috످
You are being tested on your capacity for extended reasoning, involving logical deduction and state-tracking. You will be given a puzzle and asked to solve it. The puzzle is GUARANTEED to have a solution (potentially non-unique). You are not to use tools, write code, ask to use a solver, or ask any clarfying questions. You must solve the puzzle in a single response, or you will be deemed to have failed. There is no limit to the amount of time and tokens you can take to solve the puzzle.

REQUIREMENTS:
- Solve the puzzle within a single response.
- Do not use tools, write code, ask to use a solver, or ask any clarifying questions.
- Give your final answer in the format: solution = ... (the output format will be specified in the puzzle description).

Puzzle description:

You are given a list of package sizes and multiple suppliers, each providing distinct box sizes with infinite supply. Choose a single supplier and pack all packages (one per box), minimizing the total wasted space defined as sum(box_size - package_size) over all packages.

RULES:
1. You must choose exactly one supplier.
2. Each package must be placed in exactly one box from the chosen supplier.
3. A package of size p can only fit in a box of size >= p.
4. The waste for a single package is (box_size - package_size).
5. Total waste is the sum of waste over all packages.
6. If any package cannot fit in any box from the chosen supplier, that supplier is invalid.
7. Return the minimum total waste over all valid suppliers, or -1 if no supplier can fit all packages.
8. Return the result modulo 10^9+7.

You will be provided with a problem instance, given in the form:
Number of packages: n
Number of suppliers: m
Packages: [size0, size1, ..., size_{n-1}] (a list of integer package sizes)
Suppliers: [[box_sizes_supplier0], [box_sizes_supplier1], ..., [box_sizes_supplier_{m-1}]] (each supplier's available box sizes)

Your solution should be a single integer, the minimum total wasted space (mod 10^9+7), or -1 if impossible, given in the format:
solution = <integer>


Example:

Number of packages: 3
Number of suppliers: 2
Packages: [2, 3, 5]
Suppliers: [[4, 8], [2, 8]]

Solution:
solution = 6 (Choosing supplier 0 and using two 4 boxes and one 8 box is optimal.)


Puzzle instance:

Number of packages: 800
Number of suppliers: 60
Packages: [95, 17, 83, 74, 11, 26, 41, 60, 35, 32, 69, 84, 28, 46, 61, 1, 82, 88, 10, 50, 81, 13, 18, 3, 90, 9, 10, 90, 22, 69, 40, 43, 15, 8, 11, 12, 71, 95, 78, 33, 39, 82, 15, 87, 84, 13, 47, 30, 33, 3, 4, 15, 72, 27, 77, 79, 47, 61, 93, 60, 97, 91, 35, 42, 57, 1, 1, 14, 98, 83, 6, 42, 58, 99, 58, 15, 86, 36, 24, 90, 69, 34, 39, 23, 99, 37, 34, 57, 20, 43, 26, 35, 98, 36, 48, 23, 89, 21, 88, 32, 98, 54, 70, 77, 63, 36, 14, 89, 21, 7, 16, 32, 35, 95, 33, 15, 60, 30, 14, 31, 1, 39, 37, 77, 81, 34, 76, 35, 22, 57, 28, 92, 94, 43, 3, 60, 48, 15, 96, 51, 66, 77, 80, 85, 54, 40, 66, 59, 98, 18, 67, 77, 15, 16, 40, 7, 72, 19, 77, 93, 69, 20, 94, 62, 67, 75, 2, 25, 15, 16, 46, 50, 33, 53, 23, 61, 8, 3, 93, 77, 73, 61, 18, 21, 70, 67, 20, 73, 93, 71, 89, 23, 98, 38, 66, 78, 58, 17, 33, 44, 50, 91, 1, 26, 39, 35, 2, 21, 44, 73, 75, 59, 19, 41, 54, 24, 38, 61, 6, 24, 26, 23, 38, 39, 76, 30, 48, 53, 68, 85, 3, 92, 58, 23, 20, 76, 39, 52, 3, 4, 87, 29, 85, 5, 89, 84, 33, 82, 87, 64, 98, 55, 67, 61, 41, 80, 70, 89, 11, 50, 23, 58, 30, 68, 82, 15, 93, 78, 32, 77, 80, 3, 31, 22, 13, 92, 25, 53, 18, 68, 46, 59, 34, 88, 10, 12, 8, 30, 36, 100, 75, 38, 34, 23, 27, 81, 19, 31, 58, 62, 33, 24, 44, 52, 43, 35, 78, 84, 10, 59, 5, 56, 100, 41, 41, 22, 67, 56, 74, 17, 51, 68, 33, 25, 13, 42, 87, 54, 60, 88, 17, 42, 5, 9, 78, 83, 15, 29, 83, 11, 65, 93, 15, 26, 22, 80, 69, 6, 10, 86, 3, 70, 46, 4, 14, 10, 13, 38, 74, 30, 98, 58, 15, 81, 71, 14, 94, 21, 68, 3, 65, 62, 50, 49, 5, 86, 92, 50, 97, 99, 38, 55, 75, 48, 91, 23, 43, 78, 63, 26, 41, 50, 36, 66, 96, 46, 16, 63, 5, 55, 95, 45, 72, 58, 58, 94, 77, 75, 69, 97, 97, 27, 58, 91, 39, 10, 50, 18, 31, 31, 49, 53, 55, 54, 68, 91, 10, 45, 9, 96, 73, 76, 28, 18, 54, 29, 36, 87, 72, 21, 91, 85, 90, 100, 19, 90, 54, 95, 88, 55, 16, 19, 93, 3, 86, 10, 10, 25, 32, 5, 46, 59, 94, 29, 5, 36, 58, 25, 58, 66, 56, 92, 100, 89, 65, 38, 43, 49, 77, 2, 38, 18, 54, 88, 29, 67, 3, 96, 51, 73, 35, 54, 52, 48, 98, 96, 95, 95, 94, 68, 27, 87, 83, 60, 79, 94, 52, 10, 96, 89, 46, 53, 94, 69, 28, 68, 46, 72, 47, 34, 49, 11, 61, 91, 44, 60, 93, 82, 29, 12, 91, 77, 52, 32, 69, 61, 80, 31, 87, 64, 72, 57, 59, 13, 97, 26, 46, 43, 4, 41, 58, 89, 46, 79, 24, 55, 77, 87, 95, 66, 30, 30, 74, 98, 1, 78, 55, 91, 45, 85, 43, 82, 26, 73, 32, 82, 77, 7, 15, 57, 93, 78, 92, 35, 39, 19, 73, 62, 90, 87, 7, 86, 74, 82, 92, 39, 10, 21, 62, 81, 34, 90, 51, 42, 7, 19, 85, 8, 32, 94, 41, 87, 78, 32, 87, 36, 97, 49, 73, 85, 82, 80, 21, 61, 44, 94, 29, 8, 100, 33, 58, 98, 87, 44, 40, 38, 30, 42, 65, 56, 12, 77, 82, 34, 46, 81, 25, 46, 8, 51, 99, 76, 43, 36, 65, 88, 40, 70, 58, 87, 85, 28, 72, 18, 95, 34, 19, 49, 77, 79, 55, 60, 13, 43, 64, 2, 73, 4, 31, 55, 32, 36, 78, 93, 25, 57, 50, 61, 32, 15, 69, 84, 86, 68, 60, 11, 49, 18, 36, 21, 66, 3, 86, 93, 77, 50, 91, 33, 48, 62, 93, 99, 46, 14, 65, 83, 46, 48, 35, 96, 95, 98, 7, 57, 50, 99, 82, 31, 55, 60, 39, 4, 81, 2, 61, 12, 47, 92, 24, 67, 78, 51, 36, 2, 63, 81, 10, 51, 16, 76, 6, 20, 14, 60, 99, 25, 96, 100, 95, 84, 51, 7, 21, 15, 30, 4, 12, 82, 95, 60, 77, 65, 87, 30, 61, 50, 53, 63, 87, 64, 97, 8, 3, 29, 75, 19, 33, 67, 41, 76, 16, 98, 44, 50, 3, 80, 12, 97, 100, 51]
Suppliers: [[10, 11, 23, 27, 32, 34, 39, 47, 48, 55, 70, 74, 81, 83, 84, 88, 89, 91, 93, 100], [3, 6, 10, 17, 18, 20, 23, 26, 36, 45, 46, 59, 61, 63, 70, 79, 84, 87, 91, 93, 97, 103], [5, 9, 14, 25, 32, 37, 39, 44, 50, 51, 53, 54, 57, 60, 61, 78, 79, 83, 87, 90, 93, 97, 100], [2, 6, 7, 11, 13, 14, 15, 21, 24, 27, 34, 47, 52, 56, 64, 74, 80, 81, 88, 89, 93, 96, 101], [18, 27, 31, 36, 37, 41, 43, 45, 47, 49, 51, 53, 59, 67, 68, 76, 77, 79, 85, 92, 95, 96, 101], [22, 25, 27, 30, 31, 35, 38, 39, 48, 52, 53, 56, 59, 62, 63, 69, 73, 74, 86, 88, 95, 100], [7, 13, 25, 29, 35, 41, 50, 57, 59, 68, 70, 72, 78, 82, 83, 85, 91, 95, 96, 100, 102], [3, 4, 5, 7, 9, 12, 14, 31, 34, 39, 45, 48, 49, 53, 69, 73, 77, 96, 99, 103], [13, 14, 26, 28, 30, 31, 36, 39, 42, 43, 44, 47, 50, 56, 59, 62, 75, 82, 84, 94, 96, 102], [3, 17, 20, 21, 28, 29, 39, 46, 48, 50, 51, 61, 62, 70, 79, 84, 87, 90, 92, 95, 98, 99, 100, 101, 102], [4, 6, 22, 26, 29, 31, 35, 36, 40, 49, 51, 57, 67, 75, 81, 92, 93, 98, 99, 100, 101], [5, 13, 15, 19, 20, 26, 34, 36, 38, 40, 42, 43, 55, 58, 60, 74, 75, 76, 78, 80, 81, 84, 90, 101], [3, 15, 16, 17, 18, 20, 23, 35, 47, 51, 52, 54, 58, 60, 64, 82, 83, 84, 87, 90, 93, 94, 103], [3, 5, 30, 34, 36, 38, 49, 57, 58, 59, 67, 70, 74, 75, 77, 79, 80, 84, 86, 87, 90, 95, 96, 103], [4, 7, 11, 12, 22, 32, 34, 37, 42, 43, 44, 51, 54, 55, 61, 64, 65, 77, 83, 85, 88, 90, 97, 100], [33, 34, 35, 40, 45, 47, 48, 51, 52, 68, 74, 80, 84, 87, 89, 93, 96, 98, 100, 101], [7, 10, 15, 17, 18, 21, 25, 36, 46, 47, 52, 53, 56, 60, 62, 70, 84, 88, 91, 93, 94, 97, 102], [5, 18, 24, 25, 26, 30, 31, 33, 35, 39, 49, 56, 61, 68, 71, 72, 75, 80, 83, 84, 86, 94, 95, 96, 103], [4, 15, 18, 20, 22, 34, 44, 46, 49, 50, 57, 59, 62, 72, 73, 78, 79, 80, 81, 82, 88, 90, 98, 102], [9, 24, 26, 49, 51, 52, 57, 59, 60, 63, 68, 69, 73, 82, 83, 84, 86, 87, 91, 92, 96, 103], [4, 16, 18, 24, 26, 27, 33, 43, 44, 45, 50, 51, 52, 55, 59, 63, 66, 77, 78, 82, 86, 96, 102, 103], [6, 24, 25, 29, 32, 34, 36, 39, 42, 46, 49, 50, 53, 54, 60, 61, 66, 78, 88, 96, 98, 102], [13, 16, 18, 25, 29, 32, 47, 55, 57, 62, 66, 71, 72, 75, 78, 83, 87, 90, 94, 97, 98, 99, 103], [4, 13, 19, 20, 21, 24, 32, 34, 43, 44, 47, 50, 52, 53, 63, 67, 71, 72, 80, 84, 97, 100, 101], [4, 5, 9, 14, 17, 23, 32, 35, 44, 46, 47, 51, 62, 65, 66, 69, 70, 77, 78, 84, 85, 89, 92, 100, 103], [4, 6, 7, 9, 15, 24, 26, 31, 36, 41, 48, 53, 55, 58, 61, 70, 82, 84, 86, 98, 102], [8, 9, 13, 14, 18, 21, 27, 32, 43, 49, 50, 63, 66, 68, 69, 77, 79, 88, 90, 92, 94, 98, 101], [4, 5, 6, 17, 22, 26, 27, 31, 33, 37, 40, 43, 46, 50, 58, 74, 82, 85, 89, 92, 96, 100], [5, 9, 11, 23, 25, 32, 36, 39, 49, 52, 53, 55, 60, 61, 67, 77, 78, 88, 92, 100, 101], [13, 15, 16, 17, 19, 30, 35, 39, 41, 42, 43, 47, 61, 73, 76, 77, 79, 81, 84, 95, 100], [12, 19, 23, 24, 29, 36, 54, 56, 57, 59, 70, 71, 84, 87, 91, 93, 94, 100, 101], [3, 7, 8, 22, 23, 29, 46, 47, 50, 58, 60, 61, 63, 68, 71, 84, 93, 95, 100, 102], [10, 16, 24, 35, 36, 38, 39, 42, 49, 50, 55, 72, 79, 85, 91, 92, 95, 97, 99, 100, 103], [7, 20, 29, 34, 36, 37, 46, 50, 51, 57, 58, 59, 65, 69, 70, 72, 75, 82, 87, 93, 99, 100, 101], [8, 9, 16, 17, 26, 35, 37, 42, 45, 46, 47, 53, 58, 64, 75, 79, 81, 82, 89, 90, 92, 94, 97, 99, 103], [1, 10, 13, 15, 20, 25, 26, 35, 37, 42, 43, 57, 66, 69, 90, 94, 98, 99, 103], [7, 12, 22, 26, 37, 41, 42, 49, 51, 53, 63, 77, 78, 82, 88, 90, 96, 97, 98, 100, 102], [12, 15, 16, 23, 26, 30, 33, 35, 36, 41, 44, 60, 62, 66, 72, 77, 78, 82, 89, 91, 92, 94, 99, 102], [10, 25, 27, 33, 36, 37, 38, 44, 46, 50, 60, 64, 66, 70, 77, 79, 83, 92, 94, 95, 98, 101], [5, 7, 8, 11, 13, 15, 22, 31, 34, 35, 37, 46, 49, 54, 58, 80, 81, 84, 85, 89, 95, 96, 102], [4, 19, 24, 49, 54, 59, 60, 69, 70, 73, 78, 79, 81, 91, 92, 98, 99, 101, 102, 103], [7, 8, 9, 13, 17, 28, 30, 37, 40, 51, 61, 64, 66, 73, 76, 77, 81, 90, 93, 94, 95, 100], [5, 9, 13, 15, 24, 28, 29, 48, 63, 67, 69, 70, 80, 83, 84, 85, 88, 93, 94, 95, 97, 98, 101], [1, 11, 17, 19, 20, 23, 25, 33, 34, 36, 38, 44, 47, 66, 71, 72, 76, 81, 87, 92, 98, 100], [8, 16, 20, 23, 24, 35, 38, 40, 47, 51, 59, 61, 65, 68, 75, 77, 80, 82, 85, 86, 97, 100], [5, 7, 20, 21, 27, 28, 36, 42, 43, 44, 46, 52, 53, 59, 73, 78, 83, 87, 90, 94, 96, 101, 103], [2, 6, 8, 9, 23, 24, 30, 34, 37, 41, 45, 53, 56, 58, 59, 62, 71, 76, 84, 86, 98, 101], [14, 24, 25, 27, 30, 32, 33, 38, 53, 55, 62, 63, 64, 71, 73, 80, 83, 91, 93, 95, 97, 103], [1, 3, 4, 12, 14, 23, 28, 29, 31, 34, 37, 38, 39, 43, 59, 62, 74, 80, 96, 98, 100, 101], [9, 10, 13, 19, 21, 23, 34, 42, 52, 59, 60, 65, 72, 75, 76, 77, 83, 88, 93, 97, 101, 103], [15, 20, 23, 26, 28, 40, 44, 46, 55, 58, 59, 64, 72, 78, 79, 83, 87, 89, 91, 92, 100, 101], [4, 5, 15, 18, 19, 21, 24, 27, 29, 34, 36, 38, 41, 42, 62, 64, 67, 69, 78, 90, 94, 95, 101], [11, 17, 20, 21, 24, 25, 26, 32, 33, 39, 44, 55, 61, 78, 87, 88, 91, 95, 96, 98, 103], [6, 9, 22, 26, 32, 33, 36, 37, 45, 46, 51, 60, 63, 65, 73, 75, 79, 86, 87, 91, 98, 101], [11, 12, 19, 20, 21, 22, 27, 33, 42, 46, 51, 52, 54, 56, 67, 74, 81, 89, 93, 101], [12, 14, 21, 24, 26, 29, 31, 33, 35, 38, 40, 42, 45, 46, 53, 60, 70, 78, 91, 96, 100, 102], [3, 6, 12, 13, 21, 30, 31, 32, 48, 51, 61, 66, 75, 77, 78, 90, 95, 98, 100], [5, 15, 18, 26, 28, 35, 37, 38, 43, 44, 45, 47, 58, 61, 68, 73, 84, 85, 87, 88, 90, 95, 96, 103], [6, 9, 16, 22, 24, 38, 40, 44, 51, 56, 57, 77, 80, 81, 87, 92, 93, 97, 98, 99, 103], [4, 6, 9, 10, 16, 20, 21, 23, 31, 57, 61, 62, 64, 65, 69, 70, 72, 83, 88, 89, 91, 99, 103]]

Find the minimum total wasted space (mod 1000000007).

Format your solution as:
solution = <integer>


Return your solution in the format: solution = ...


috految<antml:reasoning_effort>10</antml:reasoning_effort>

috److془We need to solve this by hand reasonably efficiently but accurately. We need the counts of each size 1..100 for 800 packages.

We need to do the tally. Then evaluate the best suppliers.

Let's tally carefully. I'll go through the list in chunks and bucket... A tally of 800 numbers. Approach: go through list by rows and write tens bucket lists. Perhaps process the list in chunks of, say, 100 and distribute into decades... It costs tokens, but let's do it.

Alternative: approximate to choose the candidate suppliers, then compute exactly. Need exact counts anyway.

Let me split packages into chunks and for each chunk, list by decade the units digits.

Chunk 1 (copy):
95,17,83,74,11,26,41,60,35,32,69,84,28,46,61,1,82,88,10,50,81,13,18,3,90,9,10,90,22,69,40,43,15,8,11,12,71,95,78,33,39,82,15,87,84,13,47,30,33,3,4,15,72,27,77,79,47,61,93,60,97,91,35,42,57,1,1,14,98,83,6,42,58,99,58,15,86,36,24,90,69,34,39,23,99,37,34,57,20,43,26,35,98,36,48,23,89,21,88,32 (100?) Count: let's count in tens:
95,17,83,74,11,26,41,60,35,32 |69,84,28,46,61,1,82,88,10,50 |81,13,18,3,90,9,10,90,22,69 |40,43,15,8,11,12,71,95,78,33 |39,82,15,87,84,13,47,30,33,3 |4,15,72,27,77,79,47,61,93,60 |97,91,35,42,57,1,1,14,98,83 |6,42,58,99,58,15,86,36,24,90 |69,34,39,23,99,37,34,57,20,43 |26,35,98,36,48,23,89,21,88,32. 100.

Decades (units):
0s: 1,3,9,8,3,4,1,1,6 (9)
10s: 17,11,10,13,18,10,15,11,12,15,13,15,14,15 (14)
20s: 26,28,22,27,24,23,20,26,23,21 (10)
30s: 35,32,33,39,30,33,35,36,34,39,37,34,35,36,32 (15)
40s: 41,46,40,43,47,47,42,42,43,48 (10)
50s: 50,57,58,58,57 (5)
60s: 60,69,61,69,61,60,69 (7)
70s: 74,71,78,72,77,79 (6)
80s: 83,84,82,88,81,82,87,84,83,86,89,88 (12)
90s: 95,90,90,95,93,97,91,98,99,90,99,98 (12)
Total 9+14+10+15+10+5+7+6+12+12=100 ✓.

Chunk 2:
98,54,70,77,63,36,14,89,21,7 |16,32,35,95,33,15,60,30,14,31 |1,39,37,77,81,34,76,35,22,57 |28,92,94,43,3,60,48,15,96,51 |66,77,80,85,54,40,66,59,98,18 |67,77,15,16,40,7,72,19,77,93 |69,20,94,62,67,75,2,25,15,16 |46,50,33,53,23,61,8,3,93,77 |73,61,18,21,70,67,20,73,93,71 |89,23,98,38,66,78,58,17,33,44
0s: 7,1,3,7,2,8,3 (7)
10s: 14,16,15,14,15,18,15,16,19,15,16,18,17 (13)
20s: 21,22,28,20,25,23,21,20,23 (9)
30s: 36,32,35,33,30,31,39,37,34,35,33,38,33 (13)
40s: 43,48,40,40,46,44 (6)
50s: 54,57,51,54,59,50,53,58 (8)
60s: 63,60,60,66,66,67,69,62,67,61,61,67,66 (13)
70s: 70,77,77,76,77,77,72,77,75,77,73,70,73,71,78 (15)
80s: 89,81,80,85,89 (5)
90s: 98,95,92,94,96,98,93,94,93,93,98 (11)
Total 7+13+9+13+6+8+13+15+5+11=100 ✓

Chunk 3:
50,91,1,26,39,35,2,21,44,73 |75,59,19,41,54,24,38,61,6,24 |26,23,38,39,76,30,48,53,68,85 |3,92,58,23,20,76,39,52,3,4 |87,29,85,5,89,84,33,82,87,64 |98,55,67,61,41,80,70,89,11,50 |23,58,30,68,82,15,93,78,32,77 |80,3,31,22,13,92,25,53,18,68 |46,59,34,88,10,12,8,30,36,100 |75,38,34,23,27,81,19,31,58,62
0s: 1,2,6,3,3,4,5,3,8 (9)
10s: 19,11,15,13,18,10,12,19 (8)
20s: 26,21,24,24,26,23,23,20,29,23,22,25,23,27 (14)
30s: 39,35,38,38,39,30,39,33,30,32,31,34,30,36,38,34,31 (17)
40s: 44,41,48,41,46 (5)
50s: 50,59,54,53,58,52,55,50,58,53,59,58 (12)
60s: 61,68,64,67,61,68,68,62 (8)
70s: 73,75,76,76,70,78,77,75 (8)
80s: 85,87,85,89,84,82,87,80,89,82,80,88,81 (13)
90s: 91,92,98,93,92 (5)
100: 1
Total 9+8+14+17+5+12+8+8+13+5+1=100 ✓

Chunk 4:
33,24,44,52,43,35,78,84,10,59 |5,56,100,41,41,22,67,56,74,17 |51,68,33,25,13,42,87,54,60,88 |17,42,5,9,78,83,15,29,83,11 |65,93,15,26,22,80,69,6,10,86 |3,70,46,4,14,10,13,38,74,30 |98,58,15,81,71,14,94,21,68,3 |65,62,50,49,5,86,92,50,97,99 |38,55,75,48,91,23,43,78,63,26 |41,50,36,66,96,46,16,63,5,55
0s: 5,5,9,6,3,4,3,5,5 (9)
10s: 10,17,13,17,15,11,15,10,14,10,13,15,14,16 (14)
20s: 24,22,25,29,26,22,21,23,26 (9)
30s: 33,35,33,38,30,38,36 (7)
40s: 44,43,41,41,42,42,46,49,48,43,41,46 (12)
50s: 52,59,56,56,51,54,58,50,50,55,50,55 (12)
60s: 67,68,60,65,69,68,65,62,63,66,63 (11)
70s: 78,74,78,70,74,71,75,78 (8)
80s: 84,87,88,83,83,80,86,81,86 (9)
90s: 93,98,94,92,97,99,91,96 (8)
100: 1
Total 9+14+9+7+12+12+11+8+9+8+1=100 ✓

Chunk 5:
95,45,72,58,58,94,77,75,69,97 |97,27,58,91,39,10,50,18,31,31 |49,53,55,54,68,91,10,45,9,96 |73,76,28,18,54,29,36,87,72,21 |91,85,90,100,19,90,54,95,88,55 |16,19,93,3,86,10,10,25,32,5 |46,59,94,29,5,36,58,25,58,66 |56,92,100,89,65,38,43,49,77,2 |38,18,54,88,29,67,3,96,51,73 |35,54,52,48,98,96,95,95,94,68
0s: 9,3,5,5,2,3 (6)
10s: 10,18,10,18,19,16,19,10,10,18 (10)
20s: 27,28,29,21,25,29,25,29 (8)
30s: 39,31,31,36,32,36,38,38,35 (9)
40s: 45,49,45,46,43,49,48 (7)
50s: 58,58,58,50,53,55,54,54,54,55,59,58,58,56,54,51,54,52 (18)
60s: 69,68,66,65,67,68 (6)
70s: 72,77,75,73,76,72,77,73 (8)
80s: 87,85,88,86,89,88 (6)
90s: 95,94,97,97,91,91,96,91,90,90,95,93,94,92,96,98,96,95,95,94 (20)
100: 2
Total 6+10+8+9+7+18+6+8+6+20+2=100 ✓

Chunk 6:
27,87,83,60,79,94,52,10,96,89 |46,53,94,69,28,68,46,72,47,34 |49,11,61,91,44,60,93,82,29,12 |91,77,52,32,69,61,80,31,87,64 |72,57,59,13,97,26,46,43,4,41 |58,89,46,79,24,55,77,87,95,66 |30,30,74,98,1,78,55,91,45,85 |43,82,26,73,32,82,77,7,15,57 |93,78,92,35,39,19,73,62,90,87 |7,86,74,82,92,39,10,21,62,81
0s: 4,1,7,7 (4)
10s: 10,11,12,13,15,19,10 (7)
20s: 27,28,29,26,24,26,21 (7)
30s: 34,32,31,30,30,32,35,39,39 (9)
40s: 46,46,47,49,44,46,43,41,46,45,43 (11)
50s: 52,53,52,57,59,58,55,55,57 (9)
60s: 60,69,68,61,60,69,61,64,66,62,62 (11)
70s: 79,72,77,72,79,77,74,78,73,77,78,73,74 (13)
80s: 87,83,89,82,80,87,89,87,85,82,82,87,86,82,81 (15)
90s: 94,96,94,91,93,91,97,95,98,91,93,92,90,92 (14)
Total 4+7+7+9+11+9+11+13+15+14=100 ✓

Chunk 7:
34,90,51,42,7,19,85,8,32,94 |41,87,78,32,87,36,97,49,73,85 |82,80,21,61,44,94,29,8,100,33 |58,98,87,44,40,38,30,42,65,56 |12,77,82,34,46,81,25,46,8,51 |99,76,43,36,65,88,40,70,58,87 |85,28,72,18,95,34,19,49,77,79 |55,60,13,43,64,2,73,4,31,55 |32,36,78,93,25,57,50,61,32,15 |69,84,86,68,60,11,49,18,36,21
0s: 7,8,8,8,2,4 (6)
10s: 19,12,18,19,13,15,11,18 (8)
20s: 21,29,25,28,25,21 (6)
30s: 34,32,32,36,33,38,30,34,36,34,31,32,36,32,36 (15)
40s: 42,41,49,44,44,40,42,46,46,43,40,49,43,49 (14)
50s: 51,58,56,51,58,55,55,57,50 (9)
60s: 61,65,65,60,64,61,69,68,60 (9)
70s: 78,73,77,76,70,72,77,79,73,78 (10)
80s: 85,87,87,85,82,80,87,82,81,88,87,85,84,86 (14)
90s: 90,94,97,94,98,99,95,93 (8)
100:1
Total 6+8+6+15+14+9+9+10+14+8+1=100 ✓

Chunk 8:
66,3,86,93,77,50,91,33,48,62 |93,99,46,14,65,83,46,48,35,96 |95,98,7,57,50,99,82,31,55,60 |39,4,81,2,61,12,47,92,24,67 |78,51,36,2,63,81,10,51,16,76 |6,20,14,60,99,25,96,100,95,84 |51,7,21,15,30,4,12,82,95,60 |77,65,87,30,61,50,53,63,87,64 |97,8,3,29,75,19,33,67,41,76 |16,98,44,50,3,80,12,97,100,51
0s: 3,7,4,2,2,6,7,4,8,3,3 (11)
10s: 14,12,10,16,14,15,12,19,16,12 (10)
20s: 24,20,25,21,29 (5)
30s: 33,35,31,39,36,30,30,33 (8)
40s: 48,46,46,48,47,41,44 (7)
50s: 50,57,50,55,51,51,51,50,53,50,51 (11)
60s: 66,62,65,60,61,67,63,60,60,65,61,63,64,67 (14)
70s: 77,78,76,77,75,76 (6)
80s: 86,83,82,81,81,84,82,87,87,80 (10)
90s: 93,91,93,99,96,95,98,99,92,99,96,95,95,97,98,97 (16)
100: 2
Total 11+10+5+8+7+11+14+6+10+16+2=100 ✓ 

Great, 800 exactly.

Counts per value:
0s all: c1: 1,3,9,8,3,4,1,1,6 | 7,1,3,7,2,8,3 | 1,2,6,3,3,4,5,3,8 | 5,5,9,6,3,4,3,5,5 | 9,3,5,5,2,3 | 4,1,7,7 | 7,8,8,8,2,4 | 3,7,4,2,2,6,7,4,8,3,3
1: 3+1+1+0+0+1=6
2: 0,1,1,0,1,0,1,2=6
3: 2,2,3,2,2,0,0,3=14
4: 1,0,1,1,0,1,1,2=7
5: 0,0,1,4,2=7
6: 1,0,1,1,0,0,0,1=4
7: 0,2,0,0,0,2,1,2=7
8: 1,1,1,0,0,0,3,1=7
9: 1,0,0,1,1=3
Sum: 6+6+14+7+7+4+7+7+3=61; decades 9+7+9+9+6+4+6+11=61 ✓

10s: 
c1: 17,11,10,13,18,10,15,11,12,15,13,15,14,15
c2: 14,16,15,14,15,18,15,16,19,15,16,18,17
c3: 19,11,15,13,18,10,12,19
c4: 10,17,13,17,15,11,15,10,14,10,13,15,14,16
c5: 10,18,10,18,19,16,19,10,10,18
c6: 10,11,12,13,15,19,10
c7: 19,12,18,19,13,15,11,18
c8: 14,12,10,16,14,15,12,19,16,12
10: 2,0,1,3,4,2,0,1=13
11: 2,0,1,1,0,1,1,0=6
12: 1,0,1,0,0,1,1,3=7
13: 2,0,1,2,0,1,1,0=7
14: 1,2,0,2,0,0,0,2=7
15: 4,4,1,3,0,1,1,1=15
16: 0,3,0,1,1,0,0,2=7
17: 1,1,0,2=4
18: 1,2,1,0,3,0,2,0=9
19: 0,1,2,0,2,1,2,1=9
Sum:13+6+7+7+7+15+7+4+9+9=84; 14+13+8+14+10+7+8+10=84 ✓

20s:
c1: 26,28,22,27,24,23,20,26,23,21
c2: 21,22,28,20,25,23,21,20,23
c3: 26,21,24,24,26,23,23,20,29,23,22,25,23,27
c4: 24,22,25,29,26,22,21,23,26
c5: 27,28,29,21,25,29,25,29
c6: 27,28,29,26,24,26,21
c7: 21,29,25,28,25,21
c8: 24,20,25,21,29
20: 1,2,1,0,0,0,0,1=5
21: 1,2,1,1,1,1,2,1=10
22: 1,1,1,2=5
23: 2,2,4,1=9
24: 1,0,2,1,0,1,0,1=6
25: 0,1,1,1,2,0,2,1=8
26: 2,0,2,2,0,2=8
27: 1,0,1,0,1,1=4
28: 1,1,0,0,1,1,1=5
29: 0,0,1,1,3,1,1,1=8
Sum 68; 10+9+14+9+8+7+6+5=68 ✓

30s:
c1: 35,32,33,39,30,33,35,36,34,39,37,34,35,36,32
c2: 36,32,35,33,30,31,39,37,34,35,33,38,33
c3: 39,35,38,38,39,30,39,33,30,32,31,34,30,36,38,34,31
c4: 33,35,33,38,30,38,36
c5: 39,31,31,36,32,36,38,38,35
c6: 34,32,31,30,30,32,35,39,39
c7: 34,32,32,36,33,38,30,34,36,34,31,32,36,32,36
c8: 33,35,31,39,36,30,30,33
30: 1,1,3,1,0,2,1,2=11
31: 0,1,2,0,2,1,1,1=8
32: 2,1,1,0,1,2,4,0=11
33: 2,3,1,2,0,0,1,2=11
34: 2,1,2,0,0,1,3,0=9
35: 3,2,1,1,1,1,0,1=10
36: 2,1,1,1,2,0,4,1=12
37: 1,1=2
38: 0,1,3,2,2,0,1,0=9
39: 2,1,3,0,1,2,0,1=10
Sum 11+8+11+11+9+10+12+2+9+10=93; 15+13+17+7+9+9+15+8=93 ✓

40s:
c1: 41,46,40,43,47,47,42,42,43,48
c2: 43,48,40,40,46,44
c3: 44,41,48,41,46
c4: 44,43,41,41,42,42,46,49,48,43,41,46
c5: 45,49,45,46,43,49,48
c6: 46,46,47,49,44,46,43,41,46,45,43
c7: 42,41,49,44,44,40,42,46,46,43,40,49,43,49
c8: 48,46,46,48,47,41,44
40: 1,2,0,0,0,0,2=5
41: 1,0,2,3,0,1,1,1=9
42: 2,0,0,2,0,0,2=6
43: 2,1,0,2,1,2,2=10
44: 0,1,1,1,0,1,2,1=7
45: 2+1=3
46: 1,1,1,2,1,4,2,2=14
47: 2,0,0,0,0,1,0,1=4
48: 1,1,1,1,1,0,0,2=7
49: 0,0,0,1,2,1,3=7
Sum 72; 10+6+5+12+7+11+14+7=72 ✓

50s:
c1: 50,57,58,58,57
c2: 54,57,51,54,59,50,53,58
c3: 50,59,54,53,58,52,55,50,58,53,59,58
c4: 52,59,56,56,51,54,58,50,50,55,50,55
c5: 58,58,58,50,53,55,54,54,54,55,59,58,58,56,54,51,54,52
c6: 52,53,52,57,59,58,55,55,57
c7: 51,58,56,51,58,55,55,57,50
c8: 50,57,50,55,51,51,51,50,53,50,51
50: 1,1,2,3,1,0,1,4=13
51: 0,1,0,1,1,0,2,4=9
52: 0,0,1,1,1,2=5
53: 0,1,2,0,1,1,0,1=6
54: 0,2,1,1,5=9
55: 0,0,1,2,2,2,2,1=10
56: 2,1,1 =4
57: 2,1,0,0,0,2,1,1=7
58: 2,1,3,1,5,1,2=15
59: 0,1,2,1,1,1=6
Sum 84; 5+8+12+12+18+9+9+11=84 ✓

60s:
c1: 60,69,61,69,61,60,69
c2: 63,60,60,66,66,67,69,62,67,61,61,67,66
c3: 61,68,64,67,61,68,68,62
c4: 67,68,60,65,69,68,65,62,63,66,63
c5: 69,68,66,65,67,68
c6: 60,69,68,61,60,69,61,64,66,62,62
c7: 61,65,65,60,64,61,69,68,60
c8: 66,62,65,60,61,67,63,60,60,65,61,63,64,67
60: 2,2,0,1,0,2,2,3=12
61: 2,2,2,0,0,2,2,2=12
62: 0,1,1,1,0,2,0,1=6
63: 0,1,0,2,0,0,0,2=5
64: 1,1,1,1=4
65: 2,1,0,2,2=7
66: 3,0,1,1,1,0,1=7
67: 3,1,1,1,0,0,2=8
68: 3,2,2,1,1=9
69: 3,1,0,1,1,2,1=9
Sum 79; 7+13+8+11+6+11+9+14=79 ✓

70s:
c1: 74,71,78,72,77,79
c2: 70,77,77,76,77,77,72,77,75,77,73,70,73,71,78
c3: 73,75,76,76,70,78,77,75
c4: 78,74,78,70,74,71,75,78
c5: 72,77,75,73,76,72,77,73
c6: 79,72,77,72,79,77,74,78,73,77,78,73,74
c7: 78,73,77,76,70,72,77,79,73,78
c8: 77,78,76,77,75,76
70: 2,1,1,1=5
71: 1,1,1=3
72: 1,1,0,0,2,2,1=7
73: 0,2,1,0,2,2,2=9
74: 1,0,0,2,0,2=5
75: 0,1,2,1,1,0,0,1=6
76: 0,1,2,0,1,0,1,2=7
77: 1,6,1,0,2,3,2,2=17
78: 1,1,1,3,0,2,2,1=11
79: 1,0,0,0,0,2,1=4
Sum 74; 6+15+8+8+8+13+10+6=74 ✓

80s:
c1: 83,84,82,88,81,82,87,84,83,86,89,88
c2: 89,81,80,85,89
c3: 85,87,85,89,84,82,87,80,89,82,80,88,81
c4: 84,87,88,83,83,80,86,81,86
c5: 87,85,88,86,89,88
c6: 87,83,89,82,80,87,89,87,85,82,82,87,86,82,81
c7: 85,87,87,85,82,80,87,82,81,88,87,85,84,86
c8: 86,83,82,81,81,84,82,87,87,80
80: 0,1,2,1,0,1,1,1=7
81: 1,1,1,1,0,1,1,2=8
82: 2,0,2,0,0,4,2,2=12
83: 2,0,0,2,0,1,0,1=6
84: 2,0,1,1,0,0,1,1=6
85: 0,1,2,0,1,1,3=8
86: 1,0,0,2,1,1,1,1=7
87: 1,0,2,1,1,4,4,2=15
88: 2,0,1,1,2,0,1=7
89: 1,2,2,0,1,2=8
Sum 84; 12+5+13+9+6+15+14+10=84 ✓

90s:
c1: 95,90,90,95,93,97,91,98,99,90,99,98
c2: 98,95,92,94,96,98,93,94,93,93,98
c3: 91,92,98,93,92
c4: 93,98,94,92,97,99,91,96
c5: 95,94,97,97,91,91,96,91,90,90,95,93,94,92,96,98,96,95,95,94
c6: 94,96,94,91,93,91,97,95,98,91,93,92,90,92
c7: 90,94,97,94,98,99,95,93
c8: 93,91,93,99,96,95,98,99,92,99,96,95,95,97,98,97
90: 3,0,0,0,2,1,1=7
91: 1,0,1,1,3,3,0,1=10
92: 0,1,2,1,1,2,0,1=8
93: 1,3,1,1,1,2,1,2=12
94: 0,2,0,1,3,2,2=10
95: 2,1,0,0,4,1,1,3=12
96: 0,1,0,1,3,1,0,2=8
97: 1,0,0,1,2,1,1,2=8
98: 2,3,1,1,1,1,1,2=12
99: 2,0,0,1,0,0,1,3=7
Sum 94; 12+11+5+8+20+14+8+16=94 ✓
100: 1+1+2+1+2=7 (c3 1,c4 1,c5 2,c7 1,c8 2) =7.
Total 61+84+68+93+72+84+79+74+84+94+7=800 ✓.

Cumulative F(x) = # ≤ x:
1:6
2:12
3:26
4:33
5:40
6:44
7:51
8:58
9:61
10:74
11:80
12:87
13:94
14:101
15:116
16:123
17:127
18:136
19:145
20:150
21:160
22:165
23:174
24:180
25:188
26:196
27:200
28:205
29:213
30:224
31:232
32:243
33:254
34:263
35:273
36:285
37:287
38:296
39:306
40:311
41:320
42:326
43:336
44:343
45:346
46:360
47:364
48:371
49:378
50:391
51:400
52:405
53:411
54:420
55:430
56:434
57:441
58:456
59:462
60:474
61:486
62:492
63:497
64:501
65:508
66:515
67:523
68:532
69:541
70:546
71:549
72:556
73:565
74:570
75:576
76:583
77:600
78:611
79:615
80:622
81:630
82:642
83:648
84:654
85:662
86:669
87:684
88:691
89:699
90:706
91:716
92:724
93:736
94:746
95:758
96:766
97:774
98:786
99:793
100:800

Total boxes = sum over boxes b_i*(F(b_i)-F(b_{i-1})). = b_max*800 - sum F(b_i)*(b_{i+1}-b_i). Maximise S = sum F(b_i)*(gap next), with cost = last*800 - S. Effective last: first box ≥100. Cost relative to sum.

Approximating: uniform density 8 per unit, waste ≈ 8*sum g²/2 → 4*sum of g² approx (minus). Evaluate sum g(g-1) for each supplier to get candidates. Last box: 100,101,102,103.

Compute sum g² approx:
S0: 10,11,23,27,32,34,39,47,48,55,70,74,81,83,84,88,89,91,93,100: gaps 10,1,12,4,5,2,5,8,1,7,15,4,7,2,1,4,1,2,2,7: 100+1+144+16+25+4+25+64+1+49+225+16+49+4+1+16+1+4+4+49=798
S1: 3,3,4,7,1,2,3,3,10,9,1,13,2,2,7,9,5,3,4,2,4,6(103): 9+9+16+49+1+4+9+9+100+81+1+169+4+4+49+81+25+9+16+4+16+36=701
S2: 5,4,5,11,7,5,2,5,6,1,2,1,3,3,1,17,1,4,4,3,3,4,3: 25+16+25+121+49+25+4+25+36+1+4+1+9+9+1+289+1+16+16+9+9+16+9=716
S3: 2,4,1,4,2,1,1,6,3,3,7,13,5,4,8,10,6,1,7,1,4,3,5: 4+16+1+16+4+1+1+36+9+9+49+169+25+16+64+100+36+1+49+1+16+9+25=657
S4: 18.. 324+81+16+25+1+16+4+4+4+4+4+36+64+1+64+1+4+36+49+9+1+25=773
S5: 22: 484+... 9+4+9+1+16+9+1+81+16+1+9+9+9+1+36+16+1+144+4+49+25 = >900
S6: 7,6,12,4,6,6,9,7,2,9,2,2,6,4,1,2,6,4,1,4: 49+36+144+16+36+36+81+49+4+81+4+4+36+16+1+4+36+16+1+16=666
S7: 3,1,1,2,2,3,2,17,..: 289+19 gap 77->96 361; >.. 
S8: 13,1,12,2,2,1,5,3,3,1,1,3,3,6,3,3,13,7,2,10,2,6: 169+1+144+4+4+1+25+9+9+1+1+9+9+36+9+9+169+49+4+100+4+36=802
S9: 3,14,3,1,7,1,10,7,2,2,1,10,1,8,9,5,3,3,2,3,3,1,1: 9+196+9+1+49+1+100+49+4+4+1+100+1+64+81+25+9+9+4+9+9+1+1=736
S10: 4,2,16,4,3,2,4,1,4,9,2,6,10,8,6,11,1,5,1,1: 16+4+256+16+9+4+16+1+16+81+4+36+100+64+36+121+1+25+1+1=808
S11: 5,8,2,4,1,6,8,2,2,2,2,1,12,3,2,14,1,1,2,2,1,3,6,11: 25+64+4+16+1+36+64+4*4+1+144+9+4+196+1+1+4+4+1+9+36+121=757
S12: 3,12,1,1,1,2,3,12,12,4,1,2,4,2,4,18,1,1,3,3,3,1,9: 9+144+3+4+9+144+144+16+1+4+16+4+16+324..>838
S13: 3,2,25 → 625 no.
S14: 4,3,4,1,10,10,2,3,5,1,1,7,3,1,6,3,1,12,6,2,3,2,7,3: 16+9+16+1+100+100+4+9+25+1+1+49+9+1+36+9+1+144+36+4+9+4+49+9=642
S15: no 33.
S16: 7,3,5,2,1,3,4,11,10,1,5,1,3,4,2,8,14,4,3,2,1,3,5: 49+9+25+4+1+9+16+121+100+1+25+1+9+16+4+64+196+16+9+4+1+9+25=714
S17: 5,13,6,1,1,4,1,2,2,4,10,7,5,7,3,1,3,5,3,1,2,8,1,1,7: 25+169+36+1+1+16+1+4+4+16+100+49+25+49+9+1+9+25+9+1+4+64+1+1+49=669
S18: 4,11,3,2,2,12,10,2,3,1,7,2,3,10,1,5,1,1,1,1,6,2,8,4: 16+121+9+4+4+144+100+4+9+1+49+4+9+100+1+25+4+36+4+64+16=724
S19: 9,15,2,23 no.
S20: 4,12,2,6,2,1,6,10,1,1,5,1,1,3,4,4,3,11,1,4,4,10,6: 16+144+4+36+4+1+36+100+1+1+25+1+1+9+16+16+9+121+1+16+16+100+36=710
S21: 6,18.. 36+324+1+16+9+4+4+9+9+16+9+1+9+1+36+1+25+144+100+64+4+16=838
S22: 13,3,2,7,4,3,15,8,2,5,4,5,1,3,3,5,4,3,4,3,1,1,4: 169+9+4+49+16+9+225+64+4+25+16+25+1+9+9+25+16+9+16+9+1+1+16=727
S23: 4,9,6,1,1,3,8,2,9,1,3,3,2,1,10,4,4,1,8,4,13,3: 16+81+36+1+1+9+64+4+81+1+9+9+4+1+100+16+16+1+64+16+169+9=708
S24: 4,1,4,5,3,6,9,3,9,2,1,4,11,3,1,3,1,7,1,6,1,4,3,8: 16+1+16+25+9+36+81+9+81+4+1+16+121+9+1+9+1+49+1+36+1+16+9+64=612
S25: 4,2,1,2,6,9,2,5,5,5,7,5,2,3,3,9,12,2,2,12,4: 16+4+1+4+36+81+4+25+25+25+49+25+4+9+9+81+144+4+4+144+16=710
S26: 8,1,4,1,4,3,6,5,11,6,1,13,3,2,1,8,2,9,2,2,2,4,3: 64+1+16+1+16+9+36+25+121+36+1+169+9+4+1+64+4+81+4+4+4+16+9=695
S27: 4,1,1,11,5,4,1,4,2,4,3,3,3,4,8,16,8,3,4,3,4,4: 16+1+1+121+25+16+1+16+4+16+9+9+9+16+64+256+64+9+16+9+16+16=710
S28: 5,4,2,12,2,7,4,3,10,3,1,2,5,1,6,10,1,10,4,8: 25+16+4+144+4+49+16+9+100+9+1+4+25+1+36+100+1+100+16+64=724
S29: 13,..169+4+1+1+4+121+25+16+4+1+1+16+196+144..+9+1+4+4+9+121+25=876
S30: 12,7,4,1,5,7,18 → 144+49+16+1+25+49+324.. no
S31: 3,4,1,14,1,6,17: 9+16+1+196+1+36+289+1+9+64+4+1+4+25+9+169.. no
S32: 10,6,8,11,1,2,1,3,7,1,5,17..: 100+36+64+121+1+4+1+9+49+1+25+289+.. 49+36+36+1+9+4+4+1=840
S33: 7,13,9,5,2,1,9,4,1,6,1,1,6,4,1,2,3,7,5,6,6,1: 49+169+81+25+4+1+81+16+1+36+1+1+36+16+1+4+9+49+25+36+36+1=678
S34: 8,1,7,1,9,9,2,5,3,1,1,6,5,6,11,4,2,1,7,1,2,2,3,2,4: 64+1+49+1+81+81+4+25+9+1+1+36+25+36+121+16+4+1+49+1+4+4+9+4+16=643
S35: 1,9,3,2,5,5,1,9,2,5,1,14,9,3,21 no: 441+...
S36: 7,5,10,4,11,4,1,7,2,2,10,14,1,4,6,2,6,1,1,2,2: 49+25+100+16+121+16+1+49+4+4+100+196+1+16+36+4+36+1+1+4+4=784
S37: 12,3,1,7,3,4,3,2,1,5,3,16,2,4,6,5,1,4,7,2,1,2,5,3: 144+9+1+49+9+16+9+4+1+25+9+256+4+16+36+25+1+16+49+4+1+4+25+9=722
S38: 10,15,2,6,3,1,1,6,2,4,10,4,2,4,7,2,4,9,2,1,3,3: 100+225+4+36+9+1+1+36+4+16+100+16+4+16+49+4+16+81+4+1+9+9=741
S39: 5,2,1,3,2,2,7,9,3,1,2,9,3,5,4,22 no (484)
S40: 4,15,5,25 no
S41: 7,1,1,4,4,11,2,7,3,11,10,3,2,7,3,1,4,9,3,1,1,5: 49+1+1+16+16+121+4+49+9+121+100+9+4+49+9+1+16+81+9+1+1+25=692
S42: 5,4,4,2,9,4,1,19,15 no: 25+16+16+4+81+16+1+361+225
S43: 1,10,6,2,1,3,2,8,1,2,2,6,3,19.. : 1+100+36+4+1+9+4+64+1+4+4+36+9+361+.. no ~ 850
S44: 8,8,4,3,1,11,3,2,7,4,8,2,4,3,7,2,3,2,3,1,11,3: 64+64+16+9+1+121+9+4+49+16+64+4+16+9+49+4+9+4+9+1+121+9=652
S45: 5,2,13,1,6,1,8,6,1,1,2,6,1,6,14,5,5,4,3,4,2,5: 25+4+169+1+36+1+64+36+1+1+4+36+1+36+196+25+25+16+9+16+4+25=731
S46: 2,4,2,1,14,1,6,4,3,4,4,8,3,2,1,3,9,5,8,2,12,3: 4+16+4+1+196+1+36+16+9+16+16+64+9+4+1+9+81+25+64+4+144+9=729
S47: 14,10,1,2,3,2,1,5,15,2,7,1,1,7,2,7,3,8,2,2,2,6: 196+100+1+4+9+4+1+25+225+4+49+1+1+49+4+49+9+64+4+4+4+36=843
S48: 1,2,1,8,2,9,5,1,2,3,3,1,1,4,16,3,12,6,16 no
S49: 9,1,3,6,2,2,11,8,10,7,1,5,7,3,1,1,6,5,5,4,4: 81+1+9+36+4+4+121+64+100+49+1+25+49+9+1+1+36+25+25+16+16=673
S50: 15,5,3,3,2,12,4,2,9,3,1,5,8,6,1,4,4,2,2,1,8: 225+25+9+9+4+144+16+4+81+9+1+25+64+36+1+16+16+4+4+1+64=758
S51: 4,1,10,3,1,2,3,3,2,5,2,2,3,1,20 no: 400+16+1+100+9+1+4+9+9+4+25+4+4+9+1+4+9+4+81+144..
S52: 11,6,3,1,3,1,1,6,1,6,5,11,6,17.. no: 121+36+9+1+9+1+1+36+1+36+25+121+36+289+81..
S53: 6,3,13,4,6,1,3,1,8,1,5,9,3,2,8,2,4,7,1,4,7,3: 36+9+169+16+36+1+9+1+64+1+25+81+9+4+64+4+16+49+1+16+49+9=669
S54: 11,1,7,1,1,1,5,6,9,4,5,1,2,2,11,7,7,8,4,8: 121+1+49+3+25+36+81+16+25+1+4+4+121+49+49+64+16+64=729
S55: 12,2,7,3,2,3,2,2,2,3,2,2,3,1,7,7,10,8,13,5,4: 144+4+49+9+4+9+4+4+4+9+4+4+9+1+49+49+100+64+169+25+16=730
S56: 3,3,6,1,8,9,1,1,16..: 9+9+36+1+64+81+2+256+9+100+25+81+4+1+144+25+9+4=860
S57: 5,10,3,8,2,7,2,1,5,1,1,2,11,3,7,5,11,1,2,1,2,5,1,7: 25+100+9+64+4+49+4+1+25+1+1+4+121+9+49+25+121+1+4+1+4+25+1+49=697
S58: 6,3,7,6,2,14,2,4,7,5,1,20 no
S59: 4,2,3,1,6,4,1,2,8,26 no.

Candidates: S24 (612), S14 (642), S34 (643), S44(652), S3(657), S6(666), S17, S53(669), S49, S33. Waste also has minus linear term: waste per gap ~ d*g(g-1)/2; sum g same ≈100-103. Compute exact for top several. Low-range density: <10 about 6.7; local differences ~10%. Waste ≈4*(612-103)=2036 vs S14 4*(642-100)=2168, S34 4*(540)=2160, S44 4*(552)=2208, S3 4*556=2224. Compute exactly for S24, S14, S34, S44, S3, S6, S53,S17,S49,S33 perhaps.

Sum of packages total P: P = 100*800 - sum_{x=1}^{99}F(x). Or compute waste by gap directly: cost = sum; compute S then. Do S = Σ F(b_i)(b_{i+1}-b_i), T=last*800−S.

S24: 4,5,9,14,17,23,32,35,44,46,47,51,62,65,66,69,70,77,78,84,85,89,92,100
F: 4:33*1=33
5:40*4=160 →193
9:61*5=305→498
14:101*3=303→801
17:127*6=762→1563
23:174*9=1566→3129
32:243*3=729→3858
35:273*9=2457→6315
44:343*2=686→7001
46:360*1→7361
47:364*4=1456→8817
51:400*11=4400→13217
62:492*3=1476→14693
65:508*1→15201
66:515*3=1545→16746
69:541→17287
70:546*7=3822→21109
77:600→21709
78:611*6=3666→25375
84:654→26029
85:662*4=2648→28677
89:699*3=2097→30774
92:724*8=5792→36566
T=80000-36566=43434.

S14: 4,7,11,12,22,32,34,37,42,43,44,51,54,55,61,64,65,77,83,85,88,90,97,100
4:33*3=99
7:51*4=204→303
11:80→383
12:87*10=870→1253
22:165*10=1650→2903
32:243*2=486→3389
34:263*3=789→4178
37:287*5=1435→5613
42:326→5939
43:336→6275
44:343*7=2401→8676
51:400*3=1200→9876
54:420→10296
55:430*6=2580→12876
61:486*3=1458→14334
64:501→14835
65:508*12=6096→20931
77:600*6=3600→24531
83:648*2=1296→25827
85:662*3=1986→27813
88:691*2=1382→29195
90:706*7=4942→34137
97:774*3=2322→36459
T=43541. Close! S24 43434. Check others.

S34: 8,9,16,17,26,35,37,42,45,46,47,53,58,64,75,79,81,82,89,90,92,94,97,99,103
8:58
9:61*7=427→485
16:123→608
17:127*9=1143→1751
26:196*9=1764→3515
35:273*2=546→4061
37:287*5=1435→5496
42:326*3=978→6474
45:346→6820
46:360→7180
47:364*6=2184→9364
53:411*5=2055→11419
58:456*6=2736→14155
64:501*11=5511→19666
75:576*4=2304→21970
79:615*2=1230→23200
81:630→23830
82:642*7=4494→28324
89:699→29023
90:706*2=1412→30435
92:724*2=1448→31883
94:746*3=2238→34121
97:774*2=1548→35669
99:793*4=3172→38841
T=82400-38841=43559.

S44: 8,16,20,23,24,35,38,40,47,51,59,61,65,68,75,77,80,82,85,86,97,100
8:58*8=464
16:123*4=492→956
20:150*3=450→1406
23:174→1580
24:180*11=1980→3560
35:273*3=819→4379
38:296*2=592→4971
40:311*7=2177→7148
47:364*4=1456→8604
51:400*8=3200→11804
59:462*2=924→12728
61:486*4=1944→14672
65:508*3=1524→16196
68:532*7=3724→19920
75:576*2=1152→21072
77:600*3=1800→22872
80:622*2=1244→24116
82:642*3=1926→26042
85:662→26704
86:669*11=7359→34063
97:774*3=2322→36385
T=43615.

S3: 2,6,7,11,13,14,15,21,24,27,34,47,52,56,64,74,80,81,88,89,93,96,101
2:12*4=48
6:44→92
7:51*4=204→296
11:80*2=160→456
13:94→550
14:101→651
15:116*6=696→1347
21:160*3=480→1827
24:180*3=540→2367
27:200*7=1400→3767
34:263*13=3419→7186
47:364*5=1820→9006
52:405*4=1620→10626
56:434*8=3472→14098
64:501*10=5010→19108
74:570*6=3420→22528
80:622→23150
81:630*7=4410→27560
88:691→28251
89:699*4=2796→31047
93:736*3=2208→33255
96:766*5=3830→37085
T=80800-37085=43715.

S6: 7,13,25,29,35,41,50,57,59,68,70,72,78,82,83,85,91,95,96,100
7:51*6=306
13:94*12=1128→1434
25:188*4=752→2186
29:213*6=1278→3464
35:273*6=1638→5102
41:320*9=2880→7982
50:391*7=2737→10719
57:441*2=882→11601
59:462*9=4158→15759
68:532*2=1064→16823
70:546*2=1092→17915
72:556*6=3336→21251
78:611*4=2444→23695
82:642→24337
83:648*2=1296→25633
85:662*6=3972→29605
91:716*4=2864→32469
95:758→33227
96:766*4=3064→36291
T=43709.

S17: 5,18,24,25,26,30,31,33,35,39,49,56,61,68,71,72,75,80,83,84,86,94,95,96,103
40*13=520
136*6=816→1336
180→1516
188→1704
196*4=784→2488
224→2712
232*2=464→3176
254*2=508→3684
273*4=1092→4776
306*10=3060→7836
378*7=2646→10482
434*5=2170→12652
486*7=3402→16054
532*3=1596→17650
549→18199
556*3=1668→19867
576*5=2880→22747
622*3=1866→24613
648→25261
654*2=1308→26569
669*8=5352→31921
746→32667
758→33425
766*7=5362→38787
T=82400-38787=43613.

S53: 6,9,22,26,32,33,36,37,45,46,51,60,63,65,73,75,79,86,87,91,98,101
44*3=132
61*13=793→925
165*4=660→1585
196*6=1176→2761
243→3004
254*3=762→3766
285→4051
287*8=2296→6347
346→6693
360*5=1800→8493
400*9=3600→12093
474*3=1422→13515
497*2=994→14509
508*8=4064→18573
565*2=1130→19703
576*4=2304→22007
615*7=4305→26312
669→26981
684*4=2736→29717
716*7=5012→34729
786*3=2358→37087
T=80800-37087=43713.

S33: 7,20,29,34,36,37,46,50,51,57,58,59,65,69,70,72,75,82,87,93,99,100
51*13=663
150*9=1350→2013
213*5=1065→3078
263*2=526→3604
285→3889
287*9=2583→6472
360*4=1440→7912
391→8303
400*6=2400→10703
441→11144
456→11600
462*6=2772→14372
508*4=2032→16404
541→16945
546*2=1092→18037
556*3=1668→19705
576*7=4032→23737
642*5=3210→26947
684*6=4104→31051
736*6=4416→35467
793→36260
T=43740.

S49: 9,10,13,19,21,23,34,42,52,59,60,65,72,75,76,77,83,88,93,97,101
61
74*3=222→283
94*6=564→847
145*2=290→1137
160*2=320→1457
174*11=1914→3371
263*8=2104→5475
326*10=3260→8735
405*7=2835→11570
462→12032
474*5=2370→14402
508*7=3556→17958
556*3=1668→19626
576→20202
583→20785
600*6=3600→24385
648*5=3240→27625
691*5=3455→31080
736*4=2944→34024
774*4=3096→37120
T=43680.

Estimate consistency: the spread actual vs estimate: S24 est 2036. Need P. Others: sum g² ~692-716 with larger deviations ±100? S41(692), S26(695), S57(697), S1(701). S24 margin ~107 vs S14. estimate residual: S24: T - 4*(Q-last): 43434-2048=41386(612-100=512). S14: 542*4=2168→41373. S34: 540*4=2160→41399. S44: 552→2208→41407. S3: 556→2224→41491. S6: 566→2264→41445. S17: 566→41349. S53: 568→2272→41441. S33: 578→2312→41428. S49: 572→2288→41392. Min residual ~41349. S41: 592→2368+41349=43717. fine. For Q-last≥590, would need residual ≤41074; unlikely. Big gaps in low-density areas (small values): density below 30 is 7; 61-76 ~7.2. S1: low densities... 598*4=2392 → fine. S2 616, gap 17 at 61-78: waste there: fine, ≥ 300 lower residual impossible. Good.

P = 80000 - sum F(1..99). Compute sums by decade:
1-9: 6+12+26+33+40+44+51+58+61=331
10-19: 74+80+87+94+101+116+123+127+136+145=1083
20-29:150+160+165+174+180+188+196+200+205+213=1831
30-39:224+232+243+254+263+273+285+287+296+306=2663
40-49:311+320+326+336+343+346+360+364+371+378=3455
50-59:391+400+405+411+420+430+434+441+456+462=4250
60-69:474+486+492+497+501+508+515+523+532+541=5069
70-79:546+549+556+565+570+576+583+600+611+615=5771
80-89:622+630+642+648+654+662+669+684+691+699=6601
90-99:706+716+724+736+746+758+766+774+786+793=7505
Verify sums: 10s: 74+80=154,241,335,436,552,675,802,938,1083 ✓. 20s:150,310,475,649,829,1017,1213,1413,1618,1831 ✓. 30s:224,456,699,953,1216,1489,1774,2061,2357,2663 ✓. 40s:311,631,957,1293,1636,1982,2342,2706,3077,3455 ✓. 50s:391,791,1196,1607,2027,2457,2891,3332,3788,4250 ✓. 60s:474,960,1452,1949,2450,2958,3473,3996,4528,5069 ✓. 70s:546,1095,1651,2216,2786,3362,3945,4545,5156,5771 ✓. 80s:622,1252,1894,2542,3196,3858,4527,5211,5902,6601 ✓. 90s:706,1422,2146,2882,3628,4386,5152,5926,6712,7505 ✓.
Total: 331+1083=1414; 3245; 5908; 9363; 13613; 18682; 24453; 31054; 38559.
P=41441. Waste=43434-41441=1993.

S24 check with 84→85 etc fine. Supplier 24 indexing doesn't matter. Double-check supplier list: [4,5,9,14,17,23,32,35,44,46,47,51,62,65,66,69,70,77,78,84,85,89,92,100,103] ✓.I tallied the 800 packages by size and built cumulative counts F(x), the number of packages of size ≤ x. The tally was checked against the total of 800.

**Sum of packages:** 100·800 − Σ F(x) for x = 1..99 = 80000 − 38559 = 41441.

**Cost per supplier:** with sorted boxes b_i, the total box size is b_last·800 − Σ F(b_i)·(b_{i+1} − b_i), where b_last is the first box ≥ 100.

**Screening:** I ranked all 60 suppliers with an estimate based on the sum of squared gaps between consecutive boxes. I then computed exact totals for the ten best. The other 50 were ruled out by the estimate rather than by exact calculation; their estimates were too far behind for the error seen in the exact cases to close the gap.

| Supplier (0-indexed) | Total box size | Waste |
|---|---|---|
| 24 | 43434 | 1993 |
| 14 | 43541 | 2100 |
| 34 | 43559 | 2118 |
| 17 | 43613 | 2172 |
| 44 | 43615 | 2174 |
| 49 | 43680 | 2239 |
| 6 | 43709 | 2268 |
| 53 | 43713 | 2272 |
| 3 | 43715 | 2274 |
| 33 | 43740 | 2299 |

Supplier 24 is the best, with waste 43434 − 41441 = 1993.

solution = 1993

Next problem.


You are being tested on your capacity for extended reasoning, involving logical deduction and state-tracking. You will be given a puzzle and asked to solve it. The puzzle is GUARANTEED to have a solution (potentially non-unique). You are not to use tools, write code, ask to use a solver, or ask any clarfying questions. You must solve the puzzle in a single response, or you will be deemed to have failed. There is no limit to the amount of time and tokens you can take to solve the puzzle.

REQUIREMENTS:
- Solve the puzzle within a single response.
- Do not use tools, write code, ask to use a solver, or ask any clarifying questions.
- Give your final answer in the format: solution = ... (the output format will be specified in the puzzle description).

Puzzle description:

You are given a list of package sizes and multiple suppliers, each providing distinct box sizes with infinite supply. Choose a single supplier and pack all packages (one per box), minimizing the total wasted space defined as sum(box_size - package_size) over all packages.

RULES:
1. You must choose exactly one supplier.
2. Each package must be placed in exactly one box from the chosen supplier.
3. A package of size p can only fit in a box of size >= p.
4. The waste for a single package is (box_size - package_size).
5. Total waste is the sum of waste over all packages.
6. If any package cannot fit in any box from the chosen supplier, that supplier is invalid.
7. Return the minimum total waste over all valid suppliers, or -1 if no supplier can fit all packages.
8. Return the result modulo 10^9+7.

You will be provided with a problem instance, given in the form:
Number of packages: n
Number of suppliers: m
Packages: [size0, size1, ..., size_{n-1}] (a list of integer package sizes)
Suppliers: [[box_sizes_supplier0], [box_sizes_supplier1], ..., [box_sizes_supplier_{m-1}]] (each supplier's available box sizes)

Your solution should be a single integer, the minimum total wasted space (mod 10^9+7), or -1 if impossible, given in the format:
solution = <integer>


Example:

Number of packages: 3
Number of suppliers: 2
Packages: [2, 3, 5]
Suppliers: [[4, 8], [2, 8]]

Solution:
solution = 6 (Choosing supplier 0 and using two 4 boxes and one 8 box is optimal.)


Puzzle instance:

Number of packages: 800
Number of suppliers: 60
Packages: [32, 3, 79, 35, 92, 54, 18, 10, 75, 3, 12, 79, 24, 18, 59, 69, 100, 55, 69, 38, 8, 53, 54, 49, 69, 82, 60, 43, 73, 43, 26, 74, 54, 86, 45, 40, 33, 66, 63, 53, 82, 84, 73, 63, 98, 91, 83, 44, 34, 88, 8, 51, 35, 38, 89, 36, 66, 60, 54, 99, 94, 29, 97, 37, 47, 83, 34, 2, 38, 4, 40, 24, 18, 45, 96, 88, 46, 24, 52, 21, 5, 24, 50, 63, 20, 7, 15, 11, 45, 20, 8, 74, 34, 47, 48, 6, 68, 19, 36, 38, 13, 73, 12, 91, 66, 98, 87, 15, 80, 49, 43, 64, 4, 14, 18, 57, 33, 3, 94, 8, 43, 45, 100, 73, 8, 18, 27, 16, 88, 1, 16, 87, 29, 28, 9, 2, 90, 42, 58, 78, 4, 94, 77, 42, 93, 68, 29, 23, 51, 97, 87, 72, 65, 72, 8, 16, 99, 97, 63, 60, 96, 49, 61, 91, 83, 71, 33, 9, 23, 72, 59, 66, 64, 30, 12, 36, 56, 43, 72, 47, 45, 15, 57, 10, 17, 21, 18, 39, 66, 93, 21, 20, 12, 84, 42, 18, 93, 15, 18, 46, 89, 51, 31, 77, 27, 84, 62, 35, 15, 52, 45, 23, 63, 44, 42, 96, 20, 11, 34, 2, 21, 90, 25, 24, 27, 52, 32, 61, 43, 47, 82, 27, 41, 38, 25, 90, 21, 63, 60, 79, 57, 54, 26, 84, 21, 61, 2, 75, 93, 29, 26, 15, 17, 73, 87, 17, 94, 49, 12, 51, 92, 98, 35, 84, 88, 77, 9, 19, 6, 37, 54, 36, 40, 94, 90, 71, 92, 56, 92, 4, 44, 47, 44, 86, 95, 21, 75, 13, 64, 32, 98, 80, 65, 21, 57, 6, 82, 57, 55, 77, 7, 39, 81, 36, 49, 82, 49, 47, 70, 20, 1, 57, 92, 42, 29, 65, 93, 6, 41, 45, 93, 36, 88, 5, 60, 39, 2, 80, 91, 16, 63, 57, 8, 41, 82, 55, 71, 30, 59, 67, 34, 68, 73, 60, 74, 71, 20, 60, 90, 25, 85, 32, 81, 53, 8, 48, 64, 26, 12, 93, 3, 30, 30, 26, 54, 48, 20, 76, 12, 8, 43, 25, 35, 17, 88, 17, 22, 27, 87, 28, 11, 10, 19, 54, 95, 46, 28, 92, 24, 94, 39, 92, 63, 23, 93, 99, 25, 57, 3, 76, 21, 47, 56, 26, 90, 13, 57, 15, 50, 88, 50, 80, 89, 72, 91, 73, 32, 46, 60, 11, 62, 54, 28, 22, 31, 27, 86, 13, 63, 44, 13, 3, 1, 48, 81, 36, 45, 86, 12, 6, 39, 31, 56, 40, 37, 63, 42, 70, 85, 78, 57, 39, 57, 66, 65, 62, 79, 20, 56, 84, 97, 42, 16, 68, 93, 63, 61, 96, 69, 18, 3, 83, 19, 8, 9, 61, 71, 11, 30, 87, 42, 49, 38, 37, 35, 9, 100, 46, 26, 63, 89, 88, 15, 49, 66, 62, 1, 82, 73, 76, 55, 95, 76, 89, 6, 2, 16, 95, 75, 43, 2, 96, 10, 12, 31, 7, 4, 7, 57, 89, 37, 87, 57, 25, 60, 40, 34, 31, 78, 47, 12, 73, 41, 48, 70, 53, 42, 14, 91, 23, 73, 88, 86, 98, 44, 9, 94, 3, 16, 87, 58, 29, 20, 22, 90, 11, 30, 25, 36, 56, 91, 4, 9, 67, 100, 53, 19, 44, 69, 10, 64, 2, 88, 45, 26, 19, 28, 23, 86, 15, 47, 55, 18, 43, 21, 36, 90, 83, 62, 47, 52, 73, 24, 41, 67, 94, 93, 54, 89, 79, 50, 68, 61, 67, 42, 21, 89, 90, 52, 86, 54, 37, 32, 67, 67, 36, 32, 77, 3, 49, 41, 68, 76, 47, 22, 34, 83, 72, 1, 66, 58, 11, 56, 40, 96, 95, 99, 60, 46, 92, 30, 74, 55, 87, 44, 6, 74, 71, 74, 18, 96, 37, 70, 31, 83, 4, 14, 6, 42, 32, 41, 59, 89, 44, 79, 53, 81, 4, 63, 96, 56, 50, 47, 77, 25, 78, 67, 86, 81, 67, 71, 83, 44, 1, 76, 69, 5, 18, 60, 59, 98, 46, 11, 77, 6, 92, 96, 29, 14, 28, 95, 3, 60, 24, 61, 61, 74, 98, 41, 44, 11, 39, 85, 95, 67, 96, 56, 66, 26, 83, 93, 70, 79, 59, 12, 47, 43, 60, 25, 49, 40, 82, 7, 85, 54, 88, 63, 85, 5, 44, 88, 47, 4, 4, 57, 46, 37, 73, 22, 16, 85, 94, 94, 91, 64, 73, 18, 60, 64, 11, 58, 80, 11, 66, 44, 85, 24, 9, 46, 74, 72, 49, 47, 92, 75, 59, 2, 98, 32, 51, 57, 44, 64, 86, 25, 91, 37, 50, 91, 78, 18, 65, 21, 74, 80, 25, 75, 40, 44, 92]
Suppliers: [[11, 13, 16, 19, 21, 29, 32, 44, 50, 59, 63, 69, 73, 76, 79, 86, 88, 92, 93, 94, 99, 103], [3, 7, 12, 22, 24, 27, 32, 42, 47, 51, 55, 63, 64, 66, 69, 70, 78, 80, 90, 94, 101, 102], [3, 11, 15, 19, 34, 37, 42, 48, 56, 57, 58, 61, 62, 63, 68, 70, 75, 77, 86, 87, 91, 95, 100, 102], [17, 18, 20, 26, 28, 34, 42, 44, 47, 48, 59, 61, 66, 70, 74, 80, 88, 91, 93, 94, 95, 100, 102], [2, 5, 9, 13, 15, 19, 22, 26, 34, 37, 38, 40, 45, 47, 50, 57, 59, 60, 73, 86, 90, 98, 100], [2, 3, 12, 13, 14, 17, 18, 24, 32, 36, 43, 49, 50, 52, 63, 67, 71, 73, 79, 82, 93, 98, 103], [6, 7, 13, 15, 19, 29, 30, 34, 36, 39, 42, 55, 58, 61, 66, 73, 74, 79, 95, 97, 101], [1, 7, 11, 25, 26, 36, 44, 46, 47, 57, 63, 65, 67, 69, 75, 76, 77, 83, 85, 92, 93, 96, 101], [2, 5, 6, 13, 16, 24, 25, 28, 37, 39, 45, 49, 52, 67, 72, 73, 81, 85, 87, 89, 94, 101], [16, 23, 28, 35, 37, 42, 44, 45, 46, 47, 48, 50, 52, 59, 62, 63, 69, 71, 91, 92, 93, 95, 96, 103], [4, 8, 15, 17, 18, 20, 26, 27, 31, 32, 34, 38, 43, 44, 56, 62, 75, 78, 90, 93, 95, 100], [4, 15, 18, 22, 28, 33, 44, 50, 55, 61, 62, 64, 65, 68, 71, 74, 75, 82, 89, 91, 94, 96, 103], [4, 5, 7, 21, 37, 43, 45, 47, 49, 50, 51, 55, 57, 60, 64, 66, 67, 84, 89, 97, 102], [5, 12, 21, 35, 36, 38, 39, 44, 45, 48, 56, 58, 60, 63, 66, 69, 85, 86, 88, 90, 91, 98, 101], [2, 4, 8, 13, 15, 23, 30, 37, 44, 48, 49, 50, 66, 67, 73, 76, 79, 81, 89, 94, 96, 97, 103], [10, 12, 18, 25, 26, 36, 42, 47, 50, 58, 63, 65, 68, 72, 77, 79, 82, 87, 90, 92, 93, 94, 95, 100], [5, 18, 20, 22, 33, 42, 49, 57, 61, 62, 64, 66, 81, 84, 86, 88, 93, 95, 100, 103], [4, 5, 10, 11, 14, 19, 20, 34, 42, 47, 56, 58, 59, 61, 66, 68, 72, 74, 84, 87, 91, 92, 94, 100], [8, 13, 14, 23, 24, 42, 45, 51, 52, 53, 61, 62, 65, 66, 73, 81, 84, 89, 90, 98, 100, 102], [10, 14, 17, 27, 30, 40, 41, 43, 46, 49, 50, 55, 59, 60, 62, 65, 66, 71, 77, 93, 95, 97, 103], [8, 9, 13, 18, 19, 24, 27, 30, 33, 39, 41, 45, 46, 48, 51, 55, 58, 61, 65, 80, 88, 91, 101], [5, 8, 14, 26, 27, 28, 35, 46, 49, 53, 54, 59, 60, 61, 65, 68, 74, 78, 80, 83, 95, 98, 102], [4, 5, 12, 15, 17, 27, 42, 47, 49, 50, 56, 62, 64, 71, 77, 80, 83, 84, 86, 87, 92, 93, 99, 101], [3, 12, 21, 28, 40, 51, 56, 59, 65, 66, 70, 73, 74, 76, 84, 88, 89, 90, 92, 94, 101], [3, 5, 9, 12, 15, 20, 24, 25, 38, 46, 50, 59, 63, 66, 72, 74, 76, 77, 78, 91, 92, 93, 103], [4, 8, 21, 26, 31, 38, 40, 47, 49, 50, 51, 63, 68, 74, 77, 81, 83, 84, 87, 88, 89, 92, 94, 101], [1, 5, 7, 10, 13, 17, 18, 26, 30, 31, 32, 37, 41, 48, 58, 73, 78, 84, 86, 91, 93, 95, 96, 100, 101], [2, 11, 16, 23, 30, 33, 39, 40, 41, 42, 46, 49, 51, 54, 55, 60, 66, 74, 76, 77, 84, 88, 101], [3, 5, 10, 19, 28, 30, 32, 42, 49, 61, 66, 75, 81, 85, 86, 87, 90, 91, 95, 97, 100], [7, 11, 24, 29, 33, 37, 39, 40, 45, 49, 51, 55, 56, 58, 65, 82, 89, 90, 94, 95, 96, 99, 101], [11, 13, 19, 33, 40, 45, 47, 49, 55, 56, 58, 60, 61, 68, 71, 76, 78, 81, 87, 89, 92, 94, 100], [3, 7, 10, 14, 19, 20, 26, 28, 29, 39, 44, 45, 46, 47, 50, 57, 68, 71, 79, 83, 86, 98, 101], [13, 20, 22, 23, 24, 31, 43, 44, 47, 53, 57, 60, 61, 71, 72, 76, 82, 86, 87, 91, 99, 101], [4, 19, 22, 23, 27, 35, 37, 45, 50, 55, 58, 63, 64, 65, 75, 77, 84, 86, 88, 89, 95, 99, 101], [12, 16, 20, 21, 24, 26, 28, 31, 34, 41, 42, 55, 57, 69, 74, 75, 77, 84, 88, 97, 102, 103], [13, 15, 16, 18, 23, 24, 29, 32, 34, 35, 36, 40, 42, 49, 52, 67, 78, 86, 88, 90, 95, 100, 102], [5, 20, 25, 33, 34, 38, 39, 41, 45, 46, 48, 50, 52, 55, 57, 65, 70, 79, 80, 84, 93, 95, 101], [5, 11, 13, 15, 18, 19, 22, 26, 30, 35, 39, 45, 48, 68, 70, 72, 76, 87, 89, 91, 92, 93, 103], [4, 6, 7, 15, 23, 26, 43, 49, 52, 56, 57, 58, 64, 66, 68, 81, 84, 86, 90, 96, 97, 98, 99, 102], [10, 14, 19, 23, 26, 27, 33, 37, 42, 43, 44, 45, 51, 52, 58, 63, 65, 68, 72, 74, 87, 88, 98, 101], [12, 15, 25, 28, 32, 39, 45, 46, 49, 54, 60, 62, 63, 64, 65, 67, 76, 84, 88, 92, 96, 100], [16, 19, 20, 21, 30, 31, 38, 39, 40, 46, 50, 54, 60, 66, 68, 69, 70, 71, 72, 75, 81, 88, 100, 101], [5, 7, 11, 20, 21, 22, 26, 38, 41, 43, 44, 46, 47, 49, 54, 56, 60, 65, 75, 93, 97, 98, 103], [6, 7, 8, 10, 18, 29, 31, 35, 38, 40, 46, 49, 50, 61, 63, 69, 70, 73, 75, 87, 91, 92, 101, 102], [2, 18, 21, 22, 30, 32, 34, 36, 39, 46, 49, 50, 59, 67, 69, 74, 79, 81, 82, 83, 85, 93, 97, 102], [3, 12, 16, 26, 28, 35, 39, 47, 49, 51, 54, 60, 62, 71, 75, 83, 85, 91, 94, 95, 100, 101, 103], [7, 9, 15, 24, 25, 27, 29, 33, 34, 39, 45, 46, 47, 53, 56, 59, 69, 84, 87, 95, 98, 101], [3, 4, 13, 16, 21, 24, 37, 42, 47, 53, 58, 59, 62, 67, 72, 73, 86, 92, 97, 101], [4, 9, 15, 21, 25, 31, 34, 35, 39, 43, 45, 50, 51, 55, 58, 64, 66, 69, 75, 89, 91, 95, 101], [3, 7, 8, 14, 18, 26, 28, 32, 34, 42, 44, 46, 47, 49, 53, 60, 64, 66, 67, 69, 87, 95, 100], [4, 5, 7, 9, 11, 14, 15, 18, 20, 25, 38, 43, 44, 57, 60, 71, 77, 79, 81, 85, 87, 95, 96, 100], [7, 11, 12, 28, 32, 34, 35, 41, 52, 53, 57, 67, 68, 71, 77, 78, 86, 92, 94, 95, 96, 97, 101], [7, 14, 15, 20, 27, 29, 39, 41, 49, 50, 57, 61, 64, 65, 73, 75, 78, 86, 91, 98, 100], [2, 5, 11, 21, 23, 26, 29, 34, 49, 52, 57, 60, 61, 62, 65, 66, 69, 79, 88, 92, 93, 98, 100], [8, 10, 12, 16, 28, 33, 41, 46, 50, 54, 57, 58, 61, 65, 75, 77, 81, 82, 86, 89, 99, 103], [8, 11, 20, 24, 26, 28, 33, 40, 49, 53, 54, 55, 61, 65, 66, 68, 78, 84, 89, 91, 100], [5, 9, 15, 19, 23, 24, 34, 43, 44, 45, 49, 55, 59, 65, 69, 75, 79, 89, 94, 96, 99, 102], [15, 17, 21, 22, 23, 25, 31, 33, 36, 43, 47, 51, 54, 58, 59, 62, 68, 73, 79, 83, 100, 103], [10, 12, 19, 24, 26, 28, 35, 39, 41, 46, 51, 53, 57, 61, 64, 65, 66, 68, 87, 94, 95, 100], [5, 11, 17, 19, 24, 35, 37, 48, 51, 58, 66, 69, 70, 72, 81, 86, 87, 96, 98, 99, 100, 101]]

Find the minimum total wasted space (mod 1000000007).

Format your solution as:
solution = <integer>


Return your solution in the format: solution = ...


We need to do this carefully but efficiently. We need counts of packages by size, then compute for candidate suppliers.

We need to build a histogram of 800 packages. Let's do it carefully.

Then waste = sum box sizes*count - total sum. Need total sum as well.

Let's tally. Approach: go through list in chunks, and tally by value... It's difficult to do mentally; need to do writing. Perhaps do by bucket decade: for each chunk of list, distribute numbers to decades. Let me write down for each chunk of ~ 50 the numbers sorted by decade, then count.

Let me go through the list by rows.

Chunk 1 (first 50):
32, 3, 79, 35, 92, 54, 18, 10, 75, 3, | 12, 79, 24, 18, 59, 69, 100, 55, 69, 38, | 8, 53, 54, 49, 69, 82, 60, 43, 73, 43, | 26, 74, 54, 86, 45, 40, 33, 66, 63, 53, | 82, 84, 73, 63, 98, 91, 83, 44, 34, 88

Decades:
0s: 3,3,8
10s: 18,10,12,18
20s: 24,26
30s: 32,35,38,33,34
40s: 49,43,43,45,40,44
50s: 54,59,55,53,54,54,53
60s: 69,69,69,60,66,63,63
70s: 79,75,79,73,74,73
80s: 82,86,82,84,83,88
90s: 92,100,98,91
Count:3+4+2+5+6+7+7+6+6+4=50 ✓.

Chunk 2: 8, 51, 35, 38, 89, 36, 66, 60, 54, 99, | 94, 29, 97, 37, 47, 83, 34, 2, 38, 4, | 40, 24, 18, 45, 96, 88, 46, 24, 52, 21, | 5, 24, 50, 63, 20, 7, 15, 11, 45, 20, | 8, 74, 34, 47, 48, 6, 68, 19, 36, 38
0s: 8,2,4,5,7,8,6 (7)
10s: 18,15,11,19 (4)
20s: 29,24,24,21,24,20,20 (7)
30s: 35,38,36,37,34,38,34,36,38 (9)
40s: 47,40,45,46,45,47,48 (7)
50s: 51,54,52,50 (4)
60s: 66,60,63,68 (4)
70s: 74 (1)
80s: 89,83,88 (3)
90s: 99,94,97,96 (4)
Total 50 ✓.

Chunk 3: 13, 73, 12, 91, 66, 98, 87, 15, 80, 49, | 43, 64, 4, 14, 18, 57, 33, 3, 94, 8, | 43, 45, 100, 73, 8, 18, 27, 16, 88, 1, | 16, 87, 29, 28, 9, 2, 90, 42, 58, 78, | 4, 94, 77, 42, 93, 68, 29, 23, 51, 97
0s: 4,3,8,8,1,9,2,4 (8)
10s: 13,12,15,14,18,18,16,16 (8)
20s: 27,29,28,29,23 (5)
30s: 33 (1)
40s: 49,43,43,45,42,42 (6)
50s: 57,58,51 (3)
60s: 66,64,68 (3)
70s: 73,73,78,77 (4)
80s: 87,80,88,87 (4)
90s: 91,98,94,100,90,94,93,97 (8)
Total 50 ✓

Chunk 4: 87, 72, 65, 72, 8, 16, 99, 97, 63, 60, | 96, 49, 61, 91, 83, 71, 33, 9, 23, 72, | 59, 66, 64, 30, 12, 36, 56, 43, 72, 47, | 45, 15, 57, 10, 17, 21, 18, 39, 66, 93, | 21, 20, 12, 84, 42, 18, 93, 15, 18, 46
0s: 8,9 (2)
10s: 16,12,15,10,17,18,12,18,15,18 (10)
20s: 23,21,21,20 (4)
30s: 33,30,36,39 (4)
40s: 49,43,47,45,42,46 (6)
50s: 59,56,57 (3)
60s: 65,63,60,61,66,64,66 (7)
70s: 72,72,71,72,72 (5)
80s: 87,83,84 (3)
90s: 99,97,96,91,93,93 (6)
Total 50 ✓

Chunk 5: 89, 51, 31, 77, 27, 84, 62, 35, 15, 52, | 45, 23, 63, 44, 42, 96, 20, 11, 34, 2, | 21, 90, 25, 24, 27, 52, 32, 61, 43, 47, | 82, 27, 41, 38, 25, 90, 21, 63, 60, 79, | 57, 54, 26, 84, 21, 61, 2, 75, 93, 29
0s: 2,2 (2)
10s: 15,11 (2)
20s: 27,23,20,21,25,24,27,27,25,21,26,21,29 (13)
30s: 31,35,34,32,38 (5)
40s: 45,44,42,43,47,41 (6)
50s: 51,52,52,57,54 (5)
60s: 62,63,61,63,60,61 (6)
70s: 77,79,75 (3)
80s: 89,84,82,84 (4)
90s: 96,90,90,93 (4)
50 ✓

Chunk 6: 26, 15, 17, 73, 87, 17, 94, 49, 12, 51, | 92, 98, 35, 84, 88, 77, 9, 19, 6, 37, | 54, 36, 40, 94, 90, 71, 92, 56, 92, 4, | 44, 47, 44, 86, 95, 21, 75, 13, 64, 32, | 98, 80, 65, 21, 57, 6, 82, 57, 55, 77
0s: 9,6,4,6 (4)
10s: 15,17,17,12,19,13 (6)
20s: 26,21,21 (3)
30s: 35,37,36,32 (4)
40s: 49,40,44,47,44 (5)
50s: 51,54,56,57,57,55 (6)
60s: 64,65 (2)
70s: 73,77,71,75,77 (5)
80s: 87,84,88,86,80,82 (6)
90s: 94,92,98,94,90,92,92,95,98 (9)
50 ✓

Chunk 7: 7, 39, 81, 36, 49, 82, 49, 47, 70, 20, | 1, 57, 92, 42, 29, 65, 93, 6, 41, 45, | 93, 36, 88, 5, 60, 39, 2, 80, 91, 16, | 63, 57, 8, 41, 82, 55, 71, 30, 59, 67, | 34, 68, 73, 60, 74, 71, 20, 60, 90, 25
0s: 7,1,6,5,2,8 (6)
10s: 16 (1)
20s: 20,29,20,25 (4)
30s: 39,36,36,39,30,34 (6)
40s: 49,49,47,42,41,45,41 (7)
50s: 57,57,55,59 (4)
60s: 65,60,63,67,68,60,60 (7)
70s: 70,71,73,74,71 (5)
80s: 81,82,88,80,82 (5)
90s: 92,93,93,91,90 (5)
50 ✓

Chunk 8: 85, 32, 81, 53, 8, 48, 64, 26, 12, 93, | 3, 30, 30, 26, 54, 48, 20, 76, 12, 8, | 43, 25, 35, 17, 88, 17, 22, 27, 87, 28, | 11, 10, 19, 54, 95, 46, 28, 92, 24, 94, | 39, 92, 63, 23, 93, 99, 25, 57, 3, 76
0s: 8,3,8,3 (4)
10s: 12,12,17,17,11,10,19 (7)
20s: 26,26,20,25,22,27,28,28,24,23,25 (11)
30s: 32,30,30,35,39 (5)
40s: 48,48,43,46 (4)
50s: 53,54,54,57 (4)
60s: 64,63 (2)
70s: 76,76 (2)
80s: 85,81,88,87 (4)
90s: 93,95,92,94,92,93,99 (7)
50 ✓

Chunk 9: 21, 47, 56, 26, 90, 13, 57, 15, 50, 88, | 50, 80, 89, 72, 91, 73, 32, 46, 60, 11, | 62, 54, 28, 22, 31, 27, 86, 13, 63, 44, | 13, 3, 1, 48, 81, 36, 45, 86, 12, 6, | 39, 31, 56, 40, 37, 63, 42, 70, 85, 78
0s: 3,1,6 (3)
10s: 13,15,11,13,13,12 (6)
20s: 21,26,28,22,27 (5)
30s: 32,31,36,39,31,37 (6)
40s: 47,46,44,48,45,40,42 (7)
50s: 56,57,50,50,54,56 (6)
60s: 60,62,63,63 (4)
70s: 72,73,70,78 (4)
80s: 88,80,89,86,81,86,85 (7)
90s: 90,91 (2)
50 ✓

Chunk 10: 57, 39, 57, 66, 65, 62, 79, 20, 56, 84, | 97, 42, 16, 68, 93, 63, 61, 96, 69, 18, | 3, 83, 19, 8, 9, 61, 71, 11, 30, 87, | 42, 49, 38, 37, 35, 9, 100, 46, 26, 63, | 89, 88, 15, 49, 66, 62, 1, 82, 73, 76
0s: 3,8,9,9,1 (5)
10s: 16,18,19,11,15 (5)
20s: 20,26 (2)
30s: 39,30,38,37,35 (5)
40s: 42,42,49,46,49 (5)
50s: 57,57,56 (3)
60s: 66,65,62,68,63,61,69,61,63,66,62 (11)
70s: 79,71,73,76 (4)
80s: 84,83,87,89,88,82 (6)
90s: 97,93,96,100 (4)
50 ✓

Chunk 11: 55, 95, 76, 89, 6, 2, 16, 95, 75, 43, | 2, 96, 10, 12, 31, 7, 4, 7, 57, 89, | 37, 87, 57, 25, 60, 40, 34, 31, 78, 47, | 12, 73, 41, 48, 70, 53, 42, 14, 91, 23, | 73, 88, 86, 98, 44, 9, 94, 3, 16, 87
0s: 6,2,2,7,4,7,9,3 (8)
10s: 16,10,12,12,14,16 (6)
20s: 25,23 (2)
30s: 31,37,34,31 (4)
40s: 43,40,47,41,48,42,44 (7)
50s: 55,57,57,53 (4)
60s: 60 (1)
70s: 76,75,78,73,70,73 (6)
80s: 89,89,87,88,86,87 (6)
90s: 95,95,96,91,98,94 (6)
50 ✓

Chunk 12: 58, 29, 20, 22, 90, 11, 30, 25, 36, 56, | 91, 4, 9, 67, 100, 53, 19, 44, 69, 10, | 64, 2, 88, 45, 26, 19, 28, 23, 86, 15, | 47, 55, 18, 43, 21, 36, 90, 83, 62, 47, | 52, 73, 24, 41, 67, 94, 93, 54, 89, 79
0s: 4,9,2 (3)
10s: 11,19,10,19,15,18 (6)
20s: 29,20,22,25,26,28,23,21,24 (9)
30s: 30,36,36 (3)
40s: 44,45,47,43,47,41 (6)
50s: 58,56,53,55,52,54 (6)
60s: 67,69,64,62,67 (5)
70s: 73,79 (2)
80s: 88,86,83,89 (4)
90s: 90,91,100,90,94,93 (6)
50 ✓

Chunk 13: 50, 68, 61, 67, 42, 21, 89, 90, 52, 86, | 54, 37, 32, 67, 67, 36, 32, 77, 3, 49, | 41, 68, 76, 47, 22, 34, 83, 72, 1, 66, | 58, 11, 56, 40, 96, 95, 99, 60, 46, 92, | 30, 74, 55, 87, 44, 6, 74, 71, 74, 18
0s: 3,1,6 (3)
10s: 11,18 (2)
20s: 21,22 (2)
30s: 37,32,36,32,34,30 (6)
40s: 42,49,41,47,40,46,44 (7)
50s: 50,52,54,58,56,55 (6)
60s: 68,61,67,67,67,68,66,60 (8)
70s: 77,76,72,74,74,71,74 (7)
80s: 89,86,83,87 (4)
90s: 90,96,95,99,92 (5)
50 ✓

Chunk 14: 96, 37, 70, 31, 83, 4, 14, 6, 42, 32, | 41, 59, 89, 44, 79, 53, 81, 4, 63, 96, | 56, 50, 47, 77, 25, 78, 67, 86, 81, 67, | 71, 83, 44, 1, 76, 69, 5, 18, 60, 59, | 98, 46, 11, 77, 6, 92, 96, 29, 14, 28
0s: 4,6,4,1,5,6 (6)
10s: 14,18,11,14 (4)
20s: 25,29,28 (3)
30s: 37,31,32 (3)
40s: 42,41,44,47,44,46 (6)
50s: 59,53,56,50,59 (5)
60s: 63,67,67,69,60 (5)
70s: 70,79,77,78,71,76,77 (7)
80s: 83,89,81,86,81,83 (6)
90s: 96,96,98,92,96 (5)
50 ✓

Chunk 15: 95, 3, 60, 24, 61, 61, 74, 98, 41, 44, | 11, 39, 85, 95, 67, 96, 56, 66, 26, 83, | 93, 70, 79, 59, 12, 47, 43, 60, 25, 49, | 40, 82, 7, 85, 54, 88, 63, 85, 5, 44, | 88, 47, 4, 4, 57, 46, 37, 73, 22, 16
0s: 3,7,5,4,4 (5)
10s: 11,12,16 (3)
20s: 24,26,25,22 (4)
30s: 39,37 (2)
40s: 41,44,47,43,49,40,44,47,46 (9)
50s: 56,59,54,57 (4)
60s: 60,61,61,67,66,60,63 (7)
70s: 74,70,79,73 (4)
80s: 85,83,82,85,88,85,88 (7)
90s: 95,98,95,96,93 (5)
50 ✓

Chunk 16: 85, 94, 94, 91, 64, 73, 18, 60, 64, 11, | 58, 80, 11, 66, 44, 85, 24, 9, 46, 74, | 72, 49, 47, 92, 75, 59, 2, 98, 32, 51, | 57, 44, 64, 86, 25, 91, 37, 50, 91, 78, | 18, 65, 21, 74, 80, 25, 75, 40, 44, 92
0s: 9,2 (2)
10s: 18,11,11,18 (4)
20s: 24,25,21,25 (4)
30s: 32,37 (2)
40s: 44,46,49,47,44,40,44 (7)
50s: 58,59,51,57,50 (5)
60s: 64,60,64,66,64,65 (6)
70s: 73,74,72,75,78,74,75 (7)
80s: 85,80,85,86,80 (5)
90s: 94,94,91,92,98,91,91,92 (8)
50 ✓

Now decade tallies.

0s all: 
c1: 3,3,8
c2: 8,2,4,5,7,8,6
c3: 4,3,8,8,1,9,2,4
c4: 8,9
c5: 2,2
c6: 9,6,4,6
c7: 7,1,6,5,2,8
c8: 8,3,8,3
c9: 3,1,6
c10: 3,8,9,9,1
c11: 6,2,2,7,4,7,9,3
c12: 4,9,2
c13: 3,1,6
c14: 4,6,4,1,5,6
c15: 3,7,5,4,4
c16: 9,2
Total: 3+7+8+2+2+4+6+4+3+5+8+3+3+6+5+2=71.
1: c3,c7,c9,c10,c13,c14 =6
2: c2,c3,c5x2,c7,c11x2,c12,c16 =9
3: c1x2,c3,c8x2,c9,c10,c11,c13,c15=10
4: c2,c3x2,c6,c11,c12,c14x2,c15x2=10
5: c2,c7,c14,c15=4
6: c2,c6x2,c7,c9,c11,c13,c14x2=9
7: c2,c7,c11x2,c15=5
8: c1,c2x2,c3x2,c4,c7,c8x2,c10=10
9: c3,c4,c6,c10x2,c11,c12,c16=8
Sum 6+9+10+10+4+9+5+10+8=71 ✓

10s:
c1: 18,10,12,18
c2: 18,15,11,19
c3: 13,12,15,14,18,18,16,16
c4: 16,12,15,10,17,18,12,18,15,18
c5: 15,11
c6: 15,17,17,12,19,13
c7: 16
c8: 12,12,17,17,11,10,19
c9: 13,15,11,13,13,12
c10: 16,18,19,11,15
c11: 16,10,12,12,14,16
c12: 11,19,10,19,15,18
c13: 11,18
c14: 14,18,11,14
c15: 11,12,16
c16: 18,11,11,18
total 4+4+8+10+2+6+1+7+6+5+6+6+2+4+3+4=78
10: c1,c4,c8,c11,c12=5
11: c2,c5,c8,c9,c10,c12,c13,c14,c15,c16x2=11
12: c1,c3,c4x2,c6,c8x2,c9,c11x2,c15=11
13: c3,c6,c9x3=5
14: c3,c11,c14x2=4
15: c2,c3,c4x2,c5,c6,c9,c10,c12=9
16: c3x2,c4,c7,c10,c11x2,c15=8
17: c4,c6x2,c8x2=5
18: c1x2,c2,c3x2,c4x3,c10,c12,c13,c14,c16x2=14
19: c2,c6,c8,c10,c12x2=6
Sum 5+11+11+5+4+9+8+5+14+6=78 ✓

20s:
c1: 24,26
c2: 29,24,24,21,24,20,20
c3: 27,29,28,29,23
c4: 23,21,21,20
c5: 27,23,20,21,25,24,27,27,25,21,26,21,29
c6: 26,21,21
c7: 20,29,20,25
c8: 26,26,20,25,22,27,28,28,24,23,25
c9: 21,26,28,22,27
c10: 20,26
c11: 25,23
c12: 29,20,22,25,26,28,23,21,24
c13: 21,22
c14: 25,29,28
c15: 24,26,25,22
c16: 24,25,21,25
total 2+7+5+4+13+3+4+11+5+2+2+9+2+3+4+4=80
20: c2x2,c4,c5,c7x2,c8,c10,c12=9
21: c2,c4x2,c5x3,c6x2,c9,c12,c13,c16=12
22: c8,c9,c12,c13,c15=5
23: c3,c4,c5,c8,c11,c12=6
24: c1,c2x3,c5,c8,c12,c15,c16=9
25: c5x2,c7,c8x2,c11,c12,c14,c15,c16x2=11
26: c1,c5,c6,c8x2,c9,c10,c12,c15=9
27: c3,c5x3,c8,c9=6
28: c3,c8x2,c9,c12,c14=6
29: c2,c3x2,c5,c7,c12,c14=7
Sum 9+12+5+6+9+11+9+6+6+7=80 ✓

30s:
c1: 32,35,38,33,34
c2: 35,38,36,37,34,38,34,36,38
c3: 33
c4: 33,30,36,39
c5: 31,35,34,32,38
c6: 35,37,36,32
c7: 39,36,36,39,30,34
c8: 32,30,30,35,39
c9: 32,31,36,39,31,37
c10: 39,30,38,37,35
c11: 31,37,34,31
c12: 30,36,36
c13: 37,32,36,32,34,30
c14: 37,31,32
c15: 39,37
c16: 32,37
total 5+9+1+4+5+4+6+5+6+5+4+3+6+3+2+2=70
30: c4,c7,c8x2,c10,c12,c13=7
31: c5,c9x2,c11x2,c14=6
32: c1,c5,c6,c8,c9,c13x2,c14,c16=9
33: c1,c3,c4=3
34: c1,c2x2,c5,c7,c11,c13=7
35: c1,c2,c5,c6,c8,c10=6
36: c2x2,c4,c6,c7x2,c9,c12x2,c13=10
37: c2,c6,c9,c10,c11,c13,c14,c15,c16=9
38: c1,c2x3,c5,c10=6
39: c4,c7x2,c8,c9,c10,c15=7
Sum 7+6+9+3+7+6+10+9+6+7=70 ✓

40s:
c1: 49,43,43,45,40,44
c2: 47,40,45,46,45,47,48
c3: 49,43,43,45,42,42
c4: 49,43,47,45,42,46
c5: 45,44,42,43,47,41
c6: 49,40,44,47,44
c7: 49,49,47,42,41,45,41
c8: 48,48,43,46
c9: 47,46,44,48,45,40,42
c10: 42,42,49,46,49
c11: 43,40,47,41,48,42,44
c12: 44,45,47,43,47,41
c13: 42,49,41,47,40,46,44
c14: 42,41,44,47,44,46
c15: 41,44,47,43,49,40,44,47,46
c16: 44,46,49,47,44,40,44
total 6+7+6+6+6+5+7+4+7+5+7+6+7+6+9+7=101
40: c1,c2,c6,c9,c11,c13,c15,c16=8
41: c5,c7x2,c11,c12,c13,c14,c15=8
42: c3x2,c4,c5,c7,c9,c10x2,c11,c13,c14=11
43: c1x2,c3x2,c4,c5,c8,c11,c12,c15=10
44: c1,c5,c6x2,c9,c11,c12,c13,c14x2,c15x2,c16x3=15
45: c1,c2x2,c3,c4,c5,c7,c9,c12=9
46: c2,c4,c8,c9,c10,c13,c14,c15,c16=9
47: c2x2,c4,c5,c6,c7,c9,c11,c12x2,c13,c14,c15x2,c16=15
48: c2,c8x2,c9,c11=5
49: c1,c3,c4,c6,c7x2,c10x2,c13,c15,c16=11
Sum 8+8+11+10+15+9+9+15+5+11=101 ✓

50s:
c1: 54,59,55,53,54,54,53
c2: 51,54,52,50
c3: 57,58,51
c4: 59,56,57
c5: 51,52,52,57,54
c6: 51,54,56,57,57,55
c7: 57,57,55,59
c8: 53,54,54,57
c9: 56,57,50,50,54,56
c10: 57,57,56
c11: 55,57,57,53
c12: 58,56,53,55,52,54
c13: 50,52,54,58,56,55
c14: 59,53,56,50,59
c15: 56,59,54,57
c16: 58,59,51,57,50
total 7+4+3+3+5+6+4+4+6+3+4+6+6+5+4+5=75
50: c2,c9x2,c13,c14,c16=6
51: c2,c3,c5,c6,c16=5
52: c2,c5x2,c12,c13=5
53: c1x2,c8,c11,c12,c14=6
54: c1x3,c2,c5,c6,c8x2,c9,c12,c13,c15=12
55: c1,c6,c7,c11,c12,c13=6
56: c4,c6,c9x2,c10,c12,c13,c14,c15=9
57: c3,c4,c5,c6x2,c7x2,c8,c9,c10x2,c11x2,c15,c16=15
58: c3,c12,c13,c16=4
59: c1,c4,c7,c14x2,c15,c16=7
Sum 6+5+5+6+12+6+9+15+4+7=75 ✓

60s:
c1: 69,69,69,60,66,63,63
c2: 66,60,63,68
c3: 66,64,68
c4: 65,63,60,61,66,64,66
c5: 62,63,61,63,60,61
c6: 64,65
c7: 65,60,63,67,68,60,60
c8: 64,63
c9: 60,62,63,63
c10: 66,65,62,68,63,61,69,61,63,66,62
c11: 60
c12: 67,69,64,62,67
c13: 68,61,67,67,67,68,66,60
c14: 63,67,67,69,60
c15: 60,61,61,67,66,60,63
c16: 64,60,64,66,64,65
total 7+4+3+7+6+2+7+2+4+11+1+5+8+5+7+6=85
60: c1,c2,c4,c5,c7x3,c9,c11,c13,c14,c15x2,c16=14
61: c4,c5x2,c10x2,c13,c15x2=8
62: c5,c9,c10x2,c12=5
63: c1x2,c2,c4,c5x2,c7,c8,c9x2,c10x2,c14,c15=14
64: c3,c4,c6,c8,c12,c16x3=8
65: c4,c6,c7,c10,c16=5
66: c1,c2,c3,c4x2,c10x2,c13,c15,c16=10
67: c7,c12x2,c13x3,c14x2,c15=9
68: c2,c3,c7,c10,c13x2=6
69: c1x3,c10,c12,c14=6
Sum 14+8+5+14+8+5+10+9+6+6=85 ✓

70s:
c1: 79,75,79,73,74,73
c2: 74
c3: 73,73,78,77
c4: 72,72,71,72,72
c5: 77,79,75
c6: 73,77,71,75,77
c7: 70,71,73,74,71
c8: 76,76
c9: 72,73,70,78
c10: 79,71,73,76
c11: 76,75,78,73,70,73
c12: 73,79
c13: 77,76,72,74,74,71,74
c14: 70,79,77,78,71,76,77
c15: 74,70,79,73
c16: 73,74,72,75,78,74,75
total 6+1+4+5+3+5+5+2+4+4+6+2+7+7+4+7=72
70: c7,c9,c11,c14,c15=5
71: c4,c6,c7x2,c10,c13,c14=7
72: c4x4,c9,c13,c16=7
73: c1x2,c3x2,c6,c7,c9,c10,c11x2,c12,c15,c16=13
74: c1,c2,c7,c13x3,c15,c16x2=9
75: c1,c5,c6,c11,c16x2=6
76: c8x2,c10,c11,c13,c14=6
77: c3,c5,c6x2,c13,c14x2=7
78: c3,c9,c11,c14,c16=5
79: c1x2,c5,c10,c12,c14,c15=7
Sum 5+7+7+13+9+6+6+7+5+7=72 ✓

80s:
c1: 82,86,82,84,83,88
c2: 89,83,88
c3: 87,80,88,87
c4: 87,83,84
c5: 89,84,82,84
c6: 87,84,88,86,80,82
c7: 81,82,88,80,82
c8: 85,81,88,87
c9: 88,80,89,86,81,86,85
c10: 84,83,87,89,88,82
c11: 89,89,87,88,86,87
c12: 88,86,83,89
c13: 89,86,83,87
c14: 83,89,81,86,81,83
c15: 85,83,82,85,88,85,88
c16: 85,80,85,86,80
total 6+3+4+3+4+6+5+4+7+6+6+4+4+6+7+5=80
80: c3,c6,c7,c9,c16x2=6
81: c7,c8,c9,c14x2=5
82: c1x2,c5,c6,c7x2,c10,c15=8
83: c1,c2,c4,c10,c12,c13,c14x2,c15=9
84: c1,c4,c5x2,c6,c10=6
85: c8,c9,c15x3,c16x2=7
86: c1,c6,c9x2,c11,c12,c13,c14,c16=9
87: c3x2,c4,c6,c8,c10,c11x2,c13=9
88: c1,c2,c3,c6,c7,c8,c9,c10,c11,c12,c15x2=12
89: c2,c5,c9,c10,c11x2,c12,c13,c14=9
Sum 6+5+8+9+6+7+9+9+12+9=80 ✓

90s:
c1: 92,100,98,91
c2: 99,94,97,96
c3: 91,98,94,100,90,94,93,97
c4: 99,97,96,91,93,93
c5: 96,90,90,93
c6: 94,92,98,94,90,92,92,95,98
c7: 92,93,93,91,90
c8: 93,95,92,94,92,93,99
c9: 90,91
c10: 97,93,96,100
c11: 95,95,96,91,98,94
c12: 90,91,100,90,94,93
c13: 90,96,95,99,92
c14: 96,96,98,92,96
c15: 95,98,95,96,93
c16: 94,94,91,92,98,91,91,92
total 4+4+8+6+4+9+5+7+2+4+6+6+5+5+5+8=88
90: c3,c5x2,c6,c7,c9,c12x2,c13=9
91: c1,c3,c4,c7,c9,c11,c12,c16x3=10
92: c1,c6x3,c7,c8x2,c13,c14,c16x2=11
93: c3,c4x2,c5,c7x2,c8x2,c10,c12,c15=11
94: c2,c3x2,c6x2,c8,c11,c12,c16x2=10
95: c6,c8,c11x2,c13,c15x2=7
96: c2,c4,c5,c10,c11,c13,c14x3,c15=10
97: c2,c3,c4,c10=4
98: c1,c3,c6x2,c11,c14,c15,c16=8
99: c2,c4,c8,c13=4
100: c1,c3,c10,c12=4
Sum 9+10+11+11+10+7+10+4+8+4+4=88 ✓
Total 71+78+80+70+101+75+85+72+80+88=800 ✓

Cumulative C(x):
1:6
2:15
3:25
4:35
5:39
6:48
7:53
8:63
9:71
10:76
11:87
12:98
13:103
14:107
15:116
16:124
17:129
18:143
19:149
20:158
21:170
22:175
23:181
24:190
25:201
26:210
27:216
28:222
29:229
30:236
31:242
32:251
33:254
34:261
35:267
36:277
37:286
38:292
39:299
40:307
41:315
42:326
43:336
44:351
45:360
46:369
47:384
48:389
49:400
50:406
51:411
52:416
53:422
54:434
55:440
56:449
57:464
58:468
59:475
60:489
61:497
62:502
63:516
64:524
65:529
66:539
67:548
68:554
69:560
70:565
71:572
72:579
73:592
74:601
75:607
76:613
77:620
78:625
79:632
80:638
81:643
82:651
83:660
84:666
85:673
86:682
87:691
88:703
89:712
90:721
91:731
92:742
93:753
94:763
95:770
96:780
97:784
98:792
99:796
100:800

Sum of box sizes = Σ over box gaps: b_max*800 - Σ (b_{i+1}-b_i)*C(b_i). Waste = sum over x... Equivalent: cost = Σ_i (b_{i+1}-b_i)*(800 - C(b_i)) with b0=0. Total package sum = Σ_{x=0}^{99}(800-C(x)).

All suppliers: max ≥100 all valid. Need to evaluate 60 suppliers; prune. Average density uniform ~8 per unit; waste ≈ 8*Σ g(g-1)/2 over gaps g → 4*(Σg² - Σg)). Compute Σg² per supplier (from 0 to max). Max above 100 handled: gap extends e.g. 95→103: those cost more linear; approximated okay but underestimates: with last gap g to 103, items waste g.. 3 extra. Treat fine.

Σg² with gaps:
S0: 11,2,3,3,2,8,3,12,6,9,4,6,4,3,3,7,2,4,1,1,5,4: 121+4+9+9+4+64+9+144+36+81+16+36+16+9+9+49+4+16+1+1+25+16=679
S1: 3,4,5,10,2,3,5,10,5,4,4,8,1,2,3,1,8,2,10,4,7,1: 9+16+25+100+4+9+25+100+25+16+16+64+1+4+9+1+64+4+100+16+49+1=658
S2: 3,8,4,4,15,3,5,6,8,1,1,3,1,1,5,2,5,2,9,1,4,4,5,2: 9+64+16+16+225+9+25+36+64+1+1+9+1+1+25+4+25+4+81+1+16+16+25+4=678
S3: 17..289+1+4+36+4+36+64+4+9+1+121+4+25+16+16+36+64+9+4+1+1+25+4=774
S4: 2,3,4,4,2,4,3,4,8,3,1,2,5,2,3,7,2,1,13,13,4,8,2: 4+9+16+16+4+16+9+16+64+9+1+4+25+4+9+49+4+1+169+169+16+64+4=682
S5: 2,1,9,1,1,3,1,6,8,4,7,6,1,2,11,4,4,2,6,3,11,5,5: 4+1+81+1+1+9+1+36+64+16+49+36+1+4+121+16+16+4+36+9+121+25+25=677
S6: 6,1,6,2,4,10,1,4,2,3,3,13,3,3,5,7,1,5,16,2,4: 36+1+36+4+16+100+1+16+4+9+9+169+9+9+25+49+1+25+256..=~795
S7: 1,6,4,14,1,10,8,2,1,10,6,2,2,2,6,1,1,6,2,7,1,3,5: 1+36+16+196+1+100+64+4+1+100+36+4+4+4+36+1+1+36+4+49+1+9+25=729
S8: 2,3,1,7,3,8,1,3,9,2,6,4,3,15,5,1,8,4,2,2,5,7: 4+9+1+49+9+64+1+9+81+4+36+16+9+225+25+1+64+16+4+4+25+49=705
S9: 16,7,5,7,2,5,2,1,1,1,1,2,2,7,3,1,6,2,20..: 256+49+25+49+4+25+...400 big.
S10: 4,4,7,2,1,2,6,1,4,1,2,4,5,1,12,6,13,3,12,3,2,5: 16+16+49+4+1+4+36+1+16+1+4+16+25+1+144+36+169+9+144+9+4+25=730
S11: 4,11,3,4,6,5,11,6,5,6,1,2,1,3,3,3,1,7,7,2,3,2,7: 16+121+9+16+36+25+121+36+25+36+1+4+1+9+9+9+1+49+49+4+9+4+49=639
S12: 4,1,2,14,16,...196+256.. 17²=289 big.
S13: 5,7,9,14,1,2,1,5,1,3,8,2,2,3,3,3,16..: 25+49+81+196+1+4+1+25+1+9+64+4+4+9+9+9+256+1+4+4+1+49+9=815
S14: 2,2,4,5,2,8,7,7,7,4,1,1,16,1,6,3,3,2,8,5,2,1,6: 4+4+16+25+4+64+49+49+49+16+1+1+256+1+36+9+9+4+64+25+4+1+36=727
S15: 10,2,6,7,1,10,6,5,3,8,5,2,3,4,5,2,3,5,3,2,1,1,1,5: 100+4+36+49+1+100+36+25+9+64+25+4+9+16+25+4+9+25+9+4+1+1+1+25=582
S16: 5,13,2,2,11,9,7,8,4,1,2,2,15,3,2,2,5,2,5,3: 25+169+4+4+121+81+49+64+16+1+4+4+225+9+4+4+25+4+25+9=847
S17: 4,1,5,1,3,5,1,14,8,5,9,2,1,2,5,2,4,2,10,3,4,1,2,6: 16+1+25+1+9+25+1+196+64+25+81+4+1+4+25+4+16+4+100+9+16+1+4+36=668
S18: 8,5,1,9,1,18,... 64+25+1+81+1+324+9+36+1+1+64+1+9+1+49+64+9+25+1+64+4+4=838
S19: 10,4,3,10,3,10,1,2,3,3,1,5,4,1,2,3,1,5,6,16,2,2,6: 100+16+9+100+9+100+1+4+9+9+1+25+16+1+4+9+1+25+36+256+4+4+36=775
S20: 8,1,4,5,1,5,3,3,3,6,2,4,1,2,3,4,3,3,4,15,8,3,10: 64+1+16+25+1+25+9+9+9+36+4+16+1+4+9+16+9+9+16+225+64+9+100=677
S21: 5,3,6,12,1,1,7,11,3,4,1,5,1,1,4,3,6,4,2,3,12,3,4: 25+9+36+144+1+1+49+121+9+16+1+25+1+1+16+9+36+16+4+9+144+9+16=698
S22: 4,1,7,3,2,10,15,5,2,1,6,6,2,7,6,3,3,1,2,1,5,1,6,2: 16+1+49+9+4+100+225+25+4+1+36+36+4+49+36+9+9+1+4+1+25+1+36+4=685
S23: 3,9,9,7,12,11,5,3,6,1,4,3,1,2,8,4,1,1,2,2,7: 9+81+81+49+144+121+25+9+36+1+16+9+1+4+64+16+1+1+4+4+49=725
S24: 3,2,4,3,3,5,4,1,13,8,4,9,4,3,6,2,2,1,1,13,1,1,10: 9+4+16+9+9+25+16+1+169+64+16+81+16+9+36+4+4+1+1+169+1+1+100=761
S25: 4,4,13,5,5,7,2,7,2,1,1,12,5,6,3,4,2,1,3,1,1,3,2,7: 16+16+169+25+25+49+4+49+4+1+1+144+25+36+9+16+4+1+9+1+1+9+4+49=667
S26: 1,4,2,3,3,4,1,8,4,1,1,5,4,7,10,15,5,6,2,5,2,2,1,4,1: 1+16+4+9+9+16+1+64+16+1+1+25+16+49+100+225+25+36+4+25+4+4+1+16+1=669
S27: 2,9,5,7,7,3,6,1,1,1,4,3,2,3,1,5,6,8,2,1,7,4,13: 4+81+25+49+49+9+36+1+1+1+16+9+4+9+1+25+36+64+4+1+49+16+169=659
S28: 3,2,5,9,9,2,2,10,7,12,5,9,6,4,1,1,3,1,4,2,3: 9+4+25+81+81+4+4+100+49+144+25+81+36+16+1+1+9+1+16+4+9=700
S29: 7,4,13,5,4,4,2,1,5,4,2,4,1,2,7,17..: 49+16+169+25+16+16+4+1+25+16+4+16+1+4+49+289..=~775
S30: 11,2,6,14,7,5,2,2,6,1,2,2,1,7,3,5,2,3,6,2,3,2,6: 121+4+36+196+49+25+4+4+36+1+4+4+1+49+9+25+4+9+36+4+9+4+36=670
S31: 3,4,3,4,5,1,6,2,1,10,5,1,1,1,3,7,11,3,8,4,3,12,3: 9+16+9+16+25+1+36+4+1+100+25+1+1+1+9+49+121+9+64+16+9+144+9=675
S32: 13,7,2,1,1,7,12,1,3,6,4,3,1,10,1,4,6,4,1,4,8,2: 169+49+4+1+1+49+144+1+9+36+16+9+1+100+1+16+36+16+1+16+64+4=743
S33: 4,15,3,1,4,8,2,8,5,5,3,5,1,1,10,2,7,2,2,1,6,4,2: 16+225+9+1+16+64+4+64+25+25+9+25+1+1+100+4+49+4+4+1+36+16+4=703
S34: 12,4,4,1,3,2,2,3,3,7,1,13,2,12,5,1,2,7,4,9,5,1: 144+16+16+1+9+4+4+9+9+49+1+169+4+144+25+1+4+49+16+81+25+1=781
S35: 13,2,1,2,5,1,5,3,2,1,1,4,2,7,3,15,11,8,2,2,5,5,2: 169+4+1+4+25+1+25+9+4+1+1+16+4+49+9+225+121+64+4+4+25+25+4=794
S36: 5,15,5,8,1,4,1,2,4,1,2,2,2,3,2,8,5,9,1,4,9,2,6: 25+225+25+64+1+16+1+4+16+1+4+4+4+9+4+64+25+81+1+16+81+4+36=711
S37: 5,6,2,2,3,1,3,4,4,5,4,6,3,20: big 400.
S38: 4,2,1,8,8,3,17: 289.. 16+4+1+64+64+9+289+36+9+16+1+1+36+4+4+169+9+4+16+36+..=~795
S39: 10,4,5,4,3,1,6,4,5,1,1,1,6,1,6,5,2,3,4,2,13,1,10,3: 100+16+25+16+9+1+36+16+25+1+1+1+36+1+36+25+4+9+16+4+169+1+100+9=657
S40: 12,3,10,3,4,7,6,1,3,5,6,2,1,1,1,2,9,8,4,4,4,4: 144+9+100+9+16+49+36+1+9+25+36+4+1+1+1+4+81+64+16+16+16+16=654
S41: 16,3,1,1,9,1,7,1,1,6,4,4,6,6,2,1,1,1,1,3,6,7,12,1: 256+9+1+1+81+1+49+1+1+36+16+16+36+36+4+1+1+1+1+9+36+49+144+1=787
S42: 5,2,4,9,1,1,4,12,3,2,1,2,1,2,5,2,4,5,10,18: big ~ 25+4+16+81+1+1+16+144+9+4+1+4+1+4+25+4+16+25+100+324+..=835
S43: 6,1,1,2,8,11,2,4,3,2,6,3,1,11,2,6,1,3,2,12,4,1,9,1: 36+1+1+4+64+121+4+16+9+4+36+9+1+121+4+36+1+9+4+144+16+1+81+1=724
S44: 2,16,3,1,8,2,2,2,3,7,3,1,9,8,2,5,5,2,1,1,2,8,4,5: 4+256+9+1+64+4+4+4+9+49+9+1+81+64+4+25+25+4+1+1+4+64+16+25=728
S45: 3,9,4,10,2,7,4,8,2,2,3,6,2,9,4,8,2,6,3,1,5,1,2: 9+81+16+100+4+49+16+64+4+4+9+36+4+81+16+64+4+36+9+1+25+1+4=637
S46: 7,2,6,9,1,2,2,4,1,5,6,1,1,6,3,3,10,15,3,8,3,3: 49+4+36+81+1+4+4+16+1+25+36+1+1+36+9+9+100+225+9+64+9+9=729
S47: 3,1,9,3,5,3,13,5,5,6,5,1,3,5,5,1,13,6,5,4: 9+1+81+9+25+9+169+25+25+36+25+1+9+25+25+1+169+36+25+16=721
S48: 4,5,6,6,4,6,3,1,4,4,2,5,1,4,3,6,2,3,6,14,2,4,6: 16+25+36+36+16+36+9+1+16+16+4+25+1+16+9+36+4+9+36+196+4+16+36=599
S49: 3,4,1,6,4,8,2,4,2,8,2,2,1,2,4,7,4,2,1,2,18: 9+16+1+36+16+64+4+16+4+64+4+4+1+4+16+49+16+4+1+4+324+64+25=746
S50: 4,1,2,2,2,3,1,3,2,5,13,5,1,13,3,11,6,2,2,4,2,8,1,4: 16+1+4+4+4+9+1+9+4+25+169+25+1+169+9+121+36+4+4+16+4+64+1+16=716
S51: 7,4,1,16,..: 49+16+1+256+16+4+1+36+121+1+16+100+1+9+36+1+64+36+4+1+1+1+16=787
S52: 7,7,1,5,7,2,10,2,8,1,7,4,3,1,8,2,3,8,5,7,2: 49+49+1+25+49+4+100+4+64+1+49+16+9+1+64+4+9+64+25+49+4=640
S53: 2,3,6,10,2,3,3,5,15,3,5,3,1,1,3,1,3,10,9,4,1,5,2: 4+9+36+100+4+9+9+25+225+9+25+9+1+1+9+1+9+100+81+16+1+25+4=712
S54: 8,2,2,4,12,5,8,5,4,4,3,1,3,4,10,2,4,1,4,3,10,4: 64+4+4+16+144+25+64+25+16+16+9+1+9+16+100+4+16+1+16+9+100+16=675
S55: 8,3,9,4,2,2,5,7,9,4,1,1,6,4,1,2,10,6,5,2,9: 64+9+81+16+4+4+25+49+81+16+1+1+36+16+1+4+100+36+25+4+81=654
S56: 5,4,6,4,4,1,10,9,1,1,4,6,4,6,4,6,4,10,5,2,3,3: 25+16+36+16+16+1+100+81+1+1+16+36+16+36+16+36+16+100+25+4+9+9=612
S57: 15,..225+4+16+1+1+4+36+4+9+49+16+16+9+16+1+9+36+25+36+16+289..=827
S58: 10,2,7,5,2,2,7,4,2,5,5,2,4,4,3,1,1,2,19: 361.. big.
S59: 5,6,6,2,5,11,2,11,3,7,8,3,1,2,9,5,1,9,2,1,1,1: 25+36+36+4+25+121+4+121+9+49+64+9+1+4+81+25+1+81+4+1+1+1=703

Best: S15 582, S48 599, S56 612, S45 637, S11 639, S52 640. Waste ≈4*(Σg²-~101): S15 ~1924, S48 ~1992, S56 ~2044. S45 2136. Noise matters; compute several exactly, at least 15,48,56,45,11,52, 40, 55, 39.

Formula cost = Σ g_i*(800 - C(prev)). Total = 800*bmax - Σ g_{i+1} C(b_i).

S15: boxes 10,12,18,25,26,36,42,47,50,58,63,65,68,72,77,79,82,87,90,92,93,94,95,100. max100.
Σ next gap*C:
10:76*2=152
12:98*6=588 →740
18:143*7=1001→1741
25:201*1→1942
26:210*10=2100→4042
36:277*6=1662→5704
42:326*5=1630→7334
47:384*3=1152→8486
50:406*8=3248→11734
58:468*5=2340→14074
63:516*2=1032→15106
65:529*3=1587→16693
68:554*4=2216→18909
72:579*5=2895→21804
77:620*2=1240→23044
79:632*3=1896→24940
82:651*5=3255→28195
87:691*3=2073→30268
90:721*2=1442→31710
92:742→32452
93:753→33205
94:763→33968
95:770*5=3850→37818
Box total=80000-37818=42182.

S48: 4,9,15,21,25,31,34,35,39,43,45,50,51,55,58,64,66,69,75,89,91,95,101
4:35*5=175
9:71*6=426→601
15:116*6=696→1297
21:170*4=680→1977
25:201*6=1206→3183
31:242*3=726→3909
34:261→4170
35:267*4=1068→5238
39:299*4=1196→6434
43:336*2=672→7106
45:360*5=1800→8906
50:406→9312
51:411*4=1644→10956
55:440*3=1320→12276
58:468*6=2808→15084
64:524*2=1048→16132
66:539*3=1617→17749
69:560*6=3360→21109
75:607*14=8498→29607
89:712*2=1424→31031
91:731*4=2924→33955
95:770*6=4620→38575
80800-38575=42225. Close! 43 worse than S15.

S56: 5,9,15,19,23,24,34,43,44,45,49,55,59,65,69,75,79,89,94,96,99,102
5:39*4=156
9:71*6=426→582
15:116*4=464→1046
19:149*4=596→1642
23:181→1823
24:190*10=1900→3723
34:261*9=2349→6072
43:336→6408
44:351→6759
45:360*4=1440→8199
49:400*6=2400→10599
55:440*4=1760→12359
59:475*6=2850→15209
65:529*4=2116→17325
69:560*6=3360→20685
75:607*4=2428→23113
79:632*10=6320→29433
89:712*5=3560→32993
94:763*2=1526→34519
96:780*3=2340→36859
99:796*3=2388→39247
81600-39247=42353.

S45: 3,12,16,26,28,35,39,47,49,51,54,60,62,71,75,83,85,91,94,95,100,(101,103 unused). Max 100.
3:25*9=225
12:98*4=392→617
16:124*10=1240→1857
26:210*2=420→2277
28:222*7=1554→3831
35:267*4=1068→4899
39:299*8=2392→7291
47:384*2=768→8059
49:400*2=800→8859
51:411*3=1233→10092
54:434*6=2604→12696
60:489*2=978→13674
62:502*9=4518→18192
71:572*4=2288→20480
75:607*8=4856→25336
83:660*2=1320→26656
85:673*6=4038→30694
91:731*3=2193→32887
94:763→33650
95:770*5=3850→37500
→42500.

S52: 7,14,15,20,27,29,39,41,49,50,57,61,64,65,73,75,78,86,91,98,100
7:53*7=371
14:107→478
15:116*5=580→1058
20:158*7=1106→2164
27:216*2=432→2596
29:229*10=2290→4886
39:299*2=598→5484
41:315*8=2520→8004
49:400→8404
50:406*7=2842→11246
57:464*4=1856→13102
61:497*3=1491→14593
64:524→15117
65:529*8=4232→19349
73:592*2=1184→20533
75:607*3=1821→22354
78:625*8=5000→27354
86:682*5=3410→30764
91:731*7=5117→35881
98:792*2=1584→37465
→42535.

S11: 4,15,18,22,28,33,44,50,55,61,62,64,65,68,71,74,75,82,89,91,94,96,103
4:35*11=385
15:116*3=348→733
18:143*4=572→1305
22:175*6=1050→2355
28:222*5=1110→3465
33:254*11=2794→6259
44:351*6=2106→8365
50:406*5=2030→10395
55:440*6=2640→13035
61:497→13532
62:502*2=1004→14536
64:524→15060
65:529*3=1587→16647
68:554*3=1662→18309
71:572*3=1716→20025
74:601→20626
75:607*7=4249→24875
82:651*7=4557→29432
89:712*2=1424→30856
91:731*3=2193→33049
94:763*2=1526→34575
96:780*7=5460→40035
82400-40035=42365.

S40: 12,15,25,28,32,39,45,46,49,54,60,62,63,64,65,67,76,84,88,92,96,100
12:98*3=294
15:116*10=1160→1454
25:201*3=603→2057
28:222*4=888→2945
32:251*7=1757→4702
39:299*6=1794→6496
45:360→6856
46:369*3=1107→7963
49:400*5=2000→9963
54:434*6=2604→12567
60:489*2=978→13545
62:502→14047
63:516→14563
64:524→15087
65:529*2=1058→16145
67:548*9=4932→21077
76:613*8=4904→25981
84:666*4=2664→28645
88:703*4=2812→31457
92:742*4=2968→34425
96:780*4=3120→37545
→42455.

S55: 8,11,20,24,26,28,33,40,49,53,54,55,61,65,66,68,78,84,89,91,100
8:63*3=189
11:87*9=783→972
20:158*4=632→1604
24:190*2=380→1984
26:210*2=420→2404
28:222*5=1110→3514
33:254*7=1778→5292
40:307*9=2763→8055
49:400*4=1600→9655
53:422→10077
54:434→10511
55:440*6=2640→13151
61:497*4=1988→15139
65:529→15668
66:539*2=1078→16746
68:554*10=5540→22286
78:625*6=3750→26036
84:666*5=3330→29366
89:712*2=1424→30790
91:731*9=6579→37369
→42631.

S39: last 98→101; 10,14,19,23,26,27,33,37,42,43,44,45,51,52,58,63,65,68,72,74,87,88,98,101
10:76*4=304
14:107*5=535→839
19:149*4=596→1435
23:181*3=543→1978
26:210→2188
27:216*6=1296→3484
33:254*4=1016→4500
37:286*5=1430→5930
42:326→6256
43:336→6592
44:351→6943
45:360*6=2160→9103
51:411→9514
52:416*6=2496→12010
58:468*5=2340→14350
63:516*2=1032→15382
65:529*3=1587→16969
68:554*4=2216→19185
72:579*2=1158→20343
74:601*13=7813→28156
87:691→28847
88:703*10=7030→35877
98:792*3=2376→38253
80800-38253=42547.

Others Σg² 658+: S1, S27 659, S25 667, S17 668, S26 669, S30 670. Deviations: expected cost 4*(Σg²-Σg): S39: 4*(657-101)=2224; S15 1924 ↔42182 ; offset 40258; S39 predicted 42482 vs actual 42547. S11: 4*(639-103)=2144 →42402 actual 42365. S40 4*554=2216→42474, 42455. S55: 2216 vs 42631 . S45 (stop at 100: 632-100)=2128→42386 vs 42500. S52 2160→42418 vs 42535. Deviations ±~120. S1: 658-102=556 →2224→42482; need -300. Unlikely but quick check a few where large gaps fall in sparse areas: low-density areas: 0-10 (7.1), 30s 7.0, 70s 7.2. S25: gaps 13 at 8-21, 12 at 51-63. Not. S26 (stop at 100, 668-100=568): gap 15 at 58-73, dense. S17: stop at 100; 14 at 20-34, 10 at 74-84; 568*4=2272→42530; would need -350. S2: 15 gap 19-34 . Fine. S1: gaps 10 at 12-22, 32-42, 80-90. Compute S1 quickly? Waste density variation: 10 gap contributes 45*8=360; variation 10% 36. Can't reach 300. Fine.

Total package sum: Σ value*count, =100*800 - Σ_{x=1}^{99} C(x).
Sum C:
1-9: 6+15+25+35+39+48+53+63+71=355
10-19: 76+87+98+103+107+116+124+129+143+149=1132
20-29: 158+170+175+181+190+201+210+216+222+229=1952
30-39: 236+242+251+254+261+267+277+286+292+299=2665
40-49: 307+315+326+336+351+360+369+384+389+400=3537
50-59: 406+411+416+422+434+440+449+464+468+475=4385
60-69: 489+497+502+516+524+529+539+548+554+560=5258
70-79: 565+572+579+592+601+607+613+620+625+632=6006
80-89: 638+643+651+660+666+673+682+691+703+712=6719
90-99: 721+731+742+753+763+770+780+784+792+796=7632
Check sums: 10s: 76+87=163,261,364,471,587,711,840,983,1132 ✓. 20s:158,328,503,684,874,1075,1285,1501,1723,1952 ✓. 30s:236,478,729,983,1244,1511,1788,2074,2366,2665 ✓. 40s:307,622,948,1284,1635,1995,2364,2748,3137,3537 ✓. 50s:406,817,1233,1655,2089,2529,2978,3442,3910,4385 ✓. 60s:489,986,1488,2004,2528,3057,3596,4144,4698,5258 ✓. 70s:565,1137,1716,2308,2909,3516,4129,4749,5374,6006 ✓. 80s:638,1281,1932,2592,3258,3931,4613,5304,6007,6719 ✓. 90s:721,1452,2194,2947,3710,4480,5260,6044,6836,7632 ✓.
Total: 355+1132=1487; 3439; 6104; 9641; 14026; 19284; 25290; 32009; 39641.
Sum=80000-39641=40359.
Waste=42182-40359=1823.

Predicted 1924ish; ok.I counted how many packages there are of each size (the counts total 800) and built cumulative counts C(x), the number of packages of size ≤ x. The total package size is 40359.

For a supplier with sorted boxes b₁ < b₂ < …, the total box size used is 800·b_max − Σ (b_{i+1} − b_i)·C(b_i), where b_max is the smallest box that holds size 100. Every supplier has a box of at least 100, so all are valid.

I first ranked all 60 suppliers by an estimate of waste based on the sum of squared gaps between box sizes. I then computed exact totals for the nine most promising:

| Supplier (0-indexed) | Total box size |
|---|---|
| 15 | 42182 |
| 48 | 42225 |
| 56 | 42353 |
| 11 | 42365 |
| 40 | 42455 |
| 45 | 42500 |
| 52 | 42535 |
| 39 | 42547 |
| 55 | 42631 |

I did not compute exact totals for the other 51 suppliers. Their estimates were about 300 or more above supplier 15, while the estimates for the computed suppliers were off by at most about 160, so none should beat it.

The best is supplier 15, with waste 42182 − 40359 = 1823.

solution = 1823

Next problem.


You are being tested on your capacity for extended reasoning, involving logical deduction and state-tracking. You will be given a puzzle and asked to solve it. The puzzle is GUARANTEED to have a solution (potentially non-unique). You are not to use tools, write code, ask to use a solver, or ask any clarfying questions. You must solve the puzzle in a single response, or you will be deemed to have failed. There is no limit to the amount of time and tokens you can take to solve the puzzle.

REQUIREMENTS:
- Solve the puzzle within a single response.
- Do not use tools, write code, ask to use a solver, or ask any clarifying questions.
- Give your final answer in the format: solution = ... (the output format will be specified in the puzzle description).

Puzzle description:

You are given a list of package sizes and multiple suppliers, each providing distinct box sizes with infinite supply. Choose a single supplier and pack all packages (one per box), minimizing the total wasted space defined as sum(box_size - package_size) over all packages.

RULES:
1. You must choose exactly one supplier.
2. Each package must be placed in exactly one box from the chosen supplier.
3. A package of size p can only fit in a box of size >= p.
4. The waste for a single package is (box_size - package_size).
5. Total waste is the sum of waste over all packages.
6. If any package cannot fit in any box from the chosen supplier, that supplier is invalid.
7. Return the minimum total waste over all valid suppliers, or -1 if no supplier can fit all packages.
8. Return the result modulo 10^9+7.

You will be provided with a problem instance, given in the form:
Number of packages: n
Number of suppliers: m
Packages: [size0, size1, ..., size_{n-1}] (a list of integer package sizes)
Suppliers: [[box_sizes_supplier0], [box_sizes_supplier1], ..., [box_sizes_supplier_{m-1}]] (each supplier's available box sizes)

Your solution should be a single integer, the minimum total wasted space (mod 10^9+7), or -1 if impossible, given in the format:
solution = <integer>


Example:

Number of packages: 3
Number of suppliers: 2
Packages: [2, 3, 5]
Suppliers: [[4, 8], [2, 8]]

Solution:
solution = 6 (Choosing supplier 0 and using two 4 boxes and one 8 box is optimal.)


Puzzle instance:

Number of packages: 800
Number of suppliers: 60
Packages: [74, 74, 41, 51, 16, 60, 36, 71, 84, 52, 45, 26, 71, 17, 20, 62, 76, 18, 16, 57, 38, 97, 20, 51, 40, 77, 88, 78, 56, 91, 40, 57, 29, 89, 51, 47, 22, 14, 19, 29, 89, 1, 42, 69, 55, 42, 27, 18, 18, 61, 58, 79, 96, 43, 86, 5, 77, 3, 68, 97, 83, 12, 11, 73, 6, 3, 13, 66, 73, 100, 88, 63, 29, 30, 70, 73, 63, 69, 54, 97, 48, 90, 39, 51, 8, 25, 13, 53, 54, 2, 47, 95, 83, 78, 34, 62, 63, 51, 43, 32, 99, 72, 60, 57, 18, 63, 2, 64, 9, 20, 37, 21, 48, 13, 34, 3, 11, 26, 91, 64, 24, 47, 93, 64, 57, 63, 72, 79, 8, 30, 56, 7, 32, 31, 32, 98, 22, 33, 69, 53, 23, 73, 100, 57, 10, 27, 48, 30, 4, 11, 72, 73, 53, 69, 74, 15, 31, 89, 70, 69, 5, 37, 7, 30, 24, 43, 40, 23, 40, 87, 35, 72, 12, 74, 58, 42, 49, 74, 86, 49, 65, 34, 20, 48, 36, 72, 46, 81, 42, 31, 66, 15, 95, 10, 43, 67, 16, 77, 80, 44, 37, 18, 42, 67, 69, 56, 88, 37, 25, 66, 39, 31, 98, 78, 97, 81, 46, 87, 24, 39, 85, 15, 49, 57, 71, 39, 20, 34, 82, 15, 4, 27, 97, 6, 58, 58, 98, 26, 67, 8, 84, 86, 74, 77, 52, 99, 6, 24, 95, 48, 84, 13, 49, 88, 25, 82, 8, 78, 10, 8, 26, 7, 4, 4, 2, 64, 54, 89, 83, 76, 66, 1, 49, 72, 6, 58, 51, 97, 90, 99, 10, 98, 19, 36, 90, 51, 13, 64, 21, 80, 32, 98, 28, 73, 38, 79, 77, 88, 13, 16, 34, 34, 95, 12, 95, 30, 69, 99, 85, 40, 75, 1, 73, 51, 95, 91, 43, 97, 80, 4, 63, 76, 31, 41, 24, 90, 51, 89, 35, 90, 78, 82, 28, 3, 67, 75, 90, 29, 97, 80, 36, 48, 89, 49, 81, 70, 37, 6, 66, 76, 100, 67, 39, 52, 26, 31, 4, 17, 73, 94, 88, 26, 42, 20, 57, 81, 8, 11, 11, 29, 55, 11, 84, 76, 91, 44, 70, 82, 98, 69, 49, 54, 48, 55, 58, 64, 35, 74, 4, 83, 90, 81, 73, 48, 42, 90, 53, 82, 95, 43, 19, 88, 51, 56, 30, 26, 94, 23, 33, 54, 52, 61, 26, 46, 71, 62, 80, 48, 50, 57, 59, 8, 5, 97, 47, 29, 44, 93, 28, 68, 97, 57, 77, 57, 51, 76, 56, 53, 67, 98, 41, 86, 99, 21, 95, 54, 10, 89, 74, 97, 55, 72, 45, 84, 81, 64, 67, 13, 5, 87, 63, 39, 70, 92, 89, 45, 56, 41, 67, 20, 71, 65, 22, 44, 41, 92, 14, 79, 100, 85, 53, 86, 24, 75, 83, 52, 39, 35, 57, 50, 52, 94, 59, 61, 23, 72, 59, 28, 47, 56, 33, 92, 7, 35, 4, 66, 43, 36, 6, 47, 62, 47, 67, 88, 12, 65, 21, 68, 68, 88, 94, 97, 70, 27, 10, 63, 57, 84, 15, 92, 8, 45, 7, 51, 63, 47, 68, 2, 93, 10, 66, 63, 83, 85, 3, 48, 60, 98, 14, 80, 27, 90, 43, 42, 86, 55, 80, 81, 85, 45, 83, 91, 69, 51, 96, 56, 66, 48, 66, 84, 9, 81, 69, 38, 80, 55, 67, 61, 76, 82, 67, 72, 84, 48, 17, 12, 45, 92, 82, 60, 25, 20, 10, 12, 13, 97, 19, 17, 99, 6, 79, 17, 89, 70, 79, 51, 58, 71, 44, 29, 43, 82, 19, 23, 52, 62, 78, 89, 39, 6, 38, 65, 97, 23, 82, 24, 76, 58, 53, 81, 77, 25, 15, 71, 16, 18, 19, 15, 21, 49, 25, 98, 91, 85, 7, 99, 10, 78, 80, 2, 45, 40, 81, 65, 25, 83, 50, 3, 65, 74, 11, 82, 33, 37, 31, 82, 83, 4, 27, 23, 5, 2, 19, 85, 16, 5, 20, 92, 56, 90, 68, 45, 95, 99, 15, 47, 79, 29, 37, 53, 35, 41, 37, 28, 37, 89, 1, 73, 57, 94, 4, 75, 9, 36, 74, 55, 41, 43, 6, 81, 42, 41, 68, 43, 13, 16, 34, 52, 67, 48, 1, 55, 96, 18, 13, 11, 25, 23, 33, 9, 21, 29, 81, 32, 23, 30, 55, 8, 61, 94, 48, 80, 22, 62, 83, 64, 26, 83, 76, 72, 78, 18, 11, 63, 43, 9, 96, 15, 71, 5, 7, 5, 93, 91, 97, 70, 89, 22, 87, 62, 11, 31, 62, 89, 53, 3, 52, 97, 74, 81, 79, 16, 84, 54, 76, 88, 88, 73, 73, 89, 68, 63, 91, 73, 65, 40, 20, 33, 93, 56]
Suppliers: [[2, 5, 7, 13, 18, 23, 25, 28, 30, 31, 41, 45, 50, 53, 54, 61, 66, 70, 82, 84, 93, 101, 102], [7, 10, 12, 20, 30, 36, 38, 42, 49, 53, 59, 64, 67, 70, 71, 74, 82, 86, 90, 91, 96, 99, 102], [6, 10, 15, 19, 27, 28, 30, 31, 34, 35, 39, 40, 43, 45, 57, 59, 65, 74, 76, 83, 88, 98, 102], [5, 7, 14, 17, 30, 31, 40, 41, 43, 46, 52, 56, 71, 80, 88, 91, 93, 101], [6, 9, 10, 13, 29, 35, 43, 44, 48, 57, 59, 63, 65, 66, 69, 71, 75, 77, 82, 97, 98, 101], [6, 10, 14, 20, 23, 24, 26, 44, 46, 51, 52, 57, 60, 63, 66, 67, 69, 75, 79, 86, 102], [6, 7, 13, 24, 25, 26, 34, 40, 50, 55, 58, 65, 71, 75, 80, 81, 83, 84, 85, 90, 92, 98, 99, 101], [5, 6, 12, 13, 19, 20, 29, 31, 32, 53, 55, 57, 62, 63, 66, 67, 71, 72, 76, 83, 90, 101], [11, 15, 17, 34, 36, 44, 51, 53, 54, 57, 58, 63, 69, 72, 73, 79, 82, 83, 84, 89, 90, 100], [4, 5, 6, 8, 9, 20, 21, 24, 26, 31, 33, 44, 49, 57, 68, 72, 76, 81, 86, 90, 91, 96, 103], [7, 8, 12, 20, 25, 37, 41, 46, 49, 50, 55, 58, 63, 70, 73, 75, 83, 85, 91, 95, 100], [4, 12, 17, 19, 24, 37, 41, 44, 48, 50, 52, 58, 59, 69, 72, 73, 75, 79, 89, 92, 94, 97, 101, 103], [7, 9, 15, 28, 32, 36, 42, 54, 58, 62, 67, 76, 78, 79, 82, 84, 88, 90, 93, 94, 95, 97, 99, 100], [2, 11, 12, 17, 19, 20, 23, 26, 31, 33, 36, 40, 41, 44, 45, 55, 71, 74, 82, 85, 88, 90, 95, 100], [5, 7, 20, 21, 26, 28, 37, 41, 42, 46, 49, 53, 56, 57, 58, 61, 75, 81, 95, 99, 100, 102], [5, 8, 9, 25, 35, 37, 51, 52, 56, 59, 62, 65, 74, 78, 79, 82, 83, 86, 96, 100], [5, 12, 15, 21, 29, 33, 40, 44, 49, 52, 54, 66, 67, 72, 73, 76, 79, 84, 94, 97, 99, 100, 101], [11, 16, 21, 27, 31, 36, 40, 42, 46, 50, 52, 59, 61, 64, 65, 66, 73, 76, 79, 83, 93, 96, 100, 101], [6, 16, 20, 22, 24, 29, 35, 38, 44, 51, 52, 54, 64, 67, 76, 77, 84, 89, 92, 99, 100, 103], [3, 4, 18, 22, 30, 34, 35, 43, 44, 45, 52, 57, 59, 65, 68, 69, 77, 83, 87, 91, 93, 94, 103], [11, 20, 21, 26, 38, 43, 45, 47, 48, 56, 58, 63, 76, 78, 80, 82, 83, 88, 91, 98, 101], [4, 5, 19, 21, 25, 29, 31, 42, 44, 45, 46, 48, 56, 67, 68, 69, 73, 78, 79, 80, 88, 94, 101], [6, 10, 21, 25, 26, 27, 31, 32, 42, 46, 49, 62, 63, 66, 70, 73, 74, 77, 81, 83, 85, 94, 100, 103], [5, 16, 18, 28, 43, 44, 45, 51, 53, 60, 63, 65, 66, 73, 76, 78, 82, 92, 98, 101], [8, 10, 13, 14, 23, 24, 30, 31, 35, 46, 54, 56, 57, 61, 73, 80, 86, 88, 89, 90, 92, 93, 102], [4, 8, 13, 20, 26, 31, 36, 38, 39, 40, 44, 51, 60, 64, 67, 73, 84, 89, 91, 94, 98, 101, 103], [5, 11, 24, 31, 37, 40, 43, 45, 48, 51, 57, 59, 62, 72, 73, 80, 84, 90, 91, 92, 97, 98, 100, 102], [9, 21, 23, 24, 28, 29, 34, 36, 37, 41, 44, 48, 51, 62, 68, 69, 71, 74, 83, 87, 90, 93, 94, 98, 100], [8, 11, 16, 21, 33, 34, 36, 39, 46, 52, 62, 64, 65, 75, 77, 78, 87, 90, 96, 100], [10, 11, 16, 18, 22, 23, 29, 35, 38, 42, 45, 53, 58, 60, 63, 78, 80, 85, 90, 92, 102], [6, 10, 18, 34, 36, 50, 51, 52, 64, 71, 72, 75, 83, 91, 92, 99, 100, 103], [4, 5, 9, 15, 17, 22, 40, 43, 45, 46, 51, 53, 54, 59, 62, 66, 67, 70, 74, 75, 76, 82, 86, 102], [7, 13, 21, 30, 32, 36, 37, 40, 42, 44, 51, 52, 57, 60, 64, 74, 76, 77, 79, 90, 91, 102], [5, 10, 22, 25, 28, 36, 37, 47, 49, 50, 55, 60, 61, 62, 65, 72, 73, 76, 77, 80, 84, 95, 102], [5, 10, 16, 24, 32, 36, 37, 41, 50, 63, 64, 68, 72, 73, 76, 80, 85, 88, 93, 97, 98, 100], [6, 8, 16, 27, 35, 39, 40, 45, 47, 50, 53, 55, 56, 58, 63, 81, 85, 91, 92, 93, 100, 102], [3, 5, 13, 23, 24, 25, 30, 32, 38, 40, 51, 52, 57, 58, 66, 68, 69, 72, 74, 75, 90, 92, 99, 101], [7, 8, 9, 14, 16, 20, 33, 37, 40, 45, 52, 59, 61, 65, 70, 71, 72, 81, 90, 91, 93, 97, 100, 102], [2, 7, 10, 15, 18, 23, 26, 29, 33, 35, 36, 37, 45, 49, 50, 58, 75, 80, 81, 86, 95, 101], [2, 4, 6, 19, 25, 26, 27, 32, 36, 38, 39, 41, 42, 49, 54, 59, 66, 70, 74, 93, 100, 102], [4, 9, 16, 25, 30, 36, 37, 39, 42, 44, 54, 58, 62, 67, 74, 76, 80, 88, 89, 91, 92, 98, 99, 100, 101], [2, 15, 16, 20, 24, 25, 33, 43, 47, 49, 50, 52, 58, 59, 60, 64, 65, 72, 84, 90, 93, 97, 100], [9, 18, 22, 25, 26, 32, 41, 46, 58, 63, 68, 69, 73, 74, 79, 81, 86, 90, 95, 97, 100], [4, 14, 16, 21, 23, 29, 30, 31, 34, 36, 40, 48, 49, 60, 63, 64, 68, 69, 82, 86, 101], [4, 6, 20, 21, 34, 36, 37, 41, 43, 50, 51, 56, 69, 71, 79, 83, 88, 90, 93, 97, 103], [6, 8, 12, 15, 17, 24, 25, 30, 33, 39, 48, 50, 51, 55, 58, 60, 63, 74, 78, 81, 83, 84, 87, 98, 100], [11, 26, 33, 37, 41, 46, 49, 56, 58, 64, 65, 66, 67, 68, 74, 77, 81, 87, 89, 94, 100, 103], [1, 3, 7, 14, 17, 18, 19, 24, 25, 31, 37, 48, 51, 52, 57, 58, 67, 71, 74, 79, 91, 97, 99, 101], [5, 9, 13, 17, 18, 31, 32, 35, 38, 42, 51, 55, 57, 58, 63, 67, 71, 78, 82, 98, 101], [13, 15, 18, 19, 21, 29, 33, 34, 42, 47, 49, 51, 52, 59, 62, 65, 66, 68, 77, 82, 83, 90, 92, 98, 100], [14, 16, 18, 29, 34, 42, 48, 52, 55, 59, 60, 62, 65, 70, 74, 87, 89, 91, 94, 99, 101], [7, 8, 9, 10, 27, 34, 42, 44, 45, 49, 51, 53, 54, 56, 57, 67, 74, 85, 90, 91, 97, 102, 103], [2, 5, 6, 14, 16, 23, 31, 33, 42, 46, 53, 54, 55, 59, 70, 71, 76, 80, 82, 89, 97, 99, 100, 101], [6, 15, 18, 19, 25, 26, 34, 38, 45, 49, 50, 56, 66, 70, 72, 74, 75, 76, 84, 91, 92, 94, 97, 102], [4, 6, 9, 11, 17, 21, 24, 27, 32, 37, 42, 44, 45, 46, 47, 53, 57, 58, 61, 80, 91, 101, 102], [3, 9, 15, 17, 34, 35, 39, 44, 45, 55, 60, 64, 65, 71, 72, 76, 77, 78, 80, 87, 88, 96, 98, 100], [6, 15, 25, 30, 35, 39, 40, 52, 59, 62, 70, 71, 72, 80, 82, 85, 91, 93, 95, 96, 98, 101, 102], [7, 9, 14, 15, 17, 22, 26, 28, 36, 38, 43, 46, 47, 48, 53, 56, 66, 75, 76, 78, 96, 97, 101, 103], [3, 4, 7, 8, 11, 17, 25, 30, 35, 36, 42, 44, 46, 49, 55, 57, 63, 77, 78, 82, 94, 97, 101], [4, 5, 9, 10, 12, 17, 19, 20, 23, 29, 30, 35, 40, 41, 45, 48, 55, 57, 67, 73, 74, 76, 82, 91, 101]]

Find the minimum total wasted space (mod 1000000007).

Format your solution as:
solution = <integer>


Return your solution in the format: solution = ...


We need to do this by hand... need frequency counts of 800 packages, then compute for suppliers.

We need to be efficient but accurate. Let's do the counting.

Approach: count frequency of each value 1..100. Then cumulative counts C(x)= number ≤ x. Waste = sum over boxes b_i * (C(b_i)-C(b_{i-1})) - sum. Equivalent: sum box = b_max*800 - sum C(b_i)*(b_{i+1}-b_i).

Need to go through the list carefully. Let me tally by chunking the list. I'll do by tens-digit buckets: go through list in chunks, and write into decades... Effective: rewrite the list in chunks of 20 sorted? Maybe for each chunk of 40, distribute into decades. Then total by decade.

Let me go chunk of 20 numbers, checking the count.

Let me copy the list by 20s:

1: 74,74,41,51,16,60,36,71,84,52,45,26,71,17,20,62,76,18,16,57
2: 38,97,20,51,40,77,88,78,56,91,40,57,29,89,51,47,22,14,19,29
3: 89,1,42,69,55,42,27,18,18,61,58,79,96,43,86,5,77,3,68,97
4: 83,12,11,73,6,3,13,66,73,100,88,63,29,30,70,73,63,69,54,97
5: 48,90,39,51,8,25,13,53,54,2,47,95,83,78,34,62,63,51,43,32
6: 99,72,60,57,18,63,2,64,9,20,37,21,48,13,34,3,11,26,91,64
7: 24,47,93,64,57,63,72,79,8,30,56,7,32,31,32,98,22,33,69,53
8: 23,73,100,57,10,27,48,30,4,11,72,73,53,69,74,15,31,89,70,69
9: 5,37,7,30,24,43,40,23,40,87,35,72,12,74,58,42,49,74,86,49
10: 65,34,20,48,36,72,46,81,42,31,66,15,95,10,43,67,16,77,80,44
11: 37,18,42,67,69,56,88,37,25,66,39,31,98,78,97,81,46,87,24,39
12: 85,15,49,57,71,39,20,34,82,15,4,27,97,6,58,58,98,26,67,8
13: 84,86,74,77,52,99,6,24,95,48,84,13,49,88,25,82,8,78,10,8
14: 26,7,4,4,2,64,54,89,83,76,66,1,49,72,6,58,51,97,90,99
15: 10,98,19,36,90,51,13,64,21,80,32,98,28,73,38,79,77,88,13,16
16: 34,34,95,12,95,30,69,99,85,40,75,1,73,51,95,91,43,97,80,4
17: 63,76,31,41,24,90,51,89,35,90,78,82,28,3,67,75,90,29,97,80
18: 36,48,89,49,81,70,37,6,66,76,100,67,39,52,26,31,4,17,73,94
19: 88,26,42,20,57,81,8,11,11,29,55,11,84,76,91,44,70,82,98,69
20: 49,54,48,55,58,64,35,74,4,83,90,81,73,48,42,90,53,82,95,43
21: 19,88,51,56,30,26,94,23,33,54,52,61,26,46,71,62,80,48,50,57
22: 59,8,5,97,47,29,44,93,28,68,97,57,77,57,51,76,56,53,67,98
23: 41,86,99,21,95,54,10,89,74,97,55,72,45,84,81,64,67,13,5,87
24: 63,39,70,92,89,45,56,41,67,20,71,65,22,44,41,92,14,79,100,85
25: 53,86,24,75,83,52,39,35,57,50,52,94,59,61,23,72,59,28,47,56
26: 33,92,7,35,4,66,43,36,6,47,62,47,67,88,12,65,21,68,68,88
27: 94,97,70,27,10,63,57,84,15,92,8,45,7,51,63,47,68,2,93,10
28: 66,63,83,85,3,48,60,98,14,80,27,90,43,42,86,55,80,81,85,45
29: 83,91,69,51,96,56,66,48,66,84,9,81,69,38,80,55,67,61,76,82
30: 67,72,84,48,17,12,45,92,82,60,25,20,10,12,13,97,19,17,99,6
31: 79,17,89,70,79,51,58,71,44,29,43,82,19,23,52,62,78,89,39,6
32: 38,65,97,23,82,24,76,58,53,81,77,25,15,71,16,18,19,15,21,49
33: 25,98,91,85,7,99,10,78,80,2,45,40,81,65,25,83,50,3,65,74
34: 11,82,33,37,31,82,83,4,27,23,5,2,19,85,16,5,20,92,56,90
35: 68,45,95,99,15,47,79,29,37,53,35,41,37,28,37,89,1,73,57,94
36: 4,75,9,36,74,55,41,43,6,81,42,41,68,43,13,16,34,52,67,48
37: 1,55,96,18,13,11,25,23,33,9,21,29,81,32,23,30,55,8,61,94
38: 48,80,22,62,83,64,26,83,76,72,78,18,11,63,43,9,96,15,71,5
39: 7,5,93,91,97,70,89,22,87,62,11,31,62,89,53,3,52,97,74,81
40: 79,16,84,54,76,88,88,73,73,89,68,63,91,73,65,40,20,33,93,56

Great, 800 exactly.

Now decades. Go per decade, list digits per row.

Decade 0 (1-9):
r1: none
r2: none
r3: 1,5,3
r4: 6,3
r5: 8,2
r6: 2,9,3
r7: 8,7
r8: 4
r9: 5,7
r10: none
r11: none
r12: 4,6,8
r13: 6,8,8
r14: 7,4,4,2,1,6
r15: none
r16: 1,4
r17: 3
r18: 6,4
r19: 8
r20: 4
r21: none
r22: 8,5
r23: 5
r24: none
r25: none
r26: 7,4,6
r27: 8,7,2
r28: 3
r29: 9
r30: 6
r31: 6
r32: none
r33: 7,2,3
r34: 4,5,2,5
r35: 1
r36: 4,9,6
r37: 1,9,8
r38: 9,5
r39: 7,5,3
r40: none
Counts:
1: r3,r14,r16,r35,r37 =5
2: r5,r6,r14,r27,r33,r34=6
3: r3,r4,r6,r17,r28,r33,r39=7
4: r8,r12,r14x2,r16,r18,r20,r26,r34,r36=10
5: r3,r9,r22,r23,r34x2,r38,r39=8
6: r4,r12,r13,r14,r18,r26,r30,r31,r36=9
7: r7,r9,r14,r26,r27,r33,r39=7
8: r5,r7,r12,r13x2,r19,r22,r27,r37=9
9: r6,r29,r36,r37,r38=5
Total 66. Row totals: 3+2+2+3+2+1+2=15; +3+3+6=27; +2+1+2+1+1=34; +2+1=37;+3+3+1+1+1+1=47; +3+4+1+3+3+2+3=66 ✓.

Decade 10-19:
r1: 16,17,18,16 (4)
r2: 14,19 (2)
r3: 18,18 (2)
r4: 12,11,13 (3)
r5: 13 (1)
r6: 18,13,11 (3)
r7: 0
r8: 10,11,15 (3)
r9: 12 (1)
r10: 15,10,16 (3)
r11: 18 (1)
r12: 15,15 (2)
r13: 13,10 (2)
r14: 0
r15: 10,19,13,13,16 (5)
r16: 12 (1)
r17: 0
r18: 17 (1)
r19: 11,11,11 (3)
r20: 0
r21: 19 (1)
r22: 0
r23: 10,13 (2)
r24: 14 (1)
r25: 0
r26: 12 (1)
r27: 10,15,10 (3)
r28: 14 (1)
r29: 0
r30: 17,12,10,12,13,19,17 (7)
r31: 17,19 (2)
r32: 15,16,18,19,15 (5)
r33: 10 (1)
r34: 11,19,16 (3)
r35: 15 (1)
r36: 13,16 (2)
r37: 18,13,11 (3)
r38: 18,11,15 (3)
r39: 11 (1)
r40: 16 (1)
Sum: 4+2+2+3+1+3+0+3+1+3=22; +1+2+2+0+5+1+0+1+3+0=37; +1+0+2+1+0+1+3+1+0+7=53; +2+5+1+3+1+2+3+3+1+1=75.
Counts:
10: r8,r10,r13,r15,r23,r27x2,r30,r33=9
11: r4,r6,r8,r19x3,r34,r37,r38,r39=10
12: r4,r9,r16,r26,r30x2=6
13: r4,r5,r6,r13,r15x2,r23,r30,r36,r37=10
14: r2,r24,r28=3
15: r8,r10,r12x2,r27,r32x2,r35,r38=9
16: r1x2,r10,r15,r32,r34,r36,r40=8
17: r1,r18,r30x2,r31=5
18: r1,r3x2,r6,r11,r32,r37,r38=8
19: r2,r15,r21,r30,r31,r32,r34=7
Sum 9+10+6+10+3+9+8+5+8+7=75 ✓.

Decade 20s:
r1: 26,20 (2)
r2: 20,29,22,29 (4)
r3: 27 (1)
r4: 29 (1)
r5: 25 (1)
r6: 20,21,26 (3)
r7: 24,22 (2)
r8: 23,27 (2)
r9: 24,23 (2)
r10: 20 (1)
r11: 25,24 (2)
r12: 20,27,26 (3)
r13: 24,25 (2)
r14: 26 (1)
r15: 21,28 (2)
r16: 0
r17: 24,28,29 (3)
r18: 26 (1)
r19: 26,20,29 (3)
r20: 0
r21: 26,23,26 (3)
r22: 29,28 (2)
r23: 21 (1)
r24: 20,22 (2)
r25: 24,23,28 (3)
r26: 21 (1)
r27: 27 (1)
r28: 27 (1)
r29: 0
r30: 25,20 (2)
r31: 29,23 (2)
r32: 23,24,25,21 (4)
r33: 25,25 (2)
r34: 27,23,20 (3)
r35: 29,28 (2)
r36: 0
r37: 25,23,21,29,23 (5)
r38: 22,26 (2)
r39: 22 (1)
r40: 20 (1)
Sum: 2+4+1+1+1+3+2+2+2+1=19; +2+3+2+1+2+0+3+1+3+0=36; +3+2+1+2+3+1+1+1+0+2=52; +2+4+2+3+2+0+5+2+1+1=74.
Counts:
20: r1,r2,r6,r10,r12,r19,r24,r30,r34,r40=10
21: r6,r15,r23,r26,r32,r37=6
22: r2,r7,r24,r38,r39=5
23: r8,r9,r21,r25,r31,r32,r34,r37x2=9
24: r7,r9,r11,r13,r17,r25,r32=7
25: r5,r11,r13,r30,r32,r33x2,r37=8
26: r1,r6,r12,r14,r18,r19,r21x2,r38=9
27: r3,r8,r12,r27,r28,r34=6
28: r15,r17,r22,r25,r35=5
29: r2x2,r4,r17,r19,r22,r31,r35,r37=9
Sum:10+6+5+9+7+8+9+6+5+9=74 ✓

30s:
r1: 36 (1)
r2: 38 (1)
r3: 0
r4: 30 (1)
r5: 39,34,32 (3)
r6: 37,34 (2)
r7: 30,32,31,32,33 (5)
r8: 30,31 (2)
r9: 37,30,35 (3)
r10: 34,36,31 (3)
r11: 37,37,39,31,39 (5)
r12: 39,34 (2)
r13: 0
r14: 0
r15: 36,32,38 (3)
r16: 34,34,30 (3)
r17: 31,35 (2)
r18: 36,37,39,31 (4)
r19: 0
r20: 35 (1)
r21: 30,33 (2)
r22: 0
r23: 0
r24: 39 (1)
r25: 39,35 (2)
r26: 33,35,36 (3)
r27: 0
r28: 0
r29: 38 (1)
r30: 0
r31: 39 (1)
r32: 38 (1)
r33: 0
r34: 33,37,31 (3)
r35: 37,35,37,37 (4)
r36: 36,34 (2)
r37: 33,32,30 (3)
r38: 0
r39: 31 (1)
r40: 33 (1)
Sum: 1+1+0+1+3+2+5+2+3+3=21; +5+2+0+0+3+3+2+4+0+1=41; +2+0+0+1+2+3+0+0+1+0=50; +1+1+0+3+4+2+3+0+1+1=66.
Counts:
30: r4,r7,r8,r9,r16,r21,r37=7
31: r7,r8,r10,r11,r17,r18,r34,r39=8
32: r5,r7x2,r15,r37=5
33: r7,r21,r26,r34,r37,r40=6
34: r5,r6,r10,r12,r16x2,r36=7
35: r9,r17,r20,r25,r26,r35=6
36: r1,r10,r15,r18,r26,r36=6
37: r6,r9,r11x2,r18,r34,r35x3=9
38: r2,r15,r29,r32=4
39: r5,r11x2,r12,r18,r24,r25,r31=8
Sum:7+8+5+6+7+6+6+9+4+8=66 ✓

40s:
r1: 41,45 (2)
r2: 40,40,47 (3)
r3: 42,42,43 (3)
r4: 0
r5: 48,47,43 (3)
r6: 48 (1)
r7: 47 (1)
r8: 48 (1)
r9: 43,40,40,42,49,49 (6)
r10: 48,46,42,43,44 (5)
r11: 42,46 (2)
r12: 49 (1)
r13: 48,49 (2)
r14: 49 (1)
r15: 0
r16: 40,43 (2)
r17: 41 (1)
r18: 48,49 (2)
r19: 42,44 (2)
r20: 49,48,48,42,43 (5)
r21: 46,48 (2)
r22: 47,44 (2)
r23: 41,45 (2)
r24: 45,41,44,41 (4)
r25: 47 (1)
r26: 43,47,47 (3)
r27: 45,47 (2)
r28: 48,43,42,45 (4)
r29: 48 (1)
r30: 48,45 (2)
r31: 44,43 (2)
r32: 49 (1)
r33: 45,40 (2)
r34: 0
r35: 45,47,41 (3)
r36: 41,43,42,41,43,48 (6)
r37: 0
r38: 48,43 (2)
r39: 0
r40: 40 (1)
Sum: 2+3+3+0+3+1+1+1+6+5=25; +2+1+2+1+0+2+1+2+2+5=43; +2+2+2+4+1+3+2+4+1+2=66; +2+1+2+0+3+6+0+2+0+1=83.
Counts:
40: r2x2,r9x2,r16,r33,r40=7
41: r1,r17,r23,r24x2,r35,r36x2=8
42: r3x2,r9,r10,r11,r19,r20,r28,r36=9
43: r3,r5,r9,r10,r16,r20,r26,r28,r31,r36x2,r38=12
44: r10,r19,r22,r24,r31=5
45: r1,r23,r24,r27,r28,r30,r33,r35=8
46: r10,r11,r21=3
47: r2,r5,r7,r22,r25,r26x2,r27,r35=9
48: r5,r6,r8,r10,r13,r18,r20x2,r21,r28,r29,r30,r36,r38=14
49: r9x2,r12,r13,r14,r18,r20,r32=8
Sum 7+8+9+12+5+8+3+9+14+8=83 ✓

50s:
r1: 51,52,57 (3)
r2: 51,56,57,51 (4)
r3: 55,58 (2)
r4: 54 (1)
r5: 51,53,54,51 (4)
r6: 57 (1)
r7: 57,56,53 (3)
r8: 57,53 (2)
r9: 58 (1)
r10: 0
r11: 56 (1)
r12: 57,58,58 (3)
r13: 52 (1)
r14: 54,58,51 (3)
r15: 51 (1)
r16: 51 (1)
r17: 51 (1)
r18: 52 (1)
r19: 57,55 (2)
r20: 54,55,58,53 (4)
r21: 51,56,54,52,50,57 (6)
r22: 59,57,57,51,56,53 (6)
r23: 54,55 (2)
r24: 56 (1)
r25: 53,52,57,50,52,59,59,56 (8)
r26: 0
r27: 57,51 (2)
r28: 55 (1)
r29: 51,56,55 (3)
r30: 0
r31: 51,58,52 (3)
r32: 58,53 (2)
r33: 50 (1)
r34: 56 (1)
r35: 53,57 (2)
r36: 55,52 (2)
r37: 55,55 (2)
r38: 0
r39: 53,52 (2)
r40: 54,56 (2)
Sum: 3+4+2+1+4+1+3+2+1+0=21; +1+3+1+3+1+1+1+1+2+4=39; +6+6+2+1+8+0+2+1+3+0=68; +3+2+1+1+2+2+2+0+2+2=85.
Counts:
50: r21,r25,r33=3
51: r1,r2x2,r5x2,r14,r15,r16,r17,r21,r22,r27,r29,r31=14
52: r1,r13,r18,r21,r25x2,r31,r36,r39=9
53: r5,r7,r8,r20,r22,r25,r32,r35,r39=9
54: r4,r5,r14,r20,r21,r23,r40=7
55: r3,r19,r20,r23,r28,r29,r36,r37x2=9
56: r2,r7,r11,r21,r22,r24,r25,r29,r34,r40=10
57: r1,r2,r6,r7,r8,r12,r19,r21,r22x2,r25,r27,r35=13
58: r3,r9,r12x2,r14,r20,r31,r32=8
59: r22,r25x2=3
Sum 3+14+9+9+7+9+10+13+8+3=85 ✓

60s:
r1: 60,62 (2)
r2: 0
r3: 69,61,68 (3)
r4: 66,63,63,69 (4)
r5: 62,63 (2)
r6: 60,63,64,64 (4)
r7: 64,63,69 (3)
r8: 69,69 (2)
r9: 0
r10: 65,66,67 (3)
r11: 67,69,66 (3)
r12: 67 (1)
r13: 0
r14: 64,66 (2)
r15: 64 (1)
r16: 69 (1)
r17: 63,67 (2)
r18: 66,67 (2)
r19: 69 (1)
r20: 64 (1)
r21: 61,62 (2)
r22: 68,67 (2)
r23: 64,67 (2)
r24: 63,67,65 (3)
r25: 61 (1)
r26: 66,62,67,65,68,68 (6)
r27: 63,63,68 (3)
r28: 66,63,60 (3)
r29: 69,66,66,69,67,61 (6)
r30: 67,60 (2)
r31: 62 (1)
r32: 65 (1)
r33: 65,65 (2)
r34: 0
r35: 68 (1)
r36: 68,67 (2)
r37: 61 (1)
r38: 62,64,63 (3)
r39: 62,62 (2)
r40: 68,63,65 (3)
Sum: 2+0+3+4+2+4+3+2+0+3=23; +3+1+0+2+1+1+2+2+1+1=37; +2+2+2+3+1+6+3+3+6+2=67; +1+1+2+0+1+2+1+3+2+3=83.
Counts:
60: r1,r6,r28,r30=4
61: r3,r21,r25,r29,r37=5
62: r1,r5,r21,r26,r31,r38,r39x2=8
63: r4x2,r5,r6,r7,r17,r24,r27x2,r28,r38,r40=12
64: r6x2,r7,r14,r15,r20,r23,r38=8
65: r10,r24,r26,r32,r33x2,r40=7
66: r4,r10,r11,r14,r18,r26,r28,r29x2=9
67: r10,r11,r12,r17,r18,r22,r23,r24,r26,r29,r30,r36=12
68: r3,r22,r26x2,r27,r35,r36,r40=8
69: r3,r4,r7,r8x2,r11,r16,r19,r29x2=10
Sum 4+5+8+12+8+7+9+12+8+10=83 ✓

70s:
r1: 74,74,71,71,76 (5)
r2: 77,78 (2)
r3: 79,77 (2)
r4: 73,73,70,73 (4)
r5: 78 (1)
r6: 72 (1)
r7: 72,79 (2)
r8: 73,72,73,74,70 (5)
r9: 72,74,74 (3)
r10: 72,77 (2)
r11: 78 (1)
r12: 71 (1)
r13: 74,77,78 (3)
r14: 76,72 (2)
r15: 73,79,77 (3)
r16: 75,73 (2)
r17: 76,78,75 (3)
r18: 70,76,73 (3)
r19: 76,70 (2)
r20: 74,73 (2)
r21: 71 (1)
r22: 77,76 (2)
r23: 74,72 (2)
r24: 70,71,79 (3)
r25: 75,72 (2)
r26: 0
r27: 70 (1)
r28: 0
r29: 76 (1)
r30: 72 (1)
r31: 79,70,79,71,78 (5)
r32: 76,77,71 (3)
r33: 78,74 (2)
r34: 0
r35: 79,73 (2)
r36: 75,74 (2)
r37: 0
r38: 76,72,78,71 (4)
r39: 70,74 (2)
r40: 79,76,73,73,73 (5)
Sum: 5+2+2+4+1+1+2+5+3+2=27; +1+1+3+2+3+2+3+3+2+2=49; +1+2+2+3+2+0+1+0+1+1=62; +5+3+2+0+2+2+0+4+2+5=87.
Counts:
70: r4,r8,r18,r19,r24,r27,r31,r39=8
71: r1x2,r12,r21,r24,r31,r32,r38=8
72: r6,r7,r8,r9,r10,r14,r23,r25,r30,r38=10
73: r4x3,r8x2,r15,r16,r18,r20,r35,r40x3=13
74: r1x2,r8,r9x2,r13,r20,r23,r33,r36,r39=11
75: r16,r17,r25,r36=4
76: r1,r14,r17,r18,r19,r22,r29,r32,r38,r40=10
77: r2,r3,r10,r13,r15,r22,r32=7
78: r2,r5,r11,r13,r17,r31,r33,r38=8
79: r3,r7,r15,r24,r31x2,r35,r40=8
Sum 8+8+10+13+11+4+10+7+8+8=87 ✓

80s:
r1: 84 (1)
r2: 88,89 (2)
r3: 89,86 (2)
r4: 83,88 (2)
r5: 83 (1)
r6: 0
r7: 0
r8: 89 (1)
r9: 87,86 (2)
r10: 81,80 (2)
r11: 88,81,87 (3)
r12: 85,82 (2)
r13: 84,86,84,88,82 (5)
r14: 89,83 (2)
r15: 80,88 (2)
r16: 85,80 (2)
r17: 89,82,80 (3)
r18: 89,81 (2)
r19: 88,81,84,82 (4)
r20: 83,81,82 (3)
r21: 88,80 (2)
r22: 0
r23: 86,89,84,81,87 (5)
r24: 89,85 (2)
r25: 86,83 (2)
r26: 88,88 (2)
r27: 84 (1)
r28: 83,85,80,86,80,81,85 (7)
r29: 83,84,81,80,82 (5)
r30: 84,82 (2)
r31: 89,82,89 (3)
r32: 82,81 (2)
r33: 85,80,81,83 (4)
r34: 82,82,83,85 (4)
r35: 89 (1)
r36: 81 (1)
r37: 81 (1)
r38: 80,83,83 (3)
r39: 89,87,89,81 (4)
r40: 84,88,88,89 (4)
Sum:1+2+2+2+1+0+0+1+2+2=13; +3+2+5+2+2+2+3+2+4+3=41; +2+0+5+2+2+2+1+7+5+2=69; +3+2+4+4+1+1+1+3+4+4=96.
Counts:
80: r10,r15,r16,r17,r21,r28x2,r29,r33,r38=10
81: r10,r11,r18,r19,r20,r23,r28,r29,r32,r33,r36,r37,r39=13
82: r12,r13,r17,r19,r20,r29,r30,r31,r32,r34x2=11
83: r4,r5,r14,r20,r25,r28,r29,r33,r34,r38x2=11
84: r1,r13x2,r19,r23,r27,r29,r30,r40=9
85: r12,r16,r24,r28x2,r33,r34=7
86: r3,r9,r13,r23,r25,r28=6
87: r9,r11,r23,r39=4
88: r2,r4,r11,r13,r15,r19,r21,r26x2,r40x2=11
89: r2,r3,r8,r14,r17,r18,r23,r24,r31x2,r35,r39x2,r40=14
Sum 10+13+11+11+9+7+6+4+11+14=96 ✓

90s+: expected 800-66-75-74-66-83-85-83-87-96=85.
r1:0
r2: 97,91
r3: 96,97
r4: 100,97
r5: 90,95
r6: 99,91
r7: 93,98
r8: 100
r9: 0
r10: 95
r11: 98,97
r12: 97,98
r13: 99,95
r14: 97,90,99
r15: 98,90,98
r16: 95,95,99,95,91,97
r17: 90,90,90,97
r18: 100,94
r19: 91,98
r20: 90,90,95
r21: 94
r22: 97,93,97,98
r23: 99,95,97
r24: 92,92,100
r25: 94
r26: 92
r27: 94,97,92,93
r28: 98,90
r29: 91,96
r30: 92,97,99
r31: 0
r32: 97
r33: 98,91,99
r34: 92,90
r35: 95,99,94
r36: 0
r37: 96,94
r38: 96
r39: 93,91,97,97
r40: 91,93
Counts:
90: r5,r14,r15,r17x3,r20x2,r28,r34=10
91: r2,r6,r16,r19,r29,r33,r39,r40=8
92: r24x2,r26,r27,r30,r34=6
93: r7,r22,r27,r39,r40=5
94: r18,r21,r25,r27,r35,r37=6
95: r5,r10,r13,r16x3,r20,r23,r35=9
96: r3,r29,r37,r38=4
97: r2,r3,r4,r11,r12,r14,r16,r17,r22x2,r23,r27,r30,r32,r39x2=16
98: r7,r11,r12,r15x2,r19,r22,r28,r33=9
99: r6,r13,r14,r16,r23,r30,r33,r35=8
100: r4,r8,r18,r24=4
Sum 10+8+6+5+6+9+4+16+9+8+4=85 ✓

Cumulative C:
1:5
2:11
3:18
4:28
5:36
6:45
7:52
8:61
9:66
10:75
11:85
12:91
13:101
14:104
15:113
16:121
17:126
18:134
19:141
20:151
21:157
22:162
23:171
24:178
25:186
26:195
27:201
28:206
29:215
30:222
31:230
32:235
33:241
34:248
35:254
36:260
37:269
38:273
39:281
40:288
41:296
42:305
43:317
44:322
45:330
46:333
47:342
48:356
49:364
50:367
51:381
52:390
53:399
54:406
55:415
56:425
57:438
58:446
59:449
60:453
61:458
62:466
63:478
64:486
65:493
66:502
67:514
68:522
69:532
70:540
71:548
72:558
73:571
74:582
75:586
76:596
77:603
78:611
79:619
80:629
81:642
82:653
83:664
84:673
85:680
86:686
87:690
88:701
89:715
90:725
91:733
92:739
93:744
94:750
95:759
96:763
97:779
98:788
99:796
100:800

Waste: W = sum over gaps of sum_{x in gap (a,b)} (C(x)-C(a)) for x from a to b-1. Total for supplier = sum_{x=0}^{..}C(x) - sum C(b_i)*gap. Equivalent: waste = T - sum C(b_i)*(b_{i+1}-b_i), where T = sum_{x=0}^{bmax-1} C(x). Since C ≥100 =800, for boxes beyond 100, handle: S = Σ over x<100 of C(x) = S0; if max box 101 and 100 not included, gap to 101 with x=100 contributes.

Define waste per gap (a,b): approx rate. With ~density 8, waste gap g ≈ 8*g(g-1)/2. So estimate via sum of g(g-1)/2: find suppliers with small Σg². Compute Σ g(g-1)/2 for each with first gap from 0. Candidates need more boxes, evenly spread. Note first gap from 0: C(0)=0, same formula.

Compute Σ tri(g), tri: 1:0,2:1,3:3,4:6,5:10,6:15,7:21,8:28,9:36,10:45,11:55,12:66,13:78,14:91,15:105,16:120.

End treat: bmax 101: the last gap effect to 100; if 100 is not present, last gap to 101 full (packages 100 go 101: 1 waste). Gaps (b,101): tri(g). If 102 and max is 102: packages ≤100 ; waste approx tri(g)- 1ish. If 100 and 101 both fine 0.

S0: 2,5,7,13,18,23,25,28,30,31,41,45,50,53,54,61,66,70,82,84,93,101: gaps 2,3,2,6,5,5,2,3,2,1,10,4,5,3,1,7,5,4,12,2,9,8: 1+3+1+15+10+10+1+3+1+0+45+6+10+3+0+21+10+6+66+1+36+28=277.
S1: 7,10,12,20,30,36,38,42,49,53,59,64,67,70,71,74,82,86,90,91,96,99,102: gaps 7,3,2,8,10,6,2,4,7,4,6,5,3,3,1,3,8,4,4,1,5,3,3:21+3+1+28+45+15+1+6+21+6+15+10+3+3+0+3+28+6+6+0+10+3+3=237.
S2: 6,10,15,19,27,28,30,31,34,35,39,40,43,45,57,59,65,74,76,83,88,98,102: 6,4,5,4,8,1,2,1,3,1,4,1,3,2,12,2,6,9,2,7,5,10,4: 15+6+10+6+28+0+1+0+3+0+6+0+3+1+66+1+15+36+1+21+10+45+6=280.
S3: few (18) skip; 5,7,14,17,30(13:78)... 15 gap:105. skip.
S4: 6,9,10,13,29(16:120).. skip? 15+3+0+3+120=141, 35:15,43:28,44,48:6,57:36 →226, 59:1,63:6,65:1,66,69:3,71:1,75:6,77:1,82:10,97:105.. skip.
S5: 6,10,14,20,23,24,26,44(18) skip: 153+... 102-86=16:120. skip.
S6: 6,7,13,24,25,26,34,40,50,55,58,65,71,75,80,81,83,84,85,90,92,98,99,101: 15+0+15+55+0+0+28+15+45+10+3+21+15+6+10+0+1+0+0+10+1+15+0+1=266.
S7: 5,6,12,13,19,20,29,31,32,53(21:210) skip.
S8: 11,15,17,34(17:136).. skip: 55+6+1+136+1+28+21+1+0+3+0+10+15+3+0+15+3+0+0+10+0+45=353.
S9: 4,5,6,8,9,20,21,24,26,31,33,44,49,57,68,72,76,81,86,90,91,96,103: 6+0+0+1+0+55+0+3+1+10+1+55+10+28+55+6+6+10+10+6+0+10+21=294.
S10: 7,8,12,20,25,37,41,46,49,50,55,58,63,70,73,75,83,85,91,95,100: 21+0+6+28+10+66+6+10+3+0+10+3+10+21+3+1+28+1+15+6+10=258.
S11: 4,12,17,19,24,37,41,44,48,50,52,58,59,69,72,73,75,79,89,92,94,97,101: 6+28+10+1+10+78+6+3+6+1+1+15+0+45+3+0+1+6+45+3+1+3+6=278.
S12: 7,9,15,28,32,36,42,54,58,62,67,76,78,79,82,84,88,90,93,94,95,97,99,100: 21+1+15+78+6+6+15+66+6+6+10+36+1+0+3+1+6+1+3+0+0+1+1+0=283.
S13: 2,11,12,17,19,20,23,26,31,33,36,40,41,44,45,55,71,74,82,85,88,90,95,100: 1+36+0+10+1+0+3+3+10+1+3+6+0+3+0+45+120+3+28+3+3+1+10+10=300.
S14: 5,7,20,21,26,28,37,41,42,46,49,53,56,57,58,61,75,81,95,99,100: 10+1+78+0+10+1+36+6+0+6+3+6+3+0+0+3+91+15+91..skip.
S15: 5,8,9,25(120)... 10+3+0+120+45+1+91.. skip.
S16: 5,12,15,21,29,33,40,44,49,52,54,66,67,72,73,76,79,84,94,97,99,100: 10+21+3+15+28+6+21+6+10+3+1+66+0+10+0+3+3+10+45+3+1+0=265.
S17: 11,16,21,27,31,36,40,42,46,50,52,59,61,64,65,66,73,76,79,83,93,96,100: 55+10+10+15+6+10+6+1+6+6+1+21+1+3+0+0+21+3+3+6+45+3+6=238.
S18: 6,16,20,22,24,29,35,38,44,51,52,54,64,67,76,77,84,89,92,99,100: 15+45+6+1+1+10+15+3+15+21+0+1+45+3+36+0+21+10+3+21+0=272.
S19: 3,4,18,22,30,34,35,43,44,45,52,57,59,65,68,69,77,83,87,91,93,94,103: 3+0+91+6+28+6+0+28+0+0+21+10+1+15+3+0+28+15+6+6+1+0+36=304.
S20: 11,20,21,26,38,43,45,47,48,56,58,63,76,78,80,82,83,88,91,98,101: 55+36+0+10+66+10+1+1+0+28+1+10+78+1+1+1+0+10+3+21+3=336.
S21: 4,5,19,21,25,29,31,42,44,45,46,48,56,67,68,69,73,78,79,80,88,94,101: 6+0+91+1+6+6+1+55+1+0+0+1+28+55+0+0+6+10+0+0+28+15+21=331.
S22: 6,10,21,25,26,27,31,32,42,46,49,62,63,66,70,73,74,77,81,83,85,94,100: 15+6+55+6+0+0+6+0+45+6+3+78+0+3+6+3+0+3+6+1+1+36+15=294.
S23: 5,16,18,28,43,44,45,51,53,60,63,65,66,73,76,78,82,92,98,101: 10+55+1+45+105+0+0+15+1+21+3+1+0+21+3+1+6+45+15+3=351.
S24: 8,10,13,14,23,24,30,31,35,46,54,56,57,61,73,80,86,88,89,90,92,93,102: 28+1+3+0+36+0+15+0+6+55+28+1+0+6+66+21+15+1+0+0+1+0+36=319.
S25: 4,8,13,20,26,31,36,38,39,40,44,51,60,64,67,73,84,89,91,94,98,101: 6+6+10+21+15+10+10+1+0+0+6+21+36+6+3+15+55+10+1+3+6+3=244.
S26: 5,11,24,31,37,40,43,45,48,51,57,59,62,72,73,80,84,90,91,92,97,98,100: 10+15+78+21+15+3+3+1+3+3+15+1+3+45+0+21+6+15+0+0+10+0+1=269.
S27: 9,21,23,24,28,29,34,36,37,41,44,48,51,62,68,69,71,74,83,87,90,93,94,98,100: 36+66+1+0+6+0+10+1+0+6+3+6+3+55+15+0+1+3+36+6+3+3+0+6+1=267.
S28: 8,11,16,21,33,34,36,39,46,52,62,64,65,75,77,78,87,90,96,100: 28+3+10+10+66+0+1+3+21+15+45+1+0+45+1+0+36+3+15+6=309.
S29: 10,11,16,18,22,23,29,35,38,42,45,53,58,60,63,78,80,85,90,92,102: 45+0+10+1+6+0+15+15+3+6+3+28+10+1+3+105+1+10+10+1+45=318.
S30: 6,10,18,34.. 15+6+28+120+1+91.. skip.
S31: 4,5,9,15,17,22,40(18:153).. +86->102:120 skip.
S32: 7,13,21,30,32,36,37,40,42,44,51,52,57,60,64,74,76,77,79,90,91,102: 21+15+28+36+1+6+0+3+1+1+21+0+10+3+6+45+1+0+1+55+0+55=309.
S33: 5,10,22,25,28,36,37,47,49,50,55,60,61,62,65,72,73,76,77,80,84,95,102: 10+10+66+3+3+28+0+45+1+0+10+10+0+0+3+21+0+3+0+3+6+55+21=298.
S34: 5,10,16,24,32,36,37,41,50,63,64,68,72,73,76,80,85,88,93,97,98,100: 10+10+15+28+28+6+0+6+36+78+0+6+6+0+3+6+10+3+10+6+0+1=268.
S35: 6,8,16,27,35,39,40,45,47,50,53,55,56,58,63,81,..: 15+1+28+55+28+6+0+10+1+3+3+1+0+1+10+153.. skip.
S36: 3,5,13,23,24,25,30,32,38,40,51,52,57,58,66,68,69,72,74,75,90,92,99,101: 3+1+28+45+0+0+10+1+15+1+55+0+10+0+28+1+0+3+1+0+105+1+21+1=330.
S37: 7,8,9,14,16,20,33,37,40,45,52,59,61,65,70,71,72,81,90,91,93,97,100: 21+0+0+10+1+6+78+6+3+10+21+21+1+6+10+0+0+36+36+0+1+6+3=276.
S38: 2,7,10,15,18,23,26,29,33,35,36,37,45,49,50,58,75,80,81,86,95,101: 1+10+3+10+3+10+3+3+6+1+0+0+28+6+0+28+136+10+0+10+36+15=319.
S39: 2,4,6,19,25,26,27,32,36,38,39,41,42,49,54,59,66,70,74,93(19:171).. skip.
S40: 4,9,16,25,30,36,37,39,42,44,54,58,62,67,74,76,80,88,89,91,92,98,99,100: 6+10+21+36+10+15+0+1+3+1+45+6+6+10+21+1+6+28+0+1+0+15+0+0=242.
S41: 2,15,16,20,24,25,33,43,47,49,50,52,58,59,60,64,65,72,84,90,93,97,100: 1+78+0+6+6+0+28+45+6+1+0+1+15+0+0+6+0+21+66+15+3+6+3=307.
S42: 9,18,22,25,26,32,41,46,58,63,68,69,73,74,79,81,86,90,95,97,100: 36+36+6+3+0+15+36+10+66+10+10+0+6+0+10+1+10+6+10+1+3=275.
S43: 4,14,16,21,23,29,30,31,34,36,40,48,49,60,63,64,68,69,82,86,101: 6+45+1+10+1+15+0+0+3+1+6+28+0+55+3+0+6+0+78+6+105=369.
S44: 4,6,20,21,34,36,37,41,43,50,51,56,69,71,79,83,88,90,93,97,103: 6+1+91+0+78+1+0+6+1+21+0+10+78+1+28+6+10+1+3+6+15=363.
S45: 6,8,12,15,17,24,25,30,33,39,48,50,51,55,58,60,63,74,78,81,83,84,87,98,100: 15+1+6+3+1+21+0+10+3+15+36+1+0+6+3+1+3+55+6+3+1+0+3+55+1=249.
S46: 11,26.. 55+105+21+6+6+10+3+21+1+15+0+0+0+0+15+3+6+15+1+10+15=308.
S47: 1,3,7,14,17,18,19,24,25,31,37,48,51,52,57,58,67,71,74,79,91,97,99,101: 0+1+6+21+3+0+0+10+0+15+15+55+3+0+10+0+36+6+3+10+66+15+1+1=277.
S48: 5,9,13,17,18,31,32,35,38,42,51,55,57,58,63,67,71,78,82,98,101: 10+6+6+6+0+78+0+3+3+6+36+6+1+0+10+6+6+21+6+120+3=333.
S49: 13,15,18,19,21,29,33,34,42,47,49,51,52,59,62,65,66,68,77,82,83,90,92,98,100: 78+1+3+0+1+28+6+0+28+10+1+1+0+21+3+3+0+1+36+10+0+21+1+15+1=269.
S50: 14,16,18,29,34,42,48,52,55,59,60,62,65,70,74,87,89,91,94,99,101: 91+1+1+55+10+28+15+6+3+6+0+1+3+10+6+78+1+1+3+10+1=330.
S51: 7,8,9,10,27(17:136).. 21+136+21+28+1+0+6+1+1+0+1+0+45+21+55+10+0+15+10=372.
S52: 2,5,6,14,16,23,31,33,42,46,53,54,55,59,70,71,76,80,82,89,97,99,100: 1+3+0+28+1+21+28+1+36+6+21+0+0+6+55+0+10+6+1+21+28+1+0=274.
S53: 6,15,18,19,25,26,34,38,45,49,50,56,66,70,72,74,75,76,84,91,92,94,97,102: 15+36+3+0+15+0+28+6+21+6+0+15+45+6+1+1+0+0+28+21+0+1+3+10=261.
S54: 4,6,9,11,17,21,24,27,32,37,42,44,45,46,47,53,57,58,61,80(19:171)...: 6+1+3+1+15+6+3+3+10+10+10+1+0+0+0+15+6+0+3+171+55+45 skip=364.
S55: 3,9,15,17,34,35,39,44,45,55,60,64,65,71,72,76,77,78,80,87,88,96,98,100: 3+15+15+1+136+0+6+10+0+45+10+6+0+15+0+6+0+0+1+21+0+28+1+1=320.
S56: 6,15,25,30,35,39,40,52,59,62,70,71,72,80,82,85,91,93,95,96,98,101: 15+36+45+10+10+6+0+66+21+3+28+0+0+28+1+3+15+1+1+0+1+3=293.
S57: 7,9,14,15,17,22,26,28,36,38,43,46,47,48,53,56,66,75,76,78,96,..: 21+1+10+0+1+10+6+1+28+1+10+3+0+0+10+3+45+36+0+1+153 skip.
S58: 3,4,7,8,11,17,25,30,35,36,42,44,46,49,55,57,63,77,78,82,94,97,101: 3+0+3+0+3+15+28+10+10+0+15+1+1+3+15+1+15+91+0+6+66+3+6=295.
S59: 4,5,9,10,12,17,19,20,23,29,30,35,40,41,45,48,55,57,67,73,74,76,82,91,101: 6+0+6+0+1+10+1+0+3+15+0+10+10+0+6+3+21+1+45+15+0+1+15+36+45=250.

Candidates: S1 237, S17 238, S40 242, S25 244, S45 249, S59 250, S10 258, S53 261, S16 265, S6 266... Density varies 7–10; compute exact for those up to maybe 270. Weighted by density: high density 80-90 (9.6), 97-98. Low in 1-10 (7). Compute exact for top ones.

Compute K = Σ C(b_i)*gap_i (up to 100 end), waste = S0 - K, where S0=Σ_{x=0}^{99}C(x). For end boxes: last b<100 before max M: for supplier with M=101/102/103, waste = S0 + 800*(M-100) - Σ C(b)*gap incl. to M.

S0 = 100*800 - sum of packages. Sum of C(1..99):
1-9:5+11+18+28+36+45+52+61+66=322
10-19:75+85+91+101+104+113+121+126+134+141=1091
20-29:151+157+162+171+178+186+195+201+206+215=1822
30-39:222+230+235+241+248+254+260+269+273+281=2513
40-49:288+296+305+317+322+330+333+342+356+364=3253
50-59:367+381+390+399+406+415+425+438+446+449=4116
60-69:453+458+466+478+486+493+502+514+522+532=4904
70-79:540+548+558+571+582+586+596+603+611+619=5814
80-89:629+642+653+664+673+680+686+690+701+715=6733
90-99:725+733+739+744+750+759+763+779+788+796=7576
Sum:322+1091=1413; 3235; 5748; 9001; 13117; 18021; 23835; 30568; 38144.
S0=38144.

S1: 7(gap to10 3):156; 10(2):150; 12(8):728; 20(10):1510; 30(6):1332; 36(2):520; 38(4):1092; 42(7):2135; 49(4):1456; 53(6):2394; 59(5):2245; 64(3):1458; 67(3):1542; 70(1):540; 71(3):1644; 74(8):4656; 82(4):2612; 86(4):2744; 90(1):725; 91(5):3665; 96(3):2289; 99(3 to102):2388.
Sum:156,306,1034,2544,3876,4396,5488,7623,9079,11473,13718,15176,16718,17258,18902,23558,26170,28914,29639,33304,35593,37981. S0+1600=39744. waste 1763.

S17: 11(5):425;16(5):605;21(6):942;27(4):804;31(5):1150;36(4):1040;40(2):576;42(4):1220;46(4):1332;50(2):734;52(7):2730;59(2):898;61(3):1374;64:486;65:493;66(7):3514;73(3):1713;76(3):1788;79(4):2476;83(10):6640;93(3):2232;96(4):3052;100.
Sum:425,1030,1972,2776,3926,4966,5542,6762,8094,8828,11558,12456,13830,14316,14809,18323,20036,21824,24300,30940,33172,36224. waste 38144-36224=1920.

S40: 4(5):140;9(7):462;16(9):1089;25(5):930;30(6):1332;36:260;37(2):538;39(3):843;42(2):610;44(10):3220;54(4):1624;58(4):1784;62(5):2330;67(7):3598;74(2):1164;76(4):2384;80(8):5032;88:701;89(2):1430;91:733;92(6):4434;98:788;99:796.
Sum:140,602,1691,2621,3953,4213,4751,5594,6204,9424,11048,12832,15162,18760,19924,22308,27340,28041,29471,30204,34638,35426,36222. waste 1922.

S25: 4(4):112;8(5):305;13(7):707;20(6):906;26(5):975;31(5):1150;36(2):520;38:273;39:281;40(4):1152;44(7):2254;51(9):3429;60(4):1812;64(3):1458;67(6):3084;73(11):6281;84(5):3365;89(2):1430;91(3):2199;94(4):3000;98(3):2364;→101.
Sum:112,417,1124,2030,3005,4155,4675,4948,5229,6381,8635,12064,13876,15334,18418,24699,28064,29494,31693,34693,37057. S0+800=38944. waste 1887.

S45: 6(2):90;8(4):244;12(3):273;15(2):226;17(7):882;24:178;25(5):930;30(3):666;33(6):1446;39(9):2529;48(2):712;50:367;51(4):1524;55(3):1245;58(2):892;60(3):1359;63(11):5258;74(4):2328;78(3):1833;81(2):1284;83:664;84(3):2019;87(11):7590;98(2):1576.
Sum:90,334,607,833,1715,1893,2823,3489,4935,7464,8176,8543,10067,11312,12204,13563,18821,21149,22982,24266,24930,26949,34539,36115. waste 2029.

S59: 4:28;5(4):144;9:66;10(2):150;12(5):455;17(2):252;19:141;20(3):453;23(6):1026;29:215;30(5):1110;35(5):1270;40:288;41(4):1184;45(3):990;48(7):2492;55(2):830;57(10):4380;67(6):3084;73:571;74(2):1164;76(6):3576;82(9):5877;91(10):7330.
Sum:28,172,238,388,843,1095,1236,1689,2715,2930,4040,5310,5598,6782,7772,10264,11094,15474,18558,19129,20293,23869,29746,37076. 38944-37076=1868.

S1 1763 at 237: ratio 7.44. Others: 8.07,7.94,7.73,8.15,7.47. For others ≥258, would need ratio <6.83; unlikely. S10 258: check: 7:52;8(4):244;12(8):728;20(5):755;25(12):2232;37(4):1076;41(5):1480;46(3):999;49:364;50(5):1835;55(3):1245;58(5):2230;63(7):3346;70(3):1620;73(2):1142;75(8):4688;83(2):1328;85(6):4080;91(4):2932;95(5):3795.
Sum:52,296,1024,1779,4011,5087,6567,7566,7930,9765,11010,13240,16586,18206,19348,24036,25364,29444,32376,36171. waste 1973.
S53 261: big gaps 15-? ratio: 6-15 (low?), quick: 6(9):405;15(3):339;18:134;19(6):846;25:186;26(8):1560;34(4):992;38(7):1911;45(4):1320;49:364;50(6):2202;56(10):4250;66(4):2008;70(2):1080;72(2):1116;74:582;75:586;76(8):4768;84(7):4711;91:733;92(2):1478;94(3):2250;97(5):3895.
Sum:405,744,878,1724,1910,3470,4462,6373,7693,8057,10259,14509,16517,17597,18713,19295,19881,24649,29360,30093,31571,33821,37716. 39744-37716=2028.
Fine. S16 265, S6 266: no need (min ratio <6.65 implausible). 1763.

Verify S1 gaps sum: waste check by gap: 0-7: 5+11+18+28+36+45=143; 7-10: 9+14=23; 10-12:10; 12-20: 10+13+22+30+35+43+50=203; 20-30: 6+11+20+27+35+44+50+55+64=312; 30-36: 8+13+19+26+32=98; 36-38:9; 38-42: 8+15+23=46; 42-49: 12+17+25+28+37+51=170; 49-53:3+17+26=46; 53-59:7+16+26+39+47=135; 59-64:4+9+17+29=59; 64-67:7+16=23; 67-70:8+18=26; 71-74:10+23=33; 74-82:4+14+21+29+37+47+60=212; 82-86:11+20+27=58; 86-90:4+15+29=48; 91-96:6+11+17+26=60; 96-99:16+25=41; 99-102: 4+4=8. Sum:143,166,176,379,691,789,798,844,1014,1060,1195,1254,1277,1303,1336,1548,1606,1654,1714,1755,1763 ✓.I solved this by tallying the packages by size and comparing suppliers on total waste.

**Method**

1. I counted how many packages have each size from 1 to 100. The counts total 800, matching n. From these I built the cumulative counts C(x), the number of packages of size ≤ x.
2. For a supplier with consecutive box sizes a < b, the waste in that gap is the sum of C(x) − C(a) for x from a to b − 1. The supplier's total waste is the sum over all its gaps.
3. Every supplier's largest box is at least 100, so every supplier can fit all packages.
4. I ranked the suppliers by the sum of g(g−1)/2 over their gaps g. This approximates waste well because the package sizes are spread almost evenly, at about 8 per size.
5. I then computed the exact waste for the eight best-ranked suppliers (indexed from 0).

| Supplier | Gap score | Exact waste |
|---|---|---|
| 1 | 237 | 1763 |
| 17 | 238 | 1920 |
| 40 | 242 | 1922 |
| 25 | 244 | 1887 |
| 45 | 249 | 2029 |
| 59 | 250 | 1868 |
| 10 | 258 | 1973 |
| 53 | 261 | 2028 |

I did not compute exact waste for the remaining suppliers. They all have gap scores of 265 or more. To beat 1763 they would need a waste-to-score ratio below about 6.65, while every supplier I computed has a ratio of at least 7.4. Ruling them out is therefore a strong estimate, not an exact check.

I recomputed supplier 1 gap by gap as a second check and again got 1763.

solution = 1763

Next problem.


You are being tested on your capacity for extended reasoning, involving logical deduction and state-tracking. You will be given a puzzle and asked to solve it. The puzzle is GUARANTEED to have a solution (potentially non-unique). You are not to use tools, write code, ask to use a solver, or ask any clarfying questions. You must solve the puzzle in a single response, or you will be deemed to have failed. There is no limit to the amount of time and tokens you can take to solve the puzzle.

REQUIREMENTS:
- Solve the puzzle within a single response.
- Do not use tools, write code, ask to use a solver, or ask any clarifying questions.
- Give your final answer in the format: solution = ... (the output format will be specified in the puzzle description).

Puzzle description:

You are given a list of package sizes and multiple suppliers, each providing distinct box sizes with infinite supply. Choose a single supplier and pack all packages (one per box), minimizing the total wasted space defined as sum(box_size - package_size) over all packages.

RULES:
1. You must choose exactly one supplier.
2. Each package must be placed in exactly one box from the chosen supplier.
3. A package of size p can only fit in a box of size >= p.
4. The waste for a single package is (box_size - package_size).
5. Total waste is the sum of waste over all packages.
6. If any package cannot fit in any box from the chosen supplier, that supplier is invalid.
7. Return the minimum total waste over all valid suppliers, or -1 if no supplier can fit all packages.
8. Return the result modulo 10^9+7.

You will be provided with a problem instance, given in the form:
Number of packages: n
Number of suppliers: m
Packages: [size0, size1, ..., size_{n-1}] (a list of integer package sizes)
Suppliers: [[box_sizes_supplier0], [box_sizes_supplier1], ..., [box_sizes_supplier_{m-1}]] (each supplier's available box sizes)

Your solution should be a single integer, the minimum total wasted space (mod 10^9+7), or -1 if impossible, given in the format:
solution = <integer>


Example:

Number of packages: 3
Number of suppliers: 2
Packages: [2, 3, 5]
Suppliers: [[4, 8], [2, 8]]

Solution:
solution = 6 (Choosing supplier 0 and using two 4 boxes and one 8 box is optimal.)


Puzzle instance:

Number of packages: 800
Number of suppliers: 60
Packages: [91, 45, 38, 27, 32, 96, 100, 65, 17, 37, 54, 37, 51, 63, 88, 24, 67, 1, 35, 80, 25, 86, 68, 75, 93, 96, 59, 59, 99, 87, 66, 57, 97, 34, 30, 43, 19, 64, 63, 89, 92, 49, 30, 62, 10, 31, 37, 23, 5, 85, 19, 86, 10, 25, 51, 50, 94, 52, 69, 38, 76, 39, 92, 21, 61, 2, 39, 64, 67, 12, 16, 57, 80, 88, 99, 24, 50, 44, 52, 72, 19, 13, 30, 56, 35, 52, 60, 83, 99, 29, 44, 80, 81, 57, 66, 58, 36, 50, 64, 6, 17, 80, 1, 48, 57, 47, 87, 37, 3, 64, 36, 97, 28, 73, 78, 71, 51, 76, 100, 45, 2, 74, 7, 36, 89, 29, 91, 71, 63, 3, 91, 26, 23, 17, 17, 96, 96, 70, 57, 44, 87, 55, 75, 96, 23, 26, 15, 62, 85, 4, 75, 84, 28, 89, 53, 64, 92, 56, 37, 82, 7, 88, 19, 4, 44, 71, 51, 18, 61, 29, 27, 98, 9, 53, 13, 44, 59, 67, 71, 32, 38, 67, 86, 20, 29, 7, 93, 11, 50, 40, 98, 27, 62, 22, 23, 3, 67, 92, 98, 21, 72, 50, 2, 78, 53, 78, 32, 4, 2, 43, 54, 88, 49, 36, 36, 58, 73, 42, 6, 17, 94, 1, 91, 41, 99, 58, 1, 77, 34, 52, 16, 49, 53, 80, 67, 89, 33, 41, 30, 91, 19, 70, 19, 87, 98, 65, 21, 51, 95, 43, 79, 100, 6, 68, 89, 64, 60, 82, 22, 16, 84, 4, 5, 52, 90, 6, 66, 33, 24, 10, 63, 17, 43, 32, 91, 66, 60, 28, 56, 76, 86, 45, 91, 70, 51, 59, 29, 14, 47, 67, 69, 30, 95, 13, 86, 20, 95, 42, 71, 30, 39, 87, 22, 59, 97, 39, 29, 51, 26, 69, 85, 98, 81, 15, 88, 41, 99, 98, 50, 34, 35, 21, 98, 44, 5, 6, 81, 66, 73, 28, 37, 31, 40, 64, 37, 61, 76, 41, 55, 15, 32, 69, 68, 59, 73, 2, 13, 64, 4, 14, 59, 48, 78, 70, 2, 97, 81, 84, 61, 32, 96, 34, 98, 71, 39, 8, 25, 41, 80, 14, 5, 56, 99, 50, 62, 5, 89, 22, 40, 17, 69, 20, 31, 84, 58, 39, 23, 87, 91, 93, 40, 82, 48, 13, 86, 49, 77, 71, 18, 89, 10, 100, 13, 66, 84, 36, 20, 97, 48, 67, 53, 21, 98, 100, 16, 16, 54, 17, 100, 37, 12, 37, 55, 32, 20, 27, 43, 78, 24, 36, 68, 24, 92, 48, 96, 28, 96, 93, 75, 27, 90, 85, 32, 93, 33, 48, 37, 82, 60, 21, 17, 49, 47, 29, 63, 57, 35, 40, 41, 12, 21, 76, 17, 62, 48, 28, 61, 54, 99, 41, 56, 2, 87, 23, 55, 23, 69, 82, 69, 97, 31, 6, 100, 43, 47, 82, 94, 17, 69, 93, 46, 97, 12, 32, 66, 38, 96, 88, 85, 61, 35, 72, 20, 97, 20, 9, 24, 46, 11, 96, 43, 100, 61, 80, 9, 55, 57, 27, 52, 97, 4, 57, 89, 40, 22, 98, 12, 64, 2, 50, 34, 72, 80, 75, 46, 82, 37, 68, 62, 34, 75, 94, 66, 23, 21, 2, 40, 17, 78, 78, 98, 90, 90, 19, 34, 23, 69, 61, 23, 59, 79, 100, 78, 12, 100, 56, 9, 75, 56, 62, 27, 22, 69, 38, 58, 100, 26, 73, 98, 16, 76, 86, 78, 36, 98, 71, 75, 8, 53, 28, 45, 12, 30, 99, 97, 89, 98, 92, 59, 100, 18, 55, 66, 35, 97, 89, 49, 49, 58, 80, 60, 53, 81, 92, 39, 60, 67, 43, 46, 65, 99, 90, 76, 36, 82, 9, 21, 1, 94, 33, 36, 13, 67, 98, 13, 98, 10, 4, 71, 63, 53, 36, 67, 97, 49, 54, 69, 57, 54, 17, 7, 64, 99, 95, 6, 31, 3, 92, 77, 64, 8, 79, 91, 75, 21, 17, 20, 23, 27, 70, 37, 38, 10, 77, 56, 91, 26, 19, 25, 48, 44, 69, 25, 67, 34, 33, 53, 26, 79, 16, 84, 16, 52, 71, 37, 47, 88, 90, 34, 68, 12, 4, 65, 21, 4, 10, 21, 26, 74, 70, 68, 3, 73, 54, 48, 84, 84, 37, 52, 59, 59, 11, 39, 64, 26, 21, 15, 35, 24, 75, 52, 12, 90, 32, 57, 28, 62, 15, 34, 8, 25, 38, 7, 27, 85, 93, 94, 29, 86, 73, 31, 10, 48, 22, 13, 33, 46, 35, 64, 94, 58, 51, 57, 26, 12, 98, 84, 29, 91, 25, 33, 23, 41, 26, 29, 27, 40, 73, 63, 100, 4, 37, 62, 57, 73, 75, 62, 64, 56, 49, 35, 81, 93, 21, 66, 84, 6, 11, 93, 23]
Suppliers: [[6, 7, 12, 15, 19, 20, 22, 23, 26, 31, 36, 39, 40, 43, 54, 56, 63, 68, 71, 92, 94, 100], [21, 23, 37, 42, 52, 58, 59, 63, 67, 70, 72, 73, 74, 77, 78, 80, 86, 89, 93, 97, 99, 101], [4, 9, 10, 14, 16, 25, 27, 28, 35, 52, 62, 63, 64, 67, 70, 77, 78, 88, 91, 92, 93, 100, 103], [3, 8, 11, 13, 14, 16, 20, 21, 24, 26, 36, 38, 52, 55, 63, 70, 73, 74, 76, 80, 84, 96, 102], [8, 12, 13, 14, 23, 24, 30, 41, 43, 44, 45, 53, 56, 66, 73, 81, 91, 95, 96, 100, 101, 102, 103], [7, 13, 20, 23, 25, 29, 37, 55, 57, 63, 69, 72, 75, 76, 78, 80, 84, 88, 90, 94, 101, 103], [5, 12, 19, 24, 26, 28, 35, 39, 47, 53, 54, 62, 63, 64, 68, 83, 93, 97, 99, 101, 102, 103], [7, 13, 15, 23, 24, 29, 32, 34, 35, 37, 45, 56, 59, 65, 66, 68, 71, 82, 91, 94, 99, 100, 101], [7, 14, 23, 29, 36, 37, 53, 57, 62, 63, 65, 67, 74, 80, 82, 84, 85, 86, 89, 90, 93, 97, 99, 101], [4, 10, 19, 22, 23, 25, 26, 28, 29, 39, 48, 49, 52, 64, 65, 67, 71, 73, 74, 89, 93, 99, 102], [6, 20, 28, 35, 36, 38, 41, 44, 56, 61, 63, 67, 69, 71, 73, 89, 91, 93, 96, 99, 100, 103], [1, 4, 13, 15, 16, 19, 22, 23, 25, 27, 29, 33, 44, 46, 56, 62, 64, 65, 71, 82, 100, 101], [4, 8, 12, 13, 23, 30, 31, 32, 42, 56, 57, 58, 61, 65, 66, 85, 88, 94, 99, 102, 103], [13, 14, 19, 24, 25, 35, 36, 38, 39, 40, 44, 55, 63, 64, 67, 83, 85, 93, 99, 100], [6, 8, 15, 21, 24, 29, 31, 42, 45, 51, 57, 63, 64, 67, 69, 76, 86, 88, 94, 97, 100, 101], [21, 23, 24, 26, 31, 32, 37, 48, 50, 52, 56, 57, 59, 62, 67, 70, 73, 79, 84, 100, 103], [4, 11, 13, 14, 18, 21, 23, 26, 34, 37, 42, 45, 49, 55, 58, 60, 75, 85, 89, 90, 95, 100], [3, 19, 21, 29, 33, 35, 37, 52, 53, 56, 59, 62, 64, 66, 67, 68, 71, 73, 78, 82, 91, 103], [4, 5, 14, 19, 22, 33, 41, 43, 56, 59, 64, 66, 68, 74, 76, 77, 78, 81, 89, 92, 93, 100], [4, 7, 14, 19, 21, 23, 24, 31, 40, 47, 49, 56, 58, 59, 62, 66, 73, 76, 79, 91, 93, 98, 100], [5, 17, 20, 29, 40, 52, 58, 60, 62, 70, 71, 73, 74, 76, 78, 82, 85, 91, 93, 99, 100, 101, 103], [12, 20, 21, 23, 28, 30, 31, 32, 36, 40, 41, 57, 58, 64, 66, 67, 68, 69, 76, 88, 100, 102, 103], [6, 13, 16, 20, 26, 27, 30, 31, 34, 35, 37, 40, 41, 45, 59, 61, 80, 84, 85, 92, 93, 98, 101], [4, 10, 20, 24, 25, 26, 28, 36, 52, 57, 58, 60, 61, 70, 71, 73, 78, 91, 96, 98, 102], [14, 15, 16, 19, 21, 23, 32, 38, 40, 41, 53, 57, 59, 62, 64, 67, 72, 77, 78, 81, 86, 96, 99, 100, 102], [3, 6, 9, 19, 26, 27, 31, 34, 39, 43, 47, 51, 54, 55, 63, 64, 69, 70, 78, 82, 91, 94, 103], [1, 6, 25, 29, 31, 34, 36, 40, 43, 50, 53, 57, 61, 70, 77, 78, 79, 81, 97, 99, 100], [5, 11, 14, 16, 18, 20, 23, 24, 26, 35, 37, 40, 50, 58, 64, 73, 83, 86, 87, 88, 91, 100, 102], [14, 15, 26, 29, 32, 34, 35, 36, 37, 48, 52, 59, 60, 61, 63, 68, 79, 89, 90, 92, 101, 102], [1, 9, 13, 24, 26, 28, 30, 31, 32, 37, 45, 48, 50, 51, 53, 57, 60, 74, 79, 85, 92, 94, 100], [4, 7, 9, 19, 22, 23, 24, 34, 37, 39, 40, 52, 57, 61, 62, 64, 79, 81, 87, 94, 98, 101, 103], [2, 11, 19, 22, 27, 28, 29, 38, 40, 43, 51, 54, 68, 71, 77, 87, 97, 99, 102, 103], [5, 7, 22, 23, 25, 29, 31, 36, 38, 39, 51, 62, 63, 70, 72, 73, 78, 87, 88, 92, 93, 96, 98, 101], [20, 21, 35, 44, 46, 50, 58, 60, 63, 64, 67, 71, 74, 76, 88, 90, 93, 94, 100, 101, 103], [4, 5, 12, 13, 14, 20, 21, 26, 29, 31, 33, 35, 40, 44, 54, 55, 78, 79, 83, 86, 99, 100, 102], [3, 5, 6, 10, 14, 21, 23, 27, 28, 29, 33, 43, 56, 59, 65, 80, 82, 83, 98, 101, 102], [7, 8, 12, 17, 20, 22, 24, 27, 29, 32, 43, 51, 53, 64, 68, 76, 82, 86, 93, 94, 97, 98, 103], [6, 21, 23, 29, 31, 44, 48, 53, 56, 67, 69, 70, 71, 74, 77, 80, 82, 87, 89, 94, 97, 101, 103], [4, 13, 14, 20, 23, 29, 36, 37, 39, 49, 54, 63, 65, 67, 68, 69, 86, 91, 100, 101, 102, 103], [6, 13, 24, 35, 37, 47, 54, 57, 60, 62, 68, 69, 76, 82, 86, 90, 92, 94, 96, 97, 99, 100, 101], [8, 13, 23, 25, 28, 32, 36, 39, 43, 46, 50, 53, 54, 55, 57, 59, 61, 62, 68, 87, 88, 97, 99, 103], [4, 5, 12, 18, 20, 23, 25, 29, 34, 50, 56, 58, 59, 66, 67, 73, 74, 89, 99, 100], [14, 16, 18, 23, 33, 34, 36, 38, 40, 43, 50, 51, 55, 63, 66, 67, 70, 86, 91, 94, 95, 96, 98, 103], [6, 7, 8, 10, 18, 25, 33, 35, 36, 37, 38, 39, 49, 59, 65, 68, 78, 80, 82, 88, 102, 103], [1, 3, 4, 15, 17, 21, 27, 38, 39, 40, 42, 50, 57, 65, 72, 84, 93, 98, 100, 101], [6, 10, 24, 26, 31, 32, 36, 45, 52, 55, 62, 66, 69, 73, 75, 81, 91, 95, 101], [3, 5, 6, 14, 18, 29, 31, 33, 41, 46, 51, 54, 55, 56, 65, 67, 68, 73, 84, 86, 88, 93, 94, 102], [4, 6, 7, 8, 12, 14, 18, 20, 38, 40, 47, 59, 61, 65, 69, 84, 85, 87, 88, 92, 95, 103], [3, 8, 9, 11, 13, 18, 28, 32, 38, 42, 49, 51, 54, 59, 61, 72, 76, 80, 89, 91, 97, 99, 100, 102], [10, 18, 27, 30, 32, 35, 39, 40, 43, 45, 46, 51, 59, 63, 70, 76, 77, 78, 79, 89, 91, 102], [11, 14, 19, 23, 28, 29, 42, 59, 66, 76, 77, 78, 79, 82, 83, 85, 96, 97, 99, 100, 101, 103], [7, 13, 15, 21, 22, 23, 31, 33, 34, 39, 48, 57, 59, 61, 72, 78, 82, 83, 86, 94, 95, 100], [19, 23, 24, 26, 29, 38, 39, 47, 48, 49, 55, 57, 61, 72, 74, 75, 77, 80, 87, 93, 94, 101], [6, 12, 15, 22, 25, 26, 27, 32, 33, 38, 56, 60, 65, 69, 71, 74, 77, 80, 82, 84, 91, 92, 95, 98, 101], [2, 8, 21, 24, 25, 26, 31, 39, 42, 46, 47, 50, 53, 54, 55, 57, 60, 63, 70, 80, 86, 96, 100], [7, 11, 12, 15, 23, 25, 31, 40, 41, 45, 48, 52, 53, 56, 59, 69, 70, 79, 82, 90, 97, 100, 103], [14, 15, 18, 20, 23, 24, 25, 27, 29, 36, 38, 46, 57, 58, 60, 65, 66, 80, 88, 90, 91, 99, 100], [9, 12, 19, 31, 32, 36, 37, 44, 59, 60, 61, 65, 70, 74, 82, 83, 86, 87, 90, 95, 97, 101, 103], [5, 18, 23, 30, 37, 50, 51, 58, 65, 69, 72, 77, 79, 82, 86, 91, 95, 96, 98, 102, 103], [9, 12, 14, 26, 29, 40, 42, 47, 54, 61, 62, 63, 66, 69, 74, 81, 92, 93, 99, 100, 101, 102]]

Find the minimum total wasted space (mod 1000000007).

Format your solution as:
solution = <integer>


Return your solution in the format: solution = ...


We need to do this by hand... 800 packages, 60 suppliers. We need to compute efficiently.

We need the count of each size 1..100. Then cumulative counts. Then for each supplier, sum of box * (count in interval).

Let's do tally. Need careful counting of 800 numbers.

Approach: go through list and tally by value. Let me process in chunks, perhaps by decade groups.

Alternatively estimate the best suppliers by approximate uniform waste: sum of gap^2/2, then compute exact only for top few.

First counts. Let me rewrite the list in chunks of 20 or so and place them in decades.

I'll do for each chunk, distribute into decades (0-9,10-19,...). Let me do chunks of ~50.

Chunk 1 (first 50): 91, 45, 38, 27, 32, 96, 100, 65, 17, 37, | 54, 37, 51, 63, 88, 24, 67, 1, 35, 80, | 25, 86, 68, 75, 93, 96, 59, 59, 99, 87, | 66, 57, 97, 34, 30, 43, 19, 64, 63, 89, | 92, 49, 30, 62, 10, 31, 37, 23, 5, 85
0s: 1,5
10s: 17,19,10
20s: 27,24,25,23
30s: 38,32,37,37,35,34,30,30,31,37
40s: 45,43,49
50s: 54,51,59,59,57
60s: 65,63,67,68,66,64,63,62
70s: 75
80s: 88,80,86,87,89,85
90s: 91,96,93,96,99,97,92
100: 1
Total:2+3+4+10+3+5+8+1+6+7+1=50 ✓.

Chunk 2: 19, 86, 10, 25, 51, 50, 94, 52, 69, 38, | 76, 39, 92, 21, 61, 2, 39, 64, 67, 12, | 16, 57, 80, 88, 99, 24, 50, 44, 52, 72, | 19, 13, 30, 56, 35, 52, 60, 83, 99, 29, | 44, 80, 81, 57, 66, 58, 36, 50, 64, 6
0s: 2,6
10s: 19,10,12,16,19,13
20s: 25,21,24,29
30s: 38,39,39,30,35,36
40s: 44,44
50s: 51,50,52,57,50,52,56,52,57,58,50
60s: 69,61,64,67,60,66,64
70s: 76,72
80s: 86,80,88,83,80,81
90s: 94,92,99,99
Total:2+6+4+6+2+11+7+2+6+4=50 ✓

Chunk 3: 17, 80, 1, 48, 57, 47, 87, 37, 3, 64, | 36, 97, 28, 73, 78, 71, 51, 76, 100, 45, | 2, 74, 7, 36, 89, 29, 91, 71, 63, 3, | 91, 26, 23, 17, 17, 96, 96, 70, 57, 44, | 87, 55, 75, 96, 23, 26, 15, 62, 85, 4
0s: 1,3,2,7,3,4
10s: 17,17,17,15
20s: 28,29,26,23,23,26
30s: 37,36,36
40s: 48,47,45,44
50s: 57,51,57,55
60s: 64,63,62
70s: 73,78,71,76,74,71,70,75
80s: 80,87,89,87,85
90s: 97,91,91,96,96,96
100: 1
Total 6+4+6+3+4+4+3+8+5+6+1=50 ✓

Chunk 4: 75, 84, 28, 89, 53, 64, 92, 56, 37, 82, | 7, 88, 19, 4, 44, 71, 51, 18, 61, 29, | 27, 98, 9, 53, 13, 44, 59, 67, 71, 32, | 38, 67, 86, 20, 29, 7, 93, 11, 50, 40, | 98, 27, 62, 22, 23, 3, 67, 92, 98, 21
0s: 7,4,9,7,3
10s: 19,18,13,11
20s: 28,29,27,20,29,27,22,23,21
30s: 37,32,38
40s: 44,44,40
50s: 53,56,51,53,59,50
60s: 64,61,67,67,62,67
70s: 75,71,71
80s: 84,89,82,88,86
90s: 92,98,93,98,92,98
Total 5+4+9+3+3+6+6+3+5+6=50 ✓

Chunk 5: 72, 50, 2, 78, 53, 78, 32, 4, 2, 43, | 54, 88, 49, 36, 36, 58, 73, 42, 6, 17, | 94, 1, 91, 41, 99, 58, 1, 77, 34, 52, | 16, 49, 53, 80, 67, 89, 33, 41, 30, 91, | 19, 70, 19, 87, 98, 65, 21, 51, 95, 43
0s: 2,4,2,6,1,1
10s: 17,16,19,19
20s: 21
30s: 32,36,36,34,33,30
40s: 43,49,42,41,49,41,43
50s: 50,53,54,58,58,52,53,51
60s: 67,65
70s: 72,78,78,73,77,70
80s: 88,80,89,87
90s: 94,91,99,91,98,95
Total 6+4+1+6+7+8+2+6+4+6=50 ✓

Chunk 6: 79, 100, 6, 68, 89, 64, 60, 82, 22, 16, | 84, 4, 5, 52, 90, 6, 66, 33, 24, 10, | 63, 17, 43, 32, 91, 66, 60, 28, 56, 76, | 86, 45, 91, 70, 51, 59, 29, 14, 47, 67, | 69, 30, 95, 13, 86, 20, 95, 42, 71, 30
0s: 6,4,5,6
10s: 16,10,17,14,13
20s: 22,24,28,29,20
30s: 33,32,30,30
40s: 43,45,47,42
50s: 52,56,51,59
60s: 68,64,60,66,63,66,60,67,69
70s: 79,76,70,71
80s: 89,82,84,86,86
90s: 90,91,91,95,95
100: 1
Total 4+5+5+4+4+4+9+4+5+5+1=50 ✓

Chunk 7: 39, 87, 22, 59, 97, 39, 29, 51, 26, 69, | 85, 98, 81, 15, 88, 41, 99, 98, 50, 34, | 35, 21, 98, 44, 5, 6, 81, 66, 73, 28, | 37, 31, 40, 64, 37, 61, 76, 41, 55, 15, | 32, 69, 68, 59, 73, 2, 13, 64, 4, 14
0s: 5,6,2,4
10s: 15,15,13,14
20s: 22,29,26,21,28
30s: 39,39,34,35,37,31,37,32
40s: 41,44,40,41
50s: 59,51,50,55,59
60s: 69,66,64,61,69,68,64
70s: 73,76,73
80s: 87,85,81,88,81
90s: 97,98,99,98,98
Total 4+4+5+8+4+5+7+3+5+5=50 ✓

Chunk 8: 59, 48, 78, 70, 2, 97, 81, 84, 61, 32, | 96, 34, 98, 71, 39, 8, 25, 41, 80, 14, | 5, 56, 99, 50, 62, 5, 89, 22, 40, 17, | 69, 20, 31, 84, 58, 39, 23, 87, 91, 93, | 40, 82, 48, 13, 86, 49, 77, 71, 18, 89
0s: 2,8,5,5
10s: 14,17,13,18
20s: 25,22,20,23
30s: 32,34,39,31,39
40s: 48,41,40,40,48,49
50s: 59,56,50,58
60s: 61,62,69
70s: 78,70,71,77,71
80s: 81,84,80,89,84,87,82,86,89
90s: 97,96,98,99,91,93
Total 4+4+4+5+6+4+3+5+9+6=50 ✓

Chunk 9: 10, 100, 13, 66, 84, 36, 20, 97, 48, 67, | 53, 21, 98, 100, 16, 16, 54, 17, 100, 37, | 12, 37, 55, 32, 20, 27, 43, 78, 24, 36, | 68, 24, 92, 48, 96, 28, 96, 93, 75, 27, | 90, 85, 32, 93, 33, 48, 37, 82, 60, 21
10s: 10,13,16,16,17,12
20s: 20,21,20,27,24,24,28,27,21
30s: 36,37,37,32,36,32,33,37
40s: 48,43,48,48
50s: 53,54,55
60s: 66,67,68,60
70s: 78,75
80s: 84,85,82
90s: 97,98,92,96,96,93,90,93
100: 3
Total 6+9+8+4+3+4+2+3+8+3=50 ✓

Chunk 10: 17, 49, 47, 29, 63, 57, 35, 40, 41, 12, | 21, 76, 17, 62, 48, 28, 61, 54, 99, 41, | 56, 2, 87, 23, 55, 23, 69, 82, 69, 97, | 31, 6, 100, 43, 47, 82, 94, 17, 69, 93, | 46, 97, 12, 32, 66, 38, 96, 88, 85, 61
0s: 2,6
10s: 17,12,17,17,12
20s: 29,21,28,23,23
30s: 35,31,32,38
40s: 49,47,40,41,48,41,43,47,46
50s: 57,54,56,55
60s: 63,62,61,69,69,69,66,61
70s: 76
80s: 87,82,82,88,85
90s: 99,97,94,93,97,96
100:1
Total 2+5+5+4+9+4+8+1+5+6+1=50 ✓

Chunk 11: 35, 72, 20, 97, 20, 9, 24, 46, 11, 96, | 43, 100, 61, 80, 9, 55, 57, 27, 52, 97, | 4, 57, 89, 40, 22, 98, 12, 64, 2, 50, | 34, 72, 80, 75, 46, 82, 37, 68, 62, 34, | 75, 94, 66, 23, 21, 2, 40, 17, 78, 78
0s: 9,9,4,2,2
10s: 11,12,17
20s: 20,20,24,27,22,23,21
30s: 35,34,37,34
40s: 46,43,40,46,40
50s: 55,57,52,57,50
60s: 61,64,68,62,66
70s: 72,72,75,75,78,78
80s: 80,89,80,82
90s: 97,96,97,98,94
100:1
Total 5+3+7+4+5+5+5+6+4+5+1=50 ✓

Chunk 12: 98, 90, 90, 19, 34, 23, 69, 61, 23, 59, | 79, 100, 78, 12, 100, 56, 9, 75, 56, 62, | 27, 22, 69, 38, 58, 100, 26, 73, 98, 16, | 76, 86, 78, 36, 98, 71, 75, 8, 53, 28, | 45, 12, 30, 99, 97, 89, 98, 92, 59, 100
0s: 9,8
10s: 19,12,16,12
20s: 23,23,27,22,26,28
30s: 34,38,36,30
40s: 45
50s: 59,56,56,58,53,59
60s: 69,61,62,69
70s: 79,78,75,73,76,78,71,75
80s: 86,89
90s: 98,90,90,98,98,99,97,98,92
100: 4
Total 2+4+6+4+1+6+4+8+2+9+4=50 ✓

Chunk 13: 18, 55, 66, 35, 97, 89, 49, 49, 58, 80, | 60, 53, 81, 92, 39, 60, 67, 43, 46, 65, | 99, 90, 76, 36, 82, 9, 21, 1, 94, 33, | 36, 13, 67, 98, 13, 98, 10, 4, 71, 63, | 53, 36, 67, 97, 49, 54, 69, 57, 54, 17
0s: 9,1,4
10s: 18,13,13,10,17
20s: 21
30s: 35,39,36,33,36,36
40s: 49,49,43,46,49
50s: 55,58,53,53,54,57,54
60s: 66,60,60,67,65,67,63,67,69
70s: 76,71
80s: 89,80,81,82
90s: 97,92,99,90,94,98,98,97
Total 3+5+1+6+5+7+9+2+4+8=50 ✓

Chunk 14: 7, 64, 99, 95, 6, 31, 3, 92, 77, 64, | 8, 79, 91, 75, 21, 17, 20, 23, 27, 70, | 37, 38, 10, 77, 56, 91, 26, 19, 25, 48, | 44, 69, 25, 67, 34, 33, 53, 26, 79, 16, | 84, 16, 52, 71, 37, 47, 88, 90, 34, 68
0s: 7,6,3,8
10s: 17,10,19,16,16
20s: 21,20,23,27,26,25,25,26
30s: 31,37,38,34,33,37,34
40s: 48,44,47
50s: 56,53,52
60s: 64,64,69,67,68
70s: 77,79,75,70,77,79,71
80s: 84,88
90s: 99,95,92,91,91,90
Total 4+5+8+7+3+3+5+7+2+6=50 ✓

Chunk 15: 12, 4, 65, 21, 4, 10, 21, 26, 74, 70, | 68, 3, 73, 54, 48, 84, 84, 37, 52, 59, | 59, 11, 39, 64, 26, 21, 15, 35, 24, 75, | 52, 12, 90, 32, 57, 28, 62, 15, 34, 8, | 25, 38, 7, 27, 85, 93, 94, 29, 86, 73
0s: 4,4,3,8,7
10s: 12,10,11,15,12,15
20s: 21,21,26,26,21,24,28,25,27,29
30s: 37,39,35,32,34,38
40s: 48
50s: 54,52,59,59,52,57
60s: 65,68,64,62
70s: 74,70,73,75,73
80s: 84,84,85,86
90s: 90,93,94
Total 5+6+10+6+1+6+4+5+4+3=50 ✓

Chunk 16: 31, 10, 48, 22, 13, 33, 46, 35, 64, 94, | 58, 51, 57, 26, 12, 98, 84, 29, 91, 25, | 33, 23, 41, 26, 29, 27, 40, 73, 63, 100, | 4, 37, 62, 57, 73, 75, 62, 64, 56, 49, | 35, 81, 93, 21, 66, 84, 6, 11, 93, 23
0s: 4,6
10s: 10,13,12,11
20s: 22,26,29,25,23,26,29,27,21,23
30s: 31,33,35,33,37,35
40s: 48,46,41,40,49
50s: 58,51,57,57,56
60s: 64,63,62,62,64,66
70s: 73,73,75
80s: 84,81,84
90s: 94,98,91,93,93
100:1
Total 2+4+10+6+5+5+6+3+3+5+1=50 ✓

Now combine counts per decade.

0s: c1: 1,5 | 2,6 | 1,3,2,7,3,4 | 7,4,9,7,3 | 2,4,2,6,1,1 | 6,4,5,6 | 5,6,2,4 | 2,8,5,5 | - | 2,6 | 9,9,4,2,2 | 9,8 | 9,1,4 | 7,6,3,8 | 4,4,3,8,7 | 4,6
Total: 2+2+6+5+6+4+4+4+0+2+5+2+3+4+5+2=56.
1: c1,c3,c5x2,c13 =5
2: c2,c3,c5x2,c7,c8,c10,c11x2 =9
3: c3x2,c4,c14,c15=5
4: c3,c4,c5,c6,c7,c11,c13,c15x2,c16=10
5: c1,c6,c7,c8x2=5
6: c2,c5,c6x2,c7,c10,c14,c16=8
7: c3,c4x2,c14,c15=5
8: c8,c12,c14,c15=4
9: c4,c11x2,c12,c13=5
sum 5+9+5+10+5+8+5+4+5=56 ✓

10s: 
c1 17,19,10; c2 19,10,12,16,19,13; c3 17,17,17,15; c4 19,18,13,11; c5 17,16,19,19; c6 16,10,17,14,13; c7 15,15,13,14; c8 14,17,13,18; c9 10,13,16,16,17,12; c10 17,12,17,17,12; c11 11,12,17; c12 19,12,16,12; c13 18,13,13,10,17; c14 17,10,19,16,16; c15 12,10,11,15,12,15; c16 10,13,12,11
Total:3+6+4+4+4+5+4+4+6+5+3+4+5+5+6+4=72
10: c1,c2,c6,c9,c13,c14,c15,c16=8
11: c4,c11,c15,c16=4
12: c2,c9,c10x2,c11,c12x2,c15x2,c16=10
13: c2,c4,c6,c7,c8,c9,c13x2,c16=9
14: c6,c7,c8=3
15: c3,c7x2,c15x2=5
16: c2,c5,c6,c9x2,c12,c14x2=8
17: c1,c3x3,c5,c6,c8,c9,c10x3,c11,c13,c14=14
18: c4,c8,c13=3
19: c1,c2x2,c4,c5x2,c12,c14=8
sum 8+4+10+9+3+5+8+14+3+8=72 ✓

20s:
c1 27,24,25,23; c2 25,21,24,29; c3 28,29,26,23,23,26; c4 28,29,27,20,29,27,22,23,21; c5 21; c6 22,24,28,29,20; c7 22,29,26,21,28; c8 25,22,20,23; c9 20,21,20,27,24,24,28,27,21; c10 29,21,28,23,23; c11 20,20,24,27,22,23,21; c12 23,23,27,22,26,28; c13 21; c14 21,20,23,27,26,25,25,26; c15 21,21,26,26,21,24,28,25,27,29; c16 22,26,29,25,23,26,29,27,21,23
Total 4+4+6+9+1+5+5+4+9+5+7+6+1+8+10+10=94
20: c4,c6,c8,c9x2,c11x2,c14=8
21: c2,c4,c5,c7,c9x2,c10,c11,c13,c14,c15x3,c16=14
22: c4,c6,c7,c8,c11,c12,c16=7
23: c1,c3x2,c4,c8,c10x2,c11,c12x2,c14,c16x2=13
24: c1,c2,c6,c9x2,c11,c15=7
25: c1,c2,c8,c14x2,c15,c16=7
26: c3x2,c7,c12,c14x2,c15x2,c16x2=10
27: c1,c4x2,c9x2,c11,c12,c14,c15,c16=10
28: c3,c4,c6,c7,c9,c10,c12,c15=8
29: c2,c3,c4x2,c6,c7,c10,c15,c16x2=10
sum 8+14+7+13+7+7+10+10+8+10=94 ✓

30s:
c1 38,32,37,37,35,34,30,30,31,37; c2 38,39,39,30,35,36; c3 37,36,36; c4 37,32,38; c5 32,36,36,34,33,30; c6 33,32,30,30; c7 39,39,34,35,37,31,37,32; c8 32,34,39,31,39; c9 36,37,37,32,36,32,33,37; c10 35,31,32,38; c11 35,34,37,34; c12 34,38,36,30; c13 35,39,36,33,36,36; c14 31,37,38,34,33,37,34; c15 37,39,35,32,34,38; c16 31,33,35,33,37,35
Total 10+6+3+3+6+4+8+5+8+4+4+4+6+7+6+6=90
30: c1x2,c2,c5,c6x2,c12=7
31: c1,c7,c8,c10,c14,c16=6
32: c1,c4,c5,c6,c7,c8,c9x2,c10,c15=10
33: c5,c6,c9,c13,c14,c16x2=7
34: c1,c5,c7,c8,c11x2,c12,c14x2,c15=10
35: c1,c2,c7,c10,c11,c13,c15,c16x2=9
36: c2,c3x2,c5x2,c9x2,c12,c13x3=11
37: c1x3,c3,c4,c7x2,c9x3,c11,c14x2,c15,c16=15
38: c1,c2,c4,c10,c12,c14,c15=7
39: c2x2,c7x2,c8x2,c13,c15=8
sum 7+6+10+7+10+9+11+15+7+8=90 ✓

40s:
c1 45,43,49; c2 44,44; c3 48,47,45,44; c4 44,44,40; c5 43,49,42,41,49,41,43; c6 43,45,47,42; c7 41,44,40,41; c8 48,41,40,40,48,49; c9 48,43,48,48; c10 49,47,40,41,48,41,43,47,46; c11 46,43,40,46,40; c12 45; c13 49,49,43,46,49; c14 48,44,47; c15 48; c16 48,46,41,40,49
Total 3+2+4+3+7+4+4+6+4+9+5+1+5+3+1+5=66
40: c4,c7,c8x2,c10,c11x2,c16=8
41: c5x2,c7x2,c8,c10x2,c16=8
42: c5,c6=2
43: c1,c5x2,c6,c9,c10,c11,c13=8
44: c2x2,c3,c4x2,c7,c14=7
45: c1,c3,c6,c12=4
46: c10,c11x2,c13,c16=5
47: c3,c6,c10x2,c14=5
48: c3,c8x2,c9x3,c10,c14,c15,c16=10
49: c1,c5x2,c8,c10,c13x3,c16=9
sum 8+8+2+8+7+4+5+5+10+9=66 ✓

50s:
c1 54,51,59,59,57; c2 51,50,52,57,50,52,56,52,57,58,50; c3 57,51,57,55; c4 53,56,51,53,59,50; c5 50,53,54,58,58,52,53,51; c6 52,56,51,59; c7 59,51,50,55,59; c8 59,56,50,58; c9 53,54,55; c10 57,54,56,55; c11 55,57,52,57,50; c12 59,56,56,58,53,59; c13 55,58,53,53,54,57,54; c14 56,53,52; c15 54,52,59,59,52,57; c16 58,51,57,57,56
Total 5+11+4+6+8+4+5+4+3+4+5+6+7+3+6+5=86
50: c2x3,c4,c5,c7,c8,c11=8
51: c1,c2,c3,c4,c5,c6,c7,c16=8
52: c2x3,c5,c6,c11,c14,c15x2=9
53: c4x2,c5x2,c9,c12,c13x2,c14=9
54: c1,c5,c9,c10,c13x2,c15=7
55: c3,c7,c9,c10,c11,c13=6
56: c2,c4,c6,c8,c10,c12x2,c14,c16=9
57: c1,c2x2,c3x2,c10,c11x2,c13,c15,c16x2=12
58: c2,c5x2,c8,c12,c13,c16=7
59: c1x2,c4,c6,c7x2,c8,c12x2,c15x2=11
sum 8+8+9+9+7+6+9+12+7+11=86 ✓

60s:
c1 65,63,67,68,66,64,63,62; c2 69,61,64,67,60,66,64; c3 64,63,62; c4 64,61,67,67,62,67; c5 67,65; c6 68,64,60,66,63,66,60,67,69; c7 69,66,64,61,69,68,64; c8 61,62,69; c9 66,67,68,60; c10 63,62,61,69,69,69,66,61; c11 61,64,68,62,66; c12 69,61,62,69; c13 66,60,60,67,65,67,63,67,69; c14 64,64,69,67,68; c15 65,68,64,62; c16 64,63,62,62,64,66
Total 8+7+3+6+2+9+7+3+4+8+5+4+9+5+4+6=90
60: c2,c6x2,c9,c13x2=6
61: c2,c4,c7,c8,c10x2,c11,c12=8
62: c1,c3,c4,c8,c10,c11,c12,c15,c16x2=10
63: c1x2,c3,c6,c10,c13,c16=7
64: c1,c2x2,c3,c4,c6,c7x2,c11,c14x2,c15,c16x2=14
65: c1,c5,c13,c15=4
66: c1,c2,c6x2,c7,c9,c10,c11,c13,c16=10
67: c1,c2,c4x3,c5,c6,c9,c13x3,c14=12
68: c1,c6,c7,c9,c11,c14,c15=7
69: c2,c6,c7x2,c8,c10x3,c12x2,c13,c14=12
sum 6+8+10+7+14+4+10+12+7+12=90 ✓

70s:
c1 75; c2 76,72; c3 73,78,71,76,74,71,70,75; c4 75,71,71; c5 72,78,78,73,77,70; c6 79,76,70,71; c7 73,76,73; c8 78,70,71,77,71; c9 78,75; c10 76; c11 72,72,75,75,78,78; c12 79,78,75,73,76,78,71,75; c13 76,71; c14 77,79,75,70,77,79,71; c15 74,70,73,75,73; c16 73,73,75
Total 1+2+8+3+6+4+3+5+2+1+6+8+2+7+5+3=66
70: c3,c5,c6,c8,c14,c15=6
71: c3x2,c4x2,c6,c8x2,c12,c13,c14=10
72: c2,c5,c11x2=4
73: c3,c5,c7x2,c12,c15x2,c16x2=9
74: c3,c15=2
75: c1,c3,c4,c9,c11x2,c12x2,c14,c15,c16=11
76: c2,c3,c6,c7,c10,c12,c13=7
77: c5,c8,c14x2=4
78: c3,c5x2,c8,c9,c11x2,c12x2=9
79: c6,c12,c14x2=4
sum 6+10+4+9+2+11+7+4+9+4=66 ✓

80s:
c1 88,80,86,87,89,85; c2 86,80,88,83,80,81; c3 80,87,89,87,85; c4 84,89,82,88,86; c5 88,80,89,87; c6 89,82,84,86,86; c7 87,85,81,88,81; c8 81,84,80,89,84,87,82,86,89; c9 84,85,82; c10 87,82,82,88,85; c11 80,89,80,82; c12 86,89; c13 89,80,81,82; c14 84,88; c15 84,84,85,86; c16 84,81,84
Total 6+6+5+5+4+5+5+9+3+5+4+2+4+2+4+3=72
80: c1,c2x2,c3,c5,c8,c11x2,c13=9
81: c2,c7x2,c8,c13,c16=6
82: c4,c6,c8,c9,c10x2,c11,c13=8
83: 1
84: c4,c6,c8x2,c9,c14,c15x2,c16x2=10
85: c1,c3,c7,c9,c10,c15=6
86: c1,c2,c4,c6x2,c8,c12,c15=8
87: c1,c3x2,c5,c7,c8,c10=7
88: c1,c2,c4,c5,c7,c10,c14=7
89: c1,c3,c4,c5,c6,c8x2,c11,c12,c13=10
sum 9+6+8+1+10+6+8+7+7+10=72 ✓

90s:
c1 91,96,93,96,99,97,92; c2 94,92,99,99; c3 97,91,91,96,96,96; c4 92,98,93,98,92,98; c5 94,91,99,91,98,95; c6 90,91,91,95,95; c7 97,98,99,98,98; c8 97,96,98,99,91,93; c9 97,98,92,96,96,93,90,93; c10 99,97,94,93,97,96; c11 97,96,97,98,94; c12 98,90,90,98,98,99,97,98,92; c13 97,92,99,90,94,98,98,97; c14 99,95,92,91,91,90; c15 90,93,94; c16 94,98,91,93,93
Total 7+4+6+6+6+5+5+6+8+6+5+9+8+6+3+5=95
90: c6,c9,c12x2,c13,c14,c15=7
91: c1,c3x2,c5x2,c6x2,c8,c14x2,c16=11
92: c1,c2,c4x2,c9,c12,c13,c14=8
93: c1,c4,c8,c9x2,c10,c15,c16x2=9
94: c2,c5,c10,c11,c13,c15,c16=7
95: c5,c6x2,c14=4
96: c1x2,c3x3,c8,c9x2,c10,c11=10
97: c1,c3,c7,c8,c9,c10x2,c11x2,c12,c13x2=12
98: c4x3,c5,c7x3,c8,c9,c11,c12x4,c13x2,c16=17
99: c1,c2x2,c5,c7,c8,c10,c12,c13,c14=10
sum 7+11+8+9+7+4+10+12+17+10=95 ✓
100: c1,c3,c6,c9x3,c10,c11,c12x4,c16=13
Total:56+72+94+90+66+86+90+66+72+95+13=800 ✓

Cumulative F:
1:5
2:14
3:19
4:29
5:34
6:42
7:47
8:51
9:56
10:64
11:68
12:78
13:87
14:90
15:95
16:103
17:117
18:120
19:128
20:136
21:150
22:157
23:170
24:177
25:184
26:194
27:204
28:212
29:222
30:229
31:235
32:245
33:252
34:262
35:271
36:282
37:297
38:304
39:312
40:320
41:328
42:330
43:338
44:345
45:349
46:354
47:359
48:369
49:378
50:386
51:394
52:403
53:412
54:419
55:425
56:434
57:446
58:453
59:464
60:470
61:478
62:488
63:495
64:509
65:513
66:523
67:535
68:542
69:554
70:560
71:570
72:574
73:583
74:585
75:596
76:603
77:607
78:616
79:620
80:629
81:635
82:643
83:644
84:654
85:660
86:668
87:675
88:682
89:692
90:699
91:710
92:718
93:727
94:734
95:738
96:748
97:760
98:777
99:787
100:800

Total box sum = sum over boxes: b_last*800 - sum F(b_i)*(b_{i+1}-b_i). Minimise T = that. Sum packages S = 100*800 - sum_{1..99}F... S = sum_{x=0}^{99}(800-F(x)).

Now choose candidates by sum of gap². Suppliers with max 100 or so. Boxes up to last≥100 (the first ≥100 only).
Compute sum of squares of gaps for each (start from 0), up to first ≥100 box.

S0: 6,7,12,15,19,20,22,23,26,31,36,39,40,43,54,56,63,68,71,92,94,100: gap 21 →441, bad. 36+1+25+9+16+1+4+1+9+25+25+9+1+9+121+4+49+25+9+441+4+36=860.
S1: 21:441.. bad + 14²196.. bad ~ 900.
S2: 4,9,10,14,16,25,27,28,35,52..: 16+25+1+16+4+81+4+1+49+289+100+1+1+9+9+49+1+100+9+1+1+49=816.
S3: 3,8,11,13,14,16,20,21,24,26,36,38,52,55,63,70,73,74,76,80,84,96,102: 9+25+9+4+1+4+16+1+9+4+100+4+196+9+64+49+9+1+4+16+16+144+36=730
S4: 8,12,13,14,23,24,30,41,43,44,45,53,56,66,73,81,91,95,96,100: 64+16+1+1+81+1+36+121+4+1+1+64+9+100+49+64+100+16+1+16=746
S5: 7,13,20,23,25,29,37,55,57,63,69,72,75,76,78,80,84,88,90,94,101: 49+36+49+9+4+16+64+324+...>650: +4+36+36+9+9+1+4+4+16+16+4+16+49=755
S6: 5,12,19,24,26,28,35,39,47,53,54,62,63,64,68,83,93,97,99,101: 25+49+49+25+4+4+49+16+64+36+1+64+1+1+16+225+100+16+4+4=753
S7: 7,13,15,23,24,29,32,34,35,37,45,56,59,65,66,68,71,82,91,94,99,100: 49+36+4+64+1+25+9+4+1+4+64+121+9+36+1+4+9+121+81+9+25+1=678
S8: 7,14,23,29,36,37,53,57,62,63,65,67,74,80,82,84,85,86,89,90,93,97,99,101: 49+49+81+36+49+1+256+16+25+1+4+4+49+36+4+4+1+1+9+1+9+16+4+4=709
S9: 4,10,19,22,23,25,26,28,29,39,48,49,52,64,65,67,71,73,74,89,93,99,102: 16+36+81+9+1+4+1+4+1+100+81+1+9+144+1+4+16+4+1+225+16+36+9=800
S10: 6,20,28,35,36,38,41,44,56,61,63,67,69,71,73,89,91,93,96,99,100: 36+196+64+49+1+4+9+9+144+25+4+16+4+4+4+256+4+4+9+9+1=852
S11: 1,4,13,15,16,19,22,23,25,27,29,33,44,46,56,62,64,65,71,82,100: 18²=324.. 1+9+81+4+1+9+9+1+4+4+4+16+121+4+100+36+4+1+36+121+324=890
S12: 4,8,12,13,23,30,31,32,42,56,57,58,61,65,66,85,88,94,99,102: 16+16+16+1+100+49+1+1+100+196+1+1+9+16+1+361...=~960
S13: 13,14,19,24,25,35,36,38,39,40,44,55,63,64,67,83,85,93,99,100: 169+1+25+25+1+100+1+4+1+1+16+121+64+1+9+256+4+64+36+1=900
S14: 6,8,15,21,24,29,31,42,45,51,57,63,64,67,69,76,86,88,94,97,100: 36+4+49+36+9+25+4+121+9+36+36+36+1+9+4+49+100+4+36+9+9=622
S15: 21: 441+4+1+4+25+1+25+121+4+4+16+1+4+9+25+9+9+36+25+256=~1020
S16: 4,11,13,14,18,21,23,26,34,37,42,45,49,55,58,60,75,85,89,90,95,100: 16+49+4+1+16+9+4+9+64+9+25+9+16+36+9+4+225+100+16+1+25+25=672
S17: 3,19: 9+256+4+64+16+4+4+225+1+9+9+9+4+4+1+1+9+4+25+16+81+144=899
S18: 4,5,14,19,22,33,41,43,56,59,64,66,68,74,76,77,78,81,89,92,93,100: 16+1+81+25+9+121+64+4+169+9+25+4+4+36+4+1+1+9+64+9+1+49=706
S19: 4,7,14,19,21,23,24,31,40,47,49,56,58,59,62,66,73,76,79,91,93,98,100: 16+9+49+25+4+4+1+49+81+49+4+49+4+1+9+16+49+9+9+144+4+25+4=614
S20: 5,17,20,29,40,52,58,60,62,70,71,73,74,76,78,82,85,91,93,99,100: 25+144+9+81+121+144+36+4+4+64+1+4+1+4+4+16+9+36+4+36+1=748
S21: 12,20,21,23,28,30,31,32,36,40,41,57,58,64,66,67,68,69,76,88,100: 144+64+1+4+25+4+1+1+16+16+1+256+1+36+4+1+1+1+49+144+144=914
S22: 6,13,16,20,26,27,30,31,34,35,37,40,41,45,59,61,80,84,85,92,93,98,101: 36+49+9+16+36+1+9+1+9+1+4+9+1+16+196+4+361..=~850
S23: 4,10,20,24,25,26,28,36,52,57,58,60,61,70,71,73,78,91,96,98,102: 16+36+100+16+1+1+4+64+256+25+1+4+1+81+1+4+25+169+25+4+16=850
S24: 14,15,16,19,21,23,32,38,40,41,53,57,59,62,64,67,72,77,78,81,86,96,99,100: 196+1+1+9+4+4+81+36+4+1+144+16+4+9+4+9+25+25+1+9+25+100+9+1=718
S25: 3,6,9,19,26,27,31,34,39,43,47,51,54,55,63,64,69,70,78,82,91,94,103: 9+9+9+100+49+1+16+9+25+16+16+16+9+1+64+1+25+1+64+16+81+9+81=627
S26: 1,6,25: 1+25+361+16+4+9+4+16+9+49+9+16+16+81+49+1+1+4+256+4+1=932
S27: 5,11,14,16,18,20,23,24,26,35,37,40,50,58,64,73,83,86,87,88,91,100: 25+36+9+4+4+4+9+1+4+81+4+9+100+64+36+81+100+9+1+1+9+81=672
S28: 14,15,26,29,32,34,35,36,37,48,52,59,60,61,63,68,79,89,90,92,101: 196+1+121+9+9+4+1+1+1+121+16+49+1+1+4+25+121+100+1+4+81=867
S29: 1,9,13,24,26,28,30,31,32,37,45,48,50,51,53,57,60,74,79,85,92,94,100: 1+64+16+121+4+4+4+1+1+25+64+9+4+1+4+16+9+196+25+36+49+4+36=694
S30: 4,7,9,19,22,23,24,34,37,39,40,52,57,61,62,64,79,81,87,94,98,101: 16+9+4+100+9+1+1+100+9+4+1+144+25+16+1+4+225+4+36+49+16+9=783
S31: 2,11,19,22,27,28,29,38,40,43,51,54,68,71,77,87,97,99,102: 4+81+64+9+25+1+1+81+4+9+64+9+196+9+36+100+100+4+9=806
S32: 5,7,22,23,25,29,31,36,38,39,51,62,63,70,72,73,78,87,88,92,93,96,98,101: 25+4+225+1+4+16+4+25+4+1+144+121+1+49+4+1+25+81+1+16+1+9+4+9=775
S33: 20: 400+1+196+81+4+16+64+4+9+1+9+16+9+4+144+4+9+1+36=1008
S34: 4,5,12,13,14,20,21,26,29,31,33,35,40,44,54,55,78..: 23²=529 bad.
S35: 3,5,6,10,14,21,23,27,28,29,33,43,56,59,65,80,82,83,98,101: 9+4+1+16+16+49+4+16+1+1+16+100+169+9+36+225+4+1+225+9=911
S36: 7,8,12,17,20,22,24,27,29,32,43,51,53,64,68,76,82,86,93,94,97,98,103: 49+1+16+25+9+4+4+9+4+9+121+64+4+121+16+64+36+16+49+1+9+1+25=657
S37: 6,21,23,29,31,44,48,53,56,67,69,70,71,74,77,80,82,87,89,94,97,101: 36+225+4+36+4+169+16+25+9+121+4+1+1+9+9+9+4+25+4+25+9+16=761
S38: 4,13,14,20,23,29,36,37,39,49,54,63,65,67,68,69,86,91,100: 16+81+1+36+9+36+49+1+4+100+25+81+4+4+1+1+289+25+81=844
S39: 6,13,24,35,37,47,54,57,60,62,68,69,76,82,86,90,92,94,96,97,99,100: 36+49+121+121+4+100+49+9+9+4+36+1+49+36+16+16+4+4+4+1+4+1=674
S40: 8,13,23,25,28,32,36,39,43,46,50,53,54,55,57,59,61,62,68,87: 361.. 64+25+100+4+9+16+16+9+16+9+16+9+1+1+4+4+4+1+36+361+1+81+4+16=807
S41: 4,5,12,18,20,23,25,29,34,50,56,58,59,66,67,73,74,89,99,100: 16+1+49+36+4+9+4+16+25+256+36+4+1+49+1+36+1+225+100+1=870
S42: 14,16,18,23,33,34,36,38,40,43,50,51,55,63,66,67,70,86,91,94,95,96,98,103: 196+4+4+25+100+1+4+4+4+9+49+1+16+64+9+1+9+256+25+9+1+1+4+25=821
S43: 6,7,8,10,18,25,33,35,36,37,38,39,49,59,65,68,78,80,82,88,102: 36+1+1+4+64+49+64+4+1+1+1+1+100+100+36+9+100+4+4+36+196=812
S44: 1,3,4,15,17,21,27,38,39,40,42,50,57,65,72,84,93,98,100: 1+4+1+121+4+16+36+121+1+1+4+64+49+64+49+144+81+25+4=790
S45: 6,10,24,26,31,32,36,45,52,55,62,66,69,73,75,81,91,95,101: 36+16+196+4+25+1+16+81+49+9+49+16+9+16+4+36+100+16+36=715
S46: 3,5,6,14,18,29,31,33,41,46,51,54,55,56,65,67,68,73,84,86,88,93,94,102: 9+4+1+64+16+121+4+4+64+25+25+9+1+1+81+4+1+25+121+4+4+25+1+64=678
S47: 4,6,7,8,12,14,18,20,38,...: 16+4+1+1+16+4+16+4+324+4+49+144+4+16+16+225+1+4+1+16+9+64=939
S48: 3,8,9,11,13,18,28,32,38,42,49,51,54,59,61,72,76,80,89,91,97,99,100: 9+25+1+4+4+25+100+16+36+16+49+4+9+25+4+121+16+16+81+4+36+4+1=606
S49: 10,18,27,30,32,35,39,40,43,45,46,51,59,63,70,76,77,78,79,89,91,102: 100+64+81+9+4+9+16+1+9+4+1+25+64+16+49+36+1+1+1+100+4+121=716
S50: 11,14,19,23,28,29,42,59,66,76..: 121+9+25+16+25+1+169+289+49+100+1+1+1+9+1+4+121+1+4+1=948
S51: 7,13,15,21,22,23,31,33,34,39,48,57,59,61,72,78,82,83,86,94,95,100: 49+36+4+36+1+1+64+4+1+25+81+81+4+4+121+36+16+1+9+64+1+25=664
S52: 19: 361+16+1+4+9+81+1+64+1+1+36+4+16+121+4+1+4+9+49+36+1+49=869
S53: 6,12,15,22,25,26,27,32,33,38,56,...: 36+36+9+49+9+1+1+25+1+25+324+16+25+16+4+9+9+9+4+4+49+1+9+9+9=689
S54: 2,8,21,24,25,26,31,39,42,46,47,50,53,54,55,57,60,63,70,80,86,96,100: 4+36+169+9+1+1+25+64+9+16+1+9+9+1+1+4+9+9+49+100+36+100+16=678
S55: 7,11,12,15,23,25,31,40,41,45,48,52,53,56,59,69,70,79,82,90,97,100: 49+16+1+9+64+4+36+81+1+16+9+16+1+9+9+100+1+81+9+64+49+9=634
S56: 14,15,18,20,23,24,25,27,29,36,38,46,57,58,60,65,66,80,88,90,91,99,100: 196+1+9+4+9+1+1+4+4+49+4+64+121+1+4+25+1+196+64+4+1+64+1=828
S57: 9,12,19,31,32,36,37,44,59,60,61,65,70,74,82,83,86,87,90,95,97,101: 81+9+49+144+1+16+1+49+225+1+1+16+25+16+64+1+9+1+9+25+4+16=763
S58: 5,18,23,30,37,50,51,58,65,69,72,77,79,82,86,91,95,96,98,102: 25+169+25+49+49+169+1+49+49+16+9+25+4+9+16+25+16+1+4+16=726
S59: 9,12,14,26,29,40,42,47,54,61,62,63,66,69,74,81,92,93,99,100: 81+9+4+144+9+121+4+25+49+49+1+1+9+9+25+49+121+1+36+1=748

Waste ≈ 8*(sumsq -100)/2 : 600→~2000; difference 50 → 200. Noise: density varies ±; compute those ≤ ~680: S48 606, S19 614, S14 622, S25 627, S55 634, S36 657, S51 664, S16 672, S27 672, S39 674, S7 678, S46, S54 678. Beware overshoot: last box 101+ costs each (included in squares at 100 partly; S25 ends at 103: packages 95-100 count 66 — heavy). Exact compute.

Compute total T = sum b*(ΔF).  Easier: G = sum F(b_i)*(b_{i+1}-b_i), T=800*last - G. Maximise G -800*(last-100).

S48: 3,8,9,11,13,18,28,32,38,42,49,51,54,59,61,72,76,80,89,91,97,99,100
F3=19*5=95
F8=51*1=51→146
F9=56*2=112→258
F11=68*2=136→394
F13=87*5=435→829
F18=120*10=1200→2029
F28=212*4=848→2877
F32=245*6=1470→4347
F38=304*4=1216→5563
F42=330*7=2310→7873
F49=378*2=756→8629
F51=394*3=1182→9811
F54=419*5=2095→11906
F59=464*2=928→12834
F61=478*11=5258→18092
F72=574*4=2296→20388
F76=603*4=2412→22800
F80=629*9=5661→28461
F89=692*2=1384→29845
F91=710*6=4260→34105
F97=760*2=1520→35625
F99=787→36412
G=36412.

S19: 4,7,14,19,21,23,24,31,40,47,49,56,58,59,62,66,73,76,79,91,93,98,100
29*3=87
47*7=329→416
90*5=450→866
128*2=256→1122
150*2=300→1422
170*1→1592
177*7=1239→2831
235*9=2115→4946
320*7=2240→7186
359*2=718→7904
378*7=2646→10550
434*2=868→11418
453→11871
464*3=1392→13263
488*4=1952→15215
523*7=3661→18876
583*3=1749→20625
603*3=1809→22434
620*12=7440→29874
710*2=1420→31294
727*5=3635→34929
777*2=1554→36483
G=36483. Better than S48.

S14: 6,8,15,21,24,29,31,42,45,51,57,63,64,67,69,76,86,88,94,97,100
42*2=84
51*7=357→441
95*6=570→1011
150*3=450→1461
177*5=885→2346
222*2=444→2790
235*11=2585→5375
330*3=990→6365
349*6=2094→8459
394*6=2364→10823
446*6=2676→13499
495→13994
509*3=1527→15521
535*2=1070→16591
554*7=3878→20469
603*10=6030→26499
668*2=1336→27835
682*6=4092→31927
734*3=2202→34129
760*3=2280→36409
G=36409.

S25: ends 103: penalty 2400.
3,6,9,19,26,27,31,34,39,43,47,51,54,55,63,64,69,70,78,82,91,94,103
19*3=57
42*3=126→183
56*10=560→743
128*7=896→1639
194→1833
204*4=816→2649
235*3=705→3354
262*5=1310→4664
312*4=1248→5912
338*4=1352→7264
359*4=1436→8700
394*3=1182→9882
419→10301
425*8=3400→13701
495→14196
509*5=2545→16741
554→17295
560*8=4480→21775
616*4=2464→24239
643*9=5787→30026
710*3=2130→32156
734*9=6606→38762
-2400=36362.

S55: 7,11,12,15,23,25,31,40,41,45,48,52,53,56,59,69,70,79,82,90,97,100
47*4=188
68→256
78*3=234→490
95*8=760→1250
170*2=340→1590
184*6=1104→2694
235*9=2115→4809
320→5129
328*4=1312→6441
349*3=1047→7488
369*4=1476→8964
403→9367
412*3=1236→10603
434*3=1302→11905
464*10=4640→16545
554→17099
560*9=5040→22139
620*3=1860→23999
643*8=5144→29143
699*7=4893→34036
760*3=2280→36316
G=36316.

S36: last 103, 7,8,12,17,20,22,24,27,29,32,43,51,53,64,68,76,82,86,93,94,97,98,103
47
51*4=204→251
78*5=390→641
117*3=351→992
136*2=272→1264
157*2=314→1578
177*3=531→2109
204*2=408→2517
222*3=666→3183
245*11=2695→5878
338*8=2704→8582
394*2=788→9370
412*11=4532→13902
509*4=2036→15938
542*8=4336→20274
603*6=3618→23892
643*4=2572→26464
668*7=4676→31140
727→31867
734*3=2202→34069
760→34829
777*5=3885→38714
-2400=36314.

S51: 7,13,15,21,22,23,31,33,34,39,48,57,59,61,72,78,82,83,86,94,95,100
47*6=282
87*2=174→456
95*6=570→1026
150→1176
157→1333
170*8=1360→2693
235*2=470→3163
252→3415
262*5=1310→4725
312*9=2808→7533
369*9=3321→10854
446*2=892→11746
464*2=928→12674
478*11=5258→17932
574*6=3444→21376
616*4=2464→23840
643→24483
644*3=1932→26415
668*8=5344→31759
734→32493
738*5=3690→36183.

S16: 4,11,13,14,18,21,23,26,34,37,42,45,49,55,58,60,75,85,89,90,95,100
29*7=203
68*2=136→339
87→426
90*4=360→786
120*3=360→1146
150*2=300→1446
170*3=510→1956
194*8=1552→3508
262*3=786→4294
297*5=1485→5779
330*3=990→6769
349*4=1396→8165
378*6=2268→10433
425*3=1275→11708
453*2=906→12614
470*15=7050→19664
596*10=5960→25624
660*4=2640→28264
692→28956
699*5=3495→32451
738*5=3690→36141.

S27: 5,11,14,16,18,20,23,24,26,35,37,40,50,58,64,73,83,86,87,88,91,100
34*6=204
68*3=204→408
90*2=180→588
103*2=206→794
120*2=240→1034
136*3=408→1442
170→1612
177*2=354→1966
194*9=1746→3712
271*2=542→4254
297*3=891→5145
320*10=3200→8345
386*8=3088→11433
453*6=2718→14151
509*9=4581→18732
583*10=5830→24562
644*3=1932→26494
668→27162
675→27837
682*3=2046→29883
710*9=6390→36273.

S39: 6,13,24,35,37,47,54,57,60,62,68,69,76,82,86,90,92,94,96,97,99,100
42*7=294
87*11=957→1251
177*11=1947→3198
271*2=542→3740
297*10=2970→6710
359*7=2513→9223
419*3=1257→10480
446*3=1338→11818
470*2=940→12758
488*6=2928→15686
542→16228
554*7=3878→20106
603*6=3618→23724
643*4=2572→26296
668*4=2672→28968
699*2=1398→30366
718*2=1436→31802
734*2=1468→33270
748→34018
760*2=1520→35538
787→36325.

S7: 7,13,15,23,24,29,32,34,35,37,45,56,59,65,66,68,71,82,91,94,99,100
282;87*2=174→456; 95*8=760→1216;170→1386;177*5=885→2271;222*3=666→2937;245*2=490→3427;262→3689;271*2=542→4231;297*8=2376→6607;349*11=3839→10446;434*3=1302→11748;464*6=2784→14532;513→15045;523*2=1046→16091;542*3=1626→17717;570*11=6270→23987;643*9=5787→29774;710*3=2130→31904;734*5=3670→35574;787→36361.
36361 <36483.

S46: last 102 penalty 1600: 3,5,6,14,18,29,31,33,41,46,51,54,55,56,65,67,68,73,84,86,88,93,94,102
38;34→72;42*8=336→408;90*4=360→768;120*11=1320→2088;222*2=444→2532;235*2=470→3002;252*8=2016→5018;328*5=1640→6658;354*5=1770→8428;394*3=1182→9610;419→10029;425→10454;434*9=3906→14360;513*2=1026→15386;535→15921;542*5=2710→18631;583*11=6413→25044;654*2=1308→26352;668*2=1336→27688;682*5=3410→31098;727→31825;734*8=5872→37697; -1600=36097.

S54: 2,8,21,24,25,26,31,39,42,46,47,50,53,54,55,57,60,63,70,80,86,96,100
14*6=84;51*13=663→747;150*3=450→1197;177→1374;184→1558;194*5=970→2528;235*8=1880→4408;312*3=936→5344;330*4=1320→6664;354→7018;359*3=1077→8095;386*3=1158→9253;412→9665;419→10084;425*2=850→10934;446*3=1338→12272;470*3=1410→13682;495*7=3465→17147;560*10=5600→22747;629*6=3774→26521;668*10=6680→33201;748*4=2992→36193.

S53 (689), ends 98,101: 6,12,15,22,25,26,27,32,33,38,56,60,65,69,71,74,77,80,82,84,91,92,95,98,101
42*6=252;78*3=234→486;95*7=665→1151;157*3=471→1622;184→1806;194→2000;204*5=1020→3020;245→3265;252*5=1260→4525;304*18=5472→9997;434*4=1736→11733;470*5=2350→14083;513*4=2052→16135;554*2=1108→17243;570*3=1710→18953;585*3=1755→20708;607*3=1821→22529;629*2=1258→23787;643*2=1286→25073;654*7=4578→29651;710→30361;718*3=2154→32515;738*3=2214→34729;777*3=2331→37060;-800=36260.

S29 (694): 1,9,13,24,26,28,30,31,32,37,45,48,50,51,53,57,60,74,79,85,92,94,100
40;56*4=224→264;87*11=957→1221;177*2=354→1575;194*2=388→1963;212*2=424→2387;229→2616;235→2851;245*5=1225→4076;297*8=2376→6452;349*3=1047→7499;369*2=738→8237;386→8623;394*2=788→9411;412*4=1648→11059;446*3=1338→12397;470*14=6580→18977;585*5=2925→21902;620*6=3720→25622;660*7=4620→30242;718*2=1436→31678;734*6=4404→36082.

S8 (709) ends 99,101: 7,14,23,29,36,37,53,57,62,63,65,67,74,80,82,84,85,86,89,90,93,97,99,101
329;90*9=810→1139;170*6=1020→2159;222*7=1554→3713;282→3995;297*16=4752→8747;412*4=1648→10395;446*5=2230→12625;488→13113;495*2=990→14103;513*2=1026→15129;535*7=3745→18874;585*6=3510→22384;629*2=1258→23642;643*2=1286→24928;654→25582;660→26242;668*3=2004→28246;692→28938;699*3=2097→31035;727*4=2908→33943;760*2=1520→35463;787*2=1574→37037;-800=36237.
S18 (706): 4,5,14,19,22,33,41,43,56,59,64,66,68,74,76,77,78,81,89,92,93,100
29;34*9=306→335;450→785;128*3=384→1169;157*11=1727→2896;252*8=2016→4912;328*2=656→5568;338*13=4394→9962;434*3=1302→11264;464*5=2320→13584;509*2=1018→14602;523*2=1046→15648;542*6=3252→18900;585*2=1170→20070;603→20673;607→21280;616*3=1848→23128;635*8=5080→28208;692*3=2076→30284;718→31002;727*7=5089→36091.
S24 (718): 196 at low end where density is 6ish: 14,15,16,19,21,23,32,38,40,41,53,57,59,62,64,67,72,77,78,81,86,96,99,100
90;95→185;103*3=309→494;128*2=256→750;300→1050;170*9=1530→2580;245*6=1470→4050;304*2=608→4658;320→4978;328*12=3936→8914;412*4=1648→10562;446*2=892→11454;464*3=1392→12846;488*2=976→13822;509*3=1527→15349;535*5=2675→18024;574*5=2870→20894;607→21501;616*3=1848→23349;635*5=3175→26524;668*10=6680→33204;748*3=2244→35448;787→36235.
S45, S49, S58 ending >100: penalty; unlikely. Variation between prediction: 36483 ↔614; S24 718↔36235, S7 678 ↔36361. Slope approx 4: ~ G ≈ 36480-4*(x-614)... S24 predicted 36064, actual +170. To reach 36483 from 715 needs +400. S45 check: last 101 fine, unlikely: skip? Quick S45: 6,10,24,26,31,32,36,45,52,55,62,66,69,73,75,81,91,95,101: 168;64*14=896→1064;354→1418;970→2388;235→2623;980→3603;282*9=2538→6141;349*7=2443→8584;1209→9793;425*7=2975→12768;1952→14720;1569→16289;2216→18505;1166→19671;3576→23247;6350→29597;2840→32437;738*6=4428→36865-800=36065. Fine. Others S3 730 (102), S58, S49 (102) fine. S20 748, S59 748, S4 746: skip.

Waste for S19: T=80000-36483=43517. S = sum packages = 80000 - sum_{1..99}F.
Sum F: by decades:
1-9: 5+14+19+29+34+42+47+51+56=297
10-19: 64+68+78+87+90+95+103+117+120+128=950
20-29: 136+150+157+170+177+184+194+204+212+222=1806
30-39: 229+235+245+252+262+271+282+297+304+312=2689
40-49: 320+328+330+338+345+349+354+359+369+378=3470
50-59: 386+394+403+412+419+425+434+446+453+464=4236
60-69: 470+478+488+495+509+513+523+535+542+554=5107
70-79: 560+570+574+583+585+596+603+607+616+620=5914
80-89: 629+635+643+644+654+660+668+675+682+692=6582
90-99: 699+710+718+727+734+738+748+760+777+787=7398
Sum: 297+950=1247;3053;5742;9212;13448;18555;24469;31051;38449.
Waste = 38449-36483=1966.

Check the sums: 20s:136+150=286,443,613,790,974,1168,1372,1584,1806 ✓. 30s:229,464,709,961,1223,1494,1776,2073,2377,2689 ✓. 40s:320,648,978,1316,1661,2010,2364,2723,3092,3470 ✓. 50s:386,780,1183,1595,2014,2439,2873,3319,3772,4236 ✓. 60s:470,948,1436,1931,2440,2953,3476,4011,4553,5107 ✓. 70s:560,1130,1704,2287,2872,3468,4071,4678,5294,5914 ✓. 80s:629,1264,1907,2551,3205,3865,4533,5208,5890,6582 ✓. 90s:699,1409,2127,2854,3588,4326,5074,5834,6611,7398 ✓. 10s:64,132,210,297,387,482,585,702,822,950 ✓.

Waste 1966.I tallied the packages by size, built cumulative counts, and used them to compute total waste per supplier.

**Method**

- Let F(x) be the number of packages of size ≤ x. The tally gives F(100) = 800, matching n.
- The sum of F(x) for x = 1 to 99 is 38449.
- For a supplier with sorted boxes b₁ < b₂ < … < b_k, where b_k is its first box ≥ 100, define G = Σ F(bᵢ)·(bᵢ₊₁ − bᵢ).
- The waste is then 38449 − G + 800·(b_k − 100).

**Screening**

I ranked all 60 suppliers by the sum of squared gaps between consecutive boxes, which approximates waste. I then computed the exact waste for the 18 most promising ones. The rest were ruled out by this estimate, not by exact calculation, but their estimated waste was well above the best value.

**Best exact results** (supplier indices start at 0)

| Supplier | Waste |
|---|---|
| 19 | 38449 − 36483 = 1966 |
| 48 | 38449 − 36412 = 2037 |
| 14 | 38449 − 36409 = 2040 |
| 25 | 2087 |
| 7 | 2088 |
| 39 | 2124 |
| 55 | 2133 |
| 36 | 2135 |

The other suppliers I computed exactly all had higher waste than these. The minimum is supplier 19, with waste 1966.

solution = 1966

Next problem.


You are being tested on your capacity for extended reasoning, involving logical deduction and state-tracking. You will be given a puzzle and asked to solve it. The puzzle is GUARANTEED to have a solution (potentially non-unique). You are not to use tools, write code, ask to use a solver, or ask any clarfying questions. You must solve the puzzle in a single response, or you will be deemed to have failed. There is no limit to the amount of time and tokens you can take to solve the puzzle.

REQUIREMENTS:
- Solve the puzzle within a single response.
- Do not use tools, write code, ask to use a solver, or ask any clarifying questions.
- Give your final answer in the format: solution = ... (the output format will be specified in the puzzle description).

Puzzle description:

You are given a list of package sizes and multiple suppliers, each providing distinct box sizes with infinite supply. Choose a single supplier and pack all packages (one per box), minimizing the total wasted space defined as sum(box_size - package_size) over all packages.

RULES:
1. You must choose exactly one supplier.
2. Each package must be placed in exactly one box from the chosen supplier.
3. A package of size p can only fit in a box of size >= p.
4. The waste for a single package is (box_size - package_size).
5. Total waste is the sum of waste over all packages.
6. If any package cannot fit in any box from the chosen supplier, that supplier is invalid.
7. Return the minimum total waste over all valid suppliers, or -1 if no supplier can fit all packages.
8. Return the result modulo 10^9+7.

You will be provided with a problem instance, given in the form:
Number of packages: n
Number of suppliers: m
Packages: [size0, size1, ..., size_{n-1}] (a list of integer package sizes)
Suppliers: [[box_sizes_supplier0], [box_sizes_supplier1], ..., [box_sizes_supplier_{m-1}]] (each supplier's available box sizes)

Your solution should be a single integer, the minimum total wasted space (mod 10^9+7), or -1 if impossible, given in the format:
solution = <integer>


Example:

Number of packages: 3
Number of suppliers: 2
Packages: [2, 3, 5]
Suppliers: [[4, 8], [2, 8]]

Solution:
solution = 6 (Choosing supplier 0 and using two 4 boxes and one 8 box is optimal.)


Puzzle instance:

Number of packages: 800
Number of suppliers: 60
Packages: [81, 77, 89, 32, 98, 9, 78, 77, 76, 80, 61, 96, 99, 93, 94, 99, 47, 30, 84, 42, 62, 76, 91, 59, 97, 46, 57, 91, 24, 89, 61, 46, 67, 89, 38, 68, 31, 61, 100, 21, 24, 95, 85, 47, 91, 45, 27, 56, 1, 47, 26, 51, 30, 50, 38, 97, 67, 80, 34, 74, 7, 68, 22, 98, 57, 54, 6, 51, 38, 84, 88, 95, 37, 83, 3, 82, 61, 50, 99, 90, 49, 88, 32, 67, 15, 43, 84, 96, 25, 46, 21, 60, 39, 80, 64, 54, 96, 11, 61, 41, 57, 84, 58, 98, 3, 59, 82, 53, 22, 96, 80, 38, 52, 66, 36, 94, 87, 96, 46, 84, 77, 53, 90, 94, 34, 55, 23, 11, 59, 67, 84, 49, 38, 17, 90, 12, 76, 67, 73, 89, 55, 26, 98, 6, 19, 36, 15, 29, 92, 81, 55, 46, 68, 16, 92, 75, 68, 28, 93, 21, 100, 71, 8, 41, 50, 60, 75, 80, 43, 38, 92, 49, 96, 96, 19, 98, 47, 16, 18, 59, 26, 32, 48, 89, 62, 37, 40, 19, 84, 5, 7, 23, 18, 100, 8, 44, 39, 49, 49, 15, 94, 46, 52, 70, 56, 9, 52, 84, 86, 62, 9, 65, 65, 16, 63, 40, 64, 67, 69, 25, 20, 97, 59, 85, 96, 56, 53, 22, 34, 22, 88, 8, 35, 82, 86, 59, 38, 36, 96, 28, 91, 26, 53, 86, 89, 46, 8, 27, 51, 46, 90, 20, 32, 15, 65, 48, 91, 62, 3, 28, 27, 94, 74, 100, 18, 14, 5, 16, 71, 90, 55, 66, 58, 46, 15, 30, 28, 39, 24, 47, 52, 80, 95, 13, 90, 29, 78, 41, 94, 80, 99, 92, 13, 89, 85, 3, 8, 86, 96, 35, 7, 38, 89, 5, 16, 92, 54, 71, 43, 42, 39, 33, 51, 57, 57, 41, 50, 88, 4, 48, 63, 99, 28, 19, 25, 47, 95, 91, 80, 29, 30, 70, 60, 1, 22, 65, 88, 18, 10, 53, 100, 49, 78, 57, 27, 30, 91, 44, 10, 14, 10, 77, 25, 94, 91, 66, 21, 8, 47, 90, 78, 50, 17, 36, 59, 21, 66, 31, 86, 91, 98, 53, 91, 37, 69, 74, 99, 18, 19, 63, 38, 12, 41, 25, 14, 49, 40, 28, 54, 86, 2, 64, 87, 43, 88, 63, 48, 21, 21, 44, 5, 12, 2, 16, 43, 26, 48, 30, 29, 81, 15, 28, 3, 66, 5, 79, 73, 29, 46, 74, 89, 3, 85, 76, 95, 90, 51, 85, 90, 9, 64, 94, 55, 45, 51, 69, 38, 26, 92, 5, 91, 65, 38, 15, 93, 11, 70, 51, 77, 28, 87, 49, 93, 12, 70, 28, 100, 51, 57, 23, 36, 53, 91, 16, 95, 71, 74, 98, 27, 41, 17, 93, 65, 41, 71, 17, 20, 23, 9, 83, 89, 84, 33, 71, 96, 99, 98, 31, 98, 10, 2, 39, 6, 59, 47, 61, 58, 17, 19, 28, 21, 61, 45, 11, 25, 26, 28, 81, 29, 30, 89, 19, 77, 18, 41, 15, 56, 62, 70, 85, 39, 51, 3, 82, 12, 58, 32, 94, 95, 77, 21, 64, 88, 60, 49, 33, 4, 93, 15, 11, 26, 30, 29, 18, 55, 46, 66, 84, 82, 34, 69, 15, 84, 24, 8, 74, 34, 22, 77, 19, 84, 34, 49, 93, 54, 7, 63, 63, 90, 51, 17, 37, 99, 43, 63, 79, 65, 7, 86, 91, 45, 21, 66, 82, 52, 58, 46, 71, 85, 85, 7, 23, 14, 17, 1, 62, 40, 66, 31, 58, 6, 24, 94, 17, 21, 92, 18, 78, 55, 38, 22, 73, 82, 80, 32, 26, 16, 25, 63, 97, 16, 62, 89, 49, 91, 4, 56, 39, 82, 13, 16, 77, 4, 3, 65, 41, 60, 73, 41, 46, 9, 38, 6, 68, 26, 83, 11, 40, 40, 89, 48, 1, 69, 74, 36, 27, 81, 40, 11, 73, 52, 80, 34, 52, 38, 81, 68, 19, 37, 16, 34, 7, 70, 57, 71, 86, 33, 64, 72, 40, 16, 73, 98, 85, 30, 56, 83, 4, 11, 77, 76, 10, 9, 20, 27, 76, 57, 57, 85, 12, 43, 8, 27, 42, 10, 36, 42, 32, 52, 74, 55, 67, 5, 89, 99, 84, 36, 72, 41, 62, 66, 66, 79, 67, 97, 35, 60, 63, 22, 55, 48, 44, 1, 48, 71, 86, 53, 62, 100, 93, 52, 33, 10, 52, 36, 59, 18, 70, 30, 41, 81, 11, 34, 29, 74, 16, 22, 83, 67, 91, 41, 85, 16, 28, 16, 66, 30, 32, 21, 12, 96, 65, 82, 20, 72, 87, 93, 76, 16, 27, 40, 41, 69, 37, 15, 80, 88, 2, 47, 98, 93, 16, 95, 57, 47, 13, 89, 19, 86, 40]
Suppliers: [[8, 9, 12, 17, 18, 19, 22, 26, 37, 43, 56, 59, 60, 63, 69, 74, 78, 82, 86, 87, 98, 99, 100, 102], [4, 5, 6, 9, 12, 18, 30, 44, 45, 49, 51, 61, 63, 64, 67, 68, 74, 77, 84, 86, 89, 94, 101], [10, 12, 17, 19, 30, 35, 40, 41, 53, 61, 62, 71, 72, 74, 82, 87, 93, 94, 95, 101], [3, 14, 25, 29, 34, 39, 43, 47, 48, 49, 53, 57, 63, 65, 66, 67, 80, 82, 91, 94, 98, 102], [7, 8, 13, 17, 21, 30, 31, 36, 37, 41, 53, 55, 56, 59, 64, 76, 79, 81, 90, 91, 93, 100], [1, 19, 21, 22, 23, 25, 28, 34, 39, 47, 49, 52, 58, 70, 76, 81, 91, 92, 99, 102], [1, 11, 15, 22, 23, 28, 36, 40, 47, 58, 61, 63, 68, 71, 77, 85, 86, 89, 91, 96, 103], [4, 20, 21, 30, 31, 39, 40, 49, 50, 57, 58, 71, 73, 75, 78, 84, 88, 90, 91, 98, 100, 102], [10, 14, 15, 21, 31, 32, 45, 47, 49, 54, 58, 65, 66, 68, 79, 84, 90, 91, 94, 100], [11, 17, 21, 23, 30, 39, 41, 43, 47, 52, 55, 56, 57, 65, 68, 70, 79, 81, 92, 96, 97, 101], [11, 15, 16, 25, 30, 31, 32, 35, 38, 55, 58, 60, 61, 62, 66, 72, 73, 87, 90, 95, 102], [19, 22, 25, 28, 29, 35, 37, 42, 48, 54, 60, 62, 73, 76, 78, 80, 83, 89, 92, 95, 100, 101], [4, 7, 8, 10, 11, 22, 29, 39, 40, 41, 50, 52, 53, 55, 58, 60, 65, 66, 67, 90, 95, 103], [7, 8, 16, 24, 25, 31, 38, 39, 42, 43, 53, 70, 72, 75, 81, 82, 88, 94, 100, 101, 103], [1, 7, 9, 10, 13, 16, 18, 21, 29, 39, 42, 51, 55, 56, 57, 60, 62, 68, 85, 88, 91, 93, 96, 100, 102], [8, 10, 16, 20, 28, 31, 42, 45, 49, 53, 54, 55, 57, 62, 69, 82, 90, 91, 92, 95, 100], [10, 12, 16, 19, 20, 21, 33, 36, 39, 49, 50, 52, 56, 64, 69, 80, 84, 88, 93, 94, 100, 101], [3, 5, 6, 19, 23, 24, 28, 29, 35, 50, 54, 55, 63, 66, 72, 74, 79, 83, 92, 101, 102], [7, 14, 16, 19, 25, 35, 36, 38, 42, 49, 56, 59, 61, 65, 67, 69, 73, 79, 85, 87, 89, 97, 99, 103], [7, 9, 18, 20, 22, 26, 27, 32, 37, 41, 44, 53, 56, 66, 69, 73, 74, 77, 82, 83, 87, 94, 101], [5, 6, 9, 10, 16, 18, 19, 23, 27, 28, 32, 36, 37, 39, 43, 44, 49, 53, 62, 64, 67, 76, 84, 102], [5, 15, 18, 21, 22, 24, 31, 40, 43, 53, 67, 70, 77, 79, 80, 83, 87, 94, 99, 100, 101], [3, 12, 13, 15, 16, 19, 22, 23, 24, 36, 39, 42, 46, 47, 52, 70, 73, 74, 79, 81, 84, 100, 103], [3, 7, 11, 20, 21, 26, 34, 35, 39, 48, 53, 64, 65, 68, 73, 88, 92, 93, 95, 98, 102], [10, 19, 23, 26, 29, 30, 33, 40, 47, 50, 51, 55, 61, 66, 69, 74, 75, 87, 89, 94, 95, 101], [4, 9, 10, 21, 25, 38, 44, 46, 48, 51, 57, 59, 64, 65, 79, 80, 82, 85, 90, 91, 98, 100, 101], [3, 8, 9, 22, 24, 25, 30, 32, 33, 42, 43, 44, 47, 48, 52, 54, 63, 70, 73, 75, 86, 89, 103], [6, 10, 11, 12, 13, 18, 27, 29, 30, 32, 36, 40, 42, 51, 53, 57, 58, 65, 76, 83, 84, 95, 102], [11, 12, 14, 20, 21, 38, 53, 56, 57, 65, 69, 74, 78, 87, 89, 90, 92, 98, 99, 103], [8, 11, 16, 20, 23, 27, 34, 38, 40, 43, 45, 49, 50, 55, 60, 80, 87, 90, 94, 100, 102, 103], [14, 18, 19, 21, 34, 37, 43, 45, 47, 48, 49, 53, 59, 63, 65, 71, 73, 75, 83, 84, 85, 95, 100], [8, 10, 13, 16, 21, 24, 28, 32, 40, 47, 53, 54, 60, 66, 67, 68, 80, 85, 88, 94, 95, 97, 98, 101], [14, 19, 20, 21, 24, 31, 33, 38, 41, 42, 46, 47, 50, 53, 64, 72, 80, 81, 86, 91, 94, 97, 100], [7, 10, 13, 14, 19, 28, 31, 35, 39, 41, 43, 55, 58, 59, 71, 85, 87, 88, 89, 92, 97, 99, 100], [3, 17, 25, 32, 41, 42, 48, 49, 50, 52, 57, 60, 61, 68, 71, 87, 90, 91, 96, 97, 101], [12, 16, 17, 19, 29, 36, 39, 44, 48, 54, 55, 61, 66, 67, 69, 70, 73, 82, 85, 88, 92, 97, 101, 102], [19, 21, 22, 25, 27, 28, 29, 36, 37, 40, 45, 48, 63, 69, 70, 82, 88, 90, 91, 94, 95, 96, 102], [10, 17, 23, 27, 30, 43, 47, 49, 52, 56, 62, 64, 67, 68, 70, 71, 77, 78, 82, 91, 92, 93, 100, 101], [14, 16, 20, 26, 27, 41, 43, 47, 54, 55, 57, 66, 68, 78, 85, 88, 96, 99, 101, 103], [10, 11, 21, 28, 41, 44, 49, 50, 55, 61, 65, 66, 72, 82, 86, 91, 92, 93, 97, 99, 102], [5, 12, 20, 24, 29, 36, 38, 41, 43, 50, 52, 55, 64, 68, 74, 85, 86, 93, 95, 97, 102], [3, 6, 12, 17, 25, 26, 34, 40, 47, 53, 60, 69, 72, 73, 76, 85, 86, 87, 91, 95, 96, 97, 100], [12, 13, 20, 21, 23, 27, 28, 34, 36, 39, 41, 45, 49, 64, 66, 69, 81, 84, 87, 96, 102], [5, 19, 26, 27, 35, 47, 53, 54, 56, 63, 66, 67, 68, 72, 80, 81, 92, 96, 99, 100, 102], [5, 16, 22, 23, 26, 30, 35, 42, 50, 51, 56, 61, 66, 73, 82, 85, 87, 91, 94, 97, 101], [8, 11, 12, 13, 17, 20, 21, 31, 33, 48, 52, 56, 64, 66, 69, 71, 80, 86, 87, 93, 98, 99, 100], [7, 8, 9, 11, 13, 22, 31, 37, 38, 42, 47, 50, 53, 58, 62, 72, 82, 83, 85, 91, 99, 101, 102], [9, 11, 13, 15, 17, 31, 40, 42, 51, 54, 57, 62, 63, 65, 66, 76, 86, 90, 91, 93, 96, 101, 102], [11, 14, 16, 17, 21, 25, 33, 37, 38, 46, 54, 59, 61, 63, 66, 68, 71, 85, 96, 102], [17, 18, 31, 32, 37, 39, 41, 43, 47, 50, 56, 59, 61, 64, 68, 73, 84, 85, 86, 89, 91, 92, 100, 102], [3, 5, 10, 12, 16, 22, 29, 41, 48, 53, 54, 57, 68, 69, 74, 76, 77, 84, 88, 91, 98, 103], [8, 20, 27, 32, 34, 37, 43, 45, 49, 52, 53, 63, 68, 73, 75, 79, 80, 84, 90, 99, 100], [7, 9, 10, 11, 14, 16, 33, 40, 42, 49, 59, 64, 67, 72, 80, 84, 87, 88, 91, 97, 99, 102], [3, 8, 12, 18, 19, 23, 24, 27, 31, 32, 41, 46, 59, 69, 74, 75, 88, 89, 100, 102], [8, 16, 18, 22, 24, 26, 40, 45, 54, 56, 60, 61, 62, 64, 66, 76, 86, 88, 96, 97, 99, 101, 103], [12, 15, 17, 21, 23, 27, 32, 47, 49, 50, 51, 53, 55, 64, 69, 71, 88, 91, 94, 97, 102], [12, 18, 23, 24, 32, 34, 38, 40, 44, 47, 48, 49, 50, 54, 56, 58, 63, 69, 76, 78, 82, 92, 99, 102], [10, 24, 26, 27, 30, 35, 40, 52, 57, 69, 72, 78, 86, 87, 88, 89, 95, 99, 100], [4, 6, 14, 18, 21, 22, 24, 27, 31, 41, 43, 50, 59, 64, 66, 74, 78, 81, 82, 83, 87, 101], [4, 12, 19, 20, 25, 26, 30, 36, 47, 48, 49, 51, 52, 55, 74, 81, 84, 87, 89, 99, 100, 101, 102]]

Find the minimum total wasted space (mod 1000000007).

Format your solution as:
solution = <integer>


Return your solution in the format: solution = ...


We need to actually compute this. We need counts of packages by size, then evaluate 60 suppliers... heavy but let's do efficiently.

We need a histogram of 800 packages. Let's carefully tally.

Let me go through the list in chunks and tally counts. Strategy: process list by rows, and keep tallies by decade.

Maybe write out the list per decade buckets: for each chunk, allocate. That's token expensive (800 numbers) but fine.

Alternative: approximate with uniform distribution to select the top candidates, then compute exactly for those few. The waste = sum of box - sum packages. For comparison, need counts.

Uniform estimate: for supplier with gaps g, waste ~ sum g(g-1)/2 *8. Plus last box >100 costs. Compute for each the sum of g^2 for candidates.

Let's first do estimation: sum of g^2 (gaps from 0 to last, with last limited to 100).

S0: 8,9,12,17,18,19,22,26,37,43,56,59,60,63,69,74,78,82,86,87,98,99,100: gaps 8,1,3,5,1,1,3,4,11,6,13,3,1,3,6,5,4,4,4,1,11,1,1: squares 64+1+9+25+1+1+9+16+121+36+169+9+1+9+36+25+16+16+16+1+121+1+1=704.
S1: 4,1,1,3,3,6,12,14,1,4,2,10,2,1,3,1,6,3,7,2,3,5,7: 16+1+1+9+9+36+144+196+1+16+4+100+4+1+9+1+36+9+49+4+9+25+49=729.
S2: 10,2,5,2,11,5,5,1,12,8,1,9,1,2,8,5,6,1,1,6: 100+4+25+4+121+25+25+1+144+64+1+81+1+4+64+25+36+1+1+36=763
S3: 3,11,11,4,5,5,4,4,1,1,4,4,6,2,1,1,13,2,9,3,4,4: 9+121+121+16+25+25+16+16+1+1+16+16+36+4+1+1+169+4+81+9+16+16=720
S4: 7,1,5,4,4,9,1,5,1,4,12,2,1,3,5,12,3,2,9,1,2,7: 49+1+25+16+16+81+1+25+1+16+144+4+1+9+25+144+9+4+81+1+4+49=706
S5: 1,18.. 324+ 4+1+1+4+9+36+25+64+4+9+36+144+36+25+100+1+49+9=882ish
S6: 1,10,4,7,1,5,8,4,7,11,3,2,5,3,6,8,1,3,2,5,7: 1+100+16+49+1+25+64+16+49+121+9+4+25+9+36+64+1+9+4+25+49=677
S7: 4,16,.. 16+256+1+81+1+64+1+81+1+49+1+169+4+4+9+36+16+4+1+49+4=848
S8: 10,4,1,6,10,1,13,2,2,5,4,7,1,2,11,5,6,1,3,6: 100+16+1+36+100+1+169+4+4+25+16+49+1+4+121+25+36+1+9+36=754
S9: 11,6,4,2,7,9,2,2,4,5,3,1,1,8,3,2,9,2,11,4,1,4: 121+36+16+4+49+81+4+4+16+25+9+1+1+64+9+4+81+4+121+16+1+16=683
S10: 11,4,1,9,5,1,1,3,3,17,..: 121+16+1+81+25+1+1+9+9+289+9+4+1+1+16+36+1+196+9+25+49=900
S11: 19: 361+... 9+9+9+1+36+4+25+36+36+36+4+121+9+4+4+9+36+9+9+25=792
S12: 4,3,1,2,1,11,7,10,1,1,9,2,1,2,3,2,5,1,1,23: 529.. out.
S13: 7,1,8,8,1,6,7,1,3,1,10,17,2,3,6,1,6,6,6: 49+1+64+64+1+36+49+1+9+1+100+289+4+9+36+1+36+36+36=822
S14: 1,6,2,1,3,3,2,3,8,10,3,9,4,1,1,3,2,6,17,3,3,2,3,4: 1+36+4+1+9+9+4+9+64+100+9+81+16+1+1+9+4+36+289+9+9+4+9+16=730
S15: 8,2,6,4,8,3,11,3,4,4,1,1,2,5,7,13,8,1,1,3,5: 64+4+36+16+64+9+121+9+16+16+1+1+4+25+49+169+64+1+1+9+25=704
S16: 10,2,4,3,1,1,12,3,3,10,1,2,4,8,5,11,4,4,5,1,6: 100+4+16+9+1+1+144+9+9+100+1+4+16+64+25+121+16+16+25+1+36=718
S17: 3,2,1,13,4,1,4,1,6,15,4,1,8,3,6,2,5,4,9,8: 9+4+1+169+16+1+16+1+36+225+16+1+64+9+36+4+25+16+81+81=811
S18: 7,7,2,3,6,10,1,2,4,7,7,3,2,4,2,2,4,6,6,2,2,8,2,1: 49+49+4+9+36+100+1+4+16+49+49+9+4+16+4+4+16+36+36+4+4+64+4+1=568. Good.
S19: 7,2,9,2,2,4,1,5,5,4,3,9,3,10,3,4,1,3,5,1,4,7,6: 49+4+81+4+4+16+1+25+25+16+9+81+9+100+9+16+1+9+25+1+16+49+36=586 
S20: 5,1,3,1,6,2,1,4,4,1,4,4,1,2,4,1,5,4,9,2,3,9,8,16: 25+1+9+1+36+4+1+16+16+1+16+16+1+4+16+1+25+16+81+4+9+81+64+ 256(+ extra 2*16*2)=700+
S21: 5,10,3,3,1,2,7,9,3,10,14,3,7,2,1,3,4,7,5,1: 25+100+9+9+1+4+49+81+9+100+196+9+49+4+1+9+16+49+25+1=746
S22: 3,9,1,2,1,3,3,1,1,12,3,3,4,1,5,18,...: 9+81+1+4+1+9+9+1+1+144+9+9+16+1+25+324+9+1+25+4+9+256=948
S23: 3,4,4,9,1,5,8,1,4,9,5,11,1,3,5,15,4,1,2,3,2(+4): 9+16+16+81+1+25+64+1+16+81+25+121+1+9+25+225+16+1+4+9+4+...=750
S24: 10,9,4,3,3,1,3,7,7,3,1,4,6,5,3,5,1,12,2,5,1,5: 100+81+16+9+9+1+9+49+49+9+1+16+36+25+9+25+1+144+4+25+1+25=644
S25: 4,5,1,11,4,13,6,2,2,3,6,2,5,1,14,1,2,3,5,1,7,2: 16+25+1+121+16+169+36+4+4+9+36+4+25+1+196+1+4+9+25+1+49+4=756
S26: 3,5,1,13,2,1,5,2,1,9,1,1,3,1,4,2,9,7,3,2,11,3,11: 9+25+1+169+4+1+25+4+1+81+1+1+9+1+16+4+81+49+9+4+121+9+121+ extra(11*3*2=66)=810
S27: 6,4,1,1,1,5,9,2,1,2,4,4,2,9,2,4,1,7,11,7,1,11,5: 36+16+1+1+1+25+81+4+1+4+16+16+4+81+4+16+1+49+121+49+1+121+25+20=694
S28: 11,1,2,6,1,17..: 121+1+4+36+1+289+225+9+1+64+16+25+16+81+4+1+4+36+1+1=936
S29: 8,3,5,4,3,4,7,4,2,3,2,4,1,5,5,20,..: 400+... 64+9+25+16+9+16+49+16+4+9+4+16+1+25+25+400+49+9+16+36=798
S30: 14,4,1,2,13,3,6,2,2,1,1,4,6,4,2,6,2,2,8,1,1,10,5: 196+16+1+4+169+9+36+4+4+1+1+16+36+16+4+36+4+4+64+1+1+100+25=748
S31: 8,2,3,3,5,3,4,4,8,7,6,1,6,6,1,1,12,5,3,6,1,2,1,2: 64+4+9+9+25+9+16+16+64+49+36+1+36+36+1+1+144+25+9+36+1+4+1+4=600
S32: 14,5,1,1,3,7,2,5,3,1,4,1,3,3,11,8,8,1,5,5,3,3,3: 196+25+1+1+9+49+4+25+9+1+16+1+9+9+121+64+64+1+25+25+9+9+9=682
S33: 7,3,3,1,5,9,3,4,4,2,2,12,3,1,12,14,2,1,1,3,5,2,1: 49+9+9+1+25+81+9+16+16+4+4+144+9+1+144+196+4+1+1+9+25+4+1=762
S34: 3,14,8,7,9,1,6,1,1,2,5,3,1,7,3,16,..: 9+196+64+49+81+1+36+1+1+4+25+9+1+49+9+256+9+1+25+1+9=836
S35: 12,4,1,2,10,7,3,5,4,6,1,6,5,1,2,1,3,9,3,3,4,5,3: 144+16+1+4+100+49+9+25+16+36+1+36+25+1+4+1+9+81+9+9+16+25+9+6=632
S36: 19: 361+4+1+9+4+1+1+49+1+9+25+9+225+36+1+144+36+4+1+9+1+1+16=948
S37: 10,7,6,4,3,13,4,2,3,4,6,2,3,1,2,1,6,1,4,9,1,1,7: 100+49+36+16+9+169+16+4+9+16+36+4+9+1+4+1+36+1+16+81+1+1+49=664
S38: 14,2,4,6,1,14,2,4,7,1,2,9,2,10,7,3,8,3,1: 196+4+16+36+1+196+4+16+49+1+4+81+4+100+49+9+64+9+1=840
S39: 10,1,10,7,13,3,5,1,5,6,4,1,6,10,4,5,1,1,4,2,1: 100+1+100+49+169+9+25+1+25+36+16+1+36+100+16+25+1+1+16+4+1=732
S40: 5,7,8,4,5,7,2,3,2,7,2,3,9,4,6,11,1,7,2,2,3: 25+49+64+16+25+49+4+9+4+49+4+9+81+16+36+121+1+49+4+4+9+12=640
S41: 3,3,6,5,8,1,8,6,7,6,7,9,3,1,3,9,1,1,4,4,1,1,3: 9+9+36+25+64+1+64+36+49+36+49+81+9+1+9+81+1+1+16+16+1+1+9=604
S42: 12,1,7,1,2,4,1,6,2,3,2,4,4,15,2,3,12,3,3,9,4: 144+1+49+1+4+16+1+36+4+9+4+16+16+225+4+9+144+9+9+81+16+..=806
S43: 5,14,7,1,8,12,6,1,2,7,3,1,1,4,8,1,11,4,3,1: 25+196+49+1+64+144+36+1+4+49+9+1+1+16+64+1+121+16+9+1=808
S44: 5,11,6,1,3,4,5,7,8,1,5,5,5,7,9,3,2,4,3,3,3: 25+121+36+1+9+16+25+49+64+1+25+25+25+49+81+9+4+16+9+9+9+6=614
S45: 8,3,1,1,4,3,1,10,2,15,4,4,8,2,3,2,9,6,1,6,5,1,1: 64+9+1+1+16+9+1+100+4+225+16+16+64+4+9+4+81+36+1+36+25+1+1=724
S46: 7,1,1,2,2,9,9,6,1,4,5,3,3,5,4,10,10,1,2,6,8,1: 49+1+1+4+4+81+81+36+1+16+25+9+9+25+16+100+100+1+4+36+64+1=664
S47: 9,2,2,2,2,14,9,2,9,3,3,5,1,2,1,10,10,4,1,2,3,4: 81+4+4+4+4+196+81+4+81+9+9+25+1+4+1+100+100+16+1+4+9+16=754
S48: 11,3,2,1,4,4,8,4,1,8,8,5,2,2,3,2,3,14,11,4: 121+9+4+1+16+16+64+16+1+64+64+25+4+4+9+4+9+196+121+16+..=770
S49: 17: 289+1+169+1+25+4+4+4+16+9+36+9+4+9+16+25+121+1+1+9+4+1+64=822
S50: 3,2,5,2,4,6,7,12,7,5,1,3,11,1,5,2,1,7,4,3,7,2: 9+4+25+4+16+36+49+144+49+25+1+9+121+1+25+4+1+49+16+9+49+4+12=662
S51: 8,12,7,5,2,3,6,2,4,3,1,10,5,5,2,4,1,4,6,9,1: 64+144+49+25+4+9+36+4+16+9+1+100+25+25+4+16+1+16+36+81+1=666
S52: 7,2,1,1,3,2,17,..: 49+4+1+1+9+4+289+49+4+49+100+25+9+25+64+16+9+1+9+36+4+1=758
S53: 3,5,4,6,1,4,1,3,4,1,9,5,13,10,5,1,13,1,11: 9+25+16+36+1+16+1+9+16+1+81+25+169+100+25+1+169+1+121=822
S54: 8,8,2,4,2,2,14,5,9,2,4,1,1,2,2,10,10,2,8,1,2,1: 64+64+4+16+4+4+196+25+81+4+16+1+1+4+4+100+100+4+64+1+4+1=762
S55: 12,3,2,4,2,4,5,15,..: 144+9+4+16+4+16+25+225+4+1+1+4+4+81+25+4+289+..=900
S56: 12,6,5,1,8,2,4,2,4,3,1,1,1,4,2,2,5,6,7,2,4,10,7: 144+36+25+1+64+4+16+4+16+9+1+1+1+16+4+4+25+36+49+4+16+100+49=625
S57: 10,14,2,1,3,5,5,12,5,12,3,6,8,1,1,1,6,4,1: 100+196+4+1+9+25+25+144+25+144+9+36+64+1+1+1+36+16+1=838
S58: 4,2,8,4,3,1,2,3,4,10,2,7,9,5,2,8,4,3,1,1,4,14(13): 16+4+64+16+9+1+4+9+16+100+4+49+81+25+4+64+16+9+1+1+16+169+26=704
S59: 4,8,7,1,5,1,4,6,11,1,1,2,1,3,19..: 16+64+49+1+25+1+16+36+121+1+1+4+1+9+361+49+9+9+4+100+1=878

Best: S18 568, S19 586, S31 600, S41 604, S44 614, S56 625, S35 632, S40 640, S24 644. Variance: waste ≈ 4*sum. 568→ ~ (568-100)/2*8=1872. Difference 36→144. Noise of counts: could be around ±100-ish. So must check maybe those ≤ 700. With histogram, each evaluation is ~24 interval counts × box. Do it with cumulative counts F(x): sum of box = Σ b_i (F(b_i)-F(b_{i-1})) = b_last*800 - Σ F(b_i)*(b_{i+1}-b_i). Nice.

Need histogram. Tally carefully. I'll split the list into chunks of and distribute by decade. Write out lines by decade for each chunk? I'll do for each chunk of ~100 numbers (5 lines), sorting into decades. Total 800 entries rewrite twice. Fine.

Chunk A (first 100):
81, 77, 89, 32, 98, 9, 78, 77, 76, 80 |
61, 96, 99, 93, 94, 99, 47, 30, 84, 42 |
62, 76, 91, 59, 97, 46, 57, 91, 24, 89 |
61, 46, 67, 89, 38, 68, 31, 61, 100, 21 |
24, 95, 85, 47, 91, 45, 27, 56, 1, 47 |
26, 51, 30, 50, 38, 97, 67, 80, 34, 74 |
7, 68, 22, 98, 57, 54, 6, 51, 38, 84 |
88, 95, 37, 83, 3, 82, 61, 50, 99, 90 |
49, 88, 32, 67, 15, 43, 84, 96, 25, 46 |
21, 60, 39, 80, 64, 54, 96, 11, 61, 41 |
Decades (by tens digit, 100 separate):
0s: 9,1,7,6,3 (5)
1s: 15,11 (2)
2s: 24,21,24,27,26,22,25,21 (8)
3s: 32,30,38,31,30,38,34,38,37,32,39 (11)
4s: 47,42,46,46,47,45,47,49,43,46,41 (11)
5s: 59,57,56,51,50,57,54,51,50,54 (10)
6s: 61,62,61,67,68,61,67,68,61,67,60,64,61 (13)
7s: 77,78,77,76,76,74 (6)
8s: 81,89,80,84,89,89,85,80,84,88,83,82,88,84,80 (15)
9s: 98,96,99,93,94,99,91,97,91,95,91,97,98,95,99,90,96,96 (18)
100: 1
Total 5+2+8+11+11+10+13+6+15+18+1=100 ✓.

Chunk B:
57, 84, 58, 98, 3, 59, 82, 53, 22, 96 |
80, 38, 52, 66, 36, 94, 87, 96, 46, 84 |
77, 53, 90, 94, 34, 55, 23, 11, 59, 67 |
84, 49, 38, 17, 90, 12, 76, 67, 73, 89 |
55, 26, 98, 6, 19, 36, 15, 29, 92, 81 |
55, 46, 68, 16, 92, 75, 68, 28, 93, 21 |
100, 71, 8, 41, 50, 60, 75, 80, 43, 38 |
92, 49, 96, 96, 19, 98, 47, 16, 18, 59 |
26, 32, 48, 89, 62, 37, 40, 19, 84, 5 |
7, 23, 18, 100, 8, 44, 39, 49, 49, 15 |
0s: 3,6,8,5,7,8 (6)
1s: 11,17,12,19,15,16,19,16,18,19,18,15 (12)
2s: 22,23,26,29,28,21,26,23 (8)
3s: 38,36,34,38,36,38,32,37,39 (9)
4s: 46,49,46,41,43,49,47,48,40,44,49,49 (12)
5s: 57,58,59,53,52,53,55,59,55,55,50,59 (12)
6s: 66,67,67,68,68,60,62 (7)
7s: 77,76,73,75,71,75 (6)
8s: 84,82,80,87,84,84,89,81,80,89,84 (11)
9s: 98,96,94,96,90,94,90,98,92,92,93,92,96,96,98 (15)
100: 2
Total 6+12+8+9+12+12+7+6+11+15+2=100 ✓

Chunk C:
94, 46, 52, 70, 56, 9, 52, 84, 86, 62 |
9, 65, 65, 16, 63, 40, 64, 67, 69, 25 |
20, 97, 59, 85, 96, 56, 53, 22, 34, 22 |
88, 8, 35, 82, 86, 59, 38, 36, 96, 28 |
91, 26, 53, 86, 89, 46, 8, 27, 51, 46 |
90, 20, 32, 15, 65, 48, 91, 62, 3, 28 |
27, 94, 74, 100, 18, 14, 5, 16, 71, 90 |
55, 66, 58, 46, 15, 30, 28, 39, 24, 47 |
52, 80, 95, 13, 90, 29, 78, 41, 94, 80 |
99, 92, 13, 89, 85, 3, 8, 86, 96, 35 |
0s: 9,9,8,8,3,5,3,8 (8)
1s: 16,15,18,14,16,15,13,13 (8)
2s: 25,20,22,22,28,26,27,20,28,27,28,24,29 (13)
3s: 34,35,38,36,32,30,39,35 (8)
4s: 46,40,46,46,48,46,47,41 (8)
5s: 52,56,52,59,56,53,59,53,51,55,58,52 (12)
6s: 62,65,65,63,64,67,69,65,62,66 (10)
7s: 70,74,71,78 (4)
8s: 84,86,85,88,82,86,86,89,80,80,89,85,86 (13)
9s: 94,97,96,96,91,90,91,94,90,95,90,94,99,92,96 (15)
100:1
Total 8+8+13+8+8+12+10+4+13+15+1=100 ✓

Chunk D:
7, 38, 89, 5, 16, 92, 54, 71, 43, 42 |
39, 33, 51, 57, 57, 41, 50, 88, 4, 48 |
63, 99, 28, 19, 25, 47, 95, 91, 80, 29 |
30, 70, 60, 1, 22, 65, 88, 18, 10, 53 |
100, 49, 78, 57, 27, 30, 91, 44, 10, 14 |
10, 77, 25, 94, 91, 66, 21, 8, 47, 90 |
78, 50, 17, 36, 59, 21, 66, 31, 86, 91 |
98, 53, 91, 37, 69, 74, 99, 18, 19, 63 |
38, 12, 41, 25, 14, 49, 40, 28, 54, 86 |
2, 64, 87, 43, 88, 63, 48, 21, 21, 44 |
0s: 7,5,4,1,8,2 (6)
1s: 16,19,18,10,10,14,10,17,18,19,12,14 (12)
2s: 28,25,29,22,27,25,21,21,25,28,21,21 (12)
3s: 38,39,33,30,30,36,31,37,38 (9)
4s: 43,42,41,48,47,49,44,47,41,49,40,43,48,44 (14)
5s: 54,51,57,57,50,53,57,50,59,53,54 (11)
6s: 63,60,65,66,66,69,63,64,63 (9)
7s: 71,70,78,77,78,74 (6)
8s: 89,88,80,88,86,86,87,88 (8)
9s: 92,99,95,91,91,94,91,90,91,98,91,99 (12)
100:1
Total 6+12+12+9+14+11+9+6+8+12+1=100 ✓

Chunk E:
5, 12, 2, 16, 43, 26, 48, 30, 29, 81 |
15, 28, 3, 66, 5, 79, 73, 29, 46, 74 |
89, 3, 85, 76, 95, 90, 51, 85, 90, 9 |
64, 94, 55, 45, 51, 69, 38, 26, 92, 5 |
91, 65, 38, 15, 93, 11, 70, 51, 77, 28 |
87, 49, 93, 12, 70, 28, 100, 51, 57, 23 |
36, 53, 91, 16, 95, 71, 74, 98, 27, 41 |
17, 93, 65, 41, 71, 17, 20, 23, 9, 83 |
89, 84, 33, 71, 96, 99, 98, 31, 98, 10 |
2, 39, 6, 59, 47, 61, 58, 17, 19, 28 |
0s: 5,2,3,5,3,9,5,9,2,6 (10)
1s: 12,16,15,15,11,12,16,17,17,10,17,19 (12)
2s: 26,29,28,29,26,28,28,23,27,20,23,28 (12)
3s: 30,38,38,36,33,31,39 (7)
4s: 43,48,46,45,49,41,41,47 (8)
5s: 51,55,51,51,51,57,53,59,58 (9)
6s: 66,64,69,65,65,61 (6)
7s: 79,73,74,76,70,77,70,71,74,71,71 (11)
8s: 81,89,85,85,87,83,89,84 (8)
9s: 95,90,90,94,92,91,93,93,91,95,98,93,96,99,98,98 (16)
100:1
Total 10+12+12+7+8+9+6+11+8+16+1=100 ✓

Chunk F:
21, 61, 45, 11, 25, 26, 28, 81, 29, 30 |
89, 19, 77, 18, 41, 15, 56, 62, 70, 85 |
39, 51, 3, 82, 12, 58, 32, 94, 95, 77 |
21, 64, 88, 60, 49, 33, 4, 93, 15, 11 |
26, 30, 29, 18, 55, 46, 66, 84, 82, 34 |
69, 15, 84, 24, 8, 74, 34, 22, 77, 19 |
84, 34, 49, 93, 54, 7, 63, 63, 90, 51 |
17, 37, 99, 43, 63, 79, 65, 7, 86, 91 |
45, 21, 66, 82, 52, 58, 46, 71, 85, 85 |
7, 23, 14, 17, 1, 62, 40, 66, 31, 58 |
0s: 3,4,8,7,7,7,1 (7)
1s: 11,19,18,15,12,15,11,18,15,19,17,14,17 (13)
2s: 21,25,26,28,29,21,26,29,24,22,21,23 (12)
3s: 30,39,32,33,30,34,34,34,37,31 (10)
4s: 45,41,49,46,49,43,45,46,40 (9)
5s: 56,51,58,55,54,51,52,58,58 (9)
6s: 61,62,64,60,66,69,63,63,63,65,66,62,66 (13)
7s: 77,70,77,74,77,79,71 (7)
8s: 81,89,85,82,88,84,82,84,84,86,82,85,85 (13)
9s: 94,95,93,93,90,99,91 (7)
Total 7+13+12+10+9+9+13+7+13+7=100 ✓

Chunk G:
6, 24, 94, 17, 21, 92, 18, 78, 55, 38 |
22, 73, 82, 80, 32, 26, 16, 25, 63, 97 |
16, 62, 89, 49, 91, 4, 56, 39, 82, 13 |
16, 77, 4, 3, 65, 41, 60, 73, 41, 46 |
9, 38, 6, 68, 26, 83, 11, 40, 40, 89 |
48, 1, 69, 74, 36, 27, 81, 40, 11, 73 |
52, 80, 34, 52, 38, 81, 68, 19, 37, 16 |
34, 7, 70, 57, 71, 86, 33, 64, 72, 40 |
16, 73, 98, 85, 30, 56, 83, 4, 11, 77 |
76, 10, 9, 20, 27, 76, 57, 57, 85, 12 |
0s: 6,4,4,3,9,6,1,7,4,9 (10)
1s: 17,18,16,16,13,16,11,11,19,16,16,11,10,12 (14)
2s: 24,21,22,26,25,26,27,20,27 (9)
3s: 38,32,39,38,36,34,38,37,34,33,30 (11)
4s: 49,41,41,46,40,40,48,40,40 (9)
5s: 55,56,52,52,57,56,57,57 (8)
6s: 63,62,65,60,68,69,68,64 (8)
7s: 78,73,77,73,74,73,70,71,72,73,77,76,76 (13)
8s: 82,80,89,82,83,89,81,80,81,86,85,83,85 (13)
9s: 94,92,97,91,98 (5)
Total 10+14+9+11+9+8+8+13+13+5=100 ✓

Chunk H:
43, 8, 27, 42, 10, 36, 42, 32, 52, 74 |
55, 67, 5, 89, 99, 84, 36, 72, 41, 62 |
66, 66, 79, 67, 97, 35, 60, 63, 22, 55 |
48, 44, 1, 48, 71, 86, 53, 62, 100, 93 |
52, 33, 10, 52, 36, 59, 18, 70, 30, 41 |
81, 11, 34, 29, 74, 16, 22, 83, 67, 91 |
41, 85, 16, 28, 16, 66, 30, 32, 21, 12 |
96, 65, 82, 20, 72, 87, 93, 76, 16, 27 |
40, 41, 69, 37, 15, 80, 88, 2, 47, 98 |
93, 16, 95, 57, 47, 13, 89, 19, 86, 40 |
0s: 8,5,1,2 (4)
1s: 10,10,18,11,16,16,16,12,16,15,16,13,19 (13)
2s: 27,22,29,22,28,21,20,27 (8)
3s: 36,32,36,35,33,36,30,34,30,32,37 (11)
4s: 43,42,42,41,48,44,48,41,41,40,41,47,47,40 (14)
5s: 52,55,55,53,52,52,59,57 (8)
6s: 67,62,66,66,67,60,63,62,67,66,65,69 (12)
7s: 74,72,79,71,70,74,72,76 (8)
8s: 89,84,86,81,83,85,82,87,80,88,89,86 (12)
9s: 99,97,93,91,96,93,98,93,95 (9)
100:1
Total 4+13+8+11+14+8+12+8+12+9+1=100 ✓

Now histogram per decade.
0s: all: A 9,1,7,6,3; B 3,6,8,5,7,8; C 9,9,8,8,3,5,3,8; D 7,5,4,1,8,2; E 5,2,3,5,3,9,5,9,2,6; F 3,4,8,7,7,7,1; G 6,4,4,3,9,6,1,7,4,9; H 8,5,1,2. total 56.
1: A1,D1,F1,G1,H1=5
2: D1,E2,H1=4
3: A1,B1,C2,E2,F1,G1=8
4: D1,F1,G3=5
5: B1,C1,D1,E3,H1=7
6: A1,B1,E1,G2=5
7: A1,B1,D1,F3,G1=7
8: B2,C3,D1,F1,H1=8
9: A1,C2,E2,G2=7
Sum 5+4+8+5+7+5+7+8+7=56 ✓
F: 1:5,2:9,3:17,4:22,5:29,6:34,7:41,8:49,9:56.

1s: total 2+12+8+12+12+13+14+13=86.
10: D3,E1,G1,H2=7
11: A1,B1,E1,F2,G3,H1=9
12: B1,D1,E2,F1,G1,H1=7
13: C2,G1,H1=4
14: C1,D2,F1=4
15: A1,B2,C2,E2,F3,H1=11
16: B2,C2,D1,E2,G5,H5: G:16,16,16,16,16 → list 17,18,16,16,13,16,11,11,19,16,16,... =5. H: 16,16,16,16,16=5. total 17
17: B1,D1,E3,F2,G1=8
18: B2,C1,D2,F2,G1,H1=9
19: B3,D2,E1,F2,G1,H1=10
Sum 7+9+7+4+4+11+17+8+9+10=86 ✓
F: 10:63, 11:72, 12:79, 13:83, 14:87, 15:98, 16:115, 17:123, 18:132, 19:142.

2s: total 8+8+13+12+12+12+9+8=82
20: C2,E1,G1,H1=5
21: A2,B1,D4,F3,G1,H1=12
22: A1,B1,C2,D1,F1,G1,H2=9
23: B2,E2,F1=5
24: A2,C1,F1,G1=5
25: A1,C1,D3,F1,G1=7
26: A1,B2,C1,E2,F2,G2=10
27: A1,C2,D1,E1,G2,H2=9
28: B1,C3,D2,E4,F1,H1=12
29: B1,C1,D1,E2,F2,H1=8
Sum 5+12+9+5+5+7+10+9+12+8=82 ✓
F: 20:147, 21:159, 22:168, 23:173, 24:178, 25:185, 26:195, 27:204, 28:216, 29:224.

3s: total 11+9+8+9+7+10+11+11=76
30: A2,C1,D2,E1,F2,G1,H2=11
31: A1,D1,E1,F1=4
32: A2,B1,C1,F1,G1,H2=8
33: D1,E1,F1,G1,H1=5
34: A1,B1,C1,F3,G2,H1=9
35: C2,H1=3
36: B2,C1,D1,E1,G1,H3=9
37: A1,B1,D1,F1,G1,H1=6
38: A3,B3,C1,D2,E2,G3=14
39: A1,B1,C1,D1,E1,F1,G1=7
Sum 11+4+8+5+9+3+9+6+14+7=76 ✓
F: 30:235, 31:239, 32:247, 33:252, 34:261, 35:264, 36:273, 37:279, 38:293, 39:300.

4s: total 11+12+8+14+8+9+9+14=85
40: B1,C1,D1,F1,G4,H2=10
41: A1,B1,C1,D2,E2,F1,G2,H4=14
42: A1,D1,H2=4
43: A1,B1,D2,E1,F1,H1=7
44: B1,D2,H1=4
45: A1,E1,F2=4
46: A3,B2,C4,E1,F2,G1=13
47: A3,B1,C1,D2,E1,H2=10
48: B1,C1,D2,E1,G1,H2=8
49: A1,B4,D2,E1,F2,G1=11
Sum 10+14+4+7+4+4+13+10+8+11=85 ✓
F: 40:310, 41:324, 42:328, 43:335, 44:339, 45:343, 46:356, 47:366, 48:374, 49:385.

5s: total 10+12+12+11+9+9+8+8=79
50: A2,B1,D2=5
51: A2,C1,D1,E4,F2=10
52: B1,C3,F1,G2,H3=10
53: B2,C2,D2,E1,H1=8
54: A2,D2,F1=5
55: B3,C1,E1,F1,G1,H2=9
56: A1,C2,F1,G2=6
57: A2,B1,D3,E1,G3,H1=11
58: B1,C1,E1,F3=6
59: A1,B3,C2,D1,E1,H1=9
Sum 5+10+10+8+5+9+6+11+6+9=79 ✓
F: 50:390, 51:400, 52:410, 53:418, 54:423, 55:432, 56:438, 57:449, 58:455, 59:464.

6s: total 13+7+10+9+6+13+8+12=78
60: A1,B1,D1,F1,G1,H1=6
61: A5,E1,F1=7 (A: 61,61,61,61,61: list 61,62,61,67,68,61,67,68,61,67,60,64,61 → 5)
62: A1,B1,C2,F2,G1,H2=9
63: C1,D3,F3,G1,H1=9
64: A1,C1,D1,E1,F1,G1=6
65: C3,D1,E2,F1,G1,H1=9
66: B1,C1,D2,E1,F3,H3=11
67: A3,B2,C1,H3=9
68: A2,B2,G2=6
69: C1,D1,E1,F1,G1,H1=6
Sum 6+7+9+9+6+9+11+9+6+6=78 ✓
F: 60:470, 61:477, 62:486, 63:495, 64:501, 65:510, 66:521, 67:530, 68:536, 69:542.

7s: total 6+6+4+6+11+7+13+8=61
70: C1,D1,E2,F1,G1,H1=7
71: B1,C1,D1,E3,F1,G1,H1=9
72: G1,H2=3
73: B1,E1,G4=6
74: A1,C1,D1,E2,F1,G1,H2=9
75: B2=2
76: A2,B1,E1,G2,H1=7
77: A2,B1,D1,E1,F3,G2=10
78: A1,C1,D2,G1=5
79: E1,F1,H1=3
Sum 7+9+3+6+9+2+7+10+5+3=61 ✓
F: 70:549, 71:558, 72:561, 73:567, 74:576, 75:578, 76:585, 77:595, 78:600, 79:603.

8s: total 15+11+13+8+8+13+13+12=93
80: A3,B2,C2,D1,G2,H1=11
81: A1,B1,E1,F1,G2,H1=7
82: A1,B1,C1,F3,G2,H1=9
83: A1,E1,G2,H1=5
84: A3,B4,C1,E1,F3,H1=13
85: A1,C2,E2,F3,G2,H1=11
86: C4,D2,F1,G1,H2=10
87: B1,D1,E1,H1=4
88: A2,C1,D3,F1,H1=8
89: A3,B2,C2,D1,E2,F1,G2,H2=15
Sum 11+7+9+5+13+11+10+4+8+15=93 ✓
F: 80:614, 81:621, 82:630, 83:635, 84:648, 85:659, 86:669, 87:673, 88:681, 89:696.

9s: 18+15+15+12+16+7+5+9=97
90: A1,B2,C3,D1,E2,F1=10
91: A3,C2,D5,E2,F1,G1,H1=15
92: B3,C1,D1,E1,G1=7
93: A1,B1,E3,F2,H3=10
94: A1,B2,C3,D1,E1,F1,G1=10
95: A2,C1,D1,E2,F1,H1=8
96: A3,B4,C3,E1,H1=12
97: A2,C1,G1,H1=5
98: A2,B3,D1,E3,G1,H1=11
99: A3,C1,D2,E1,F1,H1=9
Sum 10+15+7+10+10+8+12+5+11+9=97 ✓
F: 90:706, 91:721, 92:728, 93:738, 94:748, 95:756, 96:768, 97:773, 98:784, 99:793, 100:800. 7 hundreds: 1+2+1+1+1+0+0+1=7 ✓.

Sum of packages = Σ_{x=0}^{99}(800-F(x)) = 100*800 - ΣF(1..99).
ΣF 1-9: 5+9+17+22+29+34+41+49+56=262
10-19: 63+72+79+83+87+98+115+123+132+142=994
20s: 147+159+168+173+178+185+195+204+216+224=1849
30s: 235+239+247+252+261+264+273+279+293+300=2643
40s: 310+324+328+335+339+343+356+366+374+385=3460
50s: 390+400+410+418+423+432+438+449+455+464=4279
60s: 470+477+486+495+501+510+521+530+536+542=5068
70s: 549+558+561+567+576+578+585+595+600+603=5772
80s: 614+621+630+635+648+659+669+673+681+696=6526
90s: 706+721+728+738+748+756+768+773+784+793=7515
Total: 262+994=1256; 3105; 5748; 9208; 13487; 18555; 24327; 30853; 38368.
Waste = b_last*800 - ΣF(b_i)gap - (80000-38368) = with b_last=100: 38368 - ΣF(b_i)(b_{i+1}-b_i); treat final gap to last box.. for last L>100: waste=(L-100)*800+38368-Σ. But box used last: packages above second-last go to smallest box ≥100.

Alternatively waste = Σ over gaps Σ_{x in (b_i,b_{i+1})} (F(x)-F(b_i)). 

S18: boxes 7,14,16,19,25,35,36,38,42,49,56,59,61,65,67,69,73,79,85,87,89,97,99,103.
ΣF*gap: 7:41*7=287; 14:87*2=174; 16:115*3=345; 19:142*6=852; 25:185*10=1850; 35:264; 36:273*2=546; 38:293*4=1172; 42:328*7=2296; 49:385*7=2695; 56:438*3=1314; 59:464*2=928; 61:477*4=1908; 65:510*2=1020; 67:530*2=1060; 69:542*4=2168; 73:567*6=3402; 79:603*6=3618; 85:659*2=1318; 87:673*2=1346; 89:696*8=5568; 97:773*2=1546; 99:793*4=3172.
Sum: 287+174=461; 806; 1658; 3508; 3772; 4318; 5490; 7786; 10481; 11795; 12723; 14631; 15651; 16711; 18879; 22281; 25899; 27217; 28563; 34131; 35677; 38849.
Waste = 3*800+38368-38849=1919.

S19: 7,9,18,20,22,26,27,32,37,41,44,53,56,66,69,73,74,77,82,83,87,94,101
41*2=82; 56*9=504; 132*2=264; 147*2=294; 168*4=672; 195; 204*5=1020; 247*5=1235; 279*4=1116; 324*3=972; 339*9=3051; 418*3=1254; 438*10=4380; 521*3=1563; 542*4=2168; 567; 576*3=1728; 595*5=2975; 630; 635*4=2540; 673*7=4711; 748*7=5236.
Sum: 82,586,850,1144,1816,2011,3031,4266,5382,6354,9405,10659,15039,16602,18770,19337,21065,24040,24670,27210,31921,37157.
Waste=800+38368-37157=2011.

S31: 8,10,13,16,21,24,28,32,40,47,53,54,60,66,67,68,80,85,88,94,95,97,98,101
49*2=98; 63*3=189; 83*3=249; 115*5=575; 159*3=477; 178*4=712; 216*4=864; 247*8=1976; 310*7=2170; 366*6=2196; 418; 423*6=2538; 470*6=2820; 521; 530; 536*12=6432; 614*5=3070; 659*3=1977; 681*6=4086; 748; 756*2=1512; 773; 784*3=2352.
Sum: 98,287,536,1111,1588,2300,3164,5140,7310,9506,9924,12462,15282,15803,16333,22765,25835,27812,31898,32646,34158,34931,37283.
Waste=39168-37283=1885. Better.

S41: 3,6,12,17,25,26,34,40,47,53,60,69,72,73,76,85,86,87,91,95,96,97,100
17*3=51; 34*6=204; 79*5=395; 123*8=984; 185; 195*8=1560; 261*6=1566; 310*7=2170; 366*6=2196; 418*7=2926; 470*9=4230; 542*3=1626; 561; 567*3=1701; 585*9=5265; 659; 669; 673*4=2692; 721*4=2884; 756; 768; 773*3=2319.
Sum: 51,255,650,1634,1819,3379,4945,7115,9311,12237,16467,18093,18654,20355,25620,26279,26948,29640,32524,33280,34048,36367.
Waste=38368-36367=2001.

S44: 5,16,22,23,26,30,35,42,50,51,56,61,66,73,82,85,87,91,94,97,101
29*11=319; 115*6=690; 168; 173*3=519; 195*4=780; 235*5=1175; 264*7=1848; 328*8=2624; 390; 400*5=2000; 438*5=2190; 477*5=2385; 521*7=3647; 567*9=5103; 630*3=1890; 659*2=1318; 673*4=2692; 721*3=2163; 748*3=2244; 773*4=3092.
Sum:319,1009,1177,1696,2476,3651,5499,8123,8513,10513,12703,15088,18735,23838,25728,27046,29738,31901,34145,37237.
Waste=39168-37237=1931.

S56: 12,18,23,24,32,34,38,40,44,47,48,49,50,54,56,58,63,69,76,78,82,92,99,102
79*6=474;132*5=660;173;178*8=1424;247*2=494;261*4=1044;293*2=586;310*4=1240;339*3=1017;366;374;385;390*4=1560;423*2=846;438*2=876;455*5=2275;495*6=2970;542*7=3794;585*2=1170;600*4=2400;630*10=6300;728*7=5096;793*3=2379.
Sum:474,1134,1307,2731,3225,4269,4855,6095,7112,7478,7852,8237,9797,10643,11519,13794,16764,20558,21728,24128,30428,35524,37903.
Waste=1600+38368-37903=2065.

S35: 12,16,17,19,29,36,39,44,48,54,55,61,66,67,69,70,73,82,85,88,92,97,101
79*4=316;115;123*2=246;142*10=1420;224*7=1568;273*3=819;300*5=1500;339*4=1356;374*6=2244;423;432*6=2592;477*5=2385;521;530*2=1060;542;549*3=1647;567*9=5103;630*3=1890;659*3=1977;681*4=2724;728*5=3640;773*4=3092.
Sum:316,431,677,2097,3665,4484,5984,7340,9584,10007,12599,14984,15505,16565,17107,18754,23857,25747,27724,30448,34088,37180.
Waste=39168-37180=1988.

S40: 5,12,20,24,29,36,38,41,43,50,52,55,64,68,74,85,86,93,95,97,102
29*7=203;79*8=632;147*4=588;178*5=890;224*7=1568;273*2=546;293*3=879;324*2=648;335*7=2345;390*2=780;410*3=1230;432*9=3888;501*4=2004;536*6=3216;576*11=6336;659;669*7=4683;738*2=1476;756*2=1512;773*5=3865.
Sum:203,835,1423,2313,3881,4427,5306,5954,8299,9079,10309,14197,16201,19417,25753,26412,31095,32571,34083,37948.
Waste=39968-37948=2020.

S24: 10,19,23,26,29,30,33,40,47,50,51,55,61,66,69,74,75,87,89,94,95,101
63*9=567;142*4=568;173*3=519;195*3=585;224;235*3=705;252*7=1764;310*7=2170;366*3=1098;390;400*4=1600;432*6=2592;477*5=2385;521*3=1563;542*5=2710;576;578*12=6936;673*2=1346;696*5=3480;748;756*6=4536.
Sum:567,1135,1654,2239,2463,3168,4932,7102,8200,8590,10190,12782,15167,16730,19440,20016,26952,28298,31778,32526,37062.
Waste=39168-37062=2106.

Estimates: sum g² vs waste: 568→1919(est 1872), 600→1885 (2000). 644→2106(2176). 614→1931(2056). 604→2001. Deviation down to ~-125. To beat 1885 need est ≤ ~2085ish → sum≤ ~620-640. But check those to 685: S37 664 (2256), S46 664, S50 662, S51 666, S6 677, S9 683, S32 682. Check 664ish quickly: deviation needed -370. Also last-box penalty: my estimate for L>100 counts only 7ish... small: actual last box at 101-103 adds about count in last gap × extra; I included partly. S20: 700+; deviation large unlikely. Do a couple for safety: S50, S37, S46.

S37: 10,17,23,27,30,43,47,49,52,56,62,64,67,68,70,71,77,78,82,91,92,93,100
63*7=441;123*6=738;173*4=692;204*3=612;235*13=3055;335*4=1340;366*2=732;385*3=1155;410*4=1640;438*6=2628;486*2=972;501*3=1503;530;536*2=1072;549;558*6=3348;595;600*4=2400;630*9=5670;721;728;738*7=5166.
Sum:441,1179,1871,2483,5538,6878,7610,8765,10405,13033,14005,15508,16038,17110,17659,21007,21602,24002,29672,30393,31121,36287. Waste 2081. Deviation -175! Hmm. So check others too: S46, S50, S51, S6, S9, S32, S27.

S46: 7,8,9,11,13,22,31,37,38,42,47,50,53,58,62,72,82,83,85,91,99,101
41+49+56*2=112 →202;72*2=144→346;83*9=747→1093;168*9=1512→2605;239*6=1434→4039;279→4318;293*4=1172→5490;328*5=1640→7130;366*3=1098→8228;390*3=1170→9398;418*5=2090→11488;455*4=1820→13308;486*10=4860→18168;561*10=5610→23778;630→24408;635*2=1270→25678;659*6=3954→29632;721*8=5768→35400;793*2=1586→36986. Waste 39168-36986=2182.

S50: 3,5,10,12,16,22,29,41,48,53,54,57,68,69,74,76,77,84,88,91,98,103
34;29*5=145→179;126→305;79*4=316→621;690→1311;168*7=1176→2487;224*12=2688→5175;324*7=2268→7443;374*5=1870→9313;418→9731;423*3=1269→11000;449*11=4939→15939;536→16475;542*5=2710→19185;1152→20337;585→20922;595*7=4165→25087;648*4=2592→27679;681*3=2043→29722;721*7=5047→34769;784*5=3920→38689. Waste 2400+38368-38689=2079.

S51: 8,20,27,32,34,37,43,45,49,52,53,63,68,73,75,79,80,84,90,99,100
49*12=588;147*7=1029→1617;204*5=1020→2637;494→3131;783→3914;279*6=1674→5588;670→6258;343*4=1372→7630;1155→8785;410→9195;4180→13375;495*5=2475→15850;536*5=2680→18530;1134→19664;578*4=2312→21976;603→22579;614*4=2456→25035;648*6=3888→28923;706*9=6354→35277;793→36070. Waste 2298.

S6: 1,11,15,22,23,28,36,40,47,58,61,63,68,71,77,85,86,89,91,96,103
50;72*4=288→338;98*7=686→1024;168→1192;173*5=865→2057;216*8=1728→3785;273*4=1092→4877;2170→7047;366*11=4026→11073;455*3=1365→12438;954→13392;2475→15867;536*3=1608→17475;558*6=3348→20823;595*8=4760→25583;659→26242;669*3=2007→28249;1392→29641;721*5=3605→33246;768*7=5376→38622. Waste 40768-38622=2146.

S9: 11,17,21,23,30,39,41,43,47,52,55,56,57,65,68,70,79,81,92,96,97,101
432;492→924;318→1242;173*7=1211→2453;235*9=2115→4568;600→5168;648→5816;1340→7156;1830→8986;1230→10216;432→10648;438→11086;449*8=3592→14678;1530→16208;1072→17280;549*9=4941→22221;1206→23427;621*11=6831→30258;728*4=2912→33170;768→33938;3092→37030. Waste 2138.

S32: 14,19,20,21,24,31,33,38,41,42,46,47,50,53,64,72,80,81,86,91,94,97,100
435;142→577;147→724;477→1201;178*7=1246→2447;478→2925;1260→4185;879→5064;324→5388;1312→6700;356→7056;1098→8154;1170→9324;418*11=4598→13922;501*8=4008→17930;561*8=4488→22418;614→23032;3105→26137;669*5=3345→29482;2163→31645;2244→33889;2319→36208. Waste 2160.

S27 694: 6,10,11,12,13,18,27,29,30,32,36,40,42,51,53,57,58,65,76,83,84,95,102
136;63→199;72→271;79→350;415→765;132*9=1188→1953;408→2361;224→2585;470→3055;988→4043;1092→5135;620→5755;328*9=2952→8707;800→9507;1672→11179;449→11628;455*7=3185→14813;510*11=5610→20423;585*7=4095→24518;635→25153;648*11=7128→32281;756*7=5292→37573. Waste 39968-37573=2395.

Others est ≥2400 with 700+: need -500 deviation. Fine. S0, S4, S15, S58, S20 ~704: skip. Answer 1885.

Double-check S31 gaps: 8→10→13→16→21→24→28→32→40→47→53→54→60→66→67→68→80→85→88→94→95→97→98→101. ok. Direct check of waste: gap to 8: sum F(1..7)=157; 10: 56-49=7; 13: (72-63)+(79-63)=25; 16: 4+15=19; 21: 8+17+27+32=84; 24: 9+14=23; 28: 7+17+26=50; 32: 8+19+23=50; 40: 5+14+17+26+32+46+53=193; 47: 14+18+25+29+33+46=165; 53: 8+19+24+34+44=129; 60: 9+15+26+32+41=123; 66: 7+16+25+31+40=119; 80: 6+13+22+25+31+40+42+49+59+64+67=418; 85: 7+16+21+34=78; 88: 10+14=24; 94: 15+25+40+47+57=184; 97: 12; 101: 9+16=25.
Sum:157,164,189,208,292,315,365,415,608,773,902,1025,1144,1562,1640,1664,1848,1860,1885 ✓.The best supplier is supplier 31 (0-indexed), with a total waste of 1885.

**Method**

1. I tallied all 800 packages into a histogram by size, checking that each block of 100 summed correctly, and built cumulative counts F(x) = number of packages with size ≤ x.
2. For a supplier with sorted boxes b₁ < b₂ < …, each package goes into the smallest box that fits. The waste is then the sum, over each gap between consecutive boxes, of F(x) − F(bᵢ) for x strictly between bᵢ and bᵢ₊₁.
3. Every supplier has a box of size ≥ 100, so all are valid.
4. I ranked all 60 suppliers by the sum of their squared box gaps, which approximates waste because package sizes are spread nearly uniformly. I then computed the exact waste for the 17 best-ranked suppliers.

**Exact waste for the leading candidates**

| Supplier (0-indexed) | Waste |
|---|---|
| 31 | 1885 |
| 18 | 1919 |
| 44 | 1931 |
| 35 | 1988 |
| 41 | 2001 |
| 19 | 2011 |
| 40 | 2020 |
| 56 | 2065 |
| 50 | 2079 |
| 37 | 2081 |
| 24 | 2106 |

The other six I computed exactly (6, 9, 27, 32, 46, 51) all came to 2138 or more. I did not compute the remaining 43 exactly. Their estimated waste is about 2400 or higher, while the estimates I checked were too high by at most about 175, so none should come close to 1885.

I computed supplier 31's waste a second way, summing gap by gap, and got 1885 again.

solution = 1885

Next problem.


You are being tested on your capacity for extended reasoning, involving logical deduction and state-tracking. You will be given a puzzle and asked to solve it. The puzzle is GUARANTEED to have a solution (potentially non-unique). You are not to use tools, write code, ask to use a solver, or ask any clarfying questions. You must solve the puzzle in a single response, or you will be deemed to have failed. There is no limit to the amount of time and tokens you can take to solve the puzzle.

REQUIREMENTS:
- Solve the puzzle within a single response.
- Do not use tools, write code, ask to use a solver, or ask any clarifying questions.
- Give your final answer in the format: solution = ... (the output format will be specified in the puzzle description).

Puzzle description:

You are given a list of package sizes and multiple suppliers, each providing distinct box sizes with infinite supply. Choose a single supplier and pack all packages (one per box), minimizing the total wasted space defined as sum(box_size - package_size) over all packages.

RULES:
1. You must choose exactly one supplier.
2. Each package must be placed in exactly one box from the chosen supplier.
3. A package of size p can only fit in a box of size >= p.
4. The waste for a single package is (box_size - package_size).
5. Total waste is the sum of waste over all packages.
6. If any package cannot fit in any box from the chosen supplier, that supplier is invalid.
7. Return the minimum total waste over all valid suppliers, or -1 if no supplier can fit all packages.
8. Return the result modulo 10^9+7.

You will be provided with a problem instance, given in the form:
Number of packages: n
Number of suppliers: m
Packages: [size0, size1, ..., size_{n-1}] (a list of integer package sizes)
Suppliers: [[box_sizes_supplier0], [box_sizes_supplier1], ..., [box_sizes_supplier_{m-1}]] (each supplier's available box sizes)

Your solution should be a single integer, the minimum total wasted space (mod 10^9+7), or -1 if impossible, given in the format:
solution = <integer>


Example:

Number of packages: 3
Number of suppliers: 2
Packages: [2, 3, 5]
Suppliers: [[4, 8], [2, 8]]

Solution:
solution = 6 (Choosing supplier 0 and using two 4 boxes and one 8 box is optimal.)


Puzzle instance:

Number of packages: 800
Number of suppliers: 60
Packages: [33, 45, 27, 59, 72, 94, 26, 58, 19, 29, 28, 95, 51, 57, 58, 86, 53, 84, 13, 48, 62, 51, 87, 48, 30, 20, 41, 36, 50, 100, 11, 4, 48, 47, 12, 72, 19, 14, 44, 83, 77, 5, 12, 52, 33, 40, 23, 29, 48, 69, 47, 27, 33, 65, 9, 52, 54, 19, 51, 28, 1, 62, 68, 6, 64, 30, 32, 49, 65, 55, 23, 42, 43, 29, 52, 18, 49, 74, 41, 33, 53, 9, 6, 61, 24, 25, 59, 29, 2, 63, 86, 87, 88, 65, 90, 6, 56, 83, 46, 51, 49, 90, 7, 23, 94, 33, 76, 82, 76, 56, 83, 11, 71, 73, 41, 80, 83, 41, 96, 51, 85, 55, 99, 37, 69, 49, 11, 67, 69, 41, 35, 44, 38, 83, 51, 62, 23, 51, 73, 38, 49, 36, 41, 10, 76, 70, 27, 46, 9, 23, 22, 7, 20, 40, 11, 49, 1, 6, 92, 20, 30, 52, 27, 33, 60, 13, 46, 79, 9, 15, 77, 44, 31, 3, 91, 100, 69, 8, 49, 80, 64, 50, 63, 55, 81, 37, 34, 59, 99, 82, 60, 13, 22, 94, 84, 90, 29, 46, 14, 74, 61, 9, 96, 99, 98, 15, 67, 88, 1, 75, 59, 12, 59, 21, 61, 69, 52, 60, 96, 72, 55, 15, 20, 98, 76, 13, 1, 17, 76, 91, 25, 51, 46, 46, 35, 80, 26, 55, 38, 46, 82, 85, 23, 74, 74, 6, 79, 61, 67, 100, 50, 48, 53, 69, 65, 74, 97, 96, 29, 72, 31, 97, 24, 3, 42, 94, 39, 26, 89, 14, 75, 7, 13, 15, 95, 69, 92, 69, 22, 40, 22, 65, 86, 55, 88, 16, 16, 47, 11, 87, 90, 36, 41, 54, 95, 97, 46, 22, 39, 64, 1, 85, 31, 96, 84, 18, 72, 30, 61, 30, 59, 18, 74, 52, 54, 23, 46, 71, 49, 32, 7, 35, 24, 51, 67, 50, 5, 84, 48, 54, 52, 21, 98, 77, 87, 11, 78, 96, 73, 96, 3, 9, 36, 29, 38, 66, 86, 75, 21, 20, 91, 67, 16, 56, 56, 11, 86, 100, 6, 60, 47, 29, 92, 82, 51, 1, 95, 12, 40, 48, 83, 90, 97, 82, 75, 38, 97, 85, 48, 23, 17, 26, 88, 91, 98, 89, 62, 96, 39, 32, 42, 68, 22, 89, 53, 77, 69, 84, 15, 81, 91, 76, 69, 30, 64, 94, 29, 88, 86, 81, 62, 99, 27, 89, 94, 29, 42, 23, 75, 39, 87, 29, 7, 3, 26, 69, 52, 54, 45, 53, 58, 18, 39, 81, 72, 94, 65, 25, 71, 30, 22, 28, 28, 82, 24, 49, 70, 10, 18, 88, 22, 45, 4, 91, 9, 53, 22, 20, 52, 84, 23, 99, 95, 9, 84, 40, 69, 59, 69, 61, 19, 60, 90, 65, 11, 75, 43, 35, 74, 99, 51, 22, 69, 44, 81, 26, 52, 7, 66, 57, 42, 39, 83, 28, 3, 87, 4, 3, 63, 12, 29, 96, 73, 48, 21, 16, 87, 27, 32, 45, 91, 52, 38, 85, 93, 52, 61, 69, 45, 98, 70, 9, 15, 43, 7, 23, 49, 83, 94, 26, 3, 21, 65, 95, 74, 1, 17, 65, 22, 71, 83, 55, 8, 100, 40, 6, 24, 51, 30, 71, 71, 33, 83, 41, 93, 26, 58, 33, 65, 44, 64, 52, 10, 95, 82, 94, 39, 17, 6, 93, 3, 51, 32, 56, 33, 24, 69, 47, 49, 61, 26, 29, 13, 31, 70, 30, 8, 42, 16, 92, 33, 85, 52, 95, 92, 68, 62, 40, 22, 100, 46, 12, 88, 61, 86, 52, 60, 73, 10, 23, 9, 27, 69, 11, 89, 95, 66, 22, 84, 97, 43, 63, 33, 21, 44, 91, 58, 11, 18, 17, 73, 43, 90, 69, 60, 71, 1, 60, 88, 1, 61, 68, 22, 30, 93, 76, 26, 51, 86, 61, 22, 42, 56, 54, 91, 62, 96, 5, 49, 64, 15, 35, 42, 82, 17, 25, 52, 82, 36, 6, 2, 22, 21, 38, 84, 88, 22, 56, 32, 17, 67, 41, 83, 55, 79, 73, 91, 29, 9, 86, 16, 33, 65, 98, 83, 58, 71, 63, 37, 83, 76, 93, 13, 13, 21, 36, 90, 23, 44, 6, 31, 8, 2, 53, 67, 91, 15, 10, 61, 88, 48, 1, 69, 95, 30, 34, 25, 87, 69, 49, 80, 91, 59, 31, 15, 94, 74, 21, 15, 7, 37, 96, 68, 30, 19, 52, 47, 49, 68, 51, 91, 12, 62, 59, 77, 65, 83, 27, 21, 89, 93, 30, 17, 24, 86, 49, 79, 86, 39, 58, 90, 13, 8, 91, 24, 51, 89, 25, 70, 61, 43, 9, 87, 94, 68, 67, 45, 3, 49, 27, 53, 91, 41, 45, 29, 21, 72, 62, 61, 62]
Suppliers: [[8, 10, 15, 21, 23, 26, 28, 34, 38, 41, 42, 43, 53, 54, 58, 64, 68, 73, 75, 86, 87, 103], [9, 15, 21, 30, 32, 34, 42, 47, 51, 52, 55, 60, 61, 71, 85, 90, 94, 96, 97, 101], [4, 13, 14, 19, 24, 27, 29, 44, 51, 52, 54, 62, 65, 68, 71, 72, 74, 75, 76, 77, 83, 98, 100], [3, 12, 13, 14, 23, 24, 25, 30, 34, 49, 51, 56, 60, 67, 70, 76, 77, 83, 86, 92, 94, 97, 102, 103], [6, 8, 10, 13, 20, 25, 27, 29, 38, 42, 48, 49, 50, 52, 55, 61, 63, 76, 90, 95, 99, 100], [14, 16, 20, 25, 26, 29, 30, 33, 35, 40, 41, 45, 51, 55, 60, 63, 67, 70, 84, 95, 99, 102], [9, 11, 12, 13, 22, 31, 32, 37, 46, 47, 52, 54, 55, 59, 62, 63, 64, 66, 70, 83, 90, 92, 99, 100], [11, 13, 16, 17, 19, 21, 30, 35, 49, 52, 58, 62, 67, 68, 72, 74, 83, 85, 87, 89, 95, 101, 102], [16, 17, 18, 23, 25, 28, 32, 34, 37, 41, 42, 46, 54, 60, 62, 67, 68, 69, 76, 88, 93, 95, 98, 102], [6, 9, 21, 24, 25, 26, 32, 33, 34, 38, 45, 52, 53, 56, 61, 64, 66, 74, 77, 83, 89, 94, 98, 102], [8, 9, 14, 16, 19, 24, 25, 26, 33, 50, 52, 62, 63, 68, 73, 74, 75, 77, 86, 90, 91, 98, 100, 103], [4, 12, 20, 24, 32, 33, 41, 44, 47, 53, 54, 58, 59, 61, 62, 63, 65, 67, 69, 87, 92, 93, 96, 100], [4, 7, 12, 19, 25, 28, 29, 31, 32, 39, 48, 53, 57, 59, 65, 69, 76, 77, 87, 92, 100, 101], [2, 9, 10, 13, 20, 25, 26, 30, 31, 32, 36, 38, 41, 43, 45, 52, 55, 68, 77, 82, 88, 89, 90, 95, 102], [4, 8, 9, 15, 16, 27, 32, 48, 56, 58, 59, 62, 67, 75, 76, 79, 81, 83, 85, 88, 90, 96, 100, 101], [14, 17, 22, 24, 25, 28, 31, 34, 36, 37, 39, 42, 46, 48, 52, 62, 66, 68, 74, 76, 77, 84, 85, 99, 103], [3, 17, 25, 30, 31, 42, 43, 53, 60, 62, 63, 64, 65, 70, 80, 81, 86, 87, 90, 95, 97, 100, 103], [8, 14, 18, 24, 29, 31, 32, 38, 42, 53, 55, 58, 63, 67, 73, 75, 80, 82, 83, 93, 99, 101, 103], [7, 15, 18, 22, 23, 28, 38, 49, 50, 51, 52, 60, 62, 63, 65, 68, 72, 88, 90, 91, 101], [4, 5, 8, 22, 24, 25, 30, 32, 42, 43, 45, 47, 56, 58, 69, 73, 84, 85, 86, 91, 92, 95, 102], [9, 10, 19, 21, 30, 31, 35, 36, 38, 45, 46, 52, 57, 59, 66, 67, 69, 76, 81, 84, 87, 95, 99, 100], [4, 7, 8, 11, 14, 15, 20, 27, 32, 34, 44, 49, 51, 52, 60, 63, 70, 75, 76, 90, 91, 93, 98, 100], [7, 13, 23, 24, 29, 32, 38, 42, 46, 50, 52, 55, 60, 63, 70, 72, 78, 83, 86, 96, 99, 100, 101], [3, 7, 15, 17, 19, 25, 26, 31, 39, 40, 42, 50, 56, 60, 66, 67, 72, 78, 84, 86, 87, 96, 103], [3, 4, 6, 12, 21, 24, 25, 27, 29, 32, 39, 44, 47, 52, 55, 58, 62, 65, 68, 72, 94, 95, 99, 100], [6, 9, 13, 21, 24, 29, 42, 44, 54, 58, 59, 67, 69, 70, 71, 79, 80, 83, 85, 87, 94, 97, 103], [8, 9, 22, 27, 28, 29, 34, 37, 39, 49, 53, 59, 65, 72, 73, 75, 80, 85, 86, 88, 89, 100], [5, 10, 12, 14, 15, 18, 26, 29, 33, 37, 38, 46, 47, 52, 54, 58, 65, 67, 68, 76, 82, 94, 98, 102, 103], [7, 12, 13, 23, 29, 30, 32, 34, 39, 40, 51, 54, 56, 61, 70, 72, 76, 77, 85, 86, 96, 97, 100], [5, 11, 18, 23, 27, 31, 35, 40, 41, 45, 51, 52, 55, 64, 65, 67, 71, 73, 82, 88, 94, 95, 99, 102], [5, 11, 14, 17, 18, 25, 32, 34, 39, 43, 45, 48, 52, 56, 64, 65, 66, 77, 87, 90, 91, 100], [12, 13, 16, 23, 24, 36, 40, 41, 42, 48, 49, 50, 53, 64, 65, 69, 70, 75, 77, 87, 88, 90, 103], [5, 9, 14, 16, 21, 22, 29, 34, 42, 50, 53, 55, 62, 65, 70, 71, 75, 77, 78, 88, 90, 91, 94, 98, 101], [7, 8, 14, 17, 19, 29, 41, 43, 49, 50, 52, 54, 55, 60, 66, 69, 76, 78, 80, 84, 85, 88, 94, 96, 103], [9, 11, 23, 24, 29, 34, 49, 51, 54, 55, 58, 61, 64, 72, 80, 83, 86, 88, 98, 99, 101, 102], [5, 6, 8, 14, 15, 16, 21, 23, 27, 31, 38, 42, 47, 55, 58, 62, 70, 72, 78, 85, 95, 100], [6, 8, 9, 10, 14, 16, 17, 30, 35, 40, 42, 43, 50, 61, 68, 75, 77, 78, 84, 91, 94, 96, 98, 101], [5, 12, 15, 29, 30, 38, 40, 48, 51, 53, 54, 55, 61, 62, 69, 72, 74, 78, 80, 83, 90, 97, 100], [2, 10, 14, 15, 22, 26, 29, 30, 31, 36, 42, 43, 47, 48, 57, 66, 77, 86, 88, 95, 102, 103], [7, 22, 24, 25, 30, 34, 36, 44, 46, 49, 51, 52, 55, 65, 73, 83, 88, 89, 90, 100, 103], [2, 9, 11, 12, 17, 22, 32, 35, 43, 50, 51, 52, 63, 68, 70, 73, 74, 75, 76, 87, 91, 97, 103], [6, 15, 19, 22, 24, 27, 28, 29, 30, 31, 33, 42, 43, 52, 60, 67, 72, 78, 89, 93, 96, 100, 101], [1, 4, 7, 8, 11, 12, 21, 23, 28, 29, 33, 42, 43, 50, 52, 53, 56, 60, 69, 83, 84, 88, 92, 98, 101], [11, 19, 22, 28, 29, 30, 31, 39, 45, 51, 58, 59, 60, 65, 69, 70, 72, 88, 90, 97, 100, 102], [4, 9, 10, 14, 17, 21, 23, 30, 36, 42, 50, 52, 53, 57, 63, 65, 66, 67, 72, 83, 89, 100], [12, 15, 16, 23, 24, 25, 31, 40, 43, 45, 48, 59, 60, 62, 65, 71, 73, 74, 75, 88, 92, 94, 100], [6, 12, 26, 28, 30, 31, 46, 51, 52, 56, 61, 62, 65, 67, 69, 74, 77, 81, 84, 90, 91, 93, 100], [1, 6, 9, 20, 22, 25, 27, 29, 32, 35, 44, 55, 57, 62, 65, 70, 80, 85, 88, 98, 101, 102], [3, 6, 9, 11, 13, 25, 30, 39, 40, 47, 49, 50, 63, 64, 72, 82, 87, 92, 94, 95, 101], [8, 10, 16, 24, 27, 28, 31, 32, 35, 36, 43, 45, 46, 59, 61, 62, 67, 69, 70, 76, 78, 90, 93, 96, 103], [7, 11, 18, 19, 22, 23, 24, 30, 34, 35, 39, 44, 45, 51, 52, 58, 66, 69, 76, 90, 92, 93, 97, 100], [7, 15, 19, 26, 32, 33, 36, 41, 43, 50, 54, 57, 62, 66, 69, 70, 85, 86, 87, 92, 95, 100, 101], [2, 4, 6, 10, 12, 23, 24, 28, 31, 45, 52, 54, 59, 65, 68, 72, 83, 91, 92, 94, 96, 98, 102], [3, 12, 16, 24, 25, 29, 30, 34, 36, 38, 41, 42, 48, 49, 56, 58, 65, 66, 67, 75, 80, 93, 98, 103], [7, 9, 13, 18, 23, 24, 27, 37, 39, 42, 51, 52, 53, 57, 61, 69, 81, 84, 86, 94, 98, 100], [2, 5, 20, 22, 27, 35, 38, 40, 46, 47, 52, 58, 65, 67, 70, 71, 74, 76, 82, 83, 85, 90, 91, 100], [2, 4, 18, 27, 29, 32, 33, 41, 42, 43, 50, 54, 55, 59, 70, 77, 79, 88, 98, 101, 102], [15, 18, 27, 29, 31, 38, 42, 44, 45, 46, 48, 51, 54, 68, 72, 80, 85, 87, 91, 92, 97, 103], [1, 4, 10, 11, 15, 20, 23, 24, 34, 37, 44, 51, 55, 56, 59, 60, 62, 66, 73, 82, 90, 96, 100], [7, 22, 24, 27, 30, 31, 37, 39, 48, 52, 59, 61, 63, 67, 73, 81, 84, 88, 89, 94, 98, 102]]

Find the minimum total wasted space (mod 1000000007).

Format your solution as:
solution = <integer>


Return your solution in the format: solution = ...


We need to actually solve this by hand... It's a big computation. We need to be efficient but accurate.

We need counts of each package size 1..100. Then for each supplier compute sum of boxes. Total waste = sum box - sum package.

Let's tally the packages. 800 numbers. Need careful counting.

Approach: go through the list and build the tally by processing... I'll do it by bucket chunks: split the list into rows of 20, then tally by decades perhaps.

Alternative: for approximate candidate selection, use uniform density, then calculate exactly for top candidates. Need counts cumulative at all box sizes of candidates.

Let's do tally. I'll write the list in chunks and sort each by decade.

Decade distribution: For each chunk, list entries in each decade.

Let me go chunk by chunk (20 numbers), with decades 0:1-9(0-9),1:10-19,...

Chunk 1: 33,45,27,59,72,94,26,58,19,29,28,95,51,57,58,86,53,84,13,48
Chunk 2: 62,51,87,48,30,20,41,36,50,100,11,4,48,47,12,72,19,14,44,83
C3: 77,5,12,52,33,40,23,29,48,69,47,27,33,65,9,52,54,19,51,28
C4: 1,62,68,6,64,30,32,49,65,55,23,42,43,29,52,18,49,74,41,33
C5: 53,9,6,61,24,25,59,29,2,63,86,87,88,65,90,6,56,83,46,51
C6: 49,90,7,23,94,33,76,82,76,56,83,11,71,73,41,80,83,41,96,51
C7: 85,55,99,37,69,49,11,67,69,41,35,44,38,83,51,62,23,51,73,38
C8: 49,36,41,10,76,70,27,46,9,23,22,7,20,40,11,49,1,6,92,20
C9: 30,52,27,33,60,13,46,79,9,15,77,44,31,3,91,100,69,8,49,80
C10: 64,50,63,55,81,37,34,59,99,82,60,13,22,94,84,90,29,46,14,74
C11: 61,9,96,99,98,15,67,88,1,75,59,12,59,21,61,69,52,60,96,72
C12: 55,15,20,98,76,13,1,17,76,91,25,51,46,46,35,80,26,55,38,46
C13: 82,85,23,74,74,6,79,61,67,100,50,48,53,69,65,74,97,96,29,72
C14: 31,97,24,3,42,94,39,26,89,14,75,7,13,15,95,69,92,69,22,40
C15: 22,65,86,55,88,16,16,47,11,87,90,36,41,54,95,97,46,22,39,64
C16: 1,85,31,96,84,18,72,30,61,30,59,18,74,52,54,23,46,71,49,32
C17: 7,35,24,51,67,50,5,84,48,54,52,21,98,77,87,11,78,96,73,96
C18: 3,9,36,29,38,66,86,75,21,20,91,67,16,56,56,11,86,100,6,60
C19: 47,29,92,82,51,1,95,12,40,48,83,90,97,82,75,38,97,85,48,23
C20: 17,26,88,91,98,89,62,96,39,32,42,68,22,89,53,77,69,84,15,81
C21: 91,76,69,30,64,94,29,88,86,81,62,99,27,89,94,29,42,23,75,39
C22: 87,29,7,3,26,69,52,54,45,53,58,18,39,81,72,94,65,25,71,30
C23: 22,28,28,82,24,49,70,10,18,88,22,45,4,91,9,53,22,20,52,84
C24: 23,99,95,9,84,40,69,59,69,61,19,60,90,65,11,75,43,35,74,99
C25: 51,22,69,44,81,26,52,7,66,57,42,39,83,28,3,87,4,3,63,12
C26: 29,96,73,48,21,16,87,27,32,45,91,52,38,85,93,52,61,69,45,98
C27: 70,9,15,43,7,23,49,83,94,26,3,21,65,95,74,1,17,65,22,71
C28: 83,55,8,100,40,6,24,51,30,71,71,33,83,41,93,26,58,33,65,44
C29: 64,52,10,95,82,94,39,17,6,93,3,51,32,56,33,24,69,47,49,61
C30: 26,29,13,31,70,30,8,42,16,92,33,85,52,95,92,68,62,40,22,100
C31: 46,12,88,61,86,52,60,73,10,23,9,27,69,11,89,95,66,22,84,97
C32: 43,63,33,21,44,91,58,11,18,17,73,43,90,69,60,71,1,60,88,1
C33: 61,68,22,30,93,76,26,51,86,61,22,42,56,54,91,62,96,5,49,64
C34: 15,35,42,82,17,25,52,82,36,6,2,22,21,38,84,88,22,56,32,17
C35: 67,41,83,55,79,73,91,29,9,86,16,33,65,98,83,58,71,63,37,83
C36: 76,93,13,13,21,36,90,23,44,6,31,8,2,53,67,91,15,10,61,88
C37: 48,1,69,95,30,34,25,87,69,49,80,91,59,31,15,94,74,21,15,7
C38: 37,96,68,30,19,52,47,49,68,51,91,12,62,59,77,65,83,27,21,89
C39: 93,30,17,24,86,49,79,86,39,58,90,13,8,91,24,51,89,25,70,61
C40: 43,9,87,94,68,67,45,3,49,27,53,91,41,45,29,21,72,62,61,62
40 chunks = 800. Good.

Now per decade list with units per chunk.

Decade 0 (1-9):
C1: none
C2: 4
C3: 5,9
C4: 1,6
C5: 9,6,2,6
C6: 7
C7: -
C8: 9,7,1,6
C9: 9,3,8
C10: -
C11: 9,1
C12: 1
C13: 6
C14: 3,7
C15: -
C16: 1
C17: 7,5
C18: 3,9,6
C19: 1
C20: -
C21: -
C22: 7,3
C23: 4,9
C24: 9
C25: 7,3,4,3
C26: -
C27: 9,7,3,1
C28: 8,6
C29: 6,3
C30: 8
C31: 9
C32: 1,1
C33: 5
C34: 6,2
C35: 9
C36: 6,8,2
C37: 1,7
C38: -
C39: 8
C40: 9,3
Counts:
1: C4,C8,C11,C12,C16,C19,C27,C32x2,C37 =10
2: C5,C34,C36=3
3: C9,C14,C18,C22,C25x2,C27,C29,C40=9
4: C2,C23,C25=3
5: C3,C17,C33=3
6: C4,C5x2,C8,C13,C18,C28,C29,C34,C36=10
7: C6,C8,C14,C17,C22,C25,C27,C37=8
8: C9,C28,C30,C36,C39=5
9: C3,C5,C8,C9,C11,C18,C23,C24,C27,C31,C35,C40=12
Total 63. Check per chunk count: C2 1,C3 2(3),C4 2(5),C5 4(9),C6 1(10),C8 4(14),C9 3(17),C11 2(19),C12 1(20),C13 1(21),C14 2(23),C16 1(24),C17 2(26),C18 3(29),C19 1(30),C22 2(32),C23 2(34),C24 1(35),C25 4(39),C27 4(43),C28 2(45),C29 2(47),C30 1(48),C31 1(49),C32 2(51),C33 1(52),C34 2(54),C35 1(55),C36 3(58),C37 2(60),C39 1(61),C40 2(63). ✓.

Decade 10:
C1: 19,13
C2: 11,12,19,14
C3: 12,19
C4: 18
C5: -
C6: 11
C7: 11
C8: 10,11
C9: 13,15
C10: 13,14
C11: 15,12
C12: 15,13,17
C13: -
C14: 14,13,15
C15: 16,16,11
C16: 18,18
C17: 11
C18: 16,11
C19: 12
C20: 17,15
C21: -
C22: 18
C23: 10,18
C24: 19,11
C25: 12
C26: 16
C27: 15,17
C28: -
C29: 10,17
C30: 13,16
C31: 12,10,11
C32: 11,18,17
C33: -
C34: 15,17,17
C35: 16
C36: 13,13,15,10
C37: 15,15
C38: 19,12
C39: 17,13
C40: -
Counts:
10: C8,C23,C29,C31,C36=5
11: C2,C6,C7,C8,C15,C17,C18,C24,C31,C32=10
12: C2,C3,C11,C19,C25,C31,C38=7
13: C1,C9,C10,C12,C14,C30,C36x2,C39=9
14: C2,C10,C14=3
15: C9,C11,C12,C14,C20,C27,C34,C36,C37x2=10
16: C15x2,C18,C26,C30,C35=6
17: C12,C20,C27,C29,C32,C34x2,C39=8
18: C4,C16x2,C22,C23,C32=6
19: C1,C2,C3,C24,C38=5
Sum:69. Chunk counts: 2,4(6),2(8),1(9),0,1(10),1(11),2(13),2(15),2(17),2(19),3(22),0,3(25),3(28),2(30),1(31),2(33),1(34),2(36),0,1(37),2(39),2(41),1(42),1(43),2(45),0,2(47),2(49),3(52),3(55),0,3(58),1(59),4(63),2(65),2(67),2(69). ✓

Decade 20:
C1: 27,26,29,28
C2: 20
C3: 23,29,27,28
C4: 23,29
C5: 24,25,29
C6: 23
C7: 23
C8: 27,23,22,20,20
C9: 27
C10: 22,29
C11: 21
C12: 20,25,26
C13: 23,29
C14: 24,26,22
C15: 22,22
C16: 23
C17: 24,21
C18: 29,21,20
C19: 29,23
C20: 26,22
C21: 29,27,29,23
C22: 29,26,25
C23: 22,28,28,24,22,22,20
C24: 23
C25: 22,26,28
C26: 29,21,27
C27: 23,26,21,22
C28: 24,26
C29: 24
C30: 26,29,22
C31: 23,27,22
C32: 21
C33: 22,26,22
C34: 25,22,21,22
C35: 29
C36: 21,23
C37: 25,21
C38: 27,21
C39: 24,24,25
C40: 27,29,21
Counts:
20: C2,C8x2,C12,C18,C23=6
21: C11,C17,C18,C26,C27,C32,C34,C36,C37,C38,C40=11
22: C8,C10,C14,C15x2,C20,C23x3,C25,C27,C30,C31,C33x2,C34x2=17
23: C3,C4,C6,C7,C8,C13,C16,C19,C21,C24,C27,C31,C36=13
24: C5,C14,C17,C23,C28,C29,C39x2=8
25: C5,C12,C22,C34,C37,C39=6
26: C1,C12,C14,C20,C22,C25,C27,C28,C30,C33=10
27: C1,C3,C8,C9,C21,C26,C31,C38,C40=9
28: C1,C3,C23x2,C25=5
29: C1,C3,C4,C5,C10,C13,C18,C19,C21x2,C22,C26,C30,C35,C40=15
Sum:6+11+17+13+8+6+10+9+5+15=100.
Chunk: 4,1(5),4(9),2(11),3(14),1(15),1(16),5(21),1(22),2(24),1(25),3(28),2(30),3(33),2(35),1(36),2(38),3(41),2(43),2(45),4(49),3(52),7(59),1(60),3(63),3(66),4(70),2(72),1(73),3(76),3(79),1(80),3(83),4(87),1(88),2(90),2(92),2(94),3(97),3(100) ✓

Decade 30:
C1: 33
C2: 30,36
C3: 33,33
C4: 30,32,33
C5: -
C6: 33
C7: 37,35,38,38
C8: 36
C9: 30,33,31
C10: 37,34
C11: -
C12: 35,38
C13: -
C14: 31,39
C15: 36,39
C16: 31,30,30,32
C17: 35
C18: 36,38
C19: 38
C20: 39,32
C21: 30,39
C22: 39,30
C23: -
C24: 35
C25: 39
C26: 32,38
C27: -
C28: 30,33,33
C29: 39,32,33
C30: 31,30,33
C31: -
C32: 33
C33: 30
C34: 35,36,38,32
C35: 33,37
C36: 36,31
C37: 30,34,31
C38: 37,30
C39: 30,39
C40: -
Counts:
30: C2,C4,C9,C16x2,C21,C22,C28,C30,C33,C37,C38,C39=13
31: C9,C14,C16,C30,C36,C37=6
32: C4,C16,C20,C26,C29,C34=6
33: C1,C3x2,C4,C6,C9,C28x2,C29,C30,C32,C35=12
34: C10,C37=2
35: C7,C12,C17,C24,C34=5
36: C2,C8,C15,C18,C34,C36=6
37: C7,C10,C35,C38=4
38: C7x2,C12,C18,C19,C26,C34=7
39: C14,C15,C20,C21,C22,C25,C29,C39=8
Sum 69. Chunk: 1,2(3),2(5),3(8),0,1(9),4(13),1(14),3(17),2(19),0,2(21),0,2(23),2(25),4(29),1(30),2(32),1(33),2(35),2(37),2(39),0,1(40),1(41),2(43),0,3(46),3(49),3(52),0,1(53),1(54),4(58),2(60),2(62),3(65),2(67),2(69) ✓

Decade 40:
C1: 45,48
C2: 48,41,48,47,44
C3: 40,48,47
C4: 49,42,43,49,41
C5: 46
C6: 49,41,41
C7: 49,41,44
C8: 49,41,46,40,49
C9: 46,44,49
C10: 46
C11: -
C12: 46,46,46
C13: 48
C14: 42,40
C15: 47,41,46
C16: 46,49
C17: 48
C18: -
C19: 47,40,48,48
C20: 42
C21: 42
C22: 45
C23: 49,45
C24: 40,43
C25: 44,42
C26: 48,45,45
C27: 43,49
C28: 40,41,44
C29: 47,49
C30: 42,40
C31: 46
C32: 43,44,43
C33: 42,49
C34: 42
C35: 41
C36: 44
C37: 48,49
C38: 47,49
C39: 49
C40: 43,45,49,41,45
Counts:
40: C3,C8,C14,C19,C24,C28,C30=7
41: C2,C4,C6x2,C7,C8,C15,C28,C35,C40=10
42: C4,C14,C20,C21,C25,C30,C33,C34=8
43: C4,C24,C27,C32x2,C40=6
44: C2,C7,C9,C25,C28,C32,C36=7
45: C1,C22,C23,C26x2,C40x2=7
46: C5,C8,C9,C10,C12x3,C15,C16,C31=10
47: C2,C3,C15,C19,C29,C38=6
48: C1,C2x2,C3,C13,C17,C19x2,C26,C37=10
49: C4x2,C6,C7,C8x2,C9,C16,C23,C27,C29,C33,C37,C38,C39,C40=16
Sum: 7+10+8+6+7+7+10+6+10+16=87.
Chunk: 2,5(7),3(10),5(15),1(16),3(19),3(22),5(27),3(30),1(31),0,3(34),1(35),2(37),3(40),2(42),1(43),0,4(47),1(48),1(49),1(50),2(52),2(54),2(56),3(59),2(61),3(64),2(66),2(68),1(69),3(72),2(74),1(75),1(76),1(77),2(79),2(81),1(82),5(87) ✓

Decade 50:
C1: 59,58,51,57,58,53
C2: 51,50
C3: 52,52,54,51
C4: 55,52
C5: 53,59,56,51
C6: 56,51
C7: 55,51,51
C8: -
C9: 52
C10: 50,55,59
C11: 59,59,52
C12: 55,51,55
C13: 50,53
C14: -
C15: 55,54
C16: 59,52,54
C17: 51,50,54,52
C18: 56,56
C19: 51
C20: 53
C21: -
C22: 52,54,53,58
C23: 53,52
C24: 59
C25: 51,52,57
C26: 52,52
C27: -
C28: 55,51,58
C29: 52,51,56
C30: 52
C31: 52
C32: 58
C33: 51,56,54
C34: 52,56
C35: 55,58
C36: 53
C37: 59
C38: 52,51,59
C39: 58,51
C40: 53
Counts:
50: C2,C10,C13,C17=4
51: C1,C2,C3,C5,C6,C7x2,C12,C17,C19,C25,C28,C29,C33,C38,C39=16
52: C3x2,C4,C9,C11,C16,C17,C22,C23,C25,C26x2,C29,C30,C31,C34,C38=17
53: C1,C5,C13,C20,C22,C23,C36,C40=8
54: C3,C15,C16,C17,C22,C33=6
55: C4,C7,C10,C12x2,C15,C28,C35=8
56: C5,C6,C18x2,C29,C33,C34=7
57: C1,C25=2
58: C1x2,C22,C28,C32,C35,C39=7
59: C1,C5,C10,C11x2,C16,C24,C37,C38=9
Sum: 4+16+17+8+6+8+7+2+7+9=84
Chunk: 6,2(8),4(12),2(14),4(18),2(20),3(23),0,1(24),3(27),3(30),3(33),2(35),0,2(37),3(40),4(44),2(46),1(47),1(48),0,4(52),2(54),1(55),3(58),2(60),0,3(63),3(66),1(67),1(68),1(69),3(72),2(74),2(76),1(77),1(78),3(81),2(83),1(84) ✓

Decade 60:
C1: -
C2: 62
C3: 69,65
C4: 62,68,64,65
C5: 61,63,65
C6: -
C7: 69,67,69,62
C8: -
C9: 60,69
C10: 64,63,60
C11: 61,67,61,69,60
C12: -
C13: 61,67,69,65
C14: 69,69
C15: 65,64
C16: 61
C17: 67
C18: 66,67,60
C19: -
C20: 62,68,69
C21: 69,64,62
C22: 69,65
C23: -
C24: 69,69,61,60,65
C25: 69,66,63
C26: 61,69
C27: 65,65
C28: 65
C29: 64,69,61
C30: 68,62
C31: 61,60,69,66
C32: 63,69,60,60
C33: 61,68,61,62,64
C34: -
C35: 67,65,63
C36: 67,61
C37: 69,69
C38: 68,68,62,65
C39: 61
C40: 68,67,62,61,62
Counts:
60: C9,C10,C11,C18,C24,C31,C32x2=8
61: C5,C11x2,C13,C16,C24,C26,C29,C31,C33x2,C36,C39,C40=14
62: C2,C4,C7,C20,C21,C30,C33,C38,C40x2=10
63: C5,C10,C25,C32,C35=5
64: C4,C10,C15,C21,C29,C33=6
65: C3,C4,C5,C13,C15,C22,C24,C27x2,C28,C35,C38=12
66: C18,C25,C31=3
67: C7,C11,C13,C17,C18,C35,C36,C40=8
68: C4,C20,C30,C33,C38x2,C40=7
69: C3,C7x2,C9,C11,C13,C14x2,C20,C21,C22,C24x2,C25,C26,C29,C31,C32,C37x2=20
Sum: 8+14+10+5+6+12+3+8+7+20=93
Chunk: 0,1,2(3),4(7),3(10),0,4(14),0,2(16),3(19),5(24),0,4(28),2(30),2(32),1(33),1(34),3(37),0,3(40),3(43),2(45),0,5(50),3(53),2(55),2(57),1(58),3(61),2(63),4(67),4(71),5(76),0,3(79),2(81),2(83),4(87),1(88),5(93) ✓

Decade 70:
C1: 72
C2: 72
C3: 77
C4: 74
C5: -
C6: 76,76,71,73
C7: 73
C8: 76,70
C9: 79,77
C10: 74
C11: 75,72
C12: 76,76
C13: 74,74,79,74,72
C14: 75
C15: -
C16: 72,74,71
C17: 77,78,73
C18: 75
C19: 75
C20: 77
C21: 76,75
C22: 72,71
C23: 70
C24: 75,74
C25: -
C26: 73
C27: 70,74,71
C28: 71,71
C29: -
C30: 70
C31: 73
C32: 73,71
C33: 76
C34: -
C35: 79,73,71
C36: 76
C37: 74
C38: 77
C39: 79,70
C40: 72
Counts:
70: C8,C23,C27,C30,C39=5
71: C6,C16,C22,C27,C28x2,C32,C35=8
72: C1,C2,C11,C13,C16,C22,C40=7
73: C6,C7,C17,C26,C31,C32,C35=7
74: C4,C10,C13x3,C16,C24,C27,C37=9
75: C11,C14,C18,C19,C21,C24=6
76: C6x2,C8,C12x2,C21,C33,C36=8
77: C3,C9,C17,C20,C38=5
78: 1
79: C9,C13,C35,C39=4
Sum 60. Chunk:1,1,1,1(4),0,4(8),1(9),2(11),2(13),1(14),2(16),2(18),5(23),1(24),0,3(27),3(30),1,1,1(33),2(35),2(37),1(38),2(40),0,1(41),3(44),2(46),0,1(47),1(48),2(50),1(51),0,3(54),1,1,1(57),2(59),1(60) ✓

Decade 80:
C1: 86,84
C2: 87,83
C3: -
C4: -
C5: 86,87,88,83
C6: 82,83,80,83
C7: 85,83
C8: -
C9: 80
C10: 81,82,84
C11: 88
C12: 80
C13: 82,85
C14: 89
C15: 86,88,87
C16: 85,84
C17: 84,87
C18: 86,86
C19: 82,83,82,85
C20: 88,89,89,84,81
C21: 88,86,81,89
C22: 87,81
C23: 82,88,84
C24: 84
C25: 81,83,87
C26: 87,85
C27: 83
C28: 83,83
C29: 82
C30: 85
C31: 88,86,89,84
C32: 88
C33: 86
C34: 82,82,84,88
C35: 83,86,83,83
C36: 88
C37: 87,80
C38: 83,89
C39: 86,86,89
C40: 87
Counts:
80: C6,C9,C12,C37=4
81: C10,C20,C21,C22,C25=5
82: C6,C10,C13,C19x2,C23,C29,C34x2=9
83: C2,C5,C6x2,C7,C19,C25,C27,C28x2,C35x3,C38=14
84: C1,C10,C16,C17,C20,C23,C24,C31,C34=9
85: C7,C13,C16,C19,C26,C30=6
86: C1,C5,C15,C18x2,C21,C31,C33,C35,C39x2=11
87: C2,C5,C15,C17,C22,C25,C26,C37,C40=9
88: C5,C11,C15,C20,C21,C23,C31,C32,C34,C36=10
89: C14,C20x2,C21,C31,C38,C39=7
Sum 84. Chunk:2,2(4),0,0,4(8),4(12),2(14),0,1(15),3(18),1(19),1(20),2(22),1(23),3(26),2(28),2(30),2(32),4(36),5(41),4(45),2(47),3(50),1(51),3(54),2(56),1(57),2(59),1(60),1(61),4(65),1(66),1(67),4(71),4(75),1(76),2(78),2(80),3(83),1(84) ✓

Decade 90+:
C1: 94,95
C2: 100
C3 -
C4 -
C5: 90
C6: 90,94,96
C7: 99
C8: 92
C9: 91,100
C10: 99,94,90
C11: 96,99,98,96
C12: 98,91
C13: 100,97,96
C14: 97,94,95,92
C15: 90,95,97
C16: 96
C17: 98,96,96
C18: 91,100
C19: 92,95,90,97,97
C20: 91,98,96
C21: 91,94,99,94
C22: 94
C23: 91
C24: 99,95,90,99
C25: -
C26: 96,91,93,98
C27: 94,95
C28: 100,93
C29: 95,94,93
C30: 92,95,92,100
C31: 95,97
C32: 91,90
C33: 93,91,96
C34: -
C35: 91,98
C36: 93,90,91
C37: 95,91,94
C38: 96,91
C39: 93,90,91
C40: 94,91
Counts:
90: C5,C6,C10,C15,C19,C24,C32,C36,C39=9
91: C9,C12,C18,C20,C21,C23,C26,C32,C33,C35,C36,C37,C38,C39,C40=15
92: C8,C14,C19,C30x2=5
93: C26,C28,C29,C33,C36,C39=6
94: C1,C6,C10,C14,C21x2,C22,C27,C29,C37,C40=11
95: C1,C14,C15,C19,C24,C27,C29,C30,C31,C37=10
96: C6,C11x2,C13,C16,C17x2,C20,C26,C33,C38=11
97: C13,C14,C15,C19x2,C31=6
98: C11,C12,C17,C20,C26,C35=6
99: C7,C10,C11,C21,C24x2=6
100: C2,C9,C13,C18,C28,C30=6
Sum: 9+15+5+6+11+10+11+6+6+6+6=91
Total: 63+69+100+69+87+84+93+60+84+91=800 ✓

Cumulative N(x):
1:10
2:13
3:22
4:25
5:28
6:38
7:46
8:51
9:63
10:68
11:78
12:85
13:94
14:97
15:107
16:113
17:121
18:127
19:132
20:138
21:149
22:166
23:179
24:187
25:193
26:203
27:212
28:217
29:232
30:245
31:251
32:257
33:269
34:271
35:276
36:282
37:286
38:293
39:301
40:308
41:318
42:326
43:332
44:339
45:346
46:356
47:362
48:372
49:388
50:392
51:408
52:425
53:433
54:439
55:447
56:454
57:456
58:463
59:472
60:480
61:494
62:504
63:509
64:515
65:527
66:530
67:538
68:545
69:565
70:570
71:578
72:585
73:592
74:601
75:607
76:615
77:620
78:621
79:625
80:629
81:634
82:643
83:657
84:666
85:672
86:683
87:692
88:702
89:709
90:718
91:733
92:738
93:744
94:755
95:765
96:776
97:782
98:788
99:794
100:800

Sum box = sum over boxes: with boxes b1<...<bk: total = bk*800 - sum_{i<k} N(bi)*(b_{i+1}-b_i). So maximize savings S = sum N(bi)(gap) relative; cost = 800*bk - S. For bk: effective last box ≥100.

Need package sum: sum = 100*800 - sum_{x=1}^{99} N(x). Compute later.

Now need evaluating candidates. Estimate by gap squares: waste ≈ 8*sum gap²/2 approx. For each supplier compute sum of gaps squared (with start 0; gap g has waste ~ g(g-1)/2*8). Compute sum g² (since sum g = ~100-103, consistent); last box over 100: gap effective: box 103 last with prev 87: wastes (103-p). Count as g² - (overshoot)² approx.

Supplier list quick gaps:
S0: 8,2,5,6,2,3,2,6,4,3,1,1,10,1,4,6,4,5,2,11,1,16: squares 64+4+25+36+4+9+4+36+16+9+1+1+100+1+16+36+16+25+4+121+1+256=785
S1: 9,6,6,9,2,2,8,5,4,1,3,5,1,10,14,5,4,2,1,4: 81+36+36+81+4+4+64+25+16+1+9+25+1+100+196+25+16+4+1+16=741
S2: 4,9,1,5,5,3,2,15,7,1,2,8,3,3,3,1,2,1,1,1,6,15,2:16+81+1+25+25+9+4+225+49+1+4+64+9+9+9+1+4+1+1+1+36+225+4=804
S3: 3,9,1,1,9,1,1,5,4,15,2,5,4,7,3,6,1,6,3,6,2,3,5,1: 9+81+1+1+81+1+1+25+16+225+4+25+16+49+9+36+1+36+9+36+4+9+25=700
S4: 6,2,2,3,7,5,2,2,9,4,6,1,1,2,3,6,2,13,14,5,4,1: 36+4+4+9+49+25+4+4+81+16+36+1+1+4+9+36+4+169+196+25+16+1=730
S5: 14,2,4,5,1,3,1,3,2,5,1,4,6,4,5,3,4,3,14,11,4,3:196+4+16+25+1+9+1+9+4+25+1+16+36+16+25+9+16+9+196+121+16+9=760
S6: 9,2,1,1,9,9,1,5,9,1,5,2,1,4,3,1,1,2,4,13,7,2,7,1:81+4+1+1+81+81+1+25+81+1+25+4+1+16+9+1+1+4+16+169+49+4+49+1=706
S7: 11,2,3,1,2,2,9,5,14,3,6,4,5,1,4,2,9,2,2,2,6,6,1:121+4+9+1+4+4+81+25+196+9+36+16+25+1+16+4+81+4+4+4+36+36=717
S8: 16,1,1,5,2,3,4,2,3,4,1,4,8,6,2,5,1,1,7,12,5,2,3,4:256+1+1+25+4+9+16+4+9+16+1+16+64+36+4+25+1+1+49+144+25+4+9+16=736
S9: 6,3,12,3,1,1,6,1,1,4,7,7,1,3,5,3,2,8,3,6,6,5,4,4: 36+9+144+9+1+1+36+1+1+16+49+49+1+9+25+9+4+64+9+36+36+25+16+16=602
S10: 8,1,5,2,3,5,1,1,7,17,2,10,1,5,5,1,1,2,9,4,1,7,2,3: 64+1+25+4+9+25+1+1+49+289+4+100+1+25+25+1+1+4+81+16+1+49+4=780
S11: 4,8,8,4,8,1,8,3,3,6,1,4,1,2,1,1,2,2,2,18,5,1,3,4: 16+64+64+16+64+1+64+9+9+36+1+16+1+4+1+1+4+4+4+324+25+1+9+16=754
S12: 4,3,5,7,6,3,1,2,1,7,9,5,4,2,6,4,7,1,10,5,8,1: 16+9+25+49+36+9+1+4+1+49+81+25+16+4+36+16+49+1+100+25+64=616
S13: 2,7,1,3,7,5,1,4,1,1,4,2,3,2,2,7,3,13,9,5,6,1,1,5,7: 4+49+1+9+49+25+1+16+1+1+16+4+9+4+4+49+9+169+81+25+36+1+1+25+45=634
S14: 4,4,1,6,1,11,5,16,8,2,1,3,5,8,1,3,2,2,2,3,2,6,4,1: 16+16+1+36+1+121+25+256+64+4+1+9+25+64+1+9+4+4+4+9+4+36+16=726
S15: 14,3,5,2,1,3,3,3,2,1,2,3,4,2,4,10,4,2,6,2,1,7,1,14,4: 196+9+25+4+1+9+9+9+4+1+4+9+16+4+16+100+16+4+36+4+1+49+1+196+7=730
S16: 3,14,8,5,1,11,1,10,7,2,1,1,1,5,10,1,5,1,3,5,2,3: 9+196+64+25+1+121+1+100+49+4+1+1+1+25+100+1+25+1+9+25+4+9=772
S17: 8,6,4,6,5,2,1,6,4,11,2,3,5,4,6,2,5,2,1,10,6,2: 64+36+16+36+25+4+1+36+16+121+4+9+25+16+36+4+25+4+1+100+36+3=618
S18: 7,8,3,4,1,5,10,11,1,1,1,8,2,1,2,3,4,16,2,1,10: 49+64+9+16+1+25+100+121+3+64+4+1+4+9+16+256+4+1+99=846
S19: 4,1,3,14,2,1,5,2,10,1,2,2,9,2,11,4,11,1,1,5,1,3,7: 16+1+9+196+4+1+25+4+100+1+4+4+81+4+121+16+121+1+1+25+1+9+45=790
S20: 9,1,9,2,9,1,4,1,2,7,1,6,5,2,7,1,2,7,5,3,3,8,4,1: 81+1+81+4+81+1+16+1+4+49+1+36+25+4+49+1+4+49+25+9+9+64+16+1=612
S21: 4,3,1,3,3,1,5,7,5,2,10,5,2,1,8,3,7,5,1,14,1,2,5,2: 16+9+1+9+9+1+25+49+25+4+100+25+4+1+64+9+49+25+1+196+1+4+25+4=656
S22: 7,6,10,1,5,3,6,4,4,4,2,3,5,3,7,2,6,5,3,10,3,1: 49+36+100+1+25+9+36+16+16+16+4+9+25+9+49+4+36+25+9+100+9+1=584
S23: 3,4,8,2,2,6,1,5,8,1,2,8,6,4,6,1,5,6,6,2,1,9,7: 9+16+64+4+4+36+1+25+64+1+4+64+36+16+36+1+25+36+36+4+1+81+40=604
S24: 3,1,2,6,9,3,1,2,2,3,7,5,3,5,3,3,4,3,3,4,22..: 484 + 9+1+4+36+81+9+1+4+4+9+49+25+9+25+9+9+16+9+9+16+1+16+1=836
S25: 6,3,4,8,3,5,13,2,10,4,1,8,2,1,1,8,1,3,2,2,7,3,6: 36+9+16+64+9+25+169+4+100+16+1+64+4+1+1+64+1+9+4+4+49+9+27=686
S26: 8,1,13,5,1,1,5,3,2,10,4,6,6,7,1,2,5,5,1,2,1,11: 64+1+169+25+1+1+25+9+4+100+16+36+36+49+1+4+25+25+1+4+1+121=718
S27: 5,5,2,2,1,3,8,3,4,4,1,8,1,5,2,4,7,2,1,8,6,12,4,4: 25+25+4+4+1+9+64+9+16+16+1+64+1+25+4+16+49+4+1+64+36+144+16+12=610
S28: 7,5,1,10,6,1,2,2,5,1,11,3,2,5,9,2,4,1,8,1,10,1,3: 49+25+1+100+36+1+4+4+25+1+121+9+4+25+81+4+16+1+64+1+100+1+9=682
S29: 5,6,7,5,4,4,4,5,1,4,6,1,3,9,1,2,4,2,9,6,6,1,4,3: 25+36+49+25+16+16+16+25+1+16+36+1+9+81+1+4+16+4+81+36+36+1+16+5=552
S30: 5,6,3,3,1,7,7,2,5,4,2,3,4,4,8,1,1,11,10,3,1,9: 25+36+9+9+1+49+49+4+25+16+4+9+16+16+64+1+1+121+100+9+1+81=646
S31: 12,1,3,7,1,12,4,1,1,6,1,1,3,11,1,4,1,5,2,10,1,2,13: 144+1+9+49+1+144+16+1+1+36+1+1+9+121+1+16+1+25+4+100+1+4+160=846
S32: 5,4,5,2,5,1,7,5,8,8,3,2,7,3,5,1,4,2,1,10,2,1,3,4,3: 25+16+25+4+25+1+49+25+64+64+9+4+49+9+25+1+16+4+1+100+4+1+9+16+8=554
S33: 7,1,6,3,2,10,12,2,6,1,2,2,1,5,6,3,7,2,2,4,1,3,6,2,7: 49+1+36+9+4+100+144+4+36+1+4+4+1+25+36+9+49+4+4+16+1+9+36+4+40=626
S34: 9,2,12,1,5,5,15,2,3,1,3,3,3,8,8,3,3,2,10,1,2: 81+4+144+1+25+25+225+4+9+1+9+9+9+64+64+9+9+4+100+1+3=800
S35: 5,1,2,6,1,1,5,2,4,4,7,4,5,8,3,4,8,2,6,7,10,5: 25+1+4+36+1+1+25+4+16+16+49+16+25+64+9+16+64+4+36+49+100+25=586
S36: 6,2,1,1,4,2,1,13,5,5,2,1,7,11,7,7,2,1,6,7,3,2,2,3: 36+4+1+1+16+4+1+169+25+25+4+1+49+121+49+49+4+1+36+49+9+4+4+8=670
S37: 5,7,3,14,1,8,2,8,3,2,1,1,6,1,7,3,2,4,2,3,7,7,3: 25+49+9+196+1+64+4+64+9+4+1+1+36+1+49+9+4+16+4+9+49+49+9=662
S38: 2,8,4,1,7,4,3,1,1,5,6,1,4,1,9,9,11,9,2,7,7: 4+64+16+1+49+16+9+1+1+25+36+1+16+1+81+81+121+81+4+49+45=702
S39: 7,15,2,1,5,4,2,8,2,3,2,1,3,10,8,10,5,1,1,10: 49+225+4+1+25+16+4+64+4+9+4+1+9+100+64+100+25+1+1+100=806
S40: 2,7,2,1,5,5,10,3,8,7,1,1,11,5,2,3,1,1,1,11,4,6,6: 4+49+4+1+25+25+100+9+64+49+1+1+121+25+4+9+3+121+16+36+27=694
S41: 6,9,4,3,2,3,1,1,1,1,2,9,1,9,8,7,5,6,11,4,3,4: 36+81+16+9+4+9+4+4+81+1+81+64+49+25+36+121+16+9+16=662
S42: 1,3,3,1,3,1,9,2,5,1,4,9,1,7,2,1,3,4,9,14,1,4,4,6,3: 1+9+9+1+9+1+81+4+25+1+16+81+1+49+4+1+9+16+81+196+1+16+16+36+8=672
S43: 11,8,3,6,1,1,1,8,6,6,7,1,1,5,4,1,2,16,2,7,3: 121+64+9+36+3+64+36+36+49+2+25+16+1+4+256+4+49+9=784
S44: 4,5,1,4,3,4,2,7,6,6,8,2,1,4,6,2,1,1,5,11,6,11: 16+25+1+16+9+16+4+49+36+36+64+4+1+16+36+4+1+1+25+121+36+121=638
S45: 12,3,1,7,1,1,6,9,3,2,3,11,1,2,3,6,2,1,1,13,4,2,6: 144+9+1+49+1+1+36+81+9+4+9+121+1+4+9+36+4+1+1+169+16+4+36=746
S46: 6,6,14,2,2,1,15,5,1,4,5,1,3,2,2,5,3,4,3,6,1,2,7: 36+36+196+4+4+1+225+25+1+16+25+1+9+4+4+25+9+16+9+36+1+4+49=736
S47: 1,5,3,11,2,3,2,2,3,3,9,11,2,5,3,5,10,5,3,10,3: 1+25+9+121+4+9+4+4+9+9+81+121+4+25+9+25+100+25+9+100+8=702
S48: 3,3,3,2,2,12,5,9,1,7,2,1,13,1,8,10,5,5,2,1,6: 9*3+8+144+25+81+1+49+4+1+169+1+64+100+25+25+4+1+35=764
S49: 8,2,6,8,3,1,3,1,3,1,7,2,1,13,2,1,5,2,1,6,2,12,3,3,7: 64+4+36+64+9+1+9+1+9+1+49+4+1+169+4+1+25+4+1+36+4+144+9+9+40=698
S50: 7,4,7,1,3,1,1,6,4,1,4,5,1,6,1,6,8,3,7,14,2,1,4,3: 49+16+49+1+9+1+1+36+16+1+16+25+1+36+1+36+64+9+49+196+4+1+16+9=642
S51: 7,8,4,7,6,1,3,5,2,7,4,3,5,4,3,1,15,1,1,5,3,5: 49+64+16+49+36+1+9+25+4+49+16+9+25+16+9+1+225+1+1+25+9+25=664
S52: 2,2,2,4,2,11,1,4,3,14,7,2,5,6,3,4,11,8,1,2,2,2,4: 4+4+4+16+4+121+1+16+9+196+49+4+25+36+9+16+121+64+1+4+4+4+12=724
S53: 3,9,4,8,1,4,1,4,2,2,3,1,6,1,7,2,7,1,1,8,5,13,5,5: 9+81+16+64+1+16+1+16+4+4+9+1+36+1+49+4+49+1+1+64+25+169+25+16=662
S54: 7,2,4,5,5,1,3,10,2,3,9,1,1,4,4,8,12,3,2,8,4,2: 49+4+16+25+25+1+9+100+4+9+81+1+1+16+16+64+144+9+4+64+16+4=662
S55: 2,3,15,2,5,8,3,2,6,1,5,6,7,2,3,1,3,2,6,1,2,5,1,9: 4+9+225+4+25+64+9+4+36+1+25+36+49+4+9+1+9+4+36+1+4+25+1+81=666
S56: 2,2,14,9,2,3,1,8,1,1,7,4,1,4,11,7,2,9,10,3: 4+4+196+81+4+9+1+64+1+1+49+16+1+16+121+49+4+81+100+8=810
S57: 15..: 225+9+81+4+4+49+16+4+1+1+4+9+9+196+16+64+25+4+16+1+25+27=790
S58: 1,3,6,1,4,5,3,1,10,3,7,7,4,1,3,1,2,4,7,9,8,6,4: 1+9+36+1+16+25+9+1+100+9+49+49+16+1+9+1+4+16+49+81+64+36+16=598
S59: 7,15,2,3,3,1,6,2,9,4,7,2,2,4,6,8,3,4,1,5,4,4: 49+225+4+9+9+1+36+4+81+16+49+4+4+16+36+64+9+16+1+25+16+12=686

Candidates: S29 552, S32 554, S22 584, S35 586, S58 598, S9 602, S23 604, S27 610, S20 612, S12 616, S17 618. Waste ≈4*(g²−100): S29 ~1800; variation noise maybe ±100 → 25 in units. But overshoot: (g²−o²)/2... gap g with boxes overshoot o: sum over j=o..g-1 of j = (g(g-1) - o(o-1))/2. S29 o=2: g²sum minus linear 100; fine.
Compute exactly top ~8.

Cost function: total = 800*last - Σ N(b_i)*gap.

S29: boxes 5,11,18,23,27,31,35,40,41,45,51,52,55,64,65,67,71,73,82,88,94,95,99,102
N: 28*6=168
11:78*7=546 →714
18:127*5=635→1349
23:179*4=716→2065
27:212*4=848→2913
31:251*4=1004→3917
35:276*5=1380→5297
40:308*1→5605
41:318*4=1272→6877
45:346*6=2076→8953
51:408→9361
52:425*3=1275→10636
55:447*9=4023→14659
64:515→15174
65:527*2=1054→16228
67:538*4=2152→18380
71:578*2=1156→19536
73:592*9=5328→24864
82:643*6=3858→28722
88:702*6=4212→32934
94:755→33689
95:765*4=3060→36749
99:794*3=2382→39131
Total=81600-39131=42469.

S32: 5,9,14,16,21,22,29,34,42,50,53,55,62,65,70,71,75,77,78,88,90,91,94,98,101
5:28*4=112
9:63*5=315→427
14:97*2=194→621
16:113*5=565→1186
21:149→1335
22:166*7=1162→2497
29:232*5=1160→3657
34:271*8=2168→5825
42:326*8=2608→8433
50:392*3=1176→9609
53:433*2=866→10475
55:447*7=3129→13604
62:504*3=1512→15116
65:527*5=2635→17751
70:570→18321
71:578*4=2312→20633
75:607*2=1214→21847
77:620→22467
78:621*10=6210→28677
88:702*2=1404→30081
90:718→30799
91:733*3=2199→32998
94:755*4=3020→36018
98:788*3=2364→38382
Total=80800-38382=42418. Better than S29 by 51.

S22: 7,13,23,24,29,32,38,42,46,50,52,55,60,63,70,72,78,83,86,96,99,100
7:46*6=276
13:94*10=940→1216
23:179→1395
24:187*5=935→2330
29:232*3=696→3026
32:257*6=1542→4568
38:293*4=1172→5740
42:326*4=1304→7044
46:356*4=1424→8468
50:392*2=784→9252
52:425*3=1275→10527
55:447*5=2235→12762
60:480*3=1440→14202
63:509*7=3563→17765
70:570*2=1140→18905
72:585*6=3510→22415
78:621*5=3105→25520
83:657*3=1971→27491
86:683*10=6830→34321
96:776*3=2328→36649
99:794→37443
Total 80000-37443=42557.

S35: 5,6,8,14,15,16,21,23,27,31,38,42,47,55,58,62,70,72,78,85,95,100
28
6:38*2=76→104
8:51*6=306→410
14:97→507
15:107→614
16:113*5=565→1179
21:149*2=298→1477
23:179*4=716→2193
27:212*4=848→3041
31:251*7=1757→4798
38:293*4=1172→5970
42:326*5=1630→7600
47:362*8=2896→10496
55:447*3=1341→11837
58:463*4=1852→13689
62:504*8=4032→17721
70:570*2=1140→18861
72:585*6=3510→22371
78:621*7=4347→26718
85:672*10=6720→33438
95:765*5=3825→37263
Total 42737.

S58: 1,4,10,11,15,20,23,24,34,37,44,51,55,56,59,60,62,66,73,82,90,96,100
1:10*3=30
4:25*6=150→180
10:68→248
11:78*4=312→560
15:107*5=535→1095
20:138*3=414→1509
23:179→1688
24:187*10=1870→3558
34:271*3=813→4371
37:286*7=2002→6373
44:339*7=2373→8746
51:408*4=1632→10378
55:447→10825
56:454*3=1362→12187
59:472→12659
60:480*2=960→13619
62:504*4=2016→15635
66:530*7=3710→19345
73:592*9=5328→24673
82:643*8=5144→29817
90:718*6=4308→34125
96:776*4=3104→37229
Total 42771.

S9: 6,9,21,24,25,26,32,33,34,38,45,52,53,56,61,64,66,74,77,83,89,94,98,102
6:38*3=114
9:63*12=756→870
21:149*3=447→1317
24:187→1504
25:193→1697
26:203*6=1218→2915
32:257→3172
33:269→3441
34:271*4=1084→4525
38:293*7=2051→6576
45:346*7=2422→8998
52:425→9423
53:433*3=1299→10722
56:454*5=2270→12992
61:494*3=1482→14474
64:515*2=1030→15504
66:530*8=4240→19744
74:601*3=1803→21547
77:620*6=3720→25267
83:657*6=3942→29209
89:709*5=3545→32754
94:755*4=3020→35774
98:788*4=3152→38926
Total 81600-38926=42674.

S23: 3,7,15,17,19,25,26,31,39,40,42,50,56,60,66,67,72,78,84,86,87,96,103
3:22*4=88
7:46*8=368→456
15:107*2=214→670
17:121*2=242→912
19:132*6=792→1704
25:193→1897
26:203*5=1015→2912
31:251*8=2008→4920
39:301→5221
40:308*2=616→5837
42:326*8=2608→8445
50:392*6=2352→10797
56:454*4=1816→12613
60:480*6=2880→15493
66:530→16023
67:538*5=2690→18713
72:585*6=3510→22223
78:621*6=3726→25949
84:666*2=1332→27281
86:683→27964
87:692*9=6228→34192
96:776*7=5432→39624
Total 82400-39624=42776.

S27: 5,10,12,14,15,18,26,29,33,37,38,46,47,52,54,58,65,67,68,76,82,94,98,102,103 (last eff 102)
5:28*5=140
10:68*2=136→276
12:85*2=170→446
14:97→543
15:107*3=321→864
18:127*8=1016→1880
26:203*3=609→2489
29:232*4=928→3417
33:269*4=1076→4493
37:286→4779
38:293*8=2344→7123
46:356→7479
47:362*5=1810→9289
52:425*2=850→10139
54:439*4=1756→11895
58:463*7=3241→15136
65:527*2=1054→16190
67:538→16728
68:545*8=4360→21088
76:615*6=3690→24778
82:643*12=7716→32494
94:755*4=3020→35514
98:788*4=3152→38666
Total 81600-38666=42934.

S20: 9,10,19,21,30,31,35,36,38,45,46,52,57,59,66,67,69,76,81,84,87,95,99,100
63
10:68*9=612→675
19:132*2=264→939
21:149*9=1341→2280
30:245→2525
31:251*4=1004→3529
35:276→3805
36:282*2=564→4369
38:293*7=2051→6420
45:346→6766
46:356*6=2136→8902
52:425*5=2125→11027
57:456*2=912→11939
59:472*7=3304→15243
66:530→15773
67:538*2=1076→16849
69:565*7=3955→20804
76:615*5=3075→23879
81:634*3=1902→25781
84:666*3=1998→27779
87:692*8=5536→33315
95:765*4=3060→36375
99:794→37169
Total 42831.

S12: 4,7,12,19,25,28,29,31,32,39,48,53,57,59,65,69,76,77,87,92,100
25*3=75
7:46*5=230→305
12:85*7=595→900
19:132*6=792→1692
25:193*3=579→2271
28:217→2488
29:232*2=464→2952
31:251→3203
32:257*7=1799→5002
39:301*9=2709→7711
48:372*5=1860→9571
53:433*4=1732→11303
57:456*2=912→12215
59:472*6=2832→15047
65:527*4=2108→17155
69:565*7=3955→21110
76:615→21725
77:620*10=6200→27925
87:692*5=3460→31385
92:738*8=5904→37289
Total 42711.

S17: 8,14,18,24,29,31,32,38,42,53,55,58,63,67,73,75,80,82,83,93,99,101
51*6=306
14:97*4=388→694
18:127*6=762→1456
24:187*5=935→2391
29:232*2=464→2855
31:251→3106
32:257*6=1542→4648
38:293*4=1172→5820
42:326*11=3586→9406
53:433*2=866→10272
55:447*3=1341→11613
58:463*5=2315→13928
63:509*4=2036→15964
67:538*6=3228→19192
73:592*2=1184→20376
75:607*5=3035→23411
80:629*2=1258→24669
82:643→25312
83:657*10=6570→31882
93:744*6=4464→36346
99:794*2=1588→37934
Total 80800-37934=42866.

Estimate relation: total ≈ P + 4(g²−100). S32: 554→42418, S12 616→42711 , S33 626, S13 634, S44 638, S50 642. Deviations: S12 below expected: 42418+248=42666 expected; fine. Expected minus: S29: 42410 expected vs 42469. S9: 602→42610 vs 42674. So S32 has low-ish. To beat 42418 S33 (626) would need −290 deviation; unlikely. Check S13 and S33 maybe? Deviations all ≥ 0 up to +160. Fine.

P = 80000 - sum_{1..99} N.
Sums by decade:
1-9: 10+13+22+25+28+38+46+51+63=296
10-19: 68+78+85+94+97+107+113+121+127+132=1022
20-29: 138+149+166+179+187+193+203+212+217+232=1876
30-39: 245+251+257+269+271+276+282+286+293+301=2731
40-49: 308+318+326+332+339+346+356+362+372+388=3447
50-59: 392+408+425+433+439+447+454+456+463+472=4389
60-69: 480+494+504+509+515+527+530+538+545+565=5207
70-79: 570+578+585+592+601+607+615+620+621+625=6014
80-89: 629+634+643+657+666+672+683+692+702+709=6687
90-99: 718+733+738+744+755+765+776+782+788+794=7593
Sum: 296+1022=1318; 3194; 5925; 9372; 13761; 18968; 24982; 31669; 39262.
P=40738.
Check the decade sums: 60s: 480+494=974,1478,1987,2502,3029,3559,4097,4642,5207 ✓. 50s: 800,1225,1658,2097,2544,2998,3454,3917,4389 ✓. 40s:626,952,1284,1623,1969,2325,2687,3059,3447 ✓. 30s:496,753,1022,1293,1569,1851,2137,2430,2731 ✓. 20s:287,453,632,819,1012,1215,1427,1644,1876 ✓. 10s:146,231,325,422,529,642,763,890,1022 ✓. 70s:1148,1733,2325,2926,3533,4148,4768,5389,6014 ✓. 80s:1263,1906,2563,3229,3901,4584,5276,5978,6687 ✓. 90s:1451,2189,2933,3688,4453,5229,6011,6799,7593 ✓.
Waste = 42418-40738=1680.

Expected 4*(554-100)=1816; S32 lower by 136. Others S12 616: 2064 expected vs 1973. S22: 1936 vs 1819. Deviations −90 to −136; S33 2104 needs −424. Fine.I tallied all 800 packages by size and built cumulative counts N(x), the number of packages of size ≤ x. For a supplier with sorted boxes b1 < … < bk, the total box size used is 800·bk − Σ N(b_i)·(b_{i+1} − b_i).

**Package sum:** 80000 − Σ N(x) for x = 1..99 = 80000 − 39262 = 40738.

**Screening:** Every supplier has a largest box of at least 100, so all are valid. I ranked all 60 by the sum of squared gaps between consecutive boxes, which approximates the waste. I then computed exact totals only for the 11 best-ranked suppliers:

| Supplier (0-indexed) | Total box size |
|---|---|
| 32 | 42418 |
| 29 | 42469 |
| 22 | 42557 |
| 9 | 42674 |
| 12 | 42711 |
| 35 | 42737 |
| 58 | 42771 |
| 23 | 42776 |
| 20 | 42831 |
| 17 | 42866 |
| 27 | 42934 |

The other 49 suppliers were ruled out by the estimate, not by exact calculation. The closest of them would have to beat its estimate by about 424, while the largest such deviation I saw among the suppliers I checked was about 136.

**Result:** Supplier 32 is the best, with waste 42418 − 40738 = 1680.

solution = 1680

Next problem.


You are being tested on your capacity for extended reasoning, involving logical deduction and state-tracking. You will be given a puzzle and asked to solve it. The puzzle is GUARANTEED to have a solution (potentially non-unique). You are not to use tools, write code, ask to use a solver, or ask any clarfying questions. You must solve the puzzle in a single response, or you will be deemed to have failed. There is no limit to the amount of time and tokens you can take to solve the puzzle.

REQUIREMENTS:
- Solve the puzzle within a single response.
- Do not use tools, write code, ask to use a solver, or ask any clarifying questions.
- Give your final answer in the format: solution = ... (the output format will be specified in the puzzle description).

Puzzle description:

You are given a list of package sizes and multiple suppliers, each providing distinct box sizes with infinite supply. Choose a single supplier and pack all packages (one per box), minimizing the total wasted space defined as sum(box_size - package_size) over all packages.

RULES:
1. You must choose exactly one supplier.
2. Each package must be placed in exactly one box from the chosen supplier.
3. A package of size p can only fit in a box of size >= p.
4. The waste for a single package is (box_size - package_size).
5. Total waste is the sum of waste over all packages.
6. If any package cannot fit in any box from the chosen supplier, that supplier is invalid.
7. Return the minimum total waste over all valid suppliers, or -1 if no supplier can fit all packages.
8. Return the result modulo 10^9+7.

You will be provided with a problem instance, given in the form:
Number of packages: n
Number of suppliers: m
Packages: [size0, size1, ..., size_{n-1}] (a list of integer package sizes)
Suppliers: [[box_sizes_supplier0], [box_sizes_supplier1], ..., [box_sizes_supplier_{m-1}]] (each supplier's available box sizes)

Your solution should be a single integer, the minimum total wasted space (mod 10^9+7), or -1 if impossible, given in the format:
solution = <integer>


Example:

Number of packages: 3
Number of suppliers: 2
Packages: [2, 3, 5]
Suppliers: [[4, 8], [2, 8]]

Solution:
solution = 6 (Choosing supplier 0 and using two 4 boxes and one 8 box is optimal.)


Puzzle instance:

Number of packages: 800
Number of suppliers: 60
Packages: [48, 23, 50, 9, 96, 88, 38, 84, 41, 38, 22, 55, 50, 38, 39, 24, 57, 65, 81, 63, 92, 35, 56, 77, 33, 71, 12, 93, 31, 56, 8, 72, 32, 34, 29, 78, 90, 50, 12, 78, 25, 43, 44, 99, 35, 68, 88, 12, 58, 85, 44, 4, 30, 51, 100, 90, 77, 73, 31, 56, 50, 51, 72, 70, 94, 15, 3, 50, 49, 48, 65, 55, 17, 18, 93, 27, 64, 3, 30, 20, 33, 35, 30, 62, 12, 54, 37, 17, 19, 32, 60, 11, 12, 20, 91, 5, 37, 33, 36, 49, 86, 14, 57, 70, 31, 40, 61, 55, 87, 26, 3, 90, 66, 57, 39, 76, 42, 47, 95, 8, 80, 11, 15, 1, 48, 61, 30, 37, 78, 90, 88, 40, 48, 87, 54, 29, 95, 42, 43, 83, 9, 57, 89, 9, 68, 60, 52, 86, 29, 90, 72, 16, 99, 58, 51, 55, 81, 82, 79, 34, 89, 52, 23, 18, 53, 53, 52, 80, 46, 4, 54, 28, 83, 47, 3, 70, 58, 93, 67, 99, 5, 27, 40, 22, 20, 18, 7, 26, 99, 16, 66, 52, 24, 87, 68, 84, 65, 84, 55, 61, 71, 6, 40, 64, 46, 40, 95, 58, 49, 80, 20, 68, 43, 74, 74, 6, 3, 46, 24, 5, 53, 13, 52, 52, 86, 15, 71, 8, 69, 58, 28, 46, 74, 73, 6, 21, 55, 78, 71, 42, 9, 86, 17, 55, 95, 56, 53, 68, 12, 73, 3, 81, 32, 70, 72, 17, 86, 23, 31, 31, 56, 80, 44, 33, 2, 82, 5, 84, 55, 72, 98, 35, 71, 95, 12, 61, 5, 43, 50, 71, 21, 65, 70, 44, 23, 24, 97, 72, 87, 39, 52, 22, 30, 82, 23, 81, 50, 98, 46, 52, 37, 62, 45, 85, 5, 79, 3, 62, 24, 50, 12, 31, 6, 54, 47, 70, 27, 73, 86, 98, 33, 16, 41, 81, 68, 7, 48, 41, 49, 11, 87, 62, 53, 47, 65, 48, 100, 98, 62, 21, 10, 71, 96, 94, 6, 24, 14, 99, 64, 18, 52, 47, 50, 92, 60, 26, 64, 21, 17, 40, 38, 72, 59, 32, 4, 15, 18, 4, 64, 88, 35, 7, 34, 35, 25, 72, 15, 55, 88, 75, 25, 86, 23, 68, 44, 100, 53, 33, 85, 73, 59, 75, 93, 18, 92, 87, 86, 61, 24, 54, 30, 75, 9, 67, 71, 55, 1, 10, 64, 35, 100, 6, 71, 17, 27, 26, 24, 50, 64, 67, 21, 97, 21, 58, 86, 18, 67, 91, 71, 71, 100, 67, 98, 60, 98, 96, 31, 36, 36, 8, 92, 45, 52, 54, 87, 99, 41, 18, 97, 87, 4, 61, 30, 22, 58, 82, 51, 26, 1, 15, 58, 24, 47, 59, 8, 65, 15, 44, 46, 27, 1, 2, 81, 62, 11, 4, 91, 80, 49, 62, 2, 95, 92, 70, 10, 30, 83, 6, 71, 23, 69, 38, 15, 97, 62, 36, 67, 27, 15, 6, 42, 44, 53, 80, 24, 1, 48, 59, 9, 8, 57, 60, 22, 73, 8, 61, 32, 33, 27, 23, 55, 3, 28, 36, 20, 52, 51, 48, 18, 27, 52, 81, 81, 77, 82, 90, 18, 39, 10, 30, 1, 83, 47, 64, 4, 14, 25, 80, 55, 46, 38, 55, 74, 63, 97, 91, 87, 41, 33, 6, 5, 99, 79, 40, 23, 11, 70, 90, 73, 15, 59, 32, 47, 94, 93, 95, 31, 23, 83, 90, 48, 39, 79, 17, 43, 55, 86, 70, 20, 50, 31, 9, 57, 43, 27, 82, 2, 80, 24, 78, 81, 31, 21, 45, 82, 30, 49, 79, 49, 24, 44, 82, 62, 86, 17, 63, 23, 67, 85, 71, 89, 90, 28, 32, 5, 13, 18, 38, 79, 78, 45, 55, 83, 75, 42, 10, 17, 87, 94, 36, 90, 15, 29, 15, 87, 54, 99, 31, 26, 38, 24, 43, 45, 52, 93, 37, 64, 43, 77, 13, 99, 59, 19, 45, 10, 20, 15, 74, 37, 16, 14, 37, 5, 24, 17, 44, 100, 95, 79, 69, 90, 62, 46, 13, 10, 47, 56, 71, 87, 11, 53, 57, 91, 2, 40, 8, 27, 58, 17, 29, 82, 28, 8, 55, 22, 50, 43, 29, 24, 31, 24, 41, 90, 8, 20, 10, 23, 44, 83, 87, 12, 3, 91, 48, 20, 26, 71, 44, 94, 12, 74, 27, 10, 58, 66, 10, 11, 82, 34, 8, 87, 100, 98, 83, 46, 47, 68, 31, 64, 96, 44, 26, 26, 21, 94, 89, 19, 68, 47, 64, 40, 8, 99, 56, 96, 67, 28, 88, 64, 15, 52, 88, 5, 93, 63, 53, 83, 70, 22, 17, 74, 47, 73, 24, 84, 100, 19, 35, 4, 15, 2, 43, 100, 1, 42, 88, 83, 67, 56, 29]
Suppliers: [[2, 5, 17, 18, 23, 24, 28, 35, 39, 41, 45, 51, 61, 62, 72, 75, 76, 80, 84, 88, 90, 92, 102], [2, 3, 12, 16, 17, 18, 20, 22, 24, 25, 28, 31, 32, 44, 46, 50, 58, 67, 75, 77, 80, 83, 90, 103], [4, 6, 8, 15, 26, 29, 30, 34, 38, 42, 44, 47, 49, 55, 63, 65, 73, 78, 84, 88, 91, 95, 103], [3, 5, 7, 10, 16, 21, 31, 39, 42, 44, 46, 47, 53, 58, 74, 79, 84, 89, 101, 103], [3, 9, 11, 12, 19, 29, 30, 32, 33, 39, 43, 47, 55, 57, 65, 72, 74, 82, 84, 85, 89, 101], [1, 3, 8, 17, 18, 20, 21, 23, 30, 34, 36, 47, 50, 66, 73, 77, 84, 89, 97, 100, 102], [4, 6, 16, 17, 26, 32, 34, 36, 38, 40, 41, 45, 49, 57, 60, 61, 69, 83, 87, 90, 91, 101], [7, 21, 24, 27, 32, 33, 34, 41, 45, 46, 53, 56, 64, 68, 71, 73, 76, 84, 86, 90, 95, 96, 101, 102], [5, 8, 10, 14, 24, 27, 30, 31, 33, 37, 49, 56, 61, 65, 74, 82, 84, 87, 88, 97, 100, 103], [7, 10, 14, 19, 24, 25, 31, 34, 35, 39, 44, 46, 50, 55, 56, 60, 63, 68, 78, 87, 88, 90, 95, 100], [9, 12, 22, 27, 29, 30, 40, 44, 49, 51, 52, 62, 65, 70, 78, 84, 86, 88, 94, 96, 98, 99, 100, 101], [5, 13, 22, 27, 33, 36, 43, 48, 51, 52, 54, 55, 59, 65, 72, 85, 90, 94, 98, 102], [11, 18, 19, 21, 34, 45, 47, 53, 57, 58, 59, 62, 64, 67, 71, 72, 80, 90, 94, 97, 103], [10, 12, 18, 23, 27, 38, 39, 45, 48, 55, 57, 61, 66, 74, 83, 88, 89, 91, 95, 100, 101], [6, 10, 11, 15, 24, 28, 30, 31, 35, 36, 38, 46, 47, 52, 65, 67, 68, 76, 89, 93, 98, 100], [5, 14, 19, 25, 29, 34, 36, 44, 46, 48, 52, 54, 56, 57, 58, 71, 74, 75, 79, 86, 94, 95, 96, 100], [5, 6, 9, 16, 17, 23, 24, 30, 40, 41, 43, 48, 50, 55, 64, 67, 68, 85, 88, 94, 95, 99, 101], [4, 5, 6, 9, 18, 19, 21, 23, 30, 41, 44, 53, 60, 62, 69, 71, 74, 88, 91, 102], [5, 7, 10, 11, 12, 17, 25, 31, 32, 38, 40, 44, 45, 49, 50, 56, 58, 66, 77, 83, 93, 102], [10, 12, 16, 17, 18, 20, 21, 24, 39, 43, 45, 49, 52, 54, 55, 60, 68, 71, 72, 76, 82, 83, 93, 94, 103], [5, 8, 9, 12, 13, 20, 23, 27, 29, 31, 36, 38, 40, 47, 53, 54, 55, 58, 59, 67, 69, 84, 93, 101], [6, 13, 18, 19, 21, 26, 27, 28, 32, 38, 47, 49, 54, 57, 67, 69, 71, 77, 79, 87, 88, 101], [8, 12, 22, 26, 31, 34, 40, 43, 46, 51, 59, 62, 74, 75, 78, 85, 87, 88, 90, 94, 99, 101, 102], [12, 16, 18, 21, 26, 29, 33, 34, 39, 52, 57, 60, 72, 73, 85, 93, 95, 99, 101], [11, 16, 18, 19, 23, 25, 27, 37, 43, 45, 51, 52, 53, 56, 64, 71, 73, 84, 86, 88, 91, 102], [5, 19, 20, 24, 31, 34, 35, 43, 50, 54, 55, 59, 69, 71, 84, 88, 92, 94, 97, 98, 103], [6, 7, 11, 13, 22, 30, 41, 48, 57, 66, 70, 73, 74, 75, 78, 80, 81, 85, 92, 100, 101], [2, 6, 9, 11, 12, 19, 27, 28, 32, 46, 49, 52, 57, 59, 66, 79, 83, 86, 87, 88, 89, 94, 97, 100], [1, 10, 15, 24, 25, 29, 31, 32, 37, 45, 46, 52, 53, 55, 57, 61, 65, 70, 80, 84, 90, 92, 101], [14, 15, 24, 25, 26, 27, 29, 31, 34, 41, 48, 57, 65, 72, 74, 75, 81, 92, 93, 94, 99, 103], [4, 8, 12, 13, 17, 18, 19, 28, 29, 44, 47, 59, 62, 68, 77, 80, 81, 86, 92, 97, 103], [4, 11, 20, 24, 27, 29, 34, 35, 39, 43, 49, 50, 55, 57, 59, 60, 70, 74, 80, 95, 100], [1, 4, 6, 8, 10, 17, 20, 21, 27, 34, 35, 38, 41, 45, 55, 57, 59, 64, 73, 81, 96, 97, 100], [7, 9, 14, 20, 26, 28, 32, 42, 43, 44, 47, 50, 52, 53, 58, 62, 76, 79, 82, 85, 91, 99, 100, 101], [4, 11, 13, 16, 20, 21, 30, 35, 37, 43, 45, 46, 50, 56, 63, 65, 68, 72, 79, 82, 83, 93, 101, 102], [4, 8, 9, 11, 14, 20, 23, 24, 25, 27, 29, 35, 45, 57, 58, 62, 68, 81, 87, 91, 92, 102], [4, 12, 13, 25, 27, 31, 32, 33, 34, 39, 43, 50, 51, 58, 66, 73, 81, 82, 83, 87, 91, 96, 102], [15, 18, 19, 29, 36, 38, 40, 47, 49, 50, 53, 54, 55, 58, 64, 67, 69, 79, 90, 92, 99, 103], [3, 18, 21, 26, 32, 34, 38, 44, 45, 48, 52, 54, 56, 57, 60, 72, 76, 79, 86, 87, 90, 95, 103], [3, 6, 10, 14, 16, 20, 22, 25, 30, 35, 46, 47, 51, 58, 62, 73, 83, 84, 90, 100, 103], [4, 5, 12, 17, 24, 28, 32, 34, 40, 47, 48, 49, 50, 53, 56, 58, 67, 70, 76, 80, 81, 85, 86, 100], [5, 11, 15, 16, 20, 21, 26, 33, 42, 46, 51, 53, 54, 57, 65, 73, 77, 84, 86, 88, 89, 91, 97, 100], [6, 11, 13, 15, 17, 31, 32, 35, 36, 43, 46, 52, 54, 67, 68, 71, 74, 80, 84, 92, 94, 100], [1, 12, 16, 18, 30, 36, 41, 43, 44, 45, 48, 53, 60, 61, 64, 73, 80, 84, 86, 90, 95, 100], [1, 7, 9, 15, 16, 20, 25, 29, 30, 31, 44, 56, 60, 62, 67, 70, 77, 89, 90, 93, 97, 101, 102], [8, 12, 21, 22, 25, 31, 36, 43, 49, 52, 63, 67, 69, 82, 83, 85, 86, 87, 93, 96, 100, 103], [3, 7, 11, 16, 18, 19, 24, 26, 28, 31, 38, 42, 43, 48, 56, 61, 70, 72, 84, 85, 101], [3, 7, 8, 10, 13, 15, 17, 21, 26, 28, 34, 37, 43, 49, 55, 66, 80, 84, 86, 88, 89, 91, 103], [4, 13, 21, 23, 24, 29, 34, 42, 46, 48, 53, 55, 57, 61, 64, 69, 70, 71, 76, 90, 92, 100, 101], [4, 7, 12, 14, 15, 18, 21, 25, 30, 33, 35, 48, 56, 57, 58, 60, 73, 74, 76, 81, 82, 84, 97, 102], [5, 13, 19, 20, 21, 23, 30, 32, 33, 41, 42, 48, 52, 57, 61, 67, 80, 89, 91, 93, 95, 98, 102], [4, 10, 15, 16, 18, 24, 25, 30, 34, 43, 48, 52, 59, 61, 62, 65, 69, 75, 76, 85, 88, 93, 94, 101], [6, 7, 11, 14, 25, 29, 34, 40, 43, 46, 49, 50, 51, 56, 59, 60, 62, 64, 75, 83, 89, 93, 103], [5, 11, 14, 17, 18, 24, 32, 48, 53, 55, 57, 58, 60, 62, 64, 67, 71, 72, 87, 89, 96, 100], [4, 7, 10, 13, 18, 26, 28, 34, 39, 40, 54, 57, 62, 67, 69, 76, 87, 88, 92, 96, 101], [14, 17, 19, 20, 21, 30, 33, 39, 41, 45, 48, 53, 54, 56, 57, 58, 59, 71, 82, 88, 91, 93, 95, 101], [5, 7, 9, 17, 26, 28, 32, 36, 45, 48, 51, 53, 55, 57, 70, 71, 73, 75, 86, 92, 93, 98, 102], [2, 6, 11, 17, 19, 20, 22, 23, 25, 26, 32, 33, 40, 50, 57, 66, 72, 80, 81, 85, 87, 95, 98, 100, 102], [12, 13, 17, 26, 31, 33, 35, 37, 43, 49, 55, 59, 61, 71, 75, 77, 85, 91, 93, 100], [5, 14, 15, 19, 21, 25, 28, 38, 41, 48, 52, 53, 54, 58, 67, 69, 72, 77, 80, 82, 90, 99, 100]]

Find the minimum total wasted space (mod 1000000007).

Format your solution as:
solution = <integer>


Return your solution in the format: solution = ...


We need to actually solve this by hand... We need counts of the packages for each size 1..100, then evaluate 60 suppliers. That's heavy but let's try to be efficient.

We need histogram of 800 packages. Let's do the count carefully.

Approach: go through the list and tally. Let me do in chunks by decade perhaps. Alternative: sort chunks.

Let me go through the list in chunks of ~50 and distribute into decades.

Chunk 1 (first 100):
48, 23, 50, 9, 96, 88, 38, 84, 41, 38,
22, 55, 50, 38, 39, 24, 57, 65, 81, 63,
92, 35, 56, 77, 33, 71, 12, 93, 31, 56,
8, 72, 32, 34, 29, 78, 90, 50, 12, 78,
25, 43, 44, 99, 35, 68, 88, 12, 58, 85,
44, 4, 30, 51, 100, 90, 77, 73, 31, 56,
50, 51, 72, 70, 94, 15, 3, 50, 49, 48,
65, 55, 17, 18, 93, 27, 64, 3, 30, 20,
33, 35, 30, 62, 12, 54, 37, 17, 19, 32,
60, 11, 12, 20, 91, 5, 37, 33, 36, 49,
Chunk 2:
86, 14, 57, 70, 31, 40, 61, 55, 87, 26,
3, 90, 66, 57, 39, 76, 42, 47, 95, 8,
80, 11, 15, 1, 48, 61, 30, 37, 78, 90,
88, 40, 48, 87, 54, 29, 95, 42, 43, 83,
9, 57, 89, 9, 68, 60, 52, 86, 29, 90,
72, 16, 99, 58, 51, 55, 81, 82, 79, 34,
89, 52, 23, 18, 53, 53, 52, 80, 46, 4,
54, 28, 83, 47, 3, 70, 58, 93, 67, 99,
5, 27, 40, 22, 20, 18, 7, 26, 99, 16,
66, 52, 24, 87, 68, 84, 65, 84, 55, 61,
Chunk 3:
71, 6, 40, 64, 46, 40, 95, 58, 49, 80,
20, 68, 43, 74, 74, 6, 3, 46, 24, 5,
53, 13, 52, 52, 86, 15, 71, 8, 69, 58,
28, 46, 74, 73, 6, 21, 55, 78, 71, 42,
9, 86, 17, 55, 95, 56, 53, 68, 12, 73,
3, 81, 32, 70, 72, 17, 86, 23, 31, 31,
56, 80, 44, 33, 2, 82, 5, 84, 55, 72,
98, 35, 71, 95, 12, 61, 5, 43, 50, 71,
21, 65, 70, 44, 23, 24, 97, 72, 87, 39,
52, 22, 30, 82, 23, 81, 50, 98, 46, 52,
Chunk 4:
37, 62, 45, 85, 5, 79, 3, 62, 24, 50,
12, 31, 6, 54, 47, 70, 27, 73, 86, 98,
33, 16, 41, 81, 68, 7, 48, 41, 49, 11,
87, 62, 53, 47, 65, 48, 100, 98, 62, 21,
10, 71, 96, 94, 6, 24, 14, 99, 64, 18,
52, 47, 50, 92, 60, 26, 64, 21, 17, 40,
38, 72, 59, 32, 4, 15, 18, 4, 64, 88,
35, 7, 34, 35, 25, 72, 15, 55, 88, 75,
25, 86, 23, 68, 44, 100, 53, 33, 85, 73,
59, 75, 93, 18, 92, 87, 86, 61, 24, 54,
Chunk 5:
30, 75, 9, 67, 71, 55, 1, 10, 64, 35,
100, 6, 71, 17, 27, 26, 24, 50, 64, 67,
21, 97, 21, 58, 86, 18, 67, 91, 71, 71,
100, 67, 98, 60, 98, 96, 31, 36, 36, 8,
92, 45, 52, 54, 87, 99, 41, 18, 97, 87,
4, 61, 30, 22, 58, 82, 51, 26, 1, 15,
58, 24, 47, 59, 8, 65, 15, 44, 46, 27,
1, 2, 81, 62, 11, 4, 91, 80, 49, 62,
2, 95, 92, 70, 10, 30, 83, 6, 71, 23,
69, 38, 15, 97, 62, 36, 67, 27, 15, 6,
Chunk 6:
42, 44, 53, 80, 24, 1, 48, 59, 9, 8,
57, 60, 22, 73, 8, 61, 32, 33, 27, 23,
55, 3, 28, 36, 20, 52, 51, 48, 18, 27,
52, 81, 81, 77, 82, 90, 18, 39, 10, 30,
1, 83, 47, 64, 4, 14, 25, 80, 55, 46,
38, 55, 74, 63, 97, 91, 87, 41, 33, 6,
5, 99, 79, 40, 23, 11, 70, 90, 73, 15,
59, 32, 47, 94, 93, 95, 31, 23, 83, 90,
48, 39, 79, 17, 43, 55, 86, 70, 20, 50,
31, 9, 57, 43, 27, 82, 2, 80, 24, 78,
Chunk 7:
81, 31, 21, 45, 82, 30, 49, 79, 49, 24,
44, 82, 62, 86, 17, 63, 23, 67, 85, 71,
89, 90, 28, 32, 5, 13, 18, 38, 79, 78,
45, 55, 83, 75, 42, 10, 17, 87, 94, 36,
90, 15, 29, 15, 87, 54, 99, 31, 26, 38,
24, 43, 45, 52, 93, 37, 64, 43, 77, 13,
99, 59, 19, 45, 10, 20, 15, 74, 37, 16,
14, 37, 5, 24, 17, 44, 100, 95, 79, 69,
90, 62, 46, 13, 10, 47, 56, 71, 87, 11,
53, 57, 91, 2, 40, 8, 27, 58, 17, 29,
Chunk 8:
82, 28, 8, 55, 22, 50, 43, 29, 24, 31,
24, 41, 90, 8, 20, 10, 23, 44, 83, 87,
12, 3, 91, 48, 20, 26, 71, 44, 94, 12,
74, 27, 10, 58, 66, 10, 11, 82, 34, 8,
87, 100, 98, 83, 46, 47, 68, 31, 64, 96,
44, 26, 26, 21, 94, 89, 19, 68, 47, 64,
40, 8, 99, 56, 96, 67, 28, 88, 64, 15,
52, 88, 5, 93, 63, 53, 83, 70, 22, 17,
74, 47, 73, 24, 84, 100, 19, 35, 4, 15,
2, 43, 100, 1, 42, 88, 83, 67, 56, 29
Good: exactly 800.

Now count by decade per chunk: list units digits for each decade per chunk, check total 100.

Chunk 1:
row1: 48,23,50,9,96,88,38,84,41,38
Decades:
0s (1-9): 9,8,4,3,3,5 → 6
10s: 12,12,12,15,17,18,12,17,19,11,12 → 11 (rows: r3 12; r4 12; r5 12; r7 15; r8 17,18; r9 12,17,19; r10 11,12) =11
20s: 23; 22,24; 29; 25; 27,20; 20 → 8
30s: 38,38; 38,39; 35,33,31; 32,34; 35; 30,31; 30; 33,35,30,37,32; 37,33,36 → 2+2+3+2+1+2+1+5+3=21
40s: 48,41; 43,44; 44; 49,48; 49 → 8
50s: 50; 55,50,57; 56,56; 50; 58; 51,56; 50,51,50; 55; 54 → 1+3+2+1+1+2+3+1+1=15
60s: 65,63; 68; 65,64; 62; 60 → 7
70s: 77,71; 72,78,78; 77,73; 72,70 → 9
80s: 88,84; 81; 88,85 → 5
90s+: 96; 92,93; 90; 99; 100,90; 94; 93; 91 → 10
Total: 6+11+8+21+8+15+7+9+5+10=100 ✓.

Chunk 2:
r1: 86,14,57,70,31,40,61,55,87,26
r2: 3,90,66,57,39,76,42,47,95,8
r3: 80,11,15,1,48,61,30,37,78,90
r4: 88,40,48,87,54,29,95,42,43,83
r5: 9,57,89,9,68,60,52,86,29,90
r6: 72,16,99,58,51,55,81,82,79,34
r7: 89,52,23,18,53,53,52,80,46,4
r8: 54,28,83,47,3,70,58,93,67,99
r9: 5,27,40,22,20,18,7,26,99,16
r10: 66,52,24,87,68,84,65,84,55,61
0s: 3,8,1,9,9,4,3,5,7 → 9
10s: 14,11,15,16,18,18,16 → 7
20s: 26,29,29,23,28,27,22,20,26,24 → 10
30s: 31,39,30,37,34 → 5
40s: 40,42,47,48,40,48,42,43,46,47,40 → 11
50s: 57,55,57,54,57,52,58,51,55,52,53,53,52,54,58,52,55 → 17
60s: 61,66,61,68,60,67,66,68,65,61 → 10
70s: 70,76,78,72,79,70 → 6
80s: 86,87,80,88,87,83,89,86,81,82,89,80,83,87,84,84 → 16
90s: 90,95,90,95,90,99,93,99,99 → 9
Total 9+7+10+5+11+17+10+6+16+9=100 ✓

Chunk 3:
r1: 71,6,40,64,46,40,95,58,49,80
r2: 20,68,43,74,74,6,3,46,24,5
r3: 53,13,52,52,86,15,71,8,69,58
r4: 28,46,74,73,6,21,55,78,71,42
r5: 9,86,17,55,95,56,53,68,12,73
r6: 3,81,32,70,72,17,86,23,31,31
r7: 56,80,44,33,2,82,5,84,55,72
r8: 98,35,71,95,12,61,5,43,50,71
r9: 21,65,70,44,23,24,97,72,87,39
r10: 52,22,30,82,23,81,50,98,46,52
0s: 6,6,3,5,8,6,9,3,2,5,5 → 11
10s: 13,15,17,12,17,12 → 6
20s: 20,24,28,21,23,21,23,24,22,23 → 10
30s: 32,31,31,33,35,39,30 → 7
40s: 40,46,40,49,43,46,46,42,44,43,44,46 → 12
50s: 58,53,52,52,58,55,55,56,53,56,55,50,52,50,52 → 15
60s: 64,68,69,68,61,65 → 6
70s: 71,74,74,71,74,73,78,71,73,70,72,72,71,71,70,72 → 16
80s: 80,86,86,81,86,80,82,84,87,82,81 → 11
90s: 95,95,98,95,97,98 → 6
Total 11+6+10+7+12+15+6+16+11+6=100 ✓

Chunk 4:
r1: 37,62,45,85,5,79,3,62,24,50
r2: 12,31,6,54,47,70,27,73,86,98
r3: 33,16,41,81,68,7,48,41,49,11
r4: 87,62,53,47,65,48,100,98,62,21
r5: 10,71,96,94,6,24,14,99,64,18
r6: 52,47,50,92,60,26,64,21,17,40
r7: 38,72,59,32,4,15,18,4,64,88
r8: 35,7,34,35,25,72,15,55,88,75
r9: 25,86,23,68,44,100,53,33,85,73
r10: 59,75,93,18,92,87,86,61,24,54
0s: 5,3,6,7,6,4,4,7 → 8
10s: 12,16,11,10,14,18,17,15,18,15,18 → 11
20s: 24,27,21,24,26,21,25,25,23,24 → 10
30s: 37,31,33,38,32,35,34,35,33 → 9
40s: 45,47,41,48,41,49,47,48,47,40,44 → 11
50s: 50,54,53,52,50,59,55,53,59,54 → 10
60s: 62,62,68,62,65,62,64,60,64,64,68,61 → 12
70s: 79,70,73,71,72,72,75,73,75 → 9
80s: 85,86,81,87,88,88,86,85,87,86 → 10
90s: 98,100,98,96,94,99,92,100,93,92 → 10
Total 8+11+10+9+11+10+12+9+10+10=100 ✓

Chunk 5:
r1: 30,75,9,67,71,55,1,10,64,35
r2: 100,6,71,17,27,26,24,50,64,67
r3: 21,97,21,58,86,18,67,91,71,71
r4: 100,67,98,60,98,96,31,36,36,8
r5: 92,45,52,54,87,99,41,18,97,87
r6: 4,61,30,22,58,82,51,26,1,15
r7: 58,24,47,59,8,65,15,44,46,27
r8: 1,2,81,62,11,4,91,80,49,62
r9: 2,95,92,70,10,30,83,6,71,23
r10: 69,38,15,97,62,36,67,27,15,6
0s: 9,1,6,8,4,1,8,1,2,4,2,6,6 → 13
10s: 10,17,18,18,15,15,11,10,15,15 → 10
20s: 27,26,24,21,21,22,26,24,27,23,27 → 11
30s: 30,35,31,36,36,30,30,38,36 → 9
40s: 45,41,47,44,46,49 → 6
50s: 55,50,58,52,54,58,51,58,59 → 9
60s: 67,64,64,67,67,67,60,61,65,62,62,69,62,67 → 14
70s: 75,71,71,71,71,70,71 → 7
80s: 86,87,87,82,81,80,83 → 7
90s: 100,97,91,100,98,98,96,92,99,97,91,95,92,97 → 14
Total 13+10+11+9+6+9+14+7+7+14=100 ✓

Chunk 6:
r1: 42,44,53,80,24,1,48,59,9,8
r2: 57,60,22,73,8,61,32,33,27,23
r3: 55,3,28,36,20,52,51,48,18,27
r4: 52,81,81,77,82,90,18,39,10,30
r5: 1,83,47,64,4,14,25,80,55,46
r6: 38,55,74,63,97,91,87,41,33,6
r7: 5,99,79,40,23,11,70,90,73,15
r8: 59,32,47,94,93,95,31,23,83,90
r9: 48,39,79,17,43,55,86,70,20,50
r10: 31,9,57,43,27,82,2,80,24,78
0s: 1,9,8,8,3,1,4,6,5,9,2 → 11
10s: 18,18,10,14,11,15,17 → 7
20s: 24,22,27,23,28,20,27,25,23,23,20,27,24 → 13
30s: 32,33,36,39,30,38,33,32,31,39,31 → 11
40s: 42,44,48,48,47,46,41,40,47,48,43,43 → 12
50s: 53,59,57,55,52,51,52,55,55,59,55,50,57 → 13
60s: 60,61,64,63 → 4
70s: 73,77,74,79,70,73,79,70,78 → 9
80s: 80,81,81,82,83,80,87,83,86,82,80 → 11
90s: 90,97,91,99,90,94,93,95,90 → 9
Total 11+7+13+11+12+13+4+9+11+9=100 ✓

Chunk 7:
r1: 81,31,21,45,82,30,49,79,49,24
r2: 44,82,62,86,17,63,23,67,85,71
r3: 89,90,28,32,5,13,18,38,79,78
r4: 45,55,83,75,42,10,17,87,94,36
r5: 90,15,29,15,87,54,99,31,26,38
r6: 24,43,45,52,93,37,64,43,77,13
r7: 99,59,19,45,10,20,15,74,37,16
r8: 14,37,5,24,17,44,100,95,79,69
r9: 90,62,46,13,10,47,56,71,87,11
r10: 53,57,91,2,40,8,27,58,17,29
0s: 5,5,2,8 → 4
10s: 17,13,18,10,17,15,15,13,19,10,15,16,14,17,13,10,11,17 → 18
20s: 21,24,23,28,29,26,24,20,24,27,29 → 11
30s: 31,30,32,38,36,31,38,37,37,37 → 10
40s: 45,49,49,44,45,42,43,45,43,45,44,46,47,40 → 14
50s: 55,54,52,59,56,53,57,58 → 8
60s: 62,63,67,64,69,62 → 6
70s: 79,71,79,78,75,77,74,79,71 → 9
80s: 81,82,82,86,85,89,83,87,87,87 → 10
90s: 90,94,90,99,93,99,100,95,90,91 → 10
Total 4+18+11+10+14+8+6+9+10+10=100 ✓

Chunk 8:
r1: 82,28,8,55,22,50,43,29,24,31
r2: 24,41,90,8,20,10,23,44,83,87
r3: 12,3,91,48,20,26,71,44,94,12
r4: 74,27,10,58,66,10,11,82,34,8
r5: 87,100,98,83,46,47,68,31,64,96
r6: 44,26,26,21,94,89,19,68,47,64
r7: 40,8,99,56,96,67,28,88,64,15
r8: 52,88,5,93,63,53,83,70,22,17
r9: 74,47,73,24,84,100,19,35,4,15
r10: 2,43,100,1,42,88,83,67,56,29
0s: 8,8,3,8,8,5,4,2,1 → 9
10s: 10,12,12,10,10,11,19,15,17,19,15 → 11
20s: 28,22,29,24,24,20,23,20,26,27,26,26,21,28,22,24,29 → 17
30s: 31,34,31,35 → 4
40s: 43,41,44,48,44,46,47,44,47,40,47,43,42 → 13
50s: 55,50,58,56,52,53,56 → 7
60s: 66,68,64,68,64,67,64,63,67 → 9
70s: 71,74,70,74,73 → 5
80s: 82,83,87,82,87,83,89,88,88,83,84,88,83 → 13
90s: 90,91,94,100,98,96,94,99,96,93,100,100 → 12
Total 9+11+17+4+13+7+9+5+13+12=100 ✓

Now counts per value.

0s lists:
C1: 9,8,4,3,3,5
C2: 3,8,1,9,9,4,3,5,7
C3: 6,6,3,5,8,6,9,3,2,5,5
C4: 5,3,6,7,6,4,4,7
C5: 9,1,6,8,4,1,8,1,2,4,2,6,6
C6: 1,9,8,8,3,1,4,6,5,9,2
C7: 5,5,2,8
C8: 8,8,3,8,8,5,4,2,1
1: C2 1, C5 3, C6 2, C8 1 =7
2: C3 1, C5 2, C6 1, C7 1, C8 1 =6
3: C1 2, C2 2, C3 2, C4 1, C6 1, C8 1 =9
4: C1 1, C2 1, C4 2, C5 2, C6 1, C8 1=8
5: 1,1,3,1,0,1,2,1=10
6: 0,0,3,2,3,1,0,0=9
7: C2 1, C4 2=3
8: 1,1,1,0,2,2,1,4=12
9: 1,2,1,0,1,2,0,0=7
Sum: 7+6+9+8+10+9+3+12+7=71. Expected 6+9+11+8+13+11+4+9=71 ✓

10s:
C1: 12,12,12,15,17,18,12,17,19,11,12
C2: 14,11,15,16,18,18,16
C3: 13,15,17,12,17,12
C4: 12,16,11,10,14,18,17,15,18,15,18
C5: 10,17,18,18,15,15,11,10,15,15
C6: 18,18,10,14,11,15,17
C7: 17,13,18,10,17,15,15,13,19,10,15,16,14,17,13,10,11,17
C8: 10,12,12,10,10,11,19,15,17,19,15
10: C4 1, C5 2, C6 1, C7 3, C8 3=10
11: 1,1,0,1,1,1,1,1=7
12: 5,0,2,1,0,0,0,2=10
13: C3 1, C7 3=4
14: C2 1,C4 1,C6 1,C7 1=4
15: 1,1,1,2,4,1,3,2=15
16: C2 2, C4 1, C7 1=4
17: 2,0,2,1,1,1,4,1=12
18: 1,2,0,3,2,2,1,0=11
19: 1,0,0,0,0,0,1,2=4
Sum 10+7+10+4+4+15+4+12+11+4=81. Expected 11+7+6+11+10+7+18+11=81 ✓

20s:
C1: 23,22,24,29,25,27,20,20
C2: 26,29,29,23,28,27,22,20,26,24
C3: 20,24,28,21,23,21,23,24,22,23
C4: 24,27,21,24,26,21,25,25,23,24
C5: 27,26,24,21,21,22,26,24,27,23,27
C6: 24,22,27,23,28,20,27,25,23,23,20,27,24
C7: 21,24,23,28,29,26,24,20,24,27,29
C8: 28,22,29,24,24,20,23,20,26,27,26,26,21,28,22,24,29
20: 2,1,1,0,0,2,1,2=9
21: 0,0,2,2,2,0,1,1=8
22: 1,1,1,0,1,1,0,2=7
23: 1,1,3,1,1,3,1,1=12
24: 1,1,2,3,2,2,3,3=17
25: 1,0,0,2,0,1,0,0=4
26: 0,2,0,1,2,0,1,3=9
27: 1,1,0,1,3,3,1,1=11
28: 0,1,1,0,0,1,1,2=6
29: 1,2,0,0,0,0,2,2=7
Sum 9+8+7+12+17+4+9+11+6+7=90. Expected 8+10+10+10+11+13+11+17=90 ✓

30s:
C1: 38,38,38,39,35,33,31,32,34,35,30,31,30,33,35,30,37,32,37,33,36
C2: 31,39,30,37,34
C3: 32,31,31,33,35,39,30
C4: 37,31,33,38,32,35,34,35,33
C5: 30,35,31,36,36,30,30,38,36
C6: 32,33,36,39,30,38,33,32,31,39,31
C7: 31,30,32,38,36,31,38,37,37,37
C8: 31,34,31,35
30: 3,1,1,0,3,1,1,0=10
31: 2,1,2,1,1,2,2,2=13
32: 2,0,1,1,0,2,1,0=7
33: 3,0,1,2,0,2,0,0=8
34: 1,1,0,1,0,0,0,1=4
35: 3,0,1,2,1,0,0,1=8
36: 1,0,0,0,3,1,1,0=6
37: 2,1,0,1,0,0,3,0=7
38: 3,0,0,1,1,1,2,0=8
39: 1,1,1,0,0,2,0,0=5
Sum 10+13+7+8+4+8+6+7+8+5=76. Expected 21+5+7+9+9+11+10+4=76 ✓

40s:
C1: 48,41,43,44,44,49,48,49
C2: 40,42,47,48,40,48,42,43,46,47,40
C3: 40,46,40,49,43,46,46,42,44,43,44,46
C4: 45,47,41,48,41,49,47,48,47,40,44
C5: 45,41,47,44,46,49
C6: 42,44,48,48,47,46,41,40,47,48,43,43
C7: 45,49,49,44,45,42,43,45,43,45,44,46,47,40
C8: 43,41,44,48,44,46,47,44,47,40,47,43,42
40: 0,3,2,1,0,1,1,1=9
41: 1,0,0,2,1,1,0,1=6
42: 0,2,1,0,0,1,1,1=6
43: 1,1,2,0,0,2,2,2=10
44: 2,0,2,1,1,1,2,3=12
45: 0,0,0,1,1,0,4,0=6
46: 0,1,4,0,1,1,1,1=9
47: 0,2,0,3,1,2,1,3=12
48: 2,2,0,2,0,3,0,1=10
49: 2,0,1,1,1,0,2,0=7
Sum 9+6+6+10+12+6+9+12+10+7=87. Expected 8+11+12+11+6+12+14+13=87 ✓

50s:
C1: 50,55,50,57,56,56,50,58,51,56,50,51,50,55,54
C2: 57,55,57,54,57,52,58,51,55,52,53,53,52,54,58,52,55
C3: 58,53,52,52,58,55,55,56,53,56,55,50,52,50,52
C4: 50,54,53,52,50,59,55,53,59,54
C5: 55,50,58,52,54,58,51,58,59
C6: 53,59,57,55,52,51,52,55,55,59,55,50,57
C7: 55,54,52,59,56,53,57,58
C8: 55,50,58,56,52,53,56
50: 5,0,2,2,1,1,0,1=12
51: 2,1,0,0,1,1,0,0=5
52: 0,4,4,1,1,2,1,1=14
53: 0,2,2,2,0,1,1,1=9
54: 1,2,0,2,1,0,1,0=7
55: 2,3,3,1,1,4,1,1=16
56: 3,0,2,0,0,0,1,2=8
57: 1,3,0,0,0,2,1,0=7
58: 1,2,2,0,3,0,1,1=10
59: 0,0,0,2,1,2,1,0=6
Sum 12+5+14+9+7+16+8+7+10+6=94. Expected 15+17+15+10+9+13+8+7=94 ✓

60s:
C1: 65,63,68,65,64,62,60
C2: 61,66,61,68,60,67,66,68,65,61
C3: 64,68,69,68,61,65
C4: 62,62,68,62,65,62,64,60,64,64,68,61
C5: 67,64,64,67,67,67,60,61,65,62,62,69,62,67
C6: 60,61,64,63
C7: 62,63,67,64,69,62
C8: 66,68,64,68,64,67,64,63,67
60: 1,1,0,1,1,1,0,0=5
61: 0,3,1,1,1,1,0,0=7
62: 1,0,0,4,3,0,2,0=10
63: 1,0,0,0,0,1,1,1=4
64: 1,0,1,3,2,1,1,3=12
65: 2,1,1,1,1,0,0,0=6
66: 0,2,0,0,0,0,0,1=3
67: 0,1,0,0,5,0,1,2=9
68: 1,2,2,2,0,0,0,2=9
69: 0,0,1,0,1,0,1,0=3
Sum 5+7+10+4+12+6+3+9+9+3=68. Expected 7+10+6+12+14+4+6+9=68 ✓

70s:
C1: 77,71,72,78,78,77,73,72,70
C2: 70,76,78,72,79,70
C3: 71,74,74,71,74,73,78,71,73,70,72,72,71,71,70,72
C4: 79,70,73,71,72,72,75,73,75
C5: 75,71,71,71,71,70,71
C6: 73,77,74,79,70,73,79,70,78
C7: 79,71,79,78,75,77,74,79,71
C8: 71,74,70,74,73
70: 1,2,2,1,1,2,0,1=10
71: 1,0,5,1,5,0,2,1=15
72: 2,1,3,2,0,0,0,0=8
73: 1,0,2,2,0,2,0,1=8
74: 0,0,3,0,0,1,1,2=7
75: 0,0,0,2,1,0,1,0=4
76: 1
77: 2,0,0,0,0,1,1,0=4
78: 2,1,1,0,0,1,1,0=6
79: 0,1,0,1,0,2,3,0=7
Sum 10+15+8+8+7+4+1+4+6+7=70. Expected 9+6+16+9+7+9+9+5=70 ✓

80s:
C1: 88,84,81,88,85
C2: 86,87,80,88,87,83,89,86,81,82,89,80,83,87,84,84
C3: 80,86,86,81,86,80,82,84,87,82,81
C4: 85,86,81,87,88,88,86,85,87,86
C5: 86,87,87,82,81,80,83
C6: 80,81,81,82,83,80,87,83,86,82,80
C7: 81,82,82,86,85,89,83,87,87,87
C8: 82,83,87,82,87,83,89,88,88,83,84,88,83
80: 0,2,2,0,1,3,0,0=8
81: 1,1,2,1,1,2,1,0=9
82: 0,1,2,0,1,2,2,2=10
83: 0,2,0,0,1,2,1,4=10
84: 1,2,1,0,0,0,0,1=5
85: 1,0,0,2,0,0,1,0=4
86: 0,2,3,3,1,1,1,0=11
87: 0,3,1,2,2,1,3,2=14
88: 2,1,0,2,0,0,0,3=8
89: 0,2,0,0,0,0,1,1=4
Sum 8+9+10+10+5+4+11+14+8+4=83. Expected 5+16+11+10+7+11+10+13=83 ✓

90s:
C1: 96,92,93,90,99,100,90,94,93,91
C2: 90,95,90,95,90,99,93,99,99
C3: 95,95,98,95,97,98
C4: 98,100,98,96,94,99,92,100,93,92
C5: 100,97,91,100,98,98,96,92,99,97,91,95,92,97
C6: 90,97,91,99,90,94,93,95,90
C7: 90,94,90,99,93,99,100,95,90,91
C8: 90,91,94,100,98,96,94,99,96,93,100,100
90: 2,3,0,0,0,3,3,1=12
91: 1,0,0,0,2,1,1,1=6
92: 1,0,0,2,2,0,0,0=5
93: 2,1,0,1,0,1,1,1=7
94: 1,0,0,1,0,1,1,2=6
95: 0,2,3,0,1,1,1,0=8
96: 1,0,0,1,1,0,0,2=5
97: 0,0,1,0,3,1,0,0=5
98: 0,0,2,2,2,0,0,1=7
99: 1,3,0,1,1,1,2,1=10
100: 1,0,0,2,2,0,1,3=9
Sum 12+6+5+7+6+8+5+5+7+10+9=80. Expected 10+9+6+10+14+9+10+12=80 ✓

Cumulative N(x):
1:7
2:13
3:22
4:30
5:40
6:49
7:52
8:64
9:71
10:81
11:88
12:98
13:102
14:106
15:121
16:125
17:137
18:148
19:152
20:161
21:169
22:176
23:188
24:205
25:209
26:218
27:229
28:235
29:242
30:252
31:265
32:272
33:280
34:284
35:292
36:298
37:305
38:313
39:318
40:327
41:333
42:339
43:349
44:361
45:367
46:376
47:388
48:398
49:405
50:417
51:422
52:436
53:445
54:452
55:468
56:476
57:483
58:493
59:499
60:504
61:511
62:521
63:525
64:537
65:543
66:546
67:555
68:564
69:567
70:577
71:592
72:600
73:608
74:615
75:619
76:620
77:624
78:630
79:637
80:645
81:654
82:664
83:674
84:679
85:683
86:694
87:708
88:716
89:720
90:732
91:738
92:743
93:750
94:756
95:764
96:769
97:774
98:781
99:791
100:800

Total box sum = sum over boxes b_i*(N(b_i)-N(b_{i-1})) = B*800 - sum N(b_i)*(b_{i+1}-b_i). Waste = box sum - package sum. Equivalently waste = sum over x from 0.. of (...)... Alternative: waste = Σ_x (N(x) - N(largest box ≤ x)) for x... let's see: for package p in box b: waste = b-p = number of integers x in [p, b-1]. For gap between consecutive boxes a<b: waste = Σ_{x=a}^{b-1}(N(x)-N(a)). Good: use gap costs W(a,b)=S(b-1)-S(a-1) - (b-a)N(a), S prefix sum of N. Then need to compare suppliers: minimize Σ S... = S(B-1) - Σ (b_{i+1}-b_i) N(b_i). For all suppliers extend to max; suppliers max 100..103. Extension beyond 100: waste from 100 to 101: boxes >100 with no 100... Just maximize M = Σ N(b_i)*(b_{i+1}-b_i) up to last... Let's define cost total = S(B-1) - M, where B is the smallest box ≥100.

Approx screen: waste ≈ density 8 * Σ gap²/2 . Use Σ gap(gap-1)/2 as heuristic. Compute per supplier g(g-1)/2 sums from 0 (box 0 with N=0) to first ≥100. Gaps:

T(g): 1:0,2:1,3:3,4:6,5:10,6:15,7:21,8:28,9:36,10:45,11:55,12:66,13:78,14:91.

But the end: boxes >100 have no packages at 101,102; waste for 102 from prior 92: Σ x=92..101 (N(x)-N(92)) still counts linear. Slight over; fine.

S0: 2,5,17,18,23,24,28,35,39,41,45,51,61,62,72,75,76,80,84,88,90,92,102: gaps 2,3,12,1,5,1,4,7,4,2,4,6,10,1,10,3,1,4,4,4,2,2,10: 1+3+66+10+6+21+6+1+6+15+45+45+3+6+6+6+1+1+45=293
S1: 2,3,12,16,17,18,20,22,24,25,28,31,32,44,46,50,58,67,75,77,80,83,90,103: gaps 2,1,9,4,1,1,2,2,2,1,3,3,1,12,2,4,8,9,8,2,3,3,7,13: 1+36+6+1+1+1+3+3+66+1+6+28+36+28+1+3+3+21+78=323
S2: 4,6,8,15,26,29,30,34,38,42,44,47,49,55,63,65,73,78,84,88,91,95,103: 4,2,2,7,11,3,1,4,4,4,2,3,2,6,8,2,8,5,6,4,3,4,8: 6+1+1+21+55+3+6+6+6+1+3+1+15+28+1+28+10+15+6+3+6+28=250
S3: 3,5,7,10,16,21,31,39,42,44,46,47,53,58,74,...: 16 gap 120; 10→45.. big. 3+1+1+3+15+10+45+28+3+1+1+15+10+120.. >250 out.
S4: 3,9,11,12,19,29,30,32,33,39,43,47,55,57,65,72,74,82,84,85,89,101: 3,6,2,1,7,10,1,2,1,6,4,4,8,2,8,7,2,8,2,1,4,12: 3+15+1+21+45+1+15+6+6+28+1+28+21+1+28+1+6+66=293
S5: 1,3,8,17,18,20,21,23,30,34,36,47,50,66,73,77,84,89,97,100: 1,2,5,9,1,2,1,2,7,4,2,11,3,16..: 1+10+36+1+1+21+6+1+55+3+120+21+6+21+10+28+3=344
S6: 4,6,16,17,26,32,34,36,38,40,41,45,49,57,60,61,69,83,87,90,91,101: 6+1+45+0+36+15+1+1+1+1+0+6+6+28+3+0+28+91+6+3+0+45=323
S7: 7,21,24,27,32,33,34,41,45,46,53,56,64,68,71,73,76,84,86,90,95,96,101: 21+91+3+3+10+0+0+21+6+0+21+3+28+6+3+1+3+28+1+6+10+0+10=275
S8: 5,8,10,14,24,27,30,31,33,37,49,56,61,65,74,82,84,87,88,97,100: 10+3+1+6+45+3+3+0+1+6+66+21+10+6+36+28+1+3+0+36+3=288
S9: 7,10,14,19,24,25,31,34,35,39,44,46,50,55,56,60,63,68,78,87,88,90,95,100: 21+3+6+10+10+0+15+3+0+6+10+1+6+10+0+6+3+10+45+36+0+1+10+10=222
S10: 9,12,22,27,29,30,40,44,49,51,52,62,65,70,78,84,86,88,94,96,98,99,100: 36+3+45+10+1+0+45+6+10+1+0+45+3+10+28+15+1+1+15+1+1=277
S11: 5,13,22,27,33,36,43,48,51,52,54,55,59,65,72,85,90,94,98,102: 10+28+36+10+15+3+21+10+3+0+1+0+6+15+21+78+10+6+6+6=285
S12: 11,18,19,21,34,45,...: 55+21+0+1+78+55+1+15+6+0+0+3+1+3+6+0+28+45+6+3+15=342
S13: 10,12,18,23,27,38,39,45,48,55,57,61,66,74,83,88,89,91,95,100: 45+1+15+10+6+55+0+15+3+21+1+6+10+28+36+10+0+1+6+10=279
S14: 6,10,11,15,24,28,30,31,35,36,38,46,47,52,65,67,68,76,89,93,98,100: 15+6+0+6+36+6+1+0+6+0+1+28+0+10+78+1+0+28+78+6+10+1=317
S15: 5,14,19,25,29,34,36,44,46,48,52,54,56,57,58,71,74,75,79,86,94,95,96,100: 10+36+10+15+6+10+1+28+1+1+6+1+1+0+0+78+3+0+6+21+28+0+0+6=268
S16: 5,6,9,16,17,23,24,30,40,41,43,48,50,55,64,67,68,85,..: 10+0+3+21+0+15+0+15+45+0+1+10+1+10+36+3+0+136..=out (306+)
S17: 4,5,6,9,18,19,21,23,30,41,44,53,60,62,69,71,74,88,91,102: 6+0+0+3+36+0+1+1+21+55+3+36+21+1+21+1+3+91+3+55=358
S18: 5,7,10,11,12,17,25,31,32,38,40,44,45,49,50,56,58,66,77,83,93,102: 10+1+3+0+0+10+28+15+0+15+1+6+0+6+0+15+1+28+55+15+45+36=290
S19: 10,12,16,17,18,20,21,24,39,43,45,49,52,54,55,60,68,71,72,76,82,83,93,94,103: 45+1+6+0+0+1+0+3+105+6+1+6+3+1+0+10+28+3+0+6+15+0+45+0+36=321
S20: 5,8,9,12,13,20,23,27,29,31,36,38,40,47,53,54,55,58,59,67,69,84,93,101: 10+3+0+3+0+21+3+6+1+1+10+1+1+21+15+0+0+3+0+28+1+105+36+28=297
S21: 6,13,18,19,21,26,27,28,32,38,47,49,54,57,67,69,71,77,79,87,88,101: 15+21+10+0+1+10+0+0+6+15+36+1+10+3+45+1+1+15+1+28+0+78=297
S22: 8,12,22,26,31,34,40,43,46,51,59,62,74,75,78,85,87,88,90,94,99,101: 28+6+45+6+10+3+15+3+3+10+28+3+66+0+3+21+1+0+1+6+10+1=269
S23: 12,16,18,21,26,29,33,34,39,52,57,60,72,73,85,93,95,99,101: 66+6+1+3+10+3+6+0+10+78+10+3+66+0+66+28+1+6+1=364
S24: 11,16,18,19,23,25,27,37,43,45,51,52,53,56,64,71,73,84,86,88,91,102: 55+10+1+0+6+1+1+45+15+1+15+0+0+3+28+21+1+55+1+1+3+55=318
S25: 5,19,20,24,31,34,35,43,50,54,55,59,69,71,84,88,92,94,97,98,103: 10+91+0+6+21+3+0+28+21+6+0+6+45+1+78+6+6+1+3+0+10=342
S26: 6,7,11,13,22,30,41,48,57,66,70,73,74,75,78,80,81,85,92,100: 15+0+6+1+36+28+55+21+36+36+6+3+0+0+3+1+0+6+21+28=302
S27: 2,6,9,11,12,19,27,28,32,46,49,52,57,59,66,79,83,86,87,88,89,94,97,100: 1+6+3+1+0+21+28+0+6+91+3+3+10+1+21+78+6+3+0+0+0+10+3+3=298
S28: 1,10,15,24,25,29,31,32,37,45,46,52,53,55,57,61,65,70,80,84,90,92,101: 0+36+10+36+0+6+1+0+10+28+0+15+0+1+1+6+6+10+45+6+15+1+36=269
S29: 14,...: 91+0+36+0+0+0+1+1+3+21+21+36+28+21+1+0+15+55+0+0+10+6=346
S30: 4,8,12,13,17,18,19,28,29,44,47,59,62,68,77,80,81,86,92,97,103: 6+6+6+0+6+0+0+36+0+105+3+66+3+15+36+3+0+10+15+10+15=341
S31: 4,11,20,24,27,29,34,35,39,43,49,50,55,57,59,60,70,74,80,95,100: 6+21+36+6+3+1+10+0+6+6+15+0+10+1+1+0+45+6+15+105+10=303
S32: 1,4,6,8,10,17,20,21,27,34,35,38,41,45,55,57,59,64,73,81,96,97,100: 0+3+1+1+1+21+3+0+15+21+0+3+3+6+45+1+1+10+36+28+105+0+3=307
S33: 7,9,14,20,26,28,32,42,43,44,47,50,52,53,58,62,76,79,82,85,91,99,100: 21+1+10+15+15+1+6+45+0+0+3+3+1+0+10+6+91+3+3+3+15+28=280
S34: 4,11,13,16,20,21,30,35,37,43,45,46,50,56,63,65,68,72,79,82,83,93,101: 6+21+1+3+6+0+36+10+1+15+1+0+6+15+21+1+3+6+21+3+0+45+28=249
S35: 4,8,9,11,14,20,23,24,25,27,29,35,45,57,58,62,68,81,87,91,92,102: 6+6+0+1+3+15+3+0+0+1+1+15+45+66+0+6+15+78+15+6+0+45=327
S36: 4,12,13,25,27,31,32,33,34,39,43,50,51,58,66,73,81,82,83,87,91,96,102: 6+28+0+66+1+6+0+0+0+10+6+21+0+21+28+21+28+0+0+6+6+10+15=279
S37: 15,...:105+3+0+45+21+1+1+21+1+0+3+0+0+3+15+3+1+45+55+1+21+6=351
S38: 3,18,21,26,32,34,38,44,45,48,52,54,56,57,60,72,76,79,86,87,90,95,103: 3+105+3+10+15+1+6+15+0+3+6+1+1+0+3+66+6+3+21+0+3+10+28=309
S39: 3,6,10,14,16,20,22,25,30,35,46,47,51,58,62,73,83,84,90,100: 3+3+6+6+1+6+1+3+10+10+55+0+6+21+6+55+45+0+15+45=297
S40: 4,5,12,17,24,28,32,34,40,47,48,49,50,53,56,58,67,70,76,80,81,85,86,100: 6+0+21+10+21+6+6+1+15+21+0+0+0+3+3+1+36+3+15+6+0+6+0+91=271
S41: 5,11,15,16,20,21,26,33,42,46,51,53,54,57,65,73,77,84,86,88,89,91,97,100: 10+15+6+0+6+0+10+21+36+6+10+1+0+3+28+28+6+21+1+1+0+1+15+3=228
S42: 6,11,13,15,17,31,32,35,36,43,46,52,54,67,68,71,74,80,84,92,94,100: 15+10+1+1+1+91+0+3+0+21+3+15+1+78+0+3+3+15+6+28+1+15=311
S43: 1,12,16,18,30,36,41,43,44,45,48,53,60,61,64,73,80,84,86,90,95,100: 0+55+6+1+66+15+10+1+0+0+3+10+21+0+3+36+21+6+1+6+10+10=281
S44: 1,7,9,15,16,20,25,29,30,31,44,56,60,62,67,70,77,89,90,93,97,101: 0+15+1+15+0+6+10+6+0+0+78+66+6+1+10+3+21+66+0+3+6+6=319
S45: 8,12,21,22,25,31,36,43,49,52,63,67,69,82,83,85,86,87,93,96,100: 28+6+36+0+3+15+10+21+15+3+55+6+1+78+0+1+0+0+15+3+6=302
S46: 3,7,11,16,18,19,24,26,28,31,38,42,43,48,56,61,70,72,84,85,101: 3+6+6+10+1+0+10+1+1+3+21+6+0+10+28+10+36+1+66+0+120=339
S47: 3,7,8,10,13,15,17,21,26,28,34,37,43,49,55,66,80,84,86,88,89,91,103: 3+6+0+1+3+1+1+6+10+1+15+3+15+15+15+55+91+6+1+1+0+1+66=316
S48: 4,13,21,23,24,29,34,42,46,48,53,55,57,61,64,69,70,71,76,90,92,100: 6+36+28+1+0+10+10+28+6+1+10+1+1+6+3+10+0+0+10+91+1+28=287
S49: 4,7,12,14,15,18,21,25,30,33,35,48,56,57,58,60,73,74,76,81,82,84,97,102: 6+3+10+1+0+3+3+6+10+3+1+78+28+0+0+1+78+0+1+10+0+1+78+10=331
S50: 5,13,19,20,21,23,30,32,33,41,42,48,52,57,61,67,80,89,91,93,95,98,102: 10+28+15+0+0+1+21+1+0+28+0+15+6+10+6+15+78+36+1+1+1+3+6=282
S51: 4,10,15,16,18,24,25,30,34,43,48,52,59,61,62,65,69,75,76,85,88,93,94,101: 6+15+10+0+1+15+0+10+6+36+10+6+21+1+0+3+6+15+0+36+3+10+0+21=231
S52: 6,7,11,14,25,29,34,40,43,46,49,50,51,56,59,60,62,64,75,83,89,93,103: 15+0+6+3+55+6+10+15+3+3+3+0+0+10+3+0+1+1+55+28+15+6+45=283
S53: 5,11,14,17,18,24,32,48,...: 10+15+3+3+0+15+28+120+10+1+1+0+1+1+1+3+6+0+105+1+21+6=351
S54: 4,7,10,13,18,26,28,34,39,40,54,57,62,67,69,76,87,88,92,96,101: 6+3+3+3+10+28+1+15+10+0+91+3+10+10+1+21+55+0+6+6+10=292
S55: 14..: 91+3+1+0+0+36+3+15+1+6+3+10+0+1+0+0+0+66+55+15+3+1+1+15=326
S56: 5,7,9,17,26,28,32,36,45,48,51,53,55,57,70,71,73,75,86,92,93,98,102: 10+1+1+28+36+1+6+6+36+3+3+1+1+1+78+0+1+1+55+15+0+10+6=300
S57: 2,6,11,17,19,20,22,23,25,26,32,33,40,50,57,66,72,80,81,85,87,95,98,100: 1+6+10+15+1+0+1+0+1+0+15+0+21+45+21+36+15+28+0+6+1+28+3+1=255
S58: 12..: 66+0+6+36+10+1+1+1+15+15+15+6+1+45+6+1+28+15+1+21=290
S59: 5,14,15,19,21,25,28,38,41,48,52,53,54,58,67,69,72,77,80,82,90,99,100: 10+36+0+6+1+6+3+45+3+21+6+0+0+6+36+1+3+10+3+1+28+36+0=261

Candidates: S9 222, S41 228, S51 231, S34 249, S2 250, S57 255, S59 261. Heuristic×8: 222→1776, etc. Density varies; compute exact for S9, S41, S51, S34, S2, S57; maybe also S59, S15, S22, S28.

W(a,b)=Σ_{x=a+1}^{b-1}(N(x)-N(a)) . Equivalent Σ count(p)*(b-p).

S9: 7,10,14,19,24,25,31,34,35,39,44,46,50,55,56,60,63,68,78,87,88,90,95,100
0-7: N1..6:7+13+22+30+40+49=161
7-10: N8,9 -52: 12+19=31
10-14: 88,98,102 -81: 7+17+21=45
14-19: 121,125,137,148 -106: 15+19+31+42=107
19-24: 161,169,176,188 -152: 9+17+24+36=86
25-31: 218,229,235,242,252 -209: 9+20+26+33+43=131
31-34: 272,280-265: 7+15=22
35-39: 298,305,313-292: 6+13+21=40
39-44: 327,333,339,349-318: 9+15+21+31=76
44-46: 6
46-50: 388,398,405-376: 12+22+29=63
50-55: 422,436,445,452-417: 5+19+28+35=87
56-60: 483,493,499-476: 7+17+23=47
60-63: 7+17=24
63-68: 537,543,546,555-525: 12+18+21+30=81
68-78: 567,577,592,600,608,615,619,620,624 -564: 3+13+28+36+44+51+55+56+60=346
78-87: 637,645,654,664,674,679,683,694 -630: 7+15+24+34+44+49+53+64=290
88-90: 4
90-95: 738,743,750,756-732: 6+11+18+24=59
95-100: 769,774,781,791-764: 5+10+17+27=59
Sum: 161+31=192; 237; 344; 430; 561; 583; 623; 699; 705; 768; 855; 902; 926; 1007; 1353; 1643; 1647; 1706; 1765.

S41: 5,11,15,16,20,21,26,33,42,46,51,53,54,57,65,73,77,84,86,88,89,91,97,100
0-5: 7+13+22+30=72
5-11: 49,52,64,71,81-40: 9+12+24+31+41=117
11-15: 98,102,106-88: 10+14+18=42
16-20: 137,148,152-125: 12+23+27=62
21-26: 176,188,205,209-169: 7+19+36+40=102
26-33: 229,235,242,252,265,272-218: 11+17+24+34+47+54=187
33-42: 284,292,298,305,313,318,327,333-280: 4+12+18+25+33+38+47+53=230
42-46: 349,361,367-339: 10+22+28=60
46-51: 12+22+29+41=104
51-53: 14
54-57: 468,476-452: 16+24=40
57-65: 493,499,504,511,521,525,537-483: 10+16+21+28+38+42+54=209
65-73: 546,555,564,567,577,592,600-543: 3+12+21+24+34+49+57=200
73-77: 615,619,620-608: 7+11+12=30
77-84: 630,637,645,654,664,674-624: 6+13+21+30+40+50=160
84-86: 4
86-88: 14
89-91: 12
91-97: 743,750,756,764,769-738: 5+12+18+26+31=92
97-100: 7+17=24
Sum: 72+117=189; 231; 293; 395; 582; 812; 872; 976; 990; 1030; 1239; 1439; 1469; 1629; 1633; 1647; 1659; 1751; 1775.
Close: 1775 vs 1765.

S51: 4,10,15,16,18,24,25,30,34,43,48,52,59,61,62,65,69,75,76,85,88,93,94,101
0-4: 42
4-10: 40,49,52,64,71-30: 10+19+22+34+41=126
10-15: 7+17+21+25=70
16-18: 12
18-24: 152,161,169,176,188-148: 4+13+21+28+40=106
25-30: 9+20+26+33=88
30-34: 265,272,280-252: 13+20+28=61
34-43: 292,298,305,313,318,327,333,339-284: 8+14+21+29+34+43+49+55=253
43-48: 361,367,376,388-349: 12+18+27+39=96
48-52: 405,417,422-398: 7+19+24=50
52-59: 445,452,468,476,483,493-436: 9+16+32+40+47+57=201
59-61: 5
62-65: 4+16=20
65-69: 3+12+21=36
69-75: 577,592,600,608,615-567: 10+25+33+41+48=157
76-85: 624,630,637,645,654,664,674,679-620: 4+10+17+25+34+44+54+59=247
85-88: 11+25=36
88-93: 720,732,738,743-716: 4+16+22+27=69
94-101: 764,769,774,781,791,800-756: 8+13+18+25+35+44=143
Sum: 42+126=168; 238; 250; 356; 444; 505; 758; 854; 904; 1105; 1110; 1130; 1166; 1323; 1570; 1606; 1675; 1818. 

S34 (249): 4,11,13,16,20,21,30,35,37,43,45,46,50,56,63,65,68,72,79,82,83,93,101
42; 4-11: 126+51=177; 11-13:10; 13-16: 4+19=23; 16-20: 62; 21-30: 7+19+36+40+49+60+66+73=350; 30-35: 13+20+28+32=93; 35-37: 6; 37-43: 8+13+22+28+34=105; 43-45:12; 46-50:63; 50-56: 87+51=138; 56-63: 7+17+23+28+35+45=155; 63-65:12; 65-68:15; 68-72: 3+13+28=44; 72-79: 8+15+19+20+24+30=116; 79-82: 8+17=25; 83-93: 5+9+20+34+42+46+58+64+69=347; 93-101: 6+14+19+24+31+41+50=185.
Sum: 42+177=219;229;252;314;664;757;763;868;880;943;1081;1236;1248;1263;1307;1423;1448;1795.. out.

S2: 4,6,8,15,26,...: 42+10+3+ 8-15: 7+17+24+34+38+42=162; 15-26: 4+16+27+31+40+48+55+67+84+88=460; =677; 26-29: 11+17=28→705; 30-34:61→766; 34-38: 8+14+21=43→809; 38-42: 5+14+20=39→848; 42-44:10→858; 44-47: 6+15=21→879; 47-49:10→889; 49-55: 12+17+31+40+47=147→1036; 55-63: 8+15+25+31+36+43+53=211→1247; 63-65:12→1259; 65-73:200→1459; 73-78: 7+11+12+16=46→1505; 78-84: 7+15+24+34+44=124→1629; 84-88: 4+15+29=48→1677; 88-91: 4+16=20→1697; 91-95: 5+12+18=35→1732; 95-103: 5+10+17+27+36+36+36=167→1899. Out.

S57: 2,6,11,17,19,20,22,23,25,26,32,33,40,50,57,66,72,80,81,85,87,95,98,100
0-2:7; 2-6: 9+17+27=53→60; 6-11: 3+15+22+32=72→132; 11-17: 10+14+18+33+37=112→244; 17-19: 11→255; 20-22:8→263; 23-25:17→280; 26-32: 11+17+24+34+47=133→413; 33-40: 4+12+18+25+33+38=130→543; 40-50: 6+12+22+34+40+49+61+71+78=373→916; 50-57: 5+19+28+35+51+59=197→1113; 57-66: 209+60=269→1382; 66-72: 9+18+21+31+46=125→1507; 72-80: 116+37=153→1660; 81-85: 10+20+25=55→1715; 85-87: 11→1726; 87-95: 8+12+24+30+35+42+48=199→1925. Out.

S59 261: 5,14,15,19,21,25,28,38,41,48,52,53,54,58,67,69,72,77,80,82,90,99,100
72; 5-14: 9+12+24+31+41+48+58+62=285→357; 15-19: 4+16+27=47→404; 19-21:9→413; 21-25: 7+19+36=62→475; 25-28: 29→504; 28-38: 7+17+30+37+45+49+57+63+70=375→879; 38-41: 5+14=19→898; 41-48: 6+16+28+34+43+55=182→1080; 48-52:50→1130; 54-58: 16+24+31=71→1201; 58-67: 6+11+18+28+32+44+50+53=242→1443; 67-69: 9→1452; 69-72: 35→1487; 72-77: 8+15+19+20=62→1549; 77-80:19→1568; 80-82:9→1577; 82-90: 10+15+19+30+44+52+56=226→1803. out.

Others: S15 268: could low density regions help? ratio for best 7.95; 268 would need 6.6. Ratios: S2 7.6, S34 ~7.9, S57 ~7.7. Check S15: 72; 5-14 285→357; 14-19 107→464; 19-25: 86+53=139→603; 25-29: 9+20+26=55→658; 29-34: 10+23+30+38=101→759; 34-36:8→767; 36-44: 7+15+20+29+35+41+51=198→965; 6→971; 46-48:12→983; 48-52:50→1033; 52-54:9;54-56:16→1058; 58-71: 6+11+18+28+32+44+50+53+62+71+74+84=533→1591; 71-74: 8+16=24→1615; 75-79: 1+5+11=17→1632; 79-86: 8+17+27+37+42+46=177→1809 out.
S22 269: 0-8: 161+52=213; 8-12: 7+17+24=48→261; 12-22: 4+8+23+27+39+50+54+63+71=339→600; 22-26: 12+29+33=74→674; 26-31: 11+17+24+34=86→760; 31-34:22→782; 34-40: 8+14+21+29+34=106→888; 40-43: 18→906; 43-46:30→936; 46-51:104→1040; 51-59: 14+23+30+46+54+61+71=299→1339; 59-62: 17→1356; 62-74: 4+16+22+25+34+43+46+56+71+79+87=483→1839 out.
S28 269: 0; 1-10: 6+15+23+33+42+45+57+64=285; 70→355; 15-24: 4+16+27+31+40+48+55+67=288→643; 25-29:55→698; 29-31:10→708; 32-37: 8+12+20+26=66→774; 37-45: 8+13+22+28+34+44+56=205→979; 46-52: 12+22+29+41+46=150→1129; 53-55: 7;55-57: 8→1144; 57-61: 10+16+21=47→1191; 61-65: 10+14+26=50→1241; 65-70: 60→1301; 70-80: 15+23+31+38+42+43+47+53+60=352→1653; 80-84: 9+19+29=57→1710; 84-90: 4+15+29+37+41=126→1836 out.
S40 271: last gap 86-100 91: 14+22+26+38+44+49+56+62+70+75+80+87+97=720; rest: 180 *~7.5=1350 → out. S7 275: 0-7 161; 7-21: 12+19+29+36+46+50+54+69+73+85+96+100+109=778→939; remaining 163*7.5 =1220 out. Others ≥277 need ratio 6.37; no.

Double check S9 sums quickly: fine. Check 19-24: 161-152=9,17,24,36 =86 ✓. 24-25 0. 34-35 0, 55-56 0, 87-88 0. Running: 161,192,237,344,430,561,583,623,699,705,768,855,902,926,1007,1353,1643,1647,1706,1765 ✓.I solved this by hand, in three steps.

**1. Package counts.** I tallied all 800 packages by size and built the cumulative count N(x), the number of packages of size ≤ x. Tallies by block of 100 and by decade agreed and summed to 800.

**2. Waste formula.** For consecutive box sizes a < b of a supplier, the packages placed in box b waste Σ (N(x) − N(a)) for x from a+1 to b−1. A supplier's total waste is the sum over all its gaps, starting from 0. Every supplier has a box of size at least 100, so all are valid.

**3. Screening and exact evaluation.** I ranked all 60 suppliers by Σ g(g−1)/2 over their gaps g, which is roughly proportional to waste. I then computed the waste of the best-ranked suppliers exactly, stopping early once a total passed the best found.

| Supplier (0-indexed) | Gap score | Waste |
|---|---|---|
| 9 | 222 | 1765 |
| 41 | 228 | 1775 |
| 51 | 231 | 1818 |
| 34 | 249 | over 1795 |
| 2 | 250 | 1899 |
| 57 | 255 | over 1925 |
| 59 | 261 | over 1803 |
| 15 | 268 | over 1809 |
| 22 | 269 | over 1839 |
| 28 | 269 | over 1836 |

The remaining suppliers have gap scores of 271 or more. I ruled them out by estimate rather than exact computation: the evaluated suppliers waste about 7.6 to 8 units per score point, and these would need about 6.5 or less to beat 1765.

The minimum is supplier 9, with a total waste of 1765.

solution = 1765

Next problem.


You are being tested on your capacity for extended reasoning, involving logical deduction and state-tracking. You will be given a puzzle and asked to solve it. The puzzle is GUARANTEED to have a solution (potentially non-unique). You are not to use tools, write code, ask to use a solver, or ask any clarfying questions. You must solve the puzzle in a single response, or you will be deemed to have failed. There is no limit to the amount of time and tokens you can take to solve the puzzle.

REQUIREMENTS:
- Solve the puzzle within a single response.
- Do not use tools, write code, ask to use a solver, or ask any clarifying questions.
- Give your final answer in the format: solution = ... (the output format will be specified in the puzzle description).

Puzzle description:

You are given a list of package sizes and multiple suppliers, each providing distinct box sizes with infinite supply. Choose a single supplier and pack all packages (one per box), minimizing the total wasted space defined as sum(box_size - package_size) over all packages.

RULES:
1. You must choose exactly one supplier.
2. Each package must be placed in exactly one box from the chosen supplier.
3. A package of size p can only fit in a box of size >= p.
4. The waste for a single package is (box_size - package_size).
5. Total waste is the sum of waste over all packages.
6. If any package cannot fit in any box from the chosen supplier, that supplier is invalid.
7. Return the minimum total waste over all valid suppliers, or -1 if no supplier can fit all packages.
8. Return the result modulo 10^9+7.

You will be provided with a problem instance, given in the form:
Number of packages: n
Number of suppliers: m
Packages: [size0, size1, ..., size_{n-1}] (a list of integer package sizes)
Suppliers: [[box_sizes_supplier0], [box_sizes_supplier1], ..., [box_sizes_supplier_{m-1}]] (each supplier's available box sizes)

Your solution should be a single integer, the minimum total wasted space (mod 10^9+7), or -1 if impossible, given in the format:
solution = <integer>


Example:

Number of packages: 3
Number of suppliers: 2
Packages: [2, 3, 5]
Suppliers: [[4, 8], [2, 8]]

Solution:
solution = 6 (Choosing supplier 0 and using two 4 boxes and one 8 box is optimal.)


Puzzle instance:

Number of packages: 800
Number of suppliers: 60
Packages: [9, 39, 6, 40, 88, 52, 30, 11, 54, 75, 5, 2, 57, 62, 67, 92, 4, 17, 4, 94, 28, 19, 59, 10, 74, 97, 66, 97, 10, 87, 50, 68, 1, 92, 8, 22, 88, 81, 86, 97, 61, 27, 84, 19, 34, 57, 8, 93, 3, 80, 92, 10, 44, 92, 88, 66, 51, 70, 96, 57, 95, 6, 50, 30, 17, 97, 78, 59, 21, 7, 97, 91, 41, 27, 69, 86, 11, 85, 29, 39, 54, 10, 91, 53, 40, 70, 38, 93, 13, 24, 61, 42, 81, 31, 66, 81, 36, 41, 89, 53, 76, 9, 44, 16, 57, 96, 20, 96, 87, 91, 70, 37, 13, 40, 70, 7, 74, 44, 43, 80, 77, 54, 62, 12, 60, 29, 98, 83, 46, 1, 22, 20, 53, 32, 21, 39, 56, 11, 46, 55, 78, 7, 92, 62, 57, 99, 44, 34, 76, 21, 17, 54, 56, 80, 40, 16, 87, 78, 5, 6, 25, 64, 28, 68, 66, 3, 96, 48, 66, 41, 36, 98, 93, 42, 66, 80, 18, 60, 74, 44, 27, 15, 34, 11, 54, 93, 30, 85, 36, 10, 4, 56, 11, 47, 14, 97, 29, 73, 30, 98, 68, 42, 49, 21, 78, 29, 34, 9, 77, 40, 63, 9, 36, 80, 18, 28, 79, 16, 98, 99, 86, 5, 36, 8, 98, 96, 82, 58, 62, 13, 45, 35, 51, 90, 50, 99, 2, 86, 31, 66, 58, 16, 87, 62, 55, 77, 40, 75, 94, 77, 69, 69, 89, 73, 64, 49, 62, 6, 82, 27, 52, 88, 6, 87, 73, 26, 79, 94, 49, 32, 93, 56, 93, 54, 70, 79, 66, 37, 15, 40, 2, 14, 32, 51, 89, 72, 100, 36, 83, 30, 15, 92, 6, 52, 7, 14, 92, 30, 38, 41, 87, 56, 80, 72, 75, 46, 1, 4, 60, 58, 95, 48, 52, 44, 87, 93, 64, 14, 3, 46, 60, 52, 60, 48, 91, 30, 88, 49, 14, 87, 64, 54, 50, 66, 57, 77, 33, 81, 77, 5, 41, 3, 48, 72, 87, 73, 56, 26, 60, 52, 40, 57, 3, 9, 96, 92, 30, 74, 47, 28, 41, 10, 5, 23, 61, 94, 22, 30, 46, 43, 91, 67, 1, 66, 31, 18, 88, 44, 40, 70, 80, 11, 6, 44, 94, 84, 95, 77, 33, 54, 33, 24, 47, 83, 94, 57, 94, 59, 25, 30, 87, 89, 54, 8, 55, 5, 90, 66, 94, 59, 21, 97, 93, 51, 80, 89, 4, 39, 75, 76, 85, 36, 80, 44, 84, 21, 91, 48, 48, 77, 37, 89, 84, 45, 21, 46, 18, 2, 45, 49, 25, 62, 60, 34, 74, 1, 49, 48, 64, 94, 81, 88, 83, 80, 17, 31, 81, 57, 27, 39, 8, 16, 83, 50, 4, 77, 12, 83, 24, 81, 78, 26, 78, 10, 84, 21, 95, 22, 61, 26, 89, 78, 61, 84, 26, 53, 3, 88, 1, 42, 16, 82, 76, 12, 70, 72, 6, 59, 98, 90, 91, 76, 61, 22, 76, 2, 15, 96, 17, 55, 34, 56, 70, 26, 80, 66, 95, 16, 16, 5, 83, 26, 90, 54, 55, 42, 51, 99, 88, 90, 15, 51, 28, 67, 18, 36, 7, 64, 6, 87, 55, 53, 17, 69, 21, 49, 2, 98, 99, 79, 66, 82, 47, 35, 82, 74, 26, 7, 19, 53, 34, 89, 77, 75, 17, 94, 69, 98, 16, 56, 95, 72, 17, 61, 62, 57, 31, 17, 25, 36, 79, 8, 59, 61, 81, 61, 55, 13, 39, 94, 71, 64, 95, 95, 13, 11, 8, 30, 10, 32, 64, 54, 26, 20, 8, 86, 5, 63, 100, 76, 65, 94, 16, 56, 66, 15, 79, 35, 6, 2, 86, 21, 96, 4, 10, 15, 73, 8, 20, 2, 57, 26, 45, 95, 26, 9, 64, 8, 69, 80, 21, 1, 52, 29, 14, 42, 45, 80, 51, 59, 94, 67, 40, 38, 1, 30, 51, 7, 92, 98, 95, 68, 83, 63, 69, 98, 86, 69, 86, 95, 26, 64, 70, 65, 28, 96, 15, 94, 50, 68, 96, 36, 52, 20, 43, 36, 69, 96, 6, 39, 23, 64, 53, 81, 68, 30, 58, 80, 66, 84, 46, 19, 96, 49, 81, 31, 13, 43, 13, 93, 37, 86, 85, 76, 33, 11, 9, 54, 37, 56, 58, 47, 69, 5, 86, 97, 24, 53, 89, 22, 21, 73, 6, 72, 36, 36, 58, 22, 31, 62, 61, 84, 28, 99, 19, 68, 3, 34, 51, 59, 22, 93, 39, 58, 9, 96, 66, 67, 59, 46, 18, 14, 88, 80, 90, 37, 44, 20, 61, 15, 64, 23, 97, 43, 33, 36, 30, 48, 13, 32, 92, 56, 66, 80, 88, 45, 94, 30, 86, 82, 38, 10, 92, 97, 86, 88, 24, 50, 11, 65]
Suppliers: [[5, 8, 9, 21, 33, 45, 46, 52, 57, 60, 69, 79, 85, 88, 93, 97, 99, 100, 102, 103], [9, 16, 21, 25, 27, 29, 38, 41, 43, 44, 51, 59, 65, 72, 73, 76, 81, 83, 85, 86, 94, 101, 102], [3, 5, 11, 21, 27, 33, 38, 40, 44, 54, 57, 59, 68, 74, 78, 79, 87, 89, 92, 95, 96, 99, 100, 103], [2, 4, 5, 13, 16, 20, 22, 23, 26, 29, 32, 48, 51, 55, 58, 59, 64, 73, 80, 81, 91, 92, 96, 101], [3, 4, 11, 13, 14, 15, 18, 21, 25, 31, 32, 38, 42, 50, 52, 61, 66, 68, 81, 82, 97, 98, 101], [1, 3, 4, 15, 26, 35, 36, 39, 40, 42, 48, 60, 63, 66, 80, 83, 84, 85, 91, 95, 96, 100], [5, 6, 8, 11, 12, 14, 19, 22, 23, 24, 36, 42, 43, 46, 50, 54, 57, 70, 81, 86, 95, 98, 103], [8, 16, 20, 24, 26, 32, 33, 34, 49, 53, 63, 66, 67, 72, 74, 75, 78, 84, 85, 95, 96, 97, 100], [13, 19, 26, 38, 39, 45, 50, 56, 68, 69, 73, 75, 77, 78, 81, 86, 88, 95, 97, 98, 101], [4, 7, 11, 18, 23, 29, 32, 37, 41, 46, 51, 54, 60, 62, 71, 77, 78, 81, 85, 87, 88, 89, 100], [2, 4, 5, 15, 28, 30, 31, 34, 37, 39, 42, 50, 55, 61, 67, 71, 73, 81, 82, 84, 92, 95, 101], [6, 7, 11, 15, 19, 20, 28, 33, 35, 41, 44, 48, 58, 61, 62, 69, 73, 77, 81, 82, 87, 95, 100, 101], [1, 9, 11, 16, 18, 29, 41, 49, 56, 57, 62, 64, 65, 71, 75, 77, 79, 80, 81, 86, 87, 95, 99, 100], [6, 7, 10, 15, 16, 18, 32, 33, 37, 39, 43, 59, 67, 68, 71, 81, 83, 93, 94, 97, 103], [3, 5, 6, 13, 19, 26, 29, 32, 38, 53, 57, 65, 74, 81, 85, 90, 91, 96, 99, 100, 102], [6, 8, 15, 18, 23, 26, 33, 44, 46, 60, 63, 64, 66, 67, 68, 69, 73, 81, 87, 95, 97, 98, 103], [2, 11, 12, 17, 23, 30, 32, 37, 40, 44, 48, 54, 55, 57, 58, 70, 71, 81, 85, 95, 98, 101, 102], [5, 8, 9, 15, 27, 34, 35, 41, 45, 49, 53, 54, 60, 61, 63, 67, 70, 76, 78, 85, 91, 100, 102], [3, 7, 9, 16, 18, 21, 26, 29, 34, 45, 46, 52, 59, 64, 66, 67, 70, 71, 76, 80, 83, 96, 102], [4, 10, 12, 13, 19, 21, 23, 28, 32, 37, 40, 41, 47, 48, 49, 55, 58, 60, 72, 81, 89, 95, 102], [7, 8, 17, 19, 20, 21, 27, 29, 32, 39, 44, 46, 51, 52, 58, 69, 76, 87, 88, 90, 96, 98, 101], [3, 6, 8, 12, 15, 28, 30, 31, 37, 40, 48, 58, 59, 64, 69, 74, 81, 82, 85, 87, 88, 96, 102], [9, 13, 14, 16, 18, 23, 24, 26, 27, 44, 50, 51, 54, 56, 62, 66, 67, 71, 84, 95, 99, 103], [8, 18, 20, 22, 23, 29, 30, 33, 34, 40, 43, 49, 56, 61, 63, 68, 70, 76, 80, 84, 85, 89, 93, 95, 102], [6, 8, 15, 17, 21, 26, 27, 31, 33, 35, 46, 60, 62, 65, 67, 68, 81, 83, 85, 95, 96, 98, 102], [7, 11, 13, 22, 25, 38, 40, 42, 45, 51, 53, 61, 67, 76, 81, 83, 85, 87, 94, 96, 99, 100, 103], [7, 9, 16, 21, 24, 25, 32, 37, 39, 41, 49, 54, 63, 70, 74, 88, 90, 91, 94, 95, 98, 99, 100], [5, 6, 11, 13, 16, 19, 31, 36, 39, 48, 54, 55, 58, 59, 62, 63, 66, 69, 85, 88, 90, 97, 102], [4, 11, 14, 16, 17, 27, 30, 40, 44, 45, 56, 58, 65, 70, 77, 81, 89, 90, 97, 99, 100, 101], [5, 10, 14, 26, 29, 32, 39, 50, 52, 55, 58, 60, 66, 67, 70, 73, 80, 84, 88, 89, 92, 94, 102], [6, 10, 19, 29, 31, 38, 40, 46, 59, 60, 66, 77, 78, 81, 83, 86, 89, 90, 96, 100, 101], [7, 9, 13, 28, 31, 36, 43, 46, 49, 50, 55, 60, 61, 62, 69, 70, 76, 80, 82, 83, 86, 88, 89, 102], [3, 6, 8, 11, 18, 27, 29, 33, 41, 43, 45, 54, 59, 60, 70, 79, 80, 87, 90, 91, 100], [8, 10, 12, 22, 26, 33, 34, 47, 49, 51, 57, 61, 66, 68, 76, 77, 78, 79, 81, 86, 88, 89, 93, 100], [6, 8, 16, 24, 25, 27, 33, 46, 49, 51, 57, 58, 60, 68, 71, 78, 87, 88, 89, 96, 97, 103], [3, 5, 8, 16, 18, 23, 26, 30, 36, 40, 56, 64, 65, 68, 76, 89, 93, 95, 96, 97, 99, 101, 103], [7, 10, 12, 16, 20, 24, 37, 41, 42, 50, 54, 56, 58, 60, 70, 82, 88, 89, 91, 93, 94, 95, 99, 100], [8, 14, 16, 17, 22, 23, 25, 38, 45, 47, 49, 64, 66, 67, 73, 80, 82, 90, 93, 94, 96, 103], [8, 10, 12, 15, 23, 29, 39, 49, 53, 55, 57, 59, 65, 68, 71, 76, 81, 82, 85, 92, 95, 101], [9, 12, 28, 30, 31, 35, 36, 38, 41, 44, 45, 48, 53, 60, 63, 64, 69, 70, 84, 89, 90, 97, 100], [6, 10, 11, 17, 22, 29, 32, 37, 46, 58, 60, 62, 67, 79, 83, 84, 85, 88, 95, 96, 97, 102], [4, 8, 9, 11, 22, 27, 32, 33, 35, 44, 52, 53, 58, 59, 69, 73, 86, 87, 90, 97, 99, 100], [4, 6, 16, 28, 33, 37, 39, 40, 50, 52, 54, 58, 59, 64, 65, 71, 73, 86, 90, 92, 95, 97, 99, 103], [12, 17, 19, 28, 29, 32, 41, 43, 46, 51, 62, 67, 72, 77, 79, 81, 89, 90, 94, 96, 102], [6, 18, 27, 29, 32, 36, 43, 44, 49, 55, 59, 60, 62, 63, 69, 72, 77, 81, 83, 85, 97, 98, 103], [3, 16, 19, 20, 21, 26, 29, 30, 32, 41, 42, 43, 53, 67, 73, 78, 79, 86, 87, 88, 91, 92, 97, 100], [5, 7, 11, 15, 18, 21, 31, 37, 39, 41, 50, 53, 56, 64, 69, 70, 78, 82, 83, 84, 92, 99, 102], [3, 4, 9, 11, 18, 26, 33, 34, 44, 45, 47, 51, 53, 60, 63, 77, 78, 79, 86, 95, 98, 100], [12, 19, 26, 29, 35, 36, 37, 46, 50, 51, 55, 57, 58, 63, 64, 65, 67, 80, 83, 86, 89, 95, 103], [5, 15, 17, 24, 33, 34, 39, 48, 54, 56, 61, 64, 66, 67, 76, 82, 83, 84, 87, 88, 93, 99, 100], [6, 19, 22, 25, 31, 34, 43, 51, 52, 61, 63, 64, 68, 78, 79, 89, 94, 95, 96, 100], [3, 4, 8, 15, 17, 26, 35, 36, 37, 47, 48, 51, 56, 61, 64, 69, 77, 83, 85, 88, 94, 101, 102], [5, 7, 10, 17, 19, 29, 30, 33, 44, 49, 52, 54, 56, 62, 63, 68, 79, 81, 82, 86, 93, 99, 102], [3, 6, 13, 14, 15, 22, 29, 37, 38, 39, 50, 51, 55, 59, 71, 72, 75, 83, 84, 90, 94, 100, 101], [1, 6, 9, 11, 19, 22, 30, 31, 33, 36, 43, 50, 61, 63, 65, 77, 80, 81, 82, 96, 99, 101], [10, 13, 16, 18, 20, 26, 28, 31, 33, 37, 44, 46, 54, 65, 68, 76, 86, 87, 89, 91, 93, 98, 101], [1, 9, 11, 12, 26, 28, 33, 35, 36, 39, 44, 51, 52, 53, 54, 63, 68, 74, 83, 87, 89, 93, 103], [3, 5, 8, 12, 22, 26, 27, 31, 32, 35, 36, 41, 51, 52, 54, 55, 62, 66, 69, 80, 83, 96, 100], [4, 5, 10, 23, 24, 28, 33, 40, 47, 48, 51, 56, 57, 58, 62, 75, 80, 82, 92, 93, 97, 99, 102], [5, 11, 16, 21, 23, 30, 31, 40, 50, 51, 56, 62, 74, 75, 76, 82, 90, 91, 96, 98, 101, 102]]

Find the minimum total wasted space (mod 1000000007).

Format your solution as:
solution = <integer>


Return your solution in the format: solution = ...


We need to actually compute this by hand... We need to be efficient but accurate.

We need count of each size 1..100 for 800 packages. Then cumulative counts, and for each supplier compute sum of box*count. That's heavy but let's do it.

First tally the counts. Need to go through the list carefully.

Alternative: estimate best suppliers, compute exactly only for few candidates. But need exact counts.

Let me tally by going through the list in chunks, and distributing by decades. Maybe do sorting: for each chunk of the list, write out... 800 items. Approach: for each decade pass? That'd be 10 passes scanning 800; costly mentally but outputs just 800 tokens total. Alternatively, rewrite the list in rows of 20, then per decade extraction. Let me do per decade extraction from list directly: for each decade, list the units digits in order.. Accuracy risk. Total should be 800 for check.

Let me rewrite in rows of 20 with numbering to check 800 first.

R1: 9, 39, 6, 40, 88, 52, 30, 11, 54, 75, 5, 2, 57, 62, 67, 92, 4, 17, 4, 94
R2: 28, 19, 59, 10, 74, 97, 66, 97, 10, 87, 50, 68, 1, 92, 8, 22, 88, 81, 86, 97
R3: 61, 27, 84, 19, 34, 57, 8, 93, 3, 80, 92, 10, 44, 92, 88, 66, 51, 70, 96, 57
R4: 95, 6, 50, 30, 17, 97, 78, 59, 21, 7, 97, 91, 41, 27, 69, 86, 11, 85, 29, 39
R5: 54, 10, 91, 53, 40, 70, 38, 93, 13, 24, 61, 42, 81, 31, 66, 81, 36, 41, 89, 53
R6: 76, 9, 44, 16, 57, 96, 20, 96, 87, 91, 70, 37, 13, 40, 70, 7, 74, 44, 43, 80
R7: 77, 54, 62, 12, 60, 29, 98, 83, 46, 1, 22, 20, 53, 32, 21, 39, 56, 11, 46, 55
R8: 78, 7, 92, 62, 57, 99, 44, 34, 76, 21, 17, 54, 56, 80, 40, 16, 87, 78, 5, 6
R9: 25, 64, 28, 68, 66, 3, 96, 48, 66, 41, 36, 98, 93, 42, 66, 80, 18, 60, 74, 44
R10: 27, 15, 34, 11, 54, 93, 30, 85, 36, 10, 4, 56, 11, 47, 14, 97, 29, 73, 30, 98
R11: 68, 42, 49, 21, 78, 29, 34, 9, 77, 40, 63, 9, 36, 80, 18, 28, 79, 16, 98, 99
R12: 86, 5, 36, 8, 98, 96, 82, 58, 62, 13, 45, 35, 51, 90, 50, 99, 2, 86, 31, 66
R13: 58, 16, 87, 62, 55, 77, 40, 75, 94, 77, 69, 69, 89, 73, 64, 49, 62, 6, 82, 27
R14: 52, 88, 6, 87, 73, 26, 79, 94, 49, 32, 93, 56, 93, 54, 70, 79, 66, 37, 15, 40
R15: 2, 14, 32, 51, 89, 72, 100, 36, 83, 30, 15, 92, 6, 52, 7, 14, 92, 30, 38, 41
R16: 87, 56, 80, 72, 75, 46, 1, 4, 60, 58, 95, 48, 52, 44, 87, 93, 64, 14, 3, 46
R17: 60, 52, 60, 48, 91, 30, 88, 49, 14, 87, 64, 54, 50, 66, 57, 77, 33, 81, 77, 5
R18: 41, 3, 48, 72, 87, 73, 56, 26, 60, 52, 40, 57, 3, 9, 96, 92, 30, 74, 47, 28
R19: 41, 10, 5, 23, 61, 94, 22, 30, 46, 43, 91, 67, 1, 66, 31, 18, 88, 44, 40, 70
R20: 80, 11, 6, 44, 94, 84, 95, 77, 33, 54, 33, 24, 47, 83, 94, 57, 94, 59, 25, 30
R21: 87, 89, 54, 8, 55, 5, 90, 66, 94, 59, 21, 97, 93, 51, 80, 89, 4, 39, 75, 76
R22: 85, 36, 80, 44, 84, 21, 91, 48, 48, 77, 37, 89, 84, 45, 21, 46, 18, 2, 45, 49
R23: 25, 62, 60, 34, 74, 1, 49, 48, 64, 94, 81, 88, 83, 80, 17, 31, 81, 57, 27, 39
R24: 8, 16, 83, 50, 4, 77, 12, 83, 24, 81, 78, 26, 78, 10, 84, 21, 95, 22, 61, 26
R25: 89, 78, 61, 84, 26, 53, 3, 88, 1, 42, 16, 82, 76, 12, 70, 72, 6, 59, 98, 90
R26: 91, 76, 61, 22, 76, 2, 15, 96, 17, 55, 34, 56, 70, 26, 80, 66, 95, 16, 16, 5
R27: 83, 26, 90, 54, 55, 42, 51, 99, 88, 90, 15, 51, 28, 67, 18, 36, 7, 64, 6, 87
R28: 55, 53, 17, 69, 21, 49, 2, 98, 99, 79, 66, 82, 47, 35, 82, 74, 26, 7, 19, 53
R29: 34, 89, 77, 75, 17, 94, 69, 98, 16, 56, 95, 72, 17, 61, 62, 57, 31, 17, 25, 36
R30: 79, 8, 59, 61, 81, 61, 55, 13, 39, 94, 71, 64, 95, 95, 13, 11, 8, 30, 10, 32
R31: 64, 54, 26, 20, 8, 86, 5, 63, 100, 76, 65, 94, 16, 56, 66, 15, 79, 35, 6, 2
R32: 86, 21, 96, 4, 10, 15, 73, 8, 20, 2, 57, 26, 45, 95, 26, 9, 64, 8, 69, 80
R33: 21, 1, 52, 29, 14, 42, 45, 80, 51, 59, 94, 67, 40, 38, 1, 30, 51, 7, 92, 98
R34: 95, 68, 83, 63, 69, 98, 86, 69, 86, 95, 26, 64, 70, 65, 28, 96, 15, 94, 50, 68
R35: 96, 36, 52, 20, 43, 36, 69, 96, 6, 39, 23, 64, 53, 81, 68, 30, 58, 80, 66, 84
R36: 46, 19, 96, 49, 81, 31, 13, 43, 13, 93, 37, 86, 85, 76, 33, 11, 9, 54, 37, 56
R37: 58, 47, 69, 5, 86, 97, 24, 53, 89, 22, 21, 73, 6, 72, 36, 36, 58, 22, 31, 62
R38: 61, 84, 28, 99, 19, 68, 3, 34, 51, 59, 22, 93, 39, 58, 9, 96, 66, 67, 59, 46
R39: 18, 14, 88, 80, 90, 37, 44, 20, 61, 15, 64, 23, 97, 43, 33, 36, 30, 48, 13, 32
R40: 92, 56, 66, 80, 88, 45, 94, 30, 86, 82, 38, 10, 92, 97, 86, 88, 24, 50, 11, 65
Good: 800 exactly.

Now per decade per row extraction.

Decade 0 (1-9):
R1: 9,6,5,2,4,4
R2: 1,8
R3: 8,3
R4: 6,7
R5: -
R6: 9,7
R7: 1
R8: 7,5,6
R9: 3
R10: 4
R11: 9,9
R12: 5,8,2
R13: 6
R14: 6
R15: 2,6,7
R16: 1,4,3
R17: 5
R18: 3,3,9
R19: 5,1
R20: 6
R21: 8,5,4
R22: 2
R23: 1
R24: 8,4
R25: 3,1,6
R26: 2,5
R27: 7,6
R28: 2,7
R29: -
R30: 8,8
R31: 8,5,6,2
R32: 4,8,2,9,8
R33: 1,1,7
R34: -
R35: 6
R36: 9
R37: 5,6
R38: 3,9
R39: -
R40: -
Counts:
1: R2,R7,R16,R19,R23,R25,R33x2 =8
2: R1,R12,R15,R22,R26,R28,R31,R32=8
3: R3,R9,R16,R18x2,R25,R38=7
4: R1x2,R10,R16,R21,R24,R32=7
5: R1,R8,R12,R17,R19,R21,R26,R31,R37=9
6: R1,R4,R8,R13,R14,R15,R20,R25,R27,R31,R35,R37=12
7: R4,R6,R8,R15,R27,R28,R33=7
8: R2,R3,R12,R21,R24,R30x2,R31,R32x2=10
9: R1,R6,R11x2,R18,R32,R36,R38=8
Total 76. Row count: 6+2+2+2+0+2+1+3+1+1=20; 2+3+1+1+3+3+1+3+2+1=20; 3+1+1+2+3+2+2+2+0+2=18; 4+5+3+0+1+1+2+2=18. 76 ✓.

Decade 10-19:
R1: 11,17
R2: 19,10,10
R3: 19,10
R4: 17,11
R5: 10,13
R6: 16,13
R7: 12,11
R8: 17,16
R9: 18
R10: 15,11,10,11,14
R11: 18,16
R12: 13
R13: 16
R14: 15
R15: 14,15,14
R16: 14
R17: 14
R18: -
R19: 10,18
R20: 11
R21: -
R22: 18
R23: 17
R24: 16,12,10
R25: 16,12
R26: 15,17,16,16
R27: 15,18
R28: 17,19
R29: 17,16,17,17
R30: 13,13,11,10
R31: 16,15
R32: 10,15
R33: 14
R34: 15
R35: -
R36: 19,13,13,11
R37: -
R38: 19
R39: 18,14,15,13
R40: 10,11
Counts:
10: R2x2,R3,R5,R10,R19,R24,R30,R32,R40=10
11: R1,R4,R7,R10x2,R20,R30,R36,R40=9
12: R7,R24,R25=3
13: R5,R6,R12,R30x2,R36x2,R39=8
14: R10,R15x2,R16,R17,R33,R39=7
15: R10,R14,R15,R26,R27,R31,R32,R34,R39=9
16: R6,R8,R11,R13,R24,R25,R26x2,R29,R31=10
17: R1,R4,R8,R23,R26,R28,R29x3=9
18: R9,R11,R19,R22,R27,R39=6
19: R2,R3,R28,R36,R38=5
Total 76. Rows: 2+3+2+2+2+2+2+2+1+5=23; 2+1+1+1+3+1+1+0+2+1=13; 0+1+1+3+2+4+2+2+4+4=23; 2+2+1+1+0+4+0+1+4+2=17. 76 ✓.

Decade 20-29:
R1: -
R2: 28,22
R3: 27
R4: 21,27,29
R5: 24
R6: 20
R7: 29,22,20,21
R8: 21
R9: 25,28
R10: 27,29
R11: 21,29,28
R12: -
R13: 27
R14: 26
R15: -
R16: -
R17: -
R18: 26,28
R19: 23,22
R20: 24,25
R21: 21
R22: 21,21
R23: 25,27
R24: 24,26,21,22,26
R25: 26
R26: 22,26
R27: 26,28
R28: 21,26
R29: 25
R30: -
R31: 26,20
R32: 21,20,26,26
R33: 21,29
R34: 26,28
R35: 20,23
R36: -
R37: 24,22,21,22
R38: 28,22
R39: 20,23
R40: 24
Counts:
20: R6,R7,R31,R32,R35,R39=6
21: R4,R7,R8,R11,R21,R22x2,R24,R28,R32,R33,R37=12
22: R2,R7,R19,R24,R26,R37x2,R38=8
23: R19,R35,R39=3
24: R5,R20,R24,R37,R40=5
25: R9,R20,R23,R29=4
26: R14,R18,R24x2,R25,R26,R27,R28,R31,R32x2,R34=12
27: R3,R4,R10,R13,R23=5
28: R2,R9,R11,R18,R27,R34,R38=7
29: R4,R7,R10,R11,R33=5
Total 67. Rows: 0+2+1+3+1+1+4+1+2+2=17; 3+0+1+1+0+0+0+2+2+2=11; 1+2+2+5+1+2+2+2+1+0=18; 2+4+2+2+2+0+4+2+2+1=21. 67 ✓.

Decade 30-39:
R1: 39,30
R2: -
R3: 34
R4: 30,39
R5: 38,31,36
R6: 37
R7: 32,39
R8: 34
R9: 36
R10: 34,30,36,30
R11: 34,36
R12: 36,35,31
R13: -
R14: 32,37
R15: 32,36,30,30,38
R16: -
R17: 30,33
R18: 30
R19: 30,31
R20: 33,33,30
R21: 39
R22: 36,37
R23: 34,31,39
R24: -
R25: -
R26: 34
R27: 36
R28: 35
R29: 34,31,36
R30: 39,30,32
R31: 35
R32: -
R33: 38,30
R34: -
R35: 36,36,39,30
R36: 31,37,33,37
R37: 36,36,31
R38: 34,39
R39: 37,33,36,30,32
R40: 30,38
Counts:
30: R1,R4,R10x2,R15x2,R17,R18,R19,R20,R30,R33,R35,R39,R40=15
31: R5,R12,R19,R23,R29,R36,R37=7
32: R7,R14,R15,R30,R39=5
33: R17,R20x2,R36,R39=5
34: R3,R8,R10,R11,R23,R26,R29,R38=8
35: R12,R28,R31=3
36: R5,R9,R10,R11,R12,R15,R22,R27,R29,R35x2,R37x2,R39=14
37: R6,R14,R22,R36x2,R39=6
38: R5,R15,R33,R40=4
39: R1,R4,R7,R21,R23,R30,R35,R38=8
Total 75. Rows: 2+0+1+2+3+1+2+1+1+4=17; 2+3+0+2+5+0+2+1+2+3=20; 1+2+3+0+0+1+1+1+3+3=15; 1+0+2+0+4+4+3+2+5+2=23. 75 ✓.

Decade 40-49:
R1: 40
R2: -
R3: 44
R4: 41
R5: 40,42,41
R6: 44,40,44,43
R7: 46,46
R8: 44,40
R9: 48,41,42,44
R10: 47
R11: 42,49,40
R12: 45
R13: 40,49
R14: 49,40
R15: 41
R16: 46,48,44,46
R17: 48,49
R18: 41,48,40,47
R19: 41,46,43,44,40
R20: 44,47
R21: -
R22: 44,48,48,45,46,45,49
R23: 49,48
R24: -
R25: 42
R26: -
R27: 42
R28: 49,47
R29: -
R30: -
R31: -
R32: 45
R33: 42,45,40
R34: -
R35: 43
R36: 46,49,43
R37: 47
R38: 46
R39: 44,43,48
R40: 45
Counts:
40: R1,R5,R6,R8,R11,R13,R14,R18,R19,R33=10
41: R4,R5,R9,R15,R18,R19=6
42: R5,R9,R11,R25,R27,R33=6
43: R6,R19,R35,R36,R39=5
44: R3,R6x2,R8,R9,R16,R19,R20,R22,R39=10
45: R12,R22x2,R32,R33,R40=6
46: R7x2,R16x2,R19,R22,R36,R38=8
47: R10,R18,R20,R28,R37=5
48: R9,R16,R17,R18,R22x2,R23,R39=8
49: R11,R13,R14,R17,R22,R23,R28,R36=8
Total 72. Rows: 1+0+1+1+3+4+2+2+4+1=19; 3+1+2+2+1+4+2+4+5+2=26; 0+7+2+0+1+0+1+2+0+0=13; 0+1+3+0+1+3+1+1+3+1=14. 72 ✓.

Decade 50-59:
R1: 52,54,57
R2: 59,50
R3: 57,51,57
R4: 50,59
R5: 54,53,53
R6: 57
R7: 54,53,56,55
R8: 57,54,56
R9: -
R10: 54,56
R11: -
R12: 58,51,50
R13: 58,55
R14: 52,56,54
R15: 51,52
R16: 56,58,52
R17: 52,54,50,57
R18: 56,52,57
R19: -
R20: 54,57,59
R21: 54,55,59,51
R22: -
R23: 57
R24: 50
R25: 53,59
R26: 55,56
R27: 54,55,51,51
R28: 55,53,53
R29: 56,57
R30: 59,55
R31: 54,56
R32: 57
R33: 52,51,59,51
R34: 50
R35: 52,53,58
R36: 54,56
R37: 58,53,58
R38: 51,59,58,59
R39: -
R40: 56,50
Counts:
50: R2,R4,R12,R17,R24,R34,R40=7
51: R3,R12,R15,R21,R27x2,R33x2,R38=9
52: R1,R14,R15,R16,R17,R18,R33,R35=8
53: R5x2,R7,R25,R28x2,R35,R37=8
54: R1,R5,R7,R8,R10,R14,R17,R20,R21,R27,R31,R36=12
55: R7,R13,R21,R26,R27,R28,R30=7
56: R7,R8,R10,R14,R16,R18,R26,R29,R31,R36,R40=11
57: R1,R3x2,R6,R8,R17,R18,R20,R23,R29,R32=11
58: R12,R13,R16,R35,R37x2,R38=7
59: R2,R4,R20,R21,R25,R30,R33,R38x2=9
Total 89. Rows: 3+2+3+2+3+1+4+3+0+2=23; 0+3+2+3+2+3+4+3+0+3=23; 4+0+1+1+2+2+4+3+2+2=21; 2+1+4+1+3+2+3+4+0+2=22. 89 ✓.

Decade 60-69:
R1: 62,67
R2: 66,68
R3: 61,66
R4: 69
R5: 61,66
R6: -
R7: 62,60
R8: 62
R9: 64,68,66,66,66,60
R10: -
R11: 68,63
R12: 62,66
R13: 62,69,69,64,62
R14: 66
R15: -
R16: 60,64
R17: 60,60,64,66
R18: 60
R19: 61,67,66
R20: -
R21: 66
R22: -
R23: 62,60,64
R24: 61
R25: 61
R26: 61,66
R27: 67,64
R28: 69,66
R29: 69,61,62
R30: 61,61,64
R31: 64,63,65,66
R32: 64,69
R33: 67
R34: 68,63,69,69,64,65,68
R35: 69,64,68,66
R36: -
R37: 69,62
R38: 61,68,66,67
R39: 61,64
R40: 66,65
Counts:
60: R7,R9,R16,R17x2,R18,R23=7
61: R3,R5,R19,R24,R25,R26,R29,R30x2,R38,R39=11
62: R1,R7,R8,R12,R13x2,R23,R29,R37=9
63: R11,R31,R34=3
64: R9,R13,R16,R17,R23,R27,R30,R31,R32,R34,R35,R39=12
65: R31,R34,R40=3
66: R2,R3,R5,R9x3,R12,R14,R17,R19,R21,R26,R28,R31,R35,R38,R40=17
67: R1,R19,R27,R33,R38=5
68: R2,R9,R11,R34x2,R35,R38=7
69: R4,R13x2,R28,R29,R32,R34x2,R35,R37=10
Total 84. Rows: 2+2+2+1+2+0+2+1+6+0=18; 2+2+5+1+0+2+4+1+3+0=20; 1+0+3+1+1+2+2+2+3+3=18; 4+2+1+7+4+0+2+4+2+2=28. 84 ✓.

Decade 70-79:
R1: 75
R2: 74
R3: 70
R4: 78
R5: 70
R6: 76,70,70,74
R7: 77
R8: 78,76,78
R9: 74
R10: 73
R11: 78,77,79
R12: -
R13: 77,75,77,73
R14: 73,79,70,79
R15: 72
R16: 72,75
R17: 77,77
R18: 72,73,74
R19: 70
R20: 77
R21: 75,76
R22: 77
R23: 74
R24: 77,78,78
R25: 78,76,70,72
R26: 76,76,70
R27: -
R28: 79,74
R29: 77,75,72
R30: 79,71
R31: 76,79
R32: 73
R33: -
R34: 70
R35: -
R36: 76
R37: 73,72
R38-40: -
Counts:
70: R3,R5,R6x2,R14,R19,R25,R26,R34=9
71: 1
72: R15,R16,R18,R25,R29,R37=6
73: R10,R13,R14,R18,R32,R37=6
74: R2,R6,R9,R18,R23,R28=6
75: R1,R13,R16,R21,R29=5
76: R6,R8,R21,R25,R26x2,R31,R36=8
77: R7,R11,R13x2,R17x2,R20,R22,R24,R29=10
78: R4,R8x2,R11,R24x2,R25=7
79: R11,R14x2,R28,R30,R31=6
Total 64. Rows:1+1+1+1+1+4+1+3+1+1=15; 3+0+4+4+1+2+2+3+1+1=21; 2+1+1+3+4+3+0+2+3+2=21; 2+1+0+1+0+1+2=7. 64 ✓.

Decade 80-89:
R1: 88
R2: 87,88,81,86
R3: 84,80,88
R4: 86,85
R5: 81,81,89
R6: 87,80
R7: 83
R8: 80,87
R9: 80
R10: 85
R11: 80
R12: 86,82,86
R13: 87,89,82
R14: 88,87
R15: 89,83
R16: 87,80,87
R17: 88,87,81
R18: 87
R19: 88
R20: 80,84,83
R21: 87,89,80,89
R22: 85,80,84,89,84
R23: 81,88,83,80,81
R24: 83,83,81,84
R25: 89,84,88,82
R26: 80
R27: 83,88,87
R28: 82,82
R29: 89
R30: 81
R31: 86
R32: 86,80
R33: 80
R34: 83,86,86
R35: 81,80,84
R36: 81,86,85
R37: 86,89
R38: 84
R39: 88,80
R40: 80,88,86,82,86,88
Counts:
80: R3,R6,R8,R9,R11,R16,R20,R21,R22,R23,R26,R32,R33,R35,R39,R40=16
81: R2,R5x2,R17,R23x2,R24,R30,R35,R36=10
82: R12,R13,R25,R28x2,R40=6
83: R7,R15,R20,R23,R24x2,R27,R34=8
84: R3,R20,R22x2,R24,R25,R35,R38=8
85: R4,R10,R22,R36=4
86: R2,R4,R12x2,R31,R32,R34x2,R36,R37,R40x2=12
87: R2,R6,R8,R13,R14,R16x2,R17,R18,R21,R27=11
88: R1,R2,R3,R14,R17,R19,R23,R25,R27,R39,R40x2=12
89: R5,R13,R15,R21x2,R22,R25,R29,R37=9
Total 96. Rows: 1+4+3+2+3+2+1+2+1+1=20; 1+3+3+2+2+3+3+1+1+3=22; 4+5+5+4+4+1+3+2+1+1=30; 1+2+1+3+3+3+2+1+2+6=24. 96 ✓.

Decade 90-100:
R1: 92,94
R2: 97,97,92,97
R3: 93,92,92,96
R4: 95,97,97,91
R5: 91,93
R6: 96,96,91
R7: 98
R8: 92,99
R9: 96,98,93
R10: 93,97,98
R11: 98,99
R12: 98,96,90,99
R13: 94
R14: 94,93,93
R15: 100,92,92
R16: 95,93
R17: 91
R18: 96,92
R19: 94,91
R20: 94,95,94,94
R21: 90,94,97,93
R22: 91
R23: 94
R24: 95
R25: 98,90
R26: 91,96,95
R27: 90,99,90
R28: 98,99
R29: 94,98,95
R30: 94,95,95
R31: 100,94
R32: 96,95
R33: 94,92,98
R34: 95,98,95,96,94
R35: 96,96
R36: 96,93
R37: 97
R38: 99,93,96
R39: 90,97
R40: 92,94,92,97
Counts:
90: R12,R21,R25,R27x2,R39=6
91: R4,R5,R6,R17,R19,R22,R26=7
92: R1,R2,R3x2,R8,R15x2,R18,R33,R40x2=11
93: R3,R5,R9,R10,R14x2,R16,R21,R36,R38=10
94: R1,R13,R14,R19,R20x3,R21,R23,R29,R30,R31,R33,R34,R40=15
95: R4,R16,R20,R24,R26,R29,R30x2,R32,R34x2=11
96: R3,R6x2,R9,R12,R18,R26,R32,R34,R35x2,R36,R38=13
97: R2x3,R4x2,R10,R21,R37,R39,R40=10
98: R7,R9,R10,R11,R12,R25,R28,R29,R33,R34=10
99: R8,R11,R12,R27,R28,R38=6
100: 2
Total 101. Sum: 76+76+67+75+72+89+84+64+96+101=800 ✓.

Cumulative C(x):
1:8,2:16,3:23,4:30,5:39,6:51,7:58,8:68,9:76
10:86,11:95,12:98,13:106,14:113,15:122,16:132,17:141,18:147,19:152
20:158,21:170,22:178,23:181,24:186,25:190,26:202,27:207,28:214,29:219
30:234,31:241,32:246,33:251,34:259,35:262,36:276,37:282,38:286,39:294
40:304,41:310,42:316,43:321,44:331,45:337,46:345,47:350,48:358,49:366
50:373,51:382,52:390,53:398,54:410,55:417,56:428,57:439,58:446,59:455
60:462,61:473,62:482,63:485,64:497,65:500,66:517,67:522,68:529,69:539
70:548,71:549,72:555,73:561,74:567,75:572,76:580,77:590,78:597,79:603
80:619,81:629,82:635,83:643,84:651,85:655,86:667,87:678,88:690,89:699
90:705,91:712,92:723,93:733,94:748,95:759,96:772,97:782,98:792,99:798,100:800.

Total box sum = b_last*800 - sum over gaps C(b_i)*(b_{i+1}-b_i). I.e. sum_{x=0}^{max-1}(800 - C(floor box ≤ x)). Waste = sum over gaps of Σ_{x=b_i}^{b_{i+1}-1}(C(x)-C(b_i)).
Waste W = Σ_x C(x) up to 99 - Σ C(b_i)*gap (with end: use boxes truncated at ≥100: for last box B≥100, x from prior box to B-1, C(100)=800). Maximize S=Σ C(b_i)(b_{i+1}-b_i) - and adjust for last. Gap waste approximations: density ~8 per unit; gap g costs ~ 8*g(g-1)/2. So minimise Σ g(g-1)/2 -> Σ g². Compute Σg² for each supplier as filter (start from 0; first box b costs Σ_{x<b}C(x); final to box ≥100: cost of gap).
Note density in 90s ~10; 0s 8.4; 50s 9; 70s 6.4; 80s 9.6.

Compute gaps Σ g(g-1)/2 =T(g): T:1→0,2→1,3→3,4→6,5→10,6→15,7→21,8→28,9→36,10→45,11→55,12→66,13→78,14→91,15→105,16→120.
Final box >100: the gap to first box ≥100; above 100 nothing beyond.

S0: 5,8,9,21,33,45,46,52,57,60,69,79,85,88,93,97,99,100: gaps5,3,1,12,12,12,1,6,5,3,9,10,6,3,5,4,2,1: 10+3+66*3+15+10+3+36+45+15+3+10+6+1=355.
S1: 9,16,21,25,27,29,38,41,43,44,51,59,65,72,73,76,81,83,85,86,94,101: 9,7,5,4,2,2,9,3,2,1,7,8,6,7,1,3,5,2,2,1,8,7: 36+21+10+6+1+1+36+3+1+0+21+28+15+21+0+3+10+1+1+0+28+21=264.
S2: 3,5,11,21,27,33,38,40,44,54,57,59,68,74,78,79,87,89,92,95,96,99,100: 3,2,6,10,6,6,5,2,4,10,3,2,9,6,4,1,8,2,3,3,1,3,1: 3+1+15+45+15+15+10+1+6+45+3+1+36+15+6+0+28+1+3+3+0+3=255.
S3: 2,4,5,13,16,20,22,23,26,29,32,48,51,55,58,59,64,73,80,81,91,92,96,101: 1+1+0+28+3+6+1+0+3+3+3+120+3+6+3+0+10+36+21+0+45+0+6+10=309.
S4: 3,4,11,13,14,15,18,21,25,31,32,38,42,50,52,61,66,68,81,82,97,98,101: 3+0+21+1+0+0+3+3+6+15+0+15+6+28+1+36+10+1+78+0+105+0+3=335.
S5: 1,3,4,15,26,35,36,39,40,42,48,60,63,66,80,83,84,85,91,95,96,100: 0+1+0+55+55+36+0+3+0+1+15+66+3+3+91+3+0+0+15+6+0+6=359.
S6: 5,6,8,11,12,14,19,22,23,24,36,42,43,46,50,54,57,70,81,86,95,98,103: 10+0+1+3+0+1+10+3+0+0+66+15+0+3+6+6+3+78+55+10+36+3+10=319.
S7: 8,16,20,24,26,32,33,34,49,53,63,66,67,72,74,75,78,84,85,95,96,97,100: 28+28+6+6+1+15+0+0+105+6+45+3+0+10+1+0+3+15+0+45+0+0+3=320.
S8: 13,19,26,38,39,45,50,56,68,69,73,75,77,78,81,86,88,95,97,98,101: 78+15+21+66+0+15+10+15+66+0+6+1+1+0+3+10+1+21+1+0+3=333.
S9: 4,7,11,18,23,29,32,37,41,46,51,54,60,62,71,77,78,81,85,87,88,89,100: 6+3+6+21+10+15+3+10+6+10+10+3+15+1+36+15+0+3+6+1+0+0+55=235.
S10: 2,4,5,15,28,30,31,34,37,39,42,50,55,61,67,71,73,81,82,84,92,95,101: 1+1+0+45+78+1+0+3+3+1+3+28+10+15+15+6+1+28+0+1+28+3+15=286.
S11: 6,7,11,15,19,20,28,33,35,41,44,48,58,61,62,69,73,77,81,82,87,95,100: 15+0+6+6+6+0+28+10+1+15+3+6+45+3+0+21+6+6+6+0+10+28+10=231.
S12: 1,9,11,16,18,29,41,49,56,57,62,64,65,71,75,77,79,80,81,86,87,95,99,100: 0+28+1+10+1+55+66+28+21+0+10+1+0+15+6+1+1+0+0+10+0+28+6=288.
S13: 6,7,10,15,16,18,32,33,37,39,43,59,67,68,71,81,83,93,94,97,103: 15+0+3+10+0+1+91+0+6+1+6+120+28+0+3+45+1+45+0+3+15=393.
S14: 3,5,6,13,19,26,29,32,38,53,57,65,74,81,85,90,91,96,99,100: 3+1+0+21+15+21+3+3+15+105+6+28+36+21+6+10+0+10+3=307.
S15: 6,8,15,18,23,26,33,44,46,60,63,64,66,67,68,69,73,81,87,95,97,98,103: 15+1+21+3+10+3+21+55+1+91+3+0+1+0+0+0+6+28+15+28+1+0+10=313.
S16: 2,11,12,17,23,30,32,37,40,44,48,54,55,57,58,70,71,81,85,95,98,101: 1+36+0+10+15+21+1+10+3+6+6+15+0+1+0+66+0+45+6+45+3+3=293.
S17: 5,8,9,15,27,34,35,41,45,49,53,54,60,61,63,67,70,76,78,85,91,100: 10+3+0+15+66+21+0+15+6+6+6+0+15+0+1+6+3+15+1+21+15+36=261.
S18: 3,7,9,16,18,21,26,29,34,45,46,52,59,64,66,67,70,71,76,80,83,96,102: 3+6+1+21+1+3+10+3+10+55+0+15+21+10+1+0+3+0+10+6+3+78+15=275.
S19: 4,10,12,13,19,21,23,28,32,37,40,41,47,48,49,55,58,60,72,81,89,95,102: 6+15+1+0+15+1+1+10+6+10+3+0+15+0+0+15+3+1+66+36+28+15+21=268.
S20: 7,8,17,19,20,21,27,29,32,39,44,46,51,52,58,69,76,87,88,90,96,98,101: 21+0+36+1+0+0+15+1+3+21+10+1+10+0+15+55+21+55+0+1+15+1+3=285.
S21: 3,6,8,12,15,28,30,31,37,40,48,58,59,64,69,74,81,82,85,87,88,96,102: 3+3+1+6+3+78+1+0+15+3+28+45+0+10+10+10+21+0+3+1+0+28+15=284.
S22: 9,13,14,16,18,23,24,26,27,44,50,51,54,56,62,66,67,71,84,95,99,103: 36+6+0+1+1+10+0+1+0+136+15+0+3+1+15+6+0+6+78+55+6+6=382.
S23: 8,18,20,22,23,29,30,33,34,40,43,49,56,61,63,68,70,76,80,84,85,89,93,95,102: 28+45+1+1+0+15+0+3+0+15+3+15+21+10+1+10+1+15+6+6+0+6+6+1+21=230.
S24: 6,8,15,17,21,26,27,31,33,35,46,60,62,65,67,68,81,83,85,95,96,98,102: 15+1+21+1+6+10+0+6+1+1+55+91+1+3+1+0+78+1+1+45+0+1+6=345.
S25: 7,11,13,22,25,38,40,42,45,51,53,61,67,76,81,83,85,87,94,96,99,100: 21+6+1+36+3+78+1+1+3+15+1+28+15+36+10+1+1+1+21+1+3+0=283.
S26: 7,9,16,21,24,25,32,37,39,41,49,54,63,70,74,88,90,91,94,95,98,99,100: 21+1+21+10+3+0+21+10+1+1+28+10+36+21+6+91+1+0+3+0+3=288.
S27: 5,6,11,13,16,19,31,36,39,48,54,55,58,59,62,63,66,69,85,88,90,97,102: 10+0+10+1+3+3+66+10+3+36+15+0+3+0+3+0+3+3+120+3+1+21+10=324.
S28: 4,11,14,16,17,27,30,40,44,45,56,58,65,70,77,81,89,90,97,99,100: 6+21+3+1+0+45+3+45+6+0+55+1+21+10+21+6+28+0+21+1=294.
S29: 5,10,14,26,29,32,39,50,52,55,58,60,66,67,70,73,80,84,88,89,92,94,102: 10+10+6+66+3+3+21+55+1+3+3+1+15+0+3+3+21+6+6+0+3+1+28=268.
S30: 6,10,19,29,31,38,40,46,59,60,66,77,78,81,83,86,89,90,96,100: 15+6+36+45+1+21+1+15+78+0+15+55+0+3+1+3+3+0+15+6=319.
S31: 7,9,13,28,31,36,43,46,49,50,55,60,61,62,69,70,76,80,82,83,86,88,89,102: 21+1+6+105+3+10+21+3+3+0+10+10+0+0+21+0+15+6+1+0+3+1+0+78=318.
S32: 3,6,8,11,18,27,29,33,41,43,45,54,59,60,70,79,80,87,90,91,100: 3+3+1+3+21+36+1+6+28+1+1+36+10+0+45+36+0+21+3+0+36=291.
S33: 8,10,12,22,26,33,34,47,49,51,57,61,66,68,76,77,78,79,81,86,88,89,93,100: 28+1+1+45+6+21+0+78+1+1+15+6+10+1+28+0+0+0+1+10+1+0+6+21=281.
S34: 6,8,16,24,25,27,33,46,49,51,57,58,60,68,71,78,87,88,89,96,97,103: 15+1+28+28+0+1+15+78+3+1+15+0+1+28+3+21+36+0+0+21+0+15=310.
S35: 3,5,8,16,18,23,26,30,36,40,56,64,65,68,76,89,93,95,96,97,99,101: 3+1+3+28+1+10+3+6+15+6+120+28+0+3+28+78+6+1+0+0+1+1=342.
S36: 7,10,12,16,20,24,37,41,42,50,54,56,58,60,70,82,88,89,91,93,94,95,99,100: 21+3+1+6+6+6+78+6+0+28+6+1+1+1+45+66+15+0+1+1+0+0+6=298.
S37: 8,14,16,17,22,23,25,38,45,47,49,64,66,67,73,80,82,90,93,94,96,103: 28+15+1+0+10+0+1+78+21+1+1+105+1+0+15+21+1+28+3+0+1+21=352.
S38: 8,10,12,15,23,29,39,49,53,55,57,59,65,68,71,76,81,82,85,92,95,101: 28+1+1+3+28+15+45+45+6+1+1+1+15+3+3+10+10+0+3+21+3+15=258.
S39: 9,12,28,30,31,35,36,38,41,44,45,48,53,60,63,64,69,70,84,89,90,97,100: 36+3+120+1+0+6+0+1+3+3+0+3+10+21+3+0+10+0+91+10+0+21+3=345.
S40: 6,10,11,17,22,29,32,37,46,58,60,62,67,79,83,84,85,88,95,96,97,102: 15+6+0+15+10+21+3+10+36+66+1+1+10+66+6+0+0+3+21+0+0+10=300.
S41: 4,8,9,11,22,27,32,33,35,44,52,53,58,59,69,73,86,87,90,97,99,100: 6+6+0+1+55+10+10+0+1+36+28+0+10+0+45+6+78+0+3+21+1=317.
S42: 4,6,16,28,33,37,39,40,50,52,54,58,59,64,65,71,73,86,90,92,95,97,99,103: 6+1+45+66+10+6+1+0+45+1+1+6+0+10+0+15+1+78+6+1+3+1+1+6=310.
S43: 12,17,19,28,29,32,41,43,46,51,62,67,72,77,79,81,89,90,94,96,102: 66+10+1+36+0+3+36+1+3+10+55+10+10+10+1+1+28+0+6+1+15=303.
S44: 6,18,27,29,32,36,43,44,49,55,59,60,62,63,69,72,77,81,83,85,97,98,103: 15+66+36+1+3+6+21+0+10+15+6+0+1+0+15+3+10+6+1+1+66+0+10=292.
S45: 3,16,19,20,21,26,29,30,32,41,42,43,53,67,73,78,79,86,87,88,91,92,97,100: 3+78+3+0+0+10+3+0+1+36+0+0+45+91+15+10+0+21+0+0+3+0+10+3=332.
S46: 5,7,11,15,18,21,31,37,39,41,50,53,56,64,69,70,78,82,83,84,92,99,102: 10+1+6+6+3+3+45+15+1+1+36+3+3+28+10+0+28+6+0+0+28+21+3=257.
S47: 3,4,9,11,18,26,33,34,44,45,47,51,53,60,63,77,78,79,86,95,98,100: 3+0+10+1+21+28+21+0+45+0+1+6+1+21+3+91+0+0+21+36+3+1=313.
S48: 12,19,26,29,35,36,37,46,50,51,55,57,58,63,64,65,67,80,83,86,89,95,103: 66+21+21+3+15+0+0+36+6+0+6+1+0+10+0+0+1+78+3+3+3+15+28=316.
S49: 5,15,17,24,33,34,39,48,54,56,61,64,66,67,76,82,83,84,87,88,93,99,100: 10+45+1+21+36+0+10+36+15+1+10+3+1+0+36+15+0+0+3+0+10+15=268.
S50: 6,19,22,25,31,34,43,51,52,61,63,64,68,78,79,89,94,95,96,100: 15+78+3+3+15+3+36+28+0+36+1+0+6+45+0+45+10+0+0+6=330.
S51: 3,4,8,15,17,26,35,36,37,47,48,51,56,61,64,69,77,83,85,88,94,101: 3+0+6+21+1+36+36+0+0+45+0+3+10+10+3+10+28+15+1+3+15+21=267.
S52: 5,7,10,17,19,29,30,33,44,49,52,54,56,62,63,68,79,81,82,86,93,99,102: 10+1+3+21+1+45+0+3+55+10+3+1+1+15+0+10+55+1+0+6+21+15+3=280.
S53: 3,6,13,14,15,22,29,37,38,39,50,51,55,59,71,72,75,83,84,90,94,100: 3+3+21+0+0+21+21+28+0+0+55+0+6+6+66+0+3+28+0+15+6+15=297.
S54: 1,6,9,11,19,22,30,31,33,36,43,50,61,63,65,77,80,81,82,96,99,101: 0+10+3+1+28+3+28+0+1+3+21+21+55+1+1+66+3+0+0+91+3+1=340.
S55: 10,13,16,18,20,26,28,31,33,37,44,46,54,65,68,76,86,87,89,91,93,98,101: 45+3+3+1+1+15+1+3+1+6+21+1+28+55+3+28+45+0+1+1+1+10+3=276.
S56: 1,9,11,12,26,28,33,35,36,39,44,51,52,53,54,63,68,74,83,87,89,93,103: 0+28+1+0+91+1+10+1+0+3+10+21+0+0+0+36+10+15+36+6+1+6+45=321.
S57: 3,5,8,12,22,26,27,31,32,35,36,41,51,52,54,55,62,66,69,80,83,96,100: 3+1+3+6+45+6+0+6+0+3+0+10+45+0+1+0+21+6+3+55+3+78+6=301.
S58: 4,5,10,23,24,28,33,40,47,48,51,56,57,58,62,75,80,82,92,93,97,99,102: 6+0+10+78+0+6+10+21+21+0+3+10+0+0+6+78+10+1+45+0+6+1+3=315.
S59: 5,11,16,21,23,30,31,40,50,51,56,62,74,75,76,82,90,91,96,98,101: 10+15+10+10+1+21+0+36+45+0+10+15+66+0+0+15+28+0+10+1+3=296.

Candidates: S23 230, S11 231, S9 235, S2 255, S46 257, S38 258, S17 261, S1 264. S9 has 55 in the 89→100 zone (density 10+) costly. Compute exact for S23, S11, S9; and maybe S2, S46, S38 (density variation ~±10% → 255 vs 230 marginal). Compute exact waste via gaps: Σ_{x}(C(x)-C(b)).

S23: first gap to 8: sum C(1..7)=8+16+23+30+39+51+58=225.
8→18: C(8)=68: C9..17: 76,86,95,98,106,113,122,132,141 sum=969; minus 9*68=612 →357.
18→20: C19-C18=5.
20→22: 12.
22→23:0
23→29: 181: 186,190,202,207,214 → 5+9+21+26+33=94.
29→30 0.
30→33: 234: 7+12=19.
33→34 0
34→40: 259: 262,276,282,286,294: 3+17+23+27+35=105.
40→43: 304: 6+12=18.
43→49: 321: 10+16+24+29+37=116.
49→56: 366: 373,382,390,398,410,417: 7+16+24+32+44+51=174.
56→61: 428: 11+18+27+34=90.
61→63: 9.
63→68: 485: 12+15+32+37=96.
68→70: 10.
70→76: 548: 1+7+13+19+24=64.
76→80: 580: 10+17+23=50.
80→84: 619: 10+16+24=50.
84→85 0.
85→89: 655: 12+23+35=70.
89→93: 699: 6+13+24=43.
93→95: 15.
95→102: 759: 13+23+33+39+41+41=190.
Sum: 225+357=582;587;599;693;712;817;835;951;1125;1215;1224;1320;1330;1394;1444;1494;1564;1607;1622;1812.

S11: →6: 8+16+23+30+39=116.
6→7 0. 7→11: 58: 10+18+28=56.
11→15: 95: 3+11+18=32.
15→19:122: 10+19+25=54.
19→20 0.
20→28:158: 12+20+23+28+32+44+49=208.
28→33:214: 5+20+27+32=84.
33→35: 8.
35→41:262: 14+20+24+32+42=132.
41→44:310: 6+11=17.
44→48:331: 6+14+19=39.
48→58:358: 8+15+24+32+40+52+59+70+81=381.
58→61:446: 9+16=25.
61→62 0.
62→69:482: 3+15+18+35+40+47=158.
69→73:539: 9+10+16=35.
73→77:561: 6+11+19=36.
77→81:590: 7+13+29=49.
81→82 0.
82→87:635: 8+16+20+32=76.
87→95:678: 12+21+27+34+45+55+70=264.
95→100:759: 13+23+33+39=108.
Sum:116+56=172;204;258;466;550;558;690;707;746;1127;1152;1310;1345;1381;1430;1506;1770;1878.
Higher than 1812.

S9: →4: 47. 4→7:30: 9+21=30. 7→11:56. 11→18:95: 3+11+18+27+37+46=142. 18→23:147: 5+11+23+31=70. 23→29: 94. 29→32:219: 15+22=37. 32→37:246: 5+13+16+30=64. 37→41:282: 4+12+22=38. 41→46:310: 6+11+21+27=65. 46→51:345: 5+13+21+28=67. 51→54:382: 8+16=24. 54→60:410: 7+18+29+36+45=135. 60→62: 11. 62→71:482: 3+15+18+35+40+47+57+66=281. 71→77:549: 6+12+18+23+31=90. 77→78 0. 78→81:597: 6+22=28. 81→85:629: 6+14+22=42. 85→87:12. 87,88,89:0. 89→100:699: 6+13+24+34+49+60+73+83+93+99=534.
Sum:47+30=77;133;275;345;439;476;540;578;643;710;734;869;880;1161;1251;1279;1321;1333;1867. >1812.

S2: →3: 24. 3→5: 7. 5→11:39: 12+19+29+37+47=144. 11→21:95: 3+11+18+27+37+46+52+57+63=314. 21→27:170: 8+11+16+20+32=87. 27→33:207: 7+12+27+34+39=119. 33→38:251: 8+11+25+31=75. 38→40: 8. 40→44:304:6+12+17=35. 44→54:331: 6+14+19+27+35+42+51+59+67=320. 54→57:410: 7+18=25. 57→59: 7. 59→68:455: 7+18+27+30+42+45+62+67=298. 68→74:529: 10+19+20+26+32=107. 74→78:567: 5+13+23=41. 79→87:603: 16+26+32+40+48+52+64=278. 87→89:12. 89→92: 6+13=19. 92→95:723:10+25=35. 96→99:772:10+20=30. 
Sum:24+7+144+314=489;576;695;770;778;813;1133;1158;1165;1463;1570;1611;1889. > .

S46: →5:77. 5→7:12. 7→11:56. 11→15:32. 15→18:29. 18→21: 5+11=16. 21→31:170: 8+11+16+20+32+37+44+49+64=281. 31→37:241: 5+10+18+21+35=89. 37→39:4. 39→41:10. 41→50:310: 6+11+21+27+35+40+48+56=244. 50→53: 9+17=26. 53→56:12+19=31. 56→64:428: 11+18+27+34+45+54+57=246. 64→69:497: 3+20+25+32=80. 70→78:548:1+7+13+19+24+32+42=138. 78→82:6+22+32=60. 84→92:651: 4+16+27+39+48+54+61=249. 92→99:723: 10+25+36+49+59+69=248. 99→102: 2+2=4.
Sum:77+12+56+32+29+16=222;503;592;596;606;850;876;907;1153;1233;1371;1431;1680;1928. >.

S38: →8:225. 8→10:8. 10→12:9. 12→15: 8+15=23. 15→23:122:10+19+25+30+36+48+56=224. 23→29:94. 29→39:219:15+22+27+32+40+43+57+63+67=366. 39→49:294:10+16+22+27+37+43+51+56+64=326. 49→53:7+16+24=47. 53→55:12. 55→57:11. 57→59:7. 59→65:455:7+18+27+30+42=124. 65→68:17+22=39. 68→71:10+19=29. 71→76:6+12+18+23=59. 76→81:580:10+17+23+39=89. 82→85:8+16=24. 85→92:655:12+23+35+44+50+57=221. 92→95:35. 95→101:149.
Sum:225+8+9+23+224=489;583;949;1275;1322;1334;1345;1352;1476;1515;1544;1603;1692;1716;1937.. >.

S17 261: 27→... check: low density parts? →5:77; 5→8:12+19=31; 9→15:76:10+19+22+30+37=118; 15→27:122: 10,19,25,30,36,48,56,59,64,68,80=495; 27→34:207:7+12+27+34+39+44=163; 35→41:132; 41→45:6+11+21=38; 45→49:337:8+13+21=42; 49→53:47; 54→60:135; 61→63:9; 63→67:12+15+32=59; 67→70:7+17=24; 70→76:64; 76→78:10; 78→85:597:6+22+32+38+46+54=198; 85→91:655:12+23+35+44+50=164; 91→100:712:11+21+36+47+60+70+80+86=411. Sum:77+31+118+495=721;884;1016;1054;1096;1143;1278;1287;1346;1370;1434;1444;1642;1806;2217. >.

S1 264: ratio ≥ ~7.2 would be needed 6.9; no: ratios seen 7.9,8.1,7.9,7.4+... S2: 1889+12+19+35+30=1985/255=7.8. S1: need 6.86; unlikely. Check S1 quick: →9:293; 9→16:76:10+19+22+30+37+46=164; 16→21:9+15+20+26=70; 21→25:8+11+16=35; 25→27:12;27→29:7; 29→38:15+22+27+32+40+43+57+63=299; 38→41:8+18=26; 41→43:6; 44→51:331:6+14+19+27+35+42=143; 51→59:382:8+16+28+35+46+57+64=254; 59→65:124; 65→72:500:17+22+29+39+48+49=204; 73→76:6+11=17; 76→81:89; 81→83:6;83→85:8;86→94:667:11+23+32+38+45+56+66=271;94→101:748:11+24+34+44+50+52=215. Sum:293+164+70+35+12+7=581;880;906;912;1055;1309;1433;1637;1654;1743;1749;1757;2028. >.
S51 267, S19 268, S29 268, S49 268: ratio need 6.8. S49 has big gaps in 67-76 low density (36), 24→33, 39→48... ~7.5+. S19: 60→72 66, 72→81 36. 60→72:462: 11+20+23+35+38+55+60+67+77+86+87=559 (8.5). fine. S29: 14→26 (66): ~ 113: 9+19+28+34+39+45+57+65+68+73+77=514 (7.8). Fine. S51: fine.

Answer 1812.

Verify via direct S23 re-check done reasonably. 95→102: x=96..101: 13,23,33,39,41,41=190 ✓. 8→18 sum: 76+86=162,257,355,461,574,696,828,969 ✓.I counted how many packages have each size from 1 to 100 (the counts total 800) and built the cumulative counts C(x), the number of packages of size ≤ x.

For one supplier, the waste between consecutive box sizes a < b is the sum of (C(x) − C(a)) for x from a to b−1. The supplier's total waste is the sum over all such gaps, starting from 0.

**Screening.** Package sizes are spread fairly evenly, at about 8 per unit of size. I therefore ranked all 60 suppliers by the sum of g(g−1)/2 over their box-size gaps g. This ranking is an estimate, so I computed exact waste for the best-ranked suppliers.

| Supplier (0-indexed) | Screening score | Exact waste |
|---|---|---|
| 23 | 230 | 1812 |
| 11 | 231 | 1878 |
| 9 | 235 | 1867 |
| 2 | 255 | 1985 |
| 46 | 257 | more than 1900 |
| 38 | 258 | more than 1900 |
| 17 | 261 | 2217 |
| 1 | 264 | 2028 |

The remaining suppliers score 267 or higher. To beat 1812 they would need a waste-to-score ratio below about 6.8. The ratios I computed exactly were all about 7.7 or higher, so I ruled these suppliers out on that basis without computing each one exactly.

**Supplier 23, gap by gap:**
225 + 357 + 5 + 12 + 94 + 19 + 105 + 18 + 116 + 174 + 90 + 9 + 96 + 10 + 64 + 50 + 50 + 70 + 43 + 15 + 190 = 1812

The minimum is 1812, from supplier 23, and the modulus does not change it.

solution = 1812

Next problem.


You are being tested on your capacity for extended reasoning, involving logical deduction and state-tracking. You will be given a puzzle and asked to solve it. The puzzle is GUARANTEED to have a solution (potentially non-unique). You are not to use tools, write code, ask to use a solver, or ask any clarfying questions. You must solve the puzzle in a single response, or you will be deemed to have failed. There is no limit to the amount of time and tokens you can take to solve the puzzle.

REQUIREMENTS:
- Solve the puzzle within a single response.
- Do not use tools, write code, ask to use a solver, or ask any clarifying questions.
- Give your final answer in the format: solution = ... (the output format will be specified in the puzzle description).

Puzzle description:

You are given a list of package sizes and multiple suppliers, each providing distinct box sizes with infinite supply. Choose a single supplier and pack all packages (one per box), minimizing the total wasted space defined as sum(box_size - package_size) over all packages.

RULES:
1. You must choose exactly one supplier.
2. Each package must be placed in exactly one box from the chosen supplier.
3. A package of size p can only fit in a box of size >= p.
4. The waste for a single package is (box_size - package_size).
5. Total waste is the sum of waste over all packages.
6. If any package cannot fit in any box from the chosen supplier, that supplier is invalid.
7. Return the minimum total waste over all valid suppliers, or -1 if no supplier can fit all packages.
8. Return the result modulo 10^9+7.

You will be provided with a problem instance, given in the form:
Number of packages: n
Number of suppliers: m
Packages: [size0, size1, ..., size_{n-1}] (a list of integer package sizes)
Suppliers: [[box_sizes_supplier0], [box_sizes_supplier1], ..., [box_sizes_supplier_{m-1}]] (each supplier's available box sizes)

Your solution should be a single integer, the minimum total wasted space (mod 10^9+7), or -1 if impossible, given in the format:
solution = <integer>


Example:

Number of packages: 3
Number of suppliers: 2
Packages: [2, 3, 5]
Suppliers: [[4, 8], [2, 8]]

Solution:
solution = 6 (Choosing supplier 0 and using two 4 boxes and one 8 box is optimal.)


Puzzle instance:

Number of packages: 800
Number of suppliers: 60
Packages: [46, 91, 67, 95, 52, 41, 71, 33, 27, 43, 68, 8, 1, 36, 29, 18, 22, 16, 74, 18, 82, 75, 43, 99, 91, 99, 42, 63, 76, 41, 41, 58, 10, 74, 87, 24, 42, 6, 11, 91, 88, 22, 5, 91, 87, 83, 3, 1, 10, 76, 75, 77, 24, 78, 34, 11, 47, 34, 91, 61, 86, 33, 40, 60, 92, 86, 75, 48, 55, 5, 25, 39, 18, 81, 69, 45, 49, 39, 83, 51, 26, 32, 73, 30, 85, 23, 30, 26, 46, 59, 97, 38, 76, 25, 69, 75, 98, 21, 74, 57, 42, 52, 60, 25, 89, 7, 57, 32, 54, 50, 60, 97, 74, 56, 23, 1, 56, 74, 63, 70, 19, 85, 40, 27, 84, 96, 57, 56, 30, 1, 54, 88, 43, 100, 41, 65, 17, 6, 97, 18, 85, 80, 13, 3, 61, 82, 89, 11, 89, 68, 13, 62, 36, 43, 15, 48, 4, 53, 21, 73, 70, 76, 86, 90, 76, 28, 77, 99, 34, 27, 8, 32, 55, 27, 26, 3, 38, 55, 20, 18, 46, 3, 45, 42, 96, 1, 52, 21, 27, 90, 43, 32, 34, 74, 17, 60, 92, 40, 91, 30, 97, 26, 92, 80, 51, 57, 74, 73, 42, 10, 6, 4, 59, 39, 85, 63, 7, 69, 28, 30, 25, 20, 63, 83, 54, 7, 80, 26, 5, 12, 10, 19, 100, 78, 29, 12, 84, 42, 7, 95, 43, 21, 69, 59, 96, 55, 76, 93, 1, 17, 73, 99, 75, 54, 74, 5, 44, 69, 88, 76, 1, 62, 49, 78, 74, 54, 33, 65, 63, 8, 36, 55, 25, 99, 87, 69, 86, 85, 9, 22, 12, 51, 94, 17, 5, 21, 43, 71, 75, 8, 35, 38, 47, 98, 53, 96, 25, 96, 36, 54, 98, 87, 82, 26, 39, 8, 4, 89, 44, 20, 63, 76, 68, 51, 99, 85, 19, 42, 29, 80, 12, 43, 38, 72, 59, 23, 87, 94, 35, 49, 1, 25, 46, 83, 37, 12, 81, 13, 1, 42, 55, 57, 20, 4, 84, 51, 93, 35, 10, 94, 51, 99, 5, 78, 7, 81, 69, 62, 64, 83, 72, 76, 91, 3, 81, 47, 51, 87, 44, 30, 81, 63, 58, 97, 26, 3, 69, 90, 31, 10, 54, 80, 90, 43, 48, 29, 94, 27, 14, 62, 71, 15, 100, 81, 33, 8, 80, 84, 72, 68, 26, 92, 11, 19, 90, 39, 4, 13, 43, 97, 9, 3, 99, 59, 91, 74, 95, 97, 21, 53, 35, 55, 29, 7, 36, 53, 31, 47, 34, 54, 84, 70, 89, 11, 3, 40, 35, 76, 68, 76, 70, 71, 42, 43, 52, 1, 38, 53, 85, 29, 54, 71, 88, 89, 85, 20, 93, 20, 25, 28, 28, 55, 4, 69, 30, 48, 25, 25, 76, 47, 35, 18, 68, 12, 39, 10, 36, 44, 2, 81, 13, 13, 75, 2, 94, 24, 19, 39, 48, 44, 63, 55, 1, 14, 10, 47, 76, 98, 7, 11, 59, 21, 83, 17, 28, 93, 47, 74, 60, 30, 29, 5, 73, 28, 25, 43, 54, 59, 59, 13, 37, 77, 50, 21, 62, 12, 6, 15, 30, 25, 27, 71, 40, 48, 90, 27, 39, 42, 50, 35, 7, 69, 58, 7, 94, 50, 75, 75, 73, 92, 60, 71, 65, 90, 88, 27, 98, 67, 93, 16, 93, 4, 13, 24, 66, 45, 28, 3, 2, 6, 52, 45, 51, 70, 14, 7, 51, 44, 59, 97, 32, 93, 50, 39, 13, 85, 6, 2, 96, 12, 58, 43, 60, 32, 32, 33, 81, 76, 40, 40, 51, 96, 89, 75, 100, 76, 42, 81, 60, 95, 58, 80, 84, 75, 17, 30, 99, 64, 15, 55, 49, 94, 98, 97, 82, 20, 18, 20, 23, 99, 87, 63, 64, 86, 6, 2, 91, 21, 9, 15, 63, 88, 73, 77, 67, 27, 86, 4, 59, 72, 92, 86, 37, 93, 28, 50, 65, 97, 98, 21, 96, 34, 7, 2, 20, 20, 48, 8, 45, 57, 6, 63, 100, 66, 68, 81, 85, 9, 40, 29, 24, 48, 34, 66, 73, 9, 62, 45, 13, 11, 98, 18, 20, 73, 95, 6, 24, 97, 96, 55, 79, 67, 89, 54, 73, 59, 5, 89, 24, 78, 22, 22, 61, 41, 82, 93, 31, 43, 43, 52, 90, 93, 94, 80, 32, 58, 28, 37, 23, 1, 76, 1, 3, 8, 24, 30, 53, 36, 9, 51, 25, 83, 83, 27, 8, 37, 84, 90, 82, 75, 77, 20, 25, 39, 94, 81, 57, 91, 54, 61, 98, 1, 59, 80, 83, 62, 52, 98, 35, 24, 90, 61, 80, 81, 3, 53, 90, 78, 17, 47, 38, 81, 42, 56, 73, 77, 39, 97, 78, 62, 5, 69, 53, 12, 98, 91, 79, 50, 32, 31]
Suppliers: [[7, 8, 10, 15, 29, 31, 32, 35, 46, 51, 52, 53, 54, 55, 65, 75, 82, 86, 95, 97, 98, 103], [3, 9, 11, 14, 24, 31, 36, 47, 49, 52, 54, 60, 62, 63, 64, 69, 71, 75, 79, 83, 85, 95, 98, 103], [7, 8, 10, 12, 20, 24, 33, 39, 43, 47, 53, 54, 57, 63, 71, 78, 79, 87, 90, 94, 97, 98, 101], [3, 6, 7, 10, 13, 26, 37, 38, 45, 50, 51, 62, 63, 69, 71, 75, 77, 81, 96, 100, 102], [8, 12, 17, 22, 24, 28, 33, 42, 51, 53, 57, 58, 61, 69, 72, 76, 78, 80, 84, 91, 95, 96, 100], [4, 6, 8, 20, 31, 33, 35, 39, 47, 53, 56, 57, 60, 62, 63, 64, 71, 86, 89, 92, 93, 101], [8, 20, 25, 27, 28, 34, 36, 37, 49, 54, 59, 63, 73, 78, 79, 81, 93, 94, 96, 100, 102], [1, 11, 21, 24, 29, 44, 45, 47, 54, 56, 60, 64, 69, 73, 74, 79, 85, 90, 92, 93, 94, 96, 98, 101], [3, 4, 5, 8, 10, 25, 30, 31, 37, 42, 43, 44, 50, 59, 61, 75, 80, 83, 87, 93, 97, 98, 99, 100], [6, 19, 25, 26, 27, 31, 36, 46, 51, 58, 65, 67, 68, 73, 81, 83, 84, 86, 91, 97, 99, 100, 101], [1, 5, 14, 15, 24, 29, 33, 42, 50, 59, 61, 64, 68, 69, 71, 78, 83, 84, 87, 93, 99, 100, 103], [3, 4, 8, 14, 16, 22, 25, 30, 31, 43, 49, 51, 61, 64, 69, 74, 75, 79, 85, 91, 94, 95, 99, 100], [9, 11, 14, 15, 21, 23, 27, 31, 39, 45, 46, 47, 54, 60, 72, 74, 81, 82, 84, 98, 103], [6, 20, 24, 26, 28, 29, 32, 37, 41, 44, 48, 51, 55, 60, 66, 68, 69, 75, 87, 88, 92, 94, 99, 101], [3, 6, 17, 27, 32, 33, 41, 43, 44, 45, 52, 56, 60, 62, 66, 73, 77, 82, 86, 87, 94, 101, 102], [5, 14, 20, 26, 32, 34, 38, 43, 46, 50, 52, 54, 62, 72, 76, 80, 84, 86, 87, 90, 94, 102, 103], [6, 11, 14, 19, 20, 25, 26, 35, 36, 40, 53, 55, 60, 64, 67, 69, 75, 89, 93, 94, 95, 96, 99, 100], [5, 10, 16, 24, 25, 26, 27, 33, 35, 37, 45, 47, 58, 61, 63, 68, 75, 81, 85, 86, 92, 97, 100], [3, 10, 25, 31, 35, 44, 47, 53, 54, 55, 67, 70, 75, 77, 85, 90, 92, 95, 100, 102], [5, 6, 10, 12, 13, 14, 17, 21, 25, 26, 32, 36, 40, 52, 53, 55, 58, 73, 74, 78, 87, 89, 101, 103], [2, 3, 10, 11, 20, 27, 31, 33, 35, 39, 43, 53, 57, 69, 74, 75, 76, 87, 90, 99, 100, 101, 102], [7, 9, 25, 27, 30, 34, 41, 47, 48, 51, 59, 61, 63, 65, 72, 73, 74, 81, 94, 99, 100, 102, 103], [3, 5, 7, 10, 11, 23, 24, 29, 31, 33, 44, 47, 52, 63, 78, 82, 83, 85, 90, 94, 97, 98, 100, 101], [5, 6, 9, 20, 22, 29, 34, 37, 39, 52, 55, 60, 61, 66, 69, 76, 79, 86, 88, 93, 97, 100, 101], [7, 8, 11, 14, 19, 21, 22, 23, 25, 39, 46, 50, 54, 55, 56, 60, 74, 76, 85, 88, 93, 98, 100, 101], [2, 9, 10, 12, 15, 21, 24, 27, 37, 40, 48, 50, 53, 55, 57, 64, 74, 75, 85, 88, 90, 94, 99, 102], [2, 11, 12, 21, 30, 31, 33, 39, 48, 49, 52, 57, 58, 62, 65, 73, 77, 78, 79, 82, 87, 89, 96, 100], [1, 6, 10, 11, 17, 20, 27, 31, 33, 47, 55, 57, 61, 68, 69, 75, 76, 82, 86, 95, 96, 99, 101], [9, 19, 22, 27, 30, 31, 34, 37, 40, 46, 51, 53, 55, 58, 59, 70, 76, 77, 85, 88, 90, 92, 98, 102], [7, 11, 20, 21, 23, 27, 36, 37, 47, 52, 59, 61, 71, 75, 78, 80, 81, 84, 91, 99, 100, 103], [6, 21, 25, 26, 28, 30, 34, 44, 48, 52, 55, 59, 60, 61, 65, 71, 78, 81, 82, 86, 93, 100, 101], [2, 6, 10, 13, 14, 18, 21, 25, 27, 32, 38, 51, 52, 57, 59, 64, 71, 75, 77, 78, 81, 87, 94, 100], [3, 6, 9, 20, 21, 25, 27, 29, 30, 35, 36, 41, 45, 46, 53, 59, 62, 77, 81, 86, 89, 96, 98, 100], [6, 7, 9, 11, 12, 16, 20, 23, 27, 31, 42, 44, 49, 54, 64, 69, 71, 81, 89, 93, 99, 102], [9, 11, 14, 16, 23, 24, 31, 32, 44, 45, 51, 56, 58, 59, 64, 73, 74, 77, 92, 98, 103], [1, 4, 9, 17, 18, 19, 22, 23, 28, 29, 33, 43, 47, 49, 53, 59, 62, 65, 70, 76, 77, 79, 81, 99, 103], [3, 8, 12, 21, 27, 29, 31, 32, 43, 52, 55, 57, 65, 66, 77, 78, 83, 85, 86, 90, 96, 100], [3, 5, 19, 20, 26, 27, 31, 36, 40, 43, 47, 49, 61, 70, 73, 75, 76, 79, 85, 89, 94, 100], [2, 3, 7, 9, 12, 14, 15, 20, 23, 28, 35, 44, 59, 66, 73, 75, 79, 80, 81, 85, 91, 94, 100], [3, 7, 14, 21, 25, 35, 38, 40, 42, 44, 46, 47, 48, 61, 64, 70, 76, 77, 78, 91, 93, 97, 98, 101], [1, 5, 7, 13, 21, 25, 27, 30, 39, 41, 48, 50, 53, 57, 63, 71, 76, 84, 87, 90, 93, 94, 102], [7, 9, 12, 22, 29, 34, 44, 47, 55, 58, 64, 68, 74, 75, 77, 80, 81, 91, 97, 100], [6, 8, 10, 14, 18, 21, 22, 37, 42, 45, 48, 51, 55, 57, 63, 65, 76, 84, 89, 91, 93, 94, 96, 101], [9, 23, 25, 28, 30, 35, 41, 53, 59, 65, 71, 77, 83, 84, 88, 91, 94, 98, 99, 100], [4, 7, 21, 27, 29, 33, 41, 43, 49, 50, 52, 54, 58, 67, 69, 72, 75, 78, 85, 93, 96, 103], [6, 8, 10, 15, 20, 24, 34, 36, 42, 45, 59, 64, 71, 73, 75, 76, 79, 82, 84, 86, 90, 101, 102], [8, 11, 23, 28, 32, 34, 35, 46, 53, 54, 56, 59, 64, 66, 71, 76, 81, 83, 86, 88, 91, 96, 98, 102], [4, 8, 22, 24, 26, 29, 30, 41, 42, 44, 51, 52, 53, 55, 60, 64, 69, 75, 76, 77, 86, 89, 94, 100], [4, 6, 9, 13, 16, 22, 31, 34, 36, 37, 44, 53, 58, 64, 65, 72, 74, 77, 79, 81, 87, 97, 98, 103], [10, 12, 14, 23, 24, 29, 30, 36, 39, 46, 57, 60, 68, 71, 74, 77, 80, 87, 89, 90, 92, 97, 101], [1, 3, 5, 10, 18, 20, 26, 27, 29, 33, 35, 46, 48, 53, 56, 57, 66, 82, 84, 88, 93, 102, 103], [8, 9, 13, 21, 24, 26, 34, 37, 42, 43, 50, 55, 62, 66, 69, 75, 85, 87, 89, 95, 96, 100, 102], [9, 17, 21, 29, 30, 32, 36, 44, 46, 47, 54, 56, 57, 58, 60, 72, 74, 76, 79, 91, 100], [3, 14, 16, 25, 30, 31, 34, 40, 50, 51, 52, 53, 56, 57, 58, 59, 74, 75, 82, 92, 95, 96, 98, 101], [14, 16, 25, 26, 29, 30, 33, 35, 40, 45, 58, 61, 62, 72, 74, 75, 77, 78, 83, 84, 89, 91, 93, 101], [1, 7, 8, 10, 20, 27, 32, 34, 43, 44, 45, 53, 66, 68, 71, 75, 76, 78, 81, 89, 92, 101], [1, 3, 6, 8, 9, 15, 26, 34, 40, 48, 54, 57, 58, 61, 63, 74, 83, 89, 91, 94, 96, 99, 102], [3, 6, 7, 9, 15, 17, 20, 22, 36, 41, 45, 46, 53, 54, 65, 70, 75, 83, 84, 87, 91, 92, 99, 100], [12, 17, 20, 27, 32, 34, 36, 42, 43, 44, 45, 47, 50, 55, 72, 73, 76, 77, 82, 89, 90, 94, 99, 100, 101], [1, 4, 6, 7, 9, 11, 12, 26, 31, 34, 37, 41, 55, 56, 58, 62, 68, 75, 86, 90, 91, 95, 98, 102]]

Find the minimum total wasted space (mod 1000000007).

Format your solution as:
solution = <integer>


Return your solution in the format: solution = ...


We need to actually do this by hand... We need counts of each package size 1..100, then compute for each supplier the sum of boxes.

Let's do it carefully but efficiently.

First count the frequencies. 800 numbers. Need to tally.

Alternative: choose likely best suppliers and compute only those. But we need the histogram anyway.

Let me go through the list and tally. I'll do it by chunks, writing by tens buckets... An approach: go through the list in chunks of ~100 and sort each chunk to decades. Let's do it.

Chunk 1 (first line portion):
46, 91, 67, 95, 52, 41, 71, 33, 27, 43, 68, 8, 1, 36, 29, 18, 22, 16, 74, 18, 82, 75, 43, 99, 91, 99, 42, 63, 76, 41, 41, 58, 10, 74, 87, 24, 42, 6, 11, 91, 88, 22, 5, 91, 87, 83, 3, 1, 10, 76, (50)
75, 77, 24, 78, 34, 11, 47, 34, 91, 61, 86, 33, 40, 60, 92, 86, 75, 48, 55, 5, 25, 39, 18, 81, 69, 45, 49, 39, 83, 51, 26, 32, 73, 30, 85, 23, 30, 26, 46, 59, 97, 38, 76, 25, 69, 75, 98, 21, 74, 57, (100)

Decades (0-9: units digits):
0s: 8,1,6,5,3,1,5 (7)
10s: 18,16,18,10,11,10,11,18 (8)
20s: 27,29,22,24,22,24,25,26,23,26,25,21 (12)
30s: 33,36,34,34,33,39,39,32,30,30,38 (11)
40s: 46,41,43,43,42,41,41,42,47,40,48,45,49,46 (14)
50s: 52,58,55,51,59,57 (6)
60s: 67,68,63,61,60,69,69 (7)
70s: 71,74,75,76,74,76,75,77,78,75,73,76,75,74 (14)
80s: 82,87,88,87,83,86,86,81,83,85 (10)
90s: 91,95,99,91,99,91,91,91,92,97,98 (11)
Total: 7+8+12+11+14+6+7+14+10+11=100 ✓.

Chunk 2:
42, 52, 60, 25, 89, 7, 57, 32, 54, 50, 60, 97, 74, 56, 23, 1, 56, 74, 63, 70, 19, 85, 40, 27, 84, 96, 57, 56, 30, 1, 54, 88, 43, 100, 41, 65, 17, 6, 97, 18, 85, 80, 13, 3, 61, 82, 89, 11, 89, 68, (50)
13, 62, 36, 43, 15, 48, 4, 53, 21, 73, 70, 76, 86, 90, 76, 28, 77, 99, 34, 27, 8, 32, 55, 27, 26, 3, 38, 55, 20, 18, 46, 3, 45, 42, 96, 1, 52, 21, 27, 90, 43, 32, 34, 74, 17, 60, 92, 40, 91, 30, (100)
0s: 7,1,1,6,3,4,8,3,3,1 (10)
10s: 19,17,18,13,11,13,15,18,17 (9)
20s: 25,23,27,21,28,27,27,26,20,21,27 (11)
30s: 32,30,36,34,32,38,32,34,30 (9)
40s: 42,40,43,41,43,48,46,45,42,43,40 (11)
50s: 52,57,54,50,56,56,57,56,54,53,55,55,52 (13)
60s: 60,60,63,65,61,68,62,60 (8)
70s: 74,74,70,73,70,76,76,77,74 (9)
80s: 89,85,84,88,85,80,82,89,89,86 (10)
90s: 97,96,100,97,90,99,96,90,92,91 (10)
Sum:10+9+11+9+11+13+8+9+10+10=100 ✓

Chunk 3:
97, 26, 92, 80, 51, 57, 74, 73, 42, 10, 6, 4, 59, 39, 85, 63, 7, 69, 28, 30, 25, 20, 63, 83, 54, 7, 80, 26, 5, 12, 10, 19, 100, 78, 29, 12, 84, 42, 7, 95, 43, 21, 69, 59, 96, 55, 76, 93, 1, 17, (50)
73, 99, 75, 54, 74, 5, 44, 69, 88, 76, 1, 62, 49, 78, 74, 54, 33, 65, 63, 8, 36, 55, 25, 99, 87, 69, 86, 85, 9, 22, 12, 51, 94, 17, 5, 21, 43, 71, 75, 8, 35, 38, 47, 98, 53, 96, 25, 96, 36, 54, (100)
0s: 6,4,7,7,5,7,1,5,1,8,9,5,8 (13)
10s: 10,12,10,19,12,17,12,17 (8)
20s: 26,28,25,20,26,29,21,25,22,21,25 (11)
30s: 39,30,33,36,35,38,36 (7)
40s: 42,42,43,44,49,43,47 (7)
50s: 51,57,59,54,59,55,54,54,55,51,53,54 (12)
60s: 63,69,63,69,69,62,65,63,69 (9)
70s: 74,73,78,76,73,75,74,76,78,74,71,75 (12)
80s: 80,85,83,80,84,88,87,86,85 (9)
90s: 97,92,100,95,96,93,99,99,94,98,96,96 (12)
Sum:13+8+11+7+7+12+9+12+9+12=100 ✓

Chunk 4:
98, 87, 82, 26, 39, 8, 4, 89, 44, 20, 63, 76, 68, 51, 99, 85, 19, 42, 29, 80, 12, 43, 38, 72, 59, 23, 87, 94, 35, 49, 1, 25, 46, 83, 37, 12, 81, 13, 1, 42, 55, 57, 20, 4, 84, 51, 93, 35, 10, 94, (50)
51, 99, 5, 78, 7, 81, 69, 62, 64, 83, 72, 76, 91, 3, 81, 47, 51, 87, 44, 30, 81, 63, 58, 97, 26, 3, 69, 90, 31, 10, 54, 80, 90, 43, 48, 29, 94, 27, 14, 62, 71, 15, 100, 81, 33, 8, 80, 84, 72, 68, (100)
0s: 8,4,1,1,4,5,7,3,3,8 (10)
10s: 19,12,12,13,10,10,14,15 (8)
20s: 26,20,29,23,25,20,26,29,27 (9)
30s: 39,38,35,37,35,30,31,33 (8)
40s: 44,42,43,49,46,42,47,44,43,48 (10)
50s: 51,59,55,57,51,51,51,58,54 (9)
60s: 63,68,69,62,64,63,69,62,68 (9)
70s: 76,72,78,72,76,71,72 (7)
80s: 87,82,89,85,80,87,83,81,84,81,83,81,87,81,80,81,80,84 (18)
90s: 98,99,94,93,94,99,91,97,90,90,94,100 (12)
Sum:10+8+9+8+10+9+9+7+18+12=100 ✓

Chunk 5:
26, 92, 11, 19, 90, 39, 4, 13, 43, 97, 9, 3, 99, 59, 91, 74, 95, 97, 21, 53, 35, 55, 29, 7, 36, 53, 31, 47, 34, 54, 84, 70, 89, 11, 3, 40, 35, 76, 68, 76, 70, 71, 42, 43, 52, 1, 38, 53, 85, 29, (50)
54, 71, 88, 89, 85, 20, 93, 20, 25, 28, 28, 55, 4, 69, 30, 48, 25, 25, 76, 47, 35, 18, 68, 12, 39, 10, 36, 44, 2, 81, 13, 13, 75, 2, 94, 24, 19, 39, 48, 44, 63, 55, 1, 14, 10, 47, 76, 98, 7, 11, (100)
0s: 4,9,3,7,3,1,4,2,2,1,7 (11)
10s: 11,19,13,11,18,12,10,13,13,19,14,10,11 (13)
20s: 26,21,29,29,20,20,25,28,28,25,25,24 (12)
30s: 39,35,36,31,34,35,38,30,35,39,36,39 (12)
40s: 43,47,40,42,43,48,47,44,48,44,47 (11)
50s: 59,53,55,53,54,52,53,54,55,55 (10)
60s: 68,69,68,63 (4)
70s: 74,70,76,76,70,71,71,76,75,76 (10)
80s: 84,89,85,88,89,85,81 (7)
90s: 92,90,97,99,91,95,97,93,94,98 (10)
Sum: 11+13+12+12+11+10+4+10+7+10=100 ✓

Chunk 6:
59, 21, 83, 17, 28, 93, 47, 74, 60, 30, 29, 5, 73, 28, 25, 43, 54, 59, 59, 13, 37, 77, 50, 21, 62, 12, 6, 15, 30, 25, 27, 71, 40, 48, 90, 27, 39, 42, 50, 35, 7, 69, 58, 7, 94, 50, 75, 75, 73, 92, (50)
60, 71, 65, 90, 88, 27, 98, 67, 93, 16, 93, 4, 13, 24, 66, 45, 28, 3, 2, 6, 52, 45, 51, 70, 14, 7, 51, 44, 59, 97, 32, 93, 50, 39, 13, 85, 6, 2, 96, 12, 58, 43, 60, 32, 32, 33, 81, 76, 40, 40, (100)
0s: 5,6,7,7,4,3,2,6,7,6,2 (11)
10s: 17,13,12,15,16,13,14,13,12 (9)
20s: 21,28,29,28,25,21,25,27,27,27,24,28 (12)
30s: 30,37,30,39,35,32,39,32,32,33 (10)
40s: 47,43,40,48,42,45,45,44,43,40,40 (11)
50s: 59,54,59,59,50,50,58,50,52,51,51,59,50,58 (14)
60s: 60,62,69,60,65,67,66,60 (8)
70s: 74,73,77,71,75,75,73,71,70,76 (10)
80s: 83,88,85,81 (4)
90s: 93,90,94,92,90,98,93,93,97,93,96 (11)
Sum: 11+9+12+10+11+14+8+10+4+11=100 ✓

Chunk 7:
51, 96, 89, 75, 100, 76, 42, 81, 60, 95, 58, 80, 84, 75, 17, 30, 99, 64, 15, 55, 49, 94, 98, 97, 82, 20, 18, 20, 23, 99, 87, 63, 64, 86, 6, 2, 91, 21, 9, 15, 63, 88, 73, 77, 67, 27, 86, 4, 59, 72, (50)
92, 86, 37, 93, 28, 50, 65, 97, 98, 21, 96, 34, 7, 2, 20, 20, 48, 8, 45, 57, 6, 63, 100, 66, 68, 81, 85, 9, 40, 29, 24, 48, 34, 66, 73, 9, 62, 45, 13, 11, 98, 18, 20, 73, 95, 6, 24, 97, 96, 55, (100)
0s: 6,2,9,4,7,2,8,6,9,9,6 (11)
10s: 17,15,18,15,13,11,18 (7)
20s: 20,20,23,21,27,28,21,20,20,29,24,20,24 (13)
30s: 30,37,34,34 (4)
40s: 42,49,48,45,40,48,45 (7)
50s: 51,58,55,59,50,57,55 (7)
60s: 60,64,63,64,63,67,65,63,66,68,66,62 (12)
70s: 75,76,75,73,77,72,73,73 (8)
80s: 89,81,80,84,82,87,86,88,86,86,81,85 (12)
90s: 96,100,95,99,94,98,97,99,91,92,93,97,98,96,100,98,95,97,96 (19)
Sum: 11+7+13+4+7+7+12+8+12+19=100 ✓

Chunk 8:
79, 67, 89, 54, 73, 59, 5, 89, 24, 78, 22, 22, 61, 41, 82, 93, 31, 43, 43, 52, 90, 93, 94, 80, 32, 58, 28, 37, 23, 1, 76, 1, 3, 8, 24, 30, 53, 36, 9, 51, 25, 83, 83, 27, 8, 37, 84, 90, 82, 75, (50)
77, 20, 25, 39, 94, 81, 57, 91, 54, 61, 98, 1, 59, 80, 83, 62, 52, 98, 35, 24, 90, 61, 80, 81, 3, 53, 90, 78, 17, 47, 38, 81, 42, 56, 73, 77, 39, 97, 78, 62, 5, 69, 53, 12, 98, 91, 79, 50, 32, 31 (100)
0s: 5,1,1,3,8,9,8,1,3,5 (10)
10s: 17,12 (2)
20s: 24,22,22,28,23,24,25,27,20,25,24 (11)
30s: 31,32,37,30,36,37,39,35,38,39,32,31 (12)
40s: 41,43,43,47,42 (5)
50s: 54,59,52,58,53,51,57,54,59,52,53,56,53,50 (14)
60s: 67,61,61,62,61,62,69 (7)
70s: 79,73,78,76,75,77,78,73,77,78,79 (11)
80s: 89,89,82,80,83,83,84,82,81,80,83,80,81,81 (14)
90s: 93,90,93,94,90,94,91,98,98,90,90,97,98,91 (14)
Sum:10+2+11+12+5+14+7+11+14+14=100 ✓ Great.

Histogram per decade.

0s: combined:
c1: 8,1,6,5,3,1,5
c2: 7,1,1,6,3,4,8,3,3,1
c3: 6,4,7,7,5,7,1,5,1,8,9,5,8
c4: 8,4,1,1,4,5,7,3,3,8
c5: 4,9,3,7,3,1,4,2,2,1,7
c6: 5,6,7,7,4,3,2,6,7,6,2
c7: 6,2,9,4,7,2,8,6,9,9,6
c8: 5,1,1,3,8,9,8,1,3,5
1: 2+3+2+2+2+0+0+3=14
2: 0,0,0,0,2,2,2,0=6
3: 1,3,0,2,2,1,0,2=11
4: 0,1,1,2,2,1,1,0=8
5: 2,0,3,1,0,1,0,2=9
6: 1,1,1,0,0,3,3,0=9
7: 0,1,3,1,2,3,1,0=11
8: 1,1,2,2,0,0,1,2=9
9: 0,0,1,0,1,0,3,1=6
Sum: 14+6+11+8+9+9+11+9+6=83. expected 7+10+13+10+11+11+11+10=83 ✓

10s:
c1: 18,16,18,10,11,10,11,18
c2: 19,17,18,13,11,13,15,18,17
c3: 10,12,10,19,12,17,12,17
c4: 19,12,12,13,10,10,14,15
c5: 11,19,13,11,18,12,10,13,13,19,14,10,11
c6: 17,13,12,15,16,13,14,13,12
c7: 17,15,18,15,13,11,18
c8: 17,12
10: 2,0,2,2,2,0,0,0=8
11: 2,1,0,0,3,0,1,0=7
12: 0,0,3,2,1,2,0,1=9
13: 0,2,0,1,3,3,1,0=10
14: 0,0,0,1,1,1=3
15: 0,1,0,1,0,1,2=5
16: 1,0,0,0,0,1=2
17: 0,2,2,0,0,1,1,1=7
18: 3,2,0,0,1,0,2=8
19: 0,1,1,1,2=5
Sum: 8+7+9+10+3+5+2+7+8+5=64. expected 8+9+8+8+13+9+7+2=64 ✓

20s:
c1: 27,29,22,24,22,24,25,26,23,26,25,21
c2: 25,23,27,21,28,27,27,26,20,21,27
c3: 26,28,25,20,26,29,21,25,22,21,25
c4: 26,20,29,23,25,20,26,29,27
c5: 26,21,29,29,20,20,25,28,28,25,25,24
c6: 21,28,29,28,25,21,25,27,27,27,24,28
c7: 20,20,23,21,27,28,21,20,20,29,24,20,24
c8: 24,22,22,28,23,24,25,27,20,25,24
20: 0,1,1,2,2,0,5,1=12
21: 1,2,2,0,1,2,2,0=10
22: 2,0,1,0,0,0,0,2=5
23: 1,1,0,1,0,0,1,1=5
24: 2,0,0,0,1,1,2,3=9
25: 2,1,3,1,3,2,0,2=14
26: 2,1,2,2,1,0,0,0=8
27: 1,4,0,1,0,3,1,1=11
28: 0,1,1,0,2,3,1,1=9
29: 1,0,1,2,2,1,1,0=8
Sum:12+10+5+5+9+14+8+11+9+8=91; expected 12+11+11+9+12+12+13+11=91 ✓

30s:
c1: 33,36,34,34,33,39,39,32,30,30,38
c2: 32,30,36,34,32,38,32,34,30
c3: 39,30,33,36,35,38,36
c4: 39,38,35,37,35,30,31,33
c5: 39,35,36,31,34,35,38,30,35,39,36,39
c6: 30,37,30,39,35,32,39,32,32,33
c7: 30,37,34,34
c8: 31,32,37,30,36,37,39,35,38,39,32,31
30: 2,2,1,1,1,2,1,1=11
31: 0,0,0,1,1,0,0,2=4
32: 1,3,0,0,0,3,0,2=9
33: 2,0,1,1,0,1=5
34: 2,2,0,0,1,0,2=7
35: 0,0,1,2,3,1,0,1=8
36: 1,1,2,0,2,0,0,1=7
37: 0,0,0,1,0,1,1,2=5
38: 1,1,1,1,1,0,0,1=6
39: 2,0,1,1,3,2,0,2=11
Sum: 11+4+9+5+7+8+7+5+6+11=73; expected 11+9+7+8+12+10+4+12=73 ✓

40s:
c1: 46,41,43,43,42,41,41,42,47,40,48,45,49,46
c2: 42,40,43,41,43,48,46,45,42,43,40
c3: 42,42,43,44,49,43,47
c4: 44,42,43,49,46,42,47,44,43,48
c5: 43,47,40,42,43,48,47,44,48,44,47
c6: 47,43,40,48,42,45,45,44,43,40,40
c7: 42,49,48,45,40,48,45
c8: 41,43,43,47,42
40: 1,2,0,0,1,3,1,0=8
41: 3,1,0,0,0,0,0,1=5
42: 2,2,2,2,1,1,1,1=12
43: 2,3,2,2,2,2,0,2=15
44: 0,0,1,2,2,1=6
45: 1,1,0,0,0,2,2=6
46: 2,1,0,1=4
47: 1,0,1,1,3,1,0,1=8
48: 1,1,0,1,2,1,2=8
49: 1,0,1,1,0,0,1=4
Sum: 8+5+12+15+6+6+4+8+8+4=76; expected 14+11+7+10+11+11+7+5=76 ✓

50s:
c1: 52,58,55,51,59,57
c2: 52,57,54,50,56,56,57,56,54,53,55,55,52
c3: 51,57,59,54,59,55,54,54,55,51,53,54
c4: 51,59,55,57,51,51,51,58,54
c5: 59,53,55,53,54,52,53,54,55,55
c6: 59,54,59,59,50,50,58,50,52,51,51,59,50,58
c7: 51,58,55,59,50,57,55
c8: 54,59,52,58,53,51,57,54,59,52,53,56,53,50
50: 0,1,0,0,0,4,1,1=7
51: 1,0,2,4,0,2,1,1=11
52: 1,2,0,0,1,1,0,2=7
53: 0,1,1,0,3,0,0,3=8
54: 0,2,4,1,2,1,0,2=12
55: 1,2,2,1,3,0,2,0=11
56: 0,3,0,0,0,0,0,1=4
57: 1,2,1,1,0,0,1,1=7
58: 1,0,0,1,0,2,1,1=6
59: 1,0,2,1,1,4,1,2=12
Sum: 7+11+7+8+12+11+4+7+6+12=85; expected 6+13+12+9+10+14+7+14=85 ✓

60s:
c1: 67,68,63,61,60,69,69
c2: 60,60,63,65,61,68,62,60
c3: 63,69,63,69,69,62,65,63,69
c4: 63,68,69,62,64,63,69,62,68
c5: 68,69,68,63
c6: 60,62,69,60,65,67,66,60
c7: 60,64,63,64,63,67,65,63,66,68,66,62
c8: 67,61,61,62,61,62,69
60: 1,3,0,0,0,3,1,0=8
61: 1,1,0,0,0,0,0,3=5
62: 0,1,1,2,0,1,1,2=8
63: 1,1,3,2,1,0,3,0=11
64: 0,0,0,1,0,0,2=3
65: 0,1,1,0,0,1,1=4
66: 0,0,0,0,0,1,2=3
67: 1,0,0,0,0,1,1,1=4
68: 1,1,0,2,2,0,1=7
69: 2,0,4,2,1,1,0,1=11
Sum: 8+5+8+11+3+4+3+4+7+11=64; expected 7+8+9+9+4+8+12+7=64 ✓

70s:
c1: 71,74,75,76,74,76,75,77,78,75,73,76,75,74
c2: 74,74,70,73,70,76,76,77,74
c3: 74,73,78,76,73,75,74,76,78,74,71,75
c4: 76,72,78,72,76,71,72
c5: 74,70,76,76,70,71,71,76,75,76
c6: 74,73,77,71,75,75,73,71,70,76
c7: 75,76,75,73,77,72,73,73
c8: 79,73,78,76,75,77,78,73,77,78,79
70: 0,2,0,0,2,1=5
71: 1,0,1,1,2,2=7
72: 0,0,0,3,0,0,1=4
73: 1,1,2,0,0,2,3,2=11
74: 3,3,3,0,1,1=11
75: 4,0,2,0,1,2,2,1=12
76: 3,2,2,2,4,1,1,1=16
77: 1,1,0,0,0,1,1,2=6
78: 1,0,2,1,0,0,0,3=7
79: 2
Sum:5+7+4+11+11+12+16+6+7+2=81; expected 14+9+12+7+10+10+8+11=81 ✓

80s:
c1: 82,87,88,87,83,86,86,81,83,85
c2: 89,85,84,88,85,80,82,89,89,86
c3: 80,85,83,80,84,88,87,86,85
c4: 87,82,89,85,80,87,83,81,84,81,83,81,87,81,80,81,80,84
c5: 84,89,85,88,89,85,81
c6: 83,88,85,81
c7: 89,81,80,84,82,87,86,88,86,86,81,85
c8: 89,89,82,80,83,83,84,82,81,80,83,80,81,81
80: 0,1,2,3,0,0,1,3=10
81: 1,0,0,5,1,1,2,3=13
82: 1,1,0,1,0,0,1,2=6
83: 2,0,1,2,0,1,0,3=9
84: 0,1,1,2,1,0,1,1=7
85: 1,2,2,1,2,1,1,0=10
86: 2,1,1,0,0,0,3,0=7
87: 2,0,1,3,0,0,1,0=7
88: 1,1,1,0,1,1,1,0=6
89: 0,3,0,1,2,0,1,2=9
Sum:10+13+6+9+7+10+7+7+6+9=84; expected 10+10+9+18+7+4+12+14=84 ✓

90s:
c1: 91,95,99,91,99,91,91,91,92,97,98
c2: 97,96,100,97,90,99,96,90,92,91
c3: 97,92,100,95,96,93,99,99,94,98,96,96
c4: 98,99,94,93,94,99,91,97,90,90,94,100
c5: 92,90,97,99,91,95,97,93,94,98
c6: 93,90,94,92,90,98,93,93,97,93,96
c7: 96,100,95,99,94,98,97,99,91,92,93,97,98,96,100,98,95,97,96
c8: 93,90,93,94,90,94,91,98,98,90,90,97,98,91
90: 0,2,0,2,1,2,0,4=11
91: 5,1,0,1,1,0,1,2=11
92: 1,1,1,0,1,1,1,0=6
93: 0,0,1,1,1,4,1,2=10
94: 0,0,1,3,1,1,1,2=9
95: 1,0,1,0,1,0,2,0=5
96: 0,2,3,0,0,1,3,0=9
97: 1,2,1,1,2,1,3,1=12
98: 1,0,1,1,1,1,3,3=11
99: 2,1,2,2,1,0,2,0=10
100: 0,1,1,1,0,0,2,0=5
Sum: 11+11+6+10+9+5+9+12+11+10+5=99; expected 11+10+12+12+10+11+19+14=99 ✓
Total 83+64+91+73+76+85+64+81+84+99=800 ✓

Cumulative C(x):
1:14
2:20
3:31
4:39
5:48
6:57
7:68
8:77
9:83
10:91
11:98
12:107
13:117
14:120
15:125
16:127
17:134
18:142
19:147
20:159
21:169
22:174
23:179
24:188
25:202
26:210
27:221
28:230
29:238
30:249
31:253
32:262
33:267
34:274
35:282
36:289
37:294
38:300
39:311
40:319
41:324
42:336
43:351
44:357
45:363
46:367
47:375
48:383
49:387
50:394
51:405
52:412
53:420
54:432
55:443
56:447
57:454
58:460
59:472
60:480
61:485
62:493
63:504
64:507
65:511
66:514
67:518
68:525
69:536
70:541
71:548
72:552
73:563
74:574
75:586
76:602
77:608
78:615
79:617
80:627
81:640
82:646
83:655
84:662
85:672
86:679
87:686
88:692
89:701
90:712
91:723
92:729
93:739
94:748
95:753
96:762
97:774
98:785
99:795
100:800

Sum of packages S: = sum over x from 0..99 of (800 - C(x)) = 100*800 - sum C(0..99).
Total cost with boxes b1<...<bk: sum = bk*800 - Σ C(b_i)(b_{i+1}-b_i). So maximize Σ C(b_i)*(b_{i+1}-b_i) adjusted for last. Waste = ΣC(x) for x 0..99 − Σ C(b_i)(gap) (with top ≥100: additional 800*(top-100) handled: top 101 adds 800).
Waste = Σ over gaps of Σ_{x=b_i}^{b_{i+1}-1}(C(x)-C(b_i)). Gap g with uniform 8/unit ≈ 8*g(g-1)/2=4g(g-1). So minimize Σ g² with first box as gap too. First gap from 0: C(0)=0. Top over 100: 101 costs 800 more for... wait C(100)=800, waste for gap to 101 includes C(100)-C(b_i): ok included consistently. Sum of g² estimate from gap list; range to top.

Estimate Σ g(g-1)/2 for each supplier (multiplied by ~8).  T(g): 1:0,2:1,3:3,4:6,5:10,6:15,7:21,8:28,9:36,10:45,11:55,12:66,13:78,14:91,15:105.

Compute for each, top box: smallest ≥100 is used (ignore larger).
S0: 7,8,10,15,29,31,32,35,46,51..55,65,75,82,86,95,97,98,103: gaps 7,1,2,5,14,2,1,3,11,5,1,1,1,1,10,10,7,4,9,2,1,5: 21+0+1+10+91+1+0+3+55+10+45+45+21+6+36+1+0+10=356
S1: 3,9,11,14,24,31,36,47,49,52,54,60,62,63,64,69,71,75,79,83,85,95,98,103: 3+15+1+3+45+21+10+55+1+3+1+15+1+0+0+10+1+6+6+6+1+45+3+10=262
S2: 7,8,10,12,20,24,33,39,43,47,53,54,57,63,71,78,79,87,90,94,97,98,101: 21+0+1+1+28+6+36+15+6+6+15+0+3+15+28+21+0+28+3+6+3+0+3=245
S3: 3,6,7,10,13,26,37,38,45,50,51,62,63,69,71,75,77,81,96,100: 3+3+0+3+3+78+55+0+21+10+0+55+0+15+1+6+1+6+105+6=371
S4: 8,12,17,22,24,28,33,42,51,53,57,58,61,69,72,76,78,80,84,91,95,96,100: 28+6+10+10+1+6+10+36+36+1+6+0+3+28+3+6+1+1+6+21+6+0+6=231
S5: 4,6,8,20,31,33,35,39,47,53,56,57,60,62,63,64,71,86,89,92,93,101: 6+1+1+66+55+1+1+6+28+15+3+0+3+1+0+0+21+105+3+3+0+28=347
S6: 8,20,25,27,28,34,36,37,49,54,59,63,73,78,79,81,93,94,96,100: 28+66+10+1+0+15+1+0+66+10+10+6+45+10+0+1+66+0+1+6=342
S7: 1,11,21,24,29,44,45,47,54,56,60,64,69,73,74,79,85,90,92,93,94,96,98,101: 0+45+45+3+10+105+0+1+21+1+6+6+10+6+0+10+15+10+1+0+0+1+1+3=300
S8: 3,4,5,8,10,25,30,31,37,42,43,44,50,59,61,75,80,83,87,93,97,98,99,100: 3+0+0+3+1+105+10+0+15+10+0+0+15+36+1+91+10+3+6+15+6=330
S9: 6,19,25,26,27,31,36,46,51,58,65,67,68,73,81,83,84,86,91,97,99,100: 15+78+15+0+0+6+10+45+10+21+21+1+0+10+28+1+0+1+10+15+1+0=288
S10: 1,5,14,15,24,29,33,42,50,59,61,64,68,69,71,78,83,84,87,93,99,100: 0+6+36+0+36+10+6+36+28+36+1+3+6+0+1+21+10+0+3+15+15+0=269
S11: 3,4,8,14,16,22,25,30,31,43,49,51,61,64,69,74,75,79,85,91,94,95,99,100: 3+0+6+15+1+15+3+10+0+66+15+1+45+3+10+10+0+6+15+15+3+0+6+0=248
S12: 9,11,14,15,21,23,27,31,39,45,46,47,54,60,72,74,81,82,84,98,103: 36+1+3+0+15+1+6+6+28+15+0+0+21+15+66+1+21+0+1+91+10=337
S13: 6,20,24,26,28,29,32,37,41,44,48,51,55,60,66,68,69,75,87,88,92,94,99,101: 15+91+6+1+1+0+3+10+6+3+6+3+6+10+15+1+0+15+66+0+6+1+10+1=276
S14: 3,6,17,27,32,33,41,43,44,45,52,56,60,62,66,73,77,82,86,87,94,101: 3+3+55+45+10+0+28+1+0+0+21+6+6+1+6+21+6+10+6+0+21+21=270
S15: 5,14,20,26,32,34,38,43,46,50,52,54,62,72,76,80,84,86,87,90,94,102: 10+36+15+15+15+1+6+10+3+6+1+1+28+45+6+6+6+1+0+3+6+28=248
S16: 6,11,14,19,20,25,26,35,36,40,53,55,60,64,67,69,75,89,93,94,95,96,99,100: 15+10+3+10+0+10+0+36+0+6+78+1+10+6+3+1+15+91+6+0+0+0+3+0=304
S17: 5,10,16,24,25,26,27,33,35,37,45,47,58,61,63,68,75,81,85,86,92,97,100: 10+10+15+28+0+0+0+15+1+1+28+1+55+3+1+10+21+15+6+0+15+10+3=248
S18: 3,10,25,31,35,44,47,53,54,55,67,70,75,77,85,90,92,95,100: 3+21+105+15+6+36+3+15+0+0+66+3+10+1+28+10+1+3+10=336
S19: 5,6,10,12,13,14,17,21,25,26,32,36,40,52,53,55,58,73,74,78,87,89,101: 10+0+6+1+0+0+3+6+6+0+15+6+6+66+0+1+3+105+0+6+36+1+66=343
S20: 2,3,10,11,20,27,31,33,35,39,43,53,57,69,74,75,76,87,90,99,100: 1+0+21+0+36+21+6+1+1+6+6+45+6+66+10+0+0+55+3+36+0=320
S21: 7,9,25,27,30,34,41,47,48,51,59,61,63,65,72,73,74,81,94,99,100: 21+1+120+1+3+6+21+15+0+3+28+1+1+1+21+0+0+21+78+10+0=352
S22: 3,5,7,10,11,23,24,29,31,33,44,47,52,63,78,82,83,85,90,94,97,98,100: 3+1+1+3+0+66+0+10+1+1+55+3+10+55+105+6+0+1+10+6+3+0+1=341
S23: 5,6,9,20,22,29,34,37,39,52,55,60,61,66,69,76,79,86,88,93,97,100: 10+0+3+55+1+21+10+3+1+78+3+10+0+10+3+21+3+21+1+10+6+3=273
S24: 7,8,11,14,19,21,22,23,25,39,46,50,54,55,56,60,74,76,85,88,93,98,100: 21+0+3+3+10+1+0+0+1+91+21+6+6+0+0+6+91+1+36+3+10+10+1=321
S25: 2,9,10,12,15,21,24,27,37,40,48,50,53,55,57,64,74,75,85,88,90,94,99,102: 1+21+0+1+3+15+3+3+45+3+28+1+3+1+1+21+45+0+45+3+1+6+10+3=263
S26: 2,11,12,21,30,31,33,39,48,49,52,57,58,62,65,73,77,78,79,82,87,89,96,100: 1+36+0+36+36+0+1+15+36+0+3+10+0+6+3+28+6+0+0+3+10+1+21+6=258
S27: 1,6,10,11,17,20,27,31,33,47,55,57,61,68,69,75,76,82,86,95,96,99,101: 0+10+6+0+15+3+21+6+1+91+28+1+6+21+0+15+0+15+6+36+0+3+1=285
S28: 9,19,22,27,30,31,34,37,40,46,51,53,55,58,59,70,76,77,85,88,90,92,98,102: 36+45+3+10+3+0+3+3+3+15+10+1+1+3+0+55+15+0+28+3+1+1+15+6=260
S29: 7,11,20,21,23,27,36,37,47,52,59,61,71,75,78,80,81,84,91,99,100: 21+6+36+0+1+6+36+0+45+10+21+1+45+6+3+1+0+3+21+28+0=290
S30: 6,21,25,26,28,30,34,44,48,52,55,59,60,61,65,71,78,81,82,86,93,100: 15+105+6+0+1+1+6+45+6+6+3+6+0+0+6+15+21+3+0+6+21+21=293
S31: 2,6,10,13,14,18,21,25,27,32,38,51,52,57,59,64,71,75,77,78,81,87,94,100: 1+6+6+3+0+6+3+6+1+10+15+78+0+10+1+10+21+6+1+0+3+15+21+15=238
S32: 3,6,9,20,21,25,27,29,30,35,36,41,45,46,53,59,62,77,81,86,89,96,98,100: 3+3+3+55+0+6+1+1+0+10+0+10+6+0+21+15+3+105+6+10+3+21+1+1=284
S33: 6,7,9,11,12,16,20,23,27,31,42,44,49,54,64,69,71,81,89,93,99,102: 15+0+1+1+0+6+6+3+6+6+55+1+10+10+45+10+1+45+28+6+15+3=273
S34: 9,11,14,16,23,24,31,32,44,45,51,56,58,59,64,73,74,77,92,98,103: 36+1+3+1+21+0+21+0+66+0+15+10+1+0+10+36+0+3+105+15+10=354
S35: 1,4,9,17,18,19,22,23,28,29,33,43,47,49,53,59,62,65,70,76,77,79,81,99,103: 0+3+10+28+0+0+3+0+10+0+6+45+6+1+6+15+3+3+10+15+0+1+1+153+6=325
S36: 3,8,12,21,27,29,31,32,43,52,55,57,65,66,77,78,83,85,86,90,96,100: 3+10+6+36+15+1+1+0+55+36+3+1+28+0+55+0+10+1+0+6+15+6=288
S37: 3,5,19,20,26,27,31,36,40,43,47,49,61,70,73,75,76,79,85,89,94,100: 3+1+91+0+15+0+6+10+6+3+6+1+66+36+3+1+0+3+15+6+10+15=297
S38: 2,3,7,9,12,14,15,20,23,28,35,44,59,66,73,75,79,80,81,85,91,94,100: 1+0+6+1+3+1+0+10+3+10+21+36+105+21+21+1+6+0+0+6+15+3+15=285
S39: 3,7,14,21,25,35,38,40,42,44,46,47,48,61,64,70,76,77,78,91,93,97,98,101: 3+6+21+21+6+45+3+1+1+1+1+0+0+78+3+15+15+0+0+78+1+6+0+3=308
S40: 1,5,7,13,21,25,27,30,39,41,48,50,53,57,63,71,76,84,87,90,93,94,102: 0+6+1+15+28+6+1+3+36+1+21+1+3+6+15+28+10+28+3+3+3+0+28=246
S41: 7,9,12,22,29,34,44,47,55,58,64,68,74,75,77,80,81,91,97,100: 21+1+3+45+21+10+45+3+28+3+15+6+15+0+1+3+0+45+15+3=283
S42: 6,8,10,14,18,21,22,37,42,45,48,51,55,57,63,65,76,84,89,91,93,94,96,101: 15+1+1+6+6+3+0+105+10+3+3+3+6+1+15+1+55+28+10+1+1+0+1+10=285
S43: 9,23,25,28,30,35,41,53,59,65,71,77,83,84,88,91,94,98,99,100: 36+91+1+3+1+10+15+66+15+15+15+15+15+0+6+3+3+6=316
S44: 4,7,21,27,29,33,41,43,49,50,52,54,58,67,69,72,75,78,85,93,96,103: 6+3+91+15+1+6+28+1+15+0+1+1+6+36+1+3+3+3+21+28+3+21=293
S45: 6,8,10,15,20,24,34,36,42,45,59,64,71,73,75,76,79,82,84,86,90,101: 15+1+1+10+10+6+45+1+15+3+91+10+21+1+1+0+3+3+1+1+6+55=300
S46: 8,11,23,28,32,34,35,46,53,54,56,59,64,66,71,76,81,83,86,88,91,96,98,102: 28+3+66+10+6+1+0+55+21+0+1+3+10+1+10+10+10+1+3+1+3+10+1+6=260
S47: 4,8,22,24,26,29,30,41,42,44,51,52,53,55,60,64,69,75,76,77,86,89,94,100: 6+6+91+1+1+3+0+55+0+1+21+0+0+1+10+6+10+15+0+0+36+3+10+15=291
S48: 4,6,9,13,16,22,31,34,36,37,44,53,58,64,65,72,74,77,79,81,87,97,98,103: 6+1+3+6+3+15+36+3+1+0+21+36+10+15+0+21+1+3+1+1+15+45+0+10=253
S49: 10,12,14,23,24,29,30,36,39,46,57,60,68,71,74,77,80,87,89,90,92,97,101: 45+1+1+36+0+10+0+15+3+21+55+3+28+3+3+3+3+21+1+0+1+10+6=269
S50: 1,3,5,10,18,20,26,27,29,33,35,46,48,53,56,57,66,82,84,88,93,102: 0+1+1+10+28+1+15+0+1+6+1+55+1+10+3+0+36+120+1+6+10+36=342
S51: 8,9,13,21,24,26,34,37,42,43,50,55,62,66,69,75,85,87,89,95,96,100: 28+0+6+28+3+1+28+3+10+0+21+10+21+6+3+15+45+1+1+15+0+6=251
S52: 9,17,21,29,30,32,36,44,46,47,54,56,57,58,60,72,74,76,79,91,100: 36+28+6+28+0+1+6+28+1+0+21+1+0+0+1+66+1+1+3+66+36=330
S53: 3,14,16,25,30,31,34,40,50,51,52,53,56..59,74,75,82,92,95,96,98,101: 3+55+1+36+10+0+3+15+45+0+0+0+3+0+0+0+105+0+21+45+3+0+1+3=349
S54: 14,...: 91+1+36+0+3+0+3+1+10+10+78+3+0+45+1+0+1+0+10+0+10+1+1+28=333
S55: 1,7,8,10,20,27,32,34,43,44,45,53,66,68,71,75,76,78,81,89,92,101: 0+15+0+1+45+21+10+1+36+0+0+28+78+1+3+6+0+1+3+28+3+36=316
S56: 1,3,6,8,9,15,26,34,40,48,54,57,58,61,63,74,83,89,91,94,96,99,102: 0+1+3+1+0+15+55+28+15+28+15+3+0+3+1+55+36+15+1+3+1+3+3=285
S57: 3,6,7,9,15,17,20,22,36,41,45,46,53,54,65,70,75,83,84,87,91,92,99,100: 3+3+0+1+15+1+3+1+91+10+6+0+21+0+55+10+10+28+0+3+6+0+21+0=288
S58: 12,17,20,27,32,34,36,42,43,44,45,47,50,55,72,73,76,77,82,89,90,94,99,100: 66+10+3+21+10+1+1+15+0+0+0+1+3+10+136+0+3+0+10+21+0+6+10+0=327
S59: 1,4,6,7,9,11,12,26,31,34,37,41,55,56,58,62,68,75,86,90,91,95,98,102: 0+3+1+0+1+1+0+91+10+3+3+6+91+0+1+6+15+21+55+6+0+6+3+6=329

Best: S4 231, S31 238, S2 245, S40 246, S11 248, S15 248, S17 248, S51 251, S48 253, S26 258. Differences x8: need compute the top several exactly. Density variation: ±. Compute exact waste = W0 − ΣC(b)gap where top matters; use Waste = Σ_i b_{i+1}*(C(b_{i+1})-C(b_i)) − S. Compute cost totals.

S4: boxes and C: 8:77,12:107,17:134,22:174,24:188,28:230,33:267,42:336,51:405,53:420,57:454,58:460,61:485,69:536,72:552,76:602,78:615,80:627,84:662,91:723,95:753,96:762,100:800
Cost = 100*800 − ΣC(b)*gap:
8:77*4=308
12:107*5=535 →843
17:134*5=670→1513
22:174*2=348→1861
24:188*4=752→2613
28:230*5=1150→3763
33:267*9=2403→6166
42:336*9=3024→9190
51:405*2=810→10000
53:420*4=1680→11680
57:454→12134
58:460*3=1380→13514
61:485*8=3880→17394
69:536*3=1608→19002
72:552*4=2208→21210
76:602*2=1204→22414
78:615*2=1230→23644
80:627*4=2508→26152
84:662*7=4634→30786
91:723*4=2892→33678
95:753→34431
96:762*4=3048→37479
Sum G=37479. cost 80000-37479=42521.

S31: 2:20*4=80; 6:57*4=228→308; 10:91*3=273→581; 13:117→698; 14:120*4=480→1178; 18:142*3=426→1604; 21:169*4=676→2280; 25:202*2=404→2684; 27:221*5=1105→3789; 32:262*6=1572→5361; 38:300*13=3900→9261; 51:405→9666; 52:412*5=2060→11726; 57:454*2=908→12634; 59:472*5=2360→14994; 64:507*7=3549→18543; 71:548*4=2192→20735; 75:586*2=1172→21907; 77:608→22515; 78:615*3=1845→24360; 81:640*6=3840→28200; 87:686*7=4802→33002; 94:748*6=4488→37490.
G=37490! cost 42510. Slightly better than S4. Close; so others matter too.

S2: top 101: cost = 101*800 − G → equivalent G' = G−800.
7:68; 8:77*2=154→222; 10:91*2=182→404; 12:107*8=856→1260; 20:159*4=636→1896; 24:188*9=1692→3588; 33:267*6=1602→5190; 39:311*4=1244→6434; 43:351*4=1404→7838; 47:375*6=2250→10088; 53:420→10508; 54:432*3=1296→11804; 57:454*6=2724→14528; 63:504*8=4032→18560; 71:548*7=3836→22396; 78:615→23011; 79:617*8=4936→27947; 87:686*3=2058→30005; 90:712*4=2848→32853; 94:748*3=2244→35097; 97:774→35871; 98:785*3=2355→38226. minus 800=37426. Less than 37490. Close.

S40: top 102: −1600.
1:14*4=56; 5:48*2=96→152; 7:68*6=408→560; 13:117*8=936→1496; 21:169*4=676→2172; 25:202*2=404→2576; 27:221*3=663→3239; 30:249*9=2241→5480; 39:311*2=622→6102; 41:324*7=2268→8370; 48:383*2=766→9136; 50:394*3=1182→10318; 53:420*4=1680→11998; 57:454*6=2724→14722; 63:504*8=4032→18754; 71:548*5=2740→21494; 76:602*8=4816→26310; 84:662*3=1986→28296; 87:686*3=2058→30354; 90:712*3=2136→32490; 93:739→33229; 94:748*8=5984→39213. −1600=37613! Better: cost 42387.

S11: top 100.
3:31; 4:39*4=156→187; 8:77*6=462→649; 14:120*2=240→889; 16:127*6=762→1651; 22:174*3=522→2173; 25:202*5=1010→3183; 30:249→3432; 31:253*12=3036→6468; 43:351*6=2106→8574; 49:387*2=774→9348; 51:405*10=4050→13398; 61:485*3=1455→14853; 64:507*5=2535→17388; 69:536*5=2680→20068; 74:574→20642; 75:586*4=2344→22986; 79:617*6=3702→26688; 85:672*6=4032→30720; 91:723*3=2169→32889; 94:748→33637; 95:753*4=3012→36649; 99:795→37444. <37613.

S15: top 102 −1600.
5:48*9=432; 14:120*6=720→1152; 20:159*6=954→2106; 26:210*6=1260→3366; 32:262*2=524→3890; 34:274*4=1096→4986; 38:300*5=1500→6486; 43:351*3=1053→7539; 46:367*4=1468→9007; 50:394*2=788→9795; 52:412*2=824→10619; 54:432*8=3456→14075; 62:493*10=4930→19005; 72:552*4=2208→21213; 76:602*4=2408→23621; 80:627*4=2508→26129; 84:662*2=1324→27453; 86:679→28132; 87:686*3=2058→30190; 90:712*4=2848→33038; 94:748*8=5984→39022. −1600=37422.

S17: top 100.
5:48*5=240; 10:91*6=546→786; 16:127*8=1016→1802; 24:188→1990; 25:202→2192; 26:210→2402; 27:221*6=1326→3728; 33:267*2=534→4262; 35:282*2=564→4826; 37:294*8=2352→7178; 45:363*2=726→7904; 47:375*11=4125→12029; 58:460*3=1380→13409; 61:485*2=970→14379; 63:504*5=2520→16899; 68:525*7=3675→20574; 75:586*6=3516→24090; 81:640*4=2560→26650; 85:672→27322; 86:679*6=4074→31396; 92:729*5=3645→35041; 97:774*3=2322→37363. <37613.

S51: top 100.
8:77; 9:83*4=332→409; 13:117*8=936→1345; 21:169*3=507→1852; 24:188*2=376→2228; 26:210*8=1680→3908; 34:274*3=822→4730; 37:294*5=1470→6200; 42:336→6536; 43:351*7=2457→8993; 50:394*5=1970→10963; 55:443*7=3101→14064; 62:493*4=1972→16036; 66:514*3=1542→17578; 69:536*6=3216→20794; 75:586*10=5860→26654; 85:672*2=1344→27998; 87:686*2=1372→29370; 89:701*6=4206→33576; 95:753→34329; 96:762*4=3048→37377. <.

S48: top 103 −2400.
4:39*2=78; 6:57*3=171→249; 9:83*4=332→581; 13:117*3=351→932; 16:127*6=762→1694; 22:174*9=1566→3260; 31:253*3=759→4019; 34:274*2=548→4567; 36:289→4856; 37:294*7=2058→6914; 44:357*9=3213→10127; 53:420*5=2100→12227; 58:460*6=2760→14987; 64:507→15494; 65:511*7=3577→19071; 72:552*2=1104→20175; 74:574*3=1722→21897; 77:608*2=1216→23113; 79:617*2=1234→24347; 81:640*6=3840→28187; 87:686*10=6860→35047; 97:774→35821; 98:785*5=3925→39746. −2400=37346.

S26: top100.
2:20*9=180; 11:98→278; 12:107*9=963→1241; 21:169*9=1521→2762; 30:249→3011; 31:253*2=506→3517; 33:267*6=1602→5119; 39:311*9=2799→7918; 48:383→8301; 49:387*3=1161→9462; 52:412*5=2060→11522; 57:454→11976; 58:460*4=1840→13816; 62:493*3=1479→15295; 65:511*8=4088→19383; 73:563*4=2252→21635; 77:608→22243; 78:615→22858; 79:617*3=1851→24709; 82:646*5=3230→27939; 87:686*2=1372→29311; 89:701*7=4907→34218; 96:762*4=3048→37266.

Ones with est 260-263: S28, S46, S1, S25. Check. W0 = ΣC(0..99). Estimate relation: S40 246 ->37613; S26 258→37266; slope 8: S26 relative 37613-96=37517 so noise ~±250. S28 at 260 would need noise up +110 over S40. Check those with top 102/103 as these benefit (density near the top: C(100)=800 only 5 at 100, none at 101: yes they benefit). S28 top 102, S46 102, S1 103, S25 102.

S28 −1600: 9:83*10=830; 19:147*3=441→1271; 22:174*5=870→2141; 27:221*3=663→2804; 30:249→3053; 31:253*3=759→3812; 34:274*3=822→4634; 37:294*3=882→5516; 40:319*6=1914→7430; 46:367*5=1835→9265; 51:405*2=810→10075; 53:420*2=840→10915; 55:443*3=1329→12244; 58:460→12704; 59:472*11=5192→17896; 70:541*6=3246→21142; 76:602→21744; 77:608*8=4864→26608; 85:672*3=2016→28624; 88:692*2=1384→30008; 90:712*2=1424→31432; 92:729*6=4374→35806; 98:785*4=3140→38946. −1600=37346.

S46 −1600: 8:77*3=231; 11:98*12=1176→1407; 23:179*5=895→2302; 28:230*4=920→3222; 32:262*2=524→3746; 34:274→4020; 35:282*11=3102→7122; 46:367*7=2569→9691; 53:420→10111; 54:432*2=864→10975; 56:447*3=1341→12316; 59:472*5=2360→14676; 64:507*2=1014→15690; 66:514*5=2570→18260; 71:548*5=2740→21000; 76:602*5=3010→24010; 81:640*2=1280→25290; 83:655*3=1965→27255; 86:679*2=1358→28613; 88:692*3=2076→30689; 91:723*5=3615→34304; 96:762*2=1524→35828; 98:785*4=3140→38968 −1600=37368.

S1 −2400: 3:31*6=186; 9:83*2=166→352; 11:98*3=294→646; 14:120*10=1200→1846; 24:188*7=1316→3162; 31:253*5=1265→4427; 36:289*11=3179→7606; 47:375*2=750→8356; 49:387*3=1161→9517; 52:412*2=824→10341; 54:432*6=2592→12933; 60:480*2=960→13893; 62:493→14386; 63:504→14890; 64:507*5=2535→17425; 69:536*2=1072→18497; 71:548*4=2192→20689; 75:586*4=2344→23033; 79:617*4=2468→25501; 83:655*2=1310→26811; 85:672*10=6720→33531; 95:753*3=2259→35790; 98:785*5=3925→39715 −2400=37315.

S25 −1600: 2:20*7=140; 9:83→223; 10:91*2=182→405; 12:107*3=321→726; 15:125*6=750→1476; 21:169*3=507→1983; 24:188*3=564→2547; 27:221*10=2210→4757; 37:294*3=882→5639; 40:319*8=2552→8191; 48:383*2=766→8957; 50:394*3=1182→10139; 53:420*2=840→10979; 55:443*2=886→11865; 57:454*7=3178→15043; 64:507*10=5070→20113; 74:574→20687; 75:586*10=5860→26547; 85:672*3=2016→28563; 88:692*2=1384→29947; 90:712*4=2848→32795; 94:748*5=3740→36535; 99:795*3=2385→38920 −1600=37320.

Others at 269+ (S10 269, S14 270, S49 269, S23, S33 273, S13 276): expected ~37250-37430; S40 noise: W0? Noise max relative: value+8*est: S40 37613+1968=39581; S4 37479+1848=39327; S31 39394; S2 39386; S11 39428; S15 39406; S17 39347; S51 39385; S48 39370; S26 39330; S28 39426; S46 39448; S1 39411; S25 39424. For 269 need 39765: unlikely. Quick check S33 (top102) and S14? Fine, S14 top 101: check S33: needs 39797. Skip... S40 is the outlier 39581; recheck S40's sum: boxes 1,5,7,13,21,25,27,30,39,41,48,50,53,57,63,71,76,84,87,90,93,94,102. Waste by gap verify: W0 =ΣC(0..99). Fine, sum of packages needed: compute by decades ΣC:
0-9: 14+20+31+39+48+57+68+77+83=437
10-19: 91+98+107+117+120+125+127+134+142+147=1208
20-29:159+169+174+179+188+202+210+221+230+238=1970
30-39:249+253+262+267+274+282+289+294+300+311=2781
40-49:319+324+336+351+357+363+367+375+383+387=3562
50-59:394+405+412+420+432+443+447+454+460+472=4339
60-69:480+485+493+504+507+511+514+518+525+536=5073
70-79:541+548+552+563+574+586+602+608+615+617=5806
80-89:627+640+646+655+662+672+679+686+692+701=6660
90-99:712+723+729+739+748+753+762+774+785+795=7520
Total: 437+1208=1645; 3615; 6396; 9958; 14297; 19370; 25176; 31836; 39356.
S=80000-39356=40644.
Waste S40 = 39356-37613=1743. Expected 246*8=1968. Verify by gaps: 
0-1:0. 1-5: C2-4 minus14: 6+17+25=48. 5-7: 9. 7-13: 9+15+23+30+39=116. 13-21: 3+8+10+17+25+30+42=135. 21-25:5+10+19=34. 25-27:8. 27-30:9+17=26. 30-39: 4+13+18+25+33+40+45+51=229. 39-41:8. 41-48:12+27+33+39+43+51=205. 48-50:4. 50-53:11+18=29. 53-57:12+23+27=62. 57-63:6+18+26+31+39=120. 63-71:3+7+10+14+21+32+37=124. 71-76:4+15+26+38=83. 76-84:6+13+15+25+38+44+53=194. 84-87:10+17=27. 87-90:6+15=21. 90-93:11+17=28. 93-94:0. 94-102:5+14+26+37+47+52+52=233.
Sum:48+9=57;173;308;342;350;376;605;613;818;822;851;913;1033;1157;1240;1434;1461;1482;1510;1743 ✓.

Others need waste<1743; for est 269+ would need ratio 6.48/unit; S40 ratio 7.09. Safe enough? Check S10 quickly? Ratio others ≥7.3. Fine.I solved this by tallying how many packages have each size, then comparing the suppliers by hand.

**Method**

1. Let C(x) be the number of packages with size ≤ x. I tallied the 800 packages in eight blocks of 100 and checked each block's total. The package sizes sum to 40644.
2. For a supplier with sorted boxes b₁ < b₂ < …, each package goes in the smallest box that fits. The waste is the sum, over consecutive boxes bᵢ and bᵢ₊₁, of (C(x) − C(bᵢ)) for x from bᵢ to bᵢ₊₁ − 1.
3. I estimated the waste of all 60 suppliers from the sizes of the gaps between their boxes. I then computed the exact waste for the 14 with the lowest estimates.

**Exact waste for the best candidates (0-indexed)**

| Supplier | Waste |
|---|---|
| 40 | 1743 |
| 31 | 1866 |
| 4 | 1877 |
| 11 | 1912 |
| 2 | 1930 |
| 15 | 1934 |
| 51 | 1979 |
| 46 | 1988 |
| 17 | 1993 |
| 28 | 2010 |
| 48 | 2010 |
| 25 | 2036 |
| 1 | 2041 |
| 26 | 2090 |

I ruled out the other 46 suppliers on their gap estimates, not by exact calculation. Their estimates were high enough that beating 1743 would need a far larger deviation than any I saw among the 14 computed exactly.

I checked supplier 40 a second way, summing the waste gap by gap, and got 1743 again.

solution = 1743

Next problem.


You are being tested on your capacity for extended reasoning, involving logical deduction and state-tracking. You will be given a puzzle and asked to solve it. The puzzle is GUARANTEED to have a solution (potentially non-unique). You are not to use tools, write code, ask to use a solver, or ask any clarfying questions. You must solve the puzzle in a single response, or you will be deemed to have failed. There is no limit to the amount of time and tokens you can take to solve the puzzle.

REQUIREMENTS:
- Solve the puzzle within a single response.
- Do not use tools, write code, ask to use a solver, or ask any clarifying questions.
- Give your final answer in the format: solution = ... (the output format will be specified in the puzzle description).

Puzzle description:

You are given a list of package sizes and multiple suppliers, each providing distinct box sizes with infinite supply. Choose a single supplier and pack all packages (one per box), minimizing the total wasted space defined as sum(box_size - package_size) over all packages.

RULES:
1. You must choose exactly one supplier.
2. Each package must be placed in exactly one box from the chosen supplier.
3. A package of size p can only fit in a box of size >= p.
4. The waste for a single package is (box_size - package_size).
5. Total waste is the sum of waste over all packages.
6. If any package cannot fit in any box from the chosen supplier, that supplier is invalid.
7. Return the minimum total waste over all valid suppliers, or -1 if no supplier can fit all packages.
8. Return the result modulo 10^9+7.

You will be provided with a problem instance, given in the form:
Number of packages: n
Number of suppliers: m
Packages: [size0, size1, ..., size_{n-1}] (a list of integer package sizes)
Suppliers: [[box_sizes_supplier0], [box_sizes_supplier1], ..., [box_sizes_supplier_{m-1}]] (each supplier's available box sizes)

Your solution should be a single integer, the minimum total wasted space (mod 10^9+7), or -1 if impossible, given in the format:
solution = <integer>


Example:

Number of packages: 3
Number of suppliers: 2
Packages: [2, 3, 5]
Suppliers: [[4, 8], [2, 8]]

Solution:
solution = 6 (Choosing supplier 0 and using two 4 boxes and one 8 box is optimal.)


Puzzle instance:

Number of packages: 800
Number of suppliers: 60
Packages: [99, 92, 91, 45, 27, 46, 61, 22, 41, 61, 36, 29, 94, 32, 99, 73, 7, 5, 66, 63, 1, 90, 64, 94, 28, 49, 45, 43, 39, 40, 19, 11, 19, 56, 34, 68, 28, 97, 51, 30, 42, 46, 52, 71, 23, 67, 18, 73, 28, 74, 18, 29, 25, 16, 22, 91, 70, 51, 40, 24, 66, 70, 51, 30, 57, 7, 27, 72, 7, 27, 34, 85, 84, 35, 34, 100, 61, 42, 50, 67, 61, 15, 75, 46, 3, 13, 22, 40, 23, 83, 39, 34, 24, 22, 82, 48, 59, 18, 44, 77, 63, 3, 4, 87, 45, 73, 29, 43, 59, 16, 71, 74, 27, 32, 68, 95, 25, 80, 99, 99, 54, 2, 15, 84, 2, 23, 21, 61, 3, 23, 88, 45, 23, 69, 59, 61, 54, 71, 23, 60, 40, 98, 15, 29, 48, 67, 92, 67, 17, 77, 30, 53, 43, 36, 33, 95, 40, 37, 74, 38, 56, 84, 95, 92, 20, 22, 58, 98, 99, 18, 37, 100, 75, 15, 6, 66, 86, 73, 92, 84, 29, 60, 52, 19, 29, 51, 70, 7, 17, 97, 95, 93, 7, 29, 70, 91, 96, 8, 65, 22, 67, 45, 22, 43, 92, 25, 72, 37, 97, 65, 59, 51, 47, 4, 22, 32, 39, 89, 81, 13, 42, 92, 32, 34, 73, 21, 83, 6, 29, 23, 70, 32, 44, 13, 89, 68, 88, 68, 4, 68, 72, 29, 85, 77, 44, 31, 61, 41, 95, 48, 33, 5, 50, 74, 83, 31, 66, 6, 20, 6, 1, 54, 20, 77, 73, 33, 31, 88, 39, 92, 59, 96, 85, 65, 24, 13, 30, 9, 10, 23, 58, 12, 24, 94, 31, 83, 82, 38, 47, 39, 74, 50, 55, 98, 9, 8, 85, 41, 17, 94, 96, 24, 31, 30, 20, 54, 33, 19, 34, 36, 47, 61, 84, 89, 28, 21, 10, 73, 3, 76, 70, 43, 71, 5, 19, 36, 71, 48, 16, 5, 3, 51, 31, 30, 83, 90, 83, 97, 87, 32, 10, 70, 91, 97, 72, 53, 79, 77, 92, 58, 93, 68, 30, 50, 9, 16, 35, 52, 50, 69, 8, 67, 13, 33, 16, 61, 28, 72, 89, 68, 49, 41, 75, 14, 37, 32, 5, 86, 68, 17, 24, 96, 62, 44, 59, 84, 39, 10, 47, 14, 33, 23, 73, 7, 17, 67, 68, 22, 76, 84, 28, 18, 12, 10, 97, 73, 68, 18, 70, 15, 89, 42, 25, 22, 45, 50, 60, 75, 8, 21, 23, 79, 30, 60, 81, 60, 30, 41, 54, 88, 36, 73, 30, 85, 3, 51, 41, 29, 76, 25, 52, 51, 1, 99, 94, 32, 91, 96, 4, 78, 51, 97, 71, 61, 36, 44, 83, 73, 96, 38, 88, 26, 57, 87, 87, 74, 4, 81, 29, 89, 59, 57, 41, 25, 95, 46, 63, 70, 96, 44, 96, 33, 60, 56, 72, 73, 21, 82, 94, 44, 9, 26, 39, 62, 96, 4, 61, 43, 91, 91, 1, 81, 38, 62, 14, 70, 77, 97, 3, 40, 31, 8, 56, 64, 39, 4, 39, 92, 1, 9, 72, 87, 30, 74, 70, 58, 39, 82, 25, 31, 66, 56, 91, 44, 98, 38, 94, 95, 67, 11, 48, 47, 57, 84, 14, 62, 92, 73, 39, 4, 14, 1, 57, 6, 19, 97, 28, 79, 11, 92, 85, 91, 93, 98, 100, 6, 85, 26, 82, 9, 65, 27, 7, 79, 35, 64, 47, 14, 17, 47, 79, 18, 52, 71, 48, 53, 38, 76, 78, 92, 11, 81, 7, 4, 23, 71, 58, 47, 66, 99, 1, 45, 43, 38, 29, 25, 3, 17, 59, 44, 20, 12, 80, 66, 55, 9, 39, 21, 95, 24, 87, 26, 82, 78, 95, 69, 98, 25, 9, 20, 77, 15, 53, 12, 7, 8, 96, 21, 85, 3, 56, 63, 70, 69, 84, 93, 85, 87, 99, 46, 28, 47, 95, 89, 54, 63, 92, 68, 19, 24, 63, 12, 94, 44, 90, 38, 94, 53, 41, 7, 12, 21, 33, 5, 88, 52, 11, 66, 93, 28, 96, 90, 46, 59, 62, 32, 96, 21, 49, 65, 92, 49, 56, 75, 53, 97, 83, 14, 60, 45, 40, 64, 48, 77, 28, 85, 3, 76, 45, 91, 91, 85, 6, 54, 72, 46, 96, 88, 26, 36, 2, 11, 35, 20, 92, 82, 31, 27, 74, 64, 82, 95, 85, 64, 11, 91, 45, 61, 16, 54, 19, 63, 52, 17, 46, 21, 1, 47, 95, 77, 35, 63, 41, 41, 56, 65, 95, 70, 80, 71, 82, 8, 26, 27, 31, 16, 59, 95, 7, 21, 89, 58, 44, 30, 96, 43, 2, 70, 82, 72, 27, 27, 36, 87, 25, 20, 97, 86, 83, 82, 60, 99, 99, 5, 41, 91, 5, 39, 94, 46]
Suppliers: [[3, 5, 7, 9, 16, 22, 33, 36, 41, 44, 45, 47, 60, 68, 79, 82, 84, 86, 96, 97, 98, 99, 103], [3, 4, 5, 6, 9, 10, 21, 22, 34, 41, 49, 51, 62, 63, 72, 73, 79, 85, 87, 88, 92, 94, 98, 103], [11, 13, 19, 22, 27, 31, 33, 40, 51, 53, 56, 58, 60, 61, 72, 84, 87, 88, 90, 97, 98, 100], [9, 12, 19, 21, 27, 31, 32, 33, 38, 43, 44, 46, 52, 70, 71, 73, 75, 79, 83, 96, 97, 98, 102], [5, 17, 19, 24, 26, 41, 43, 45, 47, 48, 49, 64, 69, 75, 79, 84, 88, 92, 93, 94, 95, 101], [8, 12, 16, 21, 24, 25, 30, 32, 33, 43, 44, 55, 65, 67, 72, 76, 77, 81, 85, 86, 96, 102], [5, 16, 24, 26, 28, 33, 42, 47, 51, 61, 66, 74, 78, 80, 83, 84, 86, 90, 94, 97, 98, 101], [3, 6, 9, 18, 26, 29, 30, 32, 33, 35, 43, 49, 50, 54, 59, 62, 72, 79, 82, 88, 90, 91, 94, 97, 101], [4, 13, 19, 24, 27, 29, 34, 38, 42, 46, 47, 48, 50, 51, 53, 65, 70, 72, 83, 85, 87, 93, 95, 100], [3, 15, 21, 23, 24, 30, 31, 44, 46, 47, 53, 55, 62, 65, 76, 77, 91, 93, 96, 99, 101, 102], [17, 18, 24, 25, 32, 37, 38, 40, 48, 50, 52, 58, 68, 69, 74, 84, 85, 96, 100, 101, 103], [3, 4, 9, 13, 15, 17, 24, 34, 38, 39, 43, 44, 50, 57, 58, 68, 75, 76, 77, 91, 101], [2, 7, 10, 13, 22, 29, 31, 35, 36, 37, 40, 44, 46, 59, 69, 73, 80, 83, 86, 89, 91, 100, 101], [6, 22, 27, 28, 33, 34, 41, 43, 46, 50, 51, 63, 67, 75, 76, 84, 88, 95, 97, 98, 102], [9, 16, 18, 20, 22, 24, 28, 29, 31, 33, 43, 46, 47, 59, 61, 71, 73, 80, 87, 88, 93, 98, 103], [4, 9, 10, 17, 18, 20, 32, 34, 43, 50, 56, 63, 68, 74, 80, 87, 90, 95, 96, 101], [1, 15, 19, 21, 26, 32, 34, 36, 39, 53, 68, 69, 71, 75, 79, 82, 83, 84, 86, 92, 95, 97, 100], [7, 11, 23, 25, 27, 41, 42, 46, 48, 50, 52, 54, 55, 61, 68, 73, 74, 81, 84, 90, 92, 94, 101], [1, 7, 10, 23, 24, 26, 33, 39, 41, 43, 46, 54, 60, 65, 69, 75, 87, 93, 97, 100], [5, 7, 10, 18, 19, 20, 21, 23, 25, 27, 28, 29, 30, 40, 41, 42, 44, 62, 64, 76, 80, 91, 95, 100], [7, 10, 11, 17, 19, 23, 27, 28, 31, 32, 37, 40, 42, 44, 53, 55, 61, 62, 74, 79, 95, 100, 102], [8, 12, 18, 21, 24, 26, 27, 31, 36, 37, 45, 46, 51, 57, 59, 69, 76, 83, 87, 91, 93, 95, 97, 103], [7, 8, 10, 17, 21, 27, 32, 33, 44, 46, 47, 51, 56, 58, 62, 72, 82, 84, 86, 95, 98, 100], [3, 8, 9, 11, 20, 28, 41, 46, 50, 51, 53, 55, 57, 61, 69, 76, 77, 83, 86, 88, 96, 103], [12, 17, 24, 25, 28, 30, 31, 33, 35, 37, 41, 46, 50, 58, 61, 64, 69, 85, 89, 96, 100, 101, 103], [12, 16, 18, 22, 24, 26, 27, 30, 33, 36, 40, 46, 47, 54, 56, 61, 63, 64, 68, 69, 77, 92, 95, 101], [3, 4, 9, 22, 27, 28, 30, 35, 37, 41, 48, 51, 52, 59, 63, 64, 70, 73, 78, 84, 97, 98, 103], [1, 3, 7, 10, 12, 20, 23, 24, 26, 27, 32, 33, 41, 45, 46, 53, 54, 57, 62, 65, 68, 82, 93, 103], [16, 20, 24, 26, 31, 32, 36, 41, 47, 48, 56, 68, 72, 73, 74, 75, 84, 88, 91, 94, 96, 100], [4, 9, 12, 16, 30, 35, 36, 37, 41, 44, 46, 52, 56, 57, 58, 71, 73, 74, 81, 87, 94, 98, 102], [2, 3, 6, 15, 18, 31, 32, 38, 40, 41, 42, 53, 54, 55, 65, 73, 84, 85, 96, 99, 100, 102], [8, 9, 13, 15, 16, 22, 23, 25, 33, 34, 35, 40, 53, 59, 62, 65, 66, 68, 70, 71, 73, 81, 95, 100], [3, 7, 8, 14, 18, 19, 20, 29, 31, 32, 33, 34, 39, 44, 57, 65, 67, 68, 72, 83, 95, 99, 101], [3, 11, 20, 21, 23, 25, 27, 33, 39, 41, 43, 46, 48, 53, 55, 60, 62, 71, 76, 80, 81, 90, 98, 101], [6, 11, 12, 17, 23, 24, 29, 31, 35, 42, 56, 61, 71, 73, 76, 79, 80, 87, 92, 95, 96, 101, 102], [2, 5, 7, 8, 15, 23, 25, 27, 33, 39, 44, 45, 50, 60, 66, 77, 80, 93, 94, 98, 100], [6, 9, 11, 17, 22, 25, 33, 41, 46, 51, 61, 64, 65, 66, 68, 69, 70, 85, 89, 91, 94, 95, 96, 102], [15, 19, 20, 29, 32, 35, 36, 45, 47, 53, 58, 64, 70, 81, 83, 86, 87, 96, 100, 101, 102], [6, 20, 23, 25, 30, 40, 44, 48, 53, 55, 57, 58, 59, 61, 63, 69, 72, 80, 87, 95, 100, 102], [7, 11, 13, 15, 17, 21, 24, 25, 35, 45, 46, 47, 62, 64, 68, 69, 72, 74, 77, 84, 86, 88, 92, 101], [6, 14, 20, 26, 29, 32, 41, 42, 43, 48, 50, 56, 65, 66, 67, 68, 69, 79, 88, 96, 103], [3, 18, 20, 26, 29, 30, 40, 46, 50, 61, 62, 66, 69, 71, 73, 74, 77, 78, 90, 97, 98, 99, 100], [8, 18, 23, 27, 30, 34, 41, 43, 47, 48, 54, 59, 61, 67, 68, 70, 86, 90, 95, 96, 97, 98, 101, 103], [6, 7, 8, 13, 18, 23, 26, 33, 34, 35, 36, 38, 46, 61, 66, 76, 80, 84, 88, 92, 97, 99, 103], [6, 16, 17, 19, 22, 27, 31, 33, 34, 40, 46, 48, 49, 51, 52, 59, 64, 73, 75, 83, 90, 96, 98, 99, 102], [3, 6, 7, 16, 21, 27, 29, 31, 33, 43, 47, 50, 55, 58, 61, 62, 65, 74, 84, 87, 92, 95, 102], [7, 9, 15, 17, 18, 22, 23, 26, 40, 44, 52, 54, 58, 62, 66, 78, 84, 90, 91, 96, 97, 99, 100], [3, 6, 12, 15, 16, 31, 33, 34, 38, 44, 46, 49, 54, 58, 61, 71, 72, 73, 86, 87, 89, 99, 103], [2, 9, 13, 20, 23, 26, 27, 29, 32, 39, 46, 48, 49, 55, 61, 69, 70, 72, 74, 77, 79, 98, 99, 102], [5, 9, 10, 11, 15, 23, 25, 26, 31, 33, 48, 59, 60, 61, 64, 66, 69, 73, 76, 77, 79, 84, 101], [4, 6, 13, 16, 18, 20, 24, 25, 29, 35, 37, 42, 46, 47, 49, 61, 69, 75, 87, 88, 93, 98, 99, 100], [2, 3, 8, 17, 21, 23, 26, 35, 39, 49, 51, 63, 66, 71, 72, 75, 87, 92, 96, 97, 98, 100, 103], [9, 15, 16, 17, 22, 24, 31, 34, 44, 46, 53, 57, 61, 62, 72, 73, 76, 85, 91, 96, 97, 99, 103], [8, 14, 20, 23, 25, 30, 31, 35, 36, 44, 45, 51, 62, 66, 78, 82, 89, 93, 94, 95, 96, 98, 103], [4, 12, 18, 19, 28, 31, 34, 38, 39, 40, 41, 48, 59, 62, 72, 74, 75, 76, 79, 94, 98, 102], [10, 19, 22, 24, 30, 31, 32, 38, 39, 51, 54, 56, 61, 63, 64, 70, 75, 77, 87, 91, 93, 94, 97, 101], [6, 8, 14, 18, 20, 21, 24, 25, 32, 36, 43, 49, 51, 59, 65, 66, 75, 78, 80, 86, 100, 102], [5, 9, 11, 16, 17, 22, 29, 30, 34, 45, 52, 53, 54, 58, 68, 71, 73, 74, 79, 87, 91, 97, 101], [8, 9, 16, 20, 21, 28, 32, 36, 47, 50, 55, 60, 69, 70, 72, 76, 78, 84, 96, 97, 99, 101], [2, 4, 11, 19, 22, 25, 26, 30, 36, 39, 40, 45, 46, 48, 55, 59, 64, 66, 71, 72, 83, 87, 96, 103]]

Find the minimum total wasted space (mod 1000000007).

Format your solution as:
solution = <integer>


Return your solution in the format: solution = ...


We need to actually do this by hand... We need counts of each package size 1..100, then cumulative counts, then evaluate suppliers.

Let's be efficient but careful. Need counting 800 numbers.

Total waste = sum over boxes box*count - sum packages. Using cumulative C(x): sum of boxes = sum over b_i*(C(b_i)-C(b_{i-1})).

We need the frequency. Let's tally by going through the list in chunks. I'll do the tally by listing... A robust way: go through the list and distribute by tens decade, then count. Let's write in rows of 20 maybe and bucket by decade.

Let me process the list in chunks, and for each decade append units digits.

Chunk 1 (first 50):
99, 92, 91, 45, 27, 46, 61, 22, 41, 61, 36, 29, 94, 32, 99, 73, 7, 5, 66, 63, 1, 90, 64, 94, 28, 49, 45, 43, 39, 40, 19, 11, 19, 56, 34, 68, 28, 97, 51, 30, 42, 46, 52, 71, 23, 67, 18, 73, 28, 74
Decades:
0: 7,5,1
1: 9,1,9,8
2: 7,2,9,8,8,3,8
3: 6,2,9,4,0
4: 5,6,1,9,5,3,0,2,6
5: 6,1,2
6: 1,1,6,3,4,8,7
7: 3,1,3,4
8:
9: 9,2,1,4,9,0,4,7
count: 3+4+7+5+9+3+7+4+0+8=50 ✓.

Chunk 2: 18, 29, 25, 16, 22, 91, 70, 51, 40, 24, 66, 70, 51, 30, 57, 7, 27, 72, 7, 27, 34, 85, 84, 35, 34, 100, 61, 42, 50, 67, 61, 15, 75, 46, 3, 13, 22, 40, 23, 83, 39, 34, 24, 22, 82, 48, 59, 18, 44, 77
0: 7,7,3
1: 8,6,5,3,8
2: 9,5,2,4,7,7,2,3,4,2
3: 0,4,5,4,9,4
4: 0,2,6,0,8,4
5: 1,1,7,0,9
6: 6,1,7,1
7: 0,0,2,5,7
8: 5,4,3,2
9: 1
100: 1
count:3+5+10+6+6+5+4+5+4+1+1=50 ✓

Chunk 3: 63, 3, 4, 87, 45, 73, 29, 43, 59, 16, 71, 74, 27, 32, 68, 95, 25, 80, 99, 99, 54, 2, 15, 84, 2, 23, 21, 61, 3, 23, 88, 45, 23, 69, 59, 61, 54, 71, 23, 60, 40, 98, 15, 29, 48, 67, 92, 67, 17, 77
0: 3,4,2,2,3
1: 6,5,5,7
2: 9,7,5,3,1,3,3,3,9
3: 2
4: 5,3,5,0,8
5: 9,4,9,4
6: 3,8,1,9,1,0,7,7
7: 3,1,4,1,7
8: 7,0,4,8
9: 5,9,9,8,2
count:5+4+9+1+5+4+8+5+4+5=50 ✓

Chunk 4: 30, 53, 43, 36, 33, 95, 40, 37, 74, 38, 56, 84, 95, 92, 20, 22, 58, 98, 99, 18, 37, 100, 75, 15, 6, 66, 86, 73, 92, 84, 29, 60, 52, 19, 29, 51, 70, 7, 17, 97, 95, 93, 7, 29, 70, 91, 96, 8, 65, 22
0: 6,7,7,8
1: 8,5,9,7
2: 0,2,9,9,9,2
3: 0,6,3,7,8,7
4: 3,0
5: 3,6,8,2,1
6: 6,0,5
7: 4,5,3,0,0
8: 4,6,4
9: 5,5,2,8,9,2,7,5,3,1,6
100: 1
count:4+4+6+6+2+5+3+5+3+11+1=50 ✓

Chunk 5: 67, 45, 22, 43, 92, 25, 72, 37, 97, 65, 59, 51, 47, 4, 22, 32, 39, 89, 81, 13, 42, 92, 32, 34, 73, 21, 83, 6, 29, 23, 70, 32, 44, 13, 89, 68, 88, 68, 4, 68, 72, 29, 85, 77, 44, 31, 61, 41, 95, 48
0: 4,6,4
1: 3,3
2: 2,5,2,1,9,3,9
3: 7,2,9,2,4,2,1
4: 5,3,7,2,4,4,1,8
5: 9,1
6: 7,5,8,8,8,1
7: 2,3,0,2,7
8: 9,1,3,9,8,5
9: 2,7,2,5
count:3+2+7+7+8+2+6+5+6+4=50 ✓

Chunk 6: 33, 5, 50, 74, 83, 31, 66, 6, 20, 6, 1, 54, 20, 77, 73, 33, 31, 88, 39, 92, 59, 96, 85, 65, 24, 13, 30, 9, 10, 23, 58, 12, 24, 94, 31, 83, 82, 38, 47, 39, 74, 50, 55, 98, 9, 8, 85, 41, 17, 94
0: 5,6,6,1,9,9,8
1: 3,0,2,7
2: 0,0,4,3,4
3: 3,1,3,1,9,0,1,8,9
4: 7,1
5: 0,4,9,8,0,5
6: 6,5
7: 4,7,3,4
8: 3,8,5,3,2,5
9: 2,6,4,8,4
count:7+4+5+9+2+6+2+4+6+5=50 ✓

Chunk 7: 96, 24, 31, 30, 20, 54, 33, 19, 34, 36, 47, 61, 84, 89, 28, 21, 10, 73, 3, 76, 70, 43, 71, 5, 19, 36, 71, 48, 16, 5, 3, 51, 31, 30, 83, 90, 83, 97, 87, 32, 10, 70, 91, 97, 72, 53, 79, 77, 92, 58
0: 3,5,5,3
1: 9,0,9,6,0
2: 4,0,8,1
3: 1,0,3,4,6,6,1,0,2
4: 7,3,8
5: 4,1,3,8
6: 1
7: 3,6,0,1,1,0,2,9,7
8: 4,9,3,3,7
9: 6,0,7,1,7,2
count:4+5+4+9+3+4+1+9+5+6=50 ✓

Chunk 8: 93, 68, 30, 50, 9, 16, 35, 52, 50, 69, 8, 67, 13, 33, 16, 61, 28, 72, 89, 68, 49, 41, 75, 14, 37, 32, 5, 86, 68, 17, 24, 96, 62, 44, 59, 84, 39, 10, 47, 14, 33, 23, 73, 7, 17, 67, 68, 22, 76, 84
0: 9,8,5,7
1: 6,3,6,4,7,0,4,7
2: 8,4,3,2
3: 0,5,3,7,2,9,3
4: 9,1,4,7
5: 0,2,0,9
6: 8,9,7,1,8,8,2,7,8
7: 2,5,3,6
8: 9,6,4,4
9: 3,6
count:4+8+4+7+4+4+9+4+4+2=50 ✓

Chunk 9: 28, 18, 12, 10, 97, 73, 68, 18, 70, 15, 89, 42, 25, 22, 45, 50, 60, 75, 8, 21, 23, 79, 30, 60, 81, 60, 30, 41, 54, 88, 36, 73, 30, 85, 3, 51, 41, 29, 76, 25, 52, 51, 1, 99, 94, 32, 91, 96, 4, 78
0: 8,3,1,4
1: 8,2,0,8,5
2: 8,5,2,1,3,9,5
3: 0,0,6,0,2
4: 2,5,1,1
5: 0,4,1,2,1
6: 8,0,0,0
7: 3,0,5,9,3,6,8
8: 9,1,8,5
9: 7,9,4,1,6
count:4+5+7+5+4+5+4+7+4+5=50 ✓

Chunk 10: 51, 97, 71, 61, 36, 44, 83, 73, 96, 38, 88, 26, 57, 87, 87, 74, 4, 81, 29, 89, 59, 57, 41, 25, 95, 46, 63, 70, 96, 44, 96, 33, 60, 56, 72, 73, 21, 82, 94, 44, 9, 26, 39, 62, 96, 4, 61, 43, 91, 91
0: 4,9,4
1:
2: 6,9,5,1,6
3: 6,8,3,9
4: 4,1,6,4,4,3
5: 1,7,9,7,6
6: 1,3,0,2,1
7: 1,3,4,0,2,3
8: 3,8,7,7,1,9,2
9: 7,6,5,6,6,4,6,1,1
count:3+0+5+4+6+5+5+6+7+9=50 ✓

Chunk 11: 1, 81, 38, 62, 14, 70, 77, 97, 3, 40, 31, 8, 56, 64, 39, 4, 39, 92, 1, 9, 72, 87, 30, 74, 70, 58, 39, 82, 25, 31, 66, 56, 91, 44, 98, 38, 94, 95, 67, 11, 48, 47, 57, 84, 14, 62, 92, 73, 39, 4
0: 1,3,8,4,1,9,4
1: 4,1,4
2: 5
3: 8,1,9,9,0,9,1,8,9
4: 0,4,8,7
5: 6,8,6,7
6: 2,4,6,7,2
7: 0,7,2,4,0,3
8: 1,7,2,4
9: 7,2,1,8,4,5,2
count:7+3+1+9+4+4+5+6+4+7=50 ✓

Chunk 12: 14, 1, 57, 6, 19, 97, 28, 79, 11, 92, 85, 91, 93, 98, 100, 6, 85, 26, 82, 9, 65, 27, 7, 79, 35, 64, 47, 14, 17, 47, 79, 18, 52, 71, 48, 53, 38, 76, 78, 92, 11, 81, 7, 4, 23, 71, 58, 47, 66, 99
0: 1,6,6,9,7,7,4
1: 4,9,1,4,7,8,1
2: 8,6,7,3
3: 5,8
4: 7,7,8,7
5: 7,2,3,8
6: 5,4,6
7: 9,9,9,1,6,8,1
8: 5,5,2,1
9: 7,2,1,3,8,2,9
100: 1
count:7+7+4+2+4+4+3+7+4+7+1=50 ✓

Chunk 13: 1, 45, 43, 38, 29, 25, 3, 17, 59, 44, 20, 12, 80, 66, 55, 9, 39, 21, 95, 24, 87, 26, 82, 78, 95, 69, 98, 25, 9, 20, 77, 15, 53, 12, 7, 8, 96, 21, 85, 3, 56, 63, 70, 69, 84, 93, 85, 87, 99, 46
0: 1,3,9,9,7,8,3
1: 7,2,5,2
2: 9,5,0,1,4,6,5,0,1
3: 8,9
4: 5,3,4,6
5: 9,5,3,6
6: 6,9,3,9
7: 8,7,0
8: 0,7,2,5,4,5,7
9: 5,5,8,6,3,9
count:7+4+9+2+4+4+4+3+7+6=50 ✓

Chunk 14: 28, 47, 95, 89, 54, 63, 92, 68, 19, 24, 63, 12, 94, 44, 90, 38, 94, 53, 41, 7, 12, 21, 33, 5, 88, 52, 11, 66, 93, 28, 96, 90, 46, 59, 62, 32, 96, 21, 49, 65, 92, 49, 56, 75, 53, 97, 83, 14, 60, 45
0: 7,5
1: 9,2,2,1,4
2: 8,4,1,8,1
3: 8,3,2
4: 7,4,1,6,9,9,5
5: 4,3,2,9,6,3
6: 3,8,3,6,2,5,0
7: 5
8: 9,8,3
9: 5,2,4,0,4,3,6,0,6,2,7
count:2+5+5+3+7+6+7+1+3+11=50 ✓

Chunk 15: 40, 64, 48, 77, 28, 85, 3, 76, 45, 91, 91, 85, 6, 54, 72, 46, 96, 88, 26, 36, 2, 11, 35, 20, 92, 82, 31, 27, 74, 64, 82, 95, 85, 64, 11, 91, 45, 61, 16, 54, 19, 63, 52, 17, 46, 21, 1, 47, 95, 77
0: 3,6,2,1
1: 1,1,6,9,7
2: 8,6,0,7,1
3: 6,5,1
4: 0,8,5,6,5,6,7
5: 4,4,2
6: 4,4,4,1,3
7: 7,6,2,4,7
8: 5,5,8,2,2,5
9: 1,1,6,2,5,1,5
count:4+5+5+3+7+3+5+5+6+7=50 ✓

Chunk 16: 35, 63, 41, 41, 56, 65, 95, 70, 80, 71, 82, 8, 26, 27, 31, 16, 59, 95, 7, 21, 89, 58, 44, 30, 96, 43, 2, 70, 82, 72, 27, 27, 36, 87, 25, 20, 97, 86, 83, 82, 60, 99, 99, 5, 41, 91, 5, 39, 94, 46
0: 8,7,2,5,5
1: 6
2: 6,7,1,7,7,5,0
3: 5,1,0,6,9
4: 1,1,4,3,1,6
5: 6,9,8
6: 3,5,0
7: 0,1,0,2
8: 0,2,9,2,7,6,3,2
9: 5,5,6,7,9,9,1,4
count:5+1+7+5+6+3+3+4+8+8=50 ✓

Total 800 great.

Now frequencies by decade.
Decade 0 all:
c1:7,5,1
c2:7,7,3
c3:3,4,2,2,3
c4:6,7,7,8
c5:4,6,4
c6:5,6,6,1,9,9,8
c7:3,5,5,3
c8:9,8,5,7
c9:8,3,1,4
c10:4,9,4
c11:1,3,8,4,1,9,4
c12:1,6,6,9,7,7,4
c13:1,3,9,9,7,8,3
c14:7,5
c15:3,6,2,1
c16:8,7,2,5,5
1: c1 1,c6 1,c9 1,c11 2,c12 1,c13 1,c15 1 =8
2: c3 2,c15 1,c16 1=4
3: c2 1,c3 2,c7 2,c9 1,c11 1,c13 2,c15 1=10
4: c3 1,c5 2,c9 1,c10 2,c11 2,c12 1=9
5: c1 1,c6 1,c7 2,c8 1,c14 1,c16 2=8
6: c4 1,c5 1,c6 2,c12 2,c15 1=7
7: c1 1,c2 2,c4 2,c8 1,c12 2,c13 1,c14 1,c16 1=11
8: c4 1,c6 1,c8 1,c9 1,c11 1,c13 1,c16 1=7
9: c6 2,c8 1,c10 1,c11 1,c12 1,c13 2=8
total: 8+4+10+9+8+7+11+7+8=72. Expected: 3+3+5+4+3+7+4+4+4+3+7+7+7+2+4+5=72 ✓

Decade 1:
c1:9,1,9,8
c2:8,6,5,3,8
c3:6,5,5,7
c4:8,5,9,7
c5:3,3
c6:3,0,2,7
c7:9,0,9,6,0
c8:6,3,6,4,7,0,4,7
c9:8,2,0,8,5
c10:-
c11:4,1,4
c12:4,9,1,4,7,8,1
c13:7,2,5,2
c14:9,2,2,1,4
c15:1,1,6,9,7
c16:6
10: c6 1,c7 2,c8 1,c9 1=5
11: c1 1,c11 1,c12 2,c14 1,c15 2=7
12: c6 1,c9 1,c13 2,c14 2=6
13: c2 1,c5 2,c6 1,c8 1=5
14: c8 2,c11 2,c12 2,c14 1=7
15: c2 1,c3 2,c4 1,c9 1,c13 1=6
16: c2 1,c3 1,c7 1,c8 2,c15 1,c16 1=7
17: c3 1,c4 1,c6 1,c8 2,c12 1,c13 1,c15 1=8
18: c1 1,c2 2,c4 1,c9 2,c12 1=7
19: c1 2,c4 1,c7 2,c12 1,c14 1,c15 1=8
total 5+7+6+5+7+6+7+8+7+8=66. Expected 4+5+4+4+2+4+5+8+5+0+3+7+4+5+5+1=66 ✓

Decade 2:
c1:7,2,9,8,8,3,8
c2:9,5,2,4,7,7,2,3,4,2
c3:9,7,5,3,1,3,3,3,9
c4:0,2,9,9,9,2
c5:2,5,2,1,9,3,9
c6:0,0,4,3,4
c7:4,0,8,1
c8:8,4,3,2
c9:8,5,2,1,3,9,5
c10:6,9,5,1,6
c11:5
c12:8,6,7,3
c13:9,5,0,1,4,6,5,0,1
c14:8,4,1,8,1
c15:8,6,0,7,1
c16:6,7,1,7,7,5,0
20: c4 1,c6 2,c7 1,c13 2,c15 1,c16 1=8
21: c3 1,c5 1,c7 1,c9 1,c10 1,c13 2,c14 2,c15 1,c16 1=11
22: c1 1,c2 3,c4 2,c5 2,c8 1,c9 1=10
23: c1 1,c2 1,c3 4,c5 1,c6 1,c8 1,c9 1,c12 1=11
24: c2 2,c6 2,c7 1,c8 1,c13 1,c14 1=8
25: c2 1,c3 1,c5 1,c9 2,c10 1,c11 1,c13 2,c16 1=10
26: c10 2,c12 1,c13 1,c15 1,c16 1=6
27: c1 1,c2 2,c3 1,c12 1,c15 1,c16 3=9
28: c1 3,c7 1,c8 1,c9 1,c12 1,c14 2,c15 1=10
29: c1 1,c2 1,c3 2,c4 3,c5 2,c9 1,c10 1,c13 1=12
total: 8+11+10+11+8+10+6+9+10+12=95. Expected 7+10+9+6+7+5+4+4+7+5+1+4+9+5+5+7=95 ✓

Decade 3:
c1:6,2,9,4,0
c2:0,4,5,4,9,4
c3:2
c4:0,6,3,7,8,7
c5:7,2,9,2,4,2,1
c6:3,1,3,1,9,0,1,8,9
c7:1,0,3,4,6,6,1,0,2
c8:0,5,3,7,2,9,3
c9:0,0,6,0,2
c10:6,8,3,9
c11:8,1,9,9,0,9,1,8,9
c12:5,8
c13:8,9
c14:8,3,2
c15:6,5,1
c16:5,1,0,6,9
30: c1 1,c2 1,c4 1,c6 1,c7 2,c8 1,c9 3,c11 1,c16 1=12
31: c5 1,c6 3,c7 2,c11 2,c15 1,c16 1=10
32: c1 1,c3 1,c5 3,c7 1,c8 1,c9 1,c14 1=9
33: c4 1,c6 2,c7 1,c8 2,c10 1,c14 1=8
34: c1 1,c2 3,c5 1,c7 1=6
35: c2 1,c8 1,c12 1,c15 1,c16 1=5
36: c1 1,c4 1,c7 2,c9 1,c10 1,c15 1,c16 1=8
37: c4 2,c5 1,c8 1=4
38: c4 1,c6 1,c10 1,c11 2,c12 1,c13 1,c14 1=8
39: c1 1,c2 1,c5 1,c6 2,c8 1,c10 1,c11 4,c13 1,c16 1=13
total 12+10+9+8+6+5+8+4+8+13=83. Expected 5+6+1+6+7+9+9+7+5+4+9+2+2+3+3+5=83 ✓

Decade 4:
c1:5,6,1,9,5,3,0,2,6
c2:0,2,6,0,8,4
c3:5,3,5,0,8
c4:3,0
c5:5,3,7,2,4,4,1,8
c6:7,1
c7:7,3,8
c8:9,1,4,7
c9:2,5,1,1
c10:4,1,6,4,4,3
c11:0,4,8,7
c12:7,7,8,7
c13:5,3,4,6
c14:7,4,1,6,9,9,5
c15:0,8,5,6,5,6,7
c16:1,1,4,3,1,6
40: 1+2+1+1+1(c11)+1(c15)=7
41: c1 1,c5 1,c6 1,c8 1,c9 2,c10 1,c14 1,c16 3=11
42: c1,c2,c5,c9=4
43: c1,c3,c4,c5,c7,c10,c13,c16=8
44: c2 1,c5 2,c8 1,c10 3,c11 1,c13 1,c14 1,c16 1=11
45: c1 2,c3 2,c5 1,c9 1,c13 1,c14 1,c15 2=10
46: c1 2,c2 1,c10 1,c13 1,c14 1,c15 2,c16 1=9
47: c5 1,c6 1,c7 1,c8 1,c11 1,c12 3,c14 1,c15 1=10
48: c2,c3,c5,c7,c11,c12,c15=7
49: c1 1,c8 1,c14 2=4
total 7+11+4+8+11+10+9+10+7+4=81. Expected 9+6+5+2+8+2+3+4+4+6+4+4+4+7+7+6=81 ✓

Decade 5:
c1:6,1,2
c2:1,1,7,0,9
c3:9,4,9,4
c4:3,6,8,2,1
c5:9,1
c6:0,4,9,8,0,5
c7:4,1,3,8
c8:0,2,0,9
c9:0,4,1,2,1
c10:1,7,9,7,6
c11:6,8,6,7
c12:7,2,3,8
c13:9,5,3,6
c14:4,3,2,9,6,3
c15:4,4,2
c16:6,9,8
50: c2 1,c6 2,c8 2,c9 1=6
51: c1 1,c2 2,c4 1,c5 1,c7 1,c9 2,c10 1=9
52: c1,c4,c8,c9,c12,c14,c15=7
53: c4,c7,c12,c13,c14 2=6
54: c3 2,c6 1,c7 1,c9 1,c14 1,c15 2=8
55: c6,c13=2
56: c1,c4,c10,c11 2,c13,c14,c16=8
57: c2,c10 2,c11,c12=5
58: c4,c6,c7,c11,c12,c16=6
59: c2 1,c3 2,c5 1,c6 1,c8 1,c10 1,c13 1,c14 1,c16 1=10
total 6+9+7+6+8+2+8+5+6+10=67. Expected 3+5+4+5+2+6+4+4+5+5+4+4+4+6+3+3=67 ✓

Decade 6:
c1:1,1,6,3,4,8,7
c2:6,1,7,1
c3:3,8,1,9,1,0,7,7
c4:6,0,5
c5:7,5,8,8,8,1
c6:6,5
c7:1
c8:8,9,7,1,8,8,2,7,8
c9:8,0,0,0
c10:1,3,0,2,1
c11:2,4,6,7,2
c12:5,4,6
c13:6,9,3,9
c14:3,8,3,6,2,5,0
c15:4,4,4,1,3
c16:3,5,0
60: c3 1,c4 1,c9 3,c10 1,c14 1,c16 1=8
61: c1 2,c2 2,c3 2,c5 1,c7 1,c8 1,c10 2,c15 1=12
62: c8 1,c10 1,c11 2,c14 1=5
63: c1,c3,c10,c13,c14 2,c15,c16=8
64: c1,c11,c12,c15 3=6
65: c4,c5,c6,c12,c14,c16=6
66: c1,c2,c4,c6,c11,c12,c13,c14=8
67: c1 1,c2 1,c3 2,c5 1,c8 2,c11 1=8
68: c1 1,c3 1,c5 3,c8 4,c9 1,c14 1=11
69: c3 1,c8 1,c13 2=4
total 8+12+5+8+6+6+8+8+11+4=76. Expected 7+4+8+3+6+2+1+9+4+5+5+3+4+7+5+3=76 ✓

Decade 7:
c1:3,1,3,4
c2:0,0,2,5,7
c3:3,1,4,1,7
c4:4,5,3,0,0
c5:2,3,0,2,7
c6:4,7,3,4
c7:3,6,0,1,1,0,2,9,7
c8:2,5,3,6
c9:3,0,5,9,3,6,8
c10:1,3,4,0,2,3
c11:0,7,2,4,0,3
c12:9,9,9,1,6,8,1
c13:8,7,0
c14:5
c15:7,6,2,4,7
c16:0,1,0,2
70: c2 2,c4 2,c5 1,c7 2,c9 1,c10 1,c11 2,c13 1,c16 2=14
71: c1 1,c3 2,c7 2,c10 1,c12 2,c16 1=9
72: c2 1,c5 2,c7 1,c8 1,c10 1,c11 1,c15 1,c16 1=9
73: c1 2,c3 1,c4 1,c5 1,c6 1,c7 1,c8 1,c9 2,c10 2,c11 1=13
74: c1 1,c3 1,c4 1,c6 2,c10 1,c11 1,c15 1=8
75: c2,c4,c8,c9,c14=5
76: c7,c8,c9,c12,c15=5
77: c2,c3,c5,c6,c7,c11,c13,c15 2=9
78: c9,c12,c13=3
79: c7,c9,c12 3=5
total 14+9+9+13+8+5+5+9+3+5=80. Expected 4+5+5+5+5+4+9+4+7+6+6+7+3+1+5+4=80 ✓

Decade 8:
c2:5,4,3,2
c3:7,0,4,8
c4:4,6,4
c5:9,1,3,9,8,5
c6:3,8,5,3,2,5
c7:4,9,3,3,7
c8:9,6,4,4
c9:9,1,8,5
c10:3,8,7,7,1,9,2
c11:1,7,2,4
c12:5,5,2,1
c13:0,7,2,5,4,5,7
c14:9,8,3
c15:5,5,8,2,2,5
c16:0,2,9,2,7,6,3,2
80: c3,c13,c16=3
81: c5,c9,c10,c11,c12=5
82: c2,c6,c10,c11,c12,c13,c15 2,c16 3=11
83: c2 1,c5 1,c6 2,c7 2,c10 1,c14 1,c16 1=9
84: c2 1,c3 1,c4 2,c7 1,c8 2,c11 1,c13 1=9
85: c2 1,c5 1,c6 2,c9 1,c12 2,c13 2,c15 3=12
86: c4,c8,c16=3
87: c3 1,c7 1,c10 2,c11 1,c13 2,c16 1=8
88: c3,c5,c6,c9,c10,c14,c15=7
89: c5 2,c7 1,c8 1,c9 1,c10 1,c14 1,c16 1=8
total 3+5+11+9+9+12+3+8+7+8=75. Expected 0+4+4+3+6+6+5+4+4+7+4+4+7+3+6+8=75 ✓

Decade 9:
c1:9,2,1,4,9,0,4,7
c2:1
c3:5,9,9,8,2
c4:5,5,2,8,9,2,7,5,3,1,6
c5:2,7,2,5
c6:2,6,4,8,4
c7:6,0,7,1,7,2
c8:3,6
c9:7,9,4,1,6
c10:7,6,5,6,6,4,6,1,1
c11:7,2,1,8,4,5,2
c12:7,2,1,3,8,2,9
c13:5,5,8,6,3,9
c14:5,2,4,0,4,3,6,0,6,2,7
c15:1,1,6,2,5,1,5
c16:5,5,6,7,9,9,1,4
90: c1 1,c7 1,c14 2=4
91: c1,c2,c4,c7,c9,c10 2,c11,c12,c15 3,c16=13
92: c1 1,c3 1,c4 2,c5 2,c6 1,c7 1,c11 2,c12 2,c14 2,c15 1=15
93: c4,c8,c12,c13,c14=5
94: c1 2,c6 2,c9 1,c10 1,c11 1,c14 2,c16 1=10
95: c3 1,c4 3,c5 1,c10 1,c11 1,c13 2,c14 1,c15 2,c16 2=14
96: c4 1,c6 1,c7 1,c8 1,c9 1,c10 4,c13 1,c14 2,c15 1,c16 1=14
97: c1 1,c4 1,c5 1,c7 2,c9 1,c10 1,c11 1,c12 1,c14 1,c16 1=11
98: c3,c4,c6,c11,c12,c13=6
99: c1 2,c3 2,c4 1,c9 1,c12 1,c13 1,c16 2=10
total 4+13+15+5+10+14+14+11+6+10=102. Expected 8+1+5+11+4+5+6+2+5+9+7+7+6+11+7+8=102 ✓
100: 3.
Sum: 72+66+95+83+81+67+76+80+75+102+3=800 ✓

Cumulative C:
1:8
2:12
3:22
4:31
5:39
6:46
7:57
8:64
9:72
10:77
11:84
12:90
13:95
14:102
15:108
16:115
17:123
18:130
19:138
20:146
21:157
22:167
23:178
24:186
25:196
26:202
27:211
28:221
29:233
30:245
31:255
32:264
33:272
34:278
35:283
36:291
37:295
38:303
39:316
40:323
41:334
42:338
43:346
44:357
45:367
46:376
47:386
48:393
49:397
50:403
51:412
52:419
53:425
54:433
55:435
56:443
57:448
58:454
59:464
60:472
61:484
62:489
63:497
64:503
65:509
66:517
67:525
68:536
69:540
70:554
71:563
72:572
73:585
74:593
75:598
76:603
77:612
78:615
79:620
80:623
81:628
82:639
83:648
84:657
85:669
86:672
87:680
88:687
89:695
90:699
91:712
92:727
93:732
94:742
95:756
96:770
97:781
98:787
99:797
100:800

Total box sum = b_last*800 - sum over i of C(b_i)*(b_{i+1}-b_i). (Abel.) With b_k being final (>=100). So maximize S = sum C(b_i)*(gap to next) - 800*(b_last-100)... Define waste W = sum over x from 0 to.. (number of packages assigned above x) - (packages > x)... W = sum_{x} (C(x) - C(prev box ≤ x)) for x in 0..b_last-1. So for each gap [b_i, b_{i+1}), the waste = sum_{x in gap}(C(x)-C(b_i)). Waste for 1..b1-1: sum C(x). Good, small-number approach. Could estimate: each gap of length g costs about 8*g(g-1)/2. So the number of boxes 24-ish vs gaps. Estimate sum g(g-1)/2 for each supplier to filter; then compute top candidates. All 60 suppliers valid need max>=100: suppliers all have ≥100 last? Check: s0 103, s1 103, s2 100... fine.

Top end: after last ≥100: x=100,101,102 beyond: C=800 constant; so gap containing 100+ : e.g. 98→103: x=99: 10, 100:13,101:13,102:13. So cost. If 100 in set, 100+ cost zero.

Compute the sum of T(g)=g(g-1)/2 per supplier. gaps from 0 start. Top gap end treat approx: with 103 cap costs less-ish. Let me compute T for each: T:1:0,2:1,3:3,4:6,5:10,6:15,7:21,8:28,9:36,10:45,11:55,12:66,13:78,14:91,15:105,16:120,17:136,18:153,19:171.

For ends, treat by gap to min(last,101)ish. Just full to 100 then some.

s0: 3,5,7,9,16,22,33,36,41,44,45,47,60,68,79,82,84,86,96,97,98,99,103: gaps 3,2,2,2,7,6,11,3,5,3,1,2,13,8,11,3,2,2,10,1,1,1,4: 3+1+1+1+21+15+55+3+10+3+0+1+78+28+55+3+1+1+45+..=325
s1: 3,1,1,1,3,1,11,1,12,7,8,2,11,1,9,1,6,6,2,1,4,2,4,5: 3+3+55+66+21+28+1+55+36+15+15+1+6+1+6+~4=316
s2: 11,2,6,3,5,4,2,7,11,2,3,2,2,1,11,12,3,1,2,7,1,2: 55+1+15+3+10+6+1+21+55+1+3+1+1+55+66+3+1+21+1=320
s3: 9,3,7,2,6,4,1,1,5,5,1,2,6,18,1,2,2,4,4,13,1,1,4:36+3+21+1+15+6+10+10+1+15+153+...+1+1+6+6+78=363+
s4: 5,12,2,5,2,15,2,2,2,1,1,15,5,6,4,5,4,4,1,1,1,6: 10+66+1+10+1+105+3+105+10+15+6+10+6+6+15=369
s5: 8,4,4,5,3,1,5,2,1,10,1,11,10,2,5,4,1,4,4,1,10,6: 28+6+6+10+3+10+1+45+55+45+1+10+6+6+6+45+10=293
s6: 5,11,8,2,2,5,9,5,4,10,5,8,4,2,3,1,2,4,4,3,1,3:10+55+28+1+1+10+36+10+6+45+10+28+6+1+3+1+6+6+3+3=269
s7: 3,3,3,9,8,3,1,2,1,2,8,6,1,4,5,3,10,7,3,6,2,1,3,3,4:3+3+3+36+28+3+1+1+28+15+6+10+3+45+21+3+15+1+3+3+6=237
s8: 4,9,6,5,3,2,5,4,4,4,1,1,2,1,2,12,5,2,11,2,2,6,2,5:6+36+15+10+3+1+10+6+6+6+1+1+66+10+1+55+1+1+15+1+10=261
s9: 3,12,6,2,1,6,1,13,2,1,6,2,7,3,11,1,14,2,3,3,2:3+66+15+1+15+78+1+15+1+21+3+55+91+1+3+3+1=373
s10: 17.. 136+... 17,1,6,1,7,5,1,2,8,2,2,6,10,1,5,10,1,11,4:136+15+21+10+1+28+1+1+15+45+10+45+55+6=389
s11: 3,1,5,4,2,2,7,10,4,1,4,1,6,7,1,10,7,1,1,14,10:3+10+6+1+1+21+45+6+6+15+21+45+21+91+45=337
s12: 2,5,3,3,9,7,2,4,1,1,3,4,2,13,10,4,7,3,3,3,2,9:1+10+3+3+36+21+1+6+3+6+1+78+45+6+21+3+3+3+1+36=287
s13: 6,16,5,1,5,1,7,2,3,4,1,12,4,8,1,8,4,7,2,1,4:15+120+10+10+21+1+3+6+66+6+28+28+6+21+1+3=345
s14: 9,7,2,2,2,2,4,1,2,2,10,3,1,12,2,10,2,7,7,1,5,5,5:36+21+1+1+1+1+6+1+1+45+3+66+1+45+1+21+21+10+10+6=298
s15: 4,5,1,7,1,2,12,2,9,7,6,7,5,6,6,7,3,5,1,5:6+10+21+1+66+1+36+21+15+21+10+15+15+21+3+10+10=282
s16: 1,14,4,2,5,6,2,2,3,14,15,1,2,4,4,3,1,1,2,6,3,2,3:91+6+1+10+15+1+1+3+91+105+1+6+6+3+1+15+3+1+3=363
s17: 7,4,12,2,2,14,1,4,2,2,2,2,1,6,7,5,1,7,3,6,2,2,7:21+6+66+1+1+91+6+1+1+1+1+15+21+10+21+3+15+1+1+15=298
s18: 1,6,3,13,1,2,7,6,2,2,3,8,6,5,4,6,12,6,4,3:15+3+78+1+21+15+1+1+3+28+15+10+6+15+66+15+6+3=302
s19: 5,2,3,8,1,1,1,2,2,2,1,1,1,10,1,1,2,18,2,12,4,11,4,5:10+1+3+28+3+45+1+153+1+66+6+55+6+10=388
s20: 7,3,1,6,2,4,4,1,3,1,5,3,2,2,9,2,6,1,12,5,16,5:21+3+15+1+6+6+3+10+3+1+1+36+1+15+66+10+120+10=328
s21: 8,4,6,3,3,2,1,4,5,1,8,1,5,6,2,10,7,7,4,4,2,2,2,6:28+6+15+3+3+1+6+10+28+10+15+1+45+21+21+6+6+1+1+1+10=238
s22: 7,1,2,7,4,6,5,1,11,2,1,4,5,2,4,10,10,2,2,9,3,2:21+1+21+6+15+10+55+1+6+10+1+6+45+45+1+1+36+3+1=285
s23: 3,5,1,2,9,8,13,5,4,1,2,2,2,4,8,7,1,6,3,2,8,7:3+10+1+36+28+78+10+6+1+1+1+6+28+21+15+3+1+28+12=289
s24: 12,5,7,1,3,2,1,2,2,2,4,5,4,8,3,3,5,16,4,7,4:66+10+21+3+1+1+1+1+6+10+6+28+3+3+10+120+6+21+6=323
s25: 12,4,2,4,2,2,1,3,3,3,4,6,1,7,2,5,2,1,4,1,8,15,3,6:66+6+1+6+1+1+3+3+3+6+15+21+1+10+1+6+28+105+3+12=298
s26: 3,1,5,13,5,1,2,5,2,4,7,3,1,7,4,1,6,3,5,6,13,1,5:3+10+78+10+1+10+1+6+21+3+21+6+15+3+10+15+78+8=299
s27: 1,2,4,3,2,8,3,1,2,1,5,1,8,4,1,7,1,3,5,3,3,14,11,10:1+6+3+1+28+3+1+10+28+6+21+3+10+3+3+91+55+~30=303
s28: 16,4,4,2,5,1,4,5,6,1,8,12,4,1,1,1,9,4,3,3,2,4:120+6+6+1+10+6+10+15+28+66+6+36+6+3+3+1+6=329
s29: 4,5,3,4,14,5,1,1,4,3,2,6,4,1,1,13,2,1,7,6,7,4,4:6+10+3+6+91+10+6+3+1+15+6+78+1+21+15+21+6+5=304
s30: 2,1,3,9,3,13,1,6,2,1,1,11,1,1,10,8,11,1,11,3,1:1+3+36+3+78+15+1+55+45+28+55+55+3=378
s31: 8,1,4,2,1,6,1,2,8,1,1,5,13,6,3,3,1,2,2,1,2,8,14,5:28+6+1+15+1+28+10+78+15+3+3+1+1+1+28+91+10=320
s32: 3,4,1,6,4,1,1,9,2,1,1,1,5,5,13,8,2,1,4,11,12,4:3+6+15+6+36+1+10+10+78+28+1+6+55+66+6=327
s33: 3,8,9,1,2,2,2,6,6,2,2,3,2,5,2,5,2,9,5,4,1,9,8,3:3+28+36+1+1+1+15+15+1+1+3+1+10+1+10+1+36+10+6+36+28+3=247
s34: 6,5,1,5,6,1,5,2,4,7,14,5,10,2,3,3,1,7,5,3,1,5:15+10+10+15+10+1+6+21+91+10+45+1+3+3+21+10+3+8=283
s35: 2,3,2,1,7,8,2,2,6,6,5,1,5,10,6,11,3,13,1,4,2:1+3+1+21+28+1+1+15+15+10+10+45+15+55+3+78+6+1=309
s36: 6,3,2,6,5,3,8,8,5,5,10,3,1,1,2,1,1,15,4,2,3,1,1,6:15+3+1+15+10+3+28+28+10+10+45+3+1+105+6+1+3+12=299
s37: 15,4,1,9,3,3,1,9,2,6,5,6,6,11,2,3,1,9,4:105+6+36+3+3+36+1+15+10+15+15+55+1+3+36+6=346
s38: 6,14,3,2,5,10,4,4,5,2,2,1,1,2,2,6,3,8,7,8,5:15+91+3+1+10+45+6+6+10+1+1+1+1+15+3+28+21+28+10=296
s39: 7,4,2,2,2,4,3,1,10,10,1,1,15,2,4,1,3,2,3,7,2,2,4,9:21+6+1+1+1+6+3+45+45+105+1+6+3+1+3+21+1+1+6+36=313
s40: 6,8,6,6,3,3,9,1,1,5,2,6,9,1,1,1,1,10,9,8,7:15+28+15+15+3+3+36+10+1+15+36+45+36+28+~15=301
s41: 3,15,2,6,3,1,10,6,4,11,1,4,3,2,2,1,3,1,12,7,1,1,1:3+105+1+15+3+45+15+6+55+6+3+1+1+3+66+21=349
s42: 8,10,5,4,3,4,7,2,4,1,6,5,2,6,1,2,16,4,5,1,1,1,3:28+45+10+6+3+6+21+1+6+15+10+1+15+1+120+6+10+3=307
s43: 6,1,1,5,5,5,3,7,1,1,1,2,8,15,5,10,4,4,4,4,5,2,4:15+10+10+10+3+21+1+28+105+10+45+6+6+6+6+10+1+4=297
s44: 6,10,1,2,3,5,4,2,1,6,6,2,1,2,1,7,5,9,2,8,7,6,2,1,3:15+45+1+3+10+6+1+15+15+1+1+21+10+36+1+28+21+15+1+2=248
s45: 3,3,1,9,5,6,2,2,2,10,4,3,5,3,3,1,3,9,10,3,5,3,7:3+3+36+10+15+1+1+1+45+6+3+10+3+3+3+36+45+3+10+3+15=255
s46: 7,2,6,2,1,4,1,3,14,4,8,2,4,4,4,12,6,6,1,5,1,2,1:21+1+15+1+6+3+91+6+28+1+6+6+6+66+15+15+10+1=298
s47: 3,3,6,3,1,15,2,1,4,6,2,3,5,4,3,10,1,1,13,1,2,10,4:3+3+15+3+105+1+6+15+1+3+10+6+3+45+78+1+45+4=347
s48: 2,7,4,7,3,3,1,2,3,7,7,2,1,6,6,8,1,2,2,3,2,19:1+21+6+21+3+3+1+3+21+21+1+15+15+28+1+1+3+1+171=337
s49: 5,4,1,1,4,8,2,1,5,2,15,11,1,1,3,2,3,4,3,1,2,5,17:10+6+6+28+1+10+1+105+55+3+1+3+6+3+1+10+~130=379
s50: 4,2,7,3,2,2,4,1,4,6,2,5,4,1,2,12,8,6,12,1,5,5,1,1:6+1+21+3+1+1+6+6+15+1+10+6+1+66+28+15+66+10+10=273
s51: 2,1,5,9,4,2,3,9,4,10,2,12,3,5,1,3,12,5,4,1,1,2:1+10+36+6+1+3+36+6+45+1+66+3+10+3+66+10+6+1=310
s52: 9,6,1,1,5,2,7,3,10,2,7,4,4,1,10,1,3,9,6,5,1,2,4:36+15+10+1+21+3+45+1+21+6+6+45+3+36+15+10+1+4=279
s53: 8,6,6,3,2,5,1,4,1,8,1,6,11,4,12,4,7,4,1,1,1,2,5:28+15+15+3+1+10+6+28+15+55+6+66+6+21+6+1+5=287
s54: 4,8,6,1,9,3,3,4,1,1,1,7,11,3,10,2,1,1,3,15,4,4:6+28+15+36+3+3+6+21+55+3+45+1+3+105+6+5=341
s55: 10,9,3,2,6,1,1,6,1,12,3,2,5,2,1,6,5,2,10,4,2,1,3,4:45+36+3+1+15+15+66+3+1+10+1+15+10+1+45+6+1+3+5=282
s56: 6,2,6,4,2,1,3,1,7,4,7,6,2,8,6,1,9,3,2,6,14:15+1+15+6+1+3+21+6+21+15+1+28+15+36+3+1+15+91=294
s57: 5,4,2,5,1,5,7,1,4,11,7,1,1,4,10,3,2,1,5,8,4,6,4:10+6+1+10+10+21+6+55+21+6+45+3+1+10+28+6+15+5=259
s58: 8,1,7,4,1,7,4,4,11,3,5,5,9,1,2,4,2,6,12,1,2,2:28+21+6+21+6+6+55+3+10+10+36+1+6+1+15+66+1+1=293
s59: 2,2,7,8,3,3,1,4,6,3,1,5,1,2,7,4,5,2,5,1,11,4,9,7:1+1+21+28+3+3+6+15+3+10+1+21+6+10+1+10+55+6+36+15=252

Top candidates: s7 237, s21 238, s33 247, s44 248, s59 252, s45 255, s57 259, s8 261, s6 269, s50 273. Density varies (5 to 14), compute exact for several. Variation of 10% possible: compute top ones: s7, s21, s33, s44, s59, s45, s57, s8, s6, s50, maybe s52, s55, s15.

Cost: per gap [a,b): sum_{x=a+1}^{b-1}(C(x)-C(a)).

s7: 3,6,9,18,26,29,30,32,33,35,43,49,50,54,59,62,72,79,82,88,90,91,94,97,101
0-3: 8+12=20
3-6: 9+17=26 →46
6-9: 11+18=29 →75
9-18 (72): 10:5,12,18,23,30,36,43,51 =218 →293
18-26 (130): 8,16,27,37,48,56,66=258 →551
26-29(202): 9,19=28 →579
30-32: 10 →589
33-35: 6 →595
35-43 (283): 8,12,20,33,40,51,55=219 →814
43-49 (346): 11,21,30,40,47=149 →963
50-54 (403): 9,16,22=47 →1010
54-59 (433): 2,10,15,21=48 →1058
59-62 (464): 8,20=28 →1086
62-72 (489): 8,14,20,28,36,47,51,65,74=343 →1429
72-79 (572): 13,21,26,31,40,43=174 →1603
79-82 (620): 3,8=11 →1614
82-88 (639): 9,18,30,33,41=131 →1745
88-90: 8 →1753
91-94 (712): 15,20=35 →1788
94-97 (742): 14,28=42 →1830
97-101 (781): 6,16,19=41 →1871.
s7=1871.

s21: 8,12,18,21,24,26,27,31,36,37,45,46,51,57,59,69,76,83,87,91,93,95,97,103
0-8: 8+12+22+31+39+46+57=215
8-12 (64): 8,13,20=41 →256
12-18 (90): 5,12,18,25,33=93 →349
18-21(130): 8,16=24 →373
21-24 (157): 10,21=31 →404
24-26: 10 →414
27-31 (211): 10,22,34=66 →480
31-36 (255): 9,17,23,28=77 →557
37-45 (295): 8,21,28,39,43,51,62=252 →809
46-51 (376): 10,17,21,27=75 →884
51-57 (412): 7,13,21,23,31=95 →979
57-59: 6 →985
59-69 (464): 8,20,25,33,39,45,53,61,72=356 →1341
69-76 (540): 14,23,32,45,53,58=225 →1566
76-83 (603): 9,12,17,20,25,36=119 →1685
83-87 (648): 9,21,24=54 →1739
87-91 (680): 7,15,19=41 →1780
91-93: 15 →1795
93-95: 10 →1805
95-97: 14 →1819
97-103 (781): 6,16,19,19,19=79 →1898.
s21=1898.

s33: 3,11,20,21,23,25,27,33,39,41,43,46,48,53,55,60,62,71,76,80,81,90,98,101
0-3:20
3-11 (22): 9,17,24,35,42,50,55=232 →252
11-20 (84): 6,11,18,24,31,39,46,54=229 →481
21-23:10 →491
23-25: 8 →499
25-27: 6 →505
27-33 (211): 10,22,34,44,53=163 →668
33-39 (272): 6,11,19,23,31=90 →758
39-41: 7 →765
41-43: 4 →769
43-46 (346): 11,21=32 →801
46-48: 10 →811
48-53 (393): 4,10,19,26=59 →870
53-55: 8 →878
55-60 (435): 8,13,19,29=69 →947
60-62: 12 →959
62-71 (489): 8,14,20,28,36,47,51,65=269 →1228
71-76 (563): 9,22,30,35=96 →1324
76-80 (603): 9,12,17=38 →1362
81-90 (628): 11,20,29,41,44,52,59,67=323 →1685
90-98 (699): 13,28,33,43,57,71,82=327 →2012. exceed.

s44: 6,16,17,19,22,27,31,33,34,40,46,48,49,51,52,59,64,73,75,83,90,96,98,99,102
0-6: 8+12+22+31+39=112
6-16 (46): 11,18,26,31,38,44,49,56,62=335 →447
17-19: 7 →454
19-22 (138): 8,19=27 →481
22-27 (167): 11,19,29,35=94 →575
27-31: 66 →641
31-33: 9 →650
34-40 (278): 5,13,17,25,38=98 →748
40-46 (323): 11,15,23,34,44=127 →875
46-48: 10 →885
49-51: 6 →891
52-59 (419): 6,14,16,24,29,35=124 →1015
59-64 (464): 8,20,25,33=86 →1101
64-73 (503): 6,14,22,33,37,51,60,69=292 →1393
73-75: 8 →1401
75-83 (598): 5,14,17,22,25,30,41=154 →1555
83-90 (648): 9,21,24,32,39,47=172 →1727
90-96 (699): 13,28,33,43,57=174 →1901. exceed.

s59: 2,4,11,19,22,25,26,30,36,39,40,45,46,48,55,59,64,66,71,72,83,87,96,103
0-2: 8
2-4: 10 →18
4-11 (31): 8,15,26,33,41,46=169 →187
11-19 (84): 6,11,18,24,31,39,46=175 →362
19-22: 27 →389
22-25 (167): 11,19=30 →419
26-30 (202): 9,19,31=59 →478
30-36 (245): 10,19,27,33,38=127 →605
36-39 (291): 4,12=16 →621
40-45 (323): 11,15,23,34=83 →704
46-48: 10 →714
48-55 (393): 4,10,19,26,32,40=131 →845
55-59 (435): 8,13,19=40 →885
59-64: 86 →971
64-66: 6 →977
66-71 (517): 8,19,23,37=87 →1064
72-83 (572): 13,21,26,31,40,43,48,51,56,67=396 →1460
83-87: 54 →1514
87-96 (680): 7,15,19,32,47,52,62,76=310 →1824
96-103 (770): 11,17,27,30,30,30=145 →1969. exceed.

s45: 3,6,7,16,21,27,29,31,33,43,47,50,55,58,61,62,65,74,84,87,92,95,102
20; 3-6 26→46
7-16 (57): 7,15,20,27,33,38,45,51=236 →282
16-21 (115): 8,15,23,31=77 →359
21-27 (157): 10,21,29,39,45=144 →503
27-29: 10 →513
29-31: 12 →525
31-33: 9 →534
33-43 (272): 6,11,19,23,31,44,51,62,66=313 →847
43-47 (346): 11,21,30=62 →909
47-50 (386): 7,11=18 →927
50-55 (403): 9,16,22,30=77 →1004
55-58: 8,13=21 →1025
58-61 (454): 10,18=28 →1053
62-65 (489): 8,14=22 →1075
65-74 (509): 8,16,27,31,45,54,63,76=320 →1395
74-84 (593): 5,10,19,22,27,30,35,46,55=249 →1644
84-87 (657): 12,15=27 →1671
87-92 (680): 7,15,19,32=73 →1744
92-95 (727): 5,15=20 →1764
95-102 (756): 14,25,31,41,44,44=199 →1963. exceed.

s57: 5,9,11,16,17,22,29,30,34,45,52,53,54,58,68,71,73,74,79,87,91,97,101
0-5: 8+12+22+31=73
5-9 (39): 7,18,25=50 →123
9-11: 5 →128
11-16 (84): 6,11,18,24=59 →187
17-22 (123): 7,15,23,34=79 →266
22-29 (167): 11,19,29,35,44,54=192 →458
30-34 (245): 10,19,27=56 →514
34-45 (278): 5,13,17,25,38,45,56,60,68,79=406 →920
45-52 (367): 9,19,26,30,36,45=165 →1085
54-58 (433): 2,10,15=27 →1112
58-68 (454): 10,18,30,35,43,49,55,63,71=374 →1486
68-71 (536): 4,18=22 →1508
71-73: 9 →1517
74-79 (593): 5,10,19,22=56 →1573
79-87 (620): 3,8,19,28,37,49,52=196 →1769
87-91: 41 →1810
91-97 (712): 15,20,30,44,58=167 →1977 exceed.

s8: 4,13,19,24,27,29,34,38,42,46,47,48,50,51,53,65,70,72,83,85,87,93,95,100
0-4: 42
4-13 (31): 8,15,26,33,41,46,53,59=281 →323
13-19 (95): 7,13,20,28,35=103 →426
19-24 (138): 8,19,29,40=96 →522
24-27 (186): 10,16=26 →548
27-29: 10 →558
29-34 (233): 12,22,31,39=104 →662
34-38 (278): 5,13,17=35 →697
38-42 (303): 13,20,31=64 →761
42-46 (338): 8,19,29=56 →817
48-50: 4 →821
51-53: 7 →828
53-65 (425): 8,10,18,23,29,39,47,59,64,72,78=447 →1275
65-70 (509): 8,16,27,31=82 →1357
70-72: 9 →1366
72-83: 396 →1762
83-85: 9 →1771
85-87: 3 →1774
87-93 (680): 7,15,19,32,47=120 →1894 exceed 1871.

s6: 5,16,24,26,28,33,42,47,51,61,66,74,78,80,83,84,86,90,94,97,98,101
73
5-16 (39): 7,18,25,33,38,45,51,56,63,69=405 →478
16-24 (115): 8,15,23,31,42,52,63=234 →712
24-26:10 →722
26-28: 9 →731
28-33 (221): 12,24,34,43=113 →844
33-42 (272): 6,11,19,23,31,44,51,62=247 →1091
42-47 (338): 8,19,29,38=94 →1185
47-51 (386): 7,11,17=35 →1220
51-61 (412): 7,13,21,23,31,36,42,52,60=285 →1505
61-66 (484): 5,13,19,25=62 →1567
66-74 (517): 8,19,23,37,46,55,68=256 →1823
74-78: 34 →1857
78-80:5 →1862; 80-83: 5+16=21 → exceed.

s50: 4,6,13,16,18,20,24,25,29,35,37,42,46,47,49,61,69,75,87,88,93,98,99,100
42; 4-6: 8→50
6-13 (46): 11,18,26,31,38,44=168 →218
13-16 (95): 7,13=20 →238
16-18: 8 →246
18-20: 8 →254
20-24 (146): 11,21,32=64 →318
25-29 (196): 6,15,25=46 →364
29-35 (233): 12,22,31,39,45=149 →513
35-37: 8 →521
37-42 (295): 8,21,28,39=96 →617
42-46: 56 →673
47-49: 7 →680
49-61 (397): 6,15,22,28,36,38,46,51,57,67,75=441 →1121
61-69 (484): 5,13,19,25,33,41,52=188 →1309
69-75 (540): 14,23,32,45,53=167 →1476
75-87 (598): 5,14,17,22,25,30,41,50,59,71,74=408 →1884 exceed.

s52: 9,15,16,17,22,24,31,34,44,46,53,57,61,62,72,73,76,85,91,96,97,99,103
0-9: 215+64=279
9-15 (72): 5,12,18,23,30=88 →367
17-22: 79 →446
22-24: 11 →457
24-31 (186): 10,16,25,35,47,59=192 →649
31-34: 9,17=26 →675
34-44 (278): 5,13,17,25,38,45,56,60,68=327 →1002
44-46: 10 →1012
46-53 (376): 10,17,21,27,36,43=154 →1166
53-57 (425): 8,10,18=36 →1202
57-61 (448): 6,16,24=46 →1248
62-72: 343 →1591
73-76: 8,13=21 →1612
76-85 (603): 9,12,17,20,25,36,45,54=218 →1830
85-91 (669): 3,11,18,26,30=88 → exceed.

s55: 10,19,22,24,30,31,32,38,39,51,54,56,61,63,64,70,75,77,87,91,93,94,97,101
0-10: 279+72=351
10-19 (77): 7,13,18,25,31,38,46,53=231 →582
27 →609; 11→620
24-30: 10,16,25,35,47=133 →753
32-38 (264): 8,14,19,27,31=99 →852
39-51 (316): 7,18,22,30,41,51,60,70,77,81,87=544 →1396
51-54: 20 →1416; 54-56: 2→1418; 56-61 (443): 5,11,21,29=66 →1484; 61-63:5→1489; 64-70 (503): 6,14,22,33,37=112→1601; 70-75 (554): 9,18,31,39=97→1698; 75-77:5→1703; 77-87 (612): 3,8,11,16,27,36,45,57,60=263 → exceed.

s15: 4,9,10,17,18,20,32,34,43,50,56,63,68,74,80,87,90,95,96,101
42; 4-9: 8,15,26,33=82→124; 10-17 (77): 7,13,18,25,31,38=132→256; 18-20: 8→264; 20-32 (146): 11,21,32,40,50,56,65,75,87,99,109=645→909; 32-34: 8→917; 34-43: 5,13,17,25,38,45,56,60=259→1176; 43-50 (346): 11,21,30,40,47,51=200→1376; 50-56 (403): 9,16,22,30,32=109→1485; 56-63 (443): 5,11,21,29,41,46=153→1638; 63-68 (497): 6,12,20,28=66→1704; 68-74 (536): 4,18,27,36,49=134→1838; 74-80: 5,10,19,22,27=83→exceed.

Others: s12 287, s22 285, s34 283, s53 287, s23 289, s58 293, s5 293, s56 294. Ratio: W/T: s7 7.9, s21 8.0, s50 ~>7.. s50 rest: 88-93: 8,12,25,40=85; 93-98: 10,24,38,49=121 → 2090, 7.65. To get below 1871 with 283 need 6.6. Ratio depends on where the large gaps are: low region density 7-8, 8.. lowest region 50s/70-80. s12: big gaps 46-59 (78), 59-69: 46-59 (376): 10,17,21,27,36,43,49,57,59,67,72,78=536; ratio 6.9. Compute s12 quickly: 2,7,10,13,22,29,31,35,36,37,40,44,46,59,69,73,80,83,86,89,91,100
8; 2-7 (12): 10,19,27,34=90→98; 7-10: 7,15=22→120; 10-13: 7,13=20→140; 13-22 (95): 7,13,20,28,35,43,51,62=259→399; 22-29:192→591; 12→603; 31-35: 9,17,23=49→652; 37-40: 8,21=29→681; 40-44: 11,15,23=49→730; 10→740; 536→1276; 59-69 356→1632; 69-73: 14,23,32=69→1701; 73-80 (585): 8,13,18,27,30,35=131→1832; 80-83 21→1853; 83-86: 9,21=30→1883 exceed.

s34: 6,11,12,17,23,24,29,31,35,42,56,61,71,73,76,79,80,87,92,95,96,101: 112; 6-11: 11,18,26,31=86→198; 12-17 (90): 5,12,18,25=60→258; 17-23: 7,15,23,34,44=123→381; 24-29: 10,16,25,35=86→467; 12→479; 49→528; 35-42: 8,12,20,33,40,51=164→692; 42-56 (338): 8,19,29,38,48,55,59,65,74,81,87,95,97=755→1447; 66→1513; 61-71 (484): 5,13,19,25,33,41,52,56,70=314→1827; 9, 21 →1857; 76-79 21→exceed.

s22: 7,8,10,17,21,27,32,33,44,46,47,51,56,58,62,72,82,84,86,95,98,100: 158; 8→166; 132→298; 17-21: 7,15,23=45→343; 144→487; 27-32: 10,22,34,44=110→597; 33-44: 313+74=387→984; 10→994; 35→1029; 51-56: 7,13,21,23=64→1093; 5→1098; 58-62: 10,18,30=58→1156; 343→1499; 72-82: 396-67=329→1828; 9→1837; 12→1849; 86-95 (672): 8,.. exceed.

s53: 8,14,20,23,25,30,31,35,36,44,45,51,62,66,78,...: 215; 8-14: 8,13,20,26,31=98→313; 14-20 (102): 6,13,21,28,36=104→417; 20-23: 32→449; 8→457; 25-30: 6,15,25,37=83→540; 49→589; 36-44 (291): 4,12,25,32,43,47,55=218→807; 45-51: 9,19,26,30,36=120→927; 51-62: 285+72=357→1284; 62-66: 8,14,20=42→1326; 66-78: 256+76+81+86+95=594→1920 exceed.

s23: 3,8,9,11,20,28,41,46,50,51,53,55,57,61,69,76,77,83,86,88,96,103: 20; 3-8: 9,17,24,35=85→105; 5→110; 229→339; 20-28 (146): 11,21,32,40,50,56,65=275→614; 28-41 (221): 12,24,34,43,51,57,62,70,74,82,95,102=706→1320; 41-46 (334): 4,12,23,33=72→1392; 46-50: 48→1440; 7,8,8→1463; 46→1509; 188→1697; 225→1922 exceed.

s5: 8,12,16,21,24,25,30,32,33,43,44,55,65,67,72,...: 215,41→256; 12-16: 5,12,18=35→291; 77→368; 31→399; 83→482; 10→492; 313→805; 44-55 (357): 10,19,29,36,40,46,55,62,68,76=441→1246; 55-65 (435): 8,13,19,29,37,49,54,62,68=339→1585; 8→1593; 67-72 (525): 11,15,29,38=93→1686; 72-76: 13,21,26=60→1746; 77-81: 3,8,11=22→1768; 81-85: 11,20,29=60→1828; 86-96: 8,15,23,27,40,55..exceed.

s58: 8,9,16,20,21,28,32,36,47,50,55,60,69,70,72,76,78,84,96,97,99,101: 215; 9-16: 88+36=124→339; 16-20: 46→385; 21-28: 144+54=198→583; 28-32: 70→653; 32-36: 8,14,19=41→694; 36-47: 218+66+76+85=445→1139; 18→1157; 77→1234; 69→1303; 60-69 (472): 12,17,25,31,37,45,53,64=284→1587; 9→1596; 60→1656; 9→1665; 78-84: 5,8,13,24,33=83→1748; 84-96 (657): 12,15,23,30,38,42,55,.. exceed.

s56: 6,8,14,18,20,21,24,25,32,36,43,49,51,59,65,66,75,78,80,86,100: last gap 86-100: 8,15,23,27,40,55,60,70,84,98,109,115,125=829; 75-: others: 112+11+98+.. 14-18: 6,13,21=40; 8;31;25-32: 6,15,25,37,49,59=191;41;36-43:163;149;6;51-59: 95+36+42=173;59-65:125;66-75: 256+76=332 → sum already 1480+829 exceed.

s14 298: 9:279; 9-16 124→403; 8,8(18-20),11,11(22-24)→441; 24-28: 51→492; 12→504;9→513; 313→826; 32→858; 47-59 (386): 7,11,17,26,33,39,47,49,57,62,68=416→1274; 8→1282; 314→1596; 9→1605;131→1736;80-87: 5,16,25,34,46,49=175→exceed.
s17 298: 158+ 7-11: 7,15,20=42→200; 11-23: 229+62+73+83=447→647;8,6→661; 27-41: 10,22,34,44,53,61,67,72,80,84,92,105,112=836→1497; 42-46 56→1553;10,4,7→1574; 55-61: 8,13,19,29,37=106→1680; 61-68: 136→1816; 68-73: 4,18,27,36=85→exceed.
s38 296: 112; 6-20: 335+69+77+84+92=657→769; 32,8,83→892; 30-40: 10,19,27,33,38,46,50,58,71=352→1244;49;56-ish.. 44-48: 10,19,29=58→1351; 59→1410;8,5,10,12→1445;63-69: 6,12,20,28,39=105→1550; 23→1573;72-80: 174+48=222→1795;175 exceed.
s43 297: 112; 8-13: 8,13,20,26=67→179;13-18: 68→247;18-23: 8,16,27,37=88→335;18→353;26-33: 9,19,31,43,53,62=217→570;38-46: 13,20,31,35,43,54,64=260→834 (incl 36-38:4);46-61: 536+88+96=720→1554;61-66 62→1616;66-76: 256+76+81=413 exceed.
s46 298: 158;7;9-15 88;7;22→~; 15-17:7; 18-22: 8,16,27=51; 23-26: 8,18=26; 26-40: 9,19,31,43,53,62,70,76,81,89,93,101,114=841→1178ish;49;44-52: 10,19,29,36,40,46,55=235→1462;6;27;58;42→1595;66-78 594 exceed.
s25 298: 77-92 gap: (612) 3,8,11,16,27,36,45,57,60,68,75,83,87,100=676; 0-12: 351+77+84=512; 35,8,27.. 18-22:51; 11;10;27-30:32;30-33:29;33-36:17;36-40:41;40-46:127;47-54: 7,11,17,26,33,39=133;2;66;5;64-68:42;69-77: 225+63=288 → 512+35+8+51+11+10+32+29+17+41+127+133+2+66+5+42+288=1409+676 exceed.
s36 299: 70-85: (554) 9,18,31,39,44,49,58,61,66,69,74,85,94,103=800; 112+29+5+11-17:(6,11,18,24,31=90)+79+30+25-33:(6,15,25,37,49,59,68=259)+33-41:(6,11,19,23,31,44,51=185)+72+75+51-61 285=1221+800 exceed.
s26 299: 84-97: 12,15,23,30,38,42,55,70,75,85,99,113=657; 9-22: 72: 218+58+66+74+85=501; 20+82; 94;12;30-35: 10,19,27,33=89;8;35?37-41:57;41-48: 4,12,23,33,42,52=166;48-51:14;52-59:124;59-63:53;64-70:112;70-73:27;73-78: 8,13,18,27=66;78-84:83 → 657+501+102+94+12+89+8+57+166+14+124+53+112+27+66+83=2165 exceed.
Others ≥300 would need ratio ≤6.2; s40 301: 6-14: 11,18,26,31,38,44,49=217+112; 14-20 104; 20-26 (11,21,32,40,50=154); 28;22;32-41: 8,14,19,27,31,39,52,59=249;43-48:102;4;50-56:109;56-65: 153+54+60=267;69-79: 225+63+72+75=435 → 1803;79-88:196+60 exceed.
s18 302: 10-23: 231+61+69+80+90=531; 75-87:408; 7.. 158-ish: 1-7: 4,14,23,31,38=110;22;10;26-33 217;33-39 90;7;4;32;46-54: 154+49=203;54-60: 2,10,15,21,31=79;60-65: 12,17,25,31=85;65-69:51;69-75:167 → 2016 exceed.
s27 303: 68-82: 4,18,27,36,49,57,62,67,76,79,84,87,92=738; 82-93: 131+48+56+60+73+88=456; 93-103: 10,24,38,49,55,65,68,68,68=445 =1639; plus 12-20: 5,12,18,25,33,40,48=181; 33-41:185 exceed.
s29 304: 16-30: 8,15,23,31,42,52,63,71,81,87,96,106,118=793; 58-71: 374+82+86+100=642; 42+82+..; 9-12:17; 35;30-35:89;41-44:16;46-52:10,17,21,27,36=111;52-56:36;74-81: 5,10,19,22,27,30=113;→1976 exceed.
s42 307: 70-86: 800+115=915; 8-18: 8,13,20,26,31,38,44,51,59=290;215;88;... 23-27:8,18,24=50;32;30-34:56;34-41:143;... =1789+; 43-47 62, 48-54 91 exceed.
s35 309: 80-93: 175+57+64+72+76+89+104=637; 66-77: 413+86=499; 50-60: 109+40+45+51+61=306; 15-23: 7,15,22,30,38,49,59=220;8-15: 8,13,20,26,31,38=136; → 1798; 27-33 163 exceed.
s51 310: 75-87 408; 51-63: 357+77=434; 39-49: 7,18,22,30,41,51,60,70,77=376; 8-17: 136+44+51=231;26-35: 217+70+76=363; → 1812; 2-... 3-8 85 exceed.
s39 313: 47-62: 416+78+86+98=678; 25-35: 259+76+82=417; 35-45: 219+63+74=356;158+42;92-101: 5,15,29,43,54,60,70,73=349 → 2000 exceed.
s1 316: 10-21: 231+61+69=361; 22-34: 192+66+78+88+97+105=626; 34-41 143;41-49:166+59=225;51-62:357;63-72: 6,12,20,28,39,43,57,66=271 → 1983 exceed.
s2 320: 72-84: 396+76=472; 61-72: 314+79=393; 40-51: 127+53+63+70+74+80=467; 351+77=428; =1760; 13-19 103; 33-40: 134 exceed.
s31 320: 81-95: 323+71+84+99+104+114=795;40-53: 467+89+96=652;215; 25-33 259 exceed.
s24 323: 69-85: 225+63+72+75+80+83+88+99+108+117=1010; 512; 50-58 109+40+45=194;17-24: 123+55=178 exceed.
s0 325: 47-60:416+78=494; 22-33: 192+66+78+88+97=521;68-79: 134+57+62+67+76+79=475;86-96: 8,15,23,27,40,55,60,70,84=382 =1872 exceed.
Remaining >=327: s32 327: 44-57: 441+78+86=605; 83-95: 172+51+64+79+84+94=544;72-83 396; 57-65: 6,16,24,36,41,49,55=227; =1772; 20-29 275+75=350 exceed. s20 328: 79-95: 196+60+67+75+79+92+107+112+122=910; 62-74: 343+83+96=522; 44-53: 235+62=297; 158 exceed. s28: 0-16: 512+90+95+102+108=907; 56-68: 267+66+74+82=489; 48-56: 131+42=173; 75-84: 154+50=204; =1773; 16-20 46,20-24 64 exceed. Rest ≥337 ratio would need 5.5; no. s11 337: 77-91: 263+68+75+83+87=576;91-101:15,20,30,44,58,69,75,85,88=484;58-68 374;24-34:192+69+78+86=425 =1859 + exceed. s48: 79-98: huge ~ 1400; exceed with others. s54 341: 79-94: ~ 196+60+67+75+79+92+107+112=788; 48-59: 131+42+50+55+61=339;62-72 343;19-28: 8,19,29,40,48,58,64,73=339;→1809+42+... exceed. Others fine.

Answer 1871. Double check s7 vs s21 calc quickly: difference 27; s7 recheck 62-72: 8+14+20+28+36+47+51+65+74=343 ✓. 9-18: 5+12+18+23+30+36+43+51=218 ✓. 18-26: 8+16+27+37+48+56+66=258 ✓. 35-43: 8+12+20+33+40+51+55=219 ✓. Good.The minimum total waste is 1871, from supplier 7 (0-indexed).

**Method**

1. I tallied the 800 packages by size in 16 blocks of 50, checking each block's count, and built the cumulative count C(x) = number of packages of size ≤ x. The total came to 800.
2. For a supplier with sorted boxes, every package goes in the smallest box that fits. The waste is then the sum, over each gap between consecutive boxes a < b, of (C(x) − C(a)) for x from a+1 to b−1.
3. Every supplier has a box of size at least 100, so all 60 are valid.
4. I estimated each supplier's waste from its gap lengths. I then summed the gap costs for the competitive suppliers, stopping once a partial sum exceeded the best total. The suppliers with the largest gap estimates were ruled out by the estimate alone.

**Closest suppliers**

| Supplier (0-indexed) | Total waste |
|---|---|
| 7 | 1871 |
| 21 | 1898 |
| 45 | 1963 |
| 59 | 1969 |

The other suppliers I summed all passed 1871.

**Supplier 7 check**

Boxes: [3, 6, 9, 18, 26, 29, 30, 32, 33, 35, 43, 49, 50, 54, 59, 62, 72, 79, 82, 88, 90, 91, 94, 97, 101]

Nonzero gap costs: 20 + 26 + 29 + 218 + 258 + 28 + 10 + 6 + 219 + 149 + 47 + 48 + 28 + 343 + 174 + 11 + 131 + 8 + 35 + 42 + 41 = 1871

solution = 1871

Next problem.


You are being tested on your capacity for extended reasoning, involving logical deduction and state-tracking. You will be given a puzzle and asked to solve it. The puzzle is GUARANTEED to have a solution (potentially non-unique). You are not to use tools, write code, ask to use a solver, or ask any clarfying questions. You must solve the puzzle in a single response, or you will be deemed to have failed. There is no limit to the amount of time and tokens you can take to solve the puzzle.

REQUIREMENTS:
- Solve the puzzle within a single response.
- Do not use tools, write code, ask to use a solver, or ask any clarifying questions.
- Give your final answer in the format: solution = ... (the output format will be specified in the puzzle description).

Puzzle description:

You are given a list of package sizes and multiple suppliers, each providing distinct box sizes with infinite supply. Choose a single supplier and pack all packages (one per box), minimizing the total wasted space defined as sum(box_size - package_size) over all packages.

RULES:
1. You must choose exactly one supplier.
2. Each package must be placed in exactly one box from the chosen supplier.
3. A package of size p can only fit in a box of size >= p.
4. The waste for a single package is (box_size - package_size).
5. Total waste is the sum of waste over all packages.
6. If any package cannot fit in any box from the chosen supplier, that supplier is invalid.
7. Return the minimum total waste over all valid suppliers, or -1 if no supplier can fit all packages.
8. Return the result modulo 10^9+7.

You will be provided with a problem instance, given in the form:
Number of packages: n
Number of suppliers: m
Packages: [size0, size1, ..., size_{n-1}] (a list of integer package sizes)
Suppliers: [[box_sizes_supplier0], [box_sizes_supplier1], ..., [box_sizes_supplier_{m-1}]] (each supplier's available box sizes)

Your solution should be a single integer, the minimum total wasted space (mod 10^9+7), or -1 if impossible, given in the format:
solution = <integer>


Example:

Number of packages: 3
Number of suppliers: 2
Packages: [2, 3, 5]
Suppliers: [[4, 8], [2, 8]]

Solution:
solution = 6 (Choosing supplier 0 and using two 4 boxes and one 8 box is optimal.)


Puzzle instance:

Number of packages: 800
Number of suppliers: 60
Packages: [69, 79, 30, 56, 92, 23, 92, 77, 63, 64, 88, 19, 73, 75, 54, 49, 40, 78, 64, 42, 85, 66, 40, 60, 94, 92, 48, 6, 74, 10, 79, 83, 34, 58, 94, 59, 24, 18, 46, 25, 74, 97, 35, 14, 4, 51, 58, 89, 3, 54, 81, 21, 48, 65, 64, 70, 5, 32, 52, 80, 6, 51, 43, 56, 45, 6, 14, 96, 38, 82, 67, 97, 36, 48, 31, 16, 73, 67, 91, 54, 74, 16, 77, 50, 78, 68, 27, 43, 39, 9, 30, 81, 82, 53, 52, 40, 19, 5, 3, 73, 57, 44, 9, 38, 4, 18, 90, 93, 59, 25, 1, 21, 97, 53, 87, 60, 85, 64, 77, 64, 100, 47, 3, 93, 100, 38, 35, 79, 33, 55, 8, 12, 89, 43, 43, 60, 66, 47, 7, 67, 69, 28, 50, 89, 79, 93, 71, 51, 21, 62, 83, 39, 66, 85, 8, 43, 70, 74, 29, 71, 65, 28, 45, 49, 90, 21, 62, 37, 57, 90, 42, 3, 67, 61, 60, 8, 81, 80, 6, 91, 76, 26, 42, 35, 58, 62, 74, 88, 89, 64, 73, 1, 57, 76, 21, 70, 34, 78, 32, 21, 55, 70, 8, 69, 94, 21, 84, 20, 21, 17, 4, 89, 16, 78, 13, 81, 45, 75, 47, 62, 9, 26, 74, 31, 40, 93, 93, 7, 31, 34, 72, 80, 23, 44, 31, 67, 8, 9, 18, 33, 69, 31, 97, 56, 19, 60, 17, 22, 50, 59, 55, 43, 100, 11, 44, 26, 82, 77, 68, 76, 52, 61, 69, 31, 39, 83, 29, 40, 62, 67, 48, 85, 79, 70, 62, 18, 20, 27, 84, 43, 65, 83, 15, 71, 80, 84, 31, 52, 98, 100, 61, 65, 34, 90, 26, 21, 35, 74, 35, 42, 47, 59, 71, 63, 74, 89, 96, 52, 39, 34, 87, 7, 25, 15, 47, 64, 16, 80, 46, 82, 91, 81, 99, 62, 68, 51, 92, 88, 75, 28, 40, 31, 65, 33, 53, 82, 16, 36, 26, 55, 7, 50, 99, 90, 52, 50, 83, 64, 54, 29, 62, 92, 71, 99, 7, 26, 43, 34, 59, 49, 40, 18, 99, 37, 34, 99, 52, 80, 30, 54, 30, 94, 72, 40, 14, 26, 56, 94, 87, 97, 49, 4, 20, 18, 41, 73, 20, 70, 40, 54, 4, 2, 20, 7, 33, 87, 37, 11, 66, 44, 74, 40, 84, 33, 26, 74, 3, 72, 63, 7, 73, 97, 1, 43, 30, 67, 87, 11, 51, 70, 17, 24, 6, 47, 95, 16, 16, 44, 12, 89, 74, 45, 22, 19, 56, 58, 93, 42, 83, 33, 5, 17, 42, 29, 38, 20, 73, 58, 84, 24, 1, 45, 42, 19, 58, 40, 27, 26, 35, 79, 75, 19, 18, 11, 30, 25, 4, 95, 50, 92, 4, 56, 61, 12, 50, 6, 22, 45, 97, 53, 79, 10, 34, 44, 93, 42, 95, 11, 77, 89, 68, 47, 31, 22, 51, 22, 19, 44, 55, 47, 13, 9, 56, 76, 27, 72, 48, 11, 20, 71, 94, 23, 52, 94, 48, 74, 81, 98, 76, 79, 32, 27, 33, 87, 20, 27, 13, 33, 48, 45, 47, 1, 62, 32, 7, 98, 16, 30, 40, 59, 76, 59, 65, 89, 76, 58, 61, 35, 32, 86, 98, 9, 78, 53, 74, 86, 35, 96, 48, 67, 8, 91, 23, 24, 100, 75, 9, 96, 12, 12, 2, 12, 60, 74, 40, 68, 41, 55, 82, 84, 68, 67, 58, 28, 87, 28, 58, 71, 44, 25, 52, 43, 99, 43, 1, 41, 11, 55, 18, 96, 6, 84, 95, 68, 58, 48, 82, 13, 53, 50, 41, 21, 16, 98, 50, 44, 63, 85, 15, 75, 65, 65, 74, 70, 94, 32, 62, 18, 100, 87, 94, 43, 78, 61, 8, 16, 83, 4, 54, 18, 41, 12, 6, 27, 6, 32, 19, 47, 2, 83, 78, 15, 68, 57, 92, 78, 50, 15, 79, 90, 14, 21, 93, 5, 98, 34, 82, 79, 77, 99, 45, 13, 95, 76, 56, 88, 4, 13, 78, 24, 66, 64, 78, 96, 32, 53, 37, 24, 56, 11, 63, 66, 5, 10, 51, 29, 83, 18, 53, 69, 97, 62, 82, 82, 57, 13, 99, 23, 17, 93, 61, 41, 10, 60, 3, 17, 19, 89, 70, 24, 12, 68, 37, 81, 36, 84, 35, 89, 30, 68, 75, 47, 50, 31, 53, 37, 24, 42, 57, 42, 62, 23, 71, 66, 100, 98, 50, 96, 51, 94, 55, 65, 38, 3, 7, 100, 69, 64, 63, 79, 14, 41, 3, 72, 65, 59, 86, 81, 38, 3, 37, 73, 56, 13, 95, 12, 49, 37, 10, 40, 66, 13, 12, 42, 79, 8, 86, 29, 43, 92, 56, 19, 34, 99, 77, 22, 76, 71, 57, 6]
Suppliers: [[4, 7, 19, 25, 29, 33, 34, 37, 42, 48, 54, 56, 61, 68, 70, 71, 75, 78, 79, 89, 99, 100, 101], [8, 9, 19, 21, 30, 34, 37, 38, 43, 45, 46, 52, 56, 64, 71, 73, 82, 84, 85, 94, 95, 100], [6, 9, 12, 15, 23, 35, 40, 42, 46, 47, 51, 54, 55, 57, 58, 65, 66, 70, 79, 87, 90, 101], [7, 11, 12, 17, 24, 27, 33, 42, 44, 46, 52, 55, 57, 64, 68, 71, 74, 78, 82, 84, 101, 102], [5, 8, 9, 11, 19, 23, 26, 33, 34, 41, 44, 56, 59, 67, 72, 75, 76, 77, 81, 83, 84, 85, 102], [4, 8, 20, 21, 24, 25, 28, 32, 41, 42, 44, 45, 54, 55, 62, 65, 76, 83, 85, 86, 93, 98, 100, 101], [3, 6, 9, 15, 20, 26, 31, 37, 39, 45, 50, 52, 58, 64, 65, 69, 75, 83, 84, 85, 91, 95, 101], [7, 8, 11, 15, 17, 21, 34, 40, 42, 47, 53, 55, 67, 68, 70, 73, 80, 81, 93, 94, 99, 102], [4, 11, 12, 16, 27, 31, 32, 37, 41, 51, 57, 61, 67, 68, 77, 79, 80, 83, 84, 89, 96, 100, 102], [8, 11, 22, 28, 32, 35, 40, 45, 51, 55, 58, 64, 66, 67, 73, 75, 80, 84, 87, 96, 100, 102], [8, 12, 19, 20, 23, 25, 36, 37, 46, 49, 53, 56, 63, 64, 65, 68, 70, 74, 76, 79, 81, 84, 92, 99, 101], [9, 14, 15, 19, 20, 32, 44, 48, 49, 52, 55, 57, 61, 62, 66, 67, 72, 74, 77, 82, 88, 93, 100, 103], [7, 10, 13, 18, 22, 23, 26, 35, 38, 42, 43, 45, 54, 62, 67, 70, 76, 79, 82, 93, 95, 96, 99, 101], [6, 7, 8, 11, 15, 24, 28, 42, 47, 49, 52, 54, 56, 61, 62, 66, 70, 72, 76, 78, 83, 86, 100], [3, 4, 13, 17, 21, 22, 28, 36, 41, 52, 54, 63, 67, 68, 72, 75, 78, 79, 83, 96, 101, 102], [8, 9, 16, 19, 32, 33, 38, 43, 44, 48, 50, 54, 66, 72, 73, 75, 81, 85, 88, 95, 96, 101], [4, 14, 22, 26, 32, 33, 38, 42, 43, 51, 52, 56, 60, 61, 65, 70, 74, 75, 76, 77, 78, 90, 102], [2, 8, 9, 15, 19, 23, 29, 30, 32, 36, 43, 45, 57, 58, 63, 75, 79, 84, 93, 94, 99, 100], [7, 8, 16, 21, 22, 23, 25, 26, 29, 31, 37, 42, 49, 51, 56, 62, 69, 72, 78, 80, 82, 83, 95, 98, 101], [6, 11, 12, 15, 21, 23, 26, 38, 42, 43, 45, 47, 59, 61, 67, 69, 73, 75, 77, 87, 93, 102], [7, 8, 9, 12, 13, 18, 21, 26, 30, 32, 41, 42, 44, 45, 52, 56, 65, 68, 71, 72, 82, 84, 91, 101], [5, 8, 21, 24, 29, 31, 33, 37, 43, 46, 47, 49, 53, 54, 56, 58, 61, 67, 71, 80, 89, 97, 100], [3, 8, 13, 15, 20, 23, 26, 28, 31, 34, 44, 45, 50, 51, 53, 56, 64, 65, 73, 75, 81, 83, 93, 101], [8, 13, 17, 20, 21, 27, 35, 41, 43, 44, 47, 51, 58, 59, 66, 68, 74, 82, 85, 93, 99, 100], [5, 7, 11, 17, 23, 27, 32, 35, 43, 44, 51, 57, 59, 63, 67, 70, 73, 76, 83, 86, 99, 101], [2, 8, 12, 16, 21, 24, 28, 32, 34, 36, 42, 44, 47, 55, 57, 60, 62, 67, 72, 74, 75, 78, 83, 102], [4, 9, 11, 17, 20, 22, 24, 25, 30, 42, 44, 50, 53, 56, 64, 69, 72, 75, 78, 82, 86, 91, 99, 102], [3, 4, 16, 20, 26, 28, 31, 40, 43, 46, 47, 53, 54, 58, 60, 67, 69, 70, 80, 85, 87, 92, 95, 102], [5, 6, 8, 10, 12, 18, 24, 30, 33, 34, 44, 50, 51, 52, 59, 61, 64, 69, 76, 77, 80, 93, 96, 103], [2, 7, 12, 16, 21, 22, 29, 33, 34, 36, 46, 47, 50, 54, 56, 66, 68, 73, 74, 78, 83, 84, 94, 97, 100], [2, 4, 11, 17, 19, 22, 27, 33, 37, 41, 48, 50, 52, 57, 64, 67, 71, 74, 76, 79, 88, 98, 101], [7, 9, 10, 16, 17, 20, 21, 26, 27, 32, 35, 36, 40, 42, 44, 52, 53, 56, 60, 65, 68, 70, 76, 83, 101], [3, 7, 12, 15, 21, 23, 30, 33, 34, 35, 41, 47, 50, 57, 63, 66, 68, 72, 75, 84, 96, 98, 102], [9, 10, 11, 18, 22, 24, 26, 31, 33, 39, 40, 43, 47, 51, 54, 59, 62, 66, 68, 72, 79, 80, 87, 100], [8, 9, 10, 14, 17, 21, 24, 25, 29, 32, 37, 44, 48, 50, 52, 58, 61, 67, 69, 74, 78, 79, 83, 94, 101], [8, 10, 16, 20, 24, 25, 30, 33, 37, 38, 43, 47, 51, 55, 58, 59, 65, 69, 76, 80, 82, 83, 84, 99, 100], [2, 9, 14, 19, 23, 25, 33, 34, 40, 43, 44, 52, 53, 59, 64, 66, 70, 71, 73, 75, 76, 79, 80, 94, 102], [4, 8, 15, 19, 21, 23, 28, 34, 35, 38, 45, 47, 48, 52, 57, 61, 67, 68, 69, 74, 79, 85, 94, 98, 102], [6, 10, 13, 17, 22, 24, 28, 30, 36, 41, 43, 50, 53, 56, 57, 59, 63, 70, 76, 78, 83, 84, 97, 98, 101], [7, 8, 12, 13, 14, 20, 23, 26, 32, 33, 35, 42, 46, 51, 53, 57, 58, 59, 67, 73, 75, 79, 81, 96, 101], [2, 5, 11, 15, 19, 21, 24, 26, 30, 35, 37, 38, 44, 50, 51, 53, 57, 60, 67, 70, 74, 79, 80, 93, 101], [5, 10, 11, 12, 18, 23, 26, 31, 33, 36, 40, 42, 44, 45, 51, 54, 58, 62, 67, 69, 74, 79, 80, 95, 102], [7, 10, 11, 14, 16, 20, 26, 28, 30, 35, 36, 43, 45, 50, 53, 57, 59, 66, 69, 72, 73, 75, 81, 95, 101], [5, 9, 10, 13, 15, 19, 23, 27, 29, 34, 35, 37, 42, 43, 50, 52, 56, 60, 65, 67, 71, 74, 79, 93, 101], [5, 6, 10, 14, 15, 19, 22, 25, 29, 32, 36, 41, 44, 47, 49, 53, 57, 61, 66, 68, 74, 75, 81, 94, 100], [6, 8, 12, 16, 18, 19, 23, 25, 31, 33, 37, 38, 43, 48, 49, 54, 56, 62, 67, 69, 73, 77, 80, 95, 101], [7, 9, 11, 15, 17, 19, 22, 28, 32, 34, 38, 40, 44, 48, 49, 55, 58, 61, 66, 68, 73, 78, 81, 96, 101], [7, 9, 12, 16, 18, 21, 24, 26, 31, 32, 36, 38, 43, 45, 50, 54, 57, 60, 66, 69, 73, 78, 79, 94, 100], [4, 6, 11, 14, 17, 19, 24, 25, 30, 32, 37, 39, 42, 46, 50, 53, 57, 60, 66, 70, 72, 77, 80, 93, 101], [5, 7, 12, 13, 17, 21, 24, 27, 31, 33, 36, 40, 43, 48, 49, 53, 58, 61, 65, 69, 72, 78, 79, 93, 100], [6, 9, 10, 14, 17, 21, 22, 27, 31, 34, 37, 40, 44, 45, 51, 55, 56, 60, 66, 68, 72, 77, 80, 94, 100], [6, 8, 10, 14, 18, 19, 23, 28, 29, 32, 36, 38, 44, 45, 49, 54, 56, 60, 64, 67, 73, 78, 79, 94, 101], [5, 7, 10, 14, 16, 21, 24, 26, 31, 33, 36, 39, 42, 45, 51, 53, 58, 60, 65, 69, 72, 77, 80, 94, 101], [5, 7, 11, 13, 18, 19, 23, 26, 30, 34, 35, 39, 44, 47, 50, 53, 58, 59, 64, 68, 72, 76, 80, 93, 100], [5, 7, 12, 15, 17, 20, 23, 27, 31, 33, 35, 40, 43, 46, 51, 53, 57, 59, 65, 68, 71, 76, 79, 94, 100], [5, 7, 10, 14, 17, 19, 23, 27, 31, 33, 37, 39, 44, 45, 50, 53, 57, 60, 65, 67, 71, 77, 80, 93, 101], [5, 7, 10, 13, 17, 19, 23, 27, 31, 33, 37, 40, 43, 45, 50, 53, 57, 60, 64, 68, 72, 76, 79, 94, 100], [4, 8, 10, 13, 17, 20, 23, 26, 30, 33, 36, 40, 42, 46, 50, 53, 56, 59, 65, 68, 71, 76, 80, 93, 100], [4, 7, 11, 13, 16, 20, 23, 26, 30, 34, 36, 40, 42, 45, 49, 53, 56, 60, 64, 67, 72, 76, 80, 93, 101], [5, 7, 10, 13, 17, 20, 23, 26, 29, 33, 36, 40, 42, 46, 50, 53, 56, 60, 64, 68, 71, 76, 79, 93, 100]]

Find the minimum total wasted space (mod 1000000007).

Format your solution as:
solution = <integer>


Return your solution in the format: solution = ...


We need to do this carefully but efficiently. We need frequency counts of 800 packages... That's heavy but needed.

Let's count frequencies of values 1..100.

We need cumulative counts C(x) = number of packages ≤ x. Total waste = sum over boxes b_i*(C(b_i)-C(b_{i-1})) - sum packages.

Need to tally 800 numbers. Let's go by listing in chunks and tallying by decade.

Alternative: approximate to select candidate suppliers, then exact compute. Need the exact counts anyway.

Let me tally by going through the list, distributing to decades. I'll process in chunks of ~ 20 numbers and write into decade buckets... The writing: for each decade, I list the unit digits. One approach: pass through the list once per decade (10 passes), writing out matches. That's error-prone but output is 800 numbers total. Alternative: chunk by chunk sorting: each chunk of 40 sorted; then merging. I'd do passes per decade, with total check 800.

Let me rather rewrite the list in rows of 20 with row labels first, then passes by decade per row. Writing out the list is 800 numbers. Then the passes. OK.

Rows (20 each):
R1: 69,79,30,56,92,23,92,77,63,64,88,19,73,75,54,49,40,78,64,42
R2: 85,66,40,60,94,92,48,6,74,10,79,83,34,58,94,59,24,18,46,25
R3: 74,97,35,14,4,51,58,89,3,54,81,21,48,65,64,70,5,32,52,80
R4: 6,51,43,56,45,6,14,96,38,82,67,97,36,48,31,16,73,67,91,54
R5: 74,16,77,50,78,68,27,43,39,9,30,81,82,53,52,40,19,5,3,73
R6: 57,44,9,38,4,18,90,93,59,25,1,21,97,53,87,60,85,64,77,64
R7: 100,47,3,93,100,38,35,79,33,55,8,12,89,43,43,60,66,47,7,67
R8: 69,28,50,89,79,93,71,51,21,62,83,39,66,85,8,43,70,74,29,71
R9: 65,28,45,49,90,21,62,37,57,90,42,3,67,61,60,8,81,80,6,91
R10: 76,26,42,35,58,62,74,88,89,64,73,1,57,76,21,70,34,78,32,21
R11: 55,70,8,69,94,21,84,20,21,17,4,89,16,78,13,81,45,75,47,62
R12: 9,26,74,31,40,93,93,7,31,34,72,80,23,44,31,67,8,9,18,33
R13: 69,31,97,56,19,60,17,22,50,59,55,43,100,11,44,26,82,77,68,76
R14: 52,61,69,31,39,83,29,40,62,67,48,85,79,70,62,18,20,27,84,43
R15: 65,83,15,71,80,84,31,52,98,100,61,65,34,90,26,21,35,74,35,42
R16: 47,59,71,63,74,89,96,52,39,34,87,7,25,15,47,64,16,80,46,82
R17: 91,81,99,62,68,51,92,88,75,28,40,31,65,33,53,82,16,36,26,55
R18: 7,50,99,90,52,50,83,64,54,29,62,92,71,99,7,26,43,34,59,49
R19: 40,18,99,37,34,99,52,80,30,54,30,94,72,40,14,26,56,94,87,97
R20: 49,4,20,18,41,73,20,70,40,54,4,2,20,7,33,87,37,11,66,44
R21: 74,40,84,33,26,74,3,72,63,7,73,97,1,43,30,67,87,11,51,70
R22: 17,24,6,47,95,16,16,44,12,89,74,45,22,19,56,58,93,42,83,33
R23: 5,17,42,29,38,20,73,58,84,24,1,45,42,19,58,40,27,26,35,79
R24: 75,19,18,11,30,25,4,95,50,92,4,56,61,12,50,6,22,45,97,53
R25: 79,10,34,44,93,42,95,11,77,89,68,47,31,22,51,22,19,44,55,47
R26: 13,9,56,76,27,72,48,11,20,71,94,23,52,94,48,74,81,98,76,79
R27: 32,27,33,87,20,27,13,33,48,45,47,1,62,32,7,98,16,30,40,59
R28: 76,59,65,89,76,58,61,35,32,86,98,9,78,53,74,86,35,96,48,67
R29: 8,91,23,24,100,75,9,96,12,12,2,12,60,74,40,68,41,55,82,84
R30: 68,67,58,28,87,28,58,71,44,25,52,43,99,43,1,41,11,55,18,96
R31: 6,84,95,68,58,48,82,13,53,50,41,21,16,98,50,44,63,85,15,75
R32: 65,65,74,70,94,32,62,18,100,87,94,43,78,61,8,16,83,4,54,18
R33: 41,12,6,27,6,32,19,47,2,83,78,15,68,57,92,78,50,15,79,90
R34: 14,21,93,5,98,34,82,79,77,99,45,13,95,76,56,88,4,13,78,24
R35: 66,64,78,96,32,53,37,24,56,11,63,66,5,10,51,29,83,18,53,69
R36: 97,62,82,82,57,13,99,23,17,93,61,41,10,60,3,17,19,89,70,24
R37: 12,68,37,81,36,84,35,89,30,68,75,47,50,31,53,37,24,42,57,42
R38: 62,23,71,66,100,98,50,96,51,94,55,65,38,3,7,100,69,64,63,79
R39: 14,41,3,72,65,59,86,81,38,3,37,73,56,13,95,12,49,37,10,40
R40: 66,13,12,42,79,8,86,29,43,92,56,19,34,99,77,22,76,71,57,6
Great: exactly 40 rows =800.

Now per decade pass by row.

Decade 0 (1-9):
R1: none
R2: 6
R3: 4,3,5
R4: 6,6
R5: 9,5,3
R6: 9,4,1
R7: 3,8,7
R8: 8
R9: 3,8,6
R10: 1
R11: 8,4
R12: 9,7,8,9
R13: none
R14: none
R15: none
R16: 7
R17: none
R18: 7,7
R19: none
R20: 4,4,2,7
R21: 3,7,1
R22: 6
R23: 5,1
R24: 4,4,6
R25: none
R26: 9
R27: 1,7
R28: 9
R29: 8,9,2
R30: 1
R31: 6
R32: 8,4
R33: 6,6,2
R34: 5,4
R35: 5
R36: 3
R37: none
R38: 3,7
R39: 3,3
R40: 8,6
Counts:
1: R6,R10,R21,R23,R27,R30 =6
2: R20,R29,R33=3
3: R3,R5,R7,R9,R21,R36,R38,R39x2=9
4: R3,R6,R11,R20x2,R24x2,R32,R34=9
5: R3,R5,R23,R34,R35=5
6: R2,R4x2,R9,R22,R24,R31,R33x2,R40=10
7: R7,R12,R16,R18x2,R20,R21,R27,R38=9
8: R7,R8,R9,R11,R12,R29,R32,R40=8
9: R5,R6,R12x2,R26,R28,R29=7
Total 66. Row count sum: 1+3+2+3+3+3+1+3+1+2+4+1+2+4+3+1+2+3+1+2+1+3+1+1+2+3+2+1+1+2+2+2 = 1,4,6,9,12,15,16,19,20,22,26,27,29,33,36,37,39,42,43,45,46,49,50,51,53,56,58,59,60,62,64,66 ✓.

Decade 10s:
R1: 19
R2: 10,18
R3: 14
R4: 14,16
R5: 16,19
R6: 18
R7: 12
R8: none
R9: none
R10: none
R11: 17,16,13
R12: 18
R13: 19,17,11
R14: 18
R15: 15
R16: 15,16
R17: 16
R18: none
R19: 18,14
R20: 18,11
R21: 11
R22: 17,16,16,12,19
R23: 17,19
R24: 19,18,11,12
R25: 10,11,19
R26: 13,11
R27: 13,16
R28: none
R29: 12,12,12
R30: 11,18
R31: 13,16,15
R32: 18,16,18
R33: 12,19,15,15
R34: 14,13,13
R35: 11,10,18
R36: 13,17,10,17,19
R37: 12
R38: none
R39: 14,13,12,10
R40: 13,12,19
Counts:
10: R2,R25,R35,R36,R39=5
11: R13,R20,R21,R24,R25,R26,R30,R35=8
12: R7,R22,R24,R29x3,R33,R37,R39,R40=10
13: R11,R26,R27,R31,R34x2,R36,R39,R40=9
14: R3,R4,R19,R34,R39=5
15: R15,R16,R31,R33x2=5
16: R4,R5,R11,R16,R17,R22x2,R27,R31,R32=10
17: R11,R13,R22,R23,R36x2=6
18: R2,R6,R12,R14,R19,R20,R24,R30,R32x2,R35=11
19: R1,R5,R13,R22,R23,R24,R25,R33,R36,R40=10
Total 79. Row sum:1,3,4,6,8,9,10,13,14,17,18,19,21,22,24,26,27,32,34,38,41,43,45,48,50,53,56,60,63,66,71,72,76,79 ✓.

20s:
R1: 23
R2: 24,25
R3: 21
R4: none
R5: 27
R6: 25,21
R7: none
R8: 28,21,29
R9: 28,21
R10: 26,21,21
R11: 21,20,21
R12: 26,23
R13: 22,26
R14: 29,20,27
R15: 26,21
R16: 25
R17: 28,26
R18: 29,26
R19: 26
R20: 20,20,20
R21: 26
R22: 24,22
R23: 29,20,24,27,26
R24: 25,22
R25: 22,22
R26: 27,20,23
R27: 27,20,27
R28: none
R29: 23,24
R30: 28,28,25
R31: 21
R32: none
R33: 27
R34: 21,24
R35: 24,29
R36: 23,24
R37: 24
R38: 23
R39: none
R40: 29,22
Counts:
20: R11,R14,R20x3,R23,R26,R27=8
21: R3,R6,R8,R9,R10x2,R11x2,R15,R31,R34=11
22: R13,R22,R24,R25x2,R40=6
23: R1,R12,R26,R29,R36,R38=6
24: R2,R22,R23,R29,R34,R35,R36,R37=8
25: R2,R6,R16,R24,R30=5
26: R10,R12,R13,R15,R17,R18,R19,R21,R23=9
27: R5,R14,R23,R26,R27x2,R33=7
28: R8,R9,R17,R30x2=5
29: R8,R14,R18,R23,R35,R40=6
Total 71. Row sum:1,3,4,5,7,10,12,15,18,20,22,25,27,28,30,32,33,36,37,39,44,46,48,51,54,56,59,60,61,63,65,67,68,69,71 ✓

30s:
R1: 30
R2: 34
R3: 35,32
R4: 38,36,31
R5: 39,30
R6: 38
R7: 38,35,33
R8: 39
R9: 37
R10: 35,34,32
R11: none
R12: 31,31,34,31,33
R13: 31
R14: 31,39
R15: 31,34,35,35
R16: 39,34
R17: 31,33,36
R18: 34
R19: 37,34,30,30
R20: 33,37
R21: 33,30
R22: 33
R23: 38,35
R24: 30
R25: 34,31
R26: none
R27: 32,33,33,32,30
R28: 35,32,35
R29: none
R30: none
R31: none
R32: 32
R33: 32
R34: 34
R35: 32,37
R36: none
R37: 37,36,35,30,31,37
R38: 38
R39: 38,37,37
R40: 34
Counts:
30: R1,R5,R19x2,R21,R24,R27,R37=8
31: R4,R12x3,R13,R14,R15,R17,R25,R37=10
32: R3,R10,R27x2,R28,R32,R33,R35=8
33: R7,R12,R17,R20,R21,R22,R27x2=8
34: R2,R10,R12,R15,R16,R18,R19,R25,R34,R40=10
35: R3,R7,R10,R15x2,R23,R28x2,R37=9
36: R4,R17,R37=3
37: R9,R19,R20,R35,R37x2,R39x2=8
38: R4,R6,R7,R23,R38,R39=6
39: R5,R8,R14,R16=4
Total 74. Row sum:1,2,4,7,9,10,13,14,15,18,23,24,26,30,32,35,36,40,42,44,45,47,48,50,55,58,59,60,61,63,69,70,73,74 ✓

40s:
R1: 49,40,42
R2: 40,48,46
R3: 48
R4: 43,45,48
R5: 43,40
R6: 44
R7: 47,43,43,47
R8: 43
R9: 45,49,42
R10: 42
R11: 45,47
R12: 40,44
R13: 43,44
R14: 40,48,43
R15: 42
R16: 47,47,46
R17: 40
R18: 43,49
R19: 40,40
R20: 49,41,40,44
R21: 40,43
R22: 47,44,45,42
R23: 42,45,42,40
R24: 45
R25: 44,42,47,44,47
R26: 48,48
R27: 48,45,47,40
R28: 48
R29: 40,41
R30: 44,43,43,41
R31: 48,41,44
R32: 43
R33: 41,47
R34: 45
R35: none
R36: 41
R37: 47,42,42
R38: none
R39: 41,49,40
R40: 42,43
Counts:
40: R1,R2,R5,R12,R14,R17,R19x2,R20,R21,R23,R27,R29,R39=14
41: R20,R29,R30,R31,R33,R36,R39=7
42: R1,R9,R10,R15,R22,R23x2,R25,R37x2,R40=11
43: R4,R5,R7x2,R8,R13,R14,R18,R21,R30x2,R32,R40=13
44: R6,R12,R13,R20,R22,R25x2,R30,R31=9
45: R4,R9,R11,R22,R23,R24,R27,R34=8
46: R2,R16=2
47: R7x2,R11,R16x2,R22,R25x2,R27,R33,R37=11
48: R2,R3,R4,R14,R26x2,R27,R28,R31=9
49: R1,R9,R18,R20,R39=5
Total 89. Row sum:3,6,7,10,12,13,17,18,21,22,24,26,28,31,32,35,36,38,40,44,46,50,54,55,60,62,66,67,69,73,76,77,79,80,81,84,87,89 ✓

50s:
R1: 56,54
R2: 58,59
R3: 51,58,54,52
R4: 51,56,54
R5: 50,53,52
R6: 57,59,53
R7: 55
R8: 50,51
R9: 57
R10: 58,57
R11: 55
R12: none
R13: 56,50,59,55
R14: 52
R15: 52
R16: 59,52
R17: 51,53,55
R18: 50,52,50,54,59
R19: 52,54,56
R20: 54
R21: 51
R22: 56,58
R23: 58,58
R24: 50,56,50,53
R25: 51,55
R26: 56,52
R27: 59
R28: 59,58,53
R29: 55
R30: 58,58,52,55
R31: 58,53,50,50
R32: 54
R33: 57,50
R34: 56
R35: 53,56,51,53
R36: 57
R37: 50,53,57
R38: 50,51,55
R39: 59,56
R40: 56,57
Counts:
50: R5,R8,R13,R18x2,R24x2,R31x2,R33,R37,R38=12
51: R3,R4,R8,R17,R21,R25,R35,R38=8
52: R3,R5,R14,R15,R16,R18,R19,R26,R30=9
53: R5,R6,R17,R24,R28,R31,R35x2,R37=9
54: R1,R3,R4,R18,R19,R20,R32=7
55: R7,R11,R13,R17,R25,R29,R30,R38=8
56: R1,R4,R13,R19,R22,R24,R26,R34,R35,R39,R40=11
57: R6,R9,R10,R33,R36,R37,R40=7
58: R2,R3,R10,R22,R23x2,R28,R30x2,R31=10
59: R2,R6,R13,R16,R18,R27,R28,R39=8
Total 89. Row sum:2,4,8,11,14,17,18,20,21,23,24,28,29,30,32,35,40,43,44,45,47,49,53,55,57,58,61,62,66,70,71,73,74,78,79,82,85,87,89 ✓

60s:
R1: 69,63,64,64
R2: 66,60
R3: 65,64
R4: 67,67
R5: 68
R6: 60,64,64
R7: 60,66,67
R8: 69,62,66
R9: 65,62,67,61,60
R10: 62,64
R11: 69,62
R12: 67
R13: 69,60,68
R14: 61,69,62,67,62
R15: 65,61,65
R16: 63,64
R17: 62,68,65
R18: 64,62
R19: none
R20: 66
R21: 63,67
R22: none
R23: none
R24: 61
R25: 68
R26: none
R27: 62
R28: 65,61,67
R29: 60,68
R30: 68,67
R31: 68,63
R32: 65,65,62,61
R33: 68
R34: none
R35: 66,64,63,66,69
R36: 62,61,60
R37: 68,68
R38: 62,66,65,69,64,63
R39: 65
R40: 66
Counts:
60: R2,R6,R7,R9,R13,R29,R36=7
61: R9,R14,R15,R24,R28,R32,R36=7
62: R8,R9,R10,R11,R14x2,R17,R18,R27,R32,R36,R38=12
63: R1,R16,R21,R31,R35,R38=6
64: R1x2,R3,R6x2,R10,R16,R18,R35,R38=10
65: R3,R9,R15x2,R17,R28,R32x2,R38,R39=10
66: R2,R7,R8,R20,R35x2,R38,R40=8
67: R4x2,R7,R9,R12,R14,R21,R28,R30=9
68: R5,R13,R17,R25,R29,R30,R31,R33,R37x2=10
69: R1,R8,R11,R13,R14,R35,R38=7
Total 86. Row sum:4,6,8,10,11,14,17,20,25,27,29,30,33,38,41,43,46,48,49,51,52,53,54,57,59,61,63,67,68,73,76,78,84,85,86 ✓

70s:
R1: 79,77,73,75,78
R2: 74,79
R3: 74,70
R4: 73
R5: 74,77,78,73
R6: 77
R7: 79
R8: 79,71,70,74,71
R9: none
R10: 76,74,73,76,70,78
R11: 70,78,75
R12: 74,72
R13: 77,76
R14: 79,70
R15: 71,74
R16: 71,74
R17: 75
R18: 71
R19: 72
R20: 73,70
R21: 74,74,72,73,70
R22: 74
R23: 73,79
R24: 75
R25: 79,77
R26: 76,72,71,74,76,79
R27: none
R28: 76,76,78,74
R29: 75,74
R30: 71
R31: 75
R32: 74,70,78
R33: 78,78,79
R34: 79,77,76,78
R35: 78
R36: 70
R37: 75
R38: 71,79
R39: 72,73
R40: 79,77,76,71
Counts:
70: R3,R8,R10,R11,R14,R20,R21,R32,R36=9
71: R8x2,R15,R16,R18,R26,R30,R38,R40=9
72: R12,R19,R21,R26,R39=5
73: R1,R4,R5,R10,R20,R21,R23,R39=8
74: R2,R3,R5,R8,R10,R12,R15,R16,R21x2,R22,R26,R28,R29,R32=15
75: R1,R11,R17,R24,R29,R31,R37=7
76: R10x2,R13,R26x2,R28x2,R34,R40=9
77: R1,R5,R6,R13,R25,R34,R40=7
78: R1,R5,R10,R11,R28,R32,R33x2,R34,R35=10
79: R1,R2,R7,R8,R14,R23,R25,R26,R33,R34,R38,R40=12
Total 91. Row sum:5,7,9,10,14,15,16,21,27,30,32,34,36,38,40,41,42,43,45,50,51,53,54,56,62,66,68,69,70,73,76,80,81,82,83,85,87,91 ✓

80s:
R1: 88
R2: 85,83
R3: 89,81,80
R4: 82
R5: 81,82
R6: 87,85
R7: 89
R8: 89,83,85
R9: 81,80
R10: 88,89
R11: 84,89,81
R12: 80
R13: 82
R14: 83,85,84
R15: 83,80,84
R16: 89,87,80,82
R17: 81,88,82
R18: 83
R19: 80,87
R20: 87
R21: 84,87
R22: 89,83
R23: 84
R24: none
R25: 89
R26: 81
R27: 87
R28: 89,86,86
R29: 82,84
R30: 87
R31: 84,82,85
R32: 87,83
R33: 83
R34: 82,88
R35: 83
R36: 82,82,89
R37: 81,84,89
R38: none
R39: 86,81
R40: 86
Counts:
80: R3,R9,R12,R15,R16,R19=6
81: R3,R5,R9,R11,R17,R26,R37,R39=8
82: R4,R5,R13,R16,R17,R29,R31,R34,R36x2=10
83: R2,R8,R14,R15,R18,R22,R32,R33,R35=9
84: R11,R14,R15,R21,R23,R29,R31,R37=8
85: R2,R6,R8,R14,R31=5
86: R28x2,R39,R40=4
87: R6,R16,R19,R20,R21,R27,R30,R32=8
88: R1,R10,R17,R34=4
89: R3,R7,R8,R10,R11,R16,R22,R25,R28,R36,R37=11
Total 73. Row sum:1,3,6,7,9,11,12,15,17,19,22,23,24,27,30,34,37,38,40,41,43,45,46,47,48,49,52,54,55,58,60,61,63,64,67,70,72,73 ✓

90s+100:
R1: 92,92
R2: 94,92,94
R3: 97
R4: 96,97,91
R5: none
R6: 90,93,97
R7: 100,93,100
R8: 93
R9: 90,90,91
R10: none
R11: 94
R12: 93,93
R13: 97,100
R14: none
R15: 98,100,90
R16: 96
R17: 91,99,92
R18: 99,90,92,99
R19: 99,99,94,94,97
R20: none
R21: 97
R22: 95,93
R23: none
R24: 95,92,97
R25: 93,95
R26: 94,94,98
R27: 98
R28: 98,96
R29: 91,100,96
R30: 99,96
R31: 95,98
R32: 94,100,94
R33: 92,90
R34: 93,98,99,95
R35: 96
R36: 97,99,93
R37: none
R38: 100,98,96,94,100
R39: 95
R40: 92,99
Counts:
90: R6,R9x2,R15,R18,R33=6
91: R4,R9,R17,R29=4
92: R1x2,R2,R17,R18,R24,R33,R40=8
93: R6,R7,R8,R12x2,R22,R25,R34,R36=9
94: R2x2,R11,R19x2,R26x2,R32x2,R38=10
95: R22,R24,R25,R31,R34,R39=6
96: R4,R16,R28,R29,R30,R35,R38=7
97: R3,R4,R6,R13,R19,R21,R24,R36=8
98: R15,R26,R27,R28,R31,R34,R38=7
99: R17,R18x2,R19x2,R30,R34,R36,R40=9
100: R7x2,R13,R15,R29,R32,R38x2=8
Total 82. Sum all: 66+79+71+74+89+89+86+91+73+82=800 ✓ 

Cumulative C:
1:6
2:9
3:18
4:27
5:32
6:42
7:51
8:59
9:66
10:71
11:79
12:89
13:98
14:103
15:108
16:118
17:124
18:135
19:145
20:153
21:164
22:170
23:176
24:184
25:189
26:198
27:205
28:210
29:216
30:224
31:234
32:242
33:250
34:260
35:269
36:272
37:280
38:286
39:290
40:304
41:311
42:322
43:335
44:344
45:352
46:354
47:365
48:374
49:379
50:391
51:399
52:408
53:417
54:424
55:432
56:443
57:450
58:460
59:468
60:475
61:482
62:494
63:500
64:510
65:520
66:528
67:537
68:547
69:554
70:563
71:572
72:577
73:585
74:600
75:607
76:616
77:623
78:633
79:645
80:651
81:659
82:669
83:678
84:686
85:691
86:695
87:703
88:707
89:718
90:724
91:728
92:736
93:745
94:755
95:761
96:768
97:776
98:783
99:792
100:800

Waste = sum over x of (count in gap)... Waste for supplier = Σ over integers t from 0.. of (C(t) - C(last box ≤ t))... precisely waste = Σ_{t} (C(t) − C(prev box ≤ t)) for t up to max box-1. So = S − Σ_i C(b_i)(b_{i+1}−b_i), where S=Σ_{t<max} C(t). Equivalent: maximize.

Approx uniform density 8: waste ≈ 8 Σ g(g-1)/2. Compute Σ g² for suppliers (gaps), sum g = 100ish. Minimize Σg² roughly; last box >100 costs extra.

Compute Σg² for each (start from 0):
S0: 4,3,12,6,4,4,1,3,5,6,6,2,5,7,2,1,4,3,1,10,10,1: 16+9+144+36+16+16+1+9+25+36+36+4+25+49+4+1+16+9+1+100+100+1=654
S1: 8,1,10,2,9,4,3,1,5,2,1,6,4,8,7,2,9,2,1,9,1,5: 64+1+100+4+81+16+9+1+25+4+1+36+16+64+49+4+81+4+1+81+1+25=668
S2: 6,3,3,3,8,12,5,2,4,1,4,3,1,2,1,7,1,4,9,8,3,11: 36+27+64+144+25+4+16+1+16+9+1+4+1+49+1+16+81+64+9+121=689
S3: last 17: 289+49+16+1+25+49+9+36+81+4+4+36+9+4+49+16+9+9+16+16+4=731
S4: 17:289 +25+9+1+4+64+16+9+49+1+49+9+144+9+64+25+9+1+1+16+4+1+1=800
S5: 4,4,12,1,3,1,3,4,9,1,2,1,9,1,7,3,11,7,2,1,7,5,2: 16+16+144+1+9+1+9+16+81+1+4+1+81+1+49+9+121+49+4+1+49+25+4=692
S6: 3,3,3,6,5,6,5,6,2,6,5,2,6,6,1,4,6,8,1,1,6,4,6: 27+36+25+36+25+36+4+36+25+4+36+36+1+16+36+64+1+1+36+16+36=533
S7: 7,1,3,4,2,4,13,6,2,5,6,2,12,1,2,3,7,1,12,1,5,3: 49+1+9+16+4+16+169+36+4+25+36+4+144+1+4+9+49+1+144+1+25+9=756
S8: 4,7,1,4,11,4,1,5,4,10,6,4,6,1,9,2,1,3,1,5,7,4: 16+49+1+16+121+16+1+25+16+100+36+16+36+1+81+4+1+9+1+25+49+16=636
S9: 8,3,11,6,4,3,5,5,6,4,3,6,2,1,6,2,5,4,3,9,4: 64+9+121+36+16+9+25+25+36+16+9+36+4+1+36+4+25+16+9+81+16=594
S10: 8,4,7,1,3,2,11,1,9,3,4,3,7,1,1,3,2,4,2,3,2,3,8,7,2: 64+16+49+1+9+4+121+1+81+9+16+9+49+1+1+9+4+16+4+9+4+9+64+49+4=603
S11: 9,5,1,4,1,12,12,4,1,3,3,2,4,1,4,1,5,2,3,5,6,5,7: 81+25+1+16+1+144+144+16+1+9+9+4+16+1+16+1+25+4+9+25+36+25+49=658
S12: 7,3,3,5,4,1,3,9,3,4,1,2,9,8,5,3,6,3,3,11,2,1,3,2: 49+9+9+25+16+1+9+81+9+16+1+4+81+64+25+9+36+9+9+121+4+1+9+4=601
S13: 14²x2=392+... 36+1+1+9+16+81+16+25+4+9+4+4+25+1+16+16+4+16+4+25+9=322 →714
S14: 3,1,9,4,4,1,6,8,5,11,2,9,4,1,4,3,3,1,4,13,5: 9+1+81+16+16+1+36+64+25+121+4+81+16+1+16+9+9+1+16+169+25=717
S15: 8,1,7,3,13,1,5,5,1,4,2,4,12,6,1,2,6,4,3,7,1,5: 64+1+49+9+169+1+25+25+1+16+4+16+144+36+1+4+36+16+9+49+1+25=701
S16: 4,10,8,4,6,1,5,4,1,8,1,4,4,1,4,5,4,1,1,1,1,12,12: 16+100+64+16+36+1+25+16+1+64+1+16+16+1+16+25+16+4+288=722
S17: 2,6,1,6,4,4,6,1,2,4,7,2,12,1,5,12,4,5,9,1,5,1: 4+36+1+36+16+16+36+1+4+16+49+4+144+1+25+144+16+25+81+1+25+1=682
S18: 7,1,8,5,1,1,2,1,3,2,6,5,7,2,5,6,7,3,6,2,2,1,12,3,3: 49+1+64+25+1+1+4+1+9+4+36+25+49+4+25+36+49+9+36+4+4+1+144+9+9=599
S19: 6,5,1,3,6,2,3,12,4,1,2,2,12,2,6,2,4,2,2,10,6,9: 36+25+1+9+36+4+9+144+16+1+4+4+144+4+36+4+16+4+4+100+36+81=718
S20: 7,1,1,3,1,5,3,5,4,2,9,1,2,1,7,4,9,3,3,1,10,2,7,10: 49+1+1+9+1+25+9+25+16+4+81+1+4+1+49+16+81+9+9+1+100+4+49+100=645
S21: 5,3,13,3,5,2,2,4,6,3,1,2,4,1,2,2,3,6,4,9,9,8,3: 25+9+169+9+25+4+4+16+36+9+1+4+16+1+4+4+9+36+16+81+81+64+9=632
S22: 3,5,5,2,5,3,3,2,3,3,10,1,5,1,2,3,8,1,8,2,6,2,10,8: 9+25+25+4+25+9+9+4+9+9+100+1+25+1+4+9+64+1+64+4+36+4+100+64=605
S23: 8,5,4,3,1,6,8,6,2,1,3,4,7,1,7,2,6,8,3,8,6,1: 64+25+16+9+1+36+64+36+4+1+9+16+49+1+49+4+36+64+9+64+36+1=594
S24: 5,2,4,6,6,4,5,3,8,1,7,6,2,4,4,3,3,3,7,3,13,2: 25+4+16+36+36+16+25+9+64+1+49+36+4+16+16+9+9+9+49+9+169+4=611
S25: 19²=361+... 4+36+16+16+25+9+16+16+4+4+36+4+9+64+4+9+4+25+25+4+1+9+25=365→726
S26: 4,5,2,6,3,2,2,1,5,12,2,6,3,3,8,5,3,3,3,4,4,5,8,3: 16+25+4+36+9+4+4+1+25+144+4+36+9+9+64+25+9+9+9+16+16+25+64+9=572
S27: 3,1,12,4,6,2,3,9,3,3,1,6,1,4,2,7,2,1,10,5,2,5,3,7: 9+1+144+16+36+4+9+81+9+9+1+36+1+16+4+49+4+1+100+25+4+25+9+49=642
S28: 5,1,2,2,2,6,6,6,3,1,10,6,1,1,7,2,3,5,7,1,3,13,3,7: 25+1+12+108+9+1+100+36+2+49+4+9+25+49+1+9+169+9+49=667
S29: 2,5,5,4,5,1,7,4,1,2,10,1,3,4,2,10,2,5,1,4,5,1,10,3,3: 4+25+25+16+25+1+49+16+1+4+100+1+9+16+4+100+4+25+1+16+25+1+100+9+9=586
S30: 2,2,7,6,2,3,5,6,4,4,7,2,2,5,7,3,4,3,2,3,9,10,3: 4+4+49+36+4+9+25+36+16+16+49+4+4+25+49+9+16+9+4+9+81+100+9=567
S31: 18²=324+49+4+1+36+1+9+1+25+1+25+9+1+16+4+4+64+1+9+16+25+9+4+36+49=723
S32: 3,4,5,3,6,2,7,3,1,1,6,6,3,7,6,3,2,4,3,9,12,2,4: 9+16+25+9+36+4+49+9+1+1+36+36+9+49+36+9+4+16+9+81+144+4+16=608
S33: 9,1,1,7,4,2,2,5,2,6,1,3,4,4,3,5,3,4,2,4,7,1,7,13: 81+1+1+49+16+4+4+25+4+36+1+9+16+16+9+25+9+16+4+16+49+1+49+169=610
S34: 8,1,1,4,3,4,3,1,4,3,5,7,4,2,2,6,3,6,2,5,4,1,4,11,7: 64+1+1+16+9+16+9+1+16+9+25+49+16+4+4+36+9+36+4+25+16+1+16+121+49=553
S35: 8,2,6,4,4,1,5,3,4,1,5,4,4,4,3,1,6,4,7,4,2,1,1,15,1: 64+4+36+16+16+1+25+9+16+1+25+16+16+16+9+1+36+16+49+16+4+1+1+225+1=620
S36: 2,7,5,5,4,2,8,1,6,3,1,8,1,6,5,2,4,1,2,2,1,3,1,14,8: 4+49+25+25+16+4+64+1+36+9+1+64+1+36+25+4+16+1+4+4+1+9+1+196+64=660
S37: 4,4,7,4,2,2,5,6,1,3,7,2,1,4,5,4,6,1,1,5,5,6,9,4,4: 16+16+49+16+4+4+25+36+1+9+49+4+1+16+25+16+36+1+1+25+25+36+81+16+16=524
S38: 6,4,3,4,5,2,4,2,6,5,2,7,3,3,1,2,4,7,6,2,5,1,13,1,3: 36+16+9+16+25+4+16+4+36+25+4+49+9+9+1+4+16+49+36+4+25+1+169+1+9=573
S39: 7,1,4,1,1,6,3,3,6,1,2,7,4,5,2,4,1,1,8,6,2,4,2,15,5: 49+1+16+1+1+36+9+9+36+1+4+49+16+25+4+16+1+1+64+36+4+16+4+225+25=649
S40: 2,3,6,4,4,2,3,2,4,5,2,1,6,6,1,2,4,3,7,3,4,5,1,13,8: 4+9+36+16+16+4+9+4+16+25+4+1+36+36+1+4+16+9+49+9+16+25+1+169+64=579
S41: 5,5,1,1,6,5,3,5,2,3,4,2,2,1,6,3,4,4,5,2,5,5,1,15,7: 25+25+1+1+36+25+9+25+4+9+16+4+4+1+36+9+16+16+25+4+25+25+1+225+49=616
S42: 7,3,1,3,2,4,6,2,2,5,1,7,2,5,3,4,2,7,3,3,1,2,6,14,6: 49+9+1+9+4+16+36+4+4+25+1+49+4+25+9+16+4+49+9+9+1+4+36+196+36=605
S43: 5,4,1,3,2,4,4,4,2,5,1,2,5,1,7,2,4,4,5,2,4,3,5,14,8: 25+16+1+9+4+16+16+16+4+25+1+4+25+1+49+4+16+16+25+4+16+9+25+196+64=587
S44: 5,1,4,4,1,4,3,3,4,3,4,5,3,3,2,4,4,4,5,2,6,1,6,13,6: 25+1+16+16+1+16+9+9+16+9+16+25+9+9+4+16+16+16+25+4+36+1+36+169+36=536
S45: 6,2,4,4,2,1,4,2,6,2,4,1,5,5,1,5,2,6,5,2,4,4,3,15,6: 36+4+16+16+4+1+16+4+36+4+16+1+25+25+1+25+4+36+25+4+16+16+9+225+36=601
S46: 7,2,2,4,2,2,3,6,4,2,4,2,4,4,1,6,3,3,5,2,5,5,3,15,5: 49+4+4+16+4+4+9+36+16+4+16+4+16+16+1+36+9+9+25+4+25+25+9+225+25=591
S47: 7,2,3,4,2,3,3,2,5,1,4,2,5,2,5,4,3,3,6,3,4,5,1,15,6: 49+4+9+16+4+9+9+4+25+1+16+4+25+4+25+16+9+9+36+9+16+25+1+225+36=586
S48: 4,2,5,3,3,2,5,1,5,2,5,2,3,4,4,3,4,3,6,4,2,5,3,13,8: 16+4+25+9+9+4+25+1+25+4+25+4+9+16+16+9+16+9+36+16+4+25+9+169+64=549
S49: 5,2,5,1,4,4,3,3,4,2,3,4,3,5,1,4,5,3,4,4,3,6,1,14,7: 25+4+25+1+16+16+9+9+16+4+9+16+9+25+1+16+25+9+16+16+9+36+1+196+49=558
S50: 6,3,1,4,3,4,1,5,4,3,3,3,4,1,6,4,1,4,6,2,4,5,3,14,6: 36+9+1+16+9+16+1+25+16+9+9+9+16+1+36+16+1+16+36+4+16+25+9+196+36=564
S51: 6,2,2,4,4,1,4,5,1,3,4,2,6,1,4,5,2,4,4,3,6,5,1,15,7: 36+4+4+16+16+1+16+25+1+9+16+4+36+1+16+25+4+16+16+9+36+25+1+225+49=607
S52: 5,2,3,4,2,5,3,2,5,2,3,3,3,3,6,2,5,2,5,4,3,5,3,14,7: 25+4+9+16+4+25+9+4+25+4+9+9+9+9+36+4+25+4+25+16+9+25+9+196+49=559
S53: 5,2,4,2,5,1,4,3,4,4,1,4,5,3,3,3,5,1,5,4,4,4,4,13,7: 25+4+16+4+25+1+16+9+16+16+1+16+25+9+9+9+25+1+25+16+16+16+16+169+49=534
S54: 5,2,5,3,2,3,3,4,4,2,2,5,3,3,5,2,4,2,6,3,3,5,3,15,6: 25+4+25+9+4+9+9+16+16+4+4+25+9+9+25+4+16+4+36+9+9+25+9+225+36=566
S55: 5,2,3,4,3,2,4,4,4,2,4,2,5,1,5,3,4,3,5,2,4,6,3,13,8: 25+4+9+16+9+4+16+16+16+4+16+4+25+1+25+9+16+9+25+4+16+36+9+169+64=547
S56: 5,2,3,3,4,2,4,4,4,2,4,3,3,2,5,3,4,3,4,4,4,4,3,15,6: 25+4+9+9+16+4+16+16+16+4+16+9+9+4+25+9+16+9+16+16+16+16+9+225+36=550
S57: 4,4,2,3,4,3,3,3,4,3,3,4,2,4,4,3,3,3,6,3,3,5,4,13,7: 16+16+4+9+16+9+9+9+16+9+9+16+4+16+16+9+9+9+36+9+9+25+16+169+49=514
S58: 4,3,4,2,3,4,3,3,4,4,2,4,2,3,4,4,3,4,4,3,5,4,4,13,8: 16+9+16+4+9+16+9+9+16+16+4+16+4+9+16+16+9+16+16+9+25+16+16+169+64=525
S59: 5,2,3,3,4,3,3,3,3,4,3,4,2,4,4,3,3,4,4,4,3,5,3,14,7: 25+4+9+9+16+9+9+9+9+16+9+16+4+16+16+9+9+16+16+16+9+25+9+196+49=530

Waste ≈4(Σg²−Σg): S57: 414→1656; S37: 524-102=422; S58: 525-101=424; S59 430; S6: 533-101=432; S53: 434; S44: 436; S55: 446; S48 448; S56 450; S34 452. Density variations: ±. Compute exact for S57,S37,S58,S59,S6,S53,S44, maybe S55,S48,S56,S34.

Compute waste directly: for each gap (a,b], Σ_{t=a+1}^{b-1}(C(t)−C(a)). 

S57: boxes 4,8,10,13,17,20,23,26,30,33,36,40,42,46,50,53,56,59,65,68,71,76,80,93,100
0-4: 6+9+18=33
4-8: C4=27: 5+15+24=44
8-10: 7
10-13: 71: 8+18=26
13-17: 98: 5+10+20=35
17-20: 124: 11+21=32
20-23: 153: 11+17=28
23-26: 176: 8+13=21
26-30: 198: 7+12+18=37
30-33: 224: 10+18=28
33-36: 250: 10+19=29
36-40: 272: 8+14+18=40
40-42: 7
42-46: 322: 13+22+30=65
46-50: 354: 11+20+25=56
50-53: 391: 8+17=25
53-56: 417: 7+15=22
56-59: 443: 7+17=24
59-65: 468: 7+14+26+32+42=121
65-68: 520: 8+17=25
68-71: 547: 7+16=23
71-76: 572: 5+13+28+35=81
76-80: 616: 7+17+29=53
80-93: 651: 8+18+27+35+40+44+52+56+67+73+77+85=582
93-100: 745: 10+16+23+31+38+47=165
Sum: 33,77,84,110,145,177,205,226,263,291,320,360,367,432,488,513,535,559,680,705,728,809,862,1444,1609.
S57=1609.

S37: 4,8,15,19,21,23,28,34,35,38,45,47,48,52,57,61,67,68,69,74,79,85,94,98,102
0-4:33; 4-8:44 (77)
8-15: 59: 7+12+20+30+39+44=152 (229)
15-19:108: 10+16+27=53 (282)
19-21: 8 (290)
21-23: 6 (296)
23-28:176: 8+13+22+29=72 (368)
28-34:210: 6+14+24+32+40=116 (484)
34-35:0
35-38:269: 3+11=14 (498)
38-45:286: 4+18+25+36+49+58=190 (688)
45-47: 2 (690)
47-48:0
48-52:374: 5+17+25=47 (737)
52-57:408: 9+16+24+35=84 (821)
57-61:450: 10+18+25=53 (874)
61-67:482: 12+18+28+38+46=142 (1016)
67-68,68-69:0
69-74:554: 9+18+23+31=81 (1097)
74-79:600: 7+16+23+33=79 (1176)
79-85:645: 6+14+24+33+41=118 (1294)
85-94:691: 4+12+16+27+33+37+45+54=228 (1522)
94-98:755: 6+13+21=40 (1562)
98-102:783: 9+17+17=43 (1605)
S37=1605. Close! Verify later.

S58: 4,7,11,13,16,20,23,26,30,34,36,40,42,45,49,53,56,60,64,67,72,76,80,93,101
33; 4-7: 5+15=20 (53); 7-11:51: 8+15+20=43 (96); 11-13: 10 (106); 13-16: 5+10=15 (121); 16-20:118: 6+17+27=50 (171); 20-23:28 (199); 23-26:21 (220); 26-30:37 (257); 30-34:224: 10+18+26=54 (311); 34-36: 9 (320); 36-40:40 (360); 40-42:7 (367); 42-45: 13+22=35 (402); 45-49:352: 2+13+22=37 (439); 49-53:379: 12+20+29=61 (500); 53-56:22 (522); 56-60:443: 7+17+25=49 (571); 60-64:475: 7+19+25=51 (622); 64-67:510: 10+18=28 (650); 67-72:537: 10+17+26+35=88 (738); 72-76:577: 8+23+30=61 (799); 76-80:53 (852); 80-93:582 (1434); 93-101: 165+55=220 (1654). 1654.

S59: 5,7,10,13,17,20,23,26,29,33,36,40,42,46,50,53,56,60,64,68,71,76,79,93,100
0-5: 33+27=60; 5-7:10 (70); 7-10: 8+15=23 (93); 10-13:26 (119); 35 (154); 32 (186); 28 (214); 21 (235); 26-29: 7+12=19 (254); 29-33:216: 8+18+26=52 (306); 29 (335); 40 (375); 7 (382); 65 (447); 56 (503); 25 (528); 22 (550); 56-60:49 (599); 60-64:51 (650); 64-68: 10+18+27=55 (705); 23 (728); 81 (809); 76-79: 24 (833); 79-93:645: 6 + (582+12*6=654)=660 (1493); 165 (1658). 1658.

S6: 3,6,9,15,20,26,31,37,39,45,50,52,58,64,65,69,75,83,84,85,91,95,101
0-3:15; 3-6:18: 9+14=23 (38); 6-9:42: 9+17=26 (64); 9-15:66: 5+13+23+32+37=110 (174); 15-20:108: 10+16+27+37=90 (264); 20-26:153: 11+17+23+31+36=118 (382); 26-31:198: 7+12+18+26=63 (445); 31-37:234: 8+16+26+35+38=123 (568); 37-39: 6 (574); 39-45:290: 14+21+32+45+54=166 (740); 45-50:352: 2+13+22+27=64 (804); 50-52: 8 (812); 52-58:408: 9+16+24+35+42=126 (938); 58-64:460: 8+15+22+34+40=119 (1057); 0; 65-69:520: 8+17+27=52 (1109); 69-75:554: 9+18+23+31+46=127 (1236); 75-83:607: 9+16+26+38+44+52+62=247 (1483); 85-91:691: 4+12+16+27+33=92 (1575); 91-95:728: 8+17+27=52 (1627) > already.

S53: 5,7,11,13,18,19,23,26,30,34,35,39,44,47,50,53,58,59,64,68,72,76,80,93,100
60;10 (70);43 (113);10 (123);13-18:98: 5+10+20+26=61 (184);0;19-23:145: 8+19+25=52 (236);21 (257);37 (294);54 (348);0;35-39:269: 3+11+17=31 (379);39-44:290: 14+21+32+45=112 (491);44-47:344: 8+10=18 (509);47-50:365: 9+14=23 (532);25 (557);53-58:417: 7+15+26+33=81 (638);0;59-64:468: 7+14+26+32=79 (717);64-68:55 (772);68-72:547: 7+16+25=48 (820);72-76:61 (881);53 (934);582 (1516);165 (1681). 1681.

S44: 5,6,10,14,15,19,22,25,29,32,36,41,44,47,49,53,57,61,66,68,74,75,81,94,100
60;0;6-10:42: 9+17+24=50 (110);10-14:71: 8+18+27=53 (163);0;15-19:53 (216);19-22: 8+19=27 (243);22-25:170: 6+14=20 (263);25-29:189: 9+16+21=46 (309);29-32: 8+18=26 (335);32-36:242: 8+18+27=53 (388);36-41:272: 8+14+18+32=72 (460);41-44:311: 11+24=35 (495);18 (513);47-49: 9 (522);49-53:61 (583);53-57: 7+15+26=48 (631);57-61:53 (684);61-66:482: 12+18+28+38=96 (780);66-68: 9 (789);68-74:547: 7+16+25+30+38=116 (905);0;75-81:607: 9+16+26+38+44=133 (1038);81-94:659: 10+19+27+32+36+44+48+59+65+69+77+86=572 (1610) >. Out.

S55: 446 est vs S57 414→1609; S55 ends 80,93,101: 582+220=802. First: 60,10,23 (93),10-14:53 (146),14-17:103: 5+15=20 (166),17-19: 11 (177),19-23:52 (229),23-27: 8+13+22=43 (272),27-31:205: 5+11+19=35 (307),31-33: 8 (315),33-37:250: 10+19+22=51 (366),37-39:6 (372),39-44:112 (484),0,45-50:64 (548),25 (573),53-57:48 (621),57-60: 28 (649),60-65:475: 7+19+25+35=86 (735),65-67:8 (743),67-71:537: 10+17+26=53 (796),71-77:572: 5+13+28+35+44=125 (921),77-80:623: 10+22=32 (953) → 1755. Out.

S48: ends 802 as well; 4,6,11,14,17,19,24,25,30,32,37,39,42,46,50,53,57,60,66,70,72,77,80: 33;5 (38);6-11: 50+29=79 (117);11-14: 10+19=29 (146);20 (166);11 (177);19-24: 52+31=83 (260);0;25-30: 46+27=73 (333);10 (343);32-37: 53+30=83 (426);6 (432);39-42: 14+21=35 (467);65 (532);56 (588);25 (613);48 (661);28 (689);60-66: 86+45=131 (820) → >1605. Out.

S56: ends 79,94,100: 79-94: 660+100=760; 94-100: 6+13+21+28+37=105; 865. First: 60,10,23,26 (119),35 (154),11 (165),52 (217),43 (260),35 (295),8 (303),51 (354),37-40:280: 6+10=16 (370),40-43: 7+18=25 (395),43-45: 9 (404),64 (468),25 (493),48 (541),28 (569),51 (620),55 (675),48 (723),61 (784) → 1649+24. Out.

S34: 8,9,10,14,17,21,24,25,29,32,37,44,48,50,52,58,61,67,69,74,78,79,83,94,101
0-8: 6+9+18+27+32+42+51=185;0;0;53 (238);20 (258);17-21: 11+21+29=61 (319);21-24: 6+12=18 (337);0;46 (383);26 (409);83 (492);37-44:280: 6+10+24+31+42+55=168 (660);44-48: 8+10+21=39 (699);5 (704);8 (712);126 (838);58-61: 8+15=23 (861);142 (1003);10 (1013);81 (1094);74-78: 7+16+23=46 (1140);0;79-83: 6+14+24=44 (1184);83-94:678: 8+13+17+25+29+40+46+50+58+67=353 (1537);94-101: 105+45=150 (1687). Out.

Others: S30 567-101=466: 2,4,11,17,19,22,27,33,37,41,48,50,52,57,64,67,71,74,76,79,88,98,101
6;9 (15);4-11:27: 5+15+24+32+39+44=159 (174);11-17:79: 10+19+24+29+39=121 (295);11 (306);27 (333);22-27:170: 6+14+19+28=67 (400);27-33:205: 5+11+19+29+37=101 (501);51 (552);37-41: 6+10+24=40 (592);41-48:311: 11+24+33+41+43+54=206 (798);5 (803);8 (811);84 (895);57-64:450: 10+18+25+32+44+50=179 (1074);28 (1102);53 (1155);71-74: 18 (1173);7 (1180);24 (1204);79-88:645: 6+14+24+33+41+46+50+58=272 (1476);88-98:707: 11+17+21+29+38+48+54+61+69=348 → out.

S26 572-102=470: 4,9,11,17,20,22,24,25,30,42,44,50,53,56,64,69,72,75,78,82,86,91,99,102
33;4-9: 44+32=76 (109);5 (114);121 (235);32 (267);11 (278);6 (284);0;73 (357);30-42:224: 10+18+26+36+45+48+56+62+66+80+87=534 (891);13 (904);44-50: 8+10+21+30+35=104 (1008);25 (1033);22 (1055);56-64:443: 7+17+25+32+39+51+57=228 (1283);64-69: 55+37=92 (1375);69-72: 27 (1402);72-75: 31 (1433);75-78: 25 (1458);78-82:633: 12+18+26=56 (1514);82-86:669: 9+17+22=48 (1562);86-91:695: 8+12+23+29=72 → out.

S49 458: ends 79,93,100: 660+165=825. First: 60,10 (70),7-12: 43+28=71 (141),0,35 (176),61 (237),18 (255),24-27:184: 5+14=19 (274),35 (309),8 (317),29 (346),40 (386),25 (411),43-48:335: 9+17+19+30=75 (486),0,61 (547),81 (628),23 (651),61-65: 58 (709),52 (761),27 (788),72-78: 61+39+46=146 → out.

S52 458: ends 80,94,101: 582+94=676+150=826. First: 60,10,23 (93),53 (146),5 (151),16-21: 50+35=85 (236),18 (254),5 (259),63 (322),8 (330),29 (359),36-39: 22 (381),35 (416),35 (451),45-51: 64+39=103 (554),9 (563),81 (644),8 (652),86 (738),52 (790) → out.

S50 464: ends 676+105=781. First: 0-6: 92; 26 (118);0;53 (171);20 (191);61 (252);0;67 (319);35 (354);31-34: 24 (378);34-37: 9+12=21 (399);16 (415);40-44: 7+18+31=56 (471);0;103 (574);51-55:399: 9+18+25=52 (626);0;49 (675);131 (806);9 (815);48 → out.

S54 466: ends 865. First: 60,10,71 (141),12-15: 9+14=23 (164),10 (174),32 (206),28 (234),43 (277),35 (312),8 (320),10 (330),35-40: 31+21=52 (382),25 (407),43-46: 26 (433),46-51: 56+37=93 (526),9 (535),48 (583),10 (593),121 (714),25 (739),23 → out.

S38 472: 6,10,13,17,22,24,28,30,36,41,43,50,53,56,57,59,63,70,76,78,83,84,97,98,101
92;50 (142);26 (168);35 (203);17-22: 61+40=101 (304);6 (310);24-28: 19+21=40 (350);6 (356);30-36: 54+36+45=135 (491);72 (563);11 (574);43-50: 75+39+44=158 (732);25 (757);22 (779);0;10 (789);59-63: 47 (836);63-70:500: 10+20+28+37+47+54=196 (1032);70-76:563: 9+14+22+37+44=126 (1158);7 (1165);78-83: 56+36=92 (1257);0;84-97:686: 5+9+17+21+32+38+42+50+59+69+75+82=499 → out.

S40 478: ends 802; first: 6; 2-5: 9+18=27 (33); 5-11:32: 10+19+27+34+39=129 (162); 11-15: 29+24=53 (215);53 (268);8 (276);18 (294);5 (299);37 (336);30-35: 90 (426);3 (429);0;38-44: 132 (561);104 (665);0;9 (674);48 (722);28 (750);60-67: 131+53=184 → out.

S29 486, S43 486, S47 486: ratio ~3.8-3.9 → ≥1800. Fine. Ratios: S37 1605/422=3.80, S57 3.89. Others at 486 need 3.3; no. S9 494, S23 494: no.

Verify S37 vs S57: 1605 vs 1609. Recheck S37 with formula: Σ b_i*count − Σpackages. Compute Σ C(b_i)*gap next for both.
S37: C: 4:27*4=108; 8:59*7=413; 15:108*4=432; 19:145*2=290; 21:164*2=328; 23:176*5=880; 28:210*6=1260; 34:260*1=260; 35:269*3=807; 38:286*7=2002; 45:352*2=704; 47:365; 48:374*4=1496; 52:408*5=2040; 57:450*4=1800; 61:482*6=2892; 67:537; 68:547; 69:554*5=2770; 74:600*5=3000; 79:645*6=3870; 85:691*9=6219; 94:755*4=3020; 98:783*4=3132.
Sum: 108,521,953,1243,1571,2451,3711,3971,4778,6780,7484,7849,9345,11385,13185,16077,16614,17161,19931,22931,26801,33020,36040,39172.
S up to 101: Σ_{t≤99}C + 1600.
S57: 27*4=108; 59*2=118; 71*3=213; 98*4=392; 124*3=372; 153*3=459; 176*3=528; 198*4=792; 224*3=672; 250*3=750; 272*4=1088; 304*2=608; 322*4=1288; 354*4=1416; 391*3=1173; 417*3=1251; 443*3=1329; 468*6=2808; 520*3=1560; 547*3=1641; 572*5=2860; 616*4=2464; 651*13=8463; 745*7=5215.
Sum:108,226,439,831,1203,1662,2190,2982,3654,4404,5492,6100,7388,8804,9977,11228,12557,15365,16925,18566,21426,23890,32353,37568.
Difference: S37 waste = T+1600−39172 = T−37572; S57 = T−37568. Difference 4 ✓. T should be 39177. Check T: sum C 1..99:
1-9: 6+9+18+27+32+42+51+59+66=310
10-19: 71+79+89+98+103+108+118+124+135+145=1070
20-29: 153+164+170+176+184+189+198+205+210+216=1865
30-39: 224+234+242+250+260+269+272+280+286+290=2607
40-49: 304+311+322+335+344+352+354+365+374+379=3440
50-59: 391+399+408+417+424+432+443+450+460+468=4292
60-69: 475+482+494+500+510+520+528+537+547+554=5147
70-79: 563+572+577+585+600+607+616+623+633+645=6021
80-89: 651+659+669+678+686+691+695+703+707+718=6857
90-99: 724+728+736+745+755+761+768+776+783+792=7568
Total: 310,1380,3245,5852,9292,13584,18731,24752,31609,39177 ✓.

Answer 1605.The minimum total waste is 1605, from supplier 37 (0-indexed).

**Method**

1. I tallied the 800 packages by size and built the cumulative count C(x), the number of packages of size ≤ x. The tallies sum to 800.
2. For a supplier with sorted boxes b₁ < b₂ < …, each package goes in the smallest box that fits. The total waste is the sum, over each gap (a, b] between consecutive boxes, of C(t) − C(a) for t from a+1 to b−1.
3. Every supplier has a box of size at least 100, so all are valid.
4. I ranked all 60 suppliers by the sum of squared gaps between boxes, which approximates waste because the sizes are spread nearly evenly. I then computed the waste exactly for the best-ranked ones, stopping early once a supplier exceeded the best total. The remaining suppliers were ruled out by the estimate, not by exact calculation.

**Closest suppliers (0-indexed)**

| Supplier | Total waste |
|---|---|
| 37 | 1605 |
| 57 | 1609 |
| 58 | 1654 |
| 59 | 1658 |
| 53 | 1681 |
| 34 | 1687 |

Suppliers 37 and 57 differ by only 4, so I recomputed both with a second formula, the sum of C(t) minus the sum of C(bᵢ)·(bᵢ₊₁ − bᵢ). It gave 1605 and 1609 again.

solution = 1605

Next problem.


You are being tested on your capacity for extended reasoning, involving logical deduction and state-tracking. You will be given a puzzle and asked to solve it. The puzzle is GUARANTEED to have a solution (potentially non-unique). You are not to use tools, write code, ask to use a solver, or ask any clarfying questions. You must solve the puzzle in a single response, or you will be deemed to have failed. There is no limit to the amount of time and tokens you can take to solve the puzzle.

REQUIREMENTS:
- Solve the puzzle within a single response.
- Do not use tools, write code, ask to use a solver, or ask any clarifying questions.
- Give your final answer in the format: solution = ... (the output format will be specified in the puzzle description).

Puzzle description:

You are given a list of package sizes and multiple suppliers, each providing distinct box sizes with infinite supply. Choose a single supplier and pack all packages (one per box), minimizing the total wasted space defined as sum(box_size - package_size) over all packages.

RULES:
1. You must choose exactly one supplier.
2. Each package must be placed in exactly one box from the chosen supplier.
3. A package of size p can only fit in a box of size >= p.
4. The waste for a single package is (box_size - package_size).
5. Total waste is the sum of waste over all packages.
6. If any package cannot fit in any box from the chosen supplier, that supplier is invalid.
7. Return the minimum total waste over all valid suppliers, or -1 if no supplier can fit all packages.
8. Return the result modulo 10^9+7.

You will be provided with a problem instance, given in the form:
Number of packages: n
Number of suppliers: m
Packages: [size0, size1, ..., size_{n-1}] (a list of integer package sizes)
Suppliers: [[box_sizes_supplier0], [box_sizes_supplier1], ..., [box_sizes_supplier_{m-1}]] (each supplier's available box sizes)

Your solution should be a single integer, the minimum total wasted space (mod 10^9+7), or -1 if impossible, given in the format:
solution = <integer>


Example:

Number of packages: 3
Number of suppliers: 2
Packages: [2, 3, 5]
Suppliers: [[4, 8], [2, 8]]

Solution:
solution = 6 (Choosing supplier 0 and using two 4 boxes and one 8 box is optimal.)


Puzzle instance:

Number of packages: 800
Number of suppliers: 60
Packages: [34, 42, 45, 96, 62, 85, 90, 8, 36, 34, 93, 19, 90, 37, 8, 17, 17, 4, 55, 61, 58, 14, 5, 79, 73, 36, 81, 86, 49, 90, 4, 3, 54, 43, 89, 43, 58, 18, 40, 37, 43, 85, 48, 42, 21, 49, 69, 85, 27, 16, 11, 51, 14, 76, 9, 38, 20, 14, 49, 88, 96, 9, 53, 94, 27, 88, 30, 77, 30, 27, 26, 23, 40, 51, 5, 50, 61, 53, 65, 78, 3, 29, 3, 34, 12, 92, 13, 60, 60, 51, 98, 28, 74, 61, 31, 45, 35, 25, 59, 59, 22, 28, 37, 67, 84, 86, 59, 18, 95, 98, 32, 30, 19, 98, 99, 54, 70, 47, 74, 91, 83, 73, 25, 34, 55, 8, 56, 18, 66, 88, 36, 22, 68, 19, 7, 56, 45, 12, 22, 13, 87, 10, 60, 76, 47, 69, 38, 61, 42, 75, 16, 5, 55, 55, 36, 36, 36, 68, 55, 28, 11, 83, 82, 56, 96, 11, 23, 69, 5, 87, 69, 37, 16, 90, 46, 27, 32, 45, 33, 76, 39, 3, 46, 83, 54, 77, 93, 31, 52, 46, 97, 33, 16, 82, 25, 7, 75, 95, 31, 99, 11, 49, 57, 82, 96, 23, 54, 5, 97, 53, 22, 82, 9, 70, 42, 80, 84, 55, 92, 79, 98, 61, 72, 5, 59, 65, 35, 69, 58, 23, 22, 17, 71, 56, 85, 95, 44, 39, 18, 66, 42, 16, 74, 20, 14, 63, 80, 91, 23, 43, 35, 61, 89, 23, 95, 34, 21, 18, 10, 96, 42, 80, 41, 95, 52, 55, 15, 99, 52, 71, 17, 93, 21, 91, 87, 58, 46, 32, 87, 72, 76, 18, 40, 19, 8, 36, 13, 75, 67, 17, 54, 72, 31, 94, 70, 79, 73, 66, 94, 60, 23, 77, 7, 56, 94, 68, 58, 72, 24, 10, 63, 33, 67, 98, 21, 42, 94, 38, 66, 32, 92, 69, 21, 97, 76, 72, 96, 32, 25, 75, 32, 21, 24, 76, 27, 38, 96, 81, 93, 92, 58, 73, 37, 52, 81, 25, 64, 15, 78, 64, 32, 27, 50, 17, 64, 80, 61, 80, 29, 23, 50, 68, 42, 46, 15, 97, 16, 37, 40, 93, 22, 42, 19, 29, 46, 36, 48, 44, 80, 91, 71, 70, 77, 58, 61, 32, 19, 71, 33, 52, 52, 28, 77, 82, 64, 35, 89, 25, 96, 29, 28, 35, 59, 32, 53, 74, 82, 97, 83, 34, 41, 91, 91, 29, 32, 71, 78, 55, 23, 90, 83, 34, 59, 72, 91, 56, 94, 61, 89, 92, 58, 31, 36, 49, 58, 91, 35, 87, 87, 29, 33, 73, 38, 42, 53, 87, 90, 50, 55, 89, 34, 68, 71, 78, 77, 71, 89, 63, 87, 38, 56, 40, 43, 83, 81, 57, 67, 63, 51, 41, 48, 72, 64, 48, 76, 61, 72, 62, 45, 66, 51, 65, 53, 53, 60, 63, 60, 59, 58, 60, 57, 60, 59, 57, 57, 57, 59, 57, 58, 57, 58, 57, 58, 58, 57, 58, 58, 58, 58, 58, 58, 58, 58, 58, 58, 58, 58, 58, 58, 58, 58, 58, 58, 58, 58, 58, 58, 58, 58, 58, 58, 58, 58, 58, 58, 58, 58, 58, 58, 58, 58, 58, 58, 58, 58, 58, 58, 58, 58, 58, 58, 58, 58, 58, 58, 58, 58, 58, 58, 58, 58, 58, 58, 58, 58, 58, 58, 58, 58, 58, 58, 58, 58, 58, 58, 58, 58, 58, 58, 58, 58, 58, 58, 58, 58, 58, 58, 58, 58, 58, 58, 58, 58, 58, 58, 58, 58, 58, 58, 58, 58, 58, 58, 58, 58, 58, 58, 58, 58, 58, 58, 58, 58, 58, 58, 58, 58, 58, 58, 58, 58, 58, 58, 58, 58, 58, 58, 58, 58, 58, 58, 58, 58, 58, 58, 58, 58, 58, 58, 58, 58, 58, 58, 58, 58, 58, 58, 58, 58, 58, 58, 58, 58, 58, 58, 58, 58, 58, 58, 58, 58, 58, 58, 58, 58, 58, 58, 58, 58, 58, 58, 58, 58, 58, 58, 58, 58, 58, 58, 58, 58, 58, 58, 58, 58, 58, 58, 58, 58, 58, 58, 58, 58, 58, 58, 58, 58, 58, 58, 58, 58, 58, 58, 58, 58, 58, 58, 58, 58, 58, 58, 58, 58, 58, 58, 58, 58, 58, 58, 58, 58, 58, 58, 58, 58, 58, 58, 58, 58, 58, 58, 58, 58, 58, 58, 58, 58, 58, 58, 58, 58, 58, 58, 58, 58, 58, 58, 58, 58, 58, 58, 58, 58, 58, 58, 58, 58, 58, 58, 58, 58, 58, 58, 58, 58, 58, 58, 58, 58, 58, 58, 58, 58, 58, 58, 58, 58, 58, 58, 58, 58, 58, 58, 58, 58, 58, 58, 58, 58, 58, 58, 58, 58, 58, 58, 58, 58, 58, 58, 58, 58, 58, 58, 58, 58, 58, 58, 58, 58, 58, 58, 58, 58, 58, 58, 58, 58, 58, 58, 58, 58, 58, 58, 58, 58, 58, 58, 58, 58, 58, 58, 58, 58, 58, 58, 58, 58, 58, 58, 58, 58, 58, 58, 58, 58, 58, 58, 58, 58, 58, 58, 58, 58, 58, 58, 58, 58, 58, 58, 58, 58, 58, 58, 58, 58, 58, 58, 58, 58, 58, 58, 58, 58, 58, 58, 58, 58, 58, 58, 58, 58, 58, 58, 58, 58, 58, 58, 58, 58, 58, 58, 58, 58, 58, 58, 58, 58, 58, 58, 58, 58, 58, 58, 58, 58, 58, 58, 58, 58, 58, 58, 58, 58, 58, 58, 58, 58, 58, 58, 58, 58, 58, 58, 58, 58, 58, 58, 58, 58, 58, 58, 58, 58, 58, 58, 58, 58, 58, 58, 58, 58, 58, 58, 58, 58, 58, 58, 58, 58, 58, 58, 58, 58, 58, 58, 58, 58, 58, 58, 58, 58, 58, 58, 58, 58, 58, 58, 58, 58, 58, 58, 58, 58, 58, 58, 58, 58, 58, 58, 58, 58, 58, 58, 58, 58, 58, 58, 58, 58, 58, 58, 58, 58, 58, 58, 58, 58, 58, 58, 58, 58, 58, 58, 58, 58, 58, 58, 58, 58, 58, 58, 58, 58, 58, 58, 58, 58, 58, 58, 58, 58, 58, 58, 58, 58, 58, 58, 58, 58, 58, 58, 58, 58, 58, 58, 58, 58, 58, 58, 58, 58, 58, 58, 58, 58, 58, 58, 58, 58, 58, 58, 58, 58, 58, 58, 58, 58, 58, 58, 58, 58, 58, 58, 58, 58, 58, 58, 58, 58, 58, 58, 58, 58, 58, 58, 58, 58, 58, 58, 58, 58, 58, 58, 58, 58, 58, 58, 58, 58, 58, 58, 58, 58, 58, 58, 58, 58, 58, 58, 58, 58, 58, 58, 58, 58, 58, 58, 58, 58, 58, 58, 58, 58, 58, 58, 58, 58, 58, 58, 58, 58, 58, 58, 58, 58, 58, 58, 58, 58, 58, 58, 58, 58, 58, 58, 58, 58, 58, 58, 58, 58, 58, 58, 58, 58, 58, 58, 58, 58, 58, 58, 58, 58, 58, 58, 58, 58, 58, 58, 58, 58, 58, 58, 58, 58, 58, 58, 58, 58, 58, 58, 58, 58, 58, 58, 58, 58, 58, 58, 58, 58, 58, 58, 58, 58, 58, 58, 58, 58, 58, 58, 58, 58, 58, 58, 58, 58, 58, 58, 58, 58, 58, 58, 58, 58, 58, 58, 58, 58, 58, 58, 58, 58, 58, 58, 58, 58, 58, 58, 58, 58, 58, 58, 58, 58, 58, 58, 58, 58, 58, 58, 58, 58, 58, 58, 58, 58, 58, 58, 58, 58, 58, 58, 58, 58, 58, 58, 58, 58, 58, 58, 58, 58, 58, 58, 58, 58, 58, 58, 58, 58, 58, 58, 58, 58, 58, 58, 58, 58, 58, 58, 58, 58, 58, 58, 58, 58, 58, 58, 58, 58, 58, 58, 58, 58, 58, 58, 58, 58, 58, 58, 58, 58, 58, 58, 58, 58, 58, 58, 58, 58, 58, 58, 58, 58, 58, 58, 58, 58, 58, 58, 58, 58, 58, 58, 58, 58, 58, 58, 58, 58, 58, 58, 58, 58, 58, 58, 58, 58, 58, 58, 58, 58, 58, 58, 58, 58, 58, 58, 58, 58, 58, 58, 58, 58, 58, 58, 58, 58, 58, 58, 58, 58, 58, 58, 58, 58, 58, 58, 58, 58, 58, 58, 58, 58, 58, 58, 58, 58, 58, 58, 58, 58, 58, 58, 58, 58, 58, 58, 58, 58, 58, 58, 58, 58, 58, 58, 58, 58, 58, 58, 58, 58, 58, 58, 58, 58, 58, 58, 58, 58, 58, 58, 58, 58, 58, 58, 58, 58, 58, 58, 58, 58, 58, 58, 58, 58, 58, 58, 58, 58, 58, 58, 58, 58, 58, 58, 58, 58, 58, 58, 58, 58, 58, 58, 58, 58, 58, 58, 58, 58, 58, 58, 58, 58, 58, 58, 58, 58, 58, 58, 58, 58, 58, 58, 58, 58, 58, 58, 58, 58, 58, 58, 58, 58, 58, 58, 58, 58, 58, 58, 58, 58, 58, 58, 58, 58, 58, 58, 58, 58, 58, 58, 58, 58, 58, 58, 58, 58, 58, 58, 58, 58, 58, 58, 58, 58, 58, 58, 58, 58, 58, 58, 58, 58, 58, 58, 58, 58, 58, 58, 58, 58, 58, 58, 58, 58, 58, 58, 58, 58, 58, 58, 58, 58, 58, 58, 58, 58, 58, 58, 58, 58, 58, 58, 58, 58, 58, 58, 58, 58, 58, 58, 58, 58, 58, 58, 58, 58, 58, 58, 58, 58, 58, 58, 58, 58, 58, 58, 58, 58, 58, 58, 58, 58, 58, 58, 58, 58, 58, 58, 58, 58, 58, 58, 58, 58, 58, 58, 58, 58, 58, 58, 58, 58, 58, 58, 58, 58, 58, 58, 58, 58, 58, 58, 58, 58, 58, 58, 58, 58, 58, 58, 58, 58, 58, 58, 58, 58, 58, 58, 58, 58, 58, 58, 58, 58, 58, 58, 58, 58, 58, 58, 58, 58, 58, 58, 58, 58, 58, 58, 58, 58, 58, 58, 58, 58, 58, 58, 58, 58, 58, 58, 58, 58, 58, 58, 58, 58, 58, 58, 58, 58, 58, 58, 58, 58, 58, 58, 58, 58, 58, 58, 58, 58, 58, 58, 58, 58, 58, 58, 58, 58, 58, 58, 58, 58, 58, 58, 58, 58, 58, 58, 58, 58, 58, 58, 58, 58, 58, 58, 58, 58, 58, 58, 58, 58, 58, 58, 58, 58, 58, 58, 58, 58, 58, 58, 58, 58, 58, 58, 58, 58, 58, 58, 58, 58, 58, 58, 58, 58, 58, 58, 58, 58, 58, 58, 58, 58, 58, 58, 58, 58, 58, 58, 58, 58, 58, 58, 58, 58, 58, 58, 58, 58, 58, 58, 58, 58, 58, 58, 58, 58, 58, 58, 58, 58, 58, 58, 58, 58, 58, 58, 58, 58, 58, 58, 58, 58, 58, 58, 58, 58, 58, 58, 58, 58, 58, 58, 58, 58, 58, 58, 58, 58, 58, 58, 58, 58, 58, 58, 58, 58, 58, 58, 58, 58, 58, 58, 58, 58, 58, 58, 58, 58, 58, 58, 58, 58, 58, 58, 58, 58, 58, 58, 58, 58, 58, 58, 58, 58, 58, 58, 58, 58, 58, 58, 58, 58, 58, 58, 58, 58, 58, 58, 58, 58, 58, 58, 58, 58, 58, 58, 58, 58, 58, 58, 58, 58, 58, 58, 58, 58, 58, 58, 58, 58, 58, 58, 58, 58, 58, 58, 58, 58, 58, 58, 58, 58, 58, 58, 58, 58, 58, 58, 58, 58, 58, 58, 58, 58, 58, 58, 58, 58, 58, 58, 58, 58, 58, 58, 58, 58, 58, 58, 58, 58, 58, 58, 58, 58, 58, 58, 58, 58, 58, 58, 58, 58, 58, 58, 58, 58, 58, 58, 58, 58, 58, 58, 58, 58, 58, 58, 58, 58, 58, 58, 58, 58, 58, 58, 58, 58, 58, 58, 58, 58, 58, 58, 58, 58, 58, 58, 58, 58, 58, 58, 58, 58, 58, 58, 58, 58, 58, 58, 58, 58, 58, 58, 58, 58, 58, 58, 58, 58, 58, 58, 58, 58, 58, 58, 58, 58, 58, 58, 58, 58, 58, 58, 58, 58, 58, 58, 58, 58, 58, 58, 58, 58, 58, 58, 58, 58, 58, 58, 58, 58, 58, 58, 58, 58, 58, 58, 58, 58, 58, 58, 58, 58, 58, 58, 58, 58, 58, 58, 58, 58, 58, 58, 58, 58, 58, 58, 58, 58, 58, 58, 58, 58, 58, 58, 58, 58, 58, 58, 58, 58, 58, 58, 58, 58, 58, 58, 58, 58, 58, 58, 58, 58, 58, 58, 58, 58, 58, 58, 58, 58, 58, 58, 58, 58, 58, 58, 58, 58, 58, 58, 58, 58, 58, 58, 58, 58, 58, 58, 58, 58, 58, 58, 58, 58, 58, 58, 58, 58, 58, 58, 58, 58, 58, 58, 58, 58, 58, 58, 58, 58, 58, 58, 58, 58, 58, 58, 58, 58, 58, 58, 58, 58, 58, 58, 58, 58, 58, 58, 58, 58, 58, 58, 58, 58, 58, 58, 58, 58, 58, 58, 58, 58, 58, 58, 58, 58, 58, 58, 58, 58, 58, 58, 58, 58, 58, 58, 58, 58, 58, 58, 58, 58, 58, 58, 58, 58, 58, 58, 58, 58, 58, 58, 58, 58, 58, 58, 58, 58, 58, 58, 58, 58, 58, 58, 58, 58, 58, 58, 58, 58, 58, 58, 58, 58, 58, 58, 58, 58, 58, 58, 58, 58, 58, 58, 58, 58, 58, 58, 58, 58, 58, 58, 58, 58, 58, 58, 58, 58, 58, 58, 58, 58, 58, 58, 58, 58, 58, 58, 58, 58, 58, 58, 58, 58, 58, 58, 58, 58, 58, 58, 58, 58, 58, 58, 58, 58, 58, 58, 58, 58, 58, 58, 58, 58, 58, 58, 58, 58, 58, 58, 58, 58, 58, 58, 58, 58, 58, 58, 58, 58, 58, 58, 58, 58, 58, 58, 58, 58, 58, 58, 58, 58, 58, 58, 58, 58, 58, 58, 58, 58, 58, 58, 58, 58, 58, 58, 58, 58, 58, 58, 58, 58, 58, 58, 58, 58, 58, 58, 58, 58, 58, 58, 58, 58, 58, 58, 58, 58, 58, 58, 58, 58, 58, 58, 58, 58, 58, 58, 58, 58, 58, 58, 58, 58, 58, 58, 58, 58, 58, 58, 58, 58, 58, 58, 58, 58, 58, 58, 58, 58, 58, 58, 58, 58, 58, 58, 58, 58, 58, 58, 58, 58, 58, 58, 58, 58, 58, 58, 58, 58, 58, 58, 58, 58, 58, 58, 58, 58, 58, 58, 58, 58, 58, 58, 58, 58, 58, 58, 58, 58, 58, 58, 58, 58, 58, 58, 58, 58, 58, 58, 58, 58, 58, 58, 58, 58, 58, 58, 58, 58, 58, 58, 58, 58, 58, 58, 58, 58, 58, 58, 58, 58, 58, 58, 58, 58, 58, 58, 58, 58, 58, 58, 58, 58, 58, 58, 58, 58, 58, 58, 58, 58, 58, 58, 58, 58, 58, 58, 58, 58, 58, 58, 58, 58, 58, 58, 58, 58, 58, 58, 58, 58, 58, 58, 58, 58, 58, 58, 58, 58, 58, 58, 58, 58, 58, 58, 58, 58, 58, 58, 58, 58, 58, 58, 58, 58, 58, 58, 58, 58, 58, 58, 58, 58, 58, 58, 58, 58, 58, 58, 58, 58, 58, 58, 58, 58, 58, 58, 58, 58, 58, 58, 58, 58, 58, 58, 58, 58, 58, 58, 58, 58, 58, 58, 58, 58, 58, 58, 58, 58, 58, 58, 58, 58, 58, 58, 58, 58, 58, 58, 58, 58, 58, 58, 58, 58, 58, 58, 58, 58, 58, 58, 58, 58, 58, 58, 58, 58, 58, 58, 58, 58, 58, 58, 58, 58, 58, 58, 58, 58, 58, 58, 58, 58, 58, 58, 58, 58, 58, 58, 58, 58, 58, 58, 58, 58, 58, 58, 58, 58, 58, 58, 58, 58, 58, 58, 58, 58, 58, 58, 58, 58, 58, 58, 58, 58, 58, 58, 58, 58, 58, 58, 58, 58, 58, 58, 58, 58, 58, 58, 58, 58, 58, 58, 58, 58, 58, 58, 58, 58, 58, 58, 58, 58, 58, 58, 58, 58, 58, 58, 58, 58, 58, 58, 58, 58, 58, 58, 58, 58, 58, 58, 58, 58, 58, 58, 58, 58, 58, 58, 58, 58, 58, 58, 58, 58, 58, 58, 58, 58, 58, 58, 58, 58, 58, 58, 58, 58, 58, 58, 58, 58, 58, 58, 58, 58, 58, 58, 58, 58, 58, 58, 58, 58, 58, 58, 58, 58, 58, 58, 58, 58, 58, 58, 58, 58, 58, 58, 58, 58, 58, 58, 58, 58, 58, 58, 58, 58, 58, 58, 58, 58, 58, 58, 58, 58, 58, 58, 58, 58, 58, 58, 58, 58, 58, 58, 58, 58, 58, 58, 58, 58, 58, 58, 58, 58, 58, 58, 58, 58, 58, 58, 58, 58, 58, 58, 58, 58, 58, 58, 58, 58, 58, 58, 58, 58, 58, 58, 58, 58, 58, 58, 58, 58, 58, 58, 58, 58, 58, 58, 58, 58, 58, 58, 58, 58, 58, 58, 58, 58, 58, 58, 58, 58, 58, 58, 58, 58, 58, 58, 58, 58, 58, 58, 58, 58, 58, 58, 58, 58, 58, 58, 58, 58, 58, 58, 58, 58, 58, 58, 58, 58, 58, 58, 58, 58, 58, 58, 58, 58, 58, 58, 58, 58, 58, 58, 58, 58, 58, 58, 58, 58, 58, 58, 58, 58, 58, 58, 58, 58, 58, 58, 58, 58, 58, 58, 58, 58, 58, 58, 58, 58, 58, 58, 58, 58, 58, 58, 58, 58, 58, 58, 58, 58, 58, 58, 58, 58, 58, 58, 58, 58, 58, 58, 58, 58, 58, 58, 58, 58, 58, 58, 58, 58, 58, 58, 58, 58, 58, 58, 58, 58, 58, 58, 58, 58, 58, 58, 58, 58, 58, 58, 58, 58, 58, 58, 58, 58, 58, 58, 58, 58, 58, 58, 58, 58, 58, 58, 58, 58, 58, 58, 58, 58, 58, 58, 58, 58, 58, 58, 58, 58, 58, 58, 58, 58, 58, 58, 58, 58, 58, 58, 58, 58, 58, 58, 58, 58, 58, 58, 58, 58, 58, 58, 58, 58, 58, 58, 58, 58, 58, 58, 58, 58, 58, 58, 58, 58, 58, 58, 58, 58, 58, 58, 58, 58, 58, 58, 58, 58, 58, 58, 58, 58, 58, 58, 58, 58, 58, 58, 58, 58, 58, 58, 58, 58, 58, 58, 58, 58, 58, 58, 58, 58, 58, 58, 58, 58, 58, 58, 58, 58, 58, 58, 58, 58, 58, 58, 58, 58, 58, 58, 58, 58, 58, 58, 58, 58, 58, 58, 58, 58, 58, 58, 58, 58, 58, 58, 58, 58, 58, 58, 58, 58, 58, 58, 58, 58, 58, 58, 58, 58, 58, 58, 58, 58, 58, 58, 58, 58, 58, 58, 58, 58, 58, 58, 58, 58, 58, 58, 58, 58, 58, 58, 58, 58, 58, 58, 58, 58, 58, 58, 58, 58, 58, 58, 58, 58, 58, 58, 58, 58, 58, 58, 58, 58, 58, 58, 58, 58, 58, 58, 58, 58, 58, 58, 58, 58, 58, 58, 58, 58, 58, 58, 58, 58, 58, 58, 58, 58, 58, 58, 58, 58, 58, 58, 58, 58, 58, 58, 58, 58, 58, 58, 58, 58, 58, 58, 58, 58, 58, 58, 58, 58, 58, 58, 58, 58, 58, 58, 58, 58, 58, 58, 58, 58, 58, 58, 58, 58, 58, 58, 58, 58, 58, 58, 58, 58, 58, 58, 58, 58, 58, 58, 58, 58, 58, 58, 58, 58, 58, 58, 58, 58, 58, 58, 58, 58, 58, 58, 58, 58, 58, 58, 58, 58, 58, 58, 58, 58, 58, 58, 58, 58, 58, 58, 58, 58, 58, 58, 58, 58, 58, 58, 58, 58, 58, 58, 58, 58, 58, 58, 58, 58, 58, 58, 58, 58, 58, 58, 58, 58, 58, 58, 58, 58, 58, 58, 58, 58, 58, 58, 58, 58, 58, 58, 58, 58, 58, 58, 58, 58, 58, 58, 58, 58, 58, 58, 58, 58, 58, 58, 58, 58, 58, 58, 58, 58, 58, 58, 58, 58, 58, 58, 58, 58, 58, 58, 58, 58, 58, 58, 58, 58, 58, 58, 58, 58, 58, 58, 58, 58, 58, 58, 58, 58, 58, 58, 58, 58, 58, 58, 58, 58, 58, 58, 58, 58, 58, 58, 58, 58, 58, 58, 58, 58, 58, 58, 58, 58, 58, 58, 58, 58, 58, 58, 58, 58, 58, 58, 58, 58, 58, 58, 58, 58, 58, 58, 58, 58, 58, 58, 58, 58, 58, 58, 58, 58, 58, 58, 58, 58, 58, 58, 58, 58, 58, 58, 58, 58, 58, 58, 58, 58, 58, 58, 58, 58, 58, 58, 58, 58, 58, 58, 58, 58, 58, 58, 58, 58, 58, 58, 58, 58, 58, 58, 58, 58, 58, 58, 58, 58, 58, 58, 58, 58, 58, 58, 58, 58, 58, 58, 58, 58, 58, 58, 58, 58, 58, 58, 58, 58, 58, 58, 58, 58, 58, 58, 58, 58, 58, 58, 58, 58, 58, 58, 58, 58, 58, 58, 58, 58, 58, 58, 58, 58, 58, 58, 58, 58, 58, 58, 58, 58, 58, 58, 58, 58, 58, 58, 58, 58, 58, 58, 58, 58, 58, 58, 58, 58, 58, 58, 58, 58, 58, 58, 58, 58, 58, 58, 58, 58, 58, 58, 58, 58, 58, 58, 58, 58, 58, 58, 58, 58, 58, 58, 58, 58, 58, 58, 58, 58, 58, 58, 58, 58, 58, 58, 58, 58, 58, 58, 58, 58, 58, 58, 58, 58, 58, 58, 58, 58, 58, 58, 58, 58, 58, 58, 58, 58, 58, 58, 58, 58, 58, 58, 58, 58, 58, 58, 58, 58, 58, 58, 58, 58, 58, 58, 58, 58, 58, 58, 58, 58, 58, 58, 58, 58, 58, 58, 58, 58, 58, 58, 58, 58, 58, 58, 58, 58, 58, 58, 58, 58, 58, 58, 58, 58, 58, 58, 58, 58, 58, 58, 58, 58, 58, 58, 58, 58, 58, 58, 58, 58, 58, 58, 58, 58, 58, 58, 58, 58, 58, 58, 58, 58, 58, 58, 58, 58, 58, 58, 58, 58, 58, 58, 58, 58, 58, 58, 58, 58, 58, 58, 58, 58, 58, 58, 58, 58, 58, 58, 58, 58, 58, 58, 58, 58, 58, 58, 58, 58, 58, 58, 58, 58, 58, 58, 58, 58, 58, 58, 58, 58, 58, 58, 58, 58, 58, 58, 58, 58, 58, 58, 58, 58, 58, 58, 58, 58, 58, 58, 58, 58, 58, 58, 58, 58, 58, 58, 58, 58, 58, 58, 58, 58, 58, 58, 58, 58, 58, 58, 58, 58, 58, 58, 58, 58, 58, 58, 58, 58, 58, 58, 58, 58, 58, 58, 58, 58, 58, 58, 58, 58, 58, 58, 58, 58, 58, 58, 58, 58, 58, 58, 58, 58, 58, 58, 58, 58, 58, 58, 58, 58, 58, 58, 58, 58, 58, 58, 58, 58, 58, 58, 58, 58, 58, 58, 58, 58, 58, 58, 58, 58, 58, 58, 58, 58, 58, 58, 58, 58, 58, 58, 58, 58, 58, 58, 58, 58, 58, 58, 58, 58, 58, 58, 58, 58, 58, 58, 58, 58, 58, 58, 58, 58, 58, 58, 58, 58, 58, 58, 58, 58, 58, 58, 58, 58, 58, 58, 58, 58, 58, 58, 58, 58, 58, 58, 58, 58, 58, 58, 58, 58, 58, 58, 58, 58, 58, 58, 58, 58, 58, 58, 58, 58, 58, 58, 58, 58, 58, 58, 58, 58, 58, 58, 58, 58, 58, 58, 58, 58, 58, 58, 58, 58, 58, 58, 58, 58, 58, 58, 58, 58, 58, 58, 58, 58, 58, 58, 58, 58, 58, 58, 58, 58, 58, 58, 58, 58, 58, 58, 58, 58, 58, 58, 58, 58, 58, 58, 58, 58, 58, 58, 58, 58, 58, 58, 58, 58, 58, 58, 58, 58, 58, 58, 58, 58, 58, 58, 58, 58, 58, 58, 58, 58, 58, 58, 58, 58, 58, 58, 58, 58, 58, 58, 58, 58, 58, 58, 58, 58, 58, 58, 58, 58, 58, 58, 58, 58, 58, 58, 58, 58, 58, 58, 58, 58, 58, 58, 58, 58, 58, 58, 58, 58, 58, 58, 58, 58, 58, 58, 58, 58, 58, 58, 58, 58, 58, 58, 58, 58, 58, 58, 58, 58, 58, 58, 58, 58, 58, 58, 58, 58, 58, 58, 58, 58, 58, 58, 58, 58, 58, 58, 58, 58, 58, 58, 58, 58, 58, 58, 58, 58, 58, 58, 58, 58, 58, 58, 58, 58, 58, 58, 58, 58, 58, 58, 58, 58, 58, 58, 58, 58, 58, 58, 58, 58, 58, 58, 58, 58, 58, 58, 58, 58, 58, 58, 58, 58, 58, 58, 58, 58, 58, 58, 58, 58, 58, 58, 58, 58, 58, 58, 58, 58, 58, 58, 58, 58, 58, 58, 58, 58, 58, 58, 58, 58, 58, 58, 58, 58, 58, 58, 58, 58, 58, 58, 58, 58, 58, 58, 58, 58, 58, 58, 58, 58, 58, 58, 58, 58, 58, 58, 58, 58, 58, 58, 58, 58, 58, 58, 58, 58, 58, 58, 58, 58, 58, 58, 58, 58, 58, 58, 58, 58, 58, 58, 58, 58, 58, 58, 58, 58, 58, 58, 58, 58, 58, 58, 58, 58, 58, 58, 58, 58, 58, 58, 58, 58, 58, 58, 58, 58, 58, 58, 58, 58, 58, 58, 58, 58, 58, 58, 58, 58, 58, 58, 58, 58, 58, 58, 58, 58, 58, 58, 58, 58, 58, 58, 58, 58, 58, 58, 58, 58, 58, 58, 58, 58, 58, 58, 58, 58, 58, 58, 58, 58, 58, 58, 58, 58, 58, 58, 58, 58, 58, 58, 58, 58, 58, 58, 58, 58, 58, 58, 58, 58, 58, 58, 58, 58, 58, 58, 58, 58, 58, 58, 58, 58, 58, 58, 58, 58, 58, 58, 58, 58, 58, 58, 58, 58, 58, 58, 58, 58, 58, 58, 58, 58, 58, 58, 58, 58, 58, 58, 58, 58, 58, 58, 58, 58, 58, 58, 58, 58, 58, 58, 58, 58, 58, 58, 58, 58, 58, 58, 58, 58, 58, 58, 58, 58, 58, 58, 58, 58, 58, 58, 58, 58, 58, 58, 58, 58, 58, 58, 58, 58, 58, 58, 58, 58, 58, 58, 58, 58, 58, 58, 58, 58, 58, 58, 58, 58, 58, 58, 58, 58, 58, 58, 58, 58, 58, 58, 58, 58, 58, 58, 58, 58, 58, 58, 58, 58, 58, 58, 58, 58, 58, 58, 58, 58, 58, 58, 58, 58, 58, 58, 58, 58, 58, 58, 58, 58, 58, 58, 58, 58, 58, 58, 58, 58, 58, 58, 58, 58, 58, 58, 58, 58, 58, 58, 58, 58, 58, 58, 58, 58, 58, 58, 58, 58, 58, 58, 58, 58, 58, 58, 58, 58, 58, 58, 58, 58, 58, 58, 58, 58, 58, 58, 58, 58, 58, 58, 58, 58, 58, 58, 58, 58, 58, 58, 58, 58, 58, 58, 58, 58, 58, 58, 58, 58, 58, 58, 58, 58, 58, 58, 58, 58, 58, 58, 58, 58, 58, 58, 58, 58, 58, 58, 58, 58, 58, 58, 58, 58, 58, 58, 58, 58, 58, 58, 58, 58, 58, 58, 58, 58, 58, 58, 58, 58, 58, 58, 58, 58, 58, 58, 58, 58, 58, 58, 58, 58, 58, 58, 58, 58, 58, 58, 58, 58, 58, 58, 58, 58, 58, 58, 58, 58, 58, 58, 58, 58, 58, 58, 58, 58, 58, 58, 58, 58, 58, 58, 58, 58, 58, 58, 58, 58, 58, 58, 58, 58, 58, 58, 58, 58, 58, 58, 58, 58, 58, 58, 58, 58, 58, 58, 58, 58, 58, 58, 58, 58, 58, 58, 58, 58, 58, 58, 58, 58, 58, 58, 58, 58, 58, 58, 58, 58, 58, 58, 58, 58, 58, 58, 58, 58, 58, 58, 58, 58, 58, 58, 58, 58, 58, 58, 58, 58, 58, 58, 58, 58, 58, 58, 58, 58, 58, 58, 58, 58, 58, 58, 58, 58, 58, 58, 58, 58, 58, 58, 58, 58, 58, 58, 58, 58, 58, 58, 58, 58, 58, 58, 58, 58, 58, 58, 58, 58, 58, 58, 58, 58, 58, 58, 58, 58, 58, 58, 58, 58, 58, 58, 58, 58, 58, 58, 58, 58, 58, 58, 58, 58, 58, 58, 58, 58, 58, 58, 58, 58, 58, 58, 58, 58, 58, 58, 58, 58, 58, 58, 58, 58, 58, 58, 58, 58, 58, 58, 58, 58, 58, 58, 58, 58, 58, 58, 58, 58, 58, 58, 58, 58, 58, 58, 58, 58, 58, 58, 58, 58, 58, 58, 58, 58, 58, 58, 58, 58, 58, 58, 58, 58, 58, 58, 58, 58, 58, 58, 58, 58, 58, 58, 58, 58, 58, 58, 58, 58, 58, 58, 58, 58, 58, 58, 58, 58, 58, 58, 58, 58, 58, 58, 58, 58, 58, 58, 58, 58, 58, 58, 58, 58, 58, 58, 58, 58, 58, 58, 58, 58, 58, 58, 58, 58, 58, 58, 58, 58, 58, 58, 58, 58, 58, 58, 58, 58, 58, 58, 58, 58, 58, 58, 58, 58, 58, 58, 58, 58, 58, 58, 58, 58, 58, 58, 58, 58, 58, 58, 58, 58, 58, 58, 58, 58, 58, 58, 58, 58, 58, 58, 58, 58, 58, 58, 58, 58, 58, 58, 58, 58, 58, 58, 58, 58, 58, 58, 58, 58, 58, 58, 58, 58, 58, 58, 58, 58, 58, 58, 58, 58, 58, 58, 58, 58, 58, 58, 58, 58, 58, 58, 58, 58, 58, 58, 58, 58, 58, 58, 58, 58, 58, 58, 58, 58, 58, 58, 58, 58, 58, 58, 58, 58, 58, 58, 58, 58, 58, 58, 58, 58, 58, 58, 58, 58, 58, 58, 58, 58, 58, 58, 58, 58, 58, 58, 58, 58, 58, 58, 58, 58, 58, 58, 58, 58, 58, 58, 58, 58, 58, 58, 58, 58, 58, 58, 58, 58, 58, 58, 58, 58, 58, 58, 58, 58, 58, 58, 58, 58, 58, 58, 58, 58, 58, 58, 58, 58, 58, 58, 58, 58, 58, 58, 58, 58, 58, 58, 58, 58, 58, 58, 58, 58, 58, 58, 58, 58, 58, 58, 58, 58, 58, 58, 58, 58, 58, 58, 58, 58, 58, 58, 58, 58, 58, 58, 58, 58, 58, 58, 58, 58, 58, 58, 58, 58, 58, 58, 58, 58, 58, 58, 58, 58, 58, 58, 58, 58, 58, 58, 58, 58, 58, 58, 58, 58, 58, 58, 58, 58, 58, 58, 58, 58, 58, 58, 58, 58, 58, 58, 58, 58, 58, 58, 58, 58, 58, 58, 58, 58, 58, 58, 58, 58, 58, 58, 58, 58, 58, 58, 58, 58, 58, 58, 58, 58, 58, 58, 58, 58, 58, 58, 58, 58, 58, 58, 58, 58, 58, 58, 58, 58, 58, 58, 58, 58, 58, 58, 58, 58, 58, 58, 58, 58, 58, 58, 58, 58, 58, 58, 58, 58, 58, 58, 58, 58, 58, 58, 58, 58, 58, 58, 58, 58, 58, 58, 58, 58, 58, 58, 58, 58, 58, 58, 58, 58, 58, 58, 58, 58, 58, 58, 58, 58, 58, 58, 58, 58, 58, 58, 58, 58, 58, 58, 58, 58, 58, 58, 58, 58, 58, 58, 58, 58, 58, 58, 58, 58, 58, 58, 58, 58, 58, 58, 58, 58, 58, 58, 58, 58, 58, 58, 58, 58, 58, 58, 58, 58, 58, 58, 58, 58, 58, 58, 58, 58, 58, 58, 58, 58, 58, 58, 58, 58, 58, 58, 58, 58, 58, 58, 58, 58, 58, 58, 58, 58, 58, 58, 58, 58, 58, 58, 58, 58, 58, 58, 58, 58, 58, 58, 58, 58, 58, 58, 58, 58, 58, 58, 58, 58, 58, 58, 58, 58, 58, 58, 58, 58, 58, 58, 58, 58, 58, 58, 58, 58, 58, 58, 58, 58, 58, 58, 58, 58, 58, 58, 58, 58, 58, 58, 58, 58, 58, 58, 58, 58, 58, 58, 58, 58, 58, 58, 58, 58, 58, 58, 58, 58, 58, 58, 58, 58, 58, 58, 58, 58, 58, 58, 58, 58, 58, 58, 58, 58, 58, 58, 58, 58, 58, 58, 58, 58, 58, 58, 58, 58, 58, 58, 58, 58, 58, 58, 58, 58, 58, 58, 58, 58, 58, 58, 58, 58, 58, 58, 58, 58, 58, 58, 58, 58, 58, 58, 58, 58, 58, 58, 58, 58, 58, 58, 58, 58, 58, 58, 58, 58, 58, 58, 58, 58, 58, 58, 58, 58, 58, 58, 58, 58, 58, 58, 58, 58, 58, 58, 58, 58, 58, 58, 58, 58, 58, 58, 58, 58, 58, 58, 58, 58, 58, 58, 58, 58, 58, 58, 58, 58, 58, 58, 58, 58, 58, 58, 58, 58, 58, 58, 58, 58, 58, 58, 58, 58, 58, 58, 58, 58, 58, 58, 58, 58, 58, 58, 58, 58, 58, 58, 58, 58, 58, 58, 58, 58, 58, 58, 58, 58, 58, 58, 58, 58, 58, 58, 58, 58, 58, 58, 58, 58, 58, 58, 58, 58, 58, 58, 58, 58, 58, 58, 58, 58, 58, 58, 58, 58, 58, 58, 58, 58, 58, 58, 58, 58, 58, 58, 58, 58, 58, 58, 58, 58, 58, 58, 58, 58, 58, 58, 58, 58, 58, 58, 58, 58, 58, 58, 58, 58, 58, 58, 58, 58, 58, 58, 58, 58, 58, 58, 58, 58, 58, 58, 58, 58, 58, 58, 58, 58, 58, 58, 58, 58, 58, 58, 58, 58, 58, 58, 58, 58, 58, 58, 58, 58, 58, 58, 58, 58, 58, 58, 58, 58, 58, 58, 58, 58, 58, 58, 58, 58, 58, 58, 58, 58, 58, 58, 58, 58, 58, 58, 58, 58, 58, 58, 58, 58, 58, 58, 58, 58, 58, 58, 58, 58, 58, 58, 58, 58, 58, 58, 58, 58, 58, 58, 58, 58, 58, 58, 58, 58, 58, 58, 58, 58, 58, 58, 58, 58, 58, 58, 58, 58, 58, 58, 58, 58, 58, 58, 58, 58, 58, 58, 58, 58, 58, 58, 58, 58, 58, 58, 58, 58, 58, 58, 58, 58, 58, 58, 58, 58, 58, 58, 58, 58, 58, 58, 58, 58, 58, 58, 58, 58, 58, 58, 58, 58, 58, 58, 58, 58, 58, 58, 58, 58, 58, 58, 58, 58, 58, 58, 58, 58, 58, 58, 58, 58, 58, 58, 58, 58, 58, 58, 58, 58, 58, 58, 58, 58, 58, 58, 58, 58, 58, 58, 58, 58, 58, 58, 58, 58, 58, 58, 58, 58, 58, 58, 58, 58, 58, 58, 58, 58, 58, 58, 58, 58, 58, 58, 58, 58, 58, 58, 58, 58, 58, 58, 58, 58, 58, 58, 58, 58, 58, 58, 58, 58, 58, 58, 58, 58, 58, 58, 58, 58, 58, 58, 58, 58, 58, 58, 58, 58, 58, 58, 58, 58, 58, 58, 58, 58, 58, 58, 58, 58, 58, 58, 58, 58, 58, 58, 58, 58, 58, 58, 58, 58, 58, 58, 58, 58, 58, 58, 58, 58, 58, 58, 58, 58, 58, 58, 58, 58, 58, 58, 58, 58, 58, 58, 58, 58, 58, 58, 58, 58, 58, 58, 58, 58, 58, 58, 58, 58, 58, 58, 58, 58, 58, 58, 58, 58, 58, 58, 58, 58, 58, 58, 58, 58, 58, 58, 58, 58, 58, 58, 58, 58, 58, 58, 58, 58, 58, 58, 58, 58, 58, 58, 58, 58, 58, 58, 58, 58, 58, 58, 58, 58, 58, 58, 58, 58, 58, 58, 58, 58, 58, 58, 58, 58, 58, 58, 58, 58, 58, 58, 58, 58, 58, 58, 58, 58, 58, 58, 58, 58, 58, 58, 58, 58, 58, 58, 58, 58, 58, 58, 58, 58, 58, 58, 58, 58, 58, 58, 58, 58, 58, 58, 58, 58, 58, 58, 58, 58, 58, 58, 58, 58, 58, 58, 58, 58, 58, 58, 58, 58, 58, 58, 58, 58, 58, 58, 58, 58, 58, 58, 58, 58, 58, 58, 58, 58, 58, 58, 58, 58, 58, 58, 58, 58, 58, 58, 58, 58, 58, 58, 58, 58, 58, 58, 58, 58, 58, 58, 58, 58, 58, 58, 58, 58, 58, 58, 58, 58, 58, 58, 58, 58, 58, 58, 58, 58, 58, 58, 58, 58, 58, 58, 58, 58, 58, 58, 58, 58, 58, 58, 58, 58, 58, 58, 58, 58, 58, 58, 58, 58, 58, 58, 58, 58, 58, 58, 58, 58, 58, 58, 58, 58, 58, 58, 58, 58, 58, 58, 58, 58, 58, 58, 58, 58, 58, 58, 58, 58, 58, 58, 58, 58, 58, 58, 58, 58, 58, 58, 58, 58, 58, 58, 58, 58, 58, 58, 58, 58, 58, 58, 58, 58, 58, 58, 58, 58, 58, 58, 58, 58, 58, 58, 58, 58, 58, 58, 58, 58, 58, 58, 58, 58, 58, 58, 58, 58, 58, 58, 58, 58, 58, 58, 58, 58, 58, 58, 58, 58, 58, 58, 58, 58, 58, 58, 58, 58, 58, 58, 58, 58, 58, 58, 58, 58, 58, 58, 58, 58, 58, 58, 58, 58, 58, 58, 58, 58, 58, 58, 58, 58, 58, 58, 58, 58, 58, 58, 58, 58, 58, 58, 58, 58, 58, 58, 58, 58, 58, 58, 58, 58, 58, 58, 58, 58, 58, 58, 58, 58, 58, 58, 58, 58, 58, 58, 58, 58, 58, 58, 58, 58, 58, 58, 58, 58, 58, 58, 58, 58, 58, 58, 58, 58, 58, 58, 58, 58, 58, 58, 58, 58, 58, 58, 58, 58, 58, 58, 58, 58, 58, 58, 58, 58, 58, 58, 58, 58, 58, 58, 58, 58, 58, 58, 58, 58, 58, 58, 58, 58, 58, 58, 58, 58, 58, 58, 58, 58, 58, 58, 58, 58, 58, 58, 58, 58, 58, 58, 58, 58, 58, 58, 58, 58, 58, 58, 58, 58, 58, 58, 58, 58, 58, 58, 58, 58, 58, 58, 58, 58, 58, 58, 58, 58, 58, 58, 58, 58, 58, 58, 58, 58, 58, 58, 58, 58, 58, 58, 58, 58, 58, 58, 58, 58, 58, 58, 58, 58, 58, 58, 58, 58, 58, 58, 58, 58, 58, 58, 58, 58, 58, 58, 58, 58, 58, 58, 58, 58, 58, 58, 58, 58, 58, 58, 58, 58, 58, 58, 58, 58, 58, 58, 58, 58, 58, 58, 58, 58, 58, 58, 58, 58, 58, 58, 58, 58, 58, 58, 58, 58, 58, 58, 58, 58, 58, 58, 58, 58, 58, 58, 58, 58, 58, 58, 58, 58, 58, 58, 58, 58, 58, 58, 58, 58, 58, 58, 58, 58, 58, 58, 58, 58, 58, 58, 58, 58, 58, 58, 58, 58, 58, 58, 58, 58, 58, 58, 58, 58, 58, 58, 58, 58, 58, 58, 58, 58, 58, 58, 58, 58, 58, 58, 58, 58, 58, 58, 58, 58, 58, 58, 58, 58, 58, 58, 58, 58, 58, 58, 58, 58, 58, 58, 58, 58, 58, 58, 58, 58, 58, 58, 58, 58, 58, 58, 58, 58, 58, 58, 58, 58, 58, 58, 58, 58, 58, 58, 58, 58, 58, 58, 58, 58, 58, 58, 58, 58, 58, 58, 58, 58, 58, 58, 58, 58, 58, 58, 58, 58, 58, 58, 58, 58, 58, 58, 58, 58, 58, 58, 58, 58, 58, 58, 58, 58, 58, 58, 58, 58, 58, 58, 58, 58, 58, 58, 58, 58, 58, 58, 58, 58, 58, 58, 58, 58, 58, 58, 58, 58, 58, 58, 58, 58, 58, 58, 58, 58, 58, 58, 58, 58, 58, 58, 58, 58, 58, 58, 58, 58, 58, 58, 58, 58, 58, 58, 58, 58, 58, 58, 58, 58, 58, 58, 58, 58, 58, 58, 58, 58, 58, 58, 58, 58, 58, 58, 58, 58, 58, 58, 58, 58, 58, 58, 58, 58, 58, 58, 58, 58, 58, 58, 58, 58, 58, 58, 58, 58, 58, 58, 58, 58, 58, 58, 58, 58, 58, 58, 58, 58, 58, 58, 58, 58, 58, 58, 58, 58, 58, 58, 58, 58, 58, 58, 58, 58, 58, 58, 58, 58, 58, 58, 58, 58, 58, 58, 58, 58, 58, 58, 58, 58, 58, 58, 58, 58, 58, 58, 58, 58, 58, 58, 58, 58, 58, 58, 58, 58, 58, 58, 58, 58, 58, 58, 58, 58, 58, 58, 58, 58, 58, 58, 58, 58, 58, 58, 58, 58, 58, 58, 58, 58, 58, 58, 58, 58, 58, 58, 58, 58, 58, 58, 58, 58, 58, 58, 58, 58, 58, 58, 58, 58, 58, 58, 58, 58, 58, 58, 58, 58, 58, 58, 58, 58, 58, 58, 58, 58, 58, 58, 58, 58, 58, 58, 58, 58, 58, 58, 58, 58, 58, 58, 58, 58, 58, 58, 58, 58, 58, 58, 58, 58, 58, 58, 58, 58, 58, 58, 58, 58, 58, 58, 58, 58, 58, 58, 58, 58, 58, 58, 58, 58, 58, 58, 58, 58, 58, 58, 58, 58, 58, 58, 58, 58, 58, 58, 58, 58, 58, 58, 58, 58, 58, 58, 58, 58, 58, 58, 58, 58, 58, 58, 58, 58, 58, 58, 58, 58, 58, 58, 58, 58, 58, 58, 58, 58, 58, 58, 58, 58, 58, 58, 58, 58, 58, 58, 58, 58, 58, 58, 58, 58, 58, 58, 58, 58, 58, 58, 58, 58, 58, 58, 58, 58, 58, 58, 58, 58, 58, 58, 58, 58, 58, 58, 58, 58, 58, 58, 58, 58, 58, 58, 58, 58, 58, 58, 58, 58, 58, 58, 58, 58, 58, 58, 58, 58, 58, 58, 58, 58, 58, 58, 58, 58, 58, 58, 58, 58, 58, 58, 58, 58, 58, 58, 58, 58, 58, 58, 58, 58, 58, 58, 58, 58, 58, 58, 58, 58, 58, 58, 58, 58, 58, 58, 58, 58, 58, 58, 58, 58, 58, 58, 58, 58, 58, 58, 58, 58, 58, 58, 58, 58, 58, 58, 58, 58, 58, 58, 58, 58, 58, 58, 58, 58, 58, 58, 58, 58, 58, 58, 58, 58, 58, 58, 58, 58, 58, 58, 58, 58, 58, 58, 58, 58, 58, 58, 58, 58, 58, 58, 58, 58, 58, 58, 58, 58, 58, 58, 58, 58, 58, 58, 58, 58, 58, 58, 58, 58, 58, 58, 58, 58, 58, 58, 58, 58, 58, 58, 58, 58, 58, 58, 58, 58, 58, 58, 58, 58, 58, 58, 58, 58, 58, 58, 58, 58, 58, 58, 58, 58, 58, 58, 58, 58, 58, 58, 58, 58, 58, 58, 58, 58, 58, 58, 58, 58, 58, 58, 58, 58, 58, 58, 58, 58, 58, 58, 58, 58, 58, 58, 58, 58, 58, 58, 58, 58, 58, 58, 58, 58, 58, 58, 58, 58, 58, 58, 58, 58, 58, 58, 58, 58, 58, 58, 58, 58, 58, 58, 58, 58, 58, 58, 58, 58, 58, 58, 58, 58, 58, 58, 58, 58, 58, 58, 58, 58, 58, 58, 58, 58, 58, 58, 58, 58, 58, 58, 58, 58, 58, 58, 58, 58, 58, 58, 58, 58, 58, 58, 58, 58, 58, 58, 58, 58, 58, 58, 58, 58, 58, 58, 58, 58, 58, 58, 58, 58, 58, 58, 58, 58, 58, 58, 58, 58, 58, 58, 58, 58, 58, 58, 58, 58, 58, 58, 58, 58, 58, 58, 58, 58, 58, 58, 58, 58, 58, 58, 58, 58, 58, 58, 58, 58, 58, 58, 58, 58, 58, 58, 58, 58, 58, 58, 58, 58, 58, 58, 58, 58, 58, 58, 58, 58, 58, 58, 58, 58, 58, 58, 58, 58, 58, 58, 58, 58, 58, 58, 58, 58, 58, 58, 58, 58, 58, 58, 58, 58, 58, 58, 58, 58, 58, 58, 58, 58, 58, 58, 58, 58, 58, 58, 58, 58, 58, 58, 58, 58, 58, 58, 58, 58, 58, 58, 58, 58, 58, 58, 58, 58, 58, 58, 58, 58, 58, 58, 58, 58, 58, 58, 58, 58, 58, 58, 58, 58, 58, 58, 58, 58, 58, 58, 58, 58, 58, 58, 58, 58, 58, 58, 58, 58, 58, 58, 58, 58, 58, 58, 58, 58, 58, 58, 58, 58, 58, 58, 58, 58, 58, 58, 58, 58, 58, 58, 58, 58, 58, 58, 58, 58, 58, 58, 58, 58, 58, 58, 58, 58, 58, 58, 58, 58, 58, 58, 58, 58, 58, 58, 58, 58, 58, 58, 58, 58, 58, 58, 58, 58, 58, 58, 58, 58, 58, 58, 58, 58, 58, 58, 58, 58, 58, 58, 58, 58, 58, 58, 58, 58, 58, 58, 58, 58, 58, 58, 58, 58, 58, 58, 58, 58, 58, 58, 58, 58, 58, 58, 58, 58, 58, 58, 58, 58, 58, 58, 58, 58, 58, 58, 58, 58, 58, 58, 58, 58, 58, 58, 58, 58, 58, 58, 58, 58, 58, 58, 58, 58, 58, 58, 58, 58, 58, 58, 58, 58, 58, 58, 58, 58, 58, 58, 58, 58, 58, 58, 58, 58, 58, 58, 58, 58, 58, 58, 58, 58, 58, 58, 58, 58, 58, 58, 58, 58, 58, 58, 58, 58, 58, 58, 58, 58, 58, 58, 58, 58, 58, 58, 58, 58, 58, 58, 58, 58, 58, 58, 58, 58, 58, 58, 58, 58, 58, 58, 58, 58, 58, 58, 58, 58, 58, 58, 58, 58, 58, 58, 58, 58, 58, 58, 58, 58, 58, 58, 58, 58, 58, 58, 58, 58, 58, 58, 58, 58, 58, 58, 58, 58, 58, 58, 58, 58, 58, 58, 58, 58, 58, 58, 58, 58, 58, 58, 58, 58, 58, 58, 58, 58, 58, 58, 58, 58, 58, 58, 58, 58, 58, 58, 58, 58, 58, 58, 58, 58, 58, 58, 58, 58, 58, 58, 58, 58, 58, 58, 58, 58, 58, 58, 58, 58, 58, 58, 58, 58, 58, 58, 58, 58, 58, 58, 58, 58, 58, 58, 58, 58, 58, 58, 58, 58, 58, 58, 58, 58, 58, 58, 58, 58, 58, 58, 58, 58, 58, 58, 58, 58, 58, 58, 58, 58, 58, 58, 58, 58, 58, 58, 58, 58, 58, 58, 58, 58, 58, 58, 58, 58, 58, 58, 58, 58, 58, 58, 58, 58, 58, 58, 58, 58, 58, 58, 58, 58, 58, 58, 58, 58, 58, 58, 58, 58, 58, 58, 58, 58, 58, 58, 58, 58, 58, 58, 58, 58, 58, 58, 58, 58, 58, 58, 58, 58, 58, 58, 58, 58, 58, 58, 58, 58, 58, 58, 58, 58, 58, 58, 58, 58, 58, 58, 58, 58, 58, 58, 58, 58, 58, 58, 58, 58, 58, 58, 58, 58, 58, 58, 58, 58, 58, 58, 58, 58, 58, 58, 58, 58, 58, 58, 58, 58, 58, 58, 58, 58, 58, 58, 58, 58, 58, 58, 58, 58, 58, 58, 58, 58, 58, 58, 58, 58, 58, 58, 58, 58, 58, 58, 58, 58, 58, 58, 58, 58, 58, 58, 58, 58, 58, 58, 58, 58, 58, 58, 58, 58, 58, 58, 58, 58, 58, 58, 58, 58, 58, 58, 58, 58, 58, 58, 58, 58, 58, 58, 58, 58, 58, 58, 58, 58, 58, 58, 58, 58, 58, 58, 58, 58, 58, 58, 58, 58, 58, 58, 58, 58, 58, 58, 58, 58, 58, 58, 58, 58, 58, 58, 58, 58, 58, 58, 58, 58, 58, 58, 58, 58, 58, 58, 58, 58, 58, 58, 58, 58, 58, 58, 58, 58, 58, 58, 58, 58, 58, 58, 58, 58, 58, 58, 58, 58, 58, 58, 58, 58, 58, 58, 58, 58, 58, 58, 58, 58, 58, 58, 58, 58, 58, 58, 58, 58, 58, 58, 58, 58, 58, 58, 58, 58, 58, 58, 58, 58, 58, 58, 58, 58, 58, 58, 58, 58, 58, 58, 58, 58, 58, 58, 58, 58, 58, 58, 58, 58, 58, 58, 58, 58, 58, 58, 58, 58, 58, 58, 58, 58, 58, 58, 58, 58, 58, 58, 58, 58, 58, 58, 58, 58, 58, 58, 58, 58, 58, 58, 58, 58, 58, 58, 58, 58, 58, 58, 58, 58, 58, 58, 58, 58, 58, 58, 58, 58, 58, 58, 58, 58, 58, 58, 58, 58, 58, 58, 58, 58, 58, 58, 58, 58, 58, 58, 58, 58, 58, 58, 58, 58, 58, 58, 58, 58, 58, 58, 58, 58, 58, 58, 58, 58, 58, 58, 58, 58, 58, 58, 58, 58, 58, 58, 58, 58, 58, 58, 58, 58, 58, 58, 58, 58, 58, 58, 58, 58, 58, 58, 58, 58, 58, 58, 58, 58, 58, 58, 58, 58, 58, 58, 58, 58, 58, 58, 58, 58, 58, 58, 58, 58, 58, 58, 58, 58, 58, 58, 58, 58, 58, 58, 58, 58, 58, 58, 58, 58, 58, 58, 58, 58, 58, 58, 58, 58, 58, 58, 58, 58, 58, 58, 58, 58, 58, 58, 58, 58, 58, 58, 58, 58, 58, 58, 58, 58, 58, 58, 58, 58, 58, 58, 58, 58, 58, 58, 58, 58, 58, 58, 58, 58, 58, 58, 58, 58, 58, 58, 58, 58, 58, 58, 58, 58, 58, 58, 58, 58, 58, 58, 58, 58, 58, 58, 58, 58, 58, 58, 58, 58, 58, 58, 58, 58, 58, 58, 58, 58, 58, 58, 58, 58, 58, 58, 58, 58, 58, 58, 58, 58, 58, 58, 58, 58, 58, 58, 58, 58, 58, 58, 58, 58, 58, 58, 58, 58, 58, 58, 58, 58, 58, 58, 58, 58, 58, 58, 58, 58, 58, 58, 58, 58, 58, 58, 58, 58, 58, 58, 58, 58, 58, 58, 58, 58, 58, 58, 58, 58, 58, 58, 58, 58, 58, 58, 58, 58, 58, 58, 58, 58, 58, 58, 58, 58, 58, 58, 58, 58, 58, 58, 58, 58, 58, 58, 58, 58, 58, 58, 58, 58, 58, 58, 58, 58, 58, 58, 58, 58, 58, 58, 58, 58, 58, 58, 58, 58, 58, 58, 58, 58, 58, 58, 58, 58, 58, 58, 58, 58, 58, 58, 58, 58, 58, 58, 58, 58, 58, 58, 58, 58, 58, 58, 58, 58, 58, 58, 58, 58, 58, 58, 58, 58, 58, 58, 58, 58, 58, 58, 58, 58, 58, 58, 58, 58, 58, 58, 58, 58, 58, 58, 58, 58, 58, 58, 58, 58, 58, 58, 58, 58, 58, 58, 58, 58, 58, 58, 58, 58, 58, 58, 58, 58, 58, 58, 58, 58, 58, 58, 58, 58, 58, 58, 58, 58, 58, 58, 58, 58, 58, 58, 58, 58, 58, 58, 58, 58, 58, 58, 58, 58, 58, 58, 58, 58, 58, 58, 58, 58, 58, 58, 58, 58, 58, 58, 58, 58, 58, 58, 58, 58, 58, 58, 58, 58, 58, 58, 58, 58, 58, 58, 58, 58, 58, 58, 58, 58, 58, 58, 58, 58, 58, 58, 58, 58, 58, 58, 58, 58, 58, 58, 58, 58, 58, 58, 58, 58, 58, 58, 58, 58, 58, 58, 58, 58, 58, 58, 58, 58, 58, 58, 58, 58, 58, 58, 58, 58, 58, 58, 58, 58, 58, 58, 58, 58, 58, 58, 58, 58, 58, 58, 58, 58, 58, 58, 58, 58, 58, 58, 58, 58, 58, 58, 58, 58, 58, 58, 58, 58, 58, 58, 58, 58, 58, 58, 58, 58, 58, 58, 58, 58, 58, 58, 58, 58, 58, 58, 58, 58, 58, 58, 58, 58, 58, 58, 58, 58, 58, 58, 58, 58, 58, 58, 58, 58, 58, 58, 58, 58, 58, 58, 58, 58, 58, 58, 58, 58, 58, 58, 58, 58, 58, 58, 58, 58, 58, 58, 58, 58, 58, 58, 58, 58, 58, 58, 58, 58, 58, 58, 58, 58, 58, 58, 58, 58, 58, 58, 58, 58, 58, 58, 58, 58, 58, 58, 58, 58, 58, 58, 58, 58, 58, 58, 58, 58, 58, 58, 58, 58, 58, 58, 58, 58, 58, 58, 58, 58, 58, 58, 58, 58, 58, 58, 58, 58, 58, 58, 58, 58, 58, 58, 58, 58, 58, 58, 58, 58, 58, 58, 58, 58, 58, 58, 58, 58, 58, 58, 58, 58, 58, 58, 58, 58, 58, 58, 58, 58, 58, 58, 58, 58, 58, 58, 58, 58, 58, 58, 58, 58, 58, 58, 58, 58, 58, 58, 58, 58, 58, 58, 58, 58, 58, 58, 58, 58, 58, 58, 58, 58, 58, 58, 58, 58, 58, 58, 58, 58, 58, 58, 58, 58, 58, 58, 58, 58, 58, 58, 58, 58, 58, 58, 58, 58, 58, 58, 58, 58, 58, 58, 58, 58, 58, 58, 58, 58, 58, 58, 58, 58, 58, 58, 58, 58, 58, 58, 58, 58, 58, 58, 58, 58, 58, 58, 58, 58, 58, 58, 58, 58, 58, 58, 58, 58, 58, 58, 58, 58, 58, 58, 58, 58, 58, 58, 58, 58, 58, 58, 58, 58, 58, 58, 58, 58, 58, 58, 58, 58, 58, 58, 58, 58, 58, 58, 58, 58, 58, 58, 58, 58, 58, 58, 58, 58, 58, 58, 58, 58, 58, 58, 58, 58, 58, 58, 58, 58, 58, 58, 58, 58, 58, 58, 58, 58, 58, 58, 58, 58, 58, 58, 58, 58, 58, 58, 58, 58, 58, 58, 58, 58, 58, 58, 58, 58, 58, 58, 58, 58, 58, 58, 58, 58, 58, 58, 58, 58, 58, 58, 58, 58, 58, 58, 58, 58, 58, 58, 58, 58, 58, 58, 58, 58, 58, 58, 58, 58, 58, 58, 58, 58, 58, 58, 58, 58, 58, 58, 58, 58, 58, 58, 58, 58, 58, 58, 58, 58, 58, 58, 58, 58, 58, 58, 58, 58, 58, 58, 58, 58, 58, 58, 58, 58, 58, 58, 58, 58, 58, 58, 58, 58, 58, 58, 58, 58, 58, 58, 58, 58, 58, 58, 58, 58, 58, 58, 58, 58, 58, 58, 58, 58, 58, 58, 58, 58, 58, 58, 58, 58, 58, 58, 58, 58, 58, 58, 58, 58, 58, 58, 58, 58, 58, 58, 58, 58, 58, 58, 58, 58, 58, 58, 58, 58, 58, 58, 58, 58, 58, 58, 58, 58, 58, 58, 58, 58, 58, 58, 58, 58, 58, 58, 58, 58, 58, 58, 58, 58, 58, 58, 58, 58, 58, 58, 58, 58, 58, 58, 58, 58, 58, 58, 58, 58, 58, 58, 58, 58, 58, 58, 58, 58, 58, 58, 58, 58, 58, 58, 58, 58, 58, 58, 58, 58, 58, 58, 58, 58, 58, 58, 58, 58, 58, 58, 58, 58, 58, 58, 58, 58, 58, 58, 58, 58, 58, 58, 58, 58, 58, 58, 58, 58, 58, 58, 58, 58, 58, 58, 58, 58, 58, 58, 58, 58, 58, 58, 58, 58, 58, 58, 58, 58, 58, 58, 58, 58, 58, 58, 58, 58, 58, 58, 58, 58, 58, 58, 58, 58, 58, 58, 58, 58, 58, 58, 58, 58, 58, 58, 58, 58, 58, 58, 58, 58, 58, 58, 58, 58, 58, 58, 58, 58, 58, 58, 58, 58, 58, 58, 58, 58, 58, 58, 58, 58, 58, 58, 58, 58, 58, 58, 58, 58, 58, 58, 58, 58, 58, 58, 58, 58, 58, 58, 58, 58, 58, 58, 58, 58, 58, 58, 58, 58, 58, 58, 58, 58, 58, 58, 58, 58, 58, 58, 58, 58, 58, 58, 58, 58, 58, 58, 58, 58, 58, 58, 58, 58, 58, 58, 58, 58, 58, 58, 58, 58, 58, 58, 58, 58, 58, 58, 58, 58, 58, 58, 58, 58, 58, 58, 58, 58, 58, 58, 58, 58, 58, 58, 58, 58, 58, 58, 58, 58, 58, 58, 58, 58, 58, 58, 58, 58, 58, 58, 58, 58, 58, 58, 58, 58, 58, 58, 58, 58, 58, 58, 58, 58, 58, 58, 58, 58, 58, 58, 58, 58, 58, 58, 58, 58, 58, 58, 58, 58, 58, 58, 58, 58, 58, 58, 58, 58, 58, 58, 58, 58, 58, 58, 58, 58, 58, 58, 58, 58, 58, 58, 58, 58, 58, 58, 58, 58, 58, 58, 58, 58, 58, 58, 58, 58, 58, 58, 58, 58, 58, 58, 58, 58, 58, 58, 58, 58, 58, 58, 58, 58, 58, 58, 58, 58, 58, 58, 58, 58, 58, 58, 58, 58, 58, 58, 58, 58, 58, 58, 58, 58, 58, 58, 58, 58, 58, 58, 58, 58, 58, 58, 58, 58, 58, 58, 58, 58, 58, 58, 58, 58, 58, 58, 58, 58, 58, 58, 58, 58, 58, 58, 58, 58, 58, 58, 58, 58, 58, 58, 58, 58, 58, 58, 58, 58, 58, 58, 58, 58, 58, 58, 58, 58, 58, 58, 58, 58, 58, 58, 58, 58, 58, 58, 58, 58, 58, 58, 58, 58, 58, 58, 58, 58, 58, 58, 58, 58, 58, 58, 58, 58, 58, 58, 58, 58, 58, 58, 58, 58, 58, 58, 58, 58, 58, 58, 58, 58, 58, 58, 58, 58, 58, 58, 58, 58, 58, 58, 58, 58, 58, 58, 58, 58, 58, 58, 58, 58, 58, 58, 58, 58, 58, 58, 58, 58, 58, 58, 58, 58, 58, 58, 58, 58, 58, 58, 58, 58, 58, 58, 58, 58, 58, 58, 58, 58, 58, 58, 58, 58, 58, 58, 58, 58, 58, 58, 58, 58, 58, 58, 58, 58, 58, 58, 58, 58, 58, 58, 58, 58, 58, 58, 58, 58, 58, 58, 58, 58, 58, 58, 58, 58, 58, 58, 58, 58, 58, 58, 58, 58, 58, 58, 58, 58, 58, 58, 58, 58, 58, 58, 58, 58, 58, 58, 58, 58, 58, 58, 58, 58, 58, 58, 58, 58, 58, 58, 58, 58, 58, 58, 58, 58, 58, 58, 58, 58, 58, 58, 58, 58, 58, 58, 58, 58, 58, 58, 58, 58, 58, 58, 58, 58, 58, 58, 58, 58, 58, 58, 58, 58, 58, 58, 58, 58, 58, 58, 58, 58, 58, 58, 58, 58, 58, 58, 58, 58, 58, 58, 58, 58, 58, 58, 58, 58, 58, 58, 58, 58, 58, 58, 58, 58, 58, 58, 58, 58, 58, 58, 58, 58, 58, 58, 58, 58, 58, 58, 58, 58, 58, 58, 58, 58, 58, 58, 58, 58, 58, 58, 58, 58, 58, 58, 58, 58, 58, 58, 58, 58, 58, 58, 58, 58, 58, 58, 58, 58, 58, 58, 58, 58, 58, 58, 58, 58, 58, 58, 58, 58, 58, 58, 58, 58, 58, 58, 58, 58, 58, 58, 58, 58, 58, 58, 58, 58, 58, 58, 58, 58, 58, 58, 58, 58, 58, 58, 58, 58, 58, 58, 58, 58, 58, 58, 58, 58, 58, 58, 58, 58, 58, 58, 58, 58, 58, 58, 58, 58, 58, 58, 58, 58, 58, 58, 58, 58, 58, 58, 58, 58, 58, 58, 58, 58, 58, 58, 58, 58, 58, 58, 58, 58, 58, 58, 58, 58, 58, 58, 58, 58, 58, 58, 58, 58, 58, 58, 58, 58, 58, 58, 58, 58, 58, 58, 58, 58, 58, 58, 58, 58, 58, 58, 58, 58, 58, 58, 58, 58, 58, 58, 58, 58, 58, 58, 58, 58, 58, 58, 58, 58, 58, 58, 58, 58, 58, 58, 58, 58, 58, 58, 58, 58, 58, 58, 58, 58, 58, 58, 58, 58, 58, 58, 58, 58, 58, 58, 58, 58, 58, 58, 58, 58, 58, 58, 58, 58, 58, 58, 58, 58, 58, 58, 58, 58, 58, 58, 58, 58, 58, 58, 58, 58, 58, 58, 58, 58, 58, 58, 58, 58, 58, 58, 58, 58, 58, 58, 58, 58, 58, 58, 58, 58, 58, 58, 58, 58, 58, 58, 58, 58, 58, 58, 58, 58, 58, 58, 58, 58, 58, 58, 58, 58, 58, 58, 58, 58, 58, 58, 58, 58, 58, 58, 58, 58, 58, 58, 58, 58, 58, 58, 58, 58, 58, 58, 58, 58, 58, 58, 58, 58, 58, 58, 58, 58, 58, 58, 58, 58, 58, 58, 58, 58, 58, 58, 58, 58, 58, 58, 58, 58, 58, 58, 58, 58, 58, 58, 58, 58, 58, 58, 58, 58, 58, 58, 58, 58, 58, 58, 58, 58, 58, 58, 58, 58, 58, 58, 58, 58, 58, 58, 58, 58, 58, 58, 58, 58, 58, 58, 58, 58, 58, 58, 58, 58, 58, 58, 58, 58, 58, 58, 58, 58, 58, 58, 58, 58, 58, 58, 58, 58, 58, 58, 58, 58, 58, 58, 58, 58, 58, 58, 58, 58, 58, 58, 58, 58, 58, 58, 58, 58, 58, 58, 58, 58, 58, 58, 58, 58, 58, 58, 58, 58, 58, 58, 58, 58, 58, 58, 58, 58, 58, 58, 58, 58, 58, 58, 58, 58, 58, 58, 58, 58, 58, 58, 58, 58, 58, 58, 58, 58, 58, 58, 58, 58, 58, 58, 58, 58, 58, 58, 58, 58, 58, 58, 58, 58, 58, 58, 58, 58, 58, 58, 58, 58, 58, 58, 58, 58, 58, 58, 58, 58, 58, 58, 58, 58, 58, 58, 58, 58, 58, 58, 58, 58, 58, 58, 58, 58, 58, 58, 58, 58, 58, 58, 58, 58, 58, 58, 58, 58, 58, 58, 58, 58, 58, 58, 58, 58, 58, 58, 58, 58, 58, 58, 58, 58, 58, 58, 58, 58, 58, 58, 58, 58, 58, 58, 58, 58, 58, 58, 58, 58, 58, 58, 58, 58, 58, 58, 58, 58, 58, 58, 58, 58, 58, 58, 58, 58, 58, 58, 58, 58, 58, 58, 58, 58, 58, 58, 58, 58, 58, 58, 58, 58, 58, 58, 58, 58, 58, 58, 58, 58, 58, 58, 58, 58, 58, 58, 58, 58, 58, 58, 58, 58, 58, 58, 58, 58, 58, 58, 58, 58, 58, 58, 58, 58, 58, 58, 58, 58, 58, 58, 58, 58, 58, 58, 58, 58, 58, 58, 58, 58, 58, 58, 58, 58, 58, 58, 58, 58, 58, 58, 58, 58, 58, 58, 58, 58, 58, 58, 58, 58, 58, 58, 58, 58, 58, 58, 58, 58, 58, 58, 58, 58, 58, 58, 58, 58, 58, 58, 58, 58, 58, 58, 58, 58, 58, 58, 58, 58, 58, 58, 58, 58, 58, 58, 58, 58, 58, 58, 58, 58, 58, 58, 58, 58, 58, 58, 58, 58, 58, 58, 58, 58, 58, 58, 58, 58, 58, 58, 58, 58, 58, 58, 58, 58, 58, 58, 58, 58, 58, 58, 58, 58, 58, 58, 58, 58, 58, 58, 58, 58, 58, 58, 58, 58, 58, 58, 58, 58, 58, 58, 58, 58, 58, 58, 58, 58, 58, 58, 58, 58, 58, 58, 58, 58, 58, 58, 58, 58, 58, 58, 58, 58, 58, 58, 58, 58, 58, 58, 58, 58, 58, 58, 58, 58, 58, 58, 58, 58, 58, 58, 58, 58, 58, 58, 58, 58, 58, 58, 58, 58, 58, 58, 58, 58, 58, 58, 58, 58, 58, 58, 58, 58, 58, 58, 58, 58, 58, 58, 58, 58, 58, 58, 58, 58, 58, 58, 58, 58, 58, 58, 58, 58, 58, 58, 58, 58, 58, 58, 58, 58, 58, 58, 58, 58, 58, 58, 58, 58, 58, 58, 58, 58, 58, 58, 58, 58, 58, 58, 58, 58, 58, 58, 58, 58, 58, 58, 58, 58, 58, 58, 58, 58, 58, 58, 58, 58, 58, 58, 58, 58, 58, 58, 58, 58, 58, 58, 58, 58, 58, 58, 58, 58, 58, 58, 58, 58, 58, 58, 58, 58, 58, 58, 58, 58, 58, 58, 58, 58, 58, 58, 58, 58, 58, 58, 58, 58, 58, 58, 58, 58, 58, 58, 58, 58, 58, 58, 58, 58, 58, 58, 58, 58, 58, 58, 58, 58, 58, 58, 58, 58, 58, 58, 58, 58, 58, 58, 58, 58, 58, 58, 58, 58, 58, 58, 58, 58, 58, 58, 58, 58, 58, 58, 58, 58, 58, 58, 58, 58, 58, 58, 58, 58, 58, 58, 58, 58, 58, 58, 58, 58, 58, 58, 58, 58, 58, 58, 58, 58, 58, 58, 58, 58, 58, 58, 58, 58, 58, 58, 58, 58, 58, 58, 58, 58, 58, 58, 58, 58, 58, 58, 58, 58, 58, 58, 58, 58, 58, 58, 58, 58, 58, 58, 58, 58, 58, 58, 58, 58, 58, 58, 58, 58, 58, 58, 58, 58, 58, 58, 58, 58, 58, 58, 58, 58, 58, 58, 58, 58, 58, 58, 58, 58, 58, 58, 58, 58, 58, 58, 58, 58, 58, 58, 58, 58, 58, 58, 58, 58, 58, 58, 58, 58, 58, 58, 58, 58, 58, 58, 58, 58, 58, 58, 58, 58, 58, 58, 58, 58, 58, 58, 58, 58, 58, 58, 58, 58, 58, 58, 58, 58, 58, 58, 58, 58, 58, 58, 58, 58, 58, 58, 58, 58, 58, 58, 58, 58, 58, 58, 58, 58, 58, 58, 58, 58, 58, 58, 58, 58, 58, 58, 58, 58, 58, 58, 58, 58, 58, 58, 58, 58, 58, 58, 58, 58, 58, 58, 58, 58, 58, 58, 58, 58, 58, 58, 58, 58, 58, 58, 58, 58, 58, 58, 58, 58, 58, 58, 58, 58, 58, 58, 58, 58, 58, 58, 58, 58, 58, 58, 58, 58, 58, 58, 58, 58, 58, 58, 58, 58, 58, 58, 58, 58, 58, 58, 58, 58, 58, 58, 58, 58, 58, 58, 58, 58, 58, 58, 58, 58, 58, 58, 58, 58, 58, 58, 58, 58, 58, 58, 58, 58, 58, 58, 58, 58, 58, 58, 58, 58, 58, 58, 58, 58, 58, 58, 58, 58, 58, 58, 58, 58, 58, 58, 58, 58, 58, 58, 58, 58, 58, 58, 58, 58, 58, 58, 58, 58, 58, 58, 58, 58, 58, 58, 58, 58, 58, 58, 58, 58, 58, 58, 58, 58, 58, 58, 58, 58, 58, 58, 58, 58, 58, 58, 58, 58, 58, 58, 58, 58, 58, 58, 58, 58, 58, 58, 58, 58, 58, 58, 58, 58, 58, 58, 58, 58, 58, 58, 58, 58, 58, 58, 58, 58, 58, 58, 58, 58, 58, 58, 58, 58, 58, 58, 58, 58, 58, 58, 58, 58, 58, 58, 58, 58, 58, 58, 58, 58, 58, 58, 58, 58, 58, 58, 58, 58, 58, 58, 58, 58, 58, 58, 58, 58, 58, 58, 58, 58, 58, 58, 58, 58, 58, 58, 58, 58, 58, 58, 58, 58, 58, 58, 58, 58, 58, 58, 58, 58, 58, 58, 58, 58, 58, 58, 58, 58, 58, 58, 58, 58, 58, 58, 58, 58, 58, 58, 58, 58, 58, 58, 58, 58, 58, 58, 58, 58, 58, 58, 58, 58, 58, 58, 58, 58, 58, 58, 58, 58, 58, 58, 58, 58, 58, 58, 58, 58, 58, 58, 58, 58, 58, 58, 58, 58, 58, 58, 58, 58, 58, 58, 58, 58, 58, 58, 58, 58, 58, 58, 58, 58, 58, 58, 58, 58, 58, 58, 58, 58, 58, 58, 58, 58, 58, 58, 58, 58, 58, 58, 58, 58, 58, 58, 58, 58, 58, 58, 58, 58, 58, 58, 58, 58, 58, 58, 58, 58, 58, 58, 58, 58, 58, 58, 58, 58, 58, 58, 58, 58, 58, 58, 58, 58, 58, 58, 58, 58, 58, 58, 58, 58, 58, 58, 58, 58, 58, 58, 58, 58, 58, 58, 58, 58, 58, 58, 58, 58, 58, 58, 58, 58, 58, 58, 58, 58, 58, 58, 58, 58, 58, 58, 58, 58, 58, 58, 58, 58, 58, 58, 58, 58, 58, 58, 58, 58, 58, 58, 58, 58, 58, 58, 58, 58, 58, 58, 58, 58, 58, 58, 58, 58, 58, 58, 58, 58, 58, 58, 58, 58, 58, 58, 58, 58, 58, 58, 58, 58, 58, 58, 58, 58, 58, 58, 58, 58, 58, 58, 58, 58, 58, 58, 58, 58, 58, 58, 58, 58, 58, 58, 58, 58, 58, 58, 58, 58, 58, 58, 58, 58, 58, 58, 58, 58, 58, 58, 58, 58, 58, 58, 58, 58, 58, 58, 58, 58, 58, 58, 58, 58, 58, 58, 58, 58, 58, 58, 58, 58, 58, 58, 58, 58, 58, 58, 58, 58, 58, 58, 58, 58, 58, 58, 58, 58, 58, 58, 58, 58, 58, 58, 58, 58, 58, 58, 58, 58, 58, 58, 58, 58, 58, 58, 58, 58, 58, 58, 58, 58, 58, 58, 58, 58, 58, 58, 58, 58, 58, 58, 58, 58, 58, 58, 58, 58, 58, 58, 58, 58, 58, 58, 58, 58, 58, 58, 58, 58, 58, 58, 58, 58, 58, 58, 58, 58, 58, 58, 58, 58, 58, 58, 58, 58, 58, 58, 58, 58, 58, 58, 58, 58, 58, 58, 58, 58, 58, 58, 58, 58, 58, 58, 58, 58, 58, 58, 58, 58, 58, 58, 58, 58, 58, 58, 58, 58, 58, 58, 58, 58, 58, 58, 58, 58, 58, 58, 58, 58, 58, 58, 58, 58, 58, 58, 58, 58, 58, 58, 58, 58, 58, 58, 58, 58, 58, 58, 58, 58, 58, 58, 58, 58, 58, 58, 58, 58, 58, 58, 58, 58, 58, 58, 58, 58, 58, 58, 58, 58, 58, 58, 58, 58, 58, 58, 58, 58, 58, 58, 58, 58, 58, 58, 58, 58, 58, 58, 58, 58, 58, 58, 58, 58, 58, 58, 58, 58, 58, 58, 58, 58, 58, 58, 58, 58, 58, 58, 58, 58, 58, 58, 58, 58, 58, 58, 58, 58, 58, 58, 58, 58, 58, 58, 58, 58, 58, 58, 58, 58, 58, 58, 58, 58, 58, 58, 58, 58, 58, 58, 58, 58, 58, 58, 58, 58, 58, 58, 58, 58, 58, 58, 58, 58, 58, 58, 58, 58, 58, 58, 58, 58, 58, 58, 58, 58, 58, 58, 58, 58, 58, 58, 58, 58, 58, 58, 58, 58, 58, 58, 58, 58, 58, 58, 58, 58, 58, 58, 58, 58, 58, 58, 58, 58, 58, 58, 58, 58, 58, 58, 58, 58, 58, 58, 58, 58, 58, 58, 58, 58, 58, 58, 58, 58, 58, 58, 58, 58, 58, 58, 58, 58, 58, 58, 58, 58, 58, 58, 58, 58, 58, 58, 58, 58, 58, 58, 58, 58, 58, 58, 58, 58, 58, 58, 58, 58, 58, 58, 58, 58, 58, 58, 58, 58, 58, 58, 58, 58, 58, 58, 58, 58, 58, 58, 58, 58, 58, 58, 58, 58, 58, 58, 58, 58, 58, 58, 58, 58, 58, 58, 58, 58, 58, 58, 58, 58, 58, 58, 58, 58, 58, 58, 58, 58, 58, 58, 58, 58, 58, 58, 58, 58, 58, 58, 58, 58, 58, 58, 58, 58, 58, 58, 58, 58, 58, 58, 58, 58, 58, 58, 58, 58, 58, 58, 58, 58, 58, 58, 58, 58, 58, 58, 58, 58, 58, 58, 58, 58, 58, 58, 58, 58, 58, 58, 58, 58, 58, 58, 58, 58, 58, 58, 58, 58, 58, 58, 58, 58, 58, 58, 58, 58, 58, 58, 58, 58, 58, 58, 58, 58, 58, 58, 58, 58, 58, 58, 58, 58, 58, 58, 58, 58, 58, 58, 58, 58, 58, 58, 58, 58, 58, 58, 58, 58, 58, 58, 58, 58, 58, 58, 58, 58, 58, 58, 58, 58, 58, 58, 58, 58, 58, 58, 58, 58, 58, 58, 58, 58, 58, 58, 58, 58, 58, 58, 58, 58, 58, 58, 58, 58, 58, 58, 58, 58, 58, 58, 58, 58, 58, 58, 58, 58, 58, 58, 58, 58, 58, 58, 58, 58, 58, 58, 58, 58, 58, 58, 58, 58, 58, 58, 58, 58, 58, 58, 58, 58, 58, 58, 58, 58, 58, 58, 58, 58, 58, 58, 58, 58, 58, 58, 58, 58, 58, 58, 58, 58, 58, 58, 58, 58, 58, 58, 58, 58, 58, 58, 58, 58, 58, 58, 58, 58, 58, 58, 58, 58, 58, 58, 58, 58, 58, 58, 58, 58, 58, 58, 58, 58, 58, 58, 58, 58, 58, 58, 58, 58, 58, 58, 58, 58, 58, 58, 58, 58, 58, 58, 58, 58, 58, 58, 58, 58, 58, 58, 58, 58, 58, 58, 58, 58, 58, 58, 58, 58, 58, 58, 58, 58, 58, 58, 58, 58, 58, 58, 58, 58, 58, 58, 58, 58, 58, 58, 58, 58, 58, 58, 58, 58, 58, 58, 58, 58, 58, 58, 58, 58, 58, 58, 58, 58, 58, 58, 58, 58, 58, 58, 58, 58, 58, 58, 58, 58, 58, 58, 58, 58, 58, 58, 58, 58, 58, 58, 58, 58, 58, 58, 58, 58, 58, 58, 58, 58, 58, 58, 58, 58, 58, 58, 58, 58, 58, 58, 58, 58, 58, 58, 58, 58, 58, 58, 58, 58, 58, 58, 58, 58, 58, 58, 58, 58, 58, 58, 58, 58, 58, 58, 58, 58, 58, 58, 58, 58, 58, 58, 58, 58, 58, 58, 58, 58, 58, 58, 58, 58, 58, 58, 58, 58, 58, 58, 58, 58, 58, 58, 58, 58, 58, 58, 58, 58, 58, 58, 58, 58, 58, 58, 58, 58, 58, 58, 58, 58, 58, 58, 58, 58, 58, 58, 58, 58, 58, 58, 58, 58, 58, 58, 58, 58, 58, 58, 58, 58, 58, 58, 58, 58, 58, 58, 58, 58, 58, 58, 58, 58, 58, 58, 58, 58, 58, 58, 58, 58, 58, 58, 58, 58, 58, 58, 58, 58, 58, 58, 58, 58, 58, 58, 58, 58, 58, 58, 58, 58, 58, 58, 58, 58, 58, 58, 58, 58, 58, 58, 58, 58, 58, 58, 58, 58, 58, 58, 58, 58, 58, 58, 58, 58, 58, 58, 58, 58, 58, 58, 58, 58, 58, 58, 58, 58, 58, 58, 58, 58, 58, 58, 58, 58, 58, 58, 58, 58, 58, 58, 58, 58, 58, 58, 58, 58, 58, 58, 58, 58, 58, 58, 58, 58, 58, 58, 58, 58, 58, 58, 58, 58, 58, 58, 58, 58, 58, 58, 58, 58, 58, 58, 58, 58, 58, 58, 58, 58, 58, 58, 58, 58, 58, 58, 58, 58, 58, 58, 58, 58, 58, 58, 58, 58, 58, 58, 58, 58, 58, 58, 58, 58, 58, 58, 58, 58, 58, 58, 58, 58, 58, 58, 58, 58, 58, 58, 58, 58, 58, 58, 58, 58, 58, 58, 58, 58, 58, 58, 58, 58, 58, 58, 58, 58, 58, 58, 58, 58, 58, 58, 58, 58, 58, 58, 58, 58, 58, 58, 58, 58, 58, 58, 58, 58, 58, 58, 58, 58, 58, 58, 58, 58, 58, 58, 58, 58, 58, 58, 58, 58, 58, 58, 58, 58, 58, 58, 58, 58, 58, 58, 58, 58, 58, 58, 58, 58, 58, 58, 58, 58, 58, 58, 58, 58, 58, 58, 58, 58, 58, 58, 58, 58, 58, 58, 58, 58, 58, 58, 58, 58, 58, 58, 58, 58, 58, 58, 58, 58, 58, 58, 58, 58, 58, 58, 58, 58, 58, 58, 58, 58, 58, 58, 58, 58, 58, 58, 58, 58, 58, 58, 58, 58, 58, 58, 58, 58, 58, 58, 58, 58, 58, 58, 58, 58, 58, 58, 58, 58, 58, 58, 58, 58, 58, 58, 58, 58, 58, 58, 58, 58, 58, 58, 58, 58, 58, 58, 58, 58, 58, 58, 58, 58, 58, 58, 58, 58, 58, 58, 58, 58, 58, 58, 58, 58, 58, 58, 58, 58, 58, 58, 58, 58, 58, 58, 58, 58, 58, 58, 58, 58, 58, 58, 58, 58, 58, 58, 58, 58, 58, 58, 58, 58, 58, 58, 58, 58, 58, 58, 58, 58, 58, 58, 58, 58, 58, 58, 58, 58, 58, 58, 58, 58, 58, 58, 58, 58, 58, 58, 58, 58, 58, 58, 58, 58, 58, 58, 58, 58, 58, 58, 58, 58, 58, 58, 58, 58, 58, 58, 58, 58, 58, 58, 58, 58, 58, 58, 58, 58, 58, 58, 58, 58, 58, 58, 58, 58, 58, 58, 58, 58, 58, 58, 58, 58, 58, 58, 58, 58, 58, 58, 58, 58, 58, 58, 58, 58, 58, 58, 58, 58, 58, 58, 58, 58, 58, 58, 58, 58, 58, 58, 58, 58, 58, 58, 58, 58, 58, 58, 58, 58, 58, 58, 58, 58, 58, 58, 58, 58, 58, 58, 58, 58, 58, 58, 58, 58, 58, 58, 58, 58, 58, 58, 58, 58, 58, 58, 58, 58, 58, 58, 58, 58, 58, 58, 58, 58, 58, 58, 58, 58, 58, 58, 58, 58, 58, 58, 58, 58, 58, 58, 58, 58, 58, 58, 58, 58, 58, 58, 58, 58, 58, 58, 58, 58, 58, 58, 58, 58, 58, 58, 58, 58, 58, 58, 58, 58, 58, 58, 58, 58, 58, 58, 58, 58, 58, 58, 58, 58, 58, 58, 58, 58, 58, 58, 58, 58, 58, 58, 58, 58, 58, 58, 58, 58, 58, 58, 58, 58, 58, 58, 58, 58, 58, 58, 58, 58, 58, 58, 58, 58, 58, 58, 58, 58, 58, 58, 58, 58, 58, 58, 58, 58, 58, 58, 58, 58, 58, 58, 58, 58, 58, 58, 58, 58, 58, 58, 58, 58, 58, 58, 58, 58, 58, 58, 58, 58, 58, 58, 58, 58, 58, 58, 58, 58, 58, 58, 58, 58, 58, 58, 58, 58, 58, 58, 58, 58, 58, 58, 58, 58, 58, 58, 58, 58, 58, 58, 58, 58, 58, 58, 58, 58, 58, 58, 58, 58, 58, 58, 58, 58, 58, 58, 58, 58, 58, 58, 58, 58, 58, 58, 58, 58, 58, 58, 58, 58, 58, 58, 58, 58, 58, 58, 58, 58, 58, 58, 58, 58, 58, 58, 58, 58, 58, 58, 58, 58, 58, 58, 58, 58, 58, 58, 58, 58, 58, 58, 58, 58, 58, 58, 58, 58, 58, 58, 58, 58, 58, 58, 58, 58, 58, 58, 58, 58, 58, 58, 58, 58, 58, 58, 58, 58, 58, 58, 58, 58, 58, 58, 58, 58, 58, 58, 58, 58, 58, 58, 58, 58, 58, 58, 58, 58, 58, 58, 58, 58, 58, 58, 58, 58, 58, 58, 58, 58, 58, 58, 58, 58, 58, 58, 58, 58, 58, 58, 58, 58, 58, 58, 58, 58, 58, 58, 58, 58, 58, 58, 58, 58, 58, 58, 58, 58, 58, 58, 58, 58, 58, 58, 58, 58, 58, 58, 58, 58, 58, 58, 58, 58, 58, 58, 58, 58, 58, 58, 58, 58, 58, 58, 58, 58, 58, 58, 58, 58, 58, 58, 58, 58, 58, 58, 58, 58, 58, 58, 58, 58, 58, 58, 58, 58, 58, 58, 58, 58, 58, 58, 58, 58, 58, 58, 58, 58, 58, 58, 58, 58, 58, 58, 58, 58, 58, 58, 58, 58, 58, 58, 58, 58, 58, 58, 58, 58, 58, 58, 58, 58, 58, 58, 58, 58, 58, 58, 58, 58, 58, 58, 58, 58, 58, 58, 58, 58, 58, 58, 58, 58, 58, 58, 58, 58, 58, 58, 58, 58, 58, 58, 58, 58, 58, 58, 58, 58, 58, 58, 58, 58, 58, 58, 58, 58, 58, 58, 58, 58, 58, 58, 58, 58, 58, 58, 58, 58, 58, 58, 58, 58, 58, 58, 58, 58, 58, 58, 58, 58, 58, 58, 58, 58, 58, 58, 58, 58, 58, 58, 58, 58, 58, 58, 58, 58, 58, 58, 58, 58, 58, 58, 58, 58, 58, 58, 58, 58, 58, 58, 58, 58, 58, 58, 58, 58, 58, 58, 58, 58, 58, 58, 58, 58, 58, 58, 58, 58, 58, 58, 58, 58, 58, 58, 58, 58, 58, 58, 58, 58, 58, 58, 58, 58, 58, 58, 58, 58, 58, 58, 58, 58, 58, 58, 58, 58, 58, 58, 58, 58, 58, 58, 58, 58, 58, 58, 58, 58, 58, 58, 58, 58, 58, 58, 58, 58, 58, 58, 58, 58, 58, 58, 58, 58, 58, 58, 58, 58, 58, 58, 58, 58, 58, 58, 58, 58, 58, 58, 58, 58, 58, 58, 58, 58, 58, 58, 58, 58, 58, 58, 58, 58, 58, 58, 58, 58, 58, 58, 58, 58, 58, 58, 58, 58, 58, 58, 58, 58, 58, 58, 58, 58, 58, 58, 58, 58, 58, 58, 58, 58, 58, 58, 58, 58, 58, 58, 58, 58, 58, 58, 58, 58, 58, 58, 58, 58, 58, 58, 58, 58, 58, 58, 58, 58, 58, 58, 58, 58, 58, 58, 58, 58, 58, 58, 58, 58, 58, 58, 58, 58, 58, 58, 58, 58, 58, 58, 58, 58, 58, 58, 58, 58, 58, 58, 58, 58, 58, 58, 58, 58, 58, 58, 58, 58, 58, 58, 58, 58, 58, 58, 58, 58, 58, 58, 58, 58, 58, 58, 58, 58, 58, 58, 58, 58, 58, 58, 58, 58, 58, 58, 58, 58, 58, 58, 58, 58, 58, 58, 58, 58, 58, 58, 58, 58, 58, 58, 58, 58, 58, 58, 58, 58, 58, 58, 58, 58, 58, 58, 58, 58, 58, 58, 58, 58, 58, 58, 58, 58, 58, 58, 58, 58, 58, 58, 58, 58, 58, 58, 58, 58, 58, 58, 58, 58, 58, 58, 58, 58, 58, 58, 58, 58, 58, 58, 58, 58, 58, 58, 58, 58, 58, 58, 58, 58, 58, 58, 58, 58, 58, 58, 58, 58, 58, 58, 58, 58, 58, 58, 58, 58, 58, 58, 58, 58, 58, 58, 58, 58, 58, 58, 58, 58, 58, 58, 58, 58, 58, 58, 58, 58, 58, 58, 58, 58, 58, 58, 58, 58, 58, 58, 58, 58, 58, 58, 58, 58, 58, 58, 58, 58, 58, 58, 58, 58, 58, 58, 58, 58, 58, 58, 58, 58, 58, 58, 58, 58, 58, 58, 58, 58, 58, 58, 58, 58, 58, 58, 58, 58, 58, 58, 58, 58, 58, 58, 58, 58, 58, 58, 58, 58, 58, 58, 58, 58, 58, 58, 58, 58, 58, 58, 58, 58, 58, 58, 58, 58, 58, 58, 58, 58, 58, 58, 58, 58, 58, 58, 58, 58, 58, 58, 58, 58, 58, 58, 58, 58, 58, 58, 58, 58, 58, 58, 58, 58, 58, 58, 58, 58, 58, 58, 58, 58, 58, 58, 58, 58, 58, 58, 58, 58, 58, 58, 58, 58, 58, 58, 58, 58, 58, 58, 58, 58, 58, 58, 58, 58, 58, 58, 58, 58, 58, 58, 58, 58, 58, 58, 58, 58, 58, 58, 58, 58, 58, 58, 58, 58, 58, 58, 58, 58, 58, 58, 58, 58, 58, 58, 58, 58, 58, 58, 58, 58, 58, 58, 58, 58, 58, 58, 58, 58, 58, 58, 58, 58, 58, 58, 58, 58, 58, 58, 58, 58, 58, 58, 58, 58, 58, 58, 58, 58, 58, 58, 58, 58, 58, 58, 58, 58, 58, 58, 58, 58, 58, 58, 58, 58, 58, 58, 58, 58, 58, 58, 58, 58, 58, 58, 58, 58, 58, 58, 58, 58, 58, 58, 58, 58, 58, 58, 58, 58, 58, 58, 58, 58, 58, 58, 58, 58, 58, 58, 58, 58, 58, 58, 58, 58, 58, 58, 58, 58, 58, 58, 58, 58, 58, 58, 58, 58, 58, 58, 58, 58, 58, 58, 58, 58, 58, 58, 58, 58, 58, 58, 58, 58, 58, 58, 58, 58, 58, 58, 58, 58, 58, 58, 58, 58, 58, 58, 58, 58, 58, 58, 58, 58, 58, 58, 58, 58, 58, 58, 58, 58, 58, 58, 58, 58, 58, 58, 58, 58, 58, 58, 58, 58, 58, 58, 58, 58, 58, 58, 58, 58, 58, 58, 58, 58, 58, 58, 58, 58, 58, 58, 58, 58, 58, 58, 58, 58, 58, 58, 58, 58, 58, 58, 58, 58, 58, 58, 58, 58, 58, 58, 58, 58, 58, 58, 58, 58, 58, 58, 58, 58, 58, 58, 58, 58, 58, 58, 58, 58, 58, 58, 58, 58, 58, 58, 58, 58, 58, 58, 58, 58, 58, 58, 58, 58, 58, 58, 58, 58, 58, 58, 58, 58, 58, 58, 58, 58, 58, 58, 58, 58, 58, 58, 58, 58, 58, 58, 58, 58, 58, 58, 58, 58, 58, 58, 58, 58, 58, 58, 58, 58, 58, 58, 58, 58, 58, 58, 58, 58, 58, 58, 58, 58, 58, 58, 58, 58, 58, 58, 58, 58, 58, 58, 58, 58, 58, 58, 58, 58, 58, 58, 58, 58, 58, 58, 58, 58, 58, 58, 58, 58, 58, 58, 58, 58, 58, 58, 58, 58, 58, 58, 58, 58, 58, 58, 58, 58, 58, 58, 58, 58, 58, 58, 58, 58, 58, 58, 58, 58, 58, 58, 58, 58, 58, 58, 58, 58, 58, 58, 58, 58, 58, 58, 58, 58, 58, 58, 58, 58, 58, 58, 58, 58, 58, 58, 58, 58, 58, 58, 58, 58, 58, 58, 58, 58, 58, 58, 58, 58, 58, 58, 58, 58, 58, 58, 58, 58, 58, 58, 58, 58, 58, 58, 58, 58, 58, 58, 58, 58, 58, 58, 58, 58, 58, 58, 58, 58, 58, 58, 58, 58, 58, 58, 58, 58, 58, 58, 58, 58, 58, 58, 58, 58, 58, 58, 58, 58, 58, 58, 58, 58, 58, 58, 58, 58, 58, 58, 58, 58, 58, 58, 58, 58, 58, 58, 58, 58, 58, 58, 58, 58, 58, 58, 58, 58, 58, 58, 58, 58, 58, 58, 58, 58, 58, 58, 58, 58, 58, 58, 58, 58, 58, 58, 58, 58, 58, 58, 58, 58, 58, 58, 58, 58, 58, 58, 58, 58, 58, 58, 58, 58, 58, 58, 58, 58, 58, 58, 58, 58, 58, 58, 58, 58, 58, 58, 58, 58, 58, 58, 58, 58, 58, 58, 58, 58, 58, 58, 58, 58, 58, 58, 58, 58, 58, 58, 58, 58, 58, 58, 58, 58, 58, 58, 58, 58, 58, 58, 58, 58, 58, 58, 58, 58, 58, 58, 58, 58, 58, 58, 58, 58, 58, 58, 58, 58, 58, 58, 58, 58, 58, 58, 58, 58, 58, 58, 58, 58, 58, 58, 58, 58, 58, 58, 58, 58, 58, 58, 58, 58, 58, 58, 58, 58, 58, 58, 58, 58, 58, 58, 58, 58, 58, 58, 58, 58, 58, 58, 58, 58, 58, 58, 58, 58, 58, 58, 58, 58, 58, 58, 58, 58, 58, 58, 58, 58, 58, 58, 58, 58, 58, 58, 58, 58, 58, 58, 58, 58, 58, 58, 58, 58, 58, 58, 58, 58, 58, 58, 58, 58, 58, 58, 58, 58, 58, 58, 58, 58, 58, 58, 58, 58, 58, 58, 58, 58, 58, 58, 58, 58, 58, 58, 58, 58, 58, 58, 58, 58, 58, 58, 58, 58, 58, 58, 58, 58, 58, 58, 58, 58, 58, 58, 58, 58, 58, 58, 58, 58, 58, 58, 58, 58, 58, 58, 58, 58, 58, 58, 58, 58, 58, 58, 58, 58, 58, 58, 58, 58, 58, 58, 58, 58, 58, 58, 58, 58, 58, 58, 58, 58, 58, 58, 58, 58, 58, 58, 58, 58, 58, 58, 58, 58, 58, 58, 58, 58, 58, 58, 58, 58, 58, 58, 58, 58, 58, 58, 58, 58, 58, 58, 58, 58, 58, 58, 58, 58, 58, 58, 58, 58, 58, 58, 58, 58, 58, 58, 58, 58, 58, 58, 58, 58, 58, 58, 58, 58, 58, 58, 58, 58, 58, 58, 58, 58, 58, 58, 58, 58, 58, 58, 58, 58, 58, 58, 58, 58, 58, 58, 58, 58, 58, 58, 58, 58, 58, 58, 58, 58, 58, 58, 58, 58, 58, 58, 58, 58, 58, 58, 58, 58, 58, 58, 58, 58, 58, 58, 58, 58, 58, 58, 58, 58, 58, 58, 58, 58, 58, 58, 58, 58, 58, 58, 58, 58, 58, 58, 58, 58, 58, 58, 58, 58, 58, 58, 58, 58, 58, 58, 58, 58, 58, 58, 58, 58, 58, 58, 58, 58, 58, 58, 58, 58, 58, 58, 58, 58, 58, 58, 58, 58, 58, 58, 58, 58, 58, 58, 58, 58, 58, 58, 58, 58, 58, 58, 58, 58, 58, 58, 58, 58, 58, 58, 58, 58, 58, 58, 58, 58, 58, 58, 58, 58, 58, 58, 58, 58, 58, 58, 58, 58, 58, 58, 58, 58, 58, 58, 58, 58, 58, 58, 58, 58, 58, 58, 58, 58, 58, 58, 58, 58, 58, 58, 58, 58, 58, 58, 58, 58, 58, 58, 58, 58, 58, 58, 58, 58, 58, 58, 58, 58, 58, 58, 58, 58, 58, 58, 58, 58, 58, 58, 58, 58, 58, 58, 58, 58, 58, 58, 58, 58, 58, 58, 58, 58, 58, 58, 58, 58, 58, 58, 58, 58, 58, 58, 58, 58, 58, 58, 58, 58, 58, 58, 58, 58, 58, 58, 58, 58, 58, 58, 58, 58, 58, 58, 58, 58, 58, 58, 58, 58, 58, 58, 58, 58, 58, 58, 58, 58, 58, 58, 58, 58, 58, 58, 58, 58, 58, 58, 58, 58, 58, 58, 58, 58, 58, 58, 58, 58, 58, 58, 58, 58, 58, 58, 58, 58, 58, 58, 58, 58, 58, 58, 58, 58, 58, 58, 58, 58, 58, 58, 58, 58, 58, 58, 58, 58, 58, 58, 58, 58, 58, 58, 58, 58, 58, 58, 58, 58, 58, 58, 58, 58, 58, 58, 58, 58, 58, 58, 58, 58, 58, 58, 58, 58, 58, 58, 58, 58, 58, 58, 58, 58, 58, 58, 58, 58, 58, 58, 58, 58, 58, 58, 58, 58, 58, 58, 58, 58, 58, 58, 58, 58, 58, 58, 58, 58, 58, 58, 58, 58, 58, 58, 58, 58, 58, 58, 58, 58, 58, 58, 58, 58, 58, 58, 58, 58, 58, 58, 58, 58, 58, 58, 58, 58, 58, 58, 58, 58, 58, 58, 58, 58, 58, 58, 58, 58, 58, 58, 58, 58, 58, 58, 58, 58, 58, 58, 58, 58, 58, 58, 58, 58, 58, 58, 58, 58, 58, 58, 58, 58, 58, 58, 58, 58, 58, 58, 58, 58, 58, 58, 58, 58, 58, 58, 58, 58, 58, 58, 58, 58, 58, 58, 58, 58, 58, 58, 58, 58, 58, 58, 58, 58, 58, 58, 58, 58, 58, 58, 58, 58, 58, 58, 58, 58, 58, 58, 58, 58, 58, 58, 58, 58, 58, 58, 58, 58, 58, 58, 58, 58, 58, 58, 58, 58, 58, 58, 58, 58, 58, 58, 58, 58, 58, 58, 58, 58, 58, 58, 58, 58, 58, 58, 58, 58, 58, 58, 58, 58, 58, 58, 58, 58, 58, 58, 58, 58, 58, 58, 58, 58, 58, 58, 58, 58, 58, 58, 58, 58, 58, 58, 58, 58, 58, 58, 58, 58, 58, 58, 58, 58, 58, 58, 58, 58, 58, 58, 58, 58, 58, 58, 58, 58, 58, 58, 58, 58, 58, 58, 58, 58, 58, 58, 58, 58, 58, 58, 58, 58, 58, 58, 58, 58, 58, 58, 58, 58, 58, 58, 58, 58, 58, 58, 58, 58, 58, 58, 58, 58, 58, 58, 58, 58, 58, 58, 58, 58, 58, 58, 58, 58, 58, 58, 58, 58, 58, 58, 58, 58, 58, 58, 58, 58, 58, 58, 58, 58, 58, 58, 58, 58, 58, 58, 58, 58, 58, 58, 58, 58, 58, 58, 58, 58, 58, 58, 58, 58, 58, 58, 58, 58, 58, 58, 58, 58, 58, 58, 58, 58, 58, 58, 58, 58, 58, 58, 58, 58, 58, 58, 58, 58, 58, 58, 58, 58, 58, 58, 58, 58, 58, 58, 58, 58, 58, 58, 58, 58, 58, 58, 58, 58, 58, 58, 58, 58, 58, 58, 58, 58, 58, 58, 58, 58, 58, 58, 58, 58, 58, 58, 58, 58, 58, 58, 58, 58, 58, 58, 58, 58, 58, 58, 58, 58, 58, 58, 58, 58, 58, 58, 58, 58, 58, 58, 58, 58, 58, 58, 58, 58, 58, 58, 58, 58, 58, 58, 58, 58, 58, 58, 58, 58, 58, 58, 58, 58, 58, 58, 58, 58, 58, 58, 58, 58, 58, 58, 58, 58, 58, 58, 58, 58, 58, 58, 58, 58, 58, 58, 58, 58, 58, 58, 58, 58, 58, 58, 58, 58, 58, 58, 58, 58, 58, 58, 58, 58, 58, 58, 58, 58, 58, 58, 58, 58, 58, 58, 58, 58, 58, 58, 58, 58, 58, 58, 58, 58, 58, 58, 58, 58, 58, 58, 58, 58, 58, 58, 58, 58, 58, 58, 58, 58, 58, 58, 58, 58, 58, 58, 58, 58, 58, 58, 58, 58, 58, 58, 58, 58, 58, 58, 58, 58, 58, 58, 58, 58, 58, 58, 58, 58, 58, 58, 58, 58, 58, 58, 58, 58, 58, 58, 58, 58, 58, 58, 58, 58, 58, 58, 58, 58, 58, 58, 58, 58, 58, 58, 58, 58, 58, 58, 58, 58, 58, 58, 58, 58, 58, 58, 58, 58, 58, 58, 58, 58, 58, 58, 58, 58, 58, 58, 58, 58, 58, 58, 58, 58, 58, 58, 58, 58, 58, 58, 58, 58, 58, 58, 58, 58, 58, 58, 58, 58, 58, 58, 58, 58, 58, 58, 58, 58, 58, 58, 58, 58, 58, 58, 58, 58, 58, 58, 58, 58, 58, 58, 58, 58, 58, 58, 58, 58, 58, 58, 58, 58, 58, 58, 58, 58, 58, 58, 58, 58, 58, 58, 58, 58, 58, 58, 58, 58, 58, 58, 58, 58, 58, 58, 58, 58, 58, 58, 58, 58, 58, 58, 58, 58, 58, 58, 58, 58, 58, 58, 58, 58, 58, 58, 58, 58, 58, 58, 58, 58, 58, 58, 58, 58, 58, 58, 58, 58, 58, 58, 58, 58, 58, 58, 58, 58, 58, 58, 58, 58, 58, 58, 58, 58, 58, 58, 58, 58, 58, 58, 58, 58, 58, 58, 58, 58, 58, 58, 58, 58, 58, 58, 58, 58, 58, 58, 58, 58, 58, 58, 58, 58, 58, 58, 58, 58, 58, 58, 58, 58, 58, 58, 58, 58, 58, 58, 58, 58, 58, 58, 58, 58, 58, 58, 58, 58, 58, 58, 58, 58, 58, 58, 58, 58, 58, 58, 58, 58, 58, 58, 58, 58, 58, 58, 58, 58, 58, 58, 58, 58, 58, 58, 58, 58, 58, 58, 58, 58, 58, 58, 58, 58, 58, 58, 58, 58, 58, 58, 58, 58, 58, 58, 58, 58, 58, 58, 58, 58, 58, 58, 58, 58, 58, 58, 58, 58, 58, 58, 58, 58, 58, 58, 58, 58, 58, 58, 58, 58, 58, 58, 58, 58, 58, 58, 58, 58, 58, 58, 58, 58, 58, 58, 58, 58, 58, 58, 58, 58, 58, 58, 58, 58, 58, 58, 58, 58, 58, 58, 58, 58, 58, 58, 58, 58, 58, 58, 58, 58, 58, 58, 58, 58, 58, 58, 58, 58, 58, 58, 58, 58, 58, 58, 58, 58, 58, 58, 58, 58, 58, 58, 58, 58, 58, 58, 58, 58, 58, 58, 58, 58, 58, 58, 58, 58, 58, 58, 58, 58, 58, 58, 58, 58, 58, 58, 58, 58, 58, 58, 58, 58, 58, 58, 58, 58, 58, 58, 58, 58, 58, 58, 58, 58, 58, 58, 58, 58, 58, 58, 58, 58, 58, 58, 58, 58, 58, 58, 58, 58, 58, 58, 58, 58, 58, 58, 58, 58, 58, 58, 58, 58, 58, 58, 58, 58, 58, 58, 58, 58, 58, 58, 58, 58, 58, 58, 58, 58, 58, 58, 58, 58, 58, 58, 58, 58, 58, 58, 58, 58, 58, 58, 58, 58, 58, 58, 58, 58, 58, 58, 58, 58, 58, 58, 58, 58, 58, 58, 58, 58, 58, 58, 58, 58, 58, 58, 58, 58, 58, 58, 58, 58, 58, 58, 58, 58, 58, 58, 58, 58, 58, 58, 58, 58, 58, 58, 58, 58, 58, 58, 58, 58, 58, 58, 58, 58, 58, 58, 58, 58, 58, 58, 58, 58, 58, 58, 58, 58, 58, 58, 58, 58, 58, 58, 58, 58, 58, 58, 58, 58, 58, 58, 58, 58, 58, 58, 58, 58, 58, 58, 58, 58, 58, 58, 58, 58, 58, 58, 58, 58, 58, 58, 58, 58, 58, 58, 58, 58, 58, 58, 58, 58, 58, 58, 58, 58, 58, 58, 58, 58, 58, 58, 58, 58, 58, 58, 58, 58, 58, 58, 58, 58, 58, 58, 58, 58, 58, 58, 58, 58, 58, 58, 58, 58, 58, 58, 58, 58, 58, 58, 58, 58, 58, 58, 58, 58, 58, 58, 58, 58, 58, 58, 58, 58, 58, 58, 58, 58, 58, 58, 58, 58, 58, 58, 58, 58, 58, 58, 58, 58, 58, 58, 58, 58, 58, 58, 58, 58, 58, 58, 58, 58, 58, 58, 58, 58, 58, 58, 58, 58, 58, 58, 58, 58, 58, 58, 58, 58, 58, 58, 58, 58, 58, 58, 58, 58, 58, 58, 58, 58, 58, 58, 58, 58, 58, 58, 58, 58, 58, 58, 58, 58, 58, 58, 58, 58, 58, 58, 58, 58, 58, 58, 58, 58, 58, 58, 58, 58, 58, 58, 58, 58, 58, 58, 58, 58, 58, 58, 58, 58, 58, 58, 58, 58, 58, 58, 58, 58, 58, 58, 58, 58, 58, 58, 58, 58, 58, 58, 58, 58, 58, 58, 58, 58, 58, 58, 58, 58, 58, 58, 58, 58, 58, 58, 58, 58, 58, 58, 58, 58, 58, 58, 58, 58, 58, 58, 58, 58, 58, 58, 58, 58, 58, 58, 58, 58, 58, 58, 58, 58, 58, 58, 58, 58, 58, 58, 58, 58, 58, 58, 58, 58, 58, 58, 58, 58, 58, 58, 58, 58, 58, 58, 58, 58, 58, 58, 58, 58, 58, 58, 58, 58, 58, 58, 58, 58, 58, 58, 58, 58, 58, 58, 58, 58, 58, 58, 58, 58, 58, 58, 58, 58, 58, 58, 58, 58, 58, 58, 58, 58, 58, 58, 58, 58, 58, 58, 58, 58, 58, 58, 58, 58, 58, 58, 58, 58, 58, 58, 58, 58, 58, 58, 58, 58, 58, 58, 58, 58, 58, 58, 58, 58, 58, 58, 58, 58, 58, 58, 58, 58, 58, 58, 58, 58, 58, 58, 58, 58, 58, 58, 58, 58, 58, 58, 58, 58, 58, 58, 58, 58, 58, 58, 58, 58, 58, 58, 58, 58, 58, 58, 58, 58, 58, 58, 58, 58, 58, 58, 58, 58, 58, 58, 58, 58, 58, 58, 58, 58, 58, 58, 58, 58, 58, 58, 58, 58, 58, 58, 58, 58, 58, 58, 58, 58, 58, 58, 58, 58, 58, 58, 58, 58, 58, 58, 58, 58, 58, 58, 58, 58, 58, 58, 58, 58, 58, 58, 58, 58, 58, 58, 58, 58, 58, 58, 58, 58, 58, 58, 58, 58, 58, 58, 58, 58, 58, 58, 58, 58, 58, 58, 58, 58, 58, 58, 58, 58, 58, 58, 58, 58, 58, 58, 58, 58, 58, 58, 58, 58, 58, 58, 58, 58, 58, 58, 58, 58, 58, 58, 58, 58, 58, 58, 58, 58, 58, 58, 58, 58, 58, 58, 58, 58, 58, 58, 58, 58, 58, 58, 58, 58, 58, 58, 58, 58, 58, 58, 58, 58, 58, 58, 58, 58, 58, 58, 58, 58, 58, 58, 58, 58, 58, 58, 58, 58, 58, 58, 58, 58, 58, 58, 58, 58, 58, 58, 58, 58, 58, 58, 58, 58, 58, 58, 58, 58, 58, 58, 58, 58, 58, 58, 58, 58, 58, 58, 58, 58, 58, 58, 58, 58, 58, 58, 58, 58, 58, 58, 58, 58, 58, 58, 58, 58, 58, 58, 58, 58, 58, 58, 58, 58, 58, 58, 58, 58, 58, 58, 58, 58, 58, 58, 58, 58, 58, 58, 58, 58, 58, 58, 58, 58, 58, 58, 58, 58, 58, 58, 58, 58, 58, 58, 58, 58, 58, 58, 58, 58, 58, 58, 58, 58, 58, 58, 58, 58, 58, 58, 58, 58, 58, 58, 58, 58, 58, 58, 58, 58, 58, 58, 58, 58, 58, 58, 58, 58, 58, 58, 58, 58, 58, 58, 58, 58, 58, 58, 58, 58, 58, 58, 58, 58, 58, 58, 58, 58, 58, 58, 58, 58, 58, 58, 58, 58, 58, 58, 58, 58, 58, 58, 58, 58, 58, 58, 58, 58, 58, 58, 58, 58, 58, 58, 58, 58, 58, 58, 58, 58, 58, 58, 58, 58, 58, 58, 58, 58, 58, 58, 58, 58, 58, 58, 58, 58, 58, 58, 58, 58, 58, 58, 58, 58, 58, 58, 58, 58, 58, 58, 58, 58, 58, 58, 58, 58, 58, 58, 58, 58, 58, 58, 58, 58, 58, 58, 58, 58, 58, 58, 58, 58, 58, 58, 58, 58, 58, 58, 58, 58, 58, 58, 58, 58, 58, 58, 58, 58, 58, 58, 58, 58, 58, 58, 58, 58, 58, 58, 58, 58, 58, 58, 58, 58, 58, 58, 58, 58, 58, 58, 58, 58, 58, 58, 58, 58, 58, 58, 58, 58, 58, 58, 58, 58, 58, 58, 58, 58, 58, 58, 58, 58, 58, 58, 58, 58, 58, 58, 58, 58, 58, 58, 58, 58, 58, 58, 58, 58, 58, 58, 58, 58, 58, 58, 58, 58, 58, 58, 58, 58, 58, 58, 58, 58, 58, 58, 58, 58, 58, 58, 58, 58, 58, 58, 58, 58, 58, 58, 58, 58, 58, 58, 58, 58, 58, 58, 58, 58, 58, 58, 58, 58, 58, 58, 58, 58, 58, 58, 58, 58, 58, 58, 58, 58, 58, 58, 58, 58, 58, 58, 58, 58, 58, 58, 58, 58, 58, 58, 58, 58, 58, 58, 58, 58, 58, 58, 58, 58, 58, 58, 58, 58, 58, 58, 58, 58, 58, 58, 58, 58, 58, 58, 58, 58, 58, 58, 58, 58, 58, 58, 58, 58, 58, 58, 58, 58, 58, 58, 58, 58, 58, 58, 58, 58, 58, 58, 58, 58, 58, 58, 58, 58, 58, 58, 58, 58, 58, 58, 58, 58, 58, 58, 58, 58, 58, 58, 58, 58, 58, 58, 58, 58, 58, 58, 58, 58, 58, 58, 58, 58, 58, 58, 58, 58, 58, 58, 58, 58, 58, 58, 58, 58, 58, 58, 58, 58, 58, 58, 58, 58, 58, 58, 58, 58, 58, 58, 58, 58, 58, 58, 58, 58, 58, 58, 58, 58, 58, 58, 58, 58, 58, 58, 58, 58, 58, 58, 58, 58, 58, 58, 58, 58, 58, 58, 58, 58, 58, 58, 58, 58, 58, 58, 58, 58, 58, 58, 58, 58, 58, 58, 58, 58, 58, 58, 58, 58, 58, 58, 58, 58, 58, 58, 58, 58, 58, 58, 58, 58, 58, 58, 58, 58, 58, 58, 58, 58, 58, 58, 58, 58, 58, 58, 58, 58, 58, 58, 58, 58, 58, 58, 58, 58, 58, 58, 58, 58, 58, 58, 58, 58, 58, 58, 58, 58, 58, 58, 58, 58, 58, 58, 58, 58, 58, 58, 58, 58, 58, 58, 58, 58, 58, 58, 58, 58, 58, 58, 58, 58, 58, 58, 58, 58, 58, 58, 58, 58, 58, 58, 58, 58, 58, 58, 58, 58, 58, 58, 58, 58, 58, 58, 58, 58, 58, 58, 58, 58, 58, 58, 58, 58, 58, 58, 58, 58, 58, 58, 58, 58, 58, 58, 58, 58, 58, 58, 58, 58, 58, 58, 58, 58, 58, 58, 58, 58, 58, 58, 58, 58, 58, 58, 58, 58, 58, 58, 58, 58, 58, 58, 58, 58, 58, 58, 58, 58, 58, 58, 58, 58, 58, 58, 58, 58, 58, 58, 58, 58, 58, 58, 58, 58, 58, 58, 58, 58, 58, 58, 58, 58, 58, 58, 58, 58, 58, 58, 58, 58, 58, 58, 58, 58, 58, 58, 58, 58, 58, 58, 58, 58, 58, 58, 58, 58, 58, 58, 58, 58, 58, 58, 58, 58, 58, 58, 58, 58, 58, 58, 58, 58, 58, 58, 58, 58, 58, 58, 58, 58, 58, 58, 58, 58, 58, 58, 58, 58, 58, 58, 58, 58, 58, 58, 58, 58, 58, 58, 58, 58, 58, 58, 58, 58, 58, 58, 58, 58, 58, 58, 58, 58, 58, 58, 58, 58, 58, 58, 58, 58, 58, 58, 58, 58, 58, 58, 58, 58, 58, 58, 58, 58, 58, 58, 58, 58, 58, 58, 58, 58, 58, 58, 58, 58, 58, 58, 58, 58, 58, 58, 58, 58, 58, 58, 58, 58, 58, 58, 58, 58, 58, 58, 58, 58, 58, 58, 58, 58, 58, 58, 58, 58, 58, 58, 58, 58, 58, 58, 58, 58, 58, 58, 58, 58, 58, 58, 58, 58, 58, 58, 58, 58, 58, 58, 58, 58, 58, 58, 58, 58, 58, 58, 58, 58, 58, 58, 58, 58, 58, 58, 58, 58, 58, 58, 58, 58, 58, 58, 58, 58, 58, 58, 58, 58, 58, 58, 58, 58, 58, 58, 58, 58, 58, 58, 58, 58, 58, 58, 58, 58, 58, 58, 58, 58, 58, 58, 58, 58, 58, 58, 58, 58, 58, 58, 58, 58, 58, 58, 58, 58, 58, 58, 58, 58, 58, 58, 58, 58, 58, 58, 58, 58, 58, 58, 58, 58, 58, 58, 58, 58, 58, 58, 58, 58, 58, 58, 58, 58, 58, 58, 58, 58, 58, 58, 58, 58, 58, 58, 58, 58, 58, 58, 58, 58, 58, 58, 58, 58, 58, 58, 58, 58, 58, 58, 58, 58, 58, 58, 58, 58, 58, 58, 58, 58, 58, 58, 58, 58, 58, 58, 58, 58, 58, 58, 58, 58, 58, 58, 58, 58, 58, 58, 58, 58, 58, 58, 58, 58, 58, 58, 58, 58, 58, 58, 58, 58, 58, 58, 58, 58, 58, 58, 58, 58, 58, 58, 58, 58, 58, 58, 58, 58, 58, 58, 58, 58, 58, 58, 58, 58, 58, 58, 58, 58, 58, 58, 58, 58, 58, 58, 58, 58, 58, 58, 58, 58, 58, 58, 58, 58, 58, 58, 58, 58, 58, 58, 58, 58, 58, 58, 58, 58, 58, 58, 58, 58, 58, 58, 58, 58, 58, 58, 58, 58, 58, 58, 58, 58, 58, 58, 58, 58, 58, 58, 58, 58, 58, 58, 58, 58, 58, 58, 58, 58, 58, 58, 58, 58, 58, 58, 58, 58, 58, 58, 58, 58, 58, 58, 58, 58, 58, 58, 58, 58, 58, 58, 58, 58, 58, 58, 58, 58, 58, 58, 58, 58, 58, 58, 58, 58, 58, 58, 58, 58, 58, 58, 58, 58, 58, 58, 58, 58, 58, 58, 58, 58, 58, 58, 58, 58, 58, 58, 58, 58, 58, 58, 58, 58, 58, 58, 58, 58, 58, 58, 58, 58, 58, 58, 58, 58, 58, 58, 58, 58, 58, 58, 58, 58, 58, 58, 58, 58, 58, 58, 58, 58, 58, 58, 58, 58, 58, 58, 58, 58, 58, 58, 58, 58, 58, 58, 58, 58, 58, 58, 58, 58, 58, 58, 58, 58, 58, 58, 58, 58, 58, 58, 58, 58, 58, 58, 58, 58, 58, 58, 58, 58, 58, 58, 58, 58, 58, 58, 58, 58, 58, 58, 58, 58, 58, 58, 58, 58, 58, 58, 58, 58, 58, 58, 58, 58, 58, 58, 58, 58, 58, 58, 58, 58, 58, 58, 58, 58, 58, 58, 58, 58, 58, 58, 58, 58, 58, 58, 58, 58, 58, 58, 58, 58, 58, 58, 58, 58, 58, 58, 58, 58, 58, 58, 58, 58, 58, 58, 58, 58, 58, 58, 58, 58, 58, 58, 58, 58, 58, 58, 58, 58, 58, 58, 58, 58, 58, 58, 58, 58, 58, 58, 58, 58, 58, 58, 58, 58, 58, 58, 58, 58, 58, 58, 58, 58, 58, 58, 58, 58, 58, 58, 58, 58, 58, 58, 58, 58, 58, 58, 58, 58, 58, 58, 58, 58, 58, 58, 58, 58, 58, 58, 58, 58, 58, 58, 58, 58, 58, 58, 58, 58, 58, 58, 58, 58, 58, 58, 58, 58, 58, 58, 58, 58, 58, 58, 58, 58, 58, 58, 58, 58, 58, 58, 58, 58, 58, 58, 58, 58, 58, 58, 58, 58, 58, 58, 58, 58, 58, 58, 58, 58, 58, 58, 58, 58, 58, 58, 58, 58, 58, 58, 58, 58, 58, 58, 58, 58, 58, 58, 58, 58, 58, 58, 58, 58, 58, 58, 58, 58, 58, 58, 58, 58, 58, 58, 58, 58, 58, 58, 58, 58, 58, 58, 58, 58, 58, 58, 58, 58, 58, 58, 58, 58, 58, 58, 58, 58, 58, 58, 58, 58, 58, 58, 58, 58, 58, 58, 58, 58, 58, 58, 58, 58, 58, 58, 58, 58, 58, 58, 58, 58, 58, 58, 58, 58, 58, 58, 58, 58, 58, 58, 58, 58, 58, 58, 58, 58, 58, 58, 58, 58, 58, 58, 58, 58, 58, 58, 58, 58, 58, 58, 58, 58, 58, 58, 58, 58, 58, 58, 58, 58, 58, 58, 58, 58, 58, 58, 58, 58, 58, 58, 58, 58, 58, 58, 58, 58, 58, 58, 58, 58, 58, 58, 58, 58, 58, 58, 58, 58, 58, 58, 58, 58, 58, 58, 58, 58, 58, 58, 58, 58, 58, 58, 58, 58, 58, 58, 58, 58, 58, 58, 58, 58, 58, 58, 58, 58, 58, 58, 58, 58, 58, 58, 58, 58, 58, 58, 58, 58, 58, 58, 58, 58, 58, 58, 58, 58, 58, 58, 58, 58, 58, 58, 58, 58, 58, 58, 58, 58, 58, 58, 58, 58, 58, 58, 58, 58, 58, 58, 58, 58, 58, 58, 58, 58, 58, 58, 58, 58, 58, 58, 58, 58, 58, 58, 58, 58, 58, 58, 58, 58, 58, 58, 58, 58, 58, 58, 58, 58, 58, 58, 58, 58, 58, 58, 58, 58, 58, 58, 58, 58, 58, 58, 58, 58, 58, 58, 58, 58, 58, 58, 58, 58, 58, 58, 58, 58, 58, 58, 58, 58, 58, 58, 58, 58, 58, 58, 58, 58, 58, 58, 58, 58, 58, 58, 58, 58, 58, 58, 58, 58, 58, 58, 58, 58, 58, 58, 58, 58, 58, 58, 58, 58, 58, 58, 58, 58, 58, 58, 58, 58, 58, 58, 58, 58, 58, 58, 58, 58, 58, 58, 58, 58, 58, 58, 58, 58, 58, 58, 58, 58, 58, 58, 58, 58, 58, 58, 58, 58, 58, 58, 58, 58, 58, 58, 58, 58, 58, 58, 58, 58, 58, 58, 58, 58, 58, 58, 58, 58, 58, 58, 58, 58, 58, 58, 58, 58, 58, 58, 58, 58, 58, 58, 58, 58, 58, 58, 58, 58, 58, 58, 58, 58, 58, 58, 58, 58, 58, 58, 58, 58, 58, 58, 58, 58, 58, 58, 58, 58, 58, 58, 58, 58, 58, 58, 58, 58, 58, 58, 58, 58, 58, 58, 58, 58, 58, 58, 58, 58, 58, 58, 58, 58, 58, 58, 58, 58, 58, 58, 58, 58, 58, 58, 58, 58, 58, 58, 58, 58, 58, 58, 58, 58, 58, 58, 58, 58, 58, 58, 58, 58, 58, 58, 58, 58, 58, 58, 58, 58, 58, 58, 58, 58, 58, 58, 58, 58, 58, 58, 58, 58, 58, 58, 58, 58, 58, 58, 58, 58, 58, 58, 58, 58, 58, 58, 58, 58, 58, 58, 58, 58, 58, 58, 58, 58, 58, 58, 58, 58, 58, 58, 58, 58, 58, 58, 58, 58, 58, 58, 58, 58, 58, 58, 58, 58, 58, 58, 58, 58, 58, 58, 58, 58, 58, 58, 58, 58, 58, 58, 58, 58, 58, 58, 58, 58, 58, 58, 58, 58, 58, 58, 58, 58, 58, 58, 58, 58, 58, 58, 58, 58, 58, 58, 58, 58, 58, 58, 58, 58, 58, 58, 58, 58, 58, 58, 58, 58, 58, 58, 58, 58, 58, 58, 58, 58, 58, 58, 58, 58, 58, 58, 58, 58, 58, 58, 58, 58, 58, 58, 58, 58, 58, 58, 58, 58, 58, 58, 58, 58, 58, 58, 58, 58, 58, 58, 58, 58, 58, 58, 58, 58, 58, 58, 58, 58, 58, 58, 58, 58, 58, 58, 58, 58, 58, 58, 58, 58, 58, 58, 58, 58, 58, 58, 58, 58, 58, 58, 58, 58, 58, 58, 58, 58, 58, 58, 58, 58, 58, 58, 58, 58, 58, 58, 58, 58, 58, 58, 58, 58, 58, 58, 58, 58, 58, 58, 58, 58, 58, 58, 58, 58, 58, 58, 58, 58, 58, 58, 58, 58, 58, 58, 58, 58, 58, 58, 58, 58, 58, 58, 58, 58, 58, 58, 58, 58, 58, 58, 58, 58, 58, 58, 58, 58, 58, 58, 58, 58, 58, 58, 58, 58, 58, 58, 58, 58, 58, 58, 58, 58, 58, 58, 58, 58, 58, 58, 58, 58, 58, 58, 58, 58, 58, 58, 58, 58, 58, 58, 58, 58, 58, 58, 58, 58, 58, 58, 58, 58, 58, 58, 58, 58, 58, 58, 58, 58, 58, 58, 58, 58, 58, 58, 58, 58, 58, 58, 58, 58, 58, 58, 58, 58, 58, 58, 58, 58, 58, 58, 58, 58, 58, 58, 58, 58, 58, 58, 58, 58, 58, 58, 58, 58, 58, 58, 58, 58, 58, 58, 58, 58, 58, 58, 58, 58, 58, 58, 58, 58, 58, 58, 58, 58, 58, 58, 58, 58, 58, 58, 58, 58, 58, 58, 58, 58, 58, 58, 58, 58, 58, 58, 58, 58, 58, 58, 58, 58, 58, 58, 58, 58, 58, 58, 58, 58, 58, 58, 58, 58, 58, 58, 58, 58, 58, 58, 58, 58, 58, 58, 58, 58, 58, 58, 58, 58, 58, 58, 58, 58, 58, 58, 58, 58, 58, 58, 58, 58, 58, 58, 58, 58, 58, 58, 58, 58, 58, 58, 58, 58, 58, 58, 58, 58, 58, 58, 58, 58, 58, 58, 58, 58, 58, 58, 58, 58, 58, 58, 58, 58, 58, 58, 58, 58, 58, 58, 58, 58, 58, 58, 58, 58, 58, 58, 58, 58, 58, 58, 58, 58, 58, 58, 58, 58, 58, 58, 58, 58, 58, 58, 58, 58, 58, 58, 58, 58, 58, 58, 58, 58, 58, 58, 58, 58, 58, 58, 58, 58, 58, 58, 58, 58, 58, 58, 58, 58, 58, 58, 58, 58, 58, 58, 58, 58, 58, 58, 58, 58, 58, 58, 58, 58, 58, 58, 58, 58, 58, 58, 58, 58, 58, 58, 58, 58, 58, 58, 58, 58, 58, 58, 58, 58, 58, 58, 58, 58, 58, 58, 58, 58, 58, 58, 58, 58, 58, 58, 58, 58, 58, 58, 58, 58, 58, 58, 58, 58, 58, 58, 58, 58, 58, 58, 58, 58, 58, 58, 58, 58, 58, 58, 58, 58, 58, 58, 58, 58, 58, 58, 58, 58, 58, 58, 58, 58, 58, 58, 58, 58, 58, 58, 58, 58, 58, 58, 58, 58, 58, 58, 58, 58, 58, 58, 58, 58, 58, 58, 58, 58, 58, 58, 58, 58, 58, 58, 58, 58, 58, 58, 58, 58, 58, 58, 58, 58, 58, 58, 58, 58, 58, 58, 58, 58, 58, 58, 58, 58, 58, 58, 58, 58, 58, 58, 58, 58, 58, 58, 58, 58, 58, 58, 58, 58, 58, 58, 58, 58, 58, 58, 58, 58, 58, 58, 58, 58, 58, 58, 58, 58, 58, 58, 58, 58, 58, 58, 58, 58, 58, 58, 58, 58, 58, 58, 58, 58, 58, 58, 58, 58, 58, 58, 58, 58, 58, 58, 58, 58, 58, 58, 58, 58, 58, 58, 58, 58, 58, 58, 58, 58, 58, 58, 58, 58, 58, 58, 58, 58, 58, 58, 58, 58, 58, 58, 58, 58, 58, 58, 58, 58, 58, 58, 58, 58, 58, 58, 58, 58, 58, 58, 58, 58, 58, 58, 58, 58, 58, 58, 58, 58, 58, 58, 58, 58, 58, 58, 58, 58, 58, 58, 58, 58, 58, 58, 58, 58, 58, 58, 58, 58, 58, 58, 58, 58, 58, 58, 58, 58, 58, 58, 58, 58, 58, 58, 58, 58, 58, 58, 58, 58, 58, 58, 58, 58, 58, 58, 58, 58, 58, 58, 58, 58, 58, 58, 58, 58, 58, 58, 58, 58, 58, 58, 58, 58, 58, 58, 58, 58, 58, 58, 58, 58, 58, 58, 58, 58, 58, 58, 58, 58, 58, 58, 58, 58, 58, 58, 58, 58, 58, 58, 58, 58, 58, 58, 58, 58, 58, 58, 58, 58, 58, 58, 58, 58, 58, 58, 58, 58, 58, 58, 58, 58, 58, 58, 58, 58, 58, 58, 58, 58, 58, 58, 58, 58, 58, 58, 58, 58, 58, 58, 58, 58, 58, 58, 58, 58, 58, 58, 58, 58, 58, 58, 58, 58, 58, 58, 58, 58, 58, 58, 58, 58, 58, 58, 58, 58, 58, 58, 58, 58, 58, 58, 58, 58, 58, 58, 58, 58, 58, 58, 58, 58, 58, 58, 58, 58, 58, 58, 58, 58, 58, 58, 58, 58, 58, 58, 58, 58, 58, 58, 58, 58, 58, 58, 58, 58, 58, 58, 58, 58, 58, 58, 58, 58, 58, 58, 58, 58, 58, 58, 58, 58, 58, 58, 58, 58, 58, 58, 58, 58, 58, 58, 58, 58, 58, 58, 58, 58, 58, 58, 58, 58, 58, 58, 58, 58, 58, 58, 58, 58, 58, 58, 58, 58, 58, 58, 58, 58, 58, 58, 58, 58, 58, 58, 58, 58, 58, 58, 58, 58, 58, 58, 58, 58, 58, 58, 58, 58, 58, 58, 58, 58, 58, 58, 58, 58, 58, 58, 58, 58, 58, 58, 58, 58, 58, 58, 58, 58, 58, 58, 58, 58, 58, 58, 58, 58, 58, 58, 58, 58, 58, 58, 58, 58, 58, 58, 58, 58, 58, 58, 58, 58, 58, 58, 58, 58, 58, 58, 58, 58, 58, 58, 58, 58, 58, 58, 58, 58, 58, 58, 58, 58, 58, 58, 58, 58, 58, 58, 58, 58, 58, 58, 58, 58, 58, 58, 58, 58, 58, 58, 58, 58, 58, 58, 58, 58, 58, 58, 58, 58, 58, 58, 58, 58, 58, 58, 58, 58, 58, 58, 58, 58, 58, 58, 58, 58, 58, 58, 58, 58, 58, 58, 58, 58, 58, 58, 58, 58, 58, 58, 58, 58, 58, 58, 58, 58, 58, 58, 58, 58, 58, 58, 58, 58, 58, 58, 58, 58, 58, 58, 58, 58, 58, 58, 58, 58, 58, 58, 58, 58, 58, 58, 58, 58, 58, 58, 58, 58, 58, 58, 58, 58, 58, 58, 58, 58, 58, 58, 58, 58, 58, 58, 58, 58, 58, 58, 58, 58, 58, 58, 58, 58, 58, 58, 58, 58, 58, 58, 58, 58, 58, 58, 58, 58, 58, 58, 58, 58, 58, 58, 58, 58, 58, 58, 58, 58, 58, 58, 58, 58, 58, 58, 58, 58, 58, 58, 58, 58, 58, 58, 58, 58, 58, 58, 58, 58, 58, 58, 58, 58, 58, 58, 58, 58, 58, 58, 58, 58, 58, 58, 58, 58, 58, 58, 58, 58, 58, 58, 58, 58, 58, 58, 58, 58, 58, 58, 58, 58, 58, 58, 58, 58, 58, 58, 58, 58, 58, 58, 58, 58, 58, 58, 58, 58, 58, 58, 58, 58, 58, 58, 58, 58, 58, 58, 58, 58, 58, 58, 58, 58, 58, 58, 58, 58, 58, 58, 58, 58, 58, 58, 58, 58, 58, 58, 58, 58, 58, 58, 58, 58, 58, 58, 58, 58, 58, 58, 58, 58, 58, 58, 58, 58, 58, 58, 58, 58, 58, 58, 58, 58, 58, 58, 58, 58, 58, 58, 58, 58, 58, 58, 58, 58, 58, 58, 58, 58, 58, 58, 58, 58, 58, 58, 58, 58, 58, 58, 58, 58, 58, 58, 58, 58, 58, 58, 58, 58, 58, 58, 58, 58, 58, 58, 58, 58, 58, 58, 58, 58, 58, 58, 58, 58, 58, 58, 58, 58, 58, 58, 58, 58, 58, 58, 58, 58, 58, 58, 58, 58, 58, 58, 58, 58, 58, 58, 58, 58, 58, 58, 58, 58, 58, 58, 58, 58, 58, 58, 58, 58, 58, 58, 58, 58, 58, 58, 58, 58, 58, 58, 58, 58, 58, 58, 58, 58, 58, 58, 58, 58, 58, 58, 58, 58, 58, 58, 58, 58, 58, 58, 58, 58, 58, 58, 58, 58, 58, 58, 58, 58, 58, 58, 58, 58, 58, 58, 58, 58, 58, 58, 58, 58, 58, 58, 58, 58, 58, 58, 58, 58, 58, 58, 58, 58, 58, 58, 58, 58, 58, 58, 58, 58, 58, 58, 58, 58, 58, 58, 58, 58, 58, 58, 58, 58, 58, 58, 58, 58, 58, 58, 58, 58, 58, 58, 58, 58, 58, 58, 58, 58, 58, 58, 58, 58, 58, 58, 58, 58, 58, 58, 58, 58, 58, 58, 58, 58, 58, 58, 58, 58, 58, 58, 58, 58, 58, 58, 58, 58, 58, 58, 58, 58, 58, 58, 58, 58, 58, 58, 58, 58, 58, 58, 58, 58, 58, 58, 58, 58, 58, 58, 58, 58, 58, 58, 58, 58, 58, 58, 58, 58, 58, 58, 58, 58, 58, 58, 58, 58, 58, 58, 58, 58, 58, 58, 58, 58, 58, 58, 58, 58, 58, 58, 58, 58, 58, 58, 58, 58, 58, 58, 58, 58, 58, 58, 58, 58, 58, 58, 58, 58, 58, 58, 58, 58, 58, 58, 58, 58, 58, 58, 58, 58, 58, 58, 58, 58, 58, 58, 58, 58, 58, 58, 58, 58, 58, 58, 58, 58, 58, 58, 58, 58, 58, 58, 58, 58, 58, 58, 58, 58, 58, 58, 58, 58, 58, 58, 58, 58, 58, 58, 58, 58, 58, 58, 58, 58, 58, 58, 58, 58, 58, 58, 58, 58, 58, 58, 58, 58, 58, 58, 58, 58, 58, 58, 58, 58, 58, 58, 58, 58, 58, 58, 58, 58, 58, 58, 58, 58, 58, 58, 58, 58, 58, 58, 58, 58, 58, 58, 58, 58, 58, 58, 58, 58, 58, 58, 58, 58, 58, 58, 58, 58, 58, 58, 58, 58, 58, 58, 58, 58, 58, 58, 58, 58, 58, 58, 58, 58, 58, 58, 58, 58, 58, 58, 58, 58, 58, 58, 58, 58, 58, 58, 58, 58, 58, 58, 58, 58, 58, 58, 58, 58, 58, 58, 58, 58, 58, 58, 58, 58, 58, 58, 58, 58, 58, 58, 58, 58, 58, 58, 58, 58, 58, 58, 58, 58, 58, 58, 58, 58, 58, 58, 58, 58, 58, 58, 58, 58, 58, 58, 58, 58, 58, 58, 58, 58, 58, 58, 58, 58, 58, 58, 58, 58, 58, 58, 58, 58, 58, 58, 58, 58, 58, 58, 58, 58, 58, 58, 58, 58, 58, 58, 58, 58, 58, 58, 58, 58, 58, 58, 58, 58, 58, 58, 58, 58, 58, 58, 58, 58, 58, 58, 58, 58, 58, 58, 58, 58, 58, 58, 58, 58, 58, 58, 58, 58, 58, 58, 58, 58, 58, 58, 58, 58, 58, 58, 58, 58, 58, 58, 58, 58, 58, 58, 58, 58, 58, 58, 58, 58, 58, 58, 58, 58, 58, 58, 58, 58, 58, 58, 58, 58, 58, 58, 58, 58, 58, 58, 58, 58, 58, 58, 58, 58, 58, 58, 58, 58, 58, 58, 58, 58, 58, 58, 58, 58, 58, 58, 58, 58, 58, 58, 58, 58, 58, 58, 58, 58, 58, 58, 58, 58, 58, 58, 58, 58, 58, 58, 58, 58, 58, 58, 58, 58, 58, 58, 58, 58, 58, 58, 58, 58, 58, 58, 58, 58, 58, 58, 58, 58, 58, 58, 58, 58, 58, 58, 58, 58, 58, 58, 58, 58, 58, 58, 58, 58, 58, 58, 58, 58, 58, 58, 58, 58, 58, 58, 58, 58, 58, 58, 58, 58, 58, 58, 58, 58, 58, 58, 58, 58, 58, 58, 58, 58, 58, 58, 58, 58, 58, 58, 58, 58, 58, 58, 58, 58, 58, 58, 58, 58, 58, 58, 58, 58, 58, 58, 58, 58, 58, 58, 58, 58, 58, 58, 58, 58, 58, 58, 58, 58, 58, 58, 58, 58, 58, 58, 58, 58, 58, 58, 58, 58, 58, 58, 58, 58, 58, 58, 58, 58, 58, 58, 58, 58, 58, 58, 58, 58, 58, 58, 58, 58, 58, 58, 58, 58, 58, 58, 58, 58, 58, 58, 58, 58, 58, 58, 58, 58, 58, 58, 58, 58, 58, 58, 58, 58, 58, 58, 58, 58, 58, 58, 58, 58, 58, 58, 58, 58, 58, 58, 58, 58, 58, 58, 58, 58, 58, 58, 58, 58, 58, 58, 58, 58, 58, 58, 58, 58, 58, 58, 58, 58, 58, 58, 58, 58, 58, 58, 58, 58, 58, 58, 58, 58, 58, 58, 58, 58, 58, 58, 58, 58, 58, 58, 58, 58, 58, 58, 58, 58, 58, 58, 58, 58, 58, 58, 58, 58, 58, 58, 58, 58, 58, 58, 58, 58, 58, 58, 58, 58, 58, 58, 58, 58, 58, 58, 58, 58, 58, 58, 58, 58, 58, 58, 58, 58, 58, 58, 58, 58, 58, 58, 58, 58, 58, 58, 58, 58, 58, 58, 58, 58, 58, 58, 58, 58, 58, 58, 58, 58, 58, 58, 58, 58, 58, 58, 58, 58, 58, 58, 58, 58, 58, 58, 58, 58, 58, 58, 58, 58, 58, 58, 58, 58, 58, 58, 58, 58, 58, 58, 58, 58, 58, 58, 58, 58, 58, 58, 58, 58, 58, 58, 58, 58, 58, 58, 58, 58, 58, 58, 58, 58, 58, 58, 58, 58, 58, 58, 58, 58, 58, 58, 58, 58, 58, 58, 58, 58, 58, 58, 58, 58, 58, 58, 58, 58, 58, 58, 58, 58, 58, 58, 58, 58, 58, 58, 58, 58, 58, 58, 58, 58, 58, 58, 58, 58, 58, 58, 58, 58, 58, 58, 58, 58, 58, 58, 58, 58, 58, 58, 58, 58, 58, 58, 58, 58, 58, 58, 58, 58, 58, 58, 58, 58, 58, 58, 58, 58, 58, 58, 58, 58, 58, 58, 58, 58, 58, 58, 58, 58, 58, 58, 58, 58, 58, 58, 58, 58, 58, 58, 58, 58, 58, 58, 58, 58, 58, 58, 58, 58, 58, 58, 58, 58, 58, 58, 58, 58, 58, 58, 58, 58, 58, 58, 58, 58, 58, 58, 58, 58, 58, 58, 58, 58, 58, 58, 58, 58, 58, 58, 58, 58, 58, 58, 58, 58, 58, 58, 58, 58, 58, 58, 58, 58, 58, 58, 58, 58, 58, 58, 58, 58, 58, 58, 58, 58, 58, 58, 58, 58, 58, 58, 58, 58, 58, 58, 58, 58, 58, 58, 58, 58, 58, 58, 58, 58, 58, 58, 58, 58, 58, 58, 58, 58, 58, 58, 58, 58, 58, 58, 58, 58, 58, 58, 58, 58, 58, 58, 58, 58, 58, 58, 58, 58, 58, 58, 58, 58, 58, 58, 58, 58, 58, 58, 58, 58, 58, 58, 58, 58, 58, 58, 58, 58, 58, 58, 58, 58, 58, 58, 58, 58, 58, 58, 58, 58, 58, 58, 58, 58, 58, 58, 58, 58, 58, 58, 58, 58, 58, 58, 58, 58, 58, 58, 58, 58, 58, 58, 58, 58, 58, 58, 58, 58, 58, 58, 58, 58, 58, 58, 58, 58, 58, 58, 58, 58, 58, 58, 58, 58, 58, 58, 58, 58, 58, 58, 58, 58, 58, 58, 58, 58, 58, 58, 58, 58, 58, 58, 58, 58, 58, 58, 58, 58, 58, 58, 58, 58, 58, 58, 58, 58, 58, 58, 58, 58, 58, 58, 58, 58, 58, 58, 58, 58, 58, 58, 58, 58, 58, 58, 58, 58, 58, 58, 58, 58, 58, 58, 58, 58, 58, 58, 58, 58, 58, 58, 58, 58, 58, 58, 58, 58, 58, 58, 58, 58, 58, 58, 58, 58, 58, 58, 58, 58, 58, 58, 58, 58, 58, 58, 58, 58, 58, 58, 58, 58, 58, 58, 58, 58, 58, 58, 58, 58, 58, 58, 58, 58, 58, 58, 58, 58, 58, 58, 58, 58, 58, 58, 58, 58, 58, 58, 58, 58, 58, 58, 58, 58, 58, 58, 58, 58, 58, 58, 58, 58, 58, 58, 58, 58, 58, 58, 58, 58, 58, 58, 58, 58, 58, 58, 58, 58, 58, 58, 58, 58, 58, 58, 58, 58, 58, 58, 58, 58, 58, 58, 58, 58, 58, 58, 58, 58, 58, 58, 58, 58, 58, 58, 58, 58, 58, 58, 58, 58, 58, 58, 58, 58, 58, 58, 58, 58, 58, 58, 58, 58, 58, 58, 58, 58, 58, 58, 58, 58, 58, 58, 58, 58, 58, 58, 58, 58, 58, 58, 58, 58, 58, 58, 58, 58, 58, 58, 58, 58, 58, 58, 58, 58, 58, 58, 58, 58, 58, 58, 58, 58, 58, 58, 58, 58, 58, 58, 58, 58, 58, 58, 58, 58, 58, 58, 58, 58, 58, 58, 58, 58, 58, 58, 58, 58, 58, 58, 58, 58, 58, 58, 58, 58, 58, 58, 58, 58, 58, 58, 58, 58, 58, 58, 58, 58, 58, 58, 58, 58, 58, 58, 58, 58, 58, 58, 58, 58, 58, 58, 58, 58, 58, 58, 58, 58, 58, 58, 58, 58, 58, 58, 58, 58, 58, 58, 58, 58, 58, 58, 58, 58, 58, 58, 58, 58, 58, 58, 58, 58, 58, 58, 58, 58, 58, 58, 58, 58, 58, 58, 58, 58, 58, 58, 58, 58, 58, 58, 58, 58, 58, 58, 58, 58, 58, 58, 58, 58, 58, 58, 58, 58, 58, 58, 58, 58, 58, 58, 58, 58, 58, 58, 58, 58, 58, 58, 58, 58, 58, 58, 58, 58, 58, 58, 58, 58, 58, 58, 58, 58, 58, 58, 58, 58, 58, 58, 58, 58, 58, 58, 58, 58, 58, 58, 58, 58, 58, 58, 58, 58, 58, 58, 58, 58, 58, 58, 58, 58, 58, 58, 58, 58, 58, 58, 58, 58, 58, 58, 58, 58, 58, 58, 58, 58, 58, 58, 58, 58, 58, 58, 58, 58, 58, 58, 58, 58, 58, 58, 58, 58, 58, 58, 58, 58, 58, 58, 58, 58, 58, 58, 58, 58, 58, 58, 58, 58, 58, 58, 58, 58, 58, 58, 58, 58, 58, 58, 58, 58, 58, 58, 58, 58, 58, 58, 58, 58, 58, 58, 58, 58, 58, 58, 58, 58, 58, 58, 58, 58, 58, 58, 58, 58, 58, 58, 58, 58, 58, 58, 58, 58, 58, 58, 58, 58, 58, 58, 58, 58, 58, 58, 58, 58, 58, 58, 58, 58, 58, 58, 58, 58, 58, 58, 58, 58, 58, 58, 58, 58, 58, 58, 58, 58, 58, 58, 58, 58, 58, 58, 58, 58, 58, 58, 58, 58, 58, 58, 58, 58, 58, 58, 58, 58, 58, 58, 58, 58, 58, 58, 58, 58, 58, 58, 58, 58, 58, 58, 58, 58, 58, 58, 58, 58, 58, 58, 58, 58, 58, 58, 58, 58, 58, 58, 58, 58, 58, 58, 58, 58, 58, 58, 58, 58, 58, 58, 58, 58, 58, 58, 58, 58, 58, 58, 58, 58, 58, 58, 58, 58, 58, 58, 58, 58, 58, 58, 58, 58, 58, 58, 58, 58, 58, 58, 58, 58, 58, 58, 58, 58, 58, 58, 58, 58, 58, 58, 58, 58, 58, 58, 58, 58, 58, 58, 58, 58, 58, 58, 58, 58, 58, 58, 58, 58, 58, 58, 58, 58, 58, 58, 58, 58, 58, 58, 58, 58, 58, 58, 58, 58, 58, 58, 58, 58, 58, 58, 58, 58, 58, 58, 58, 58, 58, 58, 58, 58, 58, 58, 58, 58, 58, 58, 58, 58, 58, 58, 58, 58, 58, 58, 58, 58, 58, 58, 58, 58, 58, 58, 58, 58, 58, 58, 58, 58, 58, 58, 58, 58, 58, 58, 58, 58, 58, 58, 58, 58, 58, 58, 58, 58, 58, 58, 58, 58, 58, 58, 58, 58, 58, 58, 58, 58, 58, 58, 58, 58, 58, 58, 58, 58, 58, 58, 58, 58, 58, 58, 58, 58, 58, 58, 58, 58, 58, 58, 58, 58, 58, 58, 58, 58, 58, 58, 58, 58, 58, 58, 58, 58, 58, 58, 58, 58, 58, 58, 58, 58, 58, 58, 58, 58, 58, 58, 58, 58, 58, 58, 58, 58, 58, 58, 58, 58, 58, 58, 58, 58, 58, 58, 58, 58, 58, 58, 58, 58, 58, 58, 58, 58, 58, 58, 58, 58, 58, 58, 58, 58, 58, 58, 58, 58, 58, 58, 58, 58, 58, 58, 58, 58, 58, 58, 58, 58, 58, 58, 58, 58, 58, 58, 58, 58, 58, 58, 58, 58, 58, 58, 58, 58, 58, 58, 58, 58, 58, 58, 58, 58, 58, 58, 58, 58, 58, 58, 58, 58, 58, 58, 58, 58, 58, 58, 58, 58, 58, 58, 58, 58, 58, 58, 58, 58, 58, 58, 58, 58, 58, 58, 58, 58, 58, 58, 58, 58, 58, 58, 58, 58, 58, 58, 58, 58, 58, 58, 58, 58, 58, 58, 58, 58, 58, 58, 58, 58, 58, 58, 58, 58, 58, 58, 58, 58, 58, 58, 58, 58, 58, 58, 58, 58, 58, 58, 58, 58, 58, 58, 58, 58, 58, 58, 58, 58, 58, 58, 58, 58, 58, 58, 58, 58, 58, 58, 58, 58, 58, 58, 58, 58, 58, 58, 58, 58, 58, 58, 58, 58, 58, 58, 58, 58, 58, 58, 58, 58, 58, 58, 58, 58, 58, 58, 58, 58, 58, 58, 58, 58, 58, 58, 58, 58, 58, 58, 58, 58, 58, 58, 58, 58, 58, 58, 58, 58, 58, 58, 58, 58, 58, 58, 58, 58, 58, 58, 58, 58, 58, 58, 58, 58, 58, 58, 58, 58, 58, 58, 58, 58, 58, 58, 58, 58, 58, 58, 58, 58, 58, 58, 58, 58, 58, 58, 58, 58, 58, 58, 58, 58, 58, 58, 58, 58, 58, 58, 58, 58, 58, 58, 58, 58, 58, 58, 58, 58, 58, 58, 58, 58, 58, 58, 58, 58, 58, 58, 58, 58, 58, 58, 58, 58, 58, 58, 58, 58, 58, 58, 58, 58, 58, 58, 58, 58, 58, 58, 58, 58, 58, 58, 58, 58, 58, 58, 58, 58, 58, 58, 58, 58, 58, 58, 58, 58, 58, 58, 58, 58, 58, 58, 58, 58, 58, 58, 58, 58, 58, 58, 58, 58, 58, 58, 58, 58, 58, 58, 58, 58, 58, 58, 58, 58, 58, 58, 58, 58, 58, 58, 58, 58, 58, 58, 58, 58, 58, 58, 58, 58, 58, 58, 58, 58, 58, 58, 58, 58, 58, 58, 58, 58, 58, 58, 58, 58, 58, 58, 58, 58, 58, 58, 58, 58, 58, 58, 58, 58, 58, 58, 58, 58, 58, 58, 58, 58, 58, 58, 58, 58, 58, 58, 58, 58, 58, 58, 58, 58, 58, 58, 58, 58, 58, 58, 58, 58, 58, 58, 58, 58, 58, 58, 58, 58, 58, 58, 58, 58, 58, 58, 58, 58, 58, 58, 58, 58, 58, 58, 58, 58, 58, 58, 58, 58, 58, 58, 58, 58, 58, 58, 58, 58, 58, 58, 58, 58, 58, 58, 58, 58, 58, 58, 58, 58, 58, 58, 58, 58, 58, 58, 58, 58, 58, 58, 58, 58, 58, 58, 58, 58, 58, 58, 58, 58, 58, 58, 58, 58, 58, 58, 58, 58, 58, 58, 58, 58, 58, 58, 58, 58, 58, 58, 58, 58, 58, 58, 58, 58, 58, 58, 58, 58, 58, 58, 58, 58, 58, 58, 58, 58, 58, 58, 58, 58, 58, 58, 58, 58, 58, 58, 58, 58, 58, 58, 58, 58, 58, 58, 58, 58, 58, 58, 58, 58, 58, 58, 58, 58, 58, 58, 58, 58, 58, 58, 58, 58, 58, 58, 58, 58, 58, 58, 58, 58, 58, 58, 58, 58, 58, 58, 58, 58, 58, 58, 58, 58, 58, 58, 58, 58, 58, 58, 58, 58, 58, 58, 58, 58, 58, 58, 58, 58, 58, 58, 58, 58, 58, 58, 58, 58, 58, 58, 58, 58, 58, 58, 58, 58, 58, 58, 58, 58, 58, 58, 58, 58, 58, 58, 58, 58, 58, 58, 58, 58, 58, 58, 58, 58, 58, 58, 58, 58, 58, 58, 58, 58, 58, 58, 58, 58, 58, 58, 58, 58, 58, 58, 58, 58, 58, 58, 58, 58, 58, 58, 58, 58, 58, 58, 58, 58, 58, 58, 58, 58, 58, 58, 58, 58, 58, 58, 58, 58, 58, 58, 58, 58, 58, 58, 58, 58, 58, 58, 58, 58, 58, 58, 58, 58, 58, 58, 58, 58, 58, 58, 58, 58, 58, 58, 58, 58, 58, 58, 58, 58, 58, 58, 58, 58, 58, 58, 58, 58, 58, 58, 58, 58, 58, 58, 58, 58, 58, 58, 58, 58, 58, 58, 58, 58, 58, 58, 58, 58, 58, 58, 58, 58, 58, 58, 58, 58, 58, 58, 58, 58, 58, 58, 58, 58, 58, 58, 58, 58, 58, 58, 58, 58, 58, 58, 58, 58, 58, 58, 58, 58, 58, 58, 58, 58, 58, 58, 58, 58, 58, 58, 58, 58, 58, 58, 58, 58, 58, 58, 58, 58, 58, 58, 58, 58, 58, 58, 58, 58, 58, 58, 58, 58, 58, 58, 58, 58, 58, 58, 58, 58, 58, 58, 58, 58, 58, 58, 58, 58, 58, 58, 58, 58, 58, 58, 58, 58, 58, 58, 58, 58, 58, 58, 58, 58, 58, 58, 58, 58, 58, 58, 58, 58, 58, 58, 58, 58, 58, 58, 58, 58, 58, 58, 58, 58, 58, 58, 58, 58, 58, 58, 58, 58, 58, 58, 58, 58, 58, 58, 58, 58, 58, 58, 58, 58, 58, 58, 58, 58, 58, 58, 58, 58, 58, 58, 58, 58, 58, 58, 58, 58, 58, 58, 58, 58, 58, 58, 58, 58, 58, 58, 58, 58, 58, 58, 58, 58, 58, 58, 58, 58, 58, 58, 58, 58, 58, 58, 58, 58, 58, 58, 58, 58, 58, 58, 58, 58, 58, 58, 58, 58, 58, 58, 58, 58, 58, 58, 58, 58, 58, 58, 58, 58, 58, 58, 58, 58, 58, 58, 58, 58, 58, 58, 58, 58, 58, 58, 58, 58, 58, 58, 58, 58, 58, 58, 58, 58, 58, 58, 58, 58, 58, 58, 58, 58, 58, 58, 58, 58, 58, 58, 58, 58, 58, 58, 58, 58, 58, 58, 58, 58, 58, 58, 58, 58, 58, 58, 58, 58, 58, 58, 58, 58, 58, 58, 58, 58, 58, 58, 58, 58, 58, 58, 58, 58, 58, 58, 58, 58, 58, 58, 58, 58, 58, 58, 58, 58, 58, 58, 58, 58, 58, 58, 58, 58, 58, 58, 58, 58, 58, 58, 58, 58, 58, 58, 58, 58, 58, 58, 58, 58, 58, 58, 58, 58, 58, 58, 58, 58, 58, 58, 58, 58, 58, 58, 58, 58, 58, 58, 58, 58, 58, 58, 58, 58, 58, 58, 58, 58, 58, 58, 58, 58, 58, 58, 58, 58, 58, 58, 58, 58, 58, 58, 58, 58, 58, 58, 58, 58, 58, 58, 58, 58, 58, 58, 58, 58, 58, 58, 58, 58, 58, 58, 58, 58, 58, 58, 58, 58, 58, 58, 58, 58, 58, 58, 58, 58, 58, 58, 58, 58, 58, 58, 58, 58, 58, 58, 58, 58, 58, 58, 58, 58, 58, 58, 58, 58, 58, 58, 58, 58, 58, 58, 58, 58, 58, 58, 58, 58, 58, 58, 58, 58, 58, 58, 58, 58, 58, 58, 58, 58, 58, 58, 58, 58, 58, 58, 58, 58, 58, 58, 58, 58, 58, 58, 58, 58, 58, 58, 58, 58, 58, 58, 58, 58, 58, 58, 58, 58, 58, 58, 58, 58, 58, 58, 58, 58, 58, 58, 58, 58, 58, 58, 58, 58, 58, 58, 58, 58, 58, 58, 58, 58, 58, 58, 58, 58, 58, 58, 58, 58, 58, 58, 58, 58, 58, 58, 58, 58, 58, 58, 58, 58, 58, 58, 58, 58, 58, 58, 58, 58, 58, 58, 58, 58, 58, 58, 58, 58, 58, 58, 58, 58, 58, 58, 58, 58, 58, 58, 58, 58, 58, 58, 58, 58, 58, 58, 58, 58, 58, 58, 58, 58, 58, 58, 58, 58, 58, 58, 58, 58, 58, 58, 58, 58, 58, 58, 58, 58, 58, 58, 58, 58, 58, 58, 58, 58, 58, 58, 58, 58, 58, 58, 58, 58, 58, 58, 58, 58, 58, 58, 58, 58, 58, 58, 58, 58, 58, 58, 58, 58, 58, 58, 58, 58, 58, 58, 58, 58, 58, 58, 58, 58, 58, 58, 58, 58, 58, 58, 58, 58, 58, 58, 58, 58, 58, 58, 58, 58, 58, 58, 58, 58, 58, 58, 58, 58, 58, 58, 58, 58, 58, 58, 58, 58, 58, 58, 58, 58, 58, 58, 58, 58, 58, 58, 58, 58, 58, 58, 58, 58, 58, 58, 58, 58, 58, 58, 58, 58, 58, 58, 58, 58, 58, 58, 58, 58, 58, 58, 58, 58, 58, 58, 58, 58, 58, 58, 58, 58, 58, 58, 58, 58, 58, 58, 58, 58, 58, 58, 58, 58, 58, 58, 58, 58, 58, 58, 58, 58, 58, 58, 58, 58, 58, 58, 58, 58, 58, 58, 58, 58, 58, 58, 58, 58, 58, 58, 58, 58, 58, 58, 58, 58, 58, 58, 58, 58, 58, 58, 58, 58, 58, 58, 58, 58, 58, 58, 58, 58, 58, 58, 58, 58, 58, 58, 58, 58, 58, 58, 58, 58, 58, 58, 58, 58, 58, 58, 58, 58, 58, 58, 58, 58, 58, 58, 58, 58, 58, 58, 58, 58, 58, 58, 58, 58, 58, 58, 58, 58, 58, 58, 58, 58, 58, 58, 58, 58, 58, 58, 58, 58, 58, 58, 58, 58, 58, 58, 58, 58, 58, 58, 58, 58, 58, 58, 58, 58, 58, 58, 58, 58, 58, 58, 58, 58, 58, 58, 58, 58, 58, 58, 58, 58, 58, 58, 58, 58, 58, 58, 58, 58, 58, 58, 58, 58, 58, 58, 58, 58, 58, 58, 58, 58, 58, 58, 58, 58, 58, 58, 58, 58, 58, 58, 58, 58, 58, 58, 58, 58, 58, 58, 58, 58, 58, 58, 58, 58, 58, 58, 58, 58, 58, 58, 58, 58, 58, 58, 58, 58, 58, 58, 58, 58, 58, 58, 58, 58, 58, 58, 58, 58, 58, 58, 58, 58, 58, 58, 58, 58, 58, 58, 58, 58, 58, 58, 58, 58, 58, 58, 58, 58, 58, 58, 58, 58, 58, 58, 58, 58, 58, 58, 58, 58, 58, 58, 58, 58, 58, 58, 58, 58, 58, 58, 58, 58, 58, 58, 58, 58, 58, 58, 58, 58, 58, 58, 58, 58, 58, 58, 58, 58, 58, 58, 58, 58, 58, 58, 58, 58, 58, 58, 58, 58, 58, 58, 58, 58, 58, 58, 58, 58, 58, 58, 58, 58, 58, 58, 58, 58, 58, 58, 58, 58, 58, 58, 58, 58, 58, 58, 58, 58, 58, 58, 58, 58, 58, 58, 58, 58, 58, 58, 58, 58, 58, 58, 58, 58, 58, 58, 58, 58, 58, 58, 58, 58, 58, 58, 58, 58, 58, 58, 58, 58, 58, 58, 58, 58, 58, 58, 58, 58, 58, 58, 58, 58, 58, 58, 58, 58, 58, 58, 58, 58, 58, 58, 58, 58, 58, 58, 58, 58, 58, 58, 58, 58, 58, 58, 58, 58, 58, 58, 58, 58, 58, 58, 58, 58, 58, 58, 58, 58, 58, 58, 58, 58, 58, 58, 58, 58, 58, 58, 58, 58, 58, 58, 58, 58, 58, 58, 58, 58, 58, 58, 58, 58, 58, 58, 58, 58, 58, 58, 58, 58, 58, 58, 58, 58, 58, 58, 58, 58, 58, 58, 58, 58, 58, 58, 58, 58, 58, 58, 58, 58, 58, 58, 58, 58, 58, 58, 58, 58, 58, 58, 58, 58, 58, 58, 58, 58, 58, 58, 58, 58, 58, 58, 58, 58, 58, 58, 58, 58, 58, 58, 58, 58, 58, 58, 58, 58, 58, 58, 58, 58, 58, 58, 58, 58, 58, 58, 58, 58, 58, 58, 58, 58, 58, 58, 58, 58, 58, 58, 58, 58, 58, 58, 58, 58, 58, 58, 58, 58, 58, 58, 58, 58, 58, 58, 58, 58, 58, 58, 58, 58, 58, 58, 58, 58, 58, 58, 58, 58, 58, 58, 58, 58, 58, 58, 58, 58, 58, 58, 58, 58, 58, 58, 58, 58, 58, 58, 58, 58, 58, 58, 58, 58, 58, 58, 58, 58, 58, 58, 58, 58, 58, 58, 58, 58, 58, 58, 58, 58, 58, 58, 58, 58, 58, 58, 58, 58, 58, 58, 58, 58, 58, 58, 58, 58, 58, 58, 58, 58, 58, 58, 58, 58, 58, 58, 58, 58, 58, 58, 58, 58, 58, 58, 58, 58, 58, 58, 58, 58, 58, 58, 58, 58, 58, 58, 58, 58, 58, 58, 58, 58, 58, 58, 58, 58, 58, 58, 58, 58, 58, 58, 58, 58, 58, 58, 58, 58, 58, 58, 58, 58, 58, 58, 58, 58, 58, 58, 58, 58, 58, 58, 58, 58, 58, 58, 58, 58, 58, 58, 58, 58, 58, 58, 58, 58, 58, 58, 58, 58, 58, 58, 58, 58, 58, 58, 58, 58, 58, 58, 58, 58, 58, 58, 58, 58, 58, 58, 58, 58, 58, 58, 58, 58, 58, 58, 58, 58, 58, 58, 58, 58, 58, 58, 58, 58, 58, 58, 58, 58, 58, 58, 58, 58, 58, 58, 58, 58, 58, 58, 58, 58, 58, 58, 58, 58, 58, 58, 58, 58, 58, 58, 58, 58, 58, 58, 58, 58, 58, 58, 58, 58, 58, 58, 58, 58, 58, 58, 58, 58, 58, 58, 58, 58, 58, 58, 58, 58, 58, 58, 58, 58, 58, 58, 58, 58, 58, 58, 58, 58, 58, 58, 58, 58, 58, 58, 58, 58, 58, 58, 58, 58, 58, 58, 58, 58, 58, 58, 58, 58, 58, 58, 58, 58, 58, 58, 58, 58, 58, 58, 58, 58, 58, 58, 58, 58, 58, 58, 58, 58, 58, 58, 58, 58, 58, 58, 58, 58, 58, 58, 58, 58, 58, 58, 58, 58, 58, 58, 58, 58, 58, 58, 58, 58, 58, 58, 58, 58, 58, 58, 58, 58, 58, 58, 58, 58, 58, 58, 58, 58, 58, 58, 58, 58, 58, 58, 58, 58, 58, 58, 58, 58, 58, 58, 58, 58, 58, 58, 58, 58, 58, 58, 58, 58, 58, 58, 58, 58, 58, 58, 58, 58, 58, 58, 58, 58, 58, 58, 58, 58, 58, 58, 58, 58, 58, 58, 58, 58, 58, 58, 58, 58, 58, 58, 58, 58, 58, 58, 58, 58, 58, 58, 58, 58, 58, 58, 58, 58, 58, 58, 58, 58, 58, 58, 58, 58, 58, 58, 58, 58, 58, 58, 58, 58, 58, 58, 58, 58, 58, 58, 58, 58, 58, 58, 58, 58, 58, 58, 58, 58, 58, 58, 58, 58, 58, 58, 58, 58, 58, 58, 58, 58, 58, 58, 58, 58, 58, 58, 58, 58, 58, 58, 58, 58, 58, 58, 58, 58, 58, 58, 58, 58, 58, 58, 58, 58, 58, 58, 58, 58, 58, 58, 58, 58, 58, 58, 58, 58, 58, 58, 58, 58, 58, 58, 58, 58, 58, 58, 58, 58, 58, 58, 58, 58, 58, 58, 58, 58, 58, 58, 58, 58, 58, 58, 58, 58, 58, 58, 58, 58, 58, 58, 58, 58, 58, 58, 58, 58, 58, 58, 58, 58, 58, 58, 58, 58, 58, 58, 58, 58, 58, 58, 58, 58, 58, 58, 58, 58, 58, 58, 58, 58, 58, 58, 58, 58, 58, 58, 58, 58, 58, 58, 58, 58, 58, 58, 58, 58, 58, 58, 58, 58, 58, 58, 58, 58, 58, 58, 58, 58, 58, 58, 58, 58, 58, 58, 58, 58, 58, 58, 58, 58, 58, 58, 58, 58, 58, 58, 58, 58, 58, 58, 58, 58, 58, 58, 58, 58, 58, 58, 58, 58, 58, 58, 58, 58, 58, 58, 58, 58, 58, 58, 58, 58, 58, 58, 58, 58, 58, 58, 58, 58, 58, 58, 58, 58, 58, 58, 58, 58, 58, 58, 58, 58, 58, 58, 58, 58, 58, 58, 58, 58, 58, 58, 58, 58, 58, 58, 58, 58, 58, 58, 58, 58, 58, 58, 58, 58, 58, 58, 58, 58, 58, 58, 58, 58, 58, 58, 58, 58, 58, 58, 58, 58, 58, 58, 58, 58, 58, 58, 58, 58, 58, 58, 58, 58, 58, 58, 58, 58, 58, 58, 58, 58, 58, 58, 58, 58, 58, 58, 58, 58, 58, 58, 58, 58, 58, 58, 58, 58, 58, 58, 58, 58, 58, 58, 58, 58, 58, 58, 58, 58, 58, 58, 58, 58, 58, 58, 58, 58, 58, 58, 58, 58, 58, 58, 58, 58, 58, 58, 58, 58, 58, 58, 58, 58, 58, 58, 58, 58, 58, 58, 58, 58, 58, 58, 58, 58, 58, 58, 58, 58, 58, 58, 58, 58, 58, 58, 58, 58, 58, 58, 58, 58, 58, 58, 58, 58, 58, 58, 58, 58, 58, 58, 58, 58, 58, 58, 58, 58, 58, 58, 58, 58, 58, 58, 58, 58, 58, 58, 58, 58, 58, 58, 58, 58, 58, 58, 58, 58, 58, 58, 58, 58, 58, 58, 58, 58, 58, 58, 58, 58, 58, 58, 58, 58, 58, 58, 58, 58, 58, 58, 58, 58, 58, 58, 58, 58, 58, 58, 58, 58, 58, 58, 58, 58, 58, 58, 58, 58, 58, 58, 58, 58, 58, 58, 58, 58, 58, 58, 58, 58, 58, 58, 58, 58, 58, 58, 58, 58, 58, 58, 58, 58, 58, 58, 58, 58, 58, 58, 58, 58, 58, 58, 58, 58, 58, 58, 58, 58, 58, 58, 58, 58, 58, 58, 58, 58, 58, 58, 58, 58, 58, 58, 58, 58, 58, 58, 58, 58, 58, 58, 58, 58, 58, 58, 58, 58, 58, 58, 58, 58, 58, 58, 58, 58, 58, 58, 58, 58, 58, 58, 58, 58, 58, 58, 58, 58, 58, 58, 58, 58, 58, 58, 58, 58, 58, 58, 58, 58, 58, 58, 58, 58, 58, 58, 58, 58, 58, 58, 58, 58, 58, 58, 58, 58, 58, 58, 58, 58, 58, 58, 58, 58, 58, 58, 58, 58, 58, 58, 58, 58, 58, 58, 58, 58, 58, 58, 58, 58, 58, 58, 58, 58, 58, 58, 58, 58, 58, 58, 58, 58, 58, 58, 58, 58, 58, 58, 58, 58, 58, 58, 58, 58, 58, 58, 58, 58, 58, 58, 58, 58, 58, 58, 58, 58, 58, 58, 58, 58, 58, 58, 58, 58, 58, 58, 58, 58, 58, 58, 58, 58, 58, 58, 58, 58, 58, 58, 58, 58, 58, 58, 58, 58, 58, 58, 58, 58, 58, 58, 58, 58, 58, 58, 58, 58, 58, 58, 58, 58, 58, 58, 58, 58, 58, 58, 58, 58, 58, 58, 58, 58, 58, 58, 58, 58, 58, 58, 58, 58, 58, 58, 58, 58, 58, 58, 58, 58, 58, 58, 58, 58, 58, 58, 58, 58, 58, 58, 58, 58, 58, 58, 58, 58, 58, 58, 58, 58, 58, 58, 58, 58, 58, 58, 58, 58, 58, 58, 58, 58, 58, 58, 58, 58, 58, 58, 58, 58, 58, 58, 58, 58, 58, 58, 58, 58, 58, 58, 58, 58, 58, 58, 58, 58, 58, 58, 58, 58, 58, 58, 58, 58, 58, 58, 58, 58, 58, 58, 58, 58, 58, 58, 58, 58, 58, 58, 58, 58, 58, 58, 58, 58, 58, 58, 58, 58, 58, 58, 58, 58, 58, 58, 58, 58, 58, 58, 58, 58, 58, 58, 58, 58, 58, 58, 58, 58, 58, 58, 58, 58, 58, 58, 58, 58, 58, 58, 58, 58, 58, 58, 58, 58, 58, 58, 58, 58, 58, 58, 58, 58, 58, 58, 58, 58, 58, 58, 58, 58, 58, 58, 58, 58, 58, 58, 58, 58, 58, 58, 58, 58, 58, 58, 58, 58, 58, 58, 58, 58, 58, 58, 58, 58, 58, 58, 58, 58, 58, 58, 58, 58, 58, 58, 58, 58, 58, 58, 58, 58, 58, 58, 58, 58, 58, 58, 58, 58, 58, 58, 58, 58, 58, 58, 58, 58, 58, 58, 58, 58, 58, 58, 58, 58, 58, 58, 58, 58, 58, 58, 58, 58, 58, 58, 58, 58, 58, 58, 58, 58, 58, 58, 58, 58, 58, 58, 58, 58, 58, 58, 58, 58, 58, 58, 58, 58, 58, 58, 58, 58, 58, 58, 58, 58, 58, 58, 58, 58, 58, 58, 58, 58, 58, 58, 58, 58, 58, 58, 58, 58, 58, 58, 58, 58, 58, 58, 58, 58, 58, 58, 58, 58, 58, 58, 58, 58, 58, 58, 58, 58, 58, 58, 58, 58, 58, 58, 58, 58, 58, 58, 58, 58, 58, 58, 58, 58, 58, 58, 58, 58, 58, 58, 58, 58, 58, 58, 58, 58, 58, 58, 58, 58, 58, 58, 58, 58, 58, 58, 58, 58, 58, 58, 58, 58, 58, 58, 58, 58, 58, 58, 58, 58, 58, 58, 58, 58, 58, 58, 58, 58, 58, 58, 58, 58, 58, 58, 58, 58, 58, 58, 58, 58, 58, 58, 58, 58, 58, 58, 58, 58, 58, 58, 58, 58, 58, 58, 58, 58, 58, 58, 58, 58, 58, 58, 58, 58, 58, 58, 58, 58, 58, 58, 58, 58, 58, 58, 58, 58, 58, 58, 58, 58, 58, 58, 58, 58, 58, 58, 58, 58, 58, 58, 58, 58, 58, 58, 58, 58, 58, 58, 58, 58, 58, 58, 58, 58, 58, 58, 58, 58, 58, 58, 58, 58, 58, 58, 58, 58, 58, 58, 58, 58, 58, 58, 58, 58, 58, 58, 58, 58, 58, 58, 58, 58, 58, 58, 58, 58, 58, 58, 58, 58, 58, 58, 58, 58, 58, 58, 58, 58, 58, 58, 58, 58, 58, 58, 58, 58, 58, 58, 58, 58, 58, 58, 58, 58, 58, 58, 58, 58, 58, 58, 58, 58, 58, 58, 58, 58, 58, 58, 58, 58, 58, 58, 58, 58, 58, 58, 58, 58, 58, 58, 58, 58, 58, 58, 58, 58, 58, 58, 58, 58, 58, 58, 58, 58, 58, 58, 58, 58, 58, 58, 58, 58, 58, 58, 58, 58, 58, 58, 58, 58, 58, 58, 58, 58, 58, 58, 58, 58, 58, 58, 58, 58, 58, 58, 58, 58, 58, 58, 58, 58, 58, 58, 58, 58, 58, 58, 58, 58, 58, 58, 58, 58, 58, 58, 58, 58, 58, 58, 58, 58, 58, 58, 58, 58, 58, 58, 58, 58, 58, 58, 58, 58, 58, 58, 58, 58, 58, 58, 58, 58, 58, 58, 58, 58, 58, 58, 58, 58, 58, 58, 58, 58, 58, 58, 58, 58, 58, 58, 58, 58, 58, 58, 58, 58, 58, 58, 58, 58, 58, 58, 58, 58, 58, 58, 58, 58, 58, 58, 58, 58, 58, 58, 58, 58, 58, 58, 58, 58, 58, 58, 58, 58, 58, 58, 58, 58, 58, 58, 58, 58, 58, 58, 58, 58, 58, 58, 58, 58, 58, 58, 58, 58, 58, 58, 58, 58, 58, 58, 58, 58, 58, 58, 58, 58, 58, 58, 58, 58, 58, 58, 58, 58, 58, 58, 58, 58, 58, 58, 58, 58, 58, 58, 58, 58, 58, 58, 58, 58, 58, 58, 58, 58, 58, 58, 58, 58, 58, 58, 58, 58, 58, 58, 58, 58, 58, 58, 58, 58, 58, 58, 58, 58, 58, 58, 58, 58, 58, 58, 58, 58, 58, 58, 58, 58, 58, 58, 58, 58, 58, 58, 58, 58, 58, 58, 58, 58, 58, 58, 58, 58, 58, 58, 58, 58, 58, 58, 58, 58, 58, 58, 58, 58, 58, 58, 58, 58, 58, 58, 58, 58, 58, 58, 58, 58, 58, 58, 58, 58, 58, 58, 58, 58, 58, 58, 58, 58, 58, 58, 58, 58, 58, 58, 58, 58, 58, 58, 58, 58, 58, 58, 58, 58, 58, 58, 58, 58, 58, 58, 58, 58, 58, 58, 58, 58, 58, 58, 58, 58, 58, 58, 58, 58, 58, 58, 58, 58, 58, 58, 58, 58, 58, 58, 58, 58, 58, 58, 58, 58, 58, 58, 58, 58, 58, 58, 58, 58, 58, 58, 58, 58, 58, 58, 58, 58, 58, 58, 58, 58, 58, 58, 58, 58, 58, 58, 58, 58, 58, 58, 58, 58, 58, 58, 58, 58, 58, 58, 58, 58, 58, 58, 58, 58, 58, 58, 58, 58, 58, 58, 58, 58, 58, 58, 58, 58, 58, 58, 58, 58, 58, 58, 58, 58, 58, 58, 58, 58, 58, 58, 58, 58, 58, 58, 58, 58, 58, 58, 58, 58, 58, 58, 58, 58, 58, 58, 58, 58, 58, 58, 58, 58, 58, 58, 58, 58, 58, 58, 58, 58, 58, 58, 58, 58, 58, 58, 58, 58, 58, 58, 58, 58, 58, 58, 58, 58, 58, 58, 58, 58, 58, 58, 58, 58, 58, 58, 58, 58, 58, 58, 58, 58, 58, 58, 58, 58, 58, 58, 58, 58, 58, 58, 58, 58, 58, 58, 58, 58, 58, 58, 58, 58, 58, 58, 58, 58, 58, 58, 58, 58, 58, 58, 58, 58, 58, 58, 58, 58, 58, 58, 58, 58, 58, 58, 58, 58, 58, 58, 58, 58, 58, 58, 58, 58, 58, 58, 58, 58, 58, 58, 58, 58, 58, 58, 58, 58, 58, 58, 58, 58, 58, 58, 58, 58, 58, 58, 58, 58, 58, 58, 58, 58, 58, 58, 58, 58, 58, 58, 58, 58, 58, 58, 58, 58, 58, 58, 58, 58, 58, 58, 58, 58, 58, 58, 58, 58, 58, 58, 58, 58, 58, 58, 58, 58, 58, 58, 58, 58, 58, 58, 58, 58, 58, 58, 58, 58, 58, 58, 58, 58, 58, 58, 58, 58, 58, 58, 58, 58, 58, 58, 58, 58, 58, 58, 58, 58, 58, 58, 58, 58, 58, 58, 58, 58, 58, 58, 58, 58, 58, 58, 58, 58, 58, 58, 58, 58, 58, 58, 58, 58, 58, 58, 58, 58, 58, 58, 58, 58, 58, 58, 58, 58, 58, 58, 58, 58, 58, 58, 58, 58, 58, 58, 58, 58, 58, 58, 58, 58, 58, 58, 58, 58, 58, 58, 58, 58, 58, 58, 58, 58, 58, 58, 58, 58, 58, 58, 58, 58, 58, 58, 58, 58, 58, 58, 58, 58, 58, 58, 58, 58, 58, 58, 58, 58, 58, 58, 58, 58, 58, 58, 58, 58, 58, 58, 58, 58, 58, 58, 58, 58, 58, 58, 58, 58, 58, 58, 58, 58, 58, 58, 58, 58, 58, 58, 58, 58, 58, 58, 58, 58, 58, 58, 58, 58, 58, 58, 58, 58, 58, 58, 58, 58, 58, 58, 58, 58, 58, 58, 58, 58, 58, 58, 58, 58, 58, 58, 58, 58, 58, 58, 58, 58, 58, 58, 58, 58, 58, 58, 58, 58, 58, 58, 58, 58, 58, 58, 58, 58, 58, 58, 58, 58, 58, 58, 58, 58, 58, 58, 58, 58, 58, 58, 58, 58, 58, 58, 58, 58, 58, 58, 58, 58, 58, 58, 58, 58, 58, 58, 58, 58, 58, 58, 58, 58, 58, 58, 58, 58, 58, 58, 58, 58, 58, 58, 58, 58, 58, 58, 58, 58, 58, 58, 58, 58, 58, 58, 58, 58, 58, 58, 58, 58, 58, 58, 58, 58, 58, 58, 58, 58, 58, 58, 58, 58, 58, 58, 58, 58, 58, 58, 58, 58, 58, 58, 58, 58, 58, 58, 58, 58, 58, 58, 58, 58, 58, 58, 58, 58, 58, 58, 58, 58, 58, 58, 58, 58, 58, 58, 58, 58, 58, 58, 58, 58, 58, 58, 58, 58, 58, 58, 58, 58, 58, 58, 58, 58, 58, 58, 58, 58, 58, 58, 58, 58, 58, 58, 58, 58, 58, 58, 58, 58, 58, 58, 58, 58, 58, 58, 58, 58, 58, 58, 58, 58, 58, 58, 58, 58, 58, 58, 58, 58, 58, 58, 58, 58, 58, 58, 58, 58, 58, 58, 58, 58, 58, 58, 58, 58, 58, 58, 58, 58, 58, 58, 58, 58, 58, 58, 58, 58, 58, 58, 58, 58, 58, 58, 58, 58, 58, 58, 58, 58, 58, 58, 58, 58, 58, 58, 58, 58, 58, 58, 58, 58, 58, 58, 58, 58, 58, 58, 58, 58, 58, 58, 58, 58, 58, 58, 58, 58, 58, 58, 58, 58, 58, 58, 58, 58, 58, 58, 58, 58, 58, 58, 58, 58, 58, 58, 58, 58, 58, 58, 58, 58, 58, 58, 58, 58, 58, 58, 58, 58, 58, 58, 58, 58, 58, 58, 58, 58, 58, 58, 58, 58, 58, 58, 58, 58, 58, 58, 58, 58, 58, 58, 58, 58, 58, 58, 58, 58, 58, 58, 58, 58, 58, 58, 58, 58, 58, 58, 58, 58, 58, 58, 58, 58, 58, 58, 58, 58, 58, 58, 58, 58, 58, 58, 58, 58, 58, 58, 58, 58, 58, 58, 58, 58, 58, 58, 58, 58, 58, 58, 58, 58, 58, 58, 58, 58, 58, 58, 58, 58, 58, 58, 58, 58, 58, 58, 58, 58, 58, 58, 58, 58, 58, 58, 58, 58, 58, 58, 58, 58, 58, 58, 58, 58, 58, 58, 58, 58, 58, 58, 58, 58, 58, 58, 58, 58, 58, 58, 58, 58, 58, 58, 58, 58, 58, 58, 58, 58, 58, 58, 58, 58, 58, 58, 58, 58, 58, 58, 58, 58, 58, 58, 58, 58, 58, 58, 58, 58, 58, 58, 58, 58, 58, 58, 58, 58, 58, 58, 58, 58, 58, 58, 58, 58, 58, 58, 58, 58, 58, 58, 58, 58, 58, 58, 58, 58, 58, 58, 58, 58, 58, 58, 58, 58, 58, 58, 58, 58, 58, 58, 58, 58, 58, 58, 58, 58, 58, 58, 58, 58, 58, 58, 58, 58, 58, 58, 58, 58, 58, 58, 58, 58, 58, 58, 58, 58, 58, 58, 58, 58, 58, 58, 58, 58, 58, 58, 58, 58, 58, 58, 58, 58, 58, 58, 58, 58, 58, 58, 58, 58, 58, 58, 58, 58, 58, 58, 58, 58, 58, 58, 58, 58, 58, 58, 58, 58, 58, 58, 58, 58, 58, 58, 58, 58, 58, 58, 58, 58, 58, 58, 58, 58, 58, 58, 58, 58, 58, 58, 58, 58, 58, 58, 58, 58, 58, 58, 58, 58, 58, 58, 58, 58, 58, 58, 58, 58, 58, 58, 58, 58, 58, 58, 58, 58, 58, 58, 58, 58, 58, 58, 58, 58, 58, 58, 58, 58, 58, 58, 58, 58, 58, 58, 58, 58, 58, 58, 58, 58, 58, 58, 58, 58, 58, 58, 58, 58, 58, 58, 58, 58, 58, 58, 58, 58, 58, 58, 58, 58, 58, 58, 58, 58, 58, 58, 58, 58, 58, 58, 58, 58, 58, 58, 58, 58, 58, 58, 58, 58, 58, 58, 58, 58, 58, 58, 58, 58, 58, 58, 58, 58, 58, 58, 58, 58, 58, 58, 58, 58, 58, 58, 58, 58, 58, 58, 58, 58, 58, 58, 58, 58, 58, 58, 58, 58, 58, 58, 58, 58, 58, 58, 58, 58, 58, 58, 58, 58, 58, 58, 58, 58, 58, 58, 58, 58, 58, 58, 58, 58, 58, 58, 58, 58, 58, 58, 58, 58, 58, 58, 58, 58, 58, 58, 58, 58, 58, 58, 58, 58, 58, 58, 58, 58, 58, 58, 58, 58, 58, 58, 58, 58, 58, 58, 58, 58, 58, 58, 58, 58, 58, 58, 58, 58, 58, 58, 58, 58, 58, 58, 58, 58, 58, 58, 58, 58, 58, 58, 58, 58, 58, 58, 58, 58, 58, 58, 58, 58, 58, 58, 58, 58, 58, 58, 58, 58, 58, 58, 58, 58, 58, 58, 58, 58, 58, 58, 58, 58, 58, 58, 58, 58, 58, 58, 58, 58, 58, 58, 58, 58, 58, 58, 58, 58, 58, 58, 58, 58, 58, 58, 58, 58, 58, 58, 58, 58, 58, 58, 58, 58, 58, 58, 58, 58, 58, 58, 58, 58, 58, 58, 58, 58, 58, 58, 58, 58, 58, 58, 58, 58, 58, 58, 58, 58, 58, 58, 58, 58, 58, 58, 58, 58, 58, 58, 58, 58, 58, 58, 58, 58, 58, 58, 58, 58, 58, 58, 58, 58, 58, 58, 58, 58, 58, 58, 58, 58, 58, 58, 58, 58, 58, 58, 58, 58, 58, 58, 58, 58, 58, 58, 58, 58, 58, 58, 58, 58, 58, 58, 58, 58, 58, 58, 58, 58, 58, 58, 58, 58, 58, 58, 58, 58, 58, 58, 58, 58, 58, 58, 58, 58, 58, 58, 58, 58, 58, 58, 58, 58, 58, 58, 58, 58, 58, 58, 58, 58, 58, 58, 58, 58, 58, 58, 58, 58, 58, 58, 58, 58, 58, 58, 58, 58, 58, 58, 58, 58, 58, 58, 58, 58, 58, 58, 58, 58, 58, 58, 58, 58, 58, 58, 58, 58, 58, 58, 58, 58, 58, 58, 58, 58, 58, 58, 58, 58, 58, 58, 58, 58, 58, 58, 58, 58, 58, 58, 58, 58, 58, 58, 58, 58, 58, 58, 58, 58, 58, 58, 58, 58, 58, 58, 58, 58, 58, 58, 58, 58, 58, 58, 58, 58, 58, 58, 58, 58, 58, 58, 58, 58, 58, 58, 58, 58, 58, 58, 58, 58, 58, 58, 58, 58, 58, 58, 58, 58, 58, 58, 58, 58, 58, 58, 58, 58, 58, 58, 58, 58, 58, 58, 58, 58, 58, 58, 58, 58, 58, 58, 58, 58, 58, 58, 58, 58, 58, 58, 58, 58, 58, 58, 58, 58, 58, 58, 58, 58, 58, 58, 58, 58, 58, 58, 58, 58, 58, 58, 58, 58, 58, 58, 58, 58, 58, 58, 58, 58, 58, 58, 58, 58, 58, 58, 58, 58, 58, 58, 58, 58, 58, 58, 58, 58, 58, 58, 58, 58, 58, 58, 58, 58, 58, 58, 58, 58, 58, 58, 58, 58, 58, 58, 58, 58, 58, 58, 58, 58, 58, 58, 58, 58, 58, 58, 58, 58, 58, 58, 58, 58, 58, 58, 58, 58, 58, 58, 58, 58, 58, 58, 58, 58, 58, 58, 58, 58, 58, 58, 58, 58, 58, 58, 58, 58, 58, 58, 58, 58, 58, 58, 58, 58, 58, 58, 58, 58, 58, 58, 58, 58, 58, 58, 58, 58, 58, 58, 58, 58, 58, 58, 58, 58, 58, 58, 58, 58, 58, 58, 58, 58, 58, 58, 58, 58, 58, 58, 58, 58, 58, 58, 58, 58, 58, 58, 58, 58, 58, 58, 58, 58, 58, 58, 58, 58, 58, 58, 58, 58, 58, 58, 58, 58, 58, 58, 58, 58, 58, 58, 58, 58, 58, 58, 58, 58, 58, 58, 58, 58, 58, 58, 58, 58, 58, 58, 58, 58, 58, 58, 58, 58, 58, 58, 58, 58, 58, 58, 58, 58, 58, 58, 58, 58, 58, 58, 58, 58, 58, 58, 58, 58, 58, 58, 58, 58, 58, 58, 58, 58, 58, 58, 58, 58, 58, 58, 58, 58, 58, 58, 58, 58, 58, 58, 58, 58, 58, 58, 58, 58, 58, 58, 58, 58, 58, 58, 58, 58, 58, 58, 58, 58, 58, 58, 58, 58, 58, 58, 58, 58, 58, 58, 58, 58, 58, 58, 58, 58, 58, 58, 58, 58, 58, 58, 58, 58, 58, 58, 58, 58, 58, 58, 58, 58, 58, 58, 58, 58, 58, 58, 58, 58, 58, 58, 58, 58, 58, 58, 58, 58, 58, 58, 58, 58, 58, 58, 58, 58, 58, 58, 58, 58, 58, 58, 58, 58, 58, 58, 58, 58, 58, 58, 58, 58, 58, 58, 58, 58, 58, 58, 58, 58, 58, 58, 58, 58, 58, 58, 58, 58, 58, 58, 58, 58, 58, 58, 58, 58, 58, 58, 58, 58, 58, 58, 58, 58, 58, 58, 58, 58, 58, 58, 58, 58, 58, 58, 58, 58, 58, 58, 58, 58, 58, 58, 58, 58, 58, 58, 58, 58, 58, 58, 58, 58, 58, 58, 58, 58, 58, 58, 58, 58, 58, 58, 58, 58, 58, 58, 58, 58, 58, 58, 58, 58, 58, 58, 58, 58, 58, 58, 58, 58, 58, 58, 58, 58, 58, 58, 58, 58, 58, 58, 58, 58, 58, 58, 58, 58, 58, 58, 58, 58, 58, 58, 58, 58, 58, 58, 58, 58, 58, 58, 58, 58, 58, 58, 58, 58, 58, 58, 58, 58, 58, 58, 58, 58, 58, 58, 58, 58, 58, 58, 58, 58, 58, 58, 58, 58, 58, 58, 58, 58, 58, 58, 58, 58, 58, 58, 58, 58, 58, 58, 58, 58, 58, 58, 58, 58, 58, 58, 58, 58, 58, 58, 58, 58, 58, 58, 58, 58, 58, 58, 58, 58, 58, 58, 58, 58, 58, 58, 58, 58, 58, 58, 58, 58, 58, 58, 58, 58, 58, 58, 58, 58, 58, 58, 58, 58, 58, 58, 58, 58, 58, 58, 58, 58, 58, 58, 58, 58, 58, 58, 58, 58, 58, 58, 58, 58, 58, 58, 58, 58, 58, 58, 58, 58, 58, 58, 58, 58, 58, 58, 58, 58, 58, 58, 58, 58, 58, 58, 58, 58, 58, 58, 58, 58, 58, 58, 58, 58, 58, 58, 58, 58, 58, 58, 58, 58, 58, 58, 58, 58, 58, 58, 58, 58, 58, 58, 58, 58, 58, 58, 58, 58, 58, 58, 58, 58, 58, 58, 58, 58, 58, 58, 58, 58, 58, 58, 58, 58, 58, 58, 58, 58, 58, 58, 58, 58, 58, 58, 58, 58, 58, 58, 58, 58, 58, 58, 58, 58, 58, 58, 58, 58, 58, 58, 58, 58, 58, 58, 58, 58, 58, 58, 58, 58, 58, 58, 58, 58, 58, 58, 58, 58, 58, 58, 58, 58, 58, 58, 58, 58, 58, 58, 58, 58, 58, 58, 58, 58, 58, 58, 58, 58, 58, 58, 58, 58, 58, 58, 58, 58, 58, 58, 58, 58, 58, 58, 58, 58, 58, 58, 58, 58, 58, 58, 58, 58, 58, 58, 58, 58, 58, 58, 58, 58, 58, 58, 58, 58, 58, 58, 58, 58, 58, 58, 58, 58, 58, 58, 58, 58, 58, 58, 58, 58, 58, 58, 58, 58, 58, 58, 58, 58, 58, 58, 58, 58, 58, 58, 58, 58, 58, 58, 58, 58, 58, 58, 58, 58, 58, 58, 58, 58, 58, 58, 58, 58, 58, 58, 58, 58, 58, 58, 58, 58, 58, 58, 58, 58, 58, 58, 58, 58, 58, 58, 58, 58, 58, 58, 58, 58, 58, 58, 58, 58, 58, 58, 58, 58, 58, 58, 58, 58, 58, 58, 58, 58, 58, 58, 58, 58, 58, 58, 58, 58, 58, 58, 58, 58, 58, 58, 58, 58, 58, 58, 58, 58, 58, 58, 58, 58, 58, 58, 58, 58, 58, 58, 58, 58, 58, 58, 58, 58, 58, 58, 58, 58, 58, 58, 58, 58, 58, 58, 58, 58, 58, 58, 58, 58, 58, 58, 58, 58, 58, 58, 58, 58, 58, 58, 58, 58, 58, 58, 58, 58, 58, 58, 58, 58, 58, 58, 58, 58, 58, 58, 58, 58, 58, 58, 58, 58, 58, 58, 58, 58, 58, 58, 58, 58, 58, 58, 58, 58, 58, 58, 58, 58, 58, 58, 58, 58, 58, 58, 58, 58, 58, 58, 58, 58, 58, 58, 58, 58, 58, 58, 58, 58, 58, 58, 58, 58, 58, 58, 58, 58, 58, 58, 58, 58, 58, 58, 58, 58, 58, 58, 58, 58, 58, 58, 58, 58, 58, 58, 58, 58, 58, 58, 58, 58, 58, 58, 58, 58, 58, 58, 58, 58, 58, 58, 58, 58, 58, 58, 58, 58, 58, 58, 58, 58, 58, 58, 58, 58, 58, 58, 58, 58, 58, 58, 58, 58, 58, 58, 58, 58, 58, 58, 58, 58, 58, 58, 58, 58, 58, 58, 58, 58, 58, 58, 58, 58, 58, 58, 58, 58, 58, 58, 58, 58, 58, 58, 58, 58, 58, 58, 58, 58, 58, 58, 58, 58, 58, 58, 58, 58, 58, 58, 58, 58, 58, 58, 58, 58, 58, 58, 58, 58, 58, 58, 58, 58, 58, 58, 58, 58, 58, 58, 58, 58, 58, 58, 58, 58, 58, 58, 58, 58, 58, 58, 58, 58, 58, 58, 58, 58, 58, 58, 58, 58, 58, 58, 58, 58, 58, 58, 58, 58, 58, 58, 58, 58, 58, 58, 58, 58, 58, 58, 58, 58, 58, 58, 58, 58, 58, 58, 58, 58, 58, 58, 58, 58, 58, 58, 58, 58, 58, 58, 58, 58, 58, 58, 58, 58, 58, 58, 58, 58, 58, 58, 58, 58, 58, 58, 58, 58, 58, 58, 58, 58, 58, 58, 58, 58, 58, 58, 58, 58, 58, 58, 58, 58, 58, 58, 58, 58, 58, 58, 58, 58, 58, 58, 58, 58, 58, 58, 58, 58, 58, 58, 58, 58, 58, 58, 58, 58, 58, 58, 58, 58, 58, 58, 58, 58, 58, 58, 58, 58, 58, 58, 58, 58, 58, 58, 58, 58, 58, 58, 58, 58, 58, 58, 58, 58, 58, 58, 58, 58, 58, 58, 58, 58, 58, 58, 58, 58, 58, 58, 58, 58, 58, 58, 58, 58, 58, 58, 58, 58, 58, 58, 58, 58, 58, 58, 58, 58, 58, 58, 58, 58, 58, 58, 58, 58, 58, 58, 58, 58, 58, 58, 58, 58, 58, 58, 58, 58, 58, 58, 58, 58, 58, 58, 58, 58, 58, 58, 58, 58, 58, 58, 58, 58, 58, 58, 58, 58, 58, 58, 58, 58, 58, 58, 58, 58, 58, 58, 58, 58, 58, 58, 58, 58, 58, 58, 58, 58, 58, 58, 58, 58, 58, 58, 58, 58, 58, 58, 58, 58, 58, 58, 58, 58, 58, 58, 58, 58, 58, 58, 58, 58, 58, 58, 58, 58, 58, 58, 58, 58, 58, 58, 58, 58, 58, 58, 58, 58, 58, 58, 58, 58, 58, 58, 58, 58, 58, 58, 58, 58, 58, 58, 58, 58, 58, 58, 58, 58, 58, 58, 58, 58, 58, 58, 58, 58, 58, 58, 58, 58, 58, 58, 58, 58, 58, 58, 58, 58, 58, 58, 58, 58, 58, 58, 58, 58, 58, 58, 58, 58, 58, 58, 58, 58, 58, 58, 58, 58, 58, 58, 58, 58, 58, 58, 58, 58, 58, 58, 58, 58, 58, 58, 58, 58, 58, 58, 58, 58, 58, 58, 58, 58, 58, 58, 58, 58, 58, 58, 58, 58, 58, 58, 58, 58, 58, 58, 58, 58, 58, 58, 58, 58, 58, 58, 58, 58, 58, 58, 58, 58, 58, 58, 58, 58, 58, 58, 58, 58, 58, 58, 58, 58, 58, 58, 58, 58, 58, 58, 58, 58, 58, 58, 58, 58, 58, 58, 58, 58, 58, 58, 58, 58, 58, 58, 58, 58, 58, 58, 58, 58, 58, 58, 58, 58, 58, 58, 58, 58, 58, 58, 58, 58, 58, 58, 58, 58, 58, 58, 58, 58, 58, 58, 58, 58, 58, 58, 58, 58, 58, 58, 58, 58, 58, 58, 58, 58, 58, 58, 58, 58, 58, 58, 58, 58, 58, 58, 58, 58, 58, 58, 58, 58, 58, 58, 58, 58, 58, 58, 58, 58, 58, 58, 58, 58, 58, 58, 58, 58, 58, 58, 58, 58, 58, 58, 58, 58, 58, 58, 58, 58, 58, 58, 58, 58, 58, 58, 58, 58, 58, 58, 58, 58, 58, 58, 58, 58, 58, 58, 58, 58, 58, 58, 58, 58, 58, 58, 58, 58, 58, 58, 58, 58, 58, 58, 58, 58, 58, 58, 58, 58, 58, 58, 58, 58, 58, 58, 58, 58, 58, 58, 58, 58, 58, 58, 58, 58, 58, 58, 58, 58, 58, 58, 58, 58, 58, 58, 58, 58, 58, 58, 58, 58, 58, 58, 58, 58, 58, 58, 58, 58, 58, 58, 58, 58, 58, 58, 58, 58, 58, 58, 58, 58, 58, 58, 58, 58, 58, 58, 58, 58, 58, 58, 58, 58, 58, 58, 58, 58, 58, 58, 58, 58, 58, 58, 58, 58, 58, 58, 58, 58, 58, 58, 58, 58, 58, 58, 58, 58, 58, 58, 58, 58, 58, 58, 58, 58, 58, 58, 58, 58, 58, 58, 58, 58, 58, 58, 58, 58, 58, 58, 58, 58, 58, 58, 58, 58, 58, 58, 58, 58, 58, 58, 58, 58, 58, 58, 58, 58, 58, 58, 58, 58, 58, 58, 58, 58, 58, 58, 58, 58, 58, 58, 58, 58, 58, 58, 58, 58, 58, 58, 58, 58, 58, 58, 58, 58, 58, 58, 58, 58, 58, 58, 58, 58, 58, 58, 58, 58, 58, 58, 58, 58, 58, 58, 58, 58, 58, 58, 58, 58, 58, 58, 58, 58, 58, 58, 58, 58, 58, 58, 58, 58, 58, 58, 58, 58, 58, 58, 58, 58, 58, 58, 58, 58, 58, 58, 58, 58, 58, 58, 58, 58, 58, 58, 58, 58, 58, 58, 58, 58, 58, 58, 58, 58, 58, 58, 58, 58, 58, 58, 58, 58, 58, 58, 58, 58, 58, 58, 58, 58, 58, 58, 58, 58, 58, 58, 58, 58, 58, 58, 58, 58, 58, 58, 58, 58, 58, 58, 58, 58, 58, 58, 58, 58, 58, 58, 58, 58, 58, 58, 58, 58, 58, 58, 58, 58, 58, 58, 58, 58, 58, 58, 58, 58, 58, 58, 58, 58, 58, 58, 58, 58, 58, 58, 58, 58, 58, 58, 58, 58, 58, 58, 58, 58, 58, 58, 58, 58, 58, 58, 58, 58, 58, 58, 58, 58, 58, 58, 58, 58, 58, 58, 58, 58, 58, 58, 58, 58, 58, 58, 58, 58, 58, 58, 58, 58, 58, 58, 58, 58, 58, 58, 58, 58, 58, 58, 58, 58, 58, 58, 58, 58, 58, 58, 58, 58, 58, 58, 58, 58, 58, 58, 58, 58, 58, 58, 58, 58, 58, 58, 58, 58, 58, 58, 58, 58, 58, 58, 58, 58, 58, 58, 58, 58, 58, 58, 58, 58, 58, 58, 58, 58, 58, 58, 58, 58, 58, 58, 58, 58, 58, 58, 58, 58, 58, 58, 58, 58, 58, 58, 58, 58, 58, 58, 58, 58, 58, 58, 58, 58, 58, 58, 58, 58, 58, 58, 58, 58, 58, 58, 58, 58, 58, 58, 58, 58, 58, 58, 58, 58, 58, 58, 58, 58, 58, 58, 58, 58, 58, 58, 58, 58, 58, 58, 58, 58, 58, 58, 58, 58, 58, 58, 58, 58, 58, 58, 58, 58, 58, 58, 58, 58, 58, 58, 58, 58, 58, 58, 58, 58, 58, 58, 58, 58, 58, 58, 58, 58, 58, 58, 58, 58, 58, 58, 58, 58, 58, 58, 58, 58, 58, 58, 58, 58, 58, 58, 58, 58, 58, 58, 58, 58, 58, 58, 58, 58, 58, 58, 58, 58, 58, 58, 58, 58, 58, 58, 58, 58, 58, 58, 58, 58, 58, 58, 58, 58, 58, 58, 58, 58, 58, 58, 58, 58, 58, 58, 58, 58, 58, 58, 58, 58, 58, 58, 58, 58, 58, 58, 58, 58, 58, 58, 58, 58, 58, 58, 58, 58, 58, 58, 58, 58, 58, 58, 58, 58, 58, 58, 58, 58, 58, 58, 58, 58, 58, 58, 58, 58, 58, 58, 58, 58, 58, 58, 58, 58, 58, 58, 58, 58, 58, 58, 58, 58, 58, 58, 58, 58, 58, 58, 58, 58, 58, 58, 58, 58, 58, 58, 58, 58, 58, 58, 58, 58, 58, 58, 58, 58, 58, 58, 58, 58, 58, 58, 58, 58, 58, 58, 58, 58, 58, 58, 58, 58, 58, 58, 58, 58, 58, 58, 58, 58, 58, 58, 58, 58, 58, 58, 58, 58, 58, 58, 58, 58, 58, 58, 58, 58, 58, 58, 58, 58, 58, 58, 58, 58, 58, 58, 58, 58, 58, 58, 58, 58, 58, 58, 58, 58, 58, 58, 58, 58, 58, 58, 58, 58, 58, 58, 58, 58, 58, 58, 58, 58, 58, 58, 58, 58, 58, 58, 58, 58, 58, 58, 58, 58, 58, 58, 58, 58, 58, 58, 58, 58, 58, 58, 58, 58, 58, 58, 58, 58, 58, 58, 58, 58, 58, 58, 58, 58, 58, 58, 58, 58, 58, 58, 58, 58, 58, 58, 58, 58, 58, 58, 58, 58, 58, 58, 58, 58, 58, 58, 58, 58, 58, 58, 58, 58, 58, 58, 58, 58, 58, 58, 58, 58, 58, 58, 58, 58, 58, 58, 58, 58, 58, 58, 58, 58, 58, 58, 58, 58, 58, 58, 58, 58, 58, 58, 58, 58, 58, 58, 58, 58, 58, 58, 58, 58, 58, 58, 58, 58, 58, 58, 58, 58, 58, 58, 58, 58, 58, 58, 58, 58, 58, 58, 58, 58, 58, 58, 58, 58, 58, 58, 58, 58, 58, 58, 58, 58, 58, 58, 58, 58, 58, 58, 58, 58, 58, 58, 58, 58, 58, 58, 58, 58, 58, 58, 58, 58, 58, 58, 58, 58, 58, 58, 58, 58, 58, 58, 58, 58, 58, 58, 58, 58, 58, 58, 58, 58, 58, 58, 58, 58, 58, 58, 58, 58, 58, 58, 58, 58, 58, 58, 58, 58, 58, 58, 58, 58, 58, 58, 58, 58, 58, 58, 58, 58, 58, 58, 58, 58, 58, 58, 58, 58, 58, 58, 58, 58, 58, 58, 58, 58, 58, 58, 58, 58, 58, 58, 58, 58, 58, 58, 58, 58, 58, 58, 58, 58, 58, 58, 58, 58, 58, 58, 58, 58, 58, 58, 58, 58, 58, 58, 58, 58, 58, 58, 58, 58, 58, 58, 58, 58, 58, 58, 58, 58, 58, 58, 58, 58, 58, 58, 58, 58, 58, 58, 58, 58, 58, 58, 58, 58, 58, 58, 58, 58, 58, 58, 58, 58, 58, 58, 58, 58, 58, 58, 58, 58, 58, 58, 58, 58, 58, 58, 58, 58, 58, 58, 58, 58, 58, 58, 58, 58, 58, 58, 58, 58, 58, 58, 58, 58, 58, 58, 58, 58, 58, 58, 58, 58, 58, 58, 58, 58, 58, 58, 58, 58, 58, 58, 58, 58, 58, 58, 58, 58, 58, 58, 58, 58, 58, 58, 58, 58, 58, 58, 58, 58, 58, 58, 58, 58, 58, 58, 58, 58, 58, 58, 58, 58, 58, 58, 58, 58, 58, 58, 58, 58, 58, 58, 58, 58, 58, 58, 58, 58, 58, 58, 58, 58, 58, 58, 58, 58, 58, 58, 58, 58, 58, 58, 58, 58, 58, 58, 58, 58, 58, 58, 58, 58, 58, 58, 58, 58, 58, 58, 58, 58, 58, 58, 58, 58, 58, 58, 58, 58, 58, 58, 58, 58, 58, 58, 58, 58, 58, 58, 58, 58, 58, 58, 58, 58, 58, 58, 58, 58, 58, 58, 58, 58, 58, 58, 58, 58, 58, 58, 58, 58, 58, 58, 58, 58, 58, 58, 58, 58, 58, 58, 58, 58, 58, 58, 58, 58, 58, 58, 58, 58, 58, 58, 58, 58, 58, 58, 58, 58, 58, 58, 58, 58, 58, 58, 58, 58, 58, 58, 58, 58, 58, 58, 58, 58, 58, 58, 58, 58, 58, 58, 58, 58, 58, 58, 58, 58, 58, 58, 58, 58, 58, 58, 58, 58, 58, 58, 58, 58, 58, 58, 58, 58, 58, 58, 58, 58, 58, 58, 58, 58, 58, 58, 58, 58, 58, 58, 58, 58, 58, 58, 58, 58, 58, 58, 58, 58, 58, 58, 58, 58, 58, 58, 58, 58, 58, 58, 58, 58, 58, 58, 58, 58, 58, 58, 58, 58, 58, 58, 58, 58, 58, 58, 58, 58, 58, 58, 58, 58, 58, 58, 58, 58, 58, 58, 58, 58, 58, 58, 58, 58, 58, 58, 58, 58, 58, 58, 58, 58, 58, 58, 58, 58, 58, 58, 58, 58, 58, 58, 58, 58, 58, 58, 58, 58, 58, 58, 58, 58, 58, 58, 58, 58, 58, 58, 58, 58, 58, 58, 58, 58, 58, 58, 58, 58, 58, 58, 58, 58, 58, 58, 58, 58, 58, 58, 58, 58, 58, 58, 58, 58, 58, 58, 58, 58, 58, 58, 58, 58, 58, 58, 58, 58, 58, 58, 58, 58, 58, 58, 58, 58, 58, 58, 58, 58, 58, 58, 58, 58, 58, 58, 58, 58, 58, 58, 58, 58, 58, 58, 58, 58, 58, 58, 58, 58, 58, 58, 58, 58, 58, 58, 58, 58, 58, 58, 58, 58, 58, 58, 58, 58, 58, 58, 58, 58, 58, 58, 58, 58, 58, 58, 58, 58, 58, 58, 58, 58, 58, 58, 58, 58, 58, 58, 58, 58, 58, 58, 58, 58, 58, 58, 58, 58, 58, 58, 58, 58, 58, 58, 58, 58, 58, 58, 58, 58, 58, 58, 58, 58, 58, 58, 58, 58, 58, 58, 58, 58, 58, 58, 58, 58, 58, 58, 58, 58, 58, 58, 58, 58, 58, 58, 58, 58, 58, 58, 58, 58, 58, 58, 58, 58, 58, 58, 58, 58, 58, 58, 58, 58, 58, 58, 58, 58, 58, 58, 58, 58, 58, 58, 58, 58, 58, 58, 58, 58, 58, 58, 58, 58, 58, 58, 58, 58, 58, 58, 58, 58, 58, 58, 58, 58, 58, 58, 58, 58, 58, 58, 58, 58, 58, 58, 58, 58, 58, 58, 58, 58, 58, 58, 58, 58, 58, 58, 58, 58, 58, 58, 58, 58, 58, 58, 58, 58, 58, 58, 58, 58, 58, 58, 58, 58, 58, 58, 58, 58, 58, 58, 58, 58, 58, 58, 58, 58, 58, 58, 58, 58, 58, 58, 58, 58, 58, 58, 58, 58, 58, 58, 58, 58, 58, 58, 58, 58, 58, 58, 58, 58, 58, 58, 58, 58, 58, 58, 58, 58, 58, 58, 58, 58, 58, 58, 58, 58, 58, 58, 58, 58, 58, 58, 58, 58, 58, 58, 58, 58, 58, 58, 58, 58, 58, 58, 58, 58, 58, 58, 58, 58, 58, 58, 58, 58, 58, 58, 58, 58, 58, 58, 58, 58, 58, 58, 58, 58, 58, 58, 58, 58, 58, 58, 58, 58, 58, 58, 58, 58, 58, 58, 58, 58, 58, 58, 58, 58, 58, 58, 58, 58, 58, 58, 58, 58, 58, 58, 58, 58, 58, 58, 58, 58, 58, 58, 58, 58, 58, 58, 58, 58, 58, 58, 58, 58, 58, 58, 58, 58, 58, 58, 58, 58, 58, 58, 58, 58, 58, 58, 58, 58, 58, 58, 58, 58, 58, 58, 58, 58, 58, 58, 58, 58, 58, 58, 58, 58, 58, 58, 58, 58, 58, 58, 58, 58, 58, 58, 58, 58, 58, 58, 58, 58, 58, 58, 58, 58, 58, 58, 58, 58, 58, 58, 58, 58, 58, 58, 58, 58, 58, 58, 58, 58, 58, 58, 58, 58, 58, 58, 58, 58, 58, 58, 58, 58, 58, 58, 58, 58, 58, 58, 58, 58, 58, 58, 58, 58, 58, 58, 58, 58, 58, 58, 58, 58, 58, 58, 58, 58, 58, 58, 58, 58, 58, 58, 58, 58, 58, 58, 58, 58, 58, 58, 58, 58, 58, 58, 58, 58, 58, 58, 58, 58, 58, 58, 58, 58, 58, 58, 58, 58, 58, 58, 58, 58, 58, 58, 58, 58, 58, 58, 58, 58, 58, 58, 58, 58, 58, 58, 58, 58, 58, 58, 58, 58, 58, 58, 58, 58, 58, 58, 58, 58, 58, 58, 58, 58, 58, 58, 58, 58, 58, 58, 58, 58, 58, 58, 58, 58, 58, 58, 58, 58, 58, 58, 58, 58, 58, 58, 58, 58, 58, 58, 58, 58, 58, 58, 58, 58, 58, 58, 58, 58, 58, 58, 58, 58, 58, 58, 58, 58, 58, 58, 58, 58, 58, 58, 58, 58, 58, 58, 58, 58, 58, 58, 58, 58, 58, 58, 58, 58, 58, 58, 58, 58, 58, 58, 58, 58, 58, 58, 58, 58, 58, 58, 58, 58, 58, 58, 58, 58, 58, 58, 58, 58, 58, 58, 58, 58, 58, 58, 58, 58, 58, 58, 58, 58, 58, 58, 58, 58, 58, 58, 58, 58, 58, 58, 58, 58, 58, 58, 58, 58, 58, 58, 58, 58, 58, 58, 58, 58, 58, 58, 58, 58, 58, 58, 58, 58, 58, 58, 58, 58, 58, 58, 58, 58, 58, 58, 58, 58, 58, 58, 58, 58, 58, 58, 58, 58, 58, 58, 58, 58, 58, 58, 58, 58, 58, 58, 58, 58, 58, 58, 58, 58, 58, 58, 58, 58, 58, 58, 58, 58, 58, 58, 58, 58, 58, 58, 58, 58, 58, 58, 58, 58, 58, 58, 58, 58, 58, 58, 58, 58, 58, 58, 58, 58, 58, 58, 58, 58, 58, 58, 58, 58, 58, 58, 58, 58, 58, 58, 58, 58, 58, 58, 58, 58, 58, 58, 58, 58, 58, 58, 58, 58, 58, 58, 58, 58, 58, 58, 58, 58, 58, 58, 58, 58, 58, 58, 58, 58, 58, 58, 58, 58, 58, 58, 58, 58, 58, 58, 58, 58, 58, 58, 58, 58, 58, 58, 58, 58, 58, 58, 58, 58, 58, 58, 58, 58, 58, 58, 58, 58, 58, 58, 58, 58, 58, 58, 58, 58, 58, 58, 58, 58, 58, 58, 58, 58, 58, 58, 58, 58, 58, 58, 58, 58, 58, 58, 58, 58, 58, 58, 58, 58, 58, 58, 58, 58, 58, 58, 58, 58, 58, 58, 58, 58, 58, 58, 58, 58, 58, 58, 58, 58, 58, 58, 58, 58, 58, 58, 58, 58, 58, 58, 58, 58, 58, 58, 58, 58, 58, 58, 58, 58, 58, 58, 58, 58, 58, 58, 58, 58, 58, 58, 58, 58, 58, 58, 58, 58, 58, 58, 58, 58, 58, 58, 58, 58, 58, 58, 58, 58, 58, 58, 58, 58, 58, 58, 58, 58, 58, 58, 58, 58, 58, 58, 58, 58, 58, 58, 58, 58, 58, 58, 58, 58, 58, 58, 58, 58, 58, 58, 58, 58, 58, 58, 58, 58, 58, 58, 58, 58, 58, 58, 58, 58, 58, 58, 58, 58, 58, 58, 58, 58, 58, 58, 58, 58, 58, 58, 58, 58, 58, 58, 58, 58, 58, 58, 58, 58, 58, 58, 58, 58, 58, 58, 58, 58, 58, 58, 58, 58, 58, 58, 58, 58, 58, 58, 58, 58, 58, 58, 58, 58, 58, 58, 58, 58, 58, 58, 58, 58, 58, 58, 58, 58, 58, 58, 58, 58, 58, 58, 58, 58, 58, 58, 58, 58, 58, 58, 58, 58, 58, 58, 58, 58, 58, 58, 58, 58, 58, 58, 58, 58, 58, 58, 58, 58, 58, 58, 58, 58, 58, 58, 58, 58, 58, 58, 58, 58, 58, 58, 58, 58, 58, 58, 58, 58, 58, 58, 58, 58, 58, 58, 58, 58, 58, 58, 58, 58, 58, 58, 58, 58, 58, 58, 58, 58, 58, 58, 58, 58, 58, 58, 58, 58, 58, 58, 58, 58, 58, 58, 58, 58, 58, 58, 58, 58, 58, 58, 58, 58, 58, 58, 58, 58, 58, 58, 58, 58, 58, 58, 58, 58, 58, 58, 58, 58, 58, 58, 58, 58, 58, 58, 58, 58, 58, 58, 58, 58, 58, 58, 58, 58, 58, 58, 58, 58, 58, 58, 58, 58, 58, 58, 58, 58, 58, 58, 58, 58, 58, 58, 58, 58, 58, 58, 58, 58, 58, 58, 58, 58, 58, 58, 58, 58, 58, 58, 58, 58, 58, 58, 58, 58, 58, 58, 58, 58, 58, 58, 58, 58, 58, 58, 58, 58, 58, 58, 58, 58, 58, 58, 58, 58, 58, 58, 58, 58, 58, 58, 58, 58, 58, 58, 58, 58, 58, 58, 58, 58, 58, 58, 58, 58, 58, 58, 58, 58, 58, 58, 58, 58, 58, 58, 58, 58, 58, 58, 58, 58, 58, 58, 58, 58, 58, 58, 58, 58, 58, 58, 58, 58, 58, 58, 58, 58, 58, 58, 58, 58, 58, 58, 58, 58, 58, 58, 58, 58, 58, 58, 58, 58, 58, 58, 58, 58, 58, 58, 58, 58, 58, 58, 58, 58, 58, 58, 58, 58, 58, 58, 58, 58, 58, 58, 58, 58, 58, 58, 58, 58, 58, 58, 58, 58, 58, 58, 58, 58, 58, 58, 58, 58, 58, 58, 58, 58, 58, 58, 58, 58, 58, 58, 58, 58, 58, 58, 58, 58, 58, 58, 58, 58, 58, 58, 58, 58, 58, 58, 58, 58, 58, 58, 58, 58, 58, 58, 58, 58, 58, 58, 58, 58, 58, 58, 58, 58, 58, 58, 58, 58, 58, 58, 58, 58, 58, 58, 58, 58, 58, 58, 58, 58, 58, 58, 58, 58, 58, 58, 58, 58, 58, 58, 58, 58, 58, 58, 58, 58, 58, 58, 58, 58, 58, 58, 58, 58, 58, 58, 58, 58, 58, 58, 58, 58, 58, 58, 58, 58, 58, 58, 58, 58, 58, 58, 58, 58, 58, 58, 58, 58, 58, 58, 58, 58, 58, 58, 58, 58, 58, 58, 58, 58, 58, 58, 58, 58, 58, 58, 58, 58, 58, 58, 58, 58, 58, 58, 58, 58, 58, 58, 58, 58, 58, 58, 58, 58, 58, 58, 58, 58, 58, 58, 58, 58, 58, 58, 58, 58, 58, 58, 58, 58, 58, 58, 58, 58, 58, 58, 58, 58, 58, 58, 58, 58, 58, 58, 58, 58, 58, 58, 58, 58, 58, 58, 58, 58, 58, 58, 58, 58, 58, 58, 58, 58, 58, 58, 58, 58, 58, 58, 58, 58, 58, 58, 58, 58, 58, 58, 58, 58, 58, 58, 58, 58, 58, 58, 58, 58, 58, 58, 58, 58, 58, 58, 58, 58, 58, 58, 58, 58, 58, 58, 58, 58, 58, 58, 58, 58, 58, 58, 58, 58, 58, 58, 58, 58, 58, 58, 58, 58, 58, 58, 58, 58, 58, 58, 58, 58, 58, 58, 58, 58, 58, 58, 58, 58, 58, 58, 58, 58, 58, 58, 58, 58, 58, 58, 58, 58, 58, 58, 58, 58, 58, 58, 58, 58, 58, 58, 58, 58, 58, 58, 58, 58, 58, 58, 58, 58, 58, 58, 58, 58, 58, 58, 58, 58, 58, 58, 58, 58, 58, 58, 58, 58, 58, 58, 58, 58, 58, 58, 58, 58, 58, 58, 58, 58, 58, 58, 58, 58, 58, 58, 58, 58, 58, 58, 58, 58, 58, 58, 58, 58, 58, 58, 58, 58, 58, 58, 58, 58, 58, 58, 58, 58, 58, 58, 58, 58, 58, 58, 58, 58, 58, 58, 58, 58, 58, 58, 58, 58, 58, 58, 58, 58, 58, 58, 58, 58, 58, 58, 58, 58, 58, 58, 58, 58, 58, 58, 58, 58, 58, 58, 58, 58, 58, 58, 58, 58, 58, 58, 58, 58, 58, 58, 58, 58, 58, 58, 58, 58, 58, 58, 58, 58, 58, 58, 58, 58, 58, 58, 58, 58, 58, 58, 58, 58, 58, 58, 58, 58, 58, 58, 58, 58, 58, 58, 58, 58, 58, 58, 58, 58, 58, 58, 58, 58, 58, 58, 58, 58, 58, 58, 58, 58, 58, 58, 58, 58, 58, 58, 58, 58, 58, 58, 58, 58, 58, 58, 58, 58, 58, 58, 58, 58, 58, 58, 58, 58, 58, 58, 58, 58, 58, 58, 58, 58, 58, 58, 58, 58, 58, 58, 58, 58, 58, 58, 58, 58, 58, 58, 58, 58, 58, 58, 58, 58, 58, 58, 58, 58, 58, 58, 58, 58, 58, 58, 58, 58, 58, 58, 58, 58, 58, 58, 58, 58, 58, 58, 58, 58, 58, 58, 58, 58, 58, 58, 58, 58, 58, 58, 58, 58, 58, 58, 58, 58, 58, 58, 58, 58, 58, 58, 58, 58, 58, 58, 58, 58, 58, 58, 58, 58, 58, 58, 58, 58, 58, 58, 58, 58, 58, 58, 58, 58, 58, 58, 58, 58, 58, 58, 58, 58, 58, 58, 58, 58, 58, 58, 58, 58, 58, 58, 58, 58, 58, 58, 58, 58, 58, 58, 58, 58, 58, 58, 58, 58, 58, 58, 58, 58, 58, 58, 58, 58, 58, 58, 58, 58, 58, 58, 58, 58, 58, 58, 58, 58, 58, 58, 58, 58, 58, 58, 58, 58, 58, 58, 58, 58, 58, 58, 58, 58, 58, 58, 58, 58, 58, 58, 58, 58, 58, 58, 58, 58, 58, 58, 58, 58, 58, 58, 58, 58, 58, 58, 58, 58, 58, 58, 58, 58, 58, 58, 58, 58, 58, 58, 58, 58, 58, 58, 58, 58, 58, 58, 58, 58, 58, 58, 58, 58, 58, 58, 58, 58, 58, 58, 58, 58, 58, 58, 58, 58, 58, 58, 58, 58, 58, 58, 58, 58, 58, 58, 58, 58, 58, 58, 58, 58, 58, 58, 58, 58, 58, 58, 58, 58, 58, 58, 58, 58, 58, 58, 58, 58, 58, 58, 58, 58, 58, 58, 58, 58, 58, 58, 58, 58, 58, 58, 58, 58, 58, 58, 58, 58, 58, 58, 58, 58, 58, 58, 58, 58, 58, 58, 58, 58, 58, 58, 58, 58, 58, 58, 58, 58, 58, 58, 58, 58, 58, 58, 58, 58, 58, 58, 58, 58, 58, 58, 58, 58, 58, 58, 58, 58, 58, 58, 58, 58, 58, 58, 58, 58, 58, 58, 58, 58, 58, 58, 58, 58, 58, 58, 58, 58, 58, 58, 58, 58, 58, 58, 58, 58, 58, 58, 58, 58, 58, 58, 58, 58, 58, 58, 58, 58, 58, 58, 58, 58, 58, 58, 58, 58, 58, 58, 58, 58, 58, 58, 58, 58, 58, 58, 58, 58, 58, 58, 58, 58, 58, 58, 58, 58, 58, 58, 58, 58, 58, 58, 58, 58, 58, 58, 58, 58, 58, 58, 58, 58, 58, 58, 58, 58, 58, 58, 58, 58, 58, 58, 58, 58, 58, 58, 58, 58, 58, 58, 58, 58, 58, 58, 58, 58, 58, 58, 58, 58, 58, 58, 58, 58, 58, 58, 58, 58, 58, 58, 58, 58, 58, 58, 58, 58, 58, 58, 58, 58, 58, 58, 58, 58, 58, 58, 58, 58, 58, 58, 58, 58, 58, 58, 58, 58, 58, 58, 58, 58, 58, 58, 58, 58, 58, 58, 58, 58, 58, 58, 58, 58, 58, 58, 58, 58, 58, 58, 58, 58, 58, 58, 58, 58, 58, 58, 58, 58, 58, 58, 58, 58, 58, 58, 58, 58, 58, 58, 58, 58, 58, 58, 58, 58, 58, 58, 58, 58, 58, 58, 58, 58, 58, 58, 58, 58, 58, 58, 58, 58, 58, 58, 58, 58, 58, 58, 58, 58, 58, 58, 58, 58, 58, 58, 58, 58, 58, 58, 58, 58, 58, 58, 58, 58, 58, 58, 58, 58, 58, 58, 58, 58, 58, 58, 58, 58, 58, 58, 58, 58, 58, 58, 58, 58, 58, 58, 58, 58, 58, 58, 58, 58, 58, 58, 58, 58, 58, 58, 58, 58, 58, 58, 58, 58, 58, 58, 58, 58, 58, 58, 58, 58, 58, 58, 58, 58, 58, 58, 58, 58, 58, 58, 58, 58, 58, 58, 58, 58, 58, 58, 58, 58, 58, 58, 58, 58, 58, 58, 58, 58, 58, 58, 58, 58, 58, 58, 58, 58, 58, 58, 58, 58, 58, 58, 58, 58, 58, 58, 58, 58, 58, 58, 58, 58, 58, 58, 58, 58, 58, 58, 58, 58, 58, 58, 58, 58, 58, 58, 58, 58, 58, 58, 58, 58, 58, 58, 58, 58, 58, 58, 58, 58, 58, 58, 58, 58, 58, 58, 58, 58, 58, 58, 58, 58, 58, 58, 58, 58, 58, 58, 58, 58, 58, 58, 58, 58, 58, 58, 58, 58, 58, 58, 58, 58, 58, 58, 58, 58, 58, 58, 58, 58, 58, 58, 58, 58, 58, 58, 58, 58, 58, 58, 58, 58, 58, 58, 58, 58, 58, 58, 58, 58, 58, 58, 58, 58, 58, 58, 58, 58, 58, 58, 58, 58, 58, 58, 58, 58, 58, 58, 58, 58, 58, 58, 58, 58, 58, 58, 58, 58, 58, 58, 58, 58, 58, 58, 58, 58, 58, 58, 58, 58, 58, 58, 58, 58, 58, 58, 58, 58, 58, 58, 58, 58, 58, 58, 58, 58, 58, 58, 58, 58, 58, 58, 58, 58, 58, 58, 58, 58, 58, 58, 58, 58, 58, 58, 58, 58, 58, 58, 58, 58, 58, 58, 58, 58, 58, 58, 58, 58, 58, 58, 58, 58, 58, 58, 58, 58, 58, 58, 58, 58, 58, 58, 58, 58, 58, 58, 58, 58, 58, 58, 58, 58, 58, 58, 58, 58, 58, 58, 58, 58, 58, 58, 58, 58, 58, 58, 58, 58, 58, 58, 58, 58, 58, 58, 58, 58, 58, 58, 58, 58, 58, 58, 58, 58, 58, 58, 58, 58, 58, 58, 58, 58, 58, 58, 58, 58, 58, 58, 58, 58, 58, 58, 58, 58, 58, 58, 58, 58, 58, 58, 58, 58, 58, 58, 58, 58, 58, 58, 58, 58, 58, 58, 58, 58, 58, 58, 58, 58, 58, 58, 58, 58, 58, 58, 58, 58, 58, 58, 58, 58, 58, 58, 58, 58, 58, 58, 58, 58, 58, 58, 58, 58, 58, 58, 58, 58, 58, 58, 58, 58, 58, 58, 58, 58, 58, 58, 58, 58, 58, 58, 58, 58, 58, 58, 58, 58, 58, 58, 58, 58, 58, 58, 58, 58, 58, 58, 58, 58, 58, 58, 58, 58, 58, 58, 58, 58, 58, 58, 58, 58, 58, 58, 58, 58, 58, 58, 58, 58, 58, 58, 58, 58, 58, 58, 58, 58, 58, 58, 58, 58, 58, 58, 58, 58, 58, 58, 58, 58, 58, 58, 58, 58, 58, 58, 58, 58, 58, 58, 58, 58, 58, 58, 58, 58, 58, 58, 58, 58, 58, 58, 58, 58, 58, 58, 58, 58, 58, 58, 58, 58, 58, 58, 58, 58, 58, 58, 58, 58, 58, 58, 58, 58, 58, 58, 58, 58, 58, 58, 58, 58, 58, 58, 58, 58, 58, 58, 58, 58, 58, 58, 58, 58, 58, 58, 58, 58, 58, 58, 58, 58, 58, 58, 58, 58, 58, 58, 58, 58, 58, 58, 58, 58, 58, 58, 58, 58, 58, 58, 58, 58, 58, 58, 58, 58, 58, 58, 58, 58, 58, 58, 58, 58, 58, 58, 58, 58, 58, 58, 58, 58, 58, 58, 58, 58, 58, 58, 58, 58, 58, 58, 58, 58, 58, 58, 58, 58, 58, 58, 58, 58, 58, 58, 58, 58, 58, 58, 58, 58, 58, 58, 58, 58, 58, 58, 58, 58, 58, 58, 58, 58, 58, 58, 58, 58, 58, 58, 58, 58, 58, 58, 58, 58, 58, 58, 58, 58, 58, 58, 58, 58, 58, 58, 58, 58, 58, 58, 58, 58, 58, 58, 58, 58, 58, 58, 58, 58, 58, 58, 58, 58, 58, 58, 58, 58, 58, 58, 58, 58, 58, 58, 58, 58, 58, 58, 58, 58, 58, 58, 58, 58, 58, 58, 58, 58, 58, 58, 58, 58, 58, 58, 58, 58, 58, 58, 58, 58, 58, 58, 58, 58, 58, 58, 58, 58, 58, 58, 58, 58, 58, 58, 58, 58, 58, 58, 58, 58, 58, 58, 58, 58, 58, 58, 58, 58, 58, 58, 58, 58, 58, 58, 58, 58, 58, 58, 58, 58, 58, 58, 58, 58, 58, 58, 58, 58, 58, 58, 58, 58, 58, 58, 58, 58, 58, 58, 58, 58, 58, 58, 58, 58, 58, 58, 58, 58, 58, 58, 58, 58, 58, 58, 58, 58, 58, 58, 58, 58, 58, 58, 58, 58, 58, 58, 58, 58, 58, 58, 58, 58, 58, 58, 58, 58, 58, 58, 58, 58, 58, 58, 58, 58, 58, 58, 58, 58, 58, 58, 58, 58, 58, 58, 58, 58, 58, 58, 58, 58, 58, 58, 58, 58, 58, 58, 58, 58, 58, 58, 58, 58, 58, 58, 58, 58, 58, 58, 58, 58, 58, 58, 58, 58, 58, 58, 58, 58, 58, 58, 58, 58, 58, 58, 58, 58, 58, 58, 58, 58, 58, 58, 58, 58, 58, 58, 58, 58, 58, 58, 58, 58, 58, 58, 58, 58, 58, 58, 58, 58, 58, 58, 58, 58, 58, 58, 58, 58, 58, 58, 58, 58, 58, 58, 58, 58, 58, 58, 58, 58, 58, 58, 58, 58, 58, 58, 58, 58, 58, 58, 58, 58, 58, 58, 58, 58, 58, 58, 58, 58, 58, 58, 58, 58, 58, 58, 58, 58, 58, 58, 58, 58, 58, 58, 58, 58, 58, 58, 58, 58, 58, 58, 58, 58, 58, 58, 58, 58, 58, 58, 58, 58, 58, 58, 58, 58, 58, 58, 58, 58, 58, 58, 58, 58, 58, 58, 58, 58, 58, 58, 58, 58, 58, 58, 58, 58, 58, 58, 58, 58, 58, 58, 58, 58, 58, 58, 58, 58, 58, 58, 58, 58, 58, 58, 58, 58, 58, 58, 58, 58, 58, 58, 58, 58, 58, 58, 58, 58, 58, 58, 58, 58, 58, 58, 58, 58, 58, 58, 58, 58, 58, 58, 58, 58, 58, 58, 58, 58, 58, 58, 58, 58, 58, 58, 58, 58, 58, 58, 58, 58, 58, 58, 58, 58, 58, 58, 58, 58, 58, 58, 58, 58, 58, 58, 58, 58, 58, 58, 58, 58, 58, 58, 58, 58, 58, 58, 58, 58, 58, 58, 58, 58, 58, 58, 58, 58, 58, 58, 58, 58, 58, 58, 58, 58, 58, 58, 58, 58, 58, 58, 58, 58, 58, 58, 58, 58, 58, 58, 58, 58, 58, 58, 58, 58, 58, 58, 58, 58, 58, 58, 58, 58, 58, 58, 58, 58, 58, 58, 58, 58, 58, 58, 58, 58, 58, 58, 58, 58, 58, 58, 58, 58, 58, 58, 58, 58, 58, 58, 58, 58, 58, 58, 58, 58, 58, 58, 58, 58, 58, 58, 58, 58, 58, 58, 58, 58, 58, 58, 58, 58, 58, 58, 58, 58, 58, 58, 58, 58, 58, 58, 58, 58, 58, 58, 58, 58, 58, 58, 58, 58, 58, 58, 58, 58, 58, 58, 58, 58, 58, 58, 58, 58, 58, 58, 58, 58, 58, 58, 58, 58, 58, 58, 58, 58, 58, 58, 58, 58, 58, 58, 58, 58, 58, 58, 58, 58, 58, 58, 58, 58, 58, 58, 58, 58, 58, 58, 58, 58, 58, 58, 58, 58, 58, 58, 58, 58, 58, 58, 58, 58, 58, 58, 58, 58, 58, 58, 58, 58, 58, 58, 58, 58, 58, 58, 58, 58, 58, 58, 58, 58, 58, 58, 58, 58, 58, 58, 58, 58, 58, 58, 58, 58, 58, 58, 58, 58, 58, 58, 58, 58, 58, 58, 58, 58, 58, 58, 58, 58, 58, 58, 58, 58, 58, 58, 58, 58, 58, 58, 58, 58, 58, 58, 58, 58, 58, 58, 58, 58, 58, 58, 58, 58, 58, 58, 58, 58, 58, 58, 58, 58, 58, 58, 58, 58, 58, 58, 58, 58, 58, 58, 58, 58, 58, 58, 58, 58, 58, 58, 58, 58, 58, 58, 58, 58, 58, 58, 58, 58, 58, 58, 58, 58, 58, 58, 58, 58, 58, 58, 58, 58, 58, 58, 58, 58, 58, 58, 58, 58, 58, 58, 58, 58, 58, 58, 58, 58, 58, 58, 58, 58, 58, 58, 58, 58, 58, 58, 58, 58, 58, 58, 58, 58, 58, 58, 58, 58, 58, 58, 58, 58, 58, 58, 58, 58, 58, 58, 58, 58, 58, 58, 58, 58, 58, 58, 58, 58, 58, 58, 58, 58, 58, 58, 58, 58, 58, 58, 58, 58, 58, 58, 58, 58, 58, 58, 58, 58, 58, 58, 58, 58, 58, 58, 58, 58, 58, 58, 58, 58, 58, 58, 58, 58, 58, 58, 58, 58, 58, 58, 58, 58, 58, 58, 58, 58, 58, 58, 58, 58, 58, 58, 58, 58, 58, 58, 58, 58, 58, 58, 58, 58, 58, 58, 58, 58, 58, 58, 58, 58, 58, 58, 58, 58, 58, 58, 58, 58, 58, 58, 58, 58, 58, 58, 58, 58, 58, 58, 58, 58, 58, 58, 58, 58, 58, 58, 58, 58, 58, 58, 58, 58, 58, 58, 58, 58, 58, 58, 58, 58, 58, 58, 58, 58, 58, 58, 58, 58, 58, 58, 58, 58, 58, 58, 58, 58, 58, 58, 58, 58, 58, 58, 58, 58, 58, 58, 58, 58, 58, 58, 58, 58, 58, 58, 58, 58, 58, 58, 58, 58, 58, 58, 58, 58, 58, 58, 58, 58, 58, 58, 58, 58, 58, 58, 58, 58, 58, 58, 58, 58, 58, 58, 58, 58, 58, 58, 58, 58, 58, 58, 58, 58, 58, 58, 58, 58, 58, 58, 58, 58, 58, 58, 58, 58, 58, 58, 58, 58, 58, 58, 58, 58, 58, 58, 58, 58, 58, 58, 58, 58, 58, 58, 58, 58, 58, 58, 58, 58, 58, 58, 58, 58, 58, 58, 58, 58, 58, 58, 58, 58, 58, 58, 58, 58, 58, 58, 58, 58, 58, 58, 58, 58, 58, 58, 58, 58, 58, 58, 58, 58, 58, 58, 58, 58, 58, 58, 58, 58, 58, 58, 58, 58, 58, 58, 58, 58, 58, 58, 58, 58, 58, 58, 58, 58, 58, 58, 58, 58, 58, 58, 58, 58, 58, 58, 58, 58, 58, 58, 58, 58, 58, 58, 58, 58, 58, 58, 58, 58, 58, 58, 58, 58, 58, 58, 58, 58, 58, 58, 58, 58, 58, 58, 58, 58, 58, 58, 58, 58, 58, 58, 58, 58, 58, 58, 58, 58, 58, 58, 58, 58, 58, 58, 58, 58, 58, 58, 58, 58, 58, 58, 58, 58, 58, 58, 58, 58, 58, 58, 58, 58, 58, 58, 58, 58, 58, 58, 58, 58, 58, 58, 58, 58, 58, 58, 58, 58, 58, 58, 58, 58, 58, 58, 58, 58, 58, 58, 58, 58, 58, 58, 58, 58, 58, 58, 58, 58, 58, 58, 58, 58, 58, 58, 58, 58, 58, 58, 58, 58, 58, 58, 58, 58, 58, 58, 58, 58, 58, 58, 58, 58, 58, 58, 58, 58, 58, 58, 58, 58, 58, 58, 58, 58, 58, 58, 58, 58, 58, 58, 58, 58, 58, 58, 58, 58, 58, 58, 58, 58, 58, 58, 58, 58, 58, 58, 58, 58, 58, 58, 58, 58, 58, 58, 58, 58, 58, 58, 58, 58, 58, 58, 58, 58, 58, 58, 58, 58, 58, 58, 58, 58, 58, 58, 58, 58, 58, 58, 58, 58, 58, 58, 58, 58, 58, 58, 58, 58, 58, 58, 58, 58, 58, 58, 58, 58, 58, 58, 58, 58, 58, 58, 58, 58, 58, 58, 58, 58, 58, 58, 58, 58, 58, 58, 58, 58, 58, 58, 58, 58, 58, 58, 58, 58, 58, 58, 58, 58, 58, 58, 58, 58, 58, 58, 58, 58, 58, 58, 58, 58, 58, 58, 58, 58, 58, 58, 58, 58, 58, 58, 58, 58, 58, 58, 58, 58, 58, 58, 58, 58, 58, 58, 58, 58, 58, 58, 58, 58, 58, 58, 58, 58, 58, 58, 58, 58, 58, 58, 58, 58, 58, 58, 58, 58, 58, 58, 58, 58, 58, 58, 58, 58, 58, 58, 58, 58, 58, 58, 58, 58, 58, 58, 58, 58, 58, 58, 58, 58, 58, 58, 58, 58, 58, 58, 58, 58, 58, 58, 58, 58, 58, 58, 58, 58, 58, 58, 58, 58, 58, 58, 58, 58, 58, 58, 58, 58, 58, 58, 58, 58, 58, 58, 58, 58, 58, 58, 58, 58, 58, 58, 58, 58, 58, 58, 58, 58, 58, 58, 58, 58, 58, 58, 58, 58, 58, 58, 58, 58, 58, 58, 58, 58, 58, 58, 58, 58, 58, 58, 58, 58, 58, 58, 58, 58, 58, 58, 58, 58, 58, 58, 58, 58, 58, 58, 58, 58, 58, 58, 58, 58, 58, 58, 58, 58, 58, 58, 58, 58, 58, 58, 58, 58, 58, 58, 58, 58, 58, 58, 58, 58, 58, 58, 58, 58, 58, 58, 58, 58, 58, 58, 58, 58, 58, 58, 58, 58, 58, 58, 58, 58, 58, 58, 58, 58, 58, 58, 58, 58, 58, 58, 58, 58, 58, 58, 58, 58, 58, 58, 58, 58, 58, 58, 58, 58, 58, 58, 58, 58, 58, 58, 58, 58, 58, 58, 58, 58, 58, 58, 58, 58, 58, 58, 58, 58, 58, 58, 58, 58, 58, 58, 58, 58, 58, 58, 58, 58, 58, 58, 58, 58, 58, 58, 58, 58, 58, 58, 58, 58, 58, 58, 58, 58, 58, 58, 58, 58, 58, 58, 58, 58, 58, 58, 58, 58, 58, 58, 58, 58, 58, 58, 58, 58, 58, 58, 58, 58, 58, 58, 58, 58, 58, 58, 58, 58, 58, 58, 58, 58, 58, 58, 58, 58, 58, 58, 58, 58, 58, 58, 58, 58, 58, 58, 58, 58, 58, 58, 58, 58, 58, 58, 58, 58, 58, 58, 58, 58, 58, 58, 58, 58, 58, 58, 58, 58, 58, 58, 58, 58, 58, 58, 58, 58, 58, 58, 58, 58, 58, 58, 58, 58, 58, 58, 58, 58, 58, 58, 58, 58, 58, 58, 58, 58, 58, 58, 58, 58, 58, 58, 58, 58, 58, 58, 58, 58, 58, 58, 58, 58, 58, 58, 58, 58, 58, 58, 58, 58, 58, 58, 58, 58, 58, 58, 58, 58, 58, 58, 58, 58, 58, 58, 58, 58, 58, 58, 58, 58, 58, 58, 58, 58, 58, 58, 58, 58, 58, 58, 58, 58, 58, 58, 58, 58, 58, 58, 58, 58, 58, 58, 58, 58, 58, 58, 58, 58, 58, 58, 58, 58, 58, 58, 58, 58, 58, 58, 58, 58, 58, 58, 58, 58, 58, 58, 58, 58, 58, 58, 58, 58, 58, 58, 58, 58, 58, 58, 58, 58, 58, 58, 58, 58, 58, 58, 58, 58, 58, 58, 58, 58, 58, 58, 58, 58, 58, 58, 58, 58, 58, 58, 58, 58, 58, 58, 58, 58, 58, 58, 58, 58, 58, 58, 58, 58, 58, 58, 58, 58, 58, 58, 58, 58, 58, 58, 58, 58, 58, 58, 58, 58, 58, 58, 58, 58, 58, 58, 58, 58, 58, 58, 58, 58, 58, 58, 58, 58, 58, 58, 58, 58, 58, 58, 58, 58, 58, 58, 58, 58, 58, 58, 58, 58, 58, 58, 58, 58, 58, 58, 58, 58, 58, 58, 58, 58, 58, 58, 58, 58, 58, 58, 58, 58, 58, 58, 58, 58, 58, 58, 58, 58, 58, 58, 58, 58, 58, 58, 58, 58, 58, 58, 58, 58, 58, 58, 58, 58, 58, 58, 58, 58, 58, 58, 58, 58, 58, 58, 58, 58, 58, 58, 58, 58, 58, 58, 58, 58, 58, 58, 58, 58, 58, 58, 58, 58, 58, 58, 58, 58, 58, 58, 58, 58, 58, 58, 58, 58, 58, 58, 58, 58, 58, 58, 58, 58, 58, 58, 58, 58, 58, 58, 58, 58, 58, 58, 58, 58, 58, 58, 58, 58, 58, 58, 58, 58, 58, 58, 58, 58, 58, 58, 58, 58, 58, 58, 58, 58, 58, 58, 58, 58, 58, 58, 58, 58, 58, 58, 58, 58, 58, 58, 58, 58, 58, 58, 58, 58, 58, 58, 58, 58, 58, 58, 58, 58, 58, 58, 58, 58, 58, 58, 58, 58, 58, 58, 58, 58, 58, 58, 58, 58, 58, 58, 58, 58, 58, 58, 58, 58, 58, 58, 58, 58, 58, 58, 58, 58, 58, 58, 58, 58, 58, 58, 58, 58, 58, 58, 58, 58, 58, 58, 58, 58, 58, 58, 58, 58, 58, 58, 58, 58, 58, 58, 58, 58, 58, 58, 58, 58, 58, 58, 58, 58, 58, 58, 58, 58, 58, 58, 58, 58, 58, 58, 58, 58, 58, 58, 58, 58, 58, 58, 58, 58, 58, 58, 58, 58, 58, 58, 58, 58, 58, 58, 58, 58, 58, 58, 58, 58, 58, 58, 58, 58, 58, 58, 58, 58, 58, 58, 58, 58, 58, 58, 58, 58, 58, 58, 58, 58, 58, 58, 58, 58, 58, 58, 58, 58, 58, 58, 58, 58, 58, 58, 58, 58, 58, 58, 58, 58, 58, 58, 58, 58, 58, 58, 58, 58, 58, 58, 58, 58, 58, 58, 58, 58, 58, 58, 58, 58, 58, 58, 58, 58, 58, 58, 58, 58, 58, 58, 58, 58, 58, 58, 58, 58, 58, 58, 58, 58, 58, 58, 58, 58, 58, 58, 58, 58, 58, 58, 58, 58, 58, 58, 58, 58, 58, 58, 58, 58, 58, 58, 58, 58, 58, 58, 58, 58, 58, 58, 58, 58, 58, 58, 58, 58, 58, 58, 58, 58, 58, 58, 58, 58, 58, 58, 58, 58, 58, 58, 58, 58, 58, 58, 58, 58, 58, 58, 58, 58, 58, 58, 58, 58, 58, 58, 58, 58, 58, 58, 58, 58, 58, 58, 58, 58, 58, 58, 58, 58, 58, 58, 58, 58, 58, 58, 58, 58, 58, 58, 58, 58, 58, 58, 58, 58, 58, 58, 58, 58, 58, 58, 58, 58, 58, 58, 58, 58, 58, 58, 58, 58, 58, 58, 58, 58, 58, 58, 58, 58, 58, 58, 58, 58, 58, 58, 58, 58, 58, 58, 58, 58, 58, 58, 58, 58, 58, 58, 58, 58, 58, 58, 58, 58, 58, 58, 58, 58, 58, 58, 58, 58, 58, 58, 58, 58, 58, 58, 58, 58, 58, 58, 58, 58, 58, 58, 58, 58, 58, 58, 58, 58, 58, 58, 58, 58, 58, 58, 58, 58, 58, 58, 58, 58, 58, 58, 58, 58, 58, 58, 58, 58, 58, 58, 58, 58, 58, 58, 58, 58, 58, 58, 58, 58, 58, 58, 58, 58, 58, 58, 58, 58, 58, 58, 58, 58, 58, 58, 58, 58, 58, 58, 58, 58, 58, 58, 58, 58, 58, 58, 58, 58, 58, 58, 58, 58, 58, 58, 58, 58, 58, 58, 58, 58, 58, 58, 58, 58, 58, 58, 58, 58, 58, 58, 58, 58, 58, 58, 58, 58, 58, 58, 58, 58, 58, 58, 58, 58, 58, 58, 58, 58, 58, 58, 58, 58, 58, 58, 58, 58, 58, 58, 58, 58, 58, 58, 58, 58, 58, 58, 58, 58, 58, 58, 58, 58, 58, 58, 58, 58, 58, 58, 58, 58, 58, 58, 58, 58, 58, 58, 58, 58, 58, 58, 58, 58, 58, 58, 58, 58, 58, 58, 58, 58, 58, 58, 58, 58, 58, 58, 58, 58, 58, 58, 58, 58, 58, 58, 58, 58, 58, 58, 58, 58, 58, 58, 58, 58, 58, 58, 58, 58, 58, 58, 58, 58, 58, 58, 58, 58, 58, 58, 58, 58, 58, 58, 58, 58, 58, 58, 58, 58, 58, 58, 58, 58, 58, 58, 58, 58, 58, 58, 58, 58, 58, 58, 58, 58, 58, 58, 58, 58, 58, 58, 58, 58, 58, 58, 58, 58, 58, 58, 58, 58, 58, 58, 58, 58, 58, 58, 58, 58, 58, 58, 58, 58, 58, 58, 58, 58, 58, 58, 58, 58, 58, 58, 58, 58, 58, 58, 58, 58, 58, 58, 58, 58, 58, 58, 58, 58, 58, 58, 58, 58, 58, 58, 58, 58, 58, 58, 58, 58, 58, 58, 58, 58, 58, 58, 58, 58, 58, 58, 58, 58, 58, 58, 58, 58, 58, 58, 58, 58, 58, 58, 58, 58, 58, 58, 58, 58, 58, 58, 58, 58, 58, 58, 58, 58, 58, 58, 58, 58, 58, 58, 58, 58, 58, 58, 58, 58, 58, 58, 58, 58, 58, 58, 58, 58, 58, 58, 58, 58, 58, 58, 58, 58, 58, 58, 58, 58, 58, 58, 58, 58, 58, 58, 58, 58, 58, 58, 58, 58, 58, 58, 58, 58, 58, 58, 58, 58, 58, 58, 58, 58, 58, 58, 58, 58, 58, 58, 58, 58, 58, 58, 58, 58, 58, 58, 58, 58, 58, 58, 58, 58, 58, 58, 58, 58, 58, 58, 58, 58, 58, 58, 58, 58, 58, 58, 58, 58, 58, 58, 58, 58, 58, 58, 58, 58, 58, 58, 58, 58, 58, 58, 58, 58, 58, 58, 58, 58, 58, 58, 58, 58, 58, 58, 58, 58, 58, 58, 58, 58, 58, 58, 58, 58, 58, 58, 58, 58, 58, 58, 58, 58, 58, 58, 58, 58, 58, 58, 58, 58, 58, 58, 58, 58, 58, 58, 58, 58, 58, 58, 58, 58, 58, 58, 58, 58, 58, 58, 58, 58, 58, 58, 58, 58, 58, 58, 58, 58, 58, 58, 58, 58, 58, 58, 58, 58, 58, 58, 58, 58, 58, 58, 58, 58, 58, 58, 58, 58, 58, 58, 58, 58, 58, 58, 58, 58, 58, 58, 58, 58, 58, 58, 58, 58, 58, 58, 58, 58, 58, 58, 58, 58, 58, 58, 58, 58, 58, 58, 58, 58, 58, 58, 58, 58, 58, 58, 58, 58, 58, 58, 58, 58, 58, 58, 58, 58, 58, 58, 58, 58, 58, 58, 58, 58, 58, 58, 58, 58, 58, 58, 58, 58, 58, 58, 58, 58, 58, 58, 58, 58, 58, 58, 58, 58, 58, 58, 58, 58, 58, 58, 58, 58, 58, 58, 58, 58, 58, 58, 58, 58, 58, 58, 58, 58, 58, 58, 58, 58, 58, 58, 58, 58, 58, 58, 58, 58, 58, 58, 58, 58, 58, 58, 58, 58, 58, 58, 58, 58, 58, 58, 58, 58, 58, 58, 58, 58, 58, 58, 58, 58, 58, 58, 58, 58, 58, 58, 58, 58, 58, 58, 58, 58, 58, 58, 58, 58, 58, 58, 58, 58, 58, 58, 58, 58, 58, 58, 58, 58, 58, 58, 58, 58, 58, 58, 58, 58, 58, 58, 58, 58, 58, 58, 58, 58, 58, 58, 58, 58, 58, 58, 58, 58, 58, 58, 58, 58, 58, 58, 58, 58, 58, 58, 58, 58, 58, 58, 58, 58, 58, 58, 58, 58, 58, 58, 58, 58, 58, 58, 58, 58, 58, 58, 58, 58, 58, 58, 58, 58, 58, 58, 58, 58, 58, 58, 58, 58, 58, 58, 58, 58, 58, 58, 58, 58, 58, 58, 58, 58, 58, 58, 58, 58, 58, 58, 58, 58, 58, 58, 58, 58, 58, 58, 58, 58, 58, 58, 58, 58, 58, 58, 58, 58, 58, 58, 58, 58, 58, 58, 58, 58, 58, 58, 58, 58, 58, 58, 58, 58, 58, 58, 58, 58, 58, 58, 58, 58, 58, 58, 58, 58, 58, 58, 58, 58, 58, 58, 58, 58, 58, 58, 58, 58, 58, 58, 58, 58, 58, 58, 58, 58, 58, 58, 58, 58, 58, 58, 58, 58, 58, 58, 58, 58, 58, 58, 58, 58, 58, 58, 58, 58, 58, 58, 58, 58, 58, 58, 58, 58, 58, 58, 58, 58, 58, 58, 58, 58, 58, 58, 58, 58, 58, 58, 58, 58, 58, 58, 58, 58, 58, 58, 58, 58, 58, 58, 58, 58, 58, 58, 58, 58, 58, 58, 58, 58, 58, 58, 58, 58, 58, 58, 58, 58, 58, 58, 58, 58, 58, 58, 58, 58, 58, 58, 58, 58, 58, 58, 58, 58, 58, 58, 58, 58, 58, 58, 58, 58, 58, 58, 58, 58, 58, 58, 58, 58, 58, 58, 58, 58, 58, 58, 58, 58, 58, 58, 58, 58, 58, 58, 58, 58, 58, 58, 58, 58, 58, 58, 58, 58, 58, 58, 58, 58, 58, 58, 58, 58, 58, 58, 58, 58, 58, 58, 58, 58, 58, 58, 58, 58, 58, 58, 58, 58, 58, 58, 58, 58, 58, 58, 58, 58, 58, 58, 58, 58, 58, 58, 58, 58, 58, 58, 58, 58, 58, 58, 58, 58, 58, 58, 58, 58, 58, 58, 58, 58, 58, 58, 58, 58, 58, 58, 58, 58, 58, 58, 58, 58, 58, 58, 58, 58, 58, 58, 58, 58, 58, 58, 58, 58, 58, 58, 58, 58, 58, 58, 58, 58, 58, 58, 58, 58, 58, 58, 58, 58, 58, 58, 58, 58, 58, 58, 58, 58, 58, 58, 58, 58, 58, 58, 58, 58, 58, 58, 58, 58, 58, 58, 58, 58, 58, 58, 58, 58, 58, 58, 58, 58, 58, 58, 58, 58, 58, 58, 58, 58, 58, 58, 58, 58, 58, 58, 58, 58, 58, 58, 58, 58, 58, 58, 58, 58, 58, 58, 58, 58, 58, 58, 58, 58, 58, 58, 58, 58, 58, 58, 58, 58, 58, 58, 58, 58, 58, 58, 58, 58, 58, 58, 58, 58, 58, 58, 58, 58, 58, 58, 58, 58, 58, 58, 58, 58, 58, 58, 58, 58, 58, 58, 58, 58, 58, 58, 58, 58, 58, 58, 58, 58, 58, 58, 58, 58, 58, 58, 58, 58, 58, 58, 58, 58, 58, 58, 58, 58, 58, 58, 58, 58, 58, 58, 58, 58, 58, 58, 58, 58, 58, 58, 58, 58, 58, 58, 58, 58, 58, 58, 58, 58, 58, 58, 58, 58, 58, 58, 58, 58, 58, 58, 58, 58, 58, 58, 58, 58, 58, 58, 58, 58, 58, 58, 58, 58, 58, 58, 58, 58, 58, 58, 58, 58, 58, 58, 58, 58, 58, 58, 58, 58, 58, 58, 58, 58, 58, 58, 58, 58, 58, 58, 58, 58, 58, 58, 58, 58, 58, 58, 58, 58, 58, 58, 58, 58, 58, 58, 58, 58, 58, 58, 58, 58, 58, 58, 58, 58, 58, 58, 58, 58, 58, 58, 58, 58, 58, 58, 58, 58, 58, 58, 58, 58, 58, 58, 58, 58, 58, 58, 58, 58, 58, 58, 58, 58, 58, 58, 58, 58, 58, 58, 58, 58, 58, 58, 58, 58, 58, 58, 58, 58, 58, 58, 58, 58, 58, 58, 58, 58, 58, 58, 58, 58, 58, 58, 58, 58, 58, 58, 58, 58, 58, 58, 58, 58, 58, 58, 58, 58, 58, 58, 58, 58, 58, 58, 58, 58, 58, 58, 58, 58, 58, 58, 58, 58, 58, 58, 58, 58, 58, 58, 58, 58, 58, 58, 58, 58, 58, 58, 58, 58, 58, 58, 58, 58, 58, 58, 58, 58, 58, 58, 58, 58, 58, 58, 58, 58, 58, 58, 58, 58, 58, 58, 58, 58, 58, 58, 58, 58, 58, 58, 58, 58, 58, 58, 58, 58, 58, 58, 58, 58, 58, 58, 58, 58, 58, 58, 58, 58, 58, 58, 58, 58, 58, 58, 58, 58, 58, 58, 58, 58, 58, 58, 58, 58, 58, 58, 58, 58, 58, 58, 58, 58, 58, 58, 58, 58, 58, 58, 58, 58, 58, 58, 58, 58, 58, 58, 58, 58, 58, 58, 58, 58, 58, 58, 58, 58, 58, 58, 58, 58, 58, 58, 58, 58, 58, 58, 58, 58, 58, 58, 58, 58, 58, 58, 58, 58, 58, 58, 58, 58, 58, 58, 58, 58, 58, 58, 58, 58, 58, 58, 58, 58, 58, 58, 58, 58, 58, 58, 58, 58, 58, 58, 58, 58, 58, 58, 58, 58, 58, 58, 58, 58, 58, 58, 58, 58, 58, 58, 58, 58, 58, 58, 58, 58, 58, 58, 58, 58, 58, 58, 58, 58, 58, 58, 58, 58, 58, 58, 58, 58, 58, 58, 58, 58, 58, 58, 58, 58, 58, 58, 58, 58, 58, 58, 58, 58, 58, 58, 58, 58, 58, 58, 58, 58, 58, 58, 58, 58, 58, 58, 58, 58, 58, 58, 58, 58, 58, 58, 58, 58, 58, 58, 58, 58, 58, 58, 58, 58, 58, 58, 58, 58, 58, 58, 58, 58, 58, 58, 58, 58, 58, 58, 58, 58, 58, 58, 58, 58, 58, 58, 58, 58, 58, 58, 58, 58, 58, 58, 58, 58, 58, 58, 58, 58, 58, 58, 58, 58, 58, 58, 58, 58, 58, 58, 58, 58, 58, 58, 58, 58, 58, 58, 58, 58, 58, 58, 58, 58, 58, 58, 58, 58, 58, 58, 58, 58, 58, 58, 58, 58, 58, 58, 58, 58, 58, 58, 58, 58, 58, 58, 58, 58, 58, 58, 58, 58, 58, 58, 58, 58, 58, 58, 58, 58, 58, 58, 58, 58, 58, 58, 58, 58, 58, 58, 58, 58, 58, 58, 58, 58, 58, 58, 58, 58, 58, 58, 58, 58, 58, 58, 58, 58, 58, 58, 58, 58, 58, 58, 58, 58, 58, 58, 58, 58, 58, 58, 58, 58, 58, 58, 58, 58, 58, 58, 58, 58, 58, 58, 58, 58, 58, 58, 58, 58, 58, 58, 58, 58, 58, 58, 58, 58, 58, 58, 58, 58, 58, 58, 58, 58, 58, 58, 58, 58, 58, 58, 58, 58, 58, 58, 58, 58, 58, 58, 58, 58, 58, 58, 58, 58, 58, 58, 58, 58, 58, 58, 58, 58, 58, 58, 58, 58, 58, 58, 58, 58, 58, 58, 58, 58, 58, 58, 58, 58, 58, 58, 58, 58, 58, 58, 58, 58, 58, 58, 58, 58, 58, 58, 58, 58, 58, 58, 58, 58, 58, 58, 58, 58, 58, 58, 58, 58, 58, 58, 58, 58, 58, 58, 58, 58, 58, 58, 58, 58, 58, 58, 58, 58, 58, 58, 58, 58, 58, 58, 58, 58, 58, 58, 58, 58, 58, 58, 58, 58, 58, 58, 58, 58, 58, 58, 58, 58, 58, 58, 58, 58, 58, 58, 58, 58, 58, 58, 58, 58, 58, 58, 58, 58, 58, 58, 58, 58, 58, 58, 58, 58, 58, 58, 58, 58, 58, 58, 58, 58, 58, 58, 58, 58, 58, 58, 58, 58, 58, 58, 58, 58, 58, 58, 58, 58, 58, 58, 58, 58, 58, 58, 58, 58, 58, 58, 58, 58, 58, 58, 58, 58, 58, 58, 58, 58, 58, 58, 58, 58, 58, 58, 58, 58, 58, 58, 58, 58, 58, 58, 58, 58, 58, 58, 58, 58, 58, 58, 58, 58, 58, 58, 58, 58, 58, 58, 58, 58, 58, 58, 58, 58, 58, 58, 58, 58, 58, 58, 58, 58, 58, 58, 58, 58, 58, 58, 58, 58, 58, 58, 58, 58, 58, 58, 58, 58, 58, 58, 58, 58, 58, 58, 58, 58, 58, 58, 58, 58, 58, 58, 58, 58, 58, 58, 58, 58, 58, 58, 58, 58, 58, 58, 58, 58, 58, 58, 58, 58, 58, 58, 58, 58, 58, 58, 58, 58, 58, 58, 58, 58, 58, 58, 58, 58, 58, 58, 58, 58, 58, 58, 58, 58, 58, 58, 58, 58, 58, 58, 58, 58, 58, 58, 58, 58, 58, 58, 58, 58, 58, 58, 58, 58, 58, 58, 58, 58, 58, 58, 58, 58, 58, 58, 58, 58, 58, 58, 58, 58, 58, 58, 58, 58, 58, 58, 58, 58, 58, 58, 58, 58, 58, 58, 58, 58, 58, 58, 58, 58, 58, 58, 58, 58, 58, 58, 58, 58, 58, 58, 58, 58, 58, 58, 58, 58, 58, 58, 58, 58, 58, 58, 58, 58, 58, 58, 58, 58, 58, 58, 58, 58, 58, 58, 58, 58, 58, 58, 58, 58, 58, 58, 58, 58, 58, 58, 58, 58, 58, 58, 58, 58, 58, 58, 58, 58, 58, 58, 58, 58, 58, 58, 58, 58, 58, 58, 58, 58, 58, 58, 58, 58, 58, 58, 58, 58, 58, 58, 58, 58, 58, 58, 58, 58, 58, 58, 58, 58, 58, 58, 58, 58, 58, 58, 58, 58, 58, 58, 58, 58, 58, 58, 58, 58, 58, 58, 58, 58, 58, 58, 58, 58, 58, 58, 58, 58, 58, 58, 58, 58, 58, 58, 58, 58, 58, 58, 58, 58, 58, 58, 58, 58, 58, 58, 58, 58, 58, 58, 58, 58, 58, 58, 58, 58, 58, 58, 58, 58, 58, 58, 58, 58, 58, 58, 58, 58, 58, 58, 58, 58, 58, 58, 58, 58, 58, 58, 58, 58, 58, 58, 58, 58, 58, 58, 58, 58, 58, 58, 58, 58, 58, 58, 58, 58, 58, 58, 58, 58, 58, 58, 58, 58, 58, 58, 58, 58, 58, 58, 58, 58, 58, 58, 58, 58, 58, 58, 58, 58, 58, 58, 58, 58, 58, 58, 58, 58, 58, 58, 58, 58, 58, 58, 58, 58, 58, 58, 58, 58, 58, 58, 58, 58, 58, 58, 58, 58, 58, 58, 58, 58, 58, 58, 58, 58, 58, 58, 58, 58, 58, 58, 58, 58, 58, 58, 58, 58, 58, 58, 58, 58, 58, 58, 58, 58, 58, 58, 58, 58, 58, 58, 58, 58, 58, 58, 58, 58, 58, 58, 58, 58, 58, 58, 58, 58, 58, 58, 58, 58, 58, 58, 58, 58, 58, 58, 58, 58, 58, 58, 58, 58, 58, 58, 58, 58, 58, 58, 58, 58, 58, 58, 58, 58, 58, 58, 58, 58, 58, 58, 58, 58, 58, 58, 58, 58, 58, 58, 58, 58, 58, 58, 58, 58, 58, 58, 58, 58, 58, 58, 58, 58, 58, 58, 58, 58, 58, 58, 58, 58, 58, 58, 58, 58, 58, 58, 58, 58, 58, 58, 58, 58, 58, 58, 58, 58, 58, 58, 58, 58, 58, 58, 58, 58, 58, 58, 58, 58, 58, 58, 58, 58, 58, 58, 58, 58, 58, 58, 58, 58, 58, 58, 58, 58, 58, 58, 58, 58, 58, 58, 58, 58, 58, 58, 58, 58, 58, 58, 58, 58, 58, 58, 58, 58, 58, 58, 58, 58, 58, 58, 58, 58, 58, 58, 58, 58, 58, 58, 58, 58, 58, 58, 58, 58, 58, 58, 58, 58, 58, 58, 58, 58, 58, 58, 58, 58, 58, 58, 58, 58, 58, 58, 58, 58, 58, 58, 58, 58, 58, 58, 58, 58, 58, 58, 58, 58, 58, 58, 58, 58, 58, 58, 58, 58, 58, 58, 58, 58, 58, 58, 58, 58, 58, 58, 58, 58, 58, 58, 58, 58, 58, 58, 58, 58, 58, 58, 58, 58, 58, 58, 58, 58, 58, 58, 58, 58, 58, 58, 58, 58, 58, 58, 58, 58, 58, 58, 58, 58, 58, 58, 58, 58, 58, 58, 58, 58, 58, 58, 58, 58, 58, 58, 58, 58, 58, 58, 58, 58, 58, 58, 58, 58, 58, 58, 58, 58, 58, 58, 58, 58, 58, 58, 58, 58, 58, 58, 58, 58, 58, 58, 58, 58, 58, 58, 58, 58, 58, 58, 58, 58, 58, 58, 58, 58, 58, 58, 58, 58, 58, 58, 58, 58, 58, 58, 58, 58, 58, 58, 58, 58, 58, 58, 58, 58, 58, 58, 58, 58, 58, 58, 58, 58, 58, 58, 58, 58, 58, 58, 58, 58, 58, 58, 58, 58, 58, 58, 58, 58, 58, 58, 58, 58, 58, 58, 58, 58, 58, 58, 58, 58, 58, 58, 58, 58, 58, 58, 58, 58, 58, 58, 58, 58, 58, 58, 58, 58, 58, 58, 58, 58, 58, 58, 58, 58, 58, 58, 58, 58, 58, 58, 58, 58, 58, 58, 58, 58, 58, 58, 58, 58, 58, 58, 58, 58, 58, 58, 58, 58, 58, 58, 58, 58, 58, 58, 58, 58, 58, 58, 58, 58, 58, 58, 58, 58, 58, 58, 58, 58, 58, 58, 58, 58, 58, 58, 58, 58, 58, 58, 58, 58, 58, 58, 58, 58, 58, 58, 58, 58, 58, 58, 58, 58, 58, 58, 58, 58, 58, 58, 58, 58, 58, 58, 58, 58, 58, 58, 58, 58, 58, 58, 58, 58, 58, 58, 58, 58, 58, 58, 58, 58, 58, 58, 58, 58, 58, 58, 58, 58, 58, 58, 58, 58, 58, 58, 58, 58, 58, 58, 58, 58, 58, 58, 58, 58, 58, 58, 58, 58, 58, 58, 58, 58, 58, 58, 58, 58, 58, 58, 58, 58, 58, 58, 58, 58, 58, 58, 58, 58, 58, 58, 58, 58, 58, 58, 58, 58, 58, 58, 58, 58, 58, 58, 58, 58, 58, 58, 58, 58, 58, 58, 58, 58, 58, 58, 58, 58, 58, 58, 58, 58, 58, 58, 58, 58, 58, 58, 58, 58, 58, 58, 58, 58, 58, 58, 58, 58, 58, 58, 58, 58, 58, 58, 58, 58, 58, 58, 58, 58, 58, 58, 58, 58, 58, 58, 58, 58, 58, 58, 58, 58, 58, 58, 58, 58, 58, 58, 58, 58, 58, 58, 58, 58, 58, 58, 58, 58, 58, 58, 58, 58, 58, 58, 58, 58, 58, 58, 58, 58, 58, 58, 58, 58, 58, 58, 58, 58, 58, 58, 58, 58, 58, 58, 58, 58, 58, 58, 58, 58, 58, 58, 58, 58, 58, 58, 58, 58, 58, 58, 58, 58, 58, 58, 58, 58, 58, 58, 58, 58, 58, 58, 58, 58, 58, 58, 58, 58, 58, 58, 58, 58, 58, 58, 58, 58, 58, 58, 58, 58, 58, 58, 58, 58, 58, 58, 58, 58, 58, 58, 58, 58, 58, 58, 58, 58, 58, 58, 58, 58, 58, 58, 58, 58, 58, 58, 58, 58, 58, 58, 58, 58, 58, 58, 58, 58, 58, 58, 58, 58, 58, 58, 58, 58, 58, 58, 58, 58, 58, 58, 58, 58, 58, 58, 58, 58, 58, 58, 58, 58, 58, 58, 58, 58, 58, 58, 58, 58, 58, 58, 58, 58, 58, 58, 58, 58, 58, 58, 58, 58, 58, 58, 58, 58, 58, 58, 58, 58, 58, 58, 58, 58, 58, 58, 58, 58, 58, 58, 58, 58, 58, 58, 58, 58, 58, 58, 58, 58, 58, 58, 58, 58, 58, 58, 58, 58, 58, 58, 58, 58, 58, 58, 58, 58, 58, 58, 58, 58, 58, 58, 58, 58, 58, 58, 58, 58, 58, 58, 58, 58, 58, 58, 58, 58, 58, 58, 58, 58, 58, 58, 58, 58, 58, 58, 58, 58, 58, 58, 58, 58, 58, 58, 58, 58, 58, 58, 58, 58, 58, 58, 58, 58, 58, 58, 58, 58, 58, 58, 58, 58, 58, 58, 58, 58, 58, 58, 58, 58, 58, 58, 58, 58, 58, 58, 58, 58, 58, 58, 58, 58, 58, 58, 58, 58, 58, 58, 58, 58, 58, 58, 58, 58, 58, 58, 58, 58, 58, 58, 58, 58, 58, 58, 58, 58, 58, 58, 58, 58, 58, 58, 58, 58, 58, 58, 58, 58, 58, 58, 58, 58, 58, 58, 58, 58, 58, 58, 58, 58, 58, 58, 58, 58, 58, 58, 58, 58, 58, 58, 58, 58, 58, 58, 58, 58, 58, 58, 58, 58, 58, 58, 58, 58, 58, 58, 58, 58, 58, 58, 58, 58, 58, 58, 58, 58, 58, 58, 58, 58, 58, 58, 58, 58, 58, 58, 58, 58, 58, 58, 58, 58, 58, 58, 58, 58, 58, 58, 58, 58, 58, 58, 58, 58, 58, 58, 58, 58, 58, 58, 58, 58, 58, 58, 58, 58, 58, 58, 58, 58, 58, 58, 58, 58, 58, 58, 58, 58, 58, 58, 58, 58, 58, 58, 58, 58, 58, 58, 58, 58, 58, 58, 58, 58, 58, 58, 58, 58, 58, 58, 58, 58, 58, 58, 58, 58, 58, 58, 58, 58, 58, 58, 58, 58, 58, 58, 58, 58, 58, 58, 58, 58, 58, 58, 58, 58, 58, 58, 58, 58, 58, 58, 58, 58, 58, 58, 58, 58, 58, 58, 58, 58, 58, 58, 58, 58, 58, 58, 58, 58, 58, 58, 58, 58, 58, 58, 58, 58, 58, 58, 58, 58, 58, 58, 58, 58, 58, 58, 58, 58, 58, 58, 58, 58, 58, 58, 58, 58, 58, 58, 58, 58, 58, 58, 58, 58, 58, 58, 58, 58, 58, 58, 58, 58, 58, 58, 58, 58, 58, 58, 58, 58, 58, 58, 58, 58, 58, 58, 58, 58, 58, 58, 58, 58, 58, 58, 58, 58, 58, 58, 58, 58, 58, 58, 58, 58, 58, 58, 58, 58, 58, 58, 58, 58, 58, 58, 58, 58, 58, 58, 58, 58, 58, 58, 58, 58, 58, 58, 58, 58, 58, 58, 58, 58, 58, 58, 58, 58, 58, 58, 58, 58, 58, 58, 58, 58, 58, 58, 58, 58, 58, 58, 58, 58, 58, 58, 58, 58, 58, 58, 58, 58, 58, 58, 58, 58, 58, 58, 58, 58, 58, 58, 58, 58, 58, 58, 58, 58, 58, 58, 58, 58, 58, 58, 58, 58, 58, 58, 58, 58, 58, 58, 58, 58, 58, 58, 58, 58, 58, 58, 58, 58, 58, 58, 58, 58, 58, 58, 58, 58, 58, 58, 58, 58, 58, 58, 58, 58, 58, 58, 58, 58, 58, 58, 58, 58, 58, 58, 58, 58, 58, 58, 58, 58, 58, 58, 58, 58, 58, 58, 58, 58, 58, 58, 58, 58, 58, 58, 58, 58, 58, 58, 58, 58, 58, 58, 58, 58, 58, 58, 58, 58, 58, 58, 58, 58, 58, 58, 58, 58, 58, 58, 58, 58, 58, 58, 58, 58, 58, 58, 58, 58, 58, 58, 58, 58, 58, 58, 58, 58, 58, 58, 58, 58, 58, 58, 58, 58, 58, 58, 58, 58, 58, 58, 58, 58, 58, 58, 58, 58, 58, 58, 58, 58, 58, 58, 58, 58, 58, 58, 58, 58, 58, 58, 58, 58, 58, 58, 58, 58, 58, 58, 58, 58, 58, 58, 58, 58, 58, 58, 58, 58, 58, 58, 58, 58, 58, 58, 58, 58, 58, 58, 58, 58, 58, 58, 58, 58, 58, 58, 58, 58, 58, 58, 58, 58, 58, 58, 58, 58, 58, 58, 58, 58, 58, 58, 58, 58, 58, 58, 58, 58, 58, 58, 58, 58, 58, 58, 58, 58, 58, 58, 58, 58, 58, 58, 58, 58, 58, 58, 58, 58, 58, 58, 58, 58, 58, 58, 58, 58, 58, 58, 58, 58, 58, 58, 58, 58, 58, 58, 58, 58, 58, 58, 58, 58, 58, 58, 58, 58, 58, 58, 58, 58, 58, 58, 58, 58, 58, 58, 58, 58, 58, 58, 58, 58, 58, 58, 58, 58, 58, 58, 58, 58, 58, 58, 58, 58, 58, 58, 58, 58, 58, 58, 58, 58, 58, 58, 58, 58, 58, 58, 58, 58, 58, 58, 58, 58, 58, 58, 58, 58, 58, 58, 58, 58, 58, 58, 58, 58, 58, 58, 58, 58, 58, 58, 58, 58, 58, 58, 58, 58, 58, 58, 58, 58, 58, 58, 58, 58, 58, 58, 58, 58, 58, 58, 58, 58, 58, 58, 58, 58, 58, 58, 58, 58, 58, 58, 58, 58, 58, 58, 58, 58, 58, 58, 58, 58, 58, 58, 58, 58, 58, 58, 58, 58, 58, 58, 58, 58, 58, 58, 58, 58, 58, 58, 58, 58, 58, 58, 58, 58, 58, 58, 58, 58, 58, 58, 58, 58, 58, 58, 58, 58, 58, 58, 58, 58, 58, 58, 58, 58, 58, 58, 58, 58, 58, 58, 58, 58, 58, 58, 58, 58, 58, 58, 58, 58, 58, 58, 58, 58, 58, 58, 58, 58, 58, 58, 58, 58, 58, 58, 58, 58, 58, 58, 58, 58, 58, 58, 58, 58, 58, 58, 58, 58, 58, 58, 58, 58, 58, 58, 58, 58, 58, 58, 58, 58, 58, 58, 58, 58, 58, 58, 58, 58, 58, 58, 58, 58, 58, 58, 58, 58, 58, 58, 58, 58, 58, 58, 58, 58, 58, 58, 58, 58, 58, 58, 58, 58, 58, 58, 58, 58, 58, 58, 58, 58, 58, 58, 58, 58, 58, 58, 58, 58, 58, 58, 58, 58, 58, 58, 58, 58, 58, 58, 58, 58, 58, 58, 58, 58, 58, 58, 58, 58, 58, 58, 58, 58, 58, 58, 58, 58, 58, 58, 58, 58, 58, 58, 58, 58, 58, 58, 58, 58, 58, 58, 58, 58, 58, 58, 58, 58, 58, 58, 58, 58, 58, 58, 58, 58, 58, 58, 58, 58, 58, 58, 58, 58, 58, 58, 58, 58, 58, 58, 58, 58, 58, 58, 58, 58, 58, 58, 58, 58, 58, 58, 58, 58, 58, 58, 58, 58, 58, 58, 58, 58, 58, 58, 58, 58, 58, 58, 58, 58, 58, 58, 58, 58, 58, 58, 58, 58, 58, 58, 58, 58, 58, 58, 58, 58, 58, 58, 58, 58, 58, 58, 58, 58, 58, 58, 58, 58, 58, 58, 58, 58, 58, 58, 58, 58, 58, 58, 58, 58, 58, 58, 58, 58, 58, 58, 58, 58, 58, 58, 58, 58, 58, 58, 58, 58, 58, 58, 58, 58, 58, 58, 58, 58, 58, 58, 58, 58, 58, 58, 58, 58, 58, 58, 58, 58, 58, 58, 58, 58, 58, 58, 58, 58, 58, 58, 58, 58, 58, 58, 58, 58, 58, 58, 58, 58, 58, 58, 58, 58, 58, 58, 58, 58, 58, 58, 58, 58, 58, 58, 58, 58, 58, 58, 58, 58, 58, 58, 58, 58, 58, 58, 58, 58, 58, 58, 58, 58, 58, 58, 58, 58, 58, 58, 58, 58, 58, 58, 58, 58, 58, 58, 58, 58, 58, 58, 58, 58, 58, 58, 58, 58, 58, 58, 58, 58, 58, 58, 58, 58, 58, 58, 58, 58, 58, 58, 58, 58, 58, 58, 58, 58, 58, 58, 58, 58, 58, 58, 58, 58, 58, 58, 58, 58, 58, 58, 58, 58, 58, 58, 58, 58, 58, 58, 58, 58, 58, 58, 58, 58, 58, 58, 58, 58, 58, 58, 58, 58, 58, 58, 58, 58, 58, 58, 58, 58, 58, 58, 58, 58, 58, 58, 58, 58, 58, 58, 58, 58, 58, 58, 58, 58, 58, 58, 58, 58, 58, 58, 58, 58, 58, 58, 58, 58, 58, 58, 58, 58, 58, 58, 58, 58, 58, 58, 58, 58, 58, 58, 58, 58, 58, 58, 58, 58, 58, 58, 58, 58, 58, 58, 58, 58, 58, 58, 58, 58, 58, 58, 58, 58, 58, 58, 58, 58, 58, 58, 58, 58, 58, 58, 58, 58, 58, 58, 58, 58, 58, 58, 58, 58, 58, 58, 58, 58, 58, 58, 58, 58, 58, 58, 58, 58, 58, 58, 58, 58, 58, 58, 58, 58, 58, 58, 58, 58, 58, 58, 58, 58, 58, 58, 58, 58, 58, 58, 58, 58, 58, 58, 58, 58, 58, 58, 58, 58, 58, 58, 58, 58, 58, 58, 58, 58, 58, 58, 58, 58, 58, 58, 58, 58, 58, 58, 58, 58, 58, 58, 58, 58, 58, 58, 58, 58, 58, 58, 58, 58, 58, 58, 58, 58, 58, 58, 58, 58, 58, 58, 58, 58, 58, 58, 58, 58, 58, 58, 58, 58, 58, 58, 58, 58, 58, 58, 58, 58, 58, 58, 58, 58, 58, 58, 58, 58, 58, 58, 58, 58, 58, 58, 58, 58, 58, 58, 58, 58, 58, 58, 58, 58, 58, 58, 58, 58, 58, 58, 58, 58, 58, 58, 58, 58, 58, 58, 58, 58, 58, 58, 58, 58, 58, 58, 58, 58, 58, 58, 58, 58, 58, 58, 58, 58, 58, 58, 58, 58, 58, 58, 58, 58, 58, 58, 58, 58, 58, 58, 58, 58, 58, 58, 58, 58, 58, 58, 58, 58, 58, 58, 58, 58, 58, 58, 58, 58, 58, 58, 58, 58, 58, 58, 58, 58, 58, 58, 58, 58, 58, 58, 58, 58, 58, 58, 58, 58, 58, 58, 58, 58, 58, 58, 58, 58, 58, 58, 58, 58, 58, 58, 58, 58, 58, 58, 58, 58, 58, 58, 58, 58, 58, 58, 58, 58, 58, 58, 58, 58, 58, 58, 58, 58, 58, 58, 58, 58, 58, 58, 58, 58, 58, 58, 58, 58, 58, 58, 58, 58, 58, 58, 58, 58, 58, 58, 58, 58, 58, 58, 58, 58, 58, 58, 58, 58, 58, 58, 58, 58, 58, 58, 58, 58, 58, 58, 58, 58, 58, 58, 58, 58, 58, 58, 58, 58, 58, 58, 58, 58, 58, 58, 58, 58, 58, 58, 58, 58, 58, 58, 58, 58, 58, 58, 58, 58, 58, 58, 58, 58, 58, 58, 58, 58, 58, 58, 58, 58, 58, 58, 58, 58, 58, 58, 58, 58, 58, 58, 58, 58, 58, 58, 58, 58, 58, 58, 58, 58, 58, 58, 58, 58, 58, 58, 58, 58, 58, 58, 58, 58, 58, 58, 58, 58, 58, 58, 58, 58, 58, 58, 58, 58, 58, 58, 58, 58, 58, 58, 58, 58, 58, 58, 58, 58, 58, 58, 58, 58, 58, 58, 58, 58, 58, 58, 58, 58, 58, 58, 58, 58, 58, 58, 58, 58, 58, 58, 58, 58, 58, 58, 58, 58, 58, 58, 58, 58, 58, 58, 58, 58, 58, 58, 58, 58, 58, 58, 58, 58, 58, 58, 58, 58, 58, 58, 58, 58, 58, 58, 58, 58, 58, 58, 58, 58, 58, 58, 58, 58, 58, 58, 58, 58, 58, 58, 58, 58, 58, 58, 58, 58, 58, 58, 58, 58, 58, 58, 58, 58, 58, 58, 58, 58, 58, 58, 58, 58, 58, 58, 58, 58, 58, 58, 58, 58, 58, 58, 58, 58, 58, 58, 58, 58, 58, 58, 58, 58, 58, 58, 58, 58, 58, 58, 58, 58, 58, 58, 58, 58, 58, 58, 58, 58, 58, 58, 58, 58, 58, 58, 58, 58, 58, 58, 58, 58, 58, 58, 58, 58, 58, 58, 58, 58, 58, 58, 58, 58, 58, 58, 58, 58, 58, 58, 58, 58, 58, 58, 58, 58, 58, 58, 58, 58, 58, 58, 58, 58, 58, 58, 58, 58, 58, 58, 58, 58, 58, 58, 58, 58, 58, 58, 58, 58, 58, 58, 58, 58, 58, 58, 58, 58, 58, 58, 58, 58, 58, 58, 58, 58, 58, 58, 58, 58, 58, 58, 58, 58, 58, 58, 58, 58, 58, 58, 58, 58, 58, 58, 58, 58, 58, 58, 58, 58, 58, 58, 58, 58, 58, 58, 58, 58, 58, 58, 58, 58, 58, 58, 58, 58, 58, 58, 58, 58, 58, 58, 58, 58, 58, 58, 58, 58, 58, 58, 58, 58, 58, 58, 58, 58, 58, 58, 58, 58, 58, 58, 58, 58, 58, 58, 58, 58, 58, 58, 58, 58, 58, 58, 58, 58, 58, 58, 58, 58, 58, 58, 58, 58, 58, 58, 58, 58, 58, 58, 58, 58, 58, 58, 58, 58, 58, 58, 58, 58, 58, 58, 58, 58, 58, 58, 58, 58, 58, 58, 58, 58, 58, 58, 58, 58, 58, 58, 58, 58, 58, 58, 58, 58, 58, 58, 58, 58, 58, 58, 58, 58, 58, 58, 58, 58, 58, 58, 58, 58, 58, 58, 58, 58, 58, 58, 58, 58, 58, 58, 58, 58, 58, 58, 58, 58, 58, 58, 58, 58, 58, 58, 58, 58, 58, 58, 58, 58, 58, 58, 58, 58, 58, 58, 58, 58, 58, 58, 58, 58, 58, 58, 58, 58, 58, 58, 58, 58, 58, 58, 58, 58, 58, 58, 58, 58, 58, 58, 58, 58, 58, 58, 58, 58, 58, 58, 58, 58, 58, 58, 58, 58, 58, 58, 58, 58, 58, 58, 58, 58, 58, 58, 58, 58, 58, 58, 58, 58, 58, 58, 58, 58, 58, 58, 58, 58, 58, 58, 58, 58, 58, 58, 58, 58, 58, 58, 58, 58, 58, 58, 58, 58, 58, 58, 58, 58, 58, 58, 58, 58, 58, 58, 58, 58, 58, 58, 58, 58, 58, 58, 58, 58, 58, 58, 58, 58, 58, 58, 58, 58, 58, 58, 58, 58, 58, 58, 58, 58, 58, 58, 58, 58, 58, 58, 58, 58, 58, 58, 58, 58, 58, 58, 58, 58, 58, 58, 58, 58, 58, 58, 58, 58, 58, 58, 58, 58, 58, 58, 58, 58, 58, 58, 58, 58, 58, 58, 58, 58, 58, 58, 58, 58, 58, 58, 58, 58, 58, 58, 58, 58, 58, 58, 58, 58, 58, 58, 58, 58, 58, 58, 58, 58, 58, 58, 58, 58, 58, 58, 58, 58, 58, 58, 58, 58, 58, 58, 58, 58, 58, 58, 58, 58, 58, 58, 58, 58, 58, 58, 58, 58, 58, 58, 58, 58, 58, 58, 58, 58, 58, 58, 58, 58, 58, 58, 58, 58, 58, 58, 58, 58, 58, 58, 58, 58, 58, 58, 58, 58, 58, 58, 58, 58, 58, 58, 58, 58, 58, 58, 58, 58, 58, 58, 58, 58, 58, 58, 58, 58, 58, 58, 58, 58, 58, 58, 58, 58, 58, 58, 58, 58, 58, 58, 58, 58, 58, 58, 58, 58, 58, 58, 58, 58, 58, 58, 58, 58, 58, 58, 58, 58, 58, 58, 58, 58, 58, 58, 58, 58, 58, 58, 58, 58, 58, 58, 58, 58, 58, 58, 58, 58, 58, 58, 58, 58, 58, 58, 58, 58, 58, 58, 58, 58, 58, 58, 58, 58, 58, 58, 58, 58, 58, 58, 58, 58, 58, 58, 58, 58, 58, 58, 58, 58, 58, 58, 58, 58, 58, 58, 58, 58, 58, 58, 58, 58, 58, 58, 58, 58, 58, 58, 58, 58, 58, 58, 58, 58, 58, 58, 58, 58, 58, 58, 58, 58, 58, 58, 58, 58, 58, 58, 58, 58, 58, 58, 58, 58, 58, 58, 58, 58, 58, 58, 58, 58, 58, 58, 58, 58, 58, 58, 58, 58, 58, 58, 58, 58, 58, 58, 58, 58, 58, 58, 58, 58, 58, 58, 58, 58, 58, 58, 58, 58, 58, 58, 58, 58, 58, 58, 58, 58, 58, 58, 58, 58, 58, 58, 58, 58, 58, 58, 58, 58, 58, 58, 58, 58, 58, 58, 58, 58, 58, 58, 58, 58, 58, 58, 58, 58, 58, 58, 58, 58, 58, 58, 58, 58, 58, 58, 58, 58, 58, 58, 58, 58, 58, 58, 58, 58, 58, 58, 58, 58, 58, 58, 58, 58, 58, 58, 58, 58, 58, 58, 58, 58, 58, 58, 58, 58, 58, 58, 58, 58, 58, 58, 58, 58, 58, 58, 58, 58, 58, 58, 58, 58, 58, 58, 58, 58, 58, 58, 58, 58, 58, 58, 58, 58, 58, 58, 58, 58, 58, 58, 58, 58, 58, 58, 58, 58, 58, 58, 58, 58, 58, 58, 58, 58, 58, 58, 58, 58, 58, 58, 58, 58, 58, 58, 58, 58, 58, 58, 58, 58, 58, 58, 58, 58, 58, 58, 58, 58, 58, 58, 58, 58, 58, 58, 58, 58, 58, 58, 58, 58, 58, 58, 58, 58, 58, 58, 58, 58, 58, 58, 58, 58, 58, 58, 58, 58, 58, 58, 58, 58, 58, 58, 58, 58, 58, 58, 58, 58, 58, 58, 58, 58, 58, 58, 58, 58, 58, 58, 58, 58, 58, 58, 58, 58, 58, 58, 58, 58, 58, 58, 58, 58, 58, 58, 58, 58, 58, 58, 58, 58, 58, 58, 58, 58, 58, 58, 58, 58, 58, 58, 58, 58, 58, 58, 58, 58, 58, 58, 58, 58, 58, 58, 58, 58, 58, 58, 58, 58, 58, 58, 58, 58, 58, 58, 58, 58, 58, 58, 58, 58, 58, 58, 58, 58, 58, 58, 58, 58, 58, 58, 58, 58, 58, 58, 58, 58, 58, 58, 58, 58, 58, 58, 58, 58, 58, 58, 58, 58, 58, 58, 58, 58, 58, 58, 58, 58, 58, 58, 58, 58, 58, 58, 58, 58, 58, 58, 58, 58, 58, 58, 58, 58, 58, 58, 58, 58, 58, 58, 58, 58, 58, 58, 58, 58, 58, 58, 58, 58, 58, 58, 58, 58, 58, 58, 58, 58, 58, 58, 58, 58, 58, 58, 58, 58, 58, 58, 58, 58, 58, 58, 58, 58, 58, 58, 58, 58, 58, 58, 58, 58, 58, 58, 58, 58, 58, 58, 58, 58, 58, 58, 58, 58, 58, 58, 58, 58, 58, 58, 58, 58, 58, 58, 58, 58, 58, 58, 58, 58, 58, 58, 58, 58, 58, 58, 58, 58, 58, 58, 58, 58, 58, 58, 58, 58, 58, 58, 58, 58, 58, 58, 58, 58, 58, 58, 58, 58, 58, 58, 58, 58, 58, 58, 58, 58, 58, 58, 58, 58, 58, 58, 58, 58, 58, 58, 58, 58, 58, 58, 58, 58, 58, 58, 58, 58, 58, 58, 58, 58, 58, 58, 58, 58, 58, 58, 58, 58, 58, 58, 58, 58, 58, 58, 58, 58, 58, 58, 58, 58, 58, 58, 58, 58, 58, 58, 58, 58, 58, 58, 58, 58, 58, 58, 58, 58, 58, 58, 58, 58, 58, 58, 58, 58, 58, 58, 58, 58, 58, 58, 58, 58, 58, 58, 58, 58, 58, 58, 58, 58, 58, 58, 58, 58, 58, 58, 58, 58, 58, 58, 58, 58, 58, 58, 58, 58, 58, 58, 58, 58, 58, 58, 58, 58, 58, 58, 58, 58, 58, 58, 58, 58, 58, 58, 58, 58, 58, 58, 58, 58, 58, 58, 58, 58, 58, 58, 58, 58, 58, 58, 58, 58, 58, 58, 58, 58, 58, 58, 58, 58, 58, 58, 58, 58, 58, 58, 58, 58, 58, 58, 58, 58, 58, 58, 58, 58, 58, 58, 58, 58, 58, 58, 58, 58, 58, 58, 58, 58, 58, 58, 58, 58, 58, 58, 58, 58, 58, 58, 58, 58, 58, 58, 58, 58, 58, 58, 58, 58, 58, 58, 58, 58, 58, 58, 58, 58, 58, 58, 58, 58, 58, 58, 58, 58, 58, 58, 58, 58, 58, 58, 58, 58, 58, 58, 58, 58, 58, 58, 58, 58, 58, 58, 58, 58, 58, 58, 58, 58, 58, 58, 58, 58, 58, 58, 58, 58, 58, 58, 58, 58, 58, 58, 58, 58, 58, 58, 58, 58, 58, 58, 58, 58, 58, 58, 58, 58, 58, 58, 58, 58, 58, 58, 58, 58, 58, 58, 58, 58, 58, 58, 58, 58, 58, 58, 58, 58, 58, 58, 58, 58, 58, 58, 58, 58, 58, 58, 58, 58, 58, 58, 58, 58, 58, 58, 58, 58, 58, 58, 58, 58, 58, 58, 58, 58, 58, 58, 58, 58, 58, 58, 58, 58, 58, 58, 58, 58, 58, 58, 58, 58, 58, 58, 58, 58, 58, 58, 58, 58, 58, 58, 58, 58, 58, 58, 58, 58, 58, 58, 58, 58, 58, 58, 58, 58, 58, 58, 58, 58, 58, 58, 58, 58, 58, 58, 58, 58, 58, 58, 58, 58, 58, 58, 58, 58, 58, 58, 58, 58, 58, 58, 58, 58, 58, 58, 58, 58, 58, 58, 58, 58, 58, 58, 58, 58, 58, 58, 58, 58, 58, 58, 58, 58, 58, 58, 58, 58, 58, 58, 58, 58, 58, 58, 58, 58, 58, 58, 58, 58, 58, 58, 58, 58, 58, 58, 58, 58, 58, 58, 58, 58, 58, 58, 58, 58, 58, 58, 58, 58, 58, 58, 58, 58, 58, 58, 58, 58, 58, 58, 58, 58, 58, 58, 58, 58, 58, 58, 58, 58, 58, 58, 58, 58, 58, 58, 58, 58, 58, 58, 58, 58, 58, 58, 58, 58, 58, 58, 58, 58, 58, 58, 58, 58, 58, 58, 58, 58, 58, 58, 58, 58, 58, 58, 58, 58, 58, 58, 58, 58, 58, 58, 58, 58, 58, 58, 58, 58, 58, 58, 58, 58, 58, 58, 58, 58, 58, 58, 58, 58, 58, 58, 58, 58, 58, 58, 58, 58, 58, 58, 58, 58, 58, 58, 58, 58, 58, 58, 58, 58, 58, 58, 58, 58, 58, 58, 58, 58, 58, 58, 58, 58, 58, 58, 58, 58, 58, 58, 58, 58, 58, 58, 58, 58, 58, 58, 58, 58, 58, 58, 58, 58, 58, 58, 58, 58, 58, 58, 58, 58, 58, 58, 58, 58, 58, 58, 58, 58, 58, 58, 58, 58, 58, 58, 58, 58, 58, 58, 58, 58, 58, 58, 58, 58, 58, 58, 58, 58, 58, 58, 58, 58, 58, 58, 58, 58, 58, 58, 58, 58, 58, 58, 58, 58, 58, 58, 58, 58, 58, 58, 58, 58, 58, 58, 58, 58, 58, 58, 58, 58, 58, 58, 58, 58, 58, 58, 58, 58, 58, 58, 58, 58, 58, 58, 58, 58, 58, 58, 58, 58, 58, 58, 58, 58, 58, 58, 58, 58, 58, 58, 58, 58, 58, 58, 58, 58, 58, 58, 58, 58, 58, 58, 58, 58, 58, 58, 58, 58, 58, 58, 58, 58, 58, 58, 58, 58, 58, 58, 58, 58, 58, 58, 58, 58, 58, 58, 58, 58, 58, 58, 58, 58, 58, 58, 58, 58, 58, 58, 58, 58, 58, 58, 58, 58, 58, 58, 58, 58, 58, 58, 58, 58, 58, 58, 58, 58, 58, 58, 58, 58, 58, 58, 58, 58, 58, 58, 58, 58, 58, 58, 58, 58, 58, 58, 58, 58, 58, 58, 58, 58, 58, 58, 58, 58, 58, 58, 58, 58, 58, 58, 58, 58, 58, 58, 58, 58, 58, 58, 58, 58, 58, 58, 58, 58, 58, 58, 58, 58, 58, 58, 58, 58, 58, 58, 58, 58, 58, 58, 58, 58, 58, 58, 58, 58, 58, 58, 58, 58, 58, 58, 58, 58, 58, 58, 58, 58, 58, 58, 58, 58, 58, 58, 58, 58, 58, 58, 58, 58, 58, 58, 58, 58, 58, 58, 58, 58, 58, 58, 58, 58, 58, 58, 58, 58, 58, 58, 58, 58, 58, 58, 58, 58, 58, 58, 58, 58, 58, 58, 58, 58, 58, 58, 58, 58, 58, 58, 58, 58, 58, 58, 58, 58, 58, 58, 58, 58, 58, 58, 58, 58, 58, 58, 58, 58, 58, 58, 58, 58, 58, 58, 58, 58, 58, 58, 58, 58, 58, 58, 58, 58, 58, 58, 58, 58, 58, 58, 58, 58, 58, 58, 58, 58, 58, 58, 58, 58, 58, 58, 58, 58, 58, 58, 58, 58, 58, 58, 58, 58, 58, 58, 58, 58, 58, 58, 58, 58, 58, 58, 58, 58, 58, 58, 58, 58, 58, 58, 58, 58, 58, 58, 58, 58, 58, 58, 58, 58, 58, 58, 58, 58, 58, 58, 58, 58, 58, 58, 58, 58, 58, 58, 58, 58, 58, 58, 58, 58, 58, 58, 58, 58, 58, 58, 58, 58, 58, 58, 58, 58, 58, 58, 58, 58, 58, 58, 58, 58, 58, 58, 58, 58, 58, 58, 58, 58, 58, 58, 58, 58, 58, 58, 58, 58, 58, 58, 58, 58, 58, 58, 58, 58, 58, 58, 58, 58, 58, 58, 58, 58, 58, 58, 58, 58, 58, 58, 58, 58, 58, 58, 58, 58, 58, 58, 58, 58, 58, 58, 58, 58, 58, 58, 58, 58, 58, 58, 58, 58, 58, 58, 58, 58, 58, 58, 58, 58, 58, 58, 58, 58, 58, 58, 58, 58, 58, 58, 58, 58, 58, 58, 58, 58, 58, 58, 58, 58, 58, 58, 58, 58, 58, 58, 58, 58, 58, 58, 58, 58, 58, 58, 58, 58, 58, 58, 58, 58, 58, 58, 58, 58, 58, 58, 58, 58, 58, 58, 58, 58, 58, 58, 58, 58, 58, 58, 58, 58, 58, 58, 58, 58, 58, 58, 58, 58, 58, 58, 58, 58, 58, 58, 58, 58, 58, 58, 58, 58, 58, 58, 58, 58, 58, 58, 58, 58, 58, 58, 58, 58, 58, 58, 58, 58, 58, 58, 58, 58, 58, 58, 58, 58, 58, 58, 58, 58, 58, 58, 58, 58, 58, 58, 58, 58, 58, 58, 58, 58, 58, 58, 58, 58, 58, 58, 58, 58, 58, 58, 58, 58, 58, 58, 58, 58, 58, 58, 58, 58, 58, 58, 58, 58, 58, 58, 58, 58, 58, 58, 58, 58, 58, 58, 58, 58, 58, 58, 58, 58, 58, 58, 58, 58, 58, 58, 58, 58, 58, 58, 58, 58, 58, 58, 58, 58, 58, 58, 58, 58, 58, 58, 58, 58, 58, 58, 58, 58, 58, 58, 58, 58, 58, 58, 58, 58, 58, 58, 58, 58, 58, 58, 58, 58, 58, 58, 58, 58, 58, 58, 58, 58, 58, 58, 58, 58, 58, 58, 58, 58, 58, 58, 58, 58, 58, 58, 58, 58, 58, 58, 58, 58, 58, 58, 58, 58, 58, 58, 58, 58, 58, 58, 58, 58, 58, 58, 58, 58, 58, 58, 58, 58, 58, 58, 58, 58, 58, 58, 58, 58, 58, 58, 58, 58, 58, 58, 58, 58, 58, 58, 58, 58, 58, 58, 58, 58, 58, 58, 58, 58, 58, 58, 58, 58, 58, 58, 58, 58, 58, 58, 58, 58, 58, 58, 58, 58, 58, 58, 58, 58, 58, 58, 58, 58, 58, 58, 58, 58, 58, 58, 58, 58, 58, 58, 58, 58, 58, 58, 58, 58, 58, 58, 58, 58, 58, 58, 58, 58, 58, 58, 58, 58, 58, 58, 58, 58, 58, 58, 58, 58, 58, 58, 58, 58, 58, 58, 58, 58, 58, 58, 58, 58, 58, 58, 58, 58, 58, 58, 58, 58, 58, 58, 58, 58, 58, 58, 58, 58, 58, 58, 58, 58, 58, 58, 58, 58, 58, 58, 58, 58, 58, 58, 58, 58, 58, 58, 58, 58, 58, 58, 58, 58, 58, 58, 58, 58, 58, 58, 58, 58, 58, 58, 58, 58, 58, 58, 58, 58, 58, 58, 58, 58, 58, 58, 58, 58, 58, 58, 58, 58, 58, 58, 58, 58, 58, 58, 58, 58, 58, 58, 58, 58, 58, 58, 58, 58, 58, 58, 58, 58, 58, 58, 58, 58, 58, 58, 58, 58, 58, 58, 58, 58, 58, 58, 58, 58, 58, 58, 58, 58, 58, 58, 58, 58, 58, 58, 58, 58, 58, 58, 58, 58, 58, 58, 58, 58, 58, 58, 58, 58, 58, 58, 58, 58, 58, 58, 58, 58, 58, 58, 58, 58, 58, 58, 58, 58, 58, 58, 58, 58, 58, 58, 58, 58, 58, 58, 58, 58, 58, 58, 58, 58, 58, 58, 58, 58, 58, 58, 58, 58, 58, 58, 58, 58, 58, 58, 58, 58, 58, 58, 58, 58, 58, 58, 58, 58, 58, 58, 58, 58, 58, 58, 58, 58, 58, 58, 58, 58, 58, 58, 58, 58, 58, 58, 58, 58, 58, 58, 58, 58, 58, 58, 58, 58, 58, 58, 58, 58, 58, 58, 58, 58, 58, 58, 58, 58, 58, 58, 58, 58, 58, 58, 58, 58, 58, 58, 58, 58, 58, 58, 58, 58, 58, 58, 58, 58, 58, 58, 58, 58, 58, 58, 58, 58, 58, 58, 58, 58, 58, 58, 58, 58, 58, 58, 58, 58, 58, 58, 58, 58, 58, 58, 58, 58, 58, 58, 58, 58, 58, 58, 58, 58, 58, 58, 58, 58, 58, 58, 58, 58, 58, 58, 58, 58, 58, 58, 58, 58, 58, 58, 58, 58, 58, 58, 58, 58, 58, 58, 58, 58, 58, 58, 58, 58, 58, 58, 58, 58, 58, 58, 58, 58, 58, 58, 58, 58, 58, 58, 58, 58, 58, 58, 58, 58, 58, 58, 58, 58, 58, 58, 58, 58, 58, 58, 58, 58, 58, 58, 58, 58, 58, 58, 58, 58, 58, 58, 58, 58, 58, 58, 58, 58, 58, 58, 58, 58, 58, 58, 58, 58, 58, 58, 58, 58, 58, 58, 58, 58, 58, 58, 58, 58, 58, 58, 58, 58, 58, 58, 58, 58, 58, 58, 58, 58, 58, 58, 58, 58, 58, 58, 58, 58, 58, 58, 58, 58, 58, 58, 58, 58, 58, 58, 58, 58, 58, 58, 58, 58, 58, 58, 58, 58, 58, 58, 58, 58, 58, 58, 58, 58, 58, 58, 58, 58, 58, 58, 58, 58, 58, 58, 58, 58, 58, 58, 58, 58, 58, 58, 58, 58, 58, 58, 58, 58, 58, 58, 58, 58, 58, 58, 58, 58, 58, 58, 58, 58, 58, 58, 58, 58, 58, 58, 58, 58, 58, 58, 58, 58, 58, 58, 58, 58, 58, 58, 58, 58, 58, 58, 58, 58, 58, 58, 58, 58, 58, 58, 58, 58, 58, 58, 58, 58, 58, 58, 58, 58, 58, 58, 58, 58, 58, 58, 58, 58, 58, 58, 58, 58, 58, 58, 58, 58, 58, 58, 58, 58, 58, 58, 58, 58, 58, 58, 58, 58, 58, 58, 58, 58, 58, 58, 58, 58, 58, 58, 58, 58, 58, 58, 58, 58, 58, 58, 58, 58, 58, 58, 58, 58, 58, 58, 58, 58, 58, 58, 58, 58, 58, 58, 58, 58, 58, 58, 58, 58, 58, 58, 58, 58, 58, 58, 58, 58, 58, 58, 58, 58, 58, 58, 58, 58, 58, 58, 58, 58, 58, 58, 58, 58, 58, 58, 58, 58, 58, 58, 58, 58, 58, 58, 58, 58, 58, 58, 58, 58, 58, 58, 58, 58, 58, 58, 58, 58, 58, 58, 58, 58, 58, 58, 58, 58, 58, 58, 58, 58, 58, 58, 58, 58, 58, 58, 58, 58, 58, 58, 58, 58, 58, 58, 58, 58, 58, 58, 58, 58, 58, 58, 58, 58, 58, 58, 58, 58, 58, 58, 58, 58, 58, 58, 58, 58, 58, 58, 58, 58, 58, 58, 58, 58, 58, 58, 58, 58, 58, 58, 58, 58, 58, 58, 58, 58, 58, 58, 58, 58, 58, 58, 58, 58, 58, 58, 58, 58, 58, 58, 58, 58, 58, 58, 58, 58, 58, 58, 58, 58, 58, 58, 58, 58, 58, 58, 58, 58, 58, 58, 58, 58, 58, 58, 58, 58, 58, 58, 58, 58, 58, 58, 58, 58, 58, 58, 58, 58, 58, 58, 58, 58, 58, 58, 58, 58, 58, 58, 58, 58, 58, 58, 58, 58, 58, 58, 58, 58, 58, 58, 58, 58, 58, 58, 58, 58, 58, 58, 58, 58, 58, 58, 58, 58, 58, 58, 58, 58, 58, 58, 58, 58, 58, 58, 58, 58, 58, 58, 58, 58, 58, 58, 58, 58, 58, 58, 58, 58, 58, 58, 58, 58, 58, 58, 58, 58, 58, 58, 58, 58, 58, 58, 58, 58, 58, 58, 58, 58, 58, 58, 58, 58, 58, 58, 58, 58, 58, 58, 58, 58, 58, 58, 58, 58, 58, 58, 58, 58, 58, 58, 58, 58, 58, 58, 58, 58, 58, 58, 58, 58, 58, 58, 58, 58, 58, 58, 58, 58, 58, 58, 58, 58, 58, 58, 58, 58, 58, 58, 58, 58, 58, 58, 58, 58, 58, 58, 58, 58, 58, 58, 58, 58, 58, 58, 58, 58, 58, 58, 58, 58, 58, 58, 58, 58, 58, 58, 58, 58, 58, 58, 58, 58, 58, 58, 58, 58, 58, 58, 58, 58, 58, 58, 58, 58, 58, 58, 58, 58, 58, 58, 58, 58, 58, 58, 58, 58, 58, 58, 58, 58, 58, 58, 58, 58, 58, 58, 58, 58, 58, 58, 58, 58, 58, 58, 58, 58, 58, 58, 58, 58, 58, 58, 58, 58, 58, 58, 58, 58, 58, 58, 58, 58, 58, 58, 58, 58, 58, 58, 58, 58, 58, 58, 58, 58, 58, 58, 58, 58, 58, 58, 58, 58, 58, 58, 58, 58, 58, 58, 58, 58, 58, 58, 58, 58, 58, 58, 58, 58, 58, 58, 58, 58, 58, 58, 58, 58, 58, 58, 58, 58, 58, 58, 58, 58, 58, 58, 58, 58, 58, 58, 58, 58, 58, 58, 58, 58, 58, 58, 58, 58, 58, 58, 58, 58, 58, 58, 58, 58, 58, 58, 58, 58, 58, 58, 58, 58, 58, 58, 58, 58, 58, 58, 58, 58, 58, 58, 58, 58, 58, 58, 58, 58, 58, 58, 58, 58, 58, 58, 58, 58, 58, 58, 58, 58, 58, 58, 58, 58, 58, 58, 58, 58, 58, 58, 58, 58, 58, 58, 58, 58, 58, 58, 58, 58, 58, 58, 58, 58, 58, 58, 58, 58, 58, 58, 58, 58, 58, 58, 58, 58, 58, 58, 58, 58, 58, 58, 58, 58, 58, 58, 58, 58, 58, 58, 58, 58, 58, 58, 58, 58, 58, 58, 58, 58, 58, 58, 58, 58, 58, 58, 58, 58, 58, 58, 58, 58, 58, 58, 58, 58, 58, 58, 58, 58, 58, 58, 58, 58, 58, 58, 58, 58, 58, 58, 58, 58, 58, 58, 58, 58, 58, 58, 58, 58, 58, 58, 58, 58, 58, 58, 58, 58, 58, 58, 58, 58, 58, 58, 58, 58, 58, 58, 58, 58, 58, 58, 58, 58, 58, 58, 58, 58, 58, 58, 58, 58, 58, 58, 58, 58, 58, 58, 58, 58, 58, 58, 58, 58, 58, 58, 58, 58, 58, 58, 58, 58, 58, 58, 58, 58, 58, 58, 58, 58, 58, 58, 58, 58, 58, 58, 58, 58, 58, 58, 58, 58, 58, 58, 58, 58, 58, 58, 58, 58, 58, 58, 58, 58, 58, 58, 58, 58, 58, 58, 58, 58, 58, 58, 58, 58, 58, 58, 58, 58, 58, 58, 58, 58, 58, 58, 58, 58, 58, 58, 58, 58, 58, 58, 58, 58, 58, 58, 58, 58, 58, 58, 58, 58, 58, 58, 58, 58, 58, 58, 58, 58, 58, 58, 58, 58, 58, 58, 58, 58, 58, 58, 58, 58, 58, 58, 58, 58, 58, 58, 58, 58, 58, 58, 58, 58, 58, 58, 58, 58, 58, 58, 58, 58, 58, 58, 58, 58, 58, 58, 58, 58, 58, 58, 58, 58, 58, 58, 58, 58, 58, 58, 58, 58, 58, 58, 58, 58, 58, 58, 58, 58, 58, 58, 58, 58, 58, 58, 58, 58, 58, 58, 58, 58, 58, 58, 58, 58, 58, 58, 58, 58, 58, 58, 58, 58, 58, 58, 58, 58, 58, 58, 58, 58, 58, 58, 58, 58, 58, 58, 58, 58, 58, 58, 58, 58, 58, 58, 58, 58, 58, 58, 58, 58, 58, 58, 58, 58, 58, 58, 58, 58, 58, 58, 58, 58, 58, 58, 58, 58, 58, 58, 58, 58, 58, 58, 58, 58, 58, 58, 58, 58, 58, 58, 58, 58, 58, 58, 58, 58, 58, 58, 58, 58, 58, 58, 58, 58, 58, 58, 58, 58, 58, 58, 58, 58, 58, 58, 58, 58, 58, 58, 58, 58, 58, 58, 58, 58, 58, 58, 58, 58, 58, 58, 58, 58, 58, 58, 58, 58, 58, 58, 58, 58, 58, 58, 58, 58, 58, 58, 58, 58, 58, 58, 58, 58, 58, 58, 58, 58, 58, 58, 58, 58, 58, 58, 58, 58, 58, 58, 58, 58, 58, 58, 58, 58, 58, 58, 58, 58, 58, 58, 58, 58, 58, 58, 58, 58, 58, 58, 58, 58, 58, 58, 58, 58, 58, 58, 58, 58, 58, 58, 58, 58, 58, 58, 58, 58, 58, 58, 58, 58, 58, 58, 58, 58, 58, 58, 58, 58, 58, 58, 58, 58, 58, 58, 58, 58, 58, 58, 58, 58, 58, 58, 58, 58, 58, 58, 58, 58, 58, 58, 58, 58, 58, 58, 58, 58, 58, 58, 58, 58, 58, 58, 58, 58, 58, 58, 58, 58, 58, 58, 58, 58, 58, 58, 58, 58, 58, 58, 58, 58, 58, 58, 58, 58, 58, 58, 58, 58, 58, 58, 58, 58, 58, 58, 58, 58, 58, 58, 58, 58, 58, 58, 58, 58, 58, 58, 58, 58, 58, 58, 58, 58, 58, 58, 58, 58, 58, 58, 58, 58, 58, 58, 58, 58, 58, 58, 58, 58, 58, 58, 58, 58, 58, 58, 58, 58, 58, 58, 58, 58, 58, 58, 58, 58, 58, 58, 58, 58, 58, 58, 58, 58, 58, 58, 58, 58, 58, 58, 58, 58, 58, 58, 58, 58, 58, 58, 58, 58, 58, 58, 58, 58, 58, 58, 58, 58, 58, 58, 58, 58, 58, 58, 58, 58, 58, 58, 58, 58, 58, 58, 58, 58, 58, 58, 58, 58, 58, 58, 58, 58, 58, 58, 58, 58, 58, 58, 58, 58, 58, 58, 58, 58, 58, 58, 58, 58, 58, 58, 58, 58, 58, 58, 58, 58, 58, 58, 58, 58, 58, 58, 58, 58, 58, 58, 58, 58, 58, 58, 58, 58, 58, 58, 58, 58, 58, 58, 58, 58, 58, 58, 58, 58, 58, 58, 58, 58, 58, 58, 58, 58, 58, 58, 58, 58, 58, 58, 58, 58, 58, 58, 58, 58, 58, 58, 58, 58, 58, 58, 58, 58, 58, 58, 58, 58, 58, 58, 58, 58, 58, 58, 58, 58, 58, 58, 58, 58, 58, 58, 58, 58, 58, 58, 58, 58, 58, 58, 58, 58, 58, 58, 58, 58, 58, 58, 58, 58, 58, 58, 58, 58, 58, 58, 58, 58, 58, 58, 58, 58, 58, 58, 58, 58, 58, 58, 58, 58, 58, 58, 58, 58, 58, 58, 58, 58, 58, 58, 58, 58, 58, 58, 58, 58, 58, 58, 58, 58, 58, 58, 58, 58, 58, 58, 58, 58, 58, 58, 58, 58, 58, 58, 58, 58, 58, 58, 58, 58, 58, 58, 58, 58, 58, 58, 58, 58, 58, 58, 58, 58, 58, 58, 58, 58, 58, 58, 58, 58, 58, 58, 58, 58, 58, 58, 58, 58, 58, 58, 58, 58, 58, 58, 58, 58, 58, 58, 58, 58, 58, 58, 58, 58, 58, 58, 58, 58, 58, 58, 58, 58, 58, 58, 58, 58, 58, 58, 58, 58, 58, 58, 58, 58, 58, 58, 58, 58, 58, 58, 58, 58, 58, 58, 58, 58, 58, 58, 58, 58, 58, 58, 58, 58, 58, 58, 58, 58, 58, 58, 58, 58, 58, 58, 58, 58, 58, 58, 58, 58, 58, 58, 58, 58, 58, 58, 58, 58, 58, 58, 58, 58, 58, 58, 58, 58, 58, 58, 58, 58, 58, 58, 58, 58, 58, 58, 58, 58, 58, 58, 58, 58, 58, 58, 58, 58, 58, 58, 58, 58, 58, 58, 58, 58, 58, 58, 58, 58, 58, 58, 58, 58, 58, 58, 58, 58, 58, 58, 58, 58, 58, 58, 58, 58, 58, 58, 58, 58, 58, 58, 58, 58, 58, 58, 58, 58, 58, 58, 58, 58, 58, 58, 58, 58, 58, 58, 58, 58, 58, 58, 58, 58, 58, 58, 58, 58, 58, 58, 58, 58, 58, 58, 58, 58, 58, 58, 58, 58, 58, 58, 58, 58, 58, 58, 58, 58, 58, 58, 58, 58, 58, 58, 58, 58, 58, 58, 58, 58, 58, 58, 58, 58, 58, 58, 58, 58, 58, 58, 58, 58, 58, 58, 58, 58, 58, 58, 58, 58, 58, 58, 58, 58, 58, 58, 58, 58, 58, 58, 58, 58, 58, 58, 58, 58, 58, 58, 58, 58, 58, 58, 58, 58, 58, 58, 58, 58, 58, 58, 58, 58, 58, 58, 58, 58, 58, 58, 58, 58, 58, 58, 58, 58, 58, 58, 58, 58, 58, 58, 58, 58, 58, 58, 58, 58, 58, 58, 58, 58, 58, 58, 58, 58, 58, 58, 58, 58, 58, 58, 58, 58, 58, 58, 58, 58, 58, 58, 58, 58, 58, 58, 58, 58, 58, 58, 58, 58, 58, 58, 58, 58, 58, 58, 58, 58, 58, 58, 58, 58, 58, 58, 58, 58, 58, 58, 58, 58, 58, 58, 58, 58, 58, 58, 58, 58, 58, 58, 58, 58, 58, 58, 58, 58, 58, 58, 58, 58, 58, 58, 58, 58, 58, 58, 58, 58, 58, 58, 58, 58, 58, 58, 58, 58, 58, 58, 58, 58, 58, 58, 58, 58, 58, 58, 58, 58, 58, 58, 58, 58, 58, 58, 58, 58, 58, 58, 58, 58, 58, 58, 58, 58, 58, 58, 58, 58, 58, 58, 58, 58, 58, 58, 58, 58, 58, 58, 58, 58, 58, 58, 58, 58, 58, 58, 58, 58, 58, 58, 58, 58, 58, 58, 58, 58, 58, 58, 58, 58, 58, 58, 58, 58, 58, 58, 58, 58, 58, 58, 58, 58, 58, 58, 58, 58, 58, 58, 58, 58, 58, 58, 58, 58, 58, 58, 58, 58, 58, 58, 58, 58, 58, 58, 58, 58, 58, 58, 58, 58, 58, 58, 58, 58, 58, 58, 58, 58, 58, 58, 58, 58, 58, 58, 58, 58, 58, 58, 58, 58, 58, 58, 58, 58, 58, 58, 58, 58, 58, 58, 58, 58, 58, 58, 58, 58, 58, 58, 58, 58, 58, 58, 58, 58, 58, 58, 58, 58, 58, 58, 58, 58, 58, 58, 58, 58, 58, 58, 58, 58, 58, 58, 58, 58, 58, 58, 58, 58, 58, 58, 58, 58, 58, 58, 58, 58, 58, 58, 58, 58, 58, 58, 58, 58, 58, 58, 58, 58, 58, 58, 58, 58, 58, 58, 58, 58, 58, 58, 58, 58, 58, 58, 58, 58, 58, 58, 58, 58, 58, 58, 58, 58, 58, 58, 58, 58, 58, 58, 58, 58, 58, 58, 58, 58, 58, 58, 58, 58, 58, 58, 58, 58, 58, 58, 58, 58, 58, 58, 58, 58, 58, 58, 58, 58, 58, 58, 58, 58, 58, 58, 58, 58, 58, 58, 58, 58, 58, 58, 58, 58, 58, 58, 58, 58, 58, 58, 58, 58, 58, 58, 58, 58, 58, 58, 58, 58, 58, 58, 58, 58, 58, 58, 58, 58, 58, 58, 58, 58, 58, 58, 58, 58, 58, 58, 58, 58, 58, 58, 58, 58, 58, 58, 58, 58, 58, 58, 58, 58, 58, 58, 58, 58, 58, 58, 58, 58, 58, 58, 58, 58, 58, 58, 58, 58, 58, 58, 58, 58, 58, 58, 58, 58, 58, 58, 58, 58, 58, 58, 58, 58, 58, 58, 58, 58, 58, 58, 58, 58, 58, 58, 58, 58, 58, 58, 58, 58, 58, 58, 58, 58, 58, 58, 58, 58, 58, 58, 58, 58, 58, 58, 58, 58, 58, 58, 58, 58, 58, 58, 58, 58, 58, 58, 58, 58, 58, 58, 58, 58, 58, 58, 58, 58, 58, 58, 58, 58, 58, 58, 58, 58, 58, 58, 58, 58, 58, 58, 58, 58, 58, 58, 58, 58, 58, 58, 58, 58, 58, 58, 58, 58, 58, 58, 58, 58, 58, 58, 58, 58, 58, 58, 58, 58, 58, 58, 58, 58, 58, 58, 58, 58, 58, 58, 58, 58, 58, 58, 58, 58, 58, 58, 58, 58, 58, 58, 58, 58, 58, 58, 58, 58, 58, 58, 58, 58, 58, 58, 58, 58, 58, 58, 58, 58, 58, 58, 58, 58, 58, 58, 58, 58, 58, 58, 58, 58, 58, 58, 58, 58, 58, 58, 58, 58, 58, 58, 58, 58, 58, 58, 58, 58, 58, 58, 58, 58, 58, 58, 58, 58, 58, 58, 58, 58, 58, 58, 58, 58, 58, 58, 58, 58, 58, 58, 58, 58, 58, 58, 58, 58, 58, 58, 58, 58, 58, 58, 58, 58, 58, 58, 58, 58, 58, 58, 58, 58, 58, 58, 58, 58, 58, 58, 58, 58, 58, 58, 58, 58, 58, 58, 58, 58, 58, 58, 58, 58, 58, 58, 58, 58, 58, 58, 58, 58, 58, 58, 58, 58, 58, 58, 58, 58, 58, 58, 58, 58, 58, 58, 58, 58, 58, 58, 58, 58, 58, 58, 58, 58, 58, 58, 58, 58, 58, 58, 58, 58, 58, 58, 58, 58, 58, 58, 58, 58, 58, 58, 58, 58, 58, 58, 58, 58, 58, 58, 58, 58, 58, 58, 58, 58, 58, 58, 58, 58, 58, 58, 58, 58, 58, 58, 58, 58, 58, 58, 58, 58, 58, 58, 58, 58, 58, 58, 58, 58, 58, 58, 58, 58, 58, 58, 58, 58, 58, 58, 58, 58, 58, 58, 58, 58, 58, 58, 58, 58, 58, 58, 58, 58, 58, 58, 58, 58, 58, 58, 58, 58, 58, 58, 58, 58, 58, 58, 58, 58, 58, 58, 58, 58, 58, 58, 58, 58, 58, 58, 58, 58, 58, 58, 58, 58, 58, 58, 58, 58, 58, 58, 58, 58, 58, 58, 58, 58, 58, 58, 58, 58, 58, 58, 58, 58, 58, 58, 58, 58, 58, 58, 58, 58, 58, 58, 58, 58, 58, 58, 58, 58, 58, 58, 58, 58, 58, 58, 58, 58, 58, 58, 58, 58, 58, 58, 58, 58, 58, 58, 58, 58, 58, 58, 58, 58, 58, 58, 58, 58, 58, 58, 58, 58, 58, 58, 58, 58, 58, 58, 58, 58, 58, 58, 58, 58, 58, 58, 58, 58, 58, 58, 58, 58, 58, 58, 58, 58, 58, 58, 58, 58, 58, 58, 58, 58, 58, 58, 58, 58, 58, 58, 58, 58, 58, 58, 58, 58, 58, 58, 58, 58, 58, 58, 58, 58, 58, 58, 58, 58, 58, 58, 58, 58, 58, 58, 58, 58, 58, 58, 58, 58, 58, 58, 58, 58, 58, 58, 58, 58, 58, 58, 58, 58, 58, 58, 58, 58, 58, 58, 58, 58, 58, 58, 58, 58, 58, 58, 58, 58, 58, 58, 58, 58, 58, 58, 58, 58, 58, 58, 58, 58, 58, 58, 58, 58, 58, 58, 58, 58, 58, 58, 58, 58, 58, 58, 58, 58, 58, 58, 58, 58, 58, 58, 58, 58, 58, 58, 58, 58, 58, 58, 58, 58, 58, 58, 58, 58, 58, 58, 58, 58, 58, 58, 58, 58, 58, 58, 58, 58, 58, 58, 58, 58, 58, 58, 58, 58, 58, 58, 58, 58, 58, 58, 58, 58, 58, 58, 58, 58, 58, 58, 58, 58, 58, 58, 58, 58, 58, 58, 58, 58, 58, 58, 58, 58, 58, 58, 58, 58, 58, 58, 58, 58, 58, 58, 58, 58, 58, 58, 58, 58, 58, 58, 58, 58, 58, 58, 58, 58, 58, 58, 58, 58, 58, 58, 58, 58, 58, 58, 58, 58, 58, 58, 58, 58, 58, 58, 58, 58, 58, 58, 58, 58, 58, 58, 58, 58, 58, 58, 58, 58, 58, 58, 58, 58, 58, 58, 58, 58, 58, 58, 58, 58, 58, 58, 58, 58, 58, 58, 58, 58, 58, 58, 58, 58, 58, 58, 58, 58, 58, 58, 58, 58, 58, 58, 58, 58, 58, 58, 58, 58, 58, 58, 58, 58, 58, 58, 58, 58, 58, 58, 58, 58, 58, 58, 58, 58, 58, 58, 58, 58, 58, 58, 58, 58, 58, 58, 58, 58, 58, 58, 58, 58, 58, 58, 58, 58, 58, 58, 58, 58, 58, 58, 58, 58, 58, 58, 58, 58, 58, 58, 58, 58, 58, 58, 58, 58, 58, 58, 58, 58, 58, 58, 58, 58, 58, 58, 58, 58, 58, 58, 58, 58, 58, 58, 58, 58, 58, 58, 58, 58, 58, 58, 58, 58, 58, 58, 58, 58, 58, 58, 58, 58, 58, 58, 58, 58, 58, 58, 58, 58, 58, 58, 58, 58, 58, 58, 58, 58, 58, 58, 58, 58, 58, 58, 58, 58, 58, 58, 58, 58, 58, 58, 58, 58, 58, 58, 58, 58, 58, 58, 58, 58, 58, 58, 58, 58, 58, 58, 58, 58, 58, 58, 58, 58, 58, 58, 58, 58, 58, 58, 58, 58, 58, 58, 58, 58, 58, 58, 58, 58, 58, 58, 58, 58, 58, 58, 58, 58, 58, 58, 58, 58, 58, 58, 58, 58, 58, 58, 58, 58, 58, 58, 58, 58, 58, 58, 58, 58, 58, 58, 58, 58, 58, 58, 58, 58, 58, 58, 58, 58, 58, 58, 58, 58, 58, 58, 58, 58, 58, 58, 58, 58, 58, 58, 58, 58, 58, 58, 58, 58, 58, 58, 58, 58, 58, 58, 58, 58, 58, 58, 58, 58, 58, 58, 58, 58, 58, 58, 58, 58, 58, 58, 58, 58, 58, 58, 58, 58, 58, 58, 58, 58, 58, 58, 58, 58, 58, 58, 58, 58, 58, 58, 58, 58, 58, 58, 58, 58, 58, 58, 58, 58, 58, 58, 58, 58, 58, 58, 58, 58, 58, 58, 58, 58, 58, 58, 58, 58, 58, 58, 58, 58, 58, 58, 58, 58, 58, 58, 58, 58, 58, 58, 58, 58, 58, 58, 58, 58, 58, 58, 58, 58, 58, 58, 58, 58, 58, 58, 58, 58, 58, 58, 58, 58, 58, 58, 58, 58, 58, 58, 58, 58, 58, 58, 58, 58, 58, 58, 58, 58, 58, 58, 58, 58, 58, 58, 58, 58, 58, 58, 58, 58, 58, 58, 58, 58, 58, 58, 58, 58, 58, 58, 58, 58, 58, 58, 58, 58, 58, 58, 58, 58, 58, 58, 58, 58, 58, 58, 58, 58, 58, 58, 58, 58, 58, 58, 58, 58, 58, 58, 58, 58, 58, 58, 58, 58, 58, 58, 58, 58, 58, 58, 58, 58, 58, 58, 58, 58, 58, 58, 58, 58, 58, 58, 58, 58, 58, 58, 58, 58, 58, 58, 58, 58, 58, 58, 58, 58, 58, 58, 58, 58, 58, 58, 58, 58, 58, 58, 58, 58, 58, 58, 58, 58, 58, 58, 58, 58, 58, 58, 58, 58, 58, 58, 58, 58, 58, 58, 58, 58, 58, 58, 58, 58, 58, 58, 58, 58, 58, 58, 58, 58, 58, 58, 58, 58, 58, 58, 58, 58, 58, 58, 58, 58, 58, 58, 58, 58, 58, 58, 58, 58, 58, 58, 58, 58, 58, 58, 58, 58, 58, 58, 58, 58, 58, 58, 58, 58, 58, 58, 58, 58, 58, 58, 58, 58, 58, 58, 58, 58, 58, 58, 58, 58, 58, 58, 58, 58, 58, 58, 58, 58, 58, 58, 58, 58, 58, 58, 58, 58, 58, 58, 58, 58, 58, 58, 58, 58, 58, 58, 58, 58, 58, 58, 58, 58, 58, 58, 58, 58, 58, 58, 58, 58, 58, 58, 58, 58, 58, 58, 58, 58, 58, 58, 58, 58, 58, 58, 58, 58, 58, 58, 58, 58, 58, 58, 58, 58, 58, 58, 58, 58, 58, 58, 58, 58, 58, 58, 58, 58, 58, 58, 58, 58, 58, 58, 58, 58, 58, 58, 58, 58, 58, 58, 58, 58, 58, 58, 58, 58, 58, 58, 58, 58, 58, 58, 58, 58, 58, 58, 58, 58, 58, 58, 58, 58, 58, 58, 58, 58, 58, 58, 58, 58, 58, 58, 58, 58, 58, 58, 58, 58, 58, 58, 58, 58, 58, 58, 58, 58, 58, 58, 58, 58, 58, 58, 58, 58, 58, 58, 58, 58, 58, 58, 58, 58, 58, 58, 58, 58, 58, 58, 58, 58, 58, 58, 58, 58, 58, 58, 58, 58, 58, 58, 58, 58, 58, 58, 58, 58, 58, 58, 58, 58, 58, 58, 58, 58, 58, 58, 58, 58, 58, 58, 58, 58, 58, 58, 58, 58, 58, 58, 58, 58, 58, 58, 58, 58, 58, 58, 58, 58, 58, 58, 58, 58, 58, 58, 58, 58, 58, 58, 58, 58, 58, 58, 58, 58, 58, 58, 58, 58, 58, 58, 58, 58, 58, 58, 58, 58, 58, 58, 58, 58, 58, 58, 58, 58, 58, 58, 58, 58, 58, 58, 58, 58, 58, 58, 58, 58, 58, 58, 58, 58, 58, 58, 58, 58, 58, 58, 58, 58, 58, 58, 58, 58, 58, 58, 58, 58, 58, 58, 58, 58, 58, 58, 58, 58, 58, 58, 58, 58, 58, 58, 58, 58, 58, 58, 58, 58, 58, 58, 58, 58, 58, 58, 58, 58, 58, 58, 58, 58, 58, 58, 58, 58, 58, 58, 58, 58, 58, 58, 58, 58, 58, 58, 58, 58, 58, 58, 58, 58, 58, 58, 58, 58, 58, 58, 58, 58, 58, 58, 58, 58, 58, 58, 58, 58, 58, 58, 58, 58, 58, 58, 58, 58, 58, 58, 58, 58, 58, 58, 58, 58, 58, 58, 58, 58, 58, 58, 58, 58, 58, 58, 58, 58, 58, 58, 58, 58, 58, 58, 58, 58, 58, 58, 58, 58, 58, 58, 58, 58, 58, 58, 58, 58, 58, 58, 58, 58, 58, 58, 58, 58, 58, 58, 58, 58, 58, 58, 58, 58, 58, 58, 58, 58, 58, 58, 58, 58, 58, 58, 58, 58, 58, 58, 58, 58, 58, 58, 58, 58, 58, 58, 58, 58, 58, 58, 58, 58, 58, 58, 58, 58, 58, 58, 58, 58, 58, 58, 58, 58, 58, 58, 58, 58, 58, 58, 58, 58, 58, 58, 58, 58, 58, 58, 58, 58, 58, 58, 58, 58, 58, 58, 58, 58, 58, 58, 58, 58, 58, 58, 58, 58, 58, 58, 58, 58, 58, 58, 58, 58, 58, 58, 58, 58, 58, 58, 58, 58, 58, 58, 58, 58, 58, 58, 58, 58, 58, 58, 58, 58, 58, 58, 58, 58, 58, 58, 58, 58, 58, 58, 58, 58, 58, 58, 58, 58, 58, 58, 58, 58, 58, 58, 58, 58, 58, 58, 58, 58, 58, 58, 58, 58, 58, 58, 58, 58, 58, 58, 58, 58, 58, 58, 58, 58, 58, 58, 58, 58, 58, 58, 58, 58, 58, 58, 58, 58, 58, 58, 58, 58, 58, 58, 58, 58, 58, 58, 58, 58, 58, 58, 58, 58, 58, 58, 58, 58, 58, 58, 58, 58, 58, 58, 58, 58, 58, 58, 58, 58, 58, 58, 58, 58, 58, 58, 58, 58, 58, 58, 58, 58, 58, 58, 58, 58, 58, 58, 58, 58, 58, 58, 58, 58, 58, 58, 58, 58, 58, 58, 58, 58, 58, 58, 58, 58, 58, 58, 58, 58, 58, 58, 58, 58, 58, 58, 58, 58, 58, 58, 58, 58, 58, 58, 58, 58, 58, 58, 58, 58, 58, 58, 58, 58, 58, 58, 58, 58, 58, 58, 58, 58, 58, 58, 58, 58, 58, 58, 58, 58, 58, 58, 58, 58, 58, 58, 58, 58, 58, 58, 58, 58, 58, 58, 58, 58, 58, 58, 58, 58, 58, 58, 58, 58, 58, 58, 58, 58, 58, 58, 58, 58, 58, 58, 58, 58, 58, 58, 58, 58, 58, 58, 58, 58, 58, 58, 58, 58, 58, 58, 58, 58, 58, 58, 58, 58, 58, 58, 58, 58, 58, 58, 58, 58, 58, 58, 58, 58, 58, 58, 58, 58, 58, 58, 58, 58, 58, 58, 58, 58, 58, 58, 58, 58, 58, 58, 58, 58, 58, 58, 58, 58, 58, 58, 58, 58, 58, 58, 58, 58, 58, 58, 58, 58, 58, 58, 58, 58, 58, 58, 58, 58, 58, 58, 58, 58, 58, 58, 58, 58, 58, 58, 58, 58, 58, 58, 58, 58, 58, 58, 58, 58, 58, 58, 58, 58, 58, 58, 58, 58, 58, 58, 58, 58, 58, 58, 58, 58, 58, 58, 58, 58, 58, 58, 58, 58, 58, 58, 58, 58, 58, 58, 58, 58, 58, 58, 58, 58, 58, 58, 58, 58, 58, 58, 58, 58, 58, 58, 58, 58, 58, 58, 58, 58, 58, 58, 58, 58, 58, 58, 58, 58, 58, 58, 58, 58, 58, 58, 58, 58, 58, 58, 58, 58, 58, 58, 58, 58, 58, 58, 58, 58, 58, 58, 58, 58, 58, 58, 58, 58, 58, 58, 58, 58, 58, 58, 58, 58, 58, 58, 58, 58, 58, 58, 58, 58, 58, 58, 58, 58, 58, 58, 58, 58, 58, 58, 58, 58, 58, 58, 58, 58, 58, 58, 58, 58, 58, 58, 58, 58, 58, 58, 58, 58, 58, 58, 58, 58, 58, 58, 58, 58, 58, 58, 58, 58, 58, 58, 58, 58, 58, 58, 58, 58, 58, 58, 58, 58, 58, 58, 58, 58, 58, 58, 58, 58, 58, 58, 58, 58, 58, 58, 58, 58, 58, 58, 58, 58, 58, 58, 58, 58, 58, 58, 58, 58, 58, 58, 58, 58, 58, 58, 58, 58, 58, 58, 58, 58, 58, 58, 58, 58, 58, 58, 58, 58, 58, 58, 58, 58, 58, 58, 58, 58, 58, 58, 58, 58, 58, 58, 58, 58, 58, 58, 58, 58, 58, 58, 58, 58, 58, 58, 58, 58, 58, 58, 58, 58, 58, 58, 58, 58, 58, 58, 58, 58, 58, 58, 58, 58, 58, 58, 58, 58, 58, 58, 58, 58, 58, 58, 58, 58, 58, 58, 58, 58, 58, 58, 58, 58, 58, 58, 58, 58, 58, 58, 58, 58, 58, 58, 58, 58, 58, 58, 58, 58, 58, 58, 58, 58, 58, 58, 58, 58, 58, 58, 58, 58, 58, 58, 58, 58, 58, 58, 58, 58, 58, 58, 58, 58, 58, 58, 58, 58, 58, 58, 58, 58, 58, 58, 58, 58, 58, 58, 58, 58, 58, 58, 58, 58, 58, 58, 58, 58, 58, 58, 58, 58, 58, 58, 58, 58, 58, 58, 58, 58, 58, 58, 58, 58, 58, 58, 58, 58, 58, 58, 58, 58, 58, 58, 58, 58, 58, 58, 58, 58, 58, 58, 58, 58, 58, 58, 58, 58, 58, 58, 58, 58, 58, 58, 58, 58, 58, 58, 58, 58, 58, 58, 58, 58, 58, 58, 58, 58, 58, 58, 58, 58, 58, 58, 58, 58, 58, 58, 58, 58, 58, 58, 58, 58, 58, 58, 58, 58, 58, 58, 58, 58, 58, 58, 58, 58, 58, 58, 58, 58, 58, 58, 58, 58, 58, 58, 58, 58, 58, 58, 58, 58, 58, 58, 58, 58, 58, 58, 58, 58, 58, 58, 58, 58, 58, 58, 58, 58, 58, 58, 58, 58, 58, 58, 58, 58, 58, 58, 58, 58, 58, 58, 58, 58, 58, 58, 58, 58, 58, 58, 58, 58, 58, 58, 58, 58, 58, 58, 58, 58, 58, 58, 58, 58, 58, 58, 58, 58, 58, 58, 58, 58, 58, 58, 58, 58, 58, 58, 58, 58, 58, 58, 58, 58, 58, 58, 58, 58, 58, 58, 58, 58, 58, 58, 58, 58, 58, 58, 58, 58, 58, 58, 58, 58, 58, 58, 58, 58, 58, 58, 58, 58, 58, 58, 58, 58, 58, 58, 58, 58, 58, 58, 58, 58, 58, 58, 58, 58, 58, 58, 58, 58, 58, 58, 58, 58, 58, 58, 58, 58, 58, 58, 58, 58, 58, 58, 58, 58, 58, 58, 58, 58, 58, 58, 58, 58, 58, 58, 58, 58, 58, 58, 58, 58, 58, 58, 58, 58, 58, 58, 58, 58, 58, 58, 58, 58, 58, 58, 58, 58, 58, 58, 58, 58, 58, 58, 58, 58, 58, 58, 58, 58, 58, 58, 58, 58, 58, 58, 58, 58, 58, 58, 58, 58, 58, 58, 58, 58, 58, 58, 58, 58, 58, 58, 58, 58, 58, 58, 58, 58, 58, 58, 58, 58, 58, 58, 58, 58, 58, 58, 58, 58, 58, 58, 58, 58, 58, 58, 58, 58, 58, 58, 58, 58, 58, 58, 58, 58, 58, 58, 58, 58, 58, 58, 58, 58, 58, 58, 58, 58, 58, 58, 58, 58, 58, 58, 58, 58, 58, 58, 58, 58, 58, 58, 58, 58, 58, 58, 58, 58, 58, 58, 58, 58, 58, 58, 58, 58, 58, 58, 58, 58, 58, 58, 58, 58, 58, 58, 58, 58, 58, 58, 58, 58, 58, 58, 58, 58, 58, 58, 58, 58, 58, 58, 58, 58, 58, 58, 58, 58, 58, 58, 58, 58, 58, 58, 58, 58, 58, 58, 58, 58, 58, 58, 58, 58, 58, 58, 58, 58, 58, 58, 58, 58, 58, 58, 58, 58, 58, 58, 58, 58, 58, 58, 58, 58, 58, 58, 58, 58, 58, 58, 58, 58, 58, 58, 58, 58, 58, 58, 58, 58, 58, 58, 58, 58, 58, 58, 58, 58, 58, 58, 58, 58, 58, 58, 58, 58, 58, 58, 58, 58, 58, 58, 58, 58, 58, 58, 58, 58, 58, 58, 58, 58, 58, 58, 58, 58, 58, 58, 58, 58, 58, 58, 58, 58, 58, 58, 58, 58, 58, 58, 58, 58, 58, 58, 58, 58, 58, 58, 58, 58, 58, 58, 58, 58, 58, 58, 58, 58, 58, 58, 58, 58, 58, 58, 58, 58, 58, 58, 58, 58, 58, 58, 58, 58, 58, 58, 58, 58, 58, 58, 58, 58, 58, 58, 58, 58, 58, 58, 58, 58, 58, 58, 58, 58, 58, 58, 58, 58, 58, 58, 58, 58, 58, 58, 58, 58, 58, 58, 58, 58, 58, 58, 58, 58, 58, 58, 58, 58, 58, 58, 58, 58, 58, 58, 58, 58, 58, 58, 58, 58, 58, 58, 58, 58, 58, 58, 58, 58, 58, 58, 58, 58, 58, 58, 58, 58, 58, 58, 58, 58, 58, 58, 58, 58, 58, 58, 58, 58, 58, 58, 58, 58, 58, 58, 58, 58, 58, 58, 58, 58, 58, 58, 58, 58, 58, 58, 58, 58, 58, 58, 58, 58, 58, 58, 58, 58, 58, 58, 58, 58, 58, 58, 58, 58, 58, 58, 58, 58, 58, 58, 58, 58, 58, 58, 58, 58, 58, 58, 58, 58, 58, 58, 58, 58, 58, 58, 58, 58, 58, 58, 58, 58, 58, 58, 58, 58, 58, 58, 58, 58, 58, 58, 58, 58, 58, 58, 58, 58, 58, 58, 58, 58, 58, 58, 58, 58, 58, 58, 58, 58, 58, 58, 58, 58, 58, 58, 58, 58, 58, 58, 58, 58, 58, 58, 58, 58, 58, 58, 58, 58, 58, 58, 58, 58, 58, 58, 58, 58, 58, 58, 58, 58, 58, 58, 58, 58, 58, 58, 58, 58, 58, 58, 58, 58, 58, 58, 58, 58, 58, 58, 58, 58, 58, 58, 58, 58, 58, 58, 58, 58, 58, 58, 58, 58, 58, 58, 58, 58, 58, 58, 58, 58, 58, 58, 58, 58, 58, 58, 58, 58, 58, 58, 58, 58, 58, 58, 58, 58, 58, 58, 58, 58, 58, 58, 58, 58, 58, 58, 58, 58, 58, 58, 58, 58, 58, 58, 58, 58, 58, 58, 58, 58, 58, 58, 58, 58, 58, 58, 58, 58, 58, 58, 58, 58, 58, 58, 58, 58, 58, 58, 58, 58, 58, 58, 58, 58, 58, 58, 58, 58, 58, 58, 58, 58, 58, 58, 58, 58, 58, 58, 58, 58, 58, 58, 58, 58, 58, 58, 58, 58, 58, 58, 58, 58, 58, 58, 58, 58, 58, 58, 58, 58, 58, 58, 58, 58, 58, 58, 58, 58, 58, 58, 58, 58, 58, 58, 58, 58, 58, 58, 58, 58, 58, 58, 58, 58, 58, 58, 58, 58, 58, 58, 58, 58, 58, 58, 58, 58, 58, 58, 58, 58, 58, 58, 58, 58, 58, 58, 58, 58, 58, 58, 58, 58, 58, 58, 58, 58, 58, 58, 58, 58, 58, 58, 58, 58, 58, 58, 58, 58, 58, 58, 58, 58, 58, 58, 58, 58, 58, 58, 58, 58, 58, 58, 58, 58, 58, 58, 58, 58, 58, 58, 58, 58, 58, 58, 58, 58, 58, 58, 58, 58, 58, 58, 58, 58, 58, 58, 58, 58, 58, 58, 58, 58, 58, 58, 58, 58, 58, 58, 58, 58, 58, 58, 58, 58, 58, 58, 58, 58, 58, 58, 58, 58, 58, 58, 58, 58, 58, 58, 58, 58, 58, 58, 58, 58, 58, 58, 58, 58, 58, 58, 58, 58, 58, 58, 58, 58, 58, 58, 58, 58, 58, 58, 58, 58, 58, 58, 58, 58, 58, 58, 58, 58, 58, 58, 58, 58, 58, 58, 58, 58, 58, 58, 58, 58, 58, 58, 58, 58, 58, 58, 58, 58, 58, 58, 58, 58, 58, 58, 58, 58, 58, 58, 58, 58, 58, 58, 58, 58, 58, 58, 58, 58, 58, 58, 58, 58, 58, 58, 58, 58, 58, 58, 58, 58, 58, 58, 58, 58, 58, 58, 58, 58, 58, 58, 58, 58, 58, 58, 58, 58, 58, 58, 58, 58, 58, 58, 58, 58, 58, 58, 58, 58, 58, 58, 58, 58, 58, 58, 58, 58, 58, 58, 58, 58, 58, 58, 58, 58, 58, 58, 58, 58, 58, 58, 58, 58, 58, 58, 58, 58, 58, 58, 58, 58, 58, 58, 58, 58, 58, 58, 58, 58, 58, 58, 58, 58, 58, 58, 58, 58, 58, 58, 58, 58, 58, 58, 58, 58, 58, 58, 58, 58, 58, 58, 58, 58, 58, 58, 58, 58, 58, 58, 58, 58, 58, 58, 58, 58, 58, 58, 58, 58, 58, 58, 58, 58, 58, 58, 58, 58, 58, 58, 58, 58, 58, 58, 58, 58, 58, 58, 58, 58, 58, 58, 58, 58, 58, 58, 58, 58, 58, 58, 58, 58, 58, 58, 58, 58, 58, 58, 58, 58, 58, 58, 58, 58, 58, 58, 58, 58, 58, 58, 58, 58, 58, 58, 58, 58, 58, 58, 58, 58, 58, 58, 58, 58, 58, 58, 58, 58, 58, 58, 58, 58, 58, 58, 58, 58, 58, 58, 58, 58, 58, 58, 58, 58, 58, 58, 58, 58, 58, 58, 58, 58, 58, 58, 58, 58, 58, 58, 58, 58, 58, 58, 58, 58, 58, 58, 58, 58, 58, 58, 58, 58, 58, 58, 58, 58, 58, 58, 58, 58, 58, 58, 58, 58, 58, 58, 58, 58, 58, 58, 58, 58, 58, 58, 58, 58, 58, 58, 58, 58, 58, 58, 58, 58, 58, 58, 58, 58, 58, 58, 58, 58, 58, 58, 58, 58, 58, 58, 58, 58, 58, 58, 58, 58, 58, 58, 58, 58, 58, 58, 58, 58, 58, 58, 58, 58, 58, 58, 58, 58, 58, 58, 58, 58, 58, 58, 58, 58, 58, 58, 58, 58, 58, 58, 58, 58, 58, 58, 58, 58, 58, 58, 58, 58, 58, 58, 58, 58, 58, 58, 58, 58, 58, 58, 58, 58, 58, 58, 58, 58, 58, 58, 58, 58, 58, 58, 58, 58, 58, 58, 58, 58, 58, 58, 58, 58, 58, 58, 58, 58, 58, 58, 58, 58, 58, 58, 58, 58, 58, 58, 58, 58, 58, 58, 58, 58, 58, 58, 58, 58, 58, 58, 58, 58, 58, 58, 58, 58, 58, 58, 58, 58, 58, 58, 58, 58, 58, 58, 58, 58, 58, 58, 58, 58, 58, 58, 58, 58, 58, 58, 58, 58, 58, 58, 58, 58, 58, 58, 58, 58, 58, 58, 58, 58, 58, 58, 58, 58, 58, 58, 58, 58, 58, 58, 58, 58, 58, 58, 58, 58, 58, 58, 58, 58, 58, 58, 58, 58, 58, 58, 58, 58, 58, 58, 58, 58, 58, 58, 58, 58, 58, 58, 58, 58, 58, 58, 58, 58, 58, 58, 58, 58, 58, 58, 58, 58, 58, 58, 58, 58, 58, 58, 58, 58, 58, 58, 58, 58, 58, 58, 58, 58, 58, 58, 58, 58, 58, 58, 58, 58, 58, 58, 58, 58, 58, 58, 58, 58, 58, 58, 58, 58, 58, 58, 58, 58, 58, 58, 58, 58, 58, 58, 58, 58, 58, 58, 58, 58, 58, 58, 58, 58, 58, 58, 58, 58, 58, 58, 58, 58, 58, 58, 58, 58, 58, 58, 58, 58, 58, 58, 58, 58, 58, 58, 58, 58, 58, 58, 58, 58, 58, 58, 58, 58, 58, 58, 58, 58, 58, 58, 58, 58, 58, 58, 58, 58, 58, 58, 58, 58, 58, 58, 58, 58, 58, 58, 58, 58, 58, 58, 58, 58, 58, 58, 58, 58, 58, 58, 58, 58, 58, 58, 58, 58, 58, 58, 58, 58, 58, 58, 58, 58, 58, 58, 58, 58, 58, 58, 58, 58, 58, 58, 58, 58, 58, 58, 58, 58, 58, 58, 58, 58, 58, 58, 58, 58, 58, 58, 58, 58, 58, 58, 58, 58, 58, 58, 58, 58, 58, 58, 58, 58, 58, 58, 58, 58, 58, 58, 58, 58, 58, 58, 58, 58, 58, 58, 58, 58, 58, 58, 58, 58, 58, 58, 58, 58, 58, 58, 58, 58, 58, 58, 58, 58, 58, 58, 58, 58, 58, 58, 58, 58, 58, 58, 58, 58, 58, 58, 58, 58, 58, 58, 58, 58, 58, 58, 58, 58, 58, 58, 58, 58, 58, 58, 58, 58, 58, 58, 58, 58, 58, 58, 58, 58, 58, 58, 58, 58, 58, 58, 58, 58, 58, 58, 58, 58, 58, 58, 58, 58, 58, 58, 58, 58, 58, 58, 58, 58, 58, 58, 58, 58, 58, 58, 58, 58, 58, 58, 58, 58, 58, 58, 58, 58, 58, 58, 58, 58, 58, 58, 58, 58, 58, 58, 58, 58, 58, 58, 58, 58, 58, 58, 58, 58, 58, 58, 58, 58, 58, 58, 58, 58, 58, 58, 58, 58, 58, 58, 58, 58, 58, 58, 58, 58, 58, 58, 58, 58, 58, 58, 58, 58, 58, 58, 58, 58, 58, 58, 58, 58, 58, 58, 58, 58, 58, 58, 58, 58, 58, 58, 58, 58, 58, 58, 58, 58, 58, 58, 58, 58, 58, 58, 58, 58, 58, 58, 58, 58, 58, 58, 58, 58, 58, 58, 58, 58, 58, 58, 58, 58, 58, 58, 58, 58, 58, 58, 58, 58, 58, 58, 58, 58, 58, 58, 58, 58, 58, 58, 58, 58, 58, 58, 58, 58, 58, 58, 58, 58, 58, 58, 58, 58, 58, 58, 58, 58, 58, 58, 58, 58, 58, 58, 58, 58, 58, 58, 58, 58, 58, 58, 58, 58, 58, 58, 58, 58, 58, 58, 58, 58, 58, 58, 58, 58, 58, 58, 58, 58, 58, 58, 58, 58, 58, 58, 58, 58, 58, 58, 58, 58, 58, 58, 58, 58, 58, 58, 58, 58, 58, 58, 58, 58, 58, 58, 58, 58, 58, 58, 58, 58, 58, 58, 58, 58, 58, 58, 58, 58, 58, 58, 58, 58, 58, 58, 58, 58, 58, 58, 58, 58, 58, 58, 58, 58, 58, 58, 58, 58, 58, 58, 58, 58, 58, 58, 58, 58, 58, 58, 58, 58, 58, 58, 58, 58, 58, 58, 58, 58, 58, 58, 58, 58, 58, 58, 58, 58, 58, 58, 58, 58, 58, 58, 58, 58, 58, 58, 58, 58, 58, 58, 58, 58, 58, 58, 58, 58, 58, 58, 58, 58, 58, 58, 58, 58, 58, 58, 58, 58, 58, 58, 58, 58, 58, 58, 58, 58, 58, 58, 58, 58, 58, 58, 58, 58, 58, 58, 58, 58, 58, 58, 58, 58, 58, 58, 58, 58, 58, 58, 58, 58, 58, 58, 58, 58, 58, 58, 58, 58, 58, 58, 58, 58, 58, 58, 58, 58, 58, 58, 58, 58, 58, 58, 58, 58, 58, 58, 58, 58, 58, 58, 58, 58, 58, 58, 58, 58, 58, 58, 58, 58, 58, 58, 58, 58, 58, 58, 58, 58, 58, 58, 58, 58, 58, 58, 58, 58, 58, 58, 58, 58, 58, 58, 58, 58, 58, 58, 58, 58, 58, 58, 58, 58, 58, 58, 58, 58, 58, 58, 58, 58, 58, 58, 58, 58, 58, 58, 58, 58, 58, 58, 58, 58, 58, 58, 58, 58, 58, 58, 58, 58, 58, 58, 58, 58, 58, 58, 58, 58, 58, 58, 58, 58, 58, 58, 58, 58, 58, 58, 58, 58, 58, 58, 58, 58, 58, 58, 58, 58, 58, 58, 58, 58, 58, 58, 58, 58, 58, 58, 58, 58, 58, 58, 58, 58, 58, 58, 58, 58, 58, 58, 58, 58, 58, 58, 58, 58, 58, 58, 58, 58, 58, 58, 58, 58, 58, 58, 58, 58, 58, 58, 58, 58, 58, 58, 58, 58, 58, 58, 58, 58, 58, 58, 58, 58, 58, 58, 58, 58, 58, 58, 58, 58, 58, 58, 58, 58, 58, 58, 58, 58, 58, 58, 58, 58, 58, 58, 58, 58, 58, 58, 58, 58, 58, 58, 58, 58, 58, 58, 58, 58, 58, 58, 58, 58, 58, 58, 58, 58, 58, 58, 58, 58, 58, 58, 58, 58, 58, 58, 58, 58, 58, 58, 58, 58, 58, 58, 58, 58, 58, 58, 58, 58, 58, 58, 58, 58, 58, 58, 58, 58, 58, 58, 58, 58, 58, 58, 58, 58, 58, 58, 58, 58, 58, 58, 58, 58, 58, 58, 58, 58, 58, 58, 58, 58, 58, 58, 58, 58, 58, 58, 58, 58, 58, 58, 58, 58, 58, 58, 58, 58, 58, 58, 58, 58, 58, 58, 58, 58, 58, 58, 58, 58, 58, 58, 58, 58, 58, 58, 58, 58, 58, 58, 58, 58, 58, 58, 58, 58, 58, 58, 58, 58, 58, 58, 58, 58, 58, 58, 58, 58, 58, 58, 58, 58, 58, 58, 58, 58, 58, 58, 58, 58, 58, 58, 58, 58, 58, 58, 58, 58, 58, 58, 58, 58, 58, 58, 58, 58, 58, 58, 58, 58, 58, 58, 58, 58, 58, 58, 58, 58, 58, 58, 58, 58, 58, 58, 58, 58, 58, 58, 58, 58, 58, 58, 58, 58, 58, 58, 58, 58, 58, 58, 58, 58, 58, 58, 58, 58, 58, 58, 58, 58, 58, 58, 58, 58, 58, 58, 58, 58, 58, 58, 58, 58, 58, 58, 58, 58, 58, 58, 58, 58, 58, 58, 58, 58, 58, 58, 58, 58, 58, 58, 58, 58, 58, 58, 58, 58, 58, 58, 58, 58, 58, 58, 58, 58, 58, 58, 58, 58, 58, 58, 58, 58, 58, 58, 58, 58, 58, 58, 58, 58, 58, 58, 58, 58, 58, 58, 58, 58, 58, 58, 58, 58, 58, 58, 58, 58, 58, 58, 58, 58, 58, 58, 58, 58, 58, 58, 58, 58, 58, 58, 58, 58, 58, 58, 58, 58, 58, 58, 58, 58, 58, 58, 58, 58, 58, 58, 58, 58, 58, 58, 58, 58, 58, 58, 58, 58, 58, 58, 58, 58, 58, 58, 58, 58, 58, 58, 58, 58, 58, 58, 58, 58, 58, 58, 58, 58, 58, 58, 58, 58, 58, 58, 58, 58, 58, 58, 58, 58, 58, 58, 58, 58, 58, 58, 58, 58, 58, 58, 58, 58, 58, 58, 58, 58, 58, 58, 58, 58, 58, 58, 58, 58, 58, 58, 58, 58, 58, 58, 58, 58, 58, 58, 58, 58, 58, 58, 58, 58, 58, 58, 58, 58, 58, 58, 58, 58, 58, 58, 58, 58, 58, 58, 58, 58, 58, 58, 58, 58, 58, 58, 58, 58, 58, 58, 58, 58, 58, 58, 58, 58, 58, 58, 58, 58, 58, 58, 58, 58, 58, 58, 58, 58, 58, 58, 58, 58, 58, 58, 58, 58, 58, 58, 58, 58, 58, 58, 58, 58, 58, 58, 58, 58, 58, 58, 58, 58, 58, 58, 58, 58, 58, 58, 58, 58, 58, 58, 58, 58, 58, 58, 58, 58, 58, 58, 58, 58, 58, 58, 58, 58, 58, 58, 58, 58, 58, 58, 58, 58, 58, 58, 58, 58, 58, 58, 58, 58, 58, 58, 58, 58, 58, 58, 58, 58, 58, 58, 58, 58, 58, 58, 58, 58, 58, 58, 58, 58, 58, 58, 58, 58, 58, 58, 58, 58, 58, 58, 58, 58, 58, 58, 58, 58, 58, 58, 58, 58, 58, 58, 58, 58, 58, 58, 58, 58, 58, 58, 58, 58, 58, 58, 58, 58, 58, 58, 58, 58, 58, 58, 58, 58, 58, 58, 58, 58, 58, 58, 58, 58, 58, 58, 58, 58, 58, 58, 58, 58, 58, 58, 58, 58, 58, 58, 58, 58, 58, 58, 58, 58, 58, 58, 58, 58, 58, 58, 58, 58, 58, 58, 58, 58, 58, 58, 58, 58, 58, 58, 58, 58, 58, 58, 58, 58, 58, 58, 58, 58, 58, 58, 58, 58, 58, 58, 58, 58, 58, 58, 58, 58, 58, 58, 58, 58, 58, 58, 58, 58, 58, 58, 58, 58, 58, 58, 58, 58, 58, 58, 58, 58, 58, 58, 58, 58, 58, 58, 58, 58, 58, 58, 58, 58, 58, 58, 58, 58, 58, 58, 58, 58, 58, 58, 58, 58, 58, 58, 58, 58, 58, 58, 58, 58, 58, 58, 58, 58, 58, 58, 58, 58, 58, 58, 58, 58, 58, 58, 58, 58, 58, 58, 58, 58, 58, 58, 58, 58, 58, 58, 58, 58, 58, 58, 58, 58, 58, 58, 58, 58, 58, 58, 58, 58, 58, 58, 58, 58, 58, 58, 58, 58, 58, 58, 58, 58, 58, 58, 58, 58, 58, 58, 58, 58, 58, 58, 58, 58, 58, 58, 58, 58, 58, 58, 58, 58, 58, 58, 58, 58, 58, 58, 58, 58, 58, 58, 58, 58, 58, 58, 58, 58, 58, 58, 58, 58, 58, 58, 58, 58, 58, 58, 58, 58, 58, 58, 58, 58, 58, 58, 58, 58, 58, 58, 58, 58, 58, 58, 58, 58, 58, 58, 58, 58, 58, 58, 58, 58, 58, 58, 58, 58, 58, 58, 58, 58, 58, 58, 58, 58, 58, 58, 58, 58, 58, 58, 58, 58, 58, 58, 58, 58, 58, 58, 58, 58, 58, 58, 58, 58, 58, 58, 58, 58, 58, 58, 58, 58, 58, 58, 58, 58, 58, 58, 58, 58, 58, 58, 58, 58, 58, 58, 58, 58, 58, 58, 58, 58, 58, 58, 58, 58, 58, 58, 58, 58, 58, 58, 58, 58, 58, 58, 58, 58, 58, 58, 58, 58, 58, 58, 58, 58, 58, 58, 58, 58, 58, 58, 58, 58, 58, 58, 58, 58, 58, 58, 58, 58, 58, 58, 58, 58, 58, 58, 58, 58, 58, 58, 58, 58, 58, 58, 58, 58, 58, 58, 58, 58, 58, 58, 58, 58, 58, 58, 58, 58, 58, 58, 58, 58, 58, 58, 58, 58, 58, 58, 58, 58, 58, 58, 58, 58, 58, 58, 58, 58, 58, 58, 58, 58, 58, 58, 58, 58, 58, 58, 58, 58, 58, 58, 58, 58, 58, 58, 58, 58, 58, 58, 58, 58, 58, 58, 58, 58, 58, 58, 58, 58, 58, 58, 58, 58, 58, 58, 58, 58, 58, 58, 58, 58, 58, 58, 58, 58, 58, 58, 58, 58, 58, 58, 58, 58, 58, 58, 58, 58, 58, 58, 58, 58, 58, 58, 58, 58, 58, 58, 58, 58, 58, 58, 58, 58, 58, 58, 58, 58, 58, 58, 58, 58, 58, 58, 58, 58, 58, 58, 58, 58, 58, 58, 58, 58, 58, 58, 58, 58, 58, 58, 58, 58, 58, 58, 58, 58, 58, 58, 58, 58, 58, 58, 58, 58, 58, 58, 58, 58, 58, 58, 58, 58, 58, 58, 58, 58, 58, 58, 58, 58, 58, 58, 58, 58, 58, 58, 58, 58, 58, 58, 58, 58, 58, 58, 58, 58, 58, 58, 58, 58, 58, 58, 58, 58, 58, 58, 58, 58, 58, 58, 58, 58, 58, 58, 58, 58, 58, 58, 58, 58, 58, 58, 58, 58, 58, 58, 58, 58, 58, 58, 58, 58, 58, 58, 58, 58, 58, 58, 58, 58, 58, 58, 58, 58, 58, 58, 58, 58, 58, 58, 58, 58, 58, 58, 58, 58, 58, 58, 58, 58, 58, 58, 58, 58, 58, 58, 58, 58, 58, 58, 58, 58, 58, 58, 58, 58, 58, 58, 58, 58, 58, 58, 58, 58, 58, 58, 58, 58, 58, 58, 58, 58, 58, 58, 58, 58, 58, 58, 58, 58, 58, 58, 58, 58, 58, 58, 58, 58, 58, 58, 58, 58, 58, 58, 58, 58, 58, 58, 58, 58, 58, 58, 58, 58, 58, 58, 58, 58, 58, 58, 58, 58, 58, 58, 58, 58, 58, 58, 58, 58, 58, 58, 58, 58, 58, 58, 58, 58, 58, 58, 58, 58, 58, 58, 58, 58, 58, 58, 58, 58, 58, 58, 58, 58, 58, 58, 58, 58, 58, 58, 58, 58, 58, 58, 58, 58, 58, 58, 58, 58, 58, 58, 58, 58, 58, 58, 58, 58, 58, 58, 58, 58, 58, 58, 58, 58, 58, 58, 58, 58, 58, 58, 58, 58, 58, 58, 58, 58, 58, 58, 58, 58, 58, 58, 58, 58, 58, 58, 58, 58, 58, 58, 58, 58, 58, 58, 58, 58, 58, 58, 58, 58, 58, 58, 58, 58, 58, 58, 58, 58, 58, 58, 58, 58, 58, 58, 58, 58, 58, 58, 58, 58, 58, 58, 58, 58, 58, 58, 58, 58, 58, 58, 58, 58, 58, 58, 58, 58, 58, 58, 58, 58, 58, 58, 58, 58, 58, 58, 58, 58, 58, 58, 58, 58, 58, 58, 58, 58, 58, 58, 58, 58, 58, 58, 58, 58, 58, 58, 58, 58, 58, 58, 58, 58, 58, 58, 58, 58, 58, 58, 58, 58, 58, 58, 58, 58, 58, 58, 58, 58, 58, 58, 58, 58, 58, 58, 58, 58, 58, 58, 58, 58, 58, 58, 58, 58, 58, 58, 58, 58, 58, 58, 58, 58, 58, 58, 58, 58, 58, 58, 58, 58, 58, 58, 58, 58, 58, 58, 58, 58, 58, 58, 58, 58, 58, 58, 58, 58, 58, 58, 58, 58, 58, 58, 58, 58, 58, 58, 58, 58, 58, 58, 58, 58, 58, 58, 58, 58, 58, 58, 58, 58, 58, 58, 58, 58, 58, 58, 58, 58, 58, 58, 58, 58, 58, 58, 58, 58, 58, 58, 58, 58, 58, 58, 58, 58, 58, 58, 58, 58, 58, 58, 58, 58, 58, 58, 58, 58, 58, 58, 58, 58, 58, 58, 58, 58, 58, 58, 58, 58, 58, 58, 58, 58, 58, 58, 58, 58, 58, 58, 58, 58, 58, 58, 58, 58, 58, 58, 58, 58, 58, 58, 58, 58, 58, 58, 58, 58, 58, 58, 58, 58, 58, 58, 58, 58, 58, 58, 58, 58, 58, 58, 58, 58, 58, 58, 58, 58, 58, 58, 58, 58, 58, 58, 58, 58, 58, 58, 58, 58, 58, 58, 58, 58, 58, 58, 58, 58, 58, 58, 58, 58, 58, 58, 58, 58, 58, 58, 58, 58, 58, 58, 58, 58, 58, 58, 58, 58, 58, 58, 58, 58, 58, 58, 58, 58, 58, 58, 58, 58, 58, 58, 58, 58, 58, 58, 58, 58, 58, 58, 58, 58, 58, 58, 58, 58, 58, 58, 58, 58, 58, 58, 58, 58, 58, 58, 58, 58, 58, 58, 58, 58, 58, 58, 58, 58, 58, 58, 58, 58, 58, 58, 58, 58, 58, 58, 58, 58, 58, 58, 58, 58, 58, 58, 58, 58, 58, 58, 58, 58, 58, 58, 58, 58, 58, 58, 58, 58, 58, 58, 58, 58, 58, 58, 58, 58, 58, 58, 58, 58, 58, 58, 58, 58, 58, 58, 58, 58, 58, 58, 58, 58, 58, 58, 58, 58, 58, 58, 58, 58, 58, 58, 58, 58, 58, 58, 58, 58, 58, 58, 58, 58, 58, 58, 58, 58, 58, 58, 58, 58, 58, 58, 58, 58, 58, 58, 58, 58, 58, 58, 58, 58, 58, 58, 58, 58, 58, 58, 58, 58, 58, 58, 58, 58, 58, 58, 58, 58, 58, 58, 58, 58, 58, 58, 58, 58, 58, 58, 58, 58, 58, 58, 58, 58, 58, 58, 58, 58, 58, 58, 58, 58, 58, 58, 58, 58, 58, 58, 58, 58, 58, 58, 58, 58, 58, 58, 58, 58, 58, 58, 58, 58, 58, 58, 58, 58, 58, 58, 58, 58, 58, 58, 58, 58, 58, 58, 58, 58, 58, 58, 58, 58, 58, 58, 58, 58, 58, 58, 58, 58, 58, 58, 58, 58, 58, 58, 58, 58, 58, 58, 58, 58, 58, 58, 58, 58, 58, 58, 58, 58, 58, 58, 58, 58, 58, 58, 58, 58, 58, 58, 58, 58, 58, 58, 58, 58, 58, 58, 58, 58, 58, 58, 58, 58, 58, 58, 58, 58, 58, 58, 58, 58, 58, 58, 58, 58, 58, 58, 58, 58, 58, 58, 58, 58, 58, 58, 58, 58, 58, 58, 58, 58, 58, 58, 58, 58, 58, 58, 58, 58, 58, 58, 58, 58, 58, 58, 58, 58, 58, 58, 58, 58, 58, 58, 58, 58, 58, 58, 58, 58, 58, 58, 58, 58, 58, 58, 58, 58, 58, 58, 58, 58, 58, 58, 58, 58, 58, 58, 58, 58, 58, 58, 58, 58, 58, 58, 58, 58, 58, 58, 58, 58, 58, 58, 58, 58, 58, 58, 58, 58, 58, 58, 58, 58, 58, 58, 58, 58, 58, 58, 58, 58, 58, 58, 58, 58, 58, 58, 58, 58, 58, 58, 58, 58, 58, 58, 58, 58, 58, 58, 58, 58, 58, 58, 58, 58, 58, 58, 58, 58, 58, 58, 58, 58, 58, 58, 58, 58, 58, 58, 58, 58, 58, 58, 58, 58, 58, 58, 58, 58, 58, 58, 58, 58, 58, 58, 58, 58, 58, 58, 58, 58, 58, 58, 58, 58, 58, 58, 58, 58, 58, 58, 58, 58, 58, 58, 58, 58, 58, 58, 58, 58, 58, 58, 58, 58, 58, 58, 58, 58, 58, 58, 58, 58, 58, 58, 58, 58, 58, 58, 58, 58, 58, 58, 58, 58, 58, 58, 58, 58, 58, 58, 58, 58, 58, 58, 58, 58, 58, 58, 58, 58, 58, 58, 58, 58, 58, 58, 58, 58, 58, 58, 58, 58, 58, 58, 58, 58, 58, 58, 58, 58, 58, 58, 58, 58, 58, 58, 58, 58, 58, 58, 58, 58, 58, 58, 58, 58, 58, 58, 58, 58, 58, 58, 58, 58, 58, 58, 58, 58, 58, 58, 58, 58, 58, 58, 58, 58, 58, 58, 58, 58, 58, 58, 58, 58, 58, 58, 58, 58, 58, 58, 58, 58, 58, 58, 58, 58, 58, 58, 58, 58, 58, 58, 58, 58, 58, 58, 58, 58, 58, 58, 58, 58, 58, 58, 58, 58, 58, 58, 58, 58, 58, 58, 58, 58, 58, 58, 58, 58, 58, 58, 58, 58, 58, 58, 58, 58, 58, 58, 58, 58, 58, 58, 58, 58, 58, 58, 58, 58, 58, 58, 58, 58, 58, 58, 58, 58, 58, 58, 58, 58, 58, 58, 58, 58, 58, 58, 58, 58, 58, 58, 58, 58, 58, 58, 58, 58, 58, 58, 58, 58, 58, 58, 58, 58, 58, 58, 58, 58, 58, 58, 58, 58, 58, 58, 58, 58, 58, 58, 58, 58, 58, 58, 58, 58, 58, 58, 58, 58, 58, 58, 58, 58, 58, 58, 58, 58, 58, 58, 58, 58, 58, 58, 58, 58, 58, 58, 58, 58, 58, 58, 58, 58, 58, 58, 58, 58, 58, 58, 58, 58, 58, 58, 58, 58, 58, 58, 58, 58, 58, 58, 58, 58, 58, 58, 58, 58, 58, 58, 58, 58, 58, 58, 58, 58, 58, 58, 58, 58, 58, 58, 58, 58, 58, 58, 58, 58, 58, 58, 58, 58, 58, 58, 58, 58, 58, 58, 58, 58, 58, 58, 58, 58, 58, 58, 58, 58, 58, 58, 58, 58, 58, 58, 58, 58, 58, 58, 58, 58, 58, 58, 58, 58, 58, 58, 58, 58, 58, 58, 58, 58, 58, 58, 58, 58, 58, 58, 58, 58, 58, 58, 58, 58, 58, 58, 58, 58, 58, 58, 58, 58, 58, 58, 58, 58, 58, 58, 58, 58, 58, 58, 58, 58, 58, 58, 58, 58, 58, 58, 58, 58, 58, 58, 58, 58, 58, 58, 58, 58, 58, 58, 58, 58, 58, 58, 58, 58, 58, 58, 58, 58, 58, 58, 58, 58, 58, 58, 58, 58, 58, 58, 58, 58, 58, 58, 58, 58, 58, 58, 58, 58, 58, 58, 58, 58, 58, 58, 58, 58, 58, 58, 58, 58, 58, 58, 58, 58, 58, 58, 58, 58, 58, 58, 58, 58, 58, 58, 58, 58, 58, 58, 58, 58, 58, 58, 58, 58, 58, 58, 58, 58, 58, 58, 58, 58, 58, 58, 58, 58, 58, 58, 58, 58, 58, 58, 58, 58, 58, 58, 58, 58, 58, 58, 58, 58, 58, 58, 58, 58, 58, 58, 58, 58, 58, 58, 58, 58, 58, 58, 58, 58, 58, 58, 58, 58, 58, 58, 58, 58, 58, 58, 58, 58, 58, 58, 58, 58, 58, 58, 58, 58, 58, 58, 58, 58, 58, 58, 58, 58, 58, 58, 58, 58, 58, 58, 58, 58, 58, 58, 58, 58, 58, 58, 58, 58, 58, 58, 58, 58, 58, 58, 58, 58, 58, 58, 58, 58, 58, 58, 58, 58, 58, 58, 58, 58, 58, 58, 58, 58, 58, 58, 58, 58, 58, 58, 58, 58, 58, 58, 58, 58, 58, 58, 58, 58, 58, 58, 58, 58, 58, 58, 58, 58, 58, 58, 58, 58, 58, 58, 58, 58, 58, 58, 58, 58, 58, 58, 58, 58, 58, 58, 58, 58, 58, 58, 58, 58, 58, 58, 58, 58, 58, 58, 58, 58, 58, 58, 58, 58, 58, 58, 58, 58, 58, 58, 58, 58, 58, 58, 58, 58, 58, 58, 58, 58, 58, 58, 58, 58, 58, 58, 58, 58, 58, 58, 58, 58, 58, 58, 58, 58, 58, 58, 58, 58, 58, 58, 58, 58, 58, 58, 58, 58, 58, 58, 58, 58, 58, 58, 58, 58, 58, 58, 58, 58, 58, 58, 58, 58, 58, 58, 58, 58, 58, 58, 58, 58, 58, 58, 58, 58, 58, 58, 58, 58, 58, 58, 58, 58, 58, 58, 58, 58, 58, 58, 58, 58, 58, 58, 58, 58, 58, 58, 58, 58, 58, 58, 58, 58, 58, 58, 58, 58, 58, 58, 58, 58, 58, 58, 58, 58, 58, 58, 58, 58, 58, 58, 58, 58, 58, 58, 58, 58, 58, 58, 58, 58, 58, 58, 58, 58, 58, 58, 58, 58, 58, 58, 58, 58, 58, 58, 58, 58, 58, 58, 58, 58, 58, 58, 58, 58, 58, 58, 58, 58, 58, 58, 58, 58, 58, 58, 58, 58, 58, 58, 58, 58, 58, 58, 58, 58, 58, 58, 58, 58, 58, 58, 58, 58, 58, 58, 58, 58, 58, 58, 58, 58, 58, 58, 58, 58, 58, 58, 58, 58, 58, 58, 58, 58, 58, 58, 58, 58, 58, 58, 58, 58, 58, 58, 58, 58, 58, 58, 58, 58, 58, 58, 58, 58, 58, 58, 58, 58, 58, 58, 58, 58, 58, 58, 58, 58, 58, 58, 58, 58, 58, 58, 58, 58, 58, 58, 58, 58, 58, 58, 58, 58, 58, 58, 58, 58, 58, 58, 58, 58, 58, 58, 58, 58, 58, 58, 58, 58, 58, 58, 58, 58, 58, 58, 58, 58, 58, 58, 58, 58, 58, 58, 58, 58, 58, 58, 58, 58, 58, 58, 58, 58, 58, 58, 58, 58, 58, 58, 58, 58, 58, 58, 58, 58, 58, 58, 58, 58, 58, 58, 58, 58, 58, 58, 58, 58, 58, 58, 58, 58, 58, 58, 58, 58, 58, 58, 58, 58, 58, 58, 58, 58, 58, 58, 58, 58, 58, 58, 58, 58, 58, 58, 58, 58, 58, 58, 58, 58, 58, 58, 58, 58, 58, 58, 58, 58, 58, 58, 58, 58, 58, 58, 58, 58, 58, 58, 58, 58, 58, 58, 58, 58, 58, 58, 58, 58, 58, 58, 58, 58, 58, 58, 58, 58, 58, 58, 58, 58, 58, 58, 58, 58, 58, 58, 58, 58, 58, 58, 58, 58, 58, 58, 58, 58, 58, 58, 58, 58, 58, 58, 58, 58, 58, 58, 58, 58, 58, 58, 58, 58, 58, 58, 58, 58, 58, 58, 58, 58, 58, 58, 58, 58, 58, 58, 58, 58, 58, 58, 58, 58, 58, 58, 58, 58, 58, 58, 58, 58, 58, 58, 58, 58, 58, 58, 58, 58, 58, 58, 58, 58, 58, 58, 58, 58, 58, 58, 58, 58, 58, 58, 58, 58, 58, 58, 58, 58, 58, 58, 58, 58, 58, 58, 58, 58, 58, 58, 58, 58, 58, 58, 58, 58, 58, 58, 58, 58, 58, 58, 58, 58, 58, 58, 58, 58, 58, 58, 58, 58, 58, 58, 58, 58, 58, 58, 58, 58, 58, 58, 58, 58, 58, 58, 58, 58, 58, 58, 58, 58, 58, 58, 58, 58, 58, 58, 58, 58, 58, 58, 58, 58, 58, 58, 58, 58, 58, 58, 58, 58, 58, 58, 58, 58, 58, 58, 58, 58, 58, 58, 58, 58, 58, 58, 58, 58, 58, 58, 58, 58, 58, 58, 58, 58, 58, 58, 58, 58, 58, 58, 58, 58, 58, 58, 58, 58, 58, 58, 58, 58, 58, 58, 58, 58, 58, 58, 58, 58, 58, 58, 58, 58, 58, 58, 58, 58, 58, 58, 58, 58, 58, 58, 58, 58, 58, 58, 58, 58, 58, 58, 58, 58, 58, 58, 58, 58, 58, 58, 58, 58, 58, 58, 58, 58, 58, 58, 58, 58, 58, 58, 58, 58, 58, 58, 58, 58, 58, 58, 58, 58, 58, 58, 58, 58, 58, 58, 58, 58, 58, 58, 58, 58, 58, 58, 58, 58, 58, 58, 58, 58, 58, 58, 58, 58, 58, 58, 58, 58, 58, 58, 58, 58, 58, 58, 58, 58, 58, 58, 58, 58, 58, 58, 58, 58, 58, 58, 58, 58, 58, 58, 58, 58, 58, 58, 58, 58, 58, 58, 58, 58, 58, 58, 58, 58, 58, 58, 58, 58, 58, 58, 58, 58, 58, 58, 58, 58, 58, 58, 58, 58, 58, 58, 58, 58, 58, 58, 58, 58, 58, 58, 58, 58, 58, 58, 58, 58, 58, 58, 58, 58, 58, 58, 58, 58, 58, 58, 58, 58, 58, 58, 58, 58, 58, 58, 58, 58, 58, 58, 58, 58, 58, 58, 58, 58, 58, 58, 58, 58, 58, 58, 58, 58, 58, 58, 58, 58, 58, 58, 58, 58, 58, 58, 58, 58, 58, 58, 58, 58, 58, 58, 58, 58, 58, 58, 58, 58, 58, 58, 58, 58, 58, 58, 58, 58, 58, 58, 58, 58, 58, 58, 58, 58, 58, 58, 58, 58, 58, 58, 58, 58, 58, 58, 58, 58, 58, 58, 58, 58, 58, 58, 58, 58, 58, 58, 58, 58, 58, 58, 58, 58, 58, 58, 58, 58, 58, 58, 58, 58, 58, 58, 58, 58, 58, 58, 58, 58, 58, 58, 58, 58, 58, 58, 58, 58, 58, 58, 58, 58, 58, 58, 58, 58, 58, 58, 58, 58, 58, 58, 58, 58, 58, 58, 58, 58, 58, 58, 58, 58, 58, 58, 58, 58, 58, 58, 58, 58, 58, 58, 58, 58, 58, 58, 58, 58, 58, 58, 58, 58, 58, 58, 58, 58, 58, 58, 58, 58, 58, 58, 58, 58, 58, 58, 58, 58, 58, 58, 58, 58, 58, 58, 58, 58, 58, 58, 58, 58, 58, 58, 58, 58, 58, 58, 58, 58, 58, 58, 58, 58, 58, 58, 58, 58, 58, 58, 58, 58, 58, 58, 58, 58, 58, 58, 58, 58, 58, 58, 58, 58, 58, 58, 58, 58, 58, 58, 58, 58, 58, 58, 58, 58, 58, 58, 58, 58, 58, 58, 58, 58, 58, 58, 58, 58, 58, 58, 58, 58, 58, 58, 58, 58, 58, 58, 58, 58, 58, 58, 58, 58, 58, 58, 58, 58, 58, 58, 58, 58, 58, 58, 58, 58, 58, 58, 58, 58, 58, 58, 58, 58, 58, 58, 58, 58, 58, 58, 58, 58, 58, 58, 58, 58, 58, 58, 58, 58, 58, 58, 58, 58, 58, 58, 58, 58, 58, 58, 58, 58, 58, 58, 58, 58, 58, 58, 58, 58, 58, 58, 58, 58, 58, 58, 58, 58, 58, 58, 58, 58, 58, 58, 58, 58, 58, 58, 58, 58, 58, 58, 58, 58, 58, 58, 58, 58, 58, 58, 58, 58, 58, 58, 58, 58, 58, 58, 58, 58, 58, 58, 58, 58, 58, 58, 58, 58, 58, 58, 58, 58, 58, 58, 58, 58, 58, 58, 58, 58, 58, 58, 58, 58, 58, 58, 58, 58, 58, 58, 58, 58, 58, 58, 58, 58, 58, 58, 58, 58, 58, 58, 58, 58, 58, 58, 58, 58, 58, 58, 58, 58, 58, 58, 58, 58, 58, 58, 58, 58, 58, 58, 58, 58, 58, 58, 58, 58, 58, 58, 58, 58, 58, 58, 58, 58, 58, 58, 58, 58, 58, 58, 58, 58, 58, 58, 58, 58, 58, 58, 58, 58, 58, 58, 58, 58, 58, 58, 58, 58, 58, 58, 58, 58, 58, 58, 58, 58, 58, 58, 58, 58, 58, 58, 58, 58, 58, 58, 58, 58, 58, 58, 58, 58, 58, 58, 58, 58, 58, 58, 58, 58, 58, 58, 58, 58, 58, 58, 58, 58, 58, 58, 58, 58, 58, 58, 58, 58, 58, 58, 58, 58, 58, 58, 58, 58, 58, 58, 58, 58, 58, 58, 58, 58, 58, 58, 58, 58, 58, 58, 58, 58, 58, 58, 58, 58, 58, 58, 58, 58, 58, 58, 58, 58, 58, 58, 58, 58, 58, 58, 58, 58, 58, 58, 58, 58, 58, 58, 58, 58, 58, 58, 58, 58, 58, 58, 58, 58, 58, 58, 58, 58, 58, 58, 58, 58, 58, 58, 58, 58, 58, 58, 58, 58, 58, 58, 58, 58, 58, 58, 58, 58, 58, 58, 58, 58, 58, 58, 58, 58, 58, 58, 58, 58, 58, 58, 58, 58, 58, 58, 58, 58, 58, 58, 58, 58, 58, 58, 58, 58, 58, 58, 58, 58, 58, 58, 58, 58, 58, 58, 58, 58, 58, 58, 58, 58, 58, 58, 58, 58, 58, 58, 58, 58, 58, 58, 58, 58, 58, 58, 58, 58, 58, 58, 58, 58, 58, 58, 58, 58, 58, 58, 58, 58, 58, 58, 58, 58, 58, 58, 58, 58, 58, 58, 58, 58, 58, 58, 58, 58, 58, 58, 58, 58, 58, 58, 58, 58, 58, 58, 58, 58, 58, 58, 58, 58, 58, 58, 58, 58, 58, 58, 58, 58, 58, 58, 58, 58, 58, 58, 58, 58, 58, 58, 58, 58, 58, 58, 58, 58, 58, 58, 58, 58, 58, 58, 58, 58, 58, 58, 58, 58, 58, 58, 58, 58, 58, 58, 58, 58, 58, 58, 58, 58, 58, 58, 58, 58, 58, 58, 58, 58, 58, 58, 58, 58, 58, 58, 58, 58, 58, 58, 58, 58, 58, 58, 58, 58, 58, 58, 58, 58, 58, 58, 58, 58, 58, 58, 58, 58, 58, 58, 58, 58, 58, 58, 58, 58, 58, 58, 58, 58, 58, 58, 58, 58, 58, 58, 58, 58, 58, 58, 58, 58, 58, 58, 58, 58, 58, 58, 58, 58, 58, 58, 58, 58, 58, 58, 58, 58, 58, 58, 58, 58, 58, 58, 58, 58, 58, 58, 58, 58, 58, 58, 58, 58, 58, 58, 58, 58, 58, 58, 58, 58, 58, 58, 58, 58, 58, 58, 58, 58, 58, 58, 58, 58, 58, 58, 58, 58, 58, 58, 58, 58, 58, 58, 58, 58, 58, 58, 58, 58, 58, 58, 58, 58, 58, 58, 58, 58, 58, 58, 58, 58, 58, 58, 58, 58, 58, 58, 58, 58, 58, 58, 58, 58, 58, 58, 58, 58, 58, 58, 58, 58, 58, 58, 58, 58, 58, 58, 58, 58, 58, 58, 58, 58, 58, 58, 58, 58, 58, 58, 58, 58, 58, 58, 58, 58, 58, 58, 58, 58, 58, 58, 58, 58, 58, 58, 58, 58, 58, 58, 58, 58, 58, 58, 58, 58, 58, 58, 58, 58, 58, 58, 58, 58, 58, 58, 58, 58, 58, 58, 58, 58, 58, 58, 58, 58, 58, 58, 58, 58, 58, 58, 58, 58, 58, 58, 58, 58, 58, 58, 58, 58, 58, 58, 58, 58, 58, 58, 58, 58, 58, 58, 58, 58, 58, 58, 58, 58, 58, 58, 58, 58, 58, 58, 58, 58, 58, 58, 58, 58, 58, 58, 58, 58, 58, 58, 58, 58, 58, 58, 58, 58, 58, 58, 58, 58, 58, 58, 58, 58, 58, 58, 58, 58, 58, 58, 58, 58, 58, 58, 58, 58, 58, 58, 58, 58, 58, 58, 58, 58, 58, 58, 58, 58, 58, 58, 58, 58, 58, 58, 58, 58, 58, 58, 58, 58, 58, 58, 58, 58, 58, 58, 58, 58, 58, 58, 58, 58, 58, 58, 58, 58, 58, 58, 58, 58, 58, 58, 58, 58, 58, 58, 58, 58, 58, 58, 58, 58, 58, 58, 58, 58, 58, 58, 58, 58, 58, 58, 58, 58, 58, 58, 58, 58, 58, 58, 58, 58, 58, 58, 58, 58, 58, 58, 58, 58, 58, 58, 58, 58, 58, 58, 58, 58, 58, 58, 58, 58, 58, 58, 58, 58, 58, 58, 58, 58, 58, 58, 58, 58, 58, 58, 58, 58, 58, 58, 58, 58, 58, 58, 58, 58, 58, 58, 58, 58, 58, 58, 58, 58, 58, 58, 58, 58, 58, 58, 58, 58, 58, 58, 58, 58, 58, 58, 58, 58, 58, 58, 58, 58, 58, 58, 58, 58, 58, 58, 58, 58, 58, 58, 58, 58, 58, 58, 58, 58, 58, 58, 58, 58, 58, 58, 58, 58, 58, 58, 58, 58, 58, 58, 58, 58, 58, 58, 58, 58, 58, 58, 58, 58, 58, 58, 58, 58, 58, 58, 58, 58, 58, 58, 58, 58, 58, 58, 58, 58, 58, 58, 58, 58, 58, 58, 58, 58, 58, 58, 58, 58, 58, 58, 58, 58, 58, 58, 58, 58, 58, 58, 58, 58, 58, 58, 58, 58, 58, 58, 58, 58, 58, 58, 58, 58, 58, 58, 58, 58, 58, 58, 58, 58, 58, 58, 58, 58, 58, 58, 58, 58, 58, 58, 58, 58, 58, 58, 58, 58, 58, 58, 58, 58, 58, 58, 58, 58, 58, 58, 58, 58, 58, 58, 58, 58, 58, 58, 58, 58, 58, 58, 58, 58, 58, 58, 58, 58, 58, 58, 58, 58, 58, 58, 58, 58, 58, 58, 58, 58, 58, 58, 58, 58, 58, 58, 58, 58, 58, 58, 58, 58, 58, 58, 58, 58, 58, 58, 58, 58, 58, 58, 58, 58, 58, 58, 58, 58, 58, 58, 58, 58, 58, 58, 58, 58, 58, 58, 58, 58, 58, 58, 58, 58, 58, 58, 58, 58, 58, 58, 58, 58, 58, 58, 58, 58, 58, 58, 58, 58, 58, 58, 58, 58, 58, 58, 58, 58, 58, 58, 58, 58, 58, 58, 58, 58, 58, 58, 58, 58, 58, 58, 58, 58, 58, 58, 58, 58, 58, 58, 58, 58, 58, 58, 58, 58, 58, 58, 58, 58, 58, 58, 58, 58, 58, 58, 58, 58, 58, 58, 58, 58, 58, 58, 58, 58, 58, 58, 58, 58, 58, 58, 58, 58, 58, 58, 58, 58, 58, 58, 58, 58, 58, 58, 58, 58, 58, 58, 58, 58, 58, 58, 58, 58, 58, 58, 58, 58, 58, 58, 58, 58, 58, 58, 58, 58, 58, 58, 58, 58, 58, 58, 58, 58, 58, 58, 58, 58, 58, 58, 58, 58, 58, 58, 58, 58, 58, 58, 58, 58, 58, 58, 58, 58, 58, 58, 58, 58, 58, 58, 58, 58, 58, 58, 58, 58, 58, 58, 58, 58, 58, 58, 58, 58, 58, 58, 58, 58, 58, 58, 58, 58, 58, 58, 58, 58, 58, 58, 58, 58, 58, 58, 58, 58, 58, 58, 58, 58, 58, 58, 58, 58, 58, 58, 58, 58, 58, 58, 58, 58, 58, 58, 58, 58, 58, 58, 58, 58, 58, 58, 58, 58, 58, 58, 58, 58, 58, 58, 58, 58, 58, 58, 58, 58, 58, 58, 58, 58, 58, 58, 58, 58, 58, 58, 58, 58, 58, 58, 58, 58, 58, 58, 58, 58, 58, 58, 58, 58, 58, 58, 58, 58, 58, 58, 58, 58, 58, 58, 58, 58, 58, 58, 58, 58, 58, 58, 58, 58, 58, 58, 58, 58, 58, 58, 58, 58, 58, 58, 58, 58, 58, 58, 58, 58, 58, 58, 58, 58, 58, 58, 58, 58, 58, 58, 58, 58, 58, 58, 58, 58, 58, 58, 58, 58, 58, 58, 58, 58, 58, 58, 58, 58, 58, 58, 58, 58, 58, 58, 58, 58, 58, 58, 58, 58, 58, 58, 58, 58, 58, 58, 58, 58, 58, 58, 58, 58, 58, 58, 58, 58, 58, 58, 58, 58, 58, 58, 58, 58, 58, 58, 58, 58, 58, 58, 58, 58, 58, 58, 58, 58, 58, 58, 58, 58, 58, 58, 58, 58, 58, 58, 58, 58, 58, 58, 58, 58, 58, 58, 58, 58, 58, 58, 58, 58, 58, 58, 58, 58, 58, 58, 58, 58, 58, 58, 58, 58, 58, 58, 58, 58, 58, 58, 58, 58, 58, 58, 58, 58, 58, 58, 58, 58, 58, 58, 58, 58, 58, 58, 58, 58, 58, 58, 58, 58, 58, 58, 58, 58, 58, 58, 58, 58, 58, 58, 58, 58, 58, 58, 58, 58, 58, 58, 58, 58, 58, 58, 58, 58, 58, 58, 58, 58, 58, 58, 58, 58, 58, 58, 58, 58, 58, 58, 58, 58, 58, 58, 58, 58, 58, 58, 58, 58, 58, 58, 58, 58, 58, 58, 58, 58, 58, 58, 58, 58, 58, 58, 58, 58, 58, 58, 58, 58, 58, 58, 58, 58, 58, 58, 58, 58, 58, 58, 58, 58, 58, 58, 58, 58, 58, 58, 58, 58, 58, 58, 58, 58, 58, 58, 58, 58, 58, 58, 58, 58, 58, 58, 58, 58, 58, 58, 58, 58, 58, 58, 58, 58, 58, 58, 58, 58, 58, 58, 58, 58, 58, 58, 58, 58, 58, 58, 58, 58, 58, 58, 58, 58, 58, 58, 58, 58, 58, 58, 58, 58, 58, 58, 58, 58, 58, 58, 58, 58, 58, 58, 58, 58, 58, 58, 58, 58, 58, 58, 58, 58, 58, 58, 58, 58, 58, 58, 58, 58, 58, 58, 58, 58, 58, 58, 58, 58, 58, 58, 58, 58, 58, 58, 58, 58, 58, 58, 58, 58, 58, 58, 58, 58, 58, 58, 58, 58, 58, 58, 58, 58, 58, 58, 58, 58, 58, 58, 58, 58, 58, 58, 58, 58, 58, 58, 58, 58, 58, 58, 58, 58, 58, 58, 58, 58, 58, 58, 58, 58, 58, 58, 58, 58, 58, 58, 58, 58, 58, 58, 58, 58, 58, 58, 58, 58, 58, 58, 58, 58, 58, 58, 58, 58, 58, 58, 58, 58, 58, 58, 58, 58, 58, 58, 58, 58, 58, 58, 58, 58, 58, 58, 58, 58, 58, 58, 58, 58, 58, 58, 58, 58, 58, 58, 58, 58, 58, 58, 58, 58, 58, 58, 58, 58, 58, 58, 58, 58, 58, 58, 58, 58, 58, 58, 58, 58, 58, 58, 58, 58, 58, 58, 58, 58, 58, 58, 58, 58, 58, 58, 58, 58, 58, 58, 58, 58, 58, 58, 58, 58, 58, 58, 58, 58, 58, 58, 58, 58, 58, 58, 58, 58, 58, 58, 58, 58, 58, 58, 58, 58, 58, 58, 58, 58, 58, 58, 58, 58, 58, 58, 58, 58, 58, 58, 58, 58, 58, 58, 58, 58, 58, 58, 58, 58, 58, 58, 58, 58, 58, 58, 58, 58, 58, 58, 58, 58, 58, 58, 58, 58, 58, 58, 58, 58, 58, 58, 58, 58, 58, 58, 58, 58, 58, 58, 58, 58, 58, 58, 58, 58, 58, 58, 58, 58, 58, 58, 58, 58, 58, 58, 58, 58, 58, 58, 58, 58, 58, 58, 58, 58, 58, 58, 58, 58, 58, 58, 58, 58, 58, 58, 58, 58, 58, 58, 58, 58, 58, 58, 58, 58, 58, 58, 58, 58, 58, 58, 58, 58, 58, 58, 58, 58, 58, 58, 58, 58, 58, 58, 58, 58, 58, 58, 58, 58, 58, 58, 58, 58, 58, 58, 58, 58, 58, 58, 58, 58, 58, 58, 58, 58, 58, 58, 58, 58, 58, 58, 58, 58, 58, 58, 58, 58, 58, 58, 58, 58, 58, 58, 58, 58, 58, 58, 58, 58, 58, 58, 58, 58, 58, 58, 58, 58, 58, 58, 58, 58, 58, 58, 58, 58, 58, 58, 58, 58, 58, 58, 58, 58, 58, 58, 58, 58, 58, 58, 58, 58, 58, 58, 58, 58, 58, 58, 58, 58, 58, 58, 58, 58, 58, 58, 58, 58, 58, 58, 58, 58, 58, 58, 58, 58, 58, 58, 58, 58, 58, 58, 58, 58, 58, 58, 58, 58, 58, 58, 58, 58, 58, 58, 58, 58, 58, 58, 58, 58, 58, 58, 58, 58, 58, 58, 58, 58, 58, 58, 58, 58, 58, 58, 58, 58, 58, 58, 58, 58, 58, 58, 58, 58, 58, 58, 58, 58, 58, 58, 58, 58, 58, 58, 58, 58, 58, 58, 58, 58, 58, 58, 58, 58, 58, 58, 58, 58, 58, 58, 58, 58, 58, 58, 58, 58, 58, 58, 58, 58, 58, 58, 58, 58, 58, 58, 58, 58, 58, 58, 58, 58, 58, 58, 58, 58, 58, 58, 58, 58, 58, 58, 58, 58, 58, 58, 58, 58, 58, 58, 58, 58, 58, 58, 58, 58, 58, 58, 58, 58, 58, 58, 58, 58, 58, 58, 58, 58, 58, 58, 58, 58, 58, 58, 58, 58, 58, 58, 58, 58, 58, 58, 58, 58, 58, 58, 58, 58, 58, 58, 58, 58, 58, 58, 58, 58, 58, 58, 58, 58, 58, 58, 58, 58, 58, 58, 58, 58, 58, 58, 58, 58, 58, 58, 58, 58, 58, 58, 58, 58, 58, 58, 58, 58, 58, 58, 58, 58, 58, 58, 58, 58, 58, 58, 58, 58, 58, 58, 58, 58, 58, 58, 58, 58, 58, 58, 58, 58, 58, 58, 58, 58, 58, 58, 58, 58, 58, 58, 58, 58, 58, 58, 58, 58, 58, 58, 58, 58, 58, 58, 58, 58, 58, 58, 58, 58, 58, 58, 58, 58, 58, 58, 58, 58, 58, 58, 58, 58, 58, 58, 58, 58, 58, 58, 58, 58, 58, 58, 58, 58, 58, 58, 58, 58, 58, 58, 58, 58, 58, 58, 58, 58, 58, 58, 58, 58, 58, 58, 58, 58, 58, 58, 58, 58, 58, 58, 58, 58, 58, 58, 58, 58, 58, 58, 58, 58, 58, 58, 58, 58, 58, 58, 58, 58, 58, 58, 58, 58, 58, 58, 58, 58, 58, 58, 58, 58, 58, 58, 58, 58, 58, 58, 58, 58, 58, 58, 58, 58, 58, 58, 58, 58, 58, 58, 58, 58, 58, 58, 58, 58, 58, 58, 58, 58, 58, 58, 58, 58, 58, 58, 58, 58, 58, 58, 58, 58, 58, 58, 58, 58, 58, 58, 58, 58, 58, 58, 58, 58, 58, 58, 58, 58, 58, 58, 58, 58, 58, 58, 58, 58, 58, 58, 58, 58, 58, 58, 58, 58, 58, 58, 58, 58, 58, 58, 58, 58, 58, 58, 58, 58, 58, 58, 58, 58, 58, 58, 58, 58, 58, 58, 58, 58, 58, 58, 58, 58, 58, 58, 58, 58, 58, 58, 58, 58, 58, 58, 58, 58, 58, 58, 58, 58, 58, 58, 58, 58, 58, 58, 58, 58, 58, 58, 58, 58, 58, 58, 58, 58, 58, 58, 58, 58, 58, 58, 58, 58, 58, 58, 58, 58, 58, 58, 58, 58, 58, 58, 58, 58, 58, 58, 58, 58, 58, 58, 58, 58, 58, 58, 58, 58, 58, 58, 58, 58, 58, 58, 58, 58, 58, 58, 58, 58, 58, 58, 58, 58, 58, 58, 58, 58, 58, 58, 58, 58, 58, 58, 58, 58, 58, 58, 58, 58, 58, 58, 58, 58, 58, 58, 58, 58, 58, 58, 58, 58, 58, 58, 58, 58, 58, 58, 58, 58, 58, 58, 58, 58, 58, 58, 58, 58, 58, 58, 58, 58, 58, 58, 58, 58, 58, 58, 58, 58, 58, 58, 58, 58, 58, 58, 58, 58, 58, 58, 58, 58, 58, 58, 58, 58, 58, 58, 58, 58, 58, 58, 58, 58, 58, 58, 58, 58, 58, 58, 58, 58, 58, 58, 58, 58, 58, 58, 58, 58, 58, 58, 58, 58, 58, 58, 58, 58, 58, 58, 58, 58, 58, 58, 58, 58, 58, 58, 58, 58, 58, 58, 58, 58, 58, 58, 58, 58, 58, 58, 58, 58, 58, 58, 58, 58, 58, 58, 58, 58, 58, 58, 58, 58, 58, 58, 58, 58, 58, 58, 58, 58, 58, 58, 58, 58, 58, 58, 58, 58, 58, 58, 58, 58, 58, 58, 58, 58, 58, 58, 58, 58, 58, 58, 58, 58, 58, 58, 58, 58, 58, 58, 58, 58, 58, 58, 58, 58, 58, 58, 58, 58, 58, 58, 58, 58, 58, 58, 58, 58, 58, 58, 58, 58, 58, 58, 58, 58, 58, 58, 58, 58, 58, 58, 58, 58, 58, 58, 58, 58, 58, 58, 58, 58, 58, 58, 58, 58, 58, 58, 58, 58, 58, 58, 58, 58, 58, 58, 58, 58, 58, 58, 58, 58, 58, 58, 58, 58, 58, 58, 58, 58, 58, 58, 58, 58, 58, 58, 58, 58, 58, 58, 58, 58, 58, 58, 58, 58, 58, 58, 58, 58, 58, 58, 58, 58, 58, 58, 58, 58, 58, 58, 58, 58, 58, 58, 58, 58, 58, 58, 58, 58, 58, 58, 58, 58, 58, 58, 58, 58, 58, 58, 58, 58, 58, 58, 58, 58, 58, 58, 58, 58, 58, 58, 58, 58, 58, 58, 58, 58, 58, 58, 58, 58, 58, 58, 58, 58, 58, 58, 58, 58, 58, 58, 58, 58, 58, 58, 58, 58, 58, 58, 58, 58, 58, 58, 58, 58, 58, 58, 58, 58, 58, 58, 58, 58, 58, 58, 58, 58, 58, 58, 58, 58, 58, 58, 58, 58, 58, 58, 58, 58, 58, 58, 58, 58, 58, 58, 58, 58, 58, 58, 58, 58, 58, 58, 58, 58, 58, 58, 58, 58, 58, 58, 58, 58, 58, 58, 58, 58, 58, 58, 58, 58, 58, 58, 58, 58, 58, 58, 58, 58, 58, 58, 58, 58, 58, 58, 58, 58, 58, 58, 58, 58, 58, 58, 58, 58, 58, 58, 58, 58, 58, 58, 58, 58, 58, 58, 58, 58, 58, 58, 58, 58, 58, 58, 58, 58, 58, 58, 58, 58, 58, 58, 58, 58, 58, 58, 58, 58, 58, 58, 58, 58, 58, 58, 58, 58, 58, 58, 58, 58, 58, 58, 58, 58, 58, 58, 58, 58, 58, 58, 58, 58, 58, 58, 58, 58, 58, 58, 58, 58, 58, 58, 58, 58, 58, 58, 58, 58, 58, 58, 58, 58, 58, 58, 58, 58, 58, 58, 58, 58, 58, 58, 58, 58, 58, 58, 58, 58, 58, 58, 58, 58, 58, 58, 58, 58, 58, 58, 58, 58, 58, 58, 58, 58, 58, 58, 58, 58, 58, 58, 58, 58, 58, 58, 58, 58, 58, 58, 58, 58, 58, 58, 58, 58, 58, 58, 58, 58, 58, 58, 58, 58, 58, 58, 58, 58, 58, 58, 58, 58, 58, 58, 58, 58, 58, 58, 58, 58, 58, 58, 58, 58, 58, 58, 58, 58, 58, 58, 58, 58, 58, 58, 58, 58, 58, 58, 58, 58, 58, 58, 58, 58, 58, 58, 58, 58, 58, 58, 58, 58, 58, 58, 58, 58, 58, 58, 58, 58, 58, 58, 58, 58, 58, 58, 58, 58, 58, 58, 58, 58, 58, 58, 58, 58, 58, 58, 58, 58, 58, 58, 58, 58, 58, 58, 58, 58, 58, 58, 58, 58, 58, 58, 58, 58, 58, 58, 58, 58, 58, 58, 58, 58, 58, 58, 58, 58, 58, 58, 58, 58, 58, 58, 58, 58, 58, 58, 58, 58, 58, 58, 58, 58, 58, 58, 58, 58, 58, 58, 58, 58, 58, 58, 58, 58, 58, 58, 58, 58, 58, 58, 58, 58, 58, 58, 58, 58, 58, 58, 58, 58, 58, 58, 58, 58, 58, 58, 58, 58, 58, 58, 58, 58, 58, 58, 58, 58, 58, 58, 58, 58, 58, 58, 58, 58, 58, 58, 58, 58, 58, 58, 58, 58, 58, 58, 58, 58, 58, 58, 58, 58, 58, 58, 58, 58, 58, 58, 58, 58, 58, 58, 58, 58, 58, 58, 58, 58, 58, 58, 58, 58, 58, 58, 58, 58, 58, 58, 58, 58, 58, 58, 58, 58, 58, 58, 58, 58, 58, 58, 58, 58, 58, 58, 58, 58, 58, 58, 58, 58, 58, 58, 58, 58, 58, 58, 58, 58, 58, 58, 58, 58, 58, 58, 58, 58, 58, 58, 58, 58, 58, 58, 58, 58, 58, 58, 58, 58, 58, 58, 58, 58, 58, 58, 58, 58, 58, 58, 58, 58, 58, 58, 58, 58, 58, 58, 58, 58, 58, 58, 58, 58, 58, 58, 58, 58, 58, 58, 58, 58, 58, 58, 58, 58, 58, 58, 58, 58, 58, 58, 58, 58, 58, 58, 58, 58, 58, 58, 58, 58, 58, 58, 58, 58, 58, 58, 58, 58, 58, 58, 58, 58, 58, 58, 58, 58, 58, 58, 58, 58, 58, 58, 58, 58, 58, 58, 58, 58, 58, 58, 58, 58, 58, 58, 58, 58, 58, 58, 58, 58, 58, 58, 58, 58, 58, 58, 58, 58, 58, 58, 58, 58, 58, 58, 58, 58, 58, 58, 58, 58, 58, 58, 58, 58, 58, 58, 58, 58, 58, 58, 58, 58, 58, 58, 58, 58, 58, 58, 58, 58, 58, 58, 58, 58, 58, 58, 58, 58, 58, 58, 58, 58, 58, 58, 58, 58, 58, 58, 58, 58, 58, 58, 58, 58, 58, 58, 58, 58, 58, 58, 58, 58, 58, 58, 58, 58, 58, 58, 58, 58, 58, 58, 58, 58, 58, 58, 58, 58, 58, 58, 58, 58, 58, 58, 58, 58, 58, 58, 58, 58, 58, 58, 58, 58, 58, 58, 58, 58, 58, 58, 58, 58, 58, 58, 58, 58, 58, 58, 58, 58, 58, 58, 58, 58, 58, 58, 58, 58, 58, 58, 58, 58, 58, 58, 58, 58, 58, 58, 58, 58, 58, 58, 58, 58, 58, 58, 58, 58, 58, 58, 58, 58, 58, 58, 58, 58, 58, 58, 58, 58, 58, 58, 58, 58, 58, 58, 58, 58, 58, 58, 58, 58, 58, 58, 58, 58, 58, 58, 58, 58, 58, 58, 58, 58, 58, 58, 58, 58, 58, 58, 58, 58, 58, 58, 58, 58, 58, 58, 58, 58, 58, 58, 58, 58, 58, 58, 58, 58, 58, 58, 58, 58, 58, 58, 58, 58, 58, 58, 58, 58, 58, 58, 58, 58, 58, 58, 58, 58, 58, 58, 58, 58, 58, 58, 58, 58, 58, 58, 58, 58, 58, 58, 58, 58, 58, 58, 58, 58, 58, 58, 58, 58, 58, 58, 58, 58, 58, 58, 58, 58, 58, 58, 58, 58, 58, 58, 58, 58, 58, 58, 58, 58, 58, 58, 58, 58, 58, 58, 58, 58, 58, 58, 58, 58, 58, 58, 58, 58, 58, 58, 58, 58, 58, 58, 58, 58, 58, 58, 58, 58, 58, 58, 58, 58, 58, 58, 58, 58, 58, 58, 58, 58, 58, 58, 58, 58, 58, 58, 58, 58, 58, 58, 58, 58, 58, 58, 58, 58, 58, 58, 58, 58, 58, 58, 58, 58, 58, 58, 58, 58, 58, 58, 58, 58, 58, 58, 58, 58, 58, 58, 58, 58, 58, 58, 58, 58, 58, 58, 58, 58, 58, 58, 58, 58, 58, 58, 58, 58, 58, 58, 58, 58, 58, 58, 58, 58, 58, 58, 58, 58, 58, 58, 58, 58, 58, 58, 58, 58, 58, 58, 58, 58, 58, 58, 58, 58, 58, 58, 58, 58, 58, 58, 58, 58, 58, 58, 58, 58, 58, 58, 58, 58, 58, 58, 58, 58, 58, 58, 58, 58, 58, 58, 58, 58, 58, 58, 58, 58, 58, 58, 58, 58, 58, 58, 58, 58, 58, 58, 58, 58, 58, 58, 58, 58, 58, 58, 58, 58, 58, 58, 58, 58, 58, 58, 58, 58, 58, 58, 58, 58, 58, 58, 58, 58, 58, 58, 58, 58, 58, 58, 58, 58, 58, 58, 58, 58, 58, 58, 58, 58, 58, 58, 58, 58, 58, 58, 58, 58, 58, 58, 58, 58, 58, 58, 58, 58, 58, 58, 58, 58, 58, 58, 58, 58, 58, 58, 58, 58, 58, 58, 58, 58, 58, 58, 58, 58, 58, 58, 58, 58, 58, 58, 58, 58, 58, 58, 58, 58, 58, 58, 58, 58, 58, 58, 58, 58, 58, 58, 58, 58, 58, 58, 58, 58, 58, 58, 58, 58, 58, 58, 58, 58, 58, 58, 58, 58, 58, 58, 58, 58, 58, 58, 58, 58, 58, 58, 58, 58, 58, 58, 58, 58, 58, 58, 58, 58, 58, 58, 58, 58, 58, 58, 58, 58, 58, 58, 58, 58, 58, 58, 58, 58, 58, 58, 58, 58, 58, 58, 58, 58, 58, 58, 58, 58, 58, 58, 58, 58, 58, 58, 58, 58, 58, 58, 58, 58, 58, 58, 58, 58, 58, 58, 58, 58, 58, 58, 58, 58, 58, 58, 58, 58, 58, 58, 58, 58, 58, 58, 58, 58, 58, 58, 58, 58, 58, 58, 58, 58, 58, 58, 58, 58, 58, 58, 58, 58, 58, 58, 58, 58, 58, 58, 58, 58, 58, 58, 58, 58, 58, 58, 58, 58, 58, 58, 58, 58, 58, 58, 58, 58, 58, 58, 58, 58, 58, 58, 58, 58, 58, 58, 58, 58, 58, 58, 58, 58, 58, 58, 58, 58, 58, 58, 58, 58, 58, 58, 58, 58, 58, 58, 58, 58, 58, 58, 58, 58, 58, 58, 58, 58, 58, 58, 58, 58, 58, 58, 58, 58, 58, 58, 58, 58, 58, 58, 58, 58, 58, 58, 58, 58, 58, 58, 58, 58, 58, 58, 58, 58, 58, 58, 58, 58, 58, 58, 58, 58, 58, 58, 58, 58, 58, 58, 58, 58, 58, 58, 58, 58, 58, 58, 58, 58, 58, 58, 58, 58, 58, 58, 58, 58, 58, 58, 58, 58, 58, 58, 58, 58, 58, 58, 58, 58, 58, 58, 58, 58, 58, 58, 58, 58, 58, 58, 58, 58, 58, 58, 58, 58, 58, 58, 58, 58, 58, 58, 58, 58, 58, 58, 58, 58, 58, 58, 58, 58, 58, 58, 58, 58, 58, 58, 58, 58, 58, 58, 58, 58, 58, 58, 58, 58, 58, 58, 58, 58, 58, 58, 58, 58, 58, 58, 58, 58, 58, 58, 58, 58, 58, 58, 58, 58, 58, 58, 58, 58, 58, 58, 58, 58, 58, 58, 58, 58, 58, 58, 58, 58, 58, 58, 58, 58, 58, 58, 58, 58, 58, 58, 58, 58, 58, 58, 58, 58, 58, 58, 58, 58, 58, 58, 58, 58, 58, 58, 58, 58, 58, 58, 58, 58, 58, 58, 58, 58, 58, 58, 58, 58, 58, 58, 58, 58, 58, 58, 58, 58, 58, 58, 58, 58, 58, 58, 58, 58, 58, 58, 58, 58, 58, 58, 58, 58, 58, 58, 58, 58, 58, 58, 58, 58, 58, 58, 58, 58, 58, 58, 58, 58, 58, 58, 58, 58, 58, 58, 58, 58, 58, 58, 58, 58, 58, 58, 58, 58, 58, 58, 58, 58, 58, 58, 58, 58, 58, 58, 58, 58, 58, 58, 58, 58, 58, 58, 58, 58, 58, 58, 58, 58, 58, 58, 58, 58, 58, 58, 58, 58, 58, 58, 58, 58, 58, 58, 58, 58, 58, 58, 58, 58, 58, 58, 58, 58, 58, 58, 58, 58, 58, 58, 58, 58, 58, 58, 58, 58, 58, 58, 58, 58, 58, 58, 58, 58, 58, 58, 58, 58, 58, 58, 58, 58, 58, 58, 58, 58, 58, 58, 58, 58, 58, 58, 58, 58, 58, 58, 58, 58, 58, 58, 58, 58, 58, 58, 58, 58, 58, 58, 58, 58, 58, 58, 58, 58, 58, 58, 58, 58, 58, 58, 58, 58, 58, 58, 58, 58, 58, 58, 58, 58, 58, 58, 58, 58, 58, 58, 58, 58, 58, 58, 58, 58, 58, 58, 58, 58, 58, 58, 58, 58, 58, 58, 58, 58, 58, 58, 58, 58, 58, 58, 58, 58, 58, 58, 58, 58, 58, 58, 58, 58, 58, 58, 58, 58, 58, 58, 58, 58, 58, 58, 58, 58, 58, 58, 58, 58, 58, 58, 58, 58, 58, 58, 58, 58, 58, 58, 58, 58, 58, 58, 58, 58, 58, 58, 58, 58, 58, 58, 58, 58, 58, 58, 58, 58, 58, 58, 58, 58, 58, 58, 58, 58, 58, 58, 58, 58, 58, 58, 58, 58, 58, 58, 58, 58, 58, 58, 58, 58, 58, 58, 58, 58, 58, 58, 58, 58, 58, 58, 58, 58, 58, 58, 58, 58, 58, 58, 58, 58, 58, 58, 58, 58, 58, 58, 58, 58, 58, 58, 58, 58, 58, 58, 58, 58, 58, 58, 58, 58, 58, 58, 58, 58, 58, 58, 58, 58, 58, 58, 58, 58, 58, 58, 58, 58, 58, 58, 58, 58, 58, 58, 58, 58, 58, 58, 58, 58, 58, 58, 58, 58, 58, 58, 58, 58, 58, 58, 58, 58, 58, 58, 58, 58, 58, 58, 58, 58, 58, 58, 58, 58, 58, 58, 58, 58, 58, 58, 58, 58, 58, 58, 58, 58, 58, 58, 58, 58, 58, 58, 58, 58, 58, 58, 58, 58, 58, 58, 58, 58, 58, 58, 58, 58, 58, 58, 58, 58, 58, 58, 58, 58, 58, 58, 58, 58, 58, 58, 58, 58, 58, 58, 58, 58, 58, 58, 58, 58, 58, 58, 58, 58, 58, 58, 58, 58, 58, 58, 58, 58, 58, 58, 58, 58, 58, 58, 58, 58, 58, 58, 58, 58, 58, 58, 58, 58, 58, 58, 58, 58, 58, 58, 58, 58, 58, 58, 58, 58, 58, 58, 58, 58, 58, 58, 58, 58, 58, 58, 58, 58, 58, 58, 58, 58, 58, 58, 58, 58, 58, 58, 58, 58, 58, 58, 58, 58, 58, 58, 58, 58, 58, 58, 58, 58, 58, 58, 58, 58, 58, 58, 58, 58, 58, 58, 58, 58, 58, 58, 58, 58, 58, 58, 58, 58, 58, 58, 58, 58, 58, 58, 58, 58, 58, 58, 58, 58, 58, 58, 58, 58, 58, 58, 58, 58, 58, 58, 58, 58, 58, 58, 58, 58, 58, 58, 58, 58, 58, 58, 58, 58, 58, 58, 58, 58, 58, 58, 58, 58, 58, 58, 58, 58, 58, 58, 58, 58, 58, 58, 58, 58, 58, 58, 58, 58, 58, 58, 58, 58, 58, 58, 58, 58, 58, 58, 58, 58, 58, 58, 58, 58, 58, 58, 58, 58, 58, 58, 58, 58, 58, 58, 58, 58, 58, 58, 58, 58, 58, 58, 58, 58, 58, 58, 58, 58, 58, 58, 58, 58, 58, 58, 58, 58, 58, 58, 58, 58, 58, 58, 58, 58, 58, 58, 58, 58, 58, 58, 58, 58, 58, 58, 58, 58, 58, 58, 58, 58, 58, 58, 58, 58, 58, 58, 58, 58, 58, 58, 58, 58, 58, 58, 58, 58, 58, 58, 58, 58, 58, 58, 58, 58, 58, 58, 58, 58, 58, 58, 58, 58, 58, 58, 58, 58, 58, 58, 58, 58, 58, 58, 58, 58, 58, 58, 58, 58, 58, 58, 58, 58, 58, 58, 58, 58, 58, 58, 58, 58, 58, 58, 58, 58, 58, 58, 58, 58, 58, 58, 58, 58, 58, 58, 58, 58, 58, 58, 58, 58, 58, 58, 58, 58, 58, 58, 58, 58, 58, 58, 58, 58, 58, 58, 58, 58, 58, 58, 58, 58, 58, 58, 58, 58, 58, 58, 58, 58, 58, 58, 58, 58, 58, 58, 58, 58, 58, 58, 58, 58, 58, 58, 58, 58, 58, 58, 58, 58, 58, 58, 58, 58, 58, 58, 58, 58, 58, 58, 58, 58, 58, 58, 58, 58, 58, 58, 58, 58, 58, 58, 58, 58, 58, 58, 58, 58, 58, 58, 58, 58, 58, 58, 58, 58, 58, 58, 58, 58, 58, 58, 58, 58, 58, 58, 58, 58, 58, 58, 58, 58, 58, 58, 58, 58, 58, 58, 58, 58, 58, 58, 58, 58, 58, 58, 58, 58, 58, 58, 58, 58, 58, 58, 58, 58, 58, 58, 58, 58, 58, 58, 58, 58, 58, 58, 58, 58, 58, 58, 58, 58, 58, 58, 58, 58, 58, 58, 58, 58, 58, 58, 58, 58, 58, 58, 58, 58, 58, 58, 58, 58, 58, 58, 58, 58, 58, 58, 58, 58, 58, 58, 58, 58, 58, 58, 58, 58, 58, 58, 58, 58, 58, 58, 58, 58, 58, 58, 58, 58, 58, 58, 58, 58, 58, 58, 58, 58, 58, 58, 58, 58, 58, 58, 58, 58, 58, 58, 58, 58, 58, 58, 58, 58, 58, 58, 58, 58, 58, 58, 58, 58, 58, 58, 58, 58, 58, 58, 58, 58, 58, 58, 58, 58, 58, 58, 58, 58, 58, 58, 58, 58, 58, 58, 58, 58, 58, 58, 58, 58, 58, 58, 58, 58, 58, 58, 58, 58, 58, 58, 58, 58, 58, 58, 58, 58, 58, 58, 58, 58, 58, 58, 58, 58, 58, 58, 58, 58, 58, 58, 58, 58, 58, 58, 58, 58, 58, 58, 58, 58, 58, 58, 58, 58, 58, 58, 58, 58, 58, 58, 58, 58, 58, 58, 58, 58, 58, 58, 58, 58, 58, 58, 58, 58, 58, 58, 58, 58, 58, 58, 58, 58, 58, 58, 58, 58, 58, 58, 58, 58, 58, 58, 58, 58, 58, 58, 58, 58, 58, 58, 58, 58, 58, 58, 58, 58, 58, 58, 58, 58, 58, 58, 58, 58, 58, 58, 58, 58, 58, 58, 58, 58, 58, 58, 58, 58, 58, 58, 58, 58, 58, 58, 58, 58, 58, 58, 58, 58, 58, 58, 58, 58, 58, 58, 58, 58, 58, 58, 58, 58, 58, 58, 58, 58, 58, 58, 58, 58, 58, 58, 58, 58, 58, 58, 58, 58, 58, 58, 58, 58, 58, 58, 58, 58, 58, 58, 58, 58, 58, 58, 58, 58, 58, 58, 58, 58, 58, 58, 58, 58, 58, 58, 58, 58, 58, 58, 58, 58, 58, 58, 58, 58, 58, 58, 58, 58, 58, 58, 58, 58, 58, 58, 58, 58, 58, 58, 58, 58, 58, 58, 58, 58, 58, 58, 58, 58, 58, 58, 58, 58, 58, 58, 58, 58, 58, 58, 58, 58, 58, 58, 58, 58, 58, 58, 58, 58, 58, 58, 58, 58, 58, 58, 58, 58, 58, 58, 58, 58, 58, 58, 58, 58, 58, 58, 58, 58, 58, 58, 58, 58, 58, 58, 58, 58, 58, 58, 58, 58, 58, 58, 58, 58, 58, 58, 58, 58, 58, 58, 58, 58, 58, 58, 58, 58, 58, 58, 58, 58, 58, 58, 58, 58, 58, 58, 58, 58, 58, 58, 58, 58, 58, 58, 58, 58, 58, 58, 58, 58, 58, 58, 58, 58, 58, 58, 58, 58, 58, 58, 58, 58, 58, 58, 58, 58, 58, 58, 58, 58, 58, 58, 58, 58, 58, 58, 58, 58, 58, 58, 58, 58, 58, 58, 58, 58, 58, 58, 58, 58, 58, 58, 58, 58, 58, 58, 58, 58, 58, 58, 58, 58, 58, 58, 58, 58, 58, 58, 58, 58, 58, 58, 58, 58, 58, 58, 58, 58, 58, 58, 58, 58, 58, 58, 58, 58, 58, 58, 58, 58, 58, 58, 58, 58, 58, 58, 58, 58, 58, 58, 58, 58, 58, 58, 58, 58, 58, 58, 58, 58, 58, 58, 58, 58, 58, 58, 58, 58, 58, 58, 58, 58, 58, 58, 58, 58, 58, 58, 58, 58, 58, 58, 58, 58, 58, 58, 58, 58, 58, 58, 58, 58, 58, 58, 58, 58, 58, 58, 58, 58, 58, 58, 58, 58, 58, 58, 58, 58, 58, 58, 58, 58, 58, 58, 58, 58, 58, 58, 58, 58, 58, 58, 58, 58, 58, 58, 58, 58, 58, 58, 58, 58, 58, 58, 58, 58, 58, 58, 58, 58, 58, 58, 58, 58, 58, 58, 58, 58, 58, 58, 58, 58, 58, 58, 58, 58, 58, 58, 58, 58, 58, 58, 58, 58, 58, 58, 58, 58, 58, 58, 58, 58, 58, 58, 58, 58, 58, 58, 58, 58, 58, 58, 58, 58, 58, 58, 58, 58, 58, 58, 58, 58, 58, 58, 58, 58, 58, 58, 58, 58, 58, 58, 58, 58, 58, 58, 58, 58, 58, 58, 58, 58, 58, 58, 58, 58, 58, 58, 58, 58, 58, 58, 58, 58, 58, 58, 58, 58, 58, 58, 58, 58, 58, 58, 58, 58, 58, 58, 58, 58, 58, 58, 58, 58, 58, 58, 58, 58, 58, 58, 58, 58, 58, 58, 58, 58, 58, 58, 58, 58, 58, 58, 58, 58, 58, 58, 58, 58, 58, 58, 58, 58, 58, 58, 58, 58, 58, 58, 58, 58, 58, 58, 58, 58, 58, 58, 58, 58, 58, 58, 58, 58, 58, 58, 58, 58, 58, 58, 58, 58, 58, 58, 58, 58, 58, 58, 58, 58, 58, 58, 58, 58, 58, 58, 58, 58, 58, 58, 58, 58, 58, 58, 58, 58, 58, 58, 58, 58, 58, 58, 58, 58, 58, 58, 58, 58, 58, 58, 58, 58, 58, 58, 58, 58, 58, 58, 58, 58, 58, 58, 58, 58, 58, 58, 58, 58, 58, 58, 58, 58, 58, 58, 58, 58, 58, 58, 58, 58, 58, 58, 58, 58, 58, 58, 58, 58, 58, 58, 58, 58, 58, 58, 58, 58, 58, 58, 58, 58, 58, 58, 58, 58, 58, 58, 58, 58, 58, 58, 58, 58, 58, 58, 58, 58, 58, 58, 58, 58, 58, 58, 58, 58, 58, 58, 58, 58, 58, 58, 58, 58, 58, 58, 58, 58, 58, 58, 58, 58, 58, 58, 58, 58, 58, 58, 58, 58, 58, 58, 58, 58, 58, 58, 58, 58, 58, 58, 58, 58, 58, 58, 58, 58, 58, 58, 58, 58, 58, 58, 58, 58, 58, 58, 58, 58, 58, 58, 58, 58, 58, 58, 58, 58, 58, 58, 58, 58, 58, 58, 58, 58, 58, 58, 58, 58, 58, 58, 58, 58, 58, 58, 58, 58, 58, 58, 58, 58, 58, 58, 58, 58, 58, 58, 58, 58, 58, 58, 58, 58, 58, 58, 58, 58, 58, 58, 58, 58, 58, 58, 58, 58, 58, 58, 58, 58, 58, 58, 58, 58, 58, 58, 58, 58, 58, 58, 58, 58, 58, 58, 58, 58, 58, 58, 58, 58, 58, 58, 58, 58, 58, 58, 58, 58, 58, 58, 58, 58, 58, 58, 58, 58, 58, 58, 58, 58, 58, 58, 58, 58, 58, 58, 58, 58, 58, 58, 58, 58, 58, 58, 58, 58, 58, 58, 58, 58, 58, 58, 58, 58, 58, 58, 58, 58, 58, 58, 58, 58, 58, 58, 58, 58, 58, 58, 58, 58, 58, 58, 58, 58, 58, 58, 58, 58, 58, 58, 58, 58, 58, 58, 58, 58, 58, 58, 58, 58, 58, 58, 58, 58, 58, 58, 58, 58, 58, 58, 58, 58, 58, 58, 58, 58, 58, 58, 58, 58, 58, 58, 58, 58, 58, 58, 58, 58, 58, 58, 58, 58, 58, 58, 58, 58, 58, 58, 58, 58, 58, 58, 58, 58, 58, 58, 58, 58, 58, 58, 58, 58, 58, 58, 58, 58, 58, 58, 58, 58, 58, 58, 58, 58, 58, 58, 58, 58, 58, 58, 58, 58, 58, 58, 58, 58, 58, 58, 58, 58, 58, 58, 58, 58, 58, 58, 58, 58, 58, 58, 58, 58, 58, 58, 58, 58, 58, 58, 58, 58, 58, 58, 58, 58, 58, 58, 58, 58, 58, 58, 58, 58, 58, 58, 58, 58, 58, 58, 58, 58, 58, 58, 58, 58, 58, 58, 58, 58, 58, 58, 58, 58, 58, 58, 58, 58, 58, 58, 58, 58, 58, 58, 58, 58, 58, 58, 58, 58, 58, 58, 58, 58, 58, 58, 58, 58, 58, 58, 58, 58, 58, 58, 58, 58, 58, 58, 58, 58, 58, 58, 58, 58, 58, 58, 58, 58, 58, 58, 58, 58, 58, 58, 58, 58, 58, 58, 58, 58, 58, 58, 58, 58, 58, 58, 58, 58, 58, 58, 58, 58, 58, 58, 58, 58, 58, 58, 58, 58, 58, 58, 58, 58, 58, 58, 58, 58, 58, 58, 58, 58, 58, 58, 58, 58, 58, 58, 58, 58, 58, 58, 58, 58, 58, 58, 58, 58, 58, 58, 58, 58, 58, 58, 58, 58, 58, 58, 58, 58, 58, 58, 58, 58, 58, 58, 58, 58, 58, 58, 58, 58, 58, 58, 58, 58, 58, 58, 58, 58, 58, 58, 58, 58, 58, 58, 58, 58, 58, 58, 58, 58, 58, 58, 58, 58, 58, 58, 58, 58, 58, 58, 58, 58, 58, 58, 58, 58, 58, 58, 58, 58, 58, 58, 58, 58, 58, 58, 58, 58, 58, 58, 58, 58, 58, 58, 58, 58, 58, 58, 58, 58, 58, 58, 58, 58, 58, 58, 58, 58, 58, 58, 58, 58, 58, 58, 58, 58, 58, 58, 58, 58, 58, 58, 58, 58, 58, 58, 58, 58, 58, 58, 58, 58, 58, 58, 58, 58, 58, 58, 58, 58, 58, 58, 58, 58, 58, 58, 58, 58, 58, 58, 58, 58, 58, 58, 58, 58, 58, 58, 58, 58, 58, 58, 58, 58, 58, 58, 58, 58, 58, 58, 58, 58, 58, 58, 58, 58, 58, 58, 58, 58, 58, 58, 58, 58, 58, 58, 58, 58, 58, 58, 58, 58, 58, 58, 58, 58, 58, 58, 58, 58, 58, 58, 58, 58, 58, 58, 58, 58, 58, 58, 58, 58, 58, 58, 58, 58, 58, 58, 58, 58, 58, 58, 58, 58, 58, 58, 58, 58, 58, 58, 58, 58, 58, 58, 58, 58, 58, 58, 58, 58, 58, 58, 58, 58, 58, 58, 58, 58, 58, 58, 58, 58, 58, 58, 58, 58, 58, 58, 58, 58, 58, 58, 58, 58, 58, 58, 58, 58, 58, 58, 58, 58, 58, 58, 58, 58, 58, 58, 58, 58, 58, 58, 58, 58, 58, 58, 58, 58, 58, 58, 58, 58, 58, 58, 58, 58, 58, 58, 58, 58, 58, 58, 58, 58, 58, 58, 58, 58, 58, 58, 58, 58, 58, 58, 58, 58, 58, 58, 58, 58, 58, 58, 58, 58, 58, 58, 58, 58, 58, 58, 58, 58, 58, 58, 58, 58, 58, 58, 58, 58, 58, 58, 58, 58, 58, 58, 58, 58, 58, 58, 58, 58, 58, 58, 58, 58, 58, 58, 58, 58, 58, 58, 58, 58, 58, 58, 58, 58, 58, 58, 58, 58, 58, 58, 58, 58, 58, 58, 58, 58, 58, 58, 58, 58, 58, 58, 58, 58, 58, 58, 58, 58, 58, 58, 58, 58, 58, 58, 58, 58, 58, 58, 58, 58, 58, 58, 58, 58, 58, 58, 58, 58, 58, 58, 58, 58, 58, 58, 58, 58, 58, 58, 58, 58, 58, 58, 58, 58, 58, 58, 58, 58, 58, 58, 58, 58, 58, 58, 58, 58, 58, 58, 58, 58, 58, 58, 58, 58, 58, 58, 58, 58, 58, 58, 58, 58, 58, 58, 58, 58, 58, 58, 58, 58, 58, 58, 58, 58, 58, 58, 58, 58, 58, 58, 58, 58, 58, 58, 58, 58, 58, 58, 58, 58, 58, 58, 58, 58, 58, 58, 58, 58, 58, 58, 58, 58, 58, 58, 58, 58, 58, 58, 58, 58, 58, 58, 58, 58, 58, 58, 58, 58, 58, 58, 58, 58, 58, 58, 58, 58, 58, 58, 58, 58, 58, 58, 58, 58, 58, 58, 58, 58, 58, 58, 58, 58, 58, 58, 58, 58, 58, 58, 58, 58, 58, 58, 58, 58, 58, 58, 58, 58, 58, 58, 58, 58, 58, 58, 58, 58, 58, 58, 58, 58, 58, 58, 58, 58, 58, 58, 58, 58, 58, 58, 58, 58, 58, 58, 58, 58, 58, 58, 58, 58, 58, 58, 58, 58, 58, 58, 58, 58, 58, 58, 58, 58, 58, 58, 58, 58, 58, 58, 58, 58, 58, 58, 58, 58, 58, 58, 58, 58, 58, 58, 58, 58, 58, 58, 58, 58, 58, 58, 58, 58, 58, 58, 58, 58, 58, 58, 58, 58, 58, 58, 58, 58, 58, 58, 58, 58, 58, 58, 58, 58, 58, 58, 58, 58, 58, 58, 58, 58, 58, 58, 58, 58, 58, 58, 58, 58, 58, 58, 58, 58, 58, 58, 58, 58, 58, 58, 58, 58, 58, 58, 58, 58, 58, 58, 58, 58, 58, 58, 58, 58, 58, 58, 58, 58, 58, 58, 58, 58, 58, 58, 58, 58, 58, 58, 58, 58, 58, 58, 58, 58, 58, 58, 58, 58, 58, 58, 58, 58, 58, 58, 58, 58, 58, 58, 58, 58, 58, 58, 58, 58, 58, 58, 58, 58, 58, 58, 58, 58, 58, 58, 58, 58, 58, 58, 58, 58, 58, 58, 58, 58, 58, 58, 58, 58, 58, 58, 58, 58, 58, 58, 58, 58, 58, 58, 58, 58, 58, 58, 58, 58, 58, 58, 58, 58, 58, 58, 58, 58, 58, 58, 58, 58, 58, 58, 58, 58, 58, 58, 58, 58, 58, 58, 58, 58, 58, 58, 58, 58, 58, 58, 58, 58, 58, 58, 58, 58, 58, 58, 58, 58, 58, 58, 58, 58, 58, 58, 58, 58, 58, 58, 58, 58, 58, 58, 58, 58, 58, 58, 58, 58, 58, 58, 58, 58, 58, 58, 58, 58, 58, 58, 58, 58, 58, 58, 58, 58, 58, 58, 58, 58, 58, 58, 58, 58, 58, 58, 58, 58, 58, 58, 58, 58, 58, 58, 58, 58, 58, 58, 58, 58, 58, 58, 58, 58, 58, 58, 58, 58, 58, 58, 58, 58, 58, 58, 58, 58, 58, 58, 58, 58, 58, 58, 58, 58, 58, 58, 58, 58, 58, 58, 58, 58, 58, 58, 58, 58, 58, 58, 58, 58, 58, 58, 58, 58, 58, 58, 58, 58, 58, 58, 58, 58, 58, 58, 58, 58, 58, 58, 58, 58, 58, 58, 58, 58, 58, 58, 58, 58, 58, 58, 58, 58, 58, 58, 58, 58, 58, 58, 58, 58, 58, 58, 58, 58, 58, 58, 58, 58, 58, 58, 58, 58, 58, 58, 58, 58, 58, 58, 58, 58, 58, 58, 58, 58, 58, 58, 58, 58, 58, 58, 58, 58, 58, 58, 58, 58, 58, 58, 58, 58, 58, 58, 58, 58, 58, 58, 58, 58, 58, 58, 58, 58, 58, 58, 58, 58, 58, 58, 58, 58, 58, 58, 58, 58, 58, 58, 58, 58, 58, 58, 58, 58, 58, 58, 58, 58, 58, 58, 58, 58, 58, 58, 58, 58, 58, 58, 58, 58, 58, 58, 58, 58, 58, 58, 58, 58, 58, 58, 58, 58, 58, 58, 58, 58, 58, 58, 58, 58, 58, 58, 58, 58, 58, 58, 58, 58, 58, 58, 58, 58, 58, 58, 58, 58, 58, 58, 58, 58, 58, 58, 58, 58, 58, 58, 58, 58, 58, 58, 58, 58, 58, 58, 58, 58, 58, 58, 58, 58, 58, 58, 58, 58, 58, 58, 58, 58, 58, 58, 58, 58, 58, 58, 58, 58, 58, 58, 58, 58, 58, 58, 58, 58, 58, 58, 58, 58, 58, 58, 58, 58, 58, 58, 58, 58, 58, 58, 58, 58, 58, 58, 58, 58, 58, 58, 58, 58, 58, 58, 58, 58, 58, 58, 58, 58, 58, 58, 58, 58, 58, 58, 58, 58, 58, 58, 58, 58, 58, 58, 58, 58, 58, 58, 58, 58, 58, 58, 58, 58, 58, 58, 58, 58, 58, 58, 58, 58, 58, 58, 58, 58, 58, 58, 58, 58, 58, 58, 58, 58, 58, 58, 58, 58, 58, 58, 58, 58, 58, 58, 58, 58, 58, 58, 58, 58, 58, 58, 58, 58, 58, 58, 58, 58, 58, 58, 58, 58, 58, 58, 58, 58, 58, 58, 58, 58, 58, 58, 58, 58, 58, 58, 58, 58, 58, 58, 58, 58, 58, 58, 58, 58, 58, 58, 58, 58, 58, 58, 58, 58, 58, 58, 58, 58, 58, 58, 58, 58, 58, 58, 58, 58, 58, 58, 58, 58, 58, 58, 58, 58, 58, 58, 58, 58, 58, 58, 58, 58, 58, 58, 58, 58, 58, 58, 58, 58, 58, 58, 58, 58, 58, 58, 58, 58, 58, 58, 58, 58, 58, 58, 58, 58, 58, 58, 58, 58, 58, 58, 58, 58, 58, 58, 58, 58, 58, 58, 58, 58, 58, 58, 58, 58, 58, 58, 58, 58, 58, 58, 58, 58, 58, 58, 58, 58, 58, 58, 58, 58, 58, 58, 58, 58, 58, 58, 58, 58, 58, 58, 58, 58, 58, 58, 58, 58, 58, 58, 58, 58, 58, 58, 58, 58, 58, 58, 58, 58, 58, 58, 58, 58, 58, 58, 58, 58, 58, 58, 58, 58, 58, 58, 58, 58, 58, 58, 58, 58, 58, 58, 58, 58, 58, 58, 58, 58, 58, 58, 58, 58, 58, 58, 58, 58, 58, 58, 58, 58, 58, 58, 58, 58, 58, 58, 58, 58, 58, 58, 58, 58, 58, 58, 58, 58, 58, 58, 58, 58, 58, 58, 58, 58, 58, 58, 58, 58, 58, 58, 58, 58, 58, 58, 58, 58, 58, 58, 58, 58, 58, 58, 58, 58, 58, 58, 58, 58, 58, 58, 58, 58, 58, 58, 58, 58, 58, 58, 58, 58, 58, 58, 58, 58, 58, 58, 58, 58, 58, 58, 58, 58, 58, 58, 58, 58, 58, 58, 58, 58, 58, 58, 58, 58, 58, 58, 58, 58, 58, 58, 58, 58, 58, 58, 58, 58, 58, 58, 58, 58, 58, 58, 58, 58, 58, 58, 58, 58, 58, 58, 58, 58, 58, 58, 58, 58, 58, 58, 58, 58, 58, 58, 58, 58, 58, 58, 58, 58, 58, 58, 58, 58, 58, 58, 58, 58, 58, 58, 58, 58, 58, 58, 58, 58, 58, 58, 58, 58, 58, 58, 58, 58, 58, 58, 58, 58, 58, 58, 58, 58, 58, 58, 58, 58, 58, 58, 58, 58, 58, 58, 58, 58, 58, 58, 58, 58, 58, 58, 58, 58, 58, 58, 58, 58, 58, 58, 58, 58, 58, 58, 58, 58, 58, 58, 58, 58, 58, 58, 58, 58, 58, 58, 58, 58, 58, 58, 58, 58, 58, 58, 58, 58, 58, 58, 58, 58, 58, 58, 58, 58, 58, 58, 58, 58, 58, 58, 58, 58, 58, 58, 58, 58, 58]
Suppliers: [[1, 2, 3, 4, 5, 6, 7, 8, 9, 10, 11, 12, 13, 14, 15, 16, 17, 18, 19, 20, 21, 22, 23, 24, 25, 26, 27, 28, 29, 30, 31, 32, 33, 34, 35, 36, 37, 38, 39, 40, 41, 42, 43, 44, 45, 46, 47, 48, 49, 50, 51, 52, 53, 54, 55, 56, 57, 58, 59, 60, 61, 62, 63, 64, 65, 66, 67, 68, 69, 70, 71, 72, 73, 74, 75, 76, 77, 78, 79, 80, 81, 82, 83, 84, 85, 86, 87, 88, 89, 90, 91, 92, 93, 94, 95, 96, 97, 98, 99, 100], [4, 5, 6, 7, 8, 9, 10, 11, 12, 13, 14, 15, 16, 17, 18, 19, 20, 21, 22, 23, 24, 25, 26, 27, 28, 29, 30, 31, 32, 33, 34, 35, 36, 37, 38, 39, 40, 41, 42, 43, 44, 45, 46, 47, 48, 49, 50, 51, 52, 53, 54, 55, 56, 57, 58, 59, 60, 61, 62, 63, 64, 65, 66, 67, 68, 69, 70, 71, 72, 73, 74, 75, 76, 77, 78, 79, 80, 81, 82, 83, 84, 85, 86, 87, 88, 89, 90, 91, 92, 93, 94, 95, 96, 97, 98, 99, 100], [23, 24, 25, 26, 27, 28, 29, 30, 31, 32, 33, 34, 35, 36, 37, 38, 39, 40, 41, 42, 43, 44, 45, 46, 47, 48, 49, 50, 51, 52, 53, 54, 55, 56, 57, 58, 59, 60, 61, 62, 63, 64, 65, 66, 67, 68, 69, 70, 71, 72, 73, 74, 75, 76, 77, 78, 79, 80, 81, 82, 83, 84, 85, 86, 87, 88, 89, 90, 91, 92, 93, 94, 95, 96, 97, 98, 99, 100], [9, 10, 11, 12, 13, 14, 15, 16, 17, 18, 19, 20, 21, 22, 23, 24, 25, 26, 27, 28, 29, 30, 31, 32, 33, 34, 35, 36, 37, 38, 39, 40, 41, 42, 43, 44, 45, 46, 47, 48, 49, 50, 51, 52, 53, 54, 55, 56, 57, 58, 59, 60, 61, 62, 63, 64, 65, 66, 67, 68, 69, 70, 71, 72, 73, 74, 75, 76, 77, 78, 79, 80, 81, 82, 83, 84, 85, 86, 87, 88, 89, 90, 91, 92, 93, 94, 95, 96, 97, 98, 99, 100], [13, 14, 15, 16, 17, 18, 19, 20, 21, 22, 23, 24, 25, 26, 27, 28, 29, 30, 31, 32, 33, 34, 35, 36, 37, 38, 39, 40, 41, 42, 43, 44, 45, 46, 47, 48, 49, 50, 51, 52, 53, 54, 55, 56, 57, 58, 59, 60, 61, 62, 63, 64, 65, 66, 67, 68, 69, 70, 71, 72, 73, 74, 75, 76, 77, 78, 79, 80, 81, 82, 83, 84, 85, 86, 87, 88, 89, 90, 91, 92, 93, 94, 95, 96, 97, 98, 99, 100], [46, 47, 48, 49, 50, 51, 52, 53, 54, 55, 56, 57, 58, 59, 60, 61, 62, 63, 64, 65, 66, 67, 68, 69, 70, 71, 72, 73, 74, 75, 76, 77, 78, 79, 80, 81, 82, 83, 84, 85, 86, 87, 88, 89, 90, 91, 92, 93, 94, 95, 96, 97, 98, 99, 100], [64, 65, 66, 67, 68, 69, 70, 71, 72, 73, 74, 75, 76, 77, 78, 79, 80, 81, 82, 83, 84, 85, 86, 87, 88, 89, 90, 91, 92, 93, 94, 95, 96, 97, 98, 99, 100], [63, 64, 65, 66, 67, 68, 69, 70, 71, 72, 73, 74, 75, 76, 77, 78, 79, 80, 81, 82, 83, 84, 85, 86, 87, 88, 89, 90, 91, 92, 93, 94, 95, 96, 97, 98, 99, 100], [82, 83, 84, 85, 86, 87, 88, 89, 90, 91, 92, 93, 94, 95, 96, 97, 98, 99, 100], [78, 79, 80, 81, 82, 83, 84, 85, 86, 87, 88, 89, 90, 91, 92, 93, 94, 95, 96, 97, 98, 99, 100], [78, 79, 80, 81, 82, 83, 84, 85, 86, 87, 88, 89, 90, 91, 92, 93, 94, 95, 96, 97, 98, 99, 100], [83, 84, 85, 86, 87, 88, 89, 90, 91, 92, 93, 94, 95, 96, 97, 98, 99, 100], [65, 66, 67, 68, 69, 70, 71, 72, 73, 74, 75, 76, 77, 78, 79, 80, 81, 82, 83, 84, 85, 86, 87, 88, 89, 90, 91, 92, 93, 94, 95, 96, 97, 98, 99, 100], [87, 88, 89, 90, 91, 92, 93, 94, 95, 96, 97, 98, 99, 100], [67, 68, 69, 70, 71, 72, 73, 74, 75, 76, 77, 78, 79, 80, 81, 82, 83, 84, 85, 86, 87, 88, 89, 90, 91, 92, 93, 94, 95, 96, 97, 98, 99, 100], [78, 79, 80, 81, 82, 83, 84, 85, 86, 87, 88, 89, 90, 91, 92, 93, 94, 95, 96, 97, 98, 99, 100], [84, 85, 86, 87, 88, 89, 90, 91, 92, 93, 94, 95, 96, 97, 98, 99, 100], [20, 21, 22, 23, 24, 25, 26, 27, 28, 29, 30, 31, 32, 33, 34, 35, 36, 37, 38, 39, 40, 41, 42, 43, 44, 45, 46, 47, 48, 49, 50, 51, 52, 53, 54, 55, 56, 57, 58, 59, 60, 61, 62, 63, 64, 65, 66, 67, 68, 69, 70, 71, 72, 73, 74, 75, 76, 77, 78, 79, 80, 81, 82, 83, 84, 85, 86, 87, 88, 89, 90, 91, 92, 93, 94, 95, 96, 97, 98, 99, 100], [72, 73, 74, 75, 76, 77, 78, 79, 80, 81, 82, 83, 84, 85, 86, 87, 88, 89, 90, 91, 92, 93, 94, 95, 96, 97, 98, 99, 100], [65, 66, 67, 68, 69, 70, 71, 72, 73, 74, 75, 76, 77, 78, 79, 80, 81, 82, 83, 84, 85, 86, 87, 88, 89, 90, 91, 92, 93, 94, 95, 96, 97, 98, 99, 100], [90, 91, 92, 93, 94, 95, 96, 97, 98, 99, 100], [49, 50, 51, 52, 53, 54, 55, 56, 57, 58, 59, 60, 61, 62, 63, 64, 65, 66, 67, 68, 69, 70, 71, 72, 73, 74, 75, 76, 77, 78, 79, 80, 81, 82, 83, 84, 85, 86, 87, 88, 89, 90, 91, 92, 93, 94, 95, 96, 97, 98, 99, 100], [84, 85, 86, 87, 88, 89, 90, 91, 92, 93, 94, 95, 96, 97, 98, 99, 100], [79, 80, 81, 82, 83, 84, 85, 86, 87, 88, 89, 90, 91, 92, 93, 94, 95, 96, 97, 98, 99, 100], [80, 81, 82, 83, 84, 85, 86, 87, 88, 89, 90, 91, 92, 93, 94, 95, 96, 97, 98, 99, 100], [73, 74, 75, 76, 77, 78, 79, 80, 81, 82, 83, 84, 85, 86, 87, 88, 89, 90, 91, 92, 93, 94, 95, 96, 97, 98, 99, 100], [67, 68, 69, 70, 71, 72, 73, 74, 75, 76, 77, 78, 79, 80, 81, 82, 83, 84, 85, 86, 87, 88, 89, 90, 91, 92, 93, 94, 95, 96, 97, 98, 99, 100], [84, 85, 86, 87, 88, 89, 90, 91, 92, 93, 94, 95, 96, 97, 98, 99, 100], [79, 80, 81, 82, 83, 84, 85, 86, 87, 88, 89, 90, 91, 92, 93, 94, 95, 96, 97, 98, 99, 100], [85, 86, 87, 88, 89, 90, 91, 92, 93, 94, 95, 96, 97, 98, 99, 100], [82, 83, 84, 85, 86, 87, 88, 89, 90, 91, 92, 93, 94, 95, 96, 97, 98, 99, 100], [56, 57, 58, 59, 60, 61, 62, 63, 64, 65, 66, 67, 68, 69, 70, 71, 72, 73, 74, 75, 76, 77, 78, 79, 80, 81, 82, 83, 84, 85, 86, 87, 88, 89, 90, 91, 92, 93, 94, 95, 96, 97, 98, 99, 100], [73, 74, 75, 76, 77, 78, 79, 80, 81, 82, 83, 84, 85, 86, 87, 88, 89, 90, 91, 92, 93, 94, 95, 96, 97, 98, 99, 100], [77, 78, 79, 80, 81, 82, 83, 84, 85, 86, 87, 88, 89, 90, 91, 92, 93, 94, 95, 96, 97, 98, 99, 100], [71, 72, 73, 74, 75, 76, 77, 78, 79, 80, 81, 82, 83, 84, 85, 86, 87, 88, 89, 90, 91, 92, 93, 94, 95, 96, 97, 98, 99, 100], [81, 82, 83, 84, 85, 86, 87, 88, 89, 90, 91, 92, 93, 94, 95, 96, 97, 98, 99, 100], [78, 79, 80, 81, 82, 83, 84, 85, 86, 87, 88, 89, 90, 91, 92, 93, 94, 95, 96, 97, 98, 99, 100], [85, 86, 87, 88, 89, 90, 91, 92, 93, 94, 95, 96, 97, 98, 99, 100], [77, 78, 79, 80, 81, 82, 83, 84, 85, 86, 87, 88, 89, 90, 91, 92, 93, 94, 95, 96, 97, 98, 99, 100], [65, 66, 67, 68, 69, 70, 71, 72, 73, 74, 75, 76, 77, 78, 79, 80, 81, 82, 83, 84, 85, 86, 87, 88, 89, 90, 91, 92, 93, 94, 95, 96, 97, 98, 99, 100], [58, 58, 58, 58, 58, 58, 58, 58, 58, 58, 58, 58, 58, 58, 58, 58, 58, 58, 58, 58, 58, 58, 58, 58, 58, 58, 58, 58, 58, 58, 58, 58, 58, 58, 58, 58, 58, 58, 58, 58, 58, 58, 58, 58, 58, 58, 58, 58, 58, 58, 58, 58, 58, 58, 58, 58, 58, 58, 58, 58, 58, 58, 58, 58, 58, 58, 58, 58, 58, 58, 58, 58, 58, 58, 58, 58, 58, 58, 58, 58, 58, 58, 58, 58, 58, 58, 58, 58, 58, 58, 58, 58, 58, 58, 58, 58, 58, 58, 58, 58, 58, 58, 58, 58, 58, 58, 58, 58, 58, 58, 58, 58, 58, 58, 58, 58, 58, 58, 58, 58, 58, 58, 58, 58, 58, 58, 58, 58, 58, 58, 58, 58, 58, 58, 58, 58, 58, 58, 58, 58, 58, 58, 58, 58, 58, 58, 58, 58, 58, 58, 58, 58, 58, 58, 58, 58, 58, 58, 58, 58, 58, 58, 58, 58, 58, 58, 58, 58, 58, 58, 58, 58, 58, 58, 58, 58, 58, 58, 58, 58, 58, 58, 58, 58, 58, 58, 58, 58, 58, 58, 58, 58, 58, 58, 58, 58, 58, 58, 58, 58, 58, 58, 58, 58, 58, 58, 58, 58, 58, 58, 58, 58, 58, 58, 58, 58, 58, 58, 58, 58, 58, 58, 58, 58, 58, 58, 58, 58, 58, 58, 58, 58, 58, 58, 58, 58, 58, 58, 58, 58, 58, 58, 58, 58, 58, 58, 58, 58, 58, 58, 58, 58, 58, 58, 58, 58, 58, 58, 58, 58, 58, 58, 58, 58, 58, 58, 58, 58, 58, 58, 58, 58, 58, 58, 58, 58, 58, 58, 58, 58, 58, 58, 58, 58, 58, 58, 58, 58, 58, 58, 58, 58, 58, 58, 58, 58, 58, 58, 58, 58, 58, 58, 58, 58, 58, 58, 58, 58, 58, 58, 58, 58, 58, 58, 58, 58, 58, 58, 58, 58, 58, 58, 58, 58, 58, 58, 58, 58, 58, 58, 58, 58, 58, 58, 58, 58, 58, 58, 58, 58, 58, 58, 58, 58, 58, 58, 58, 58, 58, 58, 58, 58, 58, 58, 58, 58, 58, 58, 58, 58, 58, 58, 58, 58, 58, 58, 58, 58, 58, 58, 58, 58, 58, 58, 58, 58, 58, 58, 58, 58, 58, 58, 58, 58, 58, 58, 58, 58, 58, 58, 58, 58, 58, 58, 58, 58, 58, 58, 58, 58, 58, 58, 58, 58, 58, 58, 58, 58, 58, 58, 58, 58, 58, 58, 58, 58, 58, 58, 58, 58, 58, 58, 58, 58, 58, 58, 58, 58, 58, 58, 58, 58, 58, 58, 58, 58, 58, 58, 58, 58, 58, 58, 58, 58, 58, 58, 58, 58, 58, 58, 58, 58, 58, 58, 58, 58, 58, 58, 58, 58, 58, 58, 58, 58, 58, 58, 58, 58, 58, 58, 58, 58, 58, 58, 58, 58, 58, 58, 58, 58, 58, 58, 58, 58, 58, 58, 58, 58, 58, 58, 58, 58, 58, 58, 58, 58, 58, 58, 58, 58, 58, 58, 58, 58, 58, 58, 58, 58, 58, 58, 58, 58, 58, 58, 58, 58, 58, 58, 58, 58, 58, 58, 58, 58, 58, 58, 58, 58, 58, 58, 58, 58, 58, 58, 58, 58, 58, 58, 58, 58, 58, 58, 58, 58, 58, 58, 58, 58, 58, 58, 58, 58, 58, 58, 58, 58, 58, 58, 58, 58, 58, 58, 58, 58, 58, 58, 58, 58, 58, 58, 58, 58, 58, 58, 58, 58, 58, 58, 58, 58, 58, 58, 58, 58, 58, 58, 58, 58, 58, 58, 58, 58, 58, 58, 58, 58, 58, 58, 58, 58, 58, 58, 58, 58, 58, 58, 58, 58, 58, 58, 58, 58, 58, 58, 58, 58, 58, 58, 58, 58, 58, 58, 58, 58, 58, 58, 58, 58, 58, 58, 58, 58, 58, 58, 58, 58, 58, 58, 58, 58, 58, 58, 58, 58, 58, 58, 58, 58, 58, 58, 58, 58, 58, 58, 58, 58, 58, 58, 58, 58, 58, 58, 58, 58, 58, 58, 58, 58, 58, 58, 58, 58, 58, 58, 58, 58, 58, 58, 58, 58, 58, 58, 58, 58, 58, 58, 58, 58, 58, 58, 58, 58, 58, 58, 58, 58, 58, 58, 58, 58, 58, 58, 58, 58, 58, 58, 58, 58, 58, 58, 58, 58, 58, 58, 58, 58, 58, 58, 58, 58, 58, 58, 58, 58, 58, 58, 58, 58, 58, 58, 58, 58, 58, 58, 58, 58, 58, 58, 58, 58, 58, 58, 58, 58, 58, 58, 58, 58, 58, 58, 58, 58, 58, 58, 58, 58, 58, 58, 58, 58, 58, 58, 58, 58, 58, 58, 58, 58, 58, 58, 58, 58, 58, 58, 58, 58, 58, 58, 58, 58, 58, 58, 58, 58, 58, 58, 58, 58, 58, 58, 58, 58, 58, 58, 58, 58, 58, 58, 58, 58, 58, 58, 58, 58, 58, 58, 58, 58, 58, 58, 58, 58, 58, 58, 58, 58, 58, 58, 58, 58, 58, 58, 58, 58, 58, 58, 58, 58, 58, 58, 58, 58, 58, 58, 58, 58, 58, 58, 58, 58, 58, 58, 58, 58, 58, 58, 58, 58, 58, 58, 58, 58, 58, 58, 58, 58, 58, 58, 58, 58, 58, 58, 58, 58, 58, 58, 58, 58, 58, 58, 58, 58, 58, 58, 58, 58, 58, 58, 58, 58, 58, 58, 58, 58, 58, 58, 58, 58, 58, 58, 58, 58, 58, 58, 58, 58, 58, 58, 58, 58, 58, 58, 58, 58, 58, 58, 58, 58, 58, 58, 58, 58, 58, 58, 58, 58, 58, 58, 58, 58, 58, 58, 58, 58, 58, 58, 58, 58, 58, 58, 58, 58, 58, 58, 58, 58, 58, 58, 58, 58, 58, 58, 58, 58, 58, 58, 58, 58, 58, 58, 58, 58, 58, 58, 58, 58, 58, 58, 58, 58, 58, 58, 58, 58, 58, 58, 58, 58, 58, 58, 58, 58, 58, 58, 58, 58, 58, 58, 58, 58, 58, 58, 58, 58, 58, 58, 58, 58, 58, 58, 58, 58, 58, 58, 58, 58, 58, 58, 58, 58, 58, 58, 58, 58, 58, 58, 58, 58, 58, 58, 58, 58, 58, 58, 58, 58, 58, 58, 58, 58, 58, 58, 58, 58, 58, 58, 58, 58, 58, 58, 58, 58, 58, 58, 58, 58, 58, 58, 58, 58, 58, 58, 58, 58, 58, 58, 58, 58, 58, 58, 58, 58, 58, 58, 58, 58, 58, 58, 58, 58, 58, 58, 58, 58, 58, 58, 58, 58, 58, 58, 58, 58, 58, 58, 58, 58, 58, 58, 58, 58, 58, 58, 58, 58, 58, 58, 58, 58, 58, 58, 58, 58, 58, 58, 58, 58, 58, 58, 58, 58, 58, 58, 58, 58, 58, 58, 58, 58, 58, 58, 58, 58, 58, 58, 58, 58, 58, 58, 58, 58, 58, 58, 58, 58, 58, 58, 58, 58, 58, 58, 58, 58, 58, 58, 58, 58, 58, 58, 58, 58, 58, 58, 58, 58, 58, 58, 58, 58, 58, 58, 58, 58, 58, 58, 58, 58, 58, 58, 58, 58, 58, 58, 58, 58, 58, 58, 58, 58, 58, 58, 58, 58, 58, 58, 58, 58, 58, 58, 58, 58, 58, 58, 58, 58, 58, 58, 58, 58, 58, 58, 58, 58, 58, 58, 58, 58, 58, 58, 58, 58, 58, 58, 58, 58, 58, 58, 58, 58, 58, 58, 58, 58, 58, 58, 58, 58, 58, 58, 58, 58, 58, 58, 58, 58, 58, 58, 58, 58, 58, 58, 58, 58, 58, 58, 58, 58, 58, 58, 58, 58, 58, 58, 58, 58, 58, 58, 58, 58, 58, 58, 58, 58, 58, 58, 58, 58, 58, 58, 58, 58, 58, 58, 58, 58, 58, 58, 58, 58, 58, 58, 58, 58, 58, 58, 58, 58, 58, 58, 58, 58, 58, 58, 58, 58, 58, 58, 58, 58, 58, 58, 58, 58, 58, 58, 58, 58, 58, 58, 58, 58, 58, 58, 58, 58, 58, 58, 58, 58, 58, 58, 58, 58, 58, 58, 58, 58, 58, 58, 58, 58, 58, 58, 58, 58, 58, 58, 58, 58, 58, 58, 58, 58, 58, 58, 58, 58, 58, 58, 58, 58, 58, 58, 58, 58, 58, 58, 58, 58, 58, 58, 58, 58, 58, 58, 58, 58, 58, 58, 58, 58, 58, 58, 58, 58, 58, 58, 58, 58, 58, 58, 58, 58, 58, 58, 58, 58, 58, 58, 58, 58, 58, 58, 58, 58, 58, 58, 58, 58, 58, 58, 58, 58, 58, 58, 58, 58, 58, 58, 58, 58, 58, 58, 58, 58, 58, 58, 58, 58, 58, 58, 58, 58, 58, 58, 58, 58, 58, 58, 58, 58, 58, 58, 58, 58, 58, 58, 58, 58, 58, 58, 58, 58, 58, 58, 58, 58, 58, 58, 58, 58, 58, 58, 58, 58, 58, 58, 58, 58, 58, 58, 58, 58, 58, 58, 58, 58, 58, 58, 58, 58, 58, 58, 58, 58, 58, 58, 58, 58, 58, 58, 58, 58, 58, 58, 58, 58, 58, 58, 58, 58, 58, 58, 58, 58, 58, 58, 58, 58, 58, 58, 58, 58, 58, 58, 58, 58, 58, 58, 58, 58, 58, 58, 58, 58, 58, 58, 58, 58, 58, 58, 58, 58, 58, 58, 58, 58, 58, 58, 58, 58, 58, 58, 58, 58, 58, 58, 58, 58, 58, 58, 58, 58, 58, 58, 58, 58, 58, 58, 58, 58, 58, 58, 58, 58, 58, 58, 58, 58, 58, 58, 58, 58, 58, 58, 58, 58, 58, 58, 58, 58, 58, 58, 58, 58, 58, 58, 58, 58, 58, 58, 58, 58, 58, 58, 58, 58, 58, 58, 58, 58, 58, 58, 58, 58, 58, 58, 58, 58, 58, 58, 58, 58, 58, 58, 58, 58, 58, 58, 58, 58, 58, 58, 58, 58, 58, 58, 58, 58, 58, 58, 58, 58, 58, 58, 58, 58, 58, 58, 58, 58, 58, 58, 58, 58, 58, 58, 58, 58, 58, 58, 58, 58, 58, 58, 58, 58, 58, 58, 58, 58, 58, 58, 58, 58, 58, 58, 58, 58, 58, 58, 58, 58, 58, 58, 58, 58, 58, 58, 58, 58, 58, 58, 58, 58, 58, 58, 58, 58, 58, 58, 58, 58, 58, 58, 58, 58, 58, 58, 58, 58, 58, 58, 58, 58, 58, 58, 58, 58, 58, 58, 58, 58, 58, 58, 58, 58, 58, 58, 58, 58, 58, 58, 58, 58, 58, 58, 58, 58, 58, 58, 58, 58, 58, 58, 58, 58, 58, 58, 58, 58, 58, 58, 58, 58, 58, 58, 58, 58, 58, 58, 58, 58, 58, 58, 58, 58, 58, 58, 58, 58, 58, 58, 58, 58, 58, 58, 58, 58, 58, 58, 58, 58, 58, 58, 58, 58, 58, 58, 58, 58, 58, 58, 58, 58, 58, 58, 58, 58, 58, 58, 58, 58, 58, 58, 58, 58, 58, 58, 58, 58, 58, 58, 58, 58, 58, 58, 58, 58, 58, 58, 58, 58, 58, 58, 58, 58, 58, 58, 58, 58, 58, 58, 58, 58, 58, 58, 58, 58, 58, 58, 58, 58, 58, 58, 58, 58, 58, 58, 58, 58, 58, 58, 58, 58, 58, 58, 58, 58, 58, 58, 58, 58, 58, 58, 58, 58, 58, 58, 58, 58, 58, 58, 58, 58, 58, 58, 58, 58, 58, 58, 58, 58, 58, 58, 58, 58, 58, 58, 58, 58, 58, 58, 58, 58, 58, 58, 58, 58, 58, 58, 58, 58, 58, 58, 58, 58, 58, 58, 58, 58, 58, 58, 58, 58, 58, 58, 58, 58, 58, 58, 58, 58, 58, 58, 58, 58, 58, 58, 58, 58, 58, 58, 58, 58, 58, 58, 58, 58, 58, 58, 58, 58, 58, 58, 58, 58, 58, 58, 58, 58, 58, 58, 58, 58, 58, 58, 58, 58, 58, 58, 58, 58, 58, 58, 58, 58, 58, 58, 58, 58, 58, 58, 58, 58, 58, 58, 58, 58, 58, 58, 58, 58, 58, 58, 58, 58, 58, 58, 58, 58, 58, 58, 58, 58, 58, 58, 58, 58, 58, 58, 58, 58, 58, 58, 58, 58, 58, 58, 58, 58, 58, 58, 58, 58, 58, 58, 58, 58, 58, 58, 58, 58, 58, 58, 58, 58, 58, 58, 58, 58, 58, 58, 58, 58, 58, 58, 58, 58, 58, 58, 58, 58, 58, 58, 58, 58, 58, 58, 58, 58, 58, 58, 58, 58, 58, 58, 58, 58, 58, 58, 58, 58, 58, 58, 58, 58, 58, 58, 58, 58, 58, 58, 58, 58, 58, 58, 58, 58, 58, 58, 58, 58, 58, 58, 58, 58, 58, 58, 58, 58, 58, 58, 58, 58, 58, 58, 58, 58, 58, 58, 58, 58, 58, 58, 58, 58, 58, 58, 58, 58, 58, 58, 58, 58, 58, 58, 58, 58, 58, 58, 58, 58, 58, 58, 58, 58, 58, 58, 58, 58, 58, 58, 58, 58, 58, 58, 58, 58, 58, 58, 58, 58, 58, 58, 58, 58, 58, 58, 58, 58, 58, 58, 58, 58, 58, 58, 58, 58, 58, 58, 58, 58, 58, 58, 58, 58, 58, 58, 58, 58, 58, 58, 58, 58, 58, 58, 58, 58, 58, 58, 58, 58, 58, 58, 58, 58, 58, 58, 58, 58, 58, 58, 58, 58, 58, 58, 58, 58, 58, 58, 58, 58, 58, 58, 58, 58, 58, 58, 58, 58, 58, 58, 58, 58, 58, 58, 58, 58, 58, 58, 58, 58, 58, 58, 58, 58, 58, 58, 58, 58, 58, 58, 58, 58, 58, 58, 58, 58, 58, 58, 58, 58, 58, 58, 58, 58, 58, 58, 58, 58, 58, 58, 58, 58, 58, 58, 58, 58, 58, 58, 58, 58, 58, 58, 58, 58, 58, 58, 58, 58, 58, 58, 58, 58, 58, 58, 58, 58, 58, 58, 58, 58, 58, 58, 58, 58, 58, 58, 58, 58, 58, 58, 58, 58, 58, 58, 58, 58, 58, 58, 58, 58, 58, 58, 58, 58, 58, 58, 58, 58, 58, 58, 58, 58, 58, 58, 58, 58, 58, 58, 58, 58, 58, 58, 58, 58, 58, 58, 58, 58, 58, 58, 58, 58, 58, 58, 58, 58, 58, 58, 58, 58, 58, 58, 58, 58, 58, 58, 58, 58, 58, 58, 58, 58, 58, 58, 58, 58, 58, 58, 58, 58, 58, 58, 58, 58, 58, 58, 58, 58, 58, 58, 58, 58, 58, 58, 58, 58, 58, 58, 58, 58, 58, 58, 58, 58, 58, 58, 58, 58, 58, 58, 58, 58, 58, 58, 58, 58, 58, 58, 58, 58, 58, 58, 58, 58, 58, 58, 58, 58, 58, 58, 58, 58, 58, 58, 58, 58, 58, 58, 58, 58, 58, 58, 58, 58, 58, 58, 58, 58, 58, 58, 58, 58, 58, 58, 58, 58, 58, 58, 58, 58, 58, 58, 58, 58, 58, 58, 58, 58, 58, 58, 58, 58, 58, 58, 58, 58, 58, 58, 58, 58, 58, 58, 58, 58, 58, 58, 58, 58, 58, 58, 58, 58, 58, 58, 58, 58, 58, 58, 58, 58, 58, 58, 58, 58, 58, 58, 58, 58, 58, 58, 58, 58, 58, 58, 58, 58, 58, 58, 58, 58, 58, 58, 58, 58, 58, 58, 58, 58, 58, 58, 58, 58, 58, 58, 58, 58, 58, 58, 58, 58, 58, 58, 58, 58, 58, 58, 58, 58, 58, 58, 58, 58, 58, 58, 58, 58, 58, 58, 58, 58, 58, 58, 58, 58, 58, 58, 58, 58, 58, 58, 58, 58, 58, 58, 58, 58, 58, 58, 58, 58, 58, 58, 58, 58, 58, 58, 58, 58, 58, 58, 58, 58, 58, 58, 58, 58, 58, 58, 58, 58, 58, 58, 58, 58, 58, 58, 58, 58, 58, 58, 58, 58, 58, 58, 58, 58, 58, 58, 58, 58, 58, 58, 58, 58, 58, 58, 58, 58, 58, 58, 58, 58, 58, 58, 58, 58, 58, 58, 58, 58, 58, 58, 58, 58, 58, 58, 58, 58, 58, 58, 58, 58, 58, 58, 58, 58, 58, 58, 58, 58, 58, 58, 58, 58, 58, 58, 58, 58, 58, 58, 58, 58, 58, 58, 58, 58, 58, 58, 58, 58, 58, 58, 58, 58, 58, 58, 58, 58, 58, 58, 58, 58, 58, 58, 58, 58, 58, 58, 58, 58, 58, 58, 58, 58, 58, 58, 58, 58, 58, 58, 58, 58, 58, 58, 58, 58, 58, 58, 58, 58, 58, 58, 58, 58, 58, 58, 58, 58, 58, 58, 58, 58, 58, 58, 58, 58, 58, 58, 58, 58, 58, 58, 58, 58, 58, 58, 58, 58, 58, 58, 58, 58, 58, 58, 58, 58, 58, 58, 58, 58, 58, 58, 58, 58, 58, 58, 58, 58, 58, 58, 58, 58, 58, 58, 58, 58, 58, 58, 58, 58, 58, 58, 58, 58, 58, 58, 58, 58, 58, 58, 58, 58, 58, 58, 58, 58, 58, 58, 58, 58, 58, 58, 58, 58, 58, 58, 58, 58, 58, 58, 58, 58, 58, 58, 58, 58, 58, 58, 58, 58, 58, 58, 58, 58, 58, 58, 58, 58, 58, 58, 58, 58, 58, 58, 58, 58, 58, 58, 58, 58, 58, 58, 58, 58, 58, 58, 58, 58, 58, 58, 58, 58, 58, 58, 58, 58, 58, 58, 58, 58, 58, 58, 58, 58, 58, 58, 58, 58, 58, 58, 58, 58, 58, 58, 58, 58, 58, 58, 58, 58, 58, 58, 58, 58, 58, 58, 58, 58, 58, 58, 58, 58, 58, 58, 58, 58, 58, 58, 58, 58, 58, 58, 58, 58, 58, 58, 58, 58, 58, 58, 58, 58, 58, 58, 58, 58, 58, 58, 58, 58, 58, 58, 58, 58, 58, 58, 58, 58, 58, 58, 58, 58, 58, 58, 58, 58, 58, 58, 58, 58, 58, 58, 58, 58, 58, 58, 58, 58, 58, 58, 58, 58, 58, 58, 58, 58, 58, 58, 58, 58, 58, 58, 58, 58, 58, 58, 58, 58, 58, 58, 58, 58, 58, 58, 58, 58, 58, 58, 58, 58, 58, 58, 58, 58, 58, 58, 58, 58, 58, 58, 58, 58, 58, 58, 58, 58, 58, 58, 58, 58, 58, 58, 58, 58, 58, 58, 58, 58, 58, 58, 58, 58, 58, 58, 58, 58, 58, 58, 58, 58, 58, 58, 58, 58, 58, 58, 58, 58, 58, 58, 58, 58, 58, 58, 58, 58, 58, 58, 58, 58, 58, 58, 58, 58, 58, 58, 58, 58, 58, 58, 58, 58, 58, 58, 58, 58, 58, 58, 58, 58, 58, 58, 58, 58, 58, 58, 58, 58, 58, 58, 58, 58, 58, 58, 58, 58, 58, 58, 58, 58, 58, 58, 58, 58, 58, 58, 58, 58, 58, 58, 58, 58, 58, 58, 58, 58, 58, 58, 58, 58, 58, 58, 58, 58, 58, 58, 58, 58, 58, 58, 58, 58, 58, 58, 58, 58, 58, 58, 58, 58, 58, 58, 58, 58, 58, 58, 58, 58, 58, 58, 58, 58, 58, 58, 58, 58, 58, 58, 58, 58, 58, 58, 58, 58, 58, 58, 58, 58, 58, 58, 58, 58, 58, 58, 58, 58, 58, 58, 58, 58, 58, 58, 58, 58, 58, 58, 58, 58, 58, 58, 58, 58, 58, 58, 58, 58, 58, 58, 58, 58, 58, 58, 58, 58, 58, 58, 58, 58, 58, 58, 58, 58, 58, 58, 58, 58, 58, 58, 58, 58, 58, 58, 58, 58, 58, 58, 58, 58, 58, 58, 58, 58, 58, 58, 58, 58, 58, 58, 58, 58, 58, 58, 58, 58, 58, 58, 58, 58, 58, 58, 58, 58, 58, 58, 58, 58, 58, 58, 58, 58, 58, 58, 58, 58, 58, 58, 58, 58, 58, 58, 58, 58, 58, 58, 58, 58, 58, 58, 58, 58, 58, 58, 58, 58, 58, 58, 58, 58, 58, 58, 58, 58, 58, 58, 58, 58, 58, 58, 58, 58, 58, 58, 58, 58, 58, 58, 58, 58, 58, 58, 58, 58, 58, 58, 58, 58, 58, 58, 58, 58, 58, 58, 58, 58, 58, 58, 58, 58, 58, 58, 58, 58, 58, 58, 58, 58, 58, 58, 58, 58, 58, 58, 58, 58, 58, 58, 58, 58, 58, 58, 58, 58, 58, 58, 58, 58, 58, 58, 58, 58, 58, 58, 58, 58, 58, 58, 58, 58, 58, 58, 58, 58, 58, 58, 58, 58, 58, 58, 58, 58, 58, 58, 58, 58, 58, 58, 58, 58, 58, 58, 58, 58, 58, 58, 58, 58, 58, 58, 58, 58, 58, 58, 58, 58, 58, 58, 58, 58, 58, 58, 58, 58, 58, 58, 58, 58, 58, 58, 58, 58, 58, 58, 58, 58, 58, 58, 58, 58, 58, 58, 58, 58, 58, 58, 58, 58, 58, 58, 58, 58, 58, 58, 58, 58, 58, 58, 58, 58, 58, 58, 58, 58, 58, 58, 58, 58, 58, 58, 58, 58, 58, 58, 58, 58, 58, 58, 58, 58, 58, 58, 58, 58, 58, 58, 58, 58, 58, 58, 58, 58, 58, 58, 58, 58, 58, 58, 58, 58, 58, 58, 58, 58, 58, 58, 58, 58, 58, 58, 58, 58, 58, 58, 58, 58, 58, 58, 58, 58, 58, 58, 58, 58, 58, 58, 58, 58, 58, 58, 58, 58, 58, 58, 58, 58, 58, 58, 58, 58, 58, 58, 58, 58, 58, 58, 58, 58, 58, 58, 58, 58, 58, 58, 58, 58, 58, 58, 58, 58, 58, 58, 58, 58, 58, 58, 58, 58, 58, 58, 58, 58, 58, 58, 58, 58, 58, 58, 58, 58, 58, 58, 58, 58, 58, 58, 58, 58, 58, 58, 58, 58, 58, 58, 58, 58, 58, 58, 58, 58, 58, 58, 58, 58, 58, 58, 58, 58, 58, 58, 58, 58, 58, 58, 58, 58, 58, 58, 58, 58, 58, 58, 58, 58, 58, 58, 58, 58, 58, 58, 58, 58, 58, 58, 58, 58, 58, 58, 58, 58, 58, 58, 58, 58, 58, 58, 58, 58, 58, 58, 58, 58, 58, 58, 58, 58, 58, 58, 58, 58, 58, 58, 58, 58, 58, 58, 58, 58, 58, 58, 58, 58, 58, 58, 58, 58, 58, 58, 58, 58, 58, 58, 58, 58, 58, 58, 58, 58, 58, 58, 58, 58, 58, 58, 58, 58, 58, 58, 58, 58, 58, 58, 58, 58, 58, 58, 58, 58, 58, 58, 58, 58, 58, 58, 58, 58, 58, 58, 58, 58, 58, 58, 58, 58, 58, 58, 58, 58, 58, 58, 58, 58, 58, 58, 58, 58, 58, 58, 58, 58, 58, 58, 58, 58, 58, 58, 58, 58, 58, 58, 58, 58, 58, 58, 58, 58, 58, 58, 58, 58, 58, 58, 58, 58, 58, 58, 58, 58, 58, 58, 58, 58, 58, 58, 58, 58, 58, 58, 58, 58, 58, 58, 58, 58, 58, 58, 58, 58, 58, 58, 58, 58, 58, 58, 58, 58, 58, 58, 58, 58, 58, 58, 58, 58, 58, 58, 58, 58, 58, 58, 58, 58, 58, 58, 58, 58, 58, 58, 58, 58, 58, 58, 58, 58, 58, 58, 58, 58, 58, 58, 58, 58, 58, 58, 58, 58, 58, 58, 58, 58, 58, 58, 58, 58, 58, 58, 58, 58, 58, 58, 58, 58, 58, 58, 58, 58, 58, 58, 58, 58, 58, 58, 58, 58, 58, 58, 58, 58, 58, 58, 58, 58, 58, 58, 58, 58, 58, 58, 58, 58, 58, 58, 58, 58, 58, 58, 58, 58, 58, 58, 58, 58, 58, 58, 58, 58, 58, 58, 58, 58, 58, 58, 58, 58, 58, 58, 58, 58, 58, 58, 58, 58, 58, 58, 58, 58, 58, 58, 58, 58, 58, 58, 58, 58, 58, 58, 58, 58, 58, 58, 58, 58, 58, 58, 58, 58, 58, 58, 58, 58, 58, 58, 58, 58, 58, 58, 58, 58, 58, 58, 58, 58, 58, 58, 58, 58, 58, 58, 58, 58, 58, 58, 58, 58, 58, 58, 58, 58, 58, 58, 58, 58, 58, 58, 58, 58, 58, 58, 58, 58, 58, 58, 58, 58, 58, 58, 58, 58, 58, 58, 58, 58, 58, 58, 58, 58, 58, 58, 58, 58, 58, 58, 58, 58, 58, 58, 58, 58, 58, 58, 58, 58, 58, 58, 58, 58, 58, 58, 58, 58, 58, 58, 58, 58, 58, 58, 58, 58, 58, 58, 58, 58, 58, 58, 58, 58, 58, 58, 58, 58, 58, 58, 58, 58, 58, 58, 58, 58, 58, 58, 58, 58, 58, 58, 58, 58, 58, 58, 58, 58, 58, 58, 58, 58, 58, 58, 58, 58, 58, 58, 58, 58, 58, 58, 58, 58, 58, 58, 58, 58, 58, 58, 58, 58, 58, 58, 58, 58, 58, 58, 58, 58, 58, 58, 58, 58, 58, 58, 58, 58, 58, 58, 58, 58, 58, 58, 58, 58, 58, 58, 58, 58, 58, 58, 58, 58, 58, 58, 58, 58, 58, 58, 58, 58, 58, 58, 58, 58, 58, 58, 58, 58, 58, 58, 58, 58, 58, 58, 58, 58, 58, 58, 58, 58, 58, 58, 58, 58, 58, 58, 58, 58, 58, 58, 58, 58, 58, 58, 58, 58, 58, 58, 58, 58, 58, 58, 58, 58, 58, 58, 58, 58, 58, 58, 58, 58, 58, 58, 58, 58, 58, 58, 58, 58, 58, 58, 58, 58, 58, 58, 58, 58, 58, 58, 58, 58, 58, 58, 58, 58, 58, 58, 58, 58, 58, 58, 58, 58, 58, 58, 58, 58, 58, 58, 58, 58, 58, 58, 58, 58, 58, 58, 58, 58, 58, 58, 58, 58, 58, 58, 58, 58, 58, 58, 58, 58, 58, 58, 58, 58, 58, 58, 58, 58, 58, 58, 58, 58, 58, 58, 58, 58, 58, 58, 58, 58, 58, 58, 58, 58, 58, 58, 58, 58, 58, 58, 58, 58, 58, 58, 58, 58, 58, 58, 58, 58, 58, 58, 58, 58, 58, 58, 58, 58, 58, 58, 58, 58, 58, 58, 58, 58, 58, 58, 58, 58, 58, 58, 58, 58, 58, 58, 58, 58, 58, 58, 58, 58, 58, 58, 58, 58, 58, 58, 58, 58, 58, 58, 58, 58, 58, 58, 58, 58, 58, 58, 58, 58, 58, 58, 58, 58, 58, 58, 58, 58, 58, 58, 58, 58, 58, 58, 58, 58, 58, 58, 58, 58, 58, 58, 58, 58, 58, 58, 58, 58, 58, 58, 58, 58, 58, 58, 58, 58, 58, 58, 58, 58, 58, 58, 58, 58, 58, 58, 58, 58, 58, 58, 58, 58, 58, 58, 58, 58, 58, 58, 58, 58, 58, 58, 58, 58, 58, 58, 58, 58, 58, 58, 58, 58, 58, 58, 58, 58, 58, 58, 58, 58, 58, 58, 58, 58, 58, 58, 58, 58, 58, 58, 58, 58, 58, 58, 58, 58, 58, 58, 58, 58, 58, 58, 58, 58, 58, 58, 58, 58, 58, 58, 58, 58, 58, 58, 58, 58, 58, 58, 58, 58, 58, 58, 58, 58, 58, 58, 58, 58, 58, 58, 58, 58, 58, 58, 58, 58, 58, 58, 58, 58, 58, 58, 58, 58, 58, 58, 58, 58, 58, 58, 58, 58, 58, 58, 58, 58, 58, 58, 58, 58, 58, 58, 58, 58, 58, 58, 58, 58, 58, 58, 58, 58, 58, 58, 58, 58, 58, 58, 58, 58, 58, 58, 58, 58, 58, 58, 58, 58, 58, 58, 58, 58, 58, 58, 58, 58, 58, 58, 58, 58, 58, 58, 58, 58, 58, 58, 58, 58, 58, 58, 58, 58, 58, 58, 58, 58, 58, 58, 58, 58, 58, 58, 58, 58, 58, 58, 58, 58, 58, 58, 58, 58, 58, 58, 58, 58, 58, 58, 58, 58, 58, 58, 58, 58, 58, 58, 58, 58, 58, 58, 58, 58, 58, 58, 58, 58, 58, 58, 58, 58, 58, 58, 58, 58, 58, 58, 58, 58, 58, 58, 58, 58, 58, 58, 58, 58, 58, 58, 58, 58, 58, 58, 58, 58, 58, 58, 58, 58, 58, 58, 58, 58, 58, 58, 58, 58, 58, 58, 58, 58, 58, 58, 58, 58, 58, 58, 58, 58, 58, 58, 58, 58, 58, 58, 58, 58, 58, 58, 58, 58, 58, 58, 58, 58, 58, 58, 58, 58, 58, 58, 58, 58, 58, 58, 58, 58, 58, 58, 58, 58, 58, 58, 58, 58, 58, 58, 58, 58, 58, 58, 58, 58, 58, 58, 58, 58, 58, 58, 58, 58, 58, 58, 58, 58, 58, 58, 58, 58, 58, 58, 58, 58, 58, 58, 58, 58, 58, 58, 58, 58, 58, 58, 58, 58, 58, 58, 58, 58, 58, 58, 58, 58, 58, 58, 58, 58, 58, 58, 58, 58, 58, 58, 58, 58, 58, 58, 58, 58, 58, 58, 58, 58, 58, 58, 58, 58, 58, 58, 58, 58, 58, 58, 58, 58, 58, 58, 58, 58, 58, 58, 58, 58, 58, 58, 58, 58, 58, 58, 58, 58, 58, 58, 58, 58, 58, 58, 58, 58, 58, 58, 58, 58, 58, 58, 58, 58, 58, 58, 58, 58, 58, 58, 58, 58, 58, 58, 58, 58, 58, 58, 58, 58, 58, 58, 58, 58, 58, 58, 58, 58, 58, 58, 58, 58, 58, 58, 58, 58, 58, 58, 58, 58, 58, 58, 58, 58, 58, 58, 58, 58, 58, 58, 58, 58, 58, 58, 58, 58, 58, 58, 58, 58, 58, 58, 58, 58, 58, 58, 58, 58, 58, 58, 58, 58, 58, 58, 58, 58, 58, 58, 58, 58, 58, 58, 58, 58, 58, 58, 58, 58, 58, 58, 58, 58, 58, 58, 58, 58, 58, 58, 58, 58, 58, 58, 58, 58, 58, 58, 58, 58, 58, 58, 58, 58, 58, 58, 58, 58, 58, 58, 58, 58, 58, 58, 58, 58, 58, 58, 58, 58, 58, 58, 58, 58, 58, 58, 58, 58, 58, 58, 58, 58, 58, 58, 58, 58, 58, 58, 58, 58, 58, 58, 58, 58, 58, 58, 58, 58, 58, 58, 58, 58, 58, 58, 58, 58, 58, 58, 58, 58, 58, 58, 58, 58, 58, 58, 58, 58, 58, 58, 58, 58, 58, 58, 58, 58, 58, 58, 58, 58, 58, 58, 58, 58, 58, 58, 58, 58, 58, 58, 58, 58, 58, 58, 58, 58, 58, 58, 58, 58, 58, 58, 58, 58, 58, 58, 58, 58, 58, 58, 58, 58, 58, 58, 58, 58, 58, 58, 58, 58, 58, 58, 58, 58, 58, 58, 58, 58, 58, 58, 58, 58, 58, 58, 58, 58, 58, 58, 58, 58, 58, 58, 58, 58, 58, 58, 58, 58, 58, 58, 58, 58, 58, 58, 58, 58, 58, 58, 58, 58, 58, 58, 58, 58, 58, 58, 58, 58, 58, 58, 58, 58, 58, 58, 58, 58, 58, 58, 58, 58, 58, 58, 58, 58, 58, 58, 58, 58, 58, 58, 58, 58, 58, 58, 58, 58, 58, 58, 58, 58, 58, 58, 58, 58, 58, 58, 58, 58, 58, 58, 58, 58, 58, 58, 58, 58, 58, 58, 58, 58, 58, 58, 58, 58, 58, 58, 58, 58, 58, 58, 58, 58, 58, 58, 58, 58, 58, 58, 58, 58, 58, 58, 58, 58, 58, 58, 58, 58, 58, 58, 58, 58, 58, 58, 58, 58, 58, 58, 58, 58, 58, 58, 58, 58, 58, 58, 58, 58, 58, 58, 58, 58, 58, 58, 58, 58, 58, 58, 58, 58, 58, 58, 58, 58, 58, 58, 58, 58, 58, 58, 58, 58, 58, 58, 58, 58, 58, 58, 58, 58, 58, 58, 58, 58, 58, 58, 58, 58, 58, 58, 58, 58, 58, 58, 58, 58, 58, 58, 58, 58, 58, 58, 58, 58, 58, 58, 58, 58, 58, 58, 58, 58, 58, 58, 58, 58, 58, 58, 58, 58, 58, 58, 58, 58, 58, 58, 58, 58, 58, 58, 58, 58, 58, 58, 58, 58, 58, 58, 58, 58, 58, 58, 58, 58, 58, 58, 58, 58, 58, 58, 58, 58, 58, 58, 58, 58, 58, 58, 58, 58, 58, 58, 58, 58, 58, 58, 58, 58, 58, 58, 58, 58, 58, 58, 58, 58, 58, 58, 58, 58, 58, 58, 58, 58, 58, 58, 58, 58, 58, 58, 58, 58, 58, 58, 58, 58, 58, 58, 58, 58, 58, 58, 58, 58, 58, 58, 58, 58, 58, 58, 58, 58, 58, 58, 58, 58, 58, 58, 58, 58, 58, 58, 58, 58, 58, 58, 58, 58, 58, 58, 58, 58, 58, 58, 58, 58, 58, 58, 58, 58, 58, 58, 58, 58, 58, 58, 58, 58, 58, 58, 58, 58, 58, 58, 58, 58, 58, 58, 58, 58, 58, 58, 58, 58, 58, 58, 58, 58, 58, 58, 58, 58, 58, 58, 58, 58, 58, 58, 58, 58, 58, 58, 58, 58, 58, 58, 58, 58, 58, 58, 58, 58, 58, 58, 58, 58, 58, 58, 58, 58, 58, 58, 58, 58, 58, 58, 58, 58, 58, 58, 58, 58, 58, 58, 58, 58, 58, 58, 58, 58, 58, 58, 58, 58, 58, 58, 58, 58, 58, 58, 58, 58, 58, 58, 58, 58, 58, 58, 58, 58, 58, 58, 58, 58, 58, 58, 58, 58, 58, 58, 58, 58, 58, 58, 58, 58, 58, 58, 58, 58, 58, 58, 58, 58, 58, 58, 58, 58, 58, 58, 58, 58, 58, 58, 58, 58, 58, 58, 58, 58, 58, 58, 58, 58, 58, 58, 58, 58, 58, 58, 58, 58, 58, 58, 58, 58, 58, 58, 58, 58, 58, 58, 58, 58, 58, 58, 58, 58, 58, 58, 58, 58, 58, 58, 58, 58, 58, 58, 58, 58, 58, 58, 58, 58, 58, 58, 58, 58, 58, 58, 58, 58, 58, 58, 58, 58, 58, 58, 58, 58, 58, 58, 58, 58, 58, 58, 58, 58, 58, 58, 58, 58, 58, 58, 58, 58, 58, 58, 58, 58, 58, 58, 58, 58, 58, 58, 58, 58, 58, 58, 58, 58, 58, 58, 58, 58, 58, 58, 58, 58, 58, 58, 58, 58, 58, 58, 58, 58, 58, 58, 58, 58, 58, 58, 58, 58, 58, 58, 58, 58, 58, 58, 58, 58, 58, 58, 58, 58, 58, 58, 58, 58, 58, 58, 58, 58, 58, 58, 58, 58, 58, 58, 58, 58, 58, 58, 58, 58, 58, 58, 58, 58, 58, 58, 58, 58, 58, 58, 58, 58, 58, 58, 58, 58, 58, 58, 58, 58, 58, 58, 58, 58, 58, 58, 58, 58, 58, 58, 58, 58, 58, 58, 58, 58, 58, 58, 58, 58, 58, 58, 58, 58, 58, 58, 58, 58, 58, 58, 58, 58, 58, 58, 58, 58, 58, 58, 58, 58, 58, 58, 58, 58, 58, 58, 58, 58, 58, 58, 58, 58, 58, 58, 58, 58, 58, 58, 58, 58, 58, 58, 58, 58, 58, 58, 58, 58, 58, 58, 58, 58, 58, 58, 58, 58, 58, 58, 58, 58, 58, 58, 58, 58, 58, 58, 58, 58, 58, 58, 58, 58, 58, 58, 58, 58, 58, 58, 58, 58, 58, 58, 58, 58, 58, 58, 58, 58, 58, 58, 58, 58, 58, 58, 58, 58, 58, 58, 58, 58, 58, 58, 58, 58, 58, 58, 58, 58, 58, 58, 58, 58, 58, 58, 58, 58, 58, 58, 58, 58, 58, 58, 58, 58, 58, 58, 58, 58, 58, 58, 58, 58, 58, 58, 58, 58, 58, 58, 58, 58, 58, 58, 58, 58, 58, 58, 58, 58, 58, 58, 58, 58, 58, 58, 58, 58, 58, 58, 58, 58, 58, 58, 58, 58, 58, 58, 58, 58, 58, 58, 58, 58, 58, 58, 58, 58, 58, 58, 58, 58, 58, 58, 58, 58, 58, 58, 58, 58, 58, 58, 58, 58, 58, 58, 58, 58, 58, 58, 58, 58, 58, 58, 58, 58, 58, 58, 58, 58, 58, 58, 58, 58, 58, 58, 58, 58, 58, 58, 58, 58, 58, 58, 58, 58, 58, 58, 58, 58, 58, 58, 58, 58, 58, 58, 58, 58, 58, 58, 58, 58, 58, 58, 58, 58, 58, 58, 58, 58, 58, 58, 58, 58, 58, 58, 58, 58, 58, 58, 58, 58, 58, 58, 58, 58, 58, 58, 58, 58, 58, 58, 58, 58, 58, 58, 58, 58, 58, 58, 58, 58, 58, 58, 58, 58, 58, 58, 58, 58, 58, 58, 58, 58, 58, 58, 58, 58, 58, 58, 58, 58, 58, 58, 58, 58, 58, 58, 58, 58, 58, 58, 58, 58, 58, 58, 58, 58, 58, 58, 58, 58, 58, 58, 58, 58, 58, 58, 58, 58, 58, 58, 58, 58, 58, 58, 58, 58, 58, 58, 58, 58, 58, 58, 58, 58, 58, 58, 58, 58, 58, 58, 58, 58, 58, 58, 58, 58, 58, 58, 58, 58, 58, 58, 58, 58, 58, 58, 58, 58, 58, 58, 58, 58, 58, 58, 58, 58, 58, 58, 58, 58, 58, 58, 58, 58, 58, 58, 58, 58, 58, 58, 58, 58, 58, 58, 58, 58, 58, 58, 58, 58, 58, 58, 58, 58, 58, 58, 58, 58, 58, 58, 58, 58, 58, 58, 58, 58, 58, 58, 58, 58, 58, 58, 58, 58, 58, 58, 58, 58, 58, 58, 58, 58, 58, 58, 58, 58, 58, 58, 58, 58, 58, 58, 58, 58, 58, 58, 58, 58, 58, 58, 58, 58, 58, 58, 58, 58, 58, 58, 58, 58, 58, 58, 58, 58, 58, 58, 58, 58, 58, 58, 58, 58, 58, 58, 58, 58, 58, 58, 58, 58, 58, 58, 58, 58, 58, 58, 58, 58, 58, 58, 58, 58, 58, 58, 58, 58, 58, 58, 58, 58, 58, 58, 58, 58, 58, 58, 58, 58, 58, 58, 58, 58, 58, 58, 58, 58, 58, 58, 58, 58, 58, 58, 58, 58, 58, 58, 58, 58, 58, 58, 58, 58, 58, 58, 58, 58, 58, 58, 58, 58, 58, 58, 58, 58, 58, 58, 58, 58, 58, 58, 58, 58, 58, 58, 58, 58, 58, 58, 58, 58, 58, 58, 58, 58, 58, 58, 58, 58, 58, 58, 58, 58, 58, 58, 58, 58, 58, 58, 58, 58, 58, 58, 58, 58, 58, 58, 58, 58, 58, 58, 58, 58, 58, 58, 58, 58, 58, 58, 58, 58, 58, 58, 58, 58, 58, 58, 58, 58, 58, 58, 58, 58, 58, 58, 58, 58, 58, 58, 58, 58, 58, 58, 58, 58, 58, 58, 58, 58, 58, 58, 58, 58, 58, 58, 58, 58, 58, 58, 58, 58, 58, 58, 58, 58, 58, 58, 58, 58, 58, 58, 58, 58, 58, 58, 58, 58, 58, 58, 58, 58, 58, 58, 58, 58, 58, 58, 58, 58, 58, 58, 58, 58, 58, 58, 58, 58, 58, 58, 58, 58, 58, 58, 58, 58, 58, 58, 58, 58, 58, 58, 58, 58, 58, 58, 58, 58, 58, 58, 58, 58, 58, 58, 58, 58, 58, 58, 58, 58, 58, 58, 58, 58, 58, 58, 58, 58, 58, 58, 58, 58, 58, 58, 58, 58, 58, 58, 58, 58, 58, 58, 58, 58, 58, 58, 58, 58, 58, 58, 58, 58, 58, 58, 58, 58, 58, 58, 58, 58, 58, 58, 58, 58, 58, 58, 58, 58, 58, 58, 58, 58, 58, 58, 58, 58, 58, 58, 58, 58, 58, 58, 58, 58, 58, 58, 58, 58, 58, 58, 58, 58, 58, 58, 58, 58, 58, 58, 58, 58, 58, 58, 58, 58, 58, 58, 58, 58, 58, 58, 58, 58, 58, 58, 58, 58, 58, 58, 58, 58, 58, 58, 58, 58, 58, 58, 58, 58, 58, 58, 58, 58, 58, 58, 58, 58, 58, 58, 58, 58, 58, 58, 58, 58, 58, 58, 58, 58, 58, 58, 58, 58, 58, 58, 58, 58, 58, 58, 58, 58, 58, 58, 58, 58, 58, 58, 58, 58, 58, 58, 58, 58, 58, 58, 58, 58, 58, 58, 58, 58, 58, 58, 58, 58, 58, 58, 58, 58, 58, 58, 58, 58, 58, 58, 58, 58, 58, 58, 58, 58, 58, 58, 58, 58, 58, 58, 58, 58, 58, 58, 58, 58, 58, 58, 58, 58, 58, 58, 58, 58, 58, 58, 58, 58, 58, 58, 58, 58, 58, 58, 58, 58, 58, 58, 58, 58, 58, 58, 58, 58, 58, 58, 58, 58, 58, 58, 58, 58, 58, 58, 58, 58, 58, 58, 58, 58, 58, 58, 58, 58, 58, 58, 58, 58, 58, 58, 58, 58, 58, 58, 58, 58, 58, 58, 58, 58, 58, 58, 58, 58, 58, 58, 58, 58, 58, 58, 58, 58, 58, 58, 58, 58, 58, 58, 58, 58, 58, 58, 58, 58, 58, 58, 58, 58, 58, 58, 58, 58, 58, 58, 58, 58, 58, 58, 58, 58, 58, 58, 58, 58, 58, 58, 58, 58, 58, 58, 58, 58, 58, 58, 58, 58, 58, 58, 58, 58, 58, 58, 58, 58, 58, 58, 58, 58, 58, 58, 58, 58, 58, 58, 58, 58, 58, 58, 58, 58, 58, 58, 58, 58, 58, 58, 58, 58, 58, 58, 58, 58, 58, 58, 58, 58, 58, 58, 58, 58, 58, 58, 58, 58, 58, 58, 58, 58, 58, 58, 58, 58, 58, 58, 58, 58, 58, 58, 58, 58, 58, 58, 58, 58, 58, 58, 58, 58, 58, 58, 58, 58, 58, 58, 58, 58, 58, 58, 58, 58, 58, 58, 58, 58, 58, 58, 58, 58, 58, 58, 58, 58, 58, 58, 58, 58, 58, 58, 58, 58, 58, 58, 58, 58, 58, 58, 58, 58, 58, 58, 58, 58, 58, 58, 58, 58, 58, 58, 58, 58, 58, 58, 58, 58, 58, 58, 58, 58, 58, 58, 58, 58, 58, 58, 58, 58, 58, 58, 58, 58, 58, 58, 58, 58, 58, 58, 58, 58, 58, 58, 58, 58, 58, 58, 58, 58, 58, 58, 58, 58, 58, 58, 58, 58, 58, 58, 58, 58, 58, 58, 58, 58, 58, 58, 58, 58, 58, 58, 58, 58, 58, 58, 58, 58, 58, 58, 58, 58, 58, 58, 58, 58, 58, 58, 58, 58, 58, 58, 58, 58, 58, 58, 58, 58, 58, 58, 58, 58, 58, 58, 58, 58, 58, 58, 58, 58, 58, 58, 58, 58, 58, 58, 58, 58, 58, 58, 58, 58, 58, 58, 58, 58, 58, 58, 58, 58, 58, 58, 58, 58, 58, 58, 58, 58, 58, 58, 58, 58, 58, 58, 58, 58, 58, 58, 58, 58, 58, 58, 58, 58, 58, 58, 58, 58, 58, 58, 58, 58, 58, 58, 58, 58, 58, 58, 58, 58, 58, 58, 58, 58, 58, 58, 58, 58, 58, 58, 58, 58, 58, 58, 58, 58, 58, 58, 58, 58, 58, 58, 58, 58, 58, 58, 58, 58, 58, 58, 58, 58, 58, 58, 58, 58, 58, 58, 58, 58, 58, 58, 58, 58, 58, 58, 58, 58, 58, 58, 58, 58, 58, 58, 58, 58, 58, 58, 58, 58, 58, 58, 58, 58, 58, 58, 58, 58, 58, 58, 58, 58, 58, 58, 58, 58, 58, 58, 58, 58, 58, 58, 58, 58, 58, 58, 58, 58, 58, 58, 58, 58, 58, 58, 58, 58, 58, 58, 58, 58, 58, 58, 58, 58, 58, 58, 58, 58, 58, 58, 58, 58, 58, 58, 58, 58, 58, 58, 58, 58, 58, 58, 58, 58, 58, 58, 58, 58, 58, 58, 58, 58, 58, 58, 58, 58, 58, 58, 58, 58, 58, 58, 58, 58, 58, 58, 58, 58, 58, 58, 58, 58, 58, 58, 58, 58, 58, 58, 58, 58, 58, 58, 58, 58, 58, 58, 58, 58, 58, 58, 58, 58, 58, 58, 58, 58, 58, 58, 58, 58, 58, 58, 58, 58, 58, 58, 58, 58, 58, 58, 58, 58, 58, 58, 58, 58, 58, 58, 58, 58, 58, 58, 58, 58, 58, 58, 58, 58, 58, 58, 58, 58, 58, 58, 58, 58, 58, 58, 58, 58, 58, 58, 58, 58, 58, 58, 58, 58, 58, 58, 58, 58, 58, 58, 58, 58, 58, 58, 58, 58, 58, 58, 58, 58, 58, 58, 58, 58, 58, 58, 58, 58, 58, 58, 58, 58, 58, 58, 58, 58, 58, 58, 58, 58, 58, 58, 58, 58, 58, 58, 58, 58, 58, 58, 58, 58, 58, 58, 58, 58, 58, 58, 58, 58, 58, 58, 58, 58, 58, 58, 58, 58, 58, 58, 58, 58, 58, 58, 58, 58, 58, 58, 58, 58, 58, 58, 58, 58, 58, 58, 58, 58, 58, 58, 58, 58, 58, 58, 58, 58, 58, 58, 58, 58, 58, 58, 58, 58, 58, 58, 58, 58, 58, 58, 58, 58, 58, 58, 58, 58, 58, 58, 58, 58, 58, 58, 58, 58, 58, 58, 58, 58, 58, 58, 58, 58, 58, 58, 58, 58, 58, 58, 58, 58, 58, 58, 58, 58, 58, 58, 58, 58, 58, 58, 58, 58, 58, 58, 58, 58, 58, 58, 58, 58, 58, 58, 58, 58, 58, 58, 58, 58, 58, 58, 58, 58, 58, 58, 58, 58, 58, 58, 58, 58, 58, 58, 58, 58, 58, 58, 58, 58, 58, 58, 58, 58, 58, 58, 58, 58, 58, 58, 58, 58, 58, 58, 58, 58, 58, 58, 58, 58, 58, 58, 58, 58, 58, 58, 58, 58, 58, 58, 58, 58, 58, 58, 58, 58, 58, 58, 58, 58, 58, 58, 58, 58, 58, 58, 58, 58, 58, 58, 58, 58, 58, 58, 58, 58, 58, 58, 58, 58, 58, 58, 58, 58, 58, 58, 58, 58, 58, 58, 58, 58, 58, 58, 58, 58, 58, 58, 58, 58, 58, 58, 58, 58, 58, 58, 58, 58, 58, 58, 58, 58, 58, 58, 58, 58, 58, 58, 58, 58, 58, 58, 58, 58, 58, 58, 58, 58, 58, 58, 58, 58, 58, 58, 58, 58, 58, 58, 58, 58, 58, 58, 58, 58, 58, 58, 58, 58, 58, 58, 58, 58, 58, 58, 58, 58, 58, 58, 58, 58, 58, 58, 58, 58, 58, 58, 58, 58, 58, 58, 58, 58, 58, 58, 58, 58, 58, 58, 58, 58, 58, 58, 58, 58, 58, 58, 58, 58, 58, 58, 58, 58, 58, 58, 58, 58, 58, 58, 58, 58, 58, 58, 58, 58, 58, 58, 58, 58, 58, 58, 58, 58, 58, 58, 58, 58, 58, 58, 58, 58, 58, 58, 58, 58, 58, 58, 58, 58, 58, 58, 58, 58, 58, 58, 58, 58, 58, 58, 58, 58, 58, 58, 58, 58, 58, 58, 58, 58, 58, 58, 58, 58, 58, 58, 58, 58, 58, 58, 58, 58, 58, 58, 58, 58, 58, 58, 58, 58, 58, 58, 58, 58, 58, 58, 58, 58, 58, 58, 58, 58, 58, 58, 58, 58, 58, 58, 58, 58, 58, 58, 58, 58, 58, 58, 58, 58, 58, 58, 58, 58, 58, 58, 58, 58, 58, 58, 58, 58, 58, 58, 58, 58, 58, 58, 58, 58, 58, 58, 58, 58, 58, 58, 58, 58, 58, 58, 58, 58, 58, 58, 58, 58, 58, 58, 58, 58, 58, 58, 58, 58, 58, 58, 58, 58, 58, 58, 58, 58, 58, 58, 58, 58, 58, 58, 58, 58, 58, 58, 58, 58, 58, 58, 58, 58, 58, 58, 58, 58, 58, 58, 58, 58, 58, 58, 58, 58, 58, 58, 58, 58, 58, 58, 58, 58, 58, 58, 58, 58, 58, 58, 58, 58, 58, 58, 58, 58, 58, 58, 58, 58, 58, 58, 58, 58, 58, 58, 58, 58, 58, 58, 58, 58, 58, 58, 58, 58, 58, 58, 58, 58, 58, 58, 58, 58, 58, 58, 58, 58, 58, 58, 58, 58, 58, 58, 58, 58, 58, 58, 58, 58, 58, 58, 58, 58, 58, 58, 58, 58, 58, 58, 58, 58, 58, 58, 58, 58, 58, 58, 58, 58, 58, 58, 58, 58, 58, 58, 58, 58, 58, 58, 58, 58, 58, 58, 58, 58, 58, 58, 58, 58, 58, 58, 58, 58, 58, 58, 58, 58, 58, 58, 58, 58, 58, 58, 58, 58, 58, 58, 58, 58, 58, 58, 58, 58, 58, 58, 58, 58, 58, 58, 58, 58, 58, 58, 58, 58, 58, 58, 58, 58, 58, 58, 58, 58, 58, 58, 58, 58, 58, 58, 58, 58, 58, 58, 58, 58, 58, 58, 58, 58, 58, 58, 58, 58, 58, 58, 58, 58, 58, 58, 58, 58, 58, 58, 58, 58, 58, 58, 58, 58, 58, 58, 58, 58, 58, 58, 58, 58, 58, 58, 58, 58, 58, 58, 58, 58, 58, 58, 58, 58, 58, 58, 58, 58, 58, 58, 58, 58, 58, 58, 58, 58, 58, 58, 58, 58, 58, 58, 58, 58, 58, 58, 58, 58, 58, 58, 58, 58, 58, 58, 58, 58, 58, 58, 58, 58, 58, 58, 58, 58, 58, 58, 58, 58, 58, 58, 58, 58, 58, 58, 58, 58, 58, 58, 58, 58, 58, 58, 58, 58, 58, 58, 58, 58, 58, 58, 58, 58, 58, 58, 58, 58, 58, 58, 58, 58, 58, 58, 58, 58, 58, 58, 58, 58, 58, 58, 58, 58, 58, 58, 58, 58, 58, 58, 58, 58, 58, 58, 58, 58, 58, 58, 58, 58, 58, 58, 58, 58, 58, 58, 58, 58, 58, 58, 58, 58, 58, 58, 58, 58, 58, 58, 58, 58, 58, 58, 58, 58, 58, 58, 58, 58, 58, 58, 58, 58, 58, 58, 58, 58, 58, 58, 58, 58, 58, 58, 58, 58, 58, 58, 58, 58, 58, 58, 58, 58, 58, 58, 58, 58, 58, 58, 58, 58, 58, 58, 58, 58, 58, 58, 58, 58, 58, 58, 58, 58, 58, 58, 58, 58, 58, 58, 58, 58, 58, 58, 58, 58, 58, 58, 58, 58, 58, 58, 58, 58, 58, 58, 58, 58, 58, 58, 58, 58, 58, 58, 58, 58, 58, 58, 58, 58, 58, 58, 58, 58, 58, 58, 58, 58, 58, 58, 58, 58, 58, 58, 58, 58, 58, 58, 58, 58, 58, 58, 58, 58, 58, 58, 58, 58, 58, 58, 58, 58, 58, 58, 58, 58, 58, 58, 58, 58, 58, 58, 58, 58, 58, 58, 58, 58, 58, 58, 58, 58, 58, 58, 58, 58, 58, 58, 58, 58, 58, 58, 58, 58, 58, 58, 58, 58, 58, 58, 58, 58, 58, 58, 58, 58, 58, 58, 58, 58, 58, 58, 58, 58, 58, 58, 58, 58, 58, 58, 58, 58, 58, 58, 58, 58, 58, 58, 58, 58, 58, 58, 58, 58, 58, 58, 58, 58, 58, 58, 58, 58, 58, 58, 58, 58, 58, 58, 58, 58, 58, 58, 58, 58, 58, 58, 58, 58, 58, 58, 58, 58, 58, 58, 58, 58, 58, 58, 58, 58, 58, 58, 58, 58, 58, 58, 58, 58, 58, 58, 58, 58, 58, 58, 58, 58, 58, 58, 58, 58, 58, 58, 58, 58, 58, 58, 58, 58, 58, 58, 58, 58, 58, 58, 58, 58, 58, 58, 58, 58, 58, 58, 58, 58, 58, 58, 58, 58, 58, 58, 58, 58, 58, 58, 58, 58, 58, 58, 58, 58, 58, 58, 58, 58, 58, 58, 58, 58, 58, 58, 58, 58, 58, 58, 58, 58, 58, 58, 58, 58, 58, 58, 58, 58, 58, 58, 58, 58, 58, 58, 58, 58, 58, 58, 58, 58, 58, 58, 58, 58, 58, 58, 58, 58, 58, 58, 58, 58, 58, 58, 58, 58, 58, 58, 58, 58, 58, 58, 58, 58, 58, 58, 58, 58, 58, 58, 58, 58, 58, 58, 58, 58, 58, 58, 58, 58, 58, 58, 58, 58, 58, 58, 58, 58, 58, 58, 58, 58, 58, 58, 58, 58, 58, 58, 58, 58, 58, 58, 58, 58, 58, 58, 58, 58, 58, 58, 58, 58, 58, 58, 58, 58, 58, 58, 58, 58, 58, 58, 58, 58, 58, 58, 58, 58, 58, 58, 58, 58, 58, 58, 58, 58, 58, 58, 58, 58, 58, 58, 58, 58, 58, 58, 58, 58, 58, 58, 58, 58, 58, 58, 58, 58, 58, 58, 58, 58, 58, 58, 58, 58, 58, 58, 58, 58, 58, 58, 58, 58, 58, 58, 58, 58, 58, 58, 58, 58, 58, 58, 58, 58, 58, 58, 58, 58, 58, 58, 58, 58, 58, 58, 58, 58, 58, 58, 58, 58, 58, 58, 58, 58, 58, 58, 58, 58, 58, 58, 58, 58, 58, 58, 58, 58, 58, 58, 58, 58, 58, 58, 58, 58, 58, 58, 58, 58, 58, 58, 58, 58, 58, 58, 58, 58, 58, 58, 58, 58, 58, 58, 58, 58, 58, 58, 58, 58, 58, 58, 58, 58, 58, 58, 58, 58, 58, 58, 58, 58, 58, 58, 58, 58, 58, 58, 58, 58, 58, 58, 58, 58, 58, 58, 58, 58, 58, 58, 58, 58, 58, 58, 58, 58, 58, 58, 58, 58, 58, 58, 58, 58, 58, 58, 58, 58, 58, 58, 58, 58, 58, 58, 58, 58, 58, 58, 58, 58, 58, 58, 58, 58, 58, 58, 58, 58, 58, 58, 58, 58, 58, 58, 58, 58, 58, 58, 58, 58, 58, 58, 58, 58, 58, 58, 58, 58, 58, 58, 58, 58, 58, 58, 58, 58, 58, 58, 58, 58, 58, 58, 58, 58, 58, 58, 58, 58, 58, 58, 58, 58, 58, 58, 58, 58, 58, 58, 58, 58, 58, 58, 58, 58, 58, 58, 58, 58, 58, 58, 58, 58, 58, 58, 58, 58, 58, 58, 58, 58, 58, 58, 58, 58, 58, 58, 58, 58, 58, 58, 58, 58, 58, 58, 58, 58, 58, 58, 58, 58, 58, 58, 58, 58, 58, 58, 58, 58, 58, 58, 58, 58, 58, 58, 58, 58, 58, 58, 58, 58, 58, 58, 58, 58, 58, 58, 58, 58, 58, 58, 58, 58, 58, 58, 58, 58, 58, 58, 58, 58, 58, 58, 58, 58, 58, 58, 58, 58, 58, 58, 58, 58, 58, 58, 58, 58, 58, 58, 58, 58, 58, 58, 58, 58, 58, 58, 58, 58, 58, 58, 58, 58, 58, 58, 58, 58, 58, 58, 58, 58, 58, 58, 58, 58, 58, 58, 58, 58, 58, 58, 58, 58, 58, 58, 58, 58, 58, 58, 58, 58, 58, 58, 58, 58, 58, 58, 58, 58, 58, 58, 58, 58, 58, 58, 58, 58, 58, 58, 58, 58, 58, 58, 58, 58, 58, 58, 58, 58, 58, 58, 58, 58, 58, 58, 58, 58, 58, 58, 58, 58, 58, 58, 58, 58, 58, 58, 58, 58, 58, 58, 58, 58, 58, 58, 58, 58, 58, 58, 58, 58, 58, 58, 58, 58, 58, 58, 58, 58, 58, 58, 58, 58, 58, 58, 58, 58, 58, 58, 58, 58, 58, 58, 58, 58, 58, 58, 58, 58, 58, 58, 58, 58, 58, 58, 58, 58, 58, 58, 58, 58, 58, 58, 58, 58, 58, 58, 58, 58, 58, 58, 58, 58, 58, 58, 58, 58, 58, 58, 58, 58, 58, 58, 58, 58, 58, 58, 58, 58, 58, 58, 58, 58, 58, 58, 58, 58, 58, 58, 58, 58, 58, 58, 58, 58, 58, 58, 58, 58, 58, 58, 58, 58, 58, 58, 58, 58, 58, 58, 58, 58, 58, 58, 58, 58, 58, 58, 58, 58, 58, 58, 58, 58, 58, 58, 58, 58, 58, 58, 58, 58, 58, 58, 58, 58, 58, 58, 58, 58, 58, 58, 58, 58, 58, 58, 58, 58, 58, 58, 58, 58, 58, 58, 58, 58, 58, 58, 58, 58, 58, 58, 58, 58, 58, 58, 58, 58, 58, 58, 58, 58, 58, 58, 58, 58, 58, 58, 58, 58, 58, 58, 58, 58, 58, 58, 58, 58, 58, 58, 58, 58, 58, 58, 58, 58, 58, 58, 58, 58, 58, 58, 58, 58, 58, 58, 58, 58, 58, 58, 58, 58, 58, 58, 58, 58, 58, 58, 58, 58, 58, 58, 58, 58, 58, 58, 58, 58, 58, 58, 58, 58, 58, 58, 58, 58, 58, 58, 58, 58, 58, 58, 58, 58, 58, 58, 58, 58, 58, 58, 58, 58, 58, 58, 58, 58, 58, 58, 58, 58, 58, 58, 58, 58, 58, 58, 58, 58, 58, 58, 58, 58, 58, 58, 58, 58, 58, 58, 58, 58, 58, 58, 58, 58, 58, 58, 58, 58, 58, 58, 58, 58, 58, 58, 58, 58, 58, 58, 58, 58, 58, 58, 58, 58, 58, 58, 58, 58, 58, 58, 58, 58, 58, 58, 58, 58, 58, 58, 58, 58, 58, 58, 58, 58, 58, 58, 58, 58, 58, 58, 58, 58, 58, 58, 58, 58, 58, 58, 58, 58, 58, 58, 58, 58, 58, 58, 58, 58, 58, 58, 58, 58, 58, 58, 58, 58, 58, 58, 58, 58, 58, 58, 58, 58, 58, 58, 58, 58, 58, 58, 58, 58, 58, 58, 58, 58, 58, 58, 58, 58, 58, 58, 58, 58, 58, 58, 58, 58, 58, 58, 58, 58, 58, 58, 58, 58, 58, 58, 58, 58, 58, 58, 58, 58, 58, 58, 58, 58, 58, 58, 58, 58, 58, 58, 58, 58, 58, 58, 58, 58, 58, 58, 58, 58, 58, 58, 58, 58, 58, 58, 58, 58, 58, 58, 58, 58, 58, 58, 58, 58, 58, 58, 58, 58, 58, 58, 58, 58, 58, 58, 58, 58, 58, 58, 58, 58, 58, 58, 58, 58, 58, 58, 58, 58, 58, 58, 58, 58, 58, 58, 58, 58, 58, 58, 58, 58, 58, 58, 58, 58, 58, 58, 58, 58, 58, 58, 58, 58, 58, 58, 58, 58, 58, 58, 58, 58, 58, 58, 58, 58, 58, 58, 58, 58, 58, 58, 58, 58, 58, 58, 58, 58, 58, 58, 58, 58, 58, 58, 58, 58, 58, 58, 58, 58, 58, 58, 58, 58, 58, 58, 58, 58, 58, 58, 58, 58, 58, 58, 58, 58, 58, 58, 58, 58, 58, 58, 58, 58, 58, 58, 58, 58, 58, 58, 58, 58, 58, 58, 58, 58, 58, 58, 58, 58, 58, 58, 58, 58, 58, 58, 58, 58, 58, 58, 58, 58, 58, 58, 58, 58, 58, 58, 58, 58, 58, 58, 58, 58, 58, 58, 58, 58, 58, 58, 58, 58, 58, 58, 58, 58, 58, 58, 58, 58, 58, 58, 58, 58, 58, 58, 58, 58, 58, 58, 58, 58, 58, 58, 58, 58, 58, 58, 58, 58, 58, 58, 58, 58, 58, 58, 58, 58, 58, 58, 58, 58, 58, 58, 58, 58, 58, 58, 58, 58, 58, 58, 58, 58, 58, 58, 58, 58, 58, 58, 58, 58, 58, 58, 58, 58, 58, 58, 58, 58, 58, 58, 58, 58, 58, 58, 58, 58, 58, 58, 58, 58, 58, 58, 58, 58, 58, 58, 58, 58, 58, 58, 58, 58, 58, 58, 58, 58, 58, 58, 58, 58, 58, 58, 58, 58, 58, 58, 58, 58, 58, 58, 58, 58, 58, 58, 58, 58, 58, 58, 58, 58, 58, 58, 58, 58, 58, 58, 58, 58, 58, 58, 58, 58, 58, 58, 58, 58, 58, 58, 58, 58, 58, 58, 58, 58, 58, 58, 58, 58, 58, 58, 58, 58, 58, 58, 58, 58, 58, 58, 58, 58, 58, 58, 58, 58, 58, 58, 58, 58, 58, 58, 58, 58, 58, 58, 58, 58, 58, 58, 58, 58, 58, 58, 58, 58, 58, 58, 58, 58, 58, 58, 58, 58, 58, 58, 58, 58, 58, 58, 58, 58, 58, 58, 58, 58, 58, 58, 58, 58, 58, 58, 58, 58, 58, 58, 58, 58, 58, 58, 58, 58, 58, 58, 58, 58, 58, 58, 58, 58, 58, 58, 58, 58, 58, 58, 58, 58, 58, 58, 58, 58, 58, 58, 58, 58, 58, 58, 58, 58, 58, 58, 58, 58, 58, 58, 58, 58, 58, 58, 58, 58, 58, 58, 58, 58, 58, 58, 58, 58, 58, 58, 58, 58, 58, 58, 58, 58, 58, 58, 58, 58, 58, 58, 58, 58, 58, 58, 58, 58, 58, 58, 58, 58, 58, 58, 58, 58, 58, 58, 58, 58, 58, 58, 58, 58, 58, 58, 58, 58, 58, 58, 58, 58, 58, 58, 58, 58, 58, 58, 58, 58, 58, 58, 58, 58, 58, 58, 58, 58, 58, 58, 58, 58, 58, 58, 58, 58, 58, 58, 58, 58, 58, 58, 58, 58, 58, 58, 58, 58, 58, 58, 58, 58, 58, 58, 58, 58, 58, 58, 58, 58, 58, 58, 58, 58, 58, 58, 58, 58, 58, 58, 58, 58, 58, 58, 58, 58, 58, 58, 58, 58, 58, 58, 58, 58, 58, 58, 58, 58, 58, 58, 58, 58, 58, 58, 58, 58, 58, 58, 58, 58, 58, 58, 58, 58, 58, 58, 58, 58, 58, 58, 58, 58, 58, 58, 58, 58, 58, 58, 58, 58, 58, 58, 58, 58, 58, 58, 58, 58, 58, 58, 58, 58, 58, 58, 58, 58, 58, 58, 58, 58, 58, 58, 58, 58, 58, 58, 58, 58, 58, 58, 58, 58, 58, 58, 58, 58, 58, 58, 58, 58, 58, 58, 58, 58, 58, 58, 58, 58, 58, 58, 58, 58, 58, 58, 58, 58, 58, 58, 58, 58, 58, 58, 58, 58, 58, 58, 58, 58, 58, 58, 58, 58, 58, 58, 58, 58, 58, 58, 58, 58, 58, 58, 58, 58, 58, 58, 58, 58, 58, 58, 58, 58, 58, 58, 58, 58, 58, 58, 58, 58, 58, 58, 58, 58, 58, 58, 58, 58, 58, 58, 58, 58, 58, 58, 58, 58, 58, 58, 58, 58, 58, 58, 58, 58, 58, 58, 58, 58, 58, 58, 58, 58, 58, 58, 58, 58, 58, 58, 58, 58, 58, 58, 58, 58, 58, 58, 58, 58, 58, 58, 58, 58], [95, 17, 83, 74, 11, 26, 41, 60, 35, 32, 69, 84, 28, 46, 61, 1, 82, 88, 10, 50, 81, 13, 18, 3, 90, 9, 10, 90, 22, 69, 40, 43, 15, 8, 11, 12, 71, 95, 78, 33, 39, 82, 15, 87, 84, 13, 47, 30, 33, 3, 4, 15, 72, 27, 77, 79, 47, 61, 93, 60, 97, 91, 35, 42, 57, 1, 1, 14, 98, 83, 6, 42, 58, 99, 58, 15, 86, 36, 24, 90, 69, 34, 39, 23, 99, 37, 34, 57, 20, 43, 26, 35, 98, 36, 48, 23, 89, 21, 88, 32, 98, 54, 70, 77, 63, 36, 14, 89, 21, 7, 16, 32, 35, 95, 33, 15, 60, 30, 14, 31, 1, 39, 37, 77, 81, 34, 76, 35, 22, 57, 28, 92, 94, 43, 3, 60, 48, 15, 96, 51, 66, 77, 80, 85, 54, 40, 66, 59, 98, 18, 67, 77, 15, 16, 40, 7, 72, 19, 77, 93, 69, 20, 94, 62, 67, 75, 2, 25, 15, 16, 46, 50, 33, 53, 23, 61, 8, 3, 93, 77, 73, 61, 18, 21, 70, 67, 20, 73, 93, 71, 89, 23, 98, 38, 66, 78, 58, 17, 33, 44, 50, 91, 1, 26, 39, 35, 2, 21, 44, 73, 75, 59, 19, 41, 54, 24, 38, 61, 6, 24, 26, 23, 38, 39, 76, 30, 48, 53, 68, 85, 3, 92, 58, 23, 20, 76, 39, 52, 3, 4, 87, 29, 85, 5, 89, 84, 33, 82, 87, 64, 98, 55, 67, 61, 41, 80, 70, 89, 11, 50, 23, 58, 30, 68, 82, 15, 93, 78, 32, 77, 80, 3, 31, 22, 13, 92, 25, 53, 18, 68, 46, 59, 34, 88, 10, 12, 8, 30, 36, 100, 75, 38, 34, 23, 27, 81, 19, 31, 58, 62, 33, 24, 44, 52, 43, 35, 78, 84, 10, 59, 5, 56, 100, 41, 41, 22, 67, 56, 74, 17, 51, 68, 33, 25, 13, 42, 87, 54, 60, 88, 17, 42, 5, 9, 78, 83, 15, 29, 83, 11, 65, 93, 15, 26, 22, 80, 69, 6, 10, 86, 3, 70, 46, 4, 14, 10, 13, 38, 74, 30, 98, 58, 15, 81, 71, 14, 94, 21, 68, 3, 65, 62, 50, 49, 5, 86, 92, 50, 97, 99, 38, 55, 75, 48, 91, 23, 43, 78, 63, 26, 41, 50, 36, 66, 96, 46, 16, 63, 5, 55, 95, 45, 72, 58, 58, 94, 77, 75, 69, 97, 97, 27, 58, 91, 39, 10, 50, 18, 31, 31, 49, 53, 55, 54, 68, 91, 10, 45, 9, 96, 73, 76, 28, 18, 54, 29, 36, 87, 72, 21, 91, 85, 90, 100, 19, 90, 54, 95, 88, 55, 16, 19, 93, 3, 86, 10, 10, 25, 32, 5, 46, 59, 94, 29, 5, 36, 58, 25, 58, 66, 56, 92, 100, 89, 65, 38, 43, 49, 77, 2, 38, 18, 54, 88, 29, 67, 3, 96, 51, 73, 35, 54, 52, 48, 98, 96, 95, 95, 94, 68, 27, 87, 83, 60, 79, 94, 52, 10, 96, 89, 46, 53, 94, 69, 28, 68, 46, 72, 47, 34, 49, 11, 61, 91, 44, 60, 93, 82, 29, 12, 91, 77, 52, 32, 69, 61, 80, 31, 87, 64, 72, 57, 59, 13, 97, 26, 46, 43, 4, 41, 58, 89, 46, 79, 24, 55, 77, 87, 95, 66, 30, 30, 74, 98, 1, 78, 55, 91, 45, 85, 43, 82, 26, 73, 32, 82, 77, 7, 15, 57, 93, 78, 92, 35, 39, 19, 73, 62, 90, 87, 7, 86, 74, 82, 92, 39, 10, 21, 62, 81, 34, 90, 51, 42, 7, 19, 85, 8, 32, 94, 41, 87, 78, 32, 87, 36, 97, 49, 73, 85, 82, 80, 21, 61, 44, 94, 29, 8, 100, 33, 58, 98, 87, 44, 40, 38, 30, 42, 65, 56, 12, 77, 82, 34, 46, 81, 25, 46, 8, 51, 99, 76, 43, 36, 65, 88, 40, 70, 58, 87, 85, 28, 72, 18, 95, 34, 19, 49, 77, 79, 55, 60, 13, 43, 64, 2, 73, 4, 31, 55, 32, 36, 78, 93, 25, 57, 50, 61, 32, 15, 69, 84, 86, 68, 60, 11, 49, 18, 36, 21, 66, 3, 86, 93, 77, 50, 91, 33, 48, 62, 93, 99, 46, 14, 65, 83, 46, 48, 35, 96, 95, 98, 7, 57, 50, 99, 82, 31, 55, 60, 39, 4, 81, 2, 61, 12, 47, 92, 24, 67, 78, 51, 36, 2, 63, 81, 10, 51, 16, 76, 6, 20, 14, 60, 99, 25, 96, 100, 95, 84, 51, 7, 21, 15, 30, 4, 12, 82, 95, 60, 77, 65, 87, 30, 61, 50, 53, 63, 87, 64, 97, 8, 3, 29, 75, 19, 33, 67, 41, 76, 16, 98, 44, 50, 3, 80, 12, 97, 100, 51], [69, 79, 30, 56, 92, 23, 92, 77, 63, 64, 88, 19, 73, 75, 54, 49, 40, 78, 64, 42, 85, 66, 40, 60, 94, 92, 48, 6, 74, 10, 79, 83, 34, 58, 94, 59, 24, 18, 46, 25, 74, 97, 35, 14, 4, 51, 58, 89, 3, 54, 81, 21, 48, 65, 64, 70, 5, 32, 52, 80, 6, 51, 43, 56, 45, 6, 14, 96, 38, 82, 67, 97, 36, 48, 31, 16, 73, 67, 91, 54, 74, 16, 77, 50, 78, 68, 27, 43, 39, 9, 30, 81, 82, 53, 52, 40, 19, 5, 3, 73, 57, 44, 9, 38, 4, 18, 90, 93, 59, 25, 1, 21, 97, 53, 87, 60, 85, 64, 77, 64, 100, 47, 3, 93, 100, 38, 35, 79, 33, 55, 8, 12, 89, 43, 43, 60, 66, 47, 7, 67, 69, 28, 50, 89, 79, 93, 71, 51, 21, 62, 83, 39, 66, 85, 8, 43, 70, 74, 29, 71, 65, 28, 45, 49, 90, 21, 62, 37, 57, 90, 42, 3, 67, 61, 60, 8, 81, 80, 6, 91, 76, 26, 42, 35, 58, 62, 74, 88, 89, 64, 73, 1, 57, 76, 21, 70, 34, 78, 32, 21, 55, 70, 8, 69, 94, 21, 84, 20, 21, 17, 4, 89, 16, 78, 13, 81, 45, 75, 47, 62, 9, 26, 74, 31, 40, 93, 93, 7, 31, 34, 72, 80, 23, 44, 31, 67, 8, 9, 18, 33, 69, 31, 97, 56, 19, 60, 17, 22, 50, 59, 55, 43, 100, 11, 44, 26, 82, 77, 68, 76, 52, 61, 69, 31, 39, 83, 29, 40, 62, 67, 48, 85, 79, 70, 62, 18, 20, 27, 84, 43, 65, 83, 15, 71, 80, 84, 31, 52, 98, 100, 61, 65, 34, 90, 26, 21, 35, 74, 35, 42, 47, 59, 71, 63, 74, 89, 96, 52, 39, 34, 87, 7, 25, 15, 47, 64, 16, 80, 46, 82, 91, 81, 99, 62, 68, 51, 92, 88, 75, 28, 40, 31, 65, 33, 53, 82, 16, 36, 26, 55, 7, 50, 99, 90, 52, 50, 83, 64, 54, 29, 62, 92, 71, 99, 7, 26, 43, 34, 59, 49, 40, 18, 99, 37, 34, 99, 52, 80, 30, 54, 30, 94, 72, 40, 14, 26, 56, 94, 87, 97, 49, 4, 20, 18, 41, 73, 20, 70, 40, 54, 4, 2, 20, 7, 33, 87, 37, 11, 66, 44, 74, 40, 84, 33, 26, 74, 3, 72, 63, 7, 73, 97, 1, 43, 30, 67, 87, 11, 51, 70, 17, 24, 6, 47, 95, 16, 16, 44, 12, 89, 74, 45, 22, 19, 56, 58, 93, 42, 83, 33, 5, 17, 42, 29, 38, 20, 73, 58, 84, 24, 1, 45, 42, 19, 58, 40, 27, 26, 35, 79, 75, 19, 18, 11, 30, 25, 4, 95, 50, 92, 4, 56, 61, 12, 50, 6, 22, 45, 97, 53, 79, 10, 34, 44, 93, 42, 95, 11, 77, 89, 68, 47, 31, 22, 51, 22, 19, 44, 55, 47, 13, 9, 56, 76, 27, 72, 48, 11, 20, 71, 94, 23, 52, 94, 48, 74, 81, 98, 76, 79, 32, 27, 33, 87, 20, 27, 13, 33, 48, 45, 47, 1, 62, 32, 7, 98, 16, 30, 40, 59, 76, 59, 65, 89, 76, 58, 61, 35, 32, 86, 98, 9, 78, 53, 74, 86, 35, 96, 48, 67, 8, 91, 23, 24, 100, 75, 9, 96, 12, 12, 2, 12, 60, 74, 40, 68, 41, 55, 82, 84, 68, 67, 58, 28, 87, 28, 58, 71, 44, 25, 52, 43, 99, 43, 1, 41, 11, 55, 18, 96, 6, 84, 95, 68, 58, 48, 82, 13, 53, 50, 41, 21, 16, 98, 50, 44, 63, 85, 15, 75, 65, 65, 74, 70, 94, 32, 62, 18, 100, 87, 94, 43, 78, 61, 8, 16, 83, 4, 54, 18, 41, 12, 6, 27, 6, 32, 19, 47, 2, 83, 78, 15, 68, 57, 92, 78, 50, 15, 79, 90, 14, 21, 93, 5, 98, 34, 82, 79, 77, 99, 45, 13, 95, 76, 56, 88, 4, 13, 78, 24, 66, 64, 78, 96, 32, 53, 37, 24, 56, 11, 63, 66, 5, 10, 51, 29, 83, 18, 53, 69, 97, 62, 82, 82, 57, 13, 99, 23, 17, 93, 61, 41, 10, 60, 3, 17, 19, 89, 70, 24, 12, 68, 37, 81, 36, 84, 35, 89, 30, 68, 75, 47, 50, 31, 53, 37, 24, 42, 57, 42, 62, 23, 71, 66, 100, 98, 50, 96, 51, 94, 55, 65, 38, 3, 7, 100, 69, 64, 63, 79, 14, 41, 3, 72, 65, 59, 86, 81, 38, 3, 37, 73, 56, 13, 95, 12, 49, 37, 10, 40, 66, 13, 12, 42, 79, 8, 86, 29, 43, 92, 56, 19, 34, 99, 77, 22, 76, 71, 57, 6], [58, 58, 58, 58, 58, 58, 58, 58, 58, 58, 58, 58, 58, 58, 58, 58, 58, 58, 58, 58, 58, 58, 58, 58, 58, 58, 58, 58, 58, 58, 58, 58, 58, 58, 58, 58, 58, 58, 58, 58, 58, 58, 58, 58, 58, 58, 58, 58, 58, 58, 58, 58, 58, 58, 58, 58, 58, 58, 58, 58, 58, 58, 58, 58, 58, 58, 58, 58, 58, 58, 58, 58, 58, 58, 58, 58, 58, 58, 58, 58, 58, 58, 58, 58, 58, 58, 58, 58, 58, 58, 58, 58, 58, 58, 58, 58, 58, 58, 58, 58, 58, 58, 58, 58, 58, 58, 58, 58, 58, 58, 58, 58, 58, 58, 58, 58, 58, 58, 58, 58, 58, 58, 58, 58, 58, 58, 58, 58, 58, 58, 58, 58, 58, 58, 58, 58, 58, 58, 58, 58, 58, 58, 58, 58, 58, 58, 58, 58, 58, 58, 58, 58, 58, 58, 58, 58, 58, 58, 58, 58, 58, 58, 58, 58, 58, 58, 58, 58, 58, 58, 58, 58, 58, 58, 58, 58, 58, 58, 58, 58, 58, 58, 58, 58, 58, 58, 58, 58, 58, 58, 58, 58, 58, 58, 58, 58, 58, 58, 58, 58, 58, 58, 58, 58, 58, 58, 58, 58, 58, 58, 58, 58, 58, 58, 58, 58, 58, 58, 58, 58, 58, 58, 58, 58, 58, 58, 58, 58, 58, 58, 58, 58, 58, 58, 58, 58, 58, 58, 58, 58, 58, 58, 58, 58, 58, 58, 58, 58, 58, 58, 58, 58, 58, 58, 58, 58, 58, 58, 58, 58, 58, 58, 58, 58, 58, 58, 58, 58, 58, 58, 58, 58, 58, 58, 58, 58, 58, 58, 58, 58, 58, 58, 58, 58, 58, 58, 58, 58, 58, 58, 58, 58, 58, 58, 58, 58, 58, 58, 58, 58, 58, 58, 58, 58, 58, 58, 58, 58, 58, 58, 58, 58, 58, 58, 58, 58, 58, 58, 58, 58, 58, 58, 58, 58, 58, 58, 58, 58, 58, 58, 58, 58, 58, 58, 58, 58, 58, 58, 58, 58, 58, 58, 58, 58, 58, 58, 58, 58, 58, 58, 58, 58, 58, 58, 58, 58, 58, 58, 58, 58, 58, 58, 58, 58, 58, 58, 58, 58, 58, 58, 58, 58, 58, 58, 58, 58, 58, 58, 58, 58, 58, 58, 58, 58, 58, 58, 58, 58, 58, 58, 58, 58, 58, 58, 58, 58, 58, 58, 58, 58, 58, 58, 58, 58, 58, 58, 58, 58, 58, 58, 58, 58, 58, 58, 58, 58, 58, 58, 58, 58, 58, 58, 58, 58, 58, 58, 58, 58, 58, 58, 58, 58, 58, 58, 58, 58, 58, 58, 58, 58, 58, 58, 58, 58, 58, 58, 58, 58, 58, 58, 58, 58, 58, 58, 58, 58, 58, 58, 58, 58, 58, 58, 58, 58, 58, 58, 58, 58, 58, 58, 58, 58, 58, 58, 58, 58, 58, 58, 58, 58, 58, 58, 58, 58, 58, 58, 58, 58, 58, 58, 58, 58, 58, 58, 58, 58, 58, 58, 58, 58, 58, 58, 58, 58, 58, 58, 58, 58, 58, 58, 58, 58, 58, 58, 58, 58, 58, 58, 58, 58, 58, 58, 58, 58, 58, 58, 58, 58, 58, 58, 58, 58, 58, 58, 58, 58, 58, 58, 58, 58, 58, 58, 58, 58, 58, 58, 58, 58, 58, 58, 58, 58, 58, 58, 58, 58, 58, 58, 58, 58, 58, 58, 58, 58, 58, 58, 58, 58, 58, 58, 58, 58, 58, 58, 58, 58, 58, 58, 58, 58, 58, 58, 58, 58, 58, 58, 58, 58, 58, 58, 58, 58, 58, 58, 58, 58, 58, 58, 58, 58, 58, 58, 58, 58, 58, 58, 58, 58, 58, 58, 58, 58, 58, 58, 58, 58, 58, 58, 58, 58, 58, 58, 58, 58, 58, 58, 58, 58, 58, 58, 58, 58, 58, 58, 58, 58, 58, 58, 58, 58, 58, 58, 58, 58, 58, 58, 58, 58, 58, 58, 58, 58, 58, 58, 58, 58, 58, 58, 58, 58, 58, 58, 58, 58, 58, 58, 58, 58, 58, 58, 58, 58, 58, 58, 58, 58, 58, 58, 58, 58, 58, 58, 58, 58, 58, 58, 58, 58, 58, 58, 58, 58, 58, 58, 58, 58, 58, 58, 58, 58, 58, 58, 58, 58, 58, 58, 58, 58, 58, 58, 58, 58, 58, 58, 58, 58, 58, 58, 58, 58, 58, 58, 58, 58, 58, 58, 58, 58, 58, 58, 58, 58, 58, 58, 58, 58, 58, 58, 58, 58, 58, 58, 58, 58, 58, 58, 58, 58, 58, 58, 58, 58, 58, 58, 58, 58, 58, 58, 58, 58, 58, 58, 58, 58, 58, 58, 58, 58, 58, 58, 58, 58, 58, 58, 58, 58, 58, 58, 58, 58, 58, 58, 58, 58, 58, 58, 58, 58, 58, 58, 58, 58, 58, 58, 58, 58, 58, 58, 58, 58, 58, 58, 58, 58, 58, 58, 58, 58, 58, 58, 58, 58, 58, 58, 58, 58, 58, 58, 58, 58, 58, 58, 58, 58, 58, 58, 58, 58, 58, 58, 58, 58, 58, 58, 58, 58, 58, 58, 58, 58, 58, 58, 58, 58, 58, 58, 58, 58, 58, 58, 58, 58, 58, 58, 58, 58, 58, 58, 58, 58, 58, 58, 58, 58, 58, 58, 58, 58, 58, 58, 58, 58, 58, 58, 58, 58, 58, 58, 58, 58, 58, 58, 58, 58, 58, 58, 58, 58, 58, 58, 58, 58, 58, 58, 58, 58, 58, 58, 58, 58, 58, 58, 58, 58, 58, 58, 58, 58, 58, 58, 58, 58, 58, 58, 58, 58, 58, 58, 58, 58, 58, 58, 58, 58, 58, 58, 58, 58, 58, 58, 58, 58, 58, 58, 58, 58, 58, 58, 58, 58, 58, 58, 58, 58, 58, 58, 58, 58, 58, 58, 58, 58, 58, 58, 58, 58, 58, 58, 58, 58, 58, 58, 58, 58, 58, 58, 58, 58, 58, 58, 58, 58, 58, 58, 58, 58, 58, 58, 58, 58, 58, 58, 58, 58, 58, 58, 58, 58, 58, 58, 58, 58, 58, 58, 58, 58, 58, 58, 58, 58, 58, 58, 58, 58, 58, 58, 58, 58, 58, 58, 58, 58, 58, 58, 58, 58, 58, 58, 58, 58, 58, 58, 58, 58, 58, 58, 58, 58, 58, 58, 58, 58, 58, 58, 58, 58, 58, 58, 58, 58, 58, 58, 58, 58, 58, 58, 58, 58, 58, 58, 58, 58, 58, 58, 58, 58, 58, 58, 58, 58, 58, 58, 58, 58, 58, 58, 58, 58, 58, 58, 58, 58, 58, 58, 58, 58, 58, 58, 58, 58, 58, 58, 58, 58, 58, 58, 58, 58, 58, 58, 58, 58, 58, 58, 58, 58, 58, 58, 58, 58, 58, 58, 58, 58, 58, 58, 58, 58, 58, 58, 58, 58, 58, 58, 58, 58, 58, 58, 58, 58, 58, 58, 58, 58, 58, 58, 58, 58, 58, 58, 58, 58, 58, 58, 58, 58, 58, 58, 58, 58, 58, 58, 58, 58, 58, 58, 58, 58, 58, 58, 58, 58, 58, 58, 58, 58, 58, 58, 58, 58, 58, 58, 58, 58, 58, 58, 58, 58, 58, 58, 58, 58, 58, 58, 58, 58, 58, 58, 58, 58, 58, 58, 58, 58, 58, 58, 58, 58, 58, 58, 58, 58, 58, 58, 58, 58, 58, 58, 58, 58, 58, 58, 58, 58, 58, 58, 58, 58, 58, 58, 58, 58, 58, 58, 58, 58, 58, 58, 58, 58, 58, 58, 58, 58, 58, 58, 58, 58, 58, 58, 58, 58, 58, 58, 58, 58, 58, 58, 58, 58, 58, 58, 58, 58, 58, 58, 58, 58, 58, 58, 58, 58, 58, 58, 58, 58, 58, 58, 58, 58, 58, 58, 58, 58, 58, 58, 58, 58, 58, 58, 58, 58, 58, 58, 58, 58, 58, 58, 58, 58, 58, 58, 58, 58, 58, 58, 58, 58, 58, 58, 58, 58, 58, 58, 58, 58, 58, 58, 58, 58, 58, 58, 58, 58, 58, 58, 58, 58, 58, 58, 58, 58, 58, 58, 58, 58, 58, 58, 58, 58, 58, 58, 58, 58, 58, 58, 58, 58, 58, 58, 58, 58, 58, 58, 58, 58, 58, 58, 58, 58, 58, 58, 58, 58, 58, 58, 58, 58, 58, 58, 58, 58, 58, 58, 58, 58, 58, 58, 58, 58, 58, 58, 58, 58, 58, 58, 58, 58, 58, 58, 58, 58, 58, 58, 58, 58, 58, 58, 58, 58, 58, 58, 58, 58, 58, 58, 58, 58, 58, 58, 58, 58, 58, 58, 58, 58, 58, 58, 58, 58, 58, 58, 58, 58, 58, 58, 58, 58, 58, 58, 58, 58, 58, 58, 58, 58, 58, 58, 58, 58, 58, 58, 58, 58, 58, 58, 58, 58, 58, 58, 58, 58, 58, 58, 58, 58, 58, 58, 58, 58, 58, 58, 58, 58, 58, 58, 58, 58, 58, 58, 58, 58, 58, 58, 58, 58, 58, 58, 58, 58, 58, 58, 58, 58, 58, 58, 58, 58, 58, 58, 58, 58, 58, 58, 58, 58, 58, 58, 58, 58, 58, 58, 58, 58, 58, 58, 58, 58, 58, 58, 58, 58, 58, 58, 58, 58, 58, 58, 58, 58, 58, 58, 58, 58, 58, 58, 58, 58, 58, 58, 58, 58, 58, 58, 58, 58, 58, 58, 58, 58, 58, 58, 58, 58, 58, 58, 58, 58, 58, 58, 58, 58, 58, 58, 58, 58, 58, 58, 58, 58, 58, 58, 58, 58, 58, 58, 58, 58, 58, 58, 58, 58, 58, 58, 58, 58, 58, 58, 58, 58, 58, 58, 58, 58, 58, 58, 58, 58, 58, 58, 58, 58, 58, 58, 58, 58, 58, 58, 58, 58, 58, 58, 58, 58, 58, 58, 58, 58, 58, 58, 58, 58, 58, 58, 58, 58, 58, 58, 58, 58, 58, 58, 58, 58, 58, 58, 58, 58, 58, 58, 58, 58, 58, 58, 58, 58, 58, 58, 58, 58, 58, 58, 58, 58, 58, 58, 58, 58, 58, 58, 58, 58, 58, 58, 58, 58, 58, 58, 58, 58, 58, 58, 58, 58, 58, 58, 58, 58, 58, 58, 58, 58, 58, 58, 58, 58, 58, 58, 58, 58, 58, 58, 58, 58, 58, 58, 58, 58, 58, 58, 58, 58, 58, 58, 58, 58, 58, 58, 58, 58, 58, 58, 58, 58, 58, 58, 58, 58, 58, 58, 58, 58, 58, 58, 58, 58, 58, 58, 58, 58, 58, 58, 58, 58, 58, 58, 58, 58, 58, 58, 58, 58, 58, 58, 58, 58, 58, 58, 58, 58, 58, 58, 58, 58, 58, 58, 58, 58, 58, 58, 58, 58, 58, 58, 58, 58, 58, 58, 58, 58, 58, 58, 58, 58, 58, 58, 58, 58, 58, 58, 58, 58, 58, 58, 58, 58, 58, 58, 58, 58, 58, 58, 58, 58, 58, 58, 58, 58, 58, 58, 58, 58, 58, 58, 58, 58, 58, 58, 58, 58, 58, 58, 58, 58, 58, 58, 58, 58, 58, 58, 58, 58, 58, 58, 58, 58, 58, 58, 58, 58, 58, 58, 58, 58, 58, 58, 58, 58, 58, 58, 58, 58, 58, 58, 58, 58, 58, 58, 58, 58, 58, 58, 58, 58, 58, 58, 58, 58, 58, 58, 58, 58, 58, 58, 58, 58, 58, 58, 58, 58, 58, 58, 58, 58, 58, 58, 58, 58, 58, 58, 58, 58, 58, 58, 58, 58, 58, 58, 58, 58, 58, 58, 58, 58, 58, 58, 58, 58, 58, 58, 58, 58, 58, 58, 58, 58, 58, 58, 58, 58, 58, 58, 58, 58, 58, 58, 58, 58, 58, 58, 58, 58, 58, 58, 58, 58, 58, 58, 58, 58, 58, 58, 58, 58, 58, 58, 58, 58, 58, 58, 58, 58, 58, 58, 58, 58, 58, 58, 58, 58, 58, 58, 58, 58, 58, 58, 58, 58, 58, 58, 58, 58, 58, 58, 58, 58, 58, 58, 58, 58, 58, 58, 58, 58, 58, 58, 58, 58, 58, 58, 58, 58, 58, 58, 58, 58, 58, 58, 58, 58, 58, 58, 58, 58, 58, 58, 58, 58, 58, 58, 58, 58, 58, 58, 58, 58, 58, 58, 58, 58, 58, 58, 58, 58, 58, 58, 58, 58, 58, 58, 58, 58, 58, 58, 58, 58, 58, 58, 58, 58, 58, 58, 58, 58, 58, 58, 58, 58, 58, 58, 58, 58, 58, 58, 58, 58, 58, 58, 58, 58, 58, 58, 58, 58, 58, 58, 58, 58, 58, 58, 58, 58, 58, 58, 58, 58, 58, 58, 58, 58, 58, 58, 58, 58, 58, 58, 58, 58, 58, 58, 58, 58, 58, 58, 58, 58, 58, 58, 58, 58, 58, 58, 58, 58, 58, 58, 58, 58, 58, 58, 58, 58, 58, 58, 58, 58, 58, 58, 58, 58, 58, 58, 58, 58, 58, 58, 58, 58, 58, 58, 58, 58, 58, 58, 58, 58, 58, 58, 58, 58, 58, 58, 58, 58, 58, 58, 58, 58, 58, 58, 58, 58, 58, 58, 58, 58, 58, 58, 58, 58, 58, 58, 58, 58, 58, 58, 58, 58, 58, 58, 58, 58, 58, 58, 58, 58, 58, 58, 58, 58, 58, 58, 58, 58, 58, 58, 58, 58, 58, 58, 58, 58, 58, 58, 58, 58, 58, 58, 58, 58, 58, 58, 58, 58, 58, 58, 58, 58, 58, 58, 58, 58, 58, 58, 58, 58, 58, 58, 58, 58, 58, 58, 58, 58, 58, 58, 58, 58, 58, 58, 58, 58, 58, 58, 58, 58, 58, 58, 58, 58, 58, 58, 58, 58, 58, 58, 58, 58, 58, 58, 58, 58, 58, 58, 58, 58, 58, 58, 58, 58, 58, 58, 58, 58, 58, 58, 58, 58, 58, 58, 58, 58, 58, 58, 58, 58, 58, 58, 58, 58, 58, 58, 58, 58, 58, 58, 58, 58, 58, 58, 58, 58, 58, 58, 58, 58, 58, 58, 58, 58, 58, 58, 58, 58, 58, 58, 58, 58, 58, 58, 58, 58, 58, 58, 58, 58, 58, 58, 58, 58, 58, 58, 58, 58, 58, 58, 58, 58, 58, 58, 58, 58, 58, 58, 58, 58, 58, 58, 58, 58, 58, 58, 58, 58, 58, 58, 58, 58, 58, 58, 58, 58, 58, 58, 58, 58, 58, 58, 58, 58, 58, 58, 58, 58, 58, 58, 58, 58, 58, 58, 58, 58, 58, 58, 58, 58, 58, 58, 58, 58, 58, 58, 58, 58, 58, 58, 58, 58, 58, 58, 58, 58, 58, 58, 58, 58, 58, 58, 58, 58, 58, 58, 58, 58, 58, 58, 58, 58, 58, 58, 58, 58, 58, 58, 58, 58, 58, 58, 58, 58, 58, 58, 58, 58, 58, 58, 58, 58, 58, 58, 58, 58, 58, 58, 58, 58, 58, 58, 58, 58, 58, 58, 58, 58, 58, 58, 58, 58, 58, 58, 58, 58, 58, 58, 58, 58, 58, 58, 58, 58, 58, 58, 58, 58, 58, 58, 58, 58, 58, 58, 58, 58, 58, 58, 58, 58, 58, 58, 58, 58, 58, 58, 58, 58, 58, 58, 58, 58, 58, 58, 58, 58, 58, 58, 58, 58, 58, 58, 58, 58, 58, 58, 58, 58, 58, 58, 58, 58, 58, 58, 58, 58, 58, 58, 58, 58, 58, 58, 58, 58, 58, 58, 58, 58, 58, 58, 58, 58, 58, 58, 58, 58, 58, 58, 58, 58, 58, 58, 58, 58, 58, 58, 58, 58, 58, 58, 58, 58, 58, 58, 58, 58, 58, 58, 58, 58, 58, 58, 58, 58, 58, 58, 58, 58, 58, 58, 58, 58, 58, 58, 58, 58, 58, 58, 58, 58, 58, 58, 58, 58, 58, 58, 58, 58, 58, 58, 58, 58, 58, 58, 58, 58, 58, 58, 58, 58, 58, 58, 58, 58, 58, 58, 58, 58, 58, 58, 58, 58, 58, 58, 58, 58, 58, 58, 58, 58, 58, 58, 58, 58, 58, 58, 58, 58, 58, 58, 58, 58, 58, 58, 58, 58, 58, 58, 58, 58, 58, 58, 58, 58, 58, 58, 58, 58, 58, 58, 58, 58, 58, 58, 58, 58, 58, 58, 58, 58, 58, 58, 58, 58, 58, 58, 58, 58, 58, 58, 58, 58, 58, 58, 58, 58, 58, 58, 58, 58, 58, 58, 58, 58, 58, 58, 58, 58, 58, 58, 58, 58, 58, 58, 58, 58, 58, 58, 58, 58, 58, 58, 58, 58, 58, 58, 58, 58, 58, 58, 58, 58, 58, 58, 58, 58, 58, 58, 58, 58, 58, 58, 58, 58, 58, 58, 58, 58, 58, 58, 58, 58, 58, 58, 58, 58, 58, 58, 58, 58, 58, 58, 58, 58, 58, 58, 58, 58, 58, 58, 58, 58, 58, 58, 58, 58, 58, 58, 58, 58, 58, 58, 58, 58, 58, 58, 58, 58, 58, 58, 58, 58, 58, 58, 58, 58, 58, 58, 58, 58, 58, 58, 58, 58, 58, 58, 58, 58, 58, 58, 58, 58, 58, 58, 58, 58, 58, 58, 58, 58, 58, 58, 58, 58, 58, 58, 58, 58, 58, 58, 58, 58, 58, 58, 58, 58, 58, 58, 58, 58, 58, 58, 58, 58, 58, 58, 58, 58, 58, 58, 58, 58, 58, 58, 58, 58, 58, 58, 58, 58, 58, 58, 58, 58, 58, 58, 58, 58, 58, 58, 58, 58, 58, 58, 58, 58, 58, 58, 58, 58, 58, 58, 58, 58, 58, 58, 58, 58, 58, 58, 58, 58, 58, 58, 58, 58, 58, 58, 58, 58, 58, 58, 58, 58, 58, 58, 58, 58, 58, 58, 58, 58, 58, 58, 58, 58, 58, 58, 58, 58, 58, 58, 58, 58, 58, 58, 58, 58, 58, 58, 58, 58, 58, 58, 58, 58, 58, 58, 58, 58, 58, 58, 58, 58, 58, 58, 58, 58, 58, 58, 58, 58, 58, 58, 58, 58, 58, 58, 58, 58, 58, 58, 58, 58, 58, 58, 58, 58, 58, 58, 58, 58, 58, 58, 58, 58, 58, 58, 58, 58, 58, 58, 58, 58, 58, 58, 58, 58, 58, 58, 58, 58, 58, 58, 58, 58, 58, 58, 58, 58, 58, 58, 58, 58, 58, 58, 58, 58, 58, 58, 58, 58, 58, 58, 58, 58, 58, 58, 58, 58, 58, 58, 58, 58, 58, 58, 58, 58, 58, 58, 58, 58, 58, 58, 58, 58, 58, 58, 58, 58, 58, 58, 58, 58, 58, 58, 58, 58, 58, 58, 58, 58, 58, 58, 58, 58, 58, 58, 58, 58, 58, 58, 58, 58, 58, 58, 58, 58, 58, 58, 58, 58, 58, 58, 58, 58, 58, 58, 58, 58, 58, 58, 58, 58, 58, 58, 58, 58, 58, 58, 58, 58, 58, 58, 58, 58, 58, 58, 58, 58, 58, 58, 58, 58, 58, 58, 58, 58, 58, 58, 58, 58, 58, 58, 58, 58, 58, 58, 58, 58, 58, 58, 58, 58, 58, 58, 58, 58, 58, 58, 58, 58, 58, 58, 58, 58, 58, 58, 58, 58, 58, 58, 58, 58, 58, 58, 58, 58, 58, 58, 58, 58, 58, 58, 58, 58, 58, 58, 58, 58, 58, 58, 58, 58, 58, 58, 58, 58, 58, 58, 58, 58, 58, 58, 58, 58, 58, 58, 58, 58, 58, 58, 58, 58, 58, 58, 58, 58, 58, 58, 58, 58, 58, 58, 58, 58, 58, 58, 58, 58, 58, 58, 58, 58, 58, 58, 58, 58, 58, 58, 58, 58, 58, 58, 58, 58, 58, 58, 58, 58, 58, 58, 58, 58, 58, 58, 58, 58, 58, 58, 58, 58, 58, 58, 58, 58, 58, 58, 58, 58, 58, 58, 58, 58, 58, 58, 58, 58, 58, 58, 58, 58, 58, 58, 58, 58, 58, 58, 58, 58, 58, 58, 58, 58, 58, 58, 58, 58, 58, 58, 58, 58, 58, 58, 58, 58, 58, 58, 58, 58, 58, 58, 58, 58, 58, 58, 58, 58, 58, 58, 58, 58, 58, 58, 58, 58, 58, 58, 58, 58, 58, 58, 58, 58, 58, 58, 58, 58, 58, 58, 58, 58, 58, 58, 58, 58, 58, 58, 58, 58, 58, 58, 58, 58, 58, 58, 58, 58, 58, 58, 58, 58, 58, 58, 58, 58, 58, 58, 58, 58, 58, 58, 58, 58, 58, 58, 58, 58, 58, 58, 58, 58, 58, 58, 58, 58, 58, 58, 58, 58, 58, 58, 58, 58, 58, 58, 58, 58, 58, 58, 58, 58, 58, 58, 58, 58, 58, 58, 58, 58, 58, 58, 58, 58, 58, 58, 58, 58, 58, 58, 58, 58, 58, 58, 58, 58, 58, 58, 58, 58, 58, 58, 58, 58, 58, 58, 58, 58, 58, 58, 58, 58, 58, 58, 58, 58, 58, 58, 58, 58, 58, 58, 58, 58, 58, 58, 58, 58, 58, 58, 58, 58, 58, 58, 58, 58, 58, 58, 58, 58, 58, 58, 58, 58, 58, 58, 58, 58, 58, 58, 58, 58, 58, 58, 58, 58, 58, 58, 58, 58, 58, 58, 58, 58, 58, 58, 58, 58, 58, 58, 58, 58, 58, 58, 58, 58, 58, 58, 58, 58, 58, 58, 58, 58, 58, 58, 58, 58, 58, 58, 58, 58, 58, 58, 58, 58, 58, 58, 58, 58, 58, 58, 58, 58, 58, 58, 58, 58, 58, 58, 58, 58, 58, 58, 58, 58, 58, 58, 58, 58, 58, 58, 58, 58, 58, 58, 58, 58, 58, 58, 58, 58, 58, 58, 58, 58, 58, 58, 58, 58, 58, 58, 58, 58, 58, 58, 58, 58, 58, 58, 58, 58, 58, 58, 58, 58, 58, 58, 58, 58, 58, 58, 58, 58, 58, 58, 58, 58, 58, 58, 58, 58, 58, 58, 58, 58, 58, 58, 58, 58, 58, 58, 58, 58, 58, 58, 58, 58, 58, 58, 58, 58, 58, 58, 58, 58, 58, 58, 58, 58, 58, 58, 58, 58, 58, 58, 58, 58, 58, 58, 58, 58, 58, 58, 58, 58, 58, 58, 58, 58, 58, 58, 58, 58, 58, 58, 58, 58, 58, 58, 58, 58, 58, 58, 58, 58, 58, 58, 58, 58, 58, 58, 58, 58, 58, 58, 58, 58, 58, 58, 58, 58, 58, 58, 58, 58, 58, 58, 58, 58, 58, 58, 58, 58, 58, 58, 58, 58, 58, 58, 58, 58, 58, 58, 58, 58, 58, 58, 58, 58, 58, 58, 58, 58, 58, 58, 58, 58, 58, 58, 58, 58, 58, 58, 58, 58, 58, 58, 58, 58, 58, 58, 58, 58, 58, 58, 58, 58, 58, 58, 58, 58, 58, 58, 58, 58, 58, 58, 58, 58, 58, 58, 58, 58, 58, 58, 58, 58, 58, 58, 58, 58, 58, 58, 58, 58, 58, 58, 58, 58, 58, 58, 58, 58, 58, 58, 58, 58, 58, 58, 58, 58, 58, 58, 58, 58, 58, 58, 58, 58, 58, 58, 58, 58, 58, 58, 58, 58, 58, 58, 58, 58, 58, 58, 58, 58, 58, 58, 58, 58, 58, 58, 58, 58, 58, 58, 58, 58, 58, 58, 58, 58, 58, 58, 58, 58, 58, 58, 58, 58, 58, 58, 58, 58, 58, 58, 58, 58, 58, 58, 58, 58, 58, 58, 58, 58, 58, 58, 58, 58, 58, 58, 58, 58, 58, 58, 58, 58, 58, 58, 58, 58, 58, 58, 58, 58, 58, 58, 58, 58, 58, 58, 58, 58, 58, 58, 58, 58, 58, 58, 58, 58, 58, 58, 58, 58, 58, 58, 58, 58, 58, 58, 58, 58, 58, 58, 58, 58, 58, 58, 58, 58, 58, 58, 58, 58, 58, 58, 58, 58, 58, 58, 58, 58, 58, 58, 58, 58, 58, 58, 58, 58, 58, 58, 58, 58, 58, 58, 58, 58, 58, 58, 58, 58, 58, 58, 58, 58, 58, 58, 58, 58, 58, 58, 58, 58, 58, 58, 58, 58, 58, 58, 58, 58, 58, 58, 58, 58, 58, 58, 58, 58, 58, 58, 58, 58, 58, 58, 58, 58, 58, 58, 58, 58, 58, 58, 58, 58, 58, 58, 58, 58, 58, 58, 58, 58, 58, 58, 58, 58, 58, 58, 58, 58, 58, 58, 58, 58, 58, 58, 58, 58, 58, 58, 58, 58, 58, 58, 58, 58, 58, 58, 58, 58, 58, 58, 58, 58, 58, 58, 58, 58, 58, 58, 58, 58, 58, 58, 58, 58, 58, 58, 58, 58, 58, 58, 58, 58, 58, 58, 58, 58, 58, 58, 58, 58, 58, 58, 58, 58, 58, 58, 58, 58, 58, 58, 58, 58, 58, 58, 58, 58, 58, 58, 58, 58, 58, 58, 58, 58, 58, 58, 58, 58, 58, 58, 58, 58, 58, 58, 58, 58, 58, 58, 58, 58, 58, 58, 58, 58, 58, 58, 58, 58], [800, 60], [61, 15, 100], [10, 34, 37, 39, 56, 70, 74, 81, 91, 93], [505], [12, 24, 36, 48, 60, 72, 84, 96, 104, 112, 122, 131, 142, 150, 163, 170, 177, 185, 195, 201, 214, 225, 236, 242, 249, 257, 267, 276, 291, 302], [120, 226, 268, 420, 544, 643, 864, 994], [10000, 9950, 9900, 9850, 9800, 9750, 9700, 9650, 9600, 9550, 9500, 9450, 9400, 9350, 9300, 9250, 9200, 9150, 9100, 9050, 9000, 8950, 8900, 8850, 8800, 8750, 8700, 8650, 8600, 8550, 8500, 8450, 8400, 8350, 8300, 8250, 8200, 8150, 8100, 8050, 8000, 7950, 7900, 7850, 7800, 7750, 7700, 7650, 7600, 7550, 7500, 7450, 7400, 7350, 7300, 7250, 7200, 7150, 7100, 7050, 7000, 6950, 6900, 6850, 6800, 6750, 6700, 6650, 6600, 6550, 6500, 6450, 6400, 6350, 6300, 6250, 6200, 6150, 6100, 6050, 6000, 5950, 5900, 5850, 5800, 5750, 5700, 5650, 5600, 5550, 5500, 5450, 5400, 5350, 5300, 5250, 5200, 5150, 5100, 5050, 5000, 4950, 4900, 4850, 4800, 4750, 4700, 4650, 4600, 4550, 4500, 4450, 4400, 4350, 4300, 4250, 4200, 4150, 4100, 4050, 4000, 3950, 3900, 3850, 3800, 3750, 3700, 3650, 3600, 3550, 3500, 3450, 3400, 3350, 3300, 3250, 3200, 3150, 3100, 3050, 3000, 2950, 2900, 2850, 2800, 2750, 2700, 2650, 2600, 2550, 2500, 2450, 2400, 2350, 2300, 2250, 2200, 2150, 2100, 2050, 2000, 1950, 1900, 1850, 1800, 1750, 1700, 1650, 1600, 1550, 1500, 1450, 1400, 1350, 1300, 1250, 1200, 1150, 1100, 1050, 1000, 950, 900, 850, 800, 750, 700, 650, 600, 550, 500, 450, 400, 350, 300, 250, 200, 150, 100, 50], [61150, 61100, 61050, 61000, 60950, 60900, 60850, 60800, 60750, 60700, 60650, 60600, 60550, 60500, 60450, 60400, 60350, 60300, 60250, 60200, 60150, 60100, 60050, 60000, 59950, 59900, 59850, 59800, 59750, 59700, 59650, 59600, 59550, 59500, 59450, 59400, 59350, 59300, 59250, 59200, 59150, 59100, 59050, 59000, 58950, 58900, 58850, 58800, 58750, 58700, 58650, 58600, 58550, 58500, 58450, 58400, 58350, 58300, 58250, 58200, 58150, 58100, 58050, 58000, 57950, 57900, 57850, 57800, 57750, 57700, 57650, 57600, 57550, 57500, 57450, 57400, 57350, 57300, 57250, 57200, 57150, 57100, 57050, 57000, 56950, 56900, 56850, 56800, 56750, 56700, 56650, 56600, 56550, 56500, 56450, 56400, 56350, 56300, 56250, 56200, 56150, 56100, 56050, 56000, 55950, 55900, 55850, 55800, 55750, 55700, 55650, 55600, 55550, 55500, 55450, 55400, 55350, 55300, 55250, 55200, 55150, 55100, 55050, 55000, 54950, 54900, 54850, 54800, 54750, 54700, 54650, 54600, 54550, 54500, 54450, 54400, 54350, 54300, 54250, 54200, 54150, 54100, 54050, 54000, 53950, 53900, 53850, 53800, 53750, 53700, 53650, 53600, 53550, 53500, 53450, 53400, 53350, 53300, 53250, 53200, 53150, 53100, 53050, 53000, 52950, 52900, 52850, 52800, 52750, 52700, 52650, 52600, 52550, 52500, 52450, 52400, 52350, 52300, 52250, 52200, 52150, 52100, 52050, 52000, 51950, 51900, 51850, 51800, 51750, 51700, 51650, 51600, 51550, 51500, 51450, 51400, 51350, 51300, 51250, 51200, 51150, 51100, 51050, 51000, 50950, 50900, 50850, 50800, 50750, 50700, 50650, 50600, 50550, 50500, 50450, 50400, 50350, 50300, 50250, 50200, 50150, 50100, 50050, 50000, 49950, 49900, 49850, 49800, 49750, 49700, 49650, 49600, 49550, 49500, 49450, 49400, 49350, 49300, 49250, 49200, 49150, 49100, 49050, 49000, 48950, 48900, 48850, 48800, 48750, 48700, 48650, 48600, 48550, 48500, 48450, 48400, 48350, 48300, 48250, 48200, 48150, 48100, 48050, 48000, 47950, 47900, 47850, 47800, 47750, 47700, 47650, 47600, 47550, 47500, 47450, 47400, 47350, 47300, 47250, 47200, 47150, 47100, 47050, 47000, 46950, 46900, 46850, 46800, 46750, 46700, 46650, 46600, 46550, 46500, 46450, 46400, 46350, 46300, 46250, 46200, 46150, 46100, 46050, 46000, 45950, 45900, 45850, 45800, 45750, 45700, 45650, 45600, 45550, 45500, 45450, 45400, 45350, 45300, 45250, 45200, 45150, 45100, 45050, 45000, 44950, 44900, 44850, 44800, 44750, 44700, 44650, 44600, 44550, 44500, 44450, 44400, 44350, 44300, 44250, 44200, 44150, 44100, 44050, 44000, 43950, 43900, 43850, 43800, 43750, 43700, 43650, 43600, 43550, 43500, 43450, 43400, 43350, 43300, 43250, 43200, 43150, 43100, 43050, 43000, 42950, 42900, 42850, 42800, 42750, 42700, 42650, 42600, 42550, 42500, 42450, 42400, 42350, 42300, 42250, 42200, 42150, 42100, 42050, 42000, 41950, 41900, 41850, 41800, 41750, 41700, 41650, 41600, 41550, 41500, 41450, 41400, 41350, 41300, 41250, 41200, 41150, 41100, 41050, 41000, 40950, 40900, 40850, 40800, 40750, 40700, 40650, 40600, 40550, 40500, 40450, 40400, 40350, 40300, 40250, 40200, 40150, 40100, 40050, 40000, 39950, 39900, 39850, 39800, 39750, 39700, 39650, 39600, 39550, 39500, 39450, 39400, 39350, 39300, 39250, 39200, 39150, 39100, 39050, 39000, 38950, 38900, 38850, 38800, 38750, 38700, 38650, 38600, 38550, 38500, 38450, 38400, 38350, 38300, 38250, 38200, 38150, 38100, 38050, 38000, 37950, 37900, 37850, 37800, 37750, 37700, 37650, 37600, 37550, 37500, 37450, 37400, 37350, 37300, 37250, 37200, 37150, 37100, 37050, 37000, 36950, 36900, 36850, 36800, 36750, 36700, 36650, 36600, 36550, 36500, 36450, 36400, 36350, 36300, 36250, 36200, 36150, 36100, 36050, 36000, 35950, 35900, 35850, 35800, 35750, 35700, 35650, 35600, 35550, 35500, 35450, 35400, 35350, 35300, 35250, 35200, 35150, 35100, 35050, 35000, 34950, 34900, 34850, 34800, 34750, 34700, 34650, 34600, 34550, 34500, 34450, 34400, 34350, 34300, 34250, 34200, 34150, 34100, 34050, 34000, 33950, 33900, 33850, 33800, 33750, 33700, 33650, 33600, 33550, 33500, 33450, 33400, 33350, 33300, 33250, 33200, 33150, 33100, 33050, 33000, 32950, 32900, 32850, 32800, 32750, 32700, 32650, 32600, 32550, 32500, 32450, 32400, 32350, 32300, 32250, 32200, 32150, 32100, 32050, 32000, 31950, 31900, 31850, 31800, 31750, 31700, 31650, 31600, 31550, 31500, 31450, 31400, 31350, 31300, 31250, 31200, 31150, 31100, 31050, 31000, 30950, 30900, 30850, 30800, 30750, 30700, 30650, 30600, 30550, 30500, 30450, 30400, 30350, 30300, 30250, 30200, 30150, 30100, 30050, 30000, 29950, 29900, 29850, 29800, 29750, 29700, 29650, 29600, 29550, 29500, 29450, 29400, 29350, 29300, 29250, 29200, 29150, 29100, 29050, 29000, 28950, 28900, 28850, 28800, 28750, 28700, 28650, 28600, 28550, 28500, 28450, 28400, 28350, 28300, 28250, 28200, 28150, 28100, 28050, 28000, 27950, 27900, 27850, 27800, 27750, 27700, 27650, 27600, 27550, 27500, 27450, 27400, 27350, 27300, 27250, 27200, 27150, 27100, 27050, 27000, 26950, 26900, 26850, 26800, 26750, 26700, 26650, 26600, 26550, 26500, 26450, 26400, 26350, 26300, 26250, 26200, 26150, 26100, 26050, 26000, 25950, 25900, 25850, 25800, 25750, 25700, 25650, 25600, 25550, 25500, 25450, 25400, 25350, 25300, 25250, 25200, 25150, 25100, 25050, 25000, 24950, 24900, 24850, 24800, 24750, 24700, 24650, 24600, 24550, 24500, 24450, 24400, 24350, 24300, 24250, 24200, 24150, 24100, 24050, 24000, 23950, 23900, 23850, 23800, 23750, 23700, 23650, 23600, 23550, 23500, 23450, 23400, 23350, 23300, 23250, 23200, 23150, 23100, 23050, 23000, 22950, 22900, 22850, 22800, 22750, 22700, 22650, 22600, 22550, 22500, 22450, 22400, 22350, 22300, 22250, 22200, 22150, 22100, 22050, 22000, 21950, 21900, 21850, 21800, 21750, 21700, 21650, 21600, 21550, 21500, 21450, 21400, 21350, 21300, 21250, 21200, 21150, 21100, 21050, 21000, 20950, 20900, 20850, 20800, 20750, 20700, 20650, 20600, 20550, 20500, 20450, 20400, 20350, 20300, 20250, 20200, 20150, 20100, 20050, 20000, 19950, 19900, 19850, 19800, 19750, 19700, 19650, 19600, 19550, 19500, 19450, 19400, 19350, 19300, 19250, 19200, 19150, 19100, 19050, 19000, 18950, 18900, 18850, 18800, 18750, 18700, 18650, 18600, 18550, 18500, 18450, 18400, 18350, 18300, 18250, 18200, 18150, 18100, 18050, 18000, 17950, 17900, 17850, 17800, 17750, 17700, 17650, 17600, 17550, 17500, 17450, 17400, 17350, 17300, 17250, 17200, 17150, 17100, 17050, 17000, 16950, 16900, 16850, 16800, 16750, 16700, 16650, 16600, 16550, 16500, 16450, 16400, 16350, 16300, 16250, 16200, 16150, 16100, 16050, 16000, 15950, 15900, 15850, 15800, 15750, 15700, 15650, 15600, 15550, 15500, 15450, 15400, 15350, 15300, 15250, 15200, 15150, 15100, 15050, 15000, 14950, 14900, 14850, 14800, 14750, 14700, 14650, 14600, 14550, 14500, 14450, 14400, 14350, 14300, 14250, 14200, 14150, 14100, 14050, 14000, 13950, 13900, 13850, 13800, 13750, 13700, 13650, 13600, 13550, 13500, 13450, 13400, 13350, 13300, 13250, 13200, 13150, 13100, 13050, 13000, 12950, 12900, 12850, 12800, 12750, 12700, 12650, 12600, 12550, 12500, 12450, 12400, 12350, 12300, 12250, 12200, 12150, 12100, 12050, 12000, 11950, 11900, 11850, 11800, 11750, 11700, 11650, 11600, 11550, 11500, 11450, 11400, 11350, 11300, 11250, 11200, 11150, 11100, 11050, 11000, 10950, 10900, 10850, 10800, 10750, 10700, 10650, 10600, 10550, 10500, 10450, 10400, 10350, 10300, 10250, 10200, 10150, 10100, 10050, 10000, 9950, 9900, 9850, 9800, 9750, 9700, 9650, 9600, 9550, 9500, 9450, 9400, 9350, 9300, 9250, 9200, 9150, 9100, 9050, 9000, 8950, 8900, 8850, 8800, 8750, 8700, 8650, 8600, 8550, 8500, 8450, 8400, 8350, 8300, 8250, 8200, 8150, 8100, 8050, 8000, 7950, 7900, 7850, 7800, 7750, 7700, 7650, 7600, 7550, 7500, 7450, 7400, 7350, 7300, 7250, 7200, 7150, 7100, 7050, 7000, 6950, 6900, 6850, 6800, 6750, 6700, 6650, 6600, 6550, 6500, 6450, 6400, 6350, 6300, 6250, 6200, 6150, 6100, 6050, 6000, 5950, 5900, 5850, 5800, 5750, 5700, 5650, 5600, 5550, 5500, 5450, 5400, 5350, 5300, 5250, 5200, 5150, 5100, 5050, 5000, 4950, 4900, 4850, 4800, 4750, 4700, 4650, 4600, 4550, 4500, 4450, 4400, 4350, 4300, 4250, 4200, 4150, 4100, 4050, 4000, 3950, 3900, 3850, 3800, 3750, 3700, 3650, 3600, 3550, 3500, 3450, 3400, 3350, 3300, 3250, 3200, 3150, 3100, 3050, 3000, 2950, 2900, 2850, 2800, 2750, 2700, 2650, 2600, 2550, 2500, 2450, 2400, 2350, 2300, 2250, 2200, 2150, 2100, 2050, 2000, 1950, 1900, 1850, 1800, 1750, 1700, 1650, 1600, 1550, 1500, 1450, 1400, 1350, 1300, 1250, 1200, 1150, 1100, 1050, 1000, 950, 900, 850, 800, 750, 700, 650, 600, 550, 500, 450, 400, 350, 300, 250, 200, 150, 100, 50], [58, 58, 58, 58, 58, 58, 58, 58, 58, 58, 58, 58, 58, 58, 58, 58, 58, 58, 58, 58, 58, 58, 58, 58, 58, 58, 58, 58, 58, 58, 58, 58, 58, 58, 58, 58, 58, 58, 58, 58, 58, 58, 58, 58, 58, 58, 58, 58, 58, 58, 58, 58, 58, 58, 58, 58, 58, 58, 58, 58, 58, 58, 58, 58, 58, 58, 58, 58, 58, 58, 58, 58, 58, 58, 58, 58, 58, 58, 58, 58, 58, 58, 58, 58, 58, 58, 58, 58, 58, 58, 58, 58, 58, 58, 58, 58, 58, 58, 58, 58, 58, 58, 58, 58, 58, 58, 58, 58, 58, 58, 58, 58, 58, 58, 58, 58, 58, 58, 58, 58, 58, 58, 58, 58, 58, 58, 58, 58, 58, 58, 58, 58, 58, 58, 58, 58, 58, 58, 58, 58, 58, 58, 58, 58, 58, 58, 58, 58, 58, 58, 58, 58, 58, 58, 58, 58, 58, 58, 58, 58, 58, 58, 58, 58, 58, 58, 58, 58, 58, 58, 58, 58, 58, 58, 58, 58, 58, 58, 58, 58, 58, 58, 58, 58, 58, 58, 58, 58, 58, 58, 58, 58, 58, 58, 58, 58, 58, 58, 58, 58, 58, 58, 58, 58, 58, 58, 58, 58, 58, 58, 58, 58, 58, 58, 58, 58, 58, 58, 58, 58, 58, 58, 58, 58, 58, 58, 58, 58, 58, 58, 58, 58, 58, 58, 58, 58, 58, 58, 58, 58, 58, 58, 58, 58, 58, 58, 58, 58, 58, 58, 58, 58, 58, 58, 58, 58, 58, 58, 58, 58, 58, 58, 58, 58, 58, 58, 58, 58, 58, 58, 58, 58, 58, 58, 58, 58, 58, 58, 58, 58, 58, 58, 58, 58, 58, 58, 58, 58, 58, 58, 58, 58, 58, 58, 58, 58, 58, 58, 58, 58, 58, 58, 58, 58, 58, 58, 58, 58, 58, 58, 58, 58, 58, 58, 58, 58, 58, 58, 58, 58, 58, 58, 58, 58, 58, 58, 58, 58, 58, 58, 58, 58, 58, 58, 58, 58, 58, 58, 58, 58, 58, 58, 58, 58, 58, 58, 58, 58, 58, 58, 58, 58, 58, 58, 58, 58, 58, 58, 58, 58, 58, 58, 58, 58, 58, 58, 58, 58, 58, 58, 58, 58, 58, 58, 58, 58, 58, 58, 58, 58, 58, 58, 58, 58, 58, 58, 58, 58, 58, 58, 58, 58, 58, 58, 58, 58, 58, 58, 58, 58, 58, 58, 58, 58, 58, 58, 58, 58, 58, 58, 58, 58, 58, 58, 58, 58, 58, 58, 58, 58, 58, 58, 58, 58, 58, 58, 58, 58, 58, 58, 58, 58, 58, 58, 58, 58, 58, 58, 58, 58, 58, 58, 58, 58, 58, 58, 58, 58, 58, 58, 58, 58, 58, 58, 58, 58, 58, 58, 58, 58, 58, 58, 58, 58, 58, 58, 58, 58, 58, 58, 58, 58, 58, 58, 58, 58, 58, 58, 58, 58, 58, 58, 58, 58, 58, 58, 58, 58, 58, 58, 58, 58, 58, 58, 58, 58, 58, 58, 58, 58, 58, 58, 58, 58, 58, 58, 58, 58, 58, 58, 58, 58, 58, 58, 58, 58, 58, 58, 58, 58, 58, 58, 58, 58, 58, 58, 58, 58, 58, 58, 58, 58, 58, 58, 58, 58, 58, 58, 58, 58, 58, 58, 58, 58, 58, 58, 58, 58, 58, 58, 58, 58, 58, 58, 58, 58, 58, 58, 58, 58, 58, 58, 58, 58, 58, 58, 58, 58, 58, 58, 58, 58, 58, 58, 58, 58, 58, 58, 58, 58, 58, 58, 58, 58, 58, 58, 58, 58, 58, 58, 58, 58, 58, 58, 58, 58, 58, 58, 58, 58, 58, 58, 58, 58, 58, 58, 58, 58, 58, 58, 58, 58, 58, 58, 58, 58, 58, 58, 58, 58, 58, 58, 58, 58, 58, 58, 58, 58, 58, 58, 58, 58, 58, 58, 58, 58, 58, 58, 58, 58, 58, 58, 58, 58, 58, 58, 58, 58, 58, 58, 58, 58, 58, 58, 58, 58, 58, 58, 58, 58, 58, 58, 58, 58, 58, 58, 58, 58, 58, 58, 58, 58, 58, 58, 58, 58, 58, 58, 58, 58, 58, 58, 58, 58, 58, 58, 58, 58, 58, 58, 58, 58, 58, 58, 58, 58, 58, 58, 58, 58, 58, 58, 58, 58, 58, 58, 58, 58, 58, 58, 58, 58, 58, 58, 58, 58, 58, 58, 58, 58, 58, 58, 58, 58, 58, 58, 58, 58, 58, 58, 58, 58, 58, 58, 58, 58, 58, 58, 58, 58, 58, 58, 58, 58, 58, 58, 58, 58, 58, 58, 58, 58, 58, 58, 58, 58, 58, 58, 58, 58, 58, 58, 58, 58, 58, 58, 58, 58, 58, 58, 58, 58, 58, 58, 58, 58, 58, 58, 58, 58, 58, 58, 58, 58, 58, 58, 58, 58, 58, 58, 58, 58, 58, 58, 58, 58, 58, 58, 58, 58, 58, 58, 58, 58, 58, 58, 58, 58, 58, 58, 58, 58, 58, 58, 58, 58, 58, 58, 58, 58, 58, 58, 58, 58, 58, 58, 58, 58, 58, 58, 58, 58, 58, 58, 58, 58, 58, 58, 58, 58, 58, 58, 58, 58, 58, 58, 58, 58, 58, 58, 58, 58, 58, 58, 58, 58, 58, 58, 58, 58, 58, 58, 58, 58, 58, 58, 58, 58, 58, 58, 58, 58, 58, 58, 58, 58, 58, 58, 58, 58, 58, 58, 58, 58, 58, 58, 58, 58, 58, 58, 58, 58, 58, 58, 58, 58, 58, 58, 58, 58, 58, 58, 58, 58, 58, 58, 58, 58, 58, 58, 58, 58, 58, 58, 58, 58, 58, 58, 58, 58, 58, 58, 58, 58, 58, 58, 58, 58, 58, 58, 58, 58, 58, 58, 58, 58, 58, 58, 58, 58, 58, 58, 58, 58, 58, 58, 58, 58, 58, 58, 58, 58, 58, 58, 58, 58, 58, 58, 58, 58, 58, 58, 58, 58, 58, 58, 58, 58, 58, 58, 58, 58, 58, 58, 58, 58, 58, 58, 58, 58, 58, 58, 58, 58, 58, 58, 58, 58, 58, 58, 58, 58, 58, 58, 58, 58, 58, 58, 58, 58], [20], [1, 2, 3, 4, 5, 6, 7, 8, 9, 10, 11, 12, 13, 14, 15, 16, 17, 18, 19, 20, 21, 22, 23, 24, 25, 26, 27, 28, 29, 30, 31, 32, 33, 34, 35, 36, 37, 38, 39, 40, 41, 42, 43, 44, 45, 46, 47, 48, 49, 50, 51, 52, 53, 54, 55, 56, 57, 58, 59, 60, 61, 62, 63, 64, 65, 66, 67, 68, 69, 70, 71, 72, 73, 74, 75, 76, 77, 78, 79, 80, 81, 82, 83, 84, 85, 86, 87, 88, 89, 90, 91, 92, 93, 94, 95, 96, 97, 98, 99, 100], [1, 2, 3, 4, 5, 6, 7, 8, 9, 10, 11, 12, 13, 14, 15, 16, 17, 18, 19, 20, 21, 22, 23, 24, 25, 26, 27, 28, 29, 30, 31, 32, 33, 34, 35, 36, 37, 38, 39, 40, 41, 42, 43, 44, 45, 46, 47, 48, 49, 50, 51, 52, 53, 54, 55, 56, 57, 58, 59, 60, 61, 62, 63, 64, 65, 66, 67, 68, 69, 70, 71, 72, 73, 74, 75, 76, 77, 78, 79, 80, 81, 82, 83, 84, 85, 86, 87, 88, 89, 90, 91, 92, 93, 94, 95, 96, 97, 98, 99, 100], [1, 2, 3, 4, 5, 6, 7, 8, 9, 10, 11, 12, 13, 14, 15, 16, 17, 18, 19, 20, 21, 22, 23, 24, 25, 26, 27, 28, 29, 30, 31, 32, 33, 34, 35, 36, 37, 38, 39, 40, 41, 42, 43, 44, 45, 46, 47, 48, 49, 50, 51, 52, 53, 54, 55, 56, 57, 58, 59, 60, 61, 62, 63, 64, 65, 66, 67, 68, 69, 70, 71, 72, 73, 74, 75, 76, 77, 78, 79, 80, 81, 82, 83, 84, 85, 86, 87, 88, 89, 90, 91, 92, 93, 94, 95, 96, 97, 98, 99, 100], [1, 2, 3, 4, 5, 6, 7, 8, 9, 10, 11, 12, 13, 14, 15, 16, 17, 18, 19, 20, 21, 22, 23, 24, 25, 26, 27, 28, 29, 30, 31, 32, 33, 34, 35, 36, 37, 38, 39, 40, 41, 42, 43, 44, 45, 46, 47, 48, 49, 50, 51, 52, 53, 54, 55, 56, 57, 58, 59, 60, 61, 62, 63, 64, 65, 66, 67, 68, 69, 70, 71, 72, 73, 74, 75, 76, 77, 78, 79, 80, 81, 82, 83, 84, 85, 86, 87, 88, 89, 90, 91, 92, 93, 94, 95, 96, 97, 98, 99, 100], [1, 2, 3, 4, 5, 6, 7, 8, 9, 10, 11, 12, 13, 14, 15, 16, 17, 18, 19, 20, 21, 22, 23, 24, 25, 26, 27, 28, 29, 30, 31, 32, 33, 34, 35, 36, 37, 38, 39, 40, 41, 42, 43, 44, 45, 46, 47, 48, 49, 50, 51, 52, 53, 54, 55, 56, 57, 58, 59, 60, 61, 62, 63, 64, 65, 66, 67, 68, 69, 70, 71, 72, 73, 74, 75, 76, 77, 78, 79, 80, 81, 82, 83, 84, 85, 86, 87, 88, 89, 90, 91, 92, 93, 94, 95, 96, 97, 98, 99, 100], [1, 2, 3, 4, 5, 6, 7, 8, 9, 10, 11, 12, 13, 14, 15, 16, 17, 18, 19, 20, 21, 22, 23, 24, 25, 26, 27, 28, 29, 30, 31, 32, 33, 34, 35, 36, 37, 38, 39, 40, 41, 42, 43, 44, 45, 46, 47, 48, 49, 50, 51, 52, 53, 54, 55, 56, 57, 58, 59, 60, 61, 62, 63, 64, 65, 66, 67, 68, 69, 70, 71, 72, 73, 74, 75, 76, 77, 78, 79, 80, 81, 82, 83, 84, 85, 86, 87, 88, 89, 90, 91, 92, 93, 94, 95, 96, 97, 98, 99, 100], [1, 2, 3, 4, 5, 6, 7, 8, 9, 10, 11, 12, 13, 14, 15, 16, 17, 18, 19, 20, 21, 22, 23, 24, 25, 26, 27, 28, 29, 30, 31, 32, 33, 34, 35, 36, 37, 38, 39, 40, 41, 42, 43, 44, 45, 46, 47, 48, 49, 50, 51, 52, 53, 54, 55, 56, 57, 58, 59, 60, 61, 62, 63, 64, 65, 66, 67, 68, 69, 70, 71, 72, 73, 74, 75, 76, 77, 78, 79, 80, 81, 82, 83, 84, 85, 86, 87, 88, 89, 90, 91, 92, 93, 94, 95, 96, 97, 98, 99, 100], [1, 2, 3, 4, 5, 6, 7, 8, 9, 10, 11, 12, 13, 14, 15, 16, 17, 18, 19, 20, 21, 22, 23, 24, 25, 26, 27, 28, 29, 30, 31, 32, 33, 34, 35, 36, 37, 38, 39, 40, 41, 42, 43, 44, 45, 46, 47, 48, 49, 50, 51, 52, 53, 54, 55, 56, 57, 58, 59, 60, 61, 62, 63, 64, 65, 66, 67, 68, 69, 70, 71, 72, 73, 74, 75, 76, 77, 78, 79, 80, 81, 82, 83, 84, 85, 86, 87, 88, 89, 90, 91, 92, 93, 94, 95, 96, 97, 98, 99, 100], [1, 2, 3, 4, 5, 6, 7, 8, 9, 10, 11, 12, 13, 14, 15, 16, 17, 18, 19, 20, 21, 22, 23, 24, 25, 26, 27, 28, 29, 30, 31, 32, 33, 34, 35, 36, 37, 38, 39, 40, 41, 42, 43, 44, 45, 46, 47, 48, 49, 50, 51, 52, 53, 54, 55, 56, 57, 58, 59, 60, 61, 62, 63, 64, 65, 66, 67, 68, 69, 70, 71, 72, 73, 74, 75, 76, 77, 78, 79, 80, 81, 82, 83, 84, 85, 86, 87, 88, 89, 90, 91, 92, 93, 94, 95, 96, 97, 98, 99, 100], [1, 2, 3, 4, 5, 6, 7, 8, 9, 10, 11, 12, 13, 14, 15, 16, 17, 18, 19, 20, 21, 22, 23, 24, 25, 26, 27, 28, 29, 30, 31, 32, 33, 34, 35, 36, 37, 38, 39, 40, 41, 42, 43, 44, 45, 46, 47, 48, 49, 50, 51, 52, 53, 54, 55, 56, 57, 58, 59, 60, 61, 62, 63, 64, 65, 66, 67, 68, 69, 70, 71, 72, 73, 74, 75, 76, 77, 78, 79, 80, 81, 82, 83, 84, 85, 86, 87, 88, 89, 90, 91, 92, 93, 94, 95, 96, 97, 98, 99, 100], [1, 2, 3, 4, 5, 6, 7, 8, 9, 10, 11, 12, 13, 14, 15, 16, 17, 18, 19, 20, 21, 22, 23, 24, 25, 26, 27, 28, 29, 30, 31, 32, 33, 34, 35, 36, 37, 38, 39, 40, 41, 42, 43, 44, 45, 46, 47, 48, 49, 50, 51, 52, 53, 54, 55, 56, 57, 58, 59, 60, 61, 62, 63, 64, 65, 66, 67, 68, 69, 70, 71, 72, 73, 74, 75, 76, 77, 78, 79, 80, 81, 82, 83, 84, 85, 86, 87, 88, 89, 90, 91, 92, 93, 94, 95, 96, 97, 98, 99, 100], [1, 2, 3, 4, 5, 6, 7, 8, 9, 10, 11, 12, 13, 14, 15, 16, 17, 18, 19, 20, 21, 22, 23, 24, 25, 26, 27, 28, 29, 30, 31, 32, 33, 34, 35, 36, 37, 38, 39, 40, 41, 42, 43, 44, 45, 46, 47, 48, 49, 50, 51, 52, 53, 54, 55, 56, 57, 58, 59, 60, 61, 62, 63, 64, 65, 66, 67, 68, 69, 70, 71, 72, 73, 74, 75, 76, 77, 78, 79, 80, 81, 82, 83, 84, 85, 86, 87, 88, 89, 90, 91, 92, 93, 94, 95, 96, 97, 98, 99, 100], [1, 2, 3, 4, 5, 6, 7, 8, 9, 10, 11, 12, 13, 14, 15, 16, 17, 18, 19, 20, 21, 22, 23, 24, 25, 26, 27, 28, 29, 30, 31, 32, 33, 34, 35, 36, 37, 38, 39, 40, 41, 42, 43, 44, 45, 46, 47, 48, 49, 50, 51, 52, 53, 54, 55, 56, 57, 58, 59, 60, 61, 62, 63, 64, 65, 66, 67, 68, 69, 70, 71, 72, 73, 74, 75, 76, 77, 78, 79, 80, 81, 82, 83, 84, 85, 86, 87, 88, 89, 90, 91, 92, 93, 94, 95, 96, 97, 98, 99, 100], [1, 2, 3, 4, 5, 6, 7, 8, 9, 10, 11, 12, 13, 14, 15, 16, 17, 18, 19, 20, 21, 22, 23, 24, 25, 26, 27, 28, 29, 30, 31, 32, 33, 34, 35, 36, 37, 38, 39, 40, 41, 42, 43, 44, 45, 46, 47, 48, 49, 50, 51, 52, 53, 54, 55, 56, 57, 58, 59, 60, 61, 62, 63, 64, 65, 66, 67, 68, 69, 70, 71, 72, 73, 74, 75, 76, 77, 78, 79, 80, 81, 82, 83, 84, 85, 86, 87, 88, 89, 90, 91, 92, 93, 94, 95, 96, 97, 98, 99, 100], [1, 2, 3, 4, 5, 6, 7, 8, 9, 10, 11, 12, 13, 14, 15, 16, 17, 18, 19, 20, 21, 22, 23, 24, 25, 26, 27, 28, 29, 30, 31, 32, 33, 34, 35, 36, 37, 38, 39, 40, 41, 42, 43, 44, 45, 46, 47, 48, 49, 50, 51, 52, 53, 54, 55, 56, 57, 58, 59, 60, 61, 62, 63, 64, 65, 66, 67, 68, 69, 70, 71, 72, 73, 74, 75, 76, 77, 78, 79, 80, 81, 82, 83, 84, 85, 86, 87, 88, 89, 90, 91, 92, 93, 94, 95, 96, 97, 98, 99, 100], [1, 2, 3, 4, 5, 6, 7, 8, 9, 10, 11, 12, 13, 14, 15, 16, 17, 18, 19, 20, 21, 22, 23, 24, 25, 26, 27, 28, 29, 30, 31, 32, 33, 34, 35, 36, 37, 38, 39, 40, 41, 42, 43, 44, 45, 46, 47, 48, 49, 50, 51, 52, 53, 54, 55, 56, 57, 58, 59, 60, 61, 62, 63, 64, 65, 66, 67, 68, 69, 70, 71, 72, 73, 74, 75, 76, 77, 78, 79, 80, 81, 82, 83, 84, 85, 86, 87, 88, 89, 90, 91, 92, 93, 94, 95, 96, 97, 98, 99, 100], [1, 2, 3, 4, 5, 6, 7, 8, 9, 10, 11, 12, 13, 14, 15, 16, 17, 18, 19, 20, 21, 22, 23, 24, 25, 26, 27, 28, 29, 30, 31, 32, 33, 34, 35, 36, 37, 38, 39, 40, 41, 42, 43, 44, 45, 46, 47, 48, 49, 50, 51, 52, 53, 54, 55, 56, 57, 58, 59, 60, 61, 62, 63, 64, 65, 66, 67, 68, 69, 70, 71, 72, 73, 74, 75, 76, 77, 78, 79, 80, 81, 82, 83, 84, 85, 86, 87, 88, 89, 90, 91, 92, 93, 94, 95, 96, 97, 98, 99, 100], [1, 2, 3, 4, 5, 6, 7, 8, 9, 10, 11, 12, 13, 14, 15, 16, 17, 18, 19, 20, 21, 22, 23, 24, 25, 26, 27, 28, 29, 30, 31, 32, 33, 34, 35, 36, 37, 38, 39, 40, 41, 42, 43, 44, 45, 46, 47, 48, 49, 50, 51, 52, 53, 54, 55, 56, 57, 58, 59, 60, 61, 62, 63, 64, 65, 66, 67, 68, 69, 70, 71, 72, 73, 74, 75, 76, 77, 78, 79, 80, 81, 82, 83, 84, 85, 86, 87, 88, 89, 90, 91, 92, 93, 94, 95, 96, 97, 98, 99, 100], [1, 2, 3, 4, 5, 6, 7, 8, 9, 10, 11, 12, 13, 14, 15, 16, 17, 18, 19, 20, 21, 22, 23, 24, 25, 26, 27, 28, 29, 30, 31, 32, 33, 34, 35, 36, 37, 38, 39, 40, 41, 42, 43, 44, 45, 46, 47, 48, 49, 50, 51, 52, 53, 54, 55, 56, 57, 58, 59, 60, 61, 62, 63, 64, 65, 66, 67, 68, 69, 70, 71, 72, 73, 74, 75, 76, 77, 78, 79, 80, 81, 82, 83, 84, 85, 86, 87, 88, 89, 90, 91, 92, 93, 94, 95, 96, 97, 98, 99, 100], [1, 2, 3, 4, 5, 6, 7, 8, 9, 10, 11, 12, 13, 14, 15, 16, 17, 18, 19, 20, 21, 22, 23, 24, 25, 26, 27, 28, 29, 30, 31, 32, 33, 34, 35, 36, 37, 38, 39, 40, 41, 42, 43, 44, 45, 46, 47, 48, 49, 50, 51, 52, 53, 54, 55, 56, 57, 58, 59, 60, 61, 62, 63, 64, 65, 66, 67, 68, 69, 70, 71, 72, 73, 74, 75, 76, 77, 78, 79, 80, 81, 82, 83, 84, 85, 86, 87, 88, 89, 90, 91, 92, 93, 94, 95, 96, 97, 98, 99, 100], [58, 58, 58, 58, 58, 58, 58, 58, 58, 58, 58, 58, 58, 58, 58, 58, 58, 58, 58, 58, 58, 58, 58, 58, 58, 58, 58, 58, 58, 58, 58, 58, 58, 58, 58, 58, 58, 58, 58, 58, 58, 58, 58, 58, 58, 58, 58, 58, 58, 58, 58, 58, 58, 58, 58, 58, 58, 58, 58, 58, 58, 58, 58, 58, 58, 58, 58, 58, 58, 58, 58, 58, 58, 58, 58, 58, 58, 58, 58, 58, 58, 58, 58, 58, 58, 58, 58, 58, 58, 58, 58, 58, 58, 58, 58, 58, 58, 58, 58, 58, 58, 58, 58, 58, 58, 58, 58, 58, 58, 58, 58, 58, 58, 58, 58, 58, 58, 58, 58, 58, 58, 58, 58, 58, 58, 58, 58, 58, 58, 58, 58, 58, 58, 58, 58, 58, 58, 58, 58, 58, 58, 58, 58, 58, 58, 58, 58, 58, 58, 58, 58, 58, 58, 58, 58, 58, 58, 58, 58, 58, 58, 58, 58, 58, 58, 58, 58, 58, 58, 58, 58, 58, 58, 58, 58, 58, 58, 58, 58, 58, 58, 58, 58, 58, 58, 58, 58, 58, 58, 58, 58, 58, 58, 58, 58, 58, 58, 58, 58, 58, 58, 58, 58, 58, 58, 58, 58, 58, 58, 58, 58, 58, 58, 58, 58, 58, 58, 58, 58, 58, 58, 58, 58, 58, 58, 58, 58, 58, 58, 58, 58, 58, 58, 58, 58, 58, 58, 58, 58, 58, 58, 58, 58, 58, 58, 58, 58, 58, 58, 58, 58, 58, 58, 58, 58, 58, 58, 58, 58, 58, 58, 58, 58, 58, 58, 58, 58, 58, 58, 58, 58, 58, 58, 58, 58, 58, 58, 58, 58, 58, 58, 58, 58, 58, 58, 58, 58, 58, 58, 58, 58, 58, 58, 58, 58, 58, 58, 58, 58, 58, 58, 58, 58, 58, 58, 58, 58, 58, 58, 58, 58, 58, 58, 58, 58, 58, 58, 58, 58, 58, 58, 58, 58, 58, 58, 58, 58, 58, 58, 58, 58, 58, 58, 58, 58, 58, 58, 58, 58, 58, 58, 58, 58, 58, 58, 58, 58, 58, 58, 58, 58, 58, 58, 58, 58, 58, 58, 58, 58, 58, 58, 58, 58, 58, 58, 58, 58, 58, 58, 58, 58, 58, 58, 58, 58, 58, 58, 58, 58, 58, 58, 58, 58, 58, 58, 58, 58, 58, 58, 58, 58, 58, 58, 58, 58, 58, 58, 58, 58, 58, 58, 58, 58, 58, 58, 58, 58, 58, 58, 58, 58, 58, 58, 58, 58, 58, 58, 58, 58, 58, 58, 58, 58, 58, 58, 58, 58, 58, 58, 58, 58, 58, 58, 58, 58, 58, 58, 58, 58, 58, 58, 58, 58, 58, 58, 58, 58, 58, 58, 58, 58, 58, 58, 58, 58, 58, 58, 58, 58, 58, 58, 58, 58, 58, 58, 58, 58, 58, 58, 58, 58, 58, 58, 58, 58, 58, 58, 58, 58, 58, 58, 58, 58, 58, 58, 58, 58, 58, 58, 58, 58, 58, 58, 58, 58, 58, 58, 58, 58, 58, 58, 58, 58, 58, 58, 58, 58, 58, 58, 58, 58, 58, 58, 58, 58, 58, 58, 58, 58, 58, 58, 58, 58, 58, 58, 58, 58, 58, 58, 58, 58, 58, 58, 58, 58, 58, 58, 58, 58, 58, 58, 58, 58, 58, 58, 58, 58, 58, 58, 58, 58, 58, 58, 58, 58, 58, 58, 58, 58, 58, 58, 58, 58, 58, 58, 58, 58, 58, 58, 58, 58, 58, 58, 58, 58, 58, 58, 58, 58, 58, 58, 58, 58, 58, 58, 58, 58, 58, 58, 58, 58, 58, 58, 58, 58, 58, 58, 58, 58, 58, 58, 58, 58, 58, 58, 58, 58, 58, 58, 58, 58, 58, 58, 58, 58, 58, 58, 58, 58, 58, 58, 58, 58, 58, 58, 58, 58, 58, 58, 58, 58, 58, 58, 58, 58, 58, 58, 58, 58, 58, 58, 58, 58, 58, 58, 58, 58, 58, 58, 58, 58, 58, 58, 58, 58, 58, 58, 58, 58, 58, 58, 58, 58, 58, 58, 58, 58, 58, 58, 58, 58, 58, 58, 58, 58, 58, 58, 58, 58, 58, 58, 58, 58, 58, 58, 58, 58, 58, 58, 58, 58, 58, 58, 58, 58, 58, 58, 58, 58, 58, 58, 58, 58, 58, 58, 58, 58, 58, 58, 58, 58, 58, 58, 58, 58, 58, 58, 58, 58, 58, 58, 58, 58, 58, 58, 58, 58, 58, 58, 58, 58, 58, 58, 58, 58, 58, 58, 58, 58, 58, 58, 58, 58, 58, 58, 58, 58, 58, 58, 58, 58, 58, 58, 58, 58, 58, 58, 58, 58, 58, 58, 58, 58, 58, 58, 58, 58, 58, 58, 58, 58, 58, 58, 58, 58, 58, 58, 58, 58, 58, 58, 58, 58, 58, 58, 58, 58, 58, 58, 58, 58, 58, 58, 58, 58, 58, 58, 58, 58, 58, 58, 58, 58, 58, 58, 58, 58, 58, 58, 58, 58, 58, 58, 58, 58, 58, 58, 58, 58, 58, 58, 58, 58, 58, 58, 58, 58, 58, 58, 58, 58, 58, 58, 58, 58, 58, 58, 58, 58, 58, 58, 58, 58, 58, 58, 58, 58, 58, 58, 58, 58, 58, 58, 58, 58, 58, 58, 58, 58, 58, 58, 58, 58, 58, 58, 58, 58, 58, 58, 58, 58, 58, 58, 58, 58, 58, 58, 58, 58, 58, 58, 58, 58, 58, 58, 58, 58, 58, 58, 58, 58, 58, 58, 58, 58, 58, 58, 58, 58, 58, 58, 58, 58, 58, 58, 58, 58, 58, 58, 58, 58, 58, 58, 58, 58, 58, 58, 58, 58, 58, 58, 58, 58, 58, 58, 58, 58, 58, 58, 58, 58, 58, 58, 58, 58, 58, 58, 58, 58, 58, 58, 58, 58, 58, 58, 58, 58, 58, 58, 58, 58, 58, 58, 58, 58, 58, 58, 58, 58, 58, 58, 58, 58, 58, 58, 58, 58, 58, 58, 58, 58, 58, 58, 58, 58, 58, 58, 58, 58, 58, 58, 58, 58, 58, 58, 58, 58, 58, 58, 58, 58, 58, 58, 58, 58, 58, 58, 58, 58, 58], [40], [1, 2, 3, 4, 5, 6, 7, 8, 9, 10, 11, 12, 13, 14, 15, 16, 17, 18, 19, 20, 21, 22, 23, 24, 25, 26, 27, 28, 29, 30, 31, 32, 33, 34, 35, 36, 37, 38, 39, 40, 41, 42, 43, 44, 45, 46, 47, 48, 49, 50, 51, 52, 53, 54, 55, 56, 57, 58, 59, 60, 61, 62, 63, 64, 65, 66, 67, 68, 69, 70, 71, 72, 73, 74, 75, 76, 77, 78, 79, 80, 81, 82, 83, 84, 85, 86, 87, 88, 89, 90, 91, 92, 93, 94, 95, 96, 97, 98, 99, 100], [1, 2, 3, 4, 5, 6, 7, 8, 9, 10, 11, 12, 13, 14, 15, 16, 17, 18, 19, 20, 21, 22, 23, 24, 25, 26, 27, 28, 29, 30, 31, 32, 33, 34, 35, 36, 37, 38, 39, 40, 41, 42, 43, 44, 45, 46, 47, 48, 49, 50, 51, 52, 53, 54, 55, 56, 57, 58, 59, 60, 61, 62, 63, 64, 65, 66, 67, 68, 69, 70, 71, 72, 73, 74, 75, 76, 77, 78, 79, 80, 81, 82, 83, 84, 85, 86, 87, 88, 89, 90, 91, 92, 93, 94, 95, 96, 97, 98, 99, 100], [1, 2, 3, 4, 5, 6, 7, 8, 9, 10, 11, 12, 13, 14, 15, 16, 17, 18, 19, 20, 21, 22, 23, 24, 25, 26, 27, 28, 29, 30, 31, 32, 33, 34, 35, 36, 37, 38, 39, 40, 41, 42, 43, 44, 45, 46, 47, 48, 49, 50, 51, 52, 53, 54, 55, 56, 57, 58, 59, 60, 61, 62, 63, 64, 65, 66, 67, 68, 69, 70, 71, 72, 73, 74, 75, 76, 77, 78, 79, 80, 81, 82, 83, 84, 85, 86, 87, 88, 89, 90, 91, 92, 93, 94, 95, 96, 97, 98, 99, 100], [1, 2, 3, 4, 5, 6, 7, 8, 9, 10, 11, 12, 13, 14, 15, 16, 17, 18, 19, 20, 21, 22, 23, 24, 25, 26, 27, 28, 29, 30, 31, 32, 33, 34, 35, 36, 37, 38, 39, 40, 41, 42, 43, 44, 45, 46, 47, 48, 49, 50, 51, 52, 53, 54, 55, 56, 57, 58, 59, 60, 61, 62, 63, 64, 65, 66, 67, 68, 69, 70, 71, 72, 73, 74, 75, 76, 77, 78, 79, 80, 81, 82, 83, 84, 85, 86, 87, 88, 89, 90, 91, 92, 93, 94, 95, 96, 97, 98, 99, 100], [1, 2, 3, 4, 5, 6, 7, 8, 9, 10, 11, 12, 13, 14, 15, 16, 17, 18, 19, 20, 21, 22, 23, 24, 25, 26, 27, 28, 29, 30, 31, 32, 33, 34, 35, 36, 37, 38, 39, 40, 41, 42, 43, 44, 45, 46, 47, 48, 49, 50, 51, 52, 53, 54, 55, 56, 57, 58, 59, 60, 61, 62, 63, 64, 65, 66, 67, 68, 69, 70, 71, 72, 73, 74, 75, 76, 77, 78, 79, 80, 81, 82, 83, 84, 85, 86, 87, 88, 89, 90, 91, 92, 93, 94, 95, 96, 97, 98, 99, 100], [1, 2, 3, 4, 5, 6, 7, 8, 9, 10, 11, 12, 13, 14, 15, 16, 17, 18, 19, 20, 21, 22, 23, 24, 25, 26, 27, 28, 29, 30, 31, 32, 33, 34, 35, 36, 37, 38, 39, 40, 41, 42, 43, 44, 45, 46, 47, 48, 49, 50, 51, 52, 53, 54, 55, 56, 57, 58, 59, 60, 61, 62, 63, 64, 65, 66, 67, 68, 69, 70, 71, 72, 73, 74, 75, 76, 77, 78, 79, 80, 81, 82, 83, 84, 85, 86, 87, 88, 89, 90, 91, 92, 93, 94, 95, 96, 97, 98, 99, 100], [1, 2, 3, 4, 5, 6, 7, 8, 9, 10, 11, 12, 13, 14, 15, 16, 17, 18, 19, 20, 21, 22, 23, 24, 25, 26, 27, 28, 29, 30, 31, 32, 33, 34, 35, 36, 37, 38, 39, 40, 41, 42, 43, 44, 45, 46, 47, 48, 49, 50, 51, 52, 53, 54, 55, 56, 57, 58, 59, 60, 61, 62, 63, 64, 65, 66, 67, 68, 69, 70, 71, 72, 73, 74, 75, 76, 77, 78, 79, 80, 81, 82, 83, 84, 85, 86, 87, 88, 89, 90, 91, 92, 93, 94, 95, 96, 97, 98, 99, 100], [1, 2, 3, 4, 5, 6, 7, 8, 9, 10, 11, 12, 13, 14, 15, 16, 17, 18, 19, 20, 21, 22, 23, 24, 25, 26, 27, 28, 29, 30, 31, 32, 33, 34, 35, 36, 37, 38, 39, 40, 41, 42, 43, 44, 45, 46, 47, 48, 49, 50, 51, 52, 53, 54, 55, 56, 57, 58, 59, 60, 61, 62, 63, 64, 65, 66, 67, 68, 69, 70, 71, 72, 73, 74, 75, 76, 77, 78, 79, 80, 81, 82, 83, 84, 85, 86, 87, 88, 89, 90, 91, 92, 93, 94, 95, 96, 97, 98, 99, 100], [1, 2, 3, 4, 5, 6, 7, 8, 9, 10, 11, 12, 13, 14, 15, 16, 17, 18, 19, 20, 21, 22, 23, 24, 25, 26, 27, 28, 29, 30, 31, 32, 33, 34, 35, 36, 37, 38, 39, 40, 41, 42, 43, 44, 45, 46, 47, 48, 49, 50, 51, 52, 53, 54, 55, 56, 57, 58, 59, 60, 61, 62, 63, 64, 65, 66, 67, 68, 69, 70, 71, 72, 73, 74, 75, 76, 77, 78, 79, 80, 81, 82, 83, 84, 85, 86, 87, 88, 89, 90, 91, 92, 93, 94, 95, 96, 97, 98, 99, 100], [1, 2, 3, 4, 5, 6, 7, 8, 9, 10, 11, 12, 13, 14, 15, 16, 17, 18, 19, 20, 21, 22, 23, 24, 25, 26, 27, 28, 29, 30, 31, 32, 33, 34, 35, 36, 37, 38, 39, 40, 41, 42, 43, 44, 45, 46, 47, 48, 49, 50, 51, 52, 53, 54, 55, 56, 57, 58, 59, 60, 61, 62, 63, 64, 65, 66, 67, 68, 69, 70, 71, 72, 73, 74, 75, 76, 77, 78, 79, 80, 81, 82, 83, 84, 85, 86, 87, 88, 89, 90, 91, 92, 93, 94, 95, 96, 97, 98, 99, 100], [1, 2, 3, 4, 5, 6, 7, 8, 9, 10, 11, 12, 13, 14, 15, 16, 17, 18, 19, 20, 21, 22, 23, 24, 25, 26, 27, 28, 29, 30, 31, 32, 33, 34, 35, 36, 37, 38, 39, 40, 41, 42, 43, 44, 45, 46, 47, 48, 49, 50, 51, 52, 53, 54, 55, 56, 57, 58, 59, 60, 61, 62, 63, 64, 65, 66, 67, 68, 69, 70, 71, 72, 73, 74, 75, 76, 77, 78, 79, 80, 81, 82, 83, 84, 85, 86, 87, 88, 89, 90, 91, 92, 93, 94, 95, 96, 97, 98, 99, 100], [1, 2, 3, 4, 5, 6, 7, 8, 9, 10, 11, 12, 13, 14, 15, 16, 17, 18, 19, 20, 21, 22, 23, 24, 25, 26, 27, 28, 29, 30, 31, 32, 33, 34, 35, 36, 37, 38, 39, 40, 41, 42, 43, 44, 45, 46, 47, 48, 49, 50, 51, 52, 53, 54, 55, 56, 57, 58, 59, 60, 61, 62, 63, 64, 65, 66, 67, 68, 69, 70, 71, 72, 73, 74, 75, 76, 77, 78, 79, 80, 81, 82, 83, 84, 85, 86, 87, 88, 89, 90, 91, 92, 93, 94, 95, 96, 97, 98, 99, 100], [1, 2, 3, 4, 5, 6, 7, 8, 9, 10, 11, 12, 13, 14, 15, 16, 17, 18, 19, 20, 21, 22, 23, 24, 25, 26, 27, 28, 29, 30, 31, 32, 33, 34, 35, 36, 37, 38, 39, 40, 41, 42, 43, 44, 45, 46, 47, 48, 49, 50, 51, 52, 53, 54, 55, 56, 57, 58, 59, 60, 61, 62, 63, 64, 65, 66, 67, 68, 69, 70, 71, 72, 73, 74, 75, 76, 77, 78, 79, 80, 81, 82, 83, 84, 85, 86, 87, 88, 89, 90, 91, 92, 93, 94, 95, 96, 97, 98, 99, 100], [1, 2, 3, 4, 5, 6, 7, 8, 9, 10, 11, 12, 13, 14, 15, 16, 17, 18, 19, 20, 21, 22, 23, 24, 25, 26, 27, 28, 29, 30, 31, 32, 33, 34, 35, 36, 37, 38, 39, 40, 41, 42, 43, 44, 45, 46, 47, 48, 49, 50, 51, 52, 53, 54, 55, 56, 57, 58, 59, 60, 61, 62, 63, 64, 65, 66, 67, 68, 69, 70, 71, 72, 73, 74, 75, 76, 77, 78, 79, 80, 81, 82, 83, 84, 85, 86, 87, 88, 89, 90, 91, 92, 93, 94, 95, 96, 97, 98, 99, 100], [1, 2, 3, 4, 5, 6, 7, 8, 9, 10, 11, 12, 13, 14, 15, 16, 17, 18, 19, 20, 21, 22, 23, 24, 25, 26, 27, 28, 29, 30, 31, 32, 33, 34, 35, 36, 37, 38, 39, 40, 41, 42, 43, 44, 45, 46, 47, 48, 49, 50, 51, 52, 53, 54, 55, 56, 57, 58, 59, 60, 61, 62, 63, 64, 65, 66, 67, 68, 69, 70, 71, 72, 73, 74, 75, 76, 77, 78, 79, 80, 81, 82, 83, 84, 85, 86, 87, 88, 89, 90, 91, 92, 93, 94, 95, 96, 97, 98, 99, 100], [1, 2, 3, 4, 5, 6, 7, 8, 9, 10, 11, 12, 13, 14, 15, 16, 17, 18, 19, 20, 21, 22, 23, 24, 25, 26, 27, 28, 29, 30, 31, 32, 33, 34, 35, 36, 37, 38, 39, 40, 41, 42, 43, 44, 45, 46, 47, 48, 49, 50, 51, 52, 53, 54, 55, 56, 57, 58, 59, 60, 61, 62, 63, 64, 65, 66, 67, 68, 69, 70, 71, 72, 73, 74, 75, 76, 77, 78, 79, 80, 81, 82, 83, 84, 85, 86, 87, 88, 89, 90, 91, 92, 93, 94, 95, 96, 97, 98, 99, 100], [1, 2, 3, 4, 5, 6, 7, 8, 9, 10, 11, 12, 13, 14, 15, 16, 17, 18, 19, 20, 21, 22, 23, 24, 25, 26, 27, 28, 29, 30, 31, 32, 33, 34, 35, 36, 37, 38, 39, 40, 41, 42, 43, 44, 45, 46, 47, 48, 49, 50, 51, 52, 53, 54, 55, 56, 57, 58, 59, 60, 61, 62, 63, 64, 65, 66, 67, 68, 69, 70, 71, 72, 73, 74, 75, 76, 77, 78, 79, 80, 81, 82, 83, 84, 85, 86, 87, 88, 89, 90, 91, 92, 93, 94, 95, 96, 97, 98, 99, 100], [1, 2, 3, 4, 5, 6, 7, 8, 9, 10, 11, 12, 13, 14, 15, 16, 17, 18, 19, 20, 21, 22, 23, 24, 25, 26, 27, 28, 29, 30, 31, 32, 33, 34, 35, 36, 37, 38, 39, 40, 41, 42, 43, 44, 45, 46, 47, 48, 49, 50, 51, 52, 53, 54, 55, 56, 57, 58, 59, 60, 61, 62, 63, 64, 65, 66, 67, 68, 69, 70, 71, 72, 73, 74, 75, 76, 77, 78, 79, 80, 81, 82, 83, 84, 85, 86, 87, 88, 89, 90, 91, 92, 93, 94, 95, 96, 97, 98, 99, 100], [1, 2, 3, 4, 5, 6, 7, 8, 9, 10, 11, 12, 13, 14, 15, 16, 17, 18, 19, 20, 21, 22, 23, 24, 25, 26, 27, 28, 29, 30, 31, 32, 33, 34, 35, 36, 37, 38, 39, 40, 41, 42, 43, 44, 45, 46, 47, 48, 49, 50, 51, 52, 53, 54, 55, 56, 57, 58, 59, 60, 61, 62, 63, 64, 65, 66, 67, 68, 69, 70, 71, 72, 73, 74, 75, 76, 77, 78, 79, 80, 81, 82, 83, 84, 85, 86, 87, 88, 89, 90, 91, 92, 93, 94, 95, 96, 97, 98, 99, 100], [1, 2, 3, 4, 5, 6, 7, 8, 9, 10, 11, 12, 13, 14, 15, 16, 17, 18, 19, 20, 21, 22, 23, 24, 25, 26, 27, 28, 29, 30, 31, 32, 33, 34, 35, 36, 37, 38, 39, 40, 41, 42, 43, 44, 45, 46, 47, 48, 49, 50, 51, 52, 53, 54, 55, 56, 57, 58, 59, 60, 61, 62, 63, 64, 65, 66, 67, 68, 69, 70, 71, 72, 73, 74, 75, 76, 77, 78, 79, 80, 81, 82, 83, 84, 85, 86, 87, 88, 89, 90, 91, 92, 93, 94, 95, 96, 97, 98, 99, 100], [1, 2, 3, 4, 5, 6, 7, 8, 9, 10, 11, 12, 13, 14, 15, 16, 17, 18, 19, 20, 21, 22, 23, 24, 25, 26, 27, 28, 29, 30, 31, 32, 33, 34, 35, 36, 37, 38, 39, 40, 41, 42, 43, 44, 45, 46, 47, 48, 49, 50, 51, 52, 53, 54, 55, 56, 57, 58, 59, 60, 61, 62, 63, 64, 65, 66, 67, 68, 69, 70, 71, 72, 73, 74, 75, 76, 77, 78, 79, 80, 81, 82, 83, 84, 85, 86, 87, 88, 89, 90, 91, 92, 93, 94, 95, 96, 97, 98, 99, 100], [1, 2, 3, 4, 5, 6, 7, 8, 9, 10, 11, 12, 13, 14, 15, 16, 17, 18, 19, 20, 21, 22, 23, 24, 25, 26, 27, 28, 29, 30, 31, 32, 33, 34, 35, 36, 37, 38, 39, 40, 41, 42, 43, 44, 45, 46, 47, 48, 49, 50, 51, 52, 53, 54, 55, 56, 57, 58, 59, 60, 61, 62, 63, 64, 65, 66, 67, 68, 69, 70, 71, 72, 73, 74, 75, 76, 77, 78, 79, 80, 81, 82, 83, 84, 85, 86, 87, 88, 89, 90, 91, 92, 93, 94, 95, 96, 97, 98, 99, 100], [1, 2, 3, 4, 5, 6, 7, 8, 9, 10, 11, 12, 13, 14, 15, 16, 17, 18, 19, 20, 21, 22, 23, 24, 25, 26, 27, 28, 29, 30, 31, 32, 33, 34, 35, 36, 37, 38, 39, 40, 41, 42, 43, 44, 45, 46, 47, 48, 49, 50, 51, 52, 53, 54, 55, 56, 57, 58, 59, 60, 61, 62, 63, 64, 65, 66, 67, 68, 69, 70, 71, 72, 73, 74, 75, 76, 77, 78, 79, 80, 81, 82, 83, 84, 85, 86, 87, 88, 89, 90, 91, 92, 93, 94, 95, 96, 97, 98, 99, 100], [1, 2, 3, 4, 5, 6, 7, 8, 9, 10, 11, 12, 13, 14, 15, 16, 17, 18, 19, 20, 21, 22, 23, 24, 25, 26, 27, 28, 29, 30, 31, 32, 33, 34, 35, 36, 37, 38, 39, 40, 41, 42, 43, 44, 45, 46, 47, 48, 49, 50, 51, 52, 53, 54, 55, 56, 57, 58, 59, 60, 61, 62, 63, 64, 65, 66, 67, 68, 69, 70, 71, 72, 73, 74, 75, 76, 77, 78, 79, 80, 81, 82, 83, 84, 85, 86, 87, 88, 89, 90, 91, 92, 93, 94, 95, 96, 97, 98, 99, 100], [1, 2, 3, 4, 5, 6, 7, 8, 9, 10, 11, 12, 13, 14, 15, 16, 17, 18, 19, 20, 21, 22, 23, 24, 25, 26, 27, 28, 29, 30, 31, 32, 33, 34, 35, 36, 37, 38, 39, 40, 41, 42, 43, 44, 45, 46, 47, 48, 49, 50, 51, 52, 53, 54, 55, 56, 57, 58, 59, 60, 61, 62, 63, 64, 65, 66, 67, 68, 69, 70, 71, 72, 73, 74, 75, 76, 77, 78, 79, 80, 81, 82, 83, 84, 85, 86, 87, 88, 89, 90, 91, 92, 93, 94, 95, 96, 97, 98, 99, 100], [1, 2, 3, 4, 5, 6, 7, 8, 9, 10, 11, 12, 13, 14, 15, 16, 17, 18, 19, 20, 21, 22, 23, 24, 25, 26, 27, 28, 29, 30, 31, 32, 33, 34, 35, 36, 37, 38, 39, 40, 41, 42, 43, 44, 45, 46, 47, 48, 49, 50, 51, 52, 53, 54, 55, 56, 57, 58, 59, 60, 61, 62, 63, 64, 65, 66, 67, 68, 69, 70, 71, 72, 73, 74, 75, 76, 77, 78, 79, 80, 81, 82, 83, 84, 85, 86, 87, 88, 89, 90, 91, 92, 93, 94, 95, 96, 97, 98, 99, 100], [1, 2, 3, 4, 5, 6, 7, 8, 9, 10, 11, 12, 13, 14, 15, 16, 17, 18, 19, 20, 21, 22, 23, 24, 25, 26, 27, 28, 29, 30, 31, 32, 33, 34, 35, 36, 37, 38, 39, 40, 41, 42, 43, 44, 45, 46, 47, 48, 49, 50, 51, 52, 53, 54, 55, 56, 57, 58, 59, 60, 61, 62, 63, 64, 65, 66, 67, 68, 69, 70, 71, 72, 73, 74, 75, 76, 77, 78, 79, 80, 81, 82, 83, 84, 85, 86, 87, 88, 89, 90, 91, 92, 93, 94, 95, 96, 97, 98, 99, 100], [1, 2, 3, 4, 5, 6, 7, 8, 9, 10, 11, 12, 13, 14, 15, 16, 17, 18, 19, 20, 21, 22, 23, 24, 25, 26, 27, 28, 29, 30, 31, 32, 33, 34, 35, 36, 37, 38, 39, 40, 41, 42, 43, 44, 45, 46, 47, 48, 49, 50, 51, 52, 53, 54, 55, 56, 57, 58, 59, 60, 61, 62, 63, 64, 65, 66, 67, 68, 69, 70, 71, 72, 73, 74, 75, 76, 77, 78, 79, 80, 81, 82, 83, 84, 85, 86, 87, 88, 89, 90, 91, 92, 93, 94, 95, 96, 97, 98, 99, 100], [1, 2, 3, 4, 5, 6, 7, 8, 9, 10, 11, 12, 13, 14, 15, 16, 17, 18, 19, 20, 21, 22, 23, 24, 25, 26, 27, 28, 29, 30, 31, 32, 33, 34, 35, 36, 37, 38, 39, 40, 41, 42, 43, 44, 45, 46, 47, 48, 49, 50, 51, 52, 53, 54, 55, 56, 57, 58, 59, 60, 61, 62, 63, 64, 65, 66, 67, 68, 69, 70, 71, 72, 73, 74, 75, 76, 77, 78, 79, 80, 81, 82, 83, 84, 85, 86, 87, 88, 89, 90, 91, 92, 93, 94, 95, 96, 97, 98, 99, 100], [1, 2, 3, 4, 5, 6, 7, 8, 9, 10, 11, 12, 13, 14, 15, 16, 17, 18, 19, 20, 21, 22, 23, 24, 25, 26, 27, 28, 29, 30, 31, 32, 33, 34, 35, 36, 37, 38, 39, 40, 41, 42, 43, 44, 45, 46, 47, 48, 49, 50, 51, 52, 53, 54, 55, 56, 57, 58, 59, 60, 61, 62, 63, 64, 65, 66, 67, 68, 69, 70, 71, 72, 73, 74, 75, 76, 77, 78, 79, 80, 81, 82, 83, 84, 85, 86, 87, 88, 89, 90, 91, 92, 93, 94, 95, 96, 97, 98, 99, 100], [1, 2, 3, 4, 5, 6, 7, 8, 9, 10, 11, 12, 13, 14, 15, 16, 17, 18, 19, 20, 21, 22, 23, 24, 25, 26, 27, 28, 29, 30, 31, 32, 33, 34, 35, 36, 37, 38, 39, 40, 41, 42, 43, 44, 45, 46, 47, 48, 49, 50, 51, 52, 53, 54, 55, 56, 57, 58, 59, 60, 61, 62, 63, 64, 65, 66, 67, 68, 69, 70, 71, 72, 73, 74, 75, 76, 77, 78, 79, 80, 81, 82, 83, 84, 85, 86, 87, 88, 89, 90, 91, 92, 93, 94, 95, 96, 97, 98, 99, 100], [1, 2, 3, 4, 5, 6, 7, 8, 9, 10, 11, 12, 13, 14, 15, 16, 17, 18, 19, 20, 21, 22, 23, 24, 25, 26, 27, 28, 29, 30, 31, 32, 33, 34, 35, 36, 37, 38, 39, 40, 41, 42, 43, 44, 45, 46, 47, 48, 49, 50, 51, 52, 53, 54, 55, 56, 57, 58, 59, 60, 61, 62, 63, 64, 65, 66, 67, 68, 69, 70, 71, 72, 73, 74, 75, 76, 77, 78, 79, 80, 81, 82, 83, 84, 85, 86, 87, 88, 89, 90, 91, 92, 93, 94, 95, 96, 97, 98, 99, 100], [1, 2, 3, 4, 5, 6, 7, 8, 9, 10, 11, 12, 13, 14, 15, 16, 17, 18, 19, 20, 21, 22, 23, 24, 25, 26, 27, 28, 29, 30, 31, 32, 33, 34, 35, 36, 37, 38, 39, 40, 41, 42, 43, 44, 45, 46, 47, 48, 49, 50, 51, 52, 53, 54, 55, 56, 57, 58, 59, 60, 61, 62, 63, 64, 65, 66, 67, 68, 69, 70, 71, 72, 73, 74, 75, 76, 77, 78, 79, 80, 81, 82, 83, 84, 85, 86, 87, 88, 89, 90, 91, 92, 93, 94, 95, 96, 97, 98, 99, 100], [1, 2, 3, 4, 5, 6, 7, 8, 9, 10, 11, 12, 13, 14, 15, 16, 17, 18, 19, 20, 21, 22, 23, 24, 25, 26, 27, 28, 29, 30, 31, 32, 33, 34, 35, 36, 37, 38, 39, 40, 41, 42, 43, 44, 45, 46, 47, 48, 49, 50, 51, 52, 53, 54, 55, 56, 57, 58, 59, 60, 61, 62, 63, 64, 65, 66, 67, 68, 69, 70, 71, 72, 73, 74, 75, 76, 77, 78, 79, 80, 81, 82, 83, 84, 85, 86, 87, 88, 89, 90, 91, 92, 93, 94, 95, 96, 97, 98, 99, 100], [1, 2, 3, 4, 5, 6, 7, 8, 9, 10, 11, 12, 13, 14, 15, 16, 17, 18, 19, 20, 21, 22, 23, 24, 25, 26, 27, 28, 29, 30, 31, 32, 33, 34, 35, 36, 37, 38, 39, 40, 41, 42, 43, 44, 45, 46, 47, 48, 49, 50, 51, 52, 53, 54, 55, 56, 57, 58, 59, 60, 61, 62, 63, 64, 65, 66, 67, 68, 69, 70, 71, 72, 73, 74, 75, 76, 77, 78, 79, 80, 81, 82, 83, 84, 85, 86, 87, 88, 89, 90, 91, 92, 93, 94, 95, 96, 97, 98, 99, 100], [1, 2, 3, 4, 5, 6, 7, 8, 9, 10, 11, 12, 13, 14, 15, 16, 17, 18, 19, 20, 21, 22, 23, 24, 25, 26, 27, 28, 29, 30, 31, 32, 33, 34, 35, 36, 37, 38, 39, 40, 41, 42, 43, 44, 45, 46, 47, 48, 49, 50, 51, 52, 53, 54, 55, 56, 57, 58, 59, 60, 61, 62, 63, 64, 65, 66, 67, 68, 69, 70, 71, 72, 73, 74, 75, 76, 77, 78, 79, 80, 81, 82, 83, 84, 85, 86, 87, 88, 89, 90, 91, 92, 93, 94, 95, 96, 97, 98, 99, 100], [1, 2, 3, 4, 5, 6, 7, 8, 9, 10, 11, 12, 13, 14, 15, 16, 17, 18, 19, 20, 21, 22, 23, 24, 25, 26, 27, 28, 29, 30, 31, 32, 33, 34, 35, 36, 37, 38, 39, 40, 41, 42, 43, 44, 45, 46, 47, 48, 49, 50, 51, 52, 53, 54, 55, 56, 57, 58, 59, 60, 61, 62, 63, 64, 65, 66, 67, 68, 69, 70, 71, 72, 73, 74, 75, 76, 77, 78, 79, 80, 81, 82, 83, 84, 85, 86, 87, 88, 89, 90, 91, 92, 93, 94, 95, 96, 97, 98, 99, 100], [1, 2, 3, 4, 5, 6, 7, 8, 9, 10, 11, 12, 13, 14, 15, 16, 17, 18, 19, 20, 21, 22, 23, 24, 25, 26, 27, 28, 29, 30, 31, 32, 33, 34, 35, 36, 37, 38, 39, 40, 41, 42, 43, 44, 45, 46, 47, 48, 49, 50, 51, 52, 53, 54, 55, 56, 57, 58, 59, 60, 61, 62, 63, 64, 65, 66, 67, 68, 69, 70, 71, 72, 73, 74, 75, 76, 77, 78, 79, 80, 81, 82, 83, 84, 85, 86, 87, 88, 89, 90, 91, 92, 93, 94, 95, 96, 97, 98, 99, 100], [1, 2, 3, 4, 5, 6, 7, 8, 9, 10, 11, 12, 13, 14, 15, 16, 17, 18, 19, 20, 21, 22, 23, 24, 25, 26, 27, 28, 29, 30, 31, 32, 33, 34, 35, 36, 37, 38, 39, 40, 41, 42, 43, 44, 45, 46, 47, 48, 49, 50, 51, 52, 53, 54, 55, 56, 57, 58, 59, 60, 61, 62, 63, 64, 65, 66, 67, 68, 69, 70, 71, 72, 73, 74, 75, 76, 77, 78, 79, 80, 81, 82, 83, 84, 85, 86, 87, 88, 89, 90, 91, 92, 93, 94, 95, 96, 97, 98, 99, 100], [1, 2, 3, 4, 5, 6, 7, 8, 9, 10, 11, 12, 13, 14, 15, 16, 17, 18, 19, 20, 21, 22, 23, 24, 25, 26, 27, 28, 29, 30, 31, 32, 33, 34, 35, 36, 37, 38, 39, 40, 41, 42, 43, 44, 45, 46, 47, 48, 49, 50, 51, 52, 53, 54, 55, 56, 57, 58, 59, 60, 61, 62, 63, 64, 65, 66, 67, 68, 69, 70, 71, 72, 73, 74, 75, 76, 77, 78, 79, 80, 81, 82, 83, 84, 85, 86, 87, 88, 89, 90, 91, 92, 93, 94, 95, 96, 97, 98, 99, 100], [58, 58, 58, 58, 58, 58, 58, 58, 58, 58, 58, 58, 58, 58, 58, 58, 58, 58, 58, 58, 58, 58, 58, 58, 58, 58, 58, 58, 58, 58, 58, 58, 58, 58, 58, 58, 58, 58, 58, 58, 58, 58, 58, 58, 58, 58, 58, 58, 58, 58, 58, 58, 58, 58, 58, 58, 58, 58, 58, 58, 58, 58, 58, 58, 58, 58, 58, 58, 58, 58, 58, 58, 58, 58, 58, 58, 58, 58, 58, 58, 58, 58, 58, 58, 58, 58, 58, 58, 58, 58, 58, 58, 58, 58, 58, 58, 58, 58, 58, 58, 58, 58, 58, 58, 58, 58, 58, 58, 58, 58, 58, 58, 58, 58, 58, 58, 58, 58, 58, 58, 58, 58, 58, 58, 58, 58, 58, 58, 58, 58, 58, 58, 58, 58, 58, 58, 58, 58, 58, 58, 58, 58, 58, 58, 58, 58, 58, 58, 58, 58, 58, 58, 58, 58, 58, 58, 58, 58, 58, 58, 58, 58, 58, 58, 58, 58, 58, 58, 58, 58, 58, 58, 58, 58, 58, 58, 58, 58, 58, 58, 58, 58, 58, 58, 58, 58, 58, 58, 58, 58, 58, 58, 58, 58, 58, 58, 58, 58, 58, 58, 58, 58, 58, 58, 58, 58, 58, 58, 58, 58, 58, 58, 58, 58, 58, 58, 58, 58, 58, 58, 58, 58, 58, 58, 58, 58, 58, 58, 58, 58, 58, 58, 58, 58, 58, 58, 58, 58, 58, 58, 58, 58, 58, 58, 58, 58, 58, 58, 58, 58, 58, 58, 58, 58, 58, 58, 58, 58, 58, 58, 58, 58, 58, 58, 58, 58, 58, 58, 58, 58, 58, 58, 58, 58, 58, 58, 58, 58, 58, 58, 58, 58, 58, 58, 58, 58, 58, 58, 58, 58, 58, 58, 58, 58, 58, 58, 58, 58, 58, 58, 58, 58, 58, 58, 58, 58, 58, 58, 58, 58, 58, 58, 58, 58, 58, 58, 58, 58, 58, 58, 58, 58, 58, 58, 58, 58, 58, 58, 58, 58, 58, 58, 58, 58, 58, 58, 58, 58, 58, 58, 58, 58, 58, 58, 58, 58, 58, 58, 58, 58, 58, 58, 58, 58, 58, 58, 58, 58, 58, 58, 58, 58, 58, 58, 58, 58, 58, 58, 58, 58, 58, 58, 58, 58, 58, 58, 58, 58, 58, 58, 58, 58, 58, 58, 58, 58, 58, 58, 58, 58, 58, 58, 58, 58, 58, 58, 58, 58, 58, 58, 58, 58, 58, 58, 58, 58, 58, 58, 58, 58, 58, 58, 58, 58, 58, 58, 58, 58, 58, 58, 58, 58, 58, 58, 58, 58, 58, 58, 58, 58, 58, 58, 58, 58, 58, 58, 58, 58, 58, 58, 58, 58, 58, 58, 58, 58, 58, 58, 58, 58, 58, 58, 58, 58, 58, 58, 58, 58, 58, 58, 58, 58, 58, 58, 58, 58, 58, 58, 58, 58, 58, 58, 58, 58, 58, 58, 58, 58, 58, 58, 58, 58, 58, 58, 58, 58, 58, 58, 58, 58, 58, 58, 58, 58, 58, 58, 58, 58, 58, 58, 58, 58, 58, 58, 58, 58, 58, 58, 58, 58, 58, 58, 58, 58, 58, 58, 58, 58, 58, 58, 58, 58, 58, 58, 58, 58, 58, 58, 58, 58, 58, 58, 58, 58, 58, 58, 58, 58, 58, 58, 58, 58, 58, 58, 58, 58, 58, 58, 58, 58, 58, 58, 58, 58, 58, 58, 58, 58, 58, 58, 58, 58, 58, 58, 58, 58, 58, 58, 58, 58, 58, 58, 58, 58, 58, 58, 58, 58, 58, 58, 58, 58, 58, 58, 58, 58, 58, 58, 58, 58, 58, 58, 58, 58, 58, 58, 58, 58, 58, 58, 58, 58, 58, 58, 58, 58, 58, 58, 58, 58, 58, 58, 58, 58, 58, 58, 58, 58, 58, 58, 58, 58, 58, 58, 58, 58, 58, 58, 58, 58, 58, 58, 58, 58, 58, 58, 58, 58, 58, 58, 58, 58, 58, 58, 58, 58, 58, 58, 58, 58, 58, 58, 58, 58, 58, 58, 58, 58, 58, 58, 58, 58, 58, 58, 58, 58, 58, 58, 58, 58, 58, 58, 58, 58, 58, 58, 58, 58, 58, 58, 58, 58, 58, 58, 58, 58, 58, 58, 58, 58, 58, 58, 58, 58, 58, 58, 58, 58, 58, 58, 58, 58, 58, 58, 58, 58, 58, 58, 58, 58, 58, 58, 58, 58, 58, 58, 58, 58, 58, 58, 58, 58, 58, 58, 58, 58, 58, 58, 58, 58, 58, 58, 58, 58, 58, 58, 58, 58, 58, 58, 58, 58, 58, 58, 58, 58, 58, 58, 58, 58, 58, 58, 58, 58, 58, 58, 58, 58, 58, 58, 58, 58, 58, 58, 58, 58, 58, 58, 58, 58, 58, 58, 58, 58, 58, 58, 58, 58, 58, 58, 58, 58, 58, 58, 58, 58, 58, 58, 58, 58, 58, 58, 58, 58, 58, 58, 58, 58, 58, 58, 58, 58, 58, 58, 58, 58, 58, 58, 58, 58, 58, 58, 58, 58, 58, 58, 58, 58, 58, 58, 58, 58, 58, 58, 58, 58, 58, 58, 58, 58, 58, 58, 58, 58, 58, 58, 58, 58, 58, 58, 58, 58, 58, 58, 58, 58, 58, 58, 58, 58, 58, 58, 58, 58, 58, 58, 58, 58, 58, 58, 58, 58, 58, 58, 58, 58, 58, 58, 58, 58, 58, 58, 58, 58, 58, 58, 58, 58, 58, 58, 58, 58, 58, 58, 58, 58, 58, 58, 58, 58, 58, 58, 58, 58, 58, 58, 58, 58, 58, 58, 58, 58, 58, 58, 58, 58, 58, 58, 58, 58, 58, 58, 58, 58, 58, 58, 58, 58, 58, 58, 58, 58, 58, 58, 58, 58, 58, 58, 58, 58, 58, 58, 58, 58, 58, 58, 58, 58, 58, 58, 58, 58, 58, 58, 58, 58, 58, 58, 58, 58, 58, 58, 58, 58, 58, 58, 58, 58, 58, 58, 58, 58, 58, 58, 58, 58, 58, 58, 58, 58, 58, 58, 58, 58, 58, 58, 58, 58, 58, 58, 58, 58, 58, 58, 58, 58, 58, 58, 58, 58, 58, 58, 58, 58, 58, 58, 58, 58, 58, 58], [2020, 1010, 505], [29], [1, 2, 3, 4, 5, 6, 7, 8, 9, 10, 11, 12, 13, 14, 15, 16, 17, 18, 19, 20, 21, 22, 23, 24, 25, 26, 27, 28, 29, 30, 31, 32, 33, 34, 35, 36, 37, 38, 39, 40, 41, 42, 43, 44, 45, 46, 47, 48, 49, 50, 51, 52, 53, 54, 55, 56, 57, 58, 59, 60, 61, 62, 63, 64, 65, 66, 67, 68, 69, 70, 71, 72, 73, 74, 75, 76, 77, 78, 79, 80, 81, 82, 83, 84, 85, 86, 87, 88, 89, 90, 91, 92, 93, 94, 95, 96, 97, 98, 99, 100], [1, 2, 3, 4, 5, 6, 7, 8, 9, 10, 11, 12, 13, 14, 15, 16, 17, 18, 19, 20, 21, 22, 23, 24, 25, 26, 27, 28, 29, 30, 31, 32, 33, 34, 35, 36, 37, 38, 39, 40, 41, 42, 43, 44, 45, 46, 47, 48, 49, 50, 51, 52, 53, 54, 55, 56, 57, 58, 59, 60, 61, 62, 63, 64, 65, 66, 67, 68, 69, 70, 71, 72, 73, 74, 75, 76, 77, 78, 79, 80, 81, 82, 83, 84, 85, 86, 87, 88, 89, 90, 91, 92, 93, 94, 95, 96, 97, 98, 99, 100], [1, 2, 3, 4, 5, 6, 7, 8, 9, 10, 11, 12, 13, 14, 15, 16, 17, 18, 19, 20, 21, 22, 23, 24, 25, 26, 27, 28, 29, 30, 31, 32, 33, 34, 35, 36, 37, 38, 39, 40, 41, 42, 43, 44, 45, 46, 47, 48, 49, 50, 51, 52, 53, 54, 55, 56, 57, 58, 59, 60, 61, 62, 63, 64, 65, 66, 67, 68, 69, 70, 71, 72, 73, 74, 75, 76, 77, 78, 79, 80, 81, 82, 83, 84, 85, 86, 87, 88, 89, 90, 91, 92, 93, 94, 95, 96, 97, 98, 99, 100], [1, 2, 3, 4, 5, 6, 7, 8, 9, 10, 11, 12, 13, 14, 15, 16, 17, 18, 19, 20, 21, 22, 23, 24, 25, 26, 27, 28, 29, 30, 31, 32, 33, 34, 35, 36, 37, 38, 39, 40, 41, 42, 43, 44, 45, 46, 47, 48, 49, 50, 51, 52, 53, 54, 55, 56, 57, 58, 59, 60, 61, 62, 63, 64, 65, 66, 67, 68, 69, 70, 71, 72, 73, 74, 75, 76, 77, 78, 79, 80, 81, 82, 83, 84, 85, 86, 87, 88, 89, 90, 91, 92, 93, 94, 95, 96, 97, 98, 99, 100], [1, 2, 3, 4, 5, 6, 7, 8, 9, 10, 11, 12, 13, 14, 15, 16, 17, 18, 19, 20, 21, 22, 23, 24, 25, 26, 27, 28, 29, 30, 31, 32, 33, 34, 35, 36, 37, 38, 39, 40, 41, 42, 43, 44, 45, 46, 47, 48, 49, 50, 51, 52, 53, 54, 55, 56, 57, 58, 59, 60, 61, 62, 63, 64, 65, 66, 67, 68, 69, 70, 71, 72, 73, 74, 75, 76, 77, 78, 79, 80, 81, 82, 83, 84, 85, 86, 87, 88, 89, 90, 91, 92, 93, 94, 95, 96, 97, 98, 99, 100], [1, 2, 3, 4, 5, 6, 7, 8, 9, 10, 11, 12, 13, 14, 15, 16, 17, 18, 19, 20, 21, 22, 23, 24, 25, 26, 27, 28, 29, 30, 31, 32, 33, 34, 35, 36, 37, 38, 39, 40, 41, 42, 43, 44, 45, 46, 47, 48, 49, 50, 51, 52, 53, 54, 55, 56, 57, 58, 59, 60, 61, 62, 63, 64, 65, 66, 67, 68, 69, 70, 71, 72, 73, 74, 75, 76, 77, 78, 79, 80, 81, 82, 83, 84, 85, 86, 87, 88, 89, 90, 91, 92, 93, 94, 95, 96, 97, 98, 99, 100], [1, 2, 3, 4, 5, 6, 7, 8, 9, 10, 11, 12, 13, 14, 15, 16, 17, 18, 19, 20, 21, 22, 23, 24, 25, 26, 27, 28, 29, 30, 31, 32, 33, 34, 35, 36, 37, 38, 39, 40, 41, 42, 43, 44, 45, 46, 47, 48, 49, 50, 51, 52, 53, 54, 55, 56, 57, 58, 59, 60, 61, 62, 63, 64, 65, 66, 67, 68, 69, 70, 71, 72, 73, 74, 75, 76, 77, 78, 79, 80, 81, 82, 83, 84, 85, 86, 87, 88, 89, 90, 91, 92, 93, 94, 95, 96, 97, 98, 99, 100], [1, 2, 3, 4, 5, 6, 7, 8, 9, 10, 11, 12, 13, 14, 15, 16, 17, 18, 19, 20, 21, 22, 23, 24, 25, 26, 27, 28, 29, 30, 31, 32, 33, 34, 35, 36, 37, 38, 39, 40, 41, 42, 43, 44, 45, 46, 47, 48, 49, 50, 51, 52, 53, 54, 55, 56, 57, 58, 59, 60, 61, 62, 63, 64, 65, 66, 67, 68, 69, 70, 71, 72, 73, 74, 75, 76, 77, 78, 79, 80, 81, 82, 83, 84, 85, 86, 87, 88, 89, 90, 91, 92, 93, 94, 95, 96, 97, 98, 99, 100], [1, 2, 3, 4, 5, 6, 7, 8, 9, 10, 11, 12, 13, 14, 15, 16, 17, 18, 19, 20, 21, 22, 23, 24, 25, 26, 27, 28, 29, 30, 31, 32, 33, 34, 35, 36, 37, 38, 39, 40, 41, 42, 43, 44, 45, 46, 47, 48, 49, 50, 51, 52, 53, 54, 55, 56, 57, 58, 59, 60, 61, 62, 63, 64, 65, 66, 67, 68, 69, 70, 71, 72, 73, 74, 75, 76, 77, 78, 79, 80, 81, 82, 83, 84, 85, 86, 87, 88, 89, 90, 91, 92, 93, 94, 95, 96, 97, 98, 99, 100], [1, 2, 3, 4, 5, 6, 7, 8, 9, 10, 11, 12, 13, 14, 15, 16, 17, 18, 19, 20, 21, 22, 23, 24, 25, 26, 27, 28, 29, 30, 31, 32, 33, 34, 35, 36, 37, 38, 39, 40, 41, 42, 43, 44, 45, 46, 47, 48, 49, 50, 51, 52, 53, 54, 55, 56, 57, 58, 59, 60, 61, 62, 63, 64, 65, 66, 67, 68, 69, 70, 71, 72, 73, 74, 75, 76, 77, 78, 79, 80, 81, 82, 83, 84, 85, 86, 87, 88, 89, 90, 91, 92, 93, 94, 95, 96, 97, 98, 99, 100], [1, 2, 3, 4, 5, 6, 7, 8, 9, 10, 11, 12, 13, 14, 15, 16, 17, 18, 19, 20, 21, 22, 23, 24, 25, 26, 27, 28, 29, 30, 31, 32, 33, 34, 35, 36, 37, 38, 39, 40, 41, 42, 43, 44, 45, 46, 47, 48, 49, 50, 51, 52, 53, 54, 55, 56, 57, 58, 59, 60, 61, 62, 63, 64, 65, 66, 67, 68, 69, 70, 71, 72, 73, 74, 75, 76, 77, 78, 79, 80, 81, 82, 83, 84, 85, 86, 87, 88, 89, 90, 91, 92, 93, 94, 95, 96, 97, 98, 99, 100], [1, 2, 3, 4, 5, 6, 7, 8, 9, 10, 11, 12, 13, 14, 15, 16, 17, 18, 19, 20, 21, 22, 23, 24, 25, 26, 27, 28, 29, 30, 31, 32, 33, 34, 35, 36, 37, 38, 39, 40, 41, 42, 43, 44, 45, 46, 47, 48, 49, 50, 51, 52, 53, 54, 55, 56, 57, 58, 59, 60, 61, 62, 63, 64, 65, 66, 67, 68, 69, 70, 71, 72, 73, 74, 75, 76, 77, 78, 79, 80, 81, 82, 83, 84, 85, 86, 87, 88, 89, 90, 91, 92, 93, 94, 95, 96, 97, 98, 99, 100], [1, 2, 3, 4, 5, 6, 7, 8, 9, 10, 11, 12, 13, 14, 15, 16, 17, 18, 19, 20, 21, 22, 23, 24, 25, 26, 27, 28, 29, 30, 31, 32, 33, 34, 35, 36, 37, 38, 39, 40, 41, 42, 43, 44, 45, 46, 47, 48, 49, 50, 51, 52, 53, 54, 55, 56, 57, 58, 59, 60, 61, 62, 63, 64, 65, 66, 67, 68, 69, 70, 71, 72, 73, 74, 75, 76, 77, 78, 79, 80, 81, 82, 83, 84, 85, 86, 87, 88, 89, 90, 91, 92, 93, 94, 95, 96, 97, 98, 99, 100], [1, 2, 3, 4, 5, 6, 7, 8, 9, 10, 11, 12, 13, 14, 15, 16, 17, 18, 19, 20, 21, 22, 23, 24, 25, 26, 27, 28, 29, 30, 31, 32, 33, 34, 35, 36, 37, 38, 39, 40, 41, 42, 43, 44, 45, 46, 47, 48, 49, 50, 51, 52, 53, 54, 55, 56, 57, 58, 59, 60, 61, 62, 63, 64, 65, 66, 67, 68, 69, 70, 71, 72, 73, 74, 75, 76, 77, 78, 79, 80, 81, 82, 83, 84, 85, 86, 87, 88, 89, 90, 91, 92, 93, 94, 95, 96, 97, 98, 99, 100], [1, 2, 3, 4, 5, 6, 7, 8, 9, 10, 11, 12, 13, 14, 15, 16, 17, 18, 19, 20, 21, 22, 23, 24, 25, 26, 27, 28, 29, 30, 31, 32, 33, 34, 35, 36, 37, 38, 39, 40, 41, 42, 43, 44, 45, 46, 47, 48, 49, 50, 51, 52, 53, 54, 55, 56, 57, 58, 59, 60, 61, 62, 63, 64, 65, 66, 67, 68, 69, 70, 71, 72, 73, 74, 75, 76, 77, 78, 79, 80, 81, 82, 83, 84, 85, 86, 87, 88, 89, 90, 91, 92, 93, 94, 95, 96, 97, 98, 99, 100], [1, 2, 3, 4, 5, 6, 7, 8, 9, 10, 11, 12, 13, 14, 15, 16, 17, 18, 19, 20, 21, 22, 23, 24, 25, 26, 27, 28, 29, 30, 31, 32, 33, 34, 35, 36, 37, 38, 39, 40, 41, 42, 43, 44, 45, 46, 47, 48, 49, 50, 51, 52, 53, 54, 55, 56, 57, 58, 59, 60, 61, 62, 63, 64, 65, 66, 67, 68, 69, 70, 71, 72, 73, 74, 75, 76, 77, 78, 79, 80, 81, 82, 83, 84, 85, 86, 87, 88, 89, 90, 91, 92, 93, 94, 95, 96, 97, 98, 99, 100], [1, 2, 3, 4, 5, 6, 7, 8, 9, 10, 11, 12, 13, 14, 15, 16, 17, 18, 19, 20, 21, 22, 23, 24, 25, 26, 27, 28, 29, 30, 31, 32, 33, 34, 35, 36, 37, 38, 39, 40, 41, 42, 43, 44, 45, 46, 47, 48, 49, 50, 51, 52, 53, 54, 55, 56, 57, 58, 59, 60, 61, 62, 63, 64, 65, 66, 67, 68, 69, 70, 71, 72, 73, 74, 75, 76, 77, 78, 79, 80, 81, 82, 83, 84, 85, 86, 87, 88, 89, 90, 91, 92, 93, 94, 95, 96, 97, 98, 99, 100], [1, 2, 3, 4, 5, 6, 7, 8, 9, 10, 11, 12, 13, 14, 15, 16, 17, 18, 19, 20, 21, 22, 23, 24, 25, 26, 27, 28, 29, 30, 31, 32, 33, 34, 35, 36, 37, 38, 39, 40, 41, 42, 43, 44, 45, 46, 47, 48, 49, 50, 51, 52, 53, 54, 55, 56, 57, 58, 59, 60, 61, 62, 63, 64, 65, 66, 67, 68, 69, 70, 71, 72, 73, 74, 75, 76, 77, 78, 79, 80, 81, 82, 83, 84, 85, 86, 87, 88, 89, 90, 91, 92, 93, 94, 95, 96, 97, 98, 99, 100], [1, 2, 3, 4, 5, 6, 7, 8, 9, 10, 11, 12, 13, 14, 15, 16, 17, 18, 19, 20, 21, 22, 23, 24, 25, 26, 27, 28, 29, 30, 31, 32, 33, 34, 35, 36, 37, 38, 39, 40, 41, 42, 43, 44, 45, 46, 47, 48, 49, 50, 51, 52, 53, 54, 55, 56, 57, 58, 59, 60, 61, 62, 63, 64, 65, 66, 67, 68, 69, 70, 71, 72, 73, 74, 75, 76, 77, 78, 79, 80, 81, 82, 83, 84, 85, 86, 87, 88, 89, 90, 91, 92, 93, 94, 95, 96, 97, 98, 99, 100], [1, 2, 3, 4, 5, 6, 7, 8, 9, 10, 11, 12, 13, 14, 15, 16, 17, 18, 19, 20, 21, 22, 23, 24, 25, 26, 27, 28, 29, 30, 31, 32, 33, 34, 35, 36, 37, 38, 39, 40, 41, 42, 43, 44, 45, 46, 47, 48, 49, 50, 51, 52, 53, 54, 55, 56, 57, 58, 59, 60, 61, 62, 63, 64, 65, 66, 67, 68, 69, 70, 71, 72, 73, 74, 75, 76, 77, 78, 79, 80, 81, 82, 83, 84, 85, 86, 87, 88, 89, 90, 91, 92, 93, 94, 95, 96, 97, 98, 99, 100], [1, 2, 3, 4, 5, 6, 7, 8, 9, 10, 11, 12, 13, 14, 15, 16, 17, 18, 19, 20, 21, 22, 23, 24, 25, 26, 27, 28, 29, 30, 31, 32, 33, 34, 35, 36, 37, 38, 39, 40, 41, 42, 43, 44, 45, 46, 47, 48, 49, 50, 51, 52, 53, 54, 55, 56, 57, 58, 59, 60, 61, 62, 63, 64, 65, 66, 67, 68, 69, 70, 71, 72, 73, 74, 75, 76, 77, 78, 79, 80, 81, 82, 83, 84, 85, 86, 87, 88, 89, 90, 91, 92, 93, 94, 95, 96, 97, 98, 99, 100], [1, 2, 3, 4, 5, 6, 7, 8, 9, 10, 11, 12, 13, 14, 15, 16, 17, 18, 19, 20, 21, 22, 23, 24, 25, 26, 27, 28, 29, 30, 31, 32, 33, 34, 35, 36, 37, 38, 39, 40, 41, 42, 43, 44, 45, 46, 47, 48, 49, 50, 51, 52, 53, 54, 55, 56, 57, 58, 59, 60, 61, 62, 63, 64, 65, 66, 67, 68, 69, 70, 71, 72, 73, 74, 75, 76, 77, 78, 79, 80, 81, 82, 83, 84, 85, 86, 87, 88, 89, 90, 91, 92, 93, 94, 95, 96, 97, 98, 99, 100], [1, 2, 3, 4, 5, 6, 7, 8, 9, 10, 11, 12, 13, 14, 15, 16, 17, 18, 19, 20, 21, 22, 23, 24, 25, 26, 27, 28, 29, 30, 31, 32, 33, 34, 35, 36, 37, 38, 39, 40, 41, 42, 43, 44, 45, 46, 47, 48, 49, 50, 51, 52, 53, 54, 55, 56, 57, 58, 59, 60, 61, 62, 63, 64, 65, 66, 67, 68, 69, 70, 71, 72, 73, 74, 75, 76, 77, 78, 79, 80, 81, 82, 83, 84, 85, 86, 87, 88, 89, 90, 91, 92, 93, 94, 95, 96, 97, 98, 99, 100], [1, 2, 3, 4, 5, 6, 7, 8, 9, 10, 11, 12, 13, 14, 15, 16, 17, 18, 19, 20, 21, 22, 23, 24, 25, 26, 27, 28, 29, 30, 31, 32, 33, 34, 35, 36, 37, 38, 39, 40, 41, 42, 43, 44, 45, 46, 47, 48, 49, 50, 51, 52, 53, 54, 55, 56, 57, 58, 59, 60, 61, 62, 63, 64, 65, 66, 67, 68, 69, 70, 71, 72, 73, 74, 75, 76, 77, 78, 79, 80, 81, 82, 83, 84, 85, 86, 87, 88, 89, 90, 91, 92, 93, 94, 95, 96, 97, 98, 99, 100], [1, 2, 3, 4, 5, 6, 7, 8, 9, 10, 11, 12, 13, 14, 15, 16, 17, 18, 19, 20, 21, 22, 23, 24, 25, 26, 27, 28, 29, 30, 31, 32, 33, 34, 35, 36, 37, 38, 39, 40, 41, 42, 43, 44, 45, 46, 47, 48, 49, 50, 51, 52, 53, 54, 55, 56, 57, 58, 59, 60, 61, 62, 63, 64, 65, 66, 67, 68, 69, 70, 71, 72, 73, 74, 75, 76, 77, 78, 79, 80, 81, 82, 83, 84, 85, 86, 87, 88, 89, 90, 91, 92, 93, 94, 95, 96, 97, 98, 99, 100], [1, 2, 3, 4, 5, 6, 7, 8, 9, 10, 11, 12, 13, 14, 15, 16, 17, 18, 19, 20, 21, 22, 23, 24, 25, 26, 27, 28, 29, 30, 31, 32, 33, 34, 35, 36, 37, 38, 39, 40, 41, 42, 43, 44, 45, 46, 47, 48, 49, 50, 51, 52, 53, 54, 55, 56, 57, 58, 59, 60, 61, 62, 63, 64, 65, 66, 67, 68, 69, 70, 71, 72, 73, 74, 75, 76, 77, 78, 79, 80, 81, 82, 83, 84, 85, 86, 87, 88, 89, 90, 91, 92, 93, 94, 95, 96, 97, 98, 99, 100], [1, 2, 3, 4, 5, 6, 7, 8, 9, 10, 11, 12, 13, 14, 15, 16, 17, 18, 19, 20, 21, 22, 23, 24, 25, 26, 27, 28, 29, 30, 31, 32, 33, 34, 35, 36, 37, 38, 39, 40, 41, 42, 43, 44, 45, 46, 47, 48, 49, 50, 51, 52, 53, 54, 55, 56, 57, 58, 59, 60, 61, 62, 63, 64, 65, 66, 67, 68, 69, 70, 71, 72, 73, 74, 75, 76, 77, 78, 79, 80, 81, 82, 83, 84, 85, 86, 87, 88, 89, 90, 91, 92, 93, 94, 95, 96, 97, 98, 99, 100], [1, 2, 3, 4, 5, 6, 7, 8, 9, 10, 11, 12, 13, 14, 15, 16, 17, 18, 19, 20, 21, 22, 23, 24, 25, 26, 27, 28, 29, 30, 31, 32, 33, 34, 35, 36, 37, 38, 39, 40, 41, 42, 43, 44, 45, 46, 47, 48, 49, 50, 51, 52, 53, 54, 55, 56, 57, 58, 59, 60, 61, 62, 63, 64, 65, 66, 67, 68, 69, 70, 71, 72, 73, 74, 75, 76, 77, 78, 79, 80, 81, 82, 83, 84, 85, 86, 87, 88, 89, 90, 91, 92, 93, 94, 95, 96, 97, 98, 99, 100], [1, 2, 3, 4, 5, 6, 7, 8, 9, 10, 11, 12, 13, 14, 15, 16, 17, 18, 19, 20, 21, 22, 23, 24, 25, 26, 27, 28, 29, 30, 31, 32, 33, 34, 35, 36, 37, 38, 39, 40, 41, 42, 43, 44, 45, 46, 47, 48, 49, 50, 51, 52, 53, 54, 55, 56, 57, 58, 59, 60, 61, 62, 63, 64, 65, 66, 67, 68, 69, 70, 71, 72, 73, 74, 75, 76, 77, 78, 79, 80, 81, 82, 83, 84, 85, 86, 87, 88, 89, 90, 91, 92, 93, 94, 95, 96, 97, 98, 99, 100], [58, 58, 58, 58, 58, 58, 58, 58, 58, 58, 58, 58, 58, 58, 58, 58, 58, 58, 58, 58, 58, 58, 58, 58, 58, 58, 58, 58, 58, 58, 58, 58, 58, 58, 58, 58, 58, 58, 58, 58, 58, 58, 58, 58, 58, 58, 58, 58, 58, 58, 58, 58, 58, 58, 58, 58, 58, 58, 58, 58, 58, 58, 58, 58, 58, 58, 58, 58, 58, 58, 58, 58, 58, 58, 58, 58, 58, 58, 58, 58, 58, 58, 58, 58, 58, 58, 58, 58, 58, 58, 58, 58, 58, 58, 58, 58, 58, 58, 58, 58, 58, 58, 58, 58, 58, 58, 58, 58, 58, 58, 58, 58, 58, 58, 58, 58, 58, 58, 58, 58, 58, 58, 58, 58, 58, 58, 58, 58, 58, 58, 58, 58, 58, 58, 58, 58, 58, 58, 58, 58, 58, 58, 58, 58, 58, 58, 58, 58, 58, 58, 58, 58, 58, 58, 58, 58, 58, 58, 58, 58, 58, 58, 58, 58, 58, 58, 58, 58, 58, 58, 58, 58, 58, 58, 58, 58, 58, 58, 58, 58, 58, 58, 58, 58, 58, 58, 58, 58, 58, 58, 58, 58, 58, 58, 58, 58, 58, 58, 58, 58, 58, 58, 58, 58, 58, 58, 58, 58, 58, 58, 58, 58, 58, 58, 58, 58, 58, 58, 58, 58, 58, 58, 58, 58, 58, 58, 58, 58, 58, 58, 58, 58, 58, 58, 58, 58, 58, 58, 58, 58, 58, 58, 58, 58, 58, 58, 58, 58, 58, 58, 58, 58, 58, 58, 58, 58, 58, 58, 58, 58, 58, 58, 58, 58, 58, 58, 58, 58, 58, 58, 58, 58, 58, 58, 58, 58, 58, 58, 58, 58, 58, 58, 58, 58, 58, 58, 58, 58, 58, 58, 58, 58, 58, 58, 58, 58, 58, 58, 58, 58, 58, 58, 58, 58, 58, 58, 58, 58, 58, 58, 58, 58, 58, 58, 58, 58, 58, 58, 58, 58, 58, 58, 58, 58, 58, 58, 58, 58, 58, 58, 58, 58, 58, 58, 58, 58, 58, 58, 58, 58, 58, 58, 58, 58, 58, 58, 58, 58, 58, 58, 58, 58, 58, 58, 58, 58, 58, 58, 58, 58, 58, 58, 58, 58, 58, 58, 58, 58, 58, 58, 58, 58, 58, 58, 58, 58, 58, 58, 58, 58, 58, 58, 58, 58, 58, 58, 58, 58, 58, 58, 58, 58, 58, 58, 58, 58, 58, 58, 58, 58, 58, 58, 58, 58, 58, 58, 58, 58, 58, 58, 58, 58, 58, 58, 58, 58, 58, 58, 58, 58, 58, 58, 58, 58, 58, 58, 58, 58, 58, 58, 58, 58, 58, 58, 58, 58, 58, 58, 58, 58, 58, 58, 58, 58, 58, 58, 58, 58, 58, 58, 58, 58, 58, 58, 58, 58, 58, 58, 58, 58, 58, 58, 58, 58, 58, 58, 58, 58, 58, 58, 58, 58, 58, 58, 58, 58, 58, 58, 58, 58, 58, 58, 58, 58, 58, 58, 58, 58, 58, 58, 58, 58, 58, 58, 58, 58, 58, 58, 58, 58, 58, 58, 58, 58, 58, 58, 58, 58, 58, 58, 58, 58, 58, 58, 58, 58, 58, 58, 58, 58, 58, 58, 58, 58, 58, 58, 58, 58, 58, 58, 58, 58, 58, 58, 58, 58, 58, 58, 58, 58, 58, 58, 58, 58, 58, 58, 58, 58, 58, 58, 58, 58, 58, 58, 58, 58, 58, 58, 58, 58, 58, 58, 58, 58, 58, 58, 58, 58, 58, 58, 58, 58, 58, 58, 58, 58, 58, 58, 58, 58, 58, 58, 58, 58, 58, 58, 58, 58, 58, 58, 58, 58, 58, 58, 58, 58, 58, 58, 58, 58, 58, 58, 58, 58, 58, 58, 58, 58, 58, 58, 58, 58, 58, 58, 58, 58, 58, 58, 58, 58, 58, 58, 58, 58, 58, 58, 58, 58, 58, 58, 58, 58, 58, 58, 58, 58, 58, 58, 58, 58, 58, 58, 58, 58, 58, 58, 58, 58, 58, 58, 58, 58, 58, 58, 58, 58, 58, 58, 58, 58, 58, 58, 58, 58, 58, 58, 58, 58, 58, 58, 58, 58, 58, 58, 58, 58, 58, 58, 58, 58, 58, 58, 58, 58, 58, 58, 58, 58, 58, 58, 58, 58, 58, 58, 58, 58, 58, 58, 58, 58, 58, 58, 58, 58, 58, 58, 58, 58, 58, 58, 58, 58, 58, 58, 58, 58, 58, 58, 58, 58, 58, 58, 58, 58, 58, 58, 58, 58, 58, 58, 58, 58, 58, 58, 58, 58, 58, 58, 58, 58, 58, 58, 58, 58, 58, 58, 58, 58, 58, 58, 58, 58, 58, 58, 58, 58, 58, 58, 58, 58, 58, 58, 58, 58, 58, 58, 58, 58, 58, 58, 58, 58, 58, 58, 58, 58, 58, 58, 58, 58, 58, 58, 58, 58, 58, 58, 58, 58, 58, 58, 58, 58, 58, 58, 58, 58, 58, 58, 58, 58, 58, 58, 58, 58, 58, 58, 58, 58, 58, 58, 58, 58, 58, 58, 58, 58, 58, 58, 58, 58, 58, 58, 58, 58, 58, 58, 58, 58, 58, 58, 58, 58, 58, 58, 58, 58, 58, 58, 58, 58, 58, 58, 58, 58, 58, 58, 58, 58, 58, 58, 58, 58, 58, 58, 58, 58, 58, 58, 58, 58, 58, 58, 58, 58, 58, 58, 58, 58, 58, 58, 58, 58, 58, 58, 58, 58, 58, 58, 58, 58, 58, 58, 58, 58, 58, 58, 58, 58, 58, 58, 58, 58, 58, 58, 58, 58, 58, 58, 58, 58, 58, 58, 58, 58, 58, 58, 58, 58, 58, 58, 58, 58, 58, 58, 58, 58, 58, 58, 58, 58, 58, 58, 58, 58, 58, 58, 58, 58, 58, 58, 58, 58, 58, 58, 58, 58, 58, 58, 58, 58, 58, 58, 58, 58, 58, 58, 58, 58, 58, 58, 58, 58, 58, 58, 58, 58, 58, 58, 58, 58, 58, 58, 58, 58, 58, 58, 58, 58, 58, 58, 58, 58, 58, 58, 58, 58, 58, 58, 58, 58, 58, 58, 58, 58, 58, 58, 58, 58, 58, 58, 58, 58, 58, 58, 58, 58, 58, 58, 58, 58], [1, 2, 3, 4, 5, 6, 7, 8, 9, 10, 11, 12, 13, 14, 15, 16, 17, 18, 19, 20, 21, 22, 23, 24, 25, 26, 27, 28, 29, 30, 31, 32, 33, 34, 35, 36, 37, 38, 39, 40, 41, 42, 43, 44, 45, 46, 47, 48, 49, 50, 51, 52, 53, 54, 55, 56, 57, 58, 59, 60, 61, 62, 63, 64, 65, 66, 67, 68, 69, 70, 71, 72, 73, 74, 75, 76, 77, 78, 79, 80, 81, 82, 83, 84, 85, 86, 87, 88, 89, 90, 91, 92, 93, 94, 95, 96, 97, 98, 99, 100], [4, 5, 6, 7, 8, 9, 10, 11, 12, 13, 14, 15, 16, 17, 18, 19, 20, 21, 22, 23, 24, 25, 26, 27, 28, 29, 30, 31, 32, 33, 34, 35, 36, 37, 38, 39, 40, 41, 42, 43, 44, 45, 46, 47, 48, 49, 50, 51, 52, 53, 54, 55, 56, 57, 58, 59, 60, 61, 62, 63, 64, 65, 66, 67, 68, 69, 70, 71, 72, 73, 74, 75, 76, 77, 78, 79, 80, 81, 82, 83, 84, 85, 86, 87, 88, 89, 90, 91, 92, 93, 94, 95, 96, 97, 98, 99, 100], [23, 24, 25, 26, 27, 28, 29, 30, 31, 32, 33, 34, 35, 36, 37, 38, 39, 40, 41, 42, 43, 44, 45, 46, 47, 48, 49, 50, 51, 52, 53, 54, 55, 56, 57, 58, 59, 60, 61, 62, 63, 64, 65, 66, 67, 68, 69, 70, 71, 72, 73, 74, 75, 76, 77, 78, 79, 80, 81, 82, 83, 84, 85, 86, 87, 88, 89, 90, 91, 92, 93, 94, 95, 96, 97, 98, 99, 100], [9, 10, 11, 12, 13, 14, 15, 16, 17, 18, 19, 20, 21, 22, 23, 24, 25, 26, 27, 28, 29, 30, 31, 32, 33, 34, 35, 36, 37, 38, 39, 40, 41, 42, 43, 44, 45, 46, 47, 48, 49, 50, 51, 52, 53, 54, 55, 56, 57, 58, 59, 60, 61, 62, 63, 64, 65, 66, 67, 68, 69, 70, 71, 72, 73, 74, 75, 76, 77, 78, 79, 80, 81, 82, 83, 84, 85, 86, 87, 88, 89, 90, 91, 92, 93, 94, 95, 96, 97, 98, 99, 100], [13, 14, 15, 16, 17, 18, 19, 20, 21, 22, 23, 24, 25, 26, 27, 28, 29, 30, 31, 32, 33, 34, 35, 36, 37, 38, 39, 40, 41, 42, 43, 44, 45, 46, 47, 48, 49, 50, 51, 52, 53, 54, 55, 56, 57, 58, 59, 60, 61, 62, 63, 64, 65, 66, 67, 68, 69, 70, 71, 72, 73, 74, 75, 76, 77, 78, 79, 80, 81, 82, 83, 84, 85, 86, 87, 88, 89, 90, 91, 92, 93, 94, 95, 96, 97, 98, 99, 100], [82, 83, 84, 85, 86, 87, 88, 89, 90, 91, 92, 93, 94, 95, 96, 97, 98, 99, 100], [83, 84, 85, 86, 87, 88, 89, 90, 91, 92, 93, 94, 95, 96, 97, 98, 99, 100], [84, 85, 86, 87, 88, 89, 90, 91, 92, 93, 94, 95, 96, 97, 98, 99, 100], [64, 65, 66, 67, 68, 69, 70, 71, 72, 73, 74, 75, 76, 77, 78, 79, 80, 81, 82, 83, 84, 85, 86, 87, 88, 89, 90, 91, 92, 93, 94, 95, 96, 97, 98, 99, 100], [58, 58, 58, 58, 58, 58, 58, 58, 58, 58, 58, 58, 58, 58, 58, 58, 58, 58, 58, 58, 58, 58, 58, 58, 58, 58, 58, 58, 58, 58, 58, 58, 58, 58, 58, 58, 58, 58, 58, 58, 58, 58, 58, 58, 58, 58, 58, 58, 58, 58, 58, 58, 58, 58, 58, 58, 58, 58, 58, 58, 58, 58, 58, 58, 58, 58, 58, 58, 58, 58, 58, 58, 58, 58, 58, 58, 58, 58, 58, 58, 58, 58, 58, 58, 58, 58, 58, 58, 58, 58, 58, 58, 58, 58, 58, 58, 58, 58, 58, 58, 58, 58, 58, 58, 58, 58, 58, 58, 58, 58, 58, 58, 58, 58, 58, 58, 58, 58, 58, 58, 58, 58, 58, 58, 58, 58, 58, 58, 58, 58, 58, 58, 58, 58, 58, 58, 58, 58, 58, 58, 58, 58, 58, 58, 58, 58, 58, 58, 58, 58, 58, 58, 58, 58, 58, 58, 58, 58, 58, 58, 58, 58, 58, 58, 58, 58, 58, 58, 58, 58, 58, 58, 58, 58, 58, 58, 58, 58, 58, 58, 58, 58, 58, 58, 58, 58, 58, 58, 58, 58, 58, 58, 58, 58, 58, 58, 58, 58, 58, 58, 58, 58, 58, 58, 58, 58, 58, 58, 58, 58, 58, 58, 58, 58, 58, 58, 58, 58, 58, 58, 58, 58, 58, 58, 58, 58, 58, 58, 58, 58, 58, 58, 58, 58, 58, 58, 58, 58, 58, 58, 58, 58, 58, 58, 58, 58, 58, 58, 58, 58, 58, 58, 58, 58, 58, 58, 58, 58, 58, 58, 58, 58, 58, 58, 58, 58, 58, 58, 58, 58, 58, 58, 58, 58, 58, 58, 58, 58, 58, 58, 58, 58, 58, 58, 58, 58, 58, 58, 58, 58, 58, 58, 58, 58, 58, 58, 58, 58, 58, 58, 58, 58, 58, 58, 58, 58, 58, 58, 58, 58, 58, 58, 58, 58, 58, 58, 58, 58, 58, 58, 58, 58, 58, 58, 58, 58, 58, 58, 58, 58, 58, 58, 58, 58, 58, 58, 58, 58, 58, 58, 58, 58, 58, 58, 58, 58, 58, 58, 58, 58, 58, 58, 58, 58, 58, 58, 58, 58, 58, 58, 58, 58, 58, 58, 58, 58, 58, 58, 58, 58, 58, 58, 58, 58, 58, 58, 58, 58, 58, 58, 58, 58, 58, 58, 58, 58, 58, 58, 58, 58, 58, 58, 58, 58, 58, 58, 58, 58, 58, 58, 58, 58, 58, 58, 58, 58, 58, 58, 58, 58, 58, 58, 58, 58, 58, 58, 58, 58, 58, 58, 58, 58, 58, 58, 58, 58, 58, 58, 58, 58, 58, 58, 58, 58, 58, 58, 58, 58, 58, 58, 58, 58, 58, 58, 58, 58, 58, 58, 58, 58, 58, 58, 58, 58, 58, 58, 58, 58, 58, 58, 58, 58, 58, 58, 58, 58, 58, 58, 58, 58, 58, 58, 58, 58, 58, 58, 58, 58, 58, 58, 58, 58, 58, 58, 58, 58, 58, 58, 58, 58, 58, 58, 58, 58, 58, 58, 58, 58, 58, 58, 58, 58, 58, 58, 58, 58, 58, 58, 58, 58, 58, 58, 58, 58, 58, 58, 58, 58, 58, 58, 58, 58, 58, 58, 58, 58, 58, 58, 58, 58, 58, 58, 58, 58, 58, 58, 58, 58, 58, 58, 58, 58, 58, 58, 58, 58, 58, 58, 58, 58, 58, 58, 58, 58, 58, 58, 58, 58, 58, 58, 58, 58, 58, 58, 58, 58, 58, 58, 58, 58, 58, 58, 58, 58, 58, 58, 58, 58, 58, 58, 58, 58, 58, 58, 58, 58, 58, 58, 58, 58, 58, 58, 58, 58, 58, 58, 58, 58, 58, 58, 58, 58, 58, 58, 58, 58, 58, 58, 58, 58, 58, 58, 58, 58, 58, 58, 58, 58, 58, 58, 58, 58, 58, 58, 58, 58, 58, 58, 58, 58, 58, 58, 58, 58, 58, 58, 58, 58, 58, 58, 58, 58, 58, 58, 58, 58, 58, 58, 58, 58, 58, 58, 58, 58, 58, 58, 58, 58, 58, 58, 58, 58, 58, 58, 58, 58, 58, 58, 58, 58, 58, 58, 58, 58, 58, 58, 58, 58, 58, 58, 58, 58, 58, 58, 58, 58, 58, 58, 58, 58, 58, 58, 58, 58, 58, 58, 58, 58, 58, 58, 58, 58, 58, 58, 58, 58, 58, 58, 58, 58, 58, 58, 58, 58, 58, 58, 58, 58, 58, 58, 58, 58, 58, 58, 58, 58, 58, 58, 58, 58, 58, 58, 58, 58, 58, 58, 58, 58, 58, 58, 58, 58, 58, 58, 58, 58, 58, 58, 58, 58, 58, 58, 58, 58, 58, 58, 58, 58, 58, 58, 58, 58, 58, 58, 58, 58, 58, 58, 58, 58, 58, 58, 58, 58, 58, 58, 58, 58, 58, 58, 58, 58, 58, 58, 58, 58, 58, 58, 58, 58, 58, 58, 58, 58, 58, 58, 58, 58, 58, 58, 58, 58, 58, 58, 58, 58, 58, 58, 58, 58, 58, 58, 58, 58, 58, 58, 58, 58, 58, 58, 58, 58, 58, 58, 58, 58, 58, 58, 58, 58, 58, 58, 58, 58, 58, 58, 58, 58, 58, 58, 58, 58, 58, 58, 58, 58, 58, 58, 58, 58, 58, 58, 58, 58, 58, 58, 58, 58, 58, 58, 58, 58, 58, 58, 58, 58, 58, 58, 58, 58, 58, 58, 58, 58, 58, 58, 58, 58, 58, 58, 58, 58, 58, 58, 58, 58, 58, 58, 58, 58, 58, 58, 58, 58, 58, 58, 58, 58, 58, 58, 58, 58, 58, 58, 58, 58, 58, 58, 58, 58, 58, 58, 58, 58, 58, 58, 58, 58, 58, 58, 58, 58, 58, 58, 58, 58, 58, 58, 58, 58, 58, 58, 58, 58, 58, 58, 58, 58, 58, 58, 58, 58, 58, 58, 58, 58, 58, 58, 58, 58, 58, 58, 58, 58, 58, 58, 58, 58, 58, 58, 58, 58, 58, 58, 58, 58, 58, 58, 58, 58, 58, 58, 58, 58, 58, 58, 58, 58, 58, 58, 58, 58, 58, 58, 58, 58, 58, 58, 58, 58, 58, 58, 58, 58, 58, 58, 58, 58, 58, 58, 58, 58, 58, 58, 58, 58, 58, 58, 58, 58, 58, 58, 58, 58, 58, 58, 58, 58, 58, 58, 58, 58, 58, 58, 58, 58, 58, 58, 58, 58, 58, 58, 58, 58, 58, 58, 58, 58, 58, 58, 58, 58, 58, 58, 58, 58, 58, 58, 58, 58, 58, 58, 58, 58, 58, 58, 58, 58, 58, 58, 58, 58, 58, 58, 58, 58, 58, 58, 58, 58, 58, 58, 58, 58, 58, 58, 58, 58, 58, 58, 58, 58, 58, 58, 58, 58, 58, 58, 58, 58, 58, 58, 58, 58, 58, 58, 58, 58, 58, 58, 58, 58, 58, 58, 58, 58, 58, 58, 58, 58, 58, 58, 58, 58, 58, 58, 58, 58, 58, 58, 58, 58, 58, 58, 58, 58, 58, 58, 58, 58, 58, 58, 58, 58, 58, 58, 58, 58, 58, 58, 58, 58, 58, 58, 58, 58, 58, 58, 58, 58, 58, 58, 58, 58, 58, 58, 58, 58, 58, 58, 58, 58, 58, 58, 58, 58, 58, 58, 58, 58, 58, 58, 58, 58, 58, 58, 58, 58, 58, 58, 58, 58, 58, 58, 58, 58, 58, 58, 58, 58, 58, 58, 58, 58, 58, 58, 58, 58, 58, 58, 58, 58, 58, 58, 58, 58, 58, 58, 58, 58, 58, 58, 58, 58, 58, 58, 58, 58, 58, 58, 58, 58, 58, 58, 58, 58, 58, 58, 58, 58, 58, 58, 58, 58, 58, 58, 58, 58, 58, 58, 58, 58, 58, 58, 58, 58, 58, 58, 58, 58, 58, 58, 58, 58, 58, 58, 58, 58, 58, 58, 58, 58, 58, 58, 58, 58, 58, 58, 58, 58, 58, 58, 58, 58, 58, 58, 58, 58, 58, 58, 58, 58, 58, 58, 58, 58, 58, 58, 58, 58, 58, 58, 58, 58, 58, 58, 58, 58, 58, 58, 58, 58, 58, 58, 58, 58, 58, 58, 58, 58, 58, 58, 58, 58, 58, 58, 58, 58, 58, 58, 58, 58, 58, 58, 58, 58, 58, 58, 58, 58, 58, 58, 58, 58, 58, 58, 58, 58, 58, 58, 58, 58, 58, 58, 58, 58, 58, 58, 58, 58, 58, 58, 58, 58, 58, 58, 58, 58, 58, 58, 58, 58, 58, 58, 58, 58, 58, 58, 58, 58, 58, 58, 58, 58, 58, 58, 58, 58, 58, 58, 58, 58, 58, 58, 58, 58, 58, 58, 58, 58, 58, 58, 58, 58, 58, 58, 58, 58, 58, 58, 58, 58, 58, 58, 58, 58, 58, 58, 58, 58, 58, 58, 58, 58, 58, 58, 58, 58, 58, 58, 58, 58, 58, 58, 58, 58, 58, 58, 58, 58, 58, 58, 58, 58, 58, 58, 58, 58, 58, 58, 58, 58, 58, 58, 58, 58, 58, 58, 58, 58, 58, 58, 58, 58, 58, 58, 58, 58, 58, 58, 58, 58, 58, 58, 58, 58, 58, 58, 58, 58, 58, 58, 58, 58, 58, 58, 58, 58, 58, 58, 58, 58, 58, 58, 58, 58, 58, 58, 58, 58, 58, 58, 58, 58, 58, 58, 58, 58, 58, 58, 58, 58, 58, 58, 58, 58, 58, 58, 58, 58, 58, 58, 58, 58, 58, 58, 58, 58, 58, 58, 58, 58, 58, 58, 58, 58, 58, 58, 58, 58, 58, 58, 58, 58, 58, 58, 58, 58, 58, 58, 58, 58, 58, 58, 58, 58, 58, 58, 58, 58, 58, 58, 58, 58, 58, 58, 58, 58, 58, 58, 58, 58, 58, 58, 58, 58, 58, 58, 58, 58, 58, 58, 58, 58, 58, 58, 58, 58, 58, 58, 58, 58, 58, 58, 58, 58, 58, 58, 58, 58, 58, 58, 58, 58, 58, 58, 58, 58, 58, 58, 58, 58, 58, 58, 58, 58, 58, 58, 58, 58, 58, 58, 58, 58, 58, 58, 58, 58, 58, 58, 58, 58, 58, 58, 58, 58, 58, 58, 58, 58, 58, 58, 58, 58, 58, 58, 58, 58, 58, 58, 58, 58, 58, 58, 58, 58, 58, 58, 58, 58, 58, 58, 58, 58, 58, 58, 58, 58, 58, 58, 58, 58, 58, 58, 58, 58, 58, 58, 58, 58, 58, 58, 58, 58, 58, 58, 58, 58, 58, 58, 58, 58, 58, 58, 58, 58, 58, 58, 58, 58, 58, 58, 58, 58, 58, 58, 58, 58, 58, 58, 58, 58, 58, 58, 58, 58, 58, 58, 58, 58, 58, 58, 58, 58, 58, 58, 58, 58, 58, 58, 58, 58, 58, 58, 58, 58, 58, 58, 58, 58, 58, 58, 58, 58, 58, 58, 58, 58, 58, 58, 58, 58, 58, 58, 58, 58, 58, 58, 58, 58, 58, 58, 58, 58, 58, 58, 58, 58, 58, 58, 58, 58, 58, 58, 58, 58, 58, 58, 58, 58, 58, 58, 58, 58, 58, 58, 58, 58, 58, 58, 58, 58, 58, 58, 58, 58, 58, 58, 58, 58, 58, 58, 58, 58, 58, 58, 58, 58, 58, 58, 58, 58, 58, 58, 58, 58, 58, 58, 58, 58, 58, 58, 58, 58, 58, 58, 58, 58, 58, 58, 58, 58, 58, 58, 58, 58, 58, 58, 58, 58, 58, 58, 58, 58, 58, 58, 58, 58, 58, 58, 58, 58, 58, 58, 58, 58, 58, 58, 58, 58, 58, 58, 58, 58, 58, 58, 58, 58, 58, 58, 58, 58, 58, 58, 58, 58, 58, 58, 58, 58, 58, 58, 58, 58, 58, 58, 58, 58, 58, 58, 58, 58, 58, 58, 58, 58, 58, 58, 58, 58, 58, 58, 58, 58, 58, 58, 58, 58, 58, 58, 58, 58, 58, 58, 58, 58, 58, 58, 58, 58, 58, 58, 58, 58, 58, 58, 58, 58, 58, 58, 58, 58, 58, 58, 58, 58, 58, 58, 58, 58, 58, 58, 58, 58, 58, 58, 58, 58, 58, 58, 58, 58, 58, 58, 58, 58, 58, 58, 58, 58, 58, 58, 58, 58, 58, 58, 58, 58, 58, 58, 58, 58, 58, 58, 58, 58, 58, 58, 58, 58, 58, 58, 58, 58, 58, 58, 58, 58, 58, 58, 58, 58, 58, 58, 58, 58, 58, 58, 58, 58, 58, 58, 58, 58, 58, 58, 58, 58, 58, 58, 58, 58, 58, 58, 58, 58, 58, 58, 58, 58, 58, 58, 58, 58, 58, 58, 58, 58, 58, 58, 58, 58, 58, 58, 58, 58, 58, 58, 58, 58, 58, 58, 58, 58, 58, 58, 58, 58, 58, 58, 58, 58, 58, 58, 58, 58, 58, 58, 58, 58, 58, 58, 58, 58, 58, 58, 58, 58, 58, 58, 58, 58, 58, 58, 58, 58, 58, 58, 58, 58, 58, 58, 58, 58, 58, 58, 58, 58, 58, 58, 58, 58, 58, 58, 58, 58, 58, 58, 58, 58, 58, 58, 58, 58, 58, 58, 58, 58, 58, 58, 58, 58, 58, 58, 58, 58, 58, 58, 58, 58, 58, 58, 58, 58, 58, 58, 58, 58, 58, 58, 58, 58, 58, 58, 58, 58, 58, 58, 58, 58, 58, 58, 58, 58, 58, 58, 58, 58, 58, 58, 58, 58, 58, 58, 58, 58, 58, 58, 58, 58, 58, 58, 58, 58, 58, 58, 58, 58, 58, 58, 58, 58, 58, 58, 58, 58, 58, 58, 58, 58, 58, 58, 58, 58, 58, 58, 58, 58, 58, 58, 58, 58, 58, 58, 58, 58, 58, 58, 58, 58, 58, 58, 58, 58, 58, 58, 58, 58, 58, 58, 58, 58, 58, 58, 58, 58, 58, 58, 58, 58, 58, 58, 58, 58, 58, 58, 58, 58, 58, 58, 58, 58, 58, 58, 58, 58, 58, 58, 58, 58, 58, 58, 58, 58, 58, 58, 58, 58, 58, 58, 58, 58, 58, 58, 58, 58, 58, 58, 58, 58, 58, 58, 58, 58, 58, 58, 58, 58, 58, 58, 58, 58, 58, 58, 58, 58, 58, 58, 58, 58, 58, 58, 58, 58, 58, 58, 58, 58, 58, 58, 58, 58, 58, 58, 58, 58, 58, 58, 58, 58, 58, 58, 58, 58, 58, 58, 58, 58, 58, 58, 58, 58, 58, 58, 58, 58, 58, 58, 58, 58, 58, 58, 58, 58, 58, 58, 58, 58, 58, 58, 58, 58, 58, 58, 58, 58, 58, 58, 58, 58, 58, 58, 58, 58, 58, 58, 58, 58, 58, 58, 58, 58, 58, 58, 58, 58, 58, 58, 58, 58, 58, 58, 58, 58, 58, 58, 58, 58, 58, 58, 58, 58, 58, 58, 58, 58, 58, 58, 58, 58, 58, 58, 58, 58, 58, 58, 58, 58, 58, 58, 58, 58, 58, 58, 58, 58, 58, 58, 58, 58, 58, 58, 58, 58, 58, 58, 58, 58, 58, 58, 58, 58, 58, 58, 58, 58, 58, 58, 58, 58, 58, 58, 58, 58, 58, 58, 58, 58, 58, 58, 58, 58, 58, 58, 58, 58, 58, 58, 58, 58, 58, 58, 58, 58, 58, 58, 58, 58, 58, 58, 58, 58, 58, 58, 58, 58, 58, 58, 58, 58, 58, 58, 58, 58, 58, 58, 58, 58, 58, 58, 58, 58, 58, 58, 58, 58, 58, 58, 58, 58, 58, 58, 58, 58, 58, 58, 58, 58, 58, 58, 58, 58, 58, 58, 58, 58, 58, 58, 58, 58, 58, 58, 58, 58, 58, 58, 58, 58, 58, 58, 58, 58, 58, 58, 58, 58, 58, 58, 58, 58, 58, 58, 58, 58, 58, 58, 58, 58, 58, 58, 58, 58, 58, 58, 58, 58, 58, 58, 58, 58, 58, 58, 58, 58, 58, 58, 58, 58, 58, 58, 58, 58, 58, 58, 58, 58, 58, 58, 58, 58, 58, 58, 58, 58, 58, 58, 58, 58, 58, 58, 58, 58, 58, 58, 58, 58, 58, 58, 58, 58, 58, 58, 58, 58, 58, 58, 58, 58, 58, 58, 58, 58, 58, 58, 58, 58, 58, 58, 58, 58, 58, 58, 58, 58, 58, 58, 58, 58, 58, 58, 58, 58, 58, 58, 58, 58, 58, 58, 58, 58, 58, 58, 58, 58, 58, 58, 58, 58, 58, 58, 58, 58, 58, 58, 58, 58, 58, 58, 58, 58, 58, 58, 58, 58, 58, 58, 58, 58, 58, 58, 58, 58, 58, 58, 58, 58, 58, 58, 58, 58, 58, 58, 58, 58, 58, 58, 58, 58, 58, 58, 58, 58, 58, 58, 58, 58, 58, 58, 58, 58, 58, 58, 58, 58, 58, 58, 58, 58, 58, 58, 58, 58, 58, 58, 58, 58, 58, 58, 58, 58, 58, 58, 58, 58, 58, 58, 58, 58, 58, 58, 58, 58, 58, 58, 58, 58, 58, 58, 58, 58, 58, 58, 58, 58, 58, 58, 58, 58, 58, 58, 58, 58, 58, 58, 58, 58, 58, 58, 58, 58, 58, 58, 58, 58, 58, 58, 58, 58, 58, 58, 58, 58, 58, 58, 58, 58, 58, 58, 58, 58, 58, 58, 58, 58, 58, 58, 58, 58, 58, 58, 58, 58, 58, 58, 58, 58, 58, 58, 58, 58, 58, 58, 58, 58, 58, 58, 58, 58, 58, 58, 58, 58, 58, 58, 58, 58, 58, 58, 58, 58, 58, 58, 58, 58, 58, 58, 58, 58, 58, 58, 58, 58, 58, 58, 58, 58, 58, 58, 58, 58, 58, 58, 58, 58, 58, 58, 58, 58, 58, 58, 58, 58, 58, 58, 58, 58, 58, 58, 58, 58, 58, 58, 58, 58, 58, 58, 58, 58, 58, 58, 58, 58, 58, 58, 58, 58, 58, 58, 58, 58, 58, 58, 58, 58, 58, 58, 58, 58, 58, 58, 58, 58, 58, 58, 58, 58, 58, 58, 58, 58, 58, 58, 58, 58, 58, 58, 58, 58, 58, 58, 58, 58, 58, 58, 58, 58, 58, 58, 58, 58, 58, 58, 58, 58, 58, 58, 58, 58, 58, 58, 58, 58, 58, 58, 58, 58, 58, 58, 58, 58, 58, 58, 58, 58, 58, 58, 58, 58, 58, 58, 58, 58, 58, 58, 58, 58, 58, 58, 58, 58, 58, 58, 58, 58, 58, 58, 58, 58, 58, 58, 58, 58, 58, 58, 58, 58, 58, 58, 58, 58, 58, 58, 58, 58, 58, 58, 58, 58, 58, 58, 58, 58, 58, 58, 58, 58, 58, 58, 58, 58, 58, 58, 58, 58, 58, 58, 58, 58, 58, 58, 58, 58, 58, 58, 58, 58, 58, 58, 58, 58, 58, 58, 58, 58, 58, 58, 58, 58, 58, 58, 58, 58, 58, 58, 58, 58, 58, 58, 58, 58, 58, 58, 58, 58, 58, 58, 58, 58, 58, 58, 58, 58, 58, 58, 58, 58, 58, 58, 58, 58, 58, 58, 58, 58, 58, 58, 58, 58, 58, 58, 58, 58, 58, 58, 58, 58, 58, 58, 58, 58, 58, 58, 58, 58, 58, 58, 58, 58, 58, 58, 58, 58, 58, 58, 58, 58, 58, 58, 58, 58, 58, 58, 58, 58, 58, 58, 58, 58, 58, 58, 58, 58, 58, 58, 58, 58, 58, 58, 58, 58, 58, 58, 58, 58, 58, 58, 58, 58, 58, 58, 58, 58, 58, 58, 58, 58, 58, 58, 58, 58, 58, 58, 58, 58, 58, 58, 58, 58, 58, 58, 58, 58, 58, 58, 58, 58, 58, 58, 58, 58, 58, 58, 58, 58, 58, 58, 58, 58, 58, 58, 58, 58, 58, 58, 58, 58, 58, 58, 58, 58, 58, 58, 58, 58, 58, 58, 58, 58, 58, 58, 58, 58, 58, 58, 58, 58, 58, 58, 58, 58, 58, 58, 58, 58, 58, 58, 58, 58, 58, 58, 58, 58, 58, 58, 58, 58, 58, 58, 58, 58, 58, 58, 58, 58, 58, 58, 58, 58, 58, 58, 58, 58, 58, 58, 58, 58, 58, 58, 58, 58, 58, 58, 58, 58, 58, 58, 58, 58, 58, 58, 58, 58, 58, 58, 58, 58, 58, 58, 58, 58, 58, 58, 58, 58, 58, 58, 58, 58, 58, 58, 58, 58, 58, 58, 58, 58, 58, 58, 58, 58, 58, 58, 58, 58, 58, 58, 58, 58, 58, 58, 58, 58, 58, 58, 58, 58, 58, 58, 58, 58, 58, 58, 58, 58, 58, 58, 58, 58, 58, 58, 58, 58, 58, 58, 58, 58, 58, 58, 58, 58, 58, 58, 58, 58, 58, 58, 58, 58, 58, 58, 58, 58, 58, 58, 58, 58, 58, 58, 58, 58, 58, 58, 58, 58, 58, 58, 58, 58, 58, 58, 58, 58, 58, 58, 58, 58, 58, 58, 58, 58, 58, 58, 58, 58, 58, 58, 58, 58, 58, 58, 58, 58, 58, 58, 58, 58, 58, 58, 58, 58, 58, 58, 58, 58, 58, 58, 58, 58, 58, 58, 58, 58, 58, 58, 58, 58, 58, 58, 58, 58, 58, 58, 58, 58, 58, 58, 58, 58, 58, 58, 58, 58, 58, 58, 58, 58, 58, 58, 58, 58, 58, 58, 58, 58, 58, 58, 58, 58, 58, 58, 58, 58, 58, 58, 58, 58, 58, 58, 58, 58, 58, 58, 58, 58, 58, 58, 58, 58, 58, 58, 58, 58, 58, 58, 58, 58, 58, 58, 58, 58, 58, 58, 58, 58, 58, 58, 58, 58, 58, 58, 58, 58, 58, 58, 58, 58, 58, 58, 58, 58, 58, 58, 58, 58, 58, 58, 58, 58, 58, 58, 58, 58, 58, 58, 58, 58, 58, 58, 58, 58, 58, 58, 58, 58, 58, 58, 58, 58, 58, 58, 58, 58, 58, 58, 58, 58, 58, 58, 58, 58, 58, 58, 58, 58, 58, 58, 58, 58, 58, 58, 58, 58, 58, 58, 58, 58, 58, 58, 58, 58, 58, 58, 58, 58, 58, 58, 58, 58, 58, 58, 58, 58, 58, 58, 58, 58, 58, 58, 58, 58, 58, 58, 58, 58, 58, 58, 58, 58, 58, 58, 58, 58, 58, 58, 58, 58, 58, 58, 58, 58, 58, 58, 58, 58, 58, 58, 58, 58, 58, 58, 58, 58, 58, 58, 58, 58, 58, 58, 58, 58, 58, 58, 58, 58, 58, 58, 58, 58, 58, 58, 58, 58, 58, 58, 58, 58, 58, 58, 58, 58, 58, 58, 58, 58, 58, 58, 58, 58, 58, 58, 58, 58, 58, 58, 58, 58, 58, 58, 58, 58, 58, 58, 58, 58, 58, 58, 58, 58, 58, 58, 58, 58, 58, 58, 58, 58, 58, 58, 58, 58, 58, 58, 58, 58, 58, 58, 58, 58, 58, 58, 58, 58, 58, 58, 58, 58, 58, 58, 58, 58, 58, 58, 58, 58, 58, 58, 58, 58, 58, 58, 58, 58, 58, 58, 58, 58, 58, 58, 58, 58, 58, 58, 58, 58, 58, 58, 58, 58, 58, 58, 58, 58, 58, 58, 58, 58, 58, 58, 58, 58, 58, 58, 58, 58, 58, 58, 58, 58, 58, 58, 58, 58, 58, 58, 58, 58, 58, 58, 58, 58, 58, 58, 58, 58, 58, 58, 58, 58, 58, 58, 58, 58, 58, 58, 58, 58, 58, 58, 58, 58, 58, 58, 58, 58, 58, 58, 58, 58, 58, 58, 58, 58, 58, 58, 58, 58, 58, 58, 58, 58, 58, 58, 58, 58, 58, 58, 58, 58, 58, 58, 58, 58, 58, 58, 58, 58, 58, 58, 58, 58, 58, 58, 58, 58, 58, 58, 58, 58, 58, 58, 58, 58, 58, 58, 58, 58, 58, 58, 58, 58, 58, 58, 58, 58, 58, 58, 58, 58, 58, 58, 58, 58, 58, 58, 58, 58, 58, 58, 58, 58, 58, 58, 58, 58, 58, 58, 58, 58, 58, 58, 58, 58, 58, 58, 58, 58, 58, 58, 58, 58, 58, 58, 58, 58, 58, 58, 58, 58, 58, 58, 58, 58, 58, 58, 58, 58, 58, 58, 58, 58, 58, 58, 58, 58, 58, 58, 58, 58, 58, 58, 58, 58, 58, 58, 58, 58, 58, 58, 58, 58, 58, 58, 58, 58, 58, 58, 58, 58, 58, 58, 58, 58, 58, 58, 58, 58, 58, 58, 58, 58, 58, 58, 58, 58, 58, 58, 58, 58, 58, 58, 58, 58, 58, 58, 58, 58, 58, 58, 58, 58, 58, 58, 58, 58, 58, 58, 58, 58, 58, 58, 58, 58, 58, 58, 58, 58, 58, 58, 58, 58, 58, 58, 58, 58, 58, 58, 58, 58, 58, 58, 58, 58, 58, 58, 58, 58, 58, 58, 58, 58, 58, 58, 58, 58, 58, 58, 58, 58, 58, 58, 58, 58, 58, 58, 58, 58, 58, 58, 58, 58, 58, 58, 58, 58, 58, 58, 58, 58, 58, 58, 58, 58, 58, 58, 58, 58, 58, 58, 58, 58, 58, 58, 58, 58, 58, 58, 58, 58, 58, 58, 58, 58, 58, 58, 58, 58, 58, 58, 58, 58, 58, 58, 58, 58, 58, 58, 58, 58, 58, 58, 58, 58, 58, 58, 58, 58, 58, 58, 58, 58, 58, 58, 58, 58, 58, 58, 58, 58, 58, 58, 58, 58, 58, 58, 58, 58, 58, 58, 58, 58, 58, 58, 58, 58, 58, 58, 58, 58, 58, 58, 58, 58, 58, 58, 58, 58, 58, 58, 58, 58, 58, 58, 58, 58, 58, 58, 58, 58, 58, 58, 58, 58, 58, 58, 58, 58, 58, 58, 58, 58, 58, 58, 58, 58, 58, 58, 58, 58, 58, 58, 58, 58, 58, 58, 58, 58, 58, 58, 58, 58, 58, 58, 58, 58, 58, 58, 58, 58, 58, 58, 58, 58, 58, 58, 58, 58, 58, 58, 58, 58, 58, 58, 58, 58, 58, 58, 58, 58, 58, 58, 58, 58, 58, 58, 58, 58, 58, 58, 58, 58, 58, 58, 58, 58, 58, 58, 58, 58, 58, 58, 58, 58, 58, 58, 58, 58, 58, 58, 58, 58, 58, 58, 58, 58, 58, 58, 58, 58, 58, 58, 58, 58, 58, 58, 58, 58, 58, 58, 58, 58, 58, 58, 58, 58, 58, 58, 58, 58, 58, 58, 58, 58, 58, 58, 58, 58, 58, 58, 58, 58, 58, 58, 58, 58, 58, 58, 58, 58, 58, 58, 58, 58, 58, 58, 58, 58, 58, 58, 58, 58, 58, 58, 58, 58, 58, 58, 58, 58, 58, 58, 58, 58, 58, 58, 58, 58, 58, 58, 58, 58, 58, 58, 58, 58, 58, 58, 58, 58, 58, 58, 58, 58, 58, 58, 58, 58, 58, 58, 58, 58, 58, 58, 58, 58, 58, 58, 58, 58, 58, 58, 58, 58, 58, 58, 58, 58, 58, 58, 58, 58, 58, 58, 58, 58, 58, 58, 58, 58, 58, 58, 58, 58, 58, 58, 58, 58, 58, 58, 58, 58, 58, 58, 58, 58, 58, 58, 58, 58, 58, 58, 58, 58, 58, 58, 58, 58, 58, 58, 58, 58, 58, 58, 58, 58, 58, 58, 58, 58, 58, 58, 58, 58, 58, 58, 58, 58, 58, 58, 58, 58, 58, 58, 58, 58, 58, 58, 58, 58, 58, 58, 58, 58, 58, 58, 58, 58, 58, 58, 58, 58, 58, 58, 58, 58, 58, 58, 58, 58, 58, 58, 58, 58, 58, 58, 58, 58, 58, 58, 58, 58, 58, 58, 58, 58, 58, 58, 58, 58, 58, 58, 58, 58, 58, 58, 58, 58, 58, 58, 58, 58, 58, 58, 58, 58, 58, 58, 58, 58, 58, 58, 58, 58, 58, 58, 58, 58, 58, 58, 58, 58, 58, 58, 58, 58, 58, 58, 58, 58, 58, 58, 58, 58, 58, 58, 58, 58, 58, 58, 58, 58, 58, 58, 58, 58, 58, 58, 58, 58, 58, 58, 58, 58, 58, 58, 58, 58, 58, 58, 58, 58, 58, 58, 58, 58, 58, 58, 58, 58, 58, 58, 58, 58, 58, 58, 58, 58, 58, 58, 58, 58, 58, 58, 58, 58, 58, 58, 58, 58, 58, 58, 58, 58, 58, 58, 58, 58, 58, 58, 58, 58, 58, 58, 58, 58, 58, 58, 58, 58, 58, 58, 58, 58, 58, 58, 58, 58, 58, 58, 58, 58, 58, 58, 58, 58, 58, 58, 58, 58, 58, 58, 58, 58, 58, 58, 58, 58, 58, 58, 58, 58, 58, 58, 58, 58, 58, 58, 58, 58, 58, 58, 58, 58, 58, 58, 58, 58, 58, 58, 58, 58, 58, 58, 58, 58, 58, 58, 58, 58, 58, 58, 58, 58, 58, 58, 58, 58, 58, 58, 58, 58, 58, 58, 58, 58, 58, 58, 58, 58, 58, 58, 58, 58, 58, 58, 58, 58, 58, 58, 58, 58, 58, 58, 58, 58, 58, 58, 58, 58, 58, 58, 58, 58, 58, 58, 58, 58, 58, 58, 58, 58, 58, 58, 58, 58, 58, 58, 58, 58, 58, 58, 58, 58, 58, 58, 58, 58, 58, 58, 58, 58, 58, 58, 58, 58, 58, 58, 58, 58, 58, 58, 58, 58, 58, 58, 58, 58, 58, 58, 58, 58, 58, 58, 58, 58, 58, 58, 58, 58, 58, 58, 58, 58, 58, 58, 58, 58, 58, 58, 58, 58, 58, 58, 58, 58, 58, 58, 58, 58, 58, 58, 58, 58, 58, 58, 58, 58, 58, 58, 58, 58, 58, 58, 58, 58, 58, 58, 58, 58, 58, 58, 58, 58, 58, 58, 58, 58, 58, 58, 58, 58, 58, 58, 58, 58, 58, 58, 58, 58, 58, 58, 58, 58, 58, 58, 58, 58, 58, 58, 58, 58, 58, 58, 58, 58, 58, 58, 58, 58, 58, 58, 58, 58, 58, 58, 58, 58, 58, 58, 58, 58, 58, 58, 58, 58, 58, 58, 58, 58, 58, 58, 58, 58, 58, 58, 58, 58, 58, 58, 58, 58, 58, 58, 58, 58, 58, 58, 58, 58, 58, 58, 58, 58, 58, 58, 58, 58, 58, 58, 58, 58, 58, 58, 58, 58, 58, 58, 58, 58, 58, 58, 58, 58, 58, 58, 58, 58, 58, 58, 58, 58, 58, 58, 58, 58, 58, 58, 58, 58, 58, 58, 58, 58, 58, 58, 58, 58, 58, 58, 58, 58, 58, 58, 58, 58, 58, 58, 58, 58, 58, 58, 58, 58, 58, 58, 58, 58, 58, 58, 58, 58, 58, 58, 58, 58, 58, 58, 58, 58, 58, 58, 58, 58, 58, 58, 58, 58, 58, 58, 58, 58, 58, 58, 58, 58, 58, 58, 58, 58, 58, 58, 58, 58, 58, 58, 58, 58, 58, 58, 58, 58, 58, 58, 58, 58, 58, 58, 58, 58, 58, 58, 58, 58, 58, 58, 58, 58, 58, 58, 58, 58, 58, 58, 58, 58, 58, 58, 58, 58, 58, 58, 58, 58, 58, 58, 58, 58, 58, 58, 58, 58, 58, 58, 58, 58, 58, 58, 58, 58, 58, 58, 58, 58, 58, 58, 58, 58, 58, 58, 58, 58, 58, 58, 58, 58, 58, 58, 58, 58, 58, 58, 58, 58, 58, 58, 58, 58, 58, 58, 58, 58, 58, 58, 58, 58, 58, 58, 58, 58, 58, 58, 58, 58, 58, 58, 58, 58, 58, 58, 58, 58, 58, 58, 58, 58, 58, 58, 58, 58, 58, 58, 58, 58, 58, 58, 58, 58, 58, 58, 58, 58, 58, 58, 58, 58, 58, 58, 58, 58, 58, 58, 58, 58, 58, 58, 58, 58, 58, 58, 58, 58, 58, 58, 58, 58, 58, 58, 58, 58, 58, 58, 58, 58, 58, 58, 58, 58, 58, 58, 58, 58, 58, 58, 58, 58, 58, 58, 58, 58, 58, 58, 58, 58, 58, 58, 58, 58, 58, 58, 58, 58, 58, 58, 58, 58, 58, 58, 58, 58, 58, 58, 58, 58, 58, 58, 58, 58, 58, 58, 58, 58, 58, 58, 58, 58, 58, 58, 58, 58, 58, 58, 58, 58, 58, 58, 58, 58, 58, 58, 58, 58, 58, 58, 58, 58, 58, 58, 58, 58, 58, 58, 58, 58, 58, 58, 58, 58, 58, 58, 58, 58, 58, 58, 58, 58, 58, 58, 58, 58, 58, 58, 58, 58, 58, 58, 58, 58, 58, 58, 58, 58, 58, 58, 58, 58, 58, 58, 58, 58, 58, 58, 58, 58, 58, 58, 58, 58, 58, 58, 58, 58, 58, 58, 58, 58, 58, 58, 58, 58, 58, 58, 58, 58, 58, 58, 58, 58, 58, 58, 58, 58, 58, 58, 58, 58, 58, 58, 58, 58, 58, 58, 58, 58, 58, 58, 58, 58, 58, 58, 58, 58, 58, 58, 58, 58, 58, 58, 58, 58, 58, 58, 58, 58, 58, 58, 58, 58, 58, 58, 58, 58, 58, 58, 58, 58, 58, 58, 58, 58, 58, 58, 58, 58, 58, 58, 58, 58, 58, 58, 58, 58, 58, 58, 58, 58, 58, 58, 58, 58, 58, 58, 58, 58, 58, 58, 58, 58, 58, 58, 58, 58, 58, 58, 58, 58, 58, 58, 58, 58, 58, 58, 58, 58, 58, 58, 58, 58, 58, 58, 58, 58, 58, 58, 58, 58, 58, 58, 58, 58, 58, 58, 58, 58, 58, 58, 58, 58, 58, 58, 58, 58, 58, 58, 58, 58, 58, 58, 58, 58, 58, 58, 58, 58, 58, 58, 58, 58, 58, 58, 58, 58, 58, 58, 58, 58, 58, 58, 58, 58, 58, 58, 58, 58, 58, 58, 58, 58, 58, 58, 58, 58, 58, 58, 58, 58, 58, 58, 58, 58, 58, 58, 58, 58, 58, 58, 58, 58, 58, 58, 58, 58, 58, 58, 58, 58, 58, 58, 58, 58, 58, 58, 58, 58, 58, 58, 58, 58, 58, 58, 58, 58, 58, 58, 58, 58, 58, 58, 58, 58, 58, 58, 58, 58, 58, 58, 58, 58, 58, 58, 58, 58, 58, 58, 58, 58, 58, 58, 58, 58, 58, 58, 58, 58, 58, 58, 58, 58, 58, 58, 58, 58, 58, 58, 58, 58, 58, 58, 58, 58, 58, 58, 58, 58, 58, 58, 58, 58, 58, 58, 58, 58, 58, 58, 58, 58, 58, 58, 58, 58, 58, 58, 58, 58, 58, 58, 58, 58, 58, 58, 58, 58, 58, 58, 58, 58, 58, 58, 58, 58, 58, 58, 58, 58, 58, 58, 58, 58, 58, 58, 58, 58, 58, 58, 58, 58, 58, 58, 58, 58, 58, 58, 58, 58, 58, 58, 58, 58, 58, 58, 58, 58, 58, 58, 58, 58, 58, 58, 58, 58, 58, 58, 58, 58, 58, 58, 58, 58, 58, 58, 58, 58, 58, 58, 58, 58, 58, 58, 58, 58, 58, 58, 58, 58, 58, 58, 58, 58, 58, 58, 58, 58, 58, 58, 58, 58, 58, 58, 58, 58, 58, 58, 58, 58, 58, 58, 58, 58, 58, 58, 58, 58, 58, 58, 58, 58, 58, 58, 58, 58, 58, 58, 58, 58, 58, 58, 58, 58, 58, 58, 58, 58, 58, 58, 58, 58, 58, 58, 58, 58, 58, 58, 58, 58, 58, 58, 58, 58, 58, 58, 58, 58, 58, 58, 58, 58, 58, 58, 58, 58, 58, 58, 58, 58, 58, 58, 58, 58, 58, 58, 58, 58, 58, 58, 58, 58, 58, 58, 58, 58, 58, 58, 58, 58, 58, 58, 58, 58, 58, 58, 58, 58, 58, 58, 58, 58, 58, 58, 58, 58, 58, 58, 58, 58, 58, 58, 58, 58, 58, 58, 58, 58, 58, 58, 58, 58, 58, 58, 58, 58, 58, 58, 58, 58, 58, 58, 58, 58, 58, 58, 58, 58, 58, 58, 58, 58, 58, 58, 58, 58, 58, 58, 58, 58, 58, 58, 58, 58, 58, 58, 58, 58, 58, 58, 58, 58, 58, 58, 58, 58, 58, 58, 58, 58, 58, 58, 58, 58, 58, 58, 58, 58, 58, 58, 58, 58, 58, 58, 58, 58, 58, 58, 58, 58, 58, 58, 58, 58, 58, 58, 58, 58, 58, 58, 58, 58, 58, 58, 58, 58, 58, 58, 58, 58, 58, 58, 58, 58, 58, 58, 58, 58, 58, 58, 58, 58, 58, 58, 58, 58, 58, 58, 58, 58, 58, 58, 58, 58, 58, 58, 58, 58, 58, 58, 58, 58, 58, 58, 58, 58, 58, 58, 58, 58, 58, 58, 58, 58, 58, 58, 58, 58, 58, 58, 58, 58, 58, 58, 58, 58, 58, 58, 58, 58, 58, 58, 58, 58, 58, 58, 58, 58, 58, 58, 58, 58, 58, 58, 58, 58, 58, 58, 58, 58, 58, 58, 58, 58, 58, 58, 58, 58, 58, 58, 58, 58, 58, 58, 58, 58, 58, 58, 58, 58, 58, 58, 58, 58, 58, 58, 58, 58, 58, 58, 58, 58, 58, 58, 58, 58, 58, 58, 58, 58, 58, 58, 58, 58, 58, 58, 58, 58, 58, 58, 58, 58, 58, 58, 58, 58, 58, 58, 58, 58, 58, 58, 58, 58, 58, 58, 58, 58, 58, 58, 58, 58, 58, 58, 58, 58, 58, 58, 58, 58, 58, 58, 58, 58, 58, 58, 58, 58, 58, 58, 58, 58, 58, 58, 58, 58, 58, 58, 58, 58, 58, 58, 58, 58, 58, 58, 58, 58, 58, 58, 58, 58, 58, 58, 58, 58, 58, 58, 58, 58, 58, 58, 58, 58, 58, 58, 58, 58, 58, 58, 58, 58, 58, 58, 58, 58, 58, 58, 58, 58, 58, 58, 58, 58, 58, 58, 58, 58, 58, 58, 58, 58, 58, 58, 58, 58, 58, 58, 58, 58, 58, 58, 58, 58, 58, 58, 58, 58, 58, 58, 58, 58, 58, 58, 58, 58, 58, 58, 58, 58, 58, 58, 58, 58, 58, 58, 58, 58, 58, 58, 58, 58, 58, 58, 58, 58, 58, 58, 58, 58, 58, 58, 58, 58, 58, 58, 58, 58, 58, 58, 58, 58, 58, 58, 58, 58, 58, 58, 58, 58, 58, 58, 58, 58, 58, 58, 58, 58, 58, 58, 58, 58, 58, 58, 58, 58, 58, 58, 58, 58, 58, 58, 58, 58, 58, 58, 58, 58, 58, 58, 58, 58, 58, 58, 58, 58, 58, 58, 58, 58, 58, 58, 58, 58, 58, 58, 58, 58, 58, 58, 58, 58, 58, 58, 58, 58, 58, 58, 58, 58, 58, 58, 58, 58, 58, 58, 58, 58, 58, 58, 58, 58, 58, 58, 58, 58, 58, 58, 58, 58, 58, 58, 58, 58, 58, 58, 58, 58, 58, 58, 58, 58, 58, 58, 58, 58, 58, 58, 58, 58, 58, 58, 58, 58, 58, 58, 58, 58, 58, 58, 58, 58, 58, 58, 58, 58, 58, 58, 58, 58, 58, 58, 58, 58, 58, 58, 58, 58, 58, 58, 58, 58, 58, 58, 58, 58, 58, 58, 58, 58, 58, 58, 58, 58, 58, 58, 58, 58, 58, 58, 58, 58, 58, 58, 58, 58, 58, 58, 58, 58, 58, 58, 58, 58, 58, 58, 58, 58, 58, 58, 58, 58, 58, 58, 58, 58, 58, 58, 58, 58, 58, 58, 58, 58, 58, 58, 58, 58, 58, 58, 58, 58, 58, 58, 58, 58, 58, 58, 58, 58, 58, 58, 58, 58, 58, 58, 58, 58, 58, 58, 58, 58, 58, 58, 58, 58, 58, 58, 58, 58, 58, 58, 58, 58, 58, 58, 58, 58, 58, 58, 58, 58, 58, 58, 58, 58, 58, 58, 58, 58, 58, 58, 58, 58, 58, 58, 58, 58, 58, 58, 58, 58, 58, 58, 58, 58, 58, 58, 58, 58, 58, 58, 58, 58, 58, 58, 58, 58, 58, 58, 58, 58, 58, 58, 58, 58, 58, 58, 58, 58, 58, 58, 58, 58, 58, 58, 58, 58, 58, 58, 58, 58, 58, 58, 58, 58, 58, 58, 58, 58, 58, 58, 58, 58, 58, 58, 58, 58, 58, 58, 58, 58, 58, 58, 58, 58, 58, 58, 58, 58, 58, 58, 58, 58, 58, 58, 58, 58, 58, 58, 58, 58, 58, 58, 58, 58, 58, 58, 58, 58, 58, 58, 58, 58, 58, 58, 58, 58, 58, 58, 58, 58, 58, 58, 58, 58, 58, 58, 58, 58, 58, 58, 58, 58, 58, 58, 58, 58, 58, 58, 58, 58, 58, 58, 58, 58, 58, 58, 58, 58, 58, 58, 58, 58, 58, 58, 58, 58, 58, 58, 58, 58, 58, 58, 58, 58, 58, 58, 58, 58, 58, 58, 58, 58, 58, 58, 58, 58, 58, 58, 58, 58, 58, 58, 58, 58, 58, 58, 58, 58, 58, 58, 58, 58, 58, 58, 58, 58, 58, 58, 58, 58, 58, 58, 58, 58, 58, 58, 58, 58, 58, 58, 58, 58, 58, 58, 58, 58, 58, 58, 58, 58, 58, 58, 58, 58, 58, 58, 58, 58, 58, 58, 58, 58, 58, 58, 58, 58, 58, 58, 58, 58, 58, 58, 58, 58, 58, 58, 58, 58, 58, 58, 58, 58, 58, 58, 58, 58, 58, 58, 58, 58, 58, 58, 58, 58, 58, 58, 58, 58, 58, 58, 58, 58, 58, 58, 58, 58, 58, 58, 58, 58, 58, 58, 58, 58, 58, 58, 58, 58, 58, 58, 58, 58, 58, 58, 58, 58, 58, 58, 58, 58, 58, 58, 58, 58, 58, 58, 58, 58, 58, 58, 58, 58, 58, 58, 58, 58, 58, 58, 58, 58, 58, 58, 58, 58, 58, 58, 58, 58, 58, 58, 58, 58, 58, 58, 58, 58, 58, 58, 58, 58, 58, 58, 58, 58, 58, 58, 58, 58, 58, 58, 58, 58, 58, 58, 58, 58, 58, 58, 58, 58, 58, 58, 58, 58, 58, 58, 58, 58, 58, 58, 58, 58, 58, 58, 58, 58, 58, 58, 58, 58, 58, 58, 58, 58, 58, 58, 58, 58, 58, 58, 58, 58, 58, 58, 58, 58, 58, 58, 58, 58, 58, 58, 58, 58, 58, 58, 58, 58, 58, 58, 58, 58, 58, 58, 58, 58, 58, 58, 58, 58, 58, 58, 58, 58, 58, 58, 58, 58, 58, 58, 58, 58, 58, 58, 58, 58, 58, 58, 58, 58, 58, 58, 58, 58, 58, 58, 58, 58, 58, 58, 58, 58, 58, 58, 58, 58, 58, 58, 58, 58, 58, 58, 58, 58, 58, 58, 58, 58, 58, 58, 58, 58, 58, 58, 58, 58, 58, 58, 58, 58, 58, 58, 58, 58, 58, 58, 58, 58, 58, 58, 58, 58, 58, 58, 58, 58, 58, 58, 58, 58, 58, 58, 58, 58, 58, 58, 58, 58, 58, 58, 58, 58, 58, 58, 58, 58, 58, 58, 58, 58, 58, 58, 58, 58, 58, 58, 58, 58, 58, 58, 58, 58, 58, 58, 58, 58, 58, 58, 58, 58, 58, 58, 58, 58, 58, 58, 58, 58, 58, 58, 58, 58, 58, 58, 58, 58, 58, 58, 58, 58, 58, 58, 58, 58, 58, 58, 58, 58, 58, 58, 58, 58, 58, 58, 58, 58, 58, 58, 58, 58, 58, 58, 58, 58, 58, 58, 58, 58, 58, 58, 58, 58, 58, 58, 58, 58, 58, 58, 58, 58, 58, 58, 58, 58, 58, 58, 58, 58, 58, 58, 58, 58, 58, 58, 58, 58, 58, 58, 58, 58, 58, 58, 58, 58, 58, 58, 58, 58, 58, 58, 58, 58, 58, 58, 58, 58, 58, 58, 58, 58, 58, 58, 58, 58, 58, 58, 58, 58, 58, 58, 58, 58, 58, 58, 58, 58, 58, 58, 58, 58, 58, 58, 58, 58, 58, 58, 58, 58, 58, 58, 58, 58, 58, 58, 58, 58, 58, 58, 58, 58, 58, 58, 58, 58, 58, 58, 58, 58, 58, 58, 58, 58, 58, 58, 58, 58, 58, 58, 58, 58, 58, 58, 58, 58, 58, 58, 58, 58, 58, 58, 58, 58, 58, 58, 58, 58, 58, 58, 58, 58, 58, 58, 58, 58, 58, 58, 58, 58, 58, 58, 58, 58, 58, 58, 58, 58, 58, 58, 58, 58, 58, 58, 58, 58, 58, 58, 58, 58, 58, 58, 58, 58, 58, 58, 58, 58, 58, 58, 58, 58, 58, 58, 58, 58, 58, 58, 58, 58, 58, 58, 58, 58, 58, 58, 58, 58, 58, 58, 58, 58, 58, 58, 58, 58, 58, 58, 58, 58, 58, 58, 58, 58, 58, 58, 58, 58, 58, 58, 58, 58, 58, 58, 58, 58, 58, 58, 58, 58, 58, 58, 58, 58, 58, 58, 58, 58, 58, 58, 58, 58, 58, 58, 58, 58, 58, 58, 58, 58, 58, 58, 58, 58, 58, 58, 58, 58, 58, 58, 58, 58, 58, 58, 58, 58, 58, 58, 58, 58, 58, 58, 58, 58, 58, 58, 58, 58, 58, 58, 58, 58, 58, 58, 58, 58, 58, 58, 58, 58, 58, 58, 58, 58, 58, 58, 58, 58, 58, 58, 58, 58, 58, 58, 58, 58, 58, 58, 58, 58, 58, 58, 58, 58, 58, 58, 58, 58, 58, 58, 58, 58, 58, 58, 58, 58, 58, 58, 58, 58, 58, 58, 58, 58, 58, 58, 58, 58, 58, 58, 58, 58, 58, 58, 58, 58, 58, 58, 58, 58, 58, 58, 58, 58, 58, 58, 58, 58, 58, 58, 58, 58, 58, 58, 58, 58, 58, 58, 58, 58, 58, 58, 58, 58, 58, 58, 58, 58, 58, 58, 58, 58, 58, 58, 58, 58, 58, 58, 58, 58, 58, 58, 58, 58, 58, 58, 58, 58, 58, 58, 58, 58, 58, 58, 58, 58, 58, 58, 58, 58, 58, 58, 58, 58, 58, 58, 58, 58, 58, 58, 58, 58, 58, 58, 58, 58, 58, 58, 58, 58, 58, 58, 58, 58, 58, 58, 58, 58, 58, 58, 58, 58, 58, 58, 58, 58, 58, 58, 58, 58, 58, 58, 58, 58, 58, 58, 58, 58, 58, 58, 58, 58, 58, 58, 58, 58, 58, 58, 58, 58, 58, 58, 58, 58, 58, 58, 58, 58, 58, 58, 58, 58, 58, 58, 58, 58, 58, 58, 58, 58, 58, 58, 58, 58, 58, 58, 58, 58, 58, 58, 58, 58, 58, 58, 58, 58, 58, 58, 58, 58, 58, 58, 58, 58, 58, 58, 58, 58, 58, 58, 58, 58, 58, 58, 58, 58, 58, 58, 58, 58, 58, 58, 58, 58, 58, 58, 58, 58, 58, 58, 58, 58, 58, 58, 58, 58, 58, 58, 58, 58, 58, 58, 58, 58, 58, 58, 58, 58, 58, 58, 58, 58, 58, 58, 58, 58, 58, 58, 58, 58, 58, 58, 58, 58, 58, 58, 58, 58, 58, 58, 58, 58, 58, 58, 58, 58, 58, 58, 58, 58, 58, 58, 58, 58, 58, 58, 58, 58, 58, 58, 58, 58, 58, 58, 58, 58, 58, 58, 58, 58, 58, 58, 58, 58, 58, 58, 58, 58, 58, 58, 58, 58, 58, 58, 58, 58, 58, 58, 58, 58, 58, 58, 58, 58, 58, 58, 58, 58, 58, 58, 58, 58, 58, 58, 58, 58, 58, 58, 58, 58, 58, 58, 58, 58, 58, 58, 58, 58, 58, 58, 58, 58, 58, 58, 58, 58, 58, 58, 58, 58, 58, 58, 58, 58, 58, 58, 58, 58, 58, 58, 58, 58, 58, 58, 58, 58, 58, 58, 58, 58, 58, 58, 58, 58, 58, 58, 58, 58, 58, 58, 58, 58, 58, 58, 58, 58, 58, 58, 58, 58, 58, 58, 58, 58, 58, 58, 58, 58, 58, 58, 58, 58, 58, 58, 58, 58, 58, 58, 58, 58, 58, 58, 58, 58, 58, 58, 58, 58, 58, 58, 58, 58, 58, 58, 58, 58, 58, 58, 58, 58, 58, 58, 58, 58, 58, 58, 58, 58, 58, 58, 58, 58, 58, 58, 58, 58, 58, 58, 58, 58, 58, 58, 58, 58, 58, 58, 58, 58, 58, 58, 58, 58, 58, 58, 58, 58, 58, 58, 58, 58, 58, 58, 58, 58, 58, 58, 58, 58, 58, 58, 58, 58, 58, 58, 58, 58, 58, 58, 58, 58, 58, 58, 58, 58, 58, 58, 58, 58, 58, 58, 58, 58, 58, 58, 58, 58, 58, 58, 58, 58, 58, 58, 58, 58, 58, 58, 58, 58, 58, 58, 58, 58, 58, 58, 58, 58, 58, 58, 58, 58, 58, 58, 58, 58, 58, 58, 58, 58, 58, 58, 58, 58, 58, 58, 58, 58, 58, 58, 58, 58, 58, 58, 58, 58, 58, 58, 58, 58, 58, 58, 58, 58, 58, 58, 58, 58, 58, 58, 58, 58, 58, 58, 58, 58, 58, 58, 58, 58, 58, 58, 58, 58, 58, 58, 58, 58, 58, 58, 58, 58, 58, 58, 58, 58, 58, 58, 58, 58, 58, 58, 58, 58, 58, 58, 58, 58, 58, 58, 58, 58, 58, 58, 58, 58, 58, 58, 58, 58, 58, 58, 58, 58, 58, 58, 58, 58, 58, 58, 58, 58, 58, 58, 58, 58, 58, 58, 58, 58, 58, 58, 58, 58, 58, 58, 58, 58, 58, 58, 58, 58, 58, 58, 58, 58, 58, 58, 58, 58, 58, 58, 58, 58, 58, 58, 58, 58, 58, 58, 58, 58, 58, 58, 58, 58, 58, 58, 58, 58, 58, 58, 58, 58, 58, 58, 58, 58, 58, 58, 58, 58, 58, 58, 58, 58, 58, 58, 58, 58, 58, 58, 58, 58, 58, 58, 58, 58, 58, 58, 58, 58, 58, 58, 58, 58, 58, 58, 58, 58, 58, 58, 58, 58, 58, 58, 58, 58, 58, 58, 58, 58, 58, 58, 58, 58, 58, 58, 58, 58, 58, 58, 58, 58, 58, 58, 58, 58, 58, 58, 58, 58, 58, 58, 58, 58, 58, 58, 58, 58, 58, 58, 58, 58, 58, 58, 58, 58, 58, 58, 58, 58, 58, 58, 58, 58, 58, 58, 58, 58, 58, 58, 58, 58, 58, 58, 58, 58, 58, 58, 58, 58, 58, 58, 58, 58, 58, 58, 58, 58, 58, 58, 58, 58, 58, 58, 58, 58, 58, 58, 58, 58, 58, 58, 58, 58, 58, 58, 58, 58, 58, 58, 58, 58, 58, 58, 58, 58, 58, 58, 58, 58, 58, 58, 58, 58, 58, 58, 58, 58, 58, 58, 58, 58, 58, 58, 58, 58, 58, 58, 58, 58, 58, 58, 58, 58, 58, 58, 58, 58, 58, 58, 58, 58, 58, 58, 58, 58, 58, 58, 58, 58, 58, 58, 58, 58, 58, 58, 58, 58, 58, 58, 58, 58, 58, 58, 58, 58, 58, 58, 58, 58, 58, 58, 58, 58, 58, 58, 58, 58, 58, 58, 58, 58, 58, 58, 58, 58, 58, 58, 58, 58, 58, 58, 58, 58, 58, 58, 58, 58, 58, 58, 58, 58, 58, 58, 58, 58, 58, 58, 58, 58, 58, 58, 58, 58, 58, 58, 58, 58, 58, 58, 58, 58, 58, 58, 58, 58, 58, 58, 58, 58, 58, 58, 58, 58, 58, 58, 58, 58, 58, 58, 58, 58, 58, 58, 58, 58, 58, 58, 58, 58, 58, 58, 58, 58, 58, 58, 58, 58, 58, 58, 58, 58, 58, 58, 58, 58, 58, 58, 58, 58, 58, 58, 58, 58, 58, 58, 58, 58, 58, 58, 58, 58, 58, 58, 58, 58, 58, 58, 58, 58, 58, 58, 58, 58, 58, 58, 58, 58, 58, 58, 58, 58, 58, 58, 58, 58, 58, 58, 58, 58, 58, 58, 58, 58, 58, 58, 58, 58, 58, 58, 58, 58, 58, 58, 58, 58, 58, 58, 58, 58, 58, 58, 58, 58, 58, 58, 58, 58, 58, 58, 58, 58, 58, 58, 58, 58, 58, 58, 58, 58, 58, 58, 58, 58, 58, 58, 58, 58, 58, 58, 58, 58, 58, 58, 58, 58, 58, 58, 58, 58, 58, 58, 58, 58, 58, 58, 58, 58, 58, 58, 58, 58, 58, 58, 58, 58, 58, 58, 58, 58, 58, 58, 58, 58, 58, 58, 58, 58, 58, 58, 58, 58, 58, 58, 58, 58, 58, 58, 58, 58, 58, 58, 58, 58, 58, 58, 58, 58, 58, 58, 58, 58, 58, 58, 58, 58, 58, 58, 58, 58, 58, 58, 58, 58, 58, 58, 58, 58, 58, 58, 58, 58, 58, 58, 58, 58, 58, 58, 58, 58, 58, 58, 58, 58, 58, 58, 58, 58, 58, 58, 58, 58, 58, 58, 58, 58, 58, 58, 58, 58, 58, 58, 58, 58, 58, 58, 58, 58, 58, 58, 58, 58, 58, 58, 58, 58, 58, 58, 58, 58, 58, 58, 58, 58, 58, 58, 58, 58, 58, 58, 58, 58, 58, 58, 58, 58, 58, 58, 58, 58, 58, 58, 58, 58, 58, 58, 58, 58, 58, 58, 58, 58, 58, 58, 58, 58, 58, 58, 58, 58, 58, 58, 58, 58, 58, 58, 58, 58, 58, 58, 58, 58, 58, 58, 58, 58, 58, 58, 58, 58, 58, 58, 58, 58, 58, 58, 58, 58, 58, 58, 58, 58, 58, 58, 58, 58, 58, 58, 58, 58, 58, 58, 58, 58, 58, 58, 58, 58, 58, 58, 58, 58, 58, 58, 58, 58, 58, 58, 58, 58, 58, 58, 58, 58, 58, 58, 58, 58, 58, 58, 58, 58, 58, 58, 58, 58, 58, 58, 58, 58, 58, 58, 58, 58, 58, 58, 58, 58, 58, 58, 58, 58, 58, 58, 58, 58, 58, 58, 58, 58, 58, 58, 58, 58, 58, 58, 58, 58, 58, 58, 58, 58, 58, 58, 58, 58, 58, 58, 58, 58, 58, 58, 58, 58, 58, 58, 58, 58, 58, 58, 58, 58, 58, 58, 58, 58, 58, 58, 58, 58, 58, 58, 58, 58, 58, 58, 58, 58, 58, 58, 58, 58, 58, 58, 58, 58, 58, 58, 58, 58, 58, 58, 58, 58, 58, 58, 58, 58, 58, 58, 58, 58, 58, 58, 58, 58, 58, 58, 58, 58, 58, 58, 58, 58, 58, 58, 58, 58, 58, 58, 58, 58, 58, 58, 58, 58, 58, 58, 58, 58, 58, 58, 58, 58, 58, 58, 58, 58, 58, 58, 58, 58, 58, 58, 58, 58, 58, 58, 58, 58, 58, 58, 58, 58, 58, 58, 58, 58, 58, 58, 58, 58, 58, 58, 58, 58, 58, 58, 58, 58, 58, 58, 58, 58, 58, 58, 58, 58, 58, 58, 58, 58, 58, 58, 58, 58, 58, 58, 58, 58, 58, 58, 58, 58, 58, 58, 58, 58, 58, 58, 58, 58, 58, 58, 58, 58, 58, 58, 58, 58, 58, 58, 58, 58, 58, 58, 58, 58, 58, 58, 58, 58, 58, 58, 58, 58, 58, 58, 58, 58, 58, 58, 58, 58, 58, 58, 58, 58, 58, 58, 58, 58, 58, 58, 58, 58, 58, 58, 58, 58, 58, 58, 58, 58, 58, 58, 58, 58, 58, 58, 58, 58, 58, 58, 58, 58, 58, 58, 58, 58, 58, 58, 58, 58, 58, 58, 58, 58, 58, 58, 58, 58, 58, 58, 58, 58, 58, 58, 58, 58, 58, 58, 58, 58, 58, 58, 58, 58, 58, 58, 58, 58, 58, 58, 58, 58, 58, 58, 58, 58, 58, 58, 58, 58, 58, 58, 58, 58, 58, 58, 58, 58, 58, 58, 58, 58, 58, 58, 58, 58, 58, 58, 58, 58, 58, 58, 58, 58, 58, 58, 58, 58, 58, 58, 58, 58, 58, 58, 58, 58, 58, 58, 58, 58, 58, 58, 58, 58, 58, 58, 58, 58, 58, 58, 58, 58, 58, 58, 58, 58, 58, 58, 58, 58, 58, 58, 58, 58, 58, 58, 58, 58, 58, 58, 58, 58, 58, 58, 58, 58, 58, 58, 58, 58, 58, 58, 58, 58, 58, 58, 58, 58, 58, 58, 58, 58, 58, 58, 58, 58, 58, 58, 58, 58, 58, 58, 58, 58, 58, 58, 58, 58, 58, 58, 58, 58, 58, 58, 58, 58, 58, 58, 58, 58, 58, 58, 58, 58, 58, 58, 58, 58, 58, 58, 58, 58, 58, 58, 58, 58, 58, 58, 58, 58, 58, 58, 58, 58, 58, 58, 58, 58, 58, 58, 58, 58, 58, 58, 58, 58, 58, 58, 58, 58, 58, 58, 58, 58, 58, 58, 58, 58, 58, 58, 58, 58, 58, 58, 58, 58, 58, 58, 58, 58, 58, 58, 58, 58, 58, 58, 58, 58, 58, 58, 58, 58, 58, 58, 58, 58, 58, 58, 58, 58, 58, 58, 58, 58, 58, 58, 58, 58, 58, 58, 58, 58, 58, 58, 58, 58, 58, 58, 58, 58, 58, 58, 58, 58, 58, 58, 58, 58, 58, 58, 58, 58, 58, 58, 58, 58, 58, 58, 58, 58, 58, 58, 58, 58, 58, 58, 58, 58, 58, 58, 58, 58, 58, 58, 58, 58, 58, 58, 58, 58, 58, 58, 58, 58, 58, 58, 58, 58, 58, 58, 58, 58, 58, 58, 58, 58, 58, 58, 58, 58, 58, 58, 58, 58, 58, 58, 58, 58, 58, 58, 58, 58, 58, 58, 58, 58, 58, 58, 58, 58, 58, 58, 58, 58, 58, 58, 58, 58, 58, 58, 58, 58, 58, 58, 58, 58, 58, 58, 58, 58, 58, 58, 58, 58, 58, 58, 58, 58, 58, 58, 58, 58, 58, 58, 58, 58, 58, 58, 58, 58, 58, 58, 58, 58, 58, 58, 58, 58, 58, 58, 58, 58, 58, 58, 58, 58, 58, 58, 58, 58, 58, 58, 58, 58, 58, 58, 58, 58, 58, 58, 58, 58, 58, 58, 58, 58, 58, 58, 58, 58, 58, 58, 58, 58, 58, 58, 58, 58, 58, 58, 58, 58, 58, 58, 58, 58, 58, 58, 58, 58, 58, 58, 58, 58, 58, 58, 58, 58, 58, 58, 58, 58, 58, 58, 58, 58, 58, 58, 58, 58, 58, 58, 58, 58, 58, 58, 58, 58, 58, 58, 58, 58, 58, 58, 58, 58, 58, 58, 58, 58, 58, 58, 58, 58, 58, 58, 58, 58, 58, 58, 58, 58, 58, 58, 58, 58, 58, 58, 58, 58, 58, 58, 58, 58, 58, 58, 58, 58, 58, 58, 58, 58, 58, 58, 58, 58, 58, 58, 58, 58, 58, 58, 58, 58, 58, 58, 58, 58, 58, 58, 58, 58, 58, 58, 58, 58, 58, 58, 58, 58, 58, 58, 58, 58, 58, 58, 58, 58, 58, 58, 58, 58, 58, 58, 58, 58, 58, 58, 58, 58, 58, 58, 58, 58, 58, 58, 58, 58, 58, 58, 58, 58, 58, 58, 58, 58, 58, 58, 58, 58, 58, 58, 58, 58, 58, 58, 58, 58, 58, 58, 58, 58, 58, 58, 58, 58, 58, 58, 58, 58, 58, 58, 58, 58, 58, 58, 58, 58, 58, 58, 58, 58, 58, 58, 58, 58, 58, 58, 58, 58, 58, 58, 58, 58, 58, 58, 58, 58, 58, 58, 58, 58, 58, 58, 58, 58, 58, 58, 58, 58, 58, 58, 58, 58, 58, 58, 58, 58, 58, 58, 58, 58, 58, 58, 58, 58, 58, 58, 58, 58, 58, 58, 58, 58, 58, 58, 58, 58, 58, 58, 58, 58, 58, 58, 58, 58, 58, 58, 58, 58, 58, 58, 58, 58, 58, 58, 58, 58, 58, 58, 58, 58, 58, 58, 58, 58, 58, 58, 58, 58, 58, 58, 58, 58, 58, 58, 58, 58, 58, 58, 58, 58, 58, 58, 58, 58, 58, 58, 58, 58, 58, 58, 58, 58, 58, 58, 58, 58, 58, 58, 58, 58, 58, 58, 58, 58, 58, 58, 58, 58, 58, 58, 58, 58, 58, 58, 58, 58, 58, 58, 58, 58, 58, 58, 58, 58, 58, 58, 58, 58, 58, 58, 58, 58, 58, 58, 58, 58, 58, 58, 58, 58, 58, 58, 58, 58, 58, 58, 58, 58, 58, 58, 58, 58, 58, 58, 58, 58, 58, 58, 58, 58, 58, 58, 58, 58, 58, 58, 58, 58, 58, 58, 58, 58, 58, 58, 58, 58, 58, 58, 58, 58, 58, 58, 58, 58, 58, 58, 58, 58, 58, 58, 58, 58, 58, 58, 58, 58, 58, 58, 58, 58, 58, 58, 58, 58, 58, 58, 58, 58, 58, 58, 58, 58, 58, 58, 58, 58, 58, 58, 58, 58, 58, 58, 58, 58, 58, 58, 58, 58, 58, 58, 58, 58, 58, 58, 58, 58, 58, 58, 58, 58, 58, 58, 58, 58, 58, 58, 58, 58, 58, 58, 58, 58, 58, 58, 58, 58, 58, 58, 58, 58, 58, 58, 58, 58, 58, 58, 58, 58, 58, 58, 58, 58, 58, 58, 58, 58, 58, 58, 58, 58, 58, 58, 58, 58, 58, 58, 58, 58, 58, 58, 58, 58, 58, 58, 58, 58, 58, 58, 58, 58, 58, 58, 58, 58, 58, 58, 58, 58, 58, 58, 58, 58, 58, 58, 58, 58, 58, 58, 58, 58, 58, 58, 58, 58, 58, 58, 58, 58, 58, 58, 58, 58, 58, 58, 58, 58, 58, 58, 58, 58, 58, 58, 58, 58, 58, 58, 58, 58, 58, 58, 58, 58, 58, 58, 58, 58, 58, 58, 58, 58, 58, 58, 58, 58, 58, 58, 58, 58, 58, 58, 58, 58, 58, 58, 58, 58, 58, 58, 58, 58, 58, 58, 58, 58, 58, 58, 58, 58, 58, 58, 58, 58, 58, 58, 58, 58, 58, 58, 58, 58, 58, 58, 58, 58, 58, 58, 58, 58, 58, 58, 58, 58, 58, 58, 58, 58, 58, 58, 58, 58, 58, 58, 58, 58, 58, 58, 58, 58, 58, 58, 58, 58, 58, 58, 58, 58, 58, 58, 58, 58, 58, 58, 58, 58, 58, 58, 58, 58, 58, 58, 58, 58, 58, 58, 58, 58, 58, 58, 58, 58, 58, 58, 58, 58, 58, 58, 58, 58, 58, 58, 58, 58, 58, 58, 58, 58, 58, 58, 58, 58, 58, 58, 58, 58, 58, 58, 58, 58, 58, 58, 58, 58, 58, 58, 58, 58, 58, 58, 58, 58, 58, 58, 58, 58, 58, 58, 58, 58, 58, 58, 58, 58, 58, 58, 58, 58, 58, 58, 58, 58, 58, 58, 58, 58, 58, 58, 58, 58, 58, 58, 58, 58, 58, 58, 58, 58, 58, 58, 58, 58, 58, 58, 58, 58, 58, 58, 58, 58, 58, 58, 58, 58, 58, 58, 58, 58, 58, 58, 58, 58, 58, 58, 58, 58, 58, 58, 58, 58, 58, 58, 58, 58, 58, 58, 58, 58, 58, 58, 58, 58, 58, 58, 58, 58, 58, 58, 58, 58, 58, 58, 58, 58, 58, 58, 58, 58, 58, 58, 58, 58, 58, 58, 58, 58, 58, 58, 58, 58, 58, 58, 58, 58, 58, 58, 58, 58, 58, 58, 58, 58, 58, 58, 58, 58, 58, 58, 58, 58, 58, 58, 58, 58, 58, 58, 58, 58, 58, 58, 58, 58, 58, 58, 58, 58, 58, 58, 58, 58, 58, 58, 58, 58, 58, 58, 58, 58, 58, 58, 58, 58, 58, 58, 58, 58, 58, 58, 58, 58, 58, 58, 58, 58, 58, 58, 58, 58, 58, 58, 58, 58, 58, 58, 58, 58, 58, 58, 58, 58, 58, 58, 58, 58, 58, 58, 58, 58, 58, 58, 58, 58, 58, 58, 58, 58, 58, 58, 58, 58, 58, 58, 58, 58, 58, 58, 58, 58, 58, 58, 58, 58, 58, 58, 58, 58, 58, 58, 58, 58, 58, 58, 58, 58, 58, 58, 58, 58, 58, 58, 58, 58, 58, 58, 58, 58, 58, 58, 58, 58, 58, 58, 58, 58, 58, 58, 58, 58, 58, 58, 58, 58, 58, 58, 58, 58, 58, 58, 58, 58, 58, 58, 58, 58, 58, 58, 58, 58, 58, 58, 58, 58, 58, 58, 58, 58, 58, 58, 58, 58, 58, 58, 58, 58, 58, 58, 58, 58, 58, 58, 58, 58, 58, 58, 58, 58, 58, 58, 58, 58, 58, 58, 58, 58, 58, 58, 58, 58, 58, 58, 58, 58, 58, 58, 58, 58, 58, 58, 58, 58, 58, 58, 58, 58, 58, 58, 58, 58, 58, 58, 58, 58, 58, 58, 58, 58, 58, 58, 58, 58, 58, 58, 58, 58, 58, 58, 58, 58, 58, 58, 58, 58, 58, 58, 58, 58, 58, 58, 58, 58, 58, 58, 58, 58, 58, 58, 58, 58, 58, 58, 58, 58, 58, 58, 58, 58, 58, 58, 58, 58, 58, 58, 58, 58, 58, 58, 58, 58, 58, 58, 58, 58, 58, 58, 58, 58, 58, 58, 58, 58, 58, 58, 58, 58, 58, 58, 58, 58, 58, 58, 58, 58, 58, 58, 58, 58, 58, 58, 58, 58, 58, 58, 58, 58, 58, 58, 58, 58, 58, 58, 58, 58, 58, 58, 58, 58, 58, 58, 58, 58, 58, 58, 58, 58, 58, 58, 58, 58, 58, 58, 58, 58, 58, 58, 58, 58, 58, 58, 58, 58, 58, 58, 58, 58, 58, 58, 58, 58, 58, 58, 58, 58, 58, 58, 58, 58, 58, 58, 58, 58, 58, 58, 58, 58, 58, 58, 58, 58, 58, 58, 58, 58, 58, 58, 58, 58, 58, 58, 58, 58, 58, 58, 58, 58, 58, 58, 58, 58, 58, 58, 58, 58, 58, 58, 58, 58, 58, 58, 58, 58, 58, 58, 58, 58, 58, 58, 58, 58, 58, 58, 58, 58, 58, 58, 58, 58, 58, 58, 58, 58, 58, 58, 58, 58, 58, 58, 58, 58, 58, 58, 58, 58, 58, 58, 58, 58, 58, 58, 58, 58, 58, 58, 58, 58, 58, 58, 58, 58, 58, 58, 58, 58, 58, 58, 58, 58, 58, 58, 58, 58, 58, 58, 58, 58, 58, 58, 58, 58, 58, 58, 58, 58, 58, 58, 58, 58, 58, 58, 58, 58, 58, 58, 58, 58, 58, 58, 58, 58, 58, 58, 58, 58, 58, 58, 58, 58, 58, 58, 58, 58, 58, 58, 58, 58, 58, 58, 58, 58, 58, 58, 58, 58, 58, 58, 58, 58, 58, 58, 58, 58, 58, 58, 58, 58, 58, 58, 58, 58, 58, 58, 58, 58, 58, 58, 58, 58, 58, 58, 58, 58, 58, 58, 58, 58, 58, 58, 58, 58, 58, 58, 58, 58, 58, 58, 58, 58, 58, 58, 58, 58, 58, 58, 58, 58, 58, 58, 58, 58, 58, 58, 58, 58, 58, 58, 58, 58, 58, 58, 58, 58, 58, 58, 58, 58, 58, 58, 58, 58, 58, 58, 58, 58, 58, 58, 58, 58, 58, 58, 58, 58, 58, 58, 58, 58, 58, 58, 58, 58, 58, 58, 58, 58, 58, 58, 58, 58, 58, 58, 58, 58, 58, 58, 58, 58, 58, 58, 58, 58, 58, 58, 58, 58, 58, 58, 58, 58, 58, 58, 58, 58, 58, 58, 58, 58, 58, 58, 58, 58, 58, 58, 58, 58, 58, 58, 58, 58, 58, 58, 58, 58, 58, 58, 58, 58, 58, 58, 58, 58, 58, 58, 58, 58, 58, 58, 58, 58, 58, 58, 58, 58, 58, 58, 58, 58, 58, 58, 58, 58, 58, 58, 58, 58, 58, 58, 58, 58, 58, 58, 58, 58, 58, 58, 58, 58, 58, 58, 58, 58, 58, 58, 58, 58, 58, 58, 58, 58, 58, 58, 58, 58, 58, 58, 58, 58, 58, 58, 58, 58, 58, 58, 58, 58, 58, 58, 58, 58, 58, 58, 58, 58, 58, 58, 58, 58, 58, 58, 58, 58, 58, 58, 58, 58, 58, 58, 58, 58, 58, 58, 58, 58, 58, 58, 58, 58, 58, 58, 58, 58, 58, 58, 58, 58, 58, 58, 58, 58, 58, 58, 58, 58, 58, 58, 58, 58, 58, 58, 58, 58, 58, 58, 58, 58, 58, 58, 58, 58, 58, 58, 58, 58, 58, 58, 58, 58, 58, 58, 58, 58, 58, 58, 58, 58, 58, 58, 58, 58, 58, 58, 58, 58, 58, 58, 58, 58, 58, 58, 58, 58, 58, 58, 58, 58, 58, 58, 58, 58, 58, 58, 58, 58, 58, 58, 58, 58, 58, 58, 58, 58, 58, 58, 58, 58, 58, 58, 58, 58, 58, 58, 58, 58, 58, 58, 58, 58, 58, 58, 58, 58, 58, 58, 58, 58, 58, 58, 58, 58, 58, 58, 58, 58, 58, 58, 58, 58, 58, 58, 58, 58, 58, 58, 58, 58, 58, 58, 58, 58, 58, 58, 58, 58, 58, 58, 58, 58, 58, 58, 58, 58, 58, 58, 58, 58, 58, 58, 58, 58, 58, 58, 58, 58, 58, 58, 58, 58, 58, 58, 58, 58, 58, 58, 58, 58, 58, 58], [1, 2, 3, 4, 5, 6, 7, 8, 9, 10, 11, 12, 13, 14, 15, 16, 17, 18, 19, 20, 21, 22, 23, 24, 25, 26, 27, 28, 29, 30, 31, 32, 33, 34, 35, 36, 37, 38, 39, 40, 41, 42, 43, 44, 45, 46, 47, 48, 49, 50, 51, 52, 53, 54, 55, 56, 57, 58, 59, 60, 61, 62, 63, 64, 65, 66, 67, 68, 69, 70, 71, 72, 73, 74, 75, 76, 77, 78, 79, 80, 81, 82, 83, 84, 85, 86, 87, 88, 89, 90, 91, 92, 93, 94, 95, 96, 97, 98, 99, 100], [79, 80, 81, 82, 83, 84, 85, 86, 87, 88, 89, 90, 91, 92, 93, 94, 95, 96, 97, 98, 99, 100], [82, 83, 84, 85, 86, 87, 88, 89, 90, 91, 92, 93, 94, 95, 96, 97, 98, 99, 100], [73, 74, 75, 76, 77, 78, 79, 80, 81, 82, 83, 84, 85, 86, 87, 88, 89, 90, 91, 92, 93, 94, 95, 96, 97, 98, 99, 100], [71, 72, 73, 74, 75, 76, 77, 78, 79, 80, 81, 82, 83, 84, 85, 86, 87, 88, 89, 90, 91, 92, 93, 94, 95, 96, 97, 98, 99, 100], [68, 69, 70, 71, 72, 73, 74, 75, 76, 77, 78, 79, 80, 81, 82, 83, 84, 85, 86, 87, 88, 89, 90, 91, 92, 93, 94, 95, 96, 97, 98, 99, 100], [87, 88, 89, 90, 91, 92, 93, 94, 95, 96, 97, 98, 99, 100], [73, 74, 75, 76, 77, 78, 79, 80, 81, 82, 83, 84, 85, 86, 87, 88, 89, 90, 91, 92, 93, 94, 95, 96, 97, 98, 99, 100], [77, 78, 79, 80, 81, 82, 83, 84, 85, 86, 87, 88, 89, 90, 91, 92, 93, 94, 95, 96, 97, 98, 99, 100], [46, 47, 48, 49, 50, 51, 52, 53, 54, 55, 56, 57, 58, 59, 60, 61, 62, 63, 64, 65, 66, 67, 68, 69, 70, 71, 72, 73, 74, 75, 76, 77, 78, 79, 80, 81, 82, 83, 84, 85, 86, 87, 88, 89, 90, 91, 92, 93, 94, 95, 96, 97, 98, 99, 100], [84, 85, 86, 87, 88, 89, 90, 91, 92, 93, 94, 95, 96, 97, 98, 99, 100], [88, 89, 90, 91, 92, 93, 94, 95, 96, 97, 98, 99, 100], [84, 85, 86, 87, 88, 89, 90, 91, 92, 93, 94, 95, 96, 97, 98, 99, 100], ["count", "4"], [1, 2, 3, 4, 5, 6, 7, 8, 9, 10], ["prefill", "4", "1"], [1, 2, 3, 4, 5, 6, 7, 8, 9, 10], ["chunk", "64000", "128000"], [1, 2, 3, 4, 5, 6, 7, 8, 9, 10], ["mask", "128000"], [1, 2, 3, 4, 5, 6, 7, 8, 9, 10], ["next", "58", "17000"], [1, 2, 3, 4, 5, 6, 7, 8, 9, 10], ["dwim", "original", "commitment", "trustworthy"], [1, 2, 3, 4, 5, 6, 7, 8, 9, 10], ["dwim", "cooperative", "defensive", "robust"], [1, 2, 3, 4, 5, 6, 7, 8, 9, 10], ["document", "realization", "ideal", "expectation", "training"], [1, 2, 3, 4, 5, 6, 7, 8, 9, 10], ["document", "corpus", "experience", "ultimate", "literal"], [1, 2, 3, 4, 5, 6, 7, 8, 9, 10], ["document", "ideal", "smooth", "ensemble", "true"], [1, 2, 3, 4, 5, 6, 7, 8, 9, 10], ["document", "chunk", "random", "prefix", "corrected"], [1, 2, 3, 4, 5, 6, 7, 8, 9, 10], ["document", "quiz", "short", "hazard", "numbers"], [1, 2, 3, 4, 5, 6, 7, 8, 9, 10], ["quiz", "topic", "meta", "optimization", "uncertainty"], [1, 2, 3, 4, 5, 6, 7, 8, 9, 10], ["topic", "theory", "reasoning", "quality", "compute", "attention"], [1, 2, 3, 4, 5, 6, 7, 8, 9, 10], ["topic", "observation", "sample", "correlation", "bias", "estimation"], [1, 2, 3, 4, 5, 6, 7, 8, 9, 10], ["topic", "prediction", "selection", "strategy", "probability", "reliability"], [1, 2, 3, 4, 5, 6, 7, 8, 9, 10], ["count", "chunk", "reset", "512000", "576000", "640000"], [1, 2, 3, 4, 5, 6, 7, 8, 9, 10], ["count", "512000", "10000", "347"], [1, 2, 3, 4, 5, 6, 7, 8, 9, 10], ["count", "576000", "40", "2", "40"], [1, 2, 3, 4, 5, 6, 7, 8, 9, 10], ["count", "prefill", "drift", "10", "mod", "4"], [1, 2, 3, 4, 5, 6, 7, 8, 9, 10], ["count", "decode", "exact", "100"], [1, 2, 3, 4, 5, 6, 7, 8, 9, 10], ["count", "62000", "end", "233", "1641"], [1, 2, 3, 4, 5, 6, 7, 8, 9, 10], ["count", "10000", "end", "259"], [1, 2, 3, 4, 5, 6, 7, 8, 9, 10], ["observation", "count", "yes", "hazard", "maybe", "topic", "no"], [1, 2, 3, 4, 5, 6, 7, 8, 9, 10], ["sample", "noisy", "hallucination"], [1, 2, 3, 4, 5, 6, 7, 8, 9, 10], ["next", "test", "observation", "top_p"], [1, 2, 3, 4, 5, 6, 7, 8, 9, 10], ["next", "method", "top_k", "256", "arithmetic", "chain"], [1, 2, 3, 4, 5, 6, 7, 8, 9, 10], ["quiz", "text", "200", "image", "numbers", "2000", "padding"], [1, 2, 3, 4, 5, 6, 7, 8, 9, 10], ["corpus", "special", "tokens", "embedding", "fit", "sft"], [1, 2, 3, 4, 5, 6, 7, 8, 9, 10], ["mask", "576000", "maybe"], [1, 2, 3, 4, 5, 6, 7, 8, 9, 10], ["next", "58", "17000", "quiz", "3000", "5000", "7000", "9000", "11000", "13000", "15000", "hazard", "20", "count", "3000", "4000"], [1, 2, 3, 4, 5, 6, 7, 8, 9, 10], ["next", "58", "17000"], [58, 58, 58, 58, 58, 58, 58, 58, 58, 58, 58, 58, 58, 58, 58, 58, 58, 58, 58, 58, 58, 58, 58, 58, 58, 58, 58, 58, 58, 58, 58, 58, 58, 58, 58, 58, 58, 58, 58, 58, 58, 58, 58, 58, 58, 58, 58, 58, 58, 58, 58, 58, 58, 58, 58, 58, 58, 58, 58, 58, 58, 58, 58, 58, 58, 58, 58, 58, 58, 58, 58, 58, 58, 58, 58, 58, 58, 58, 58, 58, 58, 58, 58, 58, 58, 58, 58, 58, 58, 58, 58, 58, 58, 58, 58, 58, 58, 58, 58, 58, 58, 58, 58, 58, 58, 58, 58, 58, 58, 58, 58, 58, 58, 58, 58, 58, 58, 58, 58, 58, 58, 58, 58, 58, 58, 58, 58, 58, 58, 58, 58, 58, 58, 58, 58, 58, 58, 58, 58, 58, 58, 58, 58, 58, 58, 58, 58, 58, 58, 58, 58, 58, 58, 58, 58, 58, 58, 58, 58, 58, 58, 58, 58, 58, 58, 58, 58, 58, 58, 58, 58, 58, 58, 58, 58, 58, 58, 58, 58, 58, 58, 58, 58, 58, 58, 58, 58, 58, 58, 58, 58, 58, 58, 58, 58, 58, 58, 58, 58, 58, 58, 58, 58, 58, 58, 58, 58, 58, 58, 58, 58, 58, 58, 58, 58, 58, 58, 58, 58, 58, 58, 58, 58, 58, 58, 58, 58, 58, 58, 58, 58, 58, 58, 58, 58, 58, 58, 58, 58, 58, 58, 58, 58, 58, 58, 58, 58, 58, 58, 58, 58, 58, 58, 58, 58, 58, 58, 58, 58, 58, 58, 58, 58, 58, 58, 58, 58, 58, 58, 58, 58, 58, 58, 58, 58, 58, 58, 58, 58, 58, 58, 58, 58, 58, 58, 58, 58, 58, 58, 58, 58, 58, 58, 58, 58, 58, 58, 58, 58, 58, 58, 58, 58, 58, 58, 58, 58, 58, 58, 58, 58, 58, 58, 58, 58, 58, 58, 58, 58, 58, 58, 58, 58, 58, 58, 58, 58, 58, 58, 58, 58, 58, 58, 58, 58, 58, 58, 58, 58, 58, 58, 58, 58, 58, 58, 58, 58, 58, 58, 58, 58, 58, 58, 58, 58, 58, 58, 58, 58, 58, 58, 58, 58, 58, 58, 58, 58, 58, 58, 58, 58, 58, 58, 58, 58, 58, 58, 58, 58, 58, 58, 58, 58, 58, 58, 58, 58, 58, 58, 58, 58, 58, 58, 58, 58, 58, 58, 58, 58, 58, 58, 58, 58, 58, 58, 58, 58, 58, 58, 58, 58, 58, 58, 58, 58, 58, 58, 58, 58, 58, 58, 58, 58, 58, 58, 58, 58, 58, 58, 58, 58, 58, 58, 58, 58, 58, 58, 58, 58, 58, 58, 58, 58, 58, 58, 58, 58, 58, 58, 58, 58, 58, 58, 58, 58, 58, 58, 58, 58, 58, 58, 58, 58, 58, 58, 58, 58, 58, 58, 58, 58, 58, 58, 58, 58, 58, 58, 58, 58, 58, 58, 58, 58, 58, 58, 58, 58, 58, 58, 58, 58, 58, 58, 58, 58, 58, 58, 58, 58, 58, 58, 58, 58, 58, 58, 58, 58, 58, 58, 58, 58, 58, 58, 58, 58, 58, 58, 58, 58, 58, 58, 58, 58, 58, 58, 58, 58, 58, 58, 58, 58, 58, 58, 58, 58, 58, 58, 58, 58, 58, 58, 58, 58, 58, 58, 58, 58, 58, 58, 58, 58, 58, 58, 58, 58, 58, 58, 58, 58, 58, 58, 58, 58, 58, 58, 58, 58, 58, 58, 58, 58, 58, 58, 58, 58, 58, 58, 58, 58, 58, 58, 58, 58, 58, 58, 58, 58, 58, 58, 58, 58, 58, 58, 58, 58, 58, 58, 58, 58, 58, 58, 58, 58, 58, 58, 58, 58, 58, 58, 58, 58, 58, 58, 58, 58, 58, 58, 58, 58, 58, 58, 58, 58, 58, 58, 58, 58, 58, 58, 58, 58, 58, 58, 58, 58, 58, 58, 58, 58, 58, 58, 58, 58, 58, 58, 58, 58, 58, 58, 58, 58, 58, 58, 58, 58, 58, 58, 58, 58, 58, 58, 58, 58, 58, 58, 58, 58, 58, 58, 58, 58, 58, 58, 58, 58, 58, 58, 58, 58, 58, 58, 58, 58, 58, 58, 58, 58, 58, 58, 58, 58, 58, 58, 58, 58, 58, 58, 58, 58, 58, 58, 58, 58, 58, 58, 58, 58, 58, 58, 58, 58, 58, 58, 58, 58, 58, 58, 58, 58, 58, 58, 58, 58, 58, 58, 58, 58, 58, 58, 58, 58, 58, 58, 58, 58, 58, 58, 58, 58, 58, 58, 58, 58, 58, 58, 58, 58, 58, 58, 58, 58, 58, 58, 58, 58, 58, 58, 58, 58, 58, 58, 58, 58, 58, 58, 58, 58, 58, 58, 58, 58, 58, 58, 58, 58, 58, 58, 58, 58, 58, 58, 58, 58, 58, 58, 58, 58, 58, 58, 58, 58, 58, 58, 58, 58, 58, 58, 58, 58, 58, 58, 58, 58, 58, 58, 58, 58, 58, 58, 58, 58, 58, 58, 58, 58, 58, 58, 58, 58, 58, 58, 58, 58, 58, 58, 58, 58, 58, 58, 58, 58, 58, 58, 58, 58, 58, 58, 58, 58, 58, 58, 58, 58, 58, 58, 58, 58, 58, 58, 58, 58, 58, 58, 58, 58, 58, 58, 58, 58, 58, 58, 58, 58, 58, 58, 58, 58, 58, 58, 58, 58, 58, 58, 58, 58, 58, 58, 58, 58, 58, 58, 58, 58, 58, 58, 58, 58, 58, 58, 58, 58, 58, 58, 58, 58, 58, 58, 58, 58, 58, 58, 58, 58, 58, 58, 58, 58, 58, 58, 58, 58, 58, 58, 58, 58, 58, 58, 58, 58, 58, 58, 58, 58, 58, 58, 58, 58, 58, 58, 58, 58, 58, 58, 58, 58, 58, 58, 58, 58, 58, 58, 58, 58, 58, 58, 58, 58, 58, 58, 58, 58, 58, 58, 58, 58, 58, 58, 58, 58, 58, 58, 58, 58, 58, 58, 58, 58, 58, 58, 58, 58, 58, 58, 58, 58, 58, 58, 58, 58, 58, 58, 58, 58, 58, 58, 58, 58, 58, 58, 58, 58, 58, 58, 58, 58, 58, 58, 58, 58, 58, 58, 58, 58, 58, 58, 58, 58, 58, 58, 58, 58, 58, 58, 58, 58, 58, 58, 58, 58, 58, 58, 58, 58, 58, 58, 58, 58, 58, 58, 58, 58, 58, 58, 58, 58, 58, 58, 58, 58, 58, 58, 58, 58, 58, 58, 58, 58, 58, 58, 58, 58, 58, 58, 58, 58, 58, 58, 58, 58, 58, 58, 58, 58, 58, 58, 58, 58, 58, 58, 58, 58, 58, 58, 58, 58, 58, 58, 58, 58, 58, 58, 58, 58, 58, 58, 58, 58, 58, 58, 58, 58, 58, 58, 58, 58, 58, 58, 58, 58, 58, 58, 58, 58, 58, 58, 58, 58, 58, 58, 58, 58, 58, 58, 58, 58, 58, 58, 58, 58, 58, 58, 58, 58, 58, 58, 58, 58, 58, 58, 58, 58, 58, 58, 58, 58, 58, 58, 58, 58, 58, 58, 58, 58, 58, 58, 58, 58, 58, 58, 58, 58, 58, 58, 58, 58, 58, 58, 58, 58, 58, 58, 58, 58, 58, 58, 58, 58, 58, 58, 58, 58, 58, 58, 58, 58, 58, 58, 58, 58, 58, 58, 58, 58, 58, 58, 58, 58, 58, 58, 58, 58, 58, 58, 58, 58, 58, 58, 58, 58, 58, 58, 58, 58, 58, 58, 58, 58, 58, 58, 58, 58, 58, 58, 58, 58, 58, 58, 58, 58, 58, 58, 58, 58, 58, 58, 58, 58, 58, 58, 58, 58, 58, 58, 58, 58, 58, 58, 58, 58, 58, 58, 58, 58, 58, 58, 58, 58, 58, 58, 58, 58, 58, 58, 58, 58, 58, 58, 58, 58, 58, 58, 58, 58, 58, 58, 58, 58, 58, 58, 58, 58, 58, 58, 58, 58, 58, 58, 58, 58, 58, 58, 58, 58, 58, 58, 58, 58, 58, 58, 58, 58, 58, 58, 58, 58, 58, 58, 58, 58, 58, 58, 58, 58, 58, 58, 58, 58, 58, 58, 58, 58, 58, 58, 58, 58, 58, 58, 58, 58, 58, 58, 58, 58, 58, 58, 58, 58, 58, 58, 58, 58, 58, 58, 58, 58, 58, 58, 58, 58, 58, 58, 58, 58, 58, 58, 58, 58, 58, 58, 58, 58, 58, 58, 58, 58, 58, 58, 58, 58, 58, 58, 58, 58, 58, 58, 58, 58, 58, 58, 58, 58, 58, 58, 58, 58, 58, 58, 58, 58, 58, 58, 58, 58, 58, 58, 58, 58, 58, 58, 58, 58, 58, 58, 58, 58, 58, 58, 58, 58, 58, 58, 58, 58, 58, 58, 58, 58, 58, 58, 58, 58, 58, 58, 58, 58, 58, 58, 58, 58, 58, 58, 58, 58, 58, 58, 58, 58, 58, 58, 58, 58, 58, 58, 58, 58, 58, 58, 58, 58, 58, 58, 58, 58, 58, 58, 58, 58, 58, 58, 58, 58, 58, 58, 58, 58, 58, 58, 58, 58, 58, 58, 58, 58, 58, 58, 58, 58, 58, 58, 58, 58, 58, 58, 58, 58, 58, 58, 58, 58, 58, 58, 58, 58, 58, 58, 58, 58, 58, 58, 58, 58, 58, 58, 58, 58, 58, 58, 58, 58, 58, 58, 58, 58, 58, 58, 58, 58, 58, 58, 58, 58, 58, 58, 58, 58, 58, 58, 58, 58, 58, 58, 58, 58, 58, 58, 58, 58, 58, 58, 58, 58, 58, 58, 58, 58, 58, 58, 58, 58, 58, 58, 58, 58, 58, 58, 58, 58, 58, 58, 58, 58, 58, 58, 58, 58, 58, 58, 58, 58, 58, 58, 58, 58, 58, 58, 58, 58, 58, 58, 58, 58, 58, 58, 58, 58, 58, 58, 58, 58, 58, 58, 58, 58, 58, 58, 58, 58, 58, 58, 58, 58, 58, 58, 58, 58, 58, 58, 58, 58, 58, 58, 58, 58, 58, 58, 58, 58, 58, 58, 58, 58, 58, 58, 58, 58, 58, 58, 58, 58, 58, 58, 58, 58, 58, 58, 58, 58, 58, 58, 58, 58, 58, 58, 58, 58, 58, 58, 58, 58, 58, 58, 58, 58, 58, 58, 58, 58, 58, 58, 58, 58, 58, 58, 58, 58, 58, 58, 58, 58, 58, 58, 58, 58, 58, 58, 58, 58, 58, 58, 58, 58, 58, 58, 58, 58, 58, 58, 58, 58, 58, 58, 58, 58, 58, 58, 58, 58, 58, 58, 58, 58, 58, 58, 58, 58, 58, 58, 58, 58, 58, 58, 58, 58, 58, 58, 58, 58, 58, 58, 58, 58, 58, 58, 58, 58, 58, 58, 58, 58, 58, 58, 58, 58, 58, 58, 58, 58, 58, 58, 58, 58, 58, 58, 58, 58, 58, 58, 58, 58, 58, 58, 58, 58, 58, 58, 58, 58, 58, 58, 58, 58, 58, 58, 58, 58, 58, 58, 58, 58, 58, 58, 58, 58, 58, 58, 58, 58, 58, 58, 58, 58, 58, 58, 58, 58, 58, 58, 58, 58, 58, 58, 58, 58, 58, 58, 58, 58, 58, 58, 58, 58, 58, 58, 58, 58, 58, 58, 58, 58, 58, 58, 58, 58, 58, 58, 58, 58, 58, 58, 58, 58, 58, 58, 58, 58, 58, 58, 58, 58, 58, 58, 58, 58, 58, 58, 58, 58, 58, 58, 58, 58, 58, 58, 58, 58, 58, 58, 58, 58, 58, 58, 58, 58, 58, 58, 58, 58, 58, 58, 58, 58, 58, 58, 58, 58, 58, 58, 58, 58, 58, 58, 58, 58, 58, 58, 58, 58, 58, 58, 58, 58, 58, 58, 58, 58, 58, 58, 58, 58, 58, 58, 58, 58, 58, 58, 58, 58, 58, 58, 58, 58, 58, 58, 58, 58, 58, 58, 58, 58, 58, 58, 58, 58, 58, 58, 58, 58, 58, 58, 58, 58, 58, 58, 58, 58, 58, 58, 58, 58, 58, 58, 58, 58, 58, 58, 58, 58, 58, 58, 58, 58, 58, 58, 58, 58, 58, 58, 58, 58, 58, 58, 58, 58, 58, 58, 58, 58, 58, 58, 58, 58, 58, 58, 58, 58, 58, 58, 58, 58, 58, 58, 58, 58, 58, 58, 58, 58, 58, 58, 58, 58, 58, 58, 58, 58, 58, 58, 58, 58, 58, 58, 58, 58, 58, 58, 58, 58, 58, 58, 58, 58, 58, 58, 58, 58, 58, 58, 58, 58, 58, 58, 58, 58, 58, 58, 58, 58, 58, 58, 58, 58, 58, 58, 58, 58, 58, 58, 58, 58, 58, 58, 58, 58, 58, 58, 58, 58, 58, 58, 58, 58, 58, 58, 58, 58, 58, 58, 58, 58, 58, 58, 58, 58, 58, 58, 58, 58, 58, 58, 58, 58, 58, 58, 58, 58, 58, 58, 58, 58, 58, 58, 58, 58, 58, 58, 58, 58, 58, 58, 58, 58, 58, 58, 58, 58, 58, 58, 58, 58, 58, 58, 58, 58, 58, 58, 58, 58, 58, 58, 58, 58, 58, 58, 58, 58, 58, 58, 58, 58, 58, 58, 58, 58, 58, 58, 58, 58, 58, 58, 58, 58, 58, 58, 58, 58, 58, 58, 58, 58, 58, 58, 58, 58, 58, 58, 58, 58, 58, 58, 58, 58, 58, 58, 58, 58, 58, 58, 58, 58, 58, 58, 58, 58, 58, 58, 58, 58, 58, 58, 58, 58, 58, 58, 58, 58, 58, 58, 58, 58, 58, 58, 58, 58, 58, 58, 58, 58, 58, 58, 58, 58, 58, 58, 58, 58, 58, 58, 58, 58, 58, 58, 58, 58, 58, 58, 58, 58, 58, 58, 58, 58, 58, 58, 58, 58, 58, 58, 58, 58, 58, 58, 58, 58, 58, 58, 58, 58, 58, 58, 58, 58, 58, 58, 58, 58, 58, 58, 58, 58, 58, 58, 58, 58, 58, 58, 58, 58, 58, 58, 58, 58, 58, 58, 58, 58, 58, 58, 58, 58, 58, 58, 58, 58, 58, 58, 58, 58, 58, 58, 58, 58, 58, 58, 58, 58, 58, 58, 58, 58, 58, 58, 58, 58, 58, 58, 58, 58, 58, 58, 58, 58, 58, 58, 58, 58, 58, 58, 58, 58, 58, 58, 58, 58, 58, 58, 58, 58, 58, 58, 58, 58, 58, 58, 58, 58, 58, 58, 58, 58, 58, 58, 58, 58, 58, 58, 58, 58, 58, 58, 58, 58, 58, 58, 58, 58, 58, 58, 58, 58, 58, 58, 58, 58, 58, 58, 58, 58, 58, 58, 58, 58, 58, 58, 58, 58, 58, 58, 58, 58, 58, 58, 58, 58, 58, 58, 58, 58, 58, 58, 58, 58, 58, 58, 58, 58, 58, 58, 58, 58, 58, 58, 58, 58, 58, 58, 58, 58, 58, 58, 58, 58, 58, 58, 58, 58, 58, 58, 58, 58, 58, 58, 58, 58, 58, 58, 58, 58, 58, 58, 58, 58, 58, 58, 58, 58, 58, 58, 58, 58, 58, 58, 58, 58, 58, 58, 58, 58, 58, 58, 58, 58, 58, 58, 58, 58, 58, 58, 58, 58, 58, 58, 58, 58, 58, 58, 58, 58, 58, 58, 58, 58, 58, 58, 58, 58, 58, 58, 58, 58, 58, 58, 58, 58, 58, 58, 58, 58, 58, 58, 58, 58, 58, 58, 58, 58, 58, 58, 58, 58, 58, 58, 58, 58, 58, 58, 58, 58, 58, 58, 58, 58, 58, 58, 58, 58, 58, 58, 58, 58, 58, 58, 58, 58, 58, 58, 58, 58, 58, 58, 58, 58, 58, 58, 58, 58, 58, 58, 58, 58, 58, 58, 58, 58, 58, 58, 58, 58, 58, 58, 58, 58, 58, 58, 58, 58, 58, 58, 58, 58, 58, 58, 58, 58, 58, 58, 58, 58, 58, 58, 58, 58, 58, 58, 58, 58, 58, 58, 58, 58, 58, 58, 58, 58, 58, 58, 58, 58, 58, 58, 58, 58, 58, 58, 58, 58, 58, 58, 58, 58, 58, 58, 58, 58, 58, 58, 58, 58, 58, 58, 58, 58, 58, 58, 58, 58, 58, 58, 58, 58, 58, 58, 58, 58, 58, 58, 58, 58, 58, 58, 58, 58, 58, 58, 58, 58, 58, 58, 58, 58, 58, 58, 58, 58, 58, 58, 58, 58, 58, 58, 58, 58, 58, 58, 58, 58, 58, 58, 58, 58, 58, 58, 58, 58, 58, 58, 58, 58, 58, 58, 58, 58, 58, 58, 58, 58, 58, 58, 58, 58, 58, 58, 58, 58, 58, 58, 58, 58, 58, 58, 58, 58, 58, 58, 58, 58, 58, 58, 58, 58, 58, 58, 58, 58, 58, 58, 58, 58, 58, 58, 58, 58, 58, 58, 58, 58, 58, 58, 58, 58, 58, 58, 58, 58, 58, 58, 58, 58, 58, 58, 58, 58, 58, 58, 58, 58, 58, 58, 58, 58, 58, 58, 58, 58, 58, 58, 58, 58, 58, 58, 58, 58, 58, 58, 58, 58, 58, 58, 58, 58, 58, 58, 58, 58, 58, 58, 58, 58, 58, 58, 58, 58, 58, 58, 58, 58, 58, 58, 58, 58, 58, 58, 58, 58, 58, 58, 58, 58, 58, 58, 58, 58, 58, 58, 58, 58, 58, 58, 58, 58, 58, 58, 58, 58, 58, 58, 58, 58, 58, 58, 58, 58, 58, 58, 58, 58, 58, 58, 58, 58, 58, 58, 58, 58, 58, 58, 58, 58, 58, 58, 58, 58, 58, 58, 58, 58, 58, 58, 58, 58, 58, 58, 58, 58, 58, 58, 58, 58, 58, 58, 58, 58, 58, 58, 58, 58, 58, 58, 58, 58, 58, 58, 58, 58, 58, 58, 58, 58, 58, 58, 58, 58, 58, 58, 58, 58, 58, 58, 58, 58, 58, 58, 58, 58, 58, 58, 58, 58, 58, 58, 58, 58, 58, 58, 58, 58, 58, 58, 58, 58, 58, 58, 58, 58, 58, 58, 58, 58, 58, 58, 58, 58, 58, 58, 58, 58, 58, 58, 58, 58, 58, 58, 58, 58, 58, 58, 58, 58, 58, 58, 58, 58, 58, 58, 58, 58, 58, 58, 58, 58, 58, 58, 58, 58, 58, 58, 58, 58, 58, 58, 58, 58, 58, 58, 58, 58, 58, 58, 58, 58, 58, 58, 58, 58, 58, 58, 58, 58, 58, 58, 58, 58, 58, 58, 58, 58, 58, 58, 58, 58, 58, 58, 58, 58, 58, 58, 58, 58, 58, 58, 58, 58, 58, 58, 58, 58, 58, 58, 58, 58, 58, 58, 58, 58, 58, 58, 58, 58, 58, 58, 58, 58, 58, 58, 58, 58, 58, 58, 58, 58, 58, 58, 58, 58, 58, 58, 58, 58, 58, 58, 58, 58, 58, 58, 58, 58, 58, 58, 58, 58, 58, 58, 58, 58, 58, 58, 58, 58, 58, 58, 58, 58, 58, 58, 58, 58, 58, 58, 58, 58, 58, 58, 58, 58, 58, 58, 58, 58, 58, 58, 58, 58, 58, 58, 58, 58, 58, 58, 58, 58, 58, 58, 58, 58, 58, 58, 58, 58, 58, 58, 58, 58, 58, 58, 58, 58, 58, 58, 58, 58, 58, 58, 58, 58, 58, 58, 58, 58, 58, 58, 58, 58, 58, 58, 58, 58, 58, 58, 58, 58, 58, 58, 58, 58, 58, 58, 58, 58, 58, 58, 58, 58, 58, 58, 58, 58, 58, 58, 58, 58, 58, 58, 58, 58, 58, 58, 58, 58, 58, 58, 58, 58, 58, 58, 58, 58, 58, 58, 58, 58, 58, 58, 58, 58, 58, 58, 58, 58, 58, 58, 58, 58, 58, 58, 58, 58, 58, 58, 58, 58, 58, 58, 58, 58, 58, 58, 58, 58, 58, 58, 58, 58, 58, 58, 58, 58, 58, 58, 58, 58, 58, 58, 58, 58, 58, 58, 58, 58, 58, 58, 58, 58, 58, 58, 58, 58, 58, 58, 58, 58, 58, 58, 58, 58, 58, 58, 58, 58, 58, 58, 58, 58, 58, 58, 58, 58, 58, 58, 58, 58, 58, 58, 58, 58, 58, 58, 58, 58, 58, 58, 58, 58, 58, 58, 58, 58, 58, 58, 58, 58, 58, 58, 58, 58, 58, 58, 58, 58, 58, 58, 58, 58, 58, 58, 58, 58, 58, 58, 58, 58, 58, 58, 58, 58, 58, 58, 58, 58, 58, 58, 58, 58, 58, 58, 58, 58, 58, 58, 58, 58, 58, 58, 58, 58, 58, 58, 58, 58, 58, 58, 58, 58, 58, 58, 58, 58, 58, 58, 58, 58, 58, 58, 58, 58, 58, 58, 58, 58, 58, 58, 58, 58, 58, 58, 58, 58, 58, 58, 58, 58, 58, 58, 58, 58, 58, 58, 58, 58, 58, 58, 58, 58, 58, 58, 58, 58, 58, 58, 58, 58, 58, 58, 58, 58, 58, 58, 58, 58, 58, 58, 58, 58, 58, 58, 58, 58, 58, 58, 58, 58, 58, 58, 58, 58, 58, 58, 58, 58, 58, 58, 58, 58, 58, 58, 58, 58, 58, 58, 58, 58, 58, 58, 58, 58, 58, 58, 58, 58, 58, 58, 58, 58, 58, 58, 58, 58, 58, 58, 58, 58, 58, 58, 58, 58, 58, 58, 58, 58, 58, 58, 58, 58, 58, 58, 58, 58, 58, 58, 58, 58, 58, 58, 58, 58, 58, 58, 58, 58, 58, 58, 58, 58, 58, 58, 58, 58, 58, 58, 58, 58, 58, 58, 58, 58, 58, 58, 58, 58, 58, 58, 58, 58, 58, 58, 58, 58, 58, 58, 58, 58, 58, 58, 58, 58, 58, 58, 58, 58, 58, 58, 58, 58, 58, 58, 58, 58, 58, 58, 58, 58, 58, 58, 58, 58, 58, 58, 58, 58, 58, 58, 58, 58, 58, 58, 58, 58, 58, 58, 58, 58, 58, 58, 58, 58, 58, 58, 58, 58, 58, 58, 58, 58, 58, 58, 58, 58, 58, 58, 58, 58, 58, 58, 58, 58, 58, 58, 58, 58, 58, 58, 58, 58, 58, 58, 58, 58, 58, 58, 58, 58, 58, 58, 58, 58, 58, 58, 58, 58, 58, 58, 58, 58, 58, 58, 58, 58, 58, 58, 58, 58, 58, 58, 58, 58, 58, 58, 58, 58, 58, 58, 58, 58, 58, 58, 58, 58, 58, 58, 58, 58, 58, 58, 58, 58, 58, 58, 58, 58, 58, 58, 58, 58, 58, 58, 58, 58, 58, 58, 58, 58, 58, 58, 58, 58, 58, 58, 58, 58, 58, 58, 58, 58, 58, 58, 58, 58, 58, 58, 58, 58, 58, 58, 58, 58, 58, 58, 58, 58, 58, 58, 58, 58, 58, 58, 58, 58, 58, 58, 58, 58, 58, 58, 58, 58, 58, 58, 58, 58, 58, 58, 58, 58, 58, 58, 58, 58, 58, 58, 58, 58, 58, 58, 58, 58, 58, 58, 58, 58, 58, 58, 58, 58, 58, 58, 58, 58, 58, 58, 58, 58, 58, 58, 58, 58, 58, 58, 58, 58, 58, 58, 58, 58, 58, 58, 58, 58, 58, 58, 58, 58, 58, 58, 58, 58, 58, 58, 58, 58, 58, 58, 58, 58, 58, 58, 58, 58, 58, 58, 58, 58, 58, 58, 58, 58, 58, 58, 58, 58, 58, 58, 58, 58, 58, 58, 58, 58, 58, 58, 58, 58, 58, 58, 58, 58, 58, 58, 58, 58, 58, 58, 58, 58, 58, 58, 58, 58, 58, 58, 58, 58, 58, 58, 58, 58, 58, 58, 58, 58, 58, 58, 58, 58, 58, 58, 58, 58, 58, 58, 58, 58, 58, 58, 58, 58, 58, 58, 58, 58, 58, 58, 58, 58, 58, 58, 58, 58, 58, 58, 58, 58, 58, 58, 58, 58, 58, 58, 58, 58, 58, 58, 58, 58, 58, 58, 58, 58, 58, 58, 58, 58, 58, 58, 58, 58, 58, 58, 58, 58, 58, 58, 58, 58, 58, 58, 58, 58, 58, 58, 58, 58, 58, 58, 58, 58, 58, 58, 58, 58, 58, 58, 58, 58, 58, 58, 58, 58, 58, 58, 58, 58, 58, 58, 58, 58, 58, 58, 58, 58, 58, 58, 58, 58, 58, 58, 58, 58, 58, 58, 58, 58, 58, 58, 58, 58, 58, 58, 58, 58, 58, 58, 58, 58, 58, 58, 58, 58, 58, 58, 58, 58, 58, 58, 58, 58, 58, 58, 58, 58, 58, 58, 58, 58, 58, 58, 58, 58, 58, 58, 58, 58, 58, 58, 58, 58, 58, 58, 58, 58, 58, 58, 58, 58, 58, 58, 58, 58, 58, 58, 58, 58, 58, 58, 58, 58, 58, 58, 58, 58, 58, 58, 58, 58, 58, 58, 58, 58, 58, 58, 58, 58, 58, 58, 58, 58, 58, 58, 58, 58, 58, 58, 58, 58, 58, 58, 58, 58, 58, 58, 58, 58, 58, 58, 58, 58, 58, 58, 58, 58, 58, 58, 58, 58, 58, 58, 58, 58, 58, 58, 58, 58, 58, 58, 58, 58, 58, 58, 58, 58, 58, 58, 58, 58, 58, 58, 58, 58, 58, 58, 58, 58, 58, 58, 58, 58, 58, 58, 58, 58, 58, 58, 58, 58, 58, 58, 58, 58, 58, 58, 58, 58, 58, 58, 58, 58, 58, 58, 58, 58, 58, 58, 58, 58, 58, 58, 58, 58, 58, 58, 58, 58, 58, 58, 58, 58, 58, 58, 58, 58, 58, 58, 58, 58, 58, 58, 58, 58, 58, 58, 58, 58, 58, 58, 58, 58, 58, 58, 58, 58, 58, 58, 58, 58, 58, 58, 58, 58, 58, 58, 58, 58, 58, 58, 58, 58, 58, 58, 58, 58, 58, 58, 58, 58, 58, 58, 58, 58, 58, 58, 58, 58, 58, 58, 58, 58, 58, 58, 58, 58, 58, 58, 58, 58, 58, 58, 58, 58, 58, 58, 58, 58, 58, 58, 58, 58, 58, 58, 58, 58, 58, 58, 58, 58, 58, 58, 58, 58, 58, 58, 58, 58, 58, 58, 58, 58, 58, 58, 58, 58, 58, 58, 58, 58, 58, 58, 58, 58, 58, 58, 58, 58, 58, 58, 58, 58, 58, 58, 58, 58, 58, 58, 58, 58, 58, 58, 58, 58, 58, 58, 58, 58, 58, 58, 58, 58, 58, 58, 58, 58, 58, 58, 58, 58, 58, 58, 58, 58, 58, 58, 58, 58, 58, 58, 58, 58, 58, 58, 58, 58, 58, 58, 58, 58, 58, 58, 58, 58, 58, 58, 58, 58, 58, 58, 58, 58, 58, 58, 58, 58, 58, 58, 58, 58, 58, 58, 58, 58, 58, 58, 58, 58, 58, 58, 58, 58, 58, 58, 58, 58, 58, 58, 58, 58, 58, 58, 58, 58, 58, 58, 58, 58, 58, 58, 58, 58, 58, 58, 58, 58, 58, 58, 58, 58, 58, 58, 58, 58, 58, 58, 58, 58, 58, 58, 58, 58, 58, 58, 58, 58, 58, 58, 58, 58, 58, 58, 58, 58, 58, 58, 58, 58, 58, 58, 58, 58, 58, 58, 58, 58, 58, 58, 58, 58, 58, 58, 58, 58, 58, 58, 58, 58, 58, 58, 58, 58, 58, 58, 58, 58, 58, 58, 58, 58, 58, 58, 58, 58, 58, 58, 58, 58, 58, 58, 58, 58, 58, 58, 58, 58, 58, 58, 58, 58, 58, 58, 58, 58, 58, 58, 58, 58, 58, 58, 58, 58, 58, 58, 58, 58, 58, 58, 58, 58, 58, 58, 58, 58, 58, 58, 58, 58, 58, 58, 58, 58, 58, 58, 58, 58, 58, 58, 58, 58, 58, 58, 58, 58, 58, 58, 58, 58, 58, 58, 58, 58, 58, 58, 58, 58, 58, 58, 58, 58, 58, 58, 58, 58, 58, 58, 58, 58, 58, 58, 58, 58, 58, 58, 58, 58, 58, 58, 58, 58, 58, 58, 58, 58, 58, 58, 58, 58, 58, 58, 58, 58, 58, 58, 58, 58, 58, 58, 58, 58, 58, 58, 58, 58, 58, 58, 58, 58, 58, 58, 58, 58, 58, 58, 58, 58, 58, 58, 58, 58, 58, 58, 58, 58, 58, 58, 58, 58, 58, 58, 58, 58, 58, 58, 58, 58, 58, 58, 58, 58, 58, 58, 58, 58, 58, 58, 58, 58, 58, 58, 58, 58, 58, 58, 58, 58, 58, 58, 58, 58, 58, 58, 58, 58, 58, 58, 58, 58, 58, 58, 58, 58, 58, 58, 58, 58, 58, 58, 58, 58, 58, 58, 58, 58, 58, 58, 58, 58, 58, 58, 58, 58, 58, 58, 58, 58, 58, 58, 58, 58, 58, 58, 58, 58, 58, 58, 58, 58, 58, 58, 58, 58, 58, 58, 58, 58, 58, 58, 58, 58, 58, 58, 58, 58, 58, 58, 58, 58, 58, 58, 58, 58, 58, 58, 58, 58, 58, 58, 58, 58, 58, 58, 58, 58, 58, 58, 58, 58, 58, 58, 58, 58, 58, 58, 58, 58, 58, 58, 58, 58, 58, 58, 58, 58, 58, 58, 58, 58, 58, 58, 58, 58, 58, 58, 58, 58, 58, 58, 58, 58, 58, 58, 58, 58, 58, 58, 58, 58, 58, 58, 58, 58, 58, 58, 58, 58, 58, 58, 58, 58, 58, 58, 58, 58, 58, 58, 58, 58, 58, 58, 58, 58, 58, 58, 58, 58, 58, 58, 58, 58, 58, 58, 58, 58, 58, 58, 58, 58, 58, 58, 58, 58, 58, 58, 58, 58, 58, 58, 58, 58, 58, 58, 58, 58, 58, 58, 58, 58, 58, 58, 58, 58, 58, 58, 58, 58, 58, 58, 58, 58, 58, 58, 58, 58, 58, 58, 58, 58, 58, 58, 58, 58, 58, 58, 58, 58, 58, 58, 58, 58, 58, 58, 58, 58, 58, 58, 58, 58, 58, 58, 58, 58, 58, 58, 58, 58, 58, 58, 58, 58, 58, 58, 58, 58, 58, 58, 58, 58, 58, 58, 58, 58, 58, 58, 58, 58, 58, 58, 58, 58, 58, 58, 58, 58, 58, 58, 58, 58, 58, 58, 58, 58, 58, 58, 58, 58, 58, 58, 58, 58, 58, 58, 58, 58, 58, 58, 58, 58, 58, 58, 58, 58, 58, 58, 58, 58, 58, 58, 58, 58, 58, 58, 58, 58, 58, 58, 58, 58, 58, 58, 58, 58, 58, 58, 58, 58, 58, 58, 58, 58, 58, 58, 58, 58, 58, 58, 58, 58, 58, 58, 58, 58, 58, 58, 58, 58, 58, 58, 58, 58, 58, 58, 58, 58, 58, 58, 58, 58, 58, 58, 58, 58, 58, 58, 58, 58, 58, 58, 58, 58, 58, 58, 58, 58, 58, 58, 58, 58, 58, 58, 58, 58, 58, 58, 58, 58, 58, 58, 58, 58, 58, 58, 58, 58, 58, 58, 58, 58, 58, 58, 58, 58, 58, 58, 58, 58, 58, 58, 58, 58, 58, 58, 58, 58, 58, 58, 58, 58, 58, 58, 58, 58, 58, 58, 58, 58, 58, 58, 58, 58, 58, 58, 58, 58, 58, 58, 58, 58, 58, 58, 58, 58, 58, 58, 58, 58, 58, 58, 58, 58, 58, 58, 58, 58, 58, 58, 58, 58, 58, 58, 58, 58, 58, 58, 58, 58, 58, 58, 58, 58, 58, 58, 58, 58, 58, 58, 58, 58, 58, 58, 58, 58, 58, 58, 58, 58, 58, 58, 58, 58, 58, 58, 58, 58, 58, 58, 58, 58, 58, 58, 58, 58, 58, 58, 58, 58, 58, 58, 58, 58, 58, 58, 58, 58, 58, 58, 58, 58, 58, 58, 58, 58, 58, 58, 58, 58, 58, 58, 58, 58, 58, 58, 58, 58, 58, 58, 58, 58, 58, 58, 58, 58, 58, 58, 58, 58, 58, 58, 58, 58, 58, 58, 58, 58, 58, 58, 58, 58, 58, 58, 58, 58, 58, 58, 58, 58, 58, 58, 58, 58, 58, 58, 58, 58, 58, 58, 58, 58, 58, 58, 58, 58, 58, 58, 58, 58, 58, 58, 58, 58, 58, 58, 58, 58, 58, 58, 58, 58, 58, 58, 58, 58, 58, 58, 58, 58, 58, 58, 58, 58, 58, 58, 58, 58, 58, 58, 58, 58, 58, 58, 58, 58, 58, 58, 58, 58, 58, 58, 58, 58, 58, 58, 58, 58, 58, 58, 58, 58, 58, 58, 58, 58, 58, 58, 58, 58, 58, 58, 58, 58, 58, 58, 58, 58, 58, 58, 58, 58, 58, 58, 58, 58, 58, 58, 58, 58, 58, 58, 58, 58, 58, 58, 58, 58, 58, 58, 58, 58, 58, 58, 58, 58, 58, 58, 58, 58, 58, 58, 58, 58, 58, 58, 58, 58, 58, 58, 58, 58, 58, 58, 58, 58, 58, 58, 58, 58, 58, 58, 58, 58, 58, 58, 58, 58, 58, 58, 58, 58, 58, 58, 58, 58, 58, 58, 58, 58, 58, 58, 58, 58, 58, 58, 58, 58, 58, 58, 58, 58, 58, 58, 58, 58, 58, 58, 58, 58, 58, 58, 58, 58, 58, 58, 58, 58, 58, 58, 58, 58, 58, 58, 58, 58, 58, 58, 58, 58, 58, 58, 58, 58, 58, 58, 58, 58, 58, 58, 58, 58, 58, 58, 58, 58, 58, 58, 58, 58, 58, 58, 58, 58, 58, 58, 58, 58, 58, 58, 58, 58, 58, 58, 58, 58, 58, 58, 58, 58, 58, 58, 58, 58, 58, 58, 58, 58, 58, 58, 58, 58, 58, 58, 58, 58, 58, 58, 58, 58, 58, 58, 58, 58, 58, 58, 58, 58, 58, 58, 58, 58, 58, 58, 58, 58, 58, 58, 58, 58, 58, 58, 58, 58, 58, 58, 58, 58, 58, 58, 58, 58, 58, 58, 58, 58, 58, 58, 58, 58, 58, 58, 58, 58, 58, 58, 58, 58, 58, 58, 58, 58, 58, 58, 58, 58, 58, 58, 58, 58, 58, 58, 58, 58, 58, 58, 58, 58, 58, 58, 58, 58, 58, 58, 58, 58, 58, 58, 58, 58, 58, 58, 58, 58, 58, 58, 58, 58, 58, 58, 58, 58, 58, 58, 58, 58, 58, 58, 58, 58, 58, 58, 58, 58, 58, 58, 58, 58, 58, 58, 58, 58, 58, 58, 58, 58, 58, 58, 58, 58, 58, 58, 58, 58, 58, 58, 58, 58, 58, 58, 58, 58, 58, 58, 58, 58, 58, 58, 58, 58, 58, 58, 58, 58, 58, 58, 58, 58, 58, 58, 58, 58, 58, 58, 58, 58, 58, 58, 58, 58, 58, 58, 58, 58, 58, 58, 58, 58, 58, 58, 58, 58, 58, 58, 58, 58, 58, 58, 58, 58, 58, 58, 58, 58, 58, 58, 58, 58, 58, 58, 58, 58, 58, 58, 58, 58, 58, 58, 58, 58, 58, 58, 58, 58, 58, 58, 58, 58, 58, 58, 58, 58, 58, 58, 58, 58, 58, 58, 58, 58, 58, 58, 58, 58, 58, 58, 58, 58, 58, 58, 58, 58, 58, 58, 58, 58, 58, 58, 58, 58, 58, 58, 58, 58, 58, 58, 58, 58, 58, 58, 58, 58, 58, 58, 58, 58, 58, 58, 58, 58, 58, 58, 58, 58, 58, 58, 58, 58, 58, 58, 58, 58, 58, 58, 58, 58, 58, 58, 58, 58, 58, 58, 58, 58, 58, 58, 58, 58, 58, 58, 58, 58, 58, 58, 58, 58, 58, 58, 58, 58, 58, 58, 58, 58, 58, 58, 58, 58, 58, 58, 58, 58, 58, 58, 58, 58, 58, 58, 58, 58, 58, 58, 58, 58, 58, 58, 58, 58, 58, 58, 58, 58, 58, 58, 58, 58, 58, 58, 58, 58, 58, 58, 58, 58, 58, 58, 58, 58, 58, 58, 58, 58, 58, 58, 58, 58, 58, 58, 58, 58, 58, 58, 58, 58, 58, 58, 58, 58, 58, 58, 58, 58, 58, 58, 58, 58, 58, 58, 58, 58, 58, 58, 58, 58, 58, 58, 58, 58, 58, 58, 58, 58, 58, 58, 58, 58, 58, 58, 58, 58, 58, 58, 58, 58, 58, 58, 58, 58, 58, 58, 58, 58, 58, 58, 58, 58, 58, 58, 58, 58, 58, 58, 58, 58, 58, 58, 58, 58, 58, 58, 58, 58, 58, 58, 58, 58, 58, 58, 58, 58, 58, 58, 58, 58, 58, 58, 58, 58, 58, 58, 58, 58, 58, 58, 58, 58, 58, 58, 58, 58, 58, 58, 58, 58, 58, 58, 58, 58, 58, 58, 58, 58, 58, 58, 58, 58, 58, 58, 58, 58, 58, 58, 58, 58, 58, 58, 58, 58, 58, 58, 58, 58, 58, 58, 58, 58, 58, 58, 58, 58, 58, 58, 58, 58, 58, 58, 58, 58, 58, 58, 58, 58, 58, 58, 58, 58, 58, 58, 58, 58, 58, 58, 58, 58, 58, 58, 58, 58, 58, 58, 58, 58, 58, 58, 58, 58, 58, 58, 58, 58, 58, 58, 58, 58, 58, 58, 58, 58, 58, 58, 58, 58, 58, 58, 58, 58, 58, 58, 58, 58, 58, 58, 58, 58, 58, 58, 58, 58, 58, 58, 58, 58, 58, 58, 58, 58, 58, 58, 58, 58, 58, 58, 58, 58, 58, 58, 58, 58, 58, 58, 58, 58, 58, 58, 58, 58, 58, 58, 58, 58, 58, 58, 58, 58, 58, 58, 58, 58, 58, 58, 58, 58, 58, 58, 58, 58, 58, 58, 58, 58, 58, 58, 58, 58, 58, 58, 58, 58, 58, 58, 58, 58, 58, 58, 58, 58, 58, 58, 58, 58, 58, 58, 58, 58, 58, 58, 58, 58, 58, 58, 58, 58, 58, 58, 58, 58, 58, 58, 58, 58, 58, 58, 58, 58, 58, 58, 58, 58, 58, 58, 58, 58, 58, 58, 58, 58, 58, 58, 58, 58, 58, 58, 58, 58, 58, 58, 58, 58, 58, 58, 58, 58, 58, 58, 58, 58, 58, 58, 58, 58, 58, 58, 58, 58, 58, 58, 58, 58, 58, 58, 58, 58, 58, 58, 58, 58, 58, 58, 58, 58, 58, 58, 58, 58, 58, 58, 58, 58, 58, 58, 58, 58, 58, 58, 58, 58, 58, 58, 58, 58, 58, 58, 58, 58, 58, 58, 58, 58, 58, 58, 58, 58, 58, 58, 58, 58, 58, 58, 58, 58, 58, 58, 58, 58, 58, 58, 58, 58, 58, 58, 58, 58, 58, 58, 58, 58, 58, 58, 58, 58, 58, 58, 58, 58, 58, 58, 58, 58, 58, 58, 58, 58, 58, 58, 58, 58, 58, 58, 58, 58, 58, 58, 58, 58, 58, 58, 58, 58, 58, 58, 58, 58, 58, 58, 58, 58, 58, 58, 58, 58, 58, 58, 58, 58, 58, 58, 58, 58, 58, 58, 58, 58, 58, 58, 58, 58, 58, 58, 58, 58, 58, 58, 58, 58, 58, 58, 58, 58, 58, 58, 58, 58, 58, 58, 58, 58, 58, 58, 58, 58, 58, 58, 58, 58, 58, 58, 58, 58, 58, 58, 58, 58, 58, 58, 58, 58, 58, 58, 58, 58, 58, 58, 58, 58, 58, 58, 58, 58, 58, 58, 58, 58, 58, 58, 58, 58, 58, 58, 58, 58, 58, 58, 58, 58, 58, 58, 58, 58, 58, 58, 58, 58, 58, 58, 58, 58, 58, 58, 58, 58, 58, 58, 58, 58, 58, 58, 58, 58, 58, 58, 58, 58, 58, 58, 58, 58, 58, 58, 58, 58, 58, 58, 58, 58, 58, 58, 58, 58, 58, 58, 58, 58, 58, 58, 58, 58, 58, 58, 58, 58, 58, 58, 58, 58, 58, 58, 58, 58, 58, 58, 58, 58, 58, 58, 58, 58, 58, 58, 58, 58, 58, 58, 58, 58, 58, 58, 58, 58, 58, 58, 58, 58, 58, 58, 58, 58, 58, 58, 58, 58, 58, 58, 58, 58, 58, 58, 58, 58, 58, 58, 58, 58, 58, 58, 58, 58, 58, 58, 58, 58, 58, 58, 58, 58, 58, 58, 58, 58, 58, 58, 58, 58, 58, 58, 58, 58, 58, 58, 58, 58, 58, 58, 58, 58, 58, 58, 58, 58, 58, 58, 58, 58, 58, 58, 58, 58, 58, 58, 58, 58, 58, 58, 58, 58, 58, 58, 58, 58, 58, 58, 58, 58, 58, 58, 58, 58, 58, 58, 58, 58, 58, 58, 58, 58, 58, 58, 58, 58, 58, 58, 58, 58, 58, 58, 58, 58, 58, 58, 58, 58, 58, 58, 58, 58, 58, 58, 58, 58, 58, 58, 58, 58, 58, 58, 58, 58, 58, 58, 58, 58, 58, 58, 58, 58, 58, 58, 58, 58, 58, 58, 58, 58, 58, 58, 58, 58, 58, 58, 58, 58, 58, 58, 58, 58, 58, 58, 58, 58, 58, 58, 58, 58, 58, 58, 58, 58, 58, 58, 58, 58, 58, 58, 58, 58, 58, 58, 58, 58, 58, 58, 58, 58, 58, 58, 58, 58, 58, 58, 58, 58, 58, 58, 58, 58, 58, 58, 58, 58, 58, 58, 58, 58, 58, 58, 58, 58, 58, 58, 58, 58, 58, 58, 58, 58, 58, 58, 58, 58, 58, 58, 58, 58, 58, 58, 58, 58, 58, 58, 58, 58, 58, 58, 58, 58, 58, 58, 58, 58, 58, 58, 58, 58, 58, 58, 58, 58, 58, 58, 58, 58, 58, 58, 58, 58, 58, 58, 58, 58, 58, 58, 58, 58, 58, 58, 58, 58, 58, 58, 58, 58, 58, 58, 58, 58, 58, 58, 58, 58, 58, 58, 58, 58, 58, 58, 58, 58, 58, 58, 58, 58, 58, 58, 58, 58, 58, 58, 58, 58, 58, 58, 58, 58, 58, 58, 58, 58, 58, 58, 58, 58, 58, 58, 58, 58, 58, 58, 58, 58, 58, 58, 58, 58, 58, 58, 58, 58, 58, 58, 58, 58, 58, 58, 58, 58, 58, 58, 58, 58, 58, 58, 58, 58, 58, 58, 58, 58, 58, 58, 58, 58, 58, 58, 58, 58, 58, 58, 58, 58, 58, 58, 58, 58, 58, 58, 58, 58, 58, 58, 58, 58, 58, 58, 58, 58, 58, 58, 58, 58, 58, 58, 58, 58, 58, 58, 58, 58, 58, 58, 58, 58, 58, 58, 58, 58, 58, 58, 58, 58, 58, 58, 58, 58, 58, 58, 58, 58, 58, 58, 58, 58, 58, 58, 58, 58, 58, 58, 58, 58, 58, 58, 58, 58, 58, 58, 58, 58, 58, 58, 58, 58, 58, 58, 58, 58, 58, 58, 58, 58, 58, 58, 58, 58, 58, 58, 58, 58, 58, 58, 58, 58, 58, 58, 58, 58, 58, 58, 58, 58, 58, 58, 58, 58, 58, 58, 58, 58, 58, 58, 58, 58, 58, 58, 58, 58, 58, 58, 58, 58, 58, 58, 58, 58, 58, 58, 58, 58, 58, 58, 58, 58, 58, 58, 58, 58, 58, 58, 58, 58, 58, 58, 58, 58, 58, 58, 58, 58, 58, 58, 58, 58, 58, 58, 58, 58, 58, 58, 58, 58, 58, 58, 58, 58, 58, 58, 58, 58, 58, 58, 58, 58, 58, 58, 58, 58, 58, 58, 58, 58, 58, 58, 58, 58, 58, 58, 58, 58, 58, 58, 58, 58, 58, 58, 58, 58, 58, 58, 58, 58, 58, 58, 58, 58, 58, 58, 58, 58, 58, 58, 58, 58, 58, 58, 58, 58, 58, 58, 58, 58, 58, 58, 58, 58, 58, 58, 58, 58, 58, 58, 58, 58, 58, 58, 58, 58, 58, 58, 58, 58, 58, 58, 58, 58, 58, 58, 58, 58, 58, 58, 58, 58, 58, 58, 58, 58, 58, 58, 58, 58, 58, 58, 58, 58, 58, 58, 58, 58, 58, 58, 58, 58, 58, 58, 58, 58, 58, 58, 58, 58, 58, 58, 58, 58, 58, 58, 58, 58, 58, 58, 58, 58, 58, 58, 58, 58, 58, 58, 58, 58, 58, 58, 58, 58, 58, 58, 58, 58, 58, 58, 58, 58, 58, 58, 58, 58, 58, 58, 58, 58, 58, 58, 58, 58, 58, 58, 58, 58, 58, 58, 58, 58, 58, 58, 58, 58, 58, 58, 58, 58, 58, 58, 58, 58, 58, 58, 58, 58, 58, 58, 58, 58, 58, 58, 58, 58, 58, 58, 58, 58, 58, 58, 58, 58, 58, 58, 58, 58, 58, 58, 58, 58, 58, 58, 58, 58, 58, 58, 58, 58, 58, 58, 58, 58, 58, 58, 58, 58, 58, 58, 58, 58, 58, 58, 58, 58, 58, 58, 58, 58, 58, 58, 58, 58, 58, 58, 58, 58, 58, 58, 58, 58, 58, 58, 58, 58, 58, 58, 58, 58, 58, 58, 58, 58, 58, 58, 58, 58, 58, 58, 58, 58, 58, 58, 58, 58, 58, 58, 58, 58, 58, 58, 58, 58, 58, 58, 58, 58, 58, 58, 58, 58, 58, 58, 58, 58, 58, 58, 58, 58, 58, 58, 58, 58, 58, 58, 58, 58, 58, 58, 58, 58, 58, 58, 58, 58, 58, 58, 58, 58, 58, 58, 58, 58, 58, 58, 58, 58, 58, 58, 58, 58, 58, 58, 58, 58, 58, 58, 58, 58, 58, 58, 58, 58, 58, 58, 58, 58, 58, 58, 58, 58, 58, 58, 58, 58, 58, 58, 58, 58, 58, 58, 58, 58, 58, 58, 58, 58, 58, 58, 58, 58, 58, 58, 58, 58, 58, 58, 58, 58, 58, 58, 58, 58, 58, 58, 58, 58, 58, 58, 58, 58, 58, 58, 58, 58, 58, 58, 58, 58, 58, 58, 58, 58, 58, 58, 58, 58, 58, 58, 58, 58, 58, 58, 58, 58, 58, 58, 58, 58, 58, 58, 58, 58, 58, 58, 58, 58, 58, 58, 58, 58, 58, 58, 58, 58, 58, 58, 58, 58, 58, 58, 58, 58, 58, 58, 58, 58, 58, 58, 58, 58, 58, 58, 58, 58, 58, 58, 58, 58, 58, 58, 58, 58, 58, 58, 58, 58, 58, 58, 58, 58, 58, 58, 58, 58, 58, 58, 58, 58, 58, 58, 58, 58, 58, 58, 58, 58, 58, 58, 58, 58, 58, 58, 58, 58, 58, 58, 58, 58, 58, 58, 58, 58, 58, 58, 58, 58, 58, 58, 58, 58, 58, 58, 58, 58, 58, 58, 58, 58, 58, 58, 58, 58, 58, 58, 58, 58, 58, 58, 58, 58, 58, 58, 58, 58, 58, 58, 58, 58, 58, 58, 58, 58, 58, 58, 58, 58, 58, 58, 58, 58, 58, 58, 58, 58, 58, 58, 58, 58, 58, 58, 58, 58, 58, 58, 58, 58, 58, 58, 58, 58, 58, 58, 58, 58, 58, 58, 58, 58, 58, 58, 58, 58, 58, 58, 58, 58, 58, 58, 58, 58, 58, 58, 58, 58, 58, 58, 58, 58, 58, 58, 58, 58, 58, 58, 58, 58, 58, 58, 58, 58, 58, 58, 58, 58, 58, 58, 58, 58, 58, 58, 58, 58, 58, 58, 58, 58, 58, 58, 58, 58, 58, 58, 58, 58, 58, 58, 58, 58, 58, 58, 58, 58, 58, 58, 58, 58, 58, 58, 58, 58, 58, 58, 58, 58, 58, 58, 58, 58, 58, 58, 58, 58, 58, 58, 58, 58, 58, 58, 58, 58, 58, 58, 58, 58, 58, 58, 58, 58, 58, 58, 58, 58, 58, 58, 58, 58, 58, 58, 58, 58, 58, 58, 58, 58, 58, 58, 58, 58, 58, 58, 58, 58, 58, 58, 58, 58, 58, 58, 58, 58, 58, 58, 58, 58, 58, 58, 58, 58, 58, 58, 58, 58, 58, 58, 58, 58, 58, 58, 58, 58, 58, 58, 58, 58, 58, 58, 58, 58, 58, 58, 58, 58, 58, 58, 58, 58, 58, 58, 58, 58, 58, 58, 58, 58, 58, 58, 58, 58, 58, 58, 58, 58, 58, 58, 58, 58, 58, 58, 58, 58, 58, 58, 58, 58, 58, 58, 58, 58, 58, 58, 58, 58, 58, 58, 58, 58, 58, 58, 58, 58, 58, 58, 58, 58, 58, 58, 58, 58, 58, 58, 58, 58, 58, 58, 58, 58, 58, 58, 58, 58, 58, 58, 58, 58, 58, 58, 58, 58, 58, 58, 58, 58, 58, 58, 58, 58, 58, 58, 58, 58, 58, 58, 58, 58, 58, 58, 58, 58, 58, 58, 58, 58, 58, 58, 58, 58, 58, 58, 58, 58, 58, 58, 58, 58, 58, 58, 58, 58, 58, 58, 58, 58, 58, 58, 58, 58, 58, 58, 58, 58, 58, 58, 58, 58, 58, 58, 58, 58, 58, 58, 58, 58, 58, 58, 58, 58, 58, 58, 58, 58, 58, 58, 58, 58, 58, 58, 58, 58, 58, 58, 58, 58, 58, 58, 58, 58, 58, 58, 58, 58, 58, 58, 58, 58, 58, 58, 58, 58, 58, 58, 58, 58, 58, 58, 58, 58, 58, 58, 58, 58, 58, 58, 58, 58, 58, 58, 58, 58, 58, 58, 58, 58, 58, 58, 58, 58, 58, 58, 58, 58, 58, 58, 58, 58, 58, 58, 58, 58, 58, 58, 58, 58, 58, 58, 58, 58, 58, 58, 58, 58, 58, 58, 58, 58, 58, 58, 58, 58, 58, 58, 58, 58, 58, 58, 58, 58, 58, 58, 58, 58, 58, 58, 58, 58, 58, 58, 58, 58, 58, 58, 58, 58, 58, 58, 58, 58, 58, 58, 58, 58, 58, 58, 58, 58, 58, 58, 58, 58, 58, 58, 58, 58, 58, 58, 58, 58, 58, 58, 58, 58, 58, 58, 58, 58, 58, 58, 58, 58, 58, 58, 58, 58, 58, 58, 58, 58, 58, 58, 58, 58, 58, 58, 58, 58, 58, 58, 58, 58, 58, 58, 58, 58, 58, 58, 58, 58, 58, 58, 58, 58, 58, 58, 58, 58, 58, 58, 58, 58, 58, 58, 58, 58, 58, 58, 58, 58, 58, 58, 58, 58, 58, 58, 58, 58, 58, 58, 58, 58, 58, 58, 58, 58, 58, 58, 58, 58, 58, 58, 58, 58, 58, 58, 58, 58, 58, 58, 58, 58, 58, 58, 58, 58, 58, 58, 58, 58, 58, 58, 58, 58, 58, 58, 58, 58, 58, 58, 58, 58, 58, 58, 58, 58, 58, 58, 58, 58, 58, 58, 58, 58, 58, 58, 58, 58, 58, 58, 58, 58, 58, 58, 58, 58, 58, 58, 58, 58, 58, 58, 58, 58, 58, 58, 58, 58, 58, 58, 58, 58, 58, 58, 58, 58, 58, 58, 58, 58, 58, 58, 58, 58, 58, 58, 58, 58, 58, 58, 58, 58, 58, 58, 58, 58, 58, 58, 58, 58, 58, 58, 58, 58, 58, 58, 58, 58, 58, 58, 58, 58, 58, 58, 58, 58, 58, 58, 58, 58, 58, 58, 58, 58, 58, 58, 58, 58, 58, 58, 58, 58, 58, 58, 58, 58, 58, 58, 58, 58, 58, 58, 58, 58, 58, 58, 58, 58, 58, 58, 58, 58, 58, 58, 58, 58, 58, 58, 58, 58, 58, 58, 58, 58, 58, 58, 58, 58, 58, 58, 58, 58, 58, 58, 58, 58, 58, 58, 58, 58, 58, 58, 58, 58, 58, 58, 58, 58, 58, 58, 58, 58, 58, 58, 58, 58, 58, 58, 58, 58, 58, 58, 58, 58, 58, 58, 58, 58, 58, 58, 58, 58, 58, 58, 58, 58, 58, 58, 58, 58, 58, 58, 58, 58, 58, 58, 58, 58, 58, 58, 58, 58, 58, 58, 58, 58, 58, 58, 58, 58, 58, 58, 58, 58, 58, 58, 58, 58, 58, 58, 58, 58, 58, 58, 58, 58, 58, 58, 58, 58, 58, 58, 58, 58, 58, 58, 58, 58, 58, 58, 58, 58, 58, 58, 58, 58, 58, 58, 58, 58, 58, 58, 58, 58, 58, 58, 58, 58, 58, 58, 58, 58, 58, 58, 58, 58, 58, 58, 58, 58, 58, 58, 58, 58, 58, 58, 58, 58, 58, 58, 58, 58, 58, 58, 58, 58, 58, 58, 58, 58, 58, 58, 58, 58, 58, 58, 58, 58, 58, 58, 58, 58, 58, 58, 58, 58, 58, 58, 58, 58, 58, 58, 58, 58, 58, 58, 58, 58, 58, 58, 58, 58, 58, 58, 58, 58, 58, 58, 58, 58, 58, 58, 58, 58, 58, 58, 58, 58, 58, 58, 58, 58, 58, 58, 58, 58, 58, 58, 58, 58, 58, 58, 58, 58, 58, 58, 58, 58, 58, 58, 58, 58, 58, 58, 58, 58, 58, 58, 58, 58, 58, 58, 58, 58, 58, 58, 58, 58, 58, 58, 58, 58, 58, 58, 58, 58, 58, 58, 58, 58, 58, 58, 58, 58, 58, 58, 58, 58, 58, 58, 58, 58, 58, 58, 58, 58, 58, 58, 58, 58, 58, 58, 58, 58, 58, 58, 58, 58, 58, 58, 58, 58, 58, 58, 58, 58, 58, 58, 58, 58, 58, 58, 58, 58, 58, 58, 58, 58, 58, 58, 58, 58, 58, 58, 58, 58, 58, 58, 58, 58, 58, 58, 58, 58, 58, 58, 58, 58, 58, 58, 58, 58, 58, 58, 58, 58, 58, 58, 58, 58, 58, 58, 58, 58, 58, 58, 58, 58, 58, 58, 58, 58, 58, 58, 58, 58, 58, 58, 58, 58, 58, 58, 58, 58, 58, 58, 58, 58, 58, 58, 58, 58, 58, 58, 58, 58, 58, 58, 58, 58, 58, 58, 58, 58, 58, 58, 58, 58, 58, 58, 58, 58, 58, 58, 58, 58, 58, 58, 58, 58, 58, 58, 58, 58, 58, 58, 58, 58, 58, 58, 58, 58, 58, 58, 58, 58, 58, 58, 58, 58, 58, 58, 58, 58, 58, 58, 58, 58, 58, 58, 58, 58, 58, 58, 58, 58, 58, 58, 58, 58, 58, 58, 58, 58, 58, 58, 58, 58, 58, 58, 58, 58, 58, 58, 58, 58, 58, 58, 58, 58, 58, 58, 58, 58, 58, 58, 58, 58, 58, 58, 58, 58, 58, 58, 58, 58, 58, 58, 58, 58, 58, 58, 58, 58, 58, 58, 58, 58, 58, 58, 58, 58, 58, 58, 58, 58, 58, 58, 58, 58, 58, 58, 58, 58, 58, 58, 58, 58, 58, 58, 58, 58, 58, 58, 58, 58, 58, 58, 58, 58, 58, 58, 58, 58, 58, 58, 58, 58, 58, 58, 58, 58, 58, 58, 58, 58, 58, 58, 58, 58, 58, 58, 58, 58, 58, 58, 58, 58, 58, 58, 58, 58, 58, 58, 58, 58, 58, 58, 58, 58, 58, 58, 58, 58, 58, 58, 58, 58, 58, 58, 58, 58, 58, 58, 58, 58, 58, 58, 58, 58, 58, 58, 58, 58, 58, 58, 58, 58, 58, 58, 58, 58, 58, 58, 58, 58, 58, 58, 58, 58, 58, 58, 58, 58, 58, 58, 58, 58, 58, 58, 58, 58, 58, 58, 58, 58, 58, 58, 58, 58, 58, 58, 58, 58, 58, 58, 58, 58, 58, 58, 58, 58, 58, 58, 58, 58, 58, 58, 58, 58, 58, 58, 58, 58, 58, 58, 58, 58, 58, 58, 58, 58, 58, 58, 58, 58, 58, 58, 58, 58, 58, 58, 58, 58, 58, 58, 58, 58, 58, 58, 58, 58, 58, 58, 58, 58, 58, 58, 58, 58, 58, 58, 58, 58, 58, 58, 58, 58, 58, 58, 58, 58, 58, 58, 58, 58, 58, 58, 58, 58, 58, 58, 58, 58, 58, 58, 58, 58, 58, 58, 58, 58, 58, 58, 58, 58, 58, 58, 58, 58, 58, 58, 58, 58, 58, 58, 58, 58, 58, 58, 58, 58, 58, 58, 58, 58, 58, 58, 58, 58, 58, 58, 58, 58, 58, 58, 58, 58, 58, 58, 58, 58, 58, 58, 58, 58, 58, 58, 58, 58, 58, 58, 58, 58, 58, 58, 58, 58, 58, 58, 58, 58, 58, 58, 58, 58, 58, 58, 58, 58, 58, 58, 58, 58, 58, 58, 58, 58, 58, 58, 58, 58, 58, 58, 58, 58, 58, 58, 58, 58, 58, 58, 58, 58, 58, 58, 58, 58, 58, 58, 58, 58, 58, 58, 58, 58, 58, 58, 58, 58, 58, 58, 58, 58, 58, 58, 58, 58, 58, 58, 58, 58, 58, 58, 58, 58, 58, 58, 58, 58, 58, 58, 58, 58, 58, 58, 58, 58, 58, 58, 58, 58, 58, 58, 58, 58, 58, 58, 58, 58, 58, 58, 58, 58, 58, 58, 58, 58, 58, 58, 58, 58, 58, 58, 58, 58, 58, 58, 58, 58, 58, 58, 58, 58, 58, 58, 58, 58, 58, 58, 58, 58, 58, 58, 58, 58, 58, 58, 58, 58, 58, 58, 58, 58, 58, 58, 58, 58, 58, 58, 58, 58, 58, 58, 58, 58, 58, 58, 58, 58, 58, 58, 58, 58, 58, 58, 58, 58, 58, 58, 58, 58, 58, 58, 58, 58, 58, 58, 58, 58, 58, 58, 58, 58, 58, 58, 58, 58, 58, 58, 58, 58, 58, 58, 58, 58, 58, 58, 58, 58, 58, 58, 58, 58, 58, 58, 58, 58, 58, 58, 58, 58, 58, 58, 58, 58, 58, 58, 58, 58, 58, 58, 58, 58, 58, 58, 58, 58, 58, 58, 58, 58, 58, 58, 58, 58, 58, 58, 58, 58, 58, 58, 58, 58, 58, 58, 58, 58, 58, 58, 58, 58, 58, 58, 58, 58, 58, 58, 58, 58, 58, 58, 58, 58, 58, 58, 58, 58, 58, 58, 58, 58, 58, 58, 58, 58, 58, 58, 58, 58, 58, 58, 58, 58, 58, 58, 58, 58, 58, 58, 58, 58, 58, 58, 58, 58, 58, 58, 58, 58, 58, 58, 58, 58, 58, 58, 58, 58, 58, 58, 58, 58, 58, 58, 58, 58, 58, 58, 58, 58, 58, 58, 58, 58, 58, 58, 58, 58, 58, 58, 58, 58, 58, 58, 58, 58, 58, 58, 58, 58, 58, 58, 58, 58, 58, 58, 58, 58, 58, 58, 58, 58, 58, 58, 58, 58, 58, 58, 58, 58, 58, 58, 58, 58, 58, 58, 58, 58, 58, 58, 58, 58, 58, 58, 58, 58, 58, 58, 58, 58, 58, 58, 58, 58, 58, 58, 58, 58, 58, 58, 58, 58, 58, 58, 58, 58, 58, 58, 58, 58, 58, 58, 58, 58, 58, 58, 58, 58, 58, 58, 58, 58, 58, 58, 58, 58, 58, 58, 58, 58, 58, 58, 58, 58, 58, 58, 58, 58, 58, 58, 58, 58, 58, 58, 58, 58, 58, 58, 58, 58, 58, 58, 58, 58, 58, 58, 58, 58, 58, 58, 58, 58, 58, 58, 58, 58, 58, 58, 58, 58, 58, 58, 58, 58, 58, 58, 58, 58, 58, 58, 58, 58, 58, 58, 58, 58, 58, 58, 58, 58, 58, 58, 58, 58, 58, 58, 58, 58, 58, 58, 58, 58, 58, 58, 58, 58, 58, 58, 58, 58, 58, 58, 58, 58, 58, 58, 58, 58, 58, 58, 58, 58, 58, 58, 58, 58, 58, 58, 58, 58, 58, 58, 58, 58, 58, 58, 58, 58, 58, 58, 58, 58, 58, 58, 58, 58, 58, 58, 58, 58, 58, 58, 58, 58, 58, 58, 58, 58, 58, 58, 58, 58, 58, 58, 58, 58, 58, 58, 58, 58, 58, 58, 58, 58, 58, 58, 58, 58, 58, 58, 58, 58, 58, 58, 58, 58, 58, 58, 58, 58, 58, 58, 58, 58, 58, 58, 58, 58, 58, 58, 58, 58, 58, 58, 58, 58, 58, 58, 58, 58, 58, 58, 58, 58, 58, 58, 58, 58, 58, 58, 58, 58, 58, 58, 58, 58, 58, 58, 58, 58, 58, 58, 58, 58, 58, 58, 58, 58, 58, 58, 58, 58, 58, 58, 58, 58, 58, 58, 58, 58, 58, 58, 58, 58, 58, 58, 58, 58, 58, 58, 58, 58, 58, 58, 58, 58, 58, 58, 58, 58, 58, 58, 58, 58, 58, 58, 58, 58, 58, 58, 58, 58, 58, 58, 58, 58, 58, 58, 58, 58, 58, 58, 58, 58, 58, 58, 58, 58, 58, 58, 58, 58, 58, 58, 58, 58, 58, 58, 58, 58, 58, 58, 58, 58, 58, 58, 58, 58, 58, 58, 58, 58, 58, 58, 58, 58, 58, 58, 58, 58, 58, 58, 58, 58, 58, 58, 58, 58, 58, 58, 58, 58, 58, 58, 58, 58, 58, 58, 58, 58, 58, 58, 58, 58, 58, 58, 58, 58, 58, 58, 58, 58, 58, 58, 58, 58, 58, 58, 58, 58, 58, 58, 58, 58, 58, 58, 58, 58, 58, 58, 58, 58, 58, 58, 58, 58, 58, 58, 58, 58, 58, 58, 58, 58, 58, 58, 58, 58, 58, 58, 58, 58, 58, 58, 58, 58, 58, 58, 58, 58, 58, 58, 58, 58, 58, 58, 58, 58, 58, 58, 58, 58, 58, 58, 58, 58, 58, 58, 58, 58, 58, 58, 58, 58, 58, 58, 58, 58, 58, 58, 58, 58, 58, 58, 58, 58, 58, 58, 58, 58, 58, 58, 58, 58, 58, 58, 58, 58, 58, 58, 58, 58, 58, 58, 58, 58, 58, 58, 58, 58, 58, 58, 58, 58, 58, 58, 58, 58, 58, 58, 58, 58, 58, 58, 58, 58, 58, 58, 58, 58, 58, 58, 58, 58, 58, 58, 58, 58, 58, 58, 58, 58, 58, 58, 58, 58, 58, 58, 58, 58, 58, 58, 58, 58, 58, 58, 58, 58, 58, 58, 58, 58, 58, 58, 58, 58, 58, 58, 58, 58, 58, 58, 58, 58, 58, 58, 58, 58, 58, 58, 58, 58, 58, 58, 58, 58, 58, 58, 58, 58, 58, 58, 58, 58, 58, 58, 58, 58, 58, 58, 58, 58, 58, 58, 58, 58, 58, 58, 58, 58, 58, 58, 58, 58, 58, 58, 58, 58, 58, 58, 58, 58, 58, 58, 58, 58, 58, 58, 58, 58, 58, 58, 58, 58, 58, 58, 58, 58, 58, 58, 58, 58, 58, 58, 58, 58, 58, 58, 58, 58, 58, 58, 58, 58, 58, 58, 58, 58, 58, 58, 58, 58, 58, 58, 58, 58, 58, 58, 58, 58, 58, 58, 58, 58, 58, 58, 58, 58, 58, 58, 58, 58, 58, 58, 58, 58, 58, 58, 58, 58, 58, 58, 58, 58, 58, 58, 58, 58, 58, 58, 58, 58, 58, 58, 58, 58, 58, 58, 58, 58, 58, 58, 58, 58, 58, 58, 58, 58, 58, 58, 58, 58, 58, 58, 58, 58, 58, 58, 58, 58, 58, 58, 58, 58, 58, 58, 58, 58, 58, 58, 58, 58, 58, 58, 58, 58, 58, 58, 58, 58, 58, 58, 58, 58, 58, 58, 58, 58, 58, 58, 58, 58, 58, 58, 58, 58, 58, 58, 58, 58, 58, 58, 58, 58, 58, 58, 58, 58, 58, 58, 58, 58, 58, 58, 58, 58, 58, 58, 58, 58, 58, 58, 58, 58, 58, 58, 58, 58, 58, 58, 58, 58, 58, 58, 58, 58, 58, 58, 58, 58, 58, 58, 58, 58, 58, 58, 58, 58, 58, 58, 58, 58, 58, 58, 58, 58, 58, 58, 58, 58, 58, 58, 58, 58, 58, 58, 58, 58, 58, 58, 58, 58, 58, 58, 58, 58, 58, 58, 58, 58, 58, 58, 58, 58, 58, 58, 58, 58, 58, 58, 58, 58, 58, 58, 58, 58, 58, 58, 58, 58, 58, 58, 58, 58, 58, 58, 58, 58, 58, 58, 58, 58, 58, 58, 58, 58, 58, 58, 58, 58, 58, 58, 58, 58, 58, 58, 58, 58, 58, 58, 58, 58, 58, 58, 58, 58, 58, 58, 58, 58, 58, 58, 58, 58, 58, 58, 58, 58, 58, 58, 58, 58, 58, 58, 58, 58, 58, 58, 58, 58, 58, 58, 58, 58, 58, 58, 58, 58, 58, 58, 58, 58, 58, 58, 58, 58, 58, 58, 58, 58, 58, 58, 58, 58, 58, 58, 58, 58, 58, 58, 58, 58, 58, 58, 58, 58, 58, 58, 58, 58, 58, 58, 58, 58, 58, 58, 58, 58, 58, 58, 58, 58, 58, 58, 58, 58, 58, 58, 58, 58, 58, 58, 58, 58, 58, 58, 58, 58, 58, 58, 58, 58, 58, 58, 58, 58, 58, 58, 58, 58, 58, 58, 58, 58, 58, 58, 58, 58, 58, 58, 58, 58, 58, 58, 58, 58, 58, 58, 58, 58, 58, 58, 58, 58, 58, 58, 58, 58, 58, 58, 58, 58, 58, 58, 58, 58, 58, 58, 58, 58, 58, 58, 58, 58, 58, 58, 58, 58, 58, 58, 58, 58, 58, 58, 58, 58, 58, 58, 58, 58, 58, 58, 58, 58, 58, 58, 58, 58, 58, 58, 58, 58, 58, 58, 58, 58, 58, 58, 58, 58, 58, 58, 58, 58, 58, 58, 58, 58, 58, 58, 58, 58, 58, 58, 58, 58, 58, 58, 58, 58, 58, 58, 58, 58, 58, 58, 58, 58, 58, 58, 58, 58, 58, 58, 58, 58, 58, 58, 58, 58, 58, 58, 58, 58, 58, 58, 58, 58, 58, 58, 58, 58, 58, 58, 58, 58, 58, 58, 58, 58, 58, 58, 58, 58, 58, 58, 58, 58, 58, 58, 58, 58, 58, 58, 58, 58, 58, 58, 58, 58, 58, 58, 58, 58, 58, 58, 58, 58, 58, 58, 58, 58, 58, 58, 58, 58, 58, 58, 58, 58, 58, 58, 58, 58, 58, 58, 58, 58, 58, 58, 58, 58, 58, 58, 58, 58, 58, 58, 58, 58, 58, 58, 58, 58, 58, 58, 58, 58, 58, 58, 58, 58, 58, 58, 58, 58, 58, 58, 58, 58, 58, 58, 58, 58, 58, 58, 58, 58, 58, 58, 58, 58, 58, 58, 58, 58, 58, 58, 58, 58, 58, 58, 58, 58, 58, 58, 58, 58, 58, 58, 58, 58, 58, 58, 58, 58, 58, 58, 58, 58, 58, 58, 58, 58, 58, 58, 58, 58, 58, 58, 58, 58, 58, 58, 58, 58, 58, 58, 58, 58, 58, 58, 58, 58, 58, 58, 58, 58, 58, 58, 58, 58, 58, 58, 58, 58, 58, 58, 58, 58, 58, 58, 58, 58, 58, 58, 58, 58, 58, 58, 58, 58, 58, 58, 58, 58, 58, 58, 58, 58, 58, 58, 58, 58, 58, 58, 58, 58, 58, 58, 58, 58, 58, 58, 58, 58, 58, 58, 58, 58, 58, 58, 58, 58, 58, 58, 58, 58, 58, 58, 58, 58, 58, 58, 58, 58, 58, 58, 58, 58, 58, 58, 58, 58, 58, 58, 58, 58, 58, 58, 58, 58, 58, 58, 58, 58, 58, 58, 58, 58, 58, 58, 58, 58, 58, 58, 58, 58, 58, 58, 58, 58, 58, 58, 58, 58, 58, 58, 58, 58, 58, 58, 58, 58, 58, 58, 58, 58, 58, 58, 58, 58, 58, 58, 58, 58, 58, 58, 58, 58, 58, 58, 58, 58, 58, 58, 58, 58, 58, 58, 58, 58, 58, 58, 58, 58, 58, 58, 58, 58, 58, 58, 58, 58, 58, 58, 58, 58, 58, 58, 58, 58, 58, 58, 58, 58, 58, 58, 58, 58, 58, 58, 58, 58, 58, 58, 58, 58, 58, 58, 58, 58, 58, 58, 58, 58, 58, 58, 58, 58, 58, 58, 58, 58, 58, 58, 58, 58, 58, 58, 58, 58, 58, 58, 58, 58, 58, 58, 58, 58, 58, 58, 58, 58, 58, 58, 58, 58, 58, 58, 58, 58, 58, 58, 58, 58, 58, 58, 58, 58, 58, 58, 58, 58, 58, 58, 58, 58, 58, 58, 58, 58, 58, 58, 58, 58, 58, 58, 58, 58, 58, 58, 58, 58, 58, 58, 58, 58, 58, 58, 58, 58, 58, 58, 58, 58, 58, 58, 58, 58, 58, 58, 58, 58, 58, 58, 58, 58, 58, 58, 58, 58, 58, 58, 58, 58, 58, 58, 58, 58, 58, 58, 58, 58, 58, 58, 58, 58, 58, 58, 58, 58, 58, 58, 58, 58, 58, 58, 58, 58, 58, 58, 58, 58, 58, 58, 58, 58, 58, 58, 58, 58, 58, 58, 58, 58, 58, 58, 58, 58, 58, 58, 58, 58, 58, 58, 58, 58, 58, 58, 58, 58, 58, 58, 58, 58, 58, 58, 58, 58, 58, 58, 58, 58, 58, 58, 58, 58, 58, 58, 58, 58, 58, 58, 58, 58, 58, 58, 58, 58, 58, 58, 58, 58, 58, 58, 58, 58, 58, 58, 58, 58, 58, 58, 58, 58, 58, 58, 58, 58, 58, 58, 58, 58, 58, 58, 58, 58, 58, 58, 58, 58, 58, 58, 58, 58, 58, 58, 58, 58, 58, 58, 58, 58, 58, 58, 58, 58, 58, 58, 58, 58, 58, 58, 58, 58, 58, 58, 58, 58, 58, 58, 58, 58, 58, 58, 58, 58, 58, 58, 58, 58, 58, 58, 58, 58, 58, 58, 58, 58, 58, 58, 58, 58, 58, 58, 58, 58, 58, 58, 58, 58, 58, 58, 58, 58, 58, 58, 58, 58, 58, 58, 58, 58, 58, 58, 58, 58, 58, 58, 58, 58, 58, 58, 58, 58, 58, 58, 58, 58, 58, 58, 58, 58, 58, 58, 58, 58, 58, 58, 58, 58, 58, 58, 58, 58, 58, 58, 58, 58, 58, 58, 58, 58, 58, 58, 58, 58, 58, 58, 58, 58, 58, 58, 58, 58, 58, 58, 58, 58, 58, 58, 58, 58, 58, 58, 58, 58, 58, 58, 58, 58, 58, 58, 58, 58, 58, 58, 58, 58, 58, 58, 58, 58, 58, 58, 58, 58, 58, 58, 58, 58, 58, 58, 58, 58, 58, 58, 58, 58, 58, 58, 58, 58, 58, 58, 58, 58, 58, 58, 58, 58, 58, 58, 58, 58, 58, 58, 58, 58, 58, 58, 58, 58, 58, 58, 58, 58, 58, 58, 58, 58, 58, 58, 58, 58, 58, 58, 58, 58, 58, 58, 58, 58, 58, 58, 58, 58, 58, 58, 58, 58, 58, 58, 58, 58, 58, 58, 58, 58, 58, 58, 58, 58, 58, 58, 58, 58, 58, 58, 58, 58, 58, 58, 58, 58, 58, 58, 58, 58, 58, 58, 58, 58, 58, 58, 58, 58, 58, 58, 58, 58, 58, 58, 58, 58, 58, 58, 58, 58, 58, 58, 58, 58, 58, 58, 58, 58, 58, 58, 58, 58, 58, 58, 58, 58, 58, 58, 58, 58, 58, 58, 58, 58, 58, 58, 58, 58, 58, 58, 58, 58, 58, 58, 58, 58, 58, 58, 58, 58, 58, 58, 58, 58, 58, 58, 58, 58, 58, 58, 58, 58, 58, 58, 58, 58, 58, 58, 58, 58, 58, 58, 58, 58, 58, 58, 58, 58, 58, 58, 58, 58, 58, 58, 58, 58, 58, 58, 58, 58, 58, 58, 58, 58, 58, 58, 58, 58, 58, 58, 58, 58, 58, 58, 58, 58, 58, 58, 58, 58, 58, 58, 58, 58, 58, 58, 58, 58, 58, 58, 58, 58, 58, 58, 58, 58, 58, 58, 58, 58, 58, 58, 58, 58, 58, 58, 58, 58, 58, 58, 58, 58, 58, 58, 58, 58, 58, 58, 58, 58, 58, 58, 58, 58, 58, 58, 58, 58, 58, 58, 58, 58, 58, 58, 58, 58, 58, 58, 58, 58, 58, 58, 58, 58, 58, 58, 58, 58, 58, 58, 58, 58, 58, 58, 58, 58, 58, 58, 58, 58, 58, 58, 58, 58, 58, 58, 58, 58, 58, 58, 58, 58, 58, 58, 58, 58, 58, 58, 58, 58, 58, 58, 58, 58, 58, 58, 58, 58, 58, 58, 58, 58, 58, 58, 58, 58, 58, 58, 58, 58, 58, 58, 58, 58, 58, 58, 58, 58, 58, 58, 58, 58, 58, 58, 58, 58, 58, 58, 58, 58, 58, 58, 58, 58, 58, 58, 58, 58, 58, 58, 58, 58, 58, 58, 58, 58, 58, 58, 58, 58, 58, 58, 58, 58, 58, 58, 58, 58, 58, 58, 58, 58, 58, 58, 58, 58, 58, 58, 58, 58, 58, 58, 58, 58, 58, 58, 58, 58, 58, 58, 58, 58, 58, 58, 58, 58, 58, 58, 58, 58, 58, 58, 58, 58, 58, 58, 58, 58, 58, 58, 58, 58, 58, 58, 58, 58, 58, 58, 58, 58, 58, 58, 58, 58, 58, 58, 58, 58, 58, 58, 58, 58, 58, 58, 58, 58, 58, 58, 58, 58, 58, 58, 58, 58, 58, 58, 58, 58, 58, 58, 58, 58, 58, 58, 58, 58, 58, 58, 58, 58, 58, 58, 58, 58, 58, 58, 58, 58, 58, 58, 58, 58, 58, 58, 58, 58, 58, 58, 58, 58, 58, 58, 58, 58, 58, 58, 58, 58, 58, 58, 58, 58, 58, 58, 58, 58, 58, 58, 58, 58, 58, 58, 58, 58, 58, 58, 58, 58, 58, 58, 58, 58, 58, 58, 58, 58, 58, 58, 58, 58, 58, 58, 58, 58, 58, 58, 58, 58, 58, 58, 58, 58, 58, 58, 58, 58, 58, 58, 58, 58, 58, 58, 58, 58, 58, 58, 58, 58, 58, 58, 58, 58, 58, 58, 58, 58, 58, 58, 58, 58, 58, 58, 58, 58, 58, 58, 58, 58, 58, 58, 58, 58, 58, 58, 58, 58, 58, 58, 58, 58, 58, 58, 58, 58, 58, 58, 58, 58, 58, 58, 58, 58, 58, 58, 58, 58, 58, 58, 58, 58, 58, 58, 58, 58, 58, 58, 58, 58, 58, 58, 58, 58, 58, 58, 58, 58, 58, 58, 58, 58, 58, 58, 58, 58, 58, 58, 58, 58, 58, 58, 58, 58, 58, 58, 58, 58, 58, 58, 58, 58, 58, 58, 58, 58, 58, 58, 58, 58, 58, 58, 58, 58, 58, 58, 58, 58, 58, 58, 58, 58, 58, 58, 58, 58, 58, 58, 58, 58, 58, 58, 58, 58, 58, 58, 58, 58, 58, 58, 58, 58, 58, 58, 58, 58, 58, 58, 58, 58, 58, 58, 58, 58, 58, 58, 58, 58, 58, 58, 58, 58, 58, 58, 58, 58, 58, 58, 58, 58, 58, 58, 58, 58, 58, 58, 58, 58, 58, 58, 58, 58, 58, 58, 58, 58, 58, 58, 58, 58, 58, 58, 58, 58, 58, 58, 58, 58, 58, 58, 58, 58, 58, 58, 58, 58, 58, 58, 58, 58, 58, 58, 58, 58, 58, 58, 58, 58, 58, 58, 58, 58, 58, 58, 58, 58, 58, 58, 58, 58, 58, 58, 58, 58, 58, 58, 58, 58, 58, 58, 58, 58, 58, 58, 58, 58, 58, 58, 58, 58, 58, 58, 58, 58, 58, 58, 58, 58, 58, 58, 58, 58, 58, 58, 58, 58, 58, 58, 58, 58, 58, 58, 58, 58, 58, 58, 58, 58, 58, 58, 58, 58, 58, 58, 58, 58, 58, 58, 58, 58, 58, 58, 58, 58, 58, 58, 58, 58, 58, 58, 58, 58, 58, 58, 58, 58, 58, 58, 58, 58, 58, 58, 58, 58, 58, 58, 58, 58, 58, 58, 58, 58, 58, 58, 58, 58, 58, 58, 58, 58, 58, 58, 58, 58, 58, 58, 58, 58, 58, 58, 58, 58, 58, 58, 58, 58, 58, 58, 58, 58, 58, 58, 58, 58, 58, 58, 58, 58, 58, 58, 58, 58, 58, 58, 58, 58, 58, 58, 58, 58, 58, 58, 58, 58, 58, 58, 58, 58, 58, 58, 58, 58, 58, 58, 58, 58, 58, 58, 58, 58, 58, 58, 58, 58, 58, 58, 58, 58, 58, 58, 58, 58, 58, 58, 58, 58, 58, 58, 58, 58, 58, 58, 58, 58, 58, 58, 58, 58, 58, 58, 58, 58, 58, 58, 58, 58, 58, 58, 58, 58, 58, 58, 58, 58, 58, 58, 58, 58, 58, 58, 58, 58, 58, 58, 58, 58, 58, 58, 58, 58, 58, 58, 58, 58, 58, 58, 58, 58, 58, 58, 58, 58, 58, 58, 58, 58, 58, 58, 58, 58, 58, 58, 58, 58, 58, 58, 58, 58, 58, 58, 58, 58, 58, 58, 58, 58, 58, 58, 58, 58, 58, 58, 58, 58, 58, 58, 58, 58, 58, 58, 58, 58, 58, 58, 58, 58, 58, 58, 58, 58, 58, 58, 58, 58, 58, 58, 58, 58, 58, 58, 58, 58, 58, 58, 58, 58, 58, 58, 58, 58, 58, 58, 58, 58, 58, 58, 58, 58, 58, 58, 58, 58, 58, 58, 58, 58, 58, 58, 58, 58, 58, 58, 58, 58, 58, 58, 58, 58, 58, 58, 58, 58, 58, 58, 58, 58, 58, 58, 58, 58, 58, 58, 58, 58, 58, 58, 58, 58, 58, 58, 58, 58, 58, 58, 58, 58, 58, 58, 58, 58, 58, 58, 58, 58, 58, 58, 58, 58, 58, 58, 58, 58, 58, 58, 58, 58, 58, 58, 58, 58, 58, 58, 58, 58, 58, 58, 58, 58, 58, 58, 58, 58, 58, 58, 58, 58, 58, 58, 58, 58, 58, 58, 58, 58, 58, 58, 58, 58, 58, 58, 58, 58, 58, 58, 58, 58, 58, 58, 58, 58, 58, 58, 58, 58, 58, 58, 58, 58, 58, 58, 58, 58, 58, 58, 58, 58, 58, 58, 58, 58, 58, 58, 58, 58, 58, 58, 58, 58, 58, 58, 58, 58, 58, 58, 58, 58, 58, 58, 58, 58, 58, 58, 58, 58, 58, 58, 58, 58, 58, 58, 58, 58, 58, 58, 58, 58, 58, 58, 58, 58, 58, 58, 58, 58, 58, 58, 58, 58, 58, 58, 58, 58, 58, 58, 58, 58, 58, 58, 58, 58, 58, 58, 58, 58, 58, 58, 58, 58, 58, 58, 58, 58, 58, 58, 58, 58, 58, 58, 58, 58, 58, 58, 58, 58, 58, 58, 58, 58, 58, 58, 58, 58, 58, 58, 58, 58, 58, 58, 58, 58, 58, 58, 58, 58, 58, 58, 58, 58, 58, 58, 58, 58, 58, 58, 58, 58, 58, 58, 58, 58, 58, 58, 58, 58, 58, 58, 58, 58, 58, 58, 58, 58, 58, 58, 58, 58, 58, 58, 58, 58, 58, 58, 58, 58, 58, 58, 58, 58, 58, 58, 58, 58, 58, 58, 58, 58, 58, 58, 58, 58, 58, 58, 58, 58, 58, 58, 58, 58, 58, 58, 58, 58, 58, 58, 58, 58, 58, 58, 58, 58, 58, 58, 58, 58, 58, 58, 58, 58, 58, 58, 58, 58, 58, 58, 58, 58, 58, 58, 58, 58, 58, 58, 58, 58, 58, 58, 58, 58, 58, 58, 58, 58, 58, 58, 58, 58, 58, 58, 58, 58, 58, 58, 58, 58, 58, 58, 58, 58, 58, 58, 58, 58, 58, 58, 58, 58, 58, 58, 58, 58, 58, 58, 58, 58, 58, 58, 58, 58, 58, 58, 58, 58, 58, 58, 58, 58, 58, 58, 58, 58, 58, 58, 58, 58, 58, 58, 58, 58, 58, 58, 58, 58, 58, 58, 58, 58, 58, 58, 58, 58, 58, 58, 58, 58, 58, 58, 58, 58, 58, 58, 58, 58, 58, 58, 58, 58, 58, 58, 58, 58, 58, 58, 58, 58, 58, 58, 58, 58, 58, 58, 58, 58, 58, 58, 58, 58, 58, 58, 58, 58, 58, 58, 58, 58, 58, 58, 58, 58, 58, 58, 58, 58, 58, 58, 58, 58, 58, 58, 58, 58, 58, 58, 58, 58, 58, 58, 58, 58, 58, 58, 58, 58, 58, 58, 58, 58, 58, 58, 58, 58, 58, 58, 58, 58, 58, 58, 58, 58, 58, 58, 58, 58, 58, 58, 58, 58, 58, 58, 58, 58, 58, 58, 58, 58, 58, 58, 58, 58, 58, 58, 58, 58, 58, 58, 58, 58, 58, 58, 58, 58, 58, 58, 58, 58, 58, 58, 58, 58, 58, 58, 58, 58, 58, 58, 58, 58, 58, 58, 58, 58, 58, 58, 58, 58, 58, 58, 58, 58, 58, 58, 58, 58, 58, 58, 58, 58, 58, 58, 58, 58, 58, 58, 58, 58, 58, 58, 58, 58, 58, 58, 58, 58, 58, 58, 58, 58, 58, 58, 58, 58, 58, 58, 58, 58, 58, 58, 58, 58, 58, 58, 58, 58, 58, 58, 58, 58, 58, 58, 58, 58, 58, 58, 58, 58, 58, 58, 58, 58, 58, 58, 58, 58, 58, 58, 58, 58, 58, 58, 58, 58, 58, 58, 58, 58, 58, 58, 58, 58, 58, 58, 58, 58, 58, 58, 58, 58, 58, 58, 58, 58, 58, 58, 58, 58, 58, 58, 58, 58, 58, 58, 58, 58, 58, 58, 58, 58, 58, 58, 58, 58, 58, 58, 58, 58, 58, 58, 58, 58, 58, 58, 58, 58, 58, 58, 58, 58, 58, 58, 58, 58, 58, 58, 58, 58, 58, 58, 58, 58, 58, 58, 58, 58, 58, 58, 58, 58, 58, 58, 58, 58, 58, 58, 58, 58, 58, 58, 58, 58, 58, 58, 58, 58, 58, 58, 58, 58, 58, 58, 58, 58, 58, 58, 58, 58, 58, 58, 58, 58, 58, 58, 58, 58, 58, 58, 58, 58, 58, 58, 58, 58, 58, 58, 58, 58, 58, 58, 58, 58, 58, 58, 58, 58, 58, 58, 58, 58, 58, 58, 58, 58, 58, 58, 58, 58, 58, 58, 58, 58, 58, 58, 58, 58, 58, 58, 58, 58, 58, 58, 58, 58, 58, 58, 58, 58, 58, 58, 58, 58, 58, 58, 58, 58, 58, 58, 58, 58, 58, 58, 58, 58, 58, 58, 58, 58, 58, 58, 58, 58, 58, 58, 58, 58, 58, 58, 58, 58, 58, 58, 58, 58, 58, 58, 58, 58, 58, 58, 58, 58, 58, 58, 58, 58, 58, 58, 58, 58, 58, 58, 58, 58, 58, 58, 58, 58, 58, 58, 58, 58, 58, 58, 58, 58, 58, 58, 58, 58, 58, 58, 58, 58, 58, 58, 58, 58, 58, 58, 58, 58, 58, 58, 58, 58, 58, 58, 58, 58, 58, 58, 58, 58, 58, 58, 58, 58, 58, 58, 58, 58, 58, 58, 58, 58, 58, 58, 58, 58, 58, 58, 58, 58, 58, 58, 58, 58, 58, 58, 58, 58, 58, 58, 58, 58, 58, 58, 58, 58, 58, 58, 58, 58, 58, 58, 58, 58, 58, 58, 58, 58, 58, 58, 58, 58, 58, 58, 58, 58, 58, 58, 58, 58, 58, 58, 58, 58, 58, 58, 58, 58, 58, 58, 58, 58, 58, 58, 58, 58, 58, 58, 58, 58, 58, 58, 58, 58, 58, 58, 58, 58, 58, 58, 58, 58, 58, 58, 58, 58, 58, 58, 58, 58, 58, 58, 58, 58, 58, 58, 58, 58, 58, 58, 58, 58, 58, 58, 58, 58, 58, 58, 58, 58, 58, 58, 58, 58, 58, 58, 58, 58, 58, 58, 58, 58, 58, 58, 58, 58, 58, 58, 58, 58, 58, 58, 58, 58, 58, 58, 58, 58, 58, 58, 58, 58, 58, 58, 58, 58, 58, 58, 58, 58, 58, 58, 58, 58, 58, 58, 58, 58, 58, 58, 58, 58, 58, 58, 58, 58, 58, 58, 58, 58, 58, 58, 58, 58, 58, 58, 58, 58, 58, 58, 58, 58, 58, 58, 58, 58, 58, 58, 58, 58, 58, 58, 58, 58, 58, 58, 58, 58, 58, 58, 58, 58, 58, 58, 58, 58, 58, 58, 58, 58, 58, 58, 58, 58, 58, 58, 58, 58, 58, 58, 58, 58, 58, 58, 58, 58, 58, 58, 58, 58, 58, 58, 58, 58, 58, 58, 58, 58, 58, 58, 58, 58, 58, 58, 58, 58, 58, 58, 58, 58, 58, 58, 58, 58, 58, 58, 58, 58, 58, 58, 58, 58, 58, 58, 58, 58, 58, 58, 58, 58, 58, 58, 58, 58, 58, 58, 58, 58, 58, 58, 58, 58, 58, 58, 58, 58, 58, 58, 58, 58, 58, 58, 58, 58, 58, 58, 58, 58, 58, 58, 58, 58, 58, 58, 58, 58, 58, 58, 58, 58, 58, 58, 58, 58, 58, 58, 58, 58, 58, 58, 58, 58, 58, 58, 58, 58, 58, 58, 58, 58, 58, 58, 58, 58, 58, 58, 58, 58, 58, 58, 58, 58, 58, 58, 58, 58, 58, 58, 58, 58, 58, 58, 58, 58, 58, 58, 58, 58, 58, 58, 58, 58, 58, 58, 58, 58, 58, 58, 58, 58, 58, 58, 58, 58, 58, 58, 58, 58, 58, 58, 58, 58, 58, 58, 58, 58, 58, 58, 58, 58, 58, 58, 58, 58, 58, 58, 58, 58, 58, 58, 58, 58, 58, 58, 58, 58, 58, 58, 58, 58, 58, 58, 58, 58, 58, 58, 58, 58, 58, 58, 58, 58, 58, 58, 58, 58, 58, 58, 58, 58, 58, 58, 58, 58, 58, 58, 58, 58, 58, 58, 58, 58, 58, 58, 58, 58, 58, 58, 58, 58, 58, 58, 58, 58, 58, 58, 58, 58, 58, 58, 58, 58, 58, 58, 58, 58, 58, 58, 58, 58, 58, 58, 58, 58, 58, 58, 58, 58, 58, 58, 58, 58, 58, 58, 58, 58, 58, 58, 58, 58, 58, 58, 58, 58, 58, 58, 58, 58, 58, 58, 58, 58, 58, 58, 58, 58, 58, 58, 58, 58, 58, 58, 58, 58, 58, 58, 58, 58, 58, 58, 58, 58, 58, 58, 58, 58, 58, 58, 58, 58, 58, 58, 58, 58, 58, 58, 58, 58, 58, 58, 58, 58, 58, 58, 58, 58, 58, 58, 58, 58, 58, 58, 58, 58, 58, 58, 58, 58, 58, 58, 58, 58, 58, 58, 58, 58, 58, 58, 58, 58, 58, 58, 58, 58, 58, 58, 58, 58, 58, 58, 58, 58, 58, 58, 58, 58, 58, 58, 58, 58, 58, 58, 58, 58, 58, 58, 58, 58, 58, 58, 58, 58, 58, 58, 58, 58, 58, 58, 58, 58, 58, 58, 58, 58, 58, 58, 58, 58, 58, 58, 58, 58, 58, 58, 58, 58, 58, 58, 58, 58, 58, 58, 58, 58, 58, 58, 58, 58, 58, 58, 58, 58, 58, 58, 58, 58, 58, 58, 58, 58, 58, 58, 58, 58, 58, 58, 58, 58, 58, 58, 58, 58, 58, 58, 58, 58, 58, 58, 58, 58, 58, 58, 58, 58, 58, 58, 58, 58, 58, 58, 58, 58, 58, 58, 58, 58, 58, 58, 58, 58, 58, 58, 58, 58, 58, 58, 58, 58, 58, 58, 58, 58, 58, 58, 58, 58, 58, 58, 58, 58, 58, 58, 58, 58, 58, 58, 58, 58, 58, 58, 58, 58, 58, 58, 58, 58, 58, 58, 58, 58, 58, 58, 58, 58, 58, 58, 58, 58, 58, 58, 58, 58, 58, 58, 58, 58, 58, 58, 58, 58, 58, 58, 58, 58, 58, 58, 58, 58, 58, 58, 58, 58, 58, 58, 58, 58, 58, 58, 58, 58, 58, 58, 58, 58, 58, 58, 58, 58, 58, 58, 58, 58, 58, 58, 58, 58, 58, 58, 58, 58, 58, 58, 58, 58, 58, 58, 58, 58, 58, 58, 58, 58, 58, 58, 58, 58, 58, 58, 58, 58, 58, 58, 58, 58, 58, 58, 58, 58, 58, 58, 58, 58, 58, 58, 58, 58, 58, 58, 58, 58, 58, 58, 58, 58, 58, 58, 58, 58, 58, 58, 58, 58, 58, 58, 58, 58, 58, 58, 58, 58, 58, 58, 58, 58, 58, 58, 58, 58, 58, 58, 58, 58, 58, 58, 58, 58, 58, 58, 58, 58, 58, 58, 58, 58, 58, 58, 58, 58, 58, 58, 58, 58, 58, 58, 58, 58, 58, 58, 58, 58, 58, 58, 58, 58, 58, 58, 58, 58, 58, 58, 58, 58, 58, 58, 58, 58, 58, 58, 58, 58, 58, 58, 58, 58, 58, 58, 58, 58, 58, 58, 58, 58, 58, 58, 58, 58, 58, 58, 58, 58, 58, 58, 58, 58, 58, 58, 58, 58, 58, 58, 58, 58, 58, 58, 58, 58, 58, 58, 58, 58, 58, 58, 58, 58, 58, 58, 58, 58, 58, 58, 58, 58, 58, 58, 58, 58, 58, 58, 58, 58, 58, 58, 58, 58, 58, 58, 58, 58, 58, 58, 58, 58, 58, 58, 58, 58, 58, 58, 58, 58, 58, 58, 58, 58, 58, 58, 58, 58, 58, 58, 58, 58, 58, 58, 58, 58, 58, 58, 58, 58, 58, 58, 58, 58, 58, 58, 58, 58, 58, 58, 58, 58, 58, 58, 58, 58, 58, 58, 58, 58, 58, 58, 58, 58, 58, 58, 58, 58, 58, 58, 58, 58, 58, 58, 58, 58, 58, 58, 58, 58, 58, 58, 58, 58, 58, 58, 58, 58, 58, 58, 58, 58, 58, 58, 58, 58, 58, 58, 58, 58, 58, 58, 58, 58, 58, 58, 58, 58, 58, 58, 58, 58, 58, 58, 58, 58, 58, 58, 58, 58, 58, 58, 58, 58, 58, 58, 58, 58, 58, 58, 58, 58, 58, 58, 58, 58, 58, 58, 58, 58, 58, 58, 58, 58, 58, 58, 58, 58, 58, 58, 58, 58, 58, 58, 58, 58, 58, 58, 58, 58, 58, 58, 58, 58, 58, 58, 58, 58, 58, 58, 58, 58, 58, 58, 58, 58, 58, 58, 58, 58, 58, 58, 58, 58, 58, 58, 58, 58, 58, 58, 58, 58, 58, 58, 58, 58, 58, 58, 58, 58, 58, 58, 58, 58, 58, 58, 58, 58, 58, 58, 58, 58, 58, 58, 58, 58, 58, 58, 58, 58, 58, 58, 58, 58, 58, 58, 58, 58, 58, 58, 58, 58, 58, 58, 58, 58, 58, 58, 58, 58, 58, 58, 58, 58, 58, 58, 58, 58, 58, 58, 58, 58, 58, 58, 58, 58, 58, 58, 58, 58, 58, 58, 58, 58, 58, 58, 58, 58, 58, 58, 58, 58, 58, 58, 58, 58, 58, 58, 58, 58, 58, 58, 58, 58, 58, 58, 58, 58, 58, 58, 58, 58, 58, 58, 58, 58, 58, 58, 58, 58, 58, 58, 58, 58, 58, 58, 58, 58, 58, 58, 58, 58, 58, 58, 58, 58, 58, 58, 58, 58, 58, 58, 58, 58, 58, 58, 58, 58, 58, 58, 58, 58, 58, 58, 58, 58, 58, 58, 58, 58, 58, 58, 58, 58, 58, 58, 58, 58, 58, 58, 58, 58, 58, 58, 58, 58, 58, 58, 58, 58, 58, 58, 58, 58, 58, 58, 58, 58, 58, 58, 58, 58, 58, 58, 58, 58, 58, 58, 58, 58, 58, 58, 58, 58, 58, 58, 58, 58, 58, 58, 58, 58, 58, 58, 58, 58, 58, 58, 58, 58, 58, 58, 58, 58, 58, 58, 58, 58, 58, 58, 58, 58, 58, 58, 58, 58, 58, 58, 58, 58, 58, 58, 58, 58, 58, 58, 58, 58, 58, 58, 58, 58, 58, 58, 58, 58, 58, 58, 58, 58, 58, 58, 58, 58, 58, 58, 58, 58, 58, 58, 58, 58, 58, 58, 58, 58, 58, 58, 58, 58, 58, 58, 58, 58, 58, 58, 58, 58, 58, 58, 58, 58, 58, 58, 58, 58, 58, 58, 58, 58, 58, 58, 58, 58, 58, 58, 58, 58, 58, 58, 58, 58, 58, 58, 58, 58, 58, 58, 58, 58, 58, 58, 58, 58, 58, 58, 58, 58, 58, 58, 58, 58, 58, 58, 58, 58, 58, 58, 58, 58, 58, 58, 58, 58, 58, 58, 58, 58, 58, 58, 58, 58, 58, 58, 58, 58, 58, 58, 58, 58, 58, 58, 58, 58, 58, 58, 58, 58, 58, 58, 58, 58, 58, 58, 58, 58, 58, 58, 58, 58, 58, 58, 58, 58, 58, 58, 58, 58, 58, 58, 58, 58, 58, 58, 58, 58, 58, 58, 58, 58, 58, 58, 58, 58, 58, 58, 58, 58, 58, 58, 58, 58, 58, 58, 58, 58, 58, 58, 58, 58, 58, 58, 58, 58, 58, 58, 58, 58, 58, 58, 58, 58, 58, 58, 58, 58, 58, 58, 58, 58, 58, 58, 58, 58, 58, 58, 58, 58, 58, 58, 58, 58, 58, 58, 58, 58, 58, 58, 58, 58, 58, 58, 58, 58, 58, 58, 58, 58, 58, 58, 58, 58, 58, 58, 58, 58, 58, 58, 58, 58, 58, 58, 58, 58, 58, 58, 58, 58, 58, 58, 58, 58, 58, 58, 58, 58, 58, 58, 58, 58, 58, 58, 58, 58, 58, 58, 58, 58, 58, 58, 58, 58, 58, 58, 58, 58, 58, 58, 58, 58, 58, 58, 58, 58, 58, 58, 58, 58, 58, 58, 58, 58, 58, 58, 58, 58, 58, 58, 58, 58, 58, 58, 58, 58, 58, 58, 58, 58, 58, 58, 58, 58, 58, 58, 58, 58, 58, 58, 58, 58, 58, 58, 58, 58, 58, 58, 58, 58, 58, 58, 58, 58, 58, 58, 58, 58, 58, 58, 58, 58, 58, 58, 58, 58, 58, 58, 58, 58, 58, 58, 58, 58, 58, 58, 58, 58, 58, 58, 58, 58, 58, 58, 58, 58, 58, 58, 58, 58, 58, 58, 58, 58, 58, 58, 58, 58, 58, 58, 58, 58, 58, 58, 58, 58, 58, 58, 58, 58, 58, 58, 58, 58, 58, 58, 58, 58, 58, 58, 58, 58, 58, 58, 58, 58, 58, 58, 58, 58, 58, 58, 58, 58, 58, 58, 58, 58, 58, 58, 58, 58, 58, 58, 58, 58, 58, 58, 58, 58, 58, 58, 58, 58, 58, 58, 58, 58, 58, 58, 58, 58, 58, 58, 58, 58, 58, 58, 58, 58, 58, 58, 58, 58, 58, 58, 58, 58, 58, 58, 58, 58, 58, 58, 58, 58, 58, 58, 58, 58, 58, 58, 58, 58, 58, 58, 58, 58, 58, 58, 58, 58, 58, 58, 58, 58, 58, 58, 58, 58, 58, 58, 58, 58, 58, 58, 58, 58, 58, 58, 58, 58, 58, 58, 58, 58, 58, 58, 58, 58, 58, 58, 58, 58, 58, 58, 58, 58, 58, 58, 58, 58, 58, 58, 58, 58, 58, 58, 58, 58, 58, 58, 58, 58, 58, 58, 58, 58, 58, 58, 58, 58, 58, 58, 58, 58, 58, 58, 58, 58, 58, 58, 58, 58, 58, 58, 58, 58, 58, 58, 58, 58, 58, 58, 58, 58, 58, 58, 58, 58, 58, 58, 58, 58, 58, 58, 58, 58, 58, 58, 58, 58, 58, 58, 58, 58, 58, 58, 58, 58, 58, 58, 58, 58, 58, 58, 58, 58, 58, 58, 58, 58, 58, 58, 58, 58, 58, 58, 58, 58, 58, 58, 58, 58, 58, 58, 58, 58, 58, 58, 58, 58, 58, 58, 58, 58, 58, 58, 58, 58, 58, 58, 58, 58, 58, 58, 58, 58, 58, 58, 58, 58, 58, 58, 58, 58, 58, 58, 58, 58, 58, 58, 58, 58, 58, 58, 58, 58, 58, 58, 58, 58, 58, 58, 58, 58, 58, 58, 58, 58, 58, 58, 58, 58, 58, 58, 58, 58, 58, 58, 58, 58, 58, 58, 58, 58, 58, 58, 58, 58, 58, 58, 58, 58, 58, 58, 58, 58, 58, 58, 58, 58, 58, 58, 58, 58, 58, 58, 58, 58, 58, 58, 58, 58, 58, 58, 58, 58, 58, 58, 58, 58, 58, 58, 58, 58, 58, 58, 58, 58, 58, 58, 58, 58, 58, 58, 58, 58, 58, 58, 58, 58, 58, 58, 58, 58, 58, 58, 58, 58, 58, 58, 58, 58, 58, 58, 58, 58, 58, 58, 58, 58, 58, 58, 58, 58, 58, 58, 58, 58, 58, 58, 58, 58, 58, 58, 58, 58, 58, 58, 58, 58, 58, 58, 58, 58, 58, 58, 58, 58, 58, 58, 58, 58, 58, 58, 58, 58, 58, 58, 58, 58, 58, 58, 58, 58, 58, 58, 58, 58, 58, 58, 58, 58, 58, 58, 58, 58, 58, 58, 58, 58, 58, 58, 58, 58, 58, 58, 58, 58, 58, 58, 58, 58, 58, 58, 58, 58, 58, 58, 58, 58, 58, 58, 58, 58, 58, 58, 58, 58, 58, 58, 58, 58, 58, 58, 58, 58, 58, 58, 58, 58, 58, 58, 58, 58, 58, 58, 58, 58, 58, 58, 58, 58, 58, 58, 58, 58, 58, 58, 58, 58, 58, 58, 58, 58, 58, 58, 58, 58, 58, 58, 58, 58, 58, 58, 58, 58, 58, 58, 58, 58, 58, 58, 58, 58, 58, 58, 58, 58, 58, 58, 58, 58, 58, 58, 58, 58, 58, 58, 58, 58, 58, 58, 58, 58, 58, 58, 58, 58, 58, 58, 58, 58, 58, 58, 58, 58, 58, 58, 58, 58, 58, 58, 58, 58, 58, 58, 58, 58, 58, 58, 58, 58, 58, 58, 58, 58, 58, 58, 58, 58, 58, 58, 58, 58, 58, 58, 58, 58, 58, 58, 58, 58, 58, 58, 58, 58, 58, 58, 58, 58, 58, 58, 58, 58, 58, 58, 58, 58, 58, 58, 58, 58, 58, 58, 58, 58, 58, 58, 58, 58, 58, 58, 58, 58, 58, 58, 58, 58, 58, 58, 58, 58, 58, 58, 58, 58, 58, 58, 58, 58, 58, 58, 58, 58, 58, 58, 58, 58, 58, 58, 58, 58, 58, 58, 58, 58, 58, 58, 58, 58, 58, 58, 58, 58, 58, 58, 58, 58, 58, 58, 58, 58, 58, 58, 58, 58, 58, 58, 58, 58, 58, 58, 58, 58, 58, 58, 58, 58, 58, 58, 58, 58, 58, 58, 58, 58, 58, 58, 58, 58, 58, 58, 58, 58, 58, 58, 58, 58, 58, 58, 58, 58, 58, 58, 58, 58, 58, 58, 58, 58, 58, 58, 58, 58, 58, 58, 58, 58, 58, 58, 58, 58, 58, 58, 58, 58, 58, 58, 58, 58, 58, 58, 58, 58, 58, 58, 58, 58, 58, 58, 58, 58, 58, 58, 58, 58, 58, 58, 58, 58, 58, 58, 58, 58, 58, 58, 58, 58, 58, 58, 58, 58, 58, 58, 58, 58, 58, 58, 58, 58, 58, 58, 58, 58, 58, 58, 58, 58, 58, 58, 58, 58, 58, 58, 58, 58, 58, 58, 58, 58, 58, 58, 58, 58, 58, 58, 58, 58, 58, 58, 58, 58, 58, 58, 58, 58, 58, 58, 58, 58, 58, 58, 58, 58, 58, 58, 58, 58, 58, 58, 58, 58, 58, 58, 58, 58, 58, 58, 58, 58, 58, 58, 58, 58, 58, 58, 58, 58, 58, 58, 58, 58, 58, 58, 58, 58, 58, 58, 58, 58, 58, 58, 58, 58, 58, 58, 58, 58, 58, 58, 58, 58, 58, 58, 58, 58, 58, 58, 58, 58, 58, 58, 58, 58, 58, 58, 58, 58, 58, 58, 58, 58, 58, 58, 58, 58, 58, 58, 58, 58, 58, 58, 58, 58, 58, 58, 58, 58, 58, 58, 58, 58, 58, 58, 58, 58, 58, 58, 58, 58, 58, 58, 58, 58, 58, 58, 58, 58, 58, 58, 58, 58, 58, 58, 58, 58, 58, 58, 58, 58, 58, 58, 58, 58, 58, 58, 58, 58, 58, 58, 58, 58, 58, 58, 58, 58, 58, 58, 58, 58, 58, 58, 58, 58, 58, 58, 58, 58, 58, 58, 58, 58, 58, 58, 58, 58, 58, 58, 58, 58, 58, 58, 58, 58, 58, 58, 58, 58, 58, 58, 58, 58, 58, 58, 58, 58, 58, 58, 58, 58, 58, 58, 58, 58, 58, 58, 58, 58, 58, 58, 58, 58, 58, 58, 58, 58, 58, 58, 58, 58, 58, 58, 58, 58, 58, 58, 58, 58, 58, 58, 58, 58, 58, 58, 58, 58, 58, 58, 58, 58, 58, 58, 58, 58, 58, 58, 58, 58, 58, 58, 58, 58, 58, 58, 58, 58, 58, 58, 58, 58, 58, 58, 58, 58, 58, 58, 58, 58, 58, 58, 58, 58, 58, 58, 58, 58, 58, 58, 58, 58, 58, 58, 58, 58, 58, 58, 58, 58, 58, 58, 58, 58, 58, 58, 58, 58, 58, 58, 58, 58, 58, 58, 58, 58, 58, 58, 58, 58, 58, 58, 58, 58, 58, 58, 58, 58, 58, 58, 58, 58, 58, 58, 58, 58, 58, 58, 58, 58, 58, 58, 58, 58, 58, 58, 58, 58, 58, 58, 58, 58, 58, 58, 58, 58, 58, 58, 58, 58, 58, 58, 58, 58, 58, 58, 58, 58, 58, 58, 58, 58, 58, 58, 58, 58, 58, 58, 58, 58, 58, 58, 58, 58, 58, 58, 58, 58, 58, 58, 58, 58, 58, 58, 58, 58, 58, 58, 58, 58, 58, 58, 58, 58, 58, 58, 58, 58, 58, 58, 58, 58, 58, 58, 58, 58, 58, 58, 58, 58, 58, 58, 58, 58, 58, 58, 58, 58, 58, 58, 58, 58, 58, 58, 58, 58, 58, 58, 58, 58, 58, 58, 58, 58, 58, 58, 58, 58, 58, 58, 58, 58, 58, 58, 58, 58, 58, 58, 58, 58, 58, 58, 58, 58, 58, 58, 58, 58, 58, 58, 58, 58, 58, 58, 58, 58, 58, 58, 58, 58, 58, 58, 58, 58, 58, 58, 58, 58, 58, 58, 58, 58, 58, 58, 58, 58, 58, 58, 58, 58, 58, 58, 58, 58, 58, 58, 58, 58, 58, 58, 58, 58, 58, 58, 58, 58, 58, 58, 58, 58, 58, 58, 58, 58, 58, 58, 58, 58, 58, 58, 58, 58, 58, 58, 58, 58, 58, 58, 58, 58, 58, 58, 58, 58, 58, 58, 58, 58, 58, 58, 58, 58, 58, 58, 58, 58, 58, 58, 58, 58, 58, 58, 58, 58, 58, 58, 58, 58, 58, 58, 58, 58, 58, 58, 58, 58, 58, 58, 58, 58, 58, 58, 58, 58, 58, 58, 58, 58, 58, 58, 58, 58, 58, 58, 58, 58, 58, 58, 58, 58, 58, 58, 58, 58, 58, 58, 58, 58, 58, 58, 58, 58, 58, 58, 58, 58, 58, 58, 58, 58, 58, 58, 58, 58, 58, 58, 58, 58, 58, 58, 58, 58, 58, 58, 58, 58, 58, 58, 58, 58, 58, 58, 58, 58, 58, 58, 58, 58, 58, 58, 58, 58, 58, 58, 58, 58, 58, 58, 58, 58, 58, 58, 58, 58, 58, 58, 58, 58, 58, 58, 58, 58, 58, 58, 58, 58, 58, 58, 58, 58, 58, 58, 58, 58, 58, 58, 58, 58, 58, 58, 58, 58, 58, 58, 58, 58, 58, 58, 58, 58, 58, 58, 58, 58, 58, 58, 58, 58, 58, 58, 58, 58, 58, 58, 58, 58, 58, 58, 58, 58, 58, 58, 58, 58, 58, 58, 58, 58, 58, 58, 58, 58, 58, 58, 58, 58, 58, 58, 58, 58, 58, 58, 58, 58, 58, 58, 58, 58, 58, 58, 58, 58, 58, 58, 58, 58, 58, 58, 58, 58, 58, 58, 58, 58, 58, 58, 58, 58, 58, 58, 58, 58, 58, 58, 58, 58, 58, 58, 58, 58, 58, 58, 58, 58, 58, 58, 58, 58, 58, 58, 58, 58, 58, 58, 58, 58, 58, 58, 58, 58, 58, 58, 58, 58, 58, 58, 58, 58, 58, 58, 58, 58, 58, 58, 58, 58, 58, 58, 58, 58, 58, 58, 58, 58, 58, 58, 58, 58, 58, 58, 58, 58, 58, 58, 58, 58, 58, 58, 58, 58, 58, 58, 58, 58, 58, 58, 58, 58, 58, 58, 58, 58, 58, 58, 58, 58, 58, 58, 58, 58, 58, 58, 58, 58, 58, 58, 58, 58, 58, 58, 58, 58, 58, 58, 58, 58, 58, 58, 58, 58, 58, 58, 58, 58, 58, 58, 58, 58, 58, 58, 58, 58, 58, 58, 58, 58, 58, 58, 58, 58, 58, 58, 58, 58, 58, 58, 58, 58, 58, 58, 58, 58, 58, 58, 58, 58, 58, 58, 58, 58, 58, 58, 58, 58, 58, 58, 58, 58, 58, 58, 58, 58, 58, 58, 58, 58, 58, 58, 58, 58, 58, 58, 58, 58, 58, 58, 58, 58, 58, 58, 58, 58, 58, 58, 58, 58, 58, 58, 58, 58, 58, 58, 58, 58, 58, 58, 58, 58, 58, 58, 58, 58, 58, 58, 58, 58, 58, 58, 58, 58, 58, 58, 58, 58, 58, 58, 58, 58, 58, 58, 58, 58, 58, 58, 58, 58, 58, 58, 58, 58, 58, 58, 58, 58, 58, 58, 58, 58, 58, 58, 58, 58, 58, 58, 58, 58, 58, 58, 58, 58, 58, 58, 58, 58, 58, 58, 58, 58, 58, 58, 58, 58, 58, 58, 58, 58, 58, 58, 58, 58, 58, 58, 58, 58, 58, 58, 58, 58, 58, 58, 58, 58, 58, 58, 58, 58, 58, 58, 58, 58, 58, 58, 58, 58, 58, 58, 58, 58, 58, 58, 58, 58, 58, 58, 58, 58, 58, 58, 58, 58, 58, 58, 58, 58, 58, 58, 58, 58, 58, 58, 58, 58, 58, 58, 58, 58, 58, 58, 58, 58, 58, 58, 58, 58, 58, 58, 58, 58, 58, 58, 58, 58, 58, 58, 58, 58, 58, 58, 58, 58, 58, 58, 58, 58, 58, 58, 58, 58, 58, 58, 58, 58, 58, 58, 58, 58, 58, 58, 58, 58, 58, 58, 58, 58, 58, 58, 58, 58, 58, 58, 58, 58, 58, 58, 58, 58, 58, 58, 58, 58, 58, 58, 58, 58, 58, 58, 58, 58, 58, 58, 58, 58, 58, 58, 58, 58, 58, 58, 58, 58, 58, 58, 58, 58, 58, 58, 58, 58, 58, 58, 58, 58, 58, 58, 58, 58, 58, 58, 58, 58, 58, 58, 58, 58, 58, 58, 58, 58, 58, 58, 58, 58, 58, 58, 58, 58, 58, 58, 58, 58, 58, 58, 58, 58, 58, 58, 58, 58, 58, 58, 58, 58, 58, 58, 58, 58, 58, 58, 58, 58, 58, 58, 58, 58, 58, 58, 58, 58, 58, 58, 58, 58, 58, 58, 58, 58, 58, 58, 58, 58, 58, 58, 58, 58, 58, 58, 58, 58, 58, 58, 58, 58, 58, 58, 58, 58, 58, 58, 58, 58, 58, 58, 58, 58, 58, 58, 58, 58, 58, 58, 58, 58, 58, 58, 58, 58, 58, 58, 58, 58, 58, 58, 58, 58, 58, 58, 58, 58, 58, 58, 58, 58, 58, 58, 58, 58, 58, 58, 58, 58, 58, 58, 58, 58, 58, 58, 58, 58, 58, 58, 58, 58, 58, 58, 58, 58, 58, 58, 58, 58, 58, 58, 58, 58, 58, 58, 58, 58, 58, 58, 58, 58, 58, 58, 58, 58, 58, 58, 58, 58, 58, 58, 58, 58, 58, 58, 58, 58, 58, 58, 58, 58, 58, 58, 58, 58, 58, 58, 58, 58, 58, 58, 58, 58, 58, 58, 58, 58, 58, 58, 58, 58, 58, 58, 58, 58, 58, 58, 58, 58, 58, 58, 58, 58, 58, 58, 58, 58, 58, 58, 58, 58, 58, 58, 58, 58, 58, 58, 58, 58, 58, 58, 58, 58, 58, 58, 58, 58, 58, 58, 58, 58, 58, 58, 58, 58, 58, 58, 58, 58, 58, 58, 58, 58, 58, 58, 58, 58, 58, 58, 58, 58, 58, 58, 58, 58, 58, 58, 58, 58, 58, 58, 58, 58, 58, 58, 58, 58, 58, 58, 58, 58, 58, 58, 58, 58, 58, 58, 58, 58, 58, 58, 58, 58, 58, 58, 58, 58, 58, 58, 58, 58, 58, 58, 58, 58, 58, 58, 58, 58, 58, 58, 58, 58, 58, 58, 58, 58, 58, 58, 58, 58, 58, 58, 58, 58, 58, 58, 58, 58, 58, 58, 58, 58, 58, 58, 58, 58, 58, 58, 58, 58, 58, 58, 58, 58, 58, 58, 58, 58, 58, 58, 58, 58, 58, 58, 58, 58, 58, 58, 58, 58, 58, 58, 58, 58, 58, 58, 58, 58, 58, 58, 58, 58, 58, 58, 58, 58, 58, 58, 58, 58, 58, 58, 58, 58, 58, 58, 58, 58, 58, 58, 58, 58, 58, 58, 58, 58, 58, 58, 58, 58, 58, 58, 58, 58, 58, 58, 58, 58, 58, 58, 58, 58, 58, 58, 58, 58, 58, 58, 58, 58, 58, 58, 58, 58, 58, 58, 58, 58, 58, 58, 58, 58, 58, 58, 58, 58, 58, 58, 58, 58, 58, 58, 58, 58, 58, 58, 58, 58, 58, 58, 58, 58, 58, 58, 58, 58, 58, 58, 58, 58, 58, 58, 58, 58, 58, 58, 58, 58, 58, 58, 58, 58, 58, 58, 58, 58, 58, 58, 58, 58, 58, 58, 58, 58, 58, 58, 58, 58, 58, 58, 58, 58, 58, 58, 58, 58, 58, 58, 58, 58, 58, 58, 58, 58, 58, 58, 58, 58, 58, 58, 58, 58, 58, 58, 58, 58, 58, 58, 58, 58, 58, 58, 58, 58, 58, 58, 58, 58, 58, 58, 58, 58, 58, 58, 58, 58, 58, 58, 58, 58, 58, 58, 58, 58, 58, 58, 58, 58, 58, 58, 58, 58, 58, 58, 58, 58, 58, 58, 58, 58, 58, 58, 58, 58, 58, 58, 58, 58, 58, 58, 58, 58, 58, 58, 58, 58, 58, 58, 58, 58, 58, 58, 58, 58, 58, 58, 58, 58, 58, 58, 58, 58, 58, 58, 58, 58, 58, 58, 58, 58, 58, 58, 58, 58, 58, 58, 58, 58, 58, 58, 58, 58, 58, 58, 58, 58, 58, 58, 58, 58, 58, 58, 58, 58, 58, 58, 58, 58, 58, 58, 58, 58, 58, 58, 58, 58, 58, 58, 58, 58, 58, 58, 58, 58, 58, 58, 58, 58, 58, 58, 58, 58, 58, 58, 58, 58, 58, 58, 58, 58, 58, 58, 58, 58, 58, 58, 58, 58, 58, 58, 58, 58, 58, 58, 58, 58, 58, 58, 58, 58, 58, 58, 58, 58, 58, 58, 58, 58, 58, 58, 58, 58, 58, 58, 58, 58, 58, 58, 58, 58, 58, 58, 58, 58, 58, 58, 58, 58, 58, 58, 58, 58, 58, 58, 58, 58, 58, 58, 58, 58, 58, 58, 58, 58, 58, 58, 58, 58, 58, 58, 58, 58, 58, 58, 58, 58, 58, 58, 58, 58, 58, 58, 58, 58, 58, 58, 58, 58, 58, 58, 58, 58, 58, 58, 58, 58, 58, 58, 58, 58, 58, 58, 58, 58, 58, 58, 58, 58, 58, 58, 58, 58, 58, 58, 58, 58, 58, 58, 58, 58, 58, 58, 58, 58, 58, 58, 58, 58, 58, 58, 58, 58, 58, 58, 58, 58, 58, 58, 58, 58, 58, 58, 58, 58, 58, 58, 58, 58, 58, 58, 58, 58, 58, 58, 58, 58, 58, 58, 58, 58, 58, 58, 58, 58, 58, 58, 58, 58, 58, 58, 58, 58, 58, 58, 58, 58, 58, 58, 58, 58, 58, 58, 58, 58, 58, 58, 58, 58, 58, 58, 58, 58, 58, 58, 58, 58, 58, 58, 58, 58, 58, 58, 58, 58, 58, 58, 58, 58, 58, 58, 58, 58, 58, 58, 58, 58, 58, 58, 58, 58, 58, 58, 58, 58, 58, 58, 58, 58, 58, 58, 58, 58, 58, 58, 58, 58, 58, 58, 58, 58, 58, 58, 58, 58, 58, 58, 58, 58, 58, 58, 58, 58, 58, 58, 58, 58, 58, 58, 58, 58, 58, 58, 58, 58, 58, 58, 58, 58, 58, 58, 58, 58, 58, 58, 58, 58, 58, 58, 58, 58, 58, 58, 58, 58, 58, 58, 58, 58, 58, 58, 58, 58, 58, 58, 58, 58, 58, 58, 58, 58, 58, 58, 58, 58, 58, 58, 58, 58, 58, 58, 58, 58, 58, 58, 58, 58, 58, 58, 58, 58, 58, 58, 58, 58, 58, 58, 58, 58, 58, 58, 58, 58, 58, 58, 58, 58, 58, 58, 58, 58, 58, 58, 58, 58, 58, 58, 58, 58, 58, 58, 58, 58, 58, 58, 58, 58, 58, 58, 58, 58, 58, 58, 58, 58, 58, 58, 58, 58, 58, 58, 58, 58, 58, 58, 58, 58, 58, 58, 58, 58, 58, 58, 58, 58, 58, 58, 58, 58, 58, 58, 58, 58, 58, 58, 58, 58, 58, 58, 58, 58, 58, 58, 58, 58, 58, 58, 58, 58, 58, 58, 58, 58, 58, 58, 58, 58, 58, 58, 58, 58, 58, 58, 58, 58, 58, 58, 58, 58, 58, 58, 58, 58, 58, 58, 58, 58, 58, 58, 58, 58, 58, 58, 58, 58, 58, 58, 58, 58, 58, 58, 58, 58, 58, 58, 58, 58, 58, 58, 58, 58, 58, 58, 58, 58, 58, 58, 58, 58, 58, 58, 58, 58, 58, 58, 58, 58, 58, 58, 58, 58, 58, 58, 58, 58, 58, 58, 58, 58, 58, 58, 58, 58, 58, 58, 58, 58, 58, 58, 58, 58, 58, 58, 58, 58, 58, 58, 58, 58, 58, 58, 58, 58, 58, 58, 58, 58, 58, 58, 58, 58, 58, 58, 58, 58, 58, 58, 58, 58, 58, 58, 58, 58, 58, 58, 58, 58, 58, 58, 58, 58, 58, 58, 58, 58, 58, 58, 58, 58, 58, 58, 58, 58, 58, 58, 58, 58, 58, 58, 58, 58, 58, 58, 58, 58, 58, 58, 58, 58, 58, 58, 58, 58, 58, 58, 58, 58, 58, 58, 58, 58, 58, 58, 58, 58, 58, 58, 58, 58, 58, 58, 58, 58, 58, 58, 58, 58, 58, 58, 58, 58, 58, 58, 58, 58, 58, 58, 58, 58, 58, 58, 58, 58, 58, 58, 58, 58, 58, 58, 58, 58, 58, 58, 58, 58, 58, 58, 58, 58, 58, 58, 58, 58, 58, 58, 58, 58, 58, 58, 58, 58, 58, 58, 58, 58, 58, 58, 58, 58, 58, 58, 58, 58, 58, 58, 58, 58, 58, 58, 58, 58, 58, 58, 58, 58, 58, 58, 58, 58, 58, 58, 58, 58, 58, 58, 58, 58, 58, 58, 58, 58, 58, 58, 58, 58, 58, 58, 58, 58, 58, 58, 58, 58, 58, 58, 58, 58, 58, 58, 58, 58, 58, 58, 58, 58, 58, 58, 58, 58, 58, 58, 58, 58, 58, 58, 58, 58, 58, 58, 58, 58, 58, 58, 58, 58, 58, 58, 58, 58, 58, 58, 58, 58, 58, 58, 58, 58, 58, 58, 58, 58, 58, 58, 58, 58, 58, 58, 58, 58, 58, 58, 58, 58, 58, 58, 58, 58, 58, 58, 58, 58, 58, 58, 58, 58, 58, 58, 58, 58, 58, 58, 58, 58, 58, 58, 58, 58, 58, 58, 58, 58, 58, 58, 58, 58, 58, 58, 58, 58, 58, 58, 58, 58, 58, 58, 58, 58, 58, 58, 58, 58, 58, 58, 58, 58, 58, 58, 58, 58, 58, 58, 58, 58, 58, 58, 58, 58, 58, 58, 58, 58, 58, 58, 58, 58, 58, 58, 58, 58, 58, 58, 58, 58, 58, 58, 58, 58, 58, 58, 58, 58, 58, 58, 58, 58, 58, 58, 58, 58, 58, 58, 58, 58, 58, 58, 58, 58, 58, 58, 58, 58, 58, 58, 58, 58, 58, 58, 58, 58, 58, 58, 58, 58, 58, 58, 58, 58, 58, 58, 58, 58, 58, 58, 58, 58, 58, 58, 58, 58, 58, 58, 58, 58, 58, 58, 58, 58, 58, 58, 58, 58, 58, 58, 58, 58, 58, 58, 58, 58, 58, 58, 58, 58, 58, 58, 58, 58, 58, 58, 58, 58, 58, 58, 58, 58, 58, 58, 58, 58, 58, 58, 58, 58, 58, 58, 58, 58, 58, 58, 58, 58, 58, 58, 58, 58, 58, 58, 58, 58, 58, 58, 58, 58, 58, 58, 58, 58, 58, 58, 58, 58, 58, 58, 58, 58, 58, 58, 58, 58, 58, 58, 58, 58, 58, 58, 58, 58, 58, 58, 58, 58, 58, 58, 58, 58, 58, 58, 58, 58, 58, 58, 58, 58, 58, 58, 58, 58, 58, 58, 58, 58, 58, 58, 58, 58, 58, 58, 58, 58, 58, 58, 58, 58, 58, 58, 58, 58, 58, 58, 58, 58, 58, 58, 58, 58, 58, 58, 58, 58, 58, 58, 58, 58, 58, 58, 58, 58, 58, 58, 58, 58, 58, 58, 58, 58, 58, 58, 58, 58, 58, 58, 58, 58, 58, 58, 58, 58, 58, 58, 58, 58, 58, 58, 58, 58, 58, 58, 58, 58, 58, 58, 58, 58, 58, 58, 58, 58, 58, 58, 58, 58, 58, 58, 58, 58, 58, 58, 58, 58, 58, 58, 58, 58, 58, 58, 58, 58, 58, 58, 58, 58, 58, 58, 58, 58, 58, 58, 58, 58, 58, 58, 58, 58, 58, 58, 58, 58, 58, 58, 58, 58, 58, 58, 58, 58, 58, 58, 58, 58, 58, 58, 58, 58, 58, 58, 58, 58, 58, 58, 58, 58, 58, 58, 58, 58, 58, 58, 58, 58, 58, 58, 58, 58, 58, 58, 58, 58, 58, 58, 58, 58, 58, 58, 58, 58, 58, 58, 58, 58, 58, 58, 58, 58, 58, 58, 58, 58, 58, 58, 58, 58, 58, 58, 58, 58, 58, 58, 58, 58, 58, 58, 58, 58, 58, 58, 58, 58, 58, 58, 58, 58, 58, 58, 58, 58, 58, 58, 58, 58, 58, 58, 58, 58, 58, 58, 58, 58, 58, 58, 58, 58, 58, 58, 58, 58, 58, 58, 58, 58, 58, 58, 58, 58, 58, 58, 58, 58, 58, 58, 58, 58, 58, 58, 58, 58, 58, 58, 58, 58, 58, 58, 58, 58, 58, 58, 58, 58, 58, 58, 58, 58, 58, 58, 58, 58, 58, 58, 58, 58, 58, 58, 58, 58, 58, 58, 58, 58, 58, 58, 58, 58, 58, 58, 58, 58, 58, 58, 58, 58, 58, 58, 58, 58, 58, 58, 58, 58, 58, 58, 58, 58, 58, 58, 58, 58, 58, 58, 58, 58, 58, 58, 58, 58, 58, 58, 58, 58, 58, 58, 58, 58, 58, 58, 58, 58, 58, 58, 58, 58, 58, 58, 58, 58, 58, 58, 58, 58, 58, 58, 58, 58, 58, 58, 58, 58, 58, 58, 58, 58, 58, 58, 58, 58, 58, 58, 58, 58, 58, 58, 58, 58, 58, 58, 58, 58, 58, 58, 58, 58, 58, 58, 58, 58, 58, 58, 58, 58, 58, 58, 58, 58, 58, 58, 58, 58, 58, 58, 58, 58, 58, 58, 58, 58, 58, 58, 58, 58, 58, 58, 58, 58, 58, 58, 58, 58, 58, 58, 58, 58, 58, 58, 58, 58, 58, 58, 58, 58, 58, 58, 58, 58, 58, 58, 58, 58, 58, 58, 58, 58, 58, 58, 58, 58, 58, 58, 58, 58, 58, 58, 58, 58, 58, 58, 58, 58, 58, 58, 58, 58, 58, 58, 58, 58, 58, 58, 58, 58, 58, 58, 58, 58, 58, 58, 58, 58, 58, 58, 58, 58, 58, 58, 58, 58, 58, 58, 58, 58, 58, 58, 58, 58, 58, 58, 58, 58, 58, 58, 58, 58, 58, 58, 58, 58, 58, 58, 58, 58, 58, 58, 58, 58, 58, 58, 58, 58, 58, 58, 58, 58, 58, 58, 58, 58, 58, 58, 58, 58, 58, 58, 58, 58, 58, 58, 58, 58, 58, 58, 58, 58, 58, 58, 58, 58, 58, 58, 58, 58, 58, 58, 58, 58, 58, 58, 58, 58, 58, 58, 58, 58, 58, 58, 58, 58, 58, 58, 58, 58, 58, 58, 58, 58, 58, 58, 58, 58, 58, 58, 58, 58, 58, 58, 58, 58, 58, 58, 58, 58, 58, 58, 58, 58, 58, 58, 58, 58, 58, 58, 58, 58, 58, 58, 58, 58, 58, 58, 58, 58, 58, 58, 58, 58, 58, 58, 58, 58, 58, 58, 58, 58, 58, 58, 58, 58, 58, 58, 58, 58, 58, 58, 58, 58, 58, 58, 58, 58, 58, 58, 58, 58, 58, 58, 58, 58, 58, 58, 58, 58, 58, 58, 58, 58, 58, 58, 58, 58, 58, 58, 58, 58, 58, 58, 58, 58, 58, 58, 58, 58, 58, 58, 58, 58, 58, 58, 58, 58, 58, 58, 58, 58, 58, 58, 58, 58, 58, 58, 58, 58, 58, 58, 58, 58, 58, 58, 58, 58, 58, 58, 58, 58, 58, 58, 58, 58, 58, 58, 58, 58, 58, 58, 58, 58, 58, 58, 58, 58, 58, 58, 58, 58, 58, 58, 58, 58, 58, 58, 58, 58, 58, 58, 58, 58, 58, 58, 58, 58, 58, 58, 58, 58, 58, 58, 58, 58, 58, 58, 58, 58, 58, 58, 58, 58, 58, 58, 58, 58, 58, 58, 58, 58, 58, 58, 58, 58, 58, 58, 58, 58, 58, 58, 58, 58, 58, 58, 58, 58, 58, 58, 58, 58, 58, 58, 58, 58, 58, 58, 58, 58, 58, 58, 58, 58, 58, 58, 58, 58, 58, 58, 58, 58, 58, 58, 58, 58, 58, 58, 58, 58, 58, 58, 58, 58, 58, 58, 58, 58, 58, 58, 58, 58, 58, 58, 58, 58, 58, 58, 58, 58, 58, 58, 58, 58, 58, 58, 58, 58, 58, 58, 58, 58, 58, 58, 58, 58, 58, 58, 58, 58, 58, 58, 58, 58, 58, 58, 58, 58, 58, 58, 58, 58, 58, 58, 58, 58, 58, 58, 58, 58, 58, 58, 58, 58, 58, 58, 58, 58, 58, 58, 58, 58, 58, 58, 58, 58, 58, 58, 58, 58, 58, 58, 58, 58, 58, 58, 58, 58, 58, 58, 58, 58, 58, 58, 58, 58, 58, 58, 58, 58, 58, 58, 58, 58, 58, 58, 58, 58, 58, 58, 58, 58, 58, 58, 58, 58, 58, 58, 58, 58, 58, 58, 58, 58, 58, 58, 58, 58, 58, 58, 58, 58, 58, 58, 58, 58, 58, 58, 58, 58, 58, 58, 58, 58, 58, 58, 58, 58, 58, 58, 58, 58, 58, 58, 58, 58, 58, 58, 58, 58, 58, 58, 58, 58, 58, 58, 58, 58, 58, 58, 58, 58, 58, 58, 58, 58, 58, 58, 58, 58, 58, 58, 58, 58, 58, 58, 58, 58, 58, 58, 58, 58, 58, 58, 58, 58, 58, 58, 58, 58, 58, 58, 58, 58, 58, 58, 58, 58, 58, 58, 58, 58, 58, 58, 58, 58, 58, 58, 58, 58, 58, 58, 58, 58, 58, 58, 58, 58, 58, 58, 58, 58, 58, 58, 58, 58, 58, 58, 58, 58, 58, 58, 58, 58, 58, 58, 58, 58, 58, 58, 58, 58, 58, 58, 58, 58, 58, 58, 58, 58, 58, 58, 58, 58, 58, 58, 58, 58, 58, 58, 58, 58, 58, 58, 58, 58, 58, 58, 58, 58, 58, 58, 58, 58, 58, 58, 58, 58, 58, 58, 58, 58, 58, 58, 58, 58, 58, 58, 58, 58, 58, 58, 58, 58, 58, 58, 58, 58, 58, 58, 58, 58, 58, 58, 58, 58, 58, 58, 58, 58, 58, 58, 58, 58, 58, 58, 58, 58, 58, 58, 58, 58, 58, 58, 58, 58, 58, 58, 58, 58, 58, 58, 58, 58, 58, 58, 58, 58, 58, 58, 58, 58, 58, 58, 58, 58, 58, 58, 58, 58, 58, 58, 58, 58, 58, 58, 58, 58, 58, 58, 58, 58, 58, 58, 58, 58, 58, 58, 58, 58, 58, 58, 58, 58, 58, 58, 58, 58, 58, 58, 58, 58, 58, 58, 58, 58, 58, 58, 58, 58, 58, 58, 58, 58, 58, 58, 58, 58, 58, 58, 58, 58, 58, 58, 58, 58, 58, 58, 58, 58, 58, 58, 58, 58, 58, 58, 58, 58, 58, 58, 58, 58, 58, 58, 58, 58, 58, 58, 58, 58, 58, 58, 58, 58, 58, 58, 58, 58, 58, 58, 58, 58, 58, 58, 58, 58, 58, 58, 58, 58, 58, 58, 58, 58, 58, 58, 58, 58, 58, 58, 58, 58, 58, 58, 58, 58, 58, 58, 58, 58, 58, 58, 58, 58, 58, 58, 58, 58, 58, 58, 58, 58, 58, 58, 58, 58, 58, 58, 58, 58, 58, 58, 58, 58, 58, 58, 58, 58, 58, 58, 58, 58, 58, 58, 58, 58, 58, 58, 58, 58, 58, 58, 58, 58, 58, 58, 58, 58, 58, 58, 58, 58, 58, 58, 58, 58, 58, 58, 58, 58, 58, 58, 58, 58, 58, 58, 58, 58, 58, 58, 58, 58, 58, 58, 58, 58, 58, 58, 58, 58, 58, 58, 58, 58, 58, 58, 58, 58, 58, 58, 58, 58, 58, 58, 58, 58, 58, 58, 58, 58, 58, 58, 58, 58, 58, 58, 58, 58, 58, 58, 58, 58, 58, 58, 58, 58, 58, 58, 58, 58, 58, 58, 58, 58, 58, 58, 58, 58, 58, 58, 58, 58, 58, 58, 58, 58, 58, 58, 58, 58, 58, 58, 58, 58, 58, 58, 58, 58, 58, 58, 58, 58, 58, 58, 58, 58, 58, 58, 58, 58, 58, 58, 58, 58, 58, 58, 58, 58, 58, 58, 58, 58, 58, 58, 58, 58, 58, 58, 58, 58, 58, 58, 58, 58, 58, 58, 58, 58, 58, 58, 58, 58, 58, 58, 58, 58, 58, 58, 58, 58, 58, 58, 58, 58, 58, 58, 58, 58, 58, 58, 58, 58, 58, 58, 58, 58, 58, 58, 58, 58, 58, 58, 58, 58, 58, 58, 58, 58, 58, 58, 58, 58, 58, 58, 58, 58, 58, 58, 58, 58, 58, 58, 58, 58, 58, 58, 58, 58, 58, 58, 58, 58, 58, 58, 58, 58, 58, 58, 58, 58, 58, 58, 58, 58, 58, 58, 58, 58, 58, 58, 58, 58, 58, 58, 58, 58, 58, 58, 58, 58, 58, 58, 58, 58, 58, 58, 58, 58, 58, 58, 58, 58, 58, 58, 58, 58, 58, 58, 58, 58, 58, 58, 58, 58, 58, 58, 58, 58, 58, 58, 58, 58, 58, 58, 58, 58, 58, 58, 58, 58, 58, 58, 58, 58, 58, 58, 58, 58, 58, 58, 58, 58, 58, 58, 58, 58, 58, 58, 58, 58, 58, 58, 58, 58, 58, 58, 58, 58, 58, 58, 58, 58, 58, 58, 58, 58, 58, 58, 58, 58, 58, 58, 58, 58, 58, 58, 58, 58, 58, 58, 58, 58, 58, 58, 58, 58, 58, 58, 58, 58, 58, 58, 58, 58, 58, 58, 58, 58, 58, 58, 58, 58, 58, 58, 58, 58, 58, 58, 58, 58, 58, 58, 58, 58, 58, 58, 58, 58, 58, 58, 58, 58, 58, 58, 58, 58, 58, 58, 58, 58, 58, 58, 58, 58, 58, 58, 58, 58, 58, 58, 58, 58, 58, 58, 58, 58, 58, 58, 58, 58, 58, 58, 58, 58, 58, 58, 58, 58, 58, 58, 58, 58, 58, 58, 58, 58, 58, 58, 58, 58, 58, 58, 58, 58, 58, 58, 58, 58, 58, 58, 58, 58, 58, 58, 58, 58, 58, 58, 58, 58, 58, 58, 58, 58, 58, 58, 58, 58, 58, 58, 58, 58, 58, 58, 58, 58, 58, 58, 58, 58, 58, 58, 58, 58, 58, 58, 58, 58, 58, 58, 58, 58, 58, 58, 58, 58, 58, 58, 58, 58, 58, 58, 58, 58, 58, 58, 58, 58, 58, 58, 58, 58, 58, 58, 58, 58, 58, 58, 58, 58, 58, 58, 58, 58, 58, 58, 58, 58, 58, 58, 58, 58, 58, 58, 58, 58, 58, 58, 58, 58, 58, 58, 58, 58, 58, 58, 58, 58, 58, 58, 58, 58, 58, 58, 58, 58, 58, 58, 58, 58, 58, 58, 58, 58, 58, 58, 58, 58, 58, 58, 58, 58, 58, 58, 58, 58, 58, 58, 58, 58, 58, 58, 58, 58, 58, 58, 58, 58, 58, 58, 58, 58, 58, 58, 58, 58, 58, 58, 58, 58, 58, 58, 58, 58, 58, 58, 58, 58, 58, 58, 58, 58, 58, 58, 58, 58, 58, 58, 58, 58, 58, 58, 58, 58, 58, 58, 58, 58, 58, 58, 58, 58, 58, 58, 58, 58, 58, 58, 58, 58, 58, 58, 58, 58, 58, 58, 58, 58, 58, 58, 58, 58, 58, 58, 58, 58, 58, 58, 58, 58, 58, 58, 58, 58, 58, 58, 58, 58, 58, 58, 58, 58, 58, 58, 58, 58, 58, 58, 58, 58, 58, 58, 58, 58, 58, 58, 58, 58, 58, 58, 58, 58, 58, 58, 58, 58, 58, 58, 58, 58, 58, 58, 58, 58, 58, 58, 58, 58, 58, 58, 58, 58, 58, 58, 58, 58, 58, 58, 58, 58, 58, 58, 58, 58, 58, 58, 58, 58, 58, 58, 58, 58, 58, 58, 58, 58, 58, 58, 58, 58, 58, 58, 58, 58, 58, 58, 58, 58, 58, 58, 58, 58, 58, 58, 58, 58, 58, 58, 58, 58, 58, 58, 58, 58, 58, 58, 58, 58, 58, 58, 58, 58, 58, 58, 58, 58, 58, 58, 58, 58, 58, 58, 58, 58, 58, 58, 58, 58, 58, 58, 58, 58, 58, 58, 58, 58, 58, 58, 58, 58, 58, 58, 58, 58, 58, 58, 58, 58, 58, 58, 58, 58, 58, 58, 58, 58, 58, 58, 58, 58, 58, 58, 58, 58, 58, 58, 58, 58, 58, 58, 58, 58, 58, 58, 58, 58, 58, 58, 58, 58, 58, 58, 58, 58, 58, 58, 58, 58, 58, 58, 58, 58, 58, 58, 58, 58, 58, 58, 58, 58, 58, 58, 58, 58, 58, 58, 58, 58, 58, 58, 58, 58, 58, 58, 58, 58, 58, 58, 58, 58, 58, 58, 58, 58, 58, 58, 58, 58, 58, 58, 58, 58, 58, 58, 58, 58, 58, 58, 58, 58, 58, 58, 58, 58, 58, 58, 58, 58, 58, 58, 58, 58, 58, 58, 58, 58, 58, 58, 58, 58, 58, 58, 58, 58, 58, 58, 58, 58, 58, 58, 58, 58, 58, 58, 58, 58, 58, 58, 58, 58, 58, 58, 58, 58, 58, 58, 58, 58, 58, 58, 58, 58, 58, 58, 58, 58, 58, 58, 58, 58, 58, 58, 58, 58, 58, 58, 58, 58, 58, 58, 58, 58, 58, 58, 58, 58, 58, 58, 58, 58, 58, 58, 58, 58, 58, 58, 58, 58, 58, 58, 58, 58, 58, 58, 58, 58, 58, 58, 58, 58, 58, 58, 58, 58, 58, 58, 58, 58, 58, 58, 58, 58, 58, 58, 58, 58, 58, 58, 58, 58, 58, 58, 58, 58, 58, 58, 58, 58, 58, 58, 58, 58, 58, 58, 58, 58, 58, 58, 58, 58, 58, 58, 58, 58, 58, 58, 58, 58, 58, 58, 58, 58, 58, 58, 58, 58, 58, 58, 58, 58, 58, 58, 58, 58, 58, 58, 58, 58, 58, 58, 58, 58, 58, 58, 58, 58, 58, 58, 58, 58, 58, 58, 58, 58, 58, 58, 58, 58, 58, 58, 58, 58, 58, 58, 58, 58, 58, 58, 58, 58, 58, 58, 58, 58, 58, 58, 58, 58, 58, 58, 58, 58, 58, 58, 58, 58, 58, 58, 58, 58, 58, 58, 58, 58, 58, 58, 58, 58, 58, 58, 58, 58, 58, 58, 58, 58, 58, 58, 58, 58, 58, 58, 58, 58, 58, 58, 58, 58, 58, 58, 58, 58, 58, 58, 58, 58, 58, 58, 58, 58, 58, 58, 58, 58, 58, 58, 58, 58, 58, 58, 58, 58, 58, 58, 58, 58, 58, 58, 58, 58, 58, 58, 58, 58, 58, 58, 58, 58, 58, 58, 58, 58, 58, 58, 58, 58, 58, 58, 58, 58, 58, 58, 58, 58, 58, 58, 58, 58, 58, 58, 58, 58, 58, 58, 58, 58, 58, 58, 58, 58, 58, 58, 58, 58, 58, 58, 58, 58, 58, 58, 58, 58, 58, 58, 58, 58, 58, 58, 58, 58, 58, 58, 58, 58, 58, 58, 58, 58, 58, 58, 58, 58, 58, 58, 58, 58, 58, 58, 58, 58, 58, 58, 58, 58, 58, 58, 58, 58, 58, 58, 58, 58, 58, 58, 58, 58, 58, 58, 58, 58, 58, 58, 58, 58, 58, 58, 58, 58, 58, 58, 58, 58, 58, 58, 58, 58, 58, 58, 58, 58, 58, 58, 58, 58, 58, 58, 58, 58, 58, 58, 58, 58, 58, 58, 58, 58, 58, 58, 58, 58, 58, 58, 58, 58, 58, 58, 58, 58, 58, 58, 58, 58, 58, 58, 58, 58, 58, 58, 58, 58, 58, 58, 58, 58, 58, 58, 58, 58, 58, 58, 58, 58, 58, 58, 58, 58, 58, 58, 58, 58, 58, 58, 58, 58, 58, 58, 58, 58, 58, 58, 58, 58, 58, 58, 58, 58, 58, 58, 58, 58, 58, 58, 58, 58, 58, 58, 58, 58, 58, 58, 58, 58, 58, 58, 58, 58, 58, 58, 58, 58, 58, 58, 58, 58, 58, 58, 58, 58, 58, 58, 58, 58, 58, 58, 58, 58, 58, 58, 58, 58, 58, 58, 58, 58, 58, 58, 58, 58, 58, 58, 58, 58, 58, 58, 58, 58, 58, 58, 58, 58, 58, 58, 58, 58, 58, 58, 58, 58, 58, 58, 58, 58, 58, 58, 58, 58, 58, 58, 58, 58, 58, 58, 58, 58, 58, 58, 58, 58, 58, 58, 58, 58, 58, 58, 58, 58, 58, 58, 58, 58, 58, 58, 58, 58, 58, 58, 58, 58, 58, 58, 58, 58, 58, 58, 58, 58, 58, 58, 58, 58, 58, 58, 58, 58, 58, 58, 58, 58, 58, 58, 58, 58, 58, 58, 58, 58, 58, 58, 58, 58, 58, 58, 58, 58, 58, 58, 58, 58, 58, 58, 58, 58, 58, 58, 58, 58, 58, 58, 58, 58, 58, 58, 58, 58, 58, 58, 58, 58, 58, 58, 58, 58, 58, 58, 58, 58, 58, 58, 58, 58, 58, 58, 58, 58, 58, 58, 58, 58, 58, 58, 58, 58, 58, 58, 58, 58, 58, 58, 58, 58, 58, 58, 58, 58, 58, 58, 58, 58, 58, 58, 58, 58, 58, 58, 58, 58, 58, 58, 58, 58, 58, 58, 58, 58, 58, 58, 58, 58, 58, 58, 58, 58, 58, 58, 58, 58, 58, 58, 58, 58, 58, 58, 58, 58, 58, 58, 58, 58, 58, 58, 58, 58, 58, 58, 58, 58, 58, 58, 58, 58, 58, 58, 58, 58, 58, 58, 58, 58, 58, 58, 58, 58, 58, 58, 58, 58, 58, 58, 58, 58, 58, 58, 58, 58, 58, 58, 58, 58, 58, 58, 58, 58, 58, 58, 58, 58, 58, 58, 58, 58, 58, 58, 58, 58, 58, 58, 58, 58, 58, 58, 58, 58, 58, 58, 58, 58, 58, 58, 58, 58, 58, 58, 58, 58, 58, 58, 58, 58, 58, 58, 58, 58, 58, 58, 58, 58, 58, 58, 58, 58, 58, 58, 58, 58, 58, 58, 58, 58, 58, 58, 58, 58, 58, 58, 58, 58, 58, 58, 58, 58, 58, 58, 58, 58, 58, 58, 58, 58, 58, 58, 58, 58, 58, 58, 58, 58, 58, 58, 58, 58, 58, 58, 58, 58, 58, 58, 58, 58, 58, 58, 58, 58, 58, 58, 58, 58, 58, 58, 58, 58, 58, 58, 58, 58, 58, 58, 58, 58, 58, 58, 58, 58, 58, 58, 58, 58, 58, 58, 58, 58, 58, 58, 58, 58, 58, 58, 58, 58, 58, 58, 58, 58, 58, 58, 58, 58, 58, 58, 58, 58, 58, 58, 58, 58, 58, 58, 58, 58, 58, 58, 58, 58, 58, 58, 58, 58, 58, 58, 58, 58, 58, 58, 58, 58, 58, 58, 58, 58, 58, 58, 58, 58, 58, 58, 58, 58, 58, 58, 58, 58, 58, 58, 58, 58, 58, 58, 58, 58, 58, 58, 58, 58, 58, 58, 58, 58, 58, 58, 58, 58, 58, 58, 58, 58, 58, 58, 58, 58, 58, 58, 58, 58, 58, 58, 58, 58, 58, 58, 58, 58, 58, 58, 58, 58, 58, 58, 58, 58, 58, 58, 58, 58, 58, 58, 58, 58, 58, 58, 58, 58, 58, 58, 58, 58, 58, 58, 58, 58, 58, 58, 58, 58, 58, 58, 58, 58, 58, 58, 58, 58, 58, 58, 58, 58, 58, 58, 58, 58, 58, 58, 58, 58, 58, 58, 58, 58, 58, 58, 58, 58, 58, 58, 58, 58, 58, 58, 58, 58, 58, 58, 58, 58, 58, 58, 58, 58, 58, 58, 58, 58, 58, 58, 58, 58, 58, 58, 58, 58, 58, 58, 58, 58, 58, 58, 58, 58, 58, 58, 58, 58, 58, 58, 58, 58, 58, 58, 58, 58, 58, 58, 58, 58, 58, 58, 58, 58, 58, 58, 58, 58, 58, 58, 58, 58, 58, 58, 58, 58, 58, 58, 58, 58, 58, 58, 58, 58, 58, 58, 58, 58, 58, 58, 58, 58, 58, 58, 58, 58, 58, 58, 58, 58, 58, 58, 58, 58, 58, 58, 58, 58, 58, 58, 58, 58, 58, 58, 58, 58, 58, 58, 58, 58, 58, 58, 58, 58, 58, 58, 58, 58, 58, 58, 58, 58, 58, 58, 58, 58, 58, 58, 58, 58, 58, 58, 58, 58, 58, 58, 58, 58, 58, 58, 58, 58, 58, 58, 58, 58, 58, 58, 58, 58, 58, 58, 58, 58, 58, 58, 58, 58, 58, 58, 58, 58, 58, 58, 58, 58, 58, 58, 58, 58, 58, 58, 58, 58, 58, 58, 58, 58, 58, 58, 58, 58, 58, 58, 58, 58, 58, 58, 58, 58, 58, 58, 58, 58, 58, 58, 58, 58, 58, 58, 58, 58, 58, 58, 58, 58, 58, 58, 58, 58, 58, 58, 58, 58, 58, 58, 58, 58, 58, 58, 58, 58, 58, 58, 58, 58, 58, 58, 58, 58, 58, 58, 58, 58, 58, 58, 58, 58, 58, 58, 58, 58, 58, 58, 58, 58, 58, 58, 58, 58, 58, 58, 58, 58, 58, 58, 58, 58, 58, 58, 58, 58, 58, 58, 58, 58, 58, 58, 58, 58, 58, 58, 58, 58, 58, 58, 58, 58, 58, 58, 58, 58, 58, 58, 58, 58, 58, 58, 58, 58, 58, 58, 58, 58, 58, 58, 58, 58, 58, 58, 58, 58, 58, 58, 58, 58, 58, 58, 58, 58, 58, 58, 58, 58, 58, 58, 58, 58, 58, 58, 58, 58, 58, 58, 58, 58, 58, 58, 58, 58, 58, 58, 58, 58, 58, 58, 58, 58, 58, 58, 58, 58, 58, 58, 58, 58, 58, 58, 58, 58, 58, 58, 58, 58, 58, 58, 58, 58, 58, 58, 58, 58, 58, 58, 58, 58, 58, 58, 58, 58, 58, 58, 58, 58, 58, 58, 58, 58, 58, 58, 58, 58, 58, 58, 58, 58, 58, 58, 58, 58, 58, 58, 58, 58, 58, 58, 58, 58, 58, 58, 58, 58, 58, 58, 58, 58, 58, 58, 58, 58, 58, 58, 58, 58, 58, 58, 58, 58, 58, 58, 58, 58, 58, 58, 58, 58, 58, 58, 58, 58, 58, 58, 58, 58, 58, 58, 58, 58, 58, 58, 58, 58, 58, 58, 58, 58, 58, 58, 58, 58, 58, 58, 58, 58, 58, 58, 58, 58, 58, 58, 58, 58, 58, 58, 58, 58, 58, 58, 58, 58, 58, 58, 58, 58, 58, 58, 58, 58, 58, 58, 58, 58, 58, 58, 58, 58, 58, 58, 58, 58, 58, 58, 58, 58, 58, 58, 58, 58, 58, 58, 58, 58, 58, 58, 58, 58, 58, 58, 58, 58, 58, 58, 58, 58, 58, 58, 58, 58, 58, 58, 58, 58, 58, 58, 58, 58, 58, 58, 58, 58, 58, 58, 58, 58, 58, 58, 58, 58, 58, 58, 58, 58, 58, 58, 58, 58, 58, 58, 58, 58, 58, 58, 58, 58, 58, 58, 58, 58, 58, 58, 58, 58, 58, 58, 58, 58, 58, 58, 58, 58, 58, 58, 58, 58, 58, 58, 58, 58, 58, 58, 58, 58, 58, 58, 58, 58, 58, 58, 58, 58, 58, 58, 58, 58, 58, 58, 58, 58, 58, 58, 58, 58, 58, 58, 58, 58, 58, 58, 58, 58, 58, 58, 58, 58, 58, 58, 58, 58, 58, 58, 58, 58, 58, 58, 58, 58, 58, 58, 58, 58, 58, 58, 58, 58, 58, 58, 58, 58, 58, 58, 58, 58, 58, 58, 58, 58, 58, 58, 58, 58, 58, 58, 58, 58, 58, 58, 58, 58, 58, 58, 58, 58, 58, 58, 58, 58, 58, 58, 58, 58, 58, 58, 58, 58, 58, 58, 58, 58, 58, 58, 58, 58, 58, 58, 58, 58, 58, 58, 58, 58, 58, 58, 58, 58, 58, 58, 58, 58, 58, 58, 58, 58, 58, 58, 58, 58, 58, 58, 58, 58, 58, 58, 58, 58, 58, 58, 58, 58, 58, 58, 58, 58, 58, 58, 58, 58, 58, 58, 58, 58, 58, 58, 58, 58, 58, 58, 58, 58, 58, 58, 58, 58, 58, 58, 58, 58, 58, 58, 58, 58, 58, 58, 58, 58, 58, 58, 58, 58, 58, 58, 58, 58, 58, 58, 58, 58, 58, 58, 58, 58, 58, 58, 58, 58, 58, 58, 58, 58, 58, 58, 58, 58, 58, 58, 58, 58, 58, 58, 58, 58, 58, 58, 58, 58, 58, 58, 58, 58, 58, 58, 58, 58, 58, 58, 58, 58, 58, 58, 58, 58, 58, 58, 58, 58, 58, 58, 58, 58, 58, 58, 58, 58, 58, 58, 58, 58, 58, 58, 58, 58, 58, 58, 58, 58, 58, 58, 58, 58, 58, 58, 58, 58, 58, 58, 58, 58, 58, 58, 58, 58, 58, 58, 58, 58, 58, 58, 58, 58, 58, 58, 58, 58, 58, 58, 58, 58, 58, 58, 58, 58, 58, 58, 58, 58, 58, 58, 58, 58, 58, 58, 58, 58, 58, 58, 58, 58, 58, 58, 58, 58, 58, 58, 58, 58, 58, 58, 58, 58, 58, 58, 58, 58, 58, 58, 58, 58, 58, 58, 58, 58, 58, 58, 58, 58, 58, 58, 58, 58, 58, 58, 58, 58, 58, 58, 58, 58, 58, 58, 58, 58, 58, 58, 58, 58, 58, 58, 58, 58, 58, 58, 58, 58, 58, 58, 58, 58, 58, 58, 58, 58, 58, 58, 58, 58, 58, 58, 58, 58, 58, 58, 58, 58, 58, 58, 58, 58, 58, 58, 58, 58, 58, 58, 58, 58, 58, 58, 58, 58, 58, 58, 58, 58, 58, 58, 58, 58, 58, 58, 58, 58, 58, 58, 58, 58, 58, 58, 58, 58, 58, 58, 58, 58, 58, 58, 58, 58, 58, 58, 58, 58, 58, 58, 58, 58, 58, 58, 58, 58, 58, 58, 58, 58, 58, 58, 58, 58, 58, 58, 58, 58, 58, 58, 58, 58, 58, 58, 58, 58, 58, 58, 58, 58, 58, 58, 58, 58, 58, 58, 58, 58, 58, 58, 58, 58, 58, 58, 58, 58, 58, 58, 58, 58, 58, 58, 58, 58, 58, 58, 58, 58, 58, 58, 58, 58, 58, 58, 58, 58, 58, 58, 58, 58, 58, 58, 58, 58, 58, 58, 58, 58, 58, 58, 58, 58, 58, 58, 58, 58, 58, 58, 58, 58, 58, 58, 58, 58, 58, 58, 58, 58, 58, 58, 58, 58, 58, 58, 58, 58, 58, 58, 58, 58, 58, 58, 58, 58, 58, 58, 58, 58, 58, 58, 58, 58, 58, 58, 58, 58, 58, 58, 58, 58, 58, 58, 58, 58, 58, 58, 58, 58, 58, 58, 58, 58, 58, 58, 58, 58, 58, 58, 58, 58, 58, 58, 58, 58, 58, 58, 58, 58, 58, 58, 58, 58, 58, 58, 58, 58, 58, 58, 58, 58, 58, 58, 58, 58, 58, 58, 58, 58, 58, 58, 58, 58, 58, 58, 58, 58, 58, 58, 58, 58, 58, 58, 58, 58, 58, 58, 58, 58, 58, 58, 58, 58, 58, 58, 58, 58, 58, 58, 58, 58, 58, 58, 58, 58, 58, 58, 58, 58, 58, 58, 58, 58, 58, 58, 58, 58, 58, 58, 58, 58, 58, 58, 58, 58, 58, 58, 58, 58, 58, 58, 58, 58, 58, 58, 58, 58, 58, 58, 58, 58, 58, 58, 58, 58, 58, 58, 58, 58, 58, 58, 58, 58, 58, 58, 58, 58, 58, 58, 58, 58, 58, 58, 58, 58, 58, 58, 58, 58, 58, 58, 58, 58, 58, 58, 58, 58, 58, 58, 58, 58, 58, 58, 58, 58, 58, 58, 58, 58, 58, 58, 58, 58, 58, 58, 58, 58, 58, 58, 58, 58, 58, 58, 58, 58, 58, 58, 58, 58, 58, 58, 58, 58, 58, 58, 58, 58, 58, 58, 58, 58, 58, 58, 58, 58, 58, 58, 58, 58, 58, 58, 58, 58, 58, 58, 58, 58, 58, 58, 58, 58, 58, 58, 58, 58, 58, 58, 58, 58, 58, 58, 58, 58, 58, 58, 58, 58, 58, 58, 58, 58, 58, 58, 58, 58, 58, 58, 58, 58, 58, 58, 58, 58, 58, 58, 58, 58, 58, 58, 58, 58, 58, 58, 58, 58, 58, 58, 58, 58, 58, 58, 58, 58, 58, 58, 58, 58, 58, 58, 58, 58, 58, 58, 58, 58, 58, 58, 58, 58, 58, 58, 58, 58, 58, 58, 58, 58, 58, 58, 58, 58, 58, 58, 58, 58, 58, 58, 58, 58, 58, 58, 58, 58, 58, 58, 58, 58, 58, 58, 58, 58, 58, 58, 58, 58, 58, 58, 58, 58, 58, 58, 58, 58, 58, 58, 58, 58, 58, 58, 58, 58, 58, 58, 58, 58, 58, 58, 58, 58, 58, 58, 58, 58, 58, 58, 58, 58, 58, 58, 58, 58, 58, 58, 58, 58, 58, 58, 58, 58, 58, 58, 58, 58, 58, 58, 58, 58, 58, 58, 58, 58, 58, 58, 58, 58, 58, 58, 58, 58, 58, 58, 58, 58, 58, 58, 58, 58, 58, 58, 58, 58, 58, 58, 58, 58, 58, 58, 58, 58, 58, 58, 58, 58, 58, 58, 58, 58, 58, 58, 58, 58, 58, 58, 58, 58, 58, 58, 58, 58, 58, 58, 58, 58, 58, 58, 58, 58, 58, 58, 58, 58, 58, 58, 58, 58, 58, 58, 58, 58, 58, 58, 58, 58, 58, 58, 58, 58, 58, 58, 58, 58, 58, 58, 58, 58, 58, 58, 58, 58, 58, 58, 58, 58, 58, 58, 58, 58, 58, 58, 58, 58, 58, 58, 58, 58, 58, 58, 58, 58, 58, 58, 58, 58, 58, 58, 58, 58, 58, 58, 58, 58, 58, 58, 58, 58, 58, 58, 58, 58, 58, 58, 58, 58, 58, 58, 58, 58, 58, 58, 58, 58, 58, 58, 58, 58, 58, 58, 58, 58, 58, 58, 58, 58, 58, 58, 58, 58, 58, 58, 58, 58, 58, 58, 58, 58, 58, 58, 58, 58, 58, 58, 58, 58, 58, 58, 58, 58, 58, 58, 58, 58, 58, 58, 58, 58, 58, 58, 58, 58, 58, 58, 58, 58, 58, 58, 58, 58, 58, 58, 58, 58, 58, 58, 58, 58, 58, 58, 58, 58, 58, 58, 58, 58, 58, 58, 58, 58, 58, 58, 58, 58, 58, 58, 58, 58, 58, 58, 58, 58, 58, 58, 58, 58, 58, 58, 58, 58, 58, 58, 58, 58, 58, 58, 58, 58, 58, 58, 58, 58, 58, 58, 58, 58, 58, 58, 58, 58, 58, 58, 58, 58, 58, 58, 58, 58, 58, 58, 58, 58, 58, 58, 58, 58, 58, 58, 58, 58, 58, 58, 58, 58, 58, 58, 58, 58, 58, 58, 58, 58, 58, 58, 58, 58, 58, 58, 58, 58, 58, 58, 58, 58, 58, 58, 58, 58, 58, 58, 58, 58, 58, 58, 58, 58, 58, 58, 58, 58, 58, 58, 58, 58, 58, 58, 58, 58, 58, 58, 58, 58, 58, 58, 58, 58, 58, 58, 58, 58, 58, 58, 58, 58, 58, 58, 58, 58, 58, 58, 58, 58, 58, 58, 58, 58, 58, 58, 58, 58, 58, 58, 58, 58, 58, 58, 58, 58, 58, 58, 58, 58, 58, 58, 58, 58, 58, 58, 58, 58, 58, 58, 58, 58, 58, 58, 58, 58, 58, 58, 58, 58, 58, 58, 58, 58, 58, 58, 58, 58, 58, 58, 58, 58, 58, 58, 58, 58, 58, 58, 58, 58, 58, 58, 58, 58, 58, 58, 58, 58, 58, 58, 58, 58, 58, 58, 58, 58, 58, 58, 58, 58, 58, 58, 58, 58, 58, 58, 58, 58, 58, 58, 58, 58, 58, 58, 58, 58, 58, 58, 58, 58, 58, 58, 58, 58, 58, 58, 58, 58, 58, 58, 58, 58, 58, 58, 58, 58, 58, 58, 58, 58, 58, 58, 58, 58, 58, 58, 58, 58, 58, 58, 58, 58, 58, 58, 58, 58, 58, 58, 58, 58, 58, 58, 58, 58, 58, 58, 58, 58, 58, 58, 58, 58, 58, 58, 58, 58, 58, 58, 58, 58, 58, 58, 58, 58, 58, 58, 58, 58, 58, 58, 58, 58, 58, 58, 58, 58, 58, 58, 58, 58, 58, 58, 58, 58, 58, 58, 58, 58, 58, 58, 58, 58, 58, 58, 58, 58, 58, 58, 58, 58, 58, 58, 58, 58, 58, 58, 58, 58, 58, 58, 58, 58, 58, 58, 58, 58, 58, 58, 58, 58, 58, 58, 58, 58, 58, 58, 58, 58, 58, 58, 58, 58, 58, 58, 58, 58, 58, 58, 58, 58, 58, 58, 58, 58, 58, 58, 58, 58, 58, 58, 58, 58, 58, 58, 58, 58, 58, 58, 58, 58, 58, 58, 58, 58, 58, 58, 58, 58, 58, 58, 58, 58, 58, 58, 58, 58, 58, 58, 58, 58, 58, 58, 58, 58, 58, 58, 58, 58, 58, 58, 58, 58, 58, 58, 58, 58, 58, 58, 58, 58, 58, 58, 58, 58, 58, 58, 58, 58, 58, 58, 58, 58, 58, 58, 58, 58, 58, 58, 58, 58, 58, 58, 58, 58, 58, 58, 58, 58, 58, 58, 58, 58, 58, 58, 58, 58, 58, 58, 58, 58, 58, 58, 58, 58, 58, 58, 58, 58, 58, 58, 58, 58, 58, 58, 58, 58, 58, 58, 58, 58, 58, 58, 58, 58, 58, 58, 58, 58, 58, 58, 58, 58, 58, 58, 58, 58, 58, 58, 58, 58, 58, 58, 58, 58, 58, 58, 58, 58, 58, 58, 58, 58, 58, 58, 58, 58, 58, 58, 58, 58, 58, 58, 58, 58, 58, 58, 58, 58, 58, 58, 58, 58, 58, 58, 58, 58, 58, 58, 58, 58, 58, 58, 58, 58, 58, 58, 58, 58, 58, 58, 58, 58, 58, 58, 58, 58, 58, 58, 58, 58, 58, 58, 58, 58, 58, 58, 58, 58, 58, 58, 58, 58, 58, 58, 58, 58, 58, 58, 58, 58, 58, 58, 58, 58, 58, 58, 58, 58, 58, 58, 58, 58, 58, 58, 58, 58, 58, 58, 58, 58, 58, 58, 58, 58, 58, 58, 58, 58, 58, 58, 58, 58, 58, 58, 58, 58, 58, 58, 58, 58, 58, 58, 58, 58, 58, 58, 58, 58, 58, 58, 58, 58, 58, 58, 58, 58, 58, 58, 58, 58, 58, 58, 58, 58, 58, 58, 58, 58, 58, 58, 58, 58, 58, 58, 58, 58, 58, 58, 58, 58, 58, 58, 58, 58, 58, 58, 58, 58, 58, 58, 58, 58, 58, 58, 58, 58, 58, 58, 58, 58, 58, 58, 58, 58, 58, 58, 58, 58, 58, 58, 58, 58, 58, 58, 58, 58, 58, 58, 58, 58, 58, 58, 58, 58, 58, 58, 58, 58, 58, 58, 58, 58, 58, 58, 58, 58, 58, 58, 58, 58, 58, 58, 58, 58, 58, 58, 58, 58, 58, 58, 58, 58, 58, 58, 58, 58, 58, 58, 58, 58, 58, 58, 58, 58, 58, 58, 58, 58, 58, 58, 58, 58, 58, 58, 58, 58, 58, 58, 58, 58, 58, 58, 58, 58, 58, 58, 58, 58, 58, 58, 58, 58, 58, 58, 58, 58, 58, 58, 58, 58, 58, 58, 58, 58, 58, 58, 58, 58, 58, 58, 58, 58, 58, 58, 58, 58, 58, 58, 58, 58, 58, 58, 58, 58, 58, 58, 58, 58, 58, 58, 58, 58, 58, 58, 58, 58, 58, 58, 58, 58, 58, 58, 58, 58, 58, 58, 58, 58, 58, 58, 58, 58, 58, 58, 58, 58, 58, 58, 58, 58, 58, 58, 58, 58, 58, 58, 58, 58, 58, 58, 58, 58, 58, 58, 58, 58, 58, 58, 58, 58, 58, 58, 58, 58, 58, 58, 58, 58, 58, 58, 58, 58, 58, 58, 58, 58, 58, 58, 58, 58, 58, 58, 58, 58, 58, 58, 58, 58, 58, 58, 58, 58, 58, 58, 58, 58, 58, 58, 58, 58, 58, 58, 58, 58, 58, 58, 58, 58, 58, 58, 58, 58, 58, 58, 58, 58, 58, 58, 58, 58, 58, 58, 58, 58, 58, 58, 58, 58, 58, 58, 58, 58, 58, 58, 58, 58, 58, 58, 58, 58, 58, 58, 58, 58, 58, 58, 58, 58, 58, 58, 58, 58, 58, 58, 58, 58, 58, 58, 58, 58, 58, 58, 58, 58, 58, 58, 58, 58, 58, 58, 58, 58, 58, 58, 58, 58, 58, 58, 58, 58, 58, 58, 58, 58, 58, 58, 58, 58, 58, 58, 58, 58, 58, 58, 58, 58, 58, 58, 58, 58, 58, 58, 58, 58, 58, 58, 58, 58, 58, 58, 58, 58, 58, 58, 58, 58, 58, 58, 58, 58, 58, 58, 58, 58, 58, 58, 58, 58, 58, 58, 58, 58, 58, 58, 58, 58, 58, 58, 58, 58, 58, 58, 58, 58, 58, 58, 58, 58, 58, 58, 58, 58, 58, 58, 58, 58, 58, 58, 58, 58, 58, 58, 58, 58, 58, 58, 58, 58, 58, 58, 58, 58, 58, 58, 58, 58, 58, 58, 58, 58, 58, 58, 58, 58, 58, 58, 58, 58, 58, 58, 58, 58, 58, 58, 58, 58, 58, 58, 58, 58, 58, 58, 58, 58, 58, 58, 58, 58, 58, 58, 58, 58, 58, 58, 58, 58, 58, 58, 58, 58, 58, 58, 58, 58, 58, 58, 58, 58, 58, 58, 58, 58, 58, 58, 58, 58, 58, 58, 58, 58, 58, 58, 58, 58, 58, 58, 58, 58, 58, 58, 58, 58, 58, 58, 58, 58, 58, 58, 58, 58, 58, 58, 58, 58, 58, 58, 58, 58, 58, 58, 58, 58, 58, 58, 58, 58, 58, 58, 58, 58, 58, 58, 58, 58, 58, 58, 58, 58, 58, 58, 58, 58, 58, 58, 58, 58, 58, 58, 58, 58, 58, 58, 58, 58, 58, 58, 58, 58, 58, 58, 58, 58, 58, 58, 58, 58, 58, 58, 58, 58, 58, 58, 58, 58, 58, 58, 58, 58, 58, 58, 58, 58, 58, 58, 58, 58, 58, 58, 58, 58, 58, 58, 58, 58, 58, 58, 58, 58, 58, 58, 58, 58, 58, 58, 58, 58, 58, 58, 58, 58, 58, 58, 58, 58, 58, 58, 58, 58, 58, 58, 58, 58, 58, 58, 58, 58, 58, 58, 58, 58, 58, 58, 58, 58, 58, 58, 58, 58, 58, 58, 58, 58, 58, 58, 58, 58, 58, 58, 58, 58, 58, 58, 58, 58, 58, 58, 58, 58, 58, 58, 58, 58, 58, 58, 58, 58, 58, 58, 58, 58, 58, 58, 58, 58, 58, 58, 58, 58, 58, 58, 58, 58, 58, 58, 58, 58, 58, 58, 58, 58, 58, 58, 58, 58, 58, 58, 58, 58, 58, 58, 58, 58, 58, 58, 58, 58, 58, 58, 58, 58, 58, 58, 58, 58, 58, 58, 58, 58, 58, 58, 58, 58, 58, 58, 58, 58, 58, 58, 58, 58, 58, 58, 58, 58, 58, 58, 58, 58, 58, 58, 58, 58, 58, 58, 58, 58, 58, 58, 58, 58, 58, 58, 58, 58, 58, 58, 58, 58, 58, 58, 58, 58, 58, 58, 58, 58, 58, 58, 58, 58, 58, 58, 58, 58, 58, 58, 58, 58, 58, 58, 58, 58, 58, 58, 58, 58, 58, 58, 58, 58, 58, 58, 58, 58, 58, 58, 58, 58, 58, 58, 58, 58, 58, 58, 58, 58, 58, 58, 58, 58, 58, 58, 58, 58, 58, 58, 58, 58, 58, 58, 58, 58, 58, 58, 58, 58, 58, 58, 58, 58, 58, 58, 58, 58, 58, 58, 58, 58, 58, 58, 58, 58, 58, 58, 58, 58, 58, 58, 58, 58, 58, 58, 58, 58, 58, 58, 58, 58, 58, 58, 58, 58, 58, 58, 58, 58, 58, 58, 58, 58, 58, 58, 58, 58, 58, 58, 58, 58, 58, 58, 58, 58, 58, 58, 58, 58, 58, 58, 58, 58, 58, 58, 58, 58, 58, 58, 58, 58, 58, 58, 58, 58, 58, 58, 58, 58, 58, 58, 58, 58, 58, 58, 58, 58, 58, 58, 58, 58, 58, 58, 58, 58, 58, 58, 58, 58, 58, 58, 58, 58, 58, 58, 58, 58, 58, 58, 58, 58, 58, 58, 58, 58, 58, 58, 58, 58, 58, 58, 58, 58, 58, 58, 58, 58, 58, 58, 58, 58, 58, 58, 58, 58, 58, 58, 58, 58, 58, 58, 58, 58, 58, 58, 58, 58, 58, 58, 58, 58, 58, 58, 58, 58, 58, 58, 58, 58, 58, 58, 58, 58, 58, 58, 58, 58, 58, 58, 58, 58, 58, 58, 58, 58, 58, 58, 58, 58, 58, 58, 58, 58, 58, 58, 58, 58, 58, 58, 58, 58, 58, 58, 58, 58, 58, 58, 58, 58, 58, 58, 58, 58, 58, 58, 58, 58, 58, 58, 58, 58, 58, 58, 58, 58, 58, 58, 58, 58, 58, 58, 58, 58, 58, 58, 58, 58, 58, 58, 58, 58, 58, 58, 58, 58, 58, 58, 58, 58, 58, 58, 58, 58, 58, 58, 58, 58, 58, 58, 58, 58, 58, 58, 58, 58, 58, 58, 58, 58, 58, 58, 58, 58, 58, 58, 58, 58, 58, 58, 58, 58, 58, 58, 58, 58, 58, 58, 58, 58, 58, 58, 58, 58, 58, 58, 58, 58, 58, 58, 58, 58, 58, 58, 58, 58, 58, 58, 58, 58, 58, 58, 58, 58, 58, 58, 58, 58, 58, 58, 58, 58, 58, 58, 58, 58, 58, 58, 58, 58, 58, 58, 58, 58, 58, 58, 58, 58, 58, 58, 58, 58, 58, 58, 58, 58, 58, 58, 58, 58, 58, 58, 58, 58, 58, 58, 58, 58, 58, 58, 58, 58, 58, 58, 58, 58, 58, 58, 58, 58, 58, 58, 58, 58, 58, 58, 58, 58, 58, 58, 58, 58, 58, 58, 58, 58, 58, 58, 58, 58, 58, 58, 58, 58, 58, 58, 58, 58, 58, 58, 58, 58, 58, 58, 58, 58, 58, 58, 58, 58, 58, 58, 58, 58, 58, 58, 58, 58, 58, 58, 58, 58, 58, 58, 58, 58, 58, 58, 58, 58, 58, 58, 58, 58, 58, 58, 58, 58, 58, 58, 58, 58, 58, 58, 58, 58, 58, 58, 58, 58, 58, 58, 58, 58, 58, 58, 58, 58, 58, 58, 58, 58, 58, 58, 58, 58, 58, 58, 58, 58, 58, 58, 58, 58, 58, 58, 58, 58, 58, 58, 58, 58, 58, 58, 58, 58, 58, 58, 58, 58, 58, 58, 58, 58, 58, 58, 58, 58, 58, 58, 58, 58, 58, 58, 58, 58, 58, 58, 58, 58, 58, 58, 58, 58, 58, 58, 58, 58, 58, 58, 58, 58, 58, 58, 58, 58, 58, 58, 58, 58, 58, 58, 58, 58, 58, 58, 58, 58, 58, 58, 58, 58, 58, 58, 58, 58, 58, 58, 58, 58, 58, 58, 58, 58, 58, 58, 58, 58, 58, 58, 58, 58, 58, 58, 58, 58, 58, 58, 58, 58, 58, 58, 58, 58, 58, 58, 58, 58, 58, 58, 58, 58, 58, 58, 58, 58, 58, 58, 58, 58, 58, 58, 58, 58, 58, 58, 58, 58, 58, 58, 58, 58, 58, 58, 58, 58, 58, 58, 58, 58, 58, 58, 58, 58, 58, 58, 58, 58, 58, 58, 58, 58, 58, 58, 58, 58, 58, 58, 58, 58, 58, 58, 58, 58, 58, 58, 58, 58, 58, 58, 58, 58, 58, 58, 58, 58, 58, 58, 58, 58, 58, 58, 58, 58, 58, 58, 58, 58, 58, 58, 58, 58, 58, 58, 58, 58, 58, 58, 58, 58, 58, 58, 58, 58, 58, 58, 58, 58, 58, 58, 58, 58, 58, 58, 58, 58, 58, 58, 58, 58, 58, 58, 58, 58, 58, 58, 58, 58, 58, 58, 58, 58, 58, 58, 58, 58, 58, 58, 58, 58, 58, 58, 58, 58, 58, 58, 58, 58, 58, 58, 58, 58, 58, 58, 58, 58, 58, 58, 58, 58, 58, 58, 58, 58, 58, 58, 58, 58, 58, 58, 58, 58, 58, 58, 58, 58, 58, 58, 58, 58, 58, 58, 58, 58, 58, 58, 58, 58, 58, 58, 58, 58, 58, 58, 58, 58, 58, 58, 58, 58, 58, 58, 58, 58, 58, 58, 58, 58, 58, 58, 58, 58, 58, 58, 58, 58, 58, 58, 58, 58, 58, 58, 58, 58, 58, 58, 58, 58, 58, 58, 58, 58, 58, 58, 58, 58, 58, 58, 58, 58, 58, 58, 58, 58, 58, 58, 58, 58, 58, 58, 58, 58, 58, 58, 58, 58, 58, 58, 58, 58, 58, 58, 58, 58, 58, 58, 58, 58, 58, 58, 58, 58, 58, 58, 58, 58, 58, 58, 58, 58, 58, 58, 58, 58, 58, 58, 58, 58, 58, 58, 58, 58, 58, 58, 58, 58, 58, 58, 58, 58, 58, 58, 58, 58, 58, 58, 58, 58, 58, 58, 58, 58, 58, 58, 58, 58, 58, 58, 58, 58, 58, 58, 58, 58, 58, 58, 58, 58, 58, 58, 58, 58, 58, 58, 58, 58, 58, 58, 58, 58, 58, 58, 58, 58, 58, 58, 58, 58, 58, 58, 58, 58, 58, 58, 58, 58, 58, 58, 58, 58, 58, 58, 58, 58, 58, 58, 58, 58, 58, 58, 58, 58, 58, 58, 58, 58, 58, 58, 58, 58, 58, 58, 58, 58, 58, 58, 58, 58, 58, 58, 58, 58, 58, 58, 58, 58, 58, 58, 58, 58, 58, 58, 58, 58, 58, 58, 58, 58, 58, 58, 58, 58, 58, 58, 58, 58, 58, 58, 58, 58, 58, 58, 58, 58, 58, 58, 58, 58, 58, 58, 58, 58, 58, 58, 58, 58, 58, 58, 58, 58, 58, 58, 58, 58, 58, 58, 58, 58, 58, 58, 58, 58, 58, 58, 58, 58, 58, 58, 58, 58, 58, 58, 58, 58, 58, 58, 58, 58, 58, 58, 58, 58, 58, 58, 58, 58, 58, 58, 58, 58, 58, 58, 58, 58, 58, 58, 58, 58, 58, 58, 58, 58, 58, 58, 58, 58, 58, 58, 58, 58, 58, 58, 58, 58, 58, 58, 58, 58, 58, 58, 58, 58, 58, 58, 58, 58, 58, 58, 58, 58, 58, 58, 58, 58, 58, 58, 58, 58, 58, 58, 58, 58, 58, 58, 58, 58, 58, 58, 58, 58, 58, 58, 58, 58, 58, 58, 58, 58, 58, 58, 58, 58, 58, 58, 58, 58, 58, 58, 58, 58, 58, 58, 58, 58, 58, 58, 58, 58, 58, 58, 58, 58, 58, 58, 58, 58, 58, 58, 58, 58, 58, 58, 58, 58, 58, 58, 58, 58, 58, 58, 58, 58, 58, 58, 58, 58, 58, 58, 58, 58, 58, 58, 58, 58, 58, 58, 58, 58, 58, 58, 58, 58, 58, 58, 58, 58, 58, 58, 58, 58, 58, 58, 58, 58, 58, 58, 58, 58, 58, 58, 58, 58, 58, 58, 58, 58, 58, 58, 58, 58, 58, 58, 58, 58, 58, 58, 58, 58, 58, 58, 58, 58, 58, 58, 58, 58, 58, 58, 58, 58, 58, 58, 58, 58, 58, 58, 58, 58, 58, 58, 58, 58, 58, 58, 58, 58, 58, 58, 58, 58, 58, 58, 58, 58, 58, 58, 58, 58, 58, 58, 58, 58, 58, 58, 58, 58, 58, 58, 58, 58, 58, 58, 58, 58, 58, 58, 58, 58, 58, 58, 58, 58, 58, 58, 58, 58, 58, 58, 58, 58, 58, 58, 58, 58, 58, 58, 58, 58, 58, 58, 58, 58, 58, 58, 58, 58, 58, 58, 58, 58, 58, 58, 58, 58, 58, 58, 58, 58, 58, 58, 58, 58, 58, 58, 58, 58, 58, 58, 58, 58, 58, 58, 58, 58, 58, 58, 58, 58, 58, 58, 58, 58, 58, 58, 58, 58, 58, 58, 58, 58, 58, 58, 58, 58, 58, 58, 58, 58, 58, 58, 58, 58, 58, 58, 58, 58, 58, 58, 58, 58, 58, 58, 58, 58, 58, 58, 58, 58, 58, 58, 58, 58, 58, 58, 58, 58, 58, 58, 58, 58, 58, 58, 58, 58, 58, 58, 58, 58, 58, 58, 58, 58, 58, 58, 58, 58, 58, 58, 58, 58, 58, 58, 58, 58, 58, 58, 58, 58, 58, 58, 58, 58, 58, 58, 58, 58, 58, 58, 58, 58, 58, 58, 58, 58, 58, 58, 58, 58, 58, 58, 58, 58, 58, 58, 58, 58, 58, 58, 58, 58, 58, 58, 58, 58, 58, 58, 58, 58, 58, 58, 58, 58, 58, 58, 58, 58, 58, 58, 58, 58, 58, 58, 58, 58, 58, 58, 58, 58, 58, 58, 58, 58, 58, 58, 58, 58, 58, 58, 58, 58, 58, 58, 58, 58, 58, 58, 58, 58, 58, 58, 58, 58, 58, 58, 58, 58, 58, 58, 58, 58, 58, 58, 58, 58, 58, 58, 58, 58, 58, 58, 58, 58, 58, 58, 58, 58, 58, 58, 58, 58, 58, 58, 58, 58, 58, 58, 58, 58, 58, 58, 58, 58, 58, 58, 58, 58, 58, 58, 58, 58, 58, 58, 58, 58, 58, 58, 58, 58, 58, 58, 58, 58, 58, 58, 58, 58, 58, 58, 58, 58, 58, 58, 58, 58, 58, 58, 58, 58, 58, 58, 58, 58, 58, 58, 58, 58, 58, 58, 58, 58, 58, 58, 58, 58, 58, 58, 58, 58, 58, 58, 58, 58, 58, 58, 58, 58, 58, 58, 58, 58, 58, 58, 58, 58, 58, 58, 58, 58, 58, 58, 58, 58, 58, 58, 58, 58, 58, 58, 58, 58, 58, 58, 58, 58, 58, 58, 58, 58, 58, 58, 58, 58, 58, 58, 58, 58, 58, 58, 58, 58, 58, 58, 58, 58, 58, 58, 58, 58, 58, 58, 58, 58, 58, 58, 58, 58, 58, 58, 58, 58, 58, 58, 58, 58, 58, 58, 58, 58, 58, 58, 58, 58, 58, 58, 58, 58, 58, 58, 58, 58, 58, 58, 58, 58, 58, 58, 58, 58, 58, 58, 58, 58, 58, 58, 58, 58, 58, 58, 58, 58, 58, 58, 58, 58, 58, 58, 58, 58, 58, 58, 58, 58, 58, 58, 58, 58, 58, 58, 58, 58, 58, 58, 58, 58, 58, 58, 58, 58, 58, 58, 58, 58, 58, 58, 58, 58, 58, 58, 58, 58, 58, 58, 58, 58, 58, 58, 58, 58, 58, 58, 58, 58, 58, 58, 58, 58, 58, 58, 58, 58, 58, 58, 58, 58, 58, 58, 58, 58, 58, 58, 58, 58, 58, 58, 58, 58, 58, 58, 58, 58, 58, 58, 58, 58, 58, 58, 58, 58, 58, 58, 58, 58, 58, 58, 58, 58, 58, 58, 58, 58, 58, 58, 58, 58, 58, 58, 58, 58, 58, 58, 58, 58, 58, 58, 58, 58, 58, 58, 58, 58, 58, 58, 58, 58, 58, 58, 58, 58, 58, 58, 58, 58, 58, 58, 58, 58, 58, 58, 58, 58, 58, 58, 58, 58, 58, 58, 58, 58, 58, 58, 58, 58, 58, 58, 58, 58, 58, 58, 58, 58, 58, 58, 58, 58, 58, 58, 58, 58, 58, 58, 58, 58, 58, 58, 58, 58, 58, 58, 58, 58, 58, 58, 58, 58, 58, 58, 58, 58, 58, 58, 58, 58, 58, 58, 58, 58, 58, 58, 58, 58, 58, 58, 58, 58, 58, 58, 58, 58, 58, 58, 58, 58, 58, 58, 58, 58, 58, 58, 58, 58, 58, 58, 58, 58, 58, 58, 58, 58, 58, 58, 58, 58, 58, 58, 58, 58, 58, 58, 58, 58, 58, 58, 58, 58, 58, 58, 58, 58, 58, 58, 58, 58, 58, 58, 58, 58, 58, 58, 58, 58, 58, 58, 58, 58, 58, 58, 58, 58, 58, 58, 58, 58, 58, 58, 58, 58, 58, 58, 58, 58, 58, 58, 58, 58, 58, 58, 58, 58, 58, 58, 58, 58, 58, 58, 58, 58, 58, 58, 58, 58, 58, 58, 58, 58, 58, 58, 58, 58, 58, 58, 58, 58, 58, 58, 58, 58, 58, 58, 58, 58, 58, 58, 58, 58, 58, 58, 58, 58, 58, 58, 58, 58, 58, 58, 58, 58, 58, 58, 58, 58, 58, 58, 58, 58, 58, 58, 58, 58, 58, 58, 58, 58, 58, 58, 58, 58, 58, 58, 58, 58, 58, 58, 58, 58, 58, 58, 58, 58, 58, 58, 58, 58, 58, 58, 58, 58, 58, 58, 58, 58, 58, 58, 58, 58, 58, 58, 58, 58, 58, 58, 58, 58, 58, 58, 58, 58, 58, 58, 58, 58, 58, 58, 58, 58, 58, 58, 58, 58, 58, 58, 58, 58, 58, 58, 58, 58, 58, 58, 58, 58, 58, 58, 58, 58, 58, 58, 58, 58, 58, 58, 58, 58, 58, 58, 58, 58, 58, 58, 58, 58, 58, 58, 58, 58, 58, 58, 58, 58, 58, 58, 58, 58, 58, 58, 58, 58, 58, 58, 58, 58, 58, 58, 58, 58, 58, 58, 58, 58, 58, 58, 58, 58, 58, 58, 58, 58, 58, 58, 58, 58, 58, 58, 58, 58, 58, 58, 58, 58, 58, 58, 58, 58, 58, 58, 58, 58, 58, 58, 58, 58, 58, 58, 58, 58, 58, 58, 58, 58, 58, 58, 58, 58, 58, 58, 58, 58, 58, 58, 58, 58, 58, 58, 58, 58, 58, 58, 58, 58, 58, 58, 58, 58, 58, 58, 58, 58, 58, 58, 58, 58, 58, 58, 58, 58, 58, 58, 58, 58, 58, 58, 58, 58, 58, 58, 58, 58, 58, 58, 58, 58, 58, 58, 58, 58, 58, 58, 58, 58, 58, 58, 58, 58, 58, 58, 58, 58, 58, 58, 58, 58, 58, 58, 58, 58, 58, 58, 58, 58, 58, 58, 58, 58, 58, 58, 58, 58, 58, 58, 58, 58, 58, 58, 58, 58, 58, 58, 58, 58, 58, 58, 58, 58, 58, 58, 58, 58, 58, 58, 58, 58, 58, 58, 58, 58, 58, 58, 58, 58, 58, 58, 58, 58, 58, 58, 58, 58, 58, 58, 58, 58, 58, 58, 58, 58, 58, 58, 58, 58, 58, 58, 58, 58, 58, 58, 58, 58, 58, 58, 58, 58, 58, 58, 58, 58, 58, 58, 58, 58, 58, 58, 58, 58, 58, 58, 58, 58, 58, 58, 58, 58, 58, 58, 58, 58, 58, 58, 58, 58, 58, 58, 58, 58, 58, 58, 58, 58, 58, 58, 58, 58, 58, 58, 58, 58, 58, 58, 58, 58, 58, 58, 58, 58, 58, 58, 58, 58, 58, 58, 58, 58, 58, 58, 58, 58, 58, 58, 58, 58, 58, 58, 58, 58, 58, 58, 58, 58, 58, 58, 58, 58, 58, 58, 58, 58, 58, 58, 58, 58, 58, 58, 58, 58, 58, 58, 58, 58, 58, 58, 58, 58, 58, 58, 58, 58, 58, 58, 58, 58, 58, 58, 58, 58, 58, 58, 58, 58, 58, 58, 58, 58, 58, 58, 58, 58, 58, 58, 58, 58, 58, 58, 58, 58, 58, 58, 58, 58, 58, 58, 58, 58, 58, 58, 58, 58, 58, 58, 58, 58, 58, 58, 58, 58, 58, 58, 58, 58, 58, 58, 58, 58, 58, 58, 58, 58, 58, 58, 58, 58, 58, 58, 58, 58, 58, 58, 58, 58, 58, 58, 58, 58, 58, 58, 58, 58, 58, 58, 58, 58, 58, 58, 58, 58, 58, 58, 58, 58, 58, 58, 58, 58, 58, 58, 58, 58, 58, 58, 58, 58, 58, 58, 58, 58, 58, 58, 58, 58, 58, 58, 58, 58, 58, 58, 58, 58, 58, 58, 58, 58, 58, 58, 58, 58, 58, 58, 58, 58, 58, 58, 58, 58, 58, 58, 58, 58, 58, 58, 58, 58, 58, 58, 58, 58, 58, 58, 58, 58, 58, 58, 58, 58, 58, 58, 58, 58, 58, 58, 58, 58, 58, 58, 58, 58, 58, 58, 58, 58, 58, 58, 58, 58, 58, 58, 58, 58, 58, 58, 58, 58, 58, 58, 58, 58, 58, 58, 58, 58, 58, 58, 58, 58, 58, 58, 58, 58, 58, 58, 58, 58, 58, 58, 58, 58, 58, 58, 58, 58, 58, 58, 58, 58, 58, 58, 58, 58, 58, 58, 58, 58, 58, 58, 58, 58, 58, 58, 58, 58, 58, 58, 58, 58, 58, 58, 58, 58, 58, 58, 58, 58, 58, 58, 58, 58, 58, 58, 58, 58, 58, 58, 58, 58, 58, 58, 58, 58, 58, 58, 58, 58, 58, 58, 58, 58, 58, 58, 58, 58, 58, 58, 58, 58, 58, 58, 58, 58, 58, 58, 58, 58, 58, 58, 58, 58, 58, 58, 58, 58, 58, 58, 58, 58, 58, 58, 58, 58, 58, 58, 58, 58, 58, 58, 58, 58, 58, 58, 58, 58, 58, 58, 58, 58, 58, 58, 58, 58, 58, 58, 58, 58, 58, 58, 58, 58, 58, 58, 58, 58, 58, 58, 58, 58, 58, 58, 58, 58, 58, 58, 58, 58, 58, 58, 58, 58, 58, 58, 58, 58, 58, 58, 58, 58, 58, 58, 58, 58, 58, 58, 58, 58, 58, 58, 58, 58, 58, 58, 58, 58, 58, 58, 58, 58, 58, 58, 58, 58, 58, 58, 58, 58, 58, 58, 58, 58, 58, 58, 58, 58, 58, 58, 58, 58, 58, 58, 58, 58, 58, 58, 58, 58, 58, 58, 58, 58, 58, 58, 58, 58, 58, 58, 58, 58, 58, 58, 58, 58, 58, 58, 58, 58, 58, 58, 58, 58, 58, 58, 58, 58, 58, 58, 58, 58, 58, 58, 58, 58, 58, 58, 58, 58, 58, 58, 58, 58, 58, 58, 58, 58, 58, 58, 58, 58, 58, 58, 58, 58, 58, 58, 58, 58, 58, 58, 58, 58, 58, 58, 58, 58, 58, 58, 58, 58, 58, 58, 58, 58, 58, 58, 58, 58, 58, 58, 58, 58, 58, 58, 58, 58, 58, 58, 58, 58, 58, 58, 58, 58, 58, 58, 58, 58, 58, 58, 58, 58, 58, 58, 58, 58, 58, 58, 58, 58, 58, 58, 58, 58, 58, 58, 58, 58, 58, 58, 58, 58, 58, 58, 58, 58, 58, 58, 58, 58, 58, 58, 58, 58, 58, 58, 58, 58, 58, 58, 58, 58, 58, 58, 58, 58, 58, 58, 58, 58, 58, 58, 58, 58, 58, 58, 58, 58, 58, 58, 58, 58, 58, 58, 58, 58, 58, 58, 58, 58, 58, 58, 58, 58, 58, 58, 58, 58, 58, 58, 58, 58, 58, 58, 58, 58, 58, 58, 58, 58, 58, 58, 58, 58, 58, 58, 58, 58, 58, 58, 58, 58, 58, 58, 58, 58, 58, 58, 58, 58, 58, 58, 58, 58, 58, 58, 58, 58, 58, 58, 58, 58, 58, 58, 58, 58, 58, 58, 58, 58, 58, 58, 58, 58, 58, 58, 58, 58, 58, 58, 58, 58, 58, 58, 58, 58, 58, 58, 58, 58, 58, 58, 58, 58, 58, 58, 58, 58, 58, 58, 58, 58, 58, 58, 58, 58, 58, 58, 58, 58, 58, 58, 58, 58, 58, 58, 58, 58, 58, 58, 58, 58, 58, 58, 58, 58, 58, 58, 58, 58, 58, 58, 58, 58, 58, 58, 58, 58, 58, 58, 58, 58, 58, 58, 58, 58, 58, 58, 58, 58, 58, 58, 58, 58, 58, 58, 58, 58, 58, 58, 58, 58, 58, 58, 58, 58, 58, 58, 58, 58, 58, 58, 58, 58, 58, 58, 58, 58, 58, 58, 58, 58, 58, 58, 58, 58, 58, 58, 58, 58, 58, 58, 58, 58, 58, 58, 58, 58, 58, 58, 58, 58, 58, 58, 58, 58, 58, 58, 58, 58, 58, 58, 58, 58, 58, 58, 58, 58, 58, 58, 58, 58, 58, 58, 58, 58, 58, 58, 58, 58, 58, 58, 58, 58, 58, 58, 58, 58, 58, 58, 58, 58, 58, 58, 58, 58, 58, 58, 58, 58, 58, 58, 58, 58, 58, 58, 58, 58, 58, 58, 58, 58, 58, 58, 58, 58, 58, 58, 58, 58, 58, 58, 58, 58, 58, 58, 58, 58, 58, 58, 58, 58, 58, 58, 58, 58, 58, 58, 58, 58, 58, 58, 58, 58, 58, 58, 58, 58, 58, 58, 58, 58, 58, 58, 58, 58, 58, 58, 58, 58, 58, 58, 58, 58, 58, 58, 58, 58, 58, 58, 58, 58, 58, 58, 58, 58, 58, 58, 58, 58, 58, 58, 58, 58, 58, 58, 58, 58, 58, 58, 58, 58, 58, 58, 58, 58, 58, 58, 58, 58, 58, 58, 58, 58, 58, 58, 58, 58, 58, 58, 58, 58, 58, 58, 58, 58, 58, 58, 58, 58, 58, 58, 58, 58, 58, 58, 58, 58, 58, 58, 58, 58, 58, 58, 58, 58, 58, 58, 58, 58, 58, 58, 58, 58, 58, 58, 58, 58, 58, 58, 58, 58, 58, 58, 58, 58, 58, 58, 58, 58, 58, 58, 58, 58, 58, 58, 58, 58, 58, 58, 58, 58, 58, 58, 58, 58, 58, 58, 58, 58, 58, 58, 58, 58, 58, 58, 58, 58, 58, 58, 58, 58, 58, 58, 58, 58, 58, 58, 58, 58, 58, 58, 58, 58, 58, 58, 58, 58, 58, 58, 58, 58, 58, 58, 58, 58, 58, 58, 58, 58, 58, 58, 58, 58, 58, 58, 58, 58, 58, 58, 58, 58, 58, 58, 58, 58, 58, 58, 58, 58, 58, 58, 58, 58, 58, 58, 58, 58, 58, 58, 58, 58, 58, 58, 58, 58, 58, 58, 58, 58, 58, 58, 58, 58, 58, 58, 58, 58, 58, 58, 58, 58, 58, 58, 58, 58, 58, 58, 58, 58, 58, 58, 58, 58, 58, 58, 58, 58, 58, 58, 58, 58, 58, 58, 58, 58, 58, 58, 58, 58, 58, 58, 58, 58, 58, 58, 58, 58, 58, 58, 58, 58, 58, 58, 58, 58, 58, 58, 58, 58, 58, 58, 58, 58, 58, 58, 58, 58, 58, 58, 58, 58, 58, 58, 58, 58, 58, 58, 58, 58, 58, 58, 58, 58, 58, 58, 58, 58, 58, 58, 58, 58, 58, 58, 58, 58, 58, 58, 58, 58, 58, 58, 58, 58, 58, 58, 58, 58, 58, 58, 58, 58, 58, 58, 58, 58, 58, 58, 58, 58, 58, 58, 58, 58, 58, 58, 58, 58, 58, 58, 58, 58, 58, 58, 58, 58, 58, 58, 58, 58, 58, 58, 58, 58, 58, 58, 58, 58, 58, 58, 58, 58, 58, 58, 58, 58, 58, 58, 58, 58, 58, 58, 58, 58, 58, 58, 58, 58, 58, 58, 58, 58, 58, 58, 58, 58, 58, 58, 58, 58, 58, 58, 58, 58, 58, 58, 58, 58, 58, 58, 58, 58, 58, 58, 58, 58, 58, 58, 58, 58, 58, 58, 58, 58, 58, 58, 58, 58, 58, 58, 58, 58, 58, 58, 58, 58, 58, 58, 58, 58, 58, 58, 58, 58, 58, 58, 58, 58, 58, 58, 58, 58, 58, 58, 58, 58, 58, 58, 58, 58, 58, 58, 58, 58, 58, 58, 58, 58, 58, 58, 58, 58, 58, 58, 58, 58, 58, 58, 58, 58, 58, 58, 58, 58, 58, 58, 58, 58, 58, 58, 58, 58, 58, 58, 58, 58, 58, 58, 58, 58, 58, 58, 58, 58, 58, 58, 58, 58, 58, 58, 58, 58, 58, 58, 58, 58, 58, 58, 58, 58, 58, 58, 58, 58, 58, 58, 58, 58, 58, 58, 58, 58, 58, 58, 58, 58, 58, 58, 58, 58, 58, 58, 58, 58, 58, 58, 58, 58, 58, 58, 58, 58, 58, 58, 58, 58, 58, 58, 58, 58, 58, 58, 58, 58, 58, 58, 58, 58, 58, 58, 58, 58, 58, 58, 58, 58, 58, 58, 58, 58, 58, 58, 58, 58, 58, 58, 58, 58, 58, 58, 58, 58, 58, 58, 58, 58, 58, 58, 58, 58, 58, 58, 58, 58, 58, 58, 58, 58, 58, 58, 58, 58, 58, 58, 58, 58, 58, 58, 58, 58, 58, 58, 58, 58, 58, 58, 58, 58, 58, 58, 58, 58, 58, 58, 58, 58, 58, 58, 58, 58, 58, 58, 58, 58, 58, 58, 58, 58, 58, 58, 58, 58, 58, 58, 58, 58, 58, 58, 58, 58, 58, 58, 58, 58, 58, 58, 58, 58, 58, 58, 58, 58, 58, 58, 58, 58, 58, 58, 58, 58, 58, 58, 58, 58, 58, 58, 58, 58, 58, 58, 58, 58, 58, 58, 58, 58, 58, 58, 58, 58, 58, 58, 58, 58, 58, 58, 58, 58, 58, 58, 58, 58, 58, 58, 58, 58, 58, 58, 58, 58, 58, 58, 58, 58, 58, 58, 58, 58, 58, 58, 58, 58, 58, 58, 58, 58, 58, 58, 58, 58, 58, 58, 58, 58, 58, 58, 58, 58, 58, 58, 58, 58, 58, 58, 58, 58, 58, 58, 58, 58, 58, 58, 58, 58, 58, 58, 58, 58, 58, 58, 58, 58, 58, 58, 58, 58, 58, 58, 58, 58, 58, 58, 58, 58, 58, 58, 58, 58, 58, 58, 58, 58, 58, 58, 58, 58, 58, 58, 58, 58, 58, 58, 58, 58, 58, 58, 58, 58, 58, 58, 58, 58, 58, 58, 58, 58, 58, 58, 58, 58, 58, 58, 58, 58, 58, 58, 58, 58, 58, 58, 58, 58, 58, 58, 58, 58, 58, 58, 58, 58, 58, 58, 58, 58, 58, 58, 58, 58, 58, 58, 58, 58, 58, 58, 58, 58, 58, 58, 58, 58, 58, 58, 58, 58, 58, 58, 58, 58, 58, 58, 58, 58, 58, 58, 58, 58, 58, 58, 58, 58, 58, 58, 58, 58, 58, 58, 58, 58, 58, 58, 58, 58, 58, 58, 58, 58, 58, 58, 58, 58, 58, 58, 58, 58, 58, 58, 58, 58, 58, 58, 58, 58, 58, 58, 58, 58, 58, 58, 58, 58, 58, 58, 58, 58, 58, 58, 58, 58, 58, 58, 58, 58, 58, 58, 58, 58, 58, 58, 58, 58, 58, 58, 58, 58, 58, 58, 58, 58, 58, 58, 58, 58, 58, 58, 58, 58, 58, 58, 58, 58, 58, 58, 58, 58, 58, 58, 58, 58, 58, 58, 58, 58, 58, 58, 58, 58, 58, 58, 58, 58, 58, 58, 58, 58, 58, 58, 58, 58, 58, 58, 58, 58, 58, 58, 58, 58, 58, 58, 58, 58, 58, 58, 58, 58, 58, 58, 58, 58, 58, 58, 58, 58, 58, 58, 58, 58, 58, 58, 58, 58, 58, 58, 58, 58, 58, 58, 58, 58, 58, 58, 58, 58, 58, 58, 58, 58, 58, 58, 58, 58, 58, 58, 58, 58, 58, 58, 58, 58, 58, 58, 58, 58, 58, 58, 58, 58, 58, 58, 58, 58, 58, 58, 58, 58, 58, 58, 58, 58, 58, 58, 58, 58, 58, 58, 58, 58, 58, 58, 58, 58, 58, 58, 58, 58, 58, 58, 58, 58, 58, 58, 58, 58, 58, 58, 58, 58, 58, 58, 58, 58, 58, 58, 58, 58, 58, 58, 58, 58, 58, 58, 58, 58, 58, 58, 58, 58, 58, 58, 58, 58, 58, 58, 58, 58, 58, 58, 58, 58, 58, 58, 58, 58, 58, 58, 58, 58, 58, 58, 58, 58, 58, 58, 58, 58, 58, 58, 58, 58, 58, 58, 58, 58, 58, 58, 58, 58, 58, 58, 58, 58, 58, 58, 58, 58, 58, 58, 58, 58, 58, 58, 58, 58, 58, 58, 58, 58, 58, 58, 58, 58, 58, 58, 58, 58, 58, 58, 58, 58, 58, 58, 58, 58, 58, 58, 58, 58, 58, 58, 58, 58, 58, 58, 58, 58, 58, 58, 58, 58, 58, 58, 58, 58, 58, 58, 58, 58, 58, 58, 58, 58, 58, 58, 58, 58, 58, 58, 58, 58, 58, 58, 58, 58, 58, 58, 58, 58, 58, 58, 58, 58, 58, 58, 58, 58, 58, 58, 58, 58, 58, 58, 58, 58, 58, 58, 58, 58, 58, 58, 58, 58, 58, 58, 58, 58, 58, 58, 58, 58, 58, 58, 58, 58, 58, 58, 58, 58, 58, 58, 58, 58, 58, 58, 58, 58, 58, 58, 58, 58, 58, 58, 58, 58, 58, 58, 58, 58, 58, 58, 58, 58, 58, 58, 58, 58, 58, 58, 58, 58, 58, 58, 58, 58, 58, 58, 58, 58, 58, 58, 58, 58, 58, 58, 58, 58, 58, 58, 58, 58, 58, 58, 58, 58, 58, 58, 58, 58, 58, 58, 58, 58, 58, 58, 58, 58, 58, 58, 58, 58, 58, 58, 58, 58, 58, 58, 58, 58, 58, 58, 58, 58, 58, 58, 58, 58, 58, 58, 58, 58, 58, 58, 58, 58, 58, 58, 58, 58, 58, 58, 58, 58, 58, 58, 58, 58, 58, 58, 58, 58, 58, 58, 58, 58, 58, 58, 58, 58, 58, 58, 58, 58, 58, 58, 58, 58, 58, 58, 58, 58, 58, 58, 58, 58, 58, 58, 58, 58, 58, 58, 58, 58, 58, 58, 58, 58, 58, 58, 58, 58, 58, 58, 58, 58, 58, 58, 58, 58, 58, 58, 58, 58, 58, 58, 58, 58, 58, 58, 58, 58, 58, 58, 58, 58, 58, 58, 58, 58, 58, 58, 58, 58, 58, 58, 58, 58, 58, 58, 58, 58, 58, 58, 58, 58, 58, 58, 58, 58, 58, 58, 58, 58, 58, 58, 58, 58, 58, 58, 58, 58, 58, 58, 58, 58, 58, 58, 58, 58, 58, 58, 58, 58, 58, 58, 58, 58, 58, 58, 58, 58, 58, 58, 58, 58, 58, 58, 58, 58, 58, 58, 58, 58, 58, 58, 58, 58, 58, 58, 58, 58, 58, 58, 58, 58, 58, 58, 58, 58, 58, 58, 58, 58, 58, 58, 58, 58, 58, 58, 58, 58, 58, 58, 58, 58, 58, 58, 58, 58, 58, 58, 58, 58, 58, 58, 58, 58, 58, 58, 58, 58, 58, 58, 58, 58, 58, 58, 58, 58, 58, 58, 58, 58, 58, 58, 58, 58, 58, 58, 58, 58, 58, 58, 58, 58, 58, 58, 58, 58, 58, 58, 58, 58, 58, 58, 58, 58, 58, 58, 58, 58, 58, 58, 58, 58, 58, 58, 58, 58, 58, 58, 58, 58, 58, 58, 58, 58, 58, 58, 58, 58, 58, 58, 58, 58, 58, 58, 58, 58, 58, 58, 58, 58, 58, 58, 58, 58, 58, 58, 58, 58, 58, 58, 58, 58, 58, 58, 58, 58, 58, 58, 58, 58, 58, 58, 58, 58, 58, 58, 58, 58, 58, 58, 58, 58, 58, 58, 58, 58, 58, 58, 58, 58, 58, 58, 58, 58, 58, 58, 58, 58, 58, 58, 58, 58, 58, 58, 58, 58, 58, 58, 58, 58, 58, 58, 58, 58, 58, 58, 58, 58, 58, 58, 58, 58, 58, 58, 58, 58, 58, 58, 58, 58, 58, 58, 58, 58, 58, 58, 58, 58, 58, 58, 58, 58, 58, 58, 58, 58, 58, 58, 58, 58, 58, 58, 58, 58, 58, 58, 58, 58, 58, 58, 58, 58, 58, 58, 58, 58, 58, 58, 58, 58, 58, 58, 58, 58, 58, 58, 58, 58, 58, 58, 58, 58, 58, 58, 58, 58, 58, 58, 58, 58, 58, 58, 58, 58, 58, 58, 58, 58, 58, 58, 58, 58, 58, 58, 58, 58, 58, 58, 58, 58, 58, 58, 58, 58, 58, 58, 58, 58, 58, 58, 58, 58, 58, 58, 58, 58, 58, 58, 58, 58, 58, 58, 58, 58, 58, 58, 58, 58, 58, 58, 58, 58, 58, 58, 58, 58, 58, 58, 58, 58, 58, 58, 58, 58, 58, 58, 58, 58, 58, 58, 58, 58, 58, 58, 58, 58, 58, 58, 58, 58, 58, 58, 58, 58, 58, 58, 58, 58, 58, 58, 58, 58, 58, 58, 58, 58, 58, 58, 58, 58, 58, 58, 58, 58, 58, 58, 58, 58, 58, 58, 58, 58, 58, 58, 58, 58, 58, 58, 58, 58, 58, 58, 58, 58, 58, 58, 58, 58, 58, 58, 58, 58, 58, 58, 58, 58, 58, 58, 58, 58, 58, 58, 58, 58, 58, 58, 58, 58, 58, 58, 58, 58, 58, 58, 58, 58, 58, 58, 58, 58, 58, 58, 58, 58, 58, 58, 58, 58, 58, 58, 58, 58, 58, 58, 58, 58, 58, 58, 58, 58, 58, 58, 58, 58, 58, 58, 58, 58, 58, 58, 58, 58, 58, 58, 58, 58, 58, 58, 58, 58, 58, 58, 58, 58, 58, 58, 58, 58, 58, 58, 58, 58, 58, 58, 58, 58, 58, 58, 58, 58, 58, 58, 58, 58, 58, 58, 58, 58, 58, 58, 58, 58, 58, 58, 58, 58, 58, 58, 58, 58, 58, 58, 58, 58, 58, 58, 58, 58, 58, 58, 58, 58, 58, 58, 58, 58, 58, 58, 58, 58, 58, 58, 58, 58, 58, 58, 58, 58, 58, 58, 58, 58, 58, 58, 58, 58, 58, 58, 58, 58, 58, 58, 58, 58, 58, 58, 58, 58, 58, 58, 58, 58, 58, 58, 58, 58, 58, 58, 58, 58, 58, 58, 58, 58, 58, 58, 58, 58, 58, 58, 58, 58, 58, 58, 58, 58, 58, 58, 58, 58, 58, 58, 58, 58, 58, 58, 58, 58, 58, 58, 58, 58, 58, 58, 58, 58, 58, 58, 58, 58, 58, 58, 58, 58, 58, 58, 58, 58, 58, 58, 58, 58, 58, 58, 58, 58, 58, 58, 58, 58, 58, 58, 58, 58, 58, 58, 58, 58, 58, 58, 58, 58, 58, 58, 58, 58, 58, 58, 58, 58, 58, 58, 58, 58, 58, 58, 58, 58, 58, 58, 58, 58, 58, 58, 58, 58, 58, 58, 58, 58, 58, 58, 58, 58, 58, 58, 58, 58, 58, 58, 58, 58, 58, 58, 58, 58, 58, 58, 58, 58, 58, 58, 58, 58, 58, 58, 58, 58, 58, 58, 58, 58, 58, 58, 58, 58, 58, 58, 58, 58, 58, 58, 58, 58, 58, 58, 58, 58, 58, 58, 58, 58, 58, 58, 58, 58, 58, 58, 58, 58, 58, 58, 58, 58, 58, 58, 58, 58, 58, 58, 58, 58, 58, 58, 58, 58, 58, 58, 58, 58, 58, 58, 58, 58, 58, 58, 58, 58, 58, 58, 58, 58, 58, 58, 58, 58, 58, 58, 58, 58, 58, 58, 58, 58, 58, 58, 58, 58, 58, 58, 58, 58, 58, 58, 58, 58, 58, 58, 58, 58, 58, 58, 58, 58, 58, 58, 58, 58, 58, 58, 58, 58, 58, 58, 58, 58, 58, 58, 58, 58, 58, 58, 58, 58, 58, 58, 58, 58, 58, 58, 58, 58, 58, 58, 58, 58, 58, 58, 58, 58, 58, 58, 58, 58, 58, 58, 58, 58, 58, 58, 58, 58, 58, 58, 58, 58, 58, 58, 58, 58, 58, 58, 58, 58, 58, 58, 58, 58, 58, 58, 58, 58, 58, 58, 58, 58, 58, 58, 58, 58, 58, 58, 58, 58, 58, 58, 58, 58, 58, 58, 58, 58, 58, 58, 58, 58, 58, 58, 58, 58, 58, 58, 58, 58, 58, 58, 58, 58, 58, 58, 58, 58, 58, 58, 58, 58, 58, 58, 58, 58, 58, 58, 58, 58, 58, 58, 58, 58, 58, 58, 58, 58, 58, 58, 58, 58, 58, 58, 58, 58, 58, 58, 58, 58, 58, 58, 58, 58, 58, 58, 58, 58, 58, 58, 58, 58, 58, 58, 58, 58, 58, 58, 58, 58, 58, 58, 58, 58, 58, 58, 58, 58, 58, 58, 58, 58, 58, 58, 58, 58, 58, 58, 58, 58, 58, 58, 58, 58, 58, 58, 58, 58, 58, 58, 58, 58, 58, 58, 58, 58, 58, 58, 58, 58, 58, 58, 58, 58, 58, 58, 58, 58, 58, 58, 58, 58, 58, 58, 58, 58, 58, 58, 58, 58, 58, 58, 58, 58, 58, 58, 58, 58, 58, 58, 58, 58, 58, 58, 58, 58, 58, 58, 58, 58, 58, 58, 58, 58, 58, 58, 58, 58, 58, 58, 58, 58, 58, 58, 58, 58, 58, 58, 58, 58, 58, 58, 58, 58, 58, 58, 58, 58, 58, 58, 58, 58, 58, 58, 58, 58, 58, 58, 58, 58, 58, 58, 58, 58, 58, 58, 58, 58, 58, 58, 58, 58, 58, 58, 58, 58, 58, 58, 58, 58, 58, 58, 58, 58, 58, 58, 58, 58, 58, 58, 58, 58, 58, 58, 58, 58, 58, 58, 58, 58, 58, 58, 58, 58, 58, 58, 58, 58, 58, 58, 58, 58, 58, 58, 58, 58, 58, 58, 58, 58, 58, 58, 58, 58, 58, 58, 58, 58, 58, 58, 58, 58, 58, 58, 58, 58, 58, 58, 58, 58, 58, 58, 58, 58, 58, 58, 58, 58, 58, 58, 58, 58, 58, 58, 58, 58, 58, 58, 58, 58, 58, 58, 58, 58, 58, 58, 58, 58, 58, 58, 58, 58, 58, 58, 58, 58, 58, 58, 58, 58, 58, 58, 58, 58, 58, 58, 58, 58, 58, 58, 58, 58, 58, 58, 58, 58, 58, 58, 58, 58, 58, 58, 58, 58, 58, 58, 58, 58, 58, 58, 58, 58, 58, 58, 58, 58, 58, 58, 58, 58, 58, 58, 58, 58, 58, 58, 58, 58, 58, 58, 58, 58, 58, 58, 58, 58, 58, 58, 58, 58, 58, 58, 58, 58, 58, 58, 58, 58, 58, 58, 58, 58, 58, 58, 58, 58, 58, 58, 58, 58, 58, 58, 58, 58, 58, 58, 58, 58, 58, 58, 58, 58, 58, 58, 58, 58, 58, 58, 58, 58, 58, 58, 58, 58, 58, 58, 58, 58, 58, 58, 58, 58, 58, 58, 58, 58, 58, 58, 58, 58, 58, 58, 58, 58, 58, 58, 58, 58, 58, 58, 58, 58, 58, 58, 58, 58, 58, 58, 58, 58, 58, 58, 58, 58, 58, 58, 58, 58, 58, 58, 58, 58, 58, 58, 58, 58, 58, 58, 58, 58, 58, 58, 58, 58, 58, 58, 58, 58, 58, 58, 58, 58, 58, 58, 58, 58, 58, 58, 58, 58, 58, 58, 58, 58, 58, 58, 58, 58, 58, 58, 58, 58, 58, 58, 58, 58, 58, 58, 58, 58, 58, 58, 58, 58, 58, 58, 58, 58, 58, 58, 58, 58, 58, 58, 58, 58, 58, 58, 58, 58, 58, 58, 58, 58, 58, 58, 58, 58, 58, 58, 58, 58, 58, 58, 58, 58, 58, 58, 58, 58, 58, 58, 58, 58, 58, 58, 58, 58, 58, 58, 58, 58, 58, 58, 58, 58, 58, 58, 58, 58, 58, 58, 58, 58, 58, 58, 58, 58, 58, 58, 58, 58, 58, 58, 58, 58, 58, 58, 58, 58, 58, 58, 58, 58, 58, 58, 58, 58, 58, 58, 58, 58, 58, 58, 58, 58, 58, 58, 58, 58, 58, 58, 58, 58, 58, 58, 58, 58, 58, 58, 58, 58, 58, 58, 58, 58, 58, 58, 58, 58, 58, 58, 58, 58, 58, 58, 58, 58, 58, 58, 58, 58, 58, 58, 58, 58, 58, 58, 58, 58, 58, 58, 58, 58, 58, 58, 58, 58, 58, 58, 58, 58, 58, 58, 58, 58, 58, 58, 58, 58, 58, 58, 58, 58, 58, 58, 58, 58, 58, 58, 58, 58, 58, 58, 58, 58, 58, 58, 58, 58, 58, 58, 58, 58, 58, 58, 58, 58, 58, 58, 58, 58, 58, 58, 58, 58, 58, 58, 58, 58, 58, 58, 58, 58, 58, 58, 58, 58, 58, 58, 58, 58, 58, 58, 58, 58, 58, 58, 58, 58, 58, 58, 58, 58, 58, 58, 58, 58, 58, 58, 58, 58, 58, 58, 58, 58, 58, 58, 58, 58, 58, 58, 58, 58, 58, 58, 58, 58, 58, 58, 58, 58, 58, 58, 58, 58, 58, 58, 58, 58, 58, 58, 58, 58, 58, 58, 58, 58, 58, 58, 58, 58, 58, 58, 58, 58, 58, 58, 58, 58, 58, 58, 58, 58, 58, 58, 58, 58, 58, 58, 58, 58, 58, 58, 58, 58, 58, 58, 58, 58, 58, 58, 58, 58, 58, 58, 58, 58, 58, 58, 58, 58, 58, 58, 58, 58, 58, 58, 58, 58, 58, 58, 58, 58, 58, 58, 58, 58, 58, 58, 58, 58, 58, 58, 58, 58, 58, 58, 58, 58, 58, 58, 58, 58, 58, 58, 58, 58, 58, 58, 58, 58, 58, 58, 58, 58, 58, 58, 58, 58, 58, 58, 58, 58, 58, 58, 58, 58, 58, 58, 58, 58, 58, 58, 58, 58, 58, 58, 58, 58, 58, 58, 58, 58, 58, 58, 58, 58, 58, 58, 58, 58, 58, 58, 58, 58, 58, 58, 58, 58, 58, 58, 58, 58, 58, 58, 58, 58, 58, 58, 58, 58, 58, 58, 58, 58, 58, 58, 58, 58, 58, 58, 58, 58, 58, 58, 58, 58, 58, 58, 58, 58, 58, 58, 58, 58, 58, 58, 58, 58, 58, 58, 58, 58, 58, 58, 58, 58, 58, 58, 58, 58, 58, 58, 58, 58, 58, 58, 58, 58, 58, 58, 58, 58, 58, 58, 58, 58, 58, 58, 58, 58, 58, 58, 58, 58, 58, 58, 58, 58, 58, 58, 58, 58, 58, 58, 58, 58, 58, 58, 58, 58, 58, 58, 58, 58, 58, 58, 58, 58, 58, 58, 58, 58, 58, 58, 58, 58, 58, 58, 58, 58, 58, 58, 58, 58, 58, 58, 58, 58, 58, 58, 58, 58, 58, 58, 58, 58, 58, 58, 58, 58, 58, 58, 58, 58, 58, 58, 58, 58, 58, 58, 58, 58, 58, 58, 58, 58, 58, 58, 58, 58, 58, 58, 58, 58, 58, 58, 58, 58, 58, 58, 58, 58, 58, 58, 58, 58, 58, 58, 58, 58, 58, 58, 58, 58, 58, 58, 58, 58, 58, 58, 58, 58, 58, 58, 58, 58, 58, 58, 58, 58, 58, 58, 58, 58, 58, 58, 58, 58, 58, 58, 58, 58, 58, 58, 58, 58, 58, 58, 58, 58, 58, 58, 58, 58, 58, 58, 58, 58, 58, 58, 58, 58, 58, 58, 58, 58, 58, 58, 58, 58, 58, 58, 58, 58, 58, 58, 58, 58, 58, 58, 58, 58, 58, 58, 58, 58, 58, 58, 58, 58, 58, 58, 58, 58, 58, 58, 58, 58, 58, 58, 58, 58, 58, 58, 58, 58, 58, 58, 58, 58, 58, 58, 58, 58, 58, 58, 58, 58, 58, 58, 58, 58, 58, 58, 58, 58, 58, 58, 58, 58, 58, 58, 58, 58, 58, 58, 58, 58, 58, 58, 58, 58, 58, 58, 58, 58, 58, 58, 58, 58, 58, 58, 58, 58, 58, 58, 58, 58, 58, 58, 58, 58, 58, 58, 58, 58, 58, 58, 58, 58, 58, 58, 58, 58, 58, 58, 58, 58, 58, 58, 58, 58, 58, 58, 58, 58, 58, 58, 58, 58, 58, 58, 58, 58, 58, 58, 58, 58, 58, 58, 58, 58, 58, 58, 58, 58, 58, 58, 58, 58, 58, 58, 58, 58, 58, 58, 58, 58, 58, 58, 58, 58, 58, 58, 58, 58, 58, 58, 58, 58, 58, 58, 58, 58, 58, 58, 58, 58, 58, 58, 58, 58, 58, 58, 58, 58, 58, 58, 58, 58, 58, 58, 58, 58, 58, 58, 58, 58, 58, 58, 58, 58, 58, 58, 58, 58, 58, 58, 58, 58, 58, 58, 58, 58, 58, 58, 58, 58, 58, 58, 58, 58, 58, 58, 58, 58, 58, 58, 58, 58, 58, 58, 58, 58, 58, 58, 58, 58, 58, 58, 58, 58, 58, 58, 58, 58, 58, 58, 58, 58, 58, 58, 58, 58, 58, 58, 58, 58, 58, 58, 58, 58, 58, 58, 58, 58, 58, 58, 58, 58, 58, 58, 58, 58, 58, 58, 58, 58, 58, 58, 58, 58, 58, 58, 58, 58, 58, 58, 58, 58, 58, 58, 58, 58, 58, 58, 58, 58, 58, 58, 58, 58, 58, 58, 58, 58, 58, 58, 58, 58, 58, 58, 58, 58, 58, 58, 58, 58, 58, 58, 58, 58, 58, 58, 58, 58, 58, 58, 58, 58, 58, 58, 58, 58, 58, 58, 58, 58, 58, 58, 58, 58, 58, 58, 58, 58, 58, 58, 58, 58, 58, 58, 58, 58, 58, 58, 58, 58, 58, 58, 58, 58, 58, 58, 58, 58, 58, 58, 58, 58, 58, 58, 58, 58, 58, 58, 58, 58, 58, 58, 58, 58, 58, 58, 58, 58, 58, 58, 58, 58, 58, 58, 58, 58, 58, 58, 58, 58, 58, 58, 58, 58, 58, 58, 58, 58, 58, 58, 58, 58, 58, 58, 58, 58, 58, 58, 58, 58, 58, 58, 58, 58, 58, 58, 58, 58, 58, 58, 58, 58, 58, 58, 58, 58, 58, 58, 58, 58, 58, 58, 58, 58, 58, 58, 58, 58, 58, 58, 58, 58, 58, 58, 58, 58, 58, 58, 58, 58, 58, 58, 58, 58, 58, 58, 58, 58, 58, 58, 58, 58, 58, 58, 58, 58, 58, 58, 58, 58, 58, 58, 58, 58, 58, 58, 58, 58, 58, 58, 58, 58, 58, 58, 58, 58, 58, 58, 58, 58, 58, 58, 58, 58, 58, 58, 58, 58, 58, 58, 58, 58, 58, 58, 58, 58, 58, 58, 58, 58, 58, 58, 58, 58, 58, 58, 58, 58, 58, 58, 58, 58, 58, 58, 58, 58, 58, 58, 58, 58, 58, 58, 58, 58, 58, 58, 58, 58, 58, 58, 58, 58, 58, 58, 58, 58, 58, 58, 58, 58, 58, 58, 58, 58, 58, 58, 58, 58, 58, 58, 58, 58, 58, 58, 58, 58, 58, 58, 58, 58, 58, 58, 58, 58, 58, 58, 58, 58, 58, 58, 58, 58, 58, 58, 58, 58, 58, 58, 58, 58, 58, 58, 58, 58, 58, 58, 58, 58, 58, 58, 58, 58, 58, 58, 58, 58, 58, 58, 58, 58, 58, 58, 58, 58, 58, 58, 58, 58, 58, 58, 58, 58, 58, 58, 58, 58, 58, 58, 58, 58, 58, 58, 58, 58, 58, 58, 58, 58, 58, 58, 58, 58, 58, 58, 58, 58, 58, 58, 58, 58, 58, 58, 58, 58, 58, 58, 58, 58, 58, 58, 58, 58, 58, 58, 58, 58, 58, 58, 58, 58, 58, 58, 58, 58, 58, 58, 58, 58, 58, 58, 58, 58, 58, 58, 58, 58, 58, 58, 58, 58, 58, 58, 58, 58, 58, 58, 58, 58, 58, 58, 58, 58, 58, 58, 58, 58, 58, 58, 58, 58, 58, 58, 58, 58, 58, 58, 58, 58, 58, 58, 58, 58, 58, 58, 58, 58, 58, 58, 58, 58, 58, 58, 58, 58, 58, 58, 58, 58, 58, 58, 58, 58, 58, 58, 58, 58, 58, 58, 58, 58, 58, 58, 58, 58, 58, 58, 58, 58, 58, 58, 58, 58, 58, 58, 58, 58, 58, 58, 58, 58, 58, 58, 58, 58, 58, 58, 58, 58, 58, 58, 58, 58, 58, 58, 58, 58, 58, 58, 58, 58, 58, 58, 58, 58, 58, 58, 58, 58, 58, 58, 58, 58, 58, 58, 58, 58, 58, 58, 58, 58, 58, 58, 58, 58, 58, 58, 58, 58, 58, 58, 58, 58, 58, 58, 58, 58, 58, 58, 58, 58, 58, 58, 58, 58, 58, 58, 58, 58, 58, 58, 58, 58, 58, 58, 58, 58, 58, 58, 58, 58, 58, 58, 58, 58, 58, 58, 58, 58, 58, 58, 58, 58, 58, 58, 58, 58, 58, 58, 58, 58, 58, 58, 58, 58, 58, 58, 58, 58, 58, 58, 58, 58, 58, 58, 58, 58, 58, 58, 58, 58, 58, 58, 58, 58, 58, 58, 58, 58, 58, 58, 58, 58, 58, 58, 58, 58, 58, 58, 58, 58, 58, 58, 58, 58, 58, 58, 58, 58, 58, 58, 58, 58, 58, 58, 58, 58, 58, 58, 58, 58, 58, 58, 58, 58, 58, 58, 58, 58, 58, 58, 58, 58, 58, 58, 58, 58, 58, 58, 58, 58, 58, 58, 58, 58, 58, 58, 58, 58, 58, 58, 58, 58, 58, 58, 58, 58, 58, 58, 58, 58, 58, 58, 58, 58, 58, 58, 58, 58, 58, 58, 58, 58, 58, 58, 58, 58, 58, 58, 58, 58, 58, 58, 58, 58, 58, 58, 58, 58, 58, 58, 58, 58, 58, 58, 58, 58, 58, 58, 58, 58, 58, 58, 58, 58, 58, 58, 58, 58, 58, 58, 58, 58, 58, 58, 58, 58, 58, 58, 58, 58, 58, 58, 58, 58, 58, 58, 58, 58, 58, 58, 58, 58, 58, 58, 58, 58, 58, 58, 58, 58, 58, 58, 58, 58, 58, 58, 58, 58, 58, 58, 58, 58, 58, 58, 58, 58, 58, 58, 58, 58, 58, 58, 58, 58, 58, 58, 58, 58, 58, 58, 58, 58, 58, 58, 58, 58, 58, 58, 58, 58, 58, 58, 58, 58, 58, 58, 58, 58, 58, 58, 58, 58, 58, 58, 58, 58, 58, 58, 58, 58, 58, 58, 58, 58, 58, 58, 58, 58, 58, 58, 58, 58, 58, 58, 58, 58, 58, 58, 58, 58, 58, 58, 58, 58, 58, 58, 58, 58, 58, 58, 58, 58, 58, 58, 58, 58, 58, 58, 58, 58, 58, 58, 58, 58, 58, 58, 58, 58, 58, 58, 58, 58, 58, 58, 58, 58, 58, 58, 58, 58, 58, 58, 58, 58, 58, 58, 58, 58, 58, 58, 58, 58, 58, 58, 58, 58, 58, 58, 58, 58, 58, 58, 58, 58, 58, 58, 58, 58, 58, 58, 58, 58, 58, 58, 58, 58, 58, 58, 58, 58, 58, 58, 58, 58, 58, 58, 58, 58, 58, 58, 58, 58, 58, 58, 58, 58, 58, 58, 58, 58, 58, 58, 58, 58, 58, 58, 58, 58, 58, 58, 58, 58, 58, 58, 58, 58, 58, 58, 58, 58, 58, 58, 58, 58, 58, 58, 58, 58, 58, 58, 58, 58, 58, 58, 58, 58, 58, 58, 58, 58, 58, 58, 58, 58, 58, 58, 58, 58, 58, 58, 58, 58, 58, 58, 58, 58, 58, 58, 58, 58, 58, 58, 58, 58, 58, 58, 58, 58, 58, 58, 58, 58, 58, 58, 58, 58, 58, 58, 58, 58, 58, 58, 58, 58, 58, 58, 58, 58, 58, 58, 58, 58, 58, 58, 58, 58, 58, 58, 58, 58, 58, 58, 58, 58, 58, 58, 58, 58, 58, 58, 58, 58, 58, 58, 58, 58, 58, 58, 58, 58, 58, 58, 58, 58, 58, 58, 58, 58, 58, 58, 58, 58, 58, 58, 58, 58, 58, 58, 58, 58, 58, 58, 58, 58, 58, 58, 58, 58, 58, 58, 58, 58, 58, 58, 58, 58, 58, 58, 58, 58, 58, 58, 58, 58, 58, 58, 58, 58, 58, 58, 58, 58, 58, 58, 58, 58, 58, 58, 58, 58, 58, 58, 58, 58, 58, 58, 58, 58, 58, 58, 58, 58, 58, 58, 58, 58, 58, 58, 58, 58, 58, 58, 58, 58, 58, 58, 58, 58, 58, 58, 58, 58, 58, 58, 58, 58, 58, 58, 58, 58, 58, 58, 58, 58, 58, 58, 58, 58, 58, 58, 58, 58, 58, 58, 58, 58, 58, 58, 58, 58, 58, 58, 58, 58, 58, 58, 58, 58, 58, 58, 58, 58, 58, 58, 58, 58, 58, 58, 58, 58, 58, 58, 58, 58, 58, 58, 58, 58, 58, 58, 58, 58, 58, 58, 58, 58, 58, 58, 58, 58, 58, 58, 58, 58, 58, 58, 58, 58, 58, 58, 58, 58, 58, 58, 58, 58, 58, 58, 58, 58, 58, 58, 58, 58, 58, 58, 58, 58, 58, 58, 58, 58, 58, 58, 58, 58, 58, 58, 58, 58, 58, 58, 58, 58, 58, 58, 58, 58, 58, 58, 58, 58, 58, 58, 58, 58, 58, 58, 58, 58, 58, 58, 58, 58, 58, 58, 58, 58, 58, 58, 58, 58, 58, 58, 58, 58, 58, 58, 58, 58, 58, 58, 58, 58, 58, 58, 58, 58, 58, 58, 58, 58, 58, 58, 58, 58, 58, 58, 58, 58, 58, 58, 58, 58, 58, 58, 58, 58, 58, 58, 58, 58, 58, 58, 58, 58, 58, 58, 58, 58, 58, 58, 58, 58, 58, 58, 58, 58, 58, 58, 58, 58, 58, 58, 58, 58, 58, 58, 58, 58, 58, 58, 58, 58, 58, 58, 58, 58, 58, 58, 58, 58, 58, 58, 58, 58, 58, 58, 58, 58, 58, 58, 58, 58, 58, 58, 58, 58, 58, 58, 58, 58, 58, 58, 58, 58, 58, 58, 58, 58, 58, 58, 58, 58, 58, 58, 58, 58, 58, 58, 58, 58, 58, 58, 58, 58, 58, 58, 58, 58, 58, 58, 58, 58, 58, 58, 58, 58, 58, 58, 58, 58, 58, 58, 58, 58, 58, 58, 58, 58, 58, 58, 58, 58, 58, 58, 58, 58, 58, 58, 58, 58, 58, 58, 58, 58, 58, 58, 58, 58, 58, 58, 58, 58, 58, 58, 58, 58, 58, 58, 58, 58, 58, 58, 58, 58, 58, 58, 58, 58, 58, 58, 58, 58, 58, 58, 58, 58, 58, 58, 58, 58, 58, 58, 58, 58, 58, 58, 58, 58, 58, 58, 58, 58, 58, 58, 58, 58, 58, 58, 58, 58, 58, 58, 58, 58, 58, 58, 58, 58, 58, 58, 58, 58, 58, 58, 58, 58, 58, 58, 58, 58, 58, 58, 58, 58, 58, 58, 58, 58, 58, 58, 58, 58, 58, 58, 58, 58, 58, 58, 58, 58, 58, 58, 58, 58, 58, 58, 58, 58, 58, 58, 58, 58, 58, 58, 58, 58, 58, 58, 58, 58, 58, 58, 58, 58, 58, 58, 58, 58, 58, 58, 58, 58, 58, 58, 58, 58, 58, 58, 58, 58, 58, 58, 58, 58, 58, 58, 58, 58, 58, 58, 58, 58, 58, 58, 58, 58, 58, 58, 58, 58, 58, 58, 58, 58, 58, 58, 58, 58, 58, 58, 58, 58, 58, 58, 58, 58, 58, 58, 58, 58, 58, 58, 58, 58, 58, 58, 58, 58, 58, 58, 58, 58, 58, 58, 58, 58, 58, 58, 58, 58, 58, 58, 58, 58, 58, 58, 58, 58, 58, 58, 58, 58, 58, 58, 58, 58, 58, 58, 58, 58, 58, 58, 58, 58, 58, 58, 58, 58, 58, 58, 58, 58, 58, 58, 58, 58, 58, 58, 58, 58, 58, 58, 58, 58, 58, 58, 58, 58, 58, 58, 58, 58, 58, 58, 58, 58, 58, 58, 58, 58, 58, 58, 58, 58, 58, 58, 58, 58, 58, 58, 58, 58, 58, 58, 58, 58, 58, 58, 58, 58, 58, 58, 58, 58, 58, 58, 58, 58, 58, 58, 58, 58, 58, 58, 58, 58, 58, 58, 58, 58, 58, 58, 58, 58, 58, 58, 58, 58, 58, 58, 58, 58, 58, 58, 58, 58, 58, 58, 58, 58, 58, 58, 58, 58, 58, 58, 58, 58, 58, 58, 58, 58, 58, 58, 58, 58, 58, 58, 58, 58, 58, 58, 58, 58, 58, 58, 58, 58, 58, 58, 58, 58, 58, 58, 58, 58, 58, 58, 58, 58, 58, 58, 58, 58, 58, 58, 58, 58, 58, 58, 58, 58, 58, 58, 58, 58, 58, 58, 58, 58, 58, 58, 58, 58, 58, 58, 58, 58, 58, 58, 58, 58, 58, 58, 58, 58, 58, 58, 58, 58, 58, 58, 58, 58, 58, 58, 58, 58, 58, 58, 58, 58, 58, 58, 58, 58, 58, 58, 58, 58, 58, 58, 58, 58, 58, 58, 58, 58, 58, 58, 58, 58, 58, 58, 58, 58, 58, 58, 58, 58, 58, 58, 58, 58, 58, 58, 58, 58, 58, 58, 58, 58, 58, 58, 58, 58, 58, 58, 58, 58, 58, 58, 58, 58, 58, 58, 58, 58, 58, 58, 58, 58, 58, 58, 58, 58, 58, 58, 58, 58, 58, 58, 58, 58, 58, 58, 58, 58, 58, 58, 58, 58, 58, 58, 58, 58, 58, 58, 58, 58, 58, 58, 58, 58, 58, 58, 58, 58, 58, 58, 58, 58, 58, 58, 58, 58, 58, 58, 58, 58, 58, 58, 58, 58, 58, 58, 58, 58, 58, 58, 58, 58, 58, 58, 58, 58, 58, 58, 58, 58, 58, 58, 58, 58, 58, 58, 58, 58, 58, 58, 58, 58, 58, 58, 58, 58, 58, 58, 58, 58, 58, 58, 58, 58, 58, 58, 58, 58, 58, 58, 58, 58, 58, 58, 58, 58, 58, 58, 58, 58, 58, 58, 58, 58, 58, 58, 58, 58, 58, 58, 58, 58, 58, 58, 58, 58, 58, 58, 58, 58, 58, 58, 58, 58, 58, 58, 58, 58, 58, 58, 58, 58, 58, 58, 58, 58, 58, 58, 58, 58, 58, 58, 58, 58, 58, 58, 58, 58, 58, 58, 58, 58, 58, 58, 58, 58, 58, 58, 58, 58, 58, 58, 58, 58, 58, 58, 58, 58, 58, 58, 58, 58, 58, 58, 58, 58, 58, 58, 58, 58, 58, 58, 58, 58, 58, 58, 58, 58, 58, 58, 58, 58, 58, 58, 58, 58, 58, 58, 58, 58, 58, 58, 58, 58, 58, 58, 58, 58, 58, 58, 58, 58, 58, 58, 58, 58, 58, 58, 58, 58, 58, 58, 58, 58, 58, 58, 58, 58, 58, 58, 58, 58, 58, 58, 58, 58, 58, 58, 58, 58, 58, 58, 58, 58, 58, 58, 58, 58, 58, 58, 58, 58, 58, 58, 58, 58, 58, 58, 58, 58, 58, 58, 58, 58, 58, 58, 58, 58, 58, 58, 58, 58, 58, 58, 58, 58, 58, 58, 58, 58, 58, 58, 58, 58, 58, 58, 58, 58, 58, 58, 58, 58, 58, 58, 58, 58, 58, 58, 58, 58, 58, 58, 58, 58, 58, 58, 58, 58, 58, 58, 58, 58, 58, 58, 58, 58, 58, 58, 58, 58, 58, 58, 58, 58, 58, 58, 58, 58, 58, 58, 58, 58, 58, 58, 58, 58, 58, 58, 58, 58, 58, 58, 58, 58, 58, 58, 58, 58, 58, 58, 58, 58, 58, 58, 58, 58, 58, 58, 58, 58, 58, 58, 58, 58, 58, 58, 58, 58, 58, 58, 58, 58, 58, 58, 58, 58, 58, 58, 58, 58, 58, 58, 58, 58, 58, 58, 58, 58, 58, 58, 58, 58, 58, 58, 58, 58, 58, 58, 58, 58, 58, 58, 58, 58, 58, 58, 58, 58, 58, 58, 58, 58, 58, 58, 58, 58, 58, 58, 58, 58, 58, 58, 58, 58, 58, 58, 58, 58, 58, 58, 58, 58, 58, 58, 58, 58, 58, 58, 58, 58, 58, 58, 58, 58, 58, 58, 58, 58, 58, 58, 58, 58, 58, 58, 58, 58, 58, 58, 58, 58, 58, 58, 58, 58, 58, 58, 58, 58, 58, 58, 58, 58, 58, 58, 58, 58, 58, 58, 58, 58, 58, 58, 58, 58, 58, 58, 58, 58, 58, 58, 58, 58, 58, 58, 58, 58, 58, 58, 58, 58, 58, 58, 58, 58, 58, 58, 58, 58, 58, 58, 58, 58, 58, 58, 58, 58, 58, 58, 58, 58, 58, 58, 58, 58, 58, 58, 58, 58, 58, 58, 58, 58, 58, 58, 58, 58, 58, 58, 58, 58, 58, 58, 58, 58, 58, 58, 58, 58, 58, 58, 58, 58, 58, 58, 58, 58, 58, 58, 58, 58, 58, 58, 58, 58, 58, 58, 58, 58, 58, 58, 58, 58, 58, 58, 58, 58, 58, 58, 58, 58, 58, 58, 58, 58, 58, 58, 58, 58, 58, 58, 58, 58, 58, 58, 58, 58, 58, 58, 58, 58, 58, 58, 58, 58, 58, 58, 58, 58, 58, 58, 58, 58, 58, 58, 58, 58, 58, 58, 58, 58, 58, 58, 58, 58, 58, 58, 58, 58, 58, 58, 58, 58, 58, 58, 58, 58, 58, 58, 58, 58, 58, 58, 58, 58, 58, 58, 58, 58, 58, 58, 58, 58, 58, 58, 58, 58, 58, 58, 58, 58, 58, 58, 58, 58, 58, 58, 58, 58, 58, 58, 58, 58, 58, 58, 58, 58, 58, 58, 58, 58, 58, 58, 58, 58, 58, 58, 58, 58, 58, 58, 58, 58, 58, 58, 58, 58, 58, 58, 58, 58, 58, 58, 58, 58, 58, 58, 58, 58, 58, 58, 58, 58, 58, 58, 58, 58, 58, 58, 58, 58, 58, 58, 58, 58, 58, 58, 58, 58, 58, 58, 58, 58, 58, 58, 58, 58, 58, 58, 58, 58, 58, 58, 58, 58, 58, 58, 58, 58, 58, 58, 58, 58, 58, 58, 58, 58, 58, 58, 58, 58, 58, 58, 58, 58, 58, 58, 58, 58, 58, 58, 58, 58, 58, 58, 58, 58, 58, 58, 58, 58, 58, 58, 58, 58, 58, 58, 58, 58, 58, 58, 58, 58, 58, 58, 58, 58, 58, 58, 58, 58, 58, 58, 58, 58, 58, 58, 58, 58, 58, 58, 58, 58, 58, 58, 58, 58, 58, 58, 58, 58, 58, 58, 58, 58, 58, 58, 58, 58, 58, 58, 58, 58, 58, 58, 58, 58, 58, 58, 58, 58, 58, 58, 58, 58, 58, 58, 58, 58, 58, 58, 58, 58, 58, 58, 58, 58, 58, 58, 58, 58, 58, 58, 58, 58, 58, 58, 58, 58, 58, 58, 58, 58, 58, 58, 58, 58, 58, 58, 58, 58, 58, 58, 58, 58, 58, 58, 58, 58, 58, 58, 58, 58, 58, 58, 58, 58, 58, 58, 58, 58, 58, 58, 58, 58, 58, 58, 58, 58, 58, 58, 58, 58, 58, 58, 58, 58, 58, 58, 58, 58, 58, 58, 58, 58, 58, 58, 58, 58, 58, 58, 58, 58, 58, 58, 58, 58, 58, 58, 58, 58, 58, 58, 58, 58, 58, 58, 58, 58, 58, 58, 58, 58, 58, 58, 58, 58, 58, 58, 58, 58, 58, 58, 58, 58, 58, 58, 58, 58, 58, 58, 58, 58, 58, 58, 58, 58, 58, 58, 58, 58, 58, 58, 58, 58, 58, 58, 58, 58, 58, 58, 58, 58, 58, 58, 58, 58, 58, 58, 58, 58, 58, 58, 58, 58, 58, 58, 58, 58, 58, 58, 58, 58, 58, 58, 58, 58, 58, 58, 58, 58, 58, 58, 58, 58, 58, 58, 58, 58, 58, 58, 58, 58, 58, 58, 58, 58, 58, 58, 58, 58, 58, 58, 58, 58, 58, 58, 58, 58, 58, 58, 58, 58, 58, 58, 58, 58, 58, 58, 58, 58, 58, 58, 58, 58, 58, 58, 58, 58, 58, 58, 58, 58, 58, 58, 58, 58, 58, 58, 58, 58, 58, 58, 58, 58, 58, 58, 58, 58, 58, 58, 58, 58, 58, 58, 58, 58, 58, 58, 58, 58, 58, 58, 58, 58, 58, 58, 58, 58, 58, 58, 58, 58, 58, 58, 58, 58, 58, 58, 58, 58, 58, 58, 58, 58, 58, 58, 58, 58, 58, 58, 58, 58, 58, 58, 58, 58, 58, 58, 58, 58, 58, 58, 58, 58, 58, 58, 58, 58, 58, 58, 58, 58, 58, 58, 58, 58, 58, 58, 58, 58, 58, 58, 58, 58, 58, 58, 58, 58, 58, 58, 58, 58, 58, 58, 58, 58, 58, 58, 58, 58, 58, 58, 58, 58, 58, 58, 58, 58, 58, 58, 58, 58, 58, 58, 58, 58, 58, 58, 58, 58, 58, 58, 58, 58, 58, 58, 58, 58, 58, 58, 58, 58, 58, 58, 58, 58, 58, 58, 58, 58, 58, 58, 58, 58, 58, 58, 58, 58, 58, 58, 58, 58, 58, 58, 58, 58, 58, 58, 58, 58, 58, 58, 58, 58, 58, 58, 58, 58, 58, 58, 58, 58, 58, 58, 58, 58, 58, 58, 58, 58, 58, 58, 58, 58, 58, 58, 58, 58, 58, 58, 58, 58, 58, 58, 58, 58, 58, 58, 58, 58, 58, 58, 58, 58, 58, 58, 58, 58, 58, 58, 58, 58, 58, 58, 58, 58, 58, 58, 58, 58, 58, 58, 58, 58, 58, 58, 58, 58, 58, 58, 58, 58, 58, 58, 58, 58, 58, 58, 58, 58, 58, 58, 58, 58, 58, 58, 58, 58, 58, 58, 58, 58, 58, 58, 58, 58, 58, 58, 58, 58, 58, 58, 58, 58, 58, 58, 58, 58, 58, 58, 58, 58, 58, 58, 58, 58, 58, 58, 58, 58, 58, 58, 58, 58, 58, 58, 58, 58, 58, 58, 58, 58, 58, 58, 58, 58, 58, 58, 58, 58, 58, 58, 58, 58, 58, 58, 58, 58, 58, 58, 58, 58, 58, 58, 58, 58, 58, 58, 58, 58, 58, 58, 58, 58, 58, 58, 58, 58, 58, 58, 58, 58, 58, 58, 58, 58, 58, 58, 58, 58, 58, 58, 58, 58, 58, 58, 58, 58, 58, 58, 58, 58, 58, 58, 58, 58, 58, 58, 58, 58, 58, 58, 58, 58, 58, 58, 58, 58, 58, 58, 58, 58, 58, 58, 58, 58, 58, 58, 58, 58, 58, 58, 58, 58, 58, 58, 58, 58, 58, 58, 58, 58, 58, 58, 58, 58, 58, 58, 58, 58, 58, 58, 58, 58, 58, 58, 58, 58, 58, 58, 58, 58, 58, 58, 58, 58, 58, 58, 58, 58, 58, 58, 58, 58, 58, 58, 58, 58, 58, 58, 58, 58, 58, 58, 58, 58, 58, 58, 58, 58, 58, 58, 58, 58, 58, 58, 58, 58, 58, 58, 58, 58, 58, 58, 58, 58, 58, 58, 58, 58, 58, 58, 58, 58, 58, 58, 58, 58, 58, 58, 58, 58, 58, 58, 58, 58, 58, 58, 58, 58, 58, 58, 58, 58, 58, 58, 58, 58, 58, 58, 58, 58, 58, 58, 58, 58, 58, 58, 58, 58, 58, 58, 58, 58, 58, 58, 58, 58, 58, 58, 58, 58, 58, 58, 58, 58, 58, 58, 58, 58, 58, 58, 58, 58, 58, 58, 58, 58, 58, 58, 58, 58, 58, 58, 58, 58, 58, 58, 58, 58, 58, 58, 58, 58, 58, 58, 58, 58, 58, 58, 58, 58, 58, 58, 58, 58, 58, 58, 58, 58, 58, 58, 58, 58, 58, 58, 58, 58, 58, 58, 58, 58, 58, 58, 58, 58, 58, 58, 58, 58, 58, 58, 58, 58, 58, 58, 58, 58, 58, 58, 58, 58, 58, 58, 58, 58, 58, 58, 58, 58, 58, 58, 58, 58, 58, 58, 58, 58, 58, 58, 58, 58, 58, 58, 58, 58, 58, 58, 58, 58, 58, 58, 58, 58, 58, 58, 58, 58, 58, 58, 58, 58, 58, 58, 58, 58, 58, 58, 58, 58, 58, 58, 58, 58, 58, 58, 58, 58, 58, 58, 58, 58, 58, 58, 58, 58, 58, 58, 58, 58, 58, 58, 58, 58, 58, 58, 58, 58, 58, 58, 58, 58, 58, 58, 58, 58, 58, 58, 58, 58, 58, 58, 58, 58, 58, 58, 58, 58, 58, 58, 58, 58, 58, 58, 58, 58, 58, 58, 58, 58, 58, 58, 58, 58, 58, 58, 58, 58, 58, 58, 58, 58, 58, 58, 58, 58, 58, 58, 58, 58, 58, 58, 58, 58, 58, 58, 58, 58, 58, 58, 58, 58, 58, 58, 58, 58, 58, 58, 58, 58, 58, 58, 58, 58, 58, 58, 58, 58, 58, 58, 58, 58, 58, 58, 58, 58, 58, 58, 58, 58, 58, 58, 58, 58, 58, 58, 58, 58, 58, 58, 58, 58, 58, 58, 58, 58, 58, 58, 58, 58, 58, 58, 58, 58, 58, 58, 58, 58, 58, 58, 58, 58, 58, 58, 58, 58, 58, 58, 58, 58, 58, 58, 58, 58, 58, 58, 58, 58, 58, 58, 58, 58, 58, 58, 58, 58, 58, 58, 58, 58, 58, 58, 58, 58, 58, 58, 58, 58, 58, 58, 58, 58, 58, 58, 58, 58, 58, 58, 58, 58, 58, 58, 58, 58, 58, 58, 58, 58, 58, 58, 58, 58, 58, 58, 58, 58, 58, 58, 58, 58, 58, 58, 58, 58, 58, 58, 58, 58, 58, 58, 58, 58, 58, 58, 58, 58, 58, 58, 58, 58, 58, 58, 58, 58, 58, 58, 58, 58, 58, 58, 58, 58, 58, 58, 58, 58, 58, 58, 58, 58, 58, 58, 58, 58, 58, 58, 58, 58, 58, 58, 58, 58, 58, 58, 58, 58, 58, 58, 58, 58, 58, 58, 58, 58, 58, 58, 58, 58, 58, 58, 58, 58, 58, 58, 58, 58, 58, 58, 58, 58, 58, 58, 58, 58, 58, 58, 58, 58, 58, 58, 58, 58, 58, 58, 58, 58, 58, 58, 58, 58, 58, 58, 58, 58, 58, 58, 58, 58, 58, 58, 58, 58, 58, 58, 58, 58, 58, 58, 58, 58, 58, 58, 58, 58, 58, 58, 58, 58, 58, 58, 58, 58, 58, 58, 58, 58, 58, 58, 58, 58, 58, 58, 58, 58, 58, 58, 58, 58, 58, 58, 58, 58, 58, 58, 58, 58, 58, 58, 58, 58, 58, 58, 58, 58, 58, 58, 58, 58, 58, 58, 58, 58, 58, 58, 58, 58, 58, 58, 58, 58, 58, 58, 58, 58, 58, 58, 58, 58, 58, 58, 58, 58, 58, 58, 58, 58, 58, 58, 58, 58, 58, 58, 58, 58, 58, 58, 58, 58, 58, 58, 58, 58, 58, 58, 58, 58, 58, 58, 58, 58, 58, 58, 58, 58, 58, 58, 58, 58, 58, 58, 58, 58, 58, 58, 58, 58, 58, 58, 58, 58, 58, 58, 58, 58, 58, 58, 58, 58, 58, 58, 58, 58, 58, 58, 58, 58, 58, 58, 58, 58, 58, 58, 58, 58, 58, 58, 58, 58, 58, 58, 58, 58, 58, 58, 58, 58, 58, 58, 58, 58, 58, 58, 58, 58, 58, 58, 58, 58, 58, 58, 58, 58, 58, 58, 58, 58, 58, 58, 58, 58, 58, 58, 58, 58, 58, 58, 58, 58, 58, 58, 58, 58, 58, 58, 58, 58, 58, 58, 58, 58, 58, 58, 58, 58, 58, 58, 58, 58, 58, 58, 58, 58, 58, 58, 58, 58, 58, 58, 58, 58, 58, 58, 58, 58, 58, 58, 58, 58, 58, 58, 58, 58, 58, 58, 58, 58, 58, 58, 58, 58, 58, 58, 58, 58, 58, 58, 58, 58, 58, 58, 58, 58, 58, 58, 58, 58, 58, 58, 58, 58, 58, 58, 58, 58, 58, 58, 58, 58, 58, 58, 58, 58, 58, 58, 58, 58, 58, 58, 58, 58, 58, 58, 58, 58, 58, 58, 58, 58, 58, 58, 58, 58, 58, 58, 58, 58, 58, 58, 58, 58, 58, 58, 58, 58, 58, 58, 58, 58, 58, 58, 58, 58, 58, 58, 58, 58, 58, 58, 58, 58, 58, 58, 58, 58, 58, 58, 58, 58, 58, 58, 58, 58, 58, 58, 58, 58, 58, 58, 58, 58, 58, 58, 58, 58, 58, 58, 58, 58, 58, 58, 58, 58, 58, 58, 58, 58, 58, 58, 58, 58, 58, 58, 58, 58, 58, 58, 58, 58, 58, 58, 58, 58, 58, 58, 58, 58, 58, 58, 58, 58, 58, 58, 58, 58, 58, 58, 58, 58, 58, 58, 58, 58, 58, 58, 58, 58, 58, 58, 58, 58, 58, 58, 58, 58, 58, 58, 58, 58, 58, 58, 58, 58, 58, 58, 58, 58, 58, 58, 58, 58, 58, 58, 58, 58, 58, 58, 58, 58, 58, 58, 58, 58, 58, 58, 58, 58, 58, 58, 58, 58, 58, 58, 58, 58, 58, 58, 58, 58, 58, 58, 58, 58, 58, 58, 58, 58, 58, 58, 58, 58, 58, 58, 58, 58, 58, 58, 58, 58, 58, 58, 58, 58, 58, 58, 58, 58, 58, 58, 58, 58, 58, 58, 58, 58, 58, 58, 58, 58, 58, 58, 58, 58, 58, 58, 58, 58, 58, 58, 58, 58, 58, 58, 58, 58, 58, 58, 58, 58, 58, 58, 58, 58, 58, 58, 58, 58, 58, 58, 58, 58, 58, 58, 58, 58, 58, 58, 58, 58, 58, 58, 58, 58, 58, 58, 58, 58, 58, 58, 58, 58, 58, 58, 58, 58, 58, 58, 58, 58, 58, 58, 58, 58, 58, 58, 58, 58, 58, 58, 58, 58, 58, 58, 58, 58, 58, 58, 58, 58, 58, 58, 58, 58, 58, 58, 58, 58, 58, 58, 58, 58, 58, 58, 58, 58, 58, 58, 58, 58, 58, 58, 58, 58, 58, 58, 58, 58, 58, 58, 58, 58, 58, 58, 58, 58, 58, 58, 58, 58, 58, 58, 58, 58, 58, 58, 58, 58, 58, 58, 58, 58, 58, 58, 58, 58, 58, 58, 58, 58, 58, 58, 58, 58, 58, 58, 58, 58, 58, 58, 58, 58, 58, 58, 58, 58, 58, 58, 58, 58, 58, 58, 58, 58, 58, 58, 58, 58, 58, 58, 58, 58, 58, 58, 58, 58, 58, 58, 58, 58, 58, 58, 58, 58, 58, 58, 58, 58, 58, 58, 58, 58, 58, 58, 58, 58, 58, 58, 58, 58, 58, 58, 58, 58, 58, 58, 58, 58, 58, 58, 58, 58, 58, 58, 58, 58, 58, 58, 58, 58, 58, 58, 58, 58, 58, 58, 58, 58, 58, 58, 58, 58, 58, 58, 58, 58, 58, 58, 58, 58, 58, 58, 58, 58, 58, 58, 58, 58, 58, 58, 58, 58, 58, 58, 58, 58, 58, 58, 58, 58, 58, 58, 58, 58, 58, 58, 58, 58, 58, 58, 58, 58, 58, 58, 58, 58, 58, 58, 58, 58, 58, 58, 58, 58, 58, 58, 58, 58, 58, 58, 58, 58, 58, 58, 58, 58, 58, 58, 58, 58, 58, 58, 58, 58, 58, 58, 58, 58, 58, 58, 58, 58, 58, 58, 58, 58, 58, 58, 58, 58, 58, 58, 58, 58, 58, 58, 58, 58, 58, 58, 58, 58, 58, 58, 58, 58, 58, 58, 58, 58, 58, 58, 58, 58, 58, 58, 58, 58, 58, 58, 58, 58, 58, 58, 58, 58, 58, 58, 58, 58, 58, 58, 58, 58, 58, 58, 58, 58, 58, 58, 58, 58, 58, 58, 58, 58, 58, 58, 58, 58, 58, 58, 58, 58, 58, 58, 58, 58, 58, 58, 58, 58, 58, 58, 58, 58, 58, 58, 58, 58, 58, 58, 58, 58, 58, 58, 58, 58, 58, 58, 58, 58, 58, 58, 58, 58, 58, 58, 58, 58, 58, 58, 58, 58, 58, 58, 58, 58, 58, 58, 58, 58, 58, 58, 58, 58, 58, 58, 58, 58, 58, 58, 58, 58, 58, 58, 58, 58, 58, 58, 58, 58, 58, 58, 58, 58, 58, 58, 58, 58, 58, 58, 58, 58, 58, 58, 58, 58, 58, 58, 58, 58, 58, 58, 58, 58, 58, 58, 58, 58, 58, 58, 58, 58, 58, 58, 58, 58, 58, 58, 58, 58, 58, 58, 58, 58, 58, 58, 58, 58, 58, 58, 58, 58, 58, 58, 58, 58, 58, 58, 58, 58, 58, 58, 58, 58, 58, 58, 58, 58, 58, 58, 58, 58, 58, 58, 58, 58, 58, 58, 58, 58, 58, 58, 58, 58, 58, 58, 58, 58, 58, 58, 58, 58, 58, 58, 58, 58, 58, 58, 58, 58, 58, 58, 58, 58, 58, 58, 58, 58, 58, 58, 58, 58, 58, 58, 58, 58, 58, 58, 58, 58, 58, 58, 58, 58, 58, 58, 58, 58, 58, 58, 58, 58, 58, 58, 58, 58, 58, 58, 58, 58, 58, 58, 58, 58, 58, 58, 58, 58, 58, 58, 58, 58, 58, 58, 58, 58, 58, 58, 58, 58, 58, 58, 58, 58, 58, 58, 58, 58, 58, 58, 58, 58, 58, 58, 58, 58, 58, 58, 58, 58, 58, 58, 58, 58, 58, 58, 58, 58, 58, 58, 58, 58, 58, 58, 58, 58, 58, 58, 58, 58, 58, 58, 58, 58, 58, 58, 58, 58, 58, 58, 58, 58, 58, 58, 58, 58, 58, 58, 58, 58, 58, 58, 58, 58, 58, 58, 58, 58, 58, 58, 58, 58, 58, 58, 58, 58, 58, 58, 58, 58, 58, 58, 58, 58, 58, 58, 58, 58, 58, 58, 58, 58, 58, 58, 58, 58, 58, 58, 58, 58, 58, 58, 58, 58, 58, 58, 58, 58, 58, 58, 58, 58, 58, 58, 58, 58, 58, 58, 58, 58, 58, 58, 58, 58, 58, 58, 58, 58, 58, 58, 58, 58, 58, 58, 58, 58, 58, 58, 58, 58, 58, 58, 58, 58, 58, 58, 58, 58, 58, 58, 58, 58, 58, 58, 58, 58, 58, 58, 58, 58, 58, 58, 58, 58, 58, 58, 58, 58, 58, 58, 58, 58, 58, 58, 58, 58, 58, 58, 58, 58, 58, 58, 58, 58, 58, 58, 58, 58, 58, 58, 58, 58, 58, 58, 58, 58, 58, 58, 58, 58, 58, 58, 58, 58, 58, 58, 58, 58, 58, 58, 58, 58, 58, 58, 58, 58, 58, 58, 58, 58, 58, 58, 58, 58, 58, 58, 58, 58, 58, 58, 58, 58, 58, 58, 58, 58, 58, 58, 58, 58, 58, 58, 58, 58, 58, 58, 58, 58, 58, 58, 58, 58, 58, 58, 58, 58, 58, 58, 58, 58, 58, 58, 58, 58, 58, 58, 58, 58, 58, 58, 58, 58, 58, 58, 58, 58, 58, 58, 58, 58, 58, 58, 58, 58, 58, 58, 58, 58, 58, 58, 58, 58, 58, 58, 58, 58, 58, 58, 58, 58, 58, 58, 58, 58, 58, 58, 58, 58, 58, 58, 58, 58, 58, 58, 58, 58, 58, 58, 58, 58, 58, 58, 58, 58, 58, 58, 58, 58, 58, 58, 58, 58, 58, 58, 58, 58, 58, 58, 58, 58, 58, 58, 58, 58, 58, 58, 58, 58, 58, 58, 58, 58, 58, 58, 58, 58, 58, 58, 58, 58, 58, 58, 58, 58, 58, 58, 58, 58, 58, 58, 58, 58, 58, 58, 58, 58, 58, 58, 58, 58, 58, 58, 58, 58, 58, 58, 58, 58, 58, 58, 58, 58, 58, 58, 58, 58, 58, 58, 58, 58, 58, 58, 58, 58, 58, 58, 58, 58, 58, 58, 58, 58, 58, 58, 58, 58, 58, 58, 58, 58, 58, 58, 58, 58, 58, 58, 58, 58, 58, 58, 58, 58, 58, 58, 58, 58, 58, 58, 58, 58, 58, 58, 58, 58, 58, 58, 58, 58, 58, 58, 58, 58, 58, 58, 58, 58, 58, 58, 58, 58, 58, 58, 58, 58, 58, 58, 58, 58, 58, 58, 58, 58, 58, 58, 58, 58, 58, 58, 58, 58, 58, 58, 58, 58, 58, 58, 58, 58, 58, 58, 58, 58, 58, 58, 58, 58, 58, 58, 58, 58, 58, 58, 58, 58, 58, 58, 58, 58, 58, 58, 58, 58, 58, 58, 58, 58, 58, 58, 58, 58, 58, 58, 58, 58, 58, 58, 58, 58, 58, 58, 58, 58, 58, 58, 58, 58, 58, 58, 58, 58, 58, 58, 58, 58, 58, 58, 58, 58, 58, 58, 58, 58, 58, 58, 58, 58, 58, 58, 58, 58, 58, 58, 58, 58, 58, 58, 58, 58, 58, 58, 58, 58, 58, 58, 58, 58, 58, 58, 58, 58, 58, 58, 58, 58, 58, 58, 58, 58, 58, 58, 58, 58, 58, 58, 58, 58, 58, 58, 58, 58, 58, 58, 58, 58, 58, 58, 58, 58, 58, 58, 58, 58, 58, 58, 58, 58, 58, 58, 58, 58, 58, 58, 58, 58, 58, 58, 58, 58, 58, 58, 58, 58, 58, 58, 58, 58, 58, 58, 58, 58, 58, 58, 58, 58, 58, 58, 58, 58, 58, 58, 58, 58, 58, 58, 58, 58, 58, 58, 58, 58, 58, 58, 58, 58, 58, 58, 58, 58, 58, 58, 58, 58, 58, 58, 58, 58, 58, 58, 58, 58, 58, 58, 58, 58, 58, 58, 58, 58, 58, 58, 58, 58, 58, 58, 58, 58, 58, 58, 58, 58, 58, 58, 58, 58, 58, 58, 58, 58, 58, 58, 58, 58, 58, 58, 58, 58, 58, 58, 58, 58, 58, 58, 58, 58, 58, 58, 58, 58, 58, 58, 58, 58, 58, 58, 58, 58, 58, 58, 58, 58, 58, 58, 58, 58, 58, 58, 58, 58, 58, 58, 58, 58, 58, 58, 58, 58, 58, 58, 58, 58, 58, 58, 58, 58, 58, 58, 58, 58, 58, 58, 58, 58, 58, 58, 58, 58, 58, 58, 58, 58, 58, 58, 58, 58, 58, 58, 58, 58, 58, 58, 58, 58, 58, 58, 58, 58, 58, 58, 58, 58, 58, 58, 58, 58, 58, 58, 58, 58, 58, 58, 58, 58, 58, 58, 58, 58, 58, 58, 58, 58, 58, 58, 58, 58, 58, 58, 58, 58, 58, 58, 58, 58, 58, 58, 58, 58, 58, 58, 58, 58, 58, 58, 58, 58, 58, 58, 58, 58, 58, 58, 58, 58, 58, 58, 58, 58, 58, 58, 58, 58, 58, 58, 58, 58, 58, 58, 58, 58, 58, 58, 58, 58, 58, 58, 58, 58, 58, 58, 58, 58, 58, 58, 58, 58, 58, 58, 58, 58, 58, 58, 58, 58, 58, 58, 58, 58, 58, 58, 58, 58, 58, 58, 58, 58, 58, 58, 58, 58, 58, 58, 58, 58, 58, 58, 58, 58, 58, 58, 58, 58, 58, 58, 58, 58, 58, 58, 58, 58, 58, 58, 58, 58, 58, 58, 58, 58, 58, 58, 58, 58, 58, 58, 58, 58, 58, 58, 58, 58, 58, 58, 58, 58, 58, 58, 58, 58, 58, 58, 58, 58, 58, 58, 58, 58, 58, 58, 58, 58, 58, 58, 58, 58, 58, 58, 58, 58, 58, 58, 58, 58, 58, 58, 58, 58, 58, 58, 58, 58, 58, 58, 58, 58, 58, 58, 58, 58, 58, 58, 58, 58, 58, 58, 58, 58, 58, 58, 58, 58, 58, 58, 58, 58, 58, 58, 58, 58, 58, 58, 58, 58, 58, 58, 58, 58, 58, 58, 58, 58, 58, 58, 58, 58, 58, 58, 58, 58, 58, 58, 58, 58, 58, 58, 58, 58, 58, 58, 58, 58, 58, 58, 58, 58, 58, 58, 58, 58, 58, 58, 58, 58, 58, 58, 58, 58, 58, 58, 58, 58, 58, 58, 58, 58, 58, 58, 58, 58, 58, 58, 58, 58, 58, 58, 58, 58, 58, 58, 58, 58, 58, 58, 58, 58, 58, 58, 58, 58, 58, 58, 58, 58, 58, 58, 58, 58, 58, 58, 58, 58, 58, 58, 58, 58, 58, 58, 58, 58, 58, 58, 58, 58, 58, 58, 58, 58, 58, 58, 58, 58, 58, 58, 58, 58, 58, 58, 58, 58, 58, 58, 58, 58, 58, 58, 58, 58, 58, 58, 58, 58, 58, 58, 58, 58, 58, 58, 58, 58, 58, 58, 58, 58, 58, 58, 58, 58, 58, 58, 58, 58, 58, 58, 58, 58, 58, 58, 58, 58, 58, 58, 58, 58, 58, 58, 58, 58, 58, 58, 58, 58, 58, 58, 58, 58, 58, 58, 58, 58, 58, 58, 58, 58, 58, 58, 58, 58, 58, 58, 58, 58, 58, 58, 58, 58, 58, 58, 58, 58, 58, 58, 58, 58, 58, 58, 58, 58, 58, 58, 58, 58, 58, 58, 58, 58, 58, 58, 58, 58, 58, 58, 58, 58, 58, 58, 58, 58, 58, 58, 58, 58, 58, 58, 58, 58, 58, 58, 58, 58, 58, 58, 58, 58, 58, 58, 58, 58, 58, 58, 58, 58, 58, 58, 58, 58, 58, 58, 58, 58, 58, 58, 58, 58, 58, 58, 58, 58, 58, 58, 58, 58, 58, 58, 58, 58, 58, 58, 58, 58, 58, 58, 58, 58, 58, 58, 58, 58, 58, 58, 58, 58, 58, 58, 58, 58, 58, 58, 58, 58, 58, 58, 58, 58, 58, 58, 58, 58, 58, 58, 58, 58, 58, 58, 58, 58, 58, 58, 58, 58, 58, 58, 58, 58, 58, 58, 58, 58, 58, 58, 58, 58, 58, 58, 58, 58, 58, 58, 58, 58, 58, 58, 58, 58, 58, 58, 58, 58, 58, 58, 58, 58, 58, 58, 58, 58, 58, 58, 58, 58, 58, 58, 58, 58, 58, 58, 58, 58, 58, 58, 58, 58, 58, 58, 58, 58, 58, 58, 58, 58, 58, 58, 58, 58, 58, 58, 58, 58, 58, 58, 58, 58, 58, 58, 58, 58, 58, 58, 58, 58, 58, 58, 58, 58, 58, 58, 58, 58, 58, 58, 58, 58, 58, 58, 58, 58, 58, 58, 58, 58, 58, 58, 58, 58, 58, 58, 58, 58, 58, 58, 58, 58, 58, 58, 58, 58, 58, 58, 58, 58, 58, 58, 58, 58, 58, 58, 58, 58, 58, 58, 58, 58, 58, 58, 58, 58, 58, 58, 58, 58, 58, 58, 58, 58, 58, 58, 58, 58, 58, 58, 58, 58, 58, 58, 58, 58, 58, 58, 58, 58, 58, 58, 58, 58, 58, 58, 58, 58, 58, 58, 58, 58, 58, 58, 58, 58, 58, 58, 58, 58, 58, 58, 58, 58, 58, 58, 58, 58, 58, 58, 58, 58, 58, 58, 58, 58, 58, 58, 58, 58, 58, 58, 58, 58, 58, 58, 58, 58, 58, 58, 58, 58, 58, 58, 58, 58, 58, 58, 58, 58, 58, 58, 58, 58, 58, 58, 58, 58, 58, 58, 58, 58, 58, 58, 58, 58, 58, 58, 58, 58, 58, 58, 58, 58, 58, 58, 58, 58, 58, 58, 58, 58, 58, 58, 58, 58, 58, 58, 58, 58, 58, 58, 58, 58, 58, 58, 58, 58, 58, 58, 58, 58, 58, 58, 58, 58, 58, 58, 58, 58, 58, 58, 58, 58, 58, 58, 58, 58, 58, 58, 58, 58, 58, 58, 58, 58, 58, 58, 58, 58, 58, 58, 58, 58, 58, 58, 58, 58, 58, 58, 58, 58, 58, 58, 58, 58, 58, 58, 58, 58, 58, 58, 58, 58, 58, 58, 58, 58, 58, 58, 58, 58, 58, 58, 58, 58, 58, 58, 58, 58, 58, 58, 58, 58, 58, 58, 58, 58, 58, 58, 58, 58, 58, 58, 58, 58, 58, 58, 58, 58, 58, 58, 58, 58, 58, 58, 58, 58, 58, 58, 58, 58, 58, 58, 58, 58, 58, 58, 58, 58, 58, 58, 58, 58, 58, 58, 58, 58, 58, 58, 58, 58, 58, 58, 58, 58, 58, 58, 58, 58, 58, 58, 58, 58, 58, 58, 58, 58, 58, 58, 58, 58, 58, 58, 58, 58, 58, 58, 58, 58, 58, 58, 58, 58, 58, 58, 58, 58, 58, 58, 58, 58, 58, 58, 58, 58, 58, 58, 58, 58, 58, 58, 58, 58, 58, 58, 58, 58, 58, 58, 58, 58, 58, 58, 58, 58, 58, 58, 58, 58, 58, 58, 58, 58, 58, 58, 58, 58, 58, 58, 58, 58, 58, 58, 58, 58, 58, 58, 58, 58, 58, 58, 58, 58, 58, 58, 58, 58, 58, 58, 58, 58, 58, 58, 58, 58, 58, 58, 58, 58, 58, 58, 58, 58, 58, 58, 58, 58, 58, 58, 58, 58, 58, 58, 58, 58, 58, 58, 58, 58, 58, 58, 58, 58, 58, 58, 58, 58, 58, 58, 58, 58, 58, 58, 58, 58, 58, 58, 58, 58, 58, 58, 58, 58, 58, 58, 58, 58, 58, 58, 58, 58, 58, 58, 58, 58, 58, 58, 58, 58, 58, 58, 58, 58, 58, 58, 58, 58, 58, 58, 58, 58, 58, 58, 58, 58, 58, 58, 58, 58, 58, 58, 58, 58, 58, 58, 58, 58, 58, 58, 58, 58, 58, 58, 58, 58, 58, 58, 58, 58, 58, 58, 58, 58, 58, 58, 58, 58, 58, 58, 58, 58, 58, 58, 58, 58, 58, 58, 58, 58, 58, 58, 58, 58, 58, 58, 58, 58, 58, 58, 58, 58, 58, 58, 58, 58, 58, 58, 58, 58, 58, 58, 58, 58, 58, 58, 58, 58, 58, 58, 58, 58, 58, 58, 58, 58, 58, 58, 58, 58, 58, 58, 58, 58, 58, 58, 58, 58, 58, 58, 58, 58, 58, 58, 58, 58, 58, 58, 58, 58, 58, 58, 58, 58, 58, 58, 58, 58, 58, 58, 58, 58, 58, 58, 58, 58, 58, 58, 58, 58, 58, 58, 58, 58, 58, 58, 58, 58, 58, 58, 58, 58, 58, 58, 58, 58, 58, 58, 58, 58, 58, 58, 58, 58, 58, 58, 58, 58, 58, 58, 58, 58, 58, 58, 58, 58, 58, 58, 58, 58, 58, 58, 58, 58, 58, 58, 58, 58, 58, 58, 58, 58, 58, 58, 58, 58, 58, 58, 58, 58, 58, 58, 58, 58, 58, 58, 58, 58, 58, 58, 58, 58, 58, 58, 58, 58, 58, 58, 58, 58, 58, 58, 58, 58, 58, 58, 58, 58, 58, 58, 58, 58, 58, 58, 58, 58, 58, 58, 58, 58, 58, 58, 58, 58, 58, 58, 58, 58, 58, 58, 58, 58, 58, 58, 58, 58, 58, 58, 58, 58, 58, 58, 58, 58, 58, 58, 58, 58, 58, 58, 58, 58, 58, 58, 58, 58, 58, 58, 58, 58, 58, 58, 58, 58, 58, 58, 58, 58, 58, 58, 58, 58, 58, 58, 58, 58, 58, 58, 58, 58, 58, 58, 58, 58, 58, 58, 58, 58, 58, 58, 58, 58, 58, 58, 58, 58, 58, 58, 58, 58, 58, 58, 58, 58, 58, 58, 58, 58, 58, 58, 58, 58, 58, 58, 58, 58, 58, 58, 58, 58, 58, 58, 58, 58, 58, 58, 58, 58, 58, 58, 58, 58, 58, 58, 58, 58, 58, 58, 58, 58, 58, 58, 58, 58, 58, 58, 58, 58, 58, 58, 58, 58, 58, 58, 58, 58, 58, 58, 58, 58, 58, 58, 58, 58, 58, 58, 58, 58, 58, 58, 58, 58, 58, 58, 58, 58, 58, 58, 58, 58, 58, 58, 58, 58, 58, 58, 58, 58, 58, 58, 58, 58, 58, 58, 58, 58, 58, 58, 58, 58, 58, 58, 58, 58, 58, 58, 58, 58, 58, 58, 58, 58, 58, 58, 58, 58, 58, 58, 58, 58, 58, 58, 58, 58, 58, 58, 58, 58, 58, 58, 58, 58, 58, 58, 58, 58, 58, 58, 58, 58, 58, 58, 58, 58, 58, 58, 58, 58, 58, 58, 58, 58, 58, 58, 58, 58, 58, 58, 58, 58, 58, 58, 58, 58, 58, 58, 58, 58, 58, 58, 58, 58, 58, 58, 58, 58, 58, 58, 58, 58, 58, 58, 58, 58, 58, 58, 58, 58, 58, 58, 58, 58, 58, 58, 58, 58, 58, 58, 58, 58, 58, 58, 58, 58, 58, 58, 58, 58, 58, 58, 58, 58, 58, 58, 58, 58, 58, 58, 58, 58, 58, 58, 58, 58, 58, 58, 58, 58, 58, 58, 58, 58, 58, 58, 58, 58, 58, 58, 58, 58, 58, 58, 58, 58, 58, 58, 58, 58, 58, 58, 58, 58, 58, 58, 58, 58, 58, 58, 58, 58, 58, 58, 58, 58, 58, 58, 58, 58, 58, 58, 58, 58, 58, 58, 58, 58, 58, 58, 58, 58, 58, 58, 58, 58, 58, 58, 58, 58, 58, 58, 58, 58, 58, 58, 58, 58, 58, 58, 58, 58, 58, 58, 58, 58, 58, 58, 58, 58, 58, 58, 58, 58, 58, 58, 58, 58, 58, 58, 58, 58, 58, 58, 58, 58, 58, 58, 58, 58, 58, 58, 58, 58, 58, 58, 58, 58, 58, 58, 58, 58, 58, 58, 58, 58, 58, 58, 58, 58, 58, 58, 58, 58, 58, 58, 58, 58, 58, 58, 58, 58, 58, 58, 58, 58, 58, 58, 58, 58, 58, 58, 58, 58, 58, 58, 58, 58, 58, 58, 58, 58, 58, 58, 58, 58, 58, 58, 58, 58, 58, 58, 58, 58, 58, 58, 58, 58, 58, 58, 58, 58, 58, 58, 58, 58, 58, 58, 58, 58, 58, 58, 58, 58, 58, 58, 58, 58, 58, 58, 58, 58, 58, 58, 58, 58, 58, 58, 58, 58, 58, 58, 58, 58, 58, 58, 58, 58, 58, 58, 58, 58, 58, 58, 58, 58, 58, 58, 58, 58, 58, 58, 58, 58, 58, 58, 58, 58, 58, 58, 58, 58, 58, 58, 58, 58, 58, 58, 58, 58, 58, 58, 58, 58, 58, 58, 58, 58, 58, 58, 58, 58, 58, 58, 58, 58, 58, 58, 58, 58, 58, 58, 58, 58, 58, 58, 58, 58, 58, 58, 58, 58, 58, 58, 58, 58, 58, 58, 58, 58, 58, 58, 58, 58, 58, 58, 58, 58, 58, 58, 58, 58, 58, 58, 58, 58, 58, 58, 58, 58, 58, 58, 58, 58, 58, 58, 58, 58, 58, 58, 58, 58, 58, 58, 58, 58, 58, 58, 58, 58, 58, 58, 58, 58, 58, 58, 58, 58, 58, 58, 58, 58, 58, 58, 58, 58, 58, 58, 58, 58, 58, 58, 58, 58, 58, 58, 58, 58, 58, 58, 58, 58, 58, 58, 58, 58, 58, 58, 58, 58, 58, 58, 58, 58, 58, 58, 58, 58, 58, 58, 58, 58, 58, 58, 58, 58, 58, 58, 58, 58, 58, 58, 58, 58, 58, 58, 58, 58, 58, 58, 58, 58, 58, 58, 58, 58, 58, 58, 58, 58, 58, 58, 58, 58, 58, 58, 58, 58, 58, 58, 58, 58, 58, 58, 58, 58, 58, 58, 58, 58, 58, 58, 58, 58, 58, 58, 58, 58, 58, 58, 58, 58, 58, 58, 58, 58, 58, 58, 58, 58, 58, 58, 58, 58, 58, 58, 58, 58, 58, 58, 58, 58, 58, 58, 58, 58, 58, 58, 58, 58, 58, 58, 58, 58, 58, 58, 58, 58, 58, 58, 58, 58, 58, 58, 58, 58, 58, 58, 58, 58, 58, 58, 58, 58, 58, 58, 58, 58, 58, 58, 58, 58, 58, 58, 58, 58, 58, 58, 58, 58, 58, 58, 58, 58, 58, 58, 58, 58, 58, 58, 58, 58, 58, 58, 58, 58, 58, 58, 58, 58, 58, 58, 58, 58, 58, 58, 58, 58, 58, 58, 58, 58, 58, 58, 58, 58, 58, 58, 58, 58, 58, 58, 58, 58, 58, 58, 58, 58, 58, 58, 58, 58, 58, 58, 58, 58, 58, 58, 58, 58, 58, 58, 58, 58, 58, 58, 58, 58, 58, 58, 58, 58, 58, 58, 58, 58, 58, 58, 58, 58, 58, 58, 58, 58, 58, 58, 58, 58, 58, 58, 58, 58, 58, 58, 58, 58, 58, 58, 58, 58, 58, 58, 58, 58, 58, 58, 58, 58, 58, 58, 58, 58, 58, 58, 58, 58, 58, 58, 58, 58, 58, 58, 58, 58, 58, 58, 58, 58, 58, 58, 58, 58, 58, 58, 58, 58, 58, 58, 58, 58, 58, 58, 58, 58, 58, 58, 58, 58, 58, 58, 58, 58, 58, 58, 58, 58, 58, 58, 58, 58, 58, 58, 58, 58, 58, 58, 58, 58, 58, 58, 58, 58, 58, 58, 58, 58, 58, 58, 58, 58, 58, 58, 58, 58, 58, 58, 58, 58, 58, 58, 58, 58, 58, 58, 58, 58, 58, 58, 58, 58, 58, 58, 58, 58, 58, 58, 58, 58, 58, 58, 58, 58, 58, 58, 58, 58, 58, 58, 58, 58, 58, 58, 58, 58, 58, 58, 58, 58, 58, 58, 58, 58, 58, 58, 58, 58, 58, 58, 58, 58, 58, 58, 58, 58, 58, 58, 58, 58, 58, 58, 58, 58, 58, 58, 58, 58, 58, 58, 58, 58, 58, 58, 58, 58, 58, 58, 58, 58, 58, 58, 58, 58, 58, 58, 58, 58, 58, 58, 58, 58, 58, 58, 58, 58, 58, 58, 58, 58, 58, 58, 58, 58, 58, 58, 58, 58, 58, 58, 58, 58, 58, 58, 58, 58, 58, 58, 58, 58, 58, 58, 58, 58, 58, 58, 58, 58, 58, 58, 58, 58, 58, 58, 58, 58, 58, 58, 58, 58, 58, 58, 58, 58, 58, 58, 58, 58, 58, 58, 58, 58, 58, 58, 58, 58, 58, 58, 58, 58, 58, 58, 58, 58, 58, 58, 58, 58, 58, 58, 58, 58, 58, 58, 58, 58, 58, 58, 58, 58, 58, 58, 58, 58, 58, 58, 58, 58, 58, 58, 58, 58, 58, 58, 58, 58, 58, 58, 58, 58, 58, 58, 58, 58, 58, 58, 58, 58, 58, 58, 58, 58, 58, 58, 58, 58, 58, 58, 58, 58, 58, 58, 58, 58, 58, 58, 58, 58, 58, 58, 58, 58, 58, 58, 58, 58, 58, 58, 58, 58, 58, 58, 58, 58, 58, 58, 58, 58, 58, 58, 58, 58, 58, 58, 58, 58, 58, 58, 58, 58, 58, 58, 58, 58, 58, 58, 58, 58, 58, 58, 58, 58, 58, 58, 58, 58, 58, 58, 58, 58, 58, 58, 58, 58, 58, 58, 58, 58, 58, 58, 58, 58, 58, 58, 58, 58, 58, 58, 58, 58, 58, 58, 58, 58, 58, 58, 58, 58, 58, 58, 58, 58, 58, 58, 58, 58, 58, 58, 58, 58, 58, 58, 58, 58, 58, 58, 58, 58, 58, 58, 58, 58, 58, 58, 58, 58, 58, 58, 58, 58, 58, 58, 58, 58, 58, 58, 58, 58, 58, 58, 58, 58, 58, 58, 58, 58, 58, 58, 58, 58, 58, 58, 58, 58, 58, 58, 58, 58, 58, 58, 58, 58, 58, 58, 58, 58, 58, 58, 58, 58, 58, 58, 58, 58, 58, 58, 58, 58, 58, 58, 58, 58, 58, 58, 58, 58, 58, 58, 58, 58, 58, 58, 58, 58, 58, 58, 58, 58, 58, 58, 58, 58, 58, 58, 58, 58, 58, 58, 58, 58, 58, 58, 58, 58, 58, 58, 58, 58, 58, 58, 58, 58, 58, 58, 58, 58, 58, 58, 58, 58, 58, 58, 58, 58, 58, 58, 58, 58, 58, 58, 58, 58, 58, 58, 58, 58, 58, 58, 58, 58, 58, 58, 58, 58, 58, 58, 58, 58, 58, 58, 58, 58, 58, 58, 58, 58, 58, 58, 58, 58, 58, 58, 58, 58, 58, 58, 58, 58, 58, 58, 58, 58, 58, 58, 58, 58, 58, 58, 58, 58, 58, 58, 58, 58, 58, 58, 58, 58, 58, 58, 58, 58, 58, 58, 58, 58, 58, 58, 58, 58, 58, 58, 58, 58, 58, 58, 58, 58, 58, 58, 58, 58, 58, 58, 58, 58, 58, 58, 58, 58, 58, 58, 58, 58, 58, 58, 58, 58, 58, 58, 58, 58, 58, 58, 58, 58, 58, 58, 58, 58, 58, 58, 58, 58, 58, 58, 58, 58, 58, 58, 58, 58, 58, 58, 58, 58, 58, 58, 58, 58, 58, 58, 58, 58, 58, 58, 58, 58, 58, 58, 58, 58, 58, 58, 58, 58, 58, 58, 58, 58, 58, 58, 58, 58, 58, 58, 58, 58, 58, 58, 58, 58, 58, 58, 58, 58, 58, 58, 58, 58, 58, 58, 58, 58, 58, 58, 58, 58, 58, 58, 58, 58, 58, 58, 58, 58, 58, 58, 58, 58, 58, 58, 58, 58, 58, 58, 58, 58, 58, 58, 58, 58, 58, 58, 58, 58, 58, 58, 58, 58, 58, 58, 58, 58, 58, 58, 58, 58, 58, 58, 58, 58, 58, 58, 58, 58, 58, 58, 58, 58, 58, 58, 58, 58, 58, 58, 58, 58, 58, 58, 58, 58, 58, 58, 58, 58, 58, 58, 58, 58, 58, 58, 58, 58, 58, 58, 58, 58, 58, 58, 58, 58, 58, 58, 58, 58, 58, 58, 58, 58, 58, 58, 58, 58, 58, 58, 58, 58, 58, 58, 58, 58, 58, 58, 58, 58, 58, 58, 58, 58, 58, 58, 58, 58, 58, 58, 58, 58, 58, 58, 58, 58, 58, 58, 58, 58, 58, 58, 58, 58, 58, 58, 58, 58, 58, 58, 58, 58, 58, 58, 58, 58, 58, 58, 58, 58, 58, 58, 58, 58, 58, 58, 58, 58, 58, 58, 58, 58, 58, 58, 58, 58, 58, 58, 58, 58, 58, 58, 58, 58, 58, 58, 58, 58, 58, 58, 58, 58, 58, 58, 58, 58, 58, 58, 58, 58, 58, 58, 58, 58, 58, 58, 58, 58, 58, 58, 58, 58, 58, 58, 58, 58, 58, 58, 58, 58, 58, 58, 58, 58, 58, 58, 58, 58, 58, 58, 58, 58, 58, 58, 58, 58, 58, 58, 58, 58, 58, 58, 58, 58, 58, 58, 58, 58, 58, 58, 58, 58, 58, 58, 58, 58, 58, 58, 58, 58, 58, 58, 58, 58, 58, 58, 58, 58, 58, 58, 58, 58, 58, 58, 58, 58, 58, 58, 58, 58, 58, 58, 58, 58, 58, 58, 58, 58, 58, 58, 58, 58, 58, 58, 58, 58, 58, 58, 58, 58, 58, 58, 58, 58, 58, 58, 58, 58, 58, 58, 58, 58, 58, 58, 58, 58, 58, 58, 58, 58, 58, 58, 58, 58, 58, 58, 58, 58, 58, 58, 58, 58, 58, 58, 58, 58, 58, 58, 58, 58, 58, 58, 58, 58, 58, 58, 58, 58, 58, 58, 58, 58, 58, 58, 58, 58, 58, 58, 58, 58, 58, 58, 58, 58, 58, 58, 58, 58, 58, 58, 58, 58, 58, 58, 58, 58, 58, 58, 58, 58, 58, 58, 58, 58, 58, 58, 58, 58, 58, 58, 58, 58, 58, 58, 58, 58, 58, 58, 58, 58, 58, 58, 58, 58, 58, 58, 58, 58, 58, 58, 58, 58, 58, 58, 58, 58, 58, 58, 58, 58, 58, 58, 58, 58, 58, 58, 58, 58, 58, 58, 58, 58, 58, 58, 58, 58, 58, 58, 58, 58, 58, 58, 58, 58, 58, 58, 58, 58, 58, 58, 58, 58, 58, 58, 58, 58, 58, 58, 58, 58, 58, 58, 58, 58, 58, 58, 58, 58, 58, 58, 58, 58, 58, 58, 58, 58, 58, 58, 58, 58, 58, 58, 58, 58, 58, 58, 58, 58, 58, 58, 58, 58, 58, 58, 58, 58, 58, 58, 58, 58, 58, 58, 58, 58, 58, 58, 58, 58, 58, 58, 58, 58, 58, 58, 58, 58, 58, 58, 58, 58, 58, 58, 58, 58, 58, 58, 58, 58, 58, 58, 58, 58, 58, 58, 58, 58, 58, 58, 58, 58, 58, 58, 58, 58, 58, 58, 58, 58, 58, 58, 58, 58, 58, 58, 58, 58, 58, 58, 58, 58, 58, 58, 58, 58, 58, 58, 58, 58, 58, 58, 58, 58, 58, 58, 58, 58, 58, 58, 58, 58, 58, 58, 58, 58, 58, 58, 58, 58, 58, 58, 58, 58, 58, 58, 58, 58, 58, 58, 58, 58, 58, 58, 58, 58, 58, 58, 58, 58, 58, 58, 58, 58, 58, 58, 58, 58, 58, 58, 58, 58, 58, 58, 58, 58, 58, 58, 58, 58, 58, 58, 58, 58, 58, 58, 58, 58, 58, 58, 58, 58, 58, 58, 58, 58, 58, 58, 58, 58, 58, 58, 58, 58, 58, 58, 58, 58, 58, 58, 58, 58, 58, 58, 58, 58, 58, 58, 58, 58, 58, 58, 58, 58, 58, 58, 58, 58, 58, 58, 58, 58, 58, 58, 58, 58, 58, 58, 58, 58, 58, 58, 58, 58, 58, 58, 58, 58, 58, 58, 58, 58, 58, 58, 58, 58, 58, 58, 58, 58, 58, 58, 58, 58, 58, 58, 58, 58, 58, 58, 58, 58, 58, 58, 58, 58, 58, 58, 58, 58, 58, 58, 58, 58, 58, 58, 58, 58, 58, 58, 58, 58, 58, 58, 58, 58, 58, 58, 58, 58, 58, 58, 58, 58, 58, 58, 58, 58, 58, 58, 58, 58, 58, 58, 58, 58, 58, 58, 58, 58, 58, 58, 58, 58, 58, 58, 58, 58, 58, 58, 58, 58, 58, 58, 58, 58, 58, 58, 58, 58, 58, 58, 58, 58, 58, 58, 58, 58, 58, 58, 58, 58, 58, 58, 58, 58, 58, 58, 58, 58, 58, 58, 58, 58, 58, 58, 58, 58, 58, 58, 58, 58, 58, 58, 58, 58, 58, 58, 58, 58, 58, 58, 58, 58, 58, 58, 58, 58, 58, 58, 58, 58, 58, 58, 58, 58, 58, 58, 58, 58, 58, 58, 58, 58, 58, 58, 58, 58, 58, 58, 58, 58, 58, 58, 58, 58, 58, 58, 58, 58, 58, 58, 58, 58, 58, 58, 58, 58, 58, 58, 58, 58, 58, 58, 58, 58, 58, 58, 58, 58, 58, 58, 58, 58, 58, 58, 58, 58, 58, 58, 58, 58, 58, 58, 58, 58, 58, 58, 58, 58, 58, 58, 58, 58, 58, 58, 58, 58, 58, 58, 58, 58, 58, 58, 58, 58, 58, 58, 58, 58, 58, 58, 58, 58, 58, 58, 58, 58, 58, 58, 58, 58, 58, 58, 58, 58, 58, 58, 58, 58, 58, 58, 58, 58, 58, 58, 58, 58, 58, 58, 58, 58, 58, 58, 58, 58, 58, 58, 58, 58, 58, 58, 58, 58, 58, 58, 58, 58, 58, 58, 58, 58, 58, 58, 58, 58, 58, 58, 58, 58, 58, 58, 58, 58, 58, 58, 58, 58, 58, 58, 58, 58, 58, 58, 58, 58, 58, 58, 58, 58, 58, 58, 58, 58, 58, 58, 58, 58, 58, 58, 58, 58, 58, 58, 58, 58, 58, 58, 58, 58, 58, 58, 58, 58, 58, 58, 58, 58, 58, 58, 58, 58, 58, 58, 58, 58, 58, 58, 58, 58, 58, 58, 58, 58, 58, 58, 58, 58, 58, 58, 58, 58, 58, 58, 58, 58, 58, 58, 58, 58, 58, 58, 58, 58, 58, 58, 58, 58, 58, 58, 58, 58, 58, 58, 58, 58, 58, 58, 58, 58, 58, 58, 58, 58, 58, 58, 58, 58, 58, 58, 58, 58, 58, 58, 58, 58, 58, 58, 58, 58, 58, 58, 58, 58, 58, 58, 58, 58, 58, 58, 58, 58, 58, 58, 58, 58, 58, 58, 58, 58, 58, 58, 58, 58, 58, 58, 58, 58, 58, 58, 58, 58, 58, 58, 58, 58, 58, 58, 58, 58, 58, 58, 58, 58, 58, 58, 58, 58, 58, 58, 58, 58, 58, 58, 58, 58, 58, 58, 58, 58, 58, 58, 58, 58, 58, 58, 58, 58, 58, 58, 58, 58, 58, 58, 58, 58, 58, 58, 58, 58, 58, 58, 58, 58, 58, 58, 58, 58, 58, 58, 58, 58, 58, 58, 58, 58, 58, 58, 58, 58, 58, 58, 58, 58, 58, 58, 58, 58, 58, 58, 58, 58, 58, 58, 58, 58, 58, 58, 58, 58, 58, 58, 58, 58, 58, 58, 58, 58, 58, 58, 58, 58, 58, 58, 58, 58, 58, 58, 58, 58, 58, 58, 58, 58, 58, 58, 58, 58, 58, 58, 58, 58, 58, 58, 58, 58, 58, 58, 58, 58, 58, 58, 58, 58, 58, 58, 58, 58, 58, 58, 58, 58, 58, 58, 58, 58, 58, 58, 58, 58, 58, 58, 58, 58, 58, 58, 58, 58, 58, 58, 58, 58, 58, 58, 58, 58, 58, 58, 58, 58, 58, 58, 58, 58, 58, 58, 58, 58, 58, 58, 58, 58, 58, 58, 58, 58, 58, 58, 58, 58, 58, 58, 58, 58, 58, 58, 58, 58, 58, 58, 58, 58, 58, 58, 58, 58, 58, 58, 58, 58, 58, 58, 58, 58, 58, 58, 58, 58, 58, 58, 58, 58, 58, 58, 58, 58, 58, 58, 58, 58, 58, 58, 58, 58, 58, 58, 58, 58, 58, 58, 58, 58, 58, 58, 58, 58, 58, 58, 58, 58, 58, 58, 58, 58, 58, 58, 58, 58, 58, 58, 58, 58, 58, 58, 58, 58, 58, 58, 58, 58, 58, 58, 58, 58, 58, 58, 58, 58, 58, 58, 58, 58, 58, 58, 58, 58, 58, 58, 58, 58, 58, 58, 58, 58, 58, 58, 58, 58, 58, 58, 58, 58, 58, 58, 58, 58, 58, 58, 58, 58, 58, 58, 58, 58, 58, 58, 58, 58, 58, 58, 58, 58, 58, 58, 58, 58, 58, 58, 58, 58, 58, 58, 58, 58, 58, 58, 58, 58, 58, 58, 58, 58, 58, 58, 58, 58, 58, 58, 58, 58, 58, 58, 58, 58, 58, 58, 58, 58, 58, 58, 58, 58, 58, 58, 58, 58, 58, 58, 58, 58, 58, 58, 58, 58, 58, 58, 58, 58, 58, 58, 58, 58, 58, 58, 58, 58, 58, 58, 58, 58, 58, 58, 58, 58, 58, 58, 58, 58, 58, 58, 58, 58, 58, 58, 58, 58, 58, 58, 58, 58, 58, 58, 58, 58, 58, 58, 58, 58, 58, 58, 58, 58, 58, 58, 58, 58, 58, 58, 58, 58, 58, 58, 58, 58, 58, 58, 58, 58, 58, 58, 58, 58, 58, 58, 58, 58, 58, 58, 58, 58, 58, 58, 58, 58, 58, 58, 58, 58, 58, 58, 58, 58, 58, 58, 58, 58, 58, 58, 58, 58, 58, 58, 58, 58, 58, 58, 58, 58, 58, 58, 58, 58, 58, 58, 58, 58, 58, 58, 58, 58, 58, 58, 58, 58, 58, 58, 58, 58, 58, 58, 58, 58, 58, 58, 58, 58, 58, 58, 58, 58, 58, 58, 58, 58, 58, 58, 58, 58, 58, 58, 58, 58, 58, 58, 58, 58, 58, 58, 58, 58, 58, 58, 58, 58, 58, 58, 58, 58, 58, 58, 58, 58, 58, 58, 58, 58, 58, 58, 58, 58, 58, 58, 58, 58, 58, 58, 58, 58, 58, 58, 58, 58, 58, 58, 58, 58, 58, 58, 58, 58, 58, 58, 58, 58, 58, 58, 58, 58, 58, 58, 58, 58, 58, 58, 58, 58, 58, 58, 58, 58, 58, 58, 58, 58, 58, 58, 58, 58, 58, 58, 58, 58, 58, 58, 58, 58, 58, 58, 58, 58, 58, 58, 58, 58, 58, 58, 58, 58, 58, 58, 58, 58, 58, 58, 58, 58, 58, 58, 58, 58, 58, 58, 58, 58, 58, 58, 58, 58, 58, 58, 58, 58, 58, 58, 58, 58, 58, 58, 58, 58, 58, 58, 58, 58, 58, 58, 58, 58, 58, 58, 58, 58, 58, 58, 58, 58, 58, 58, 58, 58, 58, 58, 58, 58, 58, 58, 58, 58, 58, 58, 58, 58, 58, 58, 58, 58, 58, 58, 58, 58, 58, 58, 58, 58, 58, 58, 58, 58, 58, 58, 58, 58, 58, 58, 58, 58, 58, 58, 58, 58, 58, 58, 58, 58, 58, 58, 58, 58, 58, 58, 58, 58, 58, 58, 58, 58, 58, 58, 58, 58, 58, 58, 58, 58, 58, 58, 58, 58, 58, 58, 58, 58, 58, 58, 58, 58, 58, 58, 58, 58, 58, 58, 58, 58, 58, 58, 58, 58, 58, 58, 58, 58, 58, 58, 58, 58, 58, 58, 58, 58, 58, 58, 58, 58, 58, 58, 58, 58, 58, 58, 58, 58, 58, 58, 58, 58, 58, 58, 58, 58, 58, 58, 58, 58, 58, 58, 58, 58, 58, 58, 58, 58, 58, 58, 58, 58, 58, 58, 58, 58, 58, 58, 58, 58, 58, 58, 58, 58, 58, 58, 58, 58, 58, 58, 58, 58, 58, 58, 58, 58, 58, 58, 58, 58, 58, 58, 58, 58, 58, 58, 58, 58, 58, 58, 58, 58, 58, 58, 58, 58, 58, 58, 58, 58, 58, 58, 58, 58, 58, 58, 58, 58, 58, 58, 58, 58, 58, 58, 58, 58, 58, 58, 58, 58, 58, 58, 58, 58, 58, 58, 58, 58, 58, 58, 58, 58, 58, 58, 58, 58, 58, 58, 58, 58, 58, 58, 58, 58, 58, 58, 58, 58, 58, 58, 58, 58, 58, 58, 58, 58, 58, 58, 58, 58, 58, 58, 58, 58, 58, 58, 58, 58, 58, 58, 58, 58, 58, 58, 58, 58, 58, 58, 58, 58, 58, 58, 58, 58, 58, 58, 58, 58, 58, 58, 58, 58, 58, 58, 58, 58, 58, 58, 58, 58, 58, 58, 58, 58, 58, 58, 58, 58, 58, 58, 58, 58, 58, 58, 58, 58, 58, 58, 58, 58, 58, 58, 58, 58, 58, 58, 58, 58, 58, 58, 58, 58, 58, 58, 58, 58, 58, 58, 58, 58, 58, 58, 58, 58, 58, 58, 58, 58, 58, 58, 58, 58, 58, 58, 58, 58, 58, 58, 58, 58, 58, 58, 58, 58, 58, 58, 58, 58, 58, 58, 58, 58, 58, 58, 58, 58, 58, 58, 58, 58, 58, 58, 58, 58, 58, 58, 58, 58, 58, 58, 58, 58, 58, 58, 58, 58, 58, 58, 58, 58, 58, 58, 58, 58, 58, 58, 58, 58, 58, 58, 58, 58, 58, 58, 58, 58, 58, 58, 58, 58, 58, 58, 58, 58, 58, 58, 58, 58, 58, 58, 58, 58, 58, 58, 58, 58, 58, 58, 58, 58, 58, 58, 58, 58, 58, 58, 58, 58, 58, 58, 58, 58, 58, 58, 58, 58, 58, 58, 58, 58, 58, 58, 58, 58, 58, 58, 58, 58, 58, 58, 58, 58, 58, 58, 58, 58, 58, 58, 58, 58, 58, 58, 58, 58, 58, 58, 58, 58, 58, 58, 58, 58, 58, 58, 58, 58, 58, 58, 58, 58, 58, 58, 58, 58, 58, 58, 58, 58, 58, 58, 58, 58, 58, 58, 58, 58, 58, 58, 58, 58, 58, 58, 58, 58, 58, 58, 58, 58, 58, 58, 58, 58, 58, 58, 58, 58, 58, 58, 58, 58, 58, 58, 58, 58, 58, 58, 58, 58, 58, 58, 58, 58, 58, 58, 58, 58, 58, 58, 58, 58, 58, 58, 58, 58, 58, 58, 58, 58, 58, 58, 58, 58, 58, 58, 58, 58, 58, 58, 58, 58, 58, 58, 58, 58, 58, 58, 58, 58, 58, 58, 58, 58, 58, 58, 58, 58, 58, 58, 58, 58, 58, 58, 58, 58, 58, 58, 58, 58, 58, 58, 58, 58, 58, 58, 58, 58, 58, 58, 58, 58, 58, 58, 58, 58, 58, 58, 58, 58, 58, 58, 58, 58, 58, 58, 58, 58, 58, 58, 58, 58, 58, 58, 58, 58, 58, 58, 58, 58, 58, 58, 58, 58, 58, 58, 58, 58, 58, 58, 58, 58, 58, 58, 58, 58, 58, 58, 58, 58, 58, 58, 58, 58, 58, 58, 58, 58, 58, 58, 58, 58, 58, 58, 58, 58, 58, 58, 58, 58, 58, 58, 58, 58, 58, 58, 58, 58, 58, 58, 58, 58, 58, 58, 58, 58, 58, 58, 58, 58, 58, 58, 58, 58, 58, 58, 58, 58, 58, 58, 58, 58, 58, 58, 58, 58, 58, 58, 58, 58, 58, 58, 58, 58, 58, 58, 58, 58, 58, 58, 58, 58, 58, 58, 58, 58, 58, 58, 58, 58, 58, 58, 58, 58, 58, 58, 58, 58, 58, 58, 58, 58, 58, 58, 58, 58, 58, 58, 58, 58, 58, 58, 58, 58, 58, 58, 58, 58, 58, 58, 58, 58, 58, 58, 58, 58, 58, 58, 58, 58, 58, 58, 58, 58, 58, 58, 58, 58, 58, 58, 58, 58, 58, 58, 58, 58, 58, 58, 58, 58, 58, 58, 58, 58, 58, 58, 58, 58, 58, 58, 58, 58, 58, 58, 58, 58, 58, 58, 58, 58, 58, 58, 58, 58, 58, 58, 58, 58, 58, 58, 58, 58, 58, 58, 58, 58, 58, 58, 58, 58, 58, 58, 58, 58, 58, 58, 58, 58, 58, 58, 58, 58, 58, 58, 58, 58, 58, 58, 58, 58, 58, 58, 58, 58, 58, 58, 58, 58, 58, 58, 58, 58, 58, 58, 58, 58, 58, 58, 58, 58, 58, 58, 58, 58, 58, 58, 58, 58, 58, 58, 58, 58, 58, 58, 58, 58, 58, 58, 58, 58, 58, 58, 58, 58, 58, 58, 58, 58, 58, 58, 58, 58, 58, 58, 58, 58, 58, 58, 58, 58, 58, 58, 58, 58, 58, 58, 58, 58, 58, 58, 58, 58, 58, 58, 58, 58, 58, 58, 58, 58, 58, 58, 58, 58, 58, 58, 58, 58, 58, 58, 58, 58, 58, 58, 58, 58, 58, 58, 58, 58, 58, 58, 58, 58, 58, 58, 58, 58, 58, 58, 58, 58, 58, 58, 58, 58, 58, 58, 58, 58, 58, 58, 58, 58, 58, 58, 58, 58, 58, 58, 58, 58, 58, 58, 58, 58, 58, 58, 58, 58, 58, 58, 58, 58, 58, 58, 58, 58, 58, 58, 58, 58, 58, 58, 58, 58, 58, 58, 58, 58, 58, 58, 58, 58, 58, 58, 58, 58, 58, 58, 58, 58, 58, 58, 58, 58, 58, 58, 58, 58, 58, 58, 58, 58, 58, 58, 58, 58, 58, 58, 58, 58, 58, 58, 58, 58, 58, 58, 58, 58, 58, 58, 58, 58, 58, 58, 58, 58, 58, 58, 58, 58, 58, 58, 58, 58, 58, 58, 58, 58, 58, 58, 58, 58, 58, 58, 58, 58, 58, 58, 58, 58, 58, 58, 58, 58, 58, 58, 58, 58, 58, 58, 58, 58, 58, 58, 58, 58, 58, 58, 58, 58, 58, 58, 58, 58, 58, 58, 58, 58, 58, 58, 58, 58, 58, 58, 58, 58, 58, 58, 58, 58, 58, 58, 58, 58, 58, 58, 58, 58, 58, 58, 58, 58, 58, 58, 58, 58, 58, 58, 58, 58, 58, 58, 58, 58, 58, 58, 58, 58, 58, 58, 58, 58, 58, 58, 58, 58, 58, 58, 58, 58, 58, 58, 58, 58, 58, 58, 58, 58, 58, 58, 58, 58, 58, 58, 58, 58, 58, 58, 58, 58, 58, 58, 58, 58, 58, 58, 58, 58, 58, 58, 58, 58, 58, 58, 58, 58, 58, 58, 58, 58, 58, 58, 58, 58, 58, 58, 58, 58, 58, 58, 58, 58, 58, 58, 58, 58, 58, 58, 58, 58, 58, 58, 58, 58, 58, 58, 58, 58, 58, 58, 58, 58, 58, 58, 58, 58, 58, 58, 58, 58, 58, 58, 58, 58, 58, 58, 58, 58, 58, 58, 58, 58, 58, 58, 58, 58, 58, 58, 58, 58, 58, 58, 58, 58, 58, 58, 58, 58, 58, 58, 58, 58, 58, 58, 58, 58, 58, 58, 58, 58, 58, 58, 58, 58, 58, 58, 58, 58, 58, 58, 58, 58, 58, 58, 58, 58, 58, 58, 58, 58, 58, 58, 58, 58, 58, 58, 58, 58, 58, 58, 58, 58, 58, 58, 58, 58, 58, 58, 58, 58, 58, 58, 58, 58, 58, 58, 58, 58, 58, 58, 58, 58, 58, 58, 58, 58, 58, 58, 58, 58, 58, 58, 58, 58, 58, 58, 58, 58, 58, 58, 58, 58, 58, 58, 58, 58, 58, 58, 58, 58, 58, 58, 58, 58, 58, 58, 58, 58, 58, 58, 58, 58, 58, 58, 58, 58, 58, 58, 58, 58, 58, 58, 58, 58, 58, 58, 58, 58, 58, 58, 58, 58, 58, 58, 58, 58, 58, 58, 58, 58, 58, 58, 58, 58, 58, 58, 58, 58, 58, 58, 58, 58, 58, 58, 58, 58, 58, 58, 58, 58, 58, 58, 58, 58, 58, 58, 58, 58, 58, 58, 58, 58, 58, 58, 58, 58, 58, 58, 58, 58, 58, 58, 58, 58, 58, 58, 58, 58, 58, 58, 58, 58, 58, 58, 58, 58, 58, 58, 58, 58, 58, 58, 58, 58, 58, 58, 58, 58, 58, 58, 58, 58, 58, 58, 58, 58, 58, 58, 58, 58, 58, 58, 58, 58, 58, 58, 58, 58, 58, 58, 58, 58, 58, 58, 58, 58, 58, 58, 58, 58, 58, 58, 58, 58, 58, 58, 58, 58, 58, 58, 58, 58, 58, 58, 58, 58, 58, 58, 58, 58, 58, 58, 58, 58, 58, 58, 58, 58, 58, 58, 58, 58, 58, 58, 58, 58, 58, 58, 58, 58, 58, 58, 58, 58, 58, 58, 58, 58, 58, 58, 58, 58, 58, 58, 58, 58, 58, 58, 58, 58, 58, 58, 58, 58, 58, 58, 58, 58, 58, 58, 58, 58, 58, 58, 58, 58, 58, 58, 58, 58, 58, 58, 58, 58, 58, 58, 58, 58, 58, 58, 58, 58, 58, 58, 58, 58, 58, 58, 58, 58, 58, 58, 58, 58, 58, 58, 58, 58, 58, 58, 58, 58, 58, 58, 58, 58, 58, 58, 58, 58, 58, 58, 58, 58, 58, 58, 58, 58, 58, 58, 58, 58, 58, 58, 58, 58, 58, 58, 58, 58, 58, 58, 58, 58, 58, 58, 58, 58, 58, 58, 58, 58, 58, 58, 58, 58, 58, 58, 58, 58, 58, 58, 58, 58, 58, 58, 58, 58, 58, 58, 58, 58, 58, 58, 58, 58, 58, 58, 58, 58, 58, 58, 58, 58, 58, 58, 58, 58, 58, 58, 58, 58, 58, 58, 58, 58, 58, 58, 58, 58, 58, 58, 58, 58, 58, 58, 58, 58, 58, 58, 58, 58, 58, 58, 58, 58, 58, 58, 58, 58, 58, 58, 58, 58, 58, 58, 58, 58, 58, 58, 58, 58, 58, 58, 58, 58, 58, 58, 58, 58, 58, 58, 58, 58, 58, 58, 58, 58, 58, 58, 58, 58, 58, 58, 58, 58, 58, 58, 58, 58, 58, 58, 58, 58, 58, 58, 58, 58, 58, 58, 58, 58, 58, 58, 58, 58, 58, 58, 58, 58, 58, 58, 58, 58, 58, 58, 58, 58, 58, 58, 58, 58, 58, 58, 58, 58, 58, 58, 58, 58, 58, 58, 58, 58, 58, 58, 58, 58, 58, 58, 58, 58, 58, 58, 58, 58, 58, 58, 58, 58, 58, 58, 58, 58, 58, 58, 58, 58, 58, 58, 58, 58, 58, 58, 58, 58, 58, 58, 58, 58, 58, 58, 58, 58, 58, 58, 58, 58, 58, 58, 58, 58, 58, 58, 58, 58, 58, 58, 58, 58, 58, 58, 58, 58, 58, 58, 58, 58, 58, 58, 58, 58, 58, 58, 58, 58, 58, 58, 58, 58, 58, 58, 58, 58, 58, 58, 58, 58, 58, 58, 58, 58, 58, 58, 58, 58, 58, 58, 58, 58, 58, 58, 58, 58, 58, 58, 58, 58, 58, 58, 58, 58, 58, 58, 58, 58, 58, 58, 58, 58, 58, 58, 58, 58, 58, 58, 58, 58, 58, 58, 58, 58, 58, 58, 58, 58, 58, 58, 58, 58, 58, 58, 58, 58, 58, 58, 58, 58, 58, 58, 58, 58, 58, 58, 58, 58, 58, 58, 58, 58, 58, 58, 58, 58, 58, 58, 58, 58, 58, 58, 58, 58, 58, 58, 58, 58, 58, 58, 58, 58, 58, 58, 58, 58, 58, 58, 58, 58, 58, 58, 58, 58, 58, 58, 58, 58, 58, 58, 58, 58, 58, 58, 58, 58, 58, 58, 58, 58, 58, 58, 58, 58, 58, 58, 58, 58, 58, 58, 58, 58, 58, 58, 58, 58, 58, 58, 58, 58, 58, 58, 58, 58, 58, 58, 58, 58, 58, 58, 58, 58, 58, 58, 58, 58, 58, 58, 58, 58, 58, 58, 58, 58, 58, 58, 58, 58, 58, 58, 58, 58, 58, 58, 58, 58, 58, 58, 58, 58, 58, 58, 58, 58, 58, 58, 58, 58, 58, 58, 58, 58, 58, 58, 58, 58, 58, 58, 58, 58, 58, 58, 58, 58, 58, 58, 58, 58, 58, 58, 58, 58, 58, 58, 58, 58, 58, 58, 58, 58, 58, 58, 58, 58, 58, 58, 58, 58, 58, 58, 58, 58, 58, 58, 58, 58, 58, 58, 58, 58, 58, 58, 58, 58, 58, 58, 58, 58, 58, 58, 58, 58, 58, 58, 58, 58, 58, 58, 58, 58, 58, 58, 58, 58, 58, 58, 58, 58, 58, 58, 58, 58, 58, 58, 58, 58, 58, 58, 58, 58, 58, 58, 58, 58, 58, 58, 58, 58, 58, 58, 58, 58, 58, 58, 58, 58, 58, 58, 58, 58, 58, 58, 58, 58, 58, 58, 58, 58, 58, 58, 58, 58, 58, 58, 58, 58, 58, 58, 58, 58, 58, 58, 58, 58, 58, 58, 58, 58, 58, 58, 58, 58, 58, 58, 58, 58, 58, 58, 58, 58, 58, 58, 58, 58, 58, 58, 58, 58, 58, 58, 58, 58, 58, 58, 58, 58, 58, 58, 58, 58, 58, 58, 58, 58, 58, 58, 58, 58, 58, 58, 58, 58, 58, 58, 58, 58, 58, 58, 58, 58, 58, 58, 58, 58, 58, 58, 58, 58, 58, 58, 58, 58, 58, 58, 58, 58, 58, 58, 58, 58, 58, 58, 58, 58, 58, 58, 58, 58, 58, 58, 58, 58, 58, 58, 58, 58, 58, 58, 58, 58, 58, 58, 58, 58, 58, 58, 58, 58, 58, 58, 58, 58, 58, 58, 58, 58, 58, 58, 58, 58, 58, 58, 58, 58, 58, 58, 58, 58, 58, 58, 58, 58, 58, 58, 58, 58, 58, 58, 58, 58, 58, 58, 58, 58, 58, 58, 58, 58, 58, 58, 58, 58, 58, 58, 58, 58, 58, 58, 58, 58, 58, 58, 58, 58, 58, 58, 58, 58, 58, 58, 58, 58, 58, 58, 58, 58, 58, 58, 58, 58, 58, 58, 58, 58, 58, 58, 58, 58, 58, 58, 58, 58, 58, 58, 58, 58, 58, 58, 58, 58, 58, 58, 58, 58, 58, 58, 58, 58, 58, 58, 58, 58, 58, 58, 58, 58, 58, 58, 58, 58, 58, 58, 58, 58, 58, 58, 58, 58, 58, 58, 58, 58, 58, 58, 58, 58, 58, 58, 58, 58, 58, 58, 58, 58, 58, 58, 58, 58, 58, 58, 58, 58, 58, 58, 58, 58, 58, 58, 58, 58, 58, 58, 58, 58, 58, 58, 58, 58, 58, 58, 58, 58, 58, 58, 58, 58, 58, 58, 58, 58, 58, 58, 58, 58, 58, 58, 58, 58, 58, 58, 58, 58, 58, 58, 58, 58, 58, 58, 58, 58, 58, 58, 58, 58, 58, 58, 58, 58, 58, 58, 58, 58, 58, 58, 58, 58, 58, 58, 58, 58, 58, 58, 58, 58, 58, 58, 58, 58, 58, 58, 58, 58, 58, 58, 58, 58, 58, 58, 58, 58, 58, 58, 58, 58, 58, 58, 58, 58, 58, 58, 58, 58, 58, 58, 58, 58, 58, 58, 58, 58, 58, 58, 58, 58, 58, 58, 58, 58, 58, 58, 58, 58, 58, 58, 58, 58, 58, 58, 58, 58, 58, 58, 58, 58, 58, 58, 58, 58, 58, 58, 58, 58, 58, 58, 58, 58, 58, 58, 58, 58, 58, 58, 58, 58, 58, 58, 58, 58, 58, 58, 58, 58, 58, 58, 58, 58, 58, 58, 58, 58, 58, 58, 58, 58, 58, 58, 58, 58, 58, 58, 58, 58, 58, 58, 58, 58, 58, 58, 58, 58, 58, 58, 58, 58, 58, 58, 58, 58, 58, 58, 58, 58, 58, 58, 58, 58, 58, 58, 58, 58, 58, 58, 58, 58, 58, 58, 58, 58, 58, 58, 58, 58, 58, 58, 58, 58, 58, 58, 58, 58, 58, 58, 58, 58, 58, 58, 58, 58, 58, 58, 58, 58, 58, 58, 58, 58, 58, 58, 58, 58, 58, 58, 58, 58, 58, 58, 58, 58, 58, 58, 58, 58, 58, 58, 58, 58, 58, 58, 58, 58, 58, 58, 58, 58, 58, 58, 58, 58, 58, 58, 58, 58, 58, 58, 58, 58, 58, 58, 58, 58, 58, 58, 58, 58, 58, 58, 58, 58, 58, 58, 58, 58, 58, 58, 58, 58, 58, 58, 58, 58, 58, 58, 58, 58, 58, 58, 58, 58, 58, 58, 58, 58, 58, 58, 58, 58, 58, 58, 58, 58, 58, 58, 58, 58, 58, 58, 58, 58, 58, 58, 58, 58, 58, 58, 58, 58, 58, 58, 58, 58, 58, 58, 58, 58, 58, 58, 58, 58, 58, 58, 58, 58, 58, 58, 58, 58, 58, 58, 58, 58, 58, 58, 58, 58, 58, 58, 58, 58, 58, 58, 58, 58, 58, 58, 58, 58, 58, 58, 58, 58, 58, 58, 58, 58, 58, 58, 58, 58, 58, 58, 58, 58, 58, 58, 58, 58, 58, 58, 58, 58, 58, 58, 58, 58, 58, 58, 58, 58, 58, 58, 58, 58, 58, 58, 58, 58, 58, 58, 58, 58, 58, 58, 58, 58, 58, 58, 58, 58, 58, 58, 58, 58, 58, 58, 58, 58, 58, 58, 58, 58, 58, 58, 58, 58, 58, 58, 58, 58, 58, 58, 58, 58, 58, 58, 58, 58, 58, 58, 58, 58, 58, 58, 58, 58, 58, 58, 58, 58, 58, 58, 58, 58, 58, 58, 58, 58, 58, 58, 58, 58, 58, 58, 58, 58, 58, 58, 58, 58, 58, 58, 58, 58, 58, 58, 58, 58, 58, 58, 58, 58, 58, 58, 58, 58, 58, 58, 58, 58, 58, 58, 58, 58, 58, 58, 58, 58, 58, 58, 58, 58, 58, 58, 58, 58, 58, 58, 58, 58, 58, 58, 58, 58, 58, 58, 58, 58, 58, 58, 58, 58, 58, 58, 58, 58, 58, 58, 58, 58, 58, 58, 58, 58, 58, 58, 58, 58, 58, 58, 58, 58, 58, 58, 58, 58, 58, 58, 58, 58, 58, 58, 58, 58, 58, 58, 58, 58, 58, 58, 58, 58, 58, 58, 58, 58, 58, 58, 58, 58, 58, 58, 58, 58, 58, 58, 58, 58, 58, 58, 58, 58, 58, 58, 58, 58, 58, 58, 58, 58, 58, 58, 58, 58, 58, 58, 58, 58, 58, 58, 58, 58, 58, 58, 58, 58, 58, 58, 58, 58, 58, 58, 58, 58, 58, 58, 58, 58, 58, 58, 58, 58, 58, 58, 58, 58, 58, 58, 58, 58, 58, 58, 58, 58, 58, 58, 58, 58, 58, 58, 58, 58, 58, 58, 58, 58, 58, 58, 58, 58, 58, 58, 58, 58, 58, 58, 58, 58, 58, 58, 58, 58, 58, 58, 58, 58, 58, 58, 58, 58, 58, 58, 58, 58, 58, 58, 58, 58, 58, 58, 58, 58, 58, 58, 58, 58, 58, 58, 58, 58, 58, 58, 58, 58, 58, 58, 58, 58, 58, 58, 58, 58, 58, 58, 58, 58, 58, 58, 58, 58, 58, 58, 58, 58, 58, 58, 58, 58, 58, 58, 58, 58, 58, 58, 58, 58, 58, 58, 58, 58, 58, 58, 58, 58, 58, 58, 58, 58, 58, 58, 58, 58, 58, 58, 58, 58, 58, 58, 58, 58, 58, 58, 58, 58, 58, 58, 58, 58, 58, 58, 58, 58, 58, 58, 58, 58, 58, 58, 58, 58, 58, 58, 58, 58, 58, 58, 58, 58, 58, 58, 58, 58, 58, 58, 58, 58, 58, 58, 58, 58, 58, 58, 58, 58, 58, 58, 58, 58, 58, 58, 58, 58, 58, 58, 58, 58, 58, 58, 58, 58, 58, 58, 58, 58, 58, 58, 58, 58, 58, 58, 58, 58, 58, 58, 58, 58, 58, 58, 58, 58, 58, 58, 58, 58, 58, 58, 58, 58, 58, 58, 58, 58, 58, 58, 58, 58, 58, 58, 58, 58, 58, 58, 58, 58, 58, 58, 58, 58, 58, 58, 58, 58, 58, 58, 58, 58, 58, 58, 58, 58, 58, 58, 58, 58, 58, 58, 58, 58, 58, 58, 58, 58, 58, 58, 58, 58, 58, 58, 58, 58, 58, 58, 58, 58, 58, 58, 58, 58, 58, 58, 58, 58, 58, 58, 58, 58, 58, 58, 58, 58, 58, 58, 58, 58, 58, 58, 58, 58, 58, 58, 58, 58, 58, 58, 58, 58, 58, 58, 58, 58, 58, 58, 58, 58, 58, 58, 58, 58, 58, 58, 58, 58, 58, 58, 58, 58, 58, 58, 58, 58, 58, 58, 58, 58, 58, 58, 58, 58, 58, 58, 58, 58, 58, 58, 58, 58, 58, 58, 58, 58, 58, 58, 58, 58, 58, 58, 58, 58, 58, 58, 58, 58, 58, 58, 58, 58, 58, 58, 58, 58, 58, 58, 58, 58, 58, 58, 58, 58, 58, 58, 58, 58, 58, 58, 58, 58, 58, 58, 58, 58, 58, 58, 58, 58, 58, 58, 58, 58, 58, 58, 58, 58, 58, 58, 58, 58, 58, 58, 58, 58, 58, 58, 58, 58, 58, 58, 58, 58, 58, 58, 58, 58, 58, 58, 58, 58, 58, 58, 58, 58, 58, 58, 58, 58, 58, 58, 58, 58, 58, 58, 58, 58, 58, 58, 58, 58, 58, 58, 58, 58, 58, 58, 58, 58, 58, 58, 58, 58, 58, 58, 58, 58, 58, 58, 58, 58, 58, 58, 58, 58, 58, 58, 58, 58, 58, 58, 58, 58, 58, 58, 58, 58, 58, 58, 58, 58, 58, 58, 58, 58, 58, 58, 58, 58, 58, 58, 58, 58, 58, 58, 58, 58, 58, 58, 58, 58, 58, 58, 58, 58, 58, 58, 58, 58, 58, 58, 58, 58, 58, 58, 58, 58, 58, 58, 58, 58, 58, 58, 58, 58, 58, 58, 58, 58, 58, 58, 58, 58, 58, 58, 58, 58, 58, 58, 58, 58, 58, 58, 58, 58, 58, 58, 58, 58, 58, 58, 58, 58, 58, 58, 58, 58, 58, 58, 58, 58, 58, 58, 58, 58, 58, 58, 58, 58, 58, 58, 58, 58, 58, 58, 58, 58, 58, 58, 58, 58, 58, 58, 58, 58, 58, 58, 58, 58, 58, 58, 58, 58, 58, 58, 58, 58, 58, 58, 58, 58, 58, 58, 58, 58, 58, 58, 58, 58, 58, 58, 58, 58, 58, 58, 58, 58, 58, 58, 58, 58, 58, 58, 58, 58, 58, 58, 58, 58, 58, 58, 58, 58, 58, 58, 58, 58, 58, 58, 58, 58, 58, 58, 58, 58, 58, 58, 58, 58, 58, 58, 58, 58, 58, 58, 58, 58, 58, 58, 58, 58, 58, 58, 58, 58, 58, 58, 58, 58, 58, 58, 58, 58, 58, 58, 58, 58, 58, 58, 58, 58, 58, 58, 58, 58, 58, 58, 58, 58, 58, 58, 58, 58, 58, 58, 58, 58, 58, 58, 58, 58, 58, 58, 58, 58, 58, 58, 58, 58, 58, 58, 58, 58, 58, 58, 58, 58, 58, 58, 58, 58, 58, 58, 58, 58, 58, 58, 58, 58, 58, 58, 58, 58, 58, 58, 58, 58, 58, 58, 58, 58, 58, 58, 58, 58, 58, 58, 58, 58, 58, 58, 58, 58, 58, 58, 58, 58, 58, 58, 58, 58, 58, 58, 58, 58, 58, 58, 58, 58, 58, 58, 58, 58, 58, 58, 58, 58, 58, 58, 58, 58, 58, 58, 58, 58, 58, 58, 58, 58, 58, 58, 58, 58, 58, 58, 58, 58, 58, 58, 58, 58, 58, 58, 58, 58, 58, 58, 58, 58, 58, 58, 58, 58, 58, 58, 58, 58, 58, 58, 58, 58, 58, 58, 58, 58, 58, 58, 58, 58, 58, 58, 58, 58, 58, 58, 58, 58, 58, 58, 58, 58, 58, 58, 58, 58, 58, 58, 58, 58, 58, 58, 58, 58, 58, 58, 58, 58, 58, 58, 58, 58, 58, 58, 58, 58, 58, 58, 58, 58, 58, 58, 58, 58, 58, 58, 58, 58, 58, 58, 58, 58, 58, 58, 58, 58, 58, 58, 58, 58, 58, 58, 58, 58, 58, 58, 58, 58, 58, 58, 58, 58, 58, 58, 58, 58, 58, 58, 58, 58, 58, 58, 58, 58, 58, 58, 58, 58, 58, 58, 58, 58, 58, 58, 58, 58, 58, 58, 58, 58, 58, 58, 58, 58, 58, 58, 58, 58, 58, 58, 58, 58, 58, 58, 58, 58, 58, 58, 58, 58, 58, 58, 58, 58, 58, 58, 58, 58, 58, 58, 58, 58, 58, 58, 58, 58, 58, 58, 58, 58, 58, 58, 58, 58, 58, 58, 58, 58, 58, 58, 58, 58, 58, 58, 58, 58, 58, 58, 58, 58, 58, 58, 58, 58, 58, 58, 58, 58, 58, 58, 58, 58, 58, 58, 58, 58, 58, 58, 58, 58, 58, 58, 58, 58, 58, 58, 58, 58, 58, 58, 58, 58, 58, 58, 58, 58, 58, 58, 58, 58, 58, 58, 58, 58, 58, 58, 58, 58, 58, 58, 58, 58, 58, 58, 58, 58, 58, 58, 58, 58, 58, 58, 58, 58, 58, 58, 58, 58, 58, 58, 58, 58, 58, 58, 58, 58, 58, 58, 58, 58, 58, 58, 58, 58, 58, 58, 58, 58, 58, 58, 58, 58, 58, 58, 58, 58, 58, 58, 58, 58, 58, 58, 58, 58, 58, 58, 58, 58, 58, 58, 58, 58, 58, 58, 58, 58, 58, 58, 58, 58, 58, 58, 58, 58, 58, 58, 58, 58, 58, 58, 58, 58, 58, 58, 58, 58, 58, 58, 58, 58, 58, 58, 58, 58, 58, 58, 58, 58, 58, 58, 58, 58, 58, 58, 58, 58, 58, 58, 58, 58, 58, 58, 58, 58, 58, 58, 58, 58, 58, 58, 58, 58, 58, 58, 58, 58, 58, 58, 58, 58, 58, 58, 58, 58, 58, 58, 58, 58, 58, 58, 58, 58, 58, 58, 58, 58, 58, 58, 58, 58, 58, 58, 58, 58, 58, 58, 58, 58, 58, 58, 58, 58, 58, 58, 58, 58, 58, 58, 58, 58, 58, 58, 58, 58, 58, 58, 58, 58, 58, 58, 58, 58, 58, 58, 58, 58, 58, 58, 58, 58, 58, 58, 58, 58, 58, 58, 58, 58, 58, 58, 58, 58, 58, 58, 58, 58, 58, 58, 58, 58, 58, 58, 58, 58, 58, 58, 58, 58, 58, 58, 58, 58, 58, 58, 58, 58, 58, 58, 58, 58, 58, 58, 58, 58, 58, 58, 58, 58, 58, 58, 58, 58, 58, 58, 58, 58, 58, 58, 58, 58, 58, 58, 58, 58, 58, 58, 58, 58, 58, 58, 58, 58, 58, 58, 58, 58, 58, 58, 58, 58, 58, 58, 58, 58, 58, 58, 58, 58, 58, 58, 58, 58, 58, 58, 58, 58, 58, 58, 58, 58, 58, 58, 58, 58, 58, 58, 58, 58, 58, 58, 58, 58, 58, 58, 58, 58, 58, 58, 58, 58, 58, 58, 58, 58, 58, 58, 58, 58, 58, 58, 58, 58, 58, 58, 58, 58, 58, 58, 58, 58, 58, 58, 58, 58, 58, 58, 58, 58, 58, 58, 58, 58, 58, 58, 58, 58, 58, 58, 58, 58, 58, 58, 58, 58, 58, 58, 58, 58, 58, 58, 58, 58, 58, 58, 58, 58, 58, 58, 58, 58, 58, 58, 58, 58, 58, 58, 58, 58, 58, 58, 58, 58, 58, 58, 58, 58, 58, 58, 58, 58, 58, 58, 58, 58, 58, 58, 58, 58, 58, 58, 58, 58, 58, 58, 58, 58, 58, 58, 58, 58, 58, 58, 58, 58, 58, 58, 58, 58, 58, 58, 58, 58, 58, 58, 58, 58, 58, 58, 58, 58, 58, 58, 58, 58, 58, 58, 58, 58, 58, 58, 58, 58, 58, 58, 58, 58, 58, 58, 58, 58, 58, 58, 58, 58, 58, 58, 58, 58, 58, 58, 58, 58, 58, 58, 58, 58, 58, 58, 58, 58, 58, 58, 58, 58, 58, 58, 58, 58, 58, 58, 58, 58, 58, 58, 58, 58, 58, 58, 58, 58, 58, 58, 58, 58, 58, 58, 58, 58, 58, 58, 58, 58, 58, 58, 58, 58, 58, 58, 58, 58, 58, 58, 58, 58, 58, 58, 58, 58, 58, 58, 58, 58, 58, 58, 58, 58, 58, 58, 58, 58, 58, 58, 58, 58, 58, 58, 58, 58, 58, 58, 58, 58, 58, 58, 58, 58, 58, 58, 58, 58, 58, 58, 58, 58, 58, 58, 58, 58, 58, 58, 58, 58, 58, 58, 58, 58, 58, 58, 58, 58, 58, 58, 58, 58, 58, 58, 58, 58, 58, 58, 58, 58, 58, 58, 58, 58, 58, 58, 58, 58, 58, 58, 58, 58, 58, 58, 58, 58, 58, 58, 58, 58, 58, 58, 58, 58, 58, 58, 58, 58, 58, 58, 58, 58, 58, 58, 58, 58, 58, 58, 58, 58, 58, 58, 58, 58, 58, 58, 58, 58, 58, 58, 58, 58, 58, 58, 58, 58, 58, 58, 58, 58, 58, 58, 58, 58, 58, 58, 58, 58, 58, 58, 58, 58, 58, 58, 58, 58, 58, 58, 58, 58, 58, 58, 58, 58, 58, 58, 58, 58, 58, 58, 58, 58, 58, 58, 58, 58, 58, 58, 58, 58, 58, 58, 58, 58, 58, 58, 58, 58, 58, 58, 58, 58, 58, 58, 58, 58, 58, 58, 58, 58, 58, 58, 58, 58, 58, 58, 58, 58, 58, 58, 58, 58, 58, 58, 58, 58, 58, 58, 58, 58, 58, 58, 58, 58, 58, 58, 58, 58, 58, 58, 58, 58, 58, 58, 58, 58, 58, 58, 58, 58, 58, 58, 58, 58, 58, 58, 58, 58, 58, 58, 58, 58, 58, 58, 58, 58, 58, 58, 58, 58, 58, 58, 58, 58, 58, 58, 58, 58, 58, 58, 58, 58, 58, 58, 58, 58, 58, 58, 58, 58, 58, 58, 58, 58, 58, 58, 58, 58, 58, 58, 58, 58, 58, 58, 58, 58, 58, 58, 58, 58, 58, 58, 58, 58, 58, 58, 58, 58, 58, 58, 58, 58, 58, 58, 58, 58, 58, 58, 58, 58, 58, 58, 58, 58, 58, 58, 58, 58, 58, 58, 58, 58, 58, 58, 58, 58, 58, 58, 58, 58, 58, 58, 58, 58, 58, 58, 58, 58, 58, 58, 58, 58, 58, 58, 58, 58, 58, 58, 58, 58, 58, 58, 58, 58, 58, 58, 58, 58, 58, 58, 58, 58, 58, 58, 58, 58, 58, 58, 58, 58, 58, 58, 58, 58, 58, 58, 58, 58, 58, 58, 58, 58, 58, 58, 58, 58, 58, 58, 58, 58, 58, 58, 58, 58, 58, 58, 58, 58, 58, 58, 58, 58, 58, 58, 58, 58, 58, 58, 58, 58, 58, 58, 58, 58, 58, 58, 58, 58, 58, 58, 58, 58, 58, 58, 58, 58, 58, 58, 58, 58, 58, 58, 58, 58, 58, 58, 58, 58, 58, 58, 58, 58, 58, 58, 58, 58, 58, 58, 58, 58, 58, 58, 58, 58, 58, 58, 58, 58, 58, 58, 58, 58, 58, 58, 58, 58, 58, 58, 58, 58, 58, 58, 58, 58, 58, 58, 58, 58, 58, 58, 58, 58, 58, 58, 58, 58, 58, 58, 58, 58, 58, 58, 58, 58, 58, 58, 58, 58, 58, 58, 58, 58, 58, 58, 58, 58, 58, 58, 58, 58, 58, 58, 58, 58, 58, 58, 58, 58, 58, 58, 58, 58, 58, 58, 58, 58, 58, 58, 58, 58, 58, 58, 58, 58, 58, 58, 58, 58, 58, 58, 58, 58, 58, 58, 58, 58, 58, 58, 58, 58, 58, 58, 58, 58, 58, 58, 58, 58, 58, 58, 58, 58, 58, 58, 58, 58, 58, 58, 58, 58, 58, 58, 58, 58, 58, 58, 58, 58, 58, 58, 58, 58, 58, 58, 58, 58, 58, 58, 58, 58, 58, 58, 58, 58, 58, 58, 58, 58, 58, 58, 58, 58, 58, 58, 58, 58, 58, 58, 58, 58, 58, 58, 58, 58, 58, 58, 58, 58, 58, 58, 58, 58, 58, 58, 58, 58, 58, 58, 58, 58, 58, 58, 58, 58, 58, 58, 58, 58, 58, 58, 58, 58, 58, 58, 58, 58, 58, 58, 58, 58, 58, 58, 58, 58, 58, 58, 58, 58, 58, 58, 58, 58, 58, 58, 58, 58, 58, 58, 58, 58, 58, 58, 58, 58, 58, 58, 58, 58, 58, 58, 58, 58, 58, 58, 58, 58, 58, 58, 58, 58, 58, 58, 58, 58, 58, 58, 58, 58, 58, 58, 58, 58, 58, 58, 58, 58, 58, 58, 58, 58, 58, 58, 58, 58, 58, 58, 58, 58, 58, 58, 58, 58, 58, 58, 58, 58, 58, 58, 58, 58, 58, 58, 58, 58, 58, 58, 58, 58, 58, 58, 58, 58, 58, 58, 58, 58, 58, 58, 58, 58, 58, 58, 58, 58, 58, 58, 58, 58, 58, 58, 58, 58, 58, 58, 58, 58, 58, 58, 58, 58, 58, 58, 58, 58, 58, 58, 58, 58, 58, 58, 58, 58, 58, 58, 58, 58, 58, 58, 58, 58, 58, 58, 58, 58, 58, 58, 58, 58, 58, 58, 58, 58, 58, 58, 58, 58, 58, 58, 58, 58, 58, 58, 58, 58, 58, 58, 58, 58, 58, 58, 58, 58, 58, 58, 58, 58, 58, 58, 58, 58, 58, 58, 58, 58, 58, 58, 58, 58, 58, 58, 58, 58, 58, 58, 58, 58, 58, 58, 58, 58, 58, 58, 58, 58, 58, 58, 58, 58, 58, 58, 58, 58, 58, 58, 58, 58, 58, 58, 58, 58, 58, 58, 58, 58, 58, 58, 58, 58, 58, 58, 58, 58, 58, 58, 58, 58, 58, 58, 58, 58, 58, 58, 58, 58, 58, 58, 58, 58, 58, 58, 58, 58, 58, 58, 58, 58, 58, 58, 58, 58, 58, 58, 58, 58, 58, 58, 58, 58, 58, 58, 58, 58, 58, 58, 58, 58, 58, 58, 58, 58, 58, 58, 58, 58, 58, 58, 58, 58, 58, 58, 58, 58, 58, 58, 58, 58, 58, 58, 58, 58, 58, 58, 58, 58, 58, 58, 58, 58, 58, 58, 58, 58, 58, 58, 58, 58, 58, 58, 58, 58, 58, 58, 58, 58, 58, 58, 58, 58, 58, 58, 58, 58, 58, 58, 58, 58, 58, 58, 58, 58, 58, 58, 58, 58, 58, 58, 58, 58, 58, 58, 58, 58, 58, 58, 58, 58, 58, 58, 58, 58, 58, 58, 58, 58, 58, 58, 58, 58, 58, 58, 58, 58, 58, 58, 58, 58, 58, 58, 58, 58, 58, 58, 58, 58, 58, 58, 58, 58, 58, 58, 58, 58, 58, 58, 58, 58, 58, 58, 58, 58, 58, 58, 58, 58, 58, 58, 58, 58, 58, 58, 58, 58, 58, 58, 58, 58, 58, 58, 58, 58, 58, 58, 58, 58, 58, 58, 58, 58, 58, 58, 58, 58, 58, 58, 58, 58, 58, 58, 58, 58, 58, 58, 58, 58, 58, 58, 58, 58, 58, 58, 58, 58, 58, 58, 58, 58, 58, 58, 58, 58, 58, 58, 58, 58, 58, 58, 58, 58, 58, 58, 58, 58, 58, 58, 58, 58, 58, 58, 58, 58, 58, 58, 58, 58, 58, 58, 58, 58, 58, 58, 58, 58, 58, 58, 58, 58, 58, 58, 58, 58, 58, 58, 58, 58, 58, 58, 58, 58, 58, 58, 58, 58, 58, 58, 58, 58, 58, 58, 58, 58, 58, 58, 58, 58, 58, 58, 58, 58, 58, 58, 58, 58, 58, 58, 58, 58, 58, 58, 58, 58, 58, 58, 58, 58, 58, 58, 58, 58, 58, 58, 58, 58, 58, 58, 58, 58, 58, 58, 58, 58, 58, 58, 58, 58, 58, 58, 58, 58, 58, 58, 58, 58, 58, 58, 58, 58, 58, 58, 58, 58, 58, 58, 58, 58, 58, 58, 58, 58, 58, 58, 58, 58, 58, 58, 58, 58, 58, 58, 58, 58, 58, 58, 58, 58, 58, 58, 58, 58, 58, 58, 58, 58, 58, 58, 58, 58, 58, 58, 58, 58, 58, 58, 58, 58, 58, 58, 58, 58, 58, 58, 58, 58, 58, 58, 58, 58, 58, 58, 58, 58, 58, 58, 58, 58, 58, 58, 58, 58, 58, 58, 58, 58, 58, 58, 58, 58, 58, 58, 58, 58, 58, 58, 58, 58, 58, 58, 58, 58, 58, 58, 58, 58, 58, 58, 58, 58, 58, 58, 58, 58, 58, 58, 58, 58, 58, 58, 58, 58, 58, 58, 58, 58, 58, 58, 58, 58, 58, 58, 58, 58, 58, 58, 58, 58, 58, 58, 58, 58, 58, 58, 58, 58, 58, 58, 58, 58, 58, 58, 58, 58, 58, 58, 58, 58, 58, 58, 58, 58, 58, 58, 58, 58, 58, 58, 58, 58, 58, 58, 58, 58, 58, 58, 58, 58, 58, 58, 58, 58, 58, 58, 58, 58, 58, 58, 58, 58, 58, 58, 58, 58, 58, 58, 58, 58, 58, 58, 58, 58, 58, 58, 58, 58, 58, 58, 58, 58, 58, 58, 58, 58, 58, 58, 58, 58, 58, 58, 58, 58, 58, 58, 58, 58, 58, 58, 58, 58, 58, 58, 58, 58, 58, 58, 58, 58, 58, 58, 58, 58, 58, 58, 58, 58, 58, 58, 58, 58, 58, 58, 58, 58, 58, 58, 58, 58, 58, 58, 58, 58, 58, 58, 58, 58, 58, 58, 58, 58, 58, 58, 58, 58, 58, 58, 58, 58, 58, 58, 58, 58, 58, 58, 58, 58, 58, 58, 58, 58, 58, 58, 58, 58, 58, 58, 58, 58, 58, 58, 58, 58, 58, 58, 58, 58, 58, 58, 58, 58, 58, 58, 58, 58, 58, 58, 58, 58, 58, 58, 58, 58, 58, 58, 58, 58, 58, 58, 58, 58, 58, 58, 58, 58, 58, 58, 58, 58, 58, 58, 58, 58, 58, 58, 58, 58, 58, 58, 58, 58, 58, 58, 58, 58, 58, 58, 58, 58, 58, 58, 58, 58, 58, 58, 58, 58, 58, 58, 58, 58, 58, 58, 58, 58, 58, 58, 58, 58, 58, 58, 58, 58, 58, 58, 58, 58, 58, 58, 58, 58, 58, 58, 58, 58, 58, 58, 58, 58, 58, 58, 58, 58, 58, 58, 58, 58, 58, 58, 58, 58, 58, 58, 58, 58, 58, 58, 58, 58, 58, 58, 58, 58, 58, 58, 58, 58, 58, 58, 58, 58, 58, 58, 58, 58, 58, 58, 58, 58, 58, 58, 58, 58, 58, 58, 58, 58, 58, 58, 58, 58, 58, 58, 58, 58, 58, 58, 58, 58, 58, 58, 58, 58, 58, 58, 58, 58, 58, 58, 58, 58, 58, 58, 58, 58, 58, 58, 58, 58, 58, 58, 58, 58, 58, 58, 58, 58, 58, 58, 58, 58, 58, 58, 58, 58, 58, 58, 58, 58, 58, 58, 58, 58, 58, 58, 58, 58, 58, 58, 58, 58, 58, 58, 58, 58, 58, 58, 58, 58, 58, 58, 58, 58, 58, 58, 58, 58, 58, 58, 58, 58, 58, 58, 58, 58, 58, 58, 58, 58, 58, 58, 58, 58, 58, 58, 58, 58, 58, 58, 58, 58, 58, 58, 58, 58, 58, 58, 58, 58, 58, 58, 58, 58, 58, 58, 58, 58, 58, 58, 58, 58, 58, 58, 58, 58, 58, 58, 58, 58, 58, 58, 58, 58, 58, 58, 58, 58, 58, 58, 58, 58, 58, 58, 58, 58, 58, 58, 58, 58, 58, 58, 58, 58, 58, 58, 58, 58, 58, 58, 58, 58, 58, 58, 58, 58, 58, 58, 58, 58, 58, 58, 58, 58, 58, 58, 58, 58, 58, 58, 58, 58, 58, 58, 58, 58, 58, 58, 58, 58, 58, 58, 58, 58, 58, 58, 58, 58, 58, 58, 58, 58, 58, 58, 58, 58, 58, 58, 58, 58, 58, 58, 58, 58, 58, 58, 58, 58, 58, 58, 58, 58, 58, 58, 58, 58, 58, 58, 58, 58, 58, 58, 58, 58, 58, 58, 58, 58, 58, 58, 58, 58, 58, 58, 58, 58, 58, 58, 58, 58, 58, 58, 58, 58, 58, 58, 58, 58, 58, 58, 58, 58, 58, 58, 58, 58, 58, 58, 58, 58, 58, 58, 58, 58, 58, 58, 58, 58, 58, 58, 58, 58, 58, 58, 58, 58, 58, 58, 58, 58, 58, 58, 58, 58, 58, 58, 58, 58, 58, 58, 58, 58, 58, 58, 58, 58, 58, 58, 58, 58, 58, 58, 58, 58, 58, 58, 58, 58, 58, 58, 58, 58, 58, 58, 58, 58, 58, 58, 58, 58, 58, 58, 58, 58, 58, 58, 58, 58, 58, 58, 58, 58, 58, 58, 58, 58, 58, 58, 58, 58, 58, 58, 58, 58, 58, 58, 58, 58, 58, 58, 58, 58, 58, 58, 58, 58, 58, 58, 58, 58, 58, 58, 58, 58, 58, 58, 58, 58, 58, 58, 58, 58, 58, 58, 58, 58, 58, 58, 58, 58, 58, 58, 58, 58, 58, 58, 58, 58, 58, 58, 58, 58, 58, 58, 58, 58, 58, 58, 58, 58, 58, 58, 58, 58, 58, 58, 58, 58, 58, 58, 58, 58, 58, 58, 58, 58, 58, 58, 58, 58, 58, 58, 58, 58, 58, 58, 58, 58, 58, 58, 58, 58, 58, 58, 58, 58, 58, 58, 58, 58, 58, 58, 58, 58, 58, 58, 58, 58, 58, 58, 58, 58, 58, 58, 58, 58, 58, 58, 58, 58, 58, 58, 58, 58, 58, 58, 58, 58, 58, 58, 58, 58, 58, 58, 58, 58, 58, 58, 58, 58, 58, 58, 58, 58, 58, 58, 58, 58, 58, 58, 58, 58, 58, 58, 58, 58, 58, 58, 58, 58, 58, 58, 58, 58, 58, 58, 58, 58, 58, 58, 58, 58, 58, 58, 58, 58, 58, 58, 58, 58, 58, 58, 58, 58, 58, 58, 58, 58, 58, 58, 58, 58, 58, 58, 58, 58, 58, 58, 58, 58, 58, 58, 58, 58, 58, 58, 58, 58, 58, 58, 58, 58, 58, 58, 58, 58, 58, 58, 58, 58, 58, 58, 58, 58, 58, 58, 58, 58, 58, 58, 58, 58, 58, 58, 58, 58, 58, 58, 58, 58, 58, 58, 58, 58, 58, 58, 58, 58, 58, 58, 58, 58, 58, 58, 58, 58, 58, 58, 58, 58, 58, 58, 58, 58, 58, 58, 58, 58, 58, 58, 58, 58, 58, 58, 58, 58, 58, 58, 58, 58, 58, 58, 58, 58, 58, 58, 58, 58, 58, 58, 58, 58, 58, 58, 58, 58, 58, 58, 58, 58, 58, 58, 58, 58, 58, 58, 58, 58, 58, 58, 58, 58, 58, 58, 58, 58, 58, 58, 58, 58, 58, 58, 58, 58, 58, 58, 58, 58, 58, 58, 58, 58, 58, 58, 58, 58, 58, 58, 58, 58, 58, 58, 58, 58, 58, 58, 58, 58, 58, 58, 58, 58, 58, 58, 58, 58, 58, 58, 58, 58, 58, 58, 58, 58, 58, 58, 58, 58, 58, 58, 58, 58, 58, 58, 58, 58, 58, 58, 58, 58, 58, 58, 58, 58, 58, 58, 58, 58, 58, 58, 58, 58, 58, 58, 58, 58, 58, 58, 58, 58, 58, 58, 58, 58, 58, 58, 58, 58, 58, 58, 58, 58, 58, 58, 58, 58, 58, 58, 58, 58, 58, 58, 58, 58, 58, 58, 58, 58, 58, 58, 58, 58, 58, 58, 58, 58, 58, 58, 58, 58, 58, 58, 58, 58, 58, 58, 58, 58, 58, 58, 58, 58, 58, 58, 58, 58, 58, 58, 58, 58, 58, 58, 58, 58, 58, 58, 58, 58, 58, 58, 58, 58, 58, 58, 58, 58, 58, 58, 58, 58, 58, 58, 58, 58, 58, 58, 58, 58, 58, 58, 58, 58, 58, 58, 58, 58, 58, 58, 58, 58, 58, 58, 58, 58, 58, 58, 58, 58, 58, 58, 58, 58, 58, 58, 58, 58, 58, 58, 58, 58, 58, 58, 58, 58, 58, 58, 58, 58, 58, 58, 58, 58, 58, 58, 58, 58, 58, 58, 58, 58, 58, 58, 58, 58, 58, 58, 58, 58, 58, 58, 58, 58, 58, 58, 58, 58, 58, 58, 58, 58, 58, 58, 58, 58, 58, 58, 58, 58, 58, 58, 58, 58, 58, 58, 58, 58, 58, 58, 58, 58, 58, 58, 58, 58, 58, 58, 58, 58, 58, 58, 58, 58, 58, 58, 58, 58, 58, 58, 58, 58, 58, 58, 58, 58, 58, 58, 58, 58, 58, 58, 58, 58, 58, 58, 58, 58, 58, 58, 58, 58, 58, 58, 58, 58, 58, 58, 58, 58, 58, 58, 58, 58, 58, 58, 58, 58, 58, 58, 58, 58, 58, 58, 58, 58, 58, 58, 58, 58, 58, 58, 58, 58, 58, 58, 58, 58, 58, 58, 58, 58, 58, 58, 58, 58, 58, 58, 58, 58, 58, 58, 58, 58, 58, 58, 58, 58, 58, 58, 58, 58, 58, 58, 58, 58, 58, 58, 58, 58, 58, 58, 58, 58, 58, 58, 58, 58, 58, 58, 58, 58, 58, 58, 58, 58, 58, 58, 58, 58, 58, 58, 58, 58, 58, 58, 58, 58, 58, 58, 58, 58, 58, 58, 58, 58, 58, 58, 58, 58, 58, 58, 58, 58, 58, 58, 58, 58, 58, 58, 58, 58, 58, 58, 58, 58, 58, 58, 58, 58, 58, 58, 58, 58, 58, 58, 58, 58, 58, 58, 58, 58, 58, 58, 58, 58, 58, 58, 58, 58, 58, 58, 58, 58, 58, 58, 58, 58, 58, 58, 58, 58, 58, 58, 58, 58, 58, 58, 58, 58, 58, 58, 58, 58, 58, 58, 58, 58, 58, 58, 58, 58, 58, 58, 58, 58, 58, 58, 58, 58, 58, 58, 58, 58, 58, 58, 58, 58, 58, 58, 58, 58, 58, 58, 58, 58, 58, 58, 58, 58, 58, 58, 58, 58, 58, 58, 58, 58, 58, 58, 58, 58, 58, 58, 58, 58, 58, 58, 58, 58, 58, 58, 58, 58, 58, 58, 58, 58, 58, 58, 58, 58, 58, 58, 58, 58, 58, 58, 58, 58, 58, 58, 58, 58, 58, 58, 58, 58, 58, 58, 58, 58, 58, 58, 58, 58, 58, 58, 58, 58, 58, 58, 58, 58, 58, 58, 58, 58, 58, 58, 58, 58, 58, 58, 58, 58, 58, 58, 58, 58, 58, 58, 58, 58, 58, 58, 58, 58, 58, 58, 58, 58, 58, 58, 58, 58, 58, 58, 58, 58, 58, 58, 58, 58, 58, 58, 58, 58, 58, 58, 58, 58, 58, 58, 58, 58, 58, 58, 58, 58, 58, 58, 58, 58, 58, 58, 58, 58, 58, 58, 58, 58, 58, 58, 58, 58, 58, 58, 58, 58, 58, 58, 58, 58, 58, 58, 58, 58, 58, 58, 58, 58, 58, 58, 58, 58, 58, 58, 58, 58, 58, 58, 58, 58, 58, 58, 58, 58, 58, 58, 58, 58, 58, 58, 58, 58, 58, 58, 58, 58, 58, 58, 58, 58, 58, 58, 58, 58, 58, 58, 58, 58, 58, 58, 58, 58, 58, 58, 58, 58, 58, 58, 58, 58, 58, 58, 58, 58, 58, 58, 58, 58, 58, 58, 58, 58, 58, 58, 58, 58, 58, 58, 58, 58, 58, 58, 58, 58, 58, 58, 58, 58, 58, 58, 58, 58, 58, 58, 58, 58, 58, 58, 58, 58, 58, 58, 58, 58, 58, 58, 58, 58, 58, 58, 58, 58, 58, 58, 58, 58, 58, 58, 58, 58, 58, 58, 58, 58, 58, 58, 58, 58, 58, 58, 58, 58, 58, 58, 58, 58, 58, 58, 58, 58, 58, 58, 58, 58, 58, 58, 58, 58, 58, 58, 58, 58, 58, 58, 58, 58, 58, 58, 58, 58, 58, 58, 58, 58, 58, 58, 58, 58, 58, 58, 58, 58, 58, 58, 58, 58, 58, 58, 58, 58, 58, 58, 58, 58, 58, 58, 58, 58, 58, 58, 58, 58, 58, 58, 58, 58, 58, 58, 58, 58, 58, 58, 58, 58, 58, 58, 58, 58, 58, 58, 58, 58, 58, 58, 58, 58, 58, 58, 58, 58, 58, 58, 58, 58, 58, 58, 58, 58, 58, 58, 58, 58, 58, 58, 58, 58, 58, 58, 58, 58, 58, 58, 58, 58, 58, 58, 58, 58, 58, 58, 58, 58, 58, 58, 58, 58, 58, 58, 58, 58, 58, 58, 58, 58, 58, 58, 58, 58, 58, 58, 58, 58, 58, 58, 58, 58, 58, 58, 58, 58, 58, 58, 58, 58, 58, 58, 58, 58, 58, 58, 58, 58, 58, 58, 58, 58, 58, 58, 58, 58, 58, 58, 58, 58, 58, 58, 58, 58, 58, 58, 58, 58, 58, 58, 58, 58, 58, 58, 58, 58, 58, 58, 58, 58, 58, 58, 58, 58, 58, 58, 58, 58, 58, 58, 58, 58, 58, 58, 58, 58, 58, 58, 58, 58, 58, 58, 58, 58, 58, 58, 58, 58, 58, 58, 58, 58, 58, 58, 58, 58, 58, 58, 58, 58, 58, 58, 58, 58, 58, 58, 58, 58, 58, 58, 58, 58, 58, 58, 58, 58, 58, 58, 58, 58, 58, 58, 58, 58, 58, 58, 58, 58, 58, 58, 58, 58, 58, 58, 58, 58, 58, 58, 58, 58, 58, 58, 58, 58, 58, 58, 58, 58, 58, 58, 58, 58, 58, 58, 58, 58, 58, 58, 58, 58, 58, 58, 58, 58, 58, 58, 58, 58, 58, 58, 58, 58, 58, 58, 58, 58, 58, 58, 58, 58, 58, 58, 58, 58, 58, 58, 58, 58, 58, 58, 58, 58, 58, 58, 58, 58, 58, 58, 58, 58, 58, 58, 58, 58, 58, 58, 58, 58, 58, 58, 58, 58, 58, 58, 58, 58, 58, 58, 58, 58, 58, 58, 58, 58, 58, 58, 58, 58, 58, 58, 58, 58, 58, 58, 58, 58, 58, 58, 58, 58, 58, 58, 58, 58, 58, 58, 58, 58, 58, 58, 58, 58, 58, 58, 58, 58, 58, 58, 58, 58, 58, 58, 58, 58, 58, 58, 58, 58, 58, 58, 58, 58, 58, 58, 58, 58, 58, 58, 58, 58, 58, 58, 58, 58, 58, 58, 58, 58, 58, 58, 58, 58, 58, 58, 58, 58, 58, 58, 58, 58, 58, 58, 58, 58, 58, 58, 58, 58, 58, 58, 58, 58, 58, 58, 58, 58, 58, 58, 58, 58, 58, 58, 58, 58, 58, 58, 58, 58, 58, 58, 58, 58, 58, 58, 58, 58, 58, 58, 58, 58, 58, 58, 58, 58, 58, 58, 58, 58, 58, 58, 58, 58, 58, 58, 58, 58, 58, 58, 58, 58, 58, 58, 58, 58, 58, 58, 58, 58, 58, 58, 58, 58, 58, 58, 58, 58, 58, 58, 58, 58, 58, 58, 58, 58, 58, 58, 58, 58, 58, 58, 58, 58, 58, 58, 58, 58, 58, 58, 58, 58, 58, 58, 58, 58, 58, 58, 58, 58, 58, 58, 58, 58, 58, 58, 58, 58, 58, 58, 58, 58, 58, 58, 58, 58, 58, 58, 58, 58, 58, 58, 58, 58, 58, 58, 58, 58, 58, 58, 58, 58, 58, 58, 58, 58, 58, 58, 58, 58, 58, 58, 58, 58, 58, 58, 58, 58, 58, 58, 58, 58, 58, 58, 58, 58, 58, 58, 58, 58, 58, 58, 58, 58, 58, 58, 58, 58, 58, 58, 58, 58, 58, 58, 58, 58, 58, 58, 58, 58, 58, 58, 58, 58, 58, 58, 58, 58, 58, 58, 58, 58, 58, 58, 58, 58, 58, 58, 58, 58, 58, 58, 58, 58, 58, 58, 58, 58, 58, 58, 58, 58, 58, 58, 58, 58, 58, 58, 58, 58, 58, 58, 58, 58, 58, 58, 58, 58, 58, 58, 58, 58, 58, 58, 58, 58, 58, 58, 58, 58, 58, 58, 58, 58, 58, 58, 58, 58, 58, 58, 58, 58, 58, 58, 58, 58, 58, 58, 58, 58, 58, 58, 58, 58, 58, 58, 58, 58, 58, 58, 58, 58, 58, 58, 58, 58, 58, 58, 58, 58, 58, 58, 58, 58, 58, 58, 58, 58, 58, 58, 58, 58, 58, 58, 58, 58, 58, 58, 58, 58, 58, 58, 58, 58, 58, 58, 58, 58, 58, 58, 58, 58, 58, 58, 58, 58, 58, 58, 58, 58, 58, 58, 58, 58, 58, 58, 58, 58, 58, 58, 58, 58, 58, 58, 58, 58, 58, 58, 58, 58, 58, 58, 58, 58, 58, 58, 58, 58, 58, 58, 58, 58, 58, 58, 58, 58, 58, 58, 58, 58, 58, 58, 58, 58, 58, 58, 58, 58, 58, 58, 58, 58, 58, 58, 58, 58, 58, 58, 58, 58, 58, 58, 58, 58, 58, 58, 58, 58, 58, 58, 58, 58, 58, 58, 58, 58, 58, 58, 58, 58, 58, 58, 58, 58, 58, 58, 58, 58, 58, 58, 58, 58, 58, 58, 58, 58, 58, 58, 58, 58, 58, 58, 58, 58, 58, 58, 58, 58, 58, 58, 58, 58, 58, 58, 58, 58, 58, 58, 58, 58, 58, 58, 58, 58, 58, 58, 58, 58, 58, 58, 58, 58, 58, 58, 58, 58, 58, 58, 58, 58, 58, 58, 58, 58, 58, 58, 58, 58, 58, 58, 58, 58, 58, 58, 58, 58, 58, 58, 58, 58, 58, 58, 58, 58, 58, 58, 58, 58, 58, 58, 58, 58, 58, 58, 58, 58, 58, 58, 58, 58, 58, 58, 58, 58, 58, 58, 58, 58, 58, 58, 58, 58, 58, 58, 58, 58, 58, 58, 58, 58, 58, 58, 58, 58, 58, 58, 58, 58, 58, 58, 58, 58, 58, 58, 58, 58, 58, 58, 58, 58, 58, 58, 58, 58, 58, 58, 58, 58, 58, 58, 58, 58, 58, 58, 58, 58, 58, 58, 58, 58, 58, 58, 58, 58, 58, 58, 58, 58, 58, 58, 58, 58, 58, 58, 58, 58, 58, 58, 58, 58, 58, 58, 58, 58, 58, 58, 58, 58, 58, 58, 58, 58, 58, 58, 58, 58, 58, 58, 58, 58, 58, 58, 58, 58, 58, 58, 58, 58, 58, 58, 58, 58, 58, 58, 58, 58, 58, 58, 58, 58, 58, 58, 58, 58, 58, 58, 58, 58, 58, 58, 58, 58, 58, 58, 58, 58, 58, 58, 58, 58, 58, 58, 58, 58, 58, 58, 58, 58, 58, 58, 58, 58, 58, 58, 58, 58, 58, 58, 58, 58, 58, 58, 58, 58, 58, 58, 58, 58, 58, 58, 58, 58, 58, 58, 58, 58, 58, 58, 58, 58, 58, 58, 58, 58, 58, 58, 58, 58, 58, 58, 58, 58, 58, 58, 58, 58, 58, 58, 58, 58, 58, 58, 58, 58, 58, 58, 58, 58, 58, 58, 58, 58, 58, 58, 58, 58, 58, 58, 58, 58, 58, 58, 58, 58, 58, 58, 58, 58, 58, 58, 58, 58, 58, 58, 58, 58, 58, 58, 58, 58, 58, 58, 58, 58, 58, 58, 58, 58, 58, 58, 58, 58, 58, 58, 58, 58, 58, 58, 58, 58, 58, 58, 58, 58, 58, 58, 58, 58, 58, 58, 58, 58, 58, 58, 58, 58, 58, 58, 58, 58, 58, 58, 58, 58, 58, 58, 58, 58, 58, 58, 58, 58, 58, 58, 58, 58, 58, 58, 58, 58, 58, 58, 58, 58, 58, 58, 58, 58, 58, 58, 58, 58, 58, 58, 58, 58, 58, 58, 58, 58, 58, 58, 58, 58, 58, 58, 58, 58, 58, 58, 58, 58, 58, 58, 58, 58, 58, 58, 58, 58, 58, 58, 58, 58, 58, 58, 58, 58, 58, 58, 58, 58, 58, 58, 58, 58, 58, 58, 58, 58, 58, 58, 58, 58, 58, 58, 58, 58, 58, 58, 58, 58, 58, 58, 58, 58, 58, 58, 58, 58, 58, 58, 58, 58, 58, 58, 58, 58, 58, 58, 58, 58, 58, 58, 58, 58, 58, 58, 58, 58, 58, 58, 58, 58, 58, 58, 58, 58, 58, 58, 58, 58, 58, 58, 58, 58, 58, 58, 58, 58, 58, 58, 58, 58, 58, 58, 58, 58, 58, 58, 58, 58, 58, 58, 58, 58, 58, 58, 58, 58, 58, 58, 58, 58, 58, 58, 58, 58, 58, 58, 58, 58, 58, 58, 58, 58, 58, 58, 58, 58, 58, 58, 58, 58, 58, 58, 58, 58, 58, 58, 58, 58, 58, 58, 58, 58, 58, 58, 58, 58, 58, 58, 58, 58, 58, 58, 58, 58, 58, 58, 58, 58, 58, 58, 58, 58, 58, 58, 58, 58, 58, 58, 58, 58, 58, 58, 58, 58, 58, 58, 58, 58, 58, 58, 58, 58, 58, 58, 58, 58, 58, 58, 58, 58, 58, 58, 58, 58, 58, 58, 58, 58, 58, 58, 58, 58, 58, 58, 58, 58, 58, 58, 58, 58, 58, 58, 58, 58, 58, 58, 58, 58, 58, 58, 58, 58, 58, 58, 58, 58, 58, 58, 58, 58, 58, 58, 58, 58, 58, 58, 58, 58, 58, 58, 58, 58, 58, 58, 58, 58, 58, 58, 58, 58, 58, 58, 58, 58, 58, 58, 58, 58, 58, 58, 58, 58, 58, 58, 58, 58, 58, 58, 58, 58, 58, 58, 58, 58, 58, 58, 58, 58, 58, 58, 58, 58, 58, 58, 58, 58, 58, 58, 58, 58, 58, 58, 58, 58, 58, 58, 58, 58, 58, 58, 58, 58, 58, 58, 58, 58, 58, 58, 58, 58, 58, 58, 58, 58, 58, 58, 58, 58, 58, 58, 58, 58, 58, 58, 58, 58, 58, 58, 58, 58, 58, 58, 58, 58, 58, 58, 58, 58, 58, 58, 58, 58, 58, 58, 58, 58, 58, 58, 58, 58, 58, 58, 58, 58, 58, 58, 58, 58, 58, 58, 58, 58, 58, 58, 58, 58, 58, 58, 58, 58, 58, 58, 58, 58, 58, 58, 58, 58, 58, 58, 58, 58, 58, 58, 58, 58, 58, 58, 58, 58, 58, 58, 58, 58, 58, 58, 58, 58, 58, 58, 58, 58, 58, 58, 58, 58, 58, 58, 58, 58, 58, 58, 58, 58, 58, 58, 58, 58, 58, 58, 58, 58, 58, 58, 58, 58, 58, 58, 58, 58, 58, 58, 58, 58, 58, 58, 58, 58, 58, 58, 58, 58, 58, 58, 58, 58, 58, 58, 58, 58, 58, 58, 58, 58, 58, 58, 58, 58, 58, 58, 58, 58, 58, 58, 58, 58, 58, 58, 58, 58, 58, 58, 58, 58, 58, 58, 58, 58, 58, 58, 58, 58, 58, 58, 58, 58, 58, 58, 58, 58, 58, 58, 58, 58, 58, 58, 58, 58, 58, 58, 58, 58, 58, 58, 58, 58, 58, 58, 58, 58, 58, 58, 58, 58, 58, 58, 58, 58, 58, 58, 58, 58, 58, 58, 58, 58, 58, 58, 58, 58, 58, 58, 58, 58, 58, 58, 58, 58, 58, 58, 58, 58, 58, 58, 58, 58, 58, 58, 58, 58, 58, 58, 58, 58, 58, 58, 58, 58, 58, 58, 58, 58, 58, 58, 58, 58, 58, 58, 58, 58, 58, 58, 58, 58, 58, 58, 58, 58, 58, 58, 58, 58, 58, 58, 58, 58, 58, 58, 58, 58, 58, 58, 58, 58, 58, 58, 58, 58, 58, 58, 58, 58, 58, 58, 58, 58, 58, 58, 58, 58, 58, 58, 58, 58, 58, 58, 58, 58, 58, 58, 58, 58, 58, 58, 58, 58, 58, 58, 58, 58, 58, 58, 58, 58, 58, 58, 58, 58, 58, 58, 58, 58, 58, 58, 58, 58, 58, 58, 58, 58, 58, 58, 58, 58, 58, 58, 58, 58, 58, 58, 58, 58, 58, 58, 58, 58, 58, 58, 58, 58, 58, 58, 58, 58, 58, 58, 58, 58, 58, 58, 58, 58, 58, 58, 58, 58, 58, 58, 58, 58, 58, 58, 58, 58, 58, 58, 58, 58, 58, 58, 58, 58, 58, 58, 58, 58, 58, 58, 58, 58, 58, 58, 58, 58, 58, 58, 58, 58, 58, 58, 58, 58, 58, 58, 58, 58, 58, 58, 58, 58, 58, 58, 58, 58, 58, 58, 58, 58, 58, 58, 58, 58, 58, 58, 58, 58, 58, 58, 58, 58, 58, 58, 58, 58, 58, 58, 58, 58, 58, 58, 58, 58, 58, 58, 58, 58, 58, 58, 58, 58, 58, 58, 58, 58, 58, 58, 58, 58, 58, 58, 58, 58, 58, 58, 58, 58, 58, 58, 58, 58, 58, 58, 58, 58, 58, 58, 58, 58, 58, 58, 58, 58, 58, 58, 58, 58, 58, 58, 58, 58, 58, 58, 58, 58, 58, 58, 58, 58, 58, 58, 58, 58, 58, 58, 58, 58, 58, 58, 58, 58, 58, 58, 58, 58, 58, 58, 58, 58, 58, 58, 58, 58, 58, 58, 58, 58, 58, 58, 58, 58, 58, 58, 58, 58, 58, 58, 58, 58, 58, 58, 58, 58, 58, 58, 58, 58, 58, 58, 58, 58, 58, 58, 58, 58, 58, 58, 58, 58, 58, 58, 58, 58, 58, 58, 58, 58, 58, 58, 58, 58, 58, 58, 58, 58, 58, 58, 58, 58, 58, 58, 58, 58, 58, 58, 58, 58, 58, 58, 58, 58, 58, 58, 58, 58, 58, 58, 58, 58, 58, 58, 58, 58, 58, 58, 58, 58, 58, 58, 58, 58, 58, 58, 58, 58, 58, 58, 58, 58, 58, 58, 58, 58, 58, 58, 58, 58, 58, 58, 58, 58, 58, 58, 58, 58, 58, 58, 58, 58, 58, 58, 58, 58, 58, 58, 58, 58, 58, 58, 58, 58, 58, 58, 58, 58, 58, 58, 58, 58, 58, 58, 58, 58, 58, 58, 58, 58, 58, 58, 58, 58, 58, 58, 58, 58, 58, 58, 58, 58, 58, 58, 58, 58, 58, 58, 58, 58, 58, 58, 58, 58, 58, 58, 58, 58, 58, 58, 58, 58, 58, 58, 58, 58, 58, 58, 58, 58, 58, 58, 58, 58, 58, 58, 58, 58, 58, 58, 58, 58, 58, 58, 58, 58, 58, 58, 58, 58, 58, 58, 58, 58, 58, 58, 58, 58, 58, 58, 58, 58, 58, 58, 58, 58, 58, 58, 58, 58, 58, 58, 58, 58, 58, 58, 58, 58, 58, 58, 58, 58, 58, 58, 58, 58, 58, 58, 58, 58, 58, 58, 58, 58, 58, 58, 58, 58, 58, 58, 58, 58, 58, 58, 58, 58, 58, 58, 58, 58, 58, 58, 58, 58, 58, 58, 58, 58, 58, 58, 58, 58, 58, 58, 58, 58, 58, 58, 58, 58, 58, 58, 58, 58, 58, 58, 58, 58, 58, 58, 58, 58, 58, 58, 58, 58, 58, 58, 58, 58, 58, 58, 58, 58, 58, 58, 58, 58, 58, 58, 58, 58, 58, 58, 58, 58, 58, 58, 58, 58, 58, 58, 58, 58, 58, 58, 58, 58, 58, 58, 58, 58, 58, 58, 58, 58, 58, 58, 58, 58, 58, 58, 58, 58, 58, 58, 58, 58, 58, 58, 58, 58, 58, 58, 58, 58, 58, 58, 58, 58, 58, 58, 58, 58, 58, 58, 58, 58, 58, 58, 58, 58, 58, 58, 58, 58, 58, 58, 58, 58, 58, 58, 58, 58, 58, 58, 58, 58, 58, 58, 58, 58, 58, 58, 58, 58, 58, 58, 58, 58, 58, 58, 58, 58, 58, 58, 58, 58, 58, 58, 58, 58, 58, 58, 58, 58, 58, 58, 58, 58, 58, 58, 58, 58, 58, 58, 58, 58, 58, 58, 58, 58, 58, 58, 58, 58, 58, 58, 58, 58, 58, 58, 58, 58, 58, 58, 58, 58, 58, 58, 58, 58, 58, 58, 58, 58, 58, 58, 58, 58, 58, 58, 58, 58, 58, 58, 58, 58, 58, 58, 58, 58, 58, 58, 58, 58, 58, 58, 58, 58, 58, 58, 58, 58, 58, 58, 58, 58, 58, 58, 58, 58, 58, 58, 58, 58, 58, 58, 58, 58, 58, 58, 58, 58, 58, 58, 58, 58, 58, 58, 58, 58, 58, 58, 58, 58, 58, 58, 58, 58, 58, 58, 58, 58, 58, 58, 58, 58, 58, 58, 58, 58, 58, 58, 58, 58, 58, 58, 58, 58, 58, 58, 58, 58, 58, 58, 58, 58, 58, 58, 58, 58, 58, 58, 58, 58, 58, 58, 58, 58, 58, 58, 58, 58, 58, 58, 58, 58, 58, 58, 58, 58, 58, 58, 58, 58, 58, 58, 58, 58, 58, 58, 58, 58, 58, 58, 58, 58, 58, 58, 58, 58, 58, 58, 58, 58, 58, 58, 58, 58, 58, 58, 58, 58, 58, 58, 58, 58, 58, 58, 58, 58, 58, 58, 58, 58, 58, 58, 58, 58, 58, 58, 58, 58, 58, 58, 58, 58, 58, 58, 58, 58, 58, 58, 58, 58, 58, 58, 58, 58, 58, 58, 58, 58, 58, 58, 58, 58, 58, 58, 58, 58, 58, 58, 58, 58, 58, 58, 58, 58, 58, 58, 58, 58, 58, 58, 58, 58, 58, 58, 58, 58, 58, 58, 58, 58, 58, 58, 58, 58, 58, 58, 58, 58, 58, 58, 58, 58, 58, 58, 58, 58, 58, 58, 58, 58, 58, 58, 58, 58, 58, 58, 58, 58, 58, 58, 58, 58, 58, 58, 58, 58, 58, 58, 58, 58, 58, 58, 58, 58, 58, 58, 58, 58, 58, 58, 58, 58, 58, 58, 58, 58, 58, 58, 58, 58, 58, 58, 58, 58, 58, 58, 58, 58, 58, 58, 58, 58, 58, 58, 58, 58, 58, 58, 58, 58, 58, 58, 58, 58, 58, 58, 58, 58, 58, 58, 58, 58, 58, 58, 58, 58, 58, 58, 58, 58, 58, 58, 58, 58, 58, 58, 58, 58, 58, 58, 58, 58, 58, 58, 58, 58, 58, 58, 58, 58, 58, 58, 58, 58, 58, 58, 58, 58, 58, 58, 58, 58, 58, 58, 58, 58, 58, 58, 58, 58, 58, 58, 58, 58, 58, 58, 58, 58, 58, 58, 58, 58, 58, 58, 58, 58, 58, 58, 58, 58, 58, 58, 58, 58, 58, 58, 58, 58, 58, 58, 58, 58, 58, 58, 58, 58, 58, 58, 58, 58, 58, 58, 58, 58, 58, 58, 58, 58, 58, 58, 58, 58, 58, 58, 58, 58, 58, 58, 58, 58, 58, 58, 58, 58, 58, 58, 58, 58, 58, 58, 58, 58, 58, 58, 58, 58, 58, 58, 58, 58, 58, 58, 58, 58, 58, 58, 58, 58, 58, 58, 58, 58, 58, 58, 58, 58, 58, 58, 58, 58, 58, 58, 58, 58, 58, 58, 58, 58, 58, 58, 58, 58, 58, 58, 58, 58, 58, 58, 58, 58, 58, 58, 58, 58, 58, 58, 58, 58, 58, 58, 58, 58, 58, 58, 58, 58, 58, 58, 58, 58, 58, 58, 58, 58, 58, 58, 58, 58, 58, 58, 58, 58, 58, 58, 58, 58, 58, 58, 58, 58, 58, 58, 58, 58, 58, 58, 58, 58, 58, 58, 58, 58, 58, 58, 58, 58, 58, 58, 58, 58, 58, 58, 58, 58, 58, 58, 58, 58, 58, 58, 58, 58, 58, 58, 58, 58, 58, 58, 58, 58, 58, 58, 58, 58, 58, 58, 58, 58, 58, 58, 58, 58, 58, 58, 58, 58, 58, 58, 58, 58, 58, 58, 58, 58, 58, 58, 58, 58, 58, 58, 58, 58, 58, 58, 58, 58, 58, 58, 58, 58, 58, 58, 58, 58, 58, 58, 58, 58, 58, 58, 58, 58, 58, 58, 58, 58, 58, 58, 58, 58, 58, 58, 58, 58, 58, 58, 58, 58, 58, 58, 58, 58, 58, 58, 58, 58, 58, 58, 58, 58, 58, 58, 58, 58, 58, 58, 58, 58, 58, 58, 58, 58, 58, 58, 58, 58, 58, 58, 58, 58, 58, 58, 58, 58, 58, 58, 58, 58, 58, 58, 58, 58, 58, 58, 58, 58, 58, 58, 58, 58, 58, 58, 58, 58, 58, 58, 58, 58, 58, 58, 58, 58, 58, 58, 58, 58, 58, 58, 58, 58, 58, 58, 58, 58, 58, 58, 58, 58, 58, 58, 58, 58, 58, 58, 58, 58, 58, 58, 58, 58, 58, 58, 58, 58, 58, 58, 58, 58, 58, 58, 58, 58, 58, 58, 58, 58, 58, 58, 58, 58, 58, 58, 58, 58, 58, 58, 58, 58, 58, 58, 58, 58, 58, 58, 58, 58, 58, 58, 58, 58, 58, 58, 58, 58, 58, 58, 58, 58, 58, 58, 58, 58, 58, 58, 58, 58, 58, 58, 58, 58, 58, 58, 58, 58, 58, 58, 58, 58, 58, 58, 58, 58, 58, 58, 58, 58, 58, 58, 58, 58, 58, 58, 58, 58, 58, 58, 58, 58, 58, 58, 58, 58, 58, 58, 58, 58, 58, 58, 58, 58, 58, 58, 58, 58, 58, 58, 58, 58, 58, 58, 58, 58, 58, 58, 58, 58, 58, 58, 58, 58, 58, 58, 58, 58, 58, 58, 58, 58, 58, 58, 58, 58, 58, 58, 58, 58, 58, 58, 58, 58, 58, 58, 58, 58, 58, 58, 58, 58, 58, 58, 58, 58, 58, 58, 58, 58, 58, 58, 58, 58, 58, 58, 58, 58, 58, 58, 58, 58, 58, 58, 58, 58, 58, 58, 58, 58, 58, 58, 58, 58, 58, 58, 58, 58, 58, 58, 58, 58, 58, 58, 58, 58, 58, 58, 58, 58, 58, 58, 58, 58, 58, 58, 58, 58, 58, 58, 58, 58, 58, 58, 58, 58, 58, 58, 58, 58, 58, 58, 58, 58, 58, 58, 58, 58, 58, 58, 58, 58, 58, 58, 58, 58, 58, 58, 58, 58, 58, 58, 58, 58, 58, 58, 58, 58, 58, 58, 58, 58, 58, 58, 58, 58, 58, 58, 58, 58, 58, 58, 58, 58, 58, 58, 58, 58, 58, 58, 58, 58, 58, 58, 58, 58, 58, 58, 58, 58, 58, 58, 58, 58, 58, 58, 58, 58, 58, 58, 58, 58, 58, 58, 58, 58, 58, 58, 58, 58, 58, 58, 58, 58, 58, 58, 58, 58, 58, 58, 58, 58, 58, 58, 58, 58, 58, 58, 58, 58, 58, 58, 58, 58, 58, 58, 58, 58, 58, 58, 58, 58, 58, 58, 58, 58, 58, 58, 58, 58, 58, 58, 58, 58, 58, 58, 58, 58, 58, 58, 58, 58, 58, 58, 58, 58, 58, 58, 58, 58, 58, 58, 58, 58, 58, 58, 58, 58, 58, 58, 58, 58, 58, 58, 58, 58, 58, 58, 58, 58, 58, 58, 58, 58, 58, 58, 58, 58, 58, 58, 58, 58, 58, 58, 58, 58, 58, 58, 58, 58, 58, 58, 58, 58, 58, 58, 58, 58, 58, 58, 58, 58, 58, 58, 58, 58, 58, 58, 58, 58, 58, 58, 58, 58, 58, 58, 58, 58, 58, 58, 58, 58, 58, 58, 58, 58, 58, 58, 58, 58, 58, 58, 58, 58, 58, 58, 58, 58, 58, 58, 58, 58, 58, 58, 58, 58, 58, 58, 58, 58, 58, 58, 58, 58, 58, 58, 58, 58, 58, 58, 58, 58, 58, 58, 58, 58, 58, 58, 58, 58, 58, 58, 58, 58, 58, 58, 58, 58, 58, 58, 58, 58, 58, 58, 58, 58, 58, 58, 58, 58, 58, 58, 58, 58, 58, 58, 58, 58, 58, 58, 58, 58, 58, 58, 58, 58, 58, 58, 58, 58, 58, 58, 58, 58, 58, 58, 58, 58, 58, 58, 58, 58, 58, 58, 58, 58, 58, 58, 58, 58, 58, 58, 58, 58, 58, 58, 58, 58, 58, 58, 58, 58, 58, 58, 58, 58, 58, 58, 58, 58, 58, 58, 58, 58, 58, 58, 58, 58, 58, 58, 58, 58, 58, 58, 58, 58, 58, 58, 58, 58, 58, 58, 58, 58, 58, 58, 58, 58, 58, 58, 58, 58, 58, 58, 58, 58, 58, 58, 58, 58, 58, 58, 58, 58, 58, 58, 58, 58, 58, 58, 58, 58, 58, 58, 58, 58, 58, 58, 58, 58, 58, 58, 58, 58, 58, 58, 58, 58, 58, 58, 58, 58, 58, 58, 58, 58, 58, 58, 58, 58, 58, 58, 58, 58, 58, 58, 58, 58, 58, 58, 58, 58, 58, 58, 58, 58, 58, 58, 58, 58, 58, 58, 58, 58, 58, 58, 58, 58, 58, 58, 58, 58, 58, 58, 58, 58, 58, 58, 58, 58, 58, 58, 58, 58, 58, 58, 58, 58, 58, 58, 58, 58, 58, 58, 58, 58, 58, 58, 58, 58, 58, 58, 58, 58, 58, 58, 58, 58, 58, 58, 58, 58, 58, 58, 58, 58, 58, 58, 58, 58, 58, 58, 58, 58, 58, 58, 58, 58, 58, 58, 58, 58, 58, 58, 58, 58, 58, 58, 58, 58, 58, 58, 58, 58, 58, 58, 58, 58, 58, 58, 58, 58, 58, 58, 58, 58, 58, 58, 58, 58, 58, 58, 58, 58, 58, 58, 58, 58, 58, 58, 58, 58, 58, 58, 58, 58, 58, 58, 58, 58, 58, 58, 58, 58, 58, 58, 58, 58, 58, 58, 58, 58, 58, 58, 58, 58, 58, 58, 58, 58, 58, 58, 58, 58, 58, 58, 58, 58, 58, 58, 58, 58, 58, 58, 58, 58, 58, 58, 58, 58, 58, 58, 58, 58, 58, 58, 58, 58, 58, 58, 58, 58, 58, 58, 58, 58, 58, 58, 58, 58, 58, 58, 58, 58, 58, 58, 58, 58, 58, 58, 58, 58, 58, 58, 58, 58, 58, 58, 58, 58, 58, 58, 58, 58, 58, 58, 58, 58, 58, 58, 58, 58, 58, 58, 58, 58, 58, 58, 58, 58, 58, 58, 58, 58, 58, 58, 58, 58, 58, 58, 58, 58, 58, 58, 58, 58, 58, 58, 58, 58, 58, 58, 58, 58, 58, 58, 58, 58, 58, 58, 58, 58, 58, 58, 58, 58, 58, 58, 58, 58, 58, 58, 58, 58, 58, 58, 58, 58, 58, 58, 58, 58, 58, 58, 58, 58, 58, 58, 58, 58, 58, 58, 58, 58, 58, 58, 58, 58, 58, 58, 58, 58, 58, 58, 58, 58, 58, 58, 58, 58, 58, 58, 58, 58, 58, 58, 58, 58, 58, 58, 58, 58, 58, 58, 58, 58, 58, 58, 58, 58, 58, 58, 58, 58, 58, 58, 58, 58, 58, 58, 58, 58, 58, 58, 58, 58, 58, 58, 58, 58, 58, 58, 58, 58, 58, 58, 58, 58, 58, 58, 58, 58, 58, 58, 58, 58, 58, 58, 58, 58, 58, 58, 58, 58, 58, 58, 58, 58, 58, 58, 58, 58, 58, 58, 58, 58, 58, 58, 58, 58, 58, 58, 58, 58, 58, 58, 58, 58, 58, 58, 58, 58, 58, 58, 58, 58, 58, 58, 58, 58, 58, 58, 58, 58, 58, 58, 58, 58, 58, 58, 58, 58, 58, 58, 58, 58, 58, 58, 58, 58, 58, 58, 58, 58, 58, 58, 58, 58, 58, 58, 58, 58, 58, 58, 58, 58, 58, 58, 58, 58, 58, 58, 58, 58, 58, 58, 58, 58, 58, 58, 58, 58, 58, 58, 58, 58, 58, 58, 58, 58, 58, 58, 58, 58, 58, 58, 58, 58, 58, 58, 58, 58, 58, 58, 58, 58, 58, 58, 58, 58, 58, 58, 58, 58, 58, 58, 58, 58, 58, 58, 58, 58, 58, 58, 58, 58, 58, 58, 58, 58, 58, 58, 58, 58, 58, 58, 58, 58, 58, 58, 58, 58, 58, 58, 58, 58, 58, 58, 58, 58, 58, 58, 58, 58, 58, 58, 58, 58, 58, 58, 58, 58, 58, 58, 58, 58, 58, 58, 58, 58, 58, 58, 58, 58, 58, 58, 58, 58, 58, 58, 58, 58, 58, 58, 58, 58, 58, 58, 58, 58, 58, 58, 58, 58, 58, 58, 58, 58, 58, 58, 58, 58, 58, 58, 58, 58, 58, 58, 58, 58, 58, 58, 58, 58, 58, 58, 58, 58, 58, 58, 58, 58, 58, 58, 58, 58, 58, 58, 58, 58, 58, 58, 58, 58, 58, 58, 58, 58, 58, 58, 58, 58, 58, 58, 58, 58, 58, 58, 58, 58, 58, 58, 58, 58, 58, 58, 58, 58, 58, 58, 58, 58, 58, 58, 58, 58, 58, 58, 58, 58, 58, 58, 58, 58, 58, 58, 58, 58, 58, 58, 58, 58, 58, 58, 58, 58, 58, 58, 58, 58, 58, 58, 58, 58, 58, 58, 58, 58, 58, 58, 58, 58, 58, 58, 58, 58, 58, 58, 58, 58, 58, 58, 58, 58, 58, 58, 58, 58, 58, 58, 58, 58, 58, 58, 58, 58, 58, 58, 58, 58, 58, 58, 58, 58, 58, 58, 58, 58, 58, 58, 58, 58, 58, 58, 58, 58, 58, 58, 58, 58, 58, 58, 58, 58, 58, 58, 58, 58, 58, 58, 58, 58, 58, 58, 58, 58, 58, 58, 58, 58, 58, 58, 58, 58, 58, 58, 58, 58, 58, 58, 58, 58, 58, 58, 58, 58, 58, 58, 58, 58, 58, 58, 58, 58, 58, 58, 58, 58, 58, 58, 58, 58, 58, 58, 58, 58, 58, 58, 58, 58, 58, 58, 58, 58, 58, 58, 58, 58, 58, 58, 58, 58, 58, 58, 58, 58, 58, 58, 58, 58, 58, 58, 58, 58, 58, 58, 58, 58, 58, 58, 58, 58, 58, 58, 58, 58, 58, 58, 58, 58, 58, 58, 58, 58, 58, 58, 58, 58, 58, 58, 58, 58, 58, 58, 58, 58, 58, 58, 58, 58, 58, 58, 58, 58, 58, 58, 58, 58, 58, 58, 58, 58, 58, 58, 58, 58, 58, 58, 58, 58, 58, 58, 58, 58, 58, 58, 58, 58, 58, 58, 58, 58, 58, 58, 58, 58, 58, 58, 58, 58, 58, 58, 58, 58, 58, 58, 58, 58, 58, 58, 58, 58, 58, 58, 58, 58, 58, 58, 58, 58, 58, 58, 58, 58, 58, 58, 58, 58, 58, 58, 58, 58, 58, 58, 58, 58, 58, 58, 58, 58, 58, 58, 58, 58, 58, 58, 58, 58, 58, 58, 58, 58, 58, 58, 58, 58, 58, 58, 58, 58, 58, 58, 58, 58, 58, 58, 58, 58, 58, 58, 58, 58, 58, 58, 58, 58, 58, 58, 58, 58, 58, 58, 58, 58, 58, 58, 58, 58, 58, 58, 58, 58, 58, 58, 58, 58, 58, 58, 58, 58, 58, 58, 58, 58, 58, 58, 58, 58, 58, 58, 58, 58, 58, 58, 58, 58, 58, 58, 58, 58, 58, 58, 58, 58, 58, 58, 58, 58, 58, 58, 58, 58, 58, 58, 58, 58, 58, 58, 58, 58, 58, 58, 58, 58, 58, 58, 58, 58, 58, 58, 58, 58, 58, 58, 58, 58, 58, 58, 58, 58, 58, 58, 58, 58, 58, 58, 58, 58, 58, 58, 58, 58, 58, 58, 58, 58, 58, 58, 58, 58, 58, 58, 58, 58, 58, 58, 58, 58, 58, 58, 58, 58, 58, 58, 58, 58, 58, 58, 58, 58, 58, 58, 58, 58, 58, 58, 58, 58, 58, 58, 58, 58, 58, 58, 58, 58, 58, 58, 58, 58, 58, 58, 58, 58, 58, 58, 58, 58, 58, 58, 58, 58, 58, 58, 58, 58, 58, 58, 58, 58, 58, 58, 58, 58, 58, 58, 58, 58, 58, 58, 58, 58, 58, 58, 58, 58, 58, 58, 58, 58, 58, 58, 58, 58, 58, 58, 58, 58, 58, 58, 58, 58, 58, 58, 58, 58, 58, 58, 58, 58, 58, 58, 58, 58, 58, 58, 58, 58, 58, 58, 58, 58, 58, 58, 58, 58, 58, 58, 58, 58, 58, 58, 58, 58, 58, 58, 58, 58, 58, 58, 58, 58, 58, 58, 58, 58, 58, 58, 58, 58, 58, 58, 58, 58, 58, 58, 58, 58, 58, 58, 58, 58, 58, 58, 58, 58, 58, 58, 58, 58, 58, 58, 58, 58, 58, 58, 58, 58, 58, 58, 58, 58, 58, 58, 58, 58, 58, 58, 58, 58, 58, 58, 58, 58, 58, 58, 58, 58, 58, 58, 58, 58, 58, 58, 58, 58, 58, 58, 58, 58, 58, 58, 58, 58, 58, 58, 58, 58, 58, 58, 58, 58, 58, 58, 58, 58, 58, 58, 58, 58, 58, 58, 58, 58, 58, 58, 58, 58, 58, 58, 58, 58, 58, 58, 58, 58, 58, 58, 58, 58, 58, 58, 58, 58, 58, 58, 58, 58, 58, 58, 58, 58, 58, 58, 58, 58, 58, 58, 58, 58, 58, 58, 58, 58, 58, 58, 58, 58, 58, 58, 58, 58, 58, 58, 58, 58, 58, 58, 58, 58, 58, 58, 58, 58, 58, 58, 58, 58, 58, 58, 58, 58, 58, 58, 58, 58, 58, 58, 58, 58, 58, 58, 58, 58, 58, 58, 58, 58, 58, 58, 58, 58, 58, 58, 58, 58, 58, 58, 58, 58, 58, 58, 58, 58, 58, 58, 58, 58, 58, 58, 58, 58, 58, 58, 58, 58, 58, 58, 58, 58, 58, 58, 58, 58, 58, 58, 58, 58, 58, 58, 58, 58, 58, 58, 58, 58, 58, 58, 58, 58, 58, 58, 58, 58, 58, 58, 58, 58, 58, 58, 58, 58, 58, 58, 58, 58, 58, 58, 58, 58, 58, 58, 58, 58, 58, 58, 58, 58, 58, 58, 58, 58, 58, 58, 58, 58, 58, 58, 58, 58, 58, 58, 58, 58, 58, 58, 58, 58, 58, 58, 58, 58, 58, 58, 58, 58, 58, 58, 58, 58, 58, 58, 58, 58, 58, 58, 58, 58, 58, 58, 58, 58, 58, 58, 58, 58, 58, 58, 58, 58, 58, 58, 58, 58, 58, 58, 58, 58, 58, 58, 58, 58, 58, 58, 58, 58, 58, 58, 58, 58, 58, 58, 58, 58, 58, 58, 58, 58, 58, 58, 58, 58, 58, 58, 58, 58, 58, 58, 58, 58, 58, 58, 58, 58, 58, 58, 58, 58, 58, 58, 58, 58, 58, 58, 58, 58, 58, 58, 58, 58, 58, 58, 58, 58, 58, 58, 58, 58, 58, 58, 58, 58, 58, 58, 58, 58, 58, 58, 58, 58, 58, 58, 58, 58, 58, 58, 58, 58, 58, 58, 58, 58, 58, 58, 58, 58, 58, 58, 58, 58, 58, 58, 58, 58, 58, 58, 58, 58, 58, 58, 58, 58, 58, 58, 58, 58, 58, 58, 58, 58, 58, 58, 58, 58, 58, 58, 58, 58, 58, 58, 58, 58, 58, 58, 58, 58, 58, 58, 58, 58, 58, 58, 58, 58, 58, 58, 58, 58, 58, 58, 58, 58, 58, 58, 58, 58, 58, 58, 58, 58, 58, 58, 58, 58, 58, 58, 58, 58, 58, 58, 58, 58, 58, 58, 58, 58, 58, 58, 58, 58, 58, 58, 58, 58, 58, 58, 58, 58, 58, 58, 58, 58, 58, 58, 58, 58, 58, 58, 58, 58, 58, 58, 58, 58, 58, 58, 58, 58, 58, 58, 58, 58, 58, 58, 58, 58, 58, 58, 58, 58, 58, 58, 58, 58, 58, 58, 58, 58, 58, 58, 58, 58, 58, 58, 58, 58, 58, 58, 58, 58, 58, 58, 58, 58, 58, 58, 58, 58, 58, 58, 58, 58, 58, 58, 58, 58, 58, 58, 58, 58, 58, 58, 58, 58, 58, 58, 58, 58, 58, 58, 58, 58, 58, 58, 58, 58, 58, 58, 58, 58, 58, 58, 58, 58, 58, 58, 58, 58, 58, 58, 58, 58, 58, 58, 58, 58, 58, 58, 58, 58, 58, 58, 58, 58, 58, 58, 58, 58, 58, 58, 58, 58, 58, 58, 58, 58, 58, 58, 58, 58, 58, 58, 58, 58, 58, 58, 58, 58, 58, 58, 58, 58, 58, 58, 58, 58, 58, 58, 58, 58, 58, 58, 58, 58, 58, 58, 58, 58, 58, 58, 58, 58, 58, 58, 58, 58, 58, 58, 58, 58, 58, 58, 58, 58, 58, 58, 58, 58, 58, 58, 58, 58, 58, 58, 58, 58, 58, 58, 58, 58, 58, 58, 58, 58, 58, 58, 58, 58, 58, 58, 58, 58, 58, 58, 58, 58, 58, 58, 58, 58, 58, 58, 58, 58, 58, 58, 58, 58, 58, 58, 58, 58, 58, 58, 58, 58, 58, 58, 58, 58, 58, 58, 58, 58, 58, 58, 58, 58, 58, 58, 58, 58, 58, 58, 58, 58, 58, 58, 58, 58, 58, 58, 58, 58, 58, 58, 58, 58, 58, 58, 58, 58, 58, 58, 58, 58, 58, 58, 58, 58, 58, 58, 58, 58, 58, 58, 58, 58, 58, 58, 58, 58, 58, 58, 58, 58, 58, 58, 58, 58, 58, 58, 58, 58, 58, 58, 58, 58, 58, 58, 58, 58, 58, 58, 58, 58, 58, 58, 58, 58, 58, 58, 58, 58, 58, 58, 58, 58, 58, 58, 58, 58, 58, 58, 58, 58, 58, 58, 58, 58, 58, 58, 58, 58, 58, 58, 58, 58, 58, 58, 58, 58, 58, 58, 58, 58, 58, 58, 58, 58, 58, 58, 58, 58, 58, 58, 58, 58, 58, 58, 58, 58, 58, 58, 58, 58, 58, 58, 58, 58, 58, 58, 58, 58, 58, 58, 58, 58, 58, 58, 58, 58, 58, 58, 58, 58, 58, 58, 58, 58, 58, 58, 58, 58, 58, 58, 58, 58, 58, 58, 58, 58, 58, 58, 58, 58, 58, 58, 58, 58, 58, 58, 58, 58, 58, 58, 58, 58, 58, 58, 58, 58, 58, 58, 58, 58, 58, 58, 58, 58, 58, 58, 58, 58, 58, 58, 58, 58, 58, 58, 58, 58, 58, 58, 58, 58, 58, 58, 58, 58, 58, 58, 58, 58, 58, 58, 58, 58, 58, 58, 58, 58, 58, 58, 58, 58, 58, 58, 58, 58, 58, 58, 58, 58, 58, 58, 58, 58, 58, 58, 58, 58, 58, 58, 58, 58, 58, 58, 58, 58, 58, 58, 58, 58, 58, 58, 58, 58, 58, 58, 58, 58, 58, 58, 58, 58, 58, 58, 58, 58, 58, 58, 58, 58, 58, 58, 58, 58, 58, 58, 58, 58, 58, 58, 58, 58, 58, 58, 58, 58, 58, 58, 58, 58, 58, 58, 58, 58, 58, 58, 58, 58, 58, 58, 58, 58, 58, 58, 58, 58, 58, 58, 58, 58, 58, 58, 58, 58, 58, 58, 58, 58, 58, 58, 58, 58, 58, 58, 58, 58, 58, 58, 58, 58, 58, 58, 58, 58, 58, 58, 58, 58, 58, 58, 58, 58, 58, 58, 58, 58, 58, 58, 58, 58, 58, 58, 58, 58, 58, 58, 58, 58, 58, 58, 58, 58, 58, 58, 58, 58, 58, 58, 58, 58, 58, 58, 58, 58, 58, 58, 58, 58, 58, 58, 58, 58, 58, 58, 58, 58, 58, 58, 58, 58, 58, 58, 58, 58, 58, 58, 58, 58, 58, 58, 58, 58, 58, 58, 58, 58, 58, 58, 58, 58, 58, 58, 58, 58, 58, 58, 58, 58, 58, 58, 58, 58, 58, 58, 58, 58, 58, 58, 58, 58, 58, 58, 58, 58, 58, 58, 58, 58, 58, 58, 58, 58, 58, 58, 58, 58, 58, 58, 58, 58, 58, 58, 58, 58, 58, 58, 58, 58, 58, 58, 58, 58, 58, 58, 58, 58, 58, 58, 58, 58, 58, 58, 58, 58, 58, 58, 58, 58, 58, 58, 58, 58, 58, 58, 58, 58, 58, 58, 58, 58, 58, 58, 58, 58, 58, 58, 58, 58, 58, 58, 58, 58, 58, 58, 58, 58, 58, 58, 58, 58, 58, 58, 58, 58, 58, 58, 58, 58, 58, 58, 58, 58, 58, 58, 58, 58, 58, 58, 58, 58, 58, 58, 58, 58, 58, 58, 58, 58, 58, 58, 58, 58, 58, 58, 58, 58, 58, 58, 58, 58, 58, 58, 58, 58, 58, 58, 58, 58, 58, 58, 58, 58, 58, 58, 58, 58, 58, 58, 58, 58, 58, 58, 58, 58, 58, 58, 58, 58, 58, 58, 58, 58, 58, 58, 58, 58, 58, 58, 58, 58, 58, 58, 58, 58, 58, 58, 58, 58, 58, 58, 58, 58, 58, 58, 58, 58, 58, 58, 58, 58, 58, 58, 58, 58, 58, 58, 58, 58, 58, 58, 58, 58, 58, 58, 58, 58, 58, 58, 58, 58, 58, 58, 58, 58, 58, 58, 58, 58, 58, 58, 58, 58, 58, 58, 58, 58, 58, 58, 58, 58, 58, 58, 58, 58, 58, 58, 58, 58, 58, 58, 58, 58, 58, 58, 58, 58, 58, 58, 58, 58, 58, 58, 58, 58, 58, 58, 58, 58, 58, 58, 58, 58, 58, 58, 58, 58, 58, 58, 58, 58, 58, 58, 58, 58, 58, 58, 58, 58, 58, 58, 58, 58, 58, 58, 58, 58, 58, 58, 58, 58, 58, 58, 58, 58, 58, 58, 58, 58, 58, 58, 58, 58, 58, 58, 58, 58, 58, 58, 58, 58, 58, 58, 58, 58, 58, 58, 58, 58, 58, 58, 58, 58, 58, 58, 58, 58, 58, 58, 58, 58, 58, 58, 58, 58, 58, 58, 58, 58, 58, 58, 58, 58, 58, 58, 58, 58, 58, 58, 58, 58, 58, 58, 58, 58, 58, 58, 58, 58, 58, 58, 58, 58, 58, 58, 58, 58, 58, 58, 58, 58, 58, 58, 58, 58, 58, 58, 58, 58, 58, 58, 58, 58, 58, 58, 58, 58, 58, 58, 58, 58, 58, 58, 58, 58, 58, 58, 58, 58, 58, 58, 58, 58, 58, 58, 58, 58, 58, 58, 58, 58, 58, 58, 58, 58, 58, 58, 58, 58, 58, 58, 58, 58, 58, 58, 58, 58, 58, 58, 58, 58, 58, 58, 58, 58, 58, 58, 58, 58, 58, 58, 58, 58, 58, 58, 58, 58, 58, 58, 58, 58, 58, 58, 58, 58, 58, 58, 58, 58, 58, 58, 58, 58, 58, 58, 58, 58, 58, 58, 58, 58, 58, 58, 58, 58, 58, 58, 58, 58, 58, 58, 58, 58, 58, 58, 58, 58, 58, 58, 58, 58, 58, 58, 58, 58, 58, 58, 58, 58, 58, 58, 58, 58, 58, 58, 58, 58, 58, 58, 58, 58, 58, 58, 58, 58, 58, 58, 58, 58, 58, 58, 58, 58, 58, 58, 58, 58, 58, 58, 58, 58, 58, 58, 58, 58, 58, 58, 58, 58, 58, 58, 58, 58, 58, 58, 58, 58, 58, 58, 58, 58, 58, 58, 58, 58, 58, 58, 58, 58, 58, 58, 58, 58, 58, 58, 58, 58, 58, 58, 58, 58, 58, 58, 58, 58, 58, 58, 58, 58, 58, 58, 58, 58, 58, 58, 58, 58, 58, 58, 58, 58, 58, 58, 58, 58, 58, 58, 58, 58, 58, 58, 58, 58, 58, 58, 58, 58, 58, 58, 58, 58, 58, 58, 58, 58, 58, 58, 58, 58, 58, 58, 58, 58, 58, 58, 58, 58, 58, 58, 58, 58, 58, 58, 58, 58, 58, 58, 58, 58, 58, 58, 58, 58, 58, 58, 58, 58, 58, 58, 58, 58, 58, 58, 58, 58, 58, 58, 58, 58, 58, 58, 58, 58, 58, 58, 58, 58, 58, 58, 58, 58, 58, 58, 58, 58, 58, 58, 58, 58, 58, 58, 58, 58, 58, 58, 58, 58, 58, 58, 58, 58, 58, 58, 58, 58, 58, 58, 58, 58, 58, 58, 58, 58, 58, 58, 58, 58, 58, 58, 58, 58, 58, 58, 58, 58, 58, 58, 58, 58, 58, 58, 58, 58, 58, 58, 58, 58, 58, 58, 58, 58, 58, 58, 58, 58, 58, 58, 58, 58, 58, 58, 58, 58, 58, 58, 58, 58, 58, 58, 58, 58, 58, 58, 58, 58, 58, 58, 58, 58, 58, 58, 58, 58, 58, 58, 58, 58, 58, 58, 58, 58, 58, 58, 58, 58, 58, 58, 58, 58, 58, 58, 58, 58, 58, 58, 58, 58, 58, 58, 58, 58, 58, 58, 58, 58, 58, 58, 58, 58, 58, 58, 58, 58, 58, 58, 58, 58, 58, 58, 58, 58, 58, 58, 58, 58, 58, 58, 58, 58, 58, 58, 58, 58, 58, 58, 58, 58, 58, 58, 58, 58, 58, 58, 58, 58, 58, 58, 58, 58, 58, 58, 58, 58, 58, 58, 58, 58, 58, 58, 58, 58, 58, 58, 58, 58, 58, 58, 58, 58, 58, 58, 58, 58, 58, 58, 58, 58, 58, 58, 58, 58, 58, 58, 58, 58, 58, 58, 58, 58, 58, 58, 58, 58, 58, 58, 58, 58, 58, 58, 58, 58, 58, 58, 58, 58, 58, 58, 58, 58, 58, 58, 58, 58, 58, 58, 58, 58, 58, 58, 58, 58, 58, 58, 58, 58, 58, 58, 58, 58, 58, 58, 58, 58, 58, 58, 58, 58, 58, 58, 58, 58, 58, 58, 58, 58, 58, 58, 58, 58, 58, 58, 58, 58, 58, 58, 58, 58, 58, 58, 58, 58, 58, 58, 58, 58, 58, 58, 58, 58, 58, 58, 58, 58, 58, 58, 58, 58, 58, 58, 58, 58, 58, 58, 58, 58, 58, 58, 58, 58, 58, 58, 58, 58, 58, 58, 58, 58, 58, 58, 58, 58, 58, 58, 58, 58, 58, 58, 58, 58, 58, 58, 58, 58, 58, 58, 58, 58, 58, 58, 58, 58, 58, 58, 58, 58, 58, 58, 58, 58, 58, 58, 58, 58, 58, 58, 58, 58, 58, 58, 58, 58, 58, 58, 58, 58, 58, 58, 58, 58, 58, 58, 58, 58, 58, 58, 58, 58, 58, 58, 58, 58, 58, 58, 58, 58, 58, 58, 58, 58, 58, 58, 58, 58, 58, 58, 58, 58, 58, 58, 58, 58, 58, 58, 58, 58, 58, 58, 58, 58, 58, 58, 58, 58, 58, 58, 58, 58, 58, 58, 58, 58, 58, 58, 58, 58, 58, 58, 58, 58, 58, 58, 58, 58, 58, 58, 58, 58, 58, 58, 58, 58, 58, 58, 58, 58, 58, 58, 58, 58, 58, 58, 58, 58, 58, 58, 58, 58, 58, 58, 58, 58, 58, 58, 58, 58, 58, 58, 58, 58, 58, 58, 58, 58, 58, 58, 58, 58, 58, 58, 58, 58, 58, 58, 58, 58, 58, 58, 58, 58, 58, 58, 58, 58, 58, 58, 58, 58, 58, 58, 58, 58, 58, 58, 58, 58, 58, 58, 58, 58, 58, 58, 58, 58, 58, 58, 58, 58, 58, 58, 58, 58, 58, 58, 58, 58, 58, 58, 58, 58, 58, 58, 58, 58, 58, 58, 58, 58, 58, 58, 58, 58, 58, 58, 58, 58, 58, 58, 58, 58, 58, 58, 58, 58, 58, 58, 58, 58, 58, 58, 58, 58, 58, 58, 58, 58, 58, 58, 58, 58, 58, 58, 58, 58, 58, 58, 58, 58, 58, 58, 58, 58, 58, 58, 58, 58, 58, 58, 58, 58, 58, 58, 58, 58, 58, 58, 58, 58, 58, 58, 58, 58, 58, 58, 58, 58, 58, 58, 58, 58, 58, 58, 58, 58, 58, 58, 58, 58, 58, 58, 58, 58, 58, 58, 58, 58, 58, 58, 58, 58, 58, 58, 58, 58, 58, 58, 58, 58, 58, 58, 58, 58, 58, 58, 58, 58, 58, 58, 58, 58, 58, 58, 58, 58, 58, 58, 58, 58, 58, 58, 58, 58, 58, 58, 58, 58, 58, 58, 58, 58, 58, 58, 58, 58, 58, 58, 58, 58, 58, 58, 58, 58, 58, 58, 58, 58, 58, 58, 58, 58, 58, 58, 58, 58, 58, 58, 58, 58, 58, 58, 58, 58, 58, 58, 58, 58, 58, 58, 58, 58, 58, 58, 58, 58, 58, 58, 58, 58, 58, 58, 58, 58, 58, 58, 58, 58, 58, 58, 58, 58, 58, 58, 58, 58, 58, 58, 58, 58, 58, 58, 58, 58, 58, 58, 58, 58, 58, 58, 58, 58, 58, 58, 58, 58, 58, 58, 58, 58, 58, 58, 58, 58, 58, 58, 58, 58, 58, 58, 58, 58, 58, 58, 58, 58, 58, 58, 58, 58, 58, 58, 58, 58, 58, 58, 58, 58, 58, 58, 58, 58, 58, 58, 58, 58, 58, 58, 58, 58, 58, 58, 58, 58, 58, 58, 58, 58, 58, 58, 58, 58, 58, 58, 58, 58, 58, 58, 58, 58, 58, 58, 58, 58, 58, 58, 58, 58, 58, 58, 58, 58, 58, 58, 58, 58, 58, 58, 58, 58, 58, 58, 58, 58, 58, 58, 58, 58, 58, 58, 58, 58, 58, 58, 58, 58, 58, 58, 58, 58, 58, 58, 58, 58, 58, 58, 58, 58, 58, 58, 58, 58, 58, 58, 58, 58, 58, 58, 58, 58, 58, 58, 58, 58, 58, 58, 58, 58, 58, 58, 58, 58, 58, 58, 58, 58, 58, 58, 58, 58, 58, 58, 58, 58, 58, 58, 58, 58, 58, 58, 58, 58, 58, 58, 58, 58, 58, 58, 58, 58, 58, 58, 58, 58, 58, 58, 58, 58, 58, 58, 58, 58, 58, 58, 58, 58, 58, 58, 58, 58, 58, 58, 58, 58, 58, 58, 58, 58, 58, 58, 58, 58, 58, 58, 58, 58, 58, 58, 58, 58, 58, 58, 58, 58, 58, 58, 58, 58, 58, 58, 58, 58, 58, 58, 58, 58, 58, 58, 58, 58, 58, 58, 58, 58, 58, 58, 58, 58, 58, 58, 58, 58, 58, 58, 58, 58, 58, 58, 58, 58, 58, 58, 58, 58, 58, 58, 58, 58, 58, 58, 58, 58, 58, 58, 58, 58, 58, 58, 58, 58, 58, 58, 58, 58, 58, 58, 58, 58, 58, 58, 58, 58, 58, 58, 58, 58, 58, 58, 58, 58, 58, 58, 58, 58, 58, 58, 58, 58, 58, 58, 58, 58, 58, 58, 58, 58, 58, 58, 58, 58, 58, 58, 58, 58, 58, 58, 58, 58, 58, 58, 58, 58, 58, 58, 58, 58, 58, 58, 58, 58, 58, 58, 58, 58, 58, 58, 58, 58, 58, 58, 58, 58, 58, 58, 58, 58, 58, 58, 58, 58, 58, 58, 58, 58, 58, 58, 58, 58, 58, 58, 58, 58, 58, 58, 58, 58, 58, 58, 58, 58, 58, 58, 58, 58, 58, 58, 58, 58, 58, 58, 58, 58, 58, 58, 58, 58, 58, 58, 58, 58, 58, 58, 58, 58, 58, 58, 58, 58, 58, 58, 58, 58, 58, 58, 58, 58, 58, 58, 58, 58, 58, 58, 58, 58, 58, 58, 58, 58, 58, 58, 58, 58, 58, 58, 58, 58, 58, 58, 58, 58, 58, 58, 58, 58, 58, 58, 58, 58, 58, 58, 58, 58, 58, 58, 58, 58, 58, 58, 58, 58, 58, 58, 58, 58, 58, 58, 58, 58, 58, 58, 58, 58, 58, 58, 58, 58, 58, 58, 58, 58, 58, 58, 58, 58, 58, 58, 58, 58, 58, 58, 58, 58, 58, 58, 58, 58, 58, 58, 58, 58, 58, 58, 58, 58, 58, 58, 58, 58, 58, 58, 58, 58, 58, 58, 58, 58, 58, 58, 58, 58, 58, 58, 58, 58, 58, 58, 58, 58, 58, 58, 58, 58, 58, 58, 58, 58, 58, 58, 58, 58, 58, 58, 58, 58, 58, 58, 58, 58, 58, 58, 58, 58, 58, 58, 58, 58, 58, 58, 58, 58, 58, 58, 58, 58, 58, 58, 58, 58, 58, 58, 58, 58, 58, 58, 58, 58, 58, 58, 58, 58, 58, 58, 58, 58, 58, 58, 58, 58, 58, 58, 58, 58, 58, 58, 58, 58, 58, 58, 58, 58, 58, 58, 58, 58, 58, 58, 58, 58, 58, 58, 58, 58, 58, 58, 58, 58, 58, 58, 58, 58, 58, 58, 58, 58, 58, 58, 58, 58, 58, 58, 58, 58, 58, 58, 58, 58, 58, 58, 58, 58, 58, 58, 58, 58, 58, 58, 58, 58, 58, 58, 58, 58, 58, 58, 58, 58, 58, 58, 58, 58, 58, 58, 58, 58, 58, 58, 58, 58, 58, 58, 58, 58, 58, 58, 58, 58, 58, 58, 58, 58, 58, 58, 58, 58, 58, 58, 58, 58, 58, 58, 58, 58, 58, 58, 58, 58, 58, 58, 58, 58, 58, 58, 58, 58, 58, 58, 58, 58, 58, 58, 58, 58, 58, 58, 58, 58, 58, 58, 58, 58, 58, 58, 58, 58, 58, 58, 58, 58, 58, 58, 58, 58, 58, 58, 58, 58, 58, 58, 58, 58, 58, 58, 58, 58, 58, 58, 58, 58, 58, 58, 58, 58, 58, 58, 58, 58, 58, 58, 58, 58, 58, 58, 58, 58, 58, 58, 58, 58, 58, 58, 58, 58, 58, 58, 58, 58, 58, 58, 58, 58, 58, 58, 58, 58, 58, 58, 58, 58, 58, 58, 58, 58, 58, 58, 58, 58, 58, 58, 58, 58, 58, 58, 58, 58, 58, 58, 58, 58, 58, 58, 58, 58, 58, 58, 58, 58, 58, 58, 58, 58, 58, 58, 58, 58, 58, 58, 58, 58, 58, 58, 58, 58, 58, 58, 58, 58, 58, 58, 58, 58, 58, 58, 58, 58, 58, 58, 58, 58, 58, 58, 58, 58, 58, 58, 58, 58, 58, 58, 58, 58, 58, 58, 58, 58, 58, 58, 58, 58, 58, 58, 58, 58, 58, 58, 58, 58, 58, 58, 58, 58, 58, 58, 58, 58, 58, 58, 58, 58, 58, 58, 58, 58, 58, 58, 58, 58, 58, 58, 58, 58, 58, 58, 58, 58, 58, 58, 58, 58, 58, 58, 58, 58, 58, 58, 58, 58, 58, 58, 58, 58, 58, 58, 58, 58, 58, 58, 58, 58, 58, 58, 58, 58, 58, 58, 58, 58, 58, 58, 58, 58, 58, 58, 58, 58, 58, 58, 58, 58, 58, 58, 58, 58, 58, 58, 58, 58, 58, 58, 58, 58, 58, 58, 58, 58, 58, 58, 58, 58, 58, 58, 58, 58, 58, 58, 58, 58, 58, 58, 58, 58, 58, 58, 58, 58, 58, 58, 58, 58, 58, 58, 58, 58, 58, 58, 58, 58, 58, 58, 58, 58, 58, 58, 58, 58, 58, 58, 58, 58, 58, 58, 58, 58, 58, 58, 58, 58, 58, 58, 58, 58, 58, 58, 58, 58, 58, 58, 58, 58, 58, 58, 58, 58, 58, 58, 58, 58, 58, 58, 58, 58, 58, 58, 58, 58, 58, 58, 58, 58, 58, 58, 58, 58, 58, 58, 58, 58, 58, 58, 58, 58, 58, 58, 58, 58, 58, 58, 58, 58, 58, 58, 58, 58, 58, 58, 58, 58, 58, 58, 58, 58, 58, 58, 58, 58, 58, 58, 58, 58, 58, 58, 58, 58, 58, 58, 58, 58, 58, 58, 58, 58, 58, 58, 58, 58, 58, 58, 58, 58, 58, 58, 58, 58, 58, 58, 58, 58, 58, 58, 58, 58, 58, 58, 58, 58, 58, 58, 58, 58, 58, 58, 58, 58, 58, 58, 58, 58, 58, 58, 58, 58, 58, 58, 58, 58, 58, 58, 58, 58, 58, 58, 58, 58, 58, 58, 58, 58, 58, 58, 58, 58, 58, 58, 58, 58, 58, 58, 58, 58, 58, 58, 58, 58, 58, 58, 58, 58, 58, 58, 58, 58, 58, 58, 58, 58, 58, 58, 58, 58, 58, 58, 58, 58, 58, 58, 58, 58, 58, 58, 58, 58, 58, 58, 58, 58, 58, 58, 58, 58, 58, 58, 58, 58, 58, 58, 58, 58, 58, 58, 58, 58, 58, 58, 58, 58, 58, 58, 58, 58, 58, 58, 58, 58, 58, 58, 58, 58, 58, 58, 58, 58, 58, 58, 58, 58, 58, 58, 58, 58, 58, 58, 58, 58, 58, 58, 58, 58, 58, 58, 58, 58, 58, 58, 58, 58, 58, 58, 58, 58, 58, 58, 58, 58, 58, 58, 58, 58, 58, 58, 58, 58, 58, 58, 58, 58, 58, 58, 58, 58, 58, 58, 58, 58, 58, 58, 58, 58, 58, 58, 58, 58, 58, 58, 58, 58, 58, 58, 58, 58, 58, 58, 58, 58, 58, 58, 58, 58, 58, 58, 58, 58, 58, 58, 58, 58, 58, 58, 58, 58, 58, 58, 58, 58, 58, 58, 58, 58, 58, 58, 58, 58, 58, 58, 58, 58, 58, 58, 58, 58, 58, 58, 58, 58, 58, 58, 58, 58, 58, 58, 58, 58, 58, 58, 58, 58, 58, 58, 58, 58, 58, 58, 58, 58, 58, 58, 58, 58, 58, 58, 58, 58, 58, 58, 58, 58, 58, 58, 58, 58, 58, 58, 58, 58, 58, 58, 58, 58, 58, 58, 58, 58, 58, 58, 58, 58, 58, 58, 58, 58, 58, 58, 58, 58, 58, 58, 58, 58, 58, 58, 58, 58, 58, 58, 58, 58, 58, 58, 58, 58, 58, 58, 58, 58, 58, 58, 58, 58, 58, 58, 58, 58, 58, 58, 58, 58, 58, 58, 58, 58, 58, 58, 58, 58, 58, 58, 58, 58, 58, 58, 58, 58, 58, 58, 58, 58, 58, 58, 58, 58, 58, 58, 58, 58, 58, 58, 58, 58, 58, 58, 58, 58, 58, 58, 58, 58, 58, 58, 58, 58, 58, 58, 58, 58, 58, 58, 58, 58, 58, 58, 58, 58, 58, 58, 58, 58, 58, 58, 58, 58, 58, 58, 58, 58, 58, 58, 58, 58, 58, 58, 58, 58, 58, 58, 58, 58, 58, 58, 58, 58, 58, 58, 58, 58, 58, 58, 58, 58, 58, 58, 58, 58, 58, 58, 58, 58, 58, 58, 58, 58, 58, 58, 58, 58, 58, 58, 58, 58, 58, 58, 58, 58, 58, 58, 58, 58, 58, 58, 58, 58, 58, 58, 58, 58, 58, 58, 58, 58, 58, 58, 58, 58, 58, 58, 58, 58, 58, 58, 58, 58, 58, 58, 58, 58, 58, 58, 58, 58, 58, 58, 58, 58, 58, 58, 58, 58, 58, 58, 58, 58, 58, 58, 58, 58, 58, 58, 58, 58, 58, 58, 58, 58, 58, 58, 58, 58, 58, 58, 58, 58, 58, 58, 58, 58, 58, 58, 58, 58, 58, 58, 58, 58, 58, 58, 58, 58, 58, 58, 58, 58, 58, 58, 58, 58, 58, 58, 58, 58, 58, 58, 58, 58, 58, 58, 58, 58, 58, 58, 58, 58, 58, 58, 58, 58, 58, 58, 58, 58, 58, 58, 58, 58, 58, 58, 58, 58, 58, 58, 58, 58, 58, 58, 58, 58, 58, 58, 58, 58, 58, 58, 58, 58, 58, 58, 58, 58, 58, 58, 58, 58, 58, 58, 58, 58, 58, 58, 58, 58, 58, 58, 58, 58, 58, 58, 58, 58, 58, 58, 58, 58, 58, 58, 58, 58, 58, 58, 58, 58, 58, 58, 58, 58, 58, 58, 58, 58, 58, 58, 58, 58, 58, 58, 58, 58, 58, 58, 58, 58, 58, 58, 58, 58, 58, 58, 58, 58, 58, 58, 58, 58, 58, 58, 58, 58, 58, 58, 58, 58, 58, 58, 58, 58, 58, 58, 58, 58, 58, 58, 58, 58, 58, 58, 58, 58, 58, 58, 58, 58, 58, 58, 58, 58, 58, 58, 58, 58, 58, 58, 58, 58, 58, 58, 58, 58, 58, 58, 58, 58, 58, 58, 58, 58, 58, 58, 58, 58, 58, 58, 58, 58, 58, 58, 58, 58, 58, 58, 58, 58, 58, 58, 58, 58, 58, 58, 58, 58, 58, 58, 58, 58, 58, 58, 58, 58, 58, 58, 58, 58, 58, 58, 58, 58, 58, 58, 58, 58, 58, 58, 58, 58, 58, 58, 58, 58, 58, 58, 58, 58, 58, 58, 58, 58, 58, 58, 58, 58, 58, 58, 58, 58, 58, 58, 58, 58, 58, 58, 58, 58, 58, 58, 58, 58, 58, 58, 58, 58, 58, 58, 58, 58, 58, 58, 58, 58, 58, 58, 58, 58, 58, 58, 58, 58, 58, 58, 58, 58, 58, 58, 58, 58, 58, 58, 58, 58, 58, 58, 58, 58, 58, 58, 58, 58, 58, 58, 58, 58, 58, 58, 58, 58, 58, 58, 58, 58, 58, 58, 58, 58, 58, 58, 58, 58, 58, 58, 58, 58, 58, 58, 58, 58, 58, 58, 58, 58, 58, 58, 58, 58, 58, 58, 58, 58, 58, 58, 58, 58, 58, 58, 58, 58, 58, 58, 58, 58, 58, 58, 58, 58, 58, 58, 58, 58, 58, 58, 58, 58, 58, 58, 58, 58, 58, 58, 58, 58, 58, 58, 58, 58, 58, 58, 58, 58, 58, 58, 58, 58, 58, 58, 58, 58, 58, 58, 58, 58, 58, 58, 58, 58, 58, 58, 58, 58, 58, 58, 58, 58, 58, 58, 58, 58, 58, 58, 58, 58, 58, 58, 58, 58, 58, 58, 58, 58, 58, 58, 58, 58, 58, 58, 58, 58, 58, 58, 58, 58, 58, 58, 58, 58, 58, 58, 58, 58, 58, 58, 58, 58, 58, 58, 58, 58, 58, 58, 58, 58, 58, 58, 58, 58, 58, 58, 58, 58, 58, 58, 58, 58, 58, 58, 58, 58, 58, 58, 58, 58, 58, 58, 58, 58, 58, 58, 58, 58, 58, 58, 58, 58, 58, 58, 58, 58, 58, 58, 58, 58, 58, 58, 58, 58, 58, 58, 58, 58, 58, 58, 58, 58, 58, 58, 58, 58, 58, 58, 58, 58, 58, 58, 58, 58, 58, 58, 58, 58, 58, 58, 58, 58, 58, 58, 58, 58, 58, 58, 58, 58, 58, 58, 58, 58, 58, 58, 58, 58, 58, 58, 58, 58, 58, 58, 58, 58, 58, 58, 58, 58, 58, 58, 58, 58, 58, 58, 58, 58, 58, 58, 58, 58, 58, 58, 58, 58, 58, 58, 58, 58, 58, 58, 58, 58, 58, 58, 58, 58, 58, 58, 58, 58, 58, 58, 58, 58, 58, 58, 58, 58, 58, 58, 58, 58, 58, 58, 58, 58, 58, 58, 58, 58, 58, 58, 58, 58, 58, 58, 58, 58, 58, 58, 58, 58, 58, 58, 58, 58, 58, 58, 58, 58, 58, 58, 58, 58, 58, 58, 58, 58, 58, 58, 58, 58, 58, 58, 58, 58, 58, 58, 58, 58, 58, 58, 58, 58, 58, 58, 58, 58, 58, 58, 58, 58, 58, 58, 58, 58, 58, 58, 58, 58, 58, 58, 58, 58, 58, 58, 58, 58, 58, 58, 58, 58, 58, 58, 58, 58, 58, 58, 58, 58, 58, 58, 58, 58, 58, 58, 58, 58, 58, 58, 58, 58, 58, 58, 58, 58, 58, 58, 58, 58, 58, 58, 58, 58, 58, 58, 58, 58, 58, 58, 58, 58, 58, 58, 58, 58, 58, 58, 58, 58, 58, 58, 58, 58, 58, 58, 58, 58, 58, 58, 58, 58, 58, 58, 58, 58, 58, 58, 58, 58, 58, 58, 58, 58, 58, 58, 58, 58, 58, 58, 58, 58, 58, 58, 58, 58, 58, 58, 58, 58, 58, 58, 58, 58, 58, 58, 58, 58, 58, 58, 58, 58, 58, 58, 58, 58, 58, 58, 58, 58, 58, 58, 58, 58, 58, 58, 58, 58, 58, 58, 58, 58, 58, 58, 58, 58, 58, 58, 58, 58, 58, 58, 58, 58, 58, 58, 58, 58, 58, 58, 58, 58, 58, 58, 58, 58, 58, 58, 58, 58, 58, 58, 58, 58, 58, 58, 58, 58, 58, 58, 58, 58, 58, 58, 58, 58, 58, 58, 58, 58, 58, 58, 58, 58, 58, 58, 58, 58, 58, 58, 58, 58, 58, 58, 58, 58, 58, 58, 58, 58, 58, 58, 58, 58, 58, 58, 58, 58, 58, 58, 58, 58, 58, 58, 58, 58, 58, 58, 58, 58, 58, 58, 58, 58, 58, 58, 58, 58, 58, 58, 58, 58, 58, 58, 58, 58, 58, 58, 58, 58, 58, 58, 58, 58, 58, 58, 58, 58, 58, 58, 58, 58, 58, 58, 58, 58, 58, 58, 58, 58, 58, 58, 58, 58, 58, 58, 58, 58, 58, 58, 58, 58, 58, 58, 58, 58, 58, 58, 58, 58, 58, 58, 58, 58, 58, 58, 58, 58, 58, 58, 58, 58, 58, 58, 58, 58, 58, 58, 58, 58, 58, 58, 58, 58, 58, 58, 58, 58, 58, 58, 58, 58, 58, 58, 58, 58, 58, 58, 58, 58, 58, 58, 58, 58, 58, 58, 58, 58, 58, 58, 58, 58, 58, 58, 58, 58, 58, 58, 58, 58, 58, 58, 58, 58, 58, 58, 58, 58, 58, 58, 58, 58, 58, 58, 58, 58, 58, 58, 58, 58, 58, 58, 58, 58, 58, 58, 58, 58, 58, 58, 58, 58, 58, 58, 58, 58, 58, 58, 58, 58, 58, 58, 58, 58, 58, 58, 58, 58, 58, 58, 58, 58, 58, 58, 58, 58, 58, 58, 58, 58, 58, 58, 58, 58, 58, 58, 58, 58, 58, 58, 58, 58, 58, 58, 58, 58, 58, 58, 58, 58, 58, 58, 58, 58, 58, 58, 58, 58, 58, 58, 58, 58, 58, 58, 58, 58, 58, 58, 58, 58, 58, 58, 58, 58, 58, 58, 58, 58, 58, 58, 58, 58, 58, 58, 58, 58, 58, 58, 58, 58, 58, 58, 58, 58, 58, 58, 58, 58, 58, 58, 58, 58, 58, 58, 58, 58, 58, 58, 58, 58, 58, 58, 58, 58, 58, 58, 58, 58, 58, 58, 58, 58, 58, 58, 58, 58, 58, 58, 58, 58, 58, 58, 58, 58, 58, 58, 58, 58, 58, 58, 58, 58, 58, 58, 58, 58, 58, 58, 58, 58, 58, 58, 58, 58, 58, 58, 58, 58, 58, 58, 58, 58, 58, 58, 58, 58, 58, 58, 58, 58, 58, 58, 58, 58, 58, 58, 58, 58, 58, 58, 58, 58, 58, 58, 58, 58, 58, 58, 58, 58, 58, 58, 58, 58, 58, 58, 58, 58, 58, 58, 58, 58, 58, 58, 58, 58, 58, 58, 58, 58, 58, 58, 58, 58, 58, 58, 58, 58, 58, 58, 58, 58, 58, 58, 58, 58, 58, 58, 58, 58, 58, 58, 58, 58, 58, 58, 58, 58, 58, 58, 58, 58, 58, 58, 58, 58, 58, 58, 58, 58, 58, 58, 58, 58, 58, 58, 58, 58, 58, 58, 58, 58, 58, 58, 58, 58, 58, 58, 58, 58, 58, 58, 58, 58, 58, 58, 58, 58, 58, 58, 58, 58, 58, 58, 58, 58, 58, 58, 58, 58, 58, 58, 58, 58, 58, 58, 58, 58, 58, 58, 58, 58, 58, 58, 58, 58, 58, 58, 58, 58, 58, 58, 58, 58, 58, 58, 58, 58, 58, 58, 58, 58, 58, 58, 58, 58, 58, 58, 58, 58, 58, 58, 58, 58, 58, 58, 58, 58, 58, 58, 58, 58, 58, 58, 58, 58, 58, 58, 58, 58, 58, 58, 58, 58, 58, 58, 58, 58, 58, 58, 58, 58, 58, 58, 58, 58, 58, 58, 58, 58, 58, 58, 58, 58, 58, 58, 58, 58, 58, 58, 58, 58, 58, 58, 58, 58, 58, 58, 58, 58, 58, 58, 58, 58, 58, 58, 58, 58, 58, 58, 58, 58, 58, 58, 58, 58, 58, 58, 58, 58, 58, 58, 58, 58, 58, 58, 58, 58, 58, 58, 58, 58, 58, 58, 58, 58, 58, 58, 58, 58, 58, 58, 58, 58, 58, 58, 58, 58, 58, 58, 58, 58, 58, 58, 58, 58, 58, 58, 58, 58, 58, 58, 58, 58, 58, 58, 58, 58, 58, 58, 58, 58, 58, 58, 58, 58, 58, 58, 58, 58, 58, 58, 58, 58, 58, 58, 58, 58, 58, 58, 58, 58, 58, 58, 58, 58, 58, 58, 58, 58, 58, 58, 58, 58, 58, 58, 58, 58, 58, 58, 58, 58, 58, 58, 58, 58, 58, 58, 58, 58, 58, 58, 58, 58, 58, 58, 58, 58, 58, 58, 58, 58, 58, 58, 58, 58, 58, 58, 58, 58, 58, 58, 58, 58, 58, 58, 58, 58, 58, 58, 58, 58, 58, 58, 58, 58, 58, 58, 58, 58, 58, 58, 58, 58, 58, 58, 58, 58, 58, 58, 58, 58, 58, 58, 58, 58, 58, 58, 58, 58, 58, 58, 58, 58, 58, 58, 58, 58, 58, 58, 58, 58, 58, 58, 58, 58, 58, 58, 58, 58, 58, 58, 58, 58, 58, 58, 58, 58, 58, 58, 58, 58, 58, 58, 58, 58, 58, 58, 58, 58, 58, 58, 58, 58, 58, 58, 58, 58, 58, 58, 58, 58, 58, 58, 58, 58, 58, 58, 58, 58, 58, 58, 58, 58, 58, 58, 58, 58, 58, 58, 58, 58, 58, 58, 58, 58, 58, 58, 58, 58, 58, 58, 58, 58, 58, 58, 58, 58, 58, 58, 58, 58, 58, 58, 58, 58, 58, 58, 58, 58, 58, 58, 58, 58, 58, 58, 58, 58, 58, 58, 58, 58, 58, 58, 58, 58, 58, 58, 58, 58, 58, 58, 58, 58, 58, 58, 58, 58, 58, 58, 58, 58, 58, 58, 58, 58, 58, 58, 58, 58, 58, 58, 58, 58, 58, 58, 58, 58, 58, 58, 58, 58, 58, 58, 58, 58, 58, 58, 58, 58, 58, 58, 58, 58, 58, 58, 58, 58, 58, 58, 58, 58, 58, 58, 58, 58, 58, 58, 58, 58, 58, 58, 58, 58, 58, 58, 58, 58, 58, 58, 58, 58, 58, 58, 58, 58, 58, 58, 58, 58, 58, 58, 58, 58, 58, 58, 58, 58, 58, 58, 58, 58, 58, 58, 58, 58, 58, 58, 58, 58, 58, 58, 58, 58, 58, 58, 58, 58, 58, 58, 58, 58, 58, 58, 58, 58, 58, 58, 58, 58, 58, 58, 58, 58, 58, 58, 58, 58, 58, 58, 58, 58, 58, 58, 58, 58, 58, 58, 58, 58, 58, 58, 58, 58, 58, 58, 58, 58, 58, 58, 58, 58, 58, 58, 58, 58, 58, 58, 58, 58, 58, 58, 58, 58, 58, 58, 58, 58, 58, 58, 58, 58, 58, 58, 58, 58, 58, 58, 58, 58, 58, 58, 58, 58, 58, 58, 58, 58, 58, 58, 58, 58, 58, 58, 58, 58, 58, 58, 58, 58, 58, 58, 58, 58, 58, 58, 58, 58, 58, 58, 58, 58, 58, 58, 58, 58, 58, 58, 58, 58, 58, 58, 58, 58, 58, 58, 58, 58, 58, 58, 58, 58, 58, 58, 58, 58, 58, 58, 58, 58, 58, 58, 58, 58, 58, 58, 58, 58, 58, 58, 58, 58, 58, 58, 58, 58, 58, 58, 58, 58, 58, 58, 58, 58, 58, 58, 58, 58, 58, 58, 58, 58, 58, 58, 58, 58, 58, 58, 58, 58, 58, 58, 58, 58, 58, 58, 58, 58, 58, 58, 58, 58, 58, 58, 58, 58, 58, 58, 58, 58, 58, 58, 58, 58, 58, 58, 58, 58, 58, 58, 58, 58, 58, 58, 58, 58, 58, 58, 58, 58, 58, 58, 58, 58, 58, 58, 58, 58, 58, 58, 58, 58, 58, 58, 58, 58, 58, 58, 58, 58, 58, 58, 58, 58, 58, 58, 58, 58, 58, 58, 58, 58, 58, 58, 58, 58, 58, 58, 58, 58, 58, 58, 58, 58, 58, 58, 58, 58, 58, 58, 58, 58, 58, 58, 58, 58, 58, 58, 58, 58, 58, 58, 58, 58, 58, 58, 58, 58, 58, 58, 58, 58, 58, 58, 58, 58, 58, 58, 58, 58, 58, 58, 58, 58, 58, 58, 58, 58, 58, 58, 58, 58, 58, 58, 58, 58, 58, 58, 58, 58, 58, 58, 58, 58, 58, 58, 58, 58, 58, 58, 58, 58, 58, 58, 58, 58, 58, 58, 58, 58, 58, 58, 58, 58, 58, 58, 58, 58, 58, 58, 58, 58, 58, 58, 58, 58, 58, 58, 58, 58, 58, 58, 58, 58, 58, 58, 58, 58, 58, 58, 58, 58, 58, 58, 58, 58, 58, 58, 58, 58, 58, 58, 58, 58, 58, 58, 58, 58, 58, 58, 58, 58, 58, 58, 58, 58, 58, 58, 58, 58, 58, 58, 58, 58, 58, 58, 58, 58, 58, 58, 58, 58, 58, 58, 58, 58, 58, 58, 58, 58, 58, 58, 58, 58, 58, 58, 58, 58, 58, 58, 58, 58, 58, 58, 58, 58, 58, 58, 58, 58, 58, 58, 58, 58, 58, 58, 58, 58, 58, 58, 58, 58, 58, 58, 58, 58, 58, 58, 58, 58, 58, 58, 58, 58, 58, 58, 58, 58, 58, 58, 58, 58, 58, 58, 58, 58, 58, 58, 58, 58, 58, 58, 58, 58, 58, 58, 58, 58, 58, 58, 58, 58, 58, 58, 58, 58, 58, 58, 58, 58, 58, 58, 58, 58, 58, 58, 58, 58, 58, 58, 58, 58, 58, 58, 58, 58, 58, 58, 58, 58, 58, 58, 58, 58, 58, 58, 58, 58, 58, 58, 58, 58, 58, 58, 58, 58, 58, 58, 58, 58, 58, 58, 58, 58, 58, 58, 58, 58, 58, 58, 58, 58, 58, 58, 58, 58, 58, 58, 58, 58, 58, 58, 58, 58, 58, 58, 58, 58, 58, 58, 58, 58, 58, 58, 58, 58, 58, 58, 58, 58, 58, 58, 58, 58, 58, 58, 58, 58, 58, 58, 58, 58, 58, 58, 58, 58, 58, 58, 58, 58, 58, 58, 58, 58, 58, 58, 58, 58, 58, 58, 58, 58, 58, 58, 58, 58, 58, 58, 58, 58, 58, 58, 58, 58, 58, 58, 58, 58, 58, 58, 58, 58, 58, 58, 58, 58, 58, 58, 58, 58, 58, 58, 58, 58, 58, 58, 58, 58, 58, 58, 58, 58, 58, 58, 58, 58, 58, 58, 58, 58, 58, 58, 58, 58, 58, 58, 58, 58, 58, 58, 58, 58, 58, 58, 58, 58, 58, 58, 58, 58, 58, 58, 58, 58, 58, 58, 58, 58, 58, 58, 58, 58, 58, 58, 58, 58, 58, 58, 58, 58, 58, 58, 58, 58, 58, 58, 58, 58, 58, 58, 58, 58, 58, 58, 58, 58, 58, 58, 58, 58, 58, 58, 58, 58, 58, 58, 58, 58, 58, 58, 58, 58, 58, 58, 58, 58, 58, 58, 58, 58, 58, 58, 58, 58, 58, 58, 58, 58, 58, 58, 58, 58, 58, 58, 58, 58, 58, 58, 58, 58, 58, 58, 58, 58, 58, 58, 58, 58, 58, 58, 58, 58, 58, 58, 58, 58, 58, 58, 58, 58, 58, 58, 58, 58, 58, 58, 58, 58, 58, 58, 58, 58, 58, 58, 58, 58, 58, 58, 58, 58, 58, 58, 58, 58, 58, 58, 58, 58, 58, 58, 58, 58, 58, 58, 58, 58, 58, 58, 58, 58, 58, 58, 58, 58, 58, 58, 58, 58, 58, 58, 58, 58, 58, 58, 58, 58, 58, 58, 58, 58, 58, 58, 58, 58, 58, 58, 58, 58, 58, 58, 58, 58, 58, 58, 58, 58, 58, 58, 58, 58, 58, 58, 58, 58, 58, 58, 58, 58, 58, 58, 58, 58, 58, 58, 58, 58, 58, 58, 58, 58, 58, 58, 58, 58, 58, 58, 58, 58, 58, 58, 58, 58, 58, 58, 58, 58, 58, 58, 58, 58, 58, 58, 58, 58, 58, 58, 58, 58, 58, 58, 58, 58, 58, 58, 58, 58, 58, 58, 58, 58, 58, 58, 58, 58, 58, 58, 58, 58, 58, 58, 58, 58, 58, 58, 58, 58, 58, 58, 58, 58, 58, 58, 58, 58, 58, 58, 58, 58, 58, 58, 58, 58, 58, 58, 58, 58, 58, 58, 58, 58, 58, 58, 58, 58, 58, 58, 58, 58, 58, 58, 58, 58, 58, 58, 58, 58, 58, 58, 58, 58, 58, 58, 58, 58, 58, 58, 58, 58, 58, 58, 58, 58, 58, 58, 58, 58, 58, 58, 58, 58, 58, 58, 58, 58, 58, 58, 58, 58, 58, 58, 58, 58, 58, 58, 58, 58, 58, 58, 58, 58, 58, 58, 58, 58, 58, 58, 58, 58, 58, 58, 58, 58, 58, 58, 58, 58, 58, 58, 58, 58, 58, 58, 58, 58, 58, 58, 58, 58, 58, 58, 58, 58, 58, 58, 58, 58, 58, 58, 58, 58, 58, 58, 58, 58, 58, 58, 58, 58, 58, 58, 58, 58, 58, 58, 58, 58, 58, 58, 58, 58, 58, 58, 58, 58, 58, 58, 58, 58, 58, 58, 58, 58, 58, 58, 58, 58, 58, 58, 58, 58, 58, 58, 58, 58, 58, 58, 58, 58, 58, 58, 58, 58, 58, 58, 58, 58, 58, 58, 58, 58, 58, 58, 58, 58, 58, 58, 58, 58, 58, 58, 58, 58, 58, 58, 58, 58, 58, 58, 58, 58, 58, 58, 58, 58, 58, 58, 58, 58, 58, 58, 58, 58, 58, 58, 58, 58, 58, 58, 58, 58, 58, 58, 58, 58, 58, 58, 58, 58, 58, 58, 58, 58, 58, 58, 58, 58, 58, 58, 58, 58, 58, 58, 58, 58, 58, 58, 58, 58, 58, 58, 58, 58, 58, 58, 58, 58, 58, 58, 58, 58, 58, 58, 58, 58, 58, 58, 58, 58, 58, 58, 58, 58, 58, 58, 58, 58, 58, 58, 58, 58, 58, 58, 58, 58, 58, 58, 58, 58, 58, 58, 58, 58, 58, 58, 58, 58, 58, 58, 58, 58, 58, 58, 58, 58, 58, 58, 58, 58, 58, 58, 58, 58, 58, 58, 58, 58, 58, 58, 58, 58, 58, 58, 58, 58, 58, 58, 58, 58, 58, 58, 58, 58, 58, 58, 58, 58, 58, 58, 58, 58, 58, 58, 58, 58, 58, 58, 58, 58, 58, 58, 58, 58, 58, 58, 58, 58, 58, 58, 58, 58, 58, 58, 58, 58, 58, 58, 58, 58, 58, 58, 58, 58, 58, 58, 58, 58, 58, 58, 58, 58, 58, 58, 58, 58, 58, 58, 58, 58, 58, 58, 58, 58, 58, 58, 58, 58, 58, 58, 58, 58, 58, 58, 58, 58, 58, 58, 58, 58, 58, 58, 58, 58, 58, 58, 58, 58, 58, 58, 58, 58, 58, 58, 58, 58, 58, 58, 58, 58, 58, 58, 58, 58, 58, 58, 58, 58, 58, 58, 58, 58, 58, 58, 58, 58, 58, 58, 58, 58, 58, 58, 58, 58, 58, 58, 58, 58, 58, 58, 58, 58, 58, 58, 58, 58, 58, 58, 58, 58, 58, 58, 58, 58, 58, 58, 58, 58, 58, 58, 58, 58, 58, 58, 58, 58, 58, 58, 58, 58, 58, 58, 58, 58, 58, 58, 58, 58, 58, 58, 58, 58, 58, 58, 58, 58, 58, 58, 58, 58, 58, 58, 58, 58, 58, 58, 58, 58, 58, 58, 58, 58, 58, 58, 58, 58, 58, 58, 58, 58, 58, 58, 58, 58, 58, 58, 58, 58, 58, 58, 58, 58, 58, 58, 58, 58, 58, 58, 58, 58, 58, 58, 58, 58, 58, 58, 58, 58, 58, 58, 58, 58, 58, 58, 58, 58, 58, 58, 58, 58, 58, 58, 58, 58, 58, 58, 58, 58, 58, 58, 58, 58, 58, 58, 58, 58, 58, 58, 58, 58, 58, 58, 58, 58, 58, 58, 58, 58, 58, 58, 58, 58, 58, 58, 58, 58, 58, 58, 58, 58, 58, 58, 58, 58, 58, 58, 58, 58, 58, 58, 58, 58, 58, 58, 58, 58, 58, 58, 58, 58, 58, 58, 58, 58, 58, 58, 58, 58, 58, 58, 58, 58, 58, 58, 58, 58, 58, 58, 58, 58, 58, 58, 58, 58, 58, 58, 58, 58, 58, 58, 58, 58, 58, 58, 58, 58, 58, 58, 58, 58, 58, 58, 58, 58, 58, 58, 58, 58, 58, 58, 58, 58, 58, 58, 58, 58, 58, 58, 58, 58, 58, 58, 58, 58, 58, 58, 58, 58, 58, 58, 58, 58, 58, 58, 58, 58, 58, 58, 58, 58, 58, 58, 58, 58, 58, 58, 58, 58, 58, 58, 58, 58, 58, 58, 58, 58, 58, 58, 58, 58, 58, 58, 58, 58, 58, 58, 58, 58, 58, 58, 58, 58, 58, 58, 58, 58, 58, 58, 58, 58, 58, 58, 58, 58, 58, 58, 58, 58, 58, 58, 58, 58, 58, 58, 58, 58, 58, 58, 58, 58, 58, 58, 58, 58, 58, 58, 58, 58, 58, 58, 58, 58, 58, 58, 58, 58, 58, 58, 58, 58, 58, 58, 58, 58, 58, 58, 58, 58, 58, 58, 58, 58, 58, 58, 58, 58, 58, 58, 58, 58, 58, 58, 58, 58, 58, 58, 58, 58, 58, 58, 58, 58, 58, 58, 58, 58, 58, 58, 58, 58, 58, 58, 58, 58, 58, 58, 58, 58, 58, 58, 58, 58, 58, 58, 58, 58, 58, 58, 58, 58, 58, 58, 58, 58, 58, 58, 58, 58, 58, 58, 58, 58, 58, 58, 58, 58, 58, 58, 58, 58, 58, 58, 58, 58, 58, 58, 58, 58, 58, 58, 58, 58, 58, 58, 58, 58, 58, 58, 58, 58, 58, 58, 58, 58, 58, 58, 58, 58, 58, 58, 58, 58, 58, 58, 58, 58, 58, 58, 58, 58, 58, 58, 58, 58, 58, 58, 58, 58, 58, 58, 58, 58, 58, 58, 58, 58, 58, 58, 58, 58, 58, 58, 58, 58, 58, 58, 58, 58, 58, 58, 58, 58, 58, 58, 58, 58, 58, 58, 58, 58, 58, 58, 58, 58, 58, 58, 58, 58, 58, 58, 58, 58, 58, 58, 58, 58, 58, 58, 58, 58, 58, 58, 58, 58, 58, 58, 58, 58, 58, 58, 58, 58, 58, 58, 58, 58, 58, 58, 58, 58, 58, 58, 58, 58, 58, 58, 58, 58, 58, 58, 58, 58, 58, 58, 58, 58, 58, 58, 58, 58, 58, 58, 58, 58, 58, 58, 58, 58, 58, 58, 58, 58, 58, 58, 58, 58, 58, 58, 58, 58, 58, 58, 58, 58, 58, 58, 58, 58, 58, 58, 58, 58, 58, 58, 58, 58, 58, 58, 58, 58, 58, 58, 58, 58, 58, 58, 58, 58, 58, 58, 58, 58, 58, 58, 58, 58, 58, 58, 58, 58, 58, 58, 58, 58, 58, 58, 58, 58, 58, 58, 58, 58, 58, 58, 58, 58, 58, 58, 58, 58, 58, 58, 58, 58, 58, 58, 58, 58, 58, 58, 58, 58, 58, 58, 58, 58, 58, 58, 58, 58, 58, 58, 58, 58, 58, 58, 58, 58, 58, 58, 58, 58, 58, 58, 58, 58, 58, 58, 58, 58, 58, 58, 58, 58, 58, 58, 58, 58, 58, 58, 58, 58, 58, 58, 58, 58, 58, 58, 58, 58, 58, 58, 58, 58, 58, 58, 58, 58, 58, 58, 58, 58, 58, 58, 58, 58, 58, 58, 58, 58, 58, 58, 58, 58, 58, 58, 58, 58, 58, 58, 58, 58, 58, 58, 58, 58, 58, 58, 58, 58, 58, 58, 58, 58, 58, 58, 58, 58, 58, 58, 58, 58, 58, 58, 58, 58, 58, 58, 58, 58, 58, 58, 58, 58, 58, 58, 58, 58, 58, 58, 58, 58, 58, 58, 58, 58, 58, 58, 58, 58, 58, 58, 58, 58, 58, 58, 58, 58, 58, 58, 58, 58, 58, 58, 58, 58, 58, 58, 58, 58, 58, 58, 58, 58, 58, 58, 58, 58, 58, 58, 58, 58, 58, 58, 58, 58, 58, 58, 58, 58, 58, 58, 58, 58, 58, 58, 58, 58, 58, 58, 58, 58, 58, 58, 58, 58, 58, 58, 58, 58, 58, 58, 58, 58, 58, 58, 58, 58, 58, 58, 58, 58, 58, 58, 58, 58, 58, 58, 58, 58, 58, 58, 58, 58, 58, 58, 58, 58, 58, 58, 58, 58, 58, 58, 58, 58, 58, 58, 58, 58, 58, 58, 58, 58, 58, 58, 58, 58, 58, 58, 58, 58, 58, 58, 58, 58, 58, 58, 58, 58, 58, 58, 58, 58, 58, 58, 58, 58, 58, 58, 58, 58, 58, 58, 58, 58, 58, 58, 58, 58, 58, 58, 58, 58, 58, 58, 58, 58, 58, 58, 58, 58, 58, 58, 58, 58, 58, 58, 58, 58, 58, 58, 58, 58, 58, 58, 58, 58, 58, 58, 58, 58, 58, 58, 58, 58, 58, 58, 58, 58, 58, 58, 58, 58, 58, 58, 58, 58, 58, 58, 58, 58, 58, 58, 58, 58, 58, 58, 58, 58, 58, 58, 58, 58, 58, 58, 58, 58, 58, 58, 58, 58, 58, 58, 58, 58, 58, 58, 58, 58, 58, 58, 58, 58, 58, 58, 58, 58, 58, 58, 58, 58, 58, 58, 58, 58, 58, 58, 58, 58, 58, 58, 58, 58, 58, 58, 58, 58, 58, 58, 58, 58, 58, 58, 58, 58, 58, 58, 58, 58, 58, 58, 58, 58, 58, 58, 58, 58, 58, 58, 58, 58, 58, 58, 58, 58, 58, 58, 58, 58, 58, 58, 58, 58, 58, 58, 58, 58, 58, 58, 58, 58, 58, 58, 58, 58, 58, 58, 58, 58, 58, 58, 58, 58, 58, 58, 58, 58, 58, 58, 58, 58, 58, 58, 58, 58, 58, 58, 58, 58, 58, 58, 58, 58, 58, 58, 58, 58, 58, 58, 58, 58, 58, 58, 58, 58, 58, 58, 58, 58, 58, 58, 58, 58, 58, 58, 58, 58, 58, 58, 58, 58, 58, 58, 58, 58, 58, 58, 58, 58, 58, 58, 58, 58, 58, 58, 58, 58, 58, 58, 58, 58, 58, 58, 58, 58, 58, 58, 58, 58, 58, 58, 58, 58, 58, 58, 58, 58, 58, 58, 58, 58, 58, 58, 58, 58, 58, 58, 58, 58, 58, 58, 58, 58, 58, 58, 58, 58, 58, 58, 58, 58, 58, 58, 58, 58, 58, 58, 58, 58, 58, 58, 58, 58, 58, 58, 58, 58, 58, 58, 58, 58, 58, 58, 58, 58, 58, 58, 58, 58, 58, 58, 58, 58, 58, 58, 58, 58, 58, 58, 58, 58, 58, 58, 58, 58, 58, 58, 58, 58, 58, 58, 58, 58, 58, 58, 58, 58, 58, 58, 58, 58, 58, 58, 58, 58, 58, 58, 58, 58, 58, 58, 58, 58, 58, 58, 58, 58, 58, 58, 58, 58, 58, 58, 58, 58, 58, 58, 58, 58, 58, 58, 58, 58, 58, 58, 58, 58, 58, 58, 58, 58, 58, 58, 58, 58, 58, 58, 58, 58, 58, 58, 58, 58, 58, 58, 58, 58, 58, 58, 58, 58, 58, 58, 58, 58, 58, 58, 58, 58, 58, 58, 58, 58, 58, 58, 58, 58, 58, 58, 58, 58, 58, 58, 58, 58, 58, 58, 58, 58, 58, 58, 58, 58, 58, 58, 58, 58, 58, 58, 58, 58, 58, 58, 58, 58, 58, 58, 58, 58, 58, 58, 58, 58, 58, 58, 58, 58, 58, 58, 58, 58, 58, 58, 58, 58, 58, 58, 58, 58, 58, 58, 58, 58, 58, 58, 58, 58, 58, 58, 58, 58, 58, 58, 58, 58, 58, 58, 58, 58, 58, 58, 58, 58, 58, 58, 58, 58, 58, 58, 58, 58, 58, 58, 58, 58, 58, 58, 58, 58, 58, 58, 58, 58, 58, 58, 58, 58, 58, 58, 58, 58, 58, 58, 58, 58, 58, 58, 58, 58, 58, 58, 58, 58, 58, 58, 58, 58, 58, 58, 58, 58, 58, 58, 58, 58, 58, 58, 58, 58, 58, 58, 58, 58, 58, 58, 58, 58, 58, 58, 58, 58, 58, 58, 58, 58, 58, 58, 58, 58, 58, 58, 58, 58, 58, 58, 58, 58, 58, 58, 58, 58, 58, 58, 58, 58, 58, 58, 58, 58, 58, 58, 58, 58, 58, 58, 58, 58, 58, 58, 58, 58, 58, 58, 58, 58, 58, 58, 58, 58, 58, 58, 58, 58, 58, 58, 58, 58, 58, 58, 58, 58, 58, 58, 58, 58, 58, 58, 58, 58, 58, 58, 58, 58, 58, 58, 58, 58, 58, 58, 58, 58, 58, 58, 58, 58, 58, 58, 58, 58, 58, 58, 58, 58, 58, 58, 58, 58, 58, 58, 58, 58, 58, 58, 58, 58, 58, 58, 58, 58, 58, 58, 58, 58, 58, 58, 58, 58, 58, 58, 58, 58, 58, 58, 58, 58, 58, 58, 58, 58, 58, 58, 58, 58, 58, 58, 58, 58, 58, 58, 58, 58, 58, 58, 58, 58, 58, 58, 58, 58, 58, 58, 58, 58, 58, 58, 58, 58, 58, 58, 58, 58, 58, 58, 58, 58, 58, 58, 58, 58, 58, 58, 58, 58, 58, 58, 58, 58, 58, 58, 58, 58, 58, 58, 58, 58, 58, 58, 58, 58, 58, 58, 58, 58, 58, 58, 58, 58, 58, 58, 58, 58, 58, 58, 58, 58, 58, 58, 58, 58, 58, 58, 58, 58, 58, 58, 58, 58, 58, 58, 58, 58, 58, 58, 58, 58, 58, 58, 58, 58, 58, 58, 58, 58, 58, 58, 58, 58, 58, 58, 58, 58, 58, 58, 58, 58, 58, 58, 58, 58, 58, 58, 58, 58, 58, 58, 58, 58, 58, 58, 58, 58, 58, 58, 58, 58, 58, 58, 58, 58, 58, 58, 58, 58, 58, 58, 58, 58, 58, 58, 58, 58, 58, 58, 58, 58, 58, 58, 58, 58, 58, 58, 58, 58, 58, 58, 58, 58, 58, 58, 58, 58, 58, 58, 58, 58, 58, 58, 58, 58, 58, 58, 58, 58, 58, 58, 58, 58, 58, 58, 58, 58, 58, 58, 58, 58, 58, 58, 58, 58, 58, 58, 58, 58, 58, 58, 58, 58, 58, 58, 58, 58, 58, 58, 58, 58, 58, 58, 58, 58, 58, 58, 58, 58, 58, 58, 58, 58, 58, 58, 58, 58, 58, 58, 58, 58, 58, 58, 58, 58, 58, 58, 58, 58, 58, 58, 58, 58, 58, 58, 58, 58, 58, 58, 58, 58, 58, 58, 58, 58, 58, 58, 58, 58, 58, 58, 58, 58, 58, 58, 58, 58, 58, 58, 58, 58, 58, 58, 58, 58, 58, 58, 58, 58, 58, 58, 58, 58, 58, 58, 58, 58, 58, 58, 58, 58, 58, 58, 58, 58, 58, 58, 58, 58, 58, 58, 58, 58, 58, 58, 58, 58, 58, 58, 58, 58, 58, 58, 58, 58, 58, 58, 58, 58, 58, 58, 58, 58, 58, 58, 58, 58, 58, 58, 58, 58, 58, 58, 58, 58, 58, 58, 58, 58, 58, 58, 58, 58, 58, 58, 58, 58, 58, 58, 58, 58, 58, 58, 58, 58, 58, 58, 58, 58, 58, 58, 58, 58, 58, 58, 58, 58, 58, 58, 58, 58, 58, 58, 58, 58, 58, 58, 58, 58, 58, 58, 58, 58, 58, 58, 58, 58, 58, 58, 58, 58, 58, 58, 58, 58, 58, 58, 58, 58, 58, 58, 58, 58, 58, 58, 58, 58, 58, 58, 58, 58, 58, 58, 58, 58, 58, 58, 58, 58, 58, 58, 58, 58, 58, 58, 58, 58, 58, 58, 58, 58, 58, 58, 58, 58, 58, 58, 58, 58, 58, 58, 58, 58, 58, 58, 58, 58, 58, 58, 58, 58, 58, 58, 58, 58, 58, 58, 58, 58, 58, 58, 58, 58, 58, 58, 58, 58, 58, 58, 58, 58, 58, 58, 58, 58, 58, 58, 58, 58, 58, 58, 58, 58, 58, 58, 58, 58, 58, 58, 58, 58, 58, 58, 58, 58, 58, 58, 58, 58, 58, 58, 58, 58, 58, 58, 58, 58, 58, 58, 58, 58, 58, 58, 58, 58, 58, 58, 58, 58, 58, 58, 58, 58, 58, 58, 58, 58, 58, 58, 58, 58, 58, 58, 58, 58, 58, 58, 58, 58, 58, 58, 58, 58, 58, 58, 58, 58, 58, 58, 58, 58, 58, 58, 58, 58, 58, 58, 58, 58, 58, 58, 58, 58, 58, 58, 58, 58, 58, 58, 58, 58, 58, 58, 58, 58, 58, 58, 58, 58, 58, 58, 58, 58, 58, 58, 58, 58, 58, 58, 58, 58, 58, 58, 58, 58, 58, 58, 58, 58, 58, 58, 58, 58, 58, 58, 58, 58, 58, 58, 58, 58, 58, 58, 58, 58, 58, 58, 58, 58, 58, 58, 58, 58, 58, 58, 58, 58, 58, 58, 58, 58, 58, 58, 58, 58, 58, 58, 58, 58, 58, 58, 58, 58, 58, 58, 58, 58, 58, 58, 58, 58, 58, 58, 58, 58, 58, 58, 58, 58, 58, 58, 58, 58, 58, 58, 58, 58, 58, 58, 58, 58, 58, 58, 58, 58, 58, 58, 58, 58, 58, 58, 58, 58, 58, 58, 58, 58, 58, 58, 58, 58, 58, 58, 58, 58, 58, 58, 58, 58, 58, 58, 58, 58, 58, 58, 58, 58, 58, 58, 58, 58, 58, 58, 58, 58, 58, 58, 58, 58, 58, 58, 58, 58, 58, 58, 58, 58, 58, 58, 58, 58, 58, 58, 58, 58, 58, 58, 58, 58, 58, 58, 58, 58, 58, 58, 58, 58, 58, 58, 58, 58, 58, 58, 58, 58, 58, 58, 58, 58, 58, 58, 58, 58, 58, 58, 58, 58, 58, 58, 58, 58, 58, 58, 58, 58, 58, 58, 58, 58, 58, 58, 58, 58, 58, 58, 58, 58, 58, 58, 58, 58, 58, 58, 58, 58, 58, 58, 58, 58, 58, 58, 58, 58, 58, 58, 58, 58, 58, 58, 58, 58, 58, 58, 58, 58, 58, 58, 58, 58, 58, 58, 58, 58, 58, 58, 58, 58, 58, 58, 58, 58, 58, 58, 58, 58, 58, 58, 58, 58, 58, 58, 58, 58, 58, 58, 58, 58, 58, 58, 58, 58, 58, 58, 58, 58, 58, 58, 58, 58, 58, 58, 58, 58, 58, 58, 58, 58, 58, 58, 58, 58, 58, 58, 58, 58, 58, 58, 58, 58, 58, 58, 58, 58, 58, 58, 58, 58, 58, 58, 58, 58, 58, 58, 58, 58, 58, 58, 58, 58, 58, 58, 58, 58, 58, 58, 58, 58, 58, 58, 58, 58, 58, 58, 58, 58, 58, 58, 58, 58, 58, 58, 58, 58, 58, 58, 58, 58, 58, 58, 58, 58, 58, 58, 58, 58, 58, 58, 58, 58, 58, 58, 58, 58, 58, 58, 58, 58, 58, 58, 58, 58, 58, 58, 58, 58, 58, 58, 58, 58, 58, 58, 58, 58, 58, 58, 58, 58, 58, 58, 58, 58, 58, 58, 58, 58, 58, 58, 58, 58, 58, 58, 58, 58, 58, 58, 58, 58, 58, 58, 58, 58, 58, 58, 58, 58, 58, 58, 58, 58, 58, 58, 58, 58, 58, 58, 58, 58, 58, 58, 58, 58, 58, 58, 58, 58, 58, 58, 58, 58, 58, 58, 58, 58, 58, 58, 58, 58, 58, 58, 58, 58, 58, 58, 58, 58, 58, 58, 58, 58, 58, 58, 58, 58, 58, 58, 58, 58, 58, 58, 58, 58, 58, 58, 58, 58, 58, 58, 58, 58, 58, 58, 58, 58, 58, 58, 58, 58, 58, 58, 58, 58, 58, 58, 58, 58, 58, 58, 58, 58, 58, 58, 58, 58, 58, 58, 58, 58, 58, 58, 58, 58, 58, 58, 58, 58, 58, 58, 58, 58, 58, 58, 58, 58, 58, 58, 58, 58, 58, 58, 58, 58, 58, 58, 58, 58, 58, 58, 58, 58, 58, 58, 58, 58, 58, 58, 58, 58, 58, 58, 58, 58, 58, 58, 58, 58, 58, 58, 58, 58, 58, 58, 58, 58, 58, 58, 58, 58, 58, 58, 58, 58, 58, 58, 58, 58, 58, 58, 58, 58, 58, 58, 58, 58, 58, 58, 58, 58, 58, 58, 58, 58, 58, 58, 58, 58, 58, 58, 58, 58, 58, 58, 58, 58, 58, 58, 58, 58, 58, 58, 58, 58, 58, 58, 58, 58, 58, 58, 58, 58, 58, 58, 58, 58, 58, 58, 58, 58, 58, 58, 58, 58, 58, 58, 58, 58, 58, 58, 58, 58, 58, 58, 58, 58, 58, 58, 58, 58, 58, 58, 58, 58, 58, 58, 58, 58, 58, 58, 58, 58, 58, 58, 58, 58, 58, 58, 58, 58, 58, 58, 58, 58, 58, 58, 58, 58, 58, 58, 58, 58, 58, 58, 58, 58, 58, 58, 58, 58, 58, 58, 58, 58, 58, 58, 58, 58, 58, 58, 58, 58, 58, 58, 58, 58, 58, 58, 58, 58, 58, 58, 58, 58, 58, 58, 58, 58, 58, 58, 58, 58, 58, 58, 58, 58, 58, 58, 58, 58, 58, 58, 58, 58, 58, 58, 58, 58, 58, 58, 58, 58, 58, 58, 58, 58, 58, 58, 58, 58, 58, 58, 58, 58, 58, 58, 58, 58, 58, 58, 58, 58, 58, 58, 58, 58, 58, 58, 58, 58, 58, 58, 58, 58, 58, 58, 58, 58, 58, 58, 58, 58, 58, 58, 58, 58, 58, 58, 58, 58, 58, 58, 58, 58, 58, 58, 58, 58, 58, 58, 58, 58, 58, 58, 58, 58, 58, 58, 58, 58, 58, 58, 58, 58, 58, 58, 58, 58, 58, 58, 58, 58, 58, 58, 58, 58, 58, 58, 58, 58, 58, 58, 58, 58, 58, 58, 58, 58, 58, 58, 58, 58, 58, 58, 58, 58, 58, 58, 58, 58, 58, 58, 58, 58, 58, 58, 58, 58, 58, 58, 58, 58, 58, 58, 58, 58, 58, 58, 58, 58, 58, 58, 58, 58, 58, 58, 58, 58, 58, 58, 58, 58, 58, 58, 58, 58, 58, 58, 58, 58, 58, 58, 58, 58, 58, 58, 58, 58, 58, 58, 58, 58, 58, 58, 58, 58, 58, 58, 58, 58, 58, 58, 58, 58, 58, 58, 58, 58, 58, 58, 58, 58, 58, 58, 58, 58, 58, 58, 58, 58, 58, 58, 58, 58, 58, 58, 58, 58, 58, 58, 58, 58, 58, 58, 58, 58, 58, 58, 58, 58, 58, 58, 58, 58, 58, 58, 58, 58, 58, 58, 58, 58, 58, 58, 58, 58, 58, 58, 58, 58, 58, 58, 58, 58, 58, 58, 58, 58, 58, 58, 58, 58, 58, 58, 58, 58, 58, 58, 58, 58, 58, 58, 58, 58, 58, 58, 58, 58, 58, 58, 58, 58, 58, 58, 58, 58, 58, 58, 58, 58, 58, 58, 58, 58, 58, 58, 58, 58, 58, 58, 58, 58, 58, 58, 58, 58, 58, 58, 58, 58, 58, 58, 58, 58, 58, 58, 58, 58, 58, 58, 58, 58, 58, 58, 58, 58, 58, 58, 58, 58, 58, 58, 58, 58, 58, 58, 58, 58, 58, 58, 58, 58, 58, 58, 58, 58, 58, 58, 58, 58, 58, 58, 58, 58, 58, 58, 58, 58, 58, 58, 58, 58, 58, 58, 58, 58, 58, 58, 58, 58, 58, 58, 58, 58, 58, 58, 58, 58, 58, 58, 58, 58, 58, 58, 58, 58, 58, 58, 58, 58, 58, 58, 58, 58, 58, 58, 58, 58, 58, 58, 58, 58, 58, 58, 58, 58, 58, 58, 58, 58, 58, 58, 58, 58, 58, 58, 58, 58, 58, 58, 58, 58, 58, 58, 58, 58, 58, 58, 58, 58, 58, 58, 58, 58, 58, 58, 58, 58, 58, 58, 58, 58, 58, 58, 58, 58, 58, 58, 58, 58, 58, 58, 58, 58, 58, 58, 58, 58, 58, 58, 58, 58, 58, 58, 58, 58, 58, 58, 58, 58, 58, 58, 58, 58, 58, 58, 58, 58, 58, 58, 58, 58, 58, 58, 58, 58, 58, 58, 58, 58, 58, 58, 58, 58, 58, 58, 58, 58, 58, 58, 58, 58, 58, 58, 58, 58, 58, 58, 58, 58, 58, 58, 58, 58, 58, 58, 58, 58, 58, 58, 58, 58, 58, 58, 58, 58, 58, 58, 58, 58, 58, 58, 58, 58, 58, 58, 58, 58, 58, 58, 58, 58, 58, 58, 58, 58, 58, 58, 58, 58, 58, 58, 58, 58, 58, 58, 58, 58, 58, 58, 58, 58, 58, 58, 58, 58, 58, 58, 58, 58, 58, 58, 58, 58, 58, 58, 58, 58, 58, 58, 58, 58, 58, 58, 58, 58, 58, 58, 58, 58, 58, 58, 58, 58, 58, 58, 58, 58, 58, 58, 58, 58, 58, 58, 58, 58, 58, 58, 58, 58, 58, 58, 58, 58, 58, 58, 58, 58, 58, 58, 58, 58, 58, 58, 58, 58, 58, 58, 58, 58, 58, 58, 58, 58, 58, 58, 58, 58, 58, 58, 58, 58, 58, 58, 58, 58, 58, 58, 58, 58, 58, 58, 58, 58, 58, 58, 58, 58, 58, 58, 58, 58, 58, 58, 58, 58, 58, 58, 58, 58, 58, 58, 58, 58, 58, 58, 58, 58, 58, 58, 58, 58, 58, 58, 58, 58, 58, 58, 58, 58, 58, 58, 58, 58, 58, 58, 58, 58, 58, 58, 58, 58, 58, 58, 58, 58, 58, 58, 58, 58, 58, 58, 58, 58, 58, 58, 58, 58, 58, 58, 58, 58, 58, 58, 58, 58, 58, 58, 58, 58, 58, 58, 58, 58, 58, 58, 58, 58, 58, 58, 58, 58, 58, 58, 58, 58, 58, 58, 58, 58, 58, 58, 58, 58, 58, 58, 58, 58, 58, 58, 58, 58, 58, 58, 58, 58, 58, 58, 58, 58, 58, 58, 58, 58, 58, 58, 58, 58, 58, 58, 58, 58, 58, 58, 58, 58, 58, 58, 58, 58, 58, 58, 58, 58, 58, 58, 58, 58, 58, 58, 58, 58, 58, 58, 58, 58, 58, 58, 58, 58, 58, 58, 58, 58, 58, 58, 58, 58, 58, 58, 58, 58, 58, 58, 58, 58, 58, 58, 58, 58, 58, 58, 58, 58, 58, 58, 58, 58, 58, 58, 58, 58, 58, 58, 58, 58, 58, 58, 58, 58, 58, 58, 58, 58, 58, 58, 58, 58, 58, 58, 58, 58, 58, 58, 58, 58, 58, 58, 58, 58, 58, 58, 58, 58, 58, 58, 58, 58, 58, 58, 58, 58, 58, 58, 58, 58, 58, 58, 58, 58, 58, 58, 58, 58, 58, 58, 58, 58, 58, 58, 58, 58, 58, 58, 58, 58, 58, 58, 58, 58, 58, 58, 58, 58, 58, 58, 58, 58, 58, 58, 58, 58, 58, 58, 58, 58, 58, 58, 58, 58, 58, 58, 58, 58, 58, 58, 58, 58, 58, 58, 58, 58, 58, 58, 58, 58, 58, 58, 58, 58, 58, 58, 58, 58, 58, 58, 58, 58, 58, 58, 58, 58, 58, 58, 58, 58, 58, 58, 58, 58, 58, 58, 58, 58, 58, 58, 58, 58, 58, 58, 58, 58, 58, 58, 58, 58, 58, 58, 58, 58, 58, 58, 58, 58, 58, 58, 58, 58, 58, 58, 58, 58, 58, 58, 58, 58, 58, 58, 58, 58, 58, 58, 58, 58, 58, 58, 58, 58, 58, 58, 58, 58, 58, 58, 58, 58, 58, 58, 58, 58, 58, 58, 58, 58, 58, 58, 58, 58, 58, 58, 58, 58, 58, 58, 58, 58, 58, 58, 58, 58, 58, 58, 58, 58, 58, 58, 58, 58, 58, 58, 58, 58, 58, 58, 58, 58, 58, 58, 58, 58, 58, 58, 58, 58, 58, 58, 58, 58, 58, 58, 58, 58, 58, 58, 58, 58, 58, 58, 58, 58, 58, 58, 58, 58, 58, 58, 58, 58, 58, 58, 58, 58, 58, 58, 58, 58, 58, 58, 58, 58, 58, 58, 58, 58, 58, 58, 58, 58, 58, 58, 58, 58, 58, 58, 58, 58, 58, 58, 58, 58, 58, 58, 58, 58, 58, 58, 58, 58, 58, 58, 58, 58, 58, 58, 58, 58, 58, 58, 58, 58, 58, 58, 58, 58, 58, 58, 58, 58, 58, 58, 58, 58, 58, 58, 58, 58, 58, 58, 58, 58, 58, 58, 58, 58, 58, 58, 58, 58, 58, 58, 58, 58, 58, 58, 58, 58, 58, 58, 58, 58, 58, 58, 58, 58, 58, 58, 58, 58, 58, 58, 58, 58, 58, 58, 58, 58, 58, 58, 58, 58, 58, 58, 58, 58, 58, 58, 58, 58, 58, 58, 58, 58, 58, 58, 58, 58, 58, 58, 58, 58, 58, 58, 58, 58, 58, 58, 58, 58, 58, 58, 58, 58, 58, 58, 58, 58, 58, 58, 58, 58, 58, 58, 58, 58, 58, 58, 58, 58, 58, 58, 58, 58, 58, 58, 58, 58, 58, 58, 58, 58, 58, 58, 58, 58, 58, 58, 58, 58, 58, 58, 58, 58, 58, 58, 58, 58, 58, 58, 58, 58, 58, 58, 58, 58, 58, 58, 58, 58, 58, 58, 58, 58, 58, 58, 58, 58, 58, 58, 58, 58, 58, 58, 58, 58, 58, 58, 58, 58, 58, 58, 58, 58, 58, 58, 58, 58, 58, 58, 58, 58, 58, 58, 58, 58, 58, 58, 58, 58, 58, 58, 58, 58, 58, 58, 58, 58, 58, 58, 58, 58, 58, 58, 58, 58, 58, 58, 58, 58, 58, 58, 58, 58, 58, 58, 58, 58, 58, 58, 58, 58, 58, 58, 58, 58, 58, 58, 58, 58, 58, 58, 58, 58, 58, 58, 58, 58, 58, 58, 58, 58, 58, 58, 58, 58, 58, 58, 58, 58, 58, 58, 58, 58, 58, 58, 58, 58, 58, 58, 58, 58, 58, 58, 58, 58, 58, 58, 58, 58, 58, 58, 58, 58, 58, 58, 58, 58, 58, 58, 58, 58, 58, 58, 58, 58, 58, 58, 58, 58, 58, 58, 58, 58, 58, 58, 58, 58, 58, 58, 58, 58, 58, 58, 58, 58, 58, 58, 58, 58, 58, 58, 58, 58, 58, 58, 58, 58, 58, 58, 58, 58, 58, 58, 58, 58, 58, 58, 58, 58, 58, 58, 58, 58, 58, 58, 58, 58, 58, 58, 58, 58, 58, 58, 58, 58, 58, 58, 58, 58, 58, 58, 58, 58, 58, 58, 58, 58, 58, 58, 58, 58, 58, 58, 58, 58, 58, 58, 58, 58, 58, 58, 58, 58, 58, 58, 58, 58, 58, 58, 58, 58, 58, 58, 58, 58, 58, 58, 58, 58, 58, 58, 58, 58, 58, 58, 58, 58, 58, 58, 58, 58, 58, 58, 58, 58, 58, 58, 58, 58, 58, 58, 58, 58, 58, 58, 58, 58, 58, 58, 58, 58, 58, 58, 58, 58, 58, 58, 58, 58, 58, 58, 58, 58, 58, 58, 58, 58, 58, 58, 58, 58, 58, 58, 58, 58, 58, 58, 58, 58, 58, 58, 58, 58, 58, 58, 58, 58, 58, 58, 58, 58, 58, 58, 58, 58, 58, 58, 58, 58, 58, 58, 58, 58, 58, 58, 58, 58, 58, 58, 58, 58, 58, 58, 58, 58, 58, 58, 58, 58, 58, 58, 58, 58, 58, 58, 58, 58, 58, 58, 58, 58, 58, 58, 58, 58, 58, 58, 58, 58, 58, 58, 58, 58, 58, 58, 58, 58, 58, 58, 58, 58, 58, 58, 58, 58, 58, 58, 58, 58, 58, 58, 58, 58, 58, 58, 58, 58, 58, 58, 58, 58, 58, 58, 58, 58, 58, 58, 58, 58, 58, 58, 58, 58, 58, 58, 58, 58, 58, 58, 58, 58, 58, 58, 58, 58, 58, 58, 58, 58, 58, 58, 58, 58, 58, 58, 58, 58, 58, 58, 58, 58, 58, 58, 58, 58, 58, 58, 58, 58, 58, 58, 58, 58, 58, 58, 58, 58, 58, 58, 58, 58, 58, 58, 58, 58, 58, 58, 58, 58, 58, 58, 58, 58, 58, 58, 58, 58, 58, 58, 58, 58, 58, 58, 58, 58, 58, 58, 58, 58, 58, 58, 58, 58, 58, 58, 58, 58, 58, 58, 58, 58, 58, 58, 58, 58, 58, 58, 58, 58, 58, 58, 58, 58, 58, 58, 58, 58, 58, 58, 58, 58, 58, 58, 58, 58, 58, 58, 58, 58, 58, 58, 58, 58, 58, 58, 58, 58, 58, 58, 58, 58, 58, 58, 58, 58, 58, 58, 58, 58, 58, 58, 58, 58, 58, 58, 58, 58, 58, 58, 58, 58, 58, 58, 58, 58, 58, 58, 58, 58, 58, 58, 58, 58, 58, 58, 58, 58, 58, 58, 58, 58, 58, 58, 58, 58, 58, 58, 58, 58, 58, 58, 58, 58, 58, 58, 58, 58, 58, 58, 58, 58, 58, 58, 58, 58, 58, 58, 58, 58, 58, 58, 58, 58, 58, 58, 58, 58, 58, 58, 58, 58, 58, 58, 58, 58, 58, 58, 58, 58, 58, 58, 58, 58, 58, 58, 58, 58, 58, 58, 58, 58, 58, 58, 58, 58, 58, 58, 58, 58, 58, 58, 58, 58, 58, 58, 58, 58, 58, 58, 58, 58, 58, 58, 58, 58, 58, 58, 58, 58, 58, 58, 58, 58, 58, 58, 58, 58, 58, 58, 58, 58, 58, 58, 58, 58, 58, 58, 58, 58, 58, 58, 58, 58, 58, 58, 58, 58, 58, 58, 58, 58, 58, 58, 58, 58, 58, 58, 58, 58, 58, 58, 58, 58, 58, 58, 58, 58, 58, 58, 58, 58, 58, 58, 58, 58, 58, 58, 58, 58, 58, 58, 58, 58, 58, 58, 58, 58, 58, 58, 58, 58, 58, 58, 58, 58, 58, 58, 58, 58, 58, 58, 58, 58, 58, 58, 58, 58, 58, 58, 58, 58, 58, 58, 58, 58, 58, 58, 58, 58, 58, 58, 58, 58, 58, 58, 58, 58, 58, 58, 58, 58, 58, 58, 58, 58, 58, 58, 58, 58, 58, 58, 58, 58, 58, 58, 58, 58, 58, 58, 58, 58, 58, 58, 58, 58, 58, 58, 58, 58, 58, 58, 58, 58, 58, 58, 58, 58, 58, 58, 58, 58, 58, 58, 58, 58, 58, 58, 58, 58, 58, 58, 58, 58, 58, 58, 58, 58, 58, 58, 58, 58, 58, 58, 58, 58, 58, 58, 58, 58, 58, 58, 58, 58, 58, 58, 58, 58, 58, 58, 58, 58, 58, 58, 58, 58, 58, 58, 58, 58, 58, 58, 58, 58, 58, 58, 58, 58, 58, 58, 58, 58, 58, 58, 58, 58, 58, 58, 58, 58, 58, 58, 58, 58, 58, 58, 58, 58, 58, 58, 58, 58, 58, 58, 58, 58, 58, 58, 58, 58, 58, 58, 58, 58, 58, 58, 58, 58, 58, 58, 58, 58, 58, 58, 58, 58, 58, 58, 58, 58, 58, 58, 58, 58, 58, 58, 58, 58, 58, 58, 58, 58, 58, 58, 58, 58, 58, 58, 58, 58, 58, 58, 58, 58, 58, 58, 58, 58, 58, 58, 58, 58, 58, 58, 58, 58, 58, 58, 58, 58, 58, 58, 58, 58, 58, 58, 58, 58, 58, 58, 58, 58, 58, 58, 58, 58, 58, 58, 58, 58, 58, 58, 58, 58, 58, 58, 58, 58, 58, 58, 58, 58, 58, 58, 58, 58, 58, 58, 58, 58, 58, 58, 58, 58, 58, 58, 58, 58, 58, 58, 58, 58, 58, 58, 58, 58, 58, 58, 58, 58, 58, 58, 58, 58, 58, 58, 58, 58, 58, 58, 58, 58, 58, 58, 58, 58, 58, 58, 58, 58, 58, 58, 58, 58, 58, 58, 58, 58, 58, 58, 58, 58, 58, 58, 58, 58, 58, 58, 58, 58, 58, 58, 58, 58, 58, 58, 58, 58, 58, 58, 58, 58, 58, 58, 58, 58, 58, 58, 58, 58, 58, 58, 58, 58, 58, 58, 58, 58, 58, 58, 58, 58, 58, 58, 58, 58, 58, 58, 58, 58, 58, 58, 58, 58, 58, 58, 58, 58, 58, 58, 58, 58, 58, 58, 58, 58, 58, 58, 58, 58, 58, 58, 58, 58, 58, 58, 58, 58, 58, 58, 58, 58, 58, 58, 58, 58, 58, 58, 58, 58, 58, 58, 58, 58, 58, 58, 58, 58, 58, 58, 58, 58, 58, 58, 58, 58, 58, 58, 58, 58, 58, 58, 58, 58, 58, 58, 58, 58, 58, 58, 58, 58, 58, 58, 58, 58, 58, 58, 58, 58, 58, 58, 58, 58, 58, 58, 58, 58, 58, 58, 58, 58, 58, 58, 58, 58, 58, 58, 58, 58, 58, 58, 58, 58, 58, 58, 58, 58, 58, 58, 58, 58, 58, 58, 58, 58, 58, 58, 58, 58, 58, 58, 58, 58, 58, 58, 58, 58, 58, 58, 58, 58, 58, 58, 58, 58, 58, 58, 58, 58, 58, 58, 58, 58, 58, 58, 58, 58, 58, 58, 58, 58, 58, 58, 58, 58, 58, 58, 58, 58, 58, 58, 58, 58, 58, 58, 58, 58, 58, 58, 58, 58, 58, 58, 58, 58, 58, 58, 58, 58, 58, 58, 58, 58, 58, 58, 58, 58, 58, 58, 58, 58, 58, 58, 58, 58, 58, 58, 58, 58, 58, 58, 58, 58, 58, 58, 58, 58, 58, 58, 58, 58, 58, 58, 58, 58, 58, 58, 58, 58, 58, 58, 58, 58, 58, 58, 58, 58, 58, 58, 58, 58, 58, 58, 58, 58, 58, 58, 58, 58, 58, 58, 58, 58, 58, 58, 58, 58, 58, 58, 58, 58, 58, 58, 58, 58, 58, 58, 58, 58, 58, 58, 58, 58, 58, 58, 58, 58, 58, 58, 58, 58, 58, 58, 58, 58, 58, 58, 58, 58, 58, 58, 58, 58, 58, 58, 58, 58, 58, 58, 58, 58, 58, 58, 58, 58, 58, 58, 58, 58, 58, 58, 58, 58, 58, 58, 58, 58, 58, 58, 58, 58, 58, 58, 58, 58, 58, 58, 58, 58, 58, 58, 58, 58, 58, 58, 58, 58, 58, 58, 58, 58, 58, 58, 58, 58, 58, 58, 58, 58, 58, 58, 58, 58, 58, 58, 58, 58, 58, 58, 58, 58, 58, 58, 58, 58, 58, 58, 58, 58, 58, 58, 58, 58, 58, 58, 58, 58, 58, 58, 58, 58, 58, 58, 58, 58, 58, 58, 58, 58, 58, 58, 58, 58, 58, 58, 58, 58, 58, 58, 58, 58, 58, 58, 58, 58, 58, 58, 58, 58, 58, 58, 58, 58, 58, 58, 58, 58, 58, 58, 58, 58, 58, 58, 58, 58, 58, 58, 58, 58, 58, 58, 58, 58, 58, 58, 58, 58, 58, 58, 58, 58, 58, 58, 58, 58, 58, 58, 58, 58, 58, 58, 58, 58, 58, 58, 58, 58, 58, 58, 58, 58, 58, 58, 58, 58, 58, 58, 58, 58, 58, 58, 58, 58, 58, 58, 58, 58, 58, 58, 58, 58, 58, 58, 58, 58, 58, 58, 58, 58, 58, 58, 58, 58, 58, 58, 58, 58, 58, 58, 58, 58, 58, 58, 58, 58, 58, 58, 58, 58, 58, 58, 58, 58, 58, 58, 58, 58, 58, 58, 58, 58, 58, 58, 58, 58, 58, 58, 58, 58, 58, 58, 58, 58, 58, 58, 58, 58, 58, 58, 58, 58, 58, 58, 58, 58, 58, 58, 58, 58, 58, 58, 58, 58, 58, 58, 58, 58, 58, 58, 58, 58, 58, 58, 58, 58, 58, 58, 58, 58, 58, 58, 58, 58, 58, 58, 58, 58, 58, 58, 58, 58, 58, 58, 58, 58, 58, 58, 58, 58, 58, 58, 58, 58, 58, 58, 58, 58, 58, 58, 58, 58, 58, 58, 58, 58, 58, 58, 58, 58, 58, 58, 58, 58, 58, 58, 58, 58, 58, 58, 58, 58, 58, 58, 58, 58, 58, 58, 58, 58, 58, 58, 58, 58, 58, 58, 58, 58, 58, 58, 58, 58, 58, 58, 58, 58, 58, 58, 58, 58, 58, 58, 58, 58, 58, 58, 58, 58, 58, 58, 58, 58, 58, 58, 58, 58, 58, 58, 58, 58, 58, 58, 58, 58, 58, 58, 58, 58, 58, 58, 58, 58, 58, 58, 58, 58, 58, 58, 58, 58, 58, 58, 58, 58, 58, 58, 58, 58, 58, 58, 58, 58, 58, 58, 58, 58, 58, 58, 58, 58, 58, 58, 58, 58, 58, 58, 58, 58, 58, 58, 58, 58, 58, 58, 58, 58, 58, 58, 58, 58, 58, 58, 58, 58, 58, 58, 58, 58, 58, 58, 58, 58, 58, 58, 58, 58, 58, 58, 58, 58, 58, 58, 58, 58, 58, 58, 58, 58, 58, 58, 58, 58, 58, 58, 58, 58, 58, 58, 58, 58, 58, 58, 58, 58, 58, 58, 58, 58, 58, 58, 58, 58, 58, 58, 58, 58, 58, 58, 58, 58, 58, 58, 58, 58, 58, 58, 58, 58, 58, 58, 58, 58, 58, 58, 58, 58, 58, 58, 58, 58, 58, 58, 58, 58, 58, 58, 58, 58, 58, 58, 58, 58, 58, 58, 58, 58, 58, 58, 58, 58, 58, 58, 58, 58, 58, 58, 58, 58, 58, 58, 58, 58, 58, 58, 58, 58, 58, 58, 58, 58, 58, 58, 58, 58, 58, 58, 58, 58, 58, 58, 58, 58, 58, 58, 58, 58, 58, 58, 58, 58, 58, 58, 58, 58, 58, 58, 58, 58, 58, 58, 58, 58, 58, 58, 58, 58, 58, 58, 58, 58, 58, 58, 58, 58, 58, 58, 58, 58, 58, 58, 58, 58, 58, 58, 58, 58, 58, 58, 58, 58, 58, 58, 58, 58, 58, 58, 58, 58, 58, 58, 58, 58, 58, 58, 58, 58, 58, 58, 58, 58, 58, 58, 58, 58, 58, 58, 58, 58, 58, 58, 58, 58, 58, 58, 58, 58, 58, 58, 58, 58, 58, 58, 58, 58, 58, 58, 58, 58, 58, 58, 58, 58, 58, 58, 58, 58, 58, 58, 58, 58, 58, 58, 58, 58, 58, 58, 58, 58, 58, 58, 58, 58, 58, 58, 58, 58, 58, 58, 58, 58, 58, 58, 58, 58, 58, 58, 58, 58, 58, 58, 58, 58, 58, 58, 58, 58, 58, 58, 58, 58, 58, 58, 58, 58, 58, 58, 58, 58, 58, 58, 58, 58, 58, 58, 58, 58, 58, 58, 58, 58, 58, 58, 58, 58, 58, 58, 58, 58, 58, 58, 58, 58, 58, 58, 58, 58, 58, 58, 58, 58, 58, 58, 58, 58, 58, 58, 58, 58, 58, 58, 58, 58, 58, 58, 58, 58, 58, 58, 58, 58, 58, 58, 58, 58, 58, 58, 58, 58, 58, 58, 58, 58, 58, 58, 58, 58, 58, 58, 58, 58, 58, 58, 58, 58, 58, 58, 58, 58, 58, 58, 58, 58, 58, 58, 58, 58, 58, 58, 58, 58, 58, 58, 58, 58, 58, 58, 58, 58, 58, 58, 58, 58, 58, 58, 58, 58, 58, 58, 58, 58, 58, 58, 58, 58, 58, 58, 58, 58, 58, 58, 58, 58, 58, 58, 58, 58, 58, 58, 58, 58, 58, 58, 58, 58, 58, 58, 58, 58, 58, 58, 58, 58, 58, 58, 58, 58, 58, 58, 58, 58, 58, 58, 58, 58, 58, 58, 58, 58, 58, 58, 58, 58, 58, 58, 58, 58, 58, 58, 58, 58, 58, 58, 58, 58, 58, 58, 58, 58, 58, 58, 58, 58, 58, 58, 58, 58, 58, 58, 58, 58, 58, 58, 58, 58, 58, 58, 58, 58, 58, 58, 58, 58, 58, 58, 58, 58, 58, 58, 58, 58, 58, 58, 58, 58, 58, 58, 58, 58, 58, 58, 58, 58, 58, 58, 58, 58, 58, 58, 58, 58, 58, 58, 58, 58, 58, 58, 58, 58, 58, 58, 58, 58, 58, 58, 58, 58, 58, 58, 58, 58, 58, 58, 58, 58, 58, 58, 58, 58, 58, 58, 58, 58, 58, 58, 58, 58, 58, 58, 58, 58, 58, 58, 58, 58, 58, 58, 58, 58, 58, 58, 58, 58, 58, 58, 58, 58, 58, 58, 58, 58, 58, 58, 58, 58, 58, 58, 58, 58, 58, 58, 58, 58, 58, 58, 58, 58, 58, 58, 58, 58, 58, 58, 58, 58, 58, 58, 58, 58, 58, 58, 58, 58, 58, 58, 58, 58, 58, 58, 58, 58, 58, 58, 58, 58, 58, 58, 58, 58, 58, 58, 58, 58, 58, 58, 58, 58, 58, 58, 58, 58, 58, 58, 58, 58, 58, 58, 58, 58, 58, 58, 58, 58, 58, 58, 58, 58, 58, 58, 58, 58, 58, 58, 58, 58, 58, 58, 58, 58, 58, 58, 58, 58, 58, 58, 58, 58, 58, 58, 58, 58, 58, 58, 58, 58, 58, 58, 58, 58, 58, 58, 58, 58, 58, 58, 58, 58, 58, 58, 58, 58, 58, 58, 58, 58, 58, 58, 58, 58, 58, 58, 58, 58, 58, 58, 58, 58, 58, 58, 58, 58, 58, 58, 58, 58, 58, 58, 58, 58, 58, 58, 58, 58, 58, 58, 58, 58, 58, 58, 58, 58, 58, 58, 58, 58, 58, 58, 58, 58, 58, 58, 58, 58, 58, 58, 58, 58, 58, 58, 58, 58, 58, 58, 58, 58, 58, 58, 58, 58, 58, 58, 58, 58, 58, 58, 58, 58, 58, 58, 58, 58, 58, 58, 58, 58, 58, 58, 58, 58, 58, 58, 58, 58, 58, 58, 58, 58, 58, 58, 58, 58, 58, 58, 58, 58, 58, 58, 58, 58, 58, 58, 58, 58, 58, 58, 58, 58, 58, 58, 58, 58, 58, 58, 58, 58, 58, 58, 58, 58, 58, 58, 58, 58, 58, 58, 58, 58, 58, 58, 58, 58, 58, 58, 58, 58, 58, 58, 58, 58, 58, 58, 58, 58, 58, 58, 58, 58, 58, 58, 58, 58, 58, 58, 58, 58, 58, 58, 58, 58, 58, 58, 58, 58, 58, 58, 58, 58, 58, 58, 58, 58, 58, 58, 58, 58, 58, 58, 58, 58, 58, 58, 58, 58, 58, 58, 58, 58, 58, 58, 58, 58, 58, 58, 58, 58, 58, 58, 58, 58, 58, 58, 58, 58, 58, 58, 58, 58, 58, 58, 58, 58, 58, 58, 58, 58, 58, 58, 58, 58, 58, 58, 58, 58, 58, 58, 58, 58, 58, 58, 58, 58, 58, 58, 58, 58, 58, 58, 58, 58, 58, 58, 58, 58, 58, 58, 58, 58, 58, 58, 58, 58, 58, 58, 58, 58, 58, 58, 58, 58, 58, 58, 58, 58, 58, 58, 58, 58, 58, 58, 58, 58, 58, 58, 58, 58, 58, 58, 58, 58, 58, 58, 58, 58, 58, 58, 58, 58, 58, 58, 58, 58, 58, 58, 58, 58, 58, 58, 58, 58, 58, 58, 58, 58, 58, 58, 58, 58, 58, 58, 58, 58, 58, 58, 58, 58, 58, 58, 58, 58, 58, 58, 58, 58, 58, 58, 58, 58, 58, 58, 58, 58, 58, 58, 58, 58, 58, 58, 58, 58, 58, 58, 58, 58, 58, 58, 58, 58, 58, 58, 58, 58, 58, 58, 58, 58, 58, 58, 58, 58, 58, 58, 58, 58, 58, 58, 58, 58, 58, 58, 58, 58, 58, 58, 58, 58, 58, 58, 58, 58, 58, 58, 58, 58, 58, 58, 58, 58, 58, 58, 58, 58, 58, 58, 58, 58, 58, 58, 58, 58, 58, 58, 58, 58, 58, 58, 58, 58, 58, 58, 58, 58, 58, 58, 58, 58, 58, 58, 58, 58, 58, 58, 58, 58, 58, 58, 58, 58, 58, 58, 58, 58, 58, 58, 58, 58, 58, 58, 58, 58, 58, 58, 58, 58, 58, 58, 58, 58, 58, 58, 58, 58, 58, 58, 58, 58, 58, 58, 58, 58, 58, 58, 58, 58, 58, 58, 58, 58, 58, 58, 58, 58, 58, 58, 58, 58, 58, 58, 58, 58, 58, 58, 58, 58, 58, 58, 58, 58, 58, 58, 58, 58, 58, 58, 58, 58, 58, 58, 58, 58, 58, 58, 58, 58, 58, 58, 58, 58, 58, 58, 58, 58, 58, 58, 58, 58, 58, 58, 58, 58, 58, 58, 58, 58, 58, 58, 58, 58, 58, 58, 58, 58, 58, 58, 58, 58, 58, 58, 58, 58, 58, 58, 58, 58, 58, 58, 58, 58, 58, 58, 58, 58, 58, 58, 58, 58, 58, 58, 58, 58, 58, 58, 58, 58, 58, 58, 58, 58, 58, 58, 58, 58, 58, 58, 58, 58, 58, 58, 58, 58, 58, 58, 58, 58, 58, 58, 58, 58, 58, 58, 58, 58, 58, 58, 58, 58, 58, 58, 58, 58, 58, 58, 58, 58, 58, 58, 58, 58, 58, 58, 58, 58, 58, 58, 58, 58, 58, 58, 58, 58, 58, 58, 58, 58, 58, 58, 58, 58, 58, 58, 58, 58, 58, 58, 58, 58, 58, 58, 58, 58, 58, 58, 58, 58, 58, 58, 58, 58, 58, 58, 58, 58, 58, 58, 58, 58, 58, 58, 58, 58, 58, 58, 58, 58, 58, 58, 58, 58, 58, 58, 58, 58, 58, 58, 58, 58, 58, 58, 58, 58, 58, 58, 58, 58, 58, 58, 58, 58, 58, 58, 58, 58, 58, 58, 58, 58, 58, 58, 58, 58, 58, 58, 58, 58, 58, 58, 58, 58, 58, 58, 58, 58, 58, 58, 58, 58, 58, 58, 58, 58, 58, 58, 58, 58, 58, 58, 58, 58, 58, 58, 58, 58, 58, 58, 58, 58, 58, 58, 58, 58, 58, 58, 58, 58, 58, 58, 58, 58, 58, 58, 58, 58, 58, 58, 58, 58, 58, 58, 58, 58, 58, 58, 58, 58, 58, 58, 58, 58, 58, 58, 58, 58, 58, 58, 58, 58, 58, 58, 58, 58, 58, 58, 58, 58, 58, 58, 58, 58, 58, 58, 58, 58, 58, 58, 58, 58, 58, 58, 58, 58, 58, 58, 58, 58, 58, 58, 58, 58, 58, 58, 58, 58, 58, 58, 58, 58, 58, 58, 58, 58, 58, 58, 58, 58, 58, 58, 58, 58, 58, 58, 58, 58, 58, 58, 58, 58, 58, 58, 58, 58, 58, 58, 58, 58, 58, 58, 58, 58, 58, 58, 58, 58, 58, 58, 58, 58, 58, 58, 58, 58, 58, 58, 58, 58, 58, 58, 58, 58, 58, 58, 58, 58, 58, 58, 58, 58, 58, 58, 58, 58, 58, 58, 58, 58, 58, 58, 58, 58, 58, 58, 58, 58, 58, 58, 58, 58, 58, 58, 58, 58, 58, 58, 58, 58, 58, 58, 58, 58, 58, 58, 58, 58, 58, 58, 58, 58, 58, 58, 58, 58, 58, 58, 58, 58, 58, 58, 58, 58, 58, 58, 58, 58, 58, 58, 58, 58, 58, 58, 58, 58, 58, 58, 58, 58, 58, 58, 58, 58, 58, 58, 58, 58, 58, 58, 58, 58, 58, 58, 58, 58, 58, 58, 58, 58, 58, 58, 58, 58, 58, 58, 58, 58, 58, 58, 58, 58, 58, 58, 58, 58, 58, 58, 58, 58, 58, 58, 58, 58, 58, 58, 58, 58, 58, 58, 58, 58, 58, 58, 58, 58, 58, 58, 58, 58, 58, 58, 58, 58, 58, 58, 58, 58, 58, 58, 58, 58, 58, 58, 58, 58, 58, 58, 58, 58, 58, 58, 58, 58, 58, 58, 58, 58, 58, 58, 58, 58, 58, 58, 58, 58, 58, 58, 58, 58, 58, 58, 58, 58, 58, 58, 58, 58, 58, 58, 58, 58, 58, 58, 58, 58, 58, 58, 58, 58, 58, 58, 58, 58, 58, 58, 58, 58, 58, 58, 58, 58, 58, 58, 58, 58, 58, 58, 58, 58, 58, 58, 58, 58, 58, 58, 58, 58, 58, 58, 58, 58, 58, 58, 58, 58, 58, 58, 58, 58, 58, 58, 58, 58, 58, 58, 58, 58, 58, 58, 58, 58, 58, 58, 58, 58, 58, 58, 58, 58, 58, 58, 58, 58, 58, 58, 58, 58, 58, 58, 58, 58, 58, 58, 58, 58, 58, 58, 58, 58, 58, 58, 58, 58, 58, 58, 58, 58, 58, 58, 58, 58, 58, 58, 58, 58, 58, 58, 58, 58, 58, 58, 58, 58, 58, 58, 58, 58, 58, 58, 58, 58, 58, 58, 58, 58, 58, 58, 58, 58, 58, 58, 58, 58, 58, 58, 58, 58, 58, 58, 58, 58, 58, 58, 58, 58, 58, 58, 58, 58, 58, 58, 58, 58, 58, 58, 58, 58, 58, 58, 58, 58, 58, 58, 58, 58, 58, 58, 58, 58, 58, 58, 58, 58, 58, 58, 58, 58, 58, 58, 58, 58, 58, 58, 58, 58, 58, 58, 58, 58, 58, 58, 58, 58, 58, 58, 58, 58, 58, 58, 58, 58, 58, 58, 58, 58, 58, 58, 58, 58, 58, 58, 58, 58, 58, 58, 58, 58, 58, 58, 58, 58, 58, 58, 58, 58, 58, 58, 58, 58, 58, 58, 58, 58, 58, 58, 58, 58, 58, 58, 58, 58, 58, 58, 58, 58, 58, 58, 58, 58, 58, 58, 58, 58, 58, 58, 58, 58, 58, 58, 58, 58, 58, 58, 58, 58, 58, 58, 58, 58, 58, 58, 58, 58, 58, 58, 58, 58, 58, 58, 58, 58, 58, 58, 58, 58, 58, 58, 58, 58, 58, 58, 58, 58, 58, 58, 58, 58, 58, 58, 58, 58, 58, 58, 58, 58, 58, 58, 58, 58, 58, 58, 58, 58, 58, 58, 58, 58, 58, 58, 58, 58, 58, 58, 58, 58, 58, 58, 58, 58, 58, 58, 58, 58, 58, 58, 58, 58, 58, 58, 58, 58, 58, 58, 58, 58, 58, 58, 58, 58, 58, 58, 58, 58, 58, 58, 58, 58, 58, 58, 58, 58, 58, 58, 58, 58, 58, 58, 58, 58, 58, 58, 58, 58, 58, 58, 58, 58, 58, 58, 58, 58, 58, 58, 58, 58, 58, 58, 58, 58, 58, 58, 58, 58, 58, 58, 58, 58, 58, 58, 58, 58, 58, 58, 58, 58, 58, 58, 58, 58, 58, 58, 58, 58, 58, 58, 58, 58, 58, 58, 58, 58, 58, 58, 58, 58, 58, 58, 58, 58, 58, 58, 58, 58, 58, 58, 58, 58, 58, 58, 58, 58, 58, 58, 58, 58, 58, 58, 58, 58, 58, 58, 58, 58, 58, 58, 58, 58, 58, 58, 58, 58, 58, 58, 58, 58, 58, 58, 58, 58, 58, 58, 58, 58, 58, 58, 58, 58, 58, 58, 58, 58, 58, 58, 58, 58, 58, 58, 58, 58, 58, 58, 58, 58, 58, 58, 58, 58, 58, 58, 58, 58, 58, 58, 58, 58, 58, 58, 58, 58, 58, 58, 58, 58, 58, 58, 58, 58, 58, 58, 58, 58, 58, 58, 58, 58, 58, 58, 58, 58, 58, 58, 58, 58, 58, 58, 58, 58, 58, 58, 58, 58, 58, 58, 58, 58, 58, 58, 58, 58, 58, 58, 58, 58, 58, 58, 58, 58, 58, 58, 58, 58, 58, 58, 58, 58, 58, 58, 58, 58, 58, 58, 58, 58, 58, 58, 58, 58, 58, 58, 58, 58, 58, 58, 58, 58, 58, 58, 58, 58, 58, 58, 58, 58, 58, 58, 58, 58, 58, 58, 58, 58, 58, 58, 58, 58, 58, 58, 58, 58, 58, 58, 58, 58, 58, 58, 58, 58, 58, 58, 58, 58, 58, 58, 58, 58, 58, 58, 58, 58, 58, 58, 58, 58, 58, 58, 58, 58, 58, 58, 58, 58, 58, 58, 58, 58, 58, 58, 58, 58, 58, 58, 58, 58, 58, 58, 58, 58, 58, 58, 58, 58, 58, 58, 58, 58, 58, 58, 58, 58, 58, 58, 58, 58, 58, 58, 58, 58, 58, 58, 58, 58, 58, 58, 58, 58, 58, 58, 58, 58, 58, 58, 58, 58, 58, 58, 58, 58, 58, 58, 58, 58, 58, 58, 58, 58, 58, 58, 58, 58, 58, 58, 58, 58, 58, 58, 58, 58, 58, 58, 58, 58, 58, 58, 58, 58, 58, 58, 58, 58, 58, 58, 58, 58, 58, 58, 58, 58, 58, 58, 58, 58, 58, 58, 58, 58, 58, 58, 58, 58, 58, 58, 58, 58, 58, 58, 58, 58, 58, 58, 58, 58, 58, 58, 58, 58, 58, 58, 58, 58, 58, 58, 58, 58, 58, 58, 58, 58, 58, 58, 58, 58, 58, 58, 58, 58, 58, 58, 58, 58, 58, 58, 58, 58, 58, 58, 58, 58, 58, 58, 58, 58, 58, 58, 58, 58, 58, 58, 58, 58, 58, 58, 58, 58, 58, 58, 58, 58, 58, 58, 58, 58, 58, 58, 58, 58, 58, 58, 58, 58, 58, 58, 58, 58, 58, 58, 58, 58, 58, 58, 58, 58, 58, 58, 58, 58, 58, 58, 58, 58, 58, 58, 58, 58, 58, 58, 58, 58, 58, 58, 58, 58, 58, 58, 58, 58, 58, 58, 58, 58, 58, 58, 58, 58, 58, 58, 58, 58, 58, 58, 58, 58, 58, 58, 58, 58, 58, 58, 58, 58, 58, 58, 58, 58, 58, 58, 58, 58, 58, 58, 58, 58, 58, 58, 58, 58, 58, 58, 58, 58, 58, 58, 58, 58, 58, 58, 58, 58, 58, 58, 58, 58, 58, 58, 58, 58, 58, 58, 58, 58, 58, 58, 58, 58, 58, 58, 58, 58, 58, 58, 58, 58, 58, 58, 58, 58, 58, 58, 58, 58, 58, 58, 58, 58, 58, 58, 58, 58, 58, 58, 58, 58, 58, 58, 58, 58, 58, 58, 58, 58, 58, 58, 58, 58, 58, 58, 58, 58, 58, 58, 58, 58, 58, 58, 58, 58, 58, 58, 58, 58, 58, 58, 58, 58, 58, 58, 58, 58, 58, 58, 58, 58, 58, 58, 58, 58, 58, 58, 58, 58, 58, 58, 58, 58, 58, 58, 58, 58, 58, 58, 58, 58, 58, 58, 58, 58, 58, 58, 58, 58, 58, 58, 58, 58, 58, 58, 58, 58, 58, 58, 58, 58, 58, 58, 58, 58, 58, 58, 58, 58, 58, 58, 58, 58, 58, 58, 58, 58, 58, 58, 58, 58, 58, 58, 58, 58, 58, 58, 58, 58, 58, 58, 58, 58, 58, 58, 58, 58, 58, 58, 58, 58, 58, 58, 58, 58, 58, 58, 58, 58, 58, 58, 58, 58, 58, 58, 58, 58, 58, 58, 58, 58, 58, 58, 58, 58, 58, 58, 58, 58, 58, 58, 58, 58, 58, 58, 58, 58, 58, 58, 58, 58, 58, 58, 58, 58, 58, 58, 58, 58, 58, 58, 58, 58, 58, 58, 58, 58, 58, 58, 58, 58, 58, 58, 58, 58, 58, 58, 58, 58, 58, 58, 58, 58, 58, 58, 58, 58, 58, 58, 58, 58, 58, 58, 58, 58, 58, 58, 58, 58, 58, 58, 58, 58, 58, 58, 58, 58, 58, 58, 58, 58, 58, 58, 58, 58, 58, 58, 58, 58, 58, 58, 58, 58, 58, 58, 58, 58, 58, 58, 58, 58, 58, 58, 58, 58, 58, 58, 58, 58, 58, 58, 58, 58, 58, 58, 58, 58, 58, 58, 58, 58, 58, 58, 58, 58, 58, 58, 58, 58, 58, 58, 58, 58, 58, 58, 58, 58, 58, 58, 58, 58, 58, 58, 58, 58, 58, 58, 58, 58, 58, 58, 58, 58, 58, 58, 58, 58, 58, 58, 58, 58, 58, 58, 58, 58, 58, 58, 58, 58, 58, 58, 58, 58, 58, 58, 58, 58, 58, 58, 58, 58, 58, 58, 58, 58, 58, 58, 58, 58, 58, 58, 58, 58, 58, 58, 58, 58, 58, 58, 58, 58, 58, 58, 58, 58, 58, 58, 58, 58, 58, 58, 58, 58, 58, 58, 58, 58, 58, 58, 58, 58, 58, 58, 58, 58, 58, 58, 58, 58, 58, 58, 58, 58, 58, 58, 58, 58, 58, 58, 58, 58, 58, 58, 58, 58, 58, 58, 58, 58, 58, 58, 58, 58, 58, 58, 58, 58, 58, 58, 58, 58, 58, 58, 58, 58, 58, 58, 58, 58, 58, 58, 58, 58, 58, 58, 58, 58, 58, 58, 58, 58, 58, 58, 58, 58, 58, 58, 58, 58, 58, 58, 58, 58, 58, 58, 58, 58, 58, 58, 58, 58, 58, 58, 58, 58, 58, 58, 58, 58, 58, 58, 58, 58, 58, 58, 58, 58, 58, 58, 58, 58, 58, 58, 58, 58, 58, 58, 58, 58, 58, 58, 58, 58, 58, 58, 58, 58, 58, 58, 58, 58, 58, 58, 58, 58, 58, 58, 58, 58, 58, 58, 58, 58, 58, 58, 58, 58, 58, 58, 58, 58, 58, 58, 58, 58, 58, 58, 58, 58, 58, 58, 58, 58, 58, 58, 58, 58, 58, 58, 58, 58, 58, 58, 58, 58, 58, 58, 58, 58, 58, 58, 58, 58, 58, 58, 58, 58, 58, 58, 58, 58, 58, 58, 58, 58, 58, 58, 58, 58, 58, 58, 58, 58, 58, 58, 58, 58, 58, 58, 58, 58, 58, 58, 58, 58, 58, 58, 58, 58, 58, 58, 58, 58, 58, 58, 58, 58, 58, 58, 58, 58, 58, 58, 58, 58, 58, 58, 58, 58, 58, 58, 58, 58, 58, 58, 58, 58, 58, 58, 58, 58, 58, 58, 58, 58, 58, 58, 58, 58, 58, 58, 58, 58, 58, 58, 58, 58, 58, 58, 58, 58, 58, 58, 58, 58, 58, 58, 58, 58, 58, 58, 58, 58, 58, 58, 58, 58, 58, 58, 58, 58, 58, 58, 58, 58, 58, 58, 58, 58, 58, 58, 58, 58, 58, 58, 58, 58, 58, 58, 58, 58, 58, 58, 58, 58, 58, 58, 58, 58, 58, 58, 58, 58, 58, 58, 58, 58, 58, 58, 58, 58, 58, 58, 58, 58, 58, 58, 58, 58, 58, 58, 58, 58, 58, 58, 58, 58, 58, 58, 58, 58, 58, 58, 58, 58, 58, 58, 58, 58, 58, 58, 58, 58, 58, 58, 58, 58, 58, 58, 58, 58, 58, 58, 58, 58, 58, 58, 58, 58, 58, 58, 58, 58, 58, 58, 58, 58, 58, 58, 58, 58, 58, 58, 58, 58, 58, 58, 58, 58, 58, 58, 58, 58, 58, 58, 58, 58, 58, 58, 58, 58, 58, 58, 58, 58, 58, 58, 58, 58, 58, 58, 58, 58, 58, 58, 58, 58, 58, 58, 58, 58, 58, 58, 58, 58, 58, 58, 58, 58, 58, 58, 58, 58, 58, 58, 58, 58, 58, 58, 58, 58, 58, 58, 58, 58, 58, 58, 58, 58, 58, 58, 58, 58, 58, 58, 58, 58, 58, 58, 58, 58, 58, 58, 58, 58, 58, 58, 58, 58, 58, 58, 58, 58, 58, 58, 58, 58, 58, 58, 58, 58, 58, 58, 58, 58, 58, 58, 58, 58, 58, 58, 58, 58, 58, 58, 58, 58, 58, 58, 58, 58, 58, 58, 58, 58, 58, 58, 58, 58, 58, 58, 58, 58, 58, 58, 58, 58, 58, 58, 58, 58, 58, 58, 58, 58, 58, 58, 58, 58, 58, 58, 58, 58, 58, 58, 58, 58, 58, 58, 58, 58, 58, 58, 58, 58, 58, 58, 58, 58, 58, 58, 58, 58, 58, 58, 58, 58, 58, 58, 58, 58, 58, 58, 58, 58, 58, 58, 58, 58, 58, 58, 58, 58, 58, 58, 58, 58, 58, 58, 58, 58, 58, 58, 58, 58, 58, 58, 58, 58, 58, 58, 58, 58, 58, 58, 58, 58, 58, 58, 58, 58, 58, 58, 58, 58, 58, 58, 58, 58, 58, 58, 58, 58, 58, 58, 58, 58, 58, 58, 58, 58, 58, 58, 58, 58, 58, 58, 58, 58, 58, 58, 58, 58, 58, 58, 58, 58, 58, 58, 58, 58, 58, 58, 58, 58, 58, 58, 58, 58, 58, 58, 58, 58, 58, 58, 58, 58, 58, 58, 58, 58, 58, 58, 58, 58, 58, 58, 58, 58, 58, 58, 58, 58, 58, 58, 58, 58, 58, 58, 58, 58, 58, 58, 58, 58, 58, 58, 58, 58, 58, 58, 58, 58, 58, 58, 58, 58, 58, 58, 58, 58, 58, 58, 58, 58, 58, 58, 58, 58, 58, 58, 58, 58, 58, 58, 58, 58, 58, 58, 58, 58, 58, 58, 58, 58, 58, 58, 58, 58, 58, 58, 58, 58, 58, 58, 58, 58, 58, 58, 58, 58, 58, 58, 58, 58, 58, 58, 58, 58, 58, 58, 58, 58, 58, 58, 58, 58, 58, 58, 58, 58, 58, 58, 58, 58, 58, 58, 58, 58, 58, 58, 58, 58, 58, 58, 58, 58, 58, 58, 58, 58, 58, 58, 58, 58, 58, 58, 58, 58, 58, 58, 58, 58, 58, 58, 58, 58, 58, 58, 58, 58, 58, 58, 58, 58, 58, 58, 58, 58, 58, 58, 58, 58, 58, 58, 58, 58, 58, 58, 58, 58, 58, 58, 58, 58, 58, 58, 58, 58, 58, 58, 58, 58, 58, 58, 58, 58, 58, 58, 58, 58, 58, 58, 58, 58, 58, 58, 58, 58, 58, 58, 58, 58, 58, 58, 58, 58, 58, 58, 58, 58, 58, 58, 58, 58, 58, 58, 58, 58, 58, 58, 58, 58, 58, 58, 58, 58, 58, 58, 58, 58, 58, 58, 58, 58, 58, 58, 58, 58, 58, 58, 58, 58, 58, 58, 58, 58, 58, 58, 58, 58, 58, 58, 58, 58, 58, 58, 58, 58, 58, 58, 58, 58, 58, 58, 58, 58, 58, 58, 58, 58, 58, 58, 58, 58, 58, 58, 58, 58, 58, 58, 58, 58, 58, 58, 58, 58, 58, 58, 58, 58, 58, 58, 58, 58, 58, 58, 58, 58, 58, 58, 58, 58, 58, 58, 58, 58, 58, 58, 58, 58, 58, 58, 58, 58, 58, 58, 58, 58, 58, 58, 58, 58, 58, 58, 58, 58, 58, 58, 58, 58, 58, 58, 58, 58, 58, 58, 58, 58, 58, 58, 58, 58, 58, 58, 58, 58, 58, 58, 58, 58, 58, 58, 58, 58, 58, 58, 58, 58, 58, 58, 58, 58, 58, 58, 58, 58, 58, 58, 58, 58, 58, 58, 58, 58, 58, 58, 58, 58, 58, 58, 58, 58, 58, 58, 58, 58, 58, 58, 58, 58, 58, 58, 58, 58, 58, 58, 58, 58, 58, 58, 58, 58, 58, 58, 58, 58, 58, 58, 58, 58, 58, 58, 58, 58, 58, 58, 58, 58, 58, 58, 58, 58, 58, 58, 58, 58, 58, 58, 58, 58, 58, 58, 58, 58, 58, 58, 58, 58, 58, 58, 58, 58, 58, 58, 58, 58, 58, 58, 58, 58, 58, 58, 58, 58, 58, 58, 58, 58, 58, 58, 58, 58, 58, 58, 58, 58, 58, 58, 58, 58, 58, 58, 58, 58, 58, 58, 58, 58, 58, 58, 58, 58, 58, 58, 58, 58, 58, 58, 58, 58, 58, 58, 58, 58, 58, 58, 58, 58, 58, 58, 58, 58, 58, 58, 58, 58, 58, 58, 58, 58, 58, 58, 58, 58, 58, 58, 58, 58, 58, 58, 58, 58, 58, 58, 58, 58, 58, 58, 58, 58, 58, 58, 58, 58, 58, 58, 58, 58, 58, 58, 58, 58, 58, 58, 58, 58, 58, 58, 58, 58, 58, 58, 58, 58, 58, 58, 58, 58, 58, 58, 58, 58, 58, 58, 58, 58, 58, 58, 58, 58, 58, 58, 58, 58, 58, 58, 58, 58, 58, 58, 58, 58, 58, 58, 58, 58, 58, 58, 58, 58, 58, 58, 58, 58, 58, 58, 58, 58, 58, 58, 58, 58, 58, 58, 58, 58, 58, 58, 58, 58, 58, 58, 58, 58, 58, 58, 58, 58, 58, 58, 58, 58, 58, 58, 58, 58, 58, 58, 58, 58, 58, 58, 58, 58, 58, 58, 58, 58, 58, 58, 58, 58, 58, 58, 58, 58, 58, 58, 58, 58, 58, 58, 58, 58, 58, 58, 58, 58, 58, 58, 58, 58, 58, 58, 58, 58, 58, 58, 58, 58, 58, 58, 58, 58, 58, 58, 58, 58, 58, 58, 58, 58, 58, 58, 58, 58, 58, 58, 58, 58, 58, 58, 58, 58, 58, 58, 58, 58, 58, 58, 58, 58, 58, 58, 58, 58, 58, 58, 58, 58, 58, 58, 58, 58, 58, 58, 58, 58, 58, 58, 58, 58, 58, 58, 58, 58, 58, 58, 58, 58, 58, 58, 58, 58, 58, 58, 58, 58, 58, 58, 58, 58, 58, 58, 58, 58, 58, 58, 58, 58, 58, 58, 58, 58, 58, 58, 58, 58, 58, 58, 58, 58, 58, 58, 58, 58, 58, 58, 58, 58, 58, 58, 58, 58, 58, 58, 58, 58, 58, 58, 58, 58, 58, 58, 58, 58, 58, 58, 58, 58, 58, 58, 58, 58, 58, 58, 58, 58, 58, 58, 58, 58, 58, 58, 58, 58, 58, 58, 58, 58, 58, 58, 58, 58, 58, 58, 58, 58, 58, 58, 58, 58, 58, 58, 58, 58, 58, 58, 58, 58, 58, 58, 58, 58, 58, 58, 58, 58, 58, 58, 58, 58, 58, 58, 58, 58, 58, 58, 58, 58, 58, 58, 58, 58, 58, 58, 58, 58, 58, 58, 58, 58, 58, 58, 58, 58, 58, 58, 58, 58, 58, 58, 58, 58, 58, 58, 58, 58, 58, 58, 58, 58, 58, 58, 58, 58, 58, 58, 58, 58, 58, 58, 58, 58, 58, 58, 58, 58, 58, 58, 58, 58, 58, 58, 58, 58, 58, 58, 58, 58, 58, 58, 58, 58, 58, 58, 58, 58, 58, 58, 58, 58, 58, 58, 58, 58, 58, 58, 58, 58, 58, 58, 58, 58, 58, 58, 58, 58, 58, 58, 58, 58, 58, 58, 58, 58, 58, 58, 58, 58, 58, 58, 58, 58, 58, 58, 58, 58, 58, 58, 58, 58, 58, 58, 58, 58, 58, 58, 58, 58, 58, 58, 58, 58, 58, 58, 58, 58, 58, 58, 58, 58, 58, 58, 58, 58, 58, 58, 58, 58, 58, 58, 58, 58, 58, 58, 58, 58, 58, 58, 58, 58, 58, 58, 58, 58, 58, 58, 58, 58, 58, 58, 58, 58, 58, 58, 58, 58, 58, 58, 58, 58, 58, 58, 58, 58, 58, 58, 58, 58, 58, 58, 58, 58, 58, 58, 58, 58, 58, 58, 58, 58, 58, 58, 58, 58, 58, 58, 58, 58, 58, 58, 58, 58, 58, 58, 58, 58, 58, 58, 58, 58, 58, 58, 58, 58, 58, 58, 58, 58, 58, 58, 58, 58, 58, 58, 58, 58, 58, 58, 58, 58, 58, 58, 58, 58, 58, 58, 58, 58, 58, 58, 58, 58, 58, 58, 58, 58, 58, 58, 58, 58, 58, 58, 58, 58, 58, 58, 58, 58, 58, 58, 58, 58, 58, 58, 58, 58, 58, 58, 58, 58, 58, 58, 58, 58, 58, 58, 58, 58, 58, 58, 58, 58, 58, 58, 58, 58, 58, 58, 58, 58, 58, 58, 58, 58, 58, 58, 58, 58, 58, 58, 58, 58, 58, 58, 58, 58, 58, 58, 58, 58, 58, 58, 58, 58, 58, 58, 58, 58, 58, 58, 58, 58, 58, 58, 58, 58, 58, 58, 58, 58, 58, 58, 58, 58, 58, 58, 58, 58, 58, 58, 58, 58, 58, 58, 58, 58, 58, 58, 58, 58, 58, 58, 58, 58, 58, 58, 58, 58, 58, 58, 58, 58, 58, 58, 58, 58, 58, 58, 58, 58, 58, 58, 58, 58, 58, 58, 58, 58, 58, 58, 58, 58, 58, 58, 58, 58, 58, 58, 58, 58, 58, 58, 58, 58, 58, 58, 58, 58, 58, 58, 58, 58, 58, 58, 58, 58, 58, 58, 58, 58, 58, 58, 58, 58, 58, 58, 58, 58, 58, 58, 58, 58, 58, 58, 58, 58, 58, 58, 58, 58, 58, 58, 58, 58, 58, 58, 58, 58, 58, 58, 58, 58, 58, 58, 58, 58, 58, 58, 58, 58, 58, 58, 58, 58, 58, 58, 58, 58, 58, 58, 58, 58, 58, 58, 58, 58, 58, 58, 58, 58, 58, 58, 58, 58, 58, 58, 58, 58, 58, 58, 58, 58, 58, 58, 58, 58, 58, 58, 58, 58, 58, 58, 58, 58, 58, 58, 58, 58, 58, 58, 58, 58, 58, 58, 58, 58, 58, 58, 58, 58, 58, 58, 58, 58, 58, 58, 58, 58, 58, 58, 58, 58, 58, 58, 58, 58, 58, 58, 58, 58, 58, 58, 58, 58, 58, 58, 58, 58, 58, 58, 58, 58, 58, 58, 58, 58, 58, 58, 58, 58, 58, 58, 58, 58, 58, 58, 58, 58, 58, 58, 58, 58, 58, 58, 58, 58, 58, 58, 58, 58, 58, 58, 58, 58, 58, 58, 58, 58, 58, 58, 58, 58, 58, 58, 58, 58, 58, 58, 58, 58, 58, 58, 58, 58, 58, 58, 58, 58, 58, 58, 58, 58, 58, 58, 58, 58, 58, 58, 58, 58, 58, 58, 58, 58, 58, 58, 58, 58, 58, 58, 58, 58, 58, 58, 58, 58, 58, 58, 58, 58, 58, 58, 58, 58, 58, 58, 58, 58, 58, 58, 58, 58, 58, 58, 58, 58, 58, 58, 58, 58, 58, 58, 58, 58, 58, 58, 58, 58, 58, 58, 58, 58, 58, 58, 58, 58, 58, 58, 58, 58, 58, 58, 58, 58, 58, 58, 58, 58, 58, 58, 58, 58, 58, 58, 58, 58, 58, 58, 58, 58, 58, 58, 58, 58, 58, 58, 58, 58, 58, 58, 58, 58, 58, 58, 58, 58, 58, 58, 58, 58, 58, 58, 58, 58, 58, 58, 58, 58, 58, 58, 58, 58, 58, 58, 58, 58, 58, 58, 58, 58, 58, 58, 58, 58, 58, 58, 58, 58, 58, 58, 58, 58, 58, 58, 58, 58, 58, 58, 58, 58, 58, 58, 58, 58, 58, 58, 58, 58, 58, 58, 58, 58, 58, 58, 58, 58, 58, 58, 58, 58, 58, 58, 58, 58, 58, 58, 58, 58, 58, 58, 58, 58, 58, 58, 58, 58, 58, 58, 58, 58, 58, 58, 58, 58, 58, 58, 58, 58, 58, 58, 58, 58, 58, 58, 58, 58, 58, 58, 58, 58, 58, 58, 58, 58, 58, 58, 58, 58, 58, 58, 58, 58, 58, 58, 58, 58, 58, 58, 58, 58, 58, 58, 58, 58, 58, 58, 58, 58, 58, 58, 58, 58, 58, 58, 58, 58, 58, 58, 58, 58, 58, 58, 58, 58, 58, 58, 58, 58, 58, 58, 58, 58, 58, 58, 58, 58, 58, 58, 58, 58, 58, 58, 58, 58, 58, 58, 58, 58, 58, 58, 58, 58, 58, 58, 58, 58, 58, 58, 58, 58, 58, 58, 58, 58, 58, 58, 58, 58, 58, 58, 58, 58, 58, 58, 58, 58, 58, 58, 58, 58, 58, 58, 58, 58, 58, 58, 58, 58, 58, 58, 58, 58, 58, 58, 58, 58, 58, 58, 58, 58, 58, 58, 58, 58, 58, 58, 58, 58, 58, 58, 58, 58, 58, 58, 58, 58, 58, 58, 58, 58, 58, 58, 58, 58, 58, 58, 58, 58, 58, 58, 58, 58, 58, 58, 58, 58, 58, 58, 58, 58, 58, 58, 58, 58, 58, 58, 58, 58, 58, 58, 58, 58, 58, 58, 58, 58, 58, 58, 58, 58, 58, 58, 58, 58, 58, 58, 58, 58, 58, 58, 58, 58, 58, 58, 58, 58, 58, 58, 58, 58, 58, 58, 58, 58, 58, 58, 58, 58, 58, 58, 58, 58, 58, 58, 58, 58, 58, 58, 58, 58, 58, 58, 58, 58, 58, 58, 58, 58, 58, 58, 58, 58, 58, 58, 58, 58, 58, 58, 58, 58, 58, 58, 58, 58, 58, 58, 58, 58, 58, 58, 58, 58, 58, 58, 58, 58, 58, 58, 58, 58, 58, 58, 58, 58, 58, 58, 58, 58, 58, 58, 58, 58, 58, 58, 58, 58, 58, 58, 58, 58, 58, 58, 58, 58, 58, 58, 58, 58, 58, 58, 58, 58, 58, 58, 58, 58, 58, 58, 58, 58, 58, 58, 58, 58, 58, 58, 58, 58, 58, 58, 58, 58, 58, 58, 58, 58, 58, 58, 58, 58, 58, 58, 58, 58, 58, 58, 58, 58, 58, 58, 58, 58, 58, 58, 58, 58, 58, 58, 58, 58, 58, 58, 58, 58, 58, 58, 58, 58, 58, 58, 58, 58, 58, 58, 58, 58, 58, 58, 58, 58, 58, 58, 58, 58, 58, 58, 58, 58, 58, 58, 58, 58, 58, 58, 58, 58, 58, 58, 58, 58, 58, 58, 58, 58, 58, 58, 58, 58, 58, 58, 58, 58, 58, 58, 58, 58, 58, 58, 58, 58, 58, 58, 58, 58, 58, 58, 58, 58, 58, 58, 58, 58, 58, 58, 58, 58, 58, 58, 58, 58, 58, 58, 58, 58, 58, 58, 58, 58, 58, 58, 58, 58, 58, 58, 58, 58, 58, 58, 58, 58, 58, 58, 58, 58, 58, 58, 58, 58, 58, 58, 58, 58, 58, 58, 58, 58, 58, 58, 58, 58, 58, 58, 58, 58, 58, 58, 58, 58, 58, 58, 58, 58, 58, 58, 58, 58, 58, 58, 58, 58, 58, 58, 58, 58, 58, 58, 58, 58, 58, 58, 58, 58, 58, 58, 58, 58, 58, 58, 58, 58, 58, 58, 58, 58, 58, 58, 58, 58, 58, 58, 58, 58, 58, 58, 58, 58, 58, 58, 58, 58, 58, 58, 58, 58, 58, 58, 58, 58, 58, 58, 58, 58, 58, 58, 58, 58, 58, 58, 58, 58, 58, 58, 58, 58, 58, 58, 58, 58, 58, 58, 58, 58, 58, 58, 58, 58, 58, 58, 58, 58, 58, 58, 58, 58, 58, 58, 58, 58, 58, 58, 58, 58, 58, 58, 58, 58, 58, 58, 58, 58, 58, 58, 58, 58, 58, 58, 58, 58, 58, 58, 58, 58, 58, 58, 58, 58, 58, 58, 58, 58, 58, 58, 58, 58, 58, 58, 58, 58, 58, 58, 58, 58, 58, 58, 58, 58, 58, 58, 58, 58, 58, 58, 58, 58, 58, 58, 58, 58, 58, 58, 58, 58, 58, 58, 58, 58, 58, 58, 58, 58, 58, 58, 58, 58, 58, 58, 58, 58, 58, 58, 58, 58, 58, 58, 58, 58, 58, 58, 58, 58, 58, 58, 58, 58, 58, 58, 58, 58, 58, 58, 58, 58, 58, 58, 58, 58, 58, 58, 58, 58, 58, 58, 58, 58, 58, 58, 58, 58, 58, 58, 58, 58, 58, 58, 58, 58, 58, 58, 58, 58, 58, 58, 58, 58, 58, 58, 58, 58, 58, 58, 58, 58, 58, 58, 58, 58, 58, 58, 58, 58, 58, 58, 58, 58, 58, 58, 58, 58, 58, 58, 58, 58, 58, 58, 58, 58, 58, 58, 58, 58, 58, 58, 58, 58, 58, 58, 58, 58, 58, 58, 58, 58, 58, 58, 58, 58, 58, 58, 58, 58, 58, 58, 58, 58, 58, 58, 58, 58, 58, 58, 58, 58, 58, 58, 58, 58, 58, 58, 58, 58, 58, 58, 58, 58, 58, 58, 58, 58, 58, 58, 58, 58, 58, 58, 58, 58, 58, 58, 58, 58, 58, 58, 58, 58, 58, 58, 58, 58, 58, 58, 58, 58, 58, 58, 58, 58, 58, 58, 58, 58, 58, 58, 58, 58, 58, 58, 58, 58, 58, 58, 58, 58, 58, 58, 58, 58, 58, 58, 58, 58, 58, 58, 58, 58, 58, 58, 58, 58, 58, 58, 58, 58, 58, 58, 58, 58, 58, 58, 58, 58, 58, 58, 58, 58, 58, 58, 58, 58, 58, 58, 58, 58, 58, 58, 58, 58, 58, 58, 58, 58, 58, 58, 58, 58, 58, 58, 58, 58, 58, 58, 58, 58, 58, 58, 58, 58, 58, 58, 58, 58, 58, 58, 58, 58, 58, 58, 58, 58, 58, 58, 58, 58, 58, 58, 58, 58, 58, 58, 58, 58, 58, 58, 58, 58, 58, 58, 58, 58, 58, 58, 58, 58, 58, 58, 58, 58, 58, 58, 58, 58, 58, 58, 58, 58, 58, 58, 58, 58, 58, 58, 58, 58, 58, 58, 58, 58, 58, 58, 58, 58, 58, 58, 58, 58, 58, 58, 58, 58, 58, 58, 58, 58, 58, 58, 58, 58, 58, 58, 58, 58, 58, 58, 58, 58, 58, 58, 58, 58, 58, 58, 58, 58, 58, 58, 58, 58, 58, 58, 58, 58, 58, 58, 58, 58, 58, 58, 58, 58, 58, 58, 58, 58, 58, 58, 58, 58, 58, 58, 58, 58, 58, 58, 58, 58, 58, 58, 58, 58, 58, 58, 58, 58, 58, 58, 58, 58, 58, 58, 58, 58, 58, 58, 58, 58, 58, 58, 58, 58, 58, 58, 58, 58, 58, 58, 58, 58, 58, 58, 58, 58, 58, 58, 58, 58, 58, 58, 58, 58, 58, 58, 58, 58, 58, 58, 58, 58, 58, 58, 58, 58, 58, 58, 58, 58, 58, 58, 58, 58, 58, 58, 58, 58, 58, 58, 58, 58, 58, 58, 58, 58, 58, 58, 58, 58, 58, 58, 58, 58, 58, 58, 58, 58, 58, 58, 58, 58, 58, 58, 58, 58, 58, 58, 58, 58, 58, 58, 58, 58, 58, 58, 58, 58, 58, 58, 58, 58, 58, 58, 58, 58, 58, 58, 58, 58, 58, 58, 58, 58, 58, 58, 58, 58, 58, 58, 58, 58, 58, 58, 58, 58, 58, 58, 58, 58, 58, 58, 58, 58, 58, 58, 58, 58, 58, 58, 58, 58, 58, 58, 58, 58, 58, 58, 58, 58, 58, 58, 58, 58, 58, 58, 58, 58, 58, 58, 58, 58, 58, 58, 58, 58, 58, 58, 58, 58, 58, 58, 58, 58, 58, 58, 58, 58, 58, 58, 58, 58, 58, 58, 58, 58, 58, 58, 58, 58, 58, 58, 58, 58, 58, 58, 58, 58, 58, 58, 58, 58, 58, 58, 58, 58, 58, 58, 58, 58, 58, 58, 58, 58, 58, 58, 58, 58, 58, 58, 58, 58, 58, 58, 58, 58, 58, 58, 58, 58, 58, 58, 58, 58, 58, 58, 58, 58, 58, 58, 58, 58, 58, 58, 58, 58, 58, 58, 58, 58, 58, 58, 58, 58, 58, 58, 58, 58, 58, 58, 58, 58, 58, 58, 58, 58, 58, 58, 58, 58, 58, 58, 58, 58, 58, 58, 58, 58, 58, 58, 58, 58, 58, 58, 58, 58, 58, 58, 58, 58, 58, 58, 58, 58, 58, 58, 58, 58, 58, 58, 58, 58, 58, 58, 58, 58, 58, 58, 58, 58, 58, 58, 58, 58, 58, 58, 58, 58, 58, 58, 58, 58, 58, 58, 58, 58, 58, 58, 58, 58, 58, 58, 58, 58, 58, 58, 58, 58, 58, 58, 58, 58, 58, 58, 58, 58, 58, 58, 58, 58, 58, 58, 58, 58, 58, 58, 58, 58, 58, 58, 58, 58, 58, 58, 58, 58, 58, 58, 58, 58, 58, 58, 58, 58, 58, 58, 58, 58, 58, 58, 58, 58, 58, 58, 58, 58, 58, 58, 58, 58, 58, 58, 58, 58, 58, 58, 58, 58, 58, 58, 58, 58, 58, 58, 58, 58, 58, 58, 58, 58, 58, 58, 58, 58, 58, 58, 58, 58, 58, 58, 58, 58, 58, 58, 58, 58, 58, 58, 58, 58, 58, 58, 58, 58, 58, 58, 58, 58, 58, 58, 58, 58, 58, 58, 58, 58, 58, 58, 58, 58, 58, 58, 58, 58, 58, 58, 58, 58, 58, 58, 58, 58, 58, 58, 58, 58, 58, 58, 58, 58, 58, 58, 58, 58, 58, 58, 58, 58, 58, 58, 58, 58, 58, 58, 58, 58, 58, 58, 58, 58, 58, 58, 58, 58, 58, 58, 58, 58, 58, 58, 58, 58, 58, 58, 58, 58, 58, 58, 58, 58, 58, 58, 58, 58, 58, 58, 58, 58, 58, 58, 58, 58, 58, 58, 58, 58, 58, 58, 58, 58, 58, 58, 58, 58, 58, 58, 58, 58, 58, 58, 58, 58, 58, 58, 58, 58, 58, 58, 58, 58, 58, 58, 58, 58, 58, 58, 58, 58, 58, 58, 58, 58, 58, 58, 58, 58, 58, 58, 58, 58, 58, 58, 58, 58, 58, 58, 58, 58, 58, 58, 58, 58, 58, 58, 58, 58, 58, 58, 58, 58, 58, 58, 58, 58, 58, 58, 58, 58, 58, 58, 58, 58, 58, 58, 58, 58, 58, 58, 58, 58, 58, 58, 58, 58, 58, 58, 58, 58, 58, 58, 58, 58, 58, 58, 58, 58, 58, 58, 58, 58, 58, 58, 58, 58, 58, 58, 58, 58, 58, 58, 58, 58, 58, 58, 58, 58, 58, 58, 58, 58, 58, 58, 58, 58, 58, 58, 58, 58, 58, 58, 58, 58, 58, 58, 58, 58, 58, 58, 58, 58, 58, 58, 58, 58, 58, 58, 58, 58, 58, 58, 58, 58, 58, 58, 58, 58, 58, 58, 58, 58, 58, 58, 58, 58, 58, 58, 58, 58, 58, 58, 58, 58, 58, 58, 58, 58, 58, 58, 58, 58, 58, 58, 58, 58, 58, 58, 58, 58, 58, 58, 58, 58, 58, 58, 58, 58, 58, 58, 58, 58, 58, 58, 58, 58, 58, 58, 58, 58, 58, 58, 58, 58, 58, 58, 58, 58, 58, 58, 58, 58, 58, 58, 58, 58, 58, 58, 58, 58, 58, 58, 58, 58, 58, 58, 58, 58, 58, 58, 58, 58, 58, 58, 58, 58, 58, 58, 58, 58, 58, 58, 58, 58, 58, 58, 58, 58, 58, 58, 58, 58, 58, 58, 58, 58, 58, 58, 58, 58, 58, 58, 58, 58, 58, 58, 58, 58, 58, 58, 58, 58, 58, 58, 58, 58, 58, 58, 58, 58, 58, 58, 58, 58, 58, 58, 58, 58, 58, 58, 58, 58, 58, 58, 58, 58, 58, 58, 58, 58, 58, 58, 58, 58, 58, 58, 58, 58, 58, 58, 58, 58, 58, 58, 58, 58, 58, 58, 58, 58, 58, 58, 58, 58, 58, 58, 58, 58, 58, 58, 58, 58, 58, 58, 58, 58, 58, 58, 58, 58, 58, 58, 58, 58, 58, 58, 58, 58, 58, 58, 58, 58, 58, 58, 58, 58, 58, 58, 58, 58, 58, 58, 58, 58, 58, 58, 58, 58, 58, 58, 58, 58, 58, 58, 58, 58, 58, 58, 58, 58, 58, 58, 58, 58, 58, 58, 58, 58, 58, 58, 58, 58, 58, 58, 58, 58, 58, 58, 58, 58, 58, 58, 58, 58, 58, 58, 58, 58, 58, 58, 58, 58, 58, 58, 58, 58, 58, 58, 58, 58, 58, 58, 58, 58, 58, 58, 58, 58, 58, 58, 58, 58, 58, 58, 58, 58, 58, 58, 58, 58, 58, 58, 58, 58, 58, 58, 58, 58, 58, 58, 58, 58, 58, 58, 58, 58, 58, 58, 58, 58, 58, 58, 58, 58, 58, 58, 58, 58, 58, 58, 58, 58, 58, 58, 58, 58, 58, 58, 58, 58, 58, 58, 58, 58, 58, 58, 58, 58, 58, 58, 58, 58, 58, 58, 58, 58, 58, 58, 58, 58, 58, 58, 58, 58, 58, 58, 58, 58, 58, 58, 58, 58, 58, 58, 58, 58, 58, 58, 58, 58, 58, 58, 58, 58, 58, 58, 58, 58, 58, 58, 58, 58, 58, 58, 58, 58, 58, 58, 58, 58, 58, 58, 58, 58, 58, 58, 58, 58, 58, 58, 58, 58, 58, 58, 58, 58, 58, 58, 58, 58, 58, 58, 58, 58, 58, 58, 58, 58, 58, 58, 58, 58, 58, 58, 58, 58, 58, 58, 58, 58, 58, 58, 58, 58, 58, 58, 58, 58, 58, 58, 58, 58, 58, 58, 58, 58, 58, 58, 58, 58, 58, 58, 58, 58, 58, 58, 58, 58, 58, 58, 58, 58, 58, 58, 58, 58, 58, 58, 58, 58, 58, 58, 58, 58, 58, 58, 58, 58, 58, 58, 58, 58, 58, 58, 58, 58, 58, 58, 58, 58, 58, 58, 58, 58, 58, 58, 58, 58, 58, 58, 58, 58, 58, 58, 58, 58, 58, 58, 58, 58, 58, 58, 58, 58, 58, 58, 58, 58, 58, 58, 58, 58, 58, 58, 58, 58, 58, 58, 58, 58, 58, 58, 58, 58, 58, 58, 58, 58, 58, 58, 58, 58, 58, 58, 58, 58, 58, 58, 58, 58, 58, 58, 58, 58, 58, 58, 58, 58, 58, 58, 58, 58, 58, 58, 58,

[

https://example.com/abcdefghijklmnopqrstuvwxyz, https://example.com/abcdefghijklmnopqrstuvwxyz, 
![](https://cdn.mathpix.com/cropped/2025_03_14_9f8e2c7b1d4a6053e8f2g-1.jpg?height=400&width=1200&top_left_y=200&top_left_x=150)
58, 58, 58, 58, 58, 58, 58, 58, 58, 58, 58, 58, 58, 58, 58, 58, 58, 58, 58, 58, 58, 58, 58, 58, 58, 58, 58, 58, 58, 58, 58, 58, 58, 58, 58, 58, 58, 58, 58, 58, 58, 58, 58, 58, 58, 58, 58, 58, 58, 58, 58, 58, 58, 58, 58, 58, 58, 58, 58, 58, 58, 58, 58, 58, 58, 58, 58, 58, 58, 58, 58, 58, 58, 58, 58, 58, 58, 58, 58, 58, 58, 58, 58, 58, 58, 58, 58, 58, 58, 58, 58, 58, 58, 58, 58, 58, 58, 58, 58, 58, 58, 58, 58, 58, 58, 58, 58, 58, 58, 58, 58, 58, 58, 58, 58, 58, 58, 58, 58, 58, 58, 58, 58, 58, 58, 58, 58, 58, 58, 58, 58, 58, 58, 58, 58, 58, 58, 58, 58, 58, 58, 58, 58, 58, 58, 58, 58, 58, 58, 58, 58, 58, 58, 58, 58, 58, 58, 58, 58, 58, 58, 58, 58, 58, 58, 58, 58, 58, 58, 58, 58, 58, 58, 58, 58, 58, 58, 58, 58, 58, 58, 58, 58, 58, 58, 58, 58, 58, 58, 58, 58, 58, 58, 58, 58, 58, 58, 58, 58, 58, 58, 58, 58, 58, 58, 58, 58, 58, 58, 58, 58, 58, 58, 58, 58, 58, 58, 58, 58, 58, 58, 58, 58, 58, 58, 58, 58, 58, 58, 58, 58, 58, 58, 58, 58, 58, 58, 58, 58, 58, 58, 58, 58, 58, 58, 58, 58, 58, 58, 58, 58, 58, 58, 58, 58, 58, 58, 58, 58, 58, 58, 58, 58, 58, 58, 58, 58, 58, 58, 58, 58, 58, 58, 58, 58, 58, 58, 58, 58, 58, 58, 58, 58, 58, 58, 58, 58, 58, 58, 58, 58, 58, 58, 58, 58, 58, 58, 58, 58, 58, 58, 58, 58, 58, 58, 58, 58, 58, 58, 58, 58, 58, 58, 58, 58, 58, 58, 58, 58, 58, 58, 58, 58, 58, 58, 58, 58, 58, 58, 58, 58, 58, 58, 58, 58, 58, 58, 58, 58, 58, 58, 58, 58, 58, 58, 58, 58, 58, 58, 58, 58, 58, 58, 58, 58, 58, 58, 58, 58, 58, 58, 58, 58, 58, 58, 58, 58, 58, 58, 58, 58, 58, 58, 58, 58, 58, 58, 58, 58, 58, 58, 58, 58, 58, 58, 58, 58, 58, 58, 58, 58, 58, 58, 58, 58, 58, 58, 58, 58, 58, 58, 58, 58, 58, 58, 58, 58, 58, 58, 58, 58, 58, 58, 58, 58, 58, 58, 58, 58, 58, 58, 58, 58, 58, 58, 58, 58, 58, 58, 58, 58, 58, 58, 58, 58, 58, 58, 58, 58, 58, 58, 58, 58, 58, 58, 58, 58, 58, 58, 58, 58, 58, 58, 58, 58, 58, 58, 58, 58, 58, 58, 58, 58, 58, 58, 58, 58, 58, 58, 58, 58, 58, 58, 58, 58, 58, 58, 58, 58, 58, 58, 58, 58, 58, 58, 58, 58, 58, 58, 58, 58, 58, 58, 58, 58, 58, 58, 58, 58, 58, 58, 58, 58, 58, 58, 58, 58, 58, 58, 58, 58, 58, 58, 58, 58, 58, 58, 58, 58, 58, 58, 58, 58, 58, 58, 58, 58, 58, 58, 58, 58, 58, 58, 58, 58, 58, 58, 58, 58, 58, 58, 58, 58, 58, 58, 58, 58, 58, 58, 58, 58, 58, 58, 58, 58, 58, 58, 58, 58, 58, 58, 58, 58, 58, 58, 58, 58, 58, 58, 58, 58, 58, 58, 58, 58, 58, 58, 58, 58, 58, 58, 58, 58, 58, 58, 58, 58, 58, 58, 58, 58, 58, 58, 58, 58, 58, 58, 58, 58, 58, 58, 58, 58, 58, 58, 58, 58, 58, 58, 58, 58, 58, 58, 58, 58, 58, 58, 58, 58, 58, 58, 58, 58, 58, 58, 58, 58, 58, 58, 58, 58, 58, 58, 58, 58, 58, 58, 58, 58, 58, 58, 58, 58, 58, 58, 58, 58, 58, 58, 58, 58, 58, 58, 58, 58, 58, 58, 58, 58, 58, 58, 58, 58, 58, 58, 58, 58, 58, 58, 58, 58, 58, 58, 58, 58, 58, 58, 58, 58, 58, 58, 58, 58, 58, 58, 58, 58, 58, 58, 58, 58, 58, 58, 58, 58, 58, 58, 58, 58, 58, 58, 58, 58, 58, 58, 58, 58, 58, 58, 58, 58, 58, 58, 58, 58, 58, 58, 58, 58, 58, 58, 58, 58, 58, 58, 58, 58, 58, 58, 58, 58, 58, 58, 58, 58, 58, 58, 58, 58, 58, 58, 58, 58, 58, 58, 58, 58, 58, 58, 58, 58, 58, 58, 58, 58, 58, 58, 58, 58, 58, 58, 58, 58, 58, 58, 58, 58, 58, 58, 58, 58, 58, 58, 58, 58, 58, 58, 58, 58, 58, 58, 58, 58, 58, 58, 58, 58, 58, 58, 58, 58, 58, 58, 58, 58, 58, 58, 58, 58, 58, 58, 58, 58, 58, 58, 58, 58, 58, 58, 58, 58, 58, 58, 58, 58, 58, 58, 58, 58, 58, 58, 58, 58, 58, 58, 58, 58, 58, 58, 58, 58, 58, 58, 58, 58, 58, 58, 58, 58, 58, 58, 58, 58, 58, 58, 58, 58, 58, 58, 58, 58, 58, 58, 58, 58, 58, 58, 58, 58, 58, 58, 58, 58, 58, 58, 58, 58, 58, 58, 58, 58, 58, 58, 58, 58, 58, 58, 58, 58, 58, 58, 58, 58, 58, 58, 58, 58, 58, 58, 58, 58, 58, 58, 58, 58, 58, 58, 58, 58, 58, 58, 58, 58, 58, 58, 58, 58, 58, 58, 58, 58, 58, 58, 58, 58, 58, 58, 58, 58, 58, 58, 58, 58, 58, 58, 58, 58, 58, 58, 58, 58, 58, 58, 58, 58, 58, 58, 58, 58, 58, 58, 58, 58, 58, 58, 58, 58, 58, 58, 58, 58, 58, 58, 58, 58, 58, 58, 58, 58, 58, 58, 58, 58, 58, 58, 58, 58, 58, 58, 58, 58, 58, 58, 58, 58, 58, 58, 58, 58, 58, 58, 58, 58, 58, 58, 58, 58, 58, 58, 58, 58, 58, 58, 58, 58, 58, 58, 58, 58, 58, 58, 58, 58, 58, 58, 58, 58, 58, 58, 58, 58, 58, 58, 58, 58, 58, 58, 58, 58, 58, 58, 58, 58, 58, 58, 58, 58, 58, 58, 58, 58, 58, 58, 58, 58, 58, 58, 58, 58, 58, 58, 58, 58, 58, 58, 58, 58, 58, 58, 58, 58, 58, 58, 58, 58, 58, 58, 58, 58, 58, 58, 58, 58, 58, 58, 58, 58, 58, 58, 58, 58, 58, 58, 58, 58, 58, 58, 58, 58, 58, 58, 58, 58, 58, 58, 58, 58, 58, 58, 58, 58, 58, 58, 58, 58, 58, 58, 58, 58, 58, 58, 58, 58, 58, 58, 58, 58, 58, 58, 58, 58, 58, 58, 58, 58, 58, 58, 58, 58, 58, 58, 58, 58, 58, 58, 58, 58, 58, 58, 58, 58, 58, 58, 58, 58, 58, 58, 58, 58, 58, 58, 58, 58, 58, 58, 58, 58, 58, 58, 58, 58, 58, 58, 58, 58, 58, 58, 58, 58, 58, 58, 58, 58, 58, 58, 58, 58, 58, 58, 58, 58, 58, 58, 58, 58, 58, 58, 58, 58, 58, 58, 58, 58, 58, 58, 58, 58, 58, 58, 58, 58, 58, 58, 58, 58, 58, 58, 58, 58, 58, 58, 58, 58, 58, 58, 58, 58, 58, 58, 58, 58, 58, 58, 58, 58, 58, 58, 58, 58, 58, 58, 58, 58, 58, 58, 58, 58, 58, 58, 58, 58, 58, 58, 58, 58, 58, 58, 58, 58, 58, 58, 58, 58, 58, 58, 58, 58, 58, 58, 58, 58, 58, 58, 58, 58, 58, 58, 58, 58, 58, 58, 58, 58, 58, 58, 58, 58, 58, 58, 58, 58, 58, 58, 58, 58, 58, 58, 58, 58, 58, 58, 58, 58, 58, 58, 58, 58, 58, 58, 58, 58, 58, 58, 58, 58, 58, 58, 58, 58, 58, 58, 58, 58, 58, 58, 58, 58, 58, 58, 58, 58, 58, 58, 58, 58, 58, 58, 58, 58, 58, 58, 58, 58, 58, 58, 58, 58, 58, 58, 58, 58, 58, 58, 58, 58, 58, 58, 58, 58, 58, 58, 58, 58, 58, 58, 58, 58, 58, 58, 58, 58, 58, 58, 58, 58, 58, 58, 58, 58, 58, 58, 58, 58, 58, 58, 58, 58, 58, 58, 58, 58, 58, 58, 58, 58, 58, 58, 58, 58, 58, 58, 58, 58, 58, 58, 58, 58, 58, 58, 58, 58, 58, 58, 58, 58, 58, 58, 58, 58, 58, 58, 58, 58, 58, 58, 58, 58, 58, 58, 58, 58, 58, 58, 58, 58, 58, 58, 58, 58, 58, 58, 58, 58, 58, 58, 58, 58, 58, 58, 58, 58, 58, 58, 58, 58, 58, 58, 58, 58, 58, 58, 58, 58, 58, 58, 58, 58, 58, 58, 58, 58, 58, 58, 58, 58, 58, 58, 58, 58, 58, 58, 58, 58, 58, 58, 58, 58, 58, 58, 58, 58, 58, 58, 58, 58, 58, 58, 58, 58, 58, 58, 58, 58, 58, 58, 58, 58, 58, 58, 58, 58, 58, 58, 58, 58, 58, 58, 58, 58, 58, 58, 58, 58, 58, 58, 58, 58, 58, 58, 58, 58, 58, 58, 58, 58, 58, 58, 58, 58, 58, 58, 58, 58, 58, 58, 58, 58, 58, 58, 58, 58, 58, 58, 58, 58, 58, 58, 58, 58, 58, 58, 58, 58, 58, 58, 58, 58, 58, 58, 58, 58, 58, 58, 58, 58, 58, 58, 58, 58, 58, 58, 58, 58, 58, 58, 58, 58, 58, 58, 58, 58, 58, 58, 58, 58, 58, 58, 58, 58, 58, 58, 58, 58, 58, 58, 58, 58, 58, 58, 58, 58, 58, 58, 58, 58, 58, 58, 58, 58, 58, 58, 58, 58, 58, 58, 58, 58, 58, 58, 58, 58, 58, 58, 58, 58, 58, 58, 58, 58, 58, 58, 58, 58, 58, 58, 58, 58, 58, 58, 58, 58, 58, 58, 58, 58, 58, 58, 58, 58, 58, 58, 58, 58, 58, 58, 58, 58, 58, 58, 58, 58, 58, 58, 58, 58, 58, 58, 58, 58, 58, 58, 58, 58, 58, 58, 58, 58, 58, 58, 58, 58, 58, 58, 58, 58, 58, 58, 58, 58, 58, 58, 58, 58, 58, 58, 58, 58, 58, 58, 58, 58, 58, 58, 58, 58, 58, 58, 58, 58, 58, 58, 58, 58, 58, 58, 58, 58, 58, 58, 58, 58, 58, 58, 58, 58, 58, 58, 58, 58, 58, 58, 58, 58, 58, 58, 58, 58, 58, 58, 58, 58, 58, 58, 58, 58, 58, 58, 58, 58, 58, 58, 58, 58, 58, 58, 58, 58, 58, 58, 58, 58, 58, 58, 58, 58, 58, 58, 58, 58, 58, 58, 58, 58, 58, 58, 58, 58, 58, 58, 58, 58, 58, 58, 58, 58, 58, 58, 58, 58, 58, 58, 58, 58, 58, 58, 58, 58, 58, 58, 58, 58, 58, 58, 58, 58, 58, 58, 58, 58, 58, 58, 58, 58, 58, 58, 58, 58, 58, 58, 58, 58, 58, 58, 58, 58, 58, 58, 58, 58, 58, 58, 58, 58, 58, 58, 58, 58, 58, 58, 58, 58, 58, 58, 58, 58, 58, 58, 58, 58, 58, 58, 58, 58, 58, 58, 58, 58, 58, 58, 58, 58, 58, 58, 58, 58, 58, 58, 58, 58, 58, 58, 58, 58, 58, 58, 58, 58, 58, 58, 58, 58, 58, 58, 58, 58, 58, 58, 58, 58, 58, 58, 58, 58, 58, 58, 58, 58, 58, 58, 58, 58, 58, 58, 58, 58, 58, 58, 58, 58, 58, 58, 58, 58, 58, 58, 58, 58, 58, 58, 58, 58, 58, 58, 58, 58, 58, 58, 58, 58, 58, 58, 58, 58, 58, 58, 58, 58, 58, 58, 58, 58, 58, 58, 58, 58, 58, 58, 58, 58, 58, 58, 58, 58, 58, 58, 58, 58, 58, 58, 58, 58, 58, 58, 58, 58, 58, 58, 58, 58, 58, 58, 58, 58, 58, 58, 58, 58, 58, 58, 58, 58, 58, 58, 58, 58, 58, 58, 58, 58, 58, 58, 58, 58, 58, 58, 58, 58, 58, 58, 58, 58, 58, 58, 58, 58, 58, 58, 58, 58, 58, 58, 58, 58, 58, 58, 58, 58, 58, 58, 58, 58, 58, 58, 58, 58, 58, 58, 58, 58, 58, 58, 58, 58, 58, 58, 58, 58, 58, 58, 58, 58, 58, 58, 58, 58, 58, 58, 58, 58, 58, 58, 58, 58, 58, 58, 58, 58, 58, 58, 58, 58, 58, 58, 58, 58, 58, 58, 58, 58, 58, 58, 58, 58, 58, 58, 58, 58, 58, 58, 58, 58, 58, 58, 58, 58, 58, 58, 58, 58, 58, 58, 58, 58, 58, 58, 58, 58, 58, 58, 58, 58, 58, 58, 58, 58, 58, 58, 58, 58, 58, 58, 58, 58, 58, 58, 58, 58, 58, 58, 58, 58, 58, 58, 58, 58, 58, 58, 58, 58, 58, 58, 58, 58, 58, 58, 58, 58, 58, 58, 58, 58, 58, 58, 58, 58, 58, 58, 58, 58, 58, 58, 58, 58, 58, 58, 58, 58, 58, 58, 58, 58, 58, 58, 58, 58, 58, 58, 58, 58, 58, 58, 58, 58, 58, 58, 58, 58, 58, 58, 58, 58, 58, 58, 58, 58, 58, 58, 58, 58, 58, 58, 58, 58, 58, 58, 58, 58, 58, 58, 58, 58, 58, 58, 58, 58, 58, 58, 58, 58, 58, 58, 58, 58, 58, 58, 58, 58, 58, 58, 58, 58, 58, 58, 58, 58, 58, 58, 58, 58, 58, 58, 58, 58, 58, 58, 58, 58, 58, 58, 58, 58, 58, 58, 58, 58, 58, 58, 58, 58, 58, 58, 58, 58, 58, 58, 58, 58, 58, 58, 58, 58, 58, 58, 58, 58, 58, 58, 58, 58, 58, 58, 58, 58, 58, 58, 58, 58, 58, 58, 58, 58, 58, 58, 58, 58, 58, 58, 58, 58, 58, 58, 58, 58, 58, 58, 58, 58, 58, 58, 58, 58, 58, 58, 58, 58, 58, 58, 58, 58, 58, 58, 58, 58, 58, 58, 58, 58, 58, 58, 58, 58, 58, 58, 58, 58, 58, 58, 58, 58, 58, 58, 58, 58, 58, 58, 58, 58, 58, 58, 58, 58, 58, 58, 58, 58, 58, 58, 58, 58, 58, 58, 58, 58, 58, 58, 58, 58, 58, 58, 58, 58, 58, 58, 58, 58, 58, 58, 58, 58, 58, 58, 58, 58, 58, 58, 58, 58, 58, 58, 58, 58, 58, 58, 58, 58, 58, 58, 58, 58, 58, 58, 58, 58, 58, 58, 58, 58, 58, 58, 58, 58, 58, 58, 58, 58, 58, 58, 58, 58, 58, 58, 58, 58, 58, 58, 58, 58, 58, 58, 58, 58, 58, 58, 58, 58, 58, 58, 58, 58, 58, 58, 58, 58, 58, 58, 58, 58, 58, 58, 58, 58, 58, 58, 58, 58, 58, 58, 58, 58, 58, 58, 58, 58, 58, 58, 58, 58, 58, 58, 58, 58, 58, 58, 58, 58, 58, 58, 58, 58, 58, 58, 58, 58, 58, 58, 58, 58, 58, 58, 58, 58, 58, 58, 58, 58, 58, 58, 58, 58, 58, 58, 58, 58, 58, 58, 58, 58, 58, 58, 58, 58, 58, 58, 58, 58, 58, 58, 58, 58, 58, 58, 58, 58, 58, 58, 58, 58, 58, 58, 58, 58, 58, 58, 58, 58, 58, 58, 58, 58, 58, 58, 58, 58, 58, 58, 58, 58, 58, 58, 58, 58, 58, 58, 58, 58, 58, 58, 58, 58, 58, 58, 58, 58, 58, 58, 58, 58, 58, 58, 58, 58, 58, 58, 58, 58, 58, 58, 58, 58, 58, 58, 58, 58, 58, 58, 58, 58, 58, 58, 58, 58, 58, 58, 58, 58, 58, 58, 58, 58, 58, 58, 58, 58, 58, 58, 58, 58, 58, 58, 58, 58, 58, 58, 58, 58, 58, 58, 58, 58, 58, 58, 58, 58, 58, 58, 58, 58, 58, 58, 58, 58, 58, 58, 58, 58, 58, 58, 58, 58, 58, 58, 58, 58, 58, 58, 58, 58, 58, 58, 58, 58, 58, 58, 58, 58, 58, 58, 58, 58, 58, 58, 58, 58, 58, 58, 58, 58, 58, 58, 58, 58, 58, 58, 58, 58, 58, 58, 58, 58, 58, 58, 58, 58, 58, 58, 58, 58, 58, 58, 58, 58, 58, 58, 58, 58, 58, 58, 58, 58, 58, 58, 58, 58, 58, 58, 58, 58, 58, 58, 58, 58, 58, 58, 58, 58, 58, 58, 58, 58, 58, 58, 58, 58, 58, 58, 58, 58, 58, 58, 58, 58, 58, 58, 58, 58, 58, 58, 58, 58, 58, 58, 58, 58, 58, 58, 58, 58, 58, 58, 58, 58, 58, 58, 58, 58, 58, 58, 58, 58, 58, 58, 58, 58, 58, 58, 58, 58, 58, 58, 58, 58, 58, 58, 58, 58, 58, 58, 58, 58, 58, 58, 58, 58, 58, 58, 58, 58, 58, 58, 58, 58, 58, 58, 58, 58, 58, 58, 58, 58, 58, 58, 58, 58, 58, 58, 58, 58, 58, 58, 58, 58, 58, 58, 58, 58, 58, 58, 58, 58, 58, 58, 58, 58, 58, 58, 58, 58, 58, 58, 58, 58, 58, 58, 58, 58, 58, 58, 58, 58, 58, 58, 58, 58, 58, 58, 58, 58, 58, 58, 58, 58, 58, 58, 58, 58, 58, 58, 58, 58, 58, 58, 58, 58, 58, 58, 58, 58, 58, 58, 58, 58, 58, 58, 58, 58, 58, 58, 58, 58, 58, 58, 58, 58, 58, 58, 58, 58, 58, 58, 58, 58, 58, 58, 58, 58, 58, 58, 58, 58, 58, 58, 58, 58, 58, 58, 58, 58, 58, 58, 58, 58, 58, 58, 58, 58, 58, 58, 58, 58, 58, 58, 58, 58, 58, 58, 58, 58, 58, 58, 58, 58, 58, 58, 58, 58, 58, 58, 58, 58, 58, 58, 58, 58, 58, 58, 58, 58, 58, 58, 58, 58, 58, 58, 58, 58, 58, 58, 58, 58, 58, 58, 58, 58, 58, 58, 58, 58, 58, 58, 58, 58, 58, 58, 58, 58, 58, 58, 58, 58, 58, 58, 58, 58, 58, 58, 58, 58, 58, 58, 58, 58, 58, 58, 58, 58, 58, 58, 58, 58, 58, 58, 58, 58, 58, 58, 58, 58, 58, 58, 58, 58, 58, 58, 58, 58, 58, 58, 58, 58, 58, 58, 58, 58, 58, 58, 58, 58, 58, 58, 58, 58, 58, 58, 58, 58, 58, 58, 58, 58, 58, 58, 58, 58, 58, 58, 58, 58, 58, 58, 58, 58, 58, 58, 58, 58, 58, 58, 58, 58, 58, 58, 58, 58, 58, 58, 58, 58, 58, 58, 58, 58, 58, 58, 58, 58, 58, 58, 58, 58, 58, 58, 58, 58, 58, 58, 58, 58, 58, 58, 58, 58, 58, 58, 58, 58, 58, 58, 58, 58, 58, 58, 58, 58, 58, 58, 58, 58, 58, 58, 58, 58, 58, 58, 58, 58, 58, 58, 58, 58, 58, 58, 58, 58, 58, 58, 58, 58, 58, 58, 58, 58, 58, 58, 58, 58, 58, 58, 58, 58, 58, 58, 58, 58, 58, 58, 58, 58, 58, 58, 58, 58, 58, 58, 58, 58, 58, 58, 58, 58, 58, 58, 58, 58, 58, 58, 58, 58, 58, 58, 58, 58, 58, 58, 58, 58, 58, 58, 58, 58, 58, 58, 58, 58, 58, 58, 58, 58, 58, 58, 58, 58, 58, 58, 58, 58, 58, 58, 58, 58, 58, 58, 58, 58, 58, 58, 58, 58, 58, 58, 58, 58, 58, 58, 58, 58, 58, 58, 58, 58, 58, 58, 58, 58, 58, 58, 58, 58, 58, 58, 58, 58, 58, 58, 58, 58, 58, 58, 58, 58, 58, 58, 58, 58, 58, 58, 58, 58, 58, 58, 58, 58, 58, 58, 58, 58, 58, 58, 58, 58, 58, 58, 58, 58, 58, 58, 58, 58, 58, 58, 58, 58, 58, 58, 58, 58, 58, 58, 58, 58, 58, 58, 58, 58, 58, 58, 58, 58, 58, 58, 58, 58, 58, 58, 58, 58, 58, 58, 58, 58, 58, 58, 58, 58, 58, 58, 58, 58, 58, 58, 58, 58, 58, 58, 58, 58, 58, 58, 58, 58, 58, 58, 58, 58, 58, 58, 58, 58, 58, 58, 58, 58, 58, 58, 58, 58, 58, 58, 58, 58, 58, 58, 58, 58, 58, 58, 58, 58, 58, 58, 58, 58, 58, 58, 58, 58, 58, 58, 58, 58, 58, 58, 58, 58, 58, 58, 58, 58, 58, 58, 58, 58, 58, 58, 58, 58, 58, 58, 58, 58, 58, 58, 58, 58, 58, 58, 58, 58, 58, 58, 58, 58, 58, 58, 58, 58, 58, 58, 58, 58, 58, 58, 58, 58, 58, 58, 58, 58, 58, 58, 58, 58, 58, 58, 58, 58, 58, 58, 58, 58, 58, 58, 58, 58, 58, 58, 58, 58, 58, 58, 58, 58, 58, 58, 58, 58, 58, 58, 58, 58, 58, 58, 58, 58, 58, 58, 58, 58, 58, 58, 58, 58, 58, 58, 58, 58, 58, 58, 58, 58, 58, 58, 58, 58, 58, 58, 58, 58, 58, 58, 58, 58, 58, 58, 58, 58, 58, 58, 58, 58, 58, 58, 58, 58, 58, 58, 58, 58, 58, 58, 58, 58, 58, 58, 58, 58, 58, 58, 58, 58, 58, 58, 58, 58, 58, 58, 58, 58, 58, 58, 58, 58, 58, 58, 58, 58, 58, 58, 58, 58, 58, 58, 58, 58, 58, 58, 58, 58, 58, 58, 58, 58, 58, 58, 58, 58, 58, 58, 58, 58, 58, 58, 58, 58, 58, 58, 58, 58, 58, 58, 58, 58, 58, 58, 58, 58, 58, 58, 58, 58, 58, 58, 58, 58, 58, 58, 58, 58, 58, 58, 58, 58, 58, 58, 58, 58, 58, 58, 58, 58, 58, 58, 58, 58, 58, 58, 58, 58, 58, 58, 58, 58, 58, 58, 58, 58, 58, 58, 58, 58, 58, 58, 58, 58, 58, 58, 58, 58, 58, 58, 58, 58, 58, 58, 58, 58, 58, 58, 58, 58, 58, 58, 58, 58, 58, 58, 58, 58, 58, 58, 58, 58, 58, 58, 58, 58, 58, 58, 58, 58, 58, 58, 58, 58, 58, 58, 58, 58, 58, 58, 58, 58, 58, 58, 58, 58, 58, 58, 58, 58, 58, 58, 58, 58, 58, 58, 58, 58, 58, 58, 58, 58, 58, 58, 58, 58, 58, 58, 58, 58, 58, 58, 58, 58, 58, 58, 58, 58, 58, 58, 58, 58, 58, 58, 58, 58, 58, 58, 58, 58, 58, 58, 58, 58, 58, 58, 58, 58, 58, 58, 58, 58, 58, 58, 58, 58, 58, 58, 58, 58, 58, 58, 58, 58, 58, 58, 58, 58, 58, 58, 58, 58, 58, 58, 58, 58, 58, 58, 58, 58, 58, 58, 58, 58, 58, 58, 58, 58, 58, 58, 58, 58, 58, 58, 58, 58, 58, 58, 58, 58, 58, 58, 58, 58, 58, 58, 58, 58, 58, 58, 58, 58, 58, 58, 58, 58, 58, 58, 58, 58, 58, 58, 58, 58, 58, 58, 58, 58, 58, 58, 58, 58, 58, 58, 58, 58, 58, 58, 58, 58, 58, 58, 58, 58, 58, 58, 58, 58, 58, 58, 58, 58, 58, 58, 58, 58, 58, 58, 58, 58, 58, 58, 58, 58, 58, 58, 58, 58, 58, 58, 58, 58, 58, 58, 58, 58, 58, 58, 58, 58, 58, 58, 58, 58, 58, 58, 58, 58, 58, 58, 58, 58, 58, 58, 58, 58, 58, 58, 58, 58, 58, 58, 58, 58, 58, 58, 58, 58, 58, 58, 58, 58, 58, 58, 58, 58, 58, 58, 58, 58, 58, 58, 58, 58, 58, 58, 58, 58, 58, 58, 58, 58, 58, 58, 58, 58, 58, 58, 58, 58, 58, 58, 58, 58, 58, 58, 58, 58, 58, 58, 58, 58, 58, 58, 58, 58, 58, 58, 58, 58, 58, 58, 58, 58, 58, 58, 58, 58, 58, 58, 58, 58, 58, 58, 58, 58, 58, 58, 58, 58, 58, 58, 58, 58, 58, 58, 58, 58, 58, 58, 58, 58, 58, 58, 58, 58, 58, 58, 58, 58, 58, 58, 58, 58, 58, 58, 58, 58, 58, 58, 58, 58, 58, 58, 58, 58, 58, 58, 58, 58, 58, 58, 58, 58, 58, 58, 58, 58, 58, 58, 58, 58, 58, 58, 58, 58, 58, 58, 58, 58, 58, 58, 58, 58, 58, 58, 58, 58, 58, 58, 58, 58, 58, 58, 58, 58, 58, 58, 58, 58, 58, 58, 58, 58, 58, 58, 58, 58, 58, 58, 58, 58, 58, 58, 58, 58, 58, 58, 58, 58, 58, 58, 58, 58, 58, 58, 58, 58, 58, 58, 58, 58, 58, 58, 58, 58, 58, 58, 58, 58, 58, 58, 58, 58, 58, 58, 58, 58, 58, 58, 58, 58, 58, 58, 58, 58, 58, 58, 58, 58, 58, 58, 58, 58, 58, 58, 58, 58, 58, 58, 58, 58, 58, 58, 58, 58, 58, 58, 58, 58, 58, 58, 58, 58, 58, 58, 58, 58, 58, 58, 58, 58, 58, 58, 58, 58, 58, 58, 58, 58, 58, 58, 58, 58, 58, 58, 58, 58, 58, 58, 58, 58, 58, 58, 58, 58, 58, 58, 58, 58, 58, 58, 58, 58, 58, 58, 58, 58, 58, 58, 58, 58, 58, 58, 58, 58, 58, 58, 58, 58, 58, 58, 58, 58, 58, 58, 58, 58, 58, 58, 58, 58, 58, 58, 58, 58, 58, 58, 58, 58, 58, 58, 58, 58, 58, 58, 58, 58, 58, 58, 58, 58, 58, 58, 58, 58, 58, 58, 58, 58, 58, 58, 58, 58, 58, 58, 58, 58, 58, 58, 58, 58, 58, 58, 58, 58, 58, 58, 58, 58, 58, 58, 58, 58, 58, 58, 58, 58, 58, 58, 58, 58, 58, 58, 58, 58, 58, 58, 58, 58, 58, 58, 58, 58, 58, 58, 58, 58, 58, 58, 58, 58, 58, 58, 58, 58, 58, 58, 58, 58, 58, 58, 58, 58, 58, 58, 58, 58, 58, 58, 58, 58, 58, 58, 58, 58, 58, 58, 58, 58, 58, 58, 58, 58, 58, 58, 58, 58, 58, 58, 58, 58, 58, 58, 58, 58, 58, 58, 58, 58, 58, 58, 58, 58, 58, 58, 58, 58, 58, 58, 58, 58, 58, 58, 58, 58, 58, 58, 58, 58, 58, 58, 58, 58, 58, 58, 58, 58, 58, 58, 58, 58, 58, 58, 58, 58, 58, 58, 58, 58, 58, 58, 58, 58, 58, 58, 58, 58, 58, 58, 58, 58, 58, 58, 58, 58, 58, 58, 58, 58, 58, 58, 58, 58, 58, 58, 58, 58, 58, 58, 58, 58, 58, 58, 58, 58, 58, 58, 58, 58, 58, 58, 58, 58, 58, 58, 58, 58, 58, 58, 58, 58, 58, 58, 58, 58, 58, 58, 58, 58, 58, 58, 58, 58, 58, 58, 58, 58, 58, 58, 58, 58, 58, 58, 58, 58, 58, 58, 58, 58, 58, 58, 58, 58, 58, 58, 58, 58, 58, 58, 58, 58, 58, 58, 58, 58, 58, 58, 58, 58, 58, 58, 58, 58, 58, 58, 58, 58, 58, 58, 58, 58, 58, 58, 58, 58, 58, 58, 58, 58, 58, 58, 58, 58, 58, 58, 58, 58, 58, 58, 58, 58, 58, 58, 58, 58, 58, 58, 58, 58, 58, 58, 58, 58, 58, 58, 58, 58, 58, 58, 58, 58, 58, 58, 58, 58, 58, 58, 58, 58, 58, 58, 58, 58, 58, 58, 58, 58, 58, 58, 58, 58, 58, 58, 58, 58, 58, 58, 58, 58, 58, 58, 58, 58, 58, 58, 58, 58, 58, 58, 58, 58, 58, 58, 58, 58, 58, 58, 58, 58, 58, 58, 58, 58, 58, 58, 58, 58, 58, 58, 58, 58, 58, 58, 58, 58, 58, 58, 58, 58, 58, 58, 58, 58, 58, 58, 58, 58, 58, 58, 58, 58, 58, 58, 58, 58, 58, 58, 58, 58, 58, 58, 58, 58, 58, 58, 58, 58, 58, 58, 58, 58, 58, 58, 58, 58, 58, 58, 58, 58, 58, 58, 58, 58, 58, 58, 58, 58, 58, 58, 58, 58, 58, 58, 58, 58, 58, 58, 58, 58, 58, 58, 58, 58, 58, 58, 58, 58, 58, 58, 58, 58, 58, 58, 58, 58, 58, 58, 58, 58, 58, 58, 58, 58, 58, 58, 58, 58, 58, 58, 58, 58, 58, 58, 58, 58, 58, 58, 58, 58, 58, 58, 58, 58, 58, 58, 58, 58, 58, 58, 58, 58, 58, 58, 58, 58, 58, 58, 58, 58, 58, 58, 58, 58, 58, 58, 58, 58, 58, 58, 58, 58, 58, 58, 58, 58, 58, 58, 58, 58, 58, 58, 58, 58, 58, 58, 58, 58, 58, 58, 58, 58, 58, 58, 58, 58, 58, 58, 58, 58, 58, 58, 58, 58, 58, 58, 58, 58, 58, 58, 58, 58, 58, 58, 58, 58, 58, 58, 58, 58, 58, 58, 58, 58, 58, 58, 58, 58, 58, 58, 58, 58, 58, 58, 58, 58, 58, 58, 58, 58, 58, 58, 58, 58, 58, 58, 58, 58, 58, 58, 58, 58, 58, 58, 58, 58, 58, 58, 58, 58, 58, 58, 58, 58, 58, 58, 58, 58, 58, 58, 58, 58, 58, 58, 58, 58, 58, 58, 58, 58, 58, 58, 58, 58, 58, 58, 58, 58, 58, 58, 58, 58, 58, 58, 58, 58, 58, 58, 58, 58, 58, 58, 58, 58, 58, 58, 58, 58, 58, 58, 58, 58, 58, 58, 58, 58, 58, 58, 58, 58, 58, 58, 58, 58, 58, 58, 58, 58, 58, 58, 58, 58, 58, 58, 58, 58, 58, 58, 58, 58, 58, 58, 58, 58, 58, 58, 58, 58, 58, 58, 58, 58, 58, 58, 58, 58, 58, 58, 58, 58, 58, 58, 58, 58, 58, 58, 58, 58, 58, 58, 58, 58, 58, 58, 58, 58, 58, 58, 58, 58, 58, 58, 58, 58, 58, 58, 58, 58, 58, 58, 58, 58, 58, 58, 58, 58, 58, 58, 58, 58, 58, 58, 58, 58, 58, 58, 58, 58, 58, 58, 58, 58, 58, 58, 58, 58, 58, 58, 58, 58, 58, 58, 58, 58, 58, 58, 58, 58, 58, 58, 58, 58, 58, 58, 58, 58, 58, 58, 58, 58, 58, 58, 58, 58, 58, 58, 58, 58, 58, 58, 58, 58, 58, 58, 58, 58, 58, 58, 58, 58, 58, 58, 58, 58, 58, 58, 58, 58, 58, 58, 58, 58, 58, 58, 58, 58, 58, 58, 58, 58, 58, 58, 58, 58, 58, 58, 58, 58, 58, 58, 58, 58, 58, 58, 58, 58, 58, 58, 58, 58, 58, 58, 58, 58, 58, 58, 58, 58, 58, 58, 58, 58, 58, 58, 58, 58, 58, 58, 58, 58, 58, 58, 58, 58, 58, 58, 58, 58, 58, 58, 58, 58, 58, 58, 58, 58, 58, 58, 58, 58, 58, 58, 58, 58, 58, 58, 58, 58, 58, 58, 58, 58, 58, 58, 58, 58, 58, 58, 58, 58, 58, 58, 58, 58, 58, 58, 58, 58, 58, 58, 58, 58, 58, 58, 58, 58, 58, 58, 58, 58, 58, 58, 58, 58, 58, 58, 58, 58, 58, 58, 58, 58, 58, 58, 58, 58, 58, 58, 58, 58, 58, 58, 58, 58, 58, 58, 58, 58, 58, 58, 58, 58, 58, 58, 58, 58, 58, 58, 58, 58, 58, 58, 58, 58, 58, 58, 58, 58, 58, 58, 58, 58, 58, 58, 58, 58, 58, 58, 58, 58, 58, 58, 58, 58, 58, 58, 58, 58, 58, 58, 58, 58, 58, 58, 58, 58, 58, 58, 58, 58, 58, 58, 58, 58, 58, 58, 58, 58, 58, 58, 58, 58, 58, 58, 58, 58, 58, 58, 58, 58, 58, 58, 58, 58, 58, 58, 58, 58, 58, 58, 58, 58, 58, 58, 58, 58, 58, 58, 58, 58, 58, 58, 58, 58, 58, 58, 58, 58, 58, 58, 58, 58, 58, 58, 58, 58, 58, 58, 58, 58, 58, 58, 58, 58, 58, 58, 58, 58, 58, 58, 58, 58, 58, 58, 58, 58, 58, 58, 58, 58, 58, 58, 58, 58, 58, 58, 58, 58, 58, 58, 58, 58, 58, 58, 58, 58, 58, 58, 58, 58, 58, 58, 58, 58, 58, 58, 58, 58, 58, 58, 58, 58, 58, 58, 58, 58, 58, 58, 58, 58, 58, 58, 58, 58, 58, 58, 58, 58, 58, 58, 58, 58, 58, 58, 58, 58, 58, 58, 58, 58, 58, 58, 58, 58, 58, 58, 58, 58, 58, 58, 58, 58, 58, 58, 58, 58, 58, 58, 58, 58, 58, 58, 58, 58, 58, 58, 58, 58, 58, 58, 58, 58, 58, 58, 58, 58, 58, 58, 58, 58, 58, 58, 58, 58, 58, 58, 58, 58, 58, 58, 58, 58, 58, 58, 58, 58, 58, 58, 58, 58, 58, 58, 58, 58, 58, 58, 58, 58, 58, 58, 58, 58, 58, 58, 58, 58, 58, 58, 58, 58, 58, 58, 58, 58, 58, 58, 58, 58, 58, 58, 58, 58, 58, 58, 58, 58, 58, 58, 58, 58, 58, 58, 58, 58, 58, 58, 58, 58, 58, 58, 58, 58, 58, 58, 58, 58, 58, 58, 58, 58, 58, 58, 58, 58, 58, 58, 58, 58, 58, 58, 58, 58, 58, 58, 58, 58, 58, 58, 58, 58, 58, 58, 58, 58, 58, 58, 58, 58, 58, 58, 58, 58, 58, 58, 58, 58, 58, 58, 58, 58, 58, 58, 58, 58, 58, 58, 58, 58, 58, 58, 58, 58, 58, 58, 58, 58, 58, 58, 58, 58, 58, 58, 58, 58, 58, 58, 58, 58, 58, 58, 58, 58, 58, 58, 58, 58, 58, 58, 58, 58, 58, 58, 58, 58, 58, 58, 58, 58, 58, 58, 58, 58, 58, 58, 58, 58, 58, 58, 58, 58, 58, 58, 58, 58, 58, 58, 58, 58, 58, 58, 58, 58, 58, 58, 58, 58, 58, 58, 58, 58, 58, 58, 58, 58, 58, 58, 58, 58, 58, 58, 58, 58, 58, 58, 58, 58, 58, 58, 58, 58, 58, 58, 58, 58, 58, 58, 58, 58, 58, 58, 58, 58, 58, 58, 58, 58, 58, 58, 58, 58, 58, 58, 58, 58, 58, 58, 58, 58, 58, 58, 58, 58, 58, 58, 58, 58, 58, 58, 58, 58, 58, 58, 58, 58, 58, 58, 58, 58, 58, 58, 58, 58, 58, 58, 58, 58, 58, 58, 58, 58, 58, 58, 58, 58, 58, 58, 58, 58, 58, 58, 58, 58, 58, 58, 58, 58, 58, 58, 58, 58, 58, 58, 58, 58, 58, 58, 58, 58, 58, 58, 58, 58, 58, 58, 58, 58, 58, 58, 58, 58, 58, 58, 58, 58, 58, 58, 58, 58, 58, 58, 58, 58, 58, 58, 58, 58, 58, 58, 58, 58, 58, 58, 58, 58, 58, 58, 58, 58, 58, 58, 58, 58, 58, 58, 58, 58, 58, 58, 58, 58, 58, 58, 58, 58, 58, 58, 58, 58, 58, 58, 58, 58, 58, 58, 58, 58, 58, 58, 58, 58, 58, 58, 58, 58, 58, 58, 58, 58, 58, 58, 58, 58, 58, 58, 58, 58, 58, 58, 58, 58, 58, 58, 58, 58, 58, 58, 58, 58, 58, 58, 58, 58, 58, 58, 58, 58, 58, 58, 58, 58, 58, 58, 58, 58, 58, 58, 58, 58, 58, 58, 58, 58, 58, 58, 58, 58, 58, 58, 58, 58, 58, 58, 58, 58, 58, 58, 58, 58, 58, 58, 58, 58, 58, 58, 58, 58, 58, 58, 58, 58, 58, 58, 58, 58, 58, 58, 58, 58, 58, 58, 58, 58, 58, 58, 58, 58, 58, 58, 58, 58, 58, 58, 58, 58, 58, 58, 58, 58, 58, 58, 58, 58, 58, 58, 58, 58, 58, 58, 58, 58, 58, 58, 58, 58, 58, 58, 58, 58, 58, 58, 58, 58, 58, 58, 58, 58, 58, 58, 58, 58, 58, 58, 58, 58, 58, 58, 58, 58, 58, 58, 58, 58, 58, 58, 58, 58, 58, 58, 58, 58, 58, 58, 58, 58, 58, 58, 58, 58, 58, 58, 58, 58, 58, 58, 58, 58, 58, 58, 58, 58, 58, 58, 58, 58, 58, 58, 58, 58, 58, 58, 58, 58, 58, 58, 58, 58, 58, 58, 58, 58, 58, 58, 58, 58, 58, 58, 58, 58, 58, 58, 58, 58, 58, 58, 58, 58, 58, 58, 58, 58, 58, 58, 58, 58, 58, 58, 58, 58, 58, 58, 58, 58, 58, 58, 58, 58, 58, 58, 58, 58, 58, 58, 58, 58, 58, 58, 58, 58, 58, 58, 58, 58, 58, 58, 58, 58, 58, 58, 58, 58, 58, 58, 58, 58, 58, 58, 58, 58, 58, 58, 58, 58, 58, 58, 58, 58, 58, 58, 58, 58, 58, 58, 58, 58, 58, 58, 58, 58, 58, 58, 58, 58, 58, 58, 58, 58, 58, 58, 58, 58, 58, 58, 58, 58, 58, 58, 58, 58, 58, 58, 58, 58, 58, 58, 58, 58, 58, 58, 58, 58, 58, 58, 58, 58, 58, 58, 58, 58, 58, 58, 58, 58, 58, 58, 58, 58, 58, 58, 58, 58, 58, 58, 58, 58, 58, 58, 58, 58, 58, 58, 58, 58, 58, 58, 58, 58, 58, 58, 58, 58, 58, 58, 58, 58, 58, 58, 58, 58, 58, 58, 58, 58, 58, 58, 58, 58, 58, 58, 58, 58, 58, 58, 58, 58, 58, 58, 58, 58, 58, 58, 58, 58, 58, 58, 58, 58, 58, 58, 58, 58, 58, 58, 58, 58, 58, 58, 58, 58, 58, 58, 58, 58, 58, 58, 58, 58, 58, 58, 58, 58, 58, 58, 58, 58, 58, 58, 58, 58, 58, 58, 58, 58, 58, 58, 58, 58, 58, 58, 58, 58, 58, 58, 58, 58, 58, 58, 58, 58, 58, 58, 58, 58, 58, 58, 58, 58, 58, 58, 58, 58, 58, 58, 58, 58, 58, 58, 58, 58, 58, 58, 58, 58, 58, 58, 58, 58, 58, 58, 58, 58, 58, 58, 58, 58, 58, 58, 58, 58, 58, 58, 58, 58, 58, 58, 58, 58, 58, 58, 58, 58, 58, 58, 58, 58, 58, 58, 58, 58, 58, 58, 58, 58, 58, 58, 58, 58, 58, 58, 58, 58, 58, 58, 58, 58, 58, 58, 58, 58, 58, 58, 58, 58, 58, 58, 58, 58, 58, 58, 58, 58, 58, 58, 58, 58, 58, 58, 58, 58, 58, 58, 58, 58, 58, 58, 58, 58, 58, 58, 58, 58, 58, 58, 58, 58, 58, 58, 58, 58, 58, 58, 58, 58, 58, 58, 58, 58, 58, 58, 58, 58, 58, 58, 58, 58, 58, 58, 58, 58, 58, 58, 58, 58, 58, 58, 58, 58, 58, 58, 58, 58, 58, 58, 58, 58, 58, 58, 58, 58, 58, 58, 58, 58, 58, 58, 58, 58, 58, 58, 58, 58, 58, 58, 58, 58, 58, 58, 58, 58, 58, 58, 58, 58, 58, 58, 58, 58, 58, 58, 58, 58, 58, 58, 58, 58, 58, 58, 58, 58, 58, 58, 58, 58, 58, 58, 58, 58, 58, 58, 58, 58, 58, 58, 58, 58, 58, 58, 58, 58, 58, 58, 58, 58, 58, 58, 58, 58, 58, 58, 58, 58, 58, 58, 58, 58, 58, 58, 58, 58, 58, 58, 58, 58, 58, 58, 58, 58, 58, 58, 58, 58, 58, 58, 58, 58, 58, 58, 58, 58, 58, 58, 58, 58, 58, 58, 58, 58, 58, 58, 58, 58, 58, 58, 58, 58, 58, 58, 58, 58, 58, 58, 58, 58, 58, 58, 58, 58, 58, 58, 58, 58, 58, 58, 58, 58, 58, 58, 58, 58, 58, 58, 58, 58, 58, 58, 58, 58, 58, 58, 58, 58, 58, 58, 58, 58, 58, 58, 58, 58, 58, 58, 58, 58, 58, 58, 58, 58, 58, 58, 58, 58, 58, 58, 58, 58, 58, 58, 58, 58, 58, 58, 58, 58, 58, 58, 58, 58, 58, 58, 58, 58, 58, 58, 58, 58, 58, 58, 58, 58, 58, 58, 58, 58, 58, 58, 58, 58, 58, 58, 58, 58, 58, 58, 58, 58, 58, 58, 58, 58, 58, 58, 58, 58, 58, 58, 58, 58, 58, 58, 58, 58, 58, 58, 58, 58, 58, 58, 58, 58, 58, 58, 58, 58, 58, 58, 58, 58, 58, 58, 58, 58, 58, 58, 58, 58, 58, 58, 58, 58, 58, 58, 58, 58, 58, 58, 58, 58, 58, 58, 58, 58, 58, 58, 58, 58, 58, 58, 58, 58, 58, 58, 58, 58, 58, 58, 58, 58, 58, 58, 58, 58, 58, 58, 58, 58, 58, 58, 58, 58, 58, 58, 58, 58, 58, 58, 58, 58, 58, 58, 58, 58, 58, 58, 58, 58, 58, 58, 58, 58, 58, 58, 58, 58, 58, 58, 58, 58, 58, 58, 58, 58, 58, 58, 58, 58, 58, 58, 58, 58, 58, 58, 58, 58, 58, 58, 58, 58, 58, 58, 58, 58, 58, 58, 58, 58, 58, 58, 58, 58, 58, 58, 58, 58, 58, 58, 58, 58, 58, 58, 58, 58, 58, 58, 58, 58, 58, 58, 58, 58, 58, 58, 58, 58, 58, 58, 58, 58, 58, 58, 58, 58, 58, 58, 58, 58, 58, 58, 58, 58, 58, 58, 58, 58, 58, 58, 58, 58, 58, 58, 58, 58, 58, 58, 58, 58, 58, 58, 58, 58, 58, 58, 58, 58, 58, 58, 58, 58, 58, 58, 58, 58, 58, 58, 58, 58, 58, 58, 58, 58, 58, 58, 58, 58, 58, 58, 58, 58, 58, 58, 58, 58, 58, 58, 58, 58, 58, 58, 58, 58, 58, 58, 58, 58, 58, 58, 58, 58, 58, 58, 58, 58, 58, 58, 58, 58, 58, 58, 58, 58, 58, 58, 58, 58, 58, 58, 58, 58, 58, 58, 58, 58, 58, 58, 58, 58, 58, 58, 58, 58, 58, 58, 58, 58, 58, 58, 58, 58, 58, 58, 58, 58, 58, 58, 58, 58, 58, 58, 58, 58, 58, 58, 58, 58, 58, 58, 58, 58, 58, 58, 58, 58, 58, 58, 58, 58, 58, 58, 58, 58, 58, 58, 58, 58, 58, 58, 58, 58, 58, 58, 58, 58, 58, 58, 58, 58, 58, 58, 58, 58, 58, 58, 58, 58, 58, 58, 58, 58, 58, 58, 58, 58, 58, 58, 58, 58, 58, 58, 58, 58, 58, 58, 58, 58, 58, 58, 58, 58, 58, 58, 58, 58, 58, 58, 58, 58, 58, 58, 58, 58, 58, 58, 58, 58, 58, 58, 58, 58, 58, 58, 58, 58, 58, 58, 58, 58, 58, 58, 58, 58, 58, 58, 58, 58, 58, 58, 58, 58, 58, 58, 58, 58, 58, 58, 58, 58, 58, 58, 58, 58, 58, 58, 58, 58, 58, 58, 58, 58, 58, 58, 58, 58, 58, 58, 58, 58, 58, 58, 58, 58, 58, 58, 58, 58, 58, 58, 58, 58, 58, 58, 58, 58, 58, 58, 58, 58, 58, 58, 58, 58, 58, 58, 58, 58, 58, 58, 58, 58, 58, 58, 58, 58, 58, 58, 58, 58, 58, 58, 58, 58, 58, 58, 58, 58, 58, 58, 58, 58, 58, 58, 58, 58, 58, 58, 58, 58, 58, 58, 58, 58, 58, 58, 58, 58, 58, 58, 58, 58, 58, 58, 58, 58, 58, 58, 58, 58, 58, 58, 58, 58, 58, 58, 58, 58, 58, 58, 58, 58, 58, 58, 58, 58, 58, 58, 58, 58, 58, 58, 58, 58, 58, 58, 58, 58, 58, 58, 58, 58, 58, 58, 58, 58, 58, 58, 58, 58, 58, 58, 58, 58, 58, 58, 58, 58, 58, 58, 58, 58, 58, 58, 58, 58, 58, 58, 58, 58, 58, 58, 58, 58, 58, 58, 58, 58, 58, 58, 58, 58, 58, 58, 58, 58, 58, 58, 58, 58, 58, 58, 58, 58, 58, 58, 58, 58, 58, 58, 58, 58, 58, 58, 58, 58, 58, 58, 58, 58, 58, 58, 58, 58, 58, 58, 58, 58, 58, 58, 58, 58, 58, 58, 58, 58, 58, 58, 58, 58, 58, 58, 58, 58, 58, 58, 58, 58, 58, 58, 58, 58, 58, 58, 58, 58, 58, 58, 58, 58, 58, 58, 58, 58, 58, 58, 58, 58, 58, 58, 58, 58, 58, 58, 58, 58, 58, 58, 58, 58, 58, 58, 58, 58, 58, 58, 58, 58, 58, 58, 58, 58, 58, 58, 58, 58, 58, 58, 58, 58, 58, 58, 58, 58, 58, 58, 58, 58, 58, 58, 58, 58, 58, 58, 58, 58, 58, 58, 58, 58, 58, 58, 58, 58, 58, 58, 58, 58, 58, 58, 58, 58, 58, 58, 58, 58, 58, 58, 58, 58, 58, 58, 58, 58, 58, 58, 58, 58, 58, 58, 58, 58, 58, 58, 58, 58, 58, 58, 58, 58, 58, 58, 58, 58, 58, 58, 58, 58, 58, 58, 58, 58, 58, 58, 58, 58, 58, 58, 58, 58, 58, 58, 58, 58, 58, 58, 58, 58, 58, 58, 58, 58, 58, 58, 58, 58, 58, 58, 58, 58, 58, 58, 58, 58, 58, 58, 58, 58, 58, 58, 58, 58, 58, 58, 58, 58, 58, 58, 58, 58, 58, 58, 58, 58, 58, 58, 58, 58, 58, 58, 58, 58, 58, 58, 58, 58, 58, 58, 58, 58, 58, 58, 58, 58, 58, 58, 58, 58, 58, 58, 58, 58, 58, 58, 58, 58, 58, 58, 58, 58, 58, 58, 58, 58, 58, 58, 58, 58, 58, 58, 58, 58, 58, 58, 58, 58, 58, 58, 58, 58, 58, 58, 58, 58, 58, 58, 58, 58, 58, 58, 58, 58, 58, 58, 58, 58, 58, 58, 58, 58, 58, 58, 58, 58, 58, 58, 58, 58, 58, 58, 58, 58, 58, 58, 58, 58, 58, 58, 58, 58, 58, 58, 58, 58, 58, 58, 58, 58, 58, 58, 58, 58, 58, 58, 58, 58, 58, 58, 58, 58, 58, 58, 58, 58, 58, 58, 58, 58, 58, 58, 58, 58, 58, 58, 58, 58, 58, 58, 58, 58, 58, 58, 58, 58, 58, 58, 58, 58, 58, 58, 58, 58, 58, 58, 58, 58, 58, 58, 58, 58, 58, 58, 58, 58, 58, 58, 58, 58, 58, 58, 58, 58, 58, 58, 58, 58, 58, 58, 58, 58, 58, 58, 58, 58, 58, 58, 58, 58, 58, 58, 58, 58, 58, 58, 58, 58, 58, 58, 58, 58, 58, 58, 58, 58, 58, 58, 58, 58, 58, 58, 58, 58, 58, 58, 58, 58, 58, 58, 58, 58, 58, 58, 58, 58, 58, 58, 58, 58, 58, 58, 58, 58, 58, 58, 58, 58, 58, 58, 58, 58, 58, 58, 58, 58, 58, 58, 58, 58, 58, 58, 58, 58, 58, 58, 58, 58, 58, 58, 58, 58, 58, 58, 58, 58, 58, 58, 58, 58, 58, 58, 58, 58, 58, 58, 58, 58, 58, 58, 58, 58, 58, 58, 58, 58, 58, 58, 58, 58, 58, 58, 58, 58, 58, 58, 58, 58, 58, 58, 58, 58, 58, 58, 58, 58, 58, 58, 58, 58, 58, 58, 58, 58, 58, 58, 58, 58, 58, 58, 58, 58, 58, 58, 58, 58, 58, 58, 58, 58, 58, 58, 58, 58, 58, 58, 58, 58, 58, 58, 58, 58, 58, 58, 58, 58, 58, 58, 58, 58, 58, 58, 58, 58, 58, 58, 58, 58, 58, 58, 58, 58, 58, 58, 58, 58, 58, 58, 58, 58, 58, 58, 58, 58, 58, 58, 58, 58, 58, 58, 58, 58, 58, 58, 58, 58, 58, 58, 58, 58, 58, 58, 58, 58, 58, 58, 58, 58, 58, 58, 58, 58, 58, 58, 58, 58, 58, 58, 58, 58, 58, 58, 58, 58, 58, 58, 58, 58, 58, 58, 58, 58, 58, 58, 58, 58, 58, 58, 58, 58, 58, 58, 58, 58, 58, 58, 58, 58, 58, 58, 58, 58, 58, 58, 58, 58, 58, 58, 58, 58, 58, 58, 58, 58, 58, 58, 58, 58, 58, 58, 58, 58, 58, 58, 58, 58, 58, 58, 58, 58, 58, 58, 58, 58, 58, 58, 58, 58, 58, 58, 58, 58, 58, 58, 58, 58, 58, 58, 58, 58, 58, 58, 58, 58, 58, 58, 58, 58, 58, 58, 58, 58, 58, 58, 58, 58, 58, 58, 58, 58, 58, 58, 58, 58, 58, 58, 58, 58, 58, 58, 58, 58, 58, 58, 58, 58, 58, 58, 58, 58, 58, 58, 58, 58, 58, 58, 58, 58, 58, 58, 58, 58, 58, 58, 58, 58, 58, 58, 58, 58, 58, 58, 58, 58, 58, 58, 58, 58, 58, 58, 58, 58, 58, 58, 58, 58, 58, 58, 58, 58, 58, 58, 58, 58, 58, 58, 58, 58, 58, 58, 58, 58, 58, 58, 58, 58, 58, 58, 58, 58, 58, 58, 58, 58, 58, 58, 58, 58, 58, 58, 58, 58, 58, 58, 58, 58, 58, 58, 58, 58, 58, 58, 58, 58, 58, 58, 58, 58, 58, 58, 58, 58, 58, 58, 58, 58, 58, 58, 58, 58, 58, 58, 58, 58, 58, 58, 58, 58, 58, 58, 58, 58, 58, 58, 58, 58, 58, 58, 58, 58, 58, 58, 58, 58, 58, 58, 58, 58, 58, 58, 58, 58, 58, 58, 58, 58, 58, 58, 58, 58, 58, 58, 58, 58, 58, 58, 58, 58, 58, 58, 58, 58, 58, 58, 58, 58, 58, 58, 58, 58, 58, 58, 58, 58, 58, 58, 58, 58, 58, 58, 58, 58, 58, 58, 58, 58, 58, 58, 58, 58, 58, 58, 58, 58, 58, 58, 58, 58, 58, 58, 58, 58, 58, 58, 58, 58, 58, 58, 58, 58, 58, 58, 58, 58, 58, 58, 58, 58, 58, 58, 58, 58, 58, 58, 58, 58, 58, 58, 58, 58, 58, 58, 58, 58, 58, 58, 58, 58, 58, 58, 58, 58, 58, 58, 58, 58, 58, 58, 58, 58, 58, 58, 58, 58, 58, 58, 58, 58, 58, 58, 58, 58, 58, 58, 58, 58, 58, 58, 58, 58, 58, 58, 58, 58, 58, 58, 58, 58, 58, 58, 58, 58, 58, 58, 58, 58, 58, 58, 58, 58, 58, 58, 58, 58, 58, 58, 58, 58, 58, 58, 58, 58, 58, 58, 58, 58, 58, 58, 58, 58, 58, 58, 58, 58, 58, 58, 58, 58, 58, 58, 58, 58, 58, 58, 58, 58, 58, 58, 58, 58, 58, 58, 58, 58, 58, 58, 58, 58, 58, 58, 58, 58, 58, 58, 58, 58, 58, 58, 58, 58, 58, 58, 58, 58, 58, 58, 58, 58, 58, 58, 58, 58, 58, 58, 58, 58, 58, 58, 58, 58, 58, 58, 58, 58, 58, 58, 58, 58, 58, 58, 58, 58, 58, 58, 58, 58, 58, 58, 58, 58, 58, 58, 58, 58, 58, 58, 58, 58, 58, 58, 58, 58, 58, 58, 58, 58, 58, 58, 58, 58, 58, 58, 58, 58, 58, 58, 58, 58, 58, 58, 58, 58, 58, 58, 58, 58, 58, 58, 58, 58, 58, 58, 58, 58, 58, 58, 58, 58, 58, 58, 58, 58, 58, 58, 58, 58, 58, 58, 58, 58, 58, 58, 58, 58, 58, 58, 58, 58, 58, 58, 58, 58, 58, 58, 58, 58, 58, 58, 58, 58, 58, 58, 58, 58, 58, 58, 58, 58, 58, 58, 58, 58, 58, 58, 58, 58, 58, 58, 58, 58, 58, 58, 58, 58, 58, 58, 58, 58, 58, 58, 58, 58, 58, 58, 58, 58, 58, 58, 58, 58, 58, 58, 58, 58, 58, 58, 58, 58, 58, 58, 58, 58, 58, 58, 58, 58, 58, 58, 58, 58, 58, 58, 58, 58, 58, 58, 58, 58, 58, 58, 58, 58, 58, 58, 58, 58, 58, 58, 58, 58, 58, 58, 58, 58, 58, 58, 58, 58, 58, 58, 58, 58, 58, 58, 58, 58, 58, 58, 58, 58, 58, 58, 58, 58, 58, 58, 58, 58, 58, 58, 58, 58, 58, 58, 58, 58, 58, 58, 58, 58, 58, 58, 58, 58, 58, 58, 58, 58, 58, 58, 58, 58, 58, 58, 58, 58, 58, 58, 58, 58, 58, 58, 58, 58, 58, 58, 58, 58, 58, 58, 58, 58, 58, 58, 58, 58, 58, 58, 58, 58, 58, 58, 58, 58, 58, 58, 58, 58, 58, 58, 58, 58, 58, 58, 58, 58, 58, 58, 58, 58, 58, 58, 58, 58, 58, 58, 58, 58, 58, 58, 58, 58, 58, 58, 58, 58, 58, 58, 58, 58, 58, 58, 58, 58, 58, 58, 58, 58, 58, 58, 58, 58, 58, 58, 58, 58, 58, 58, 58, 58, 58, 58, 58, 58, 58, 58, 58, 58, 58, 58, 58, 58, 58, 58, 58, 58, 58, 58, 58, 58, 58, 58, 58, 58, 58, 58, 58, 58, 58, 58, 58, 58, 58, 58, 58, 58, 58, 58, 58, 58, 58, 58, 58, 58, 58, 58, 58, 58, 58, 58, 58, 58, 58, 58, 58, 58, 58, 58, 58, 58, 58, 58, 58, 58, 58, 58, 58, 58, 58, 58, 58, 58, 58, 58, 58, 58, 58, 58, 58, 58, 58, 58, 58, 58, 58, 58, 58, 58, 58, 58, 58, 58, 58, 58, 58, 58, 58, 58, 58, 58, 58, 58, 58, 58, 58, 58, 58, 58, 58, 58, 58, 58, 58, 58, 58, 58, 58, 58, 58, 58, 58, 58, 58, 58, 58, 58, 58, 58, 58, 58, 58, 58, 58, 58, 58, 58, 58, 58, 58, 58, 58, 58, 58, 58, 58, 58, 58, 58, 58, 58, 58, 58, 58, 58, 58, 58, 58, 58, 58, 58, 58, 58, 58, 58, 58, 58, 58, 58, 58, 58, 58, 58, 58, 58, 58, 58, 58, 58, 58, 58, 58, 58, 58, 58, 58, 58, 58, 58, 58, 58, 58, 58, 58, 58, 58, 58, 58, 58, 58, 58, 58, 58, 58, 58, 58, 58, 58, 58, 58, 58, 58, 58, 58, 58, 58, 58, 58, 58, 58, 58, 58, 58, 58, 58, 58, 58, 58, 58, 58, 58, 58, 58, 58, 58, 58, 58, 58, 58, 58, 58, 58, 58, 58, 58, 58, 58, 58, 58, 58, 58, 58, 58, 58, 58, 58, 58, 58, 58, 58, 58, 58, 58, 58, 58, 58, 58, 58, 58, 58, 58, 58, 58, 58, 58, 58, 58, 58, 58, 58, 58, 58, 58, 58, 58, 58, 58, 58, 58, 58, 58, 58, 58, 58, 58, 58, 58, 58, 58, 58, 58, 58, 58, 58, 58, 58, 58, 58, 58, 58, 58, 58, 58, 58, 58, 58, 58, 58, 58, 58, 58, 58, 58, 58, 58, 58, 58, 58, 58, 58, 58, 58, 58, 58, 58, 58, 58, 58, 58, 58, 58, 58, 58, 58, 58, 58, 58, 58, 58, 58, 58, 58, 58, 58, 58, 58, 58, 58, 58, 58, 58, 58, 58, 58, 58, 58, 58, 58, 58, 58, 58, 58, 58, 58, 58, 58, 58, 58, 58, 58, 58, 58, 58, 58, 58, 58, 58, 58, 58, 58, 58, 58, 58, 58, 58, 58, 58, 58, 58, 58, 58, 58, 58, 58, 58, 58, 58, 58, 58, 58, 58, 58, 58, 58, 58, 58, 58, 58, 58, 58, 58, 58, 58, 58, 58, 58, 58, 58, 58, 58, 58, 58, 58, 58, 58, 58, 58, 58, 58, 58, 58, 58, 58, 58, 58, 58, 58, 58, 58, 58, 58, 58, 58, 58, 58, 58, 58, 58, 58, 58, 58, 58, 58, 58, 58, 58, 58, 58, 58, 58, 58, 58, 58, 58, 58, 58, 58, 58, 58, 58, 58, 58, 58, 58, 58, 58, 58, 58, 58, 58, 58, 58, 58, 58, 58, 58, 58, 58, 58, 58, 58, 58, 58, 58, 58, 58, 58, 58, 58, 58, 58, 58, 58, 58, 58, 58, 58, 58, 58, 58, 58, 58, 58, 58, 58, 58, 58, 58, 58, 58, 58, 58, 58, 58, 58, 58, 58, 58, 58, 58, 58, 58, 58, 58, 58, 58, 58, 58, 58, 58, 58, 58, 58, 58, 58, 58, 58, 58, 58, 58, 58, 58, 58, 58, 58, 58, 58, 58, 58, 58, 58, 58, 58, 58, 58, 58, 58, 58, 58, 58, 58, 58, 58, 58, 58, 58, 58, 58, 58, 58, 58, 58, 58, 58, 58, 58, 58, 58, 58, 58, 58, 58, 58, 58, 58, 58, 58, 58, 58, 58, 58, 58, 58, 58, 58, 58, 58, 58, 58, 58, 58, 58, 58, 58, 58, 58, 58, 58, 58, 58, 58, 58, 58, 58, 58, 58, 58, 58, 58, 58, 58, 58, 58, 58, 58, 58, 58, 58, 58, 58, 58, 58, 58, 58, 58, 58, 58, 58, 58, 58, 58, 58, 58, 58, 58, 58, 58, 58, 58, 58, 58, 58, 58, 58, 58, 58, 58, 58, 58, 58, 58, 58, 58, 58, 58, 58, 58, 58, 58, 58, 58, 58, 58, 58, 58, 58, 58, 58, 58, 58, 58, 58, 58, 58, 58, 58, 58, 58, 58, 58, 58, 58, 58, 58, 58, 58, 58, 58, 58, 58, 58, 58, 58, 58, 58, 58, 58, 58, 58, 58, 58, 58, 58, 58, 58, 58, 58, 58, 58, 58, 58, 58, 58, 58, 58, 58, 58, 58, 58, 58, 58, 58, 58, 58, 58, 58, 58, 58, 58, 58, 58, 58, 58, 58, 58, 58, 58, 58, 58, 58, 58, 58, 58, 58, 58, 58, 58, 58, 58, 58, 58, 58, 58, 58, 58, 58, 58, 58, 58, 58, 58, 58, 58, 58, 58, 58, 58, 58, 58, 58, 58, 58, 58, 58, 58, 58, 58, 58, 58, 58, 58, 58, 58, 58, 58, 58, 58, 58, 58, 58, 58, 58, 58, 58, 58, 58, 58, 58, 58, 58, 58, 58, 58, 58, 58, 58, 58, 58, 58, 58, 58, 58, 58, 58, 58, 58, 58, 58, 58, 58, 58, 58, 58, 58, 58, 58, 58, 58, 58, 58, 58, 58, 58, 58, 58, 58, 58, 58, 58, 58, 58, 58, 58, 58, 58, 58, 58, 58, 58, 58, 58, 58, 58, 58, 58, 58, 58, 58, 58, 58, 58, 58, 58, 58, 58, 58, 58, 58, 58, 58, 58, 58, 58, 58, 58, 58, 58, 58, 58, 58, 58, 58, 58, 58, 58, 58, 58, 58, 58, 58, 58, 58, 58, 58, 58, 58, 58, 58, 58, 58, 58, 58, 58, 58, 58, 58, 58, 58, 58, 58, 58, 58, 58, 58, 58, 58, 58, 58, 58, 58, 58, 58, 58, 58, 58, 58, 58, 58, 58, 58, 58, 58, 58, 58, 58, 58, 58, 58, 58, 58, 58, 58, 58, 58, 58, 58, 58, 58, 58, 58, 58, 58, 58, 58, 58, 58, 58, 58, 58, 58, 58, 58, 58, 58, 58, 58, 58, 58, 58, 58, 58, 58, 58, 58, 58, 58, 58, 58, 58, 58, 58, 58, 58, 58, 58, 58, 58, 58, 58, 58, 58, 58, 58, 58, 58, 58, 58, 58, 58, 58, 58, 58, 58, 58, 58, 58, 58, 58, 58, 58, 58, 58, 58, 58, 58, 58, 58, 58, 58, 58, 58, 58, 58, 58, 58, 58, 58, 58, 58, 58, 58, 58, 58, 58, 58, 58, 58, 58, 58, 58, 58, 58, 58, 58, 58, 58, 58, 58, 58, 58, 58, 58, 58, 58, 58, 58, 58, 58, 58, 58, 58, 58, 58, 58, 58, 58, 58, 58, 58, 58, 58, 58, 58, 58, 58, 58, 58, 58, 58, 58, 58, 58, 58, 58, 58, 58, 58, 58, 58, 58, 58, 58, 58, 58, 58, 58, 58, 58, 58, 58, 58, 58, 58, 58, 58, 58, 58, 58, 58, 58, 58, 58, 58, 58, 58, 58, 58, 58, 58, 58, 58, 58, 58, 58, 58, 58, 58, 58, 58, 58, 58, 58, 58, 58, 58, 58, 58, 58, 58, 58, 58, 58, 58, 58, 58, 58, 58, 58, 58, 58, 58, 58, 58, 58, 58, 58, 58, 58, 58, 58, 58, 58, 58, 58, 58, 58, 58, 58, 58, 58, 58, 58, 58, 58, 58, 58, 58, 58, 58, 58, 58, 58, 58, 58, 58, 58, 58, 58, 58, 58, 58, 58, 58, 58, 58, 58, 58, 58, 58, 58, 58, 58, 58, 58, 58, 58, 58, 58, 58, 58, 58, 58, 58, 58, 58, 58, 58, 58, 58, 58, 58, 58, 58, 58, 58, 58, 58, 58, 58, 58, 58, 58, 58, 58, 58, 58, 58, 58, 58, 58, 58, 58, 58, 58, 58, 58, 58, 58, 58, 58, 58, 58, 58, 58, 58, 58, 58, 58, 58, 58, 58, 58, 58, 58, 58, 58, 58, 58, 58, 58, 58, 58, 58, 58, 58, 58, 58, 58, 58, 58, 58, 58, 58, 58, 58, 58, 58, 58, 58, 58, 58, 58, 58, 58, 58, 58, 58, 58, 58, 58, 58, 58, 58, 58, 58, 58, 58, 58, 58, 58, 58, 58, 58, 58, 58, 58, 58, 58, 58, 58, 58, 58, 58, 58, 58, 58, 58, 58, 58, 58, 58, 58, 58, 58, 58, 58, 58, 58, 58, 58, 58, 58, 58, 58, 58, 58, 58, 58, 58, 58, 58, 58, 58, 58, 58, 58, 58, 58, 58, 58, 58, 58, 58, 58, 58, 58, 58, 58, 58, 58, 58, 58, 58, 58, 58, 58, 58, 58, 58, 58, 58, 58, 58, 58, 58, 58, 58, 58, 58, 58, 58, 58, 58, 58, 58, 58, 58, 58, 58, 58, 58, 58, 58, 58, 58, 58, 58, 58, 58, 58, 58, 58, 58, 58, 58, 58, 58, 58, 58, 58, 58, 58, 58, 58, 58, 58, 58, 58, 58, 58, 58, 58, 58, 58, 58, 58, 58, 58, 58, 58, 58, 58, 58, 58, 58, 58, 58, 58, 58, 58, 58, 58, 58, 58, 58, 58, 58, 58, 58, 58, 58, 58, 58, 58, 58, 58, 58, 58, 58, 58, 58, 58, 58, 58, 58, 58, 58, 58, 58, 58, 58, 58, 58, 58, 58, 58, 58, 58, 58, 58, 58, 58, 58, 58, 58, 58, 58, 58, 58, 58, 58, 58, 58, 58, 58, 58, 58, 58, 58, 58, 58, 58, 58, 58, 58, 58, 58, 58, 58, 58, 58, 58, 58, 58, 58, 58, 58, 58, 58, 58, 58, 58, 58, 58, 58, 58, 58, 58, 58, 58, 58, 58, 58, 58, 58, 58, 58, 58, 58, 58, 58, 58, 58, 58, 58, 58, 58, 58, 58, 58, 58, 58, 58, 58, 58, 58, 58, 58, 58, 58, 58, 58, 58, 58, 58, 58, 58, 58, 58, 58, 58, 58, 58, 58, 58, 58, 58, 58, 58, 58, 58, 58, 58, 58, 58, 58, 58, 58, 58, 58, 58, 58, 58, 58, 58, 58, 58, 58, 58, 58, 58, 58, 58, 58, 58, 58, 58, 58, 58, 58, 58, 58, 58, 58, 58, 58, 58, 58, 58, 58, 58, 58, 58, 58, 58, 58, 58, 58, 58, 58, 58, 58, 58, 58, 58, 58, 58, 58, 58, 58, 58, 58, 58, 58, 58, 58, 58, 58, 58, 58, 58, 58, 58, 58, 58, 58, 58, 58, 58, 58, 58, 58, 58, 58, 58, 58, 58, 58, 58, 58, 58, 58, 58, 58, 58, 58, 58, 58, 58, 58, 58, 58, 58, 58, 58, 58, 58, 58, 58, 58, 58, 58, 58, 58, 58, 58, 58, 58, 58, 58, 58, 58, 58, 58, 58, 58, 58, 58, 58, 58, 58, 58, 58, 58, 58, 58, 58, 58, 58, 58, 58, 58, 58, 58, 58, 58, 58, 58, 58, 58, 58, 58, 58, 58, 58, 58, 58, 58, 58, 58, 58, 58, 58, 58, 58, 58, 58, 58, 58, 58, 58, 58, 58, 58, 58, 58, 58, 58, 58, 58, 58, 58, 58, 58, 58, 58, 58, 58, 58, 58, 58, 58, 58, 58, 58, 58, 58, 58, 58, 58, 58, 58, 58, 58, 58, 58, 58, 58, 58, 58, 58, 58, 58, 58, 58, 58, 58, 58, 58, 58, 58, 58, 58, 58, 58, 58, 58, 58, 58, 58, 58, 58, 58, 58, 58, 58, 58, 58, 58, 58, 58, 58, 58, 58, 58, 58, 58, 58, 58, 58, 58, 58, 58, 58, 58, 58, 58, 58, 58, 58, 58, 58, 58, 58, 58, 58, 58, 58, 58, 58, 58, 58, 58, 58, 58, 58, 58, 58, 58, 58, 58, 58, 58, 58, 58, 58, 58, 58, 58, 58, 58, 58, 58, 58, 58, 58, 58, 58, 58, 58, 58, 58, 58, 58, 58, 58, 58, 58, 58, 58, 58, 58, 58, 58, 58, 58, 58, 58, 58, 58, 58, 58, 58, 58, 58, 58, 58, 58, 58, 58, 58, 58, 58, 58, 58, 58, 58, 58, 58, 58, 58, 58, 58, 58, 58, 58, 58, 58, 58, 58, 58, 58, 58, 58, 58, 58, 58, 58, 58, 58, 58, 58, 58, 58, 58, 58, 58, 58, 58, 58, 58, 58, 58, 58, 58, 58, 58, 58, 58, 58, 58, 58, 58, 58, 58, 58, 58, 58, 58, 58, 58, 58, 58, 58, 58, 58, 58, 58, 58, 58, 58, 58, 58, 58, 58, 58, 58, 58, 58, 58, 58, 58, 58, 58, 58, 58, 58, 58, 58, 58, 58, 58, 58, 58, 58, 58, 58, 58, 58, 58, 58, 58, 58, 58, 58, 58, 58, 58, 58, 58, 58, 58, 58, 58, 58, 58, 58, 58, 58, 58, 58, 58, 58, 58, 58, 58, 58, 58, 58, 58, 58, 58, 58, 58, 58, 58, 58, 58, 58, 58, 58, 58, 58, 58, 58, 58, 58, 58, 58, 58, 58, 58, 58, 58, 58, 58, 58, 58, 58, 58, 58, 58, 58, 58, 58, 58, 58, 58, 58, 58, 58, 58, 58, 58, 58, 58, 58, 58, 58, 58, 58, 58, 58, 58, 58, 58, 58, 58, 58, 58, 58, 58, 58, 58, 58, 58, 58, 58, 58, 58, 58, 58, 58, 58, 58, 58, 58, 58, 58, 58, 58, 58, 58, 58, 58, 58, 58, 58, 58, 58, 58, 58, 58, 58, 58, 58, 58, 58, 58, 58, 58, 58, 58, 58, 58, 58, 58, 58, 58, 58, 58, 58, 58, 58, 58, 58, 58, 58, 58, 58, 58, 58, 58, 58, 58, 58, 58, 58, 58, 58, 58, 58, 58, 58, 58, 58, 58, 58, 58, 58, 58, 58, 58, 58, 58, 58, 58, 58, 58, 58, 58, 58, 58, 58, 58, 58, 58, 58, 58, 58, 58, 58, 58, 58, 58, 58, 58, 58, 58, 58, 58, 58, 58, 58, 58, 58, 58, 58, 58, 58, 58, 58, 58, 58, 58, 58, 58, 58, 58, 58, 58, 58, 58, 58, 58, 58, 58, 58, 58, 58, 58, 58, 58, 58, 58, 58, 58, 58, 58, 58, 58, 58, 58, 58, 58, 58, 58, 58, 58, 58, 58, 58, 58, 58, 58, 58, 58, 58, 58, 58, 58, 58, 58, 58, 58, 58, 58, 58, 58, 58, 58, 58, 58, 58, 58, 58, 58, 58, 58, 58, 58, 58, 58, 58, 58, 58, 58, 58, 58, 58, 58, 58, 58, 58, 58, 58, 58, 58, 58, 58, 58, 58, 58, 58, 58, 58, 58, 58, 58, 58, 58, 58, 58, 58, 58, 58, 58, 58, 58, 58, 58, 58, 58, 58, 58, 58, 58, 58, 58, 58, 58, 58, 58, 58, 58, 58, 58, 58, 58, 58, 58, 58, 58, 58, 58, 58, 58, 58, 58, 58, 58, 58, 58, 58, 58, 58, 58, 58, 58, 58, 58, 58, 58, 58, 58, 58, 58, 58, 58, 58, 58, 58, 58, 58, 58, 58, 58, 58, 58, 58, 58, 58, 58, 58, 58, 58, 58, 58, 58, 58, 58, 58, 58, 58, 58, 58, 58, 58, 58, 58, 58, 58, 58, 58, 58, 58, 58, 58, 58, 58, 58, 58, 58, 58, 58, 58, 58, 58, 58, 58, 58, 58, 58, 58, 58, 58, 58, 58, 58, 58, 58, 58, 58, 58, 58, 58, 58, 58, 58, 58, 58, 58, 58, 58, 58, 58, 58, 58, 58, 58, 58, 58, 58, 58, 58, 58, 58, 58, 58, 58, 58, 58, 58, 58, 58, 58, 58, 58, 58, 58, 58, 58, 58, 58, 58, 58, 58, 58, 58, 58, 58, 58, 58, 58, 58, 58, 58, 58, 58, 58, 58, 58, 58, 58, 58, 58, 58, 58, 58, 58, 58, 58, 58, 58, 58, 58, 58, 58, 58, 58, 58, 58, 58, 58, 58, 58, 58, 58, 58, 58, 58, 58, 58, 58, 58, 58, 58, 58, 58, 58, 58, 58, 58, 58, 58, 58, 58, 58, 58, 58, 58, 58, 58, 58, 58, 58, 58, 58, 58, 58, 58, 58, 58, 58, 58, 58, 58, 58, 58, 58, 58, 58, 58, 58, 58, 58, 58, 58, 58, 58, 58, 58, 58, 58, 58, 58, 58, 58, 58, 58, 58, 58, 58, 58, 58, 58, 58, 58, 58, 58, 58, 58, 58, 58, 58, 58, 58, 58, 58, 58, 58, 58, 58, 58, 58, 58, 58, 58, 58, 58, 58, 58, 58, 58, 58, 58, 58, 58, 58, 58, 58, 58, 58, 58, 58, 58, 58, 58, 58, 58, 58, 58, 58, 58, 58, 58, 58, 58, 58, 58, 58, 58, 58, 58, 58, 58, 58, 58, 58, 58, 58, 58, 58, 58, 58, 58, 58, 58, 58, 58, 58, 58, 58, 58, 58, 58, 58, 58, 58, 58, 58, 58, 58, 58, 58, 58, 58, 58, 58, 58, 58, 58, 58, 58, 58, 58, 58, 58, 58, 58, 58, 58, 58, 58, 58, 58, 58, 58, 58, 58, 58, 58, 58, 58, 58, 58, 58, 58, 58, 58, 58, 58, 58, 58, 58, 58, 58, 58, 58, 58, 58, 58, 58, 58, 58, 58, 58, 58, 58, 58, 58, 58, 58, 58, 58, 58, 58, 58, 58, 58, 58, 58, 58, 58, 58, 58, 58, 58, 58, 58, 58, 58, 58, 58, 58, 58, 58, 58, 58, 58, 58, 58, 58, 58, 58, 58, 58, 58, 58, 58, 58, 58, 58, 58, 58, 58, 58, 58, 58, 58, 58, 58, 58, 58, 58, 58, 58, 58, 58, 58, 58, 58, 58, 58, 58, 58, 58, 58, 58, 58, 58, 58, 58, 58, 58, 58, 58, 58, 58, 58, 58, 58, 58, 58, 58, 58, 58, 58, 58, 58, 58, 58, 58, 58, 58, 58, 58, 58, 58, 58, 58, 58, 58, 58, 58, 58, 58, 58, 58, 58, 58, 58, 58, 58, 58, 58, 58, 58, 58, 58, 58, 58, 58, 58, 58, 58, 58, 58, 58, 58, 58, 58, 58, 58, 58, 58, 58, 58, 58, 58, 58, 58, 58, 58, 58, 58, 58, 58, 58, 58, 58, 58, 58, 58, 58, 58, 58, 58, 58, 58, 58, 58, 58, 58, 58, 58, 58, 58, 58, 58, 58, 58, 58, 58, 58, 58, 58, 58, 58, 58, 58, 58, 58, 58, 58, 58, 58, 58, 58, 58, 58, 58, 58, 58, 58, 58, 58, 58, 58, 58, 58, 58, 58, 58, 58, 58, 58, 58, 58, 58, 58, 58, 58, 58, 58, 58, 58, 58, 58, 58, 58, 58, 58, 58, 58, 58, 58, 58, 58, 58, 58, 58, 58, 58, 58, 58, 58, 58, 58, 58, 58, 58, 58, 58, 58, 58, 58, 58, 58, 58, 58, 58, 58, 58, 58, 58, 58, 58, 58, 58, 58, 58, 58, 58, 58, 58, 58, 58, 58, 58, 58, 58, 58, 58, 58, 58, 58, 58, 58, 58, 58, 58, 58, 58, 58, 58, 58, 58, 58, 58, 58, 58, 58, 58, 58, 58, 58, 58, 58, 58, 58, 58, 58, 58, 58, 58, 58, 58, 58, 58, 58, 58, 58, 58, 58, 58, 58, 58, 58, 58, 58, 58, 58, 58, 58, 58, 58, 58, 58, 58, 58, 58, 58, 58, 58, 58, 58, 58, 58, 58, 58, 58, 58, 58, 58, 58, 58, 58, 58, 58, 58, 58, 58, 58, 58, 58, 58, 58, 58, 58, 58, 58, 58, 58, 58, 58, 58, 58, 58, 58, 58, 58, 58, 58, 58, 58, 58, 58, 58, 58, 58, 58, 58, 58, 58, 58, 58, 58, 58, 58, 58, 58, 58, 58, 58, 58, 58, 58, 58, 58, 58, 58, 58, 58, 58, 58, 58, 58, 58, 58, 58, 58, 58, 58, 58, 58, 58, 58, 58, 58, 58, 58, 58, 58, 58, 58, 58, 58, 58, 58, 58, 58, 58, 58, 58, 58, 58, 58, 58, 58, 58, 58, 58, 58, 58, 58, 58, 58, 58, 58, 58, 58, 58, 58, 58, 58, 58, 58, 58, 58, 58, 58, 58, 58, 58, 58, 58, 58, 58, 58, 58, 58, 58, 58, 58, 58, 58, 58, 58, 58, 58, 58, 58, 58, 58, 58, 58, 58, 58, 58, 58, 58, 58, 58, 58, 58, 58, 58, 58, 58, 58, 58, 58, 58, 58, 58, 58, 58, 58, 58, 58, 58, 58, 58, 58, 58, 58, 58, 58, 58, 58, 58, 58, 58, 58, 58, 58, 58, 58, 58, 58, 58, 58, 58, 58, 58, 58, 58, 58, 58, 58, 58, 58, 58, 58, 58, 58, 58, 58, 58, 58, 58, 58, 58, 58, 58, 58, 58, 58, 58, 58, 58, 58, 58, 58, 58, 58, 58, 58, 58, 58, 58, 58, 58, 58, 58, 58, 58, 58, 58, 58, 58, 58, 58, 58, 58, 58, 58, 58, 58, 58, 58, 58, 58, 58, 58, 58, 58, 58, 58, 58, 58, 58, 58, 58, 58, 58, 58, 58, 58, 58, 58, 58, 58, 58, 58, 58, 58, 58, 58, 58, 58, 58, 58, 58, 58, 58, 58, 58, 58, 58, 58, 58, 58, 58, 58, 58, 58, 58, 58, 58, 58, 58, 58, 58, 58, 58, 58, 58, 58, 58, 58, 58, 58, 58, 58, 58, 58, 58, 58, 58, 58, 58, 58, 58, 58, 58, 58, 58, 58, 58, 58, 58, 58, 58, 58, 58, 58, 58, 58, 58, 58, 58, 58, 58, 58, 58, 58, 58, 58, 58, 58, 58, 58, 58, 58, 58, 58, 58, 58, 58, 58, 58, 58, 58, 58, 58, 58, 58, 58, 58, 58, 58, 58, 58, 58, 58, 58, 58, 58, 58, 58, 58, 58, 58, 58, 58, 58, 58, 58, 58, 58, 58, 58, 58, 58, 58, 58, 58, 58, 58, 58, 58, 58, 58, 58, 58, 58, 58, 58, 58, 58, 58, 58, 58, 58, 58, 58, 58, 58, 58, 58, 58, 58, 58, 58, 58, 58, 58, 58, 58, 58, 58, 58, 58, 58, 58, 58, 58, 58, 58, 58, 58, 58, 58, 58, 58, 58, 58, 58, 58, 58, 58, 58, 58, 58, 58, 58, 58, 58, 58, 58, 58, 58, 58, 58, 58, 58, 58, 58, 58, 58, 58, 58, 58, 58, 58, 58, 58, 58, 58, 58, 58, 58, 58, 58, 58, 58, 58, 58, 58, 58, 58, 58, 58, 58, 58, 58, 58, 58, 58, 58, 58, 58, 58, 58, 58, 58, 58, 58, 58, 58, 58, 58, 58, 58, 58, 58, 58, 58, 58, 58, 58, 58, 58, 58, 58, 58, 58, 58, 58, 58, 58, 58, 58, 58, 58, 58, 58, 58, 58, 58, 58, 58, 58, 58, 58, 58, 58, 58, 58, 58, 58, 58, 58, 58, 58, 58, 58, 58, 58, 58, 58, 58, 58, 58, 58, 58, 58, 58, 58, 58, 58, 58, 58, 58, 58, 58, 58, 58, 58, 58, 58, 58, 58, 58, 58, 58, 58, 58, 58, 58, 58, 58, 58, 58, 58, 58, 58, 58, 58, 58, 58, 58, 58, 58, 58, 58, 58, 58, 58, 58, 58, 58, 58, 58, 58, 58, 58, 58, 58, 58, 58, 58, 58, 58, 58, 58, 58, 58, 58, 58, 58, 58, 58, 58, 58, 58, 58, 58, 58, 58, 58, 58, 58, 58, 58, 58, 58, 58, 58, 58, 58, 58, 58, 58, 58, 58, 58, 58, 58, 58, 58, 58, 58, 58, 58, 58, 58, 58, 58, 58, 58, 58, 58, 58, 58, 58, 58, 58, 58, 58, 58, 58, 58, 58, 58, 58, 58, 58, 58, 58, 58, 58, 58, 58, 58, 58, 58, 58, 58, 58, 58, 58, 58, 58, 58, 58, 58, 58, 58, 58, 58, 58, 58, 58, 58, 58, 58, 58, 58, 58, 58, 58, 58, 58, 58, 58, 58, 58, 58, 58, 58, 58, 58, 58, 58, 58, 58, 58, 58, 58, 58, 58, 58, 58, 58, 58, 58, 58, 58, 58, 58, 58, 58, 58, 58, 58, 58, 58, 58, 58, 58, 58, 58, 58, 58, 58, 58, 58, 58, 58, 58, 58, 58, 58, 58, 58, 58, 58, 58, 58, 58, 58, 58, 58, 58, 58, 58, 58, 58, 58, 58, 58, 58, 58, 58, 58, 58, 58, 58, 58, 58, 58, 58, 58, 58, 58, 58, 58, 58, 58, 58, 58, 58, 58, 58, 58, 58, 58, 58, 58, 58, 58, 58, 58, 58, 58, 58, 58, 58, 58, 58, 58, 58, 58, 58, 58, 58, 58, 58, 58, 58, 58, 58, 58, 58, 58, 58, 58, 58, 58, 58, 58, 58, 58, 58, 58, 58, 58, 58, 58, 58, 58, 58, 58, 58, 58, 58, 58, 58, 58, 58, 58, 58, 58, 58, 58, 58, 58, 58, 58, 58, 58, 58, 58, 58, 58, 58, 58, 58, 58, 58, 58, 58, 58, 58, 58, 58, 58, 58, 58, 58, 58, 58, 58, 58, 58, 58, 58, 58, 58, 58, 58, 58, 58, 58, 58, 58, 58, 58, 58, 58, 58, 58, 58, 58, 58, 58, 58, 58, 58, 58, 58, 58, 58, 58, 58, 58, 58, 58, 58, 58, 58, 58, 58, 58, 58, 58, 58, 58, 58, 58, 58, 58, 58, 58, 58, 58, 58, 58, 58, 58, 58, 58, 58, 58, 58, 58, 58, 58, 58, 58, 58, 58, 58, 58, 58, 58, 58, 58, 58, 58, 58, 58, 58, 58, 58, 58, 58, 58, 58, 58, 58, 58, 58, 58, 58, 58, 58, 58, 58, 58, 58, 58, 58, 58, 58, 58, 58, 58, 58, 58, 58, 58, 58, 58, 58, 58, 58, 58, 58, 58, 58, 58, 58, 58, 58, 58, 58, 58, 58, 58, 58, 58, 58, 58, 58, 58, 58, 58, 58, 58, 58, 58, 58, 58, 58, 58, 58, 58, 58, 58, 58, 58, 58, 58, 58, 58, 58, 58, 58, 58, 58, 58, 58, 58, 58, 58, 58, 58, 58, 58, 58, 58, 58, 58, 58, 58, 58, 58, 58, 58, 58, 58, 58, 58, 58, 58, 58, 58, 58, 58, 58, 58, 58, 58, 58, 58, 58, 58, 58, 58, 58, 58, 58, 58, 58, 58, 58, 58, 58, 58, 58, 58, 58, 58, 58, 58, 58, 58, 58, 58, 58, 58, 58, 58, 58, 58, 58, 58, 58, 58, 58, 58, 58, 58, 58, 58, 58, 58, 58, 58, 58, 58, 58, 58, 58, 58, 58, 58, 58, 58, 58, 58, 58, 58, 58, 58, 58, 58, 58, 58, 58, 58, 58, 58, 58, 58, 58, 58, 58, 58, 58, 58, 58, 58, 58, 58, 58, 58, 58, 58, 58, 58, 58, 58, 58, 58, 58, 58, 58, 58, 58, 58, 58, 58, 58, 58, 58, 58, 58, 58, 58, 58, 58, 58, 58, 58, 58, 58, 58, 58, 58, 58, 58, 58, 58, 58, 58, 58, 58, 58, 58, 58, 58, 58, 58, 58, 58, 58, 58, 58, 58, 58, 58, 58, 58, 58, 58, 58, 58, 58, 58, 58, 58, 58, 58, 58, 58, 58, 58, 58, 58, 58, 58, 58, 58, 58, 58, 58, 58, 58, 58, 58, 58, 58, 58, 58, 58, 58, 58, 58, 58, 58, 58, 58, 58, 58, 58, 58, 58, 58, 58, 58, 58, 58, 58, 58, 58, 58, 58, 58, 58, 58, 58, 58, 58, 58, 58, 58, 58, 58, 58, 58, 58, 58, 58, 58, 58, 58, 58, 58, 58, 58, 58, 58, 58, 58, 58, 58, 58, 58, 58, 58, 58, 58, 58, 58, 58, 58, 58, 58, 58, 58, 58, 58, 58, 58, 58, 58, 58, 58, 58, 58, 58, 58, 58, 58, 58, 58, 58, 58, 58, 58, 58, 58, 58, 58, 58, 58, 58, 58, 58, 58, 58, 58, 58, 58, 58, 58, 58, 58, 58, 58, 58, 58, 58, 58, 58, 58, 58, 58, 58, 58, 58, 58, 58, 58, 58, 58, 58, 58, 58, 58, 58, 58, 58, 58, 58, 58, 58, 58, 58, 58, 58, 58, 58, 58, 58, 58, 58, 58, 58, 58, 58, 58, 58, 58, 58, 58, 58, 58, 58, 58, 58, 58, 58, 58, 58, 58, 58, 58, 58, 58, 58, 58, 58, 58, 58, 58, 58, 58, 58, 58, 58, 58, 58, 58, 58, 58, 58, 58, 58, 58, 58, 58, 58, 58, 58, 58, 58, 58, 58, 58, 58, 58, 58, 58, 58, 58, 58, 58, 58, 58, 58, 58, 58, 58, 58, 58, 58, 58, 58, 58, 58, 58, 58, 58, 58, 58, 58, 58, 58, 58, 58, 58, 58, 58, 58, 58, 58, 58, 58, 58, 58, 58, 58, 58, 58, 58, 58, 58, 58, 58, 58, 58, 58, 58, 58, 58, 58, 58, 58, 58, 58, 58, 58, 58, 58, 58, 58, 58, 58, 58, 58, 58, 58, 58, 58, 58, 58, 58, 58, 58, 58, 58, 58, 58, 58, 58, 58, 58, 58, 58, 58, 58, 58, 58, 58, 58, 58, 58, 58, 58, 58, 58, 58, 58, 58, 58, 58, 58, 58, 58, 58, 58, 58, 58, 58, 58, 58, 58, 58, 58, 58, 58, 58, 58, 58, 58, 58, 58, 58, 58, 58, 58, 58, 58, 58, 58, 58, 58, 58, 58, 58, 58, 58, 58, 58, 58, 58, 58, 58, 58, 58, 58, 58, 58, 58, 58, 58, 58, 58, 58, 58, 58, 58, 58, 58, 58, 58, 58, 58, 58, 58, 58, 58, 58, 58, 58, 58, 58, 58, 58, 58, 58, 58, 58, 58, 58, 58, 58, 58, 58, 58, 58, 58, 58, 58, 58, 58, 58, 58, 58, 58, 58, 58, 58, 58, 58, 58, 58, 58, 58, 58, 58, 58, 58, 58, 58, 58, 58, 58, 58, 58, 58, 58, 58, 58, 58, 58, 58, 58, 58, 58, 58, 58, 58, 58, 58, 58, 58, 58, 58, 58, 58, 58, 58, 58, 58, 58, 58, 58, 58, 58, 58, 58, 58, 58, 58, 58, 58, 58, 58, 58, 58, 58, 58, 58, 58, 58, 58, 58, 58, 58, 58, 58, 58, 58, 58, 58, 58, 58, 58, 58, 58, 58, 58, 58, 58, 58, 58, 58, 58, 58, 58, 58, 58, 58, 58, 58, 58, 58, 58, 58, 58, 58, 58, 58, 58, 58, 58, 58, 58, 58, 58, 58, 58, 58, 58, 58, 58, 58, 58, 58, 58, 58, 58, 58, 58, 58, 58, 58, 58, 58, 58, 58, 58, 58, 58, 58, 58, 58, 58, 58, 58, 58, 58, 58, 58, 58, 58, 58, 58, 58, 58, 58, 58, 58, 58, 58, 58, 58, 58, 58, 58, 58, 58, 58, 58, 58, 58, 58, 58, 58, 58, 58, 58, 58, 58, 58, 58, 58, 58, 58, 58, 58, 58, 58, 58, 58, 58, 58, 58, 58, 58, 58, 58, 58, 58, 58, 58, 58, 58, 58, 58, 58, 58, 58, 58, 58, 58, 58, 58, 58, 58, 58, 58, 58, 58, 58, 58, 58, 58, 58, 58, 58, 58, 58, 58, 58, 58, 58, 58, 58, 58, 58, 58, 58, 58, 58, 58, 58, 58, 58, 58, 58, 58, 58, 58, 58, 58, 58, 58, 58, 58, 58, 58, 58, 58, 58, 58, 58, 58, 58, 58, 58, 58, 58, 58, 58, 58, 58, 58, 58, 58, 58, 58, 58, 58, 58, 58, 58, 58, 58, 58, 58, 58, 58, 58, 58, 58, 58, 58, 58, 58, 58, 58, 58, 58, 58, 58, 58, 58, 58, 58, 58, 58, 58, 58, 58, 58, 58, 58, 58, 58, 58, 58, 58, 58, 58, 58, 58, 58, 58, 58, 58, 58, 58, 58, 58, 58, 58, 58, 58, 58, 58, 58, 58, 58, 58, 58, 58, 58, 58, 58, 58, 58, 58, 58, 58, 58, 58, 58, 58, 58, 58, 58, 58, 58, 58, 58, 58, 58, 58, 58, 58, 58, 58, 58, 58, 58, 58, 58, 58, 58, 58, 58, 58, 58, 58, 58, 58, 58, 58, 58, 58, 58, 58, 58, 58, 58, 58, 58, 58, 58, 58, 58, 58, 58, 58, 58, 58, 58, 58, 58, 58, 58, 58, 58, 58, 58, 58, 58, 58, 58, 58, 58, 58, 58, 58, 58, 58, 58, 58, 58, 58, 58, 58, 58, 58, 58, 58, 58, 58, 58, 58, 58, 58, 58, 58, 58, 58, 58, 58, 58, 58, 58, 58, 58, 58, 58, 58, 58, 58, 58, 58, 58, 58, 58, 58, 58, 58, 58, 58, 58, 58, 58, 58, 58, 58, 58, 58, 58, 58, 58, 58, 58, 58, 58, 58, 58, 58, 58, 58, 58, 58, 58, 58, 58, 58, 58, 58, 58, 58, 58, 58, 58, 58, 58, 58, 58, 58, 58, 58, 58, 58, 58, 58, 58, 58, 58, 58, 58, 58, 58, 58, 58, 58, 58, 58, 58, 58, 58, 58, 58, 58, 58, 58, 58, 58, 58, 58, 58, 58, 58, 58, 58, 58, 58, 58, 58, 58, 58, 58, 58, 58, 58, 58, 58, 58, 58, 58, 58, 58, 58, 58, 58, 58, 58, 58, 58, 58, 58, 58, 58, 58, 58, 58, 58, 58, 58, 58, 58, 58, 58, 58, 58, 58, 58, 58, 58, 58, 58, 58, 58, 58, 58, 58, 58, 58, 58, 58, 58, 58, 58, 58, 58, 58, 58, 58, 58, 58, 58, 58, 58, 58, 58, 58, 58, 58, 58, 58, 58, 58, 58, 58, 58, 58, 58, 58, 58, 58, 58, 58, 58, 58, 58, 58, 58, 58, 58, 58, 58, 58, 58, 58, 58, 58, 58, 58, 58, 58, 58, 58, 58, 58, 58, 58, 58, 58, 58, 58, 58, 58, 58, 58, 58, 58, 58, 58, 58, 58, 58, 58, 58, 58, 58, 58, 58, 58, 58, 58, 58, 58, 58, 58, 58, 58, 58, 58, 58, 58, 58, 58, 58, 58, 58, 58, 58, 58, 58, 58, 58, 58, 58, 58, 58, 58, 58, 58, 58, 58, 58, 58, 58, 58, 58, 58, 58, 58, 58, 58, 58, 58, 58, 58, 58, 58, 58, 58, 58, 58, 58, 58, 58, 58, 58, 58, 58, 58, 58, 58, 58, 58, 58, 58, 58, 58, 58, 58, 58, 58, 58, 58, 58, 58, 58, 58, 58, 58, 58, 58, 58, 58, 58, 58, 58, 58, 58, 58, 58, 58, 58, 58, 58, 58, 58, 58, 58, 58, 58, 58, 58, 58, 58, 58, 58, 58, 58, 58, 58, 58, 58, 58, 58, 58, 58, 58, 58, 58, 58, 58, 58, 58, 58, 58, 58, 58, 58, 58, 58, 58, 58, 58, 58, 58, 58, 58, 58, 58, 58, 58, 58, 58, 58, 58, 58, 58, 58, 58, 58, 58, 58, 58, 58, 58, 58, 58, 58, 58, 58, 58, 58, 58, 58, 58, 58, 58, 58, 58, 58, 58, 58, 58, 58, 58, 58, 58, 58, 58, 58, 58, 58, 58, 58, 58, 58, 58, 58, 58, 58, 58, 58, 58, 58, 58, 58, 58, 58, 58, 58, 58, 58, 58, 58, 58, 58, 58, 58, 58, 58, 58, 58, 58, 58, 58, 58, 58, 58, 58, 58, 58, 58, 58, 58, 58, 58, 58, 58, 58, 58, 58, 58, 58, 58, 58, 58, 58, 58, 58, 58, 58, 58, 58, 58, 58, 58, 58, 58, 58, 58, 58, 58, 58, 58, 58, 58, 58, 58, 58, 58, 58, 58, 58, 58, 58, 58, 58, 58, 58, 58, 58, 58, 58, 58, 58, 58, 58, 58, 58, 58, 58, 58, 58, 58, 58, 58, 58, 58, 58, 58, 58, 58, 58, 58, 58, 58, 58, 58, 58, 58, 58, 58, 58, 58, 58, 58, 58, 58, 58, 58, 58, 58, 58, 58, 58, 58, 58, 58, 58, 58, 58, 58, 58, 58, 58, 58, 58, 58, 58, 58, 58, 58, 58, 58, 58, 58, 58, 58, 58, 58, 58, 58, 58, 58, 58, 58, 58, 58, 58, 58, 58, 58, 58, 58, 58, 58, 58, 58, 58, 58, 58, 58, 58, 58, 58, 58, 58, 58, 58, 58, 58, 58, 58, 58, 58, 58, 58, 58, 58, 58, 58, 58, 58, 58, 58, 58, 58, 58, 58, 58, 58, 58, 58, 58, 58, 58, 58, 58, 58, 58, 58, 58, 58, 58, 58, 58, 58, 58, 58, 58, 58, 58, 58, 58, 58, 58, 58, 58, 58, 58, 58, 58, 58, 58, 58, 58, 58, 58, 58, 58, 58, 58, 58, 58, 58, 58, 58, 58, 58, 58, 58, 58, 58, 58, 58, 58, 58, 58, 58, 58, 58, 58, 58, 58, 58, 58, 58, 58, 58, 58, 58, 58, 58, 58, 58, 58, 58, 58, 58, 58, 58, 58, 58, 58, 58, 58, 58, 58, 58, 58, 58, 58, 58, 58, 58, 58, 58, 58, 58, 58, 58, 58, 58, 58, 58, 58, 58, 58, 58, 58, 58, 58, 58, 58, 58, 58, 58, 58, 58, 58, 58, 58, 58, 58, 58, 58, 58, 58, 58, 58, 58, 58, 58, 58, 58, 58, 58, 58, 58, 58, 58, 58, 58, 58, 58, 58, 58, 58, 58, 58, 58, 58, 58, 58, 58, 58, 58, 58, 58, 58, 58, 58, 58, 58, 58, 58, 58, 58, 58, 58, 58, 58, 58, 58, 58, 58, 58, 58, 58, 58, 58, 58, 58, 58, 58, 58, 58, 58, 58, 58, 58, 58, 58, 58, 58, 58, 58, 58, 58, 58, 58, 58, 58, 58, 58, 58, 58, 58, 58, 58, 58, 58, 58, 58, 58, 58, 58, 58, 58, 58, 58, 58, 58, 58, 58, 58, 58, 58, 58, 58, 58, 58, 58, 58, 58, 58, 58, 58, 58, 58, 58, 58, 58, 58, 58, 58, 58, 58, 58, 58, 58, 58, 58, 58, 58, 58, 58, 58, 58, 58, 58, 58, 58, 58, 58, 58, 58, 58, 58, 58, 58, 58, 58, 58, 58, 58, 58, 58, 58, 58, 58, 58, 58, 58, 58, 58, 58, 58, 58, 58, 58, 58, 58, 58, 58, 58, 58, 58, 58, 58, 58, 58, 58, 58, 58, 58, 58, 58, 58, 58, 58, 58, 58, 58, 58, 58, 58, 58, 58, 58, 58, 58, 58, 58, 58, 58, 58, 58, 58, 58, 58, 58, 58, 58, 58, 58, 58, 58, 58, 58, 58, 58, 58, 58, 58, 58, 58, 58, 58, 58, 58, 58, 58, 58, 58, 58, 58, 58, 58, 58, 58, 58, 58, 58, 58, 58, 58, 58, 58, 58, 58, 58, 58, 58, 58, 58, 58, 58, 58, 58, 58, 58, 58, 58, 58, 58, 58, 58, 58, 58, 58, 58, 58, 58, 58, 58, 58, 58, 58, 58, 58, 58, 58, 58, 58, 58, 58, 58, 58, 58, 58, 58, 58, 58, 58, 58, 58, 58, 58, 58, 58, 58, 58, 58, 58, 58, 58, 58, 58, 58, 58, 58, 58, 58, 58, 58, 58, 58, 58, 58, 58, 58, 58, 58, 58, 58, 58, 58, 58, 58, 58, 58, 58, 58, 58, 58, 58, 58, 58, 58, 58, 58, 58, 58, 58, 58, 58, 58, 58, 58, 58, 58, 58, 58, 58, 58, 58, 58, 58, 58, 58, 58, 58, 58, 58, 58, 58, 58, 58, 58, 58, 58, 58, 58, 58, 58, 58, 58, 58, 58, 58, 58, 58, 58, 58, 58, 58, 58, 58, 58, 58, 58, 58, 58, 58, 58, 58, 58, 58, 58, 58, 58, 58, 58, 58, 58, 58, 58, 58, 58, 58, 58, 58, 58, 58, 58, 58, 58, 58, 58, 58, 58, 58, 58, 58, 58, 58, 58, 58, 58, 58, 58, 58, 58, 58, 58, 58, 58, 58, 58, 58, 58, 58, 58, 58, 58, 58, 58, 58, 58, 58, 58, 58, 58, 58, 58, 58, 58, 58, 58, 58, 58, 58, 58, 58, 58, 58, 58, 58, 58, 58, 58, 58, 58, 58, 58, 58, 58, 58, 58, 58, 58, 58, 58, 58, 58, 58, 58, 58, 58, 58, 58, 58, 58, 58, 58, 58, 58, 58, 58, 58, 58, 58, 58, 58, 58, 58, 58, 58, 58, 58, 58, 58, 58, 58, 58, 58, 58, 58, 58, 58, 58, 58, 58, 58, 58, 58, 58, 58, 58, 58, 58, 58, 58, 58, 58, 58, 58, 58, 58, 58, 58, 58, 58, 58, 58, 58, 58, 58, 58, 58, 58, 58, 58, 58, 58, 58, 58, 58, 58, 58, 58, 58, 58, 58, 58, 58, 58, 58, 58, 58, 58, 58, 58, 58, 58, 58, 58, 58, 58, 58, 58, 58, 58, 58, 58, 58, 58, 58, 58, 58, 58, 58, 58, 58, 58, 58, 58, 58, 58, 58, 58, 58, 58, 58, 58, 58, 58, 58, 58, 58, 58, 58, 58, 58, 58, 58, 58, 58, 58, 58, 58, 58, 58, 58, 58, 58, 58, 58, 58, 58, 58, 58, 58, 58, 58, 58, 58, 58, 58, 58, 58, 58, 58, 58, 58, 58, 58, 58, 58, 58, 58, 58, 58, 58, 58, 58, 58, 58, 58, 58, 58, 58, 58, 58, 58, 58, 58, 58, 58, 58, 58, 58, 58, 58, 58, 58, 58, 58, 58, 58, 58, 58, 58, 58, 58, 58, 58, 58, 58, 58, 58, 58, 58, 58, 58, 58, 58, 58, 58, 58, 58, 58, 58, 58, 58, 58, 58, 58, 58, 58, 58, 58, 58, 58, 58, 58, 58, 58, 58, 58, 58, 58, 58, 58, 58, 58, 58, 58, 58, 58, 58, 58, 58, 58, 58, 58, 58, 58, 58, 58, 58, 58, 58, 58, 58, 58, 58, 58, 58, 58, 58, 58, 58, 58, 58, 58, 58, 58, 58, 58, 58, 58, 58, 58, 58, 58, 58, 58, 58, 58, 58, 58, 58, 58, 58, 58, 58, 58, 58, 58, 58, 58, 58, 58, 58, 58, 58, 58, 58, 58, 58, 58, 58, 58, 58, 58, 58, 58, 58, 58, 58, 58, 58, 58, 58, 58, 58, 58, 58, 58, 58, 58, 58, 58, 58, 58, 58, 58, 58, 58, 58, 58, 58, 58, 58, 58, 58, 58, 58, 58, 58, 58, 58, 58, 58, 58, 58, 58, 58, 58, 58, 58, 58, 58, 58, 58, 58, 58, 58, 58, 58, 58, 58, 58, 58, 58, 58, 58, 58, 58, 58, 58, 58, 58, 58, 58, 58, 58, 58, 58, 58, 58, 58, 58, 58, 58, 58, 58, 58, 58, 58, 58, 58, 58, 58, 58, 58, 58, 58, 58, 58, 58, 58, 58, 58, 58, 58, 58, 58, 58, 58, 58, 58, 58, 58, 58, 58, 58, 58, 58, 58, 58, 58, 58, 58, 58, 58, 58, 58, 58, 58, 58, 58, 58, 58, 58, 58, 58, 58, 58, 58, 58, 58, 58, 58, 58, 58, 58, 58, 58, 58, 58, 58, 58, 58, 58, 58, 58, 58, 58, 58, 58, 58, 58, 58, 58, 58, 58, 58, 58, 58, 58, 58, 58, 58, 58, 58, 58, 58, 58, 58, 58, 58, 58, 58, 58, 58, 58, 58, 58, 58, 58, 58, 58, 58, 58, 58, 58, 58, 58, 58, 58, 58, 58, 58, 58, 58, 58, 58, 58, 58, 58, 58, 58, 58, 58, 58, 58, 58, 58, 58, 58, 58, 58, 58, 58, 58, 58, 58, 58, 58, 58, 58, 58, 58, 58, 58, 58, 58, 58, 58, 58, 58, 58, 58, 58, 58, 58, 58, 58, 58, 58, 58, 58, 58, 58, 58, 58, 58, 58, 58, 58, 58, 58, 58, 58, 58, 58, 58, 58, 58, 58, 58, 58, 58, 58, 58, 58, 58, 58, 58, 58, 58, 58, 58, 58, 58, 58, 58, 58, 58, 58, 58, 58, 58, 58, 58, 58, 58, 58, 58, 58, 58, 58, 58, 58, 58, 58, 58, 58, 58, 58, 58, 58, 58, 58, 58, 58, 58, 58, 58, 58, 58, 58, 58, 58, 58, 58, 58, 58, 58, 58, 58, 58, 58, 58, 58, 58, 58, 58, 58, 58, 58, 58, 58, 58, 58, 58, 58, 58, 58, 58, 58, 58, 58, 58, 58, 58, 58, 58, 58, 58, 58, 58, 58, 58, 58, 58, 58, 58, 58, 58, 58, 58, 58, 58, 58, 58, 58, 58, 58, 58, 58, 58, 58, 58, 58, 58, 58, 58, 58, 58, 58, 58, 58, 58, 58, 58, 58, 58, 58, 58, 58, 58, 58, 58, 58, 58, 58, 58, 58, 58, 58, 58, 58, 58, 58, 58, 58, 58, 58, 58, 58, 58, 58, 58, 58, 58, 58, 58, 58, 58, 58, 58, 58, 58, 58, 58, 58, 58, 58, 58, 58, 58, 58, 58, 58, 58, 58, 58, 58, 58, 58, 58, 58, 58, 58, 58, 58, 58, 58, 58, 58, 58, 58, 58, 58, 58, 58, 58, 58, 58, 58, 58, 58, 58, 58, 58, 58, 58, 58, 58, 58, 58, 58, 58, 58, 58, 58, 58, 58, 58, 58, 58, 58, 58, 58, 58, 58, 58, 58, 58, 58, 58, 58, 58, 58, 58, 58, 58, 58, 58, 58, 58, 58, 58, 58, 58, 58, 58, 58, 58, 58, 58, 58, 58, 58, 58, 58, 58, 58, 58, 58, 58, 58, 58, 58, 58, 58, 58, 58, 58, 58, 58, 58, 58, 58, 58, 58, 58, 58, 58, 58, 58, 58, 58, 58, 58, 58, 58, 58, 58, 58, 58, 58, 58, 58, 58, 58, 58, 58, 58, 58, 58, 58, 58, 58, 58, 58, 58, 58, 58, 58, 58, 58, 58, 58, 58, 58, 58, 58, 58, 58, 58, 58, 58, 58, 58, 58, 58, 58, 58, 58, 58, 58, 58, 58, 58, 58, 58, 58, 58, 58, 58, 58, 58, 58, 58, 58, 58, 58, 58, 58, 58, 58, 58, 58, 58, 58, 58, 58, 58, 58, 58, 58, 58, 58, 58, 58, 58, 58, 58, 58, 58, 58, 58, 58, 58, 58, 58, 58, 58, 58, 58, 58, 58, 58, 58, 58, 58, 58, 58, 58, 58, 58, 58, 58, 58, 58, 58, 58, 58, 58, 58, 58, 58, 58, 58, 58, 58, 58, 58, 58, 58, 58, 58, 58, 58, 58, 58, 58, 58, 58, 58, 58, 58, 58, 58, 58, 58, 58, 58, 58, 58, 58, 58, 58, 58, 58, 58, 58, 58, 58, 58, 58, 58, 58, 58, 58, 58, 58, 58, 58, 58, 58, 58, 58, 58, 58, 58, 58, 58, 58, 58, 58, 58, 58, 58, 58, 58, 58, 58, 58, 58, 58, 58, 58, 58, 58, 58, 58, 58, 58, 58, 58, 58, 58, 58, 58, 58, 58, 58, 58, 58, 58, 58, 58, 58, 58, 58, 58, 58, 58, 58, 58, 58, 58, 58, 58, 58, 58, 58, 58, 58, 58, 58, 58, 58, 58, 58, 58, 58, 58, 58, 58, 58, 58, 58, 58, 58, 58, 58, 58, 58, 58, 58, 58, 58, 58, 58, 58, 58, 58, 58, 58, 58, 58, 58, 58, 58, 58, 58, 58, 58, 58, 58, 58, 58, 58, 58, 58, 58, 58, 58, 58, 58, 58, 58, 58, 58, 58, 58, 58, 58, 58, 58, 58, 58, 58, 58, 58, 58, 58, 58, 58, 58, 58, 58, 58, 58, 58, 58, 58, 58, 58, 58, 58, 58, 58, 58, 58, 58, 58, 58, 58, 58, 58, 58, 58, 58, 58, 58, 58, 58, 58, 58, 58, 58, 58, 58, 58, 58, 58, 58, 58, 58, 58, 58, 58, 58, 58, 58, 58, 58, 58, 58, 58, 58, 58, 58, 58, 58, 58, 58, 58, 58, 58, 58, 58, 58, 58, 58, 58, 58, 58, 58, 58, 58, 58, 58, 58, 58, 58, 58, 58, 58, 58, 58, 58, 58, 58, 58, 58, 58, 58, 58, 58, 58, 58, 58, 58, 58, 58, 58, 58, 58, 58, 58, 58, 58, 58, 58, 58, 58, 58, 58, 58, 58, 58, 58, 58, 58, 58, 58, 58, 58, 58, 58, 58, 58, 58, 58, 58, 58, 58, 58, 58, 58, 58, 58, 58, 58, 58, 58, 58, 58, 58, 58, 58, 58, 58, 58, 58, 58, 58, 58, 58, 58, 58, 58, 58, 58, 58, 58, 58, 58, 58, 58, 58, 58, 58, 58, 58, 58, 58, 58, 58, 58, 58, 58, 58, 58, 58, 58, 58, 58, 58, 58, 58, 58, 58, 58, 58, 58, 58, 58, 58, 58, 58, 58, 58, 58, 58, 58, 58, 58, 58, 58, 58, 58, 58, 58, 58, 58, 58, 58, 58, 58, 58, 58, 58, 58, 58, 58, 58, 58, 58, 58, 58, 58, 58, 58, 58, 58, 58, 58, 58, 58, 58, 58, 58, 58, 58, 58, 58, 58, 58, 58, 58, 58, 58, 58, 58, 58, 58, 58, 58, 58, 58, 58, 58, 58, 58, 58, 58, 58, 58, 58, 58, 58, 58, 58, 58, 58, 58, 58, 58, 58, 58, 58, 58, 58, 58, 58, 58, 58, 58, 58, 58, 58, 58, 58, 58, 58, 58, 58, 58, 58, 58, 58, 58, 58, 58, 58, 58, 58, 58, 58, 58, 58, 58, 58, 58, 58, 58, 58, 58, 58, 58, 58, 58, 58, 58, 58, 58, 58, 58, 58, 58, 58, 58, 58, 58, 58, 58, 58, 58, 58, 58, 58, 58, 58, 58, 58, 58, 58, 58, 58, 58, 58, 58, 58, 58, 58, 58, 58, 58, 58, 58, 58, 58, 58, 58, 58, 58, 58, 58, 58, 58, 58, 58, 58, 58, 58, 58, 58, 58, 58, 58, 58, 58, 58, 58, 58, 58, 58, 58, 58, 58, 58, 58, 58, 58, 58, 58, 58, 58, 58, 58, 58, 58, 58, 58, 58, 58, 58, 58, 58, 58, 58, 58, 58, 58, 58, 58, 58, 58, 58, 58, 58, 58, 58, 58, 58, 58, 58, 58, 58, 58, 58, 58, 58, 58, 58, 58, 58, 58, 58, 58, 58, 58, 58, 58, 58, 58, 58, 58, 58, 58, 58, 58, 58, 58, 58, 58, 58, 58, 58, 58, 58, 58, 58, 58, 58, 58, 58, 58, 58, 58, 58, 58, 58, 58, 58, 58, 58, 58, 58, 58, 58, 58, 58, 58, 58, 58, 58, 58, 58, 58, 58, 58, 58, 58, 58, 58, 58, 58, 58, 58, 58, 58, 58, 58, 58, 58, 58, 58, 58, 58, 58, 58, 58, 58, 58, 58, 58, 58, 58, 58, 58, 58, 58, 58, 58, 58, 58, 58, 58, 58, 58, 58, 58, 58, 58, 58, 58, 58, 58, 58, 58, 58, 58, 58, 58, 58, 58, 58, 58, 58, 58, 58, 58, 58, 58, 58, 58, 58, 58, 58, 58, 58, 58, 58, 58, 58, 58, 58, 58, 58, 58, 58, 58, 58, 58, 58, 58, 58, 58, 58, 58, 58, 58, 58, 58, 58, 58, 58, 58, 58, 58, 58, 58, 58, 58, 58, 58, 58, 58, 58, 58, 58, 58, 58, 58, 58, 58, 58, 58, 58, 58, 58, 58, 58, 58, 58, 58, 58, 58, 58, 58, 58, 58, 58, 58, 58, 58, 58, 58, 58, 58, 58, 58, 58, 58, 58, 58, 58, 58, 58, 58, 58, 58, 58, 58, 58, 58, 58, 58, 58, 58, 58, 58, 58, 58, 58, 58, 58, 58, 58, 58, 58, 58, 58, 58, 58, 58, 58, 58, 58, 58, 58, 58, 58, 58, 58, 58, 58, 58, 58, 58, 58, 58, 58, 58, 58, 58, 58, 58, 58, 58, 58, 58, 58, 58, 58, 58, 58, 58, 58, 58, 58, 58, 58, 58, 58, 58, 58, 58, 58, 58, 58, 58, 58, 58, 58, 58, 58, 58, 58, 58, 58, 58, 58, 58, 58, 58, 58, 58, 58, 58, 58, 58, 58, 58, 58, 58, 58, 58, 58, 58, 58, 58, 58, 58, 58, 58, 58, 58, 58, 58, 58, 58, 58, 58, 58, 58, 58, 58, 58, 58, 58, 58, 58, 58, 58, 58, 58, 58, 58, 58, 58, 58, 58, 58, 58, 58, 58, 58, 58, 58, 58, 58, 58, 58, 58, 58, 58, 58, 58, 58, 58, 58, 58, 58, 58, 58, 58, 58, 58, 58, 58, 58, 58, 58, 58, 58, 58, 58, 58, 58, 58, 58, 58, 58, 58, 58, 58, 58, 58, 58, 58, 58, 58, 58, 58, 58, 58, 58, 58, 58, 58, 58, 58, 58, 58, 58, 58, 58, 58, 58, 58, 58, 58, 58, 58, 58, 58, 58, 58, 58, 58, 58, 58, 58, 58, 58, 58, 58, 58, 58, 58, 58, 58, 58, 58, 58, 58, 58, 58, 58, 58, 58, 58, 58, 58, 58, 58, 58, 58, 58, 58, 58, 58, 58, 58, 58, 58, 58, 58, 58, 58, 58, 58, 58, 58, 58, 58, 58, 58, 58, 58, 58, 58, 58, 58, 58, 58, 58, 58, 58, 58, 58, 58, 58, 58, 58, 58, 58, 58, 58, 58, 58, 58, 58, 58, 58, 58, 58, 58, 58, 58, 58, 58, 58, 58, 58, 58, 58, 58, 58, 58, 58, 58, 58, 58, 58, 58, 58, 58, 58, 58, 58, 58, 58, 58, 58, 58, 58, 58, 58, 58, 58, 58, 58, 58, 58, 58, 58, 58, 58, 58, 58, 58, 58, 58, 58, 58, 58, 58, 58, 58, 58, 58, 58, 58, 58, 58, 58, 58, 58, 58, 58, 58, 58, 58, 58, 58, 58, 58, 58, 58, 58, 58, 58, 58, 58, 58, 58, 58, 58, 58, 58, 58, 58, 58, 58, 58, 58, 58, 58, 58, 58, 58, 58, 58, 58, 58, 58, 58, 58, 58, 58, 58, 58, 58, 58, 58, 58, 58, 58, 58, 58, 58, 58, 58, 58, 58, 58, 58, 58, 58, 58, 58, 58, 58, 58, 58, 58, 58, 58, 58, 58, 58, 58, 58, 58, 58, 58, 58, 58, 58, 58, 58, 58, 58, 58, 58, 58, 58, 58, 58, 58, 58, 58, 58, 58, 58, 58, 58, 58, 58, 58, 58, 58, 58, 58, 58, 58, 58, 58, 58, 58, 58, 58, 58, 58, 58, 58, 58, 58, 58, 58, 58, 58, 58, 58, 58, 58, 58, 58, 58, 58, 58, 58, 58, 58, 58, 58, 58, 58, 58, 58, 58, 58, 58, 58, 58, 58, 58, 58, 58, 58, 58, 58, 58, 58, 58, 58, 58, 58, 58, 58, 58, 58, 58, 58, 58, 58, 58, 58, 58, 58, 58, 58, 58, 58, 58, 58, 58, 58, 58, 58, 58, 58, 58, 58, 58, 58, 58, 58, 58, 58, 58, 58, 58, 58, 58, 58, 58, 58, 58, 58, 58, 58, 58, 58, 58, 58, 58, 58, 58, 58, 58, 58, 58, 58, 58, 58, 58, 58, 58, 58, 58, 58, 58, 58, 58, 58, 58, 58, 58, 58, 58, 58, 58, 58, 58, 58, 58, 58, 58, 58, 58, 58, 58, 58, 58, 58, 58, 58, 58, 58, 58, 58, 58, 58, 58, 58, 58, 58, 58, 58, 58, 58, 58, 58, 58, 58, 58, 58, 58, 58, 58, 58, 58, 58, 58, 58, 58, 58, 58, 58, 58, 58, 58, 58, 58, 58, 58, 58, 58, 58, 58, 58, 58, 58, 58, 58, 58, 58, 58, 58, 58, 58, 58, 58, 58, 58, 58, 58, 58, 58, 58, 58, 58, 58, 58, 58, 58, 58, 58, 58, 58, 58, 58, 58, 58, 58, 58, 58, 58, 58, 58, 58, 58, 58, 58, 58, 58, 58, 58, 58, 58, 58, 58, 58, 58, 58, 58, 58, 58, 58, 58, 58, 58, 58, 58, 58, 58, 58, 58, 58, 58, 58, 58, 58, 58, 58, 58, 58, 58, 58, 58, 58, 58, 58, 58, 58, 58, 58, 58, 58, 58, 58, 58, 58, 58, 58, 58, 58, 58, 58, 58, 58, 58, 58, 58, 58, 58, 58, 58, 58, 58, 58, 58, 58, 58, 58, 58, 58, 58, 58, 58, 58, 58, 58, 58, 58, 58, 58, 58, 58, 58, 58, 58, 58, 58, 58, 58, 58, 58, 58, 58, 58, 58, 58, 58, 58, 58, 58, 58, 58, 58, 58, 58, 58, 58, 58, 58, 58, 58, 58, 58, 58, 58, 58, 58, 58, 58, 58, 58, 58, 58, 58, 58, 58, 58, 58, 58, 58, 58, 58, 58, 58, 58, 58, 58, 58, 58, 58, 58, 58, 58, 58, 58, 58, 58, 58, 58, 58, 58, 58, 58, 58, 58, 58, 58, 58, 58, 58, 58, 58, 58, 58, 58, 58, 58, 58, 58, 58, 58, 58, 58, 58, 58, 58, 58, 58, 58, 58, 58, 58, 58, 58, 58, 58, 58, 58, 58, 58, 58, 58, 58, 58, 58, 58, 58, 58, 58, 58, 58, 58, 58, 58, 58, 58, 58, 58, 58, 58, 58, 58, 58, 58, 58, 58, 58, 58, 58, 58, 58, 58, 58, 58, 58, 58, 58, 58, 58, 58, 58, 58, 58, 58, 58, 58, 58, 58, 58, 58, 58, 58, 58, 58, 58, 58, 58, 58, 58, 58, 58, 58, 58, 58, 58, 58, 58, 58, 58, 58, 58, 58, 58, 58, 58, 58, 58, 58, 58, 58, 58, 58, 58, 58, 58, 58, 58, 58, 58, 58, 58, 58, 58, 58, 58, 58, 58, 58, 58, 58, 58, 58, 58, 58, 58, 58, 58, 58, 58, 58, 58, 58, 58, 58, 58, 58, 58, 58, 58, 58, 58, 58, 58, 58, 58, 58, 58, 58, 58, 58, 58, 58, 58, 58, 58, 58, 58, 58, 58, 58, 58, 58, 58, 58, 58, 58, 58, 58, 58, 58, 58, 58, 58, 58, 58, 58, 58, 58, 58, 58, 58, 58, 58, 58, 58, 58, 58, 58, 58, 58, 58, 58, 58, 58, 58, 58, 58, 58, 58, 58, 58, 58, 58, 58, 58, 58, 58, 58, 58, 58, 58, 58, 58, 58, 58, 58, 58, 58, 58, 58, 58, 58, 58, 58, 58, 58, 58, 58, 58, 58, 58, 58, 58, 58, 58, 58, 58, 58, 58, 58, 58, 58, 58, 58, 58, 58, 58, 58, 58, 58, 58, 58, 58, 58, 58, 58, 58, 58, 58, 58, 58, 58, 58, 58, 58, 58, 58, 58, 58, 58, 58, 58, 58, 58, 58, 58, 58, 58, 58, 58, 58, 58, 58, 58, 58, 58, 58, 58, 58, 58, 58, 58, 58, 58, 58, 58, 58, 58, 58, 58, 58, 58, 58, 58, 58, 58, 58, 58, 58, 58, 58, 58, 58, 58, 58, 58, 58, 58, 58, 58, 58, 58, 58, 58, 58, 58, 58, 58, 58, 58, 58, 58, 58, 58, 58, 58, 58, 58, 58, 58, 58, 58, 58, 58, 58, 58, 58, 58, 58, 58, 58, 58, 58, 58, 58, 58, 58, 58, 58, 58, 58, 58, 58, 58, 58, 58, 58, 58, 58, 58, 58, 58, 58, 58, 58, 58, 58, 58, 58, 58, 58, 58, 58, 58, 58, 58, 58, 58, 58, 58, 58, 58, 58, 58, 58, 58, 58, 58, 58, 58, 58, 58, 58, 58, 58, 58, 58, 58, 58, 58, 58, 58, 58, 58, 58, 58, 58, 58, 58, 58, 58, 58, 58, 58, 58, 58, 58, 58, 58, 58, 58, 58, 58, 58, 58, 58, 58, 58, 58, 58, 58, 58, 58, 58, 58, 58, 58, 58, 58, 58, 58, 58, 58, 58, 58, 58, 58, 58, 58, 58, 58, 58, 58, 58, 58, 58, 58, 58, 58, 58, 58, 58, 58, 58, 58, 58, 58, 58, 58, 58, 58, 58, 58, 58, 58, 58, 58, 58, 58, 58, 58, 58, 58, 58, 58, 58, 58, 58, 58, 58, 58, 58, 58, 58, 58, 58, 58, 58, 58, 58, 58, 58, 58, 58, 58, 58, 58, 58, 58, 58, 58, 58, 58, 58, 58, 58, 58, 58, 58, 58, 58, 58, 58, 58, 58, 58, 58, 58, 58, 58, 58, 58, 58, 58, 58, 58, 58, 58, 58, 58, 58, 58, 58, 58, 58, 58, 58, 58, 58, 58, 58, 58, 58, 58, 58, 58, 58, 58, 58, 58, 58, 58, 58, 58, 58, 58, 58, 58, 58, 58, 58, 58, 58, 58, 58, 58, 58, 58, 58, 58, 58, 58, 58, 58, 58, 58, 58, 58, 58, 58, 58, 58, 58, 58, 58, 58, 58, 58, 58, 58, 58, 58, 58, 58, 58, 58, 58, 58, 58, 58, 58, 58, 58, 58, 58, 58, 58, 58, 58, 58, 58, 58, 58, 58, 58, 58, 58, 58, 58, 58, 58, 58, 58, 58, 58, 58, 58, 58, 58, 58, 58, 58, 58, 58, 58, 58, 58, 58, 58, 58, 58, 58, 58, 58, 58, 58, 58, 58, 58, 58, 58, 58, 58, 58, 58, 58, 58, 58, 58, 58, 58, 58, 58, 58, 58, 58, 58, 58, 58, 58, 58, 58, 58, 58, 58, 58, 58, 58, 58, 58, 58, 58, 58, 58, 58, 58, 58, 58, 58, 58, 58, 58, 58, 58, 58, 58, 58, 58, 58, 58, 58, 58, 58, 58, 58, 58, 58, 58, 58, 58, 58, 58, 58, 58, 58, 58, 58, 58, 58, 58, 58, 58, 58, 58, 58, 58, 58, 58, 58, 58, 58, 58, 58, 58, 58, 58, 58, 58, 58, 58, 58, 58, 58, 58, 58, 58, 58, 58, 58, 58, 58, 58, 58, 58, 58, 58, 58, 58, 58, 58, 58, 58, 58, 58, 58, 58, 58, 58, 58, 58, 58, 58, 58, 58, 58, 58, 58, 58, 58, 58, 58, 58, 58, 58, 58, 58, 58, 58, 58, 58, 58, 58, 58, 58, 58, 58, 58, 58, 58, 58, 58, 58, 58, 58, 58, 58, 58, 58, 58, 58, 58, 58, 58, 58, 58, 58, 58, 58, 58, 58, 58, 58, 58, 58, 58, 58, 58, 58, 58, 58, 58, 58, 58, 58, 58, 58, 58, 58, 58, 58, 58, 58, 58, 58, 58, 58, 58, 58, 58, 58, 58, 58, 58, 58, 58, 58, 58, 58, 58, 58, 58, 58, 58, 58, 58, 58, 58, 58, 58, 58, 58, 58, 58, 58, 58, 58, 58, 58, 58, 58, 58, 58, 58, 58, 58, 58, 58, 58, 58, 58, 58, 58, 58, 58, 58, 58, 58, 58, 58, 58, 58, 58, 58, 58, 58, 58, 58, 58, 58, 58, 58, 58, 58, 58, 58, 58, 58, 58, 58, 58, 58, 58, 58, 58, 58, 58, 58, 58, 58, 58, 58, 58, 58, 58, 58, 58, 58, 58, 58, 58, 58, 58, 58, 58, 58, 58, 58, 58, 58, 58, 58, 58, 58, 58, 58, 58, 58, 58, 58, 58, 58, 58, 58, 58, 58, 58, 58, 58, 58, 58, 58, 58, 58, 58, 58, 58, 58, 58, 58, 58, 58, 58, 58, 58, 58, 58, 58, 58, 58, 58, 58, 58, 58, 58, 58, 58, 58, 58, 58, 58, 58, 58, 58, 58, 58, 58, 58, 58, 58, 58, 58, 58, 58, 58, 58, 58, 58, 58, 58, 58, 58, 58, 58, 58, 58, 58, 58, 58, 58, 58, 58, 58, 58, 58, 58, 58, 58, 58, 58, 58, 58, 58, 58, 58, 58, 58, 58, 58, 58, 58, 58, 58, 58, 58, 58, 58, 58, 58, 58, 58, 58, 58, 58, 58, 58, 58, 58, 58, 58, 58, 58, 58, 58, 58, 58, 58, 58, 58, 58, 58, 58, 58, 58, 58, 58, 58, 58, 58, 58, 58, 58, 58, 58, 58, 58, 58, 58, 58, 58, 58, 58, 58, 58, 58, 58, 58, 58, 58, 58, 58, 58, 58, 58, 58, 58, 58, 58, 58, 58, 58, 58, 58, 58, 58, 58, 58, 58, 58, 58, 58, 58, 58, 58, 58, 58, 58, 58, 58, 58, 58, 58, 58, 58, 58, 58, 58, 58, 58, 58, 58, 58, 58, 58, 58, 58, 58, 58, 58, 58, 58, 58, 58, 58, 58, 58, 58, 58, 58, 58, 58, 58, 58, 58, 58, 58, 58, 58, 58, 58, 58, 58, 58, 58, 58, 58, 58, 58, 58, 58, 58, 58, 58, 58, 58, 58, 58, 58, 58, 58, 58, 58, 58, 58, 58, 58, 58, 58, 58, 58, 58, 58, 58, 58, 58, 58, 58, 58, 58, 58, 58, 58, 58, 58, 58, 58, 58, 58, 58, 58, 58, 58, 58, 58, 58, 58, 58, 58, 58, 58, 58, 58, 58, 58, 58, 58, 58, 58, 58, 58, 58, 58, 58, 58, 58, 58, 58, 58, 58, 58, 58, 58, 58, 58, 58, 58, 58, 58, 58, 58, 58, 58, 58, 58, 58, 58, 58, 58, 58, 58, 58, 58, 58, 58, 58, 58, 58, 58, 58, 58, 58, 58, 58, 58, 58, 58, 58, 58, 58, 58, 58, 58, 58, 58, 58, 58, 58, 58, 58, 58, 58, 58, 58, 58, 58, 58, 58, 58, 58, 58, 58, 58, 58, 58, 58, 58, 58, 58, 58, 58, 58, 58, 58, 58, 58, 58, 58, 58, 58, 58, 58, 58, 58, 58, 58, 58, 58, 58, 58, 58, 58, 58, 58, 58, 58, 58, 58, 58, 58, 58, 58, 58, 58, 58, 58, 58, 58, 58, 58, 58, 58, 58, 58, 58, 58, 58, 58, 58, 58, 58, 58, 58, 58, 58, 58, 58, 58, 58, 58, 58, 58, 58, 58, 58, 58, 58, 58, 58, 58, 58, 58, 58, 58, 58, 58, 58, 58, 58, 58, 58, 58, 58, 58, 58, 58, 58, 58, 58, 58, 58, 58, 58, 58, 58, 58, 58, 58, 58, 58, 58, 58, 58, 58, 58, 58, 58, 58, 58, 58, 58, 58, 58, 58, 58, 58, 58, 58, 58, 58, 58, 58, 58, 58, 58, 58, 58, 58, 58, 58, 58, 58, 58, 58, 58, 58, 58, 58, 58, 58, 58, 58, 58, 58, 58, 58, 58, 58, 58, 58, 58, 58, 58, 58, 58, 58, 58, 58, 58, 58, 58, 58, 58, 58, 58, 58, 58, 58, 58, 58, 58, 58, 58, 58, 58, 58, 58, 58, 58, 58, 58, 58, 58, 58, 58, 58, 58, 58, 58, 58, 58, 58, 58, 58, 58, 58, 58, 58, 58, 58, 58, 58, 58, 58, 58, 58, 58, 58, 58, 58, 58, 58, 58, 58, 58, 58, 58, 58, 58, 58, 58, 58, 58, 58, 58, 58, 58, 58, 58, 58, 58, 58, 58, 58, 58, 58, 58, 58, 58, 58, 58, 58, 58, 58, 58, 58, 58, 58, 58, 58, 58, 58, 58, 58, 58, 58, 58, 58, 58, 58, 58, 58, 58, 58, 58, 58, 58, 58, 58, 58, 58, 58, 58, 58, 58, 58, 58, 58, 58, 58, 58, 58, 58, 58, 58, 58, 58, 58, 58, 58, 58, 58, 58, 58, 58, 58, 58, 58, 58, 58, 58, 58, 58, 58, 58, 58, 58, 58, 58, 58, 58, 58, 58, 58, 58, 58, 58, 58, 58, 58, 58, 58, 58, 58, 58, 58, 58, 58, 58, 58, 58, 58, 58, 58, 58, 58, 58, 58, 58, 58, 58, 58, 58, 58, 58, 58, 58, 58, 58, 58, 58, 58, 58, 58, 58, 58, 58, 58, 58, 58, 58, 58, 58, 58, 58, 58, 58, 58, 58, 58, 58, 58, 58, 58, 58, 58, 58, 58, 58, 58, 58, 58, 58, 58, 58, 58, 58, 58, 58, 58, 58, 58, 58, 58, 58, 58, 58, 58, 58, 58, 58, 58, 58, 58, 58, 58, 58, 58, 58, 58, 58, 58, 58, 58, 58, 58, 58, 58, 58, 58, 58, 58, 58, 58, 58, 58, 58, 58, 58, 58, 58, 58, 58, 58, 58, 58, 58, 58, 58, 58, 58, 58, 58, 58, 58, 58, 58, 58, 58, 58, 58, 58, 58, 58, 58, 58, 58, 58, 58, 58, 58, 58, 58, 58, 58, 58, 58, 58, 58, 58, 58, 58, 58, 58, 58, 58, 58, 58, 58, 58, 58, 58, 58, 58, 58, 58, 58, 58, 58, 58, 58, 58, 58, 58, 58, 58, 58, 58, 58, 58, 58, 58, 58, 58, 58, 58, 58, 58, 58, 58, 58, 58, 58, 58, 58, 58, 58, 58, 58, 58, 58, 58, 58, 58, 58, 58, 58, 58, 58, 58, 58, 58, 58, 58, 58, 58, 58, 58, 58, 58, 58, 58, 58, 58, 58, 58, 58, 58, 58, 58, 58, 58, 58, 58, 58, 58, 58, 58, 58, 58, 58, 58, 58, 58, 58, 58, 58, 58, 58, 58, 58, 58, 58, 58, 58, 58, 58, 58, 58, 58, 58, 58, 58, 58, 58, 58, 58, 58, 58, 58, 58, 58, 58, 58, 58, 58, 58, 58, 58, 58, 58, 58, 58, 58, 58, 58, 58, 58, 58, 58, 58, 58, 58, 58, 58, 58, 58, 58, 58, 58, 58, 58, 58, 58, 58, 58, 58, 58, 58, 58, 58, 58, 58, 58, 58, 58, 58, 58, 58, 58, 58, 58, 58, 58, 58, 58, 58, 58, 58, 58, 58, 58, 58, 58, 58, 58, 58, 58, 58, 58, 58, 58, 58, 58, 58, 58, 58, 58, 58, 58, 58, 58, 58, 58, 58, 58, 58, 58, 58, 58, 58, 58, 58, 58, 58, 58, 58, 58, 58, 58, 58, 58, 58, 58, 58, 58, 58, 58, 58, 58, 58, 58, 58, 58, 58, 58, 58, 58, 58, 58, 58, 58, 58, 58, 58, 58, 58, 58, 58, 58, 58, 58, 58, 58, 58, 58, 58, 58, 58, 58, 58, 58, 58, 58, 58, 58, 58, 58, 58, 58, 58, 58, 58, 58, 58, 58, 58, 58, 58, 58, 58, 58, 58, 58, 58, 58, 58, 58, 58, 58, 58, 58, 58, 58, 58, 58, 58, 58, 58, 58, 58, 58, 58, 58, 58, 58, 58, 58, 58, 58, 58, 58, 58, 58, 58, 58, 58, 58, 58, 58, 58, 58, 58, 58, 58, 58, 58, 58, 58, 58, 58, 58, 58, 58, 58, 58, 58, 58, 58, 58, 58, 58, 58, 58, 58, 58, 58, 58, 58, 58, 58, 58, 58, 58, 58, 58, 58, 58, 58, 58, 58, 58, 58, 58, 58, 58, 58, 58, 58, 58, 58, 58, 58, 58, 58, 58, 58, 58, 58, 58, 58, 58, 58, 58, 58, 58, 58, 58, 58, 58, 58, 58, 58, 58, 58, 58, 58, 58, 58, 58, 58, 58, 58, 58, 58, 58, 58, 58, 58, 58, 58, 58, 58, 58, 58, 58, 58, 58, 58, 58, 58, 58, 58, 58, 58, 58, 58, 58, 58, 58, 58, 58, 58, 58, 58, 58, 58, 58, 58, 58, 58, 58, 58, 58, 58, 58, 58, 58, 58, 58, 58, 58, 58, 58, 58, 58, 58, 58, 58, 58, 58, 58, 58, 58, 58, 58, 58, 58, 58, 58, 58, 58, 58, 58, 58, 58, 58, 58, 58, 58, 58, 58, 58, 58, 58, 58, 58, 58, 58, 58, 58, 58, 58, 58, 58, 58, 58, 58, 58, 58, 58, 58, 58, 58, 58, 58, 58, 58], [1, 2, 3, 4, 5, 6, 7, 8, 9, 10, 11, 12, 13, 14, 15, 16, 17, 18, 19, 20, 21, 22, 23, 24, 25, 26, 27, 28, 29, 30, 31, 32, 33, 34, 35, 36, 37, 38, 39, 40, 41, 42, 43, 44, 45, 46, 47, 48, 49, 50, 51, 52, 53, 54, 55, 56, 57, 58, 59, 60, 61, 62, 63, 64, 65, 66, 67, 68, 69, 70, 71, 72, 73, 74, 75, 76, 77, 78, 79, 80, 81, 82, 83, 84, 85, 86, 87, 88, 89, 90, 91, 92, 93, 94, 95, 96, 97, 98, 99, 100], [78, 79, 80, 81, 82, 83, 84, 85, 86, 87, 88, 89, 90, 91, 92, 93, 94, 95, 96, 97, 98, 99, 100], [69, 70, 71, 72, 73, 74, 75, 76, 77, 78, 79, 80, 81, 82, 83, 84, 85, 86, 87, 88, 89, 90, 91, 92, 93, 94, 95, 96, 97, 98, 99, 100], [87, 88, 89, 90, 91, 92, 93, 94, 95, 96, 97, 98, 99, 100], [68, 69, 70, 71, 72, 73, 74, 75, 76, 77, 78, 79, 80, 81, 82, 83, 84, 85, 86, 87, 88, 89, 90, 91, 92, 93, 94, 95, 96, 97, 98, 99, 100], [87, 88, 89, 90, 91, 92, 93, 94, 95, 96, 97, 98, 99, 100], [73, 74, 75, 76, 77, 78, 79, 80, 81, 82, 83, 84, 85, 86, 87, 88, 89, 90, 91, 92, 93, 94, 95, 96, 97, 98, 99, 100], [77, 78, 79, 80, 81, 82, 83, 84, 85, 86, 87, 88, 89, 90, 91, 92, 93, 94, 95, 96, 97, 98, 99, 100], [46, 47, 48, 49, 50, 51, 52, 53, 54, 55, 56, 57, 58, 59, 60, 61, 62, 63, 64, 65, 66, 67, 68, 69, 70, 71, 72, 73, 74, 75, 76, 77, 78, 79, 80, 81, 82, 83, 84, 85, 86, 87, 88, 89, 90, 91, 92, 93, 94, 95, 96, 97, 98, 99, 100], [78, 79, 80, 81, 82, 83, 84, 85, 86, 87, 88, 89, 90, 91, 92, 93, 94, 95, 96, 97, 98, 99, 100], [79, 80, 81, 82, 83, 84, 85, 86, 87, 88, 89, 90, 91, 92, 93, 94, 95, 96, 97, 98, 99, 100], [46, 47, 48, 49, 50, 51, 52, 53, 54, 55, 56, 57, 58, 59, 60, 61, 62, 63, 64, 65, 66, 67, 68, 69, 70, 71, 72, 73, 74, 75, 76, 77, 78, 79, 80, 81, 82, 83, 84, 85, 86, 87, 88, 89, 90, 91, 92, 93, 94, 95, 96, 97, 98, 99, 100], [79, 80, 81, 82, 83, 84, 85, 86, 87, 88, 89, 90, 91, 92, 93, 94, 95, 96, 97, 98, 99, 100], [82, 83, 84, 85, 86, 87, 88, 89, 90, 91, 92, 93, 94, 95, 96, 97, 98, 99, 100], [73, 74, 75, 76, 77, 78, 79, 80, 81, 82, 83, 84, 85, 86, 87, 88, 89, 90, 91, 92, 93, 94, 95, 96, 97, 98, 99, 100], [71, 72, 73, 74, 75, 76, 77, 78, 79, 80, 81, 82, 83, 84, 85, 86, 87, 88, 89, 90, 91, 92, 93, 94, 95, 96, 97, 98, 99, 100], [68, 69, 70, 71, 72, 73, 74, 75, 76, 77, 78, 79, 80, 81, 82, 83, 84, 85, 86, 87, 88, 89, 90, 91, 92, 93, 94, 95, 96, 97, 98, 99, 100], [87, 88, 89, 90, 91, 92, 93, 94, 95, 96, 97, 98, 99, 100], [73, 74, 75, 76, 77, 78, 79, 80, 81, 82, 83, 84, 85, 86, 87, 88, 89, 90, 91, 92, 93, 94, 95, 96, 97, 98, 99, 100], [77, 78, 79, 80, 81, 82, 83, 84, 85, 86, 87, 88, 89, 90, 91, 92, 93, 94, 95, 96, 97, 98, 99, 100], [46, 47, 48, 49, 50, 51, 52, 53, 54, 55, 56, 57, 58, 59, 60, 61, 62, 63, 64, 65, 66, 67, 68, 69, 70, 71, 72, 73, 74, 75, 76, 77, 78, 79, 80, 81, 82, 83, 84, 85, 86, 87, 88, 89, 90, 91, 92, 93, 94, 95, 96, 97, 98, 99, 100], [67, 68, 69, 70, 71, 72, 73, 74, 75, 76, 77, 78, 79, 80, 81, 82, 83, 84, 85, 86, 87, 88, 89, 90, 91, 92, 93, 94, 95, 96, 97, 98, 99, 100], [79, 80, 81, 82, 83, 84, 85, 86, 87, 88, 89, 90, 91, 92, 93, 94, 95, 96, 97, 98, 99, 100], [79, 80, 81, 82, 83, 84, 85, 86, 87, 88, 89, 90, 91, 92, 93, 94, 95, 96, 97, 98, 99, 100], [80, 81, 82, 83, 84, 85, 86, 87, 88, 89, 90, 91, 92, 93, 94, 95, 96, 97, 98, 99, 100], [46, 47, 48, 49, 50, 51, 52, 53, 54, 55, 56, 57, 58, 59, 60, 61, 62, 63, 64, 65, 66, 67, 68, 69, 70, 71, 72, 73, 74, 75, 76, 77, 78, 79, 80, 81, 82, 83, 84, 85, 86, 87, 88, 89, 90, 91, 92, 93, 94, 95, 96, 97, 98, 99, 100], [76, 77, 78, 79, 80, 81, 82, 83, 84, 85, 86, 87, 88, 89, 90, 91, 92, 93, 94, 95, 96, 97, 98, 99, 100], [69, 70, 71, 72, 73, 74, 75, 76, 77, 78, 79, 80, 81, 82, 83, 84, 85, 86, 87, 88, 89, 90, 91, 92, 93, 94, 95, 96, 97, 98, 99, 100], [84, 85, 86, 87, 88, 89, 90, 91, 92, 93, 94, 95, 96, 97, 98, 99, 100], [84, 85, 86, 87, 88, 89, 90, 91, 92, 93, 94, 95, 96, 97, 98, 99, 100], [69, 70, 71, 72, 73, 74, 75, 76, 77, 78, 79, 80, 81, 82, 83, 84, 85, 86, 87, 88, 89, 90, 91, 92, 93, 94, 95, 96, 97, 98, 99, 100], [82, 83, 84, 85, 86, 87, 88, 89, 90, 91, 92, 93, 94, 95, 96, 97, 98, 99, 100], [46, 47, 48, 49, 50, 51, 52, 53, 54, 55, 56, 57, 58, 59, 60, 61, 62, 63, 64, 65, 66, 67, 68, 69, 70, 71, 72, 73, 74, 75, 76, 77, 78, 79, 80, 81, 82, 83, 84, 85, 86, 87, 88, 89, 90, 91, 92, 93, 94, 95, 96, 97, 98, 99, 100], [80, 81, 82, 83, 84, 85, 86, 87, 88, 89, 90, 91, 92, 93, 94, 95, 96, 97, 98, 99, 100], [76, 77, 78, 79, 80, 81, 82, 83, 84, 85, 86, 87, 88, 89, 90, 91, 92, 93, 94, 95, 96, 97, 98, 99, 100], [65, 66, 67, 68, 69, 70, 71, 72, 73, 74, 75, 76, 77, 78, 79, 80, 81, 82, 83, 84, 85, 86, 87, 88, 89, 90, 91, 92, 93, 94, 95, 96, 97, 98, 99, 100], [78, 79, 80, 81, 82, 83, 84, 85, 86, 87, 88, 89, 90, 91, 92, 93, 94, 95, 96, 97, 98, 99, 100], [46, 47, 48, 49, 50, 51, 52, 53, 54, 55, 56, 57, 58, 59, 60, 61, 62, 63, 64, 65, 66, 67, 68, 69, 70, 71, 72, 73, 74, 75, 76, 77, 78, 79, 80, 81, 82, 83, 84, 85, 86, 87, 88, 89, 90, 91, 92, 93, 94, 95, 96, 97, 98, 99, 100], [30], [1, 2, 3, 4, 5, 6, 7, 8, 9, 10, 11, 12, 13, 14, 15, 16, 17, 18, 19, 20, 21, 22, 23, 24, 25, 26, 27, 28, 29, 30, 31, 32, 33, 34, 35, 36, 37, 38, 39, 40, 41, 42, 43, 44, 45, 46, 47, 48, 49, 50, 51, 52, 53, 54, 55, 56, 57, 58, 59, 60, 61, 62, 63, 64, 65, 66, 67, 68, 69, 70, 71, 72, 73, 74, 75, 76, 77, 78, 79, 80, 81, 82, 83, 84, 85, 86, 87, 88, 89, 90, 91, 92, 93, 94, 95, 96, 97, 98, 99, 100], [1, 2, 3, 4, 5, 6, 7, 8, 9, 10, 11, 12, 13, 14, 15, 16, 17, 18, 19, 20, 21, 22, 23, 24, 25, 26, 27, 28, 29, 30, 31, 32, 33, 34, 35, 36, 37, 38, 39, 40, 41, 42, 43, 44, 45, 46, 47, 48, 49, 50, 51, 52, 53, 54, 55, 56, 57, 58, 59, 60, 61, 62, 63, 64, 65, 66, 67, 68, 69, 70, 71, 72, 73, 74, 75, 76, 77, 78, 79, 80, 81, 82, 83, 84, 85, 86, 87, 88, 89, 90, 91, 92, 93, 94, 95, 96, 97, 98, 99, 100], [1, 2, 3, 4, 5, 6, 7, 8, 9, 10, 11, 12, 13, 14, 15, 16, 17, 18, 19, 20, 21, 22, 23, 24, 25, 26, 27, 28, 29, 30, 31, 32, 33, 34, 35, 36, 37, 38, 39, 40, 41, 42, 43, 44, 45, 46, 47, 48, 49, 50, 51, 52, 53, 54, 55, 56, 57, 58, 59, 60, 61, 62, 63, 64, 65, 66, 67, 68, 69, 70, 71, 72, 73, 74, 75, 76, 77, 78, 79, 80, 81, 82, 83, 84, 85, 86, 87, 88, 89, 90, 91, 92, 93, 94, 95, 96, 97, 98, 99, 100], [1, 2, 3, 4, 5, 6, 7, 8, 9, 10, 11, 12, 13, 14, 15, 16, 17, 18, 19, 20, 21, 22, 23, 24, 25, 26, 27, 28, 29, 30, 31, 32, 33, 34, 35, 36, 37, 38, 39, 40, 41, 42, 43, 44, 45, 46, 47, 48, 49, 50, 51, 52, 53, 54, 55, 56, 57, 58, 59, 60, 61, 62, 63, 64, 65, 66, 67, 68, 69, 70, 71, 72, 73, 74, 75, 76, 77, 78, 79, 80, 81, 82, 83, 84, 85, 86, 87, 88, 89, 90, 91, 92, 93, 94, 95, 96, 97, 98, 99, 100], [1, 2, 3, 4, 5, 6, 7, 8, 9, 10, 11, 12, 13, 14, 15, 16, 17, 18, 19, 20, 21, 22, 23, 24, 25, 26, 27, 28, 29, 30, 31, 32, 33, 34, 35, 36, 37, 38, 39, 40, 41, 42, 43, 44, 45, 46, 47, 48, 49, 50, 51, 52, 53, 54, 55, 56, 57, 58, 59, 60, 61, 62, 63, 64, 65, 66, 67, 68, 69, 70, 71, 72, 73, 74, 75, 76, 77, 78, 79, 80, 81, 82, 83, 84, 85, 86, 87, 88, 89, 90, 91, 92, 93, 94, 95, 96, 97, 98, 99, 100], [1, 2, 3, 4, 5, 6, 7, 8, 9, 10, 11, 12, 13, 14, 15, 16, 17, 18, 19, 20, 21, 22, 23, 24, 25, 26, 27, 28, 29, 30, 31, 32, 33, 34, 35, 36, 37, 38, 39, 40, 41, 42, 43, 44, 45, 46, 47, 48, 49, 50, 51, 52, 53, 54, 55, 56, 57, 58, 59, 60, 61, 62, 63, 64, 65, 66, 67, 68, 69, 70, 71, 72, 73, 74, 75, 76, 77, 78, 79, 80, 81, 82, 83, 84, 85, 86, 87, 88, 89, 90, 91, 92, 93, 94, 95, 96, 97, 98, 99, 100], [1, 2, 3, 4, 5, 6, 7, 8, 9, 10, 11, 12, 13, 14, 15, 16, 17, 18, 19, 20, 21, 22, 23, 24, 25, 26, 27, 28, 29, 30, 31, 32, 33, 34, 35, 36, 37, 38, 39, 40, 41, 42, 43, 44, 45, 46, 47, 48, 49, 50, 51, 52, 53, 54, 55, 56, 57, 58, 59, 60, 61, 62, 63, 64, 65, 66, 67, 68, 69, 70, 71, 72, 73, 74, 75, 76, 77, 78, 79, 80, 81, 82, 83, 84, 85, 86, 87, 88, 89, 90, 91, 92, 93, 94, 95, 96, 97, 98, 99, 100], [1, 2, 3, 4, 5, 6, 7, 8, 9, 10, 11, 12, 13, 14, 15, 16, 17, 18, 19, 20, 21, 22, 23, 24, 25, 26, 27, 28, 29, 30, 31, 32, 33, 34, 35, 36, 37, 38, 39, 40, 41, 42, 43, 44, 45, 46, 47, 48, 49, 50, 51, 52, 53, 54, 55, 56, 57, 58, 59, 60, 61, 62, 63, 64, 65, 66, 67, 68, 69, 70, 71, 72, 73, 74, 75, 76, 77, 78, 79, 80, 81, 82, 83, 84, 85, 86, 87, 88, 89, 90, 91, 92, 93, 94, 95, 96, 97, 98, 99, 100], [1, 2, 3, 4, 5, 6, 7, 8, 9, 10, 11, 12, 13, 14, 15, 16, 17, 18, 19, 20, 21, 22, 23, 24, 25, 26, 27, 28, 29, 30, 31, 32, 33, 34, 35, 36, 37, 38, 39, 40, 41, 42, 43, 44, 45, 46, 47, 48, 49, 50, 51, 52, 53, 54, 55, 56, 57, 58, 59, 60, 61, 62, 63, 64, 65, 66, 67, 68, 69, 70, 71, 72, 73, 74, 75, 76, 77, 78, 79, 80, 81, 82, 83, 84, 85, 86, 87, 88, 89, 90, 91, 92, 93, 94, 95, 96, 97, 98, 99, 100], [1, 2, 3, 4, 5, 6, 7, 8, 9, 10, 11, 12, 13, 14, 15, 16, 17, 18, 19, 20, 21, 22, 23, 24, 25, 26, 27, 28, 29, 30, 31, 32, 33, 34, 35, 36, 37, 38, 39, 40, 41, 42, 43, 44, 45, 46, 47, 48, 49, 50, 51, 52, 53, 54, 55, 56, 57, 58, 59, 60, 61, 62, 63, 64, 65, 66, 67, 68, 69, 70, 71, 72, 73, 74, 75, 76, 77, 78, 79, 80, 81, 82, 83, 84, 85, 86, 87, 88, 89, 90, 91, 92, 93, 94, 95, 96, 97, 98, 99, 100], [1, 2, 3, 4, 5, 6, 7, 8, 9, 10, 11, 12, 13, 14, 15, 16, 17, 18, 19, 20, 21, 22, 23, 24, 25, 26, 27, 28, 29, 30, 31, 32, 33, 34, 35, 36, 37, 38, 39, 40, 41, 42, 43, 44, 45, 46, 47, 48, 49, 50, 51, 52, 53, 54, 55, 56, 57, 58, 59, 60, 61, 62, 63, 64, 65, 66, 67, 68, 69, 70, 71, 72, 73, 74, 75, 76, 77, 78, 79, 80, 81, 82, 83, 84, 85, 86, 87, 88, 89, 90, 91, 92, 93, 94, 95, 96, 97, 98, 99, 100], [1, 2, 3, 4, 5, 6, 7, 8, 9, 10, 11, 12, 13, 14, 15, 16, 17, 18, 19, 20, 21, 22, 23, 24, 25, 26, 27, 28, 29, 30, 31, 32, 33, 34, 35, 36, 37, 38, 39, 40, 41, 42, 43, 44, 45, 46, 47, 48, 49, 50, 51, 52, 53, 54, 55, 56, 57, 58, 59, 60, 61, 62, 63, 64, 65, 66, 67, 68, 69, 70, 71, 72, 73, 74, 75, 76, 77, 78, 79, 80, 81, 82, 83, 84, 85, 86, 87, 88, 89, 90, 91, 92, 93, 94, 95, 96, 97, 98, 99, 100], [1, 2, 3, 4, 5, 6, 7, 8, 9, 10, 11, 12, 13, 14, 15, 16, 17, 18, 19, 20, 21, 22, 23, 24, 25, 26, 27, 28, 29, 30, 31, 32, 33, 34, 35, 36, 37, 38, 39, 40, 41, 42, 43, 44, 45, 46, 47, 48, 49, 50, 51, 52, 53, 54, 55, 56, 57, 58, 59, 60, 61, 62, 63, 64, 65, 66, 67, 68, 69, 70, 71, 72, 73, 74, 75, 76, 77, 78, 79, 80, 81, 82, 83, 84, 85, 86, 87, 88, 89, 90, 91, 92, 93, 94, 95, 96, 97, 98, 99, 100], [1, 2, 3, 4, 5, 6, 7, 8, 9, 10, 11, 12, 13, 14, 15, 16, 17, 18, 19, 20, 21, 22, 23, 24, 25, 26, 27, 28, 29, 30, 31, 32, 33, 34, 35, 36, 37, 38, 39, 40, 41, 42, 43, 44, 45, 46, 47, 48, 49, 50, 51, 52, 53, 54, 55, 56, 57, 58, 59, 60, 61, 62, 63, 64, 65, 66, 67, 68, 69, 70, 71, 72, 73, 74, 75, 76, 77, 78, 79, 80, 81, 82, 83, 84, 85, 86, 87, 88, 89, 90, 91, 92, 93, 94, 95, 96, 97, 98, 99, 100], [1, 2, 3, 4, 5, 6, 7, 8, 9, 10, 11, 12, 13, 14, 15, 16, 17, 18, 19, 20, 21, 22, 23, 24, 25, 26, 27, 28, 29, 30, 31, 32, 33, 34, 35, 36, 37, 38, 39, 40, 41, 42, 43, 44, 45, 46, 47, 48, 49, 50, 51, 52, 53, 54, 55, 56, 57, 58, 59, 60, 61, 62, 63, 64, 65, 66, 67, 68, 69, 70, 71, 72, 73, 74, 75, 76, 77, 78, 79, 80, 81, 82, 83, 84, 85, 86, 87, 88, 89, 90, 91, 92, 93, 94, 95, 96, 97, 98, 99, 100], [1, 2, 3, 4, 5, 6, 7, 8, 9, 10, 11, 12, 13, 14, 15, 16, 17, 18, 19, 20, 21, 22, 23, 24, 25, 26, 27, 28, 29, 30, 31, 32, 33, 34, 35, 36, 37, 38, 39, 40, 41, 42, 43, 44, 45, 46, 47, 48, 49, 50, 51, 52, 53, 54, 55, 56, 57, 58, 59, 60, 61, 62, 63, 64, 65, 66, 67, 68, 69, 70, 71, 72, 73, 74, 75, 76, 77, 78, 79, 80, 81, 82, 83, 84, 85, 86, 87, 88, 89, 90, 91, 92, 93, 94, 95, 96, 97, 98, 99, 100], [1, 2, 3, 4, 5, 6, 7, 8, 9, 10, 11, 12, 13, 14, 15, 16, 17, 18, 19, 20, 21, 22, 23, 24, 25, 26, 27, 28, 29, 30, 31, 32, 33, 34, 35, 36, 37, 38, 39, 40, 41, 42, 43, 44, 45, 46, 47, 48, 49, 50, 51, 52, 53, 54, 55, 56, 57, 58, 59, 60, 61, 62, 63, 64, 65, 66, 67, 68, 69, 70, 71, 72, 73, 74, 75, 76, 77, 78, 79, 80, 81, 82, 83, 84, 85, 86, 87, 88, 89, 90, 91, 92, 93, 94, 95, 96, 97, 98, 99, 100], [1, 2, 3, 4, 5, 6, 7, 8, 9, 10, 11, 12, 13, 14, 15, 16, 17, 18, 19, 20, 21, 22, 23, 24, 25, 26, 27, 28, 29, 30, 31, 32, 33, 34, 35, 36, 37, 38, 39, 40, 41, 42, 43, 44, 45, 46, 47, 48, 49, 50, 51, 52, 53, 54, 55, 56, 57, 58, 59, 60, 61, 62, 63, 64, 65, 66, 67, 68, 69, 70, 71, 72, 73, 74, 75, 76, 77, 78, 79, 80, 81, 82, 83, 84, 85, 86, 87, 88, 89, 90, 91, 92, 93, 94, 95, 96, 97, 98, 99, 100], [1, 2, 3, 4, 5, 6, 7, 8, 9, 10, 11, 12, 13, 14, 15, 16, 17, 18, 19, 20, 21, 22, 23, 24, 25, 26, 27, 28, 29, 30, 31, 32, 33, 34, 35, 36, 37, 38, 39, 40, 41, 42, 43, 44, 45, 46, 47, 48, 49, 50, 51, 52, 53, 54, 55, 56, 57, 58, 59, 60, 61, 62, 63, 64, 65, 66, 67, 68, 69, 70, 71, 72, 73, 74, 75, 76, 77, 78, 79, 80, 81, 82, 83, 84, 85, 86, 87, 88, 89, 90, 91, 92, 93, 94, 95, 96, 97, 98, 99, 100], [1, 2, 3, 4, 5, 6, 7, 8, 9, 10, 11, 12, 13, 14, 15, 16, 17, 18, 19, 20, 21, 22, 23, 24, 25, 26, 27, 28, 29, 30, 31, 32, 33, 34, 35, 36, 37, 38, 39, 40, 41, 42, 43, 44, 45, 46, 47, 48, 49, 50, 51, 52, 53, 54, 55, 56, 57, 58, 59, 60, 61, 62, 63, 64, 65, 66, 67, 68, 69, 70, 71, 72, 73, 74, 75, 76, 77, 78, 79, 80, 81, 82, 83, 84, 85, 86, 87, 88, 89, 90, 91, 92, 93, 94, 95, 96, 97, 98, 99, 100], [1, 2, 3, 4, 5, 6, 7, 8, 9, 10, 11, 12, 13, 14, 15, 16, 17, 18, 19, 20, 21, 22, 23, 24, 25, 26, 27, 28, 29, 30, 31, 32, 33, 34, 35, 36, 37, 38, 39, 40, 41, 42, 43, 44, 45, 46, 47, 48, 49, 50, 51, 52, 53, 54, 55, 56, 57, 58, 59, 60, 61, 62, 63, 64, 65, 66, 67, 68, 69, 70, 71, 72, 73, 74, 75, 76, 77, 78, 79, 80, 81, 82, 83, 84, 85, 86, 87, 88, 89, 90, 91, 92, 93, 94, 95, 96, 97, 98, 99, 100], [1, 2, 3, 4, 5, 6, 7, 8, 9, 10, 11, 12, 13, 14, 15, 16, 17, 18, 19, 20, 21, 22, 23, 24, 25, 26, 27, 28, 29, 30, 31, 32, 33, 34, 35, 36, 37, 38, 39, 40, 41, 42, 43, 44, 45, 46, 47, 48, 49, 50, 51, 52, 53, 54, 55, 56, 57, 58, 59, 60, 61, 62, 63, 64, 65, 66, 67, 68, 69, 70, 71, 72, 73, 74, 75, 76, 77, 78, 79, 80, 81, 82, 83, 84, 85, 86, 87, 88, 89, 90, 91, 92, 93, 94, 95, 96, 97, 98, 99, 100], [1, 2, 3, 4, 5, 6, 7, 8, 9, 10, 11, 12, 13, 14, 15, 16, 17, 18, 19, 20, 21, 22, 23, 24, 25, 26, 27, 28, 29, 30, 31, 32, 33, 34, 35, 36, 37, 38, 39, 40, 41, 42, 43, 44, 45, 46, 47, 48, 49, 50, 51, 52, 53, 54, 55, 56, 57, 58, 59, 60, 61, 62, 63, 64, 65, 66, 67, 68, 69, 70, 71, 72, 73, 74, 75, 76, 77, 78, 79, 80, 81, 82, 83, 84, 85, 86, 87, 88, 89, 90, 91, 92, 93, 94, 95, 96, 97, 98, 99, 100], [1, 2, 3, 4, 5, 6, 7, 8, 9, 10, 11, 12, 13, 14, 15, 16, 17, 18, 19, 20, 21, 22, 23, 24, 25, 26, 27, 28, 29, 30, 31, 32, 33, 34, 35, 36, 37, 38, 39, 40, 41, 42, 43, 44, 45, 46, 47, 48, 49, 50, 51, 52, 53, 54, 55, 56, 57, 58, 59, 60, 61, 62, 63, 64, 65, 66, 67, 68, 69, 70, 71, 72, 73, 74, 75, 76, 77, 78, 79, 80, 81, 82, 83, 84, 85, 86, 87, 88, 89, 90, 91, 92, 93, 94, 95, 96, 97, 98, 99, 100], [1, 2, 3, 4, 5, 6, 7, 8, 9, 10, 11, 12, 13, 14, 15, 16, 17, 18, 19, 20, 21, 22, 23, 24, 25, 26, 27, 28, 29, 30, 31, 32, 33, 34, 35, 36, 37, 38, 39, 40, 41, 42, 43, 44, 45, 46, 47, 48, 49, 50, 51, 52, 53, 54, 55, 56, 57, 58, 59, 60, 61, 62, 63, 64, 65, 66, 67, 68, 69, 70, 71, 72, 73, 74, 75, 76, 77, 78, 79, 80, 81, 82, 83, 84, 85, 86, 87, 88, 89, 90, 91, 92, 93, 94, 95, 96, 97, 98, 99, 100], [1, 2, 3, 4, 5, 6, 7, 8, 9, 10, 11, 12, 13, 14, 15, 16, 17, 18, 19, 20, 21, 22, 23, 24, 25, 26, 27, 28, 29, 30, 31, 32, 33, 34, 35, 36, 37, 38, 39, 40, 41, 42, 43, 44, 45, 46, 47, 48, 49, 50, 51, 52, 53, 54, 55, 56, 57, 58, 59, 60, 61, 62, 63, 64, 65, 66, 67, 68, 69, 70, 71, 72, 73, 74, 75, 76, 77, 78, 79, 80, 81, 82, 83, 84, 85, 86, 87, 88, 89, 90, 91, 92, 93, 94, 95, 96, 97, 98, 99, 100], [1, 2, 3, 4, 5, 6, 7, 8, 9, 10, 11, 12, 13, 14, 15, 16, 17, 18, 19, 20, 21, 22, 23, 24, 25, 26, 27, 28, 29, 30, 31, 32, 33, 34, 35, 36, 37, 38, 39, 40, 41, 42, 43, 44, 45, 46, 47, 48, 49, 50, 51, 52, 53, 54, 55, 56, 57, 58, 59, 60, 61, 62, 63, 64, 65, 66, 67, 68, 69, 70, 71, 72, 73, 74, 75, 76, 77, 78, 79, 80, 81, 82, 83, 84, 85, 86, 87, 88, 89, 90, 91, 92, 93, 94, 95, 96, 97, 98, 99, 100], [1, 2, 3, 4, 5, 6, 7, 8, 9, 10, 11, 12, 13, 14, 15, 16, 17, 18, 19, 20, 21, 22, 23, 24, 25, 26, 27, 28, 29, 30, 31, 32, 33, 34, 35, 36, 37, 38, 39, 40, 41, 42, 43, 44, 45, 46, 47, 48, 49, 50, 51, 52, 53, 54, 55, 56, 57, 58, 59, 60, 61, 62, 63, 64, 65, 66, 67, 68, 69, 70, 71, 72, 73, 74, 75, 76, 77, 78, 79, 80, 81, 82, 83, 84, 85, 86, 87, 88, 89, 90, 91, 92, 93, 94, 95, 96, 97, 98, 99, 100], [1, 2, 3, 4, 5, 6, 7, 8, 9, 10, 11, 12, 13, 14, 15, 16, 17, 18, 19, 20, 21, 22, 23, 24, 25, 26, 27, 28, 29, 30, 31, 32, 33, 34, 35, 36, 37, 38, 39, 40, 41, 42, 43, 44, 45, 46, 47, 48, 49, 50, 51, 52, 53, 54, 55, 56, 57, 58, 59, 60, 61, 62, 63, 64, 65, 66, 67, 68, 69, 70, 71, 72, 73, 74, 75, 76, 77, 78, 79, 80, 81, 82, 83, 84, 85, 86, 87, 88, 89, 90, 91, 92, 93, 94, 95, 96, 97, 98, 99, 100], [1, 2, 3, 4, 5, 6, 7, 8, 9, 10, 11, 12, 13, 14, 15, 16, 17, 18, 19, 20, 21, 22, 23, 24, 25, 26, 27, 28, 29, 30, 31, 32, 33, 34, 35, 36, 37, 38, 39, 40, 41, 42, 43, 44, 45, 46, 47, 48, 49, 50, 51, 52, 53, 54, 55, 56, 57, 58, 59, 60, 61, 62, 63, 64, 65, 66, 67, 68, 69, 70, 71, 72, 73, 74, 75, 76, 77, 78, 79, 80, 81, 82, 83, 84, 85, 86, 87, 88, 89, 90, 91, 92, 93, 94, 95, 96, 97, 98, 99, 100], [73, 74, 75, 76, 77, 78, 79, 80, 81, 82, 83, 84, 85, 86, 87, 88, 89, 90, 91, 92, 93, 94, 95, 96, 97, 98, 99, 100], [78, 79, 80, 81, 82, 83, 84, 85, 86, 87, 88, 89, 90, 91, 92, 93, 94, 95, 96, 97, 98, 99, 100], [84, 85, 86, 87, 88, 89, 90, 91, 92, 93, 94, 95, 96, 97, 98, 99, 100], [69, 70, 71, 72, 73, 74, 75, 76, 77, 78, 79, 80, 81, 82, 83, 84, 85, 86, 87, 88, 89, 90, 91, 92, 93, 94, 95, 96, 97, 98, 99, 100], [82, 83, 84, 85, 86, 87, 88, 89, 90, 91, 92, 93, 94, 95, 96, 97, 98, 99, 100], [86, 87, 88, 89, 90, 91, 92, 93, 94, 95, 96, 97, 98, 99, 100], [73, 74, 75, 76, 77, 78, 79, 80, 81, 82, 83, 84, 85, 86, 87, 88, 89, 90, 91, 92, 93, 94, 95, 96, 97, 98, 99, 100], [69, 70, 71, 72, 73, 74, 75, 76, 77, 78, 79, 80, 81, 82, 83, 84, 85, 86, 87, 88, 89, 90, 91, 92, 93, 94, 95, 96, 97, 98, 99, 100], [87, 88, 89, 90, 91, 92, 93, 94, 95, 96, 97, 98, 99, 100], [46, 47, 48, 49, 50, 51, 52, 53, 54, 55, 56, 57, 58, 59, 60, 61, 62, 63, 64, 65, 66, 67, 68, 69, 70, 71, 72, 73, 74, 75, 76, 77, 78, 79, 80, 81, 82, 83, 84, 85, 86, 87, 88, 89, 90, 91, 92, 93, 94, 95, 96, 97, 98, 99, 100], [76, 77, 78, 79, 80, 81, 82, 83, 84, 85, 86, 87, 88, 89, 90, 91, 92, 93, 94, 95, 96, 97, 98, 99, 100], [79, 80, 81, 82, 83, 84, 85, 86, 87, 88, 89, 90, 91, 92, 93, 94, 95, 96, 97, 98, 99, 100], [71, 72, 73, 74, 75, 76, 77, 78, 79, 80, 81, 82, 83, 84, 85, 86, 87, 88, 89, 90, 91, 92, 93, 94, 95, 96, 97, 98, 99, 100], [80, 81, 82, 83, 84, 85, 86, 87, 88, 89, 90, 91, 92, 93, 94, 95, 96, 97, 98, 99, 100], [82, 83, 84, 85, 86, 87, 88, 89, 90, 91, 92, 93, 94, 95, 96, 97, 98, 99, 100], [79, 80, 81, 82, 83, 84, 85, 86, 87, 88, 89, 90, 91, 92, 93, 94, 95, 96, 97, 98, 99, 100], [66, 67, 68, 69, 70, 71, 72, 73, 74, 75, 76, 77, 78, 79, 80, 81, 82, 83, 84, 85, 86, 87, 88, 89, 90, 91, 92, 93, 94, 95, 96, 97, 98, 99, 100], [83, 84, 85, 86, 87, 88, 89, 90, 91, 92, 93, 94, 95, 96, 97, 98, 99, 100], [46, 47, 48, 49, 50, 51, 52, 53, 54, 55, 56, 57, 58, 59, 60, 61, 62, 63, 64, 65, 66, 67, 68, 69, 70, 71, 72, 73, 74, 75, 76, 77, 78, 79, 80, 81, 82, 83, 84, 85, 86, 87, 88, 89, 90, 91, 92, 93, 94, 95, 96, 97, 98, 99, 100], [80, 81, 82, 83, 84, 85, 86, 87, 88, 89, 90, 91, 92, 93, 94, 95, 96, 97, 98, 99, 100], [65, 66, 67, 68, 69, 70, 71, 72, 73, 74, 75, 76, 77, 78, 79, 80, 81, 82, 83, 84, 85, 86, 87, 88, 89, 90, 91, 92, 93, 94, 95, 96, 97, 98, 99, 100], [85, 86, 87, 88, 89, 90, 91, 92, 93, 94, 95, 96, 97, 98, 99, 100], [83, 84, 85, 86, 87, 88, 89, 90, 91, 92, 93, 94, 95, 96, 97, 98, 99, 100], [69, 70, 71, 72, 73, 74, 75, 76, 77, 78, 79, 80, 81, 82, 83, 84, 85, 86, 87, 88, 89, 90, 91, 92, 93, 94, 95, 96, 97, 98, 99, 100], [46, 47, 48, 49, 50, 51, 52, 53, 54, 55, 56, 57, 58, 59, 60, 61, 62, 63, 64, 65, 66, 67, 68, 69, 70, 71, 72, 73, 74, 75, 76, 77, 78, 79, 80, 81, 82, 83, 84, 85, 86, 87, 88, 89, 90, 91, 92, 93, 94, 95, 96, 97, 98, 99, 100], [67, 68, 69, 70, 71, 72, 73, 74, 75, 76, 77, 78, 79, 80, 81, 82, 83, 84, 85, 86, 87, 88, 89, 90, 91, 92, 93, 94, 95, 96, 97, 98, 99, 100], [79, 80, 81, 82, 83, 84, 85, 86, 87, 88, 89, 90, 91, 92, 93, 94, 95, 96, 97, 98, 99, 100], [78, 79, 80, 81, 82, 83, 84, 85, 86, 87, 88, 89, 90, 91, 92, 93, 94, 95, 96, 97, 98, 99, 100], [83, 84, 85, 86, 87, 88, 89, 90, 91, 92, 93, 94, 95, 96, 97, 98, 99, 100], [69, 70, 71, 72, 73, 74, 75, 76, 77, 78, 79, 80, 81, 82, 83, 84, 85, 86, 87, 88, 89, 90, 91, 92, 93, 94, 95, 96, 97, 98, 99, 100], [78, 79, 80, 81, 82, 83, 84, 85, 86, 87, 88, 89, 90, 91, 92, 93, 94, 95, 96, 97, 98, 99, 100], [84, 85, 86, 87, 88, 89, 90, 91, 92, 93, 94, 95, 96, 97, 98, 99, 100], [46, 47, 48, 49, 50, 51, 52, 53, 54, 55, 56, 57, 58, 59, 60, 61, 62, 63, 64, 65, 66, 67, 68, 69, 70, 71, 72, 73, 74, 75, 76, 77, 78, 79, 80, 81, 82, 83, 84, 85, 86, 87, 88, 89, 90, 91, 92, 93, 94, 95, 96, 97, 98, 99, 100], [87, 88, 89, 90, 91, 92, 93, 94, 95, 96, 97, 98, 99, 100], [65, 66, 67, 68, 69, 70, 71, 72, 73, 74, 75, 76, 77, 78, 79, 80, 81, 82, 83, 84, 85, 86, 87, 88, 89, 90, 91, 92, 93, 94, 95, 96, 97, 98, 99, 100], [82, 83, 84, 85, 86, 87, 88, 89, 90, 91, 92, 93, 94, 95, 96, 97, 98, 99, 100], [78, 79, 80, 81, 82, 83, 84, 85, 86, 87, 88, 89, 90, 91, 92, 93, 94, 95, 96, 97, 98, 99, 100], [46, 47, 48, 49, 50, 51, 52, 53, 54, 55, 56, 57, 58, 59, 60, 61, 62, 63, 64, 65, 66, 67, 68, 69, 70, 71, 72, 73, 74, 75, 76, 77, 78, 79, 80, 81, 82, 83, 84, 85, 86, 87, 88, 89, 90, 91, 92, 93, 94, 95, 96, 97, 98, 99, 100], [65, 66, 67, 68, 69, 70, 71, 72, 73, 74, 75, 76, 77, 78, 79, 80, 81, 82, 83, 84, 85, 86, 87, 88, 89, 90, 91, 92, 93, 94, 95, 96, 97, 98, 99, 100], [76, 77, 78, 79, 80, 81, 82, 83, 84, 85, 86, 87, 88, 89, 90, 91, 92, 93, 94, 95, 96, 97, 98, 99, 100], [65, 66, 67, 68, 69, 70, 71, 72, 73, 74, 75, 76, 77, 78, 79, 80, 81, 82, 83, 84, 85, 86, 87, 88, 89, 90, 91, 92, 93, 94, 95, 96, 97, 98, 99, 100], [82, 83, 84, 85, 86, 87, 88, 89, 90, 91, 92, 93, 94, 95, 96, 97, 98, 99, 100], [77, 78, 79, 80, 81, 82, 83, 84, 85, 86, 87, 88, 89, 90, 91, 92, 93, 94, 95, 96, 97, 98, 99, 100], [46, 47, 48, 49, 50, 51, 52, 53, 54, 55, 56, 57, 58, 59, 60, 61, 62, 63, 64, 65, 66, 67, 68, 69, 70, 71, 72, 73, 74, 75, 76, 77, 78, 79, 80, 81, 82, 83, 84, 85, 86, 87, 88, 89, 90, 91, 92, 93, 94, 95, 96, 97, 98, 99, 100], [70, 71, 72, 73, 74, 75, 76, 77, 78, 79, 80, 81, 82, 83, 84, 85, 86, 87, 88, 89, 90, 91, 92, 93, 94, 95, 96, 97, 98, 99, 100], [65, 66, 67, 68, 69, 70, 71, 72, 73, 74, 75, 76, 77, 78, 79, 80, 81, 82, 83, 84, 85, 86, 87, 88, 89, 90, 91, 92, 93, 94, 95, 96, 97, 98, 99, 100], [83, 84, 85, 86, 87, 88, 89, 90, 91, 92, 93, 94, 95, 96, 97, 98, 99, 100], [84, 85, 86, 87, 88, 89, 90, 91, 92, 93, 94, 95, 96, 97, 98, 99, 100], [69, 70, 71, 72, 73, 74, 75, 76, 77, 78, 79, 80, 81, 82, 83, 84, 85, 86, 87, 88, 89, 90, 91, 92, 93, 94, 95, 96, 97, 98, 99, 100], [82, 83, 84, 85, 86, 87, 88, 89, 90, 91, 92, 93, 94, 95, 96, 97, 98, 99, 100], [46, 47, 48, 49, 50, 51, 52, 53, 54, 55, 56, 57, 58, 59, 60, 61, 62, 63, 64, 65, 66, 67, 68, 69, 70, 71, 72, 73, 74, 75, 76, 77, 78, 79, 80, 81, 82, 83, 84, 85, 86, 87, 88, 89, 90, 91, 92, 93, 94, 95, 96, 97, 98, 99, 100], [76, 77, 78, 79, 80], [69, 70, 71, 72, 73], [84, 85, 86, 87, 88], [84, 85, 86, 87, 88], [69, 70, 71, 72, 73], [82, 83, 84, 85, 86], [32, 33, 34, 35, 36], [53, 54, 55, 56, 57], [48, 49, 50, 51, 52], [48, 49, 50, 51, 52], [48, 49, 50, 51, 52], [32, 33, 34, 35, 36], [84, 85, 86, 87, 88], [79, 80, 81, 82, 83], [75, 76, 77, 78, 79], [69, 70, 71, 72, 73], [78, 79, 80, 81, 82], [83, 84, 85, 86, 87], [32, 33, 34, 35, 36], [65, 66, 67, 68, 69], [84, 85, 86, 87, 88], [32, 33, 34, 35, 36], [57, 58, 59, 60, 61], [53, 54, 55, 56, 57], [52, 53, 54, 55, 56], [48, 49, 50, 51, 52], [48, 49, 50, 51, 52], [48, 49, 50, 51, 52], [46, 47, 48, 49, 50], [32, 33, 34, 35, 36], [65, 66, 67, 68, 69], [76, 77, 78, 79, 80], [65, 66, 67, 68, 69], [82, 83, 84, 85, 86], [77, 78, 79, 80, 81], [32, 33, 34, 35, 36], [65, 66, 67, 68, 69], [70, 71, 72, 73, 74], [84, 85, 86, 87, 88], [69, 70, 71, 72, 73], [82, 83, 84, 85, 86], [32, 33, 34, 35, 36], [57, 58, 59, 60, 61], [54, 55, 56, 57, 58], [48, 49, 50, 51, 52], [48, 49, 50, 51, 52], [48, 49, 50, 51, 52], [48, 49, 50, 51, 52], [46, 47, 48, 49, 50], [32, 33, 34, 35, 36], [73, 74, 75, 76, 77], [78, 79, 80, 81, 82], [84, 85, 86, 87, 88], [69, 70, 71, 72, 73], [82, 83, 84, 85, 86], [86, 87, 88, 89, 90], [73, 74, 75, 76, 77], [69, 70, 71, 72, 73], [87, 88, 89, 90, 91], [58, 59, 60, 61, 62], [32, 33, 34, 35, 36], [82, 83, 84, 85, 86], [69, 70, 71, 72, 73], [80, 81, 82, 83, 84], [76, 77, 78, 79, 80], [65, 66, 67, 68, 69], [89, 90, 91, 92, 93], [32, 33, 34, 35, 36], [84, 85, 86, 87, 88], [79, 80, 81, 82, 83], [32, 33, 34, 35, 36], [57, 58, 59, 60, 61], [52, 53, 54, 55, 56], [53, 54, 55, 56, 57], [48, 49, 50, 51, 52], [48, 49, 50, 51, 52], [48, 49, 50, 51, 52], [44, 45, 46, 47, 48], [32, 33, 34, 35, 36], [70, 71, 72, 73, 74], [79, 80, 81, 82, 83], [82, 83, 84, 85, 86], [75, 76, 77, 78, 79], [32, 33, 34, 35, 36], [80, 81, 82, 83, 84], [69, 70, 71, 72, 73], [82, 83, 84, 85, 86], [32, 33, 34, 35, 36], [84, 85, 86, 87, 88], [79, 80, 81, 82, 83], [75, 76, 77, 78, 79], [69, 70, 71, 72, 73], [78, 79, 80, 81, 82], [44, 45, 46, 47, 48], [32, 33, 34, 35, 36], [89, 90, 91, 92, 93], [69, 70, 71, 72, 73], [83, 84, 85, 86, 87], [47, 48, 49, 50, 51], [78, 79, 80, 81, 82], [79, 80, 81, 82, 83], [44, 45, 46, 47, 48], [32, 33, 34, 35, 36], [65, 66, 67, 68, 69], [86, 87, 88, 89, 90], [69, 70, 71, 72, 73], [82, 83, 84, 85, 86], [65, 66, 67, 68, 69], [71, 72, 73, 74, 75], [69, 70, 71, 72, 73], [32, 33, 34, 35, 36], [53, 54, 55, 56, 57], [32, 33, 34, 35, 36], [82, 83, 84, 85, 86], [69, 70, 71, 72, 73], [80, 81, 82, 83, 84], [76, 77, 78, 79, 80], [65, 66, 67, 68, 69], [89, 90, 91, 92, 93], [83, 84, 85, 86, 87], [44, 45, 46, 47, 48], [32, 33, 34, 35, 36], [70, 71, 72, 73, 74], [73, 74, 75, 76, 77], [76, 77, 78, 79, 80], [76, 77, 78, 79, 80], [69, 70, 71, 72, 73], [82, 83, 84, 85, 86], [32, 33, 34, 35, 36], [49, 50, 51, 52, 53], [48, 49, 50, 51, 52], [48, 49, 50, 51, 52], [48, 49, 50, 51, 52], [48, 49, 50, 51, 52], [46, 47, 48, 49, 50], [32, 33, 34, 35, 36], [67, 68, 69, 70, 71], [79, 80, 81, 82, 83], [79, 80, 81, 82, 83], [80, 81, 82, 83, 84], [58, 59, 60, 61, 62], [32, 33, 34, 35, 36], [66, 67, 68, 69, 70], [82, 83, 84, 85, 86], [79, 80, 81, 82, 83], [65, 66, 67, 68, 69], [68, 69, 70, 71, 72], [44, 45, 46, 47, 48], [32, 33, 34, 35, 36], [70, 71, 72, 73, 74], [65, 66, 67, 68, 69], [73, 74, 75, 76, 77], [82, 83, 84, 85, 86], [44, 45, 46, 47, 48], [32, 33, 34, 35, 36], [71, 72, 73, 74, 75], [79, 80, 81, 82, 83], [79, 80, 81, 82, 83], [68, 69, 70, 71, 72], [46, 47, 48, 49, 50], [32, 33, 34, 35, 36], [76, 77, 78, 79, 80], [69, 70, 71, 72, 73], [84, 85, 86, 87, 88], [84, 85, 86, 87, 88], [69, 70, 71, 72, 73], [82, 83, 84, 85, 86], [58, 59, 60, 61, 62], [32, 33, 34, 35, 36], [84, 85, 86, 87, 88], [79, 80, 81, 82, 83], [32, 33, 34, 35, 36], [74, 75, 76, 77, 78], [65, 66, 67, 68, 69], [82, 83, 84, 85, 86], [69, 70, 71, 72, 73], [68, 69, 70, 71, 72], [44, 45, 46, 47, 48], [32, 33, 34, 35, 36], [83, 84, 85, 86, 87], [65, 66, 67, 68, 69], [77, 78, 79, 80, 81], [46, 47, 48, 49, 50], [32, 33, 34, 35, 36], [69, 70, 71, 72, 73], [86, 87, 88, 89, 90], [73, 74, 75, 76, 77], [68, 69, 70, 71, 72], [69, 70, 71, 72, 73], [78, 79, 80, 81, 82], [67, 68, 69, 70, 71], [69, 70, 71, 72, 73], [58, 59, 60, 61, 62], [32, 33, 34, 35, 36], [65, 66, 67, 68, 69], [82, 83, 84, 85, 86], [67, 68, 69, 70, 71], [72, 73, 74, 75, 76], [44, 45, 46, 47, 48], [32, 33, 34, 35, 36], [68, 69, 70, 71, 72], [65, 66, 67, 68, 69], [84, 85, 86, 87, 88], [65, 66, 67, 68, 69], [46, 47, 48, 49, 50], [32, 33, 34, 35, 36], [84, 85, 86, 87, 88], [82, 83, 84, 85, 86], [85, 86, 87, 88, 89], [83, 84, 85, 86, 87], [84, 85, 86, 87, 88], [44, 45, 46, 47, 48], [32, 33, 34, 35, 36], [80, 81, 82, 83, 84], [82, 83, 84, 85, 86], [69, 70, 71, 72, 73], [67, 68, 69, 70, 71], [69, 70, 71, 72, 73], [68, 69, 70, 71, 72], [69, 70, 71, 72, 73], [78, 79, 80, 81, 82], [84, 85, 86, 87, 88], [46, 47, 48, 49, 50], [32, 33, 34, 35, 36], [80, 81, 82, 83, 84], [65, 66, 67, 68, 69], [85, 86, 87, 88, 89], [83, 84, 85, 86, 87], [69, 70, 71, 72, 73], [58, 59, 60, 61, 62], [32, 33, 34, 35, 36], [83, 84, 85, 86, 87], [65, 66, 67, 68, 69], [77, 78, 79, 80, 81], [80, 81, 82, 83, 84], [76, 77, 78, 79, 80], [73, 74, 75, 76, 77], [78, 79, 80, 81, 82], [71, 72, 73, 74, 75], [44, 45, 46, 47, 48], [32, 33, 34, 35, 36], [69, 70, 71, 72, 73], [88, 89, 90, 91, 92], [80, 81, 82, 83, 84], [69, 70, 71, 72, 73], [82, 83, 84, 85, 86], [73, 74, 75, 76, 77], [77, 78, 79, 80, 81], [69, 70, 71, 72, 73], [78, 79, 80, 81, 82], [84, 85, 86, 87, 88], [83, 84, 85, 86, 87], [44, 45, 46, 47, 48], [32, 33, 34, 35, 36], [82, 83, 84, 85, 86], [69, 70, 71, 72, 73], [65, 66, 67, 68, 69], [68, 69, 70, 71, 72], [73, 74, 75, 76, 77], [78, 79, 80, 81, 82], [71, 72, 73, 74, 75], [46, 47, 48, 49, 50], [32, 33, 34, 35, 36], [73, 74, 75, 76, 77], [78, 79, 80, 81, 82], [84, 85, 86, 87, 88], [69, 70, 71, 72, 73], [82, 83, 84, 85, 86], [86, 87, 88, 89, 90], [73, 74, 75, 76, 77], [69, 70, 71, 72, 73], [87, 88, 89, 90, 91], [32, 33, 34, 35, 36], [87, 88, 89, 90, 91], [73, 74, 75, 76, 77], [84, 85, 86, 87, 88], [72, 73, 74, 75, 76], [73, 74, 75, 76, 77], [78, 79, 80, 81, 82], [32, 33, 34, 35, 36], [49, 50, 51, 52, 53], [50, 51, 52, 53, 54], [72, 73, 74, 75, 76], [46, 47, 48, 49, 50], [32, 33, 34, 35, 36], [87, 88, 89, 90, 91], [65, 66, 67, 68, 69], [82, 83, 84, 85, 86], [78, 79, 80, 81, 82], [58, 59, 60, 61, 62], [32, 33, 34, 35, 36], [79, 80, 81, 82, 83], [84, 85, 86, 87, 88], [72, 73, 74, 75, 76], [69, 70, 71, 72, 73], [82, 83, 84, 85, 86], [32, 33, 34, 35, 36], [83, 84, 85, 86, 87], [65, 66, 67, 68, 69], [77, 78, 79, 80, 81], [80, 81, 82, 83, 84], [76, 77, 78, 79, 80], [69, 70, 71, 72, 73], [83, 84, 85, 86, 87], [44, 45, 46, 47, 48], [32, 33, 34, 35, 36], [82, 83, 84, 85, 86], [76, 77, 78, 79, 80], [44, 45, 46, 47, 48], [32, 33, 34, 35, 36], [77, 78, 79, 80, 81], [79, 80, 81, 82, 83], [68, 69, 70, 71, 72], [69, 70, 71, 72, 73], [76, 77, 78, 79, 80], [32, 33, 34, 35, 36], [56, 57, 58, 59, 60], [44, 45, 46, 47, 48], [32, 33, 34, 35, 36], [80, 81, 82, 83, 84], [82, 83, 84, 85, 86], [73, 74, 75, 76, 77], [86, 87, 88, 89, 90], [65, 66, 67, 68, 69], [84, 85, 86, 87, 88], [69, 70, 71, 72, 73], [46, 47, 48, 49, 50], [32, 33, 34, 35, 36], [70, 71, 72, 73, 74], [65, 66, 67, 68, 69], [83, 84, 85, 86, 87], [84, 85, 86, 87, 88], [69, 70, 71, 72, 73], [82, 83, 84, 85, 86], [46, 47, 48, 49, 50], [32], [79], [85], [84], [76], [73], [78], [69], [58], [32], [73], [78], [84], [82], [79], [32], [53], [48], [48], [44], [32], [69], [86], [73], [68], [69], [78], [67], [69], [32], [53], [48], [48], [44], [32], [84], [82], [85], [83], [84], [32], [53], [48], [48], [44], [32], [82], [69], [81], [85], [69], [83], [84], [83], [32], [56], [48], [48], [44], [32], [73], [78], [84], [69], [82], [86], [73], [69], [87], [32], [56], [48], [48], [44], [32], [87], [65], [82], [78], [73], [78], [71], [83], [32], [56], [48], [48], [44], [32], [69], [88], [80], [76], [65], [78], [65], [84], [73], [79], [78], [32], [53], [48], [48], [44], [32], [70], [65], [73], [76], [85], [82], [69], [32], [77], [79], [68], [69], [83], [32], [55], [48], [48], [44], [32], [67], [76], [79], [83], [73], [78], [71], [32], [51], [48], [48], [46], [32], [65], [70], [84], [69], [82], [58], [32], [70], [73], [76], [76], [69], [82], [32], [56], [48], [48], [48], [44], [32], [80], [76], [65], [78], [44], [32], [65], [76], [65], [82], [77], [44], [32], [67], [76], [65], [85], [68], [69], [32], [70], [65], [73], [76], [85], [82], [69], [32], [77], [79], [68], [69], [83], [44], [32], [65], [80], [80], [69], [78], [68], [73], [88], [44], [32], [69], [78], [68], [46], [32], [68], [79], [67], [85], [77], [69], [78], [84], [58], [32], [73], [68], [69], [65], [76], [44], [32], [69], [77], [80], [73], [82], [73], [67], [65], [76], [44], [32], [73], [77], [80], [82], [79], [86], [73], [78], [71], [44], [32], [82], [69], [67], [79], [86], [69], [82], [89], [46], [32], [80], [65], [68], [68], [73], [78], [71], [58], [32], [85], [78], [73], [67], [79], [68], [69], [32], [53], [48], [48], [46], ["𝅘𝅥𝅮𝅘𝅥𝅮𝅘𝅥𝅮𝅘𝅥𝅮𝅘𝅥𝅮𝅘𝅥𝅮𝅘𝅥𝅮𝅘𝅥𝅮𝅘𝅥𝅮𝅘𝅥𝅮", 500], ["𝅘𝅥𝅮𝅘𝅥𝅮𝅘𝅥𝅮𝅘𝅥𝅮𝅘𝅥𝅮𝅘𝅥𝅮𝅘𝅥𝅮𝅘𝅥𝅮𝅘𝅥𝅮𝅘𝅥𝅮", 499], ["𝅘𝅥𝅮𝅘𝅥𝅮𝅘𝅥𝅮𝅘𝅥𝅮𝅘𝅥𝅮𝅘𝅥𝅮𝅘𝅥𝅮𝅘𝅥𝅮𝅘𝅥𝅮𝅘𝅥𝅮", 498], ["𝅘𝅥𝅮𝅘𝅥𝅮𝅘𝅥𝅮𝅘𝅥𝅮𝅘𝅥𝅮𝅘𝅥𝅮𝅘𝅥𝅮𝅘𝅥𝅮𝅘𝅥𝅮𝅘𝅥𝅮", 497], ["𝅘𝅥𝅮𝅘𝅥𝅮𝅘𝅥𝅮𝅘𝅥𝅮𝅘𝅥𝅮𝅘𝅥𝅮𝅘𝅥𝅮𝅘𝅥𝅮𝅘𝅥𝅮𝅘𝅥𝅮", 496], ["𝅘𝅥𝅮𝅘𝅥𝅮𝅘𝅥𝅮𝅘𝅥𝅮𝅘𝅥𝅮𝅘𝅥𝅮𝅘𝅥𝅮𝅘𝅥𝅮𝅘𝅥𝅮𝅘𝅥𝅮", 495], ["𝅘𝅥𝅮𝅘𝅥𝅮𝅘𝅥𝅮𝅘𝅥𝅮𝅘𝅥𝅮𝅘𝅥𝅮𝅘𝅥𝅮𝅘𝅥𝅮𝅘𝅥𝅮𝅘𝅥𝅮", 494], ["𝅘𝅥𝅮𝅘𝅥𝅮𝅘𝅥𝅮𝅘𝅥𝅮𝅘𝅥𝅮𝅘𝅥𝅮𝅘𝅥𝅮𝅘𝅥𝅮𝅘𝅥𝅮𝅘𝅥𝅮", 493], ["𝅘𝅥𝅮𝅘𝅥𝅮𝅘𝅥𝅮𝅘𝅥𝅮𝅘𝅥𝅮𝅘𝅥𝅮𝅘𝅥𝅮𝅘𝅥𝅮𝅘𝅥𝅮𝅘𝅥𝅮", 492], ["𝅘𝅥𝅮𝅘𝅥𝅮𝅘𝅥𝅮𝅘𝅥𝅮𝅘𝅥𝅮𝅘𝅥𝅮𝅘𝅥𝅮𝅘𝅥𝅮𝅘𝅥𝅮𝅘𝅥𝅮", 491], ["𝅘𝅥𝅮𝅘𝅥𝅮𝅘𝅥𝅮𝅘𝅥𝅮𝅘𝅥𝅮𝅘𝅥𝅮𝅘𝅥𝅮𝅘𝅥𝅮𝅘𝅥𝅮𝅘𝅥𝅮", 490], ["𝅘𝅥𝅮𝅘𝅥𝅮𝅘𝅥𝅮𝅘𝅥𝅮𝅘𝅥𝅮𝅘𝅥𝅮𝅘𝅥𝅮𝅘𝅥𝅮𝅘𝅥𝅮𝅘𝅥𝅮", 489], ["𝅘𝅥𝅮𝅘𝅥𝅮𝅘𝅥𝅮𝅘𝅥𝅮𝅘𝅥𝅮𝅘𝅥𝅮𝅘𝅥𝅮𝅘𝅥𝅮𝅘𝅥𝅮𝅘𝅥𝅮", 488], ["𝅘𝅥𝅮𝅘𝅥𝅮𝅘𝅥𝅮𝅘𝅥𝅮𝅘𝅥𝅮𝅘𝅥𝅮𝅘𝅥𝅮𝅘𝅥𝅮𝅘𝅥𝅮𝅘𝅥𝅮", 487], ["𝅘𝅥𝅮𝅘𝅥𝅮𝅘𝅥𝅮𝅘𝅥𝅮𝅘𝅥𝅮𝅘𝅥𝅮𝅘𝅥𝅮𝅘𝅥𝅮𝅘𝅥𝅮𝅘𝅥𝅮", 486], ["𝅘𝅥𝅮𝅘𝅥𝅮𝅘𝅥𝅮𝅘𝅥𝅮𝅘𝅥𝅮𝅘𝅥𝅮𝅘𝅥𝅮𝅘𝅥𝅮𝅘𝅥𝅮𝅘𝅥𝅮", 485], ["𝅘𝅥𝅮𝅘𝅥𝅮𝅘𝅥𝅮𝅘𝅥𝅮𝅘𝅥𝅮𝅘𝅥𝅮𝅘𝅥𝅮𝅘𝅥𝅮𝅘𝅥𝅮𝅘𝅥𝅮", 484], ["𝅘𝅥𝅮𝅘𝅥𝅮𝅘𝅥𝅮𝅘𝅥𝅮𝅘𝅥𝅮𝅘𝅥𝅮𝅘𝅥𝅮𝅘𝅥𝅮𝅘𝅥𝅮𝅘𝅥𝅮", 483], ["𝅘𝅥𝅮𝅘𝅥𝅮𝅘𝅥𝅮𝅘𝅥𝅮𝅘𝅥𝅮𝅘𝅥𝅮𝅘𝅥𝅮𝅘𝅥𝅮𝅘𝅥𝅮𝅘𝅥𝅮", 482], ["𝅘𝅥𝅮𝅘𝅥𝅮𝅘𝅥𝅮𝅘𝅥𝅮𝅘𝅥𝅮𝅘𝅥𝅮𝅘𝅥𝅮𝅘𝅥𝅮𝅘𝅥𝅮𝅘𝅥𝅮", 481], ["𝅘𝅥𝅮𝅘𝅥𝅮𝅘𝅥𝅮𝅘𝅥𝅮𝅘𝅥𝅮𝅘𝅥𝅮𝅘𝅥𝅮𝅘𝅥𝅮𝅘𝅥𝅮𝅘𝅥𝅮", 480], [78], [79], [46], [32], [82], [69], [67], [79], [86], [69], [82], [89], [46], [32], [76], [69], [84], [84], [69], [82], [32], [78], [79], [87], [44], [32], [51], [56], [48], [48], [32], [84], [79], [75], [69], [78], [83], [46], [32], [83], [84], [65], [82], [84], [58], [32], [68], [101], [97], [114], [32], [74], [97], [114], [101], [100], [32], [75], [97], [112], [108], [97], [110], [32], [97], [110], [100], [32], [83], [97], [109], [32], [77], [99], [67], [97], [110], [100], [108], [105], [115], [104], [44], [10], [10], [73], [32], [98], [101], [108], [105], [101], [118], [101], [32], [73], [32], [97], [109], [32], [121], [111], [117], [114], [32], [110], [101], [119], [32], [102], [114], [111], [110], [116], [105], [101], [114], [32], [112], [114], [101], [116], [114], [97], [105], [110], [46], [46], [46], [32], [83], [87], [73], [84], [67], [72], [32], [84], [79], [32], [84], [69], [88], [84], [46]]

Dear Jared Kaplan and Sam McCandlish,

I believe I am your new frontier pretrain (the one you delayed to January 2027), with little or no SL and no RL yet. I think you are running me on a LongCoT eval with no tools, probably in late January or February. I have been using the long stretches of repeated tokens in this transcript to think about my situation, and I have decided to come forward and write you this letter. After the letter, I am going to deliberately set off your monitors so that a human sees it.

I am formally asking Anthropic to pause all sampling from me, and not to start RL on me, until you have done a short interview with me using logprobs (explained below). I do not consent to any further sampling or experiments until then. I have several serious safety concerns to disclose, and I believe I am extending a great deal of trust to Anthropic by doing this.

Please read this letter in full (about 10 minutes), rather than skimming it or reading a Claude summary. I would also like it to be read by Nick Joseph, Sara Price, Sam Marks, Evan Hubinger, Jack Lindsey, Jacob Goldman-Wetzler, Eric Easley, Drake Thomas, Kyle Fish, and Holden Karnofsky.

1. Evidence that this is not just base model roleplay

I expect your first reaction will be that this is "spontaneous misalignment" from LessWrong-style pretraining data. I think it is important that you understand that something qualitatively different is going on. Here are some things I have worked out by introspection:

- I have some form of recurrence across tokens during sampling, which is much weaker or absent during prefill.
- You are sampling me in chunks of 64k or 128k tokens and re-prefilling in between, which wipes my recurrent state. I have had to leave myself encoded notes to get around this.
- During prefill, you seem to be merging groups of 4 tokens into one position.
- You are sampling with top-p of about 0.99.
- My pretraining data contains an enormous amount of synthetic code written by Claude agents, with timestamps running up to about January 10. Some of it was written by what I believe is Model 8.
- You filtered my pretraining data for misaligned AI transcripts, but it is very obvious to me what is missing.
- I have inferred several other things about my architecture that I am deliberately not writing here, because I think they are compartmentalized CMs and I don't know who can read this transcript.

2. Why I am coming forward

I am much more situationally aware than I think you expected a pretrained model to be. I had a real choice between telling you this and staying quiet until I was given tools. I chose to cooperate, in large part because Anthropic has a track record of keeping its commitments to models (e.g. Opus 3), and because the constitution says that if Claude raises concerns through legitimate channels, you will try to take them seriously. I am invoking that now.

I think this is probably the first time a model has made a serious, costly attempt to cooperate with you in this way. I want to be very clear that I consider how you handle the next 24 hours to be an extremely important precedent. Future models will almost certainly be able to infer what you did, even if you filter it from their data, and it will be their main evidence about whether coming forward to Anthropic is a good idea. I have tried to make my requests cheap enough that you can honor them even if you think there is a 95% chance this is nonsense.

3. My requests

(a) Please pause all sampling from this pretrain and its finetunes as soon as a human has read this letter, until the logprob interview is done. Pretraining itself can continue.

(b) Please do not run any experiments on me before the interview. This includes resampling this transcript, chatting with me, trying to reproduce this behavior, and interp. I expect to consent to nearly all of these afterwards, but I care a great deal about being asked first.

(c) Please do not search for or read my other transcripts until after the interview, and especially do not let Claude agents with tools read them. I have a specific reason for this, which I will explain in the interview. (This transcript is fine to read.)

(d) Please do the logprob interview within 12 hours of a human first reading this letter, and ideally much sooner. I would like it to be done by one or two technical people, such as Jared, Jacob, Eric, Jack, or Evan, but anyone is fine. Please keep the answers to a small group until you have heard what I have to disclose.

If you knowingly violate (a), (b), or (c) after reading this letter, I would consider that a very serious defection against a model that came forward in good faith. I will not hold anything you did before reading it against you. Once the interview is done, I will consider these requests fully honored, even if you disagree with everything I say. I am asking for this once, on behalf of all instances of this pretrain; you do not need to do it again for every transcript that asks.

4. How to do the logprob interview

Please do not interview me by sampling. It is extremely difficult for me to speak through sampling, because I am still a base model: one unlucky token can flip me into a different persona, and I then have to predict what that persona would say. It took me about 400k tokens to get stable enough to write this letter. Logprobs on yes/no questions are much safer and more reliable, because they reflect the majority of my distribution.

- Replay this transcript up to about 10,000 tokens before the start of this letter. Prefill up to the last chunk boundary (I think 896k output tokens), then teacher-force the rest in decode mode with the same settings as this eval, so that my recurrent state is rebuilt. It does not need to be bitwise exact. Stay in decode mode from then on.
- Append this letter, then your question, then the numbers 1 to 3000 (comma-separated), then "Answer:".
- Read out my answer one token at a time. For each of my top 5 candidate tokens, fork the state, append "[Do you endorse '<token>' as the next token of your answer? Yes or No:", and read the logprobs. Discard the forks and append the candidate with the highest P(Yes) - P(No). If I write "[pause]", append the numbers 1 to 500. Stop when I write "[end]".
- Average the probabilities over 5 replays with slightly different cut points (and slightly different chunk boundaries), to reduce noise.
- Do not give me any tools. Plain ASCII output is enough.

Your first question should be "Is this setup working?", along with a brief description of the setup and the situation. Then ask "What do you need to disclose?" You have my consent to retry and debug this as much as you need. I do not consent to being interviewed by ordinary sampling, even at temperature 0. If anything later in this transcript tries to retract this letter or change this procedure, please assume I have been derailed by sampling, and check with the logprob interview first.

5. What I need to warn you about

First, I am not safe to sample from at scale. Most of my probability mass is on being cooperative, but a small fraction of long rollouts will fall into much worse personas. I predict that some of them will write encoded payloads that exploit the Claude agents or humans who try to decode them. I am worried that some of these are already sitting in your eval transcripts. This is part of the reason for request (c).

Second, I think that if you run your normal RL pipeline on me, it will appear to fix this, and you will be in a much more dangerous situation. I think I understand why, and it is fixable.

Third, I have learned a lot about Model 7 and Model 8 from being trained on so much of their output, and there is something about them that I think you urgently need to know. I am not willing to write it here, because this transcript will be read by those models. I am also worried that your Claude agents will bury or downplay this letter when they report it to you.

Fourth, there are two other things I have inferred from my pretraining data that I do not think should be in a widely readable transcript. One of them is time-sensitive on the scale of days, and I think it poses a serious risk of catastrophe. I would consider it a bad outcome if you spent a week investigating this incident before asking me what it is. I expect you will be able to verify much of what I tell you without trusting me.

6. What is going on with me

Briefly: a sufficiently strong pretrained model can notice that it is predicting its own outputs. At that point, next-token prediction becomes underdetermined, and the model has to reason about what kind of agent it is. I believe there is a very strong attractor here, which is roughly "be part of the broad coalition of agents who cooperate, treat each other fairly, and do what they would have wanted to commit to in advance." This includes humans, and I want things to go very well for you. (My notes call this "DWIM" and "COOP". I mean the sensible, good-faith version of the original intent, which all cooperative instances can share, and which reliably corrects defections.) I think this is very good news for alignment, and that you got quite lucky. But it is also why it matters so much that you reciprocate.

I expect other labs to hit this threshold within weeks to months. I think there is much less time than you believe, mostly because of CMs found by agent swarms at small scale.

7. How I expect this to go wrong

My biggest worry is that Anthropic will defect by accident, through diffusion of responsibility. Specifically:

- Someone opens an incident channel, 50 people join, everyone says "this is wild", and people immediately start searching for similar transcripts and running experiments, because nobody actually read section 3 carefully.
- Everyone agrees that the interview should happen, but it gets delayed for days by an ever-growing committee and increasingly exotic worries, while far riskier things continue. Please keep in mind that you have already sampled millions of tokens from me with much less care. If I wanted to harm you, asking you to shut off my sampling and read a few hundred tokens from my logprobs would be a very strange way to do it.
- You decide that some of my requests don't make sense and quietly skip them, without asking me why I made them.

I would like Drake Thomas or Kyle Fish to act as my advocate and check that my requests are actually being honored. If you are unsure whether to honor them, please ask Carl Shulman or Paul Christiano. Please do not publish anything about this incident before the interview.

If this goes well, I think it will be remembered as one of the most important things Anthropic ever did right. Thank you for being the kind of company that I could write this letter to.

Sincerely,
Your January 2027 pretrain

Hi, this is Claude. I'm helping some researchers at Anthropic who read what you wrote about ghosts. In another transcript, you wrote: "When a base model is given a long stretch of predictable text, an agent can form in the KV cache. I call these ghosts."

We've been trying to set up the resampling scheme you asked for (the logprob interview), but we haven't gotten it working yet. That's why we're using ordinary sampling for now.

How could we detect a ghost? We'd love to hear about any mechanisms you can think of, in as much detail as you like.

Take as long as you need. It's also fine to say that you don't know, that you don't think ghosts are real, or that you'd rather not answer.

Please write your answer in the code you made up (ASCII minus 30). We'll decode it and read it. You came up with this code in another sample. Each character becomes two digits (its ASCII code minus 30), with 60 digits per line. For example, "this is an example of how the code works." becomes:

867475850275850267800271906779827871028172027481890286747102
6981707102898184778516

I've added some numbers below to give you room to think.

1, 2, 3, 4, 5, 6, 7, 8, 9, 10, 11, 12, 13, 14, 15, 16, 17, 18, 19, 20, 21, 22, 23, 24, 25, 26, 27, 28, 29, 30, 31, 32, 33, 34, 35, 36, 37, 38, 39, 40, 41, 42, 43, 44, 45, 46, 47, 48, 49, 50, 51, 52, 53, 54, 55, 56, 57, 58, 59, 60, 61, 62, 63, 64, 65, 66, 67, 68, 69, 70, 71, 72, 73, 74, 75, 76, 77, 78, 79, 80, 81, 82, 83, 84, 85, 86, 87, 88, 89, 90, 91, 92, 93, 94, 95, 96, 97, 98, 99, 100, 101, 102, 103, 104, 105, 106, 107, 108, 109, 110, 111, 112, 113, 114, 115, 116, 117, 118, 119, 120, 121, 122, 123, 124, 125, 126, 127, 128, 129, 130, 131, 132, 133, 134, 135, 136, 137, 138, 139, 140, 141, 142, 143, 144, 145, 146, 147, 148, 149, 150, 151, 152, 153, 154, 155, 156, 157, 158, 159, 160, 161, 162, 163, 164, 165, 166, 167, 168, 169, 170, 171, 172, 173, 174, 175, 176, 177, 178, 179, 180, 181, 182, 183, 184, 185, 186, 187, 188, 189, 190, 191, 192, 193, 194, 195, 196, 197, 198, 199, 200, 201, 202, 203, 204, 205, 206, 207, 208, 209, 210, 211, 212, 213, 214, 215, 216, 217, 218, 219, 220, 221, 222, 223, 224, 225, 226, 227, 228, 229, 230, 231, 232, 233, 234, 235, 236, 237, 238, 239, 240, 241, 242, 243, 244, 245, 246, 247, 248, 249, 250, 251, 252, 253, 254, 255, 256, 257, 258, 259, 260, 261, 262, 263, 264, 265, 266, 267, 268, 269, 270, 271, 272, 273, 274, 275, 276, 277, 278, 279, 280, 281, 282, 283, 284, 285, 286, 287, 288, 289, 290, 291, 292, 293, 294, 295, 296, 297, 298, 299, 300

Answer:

427502377867877071140286746780778502728184026785777580731602
467186027971028674758077027275848586160261191402201402211402
221402231402241402251402261402271402191814021919140219201402
192114021922140219231402192414021925140219261402192714022018
140220191402202014022021140220221402202314022024140220251402
202614022027140221181402211914022120140221211402212214022123
140221241402212514022126140221271402221814022219140222201402
222114022222140222231402222414022225140222261402222714022318
140223191402232014022321140223221402232314022324140223251402
232614022327140224181402241914022420140224211402242214022423
140224241402242514022426140224271402251814022519140225201402
252114022522140225231402252414022525140225261402252714022618
140226191402262014022621140226221402262314022624140226251402
262614022627140227181402271914022720140227211402272214022723
140227241402272514022726140227271402191818630261191402201402
211402221402231402241402251402261402271402191814021919140219
201402192114021922140219231402192414021925140219261402192714
022018140220191402202014022021140220221402202314022024140220
251402202614022027140221181402211914022120140221211402212214
022123140221241402212514022126140221271402221814022219140222
201402222114022222140222231402222414022225140222261402222714
022318140223191402232014022321140223221402232314022324140223
251402232614022327140224181402241914022420140224211402242214
022423140224241402242514022426140224271402251814022519140225
201402252114022522140225231402252414022525140225261402252714
022618140226191402262014022621140226221402262314022624140226
251402262614022627140227181402271914022720140227211402272214
022723140227241402272514022726140227271402191818630261191402
201402211402221402231402241402251402261402271402191814021919
140219201402192114021922140219231402192414021925140219261402
192714022018140220191402202014022021140220221402202314022024
140220251402202614022027140221181402211914022120140221211402
212214022123140221241402212514022126140221271402221814022219
140222201402222114022222140222231402222414022225140222261402
222714022318140223191402232014022321140223221402232314022324
140223251402232614022327140224181402241914022420140224211402
242214022423140224241402242514022426140224271402251814022519
140225201402252114022522140225231402252414022525140225261402
252714022618140226191402262014022621140226221402262314022624
140226251402262614022627140227181402271914022720140227211402
272214022723140227241402272514022726140227271402191818630261
191402201402211402221402231402241402251402261402271402191814
021919140219201402192114021922140219231402192414021925140219
261402192714022018140220191402202014022021140220221402202314
022024140220251402202614022027140221181402211914022120140221
211402212214022123140221241402212514022126140221271402221814
022219140222201402222114022222140222231402222414022225140222
261402222714022318140223191402232014022321140223221402232314
022324140223251402232614022327140224181402241914022420140224
211402242214022423140224241402242514022426140224271402251814
022519140225201402252114022522140225231402252414022525140225
261402252714022618140226191402262014022621140226221402262314
022624140226251402262614022627140227181402271914022720140227
211402272214022723140227241402272514022726140227271402191818
630261191402201402211402221402231402241402251402261402271402
191814021919140219201402192114021922140219231402192414021925
140219261402192714022018140220191402202014022021140220221402
202314022024140220251402202614022027140221181402211914022120
140221211402212214022123140221241402212514022126140221271402
221814022219140222201402222114022222140222231402222414022225
140222261402222714022318140223191402232014022321140223221402
232314022324140223251402232614022327140224181402241914022420
140224211402242214022423140224241402242514022426140224271402
251814022519140225201402252114022522140225231402252414022525
140225261402252714022618140226191402262014022621140226221402
262314022624140226251402262614022627140227181402271914022720
140227211402272214022723140227241402272514022726140227271402
191818630249451602430286747580770273748185868502678471028471
677814026780700243028674758077024302677902818071028475737486
028081891602430274678871028571887184677802757071678502728184
027071867169867580730286747179140267807002430279679102688102
676878710286810273758871029181870267027075847169860270717981
808586846786758180160243028071717002798184710286757971028681
028674758077028674717902867484818773741602430278757771028674
758502698170711602438602796777718502758602798769740271678575
718402728184027971028681028582716777026978716784789116024302
898187787002787577710286810286747580770272818402676881878602
191818181802798184710286817771808502687172818471026780858971
847580731602437202430273718602698786028172721402827871678571
026981808675808771028674758502856779827871160261191402201402
211402221402231402241402251402261402271402191814021919140219
201402192114021922140219231402192414021925140219261402192714
022018140220191402202014022021140220221402202314022024140220
251402202614022027140221181402211914022120140221211402212214
022123140221241402212514022126140221271402221814022219140222
201402222114022222140222231402222414022225140222261402222714
022318140223191402232014022321140223221402232314022324140223
251402232614022327140224181402241914022420140224211402242214
022423140224241402242514022426140224271402251814022519140225
201402252114022522140225231402252414022525140225261402252714
022618140226191402262014022621140226221402262314022624140226
251402262614022627140227181402271914022720140227211402272214
022723140227241402272514022726140227271402191818630261191402
201402211402221402231402241402251402261402271402191814021919
140219201402192114021922140219231402192414021925140219261402
192714022018140220191402202014022021140220221402202314022024
140220251402202614022027140221181402211914022120140221211402
212214022123140221241402212514022126140221271402221814022219
140222201402222114022222140222231402222414022225140222261402
222714022318140223191402232014022321140223221402232314022324
140223251402232614022327140224181402241914022420140224211402
242214022423140224241402242514022426140224271402251814022519
140225201402252114022522140225231402252414022525140225261402
252714022618140226191402262014022621140226221402262314022624
140226251402262614022627140227181402271914022720140227211402
272214022723140227241402272514022726140227271402191818630261
191402201402211402221402231402241402251402261402271402191814
021919140219201402192114021922140219231402192414021925140219
261402192714022018140220191402202014022021140220221402202314
022024140220251402202614022027140221181402211914022120140221
211402212214022123140221241402212514022126140221271402221814
022219140222201402222114022222140222231402222414022225140222
261402222714022318140223191402232014022321140223221402232314
022324140223251402232614022327140224181402241914022420140224
211402242214022423140224241402242514022426140224271402251814
022519140225201402252114022522140225231402252414022525140225
261402252714022618140226191402262014022621140226221402262314
022624140226251402262614022627140227181402271914022720140227
211402272214022723140227241402272514022726140227271402191818
630261191402201402211402221402231402241402251402261402271402
191814021919140219201402192114021922140219231402192414021925
140219261402192714022018140220191402202014022021140220221402
202314022024140220251402202614022027140221181402211914022120
140221211402212214022123140221241402212514022126140221271402
221814022219140222201402222114022222140222231402222414022225
140222261402222714022318140223191402232014022321140223221402
232314022324140223251402232614022327140224181402241914022420
140224211402242214022423140224241402242514022426140224271402
251814022519140225201402252114022522140225231402252414022525
140225261402252714022618140226191402262014022621140226221402
262314022624140226251402262614022627140227181402271914022720
140227211402272214022723140227241402272514022726140227271402
191818630261191402201402211402221402231402241402251402261402
271402191814021919140219201402192114021922140219231402192414
021925140219261402192714022018140220191402202014022021140220
221402202314022024140220251402202614022027140221181402211914
022120140221211402212214022123140221241402212514022126140221
271402221814022219140222201402222114022222140222231402222414
022225140222261402222714022318140223191402232014022321140223
221402232314022324140223251402232614022327140224181402241914
022420140224211402242214022423140224241402242514022426140224
271402251814022519140225201402252114022522140225231402252414
022525140225261402252714022618140226191402262014022621140226
221402262314022624140226251402262614022627140227181402271914
022720140227211402272214022723140227241402272514022726140227
271402191818630261191402201402211402221402231402241402251402
261402271402191814021919140219201402192114021922140219231402
192414021925140219261402192714022018140220191402202014022021
140220221402202314022024140220251402202614022027140221181402
211914022120140221211402212214022123140221241402212514022126
140221271402221814022219140222201402222114022222140222231402
222414022225140222261402222714022318140223191402232014022321
140223221402232314022324140223251402232614022327140224181402
241914022420140224211402242214022423140224241402242514022426
140224271402251814022519140225201402252114022522140225231402
252414022525140225261402252714022618140226191402262014022621
140226221402262314022624140226251402262614022627140227181402
271914022720140227211402272214022723140227241402272514022726
140227271402191818630261191402201402211402221402231402241402
251402261402271402191814021919140219201402192114021922140219
231402192414021925140219261402192714022018140220191402202014
022021140220221402202314022024140220251402202614022027140221
181402211914022120140221211402212214022123140221241402212514
022126140221271402221814022219140222201402222114022222140222
231402222414022225140222261402222714022318140223191402232014
022321140223221402232314022324140223251402232614022327140224
181402241914022420140224211402242214022423140224241402242514
022426140224271402251814022519140225201402252114022522140225
231402252414022525140225261402252714022618140226191402262014
022621140226221402262314022624140226251402262614022627140227
181402271914022720140227211402272214022723140227241402272514
022726140227271402191818630261191402201402211402221402231402
241402251402261402271402191814021919140219201402192114021922
140219231402192414021925140219261402192714022018140220191402
202014022021140220221402202314022024140220251402202614022027
140221181402211914022120140221211402212214022123140221241402
212514022126140221271402221814022219140222201402222114022222
140222231402222414022225140222261402222714022318140223191402
232014022321140223221402232314022324140223251402232614022327
140224181402241914022420140224211402242214022423140224241402
242514022426140224271402251814022519140225201402252114022522
140225231402252414022525140225261402252714022618140226191402
262014022621140226221402262314022624140226251402262614022627
140227181402271914022720140227211402272214022723140227241402
272514022726140227271402191818630261191402201402211402221402
231402241402251402261402271402191814021919140219201402192114
021922140219231402192414021925140219261402192714022018140220
191402202014022021140220221402202314022024140220251402202614
022027140221181402211914022120140221211402212214022123140221
241402212514022126140221271402221814022219140222201402222114
022222140222231402222414022225140222261402222714022318140223
191402232014022321140223221402232314022324140223251402232614
022327140224181402241914022420140224211402242214022423140224
241402242514022426140224271402251814022519140225201402252114
022522140225231402252414022525140225261402252714022618140226
191402262014022621140226221402262314022624140226251402262614
022627140227181402271914022720140227211402272214022723140227
241402272514022726140227271402191818630261191402201402211402
221402231402241402251402261402271402191814021919140219201402
192114021922140219231402192414021925140219261402192714022018
140220191402202014022021140220221402202314022024140220251402
202614022027140221181402211914022120140221211402212214022123
140221241402212514022126140221271402221814022219140222201402
222114022222140222231402222414022225140222261402222714022318
140223191402232014022321140223221402232314022324140223251402
232614022327140224181402241914022420140224211402242214022423
140224241402242514022426140224271402251814022519140225201402
252114022522140225231402252414022525140225261402252714022618
140226191402262014022621140226221402262314022624140226251402
262614022627140227181402271914022720140227211402272214022723
140227241402272514022726140227271402191818630261191402201402
211402221402231402241402251402261402271402191814021919140219
201402192114021922140219231402192414021925140219261402192714
022018140220191402202014022021140220221402202314022024140220
251402202614022027140221181402211914022120140221211402212214
022123140221241402212514022126140221271402221814022219140222
201402222114022222140222231402222414022225140222261402222714
022318140223191402232014022321140223221402232314022324140223
251402232614022327140224181402241914022420140224211402242214
022423140224241402242514022426140224271402251814022519140225
201402252114022522140225231402252414022525140225261402252714
022618140226191402262014022621140226221402262314022624140226
251402262614022627140227181402271914022720140227211402272214
022723140227241402272514022726140227271402191818630261191402
201402211402221402231402241402251402261402271402191814021919
140219201402192114021922140219231402192414021925140219261402
192714022018140220191402202014022021140220221402202314022024
140220251402202614022027140221181402211914022120140221211402
212214022123140221241402212514022126140221271402221814022219
140222201402222114022222140222231402222414022225140222261402
222714022318140223191402232014022321140223221402232314022324
140223251402232614022327140224181402241914022420140224211402
242214022423140224241402242514022426140224271402251814022519
140225201402252114022522140225231402252414022525140225261402
252714022618140226191402262014022621140226221402262314022624
140226251402262614022627140227181402271914022720140227211402
272214022723140227241402272514022726140227271402191818630261
191402201402211402221402231402241402251402261402271402191814
021919140219201402192114021922140219231402192414021925140219
261402192714022018140220191402202014022021140220221402202314
022024140220251402202614022027140221181402211914022120140221
211402212214022123140221241402212514022126140221271402221814
022219140222201402222114022222140222231402222414022225140222
261402222714022318140223191402232014022321140223221402232314
022324140223251402232614022327140224181402241914022420140224
211402242214022423140224241402242514022426140224271402251814
022519140225201402252114022522140225231402252414022525140225
261402252714022618140226191402262014022621140226221402262314
022624140226251402262614022627140227181402271914022720140227
211402272214022723140227241402272514022726140227271402191818
630261191402201402211402221402231402241402251402261402271402
191814021919140219201402192114021922140219231402192414021925
140219261402192714022018140220191402202014022021140220221402
202314022024140220251402202614022027140221181402211914022120
140221211402212214022123140221241402212514022126140221271402
221814022219140222201402222114022222140222231402222414022225
140222261402222714022318140223191402232014022321140223221402
232314022324140223251402232614022327140224181402241914022420
140224211402242214022423140224241402242514022426140224271402
251814022519140225201402252114022522140225231402252414022525
140225261402252714022618140226191402262014022621140226221402
262314022624140226251402262614022627140227181402271914022720
140227211402272214022723140227241402272514022726140227271402
191818630261191402201402211402221402231402241402251402261402
271402191814021919140219201402192114021922140219231402192414
021925140219261402192714022018140220191402202014022021140220
221402202314022024140220251402202614022027140221181402211914
022120140221211402212214022123140221241402212514022126140221
271402221814022219140222201402222114022222140222231402222414
022225140222261402222714022318140223191402232014022321140223
221402232314022324140223251402232614022327140224181402241914
022420140224211402242214022423140224241402242514022426140224
271402251814022519140225201402252114022522140225231402252414
022525140225261402252714022618140226191402262014022621140226
221402262314022624140226251402262614022627140227181402271914
022720140227211402272214022723140227241402272514022726140227
271402191818630261191402201402211402221402231402241402251402
261402271402191814021919140219201402192114021922140219231402
192414021925140219261402192714022018140220191402202014022021
140220221402202314022024140220251402202614022027140221181402
211914022120140221211402212214022123140221241402212514022126
140221271402221814022219140222201402222114022222140222231402
222414022225140222261402222714022318140223191402232014022321
140223221402232314022324140223251402232614022327140224181402
241914022420140224211402242214022423140224241402242514022426
140224271402251814022519140225201402252114022522140225231402
252414022525140225261402252714022618140226191402262014022621
140226221402262314022624140226251402262614022627140227181402
271914022720140227211402272214022723140227241402272514022726
140227271402191818630261191402201402211402221402231402241402
251402261402271402191814021919140219201402192114021922140219
231402192414021925140219261402192714022018140220191402202014
022021140220221402202314022024140220251402202614022027140221
181402211914022120140221211402212214022123140221241402212514
022126140221271402221814022219140222201402222114022222140222
231402222414022225140222261402222714022318140223191402232014
022321140223221402232314022324140223251402232614022327140224
181402241914022420140224211402242214022423140224241402242514
022426140224271402251814022519140225201402252114022522140225
231402252414022525140225261402252714022618140226191402262014
022621140226221402262314022624140226251402262614022627140227
181402271914022720140227211402272214022723140227241402272514
022726140227271402191818630261191402201402211402221402231402
241402251402261402271402191814021919140219201402192114021922
140219231402192414021925140219261402192714022018140220191402
202014022021140220221402202314022024140220251402202614022027
140221181402211914022120140221211402212214022123140221241402
212514022126140221271402221814022219140222201402222114022222
140222231402222414022225140222261402222714022318140223191402
232014022321140223221402232314022324140223251402232614022327
140224181402241914022420140224211402242214022423140224241402
242514022426140224271402251814022519140225201402252114022522
140225231402252414022525140225261402252714022618140226191402
262014022621140226221402262314022624140226251402262614022627
140227181402271914022720140227211402272214022723140227241402
272514022726140227271402191818630261191402201402211402221402
231402241402251402261402271402191814021919140219201402192114
021922140219231402192414021925140219261402192714022018140220
191402202014022021140220221402202314022024140220251402202614
022027140221181402211914022120140221211402212214022123140221
241402212514022126140221271402221814022219140222201402222114
022222140222231402222414022225140222261402222714022318140223
191402232014022321140223221402232314022324140223251402232614
022327140224181402241914022420140224211402242214022423140224
241402242514022426140224271402251814022519140225201402252114
022522140225231402252414022525140225261402252714022618140226
191402262014022621140226221402262314022624140226251402262614
022627140227181402271914022720140227211402272214022723140227
241402272514022726140227271402191818630261191402201402211402
221402231402241402251402261402271402191814021919140219201402
192114021922140219231402192414021925140219261402192714022018
140220191402202014022021140220221402202314022024140220251402
202614022027140221181402211914022120140221211402212214022123
140221241402212514022126140221271402221814022219140222201402
222114022222140222231402222414022225140222261402222714022318
140223191402232014022321140223221402232314022324140223251402
232614022327140224181402241914022420140224211402242214022423
140224241402242514022426140224271402251814022519140225201402
252114022522140225231402252414022525140225261402252714022618
140226191402262014022621140226221402262314022624140226251402
262614022627140227181402271914022720140227211402272214022723
140227241402272514022726140227271402191818630261191402201402
211402221402231402241402251402261402271402191814021919140219
201402192114021922140219231402192414021925140219261402192714
022018140220191402202014022021140220221402202314022024140220
251402202614022027140221181402211914022120140221211402212214
022123140221241402212514022126140221271402221814022219140222
201402222114022222140222231402222414022225140222261402222714
022318140223191402232014022321140223221402232314022324140223
251402232614022327140224181402241914022420140224211402242214
022423140224241402242514022426140224271402251814022519140225
201402252114022522140225231402252414022525140225261402252714
022618140226191402262014022621140226221402262314022624140226
251402262614022627140227181402271914022720140227211402272214
022723140227241402272514022726140227271402191818630261191402
201402211402221402231402241402251402261402271402191814021919
140219201402192114021922140219231402192414021925140219261402
192714022018140220191402202014022021140220221402202314022024
140220251402202614022027140221181402211914022120140221211402
212214022123140221241402212514022126140221271402221814022219
140222201402222114022222140222231402222414022225140222261402
222714022318140223191402232014022321140223221402232314022324
140223251402232614022327140224181402241914022420140224211402
242214022423140224241402242514022426140224271402251814022519
140225201402252114022522140225231402252414022525140225261402
252714022618140226191402262014022621140226221402262314022624
140226251402262614022627140227181402271914022720140227211402
272214022723140227241402272514022726140227271402191818630261
191402201402211402221402231402241402251402261402271402191814
021919140219201402192114021922140219231402192414021925140219
261402192714022018140220191402202014022021140220221402202314
022024140220251402202614022027140221181402211914022120140221
211402212214022123140221241402212514022126140221271402221814
022219140222201402222114022222140222231402222414022225140222
261402222714022318140223191402232014022321140223221402232314
022324140223251402232614022327140224181402241914022420140224
211402242214022423140224241402242514022426140224271402251814
022519140225201402252114022522140225231402252414022525140225
261402252714022618140226191402262014022621140226221402262314
022624140226251402262614022627140227181402271914022720140227
211402272214022723140227241402272514022726140227271402191818
630261191402201402211402221402231402241402251402261402271402
191814021919140219201402192114021922140219231402192414021925
140219261402192714022018140220191402202014022021140220221402
202314022024140220251402202614022027140221181402211914022120
140221211402212214022123140221241402212514022126140221271402
221814022219140222201402222114022222140222231402222414022225
140222261402222714022318140223191402232014022321140223221402
232314022324140223251402232614022327140224181402241914022420
140224211402242214022423140224241402242514022426140224271402
251814022519140225201402252114022522140225231402252414022525
140225261402252714022618140226191402262014022621140226221402
262314022624140226251402262614022627140227181402271914022720
140227211402272214022723140227241402272514022726140227271402
191818630261191402201402211402221402231402241402251402261402
271402191814021919140219201402192114021922140219231402192414
021925140219261402192714022018140220191402202014022021140220
221402202314022024140220251402202614022027140221181402211914
022120140221211402212214022123140221241402212514022126140221
271402221814022219140222201402222114022222140222231402222414
022225140222261402222714022318140223191402232014022321140223
221402232314022324140223251402232614022327140224181402241914
022420140224211402242214022423140224241402242514022426140224
271402251814022519140225201402252114022522140225231402252414
022525140225261402252714022618140226191402262014022621140226
221402262314022624140226251402262614022627140227181402271914
022720140227211402272214022723140227241402272514022726140227
271402191818630261191402201402211402221402231402241402251402
261402271402191814021919140219201402192114021922140219231402
192414021925140219261402192714022018140220191402202014022021
140220221402202314022024140220251402202614022027140221181402
211914022120140221211402212214022123140221241402212514022126
140221271402221814022219140222201402222114022222140222231402
222414022225140222261402222714022318140223191402232014022321
140223221402232314022324140223251402232614022327140224181402
241914022420140224211402242214022423140224241402242514022426
140224271402251814022519140225201402252114022522140225231402
252414022525140225261402252714022618140226191402262014022621
140226221402262314022624140226251402262614022627140227181402
271914022720140227211402272214022723140227241402272514022726
140227271402191818630261191402201402211402221402231402241402
251402261402271402191814021919140219201402192114021922140219
231402192414021925140219261402192714022018140220191402202014
022021140220221402202314022024140220251402202614022027140221
181402211914022120140221211402212214022123140221241402212514
022126140221271402221814022219140222201402222114022222140222
231402222414022225140222261402222714022318140223191402232014
022321140223221402232314022324140223251402232614022327140224
181402241914022420140224211402242214022423140224241402242514
022426140224271402251814022519140225201402252114022522140225
231402252414022525140225261402252714022618140226191402262014
022621140226221402262314022624140226251402262614022627140227
181402271914022720140227211402272214022723140227241402272514
022726140227271402191818630261191402201402211402221402231402
241402251402261402271402191814021919140219201402192114021922
140219231402192414021925140219261402192714022018140220191402
202014022021140220221402202314022024140220251402202614022027
140221181402211914022120140221211402212214022123140221241402
212514022126140221271402221814022219140222201402222114022222
140222231402222414022225140222261402222714022318140223191402
232014022321140223221402232314022324140223251402232614022327
140224181402241914022420140224211402242214022423140224241402
242514022426140224271402251814022519140225201402252114022522
140225231402252414022525140225261402252714022618140226191402
262014022621140226221402262314022624140226251402262614022627
140227181402271914022720140227211402272214022723140227241402
272514022726140227271402191818630261191402201402211402221402
231402241402251402261402271402191814021919140219201402192114
021922140219231402192414021925140219261402192714022018140220
191402202014022021140220221402202314022024140220251402202614
022027140221181402211914022120140221211402212214022123140221
241402212514022126140221271402221814022219140222201402222114
022222140222231402222414022225140222261402222714022318140223
191402232014022321140223221402232314022324140223251402232614
022327140224181402241914022420140224211402242214022423140224
241402242514022426140224271402251814022519140225201402252114
022522140225231402252414022525140225261402252714022618140226
191402262014022621140226221402262314022624140226251402262614
022627140227181402271914022720140227211402272214022723140227
241402272514022726140227271402191818630261191402201402211402
221402231402241402251402261402271402191814021919140219201402
192114021922140219231402192414021925140219261402192714022018
140220191402202014022021140220221402202314022024140220251402
202614022027140221181402211914022120140221211402212214022123
140221241402212514022126140221271402221814022219140222201402
222114022222140222231402222414022225140222261402222714022318
140223191402232014022321140223221402232314022324140223251402
232614022327140224181402241914022420140224211402242214022423
140224241402242514022426140224271402251814022519140225201402
252114022522140225231402252414022525140225261402252714022618
140226191402262014022621140226221402262314022624140226251402
262614022627140227181402271914022720140227211402272214022723
140227241402272514022726140227271402191818630261191402201402
211402221402231402241402251402261402271402191814021919140219
201402192114021922140219231402192414021925140219261402192714
022018140220191402202014022021140220221402202314022024140220
251402202614022027140221181402211914022120140221211402212214
022123140221241402212514022126140221271402221814022219140222
201402222114022222140222231402222414022225140222261402222714
022318140223191402232014022321140223221402232314022324140223
251402232614022327140224181402241914022420140224211402242214
022423140224241402242514022426140224271402251814022519140225
201402252114022522140225231402252414022525140225261402252714
022618140226191402262014022621140226221402262314022624140226
251402262614022627140227181402271914022720140227211402272214
022723140227241402272514022726140227271402191818630261191402
201402211402221402231402241402251402261402271402191814021919
140219201402192114021922140219231402192414021925140219261402
192714022018140220191402202014022021140220221402202314022024
140220251402202614022027140221181402211914022120140221211402
212214022123140221241402212514022126140221271402221814022219
140222201402222114022222140222231402222414022225140222261402
222714022318140223191402232014022321140223221402232314022324
140223251402232614022327140224181402241914022420140224211402
242214022423140224241402242514022426140224271402251814022519
140225201402252114022522140225231402252414022525140225261402
252714022618140226191402262014022621140226221402262314022624
140226251402262614022627140227181402271914022720140227211402
272214022723140227241402272514022726140227271402191818630261
191402201402211402221402231402241402251402261402271402191814
021919140219201402192114021922140219231402192414021925140219
261402192714022018140220191402202014022021140220221402202314
022024140220251402202614022027140221181402211914022120140221
211402212214022123140221241402212514022126140221271402221814
022219140222201402222114022222140222231402222414022225140222
261402222714022318140223191402232014022321140223221402232314
022324140223251402232614022327140224181402241914022420140224
211402242214022423140224241402242514022426140224271402251814
022519140225201402252114022522140225231402252414022525140225
261402252714022618140226191402262014022621140226221402262314
022624140226251402262614022627140227181402271914022720140227
211402272214022723140227241402272514022726140227271402191818
630261191402201402211402221402231402241402251402261402271402
191814021919140219201402192114021922140219231402192414021925
140219261402192714022018140220191402202014022021140220221402
202314022024140220251402202614022027140221181402211914022120
140221211402212214022123140221241402212514022126140221271402
221814022219140222201402222114022222140222231402222414022225
140222261402222714022318140223191402232014022321140223221402
232314022324140223251402232614022327140224181402241914022420
140224211402242214022423140224241402242514022426140224271402
251814022519140225201402252114022522140225231402252414022525
140225261402252714022618140226191402262014022621140226221402
262314022624140226251402262614022627140227181402271914022720
140227211402272214022723140227241402272514022726140227271402
191818630261191402201402211402221402231402241402251402261402
271402191814021919140219201402192114021922140219231402192414
021925140219261402192714022018140220191402202014022021140220
221402202314022024140220251402202614022027140221181402211914
022120140221211402212214022123140221241402212514022126140221
271402221814022219140222201402222114022222140222231402222414
022225140222261402222714022318140223191402232014022321140223
221402232314022324140223251402232614022327140224181402241914
022420140224211402242214022423140224241402242514022426140224
271402251814022519140225201402252114022522140225231402252414
022525140225261402252714022618140226191402262014022621140226
221402262314022624140226251402262614022627140227181402271914
022720140227211402272214022723140227241402272514022726140227
271402191818630261191402201402211402221402231402241402251402
261402271402191814021919140219201402192114021922140219231402
192414021925140219261402192714022018140220191402202014022021
140220221402202314022024140220251402202614022027140221181402
211914022120140221211402212214022123140221241402212514022126
140221271402221814022219140222201402222114022222140222231402
222414022225140222261402222714022318140223191402232014022321
140223221402232314022324140223251402232614022327140224181402
241914022420140224211402242214022423140224241402242514022426
140224271402251814022519140225201402252114022522140225231402
252414022525140225261402252714022618140226191402262014022621
140226221402262314022624140226251402262614022627140227181402
271914022720140227211402272214022723140227241402272514022726
140227271402191818630261191402201402211402221402231402241402
251402261402271402191814021919140219201402192114021922140219
231402192414021925140219261402192714022018140220191402202014
022021140220221402202314022024140220251402202614022027140221
181402211914022120140221211402212214022123140221241402212514
022126140221271402221814022219140222201402222114022222140222
231402222414022225140222261402222714022318140223191402232014
022321140223221402232314022324140223251402232614022327140224
181402241914022420140224211402242214022423140224241402242514
022426140224271402251814022519140225201402252114022522140225
231402252414022525140225261402252714022618140226191402262014
022621140226221402262314022624140226251402262614022627140227
181402271914022720140227211402272214022723140227241402272514
022726140227271402191818630261191402201402211402221402231402
241402251402261402271402191814021919140219201402192114021922
140219231402192414021925140219261402192714022018140220191402
202014022021140220221402202314022024140220251402202614022027
140221181402211914022120140221211402212214022123140221241402
212514022126140221271402221814022219140222201402222114022222
140222231402222414022225140222261402222714022318140223191402
232014022321140223221402232314022324140223251402232614022327
140224181402241914022420140224211402242214022423140224241402
242514022426140224271402251814022519140225201402252114022522
140225231402252414022525140225261402252714022618140226191402
262014022621140226221402262314022624140226251402262614022627
140227181402271914022720140227211402272214022723140227241402
272514022726140227271402191818630261191402201402211402221402
231402241402251402261402271402191814021919140219201402192114
021922140219231402192414021925140219261402192714022018140220
191402202014022021140220221402202314022024140220251402202614
022027140221181402211914022120140221211402212214022123140221
241402212514022126140221271402221814022219140222201402222114
022222140222231402222414022225140222261402222714022318140223
191402232014022321140223221402232314022324140223251402232614
022327140224181402241914022420140224211402242214022423140224
241402242514022426140224271402251814022519140225201402252114
022522140225231402252414022525140225261402252714022618140226
191402262014022621140226221402262314022624140226251402262614
022627140227181402271914022720140227211402272214022723140227
241402272514022726140227271402191818630261191402201402211402
221402231402241402251402261402271402191814021919140219201402
192114021922140219231402192414021925140219261402192714022018
140220191402202014022021140220221402202314022024140220251402
202614022027140221181402211914022120140221211402212214022123
140221241402212514022126140221271402221814022219140222201402
222114022222140222231402222414022225140222261402222714022318
140223191402232014022321140223221402232314022324140223251402
232614022327140224181402241914022420140224211402242214022423
140224241402242514022426140224271402251814022519140225201402
252114022522140225231402252414022525140225261402252714022618
140226191402262014022621140226221402262314022624140226251402
262614022627140227181402271914022720140227211402272214022723
140227241402272514022726140227271402191818630261191402201402
211402221402231402241402251402261402271402191814021919140219
201402192114021922140219231402192414021925140219261402192714
022018140220191402202014022021140220221402202314022024140220
251402202614022027140221181402211914022120140221211402212214
022123140221241402212514022126140221271402221814022219140222
201402222114022222140222231402222414022225140222261402222714
022318140223191402232014022321140223221402232314022324140223
251402232614022327140224181402241914022420140224211402242214
022423140224241402242514022426140224271402251814022519140225
201402252114022522140225231402252414022525140225261402252714
022618140226191402262014022621140226221402262314022624140226
251402262614022627140227181402271914022720140227211402272214
022723140227241402272514022726140227271402191818630261191402
201402211402221402231402241402251402261402271402191814021919
140219201402192114021922140219231402192414021925140219261402
192714022018140220191402202014022021140220221402202314022024
140220251402202614022027140221181402211914022120140221211402
212214022123140221241402212514022126140221271402221814022219
140222201402222114022222140222231402222414022225140222261402
222714022318140223191402232014022321140223221402232314022324
140223251402232614022327140224181402241914022420140224211402
242214022423140224241402242514022426140224271402251814022519
140225201402252114022522140225231402252414022525140225261402
252714022618140226191402262014022621140226221402262314022624
140226251402262614022627140227181402271914022720140227211402
272214022723140227241402272514022726140227271402191818630261
191402201402211402221402231402241402251402261402271402191814
021919140219201402192114021922140219231402192414021925140219
261402192714022018140220191402202014022021140220221402202314
022024140220251402202614022027140221181402211914022120140221
211402212214022123140221241402212514022126140221271402221814
022219140222201402222114022222140222231402222414022225140222
261402222714022318140223191402232014022321140223221402232314
022324140223251402232614022327140224181402241914022420140224
211402242214022423140224241402242514022426140224271402251814
022519140225201402252114022522140225231402252414022525140225
261402252714022618140226191402262014022621140226221402262314
022624140226251402262614022627140227181402271914022720140227
211402272214022723140227241402272514022726140227271402191818
630261191402201402211402221402231402241402251402261402271402
191814021919140219201402192114021922140219231402192414021925
140219261402192714022018140220191402202014022021140220221402
202314022024140220251402202614022027140221181402211914022120
140221211402212214022123140221241402212514022126140221271402
221814022219140222201402222114022222140222231402222414022225
140222261402222714022318140223191402232014022321140223221402
232314022324140223251402232614022327140224181402241914022420
140224211402242214022423140224241402242514022426140224271402
251814022519140225201402252114022522140225231402252414022525
140225261402252714022618140226191402262014022621140226221402
262314022624140226251402262614022627140227181402271914022720
140227211402272214022723140227241402272514022726140227271402
191818630261191402201402211402221402231402241402251402261402
271402191814021919140219201402192114021922140219231402192414
021925140219261402192714022018140220191402202014022021140220
221402202314022024140220251402202614022027140221181402211914
022120140221211402212214022123140221241402212514022126140221
271402221814022219140222201402222114022222140222231402222414
022225140222261402222714022318140223191402232014022321140223
221402232314022324140223251402232614022327140224181402241914
022420140224211402242214022423140224241402242514022426140224
271402251814022519140225201402252114022522140225231402252414
022525140225261402252714022618140226191402262014022621140226
221402262314022624140226251402262614022627140227181402271914
022720140227211402272214022723140227241402272514022726140227
271402191818630261191402201402211402221402231402241402251402
261402271402191814021919140219201402192114021922140219231402
192414021925140219261402192714022018140220191402202014022021
140220221402202314022024140220251402202614022027140221181402
211914022120140221211402212214022123140221241402212514022126
140221271402221814022219140222201402222114022222140222231402
222414022225140222261402222714022318140223191402232014022321
140223221402232314022324140223251402232614022327140224181402
241914022420140224211402242214022423140224241402242514022426
140224271402251814022519140225201402252114022522140225231402
252414022525140225261402252714022618140226191402262014022621
140226221402262314022624140226251402262614022627140227181402
271914022720140227211402272214022723140227241402272514022726
140227271402191818630261191402201402211402221402231402241402
251402261402271402191814021919140219201402192114021922140219
231402192414021925140219261402192714022018140220191402202014
022021140220221402202314022024140220251402202614022027140221
181402211914022120140221211402212214022123140221241402212514
022126140221271402221814022219140222201402222114022222140222
231402222414022225140222261402222714022318140223191402232014
022321140223221402232314022324140223251402232614022327140224
181402241914022420140224211402242214022423140224241402242514
022426140224271402251814022519140225201402252114022522140225
231402252414022525140225261402252714022618140226191402262014
022621140226221402262314022624140226251402262614022627140227
181402271914022720140227211402272214022723140227241402272514
022726140227271402191818630261191402201402211402221402231402
241402251402261402271402191814021919140219201402192114021922
140219231402192414021925140219261402192714022018140220191402
202014022021140220221402202314022024140220251402202614022027
140221181402211914022120140221211402212214022123140221241402
212514022126140221271402221814022219140222201402222114022222
140222231402222414022225140222261402222714022318140223191402
232014022321140223221402232314022324140223251402232614022327
140224181402241914022420140224211402242214022423140224241402
242514022426140224271402251814022519140225201402252114022522
140225231402252414022525140225261402252714022618140226191402
262014022621140226221402262314022624140226251402262614022627
140227181402271914022720140227211402272214022723140227241402
272514022726140227271402191818630261191402201402211402221402
231402241402251402261402271402191814021919140219201402192114
021922140219231402192414021925140219261402192714022018140220
191402202014022021140220221402202314022024140220251402202614
022027140221181402211914022120140221211402212214022123140221
241402212514022126140221271402221814022219140222201402222114
022222140222231402222414022225140222261402222714022318140223
191402232014022321140223221402232314022324140223251402232614
022327140224181402241914022420140224211402242214022423140224
241402242514022426140224271402251814022519140225201402252114
022522140225231402252414022525140225261402252714022618140226
191402262014022621140226221402262314022624140226251402262614
022627140227181402271914022720140227211402272214022723140227
241402272514022726140227271402191818630261191402201402211402
221402231402241402251402261402271402191814021919140219201402
192114021922140219231402192414021925140219261402192714022018
140220191402202014022021140220221402202314022024140220251402
202614022027140221181402211914022120140221211402212214022123
140221241402212514022126140221271402221814022219140222201402
222114022222140222231402222414022225140222261402222714022318
140223191402232014022321140223221402232314022324140223251402
232614022327140224181402241914022420140224211402242214022423
140224241402242514022426140224271402251814022519140225201402
252114022522140225231402252414022525140225261402252714022618
140226191402262014022621140226221402262314022624140226251402
262614022627140227181402271914022720140227211402272214022723
140227241402272514022726140227271402191818630261191402201402
211402221402231402241402251402261402271402191814021919140219
201402192114021922140219231402192414021925140219261402192714
022018140220191402202014022021140220221402202314022024140220
251402202614022027140221181402211914022120140221211402212214
022123140221241402212514022126140221271402221814022219140222
201402222114022222140222231402222414022225140222261402222714
022318140223191402232014022321140223221402232314022324140223
251402232614022327140224181402241914022420140224211402242214
022423140224241402242514022426140224271402251814022519140225
201402252114022522140225231402252414022525140225261402252714
022618140226191402262014022621140226221402262314022624140226
251402262614022627140227181402271914022720140227211402272214
022723140227241402272514022726140227271402191818630261191402
201402211402221402231402241402251402261402271402191814021919
140219201402192114021922140219231402192414021925140219261402
192714022018140220191402202014022021140220221402202314022024
140220251402202614022027140221181402211914022120140221211402
212214022123140221241402212514022126140221271402221814022219
140222201402222114022222140222231402222414022225140222261402
222714022318140223191402232014022321140223221402232314022324
140223251402232614022327140224181402241914022420140224211402
242214022423140224241402242514022426140224271402251814022519
140225201402252114022522140225231402252414022525140225261402
252714022618140226191402262014022621140226221402262314022624
140226251402262614022627140227181402271914022720140227211402
272214022723140227241402272514022726140227271402191818630261
191402201402211402221402231402241402251402261402271402191814
021919140219201402192114021922140219231402192414021925140219
261402192714022018140220191402202014022021140220221402202314
022024140220251402202614022027140221181402211914022120140221
211402212214022123140221241402212514022126140221271402221814
022219140222201402222114022222140222231402222414022225140222
261402222714022318140223191402232014022321140223221402232314
022324140223251402232614022327140224181402241914022420140224
211402242214022423140224241402242514022426140224271402251814
022519140225201402252114022522140225231402252414022525140225
261402252714022618140226191402262014022621140226221402262314
022624140226251402262614022627140227181402271914022720140227
211402272214022723140227241402272514022726140227271402191818
630261191402201402211402221402231402241402251402261402271402
191814021919140219201402192114021922140219231402192414021925
140219261402192714022018140220191402202014022021140220221402
202314022024140220251402202614022027140221181402211914022120
140221211402212214022123140221241402212514022126140221271402
221814022219140222201402222114022222140222231402222414022225
140222261402222714022318140223191402232014022321140223221402
232314022324140223251402232614022327140224181402241914022420
140224211402242214022423140224241402242514022426140224271402
251814022519140225201402252114022522140225231402252414022525
140225261402252714022618140226191402262014022621140226221402
262314022624140226251402262614022627140227181402271914022720
140227211402272214022723140227241402272514022726140227271402
191818630261191402201402211402221402231402241402251402261402
271402191814021919140219201402192114021922140219231402192414
021925140219261402192714022018140220191402202014022021140220
221402202314022024140220251402202614022027140221181402211914
022120140221211402212214022123140221241402212514022126140221
271402221814022219140222201402222114022222140222231402222414
022225140222261402222714022318140223191402232014022321140223
221402232314022324140223251402232614022327140224181402241914
022420140224211402242214022423140224241402242514022426140224
271402251814022519140225201402252114022522140225231402252414
022525140225261402252714022618140226191402262014022621140226
221402262314022624140226251402262614022627140227181402271914
022720140227211402272214022723140227241402272514022726140227
271402191818630261191402201402211402221402231402241402251402
261402271402191814021919140219201402192114021922140219231402
192414021925140219261402192714022018140220191402202014022021
140220221402202314022024140220251402202614022027140221181402
211914022120140221211402212214022123140221241402212514022126
140221271402221814022219140222201402222114022222140222231402
222414022225140222261402222714022318140223191402232014022321
140223221402232314022324140223251402232614022327140224181402
241914022420140224211402242214022423140224241402242514022426
140224271402251814022519140225201402252114022522140225231402
252414022525140225261402252714022618140226191402262014022621
140226221402262314022624140226251402262614022627140227181402
271914022720140227211402272214022723140227241402272514022726
140227271402191818630261191402201402211402221402231402241402
251402261402271402191814021919140219201402192114021922140219
231402192414021925140219261402192714022018140220191402202014
022021140220221402202314022024140220251402202614022027140221
181402211914022120140221211402212214022123140221241402212514
022126140221271402221814022219140222201402222114022222140222
231402222414022225140222261402222714022318140223191402232014
022321140223221402232314022324140223251402232614022327140224
181402241914022420140224211402242214022423140224241402242514
022426140224271402251814022519140225201402252114022522140225
231402252414022525140225261402252714022618140226191402262014
022621140226221402262314022624140226251402262614022627140227
181402271914022720140227211402272214022723140227241402272514
022726140227271402191818630261191402201402211402221402231402
241402251402261402271402191814021919140219201402192114021922
140219231402192414021925140219261402192714022018140220191402
202014022021140220221402202314022024140220251402202614022027
140221181402211914022120140221211402212214022123140221241402
212514022126140221271402221814022219140222201402222114022222
140222231402222414022225140222261402222714022318140223191402
232014022321140223221402232314022324140223251402232614022327
140224181402241914022420140224211402242214022423140224241402
242514022426140224271402251814022519140225201402252114022522
140225231402252414022525140225261402252714022618140226191402
262014022621140226221402262314022624140226251402262614022627
140227181402271914022720140227211402272214022723140227241402
272514022726140227271402191818630261191402201402211402221402
231402241402251402261402271402191814021919140219201402192114
021922140219231402192414021925140219261402192714022018140220
191402202014022021140220221402202314022024140220251402202614
022027140221181402211914022120140221211402212214022123140221
241402212514022126140221271402221814022219140222201402222114
022222140222231402222414022225140222261402222714022318140223
191402232014022321140223221402232314022324140223251402232614
022327140224181402241914022420140224211402242214022423140224
241402242514022426140224271402251814022519140225201402252114
022522140225231402252414022525140225261402252714022618140226
191402262014022621140226221402262314022624140226251402262614
022627140227181402271914022720140227211402272214022723140227
241402272514022726140227271402191818630261191402201402211402
221402231402241402251402261402271402191814021919140219201402
192114021922140219231402192414021925140219261402192714022018
140220191402202014022021140220221402202314022024140220251402
202614022027140221181402211914022120140221211402212214022123
140221241402212514022126140221271402221814022219140222201402
222114022222140222231402222414022225140222261402222714022318
140223191402232014022321140223221402232314022324140223251402
232614022327140224181402241914022420140224211402242214022423
140224241402242514022426140224271402251814022519140225201402
252114022522140225231402252414022525140225261402252714022618
140226191402262014022621140226221402262314022624140226251402
262614022627140227181402271914022720140227211402272214022723
140227241402272514022726140227271402191818630261191402201402
211402221402231402241402251402261402271402191814021919140219
201402192114021922140219231402192414021925140219261402192714
022018140220191402202014022021140220221402202314022024140220
251402202614022027140221181402211914022120140221211402212214
022123140221241402212514022126140221271402221814022219140222
201402222114022222140222231402222414022225140222261402222714
022318140223191402232014022321140223221402232314022324140223
251402232614022327140224181402241914022420140224211402242214
022423140224241402242514022426140224271402251814022519140225
201402252114022522140225231402252414022525140225261402252714
022618140226191402262014022621140226221402262314022624140226
251402262614022627140227181402271914022720140227211402272214
022723140227241402272514022726140227271402191818630261191402
201402211402221402231402241402251402261402271402191814021919
140219201402192114021922140219231402192414021925140219261402
192714022018140220191402202014022021140220221402202314022024
140220251402202614022027140221181402211914022120140221211402
212214022123140221241402212514022126140221271402221814022219
140222201402222114022222140222231402222414022225140222261402
222714022318140223191402232014022321140223221402232314022324
140223251402232614022327140224181402241914022420140224211402
242214022423140224241402242514022426140224271402251814022519
140225201402252114022522140225231402252414022525140225261402
252714022618140226191402262014022621140226221402262314022624
140226251402262614022627140227181402271914022720140227211402
272214022723140227241402272514022726140227271402191818630261
191402201402211402221402231402241402251402261402271402191814
021919140219201402192114021922140219231402192414021925140219
261402192714022018140220191402202014022021140220221402202314
022024140220251402202614022027140221181402211914022120140221
211402212214022123140221241402212514022126140221271402221814
022219140222201402222114022222140222231402222414022225140222
261402222714022318140223191402232014022321140223221402232314
022324140223251402232614022327140224181402241914022420140224
211402242214022423140224241402242514022426140224271402251814
022519140225201402252114022522140225231402252414022525140225
261402252714022618140226191402262014022621140226221402262314
022624140226251402262614022627140227181402271914022720140227
211402272214022723140227241402272514022726140227271402191818
630261191402201402211402221402231402241402251402261402271402
191814021919140219201402192114021922140219231402192414021925
140219261402192714022018140220191402202014022021140220221402
202314022024140220251402202614022027140221181402211914022120
140221211402212214022123140221241402212514022126140221271402
221814022219140222201402222114022222140222231402222414022225
140222261402222714022318140223191402232014022321140223221402
232314022324140223251402232614022327140224181402241914022420
140224211402242214022423140224241402242514022426140224271402
251814022519140225201402252114022522140225231402252414022525
140225261402252714022618140226191402262014022621140226221402
262314022624140226251402262614022627140227181402271914022720
140227211402272214022723140227241402272514022726140227271402
191818630261191402201402211402221402231402241402251402261402
271402191814021919140219201402192114021922140219231402192414
021925140219261402192714022018140220191402202014022021140220
221402202314022024140220251402202614022027140221181402211914
022120140221211402212214022123140221241402212514022126140221
271402221814022219140222201402222114022222140222231402222414
022225140222261402222714022318140223191402232014022321140223
221402232314022324140223251402232614022327140224181402241914
022420140224211402242214022423140224241402242514022426140224
271402251814022519140225201402252114022522140225231402252414
022525140225261402252714022618140226191402262014022621140226
221402262314022624140226251402262614022627140227181402271914
022720140227211402272214022723140227241402272514022726140227
271402191818630261191402201402211402221402231402241402251402
261402271402191814021919140219201402192114021922140219231402
192414021925140219261402192714022018140220191402202014022021
140220221402202314022024140220251402202614022027140221181402
211914022120140221211402212214022123140221241402212514022126
140221271402221814022219140222201402222114022222140222231402
222414022225140222261402222714022318140223191402232014022321
140223221402232314022324140223251402232614022327140224181402
241914022420140224211402242214022423140224241402242514022426
140224271402251814022519140225201402252114022522140225231402
252414022525140225261402252714022618140226191402262014022621
140226221402262314022624140226251402262614022627140227181402
271914022720140227211402272214022723140227241402272514022726
140227271402191818630261191402201402211402221402231402241402
251402261402271402191814021919140219201402192114021922140219
231402192414021925140219261402192714022018140220191402202014
022021140220221402202314022024140220251402202614022027140221
181402211914022120140221211402212214022123140221241402212514
022126140221271402221814022219140222201402222114022222140222
231402222414022225140222261402222714022318140223191402232014
022321140223221402232314022324140223251402232614022327140224
181402241914022420140224211402242214022423140224241402242514
022426140224271402251814022519140225201402252114022522140225
231402252414022525140225261402252714022618140226191402262014
022621140226221402262314022624140226251402262614022627140227
181402271914022720140227211402272214022723140227241402272514
022726140227271402191818630261191402201402211402221402231402
241402251402261402271402191814021919140219201402192114021922
140219231402192414021925140219261402192714022018140220191402
202014022021140220221402202314022024140220251402202614022027
140221181402211914022120140221211402212214022123140221241402
212514022126140221271402221814022219140222201402222114022222
140222231402222414022225140222261402222714022318140223191402
232014022321140223221402232314022324140223251402232614022327
140224181402241914022420140224211402242214022423140224241402
242514022426140224271402251814022519140225201402252114022522
140225231402252414022525140225261402252714022618140226191402
262014022621140226221402262314022624140226251402262614022627
140227181402271914022720140227211402272214022723140227241402
272514022726140227271402191818630261191402201402211402221402
231402241402251402261402271402191814021919140219201402192114
021922140219231402192414021925140219261402192714022018140220
191402202014022021140220221402202314022024140220251402202614
022027140221181402211914022120140221211402212214022123140221
241402212514022126140221271402221814022219140222201402222114
022222140222231402222414022225140222261402222714022318140223
191402232014022321140223221402232314022324140223251402232614
022327140224181402241914022420140224211402242214022423140224
241402242514022426140224271402251814022519140225201402252114
022522140225231402252414022525140225261402252714022618140226
191402262014022621140226221402262314022624140226251402262614
022627140227181402271914022720140227211402272214022723140227
241402272514022726140227271402191818630261191402201402211402
221402231402241402251402261402271402191814021919140219201402
192114021922140219231402192414021925140219261402192714022018
140220191402202014022021140220221402202314022024140220251402
202614022027140221181402211914022120140221211402212214022123
140221241402212514022126140221271402221814022219140222201402
222114022222140222231402222414022225140222261402222714022318
140223191402232014022321140223221402232314022324140223251402
232614022327140224181402241914022420140224211402242214022423
140224241402242514022426140224271402251814022519140225201402
252114022522140225231402252414022525140225261402252714022618
140226191402262014022621140226221402262314022624140226251402
262614022627140227181402271914022720140227211402272214022723
140227241402272514022726140227271402191818630249451602611914
022014022114022214022314022414022514022614022714021918140219
191402192014021921140219221402192314021924140219251402192614
021927140220181402201914022020140220211402202214022023140220
241402202514022026140220271402211814022119140221201402212114
022122140221231402212414022125140221261402212714022218140222
191402222014022221140222221402222314022224140222251402222614
022227140223181402231914022320140223211402232214022323140223
241402232514022326140223271402241814022419140224201402242114
022422140224231402242414022425140224261402242714022518140225
191402252014022521140225221402252314022524140225251402252614
022527140226181402261914022620140226211402262214022623140226
241402262514022626140226271402271814022719140227201402272114
022722140227231402272414022725140227261402272714021918186302
430286747580770243026779027371868675807302798184710285866768
787116026119140220140221140222140223140224140225140226140227
140219181402191914021920140219211402192214021923140219241402
192514021926140219271402201814022019140220201402202114022022
140220231402202414022025140220261402202714022118140221191402
212014022121140221221402212314022124140221251402212614022127
140222181402221914022220140222211402222214022223140222241402
222514022226140222271402231814022319140223201402232114022322
140223231402232414022325140223261402232714022418140224191402
242014022421140224221402242314022424140224251402242614022427
140225181402251914022520140225211402252214022523140225241402
252514022526140225271402261814022619140226201402262114022622
140226231402262414022625140226261402262714022718140227191402
272014022721140227221402272314022724140227251402272614022727
140219181863024671860279710286747580770267688187860274818902
868102867475807702676881878602867475851602611914022014022114
022214022314022414022514022614022714021918140219191402192014
021921140219221402192314021924140219251402192614021927140220
181402201914022020140220211402202214022023140220241402202514
022026140220271402211814022119140221201402212114022122140221
231402212414022125140221261402212714022218140222191402222014
022221140222221402222314022224140222251402222614022227140223
181402231914022320140223211402232214022323140223241402232514
022326140223271402241814022419140224201402242114022422140224
231402242414022425140224261402242714022518140225191402252014
022521140225221402252314022524140225251402252614022527140226
181402261914022620140226211402262214022623140226241402262514
022626140226271402271814022719140227201402272114022722140227
231402272414022725140227261402272714021918186302430285748187
787002687102696784717287780286810285866791027381817016026119
140220140221140222140223140224140225140226140227140219181402
191914021920140219211402192214021923140219241402192514021926
140219271402201814022019140220201402202114022022140220231402
202414022025140220261402202714022118140221191402212014022121
140221221402212314022124140221251402212614022127140222181402
221914022220140222211402222214022223140222241402222514022226
140222271402231814022319140223201402232114022322140223231402
232414022325140223261402232714022418140224191402242014022421
140224221402242314022424140224251402242614022427140225181402
251914022520140225211402252214022523140225241402252514022526
140225271402261814022619140226201402262114022622140226231402
262414022625140226261402262714022718140227191402272014022721
140227221402272314022724140227251402272614022727140219181863
023569868767787891140261191402201402211402221402231402241402
251402261402271402191814021919140219201402192114021922140219
231402192414021925140219261402192714022018140220191402202014
022021140220221402202314022024140220251402202614022027140221
181402211914022120140221211402212214022123140221241402212514
022126140221271402221814022219140222201402222114022222140222
231402222414022225140222261402222714022318140223191402232014
022321140223221402232314022324140223251402232614022327140224
181402241914022420140224211402242214022423140224241402242514
022426140224271402251814022519140225201402252114022522140225
231402252414022525140225261402252714022618140226191402262014
022621140226221402262314022624140226251402262614022627140227
181402271914022720140227211402272214022723140227241402272514
022726140227271402191818630278718602797102868491028081860286
810273718602858687697702758002868174750267868684676986818402
897471847102430269817271800269677875846784717002688186748467
696981807016028071908602671902202124182502897175848191028668
671602438502706775728991028671810219160249458767801602758002
898178706768827085866702718075770273747572868702708190677085
866773671602857969697185778767777771027581828616020202020202
020202020202020202020202020202020202020202020202020202020202
020202020202020202020202020202020202020202020202020202020202
020202020202020202020202020202020202020202020202020202020202
020202020202020202020202020202020202020202020202020202020202
020202020202020202020202020202020202020202020202020202020202
020202020202020202020202020202020202020202020202020202020202
020202020202020202020202020202020202020202020202020202020202
020202020202020202020202020202020202020202020202020202020202
020202020202020202020202020202020202020202020202020202020202
020202020202020202020202020202020202020202020202020202020202
020202020202020202020202020202020202020202020202020202020202
020202020202020202020202020202020202020202020202020202020202
020202020202020202020202020202020202020202020202020202020202
020202020202020202020202020202020202020202020202020202020202
020202020202020202020202020202020202020202020202020202020202
020202020202020202020202020202020202020202020202020202020202
020202020202020202020202020202020202020202020202020202020202
020202020202020202020202020202020202020202020202020202020202
020202020202020202020202020202020202020202020202020202020202
020202020202020202020202020202020202020202020202020202020202
020202020202020202020202020202020202020202020202020202020202
020202020202020202020202020202020202020202020202020202020202
020202020202020202020202020202020202020202020202020202020202
020202020202020202020202020202020202020202020202020202020202
020202020202020202020202020202020202020202020202020202020202
020202020202020202020202020202020202020202020202020202020202
020202020202020202020202020202020202020202020202020202020202
020202020202020202020202020202020202020202020202020202020202
020202020202020202020202020202020202020202020202020202020202
020202020202020202020202020202020202020202020202020202020202
020202020202020202020202020202020202020202020202020202020202
020202020202020202020202020202020202020202020202020202020202
020202020202020202020202020202020202020202020202020202020202
020202020202020202020202020202020202020202020202020202020202
020202020202020202020202020202020202020202020202020202020202
020202020202020202020202020202020202020202020202020202020202
020202020202020202020202020202020202020202020202020202020202
020202020202020202020202020202020202020202020202020202020202
020202020202020202020202020202020202020202020202020202020202
020202020202020202020202020202020202020202020202020202020202
020202020202020202020202020202020202020202020202020202020202
020202020202020202020202020202020202020202020202020202020202
020202020202020202020202020202020202020202020202020202020202
020202020202020202020202020202020202020202020202020202020202
020202020202020202020202020202020202020202020202020202020202
020202020202020202020202020202020202020202020202020202020202
020202020202020202020202020202020202020202020202020202020202
020202020202020202020202020202020202020202020202020202020202
020202020202020202020202020202020202020202020202020202020202
020202020202020202020202020202020202020202020202020202020202
020202020202020202020202020202020202020202020202020202020202
020202020202020202020202020202020202020202020202020202020202
020202020202020202020202020202020202020202020202020202020202
020202020202020202020202020202020202020202020202020202020202
020202020202020202020202020202020202020202020202020202020202
020202020202020202020202020202020202020202020202020202020202
020202020202020202020202020202020202020202020202020202020202
020202020202020202020202020202020202020202020202020202020202
020202020202020202020202020202020202020202020202020202020202
020202020202020202020202020202020202020202020202020202020202
020202020202020202020202020202020202020202020202020202020202
020202020202020202020202020202020202020202020202020202020202
020202020202020202020202020202020202020202020202020202020202
020202020202020202020202020202020202020202020202020202020202
020202020202020202020202020202020202020202020202020202020202
020202020202020202020202020202020202020202020202020202020202
020202020202020202020202020202020202020202020202020202020202
020202020202020202020202020202020202020202020202020202020202
020202020202020202020202020202020202020202020202020202020202
020202020202020202020202020202020202020202020202020202020202
020202020202020202020202020202020202020202020202020202020202
020202020202020202020202020202020202020202020202020202020202
020202020202020202020202020202020202020202020202020202020202
020202020202020202020202020202020202020202020202020202020202
020202020202020202020202020202020202020202020202020202020202
020202020202020202020202020202020202020202020202020202020202
020202020202020202020202020202020202020202020202020202020202
020202020202020202020202020202020202020202020202020202020202
020202020202020202020202020202020202020202020202020202020202
020202020202020202020202020202020202020202020202020202020202
020202020202020202020202020202020202020202020202020202020202
020202020202020202020202020202020202020202020202020202020202
020202020202020202020202020202020202020202020202020202020202
020202020202020202020202020202020202020202020202020202020202
020202020202020202020202020202020202020202020202020202020202
020202020202020202020202020202020202020202020202020202020202
020202020202020202020202020202020202020202020202020202020202
020202020202020202020202020202020202020202020202020202020202
020202020202020202020202020202020202020202020202020202020202
020202020202020202020202020202020202020202020202020202020202
020202020202020202020202020202020202020202020202020202020202
020202020202020202020202020202020202020202020202020202020202
020202020202020202020202020202020202020202020202020202020202
020202020202020202020202020202020202020202020202020202020202
020202020202020202020202020202020202020202020202020202020202
020202020202020202020202020202020202020202020202020202020202
020202020202020202020202020202020202020202020202020202020202
020202020202020202020202020202020202020202020202020202020202
020202020202020202020202020202020202020202020202020202020202
020202020202020202020202020202020202020202020202020202020202
020202020202020202020202020202020202020202020202020202020202
020202020202020202020202020202020202020202020202020202020202
020202020202020202020202020202020202020202020202020202020202
020202020202020202020202020202020202020202020202020202020202
020202020202020202020202020202020202020202020202020202020202
020202020202020202020202020202020202020202020202020202020202
020202020202020202020202020202020202020202020202020202020202
020202020202020202020202020202020202020202020202020202020202
020202020202020202020202020202020202020202020202020202020202
020202020202020202020202020202020202020202020202020202020202
020202020202020202020202020202020202020202020202020202020202
020202020202020202020202020202020202020202020202020202020202
020202020202020202020202020202020202020202020202020202020202
020202020202020202020202020202020202020202020202020202020202
020202020202020202020202020202020202020202020202020202020202
020202020202020202020202020202020202020202020202020202020202
020202020202020202020202020202020202020202020202020202020202
020202020202020202020202020202020202020202020202020202020202
020202020202020202020202020202020202020202020202020202020202
020202020202020202020202020202020202020202020202020202020202
020202020202020202020202020202020202020202020202020202020202
020202020202020202020202020202020202020202020202020202020202
020202020202020202020202020202020202020202020202020202020202
020202020202020202020202020202020202020202020202020202020202
020202020202020202020202020202020202020202020202020202020202
020202020202020202020202020202020202020202020202020202020202
020202020202020202020202020202020202020202020202020202020202
020202020202020202020202020202020202020202020202020202020202
020202020202020202020202020202020202020202020202020202020202
020202020202020202020202020202020202020202020202020202020202
020202020202020202020202020202020202020202020202020202020202
020202020202020202020202020202020202020202020202020202020202
020202020202020202020202020202020202020202020202020202020202
020202020202020202020202020202020202020202020202020202020202
020202020202020202020202020202020202020202020202020202020202
020202020202020202020202020202020202020202020202020202020202
020202020202020202020202020202020202020202020202020202020202
020202020202020202020202020202020202020202020202020202020202
020202020202020202020202020202020202020202020202020202020202
020202020202020202020202020202020202020202020202020202020202
020202020202020202020202020202020202020202020202020202020202
020202020202020202020202020202020202020202020202020202020202
020202020202020202020202020202020202020202020202020202020202
020202020202020202020202020202020202020202020202020202020202
020202020202020202020202020202020202020202020202020202020202
020202020202020202020202020202020202020202020202020202020202
020202020202020202020202020202020202020202020202020202020202
020202020202020202020202020202020202020202020202020202020202
020202020202020202020202020202020202020202020202020202020202
020202020202020202020202020202020202020202020202020202020202
020202020202020202020202020202020202020202020202020202020202
020202020202020202020202020202020202020202020202020202020202
020202020202020202020202020202020202020202020202020202020202
020202020202020202020202020202020202020202020202020202020202
020202020202020202020202020202020202020202020202020202020202
020202020202020202020202020202020202020202020202020202020202
020202020202020202020202020202020202020202020202020202020202
020202020202020202020202020202020202020202020202020202020202
020202020202020202020202020202020202020202020202020202020202
020202020202020202020202020202020202020202020202020202020202
020202020202020202020202020202020202020202020202020202020202
020202020202020202020202020202020202020202020202020202020202
020202020202020202020202020202020202020202020202020202020202
020202020202020202020202020202020202020202020202020202020202
020202020202020202020202020202020202020202020202020202020202
020202020202020202020202020202020202020202020202020202020202
020202020202020202020202020202020202020202020202020202020202
020202020202020202020202020202020202020202020202020202020202
020202020202020202020202020202020202020202020202020202020202
020202020202020202020202020202020202020202020202020202020202
020202020202020202020202020202020202020202020202020202020202
020202020202020202020202020202020202020202020202020202020202
020202020202020202020202020202020202020202020202020202020202
020202020202020202020202020202020202020202020202020202020202
020202020202020202020202020202020202020202020202020202020202
020202020202020202020202020202020202020202020202020202020202
020202020202020202020202020202020202020202020202020202020202
020202020202020202020202020202020202020202020202020202020202
020202020202020202020202020202020202020202020202020202020202
020202020202020202020202020202020202020202020202020202020202
020202020202020202020202020202020202020202020202020202020202
020202020202020202020202020202020202020202020202020202020202
020202020202020202020202020202020202020202020202020202020202
020202020202020202020202020202020202020202020202020202020202
020202020202020202020202020202020202020202020202020202020202
020202020202020202020202020202020202020202020202020202020202
020202020202020202020202020202020202020202020202020202020202
020202020202020202020202020202020202020202020202020202020202
020202020202020202020202020202020202020202020202020202020202
020202020202020202020202020202020202020202020202020202020202
020202020202020202020202020202020202020202020202020202020202
020202020202020202020202020202020202020202020202020202020202
020202020202020202020202020202020202020202020202020202020202
020202020202020202020202020202020202020202020202020202020202
020202020202020202020202020202020202020202020202020202020202
020202020202020202020202020202020202020202020202020202020202
020202020202020202020202020202020202020202020202020202020202
020202020202020202020202020202020202020202020202020202020202
020202020202020202020202020202020202020202020202020202020202
020202020202020202020202020202020202020202020202020202020202
020202020202020202020202020202020202020202020202020202020202
020202020202020202020202020202020202020202020202020202020202
020202020202020202020202020202020202020202020202020202020202
020202020202020202020202020202020202020202020202020202020202
020202020202020202020202020202020202020202020202020202020202
020202020202020202020202020202020202020202020202020202020202
020202020202020202020202020202020202020202020202020202020202
020202020202020202020202020202020202020202020202020202020202
020202020202020202020202020202020202020202020202020202020202
020202020202020202020202020202020202020202020202020202020202
020202020202020202020202020202020202020202020202020202020202
020202020202020202020202020202020202020202020202020202020202
020202020202020202020202020202020202020202020202020202020202
020202020202020202020202020202020202020202020202020202020202
020202020202020202020202020202020202020202020202020202020202
020202020202020202020202020202020202020202020202020202020202
020202020202020202020202020202020202020202020202020202020202
020202020202020202020202020202020202020202020202020202020202
020202020202020202020202020202020202020202020202020202020202
020202020202020202020202020202020202020202020202020202020202
020202020202020202020202020202020202020202020202020202020202
020202020202020202020202020202020202020202020202020202020202
020202020202020202020202020202020202020202020202020202020202
020202020202020202020202020202020202020202020202020202020202
020202020202020202020202020202020202020202020202020202020202
020202020202020202020202020202020202020202020202020202020202
020202020202020202020202020202020202020202020202020202020202
020202020202020202020202020202020202020202020202020202020202
020202020202020202020202020202020202020202020202020202020202
020202020202020202020202020202020202020202020202020202020202
020202020202020202020202020202020202020202020202020202020202
020202020202020202020202020202020202020202020202020202020202
020202020202020202020202020202020202020202020202020202020202
020202020202020202020202020202020202020202020202020202020202
020202020202020202020202020202020202020202020202020202020202
020202020202020202020202020202020202020202020202020202020202
020202020202020202020202020202020202020202020202020202020202
020202020202020202020202020202020202020202020202020202020202
020202020202020202020202020202020202020202020202020202020202
020202020202020202020202020202020202020202020202020202020202
020202020202020202020202020202020202020202020202020202020202
020202020202020202020202020202020202020202020202020202020202
020202020202020202020202020202020202020202020202020202020202
020202020202020202020202020202020202020202020202020202020202
020202020202020202020202020202020202020202020202020202020202
020202020202020202020202020202020202020202020202020202020202
020202020202020202020202020202020202020202020202020202020202
020202020202020202020202020202020202020202020202020202020202
020202020202020202020202020202020202020202020202020202020202
020202020202020202020202020202020202020202020202020202020202
020202020202020202020202020202020202020202020202020202020202
020202020202020202020202020202020202020202020202020202020202
020202020202020202020202020202020202020202020202020202020202
020202020202020202020202020202020202020202020202020202020202
020202020202020202020202020202020202020202020202020202020202
020202020202020202020202020202020202020202020202020202020202
020202020202020202020202020202020202020202020202020202020202
020202020202020202020202020202020202020202020202020202020202
020202020202020202020202020202020202020202020202020202020202
020202020202020202020202020202020202020202020202020202020202
020202020202020202020202020202020202020202020202020202020202
020202020202020202020202020202020202020202020202020202020202
020202020202020202020202020202020202020202020202020202020202
020202020202020202020202020202020202020202020202020202020202
020202020202020202020202020202020202020202020202020202020202
020202020202020202020202020202020202020202020202020202020202
020202020202020202020202020202020202020202020202020202020202
020202020202020202020202020202020202020202020202020202020202
020202020202020202020202020202020202020202020202020202020202
020202020202020202020202020202020202020202020202020202020202
020202020202020202020202020202020202020202020202020202020202
020202020202020202020202020202020202020202020202020202020202
020202020202020202020202020202020202020202020202020202020202
020202020202020202020202020202020202020202020202020202020202
020202020202020202020202020202020202020202020202020202020202
020202020202020202020202020202020202020202020202020202020202
020202020202020202020202020202020202020202020202020202020202
020202020202020202020202020202020202020202020202020202020202
020202020202020202020202020202020202020202020202020202020202
020202020202020202020202020202020202020202020202020202020202
020202020202020202020202020202020202020202020202020202020202
020202020202020202020202020202020202020202020202020202020202
020202020202020202020202020202020202020202020202020202020202
020202020202020202020202020202020202020202020202020202020202
020202020202020202020202020202020202020202020202020202020202
020202020202020202020202020202020202020202020202020202020202
020202020202020202020202020202020202020202020202020202020202
020202020202020202020202020202020202020202020202020202020202
020202020202020202020202020202020202020202020202020202020202
020202020202020202020202020202020202020202020202020202020202
020202020202020202020202020202020202020202020202020202020202
020202020202020202020202020202020202020202020202020202020202
020202020202020202020202020202020202020202020202020202020202
020202020202020202020202020202020202020202020202020202020202
020202020202020202020202020202020202020202020202020202020202
020202020202020202020202020202020202020202020202020202020202
020202020202020202020202020202020202020202020202020202020202
020202020202020202020202020202020202020202020202020202020202
020202020202020202020202020202020202020202020202020202020202
020202020202020202020202020202020202020202020202020202020202
020202020202020202020202020202020202020202020202020202020202
020202020202020202020202020202020202020202020202020202020202
020202020202020202020202020202020202020202020202020202020202
020202020202020202020202020202020202020202020202020202020202
020202020202020202020202020202020202020202020202020202020202
020202020202020202020202020202020202020202020202020202020202
020202020202020202020202020202020202020202020202020202020202
020202020202020202020202020202020202020202020202020202020202
020202020202020202020202020202020202020202020202020202020202
020202020202020202020202020202020202020202020202020202020202
020202020202020202020202020202020202020202020202020202020202
020202020202020202020202020202020202020202020202020202020202
020202020202020202020202020202020202020202020202020202020202
020202020202020202020202020202020202020202020202020202020202
020202020202020202020202020202020202020202020202020202020202
020202020202020202020202020202020202020202020202020202020202
020202020202020202020202020202020202020202020202020202020202
020202020202020202020202020202020202020202020202020202020202
020202020202020202020202020202020202020202020202020202020202
020202020202020202020202020202020202020202020202020202020202
020202020202020202020202020202020202020202020202020202020202
020202020202020202020202020202020202020202020202020202020202
020202020202020202020202020202020202020202020202020202020202
020202020202020202020202020202020202020202020202020202020202
020202020202020202020202020202020202020202020202020202020202
020202020202020202020202020202020202020202020202020202020202
020202020202020202020202020202020202020202020202020202020202
020202020202020202020202020202020202020202020202020202020202
020202020202020202020202020202020202020202020202020202020202
020202020202020202020202020202020202020202020202020202020202
020202020202020202020202020202020202020202020202020202020202
020202020202020202020202020202020202020202020202020202020202
020202020202020202020202020202020202020202020202020202020202
020202020202020202020202020202020202020202020202020202020202
020202020202020202020202020202020202020202020202020202020202
020202020202020202020202020202020202020202020202020202020202
020202020202020202020202020202020202020202020202020202020202
020202020202020202020202020202020202020202020202020202020202
020202020202020202020202020202020202020202020202020202020202
020202020202020202020202020202020202020202020202020202020202
020202020202020202020202020202020202020202020202020202020202
020202020202020202020202020202020202020202020202020202020202
020202020202020202020202020202020202020202020202020202020202
020202020202020202020202020202020202020202020202020202020202
020202020202020202020202020202020202020202020202020202020202
020202020202020202020202020202020202020202020202020202020202
020202020202020202020202020202020202020202020202020202020202
020202020202020202020202020202020202020202020202020202020202
020202020202020202020202020202020202020202020202020202020202
020202020202020202020202020202020202020202020202020202020202
020202020202020202020202020202020202020202020202020202020202
020202020202020202020202020202020202020202020202020202020202
020202020202020202020202020202020202020202020202020202020202
020202020202020202020202020202020202020202020202020202020202
020202020202020202020202020202020202020202020202020202020202
020202020202020202020202020202020202020202020202020202020202
020202020202020202020202020202020202020202020202020202020202
020202020202020202020202020202020202020202020202020202020202
020202020202020202020202020202020202020202020202020202020202
020202020202020202020202020202020202020202020202020202020202
020202020202020202020202020202020202020202020202020202020202
020202020202020202020202020202020202020202020202020202020202
020202020202020202020202020202020202020202020202020202020202
020202020202020202020202020202020202020202020202020202020202
020202020202020202020202020202020202020202020202020202020202
020202020202020202020202020202020202020202020202020202020202
020202020202020202020202020202020202020202020202020202020202
020202020202020202020202020202020202020202020202020202020202
020202020202020202020202020202020202020202020202020202020202
020202020202020202020202020202020202020202020202020202020202
020202020202020202020202020202020202020202020202020202020202
020202020202020202020202020202020202020202020202020202020202
020202020202020202020202020202020202020202020202020202020202
020202020202020202020202020202020202020202020202020202020202
020202020202020202020202020202020202020202020202020202020202
020202020202020202020202020202020202020202020202020202020202
020202020202020202020202020202020202020202020202020202020202
020202020202020202020202020202020202020202020202020202020202
020202020202020202020202020202020202020202020202020202020202
020202020202020202020202020202020202020202020202020202020202
020202020202020202020202020202020202020202020202020202020202
020202020202020202020202020202020202020202020202020202020202
020202020202020202020202020202020202020202020202020202020202
020202020202020202020202020202020202020202020202020202020202
020202020202020202020202020202020202020202020202020202020202
020202020202020202020202020202020202020202020202020202020202
020202020202020202020202020202020202020202020202020202020202
020202020202020202020202020202020202020202020202020202020202
020202020202020202020202020202020202020202020202020202020202
020202020202020202020202020202020202020202020202020202020202
020202020202020202020202020202020202020202020202020202020202
020202020202020202020202020202020202020202020202020202020202
020202020202020202020202020202020202020202020202020202020202
020202020202020202020202020202020202020202020202020202020202
020202020202020202020202020202020202020202020202020202020202
020202020202020202020202020202020202020202020202020202020202
020202020202020202020202020202020202020202020202020202020202
020202020202020202020202020202020202020202020202020202020202
020202020202020202020202020202020202020202020202020202020202
020202020202020202020202020202020202020202020202020202020202
020202020202020202020202020202020202020202020202020202020202
020202020202020202020202020202020202020202020202020202020202
020202020202020202020202020202020202020202020202020202020202
020202020202020202020202020202020202020202020202020202020202
020202020202020202020202020202020202020202020202020202020202
020202020202020202020202020202020202020202020202020202020202
020202020202020202020202020202020202020202020202020202020202
020202020202020202020202020202020202020202020202020202020202
020202020202020202020202020202020202020202020202020202020202
020202020202020202020202020202020202020202020202020202020202
020202020202020202020202020202020202020202020202020202020202
020202020202020202020202020202020202020202020202020202020202
020202020202020202020202020202020202020202020202020202020202
020202020202020202020202020202020202020202020202020202020202
020202020202020202020202020202020202020202020202020202020202
020202020202020202020202020202020202020202020202020202020202
020202020202020202020202020202020202020202020202020202020202
020202020202020202020202020202020202020202020202020202020202
020202020202020202020202020202020202020202020202020202020202
020202020202020202020202020202020202020202020202020202020202
020202020202020202020202020202020202020202020202020202020202
020202020202020202020202020202020202020202020202020202020202
020202020202020202020202020202020202020202020202020202020202
020202020202020202020202020202020202020202020202020202020202
020202020202020202020202020202020202020202020202020202020202
020202020202020202020202020202020202020202020202020202020202
020202020202020202020202020202020202020202020202020202020202
020202020202020202020202020202020202020202020202020202020202
020202020202020202020202020202020202020202020202020202020202
020202020202020202020202020202020202020202020202020202020202
020202020202020202020202020202020202020202020202020202020202
020202020202020202020202020202020202020202020202020202020202
020202020202020202020202020202020202020202020202020202020202
020202020202020202020202020202020202020202020202020202020202
020202020202020202020202020202020202020202020202020202020202
020202020202020202020202020202020202020202020202020202020202
020202020202020202020202020202020202020202020202020202020202
020202020202020202020202020202020202020202020202020202020202
020202020202020202020202020202020202020202020202020202020202
020202020202020202020202020202020202020202020202020202020202
020202020202020202020202020202020202020202020202020202020202
020202020202020202020202020202020202020202020202020202020202
020202020202020202020202020202020202020202020202020202020202
020202020202020202020202020202020202020202020202020202020202
020202020202020202020202020202020202020202020202020202020202
020202020202020202020202020202020202020202020202020202020202
020202020202020202020202020202020202020202020202020202020202
020202020202020202020202020202020202020202020202020202020202
020202020202020202020202020202020202020202020202020202020202
020202020202020202020202020202020202020202020202020202020202
020202020202020202020202020202020202020202020202020202020202
020202020202020202020202020202020202020202020202020202020202
020202020202020202020202020202020202020202020202020202020202
020202020202020202020202020202020202020202020202020202020202
020202020202020202020202020202020202020202020202020202020202
020202020202020202020202020202020202020202020202020202020202
020202020202020202020202020202020202020202020202020202020202
020202020202020202020202020202020202020202020202020202020202
020202020202020202020202020202020202020202020202020202020202
020202020202020202020202020202020202020202020202020202020202
020202020202020202020202020202020202020202020202020202020202
020202020202020202020202020202020202020202020202020202020202
020202020202020202020202020202020202020202020202020202020202
020202020202020202020202020202020202020202020202020202020202
020202020202020202020202020202020202020202020202020202020202
020202020202020202020202020202020202020202020202020202020202
020202020202020202020202020202020202020202020202020202020202
020202020202020202020202020202020202020202020202020202020202
020202020202020202020202020202020202020202020202020202020202
020202020202020202020202020202020202020202020202020202020202
020202020202020202020202020202020202020202020202020202020202
020202020202020202020202020202020202020202020202020202020202
020202020202020202020202020202020202020202020202020202020202
020202020202020202020202020202020202020202020202020202020202
020202020202020202020202020202020202020202020202020202020202
020202020202020202020202020202020202020202020202020202020202
020202020202020202020202020202020202020202020202020202020202
020202020202020202020202020202020202020202020202020202020202
020202020202020202020202020202020202020202020202020202020202
020202020202020202020202020202020202020202020202020202020202
020202020202020202020202020202020202020202020202020202020202
020202020202020202020202020202020202020202020202020202020202
020202020202020202020202020202020202020202020202020202020202
020202020202020202020202020202020202020202020202020202020202
020202020202020202020202020202020202020202020202020202020202
020202020202020202020202020202020202020202020202020202020202
020202020202020202020202020202020202020202020202020202020202
020202020202020202020202020202020202020202020202020202020202
020202020202020202020202020202020202020202020202020202020202
020202020202020202020202020202020202020202020202020202020202
020202020202020202020202020202020202020202020202020202020202
020202020202020202020202020202020202020202020202020202020202
020202020202020202020202020202020202020202020202020202020202
020202020202020202020202020202020202020202020202020202020202
020202020202020202020202020202020202020202020202020202020202
020202020202020202020202020202020202020202020202020202020202
020202020202020202020202020202020202020202020202020202020202
020202020202020202020202020202020202020202020202020202020202
020202020202020202020202020202020202020202020202020202020202
020202020202020202020202020202020202020202020202020202020202
020202020202020202020202020202020202020202020202020202020202
020202020202020202020202020202020202020202020202020202020202
020202020202020202020202020202020202020202020202020202020202
020202020202020202020202020202020202020202020202020202020202
020202020202020202020202020202020202020202020202020202020202
020202020202020202020202020202020202020202020202020202020202
020202020202020202020202020202020202020202020202020202020202
020202020202020202020202020202020202020202020202020202020202
020202020202020202020202020202020202020202020202020202020202
020202020202020202020202020202020202020202020202020202020202
020202020202020202020202020202020202020202020202020202020202
020202020202020202020202020202020202020202020202020202020202
020202020202020202020202020202020202020202020202020202020202
020202020202020202020202020202020202020202020202020202020202
020202020202020202020202020202020202020202020202020202020202
020202020202020202020202020202020202020202020202020202020202
020202020202020202020202020202020202020202020202020202020202
020202020202020202020202020202020202020202020202020202020202
020202020202020202020202020202020202020202020202020202020202
020202020202020202020202020202020202020202020202020202020202
020202020202020202020202020202020202020202020202020202020202
020202020202020202020202020202020202020202020202020202020202
020202020202020202020202020202020202020202020202020202020202
020202020202020202020202020202020202020202020202020202020202
020202020202020202020202020202020202020202020202020202020202
020202020202020202020202020202020202020202020202020202020202
020202020202020202020202020202020202020202020202020202020202
020202020202020202020202020202020202020202020202020202020202
020202020202020202020202020202020202020202020202020202020202
020202020202020202020202020202020202020202020202020202020202
020202020202020202020202020202020202020202020202020202020202
020202020202020202020202020202020202020202020202020202020202
020202020202020202020202020202020202020202020202020202020202
020202020202020202020202020202020202020202020202020202020202
020202020202020202020202020202020202020202020202020202020202
020202020202020202020202020202020202020202020202020202020202
020202020202020202020202020202020202020202020202020202020202
020202020202020202020202020202020202020202020202020202020202
020202020202020202020202020202020202020202020202020202020202
020202020202020202020202020202020202020202020202020202020202
020202020202020202020202020202020202020202020202020202020202
020202020202020202020202020202020202020202020202020202020202
020202020202020202020202020202020202020202020202020202020202
020202020202020202020202020202020202020202020202020202020202
020202020202020202020202020202020202020202020202020202020202
020202020202020202020202020202020202020202020202020202020202
020202020202020202020202020202020202020202020202020202020202
020202020202020202020202020202020202020202020202020202020202
020202020202020202020202020202020202020202020202020202020202
020202020202020202020202020202020202020202020202020202020202
020202020202020202020202020202020202020202020202020202020202
020202020202020202020202020202020202020202020202020202020202
020202020202020202020202020202020202020202020202020202020202
020202020202020202020202020202020202020202020202020202020202
020202020202020202020202020202020202020202020202020202020202
020202020202020202020202020202020202020202020202020202020202
020202020202020202020202020202020202020202020202020202020202
020202020202020202020202020202020202020202020202020202020202
020202020202020202020202020202020202020202020202020202020202
020202020202020202020202020202020202020202020202020202020202
020202020202020202020202020202020202020202020202020202020202
020202020202020202020202020202020202020202020202020202020202
020202020202020202020202020202020202020202020202020202020202
020202020202020202020202020202020202020202020202020202020202
020202020202020202020202020202020202020202020202020202020202
020202020202020202020202020202020202020202020202020202020202
020202020202020202020202020202020202020202020202020202020202
020202020202020202020202020202020202020202020202020202020202
020202020202020202020202020202020202020202020202020202020202
020202020202020202020202020202020202020202020202020202020202
020202020202020202020202020202020202020202020202020202020202
020202020202020202020202020202020202020202020202020202020202
020202020202020202020202020202020202020202020202020202020202
020202020202020202020202020202020202020202020202020202020202
020202020202020202020202020202020202020202020202020202020202
020202020202020202020202020202020202020202020202020202020202
020202020202020202020202020202020202020202020202020202020202
020202020202020202020202020202020202020202020202020202020202
020202020202020202020202020202020202020202020202020202020202
020202020202020202020202020202020202020202020202020202020202
020202020202020202020202020202020202020202020202020202020202
020202020202020202020202020202020202020202020202020202020202
020202020202020202020202020202020202020202020202020202020202
020202020202020202020202020202020202020202020202020202020202
020202020202020202020202020202020202020202020202020202020202
020202020202020202020202020202020202020202020202020202020202
020202020202020202020202020202020202020202020202020202020202
020202020202020202020202020202020202020202020202020202020202
020202020202020202020202020202020202020202020202020202020202
020202020202020202020202020202020202020202020202020202020202
020202020202020202020202020202020202020202020202020202020202
020202020202020202020202020202020202020202020202020202020202
020202020202020202020202020202020202020202020202020202020202
020202020202020202020202020202020202020202020202020202020202
020202020202020202020202020202020202020202020202020202020202
020202020202020202020202020202020202020202020202020202020202
020202020202020202020202020202020202020202020202020202020202
020202020202020202020202020202020202020202020202020202020202
020202020202020202020202020202020202020202020202020202020202
020202020202020202020202020202020202020202020202020202020202
020202020202020202020202020202020202020202020202020202020202
020202020202020202020202020202020202020202020202020202020202
020202020202020202020202020202020202020202020202020202020202
020202020202020202020202020202020202020202020202020202020202
020202020202020202020202020202020202020202020202020202020202
020202020202020202020202020202020202020202020202020202020202
020202020202020202020202020202020202020202020202020202020202
020202020202020202020202020202020202020202020202020202020202
020202020202020202020202020202020202020202020202020202020202
020202020202020202020202020202020202020202020202020202020202
020202020202020202020202020202020202020202020202020202020202
020202020202020202020202020202020202020202020202020202020202
020202020202020202020202020202020202020202020202020202020202
020202020202020202020202020202020202020202020202020202020202
020202020202020202020202020202020202020202020202020202020202
020202020202020202020202020202020202020202020202020202020202
020202020202020202020202020202020202020202020202020202020202
020202020202020202020202020202020202020202020202020202020202
020202020202020202020202020202020202020202020202020202020202
020202020202020202020202020202020202020202020202020202020202
020202020202020202020202020202020202020202020202020202020202
020202020202020202020202020202020202020202020202020202020202
020202020202020202020202020202020202020202020202020202020202
020202020202020202020202020202020202020202020202020202020202
020202020202020202020202020202020202020202020202020202020202
020202020202020202020202020202020202020202020202020202020202
020202020202020202020202020202020202020202020202020202020202
020202020202020202020202020202020202020202020202020202020202
020202020202020202020202020202020202020202020202020202020202
020202020202020202020202020202020202020202020202020202020202
020202020202020202020202020202020202020202020202020202020202
020202020202020202020202020202020202020202020202020202020202
020202020202020202020202020202020202020202020202020202020202
020202020202020202020202020202020202020202020202020202020202
020202020202020202020202020202020202020202020202020202020202
020202020202020202020202020202020202020202020202020202020202
020202020202020202020202020202020202020202020202020202020202
020202020202020202020202020202020202020202020202020202020202
020202020202020202020202020202020202020202020202020202020202
020202020202020202020202020202020202020202020202020202020202
020202020202020202020202020202020202020202020202020202020202
020202020202020202020202020202020202020202020202020202020202
020202020202020202020202020202020202020202020202020202020202
020202020202020202020202020202020202020202020202020202020202
020202020202020202020202020202020202020202020202020202020202
020202020202020202020202020202020202020202020202020202020202
020202020202020202020202020202020202020202020202020202020202
020202020202020202020202020202020202020202020202020202020202
020202020202020202020202020202020202020202020202020202020202
020202020202020202020202020202020202020202020202020202020202
020202020202020202020202020202020202020202020202020202020202
020202020202020202020202020202020202020202020202020202020202
020202020202020202020202020202020202020202020202020202020202
020202020202020202020202020202020202020202020202020202020202
020202020202020202020202020202020202020202020202020202020202
020202020202020202020202020202020202020202020202020202020202
020202020202020202020202020202020202020202020202020202020202
020202020202020202020202020202020202020202020202020202020202
020202020202020202020202020202020202020202020202020202020202
020202020202020202020202020202020202020202020202020202020202
020202020202020202020202020202020202020202020202020202020202
020202020202020202020202020202020202020202020202020202020202
020202020202020202020202020202020202020202020202020202020202
020202020202020202020202020202020202020202020202020202020202
020202020202020202020202020202020202020202020202020202020202
020202020202020202020202020202020202020202020202020202020202
020202020202020202020202020202020202020202020202020202020202
020202020202020202020202020202020202020202020202020202020202
020202020202020202020202020202020202020202020202020202020202
020202020202020202020202020202020202020202020202020202020202
020202020202020202020202020202020202020202020202020202020202
020202020202020202020202020202020202020202020202020202020202
020202020202020202020202020202020202020202020202020202020202
020202020202020202020202020202020202020202020202020202020202
020202020202020202020202020202020202020202020202020202020202
020202020202020202020202020202020202020202020202020202020202
020202020202020202020202020202020202020202020202020202020202
020202020202020202020202020202020202020202020202020202020202
020202020202020202020202020202020202020202020202020202020202
020202020202020202020202020202020202020202020202020202020202
020202020202020202020202020202020202020202020202020202020202
020202020202020202020202020202020202020202020202020202020202
020202020202020202020202020202020202020202020202020202020202
020202020202020202020202020202020202020202020202020202020202
020202020202020202020202020202020202020202020202020202020202
020202020202020202020202020202020202020202020202020202020202
020202020202020202020202020202020202020202020202020202020202
020202020202020202020202020202020202020202020202020202020202
020202020202020202020202020202020202020202020202020202020202
020202020202020202020202020202020202020202020202020202020202
020202020202020202020202020202020202020202020202020202020202
020202020202020202020202020202020202020202020202020202020202
020202020202020202020202020202020202020202020202020202020202
020202020202020202020202020202020202020202020202020202020202
020202020202020202020202020202020202020202020202020202020202
020202020202020202020202020202020202020202020202020202020202
020202020202020202020202020202020202020202020202020202020202
020202020202020202020202020202020202020202020202020202020202
020202020202020202020202020202020202020202020202020202020202
020202020202020202020202020202020202020202020202020202020202
020202020202020202020202020202020202020202020202020202020202
020202020202020202020202020202020202020202020202020202020202
020202020202020202020202020202020202020202020202020202020202
020202020202020202020202020202020202020202020202020202020202
020202020202020202020202020202020202020202020202020202020202
020202020202020202020202020202020202020202020202020202020202
020202020202020202020202020202020202020202020202020202020202
020202020202020202020202020202020202020202020202020202020202
020202020202020202020202020202020202020202020202020202020202
020202020202020202020202020202020202020202020202020202020202
020202020202020202020202020202020202020202020202020202020202
020202020202020202020202020202020202020202020202020202020202
020202020202020202020202020202020202020202020202020202020202
020202020202020202020202020202020202020202020202020202020202
020202020202020202020202020202020202020202020202020202020202
020202020202020202020202020202020202020202020202020202020202
020202020202020202020202020202020202020202020202020202020202
020202020202020202020202020202020202020202020202020202020202
020202020202020202020202020202020202020202020202020202020202
020202020202020202020202020202020202020202020202020202020202
020202020202020202020202020202020202020202020202020202020202
020202020202020202020202020202020202020202020202020202020202
020202020202020202020202020202020202020202020202020202020202
020202020202020202020202020202020202020202020202020202020202
020202020202020202020202020202020202020202020202020202020202
020202020202020202020202020202020202020202020202020202020202
020202020202020202020202020202020202020202020202020202020202
020202020202020202020202020202020202020202020202020202020202
020202020202020202020202020202020202020202020202020202020202
020202020202020202020202020202020202020202020202020202020202
020202020202020202020202020202020202020202020202020202020202
020202020202020202020202020202020202020202020202020202020202
020202020202020202020202020202020202020202020202020202020202
020202020202020202020202020202020202020202020202020202020202
020202020202020202020202020202020202020202020202020202020202
020202020202020202020202020202020202020202020202020202020202
020202020202020202020202020202020202020202020202020202020202
020202020202020202020202020202020202020202020202020202020202
020202020202020202020202020202020202020202020202020202020202
020202020202020202020202020202020202020202020202020202020202
020202020202020202020202020202020202020202020202020202020202
020202020202020202020202020202020202020202020202020202020202
020202020202020202020202020202020202020202020202020202020202
020202020202020202020202020202020202020202020202020202020202
020202020202020202020202020202020202020202020202020202020202
020202020202020202020202020202020202020202020202020202020202
020202020202020202020202020202020202020202020202020202020202
020202020202020202020202020202020202020202020202020202020202
020202020202020202020202020202020202020202020202020202020202
020202020202020202020202020202020202020202020202020202020202
020202020202020202020202020202020202020202020202020202020202
020202020202020202020202020202020202020202020202020202020202
020202020202020202020202020202020202020202020202020202020202
020202020202020202020202020202020202020202020202020202020202
020202020202020202020202020202020202020202020202020202020202
020202020202020202020202020202020202020202020202020202020202
020202020202020202020202020202020202020202020202020202020202
020202020202020202020202020202020202020202020202020202020202
020202020202020202020202020202020202020202020202020202020202
020202020202020202020202020202020202020202020202020202020202
020202020202020202020202020202020202020202020202020202020202
020202020202020202020202020202020202020202020202020202020202
020202020202020202020202020202020202020202020202020202020202
020202020202020202020202020202020202020202020202020202020202
020202020202020202020202020202020202020202020202020202020202
020202020202020202020202020202020202020202020202020202020202
020202020202020202020202020202020202020202020202020202020202
020202020202020202020202020202020202020202020202020202020202
020202020202020202020202020202020202020202020202020202020202
020202020202020202020202020202020202020202020202020202020202
020202020202020202020202020202020202020202020202020202020202
020202020202020202020202020202020202020202020202020202020202
020202020202020202020202020202020202020202020202020202020202
020202020202020202020202020202020202020202020202020202020202
020202020202020202020202020202020202020202020202020202020202
020202020202020202020202020202020202020202020202020202020202
020202020202020202020202020202020202020202020202020202020202
020202020202020202020202020202020202020202020202020202020202
020202020202020202020202020202020202020202020202020202020202
020202020202020202020202020202020202020202020202020202020202
020202020202020202020202020202020202020202020202020202020202
020202020202020202020202020202020202020202020202020202020202
020202020202020202020202020202020202020202020202020202020202
020202020202020202020202020202020202020202020202020202020202
020202020202020202020202020202020202020202020202020202020202
020202020202020202020202020202020202020202020202020202020202
020202020202020202020202020202020202020202020202020202020202
020202020202020202020202020202020202020202020202020202020202
020202020202020202020202020202020202020202020202020202020202
020202020202020202020202020202020202020202020202020202020202
020202020202020202020202020202020202020202020202020202020202
020202020202020202020202020202020202020202020202020202020202
020202020202020202020202020202020202020202020202020202020202
020202020202020202020202020202020202020202020202020202020202
020202020202020202020202020202020202020202020202020202020202
020202020202020202020202020202020202020202020202020202020202
020202020202020202020202020202020202020202020202020202020202
020202020202020202020202020202020202020202020202020202020202
020202020202020202020202020202020202020202020202020202020202
020202020202020202020202020202020202020202020202020202020202
020202020202020202020202020202020202020202020202020202020202
020202020202020202020202020202020202020202020202020202020202
020202020202020202020202020202020202020202020202020202020202
020202020202020202020202020202020202020202020202020202020202
020202020202020202020202020202020202020202020202020202020202
020202020202020202020202020202020202020202020202020202020202
020202020202020202020202020202020202020202020202020202020202
020202020202020202020202020202020202020202020202020202020202
020202020202020202020202020202020202020202020202020202020202
020202020202020202020202020202020202020202020202020202020202
020202020202020202020202020202020202020202020202020202020202
020202020202020202020202020202020202020202020202020202020202
020202020202020202020202020202020202020202020202020202020202
020202020202020202020202020202020202020202020202020202020202
020202020202020202020202020202020202020202020202020202020202
020202020202020202020202020202020202020202020202020202020202
020202020202020202020202020202020202020202020202020202020202
020202020202020202020202020202020202020202020202020202020202
020202020202020202020202020202020202020202020202020202020202
020202020202020202020202020202020202020202020202020202020202
020202020202020202020202020202020202020202020202020202020202
020202020202020202020202020202020202020202020202020202020202
020202020202020202020202020202020202020202020202020202020202
020202020202020202020202020202020202020202020202020202020202
020202020202020202020202020202020202020202020202020202020202
020202020202020202020202020202020202020202020202020202020202
020202020202020202020202020202020202020202020202020202020202
020202020202020202020202020202020202020202020202020202020202
020202020202020202020202020202020202020202020202020202020202
020202020202020202020202020202020202020202020202020202020202
020202020202020202020202020202020202020202020202020202020202
020202020202020202020202020202020202020202020202020202020202
020202020202020202020202020202020202020202020202020202020202
020202020202020202020202020202020202020202020202020202020202
020202020202020202020202020202020202020202020202020202020202
020202020202020202020202020202020202020202020202020202020202
020202020202020202020202020202020202020202020202020202020202
020202020202020202020202020202020202020202020202020202020202
020202020202020202020202020202020202020202020202020202020202
020202020202020202020202020202020202020202020202020202020202
020202020202020202020202020202020202020202020202020202020202
020202020202020202020202020202020202020202020202020202020202
020202020202020202020202020202020202020202020202020202020202
020202020202020202020202020202020202020202020202020202020202
020202020202020202020202020202020202020202020202020202020202
020202020202020202020202020202020202020202020202020202020202
020202020202020202020202020202020202020202020202020202020202
020202020202020202020202020202020202020202020202020202020202
020202020202020202020202020202020202020202020202020202020202
020202020202020202020202020202020202020202020202020202020202
020202020202020202020202020202020202020202020202020202020202
020202020202020202020202020202020202020202020202020202020202
020202020202020202020202020202020202020202020202020202020202
020202020202020202020202020202020202020202020202020202020202
020202020202020202020202020202020202020202020202020202020202
020202020202020202020202020202020202020202020202020202020202
020202020202020202020202020202020202020202020202020202020202
020202020202020202020202020202020202020202020202020202020202
020202020202020202020202020202020202020202020202020202020202
020202020202020202020202020202020202020202020202020202020202
020202020202020202020202020202020202020202020202020202020202
020202020202020202020202020202020202020202020202020202020202
020202020202020202020202020202020202020202020202020202020202
020202020202020202020202020202020202020202020202020202020202
020202020202020202020202020202020202020202020202020202020202
020202020202020202020202020202020202020202020202020202020202
020202020202020202020202020202020202020202020202020202020202
020202020202020202020202020202020202020202020202020202020202
020202020202020202020202020202020202020202020202020202020202
020202020202020202020202020202020202020202020202020202020202
020202020202020202020202020202020202020202020202020202020202
020202020202020202020202020202020202020202020202020202020202
020202020202020202020202020202020202020202020202020202020202
020202020202020202020202020202020202020202020202020202020202
020202020202020202020202020202020202020202020202020202020202
020202020202020202020202020202020202020202020202020202020202
020202020202020202020202020202020202020202020202020202020202
020202020202020202020202020202020202020202020202020202020202
020202020202020202020202020202020202020202020202020202020202
020202020202020202020202020202020202020202020202020202020202
020202020202020202020202020202020202020202020202020202020202
020202020202020202020202020202020202020202020202020202020202
020202020202020202020202020202020202020202020202020202020202
020202020202020202020202020202020202020202020202020202020202
020202020202020202020202020202020202020202020202020202020202
020202020202020202020202020202020202020202020202020202020202
020202020202020202020202020202020202020202020202020202020202
020202020202020202020202020202020202020202020202020202020202
020202020202020202020202020202020202020202020202020202020202
020202020202020202020202020202020202020202020202020202020202
020202020202020202020202020202020202020202020202020202020202
020202020202020202020202020202020202020202020202020202020202
020202020202020202020202020202020202020202020202020202020202
020202020202020202020202020202020202020202020202020202020202
020202020202020202020202020202020202020202020202020202020202
020202020202020202020202020202020202020202020202020202020202
020202020202020202020202020202020202020202020202020202020202
020202020202020202020202020202020202020202020202020202020202
020202020202020202020202020202020202020202020202020202020202
020202020202020202020202020202020202020202020202020202020202
020202020202020202020202020202020202020202020202020202020202
020202020202020202020202020202020202020202020202020202020202
020202020202020202020202020202020202020202020202020202020202
020202020202020202020202020202020202020202020202020202020202
020202020202020202020202020202020202020202020202020202020202
020202020202020202020202020202020202020202020202020202020202
020202020202020202020202020202020202020202020202020202020202
020202020202020202020202020202020202020202020202020202020202
020202020202020202020202020202020202020202020202020202020202
020202020202020202020202020202020202020202020202020202020202
020202020202020202020202020202020202020202020202020202020202
020202020202020202020202020202020202020202020202020202020202
020202020202020202020202020202020202020202020202020202020202
020202020202020202020202020202020202020202020202020202020202
020202020202020202020202020202020202020202020202020202020202
020202020202020202020202020202020202020202020202020202020202
020202020202020202020202020202020202020202020202020202020202
020202020202020202020202020202020202020202020202020202020202
020202020202020202020202020202020202020202020202020202020202
020202020202020202020202020202020202020202020202020202020202
020202020202020202020202020202020202020202020202020202020202
020202020202020202020202020202020202020202020202020202020202
020202020202020202020202020202020202020202020202020202020202
020202020202020202020202020202020202020202020202020202020202
020202020202020202020202020202020202020202020202020202020202
020202020202020202020202020202020202020202020202020202020202
020202020202020202020202020202020202020202020202020202020202
020202020202020202020202020202020202020202020202020202020202
020202020202020202020202020202020202020202020202020202020202
020202020202020202020202020202020202020202020202020202020202
020202020202020202020202020202020202020202020202020202020202
020202020202020202020202020202020202020202020202020202020202
020202020202020202020202020202020202020202020202020202020202
020202020202020202020202020202020202020202020202020202020202
020202020202020202020202020202020202020202020202020202020202
020202020202020202020202020202020202020202020202020202020202
020202020202020202020202020202020202020202020202020202020202
020202020202020202020202020202020202020202020202020202020202
020202020202020202020202020202020202020202020202020202020202
020202020202020202020202020202020202020202020202020202020202
020202020202020202020202020202020202020202020202020202020202
020202020202020202020202020202020202020202020202020202020202
020202020202020202020202020202020202020202020202020202020202
020202020202020202020202020202020202020202020202020202020202
020202020202020202020202020202020202020202020202020202020202
020202020202020202020202020202020202020202020202020202020202
020202020202020202020202020202020202020202020202020202020202
020202020202020202020202020202020202020202020202020202020202
020202020202020202020202020202020202020202020202020202020202
020202020202020202020202020202020202020202020202020202020202
020202020202020202020202020202020202020202020202020202020202
020202020202020202020202020202020202020202020202020202020202
020202020202020202020202020202020202020202020202020202020202
020202020202020202020202020202020202020202020202020202020202
020202020202020202020202020202020202020202020202020202020202
020202020202020202020202020202020202020202020202020202020202
020202020202020202020202020202020202020202020202020202020202
020202020202020202020202020202020202020202020202020202020202
020202020202020202020202020202020202020202020202020202020202
020202020202020202020202020202020202020202020202020202020202
020202020202020202020202020202020202020202020202020202020202
020202020202020202020202020202020202020202020202020202020202
020202020202020202020202020202020202020202020202020202020202
020202020202020202020202020202020202020202020202020202020202
020202020202020202020202020202020202020202020202020202020202
020202020202020202020202020202020202020202020202020202020202
020202020202020202020202020202020202020202020202020202020202
020202020202020202020202020202020202020202020202020202020202
020202020202020202020202020202020202020202020202020202020202
020202020202020202020202020202020202020202020202020202020202
020202020202020202020202020202020202020202020202020202020202
020202020202020202020202020202020202020202020202020202020202
020202020202020202020202020202020202020202020202020202020202
020202020202020202020202020202020202020202020202020202020202
020202020202020202020202020202020202020202020202020202020202
020202020202020202020202020202020202020202020202020202020202
020202020202020202020202020202020202020202020202020202020202
020202020202020202020202020202020202020202020202020202020202
020202020202020202020202020202020202020202020202020202020202
020202020202020202020202020202020202020202020202020202020202
020202020202020202020202020202020202020202020202020202020202
020202020202020202020202020202020202020202020202020202020202
020202020202020202020202020202020202020202020202020202020202
020202020202020202020202020202020202020202020202020202020202
020202020202020202020202020202020202020202020202020202020202
020202020202020202020202020202020202020202020202020202020202
020202020202020202020202020202020202020202020202020202020202
020202020202020202020202020202020202020202020202020202020202
020202020202020202020202020202020202020202020202020202020202
020202020202020202020202020202020202020202020202020202020202
020202020202020202020202020202020202020202020202020202020202
020202020202020202020202020202020202020202020202020202020202
020202020202020202020202020202020202020202020202020202020202
020202020202020202020202020202020202020202020202020202020202
020202020202020202020202020202020202020202020202020202020202
020202020202020202020202020202020202020202020202020202020202
020202020202020202020202020202020202020202020202020202020202
020202020202020202020202020202020202020202020202020202020202
020202020202020202020202020202020202020202020202020202020202
020202020202020202020202020202020202020202020202020202020202

[1, 2, 3, 4, 5, 6, 7, 8, 9, 10, 11, 12, 13, 14, 15, 16, 17, 18, 19, 20, 21, 22, 23, 24, 25, 26, 27, 28, 29, 30, 31, 32, 33, 34, 35, 36, 37, 38, 39, 40, 41, 42, 43, 44, 45, 46, 47, 48, 49, 50, 51, 52, 53, 54, 55, 56, 57, 58, 59, 60, 61, 62, 63, 64, 65, 66, 67, 68, 69, 70, 71, 72, 73, 74, 75, 76, 77, 78, 79, 80, 81, 82, 83, 84, 85, 86, 87, 88, 89, 90, 91, 92, 93, 94, 95, 96, 97, 98, 99, 100], [79, 80, 81, 82, 83, 84, 85, 86, 87, 88, 89, 90, 91, 92, 93, 94, 95, 96, 97, 98, 99, 100], [82, 83, 84, 85, 86, 87, 88, 89, 90, 91, 92, 93, 94, 95, 96, 97, 98, 99, 100], [73, 74, 75, 76, 77, 78, 79, 80, 81, 82, 83, 84, 85, 86, 87, 88, 89, 90, 91, 92, 93, 94, 95, 96, 97, 98, 99, 100], [71, 72, 73, 74, 75, 76, 77, 78, 79, 80, 81, 82, 83, 84, 85, 86, 87, 88, 89, 90, 91, 92, 93, 94, 95, 96, 97, 98, 99, 100], [68, 69, 70, 71, 72, 73, 74, 75, 76, 77, 78, 79, 80, 81, 82, 83, 84, 85, 86, 87, 88, 89, 90, 91, 92, 93, 94, 95, 96, 97, 98, 99, 100], [87, 88, 89, 90, 91, 92, 93, 94, 95, 96, 97, 98, 99, 100], [73, 74, 75, 76, 77, 78, 79, 80, 81, 82, 83, 84, 85, 86, 87, 88, 89, 90, 91, 92, 93, 94, 95, 96, 97, 98, 99, 100], [77, 78, 79, 80, 81, 82, 83, 84, 85, 86, 87, 88, 89, 90, 91, 92, 93, 94, 95, 96, 97, 98, 99, 100], [46, 47, 48, 49, 50, 51, 52, 53, 54, 55, 56, 57, 58, 59, 60, 61, 62, 63, 64, 65, 66, 67, 68, 69, 70, 71, 72, 73, 74, 75, 76, 77, 78, 79, 80, 81, 82, 83, 84, 85, 86, 87, 88, 89, 90, 91, 92, 93, 94, 95, 96, 97, 98, 99, 100], [67, 68, 69, 70, 71, 72, 73, 74, 75, 76, 77, 78, 79, 80, 81, 82, 83, 84, 85, 86, 87, 88, 89, 90, 91, 92, 93, 94, 95, 96, 97, 98, 99, 100], [79, 80, 81, 82, 83, 84, 85, 86, 87, 88, 89, 90, 91, 92, 93, 94, 95, 96, 97, 98, 99, 100], [79, 80, 81, 82, 83, 84, 85, 86, 87, 88, 89, 90, 91, 92, 93, 94, 95, 96, 97, 98, 99, 100], [80, 81, 82, 83, 84, 85, 86, 87, 88, 89, 90, 91, 92, 93, 94, 95, 96, 97, 98, 99, 100], [46, 47, 48, 49, 50, 51, 52, 53, 54, 55, 56, 57, 58, 59, 60, 61, 62, 63, 64, 65, 66, 67, 68, 69, 70, 71, 72, 73, 74, 75, 76, 77, 78, 79, 80, 81, 82, 83, 84, 85, 86, 87, 88, 89, 90, 91, 92, 93, 94, 95, 96, 97, 98, 99, 100], [73, 74, 75, 76, 77, 78, 79, 80, 81, 82, 83, 84, 85, 86, 87, 88, 89, 90, 91, 92, 93, 94, 95, 96, 97, 98, 99, 100], [78, 79, 80, 81, 82, 83, 84, 85, 86, 87, 88, 89, 90, 91, 92, 93, 94, 95, 96, 97, 98, 99, 100], [84, 85, 86, 87, 88, 89, 90, 91, 92, 93, 94, 95, 96, 97, 98, 99, 100], [69, 70, 71, 72, 73, 74, 75, 76, 77, 78, 79, 80, 81, 82, 83, 84, 85, 86, 87, 88, 89, 90, 91, 92, 93, 94, 95, 96, 97, 98, 99, 100], [82, 83, 84, 85, 86, 87, 88, 89, 90, 91, 92, 93, 94, 95, 96, 97, 98, 99, 100], [86, 87, 88, 89, 90, 91, 92, 93, 94, 95, 96, 97, 98, 99, 100], [73, 74, 75, 76, 77, 78, 79, 80, 81, 82, 83, 84, 85, 86, 87, 88, 89, 90, 91, 92, 93, 94, 95, 96, 97, 98, 99, 100], [69, 70, 71, 72, 73, 74, 75, 76, 77, 78, 79, 80, 81, 82, 83, 84, 85, 86, 87, 88, 89, 90, 91, 92, 93, 94, 95, 96, 97, 98, 99, 100], [87, 88, 89, 90, 91, 92, 93, 94, 95, 96, 97, 98, 99, 100], [46, 47, 48, 49, 50, 51, 52, 53, 54, 55, 56, 57, 58, 59, 60, 61, 62, 63, 64, 65, 66, 67, 68, 69, 70, 71, 72, 73, 74, 75, 76, 77, 78, 79, 80, 81, 82, 83, 84, 85, 86, 87, 88, 89, 90, 91, 92, 93, 94, 95, 96, 97, 98, 99, 100], [83, 84, 85, 86, 87, 88, 89, 90, 91, 92, 93, 94, 95, 96, 97, 98, 99, 100], [73, 74, 75, 76, 77, 78, 79, 80, 81, 82, 83, 84, 85, 86, 87, 88, 89, 90, 91, 92, 93, 94, 95, 96, 97, 98, 99, 100], [77, 78, 79, 80, 81, 82, 83, 84, 85, 86, 87, 88, 89, 90, 91, 92, 93, 94, 95, 96, 97, 98, 99, 100], [80, 81, 82, 83, 84, 85, 86, 87, 88, 89, 90, 91, 92, 93, 94, 95, 96, 97, 98, 99, 100], [76, 77, 78, 79, 80, 81, 82, 83, 84, 85, 86, 87, 88, 89, 90, 91, 92, 93, 94, 95, 96, 97, 98, 99, 100], [69, 70, 71, 72, 73, 74, 75, 76, 77, 78, 79, 80, 81, 82, 83, 84, 85, 86, 87, 88, 89, 90, 91, 92, 93, 94, 95, 96, 97, 98, 99, 100], [82, 83, 84, 85, 86, 87, 88, 89, 90, 91, 92, 93, 94, 95, 96, 97, 98, 99, 100], [46, 47, 48, 49, 50, 51, 52, 53, 54, 55, 56, 57, 58, 59, 60, 61, 62, 63, 64, 65, 66, 67, 68, 69, 70, 71, 72, 73, 74, 75, 76, 77, 78, 79, 80, 81, 82, 83, 84, 85, 86, 87, 88, 89, 90, 91, 92, 93, 94, 95, 96, 97, 98, 99, 100], [80, 81, 82, 83, 84, 85, 86, 87, 88, 89, 90, 91, 92, 93, 94, 95, 96, 97, 98, 99, 100], [65, 66, 67, 68, 69, 70, 71, 72, 73, 74, 75, 76, 77, 78, 79, 80, 81, 82, 83, 84, 85, 86, 87, 88, 89, 90, 91, 92, 93, 94, 95, 96, 97, 98, 99, 100], [82, 83, 84, 85, 86, 87, 88, 89, 90, 91, 92, 93, 94, 95, 96, 97, 98, 99, 100], [65, 66, 67, 68, 69, 70, 71, 72, 73, 74, 75, 76, 77, 78, 79, 80, 81, 82, 83, 84, 85, 86, 87, 88, 89, 90, 91, 92, 93, 94, 95, 96, 97, 98, 99, 100], [76, 77, 78, 79, 80, 81, 82, 83, 84, 85, 86, 87, 88, 89, 90, 91, 92, 93, 94, 95, 96, 97, 98, 99, 100], [76, 77, 78, 79, 80, 81, 82, 83, 84, 85, 86, 87, 88, 89, 90, 91, 92, 93, 94, 95, 96, 97, 98, 99, 100], [69, 70, 71, 72, 73, 74, 75, 76, 77, 78, 79, 80, 81, 82, 83, 84, 85, 86, 87, 88, 89, 90, 91, 92, 93, 94, 95, 96, 97, 98, 99, 100], [76, 77, 78, 79, 80, 81, 82, 83, 84, 85, 86, 87, 88, 89, 90, 91, 92, 93, 94, 95, 96, 97, 98, 99, 100], [46, 47, 48, 49, 50, 51, 52, 53, 54, 55, 56, 57, 58, 59, 60, 61, 62, 63, 64, 65, 66, 67, 68, 69, 70, 71, 72, 73, 74, 75, 76, 77, 78, 79, 80, 81, 82, 83, 84, 85, 86, 87, 88, 89, 90, 91, 92, 93, 94, 95, 96, 97, 98, 99, 100], [86, 87, 88, 89, 90, 91, 92, 93, 94, 95, 96, 97, 98, 99, 100], [79, 80, 81, 82, 83, 84, 85, 86, 87, 88, 89, 90, 91, 92, 93, 94, 95, 96, 97, 98, 99, 100], [84, 85, 86, 87, 88, 89, 90, 91, 92, 93, 94, 95, 96, 97, 98, 99, 100], [69, 70, 71, 72, 73, 74, 75, 76, 77, 78, 79, 80, 81, 82, 83, 84, 85, 86, 87, 88, 89, 90, 91, 92, 93, 94, 95, 96, 97, 98, 99, 100], [46, 47, 48, 49, 50, 51, 52, 53, 54, 55, 56, 57, 58, 59, 60, 61, 62, 63, 64, 65, 66, 67, 68, 69, 70, 71, 72, 73, 74, 75, 76, 77, 78, 79, 80, 81, 82, 83, 84, 85, 86, 87, 88, 89, 90, 91, 92, 93, 94, 95, 96, 97, 98, 99, 100], [68, 69, 70, 71, 72, 73, 74, 75, 76, 77, 78, 79, 80, 81, 82, 83, 84, 85, 86, 87, 88, 89, 90, 91, 92, 93, 94, 95, 96, 97, 98, 99, 100], [82, 83, 84, 85, 86, 87, 88, 89, 90, 91, 92, 93, 94, 95, 96, 97, 98, 99, 100], [65, 66, 67, 68, 69, 70, 71, 72, 73, 74, 75, 76, 77, 78, 79, 80, 81, 82, 83, 84, 85, 86, 87, 88, 89, 90, 91, 92, 93, 94, 95, 96, 97, 98, 99, 100], [87, 88, 89, 90, 91, 92, 93, 94, 95, 96, 97, 98, 99, 100], [73, 74, 75, 76, 77, 78, 79, 80, 81, 82, 83, 84, 85, 86, 87, 88, 89, 90, 91, 92, 93, 94, 95, 96, 97, 98, 99, 100], [78, 79, 80, 81, 82, 83, 84, 85, 86, 87, 88, 89, 90, 91, 92, 93, 94, 95, 96, 97, 98, 99, 100], [71, 72, 73, 74, 75, 76, 77, 78, 79, 80, 81, 82, 83, 84, 85, 86, 87, 88, 89, 90, 91, 92, 93, 94, 95, 96, 97, 98, 99, 100], [46, 47, 48, 49, 50, 51, 52, 53, 54, 55, 56, 57, 58, 59, 60, 61, 62, 63, 64, 65, 66, 67, 68, 69, 70, 71, 72, 73, 74, 75, 76, 77, 78, 79, 80, 81, 82, 83, 84, 85, 86, 87, 88, 89, 90, 91, 92, 93, 94, 95, 96, 97, 98, 99, 100], [67, 68, 69, 70, 71, 72, 73, 74, 75, 76, 77, 78, 79, 80, 81, 82, 83, 84, 85, 86, 87, 88, 89, 90, 91, 92, 93, 94, 95, 96, 97, 98, 99, 100], [79, 80, 81, 82, 83, 84, 85, 86, 87, 88, 89, 90, 91, 92, 93, 94, 95, 96, 97, 98, 99, 100], [77, 78, 79, 80, 81, 82, 83, 84, 85, 86, 87, 88, 89, 90, 91, 92, 93, 94, 95, 96, 97, 98, 99, 100], [73, 74, 75, 76, 77, 78, 79, 80, 81, 82, 83, 84, 85, 86, 87, 88, 89, 90, 91, 92, 93, 94, 95, 96, 97, 98, 99, 100], [67, 68, 69, 70, 71, 72, 73, 74, 75, 76, 77, 78, 79, 80, 81, 82, 83, 84, 85, 86, 87, 88, 89, 90, 91, 92, 93, 94, 95, 96, 97, 98, 99, 100], [46, 47, 48, 49, 50, 51, 52, 53, 54, 55, 56, 57, 58, 59, 60, 61, 62, 63, 64, 65, 66, 67, 68, 69, 70, 71, 72, 73, 74, 75, 76, 77, 78, 79, 80, 81, 82, 83, 84, 85, 86, 87, 88, 89, 90, 91, 92, 93, 94, 95, 96, 97, 98, 99, 100], [70, 71, 72, 73, 74, 75, 76, 77, 78, 79, 80, 81, 82, 83, 84, 85, 86, 87, 88, 89, 90, 91, 92, 93, 94, 95, 96, 97, 98, 99, 100], [65, 66, 67, 68, 69, 70, 71, 72, 73, 74, 75, 76, 77, 78, 79, 80, 81, 82, 83, 84, 85, 86, 87, 88, 89, 90, 91, 92, 93, 94, 95, 96, 97, 98, 99, 100], [83, 84, 85, 86, 87, 88, 89, 90, 91, 92, 93, 94, 95, 96, 97, 98, 99, 100], [84, 85, 86, 87, 88, 89, 90, 91, 92, 93, 94, 95, 96, 97, 98, 99, 100], [69, 70, 71, 72, 73, 74, 75, 76, 77, 78, 79, 80, 81, 82, 83, 84, 85, 86, 87, 88, 89, 90, 91, 92, 93, 94, 95, 96, 97, 98, 99, 100], [82, 83, 84, 85, 86, 87, 88, 89, 90, 91, 92, 93, 94, 95, 96, 97, 98, 99, 100], [46, 47, 48, 49, 50, 51, 52, 53, 54, 55, 56, 57, 58, 59, 60, 61, 62, 63, 64, 65, 66, 67, 68, 69, 70, 71, 72, 73, 74, 75, 76, 77, 78, 79, 80, 81, 82, 83, 84, 85, 86, 87, 88, 89, 90, 91, 92, 93, 94, 95, 96, 97, 98, 99, 100], [67, 68, 69, 70, 71], [79, 80, 81, 82, 83], [77, 78, 79, 80, 81], [73, 74, 75, 76, 77], [67, 68, 69, 70, 71], [32, 33, 34, 35, 36], [56, 57, 58, 59, 60], [48, 49, 50, 51, 52], [48, 49, 50, 51, 52], [48, 49, 50, 51, 52], [32, 33, 34, 35, 36], [84, 85, 86, 87, 88], [79, 80, 81, 82, 83], [75, 76, 77, 78, 79], [69, 70, 71, 72, 73], [78, 79, 80, 81, 82], [83, 84, 85, 86, 87], [32, 33, 34, 35, 36], [65, 66, 67, 68, 69], [84, 85, 86, 87, 88], [32, 33, 34, 35, 36], [53, 54, 55, 56, 57], [52, 53, 54, 55, 56], [48, 49, 50, 51, 52], [48, 49, 50, 51, 52], [48, 49, 50, 51, 52], [46, 47, 48, 49, 50], [32, 33, 34, 35, 36], [70, 71, 72, 73, 74], [79, 80, 81, 82, 83], [82, 83, 84, 85, 86], [77, 78, 79, 80, 81], [65, 66, 67, 68, 69], [84, 85, 86, 87, 88], [58, 59, 60, 61, 62], [32, 33, 34, 35, 36], [80, 81, 82, 83, 84], [69, 70, 71, 72, 73], [78, 79, 80, 81, 82], [32, 33, 34, 35, 36], [83, 84, 85, 86, 87], [84, 85, 86, 87, 88], [82, 83, 84, 85, 86], [79, 80, 81, 82, 83], [75, 76, 77, 78, 79], [69, 70, 71, 72, 73], [83, 84, 85, 86, 87], [44, 45, 46, 47, 48], [32, 33, 34, 35, 36], [51, 52, 53, 54, 55], [32, 33, 34, 35, 36], [68, 69, 70, 71, 72], [73, 74, 75, 76, 77], [71, 72, 73, 74, 75], [73, 74, 75, 76, 77], [84, 85, 86, 87, 88], [83, 84, 85, 86, 87], [44, 45, 46, 47, 48], [32, 33, 34, 35, 36], [70, 71, 72, 73, 74], [79, 80, 81, 82, 83], [78, 79, 80, 81, 82], [84, 85, 86, 87, 88], [46, 47, 48, 49, 50], [32, 33, 34, 35, 36], [73, 74, 75, 76, 77], [78, 79, 80, 81, 82], [84, 85, 86, 87, 88], [69, 70, 71, 72, 73], [82, 83, 84, 85, 86], [86, 87, 88, 89, 90], [73, 74, 75, 76, 77], [69, 70, 71, 72, 73], [87, 88, 89, 90, 91], [58, 59, 60, 61, 62], [32, 33, 34, 35, 36], [51, 52, 53, 54, 55], [50, 51, 52, 53, 54], [32, 33, 34, 35, 36], [80, 81, 82, 83, 84], [65, 66, 67, 68, 69], [82, 83, 84, 85, 86], [65, 66, 67, 68, 69], [71, 72, 73, 74, 75], [82, 83, 84, 85, 86], [65, 66, 67, 68, 69], [80, 81, 82, 83, 84], [72, 73, 74, 75, 76], [83, 84, 85, 86, 87], [44, 45, 46, 47, 48], [32, 33, 34, 35, 36], [70, 71, 72, 73, 74], [73, 74, 75, 76, 77], [76, 77, 78, 79, 80], [76, 77, 78, 79, 80], [69, 70, 71, 72, 73], [82, 83, 84, 85, 86], [32, 33, 34, 35, 36], [52, 53, 54, 55, 56], [48, 49, 50, 51, 52], [48, 49, 50, 51, 52], [48, 49, 50, 51, 52], [48, 49, 50, 51, 52], [44, 45, 46, 47, 48], [32, 33, 34, 35, 36], [84, 85, 86, 87, 88], [79, 80, 81, 82, 83], [80, 81, 82, 83, 84], [32, 33, 34, 35, 36], [80, 81, 82, 83, 84], [32, 33, 34, 35, 36], [48, 49, 50, 51, 52], [46, 47, 48, 49, 50], [56, 57, 58, 59, 60], [44, 45, 46, 47, 48], [32, 33, 34, 35, 36], [51, 52, 53, 54, 55], [48, 49, 50, 51, 52], [48, 49, 50, 51, 52], [32, 33, 34, 35, 36], [84, 85, 86, 87, 88], [79, 80, 81, 82, 83], [75, 76, 77, 78, 79], [69, 70, 71, 72, 73], [78, 79, 80, 81, 82], [83, 84, 85, 86, 87], [44, 45, 46, 47, 48], [32, 33, 34, 35, 36], [86, 87, 88, 89, 90], [79, 80, 81, 82, 83], [84, 85, 86, 87, 88], [69, 70, 71, 72, 73], [32, 33, 34, 35, 36], [49, 50, 51, 52, 53], [54, 55, 56, 57, 58], [44, 45, 46, 47, 48], [32, 33, 34, 35, 36], [70, 71, 72, 73, 74], [73, 74, 75, 76, 77], [76, 77, 78, 79, 80], [76, 77, 78, 79, 80], [69, 70, 71, 72, 73], [82, 83, 84, 85, 86], [32, 33, 34, 35, 36], [56, 57, 58, 59, 60], [48, 49, 50, 51, 52], [48, 49, 50, 51, 52], [48, 49, 50, 51, 52], [44, 45, 46, 47, 48], [32, 33, 34, 35, 36], [75, 76, 77, 78, 79], [69, 70, 71, 72, 73], [69, 70, 71, 72, 73], [80, 81, 82, 83, 84], [32, 33, 34, 35, 36], [55, 56, 57, 58, 59], [53, 54, 55, 56, 57], [37, 38, 39, 40, 41], [44, 45, 46, 47, 48], [32, 33, 34, 35, 36], [82, 83, 84, 85, 86], [69, 70, 71, 72, 73], [80, 81, 82, 83, 84], [69, 70, 71, 72, 73], [65, 66, 67, 68, 69], [84, 85, 86, 87, 88], [46, 47, 48, 49, 50], [32, 33, 34, 35, 36], [78, 79, 80, 81, 82], [65, 66, 67, 68, 69], [77, 78, 79, 80, 81], [69, 70, 71, 72, 73], [58, 59, 60, 61, 62], [32, 33, 34, 35, 36], [80, 81, 82, 83, 84], [79, 80, 81, 82, 83], [84, 85, 86, 87, 88], [65, 66, 67, 68, 69], [84, 85, 86, 87, 88], [79, 80, 81, 82, 83], [32, 33, 34, 35, 36], [73, 74, 75, 76, 77], [78, 79, 80, 81, 82], [84, 85, 86, 87, 88], [69, 70, 71, 72, 73], [82, 83, 84, 85, 86], [86, 87, 88, 89, 90], [73, 74, 75, 76, 77], [69, 70, 71, 72, 73], [87, 88, 89, 90, 91], [46, 47, 48, 49, 50], [32, 33, 34, 35, 36], [67, 68, 69, 70, 71], [79, 80, 81, 82, 83], [77, 78, 79, 80, 81], [73, 74, 75, 76, 77], [67, 68, 69, 70, 71], [58, 59, 60, 61, 62], [32, 33, 34, 35, 36], [70, 71, 72, 73, 74], [82, 83, 84, 85, 86], [85, 86, 87, 88, 89], [83, 84, 85, 86, 87], [84, 85, 86, 87, 88], [82, 83, 84, 85, 86], [65, 66, 67, 68, 69], [84, 85, 86, 87, 88], [69, 70, 71, 72, 73], [68, 69, 70, 71, 72], [44, 45, 46, 47, 48], [32, 33, 34, 35, 36], [69, 70, 71, 72, 73], [88, 89, 90, 91, 92], [80, 81, 82, 83, 84], [76, 77, 78, 79, 80], [65, 66, 67, 68, 69], [73, 74, 75, 76, 77], [78, 79, 80, 81, 82], [46, 47, 48, 49, 50], [32, 33, 34, 35, 36], [70, 71, 72, 73, 74], [65, 66, 67, 68, 69], [83, 84, 85, 86, 87], [84, 85, 86, 87, 88], [69, 70, 71, 72, 73], [82, 83, 84, 85, 86], [46, 47, 48, 49, 50], [32], [84], [73], [84], [76], [69], [58], [32], [89], [79], [85], [32], [71], [85], [89], [83], [32], [65], [82], [69], [32], [83], [79], [32], [70], [85], [67], [75], [73], [78], [71], [32], [66], [65], [68], [32], [65], [84], [32], [70], [73], [82], [83], [84], [32], [67], [79], [78], [84], [65], [67], [84], [46], [32], [49], [54], [32], [80], [65], [78], [69], [76], [83], [58], [32], [73], [78], [84], [82], [79], [44], [32], [84], [87], [79], [32], [80], [65], [82], [84], [83], [44], [32], [70], [73], [76], [76], [69], [82], [44], [32], [84], [65], [76], [75], [73], [78], [71], [44], [32], [76], [65], [82], [80], [44], [32], [76], [79], [71], [80], [82], [79], [66], [44], [32], [82], [69], [83], [65], [77], [80], [76], [73], [78], [71], [44], [32], [82], [69], [83], [85], [76], [84], [44], [32], [73], [78], [70], [82], [65], [44], [32], [80], [79], [84], [65], [84], [79], [44], [32], [68], [69], [84], [65], [73], [76], [83], [44], [32], [80], [82], [69], [68], [73], [67], [84], [73], [79], [78], [44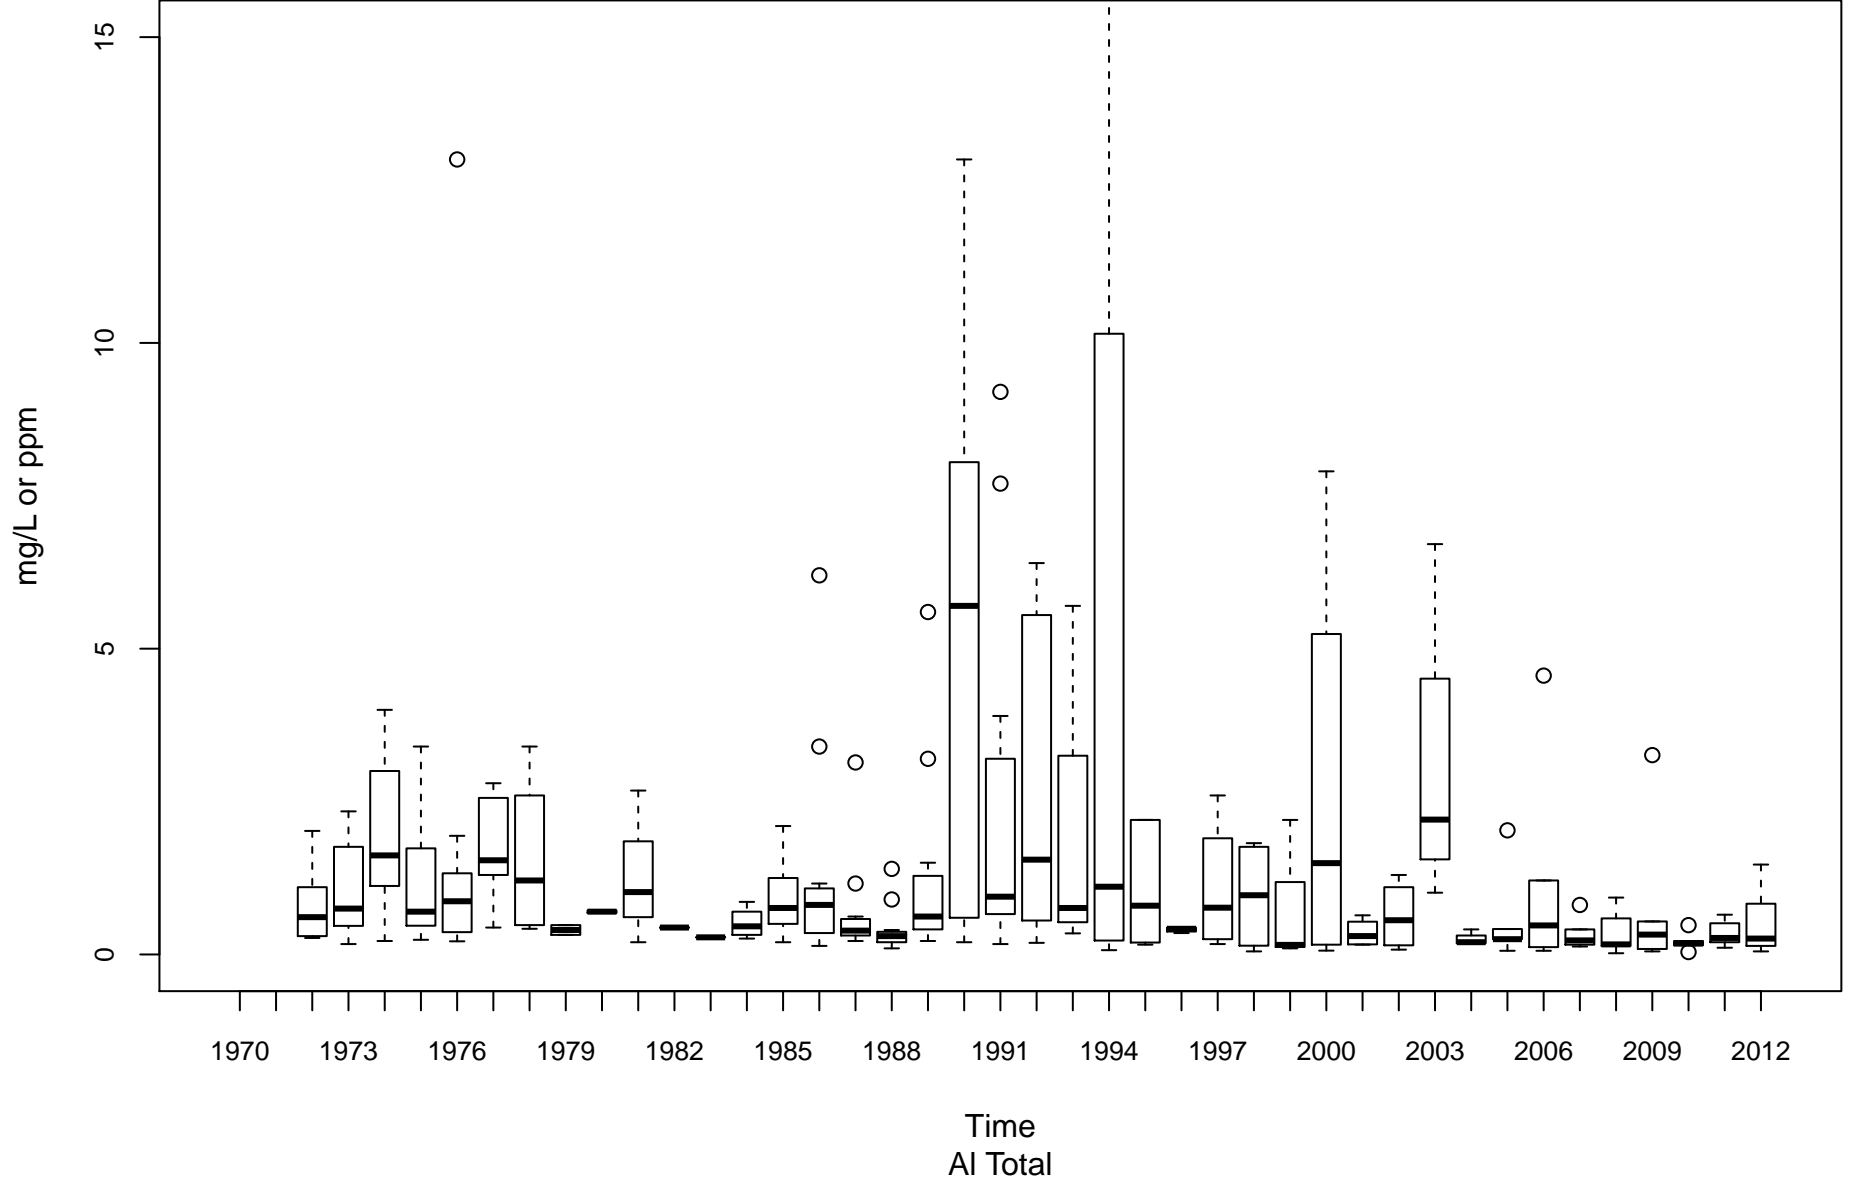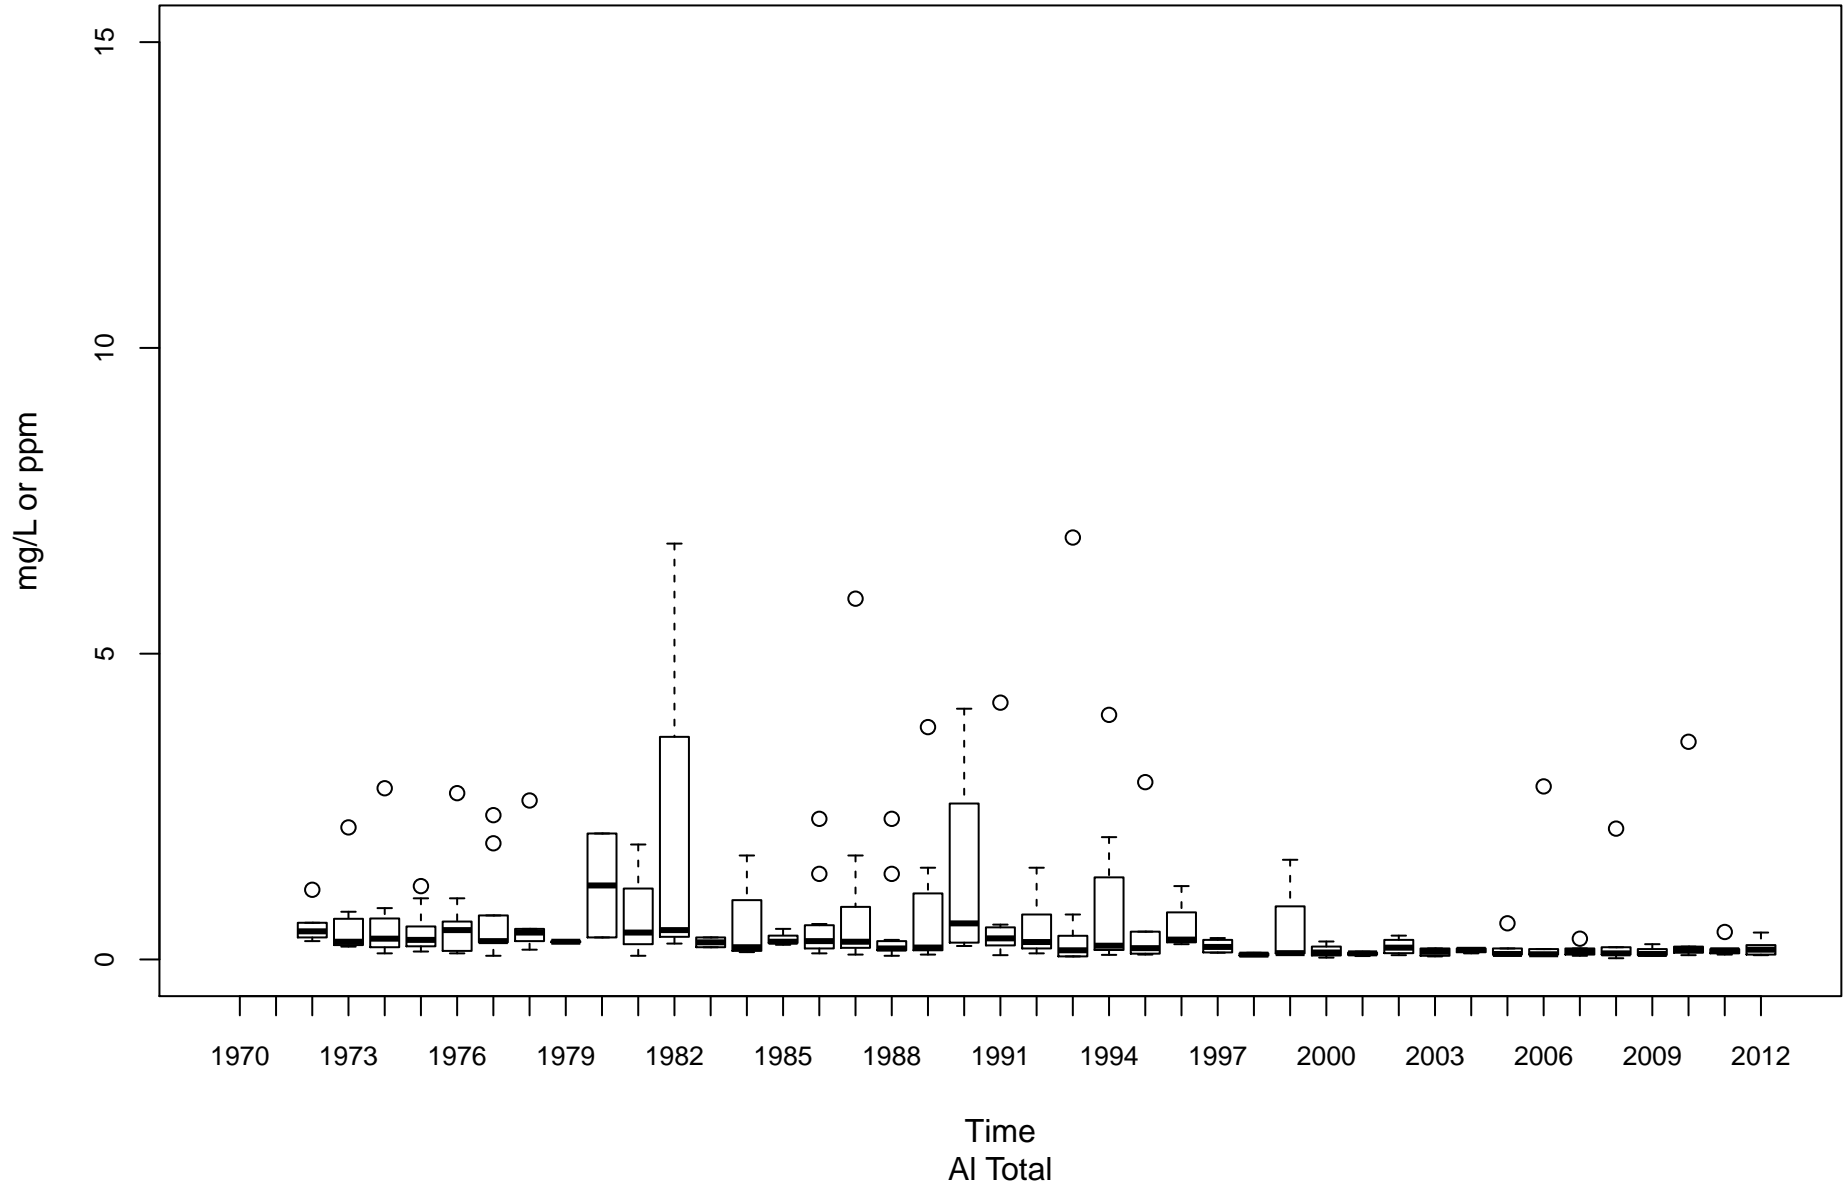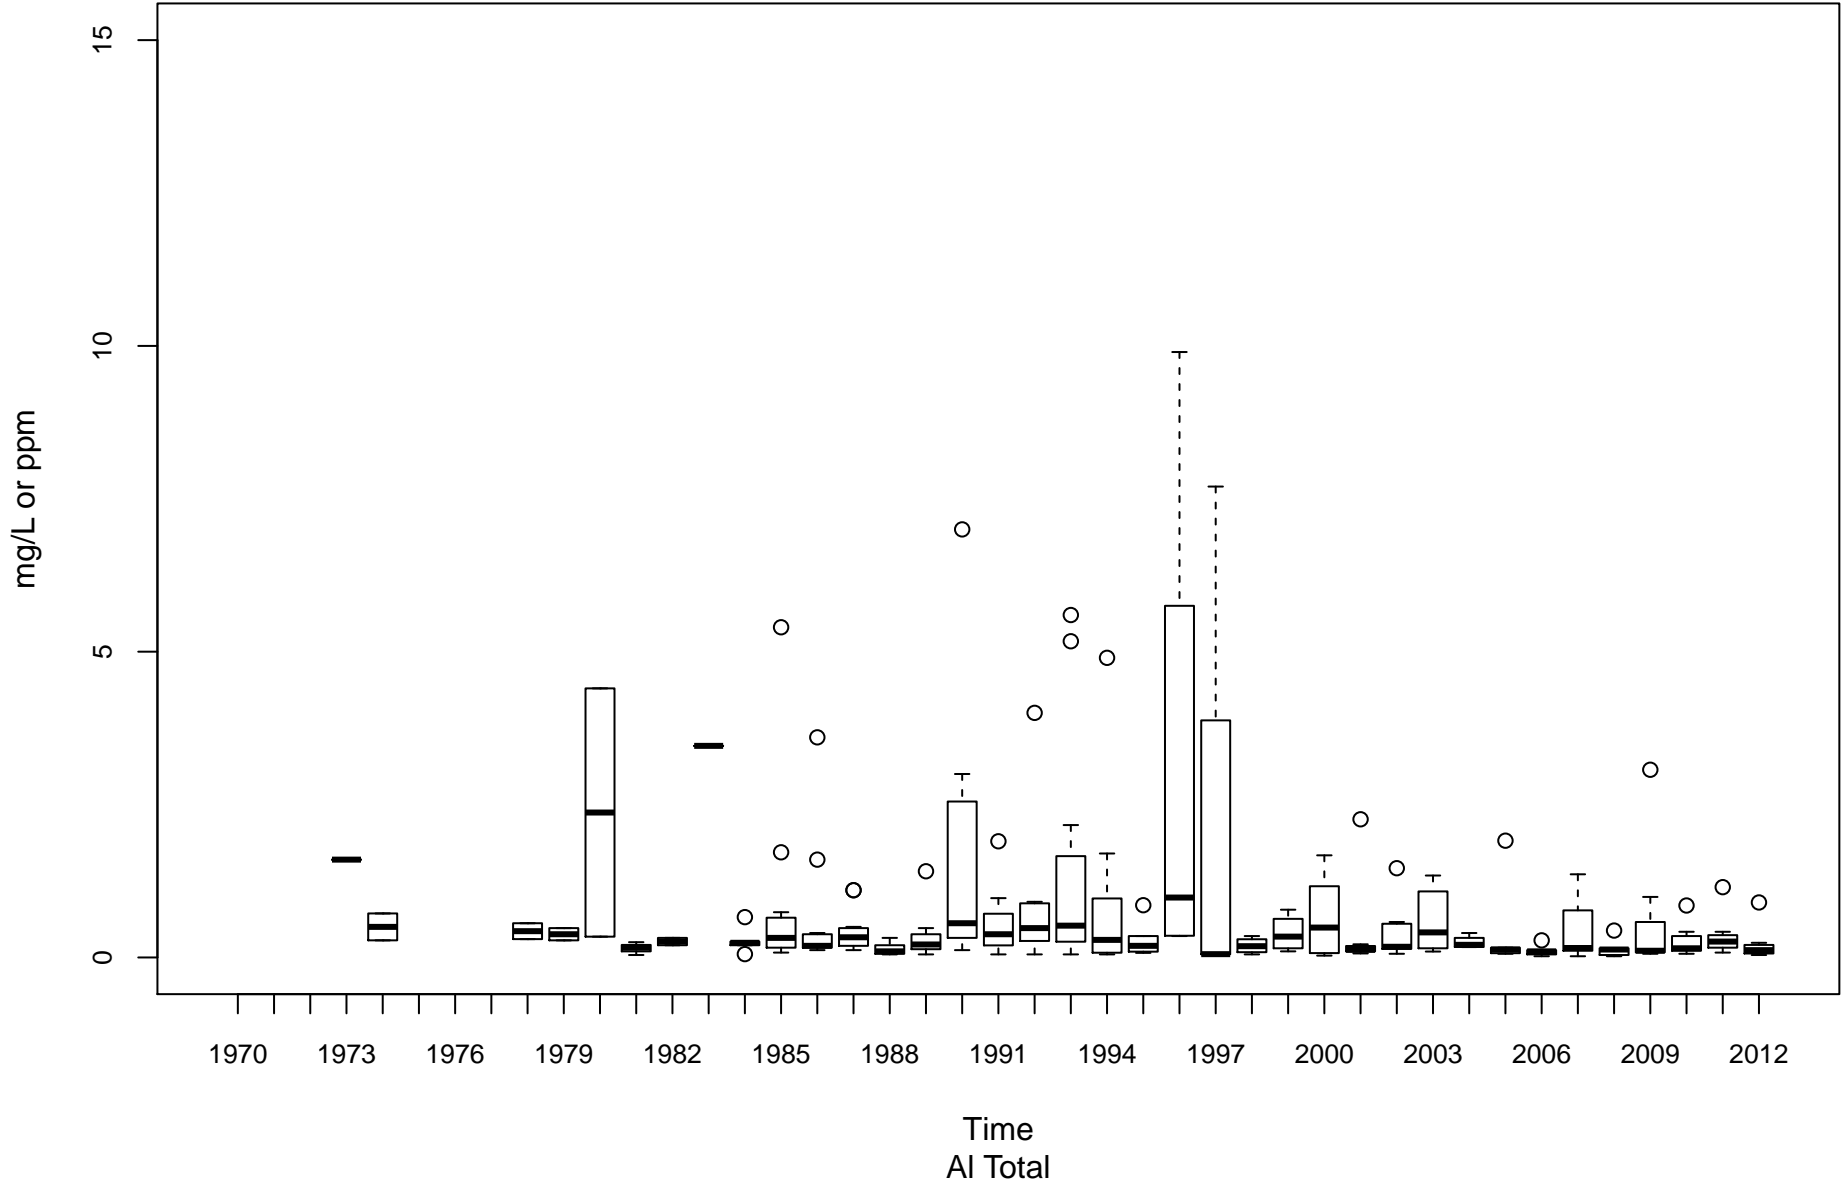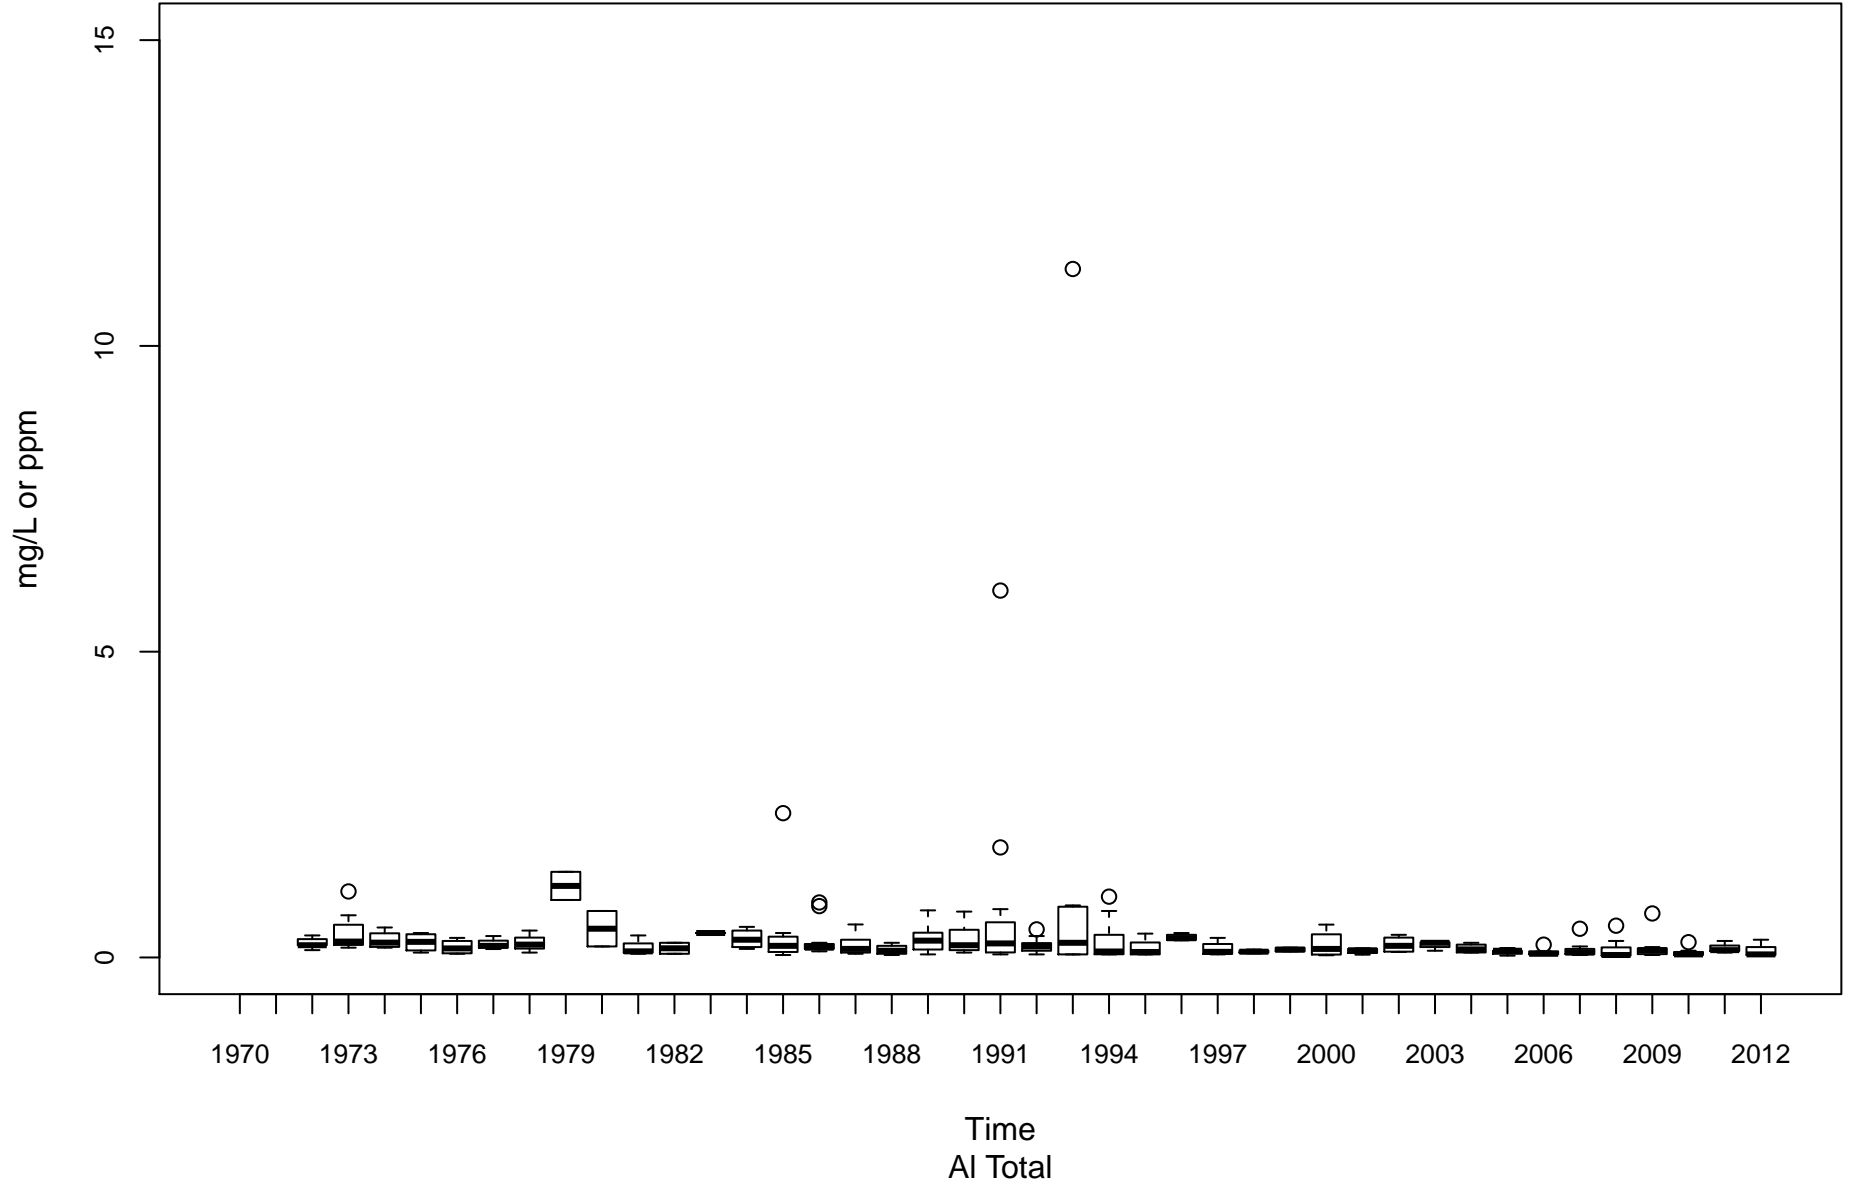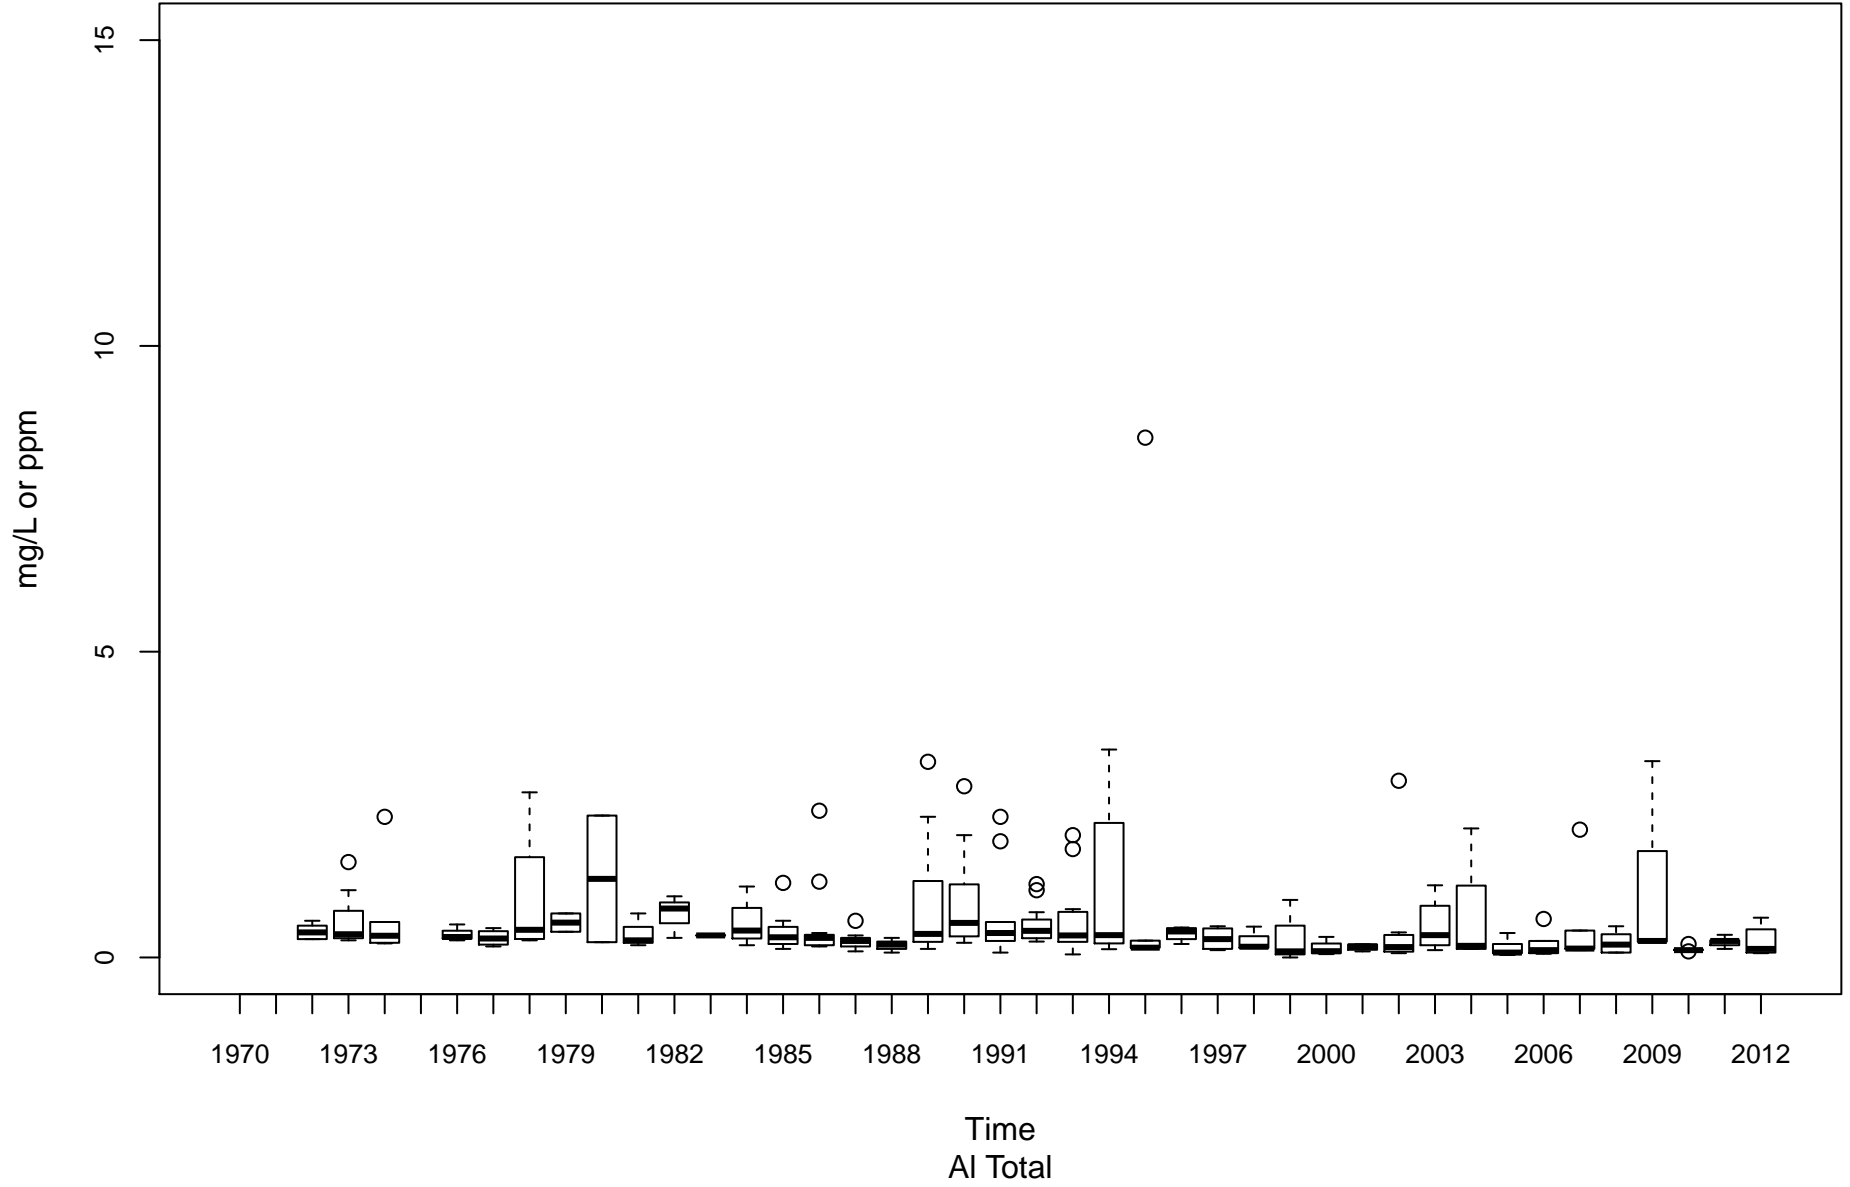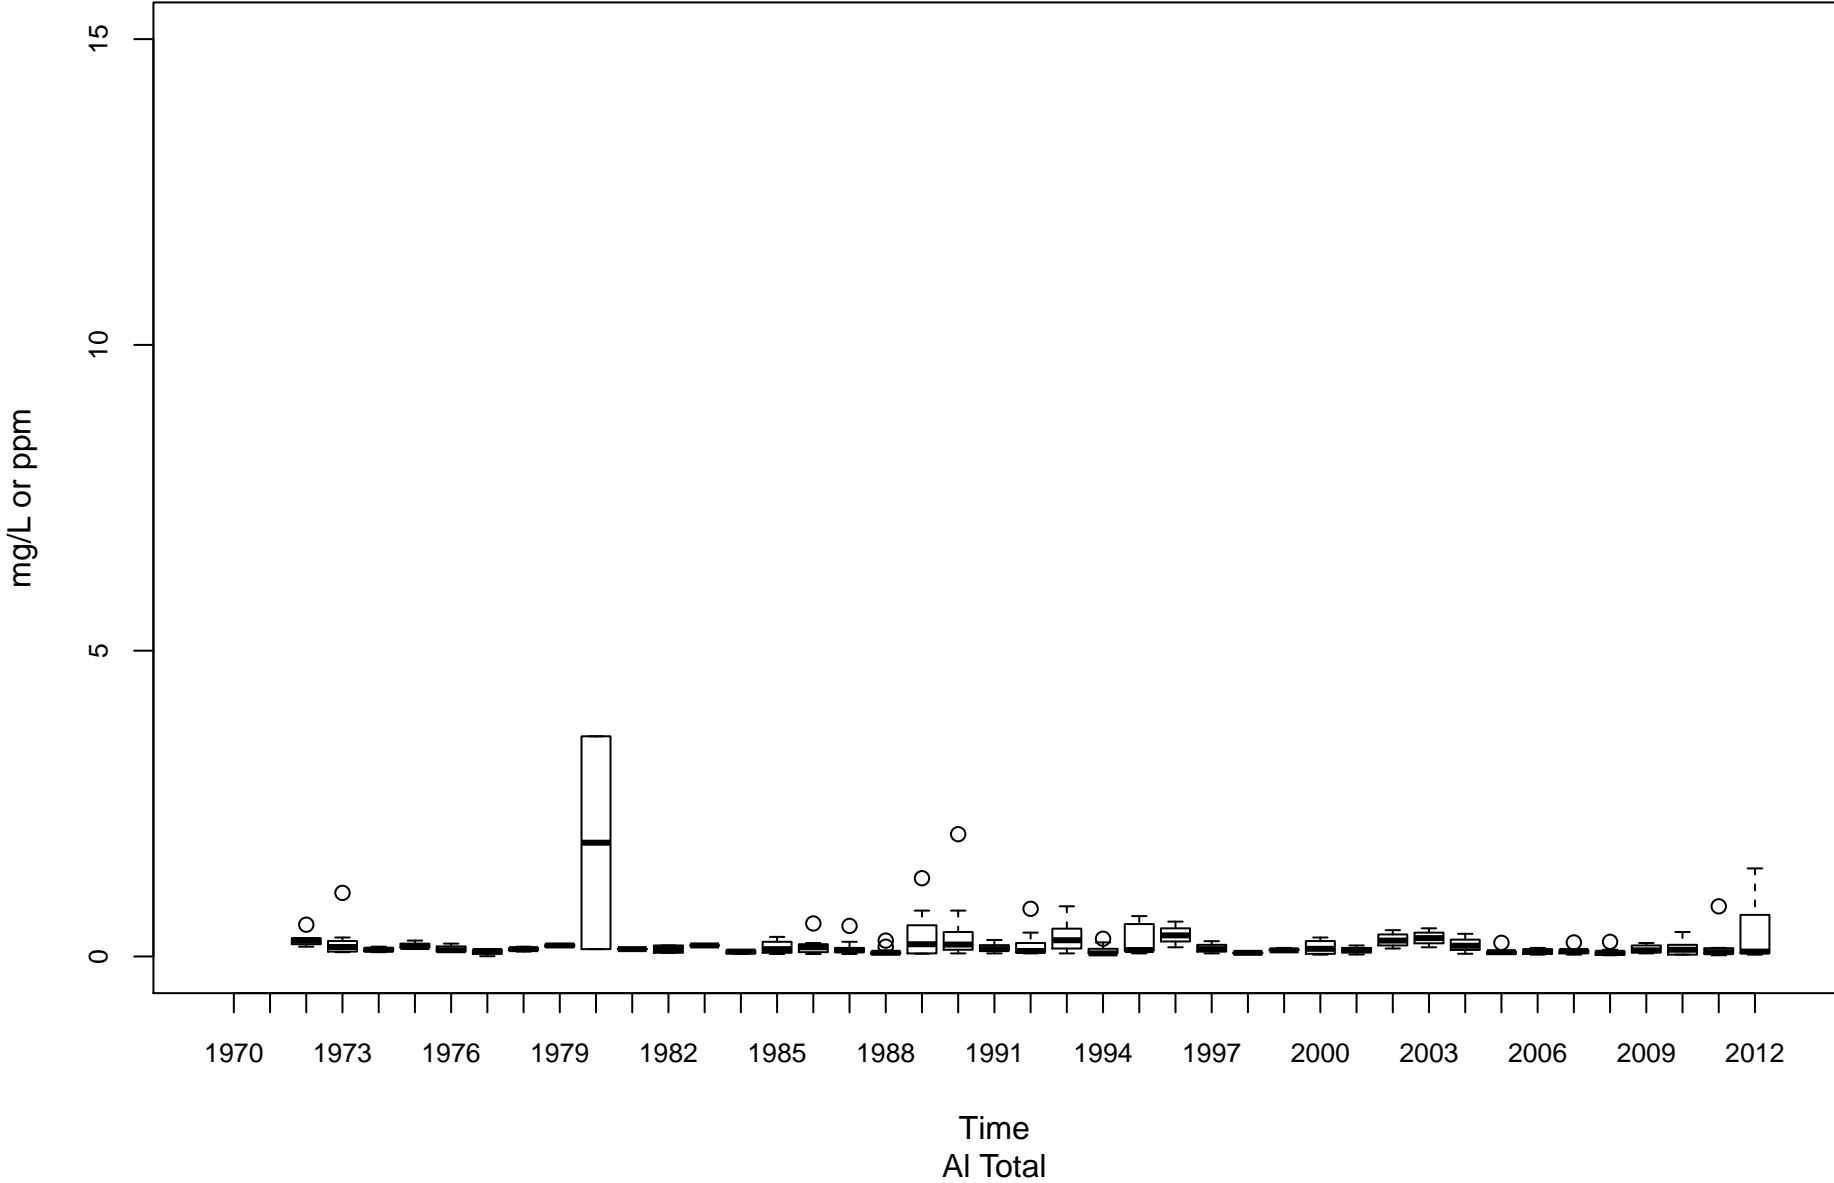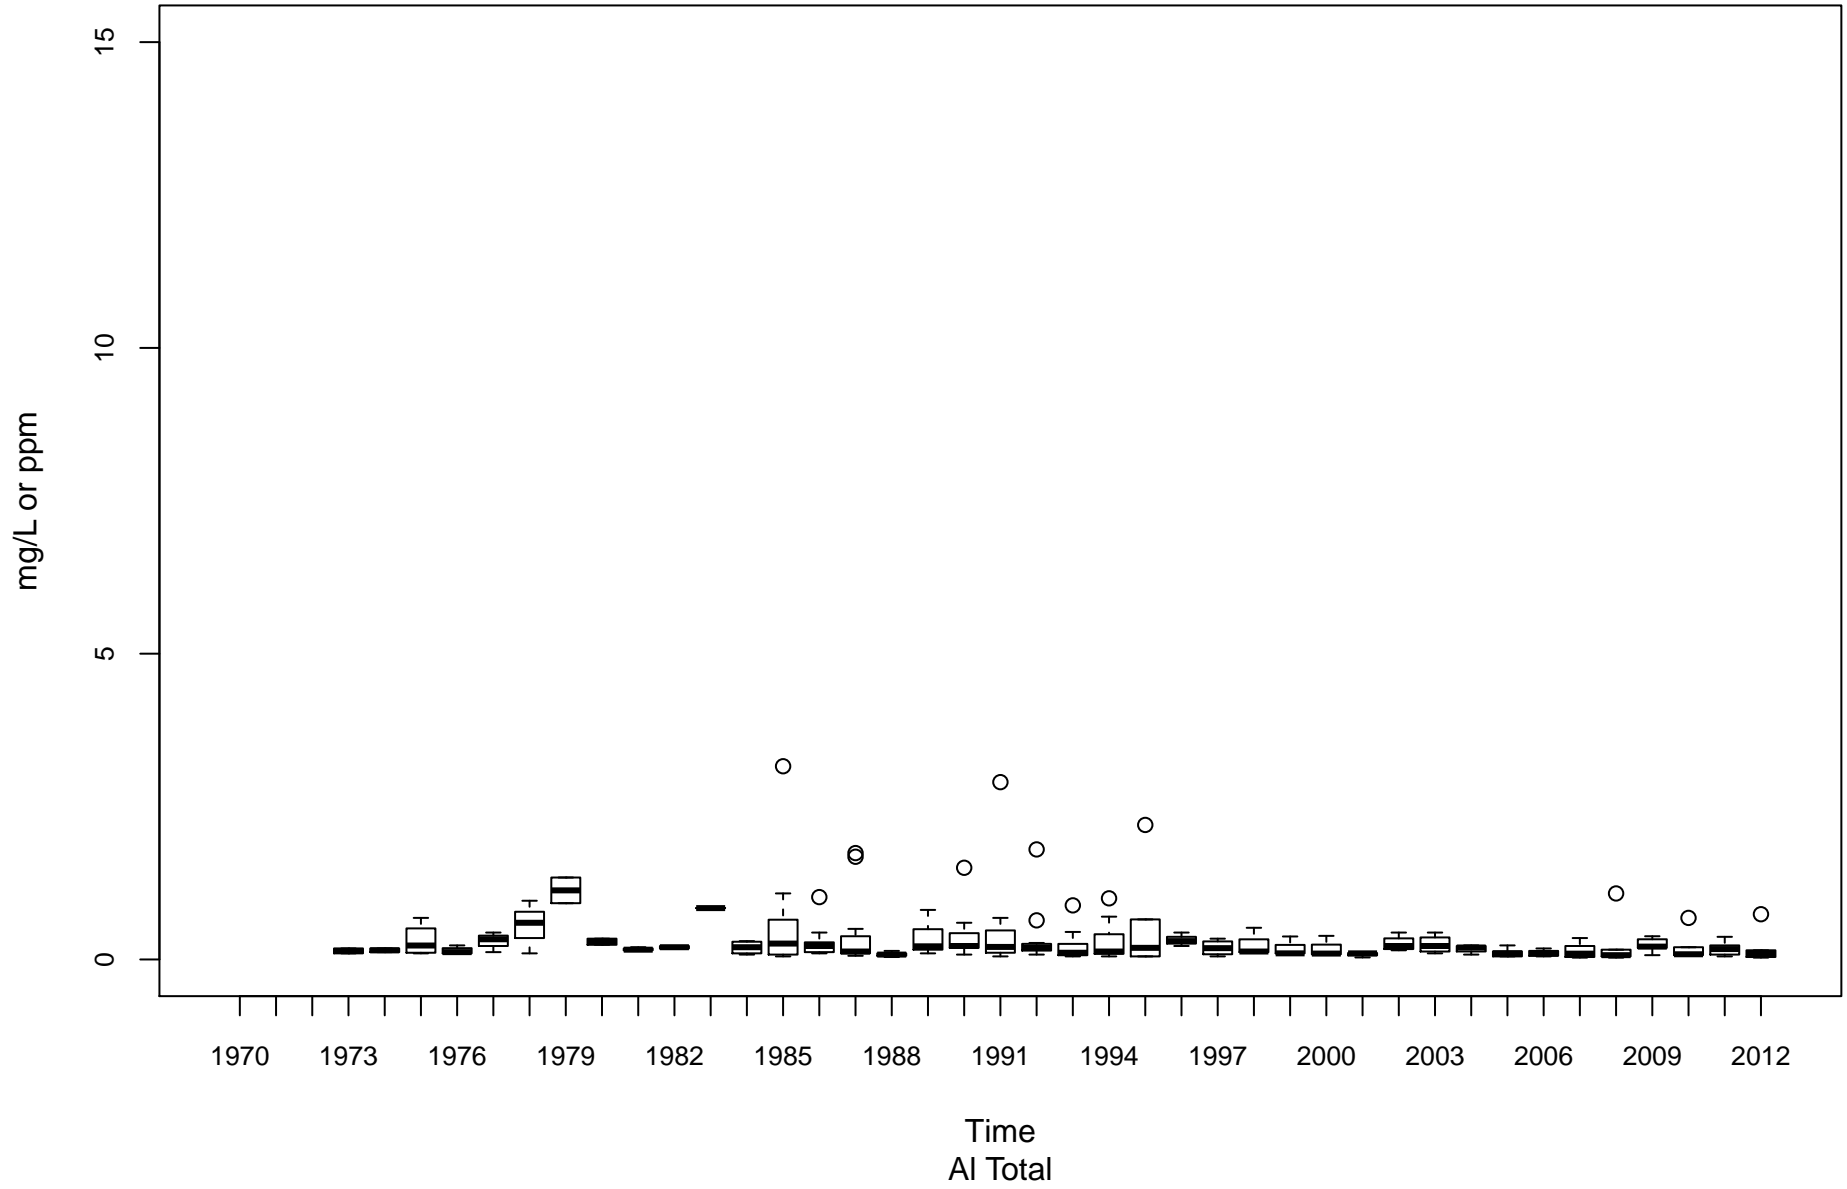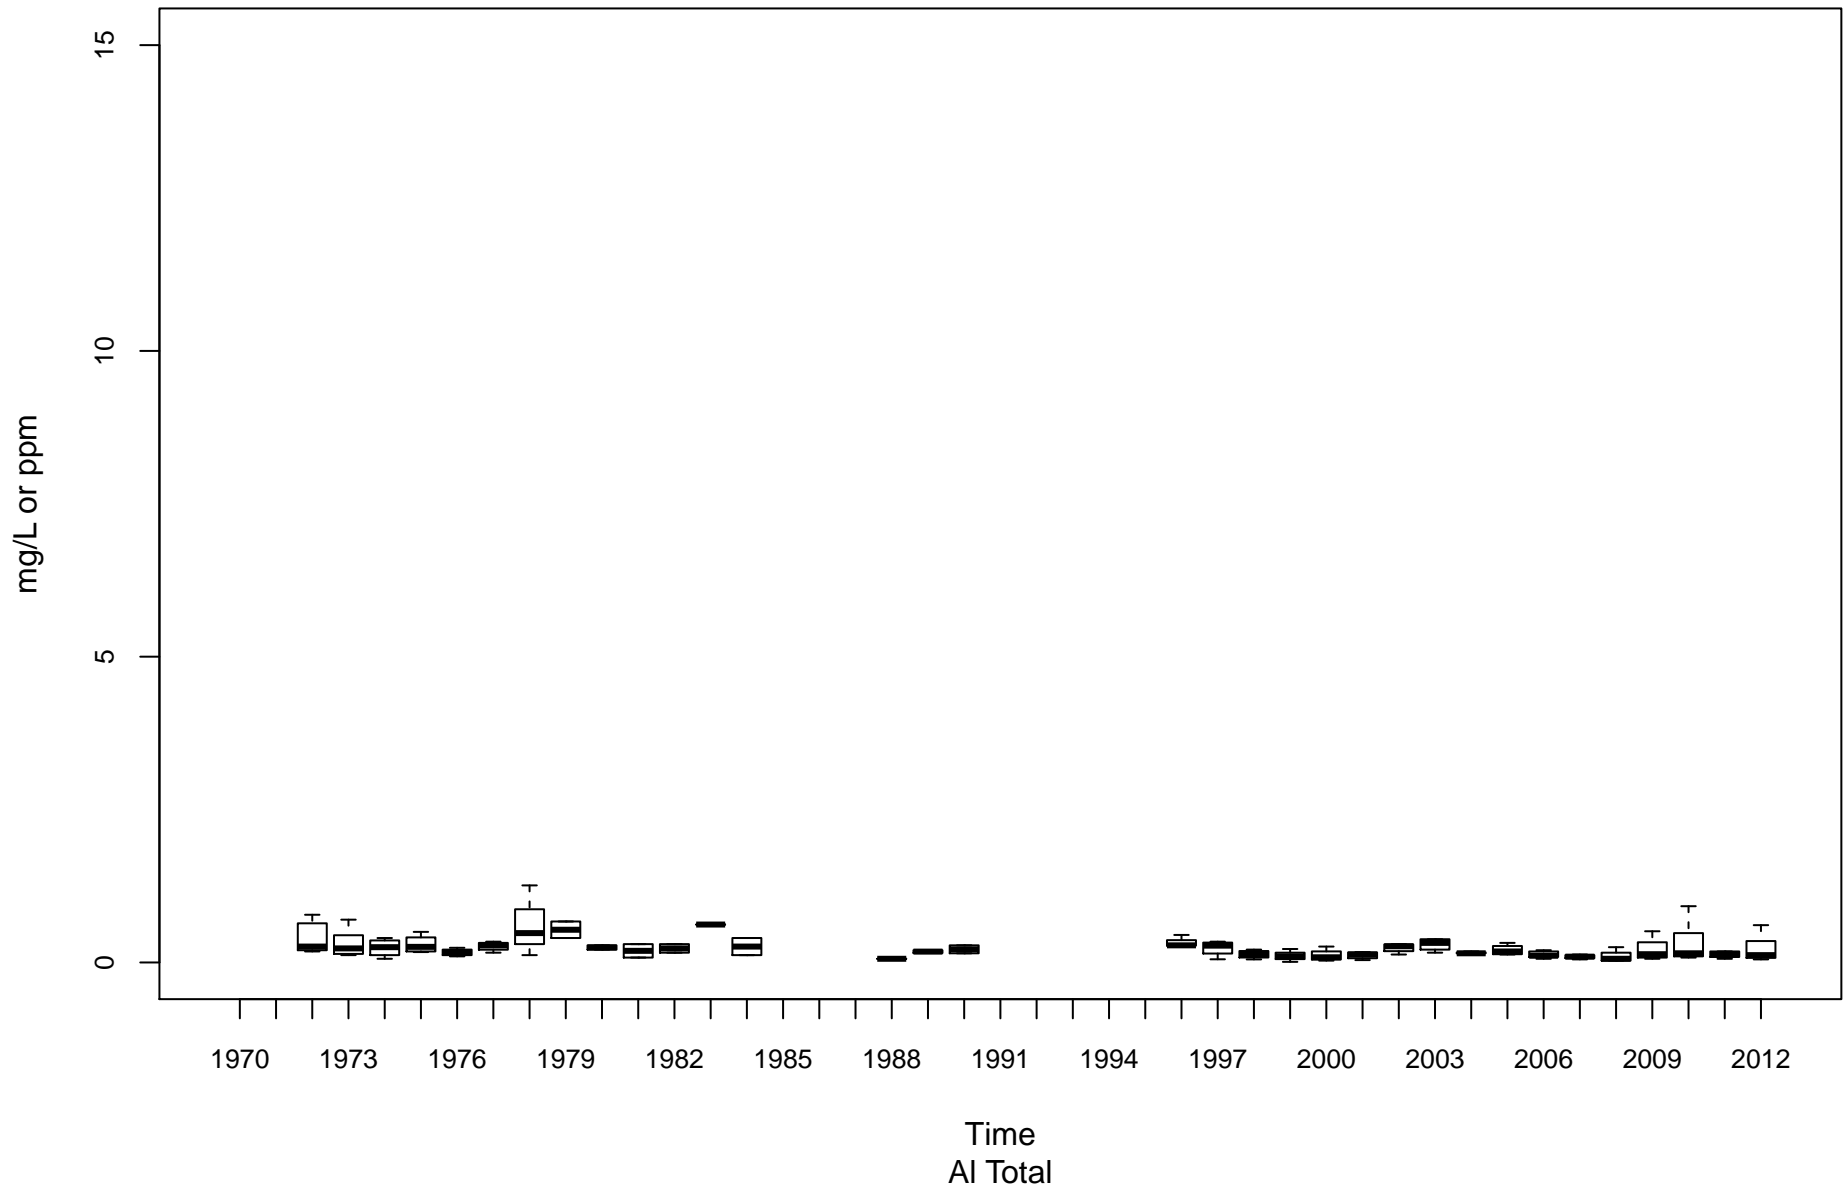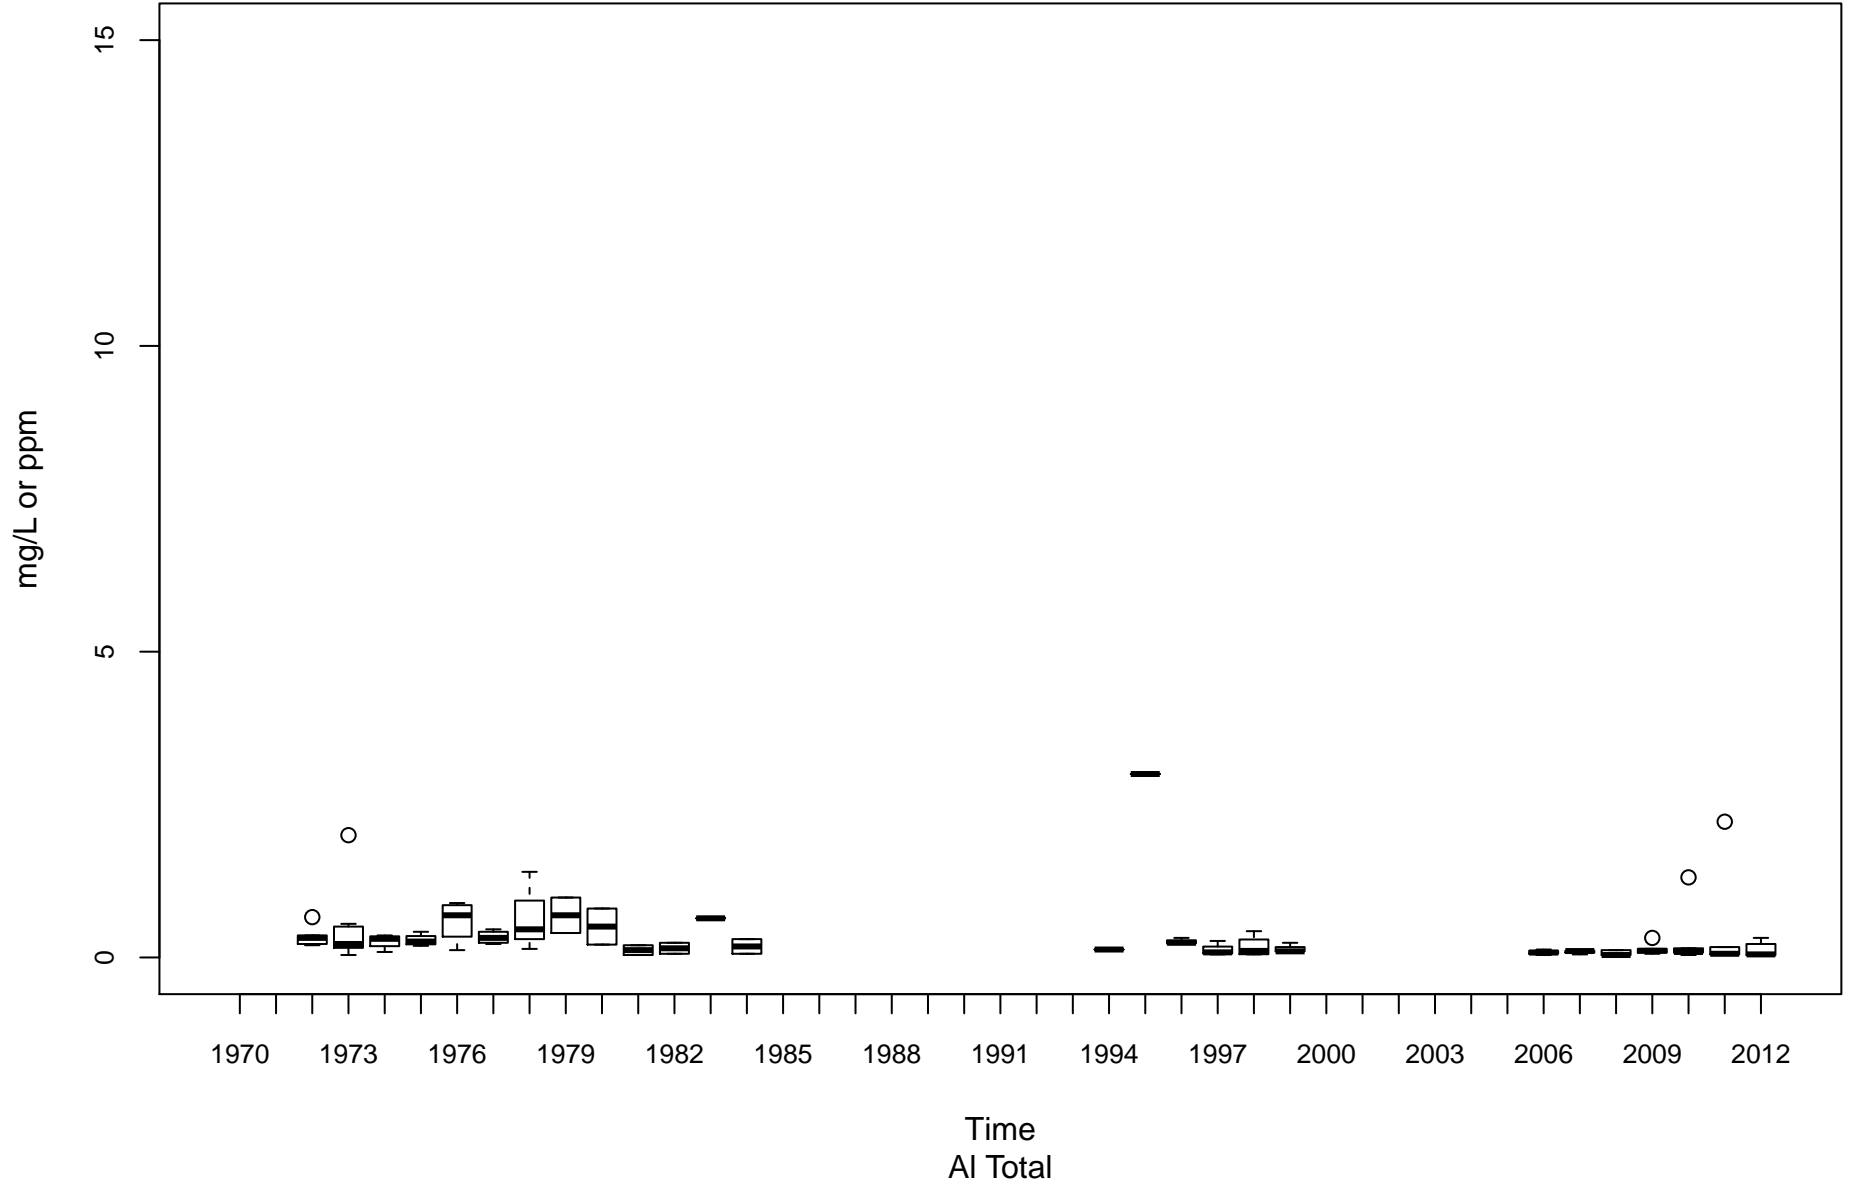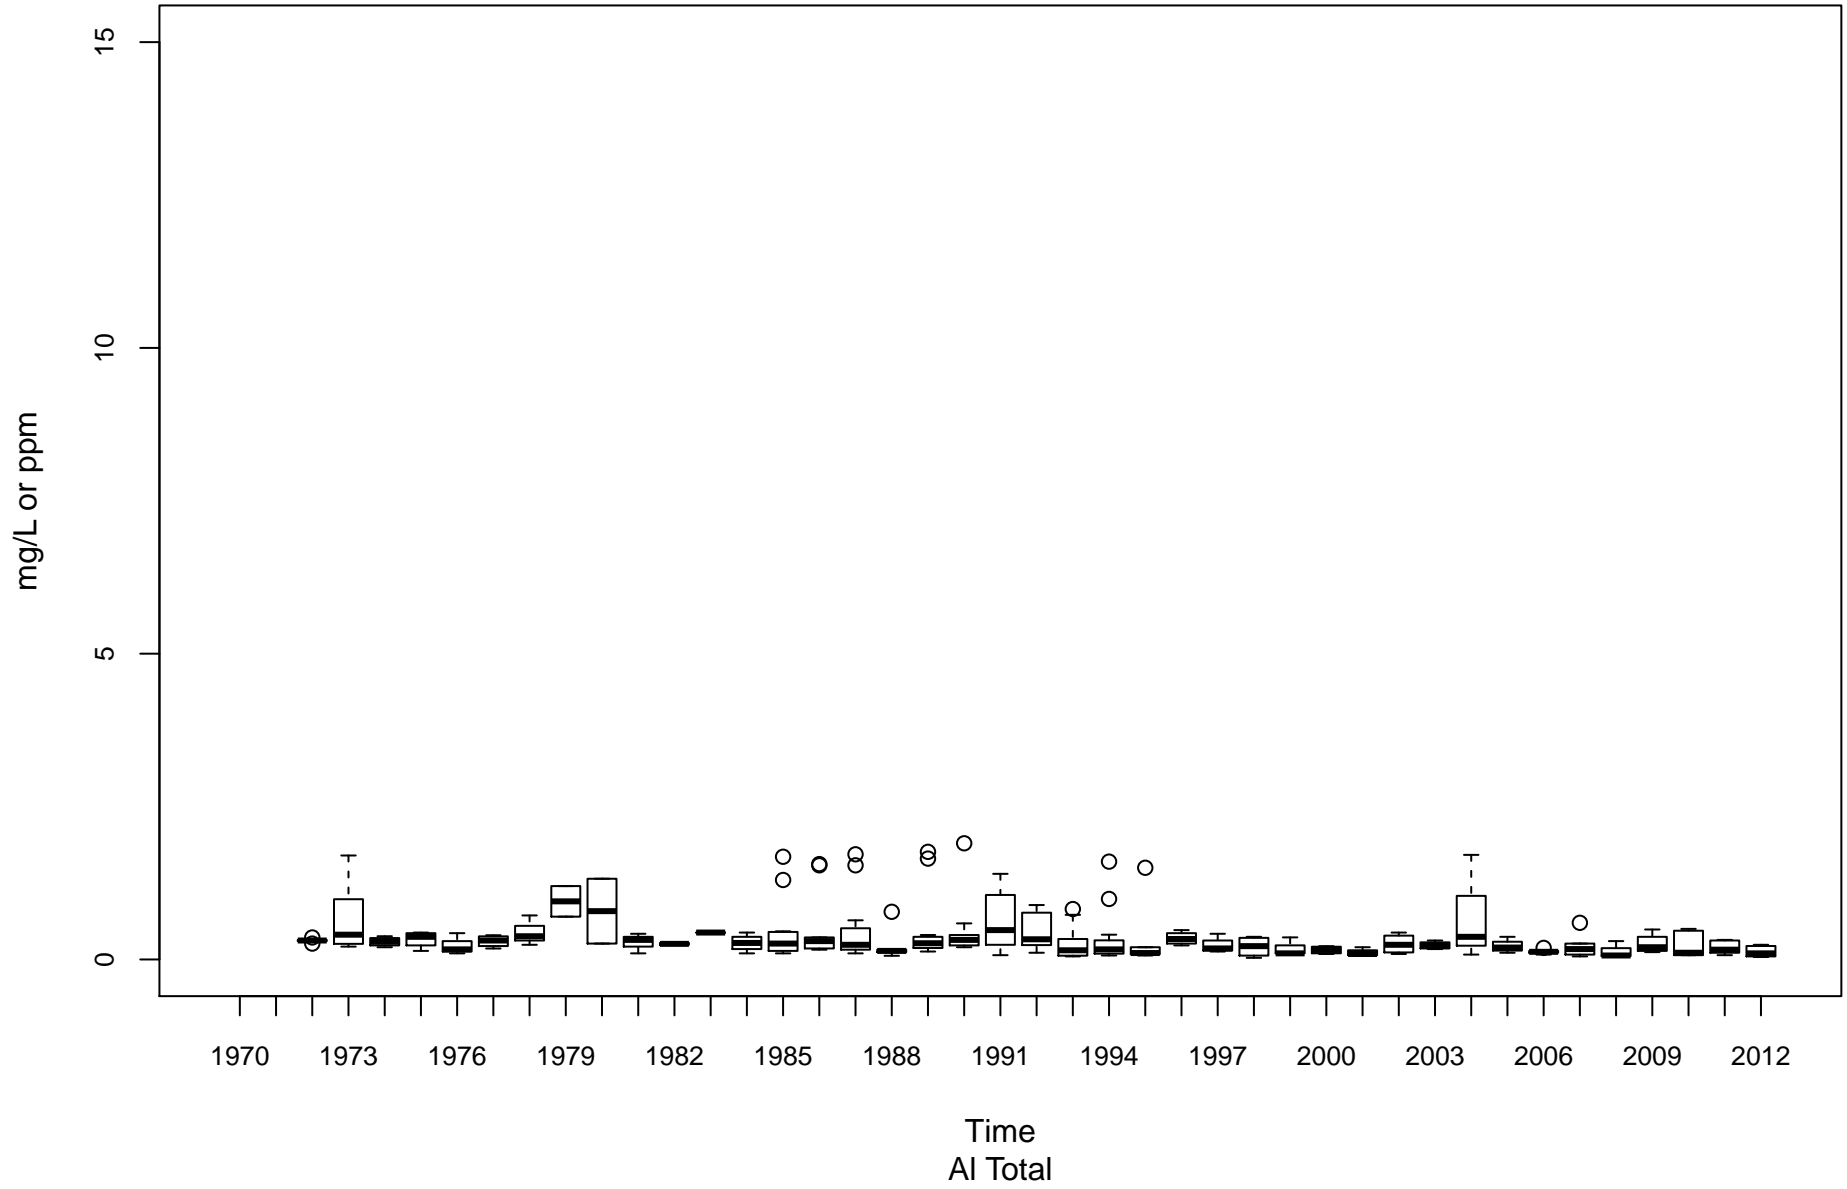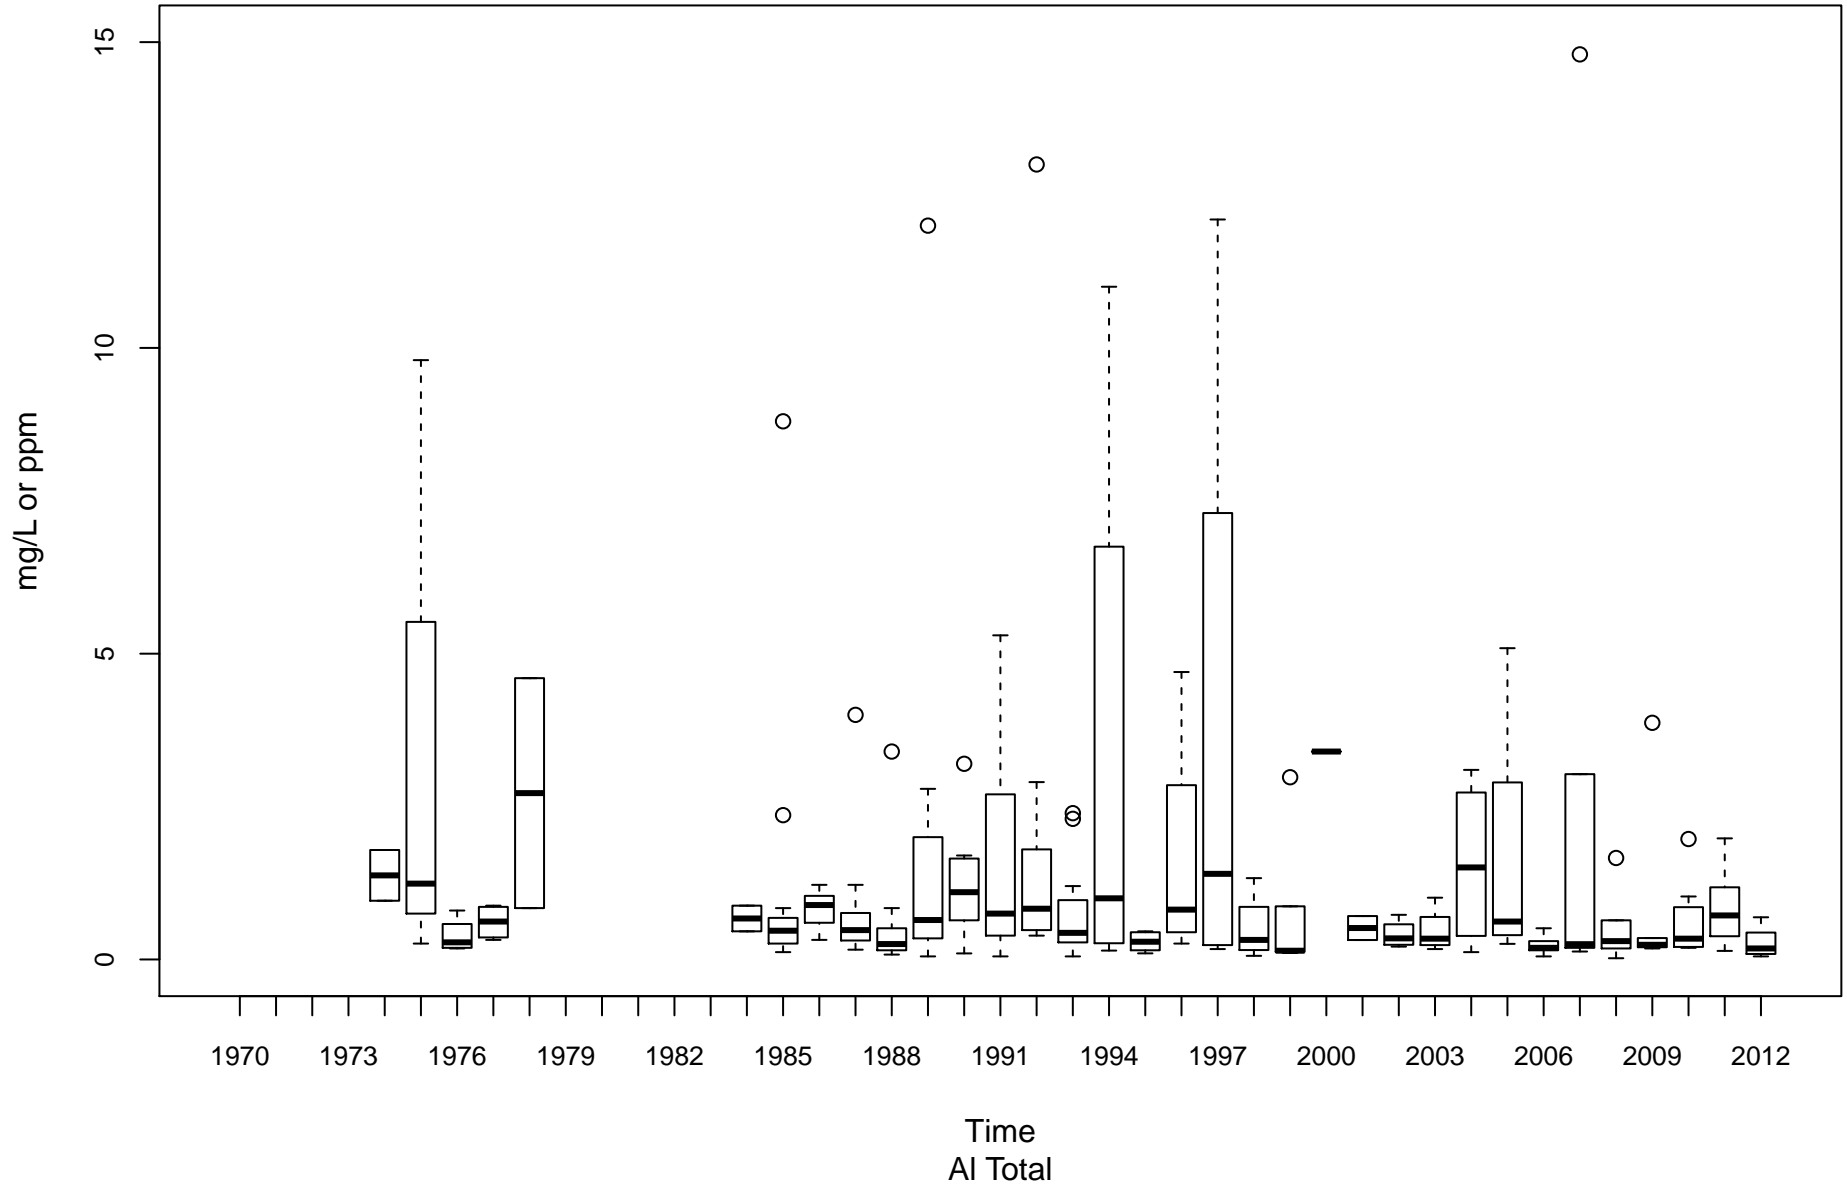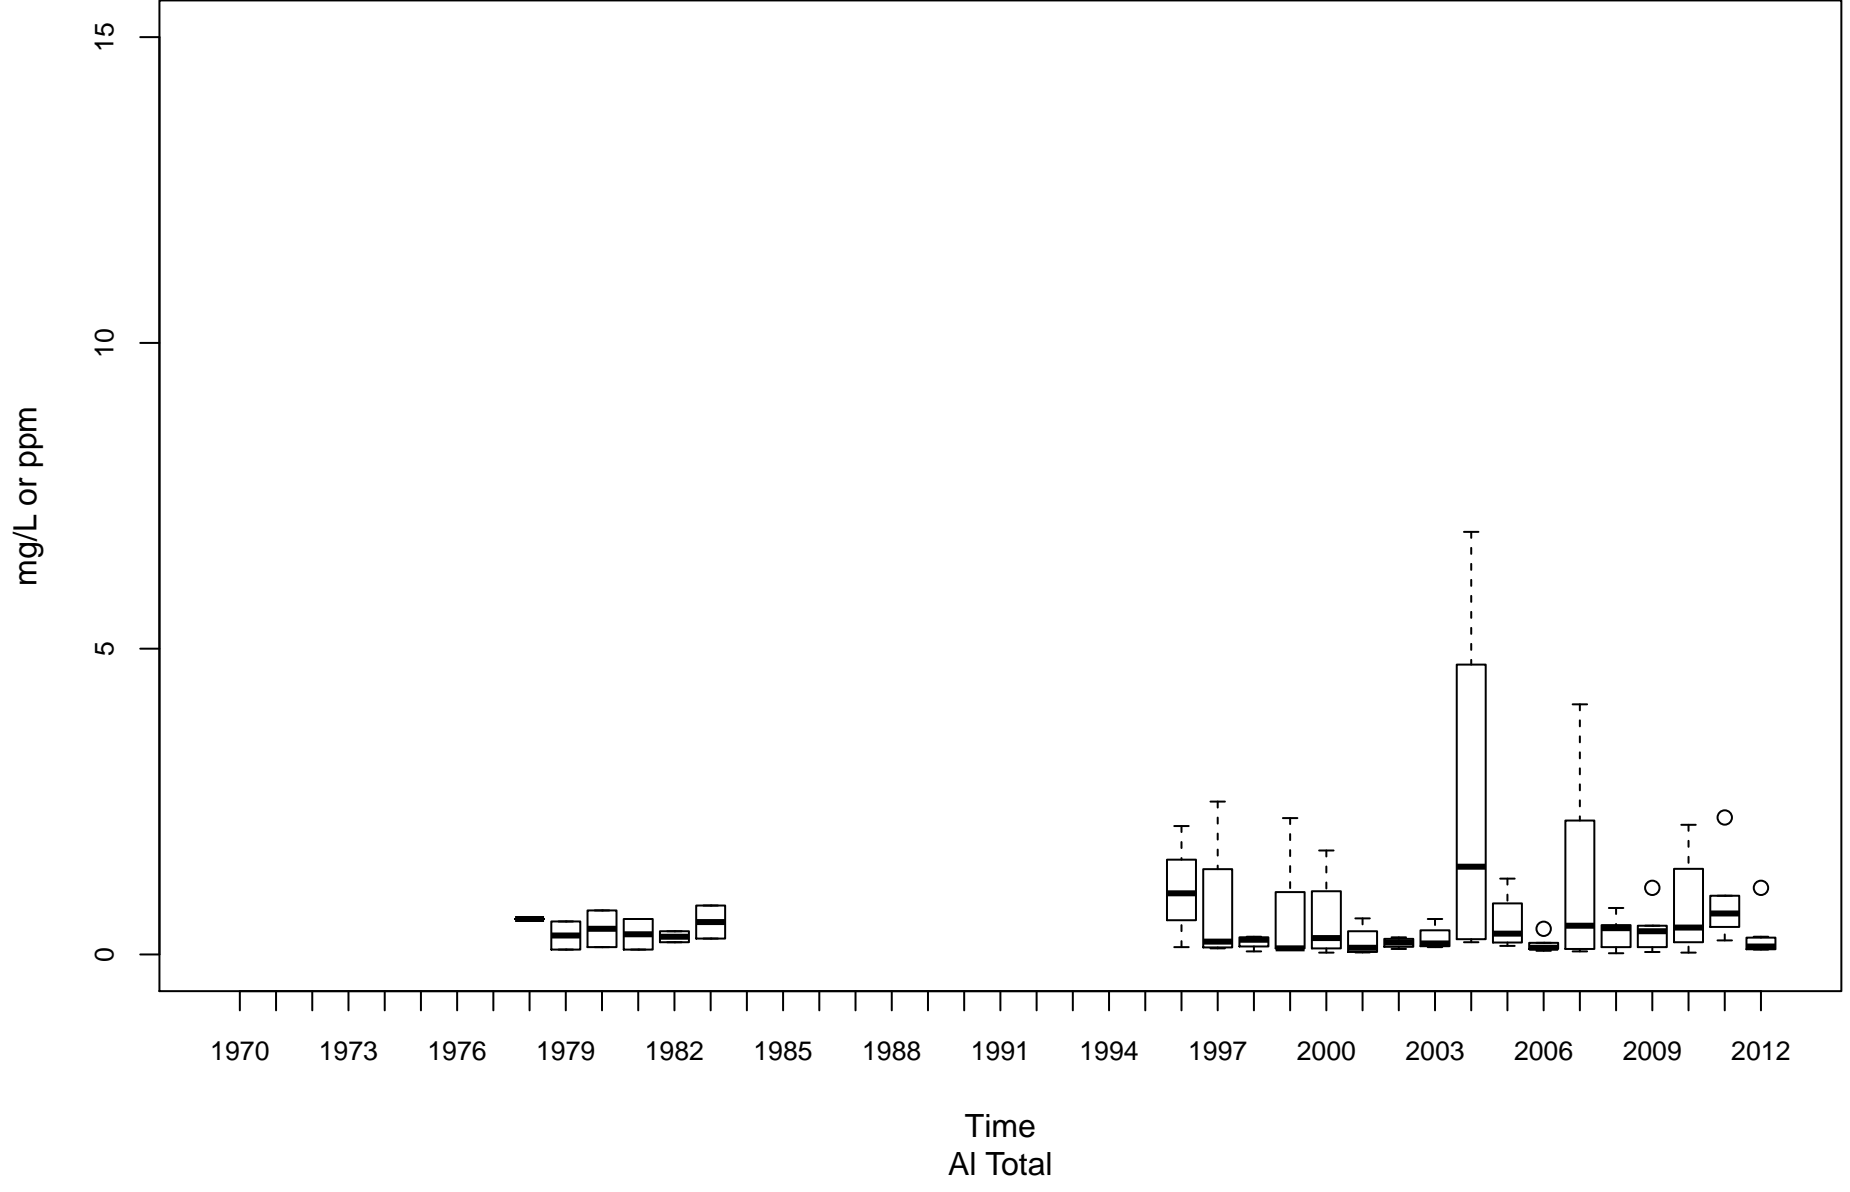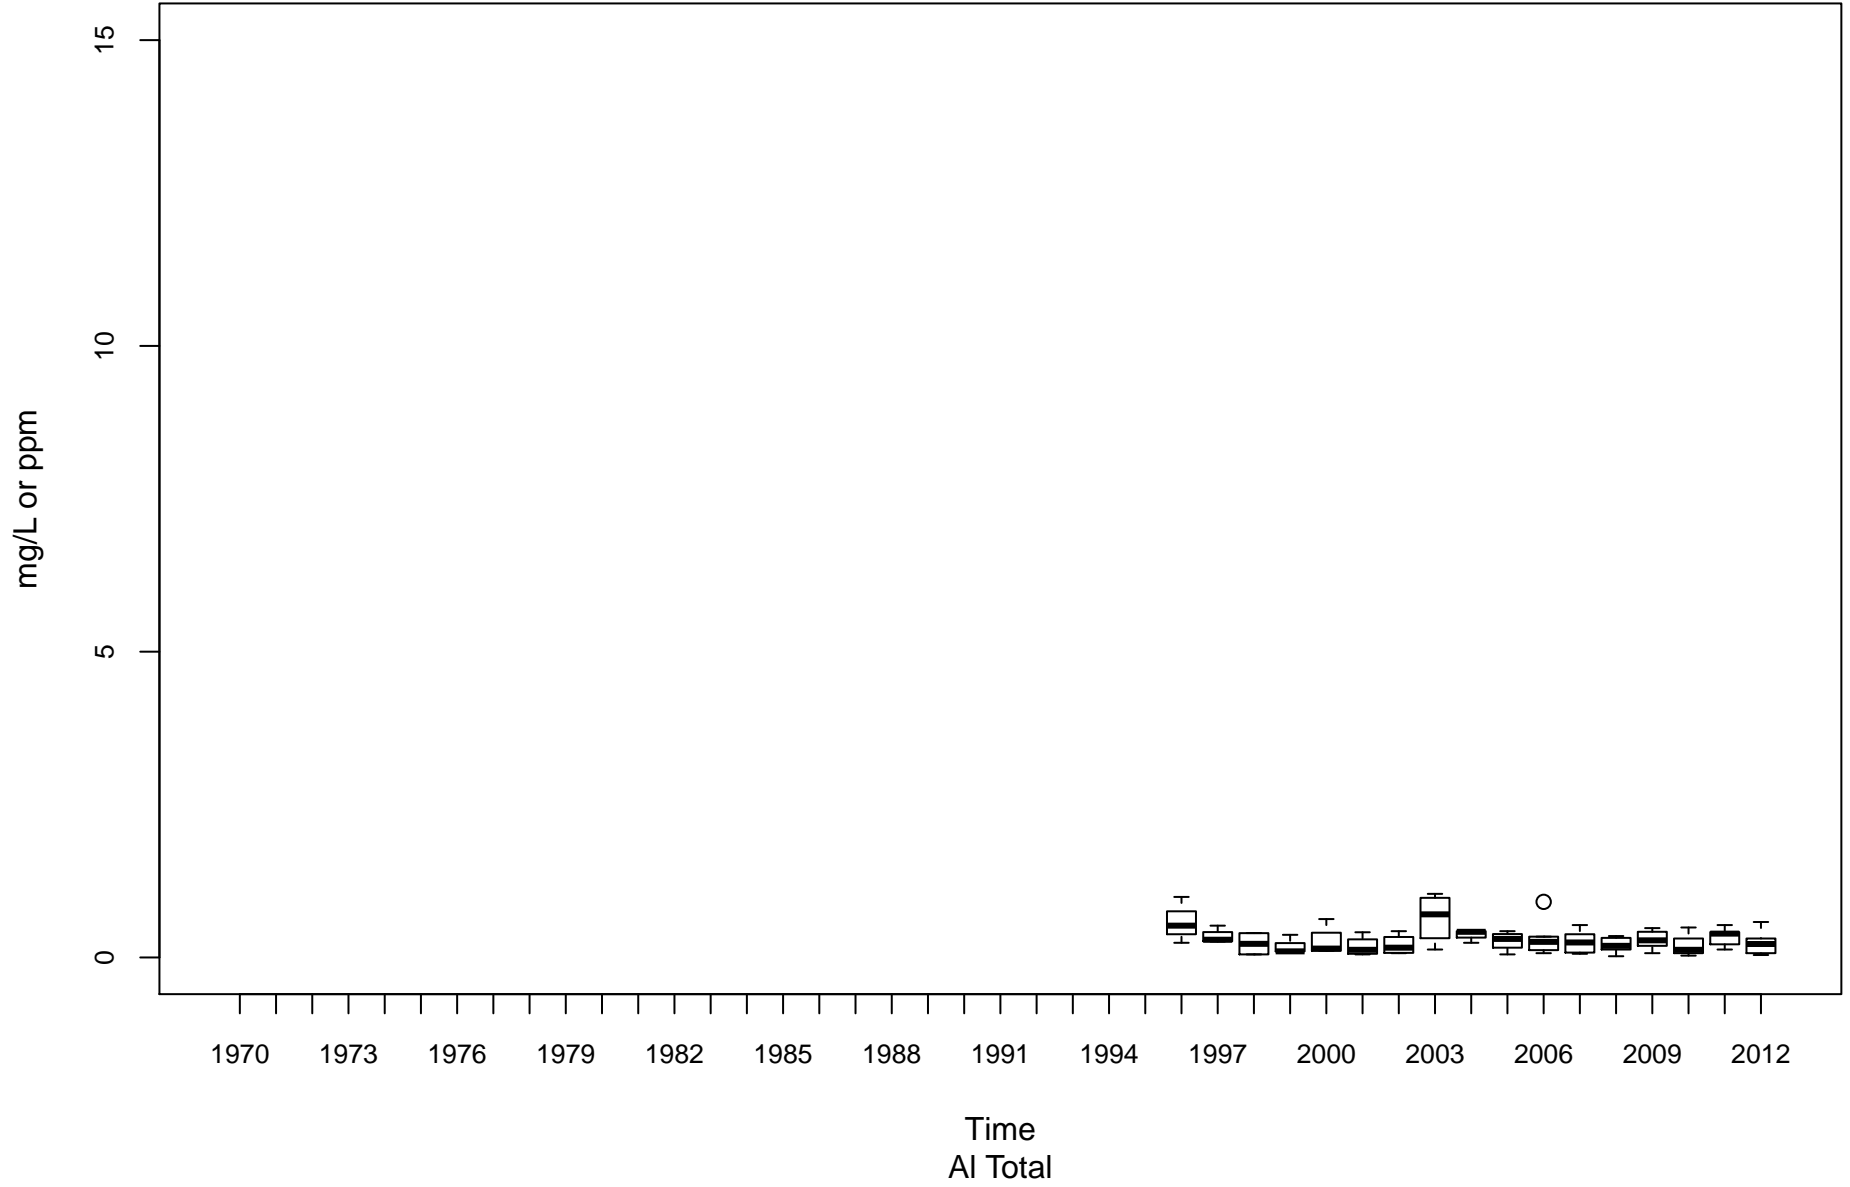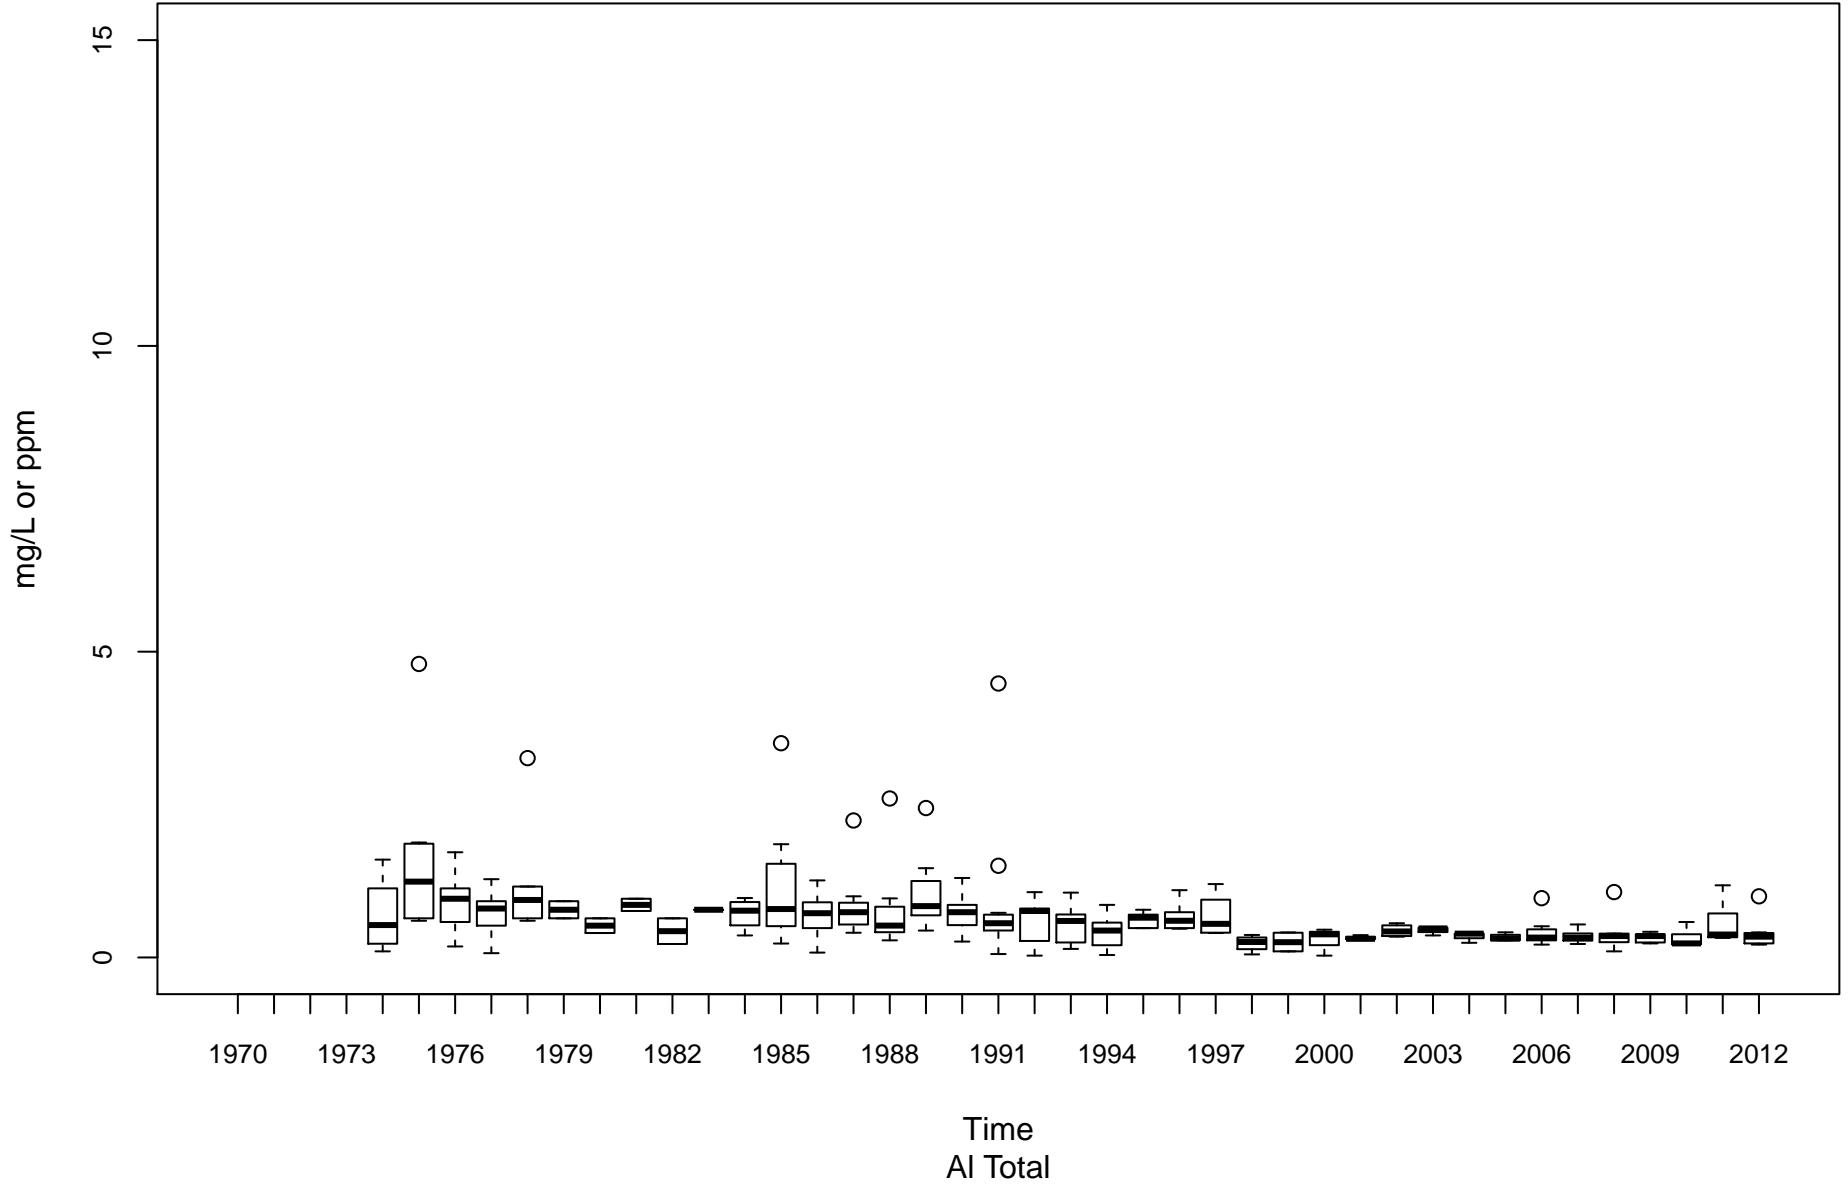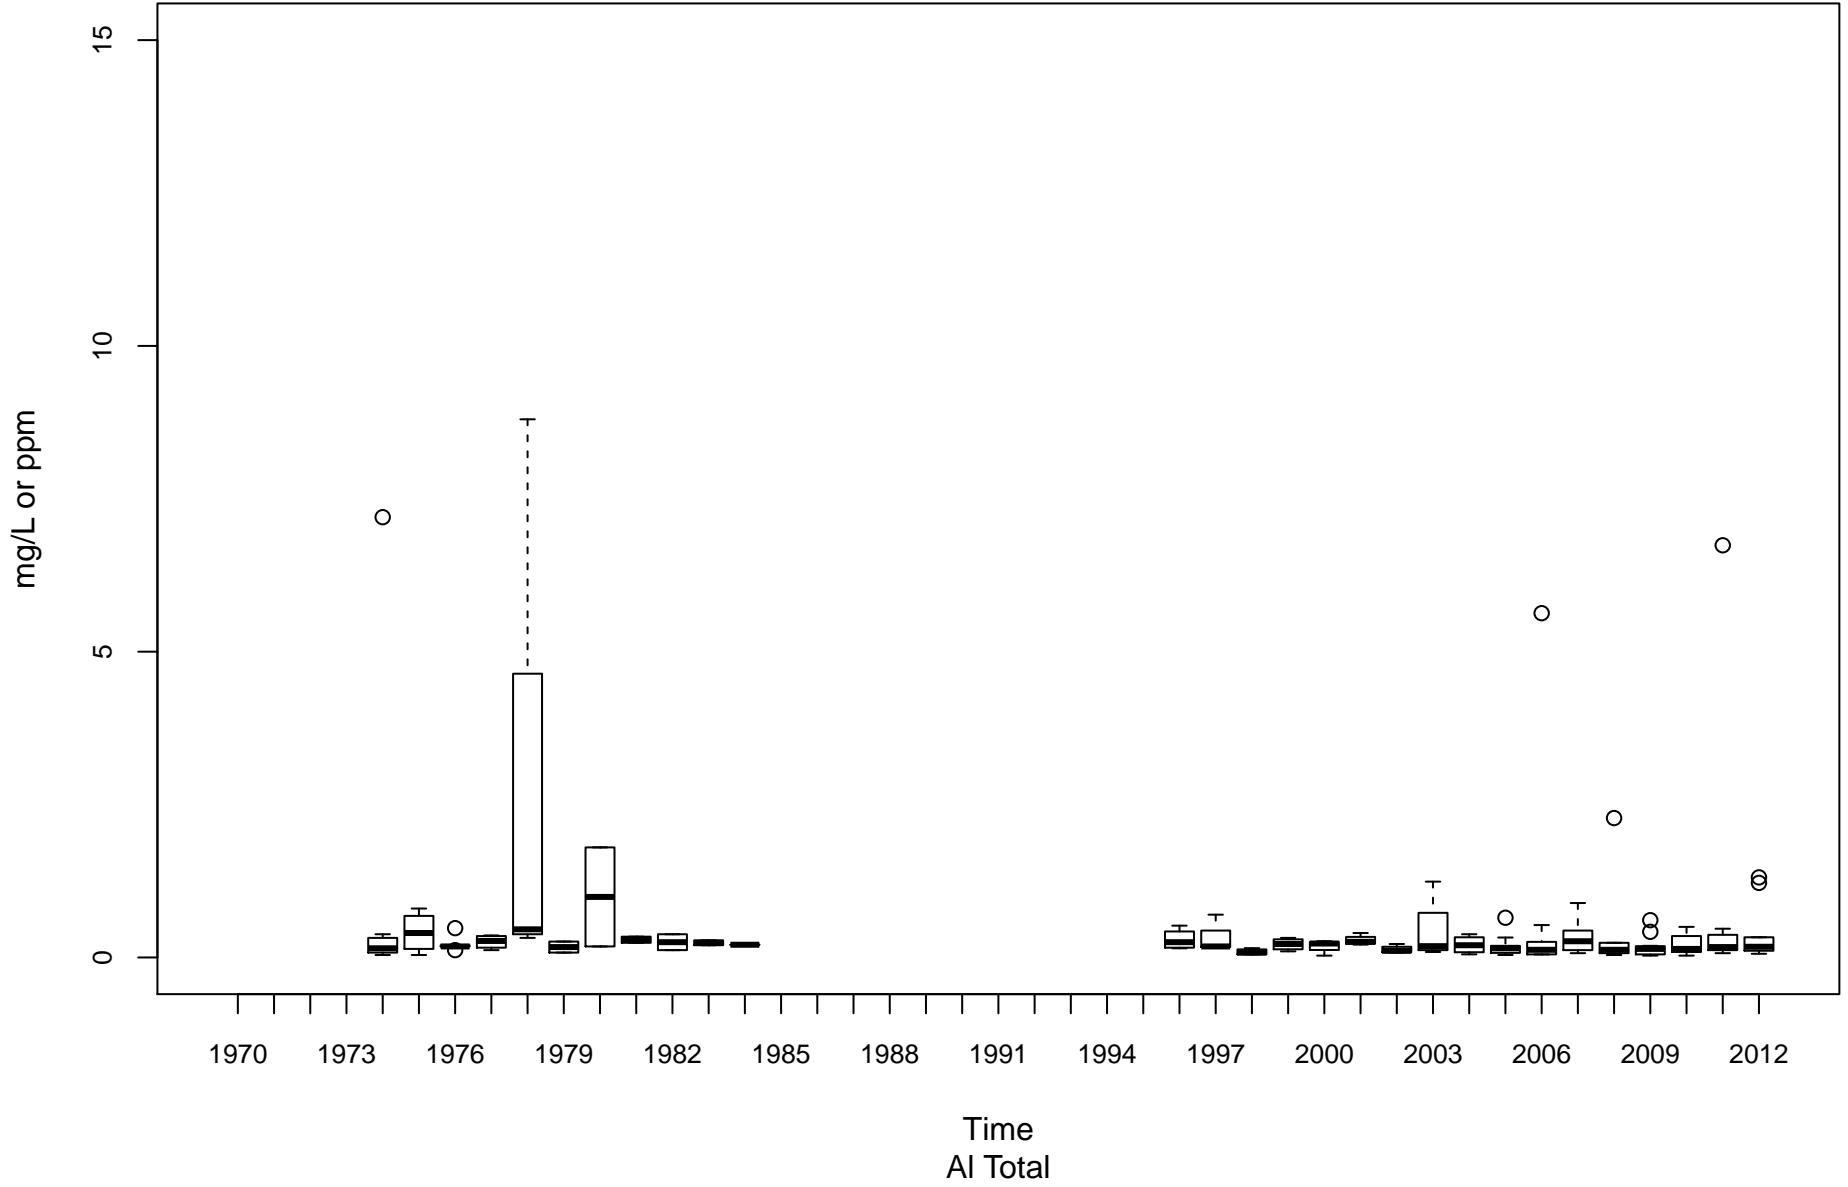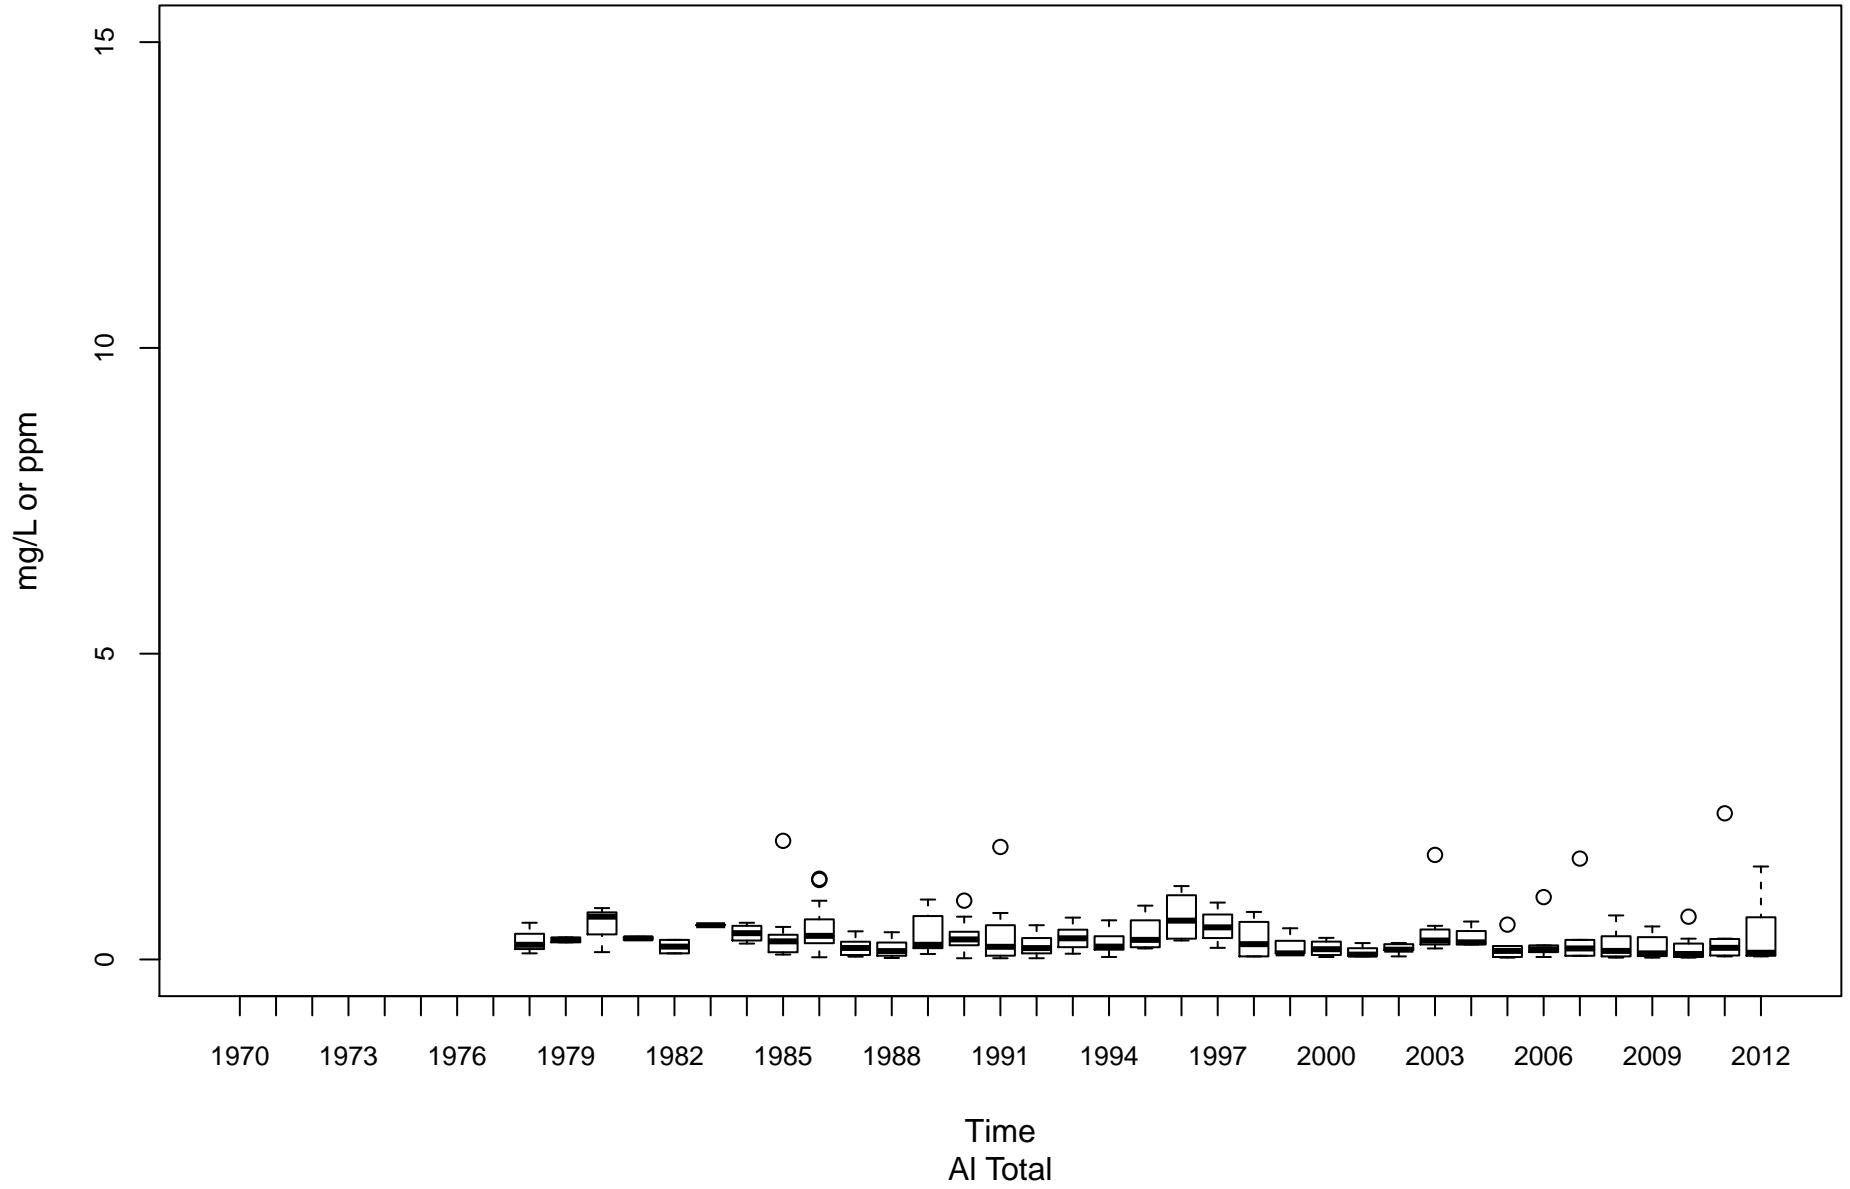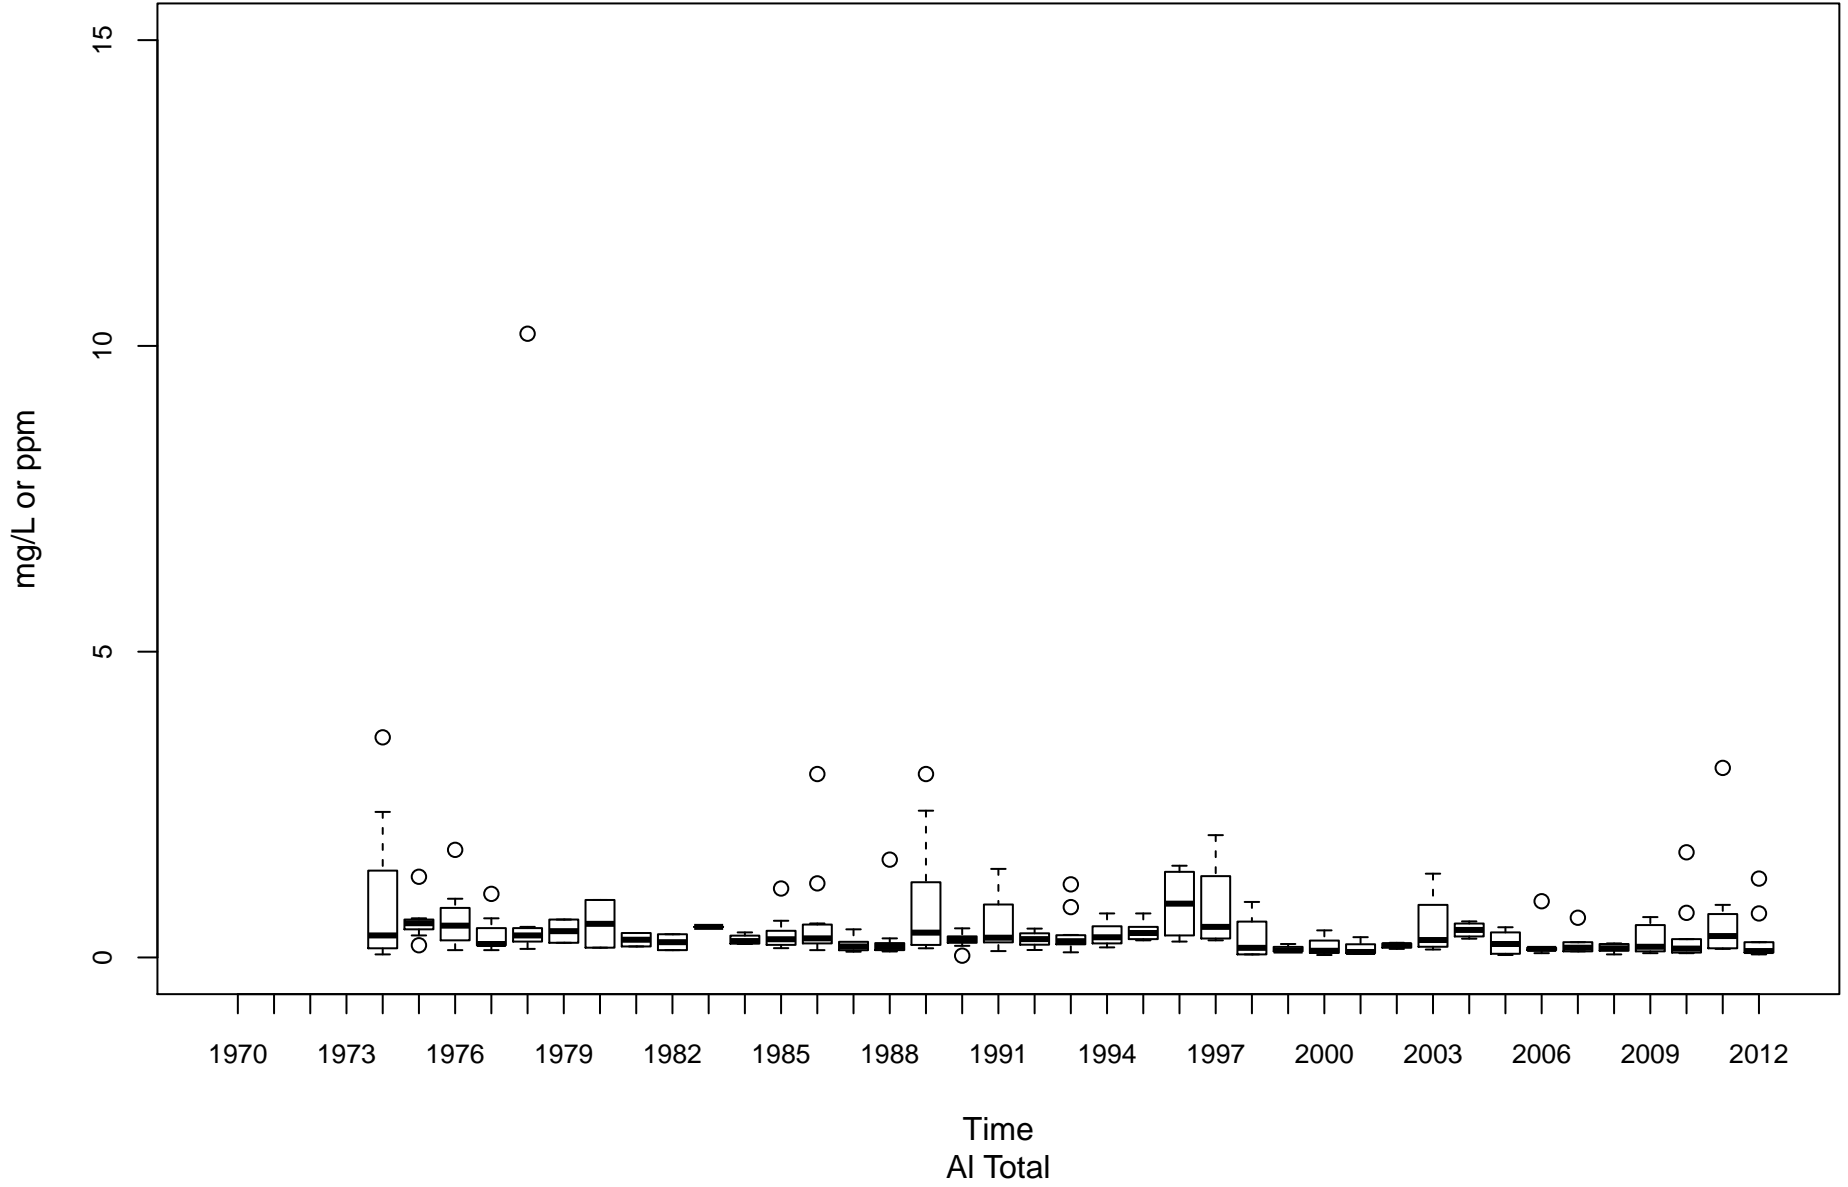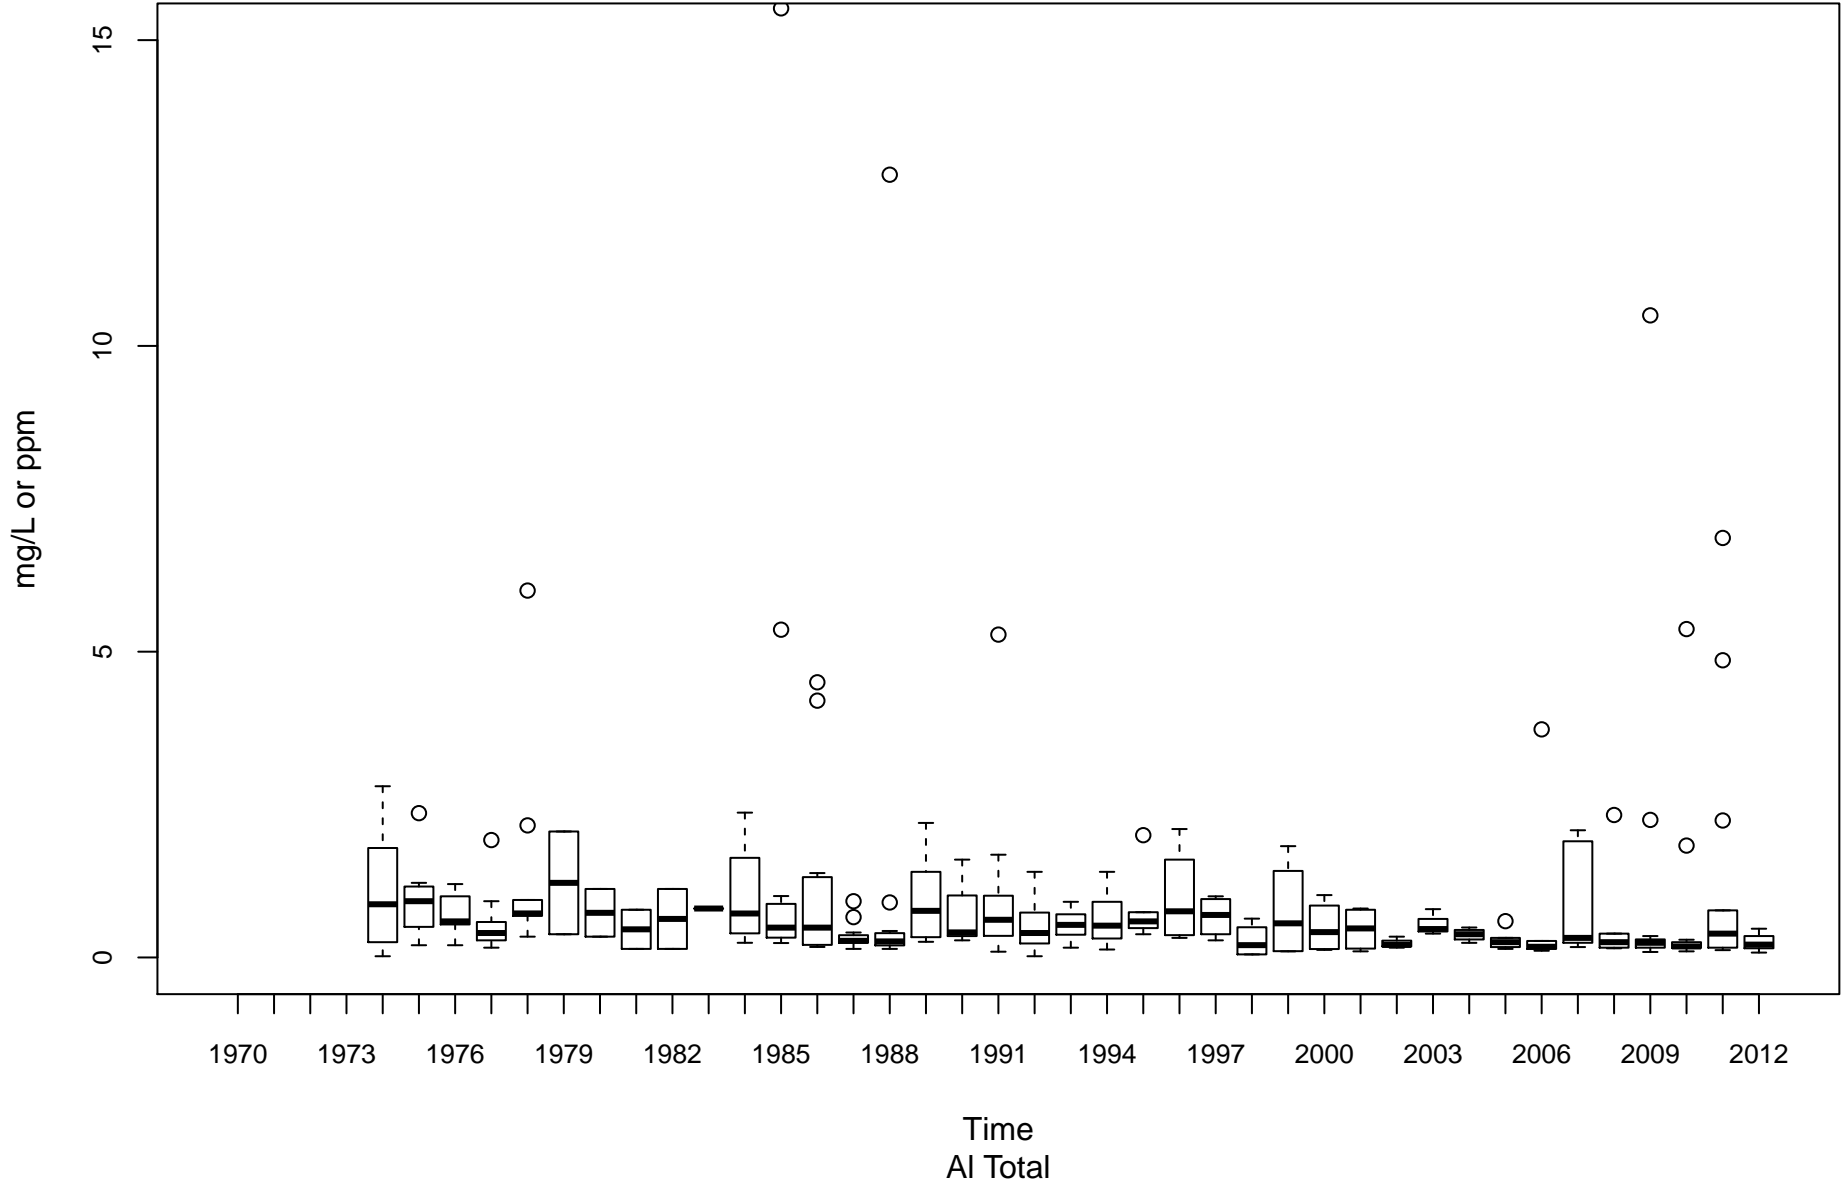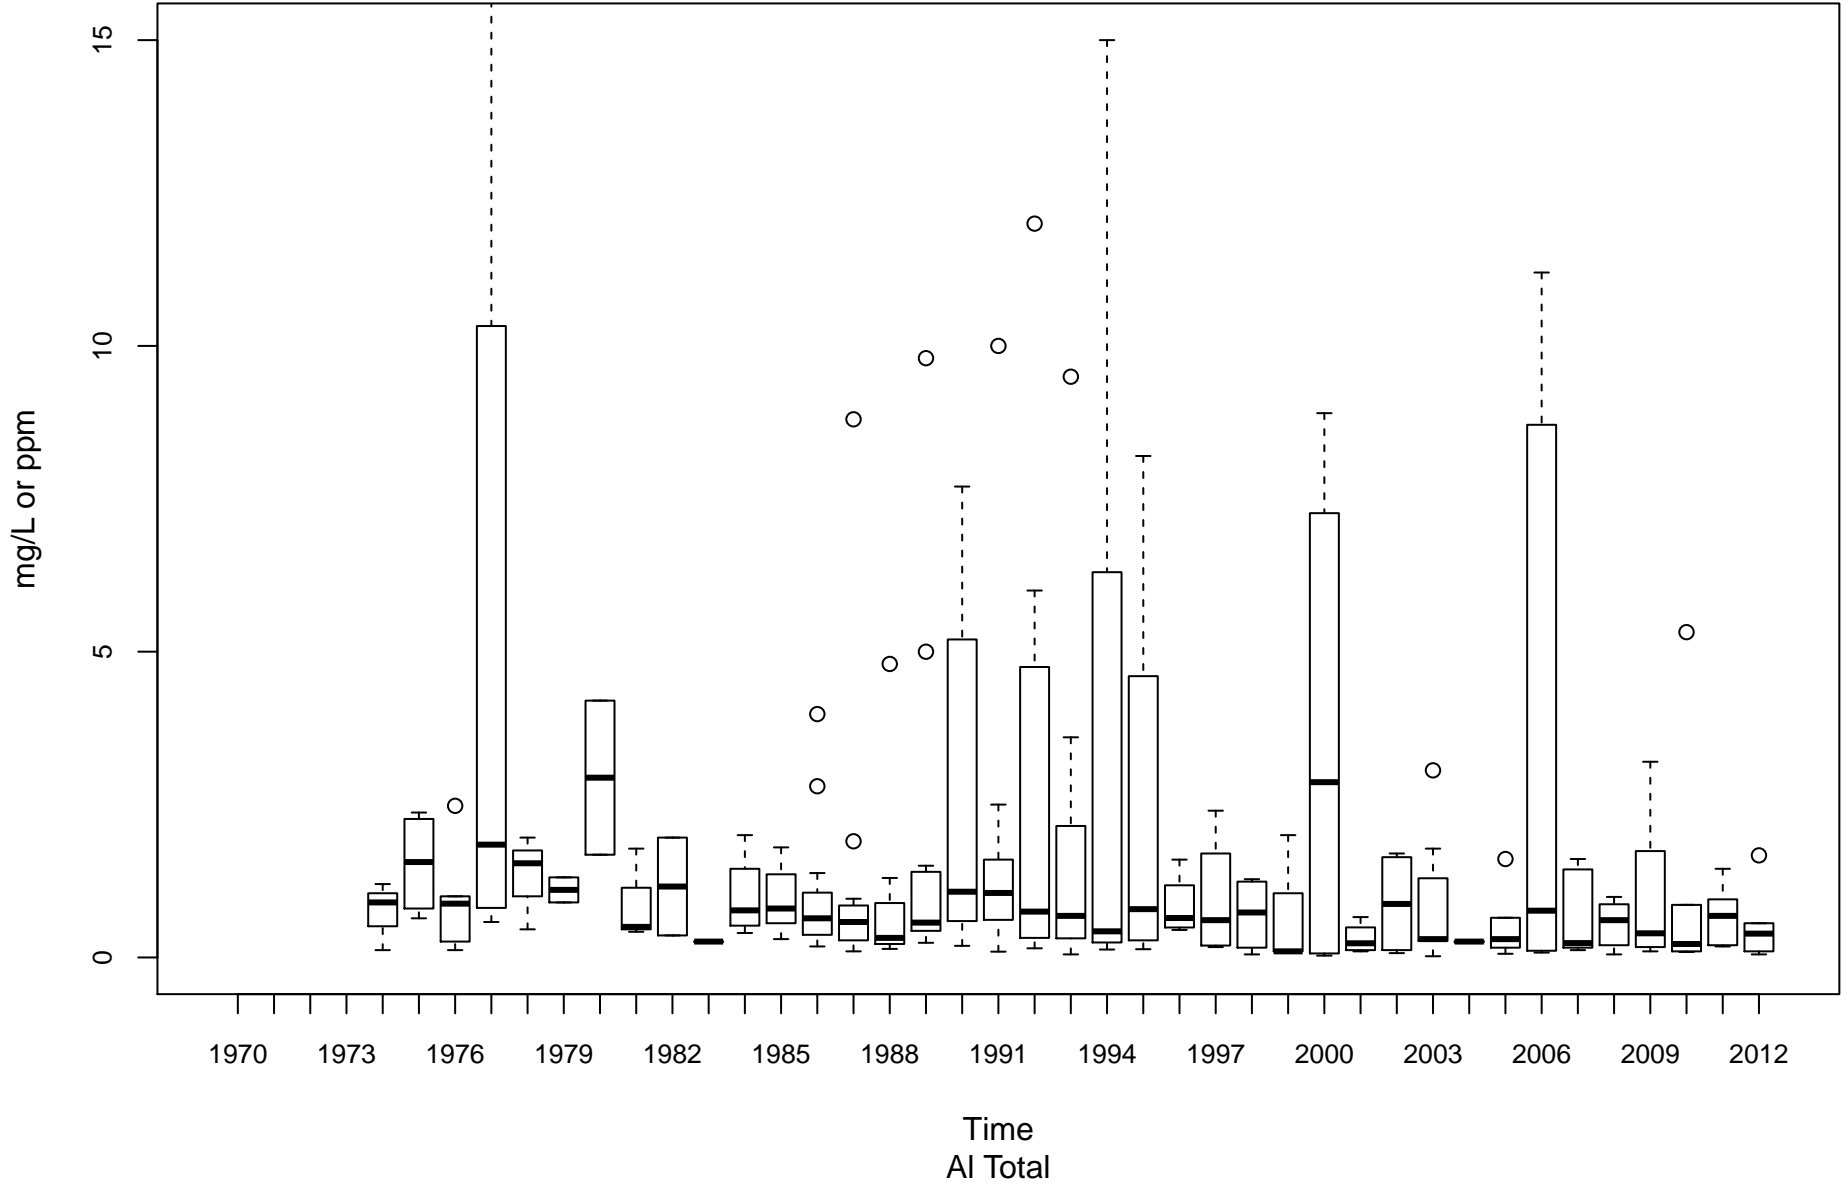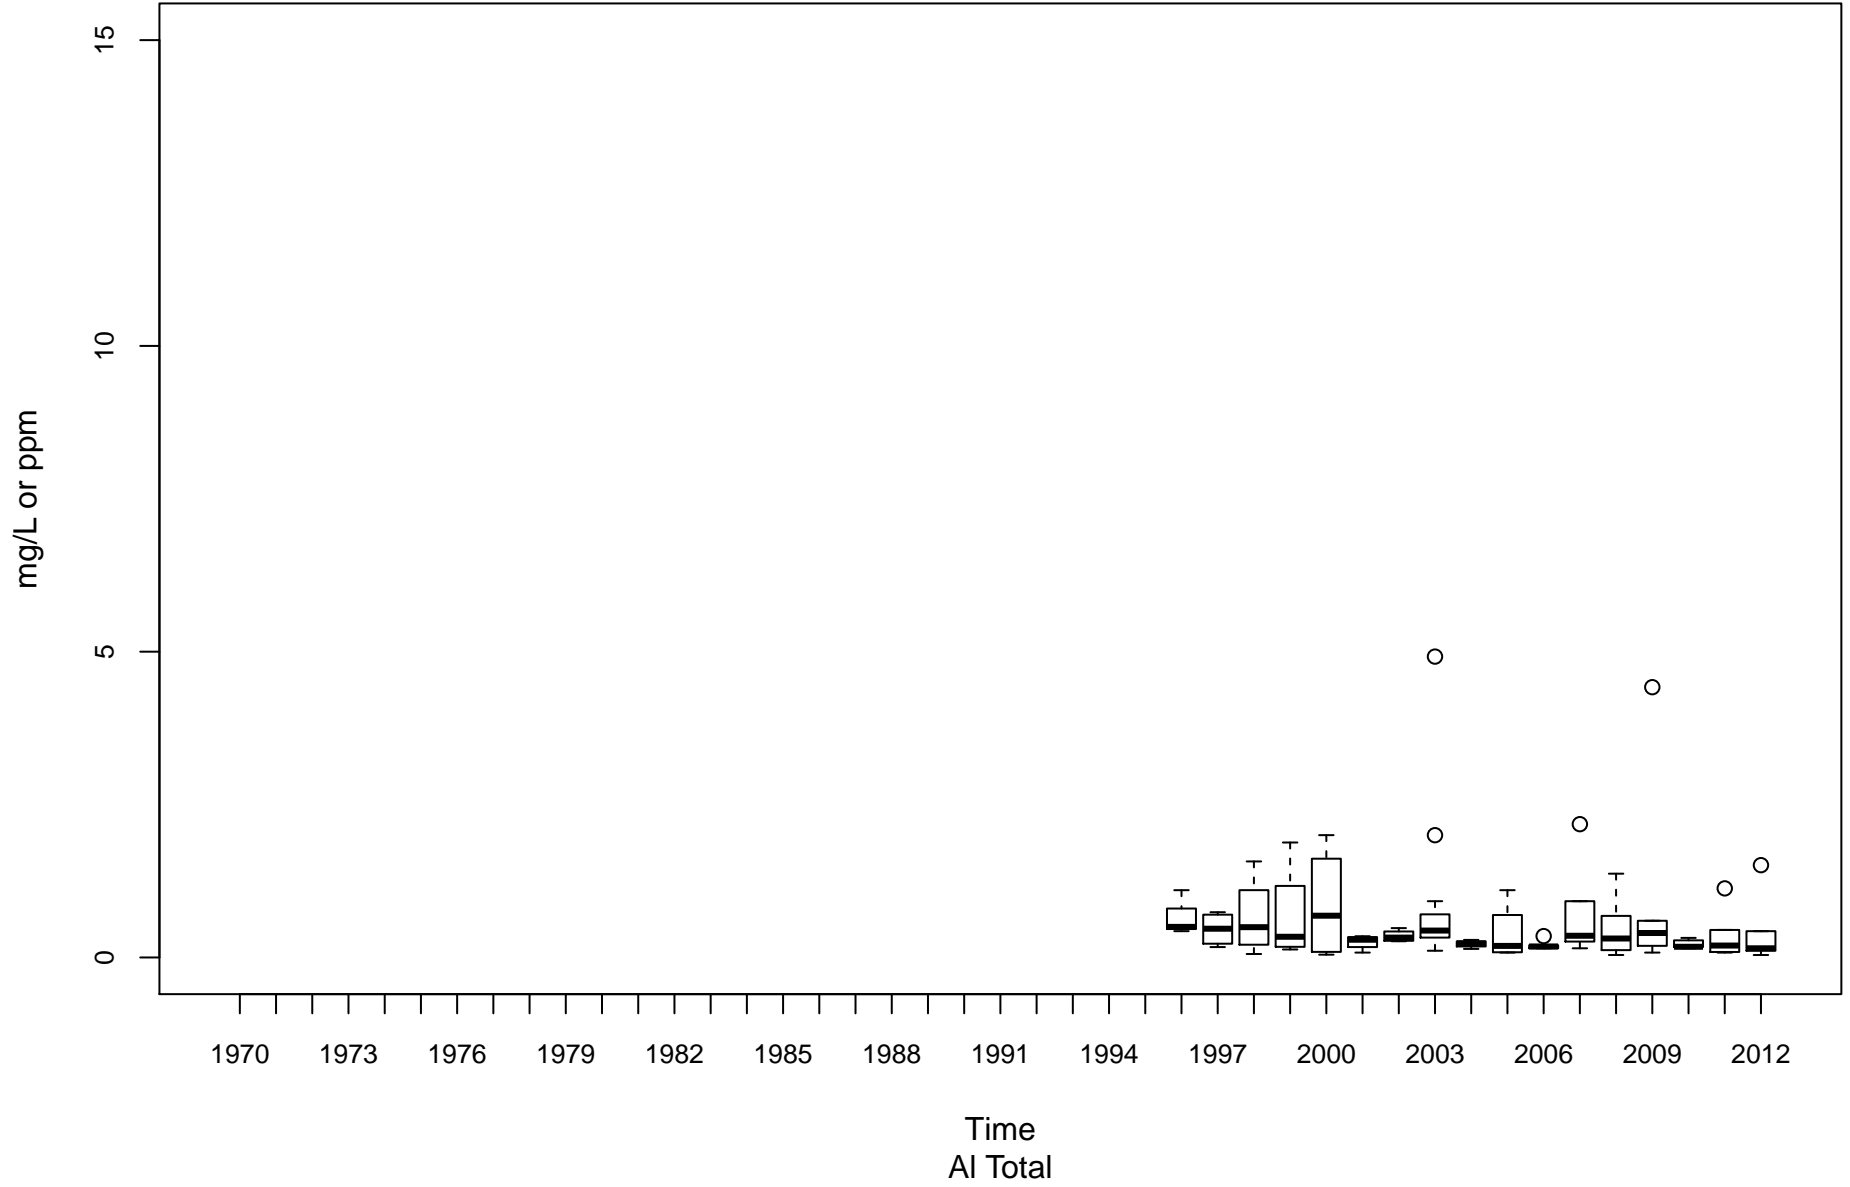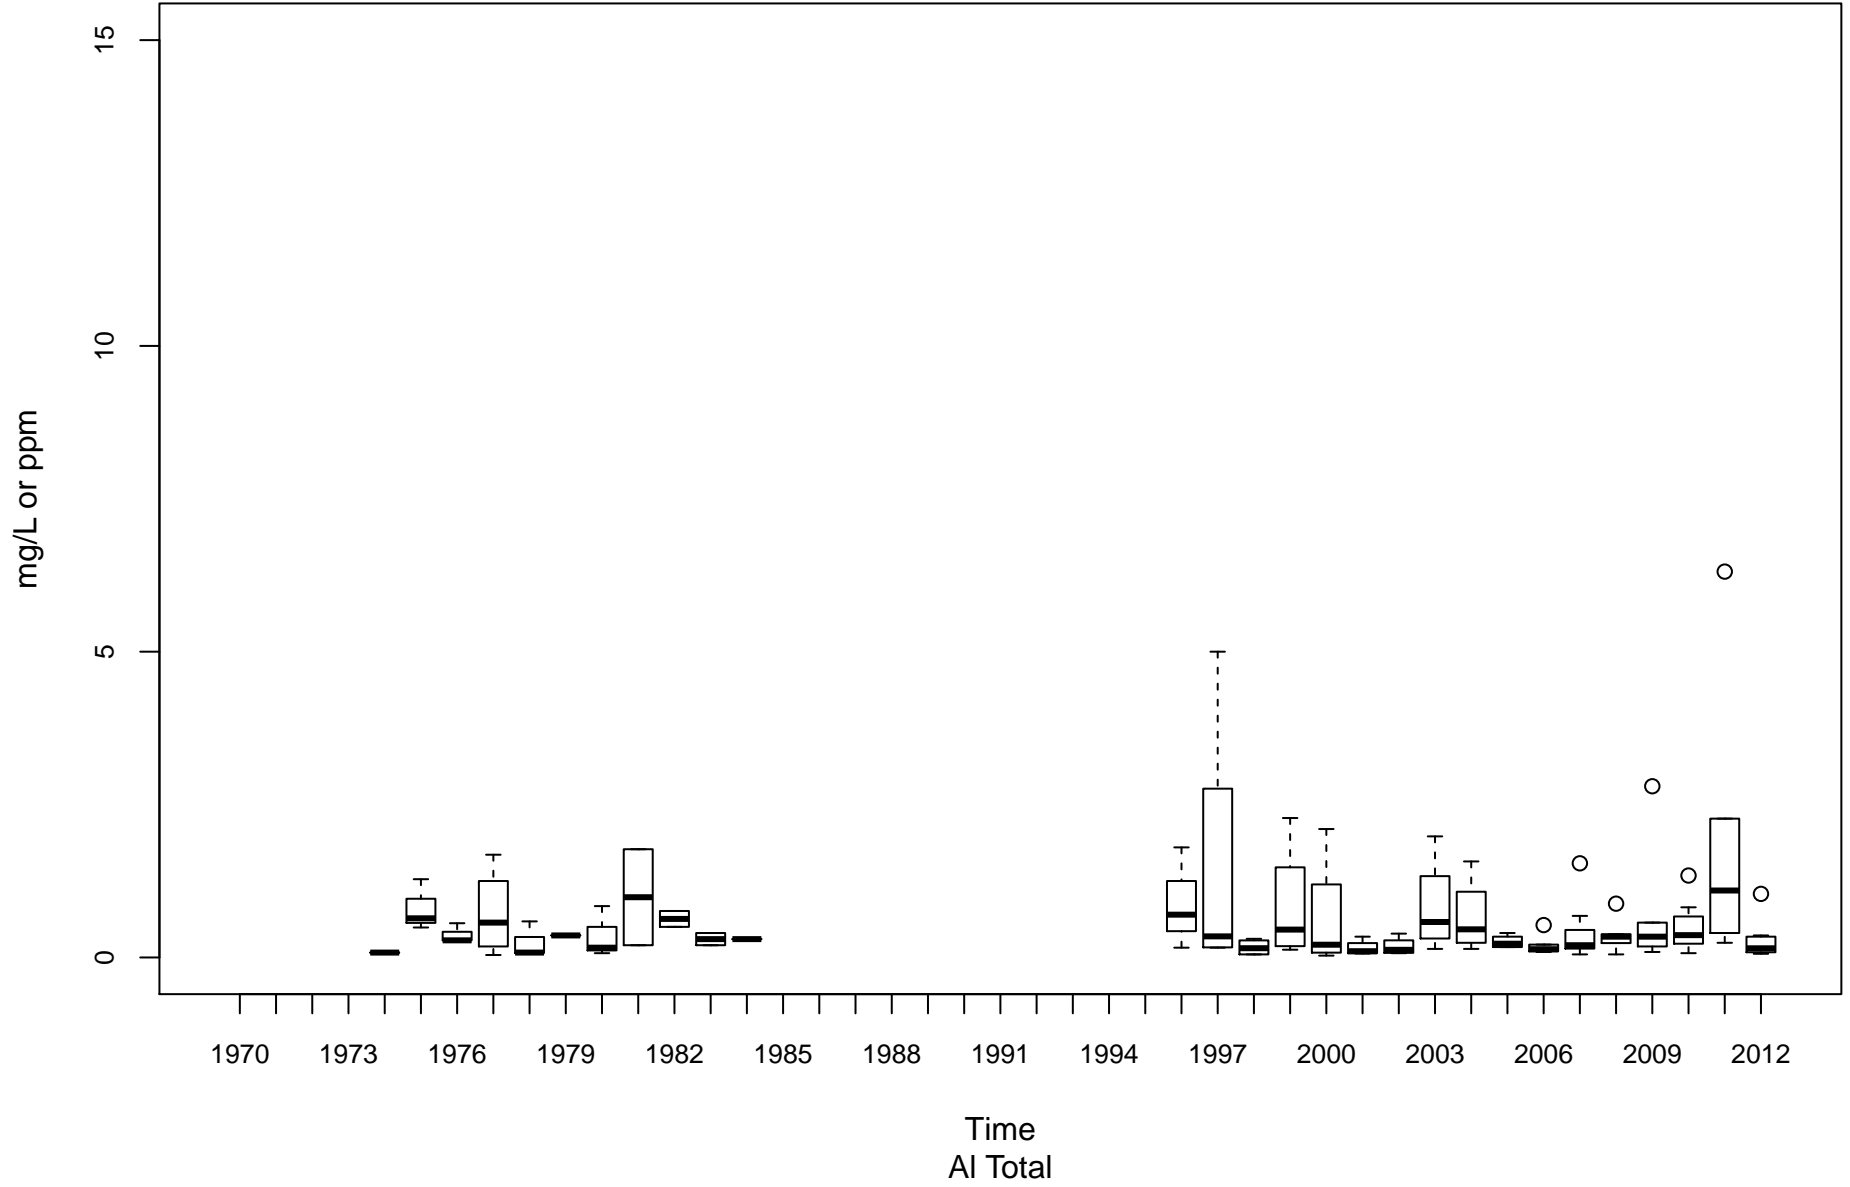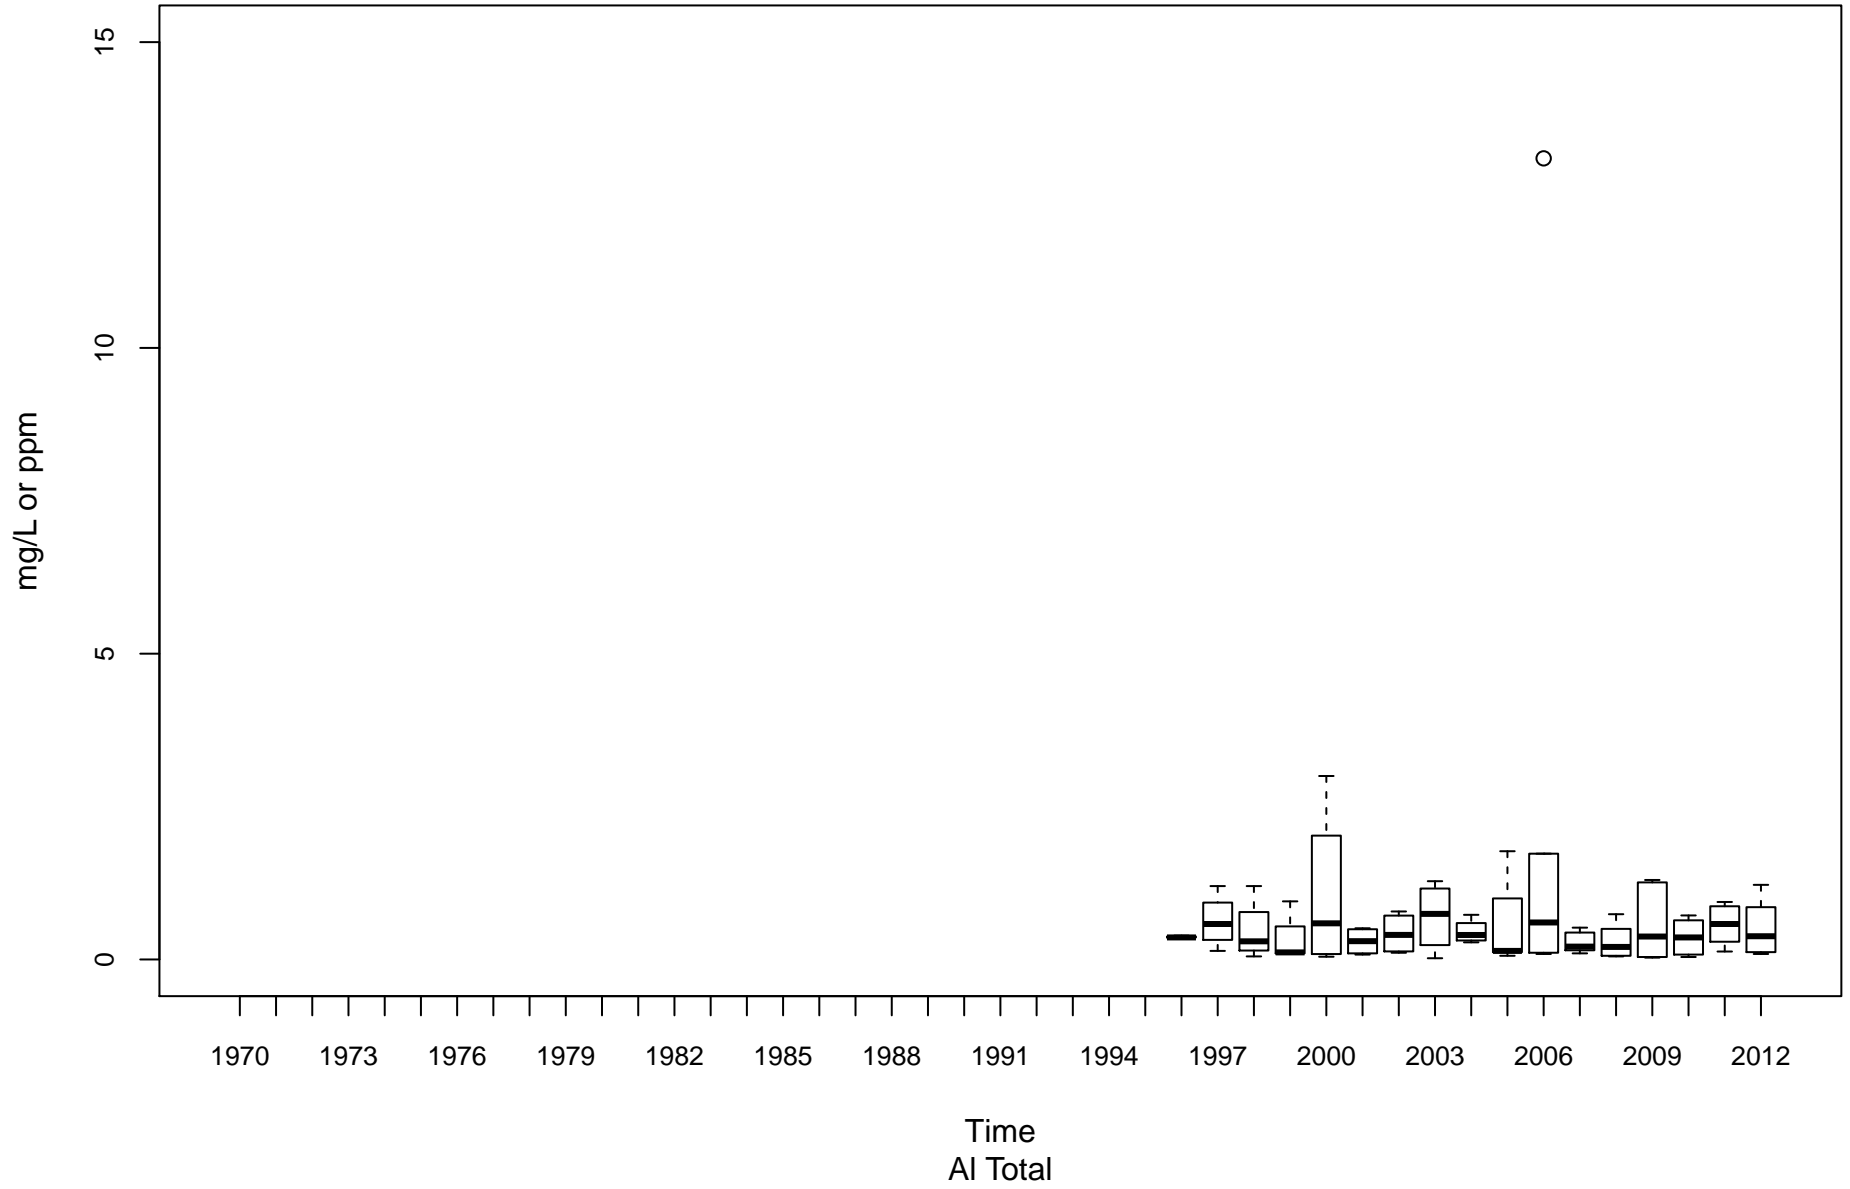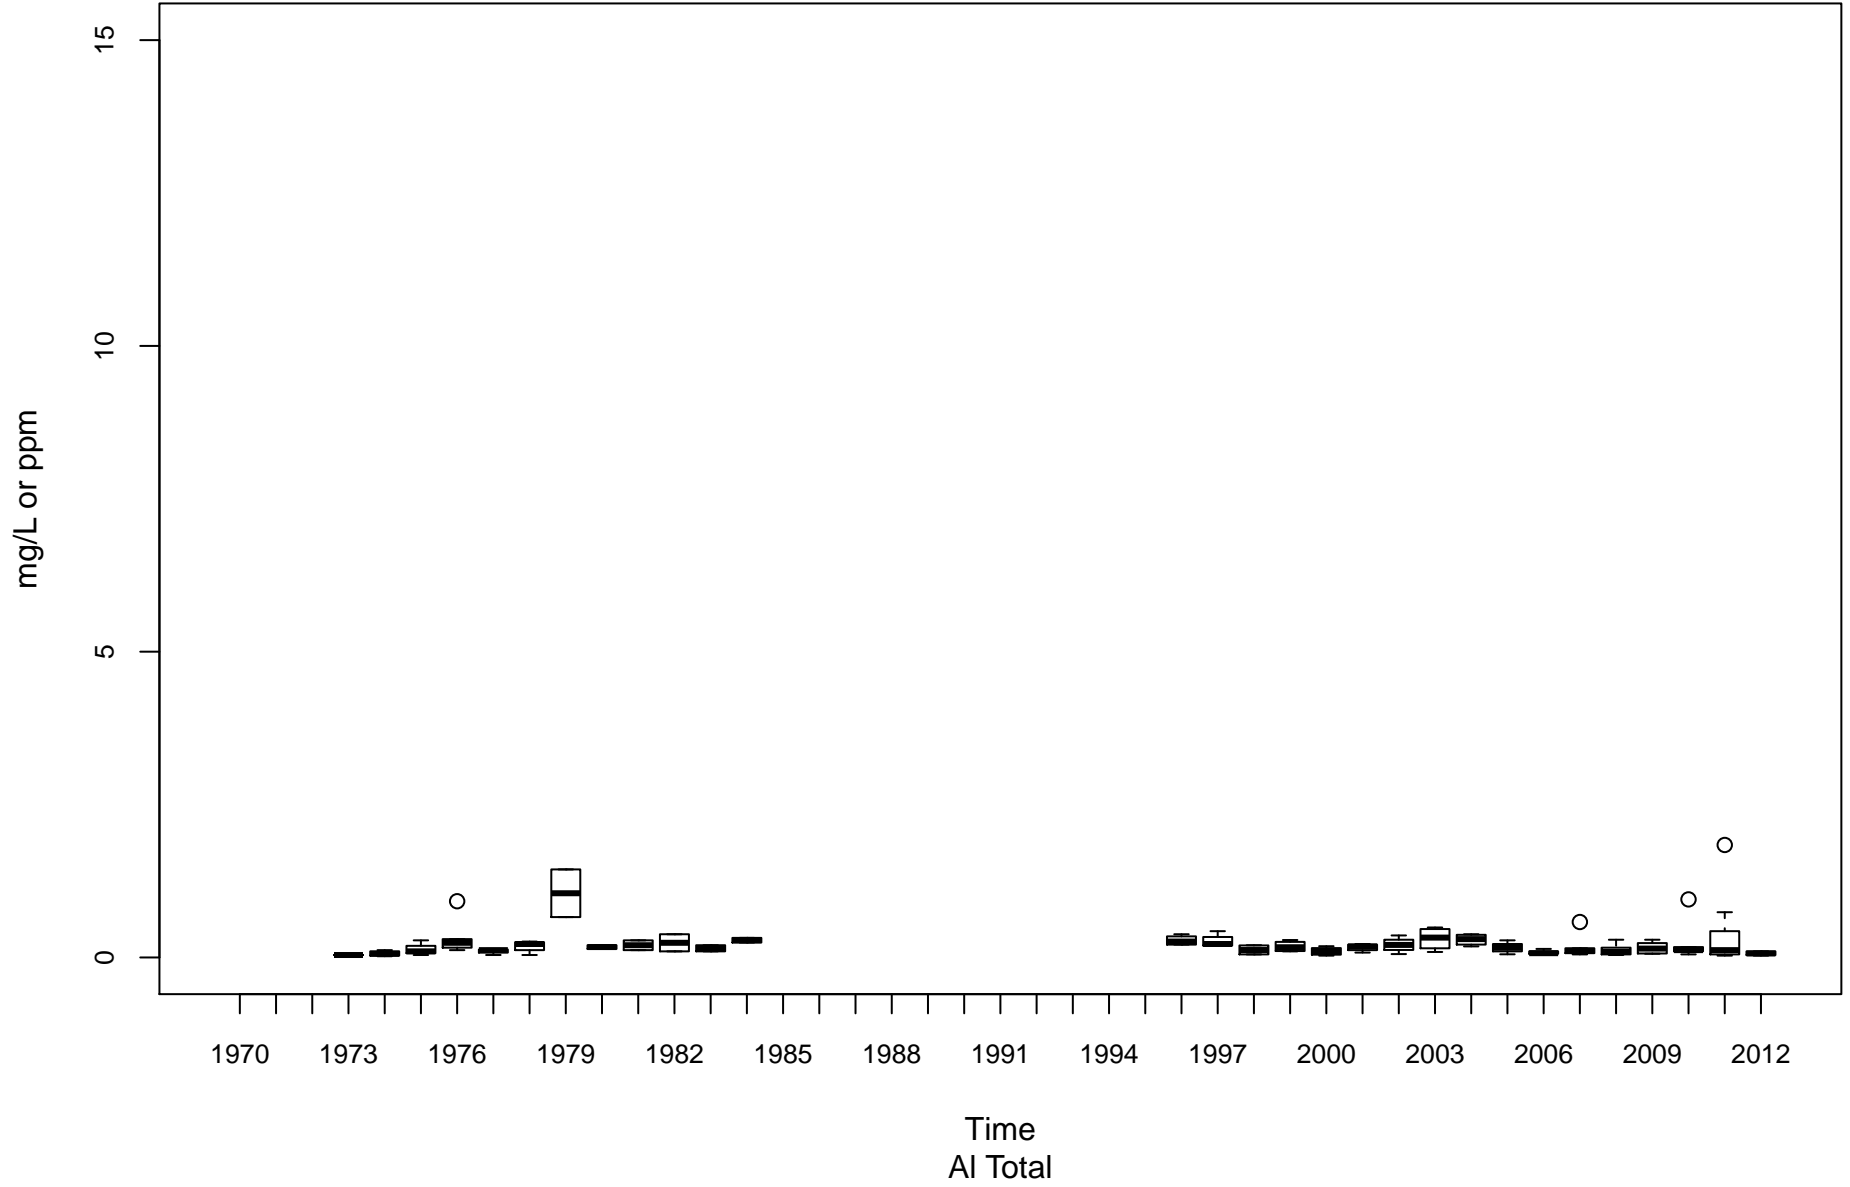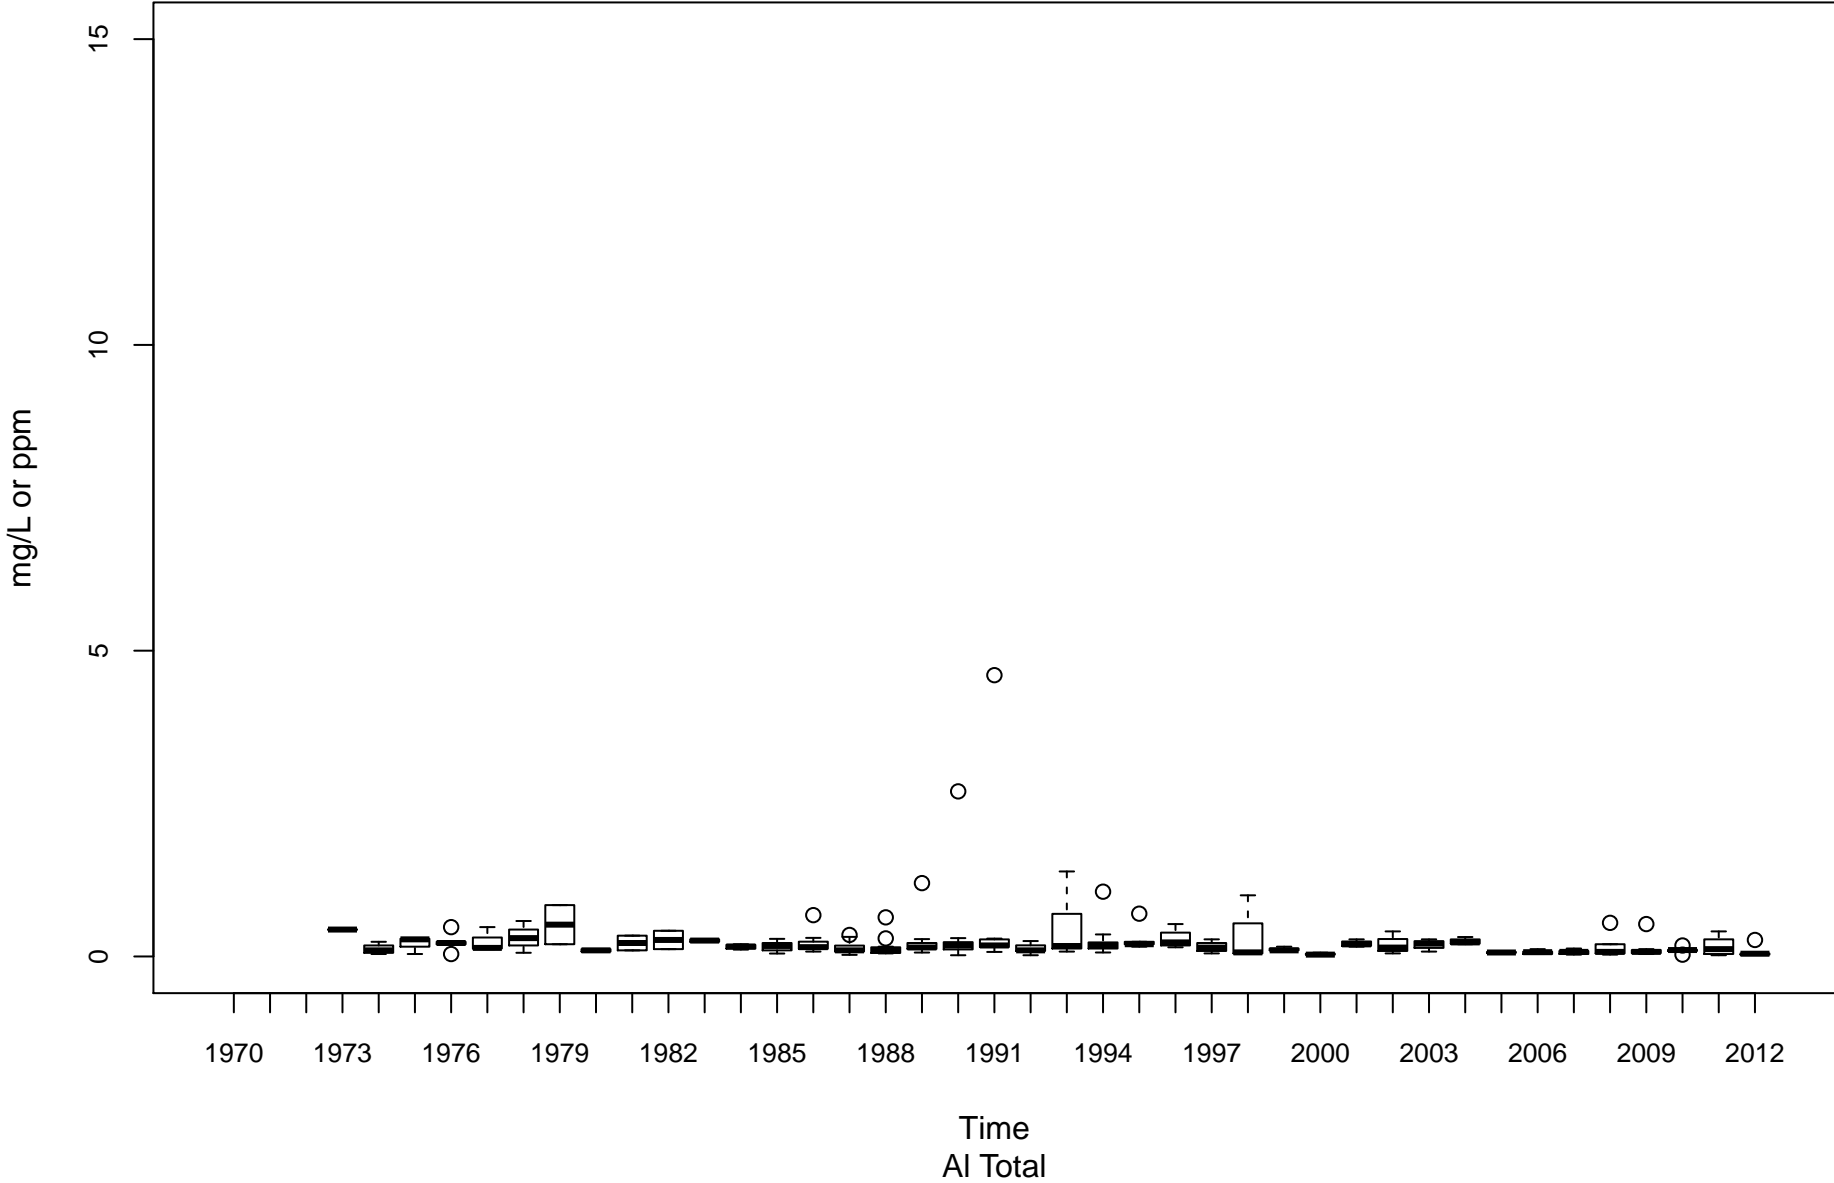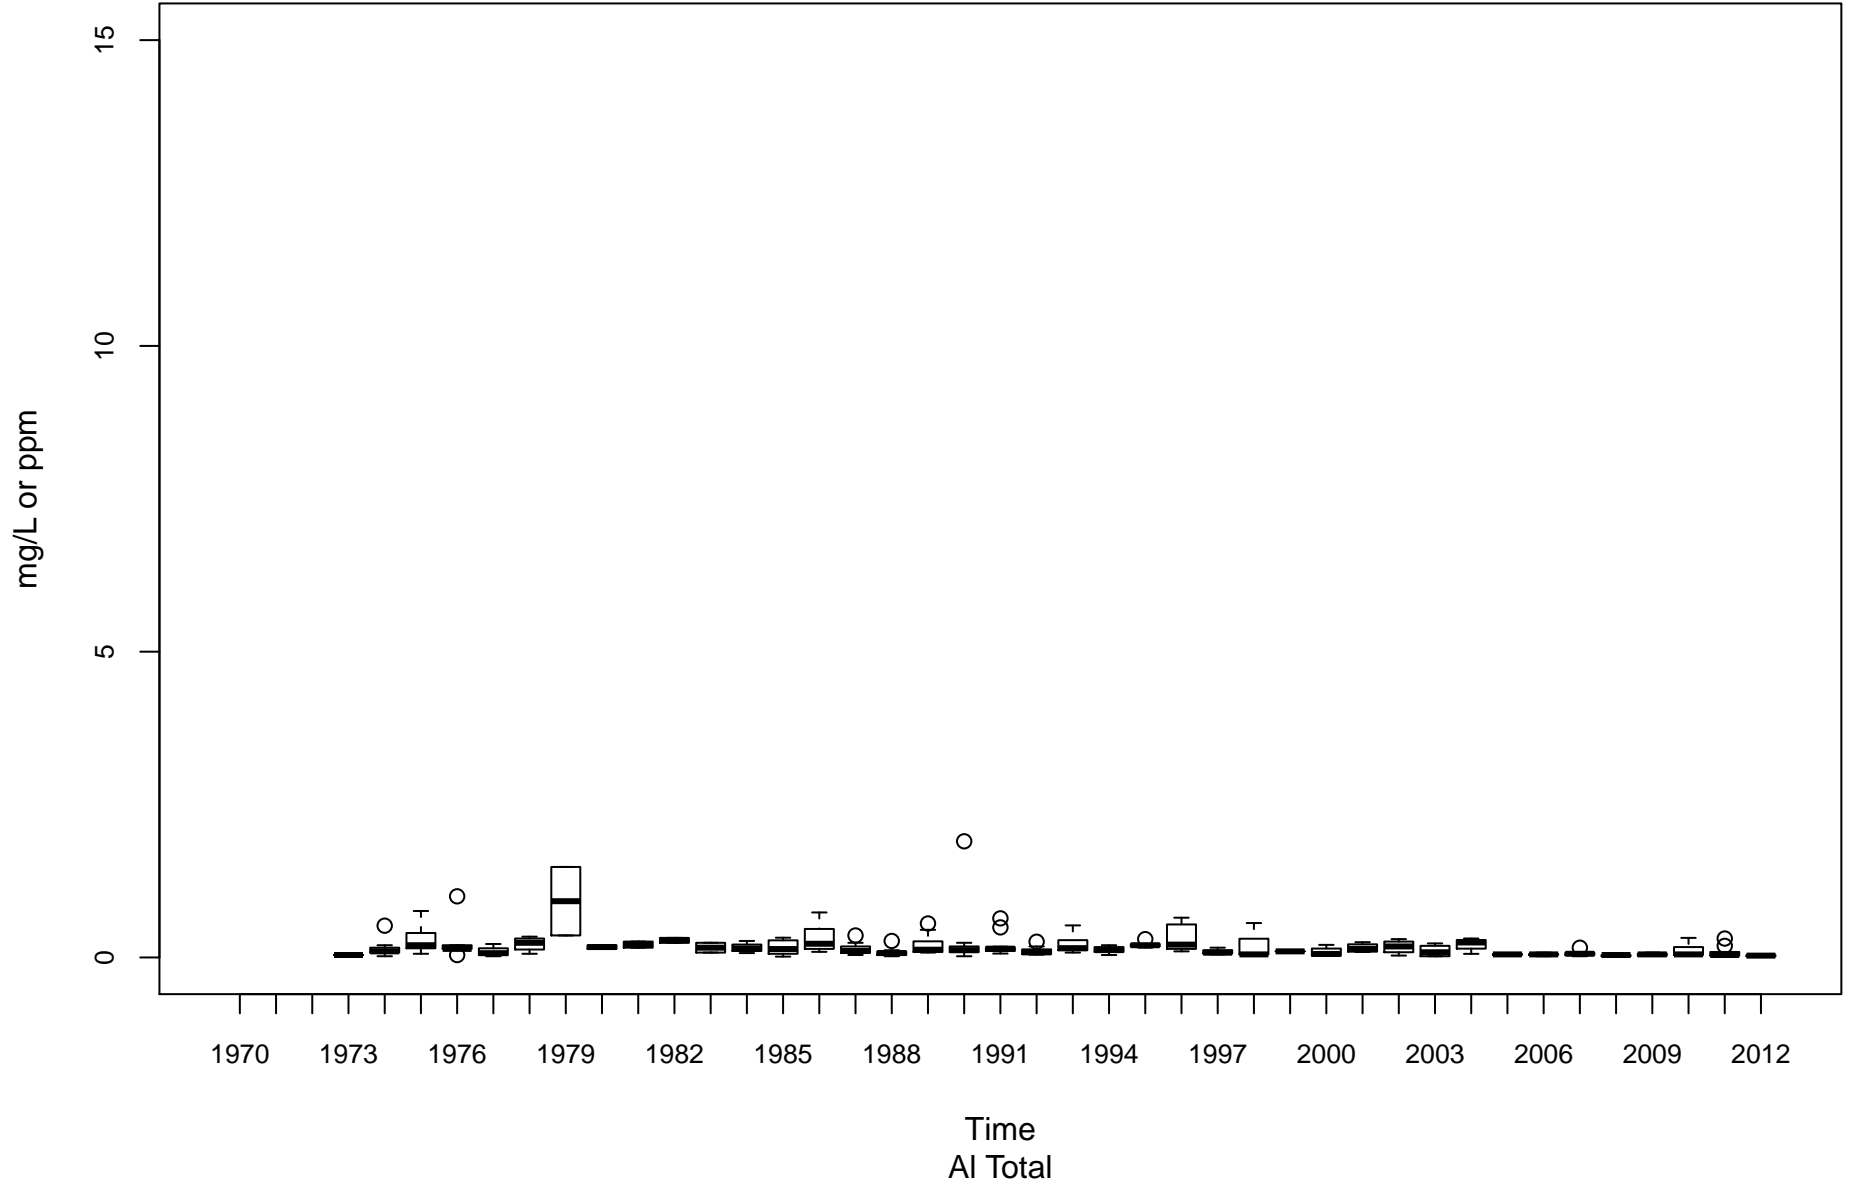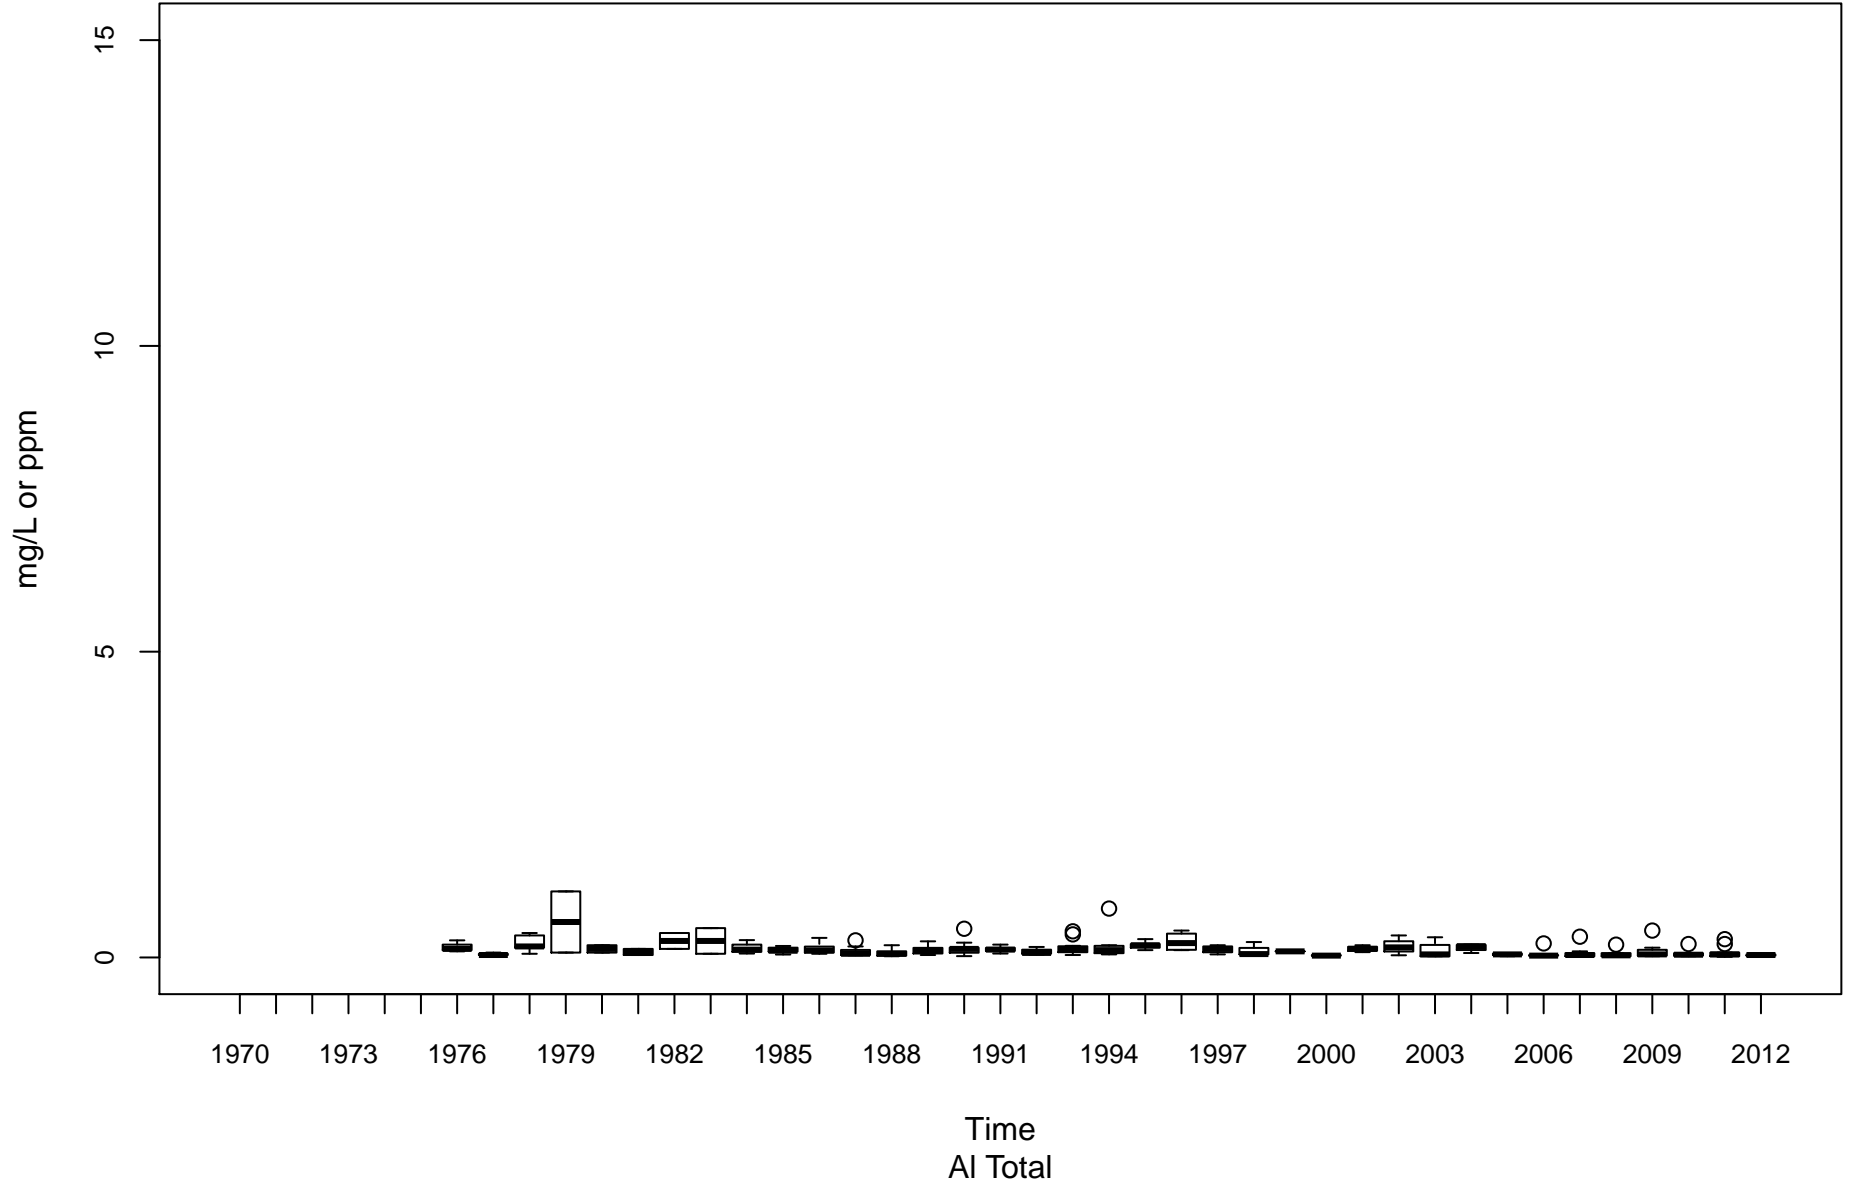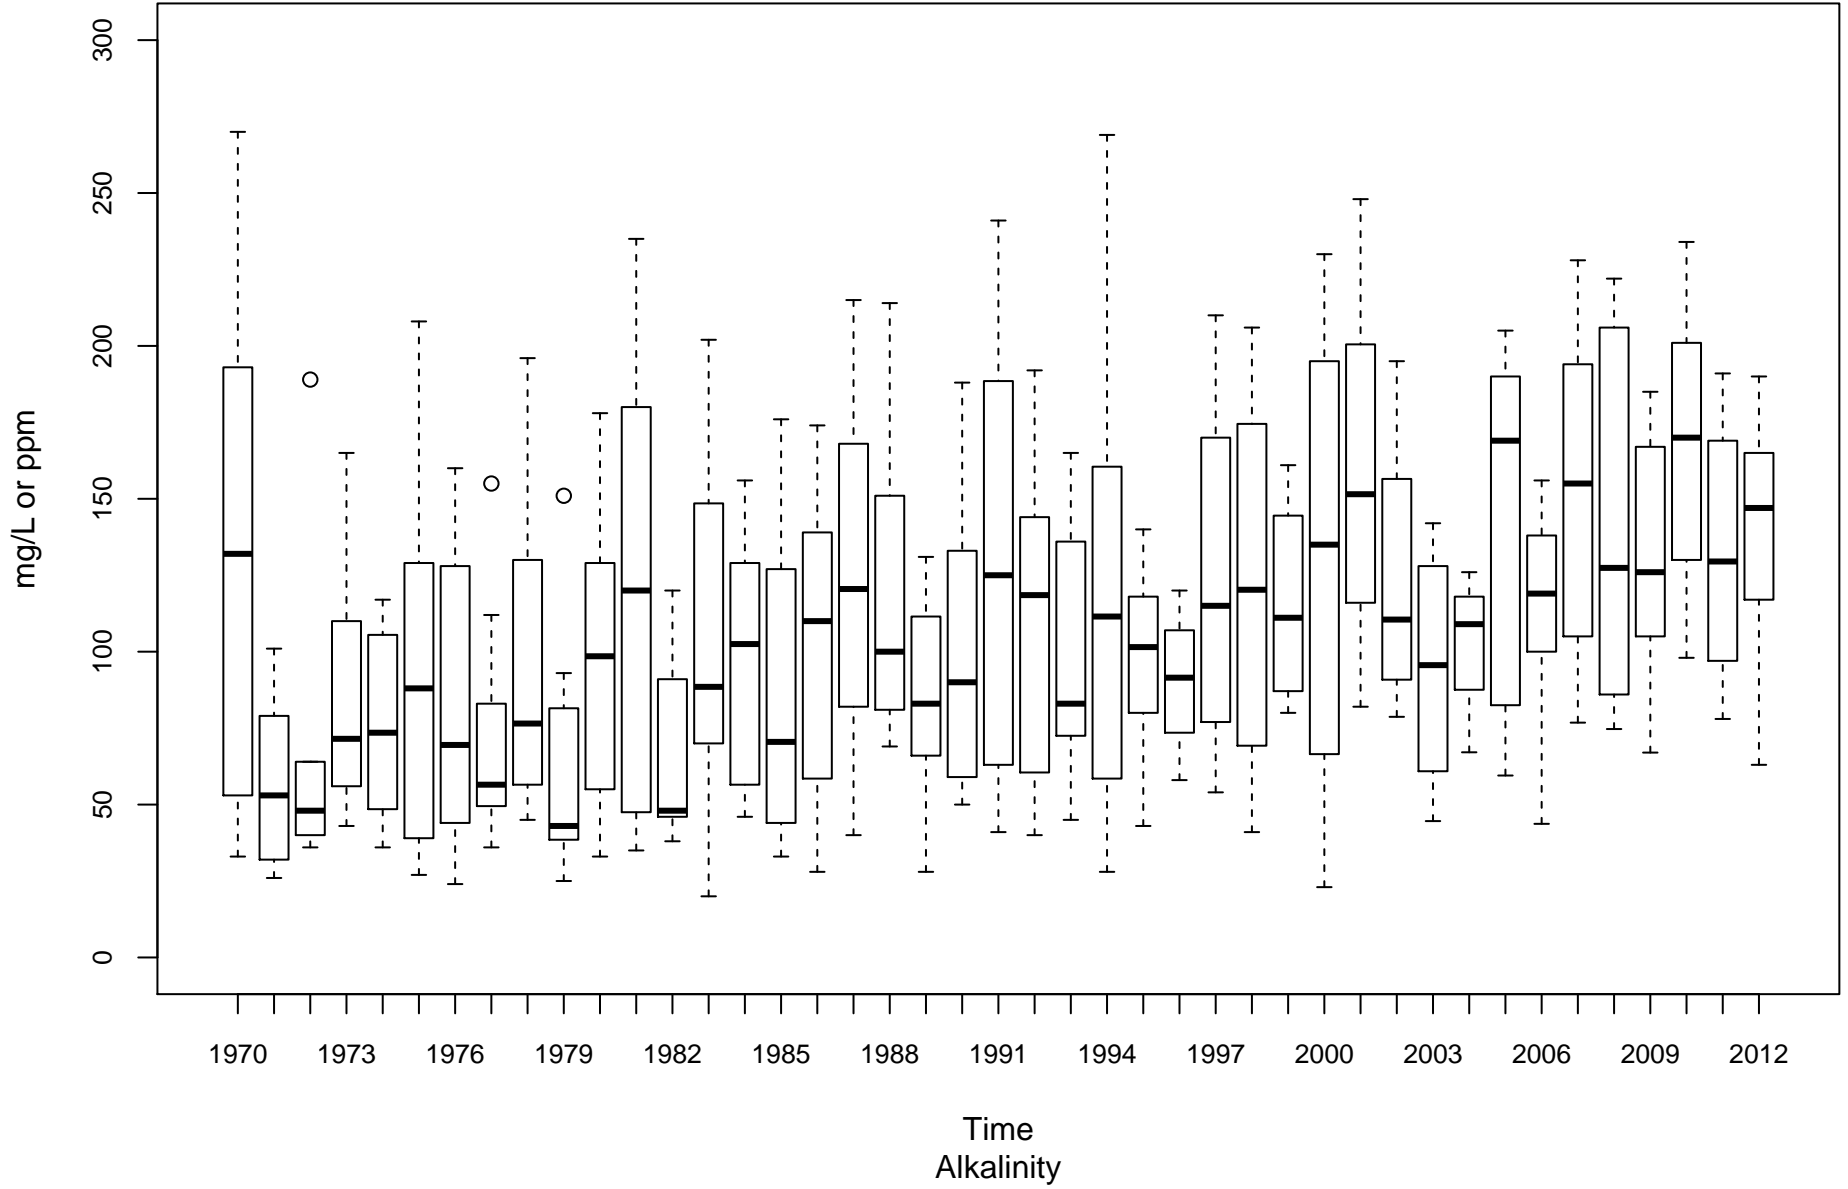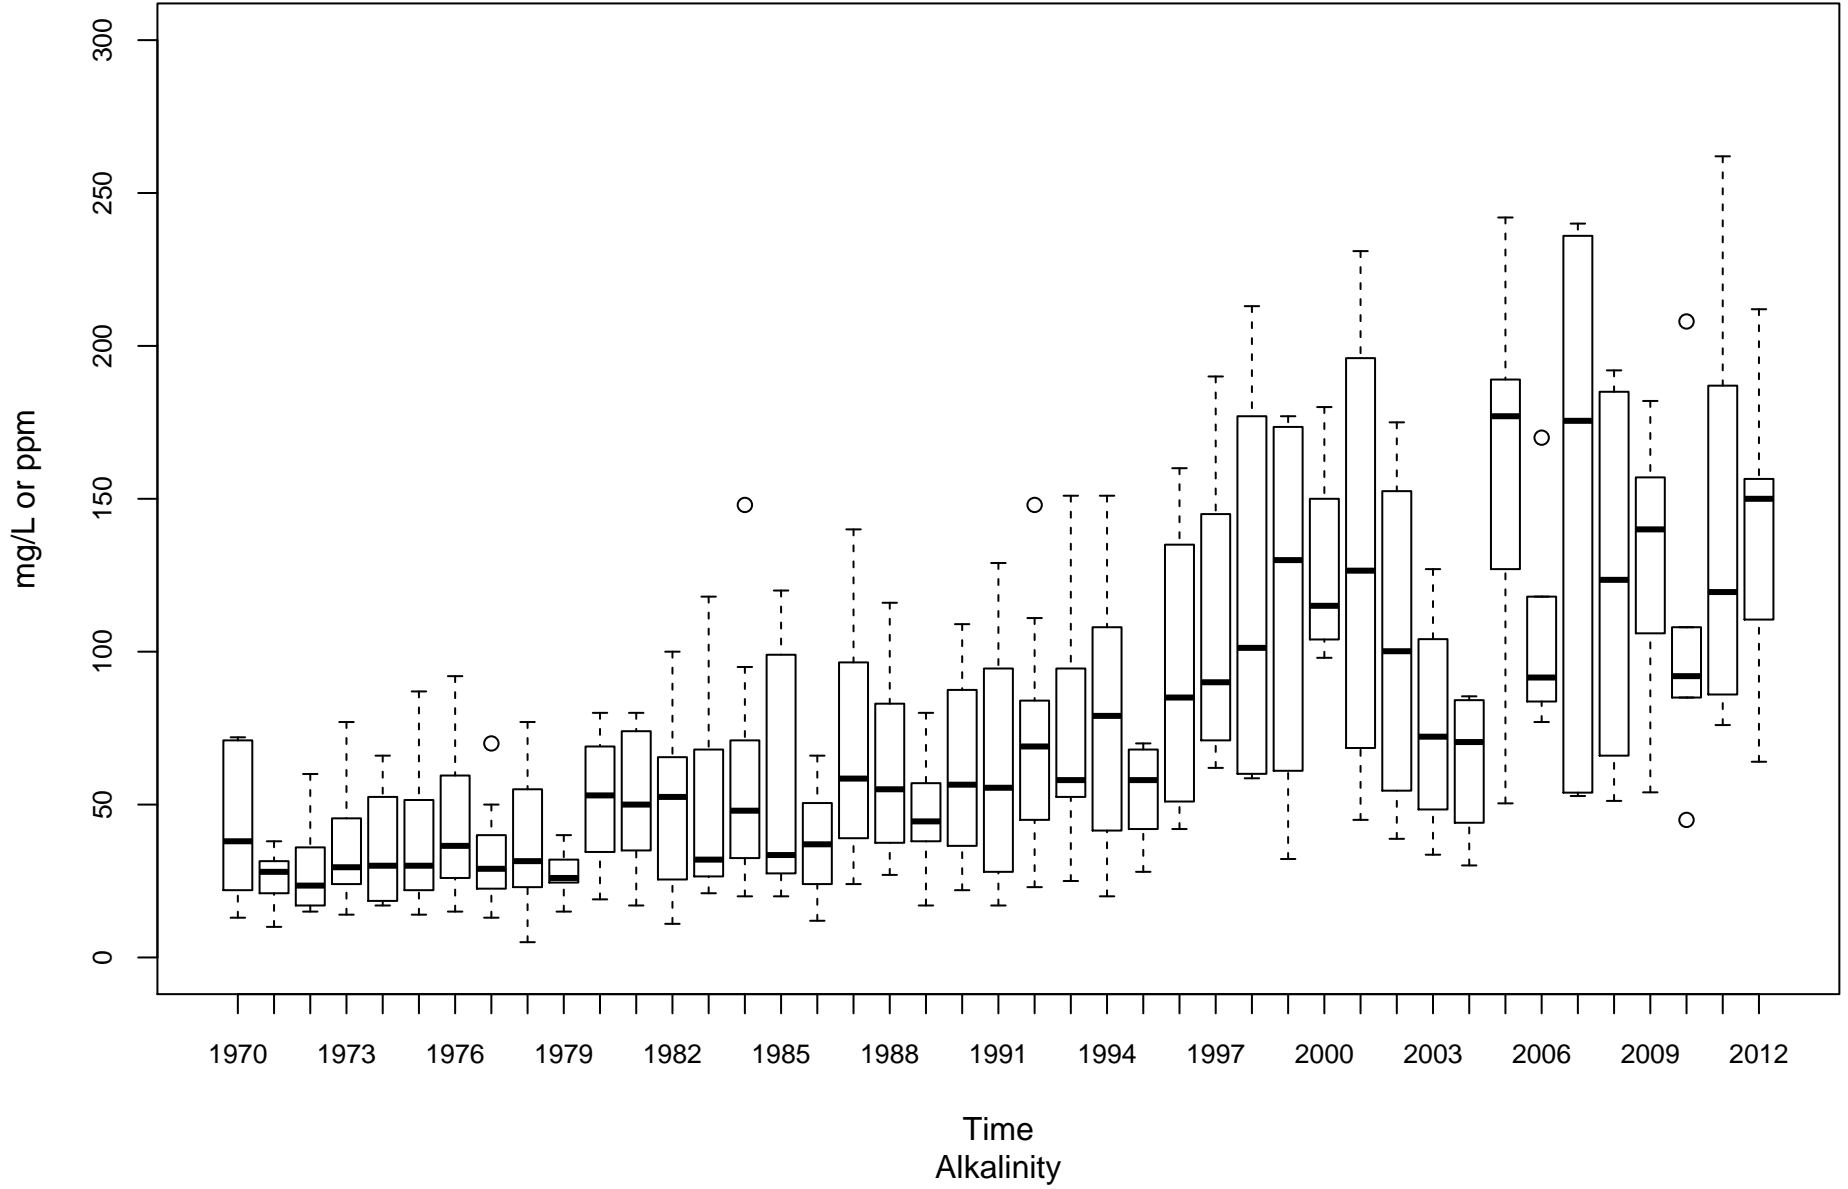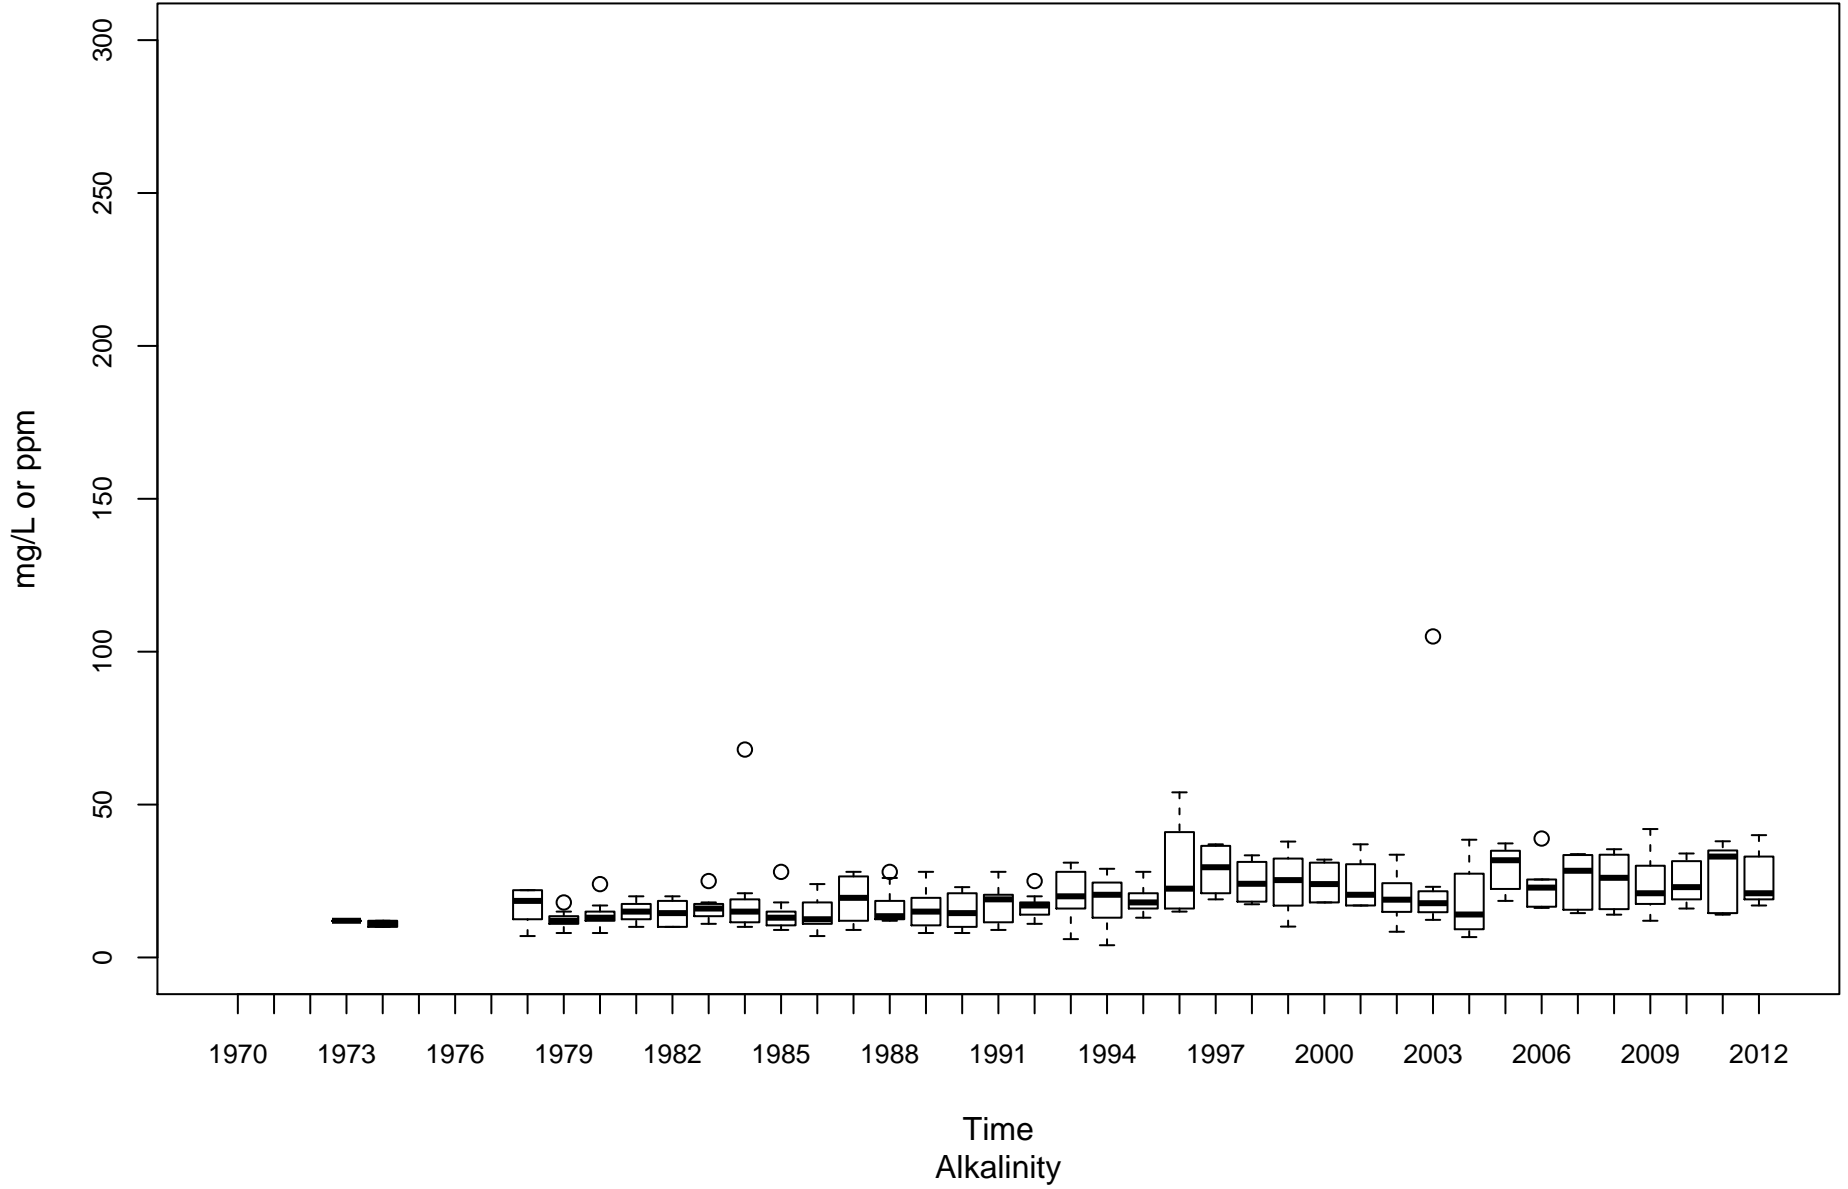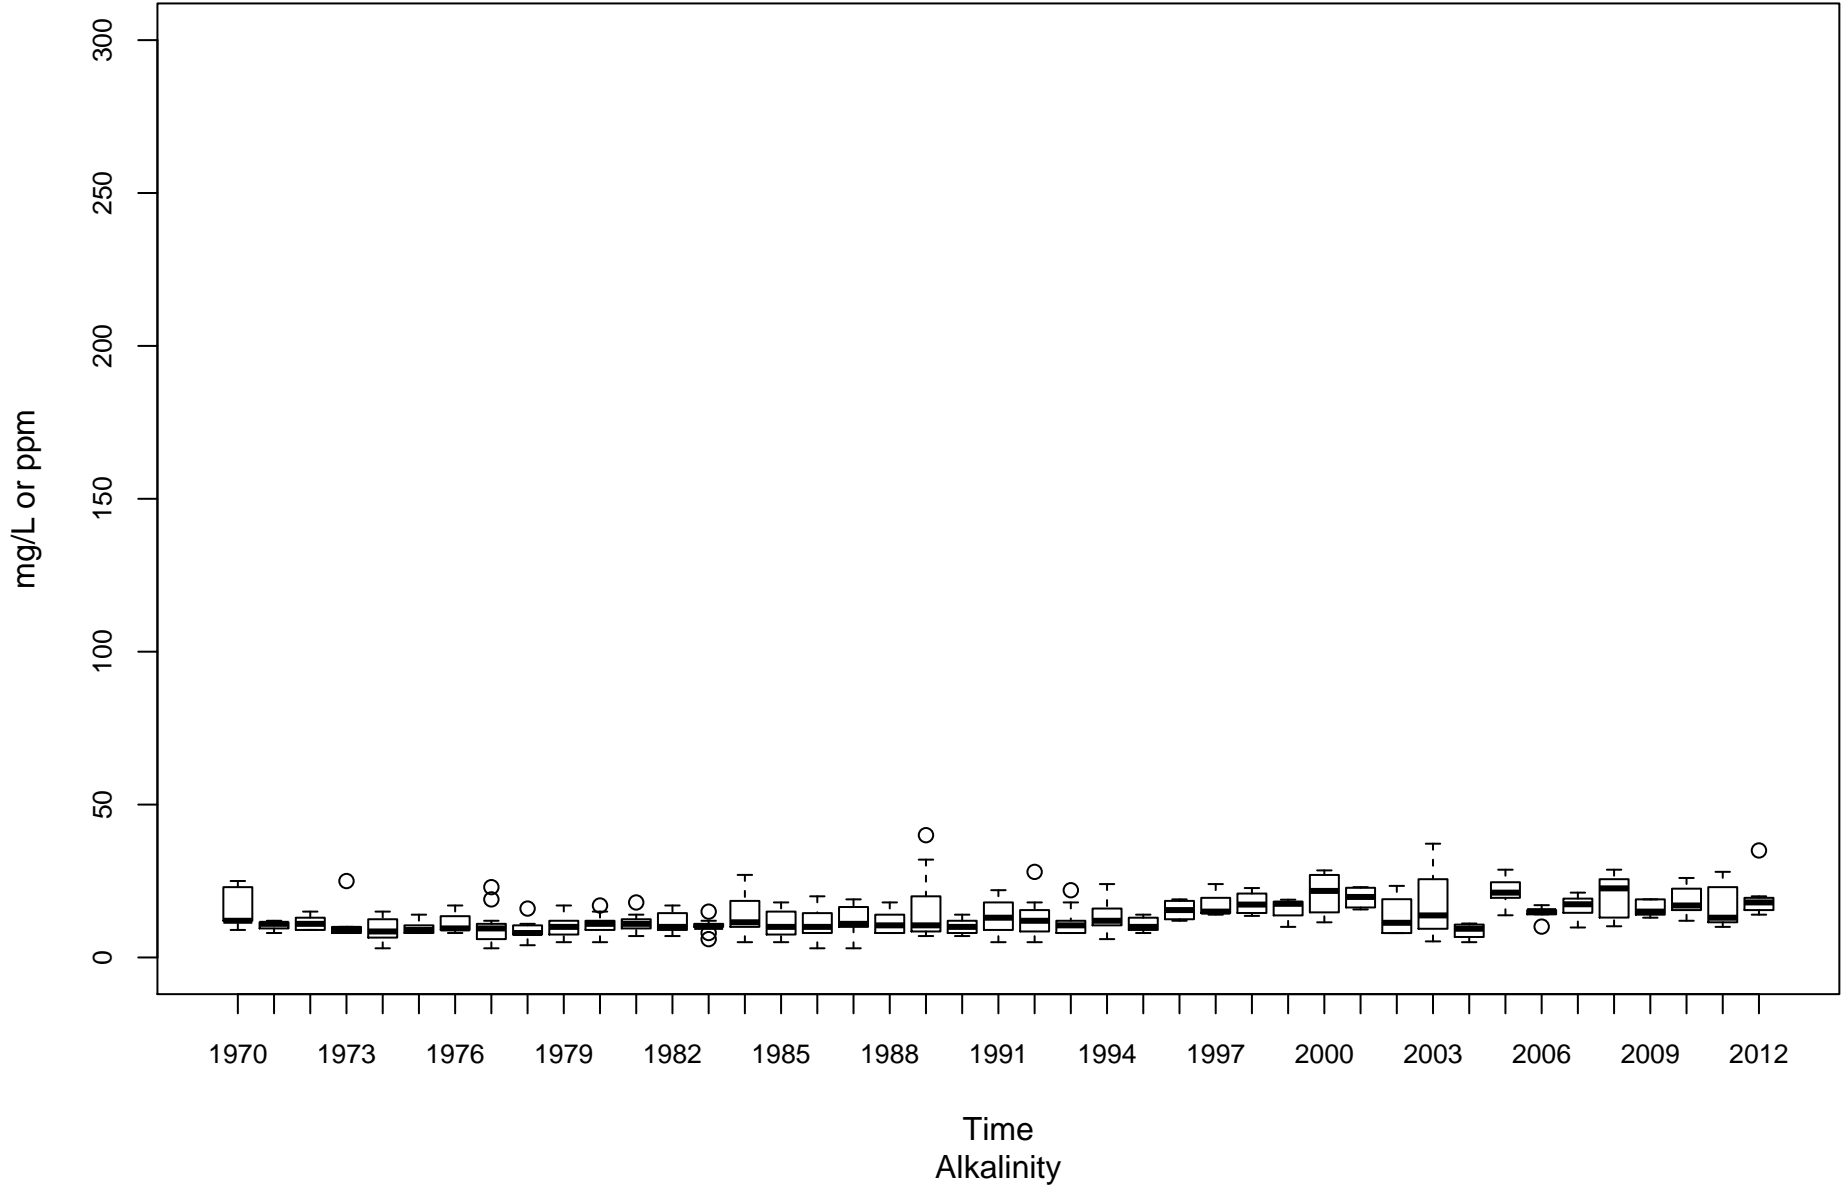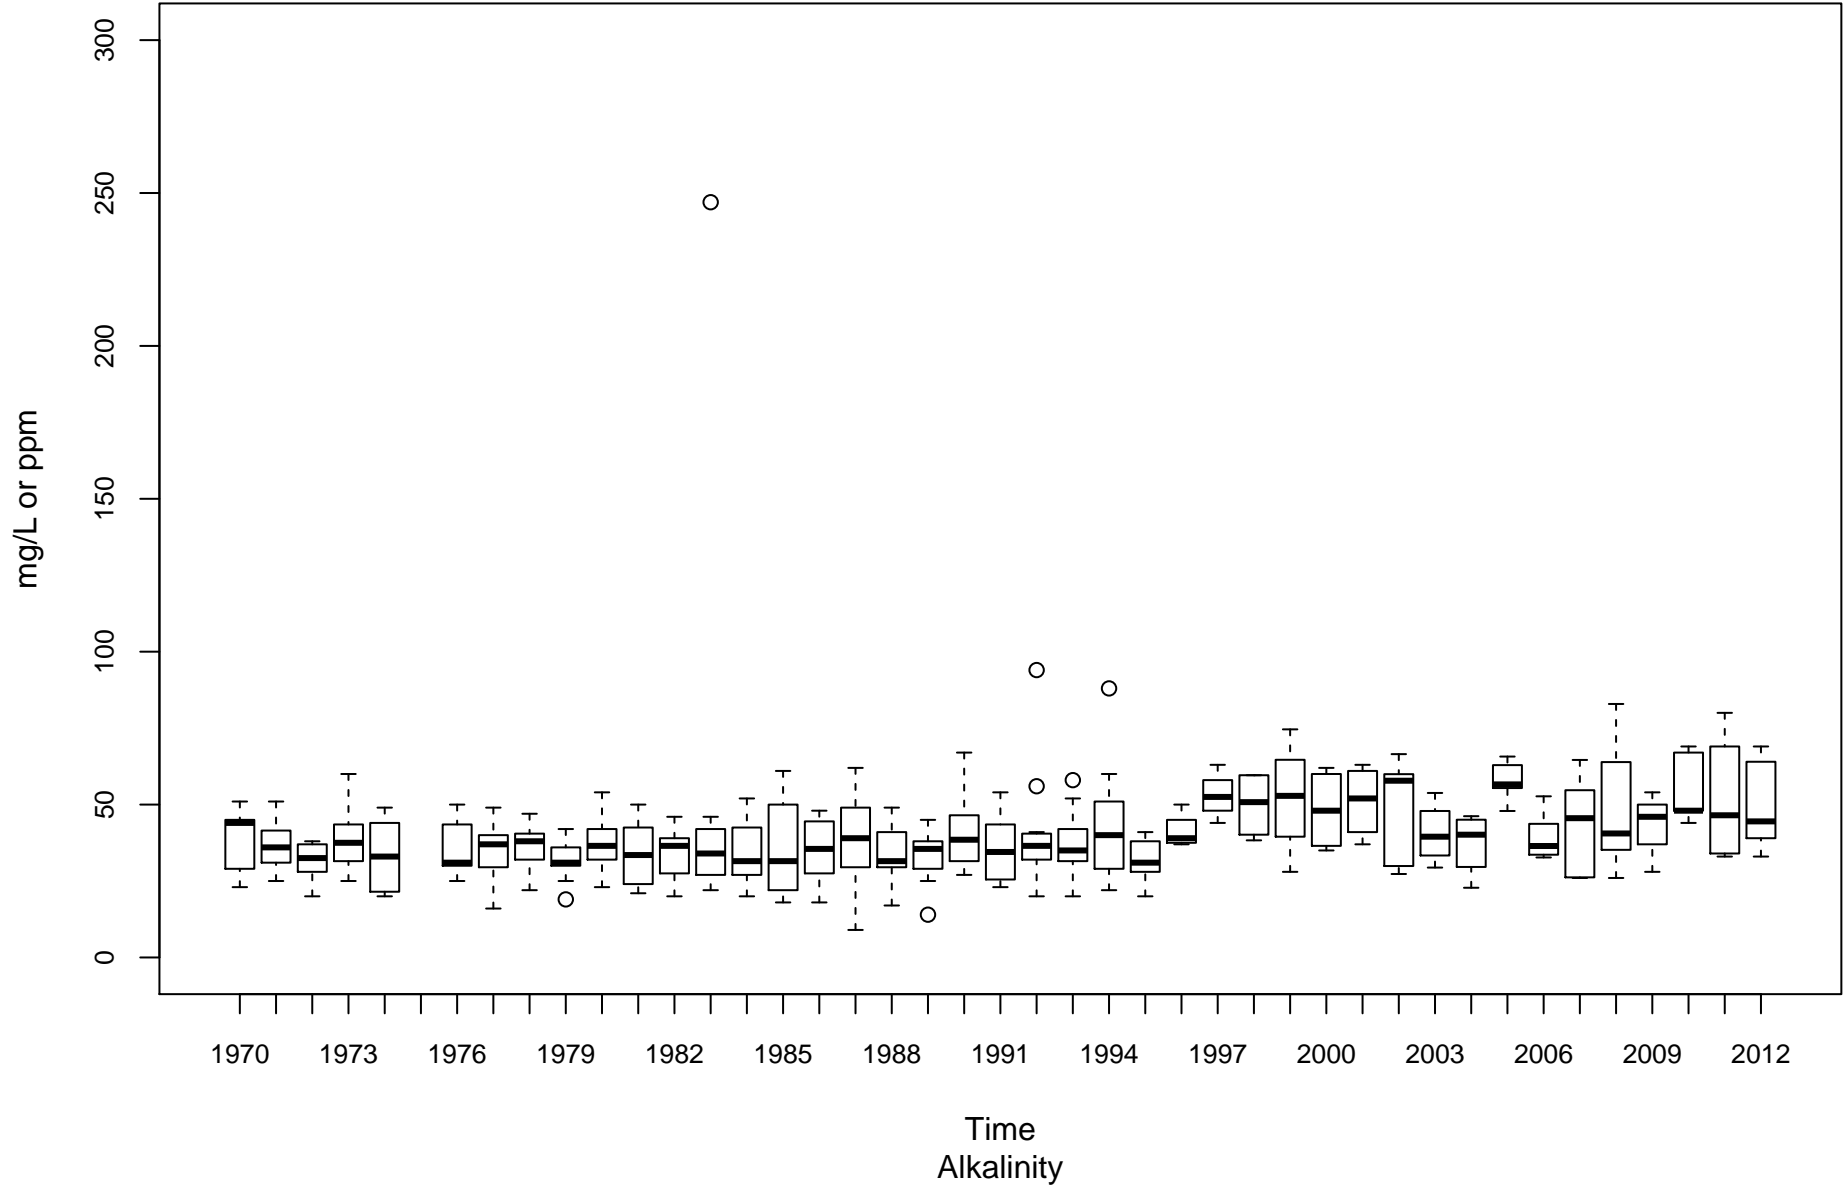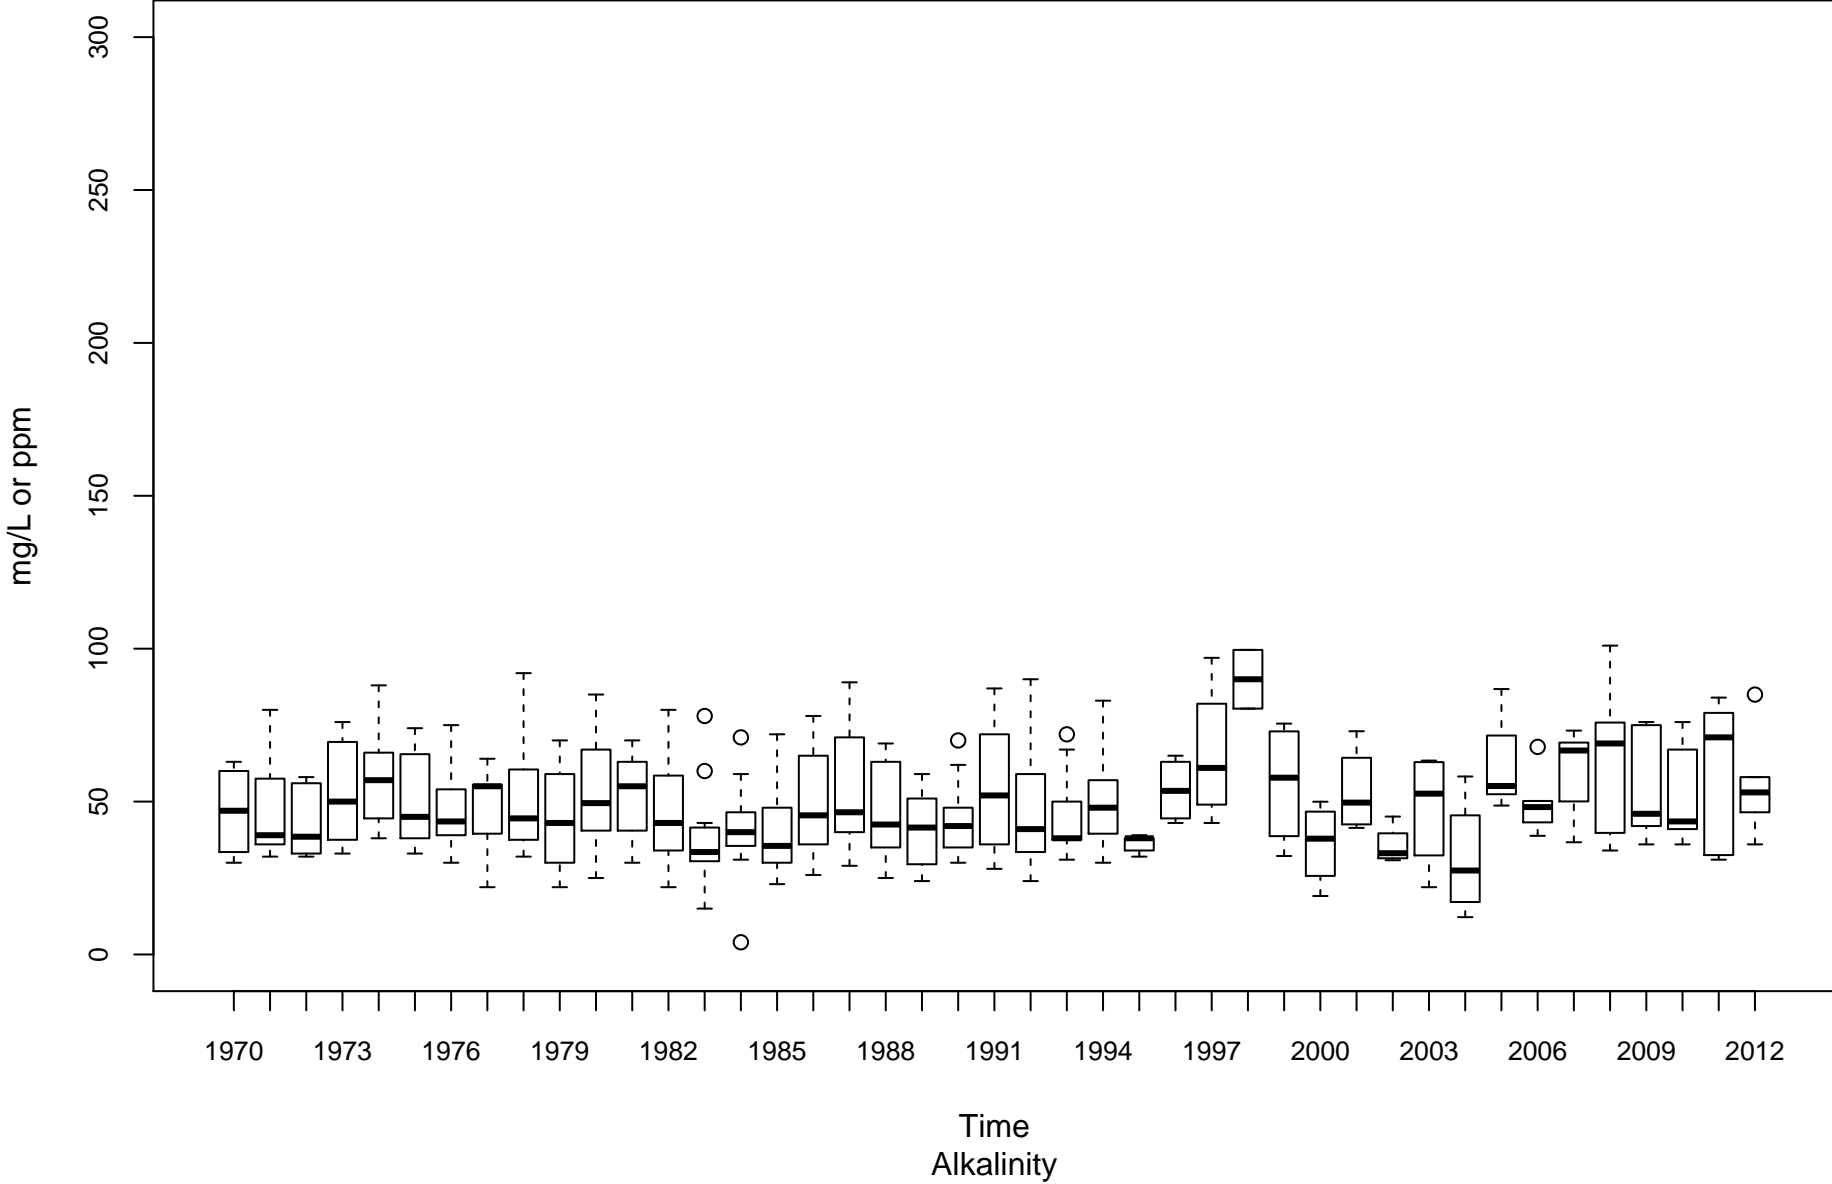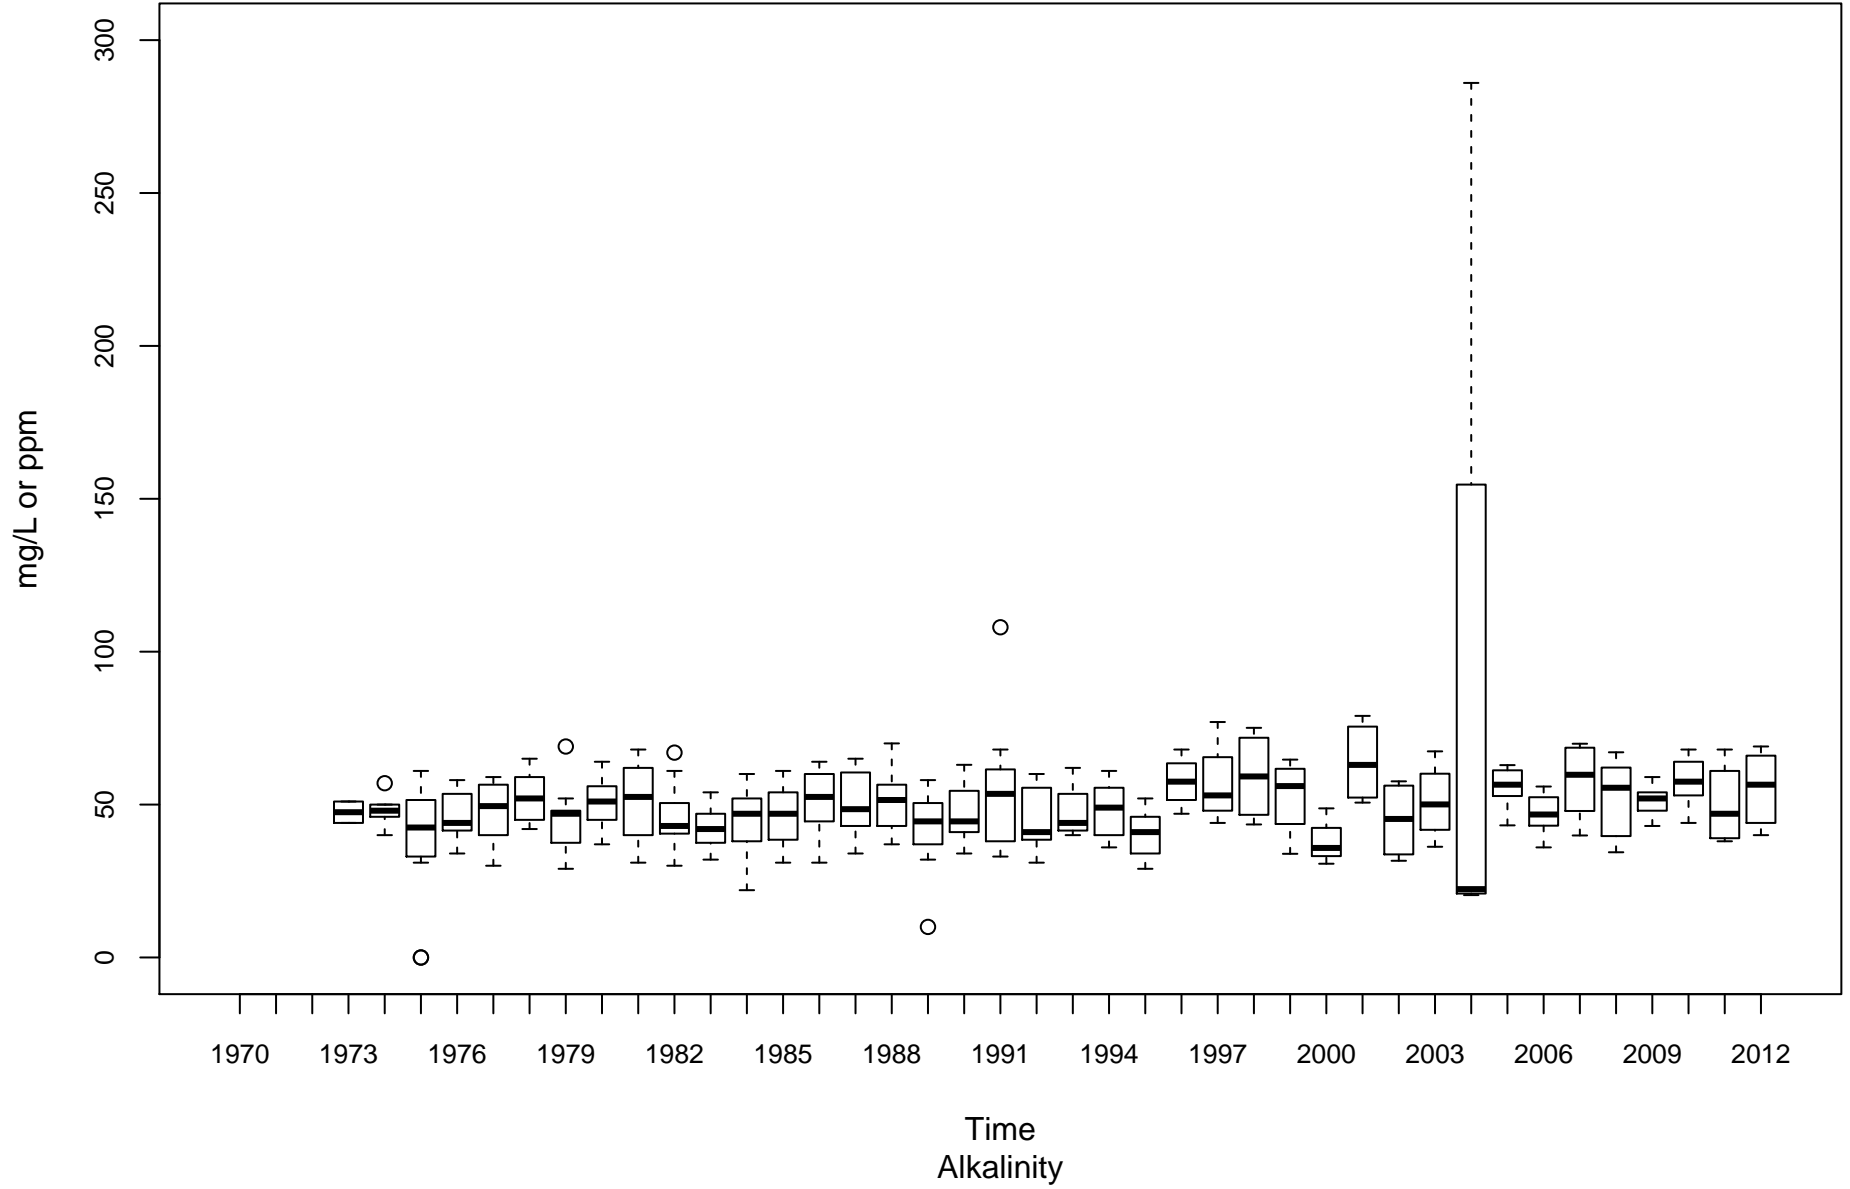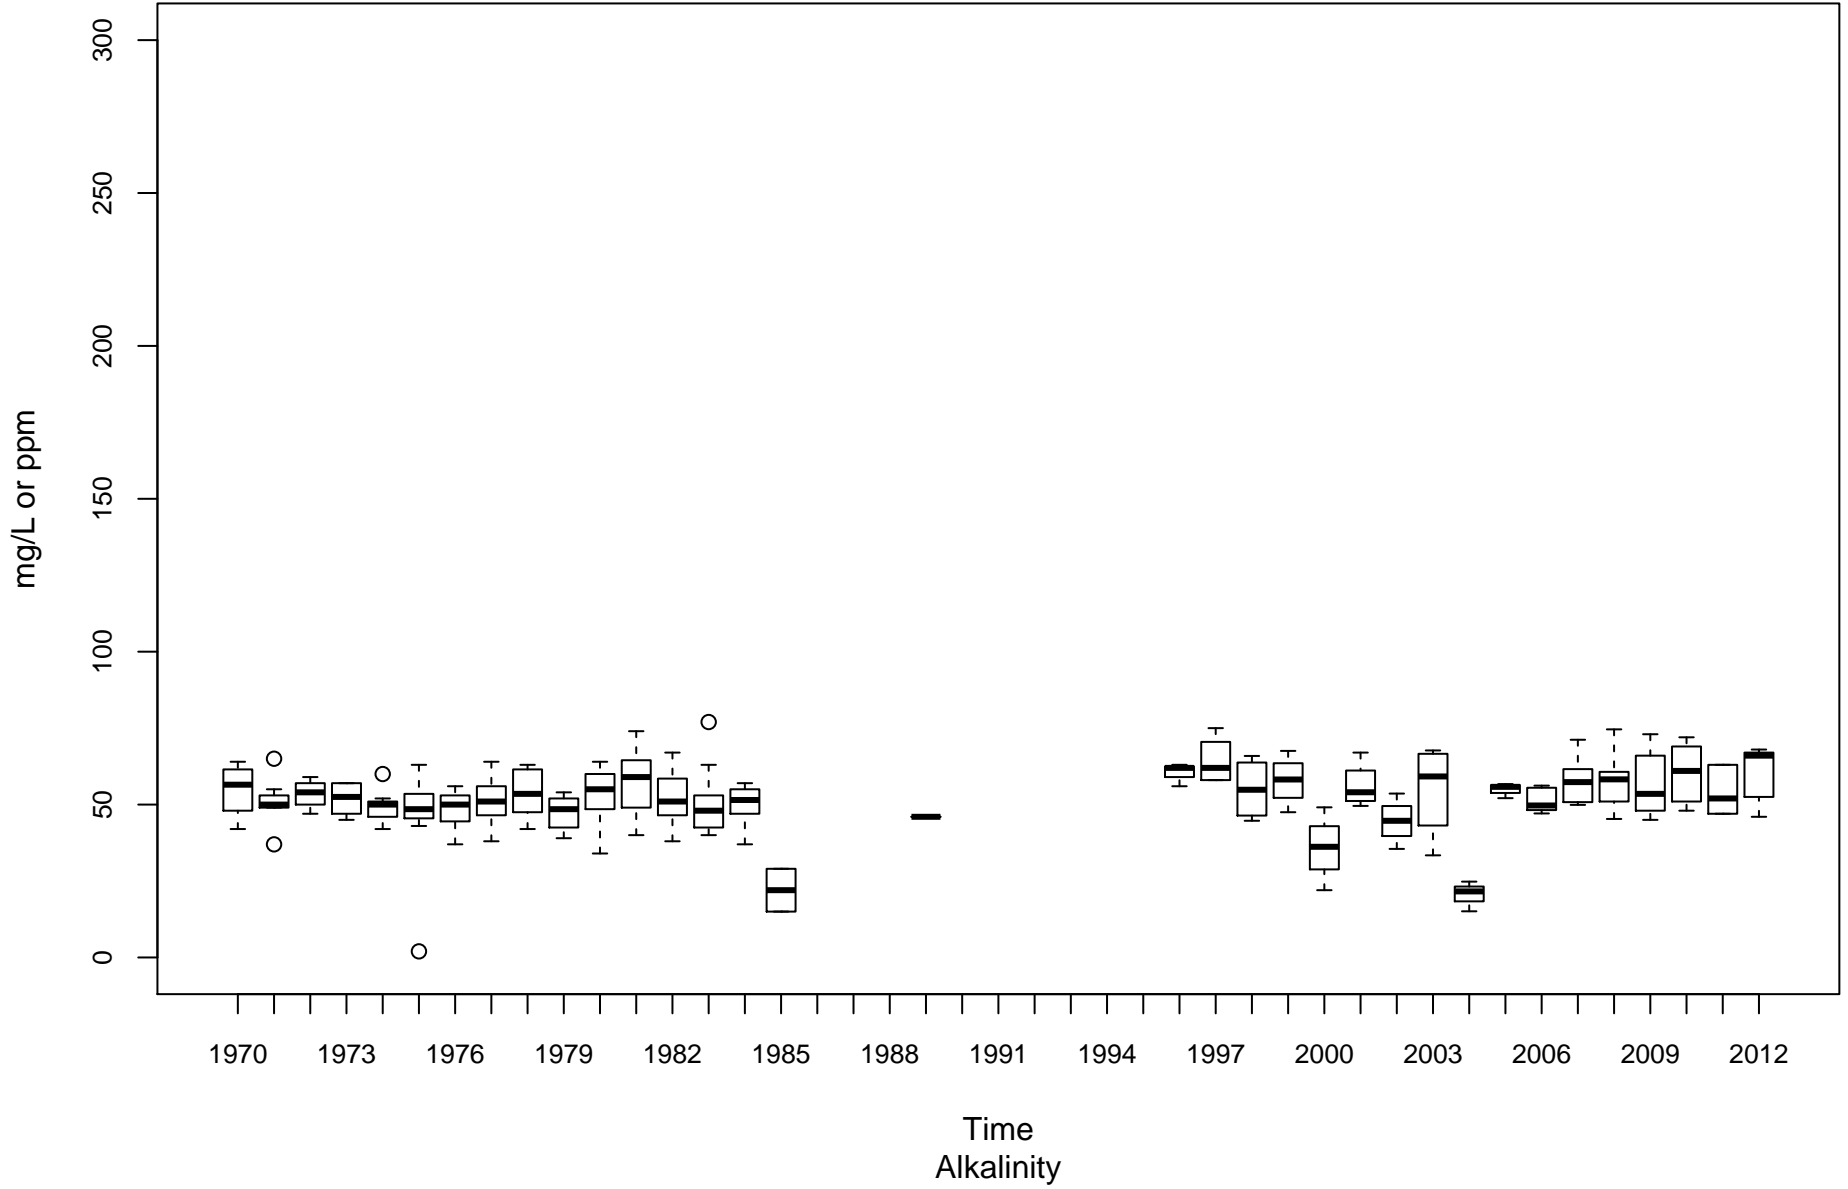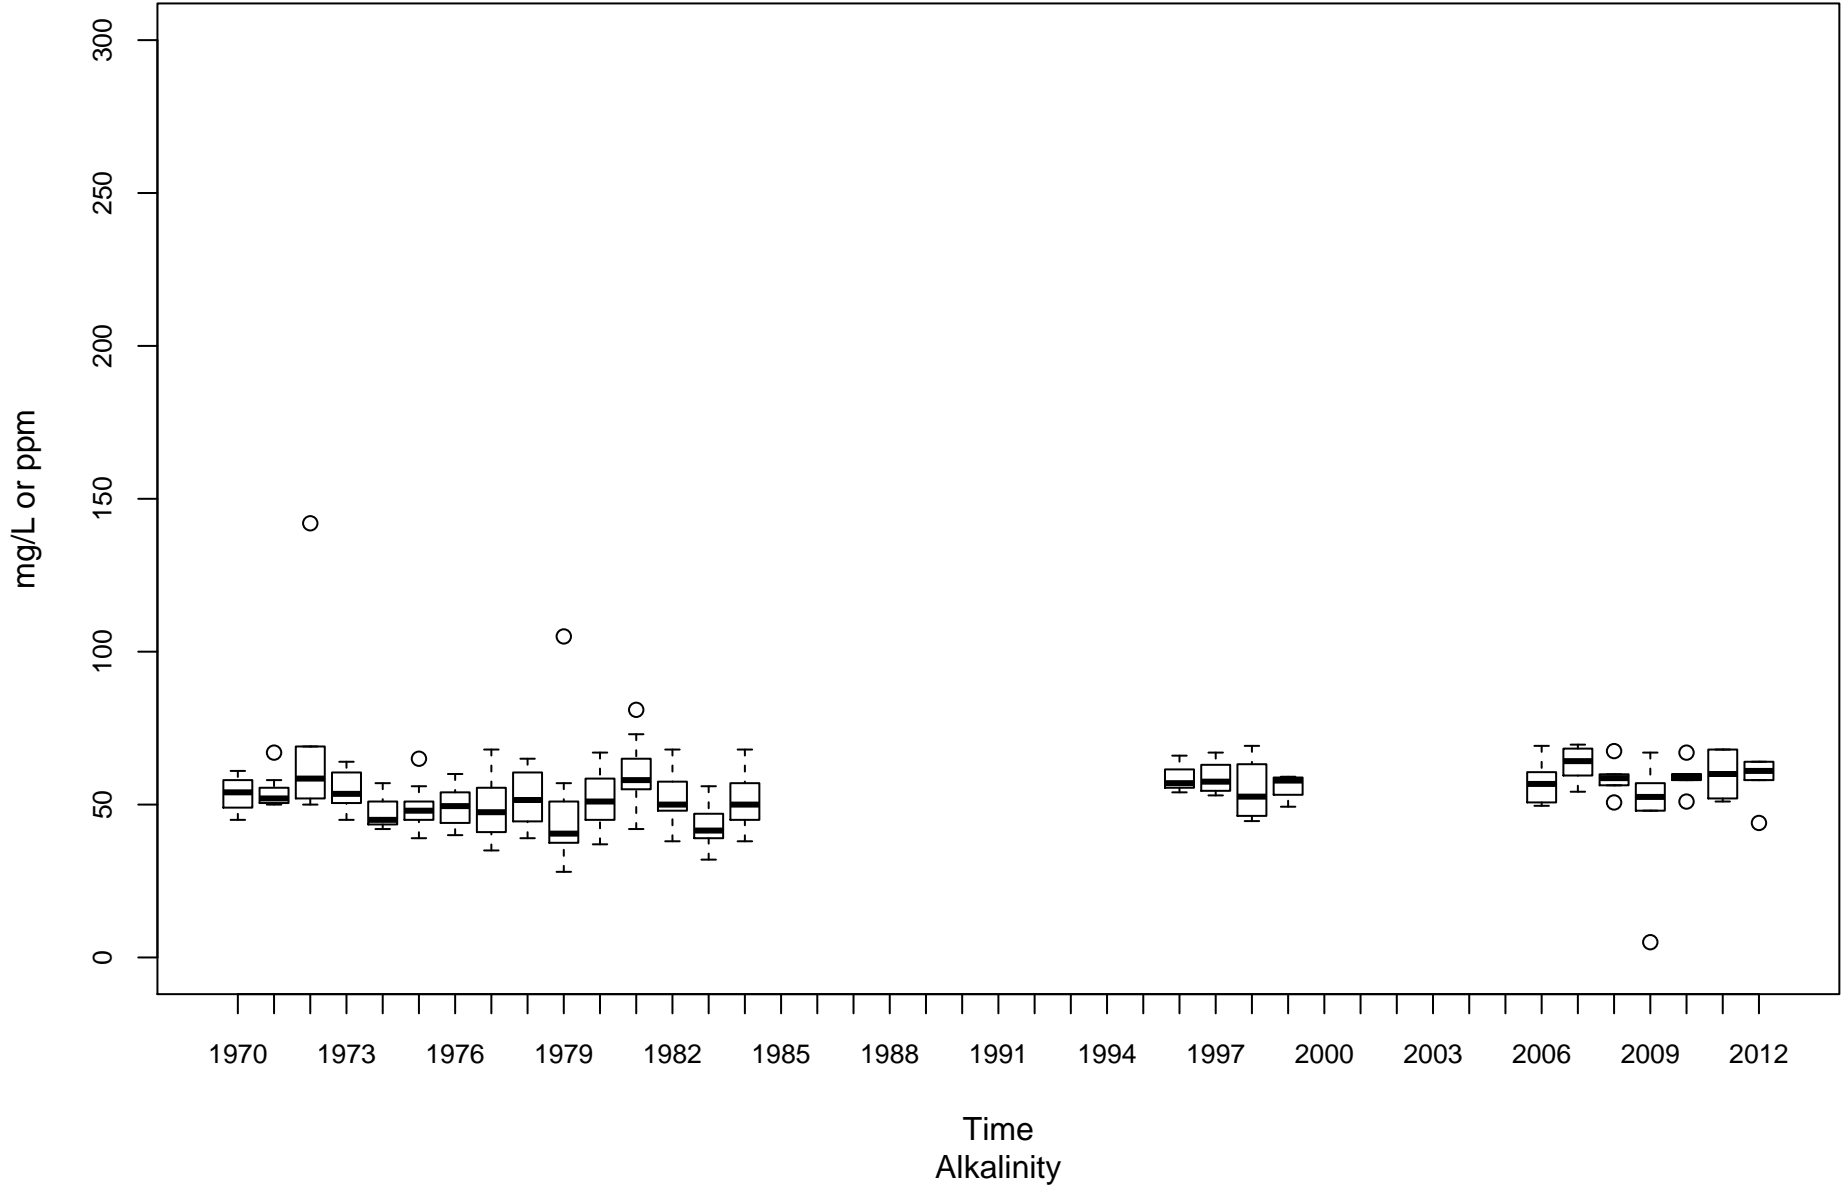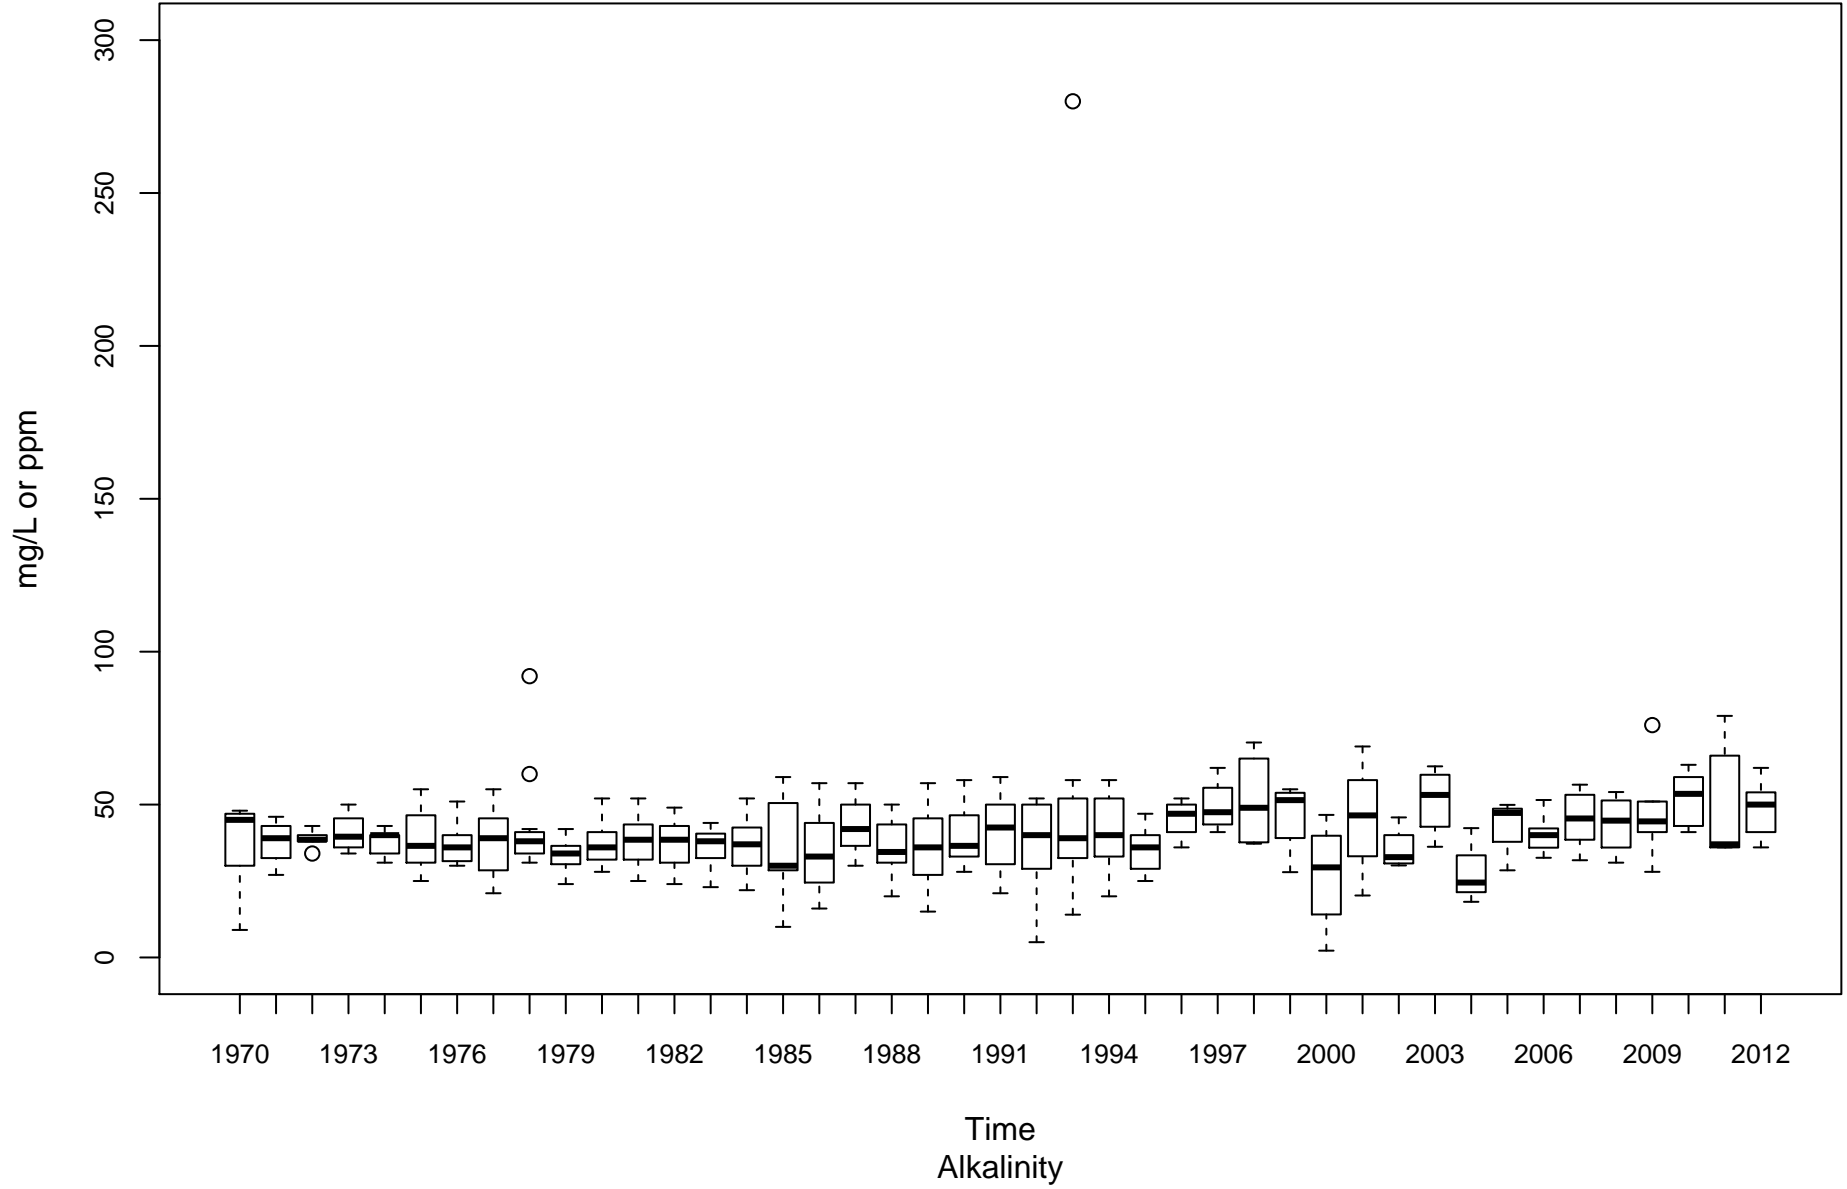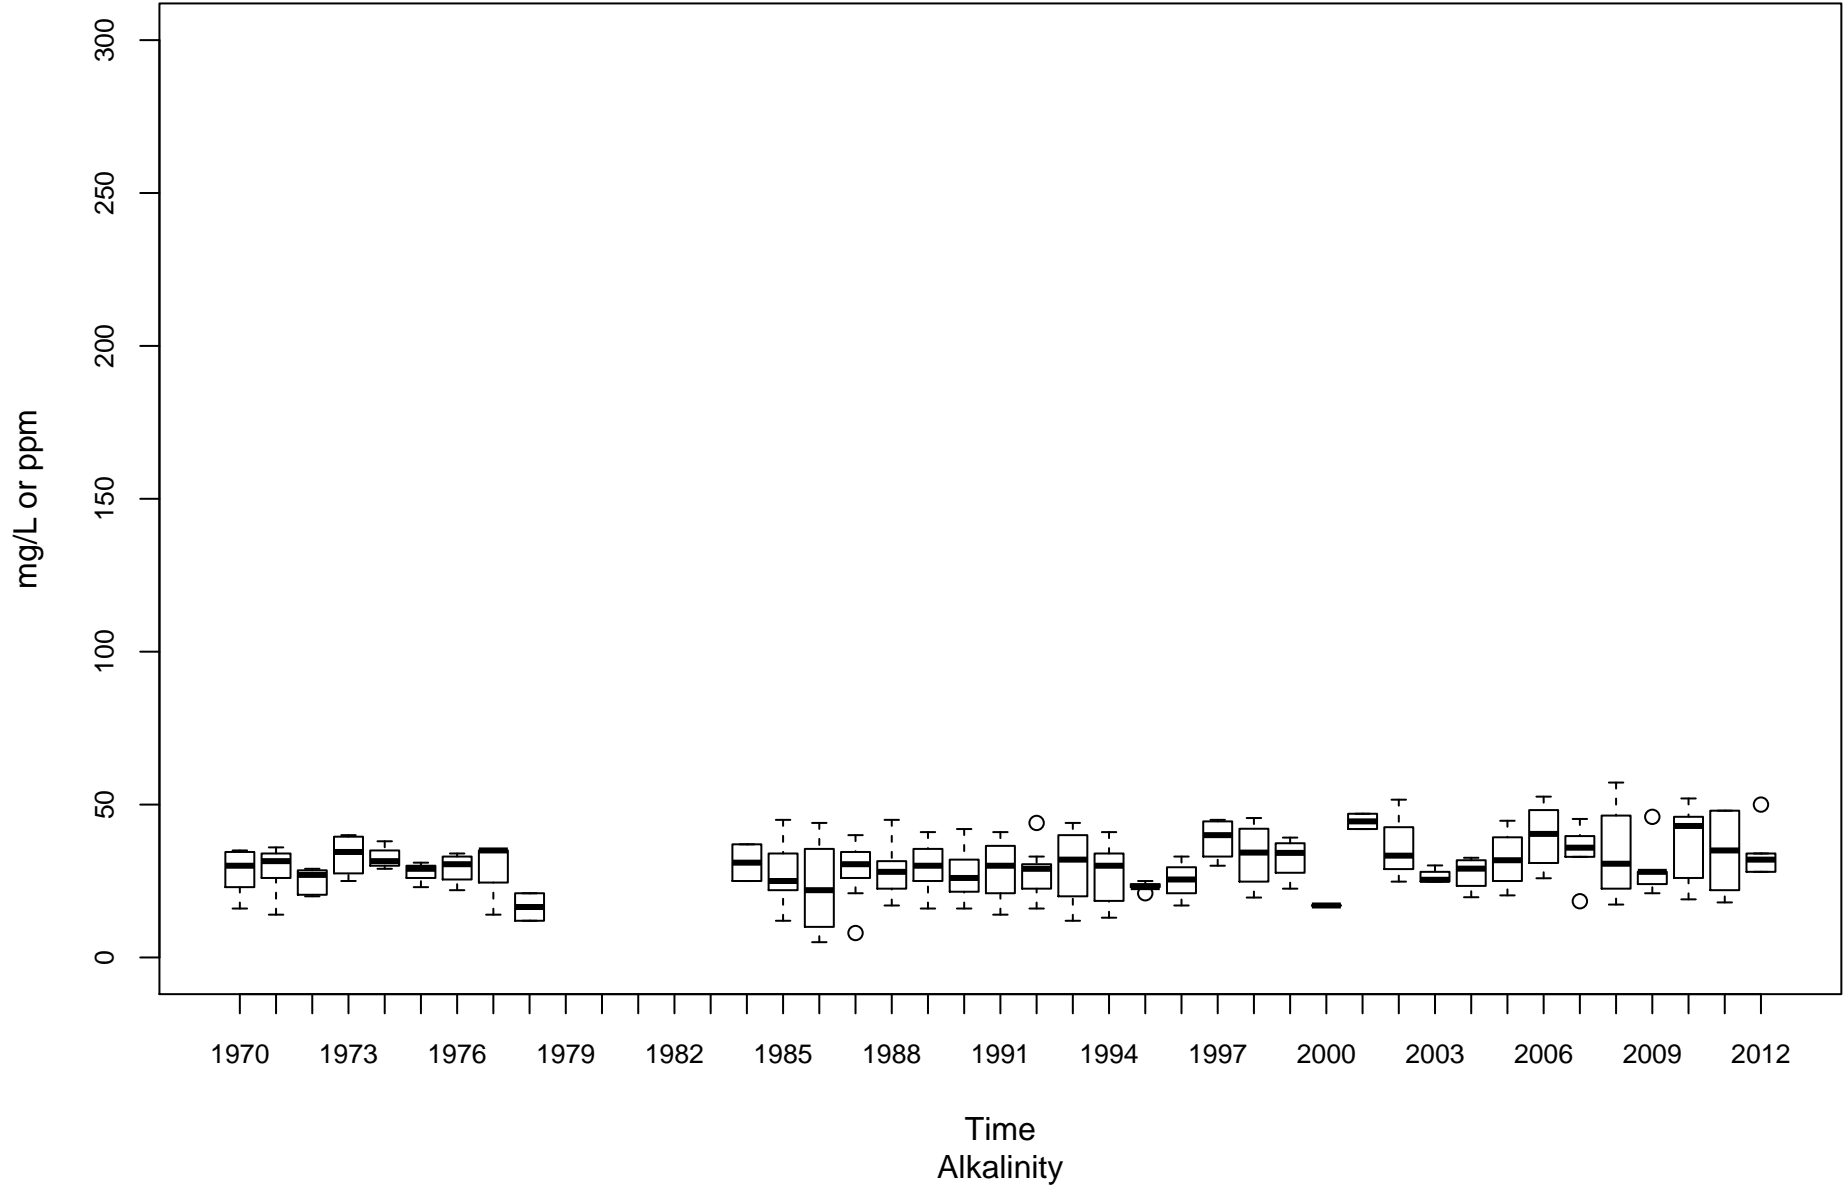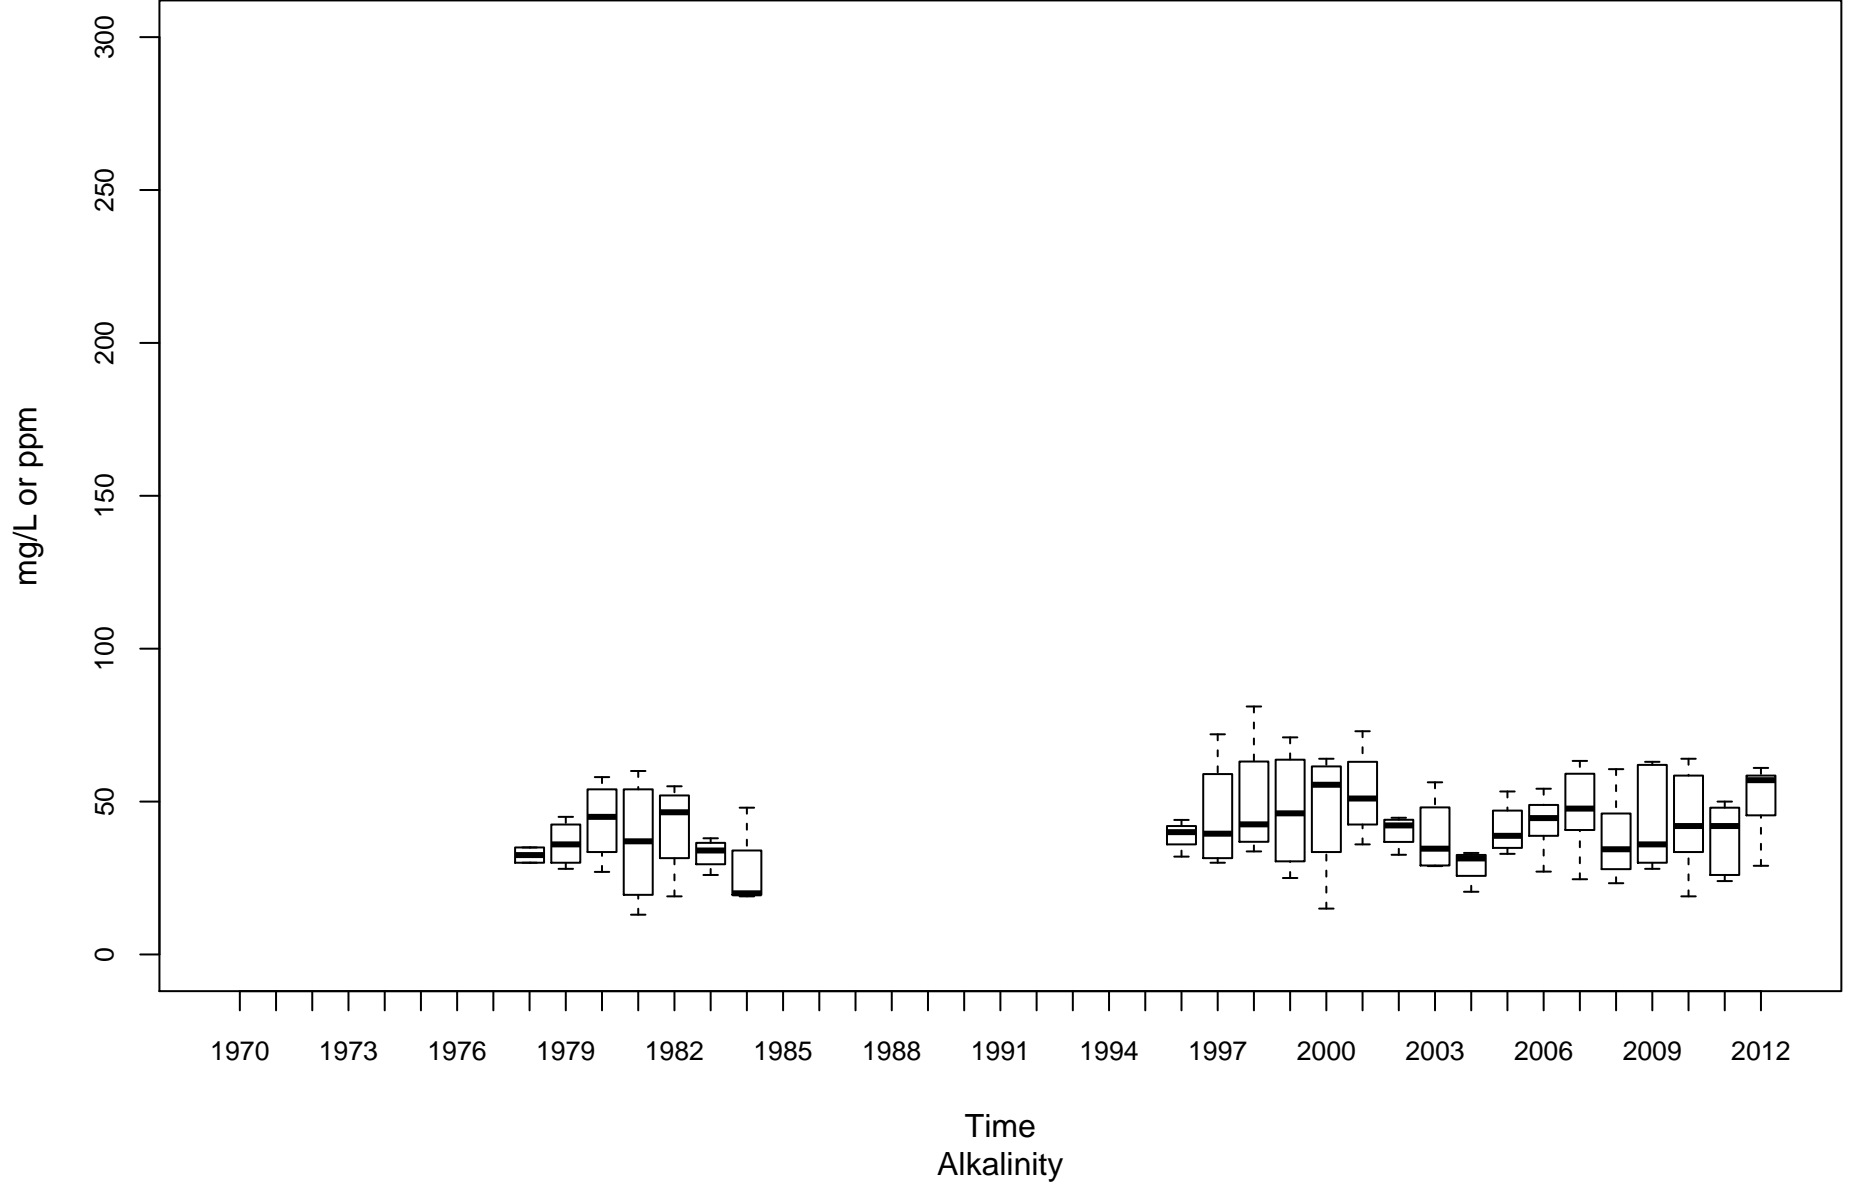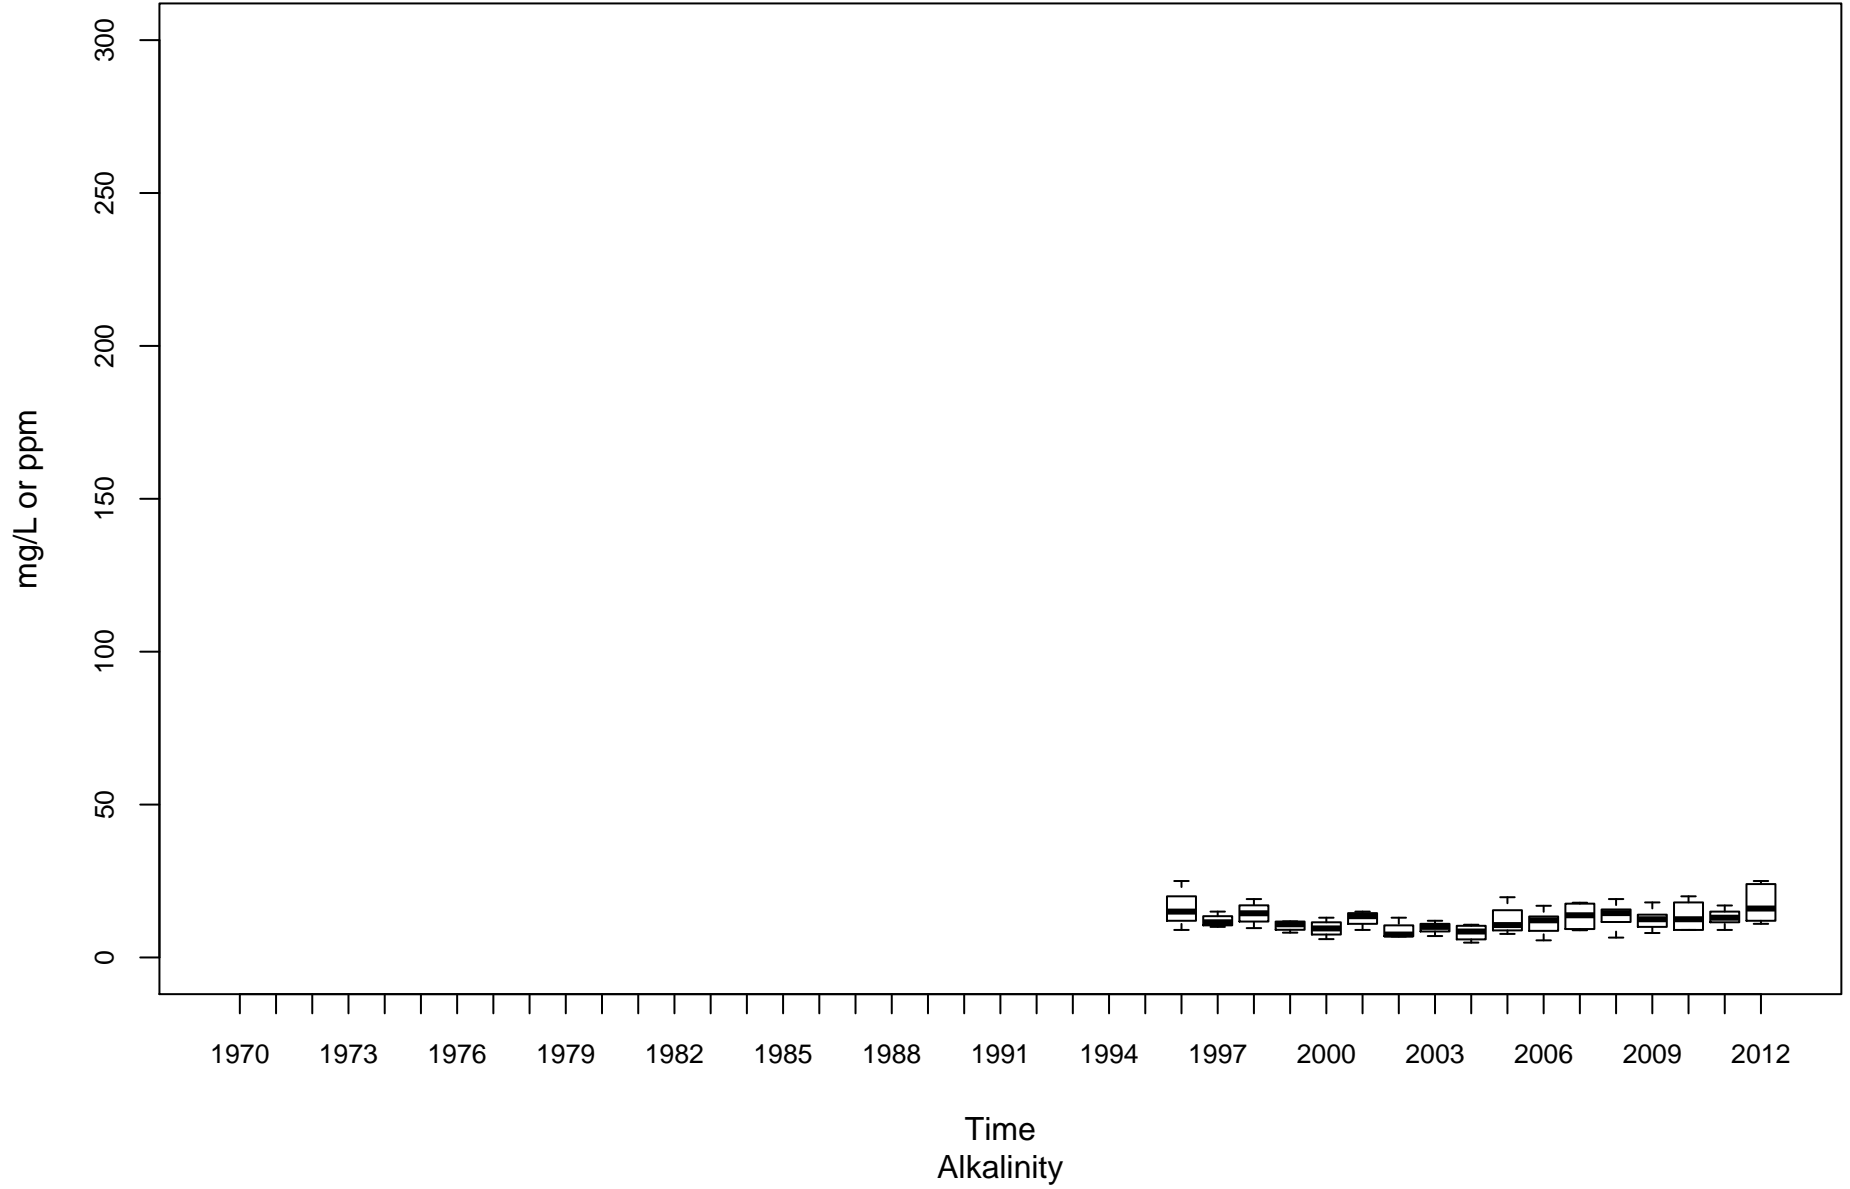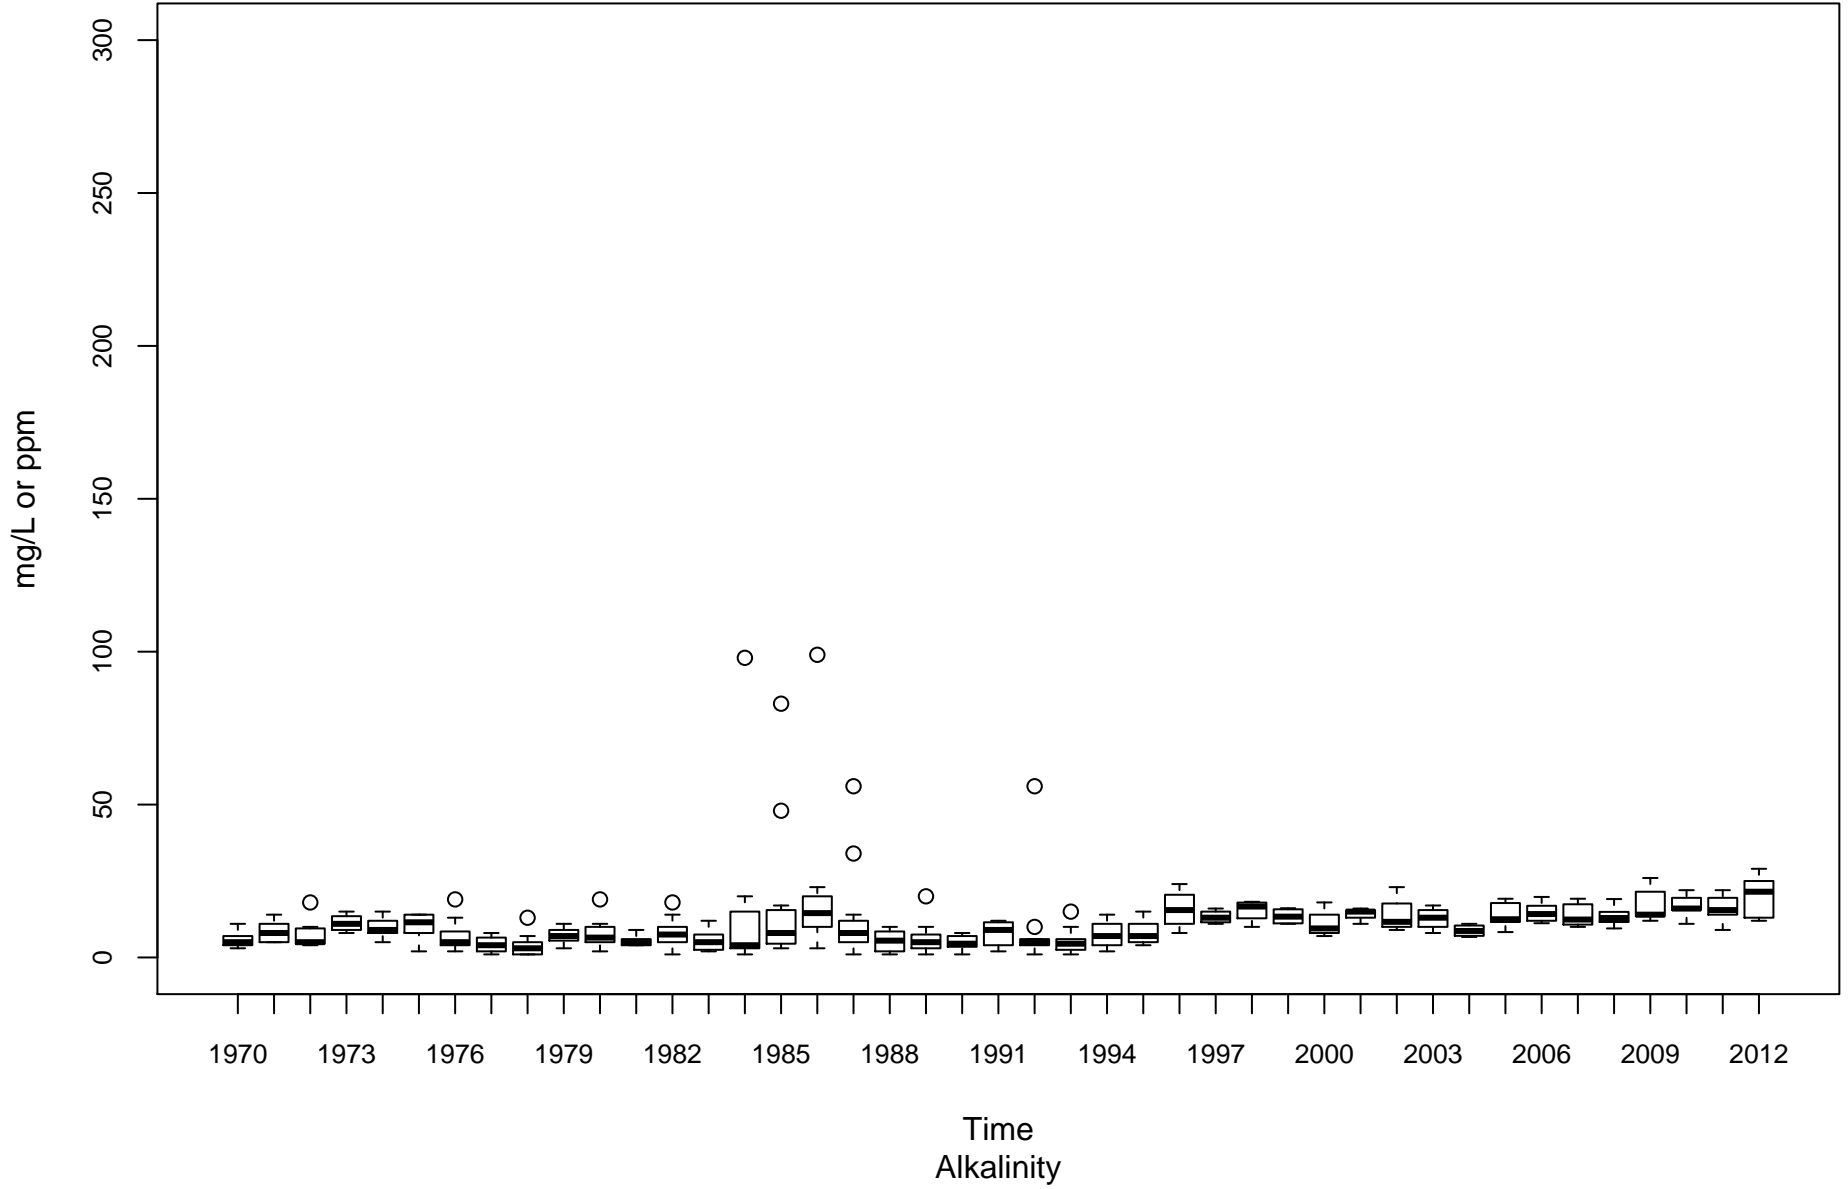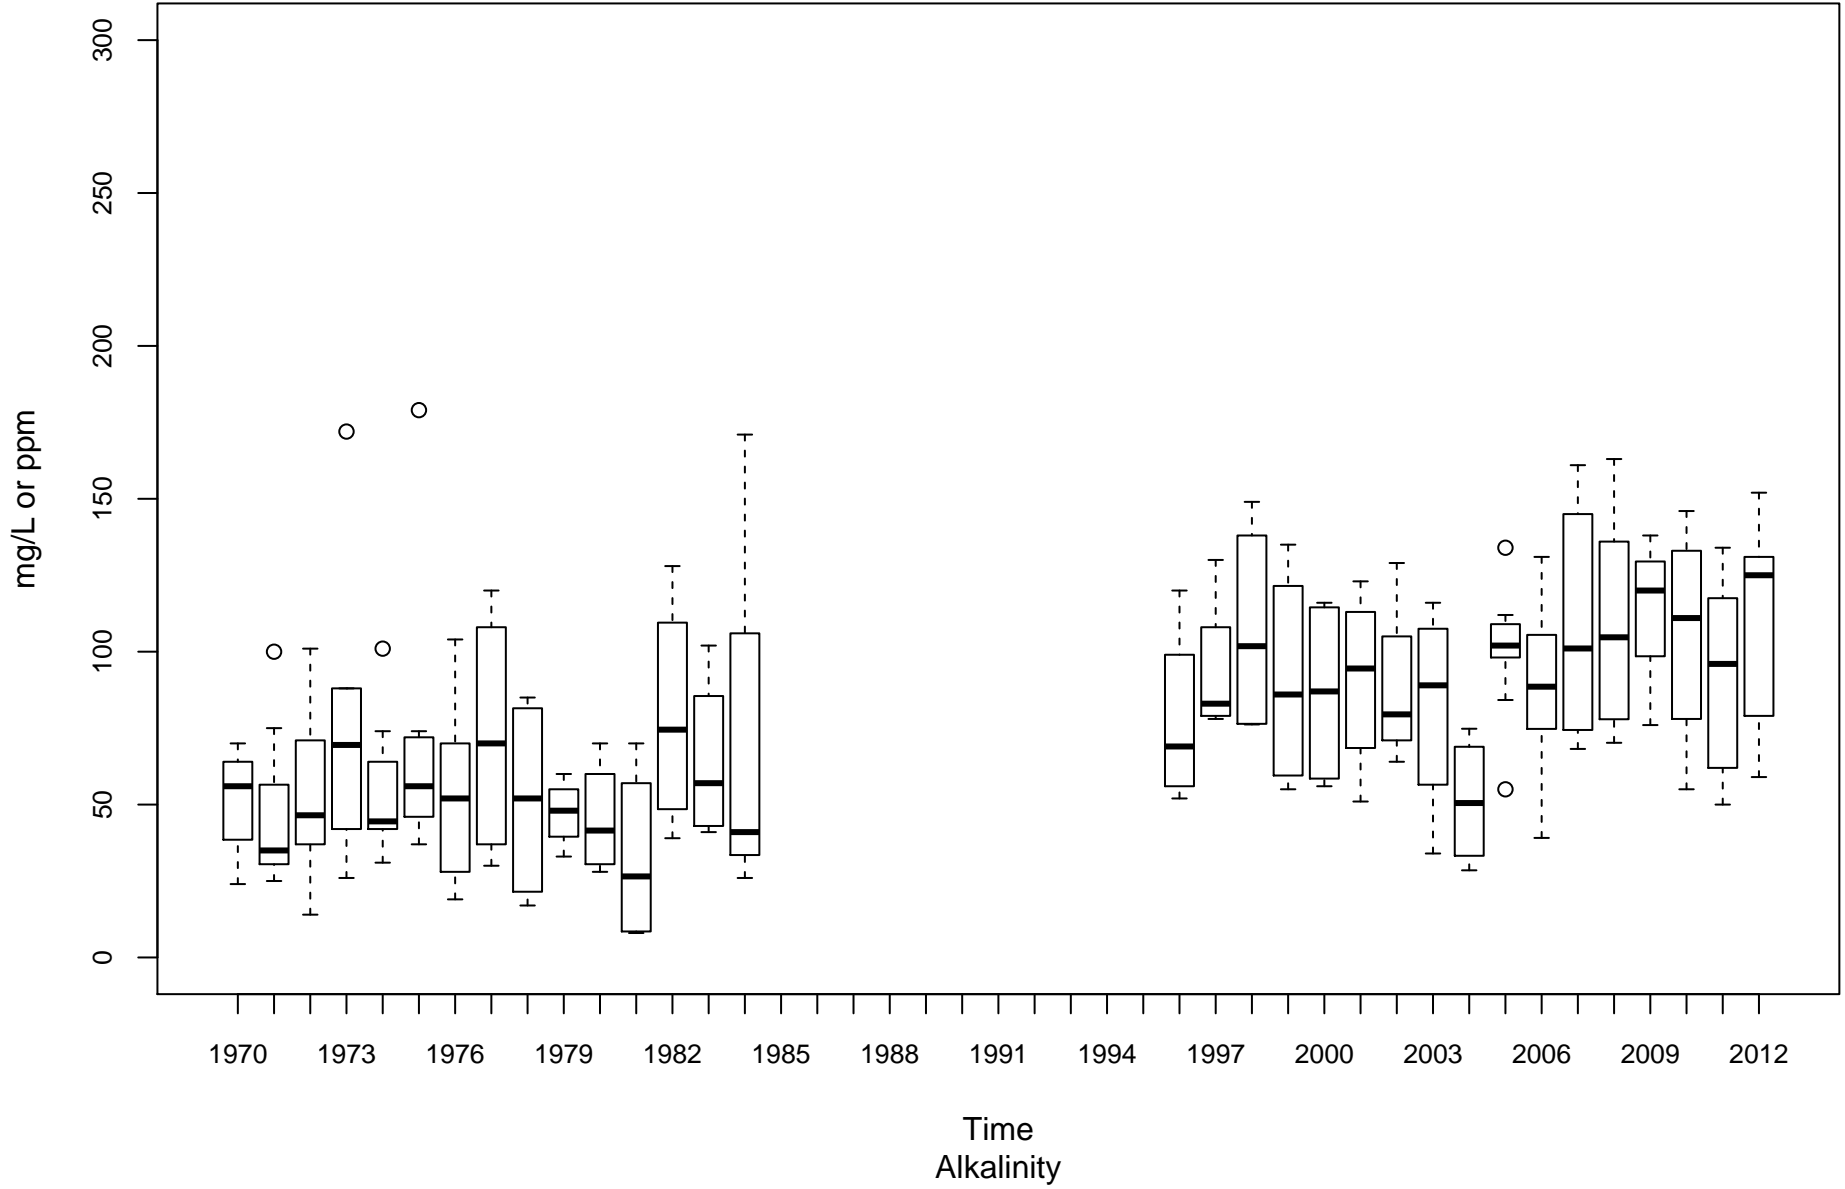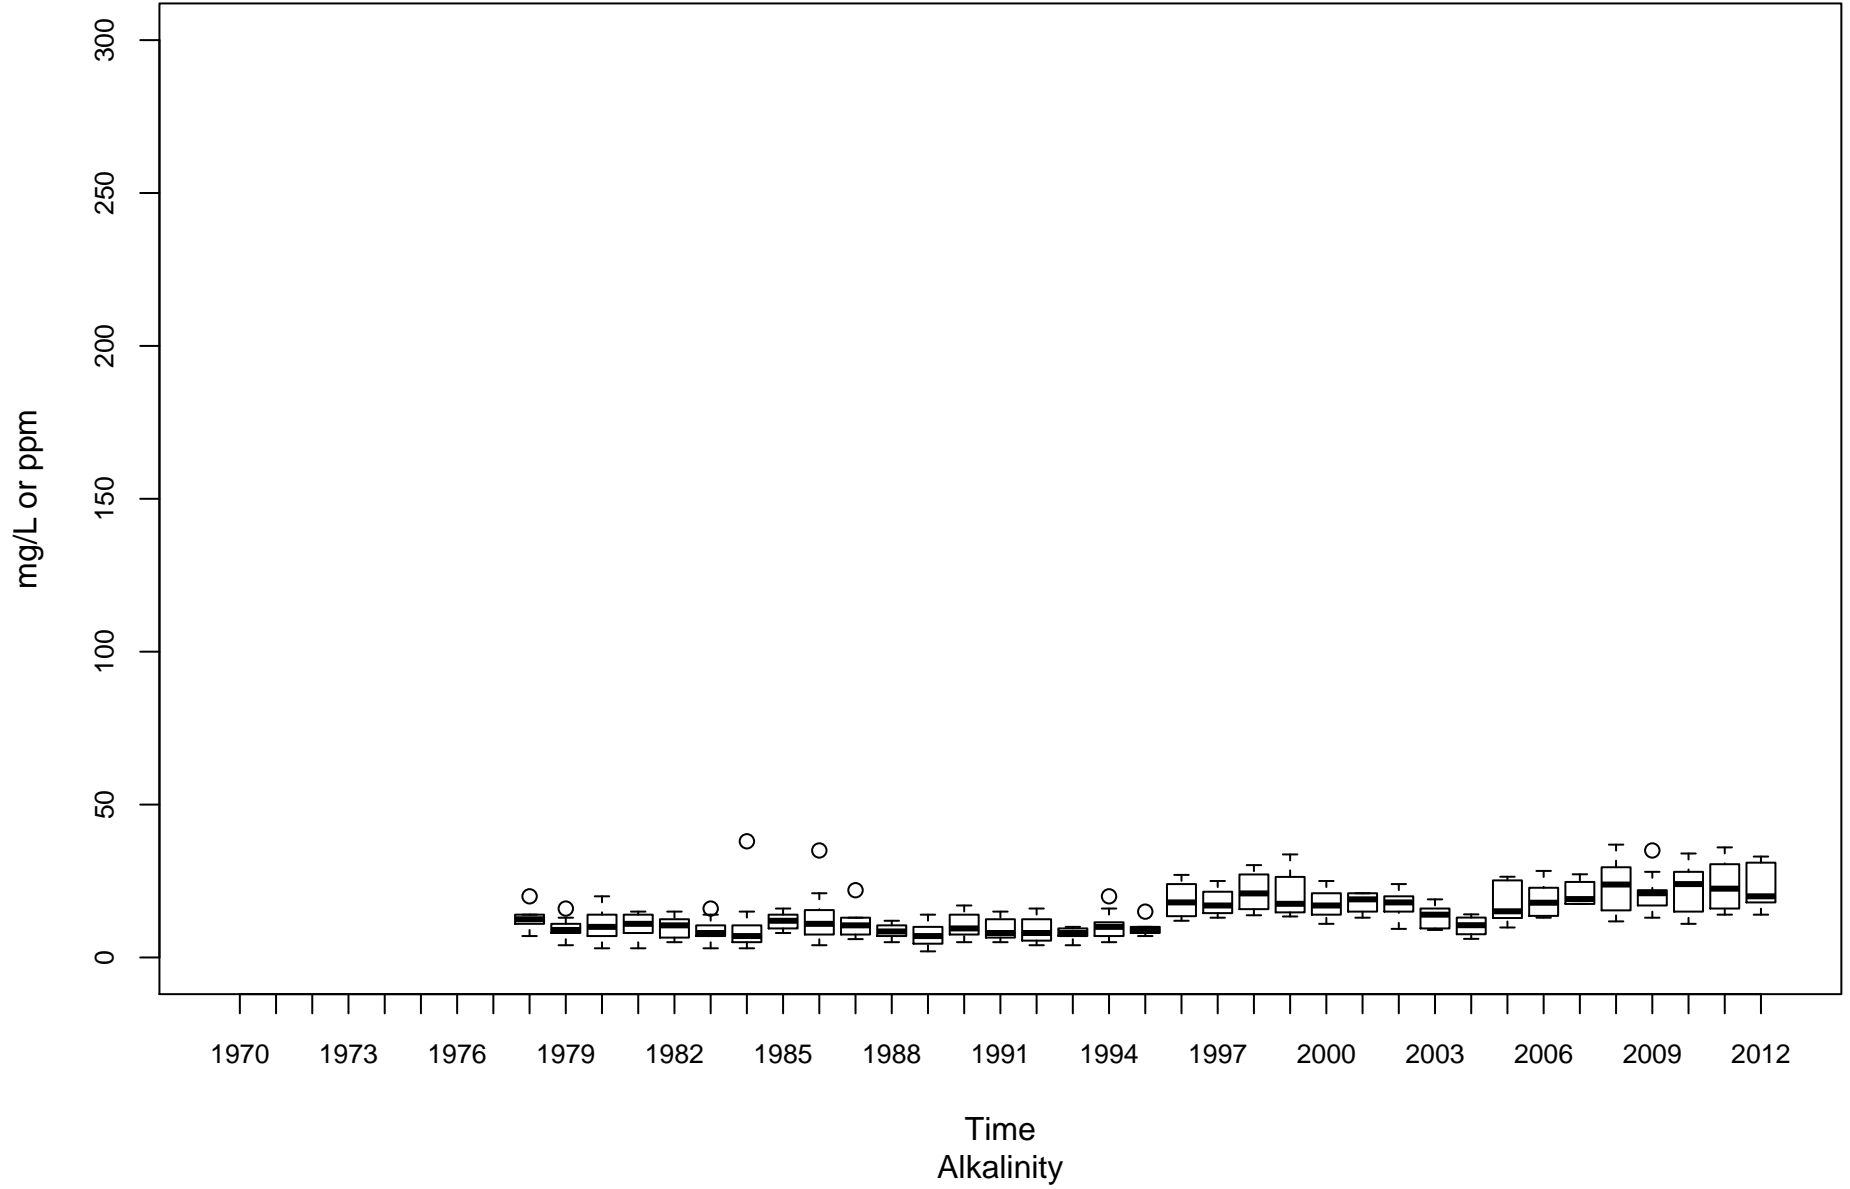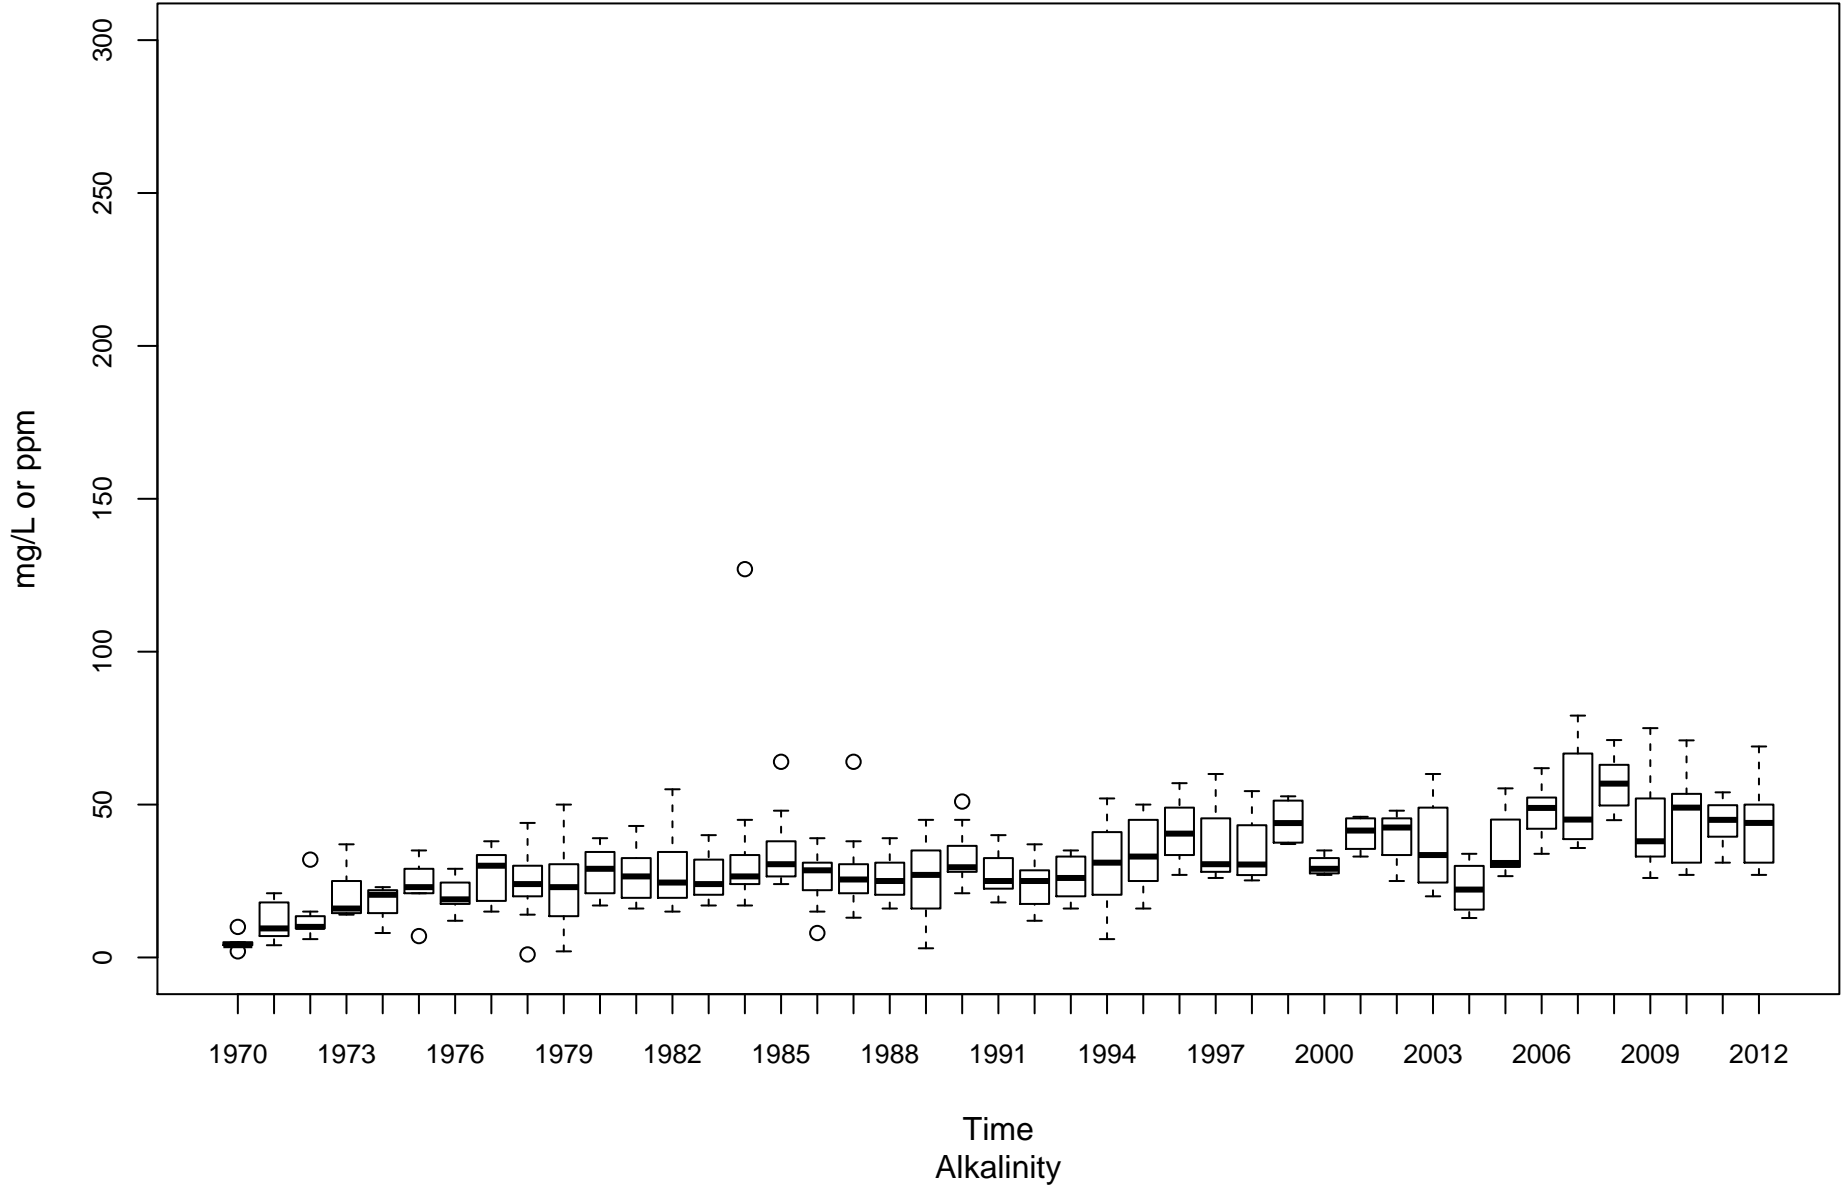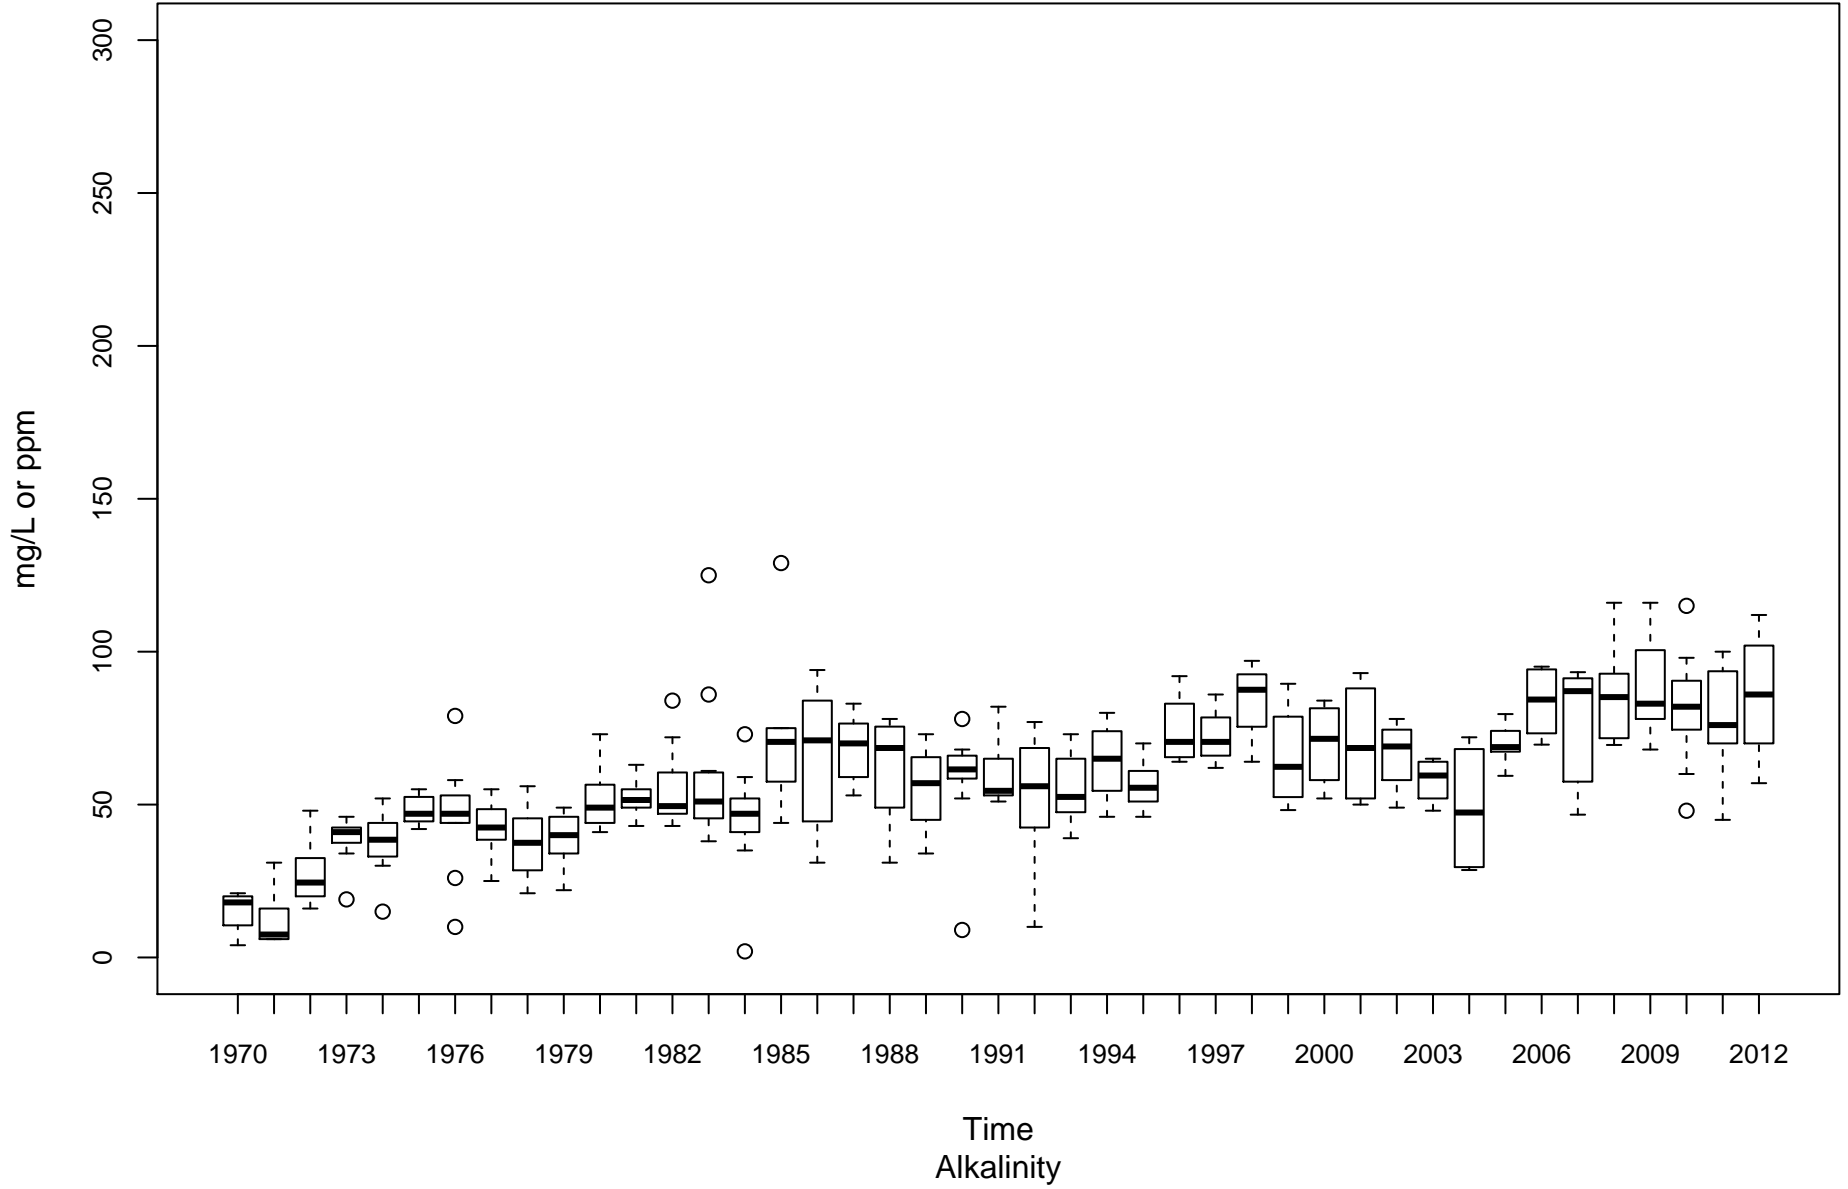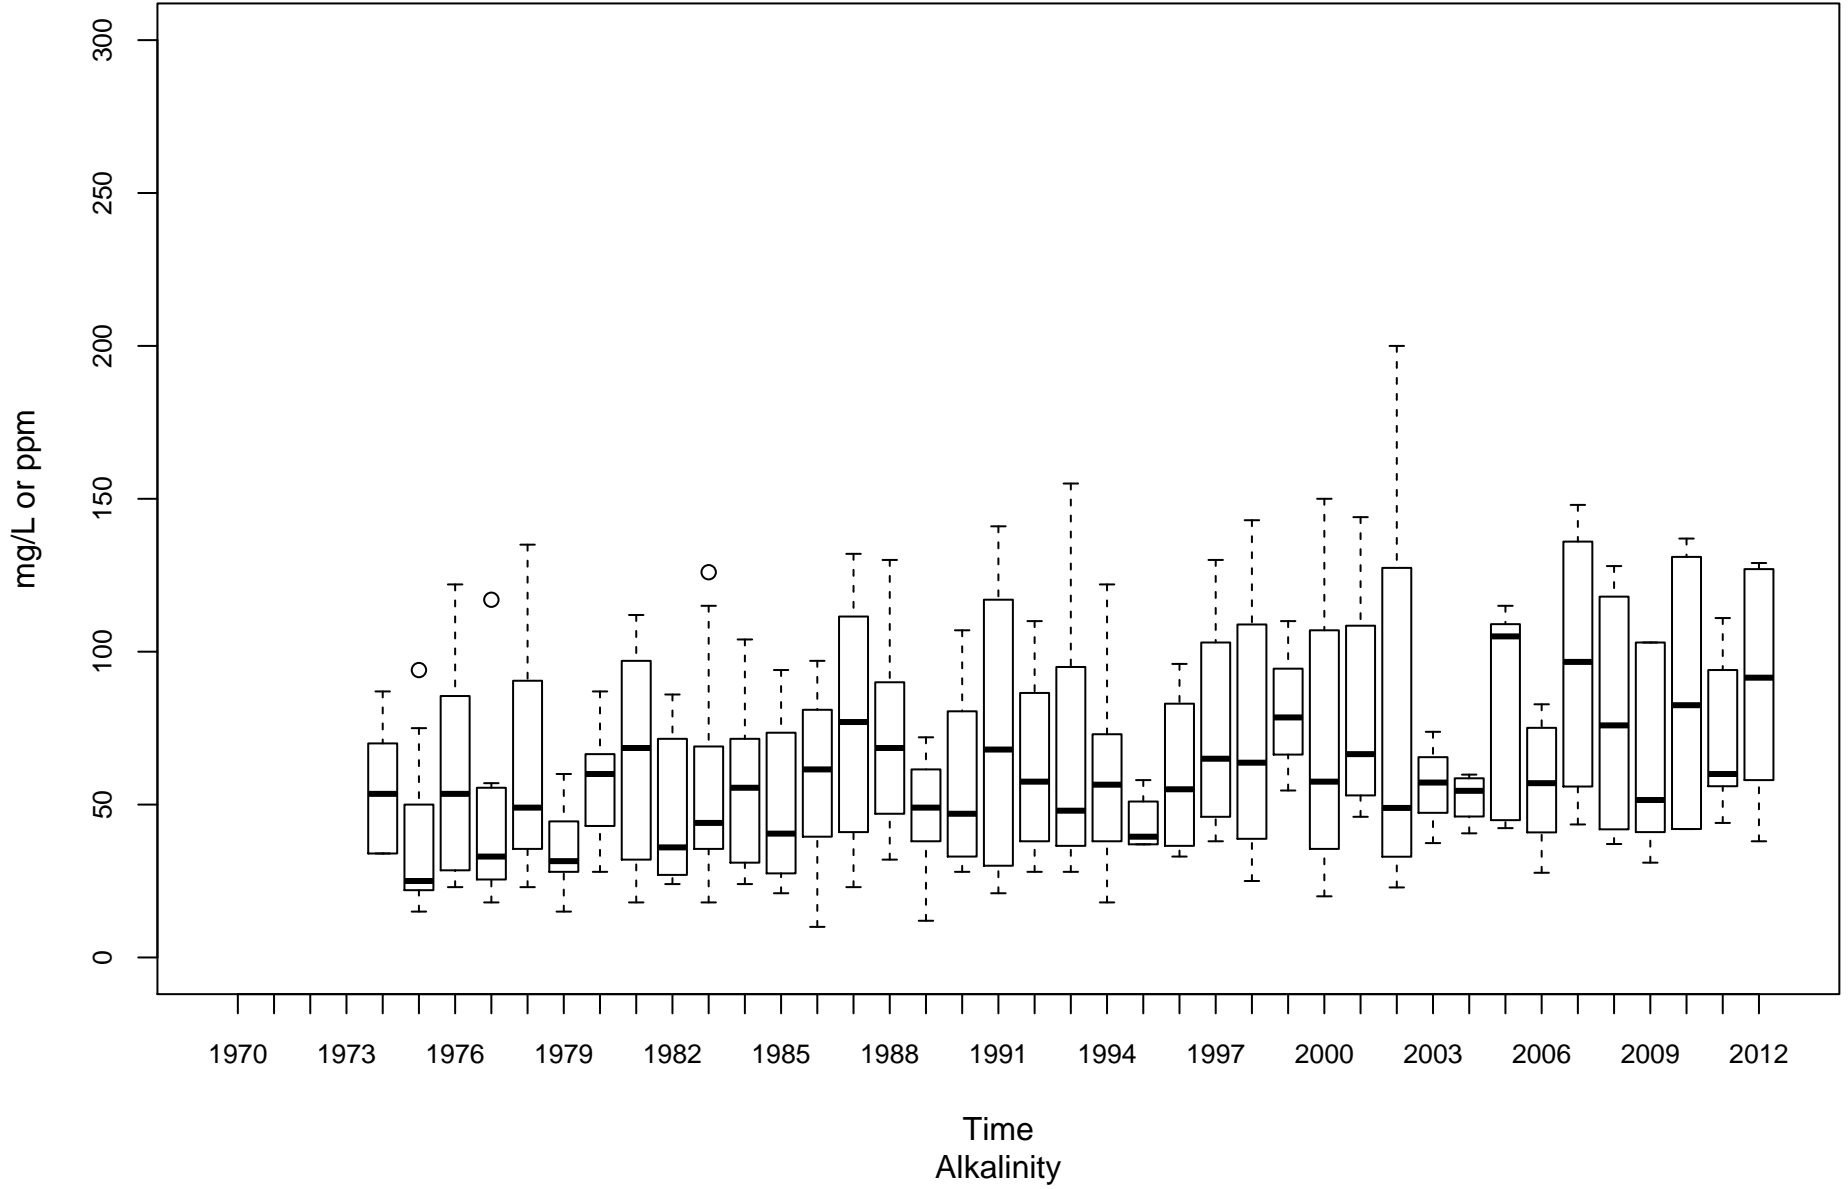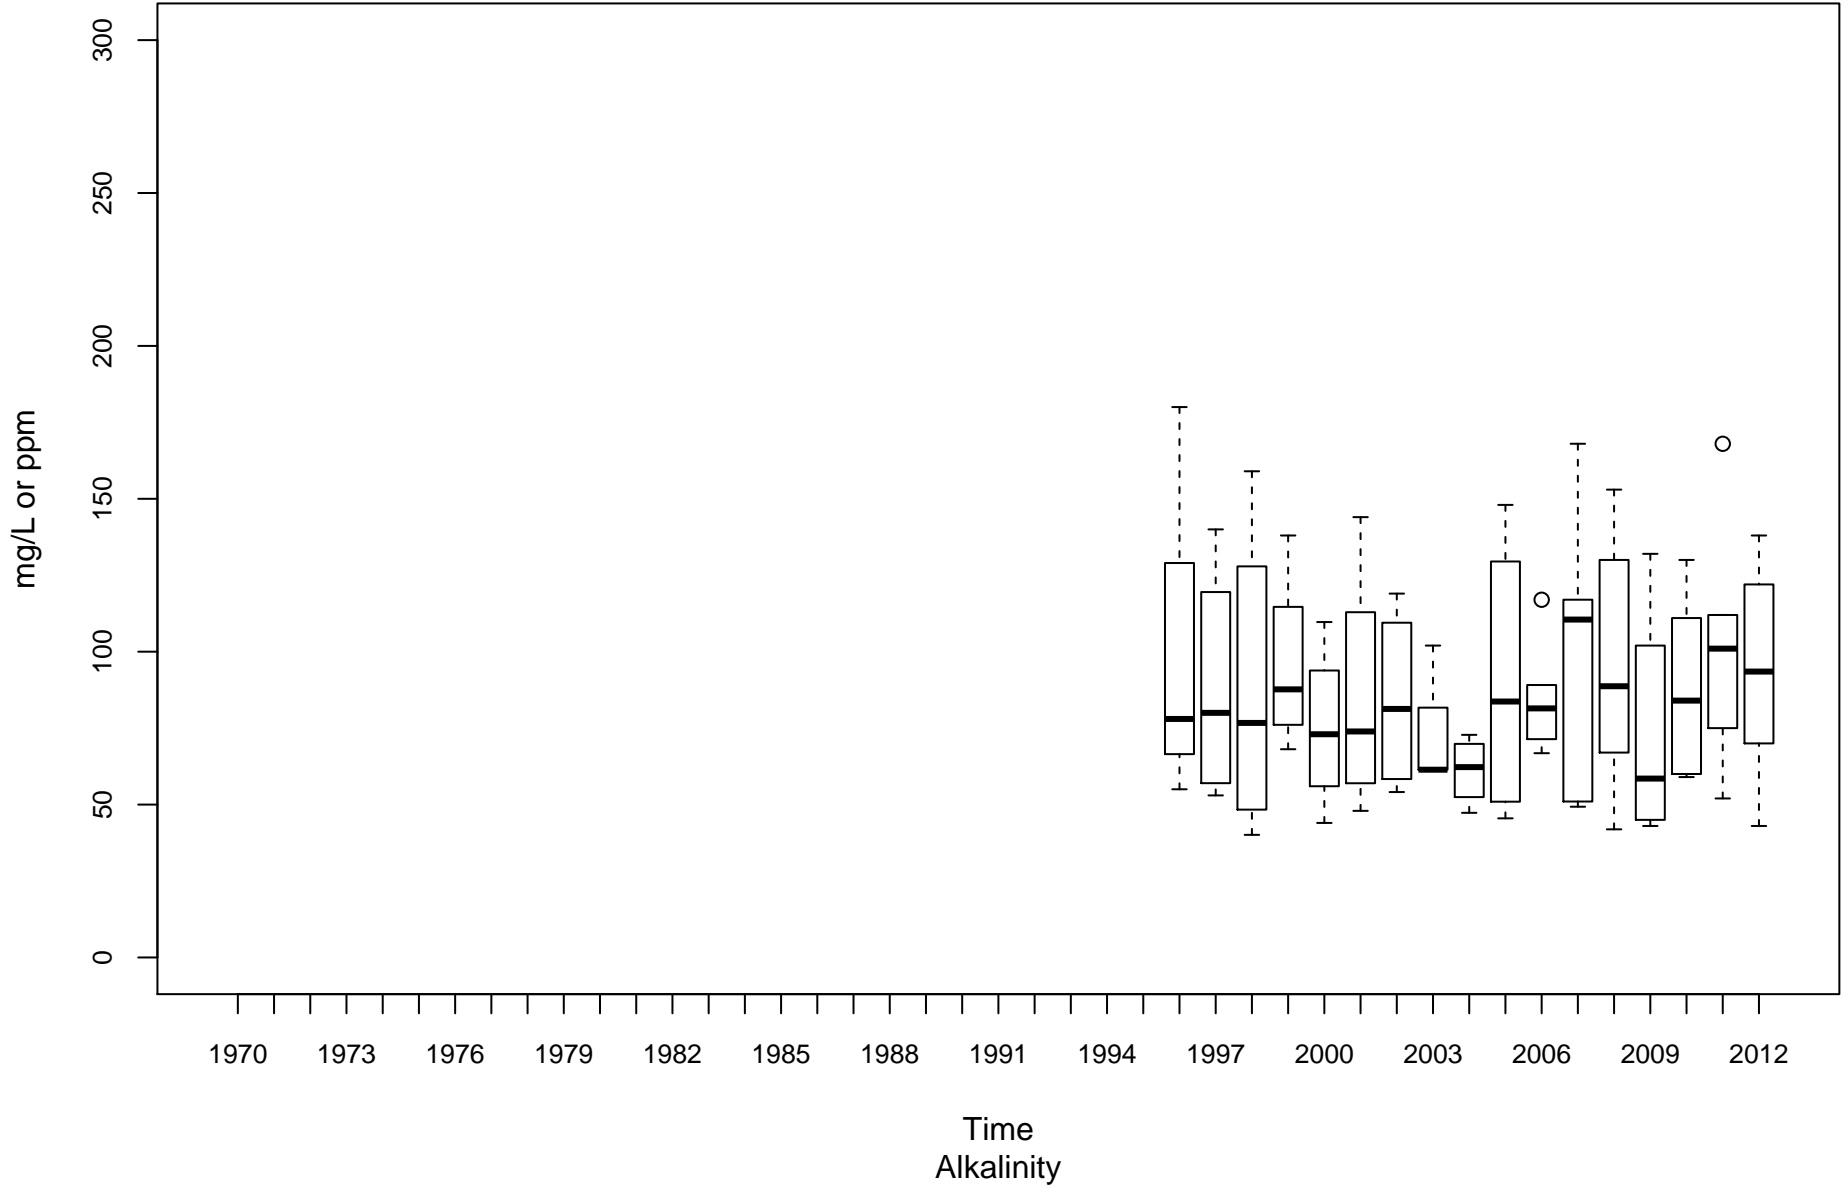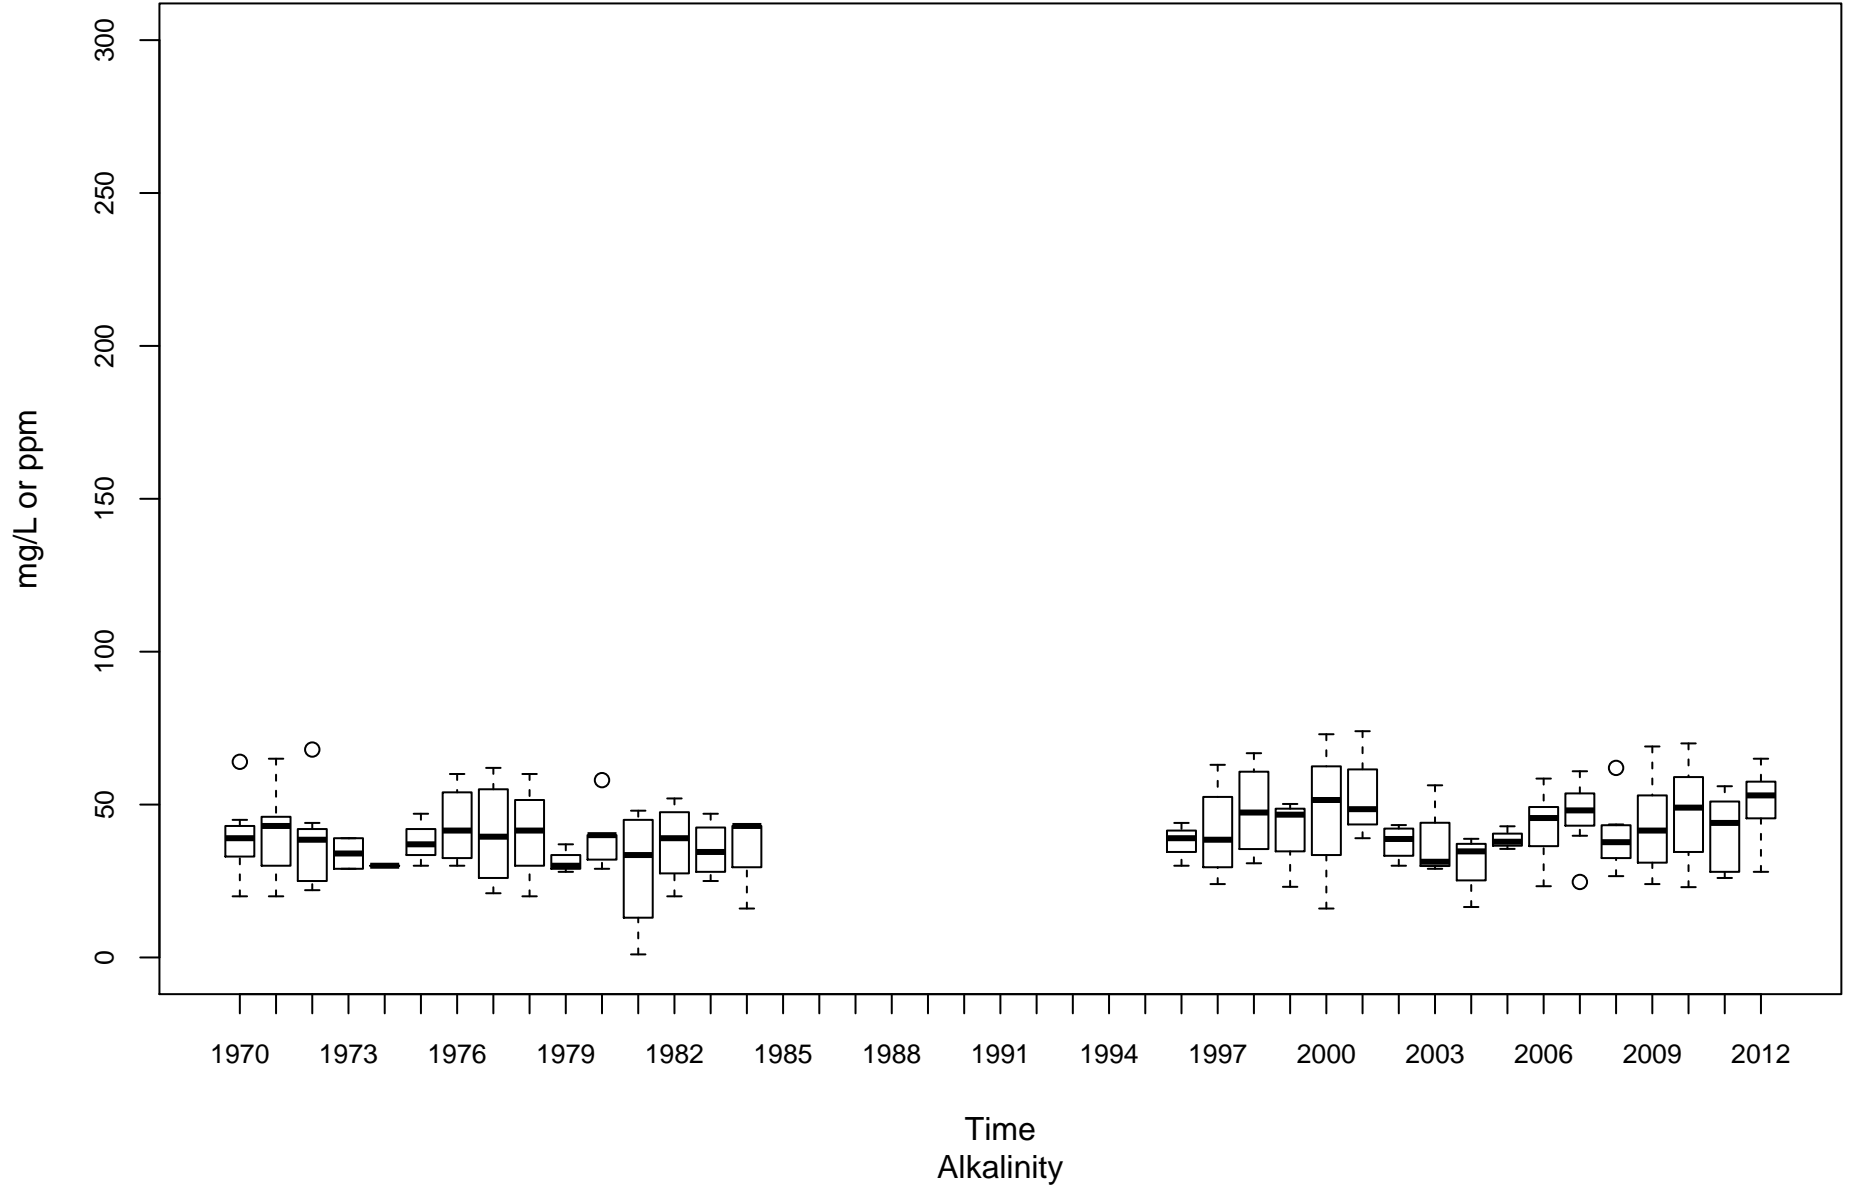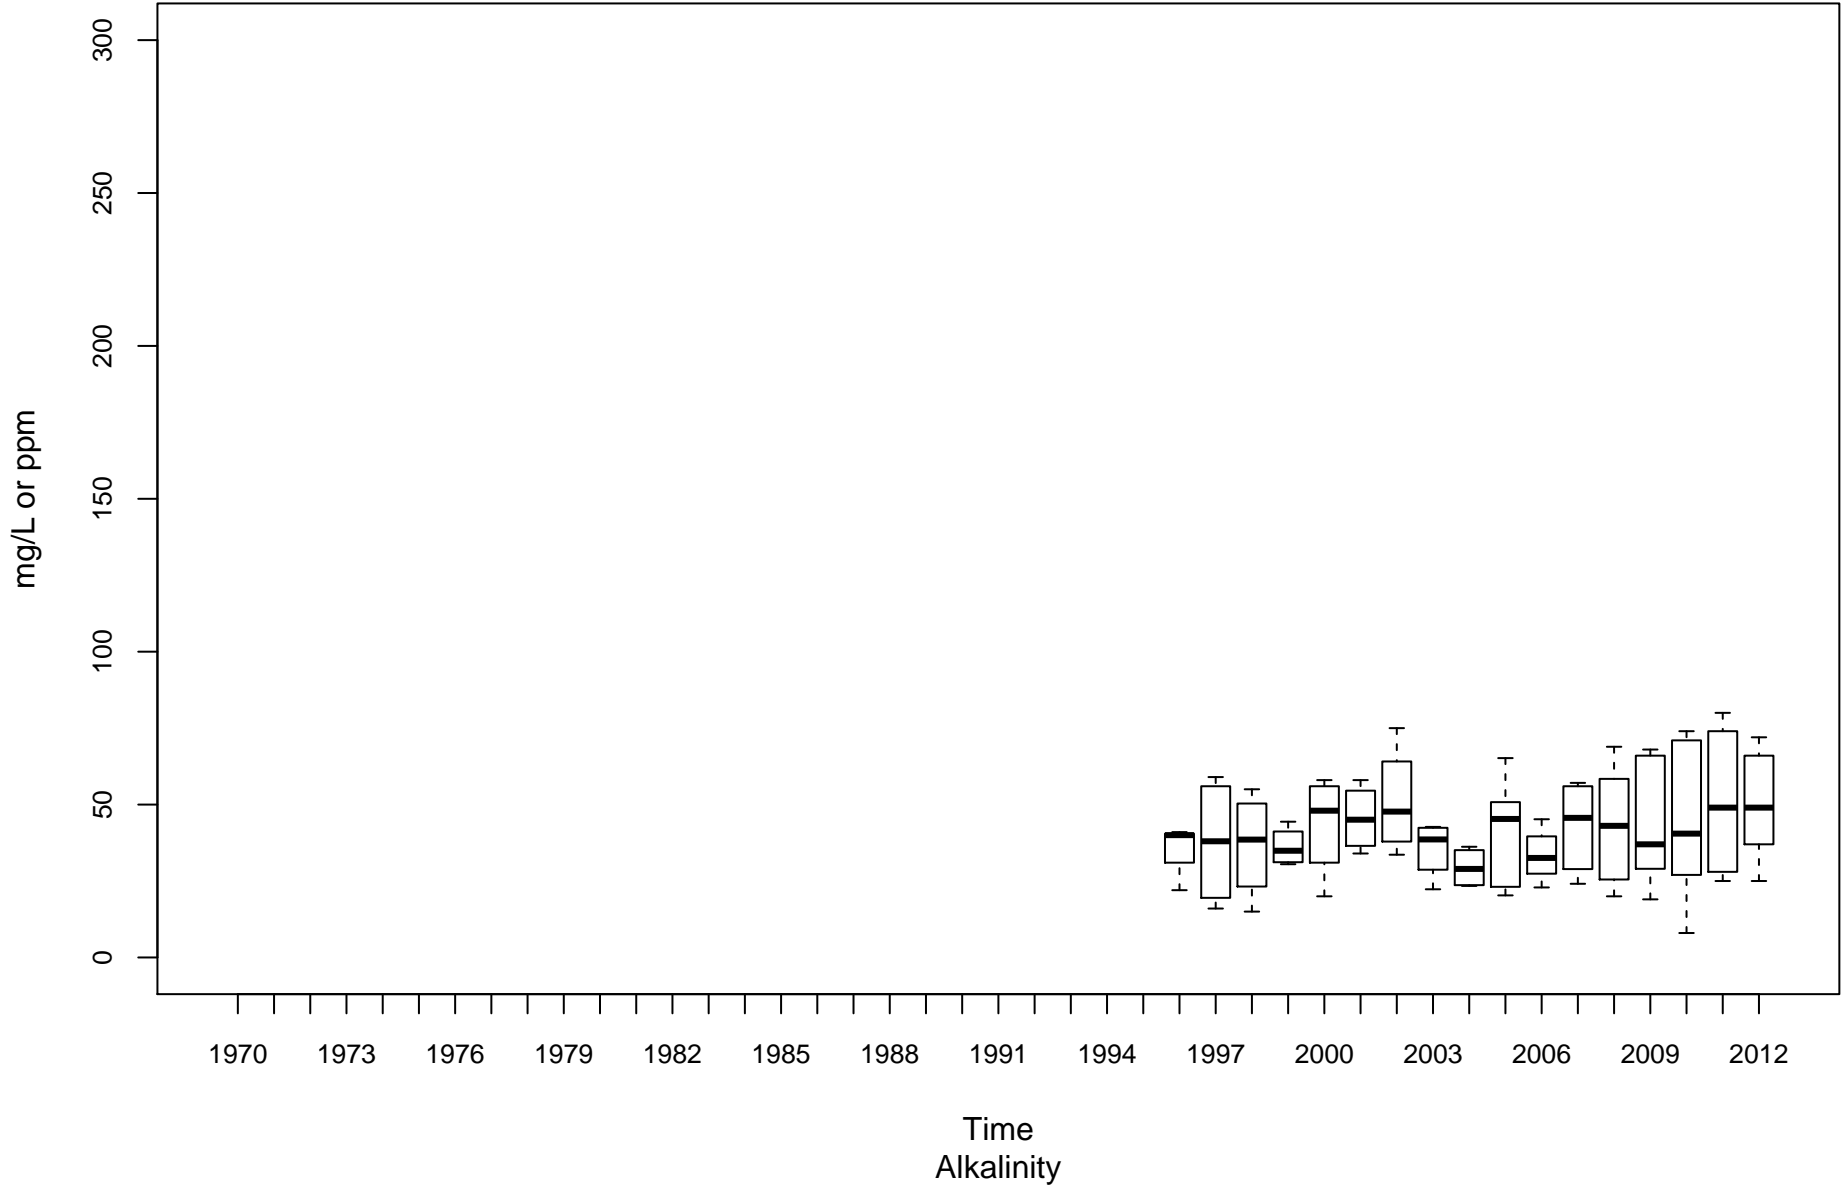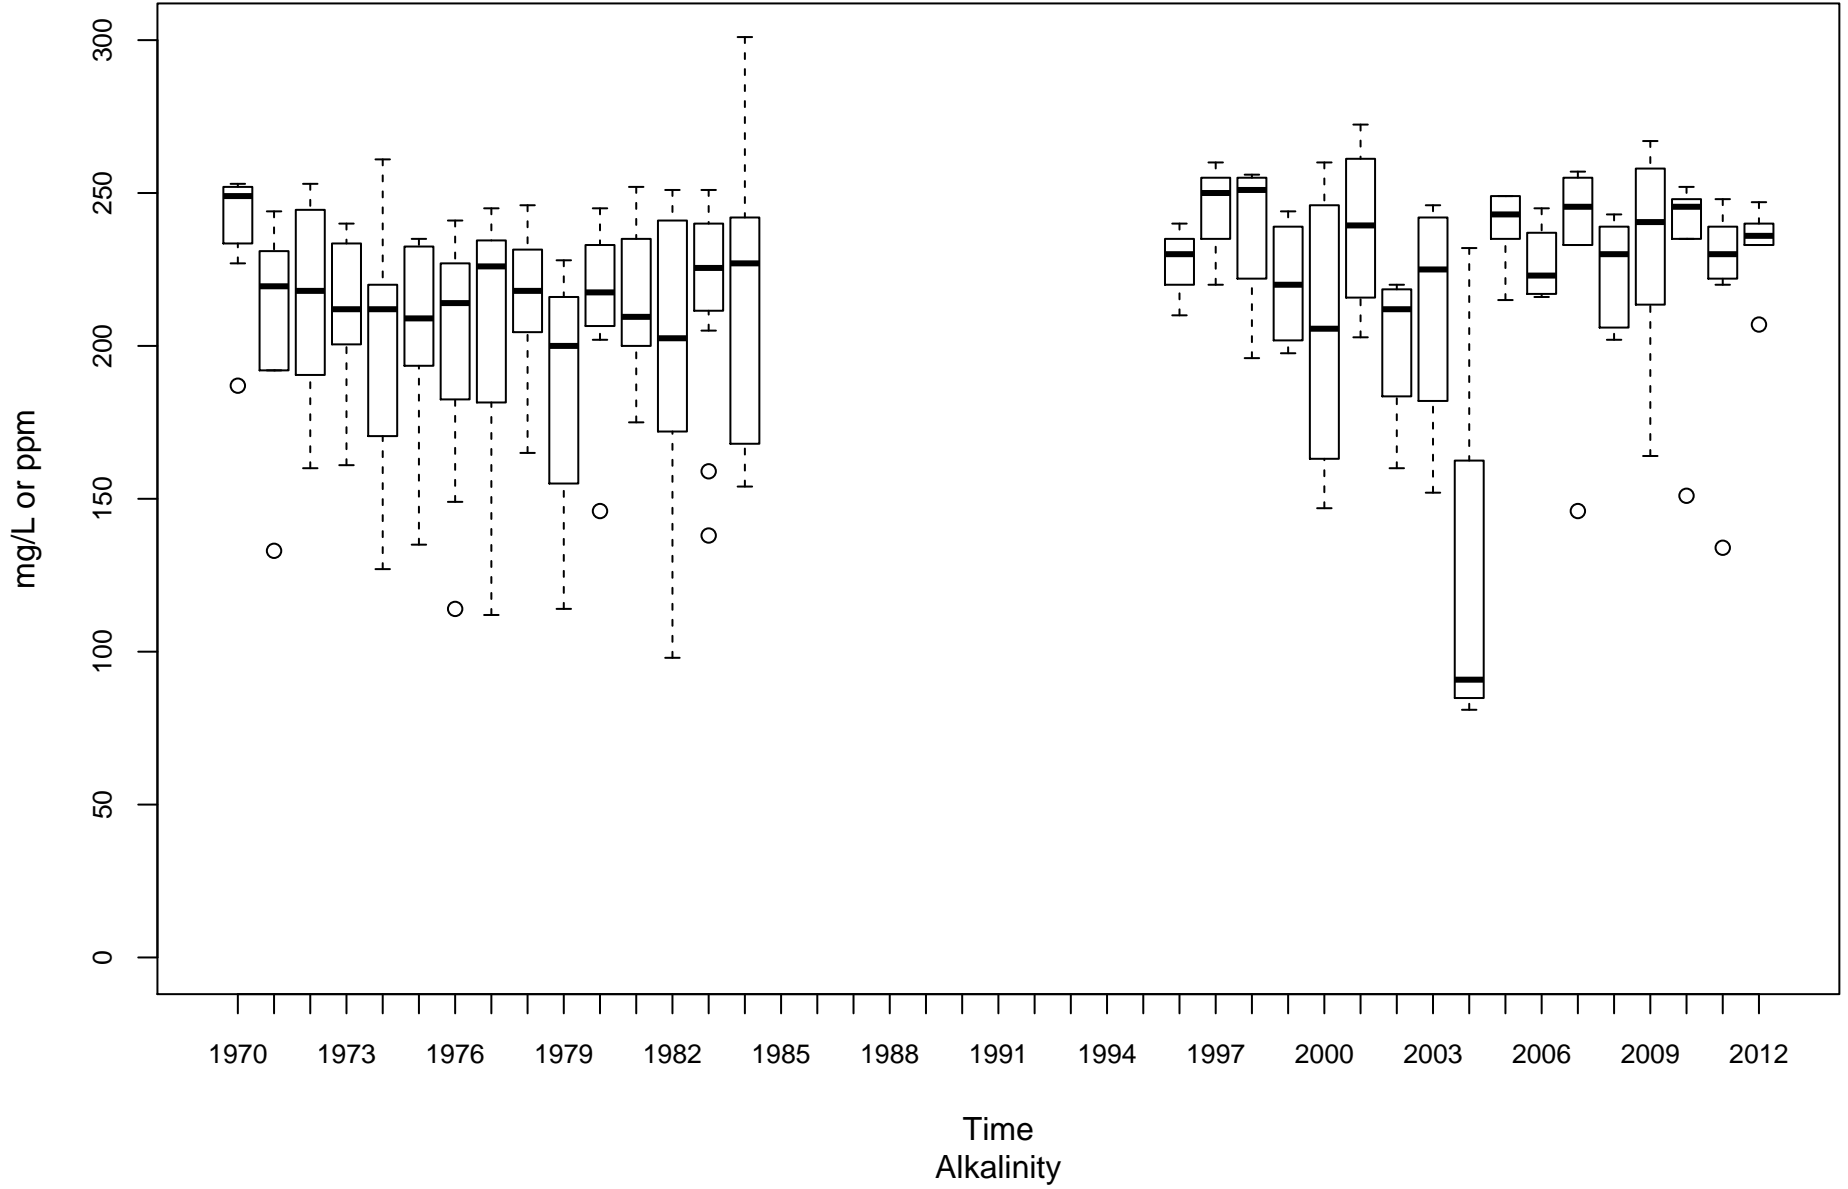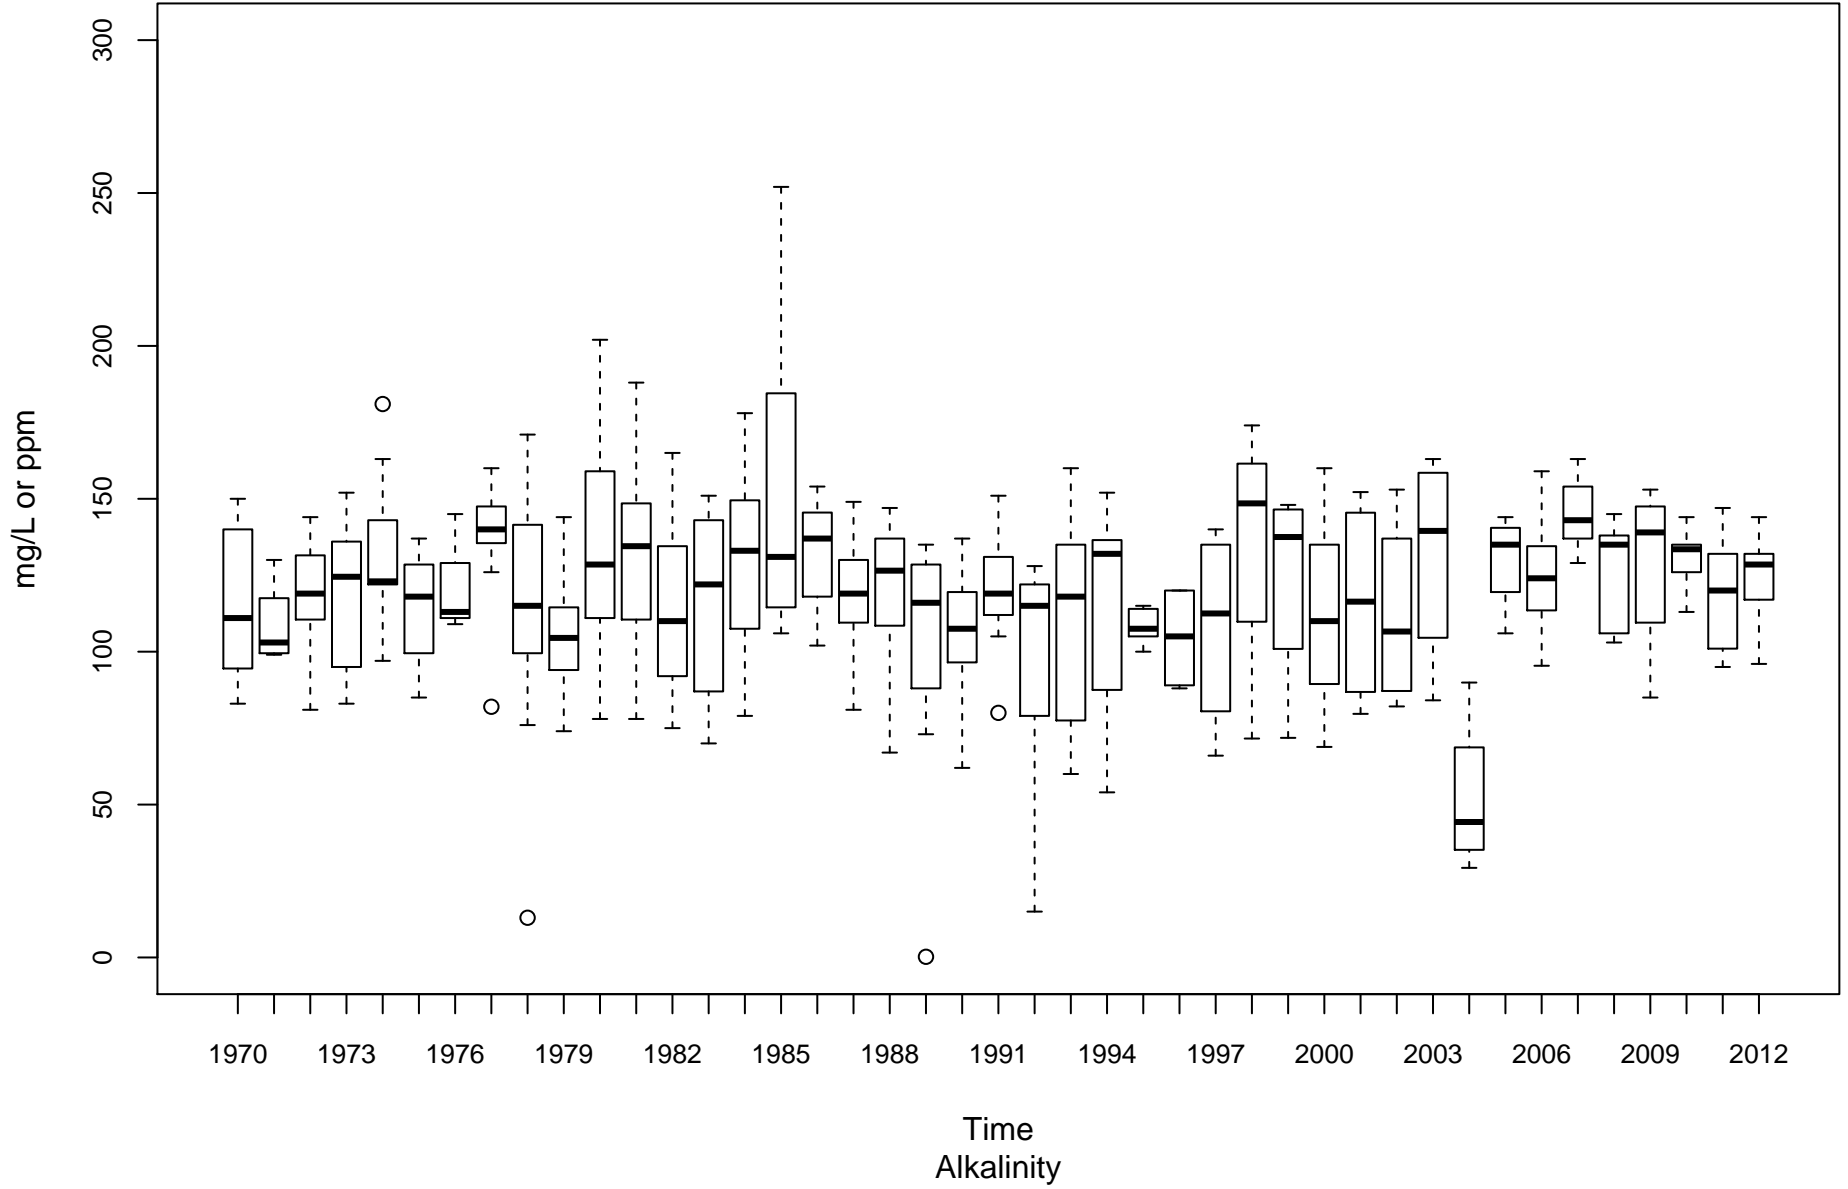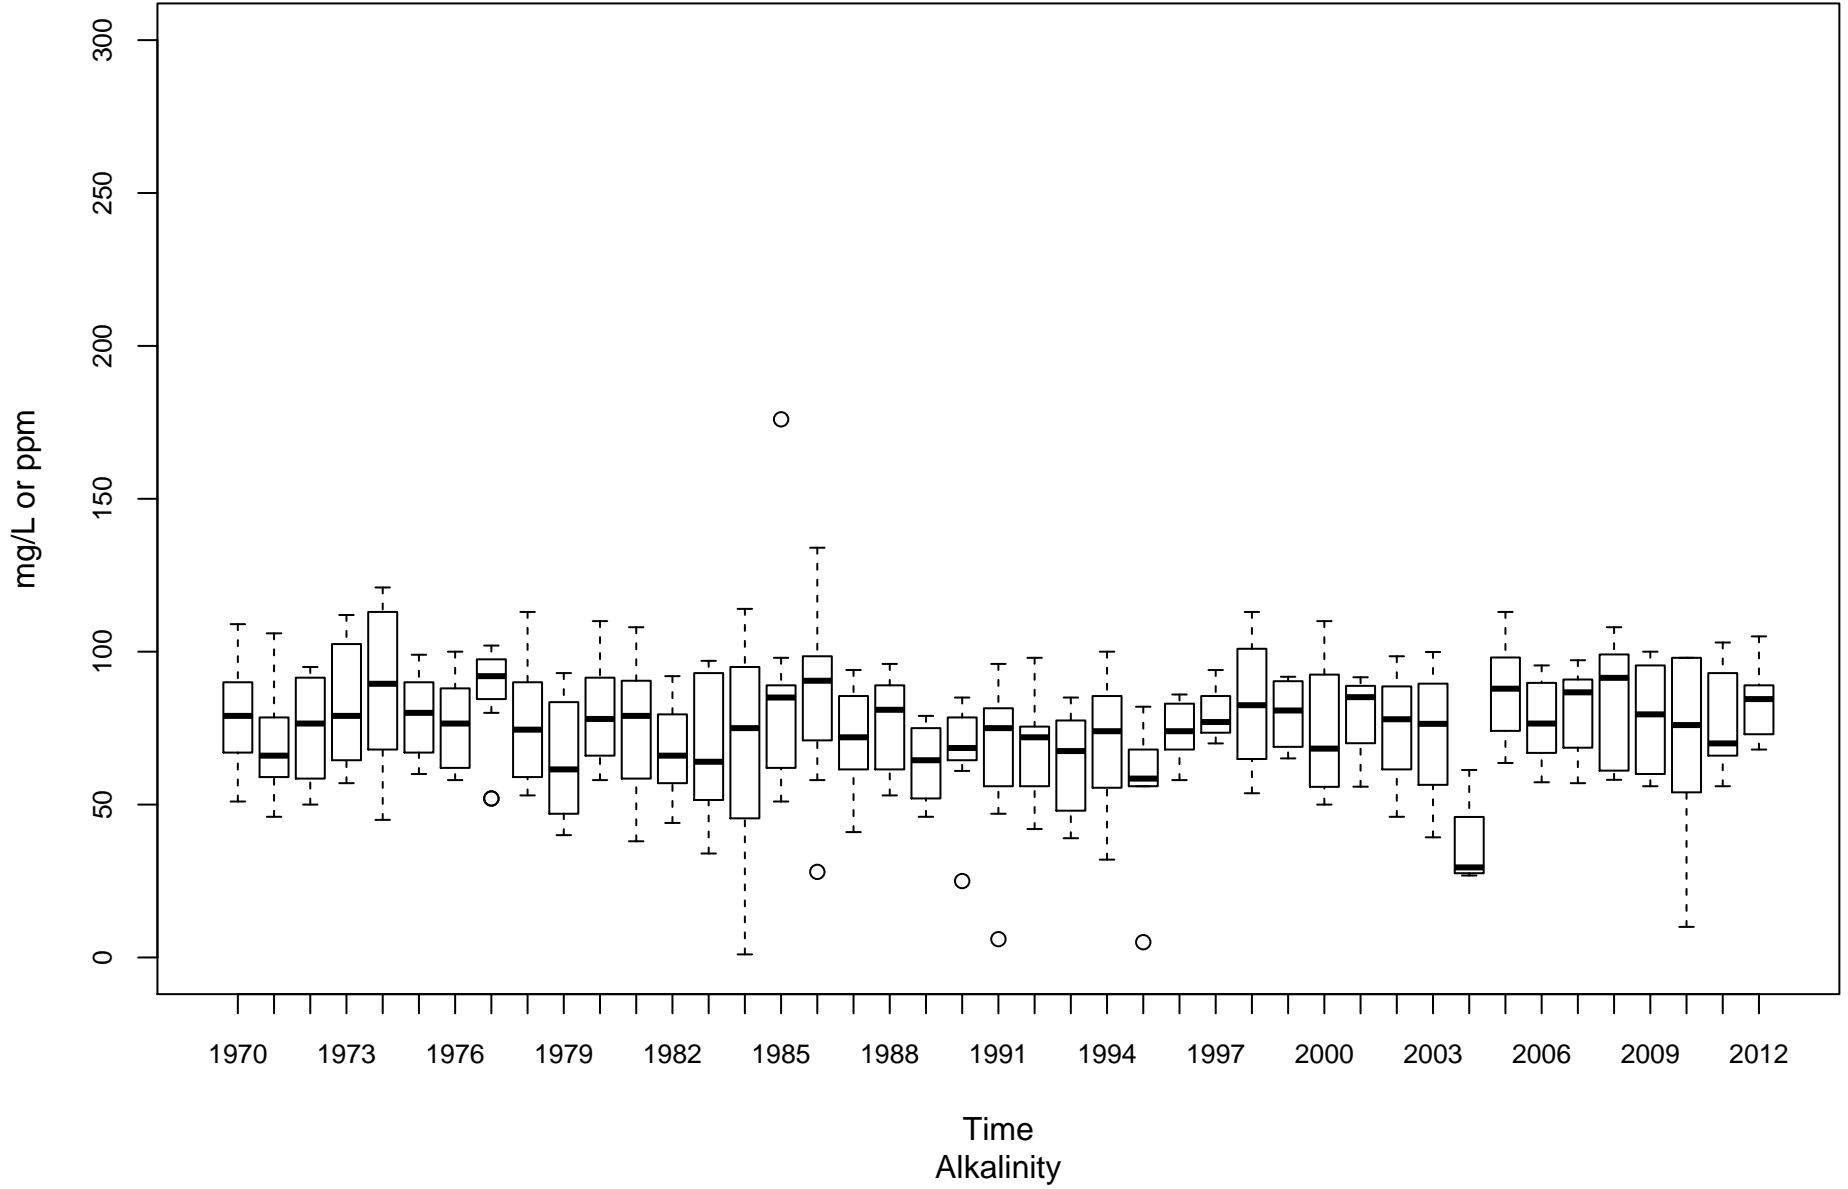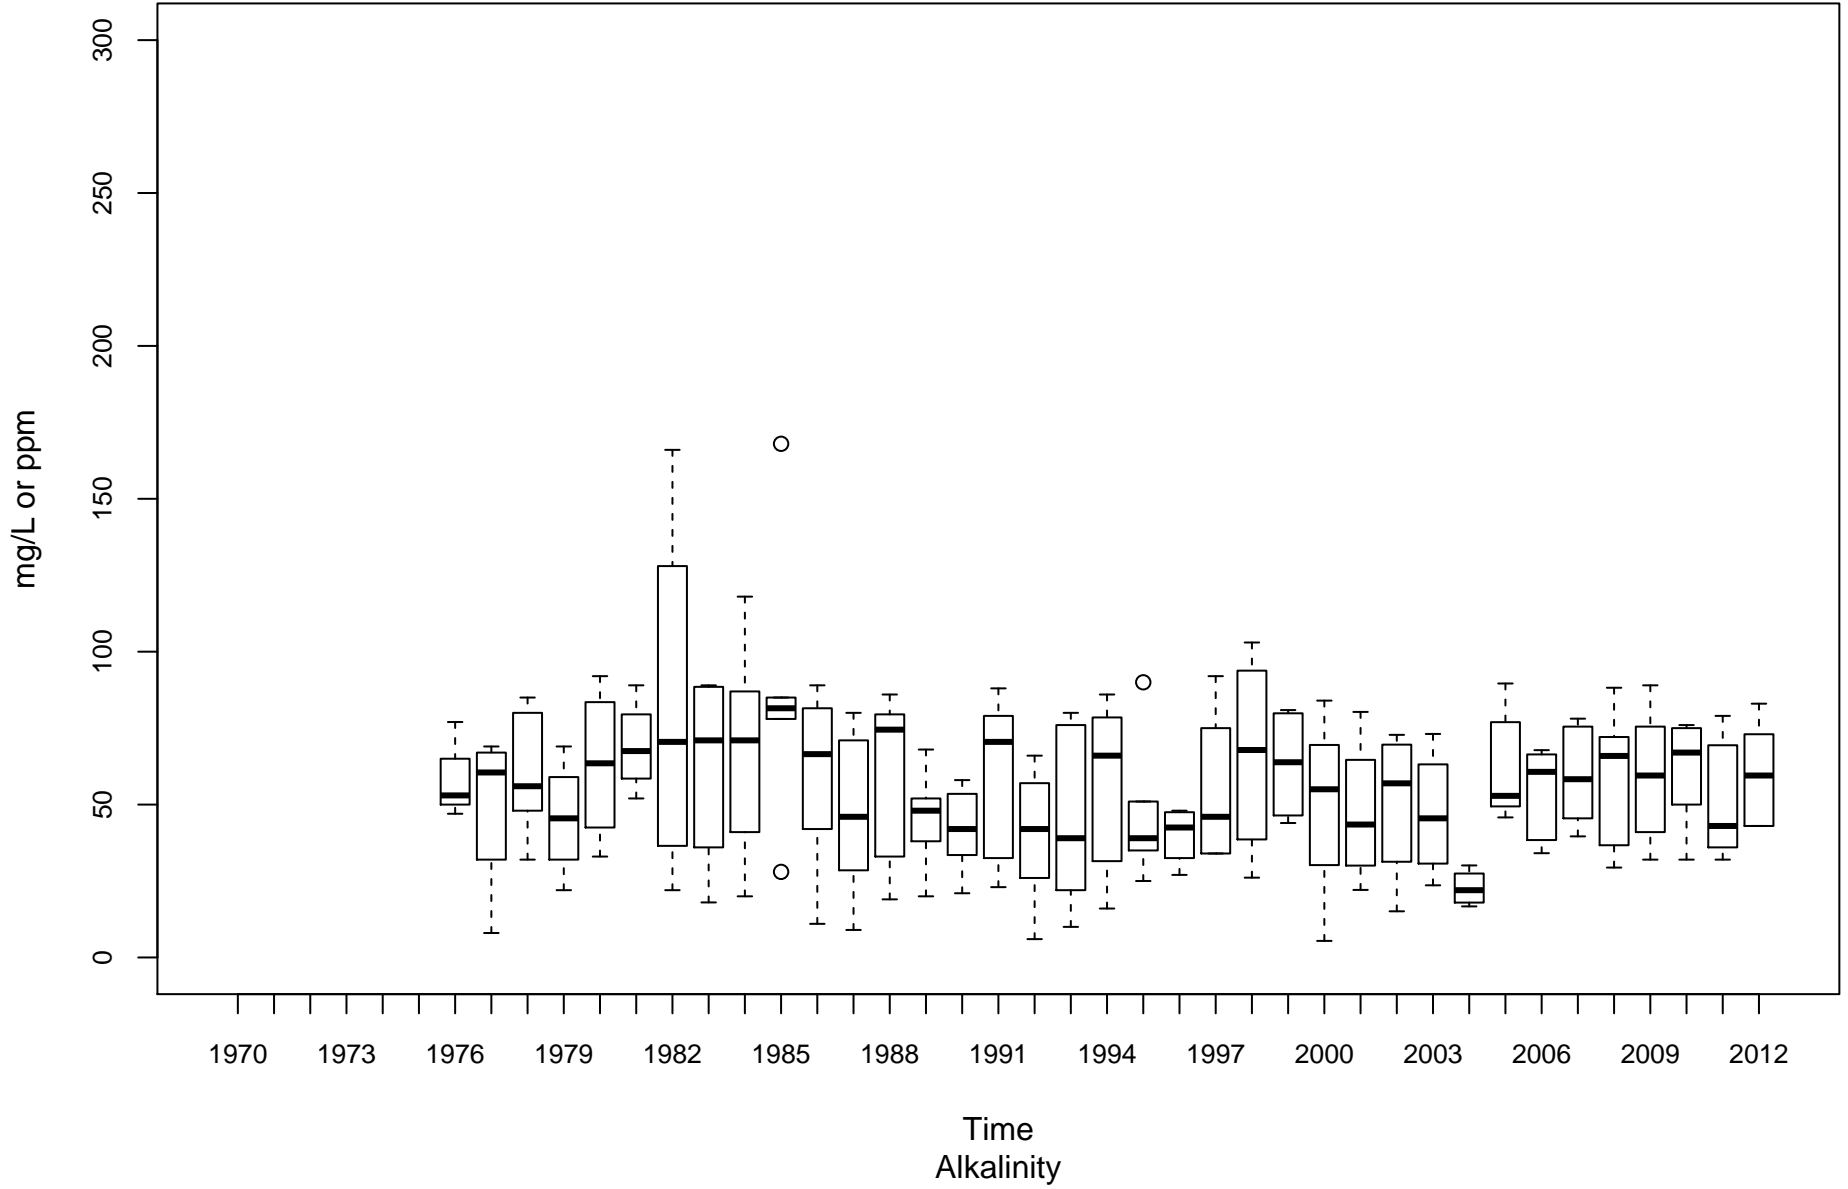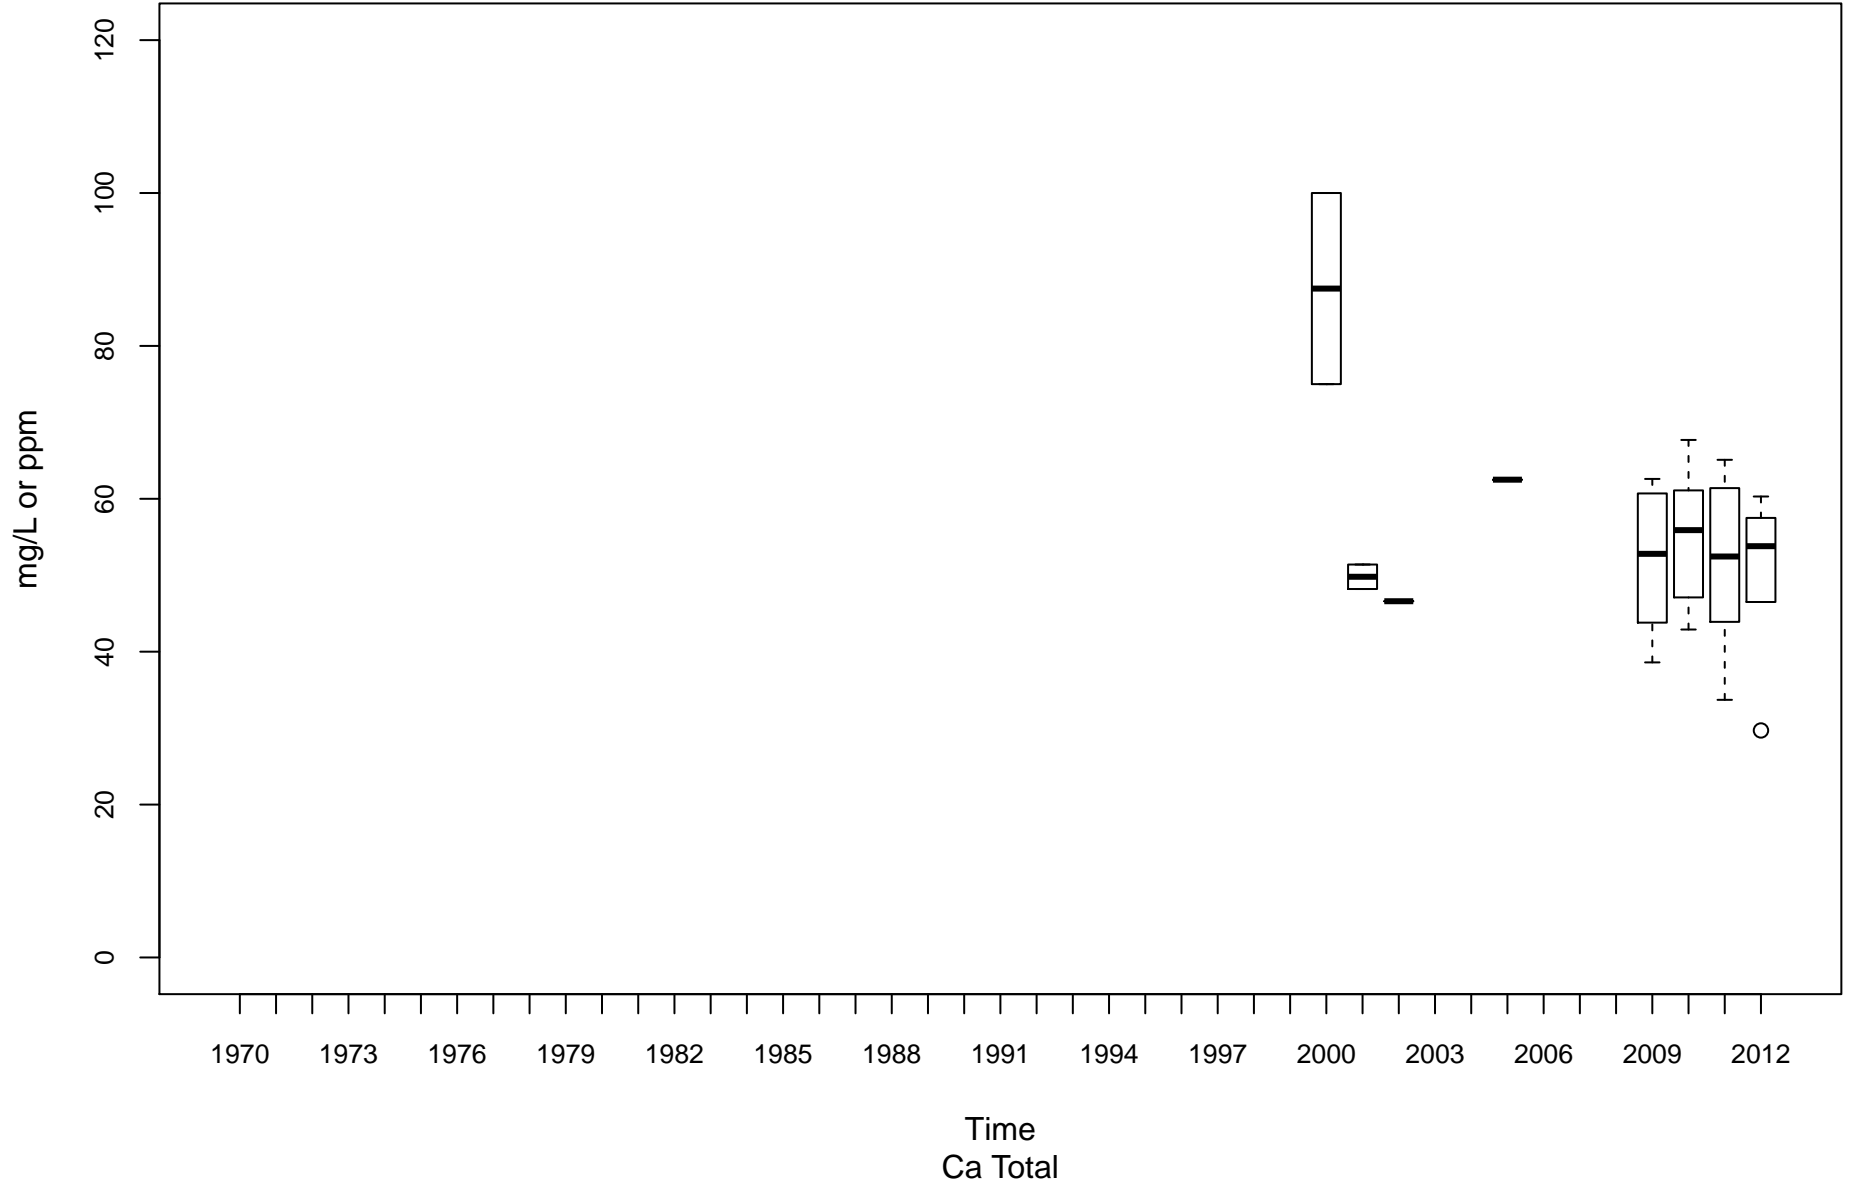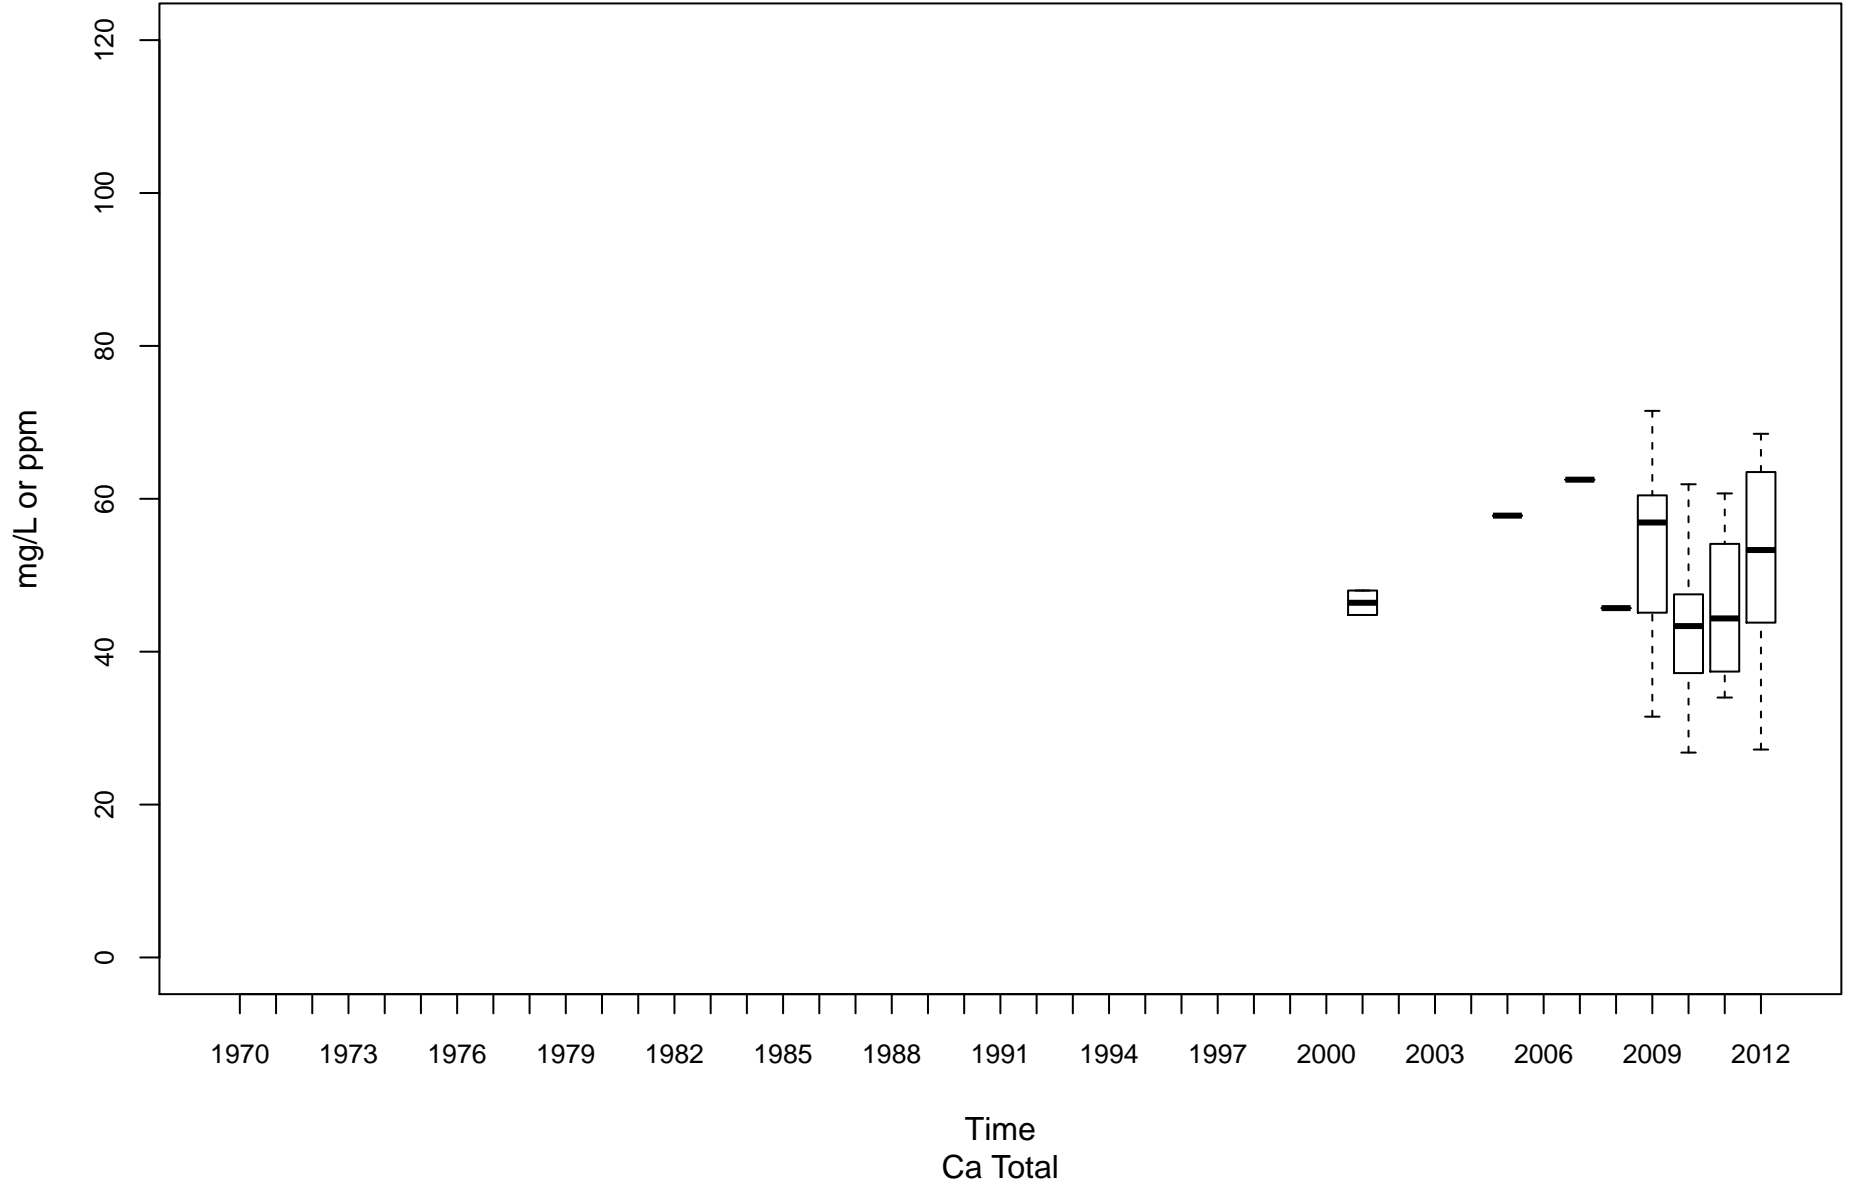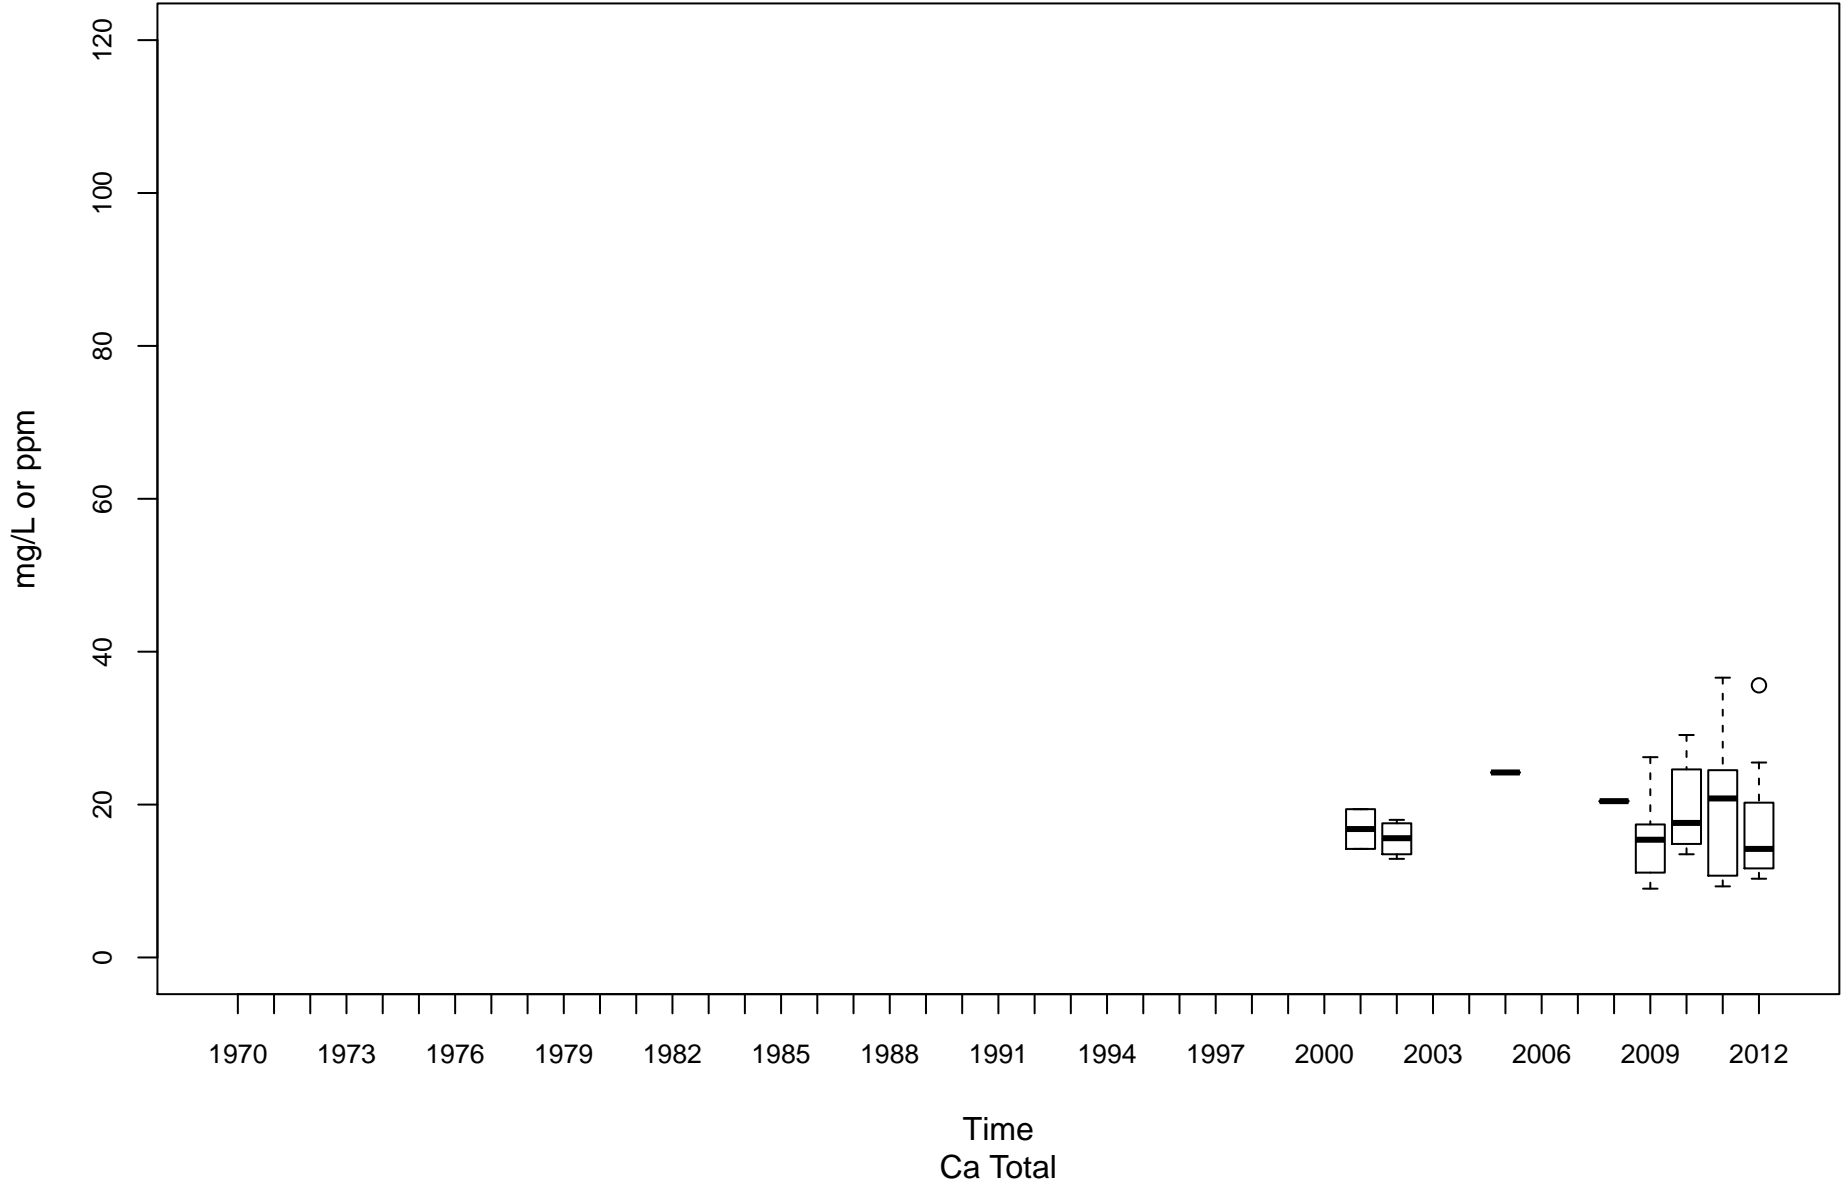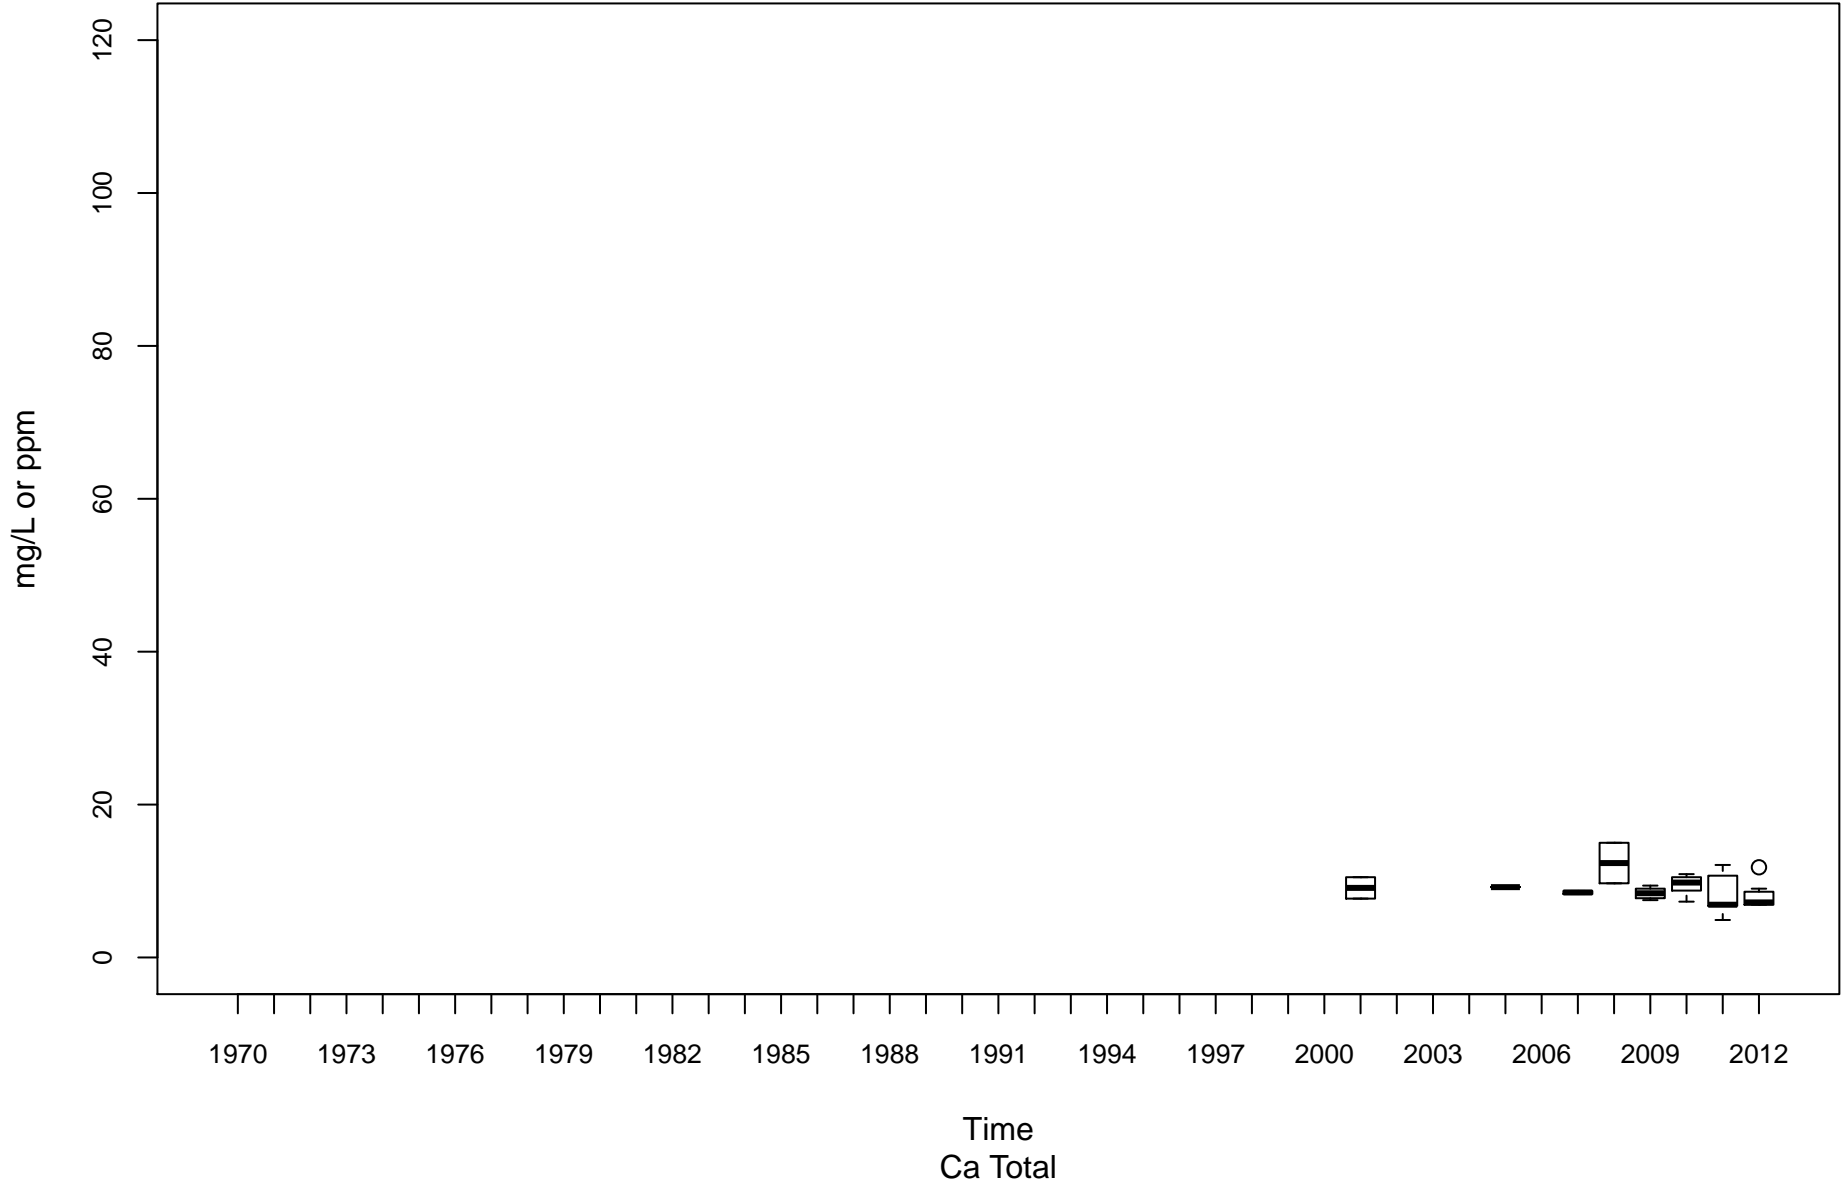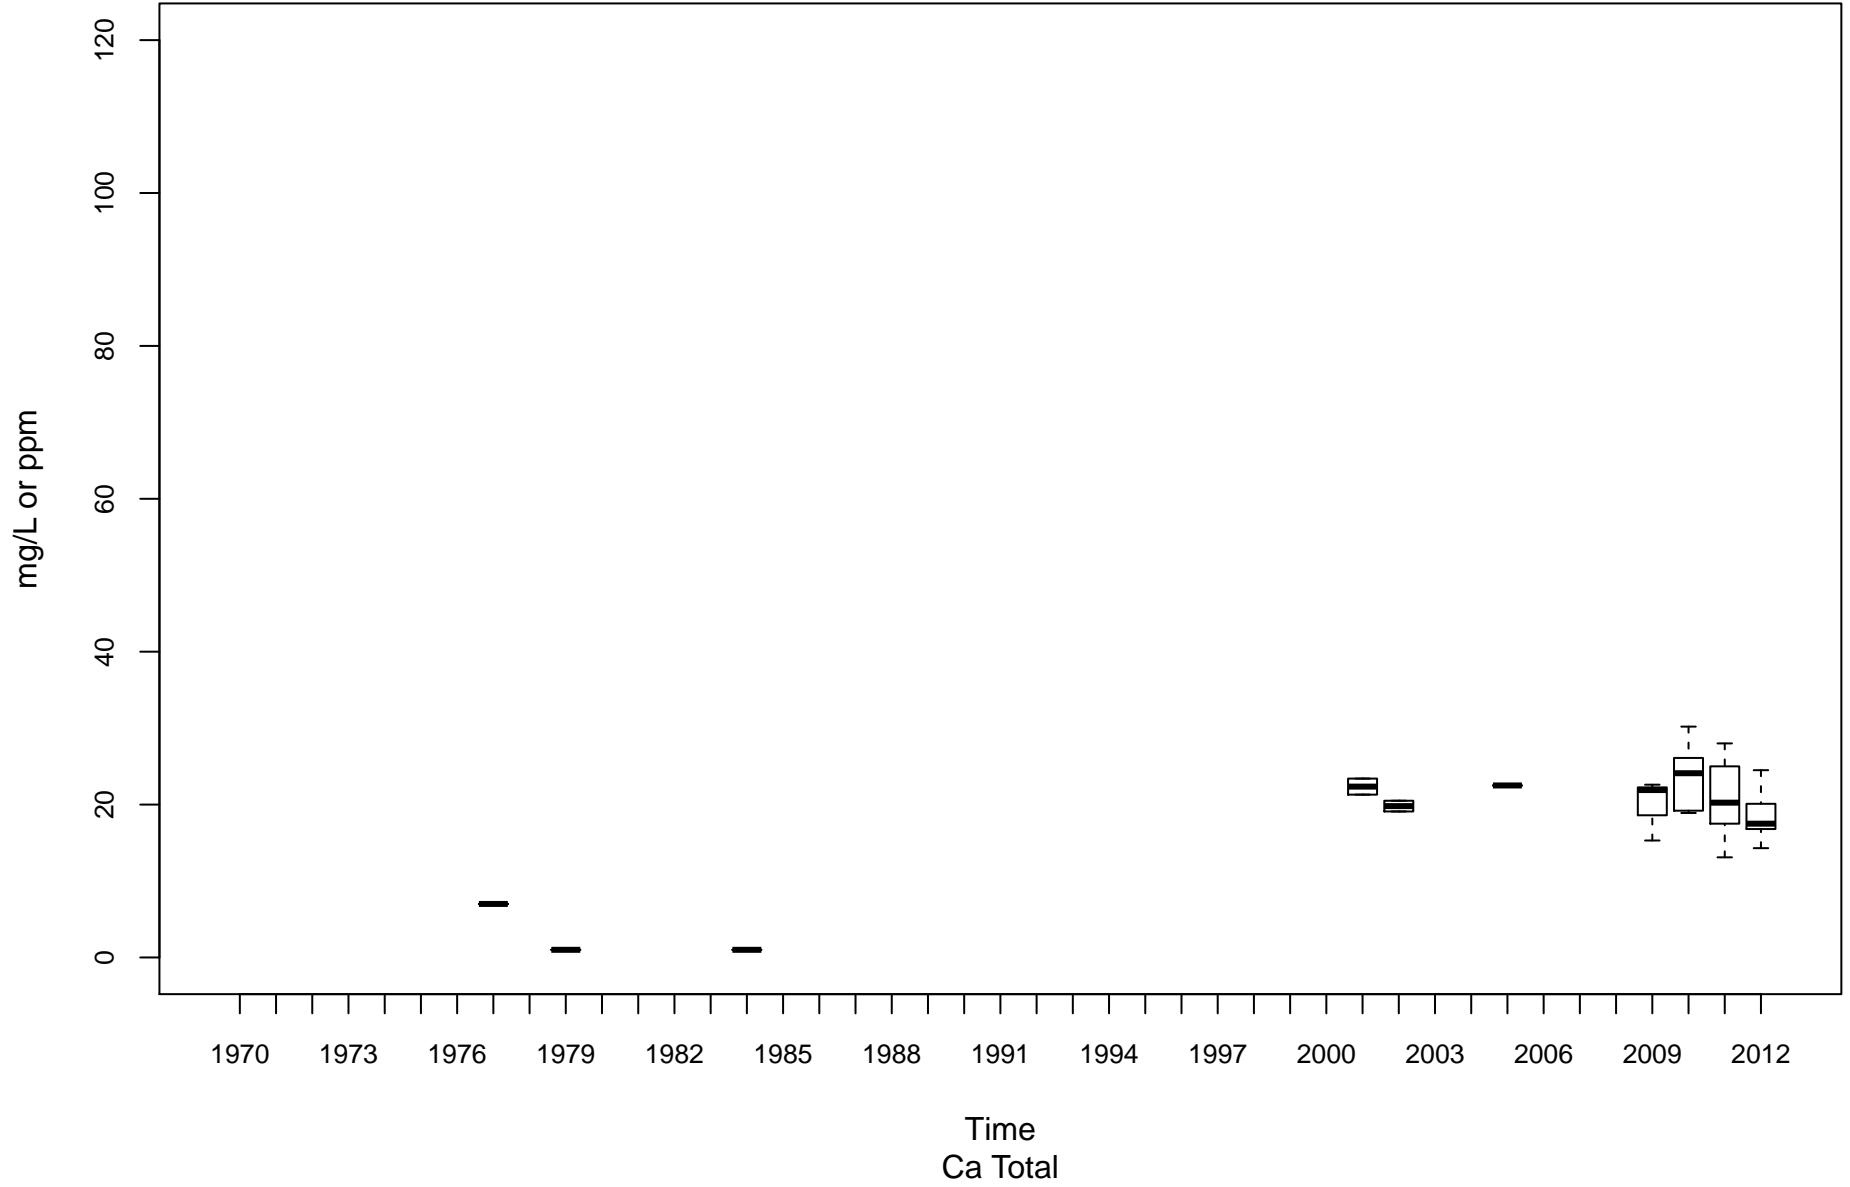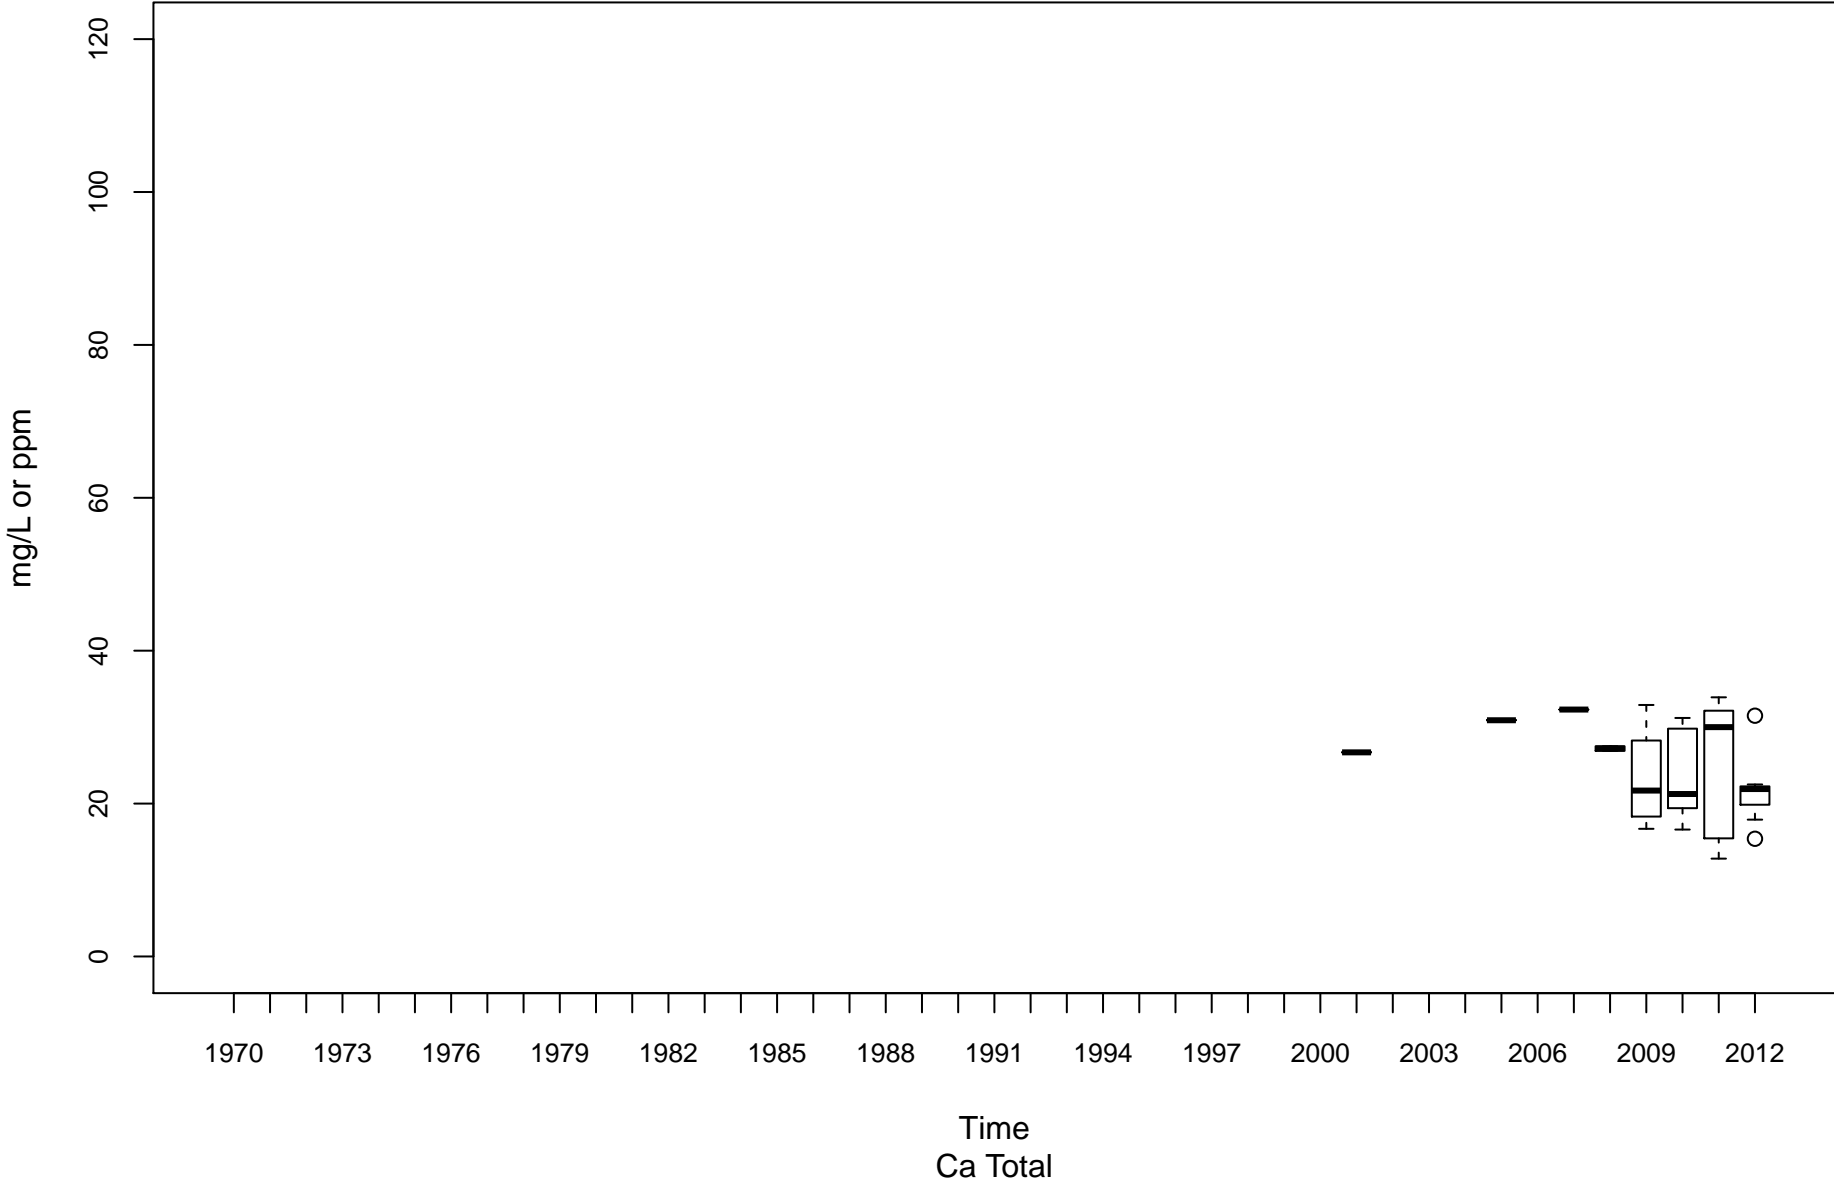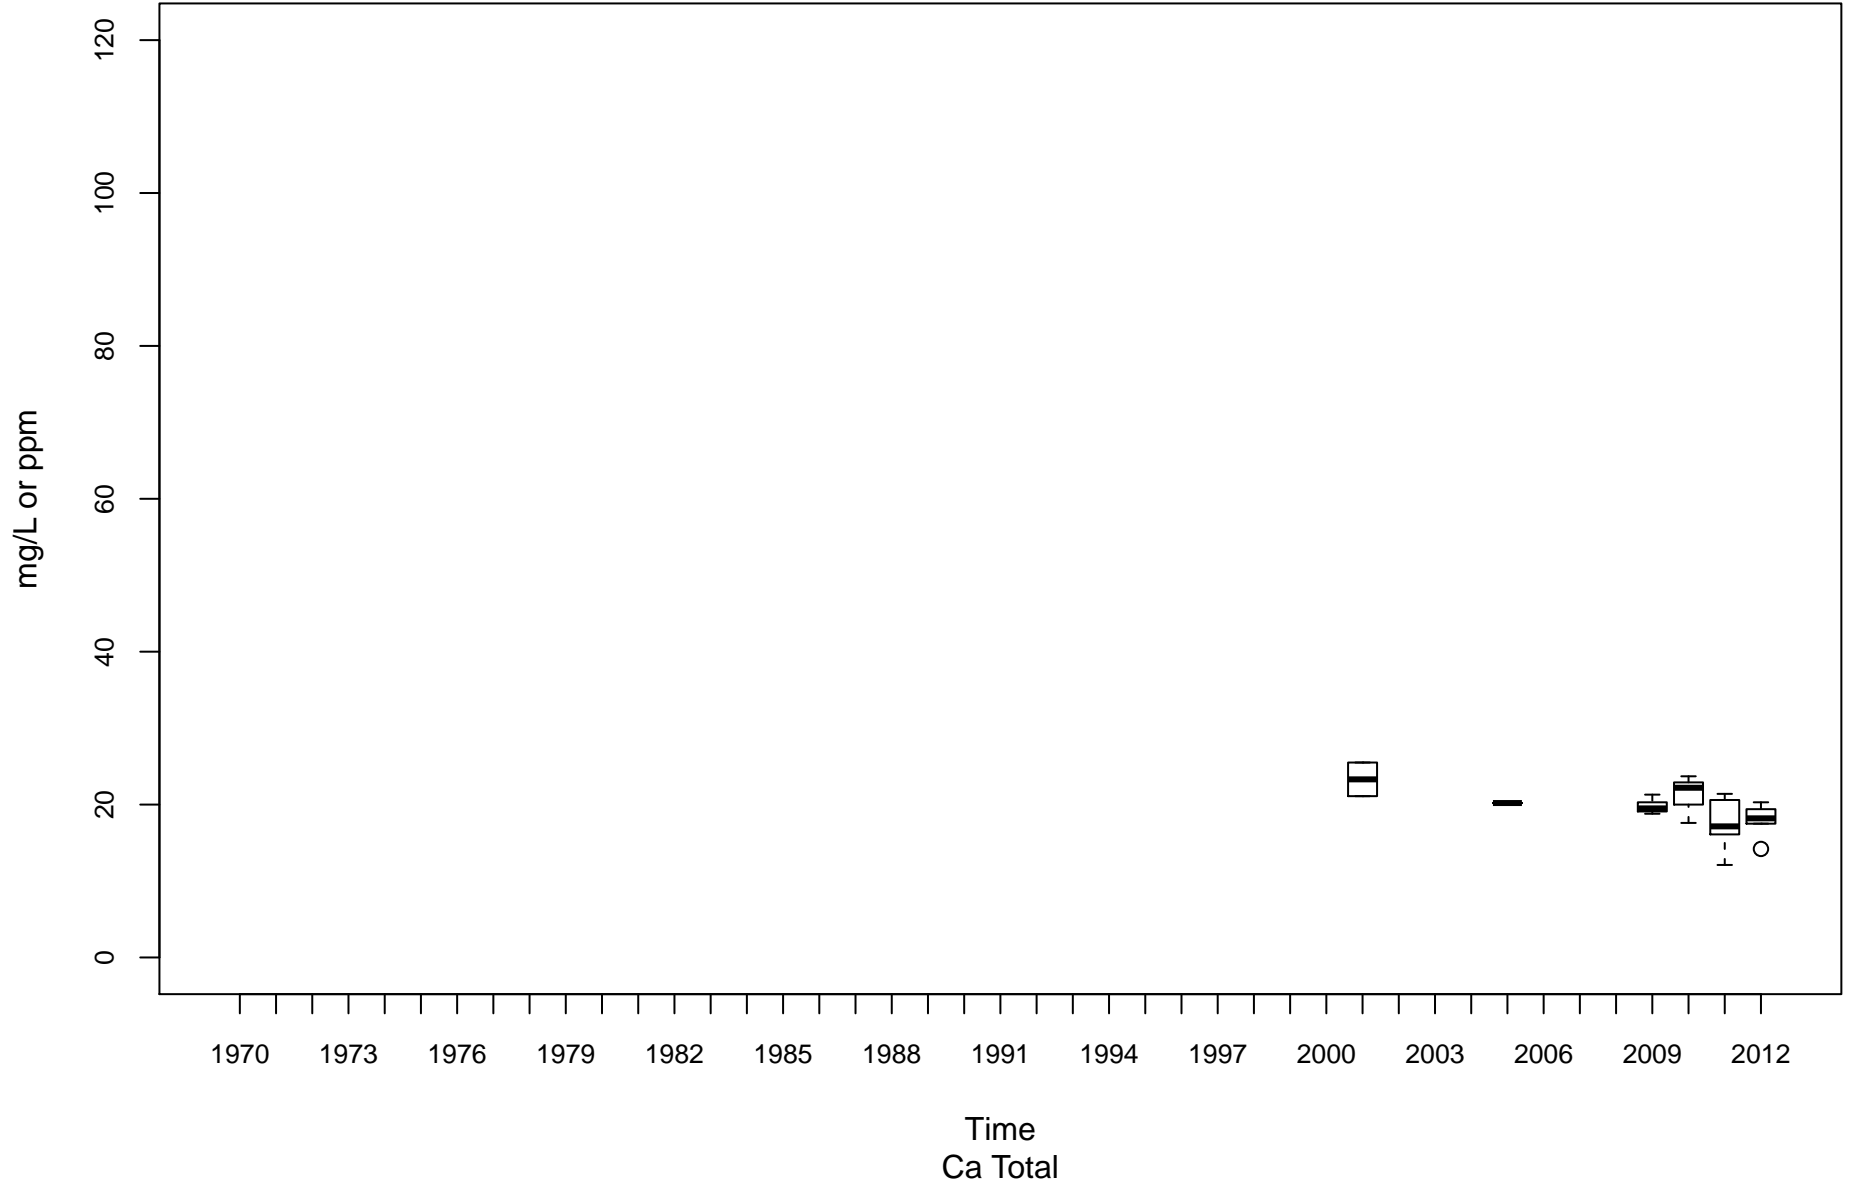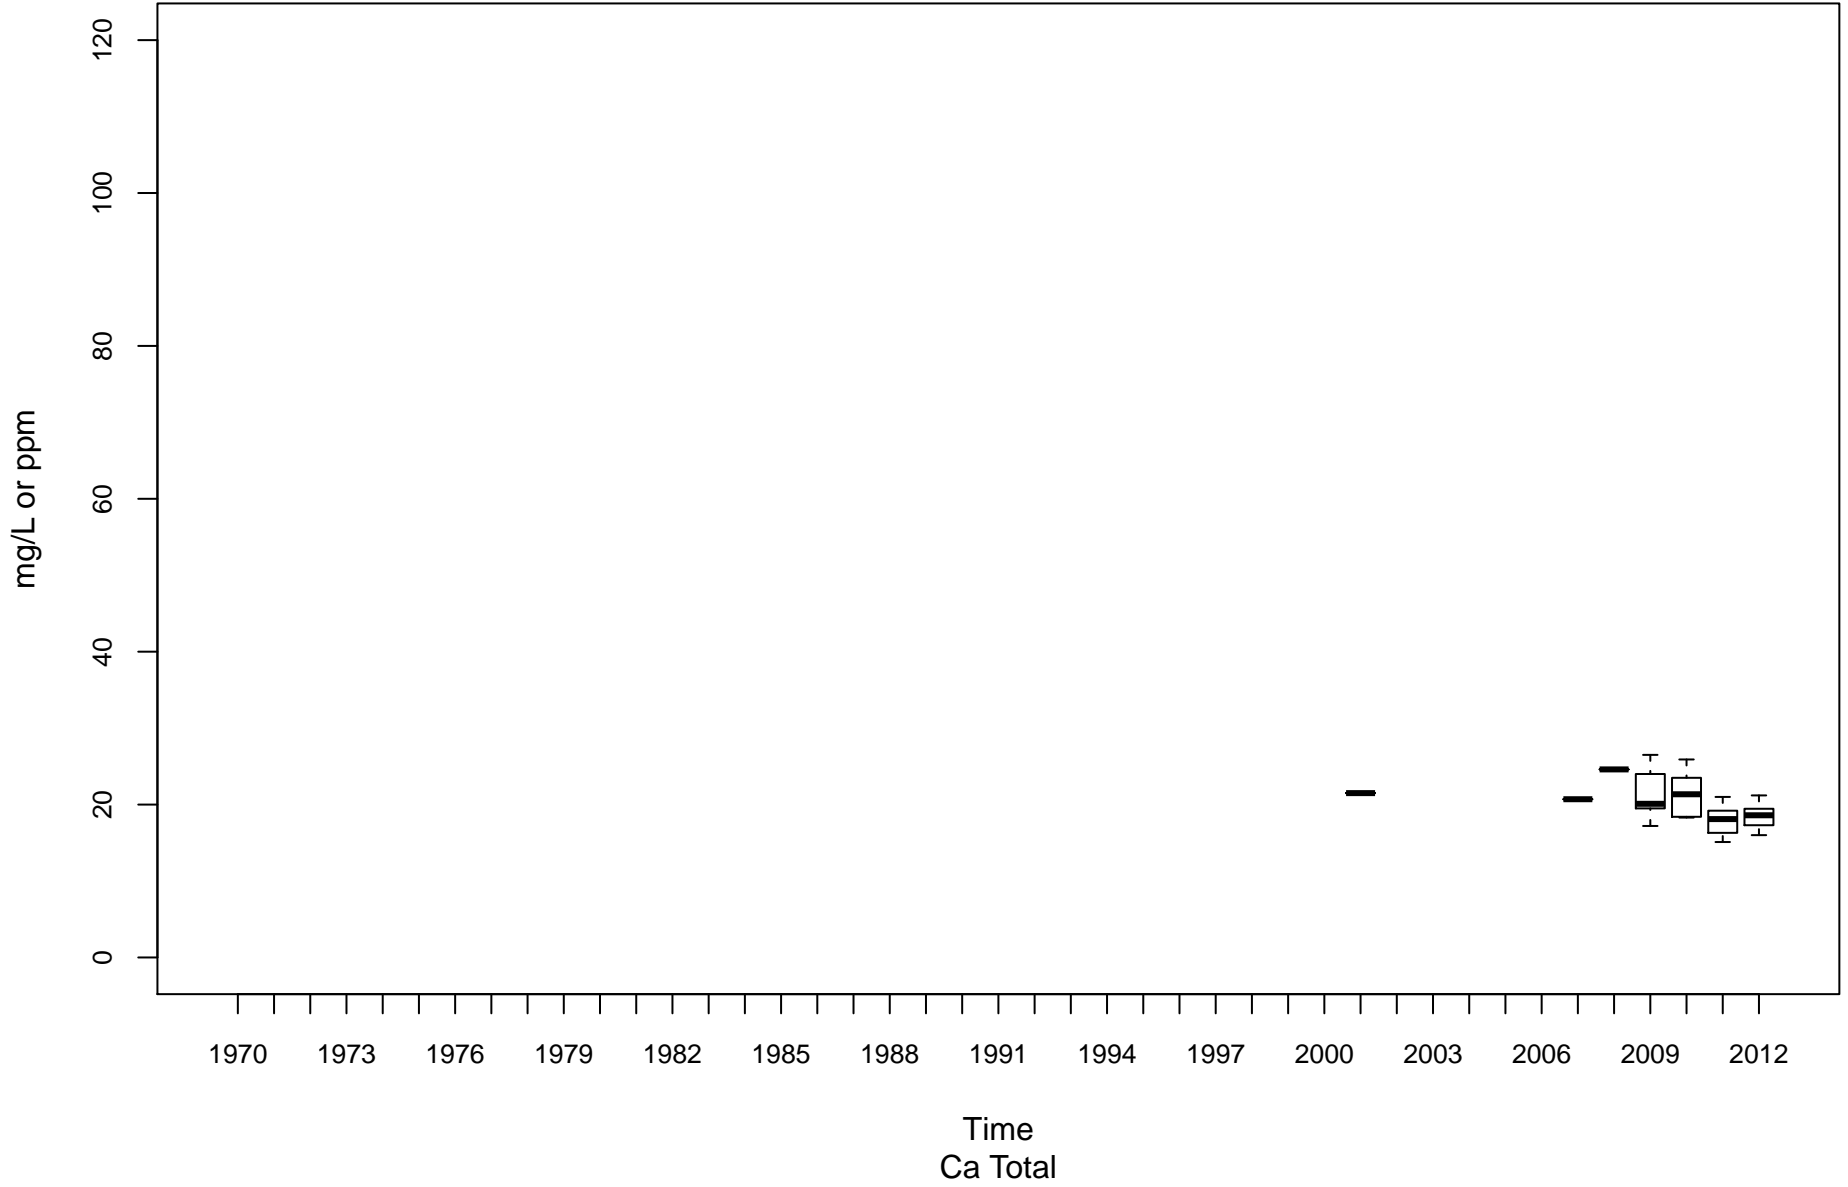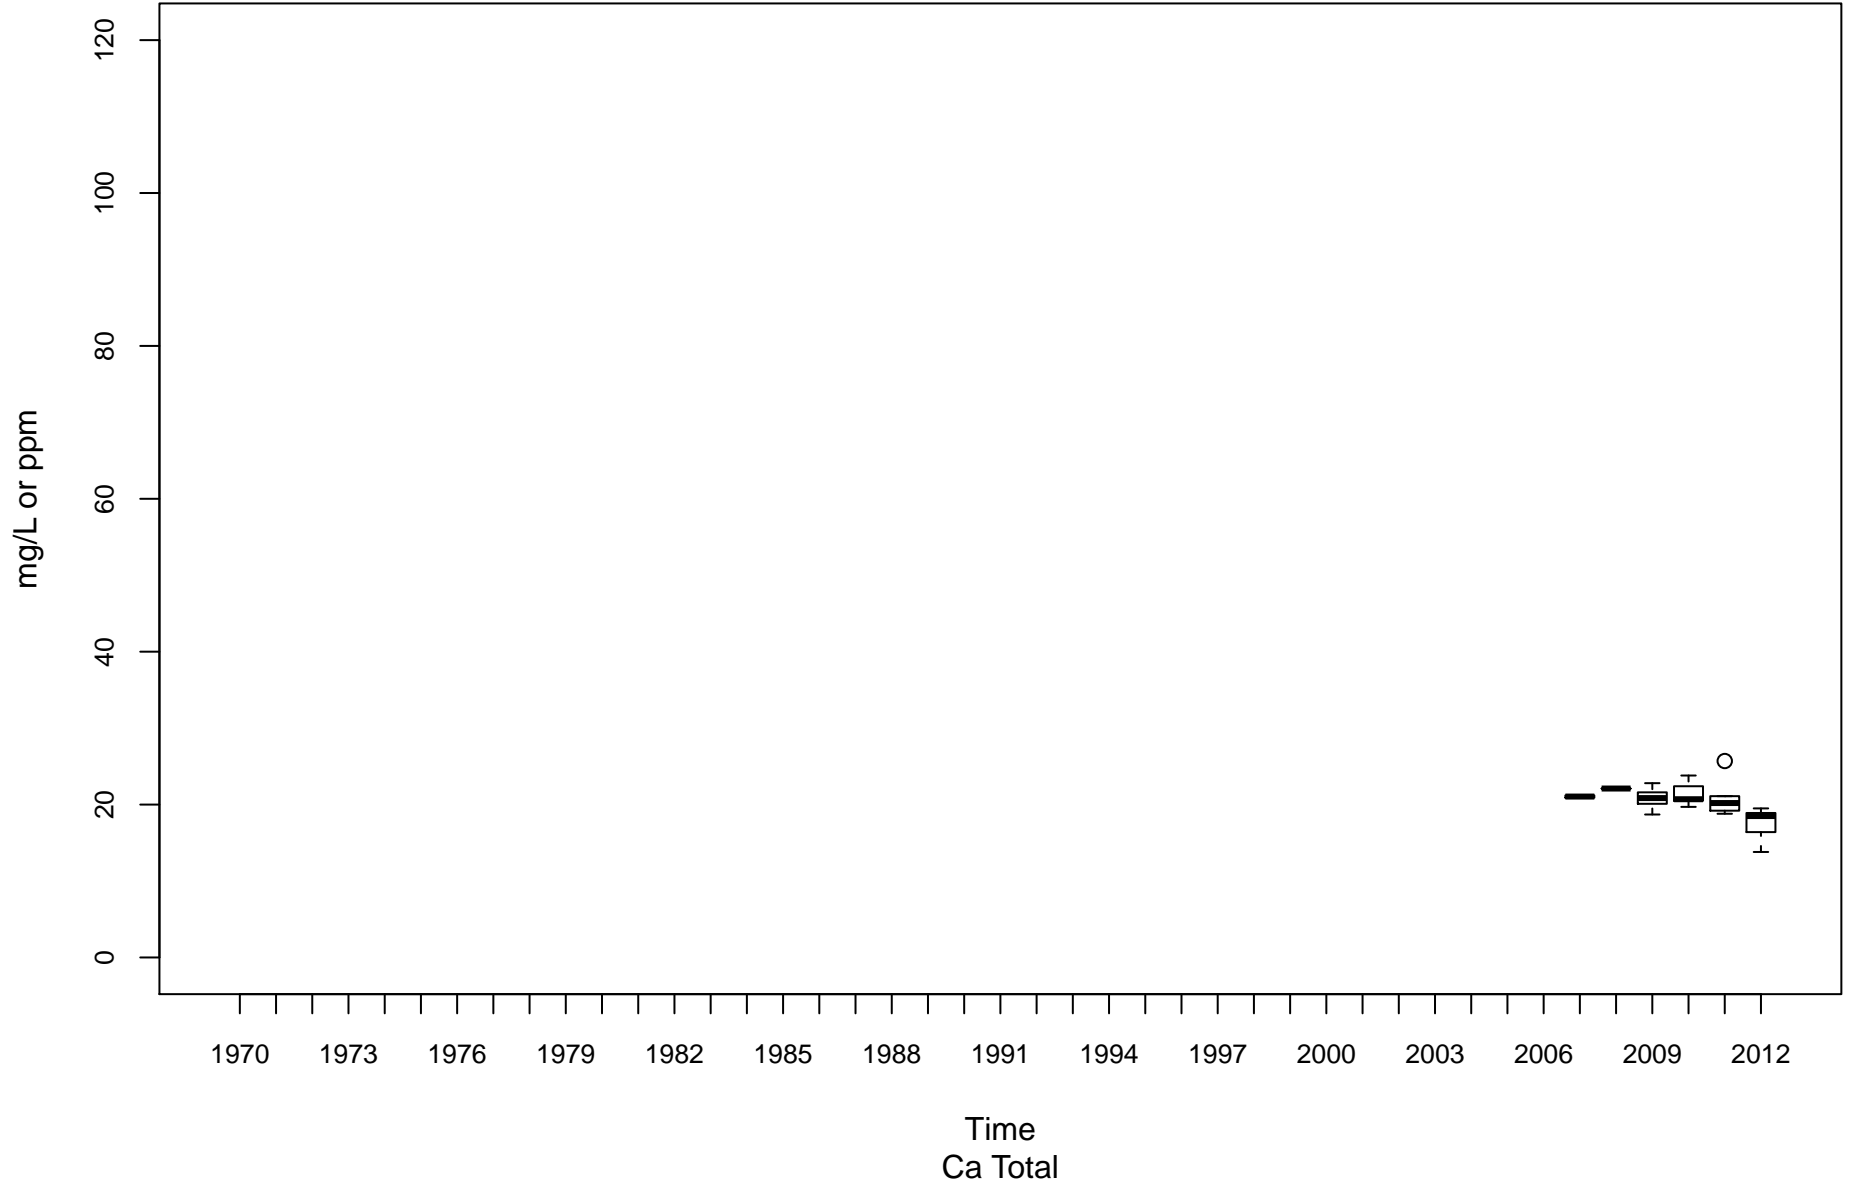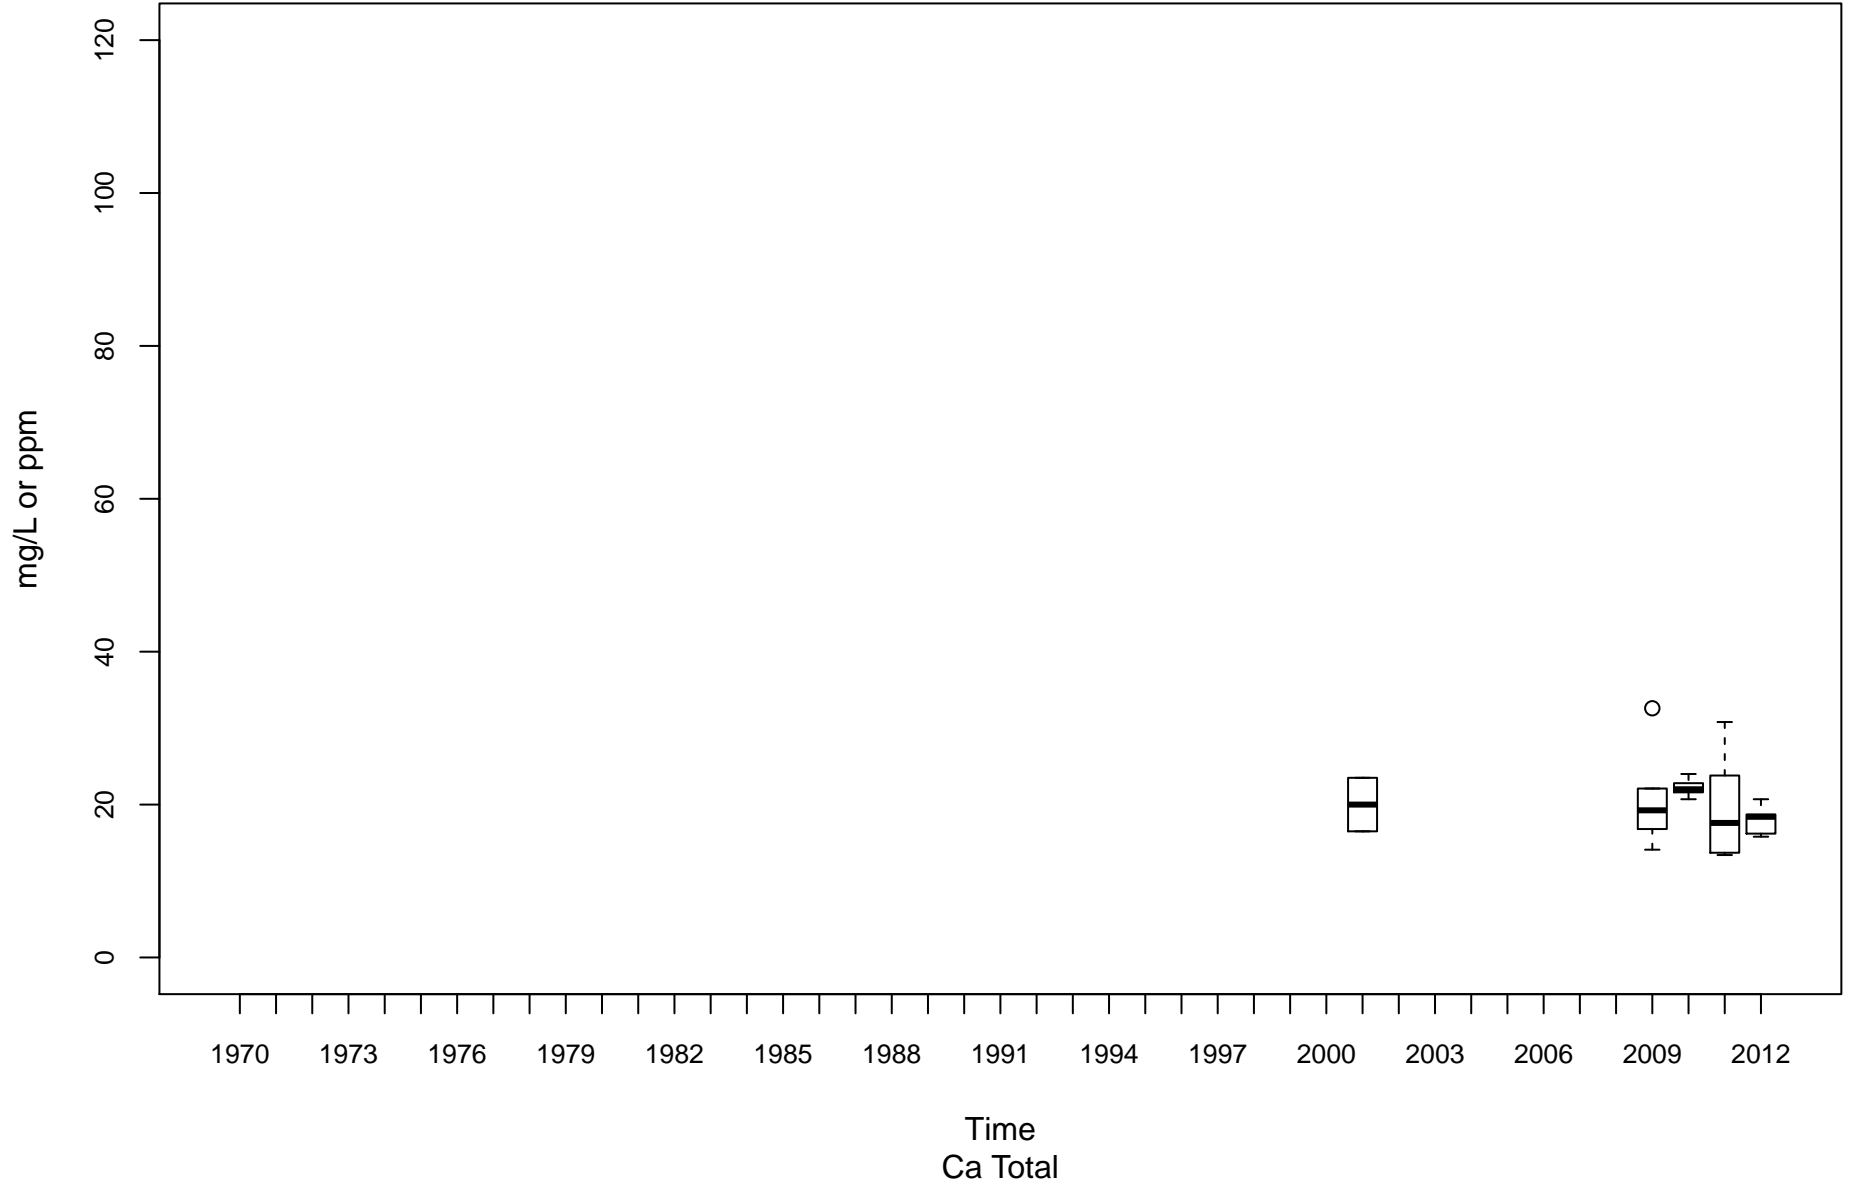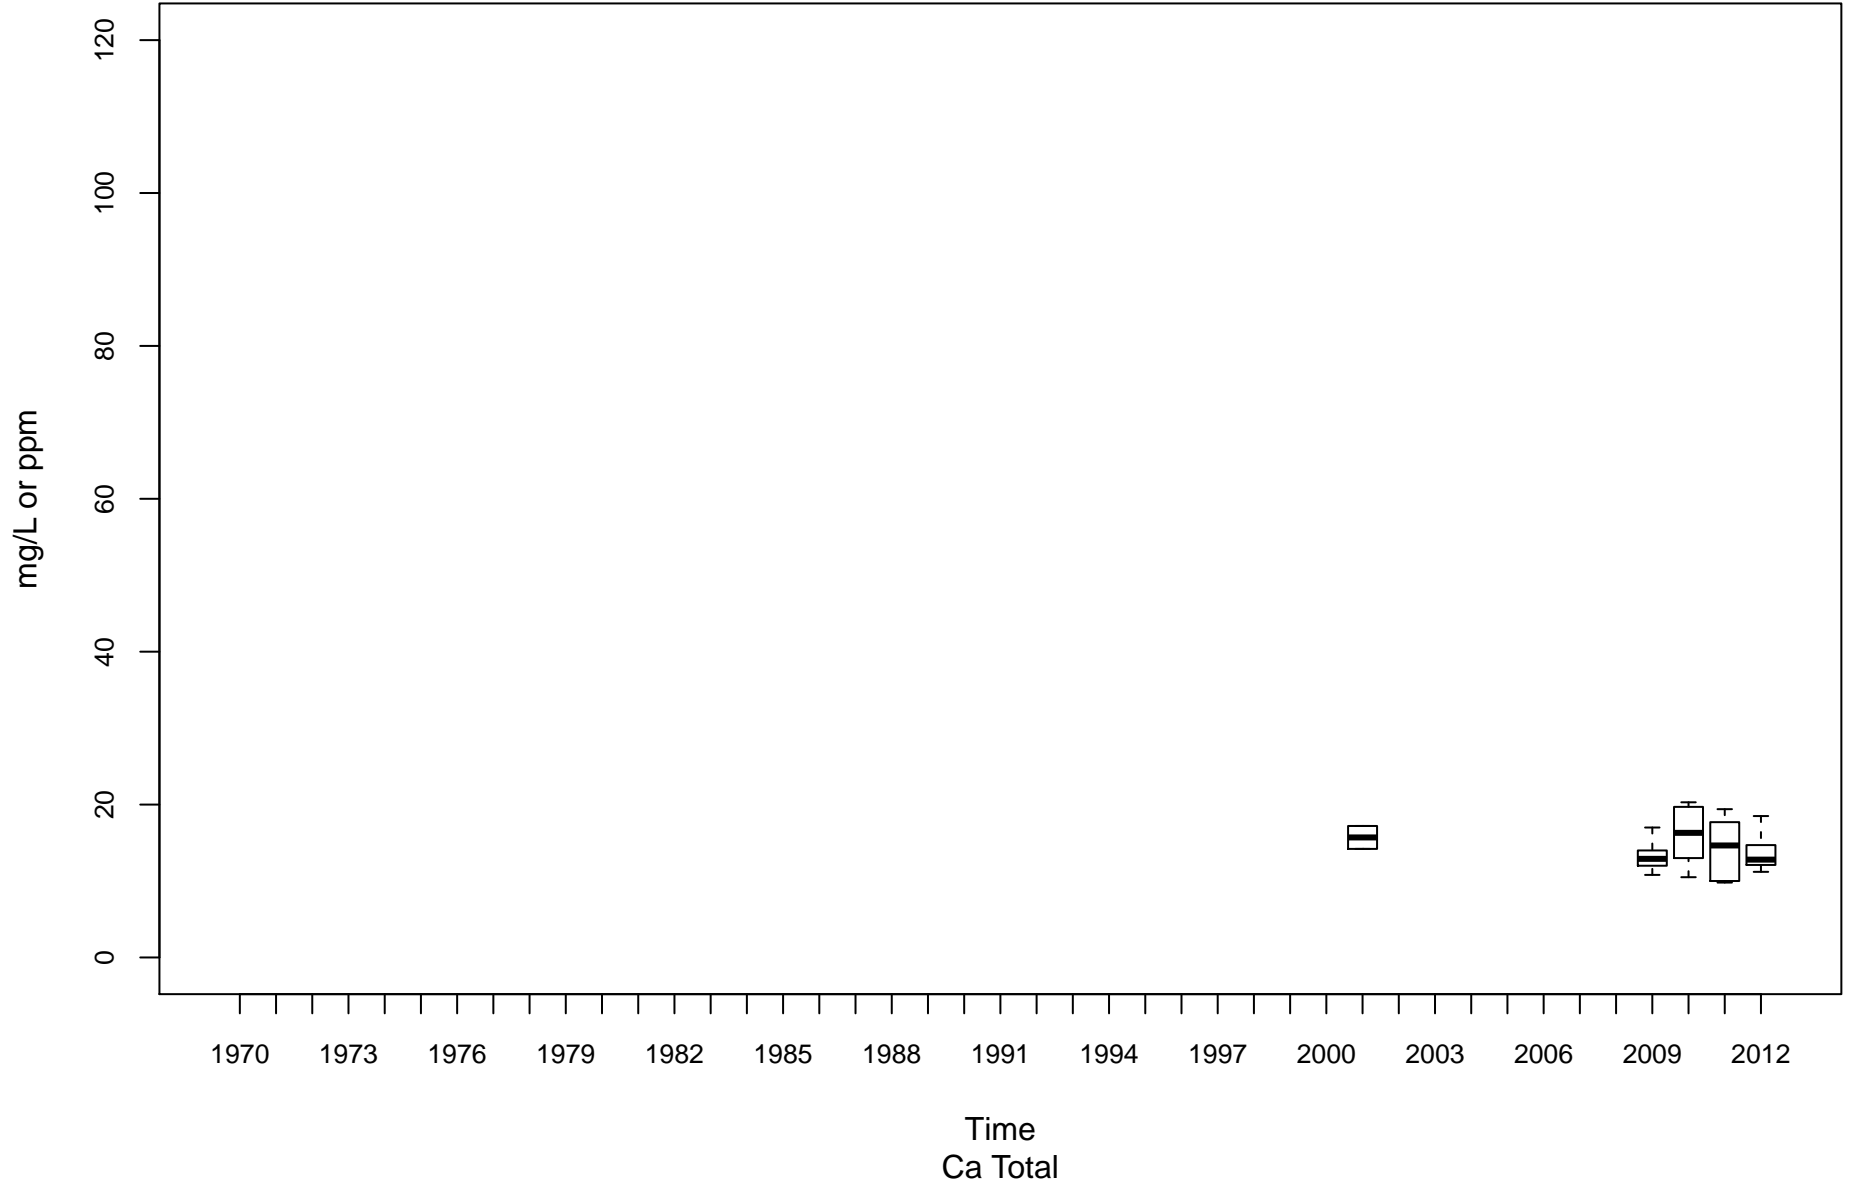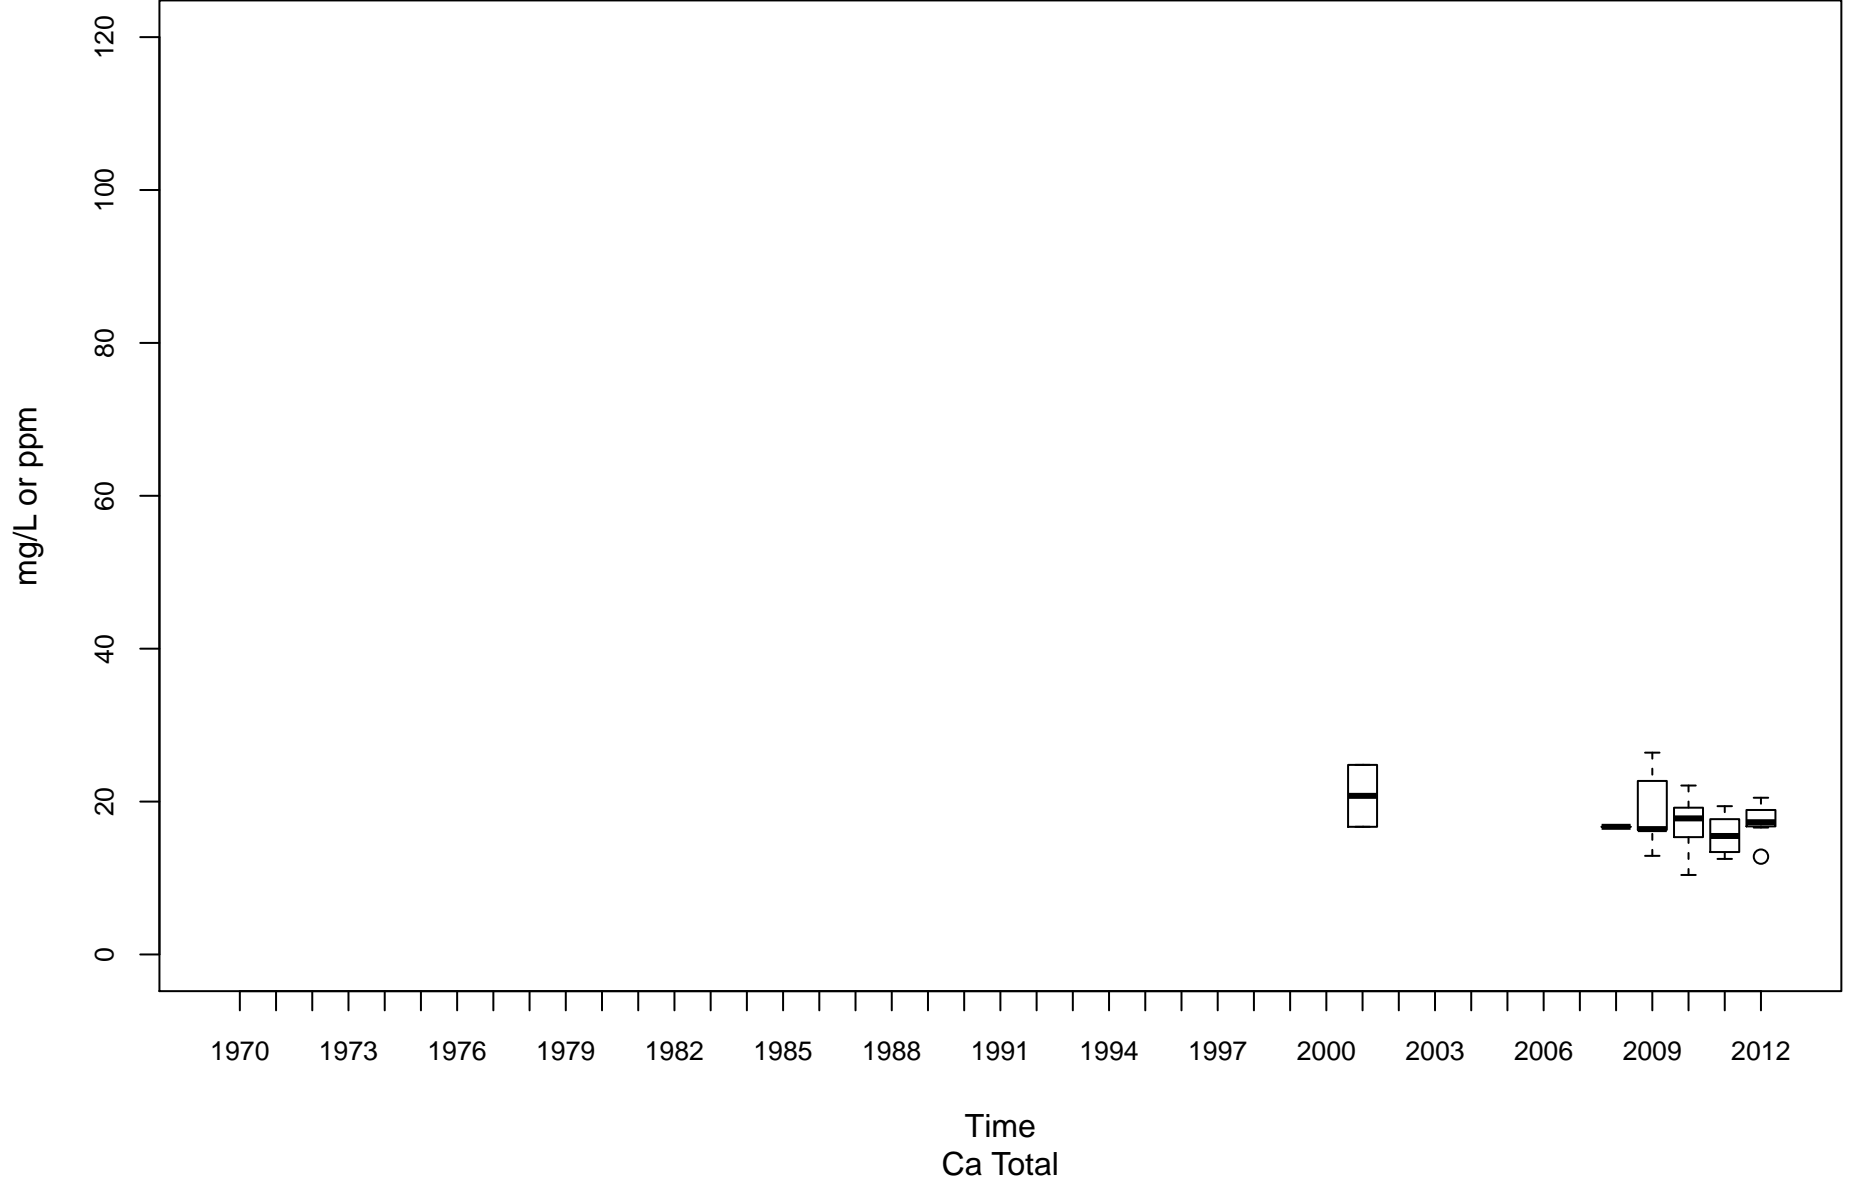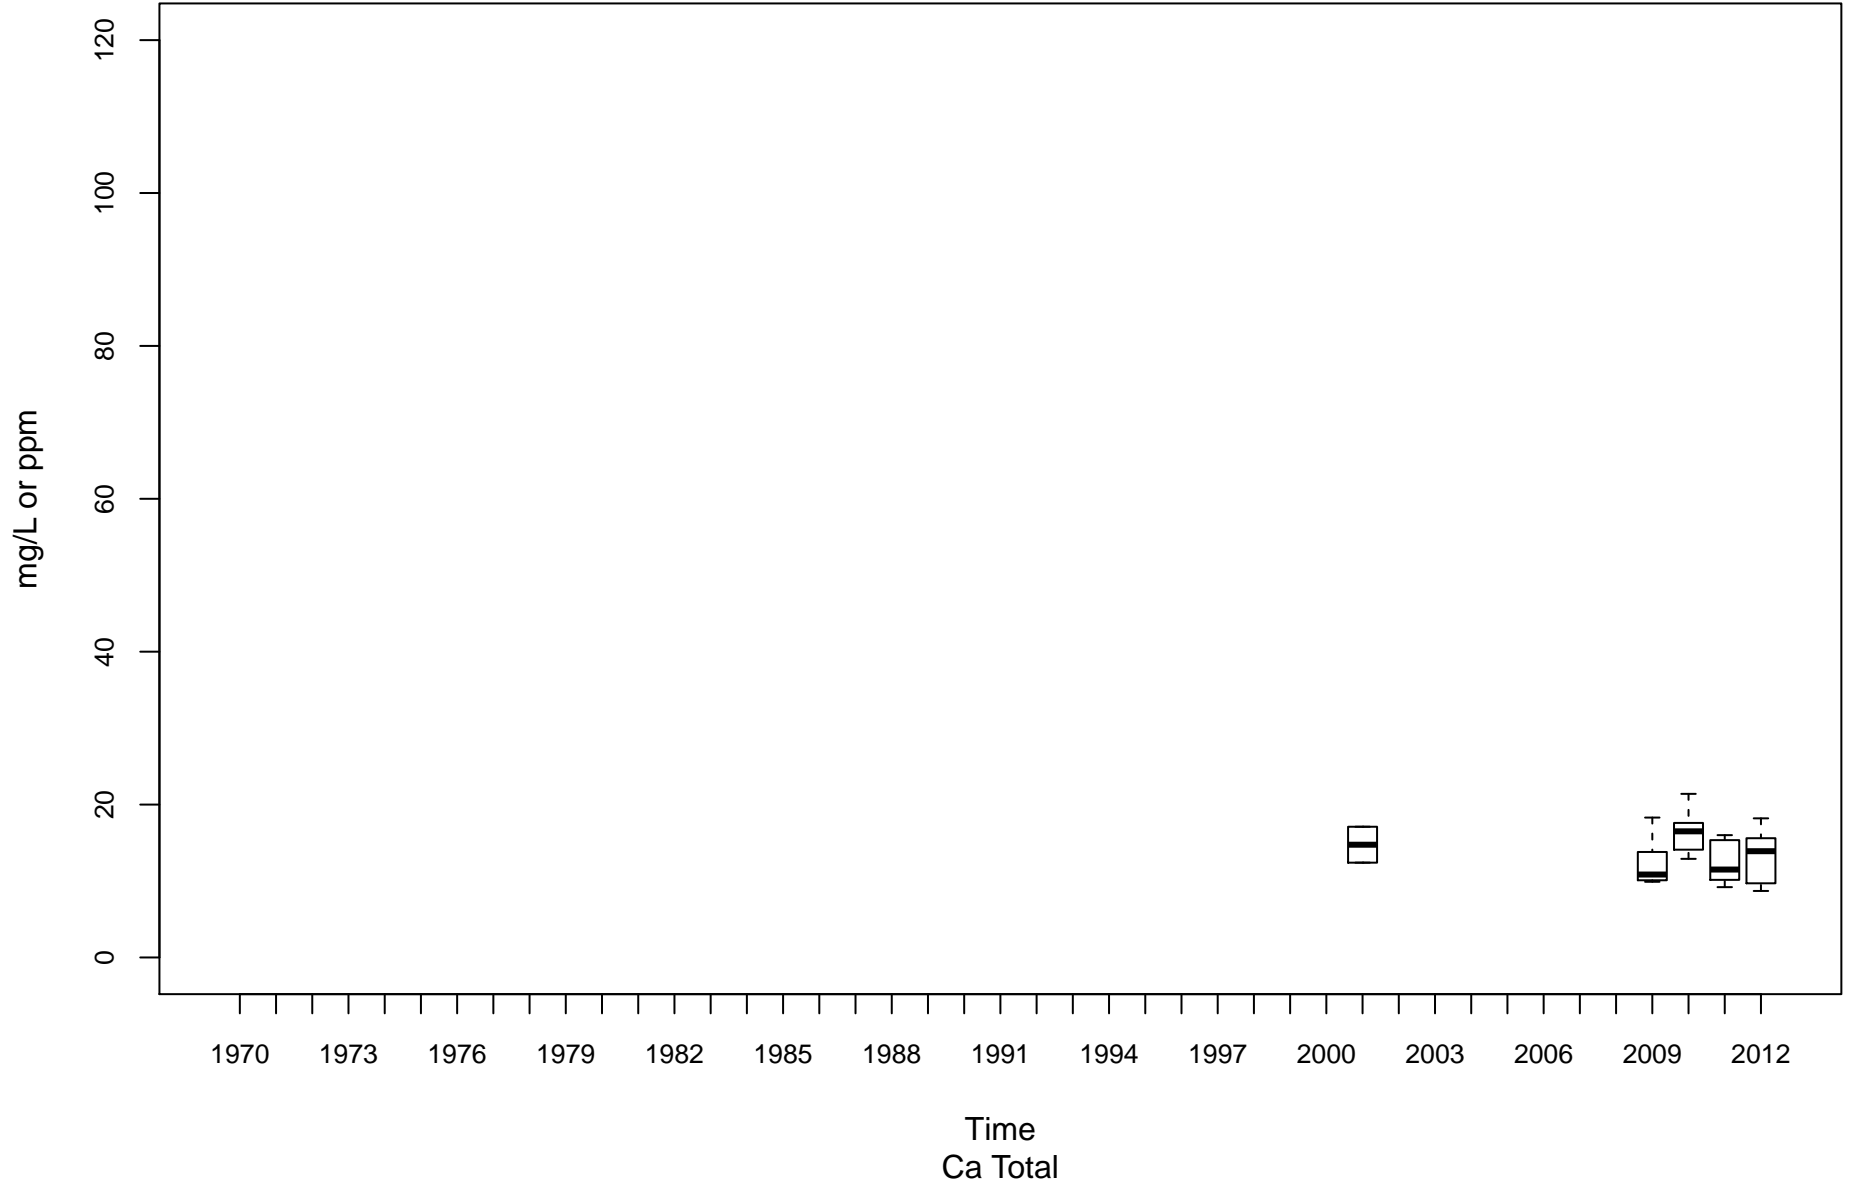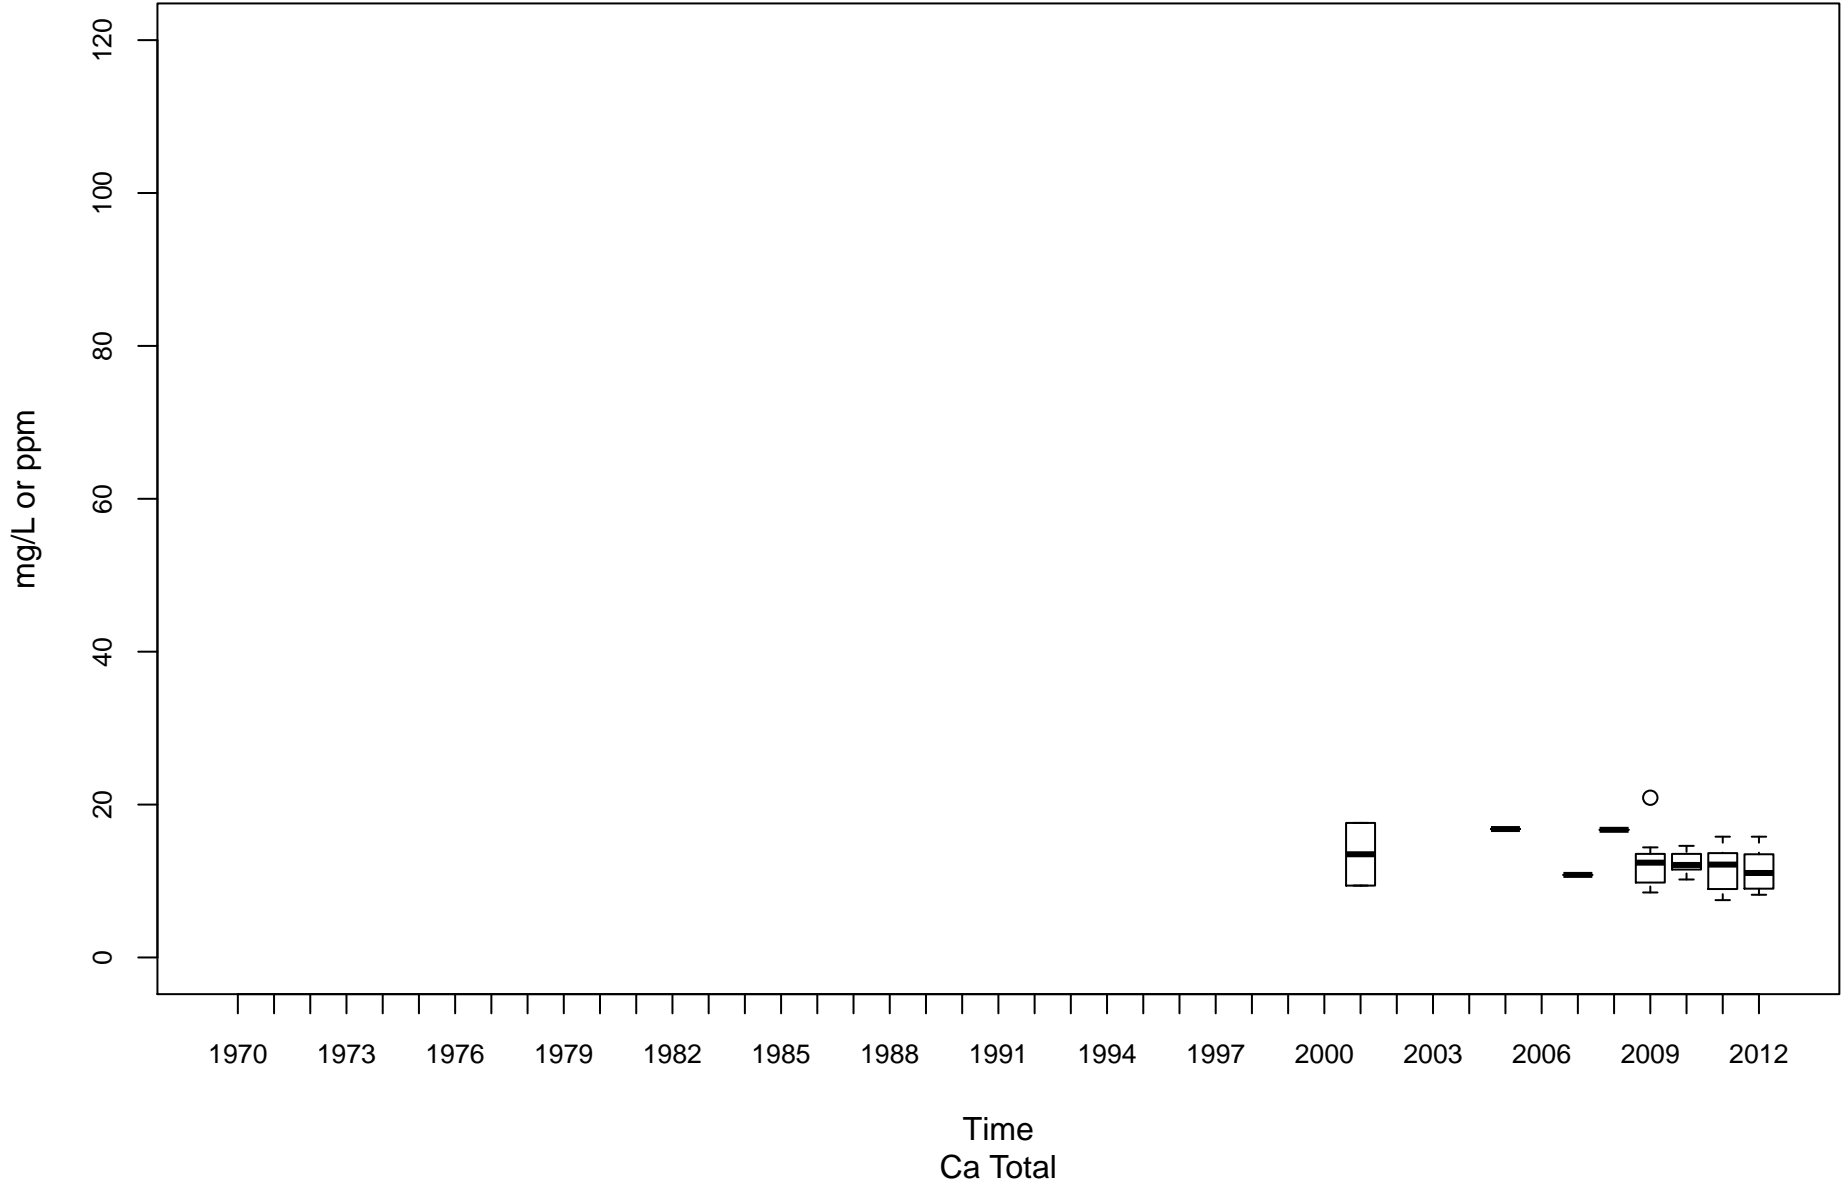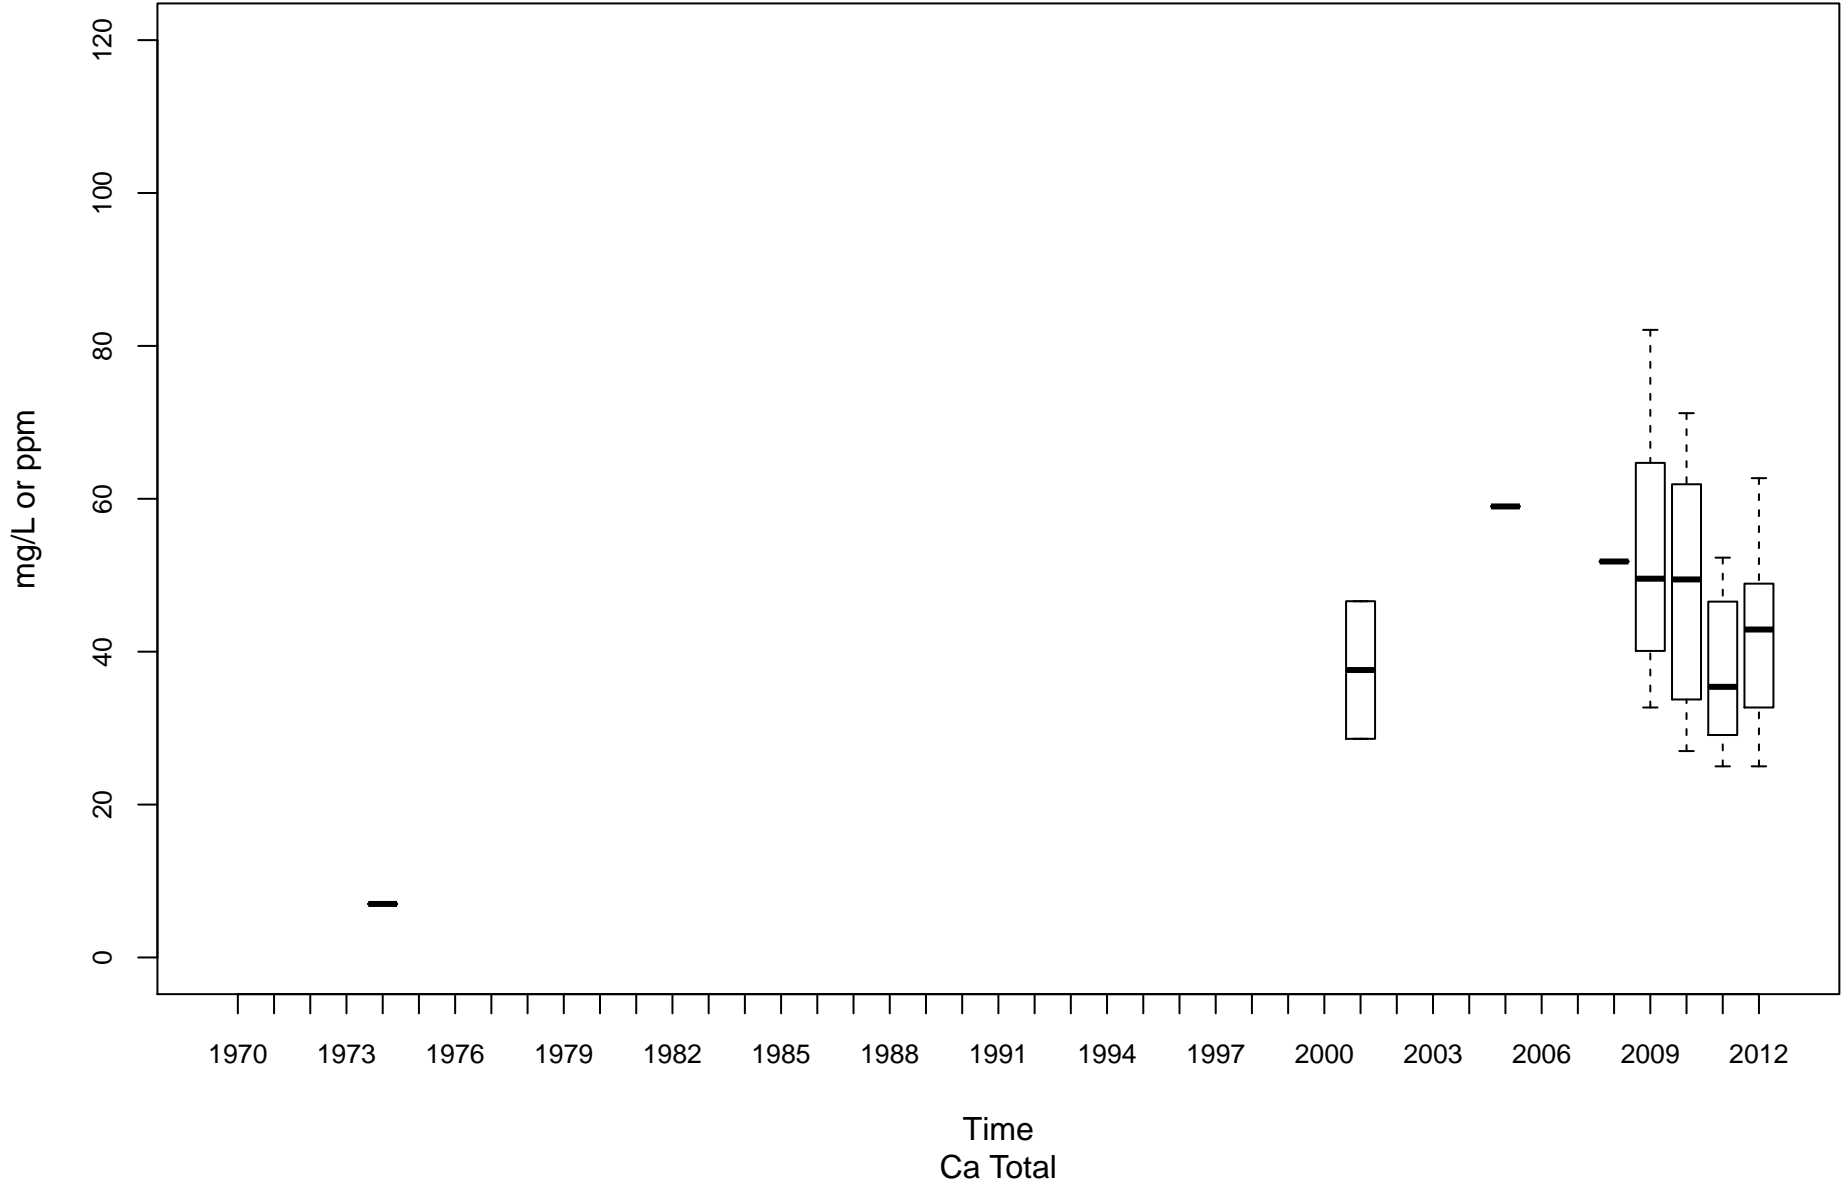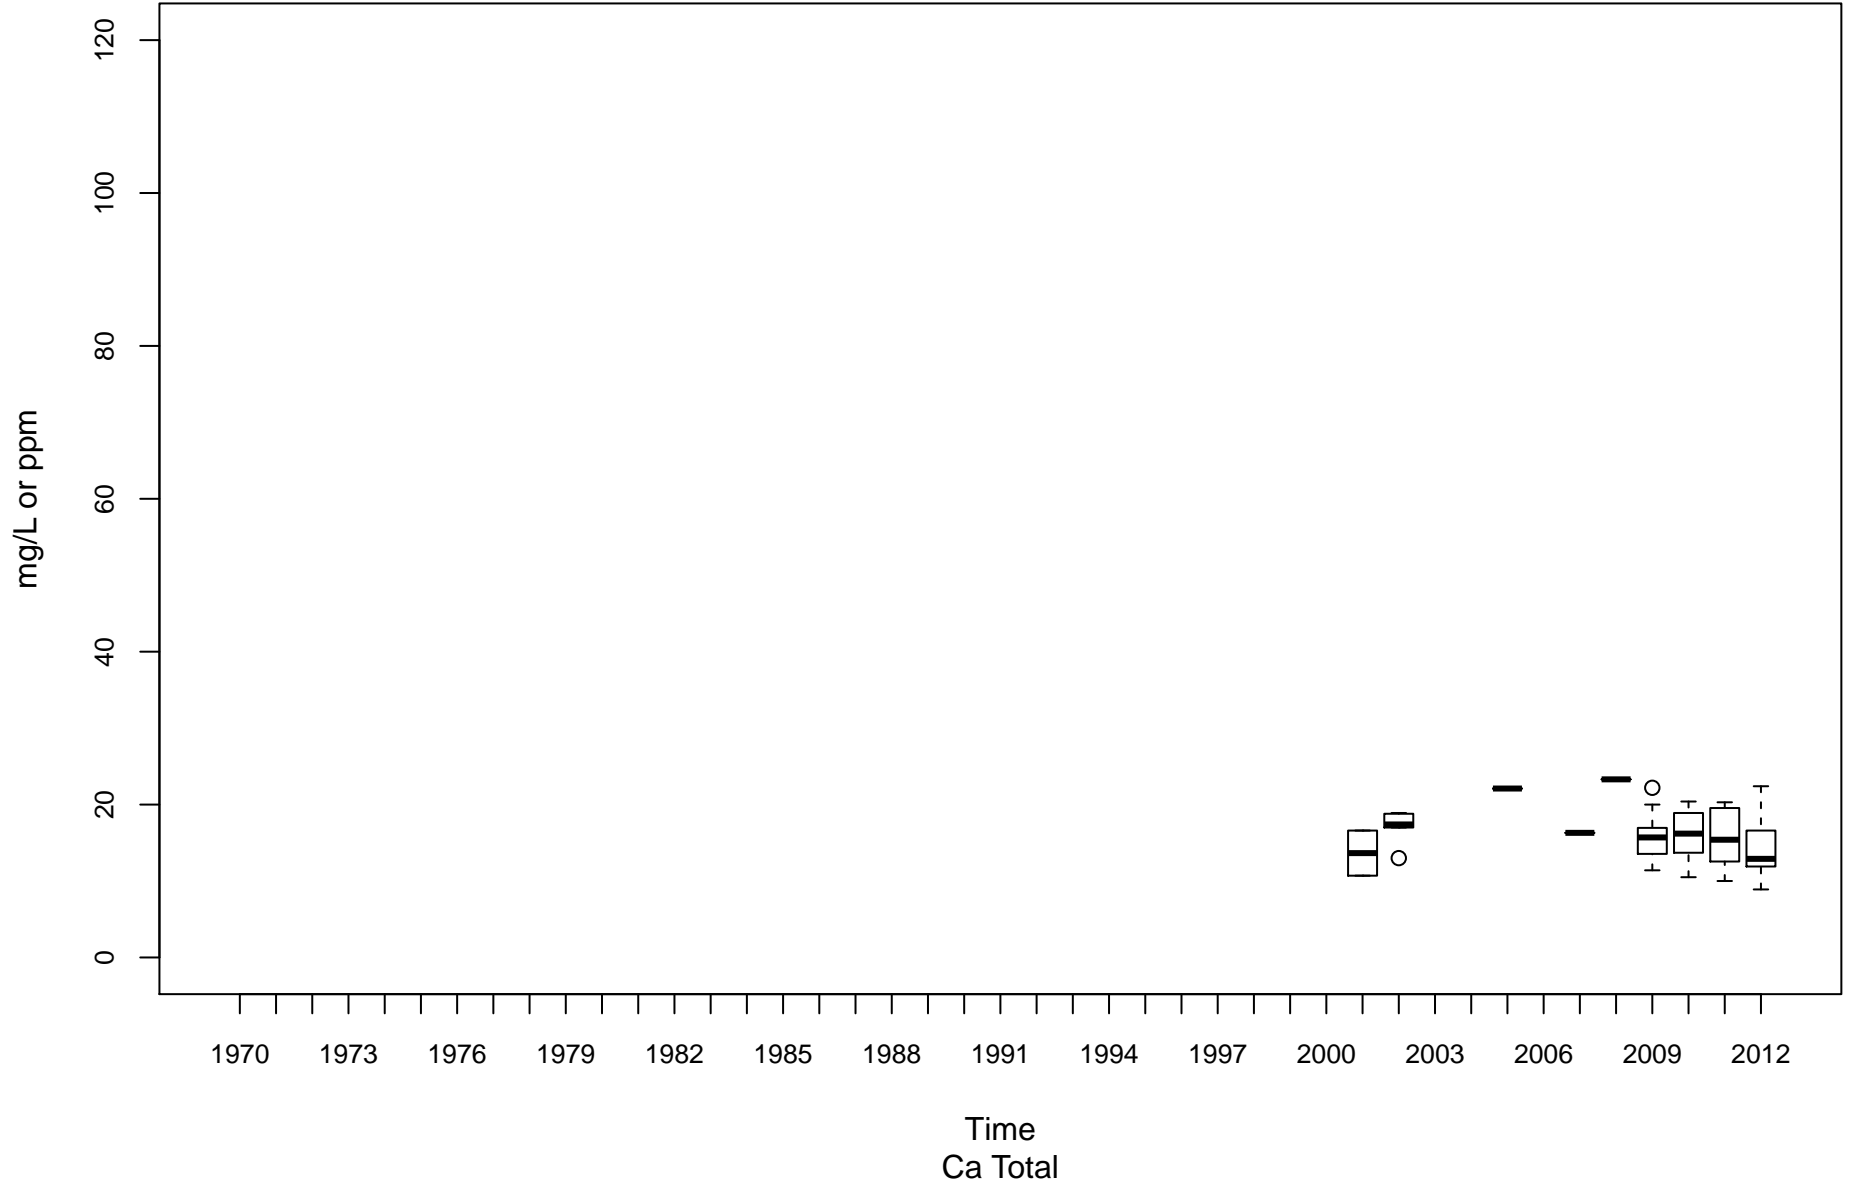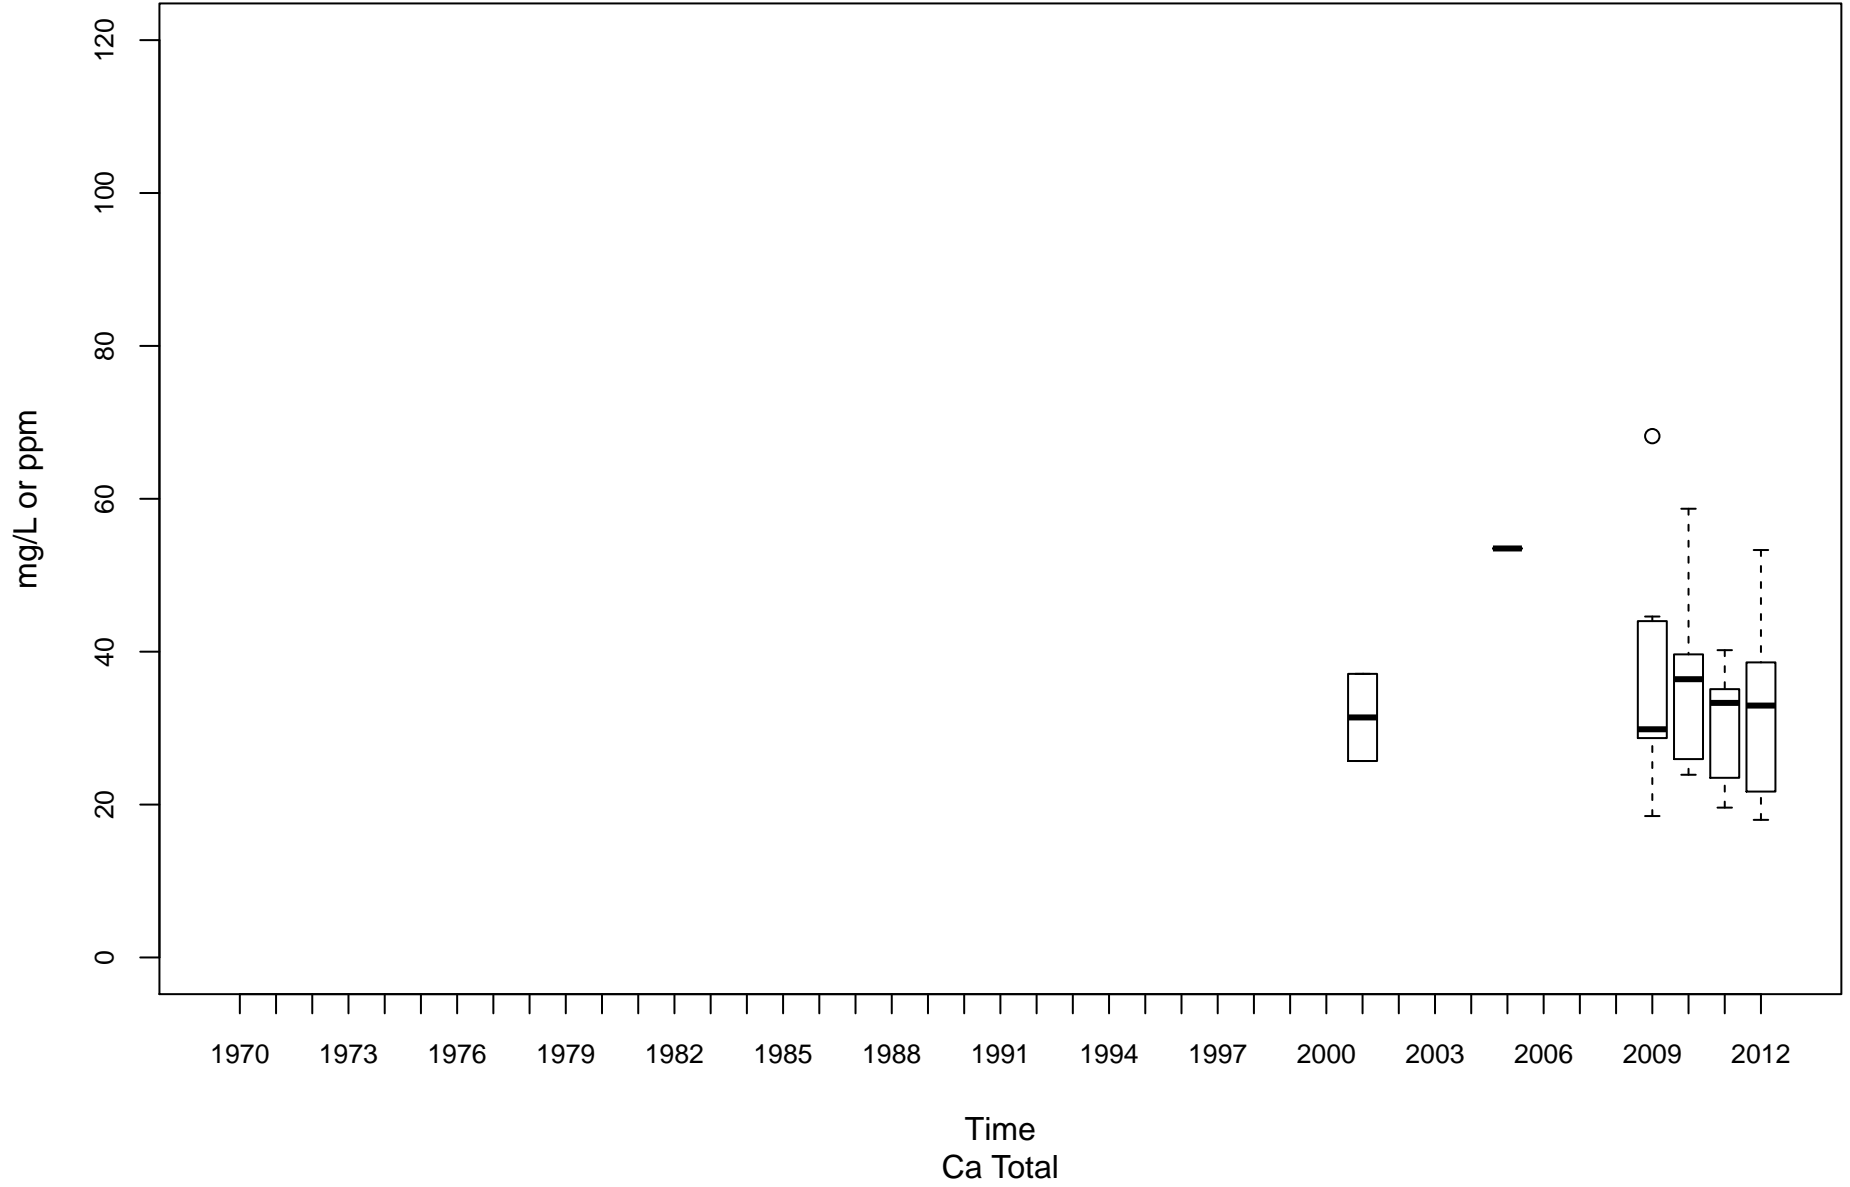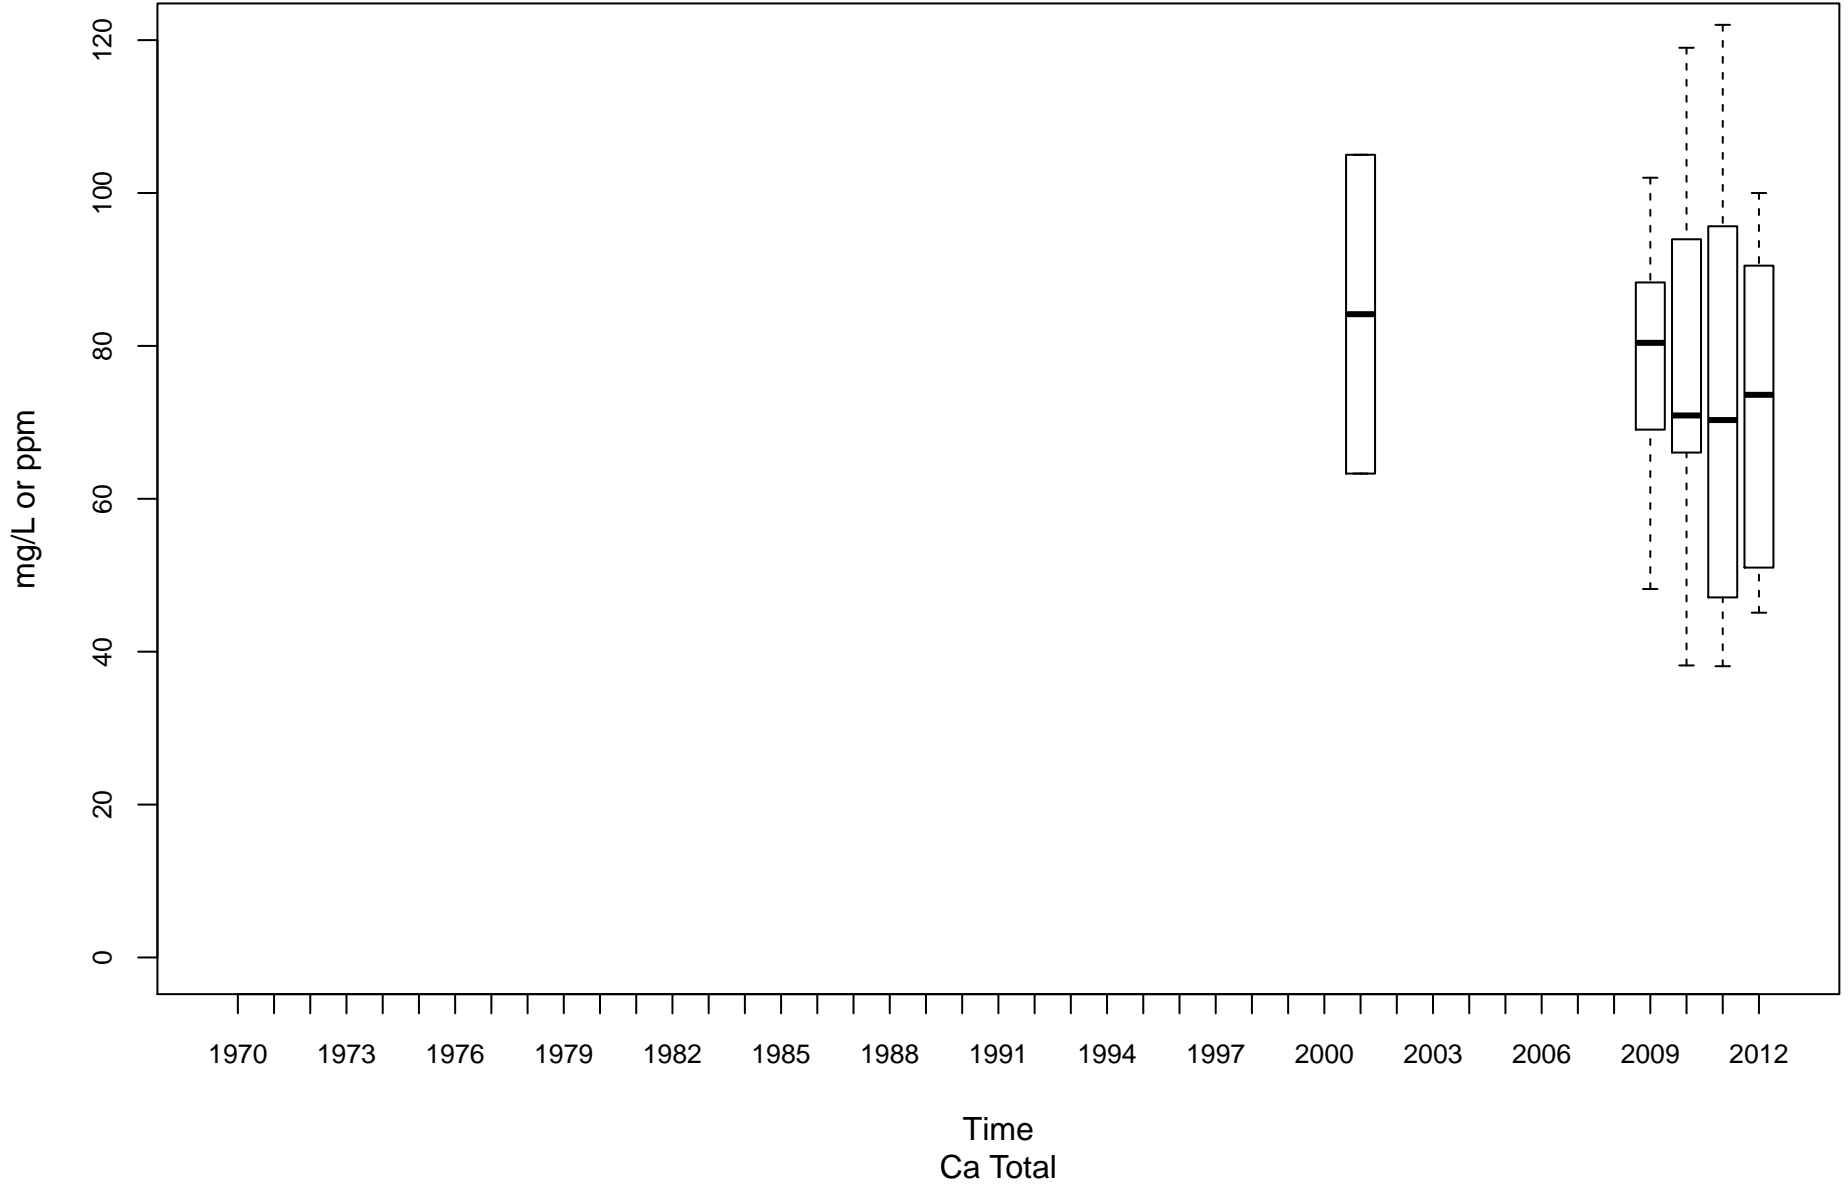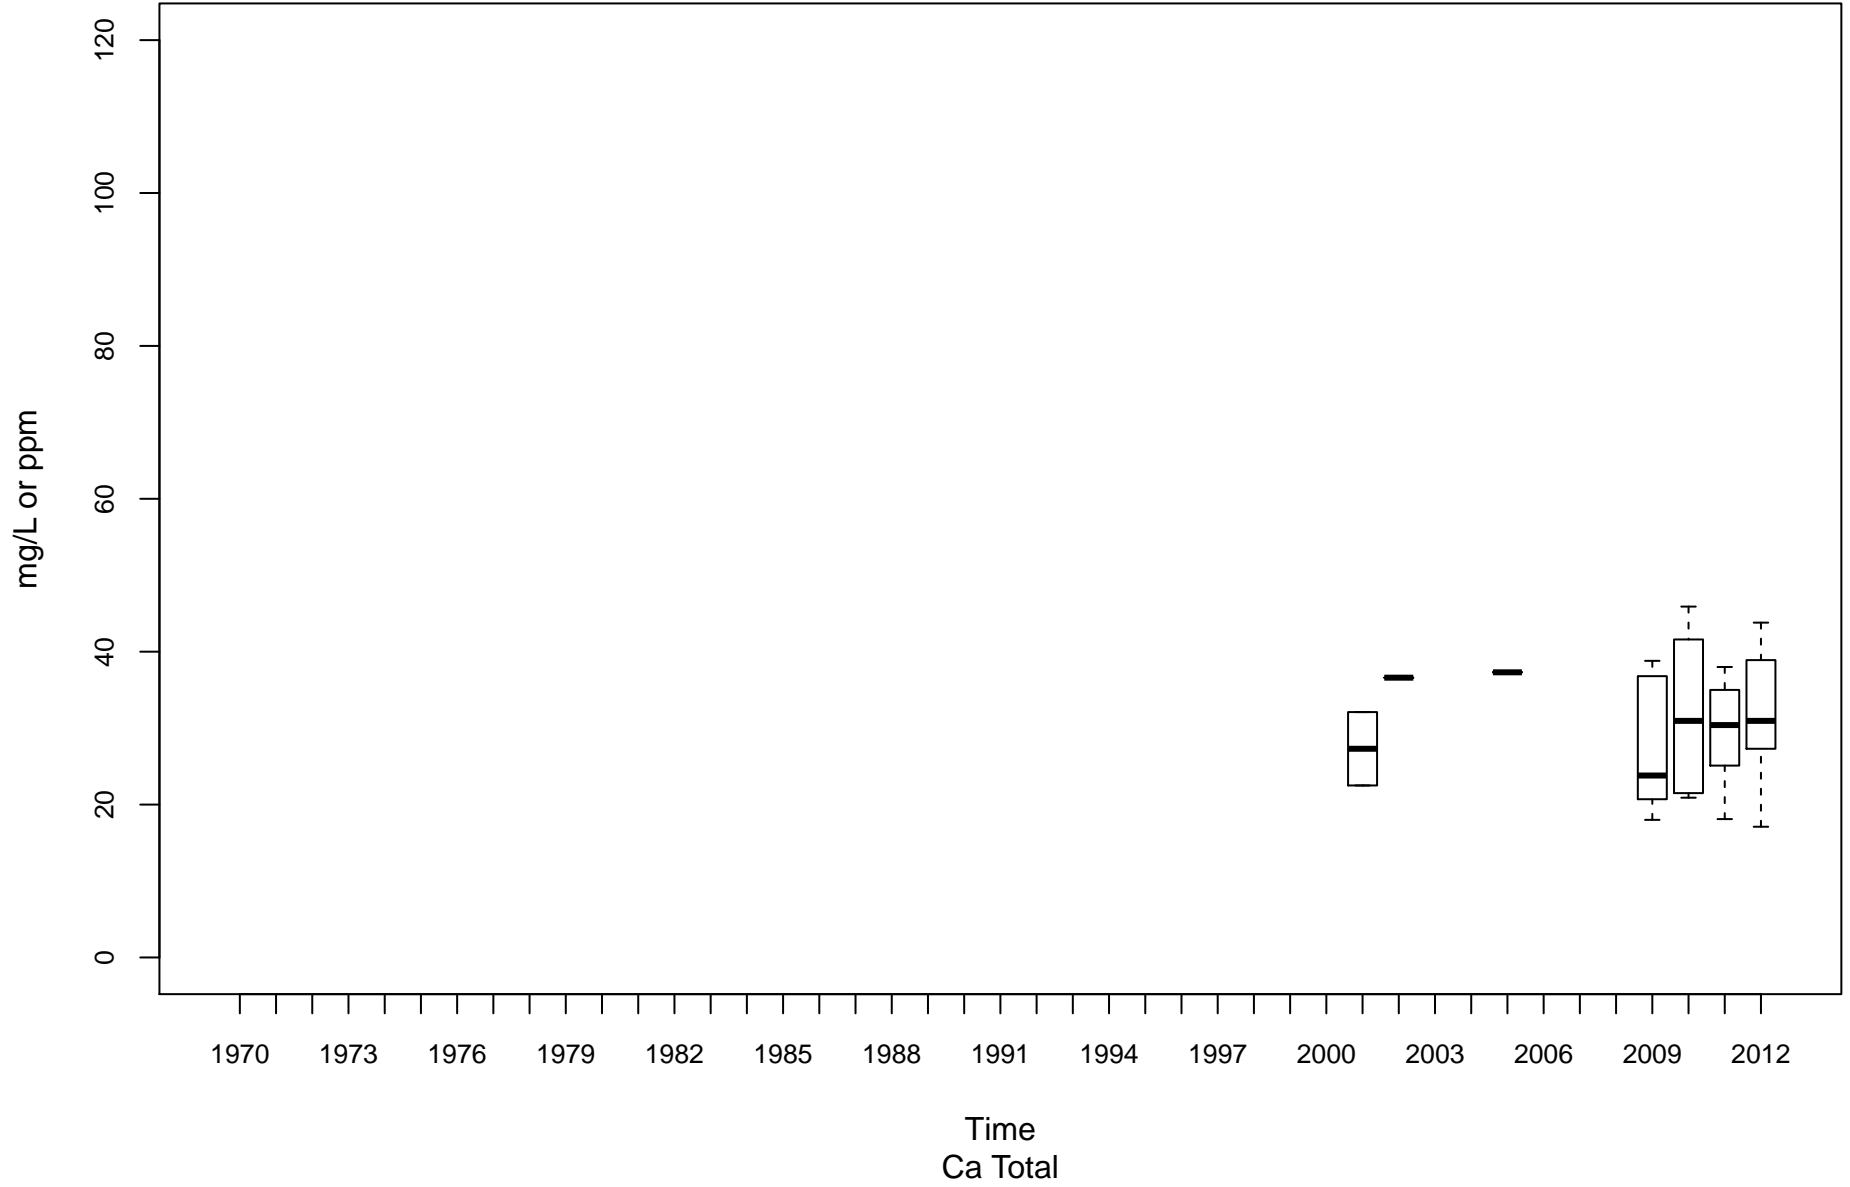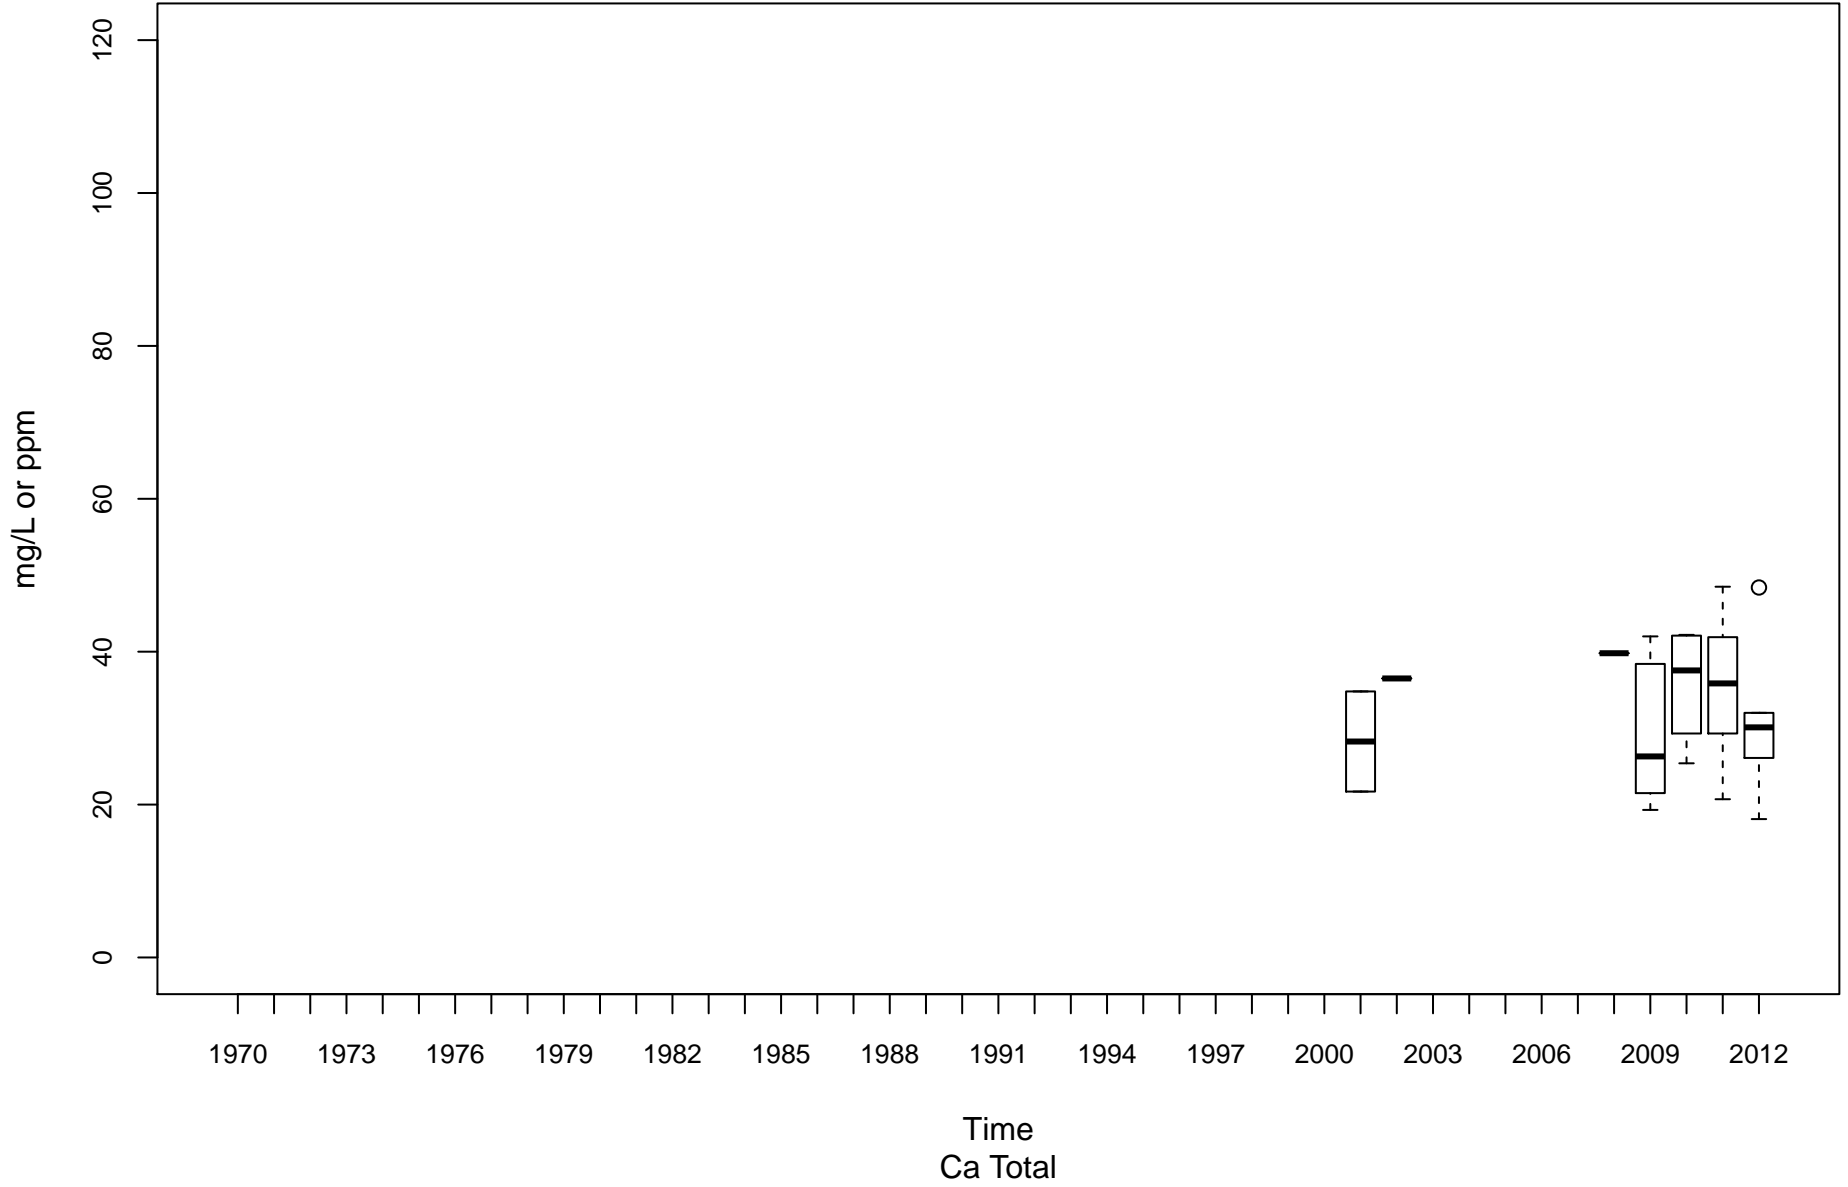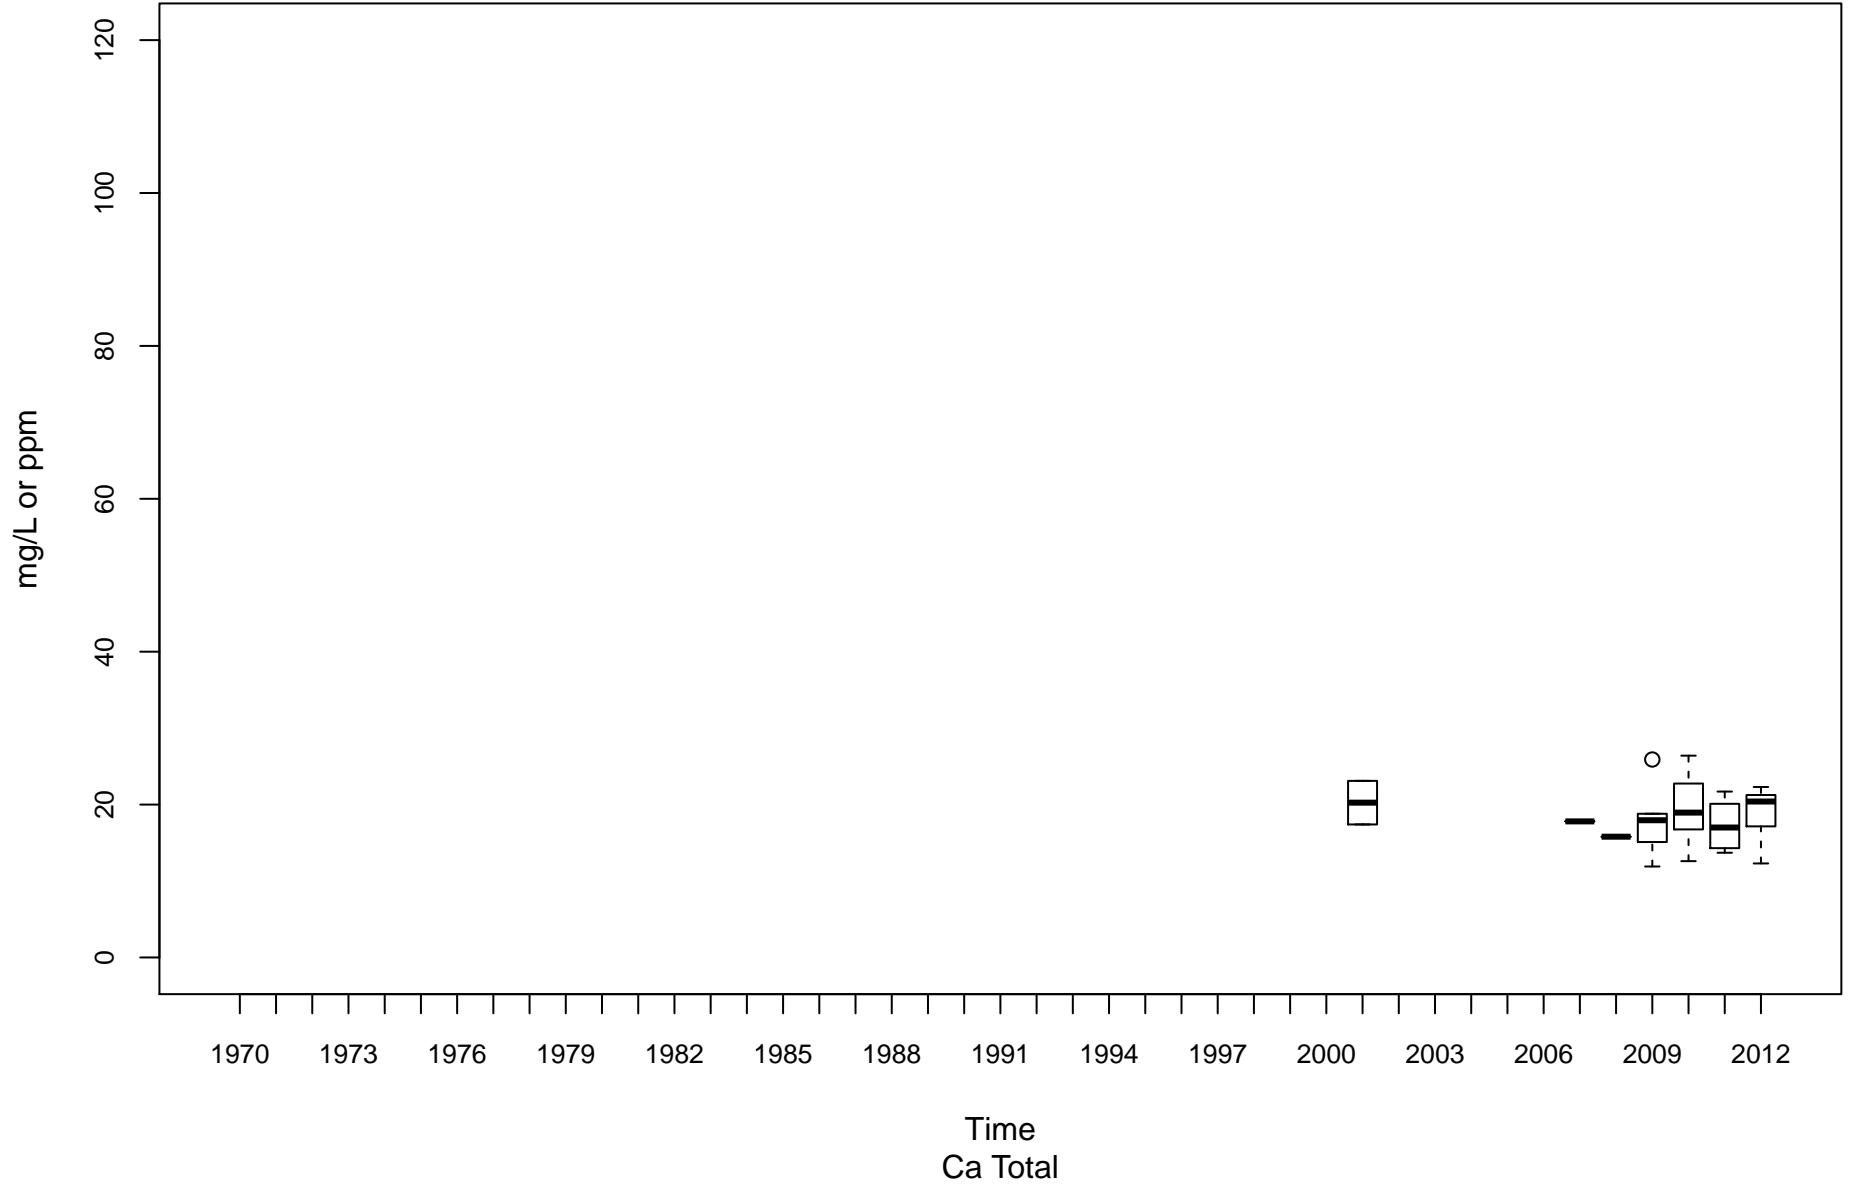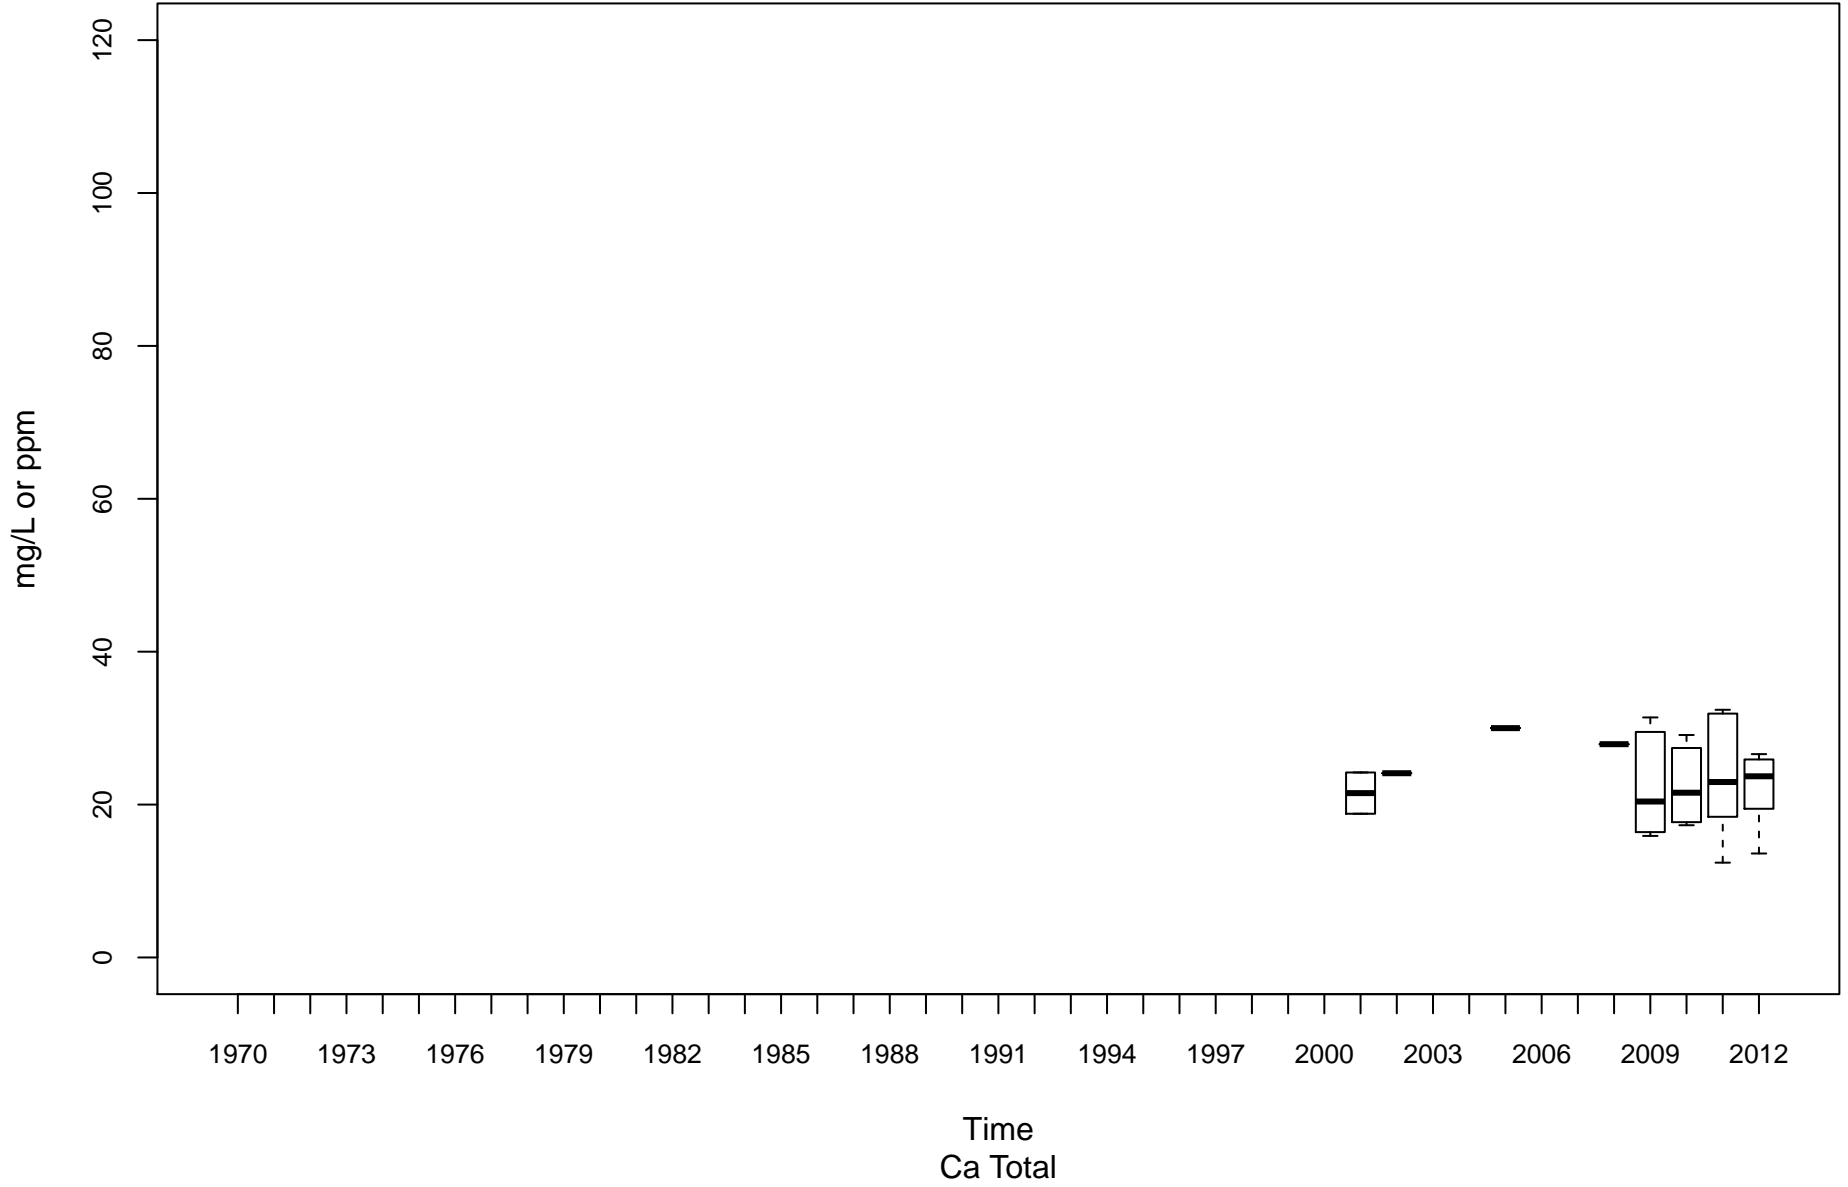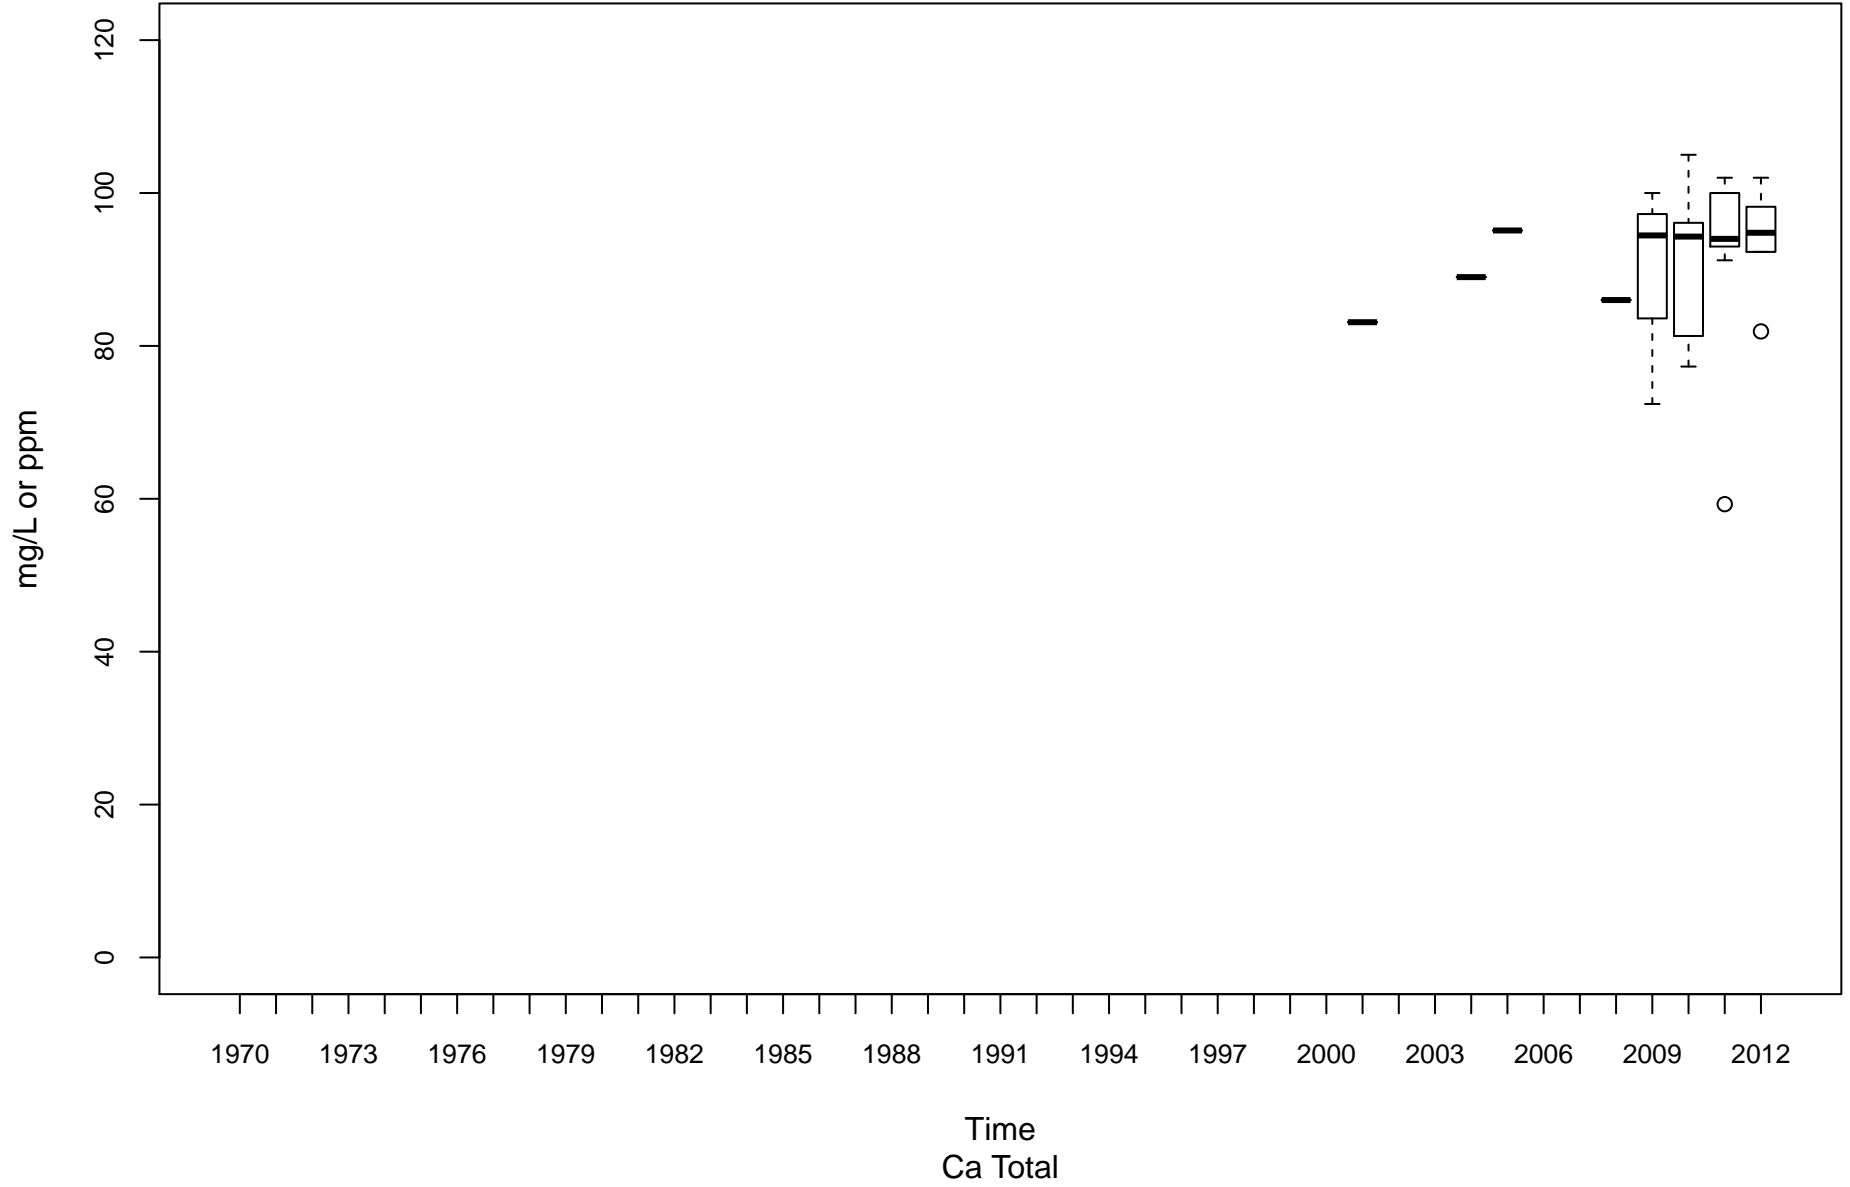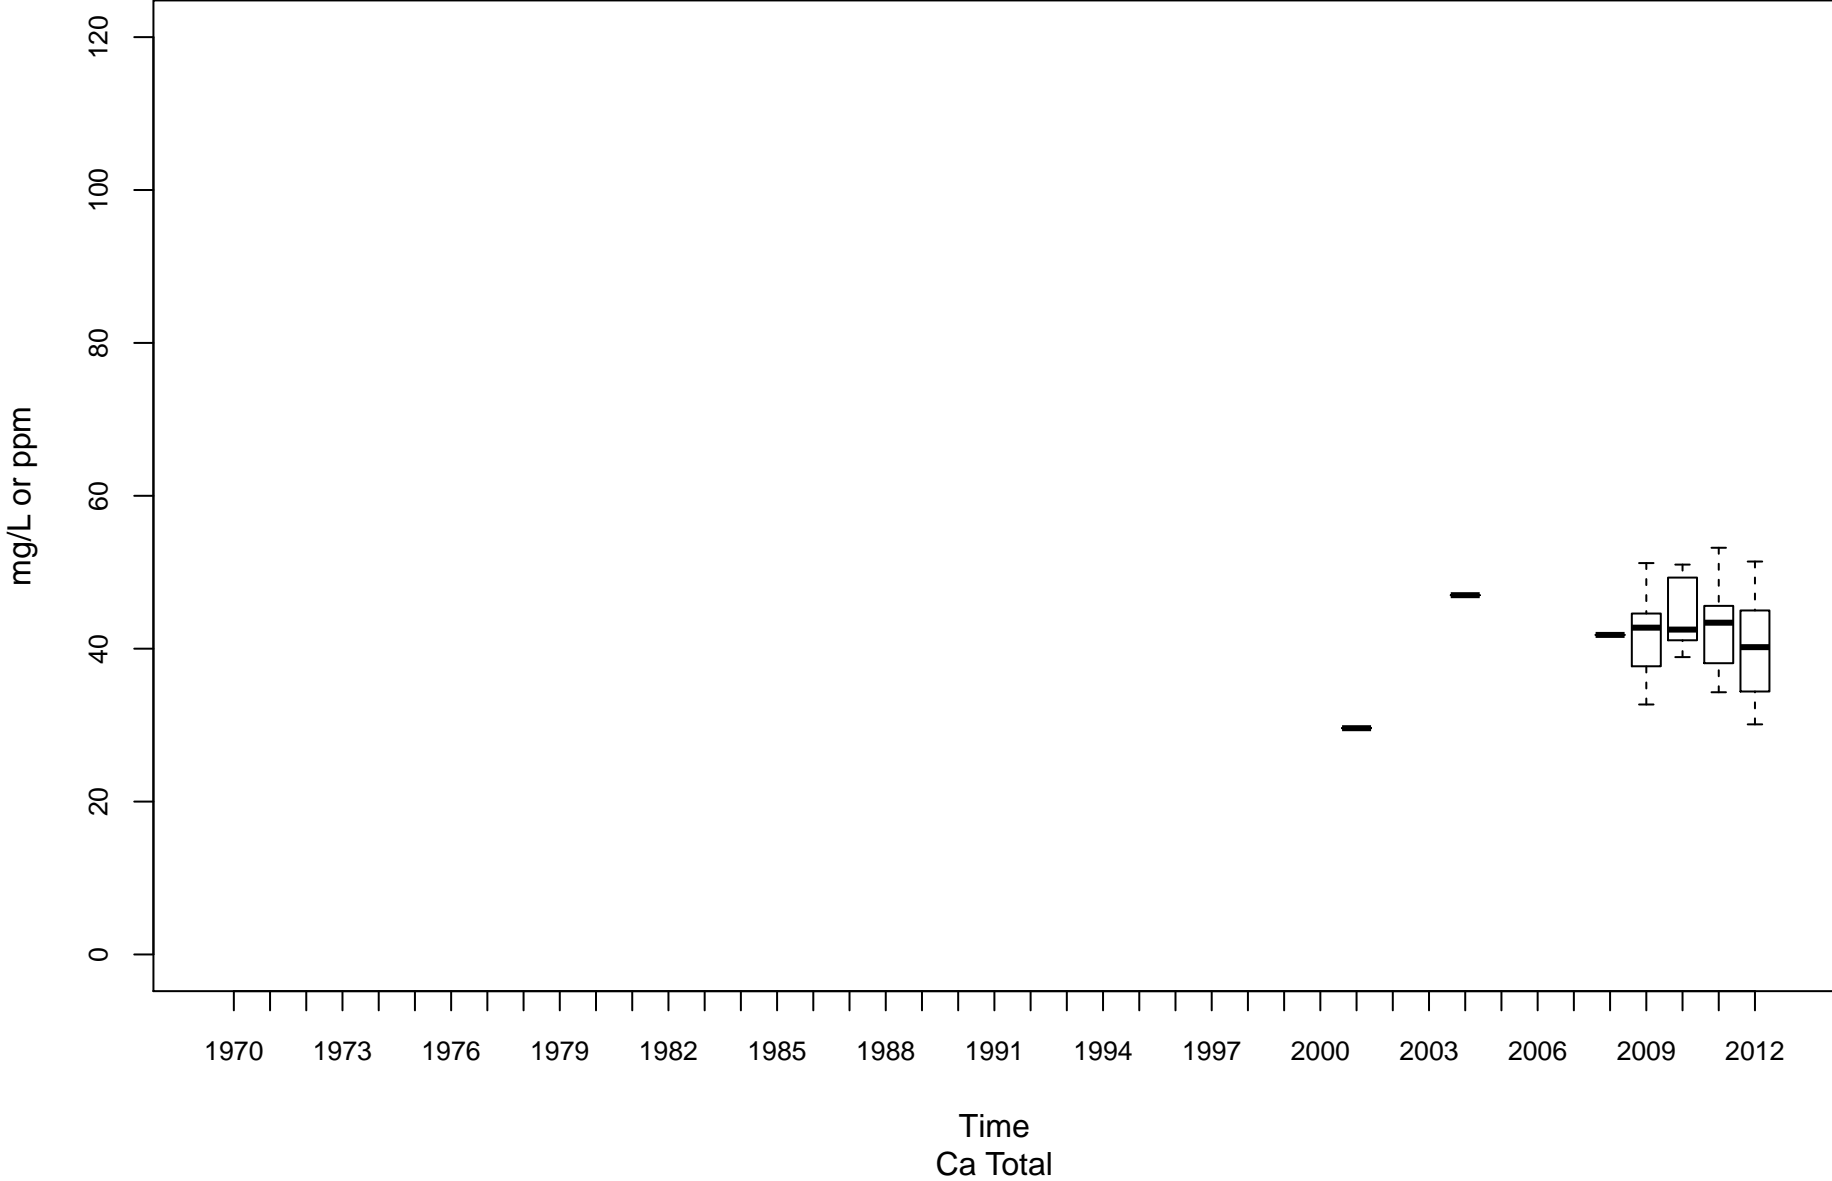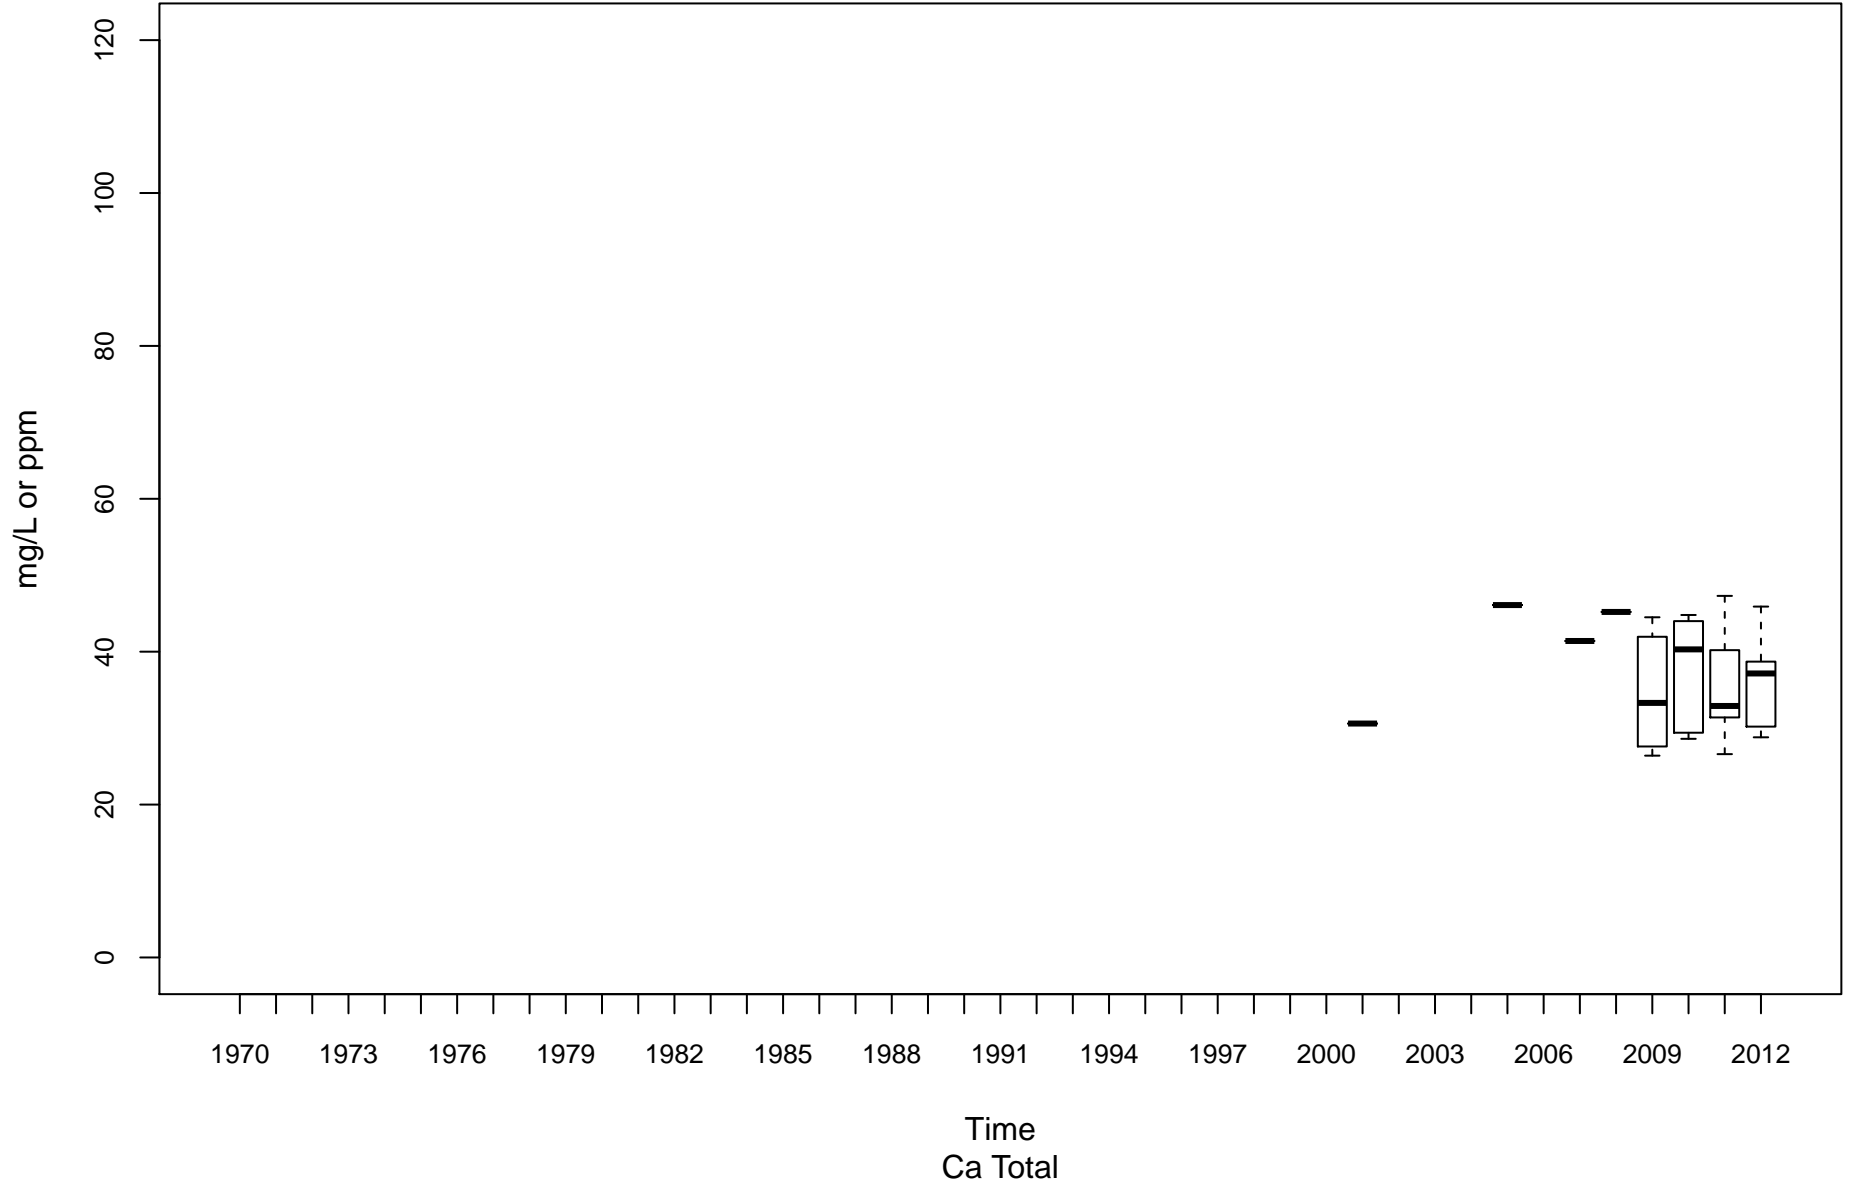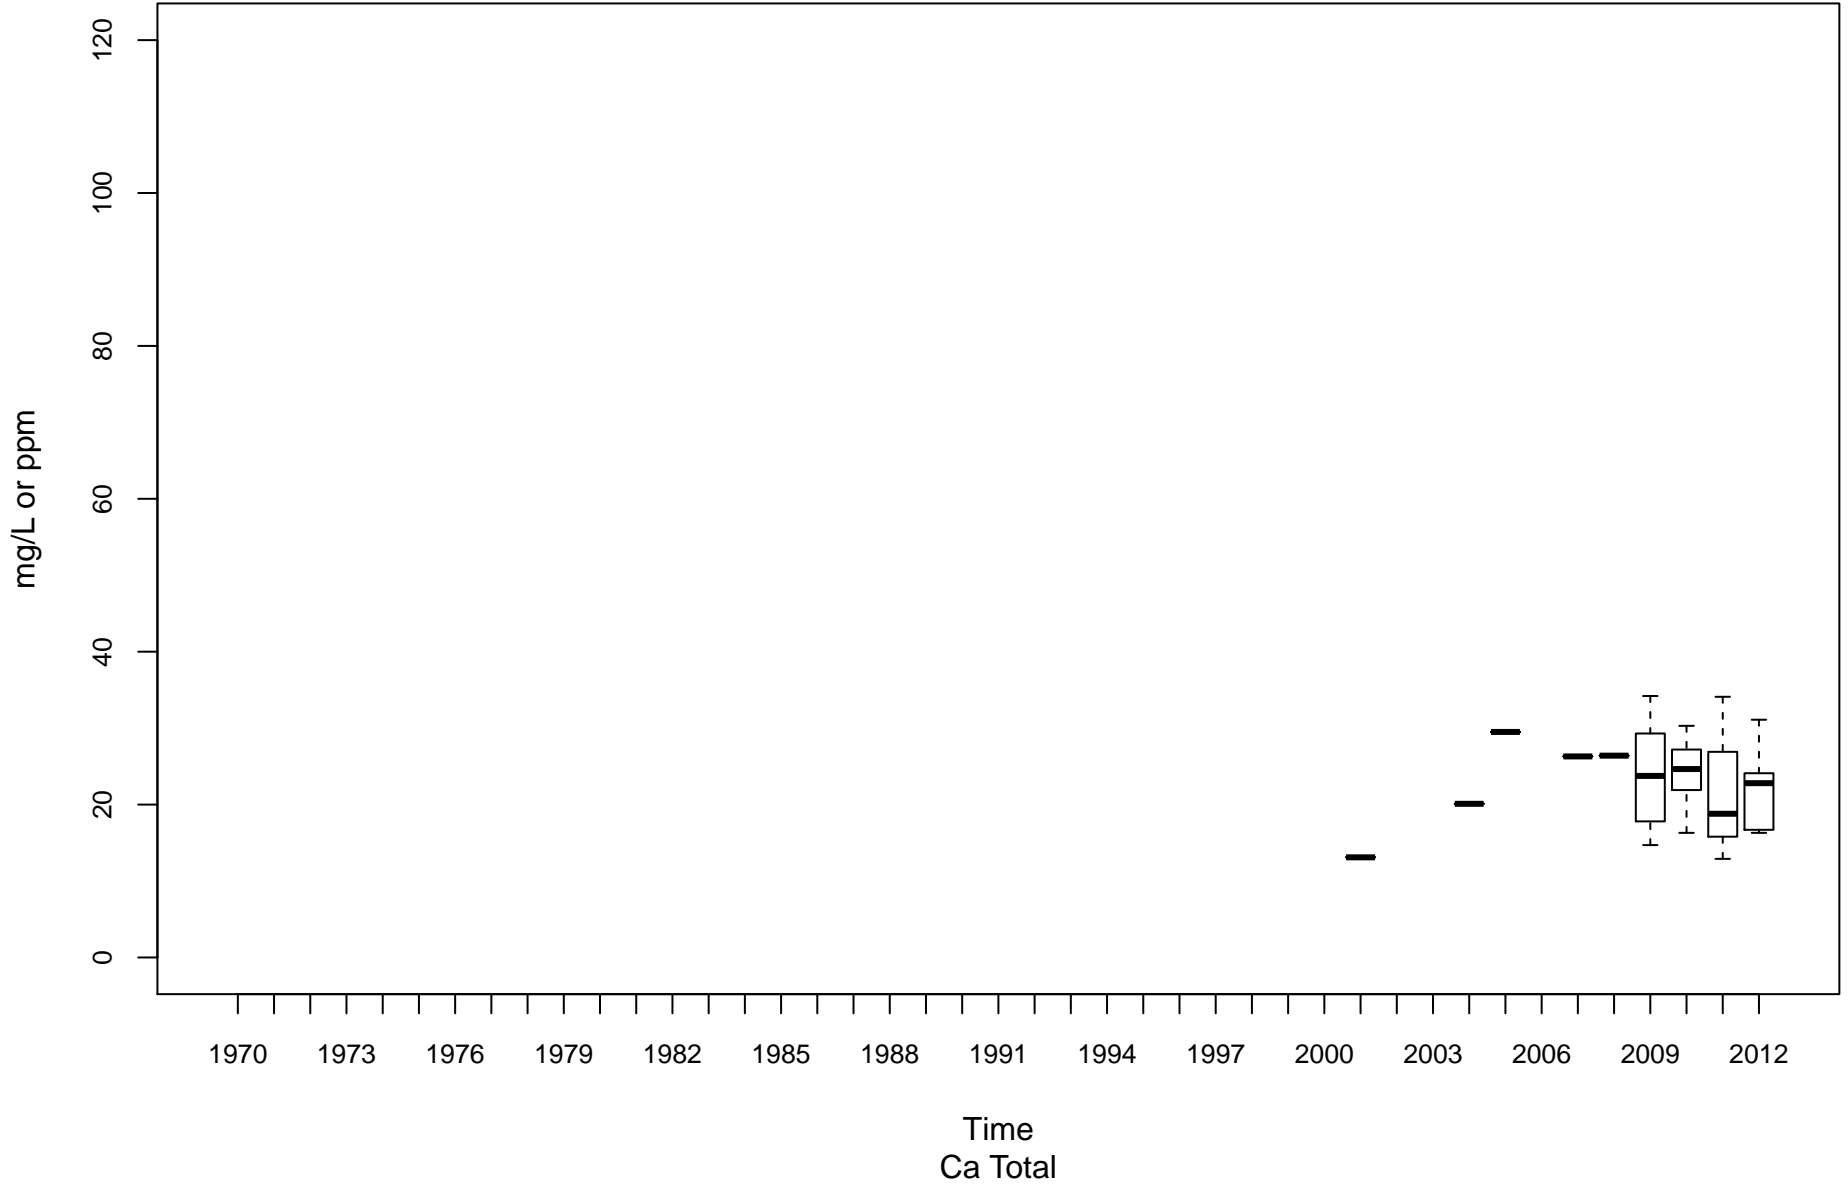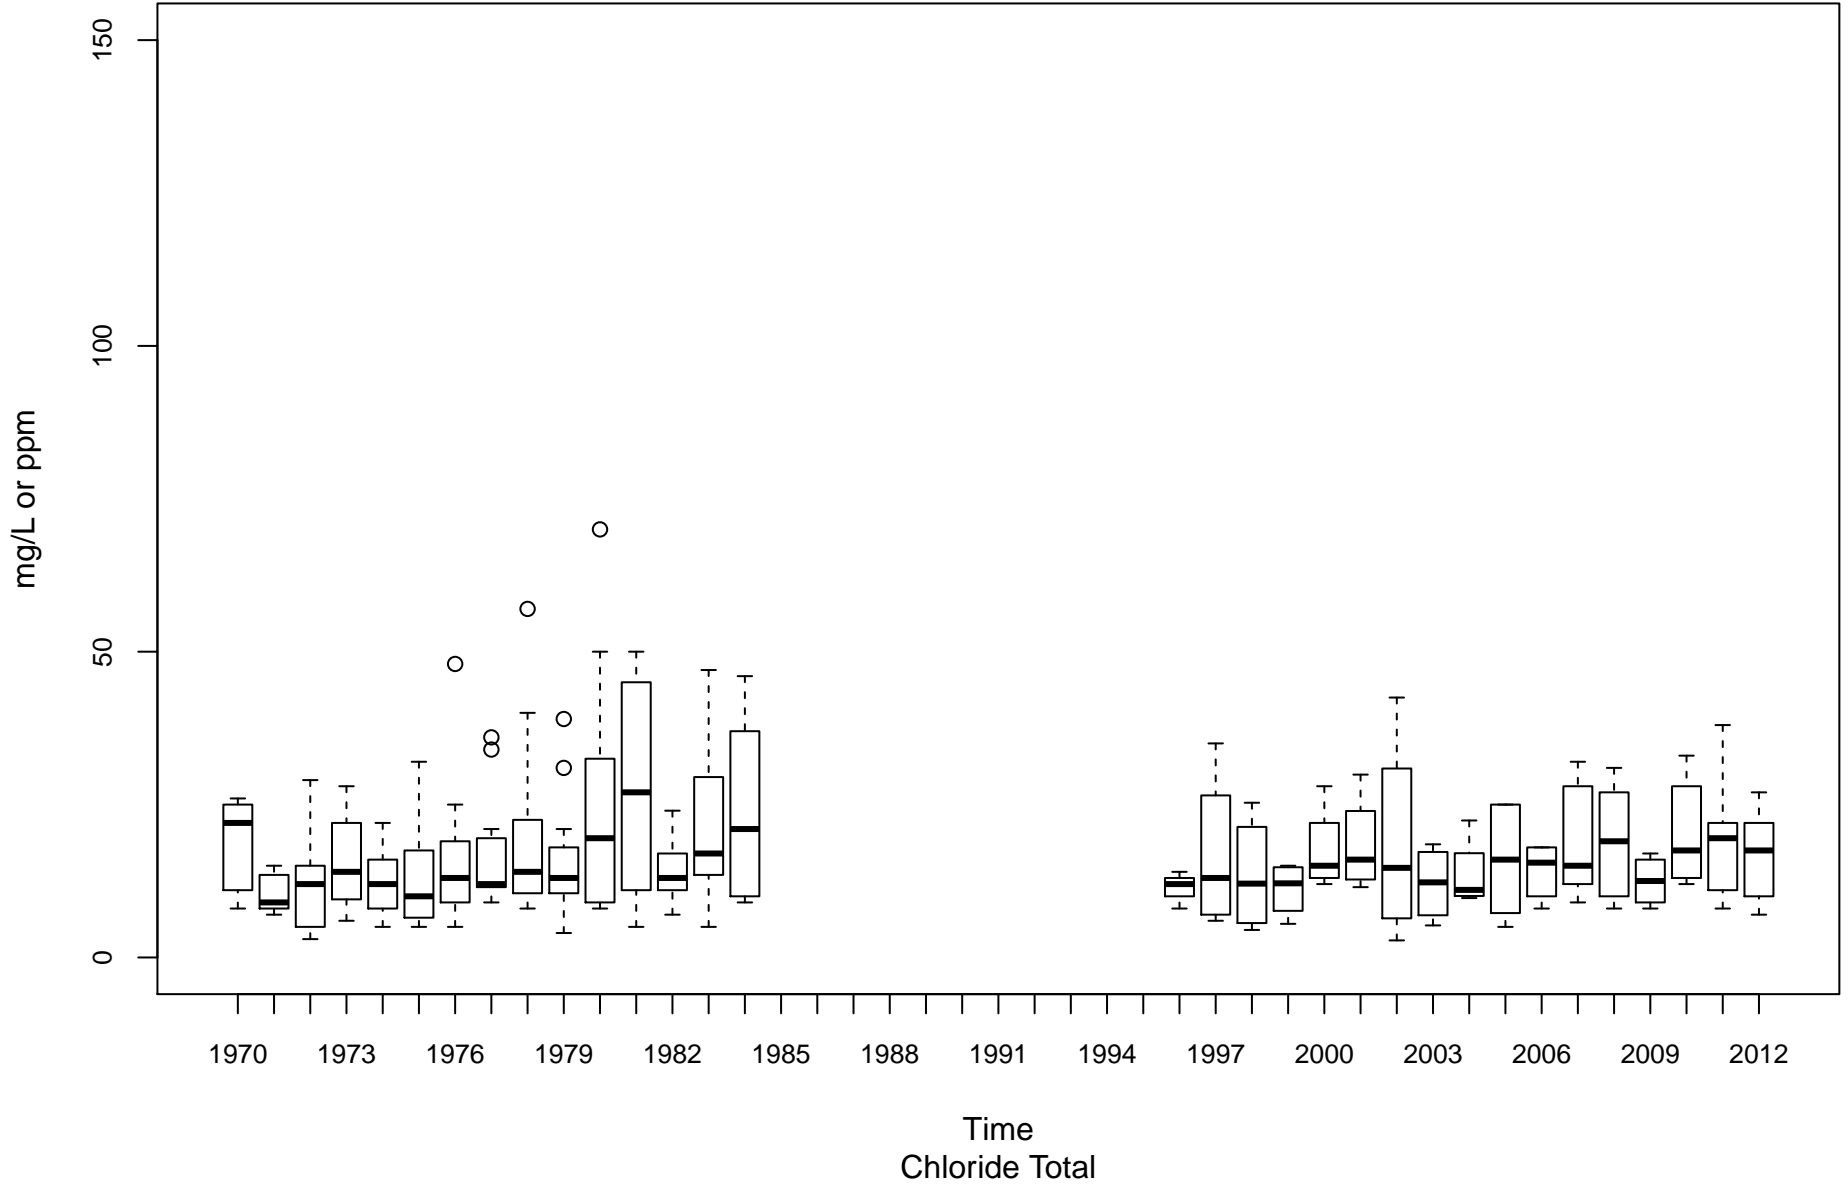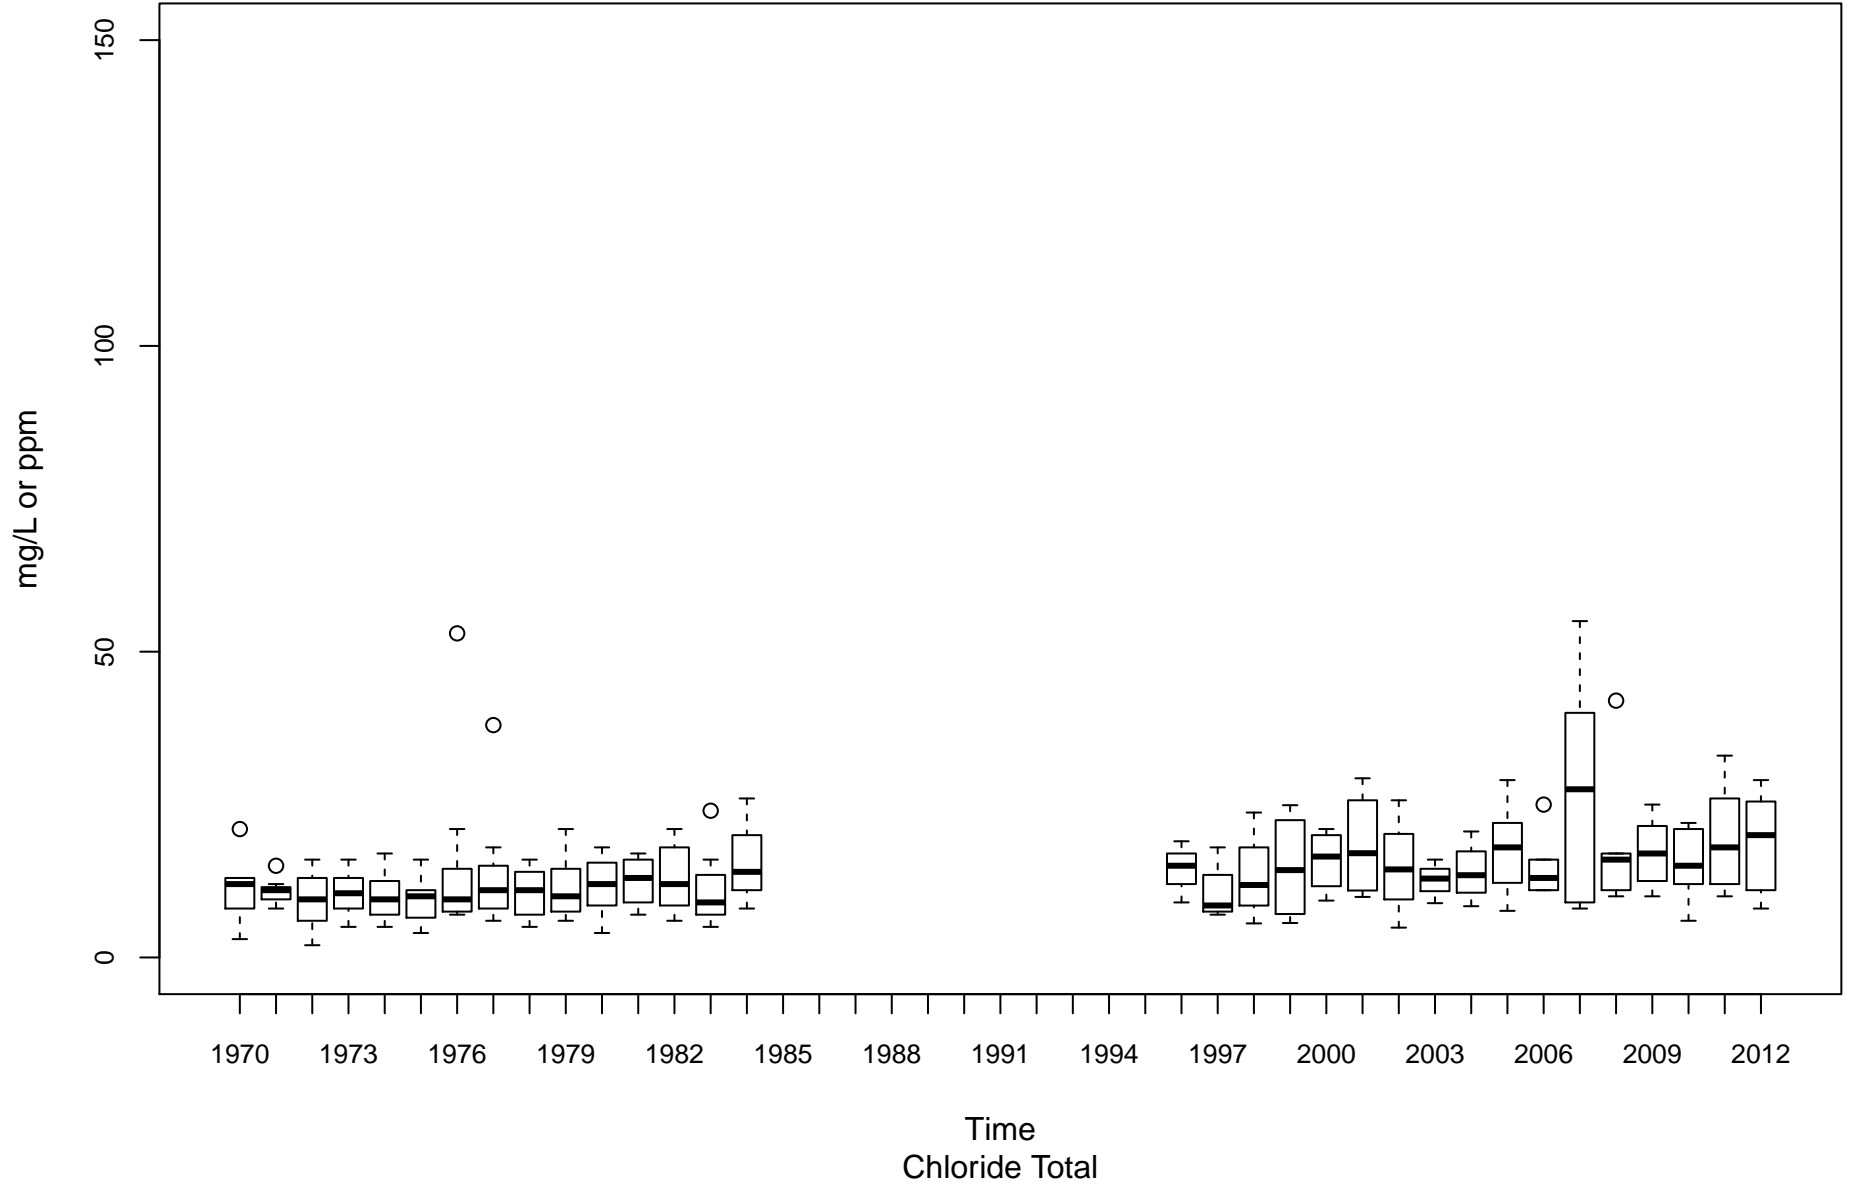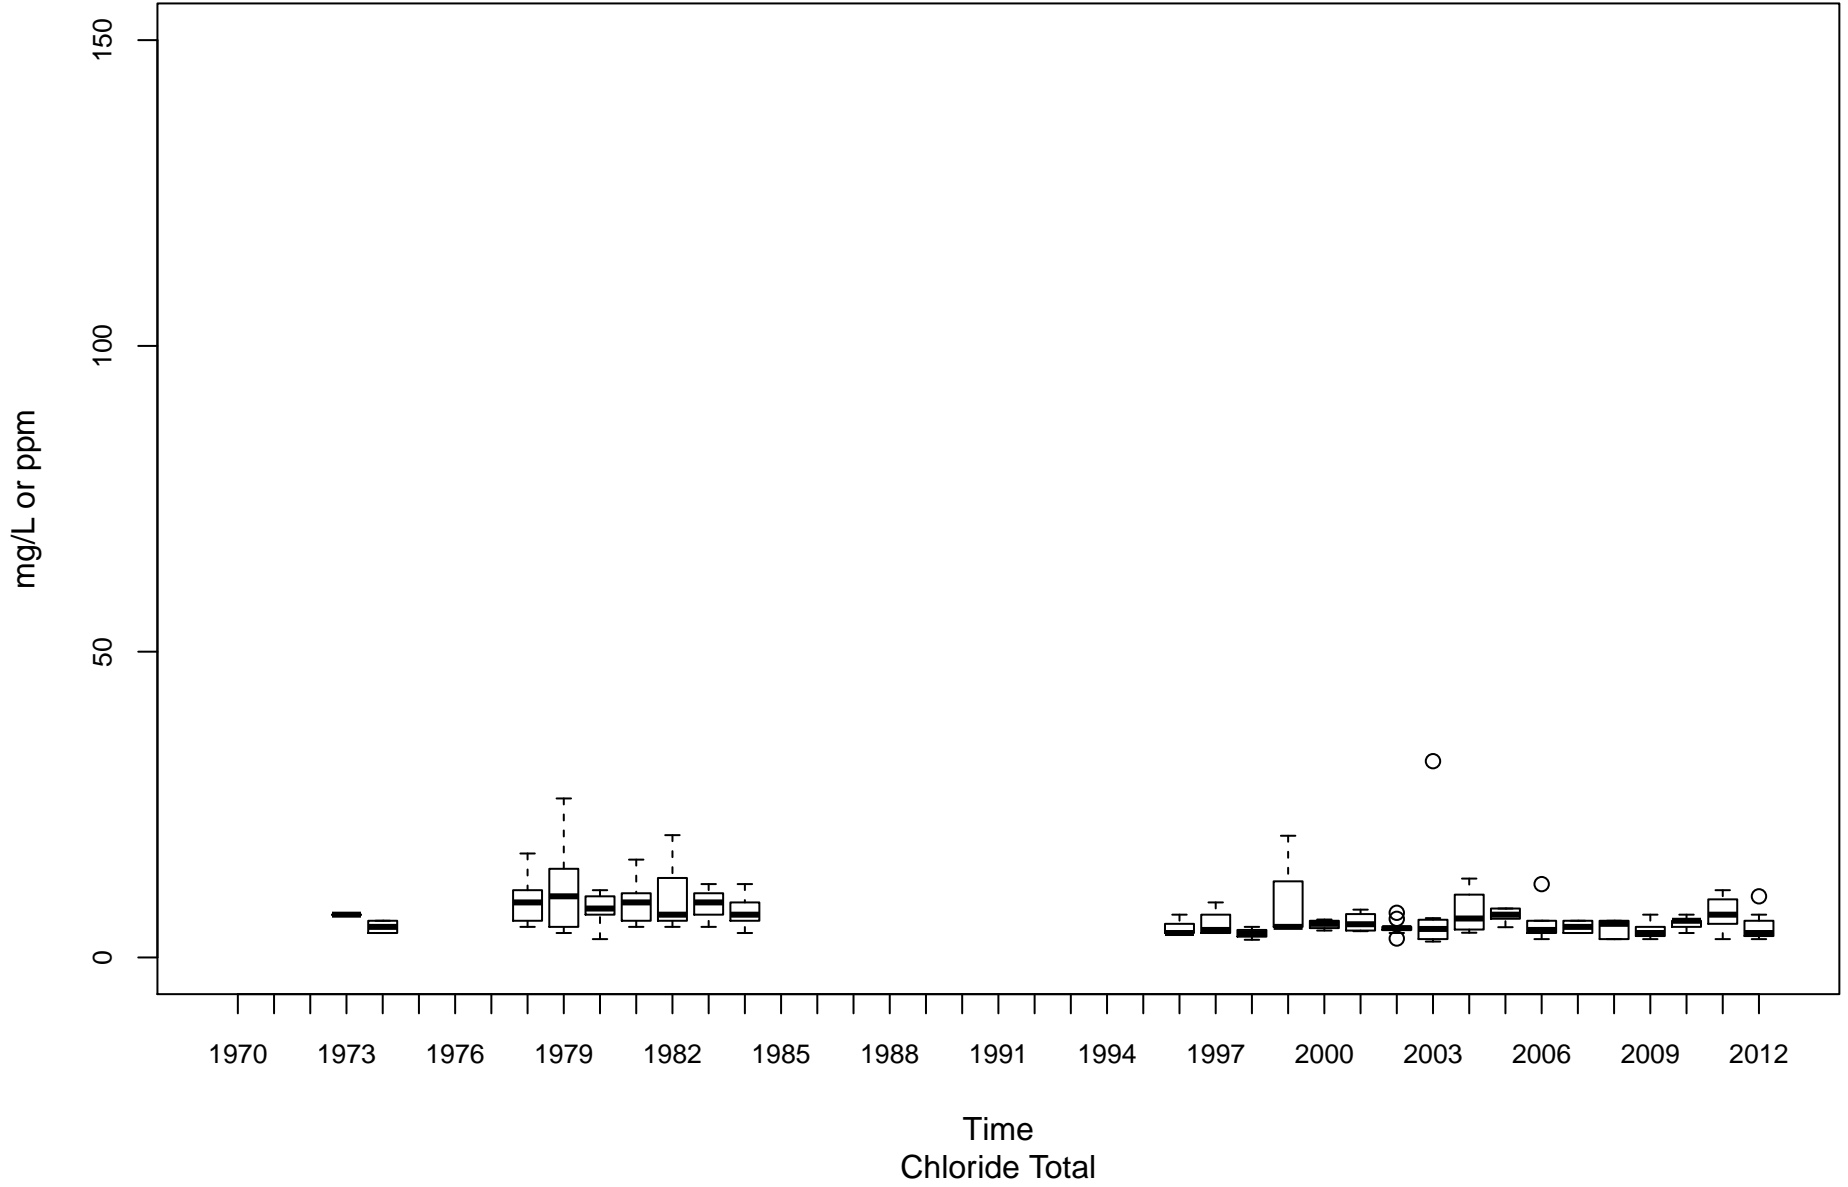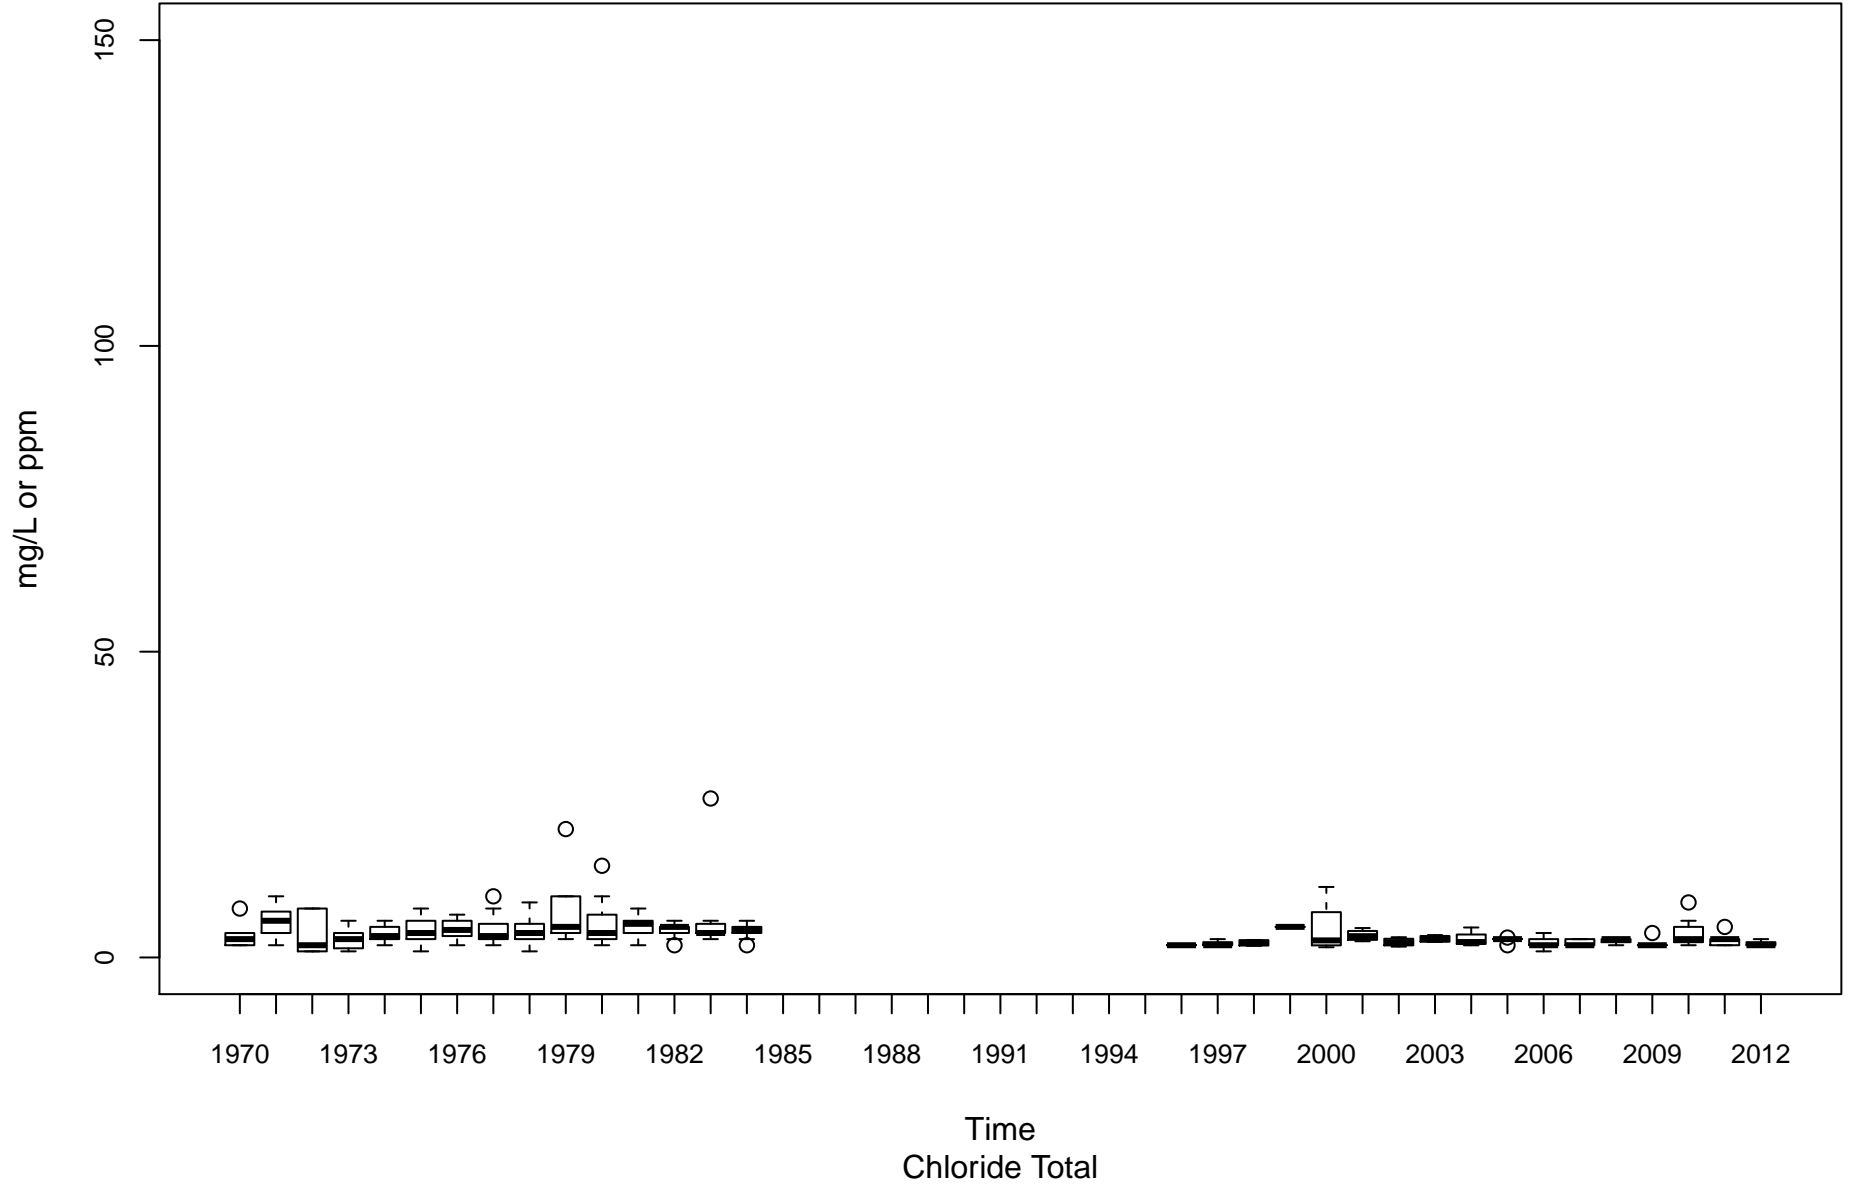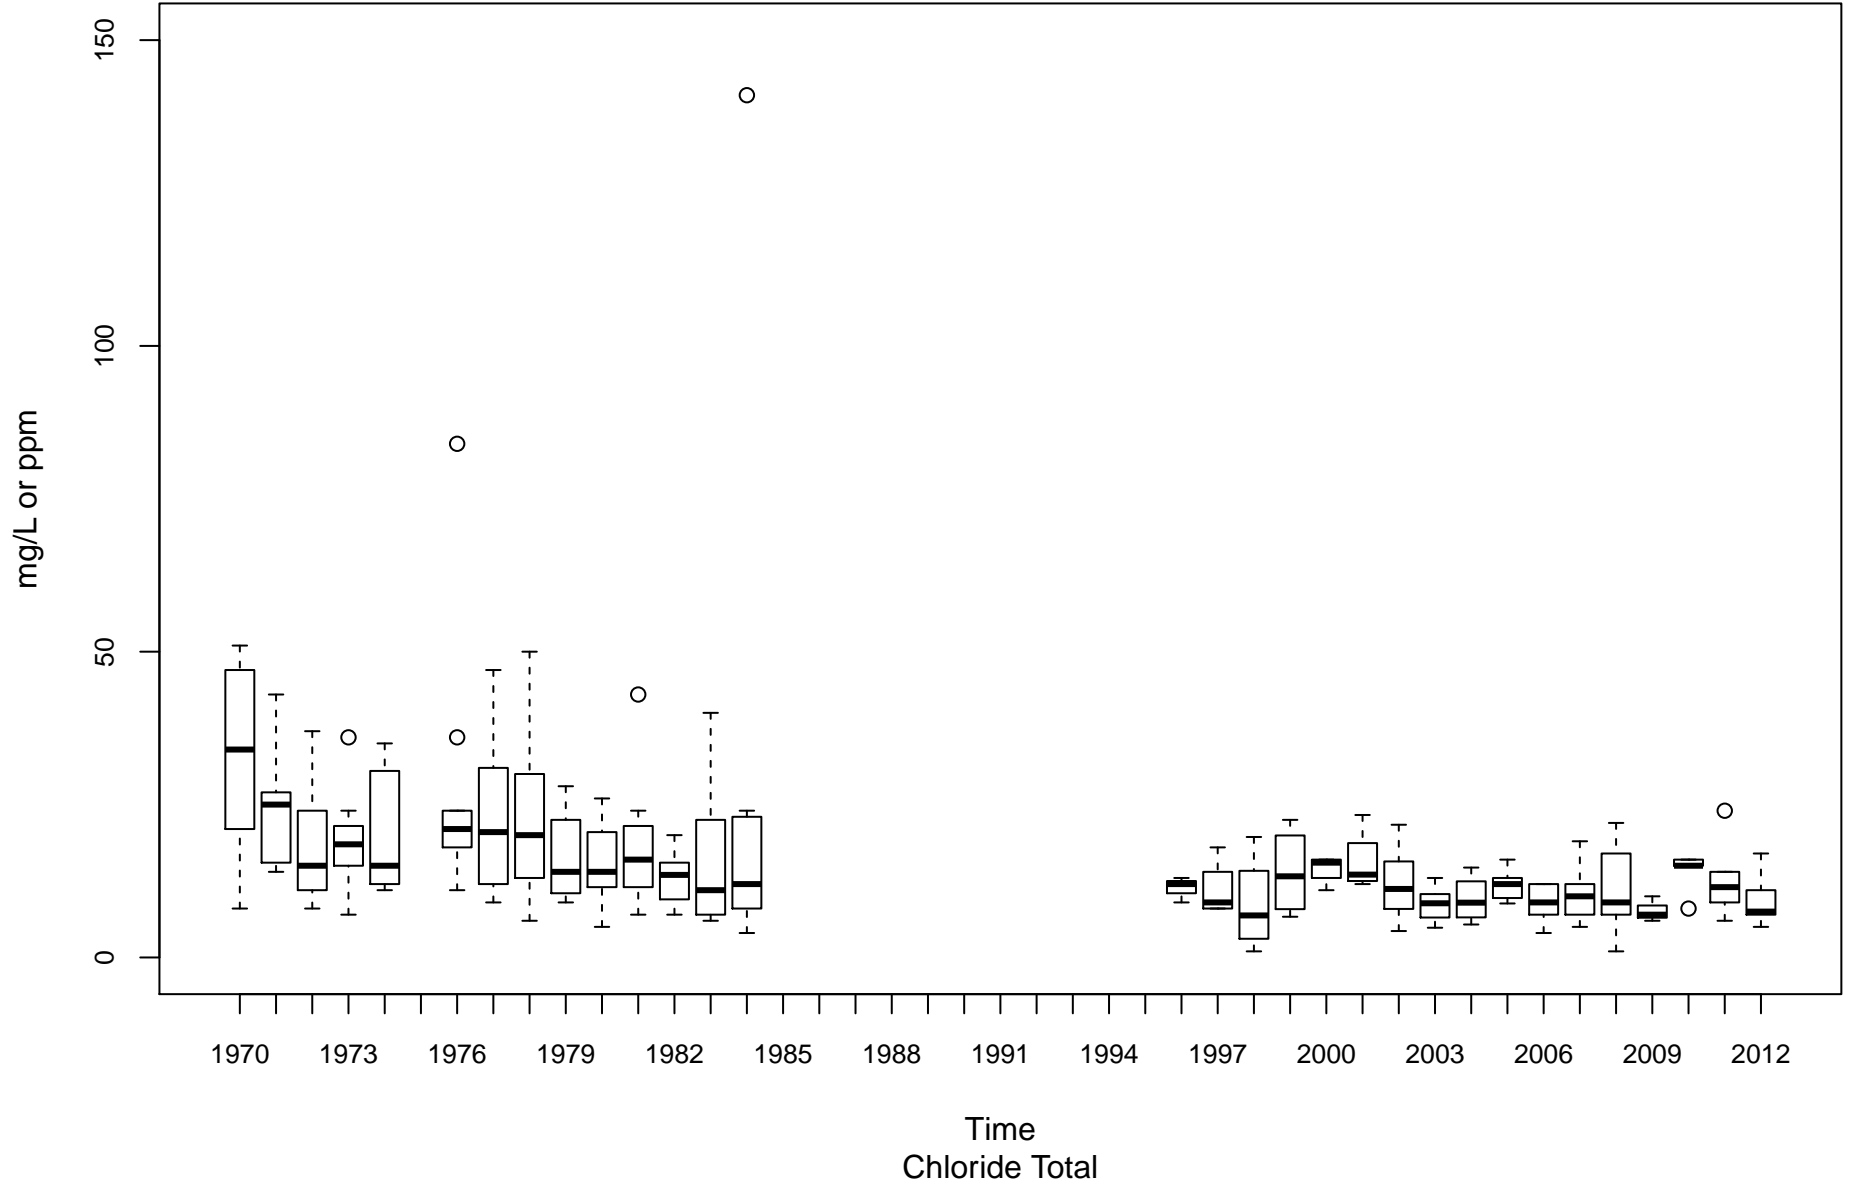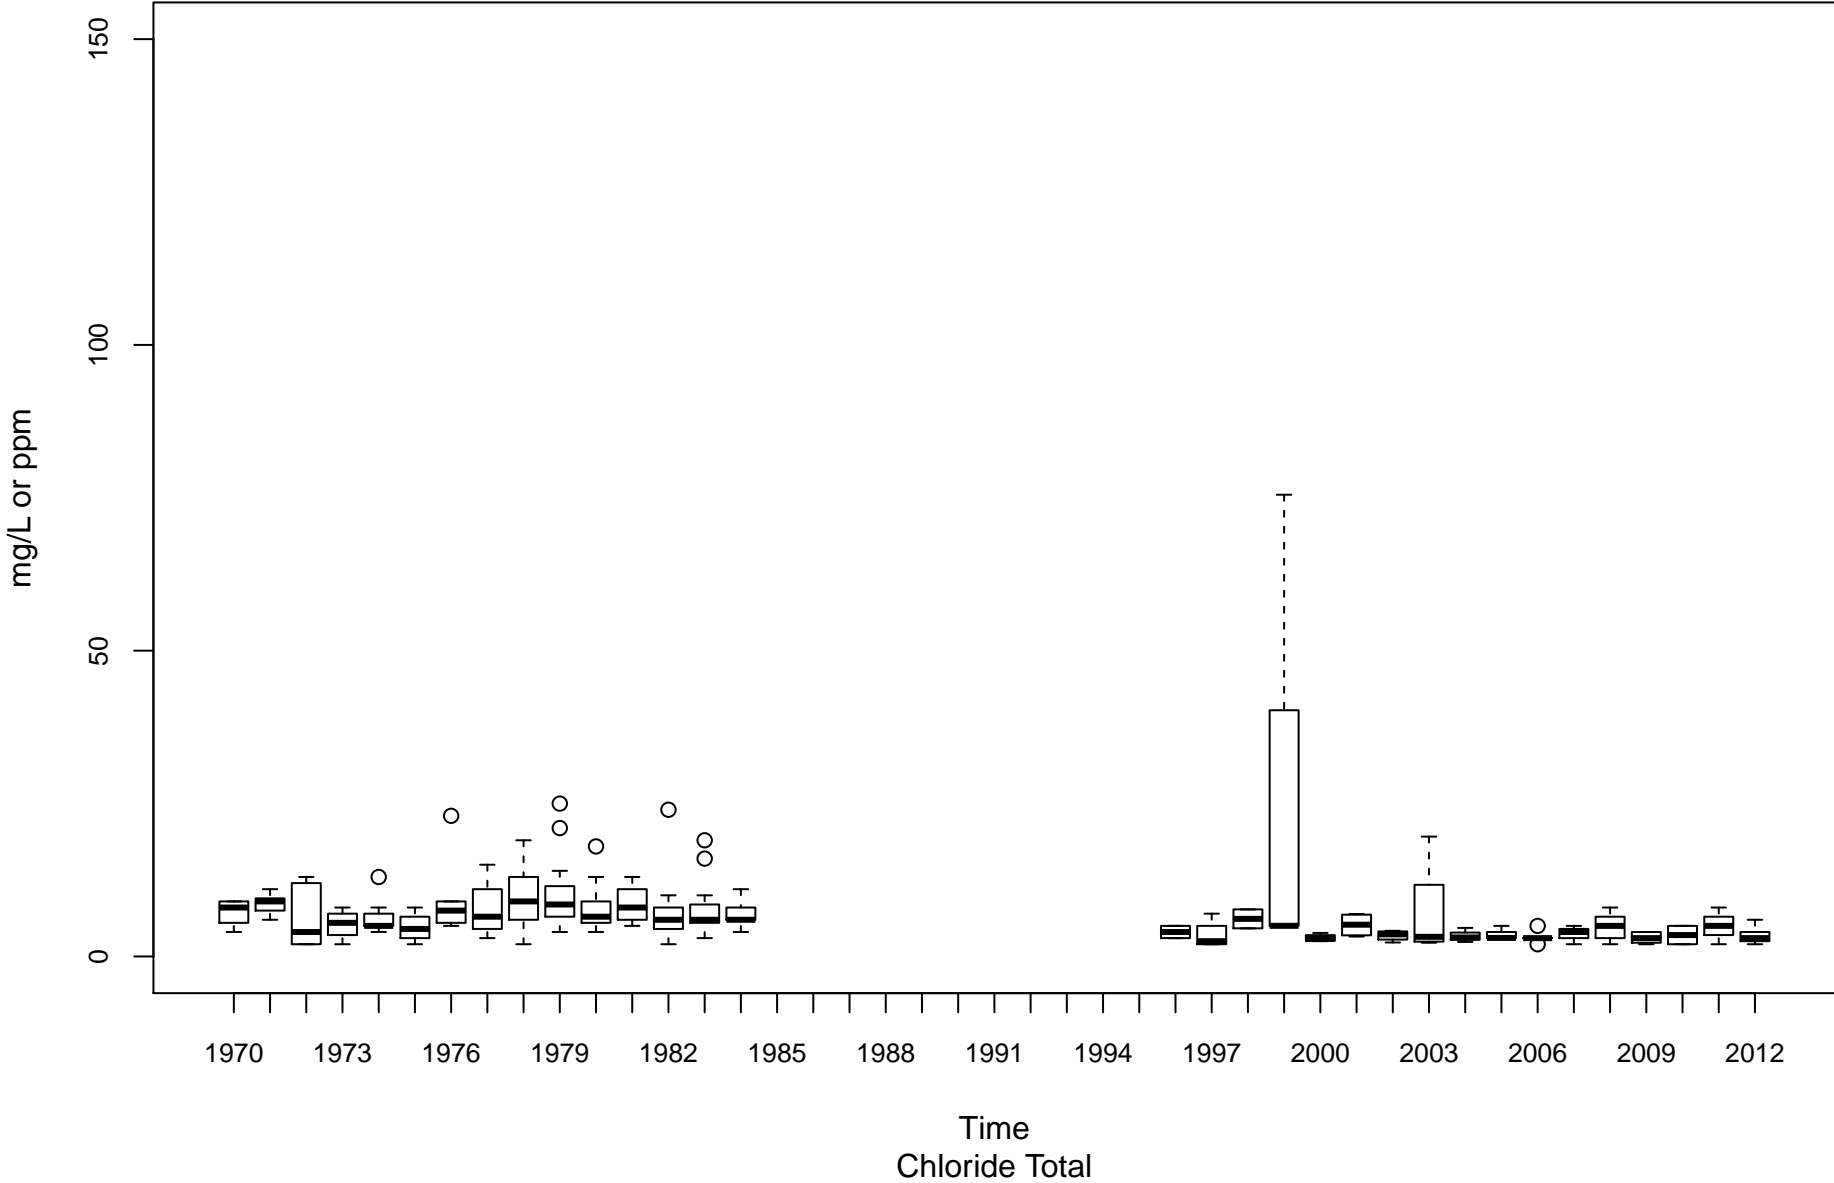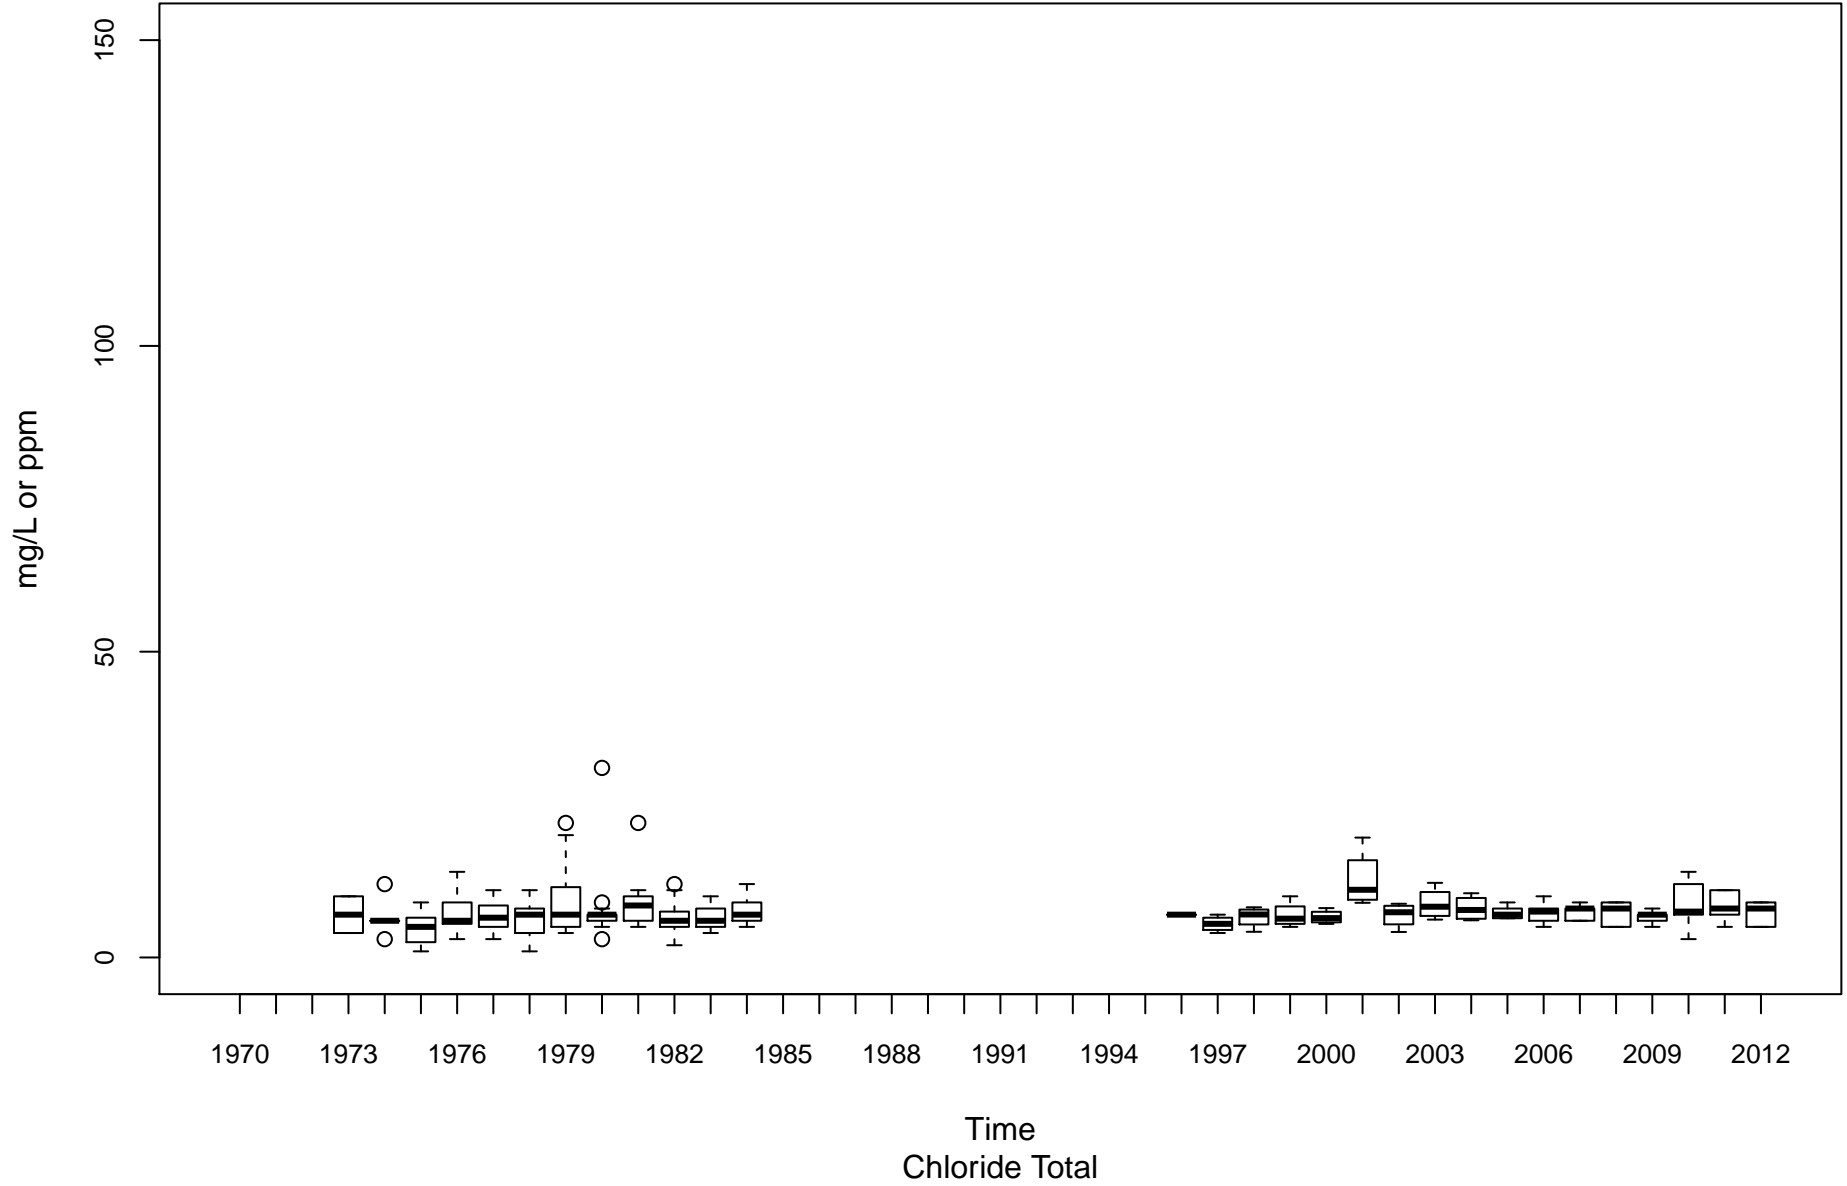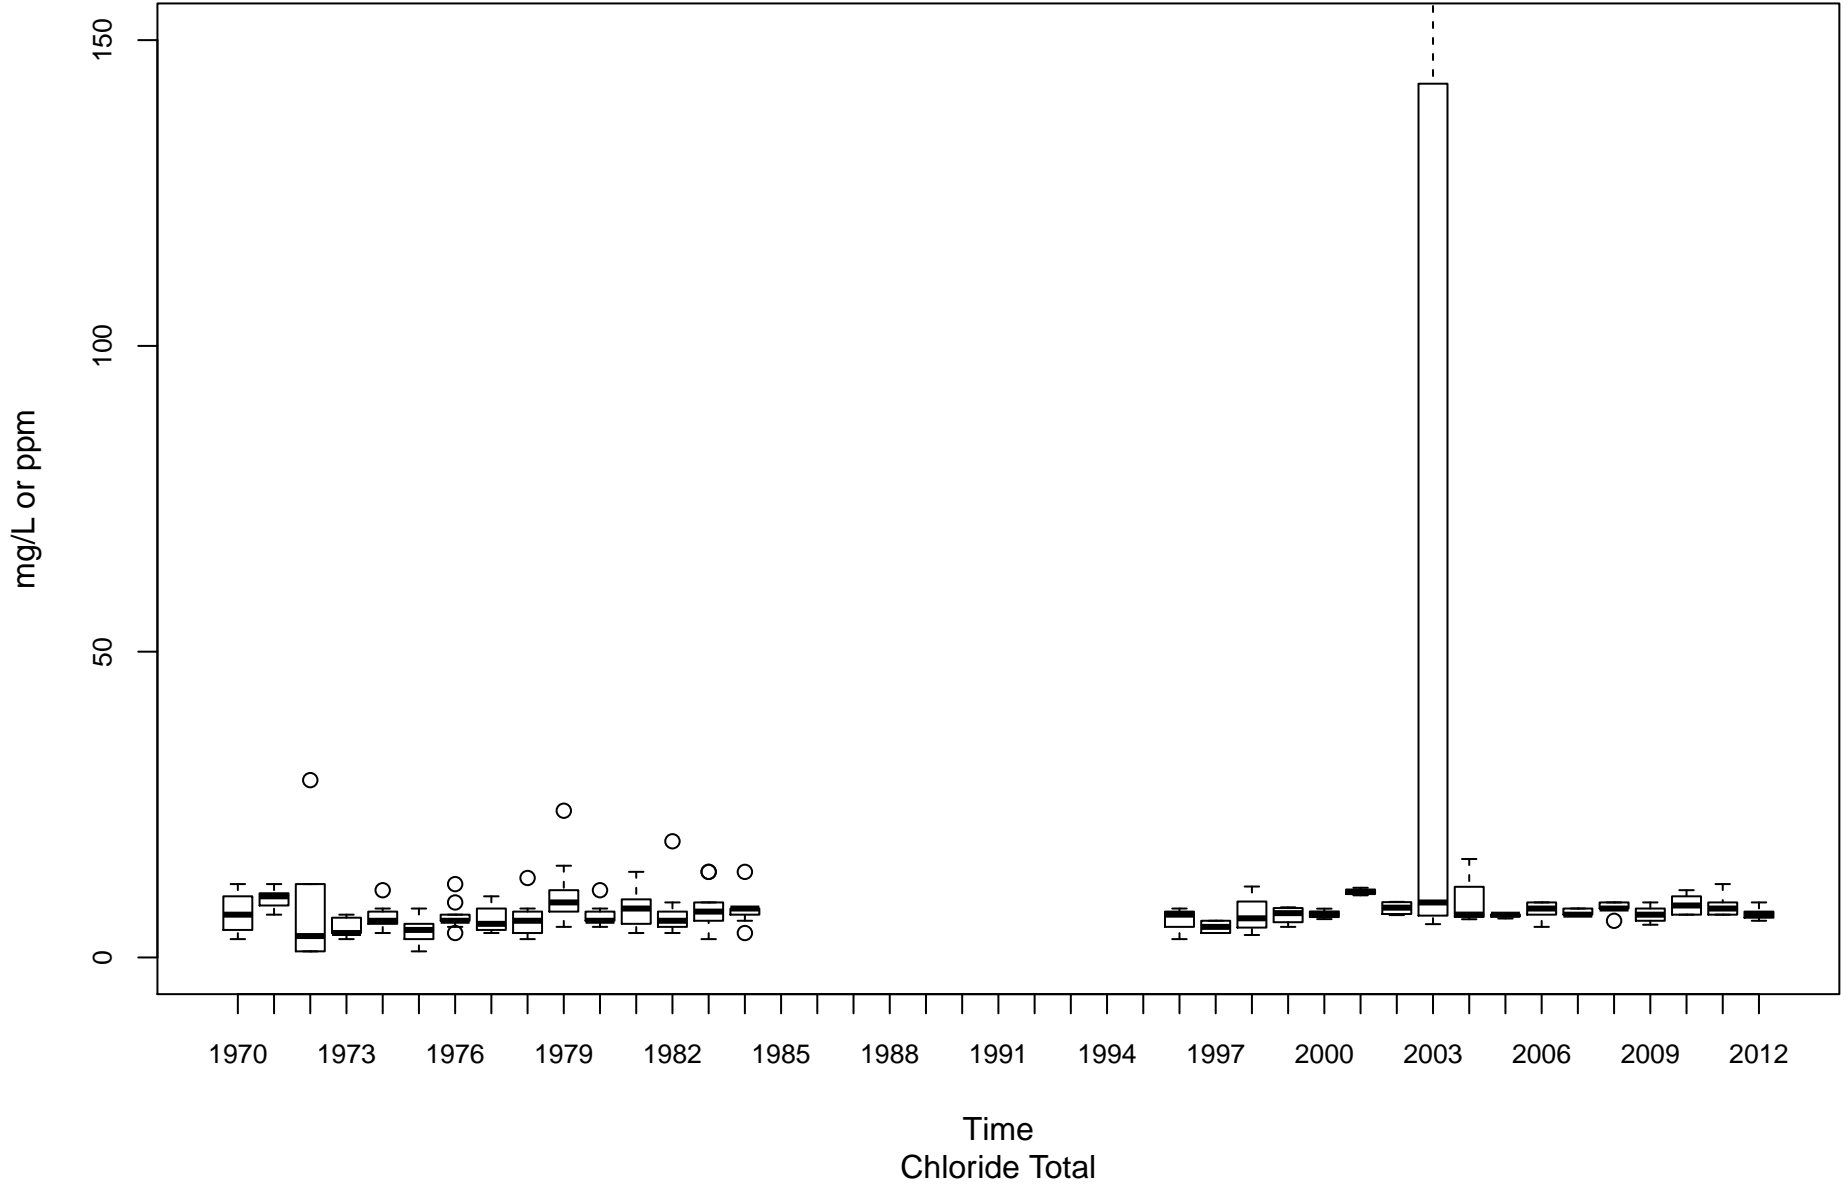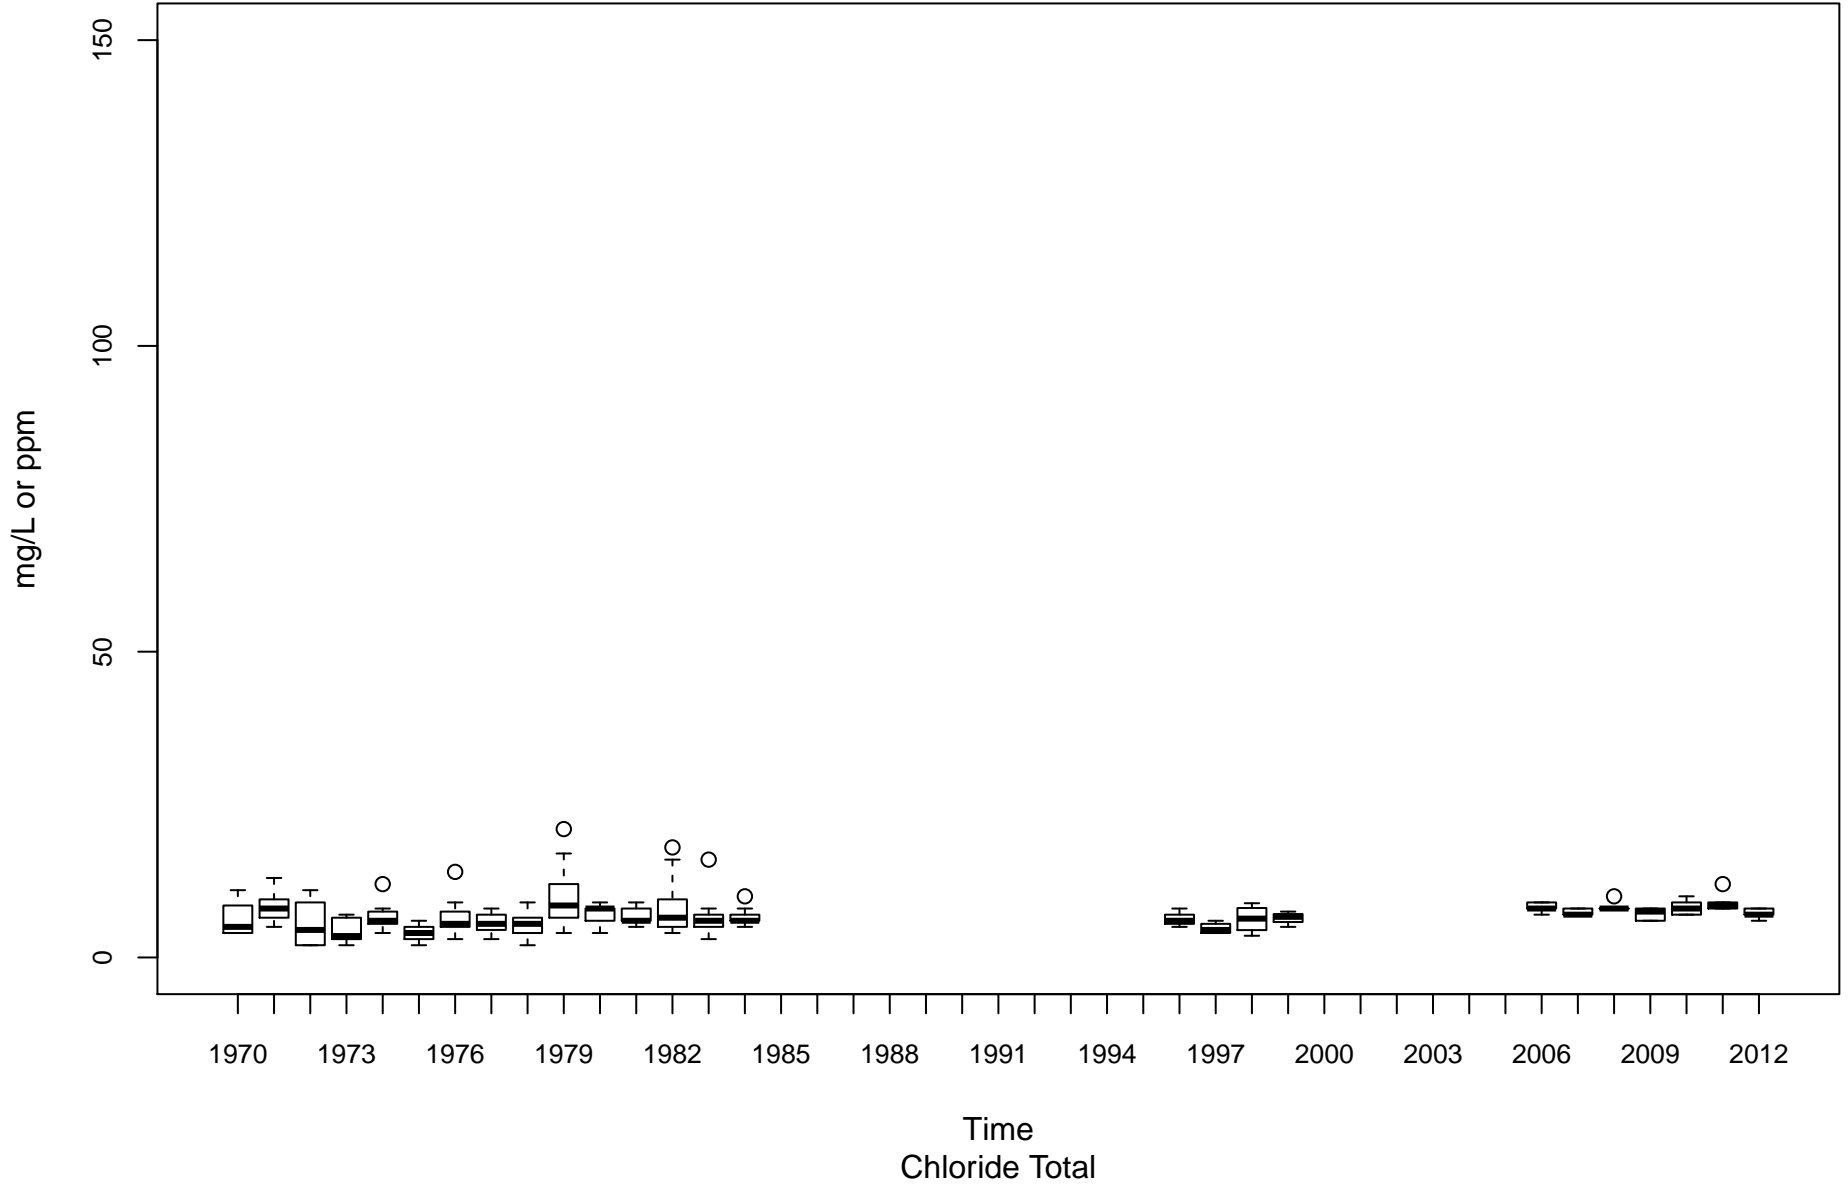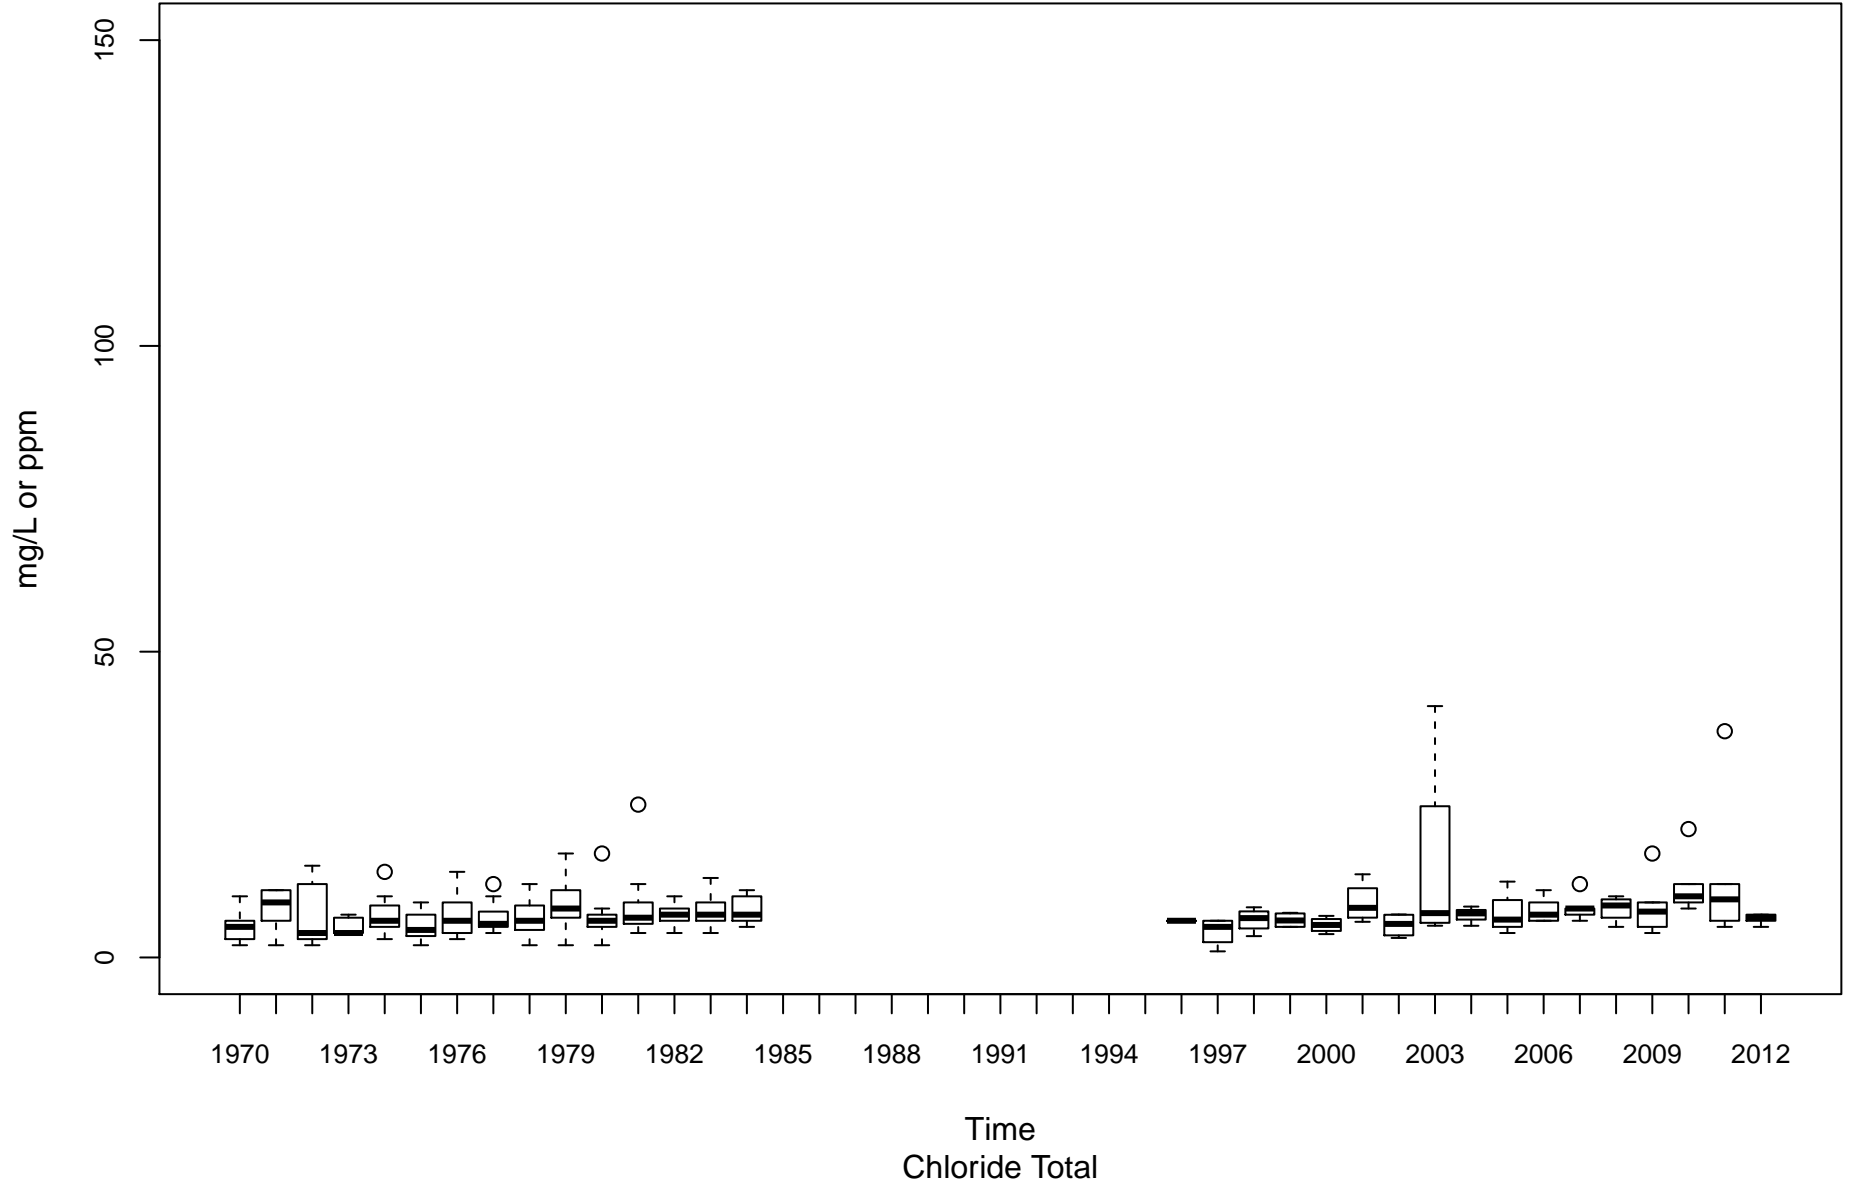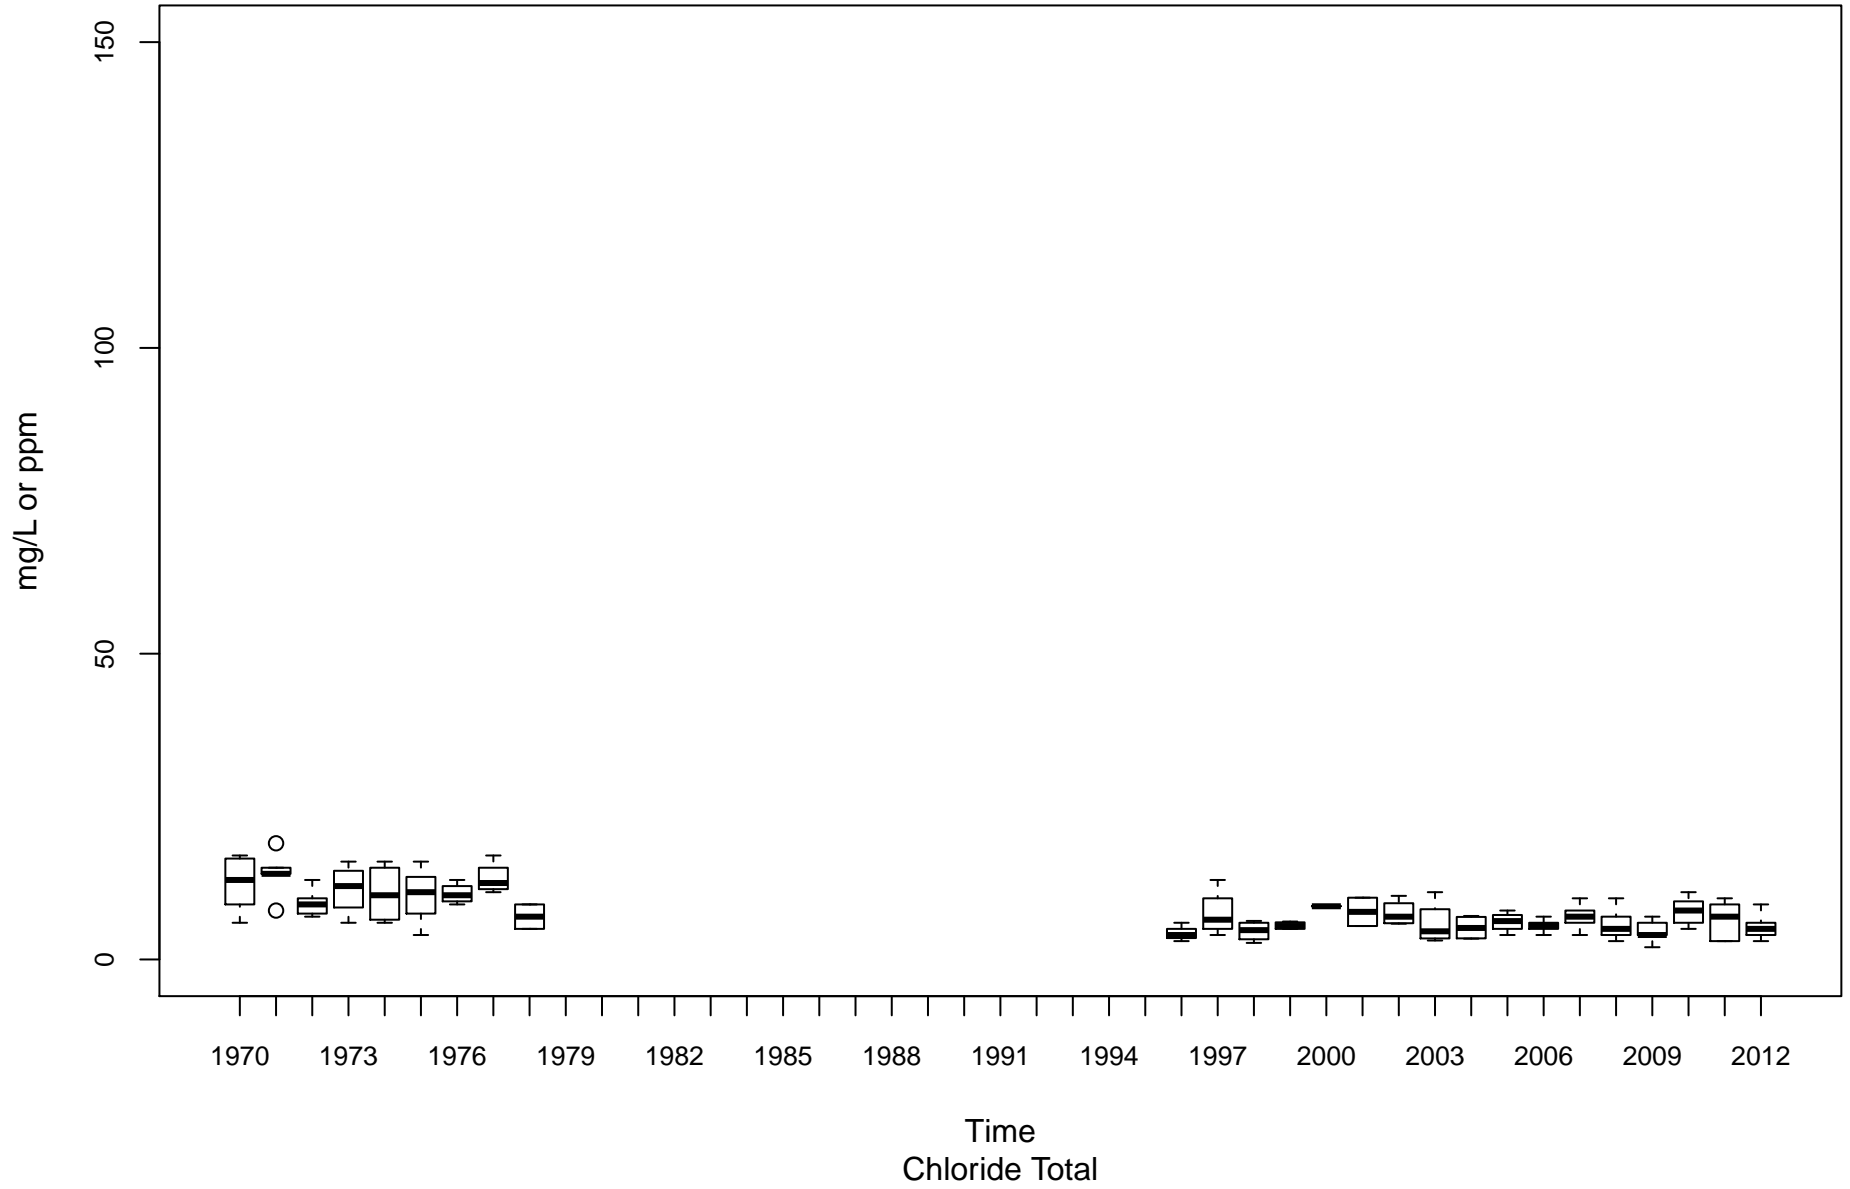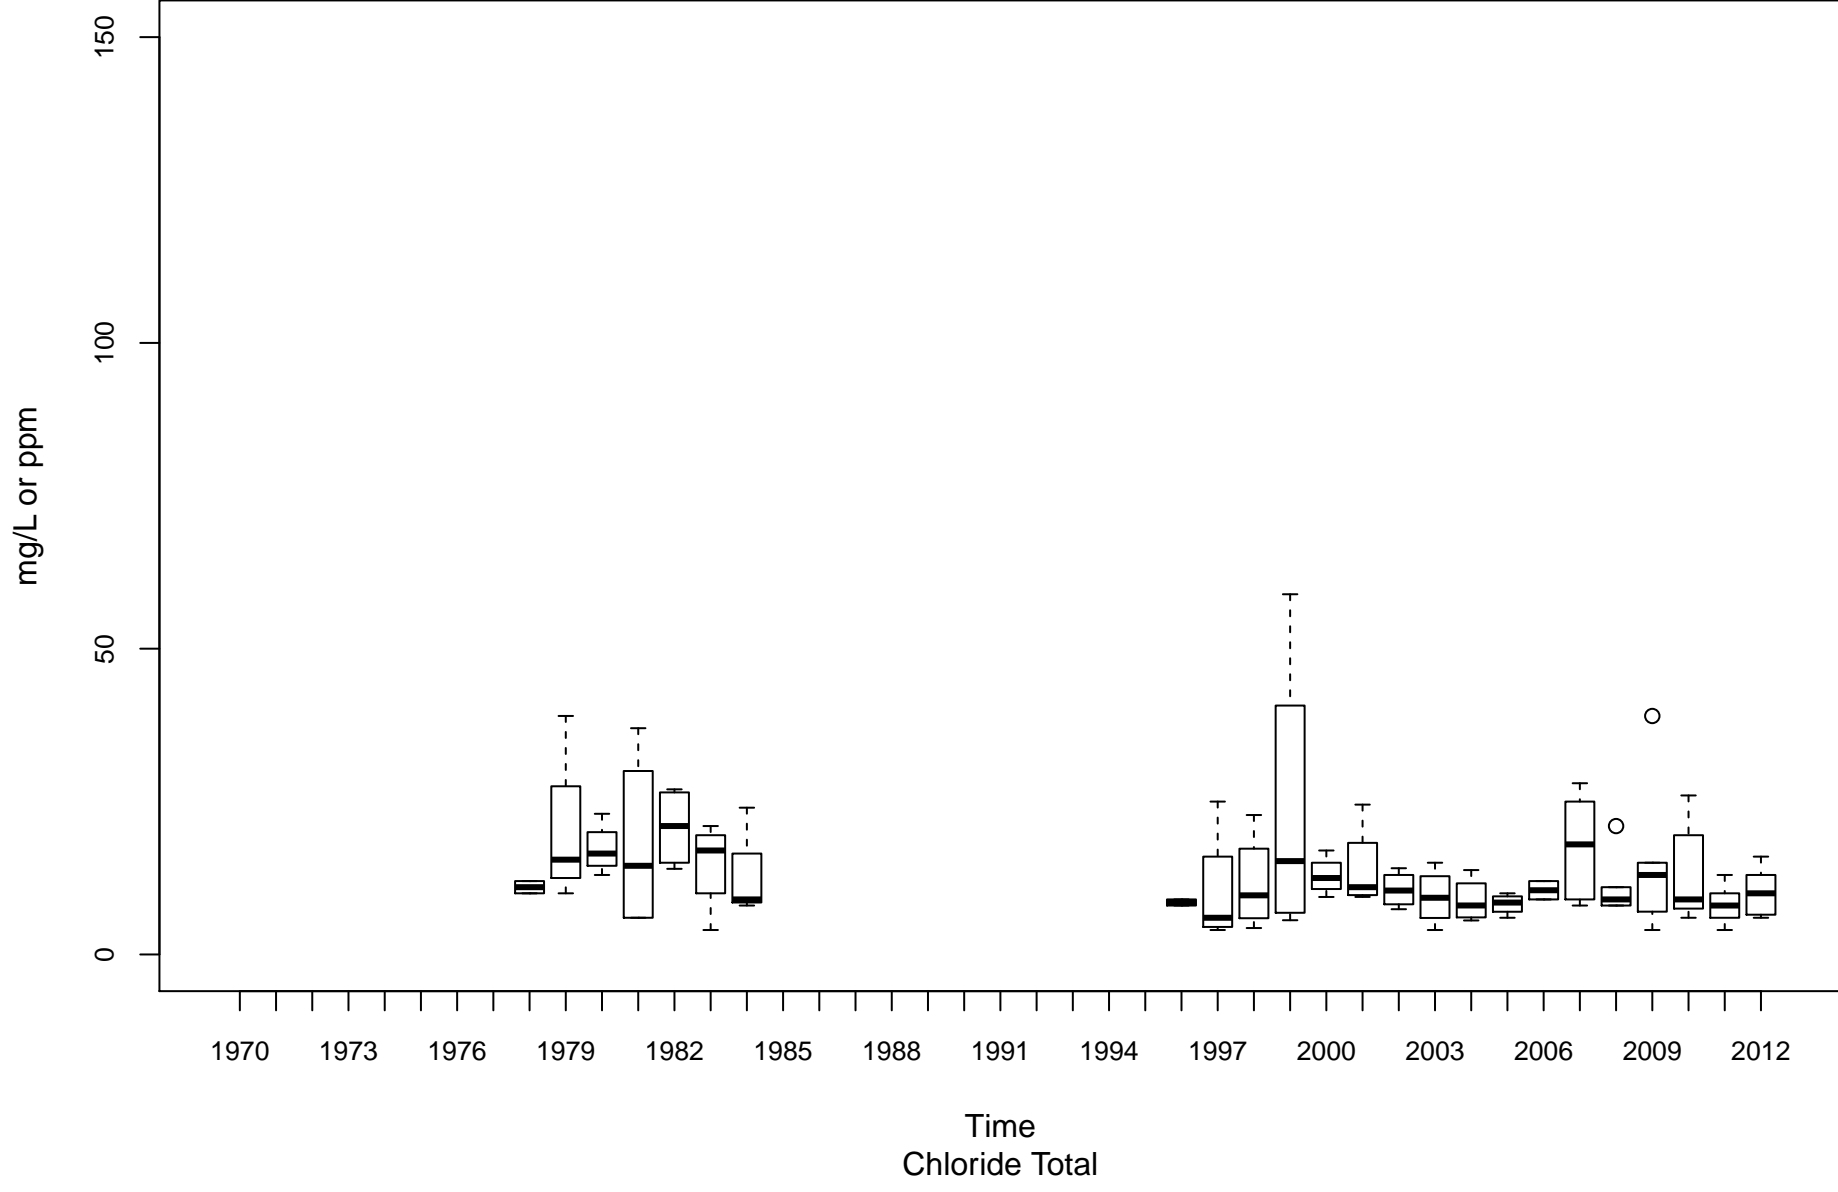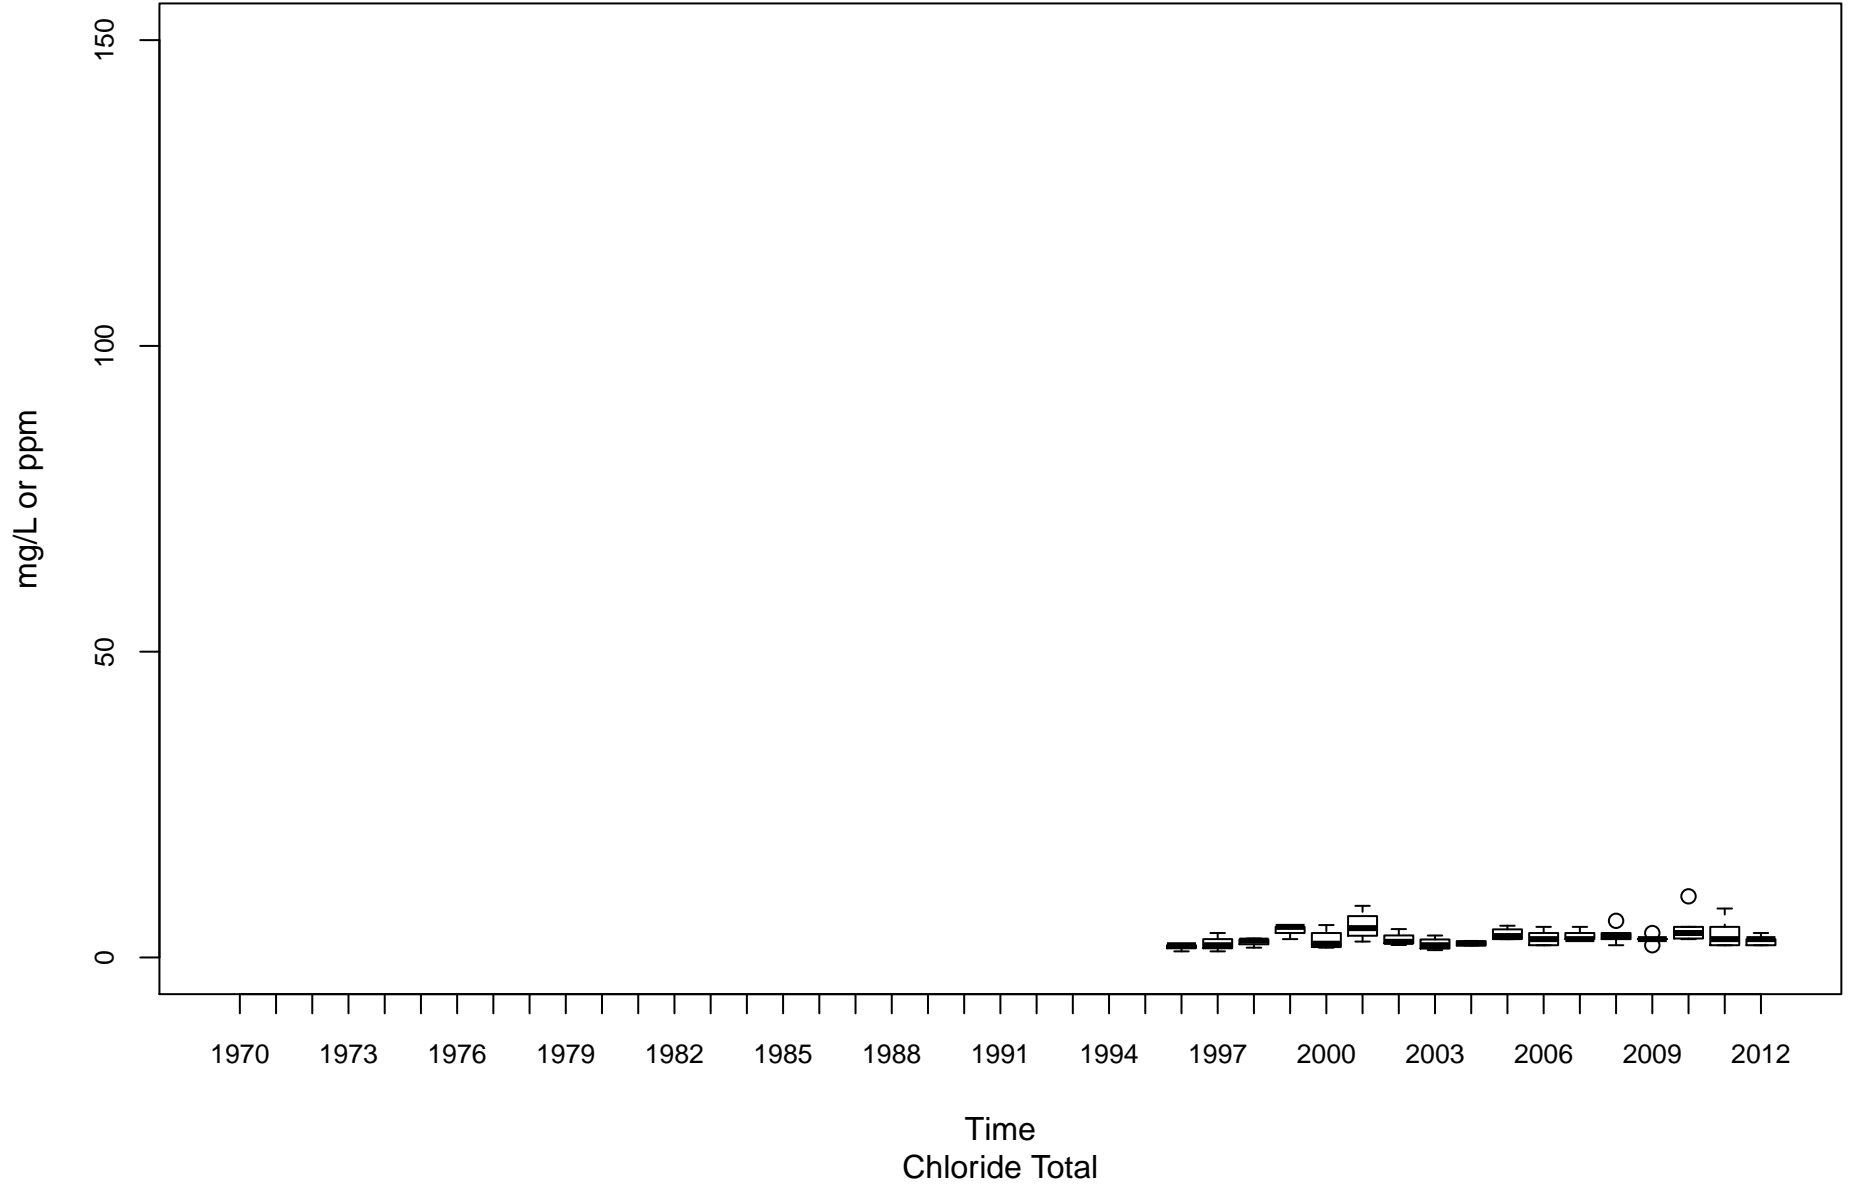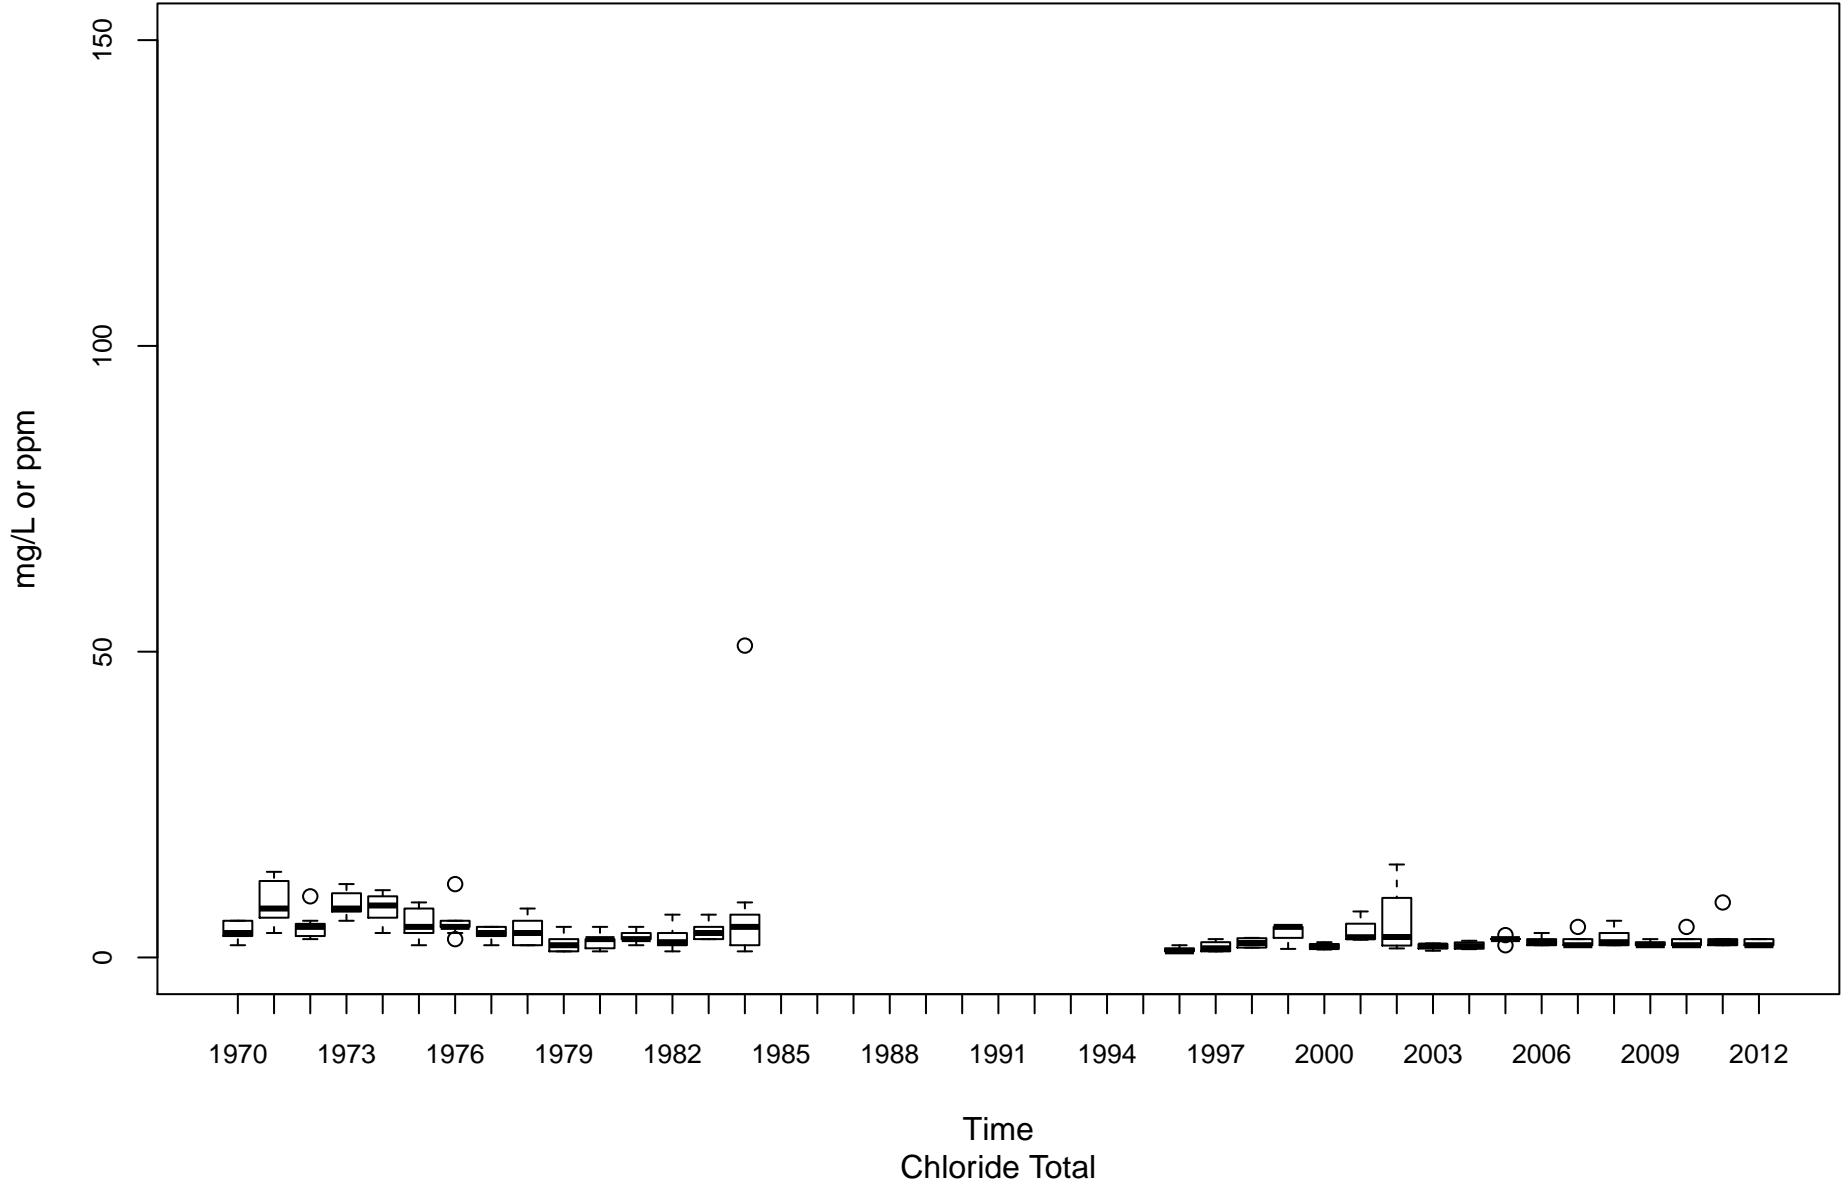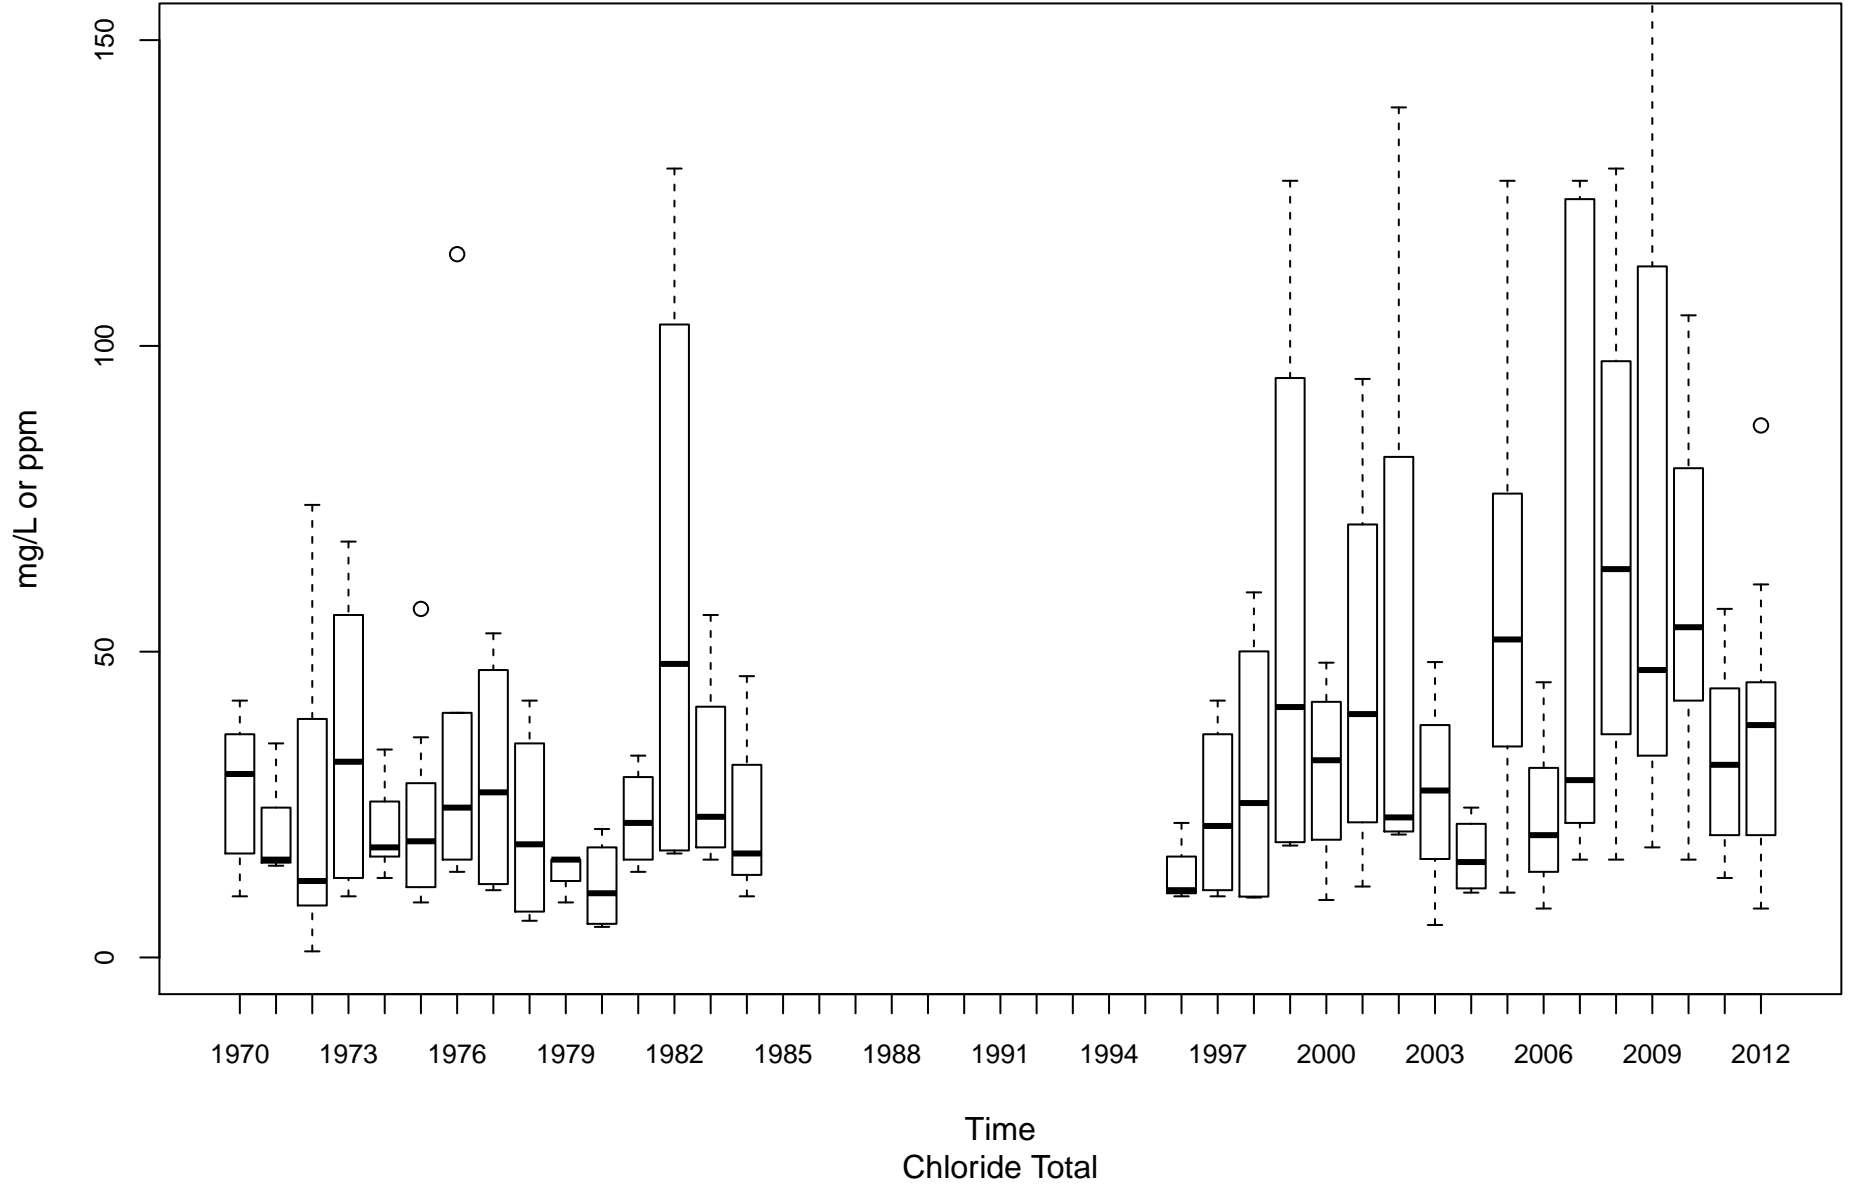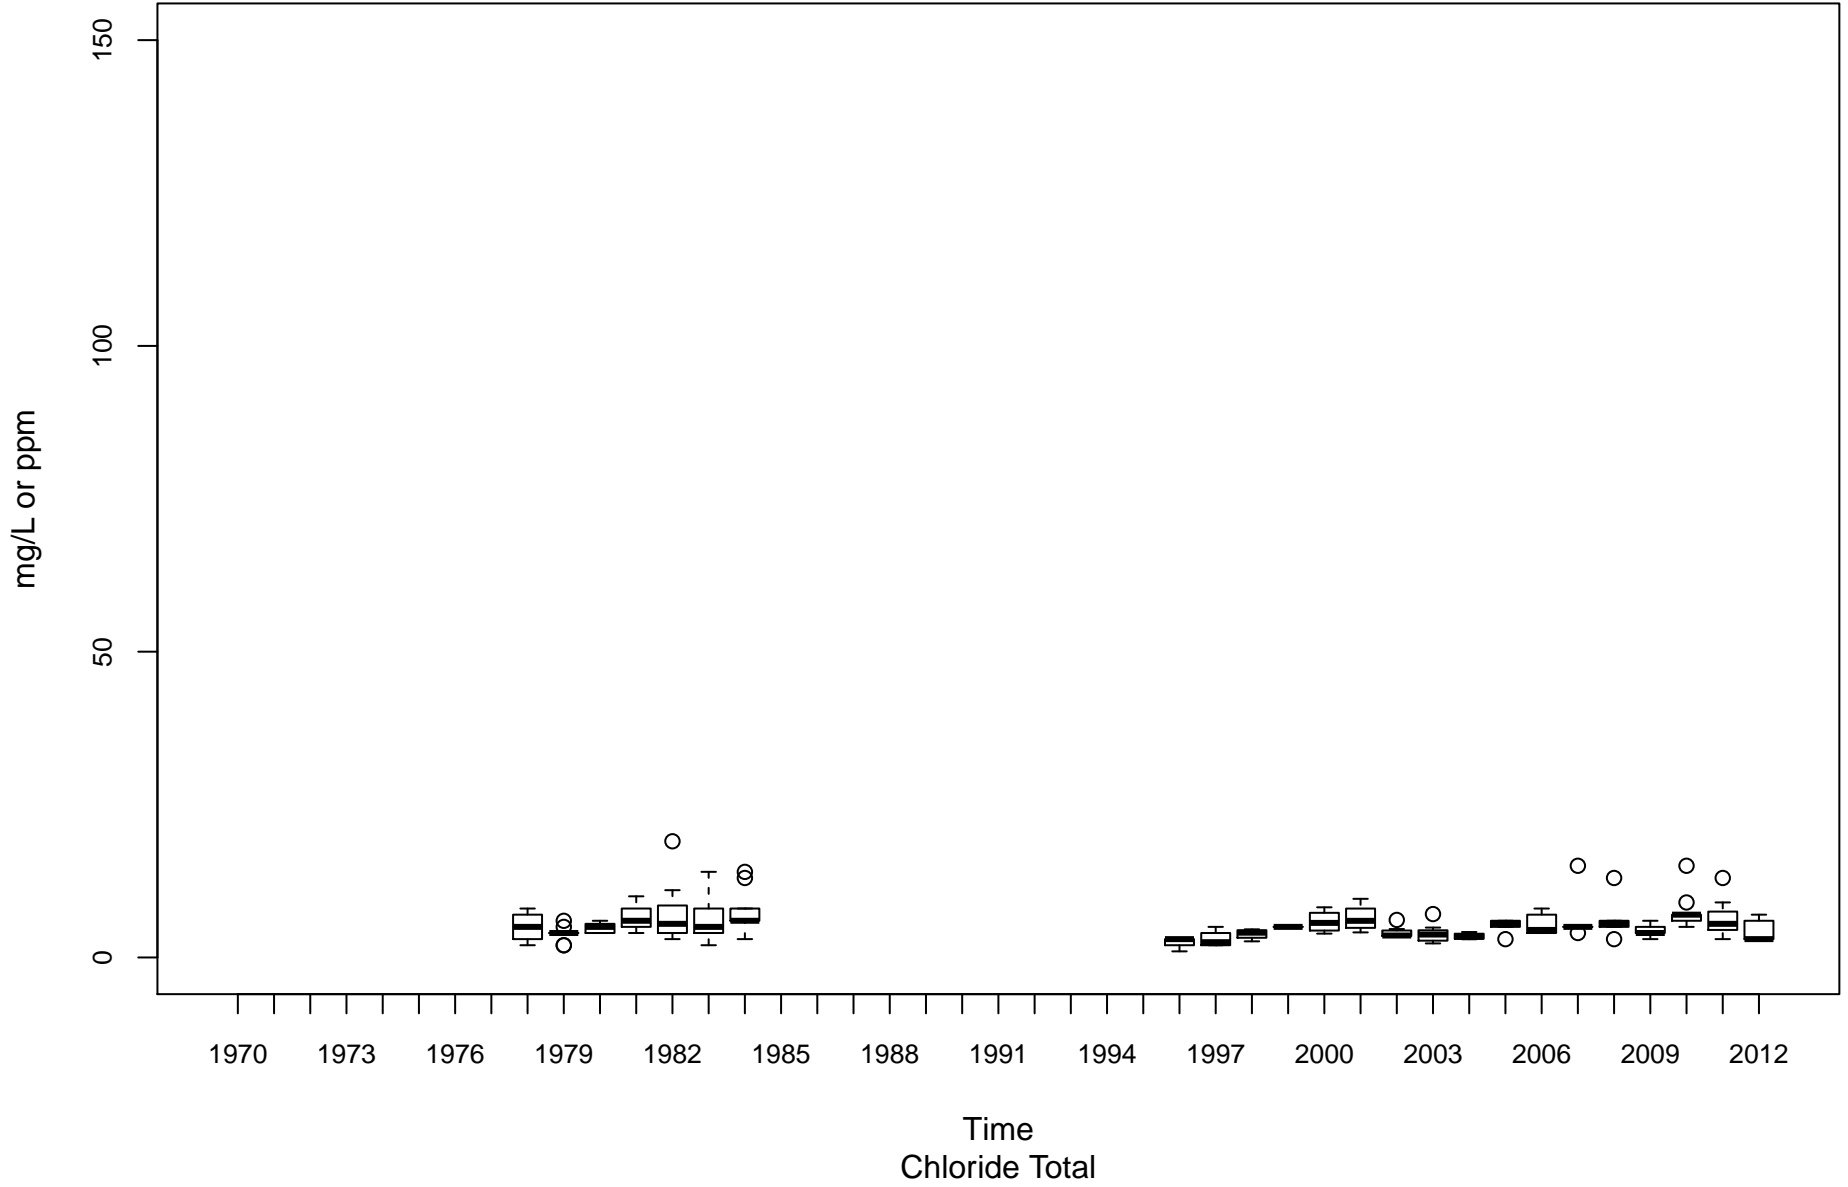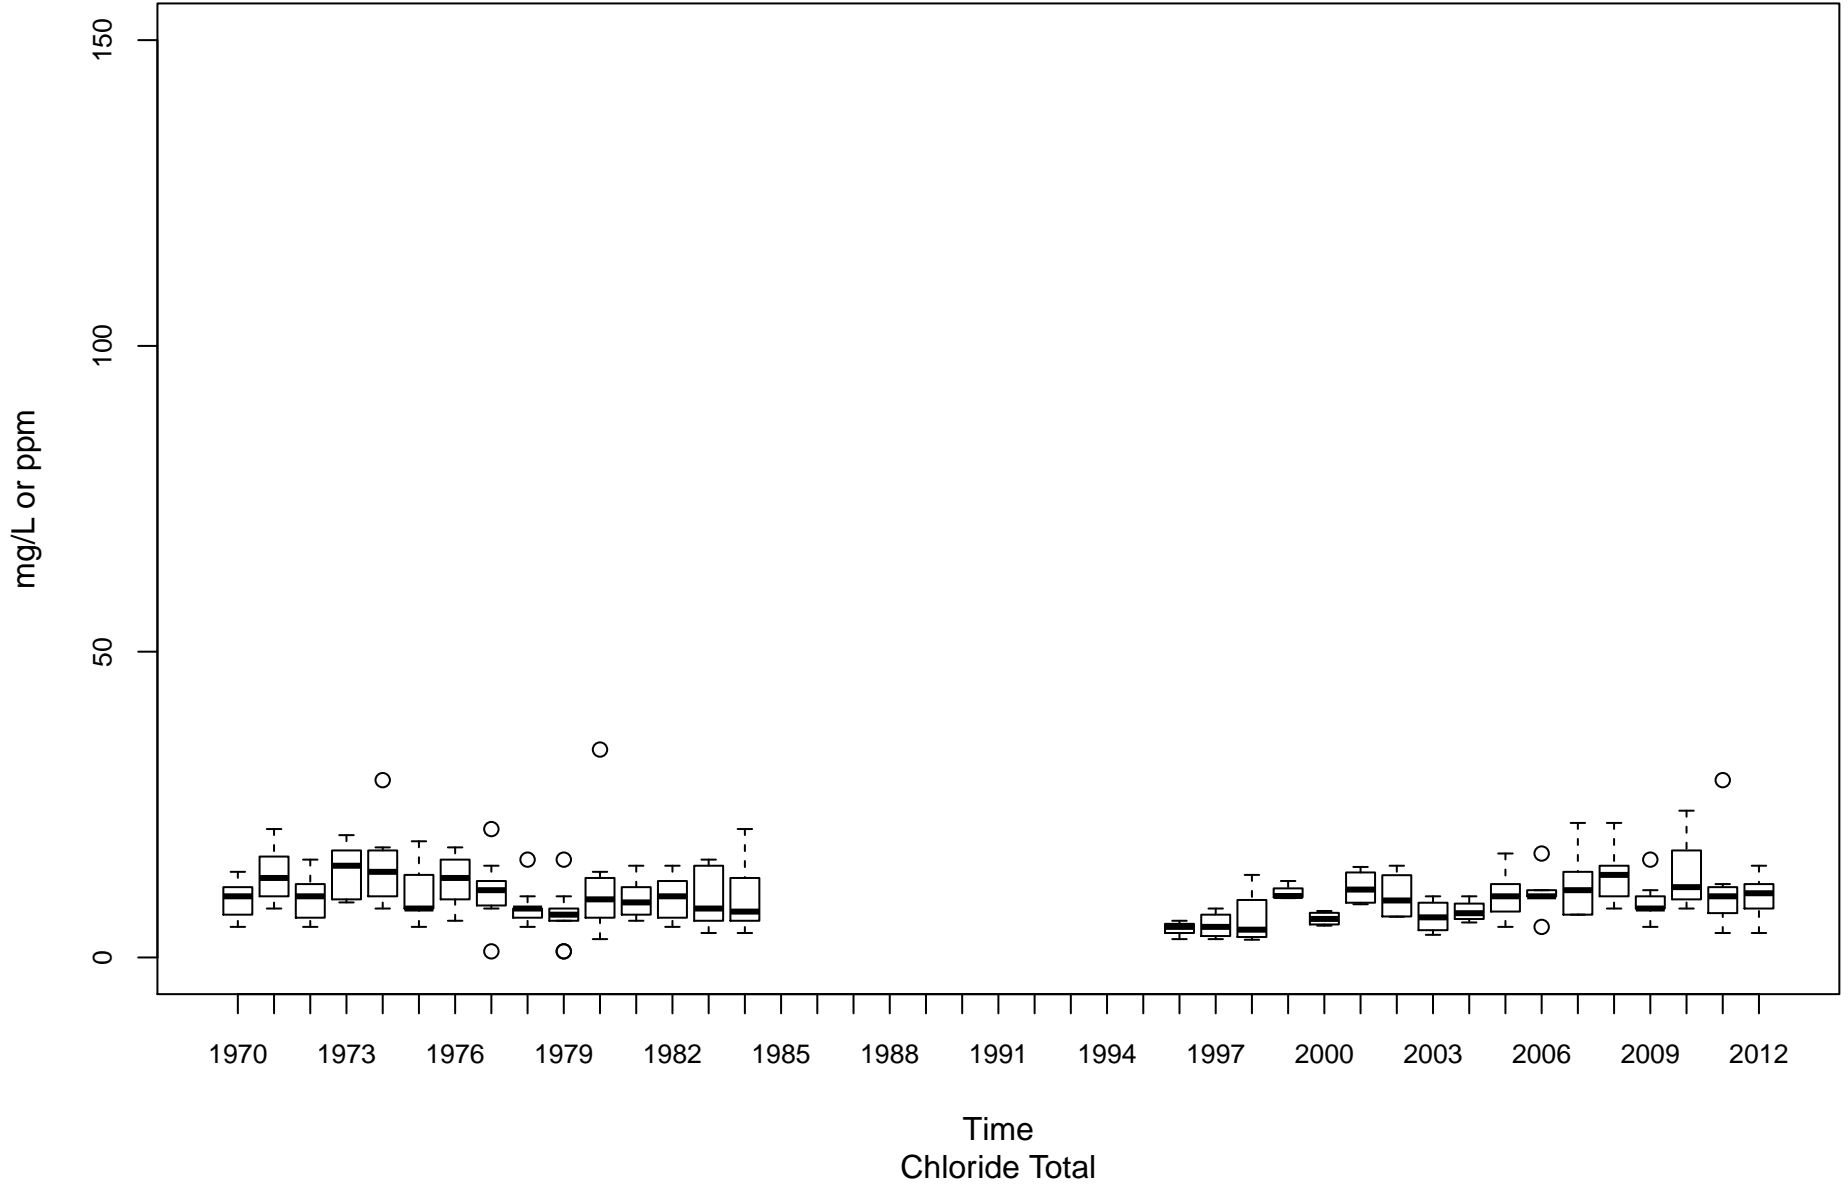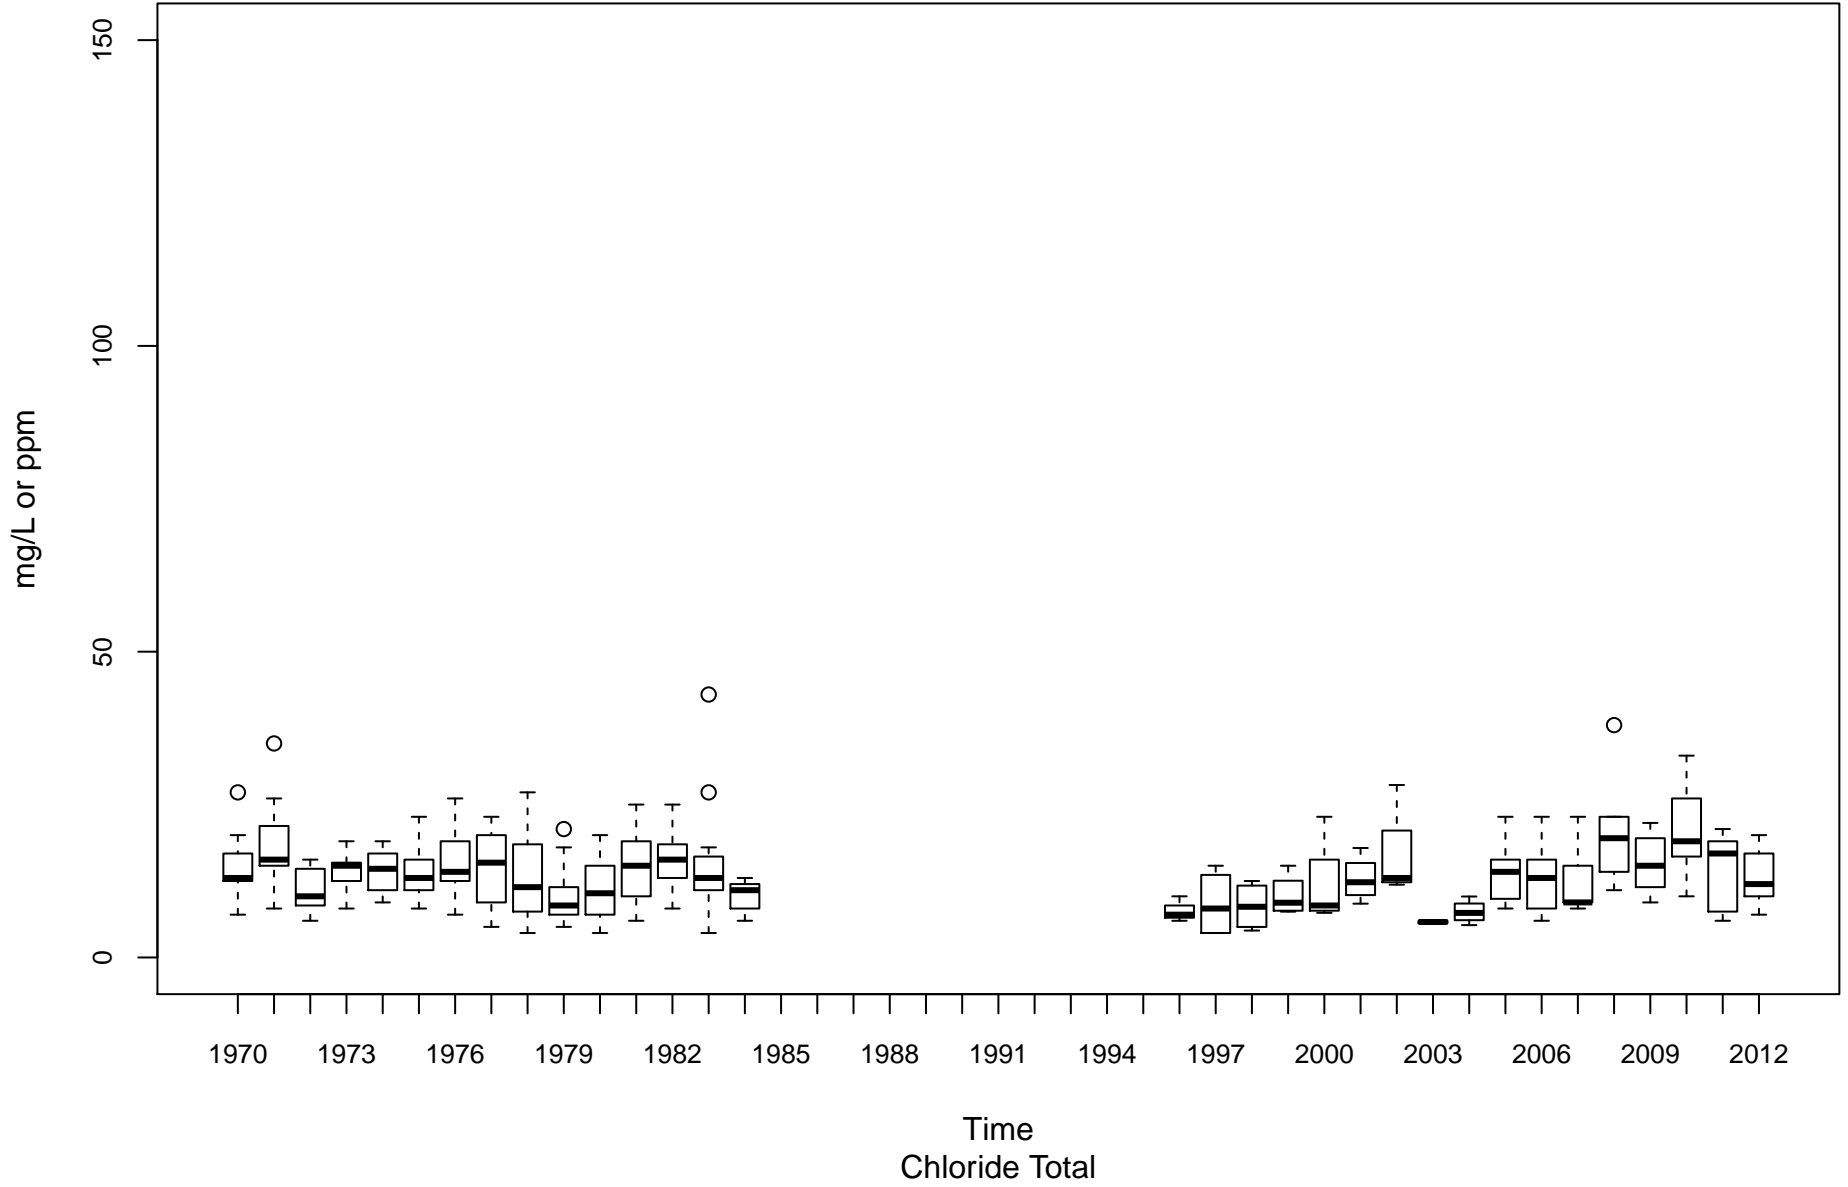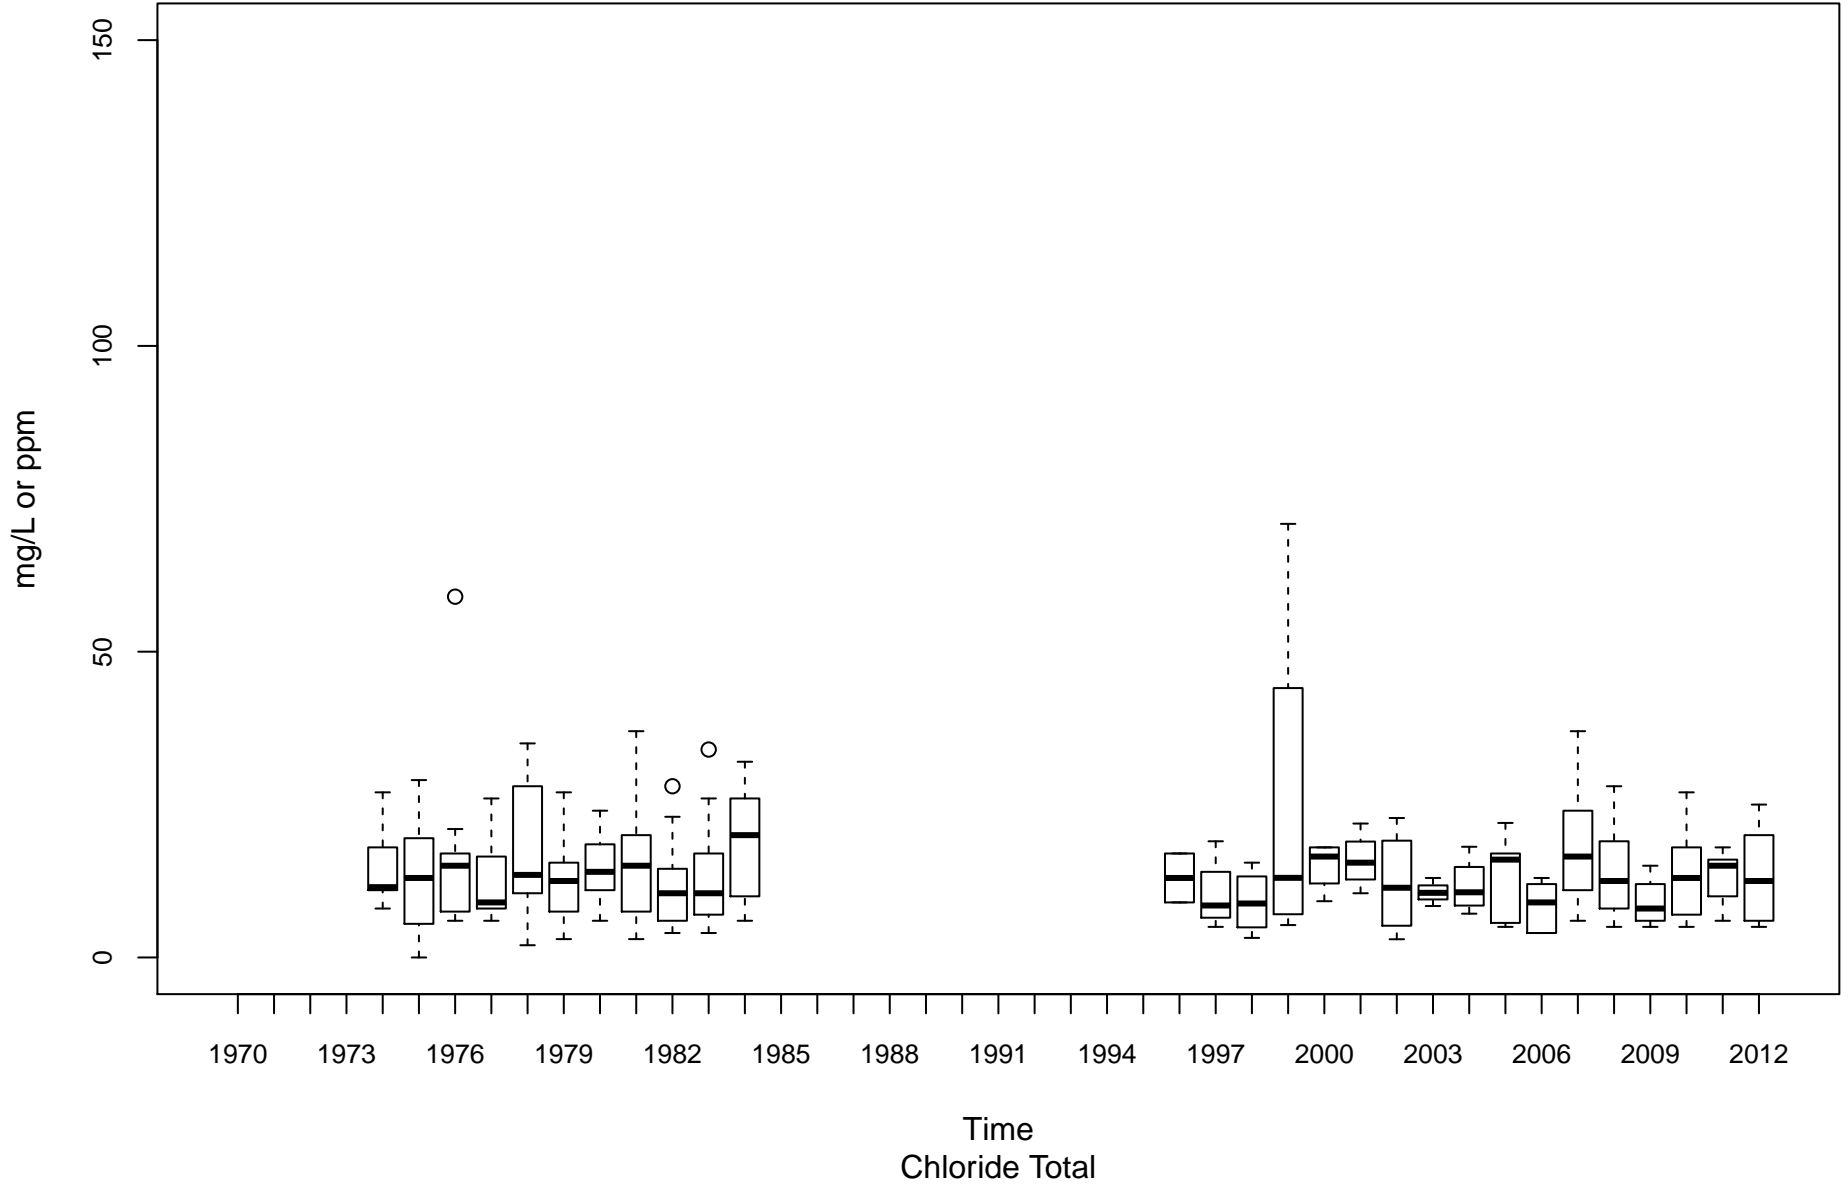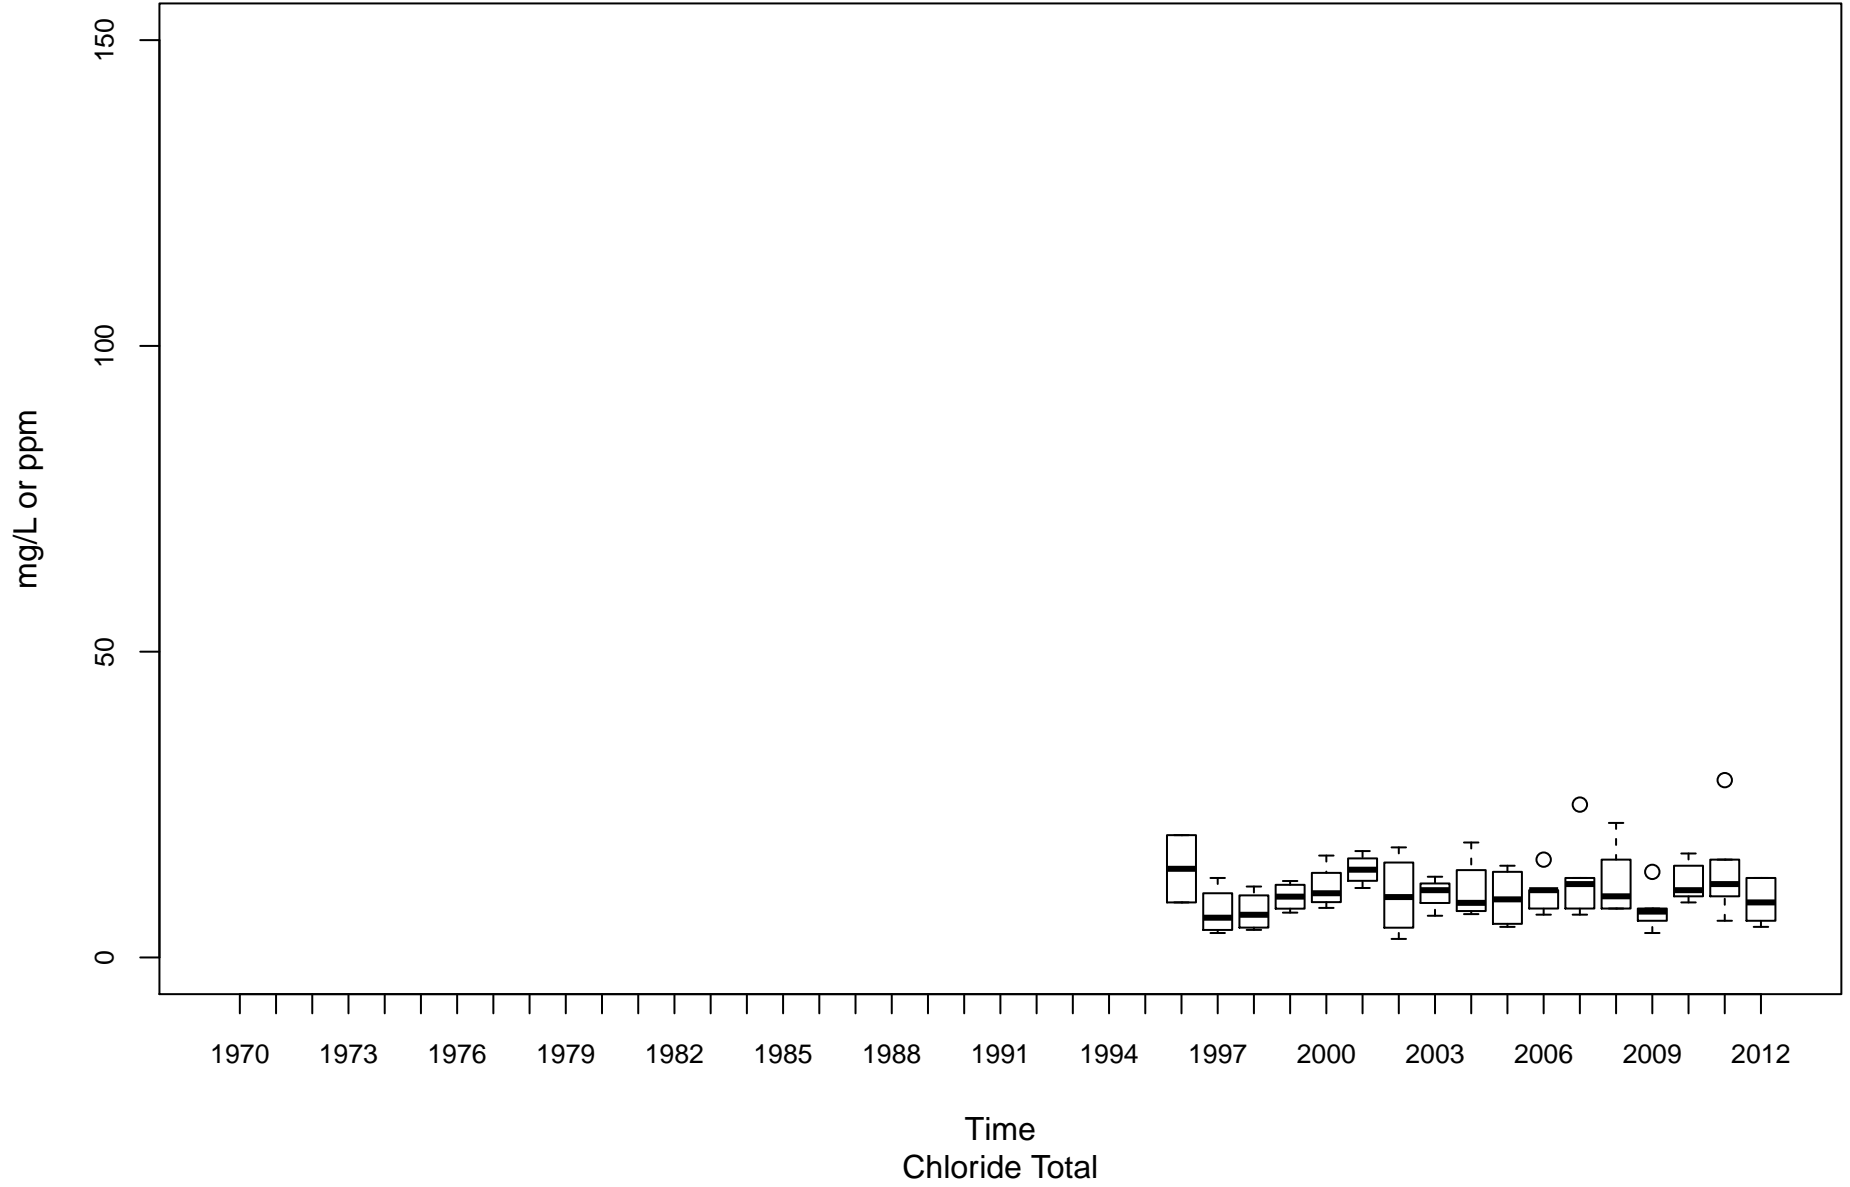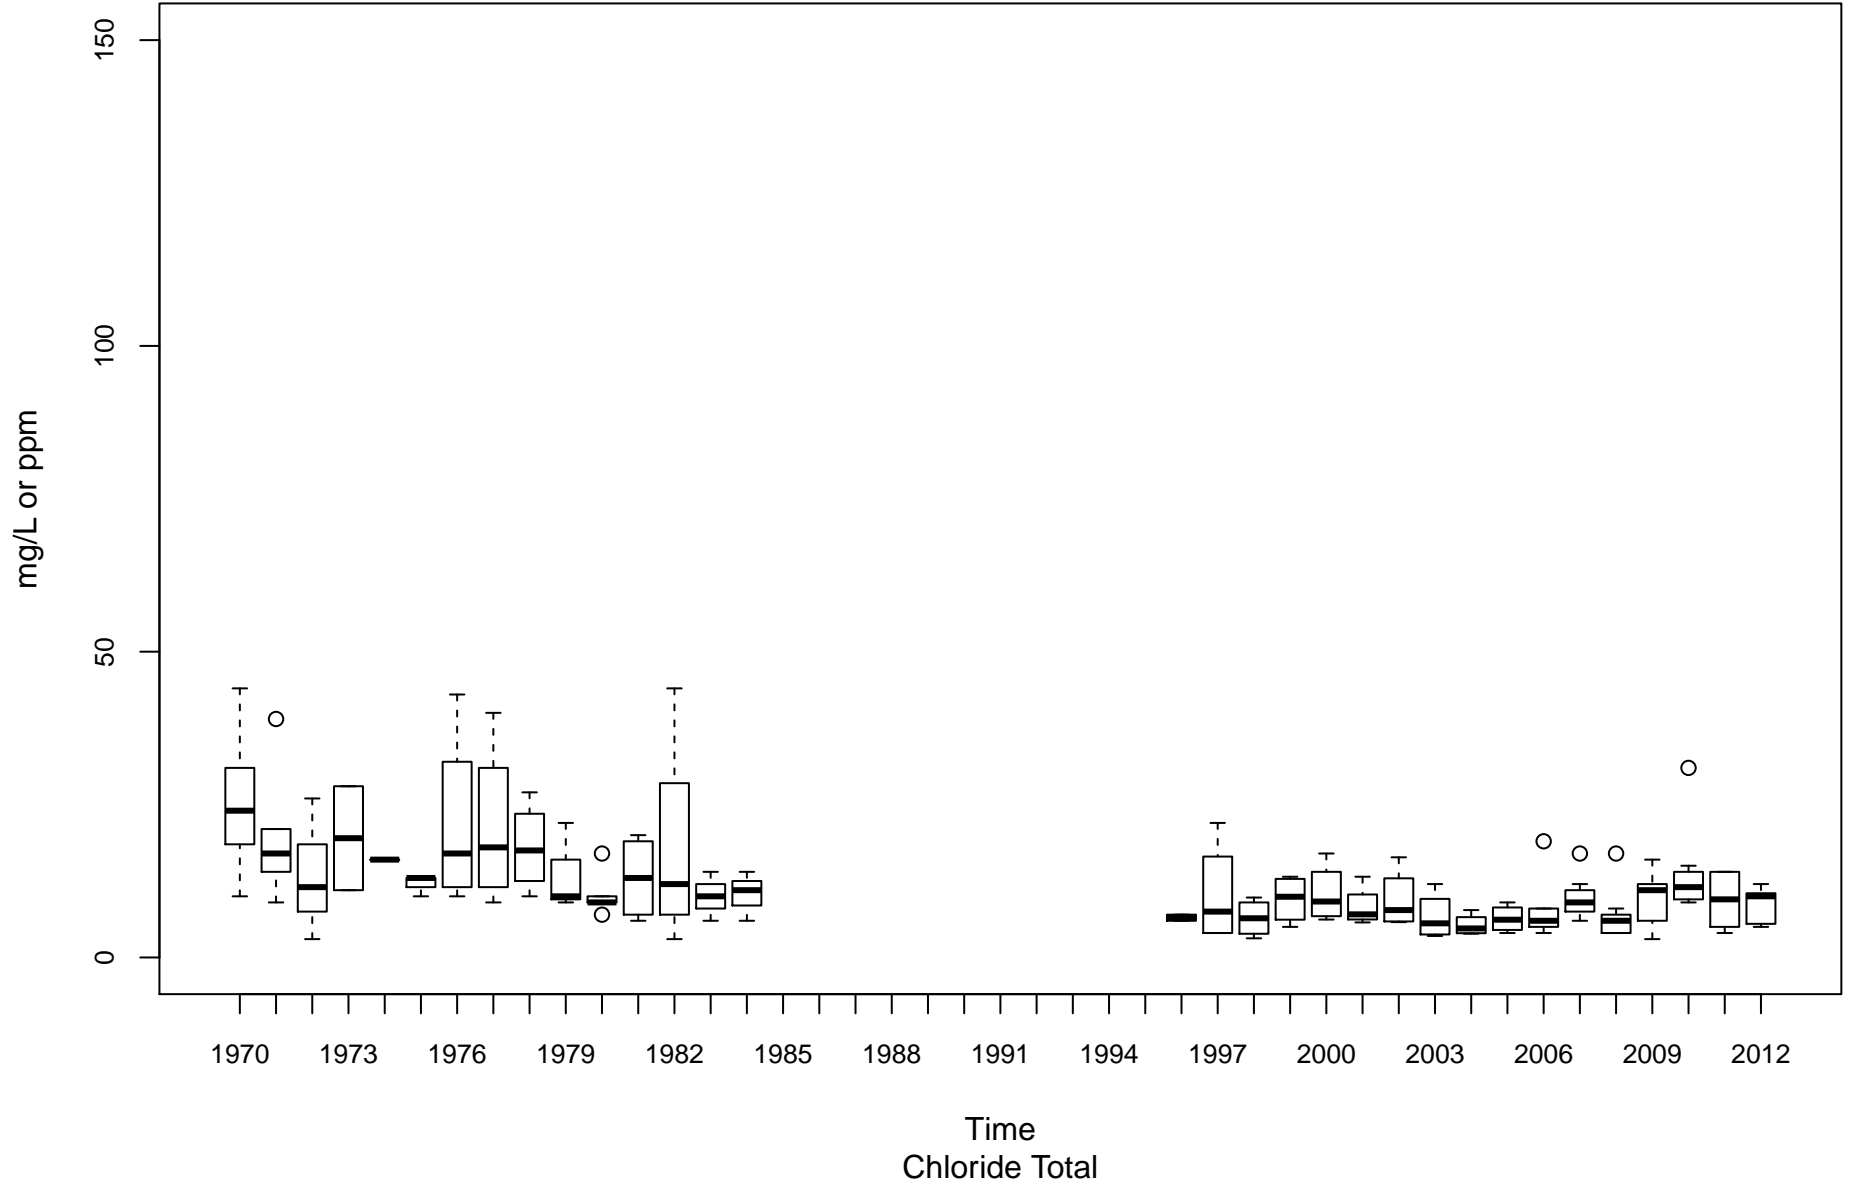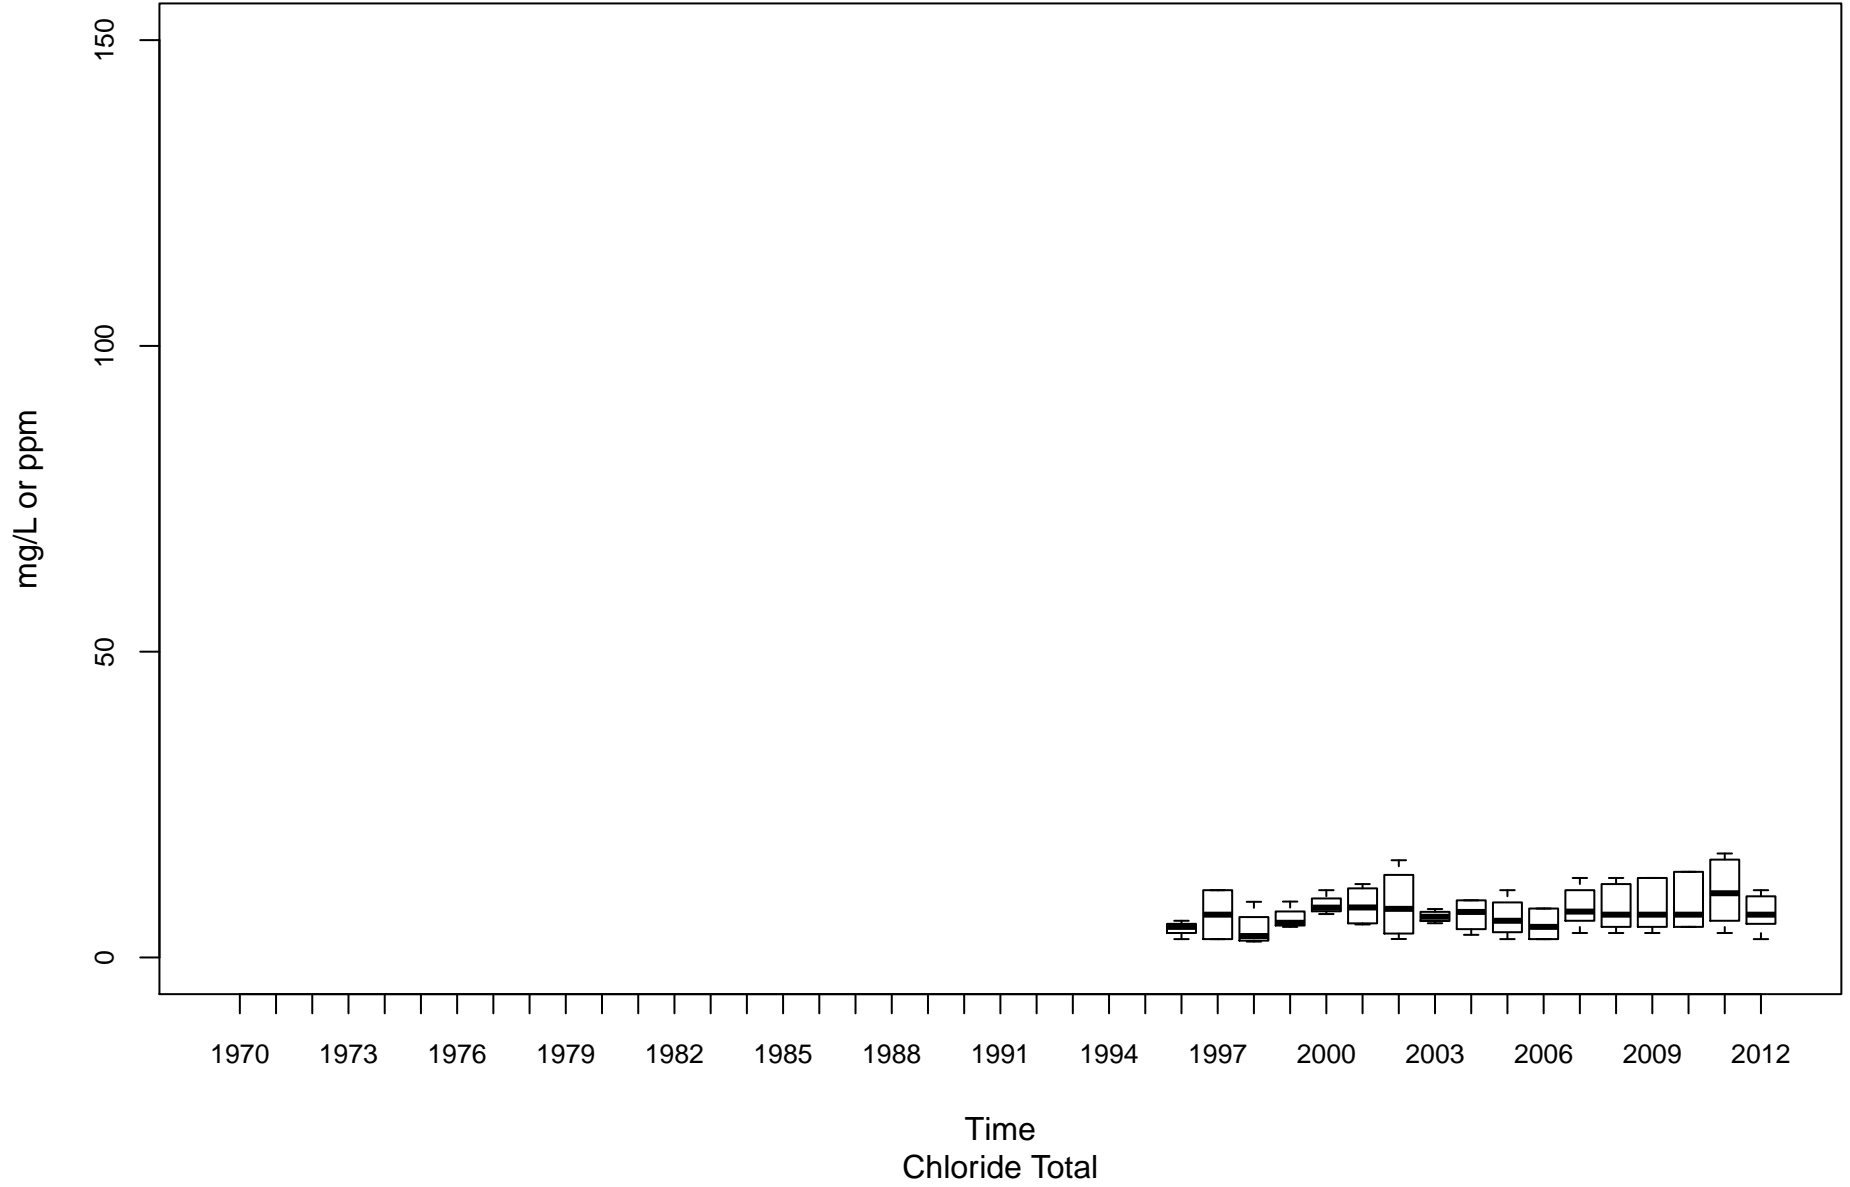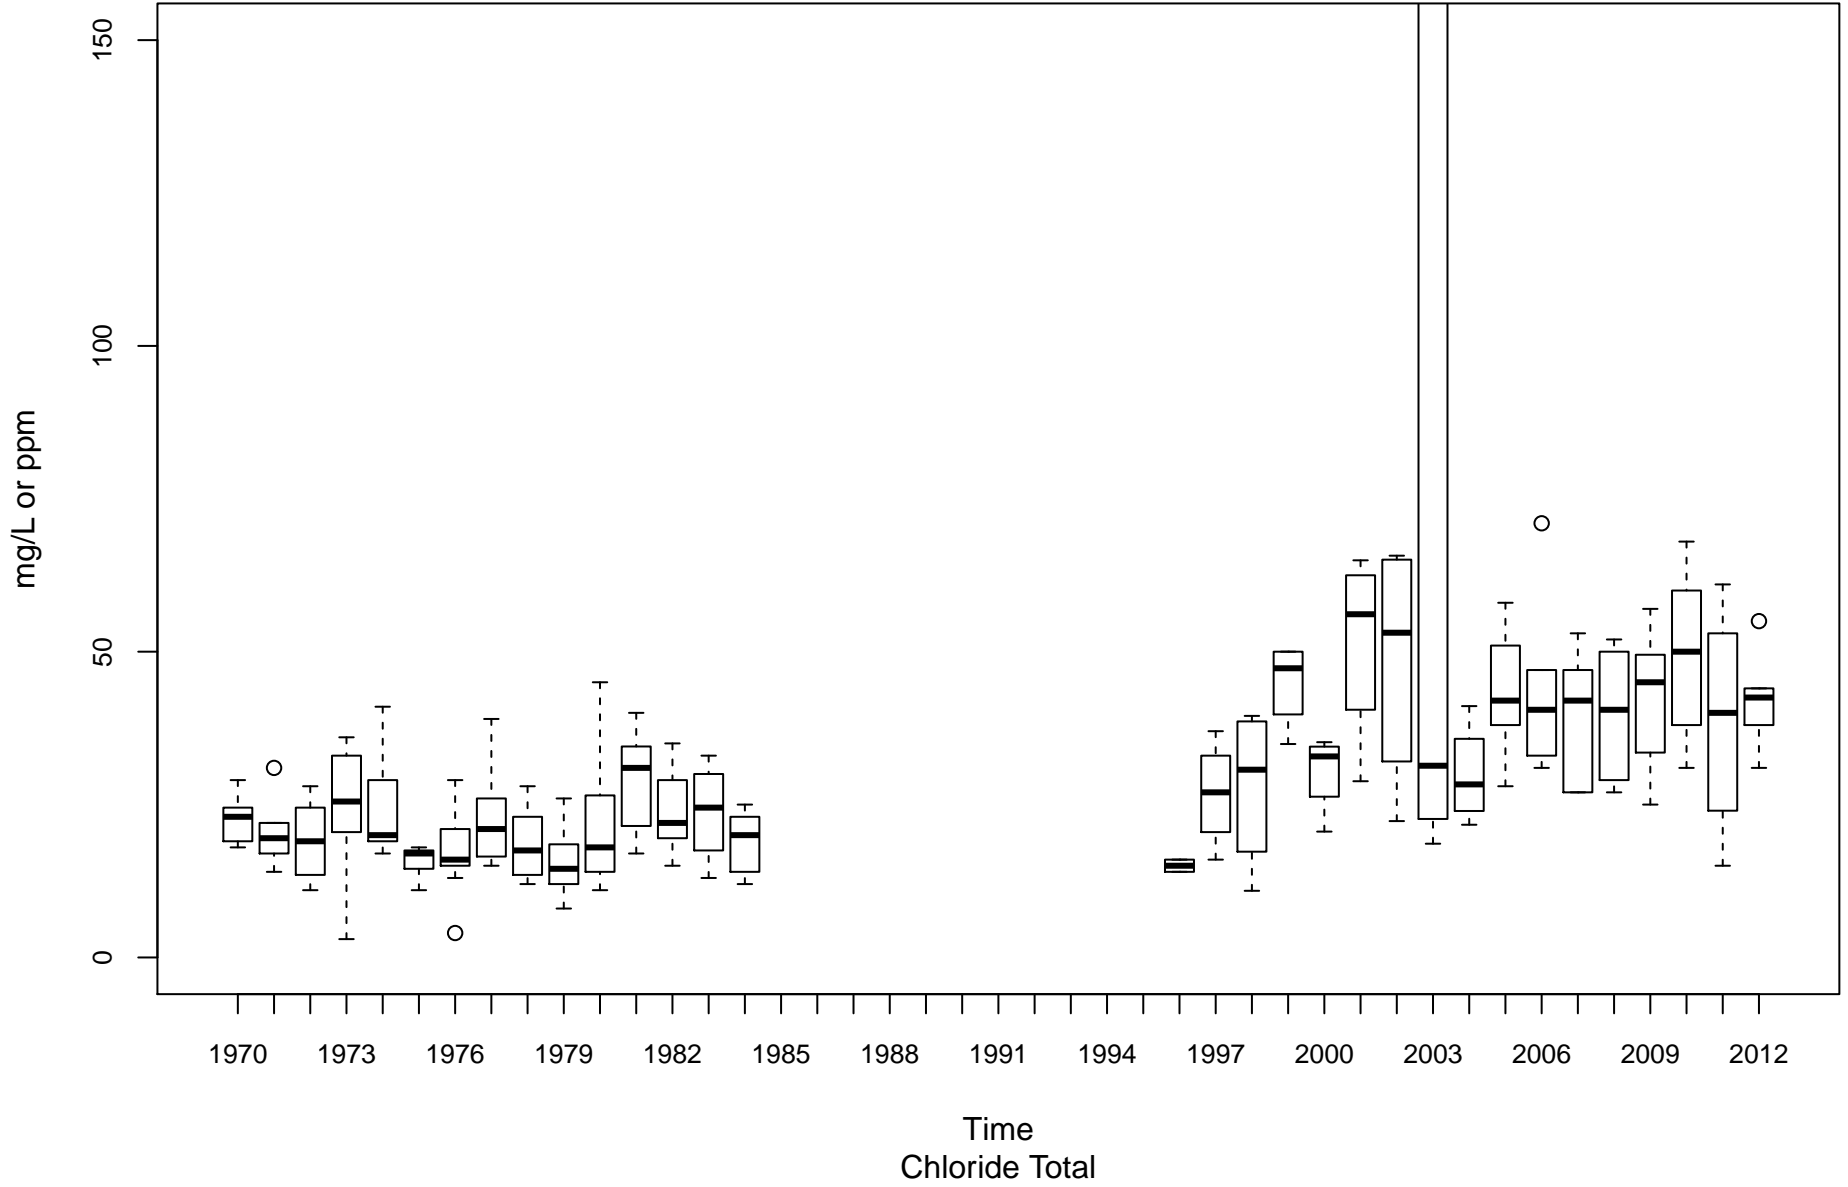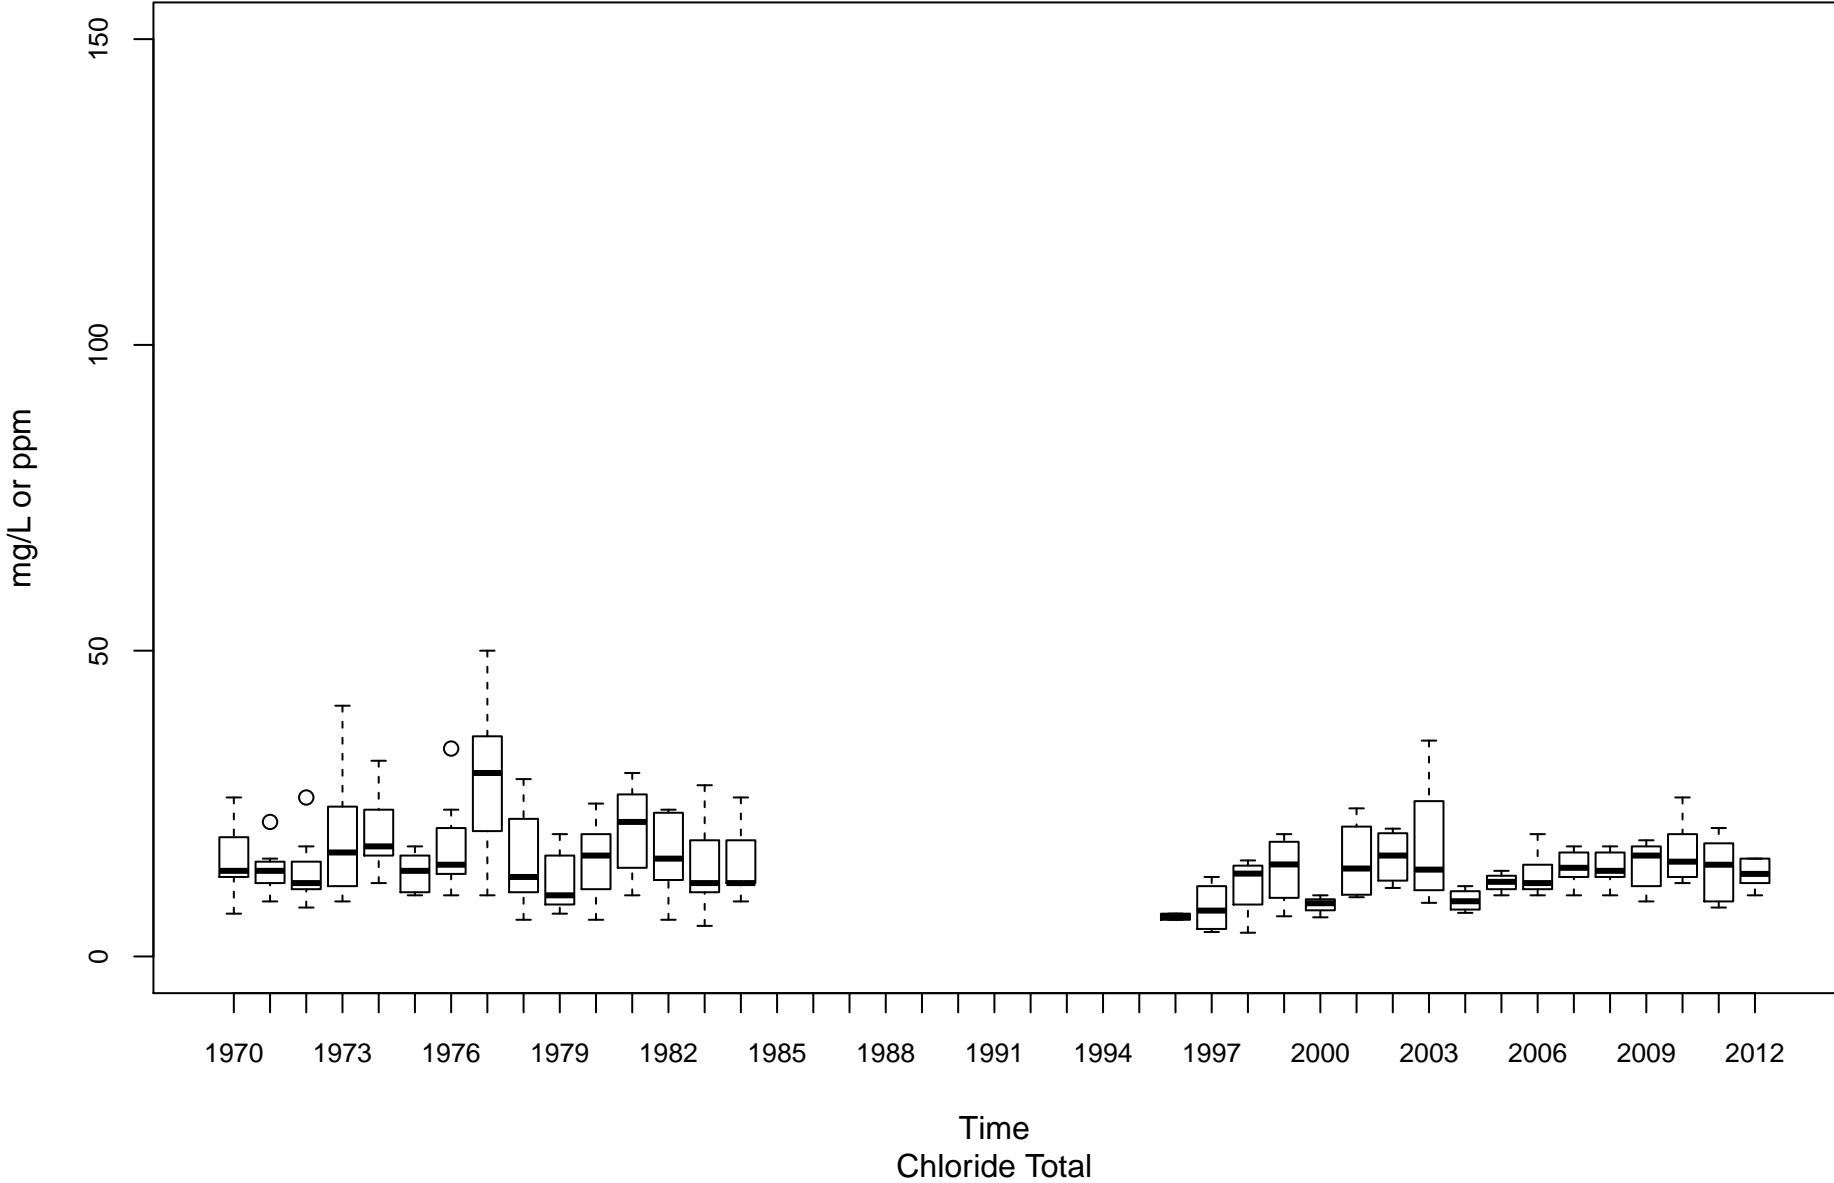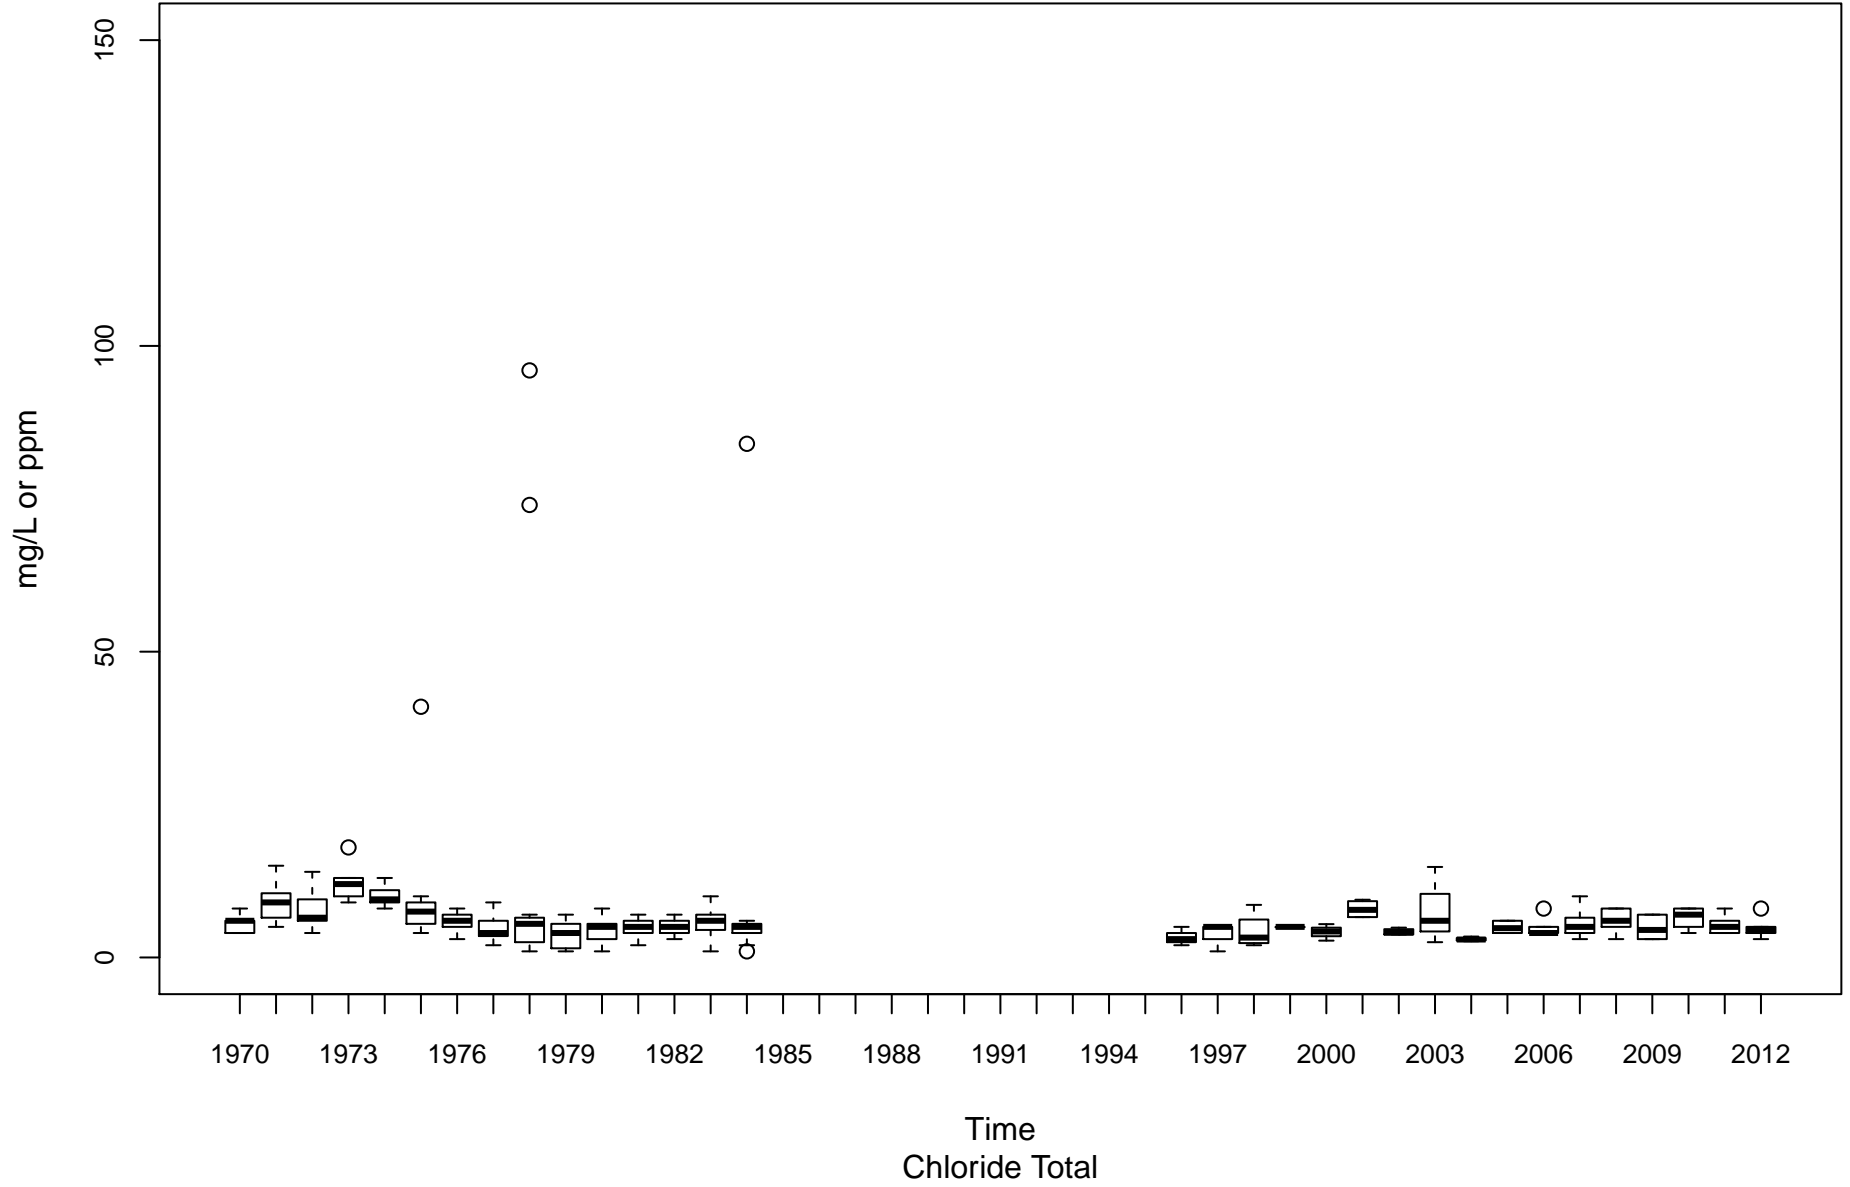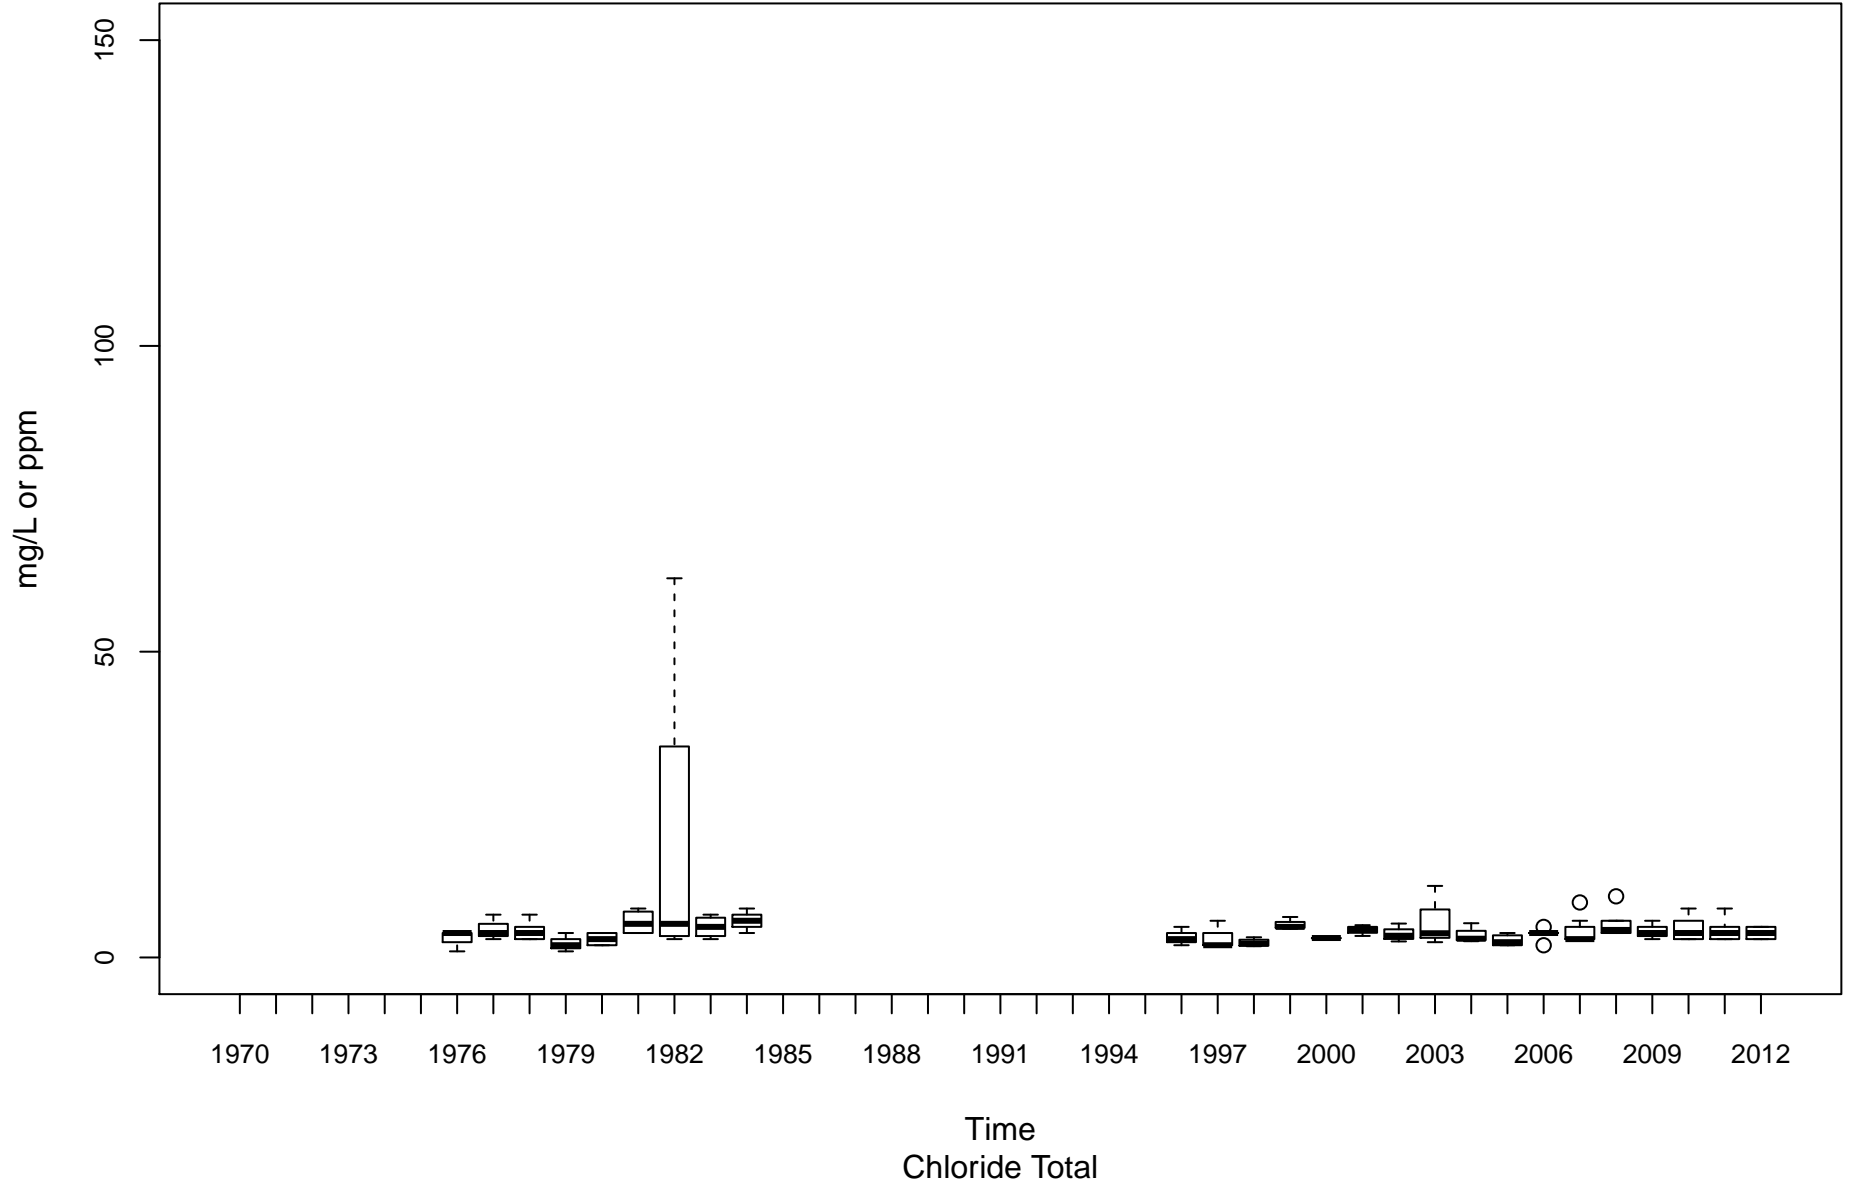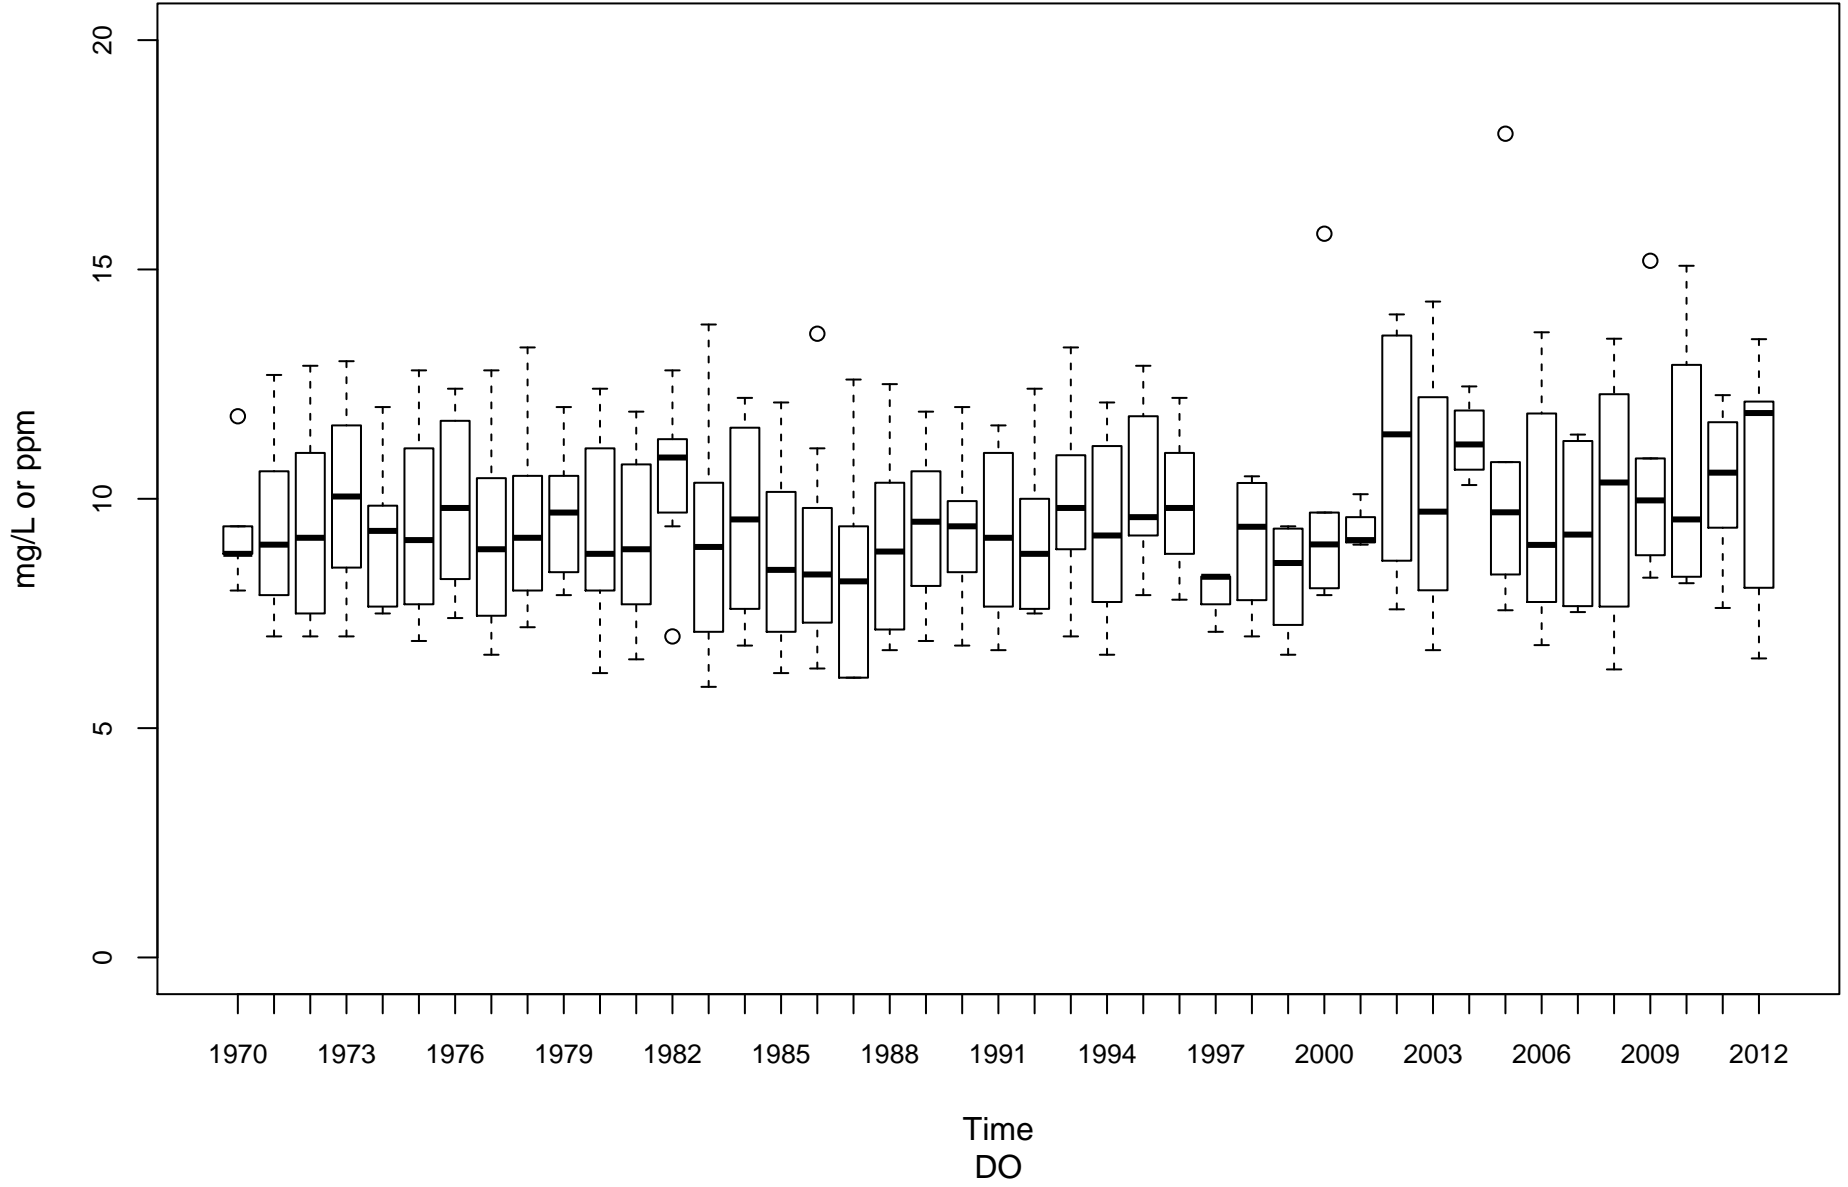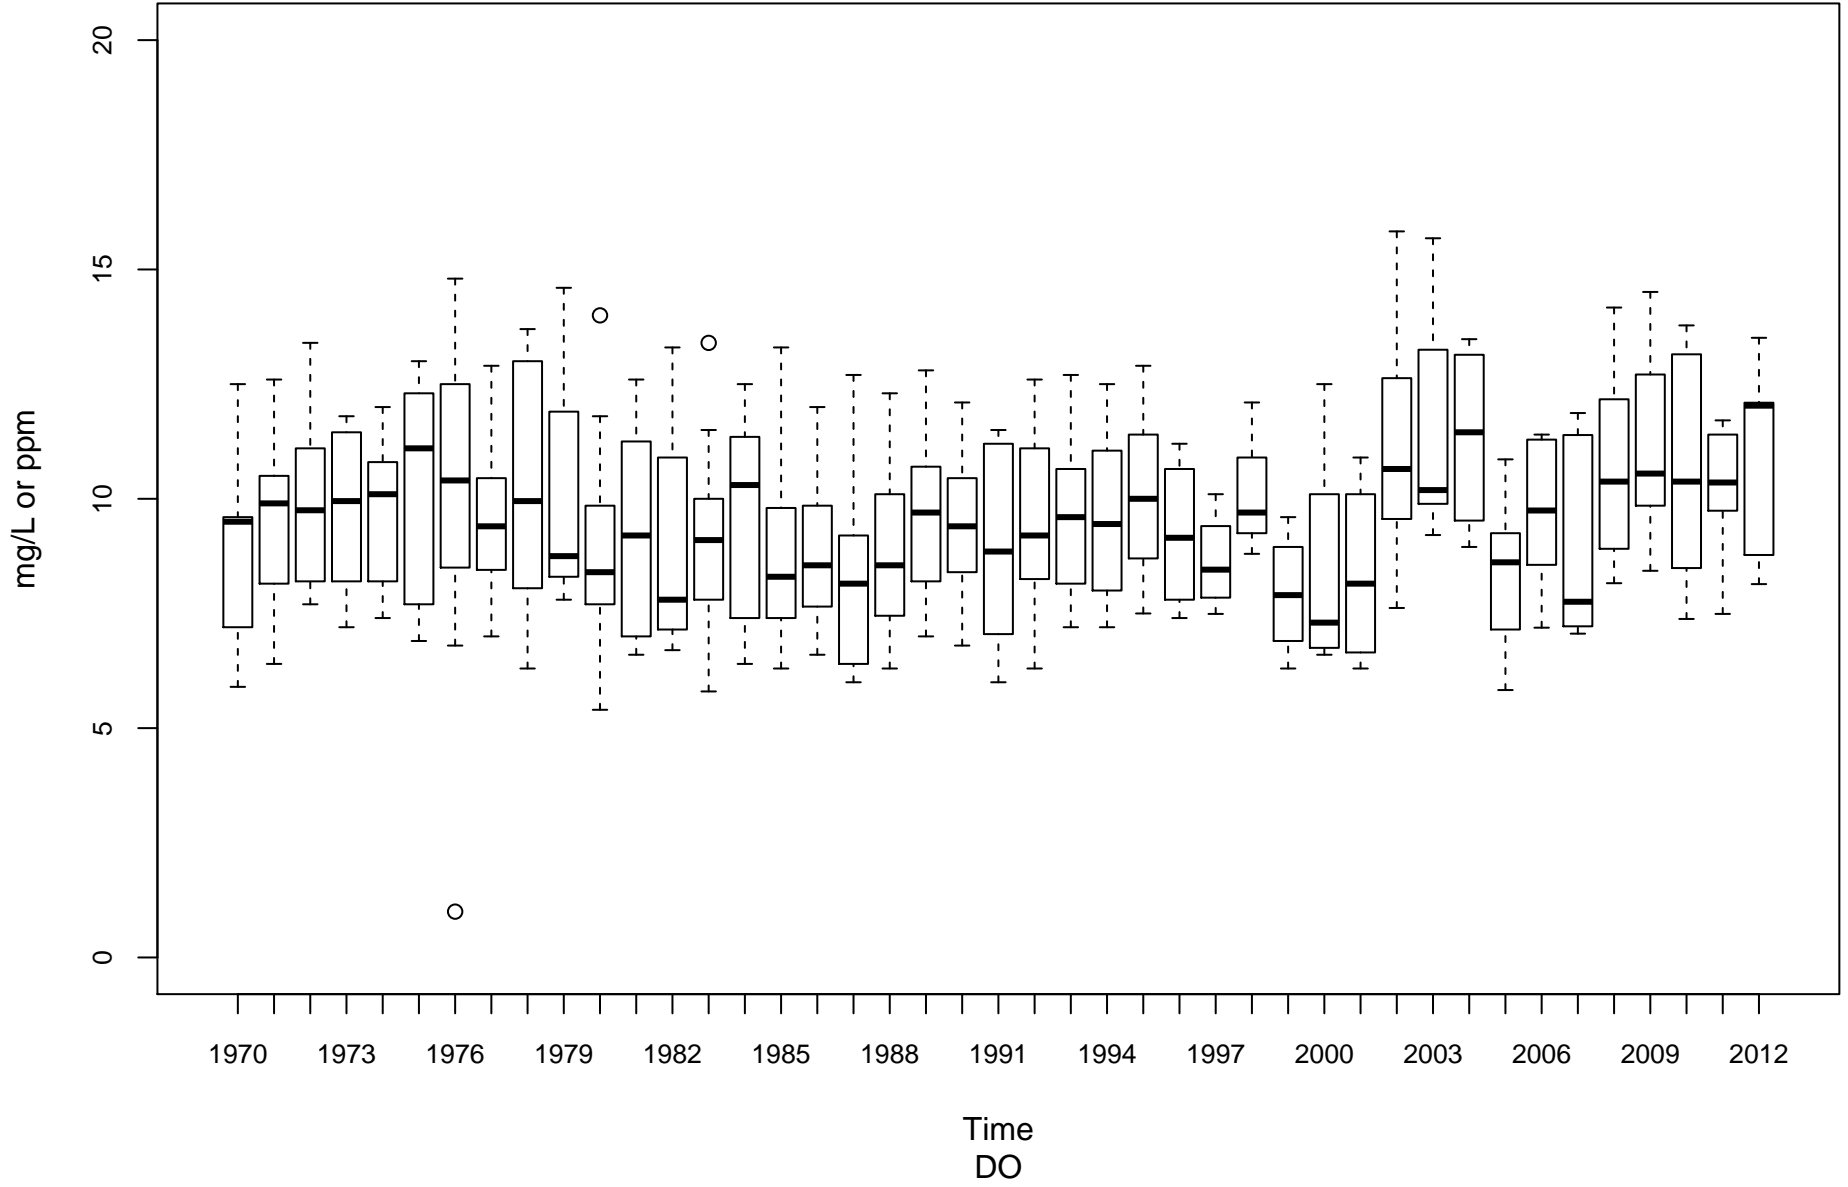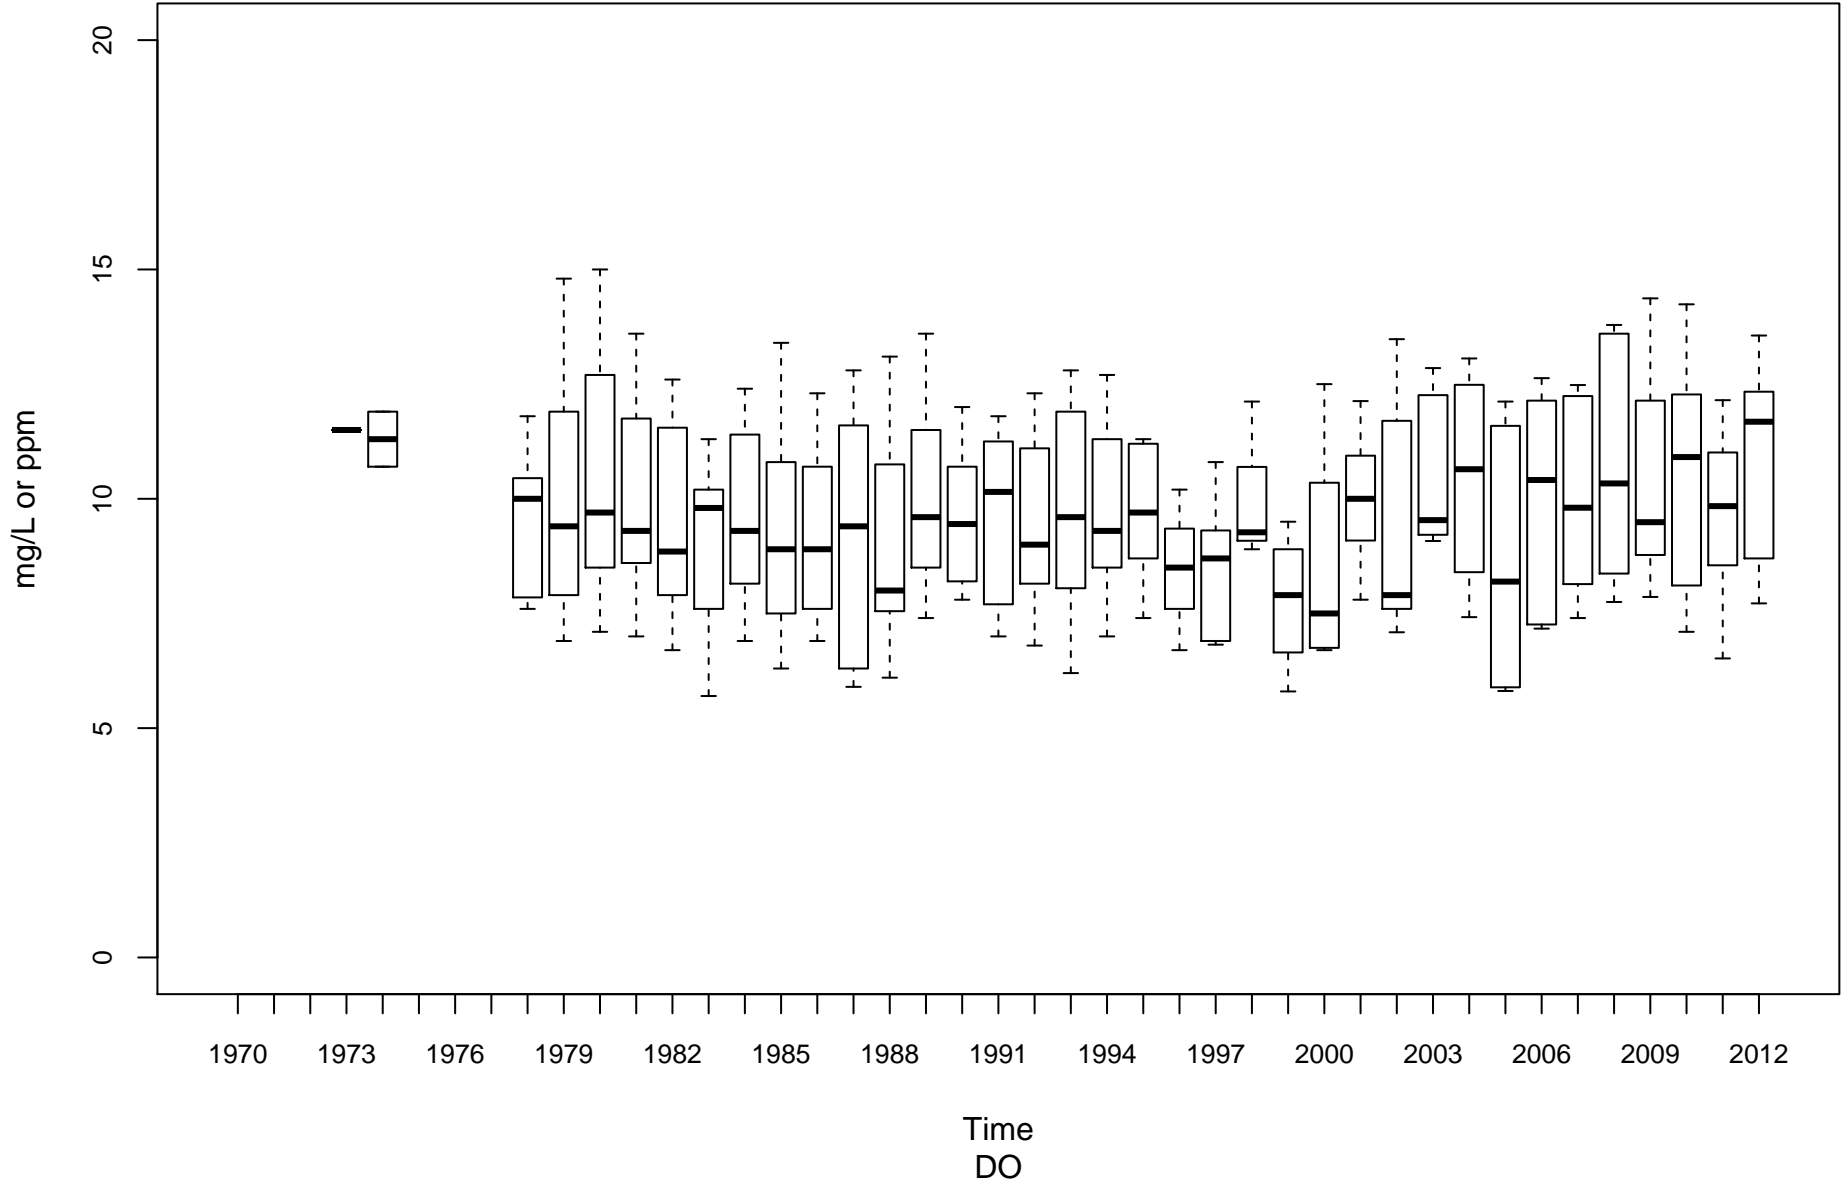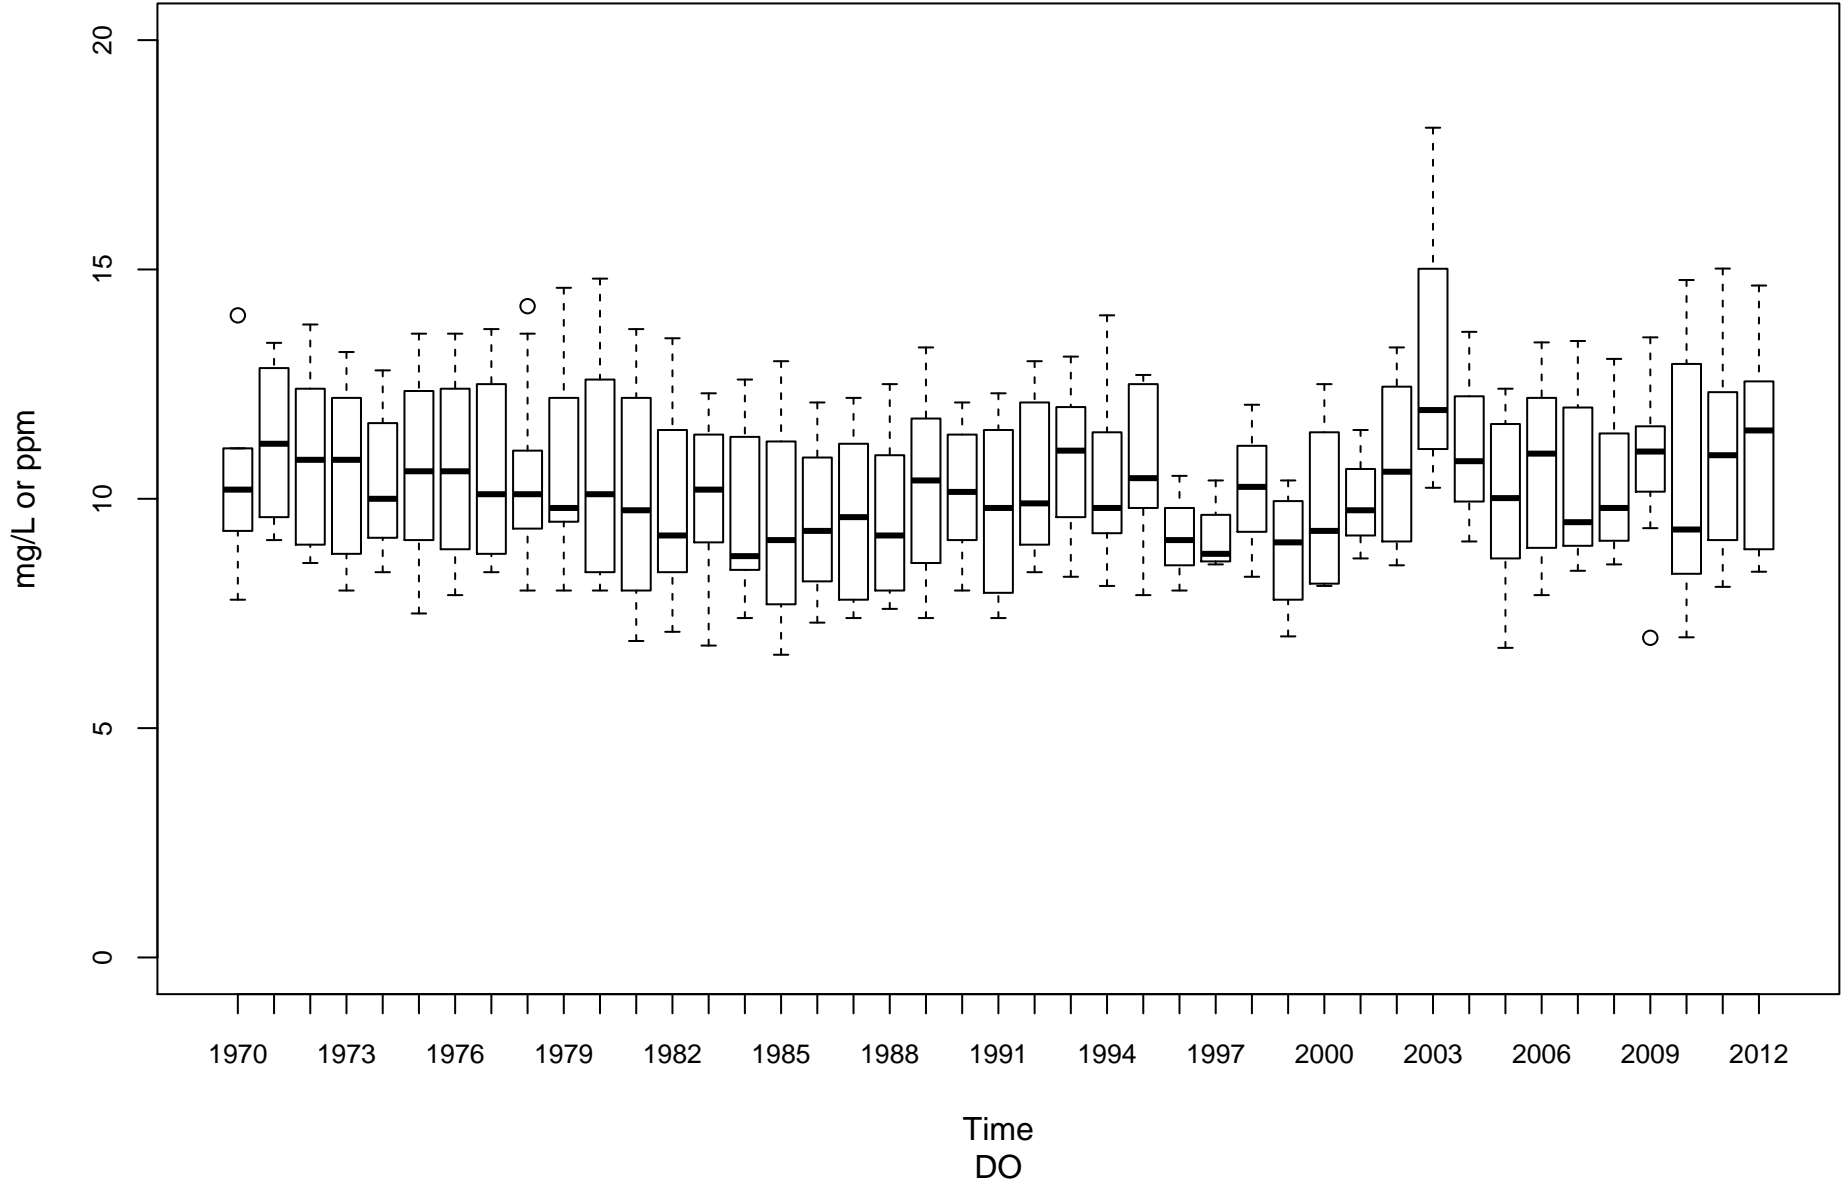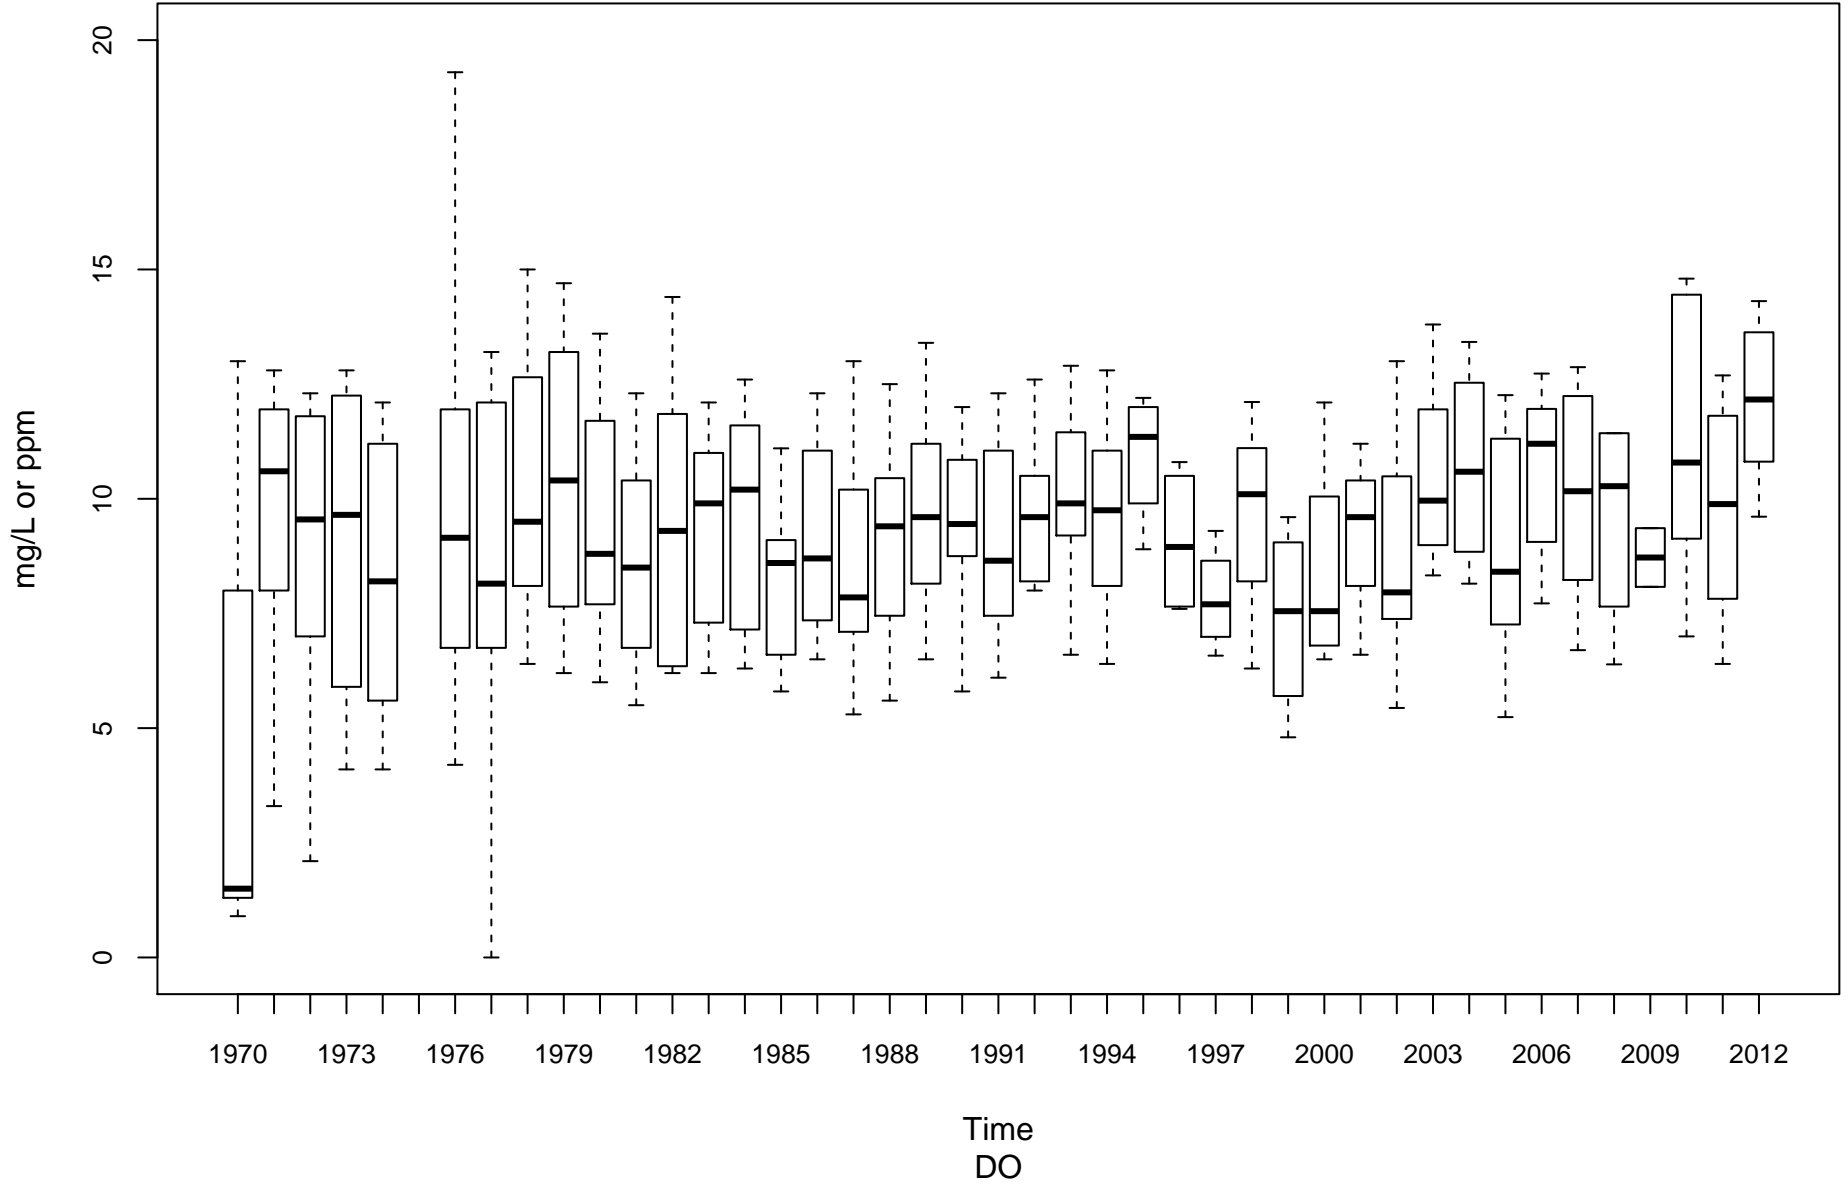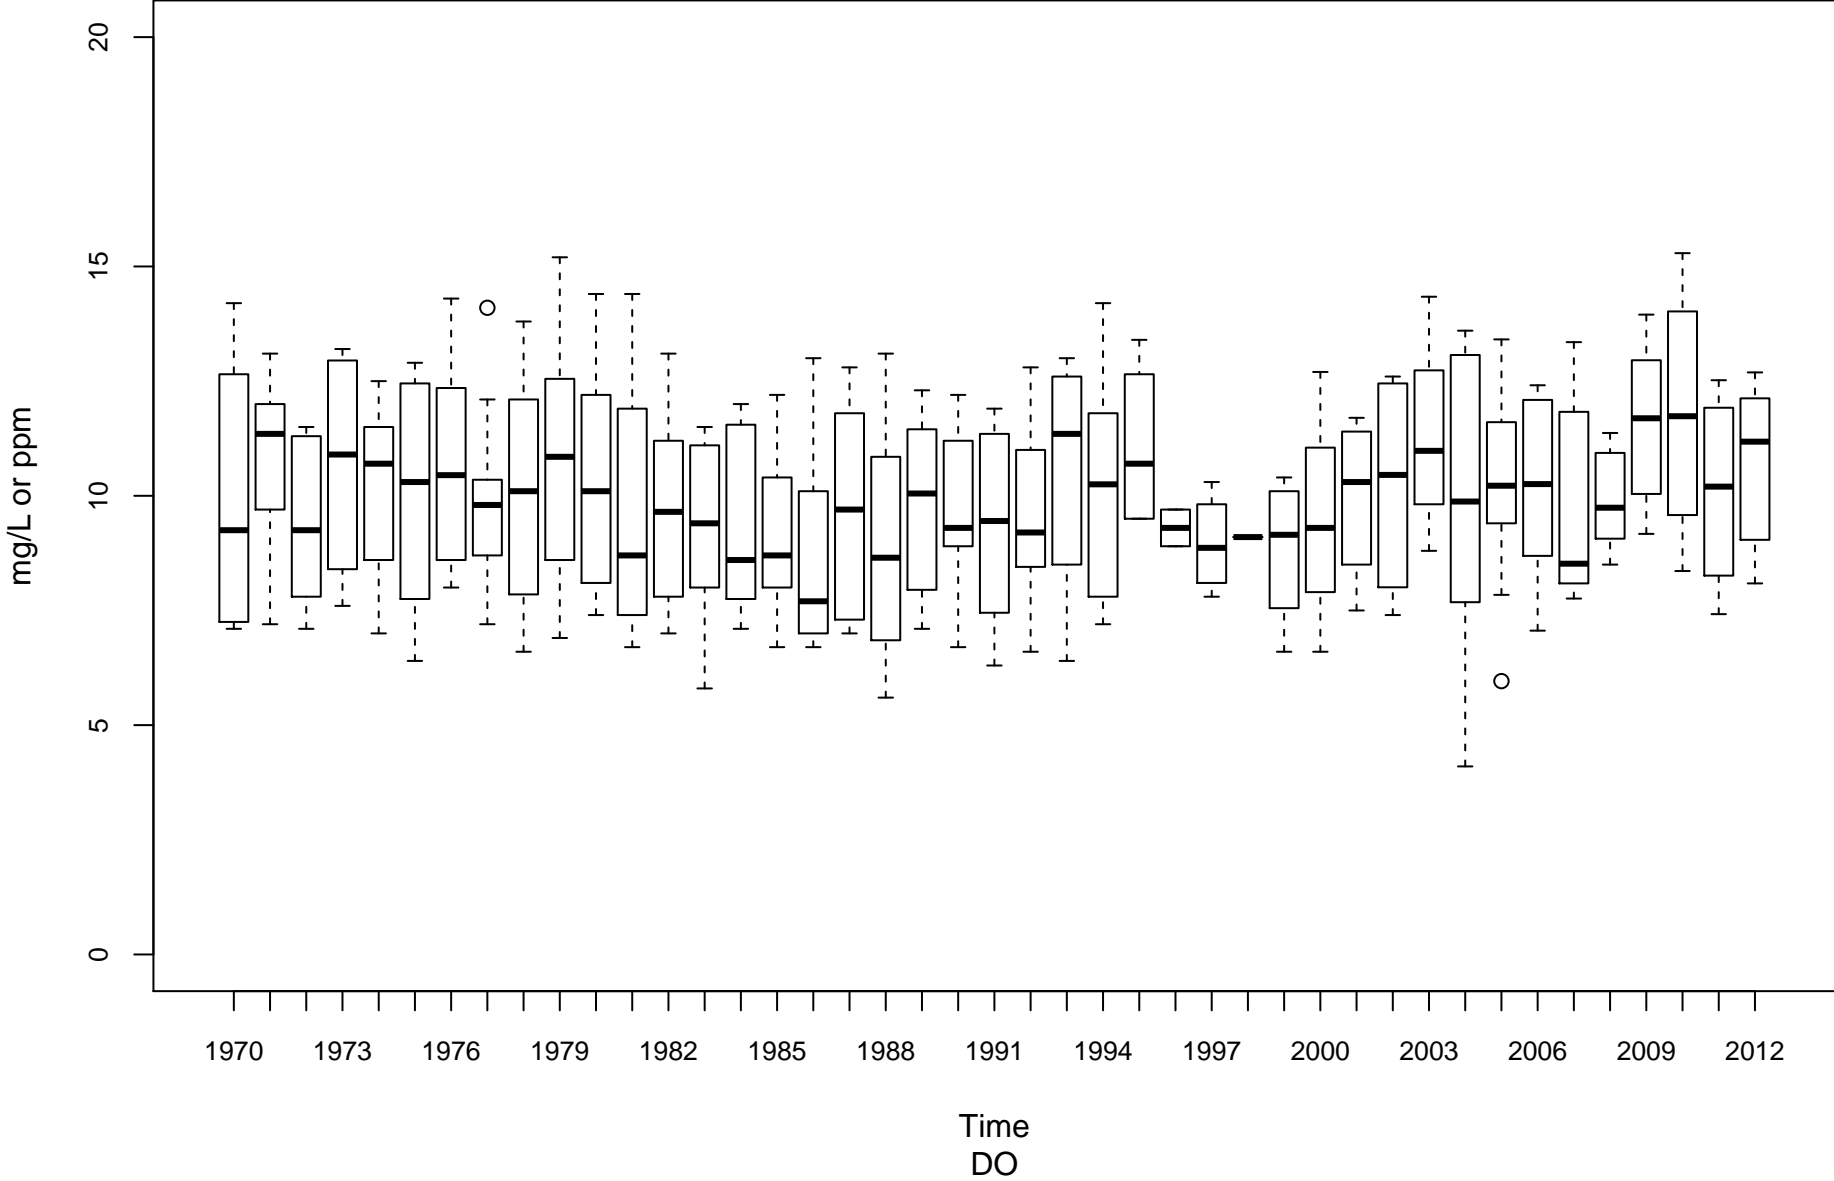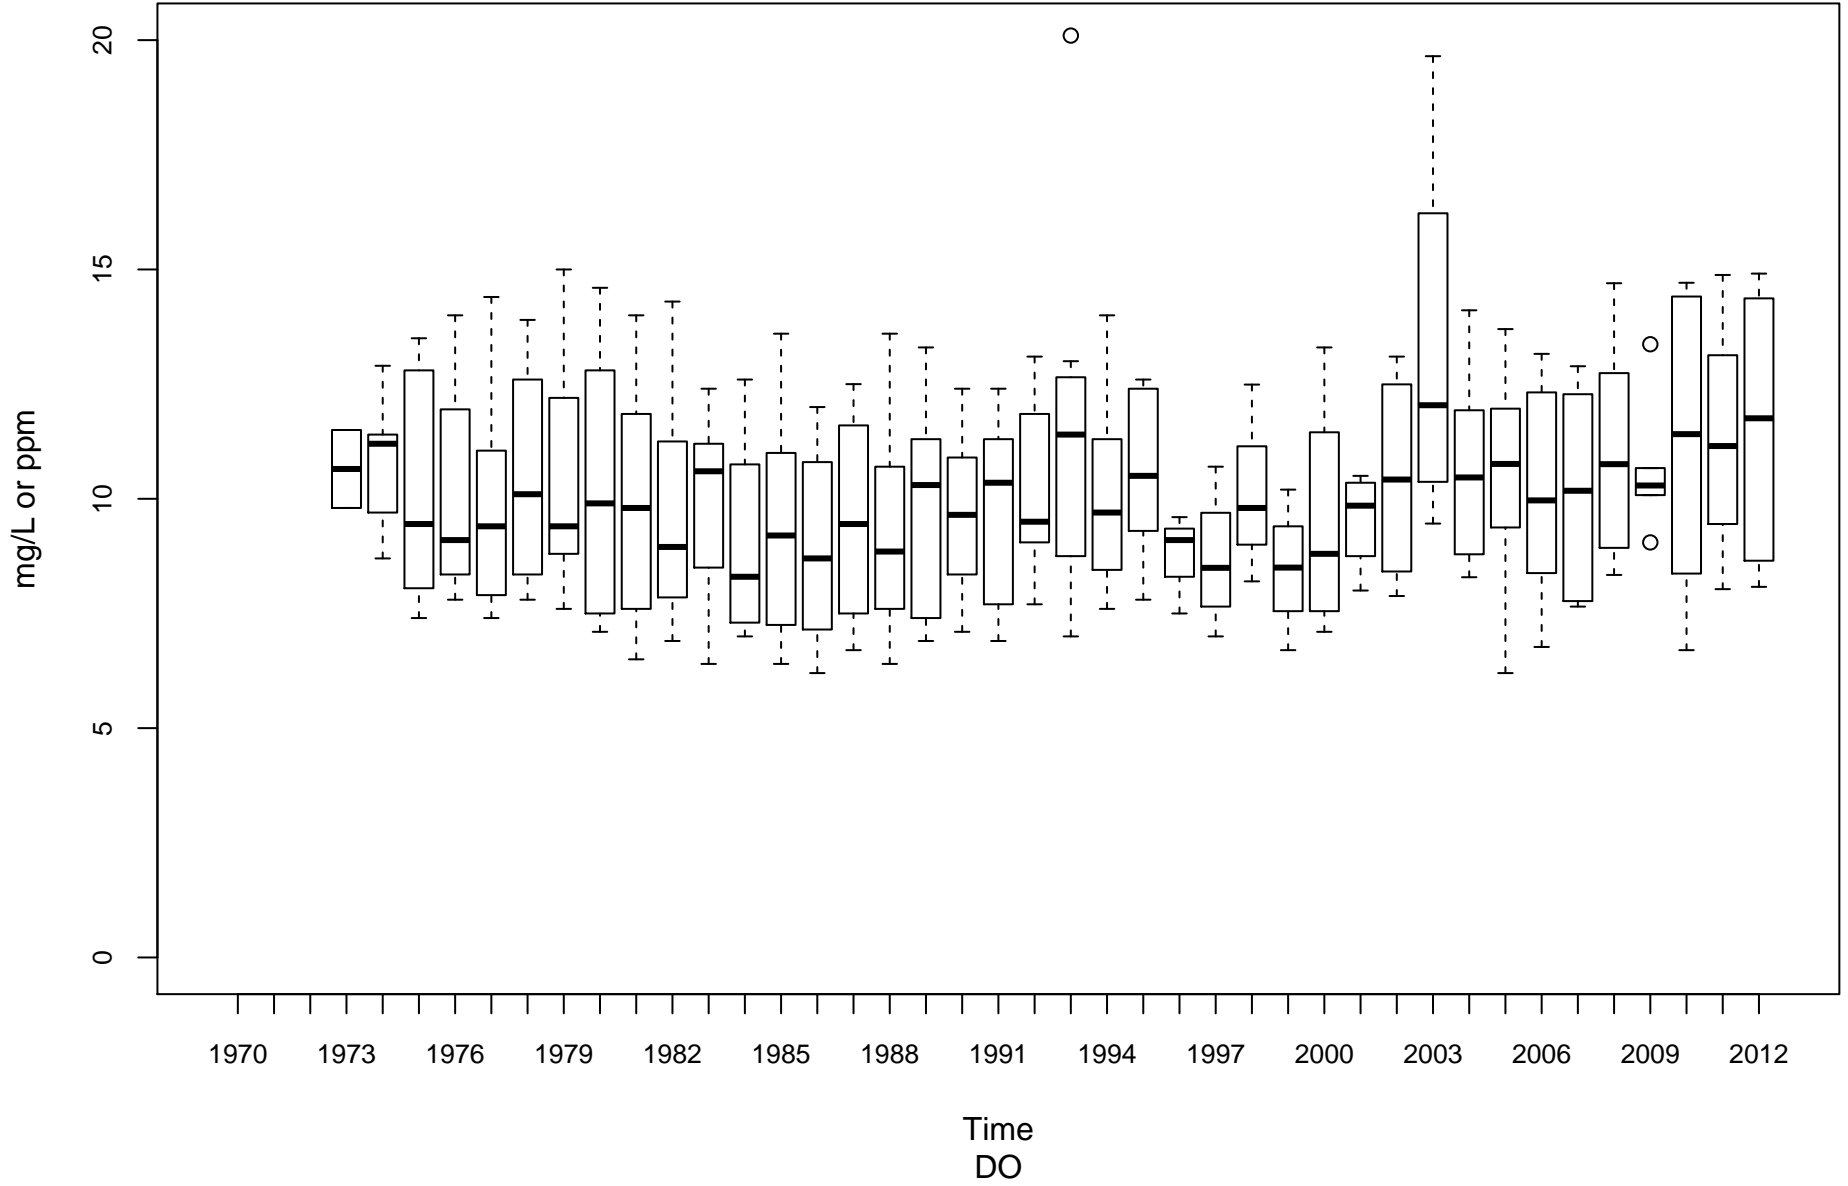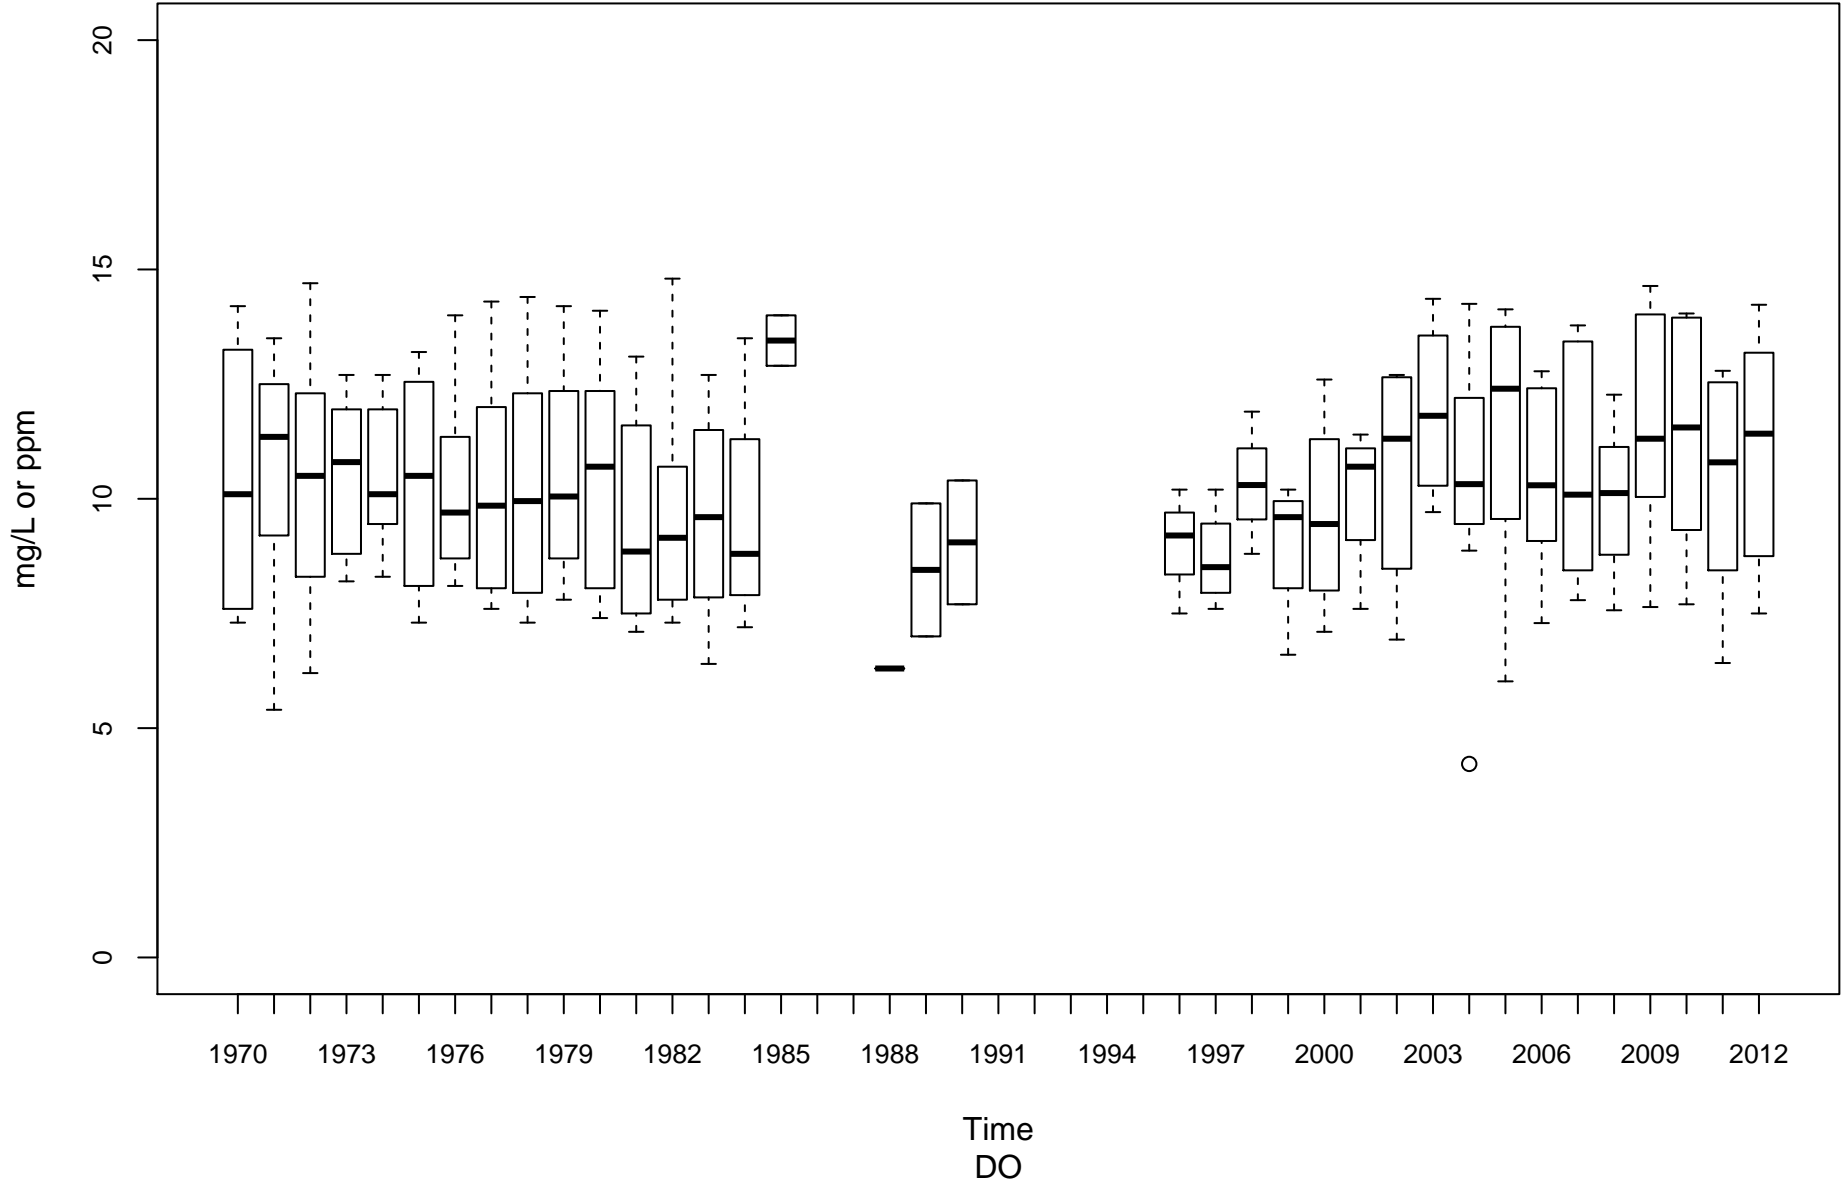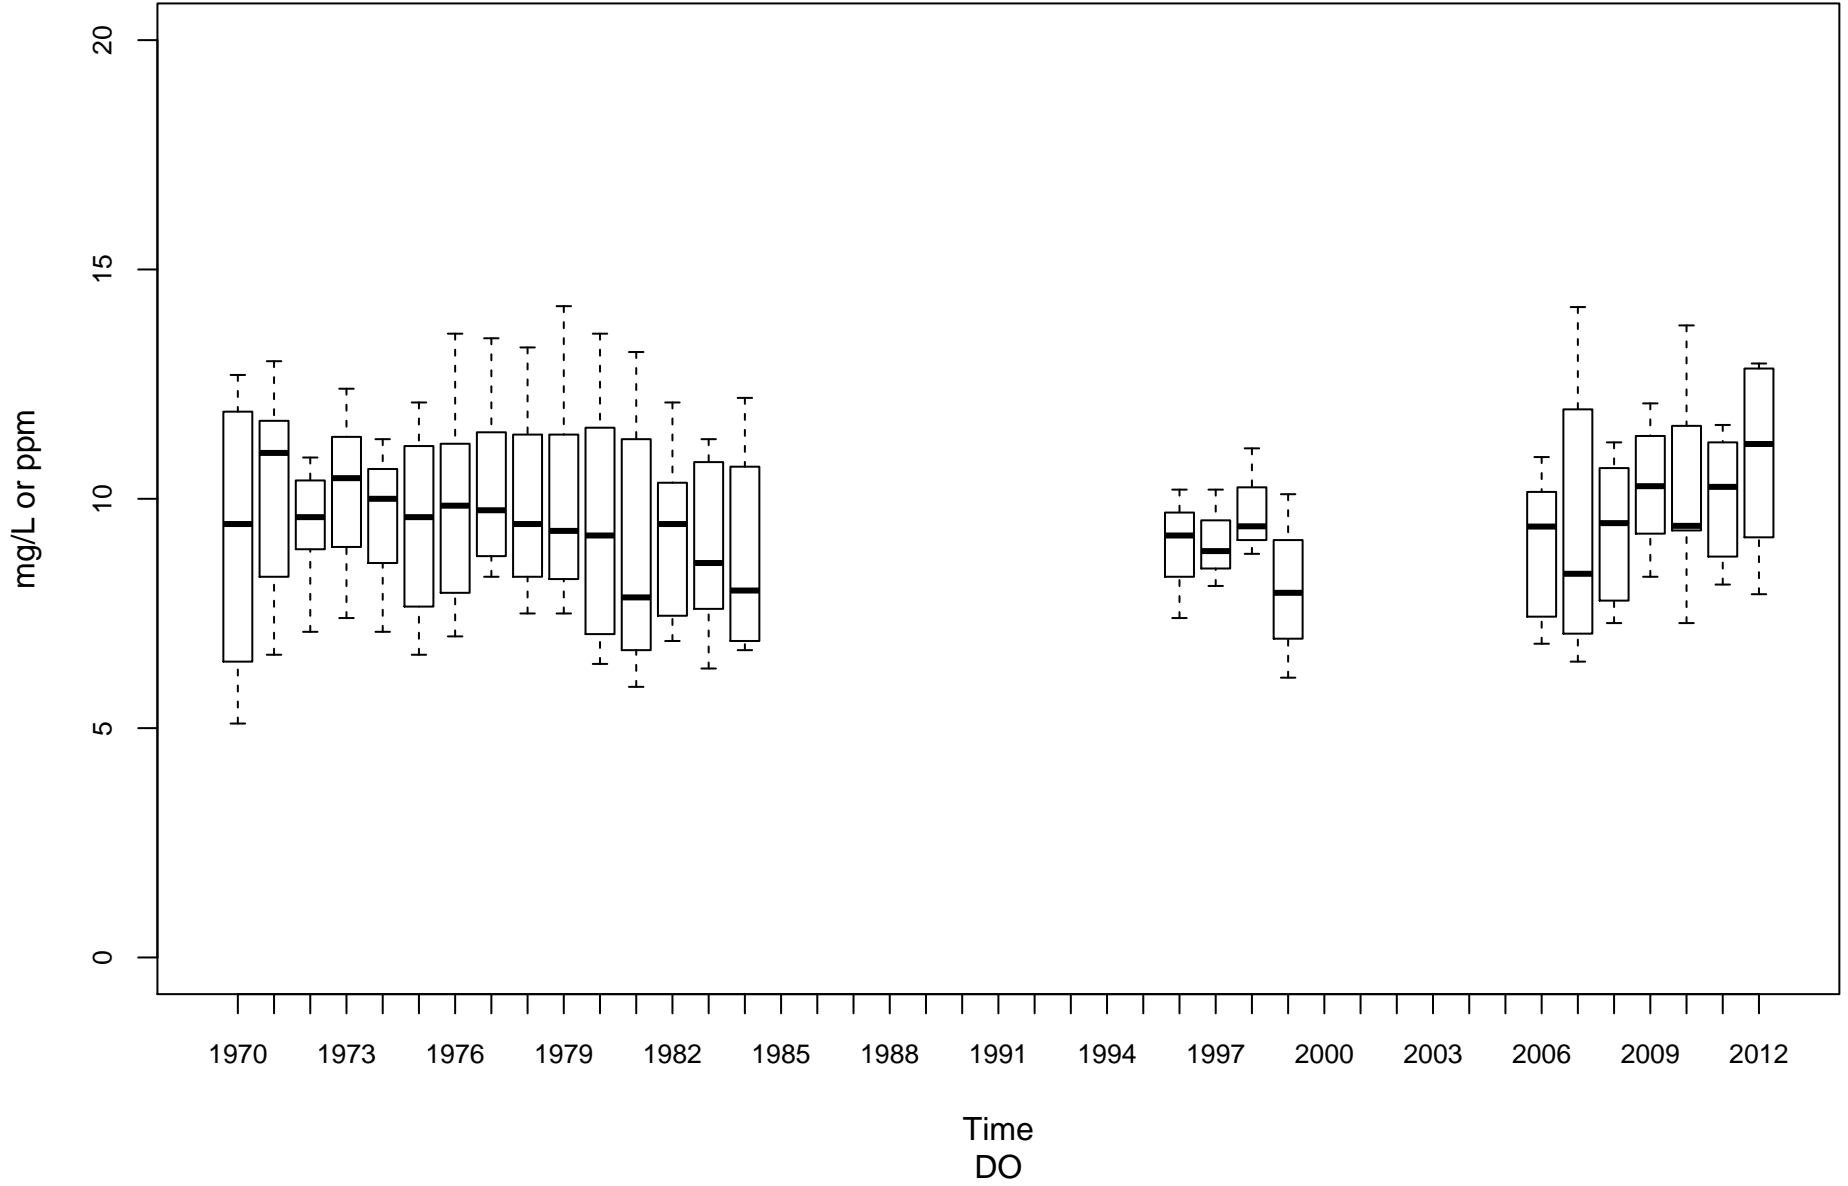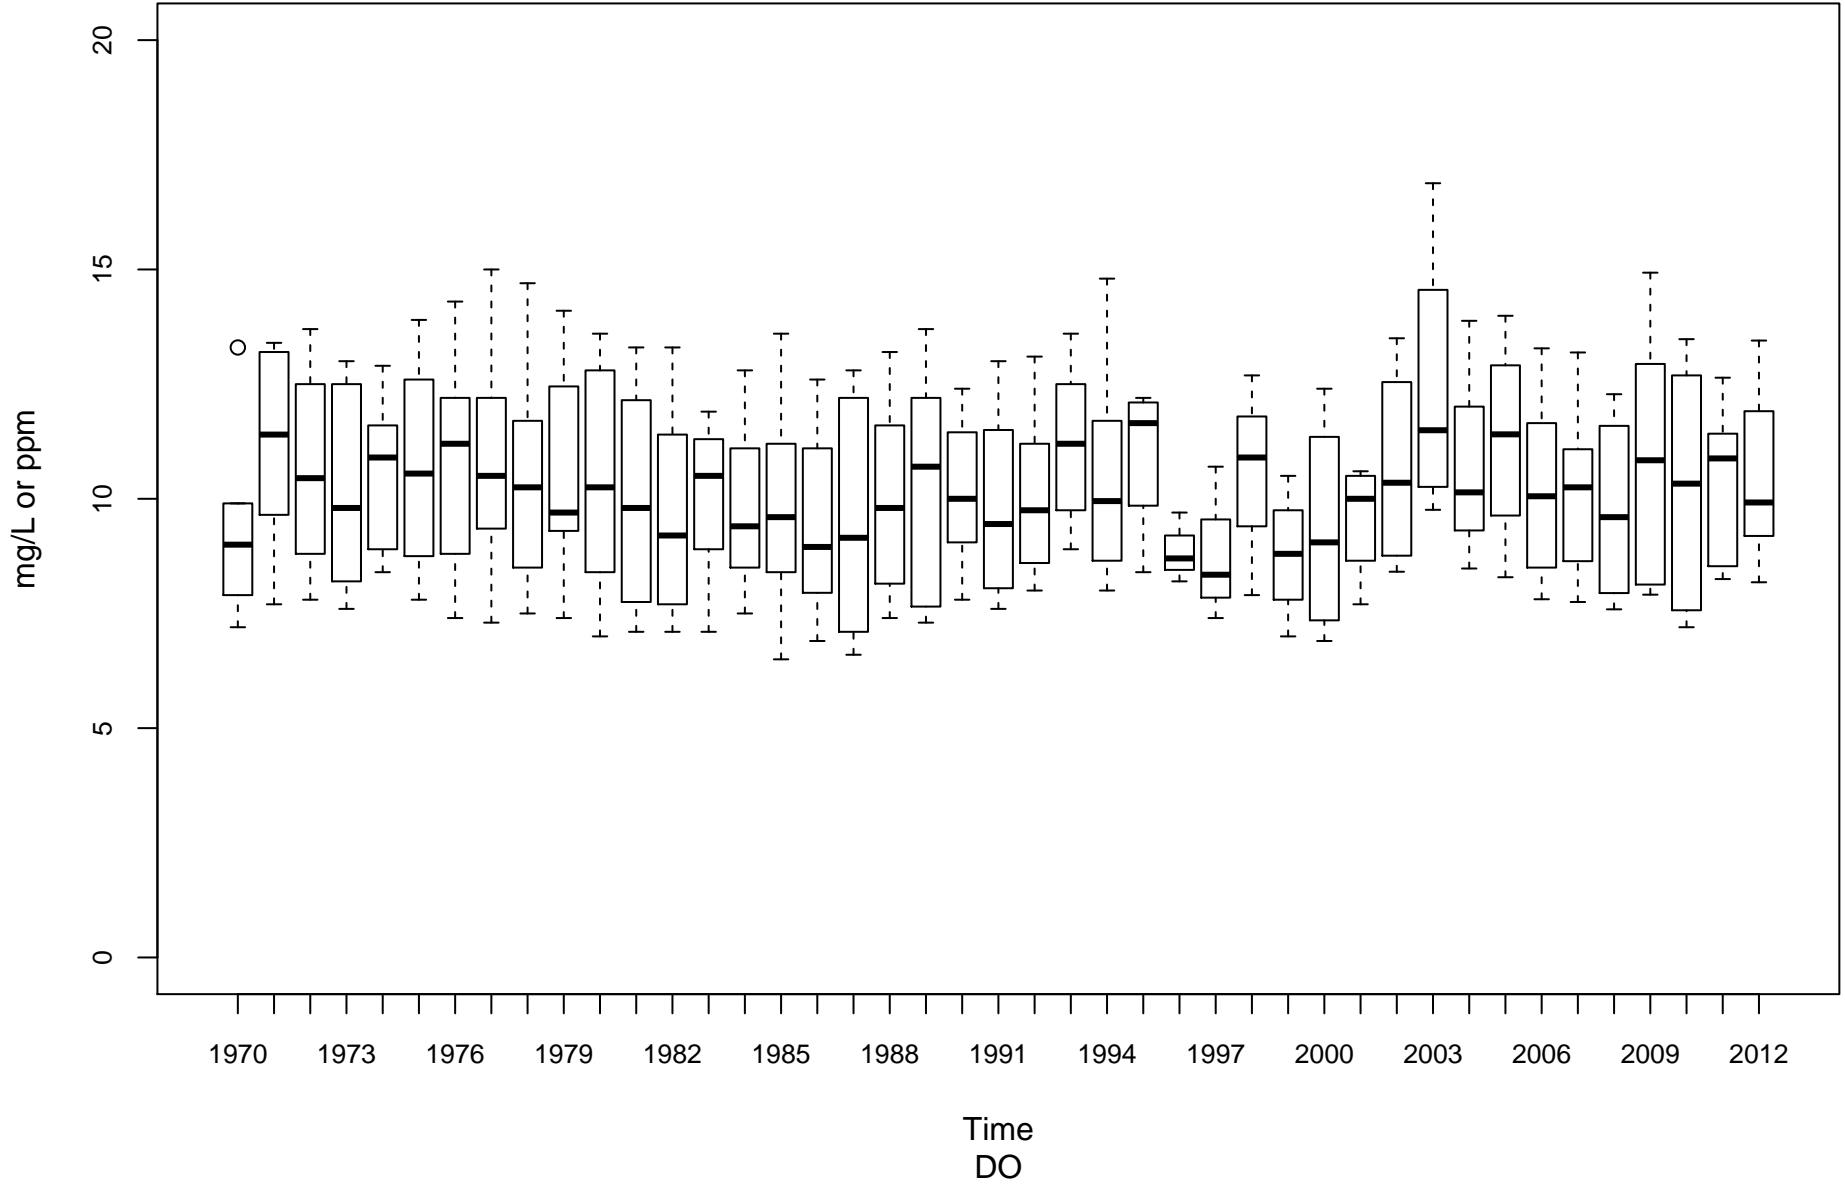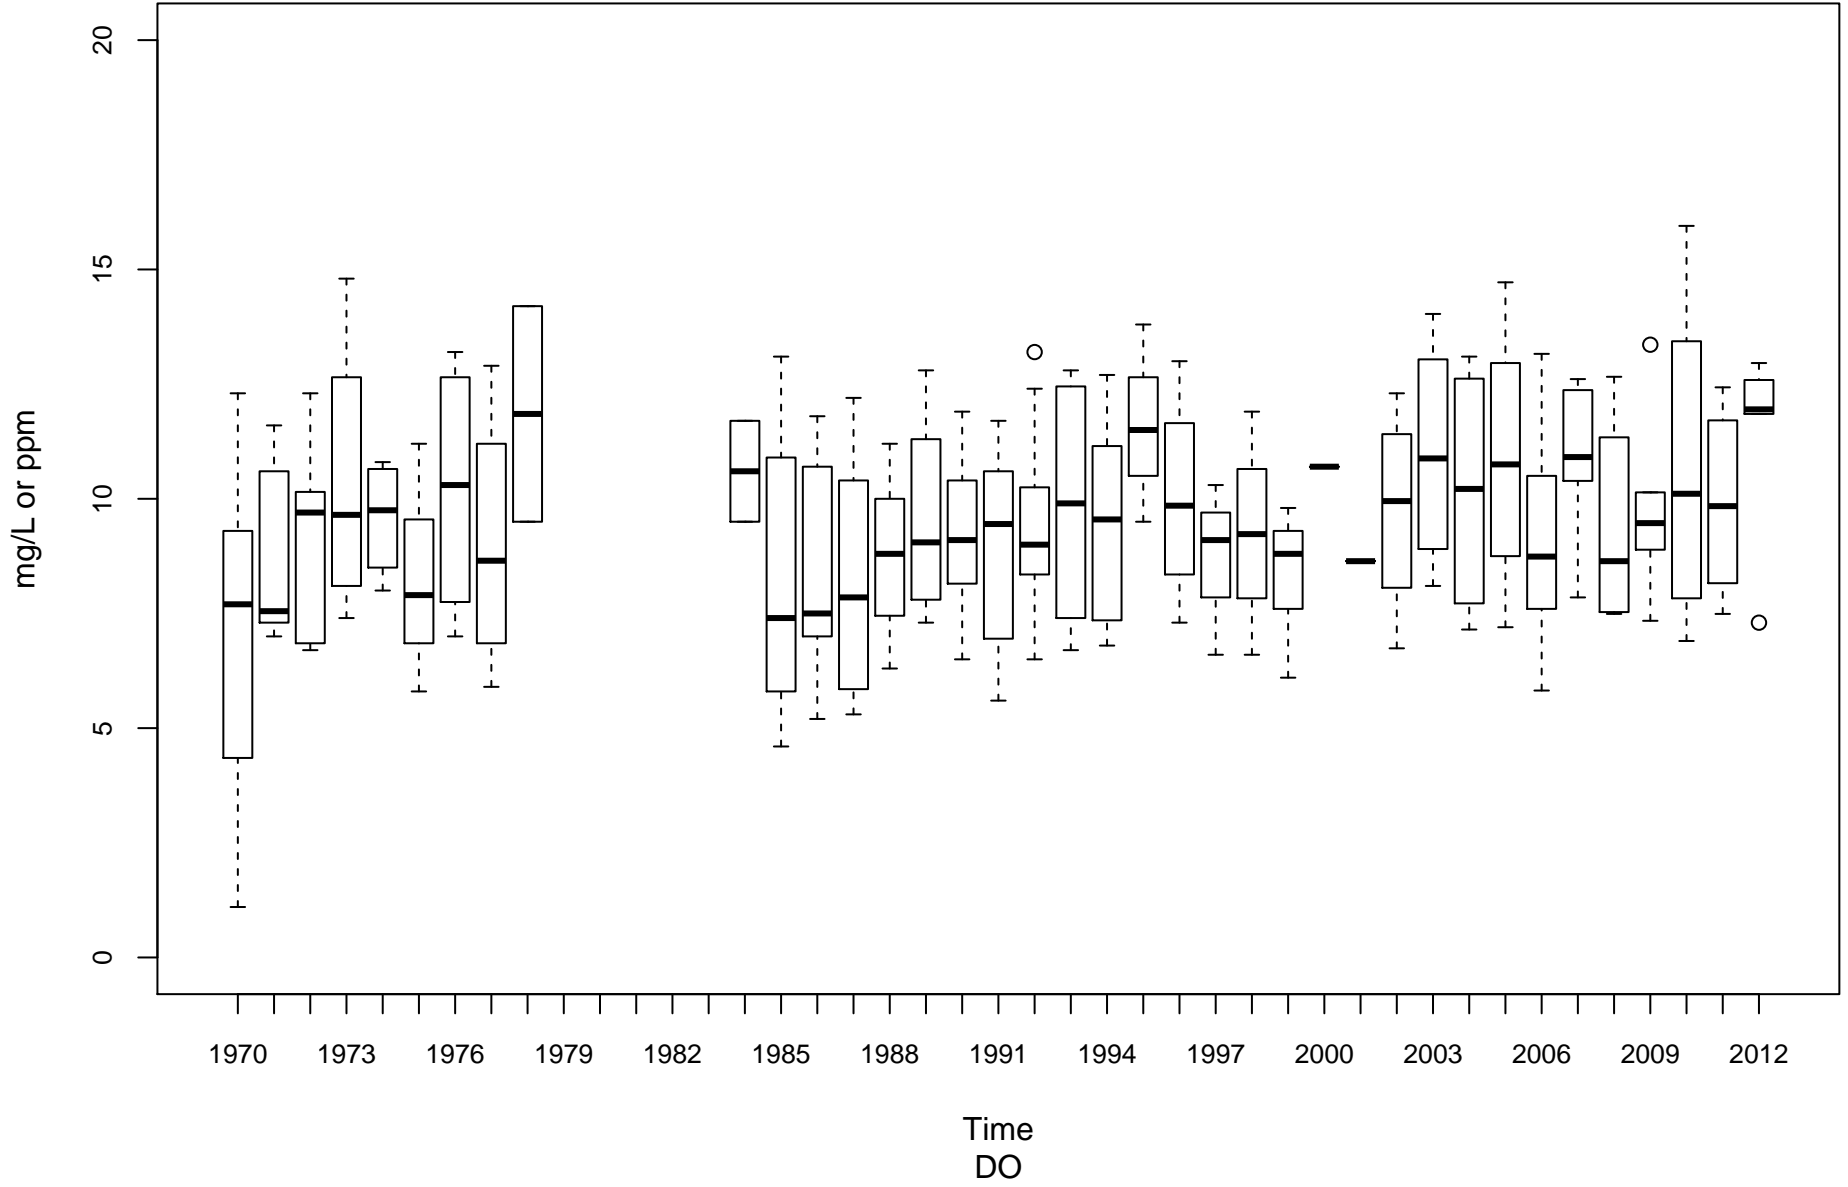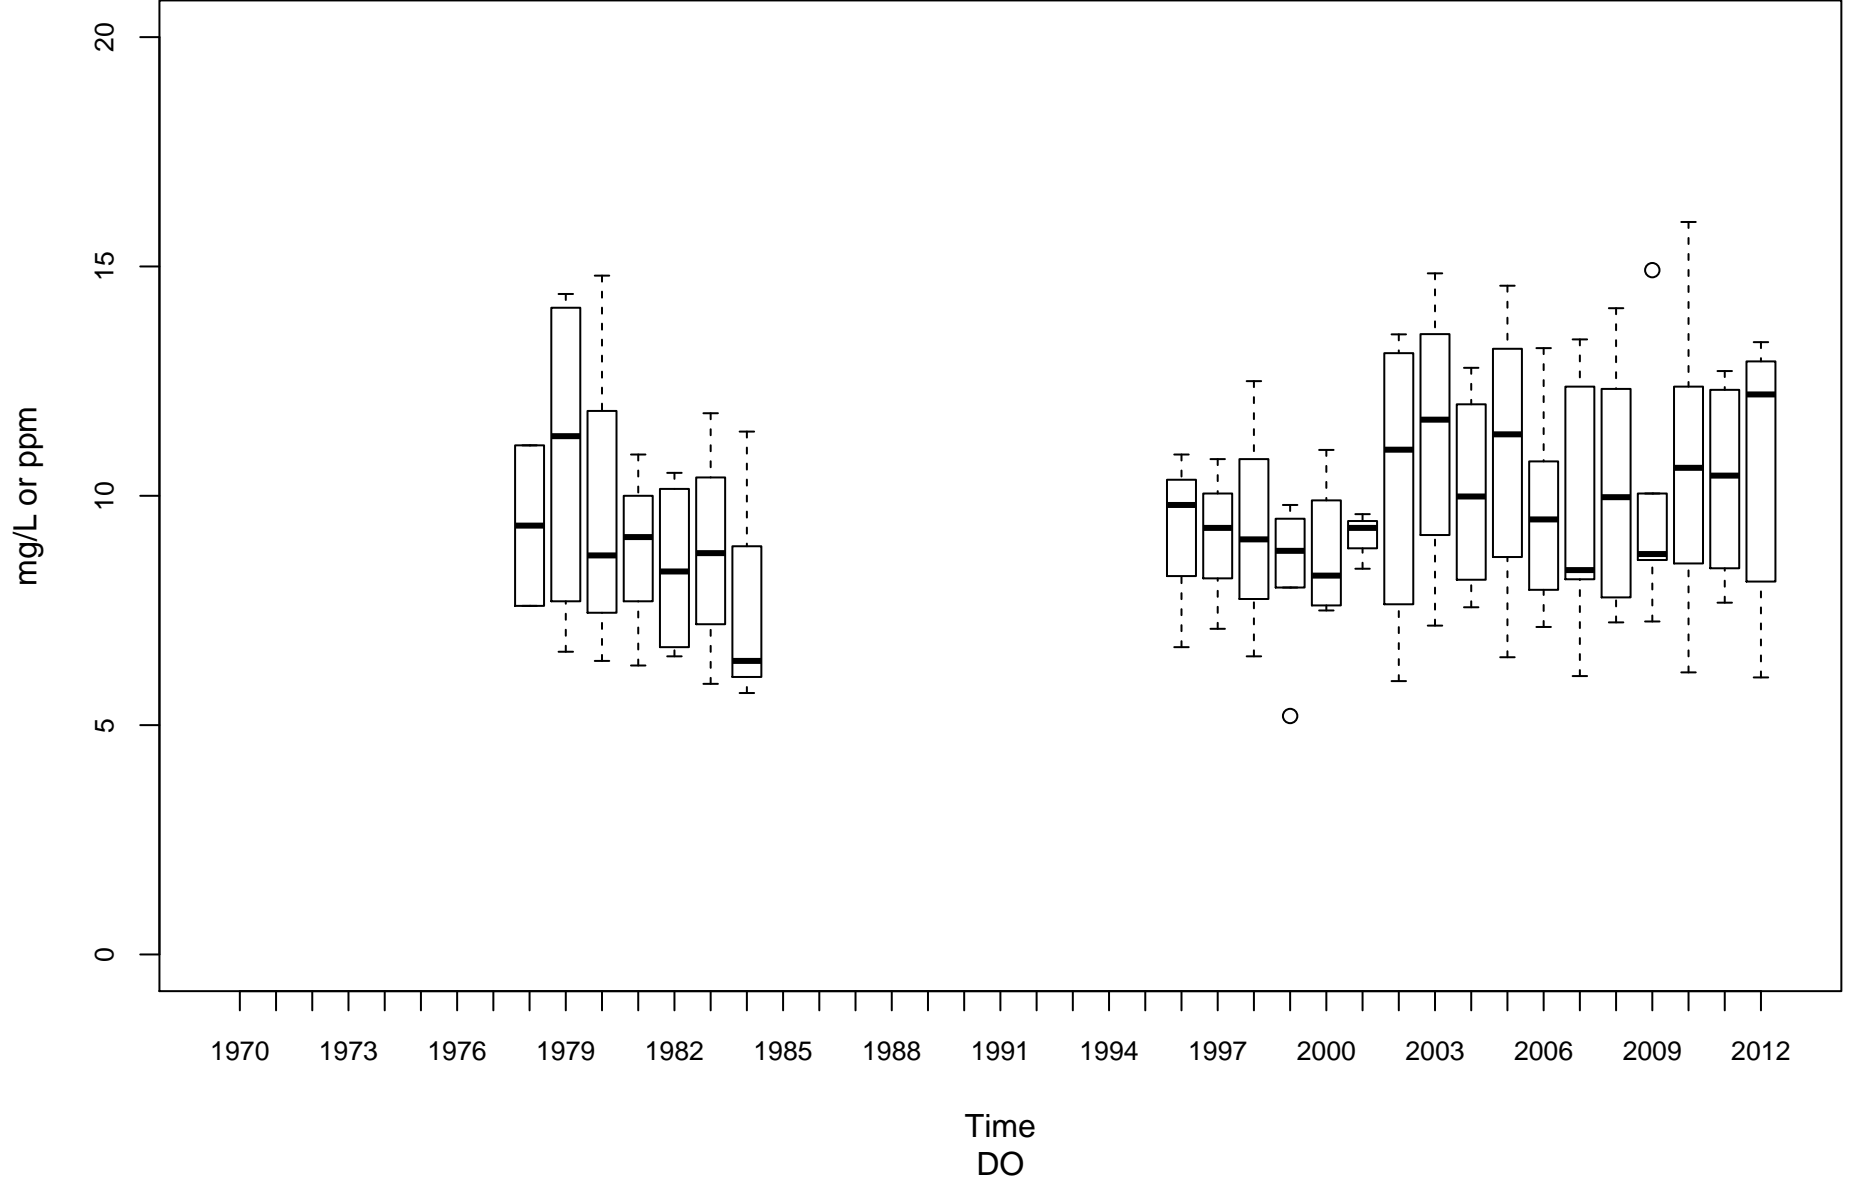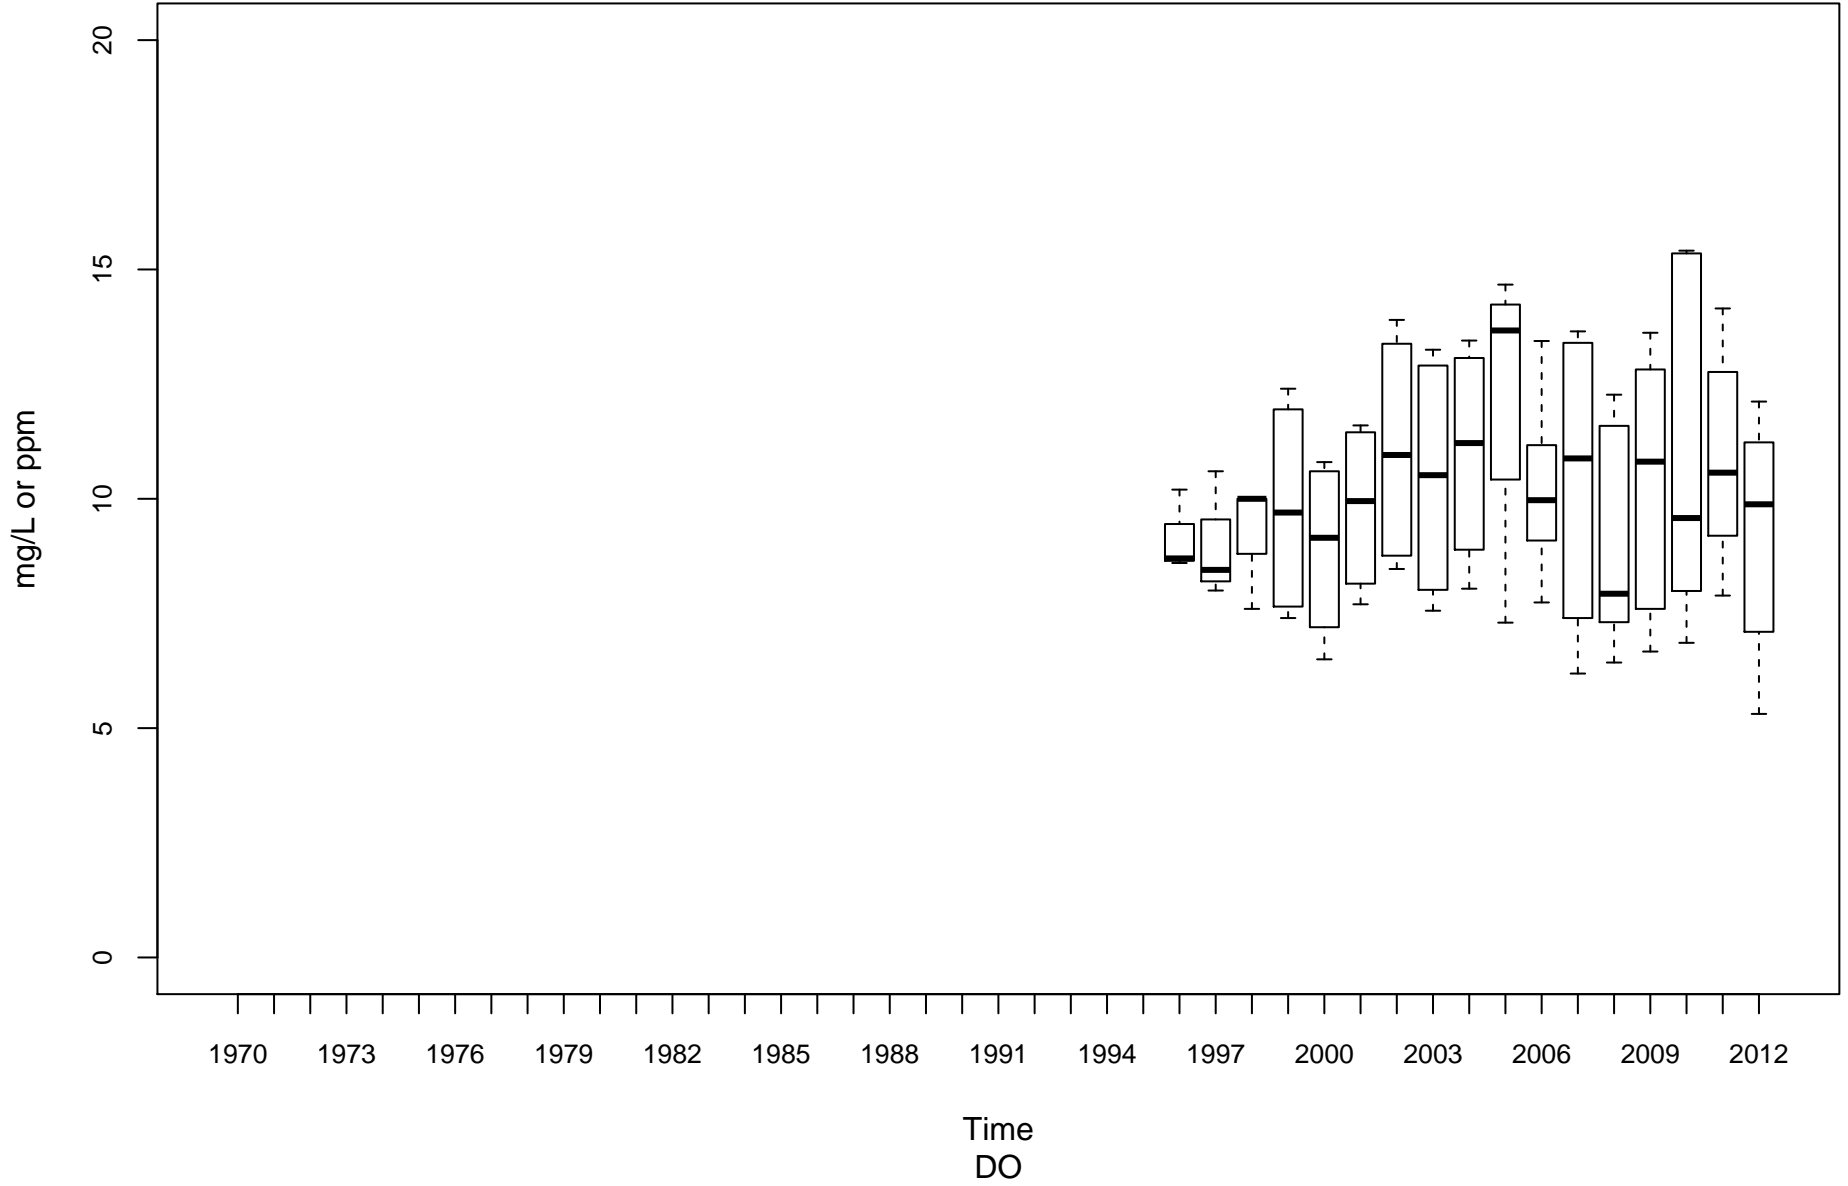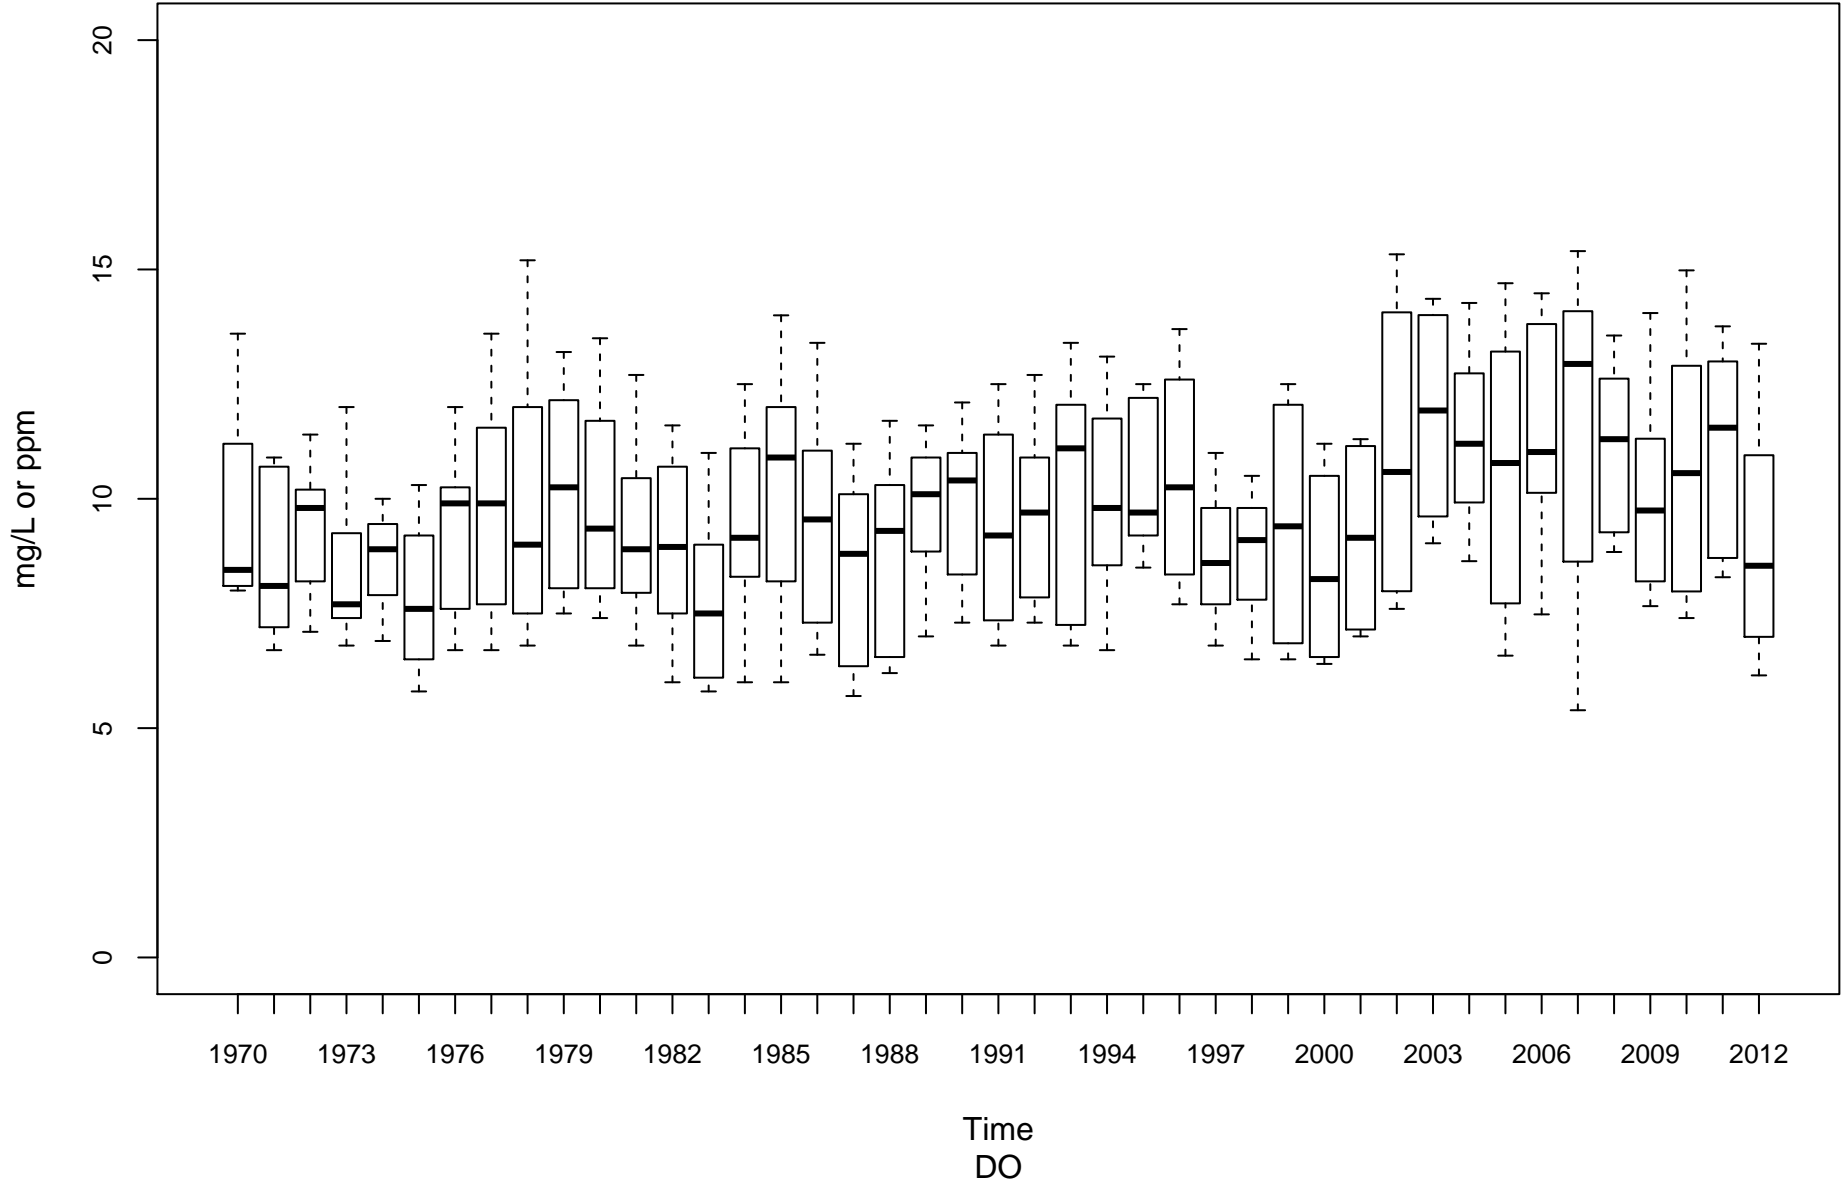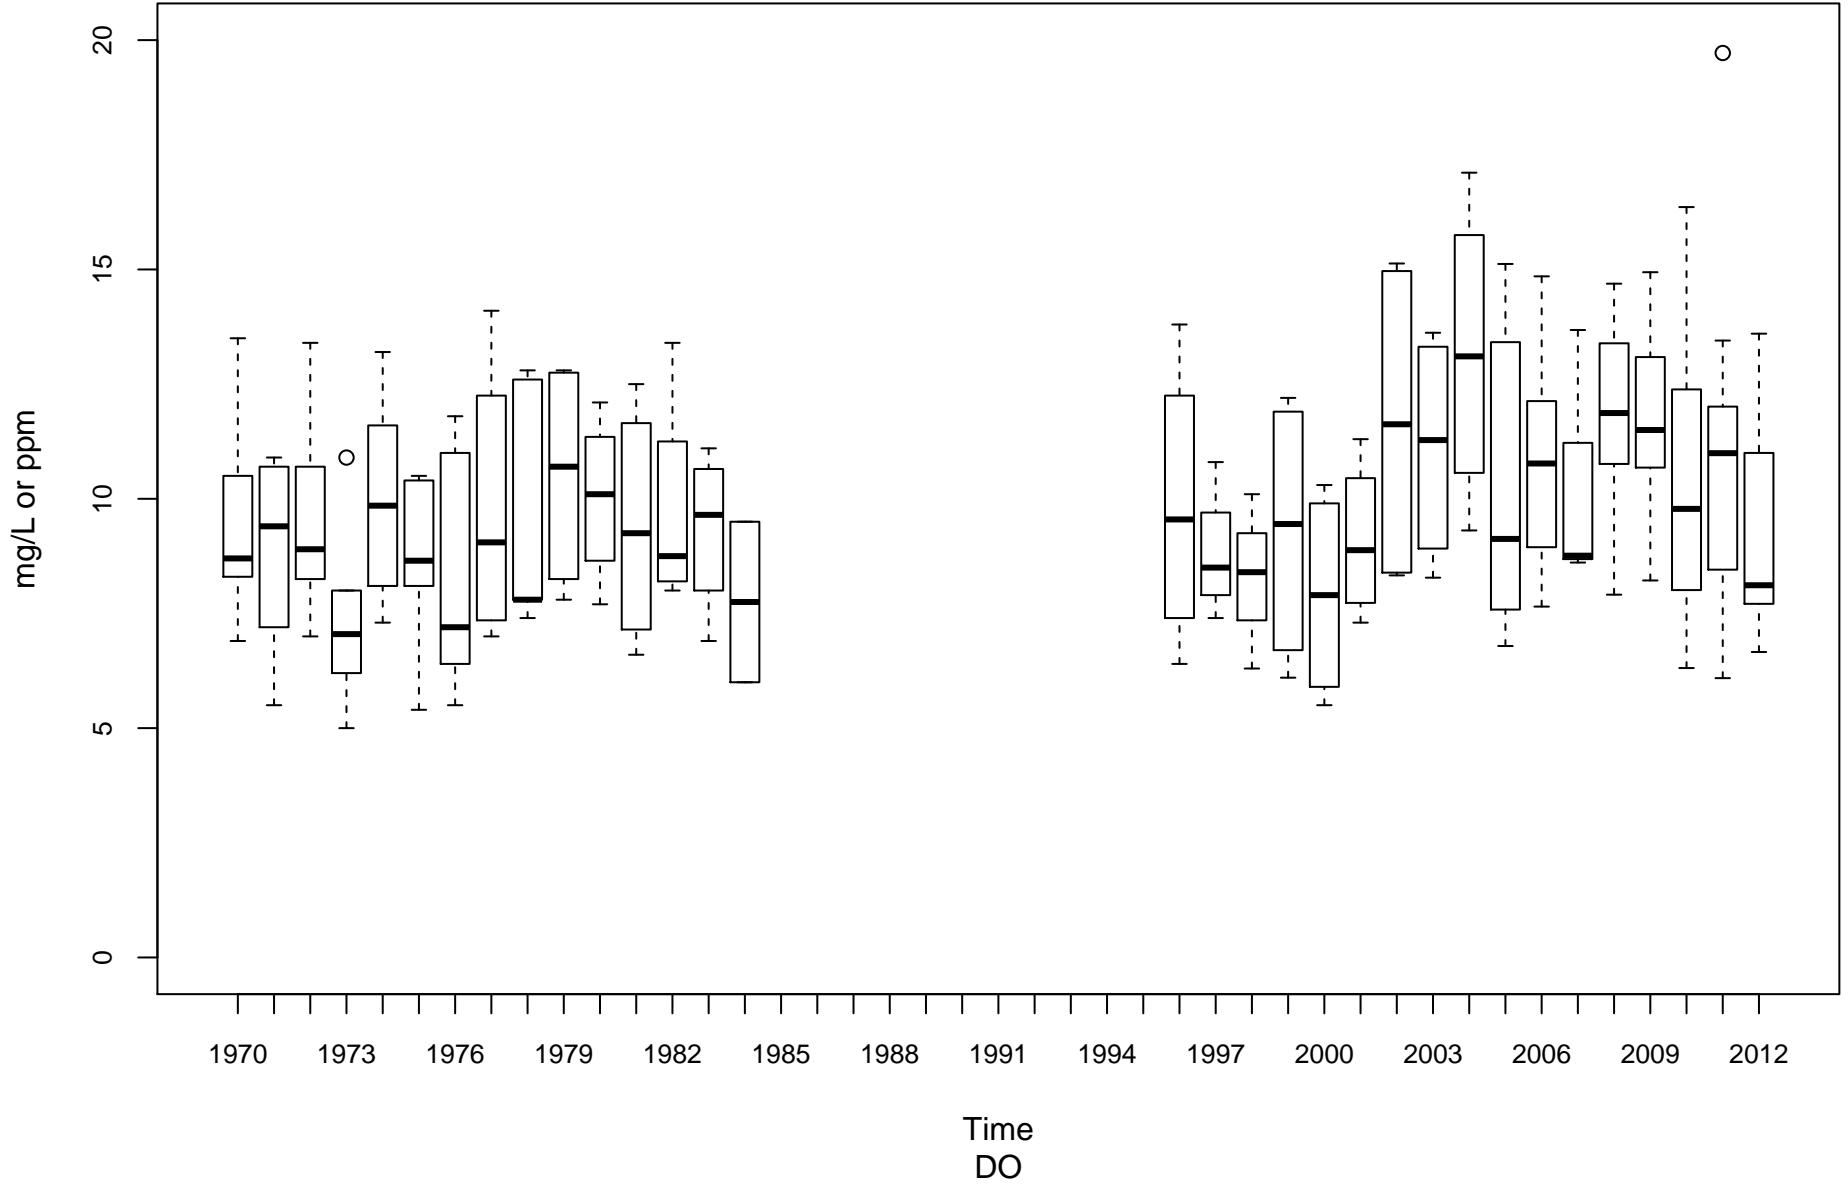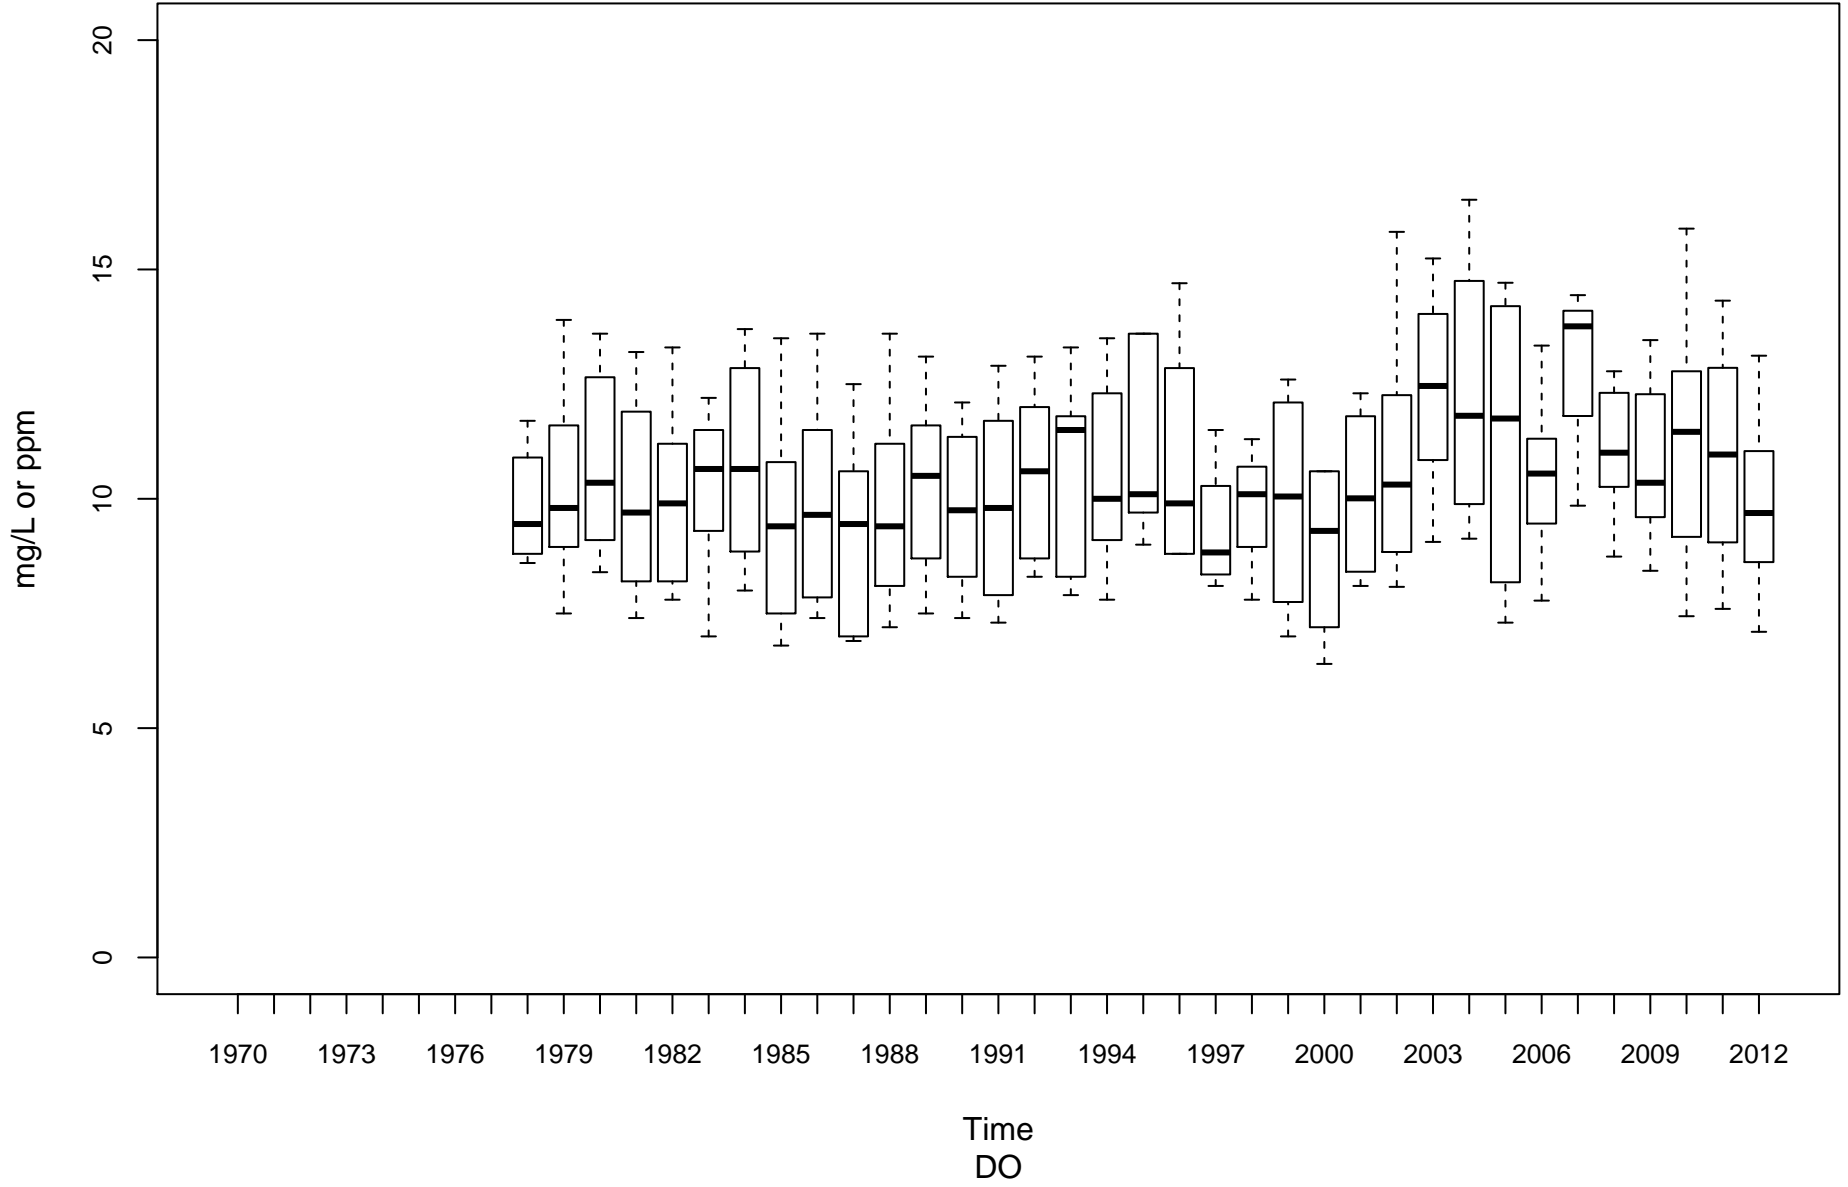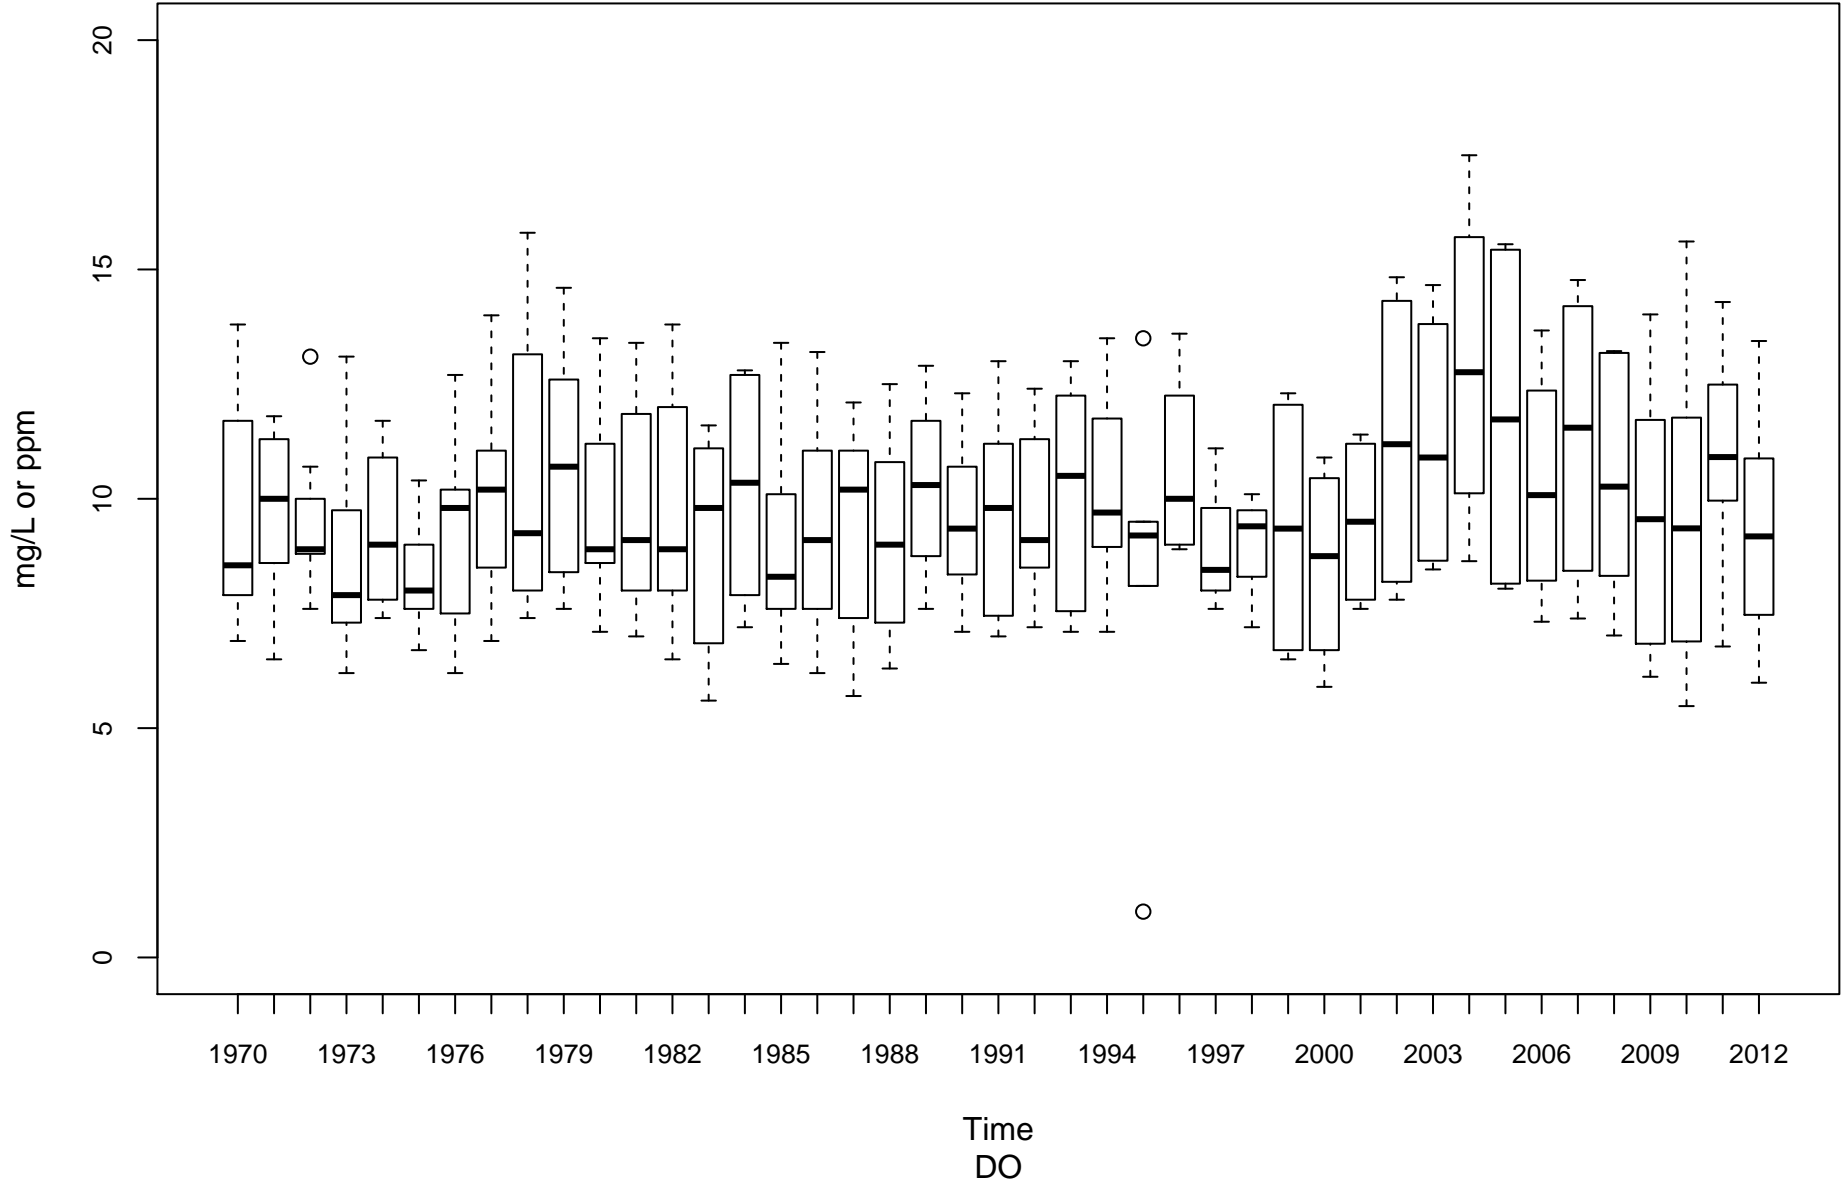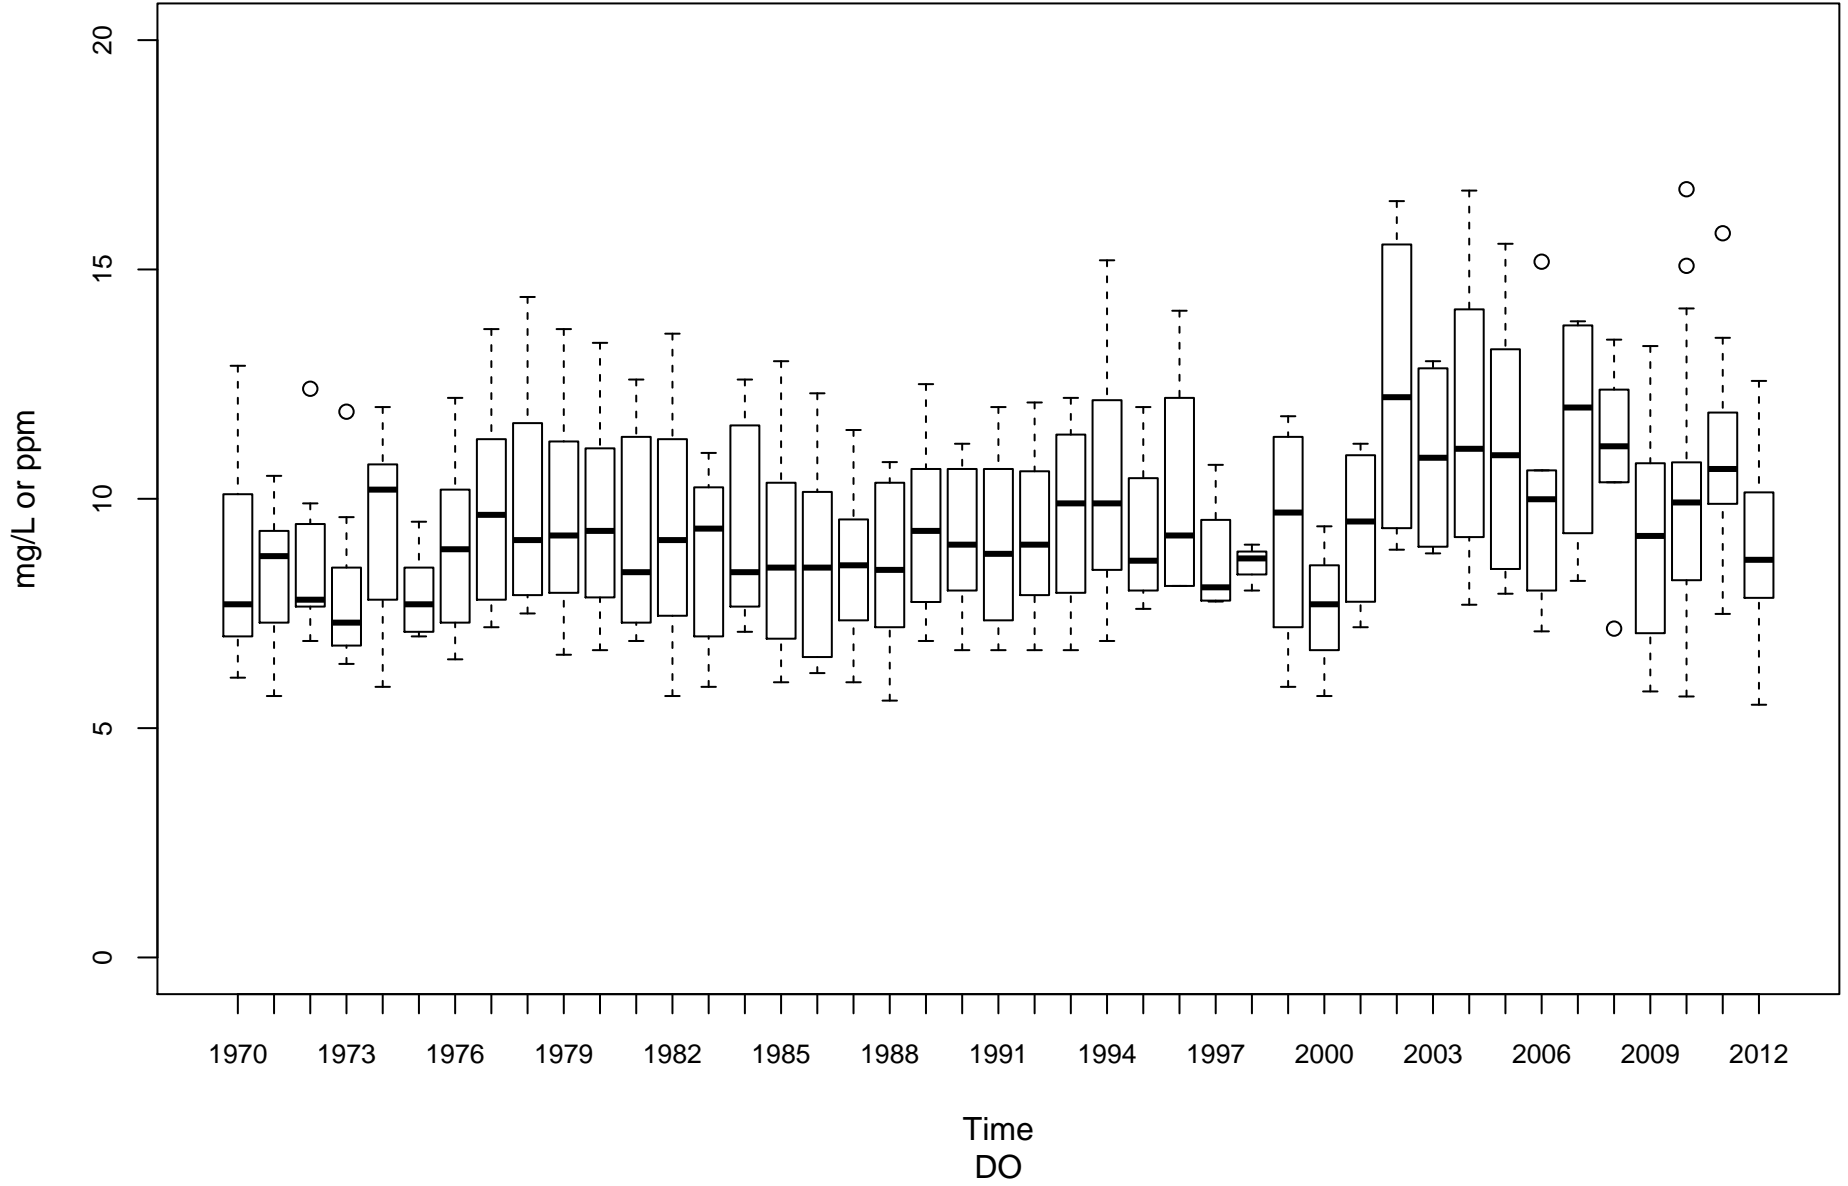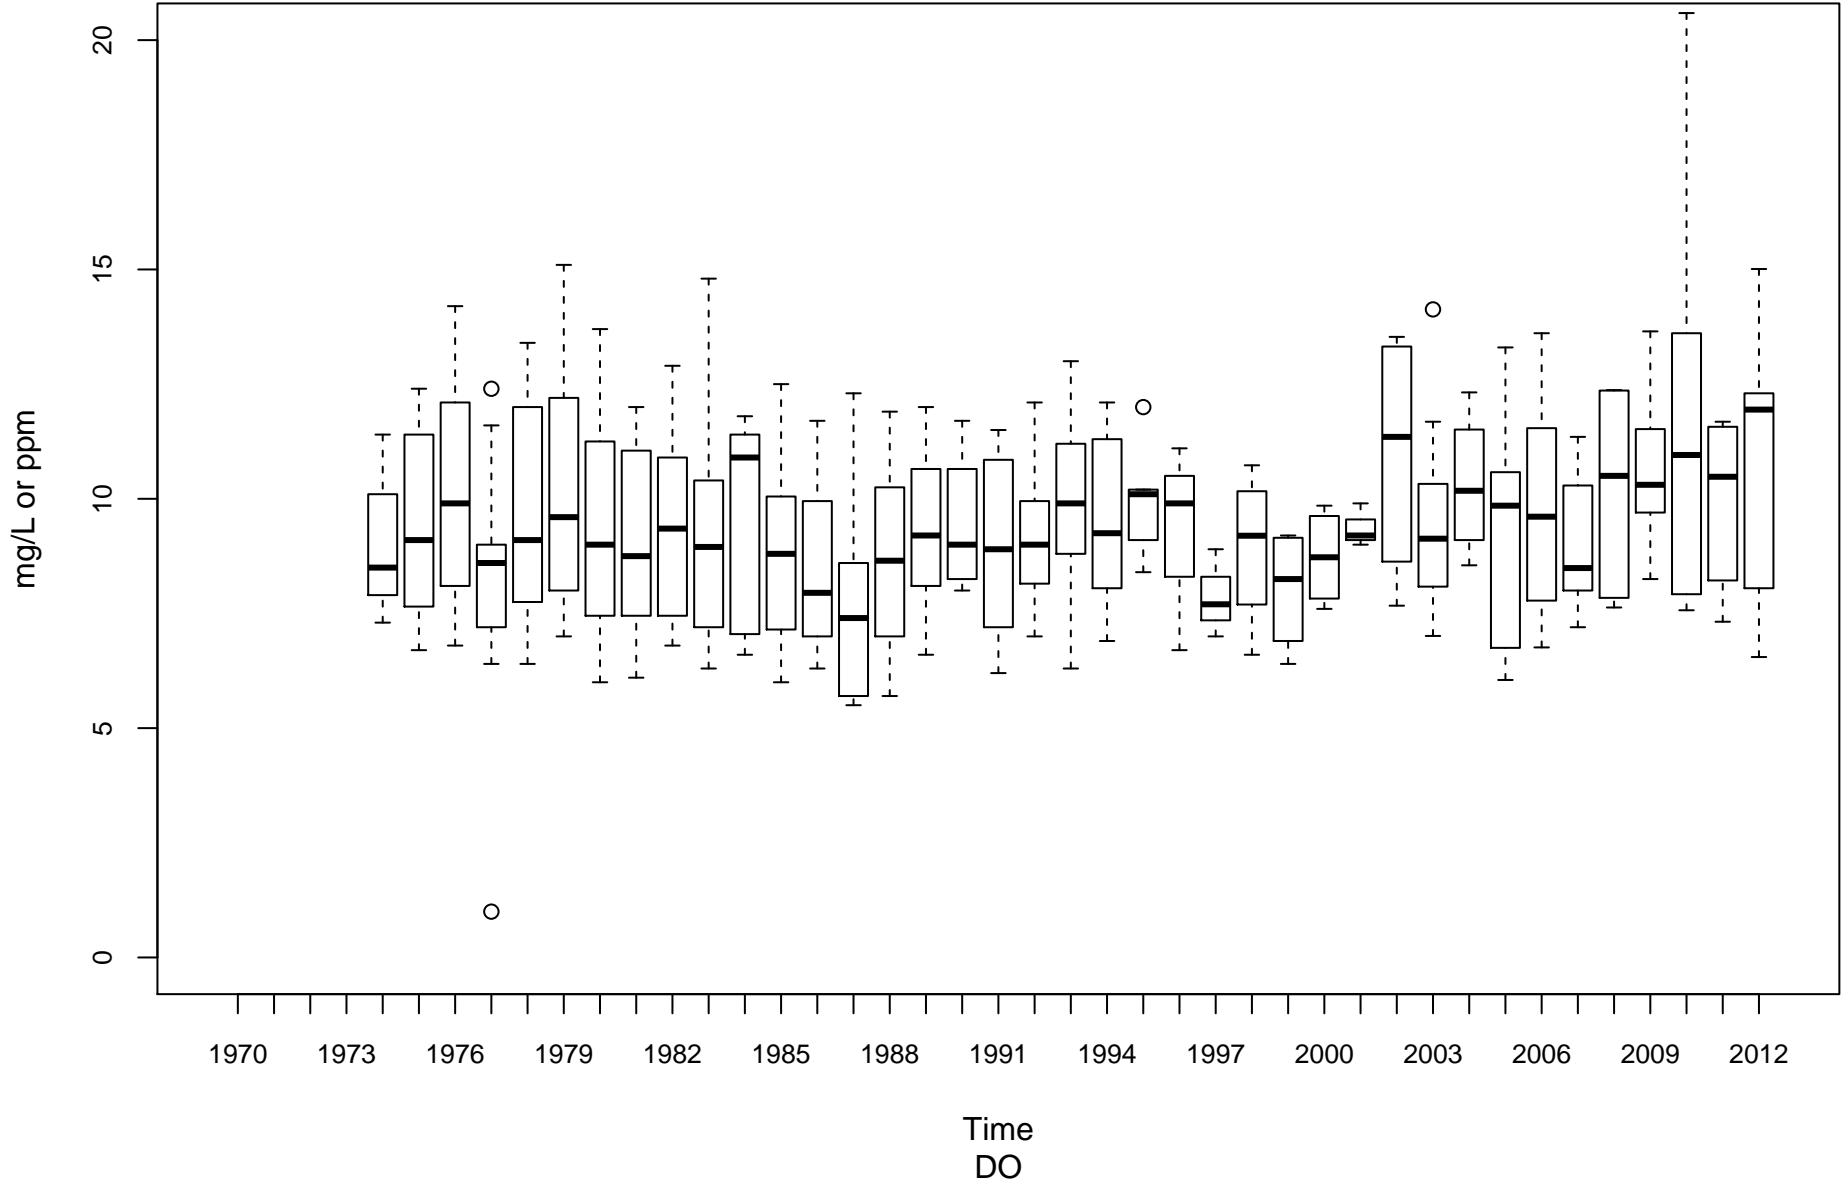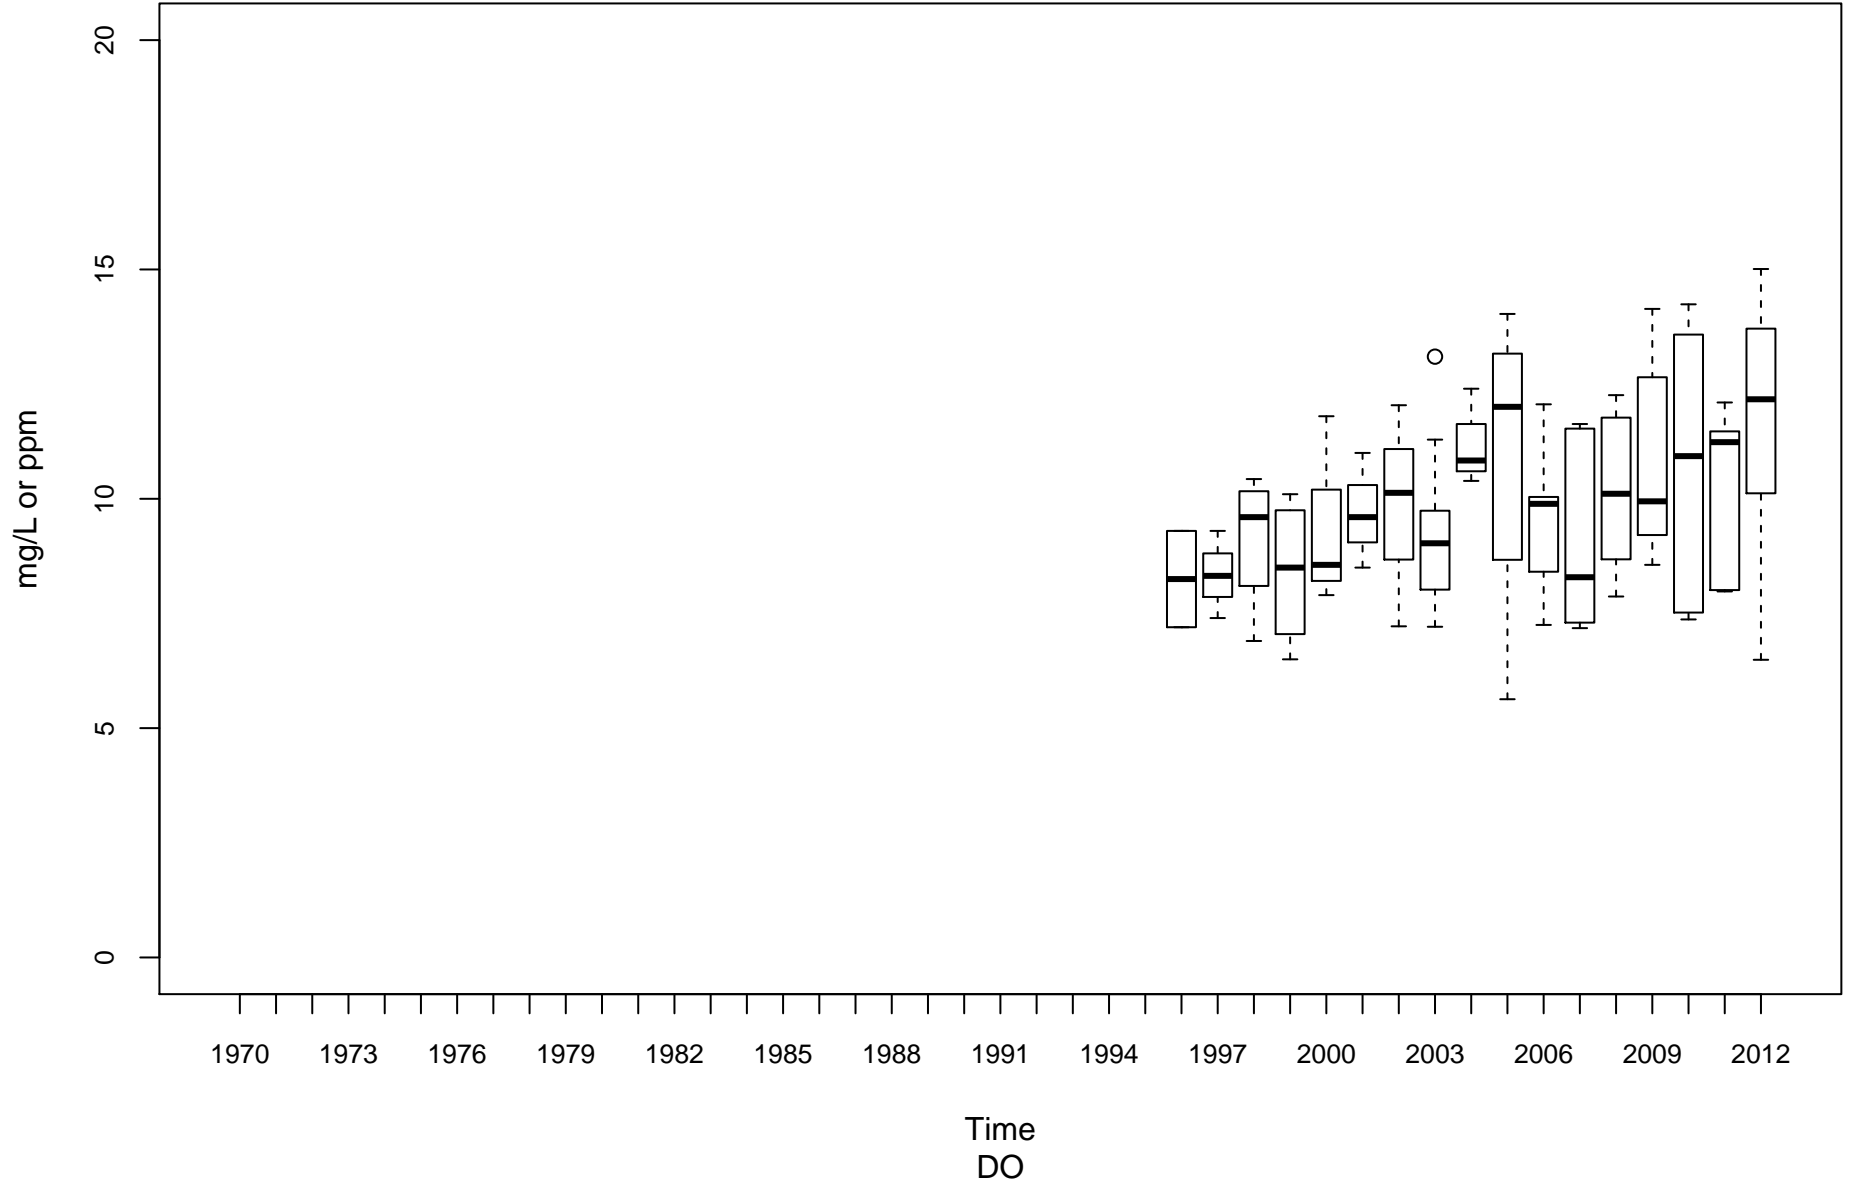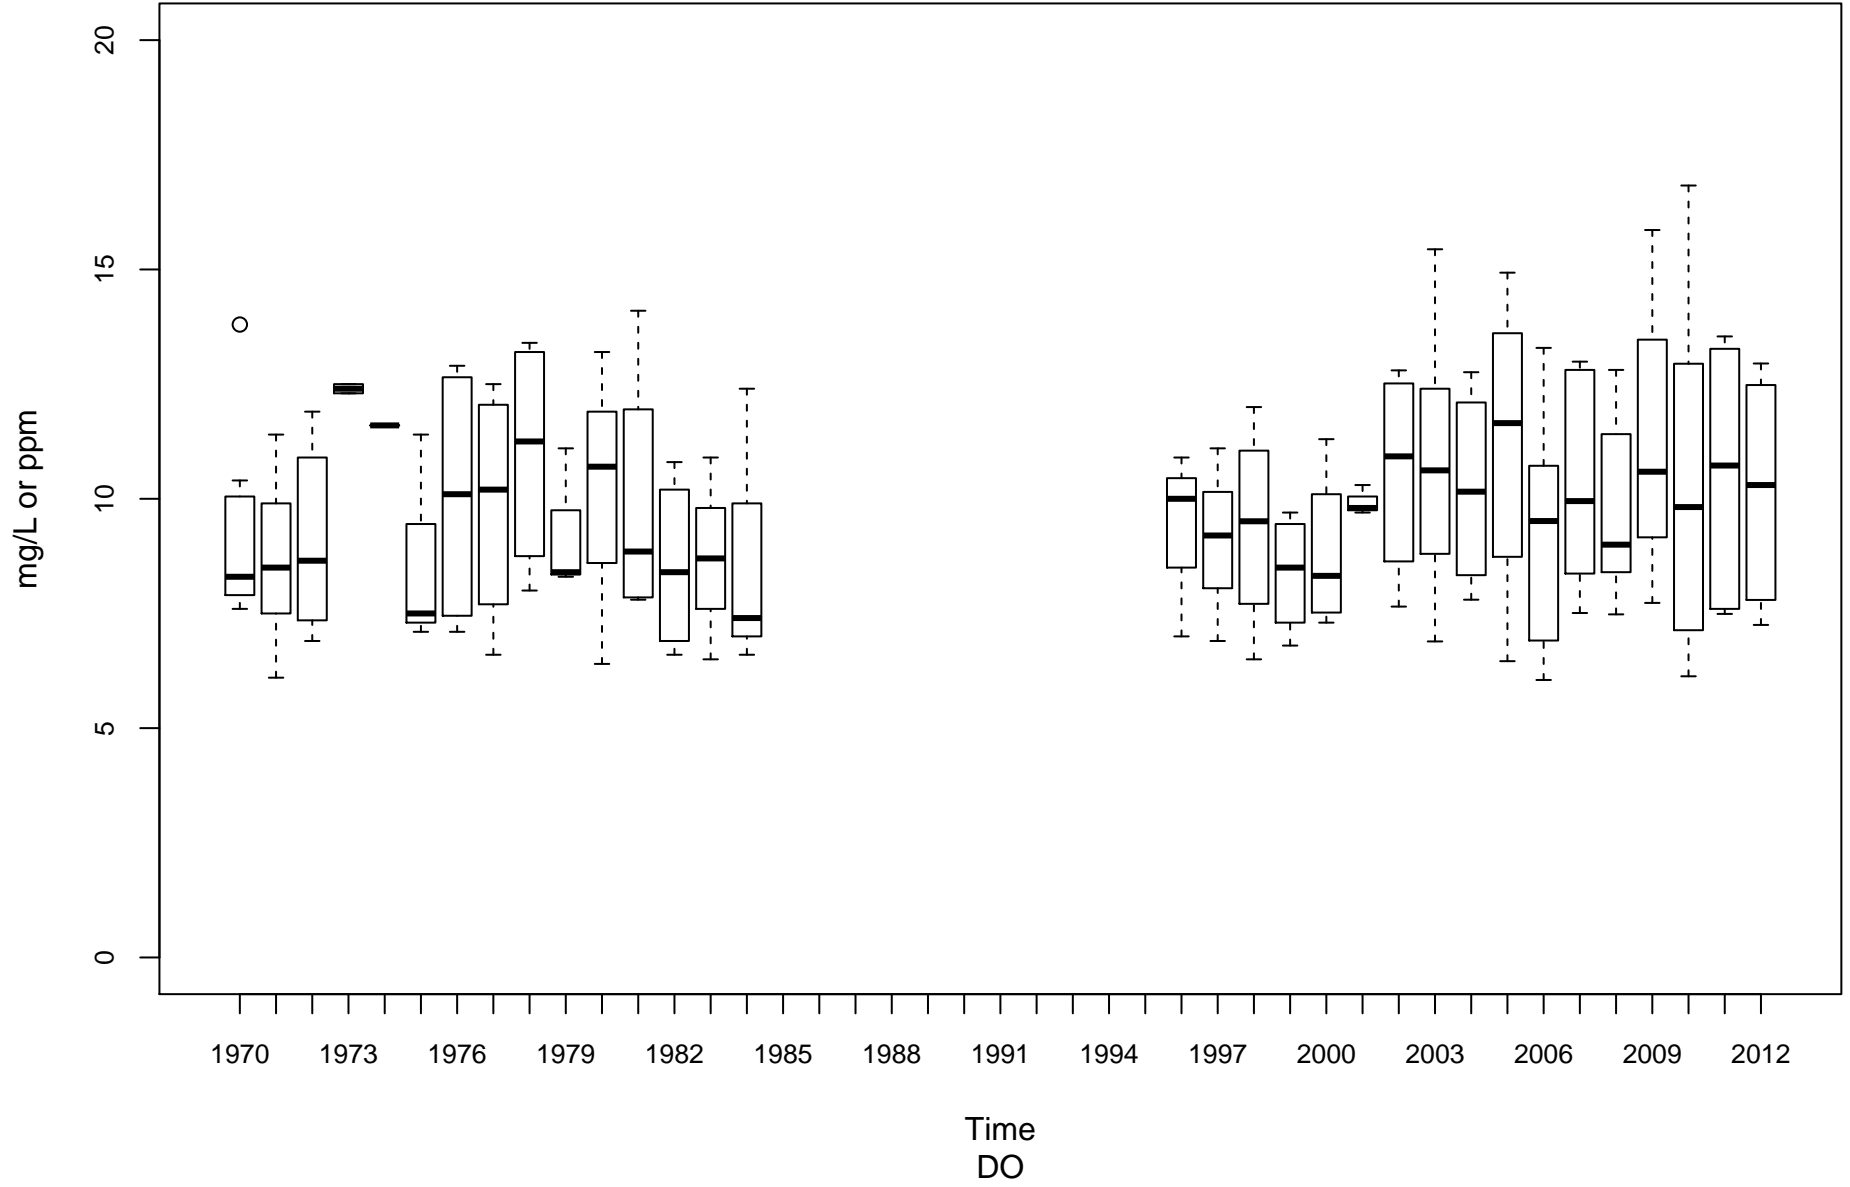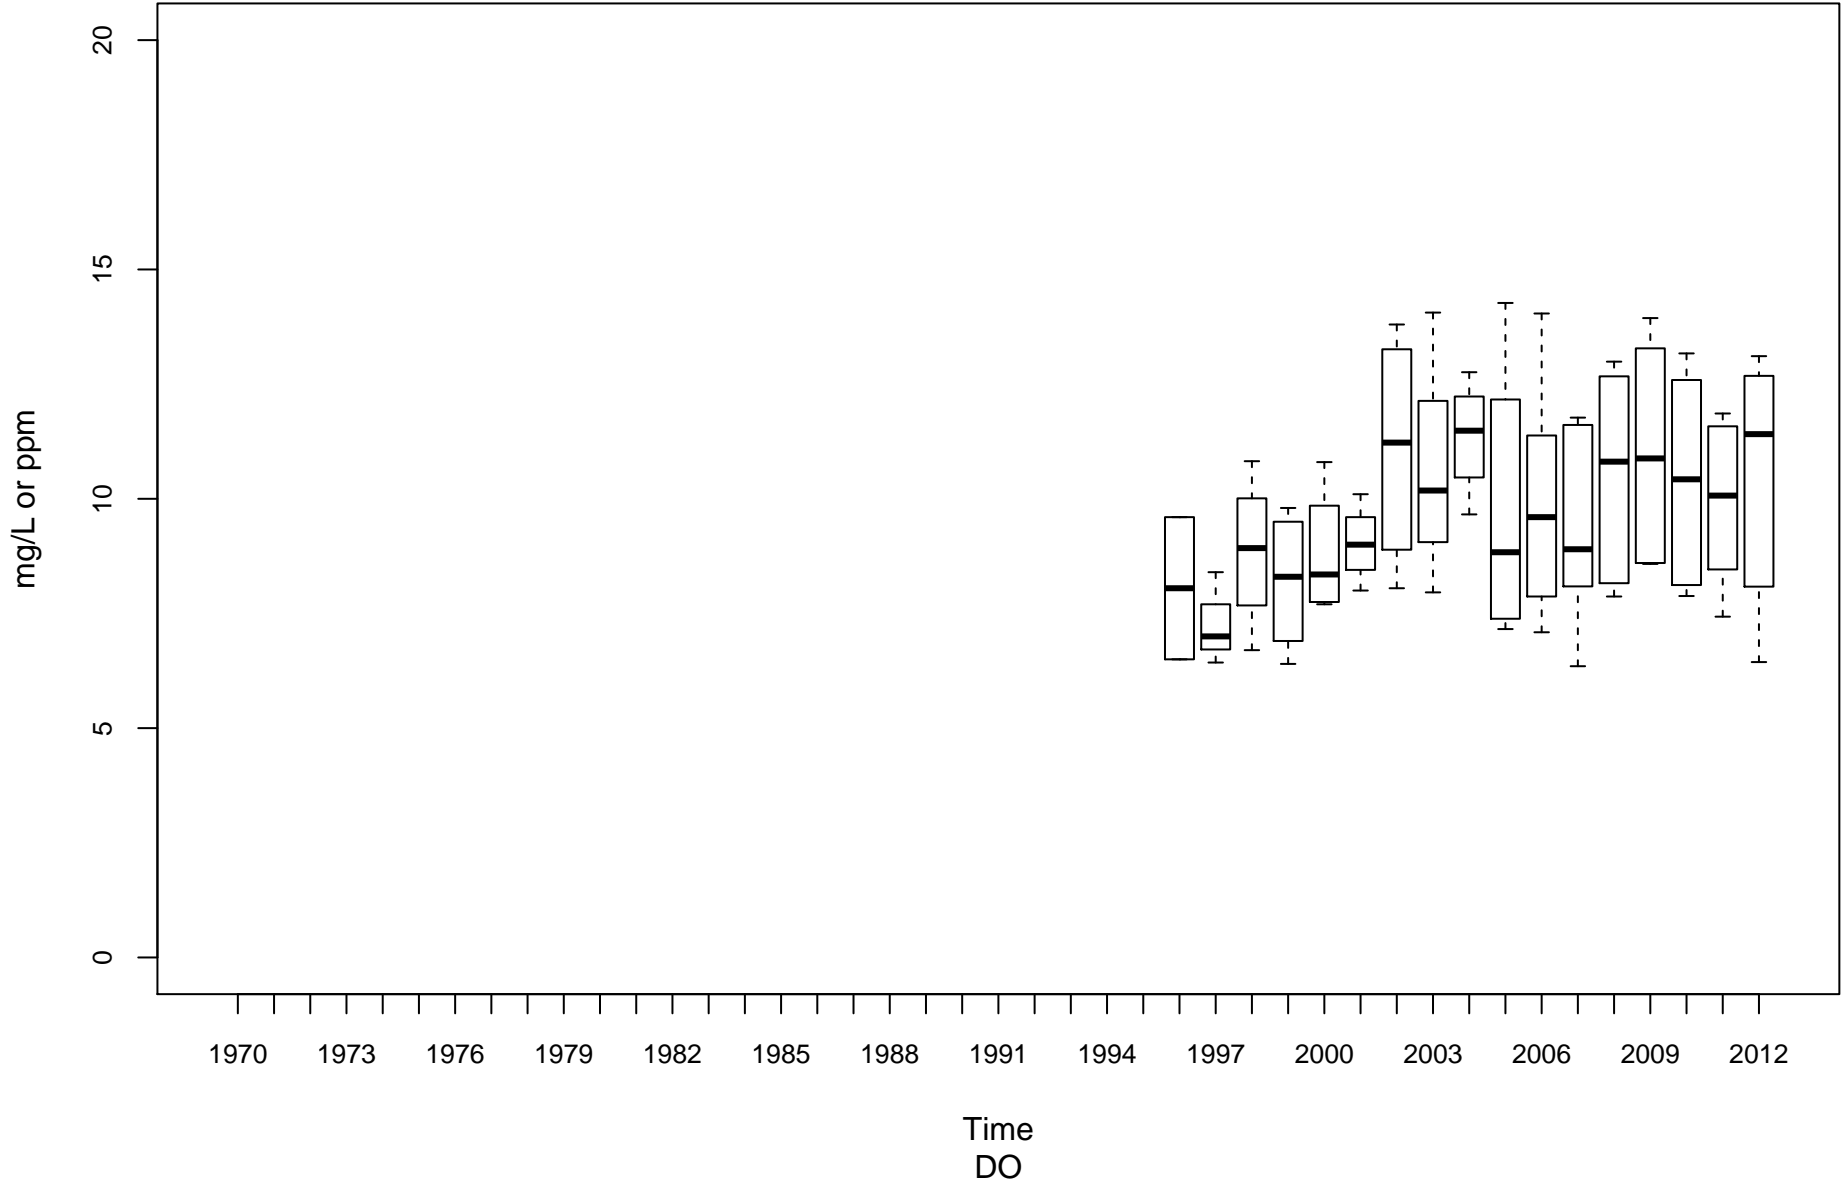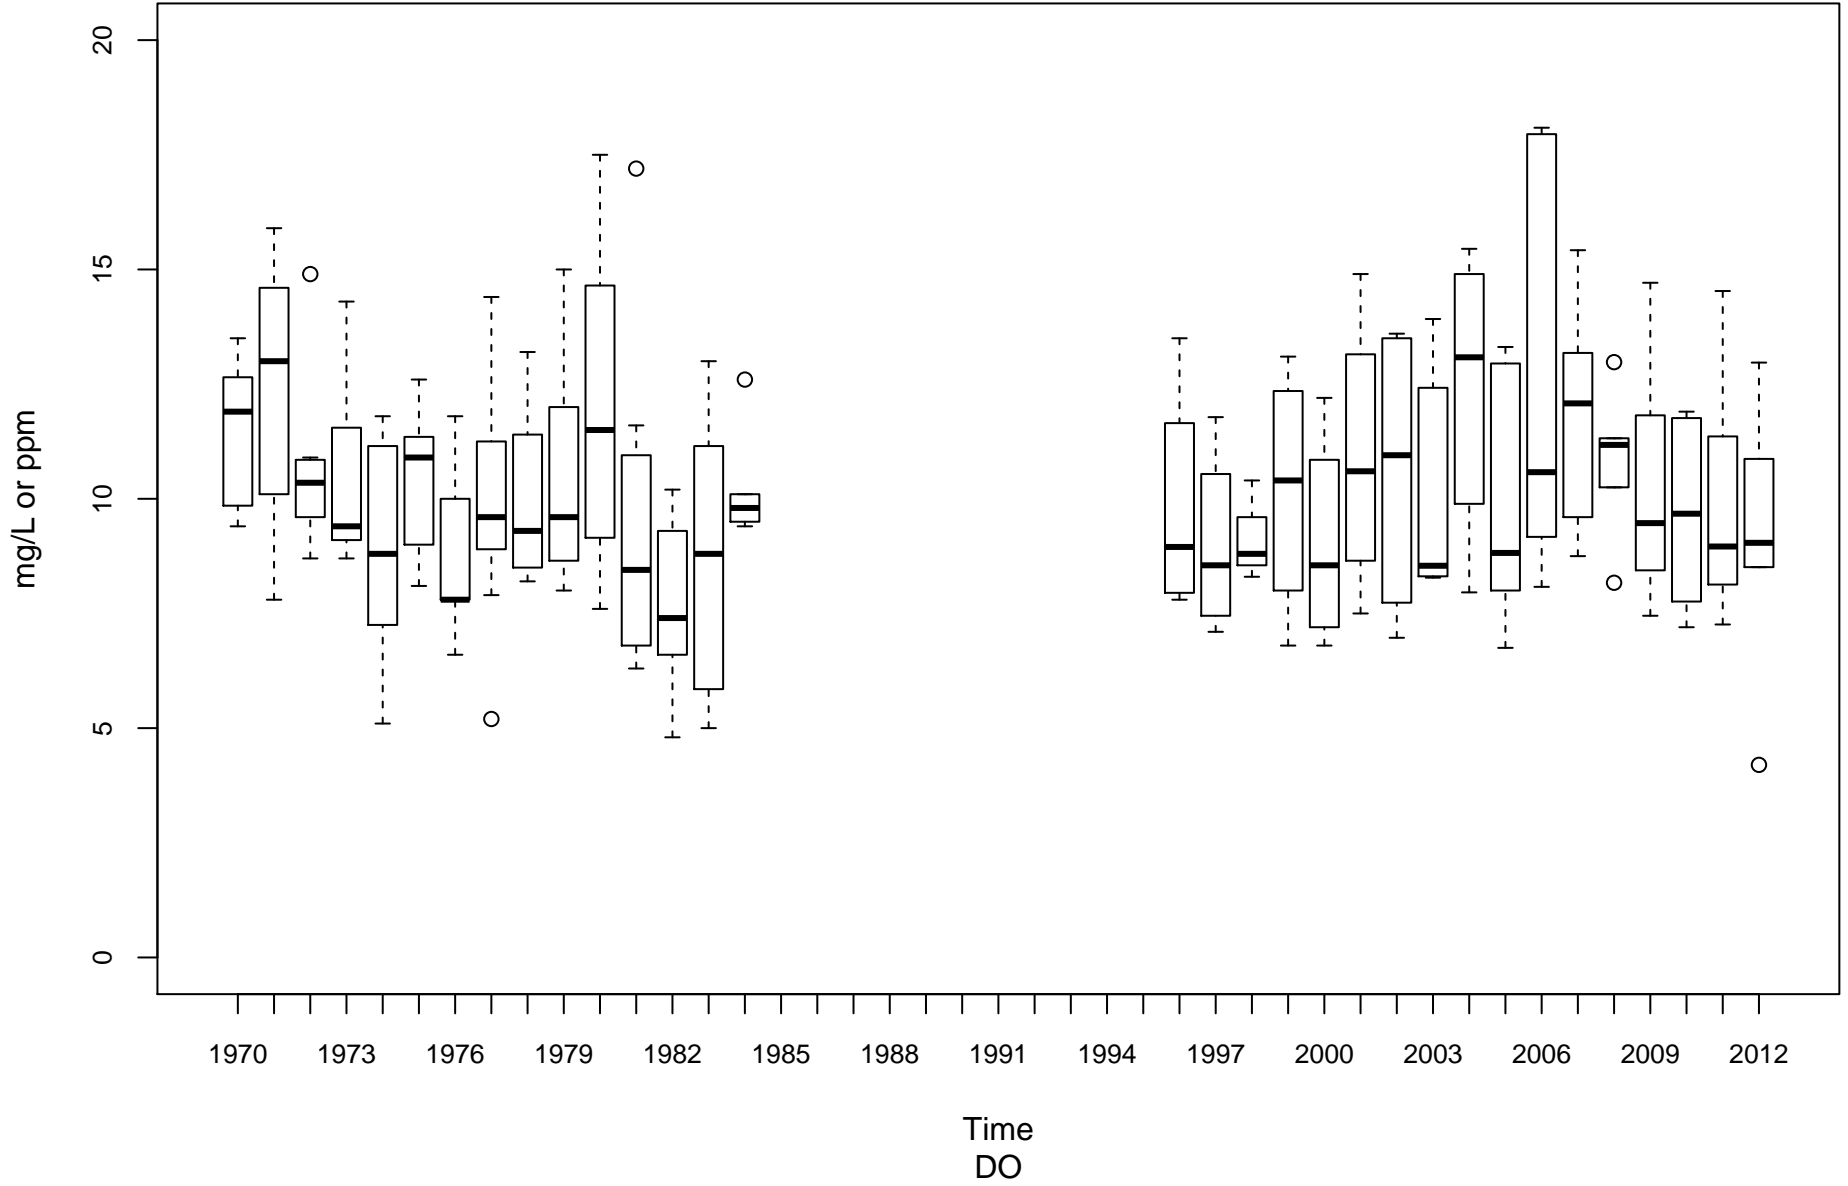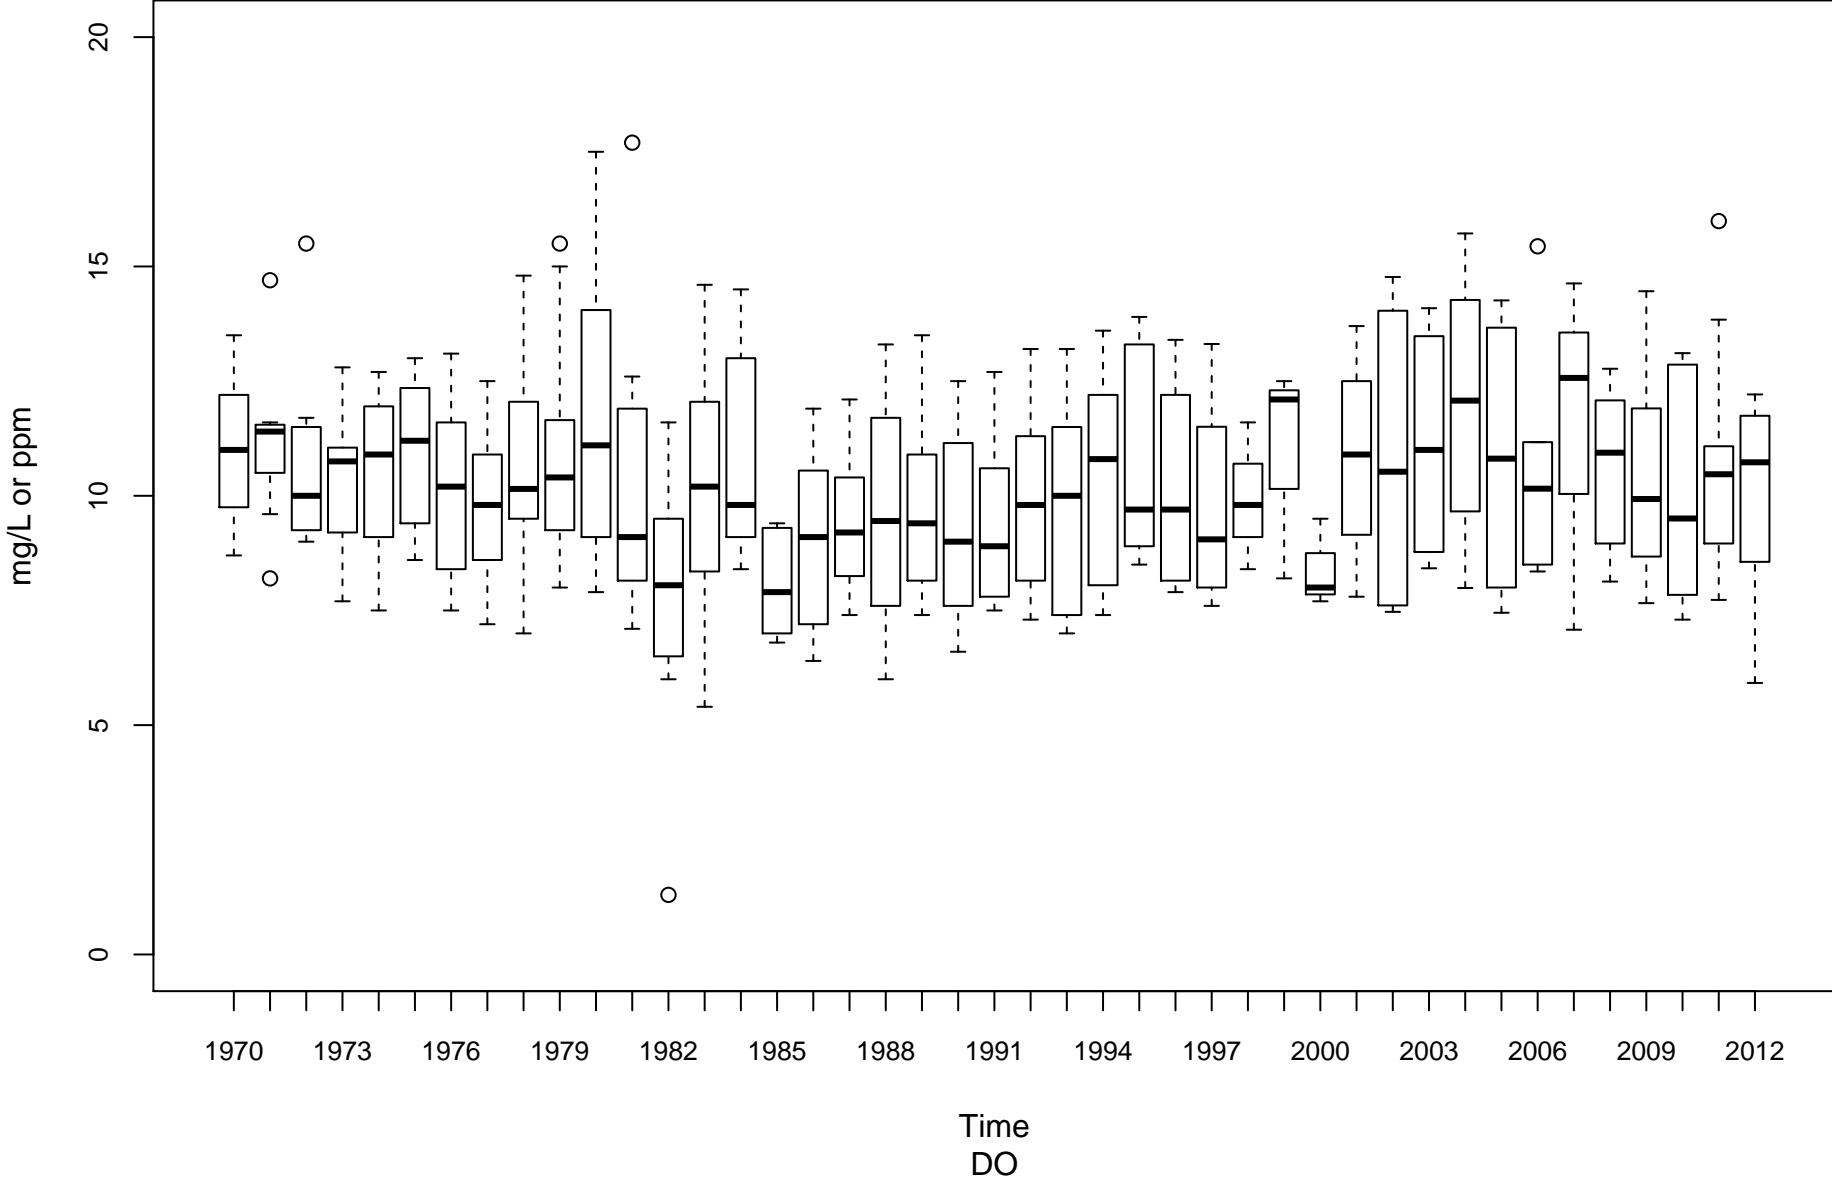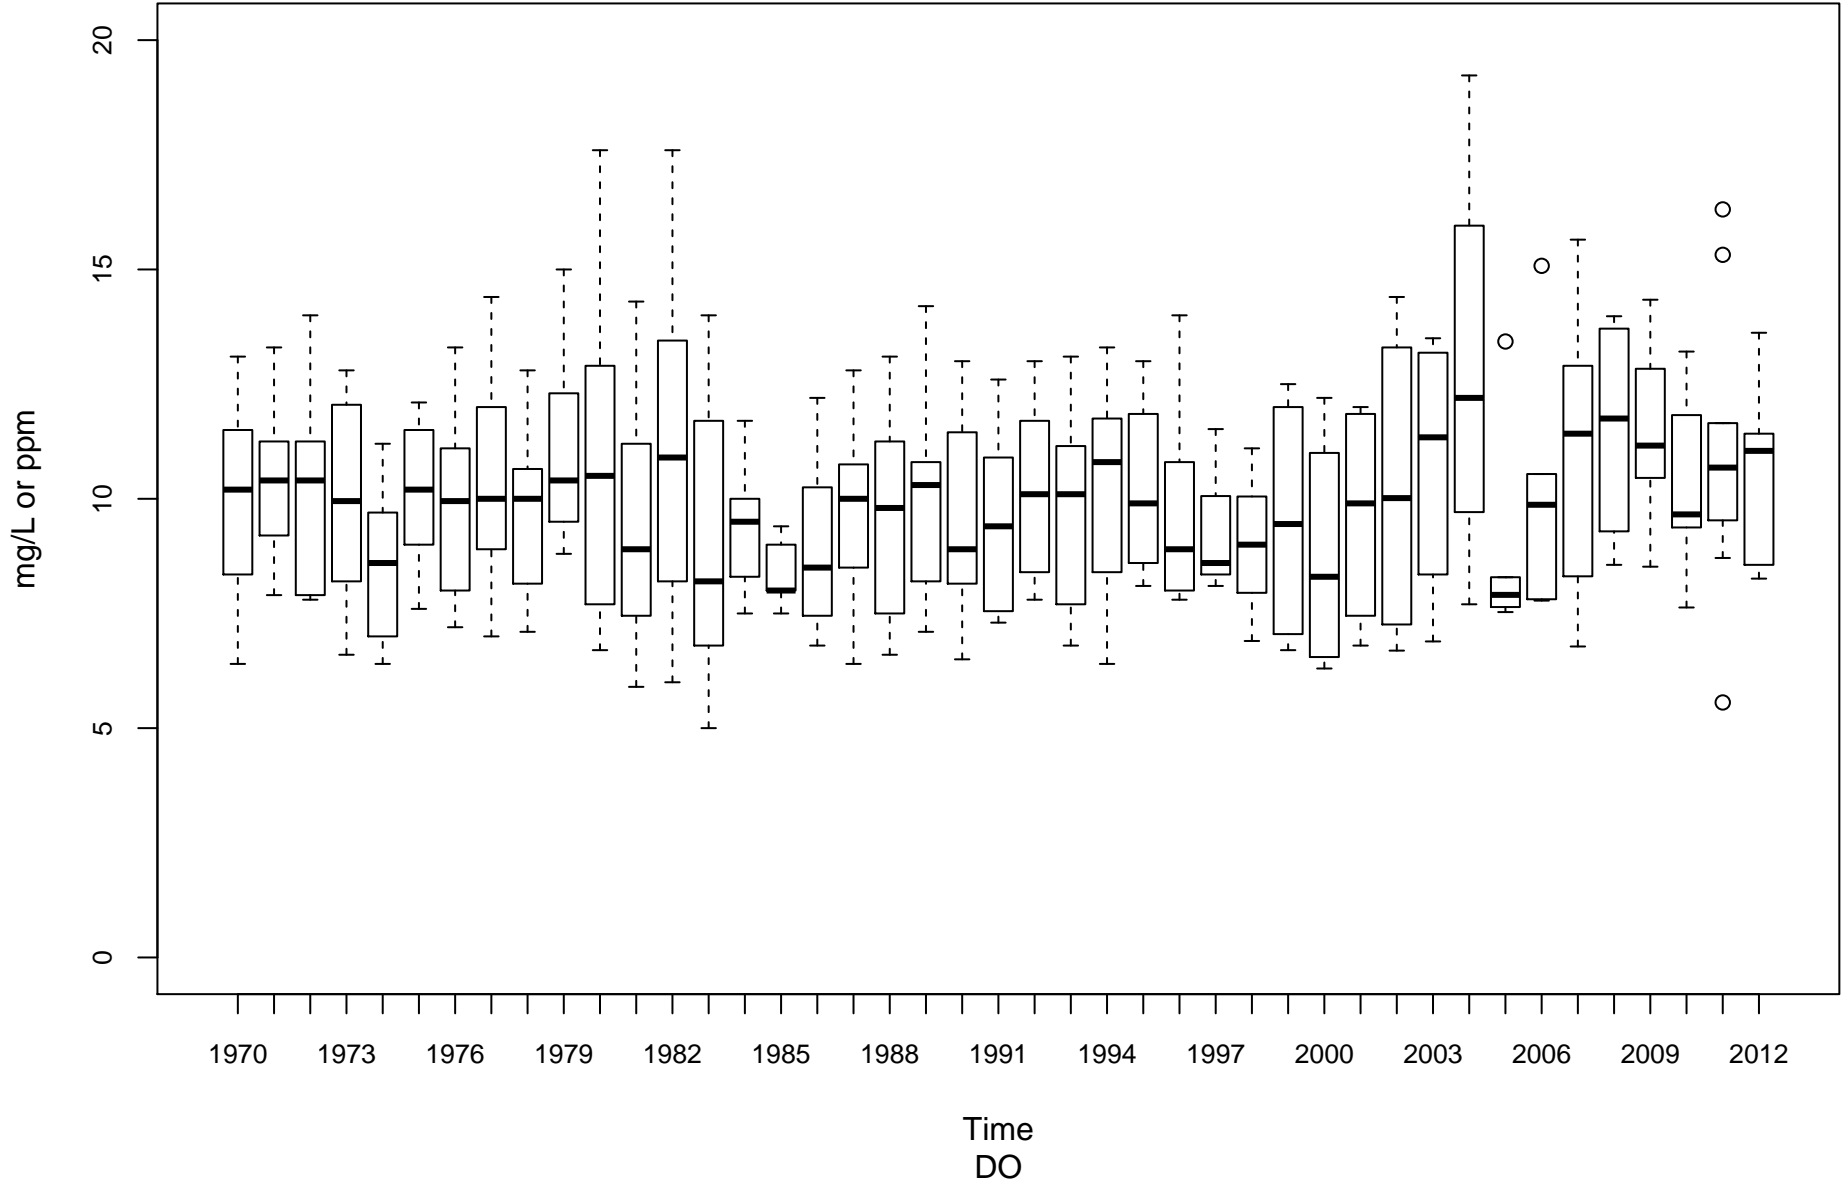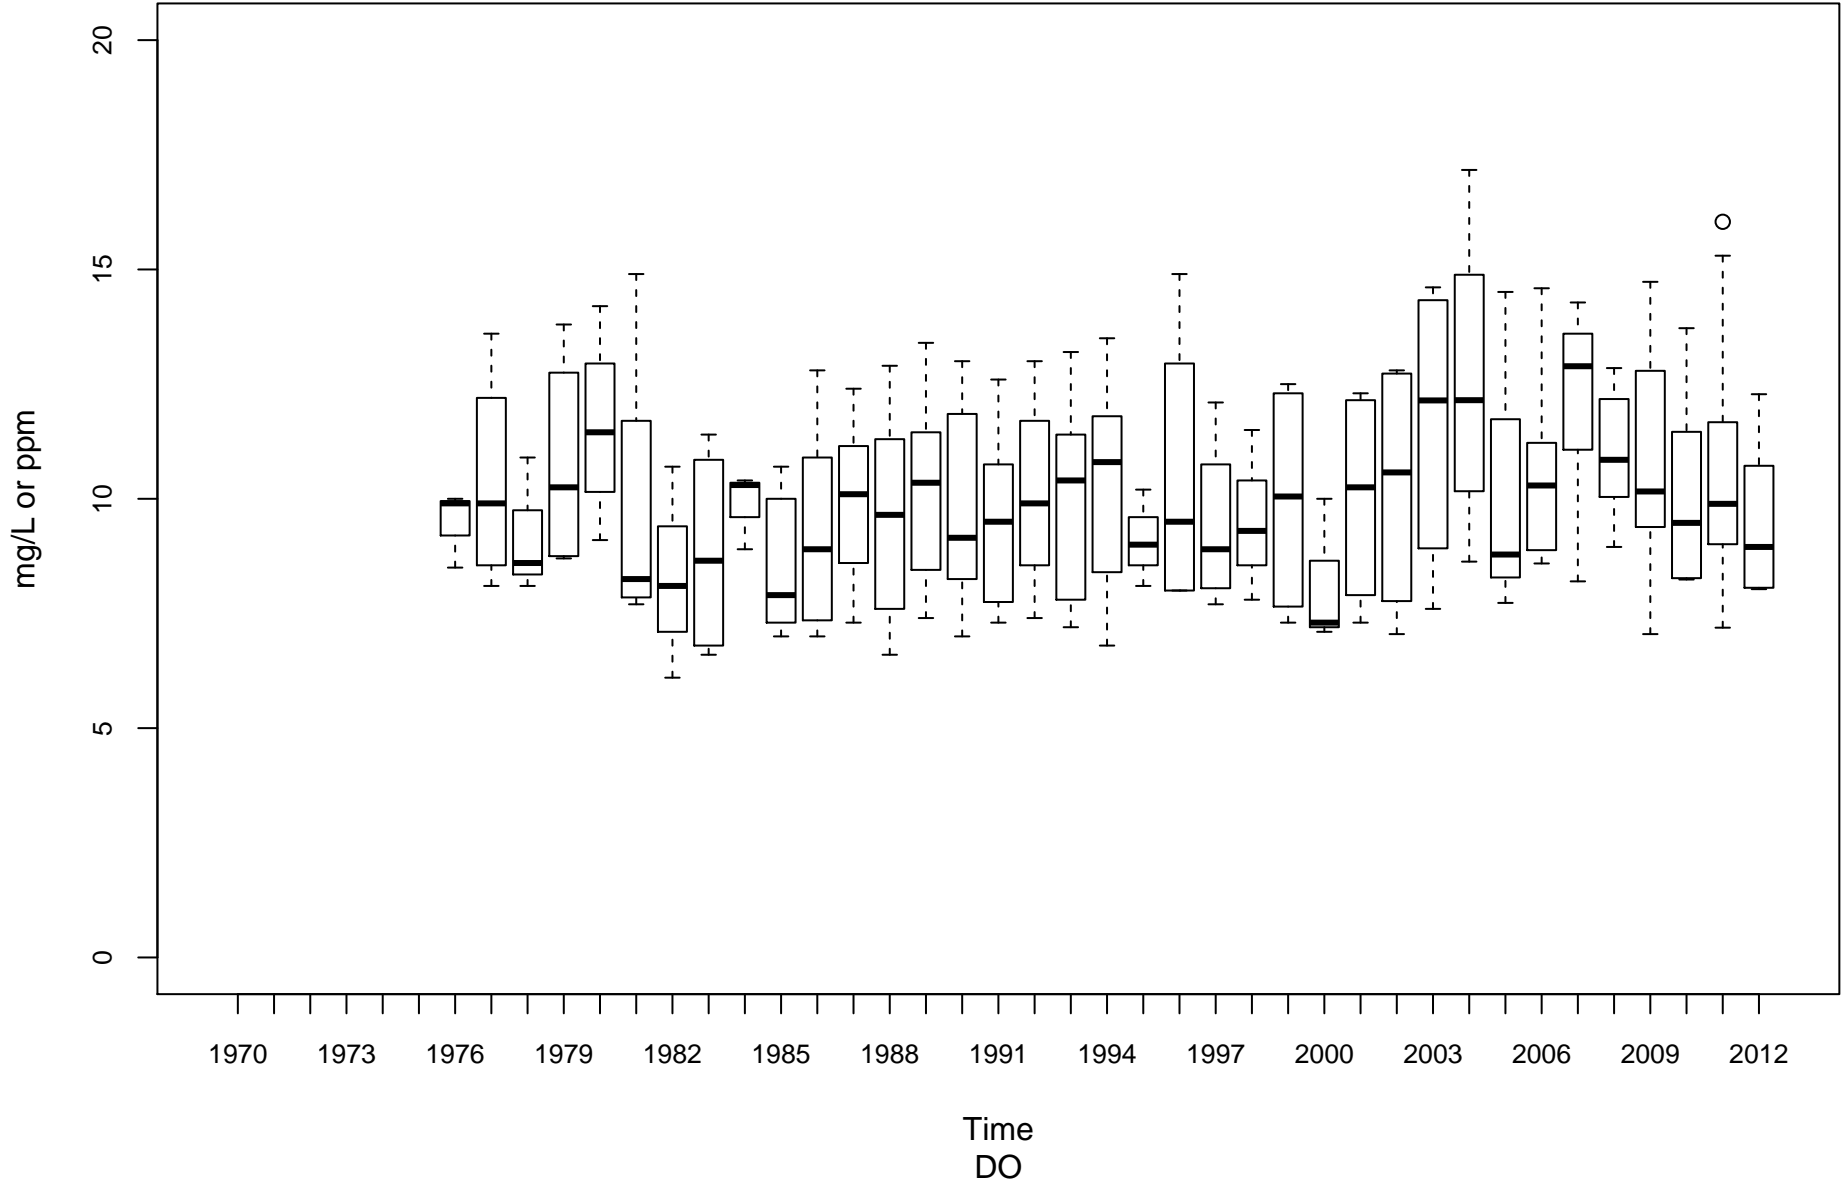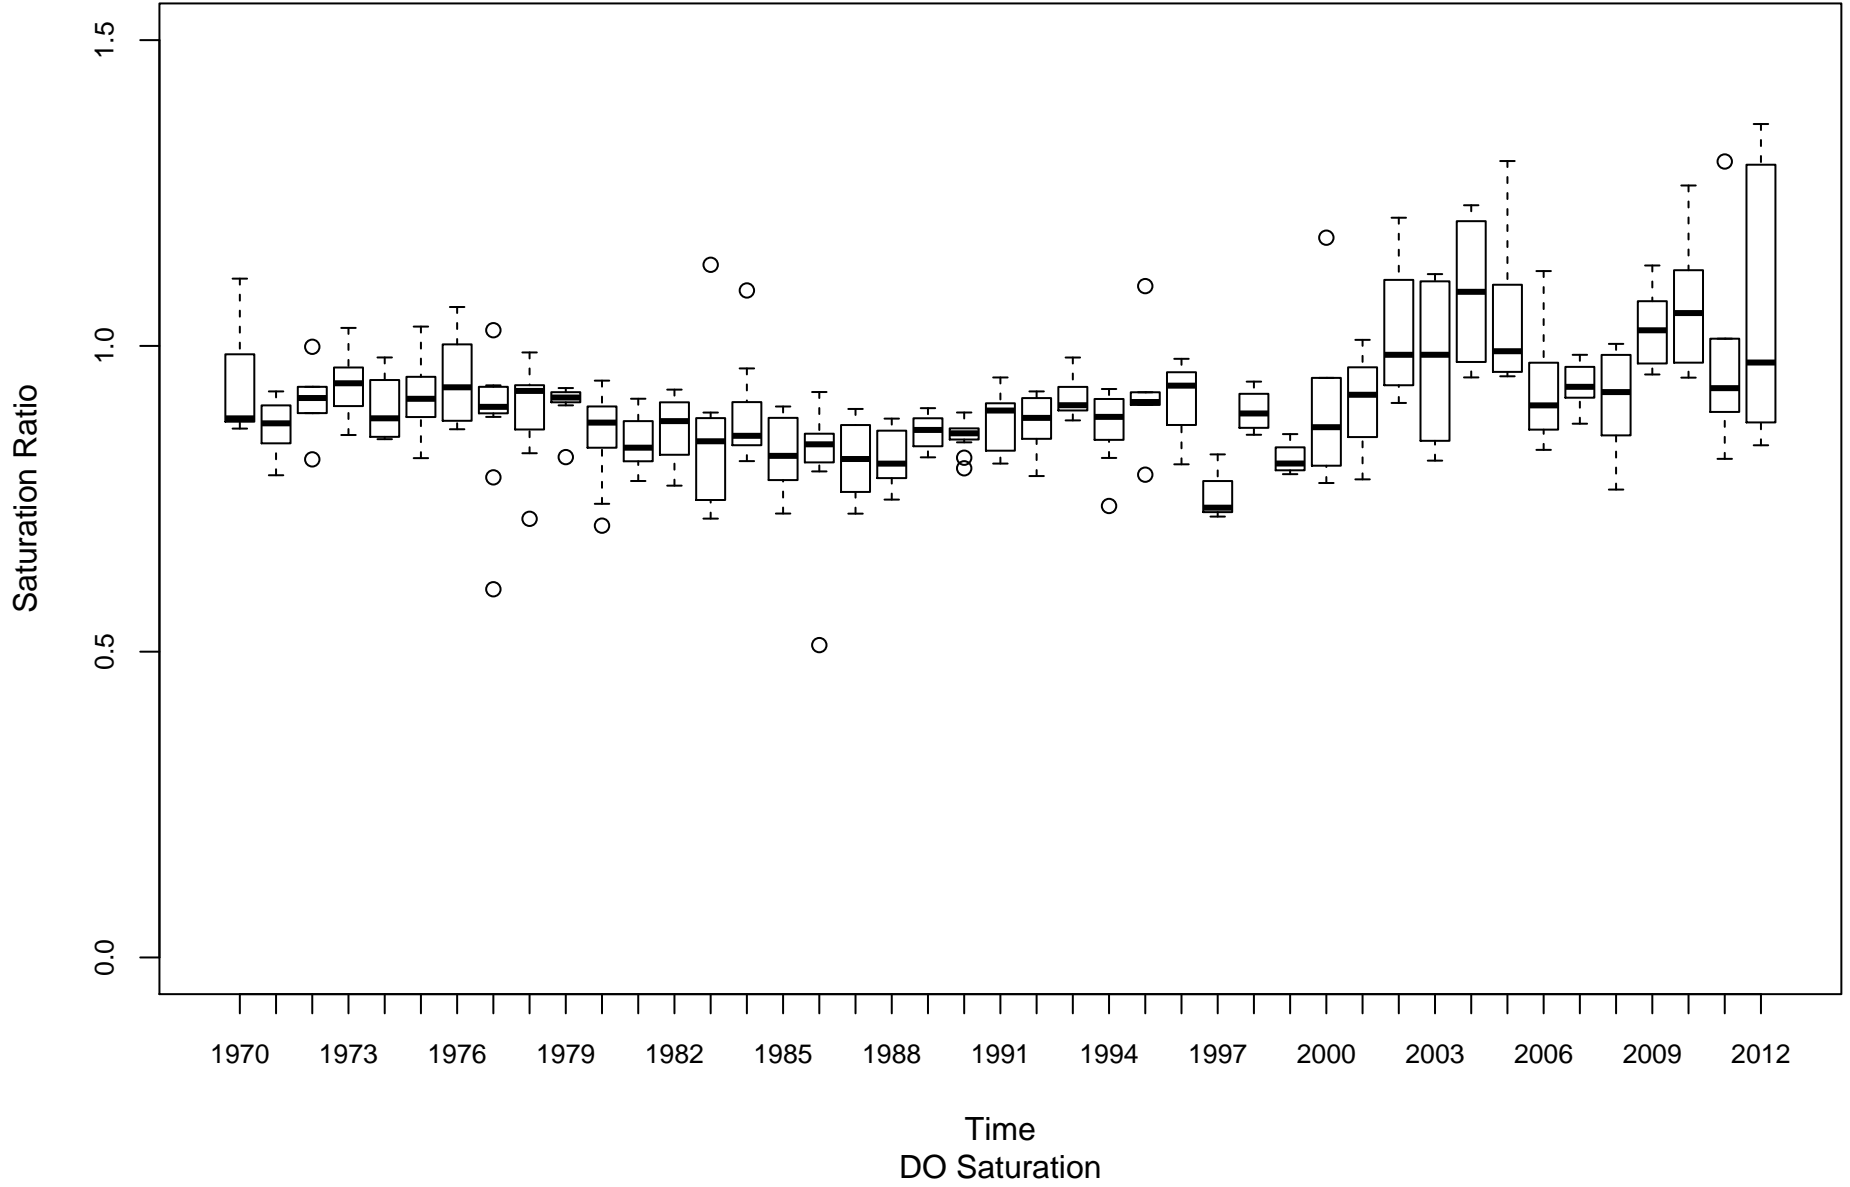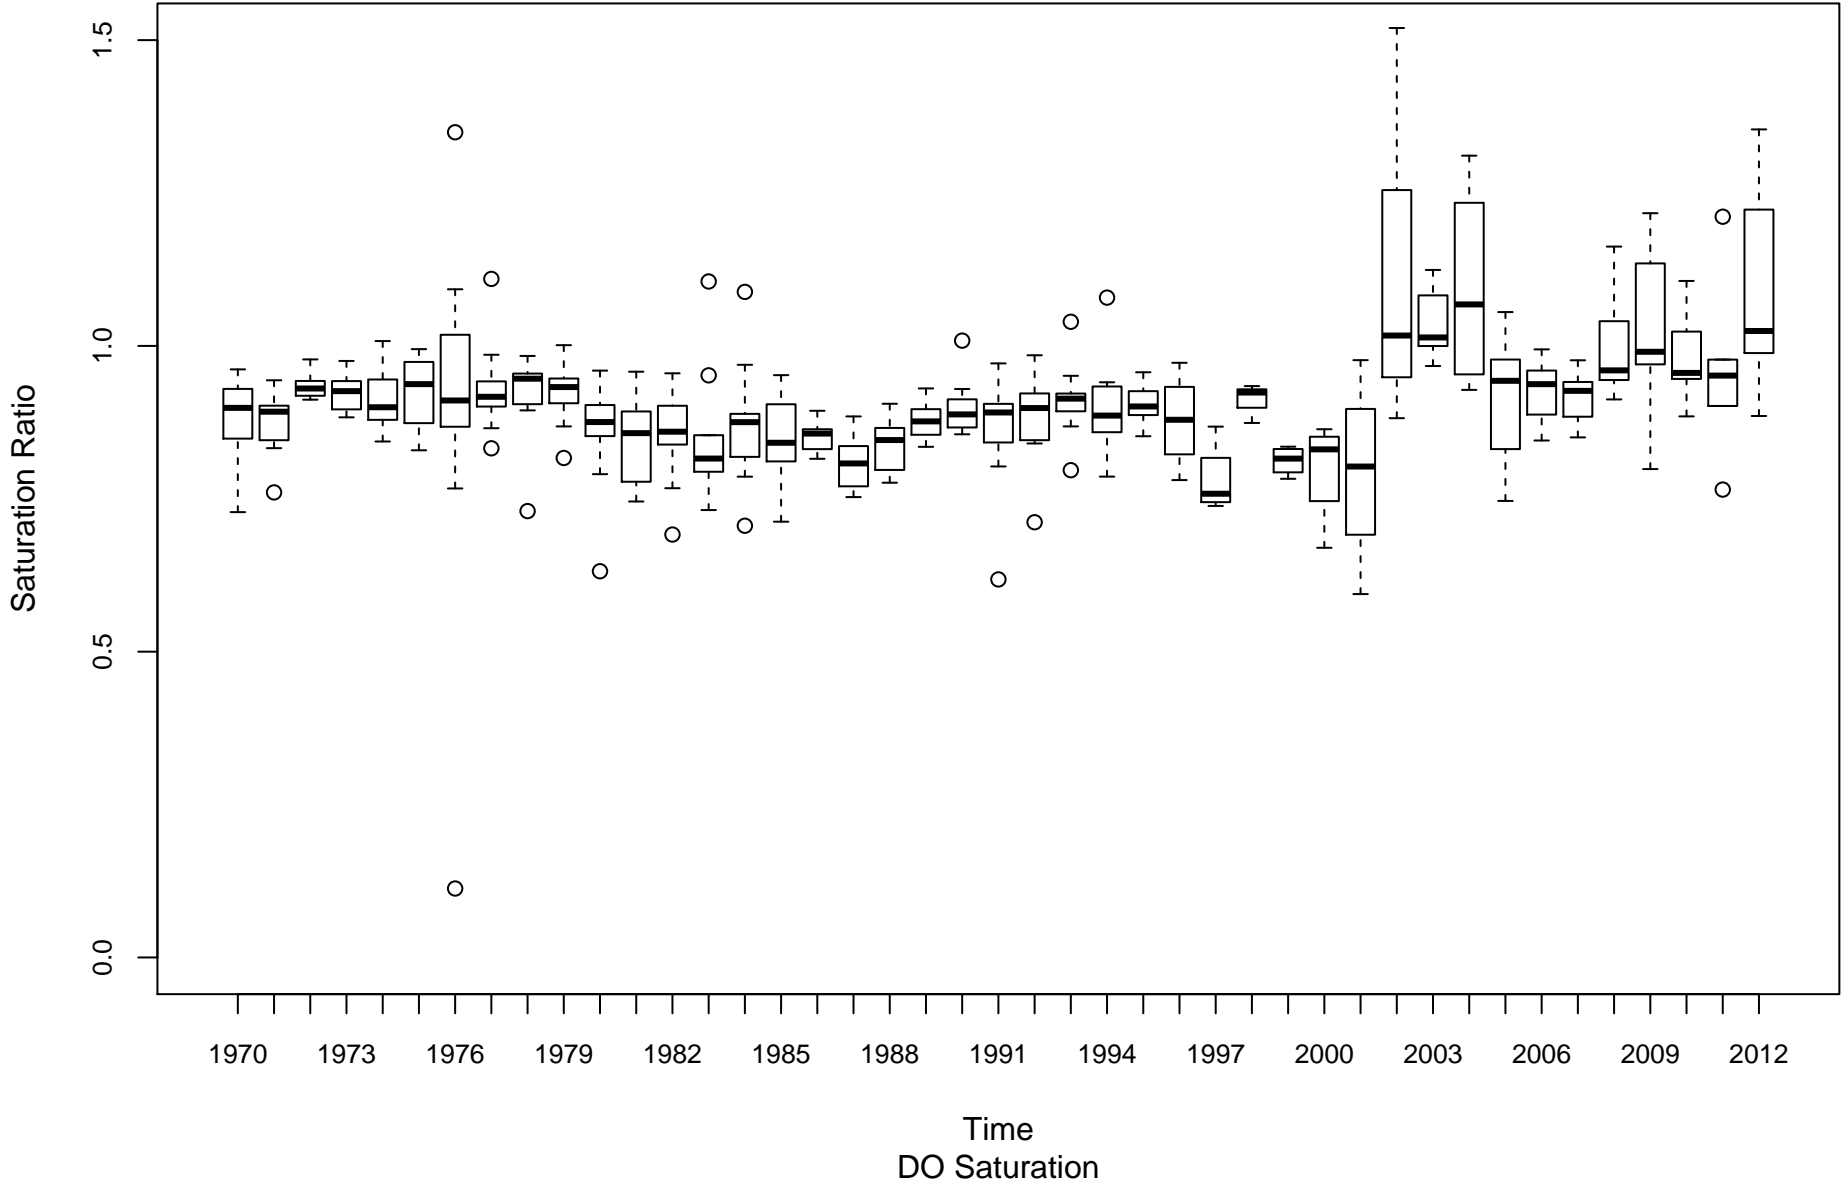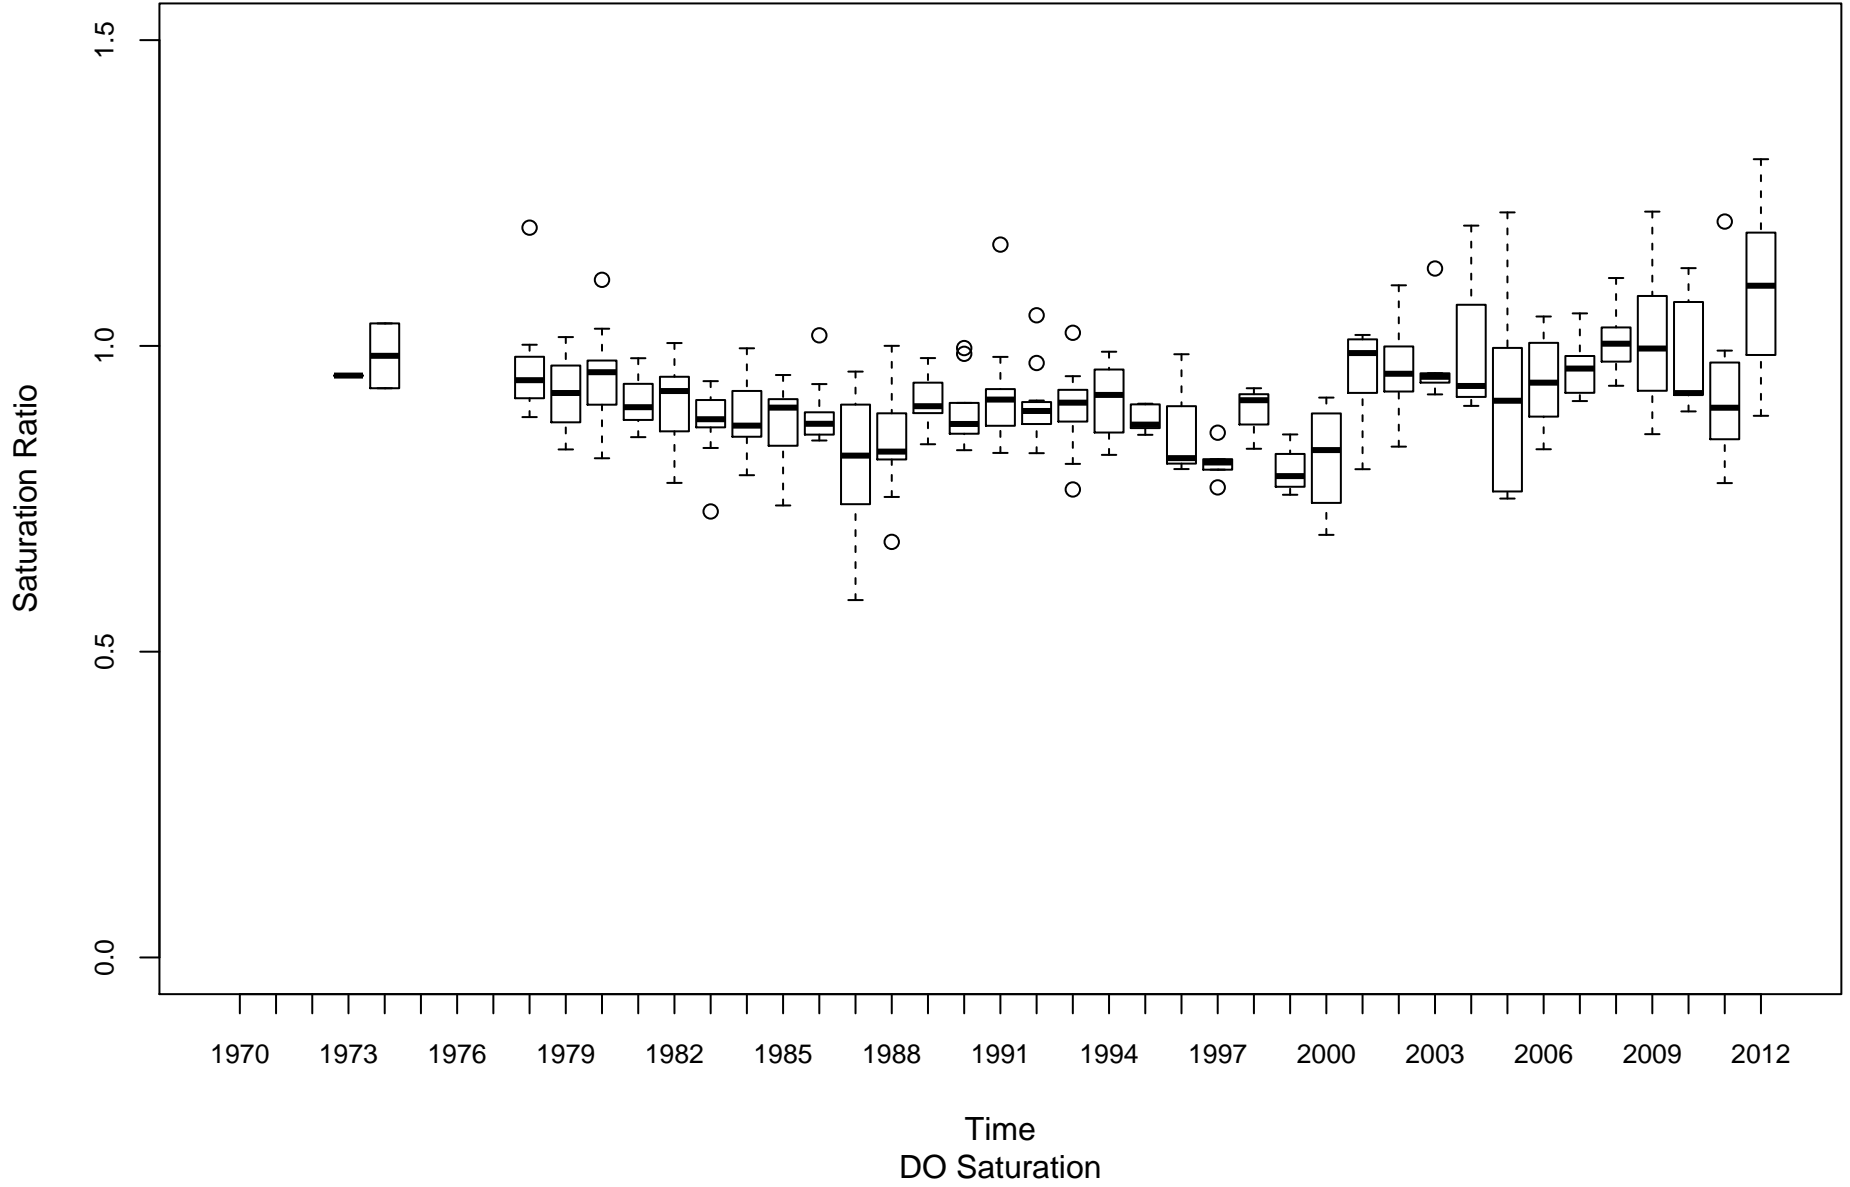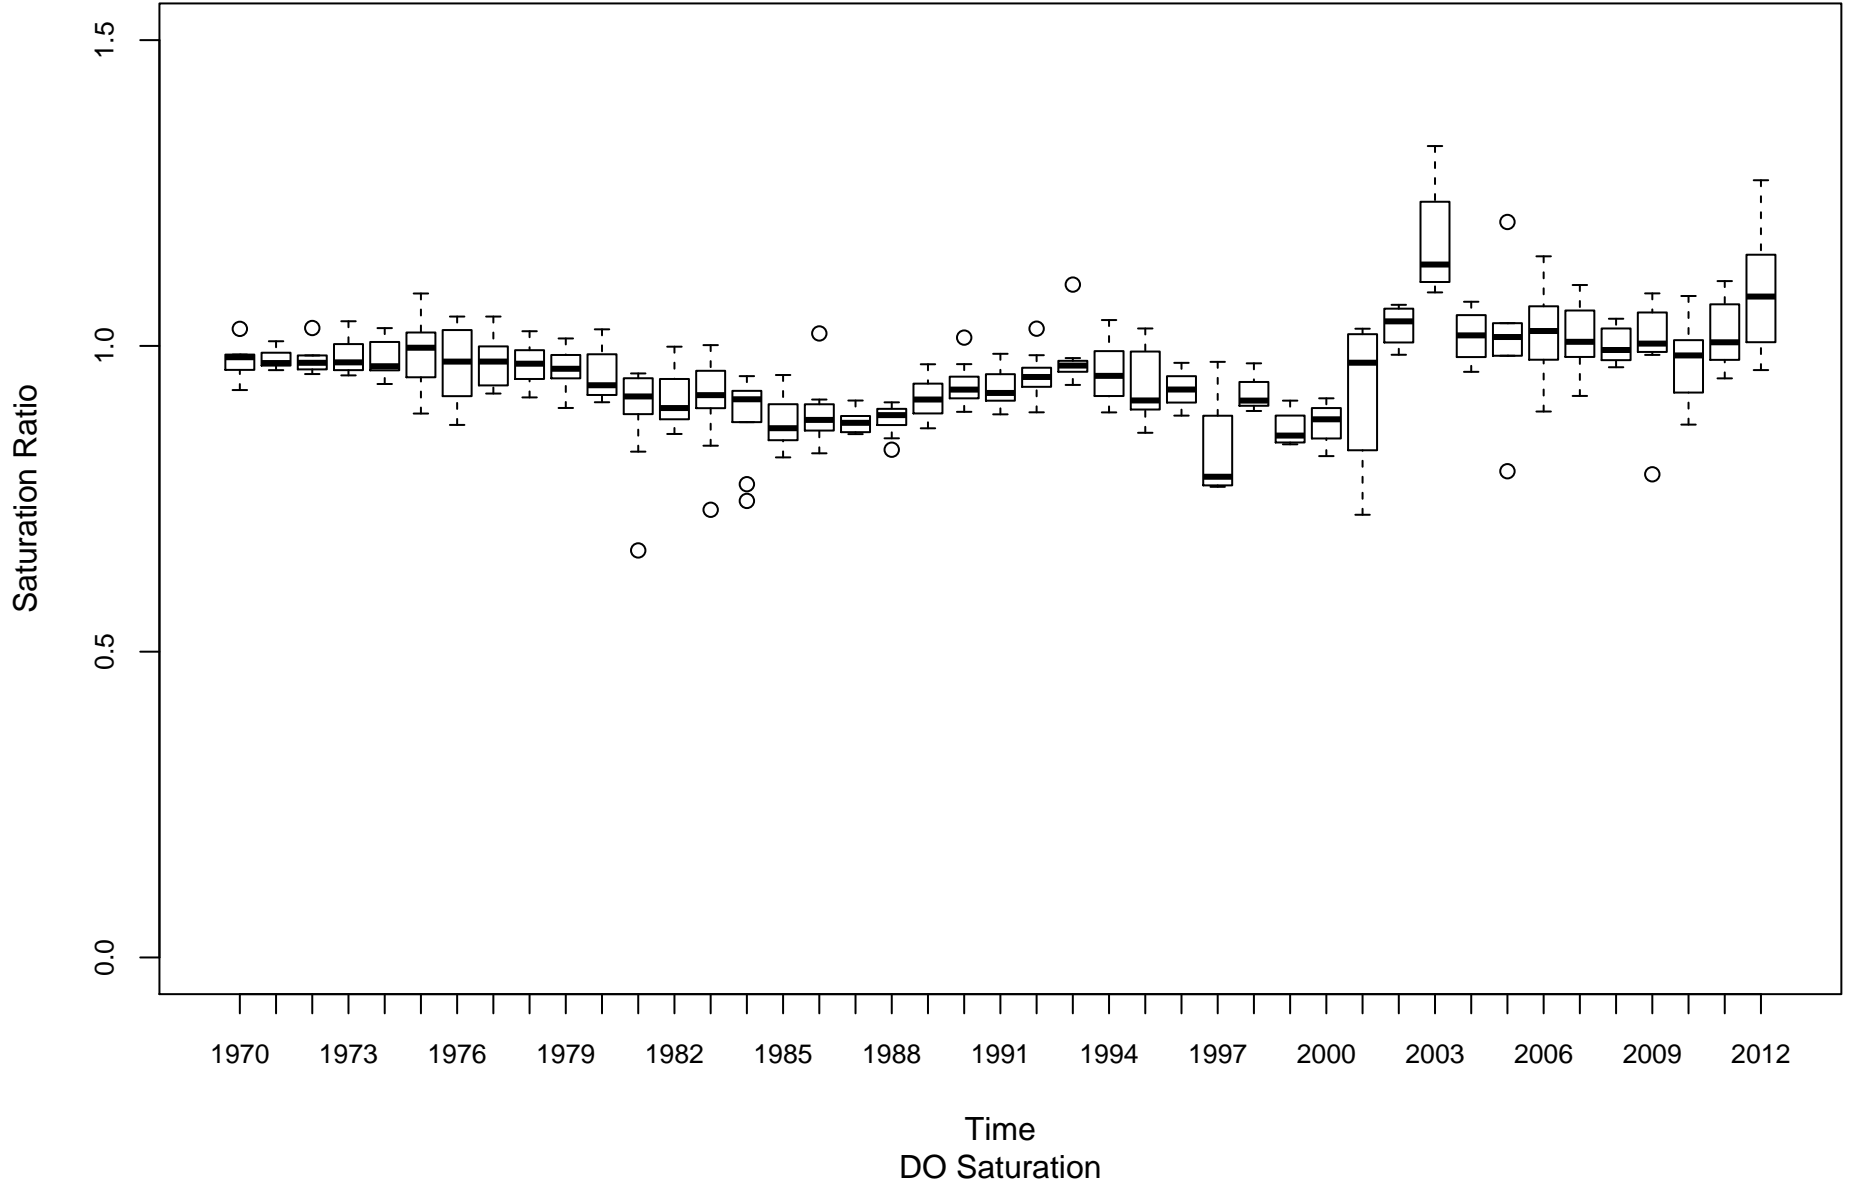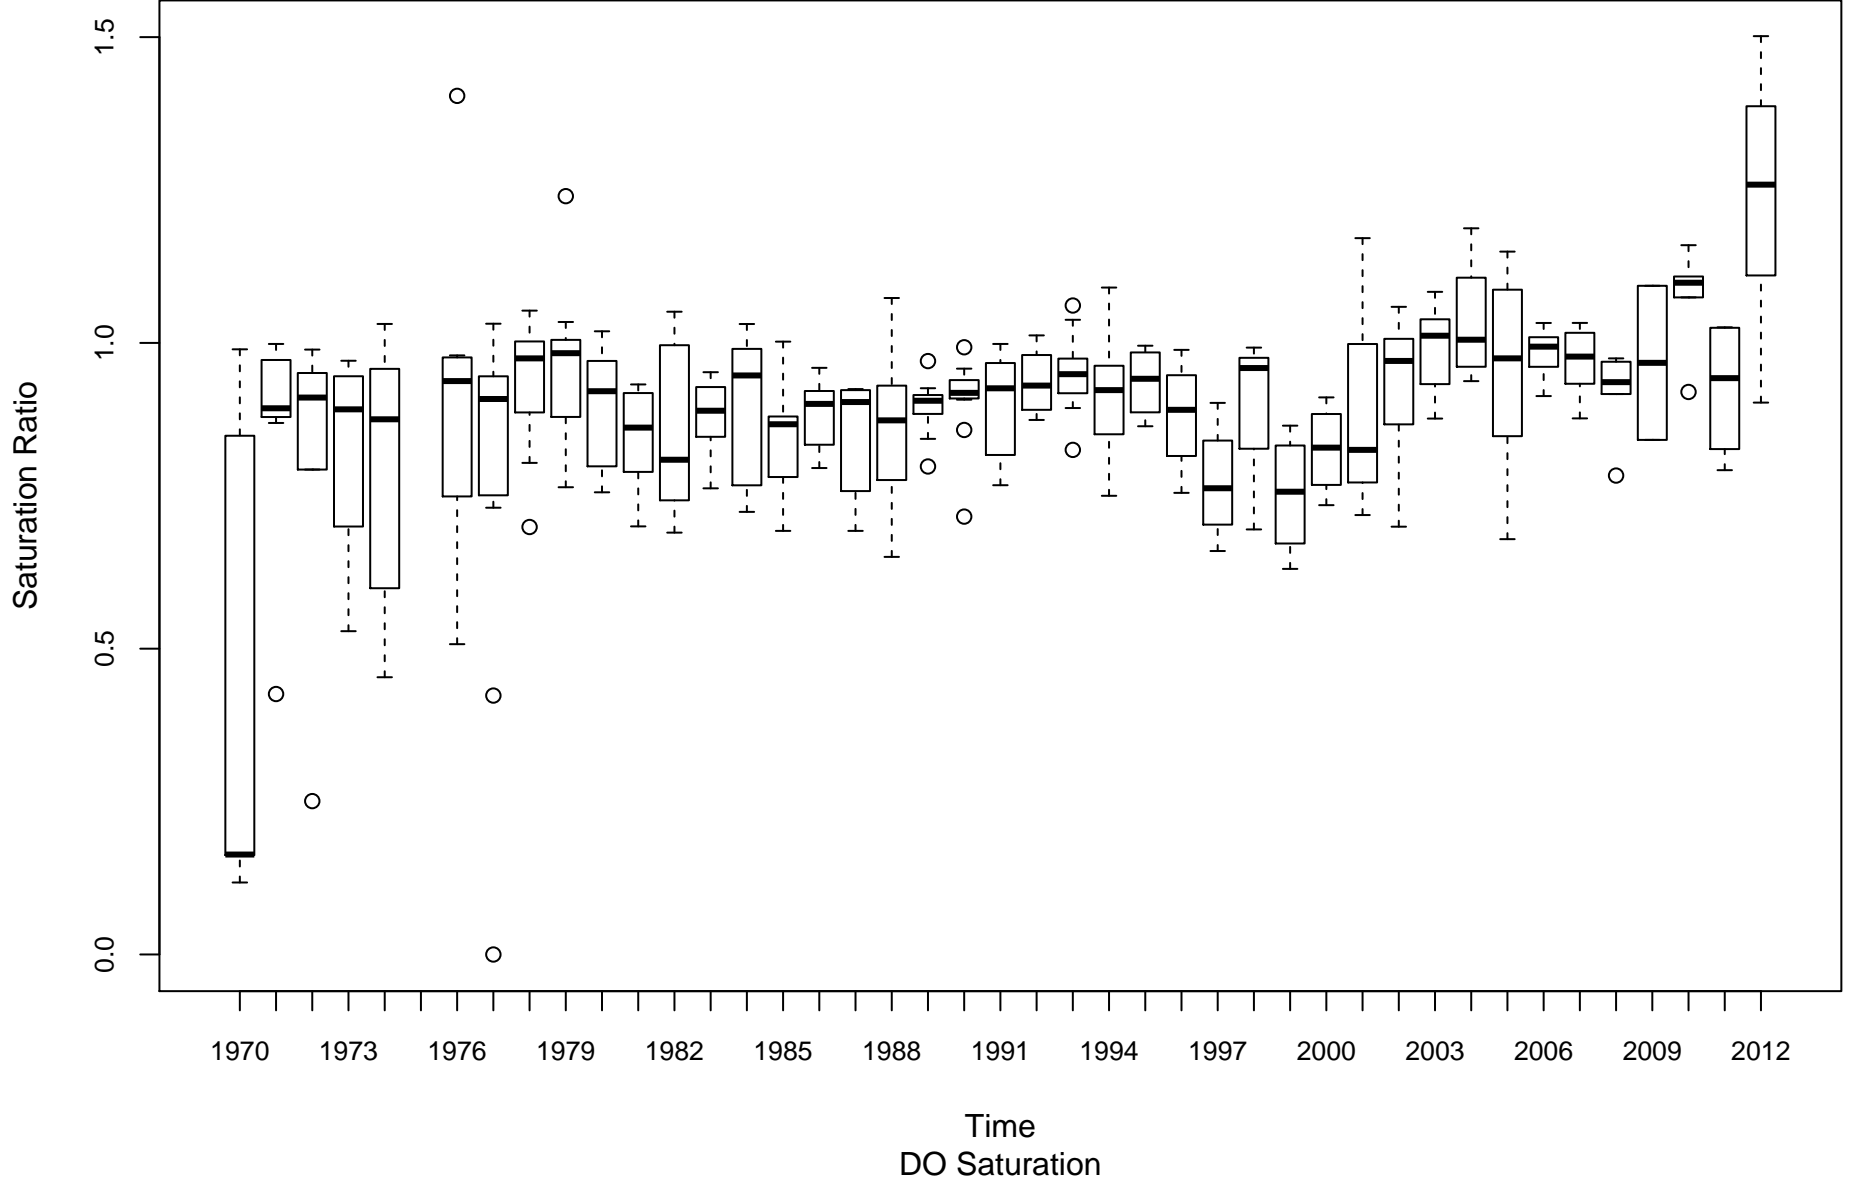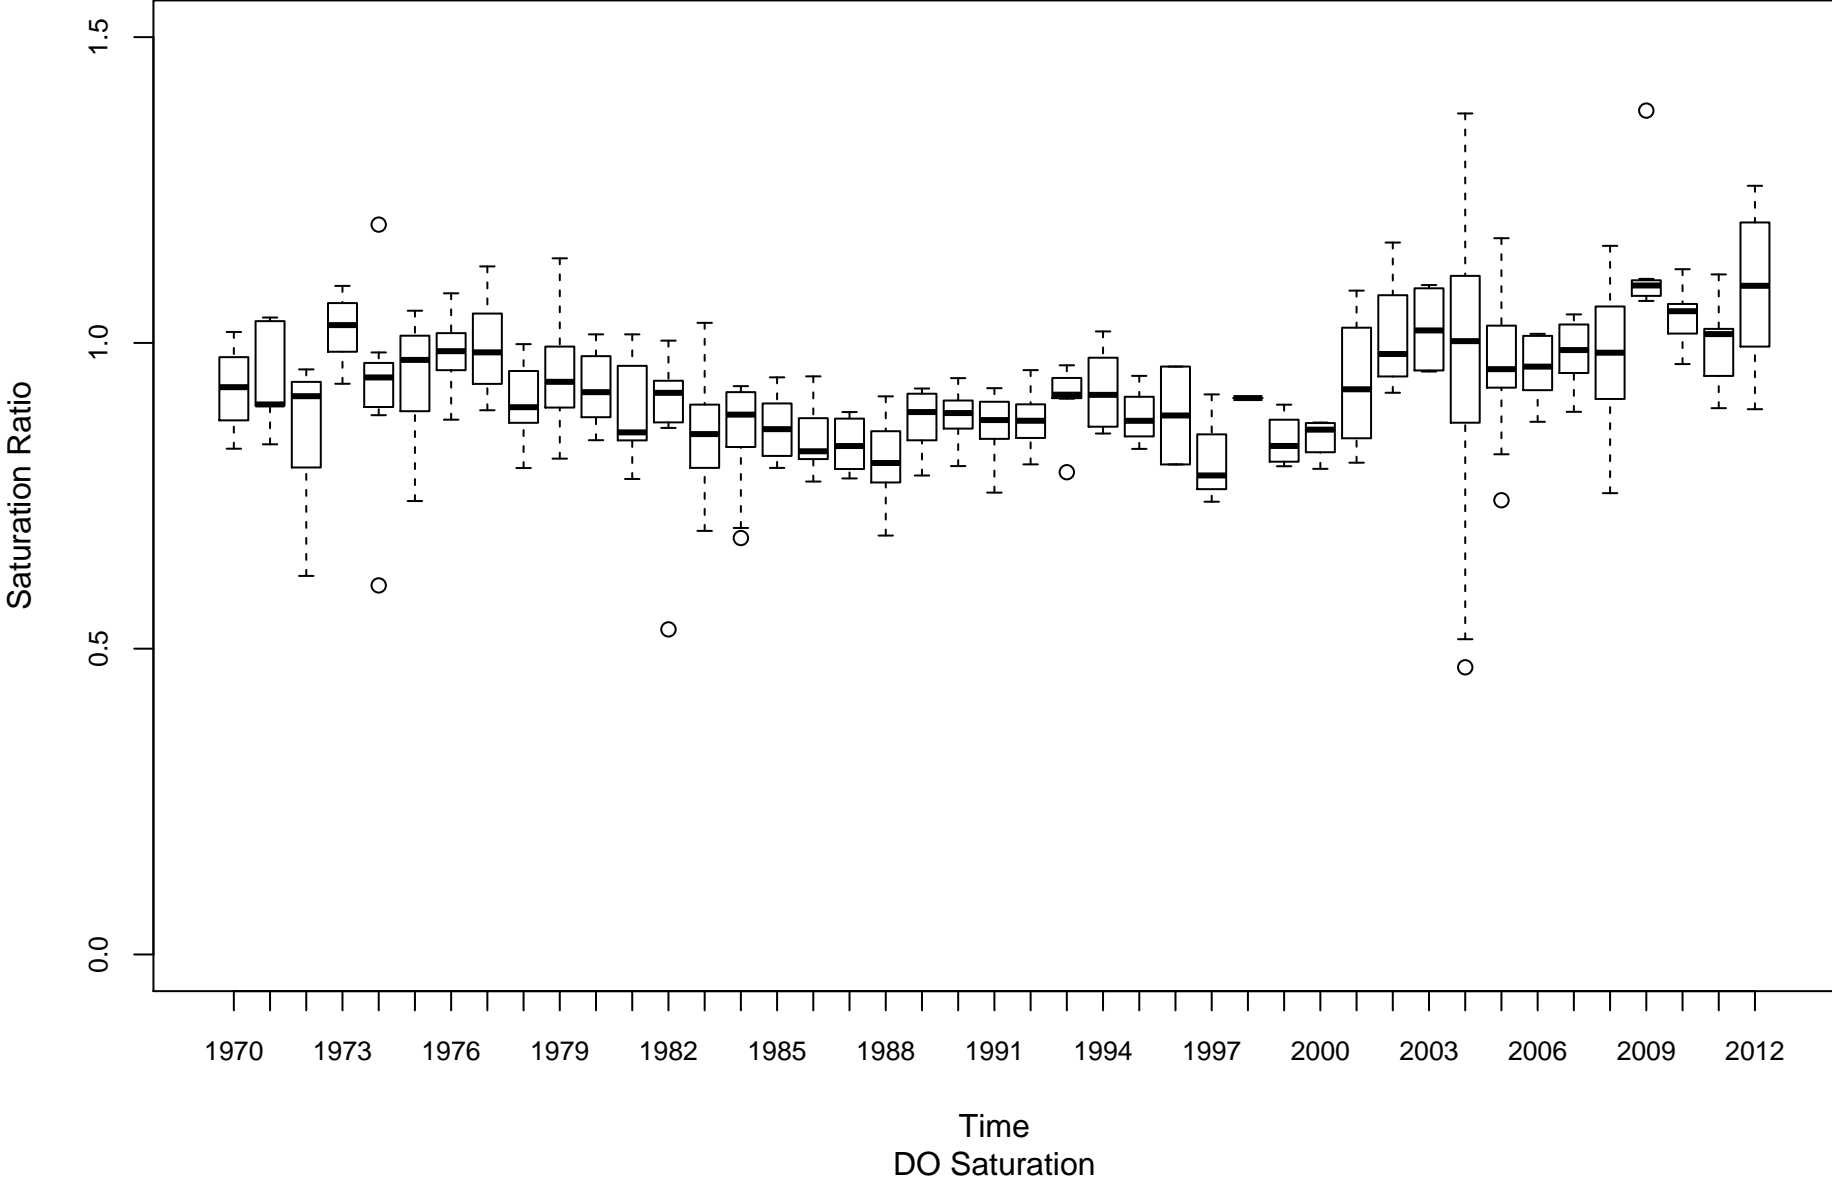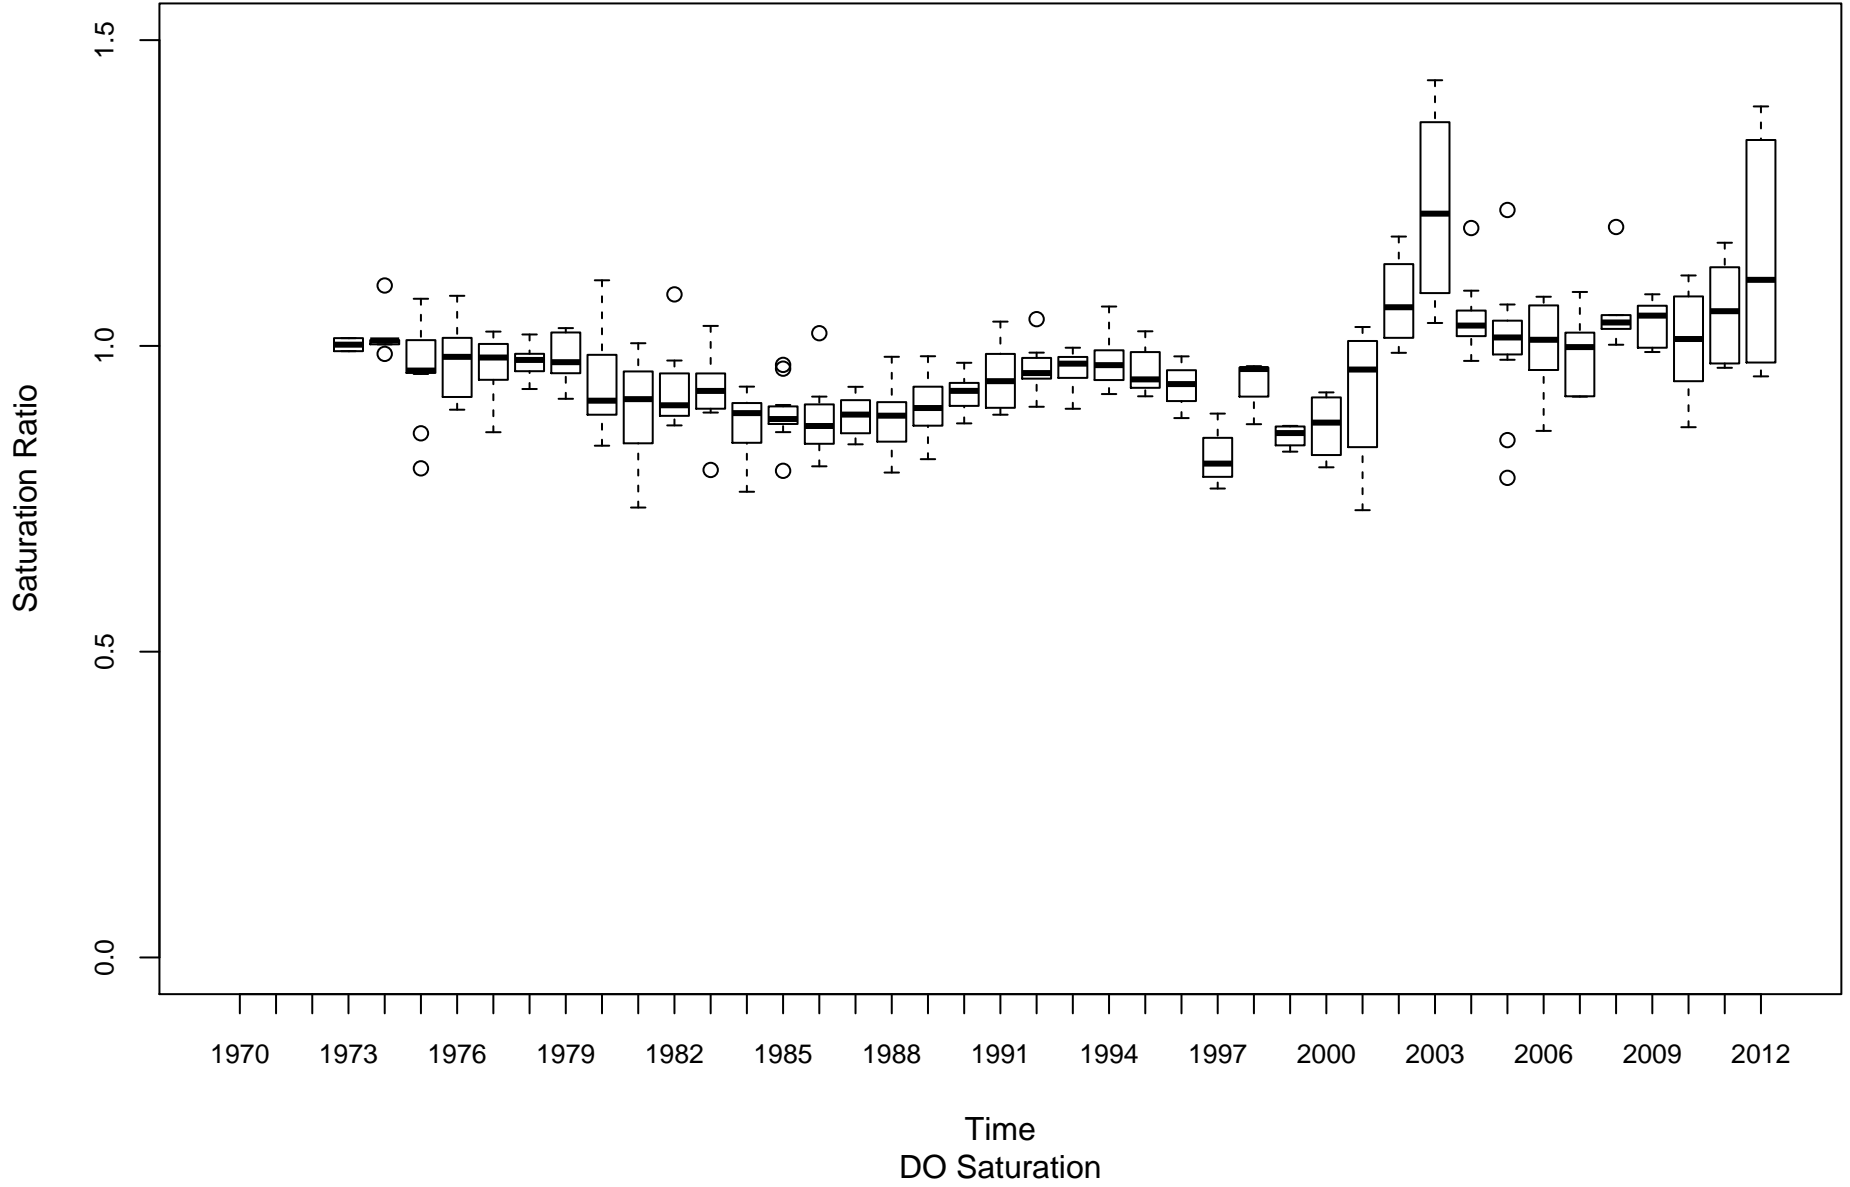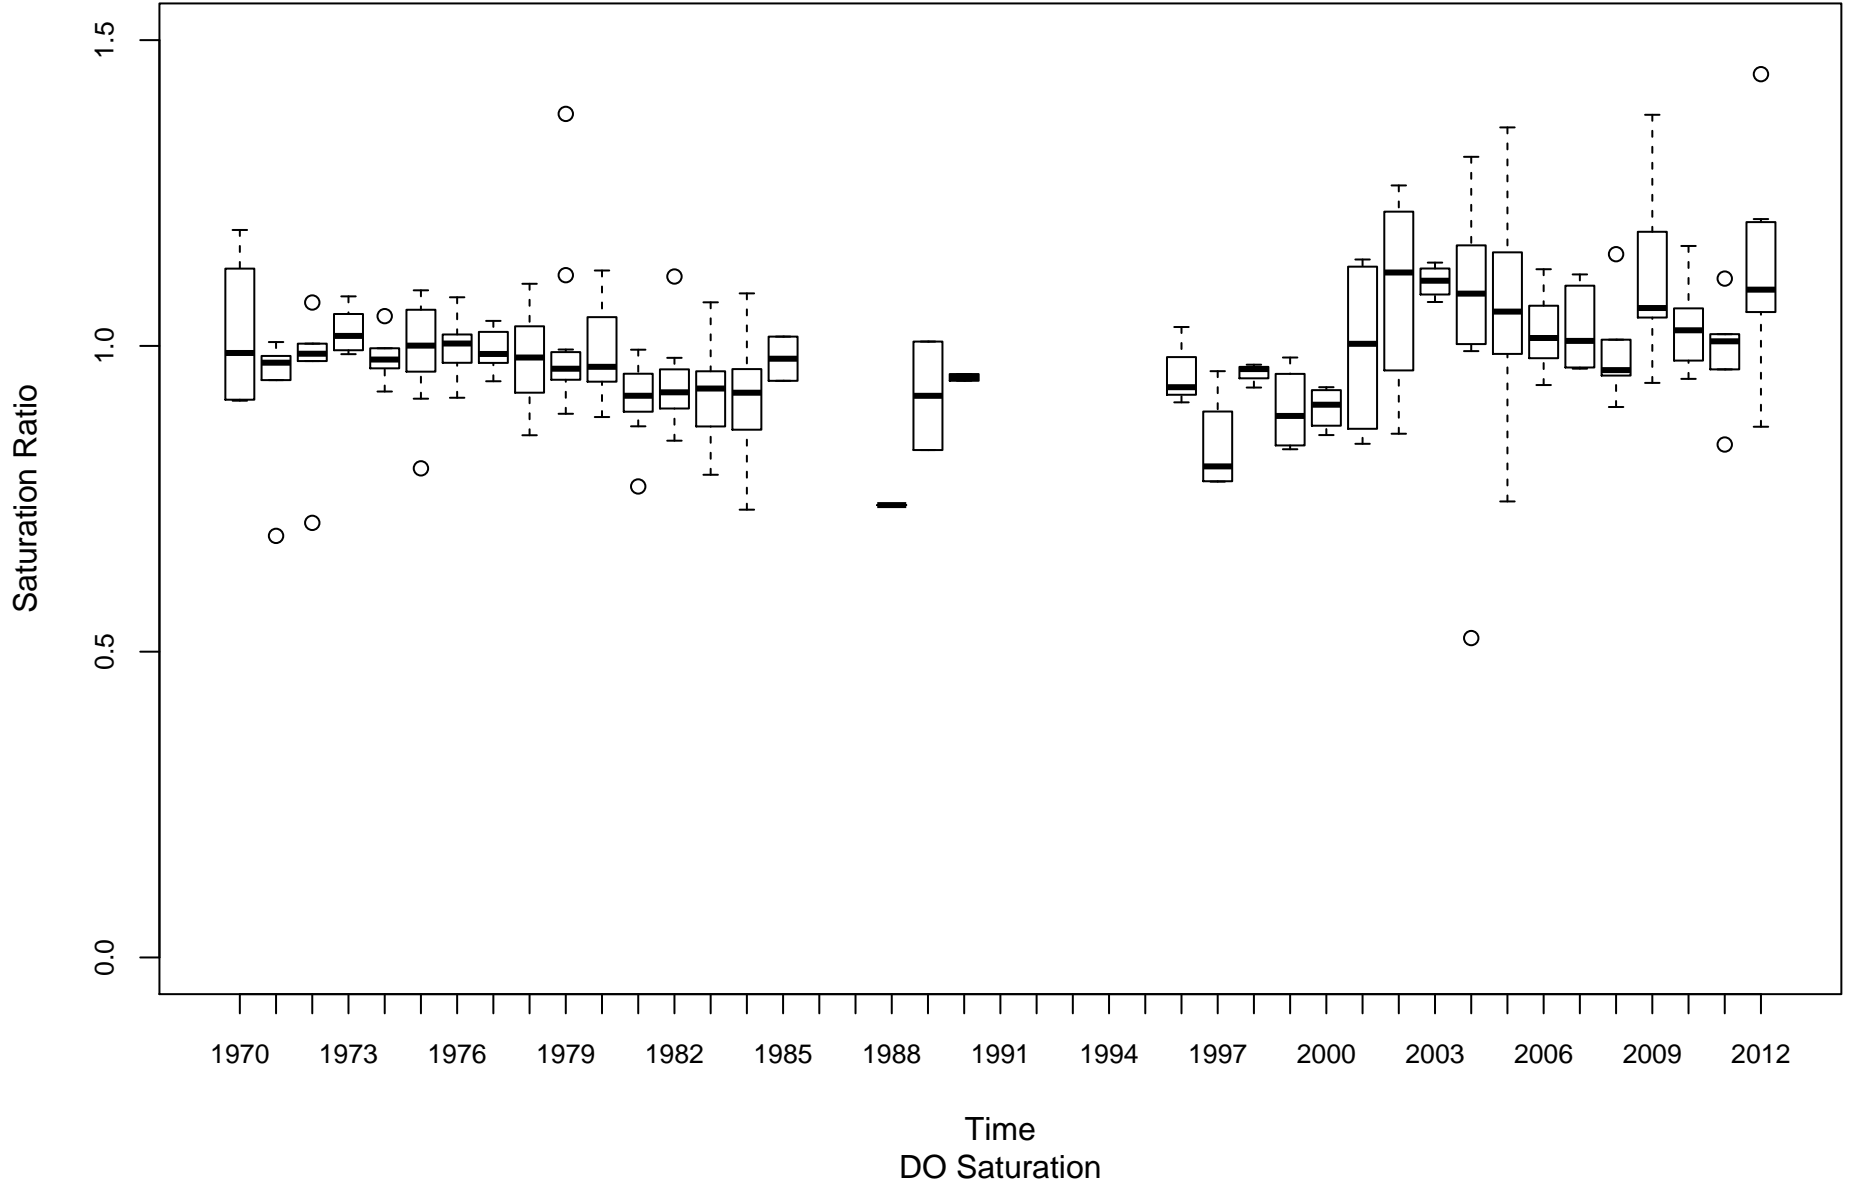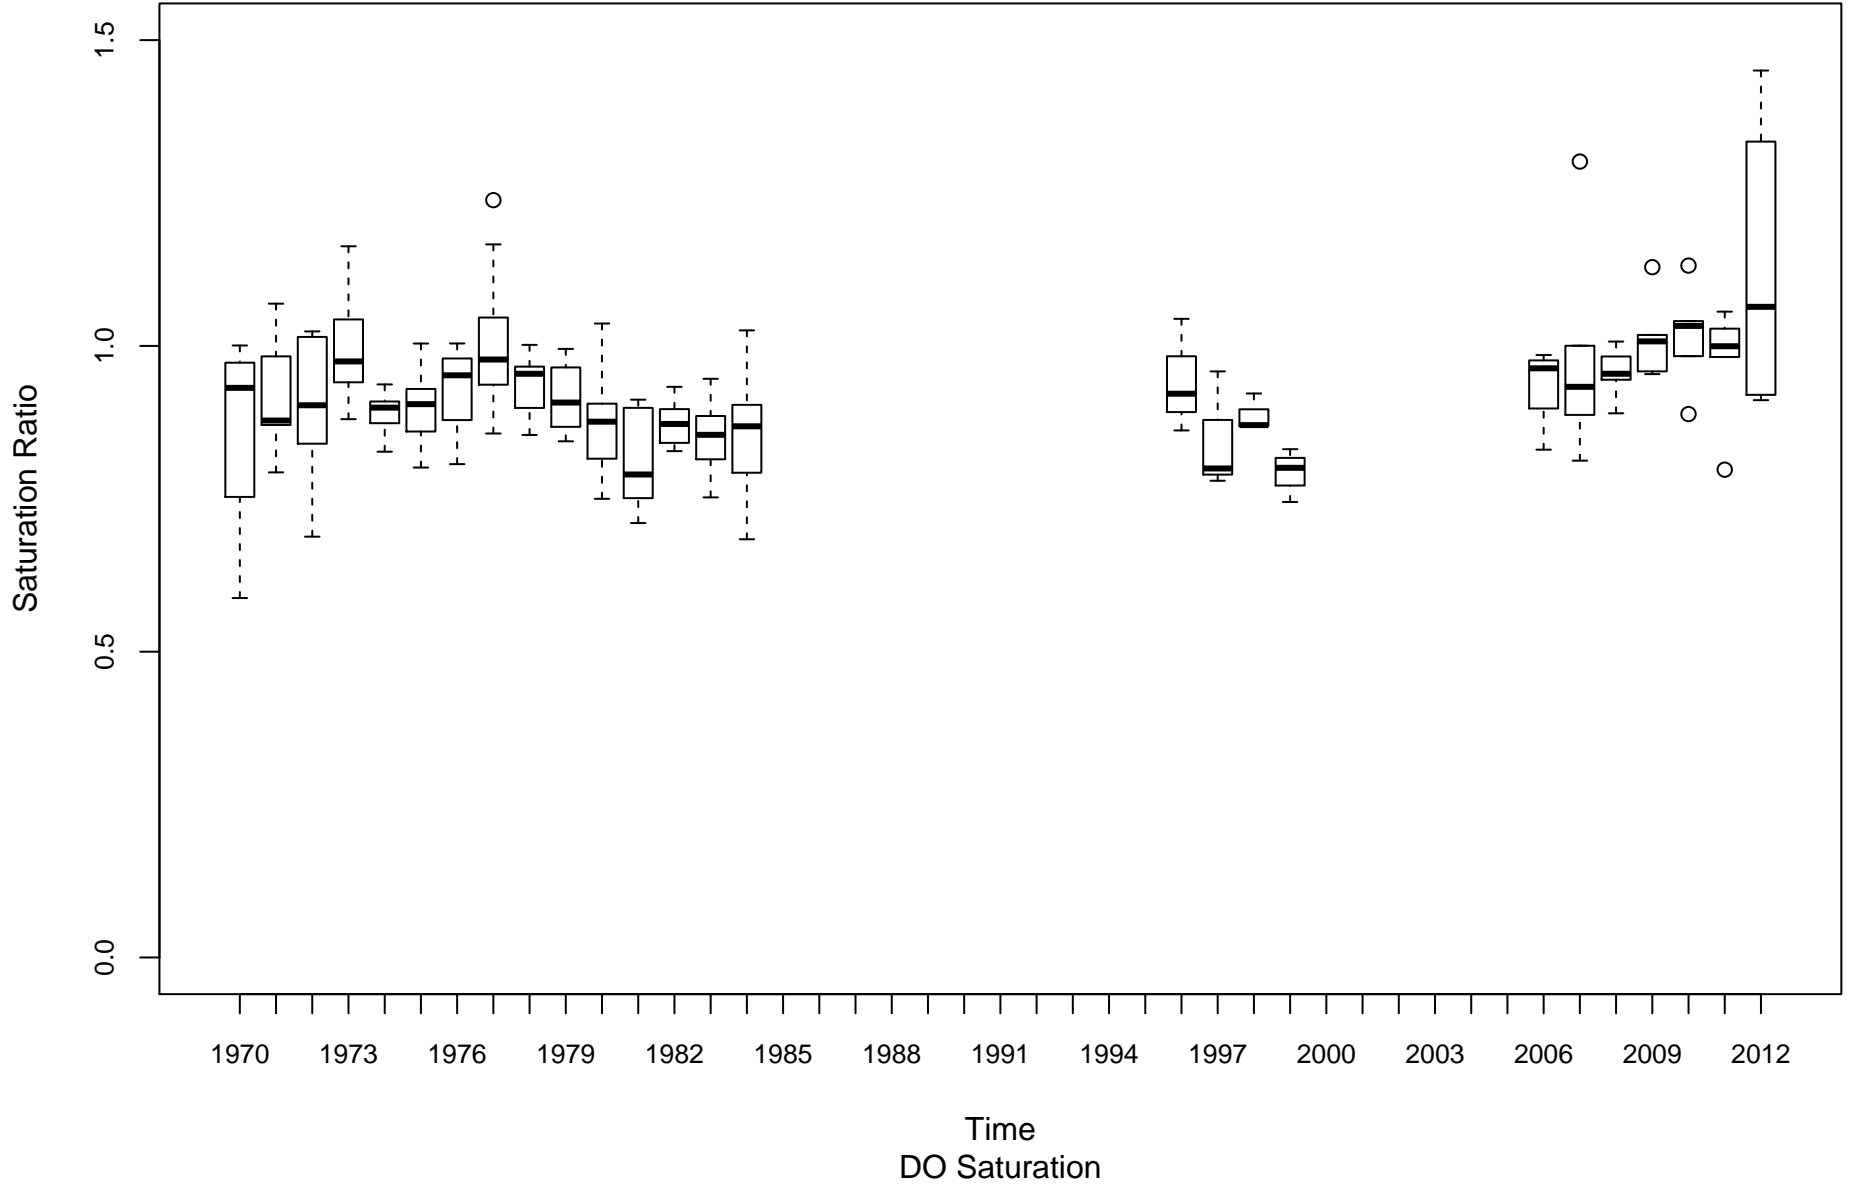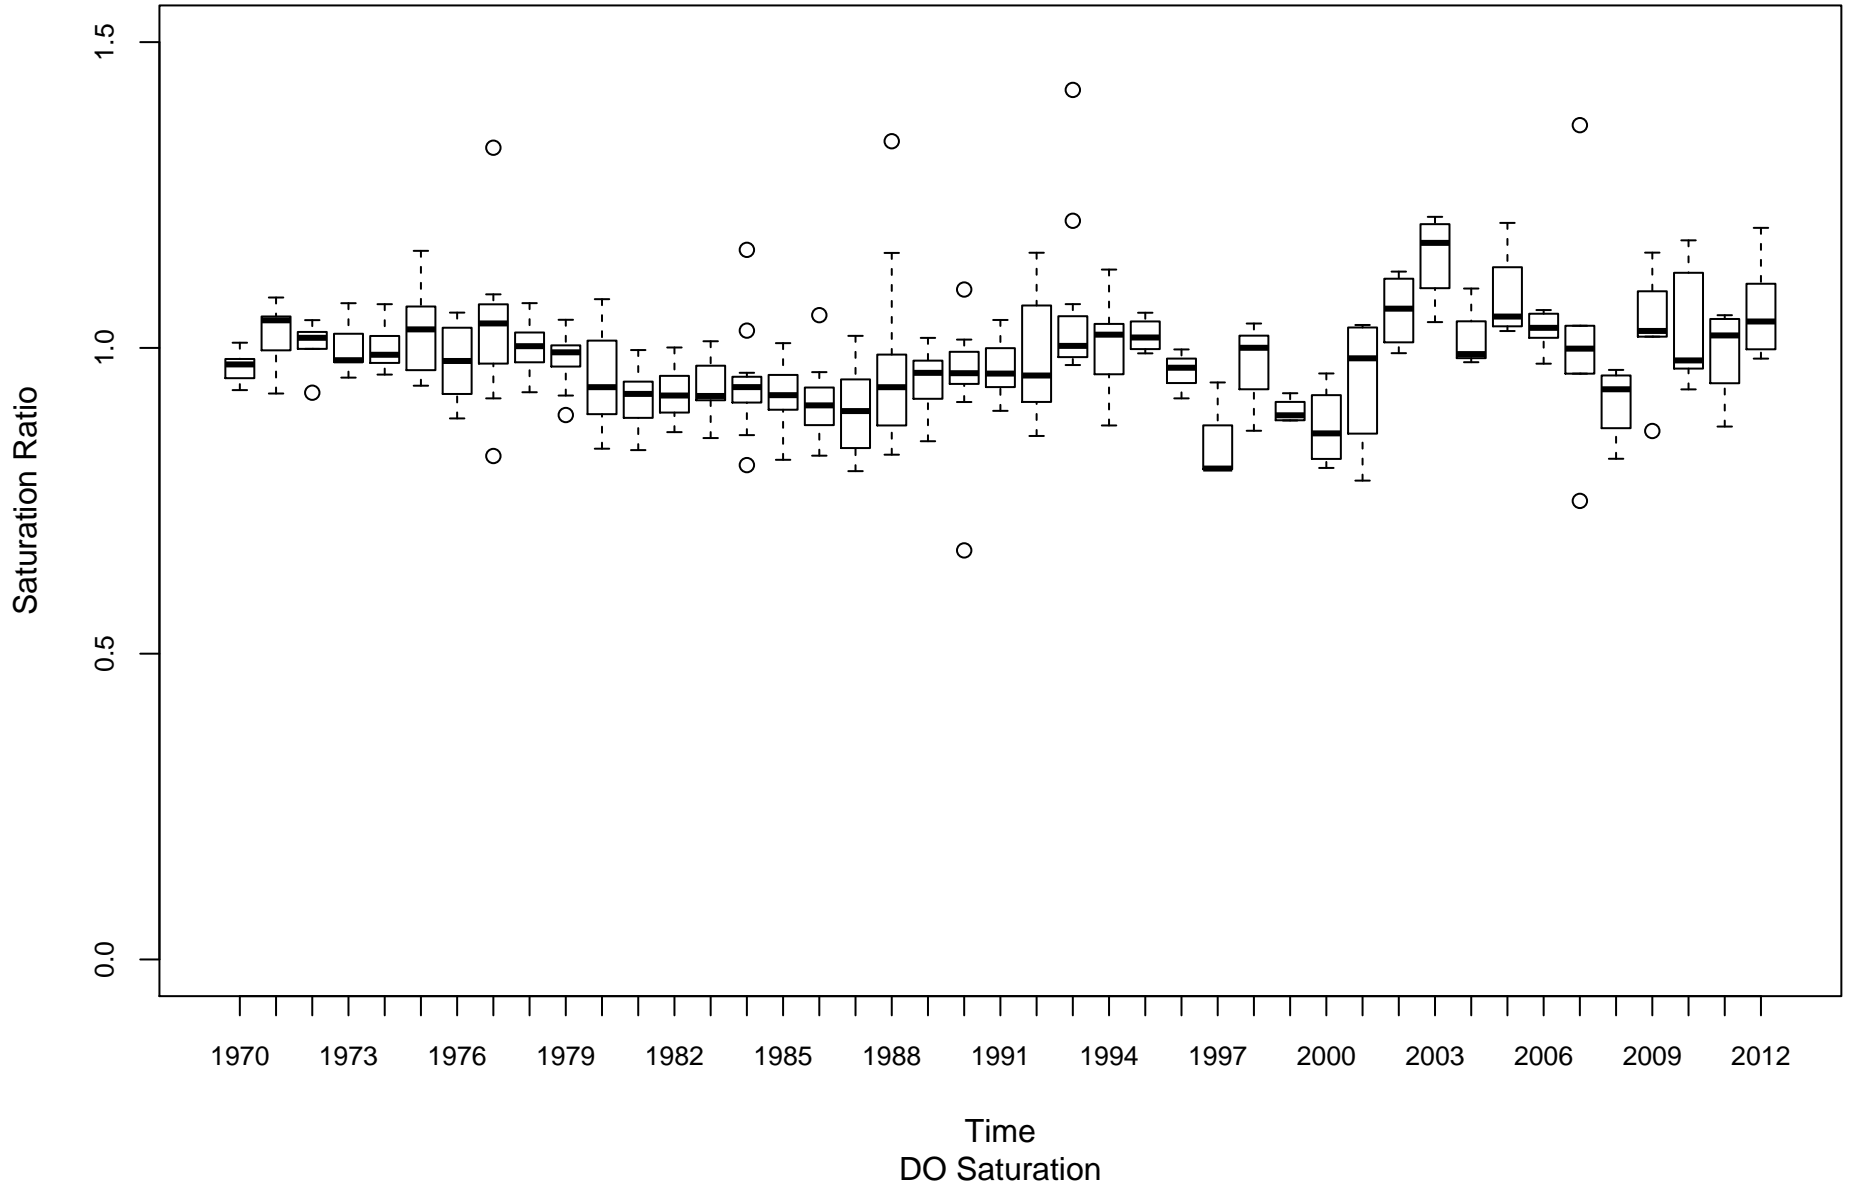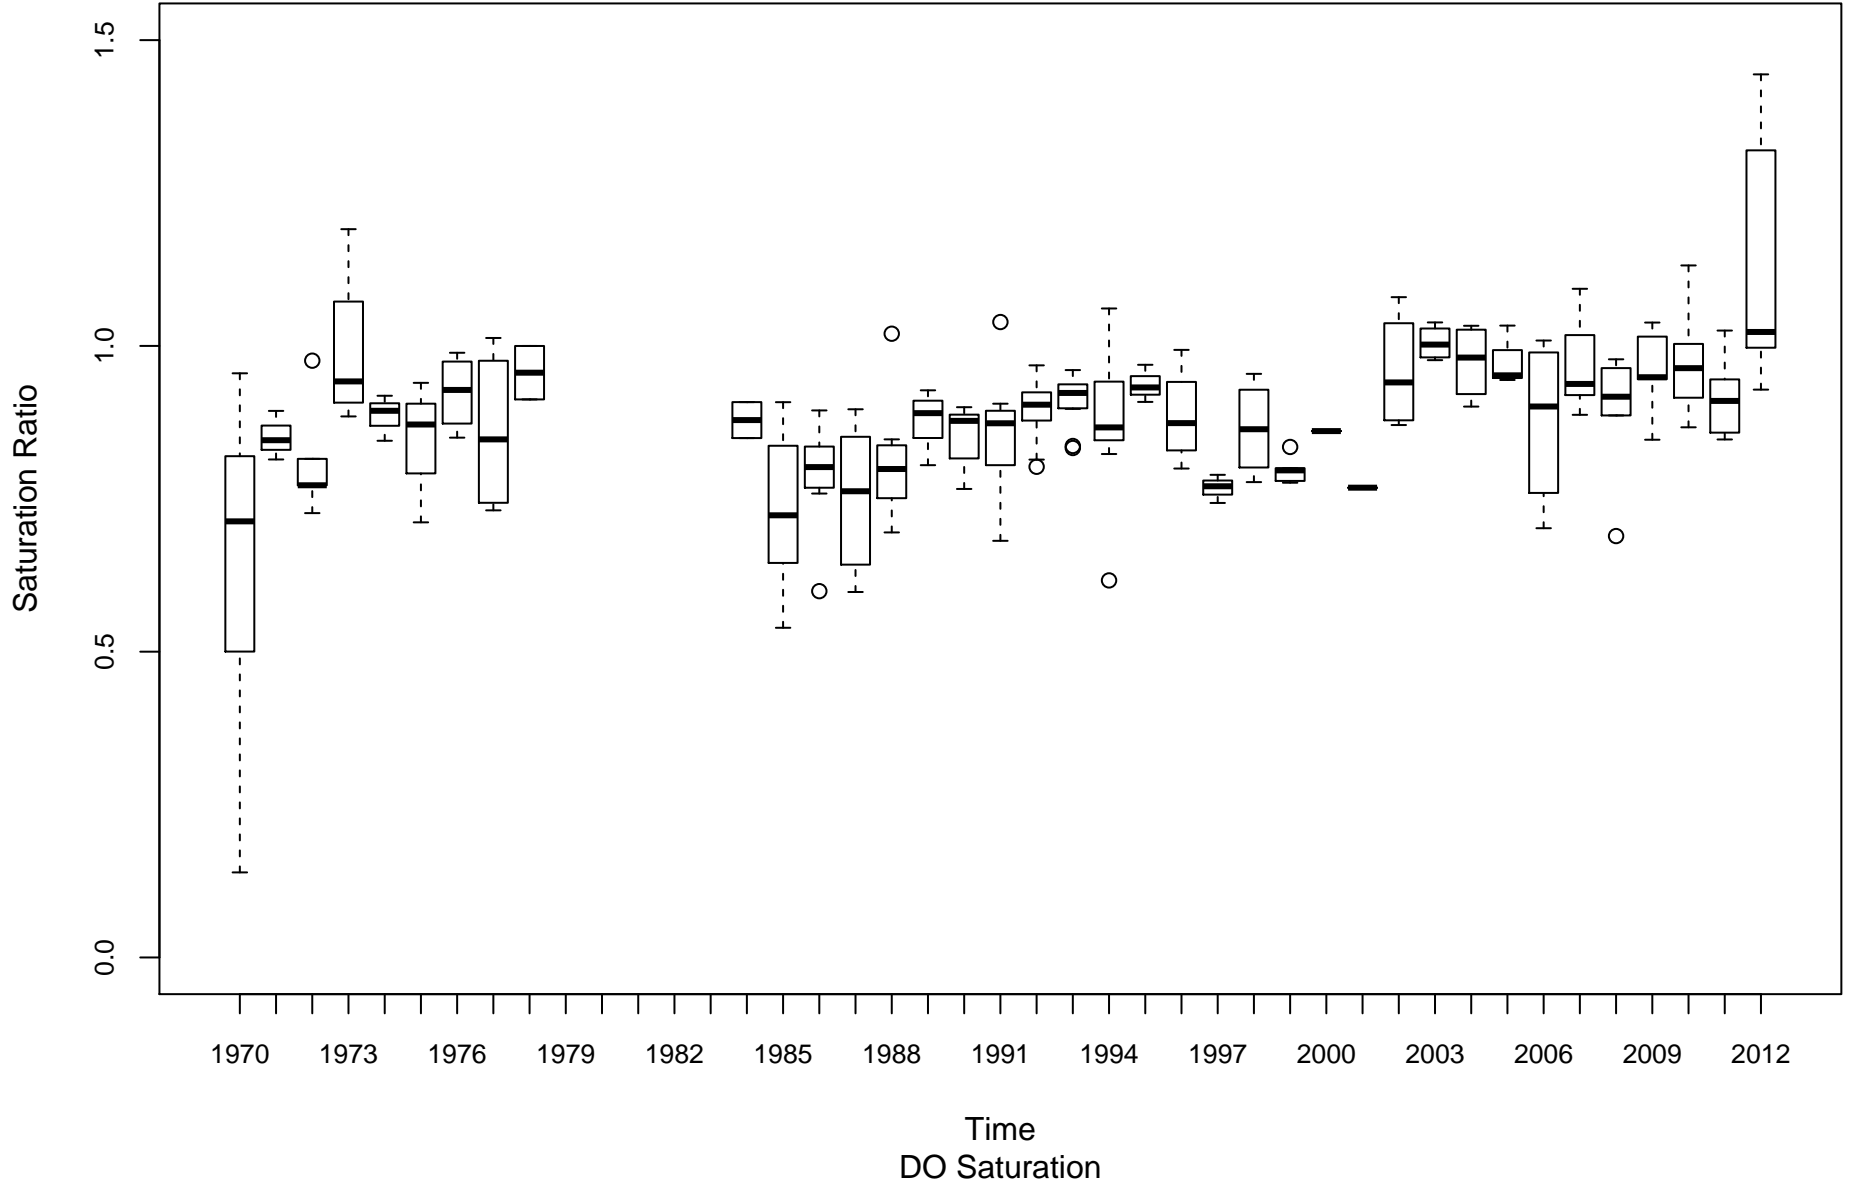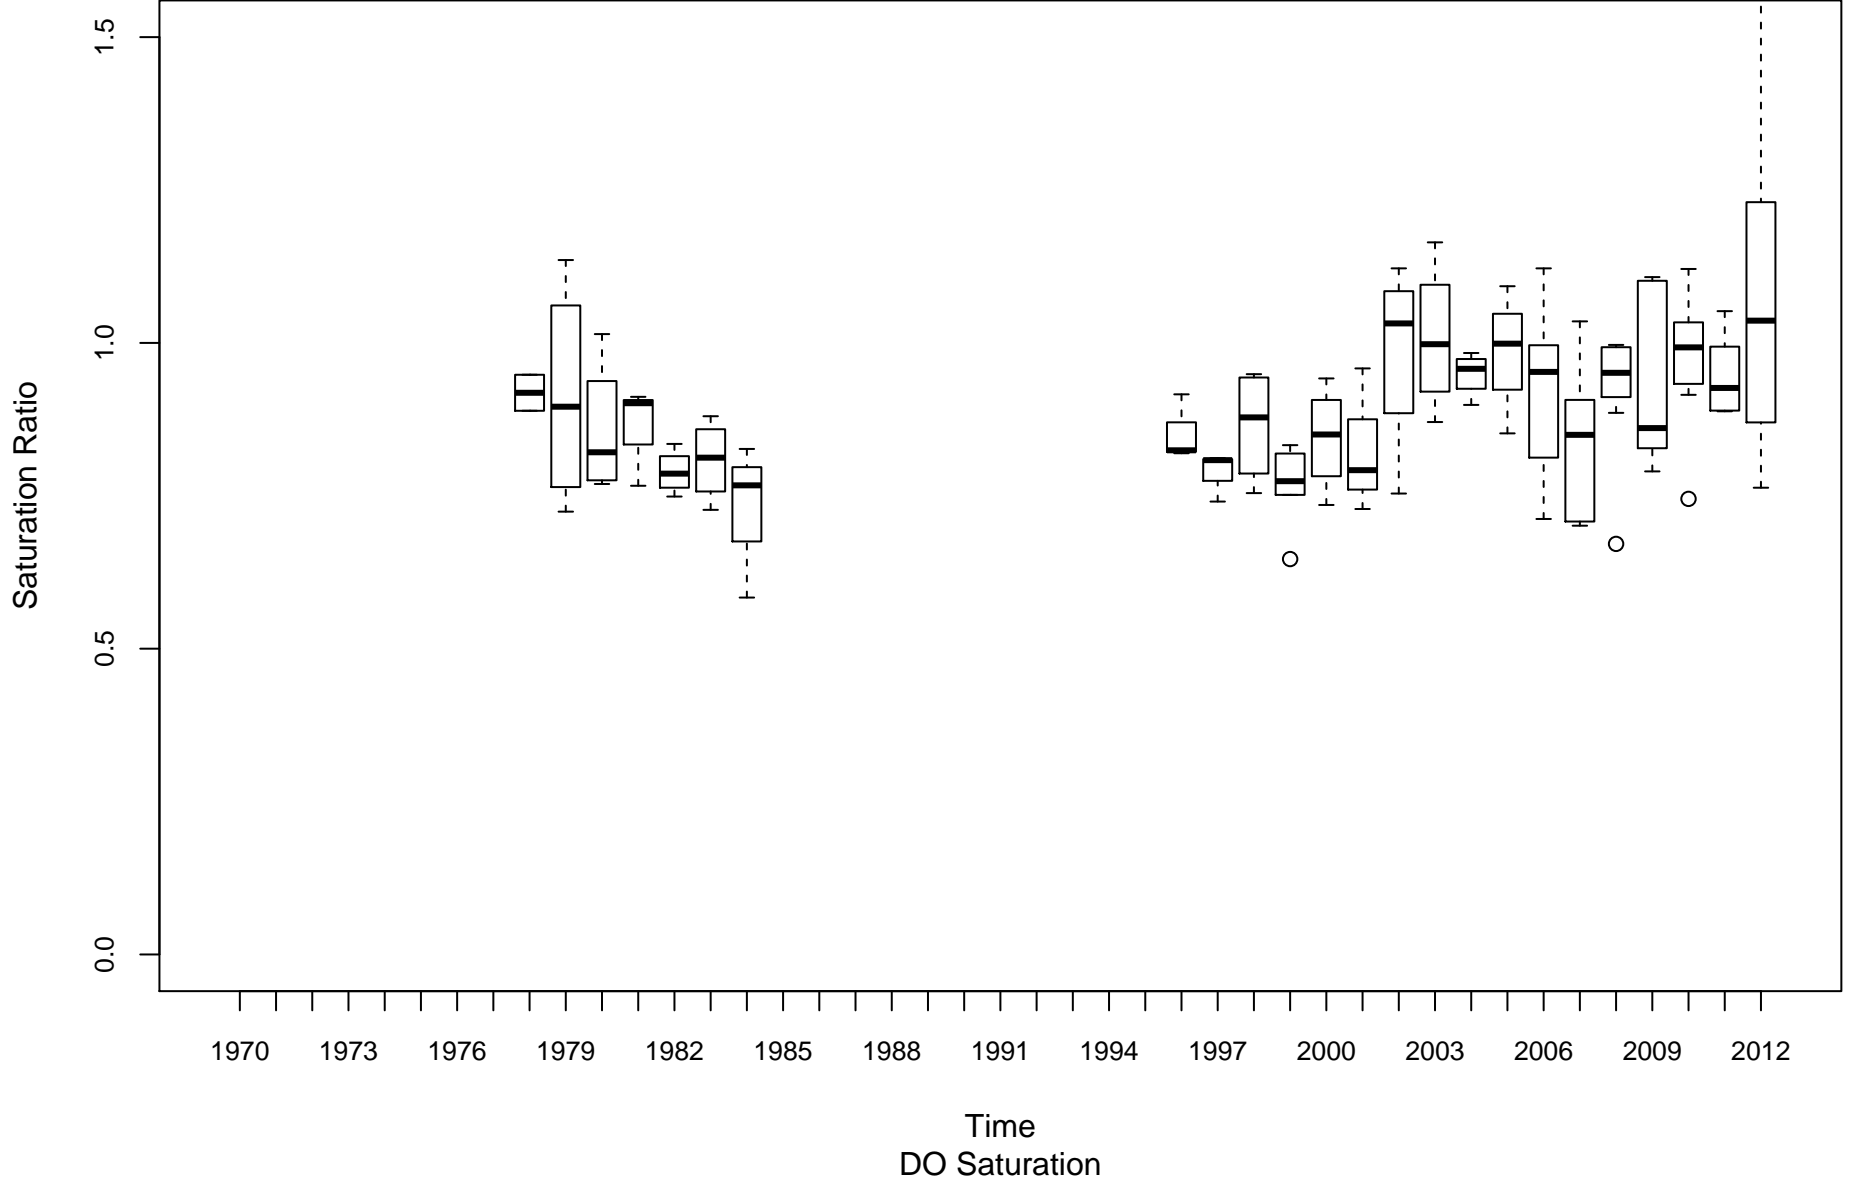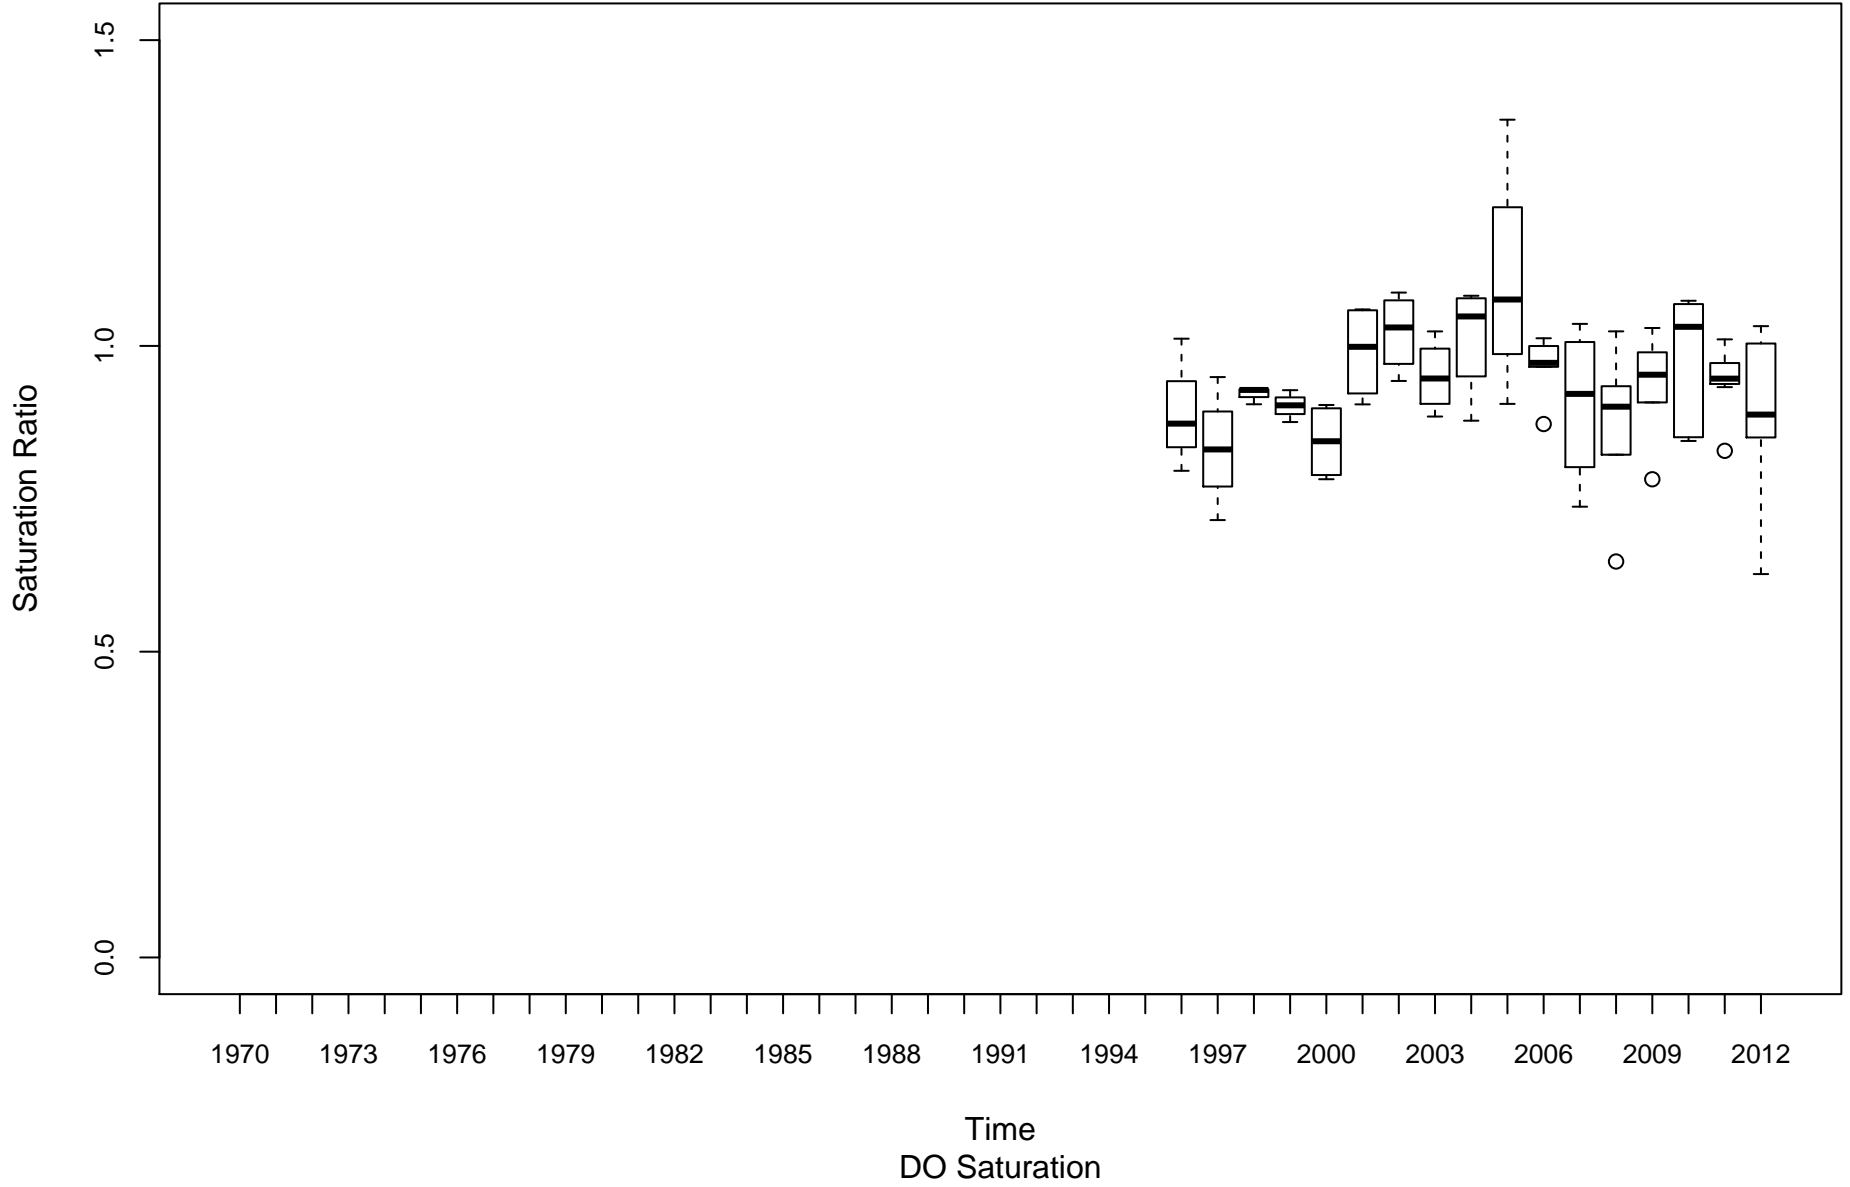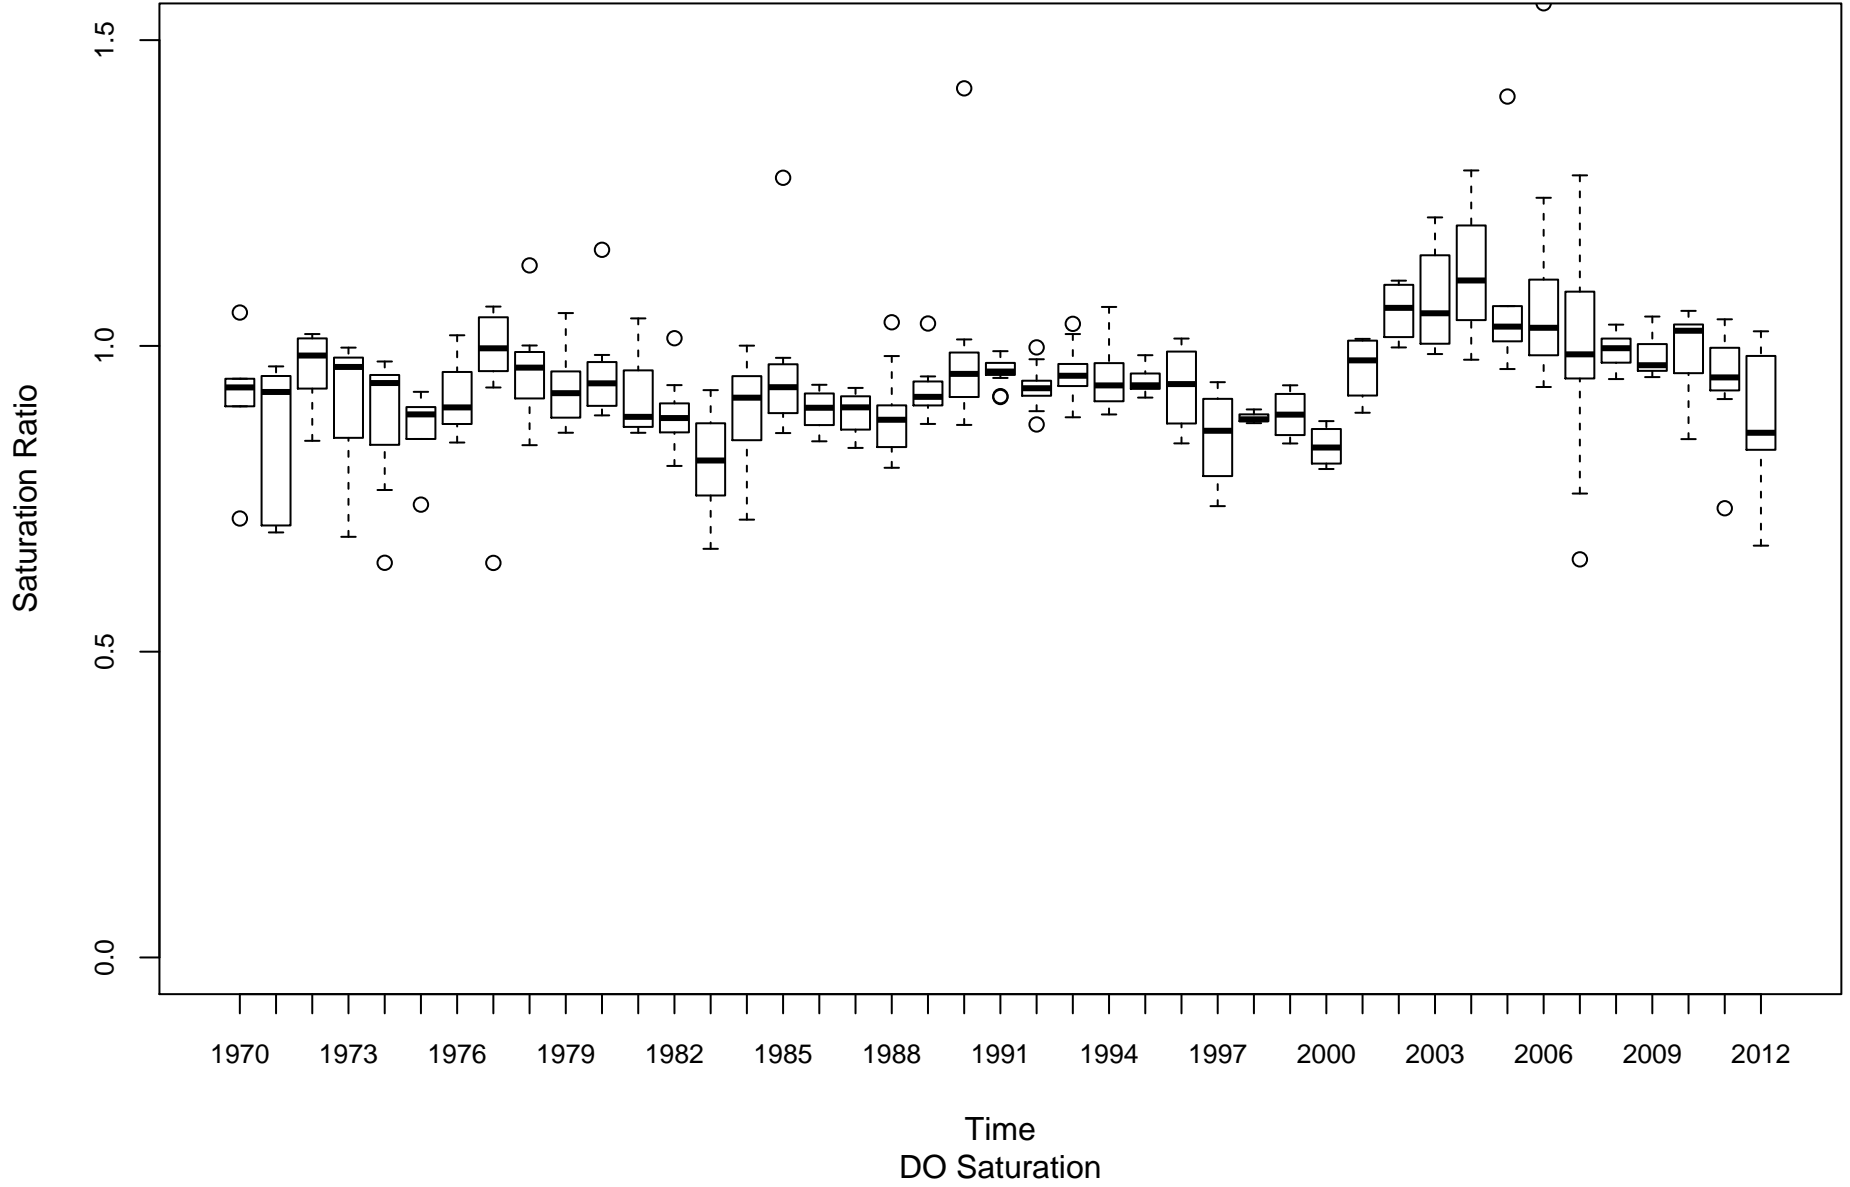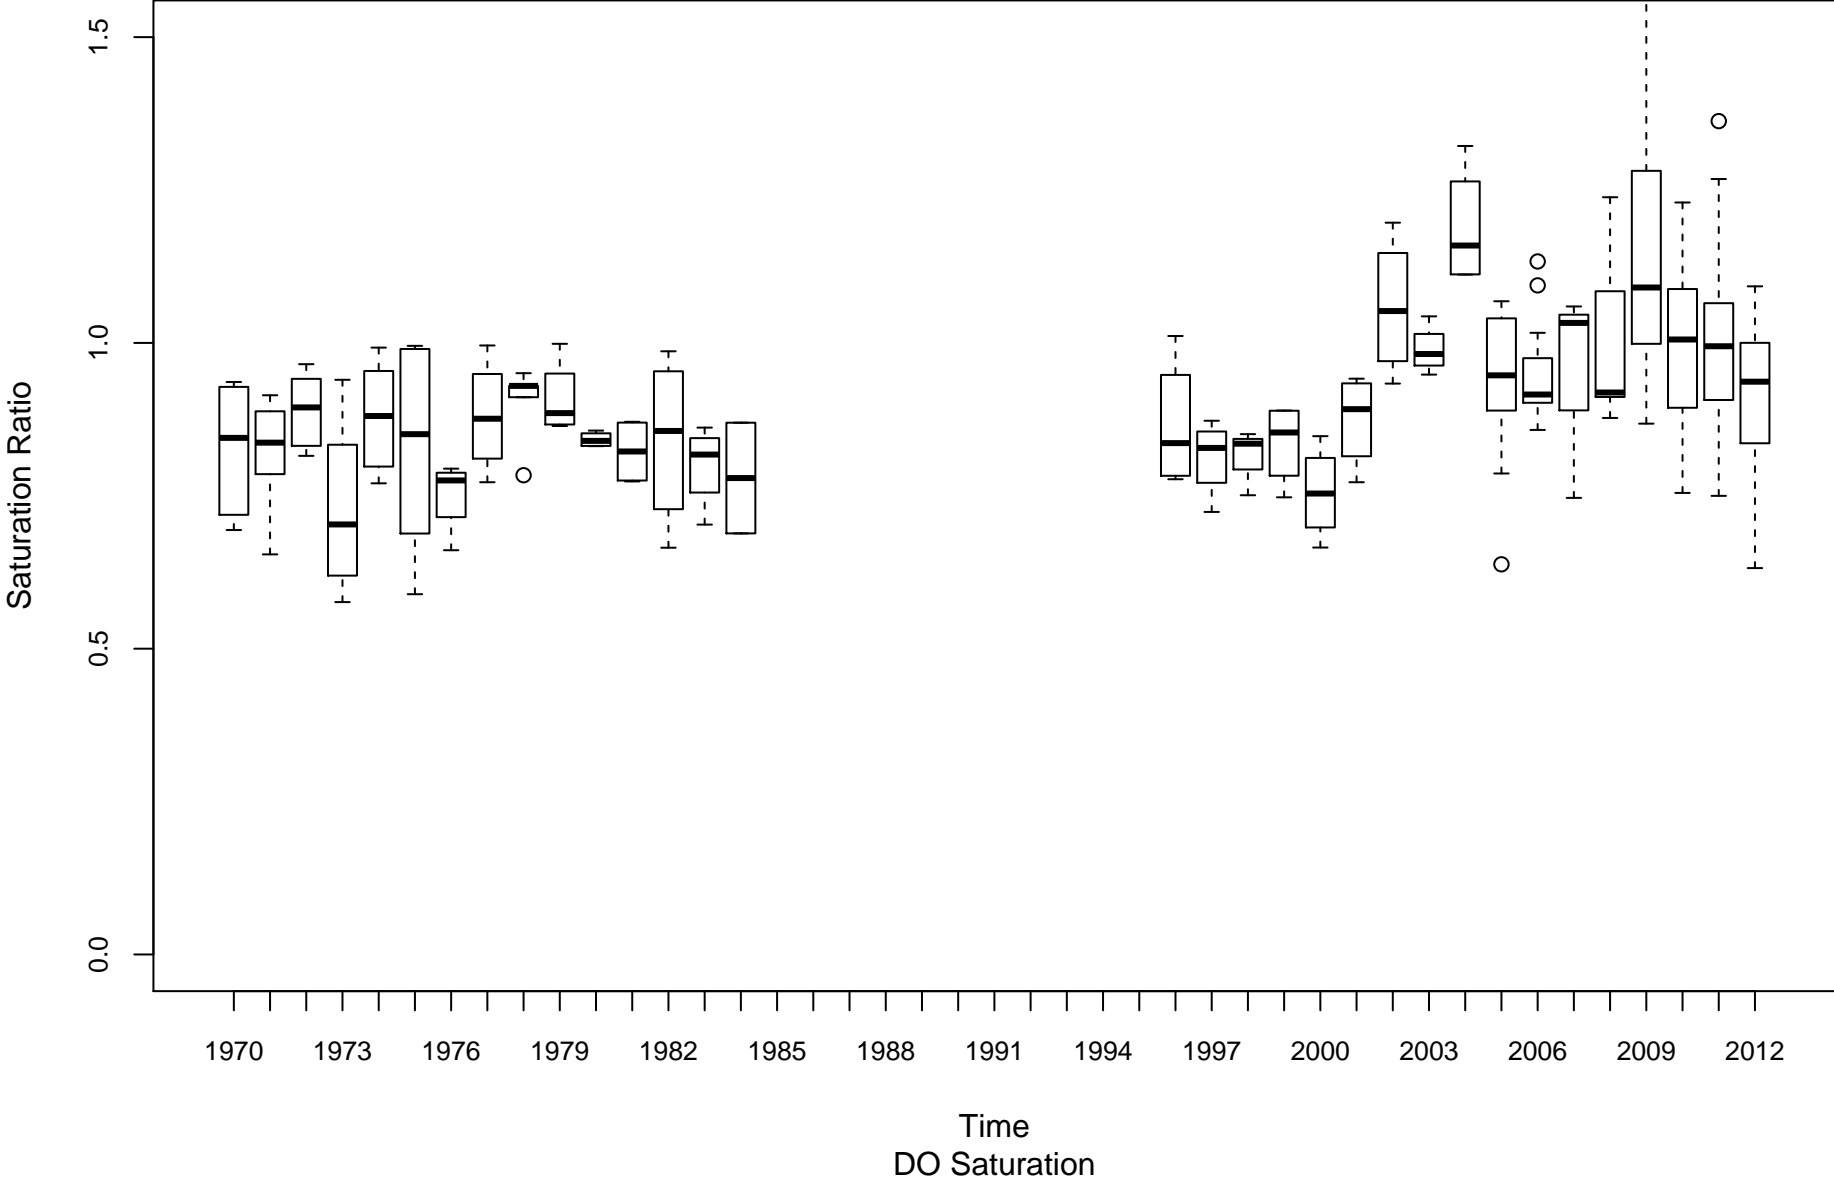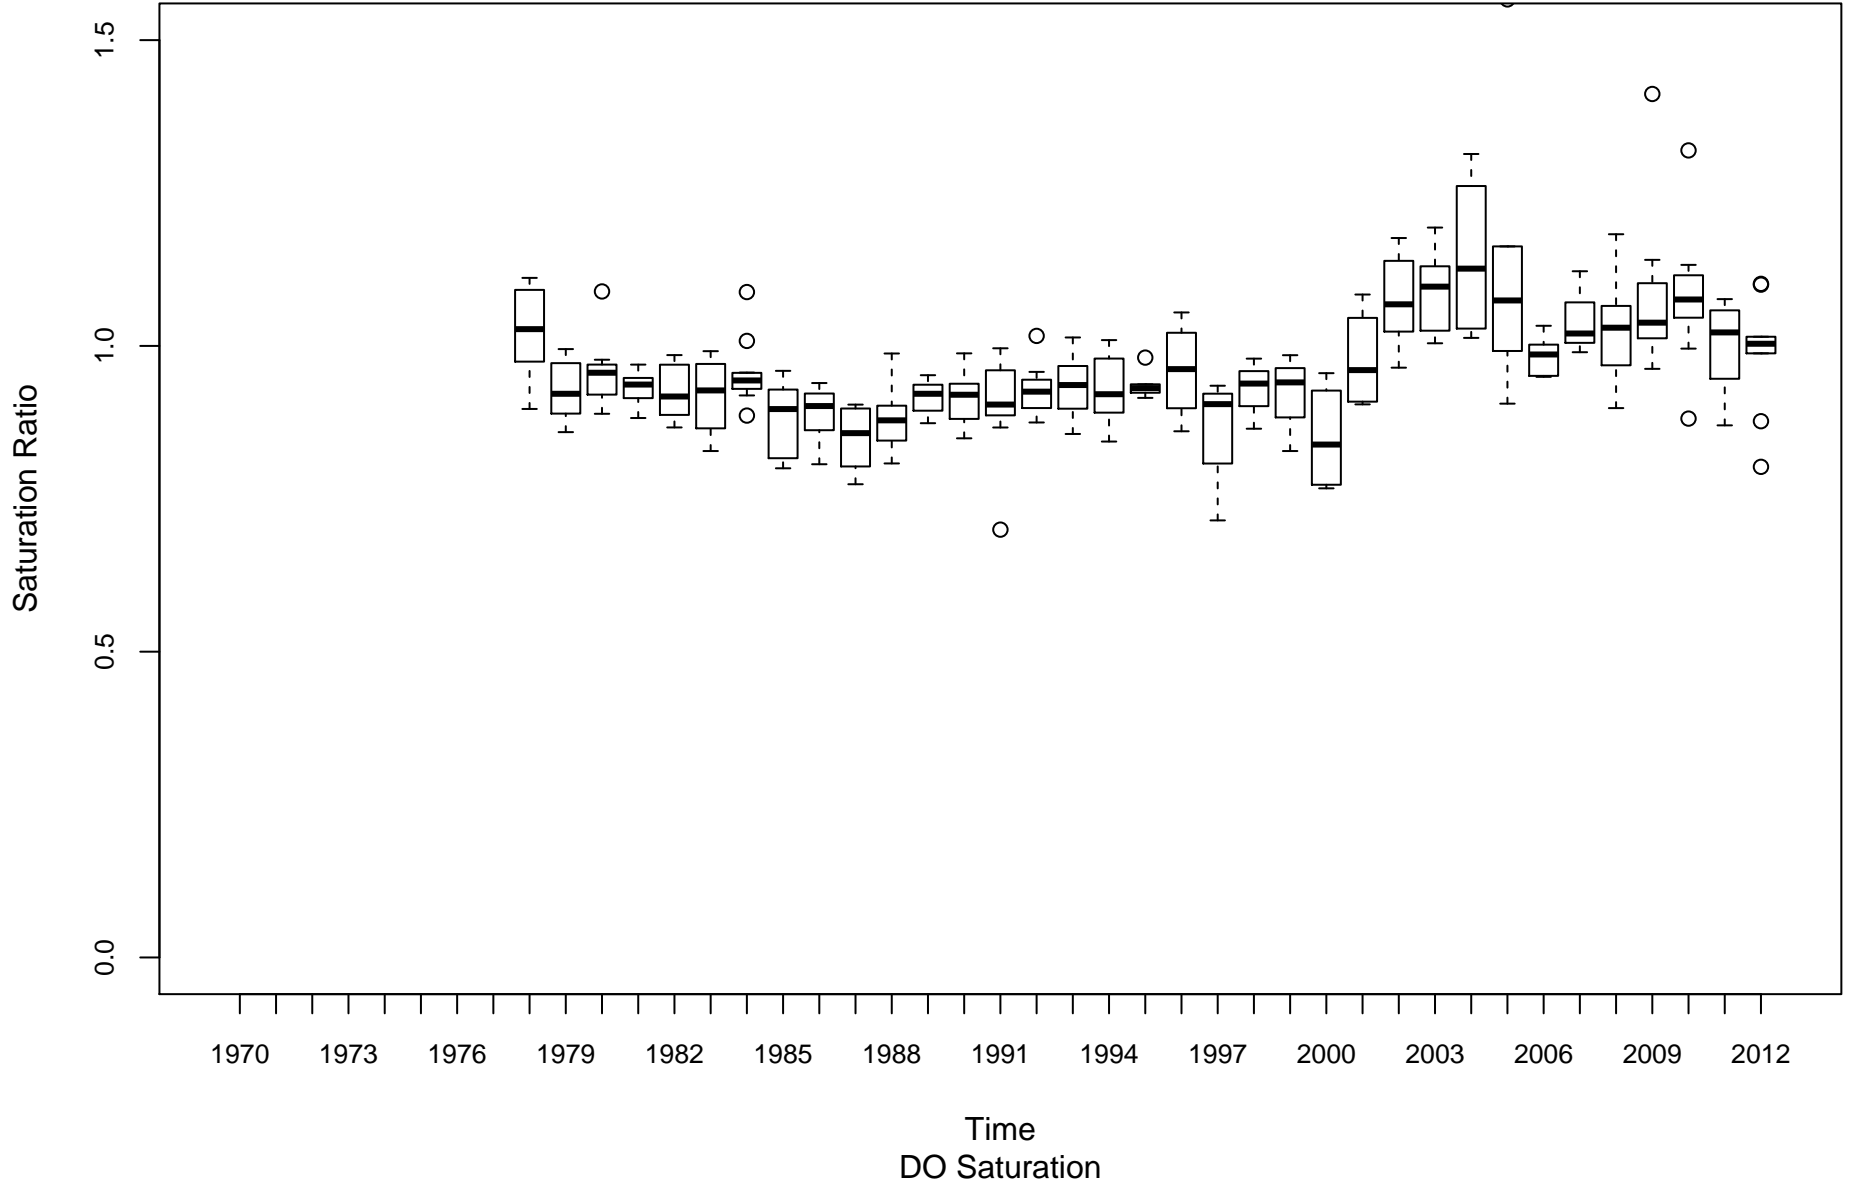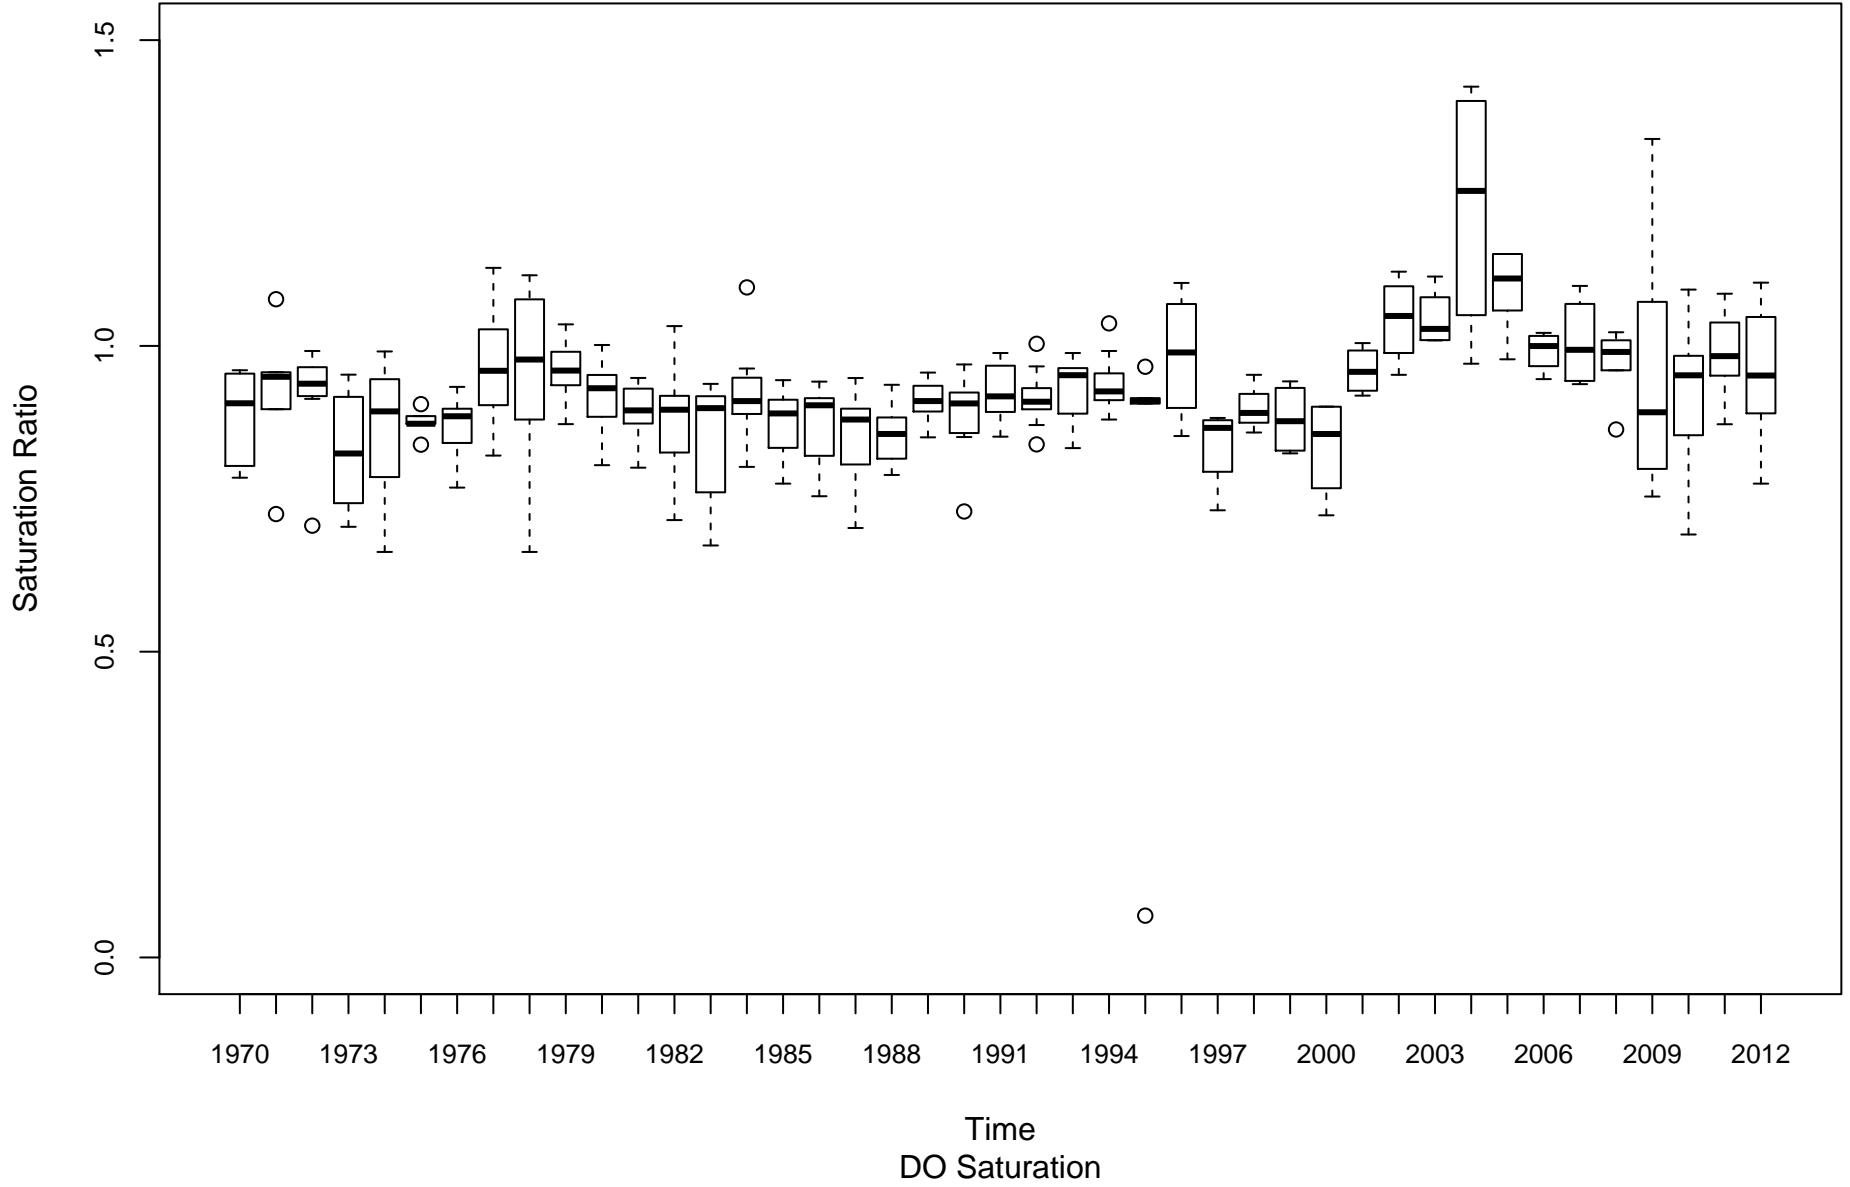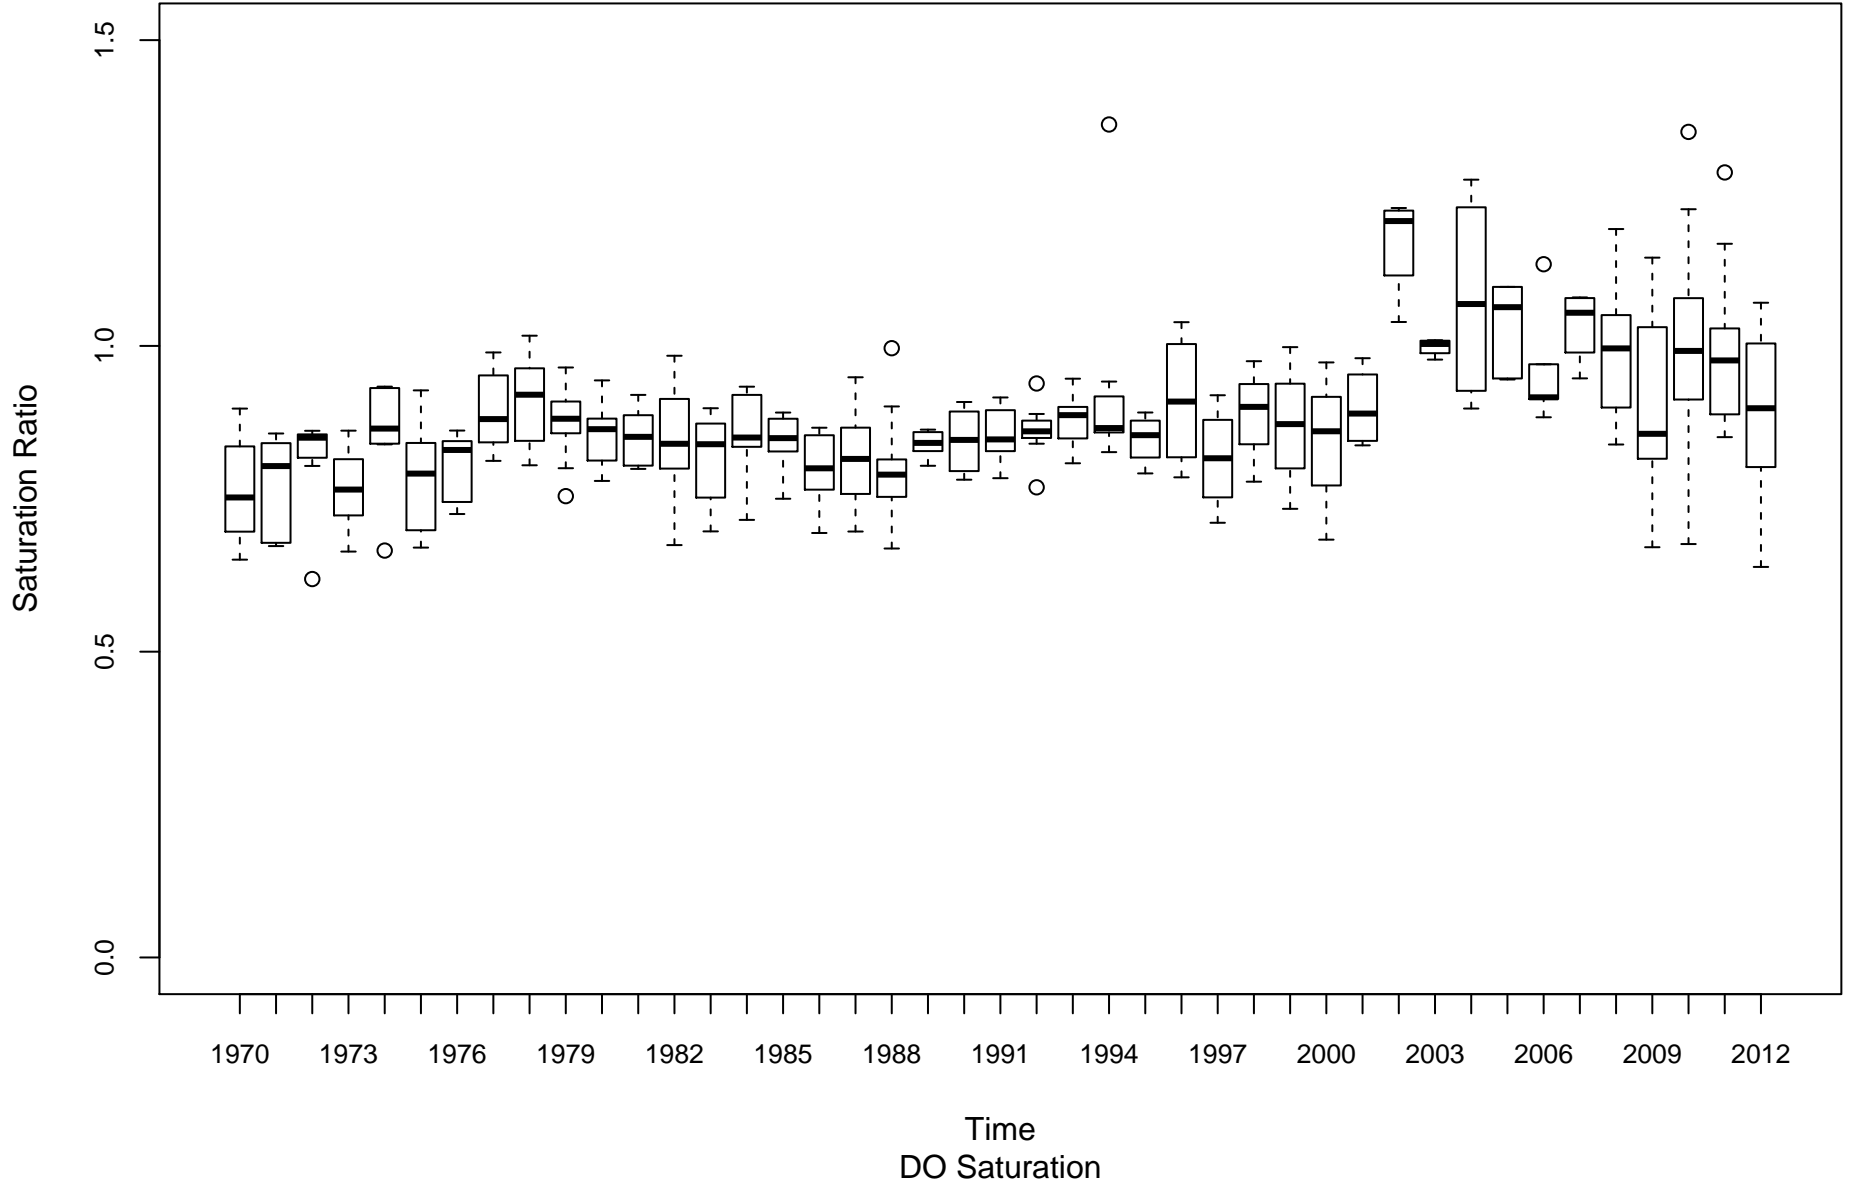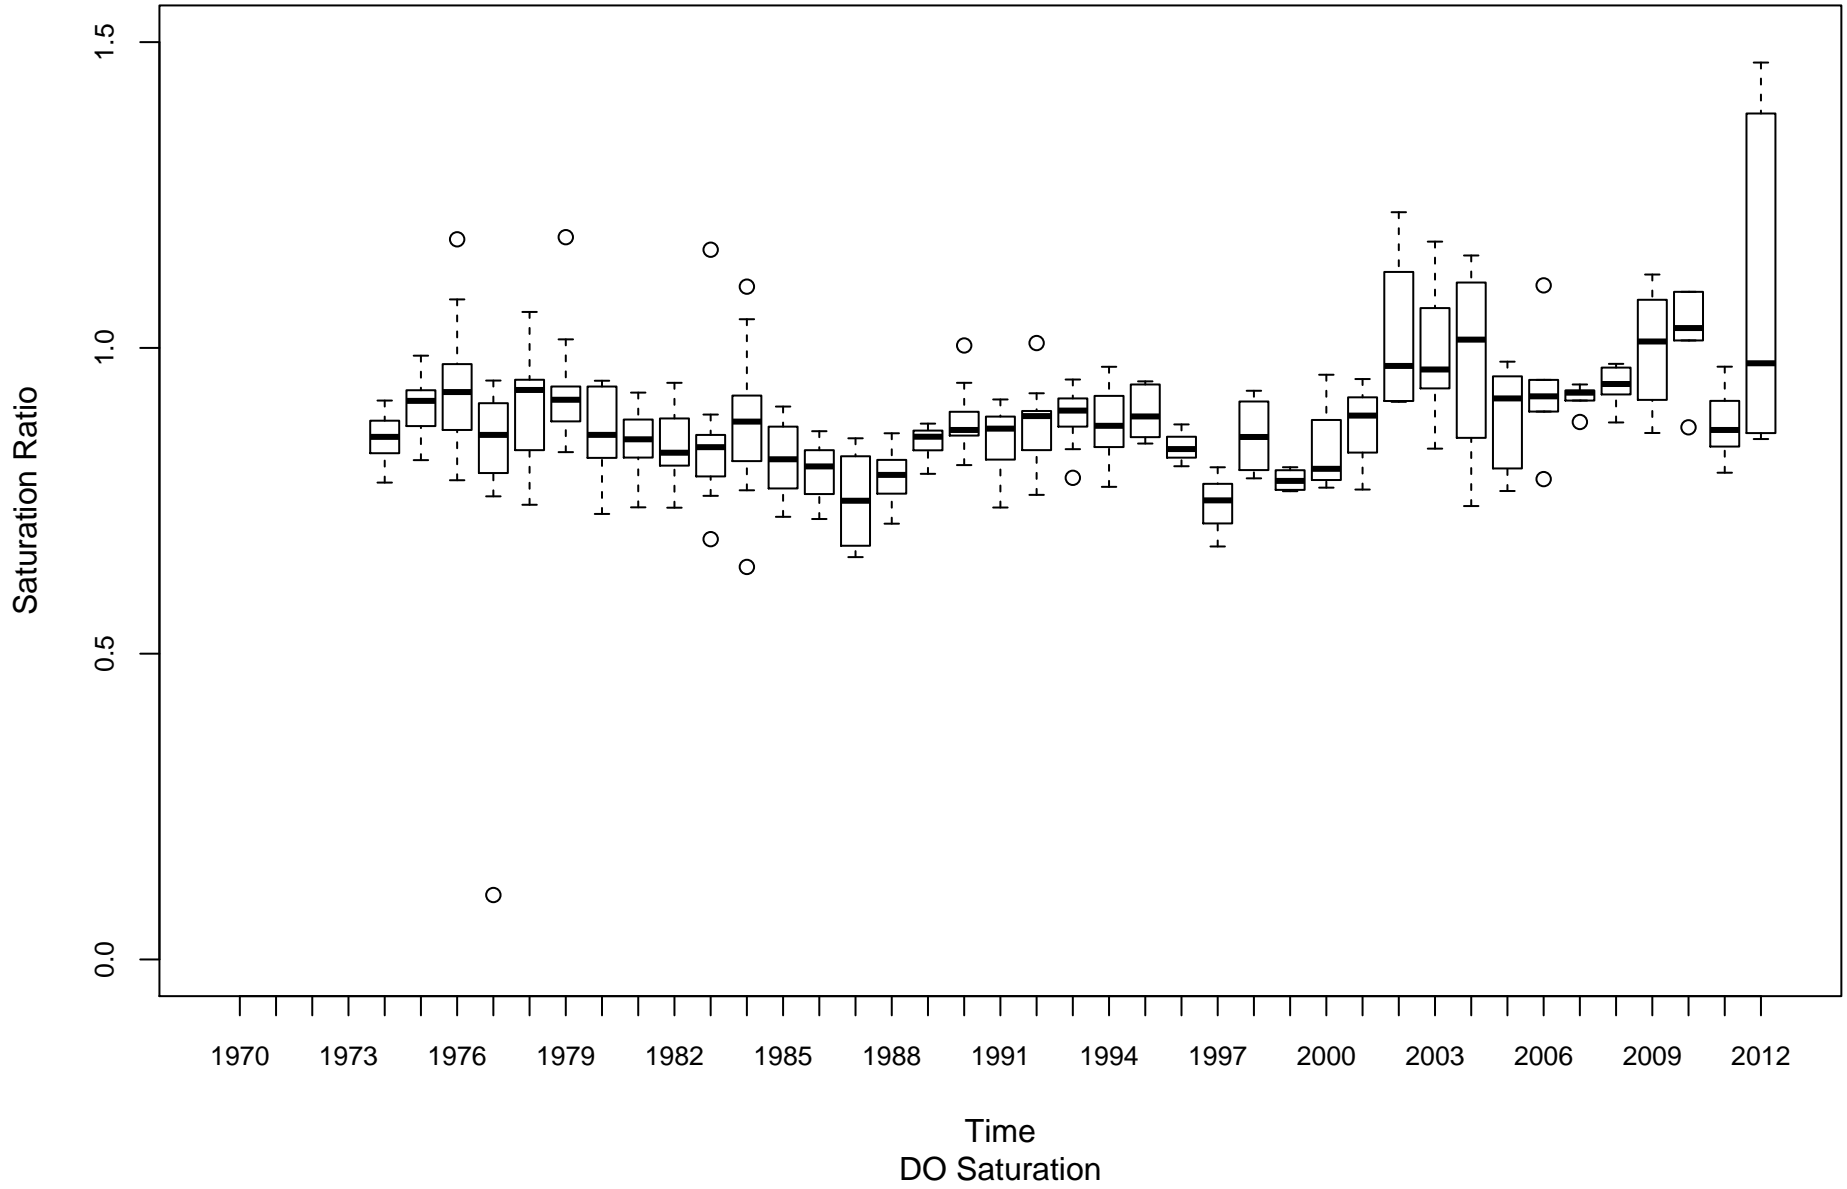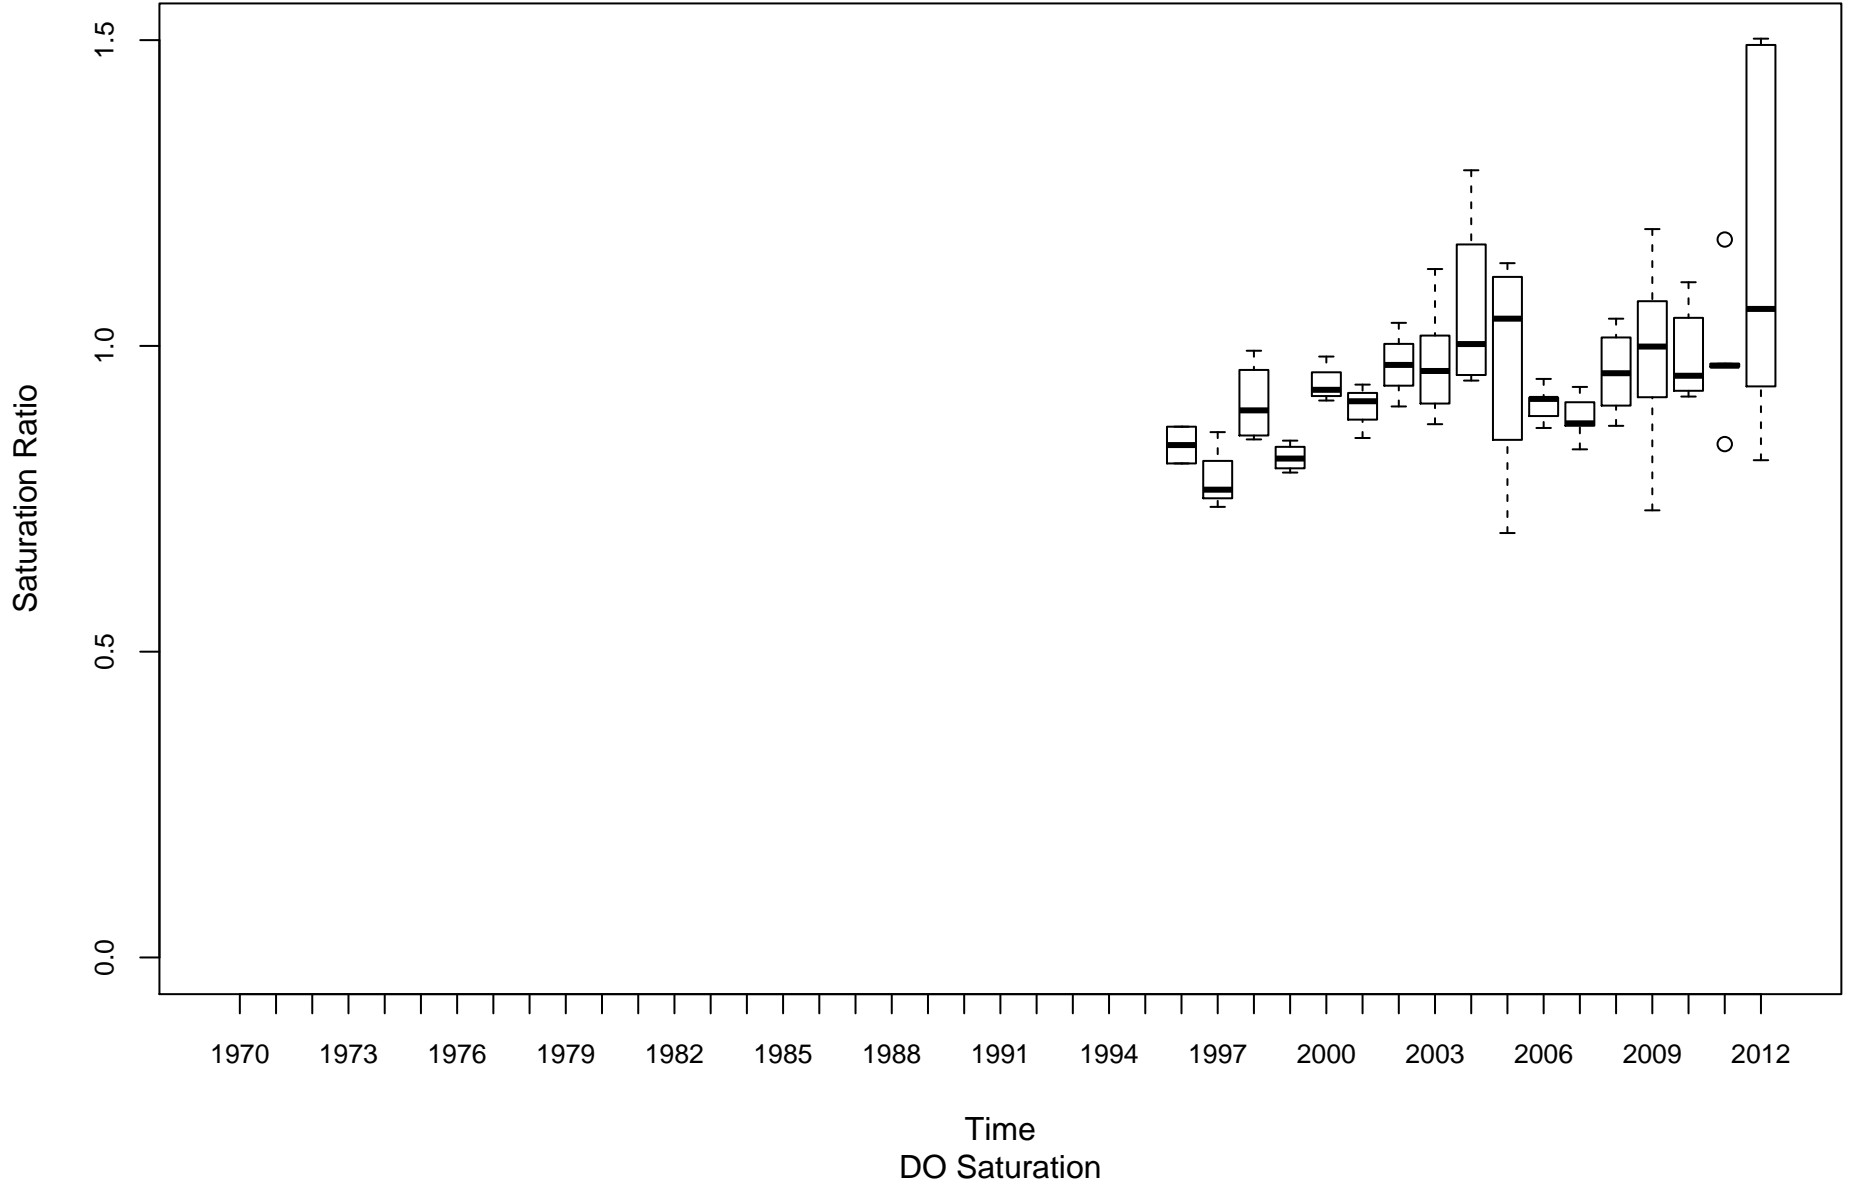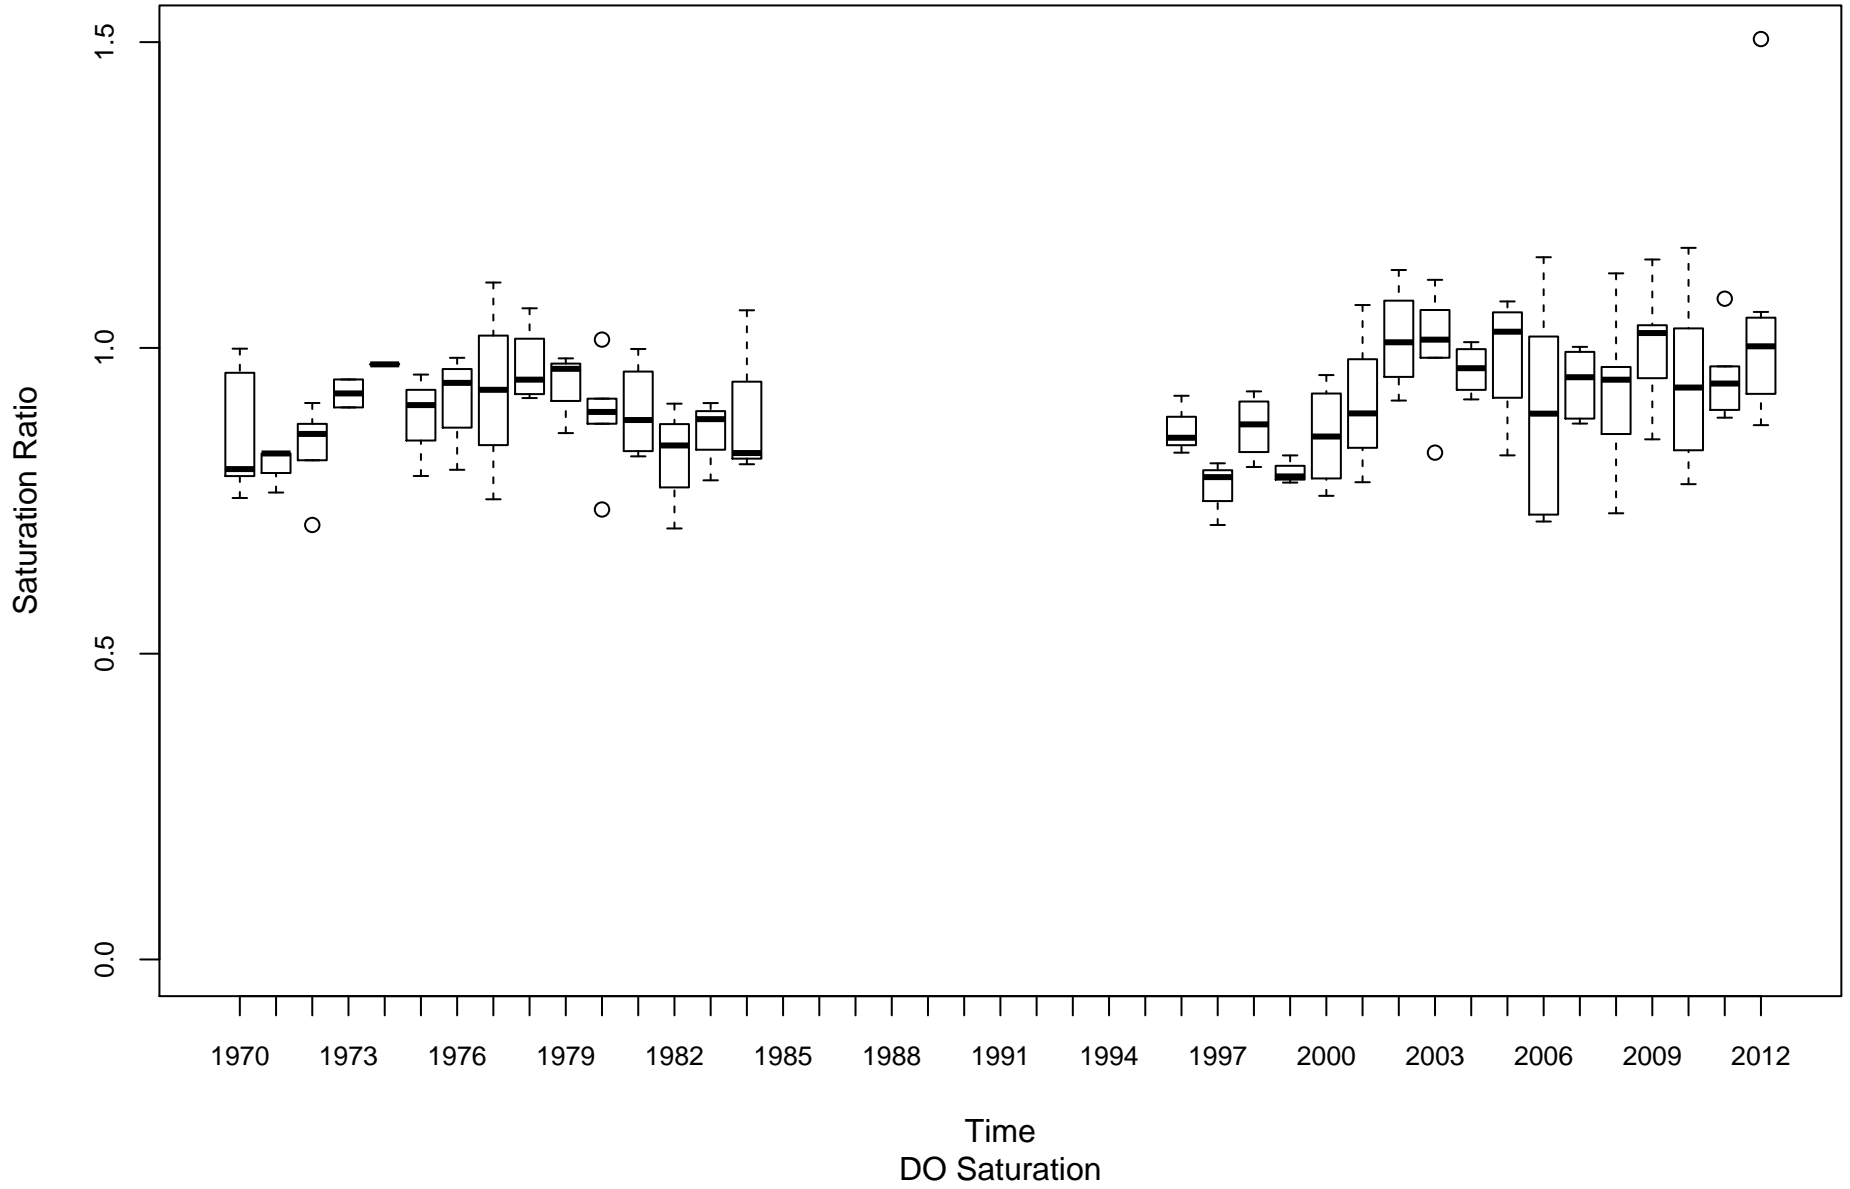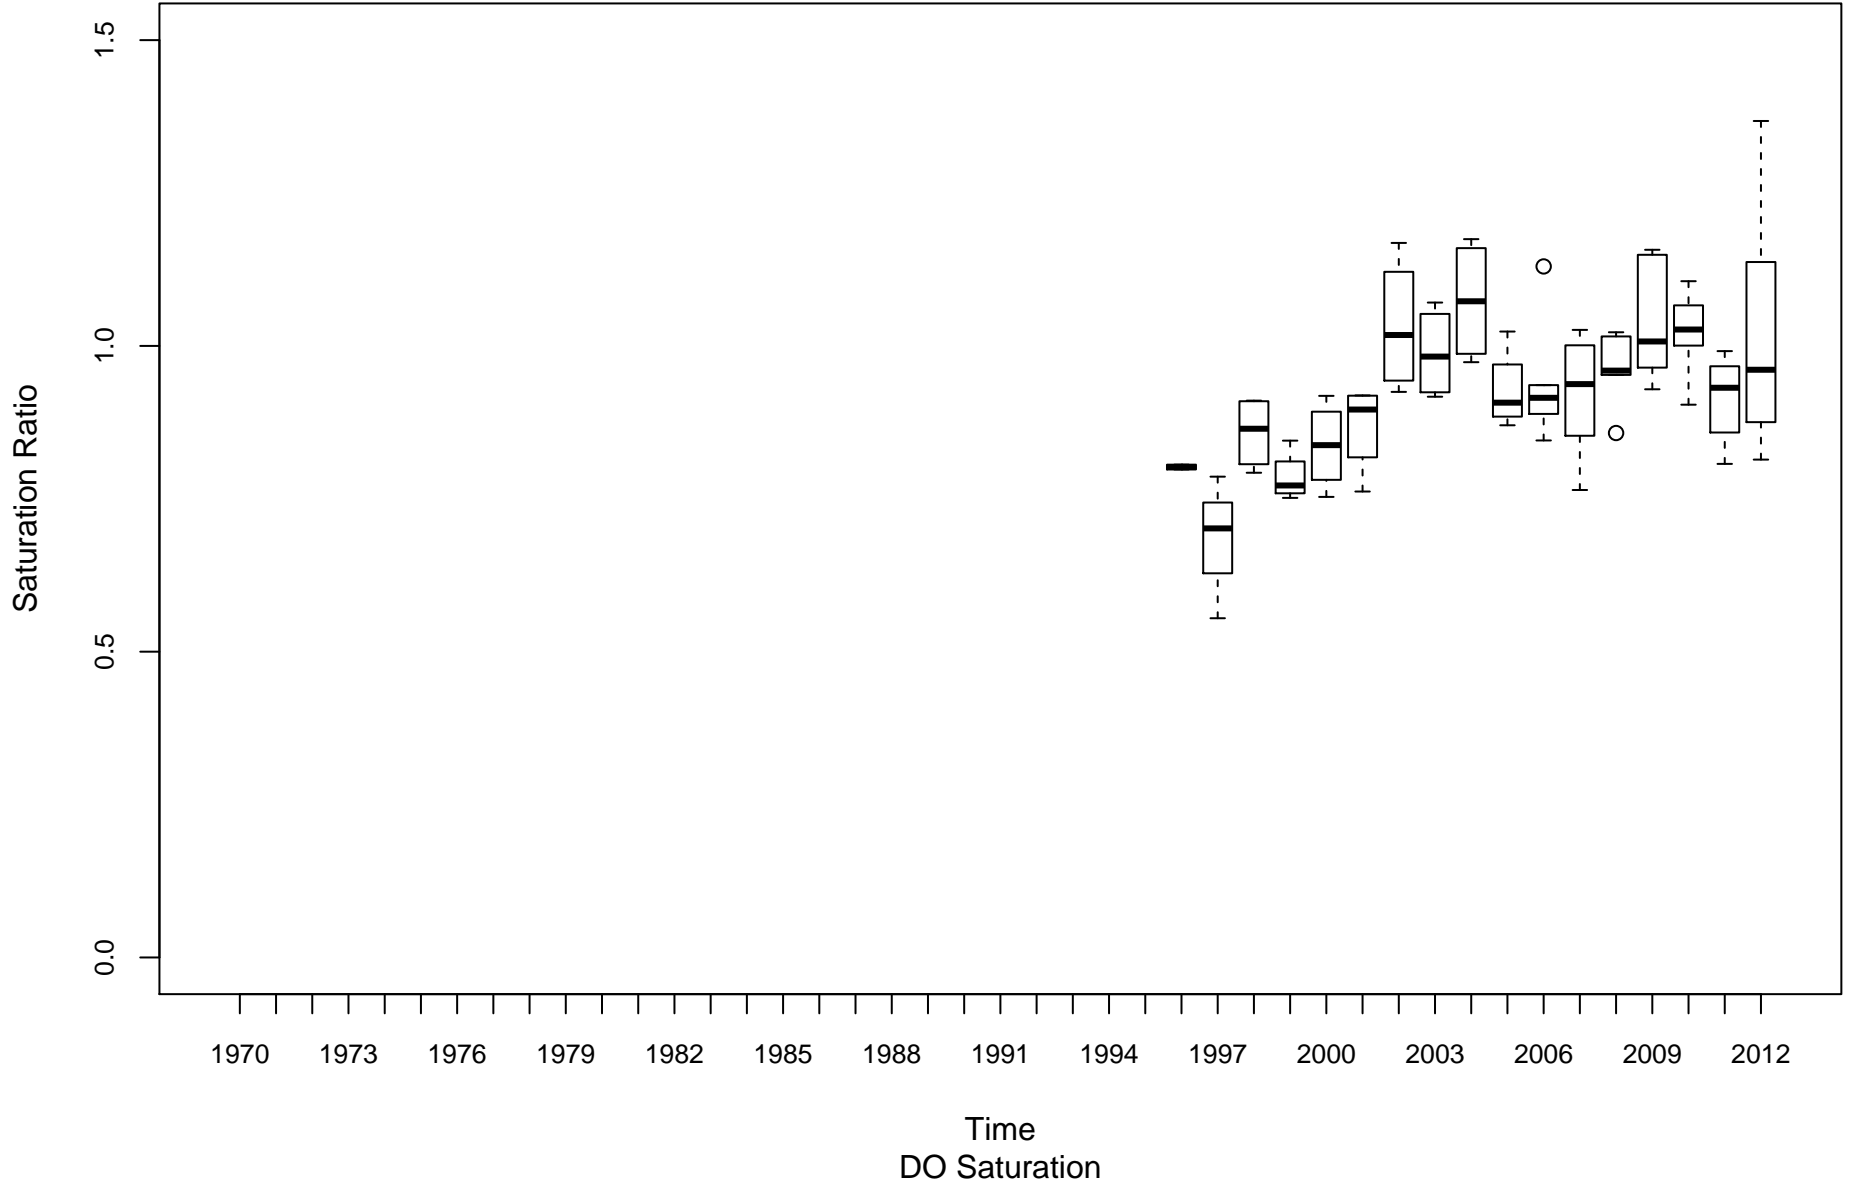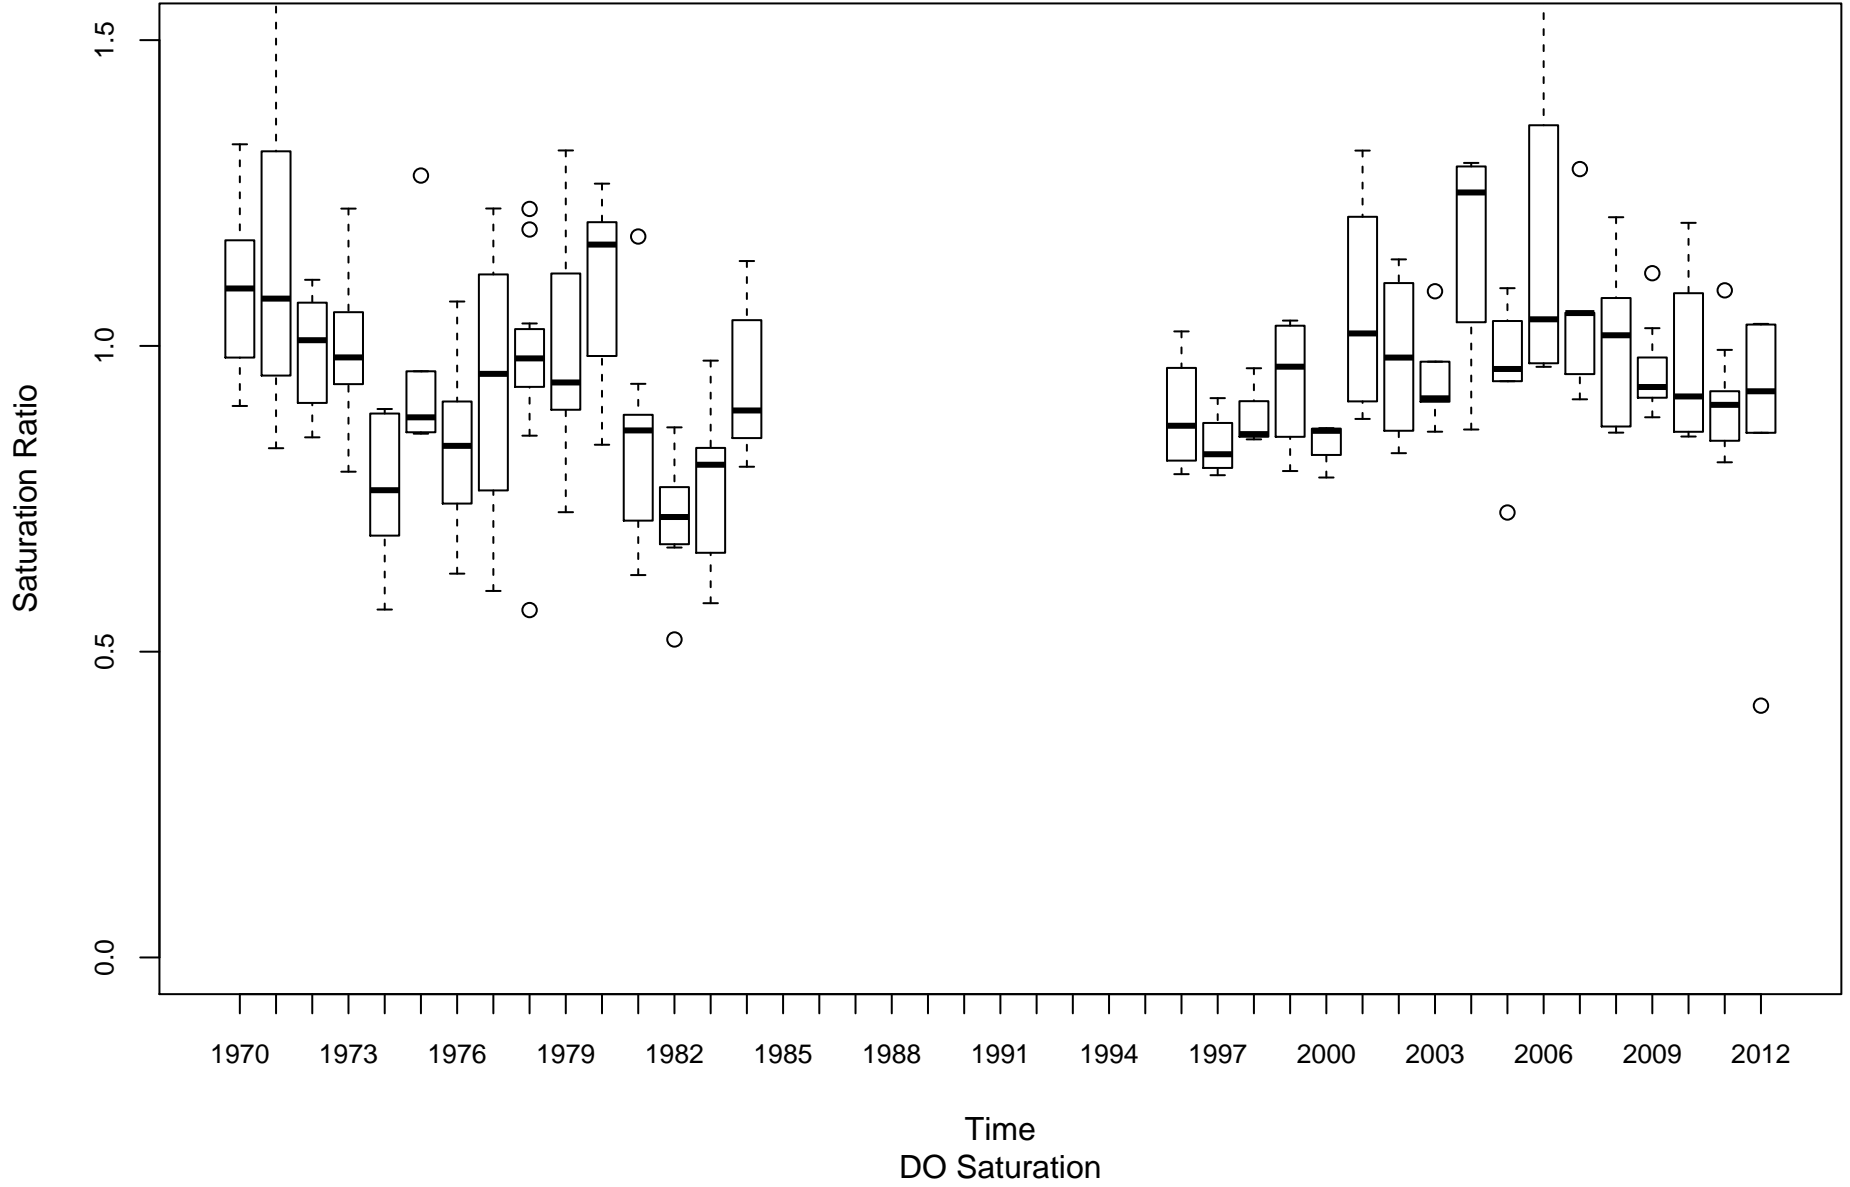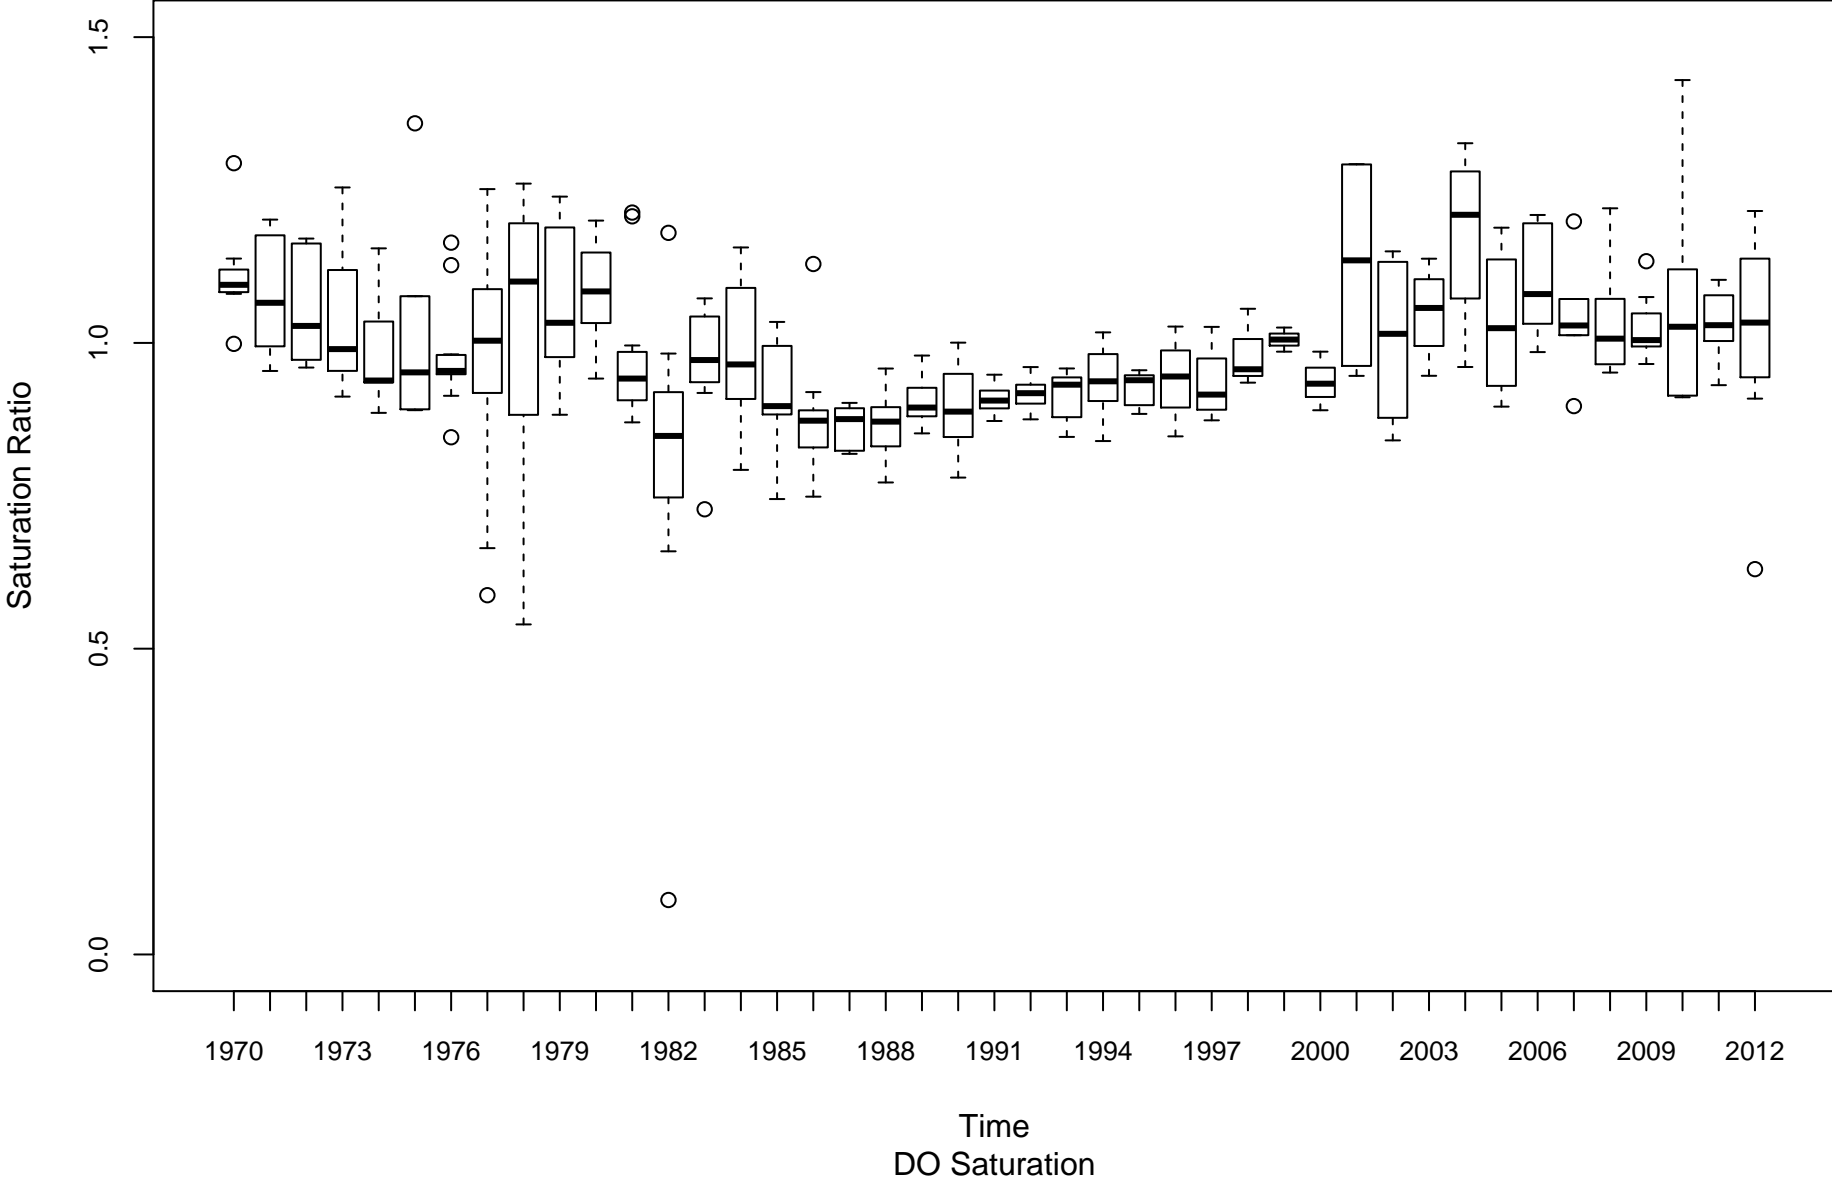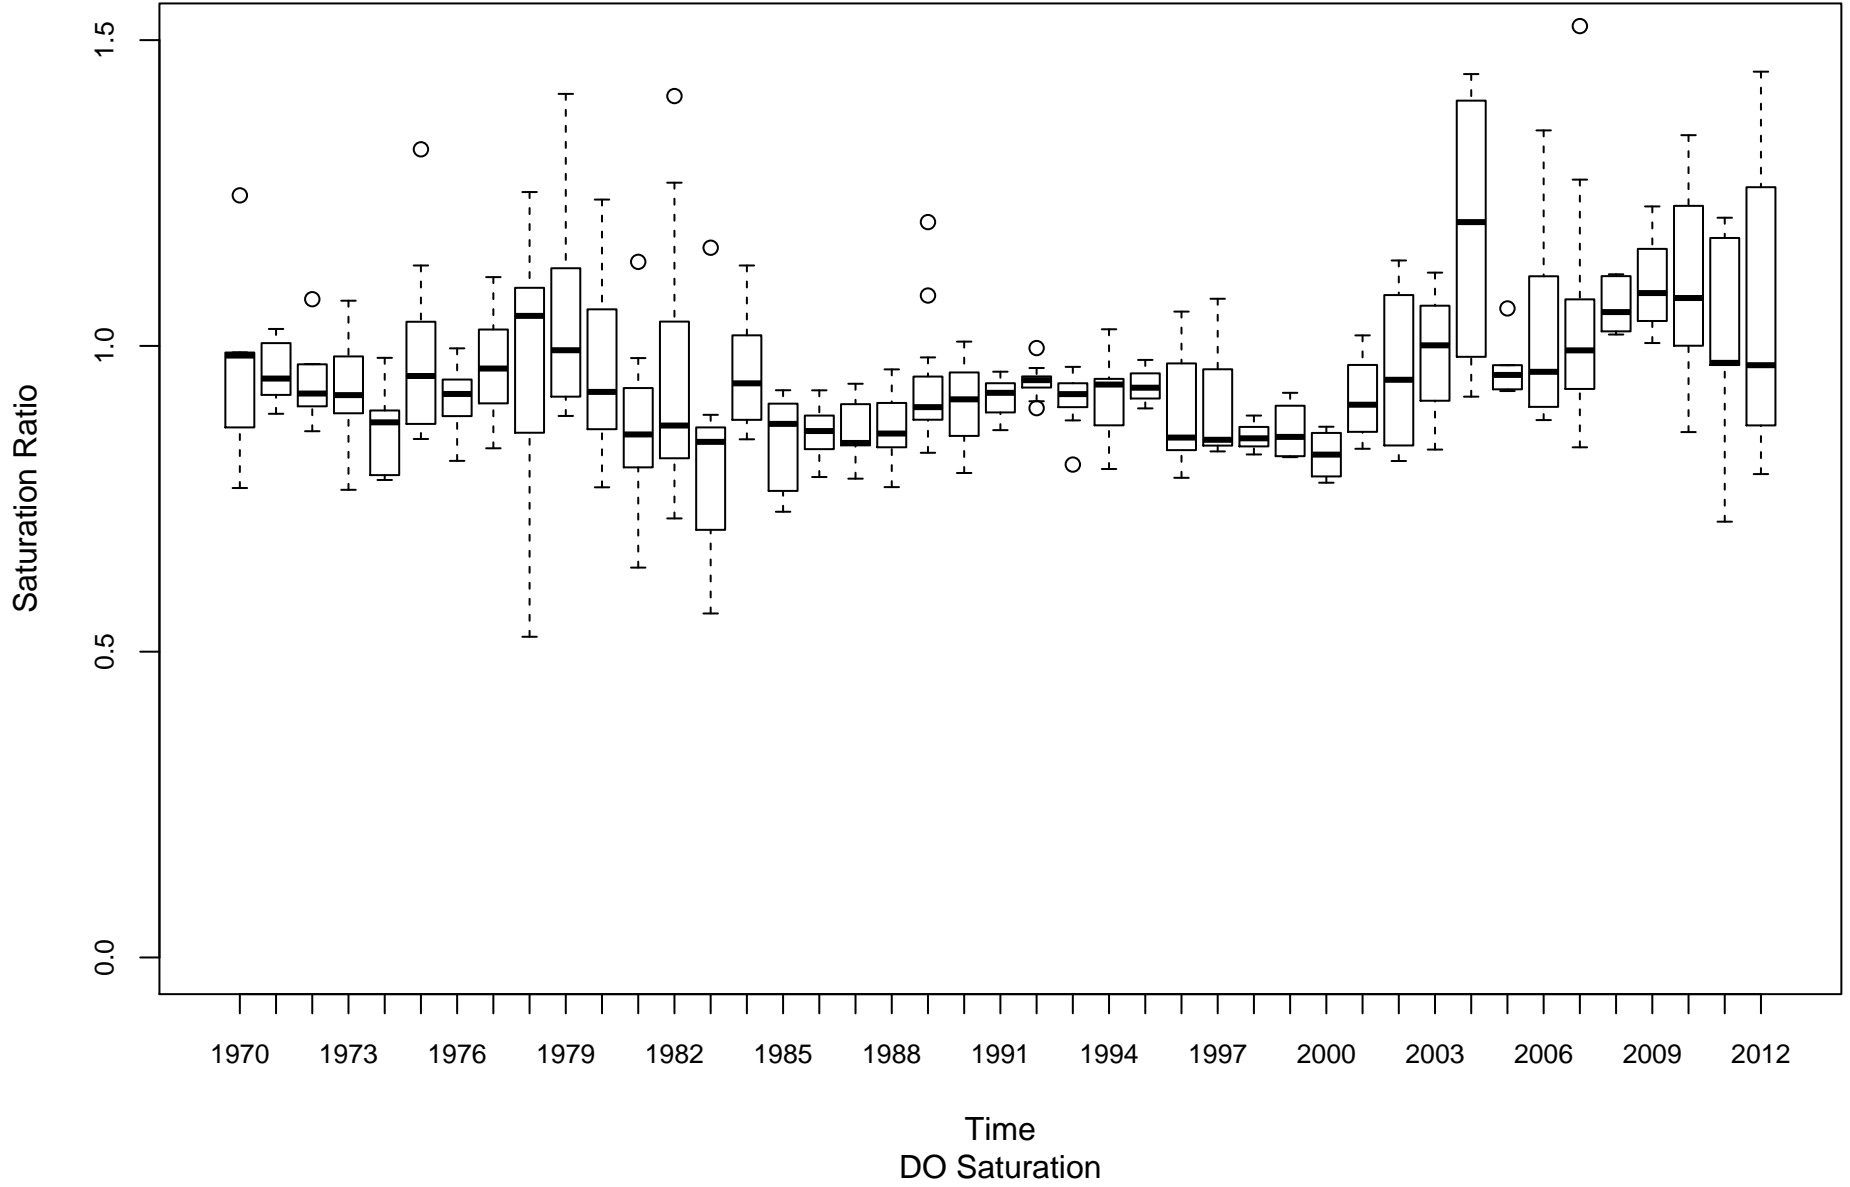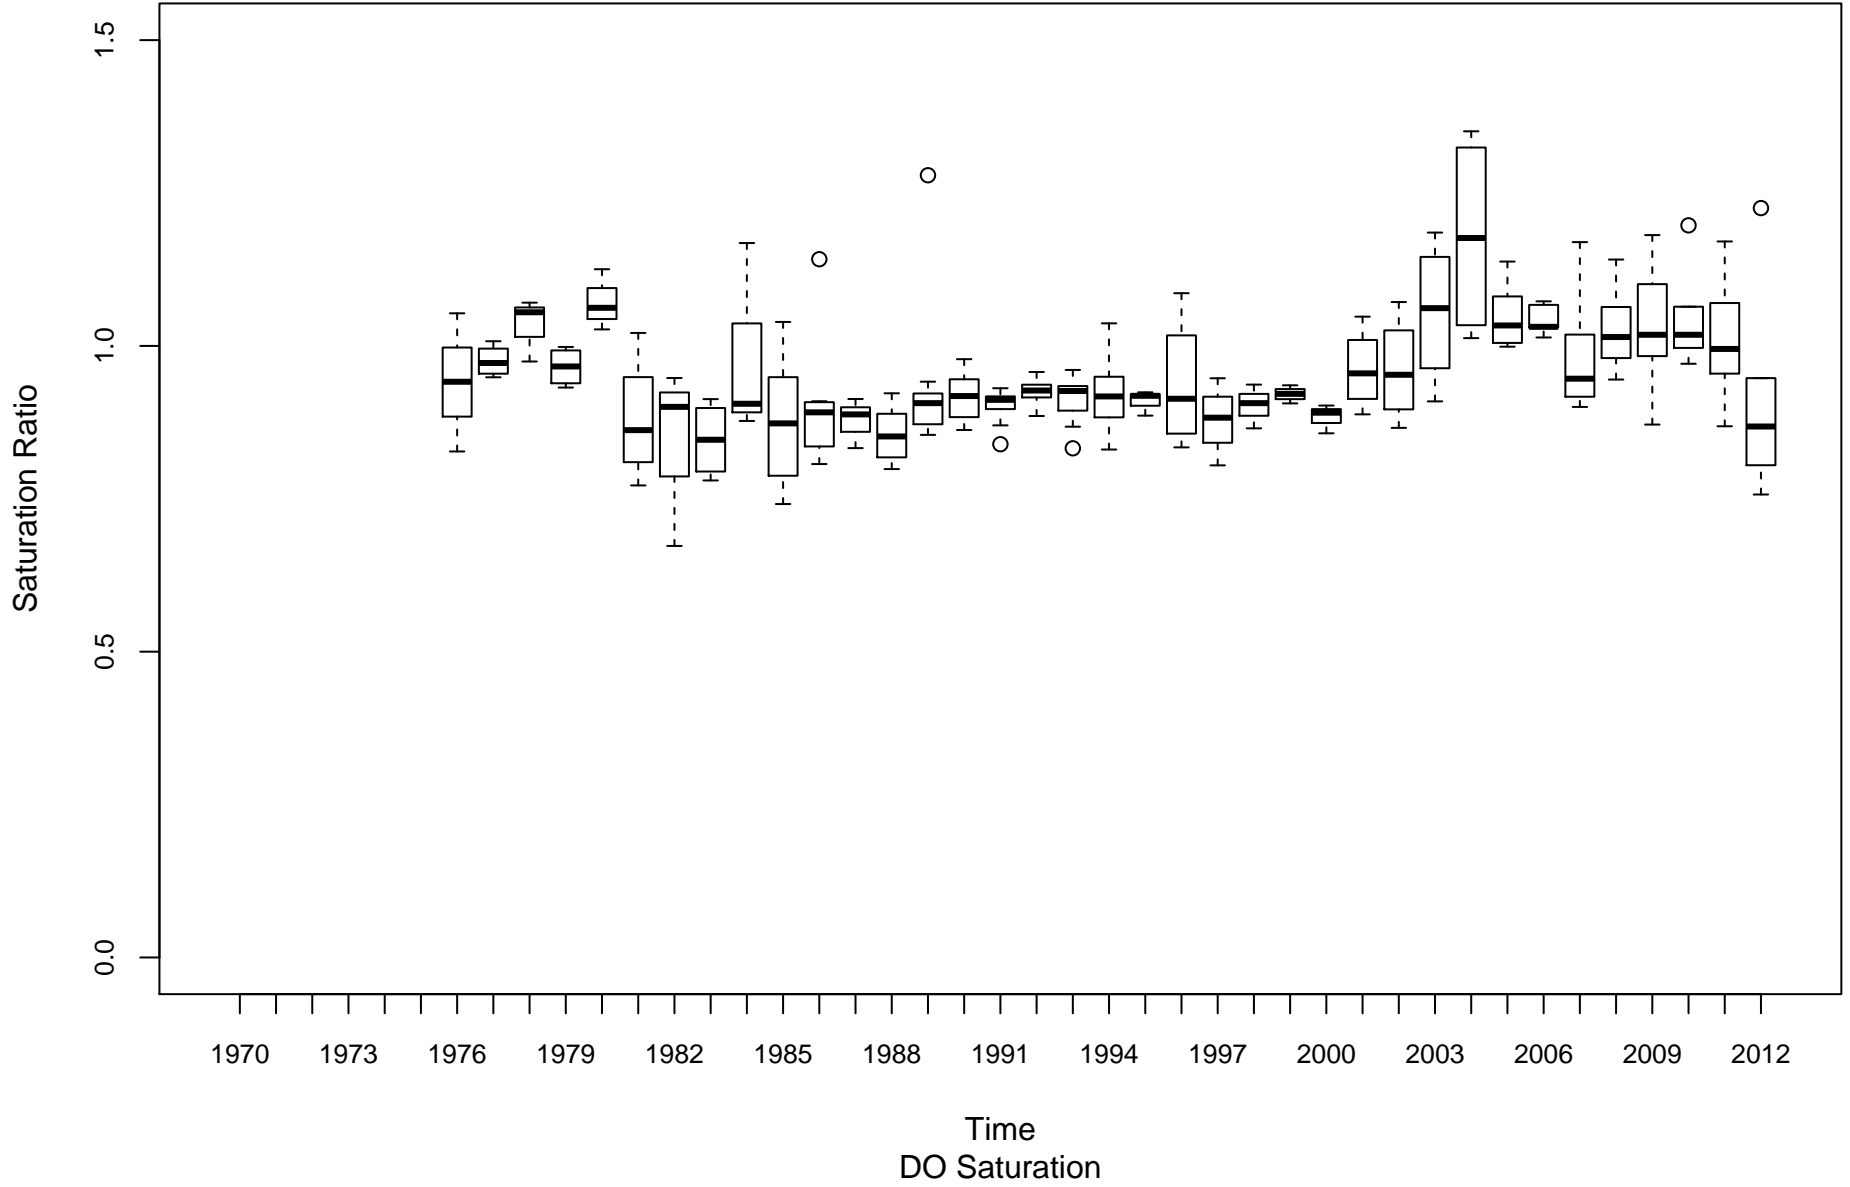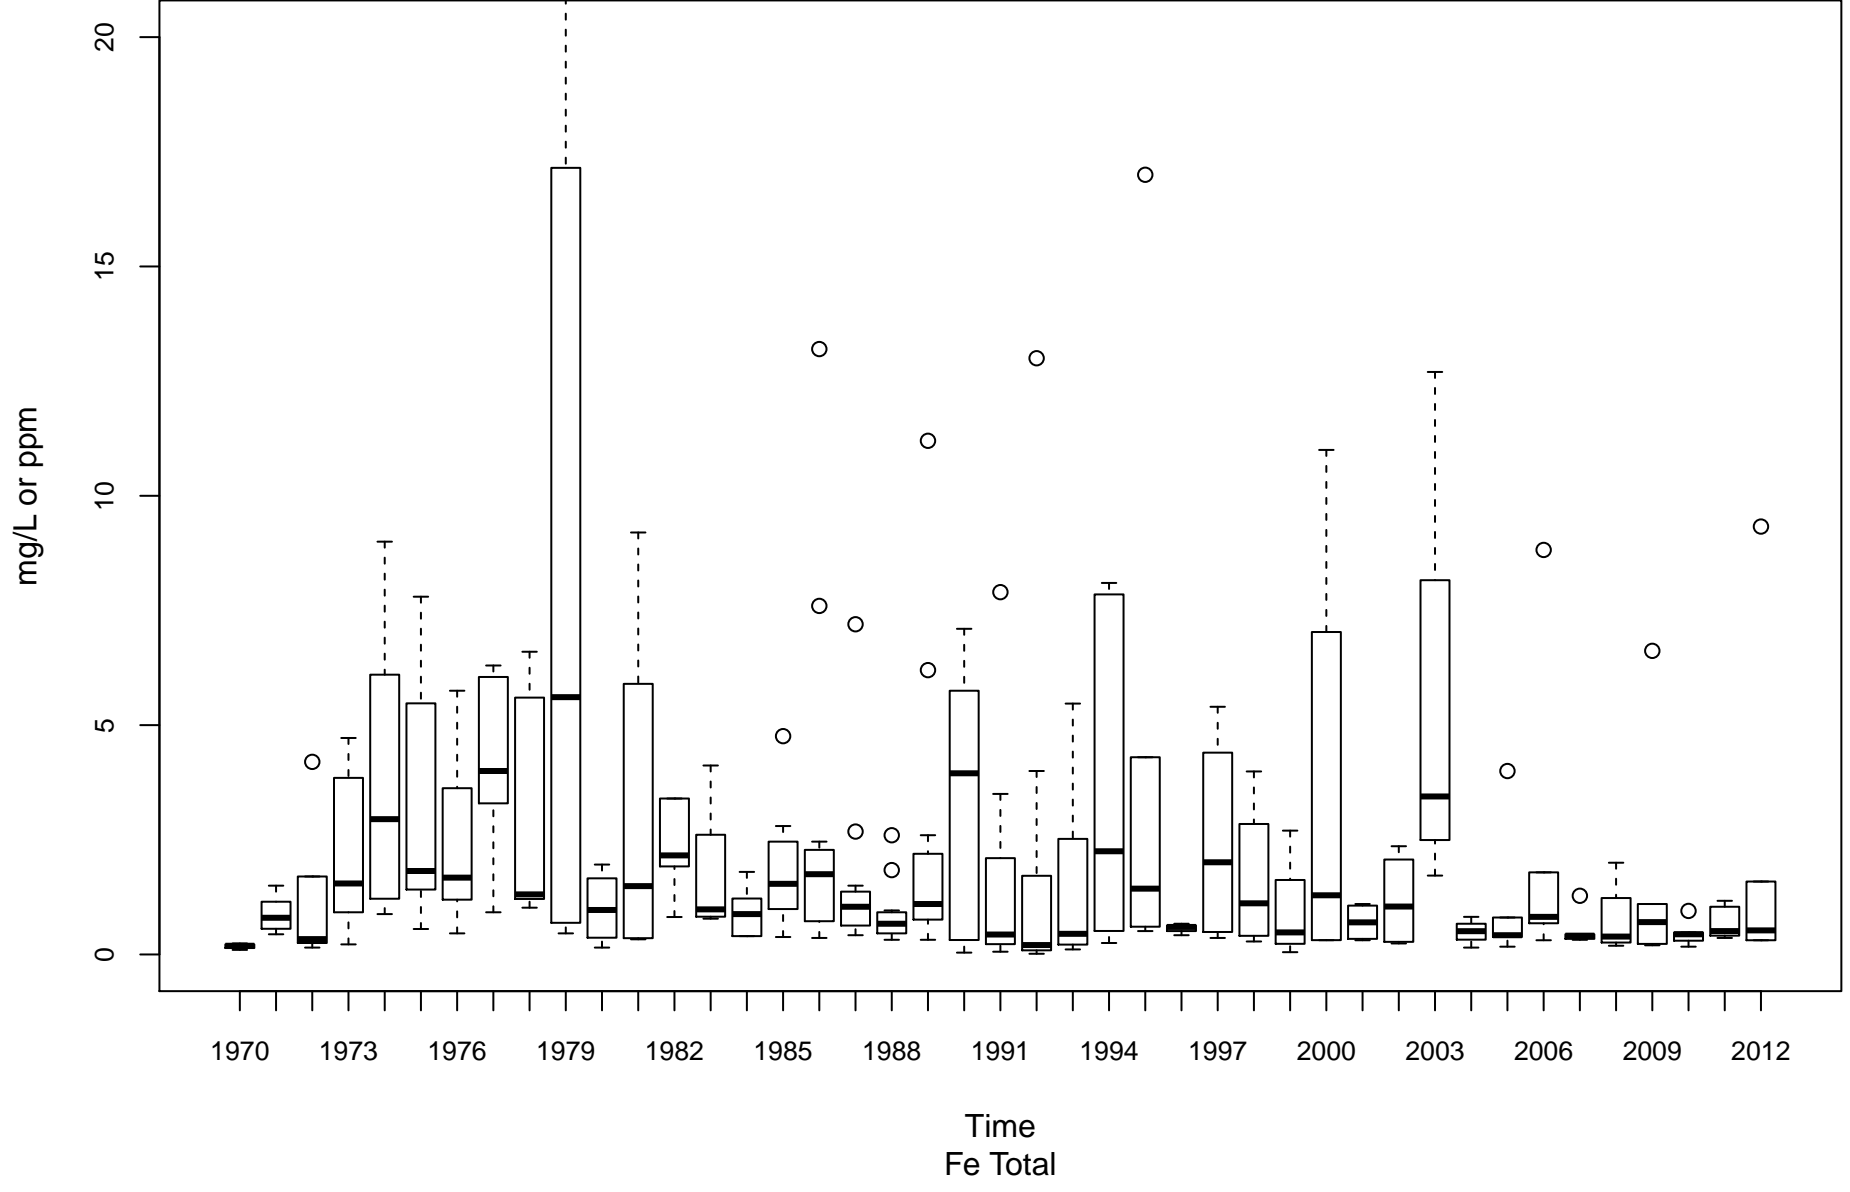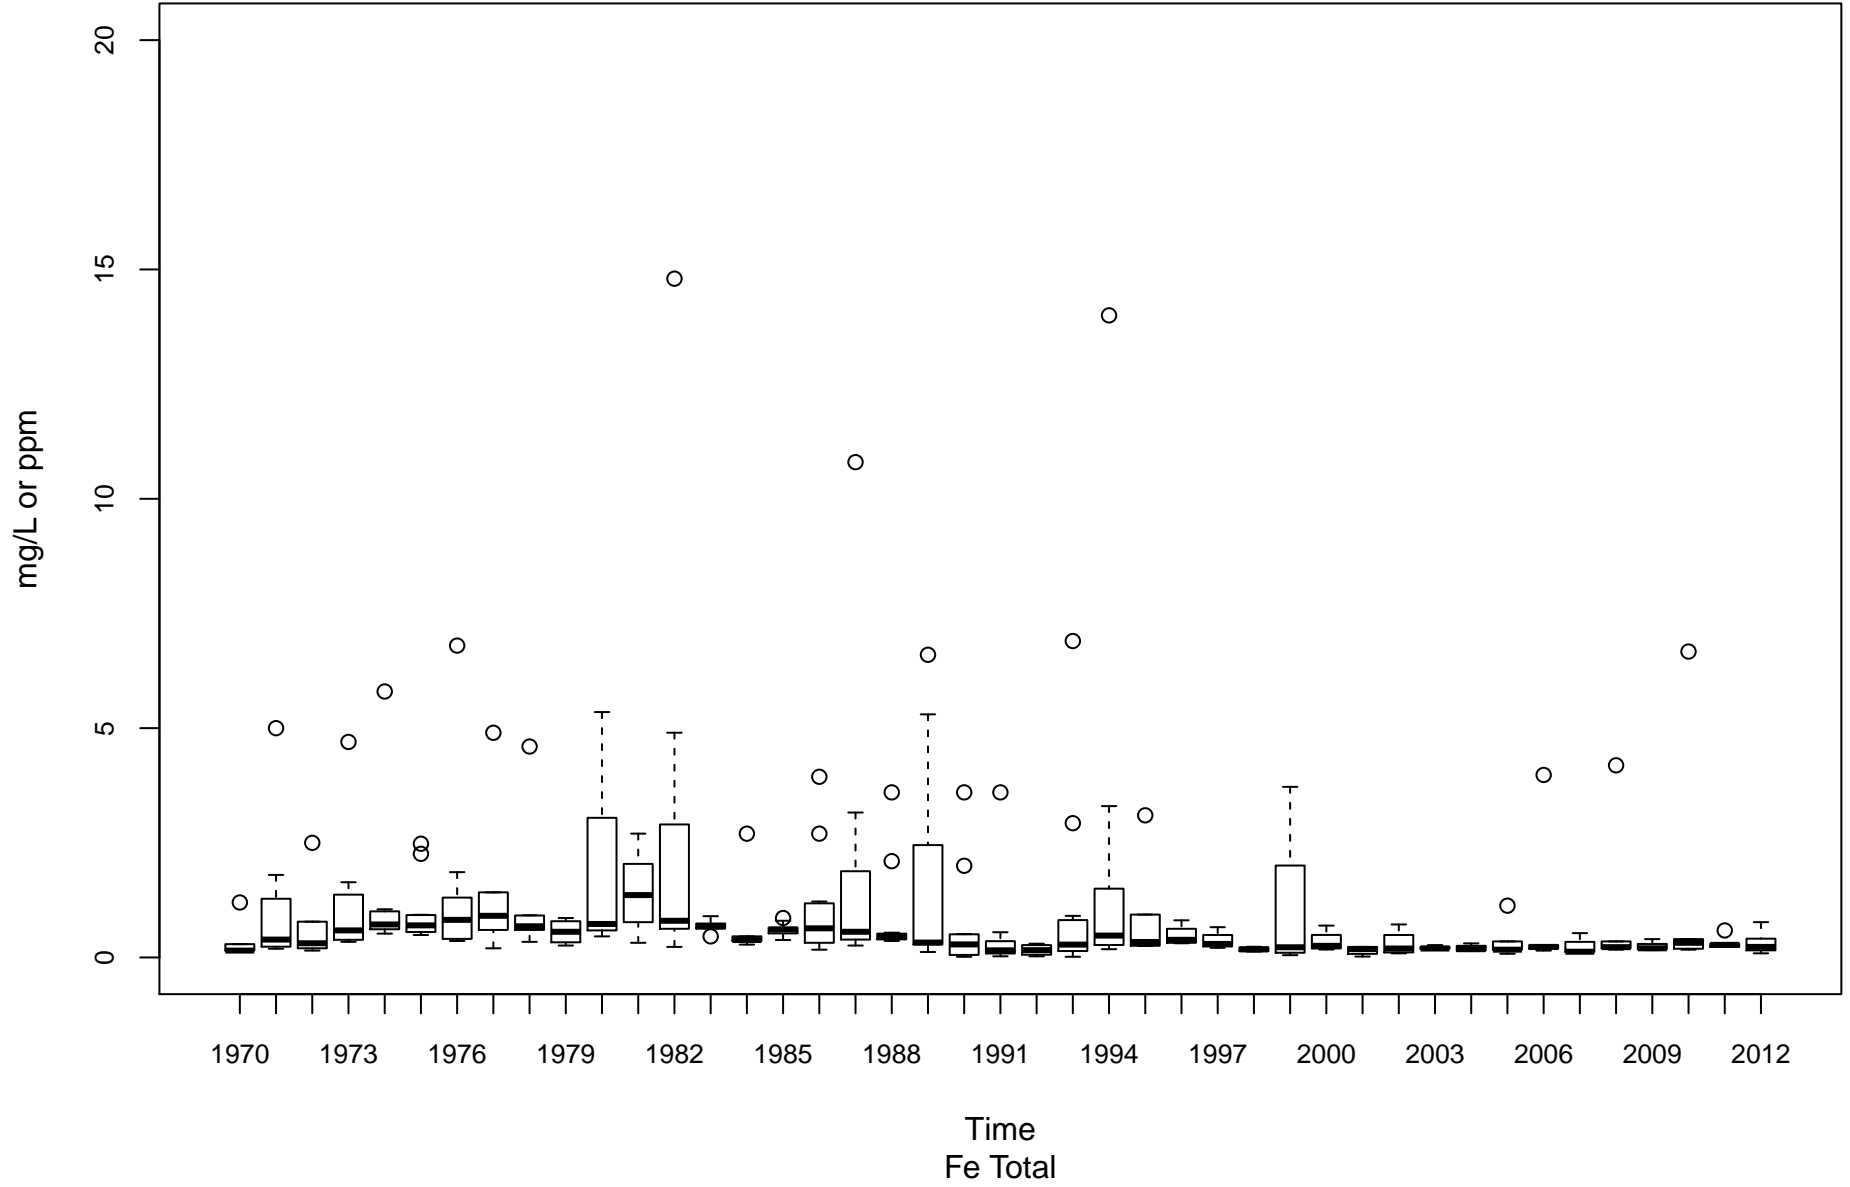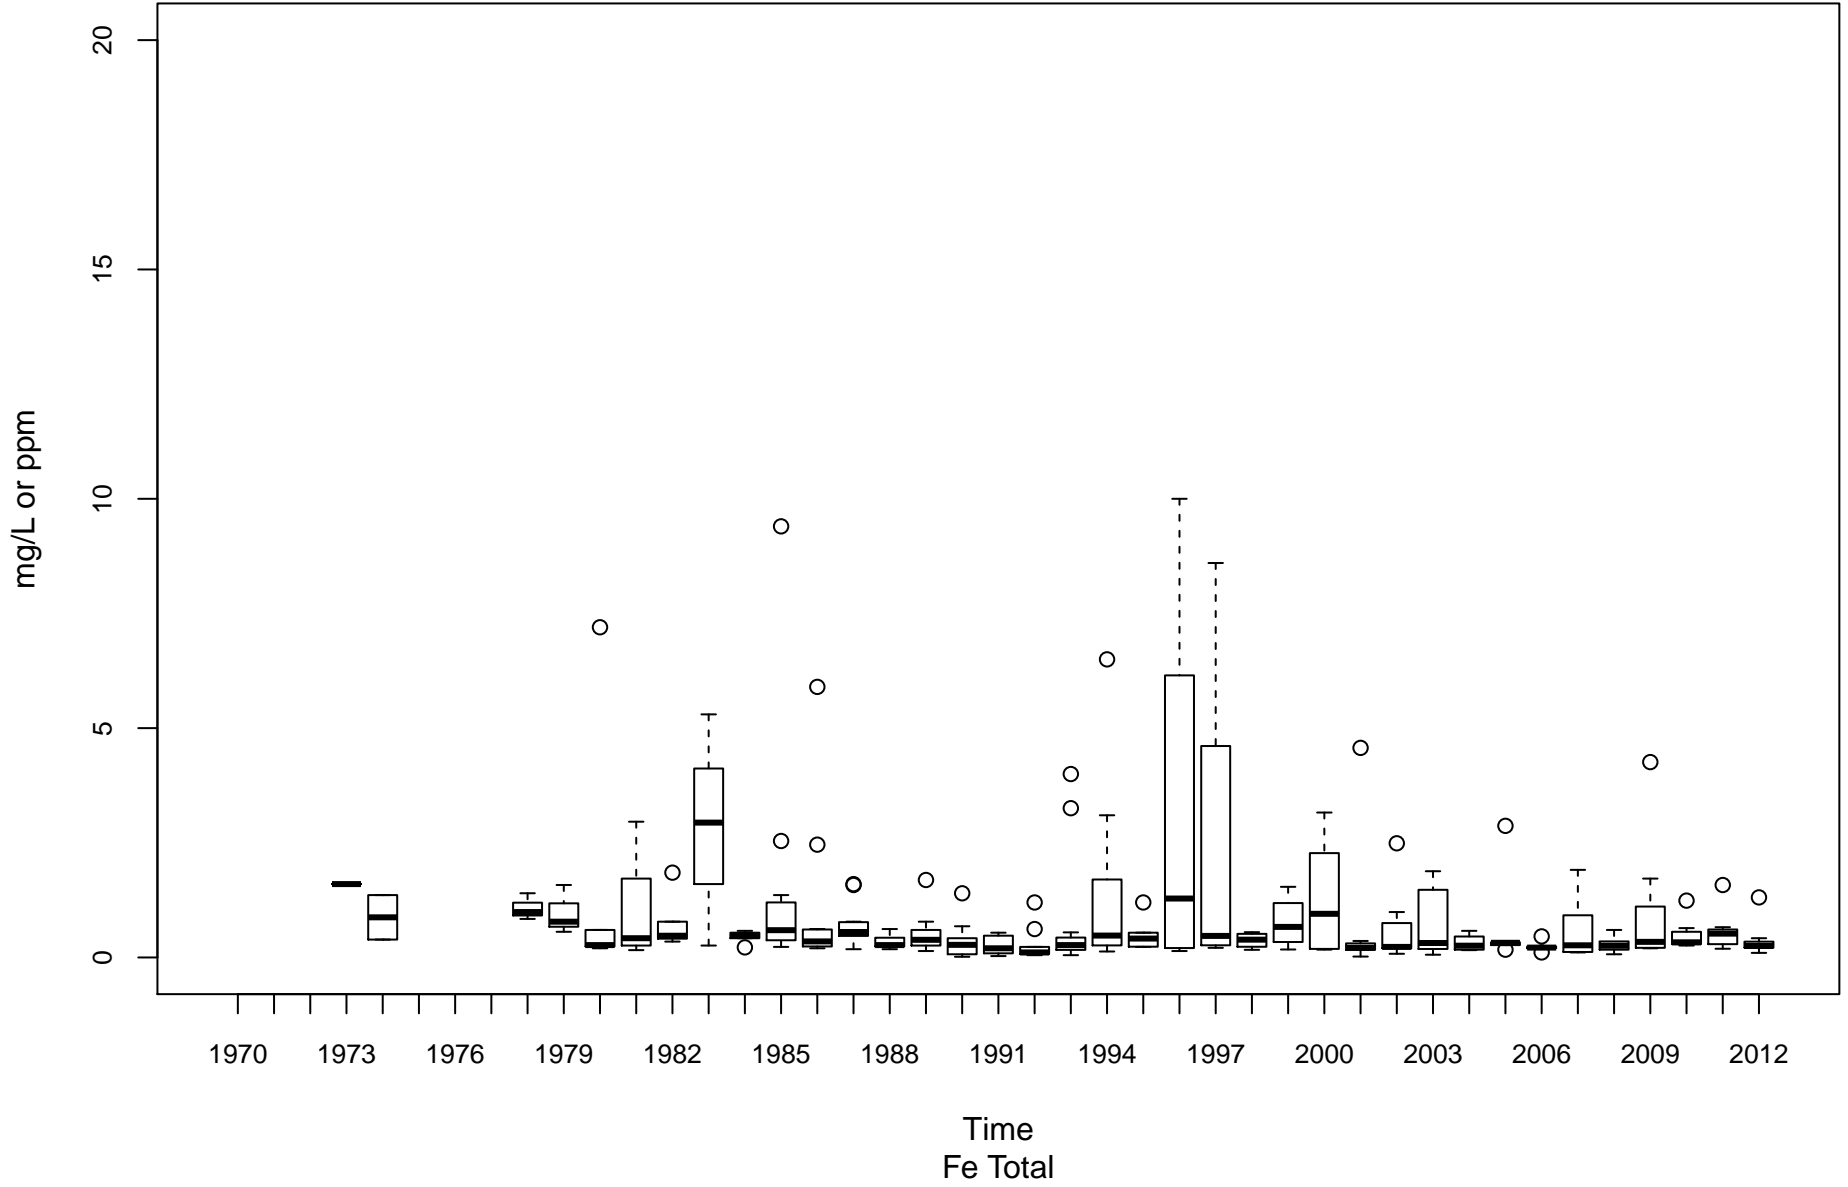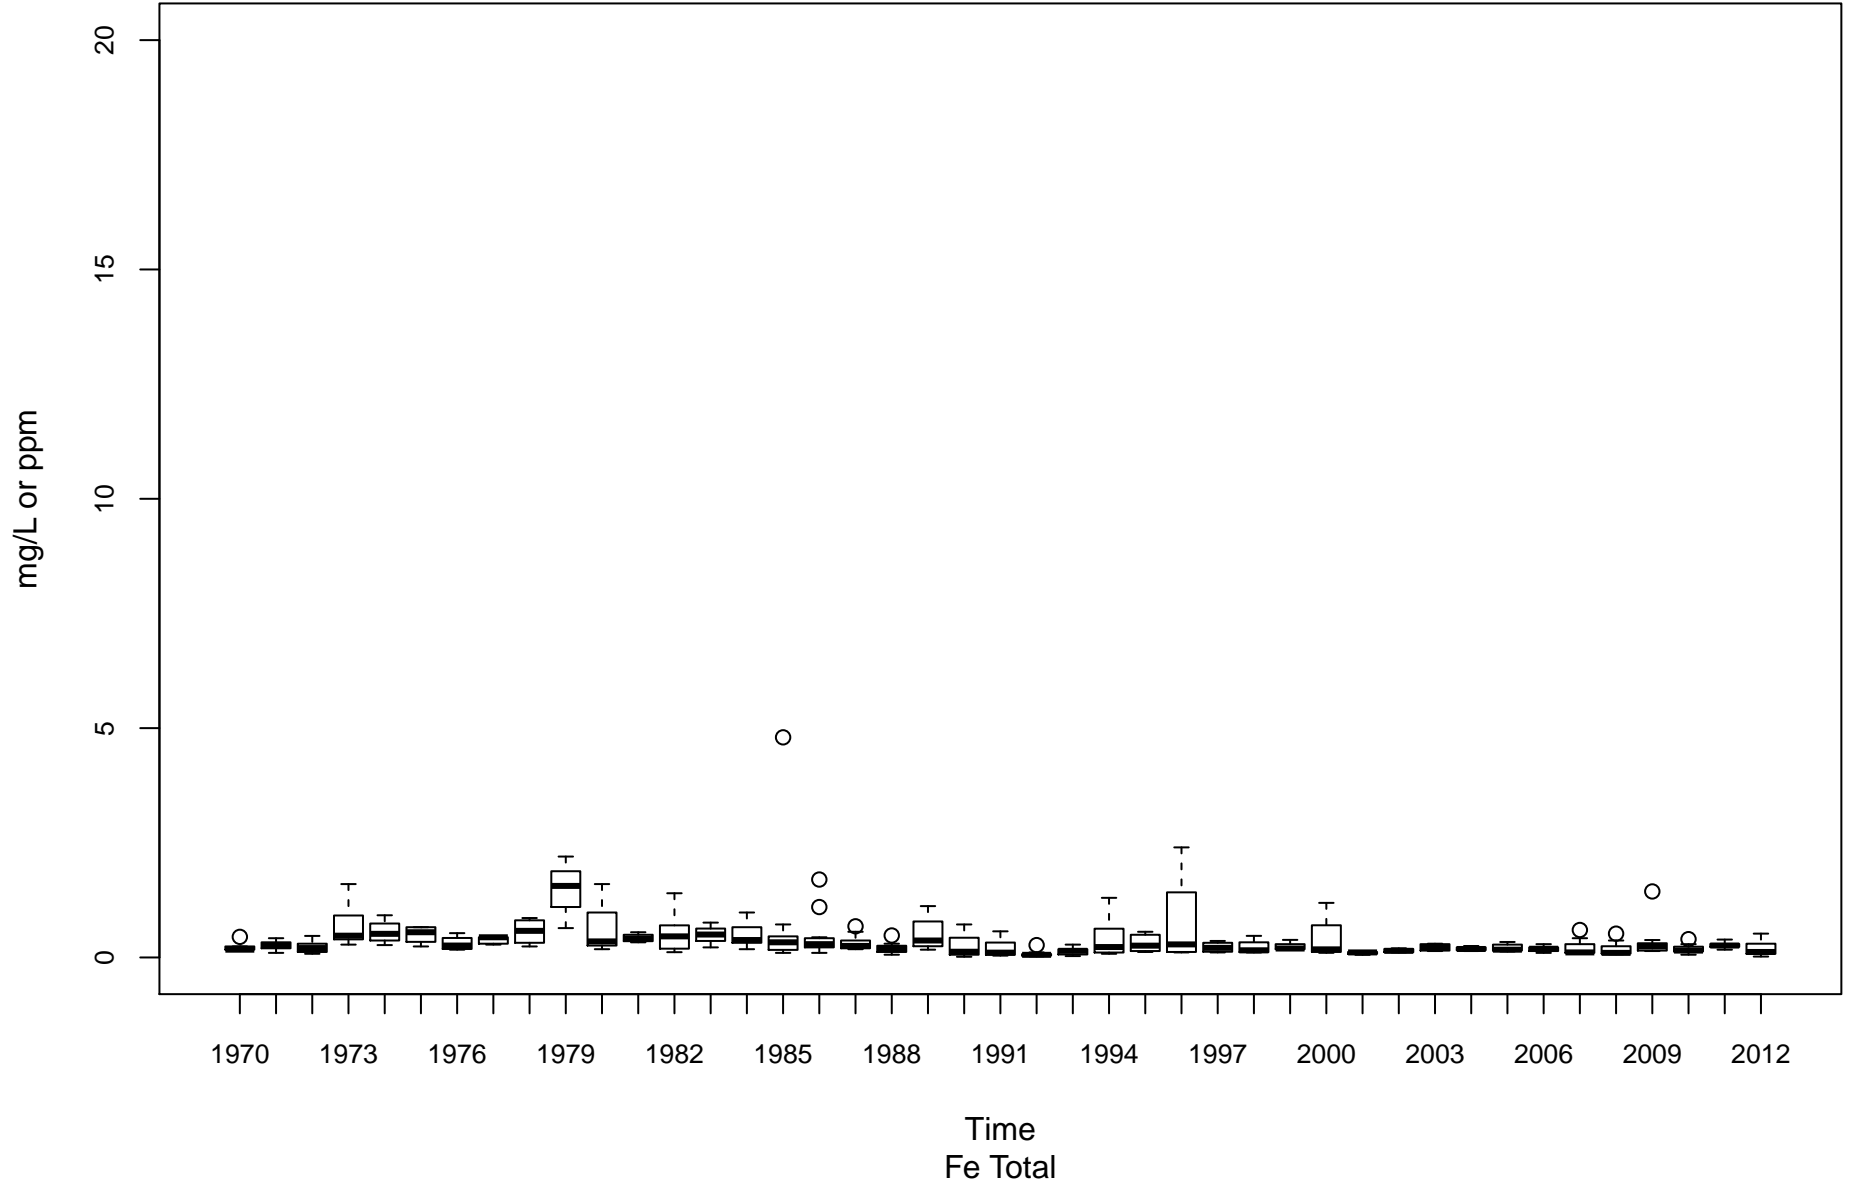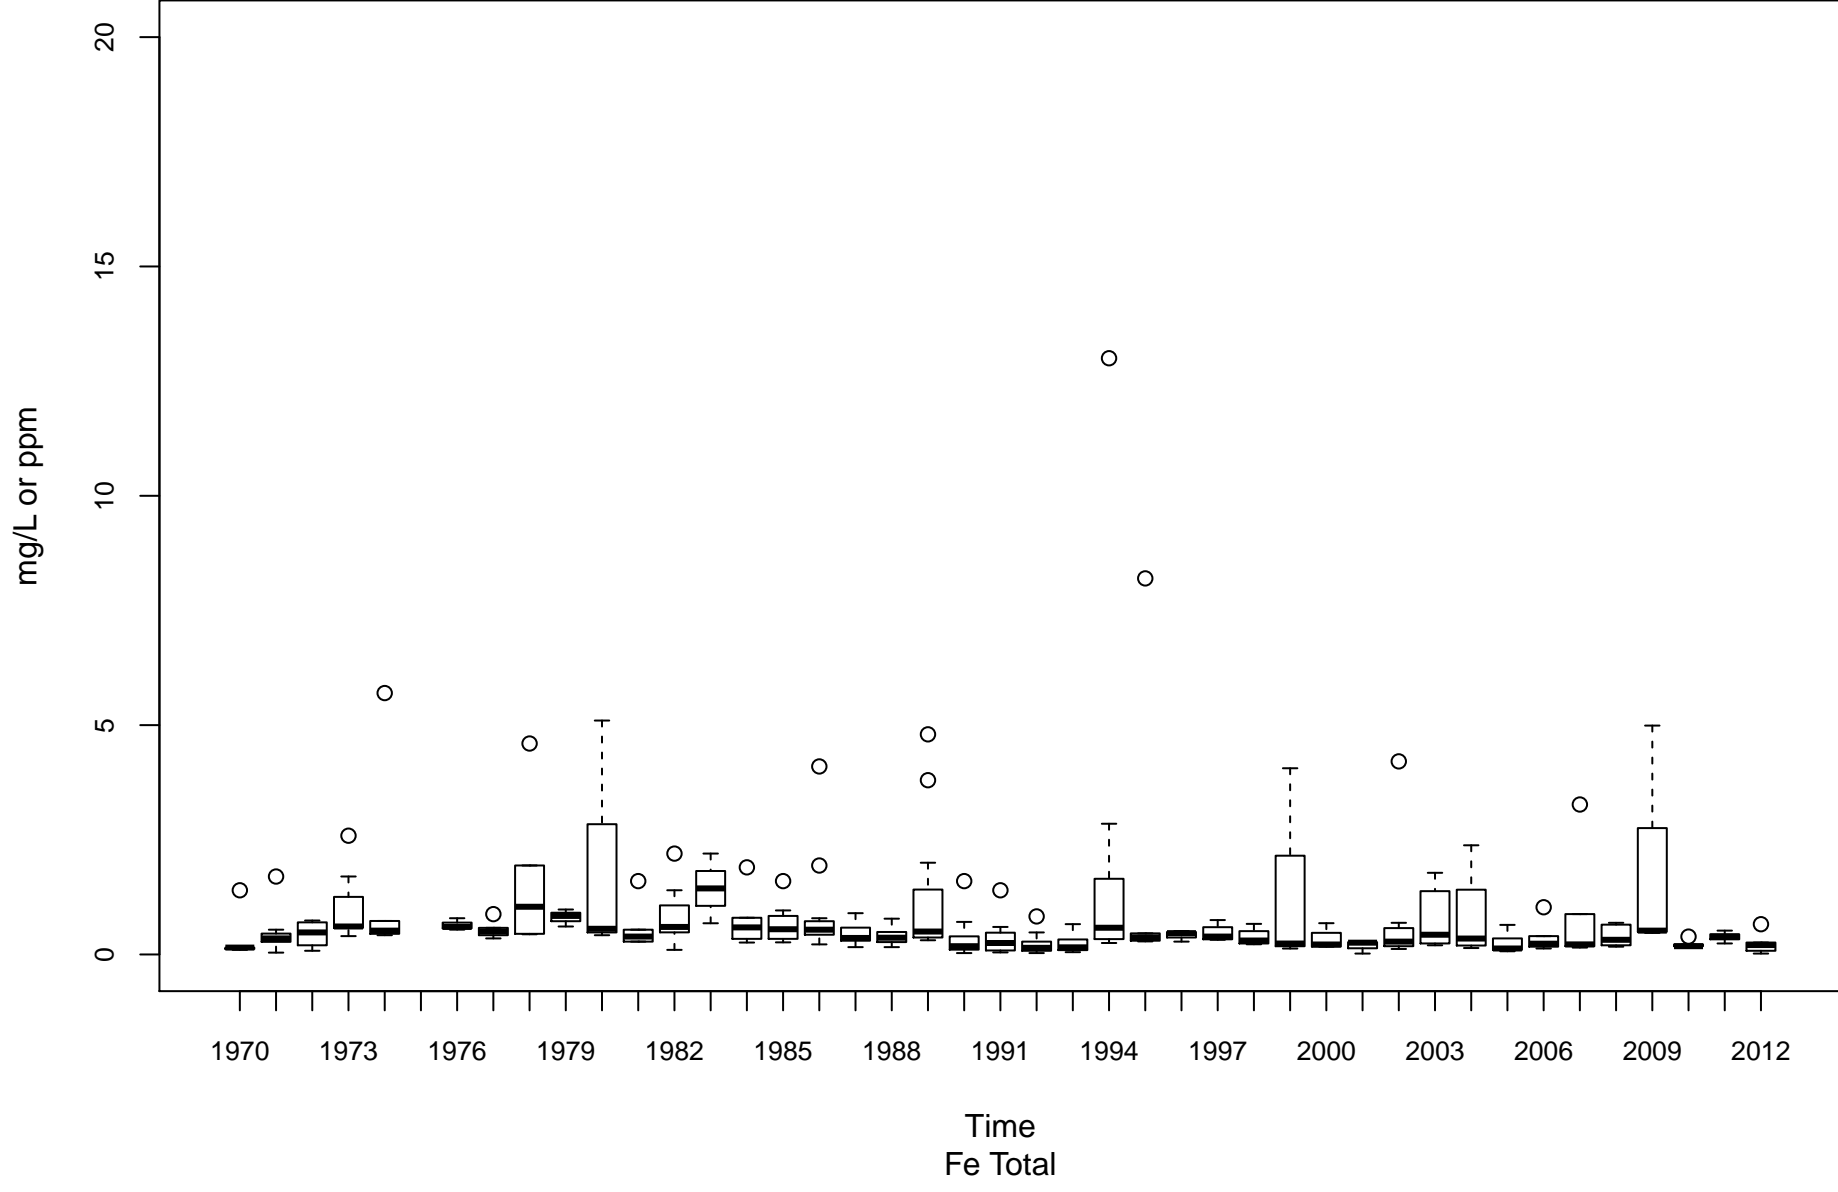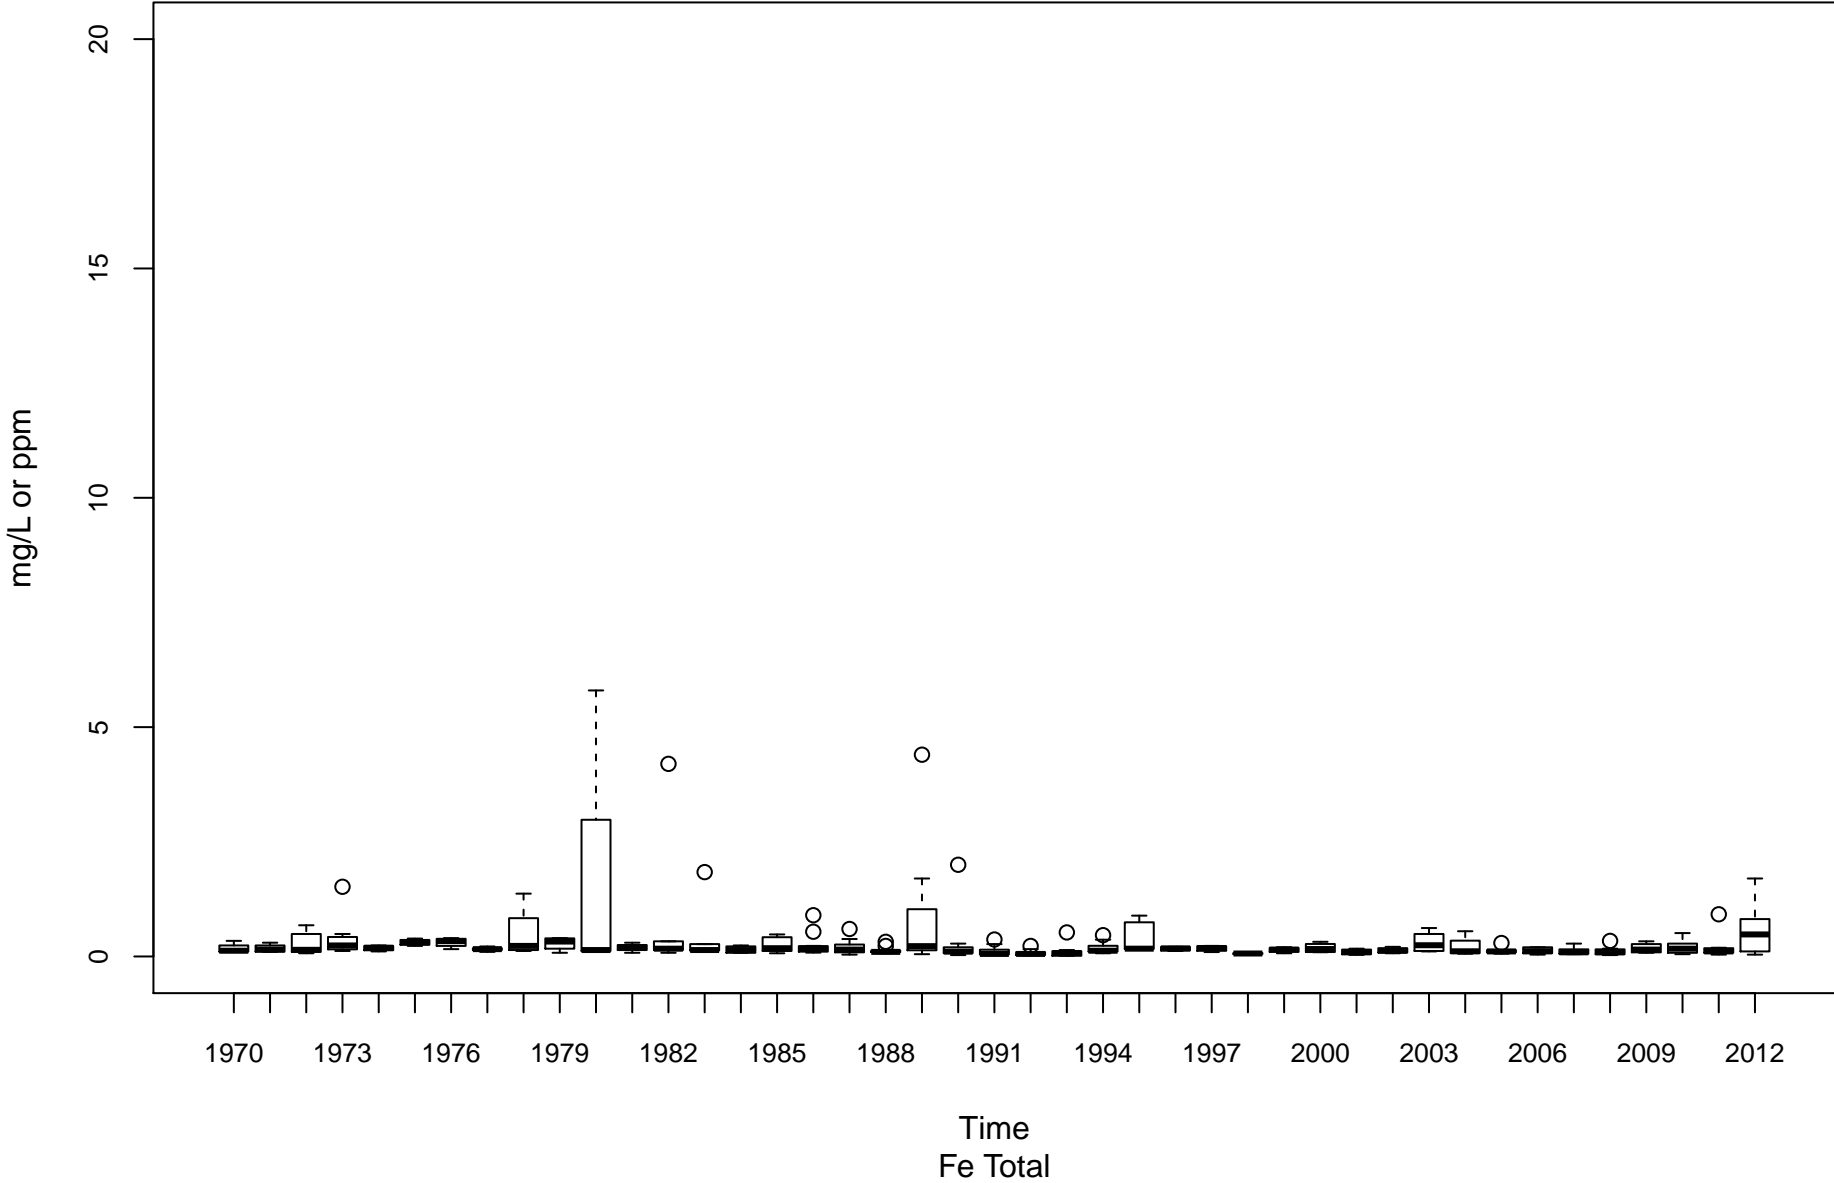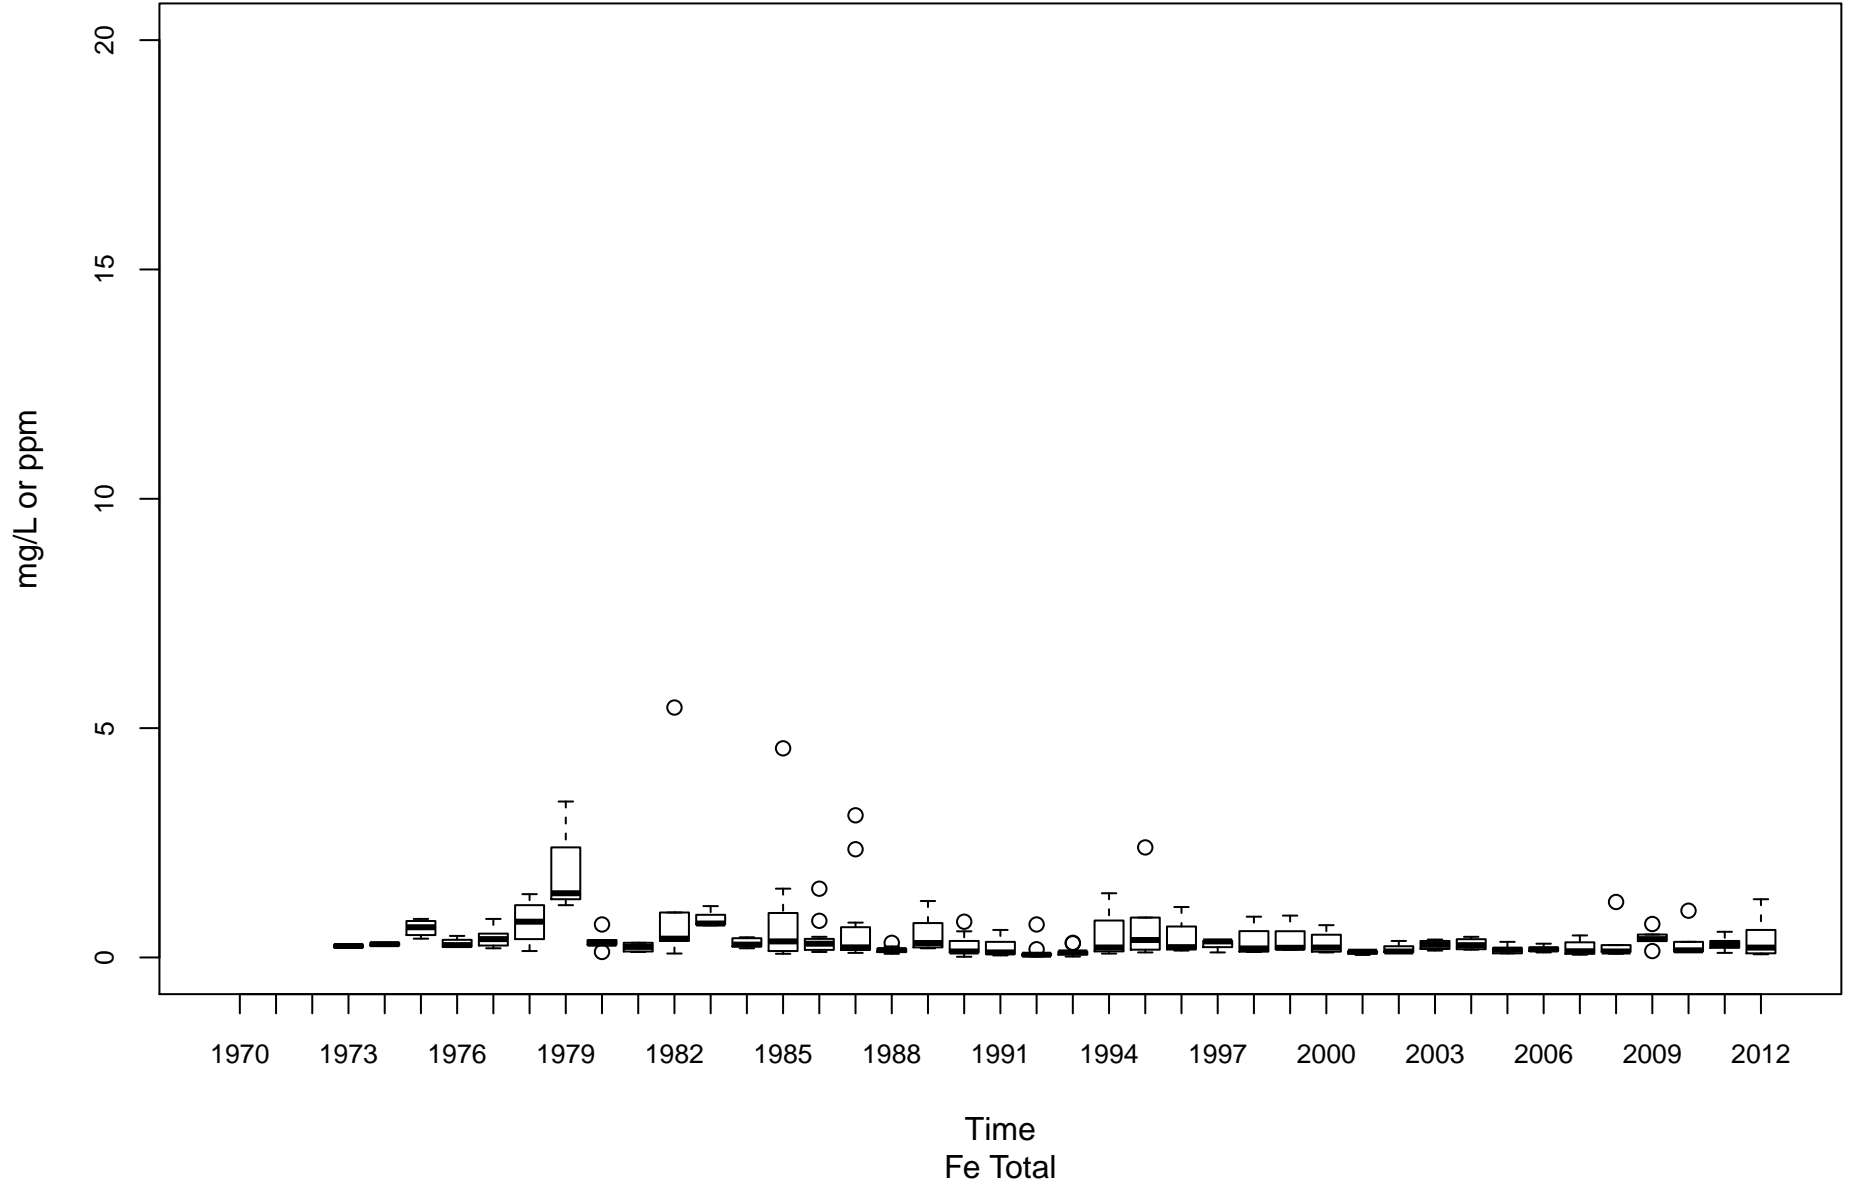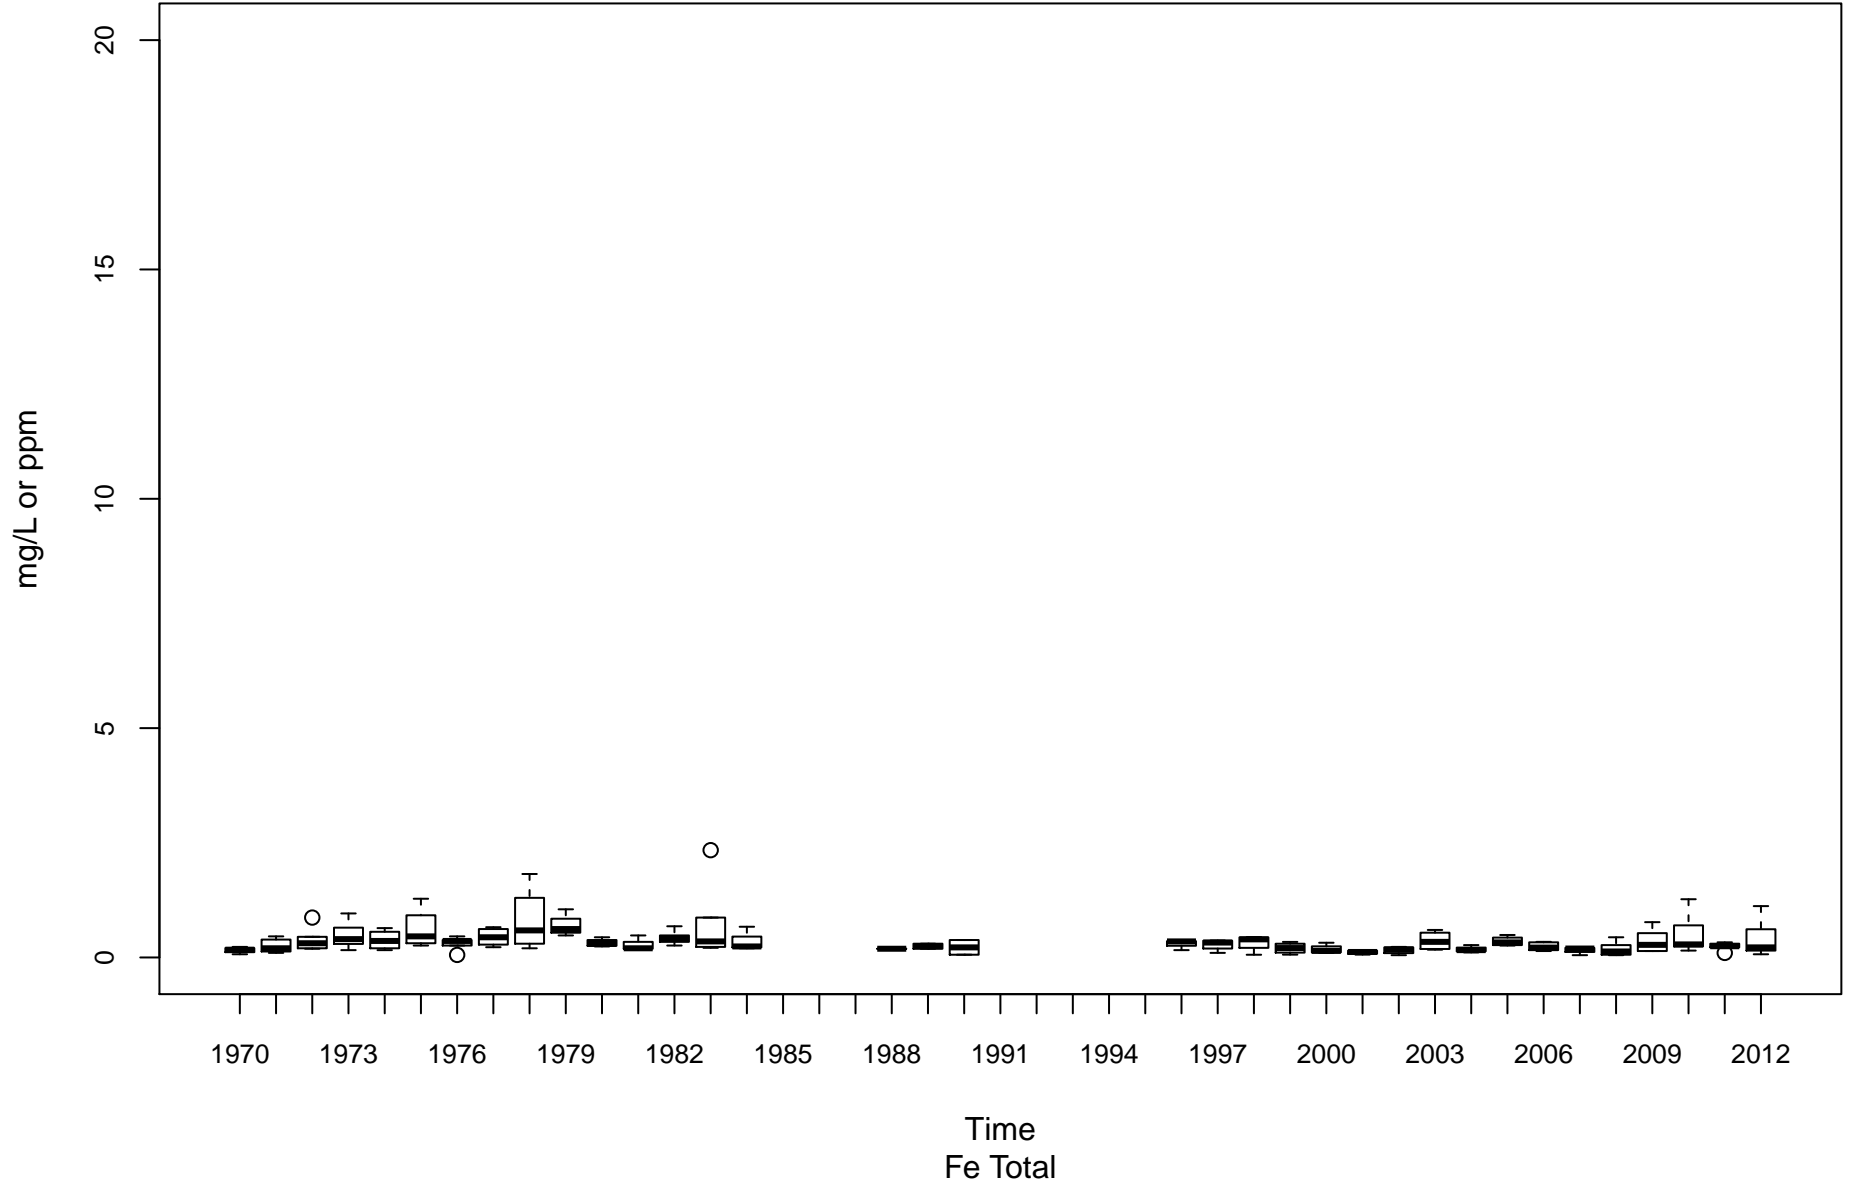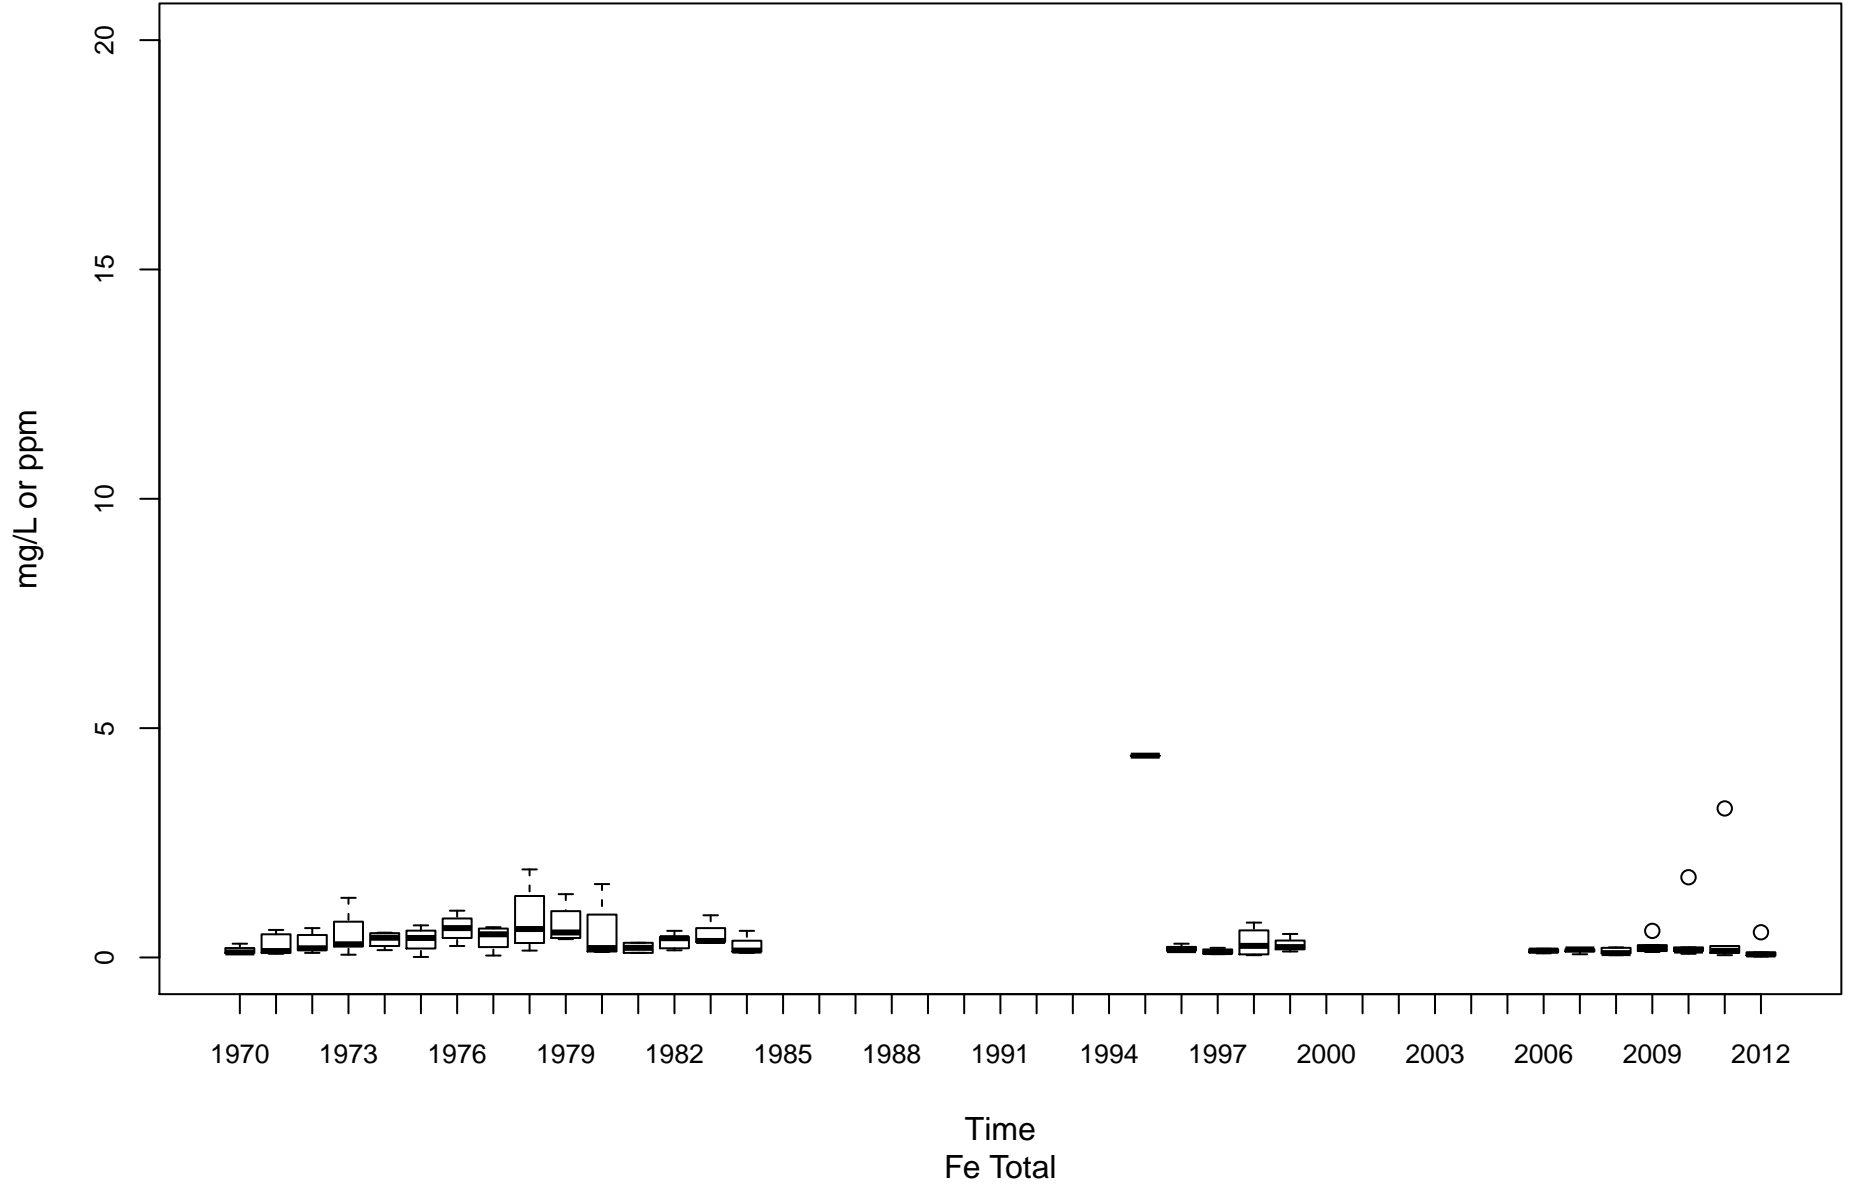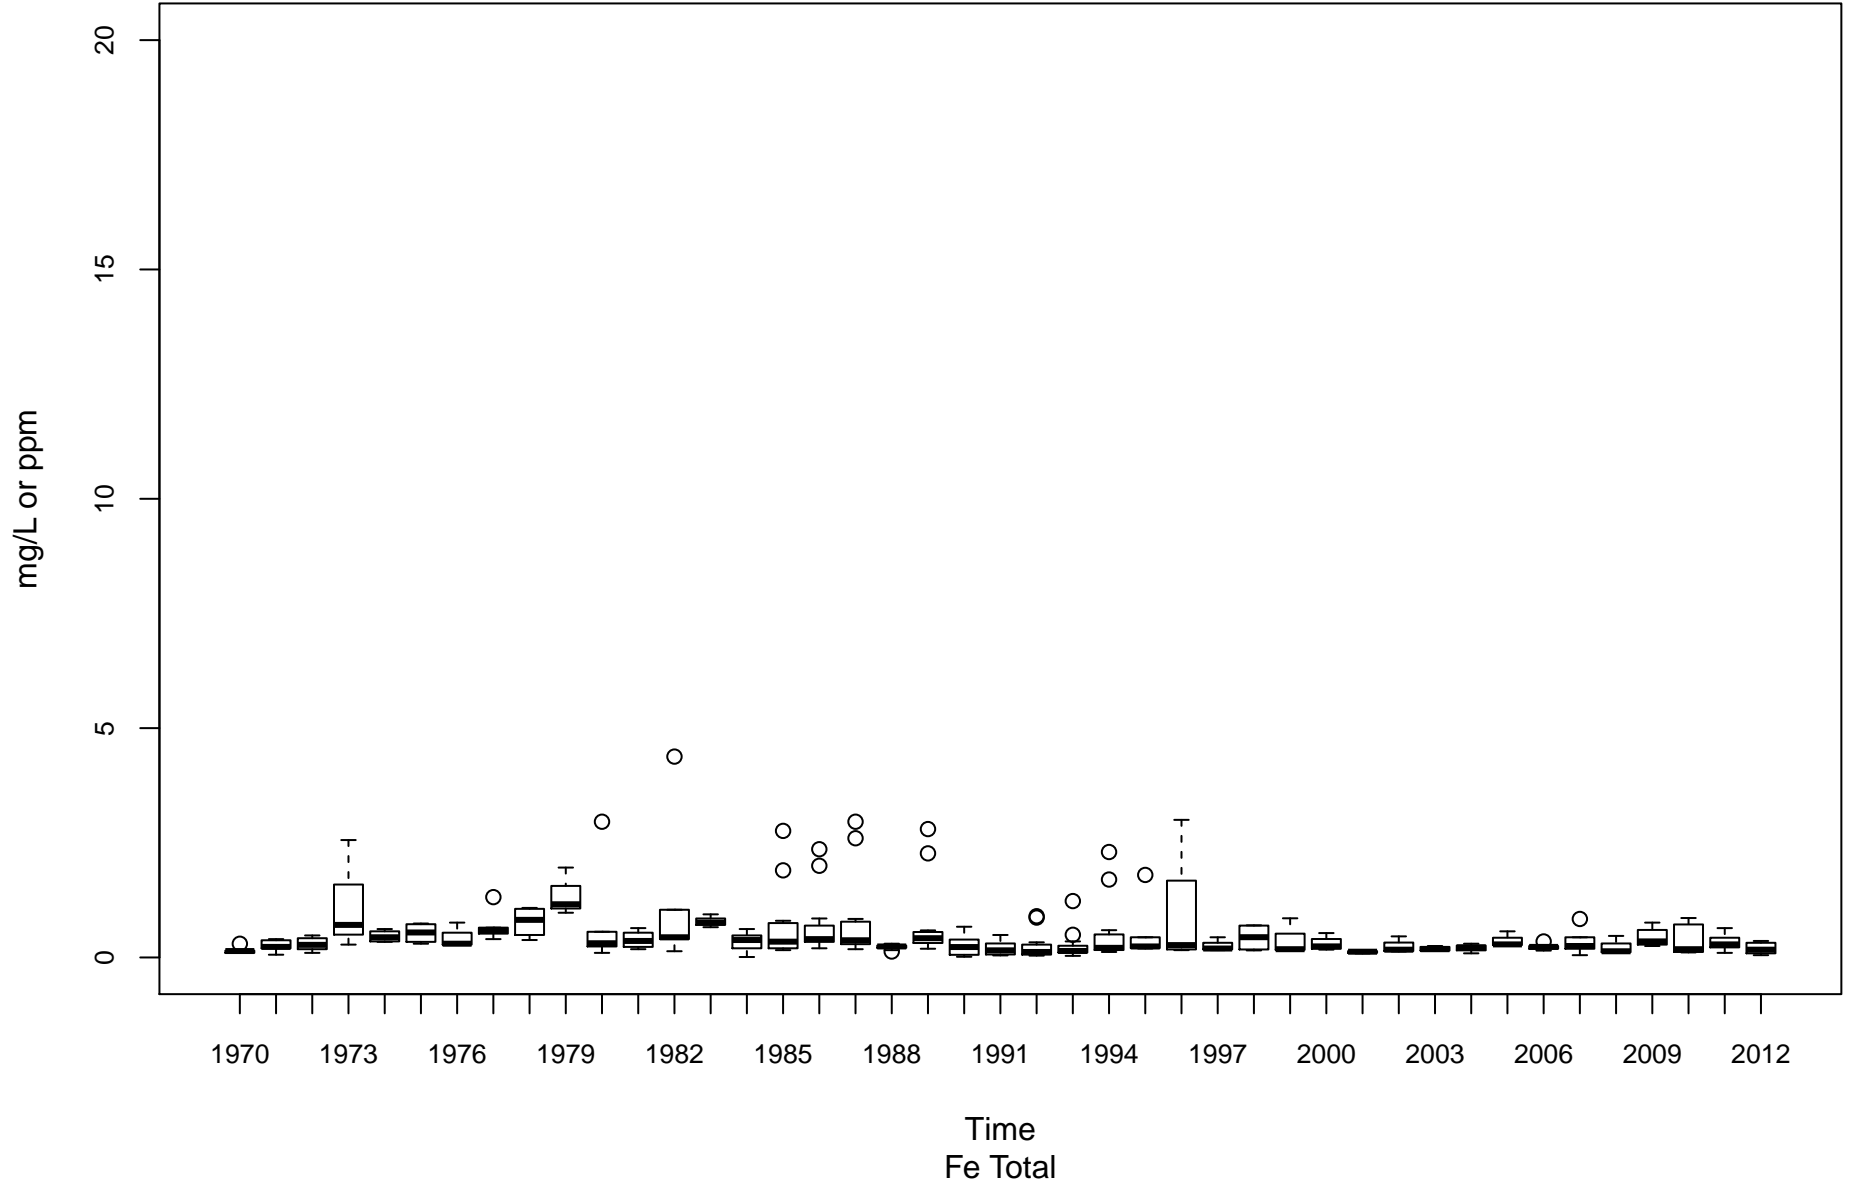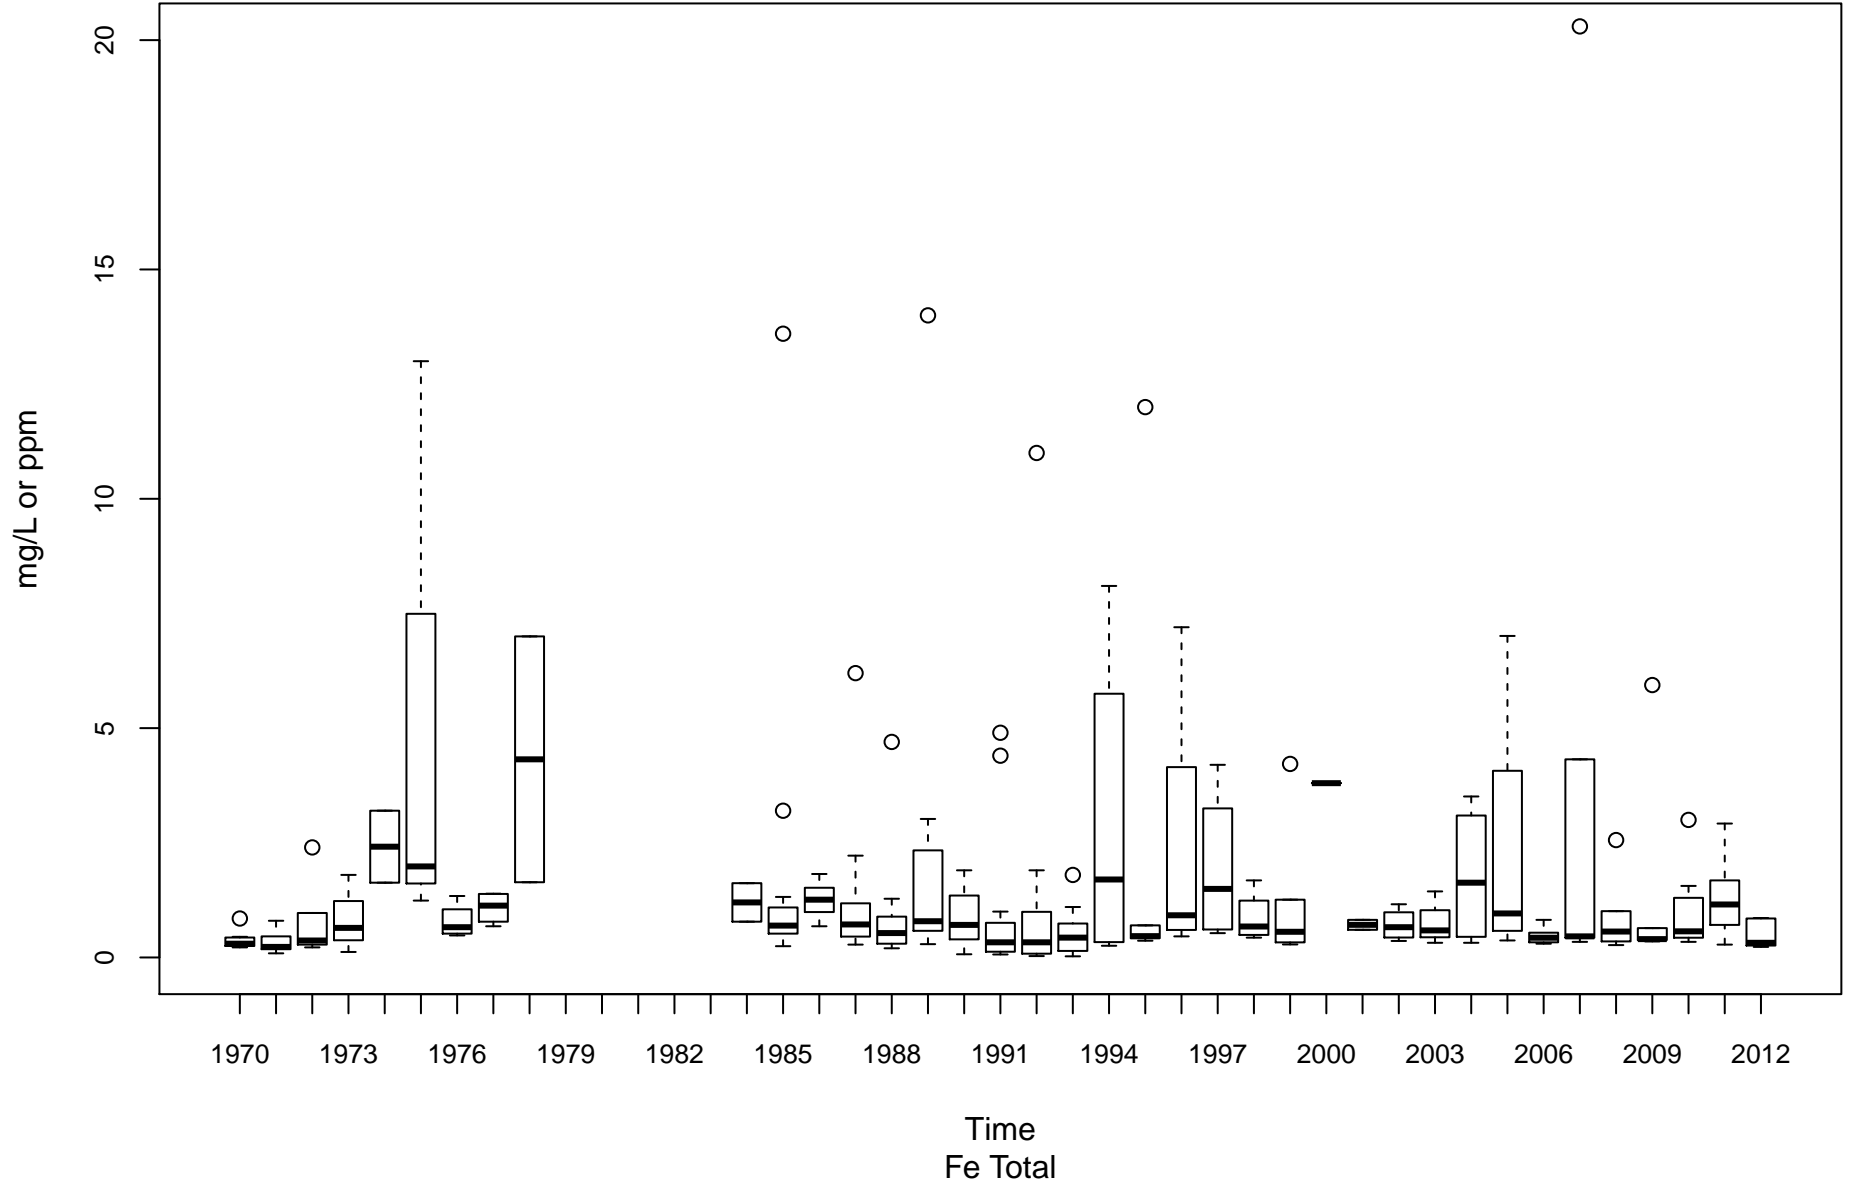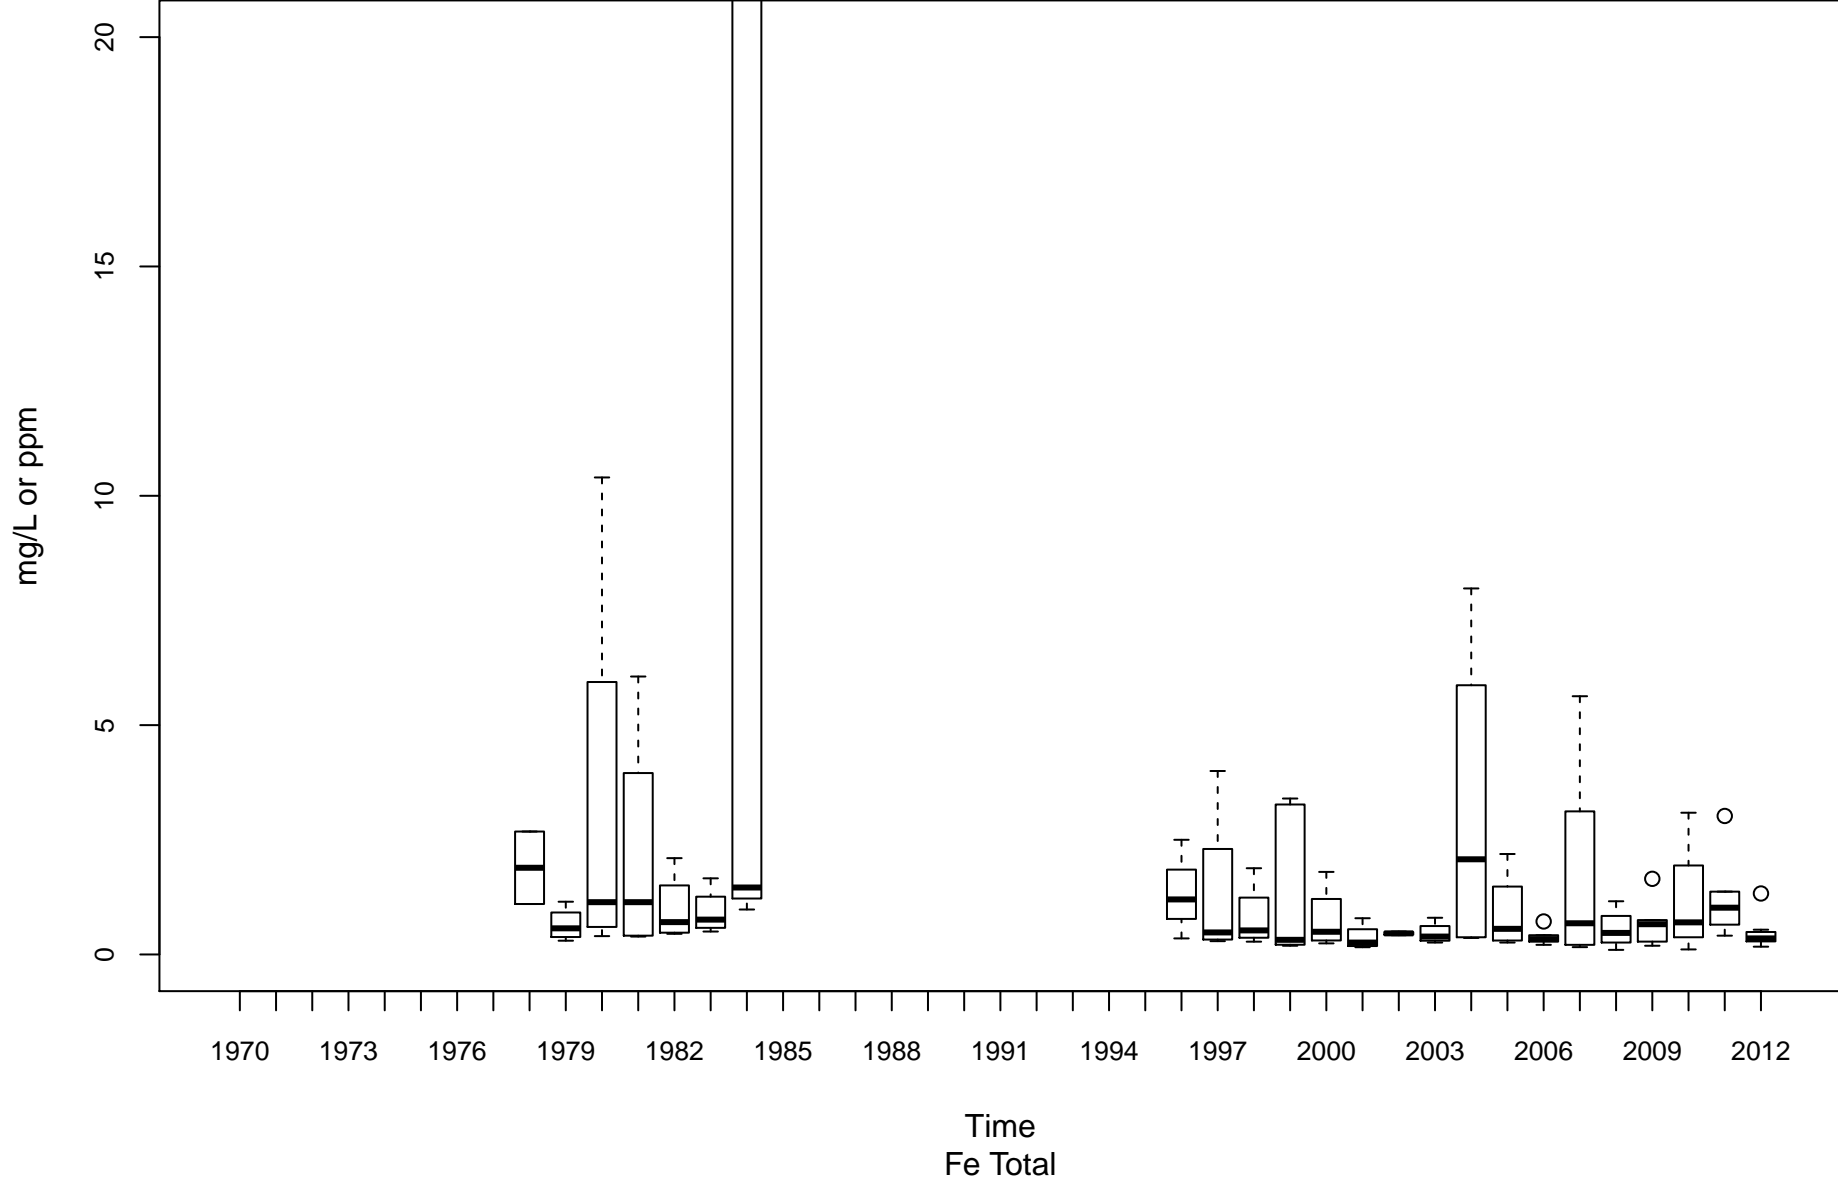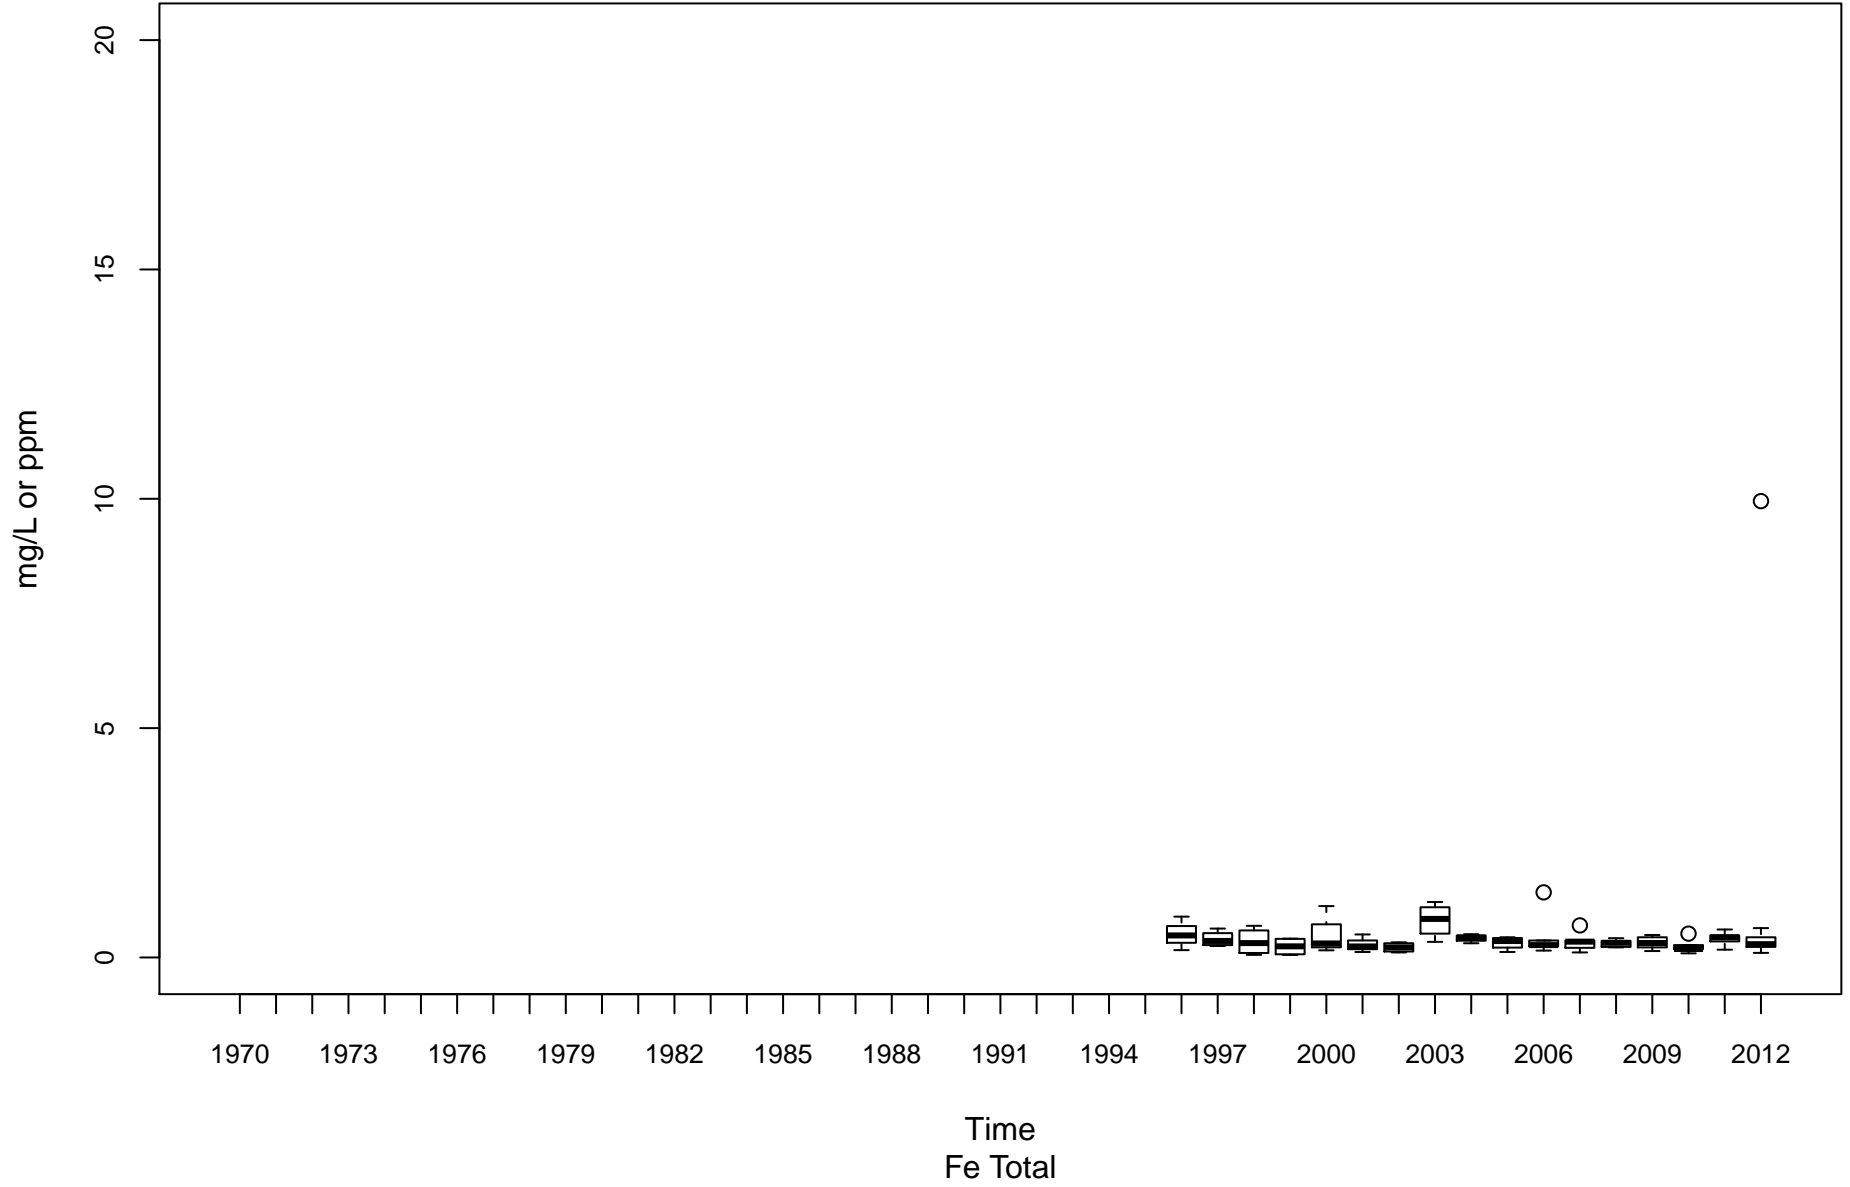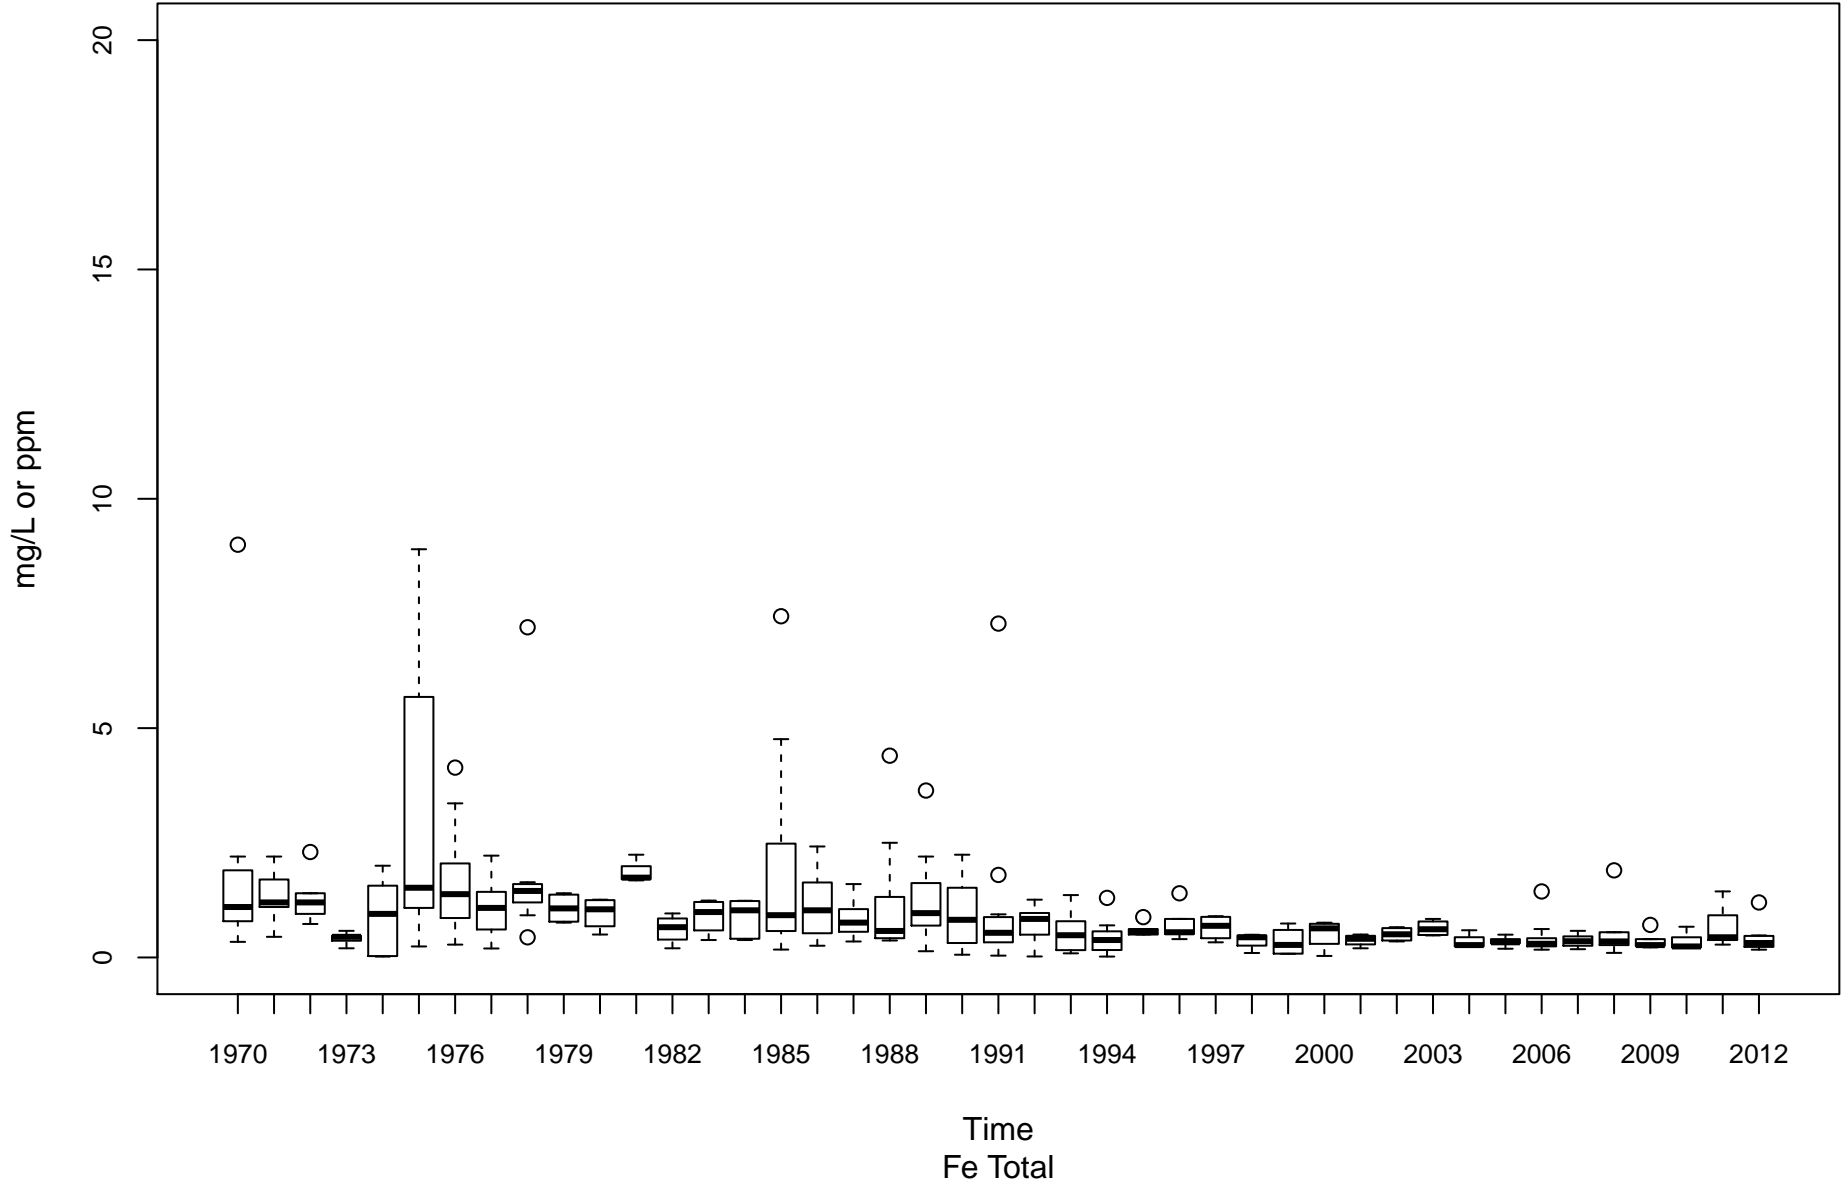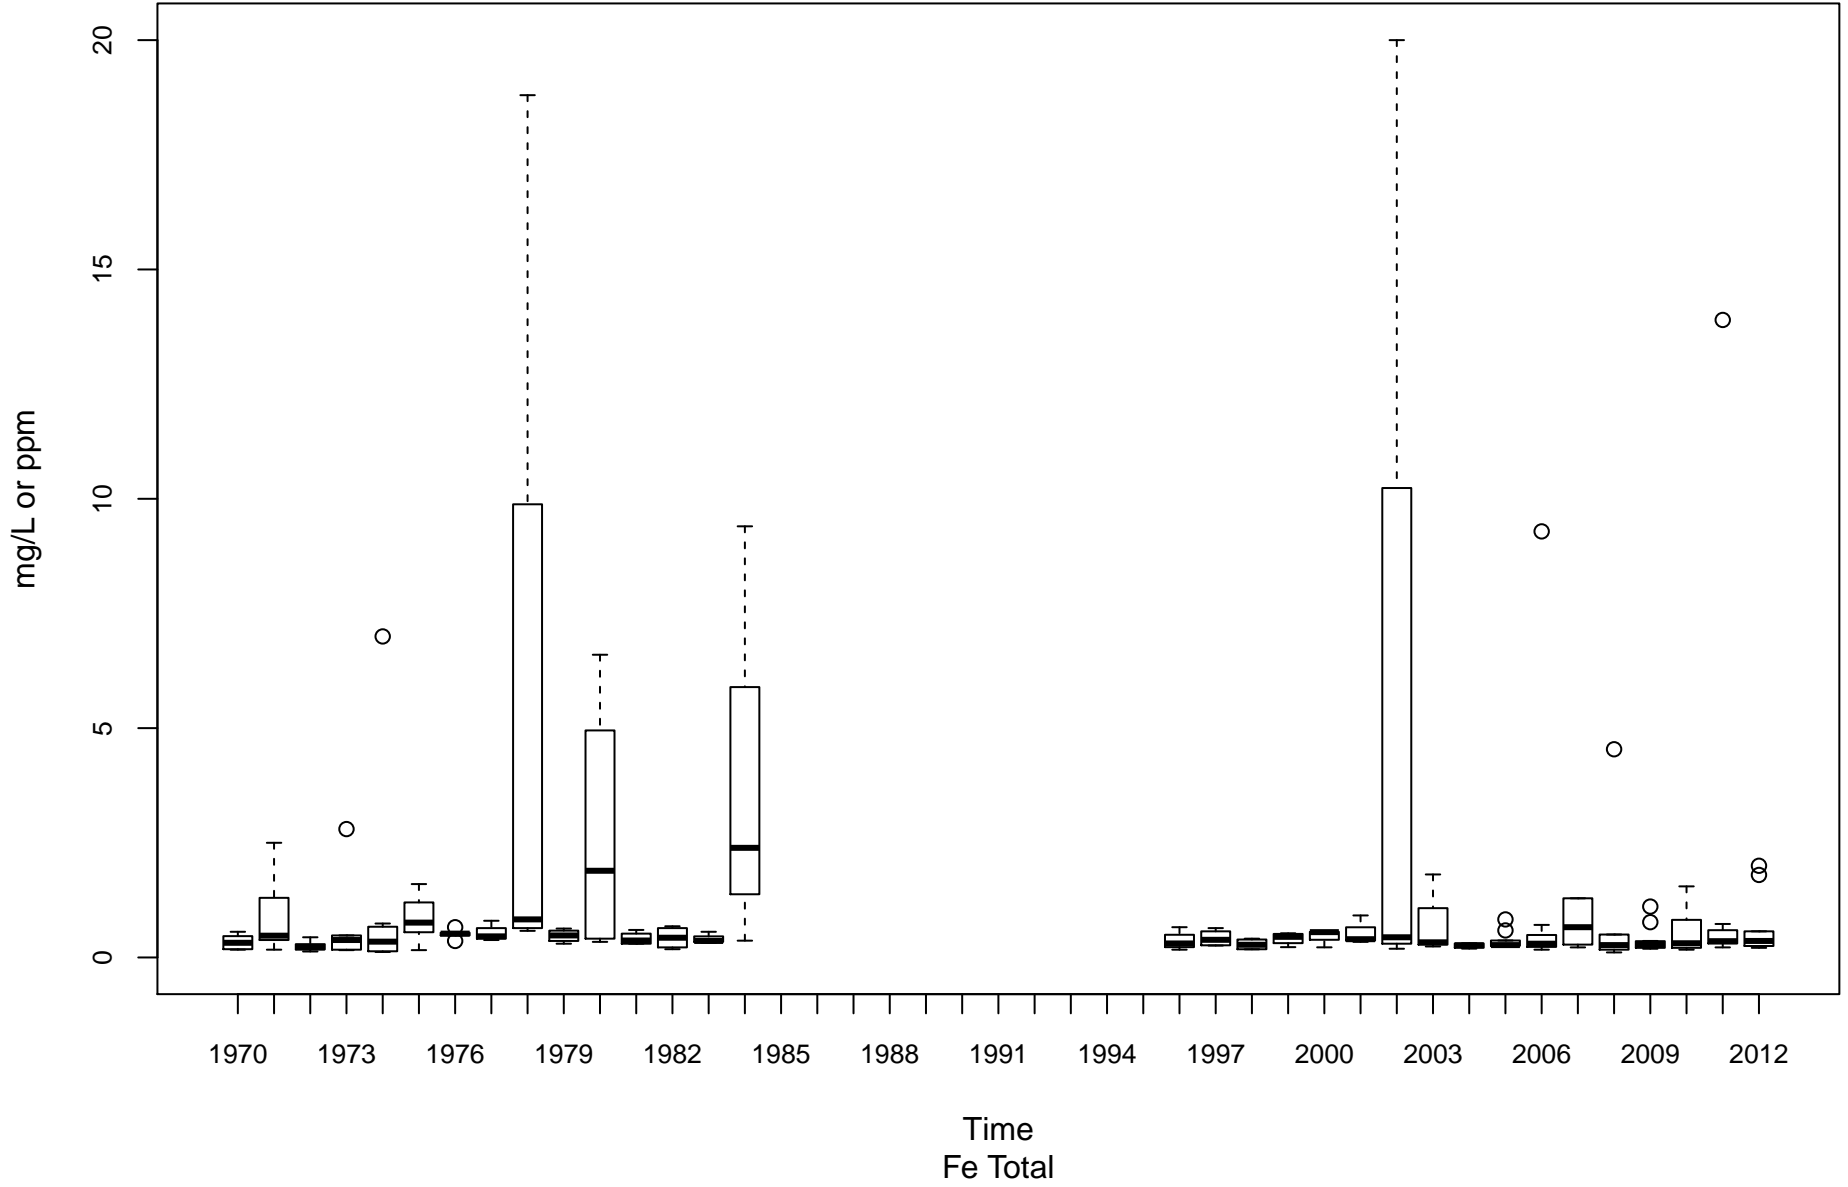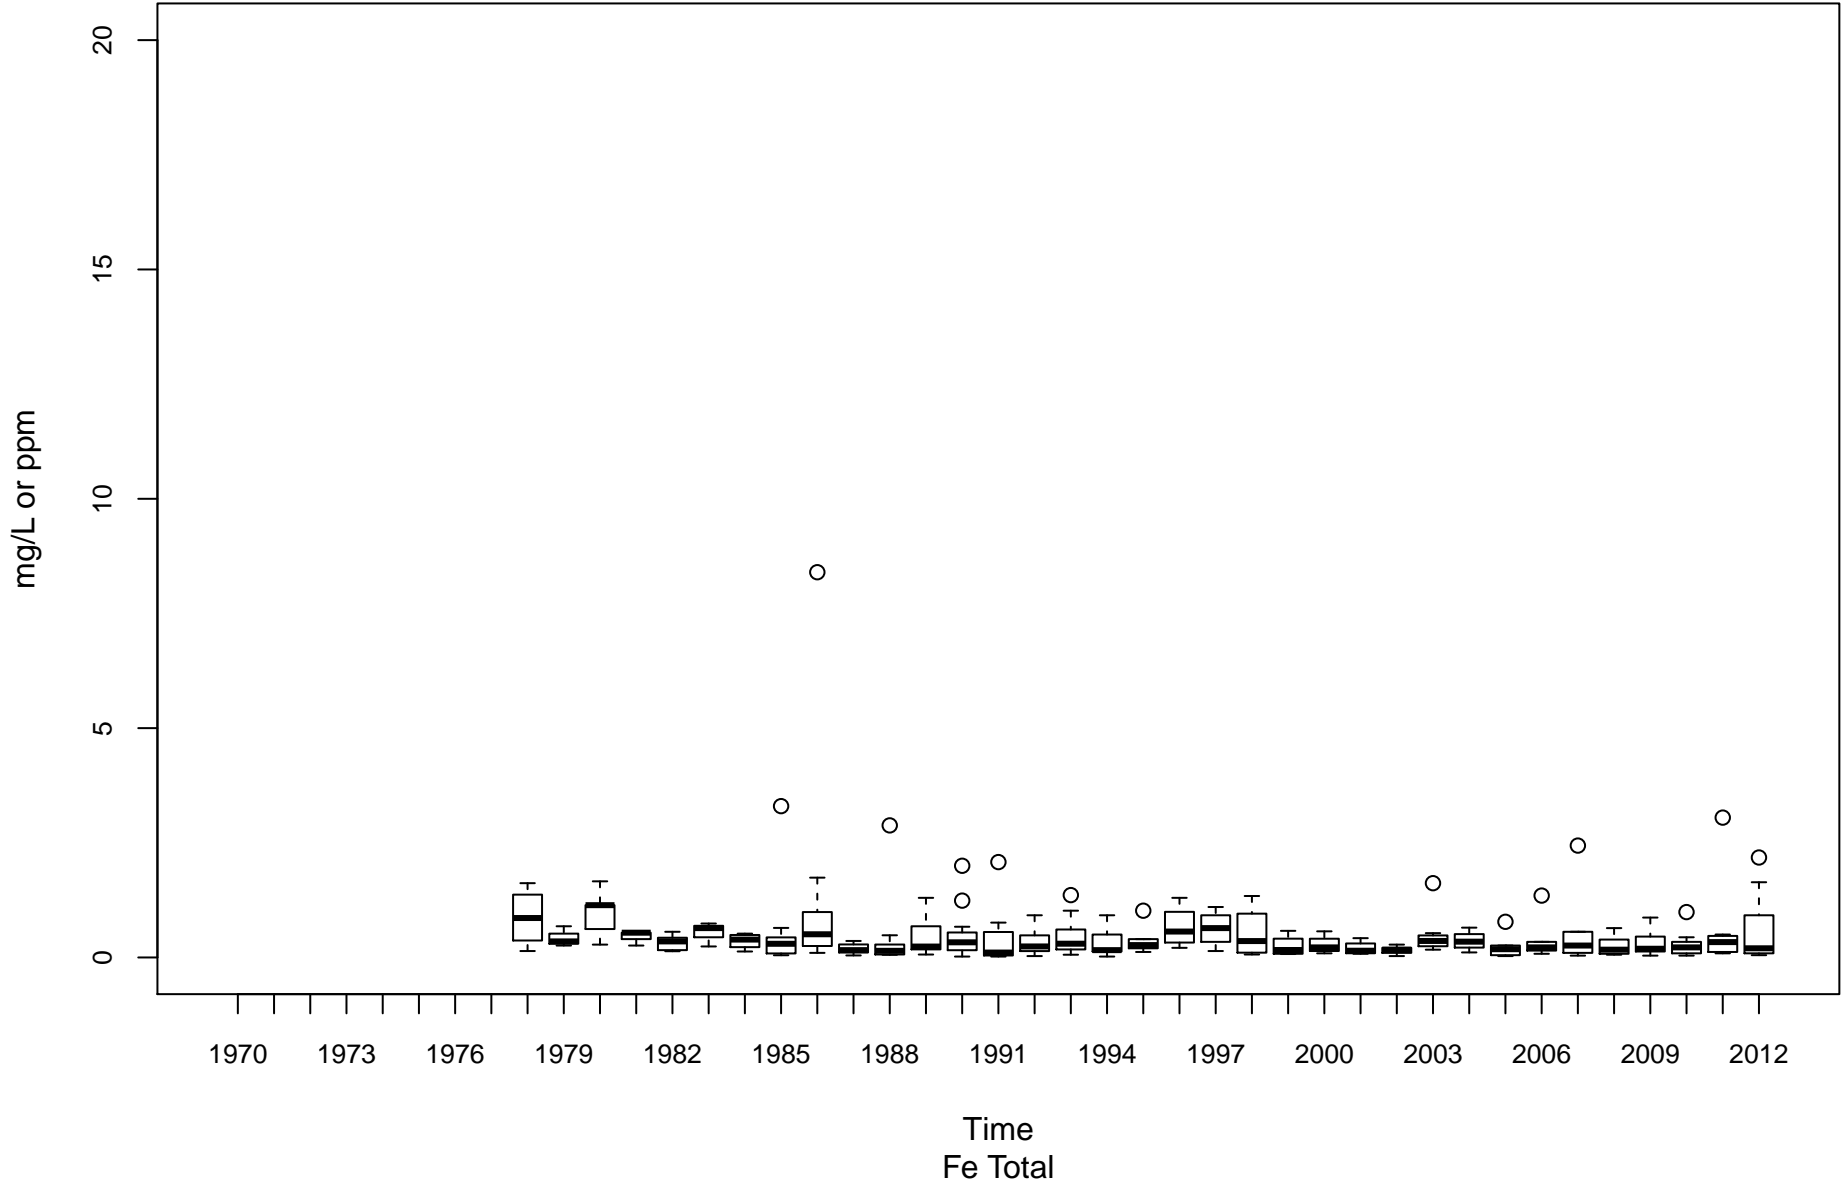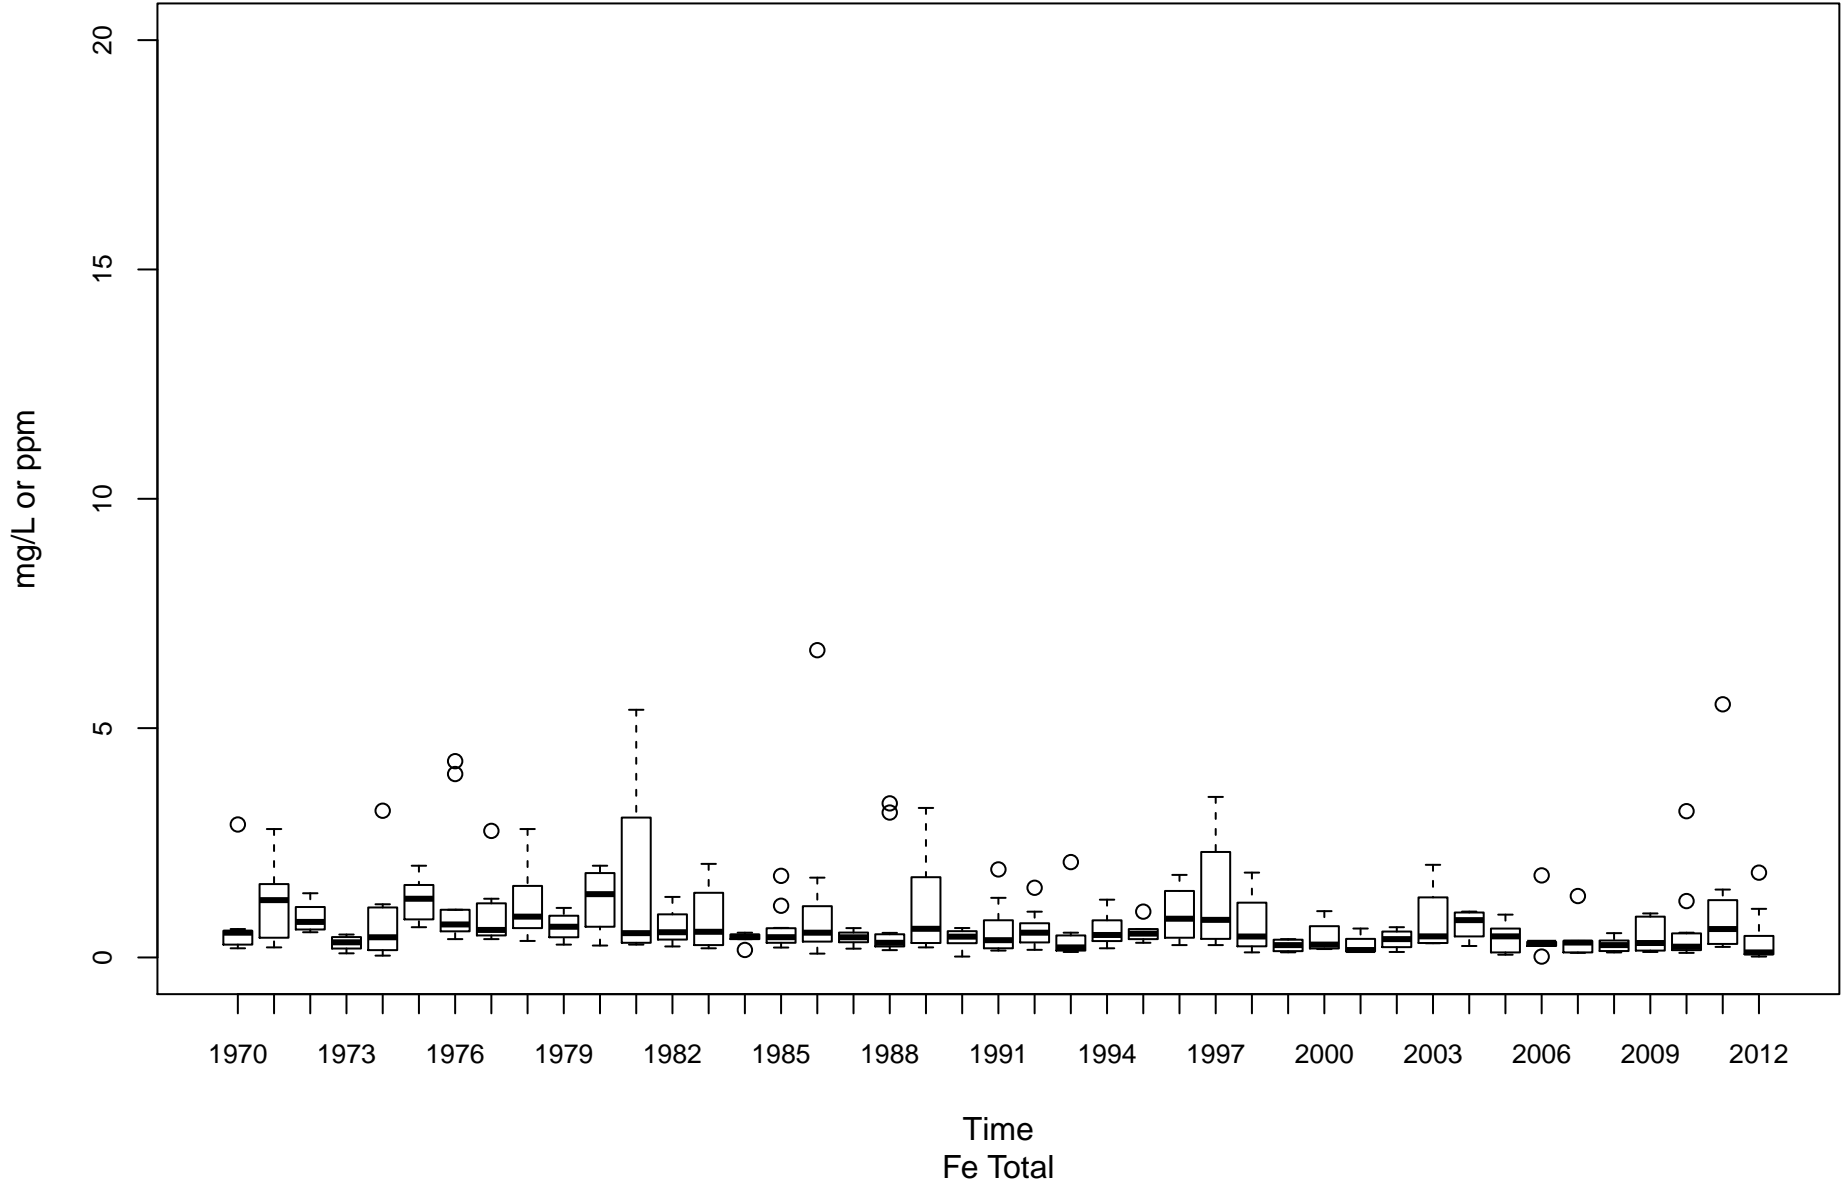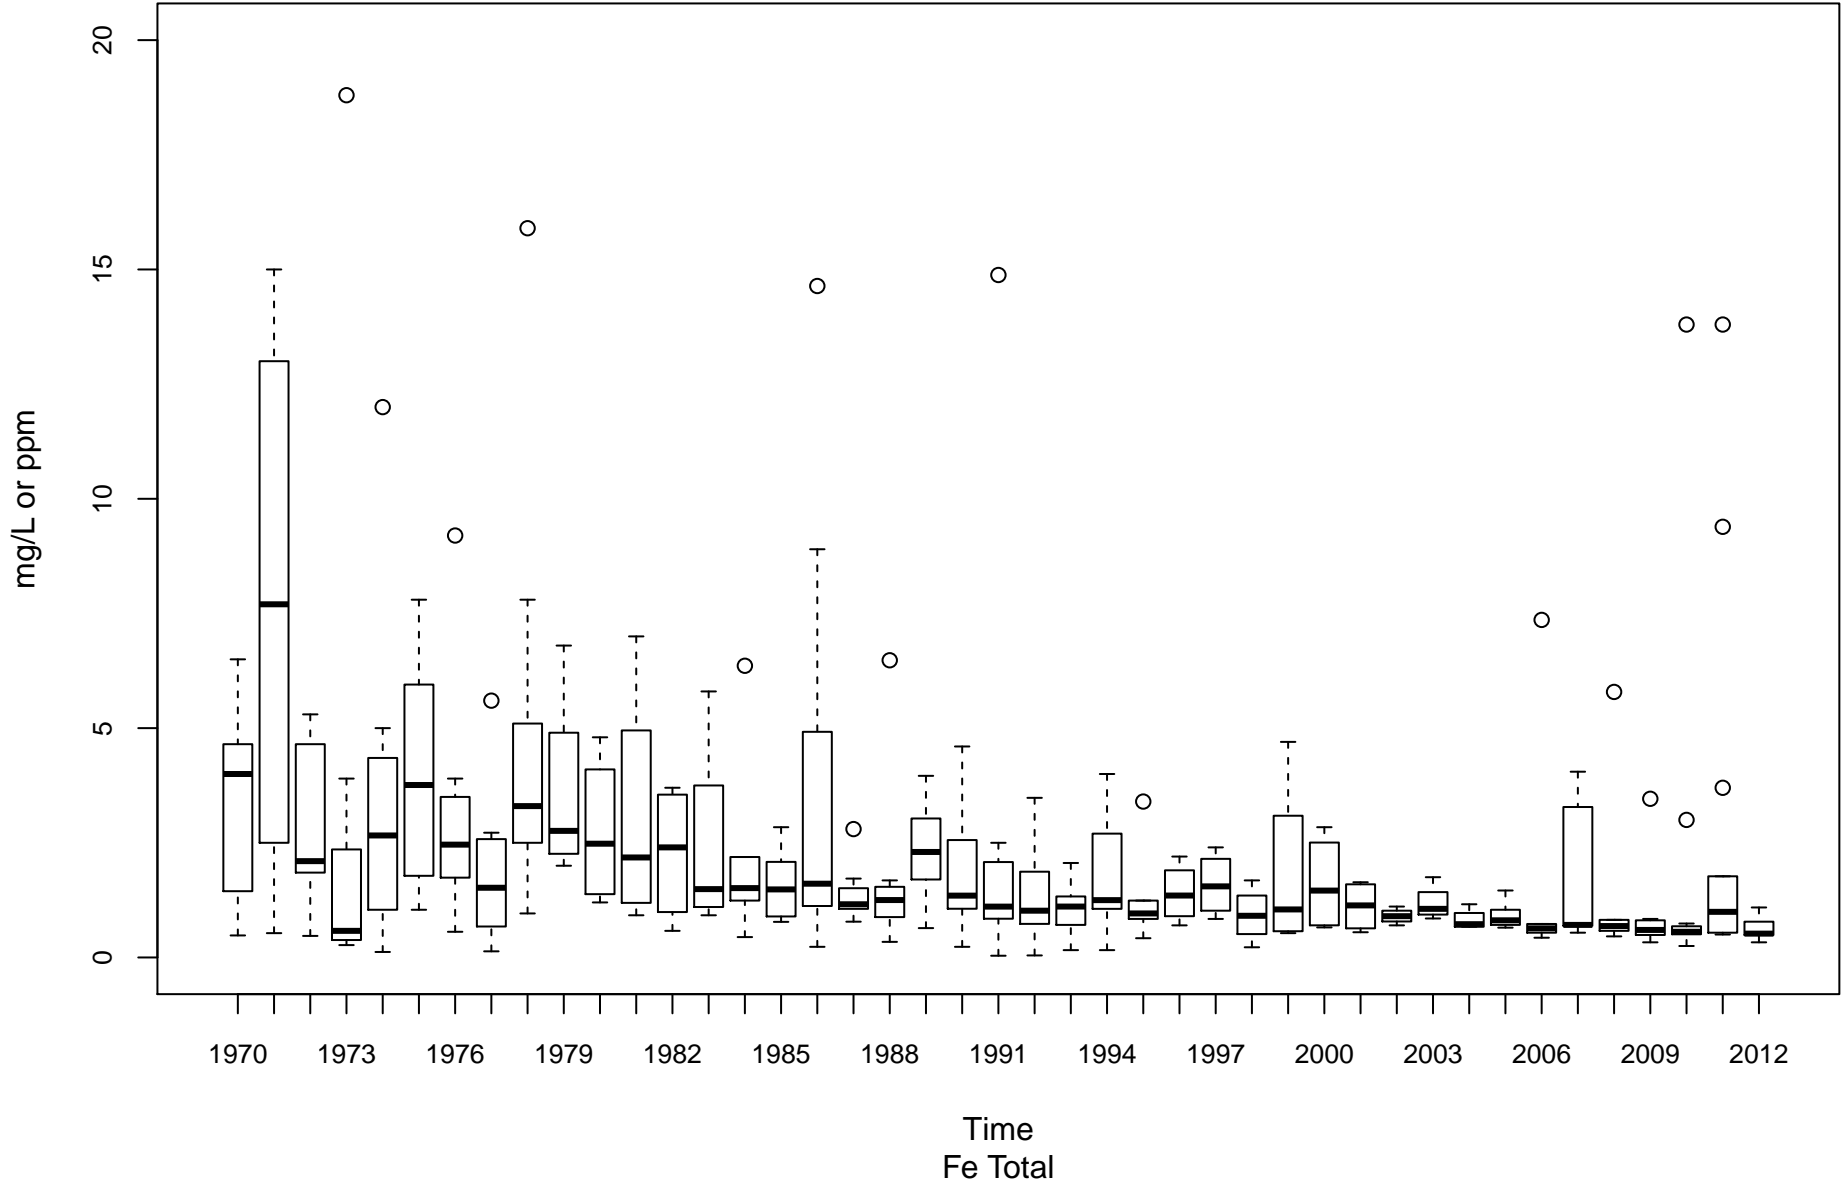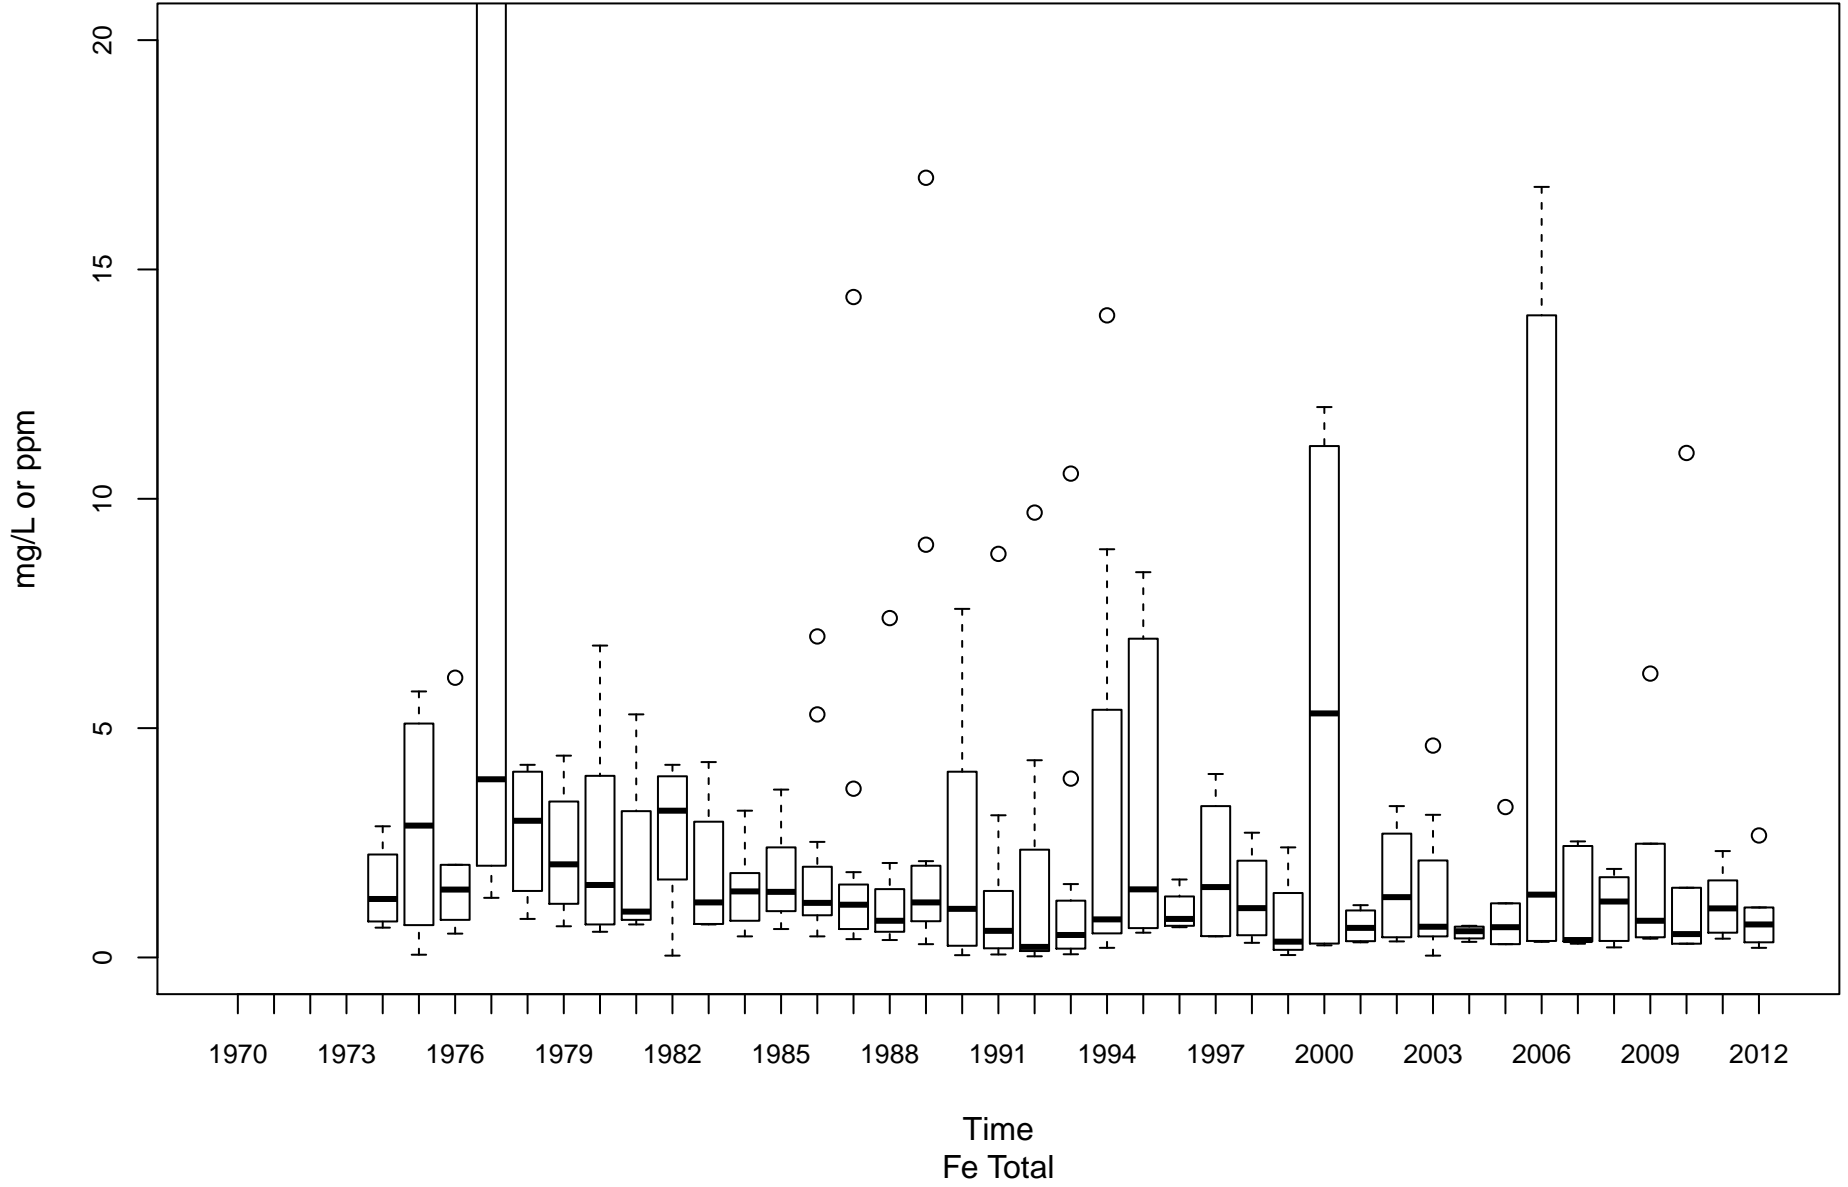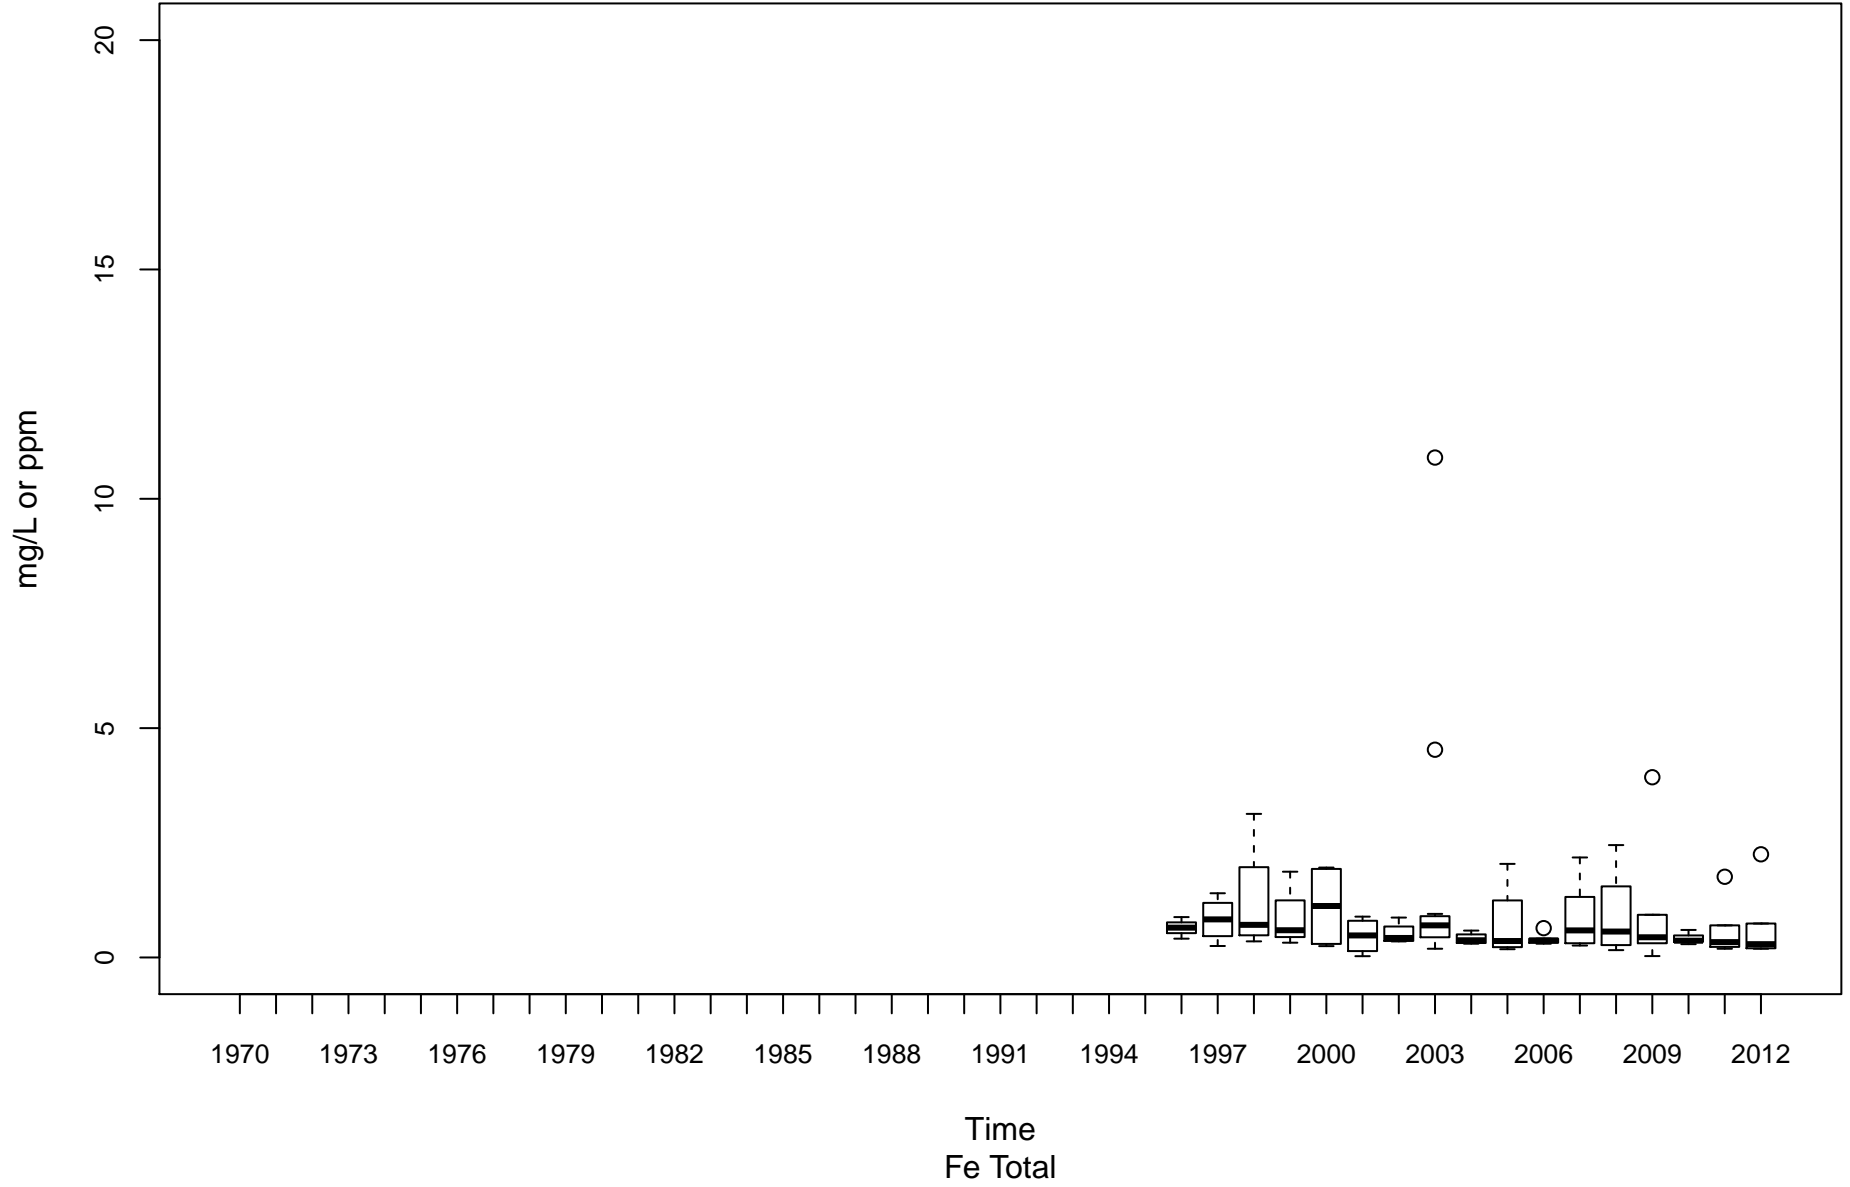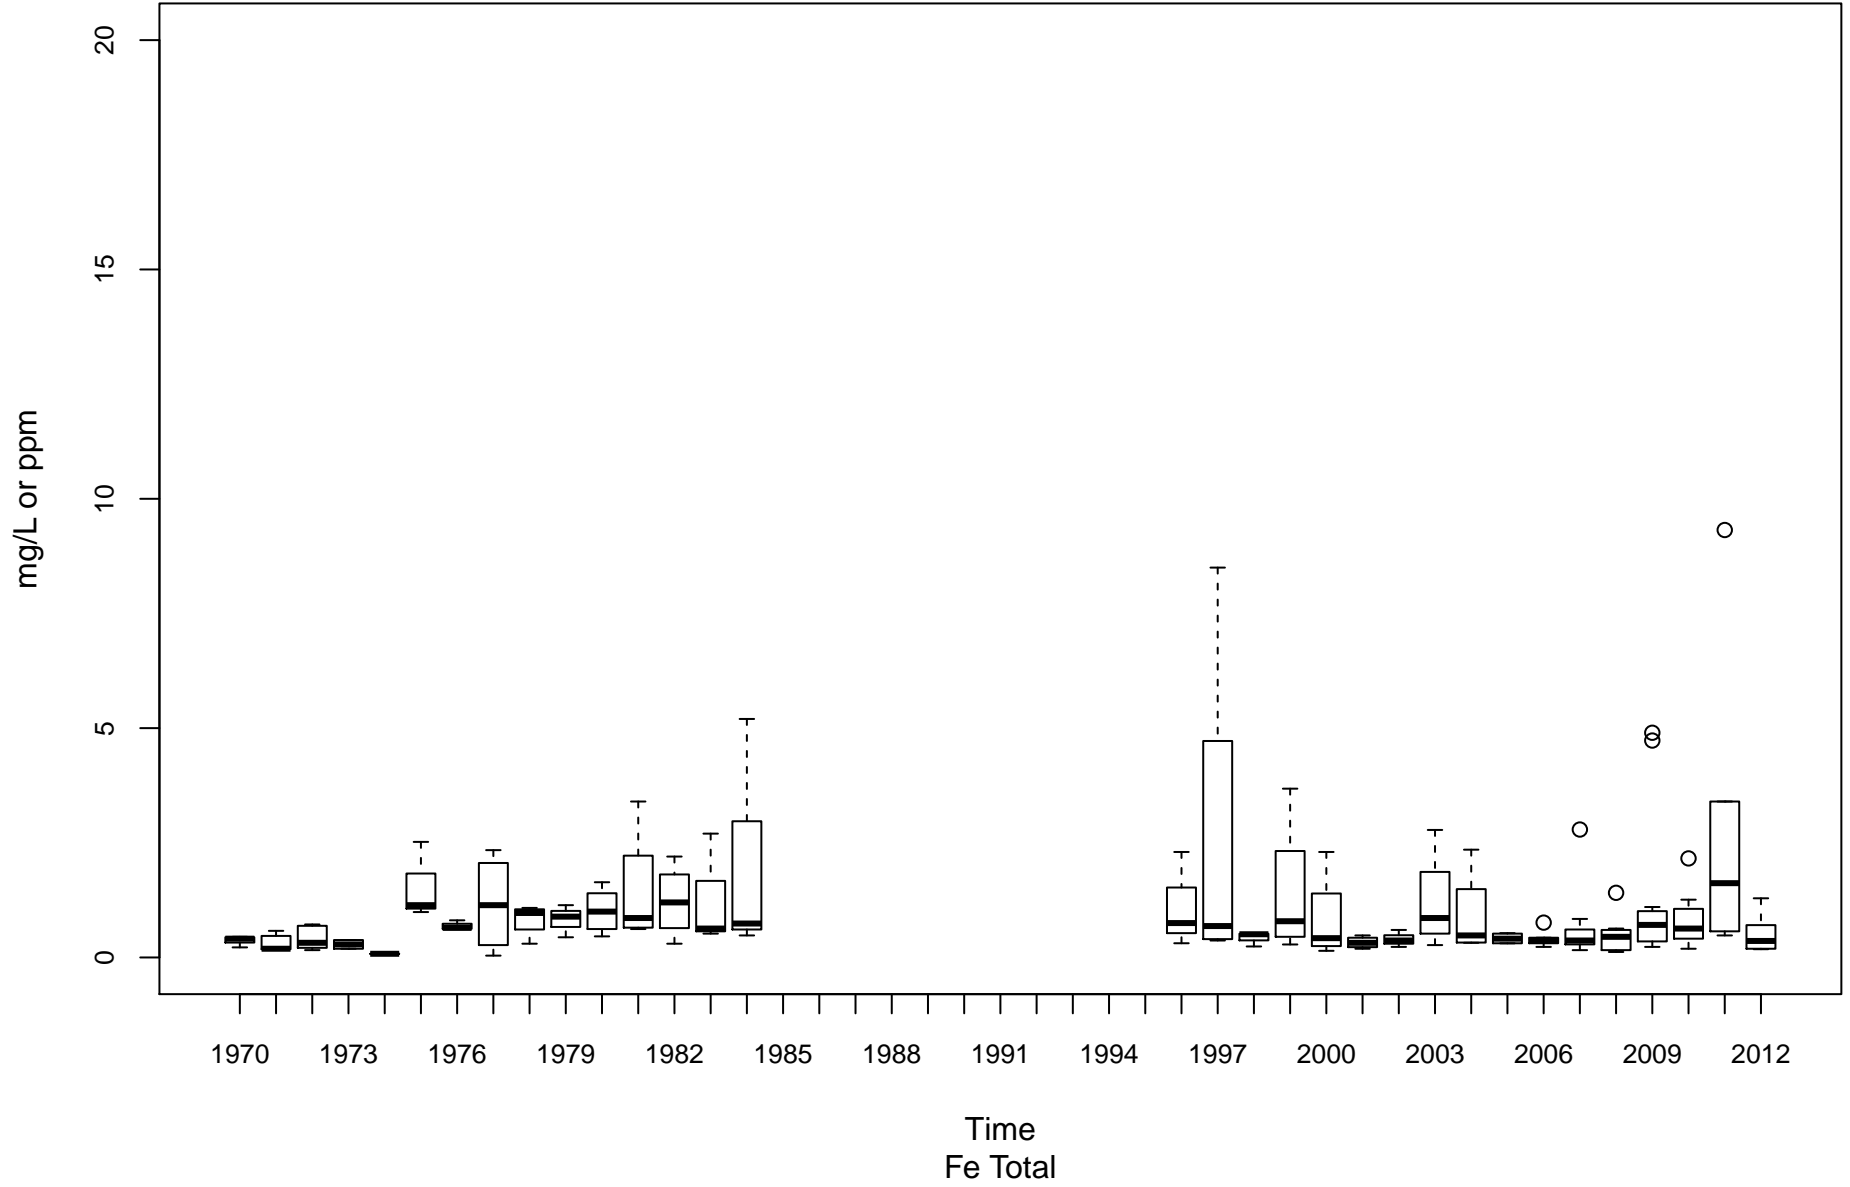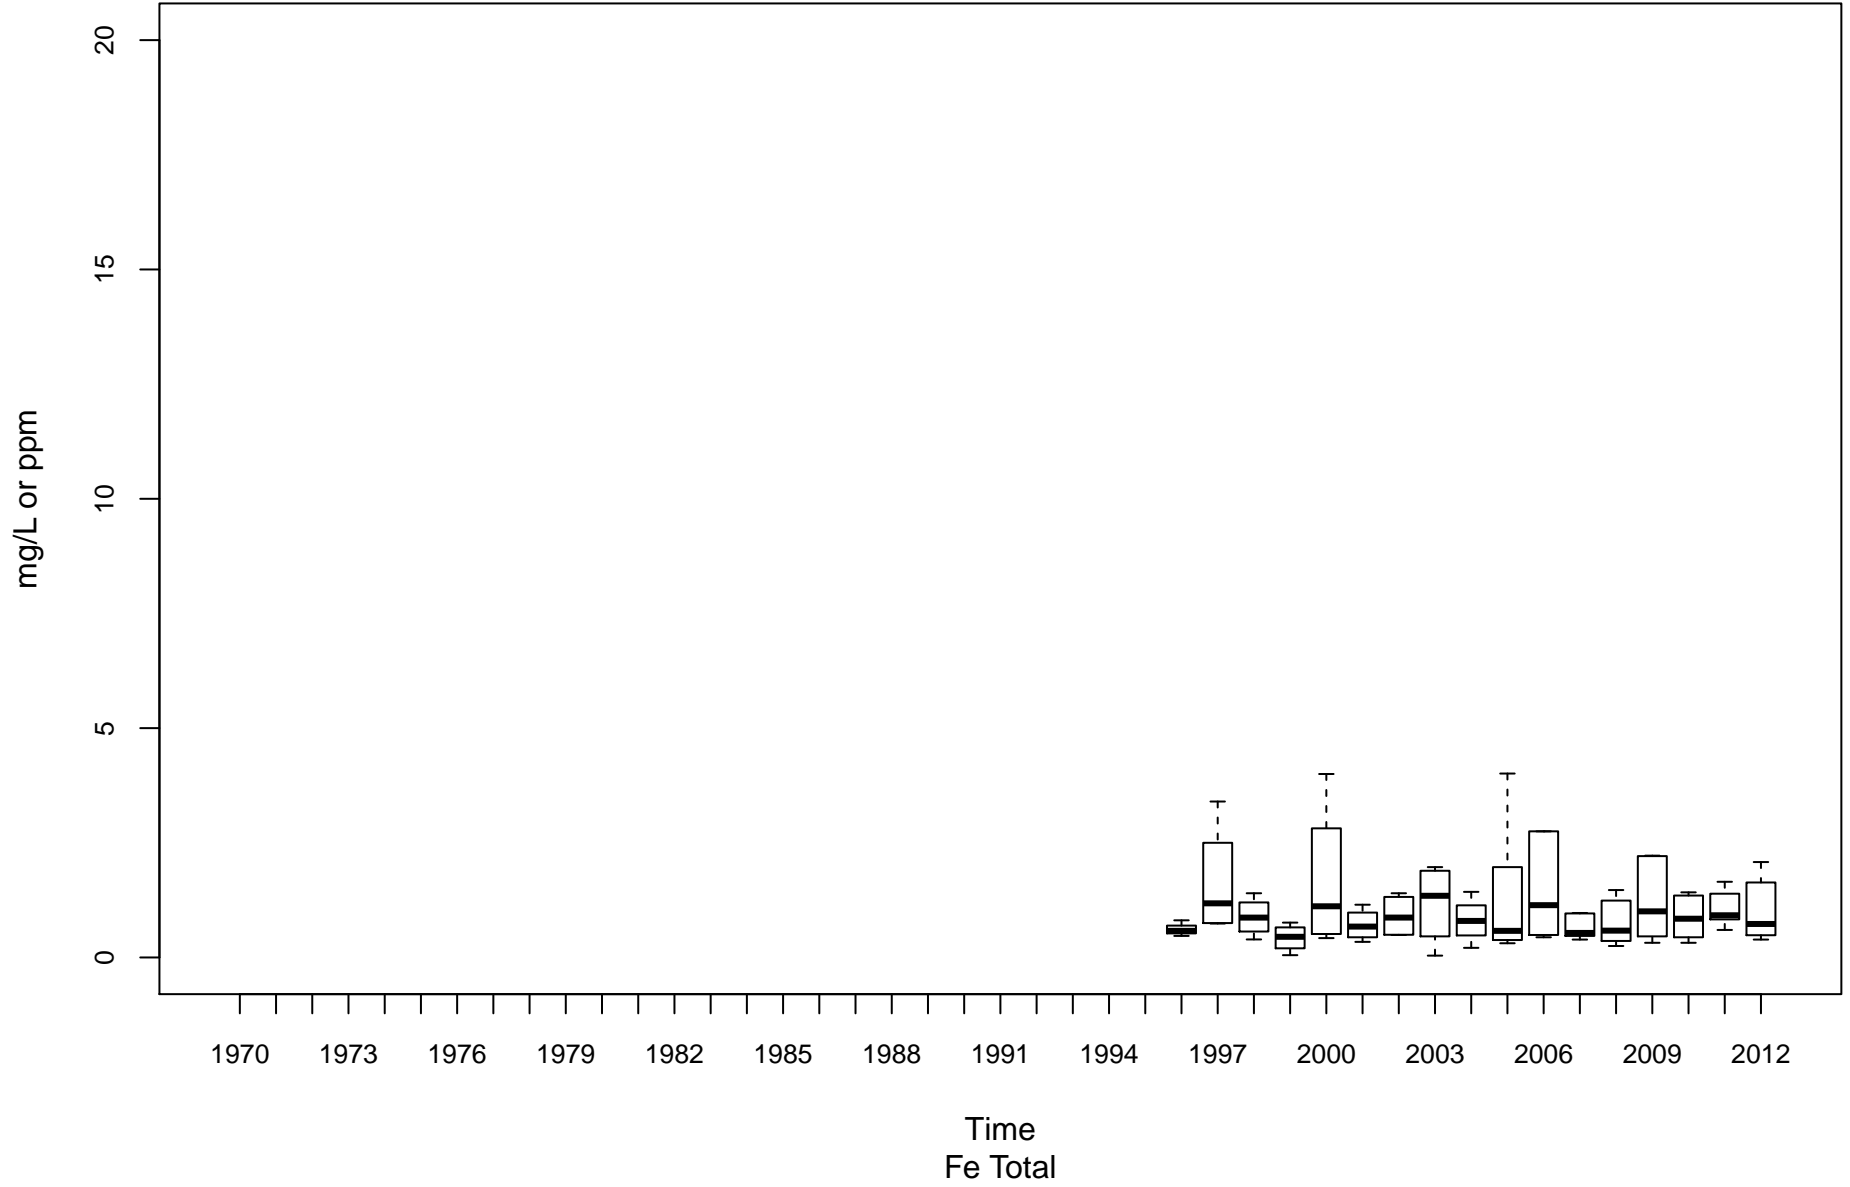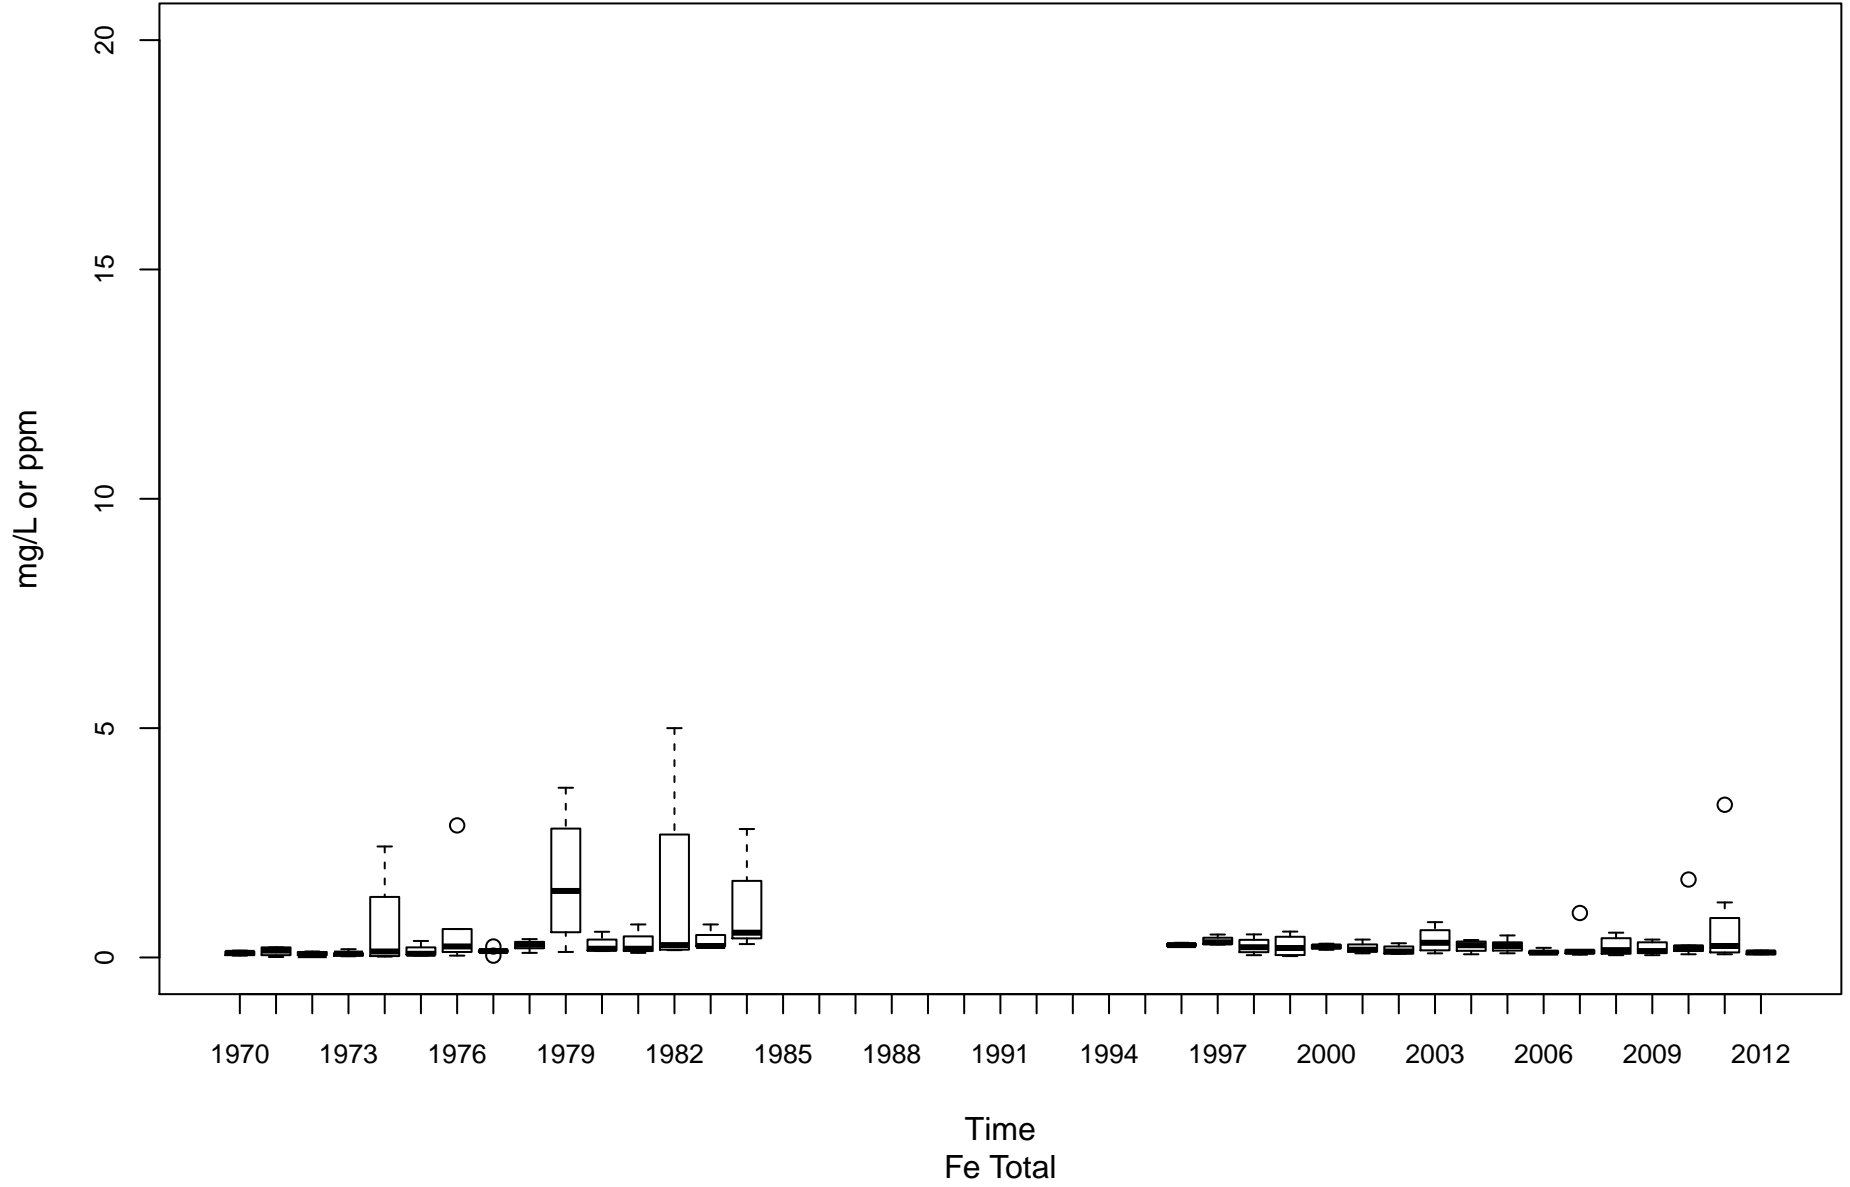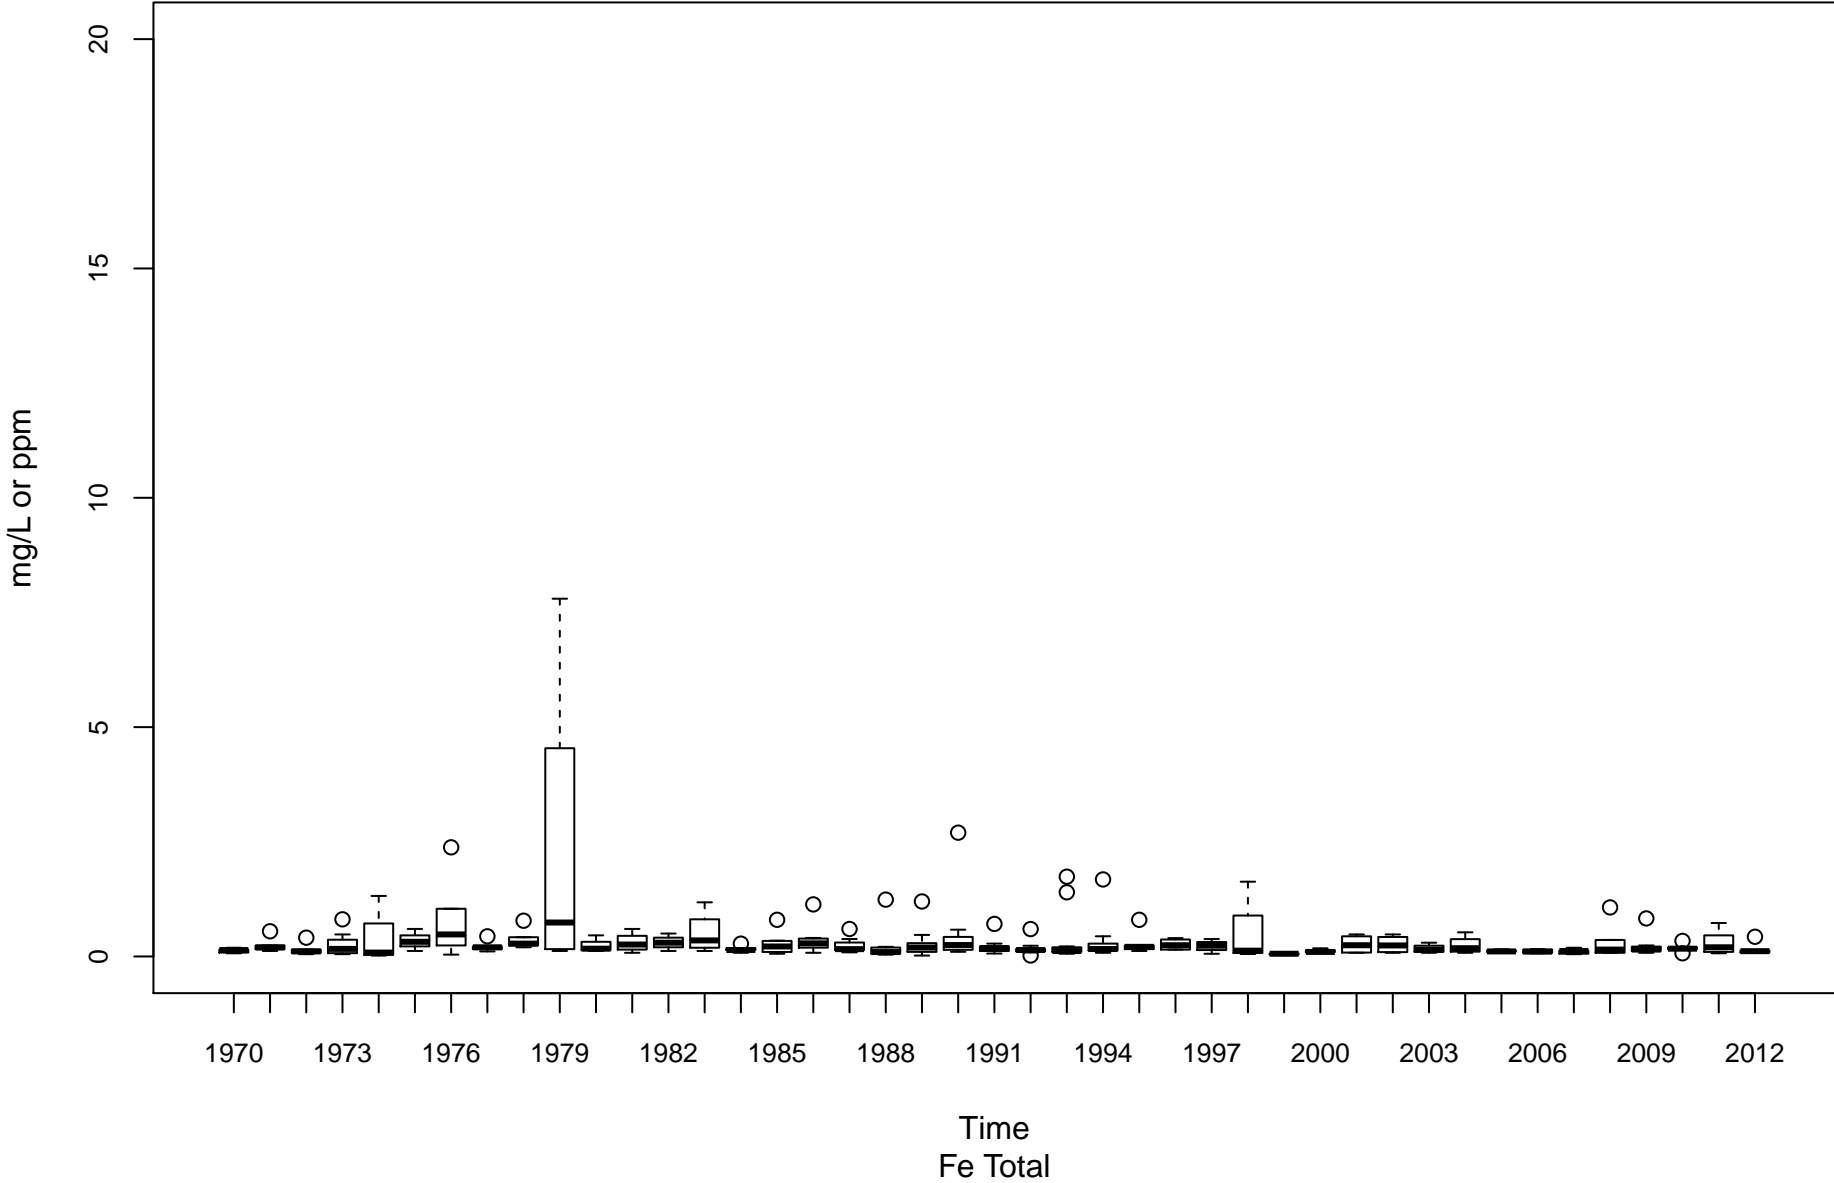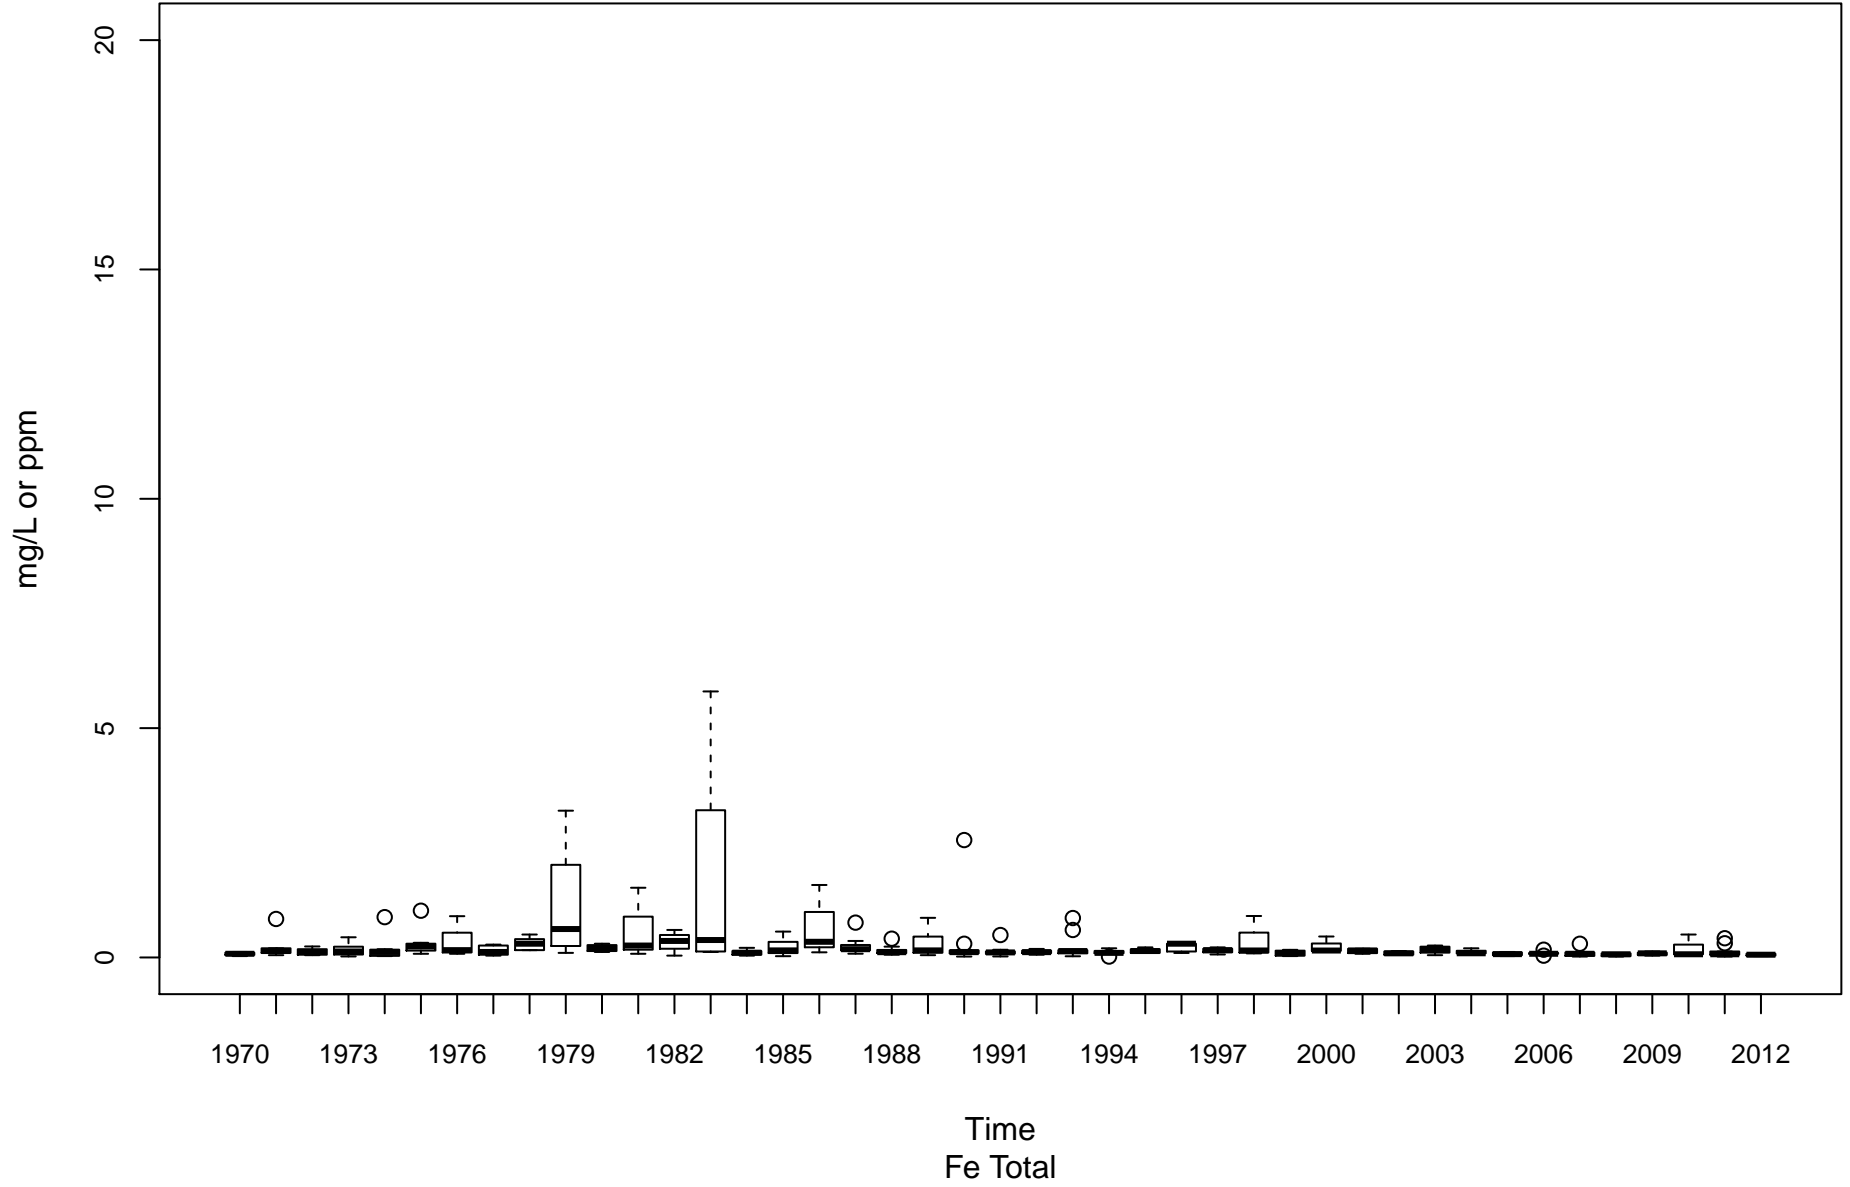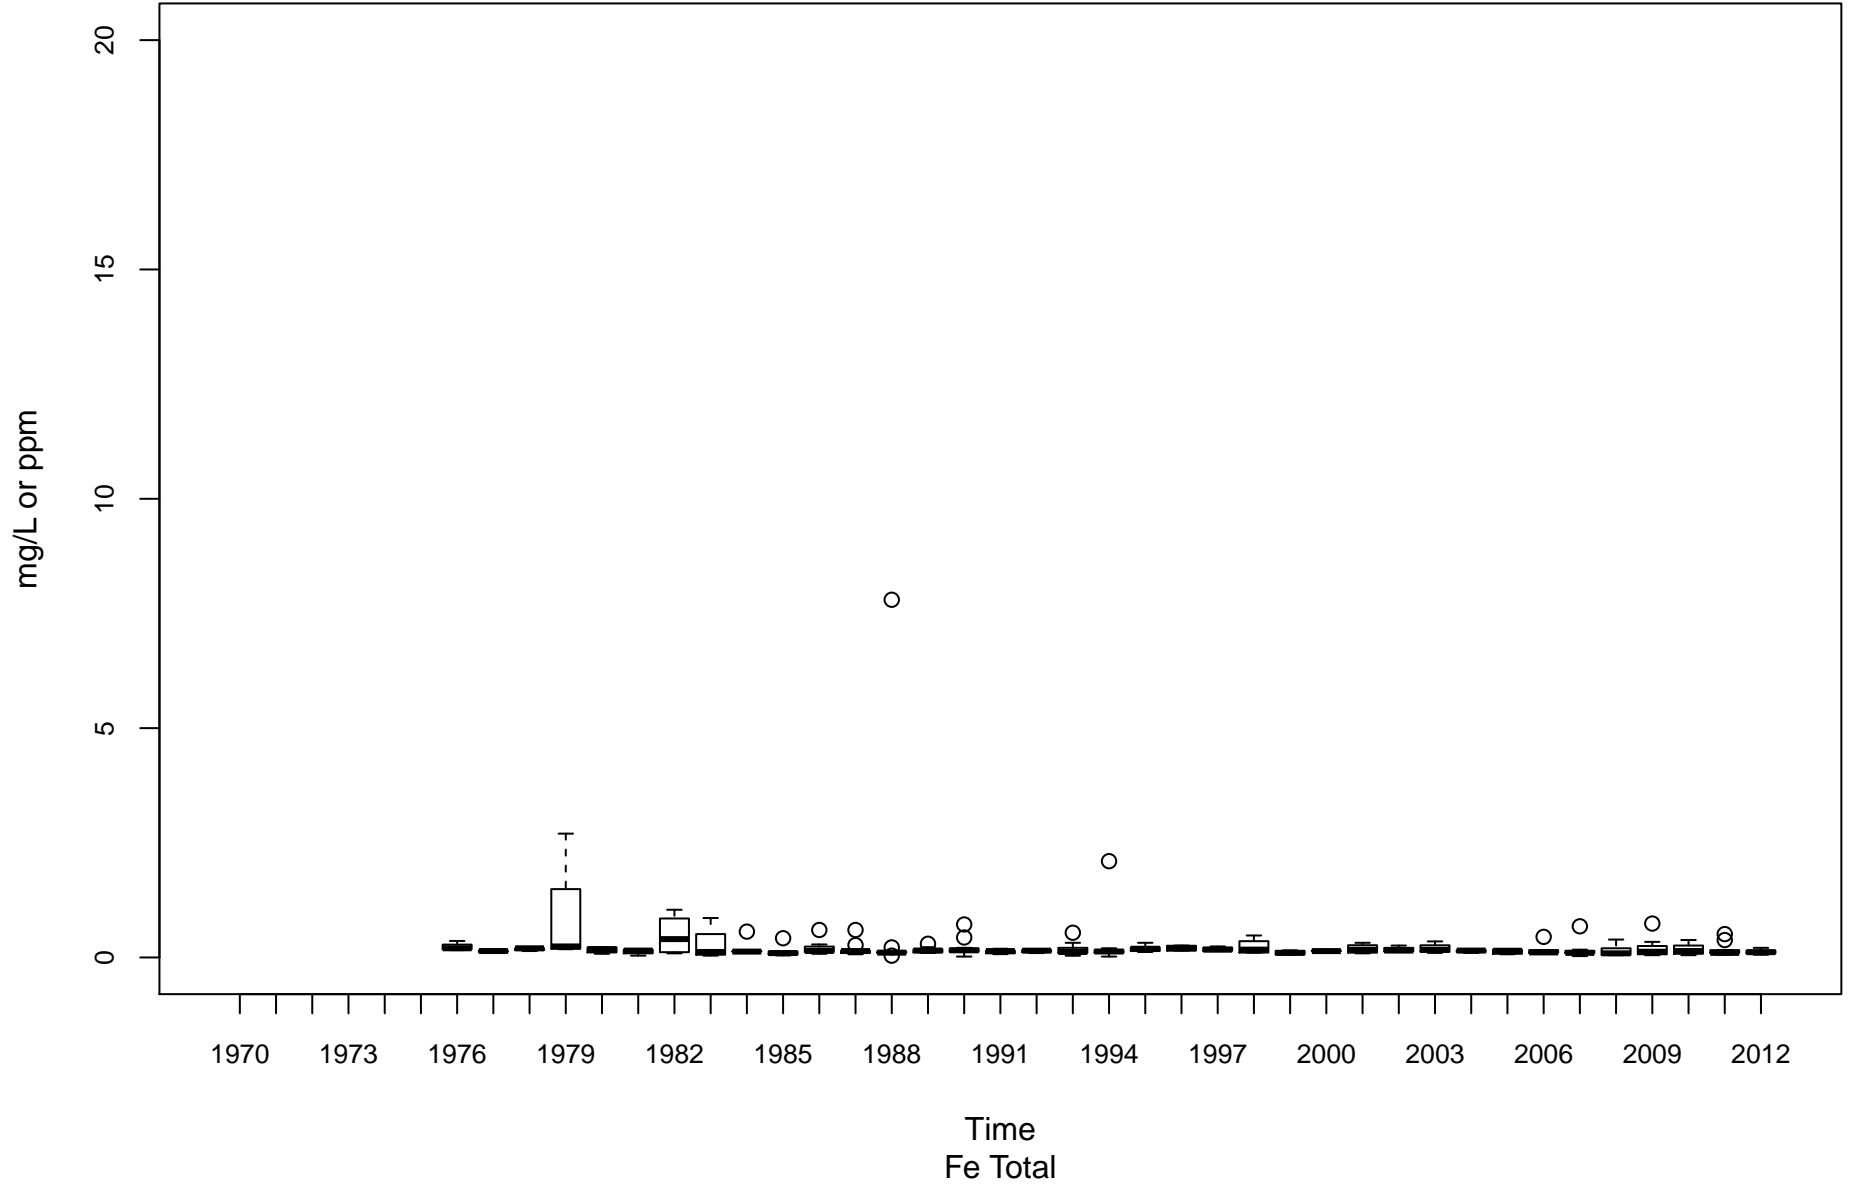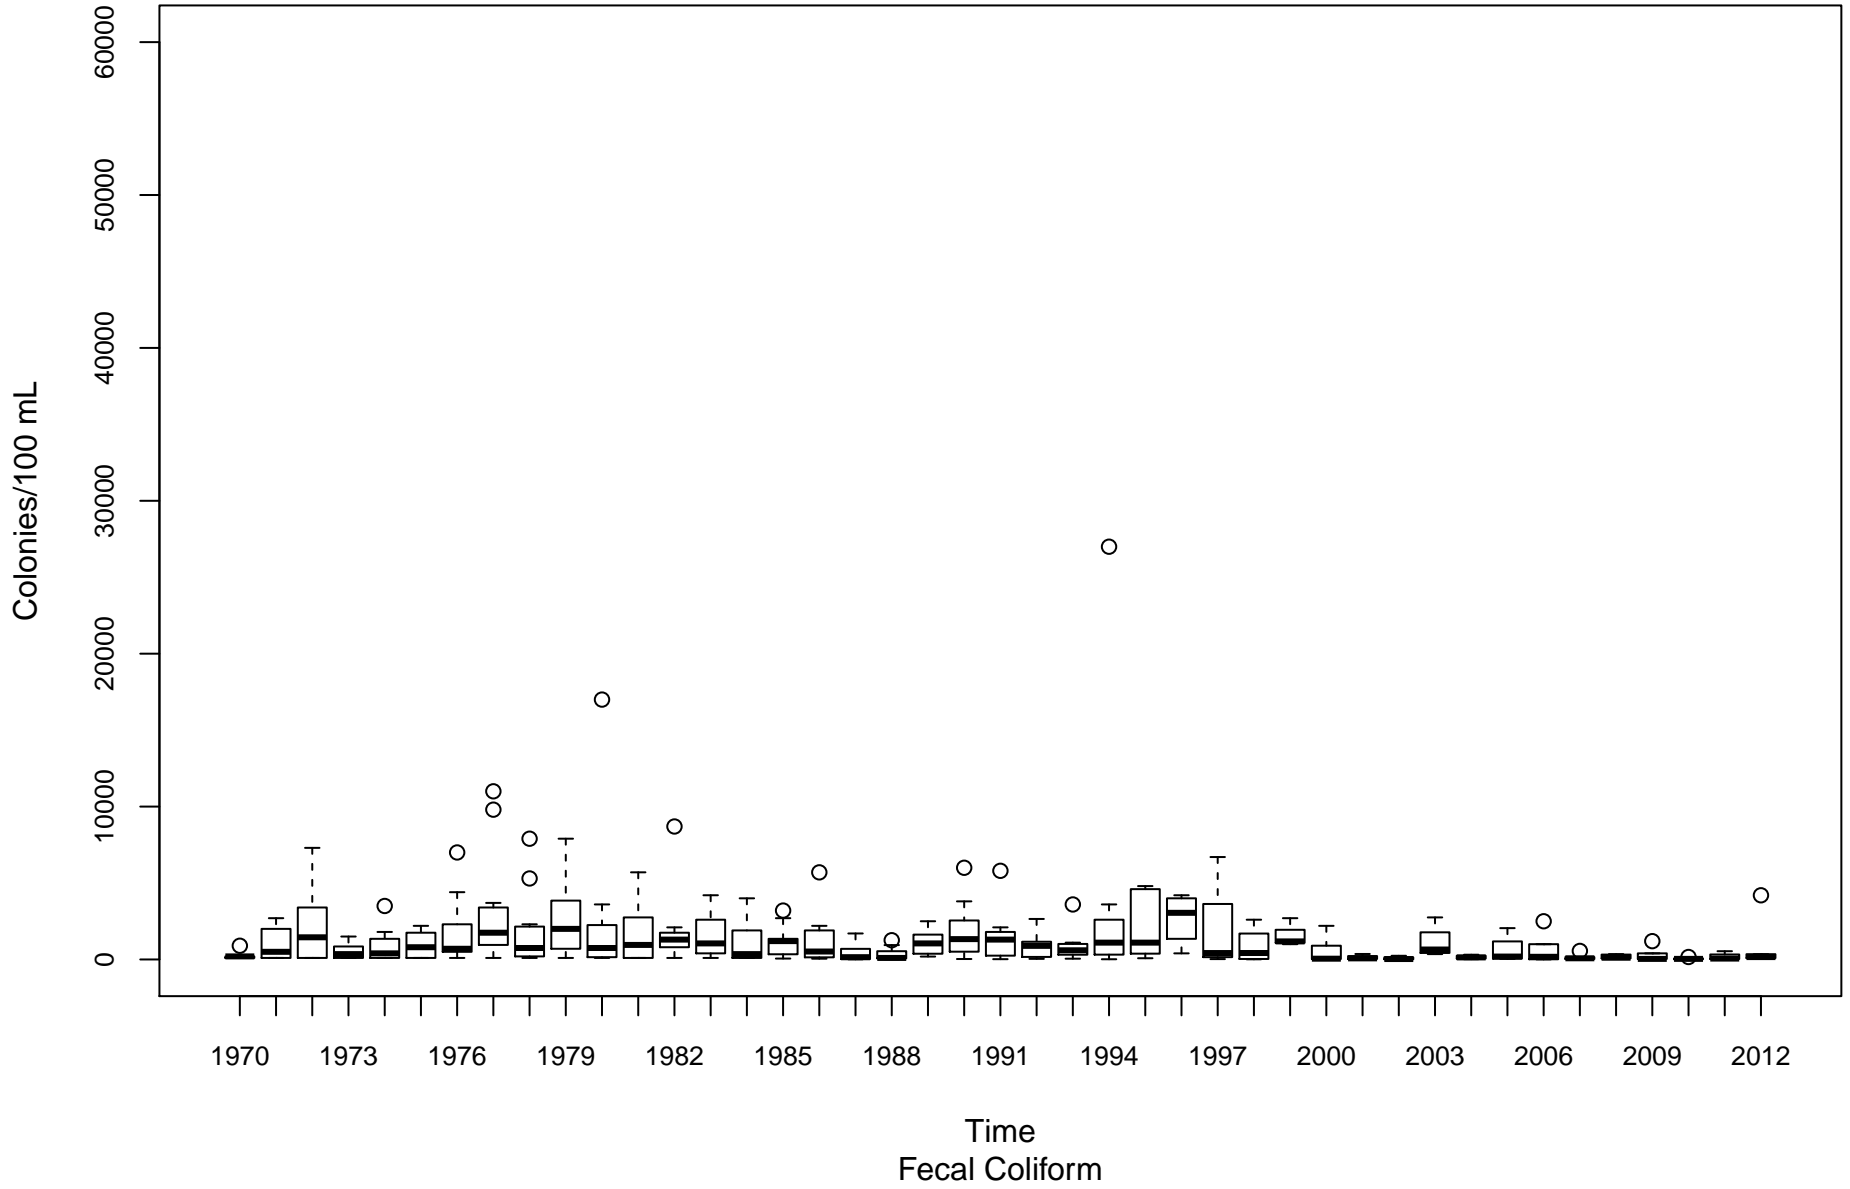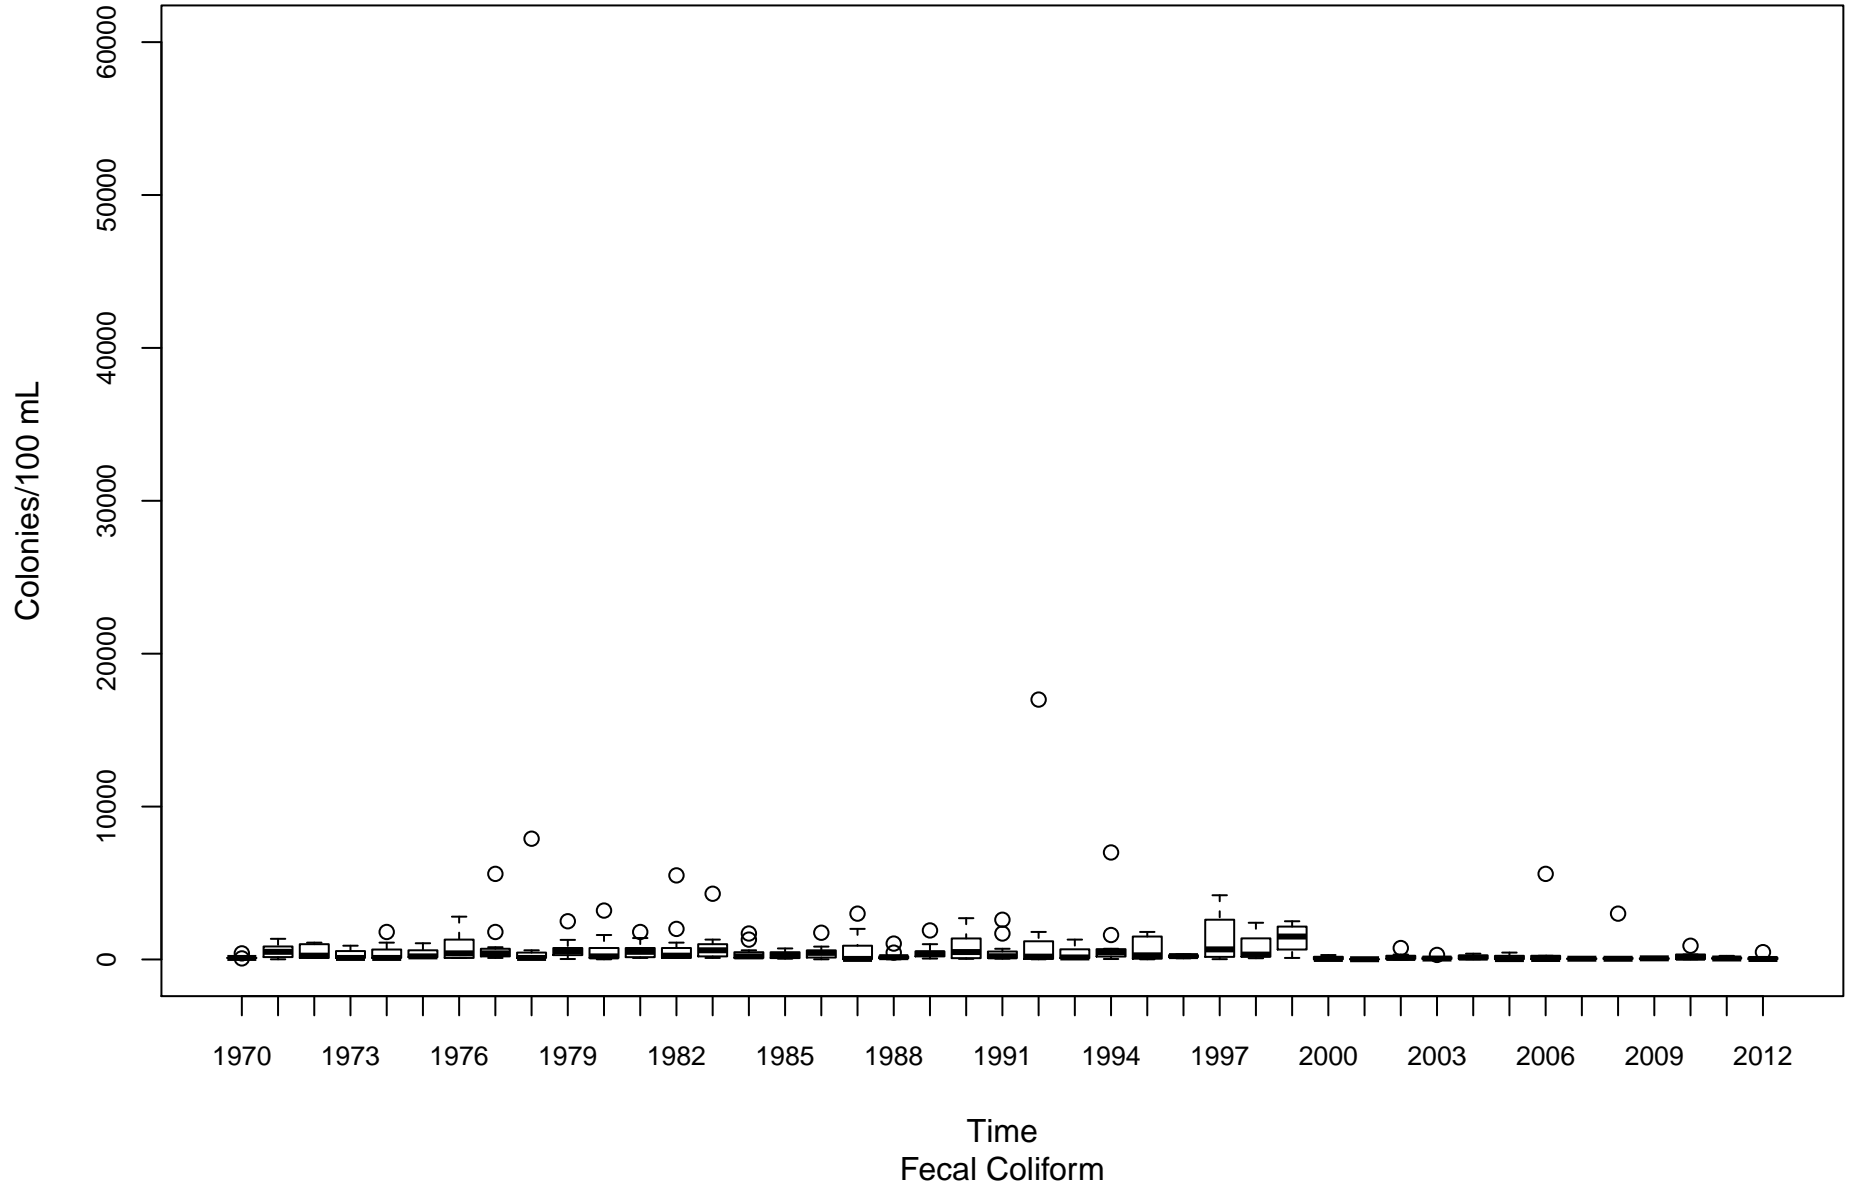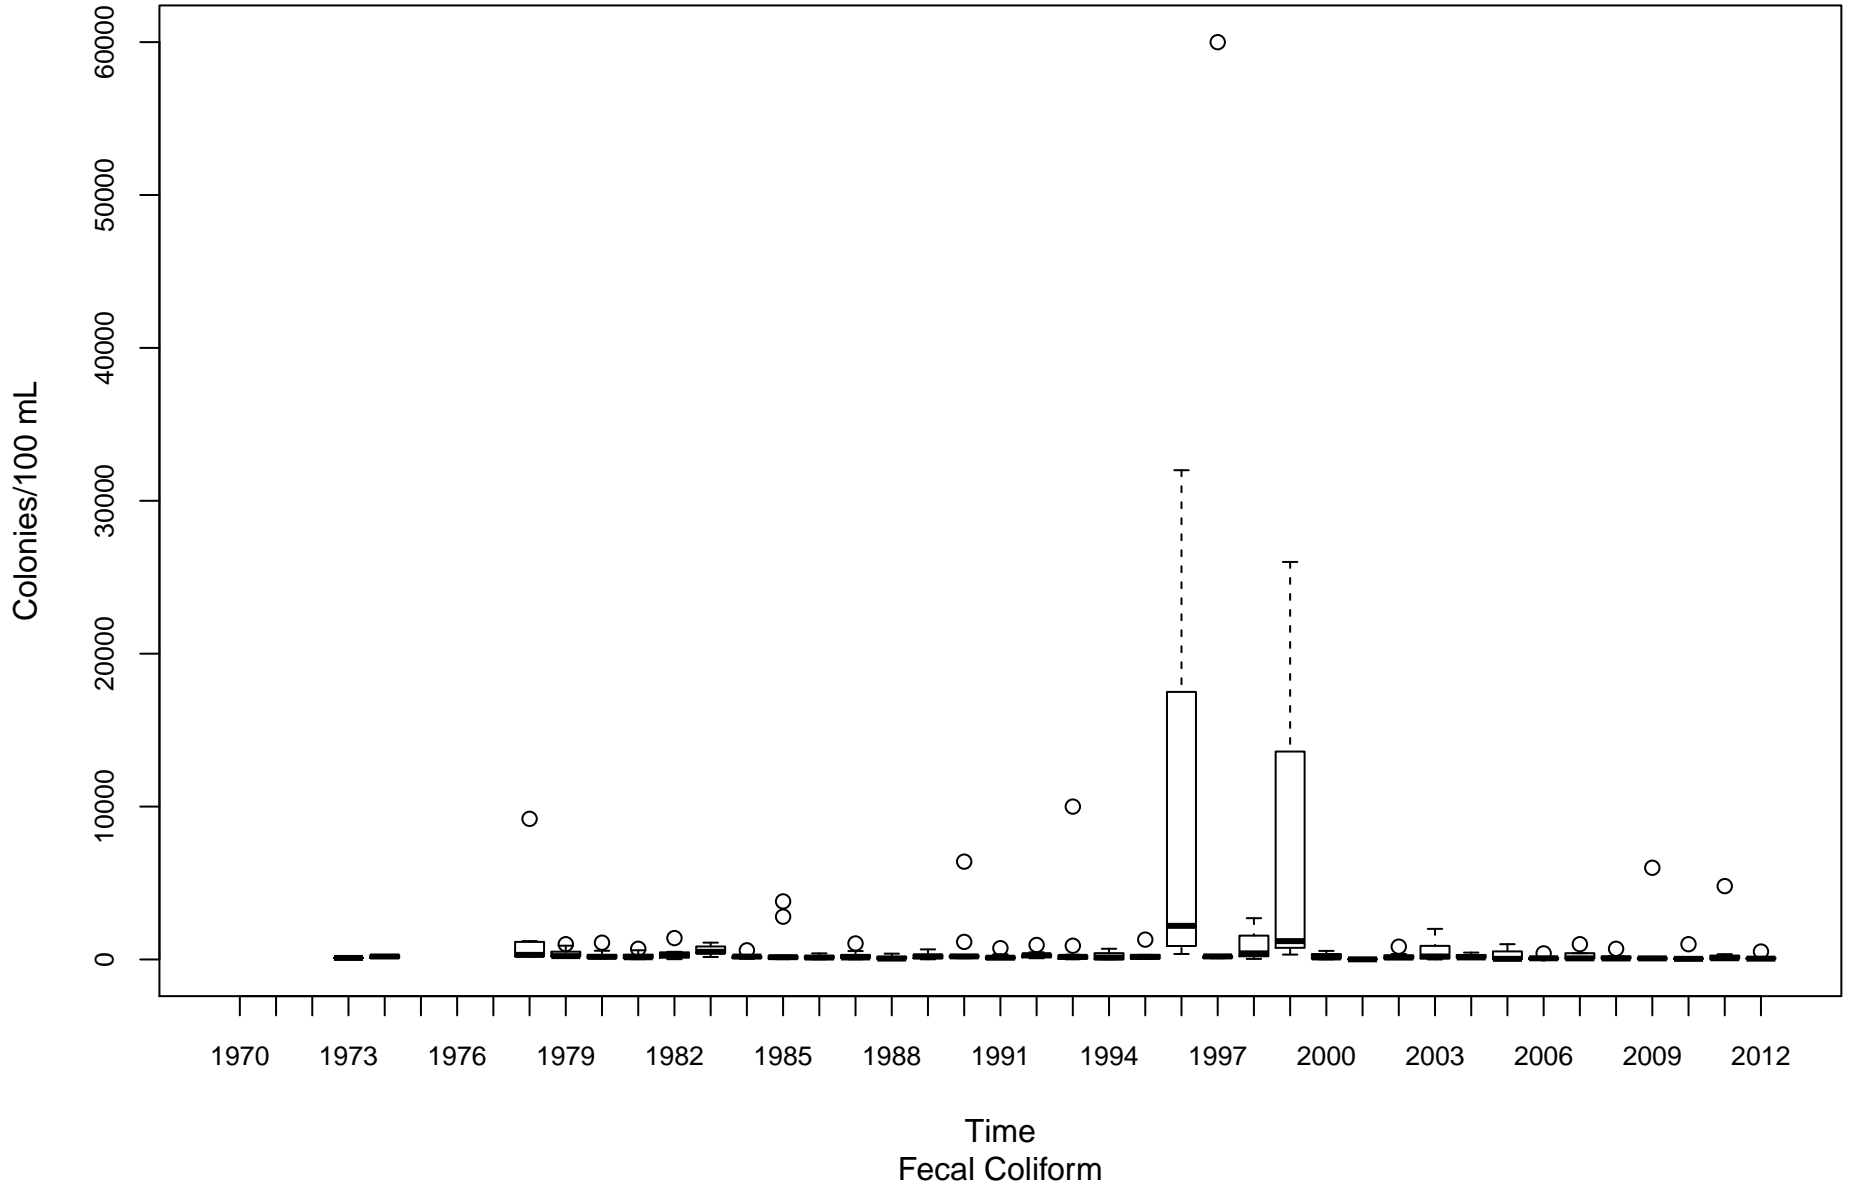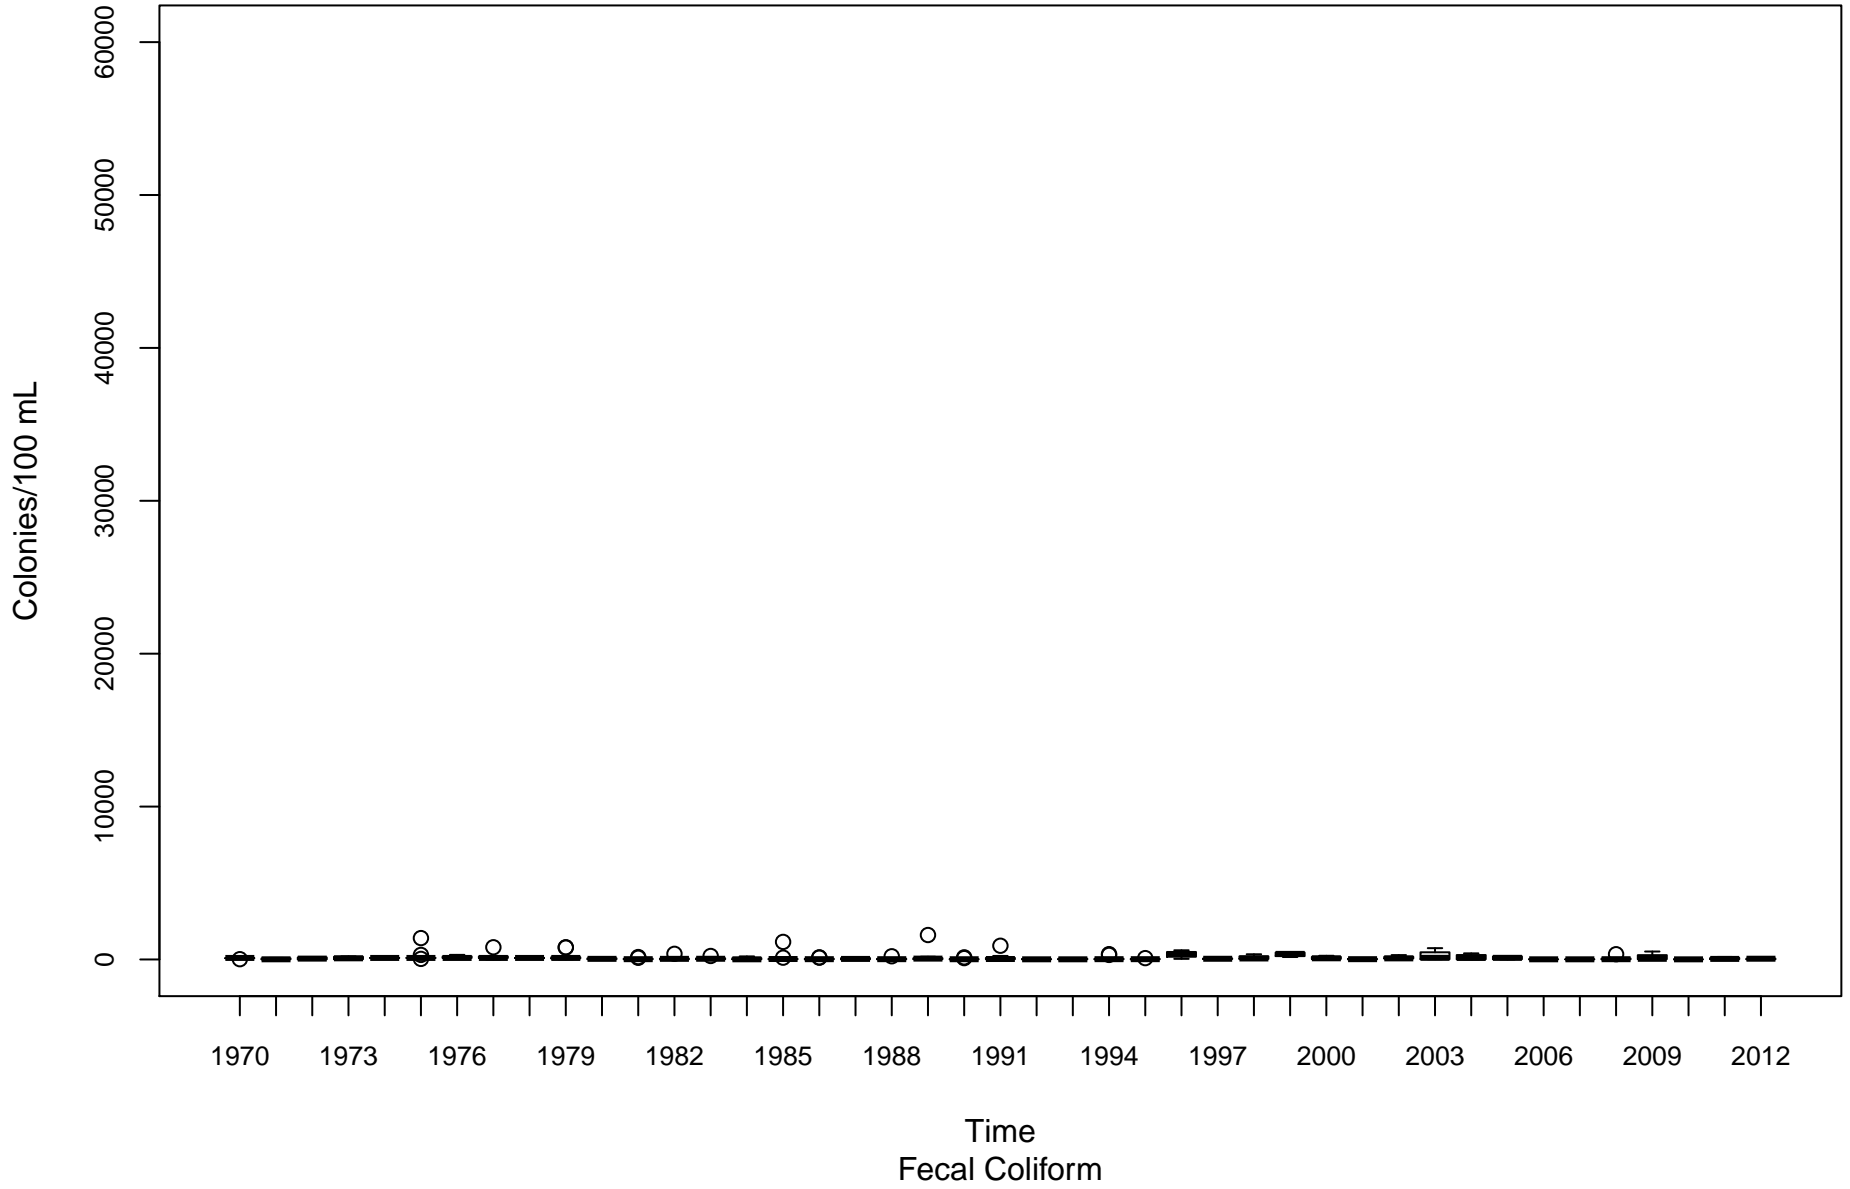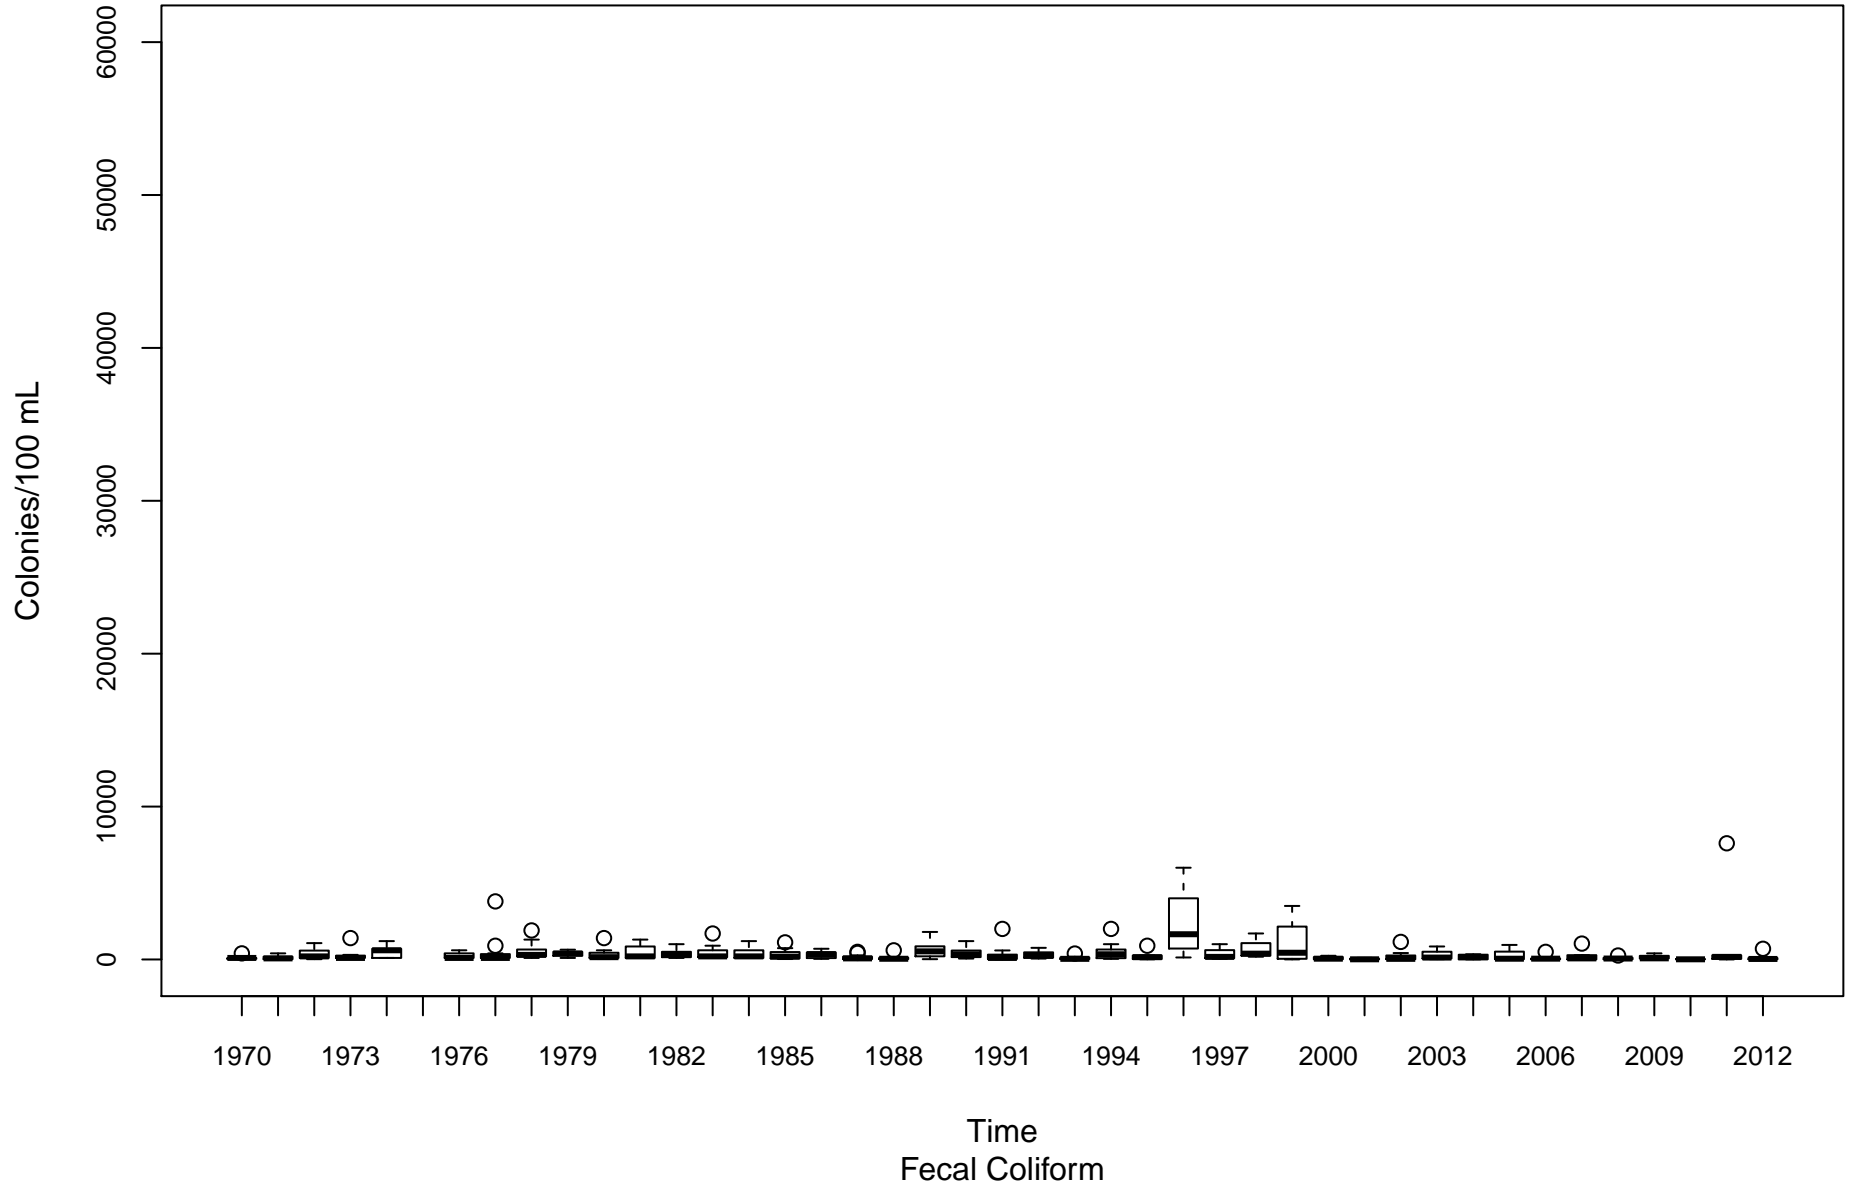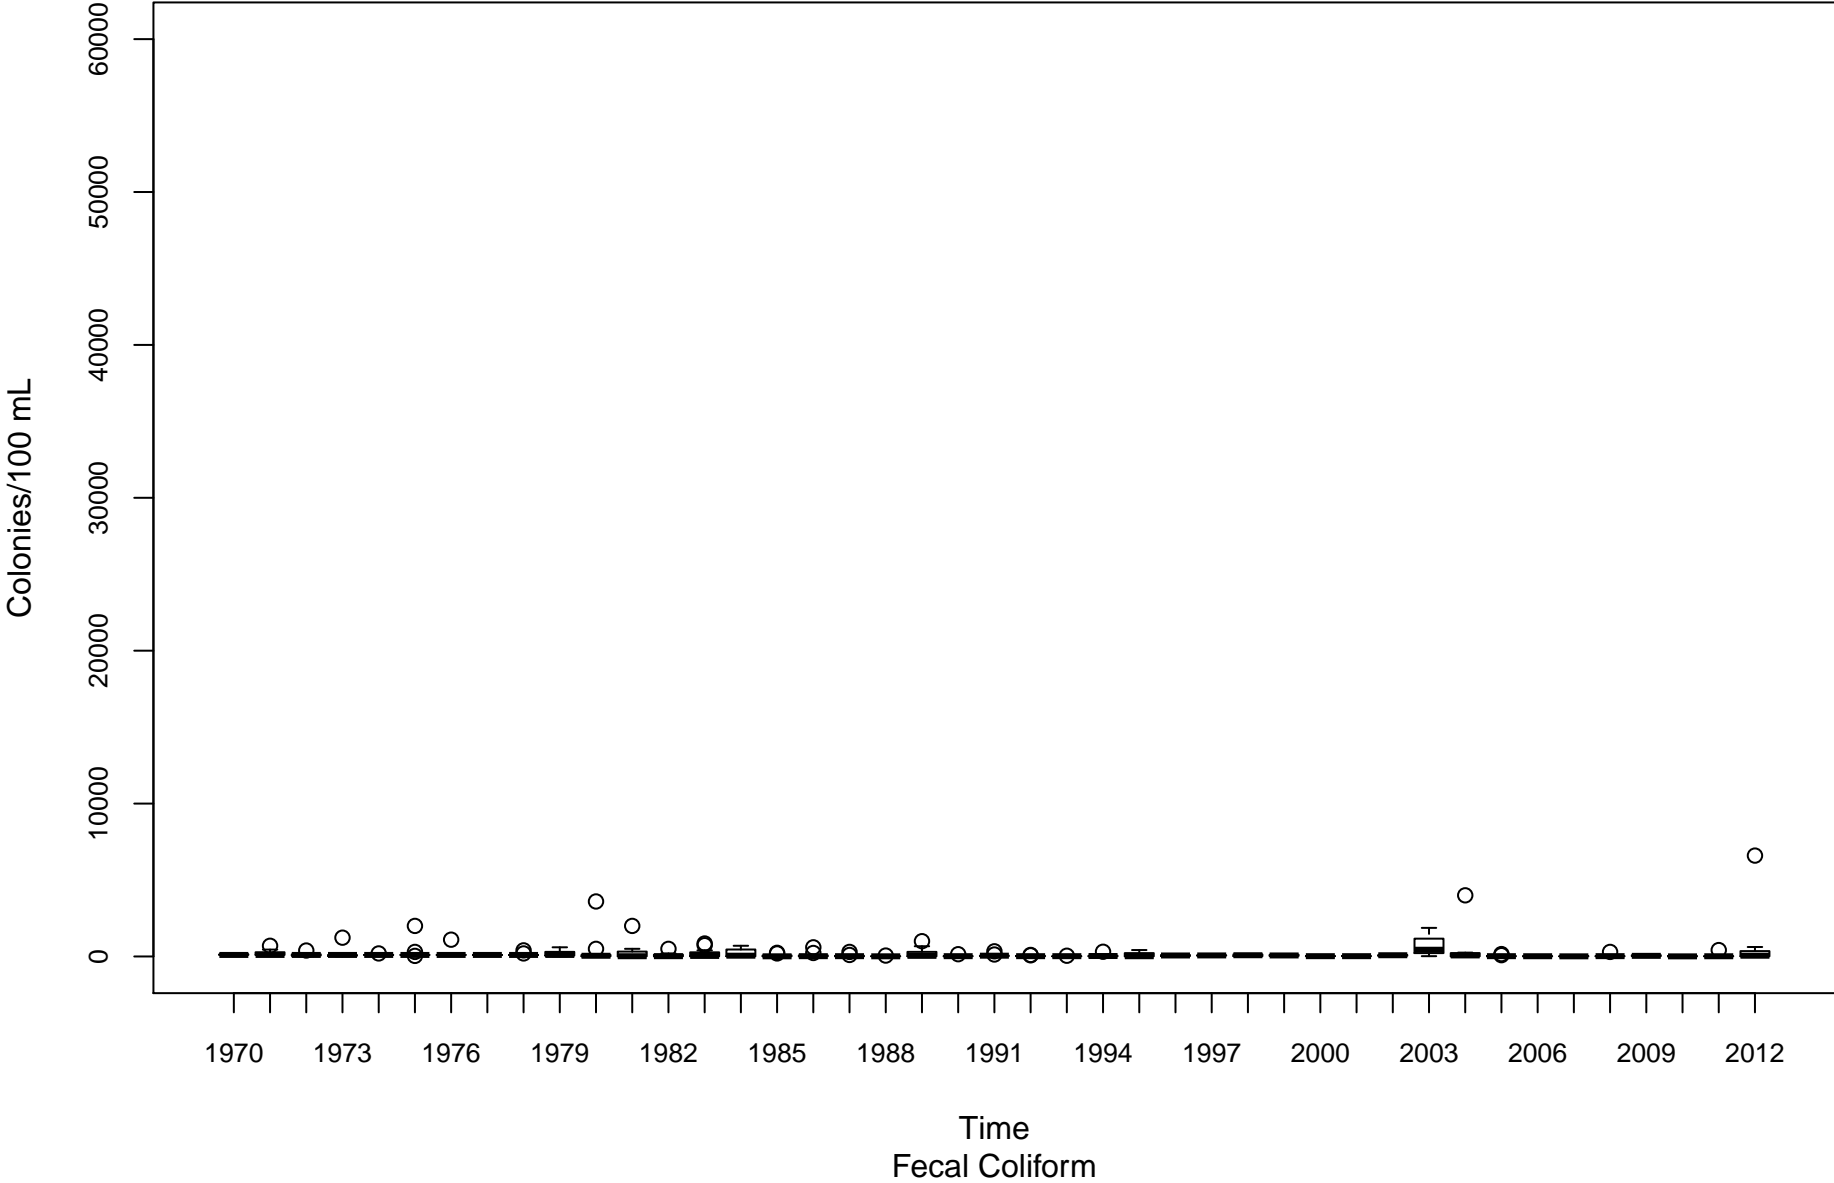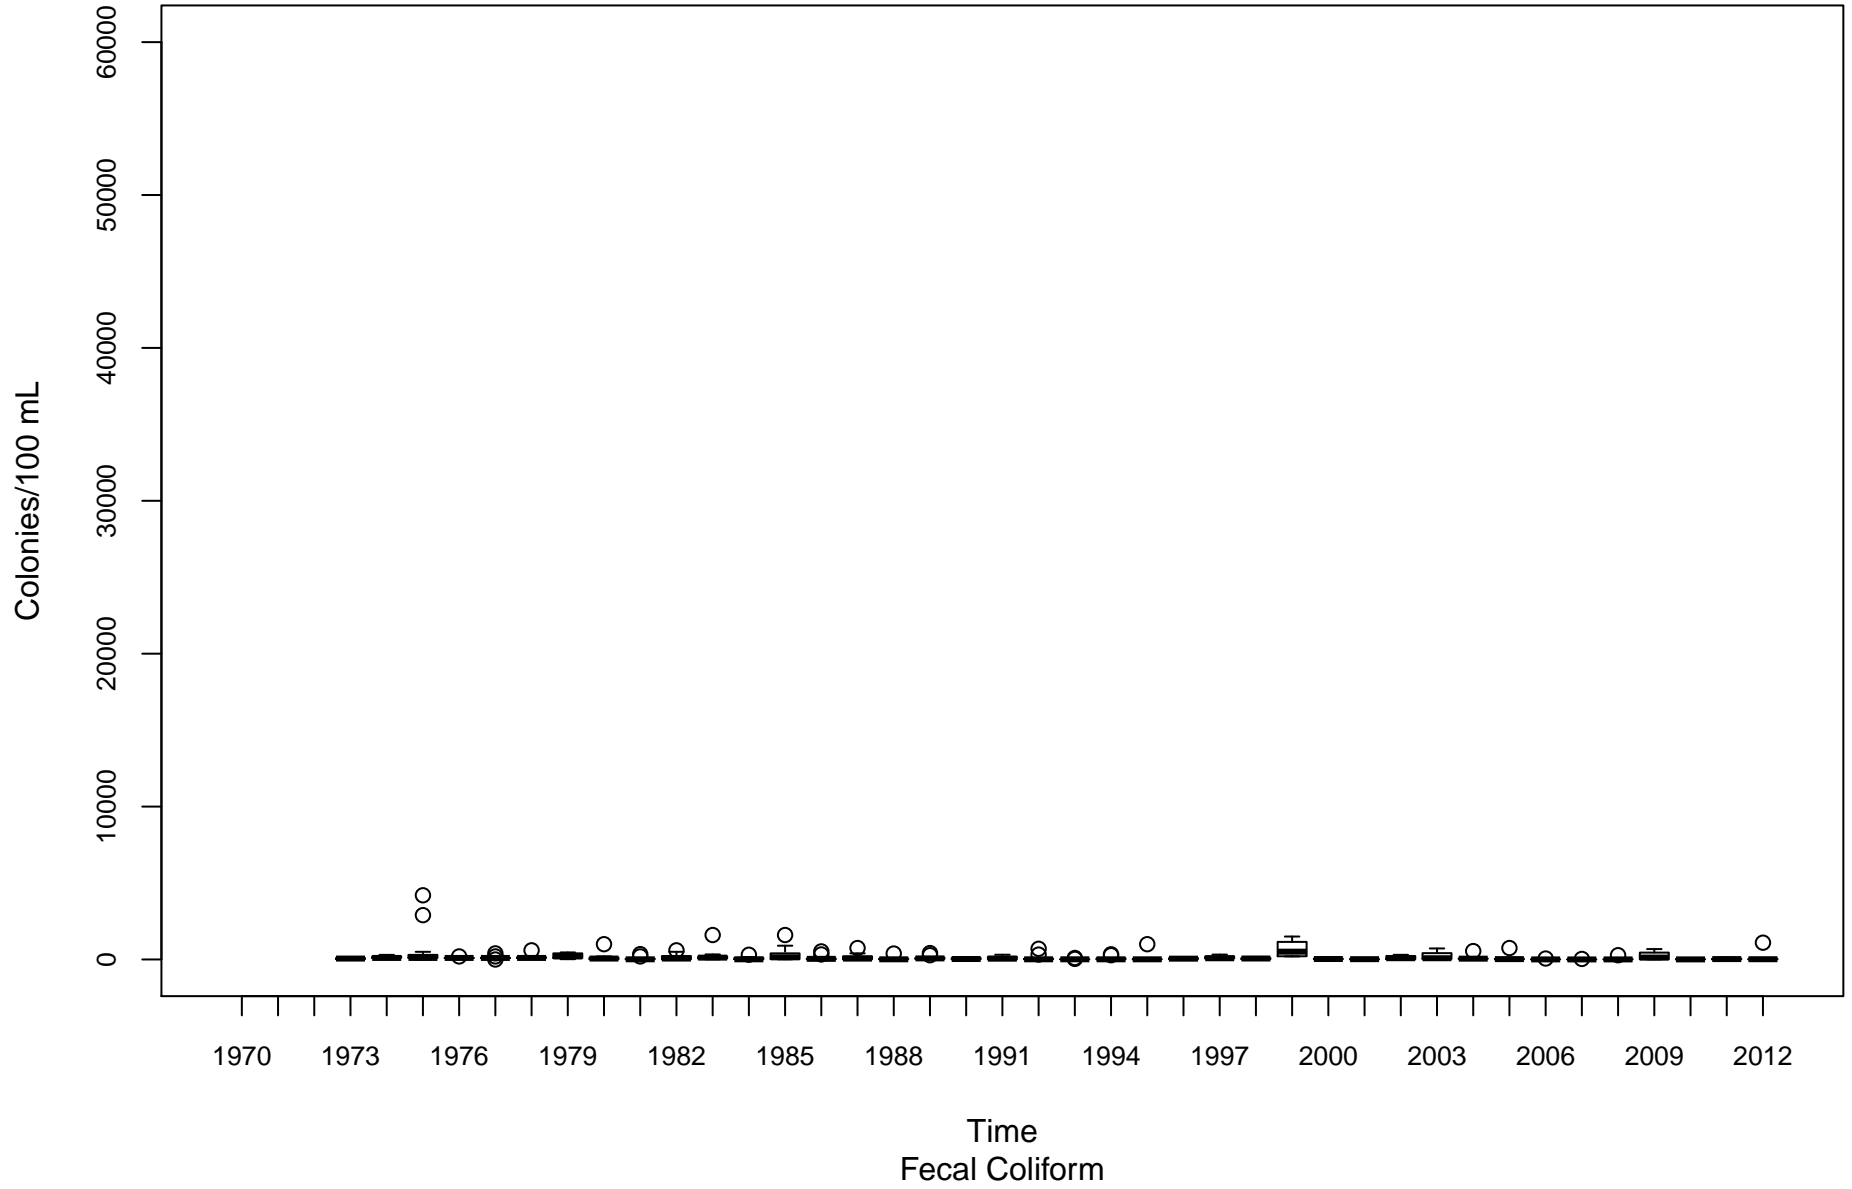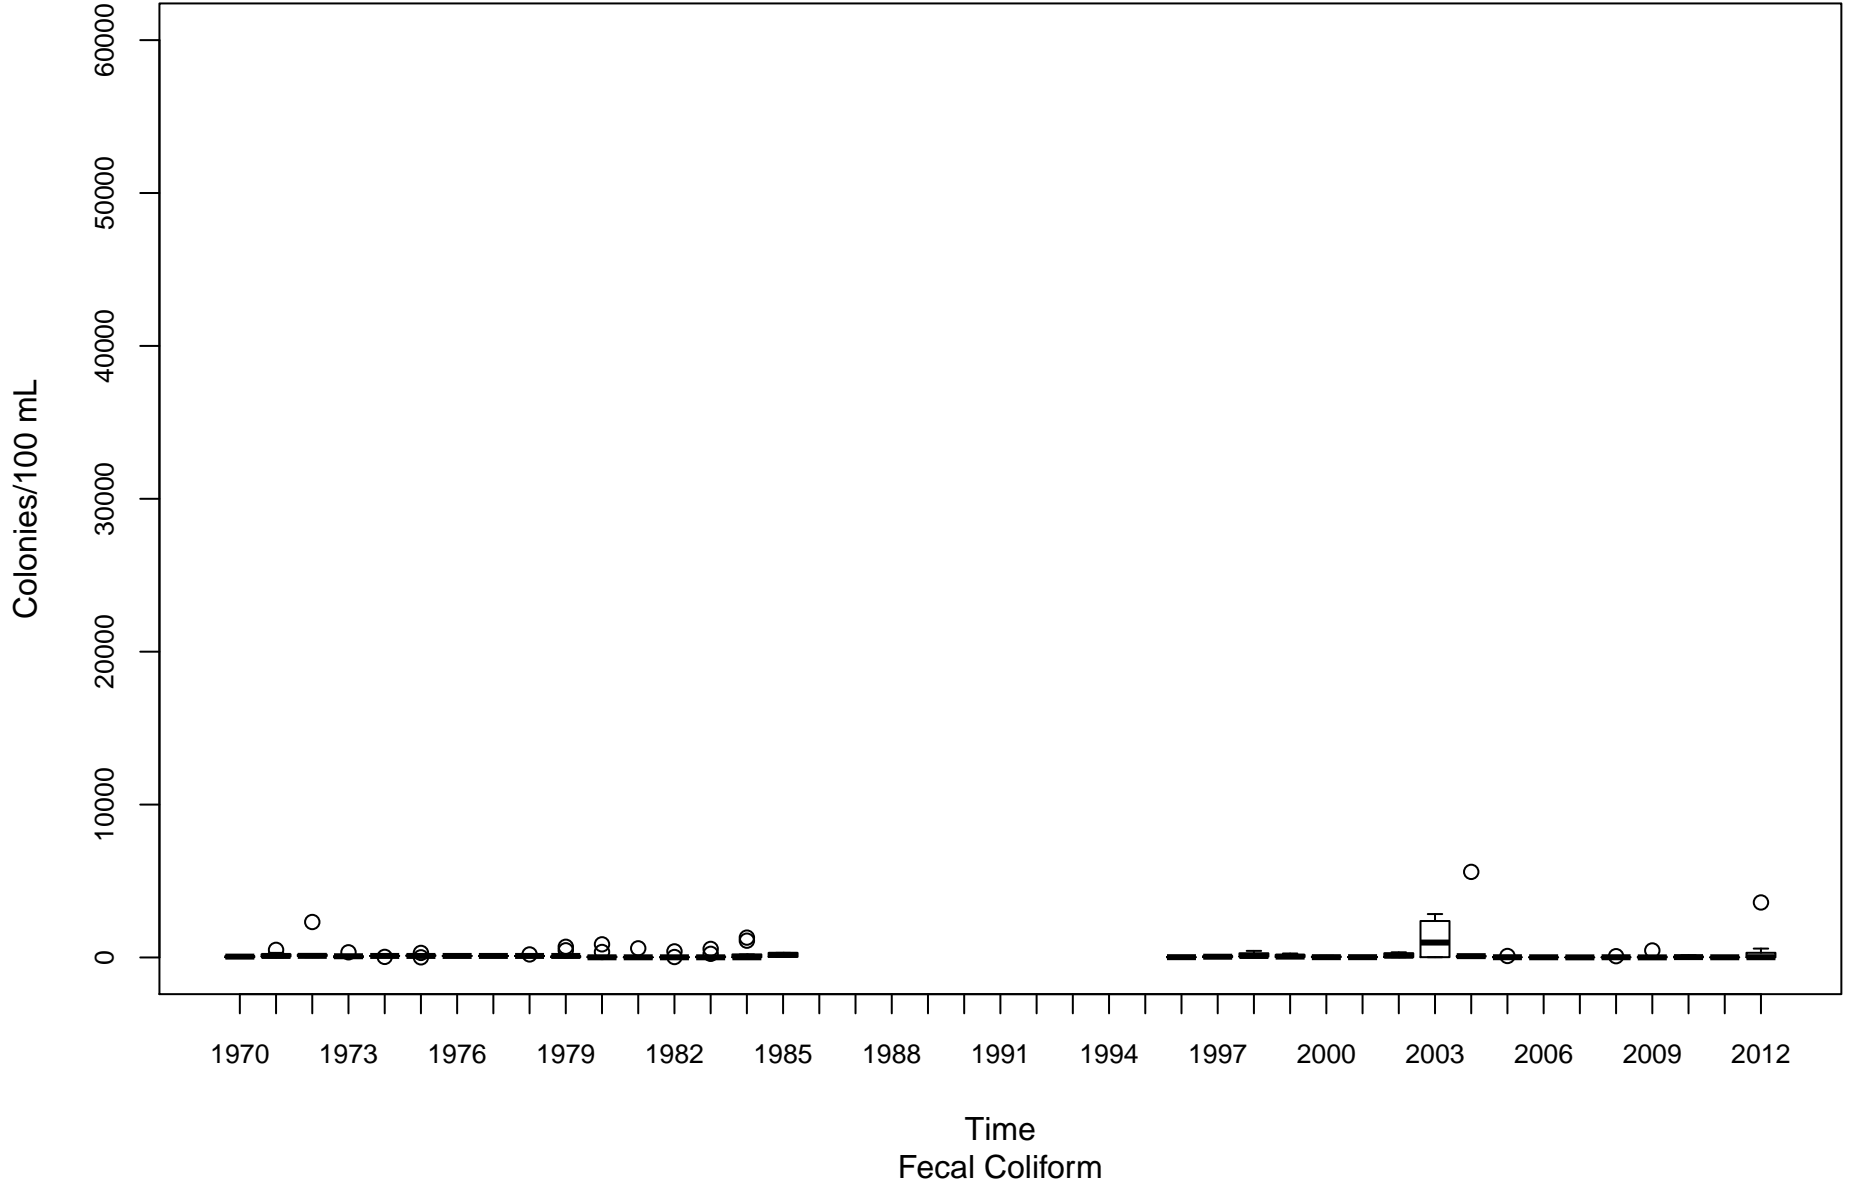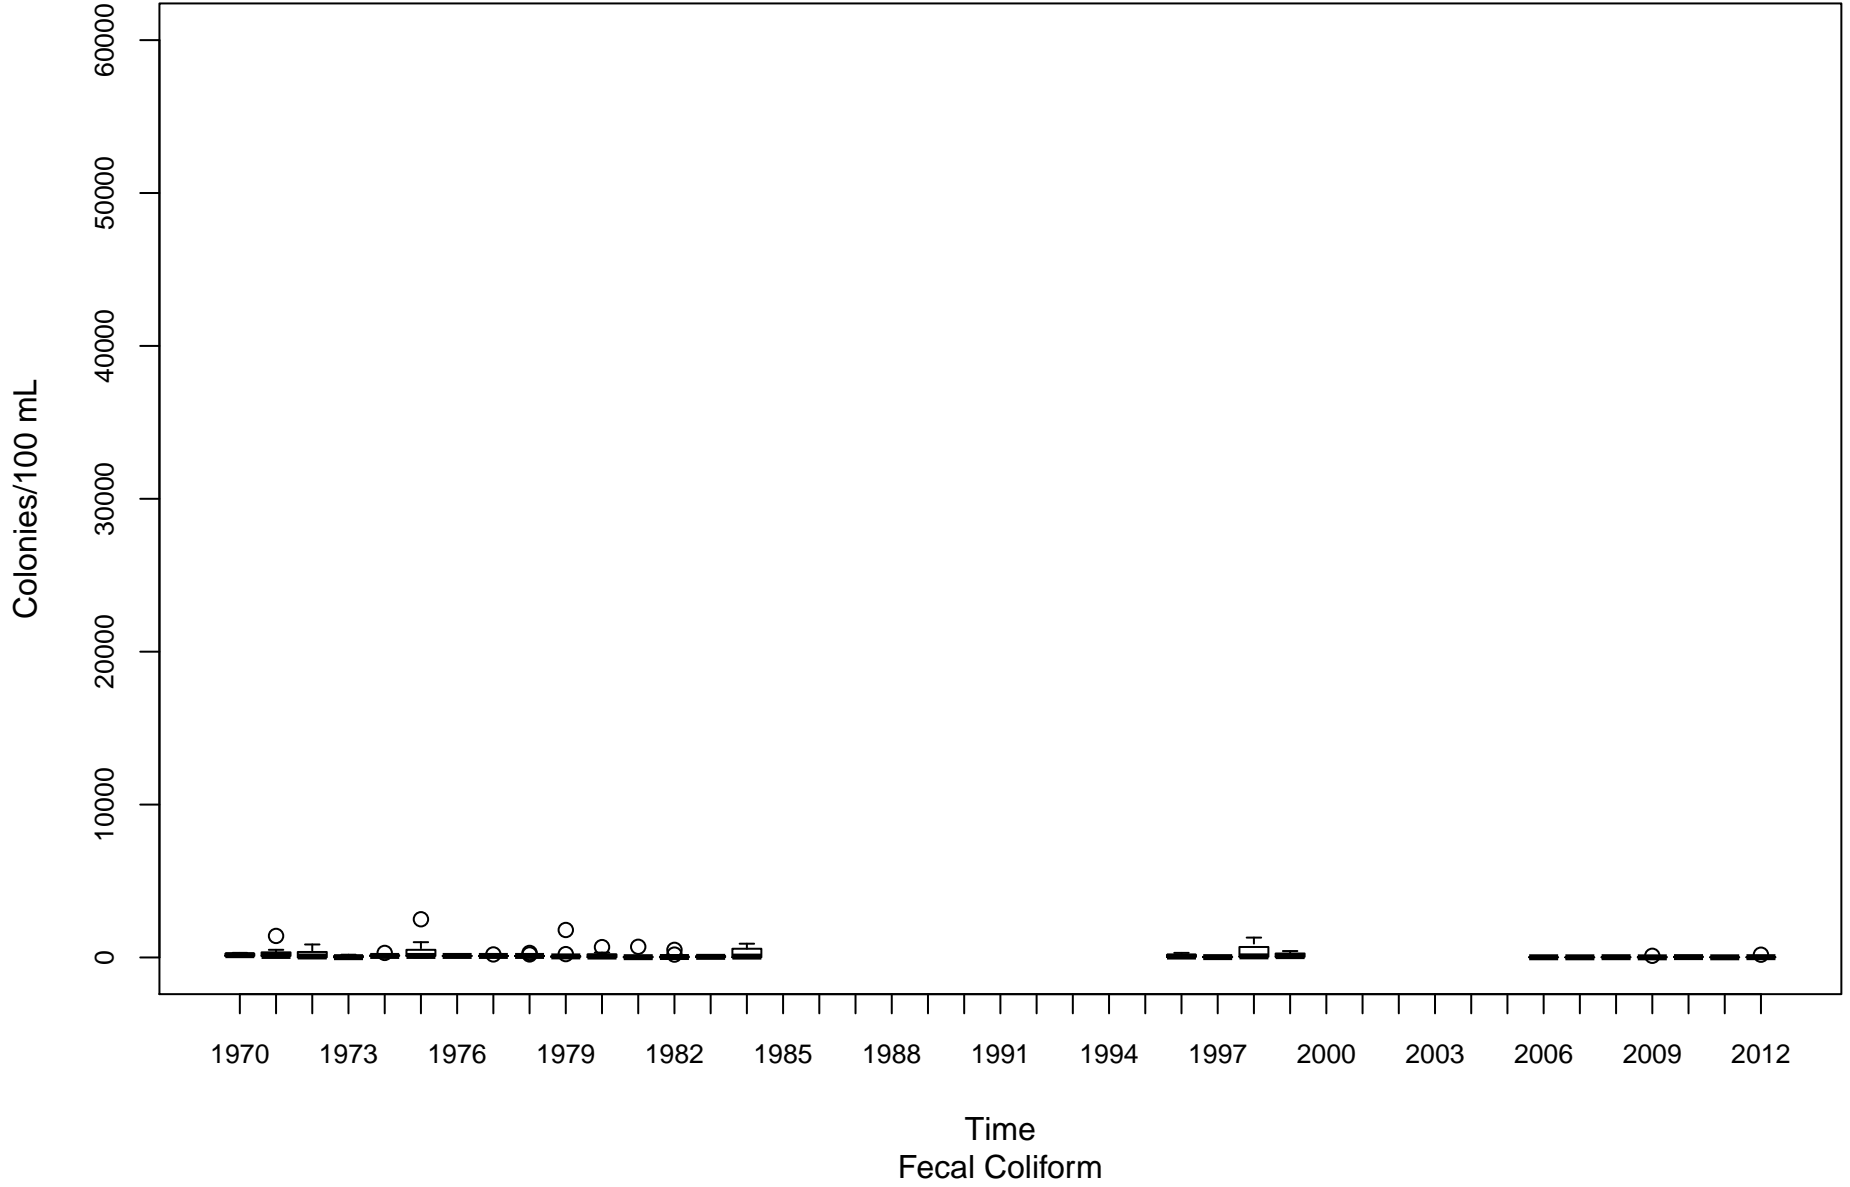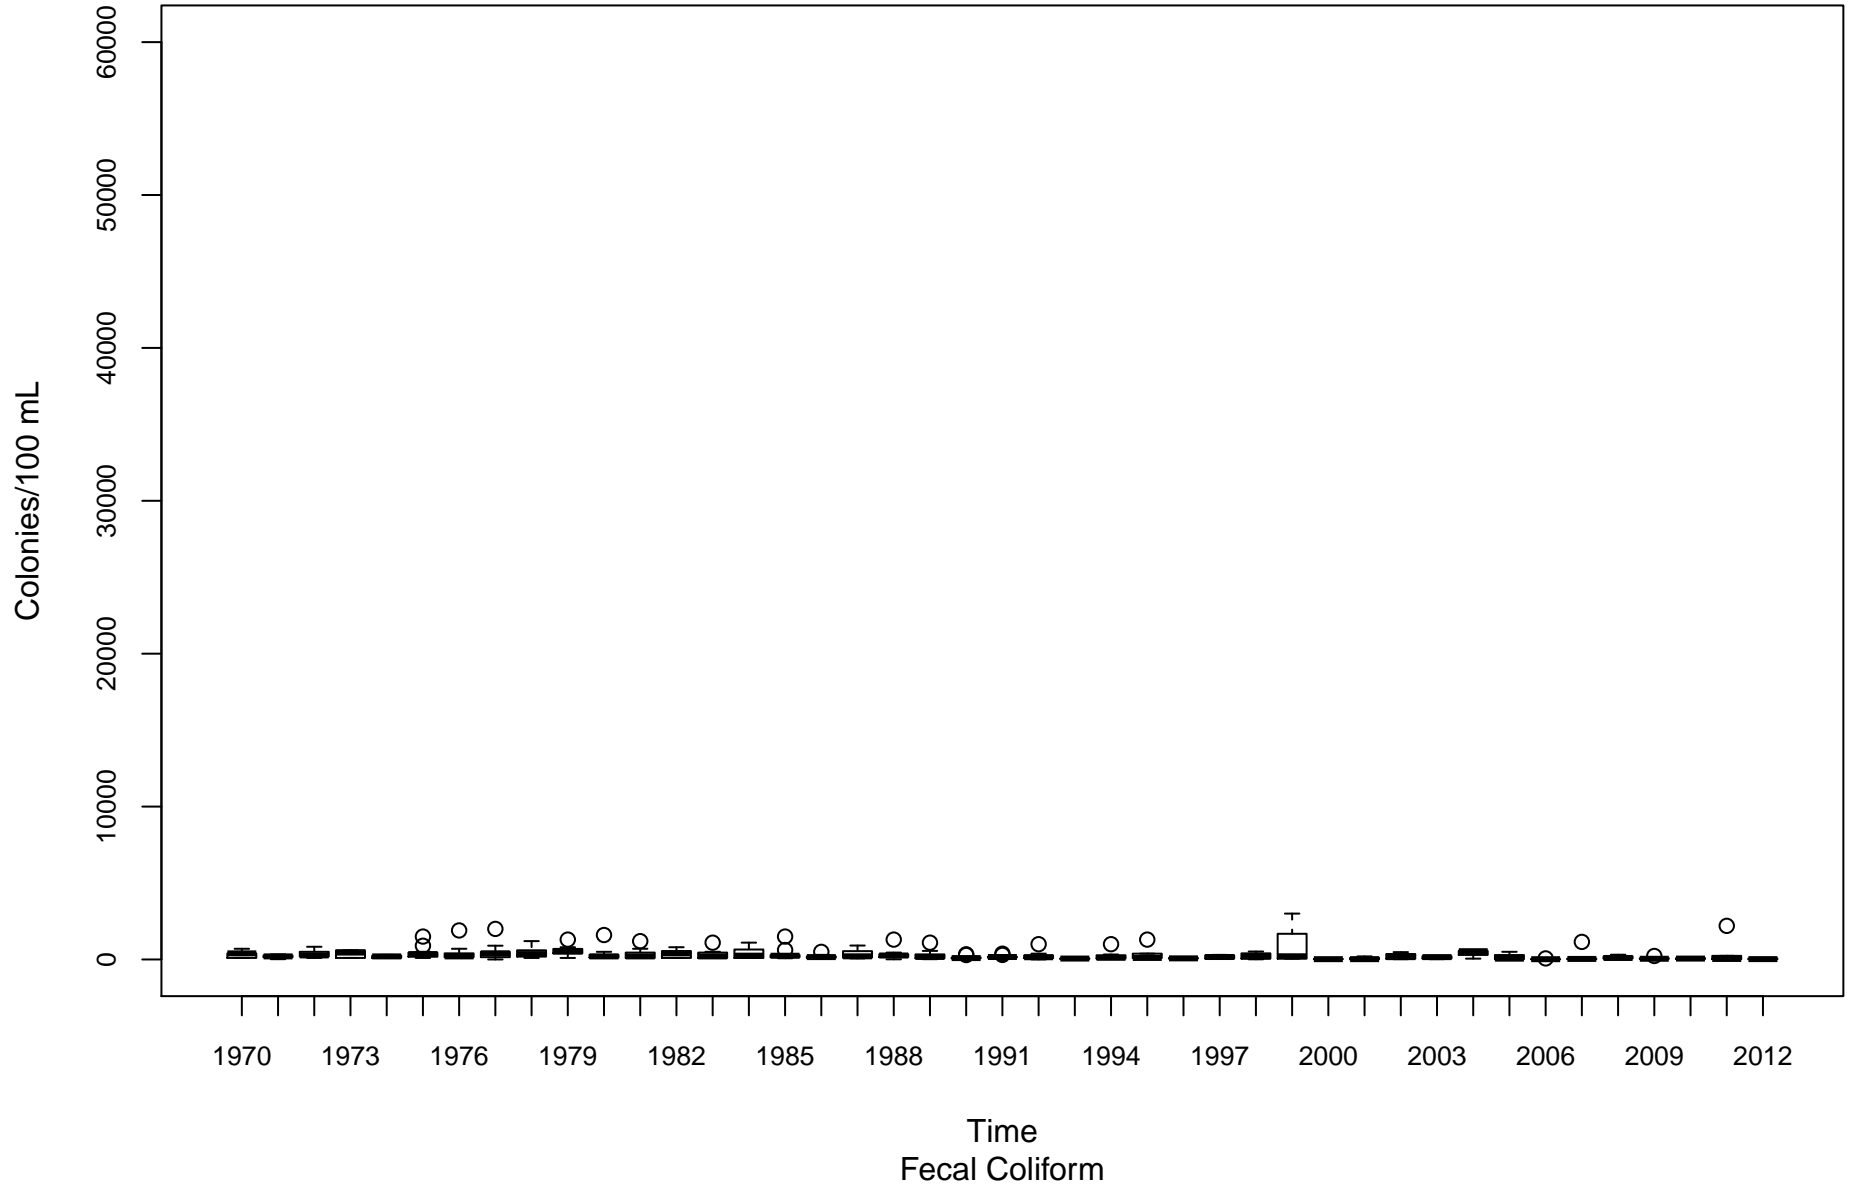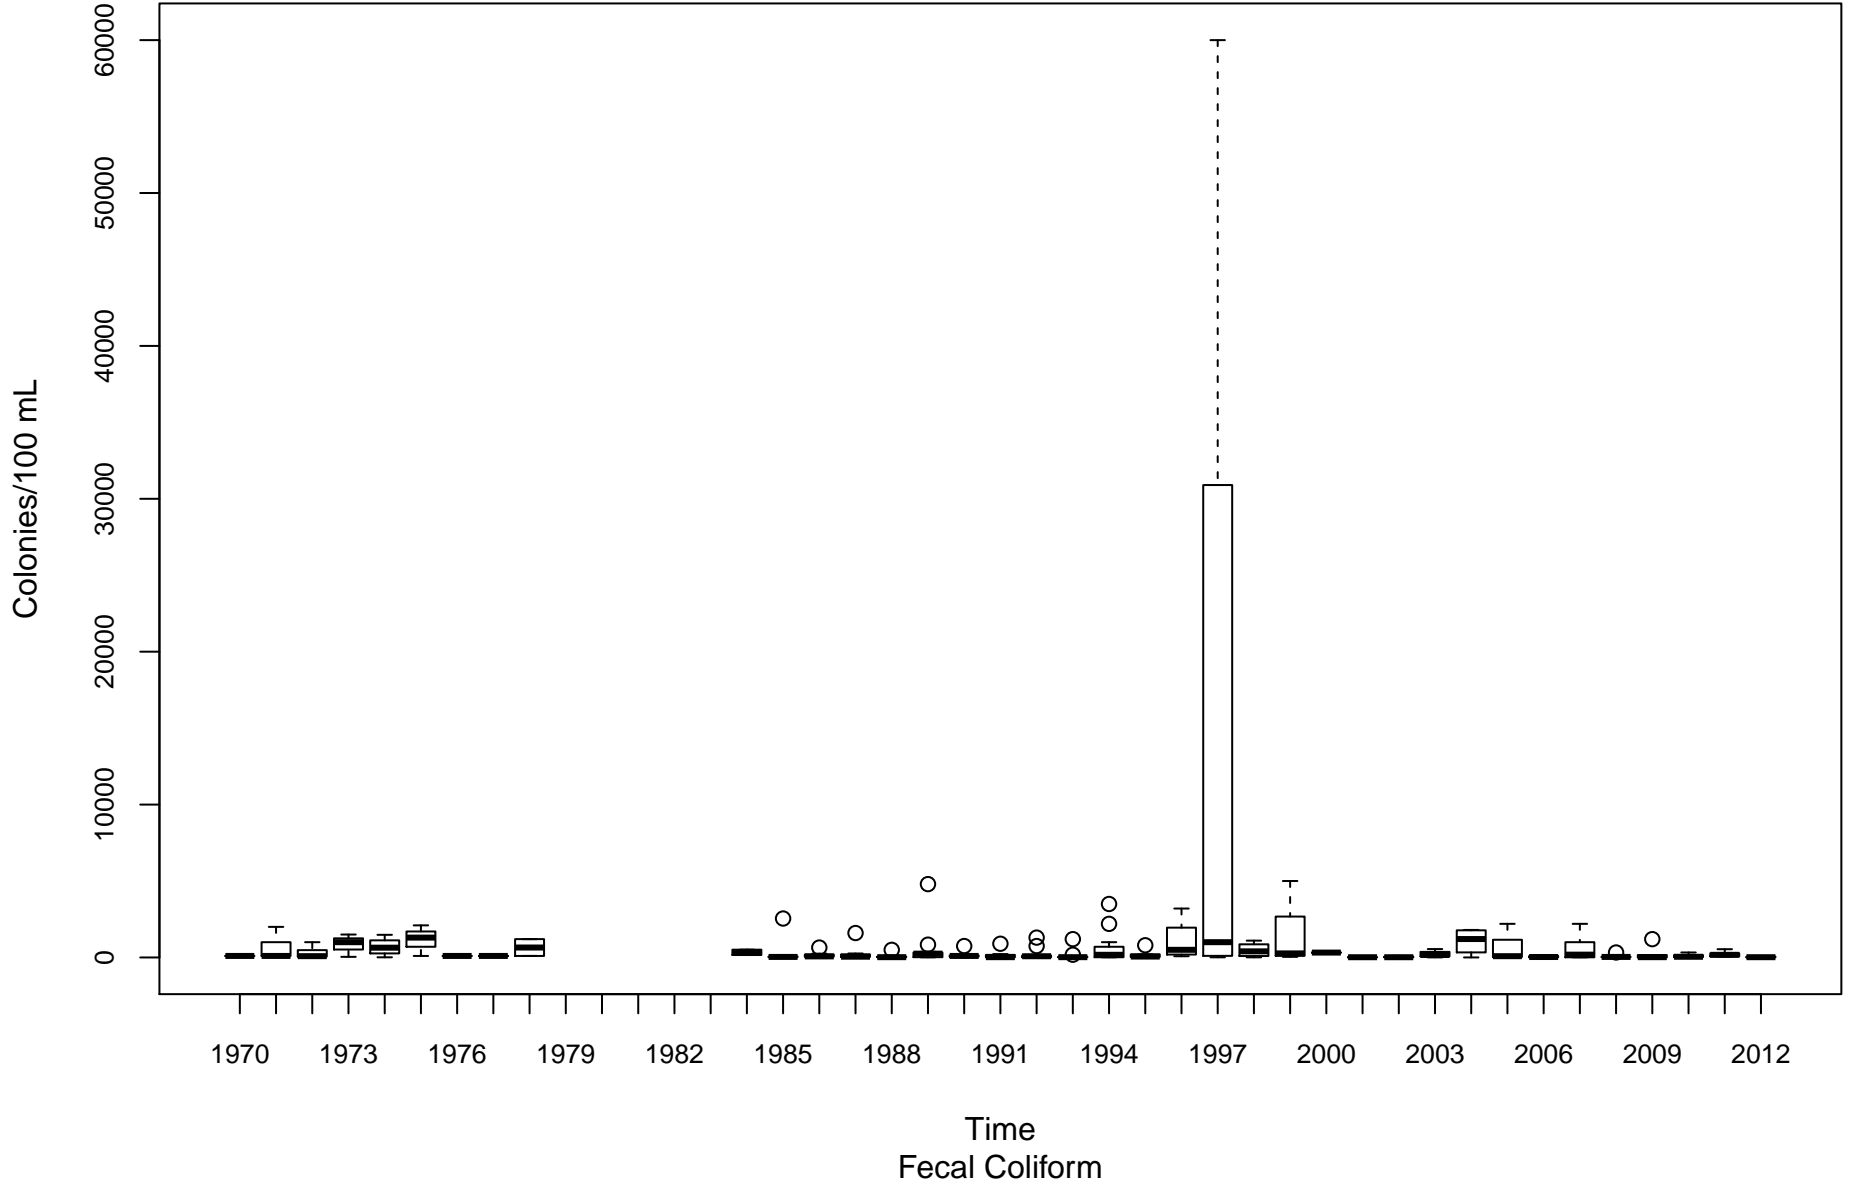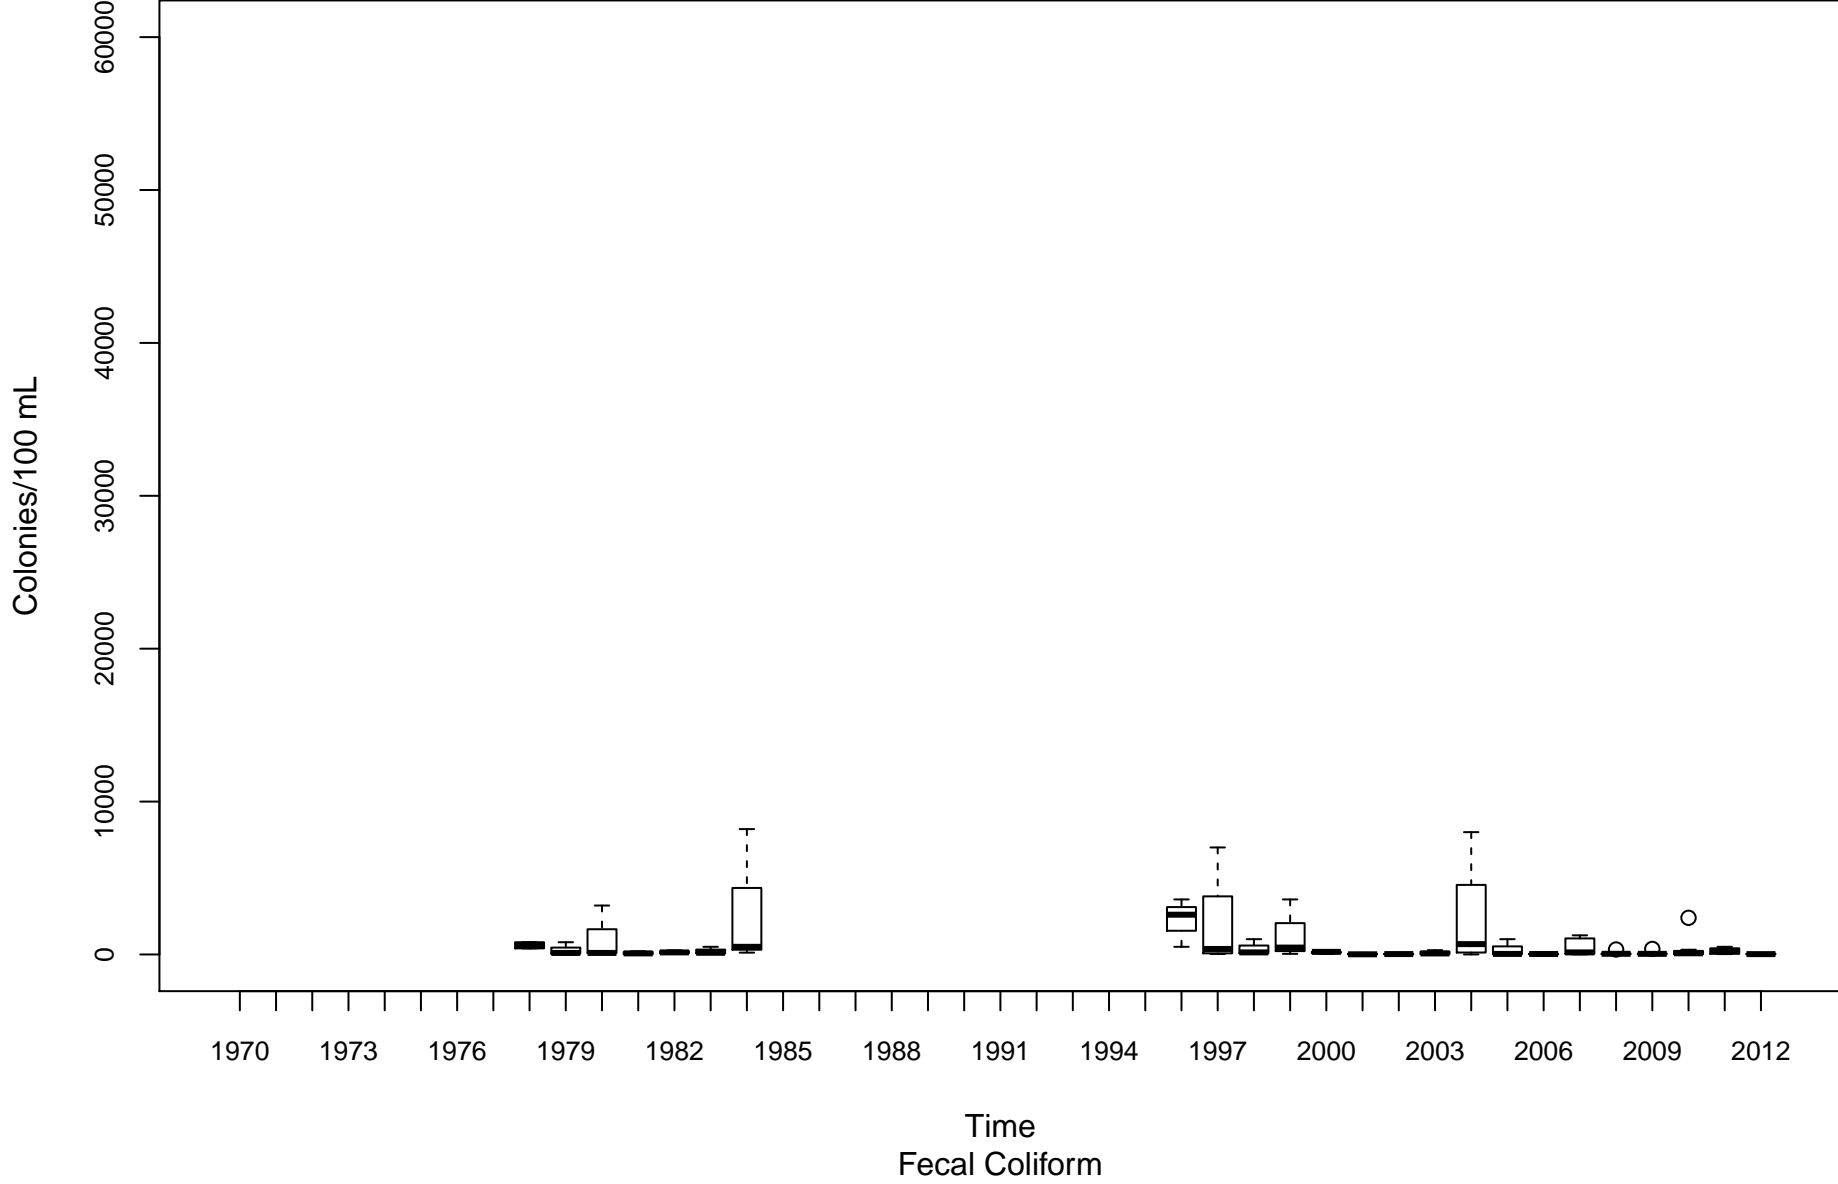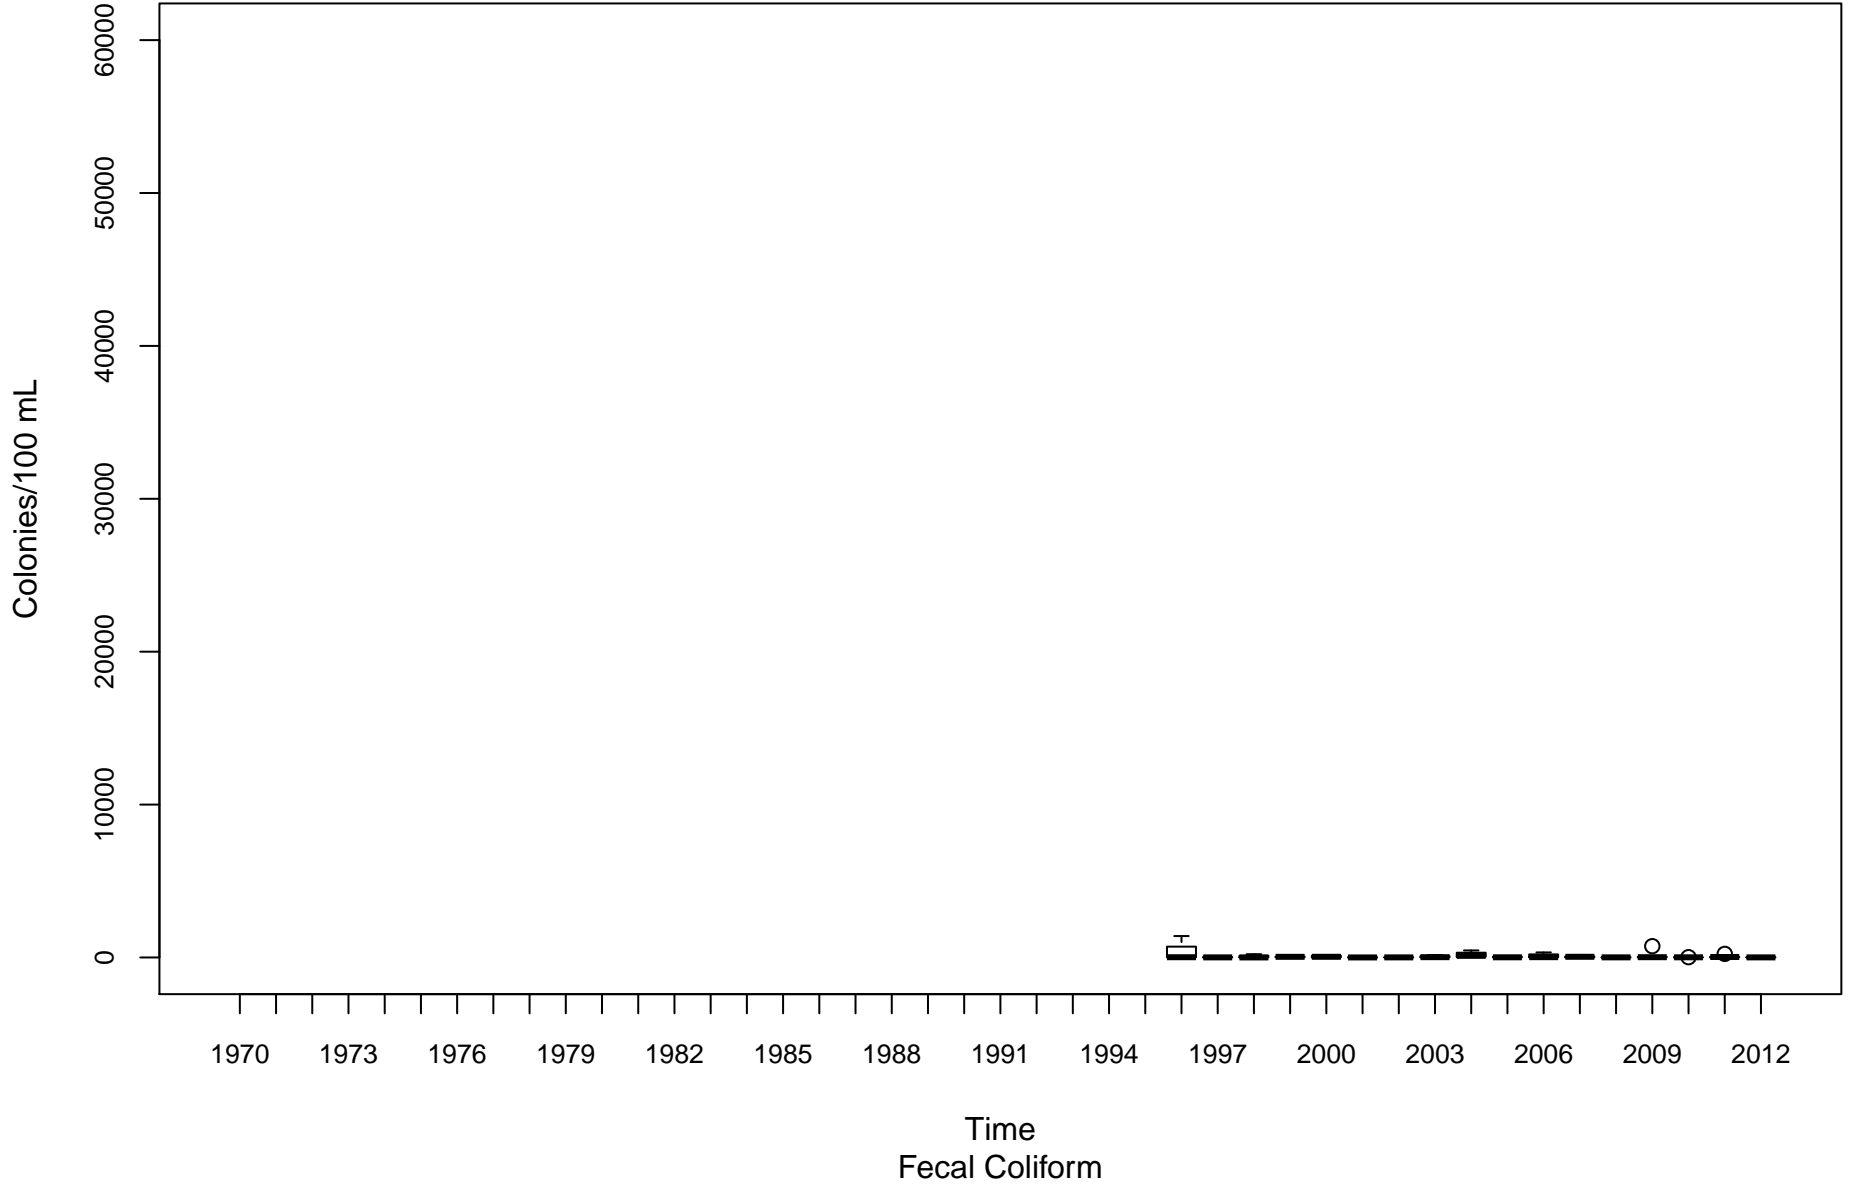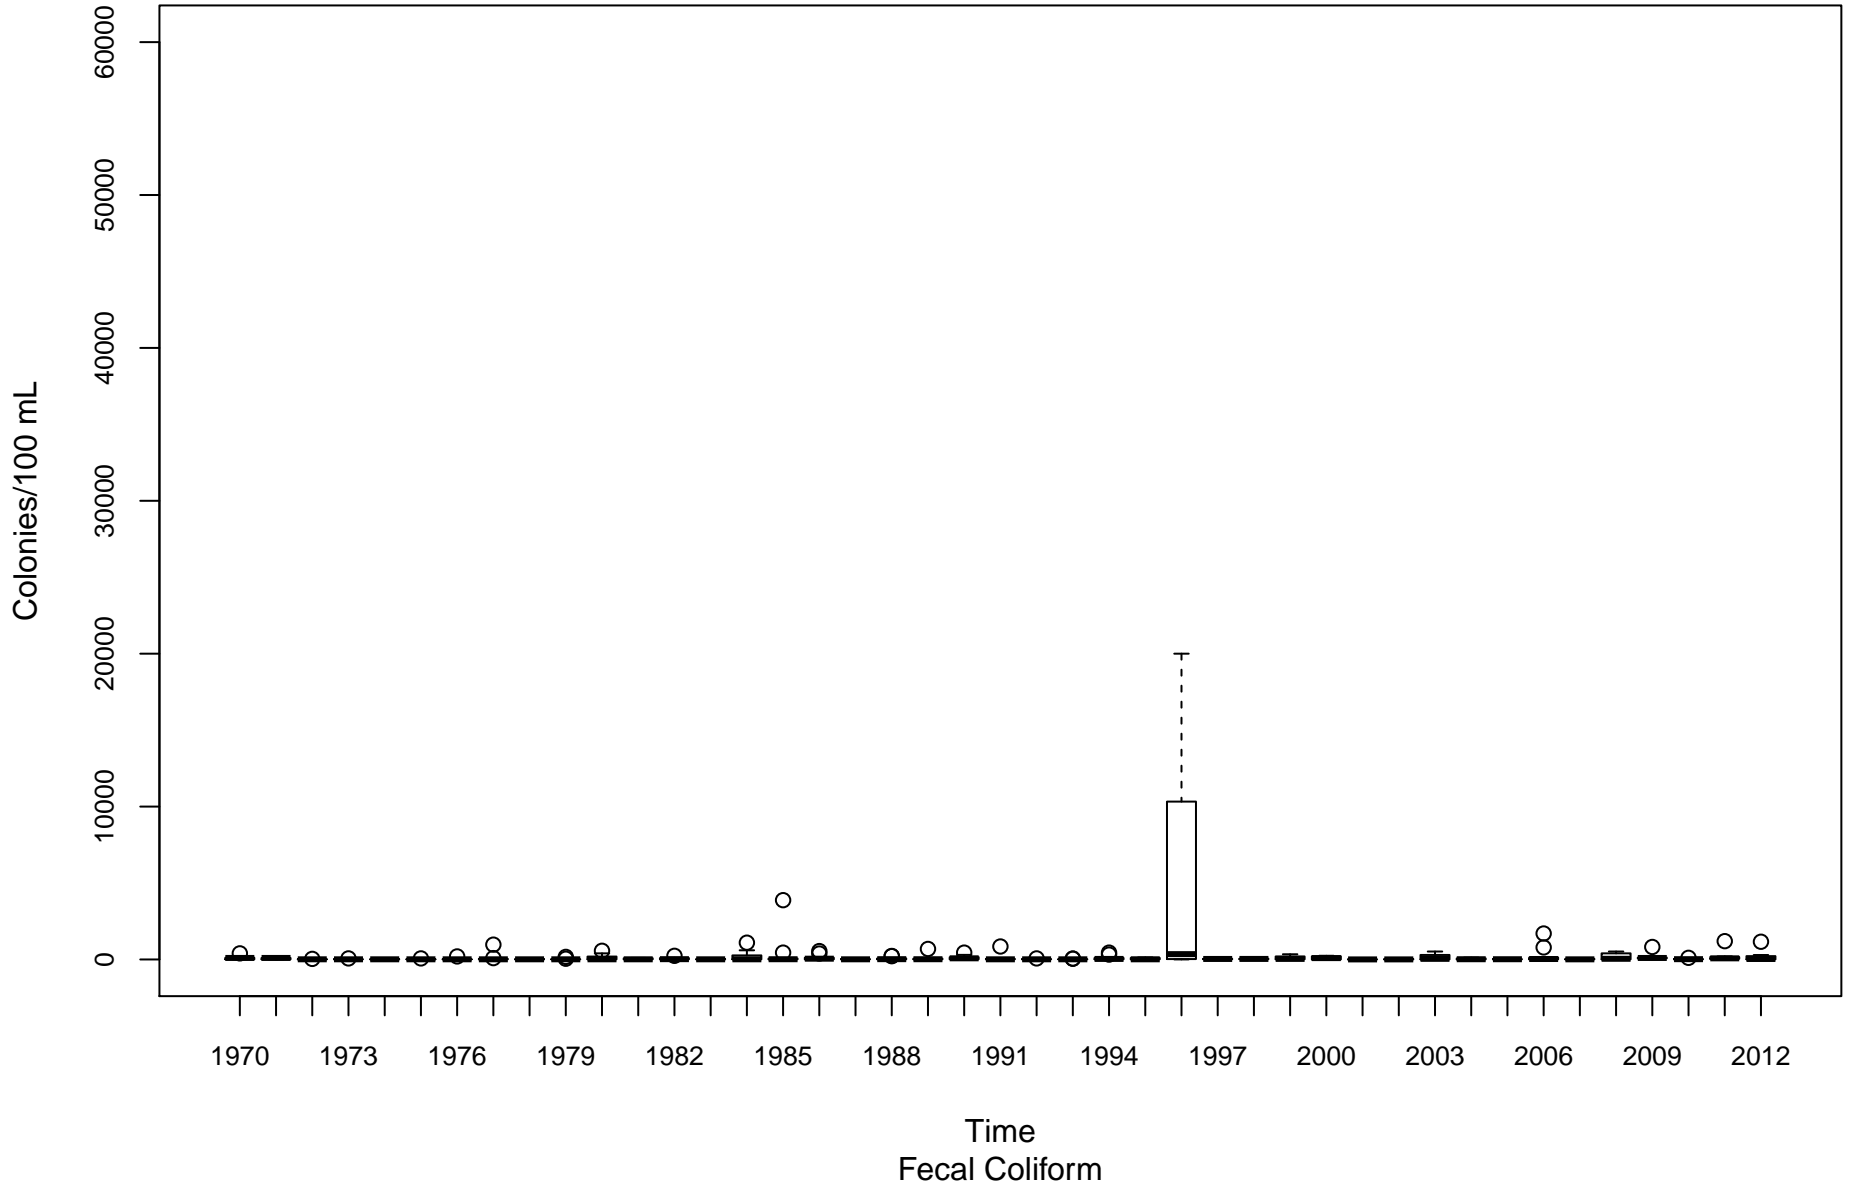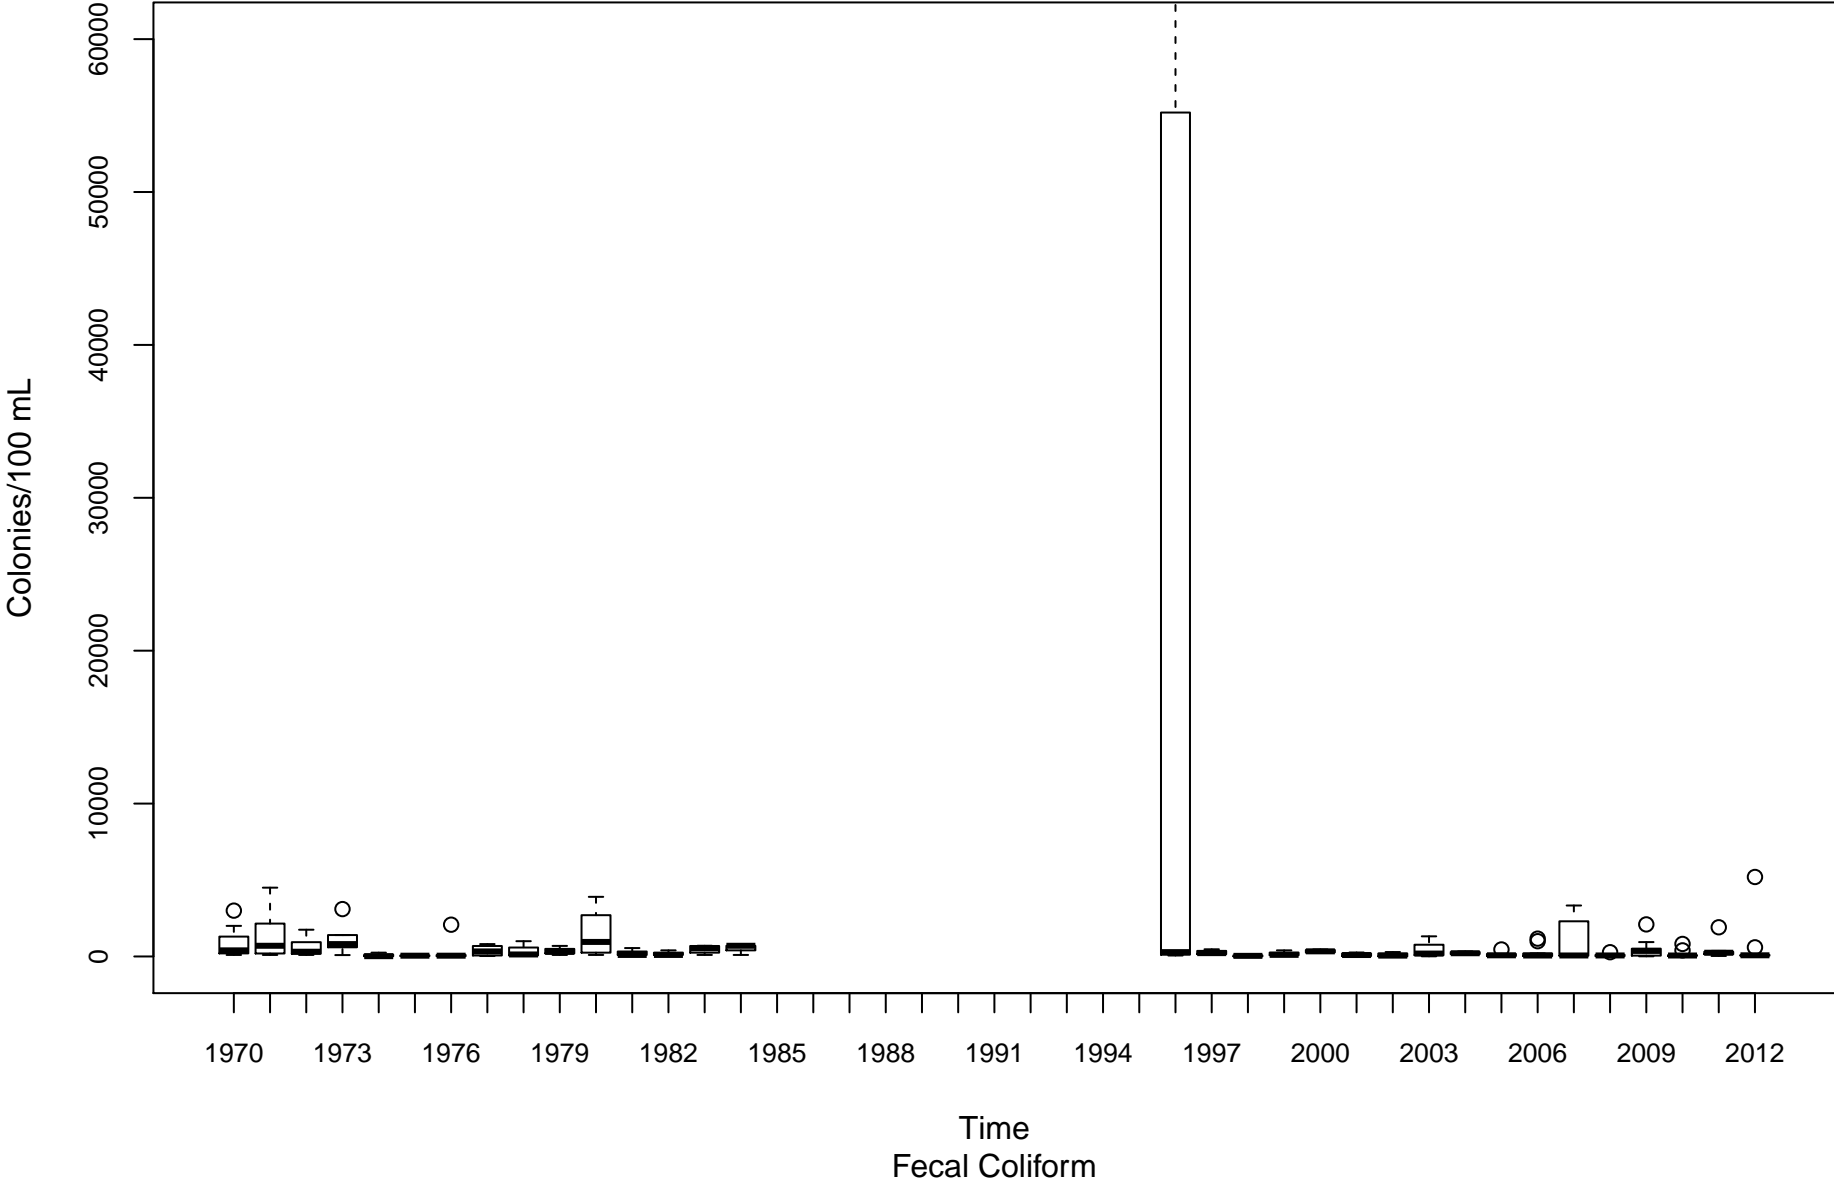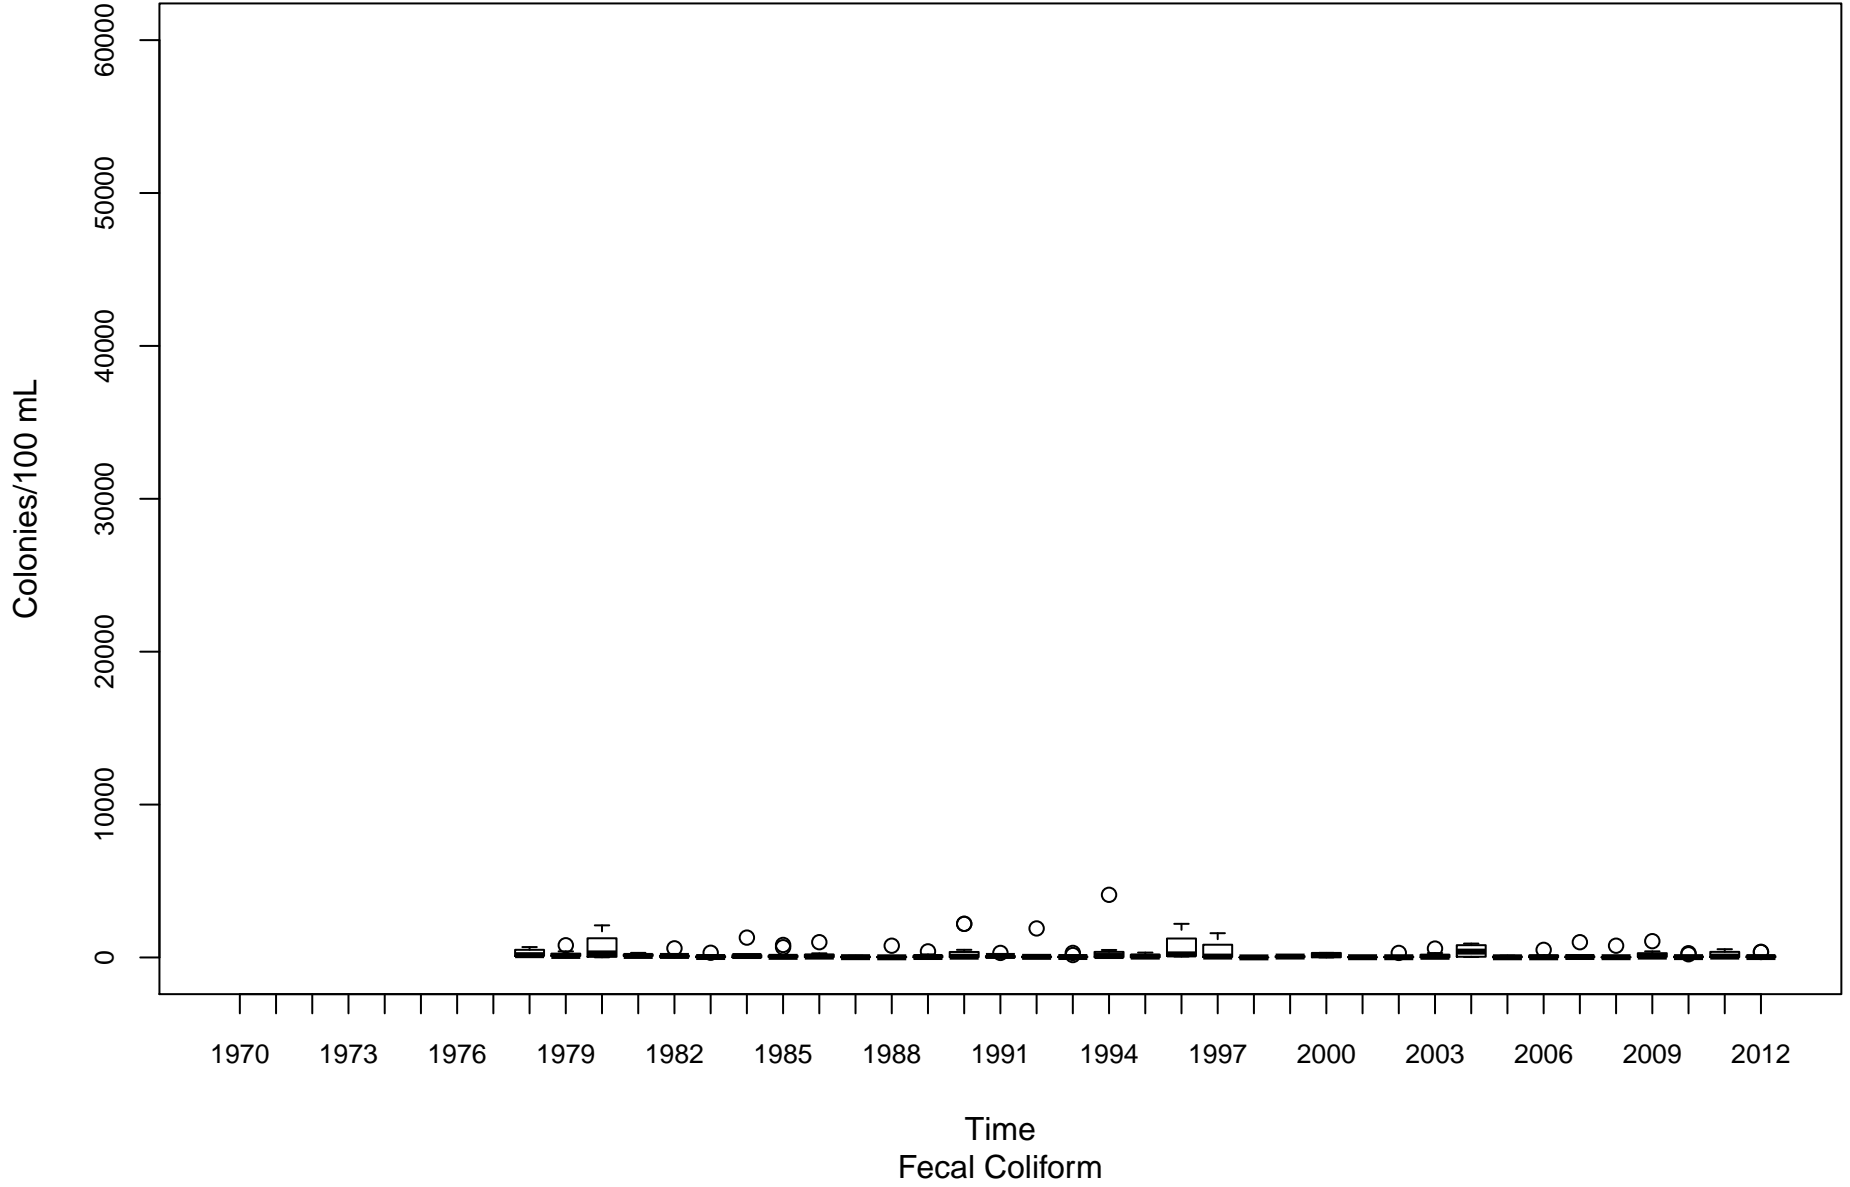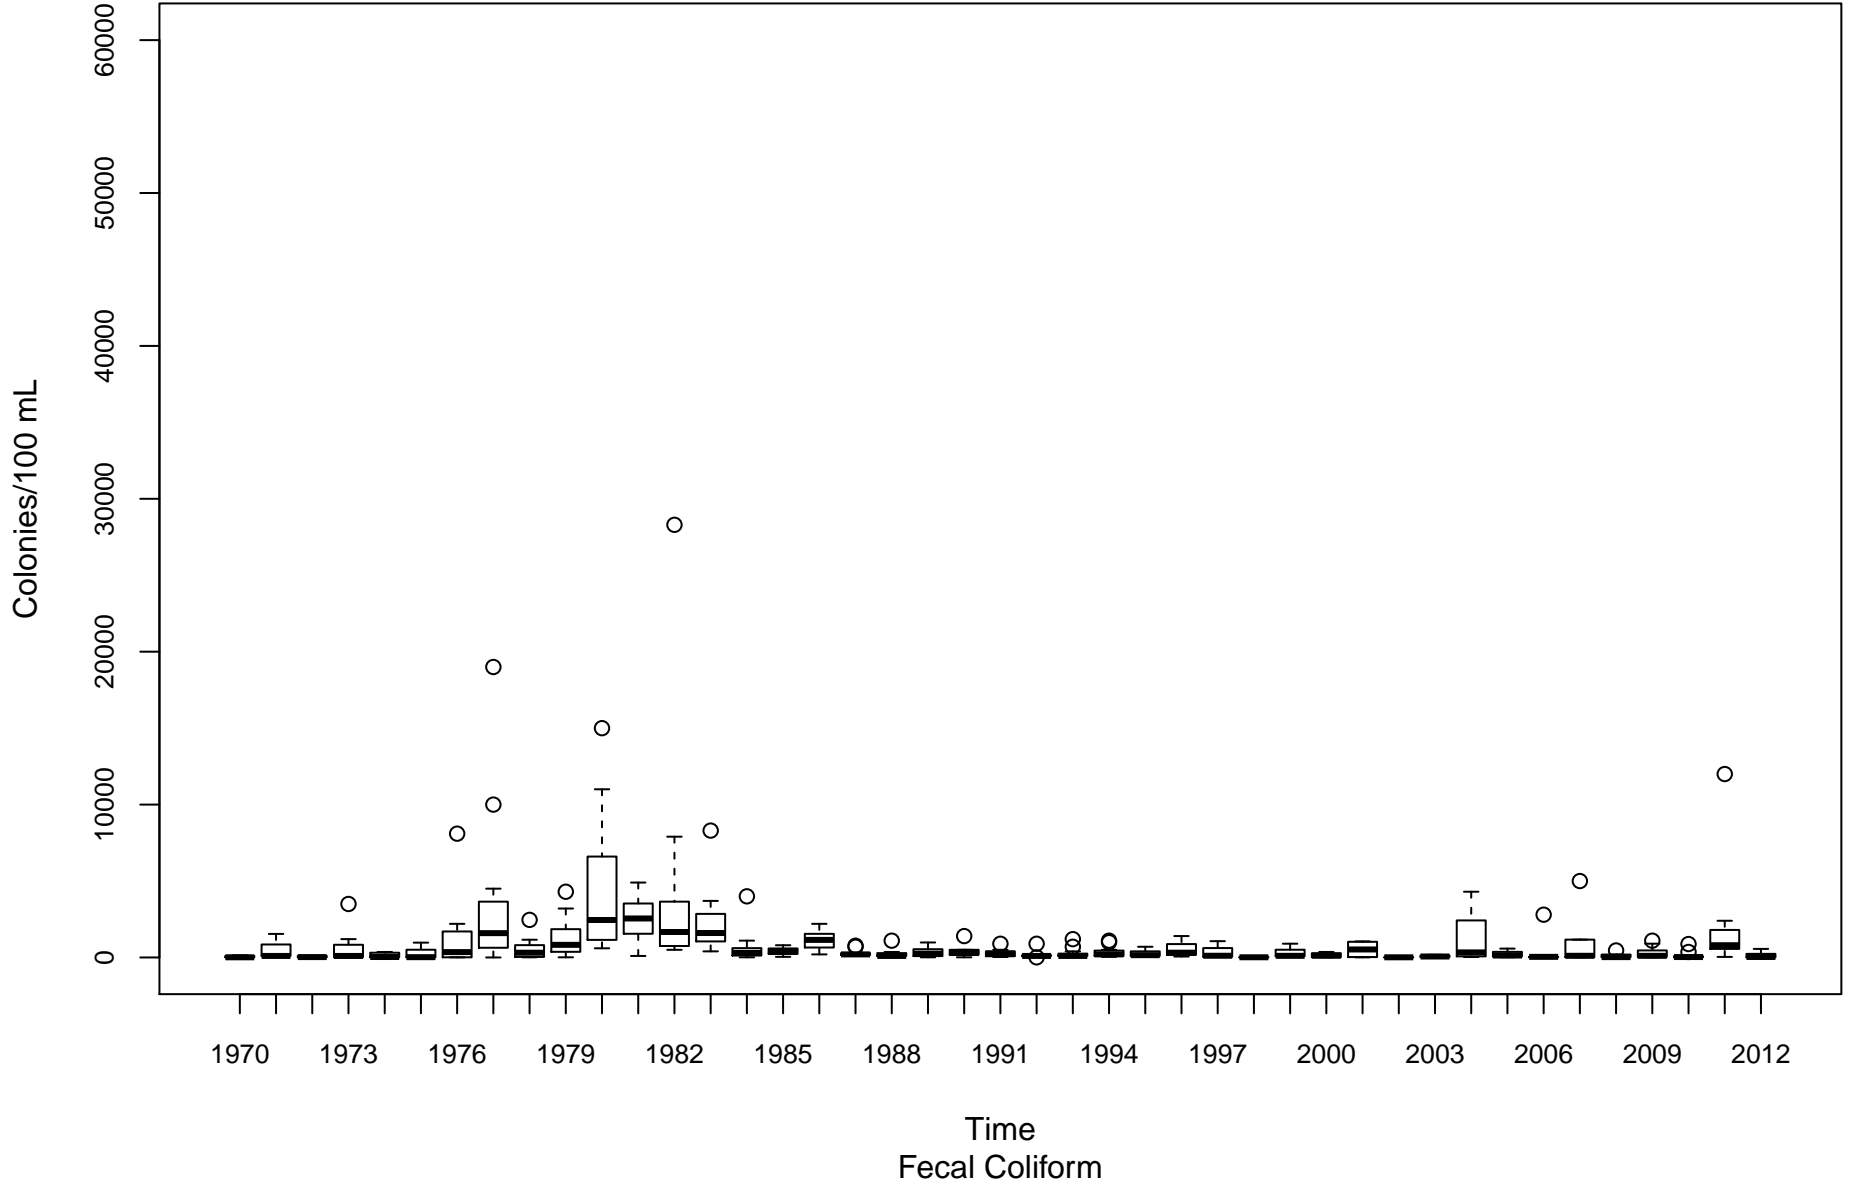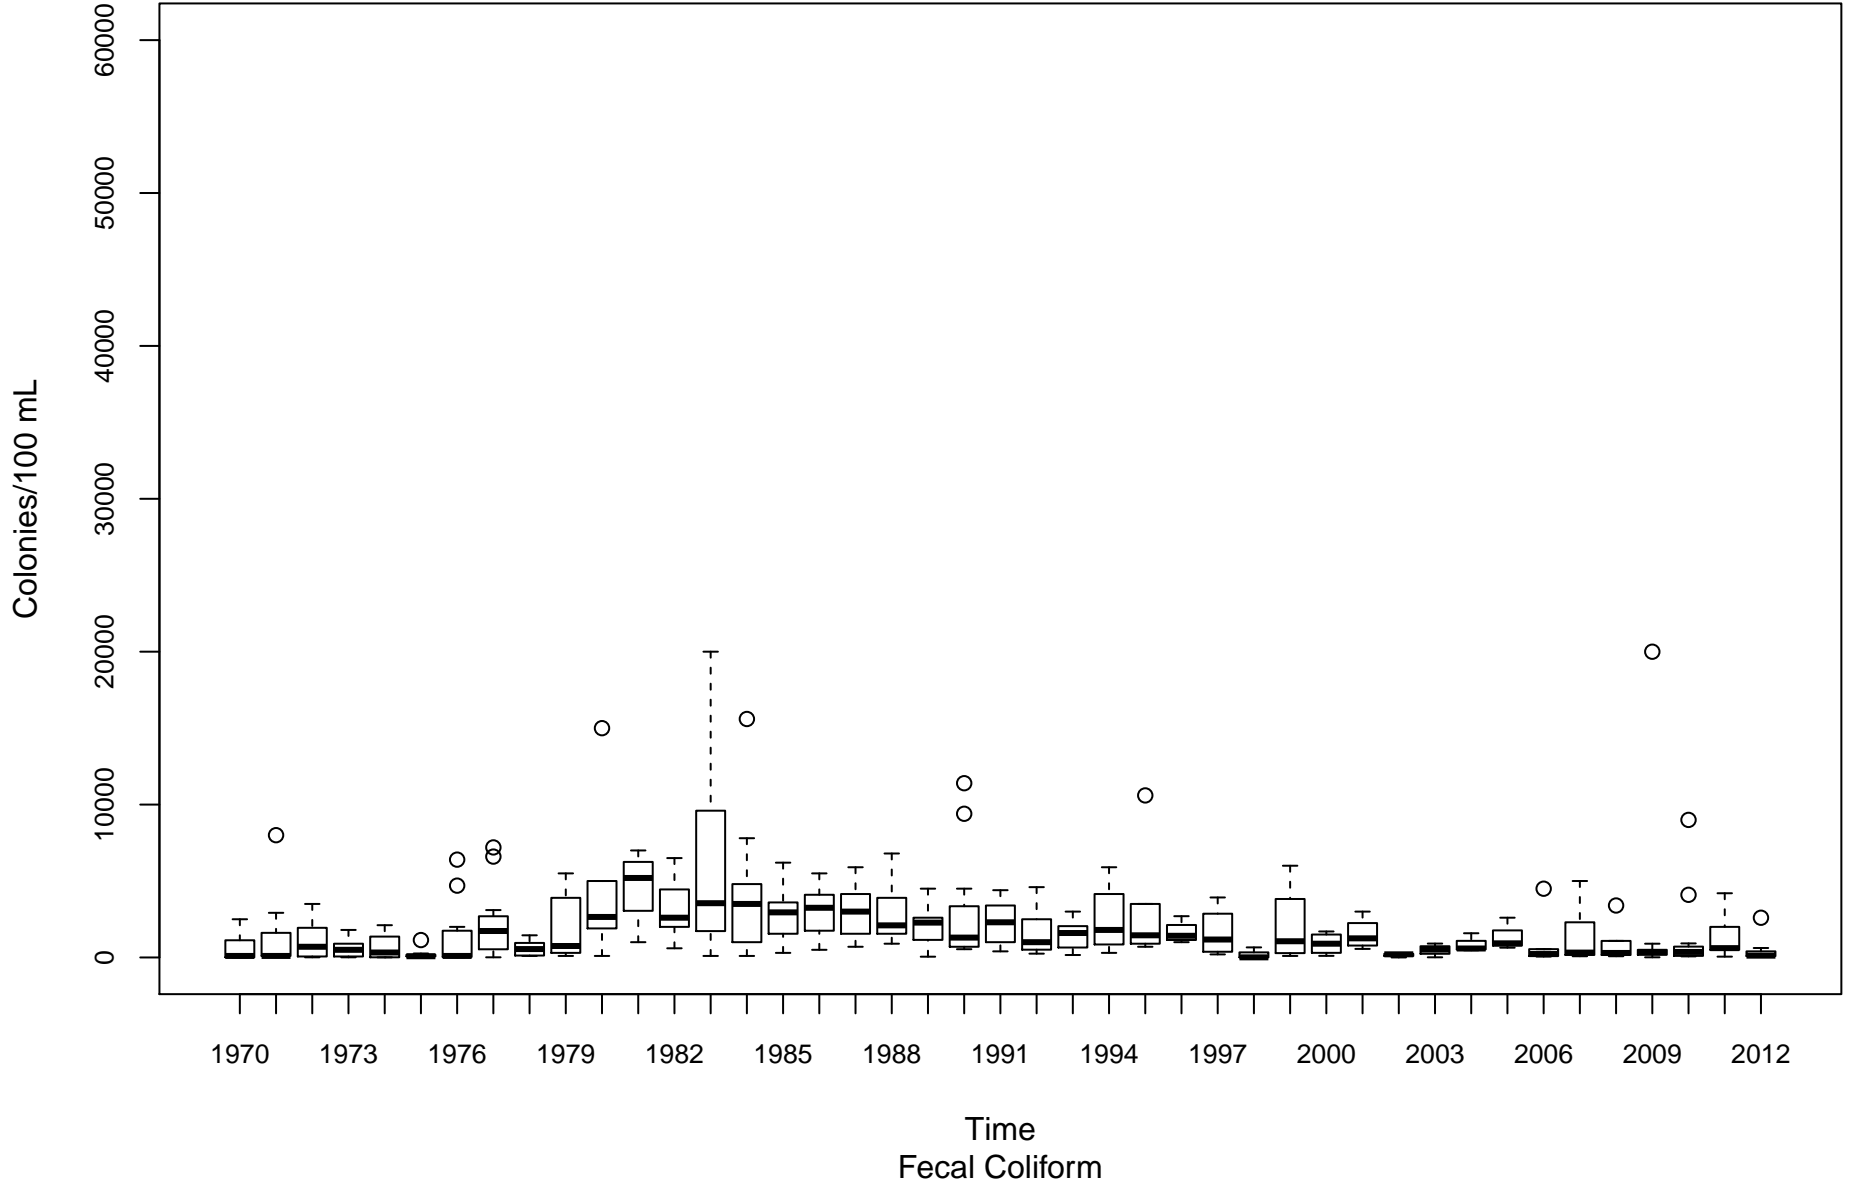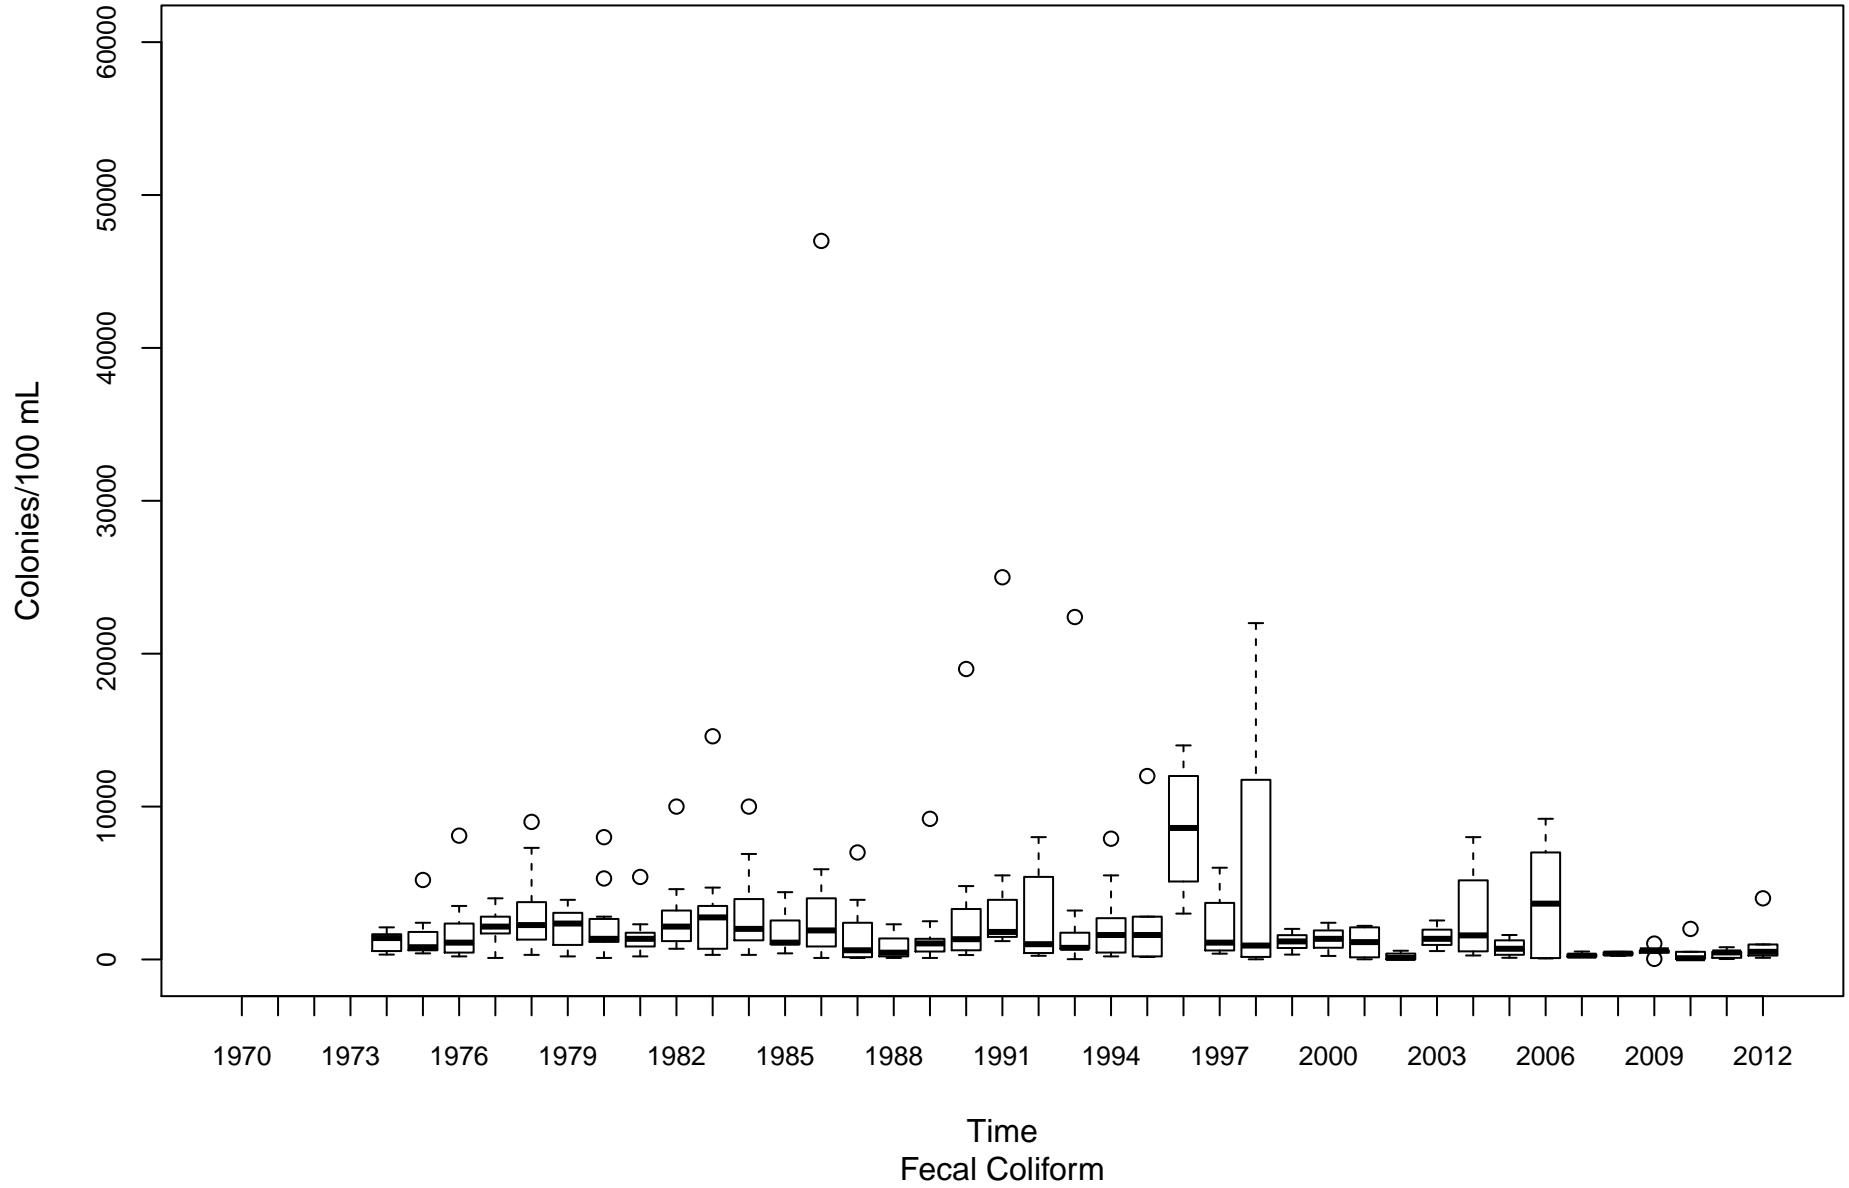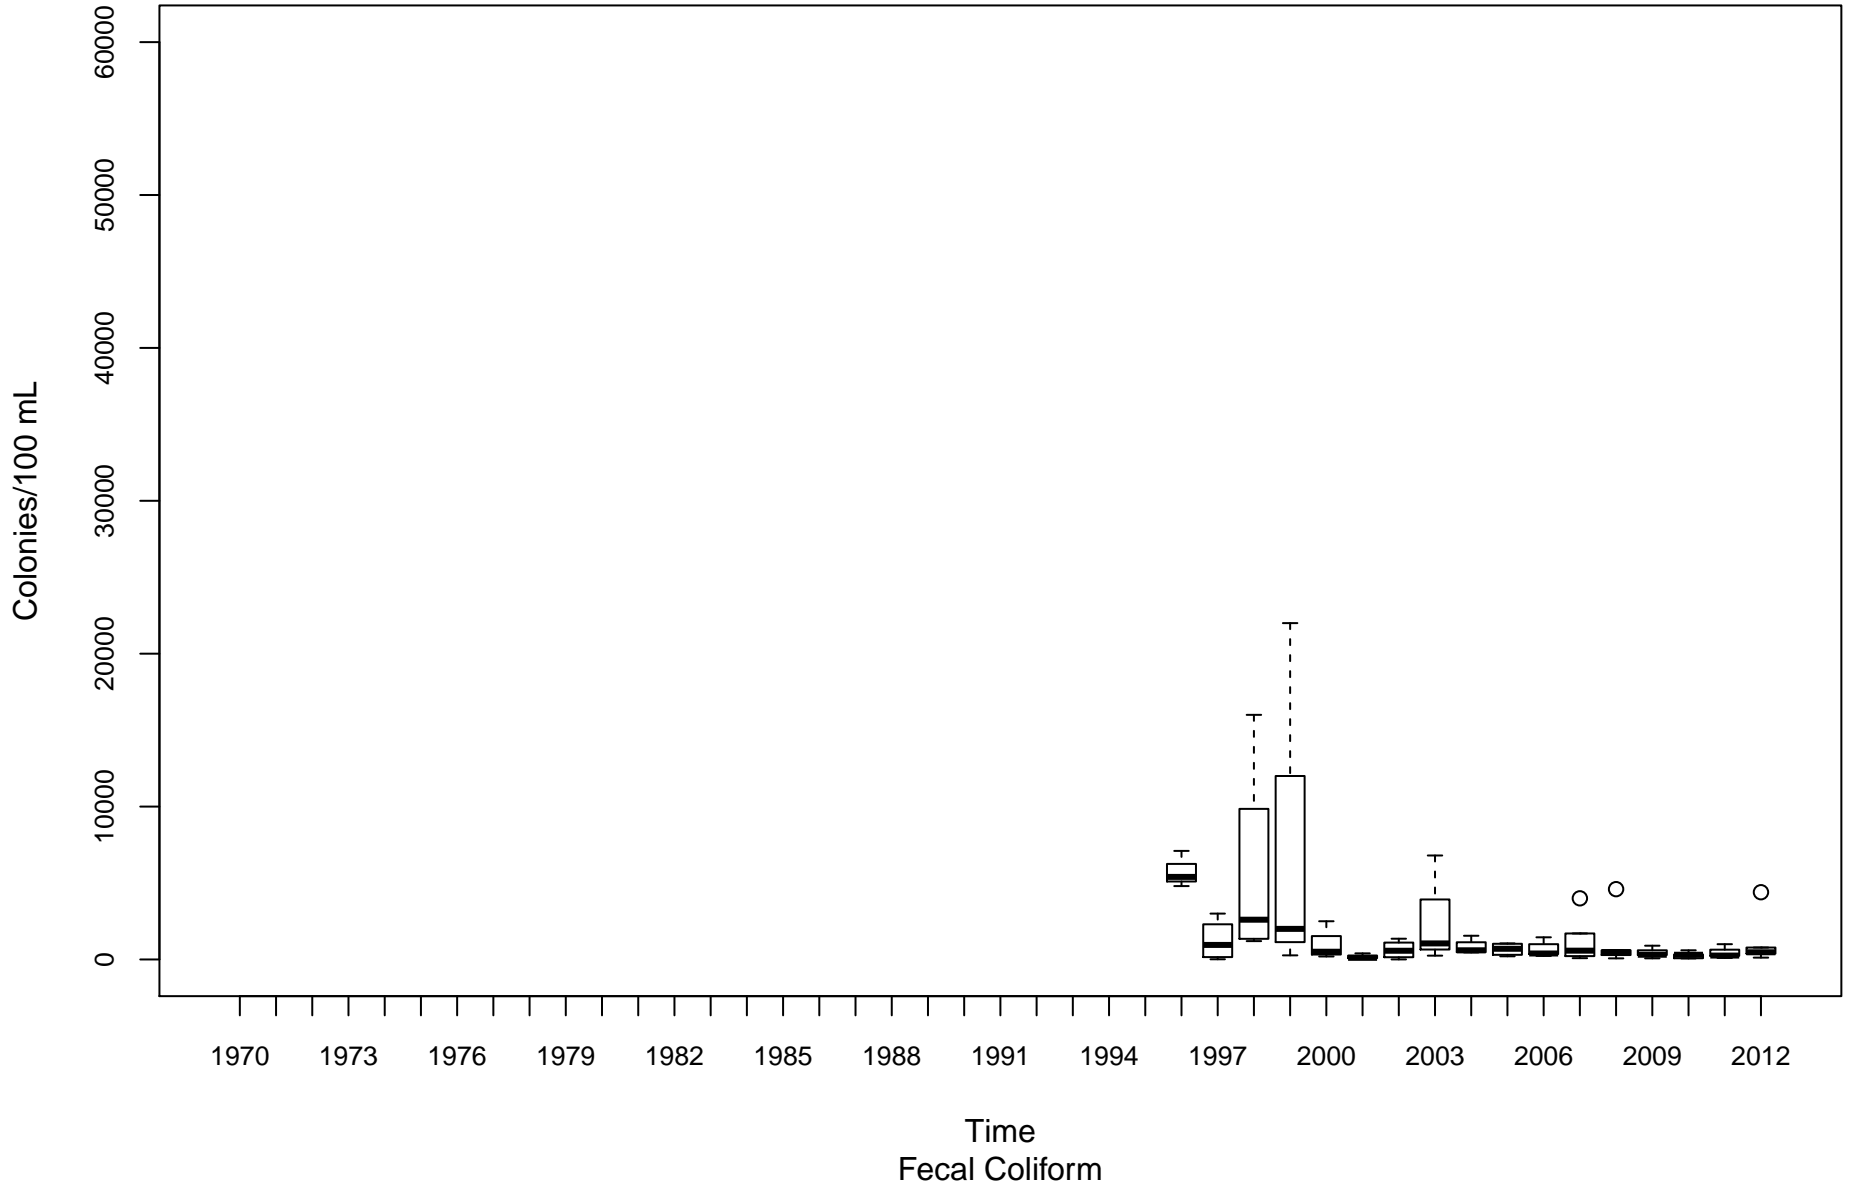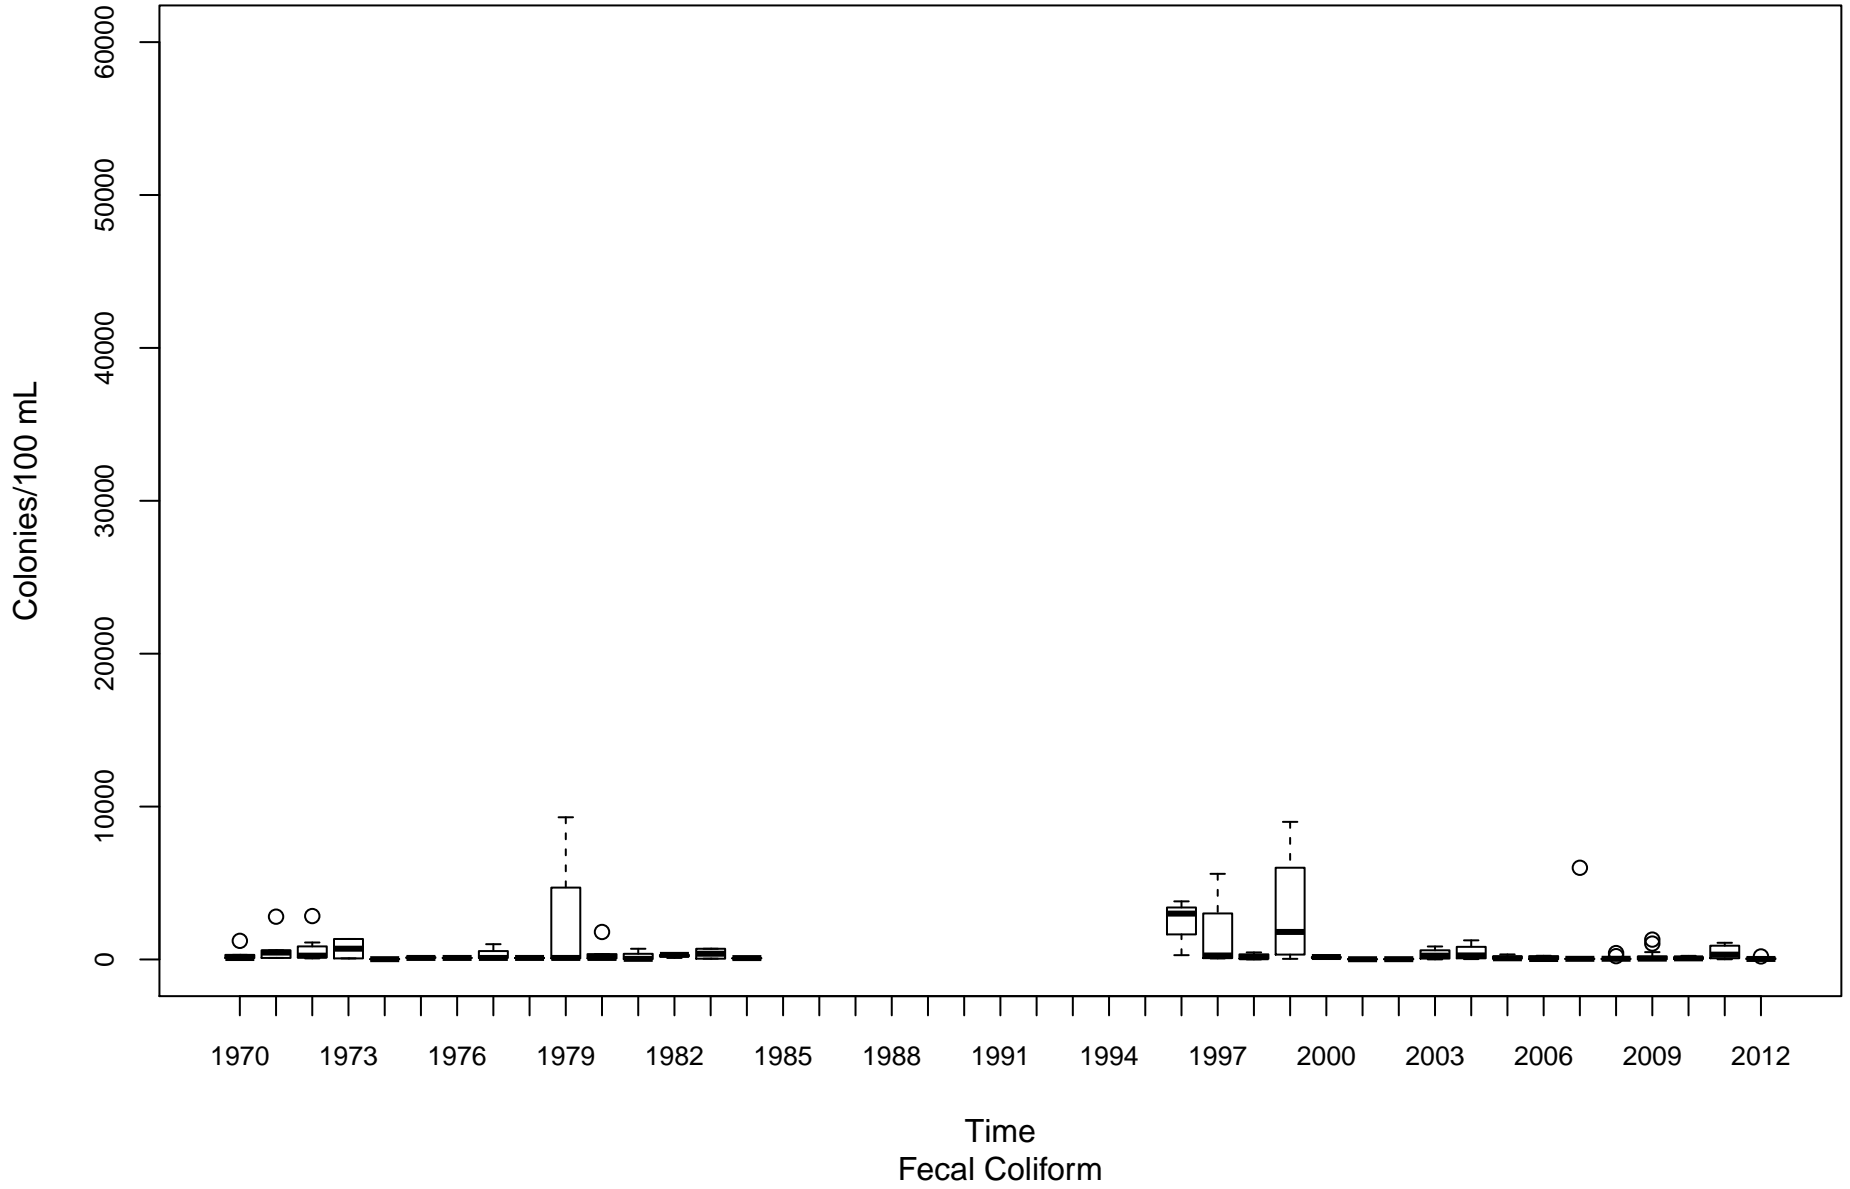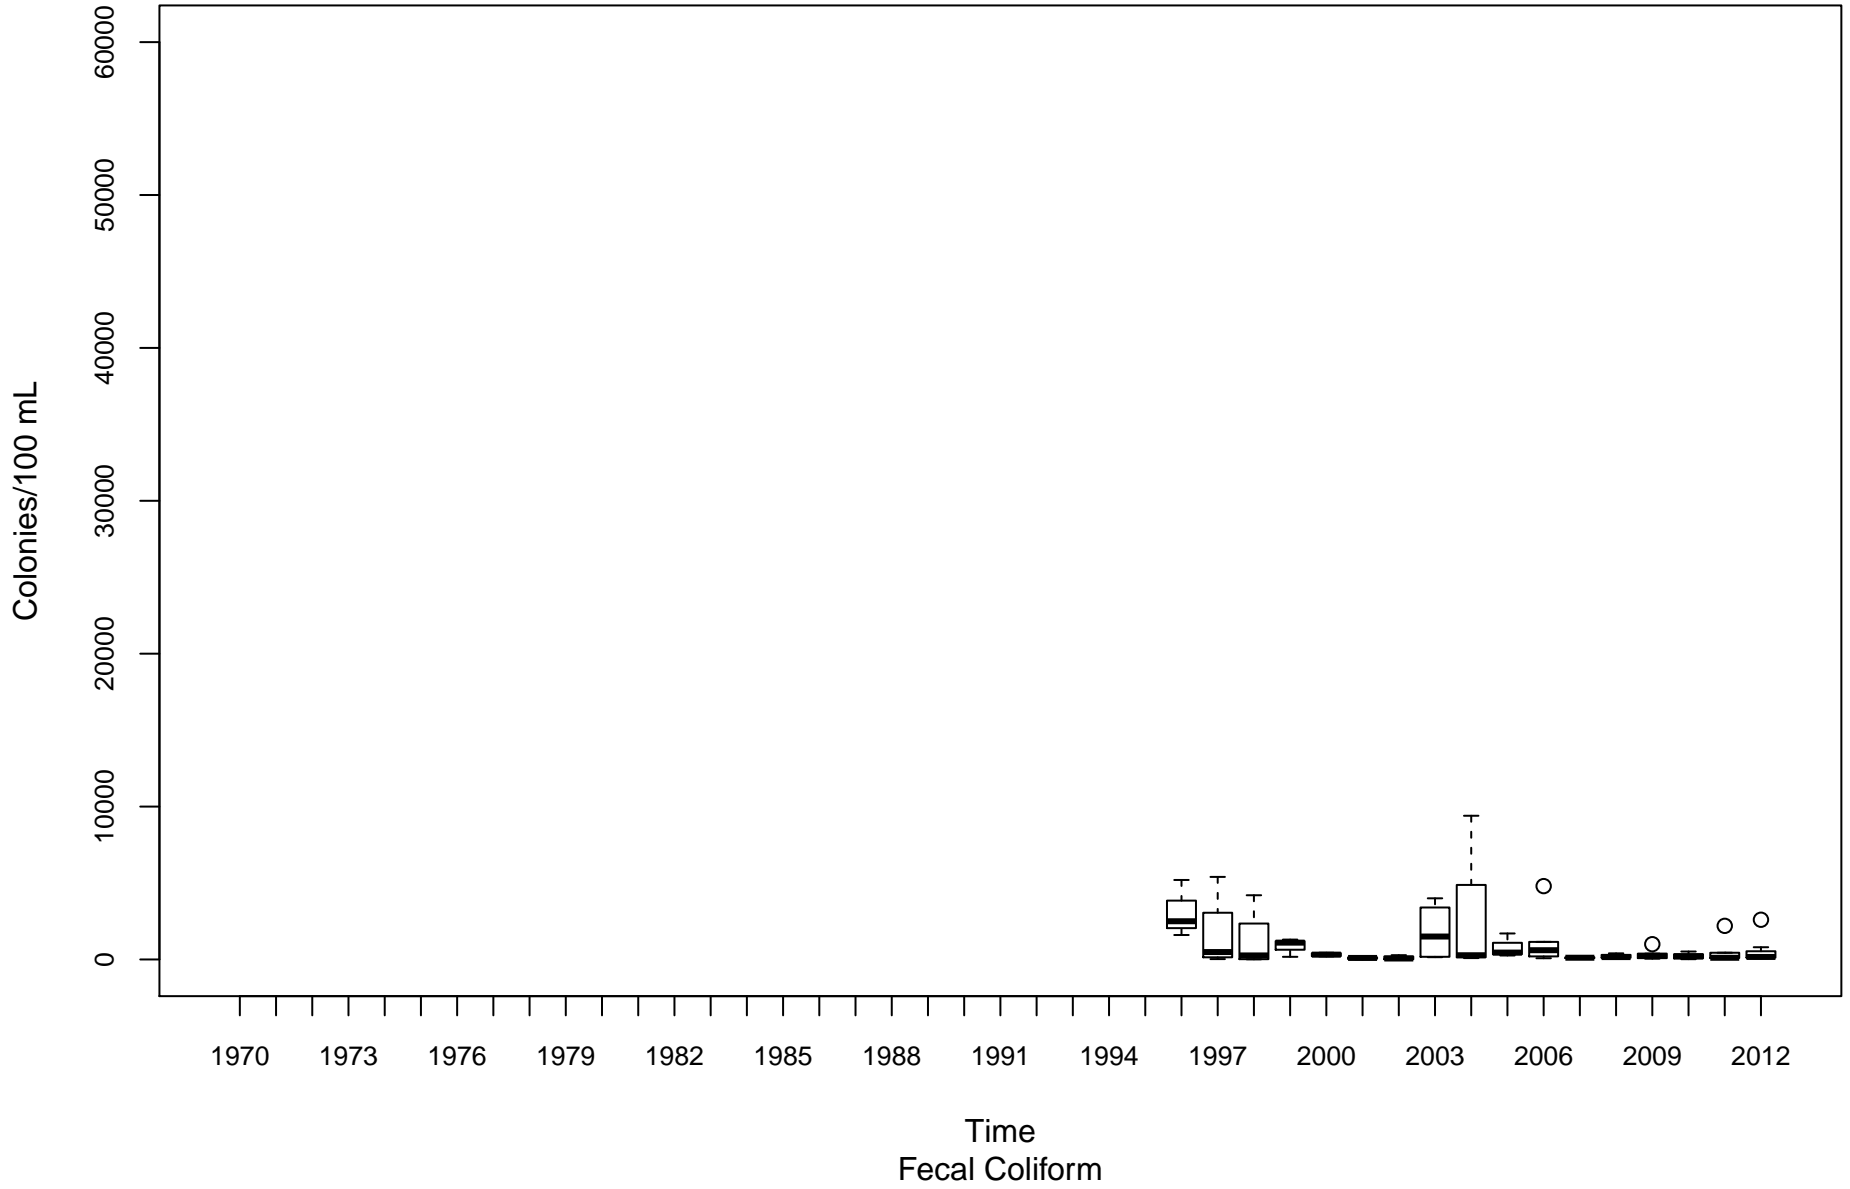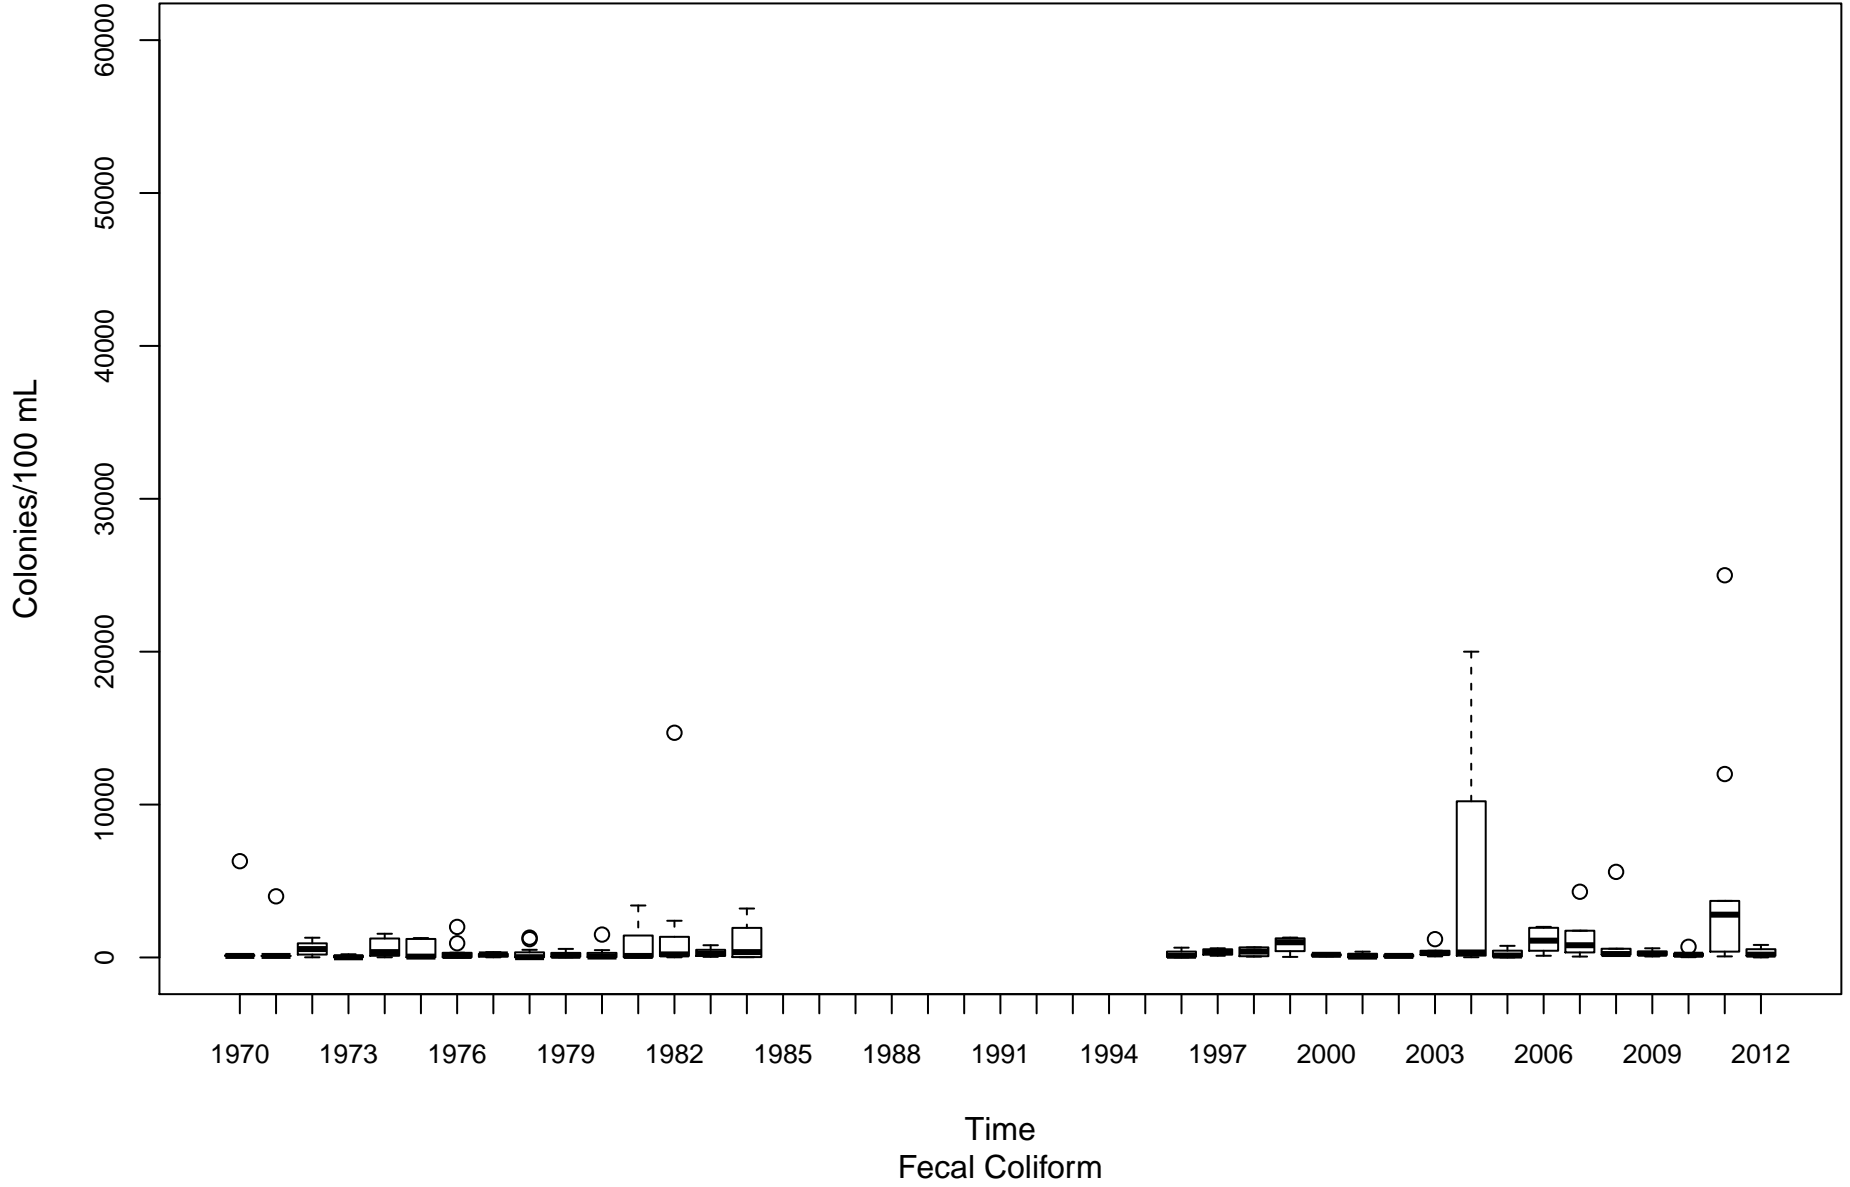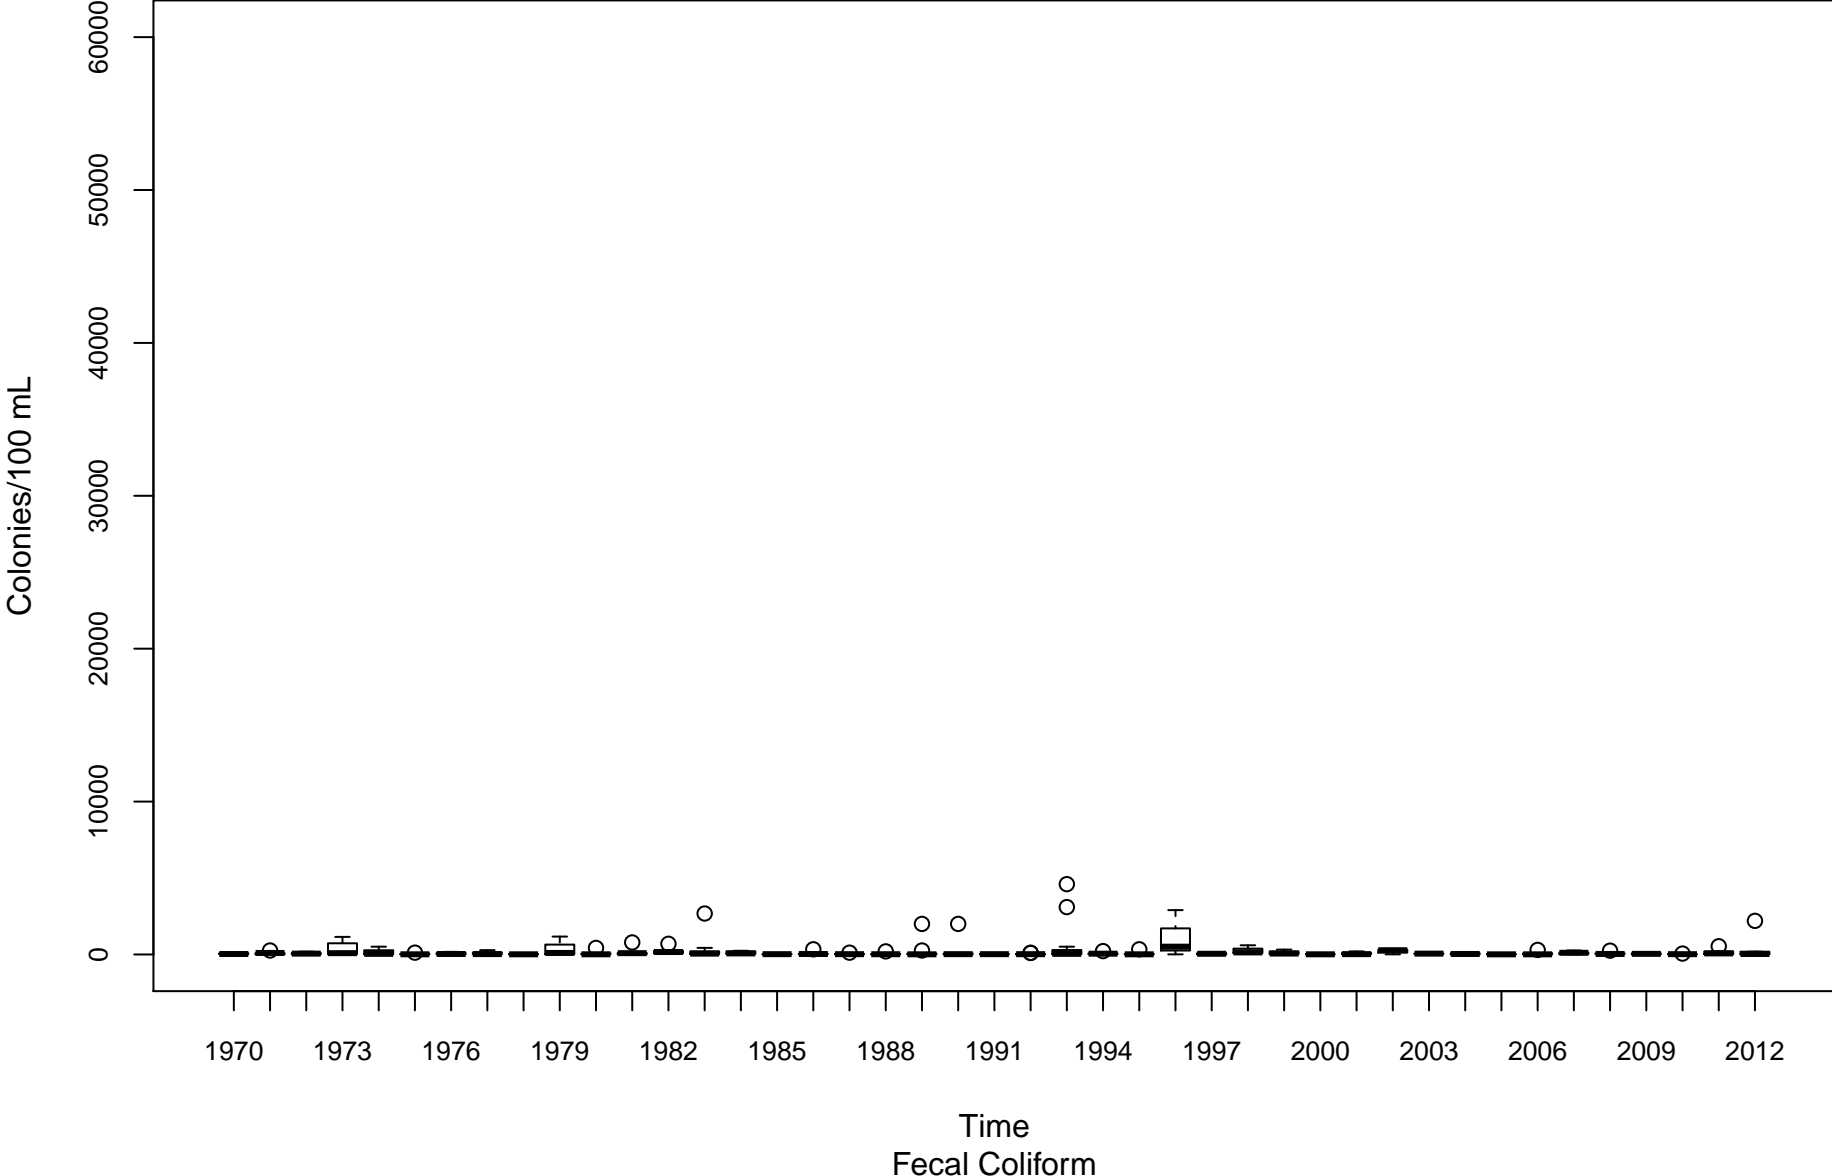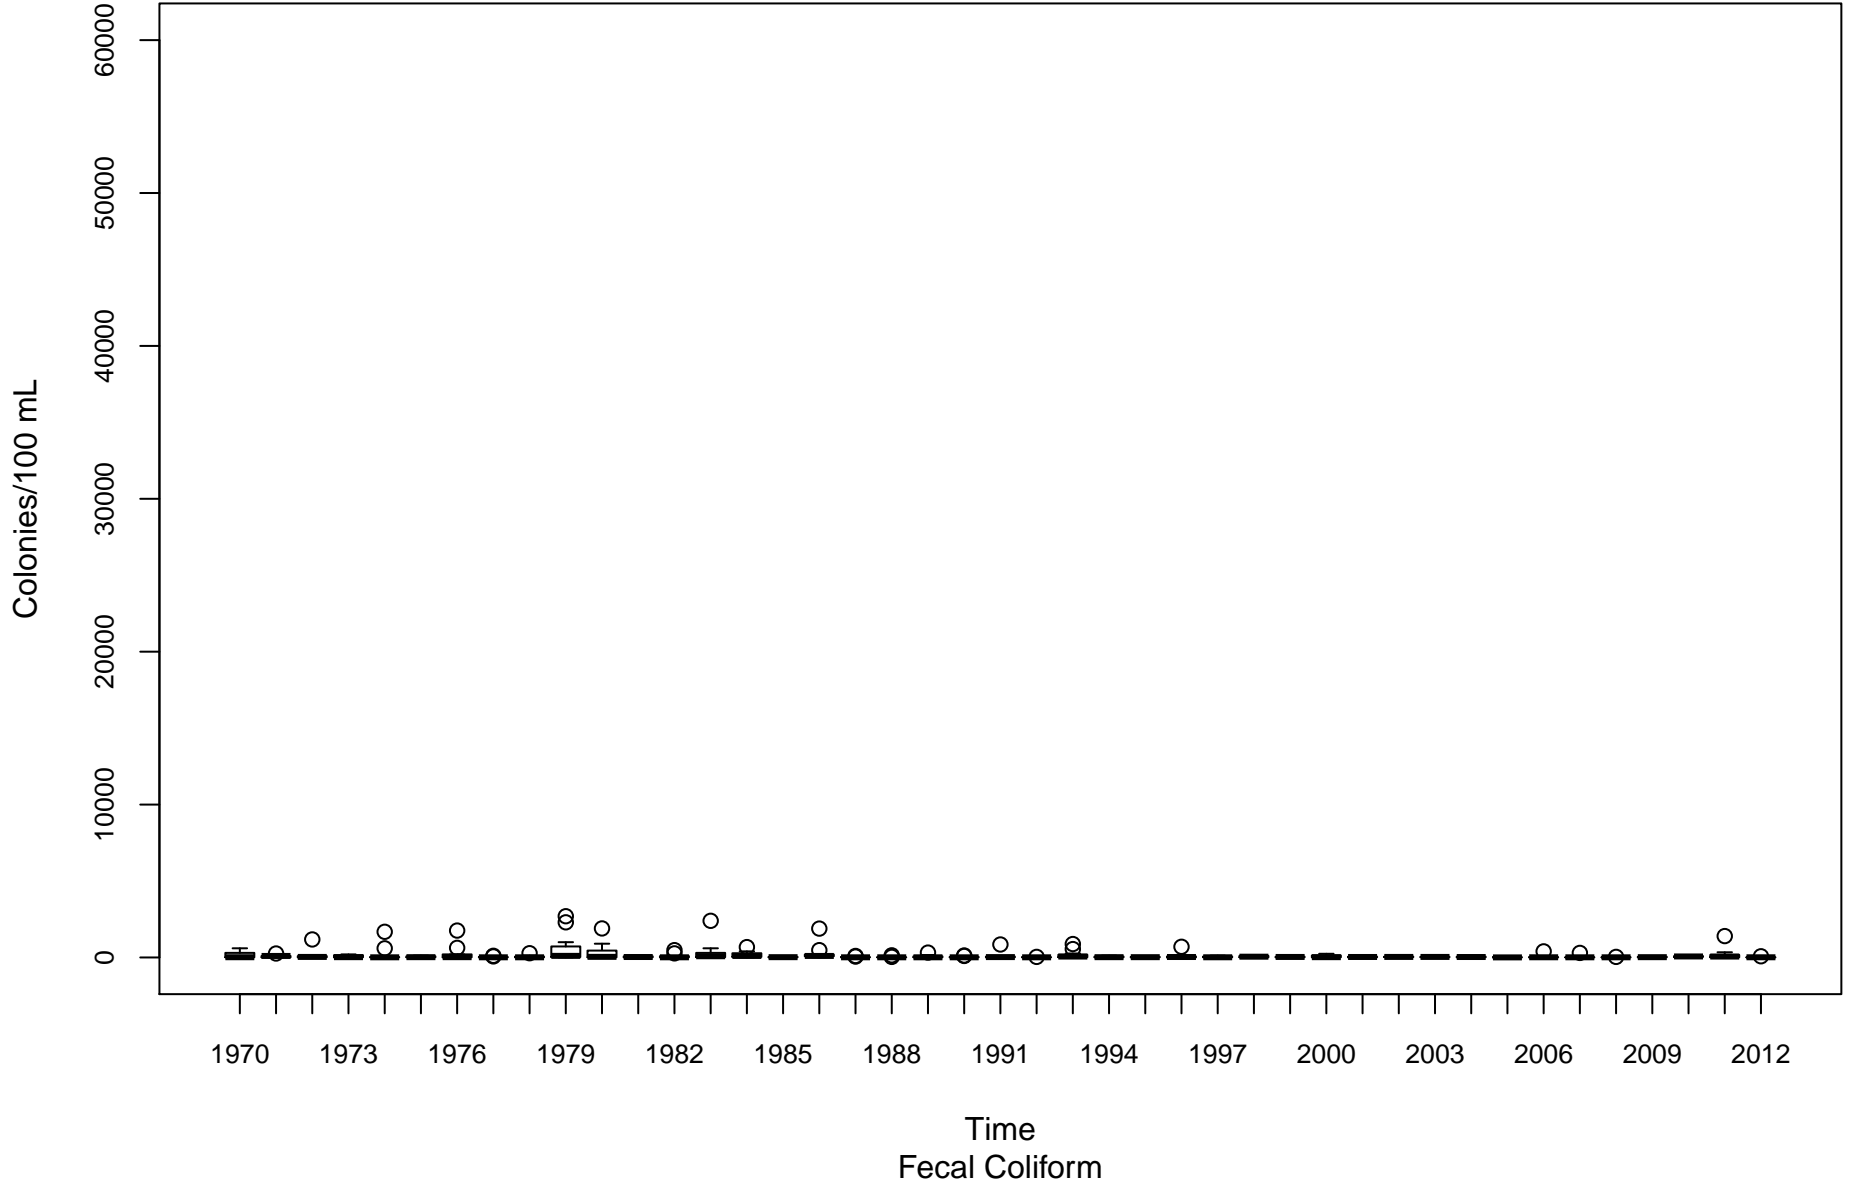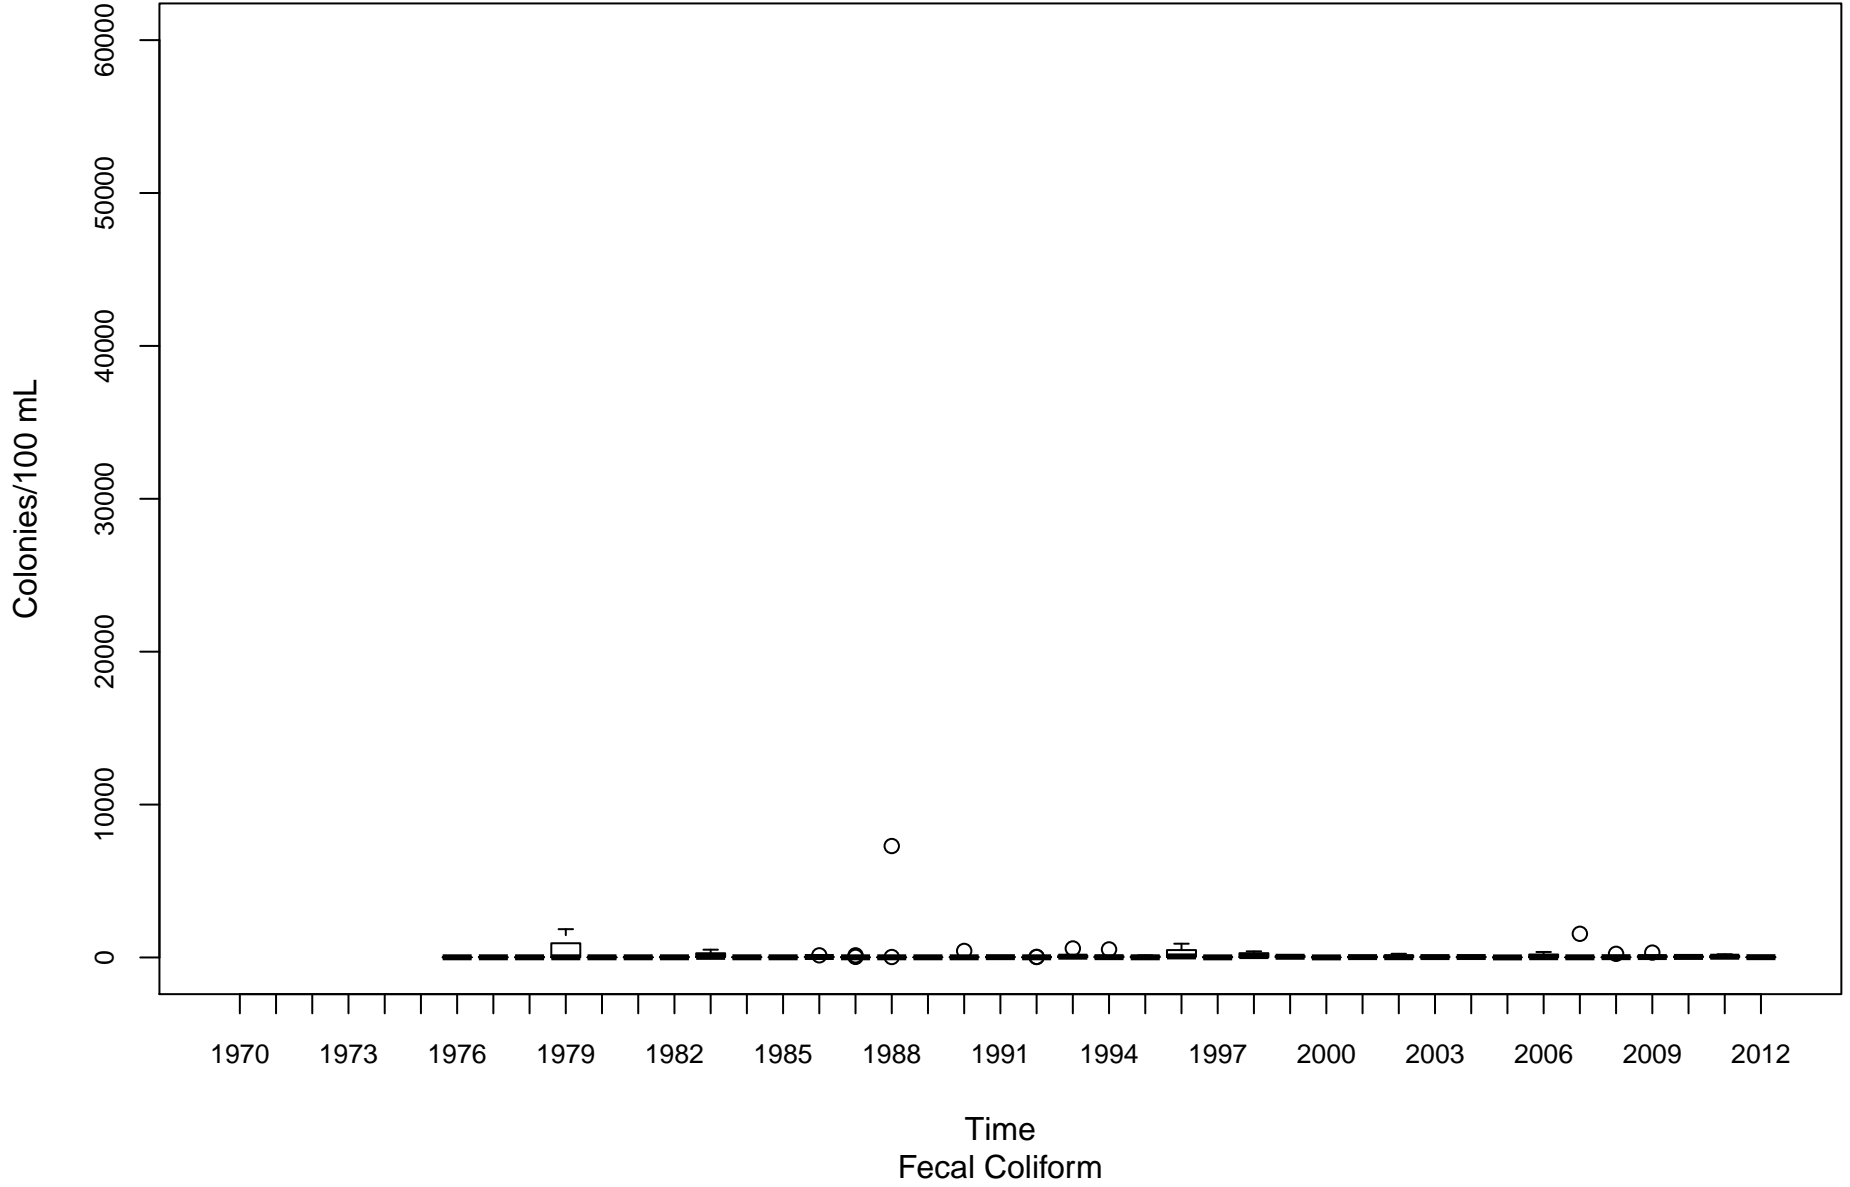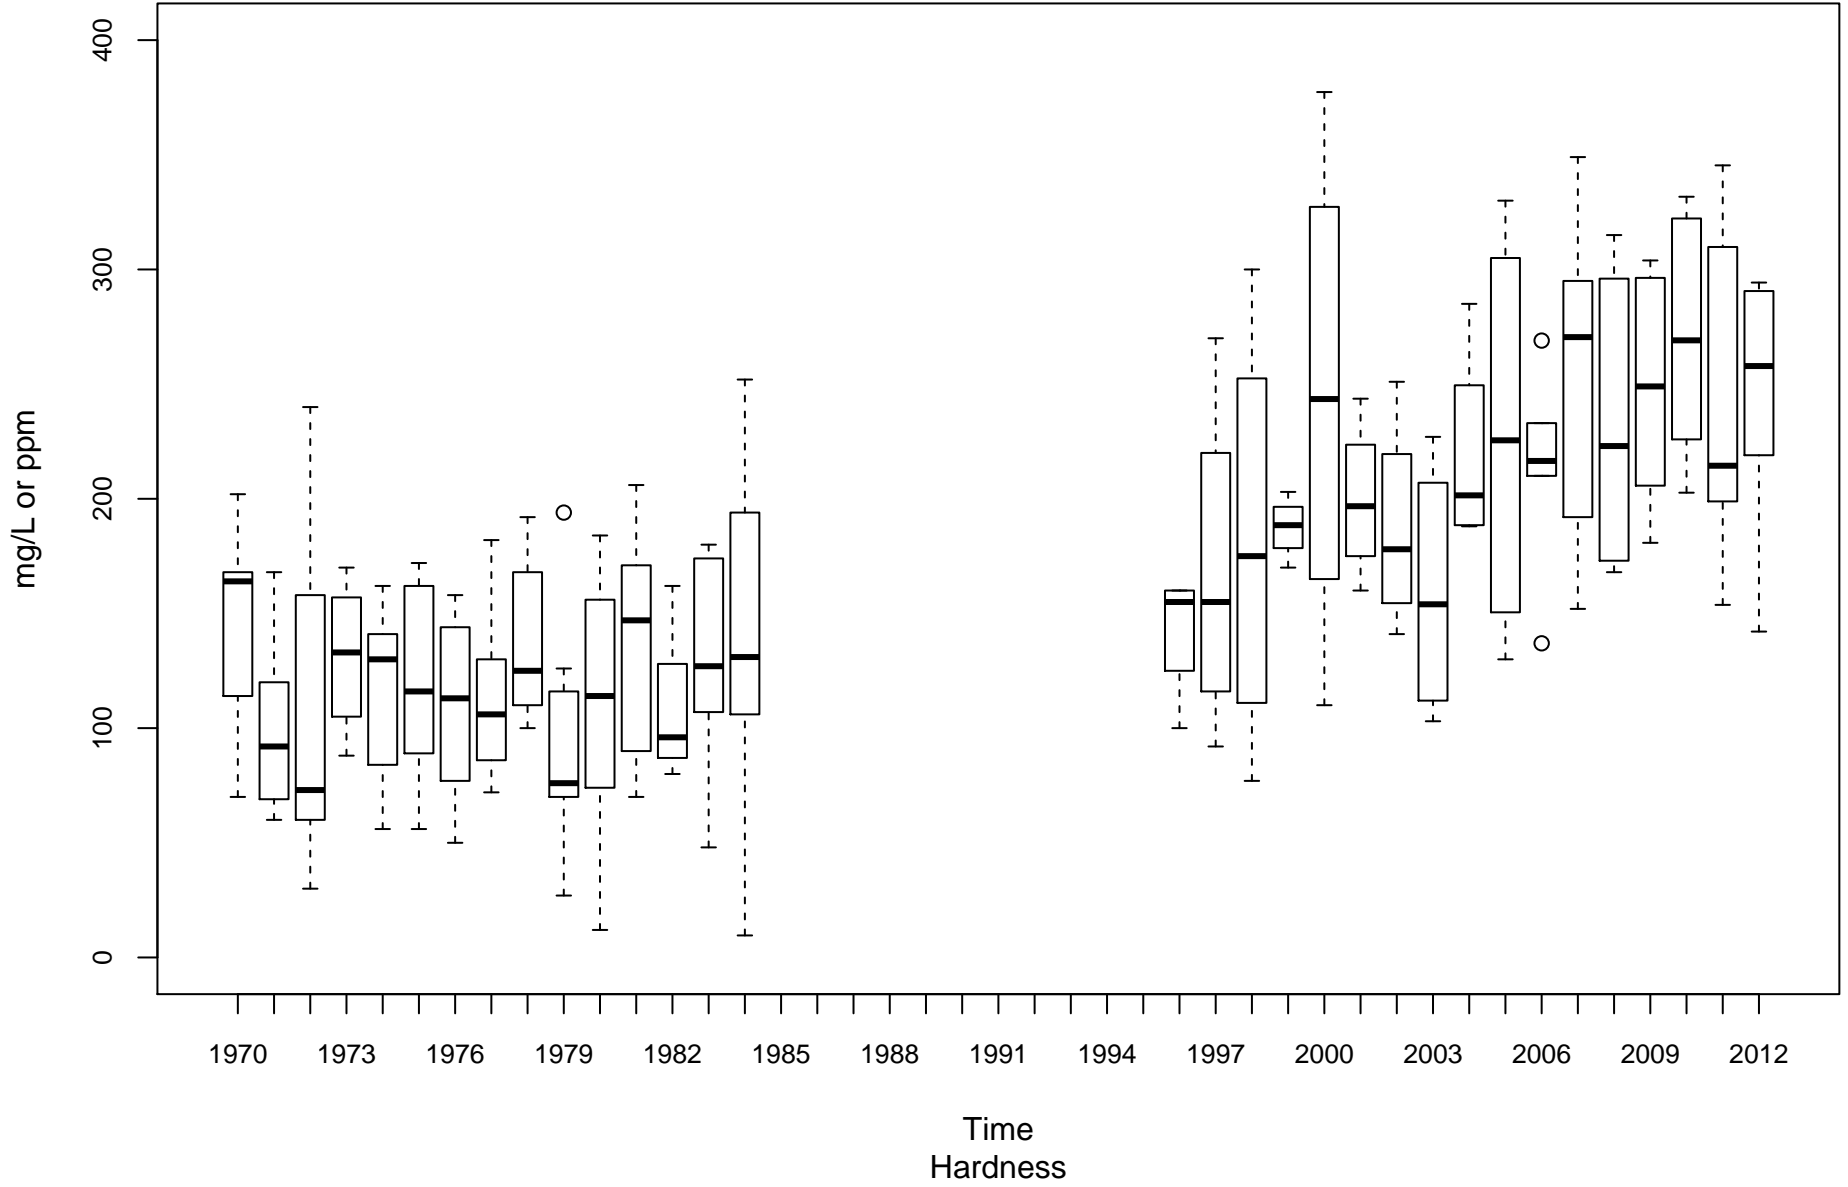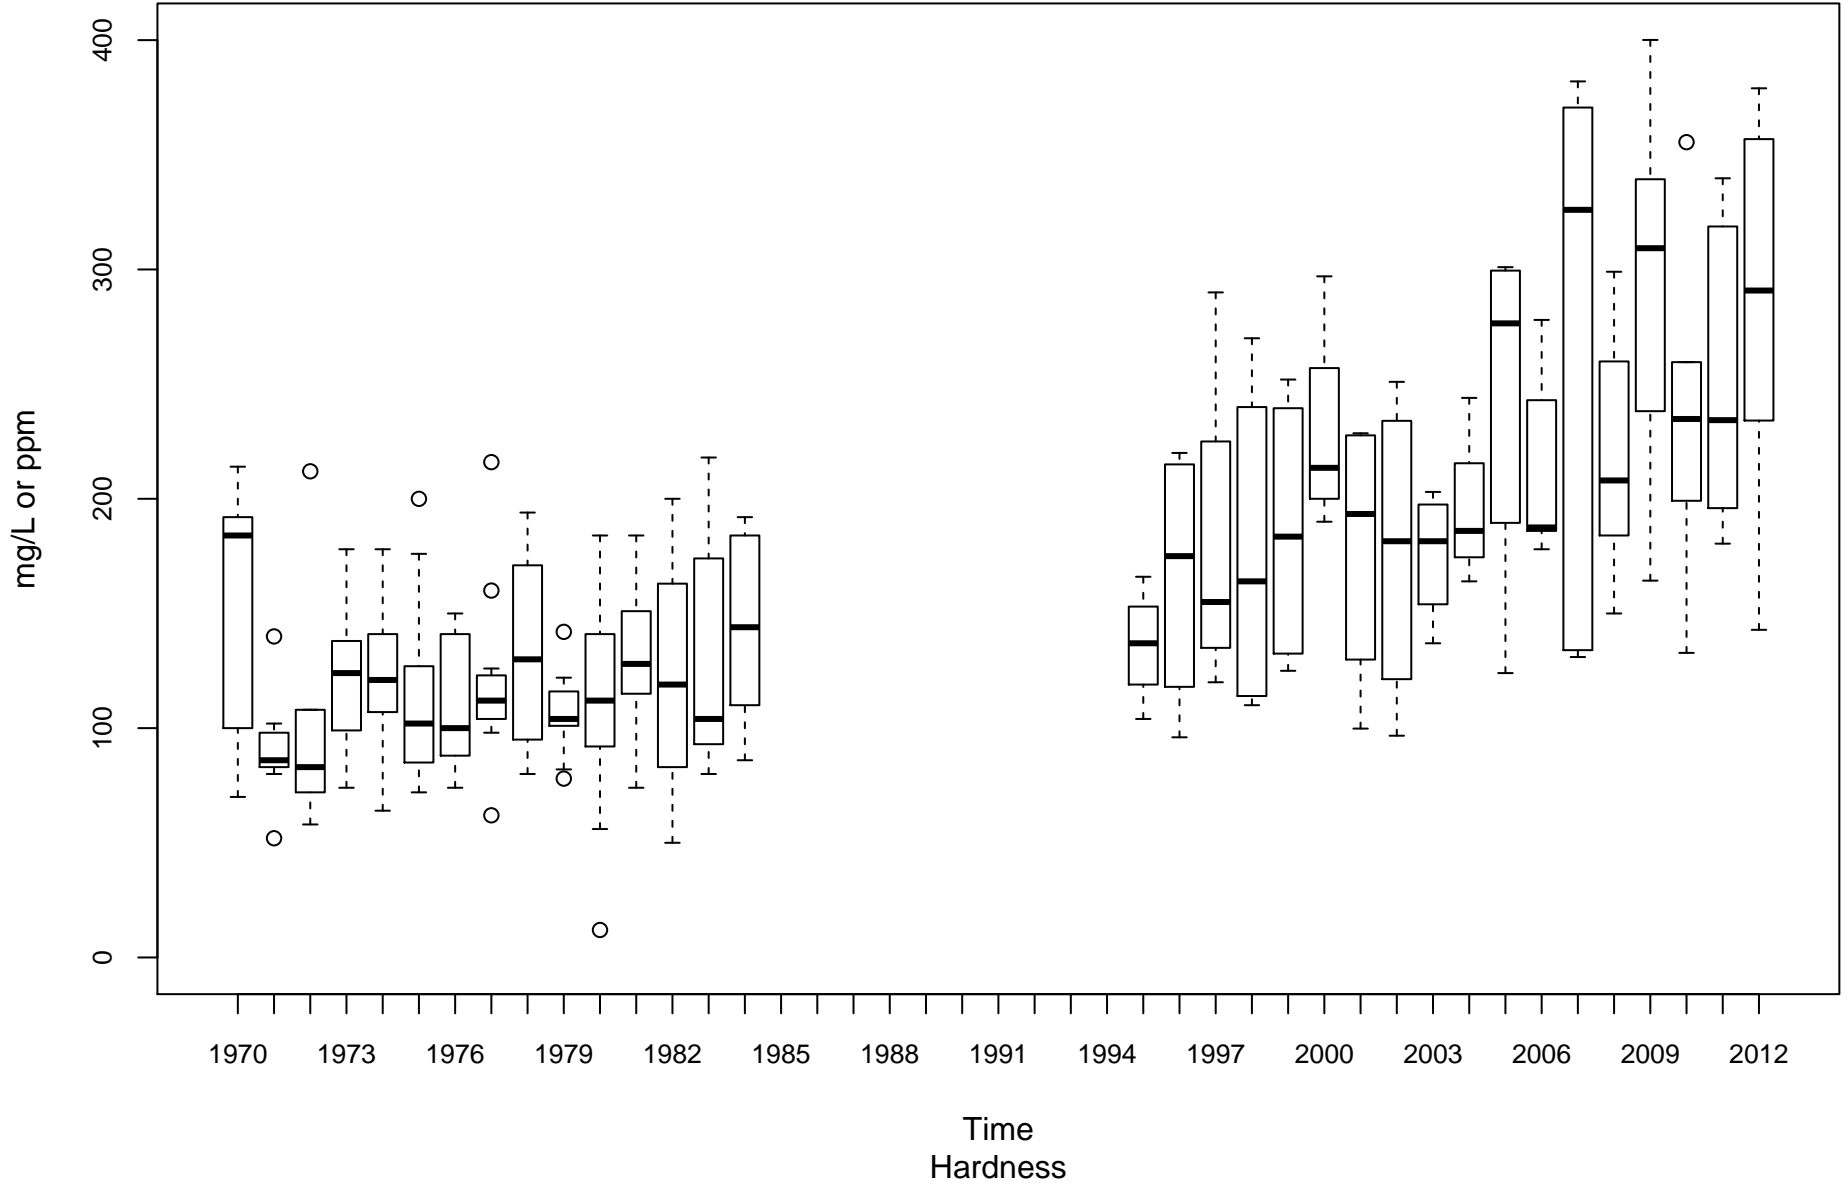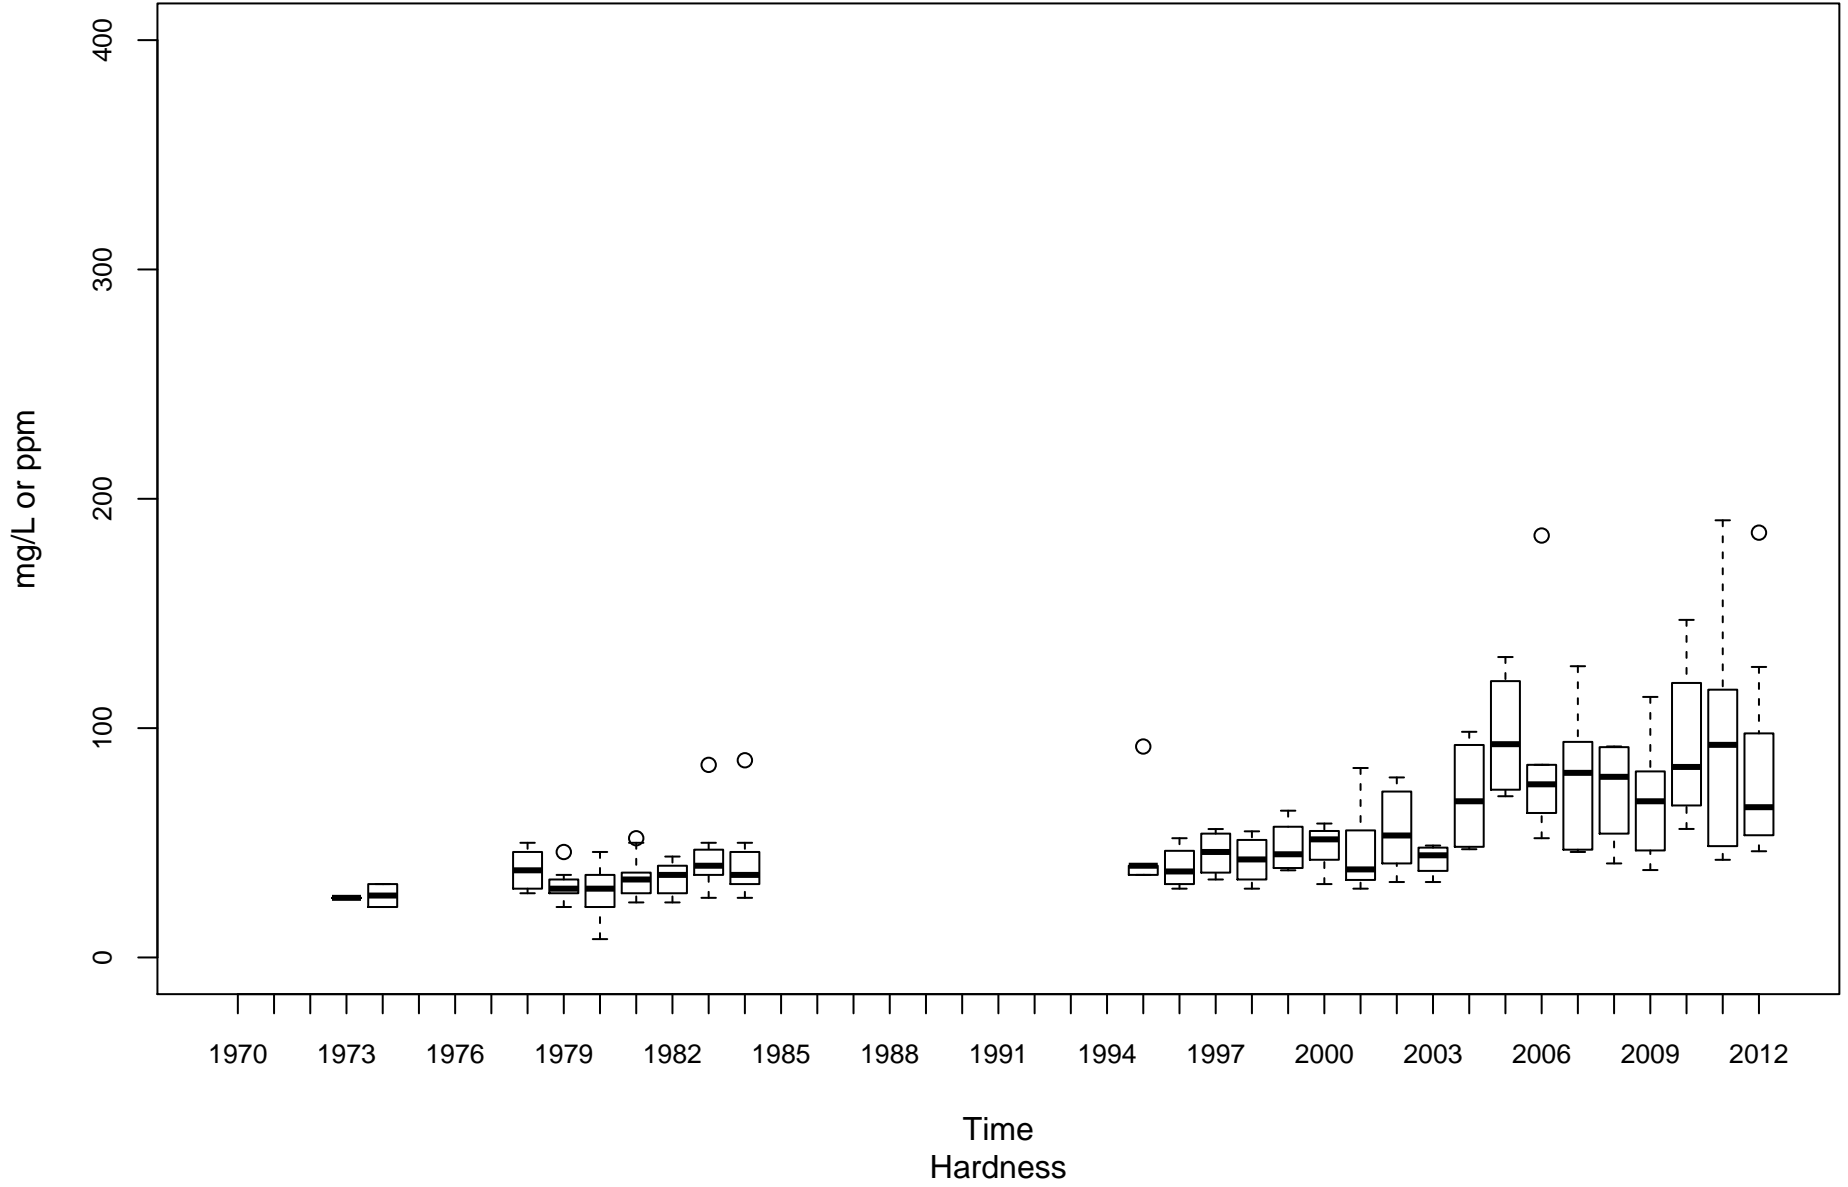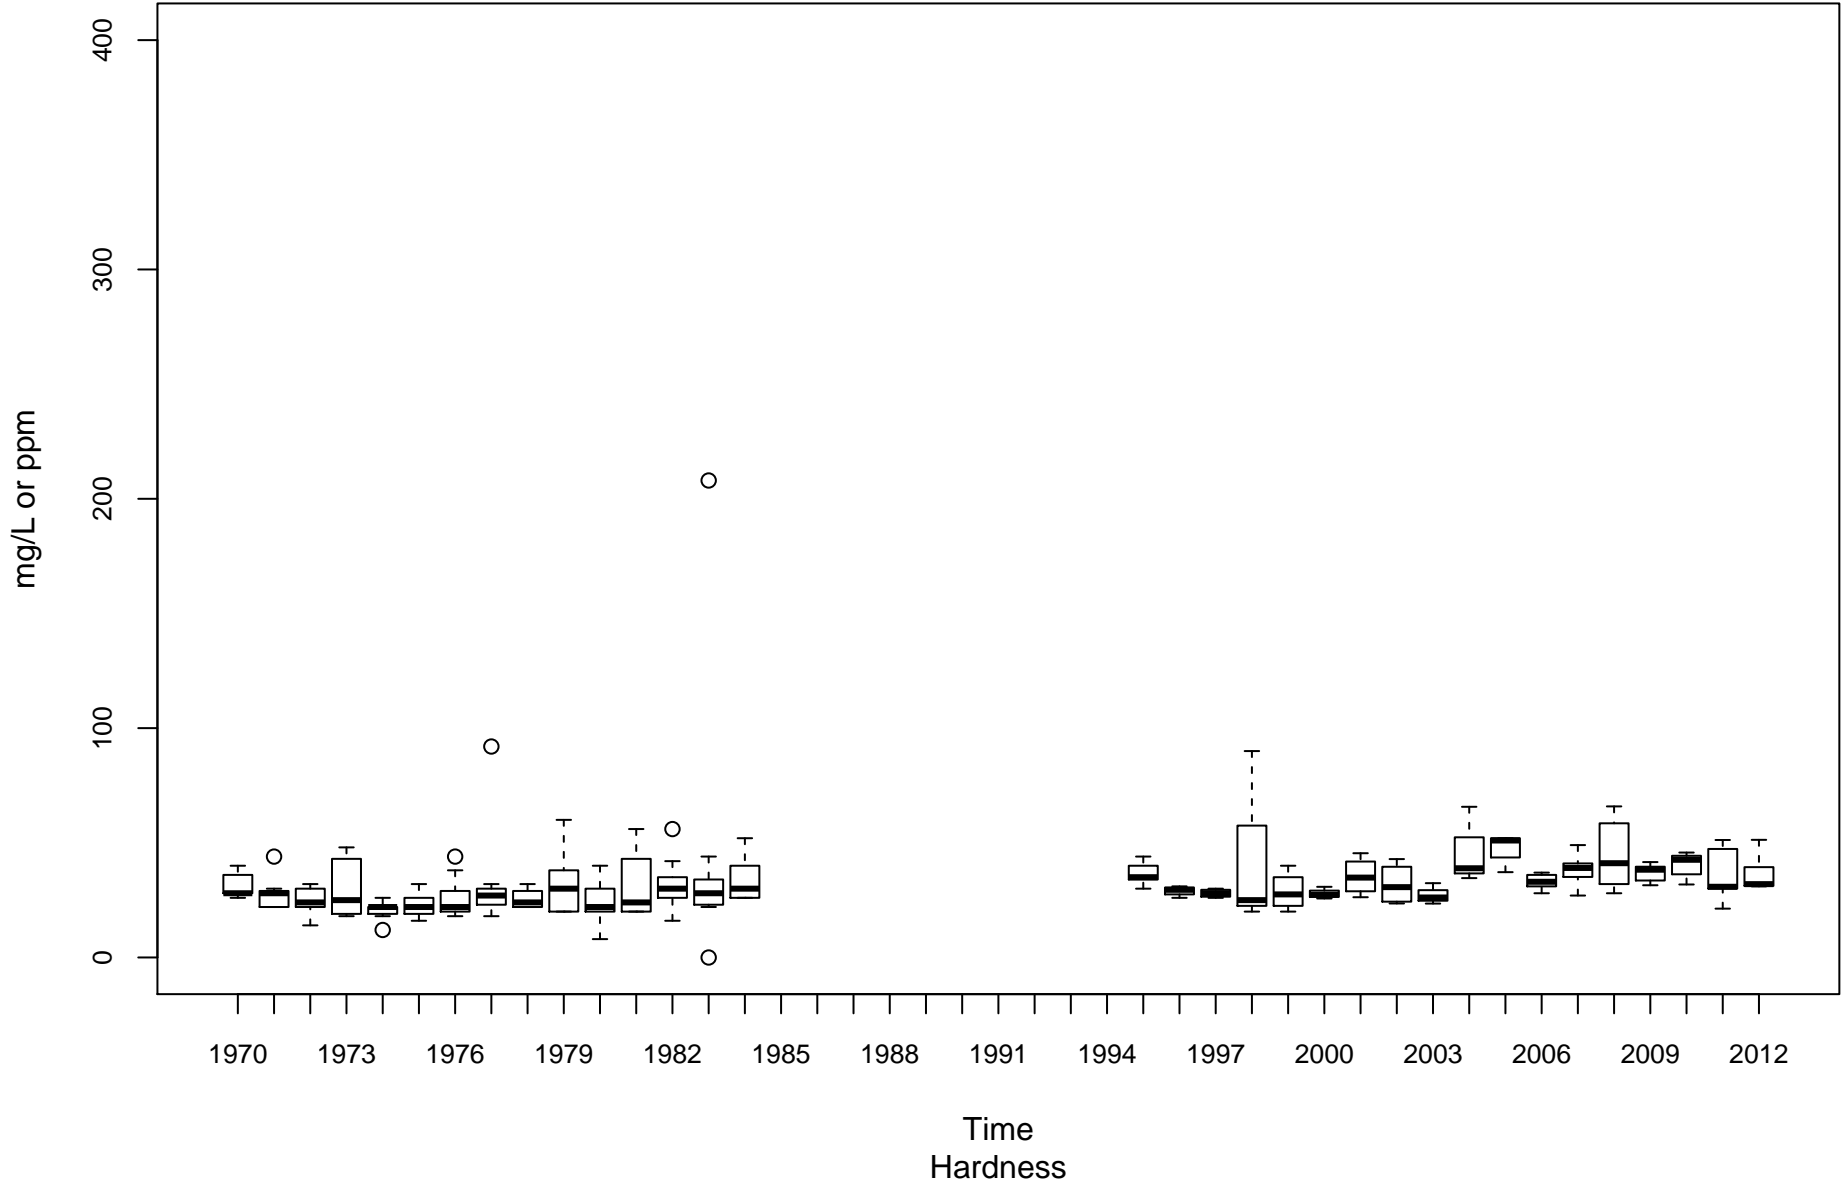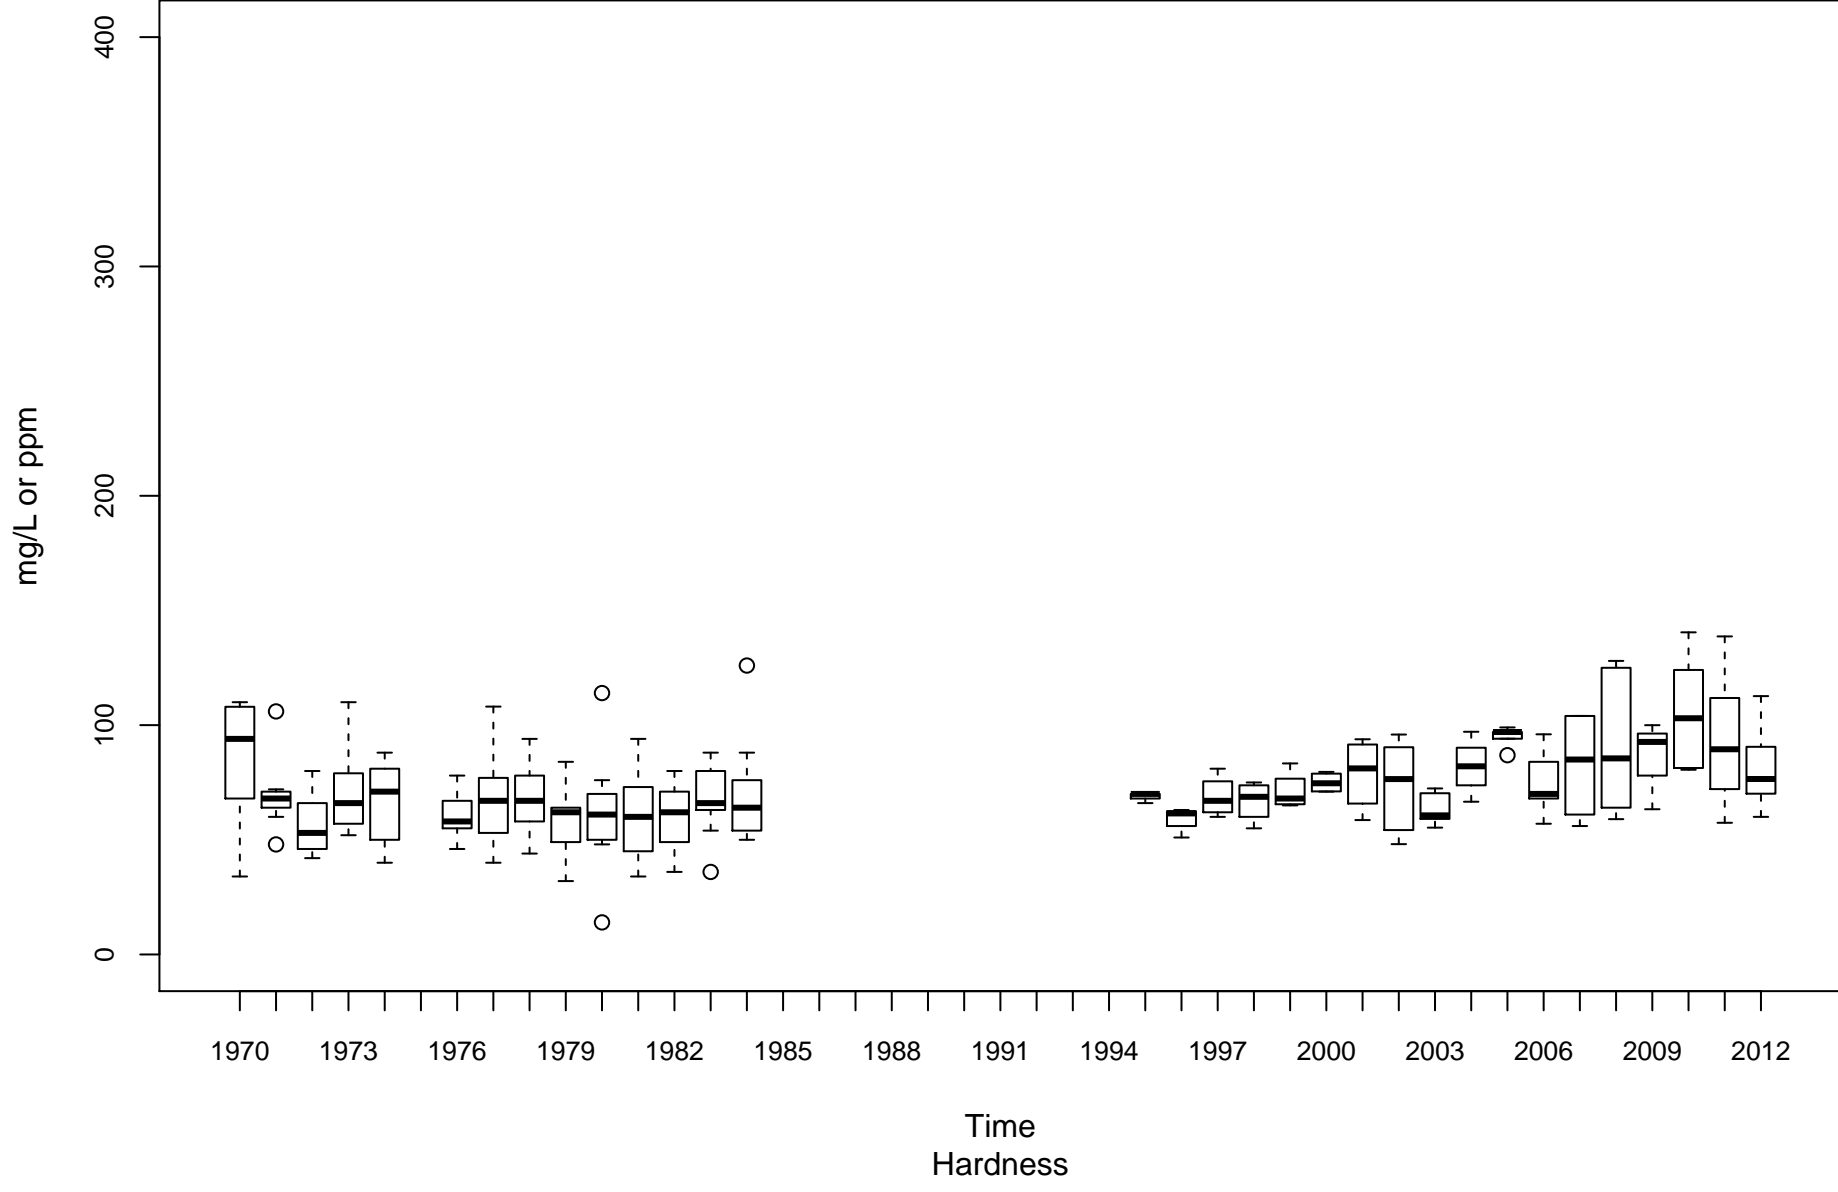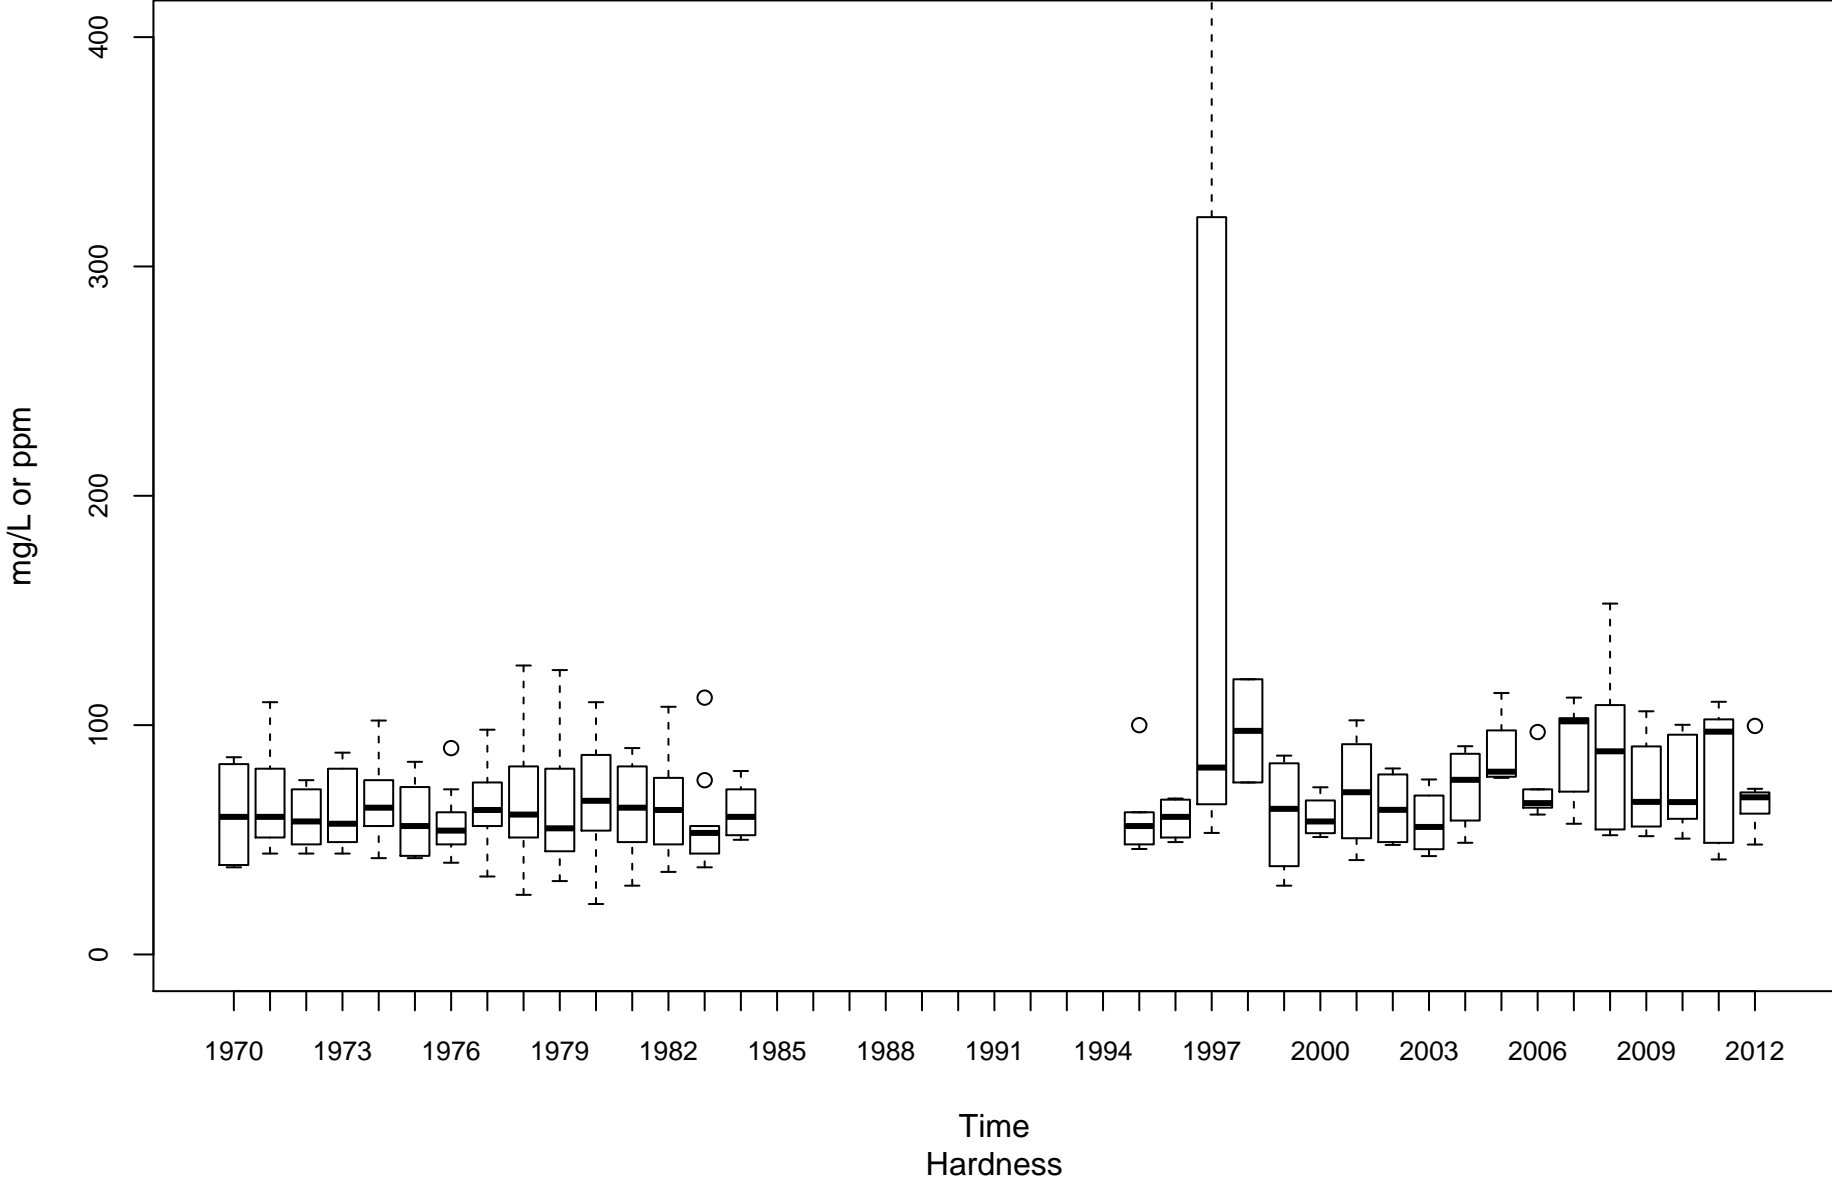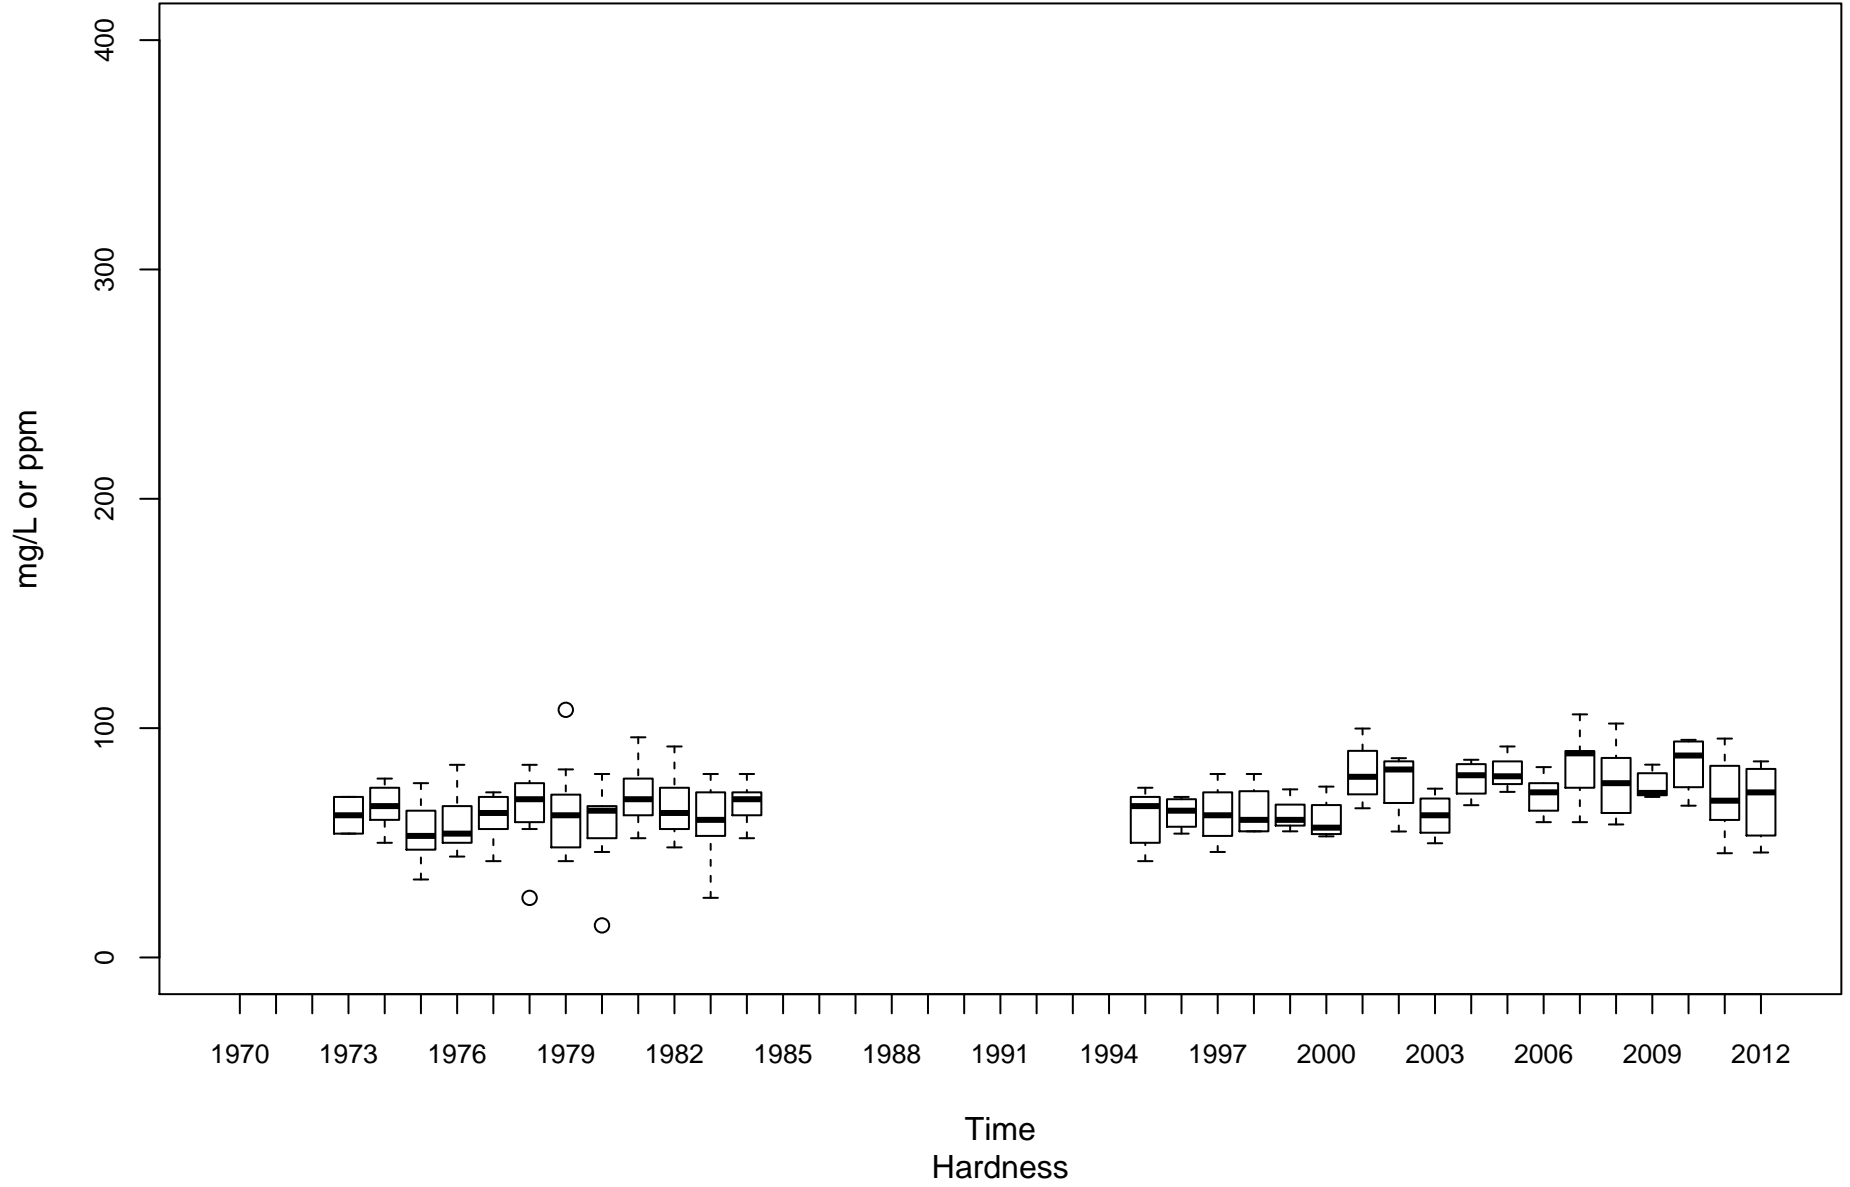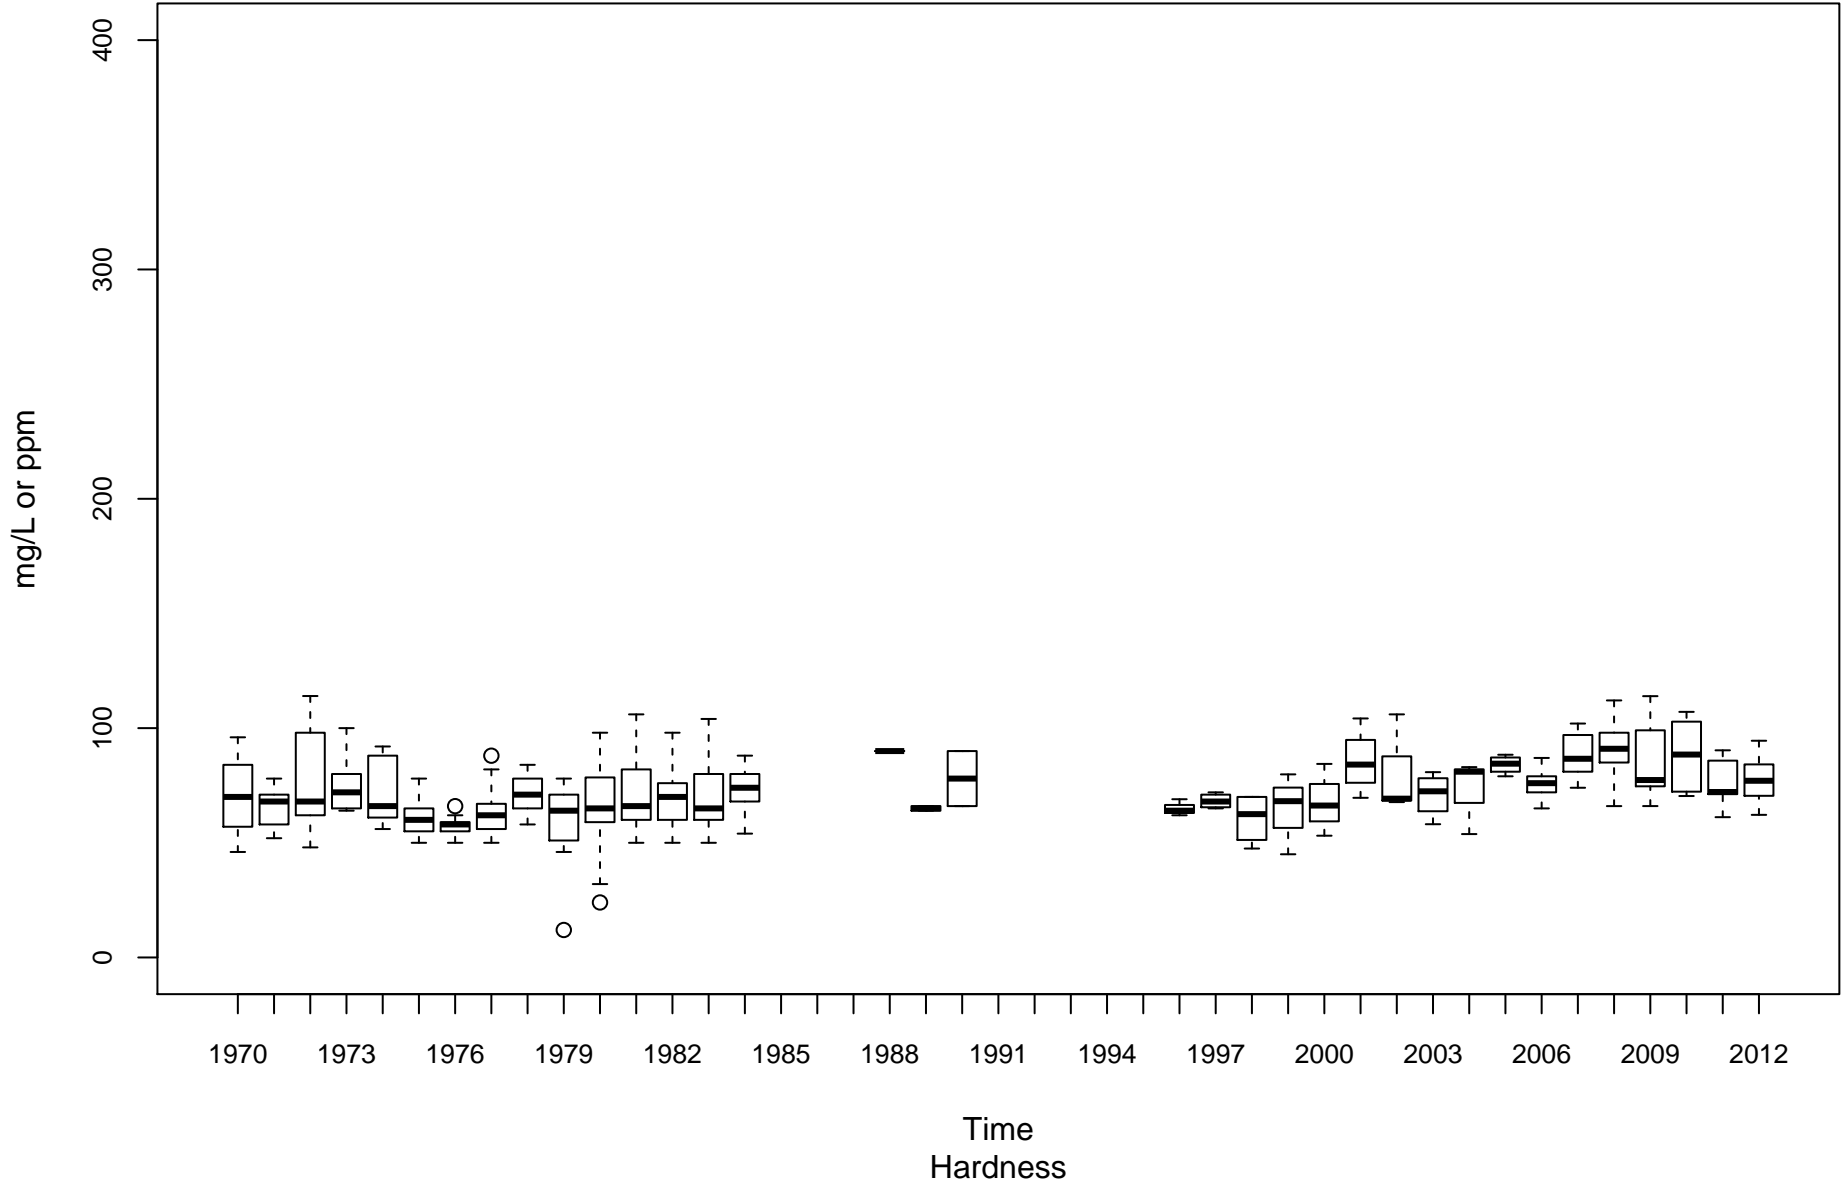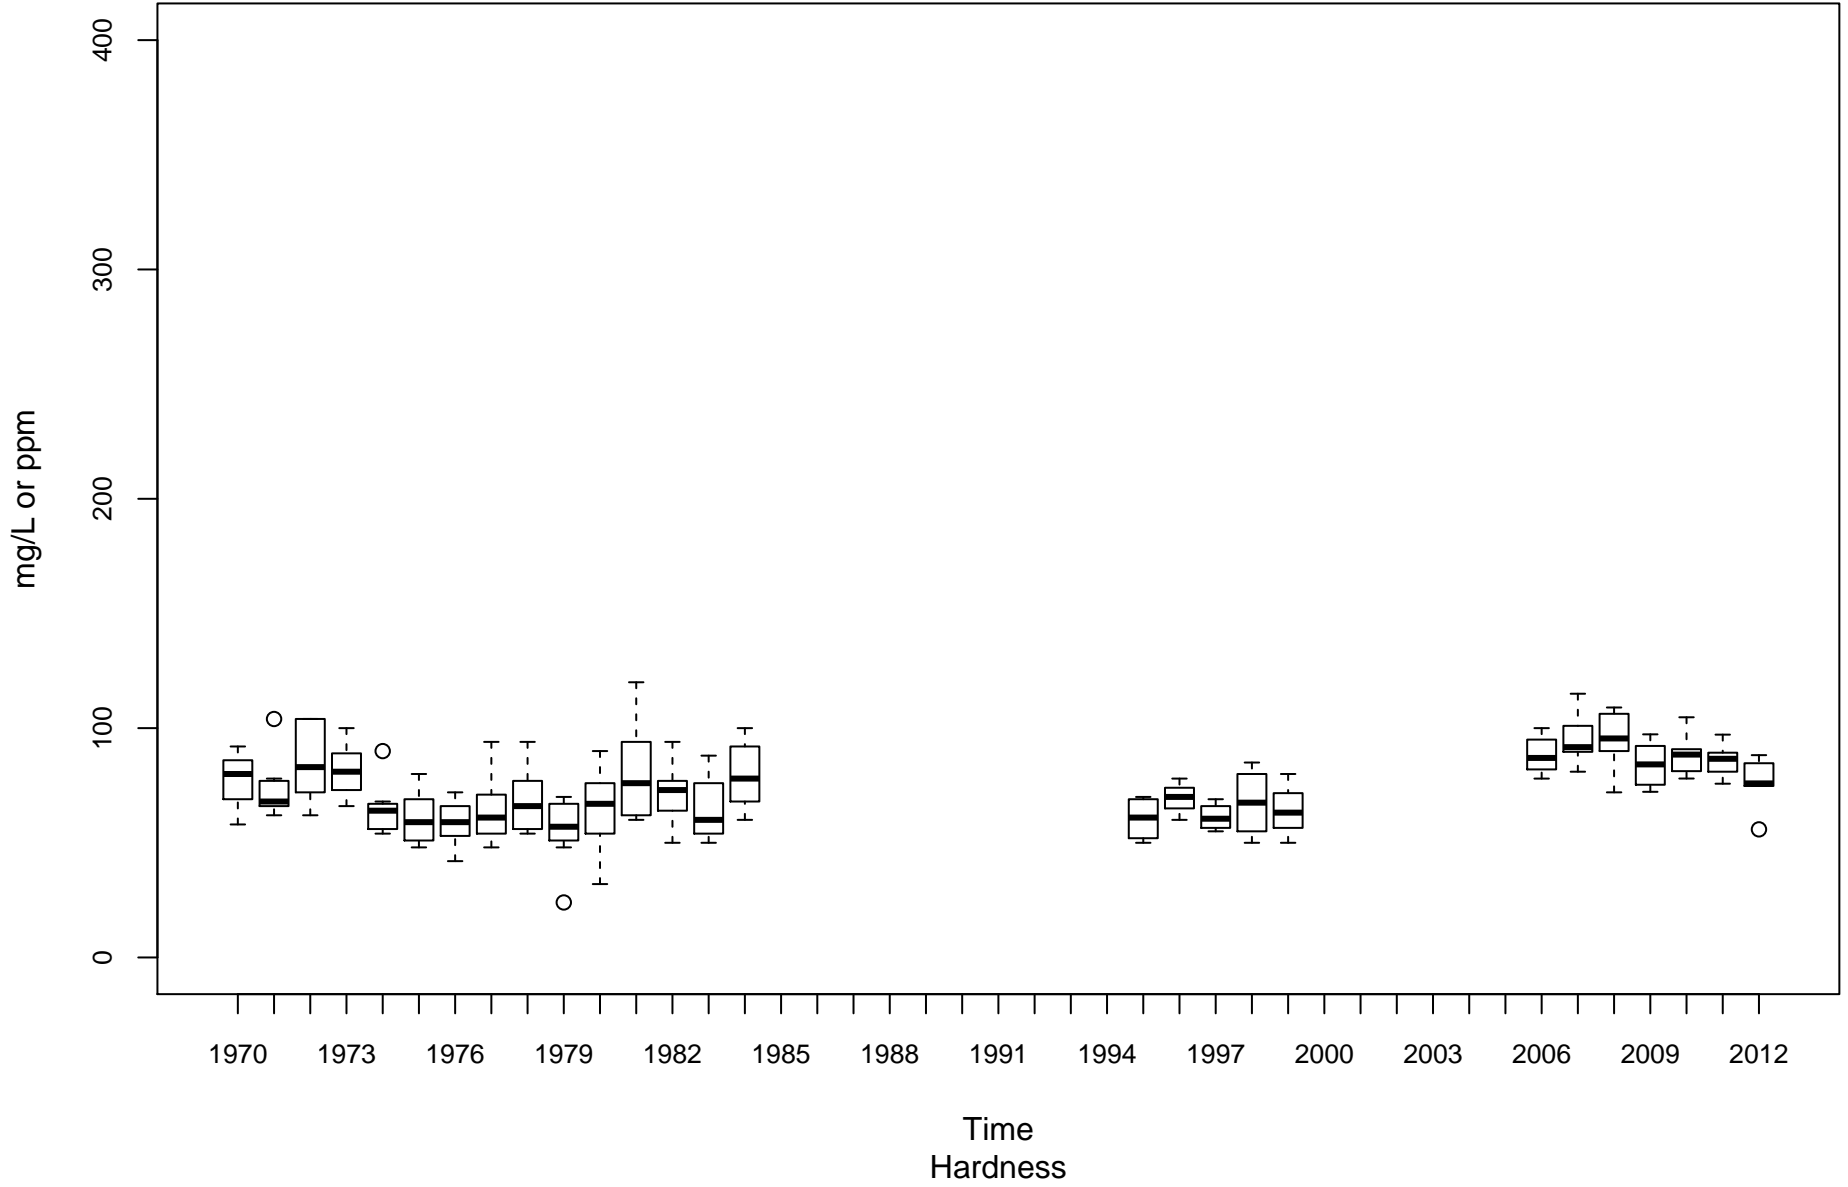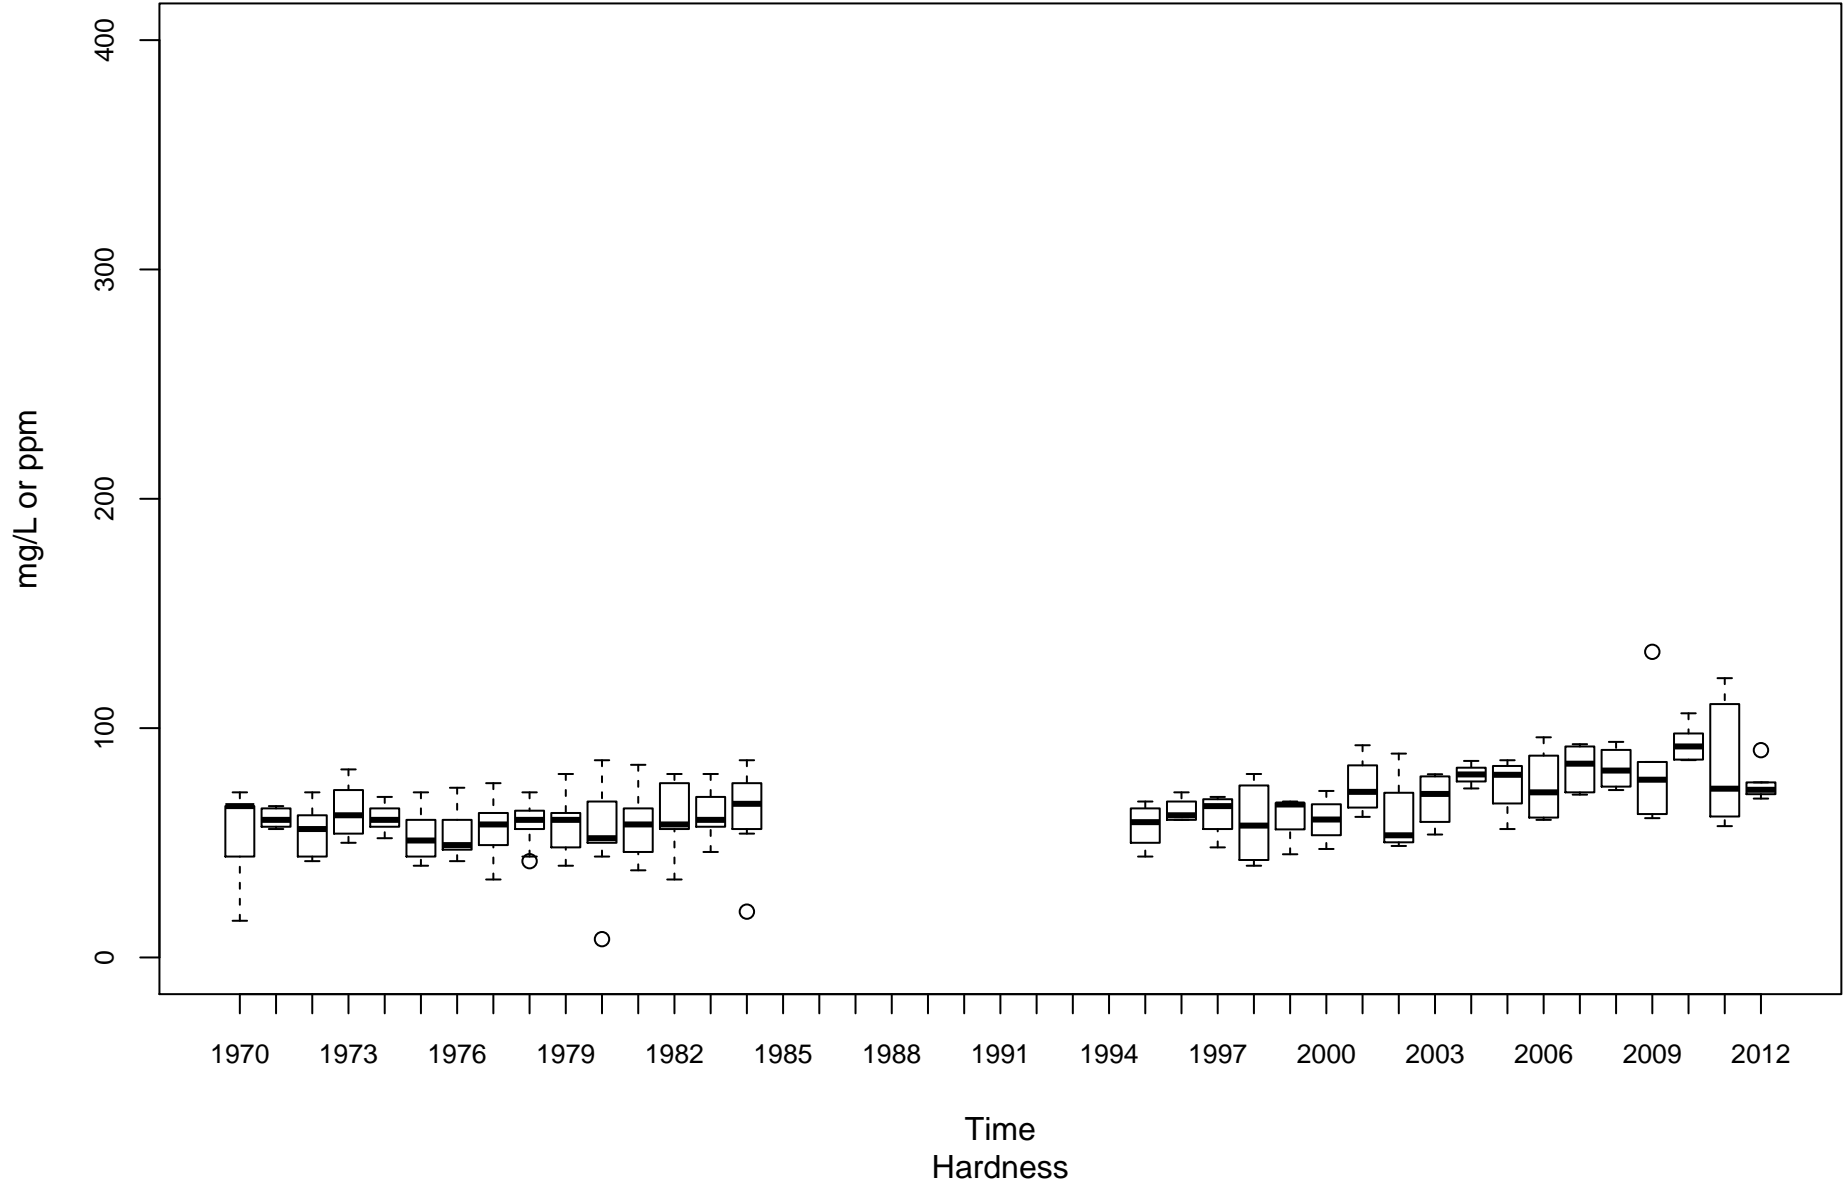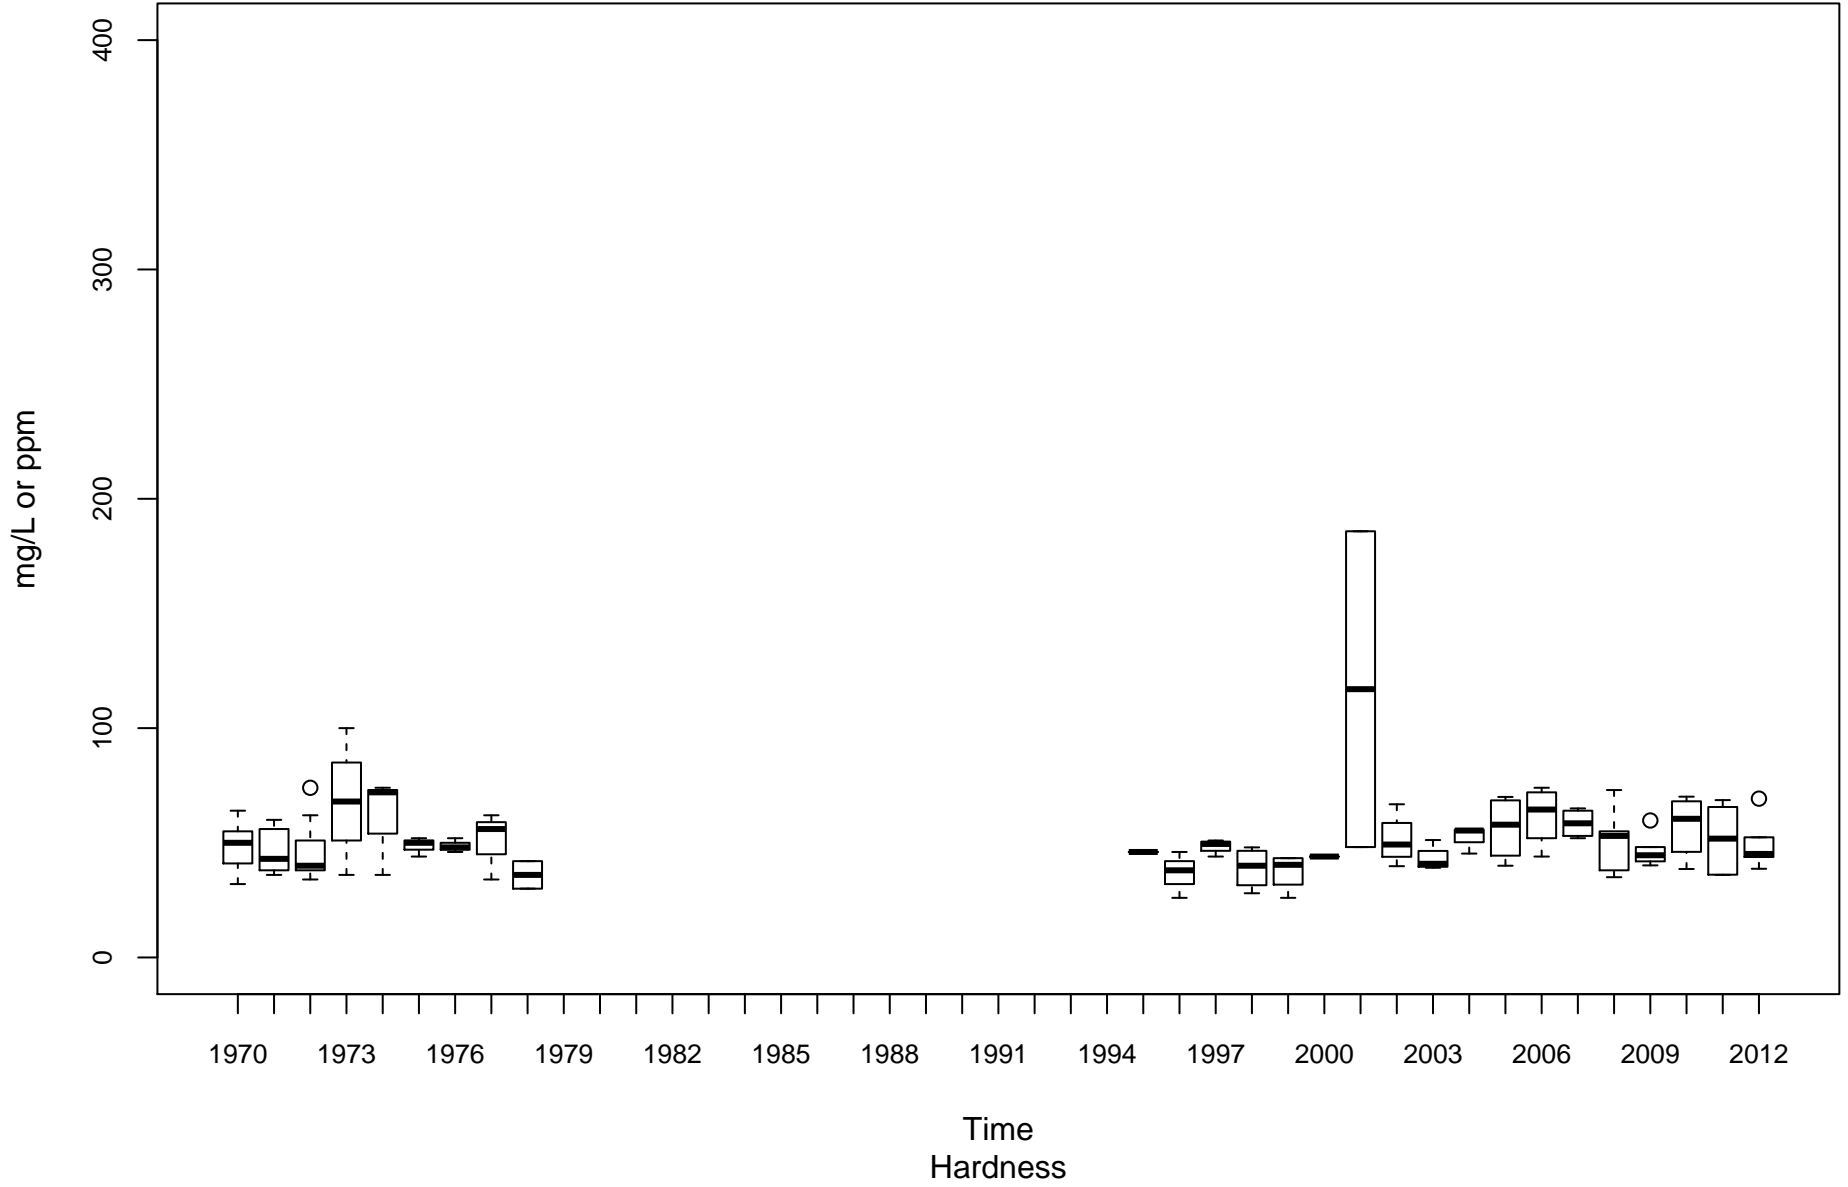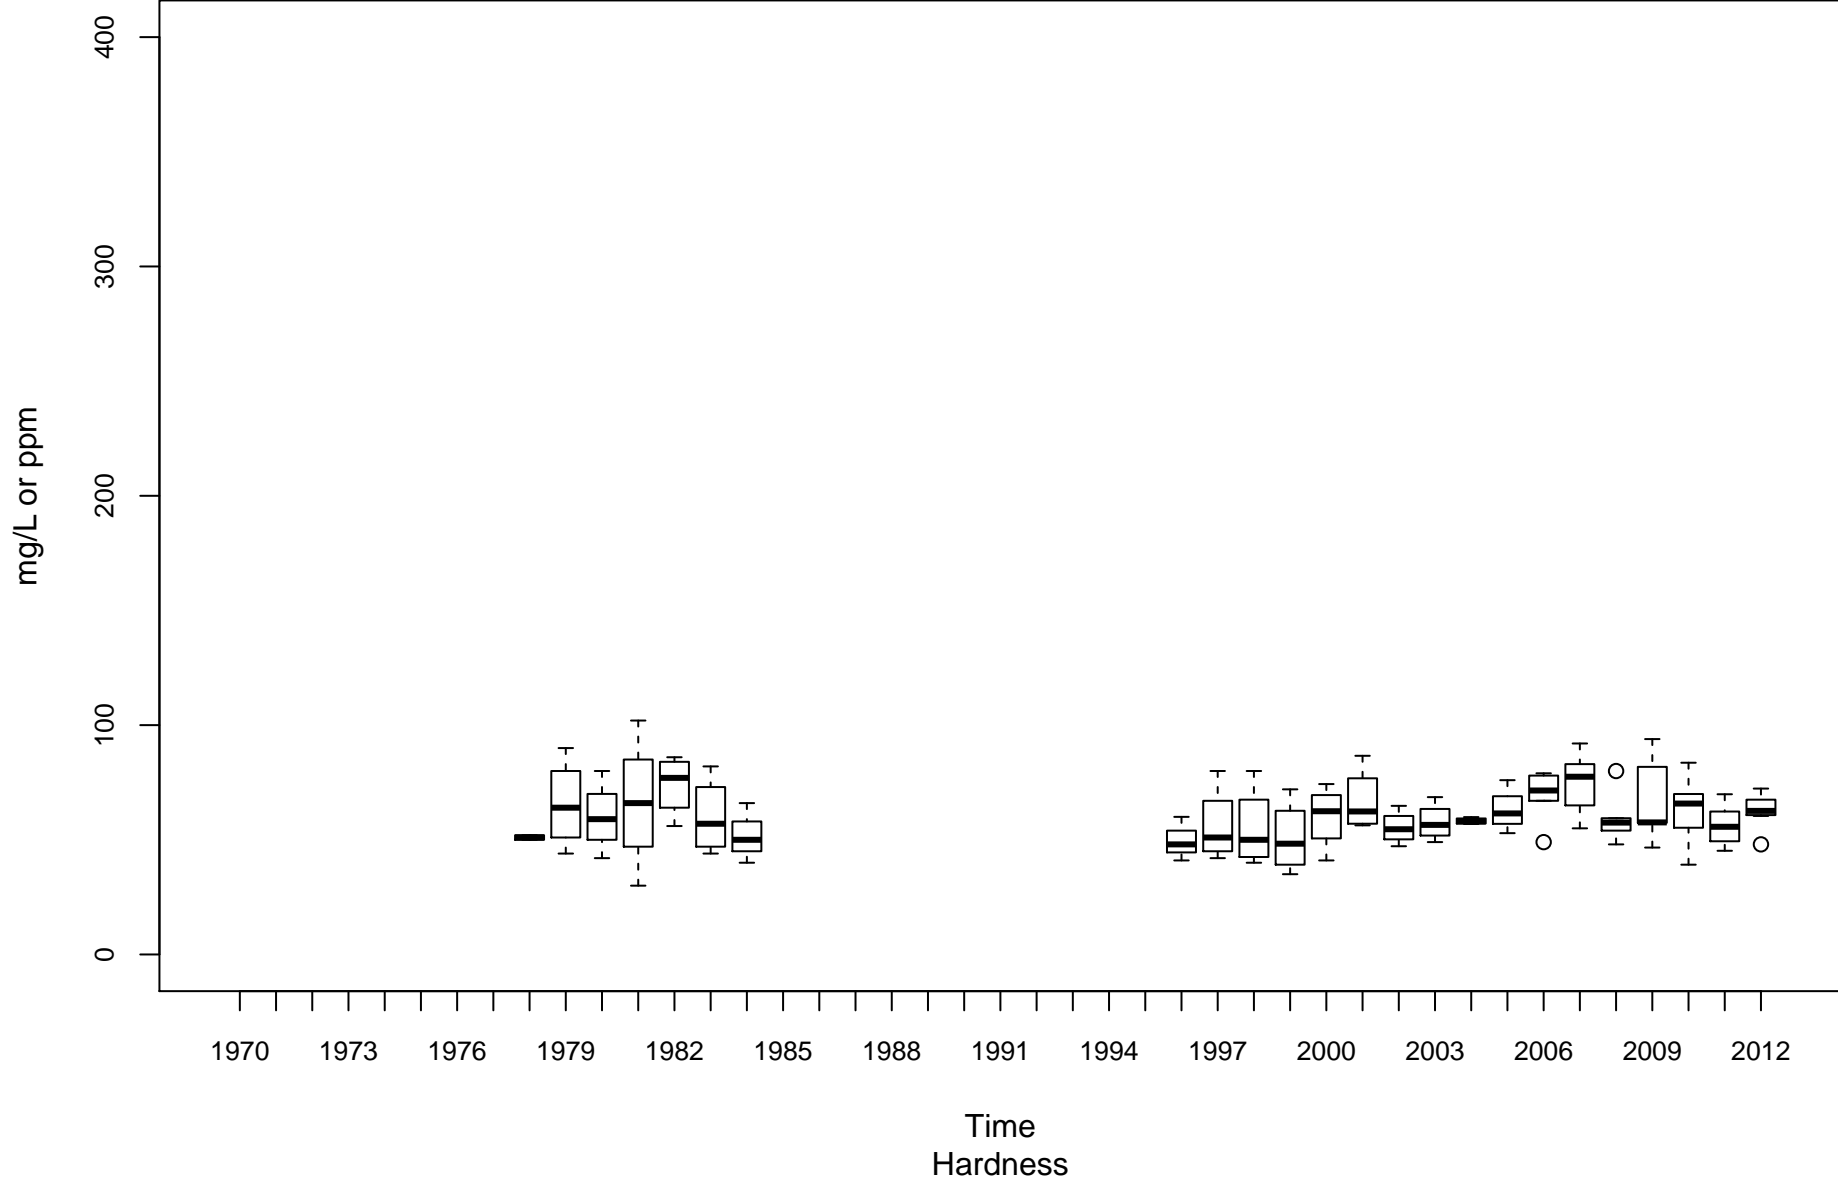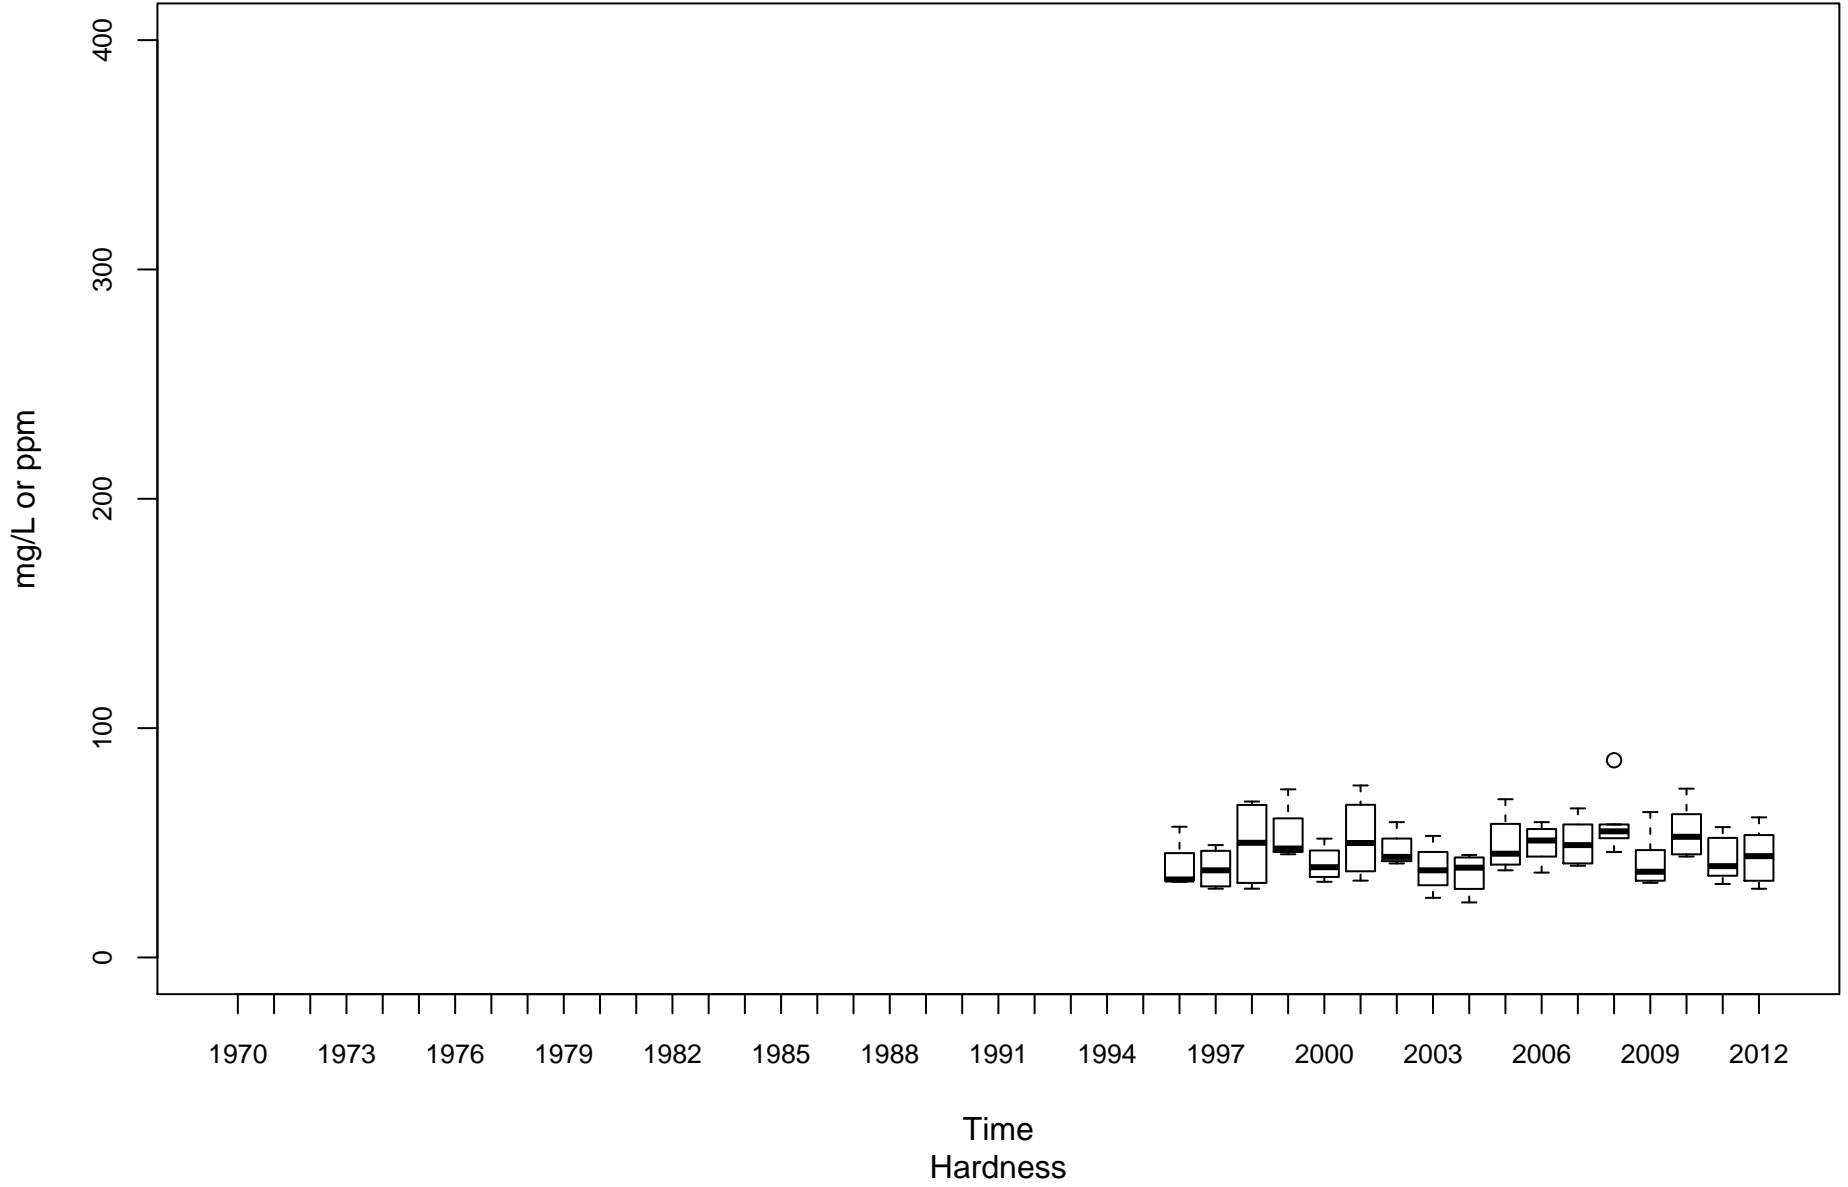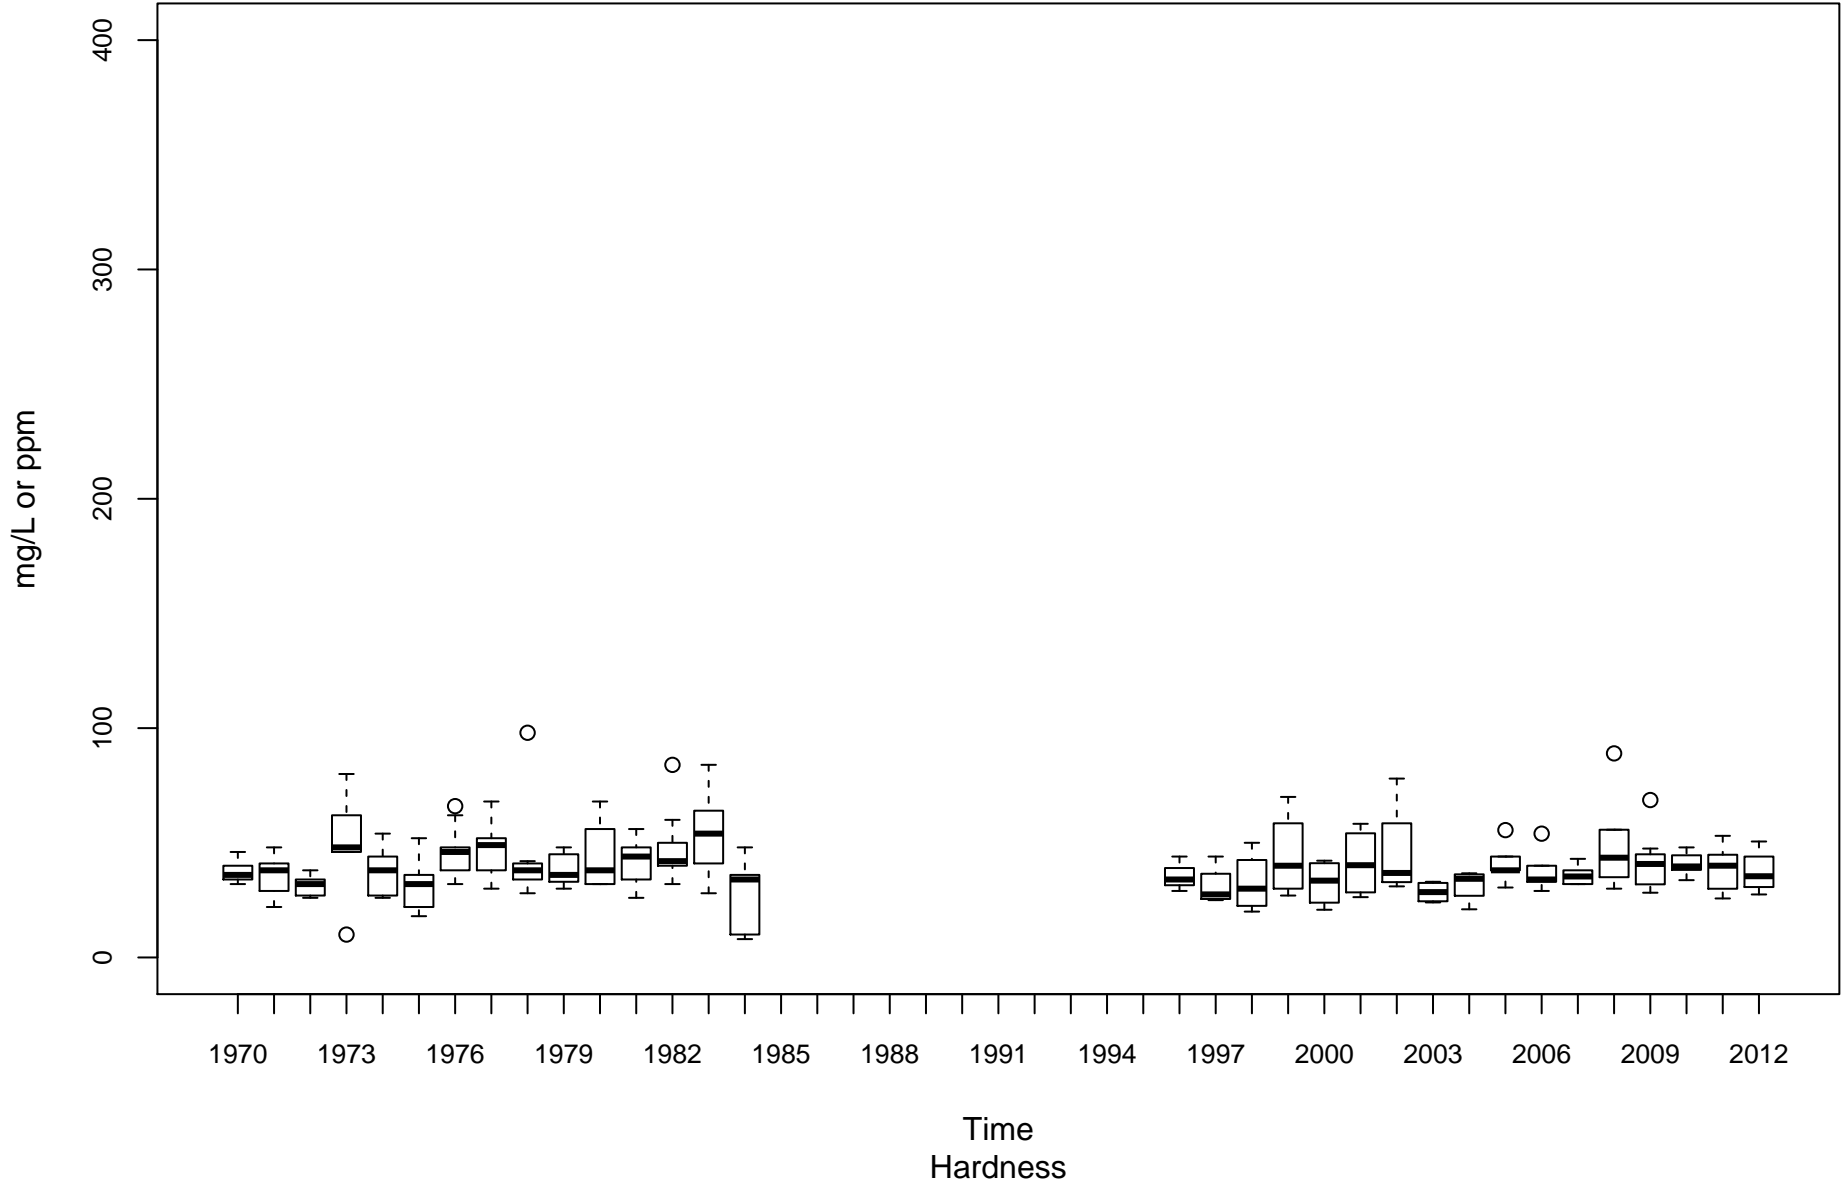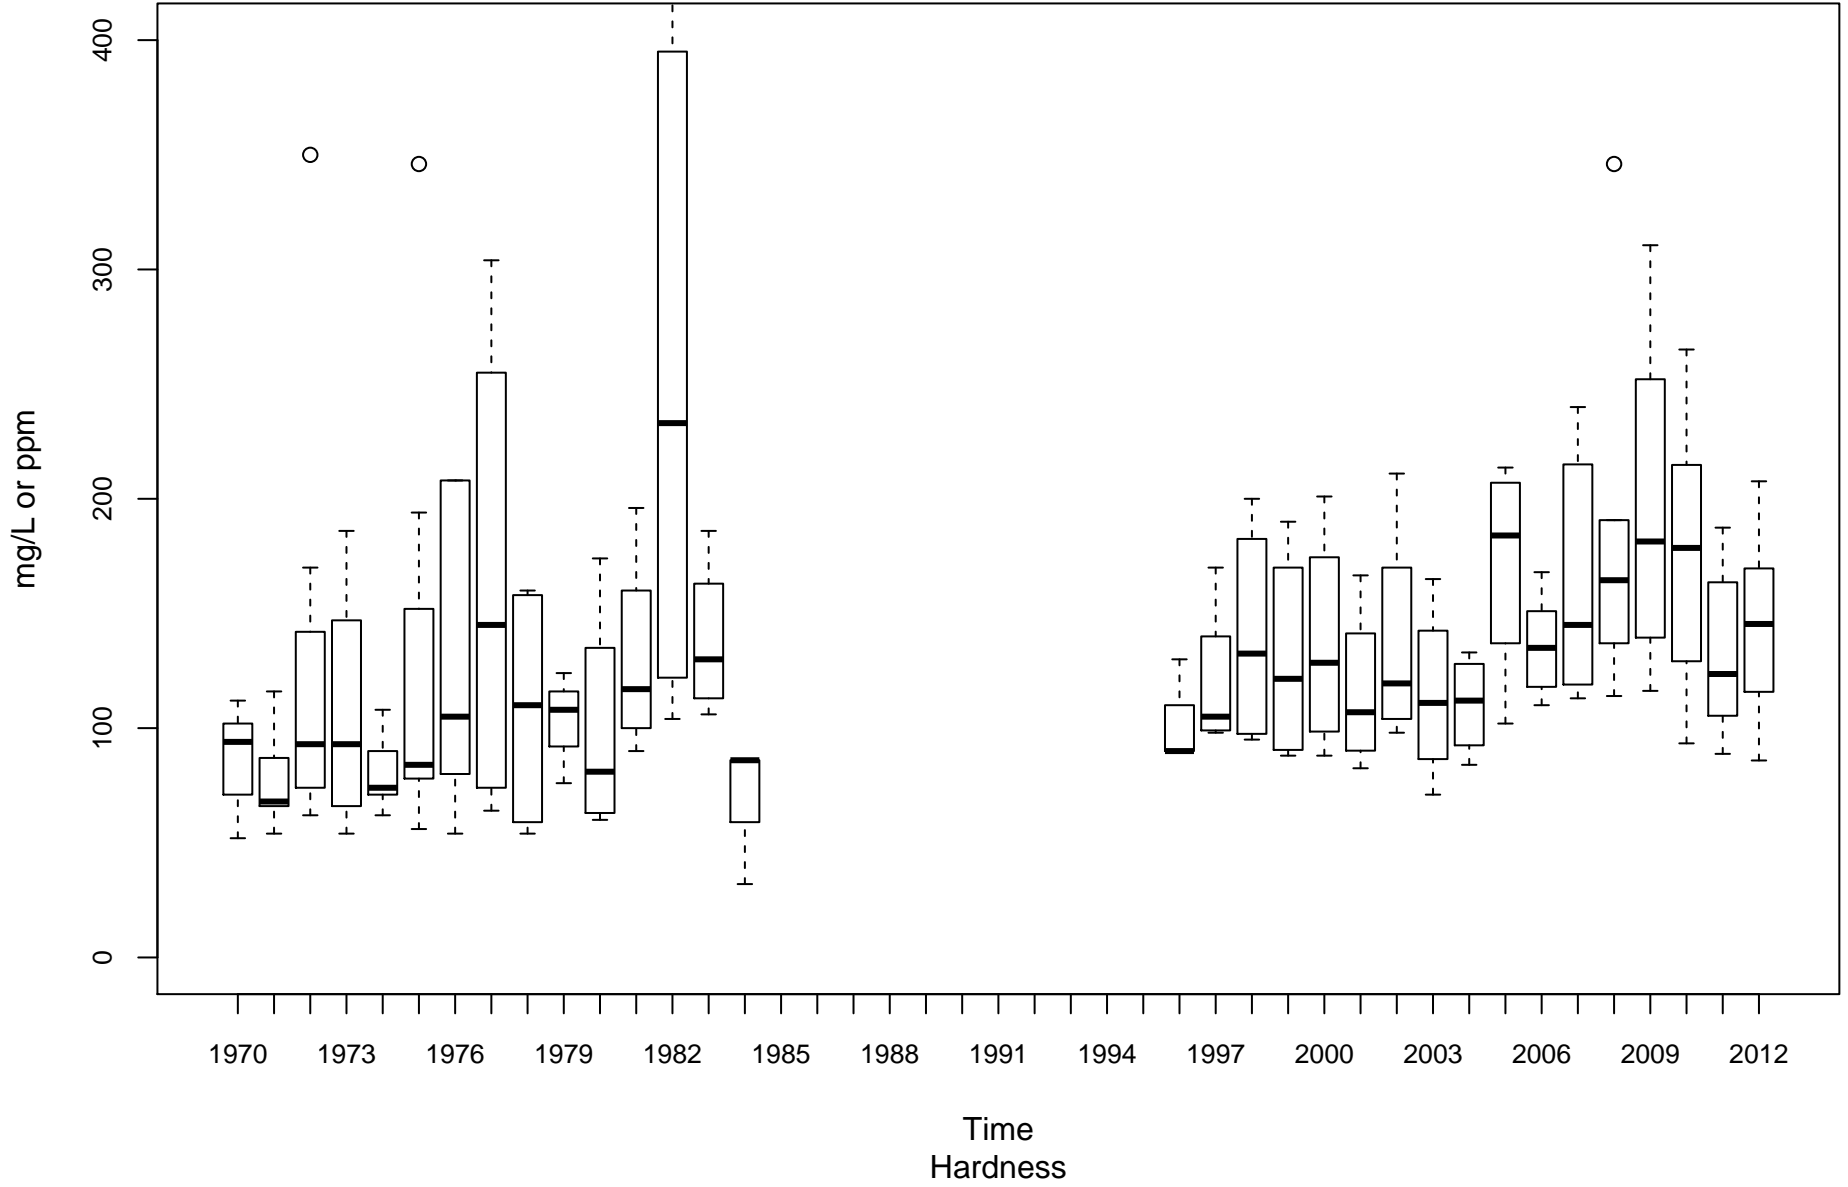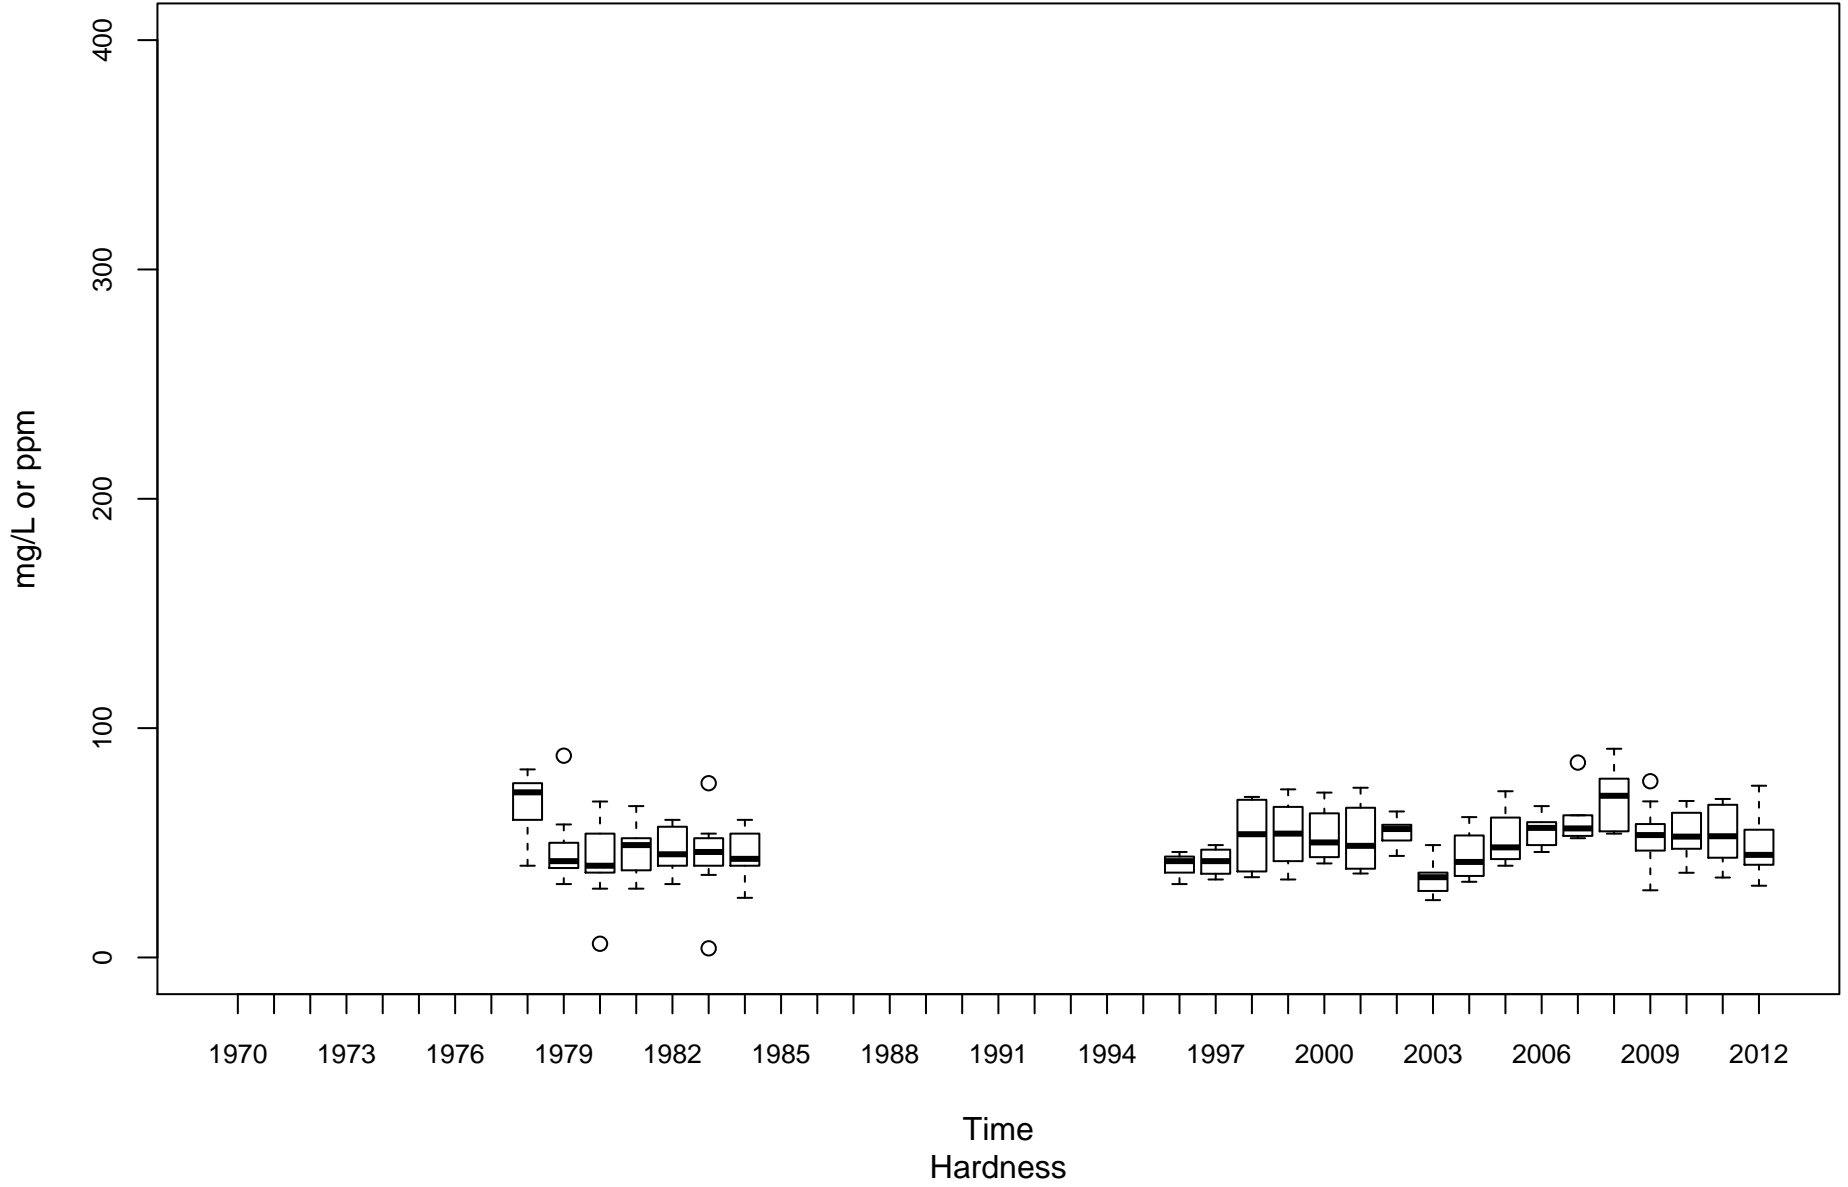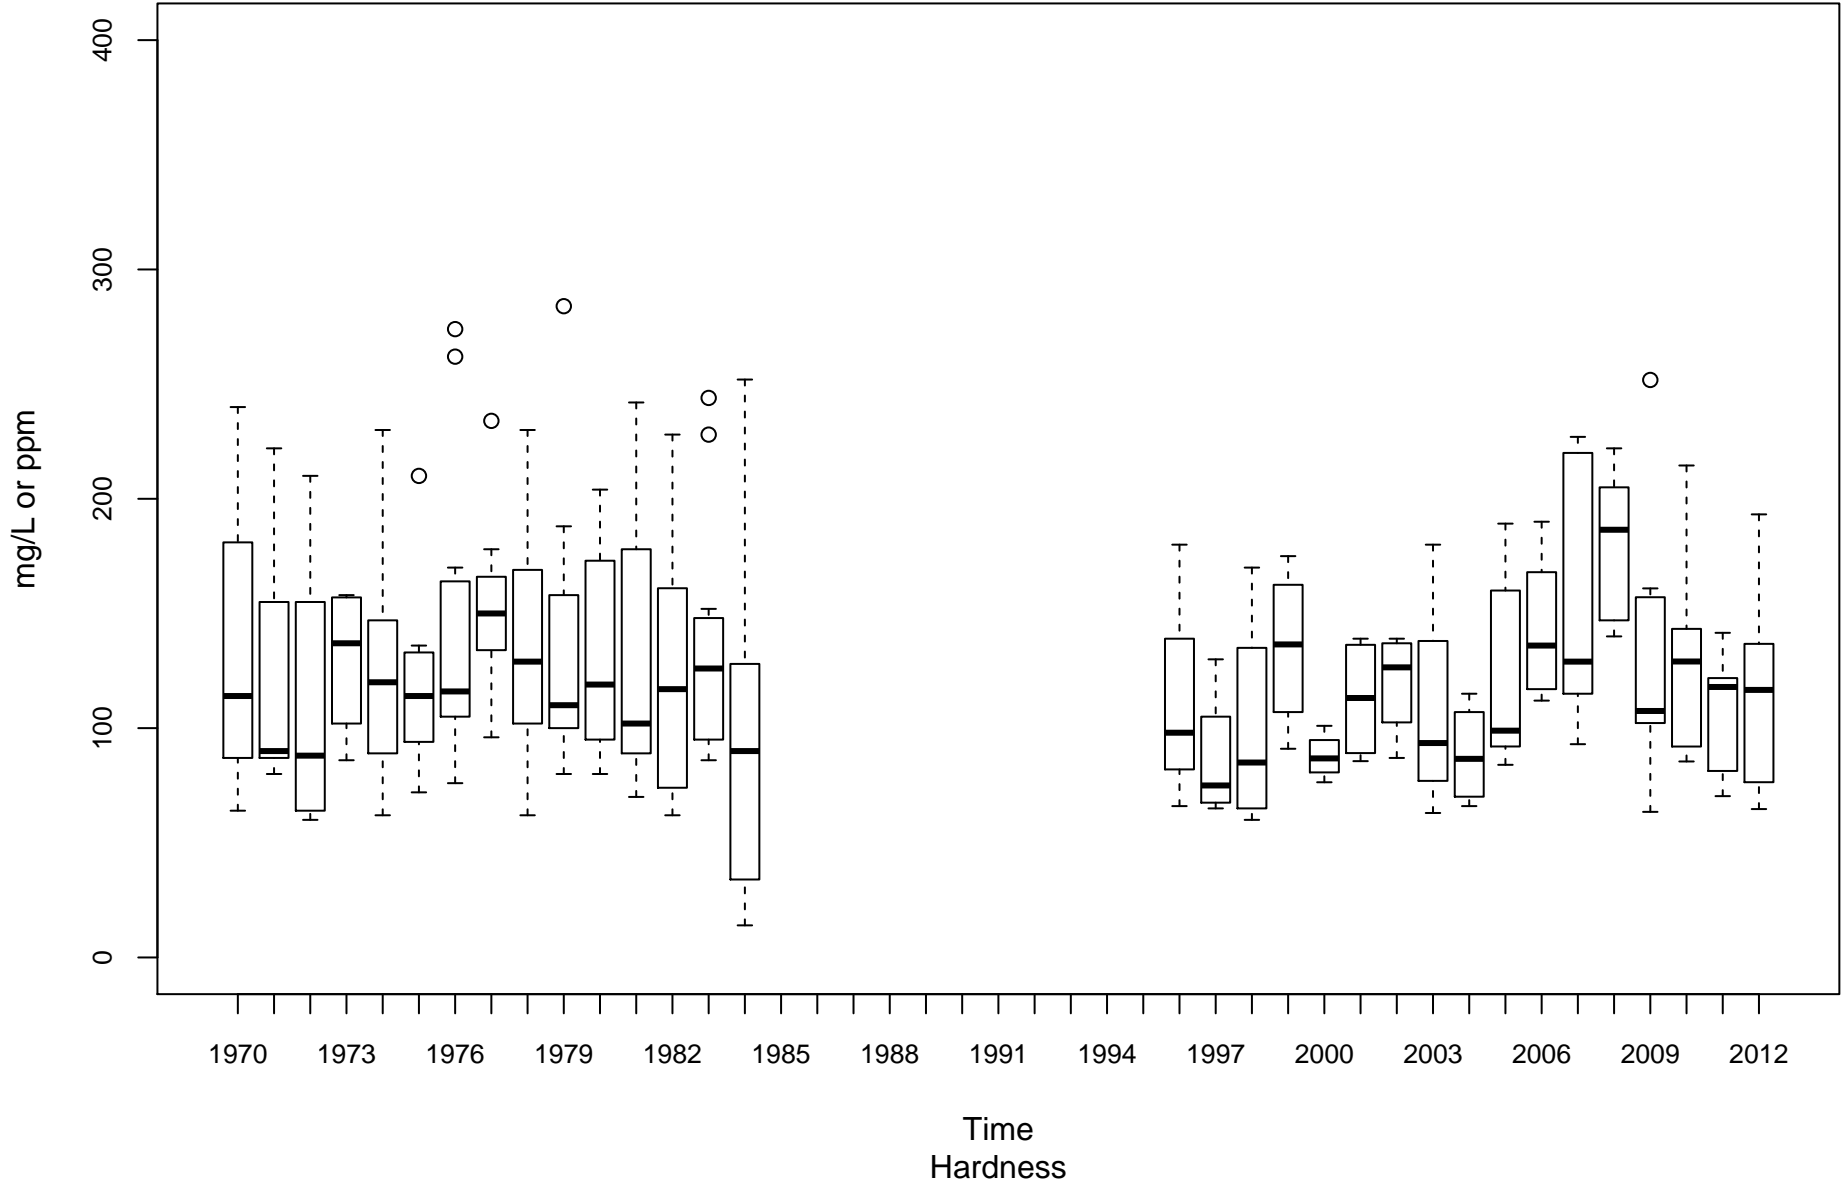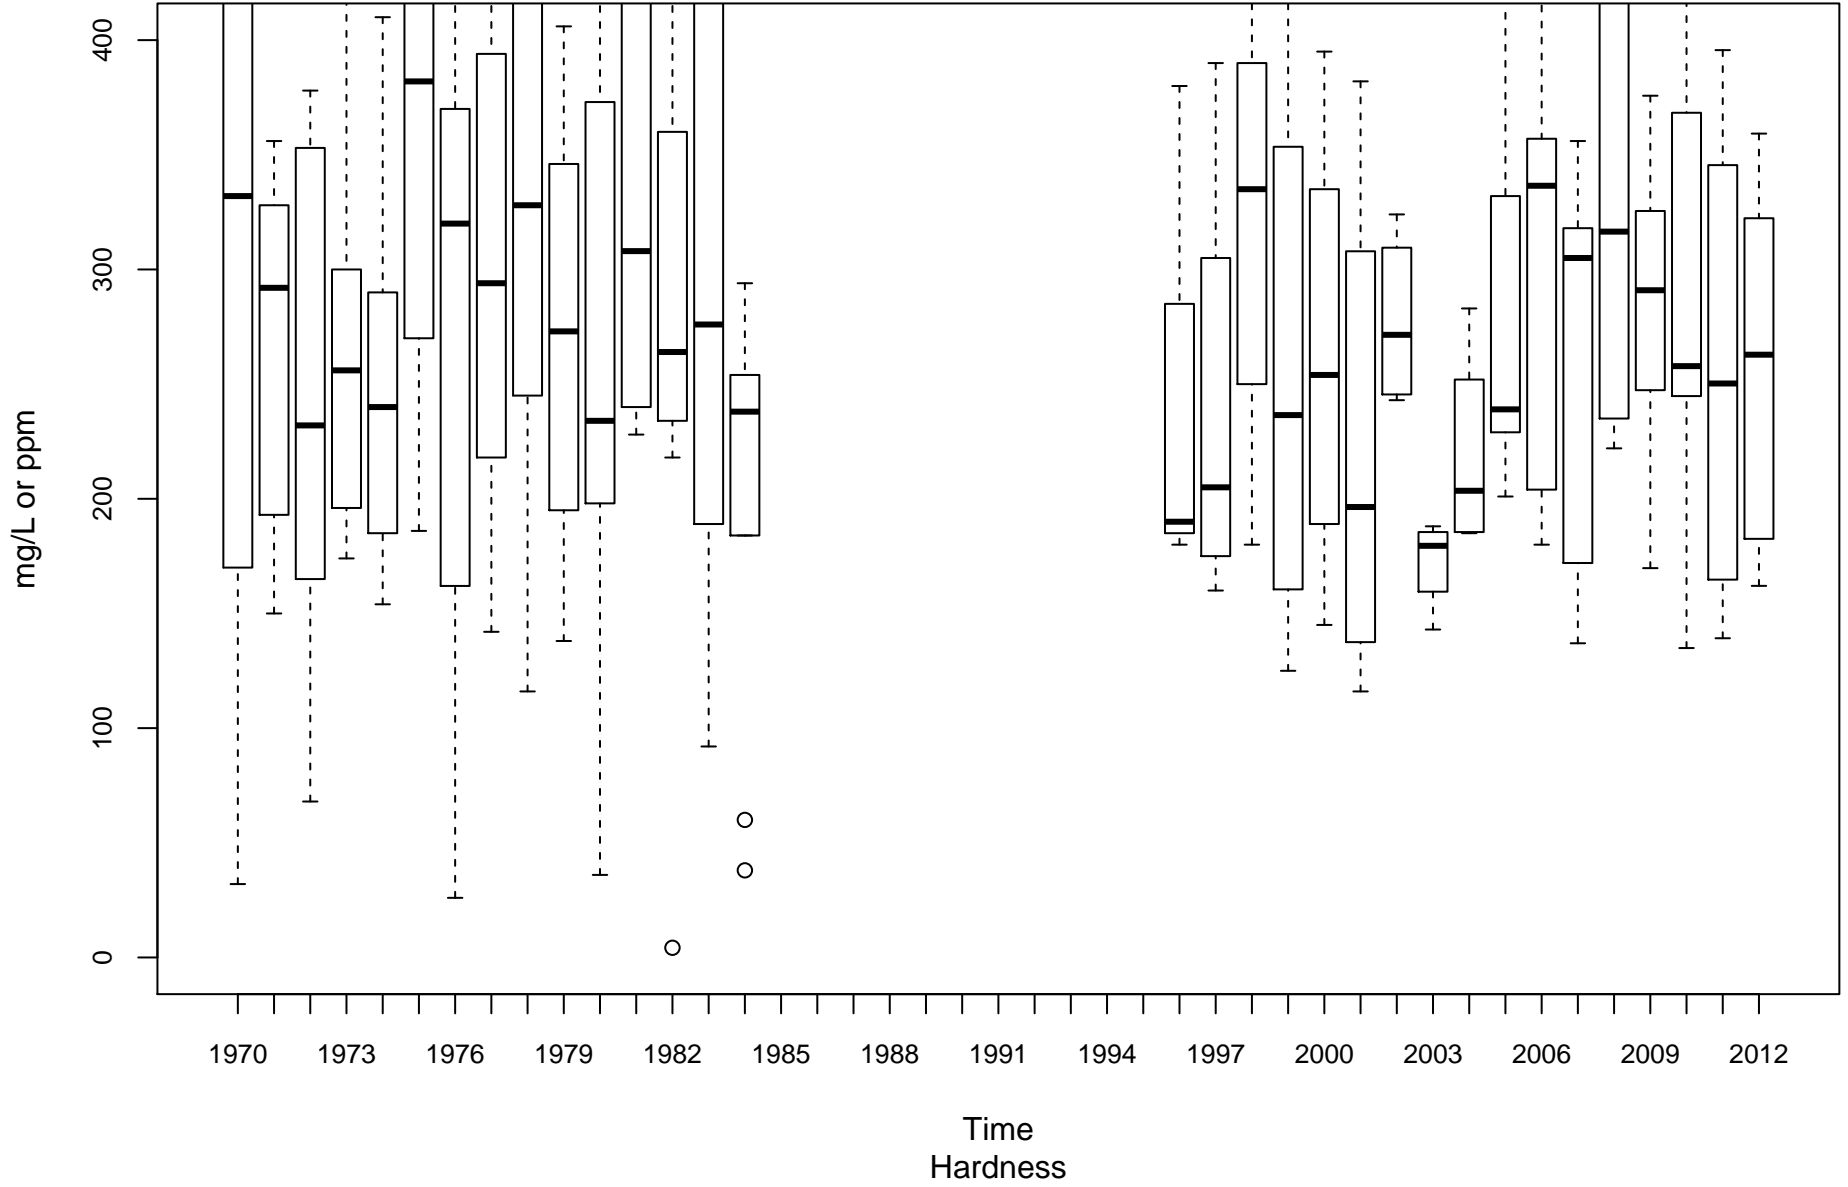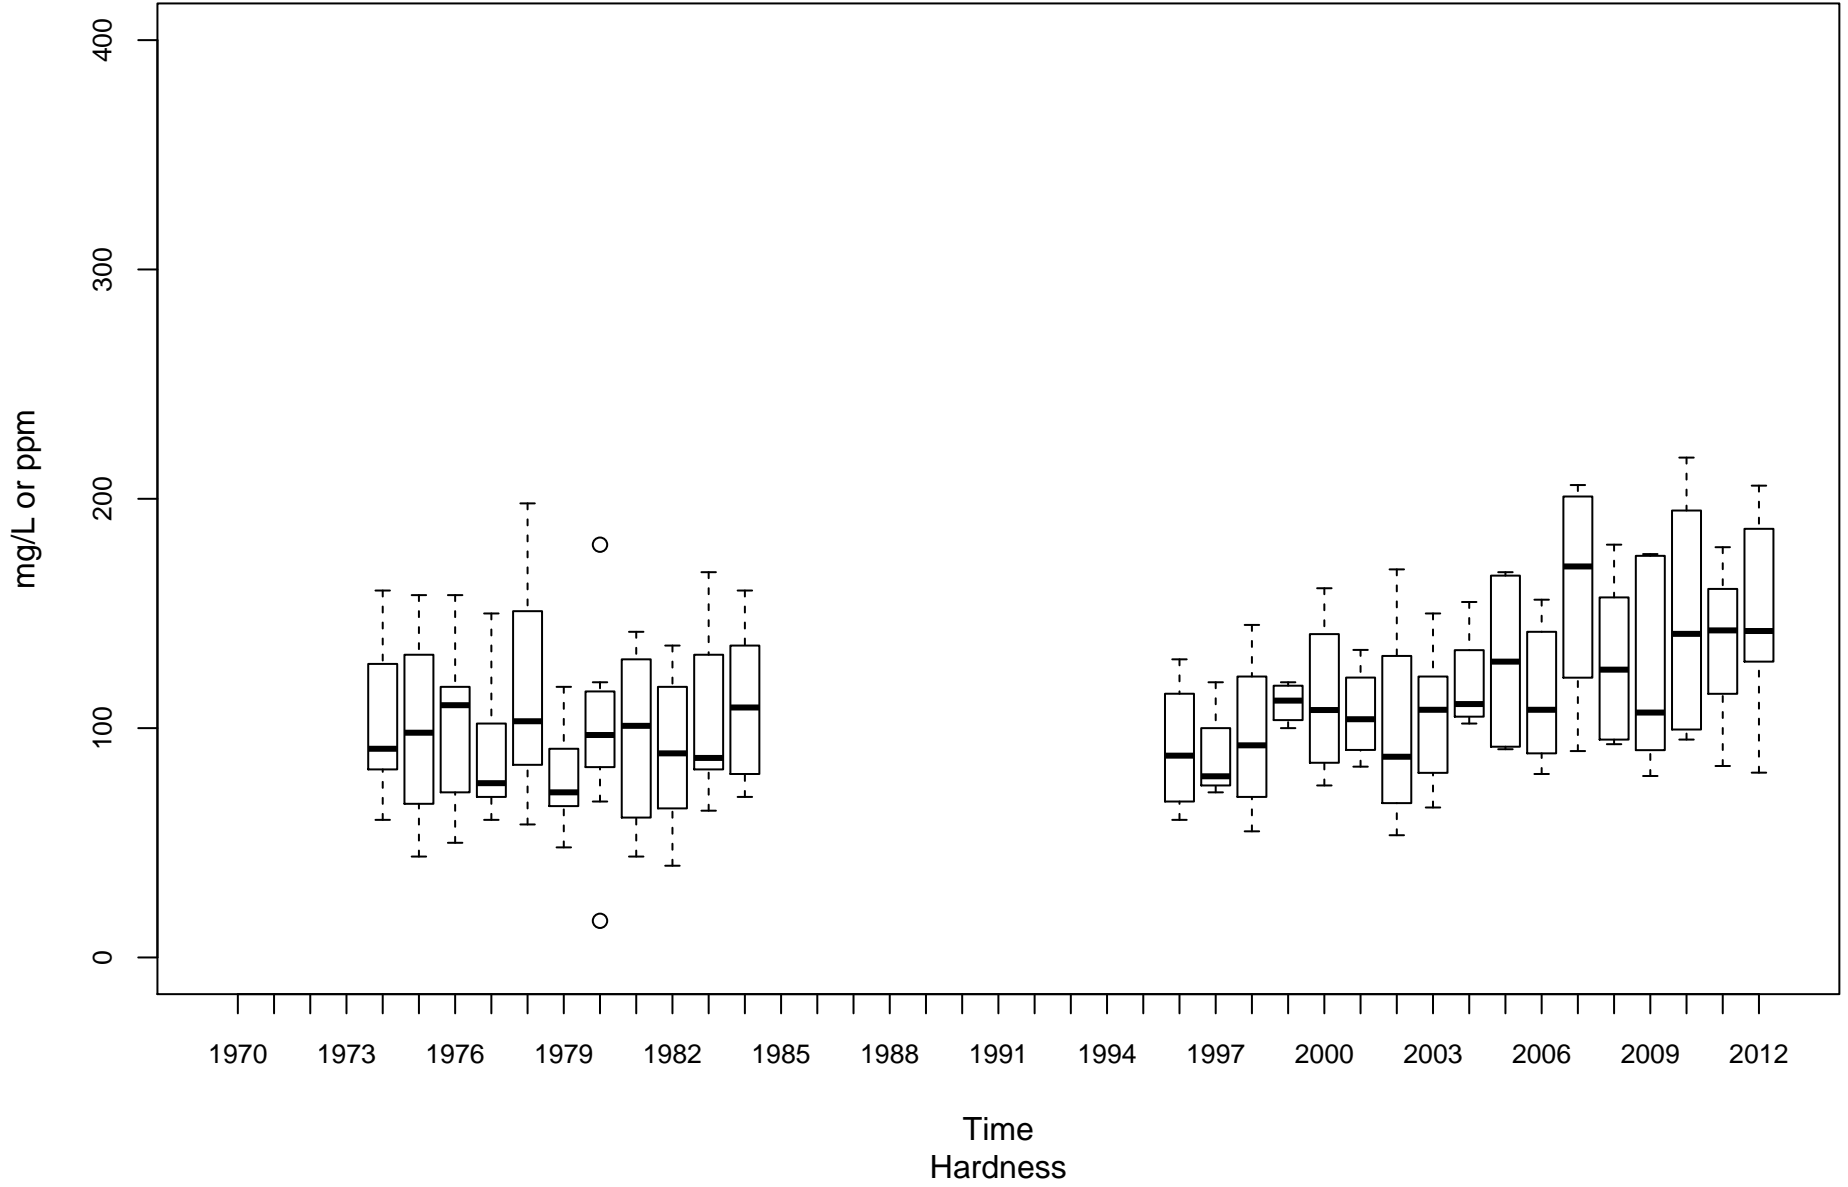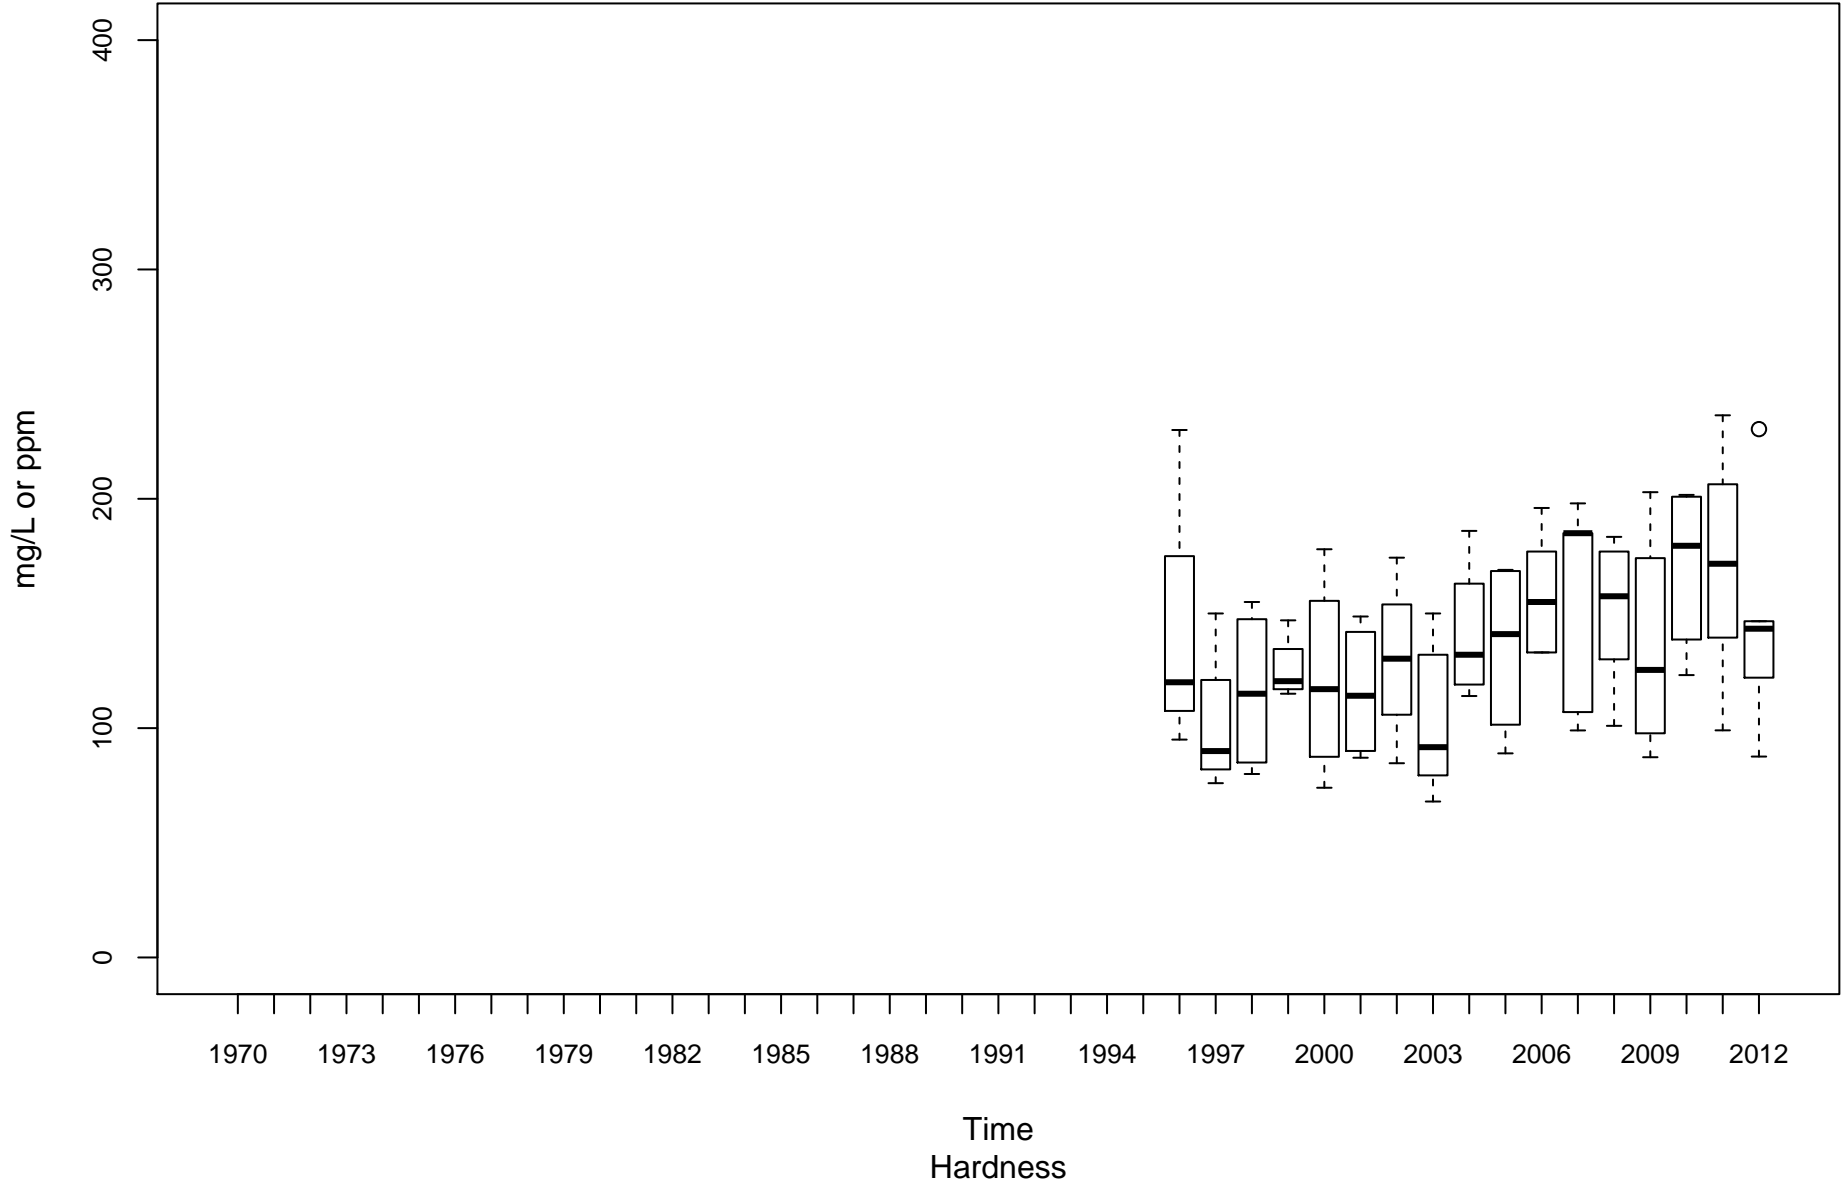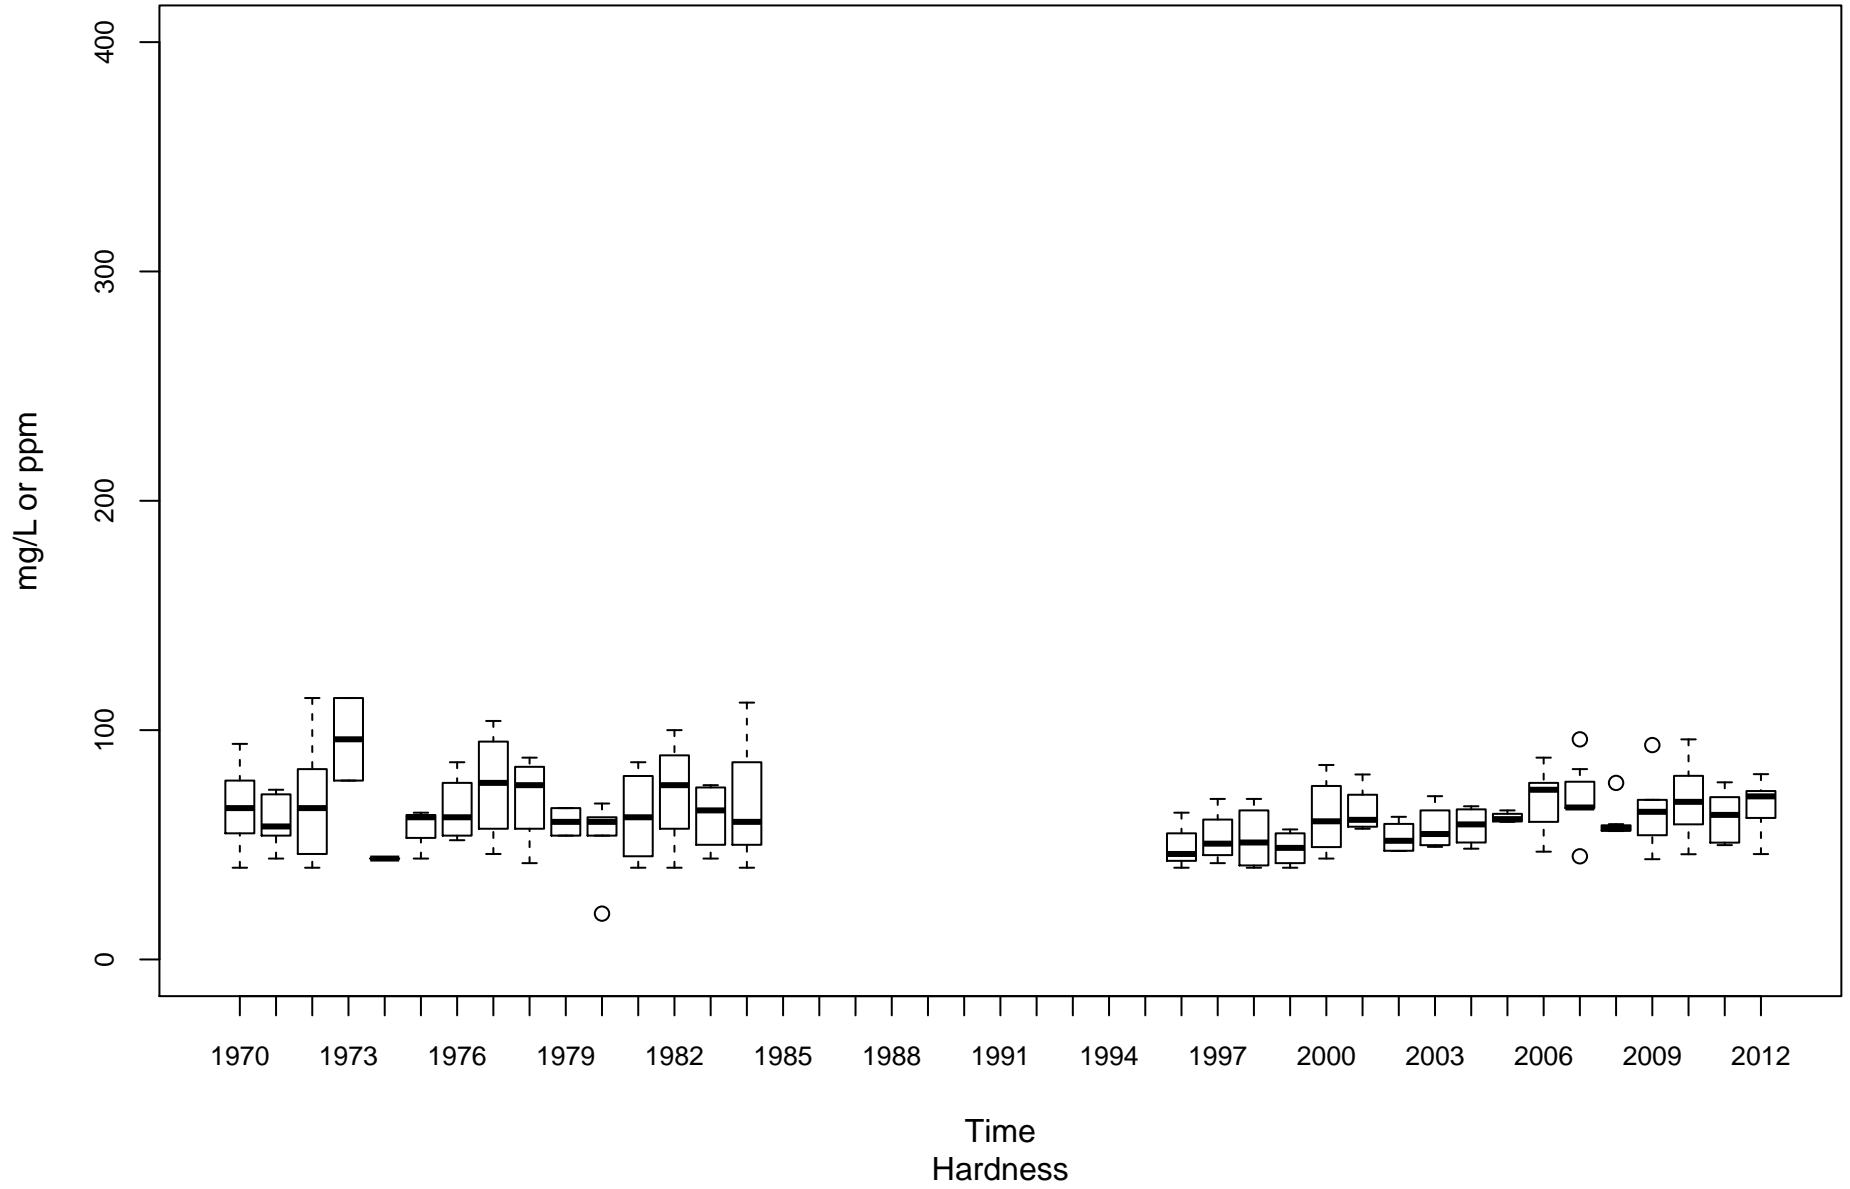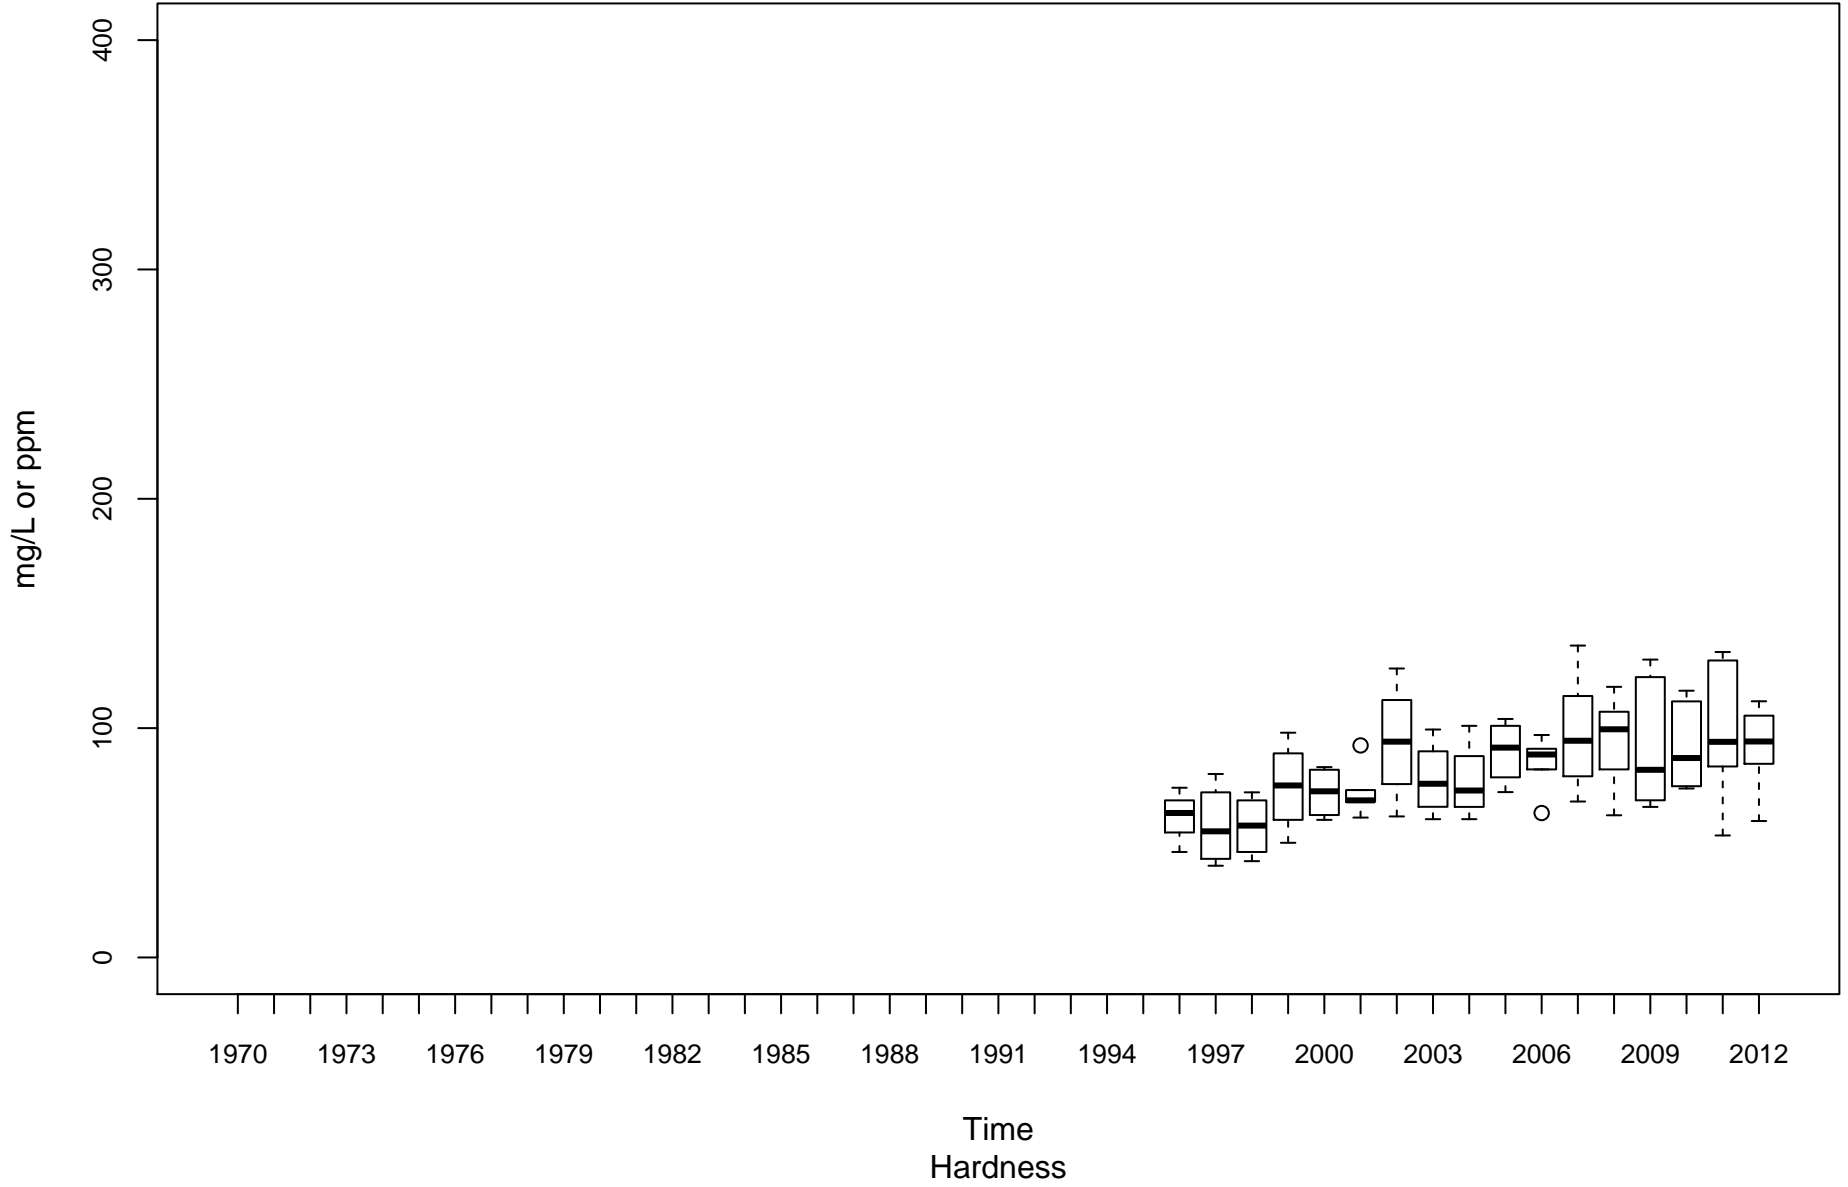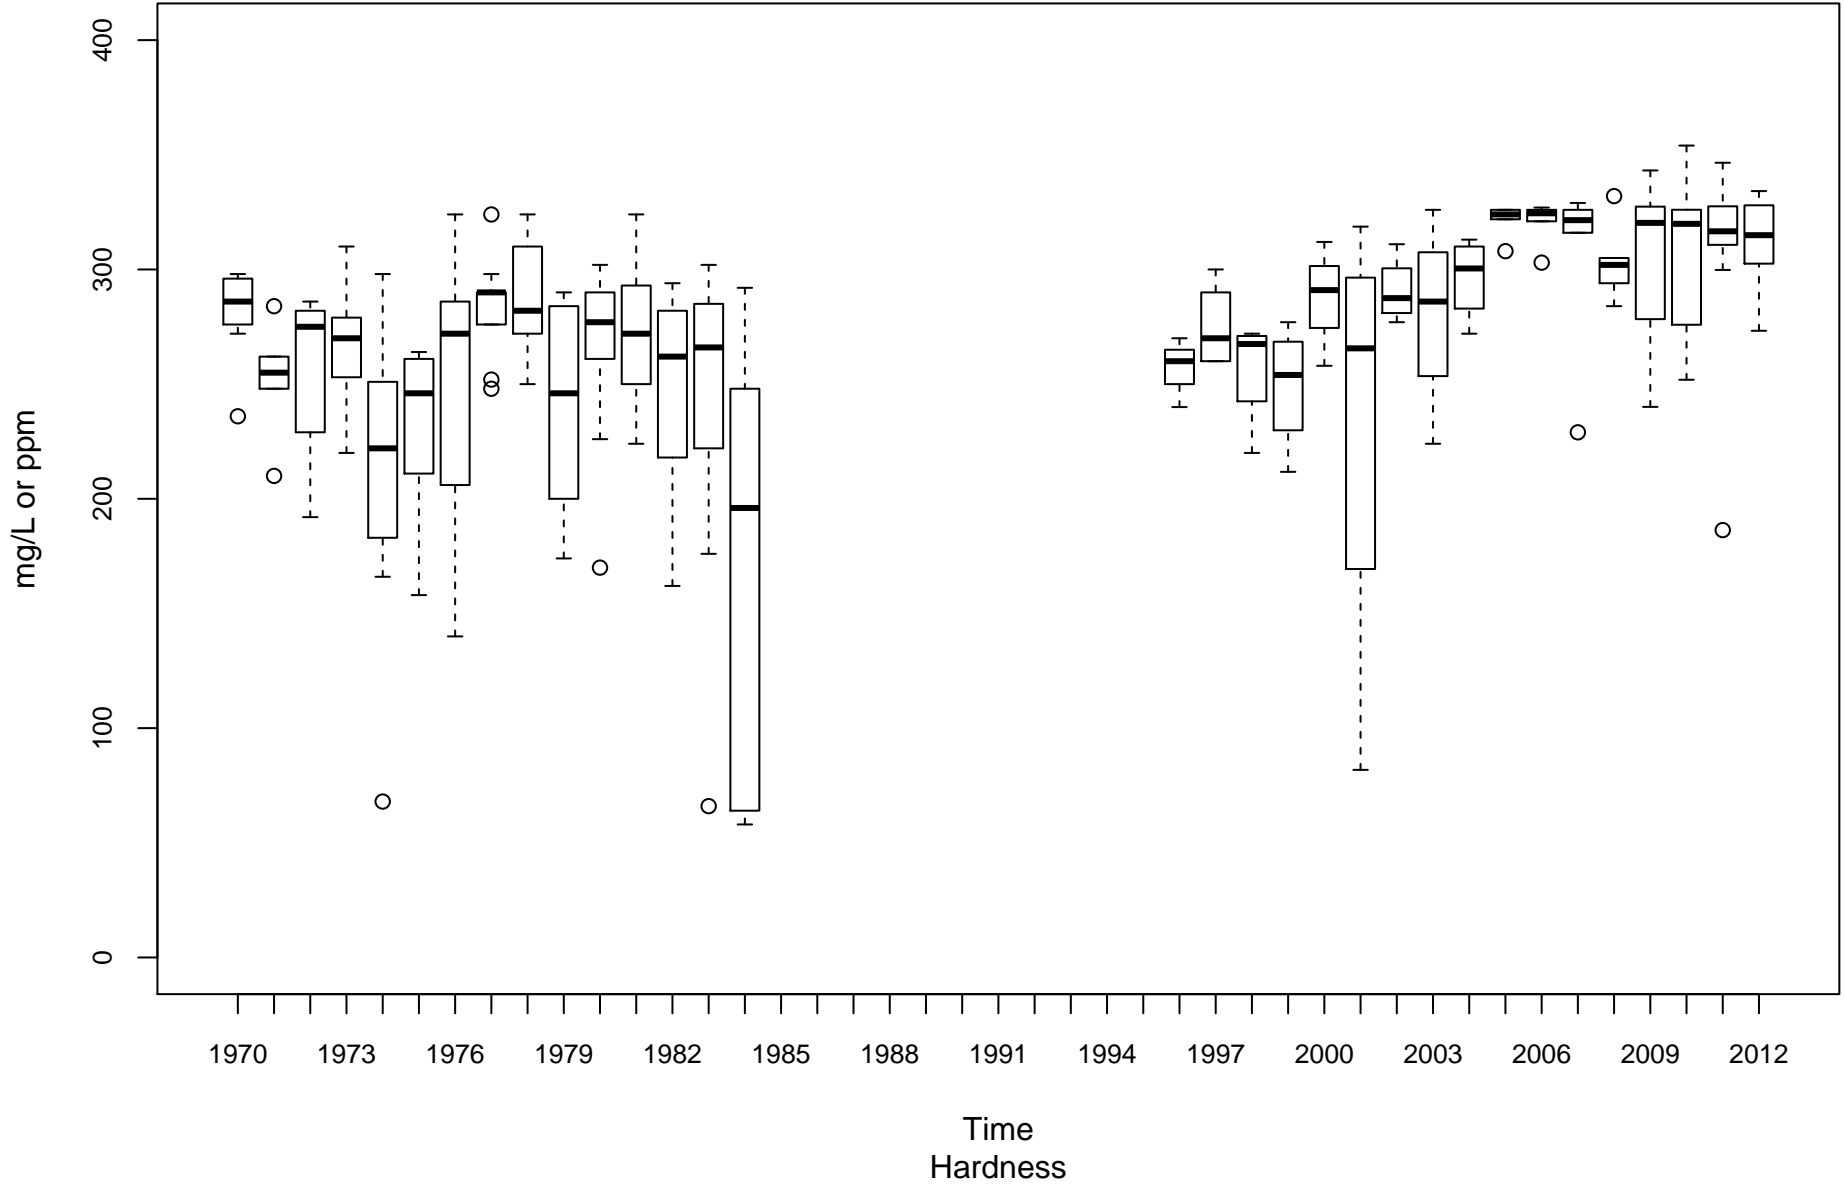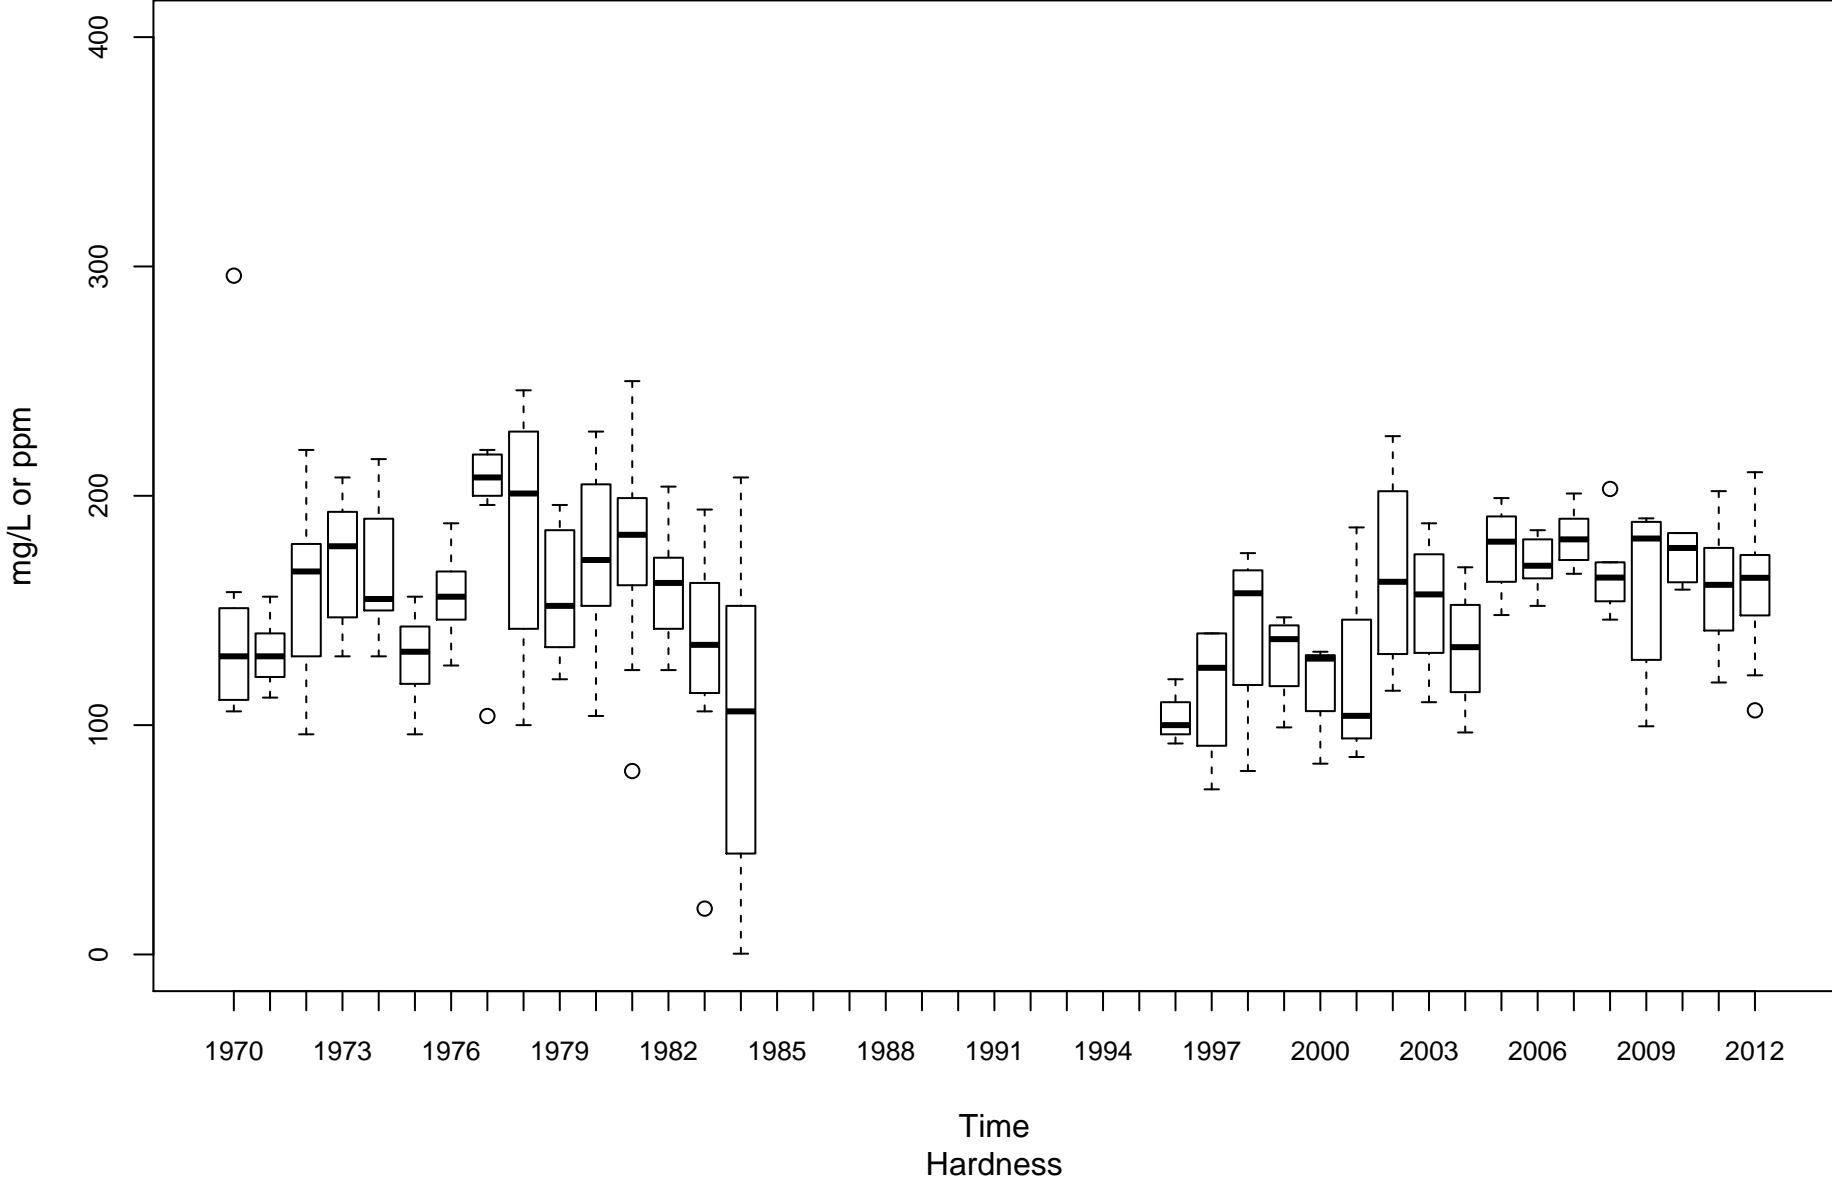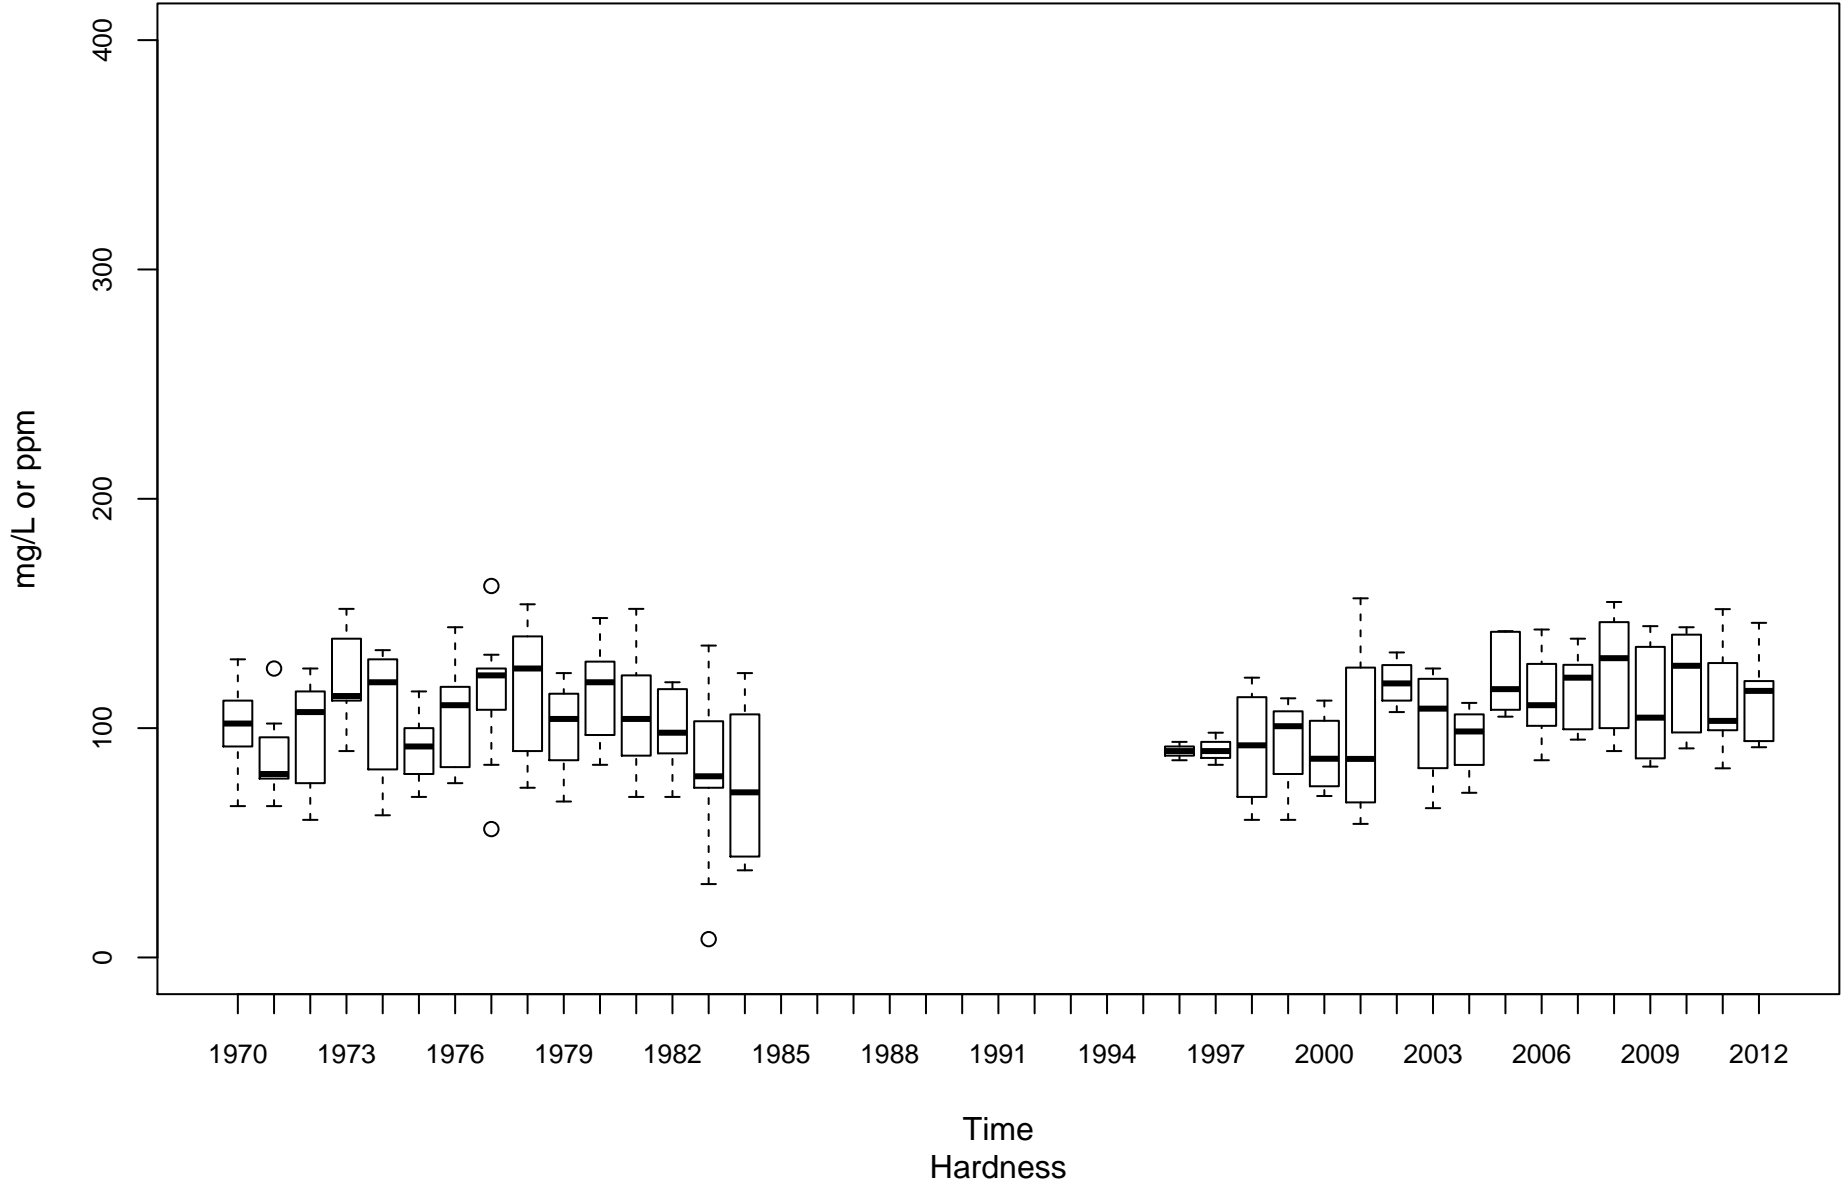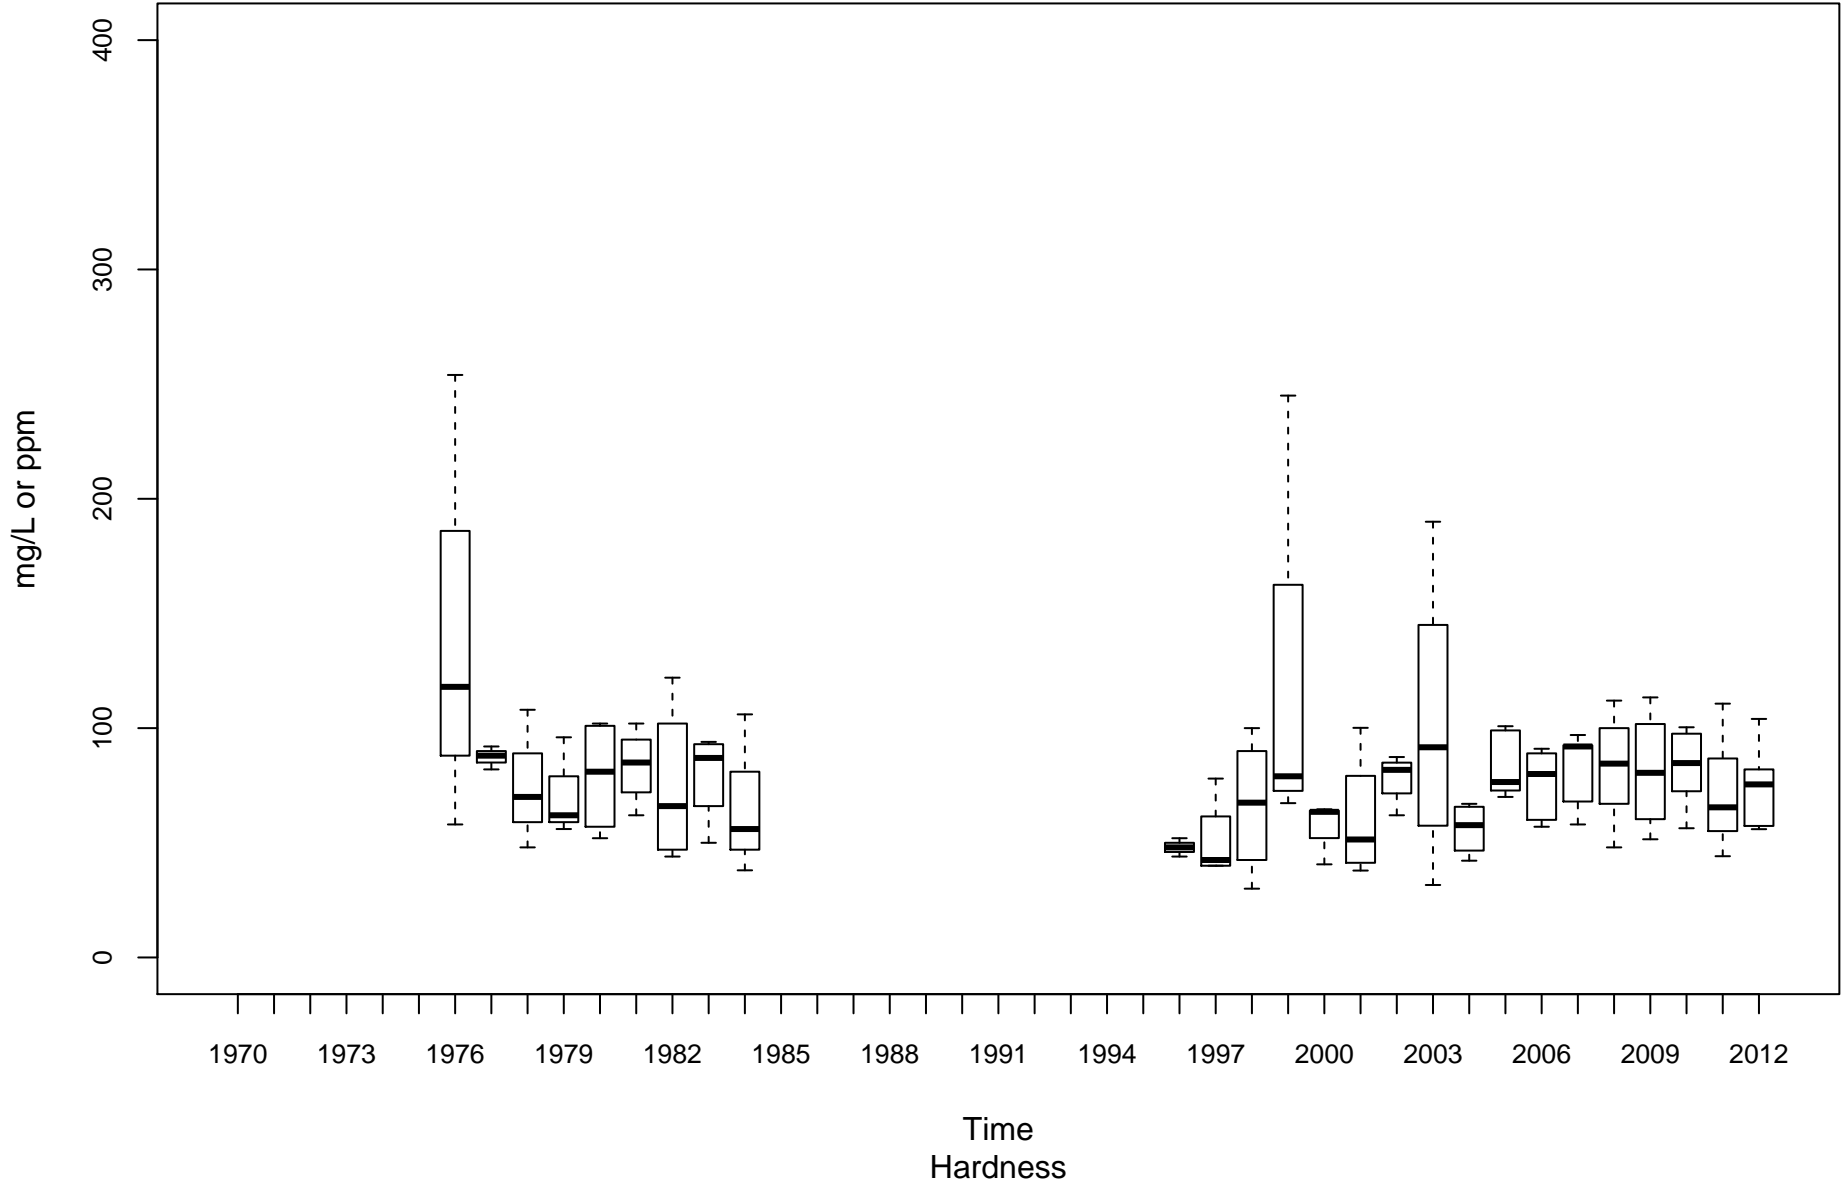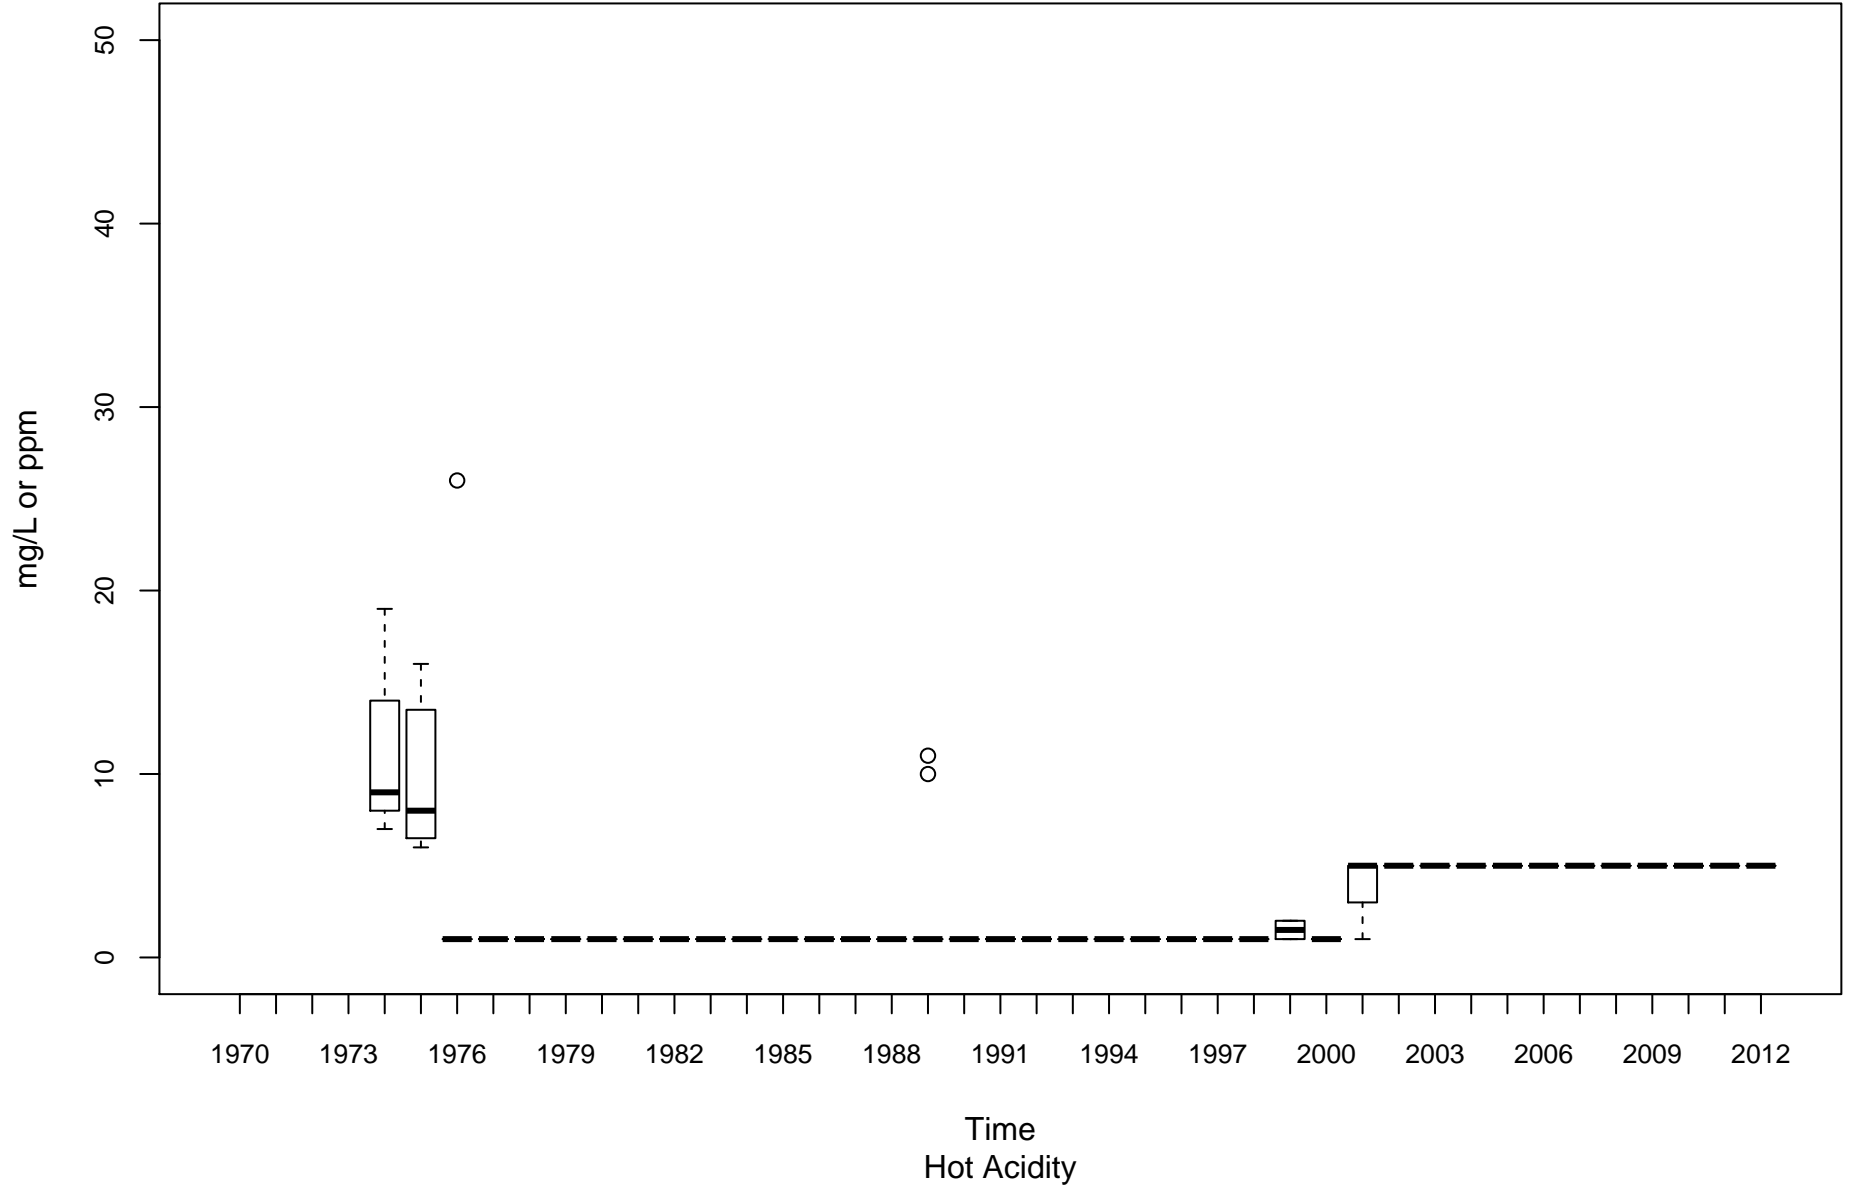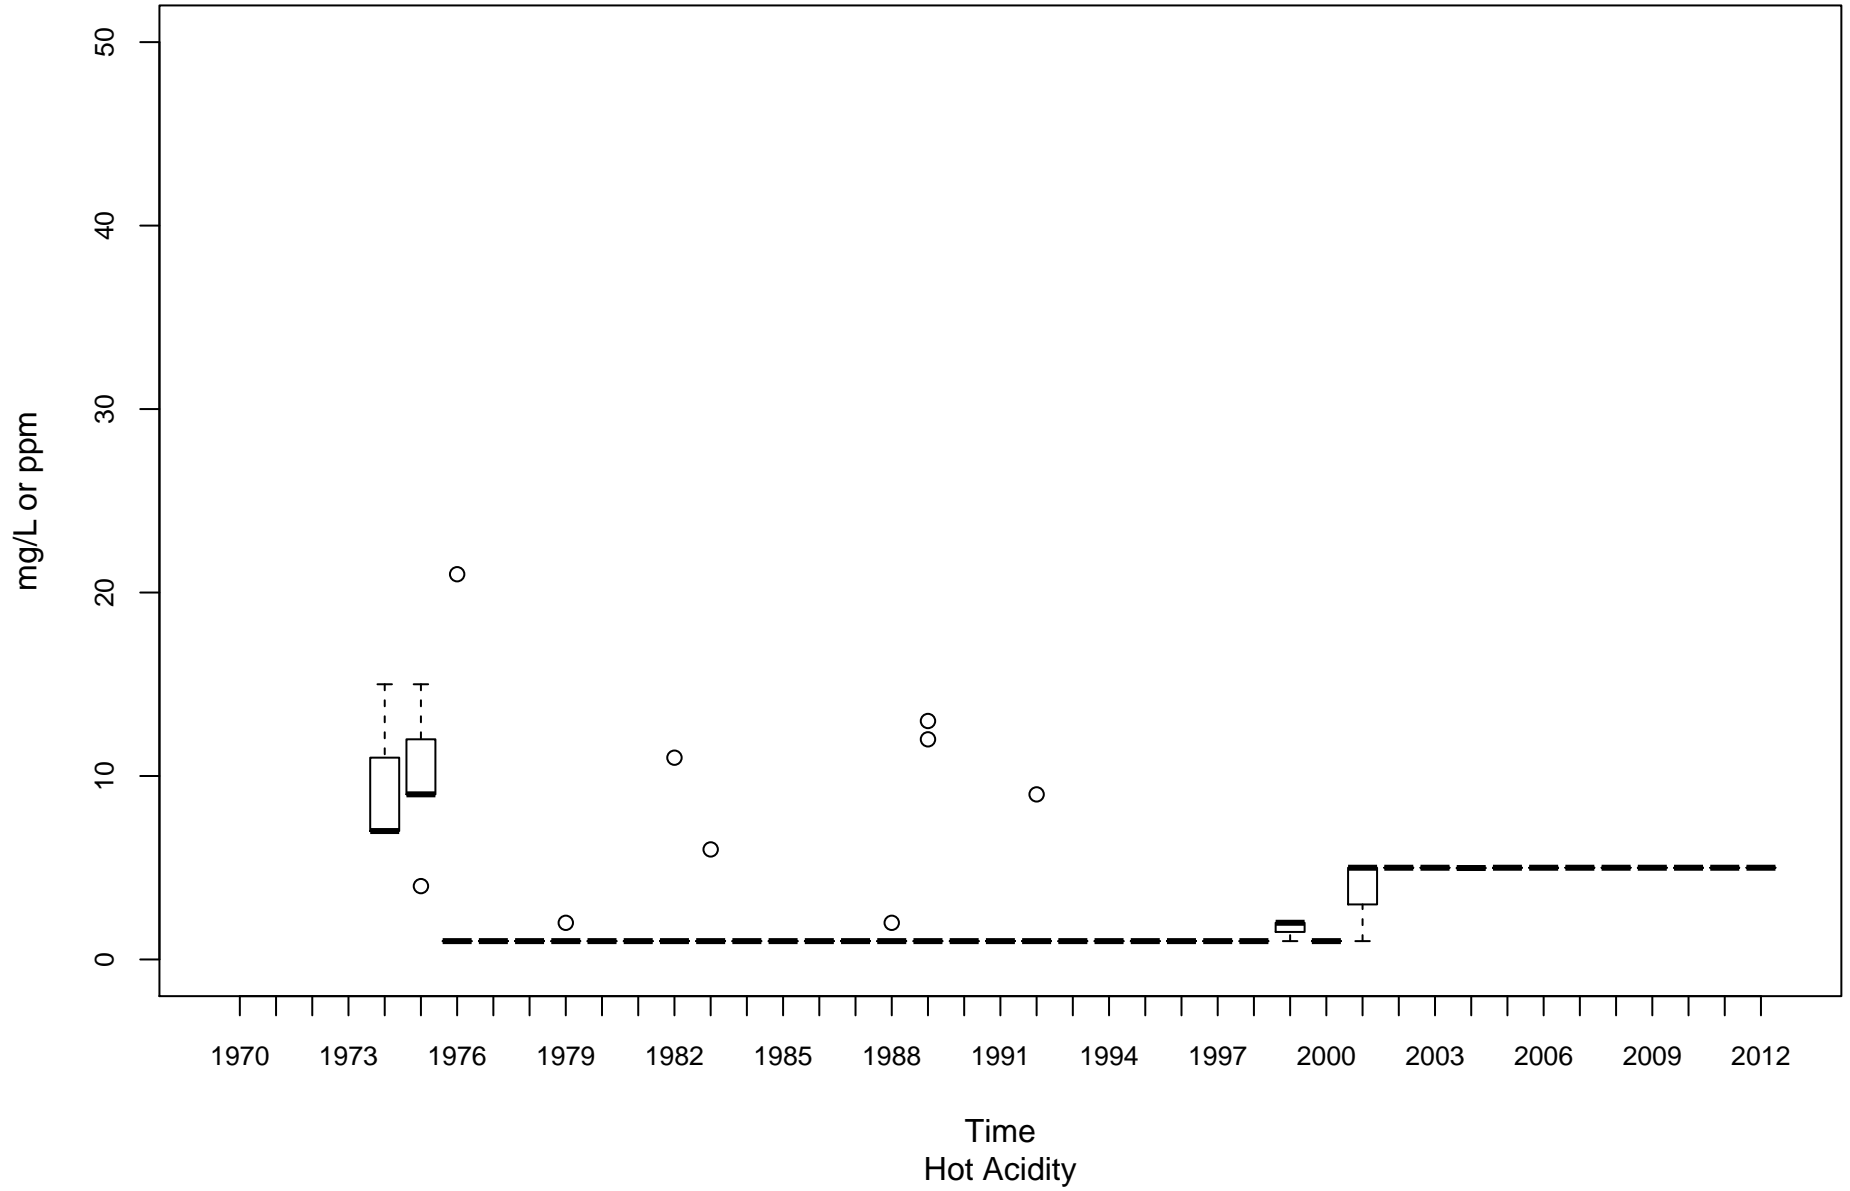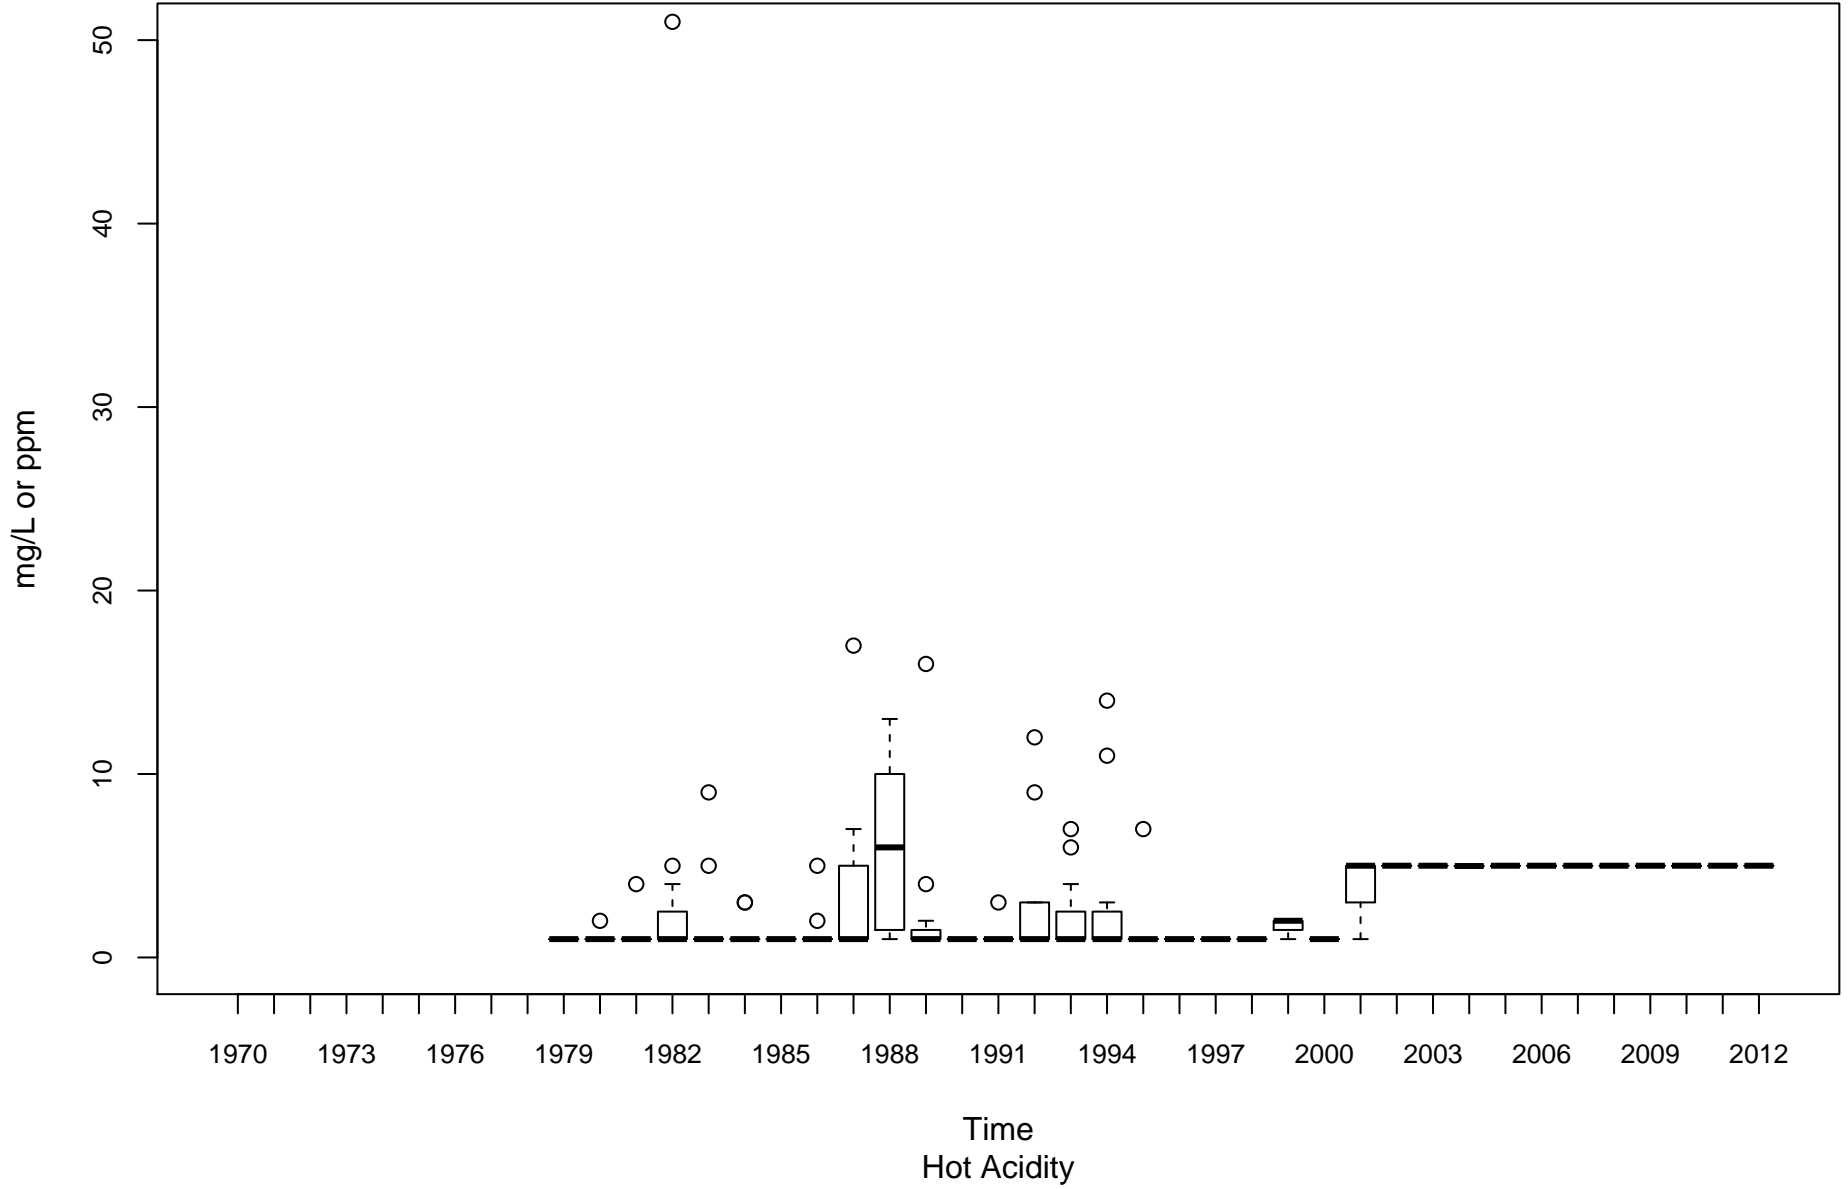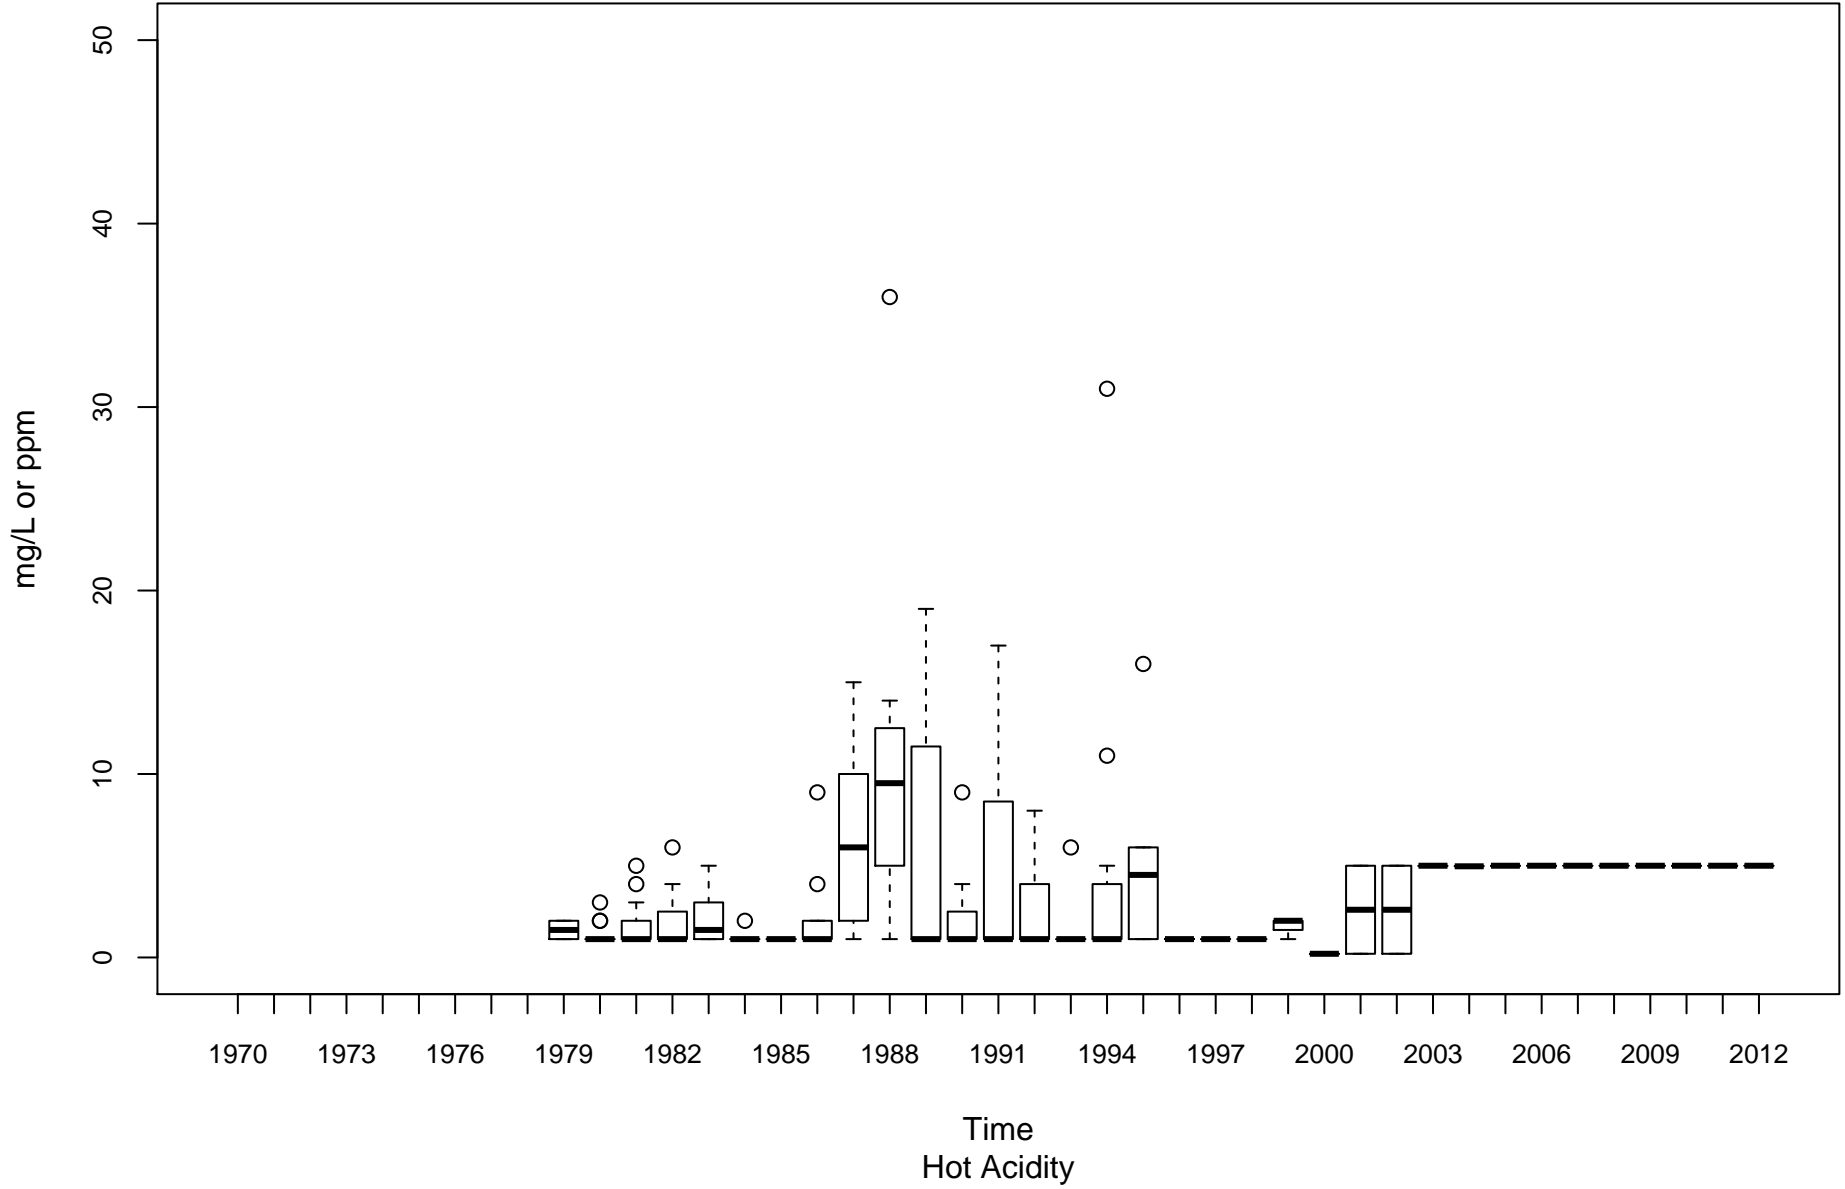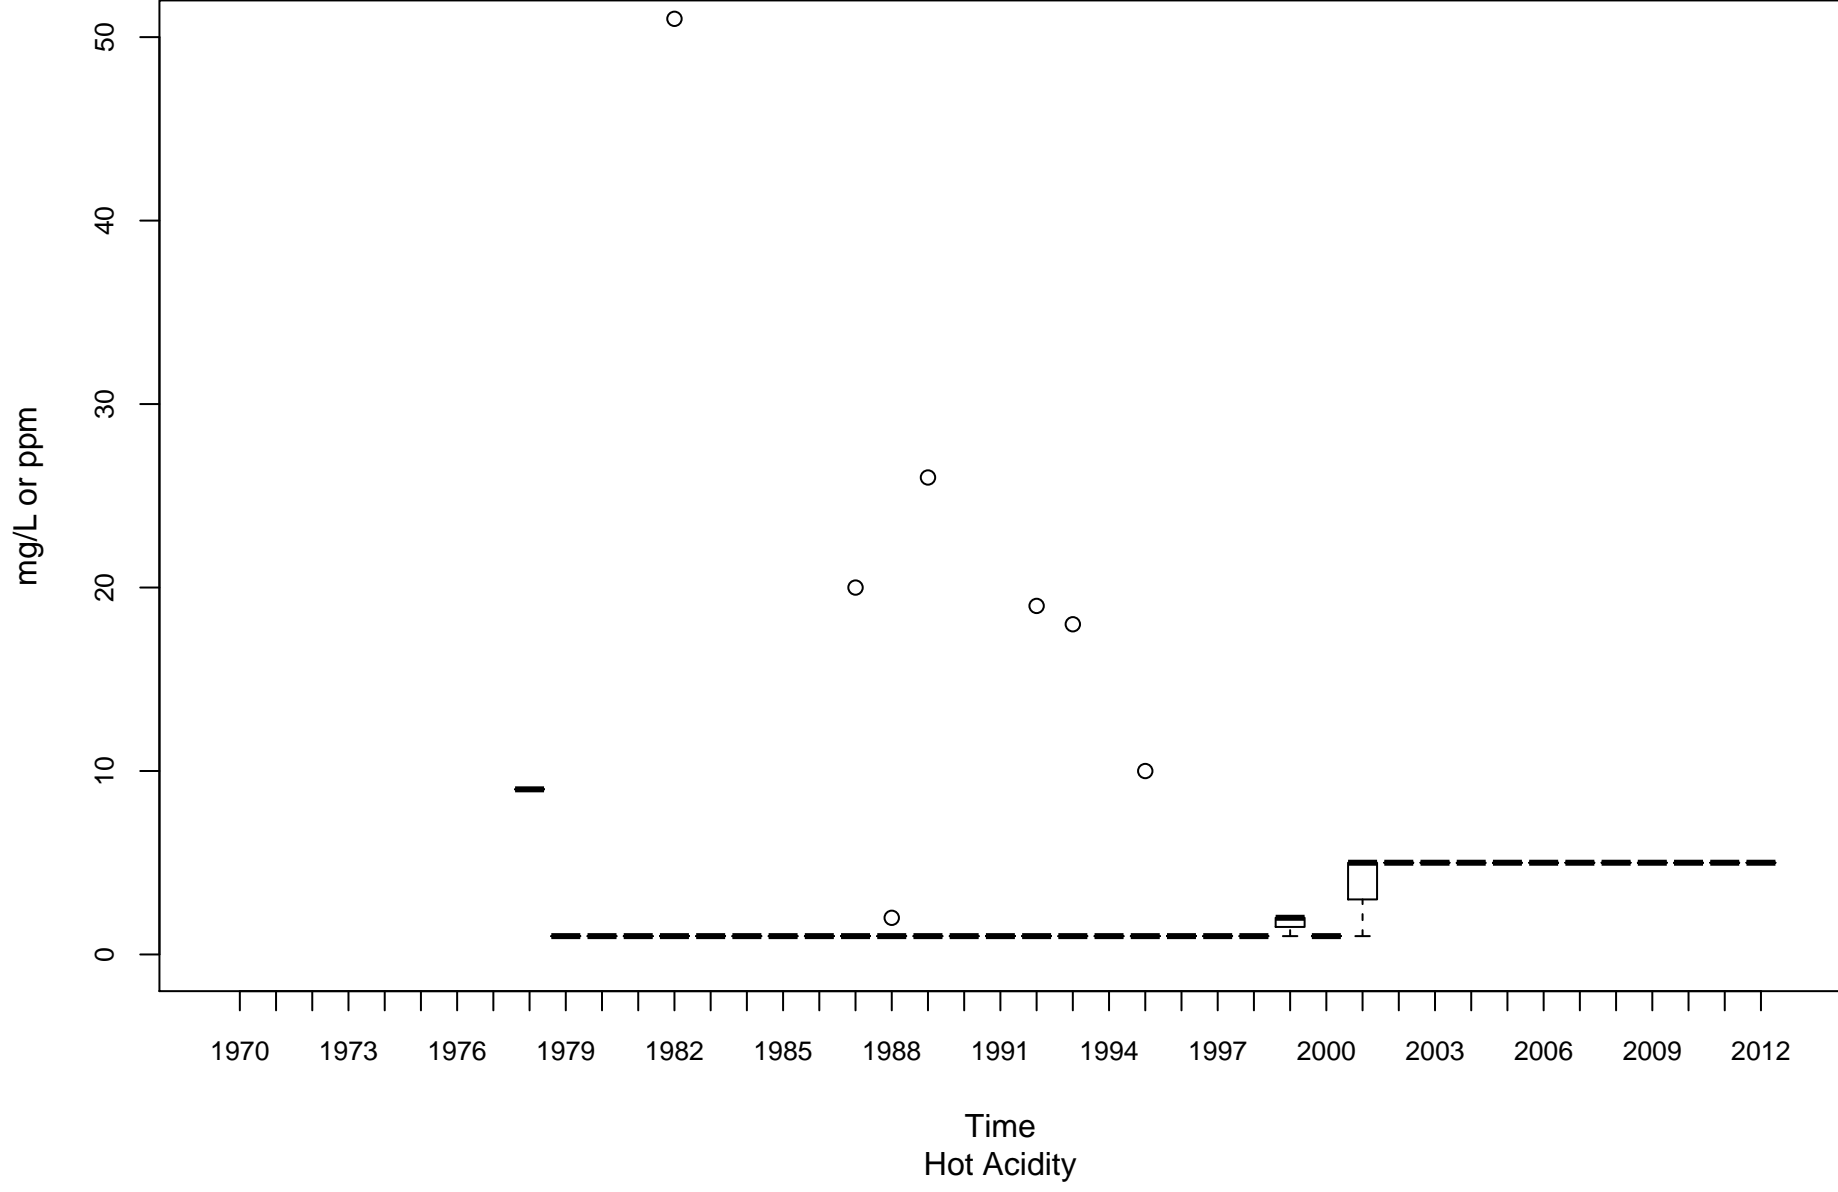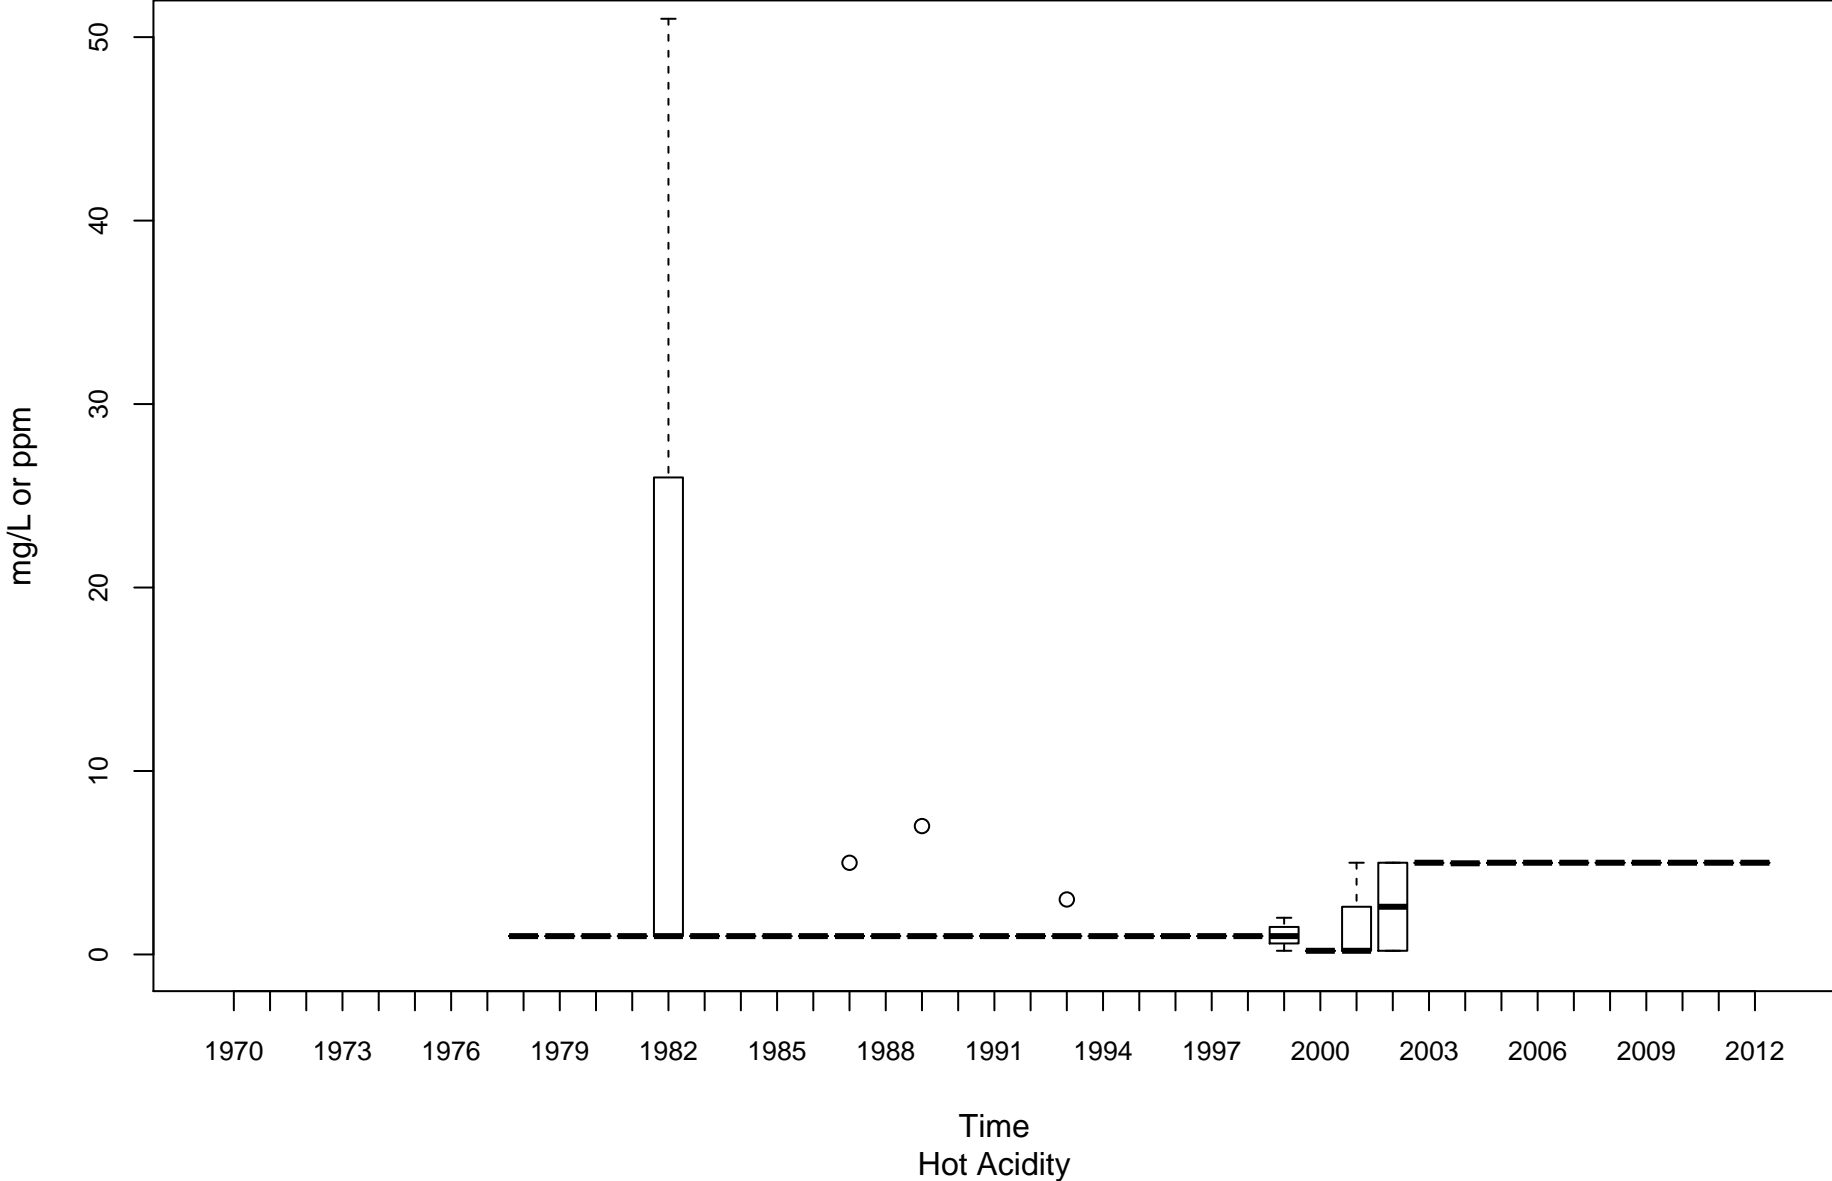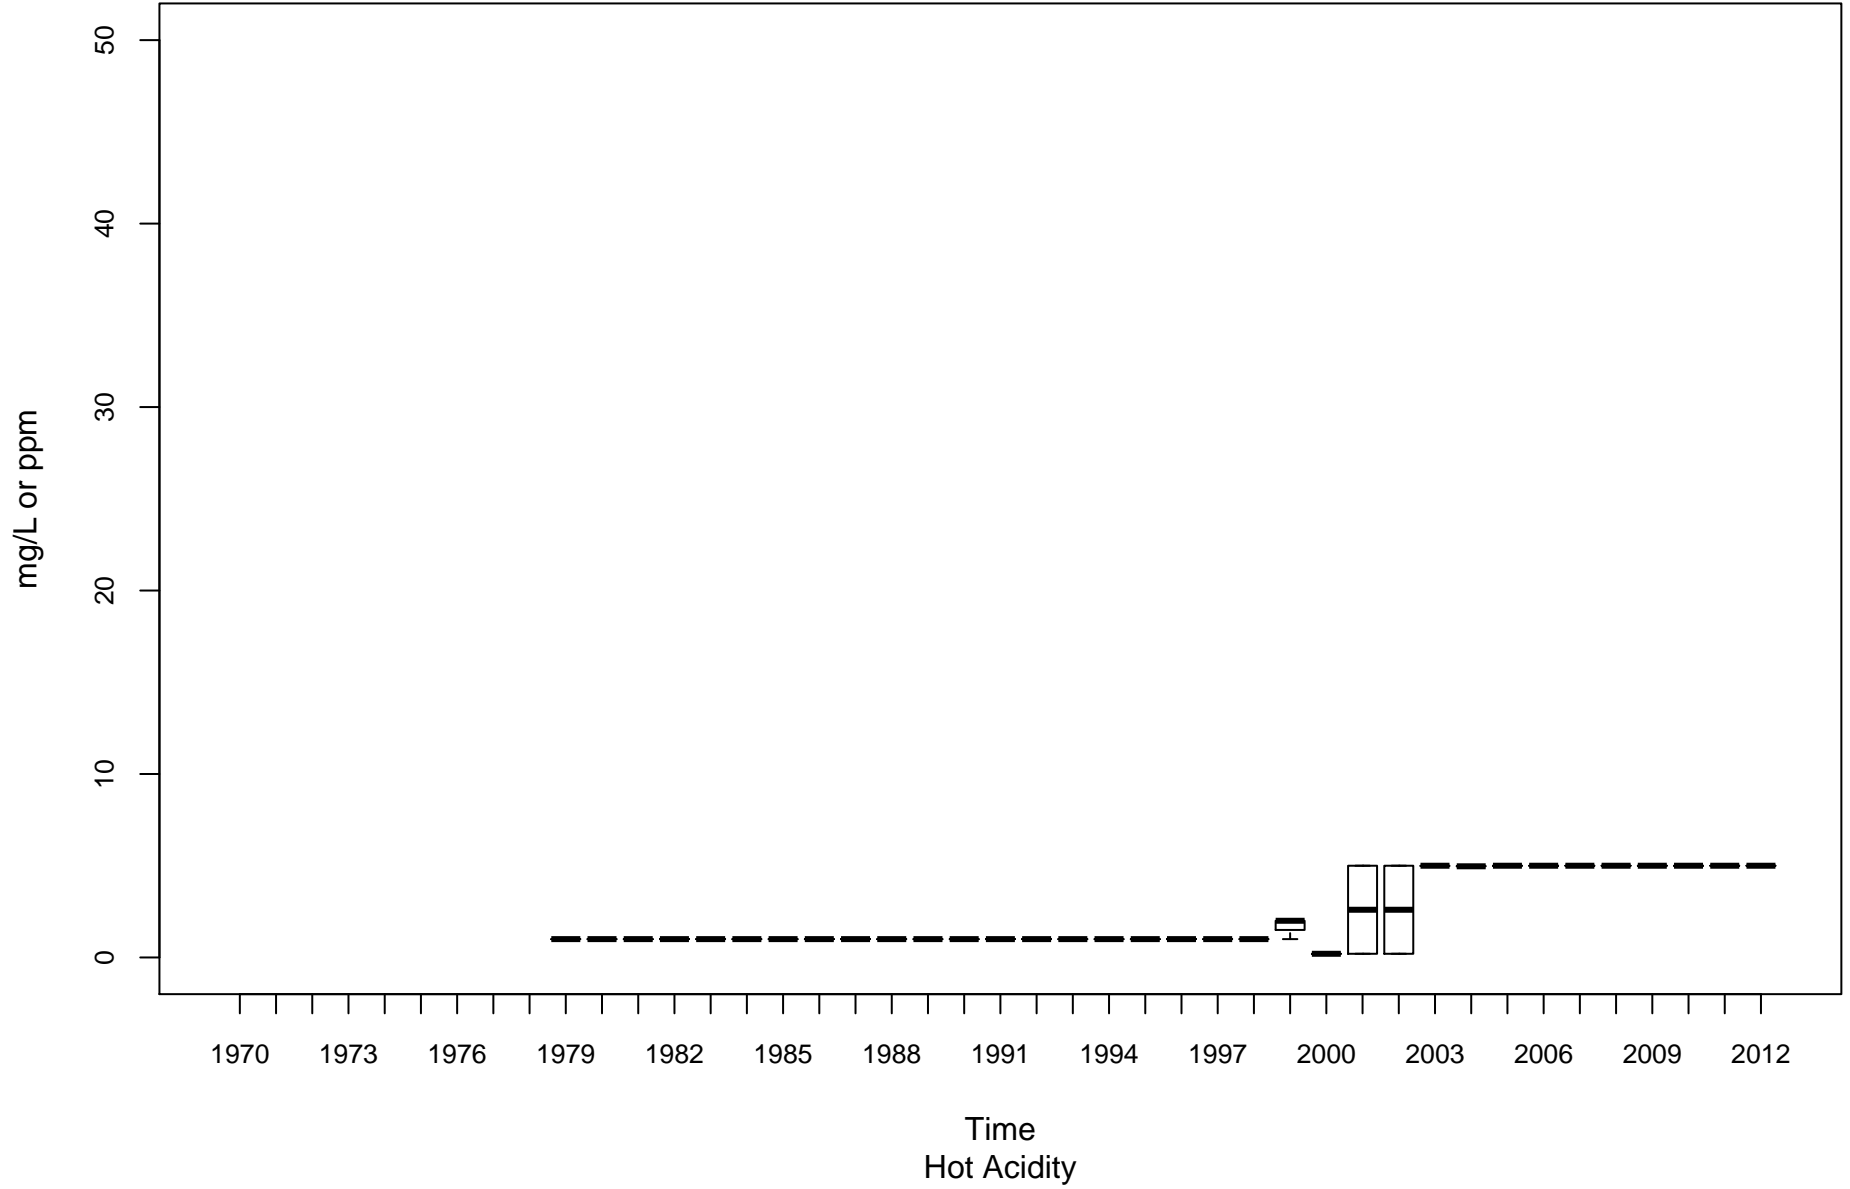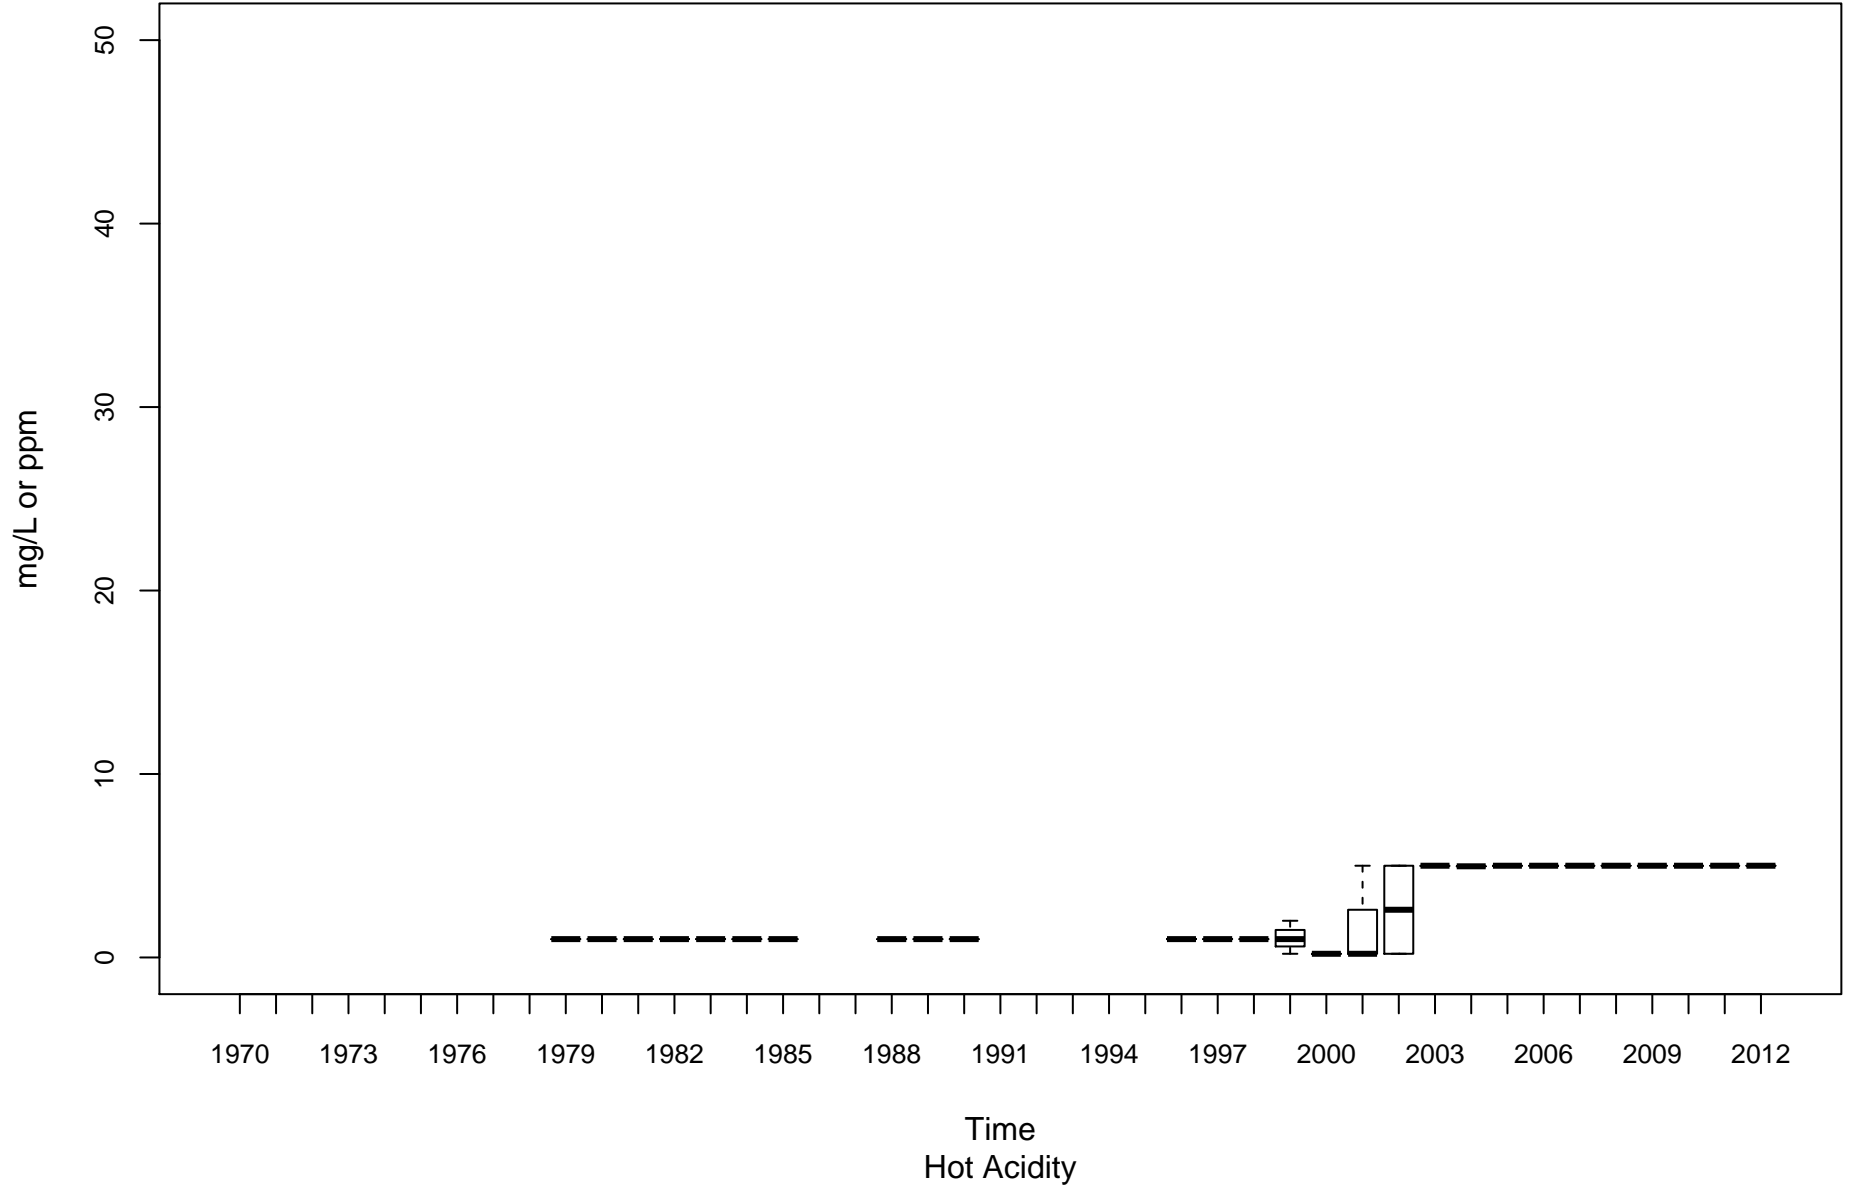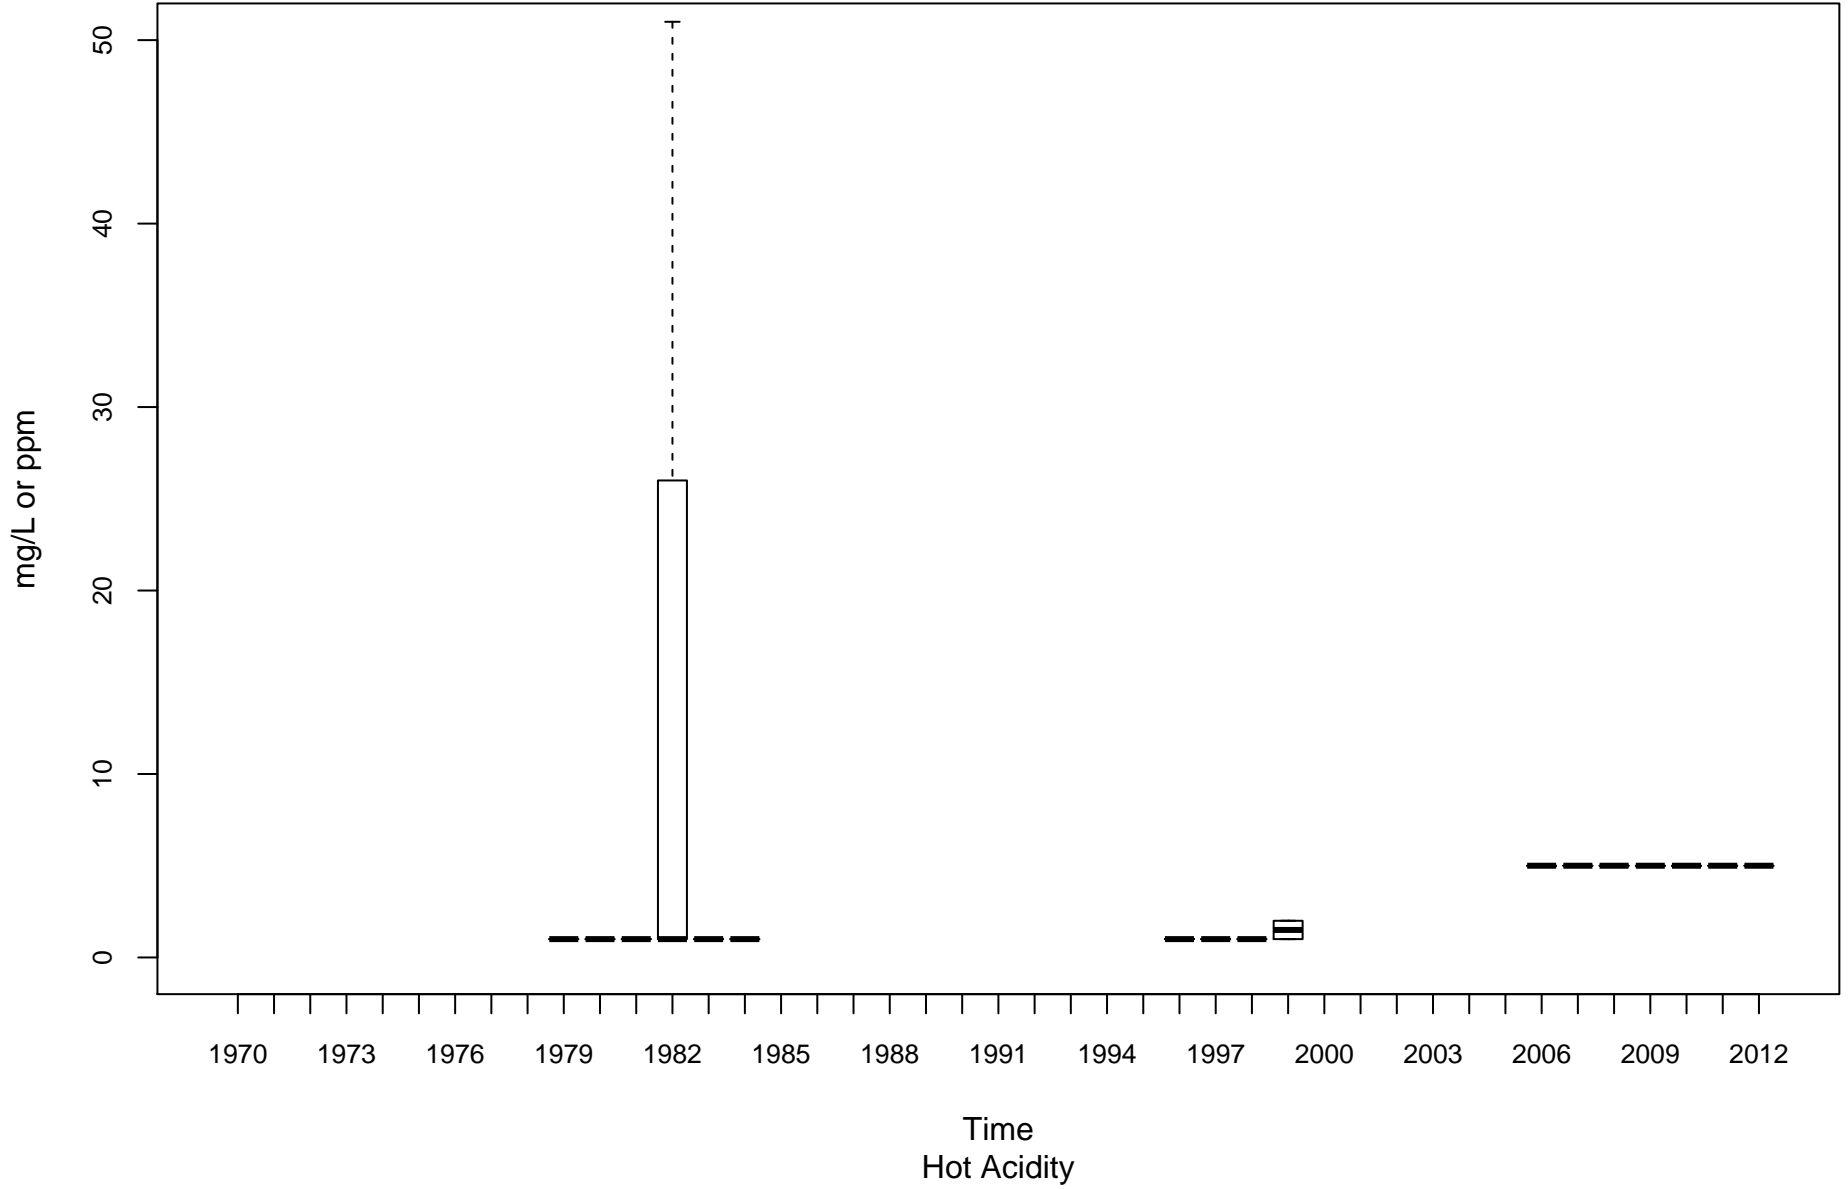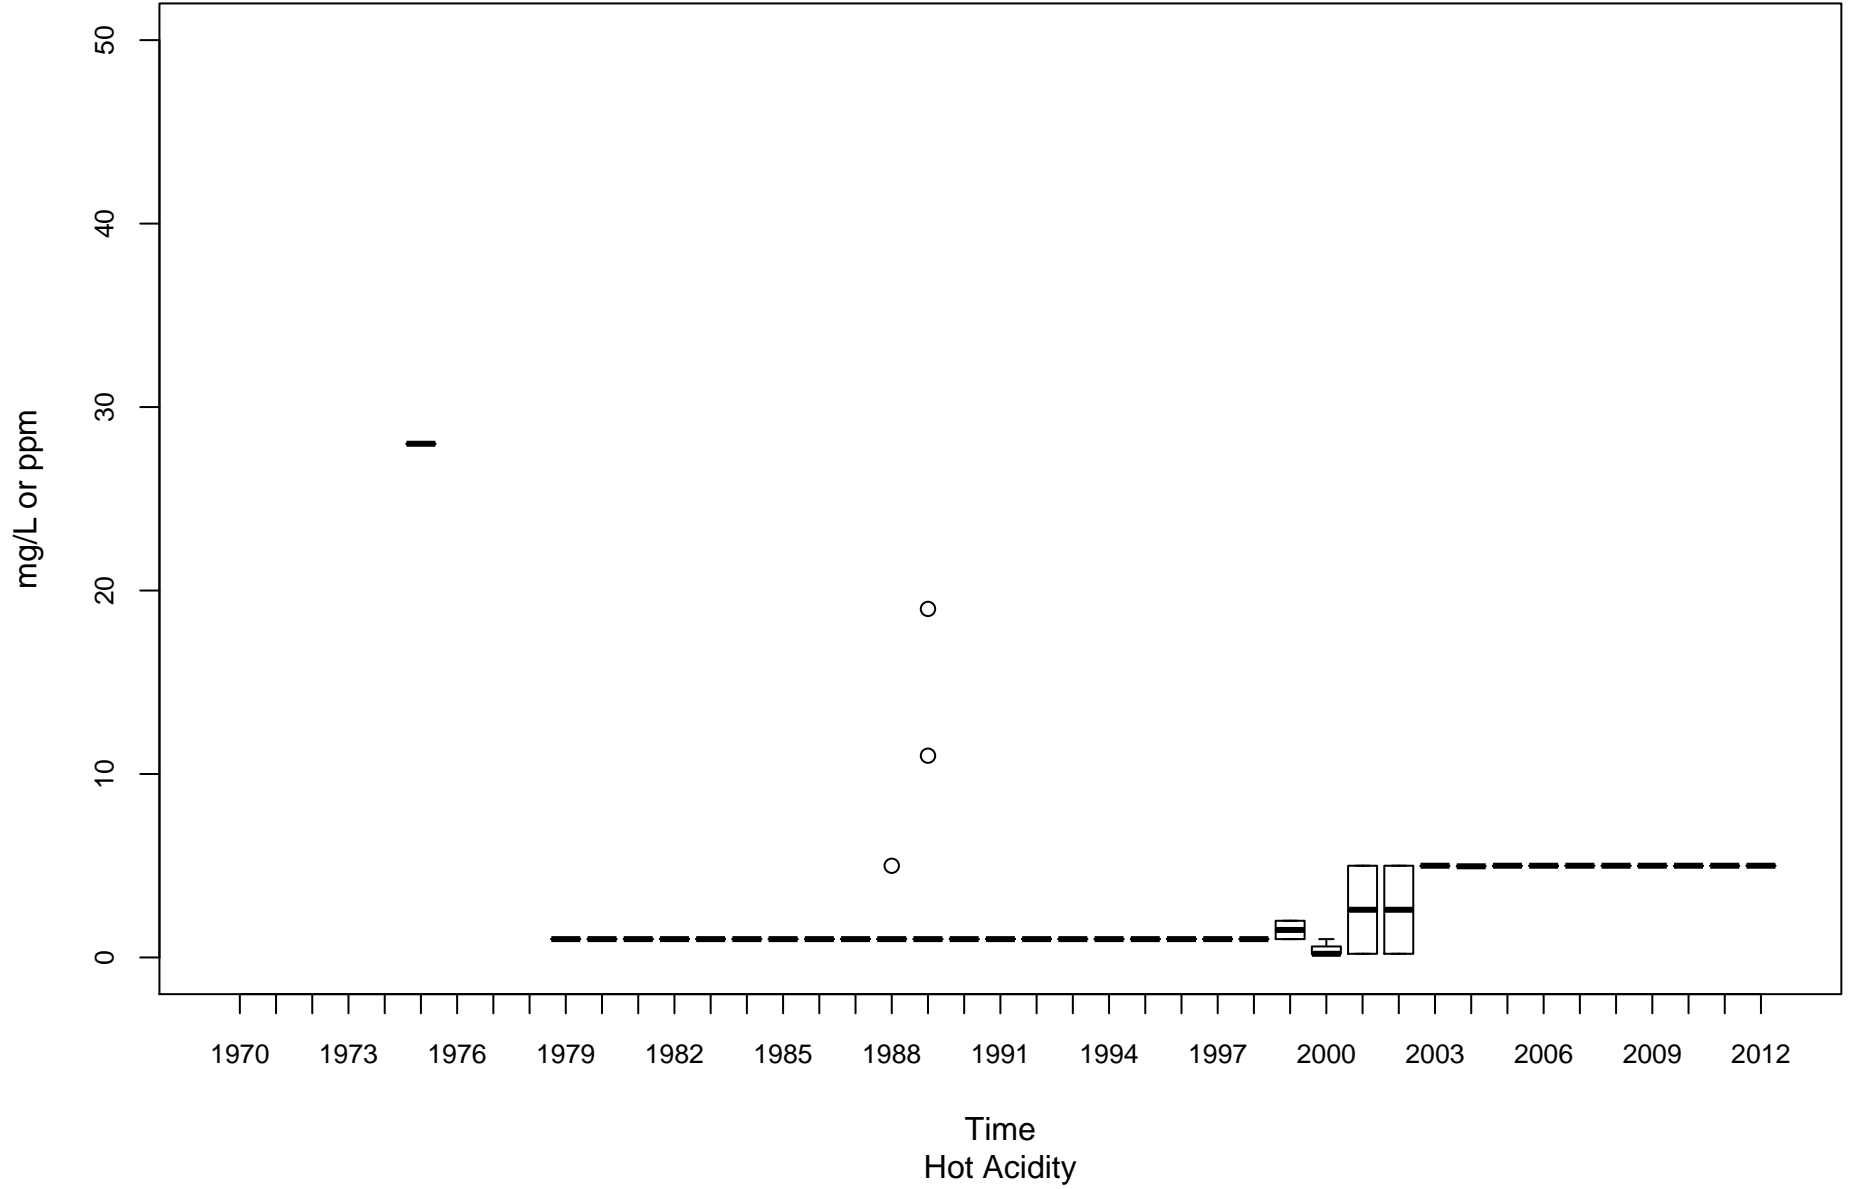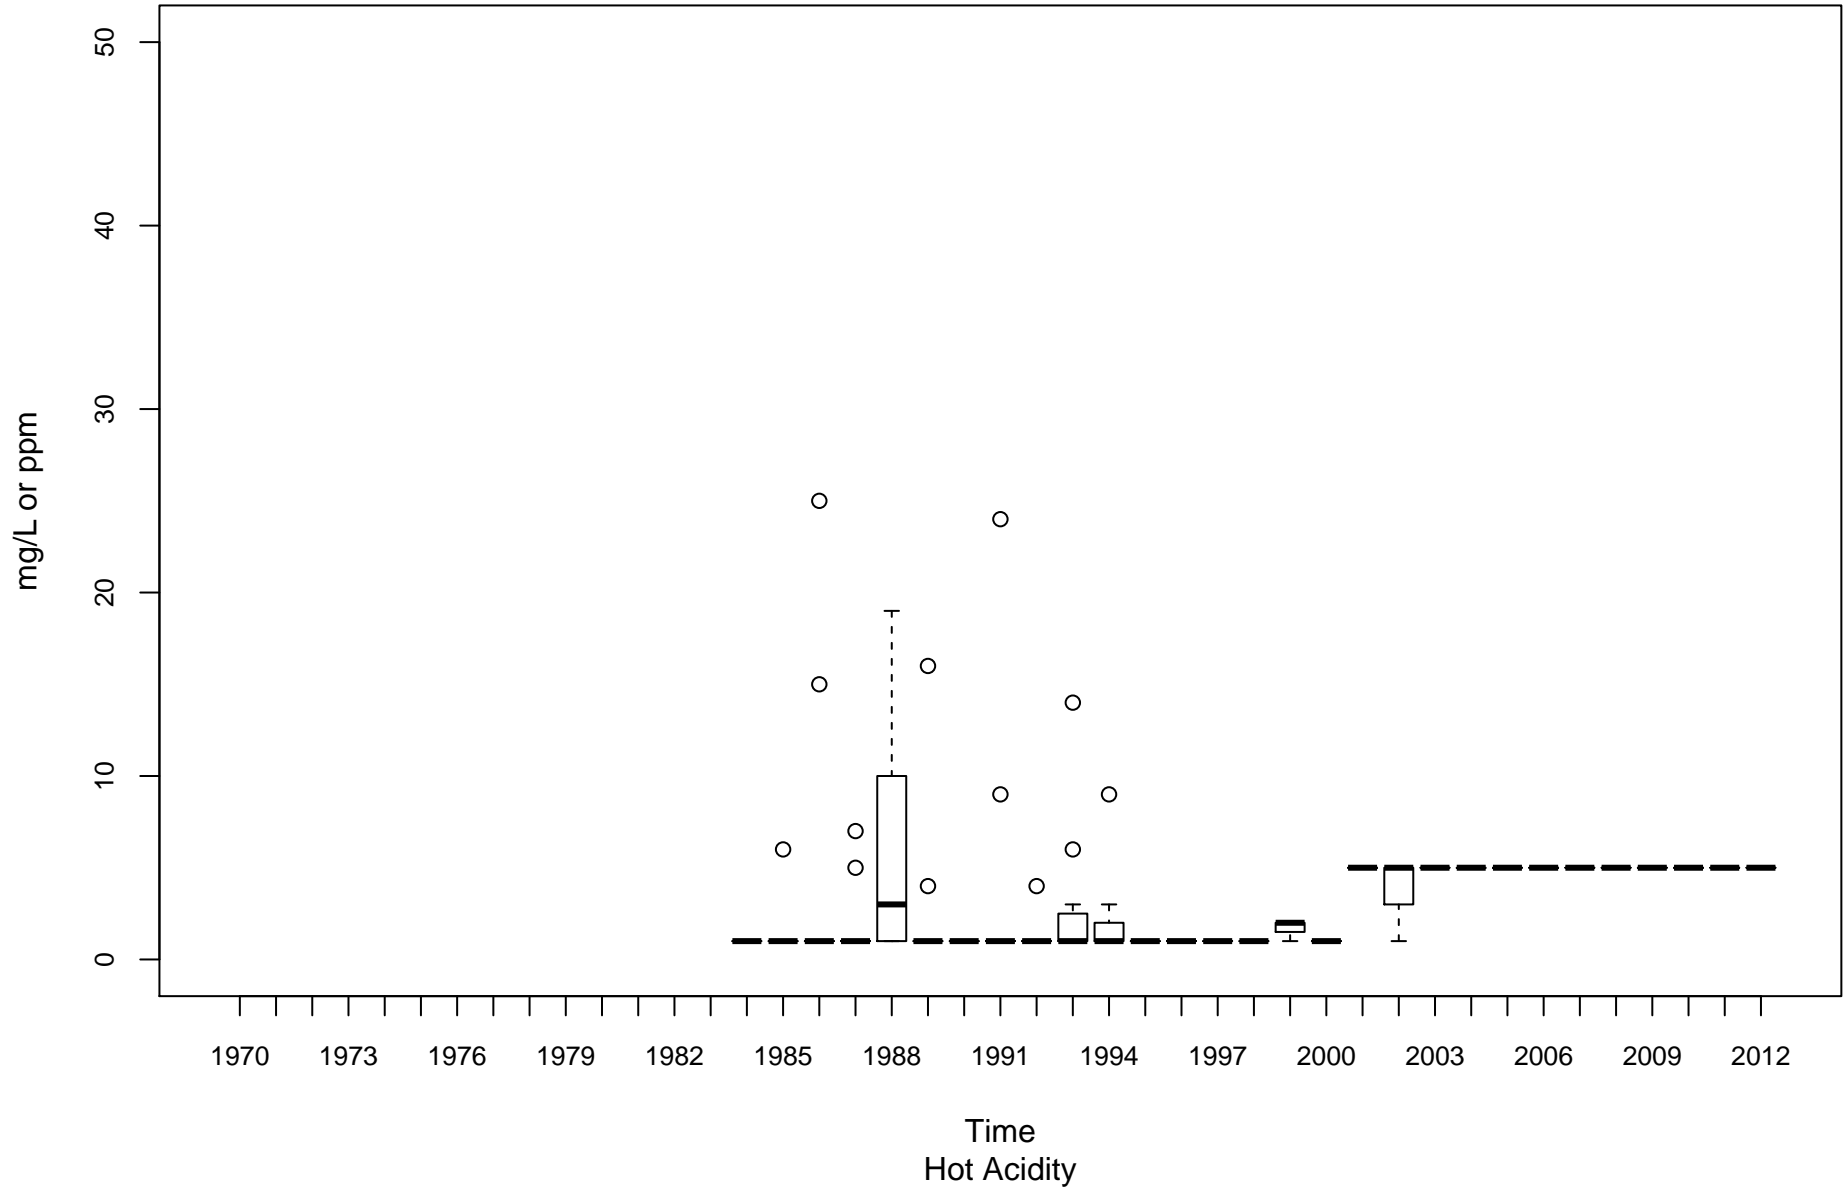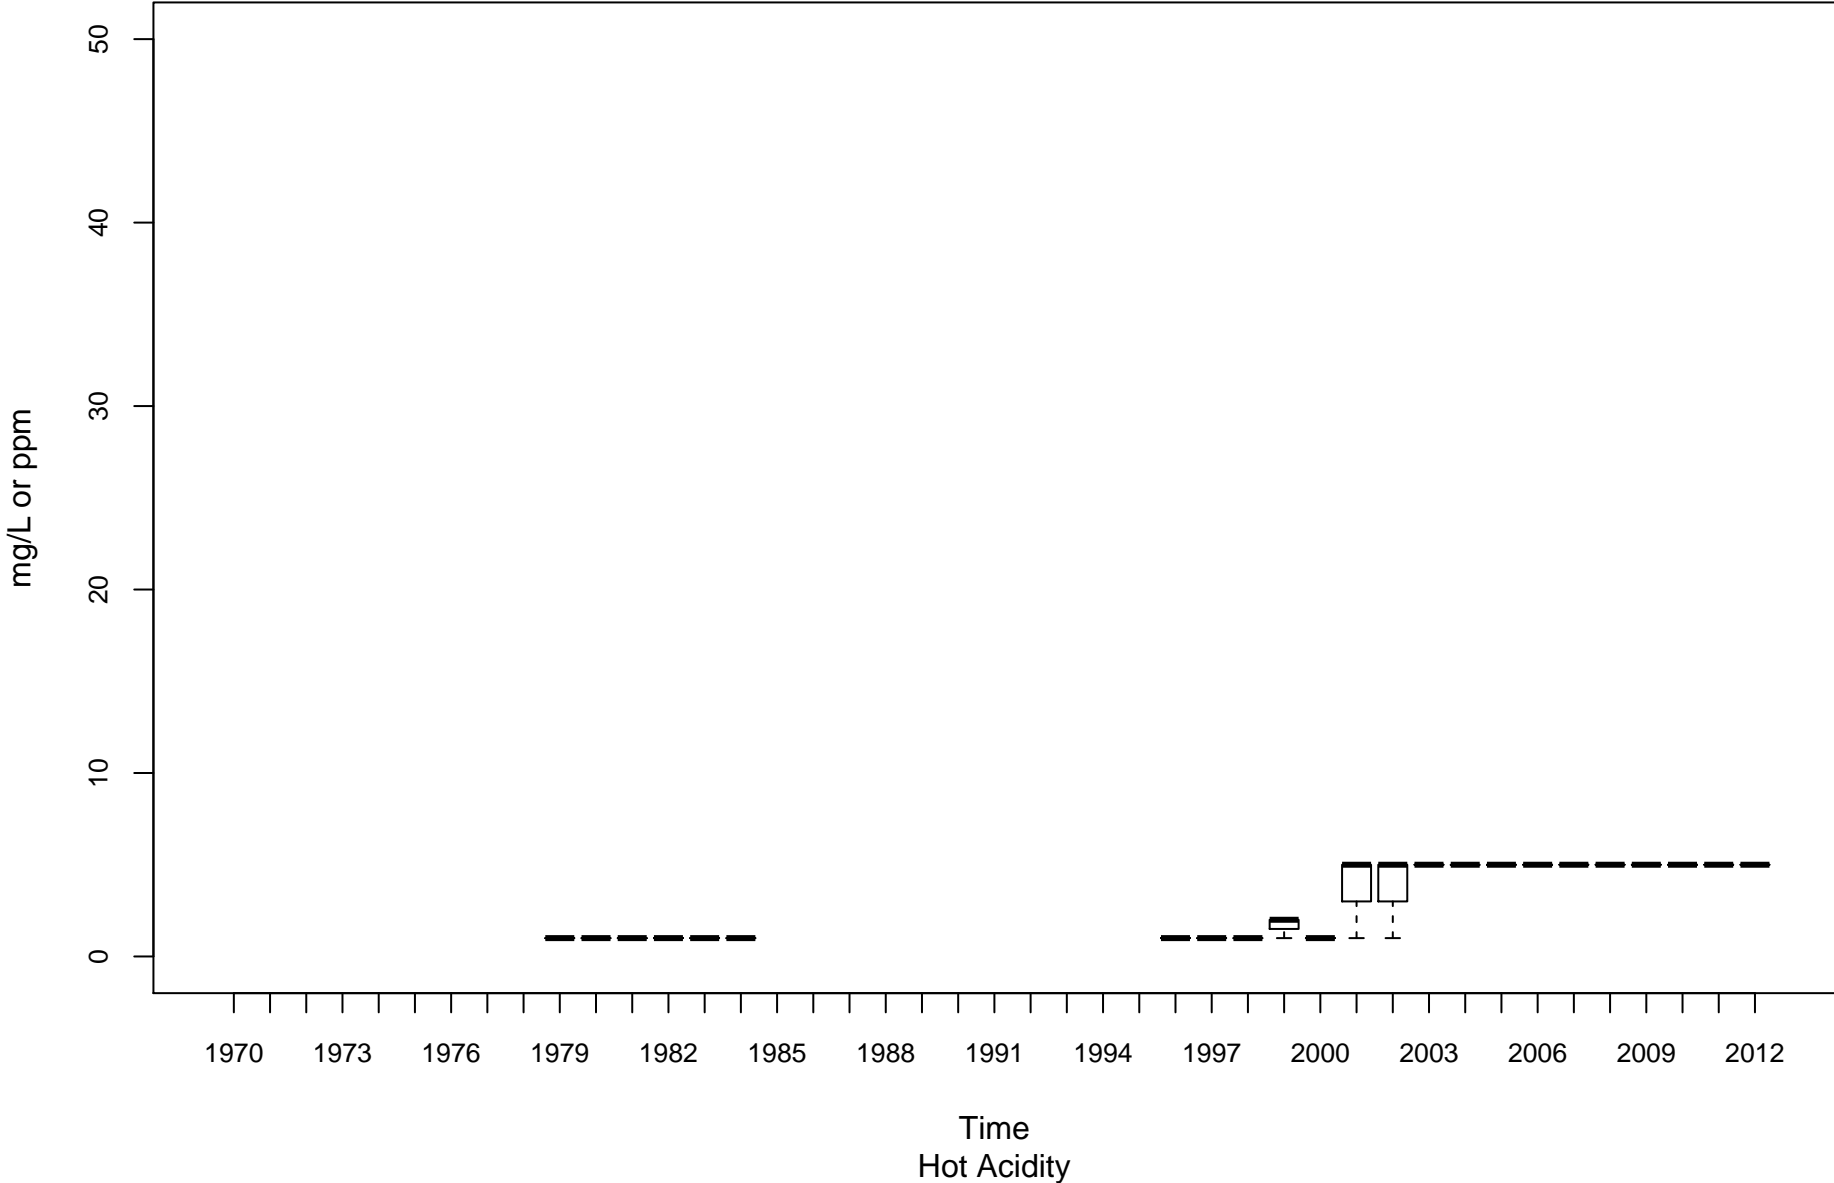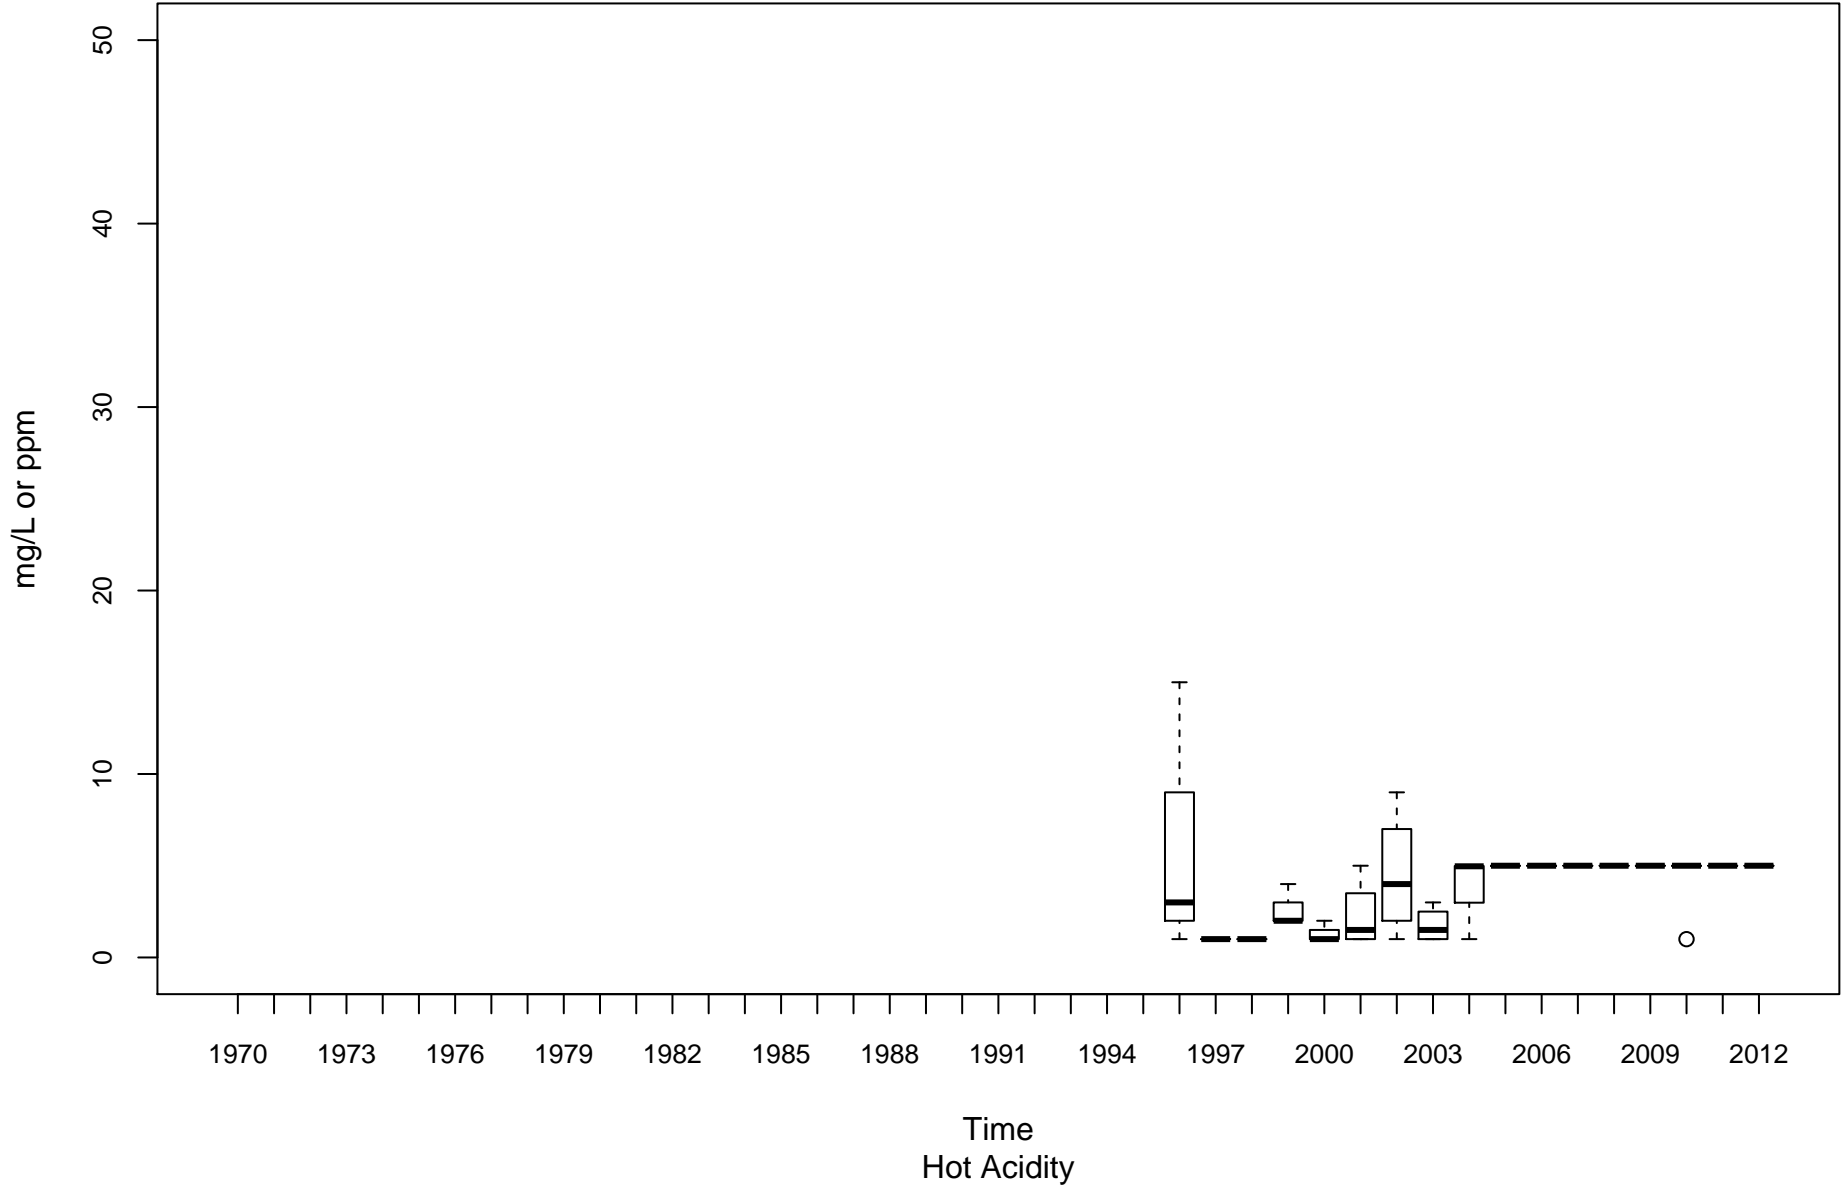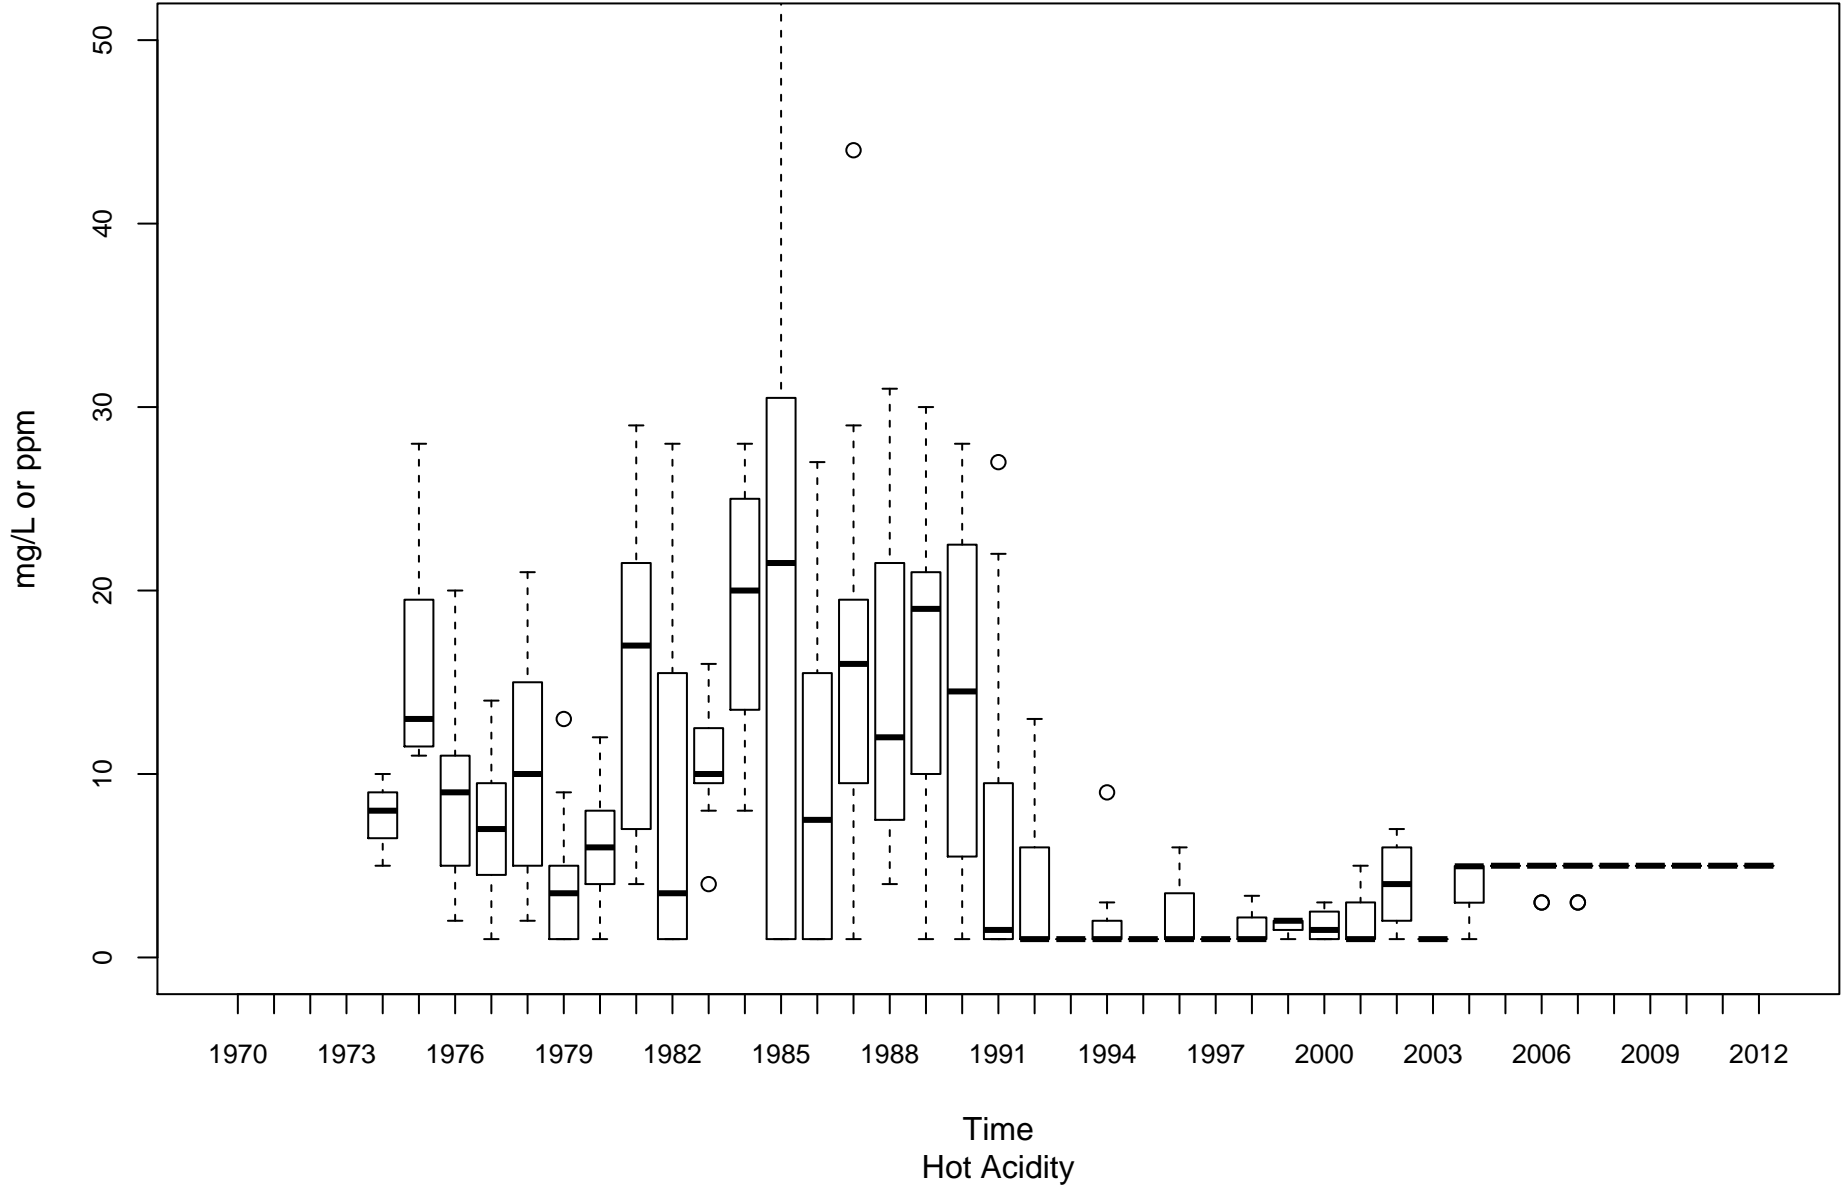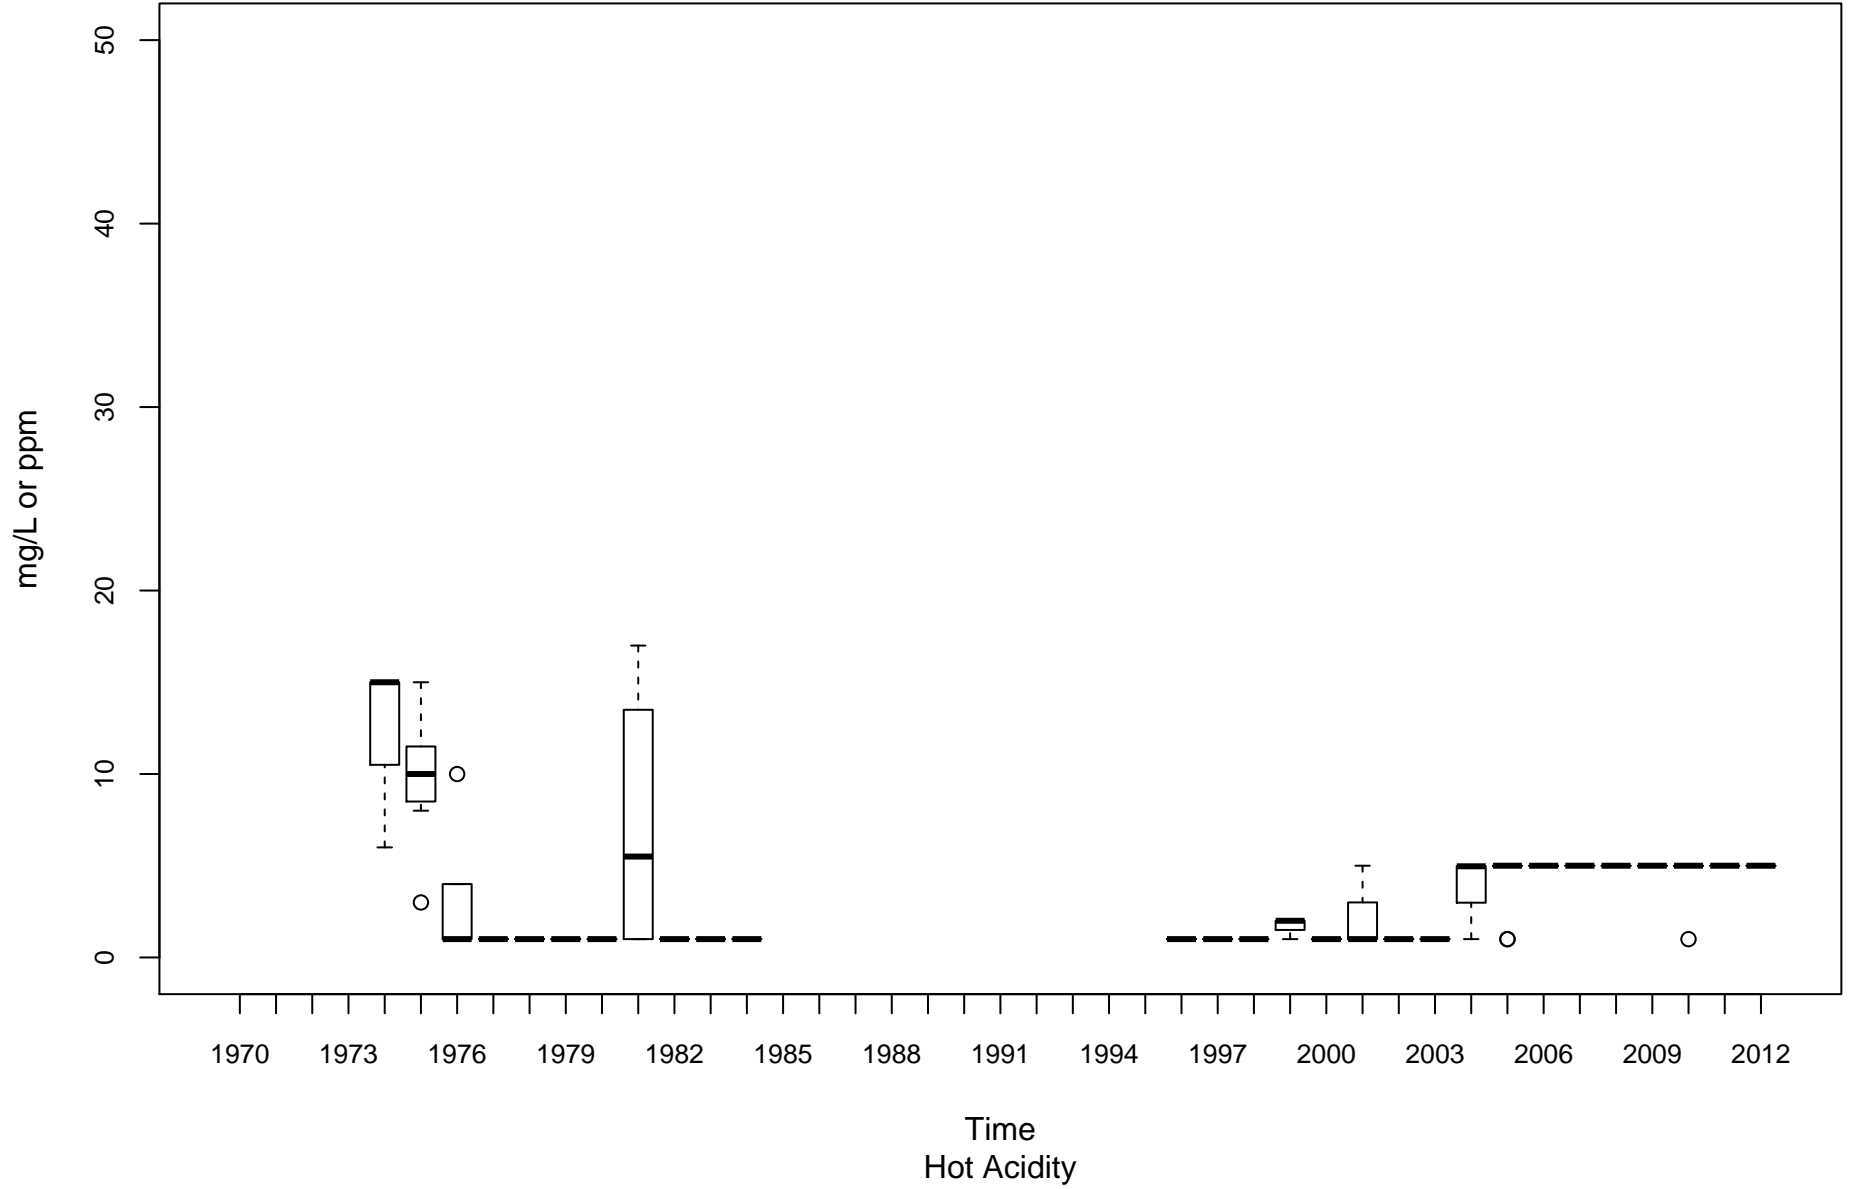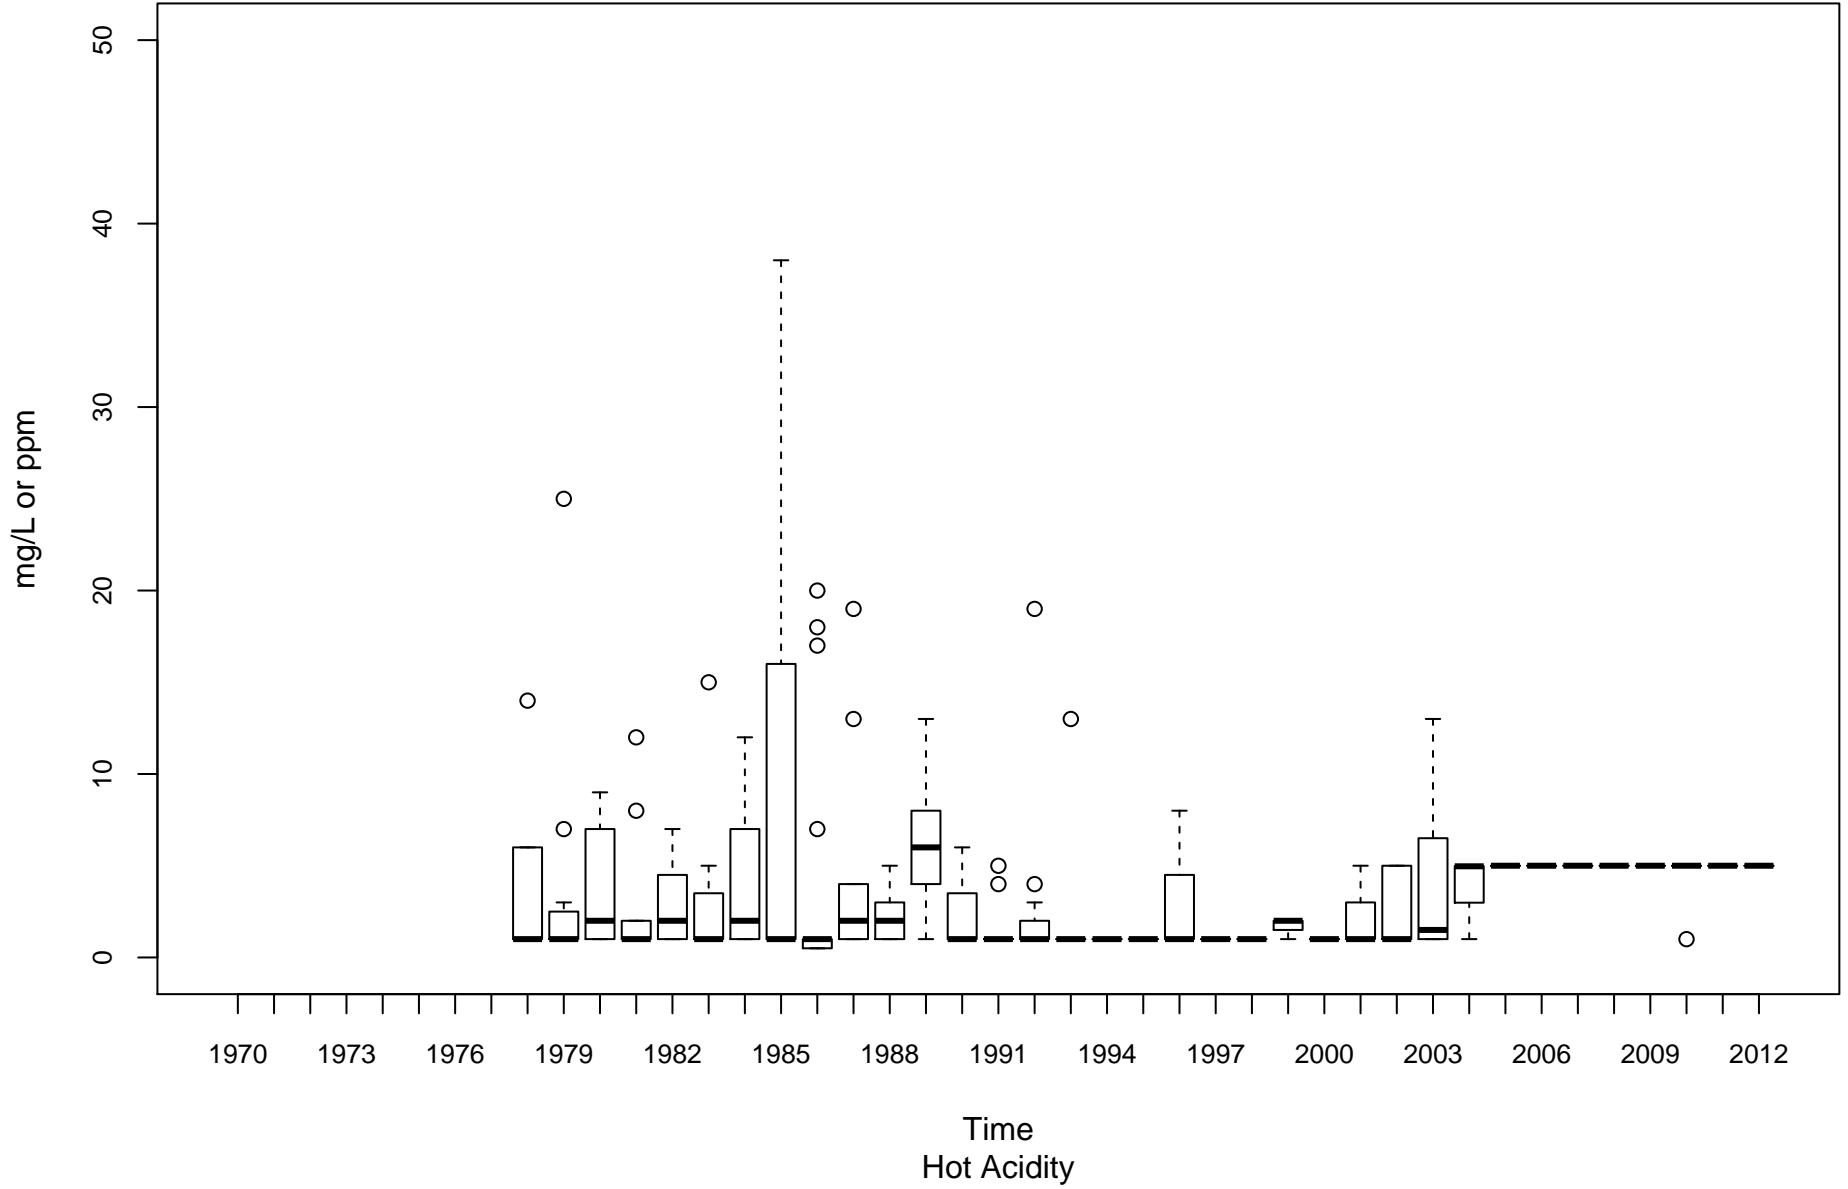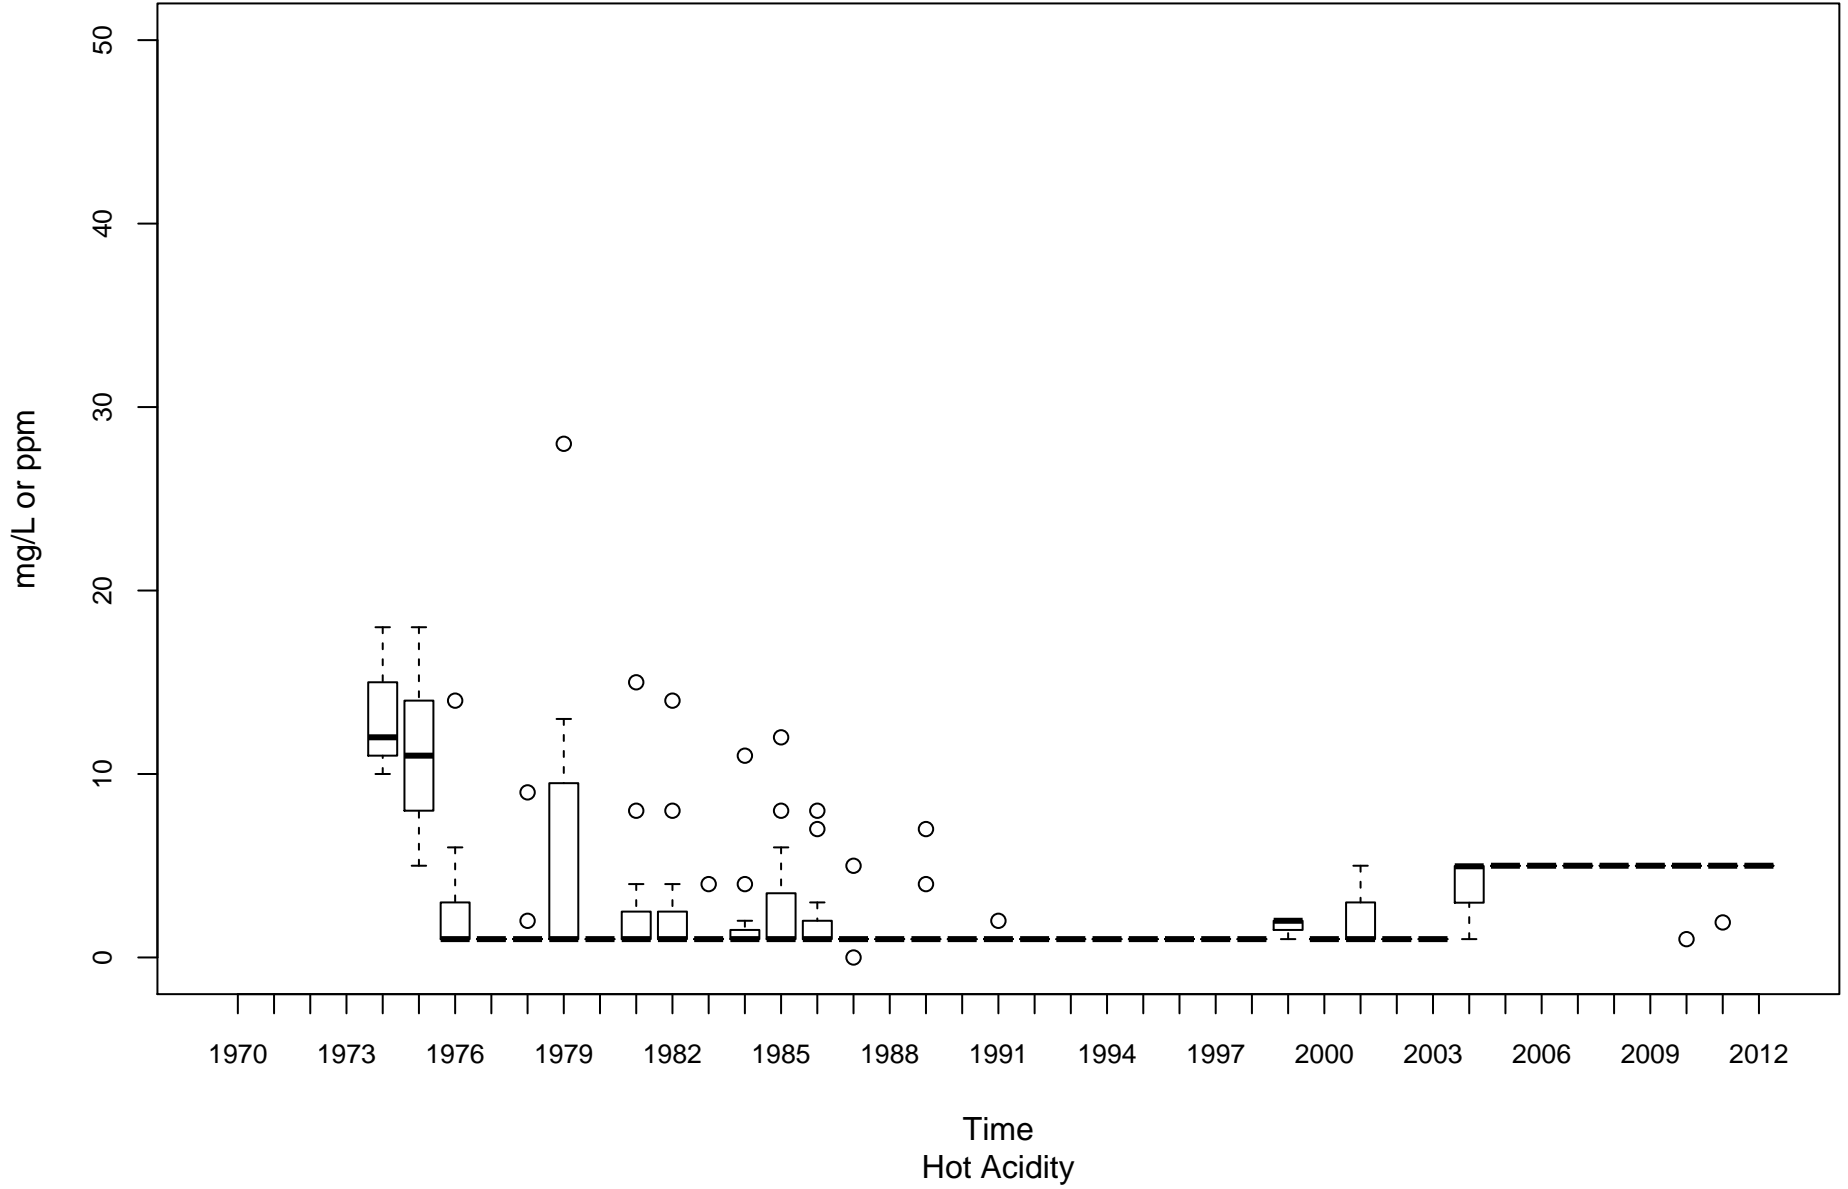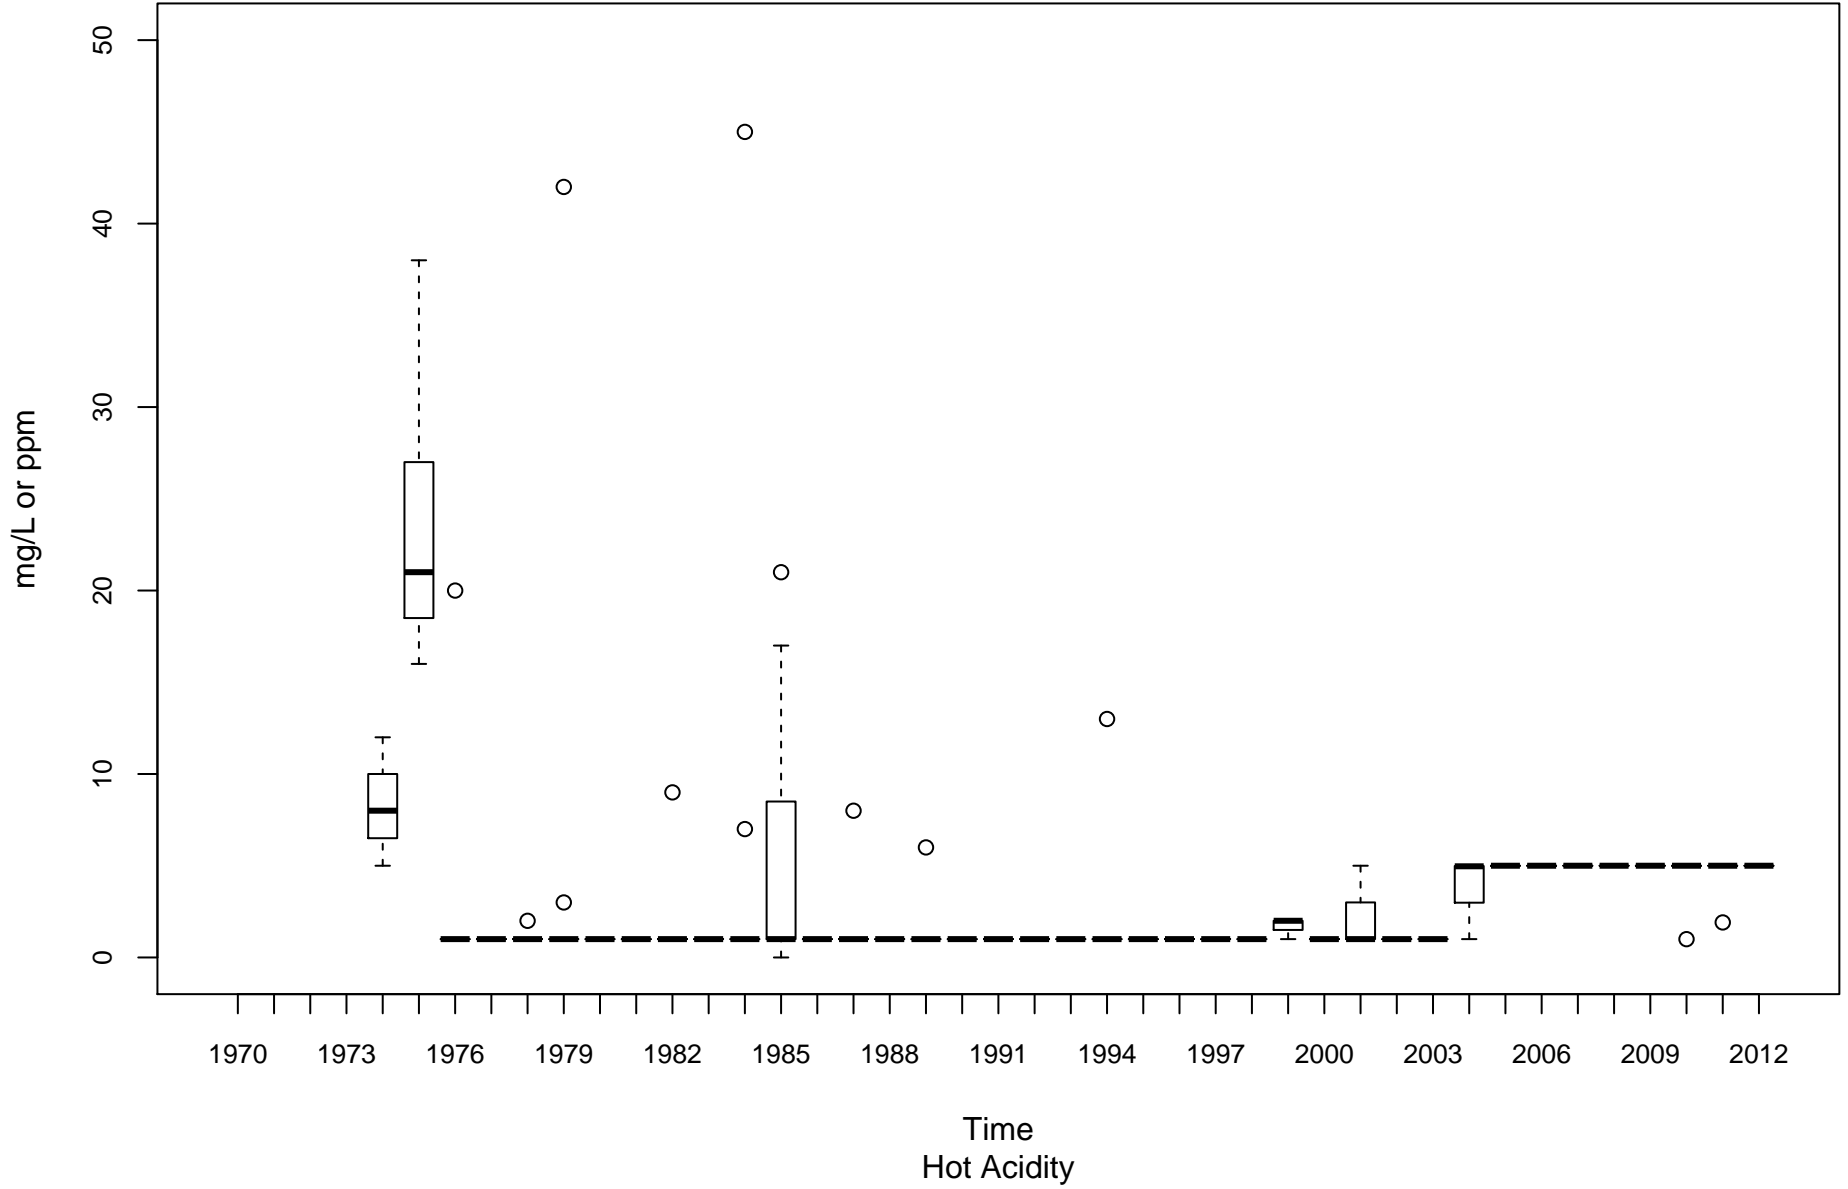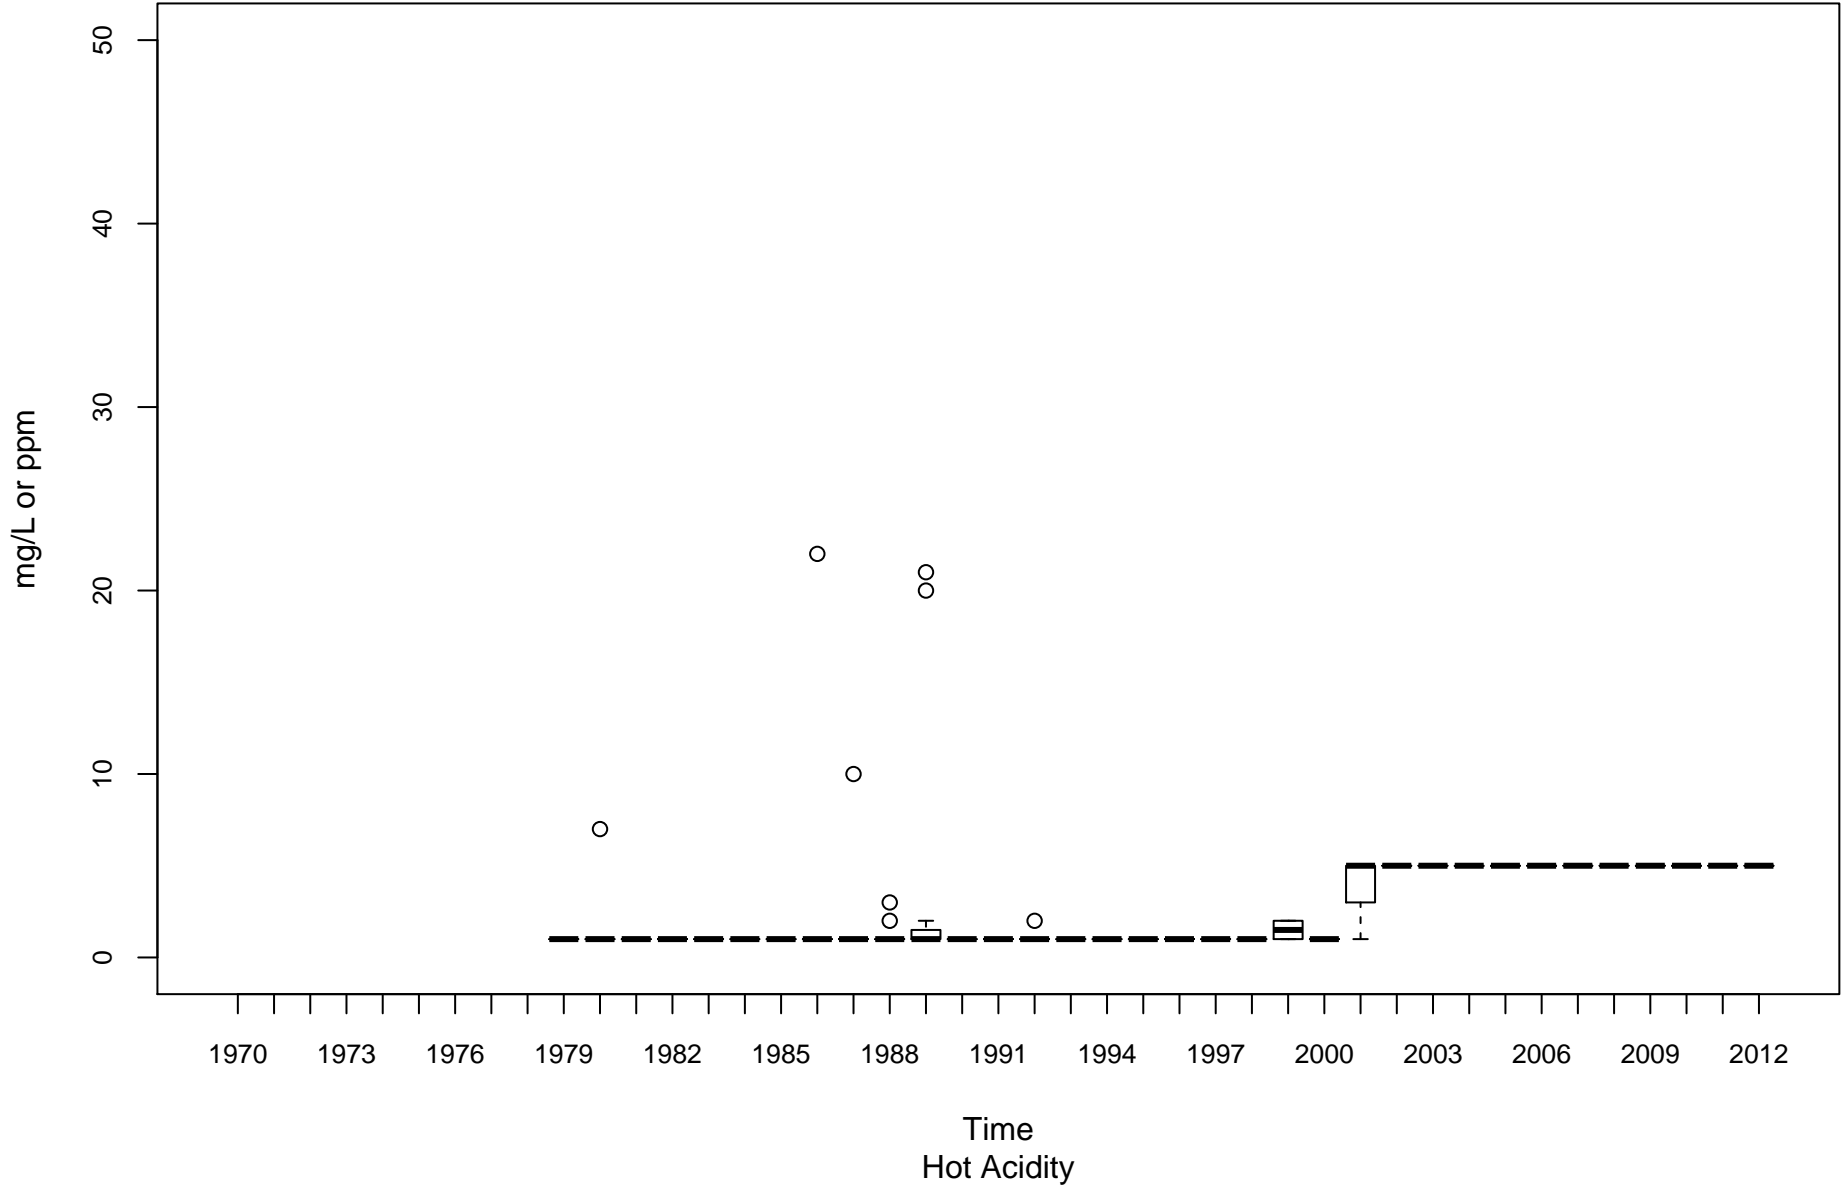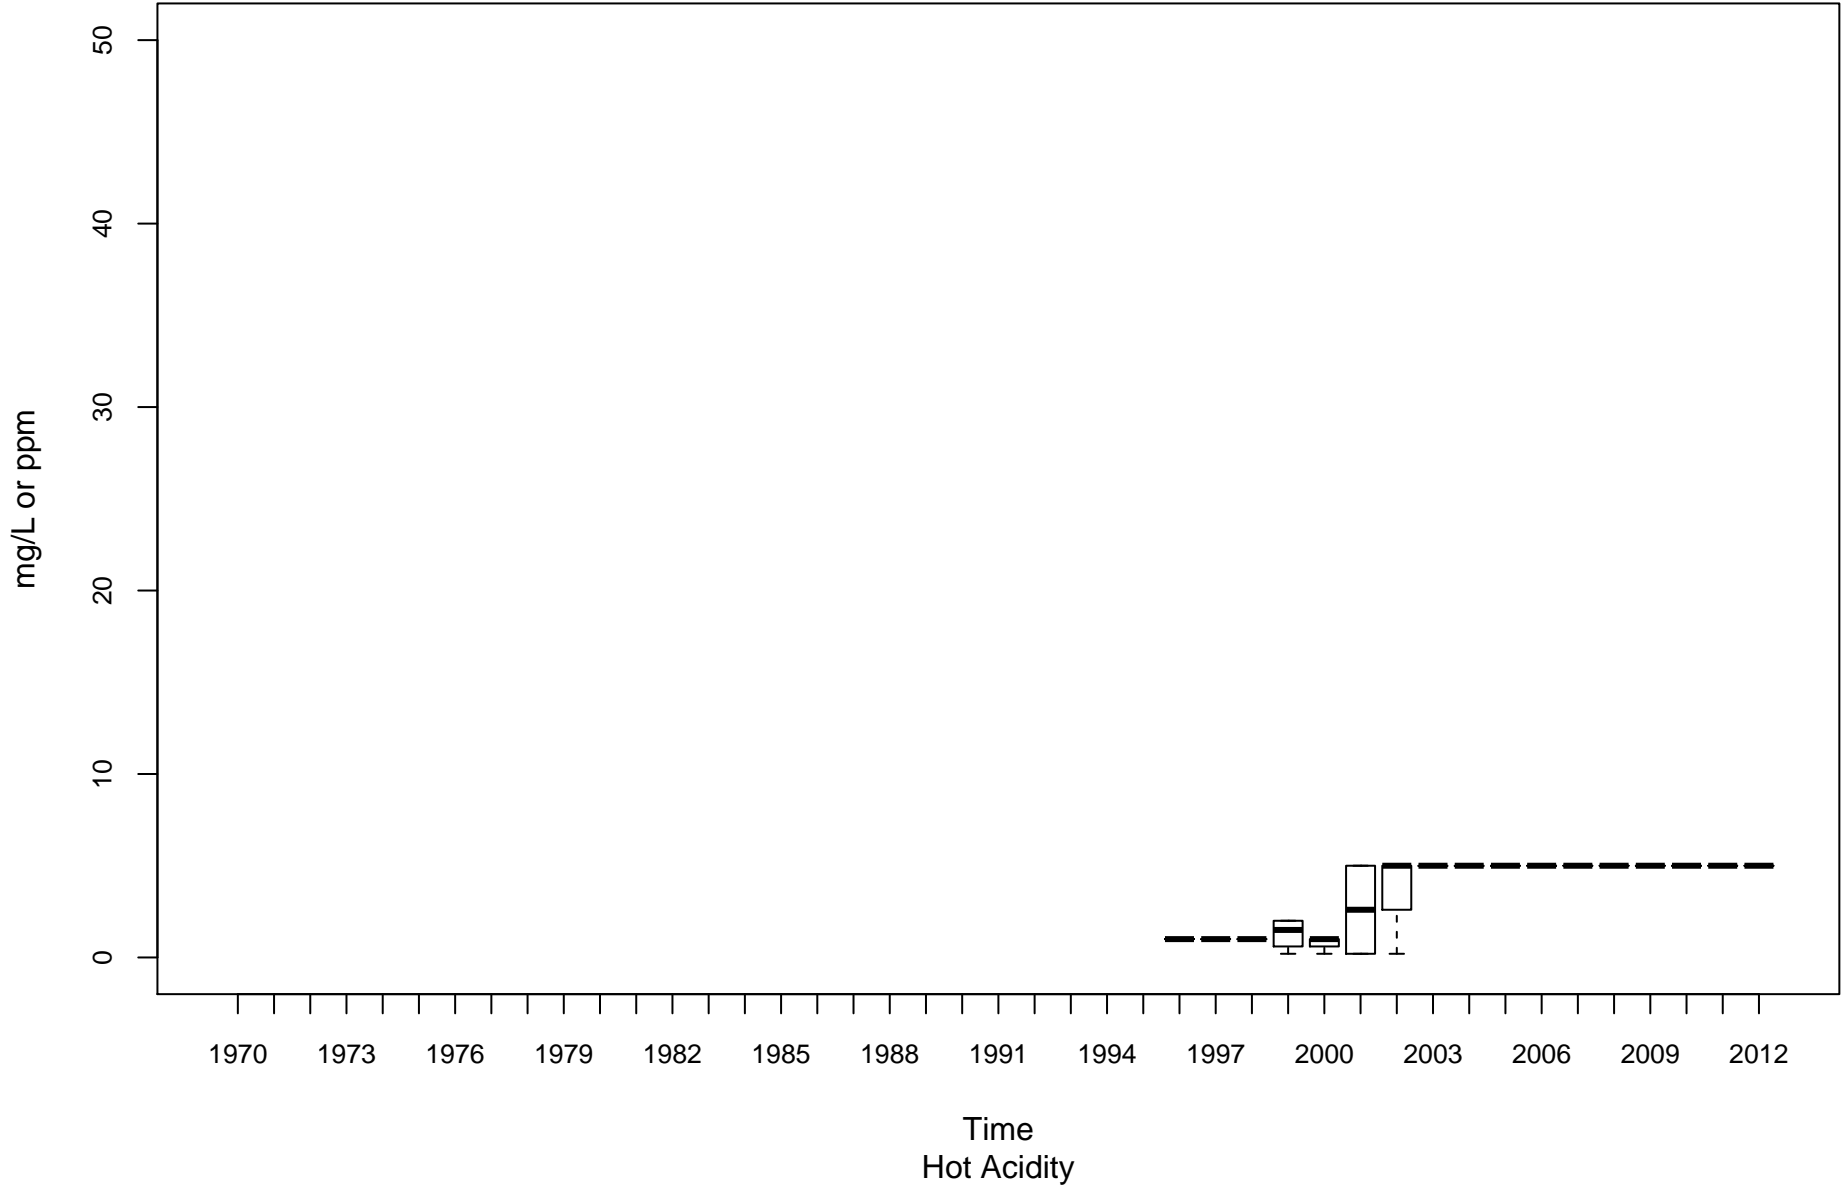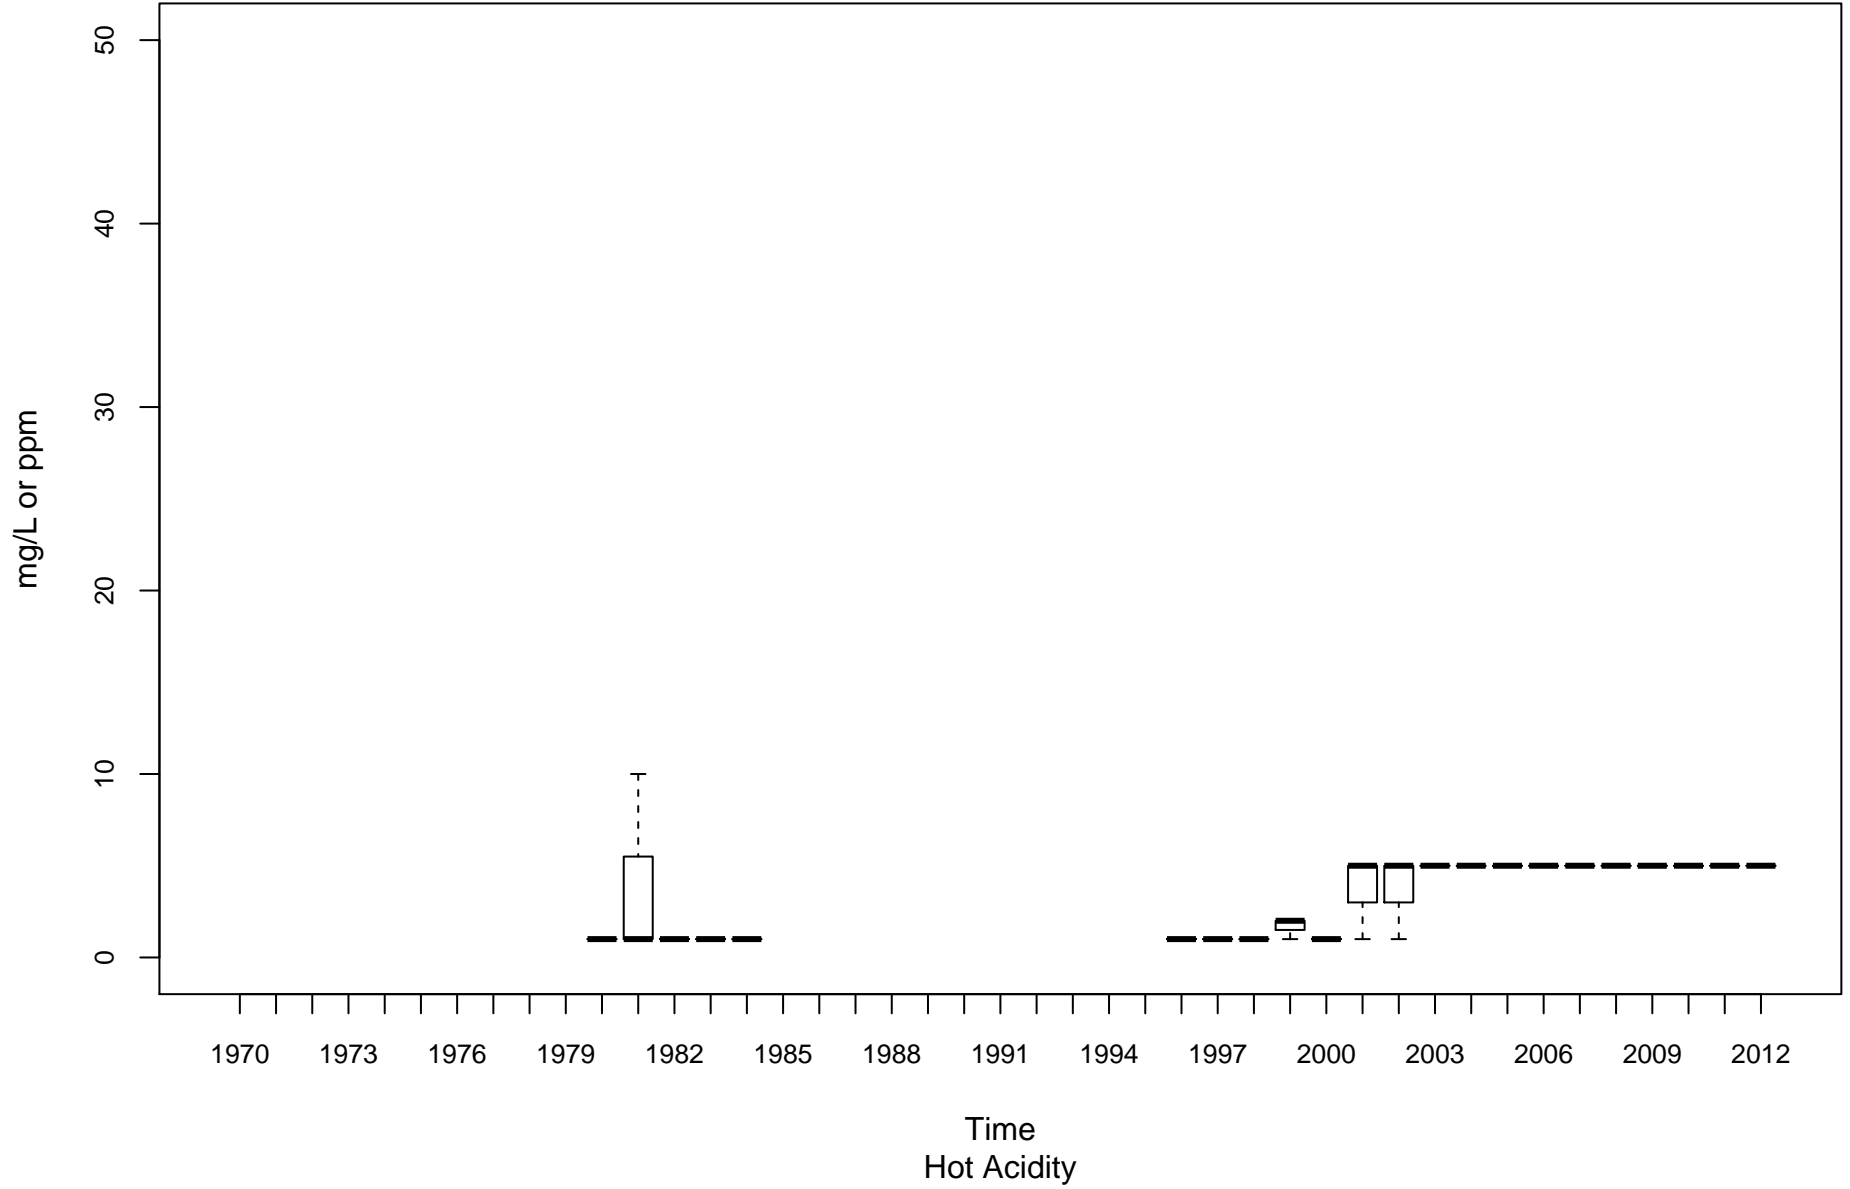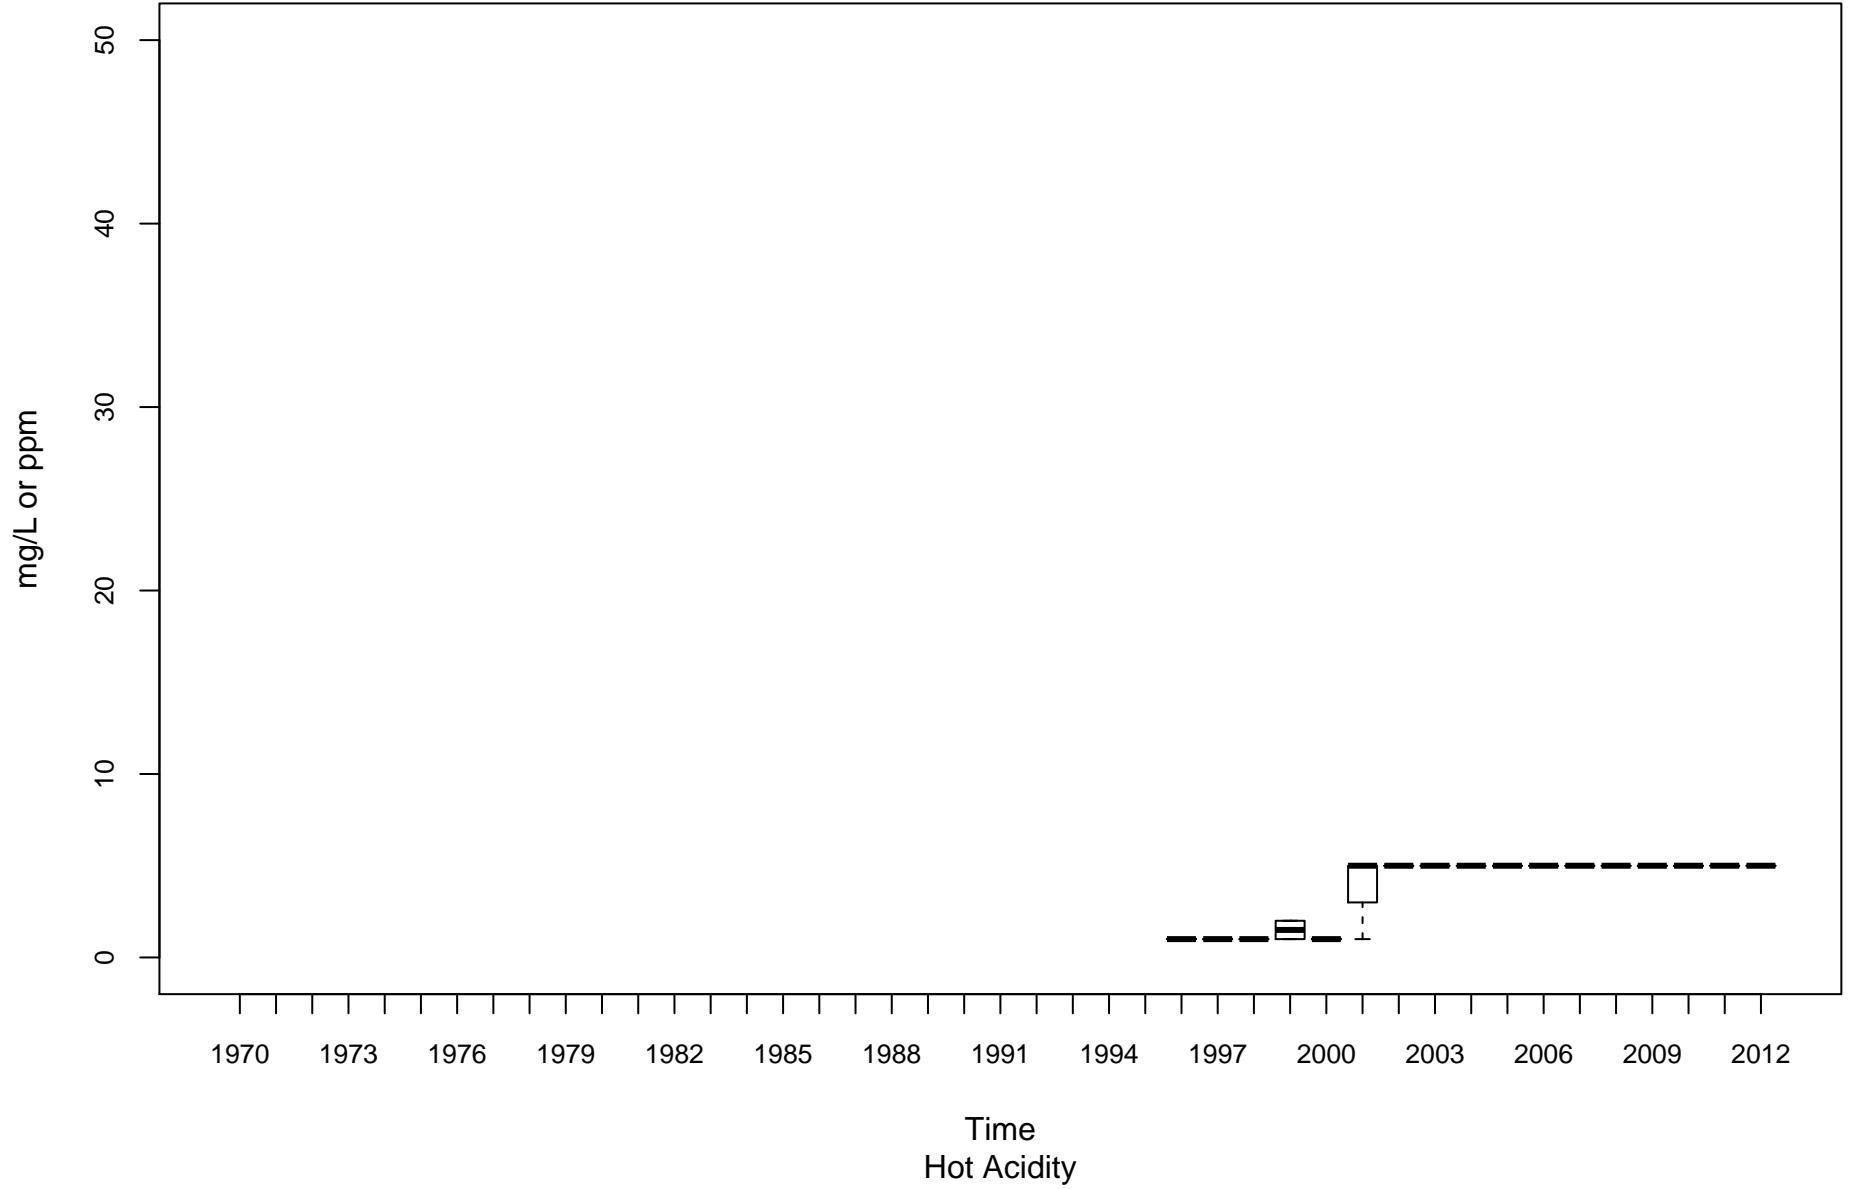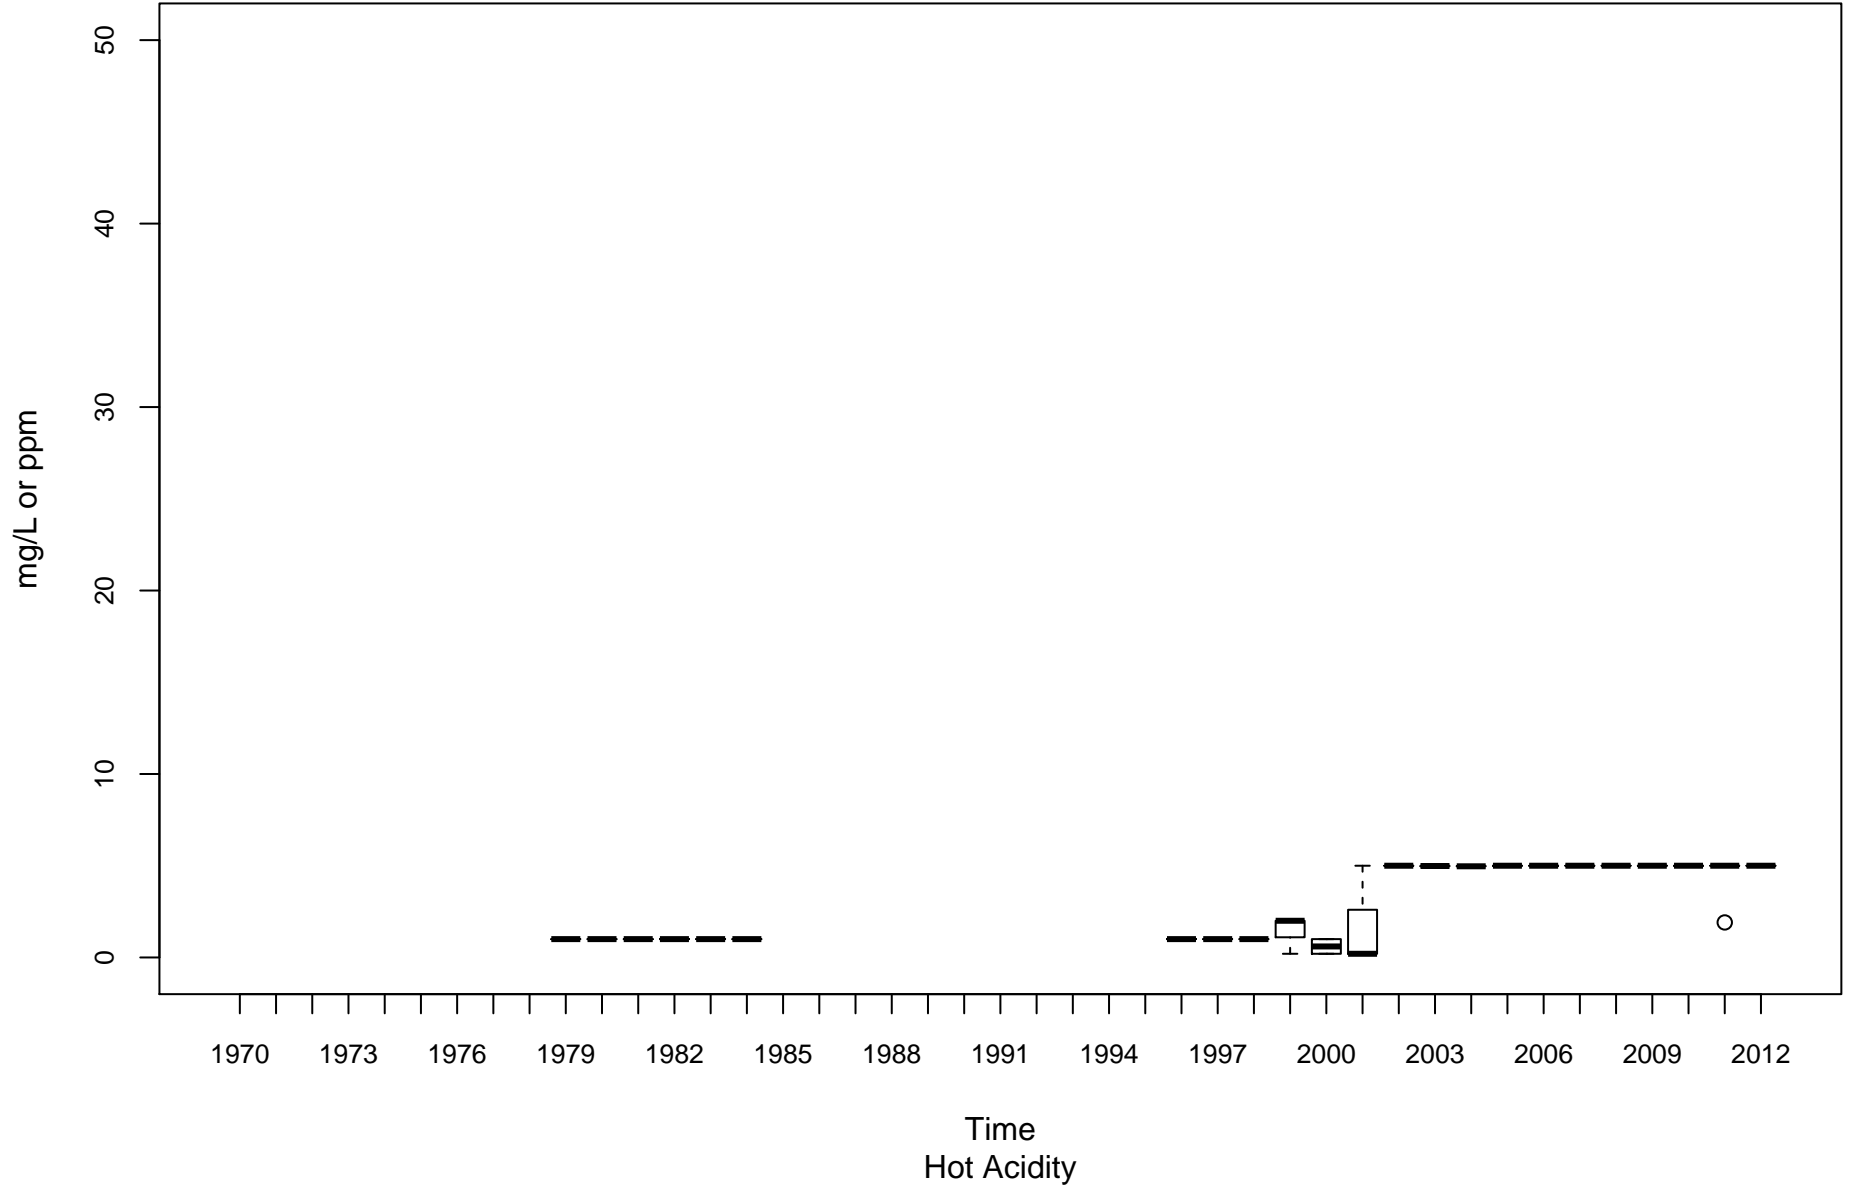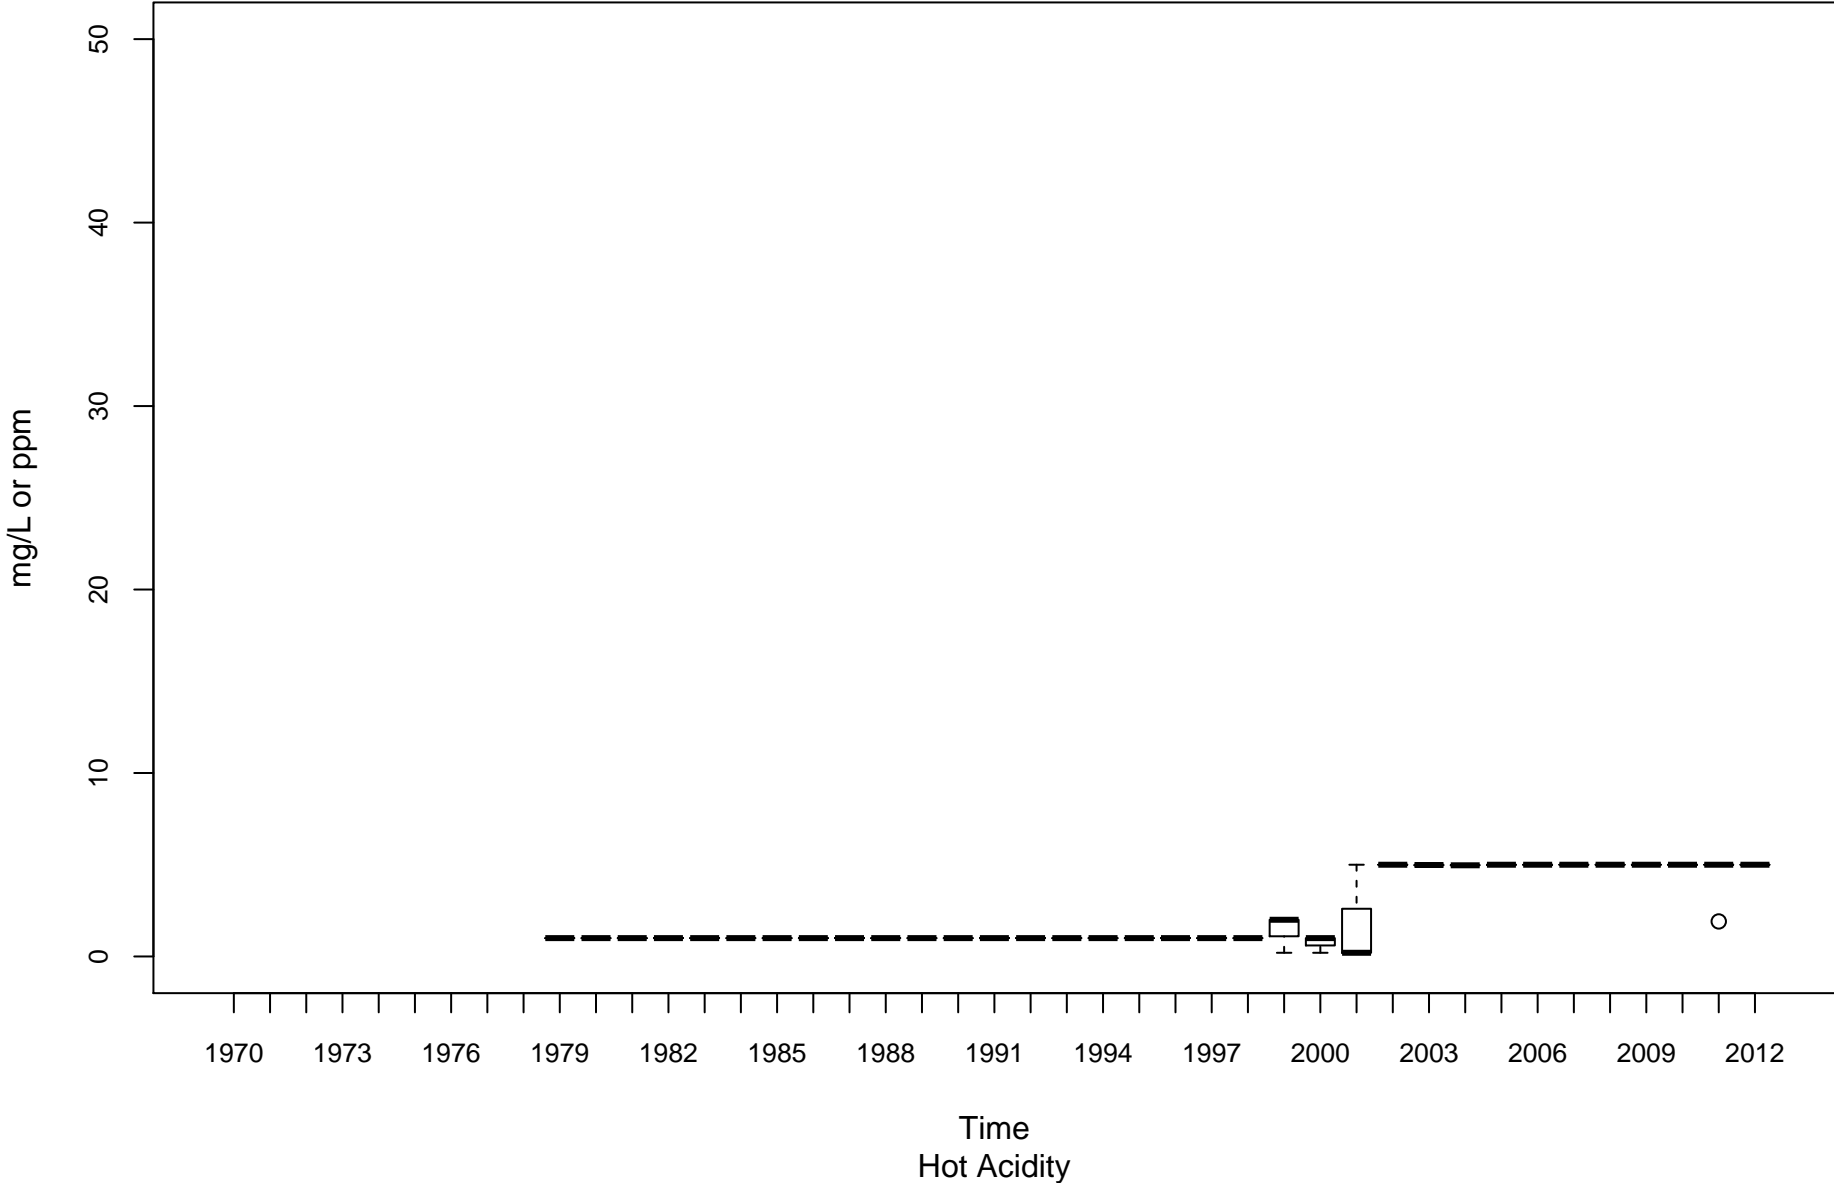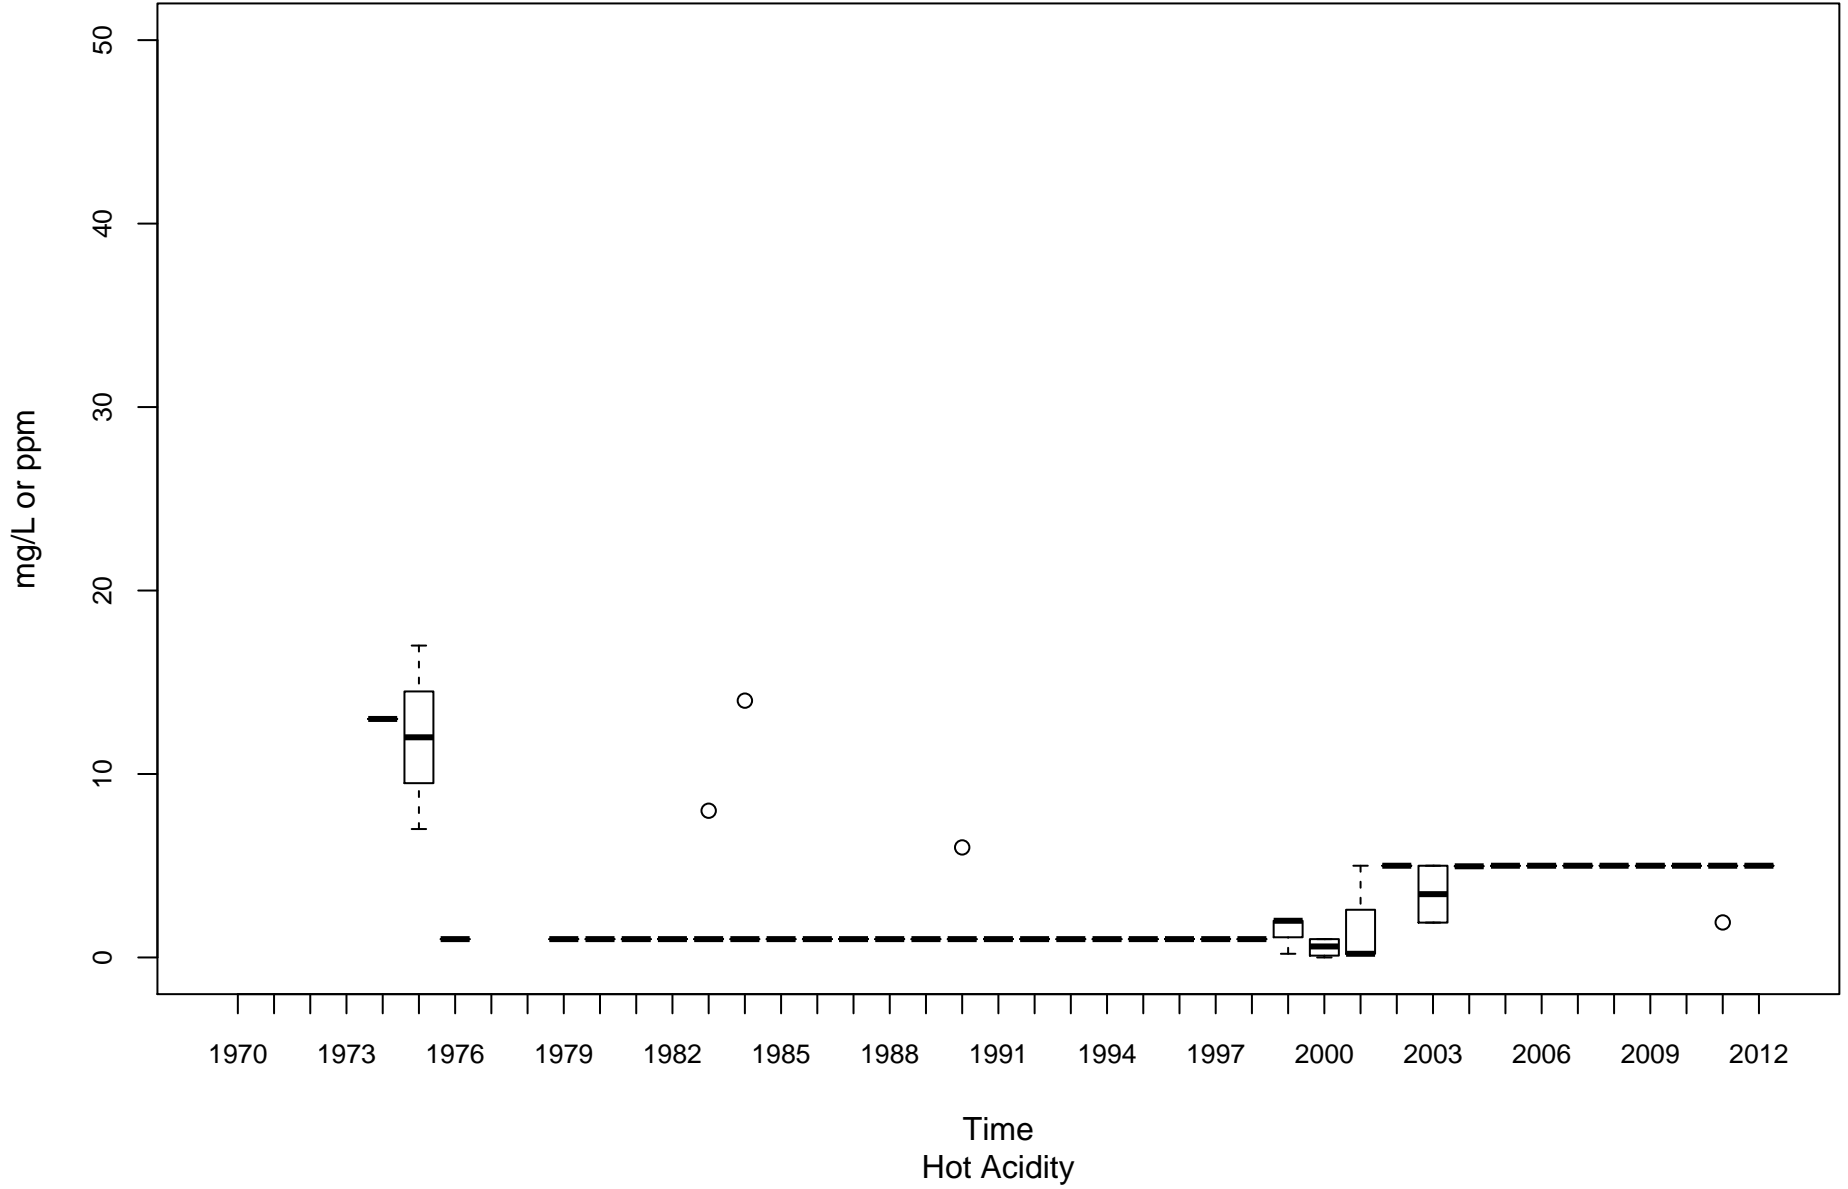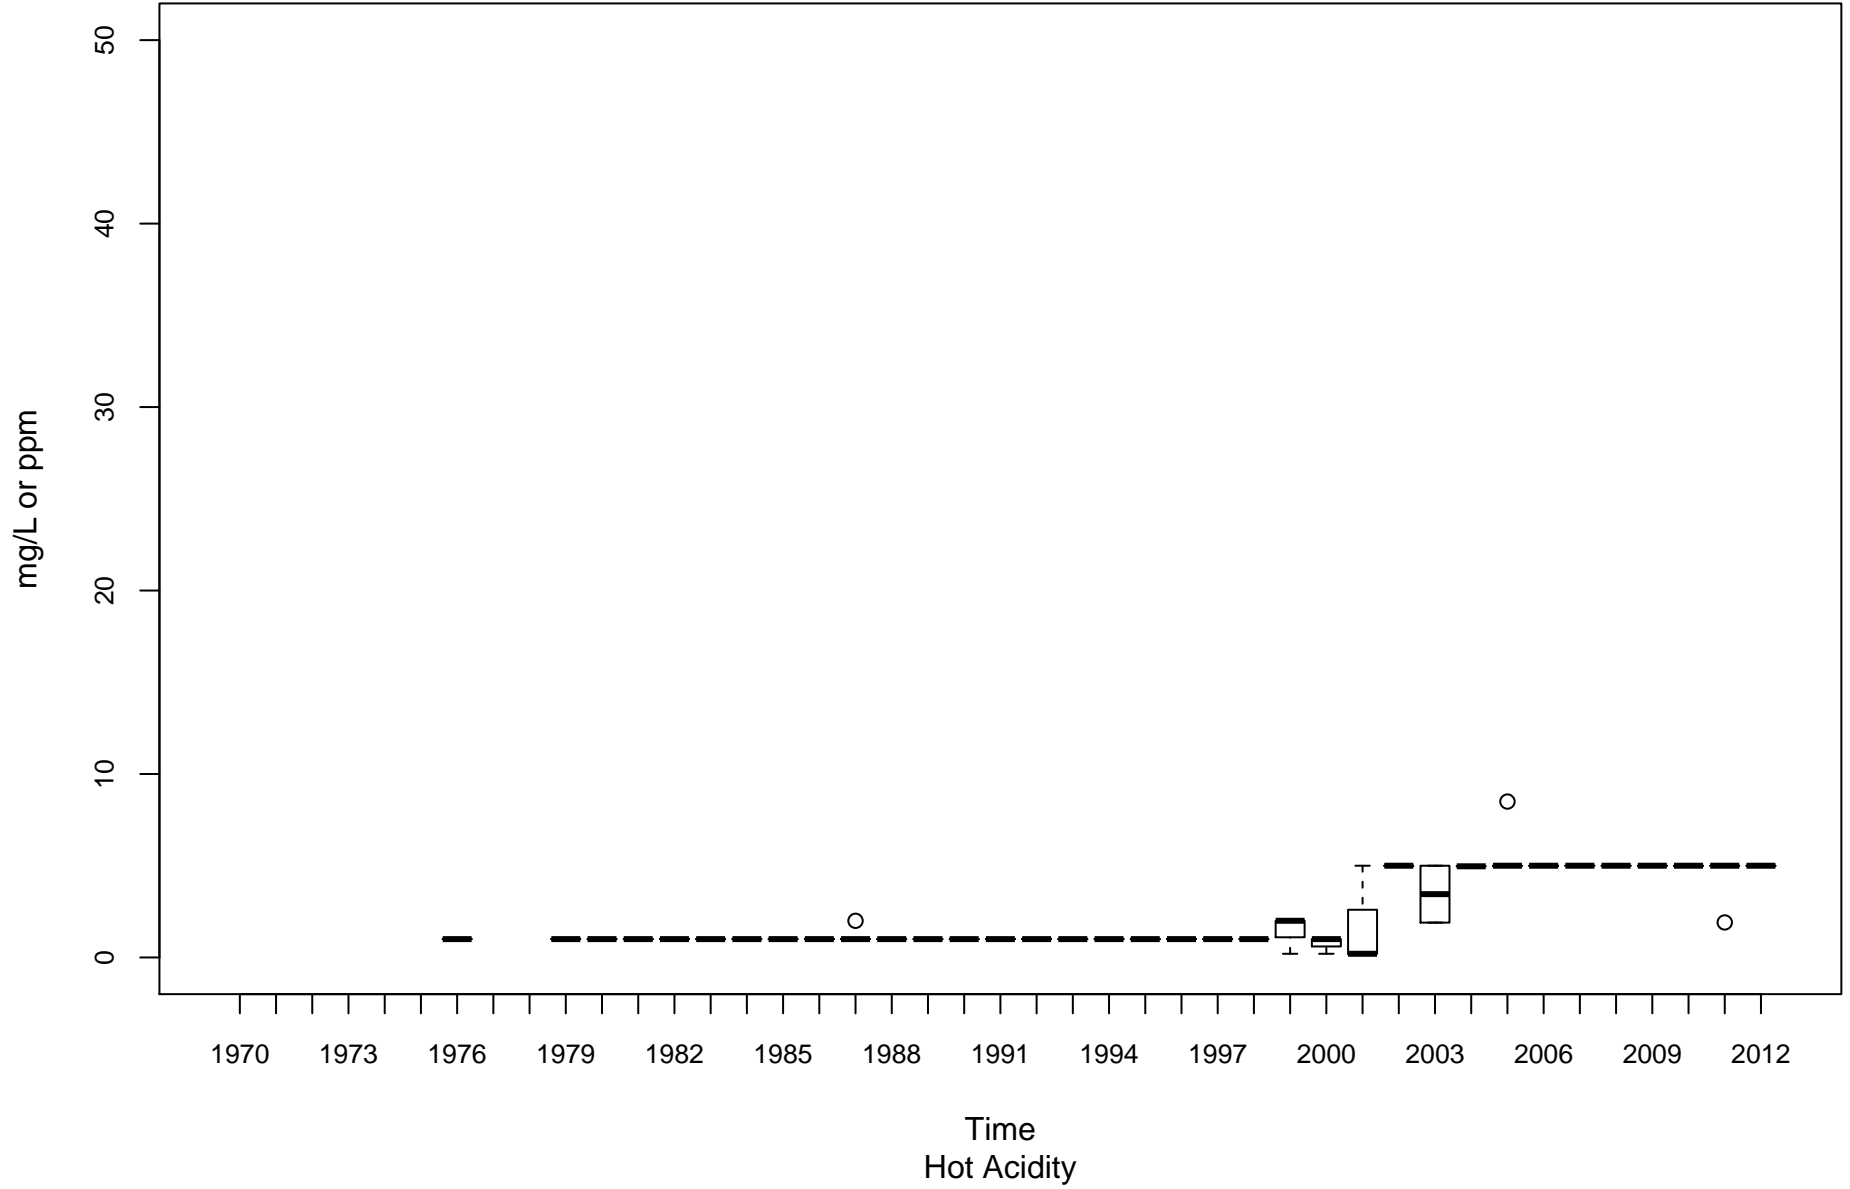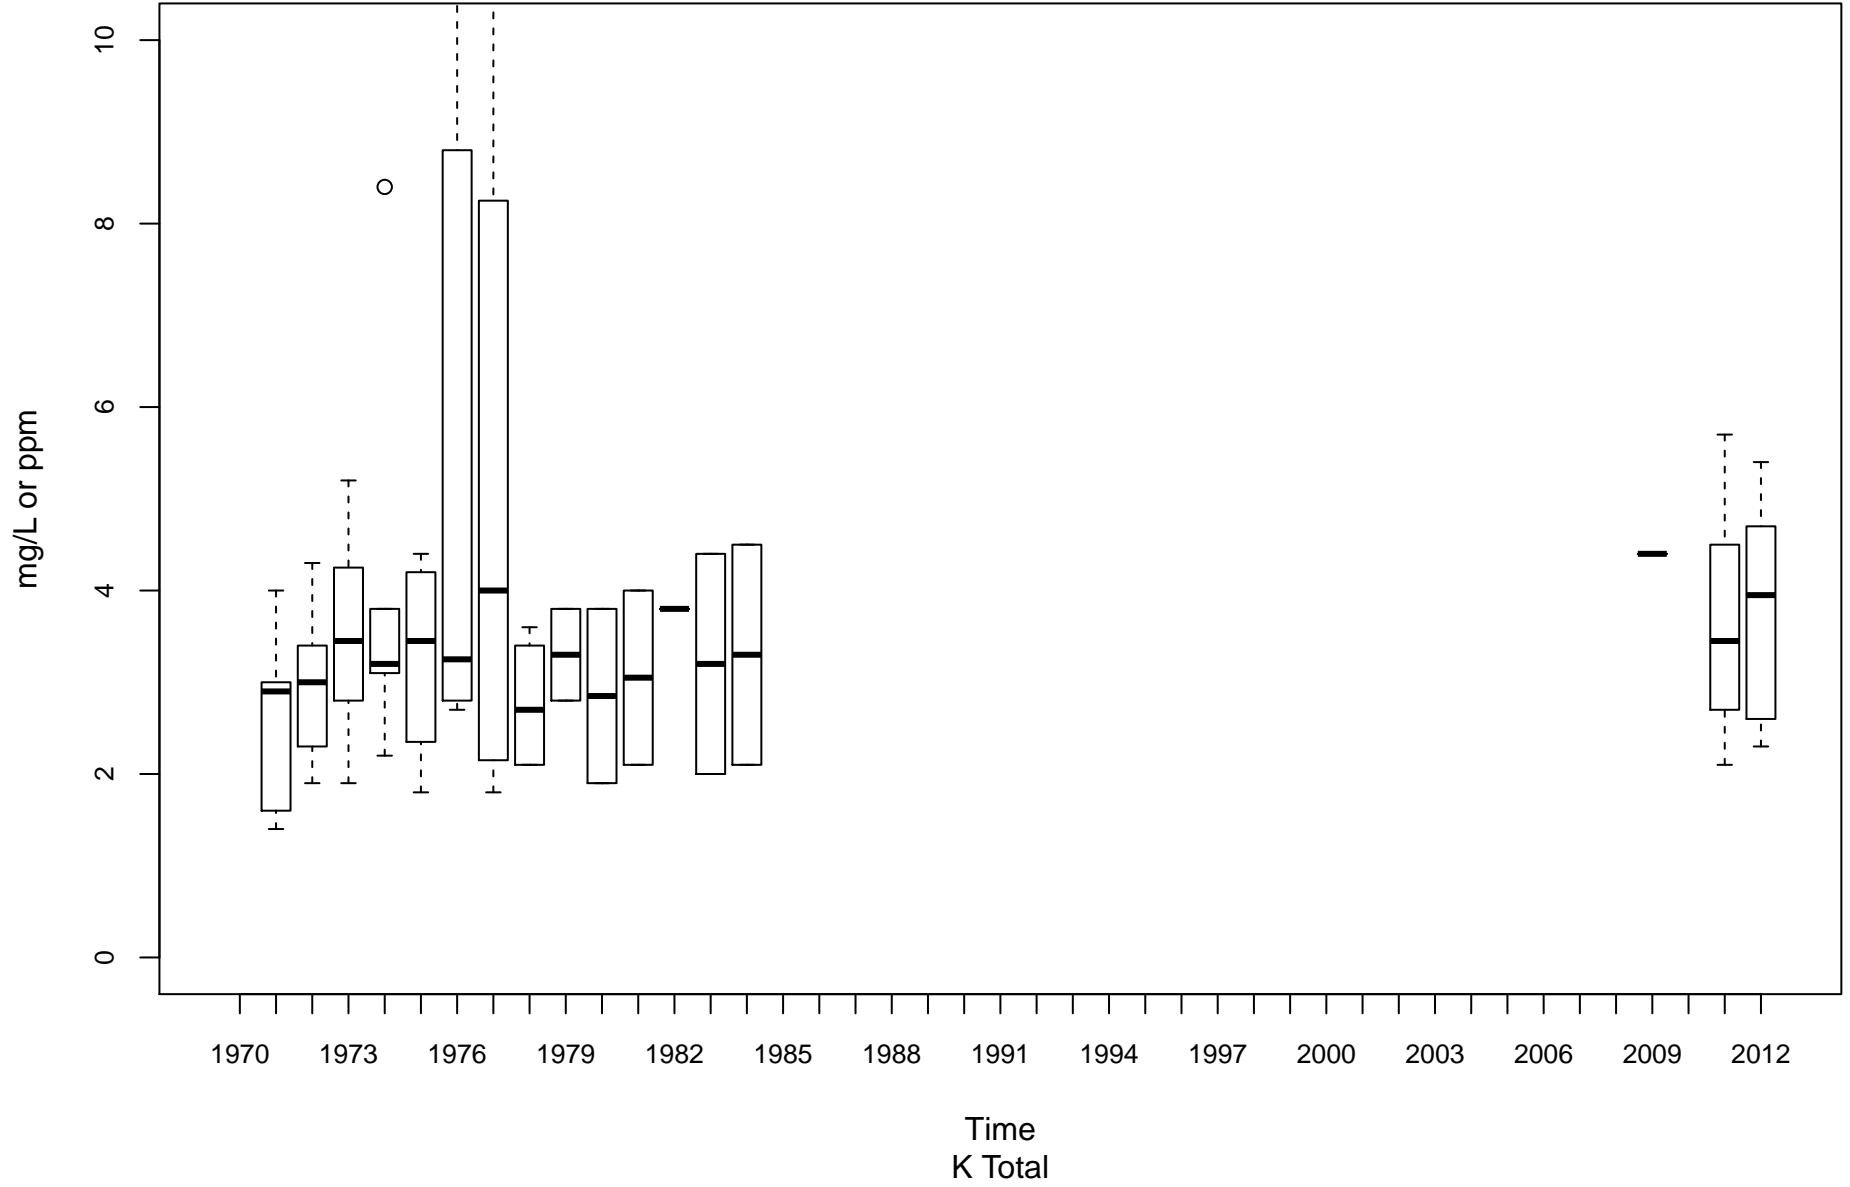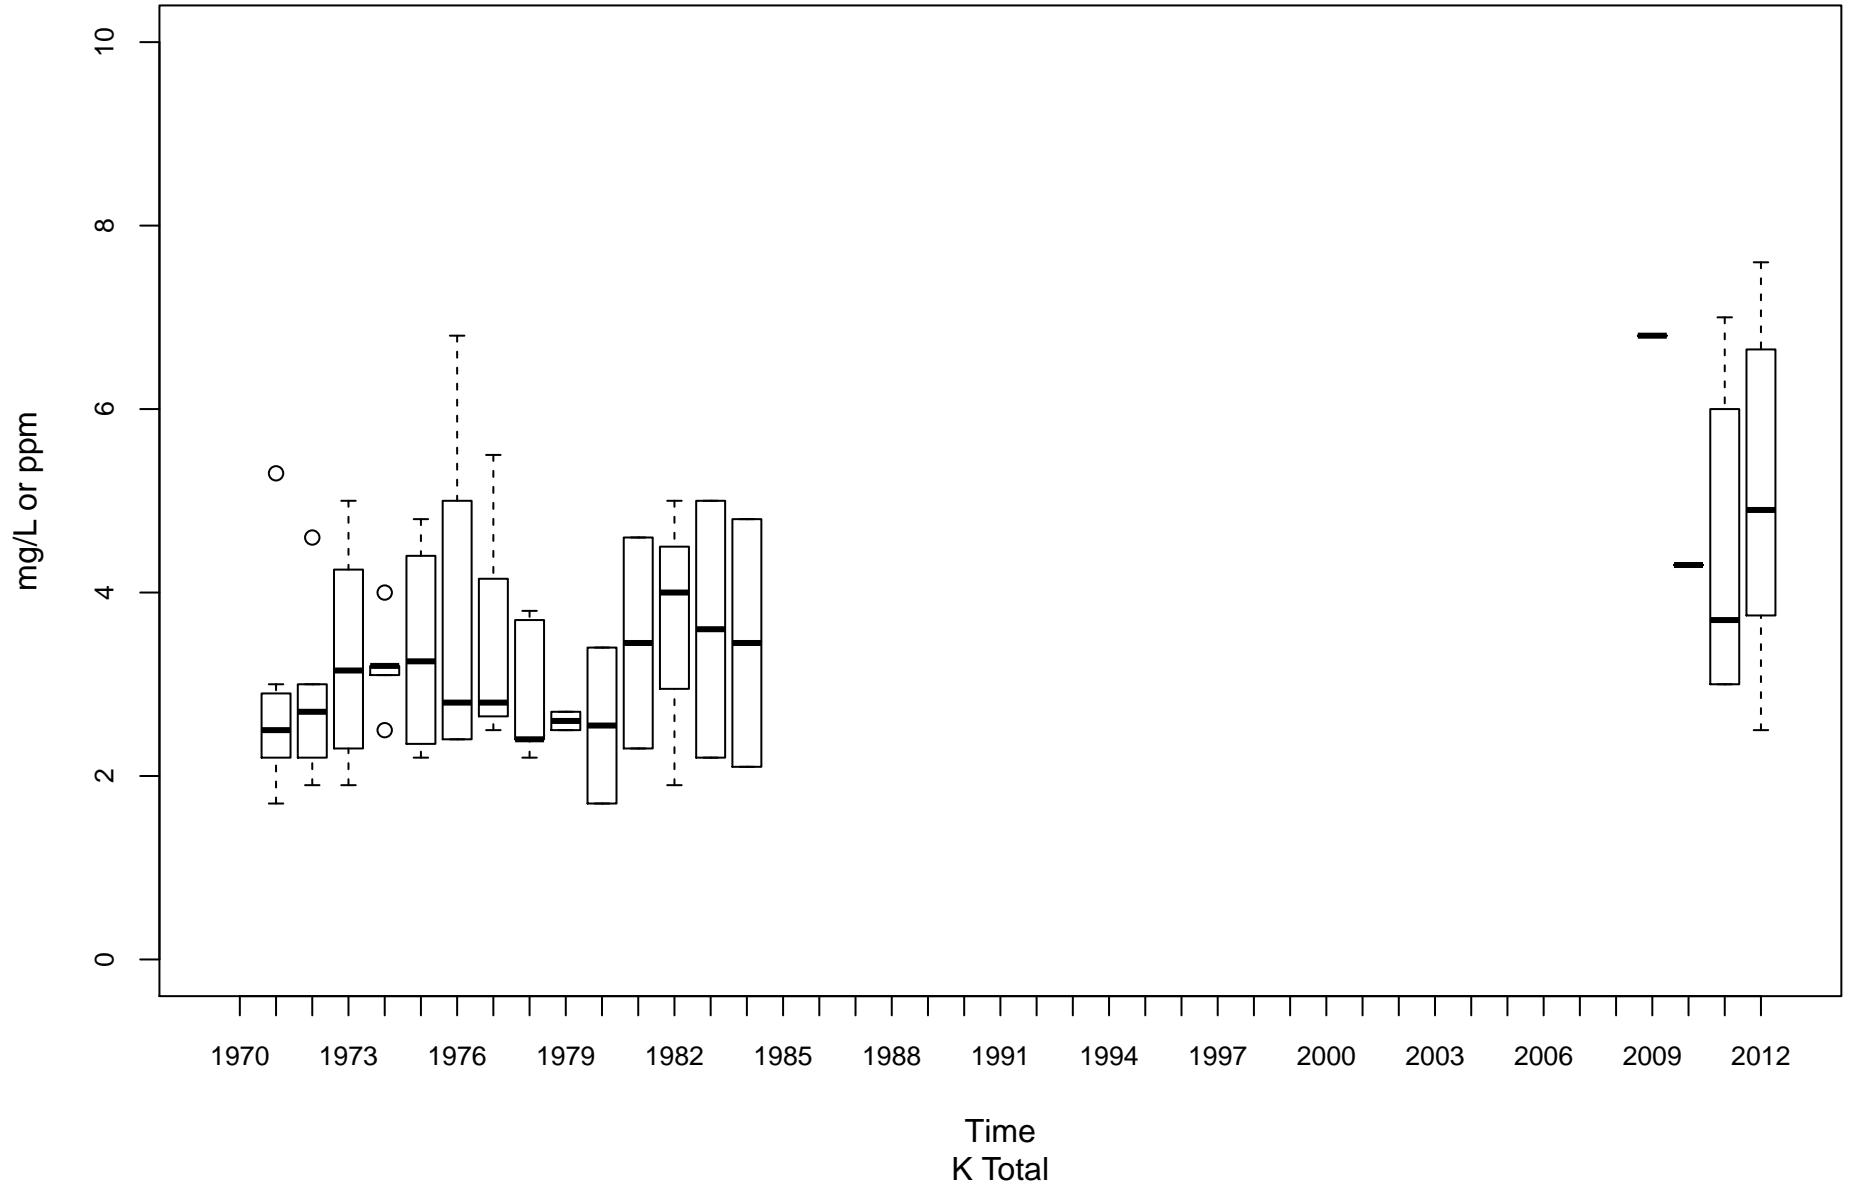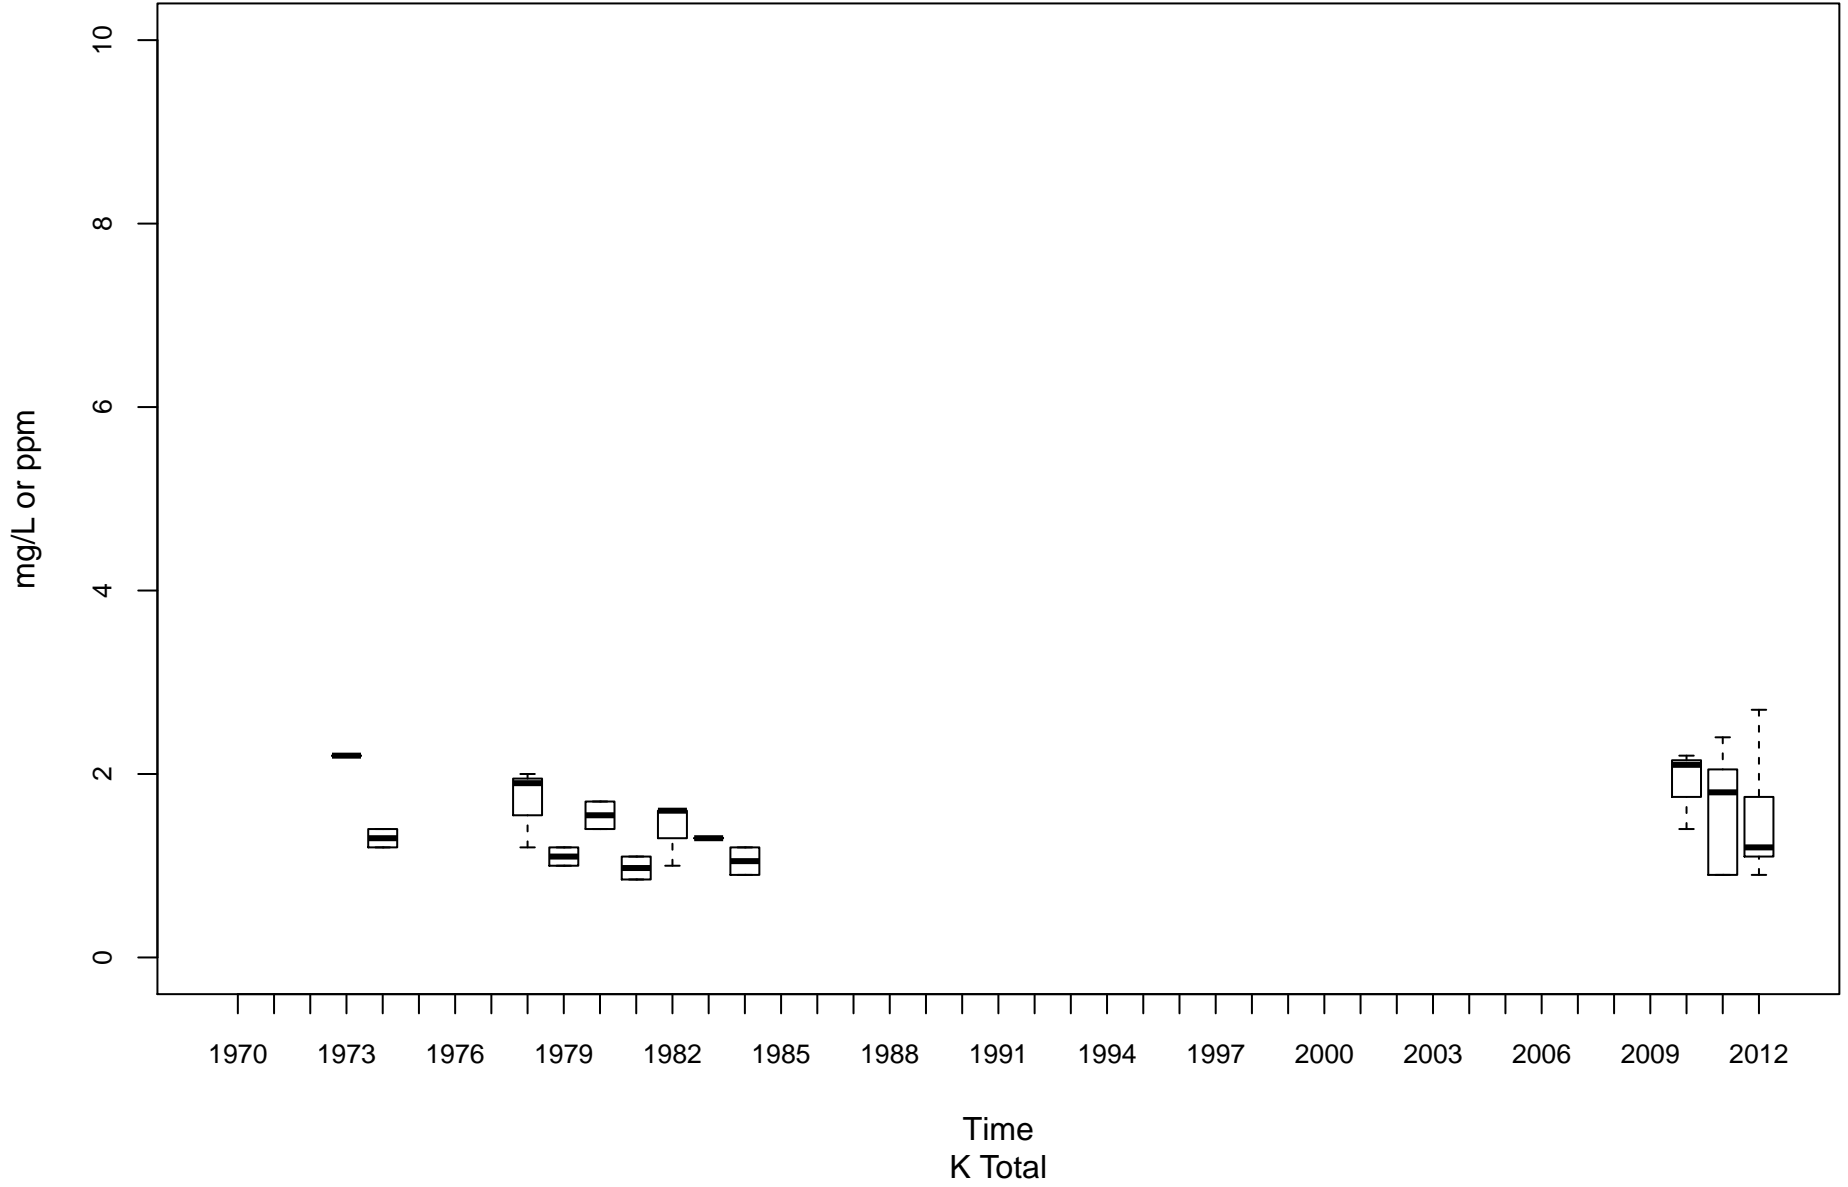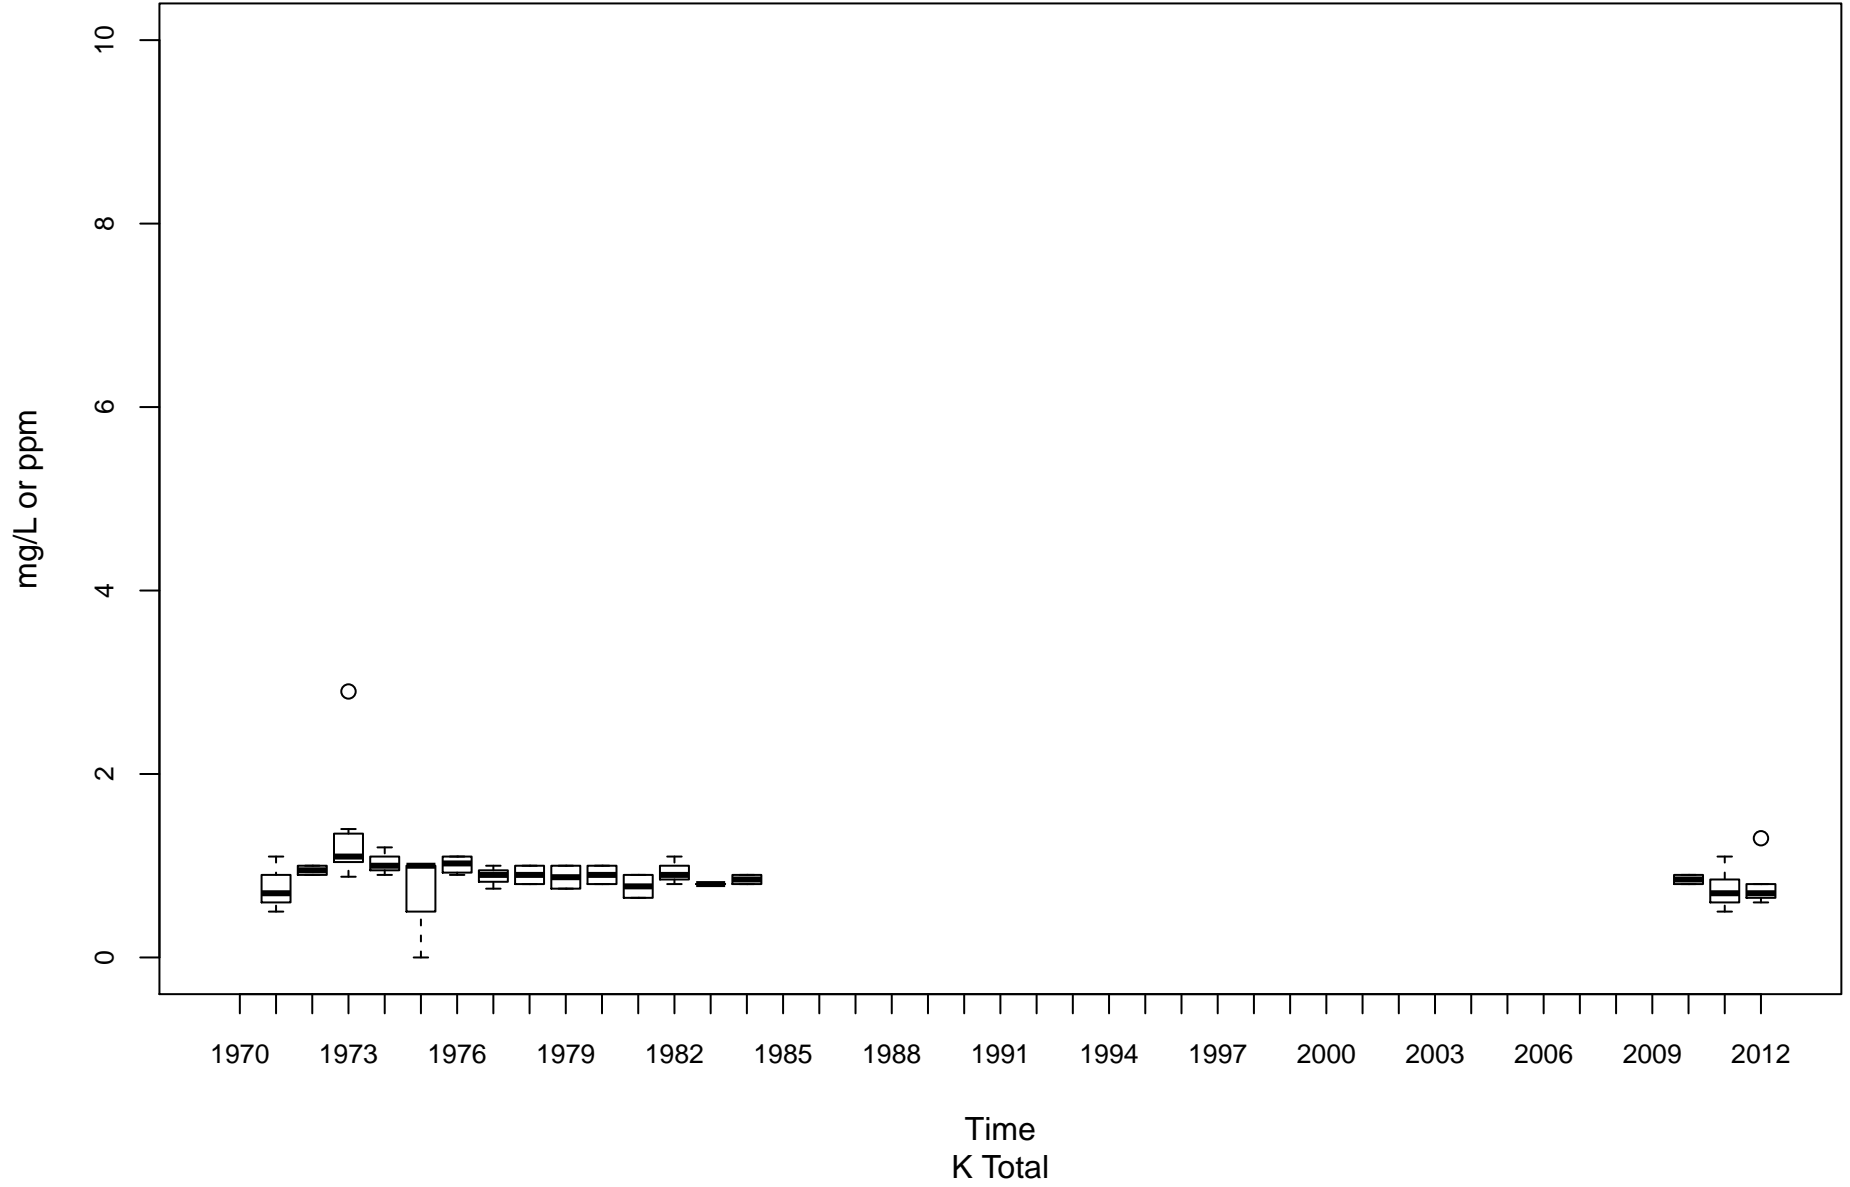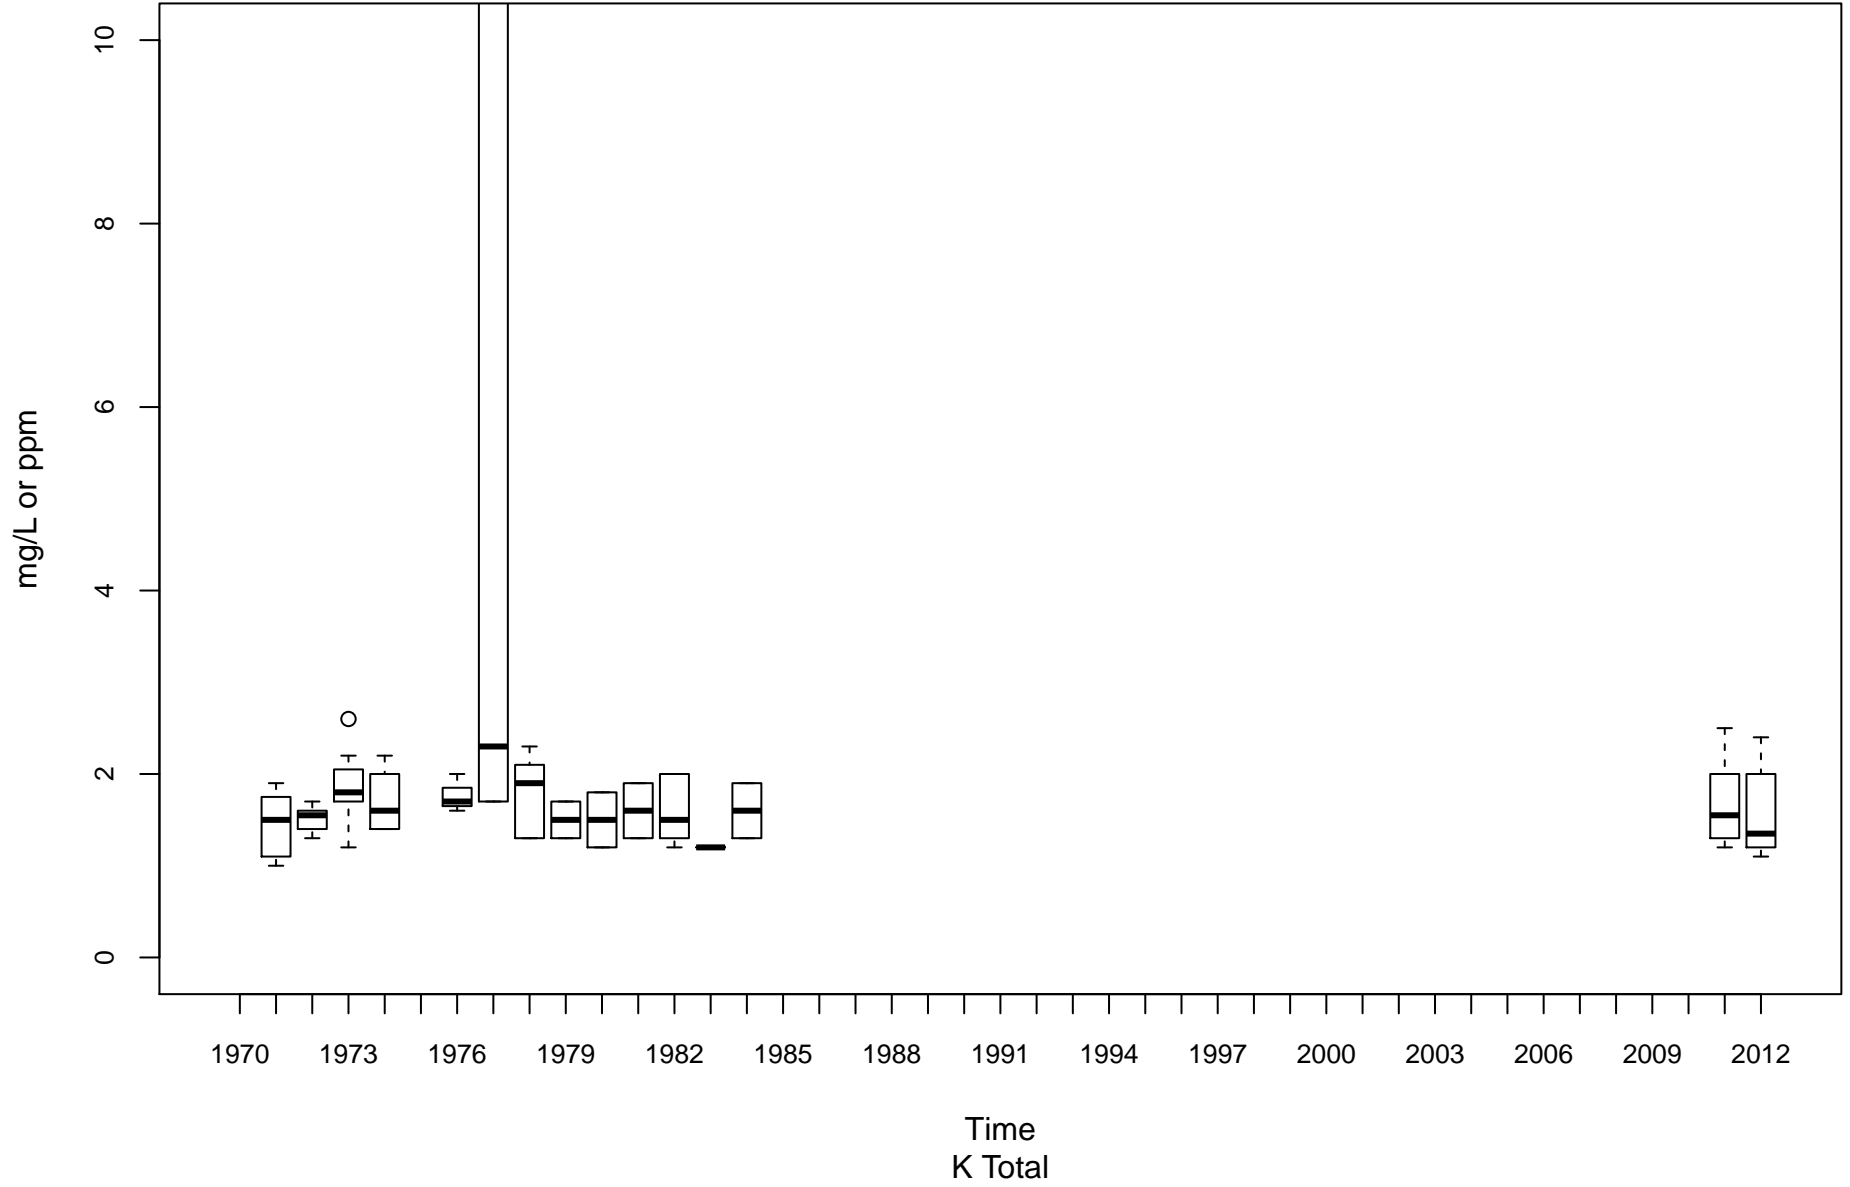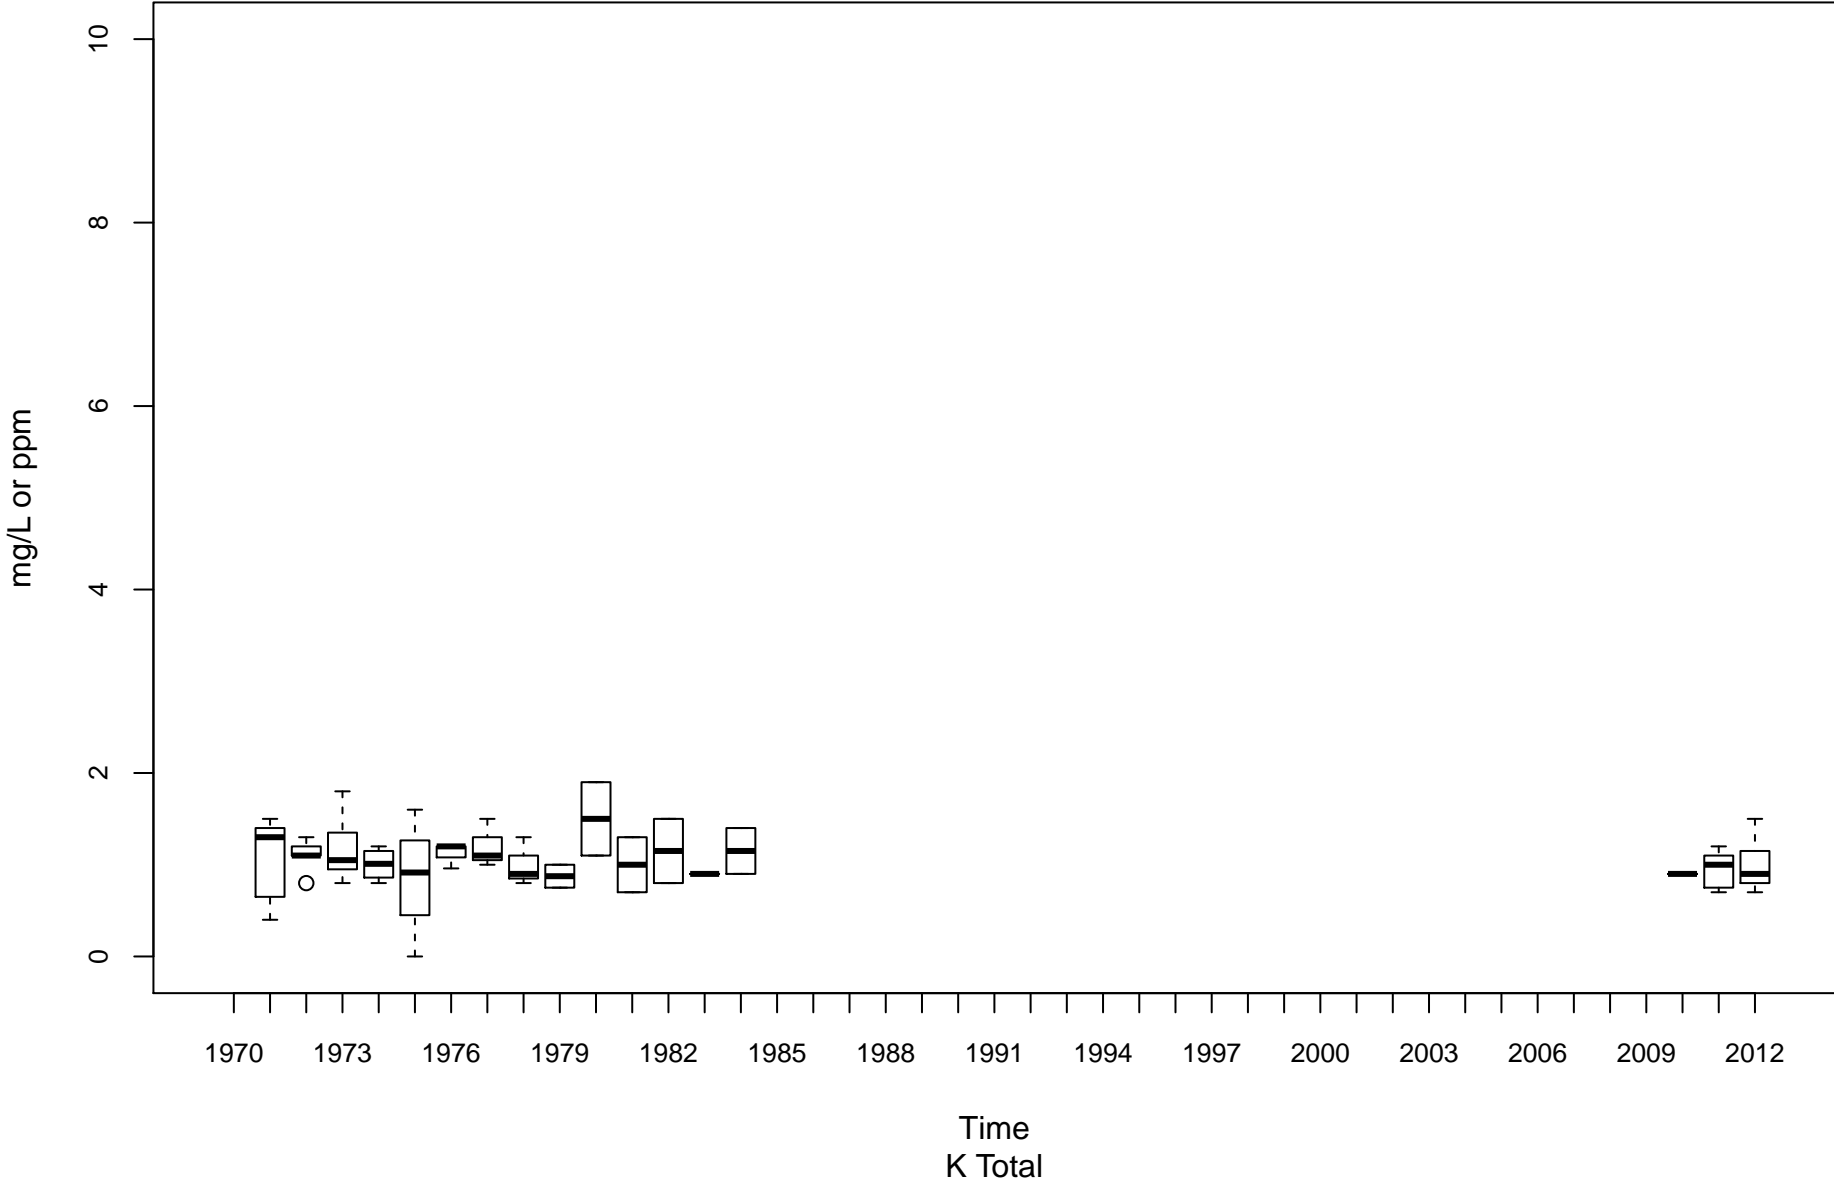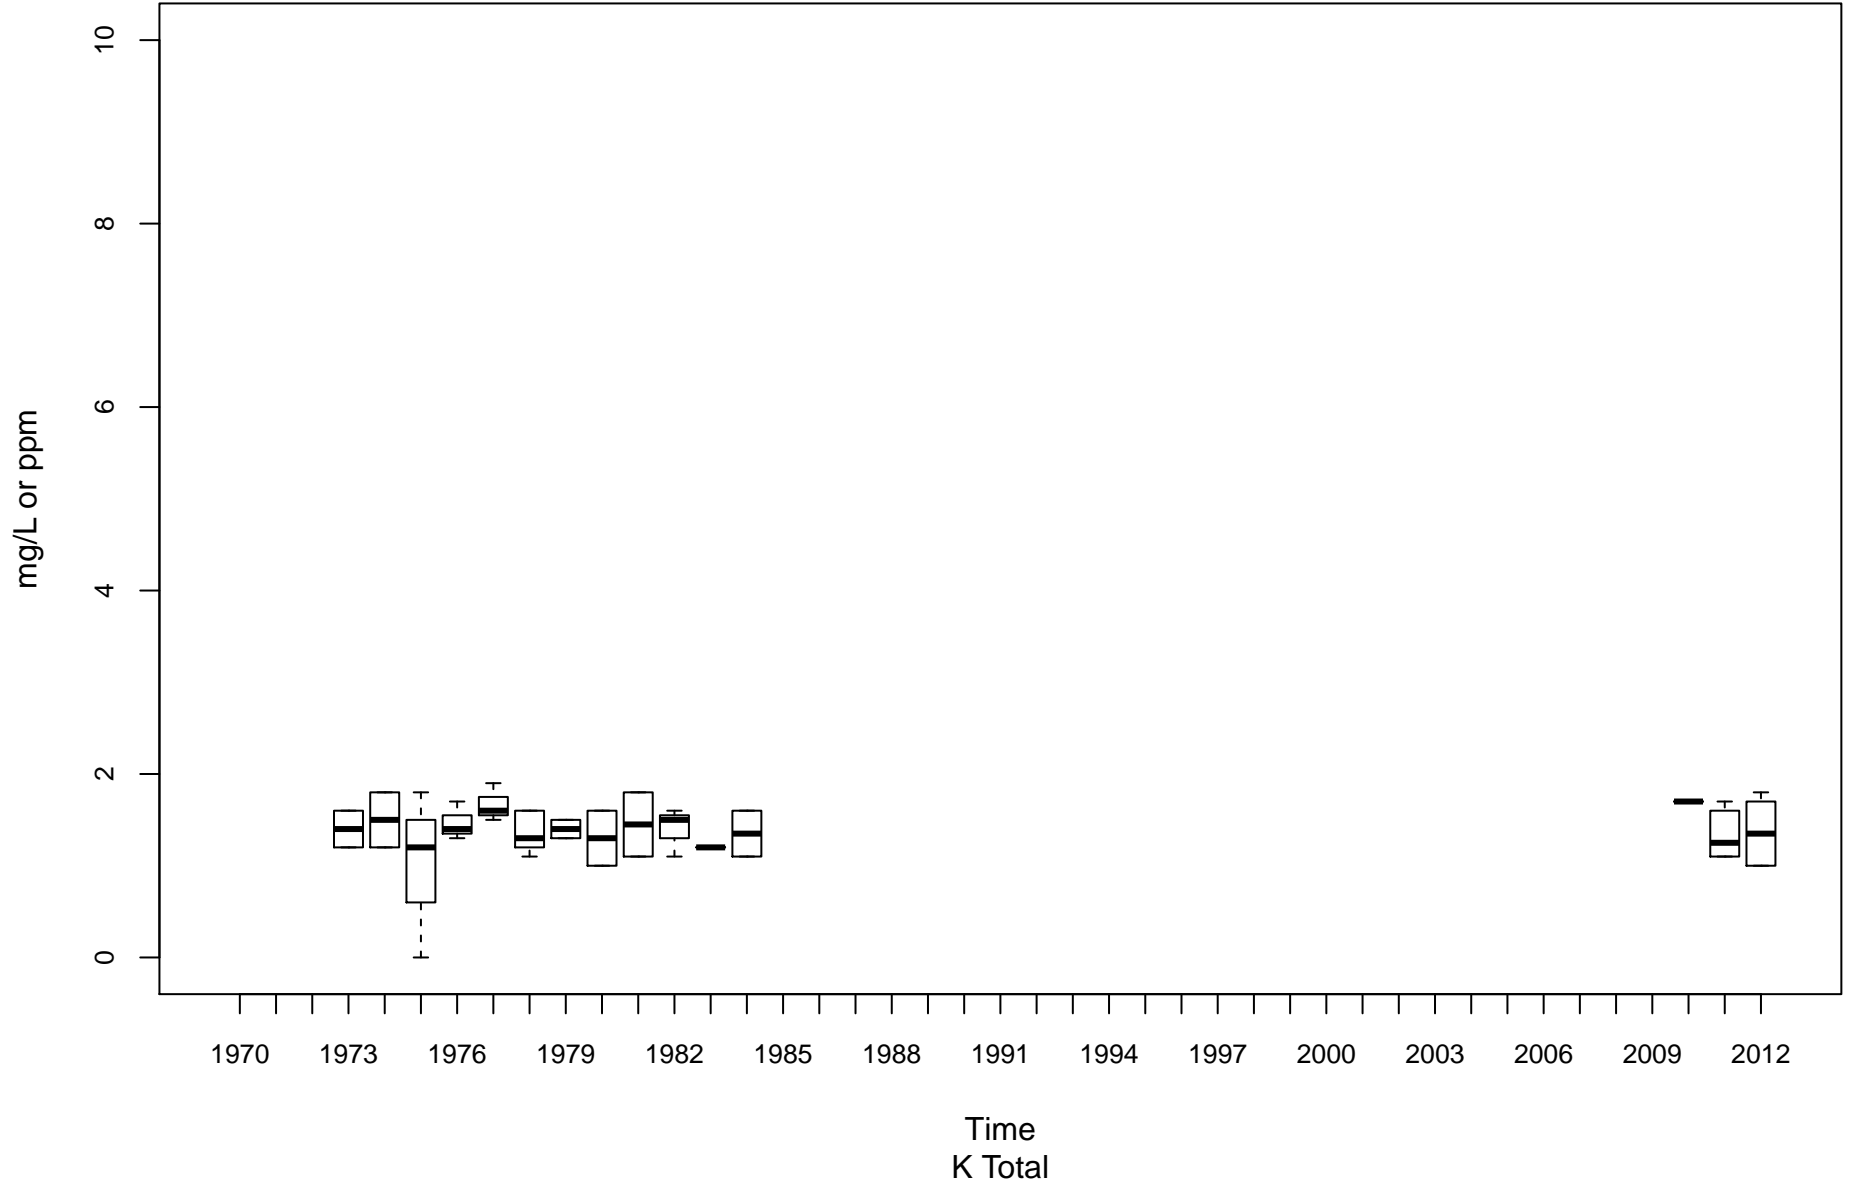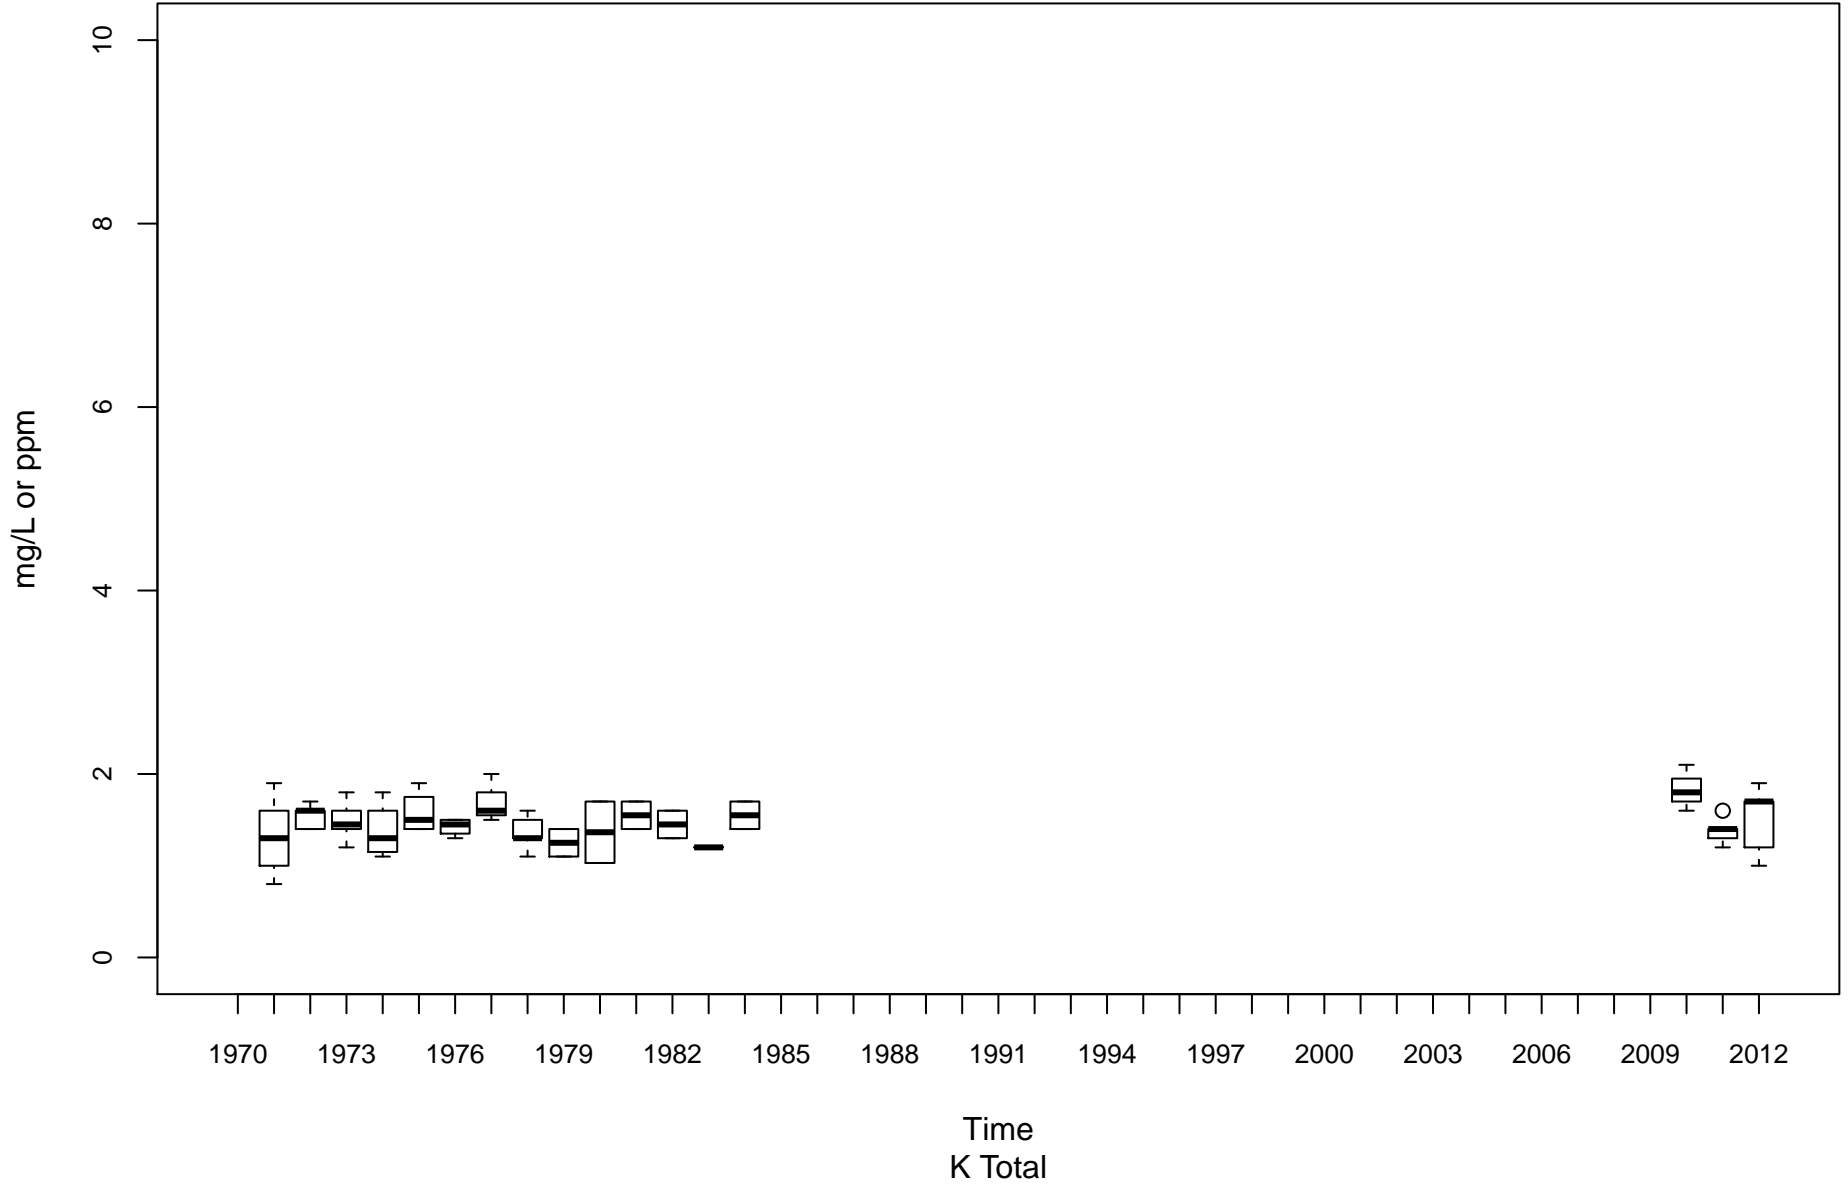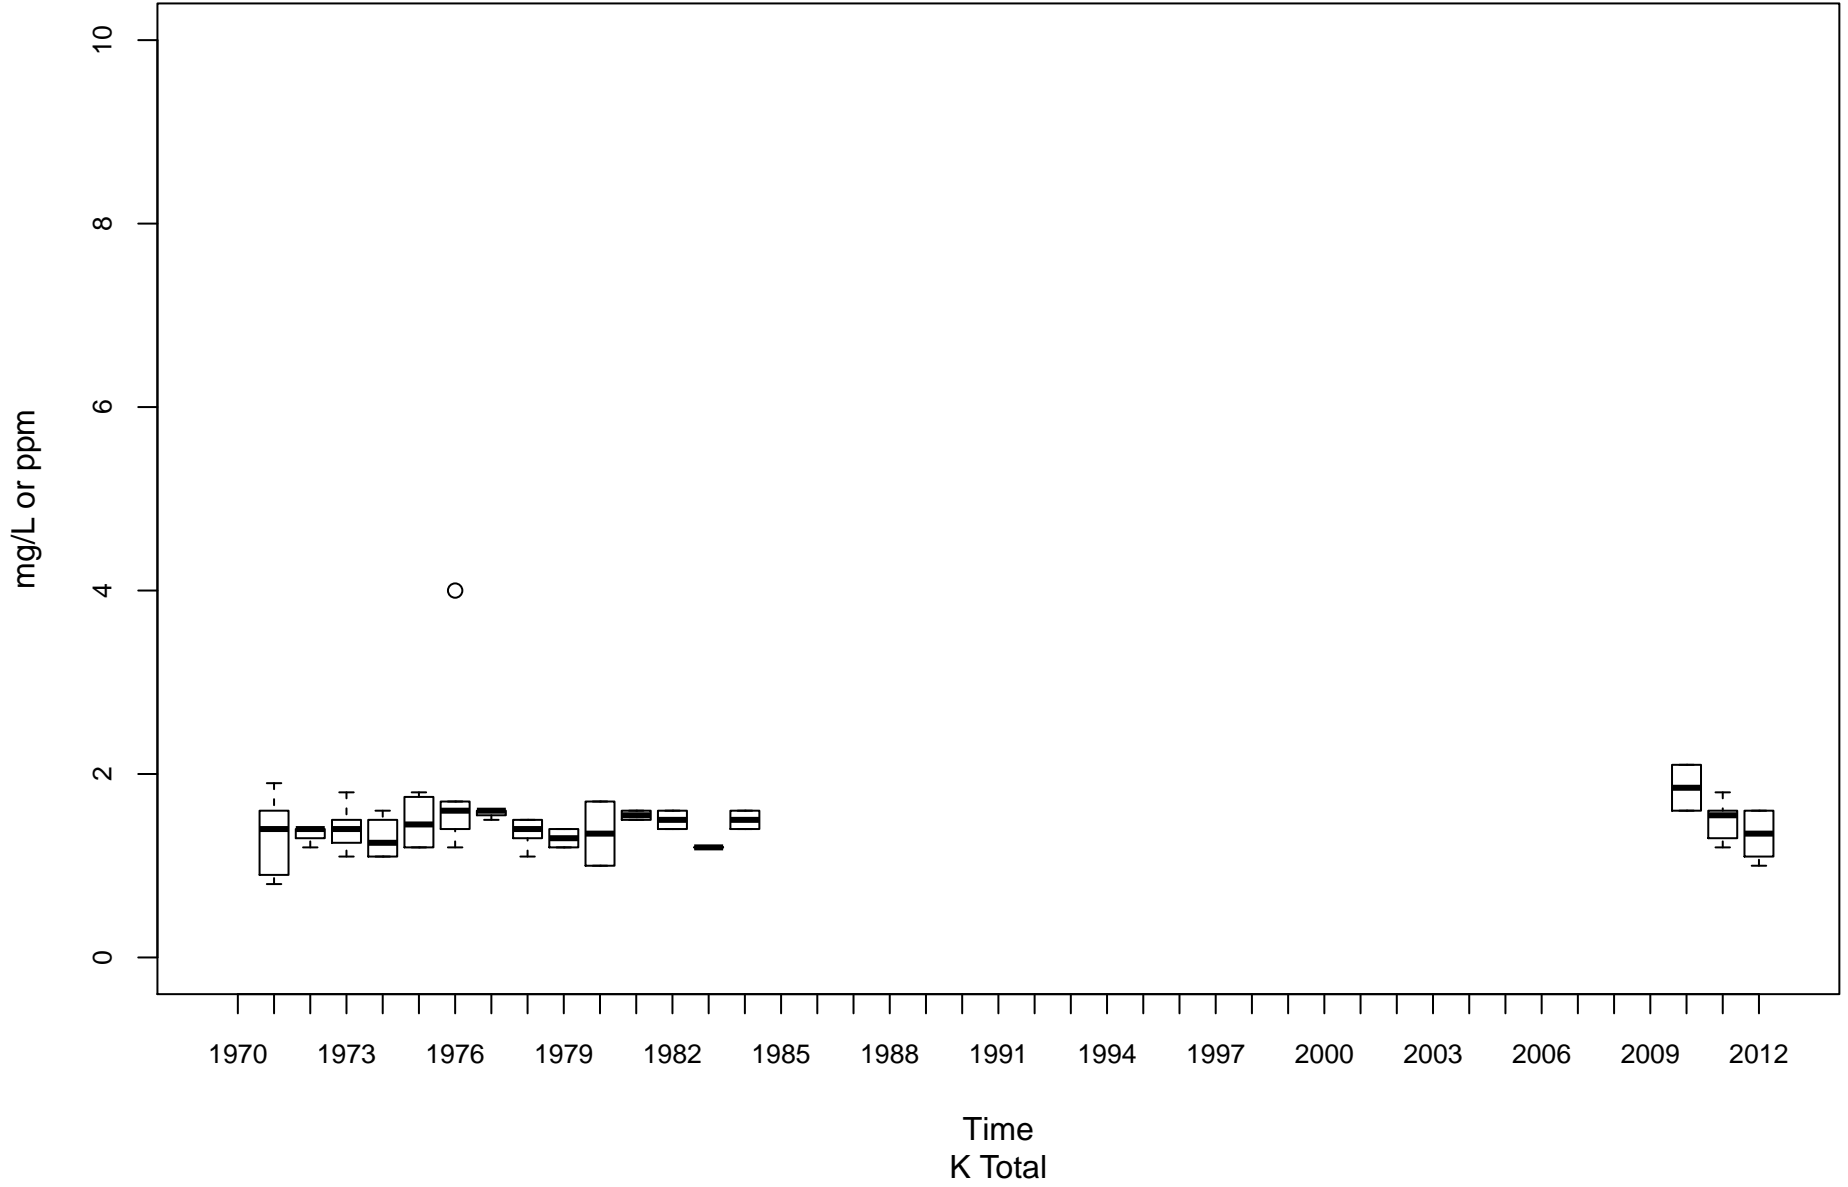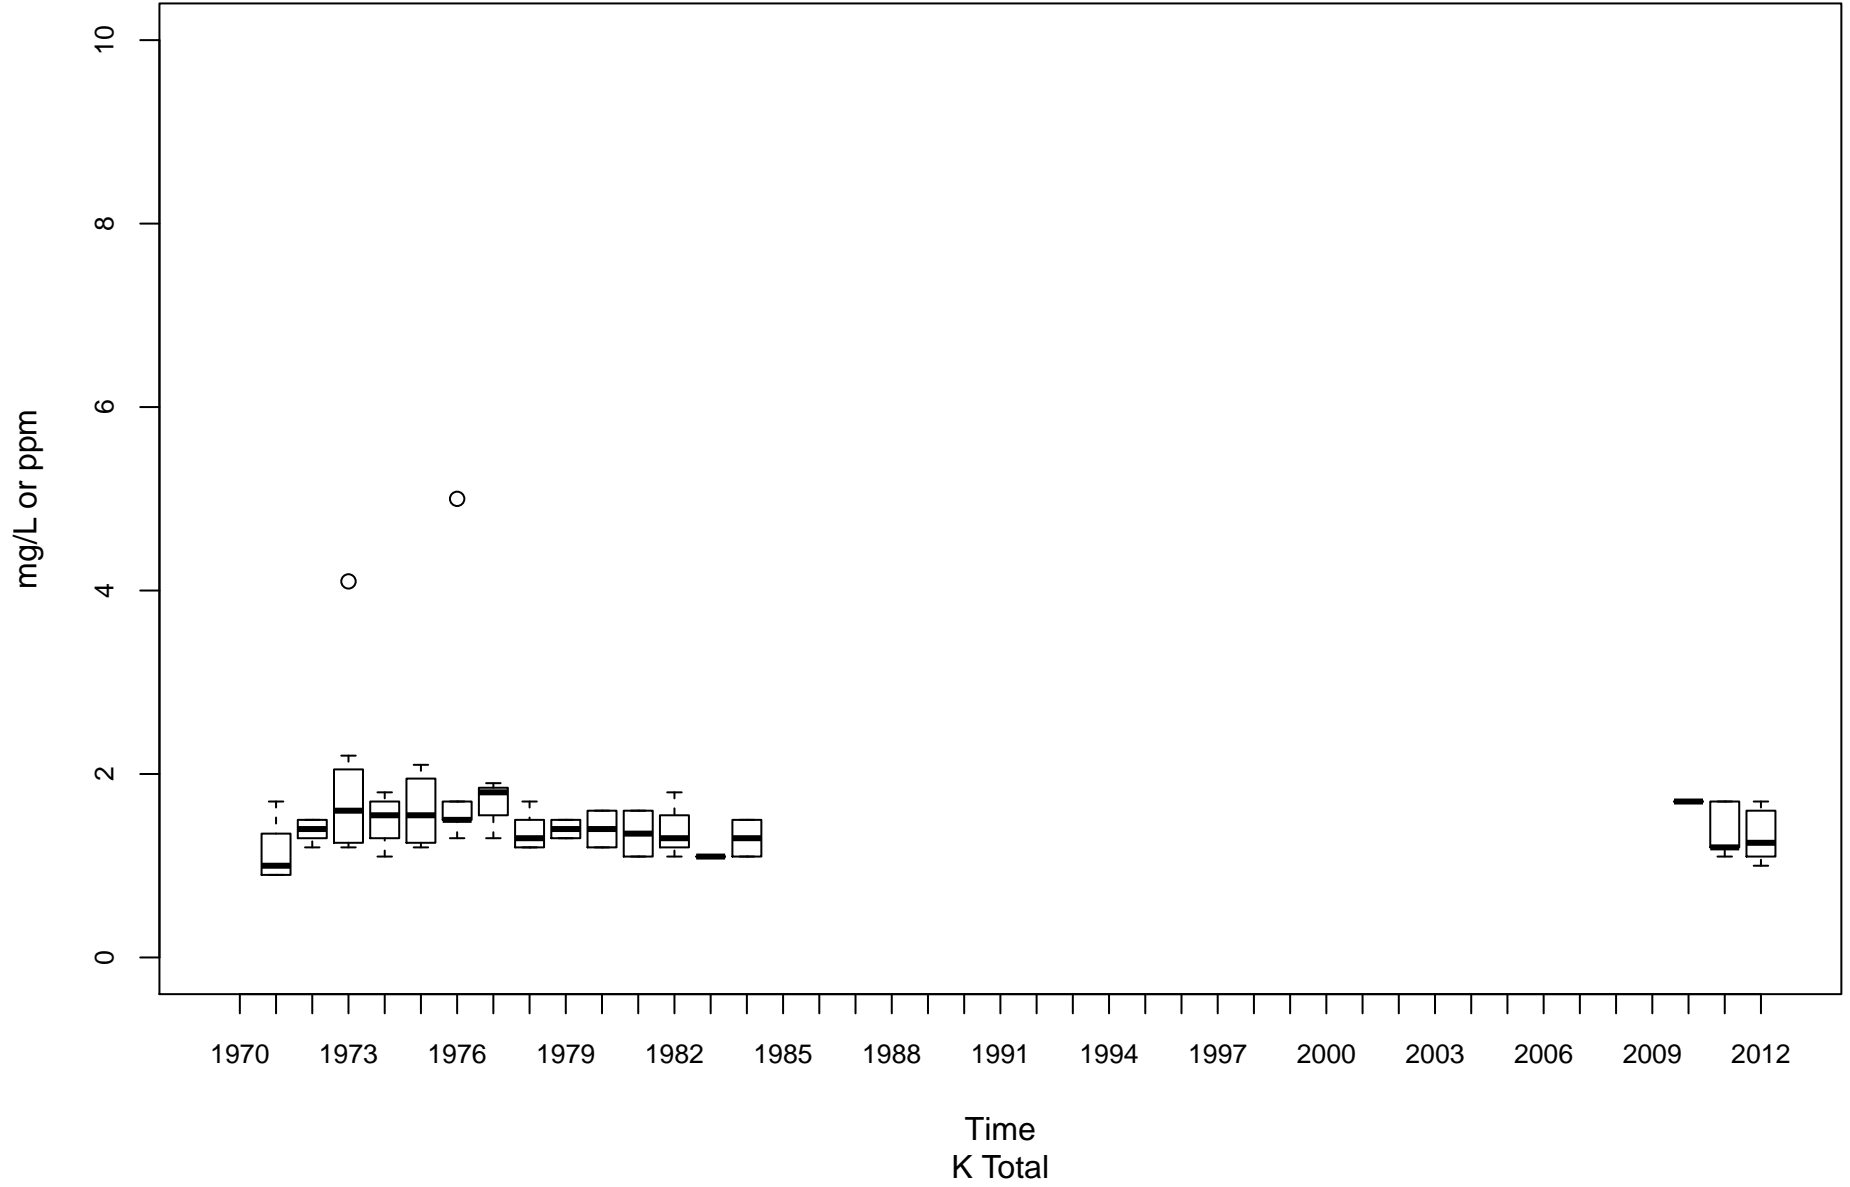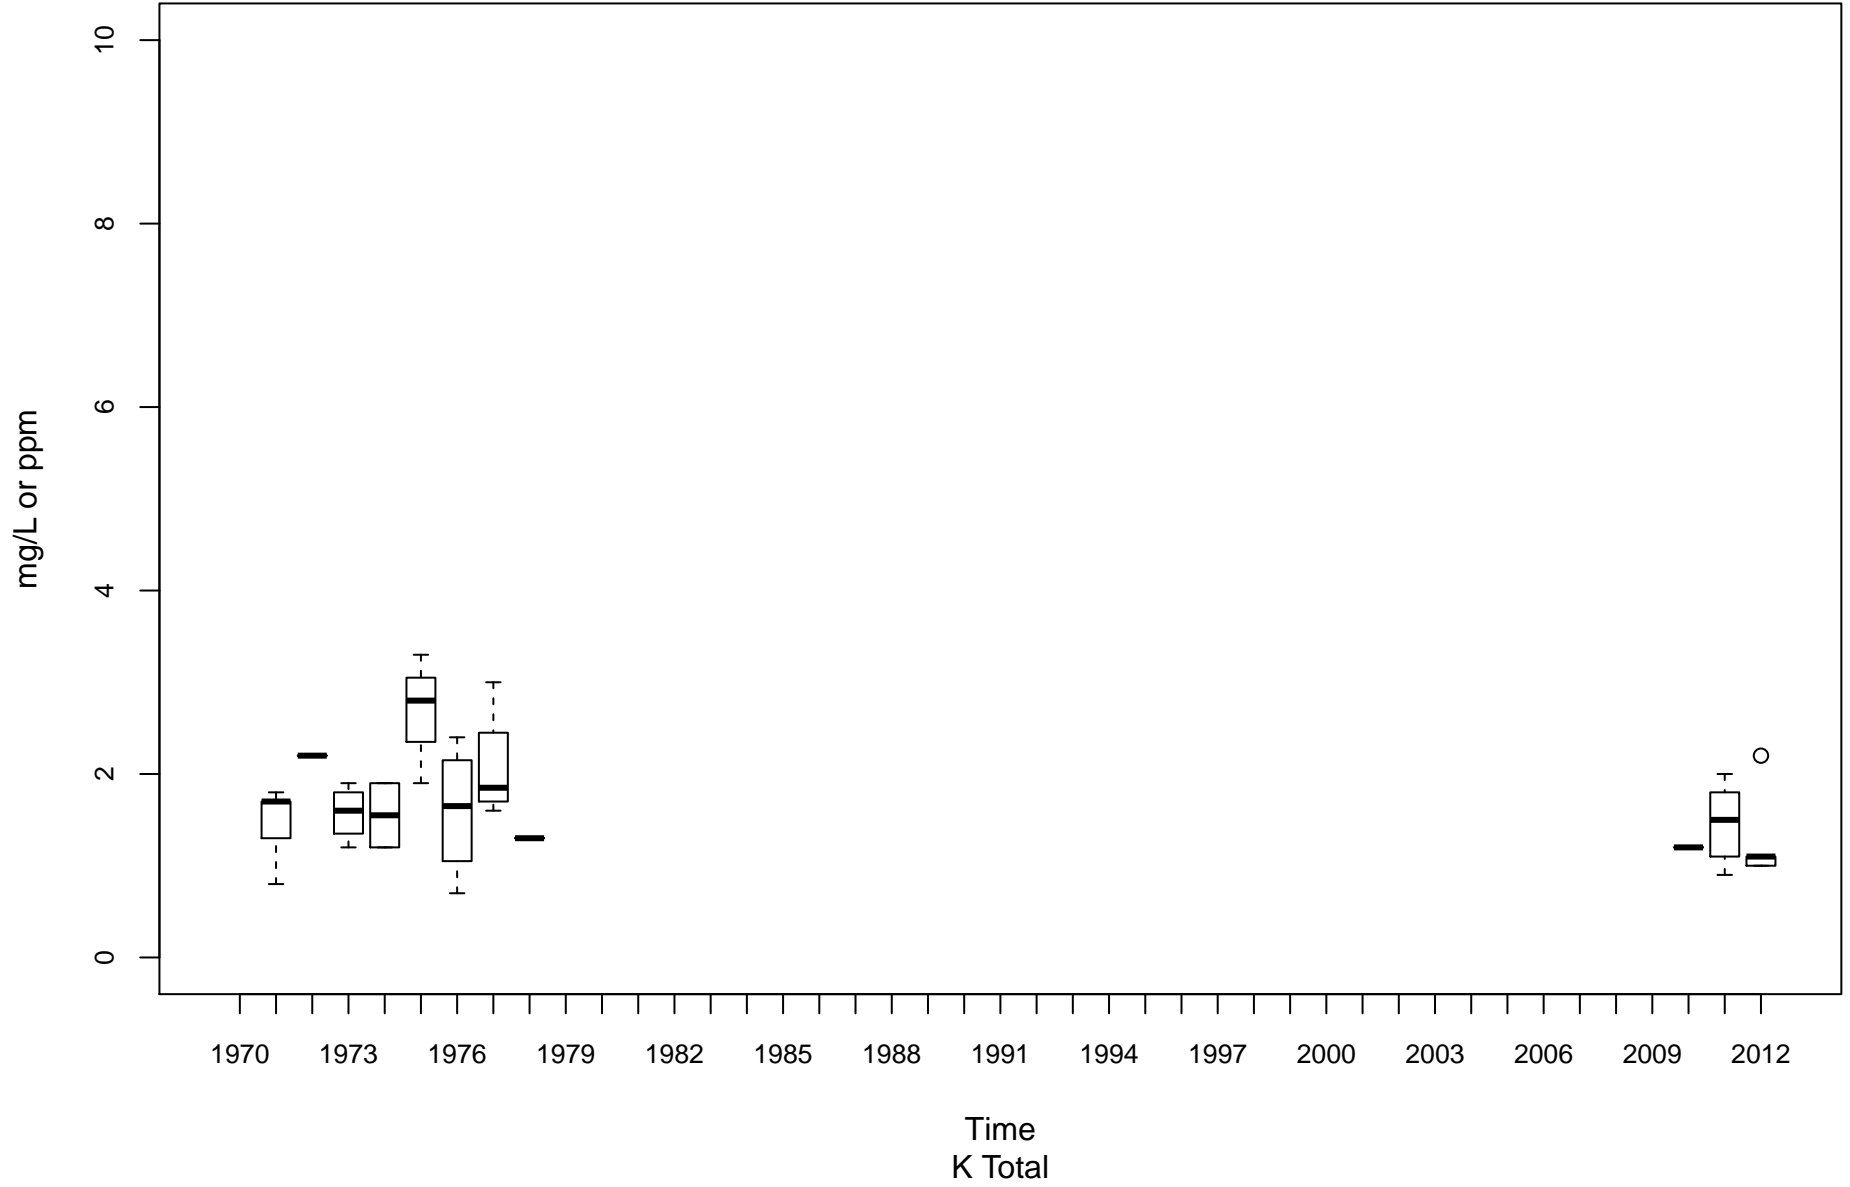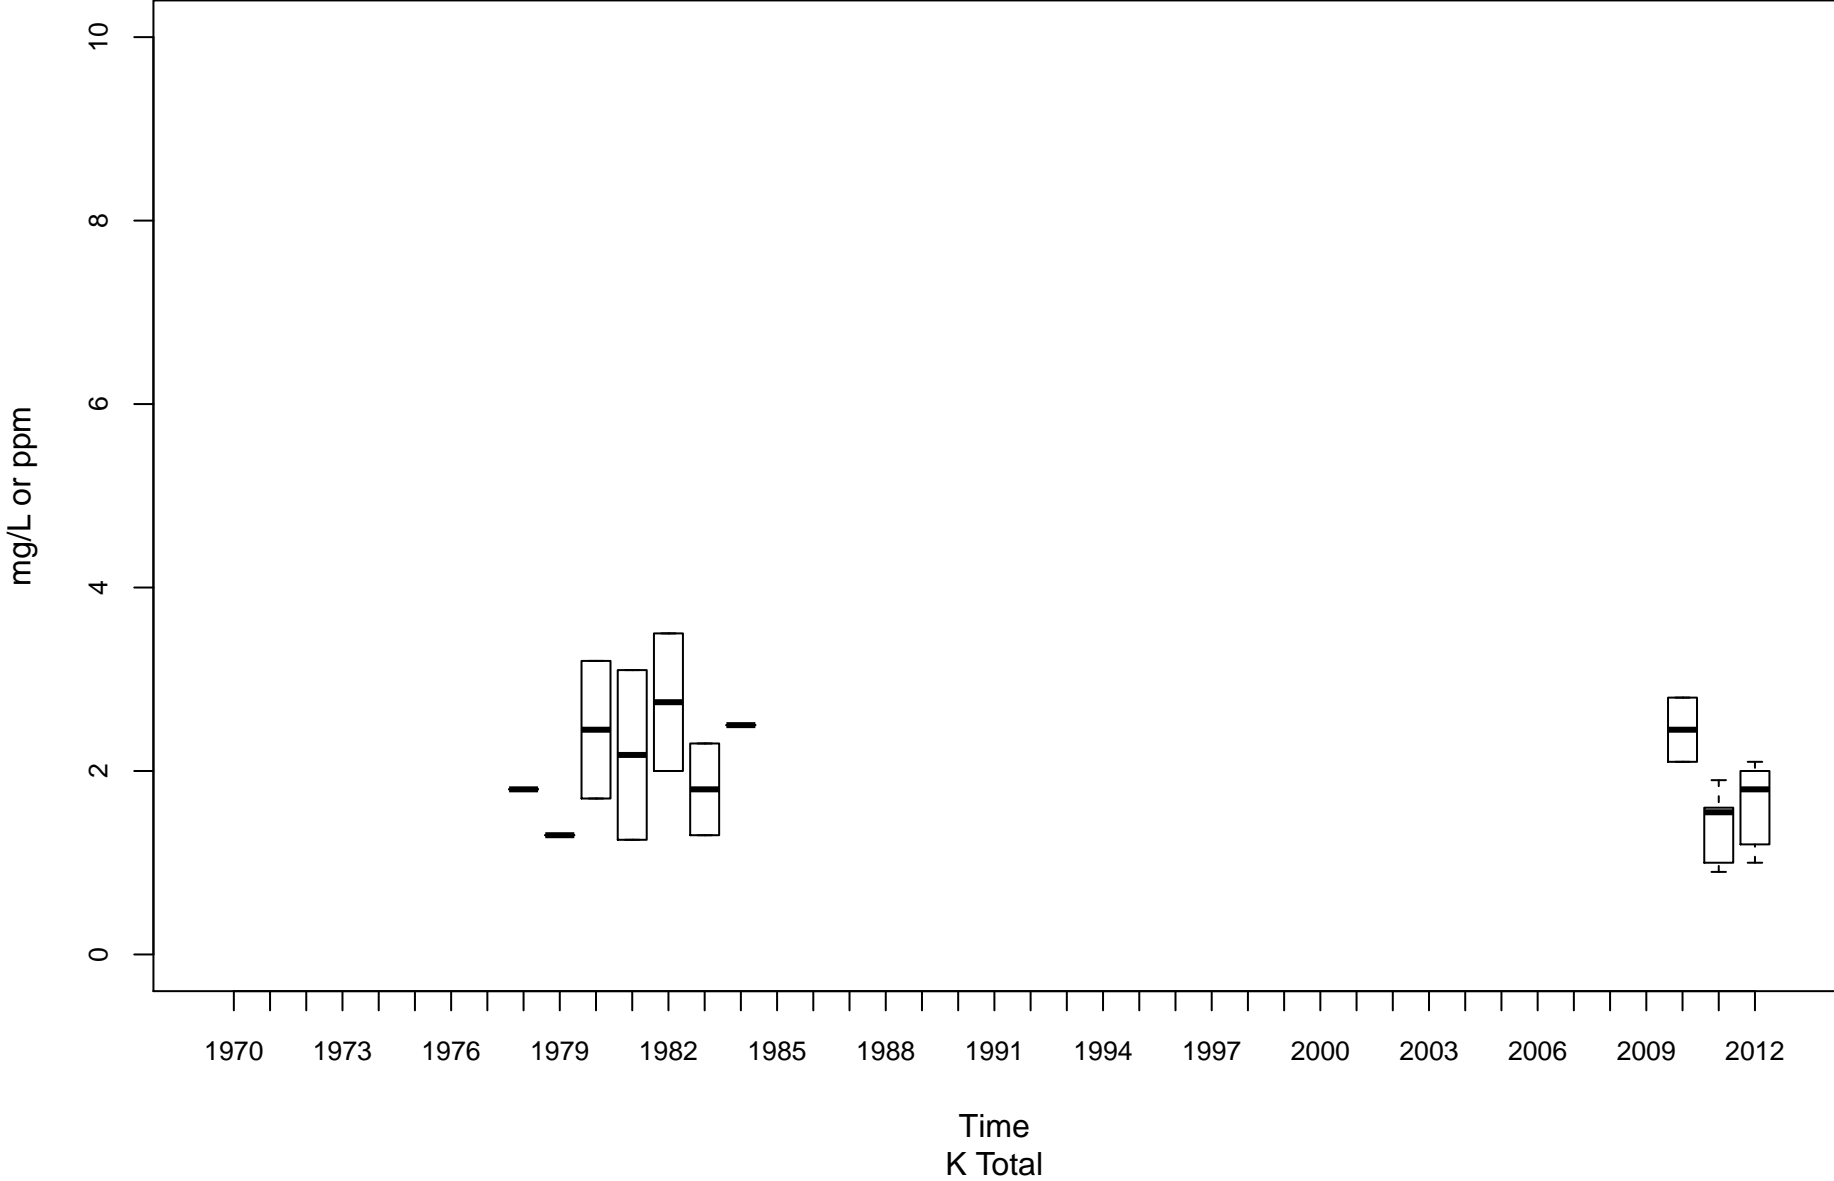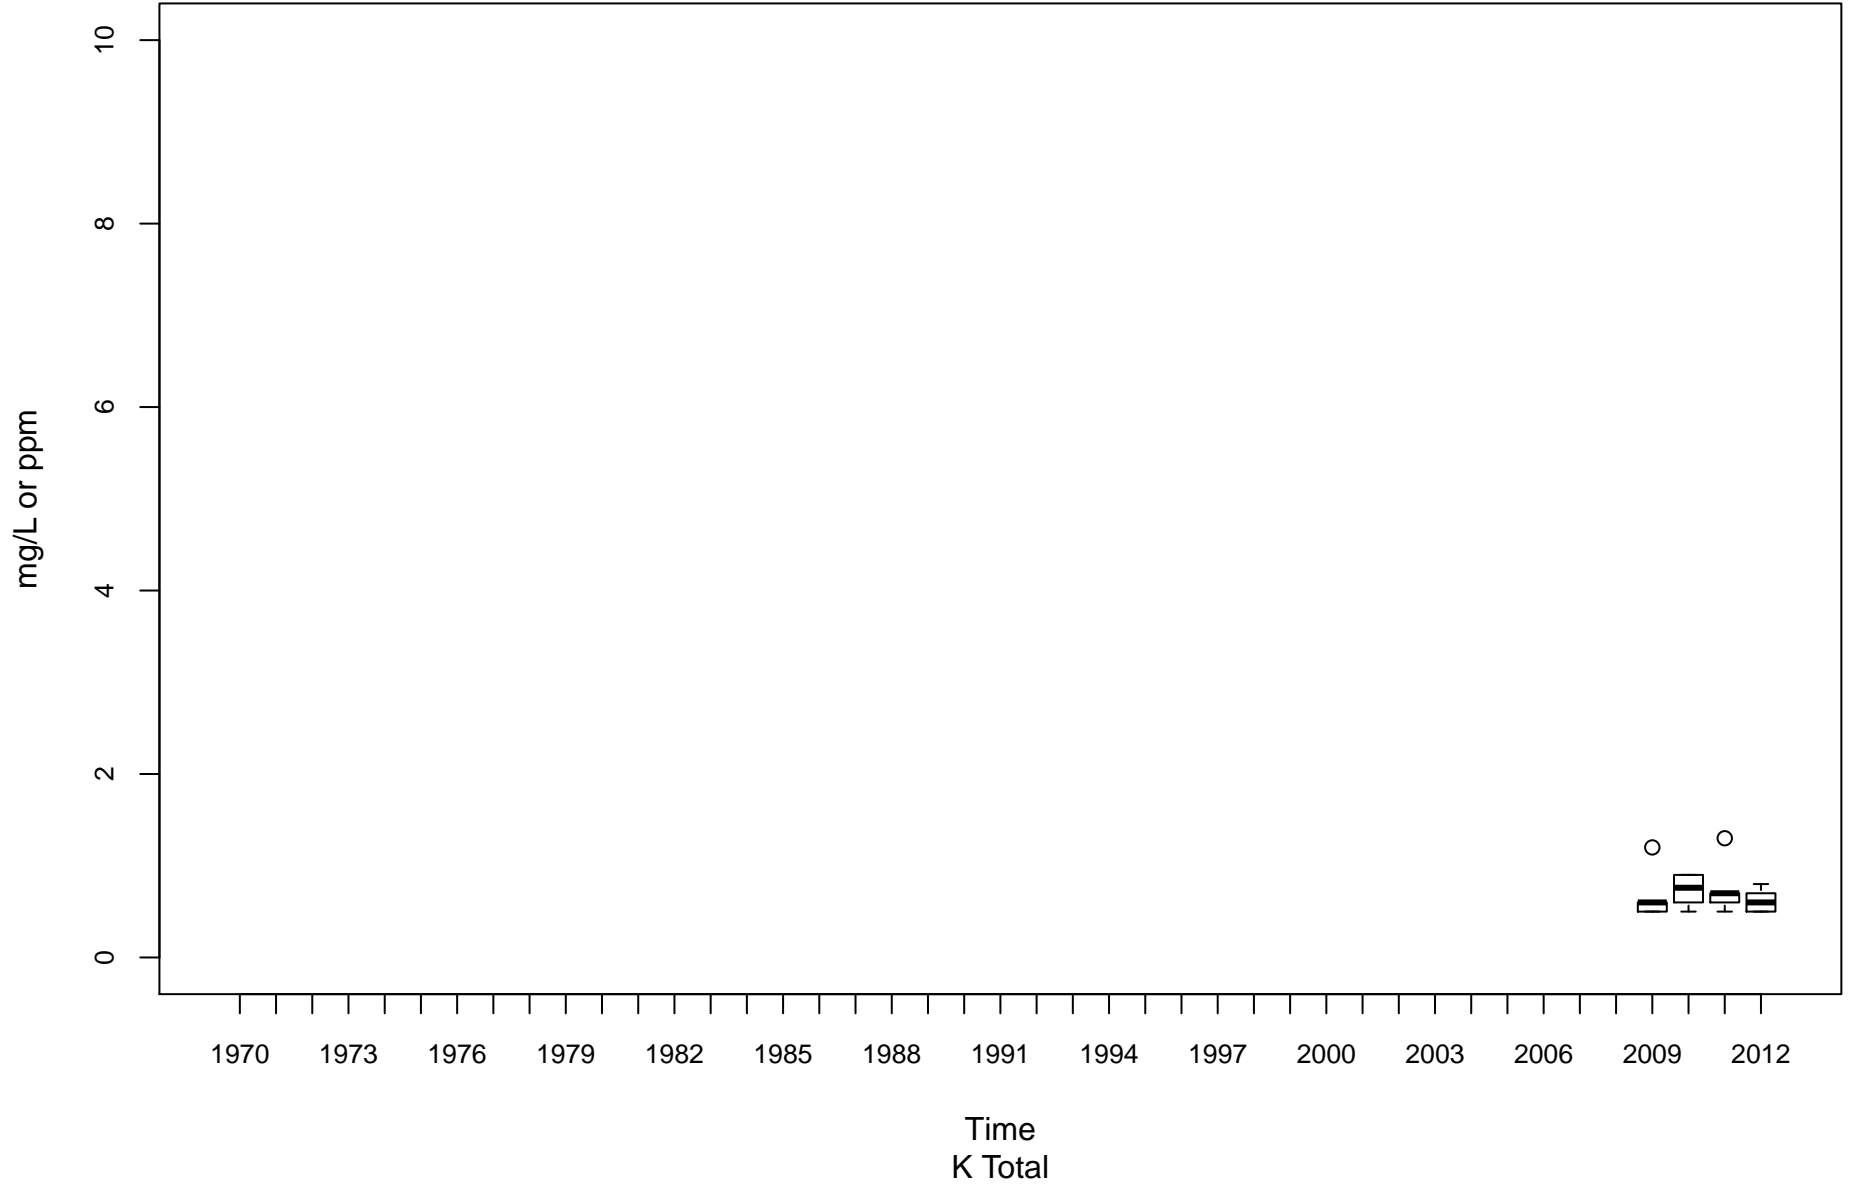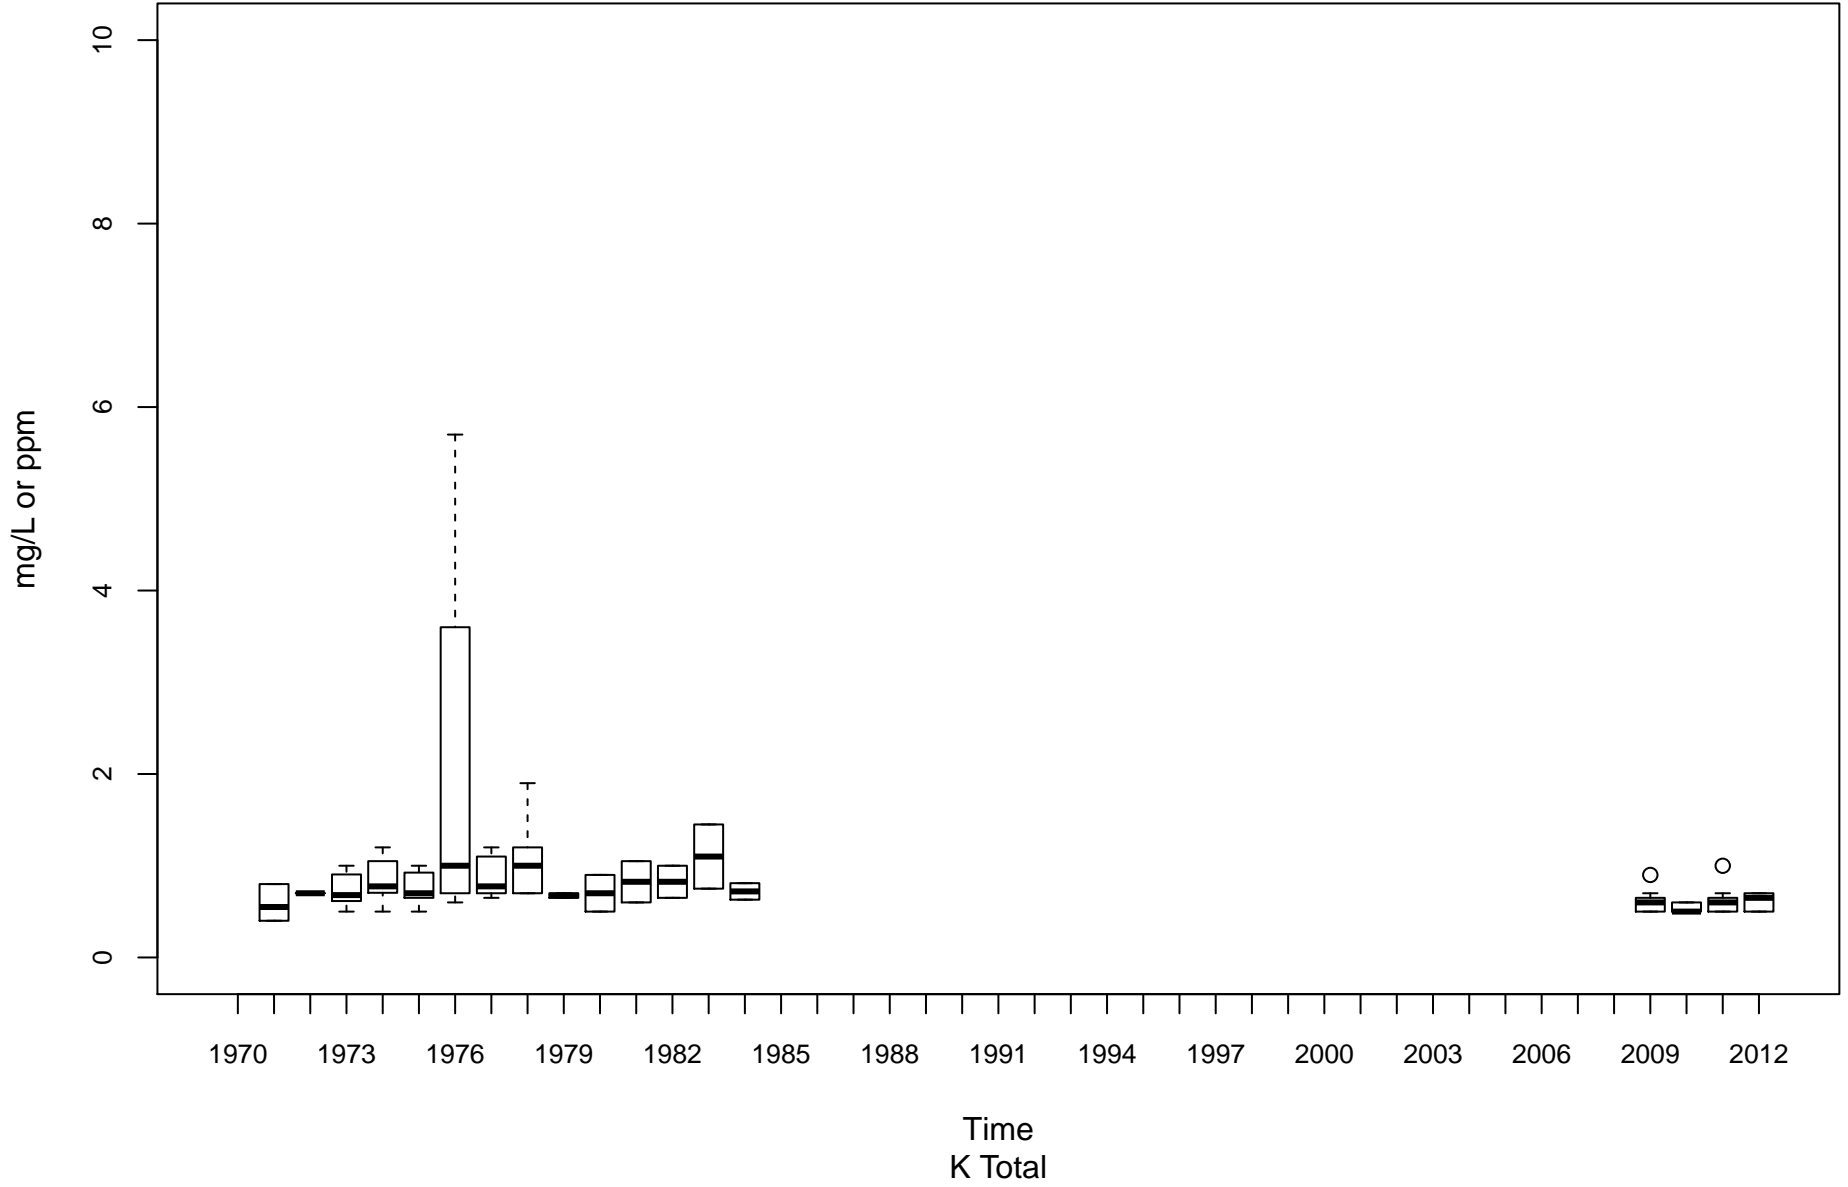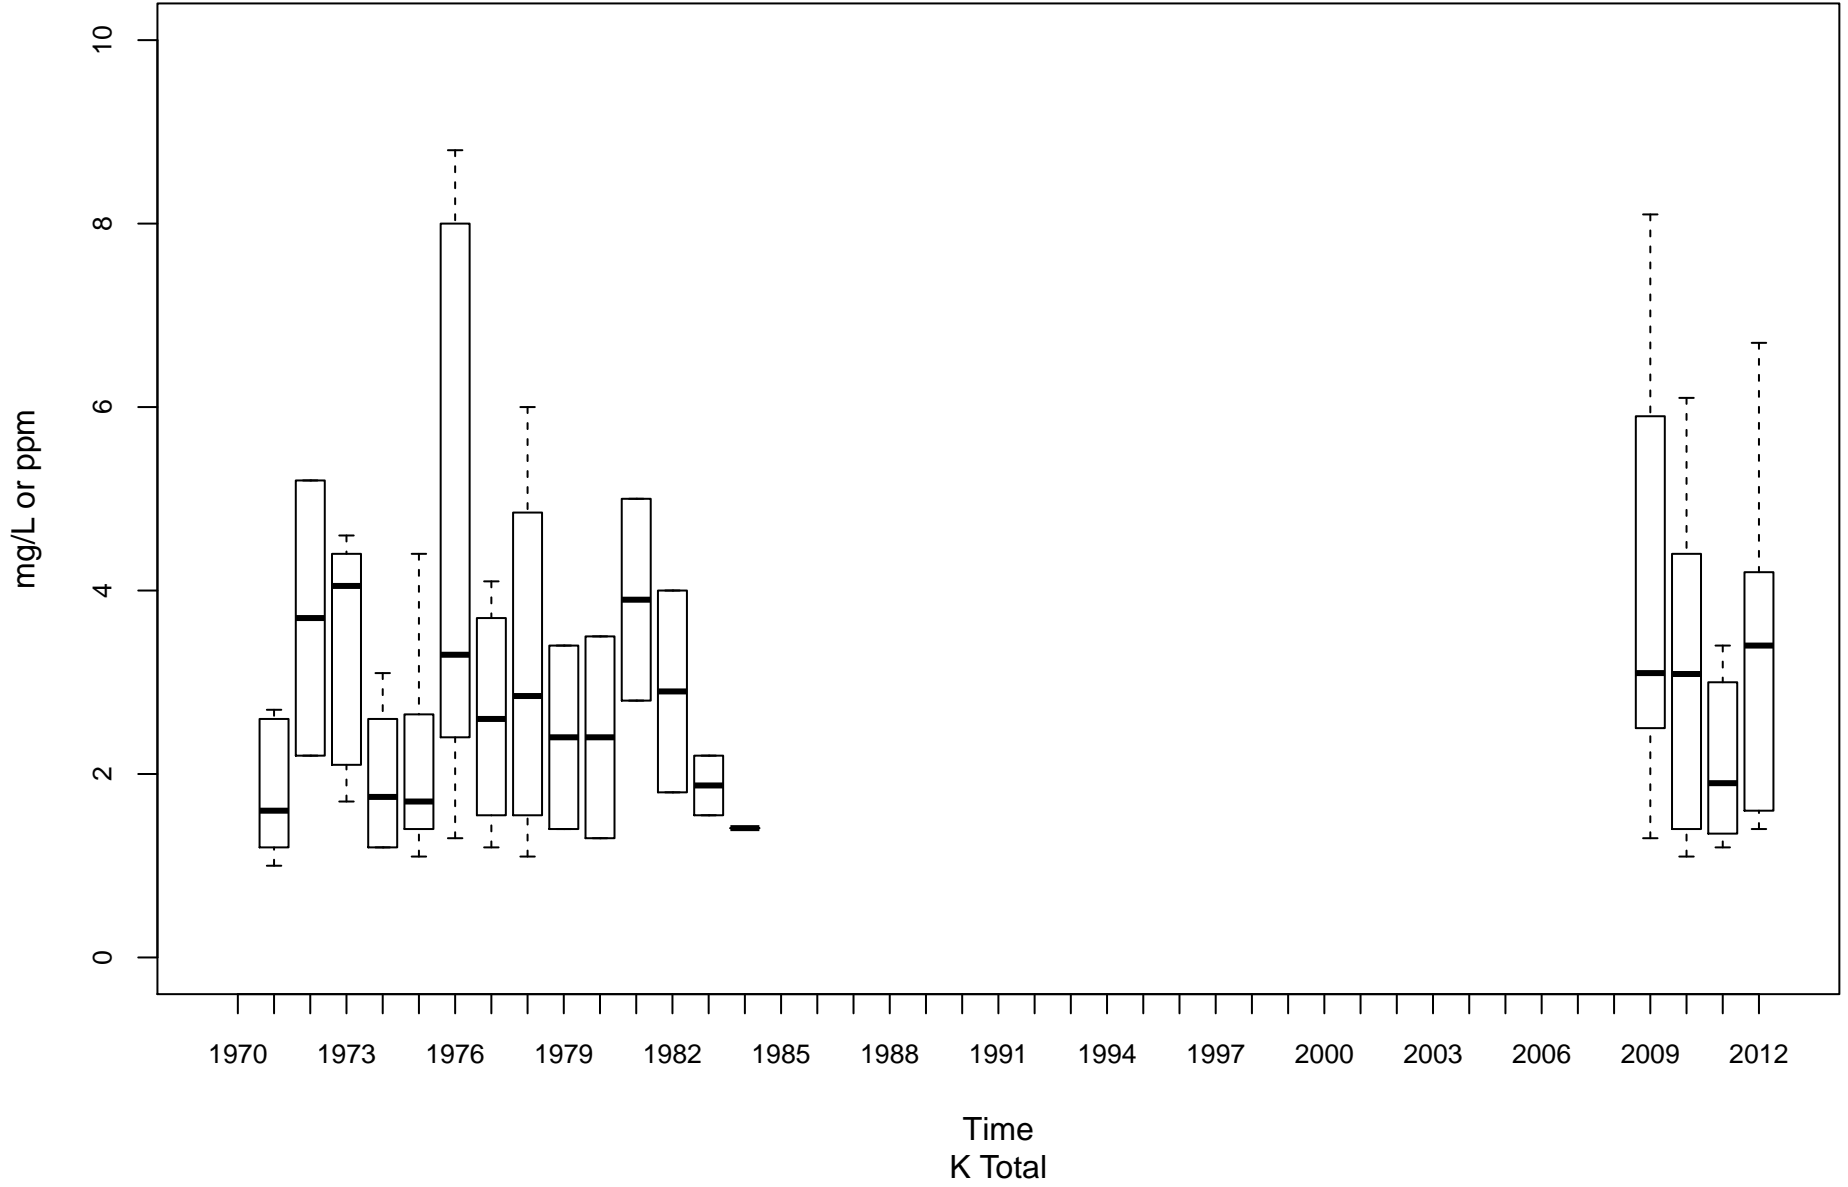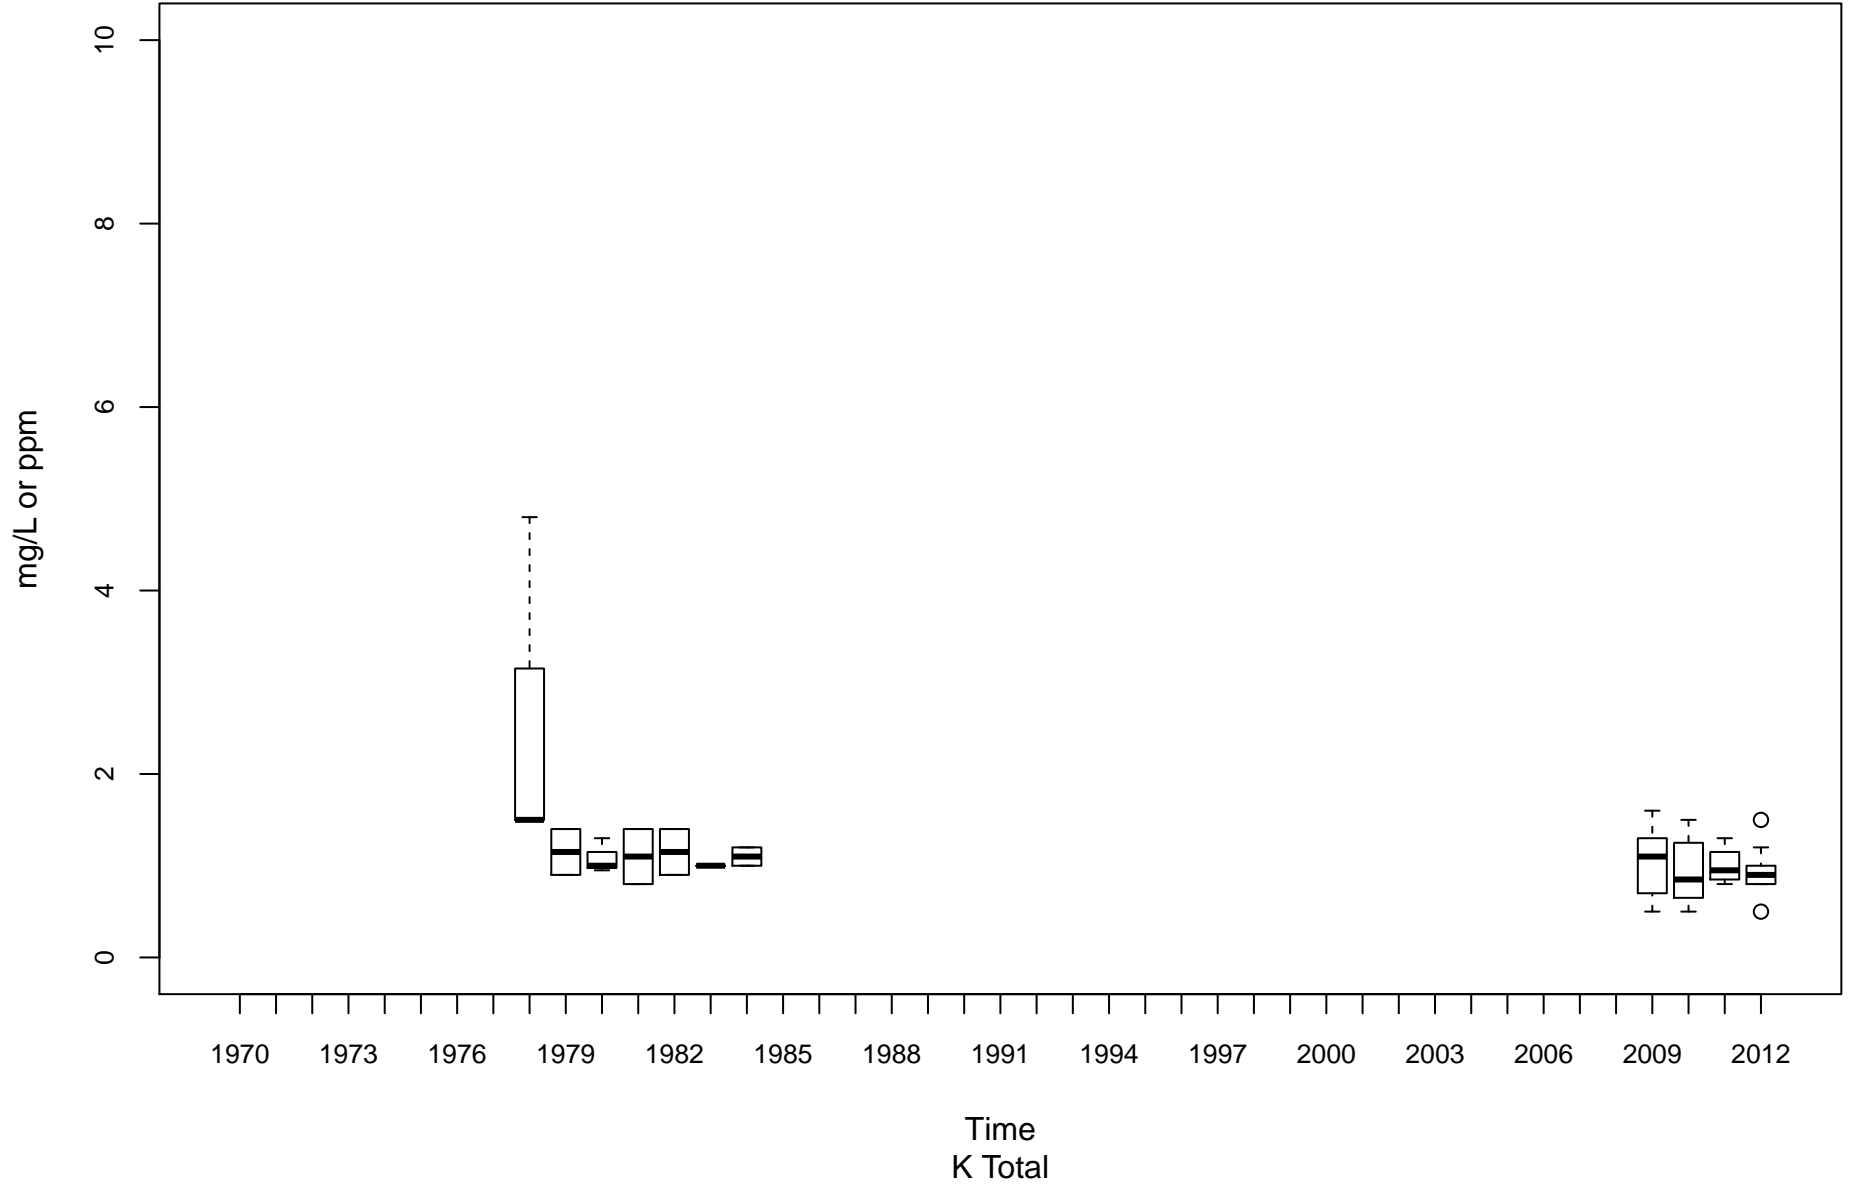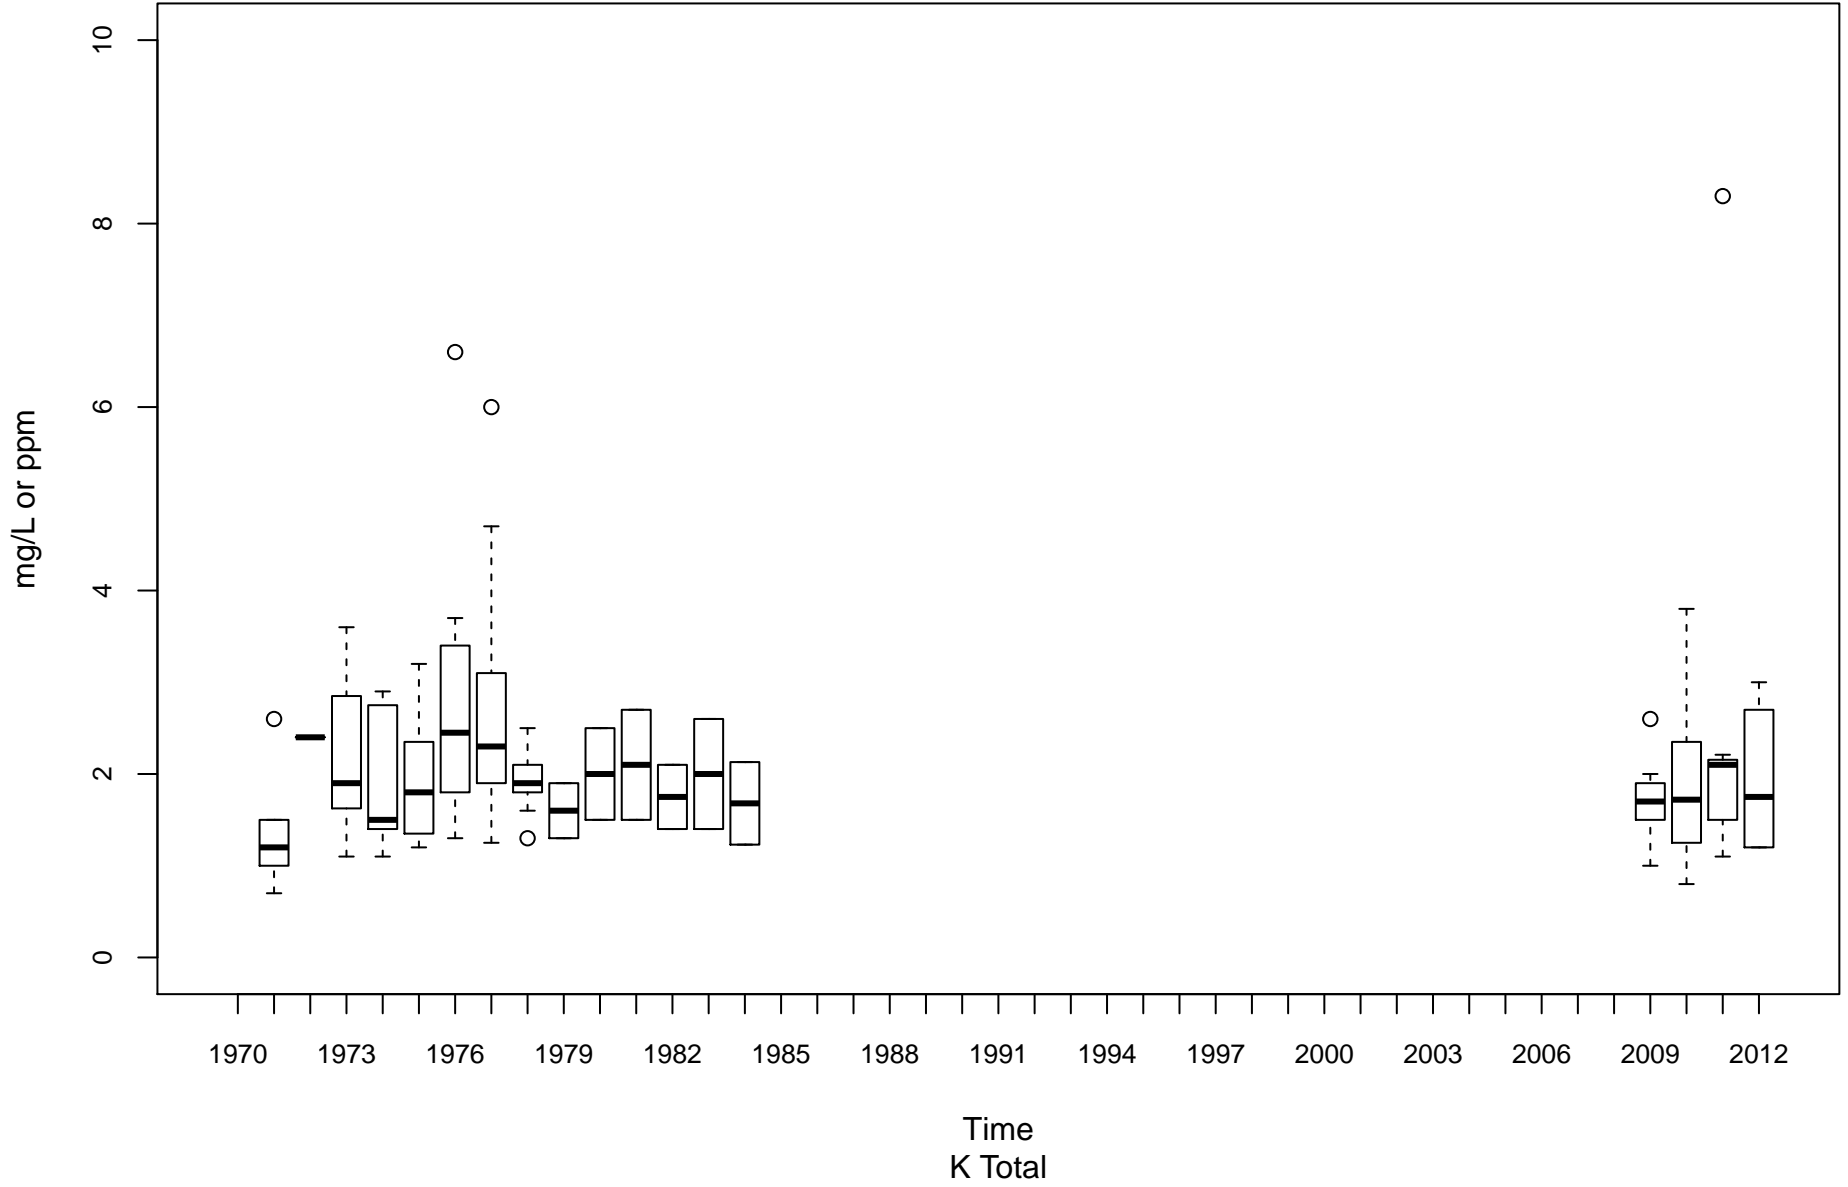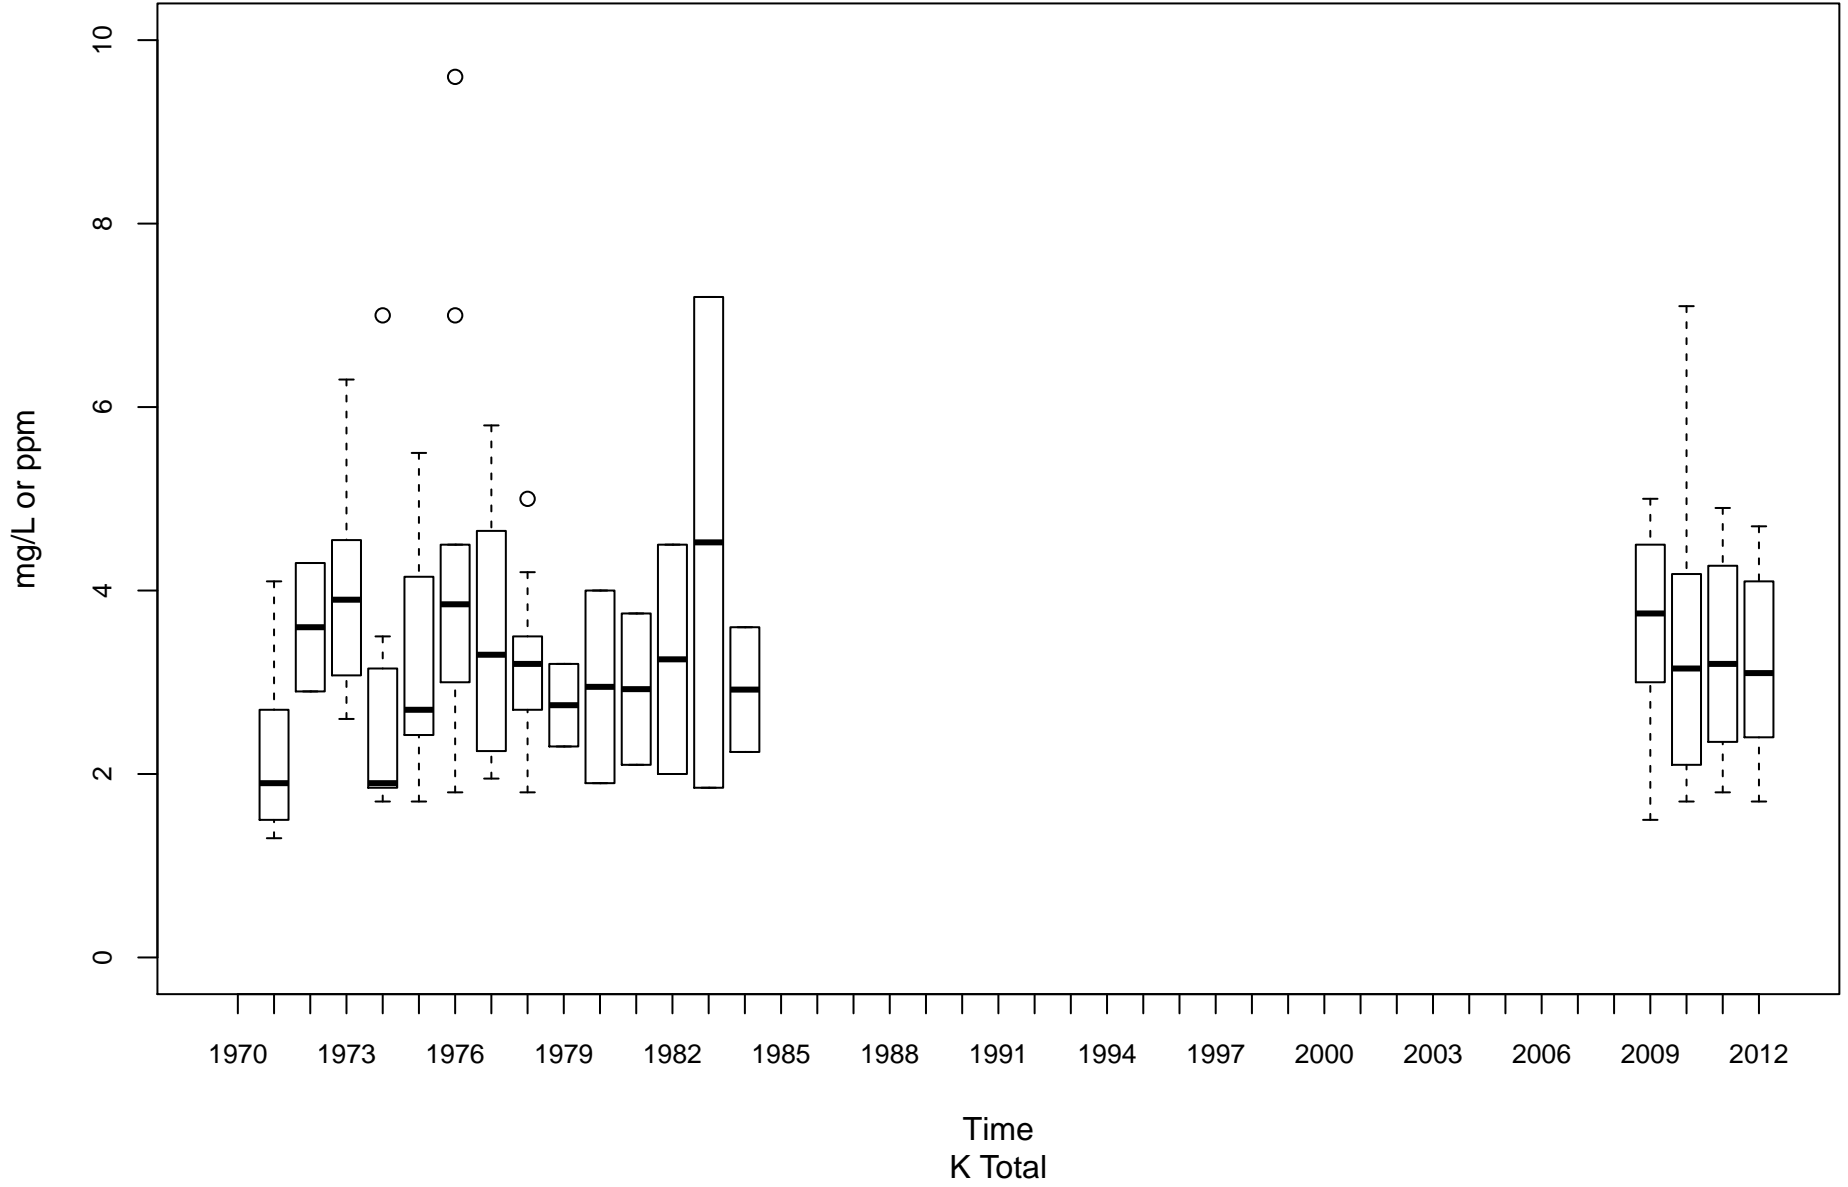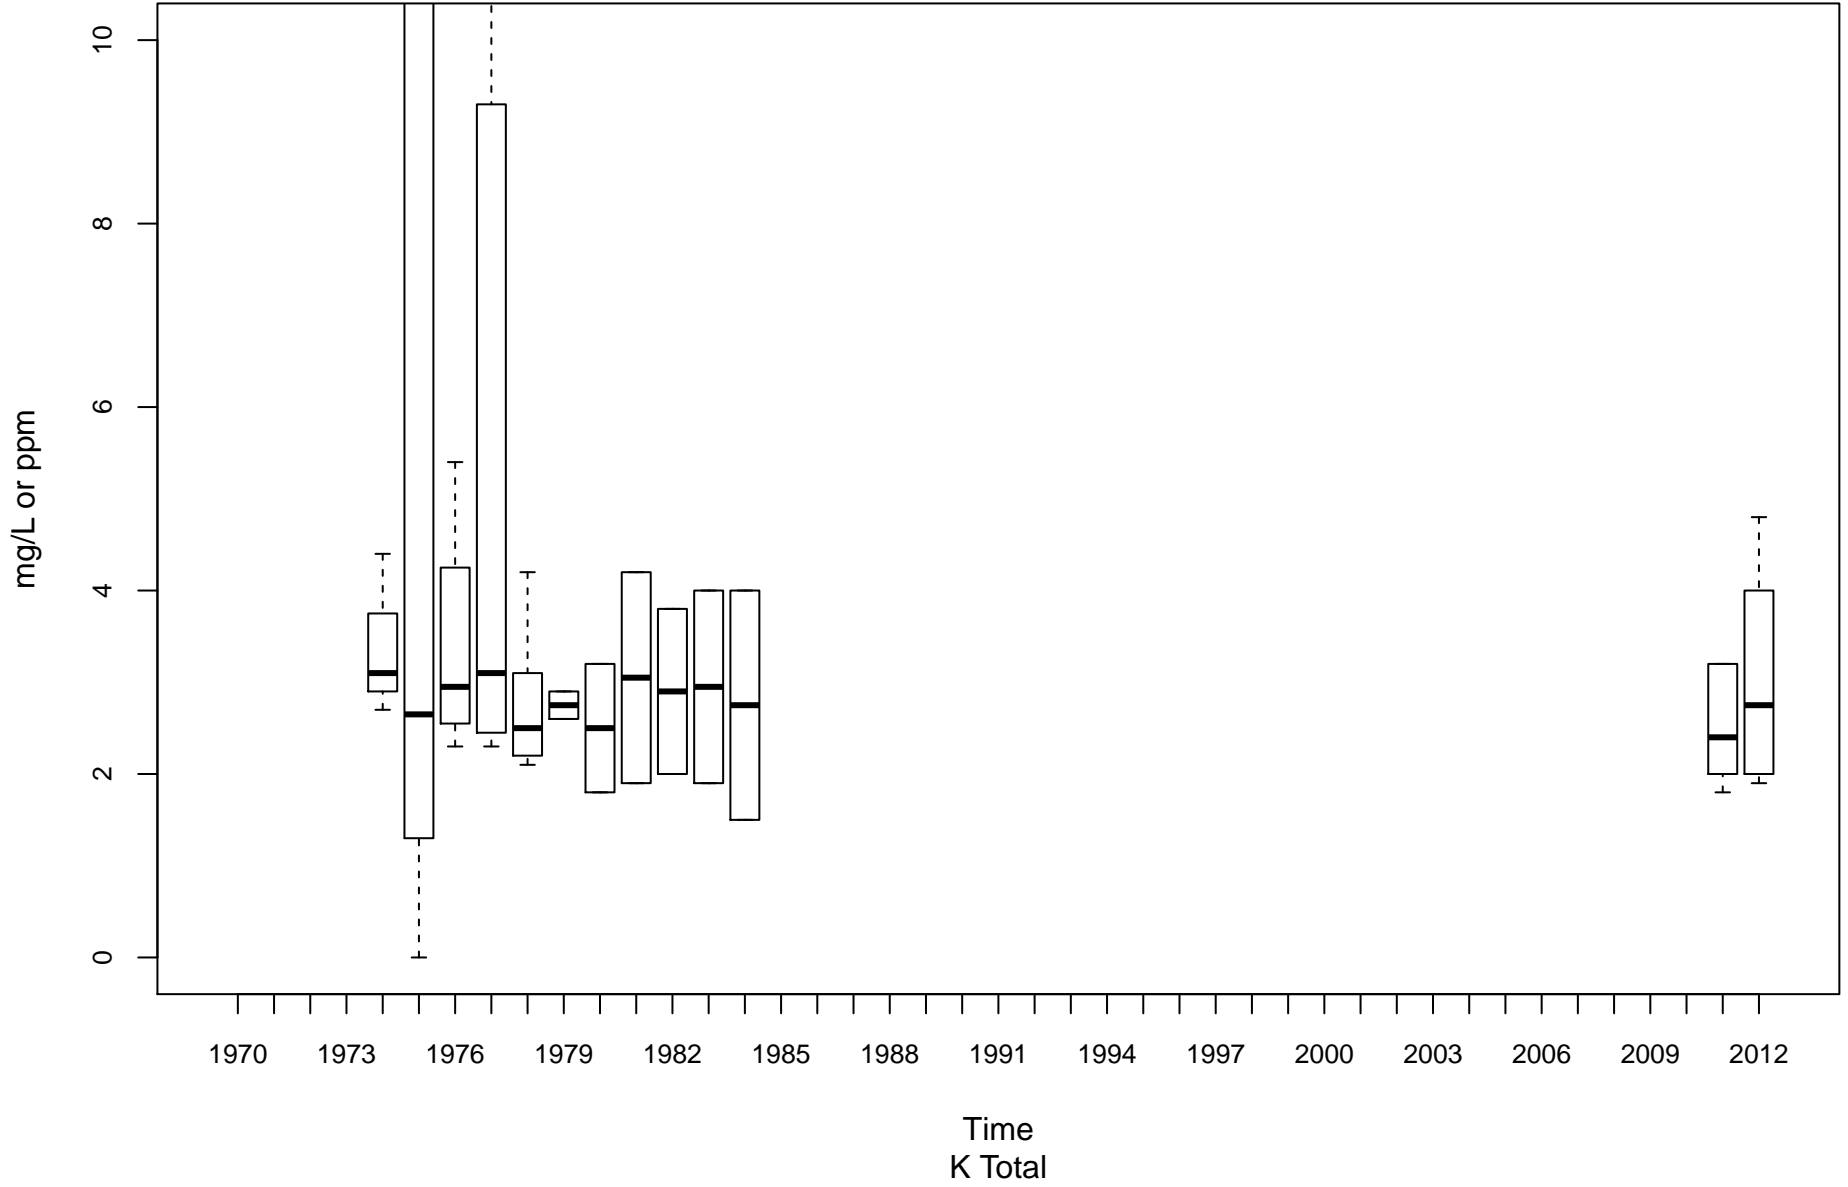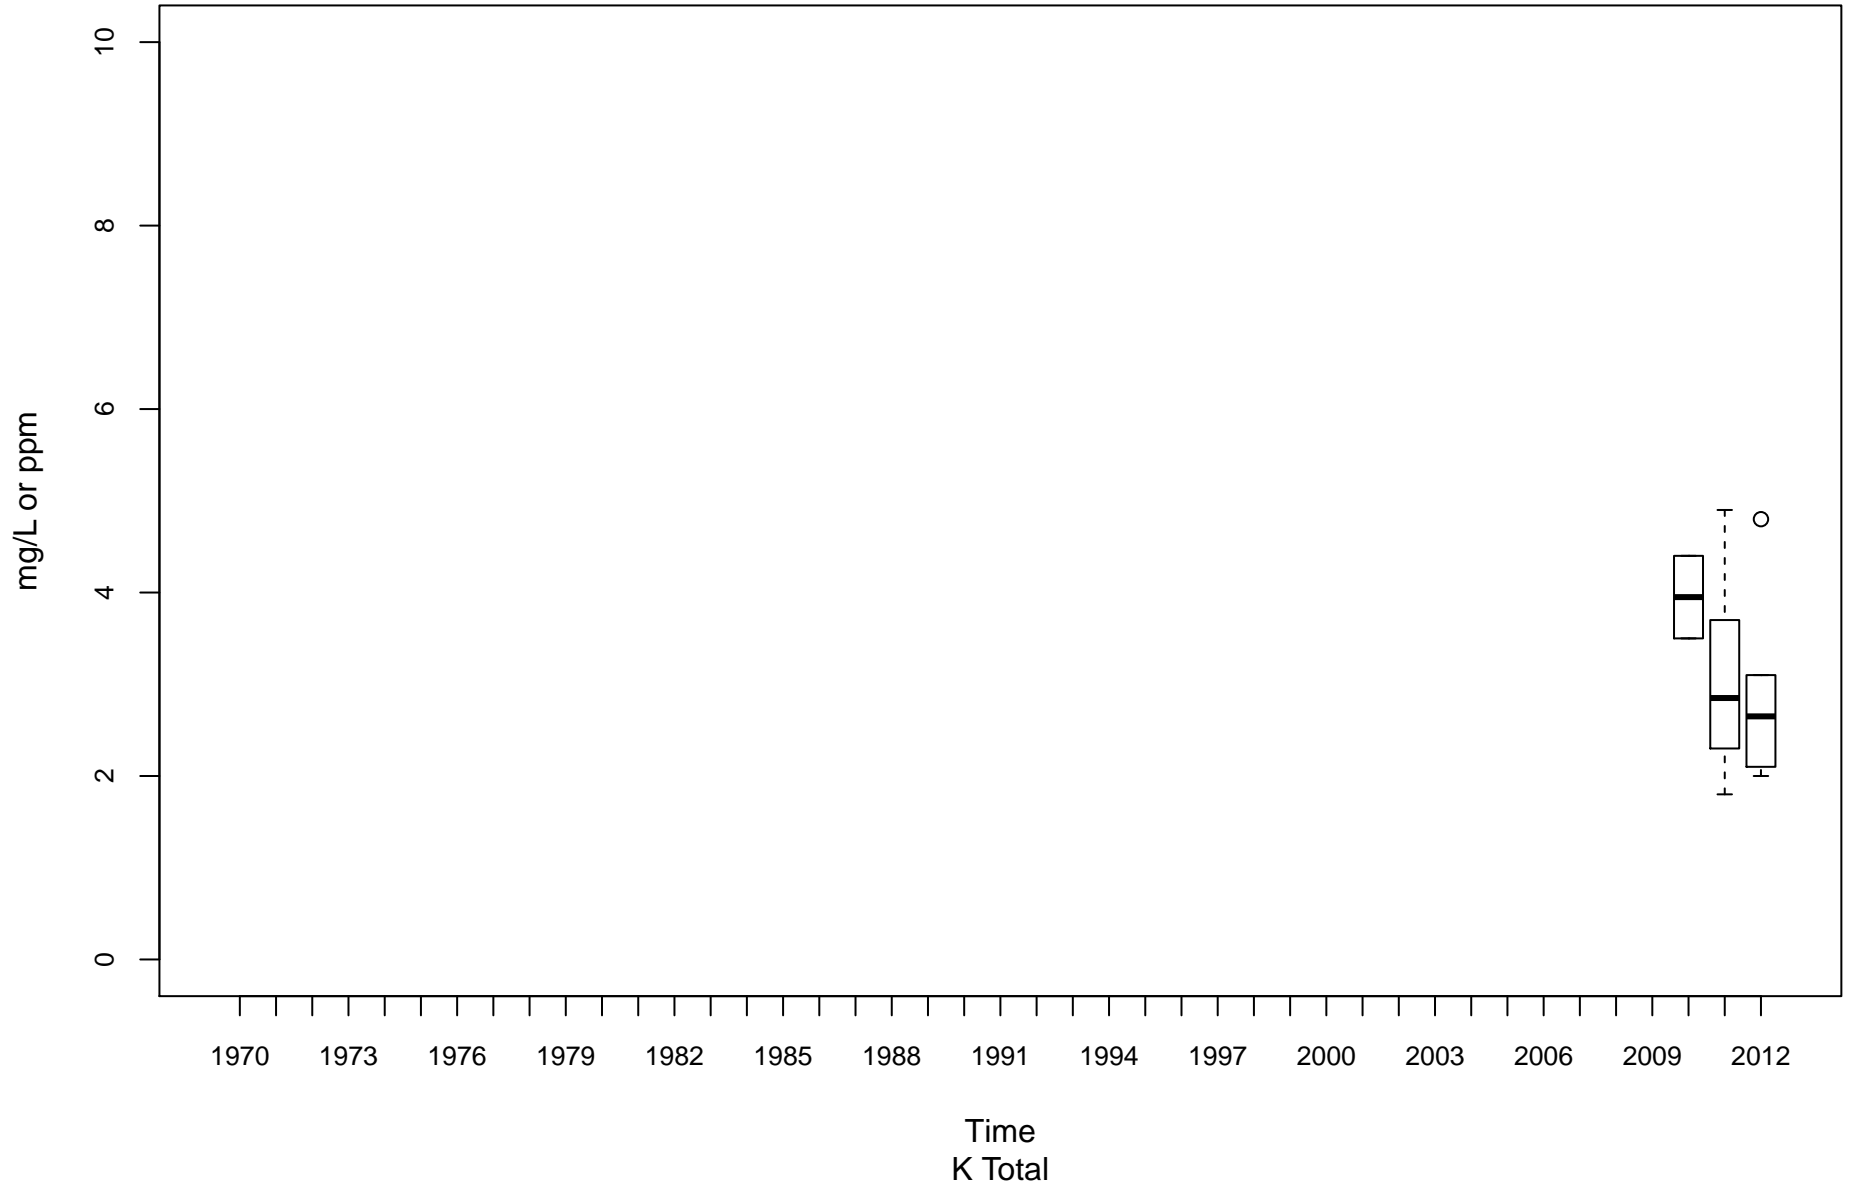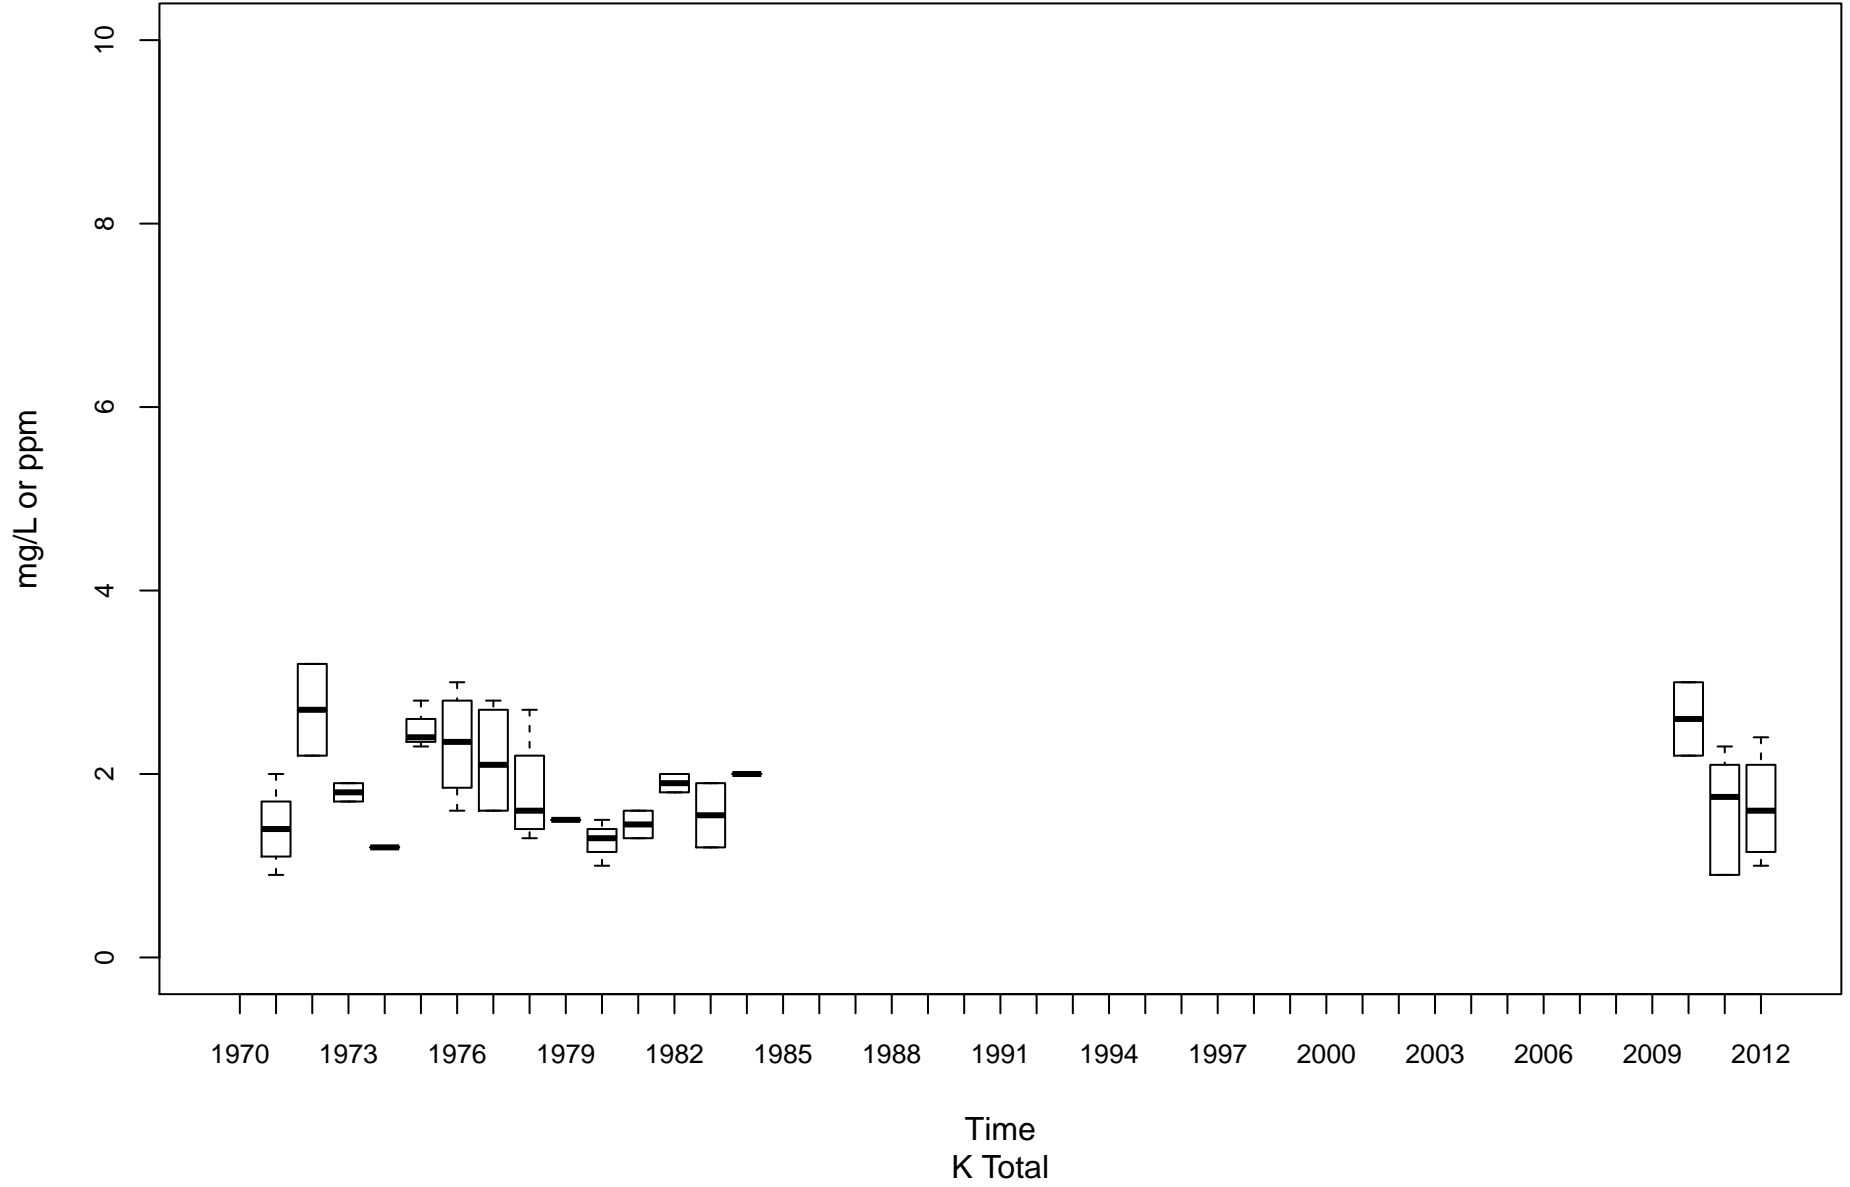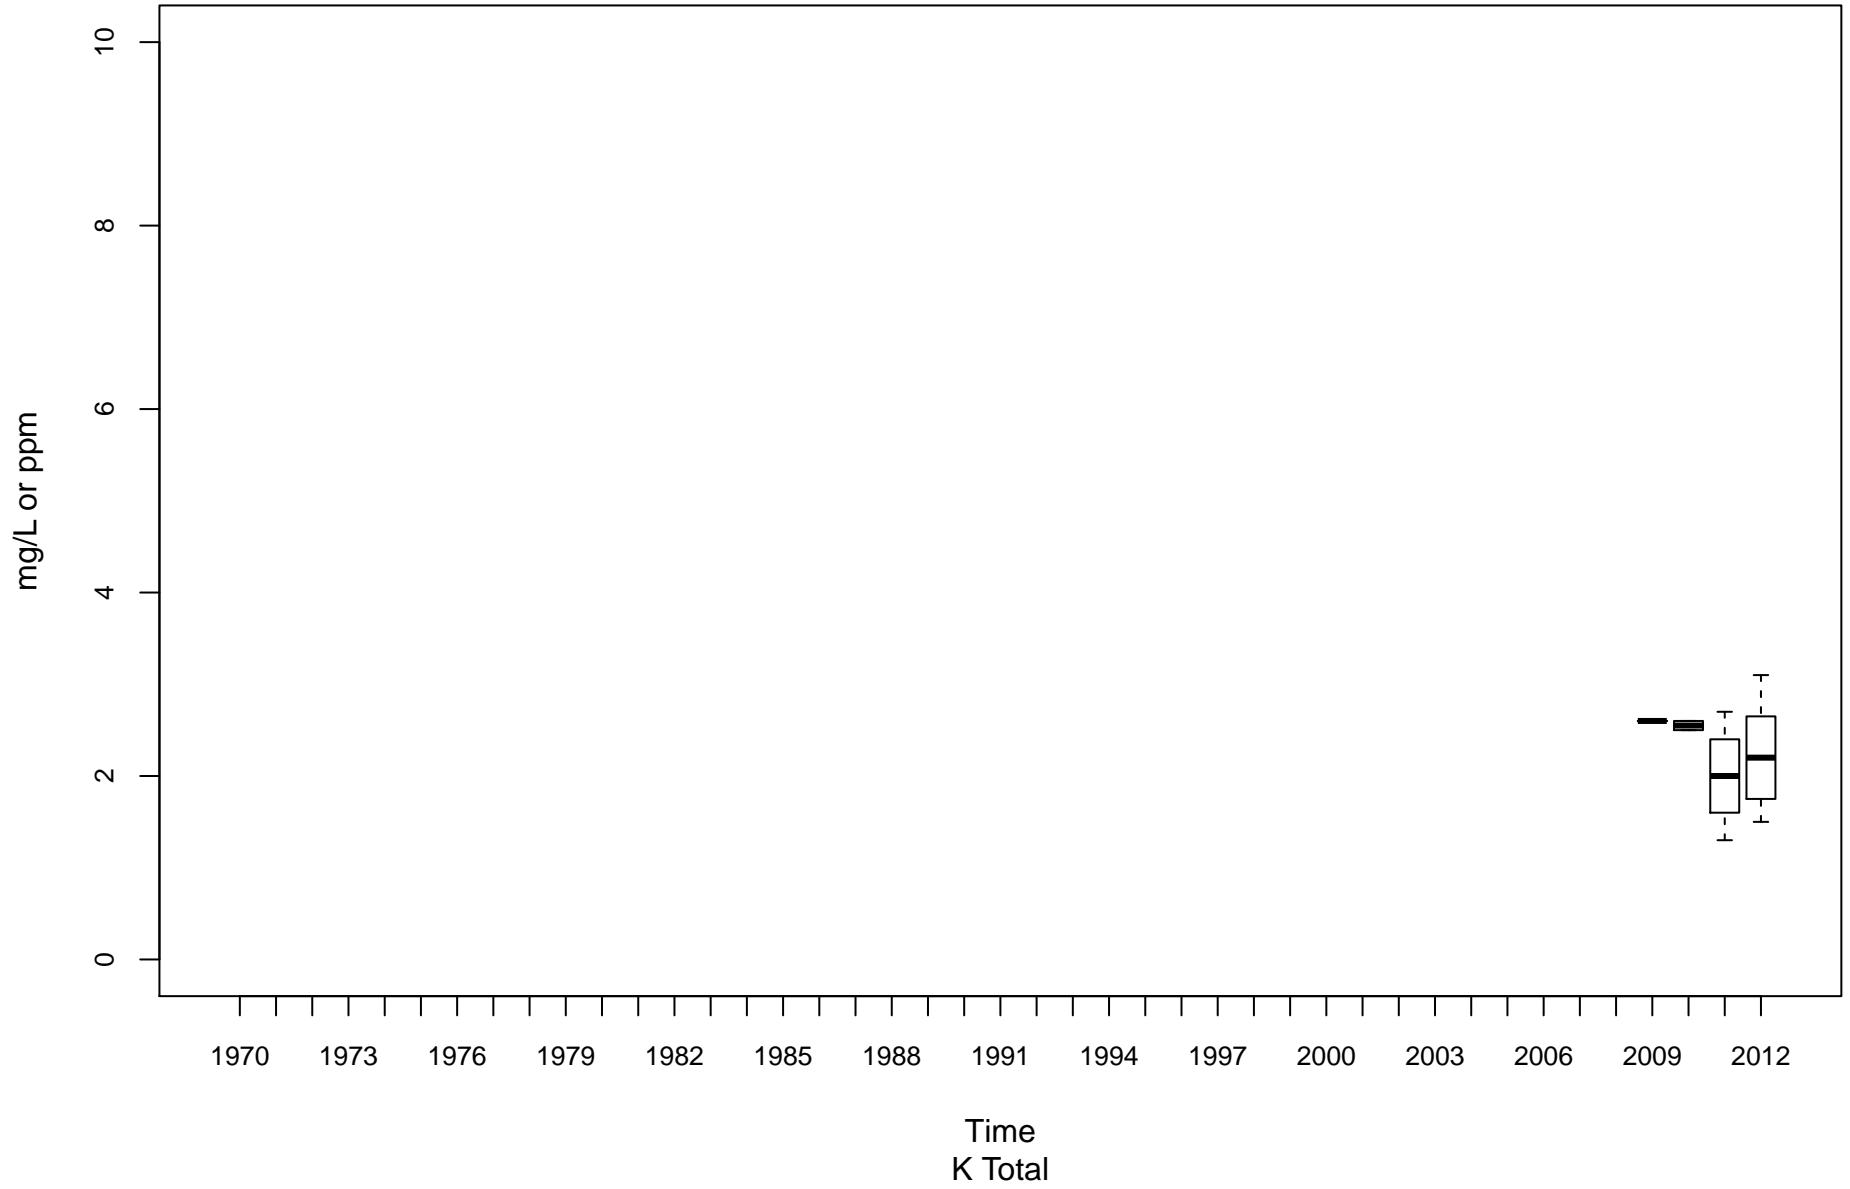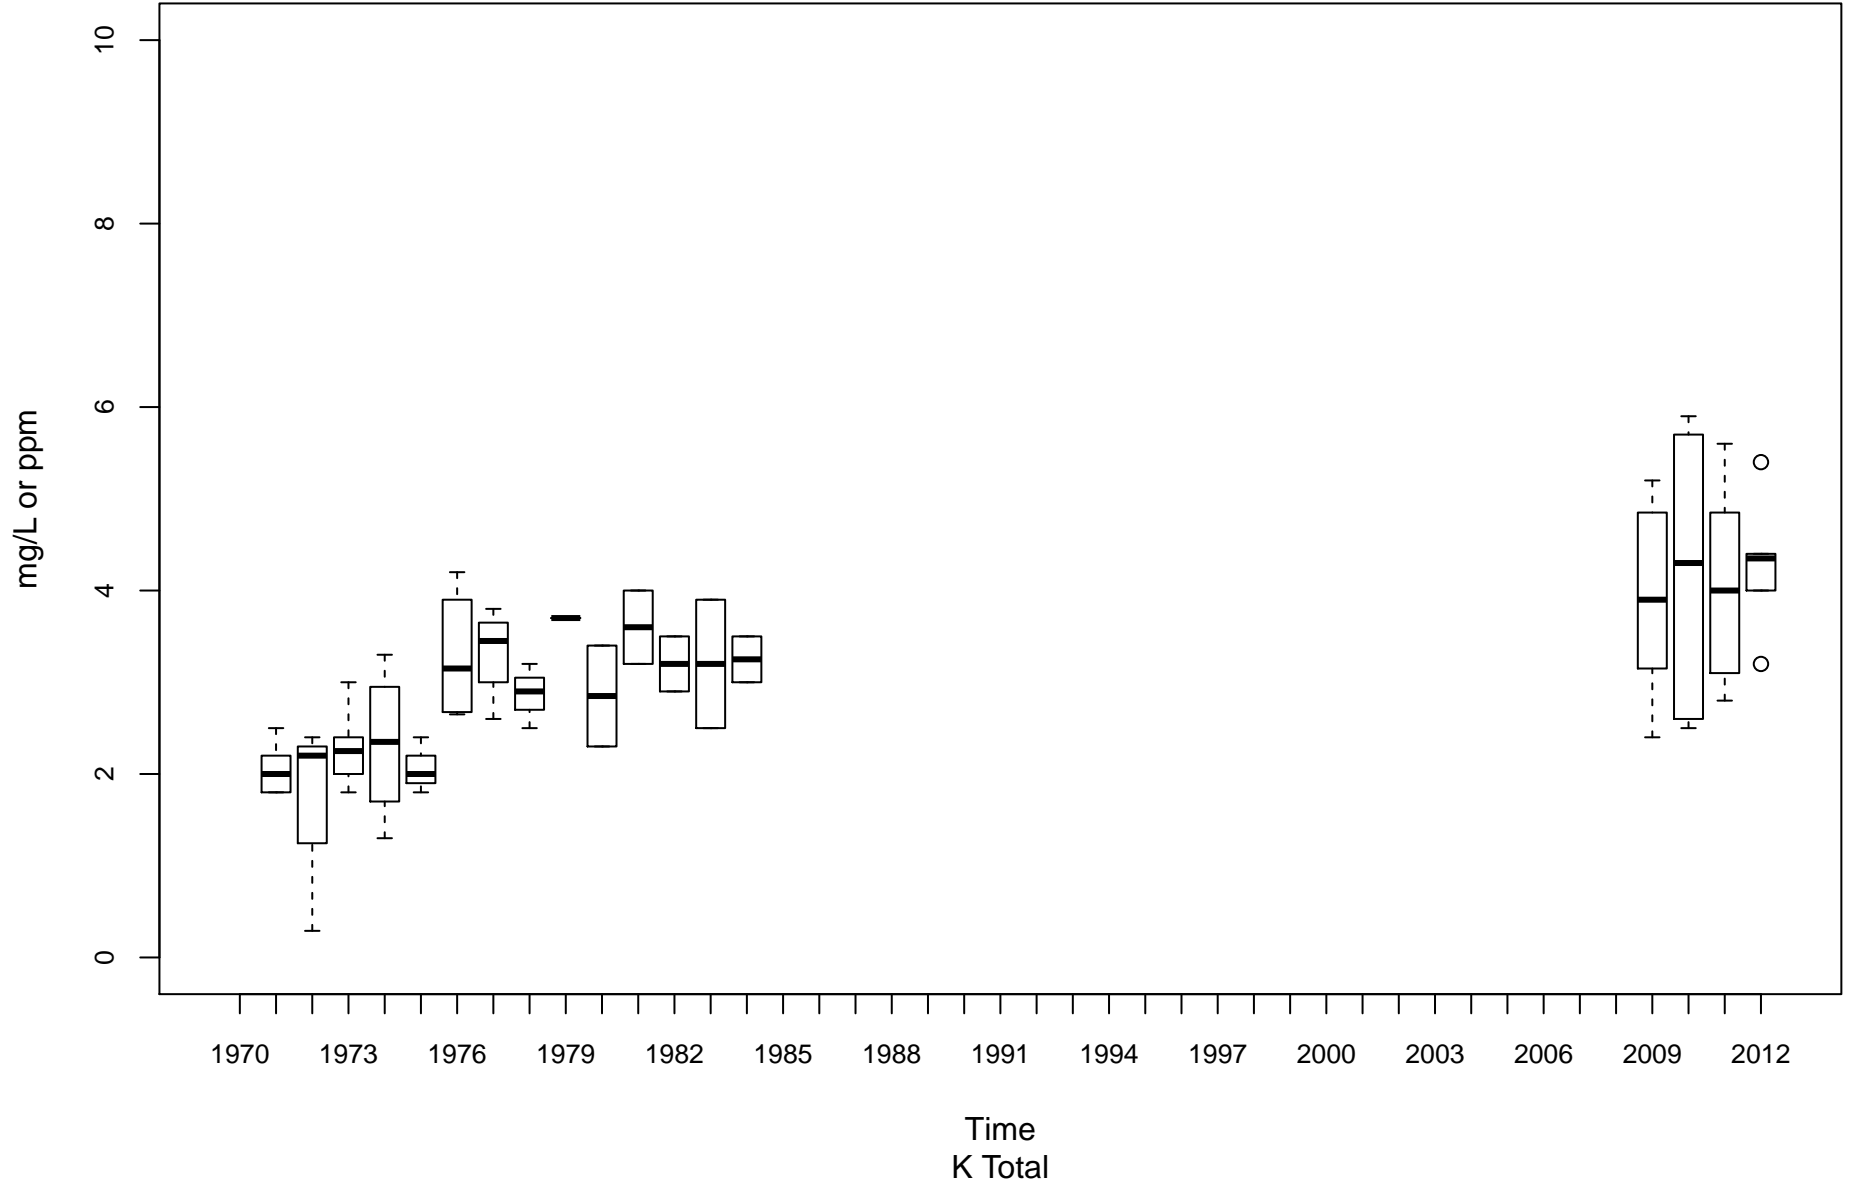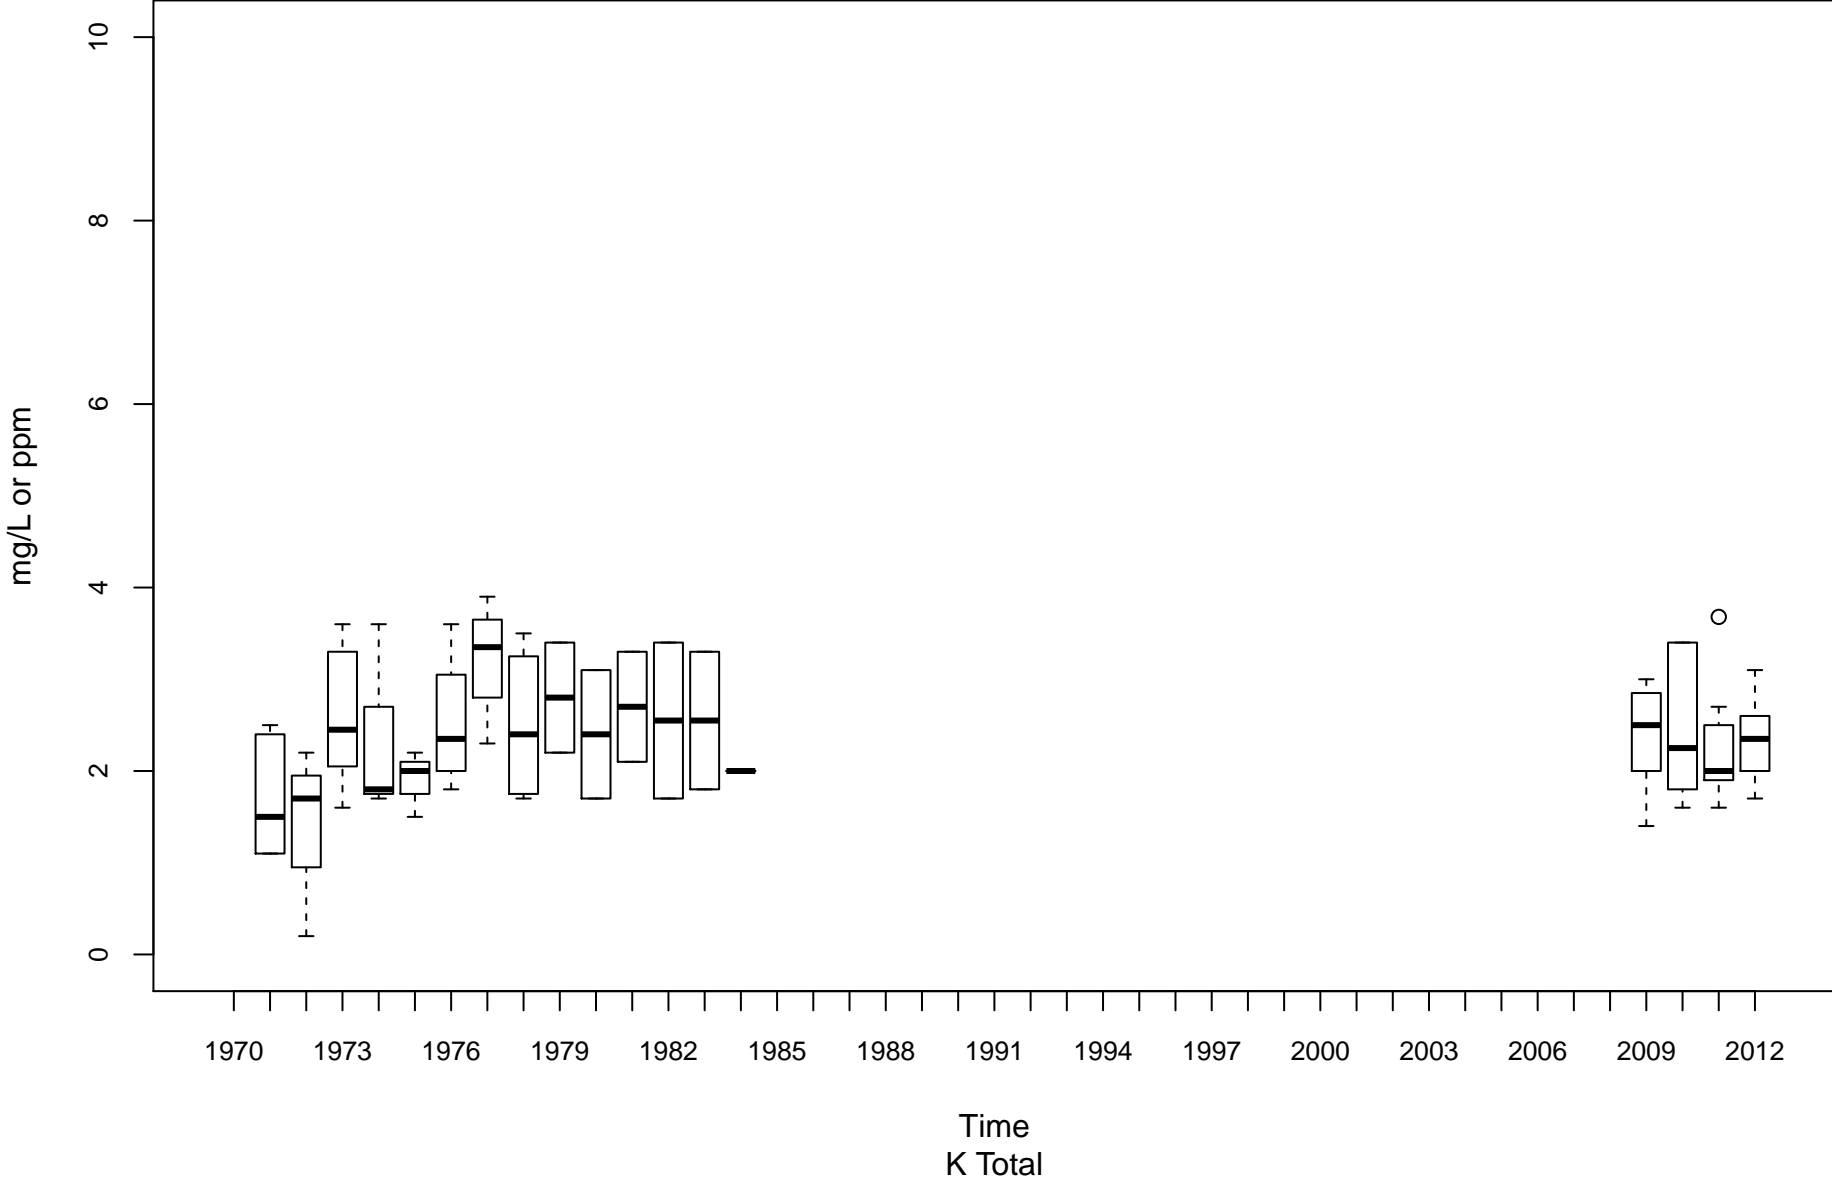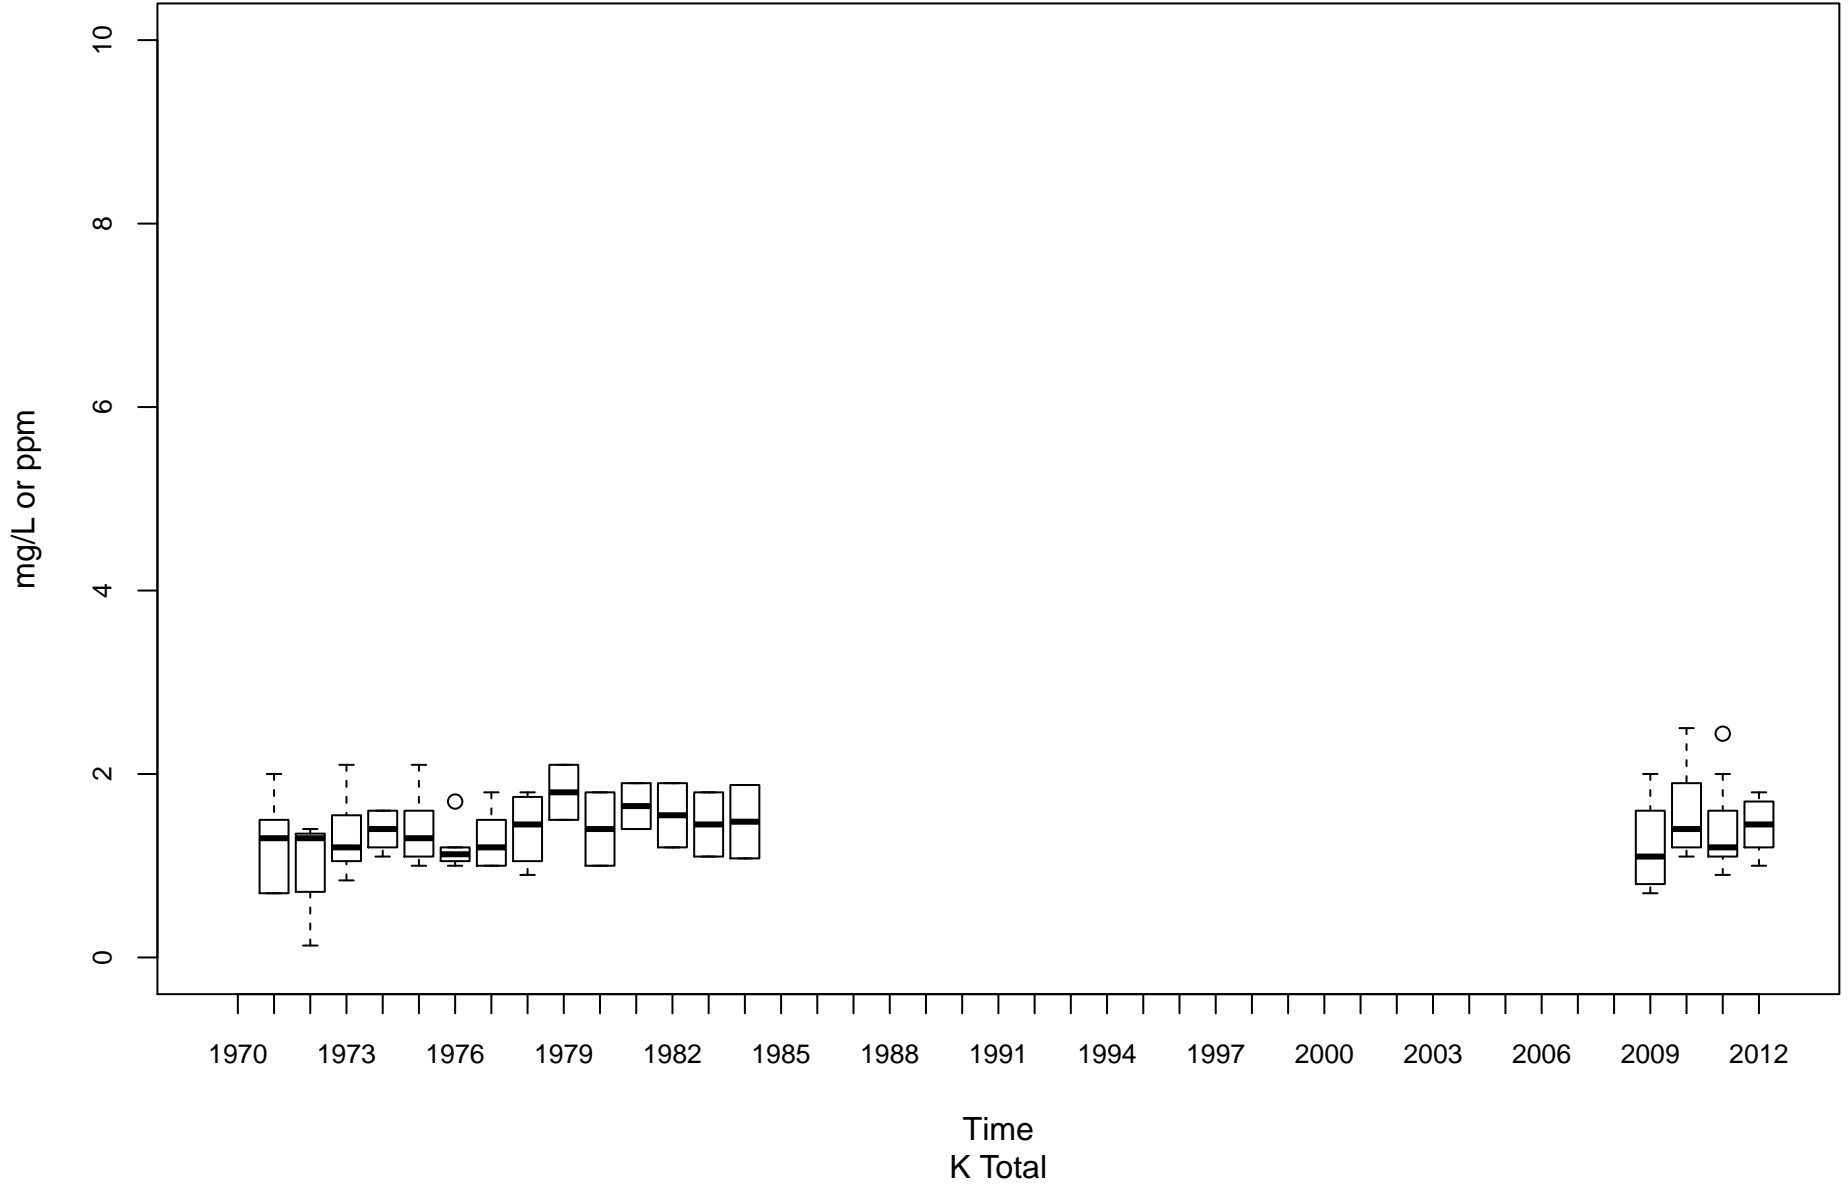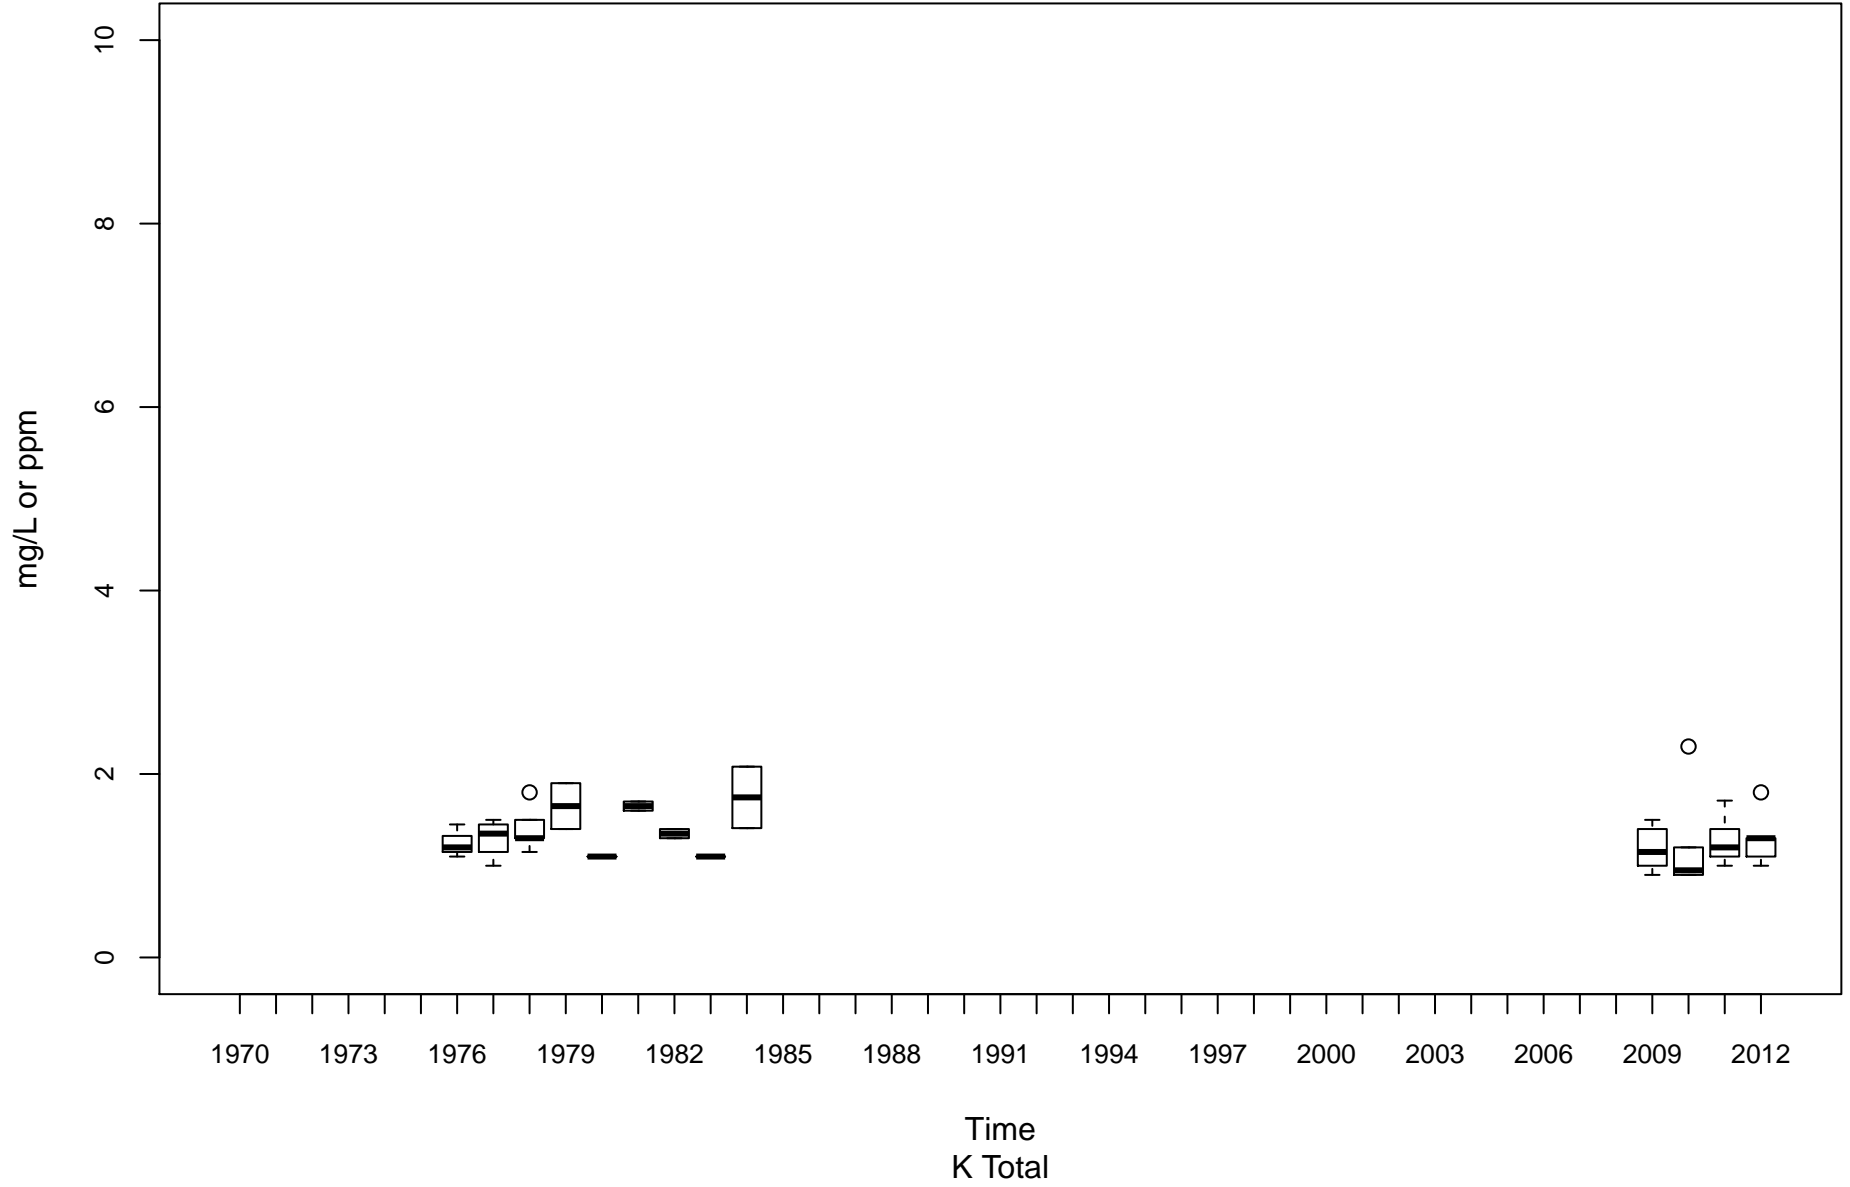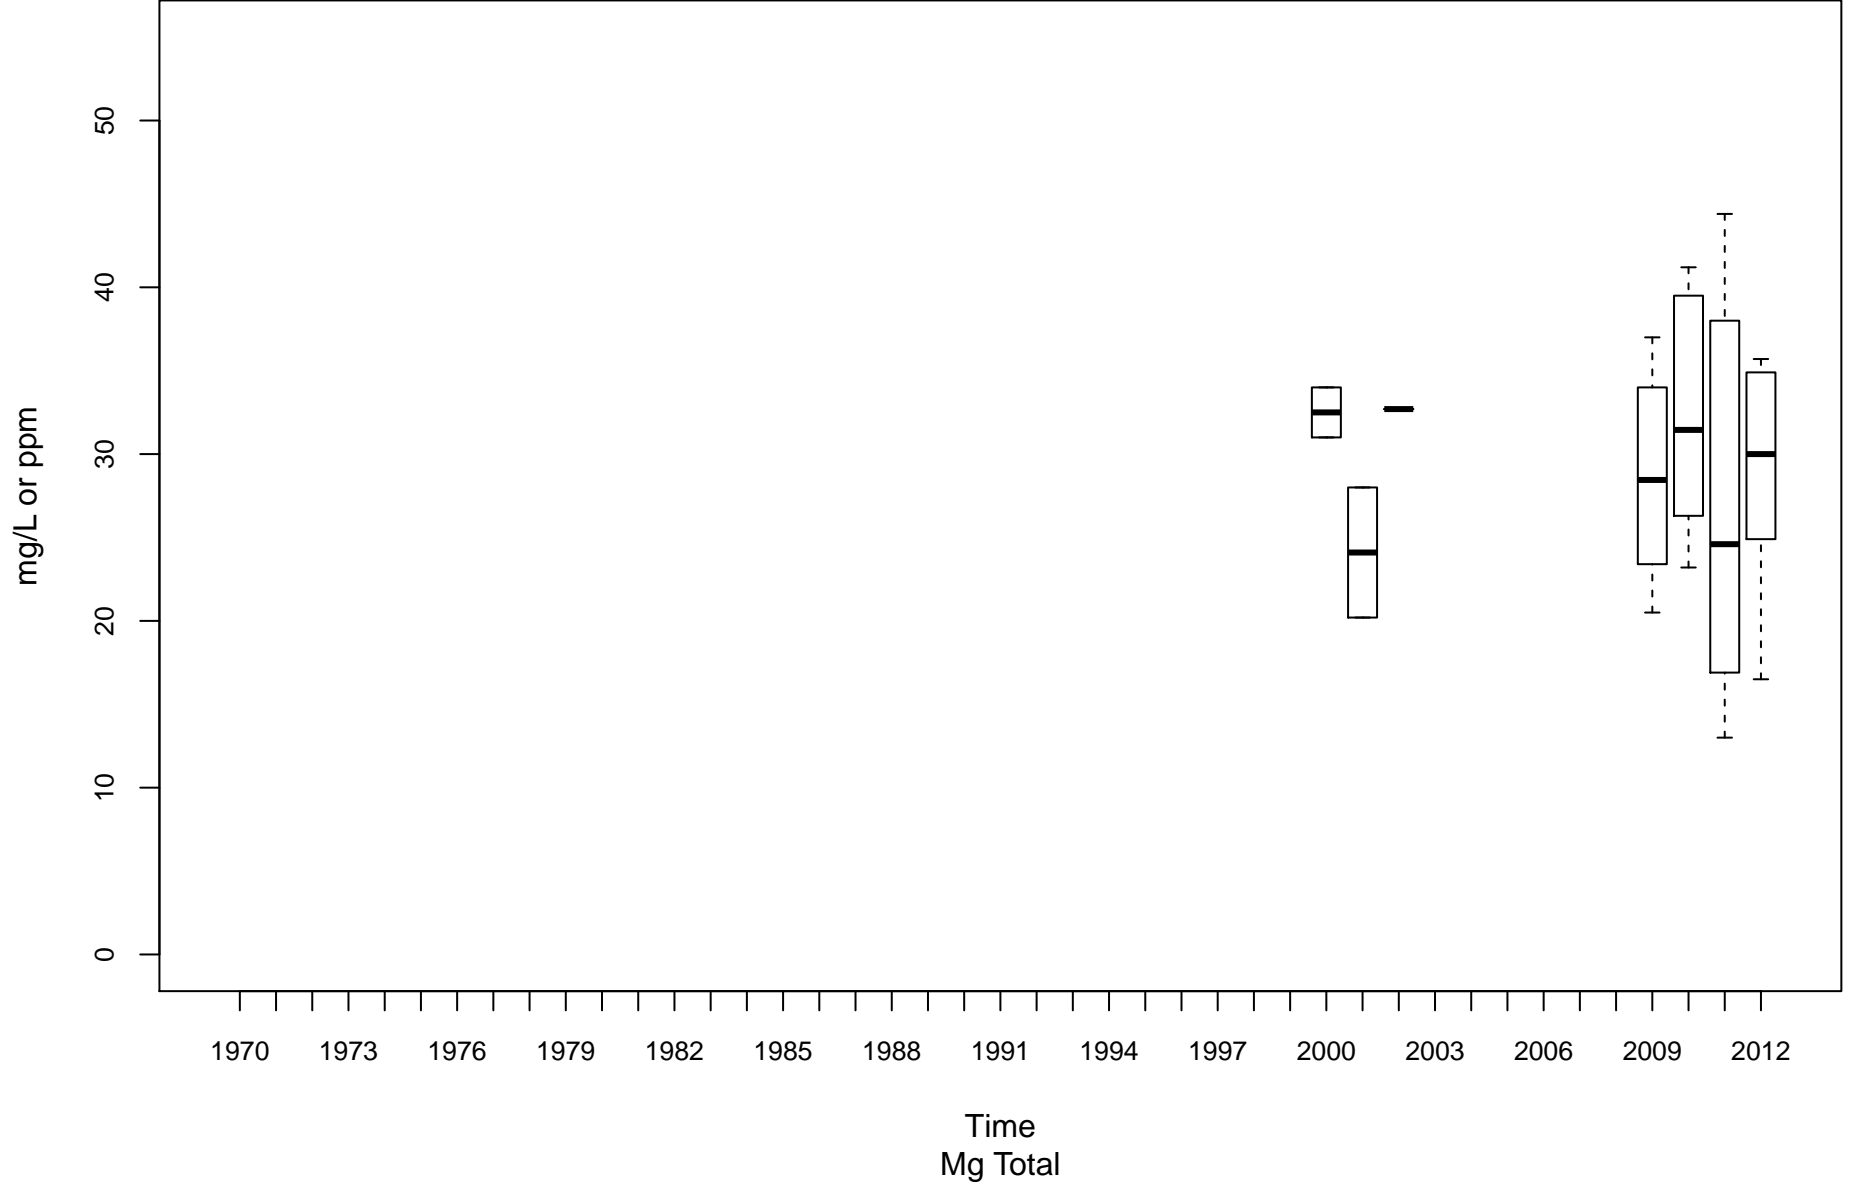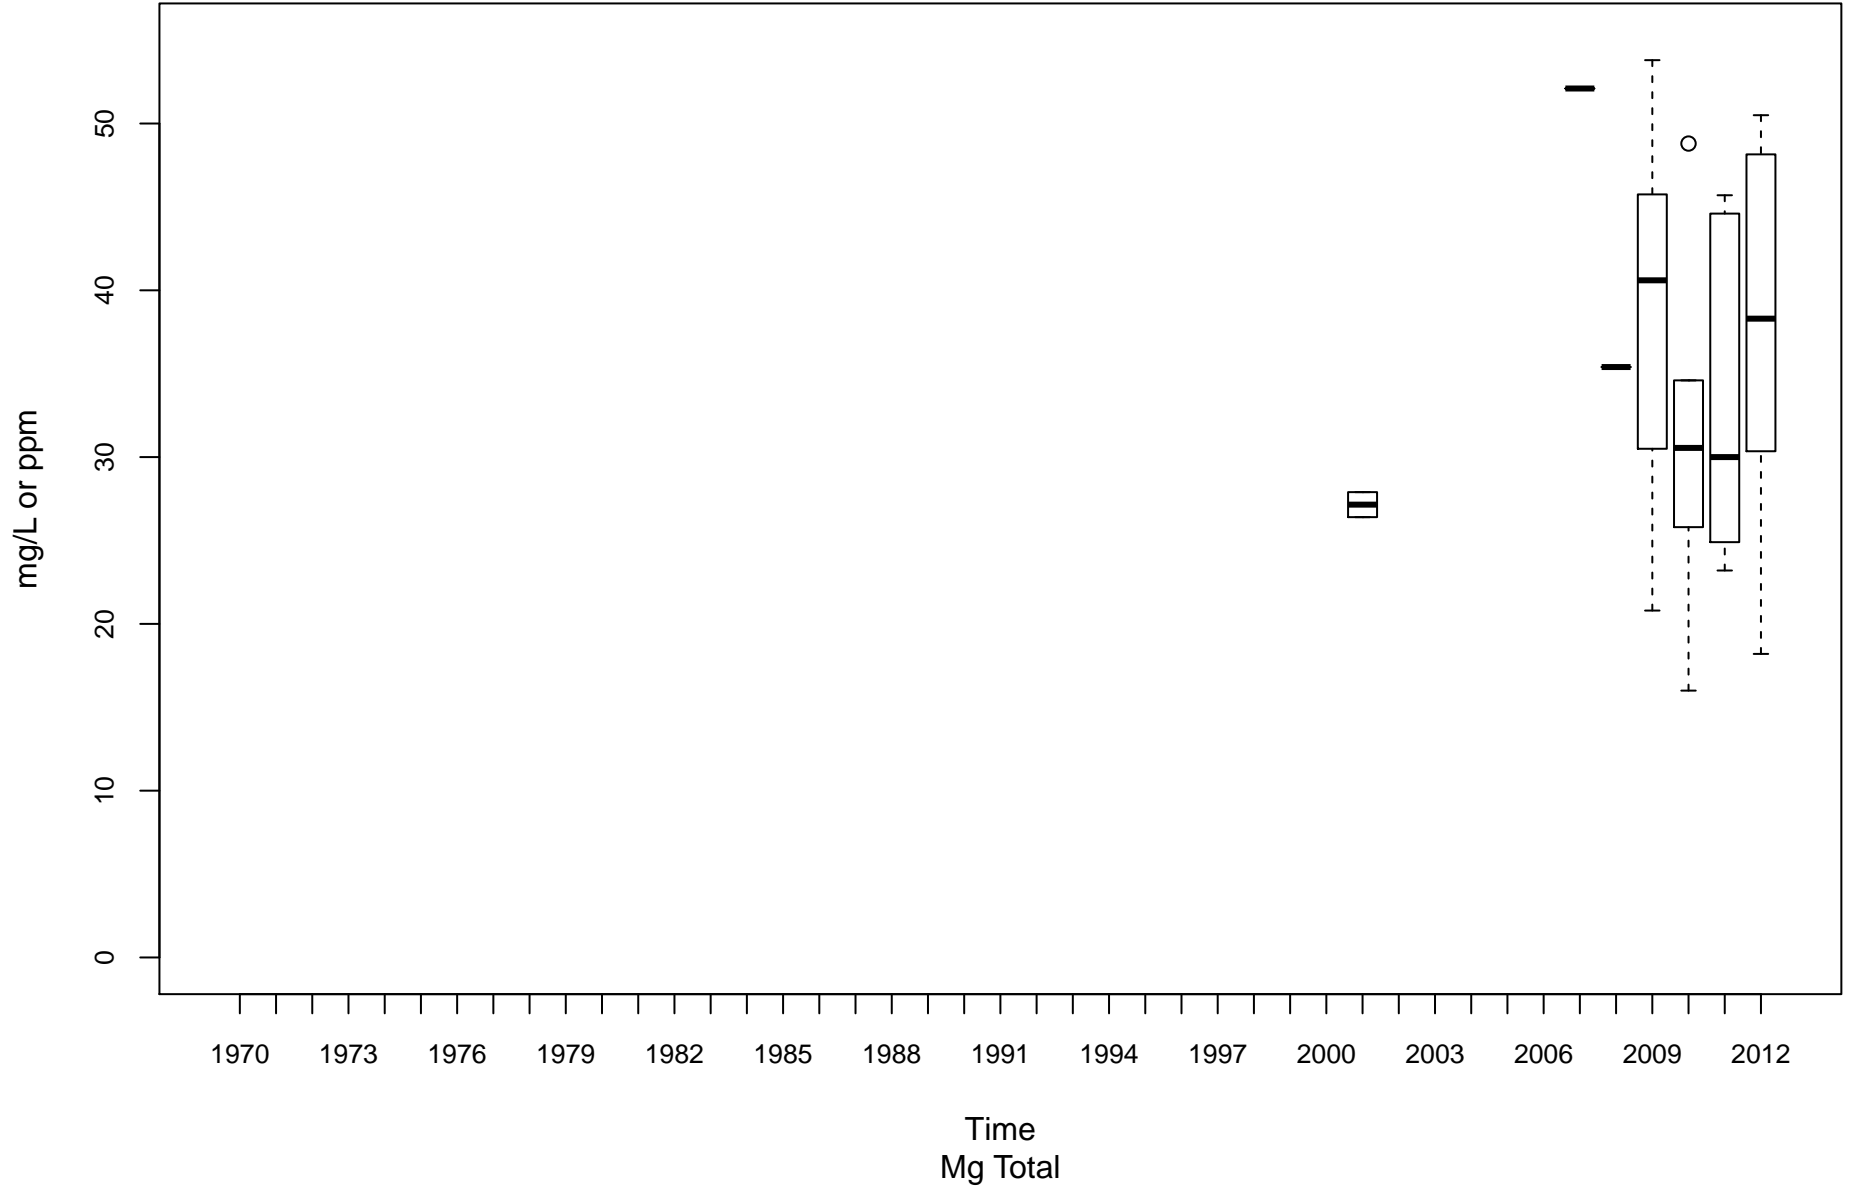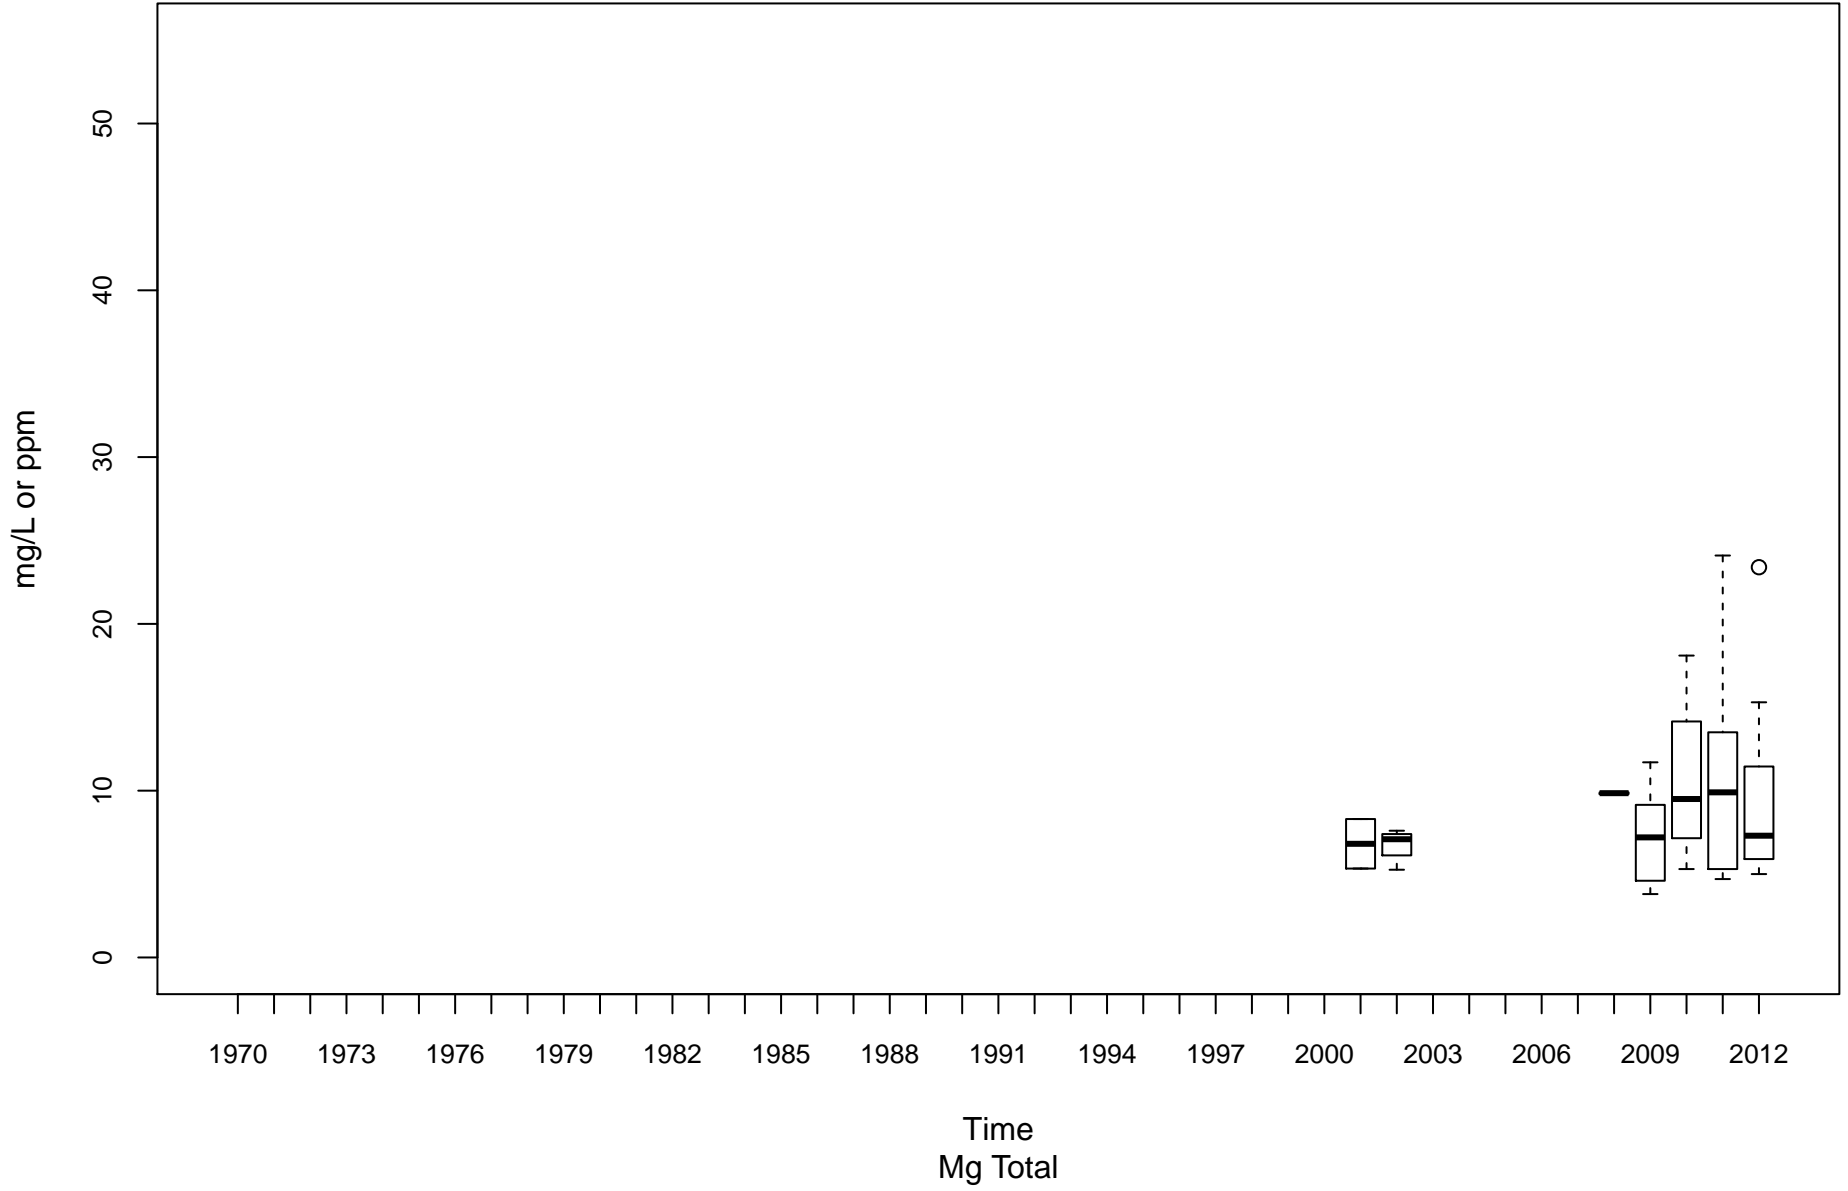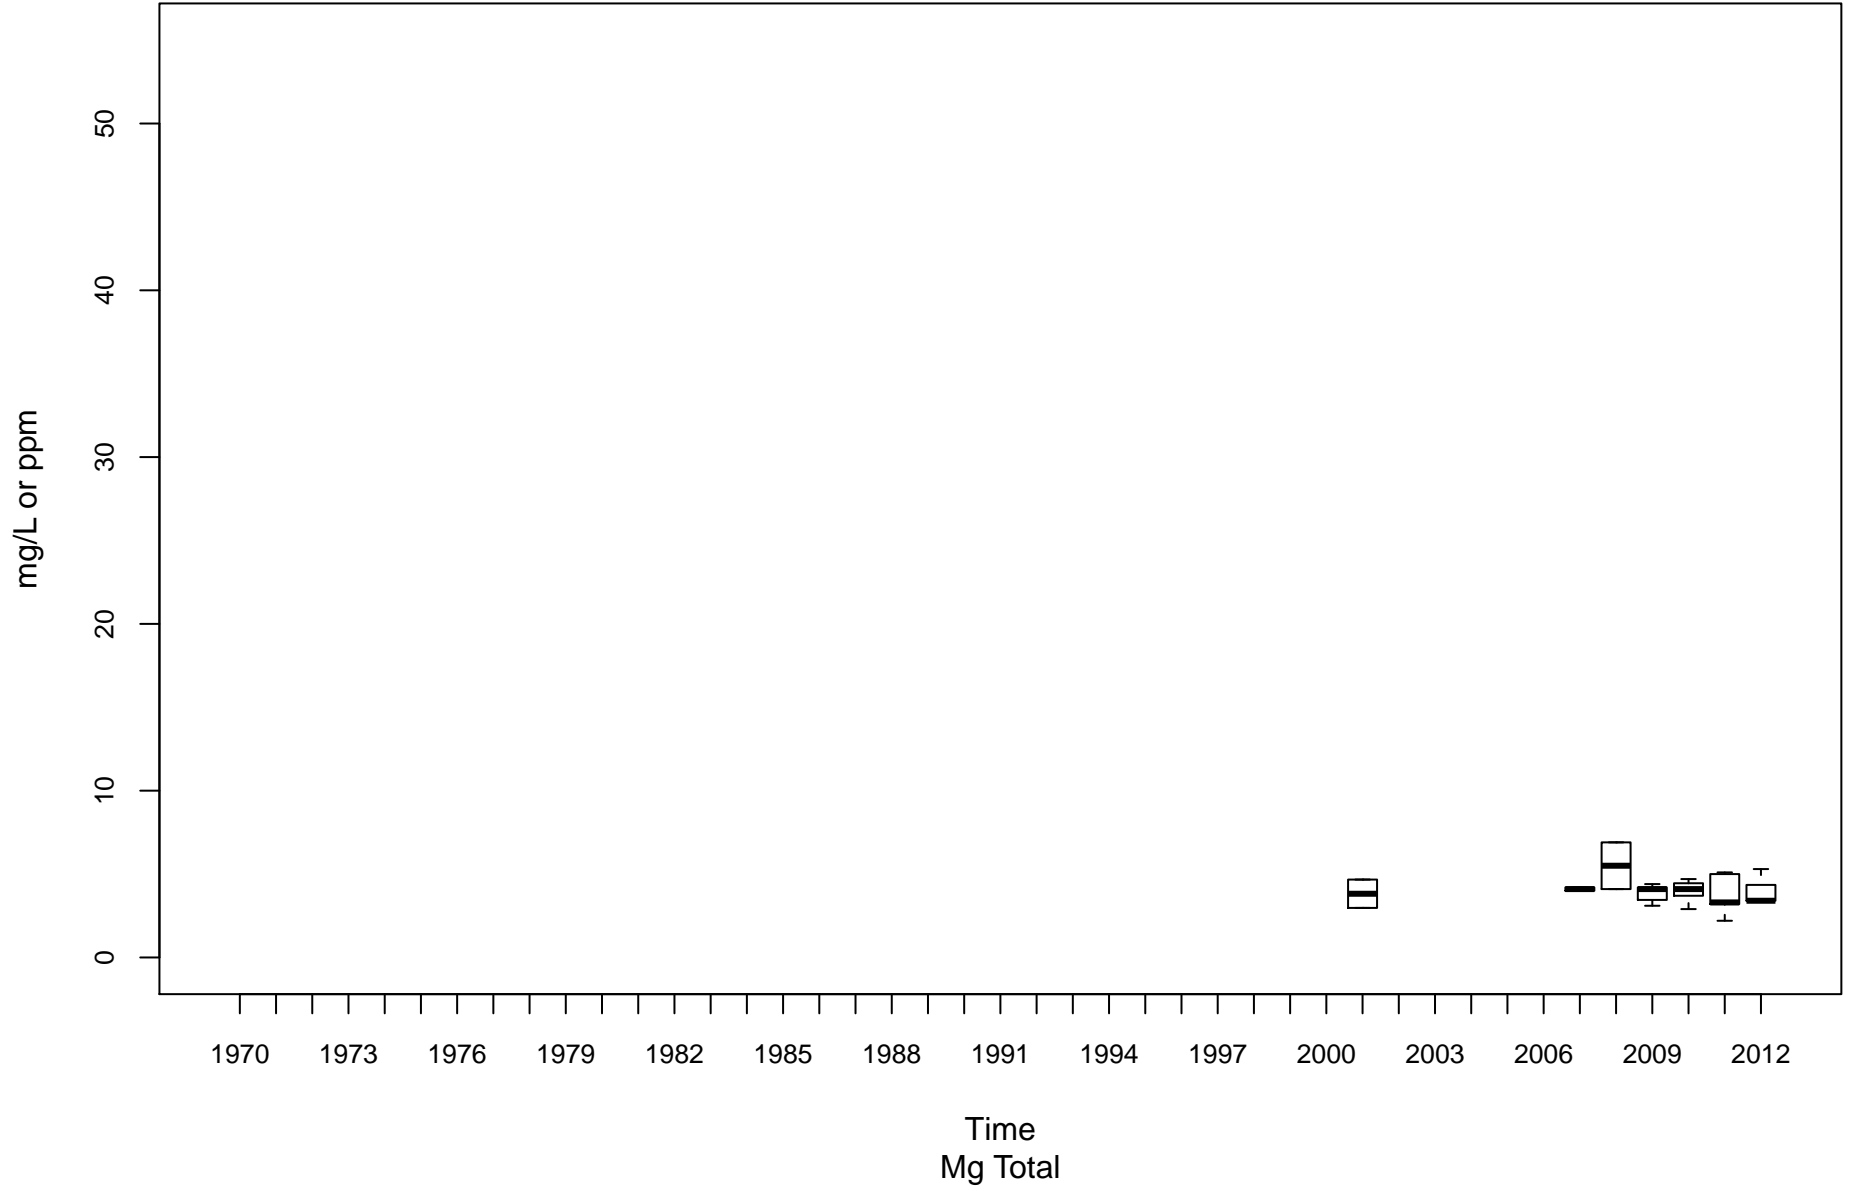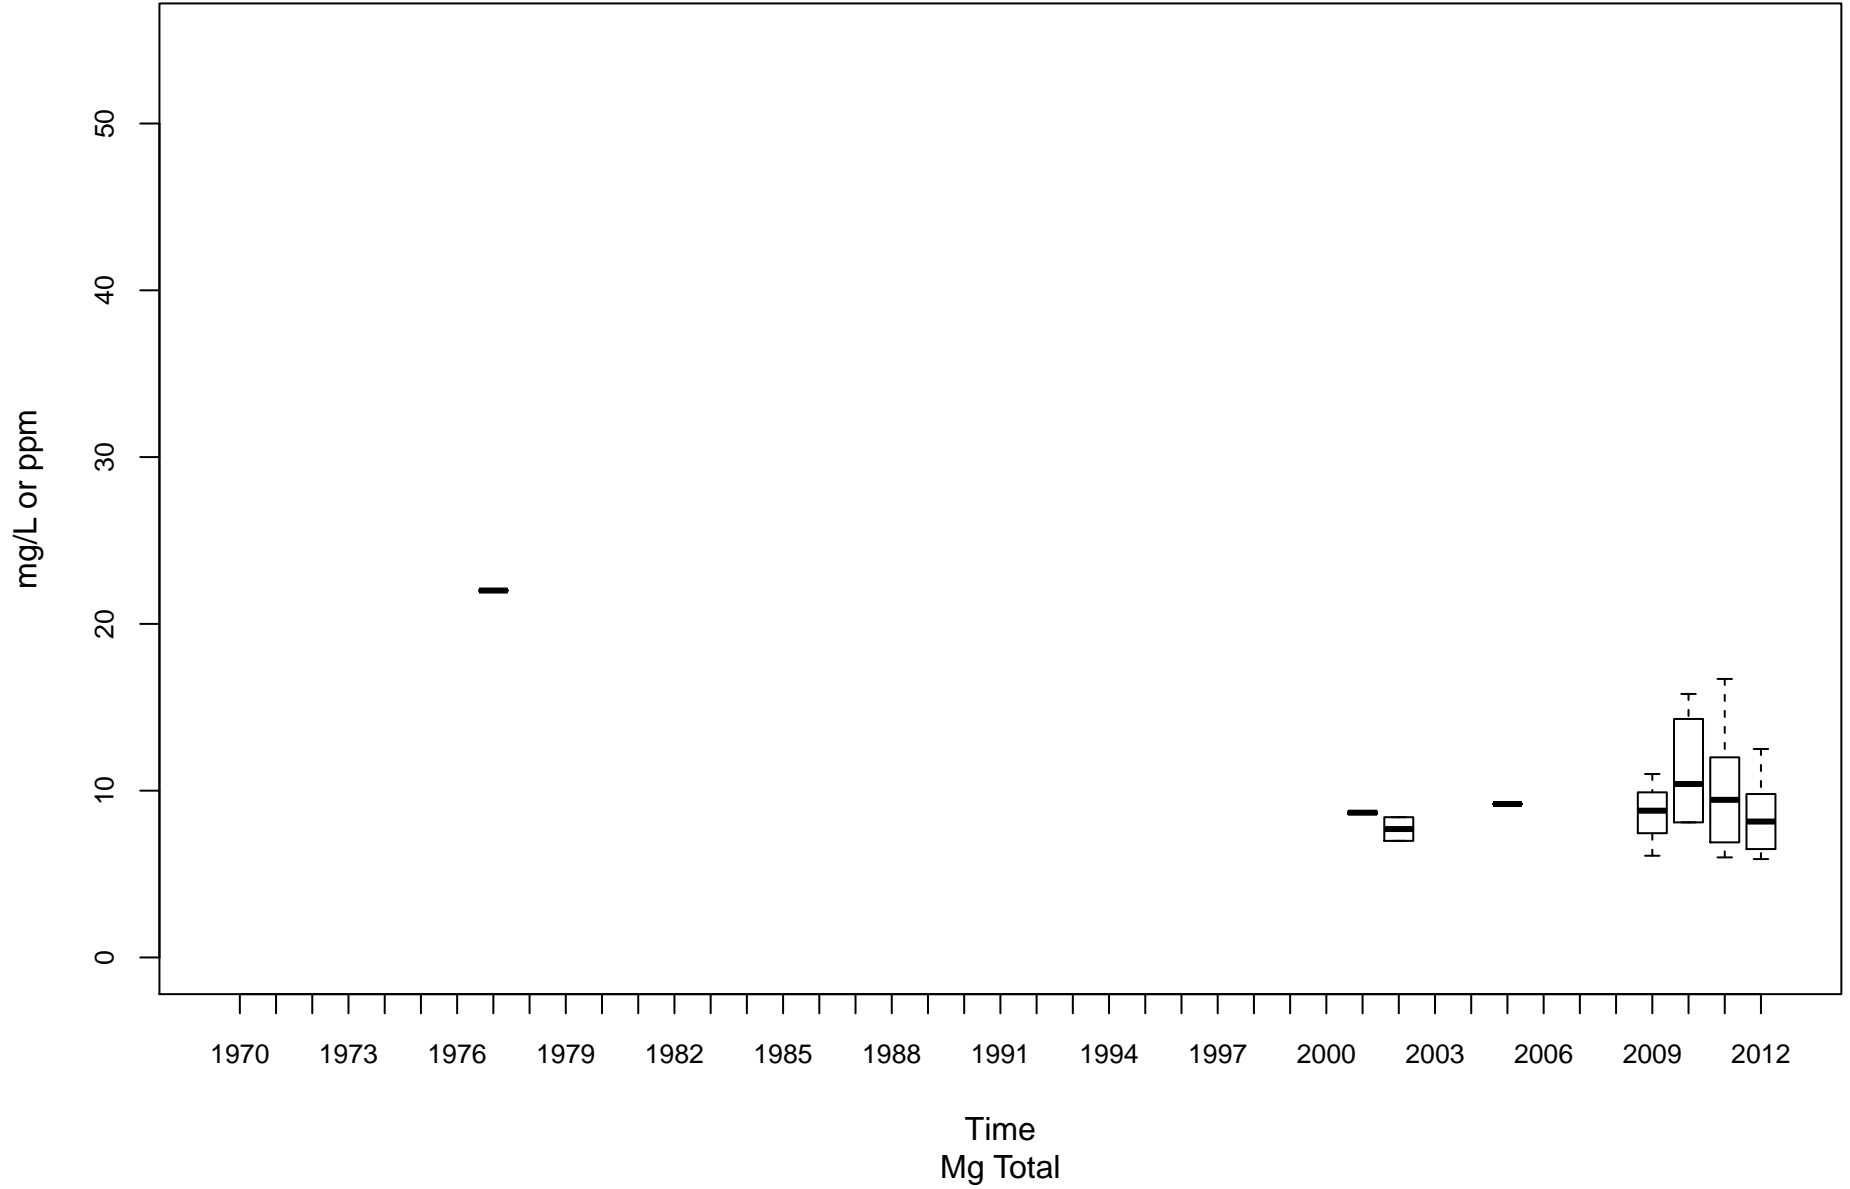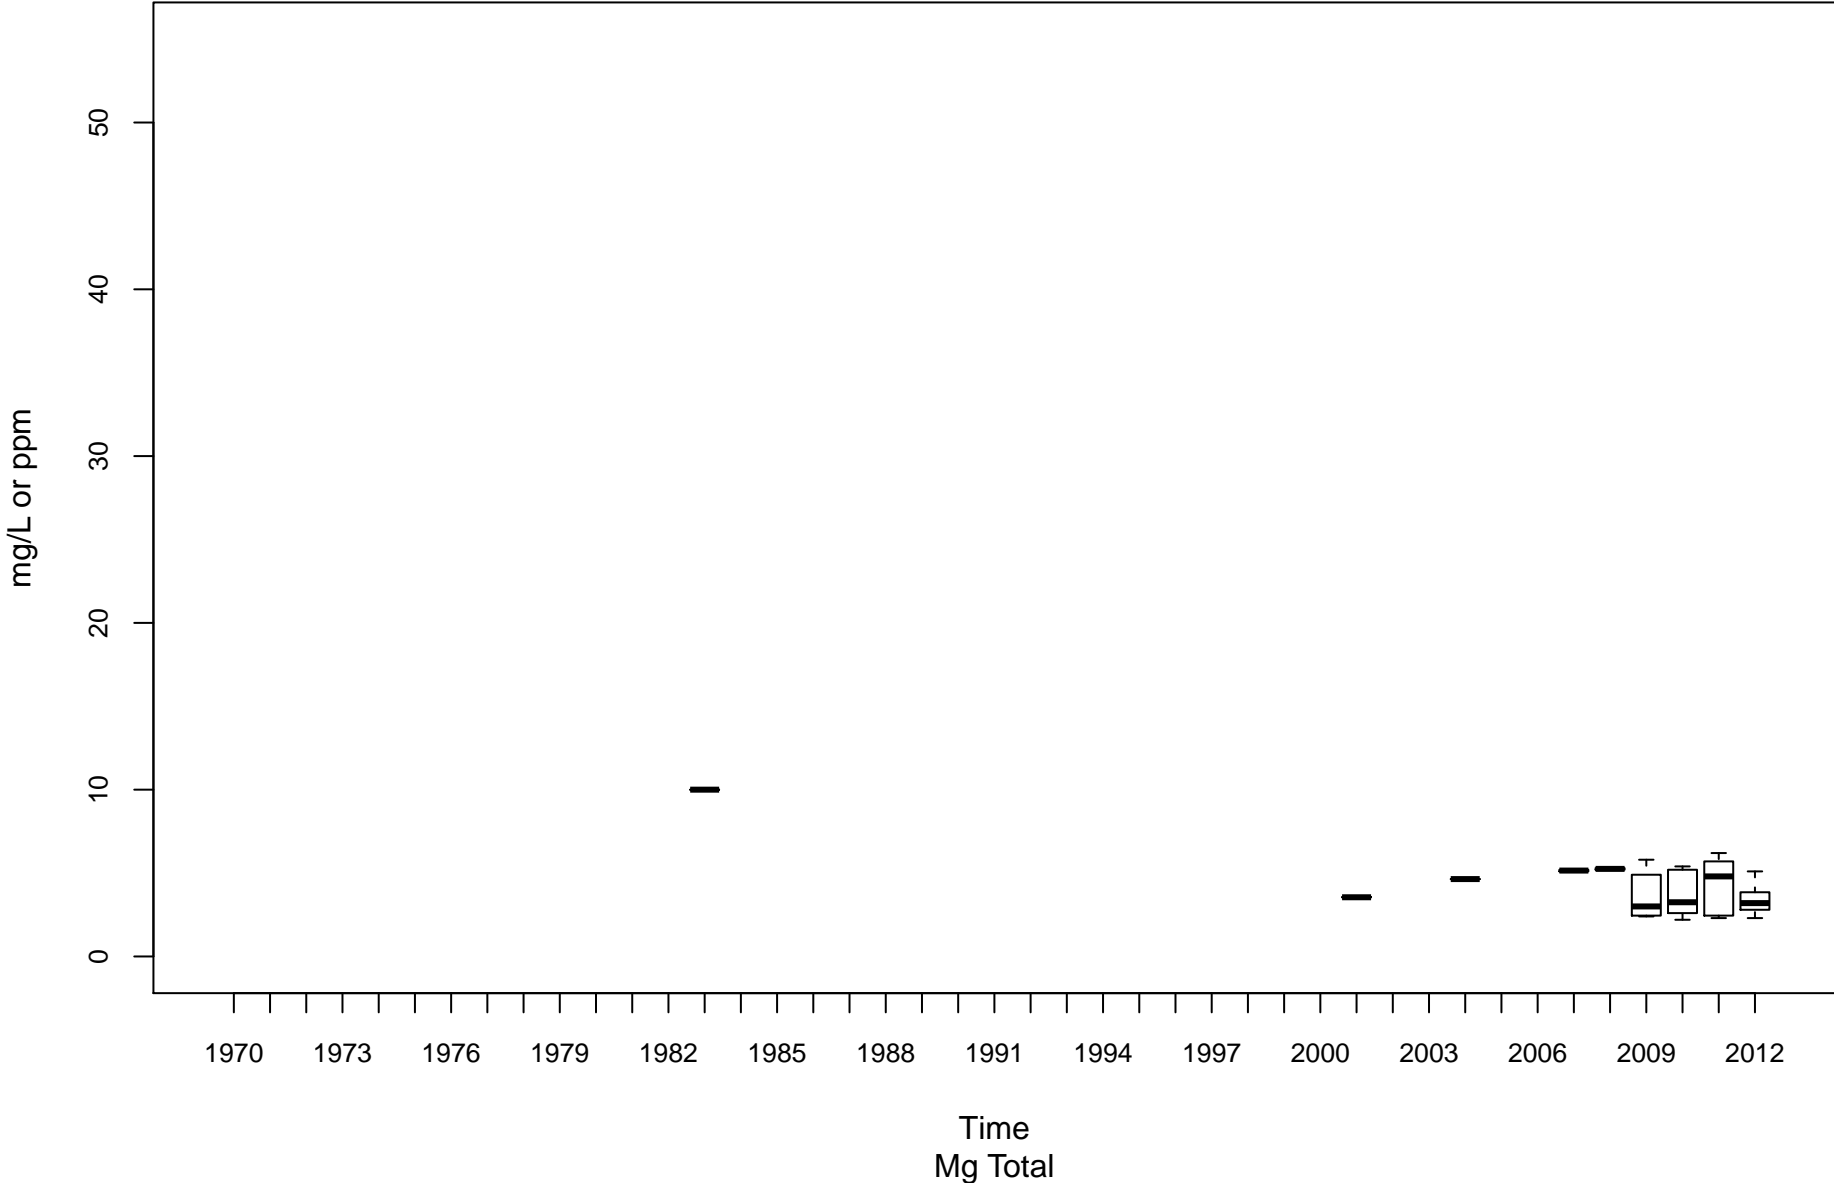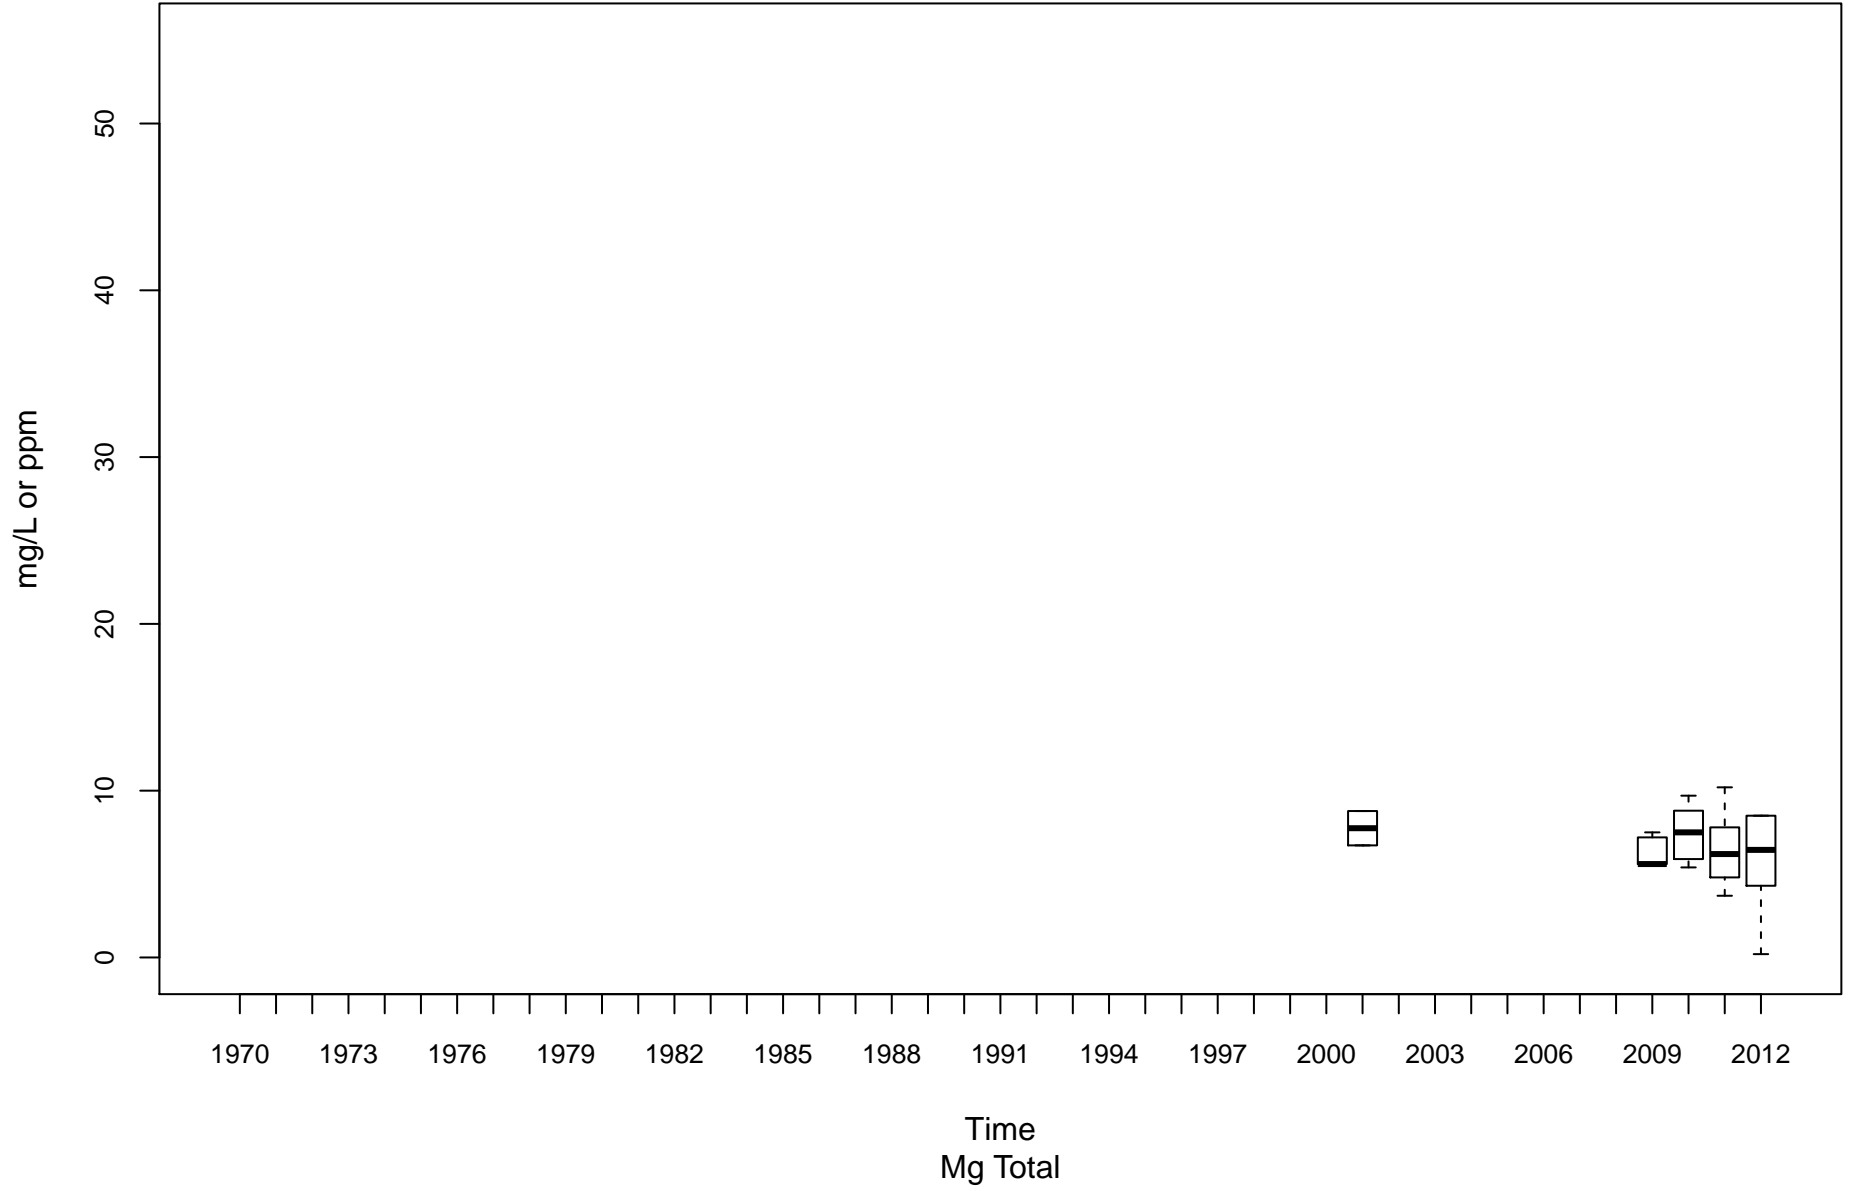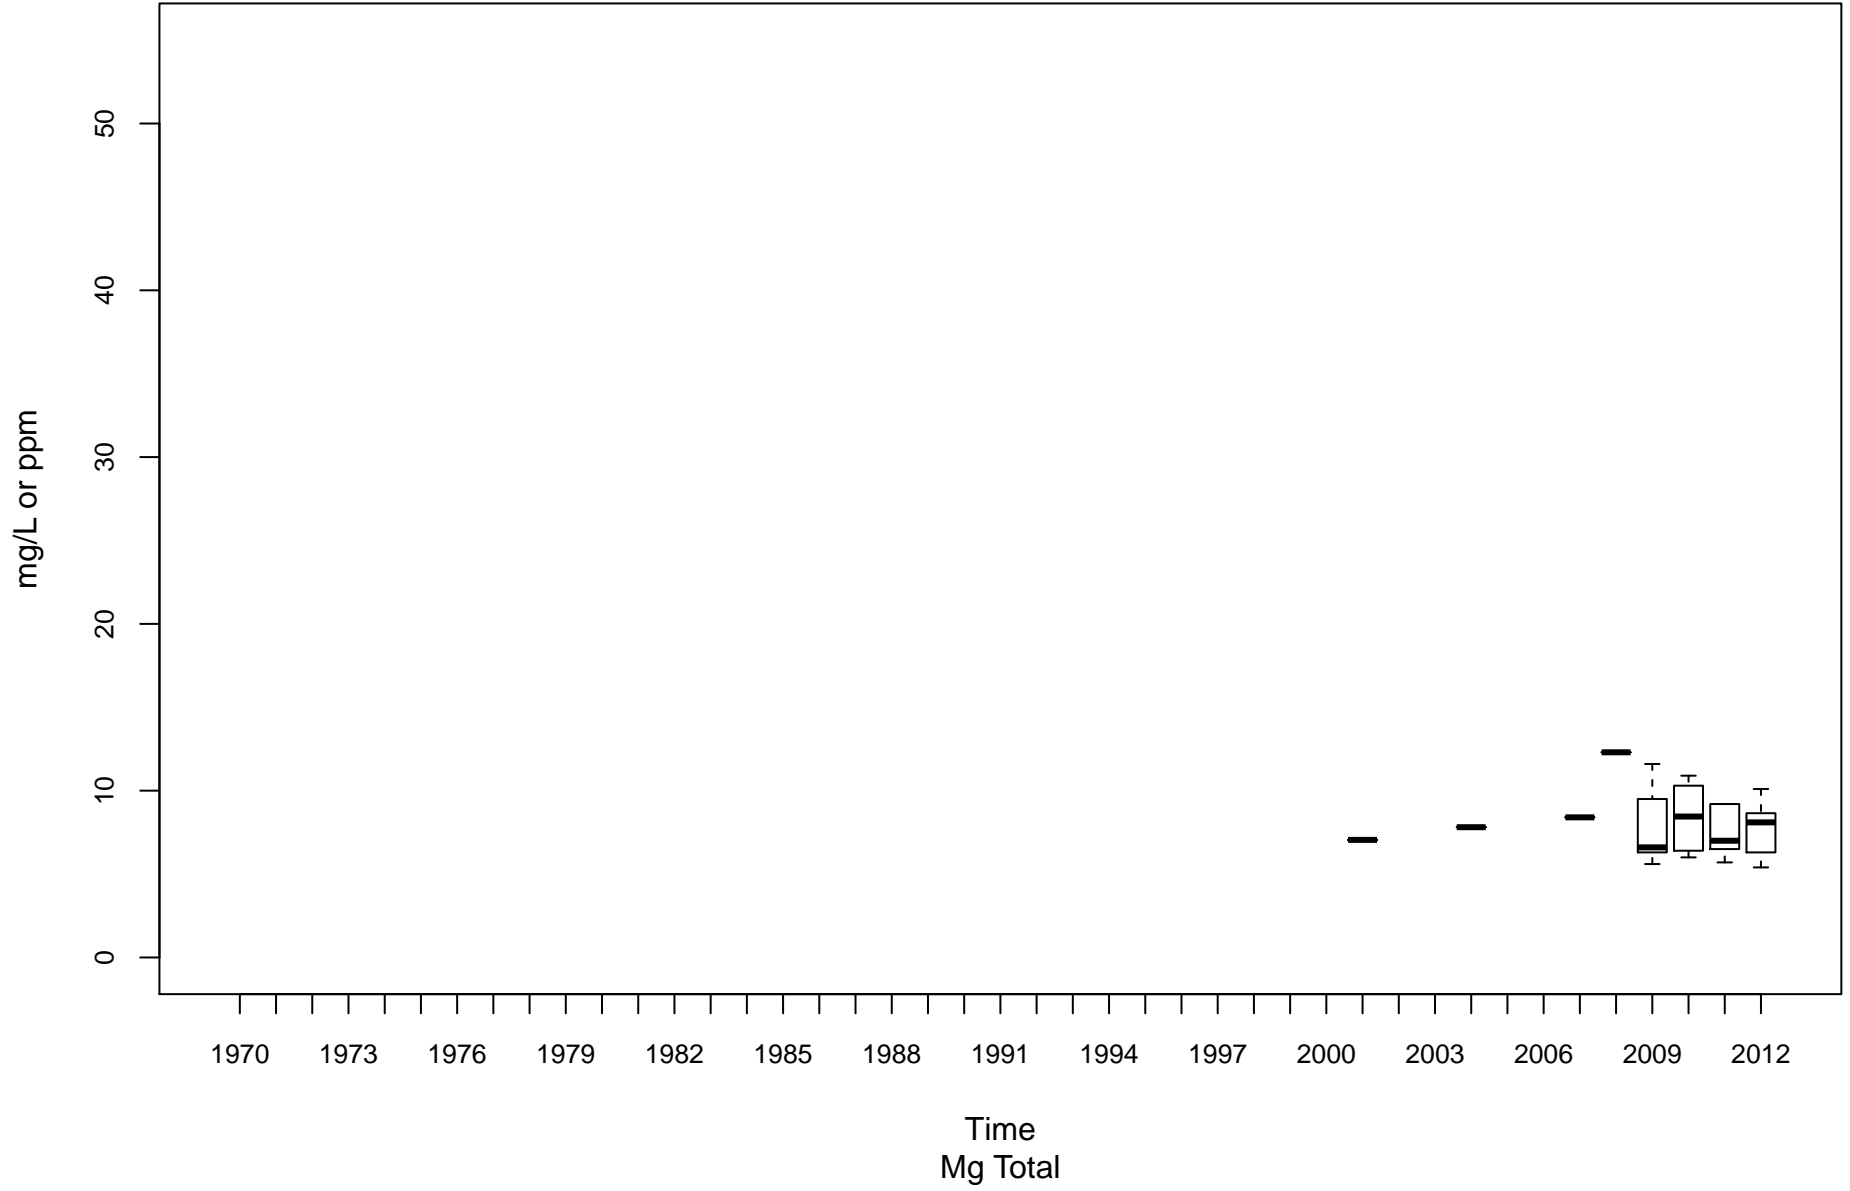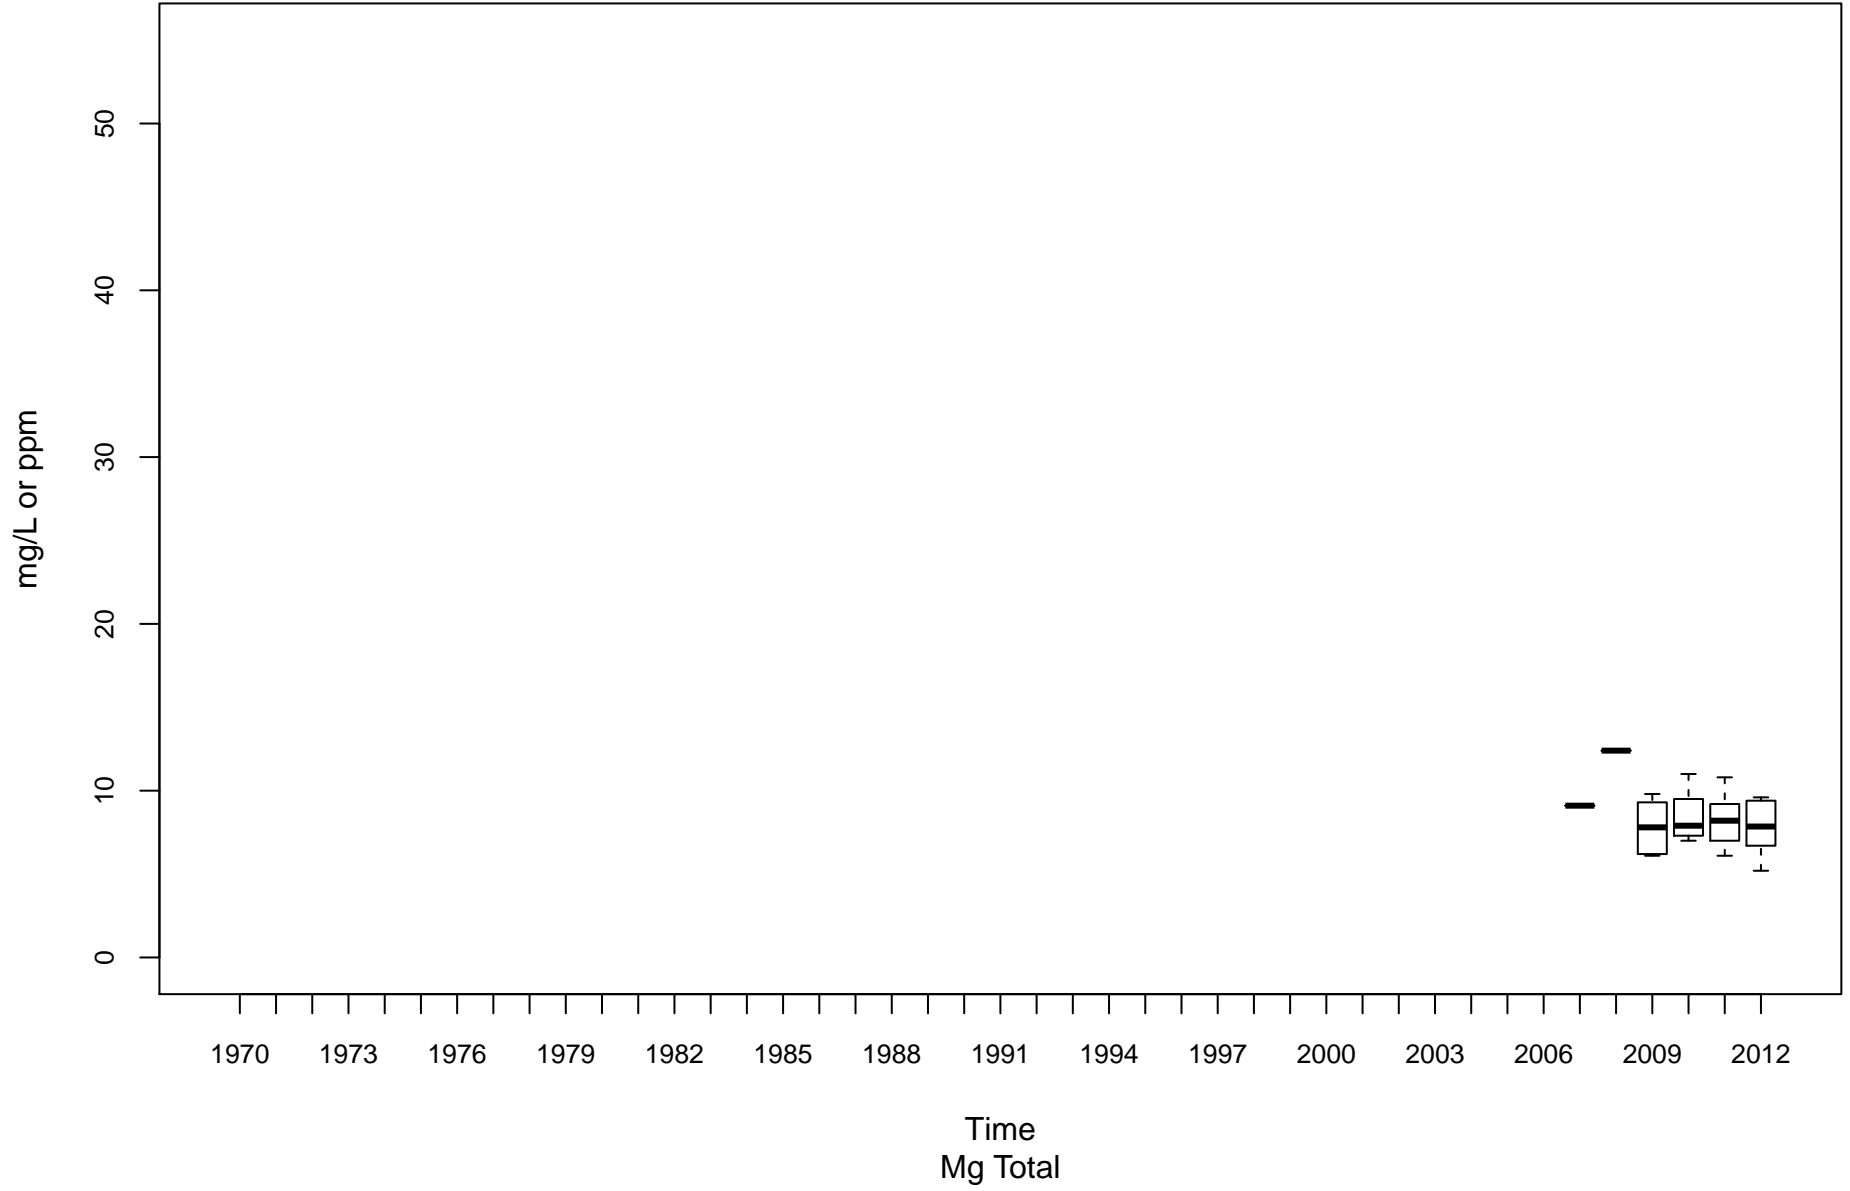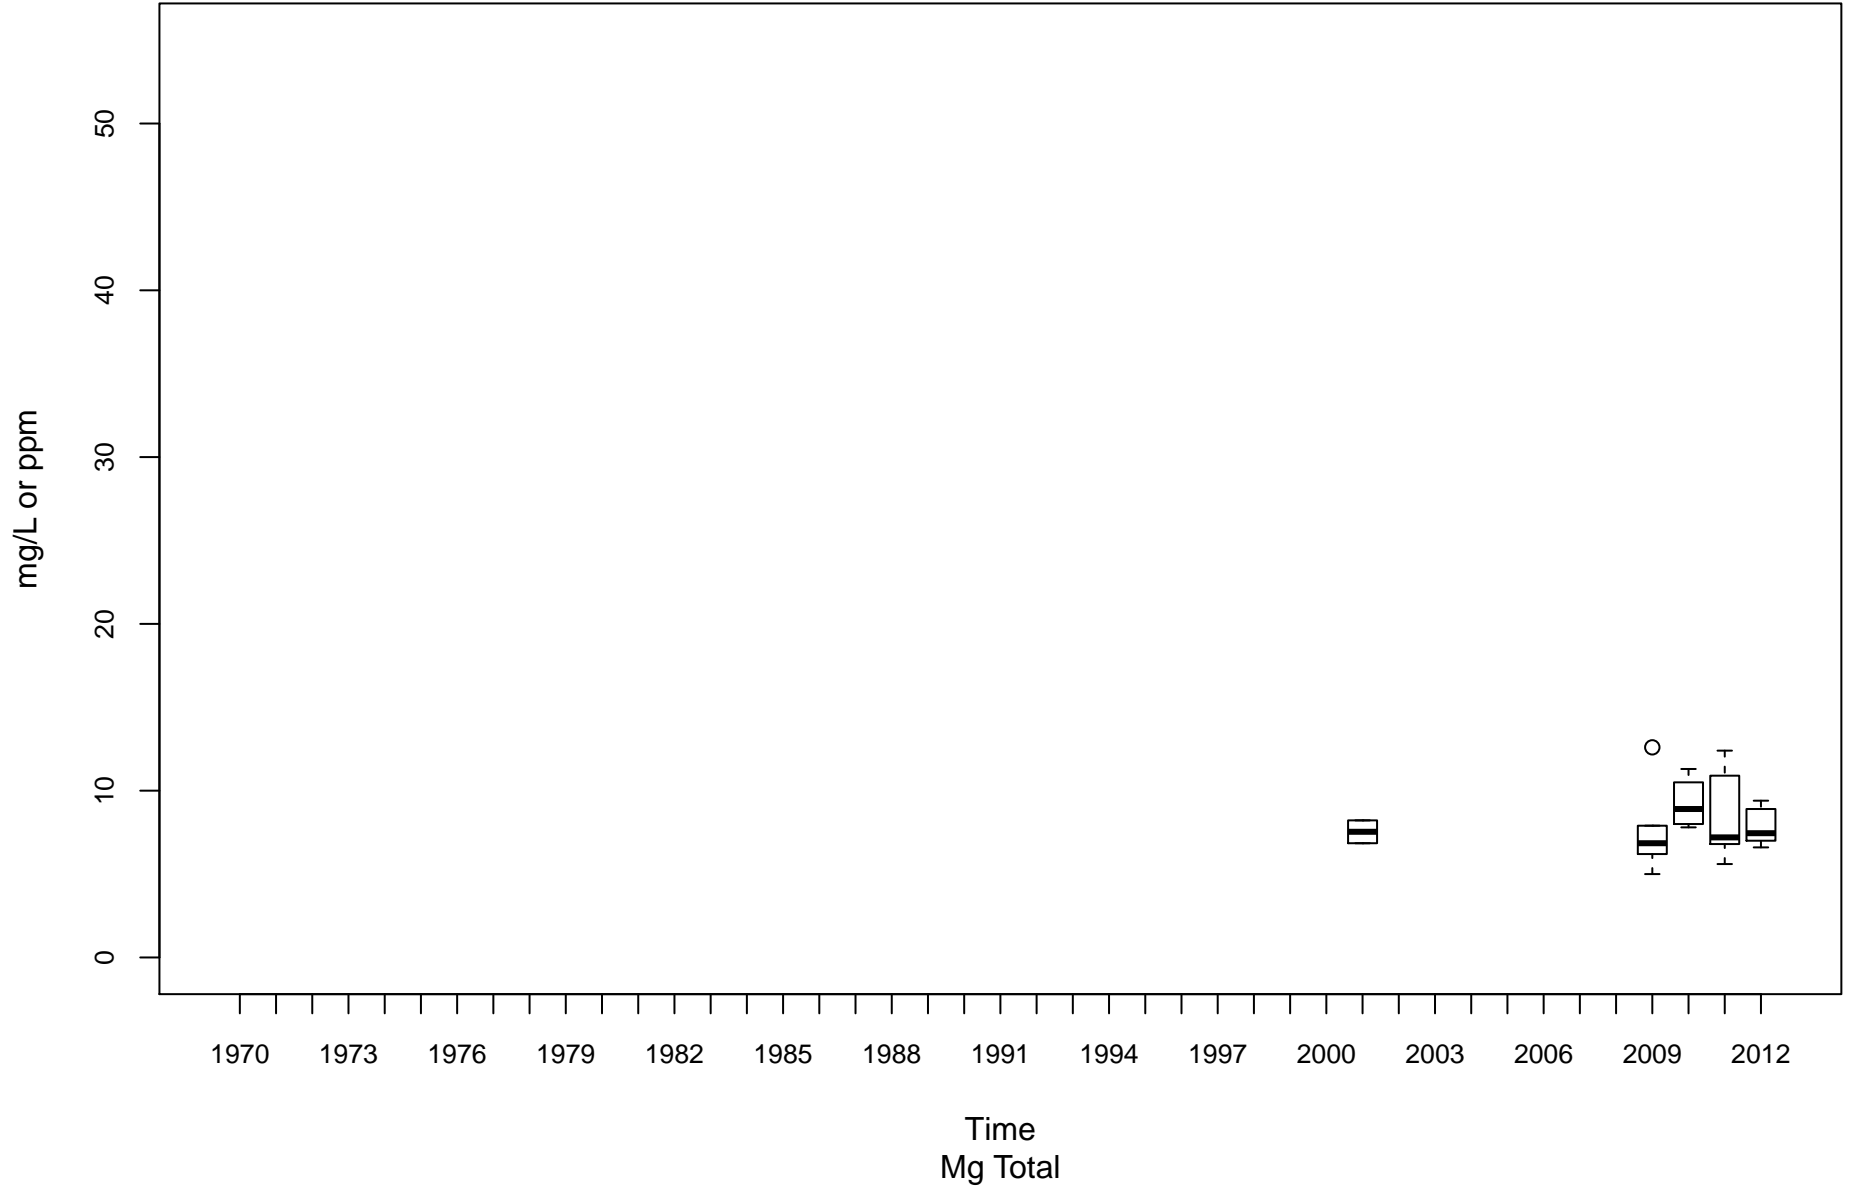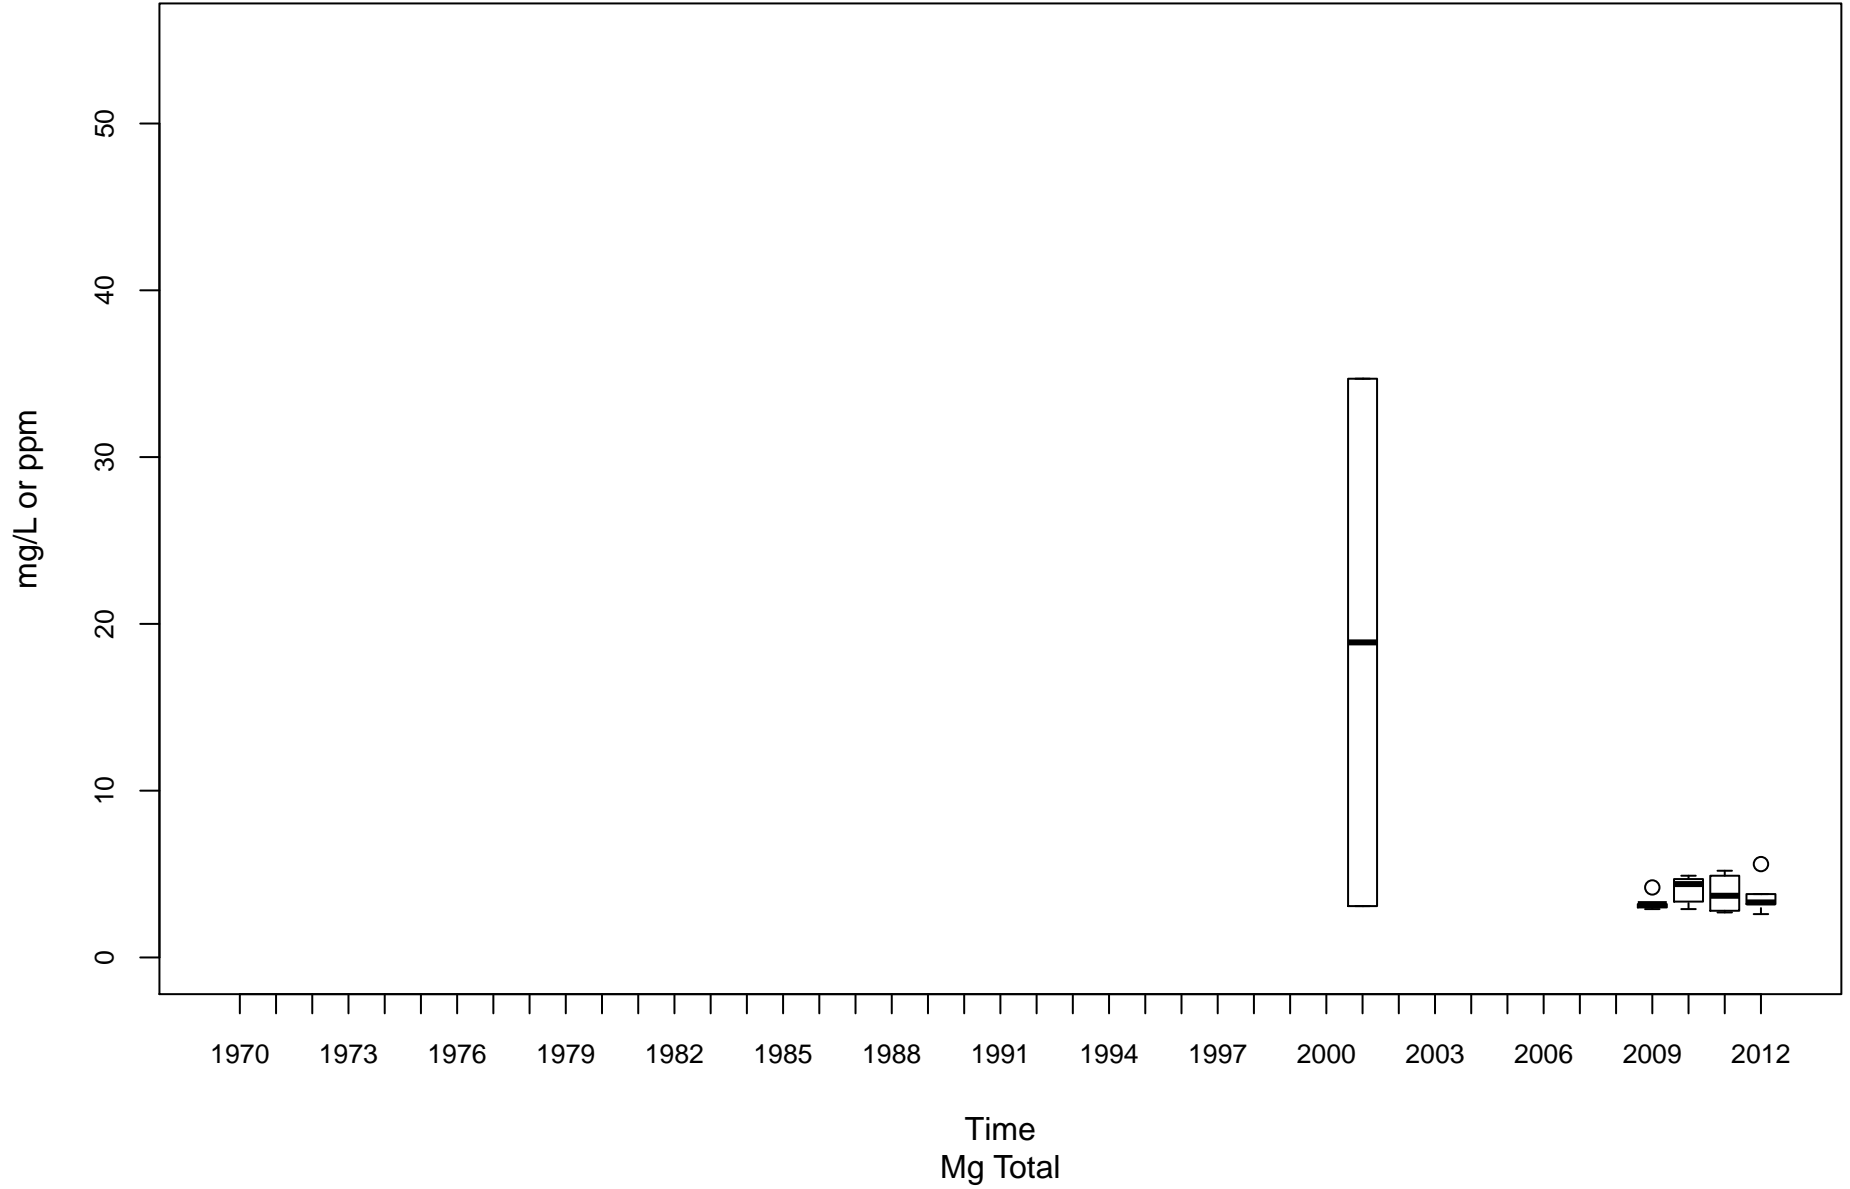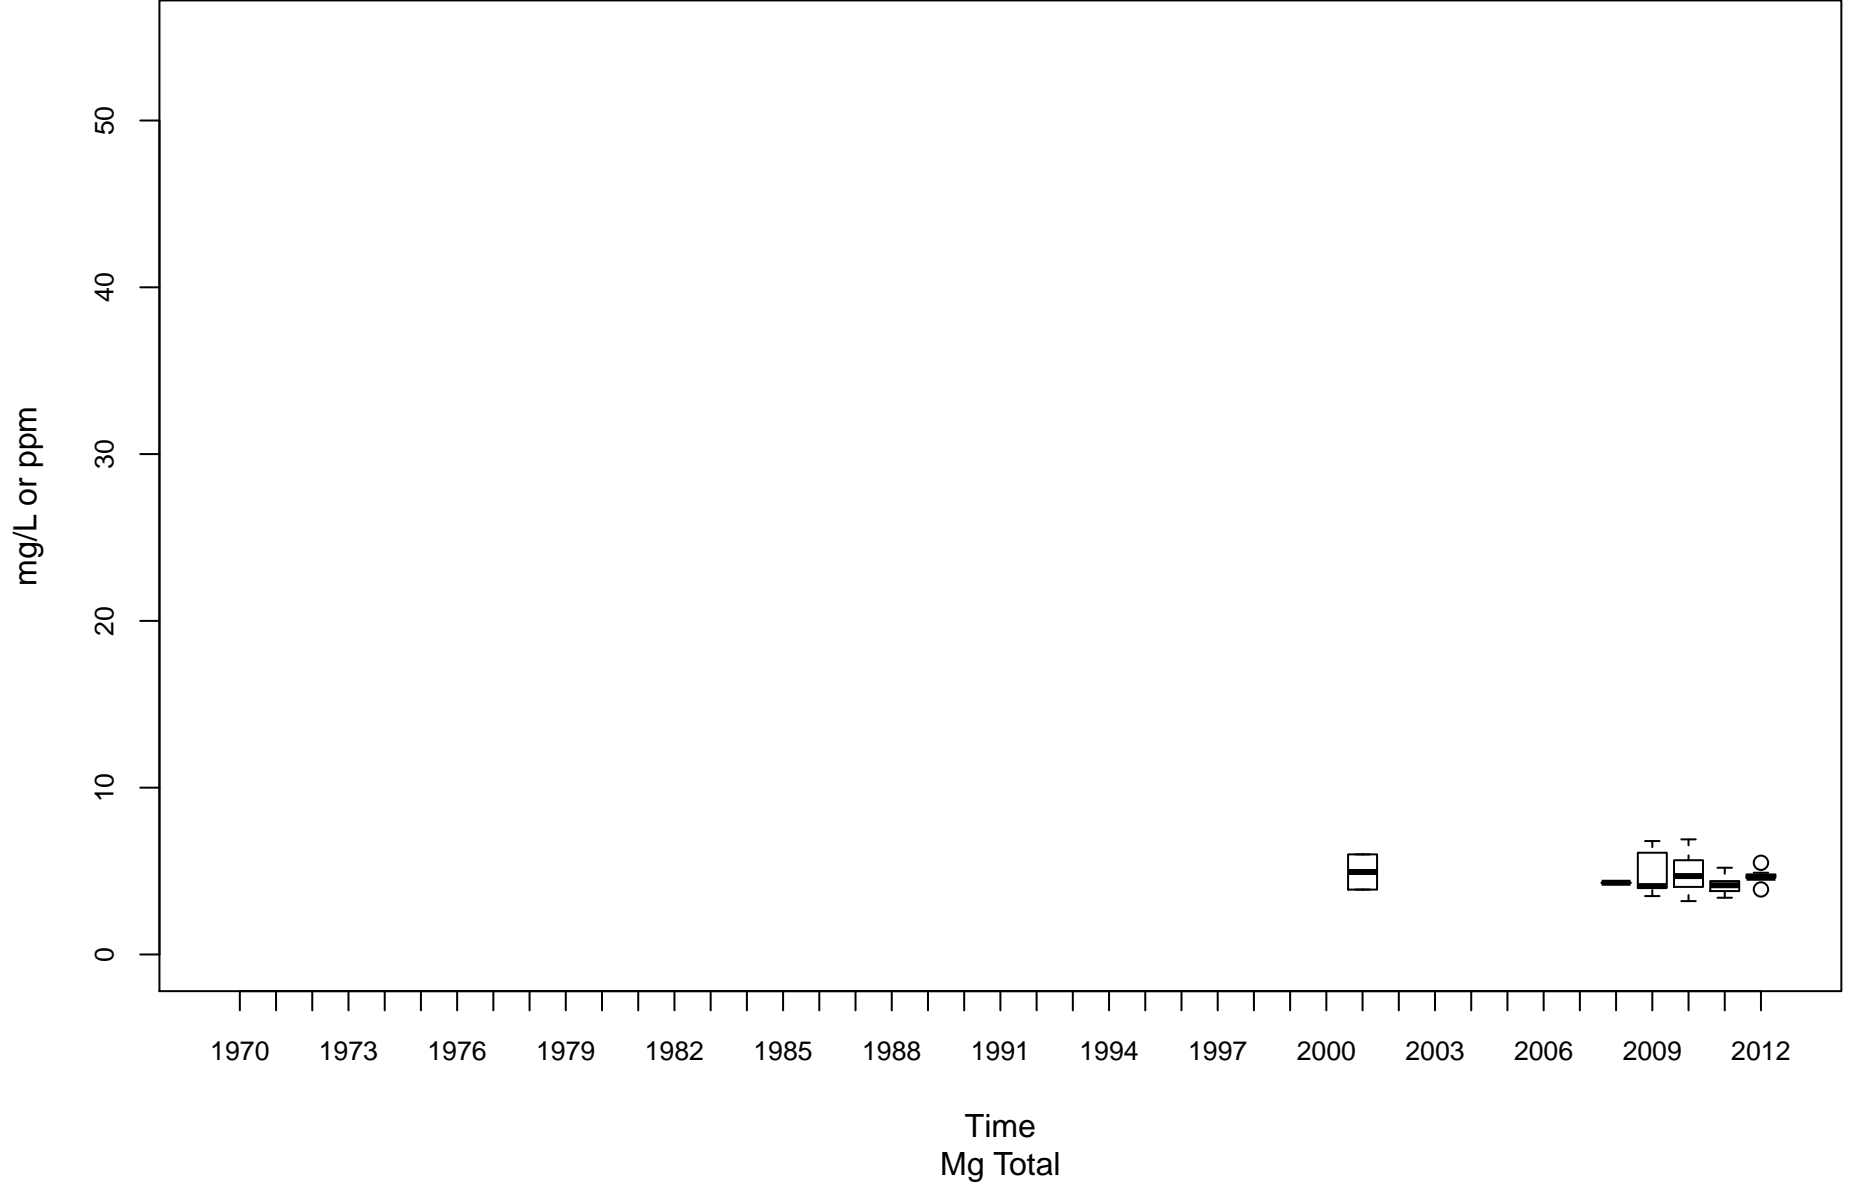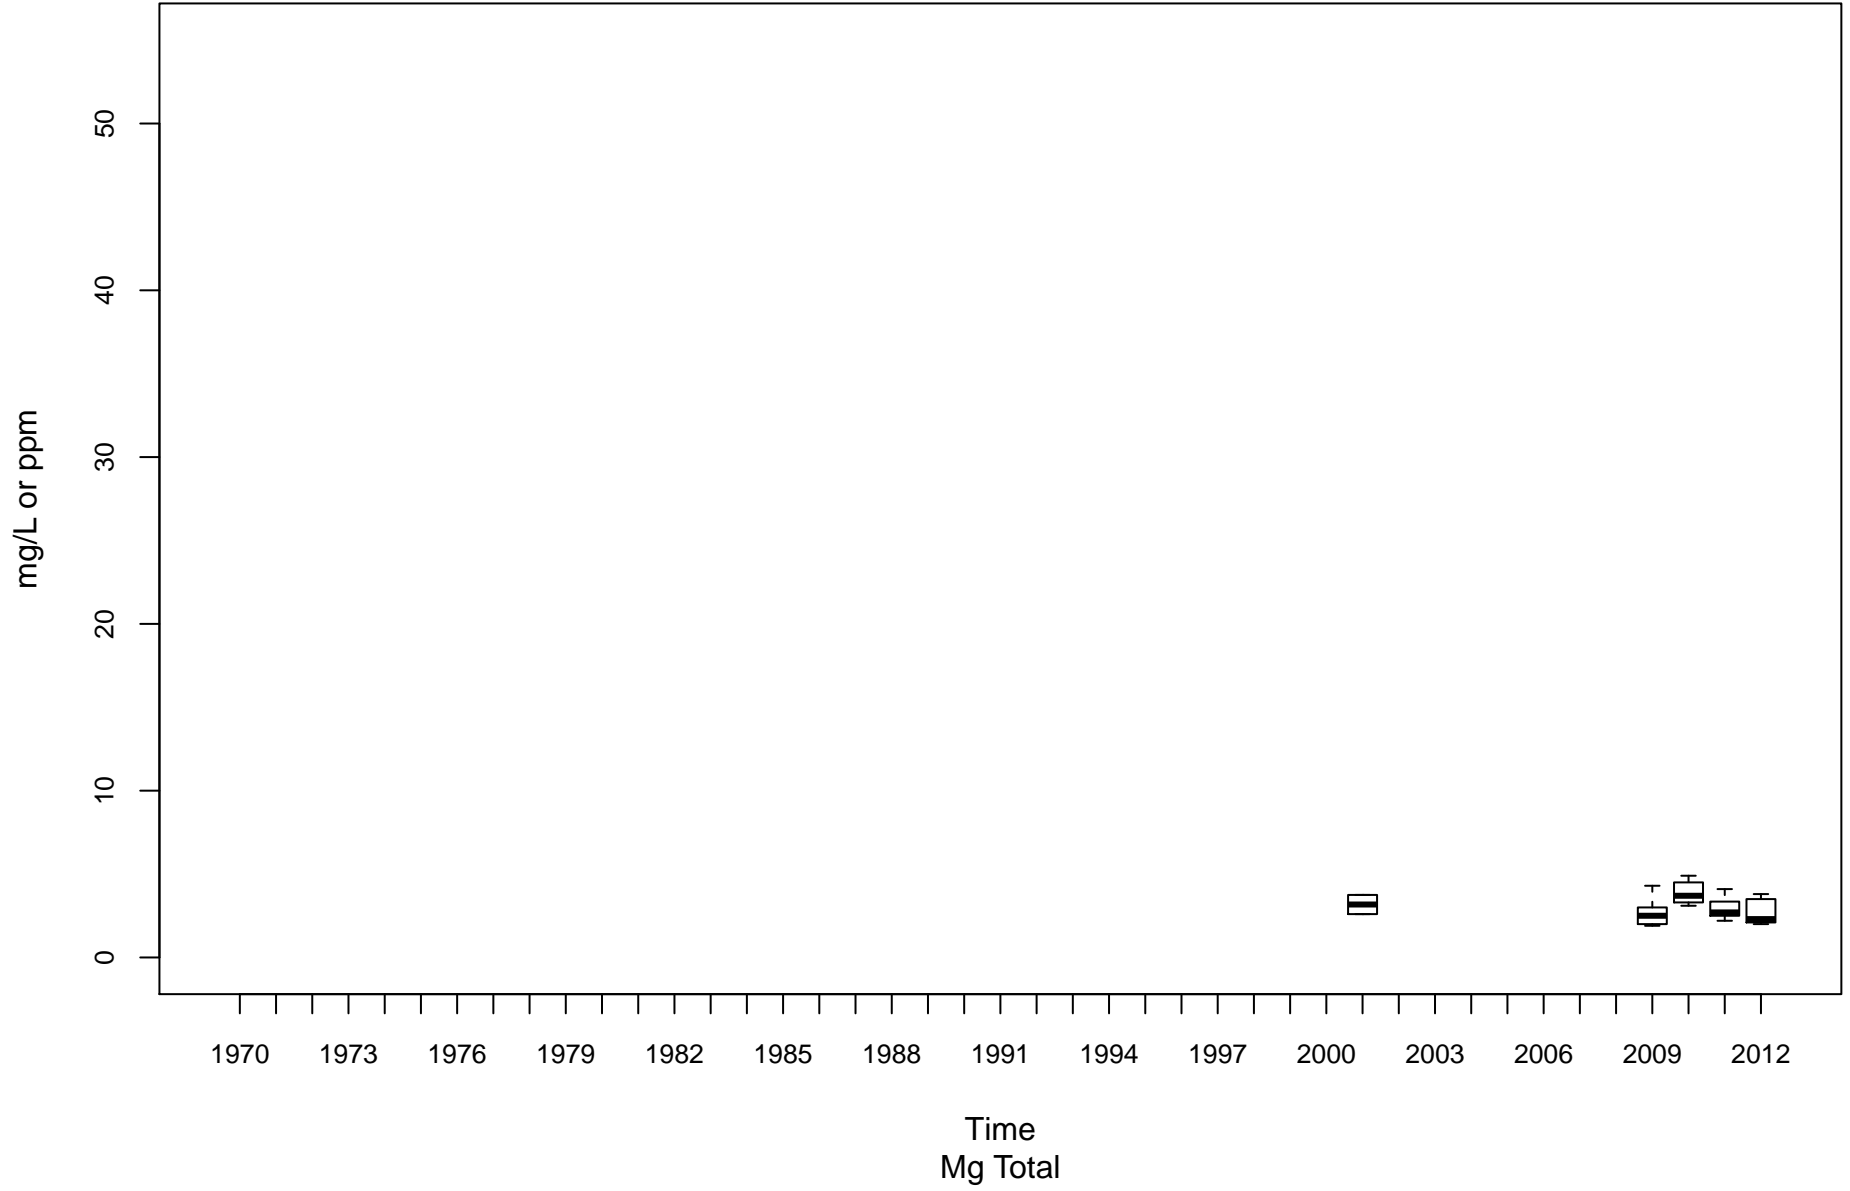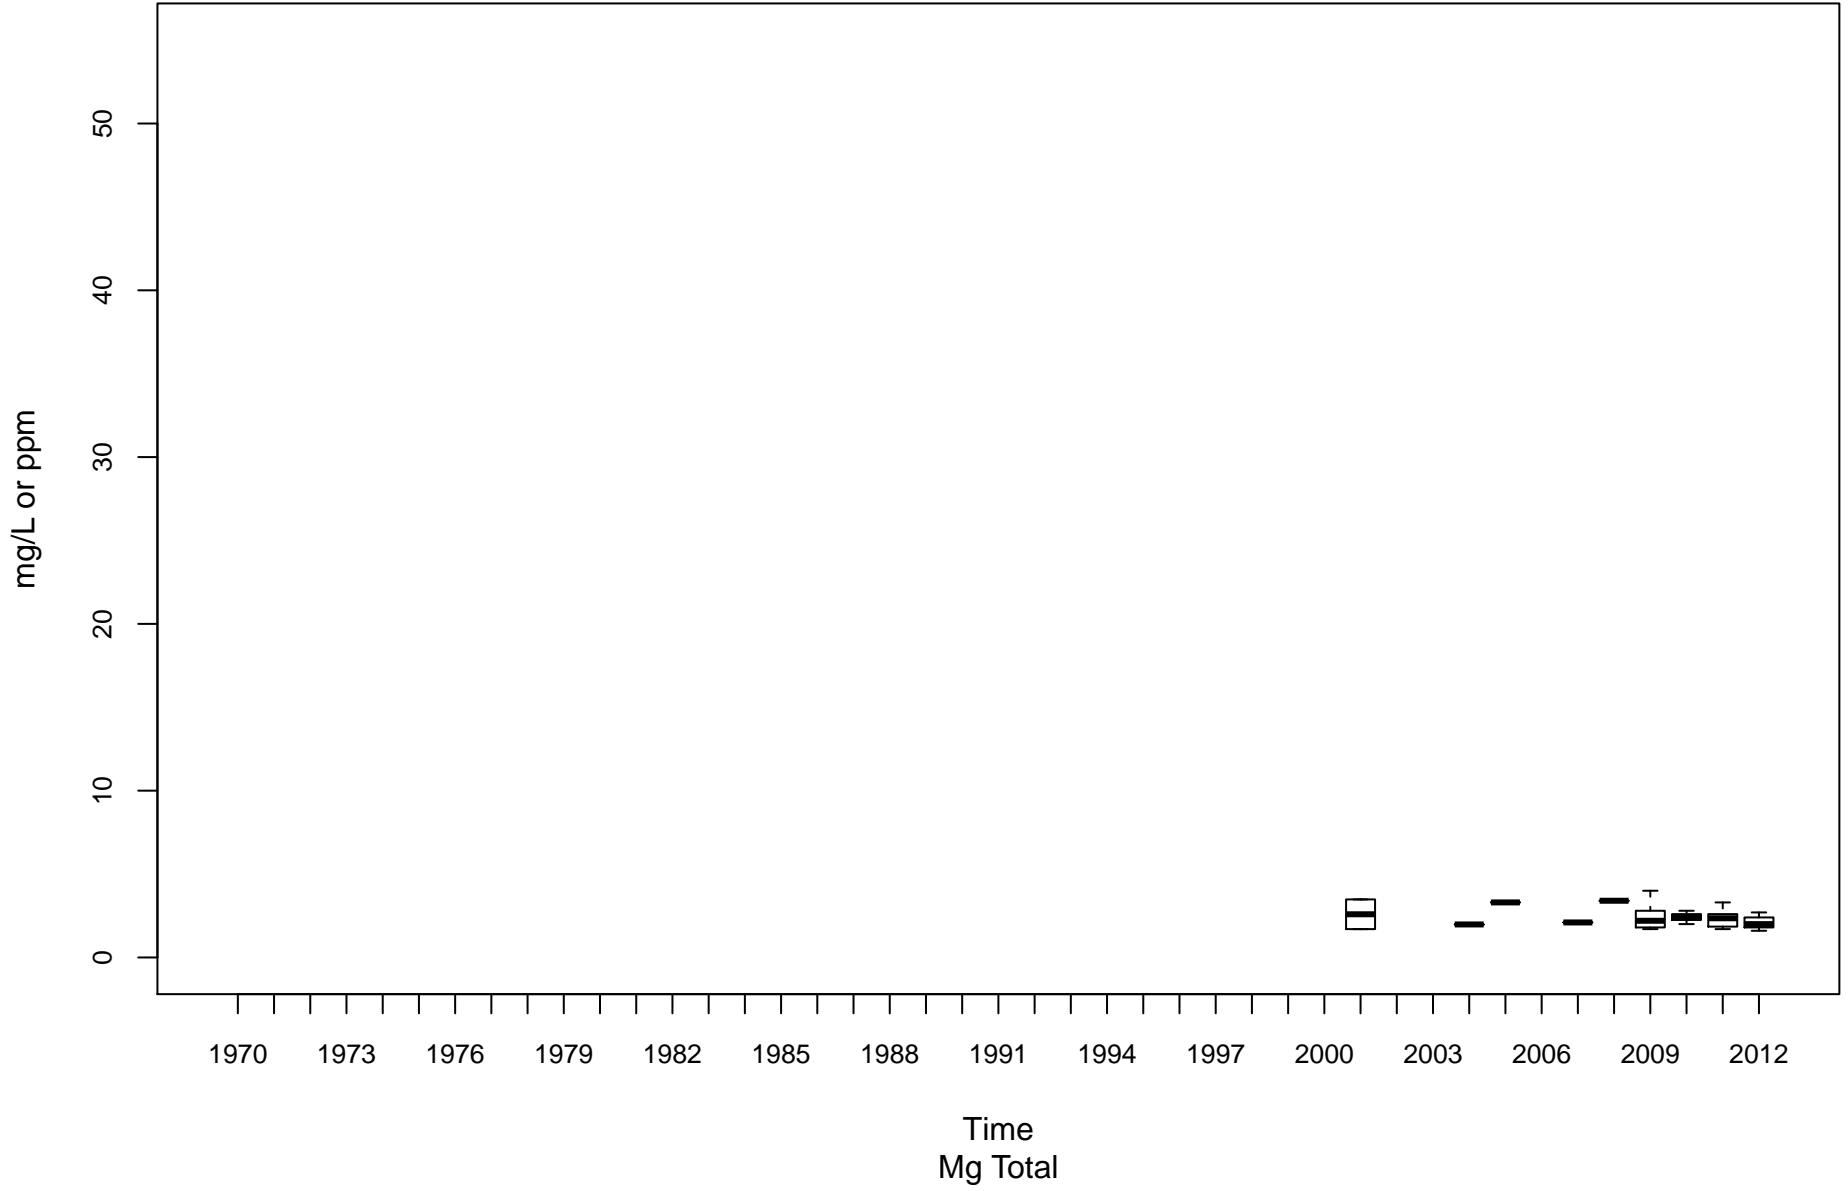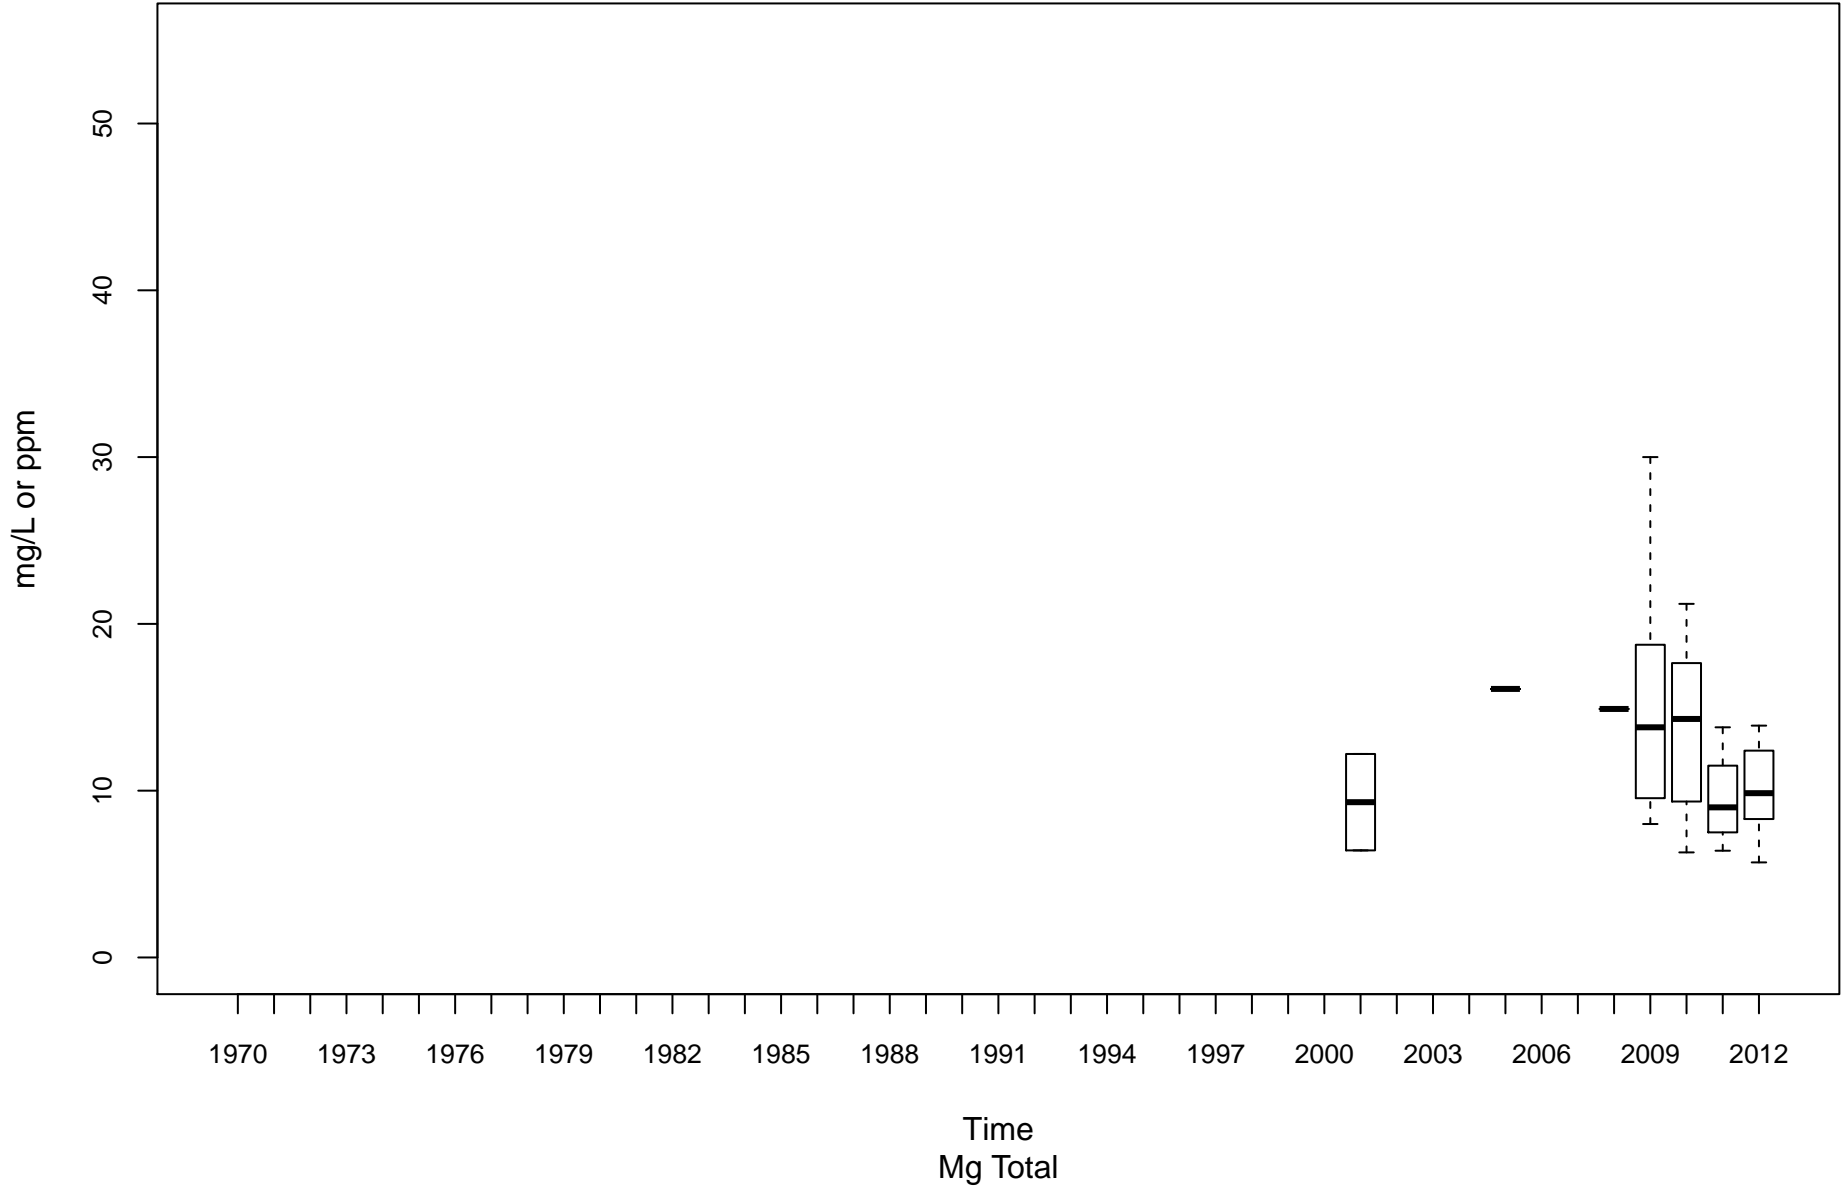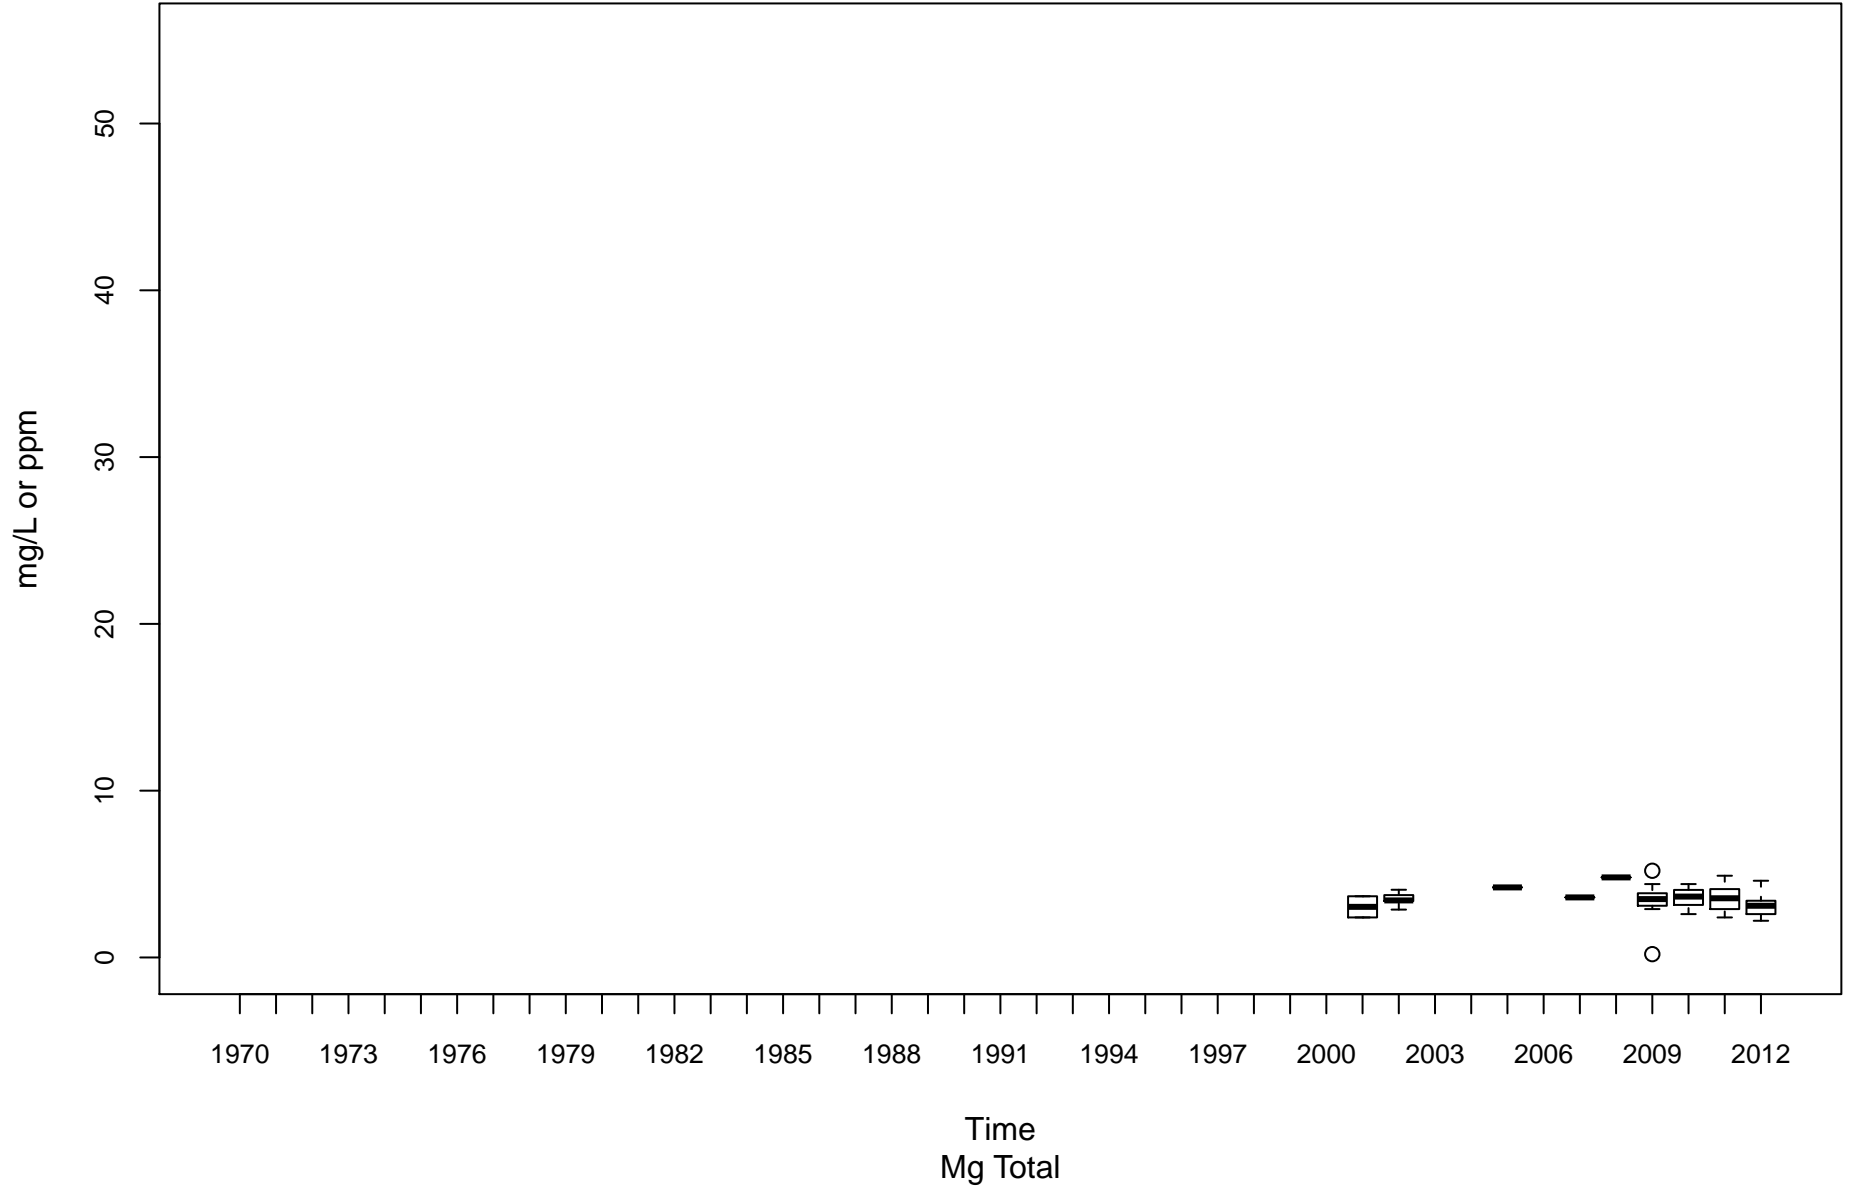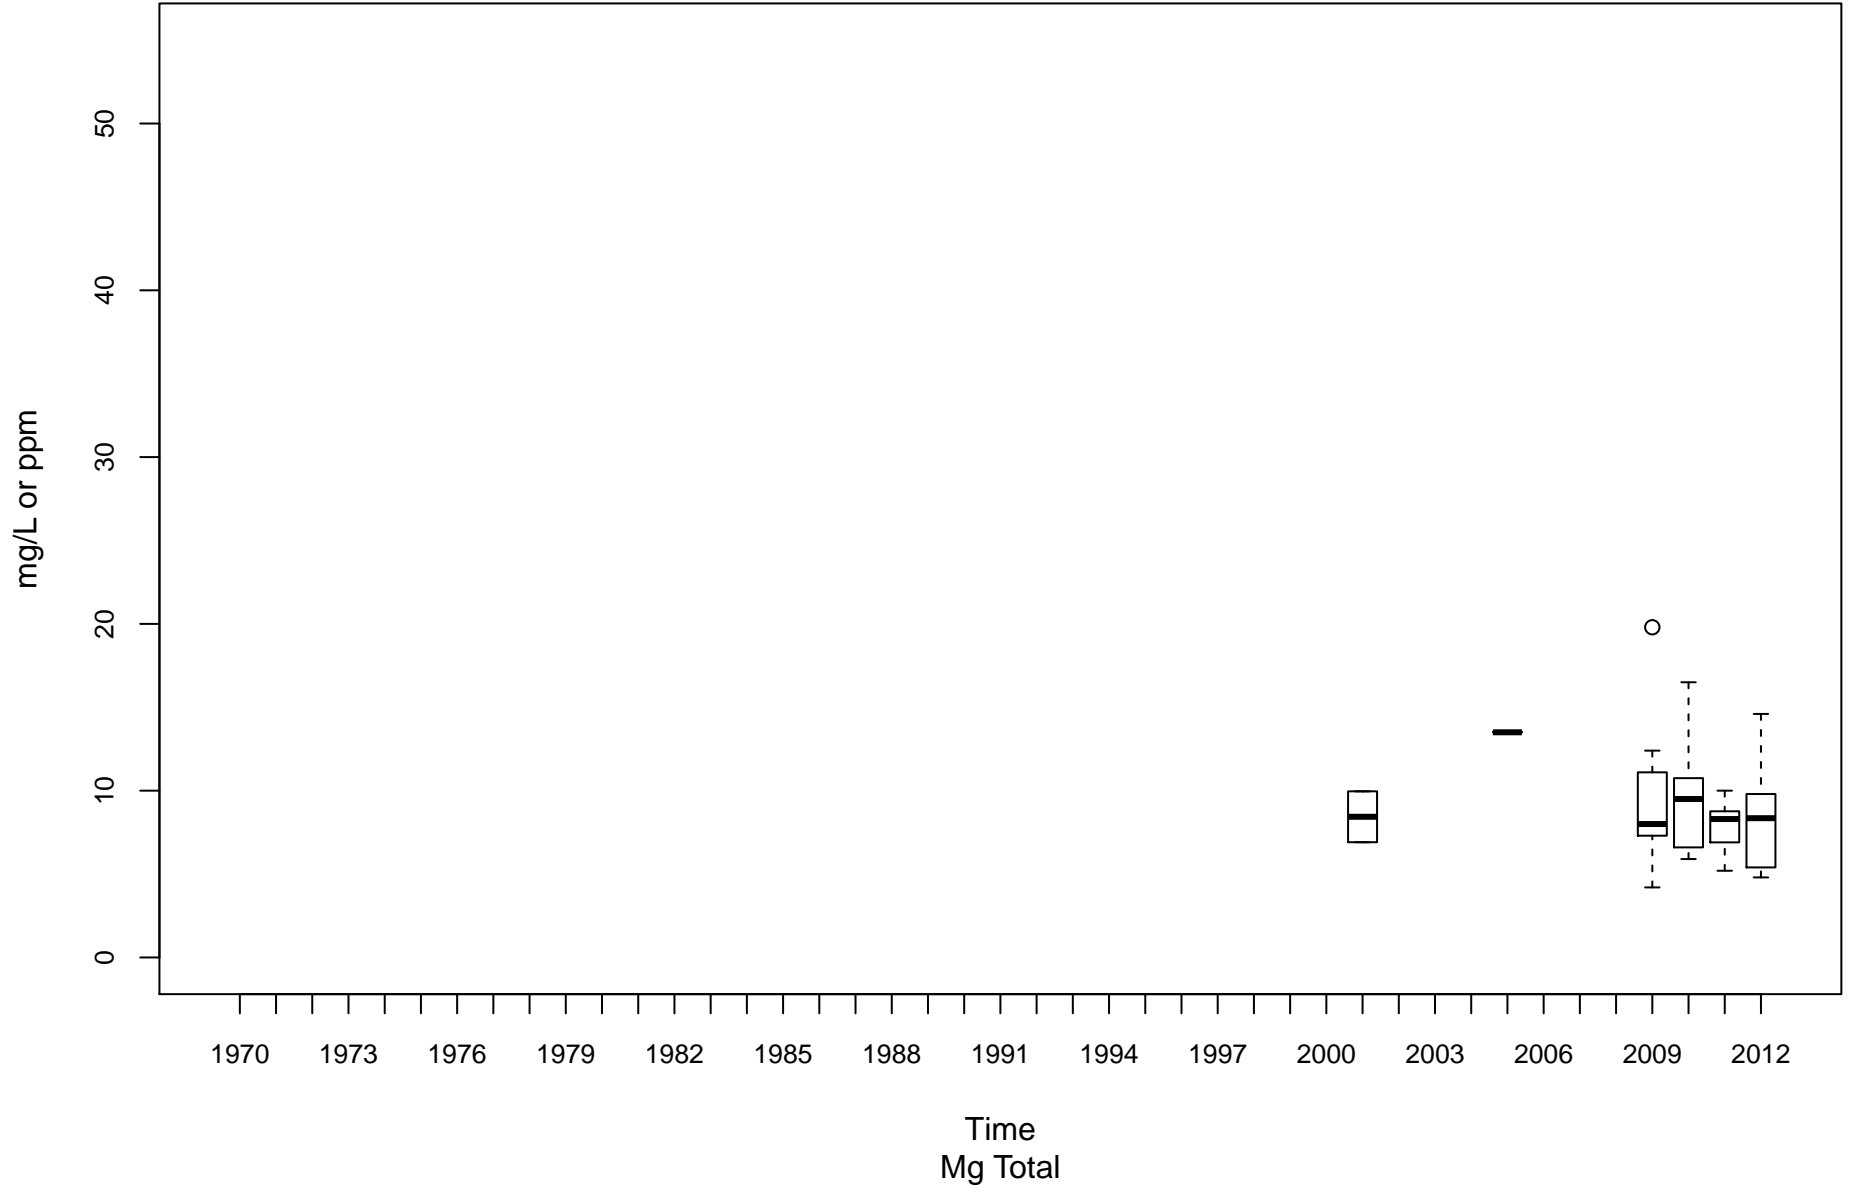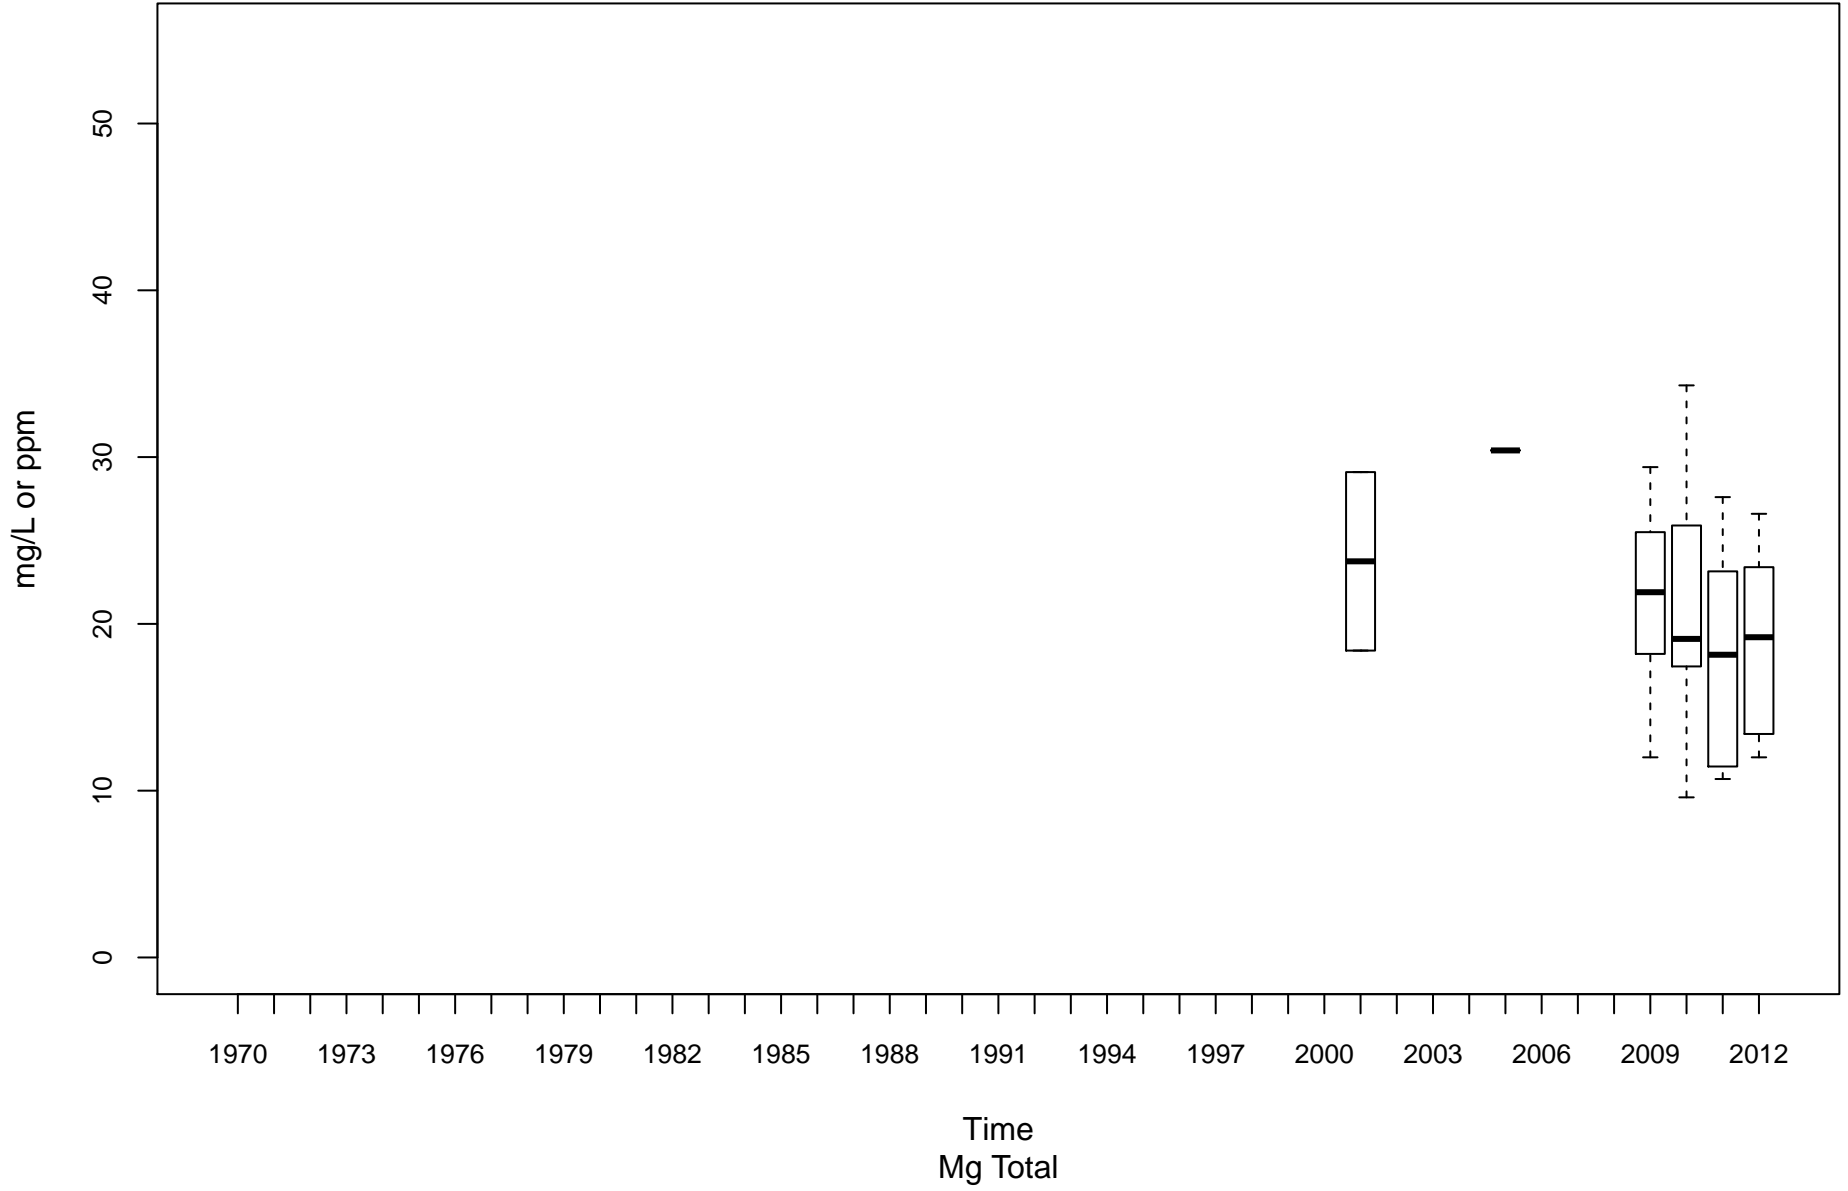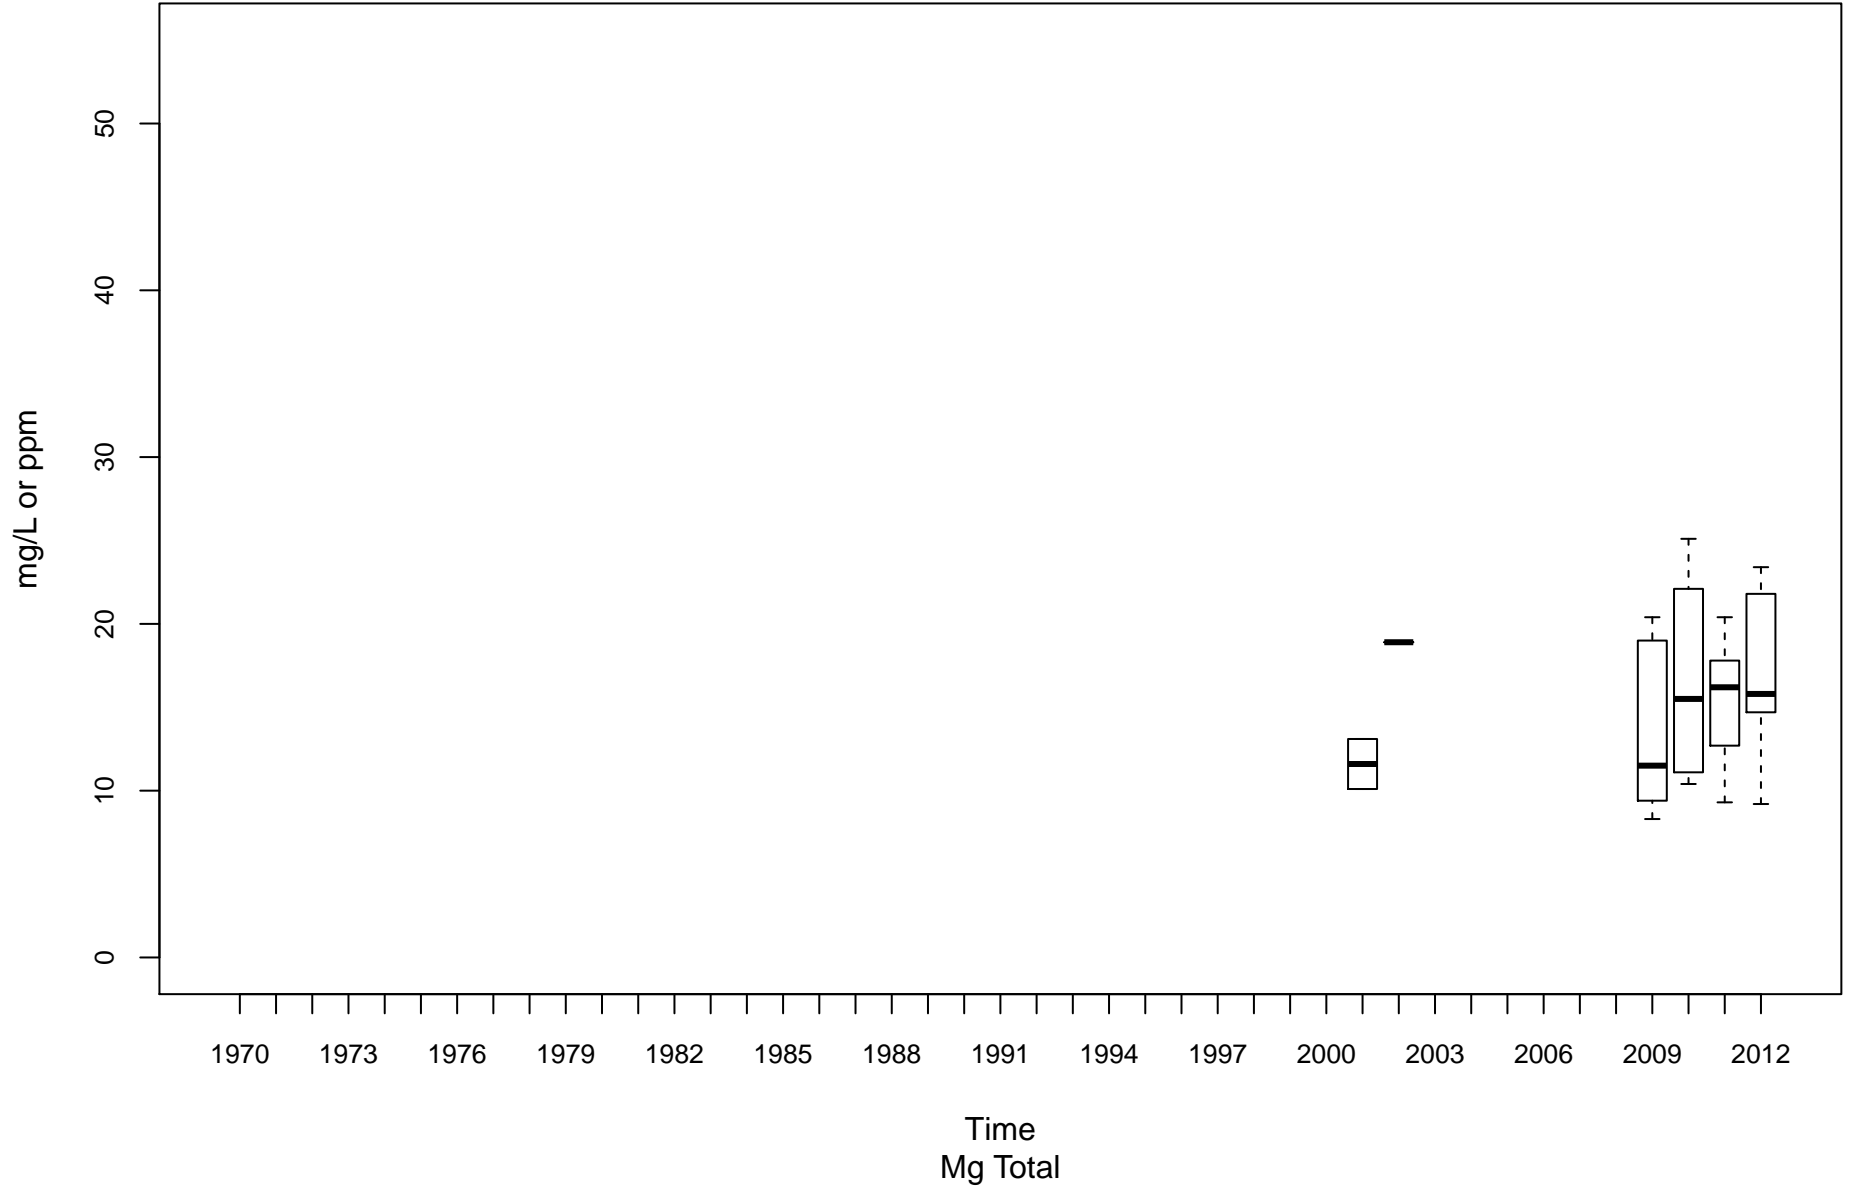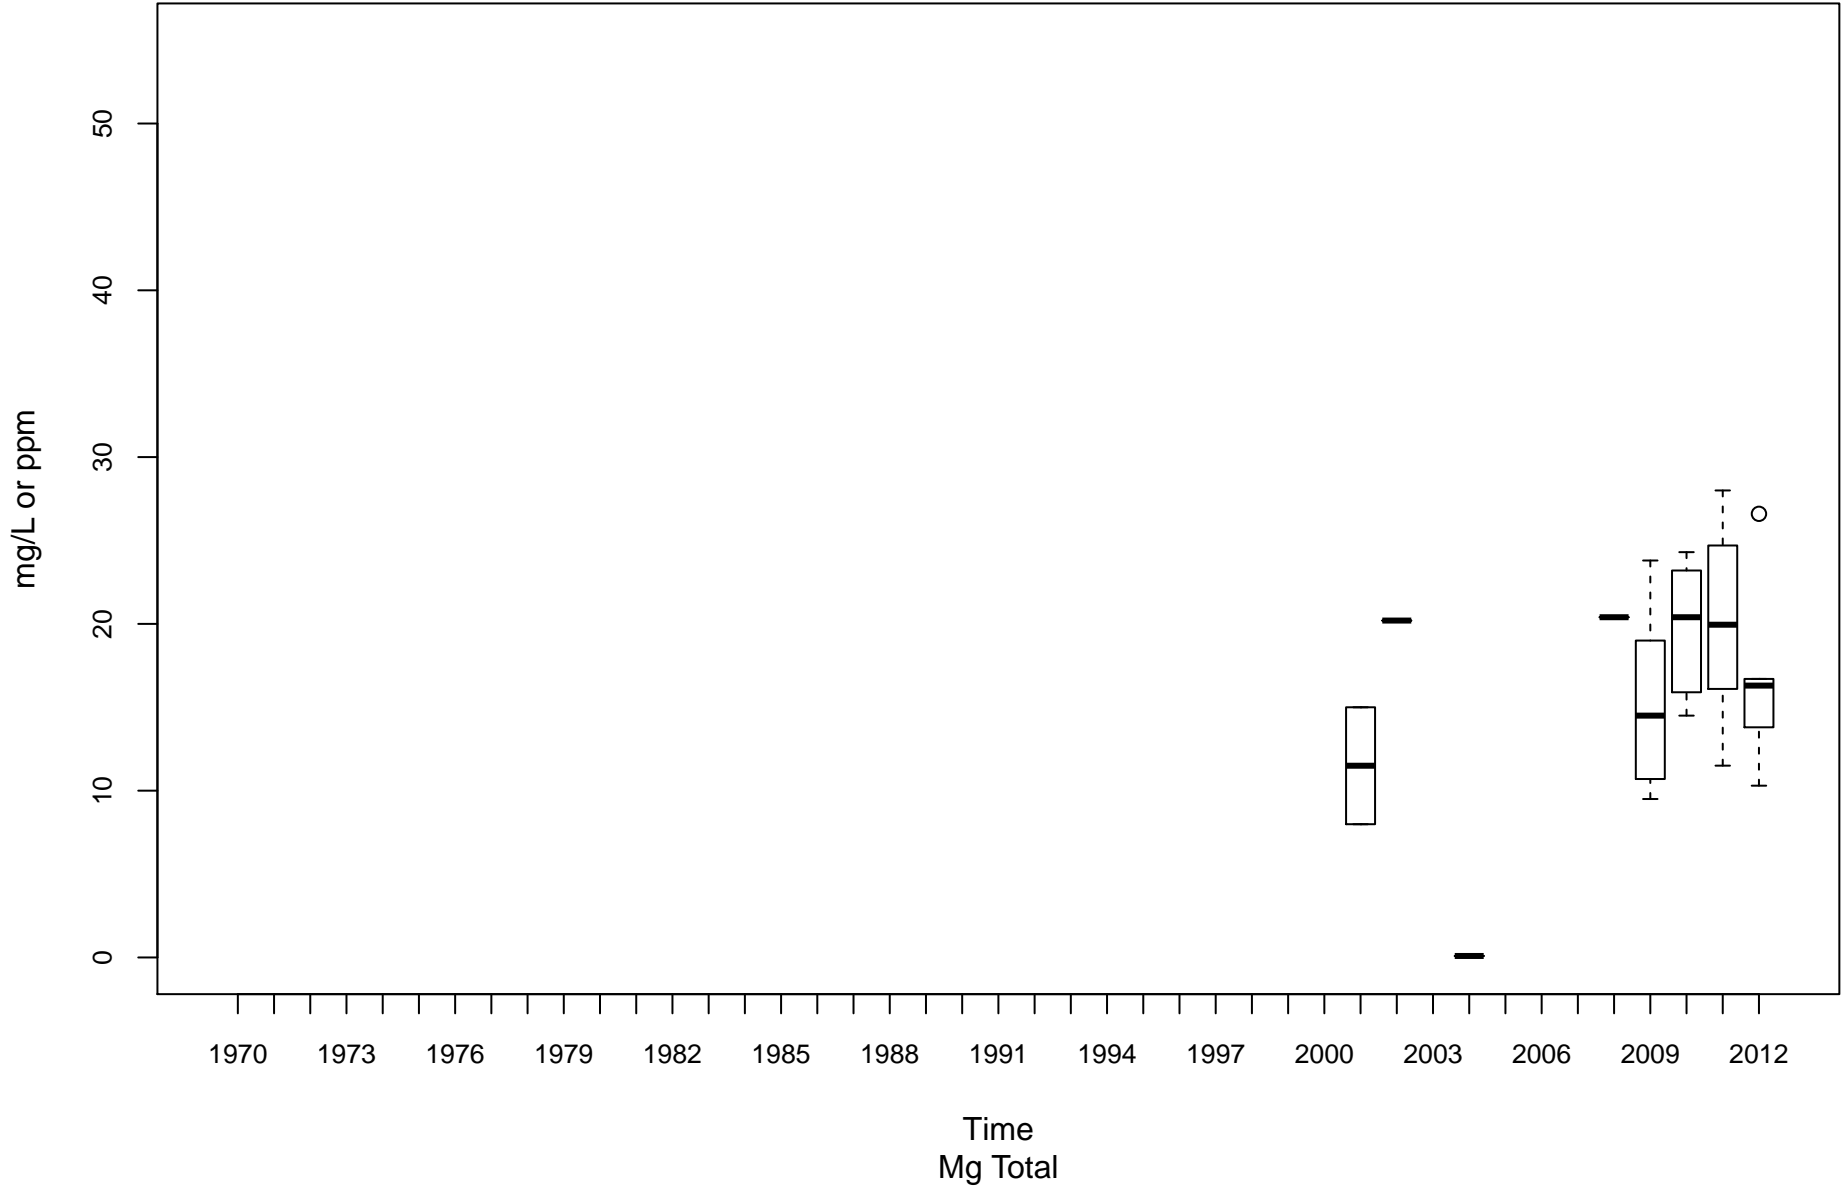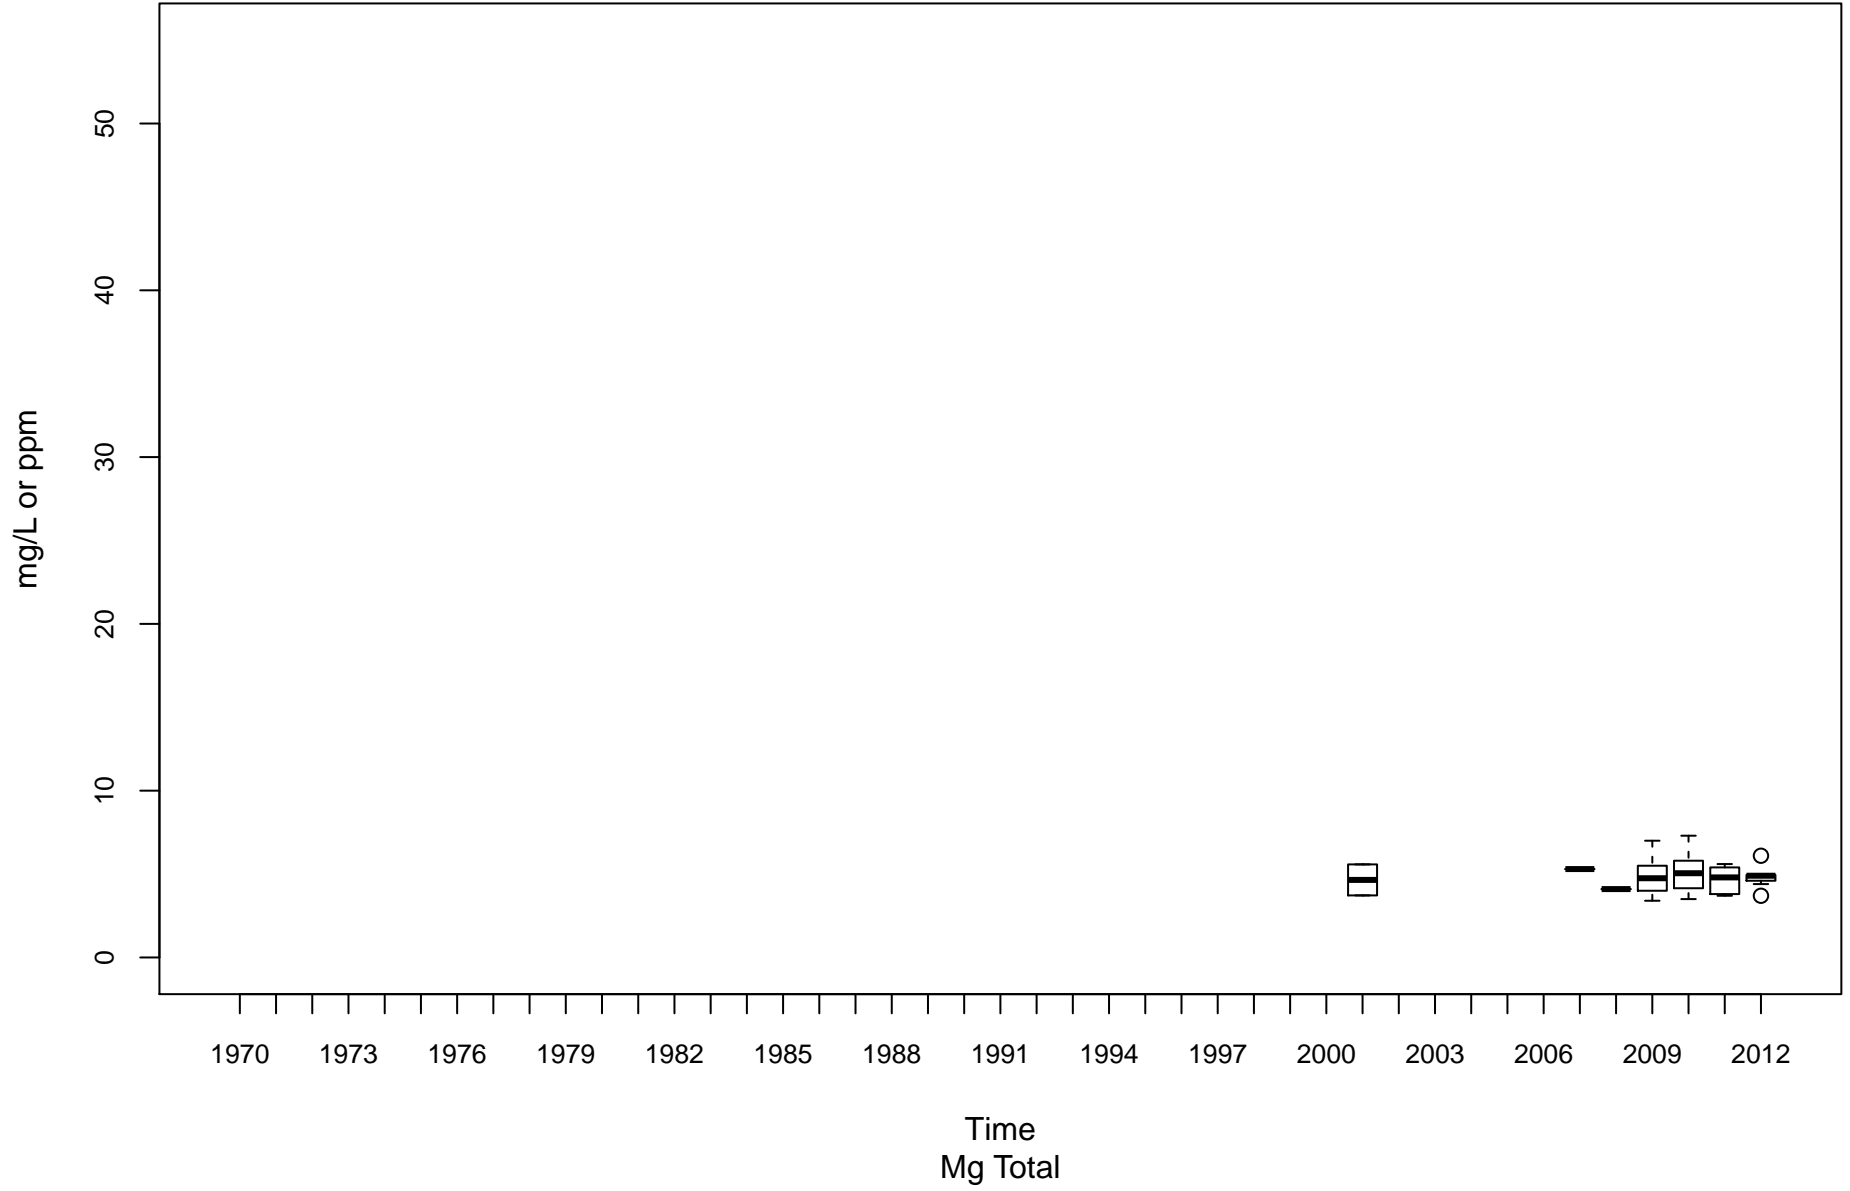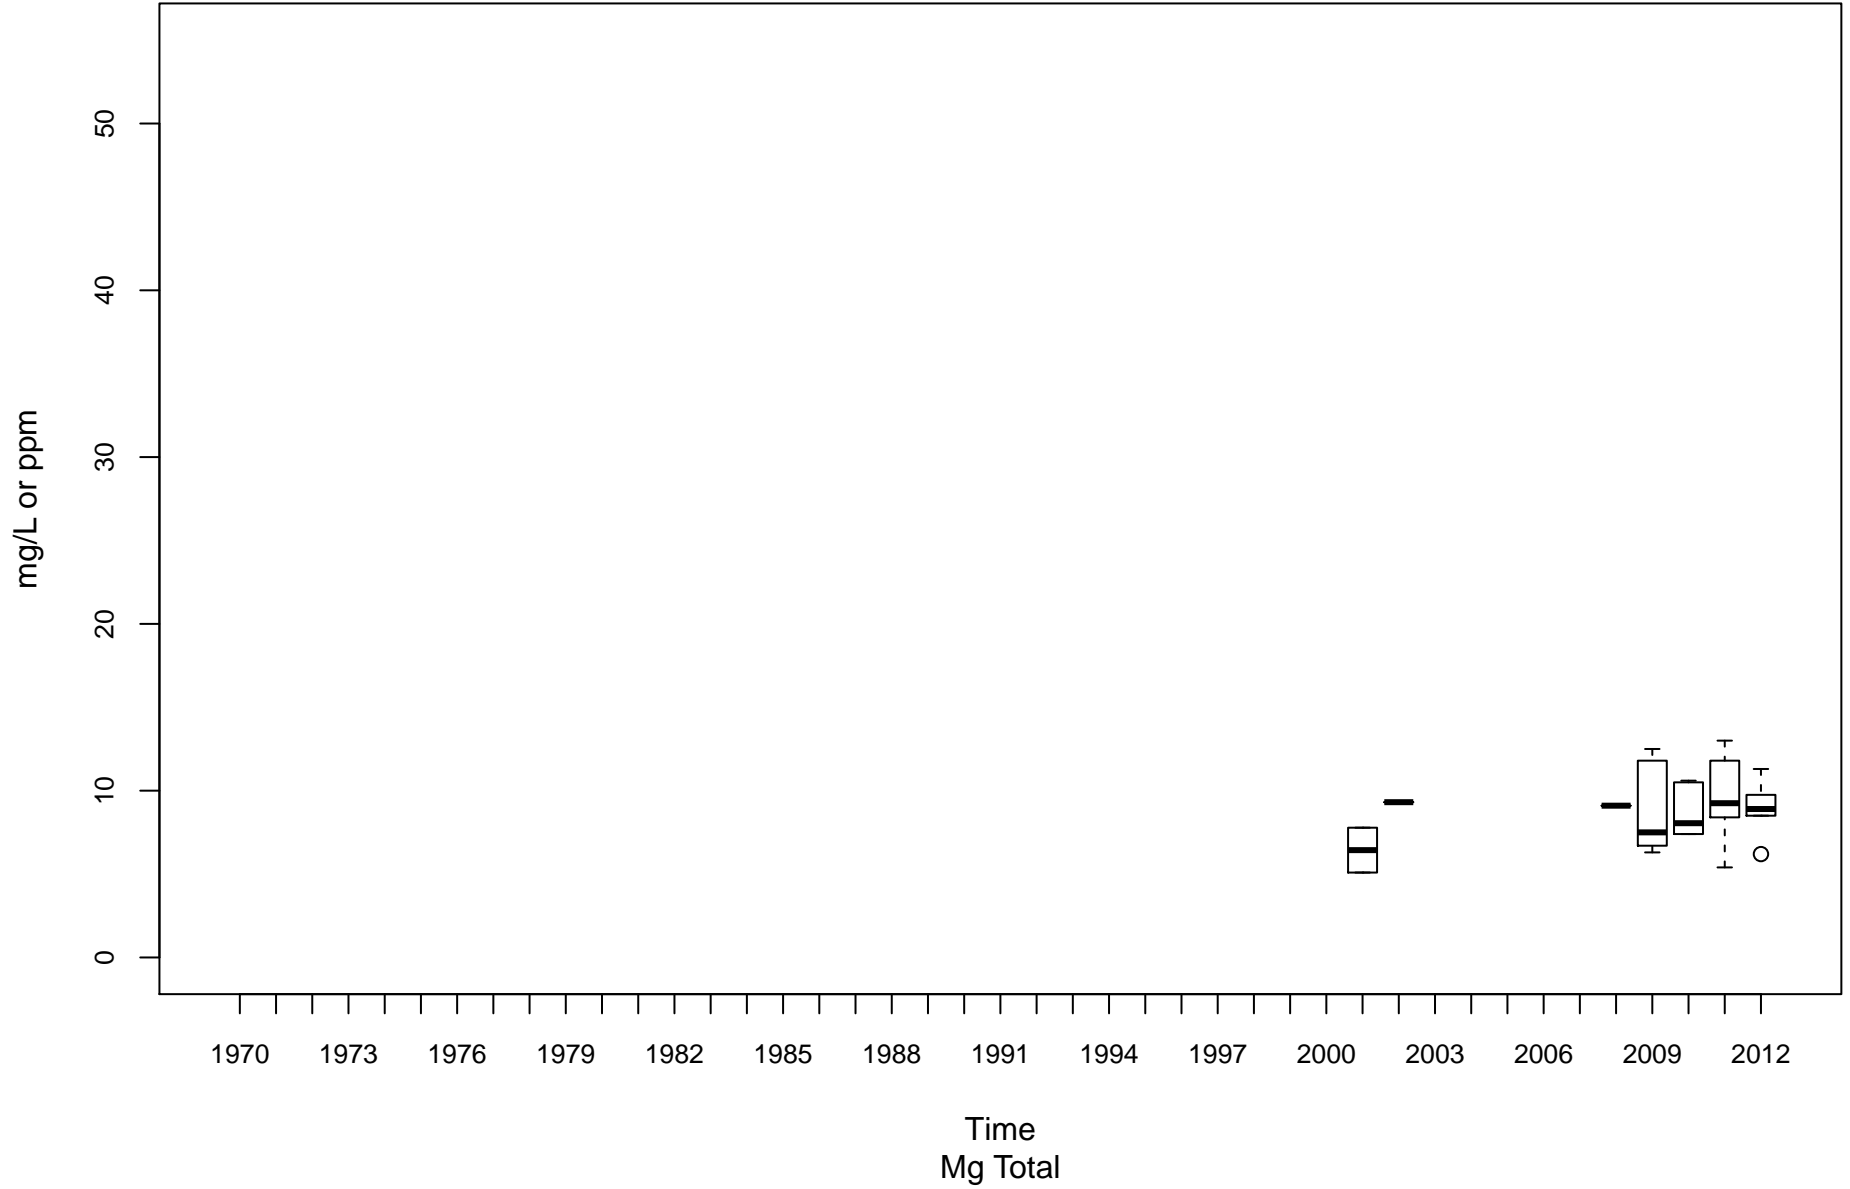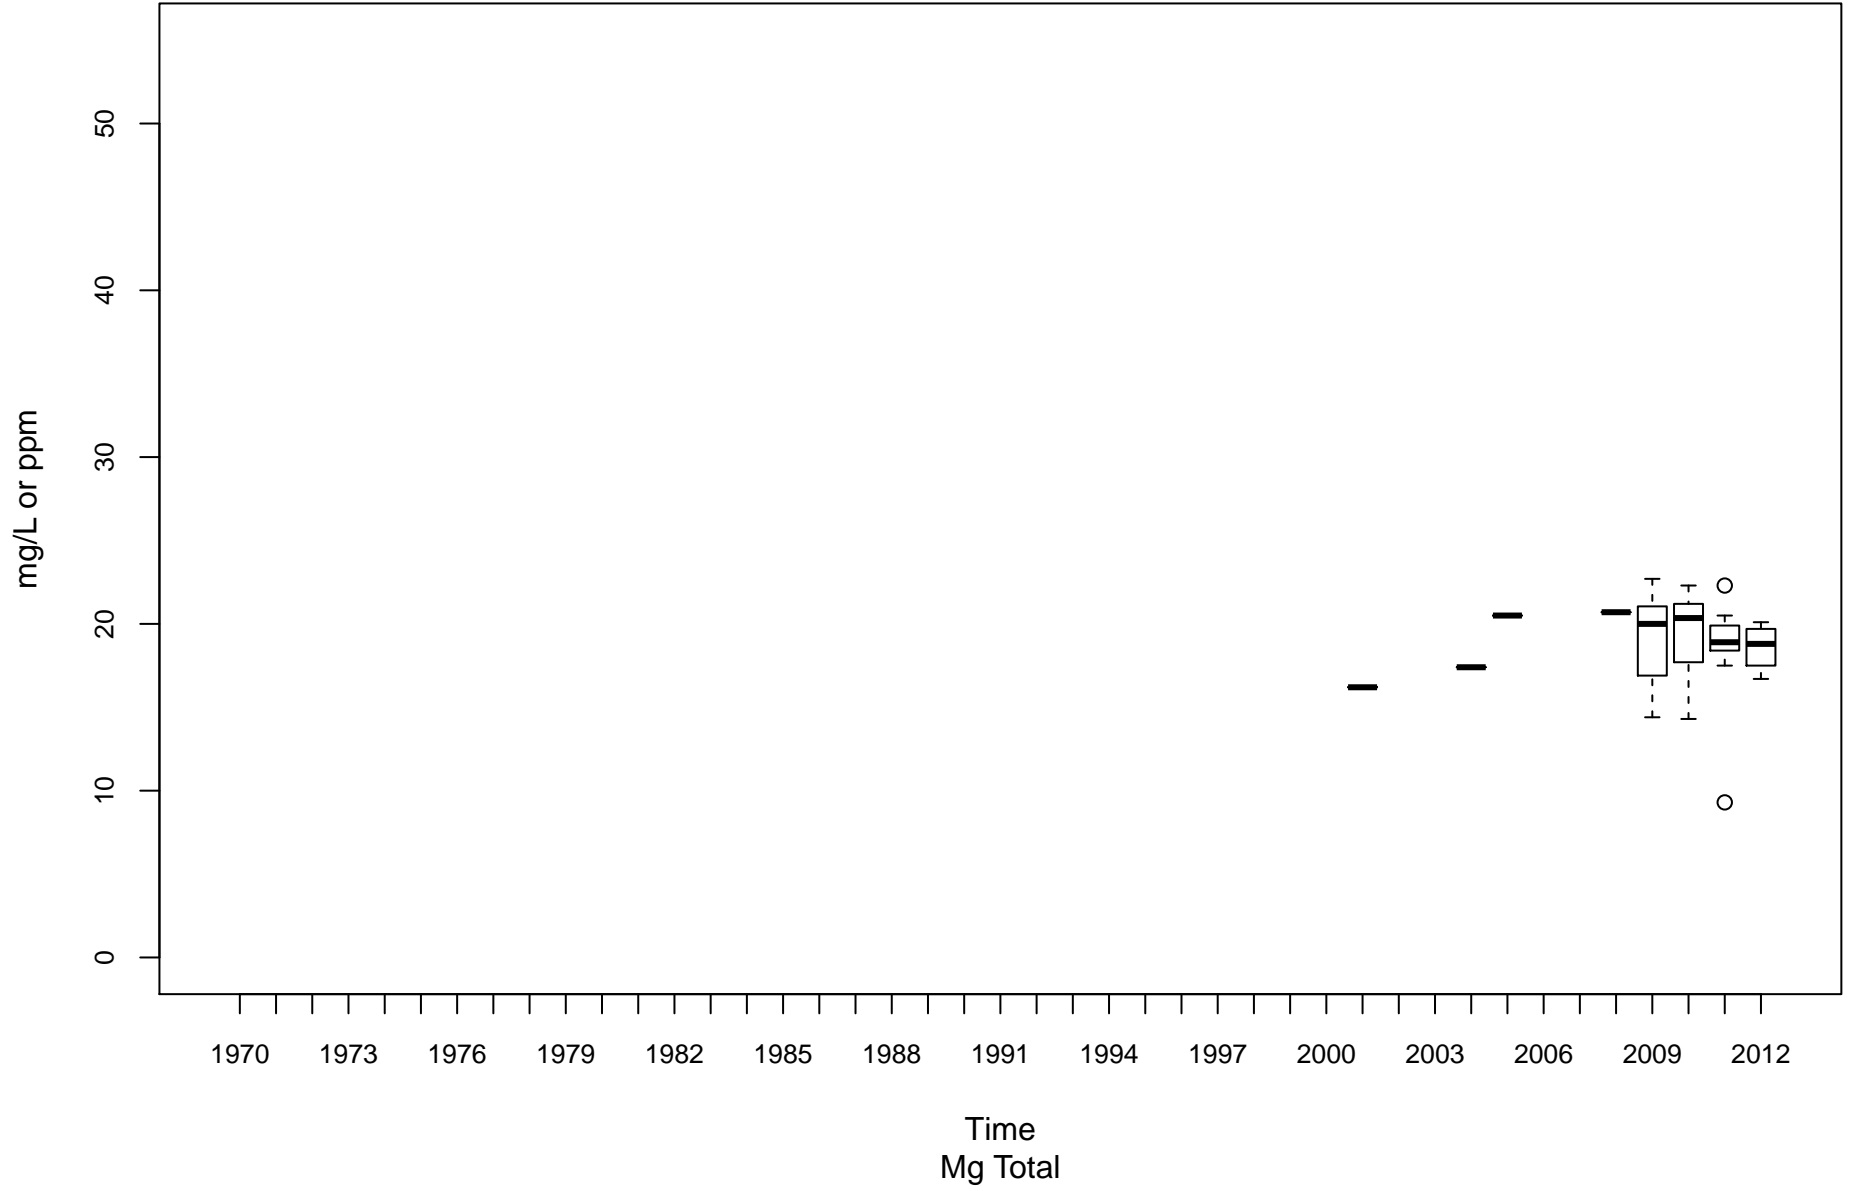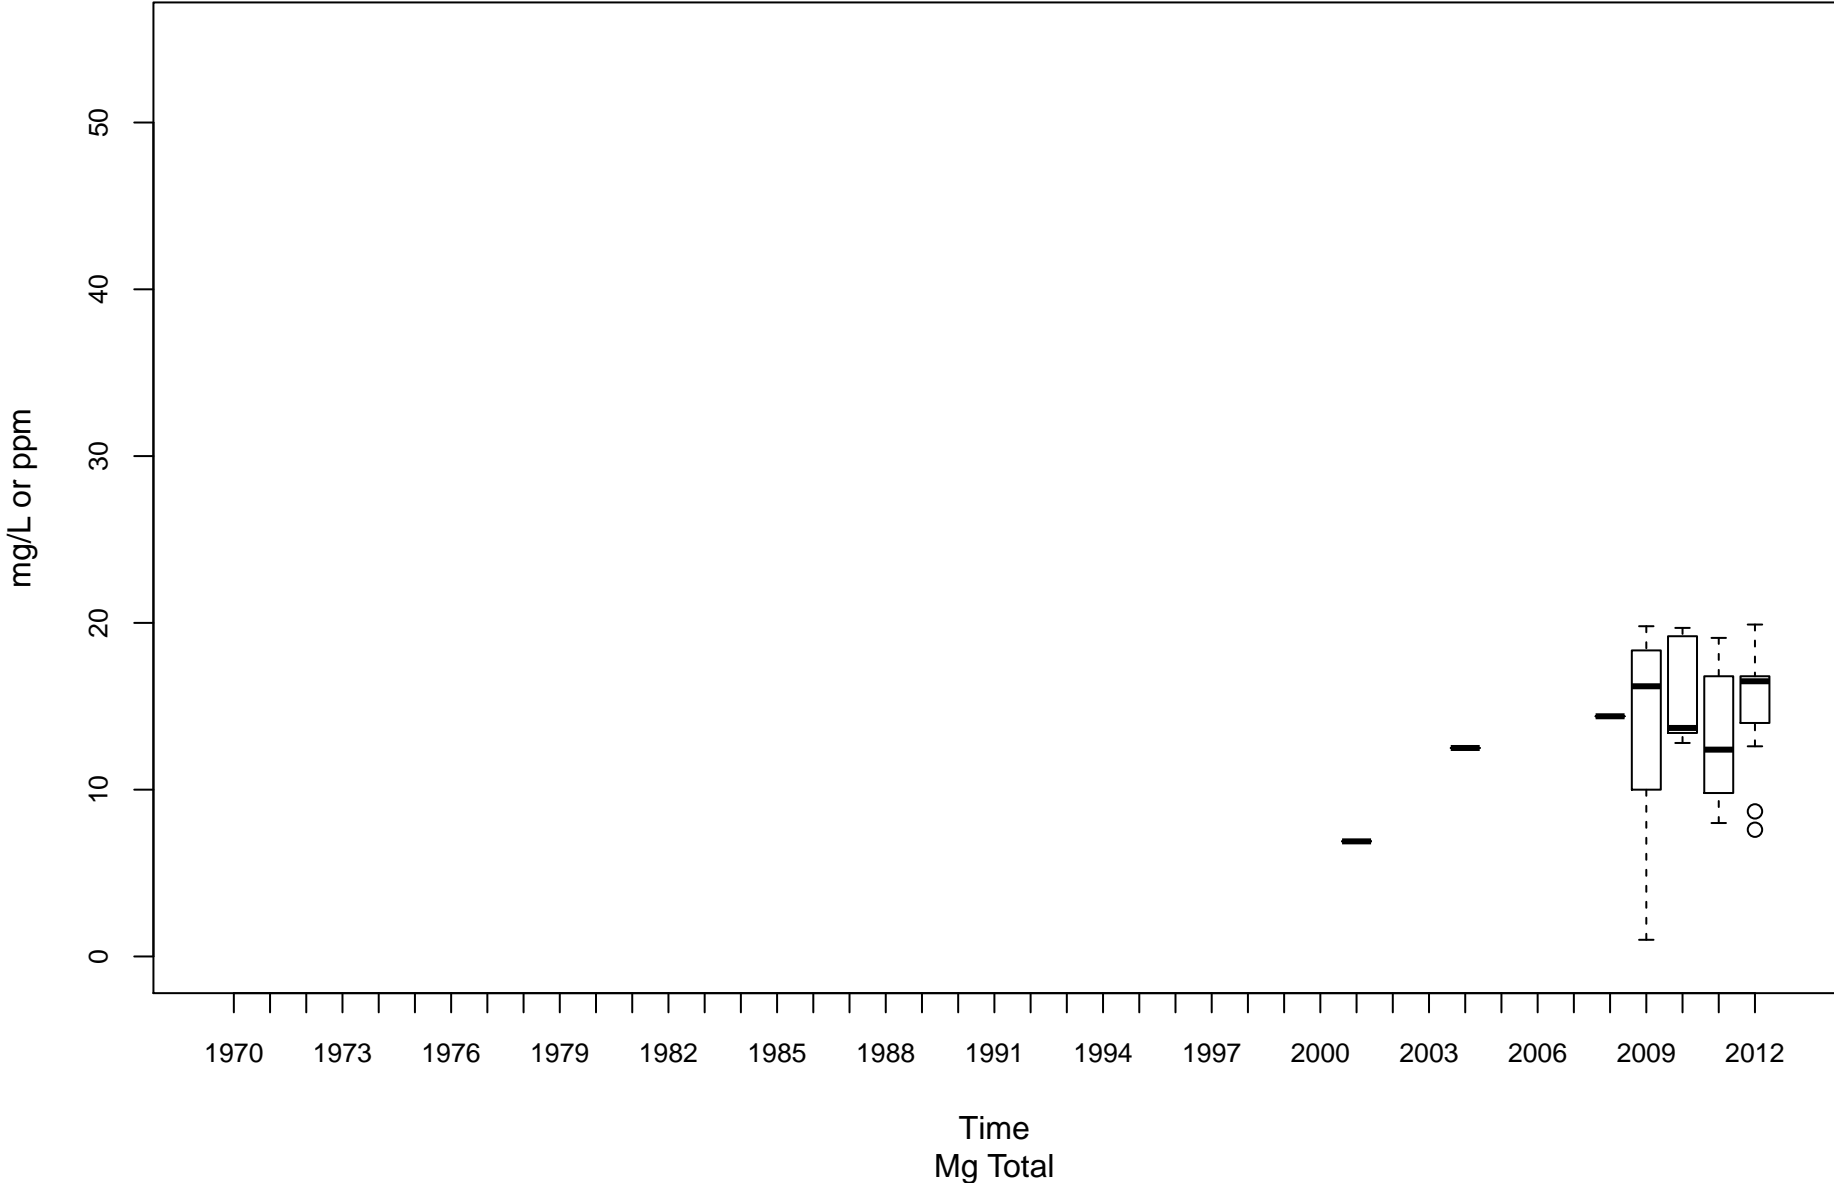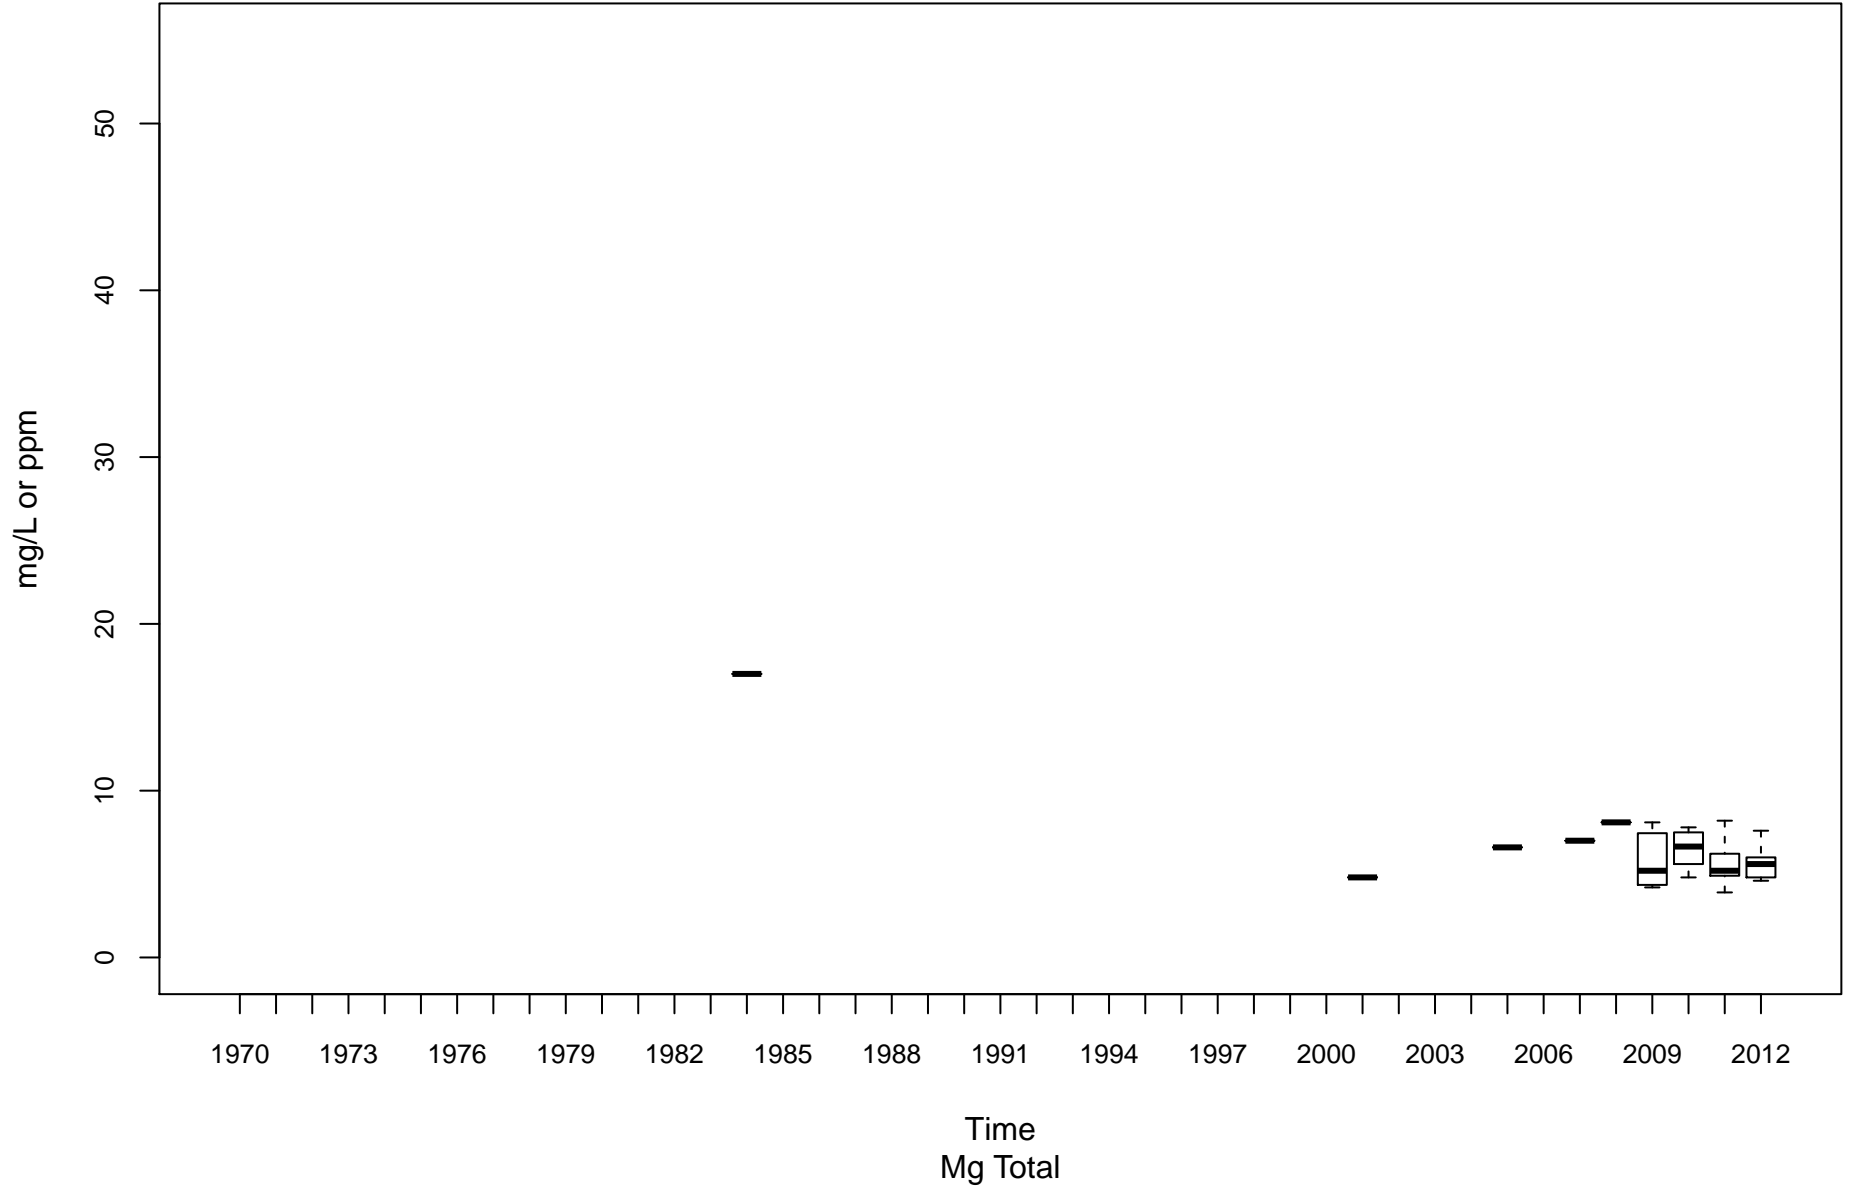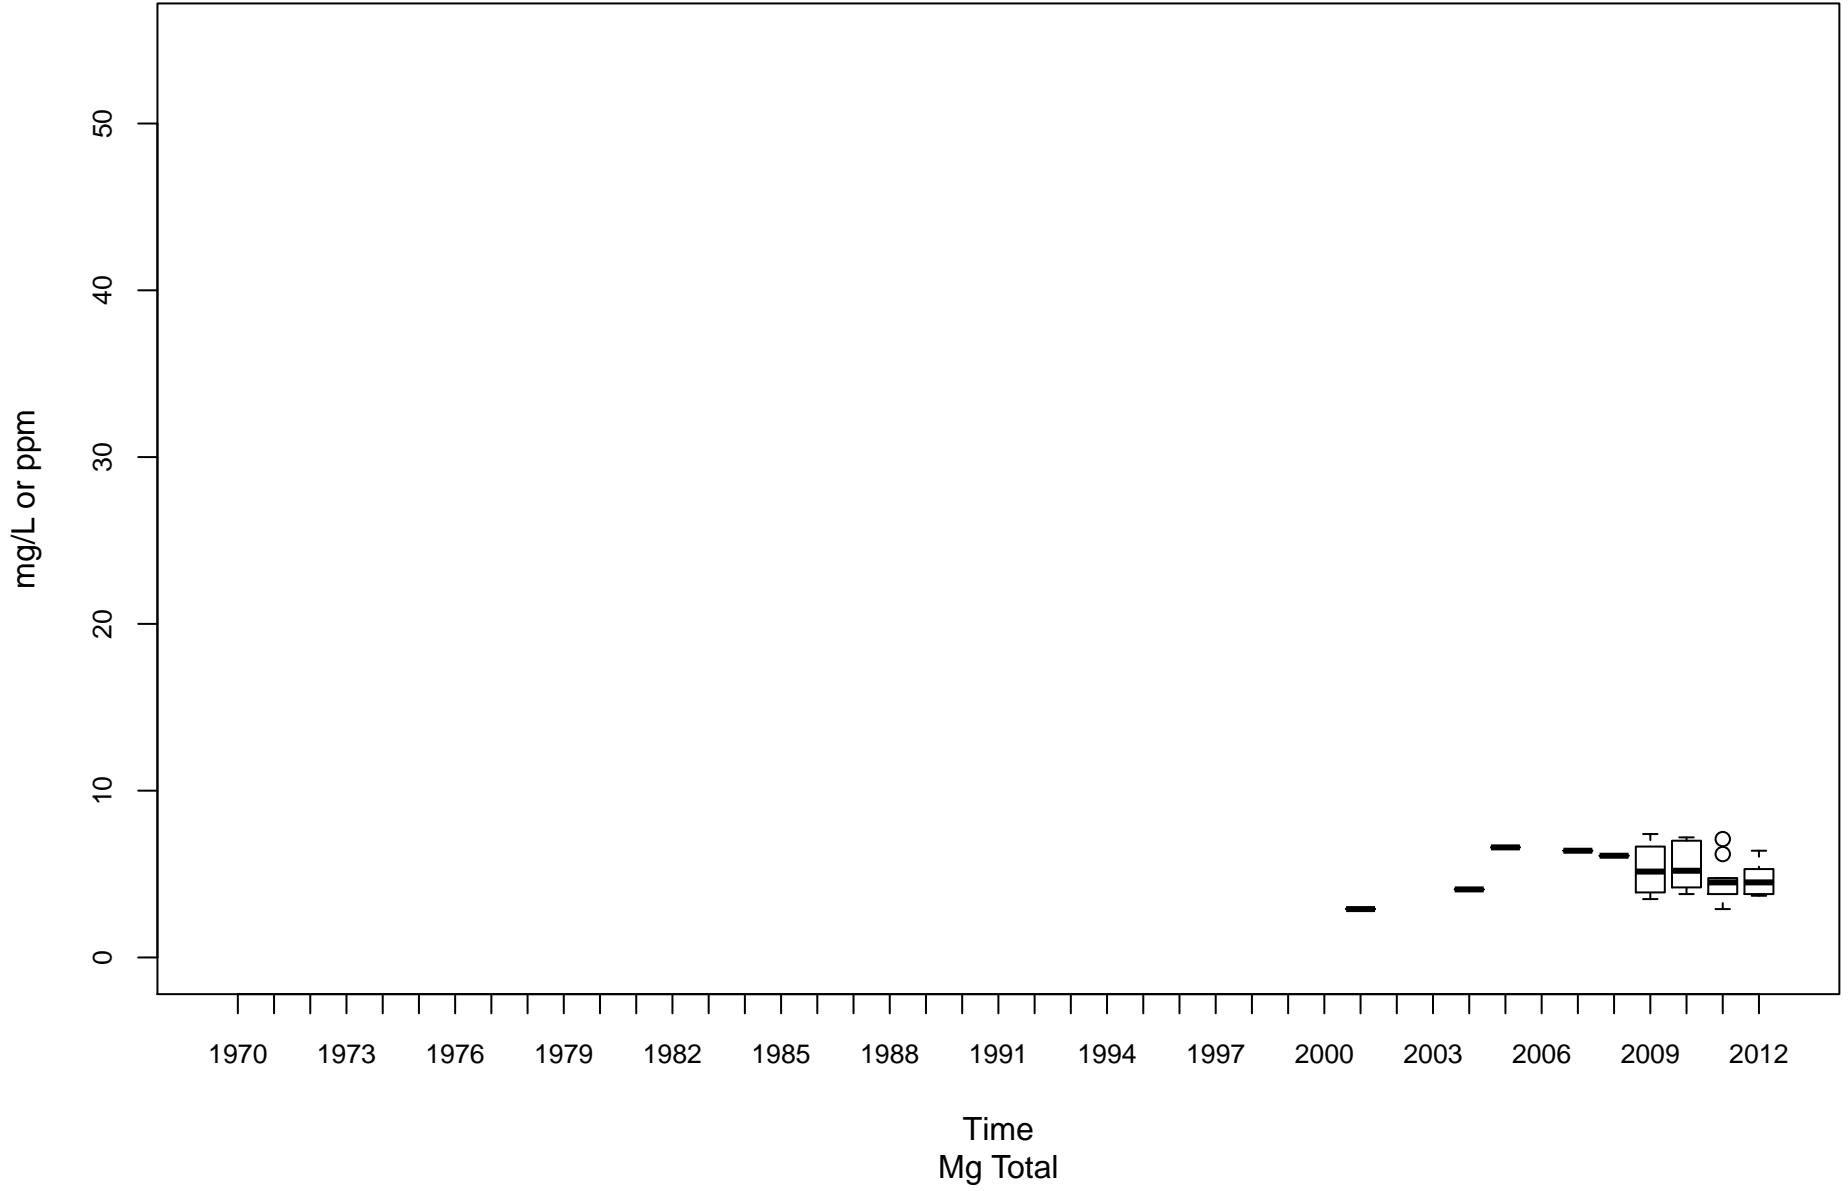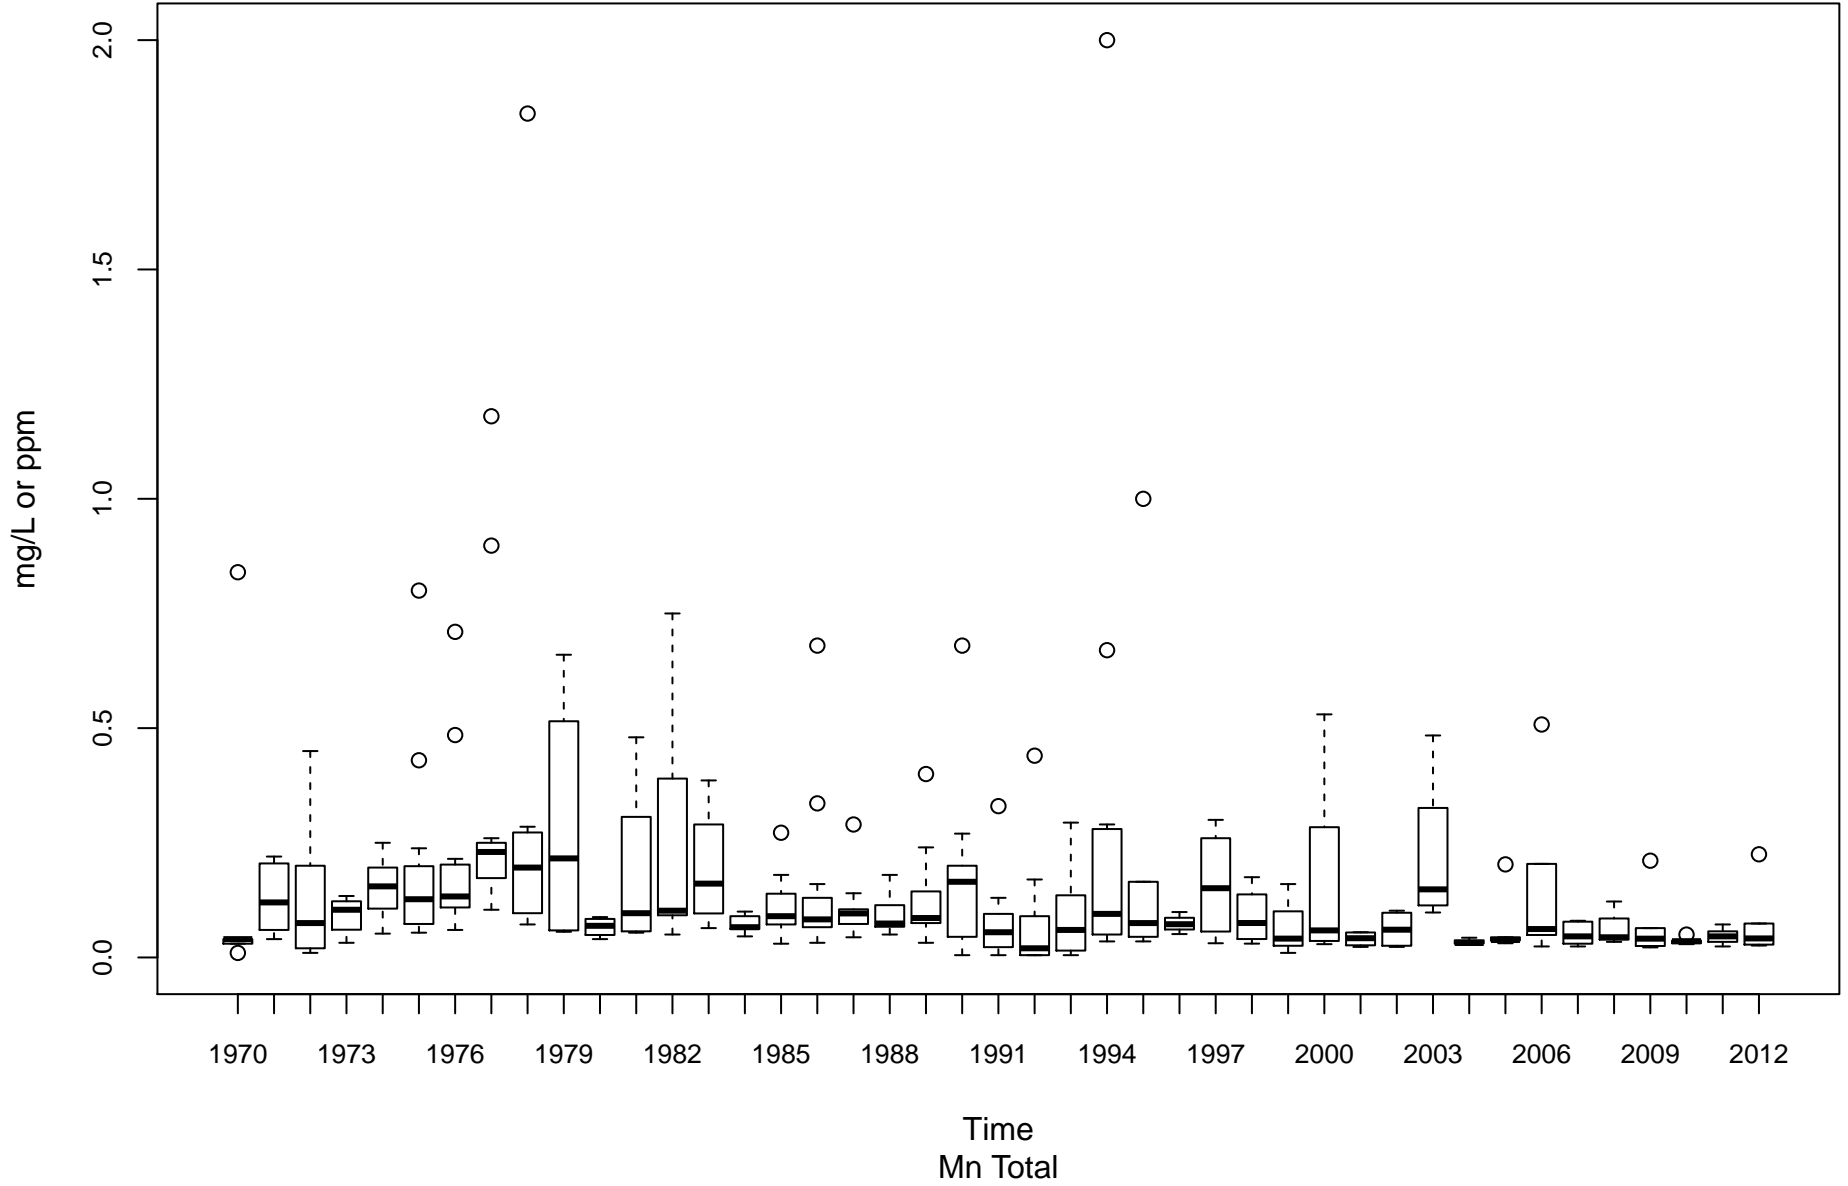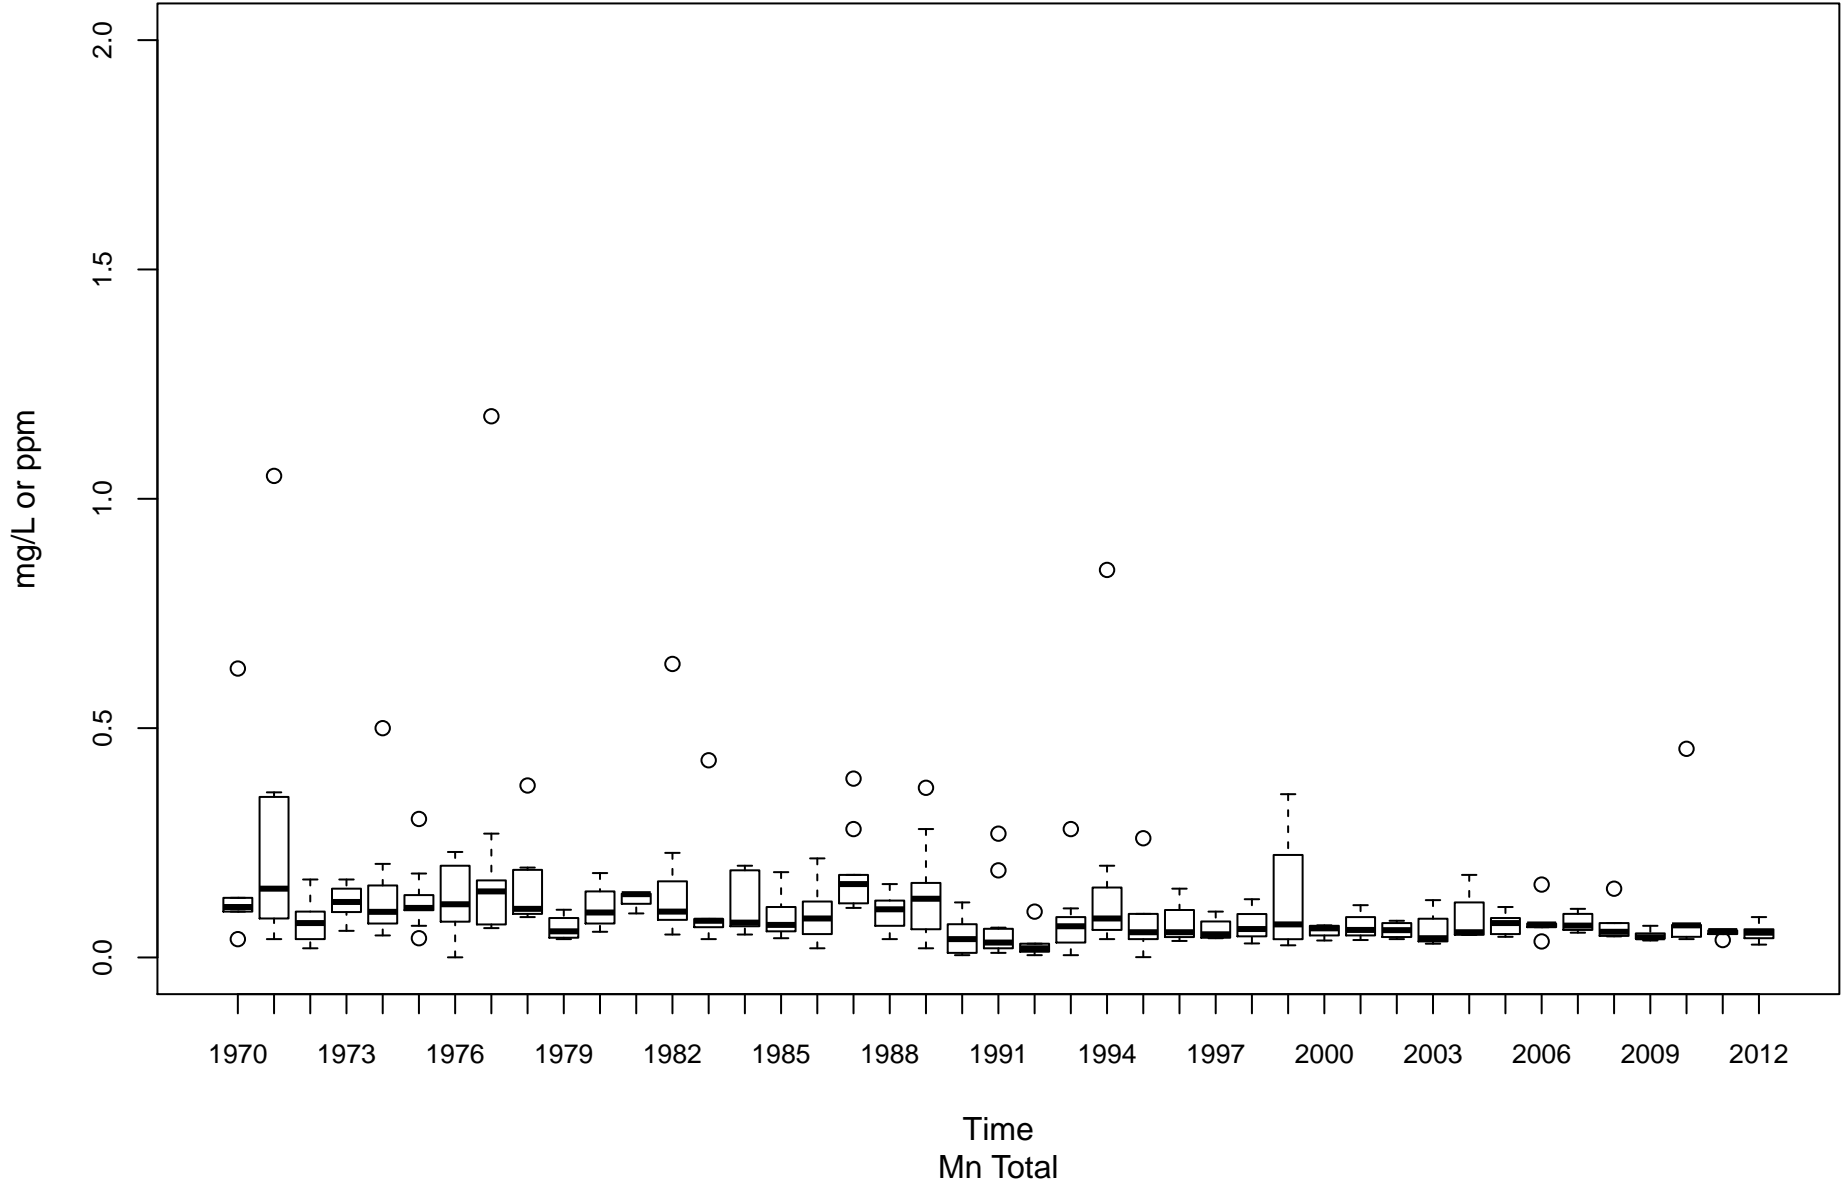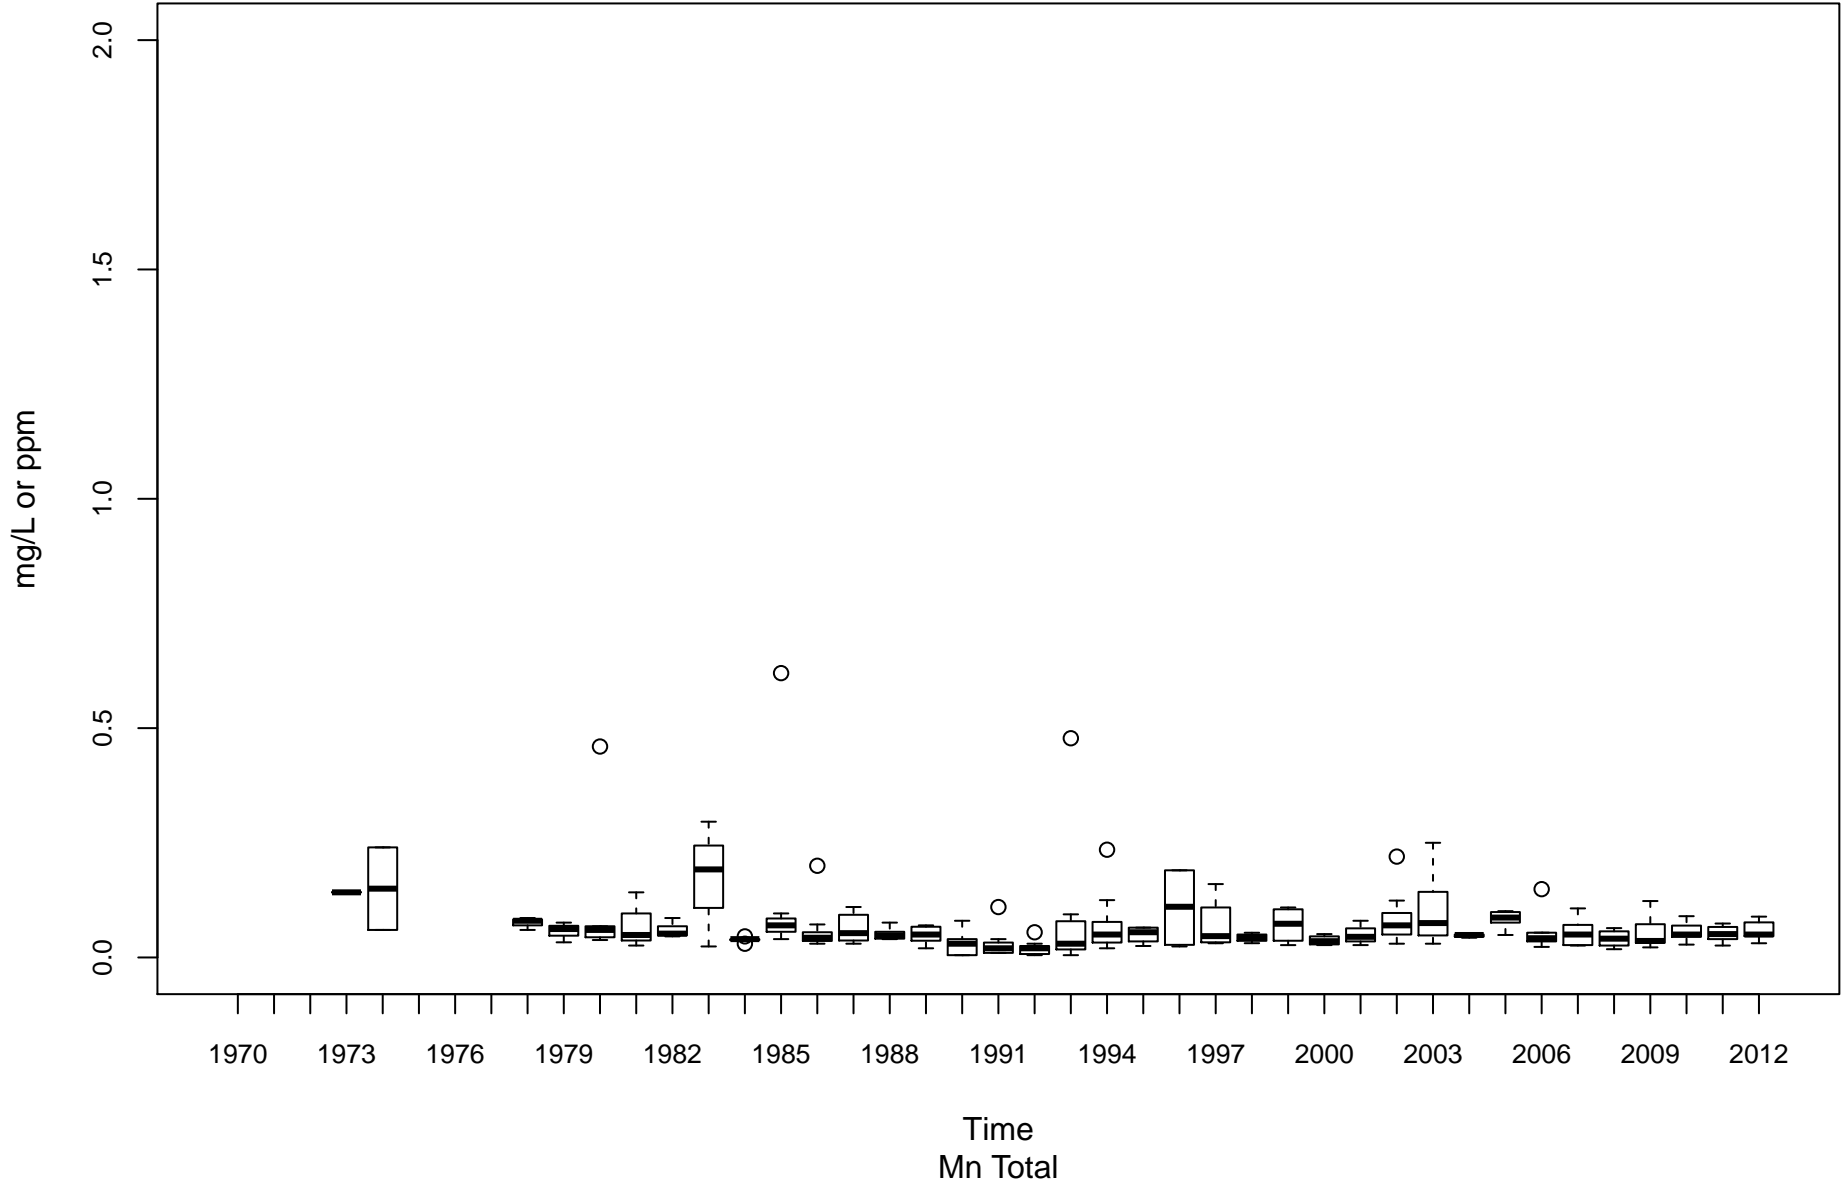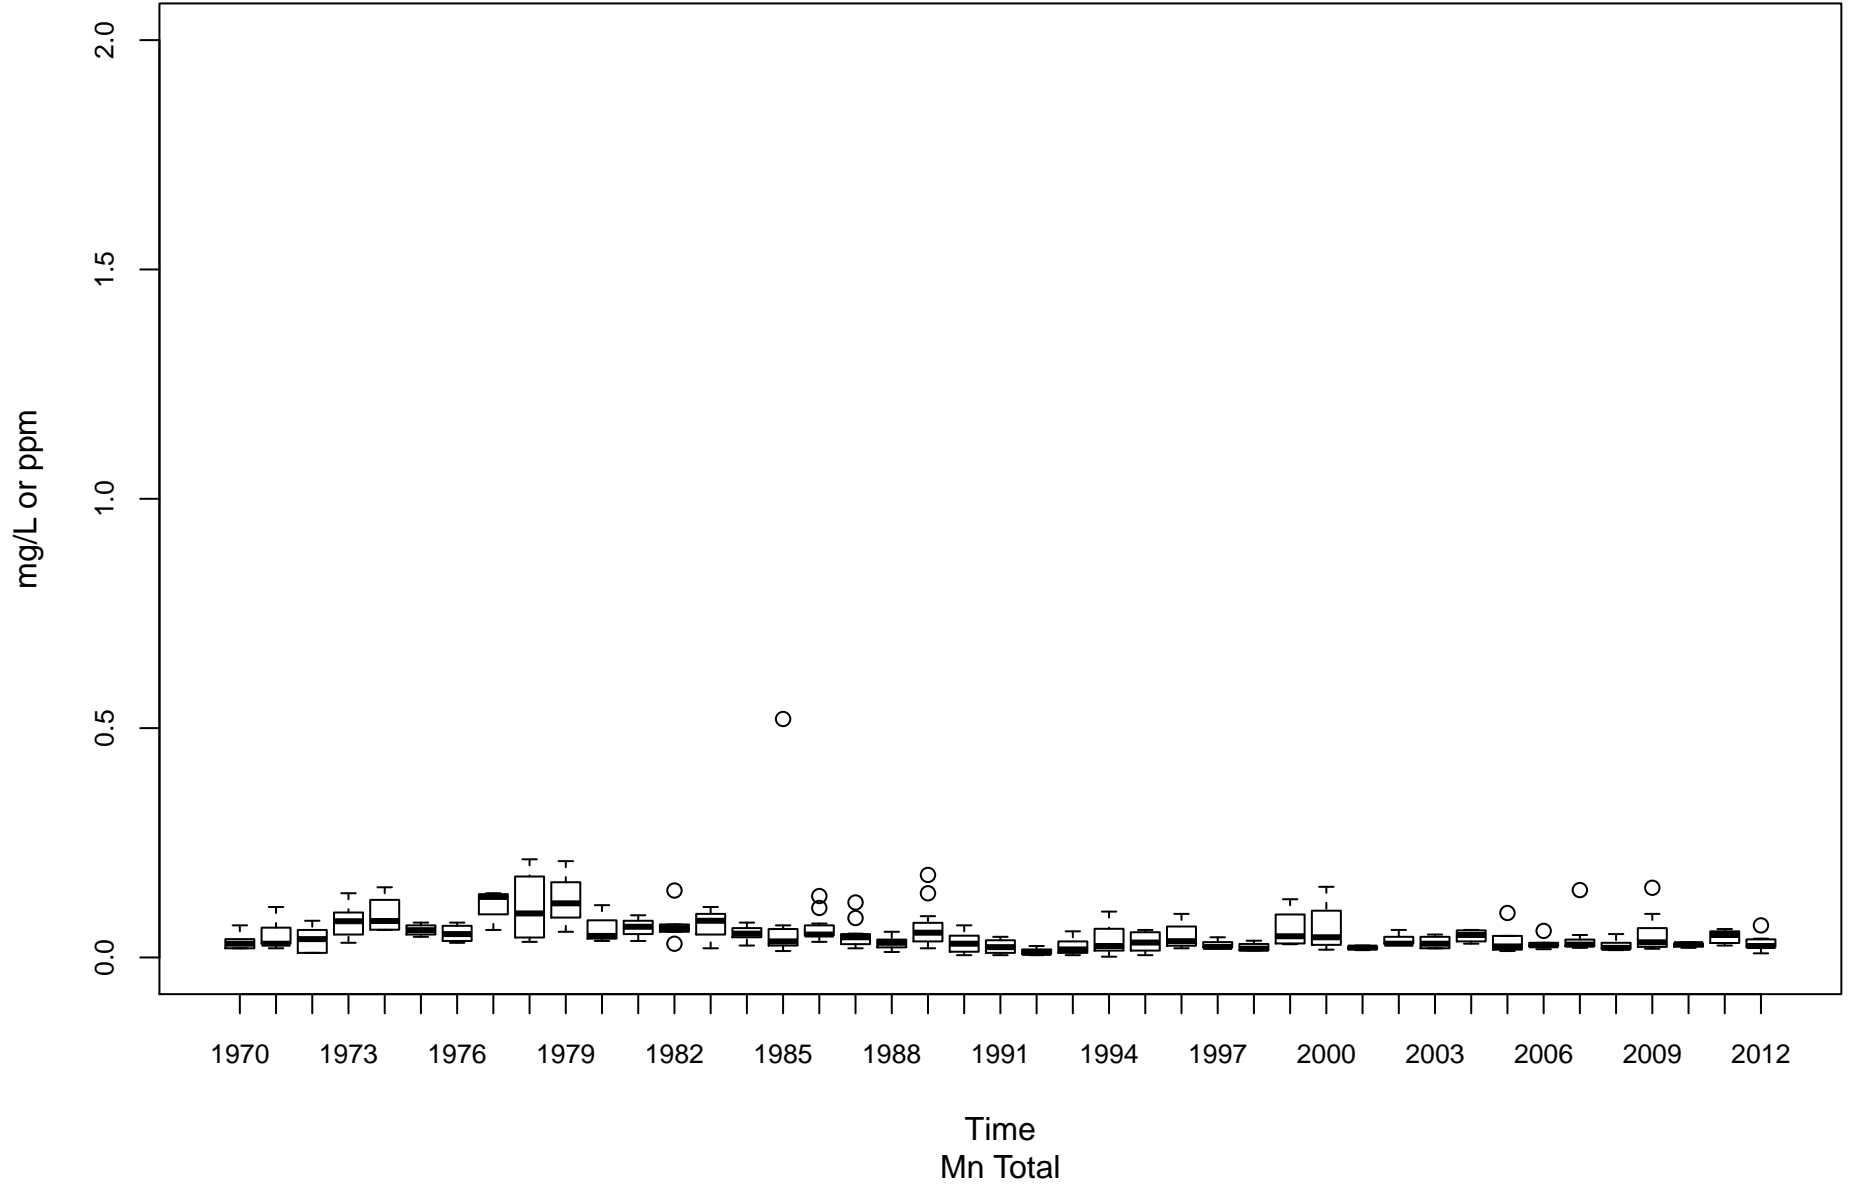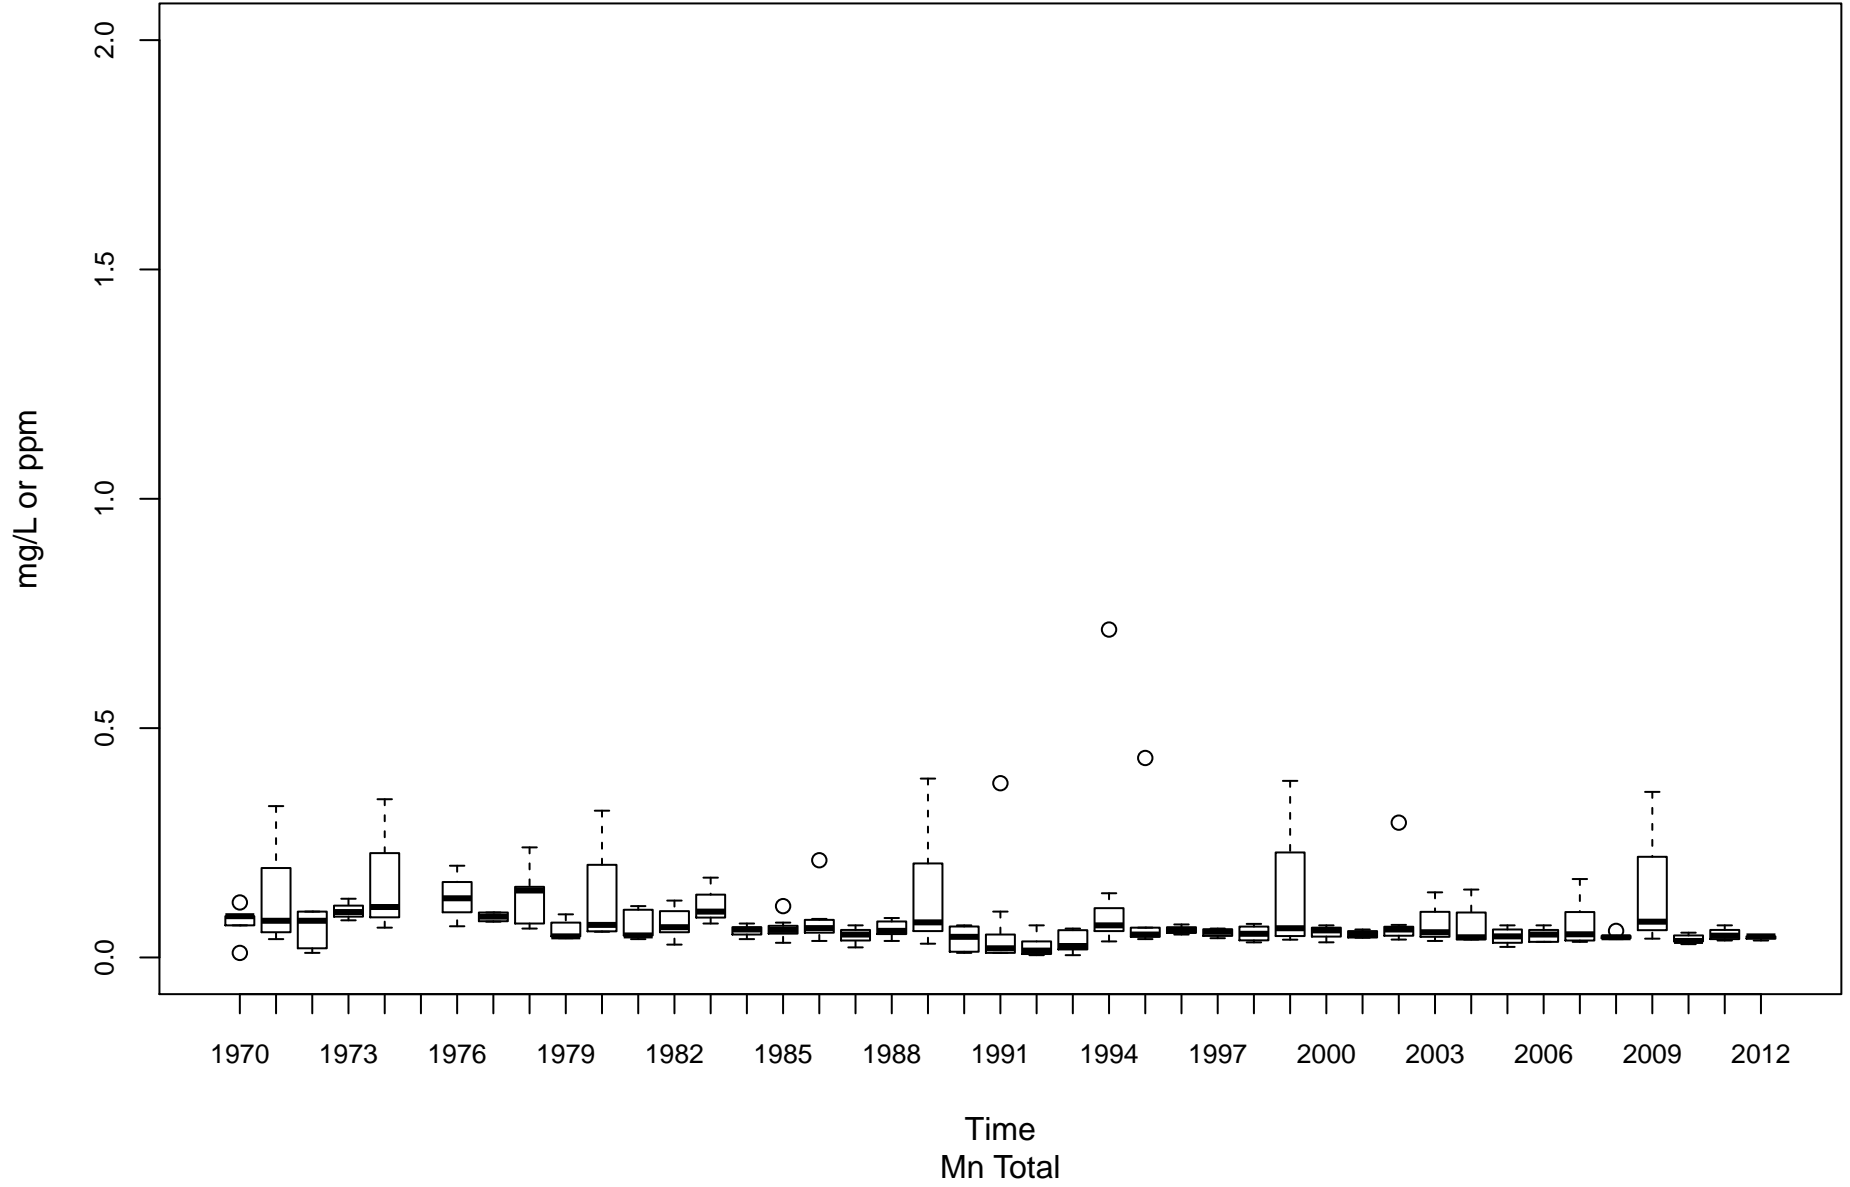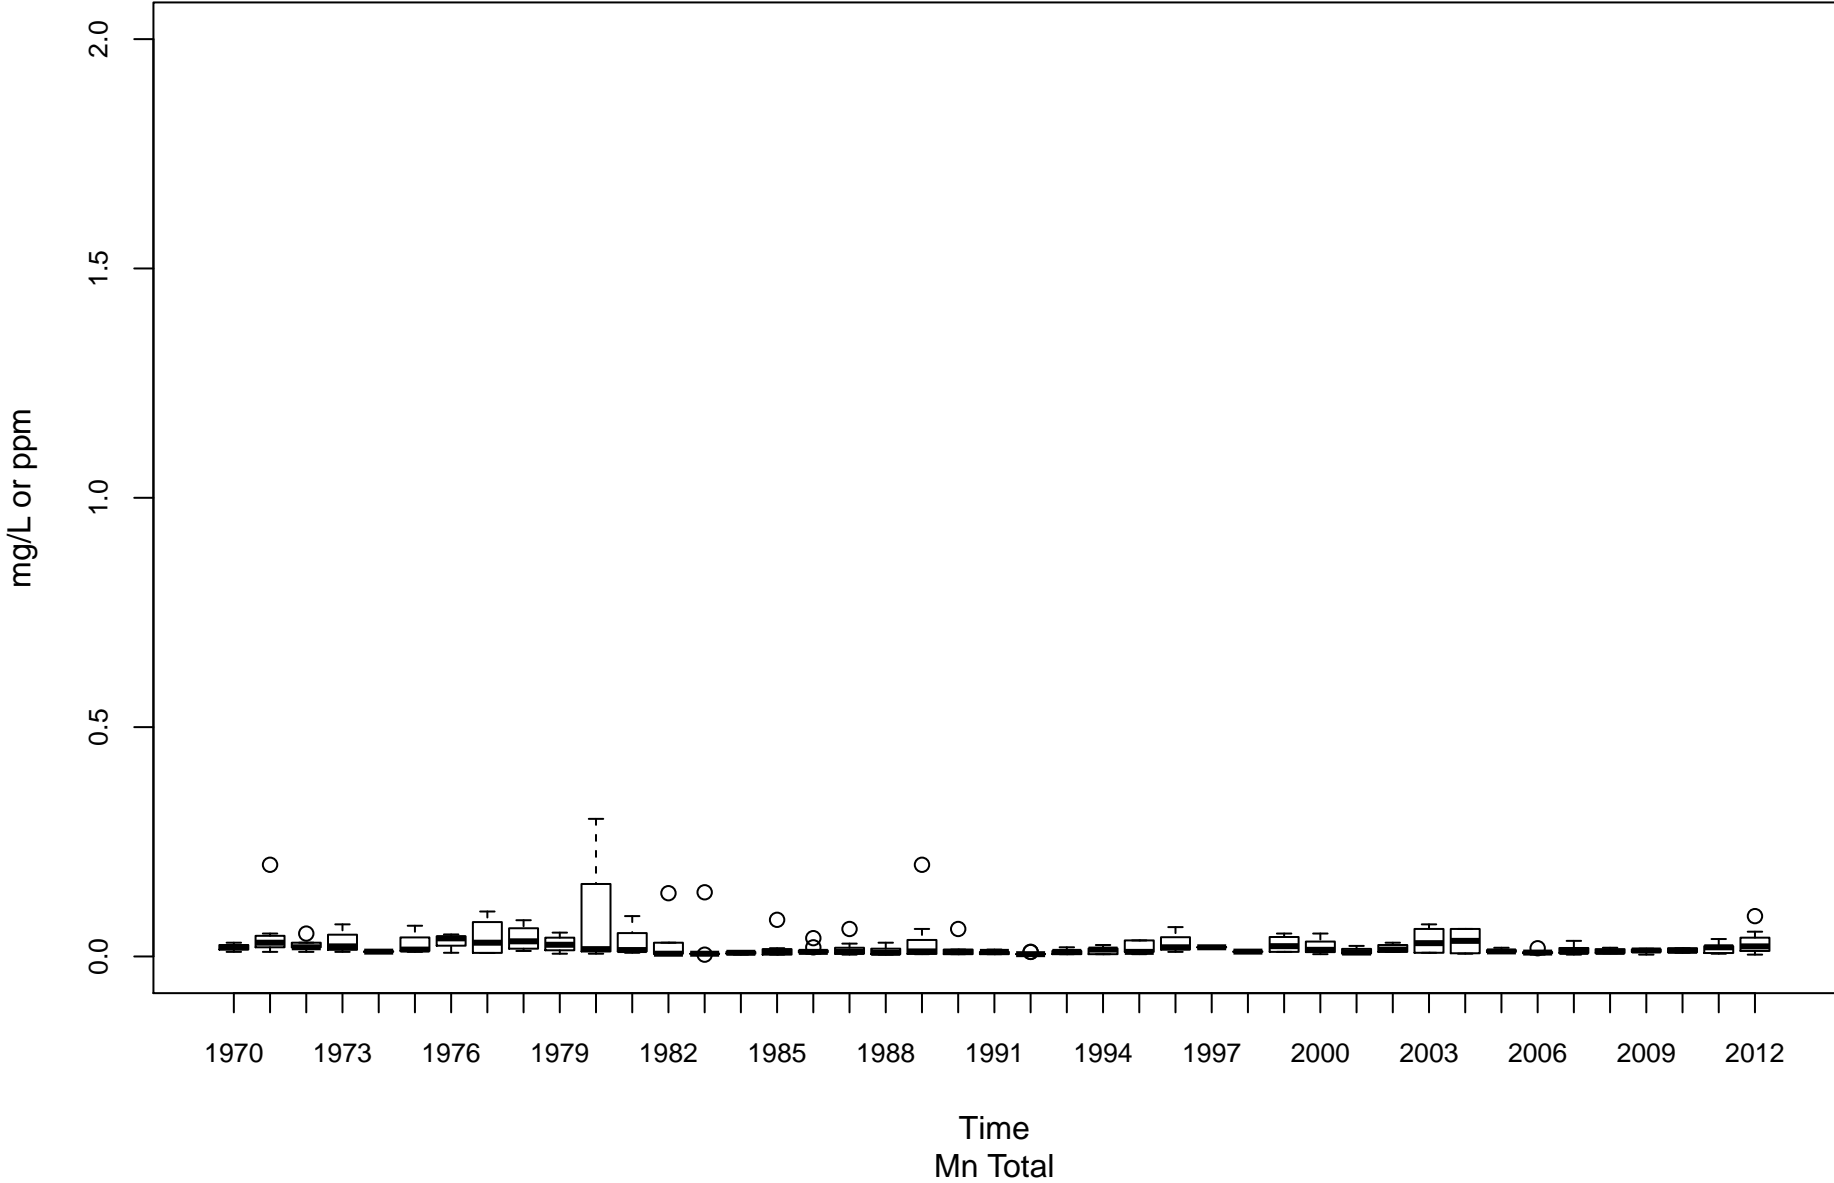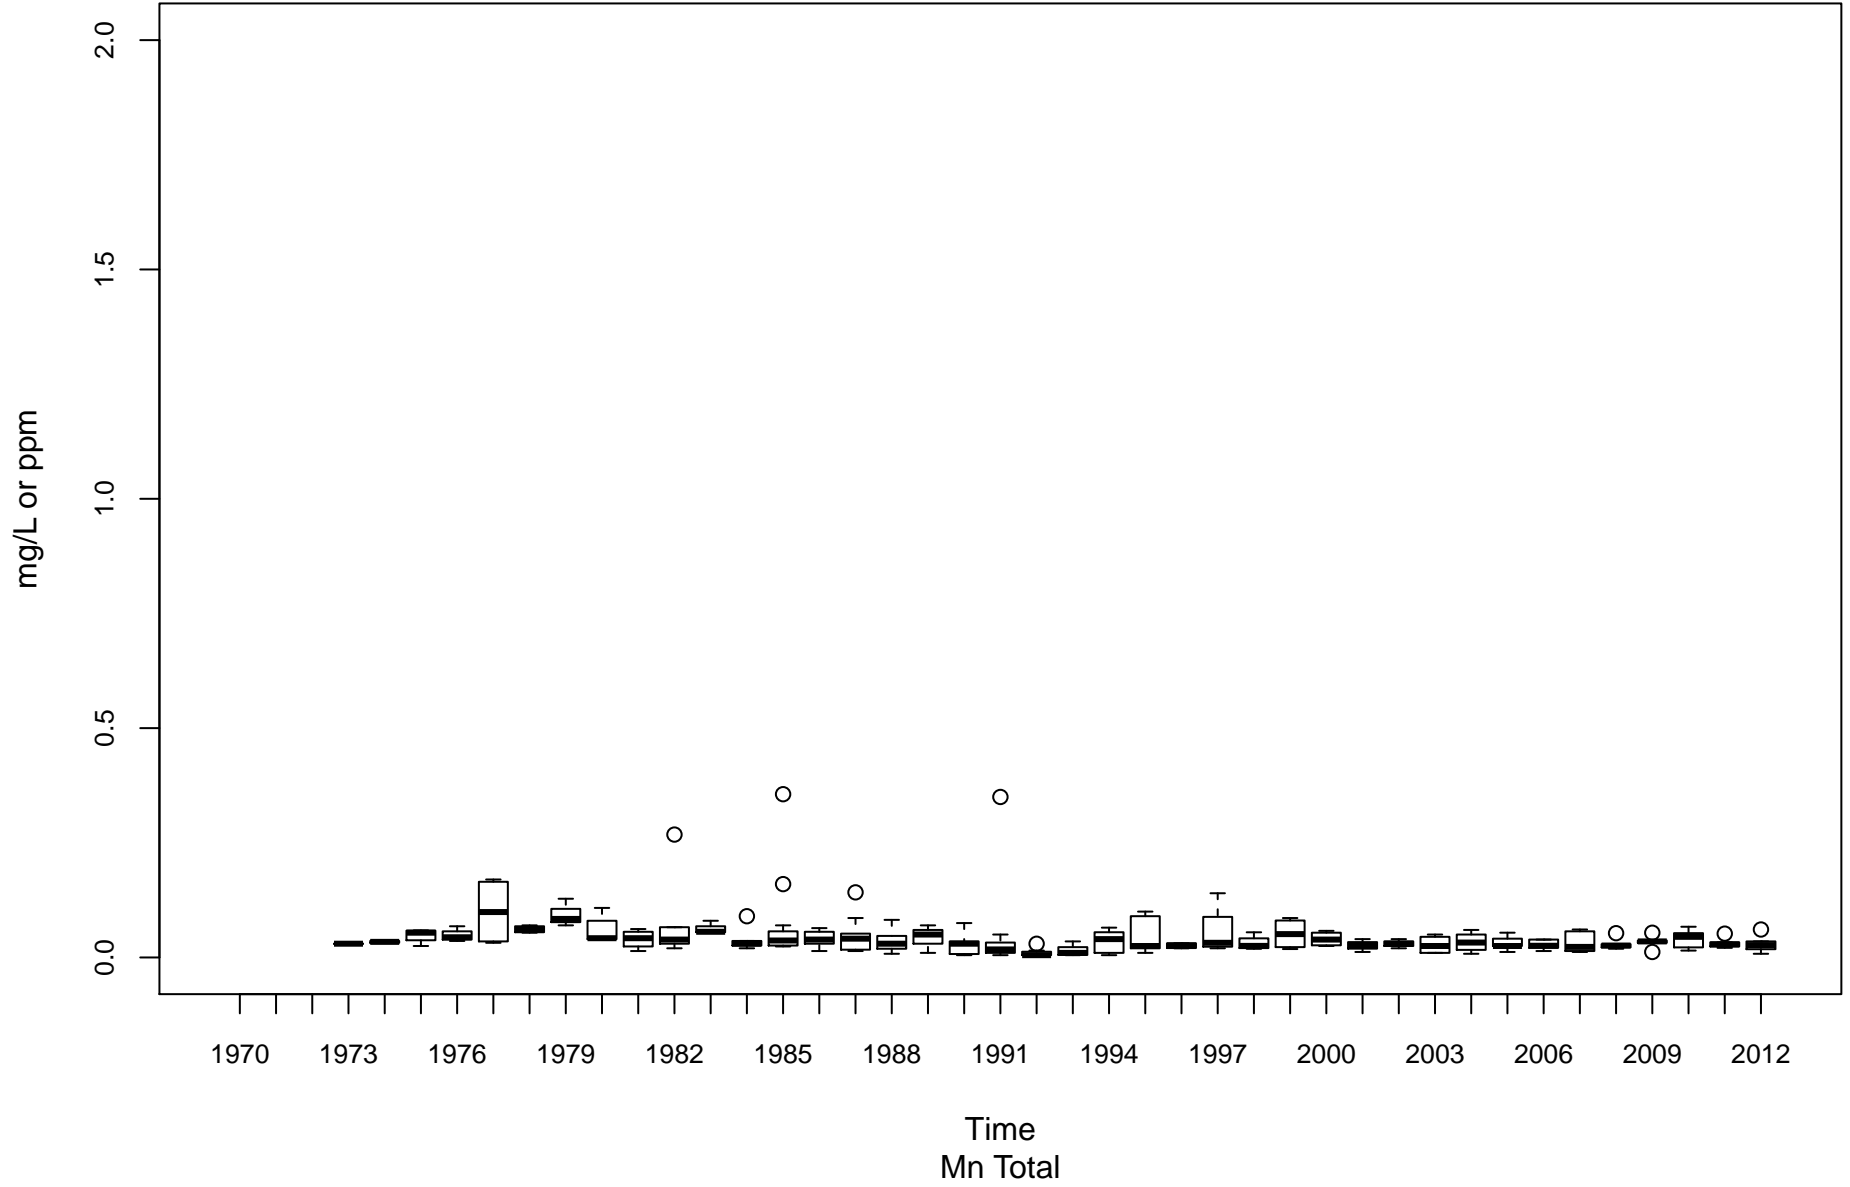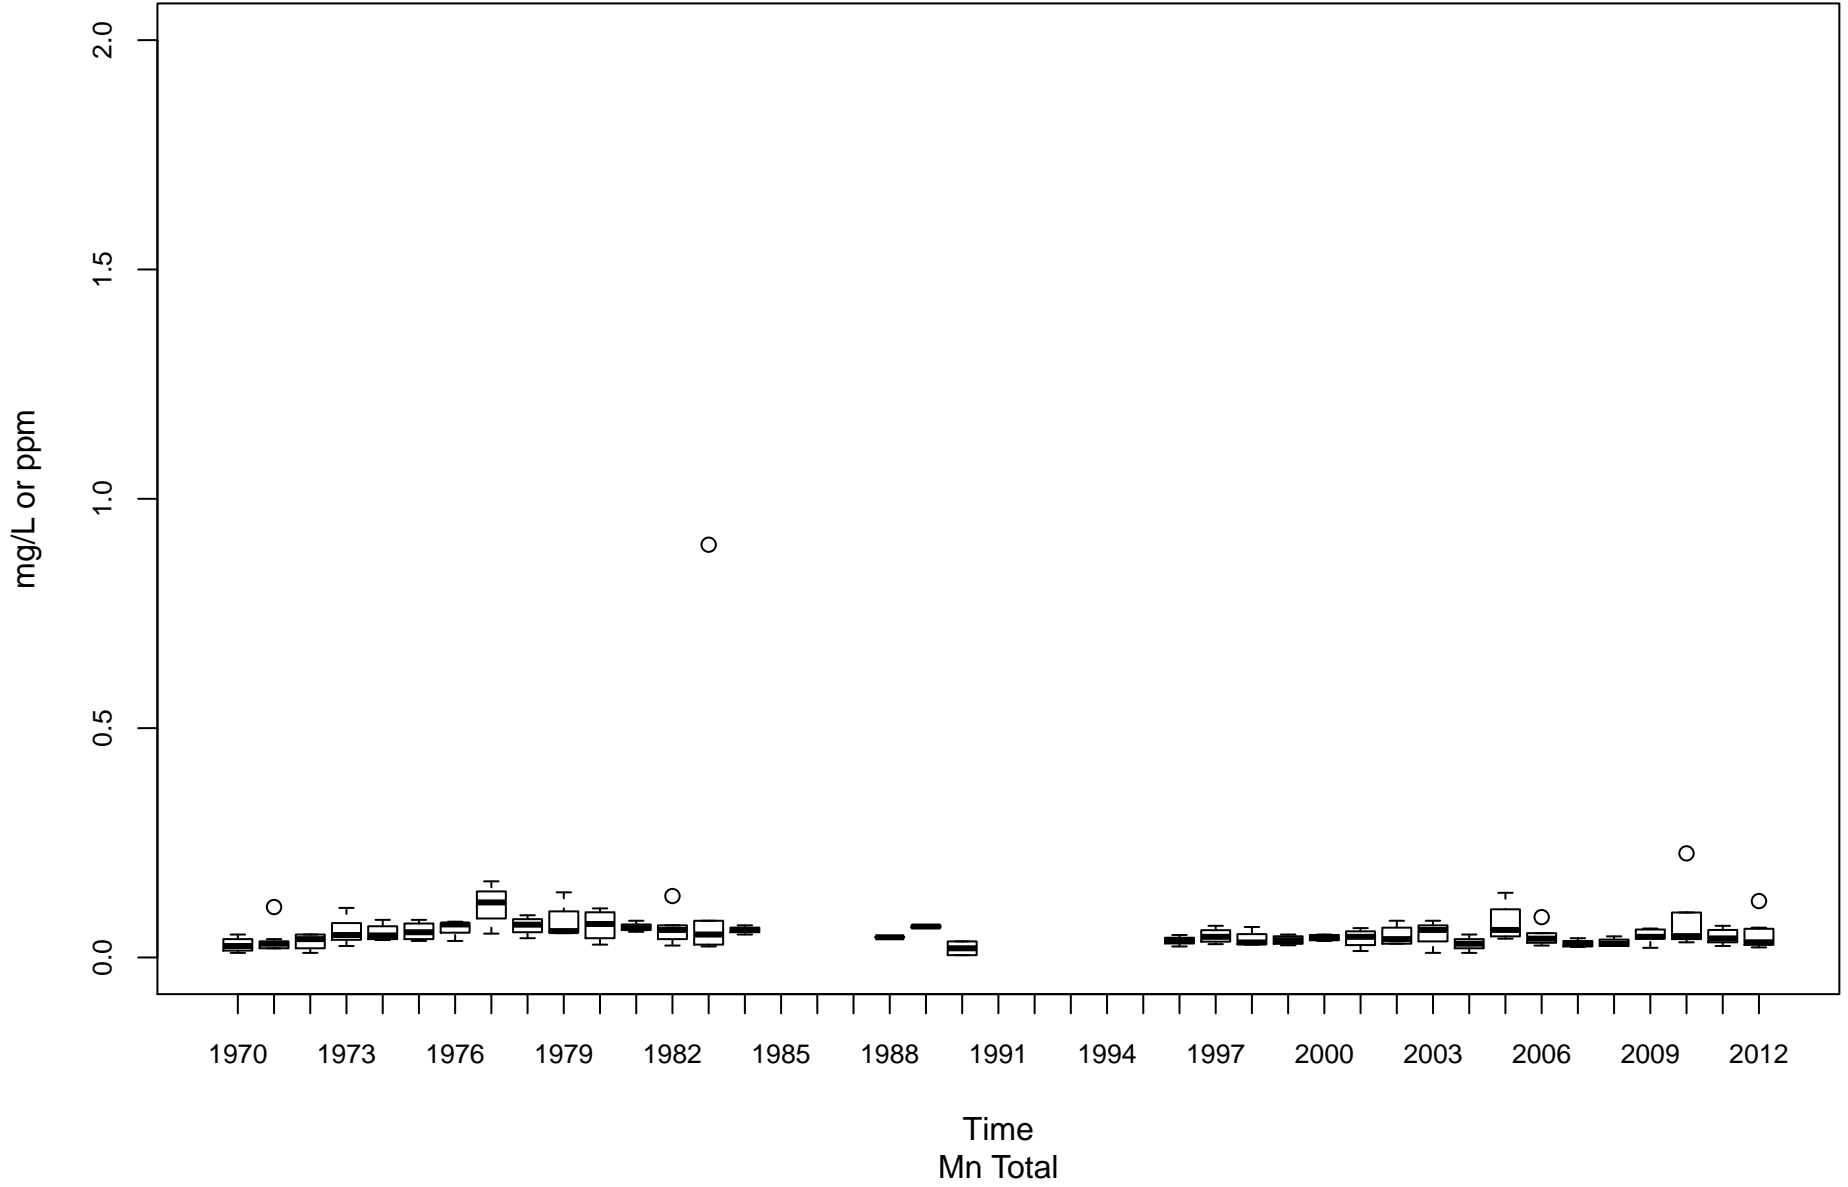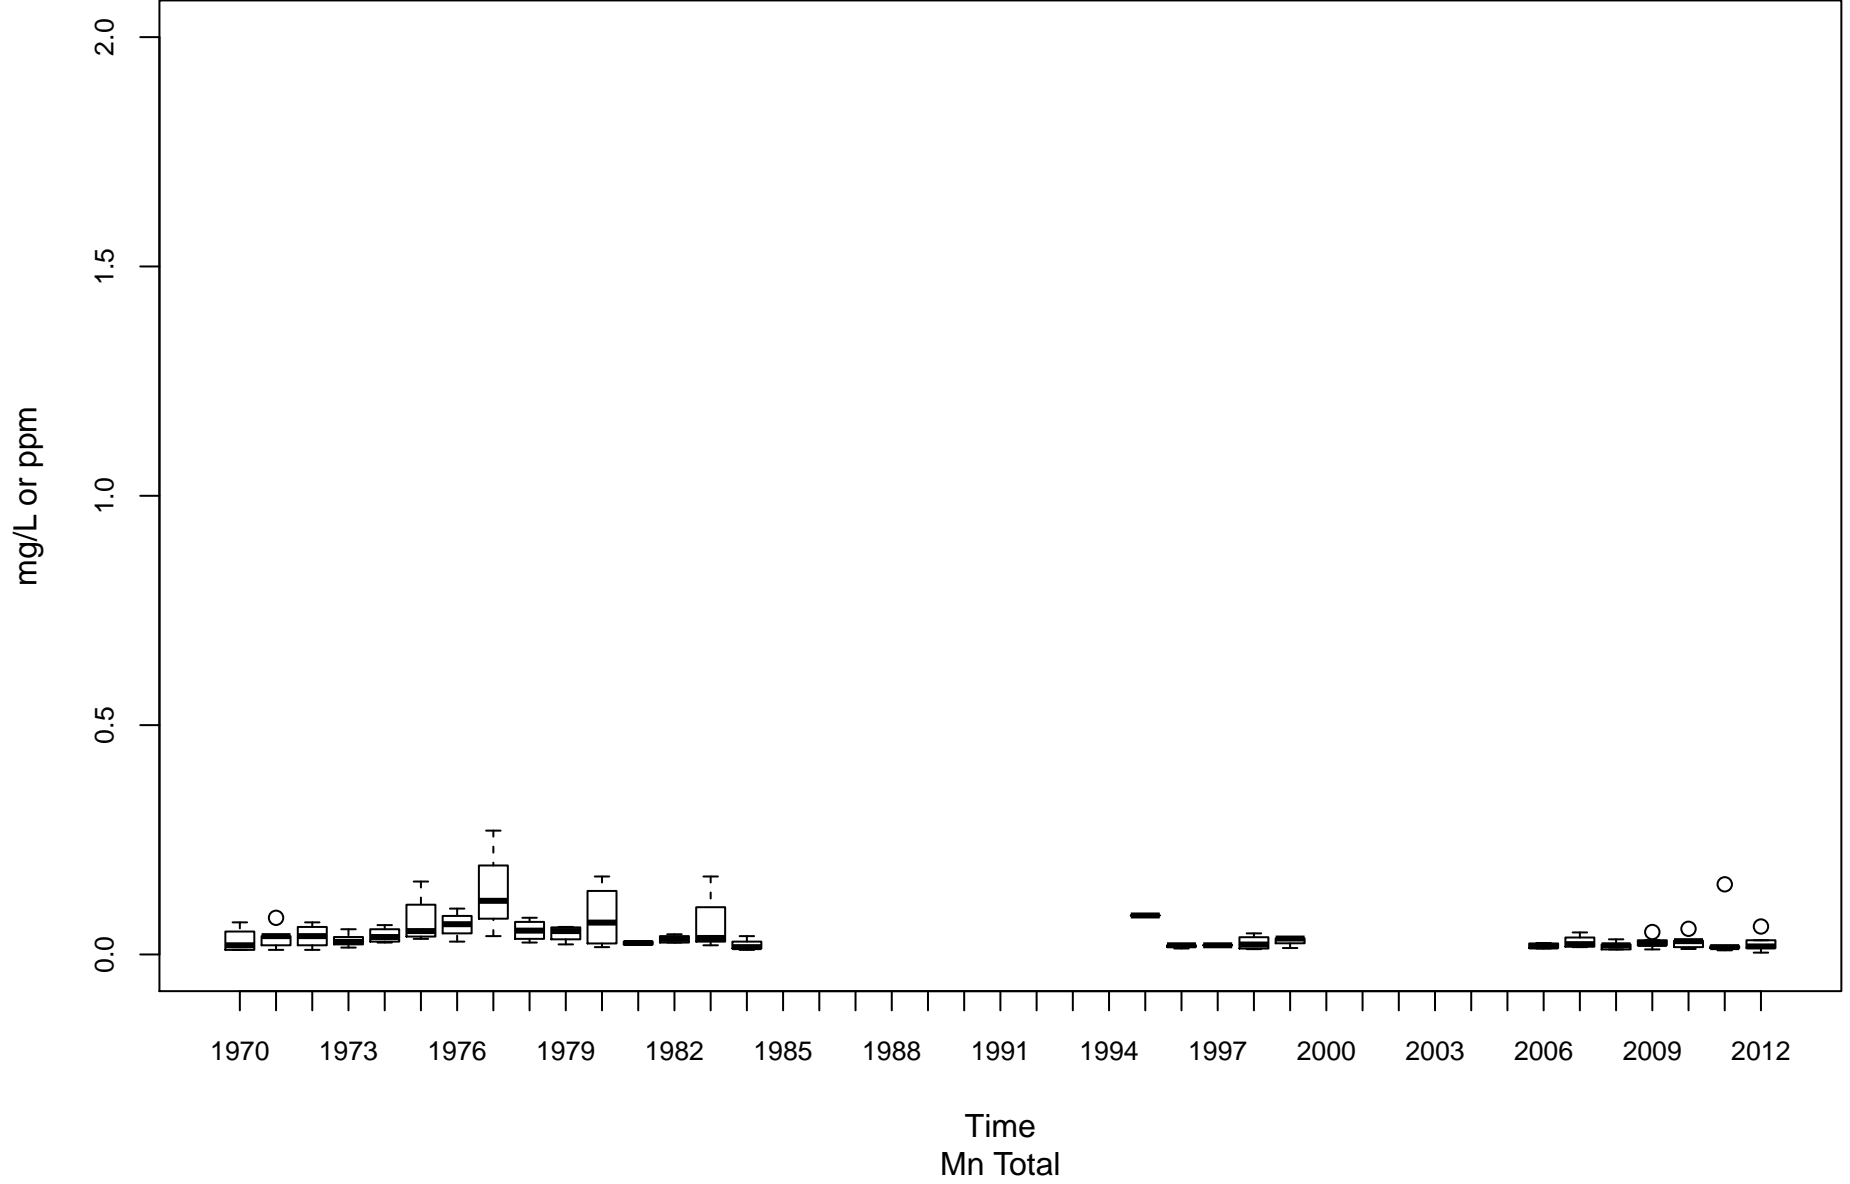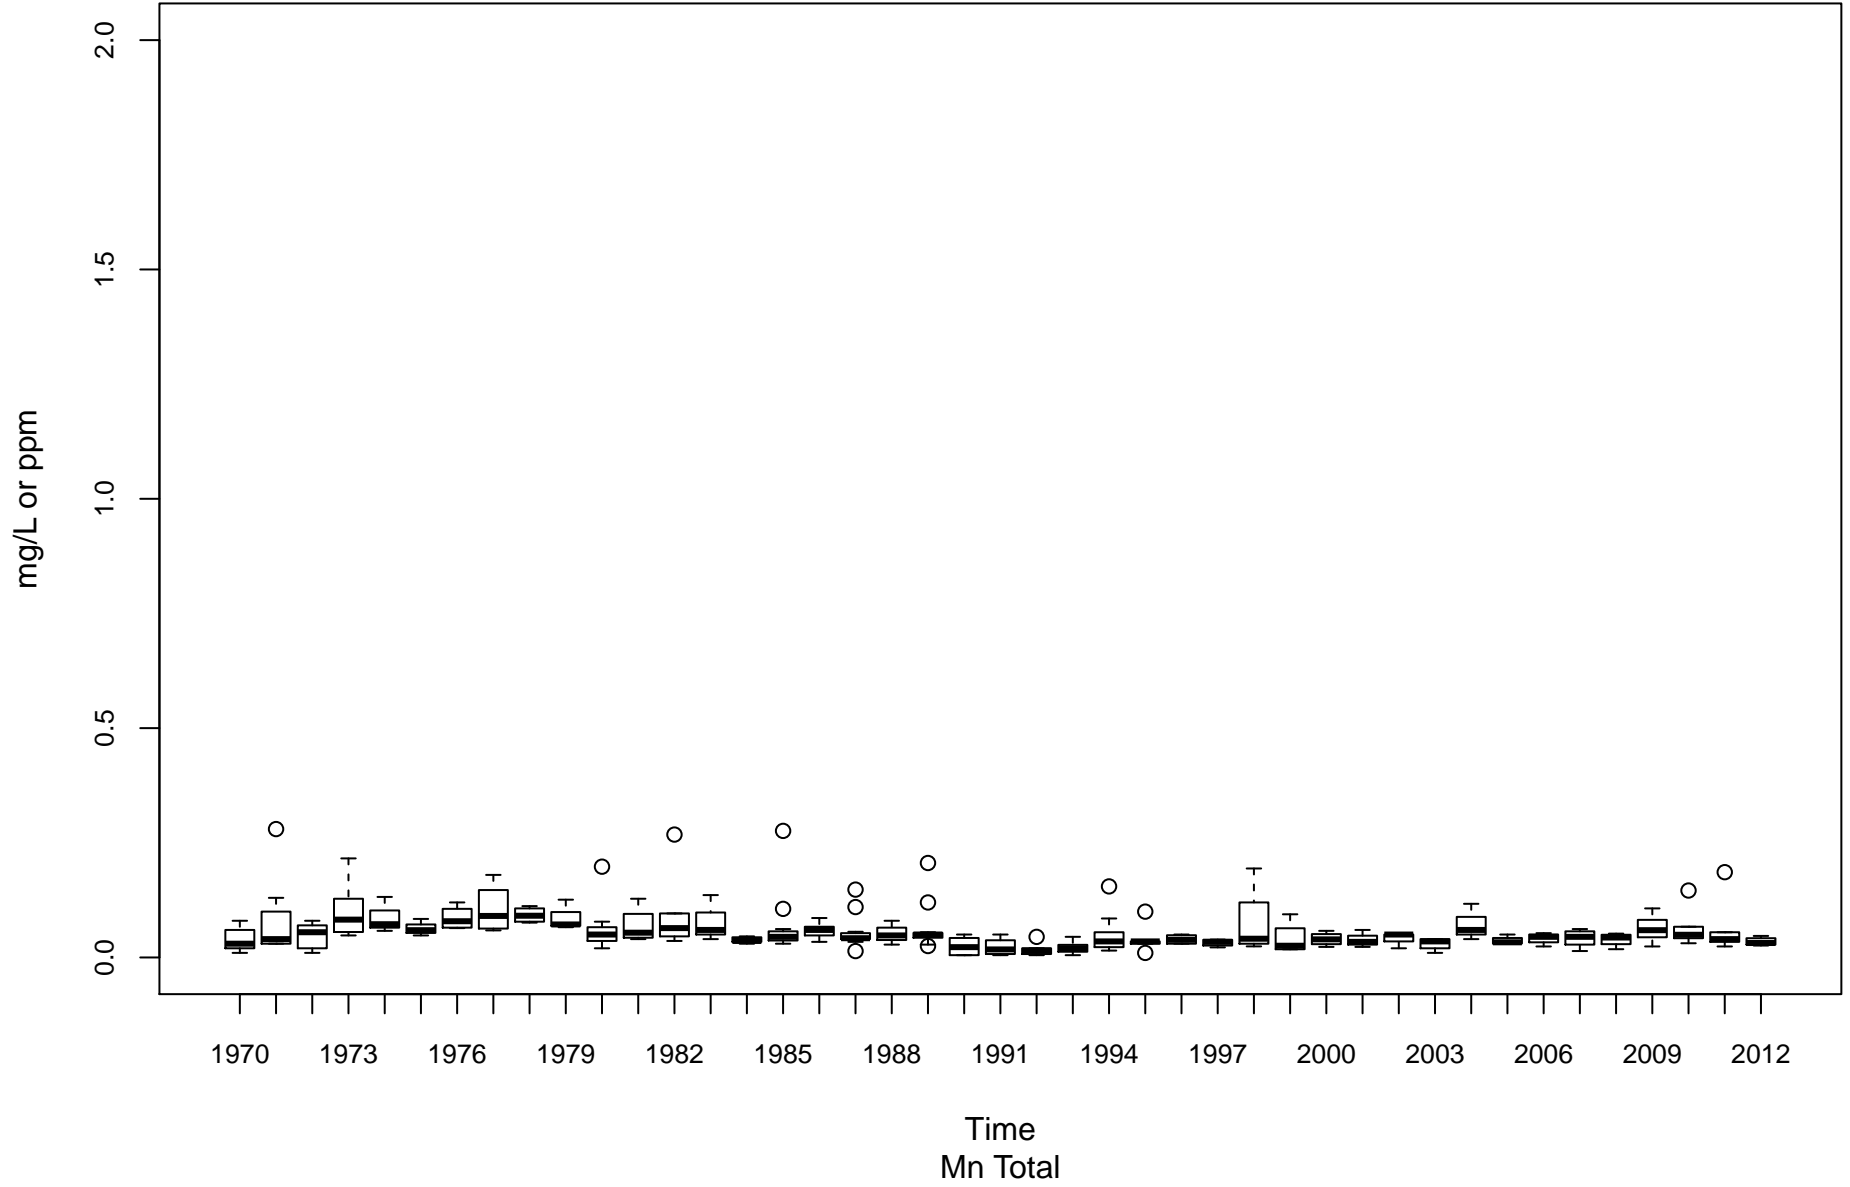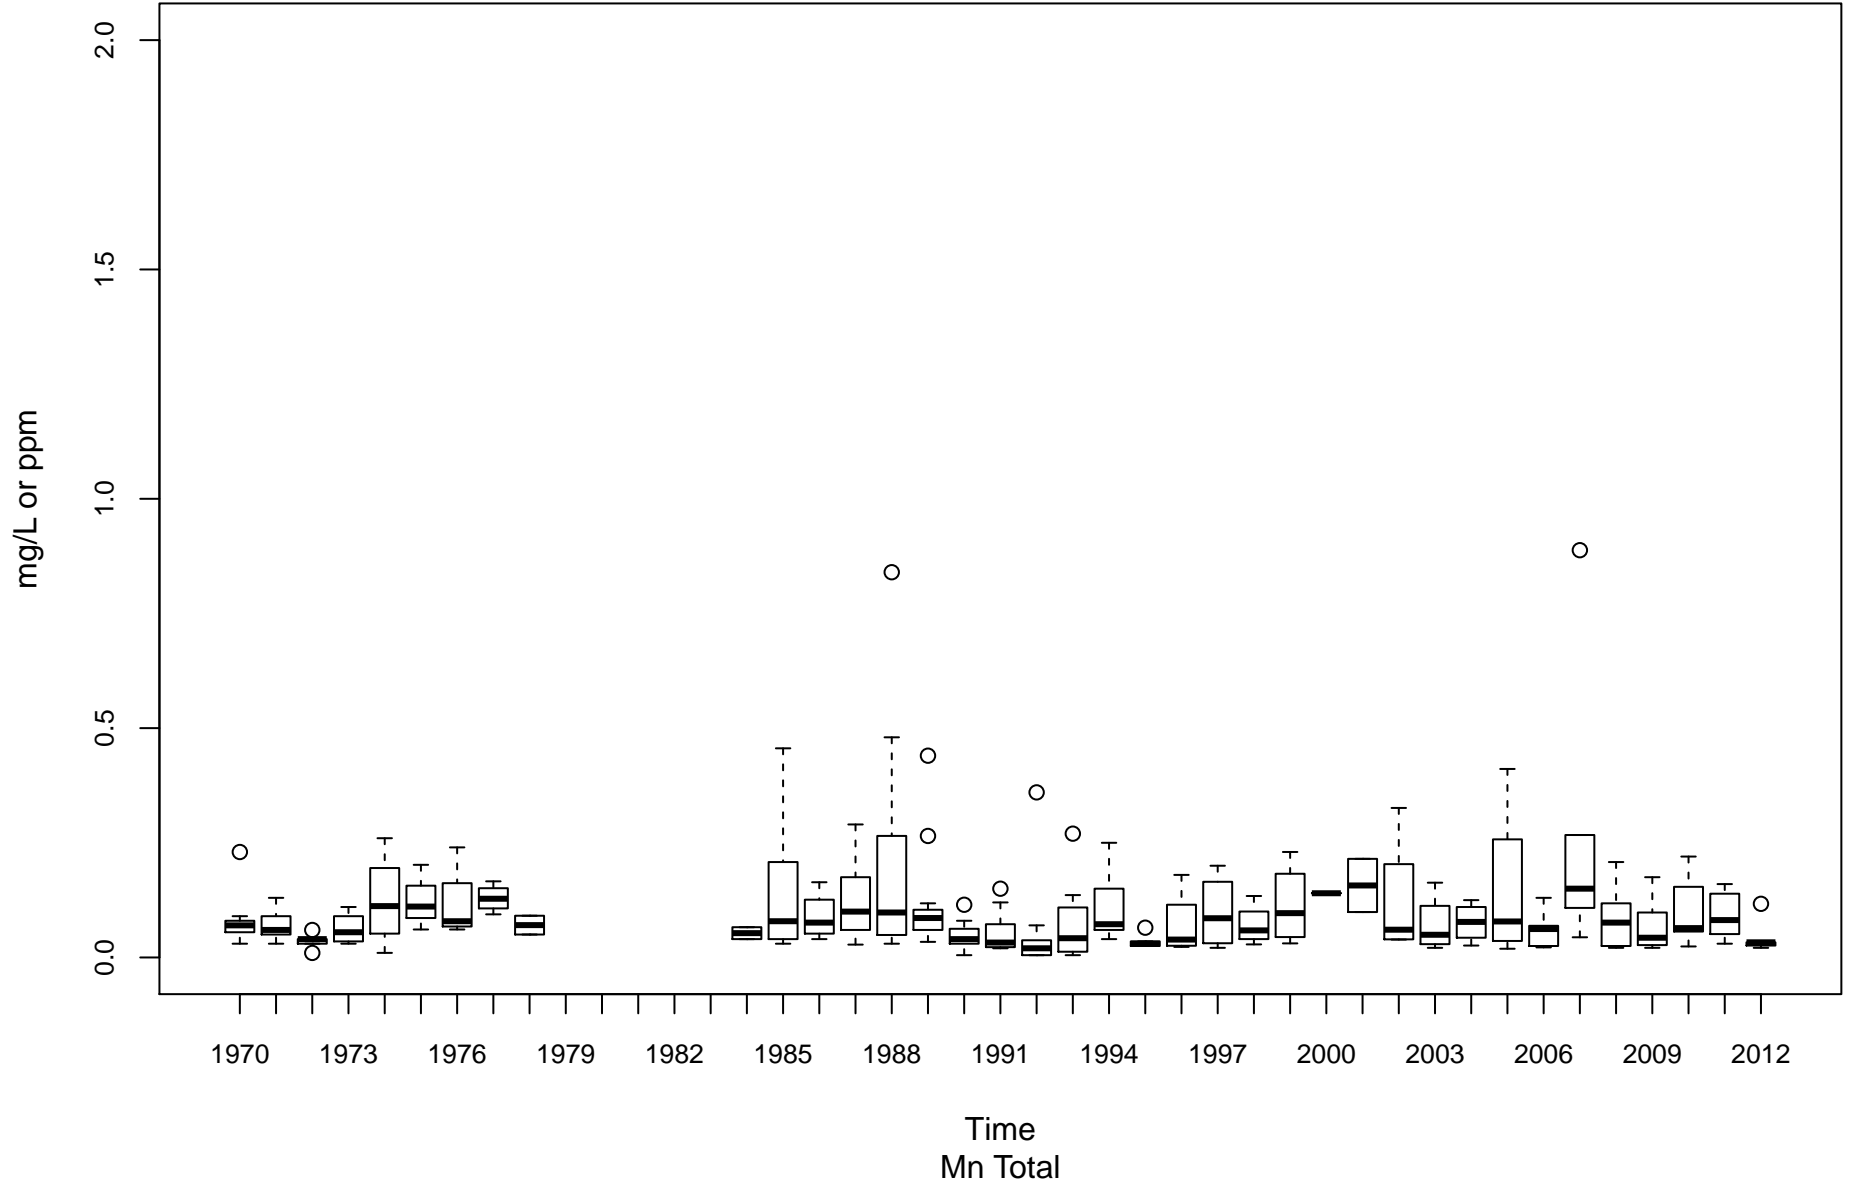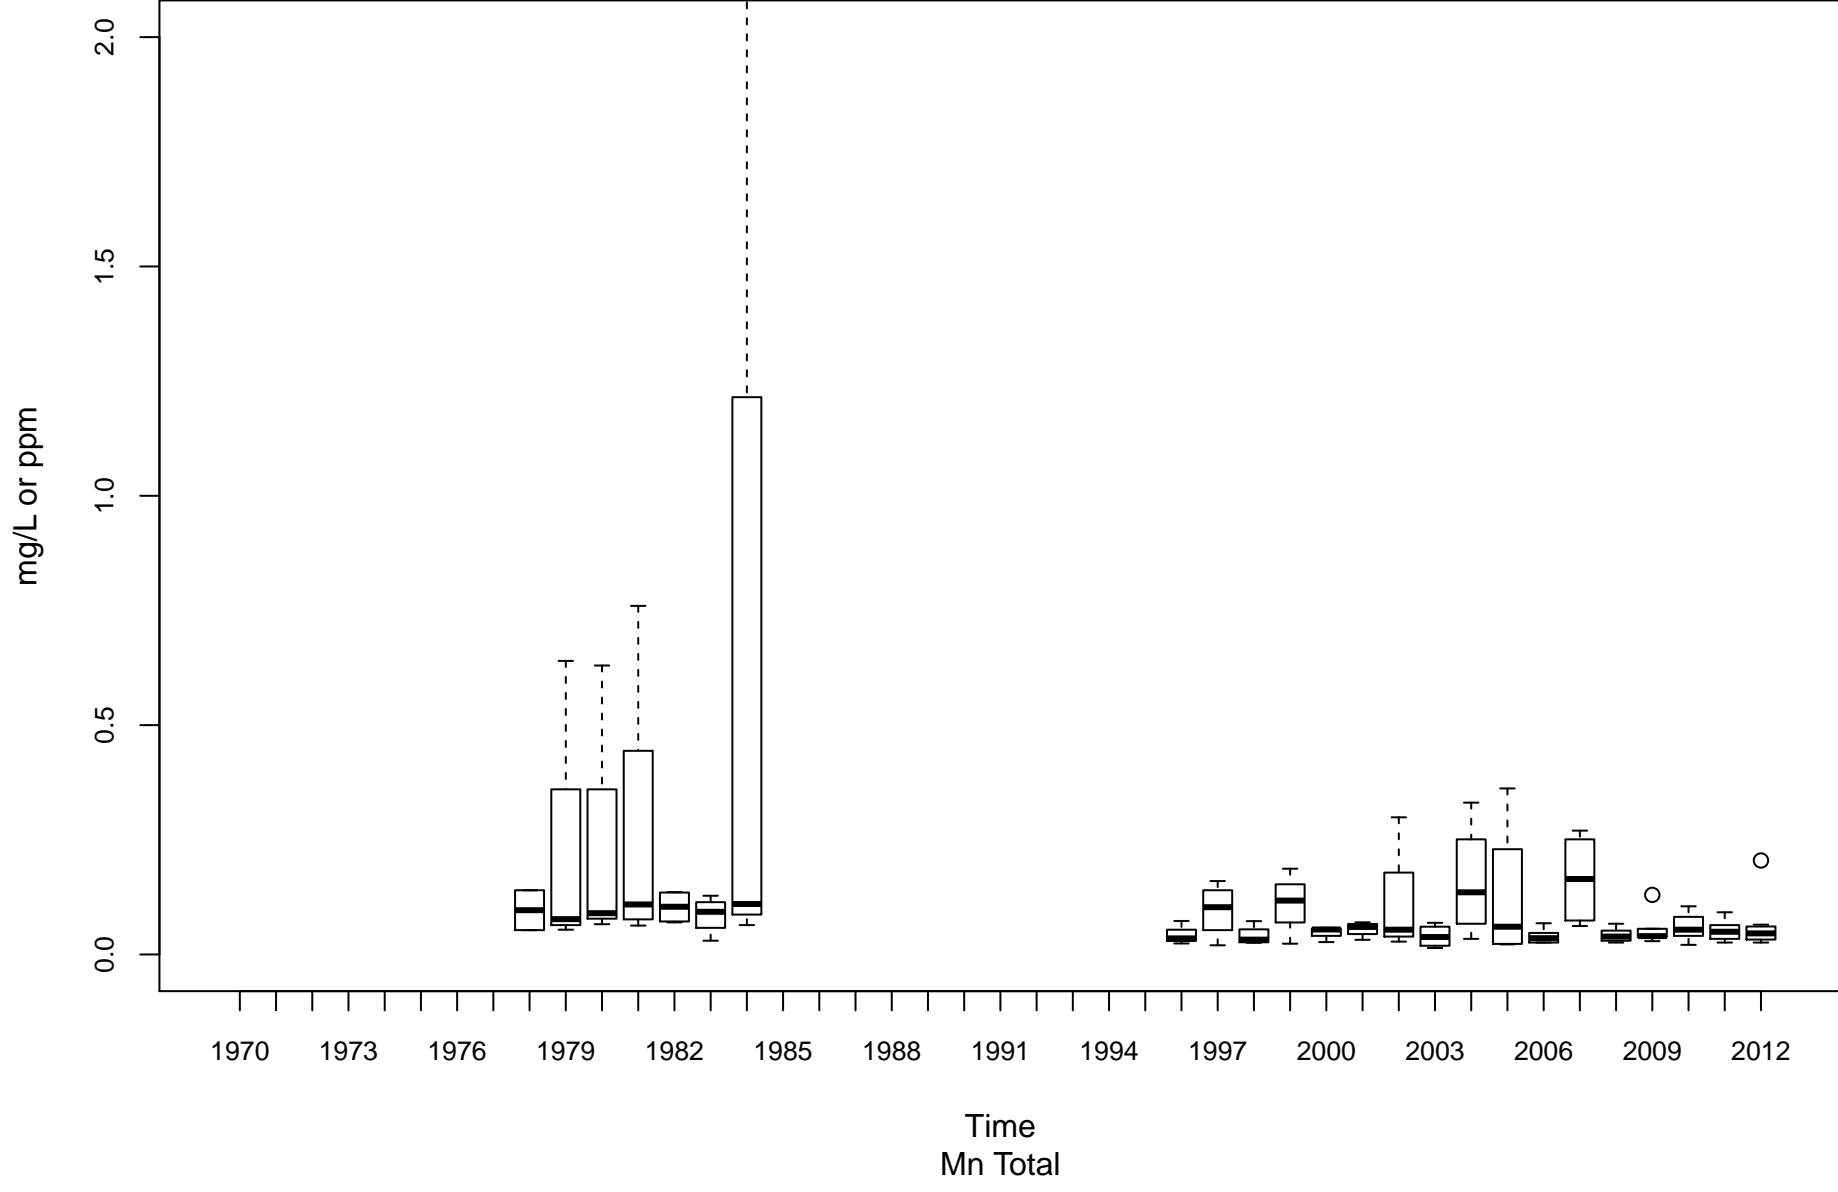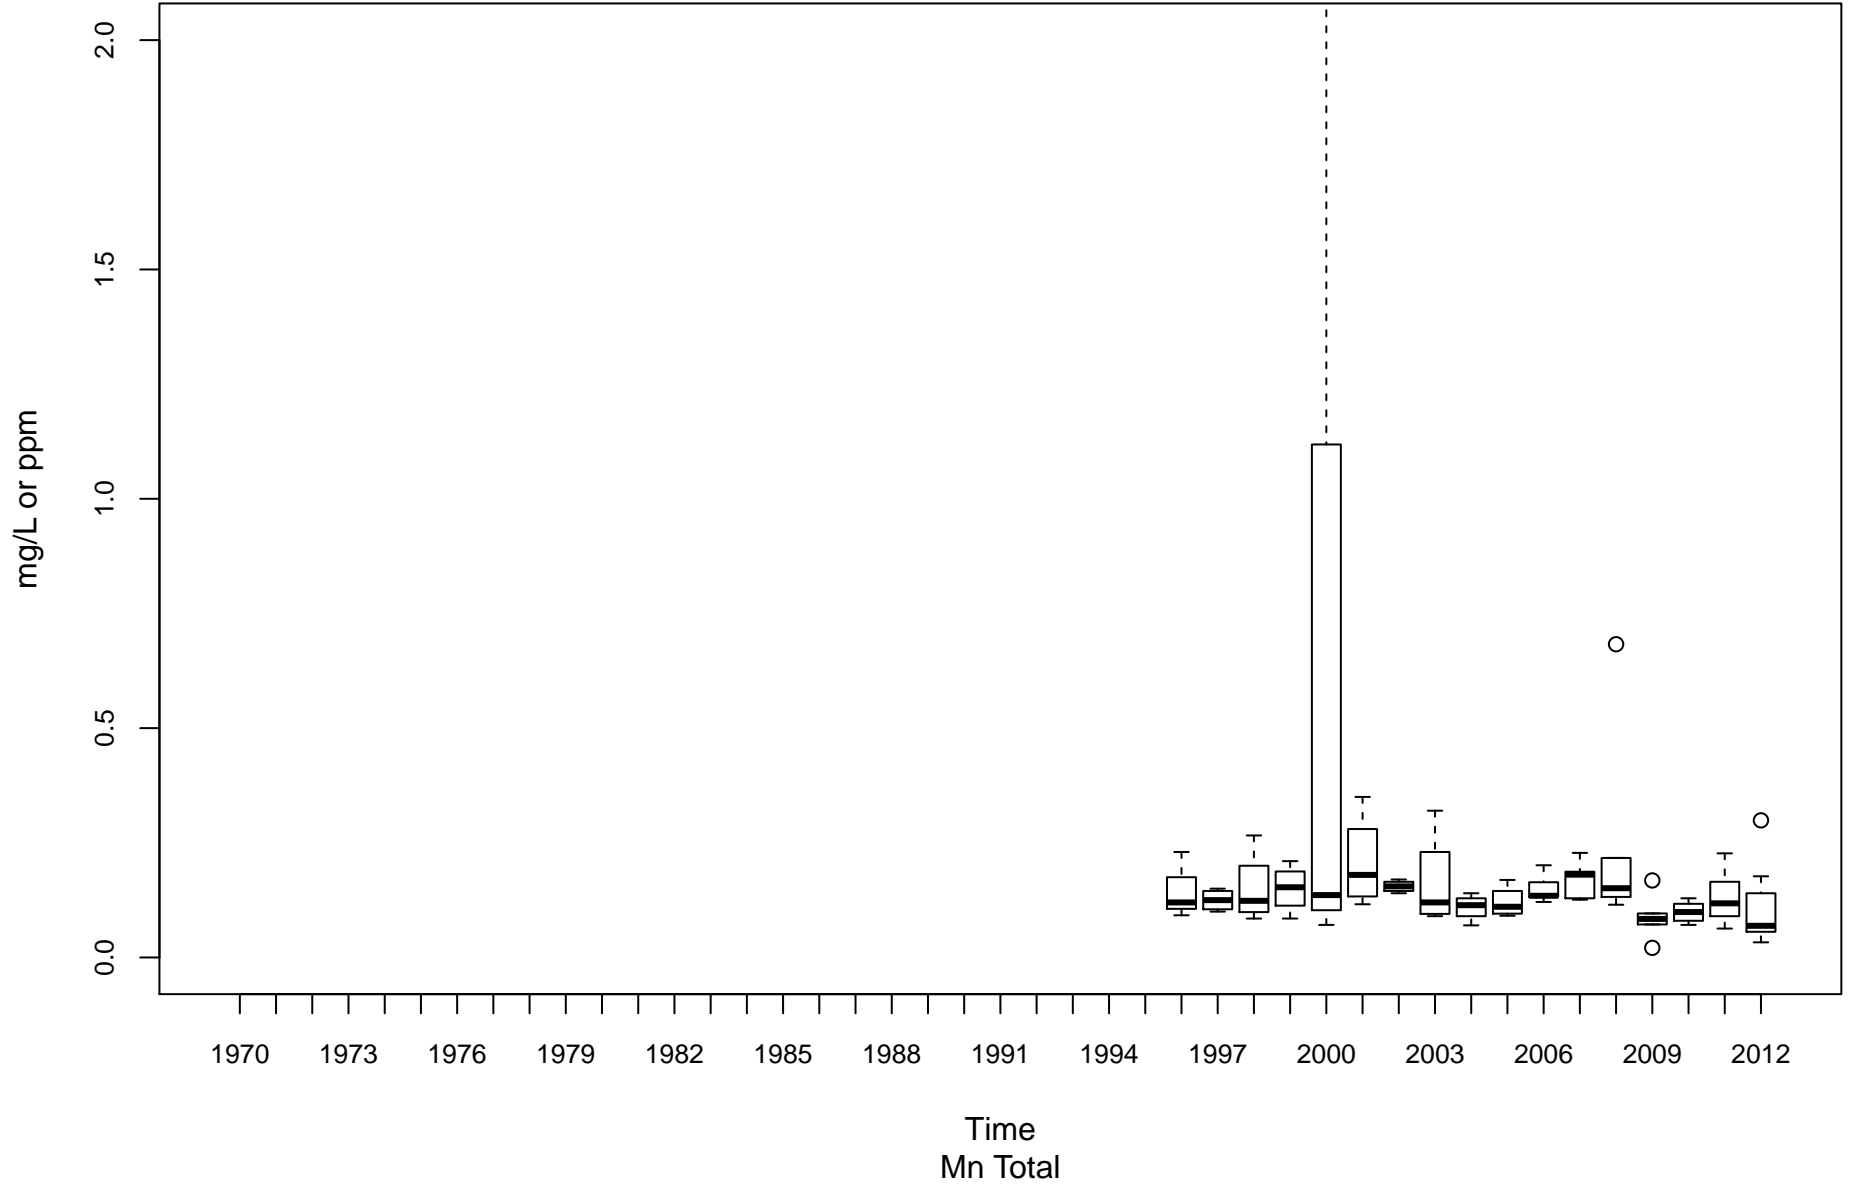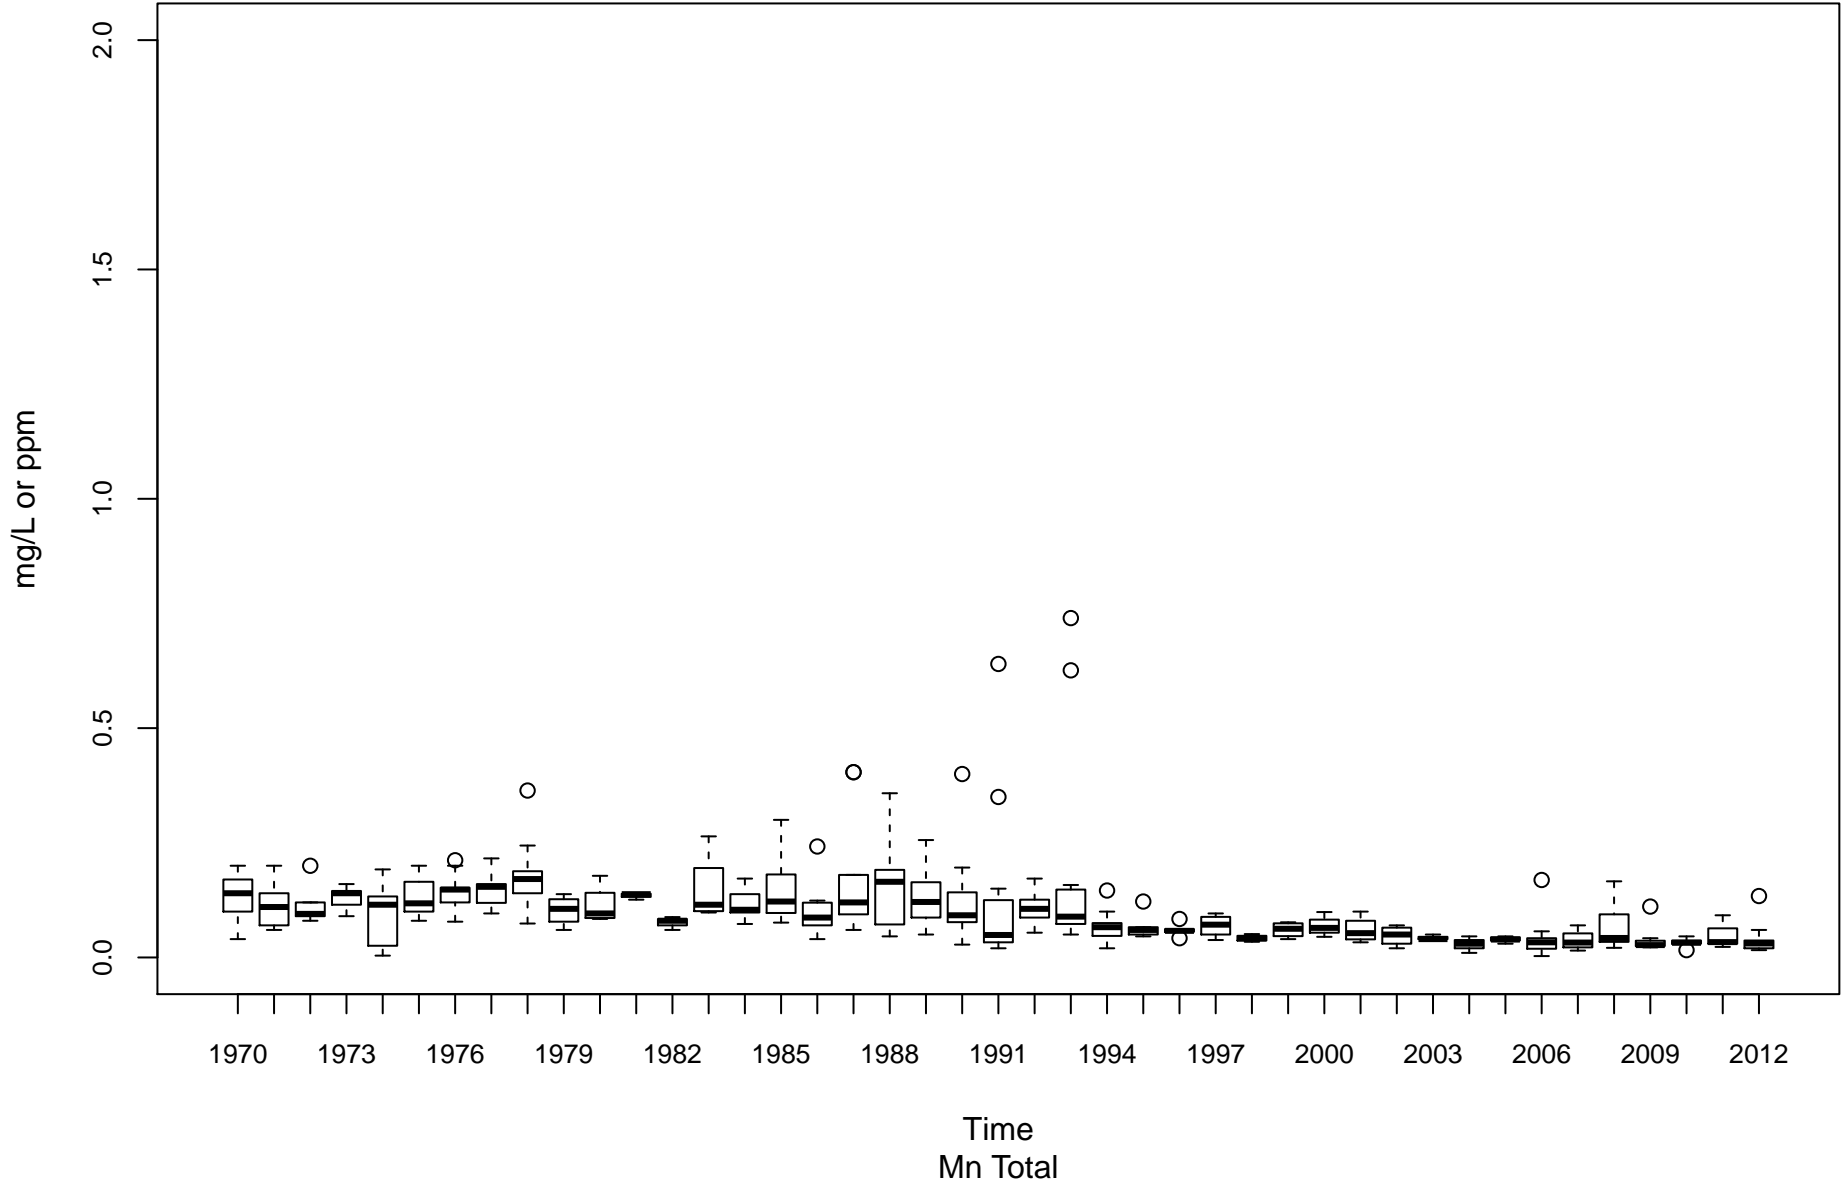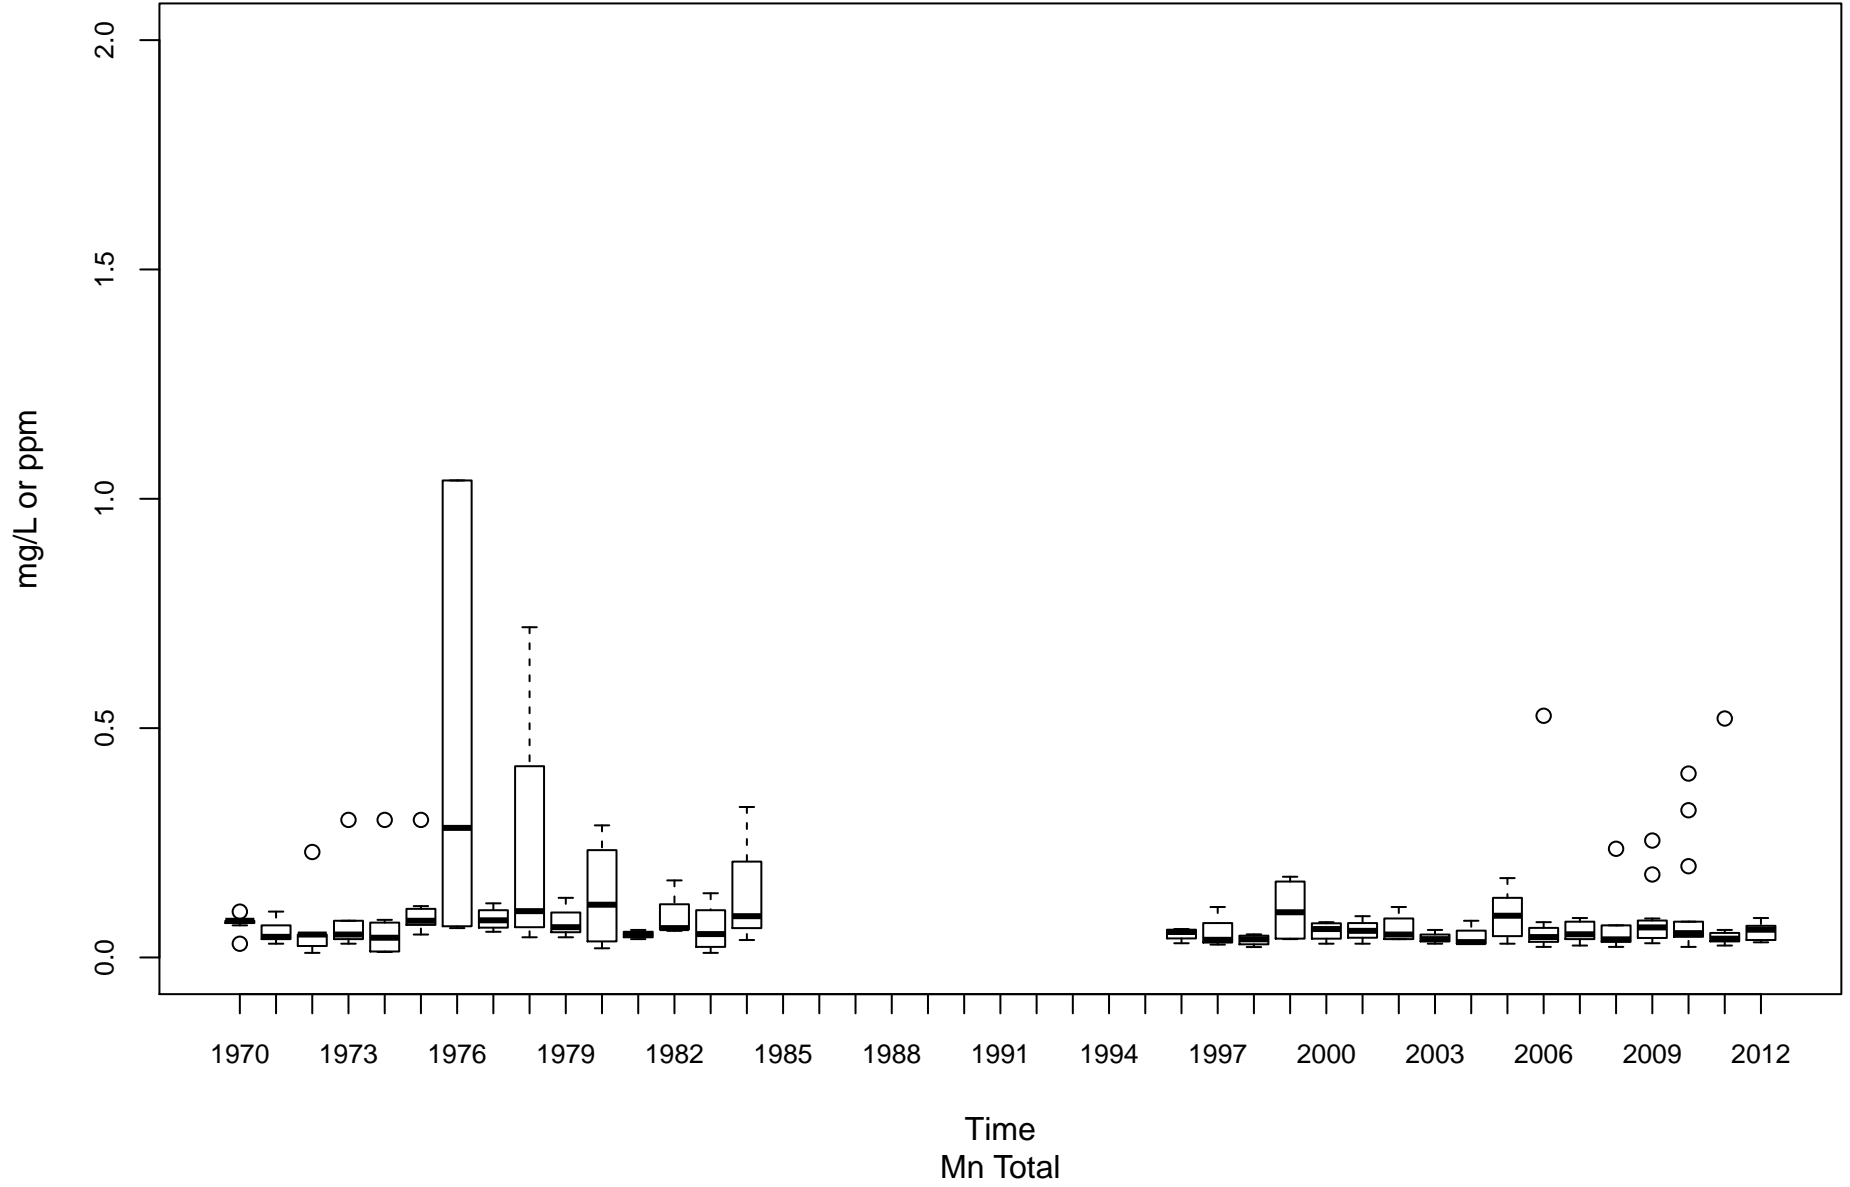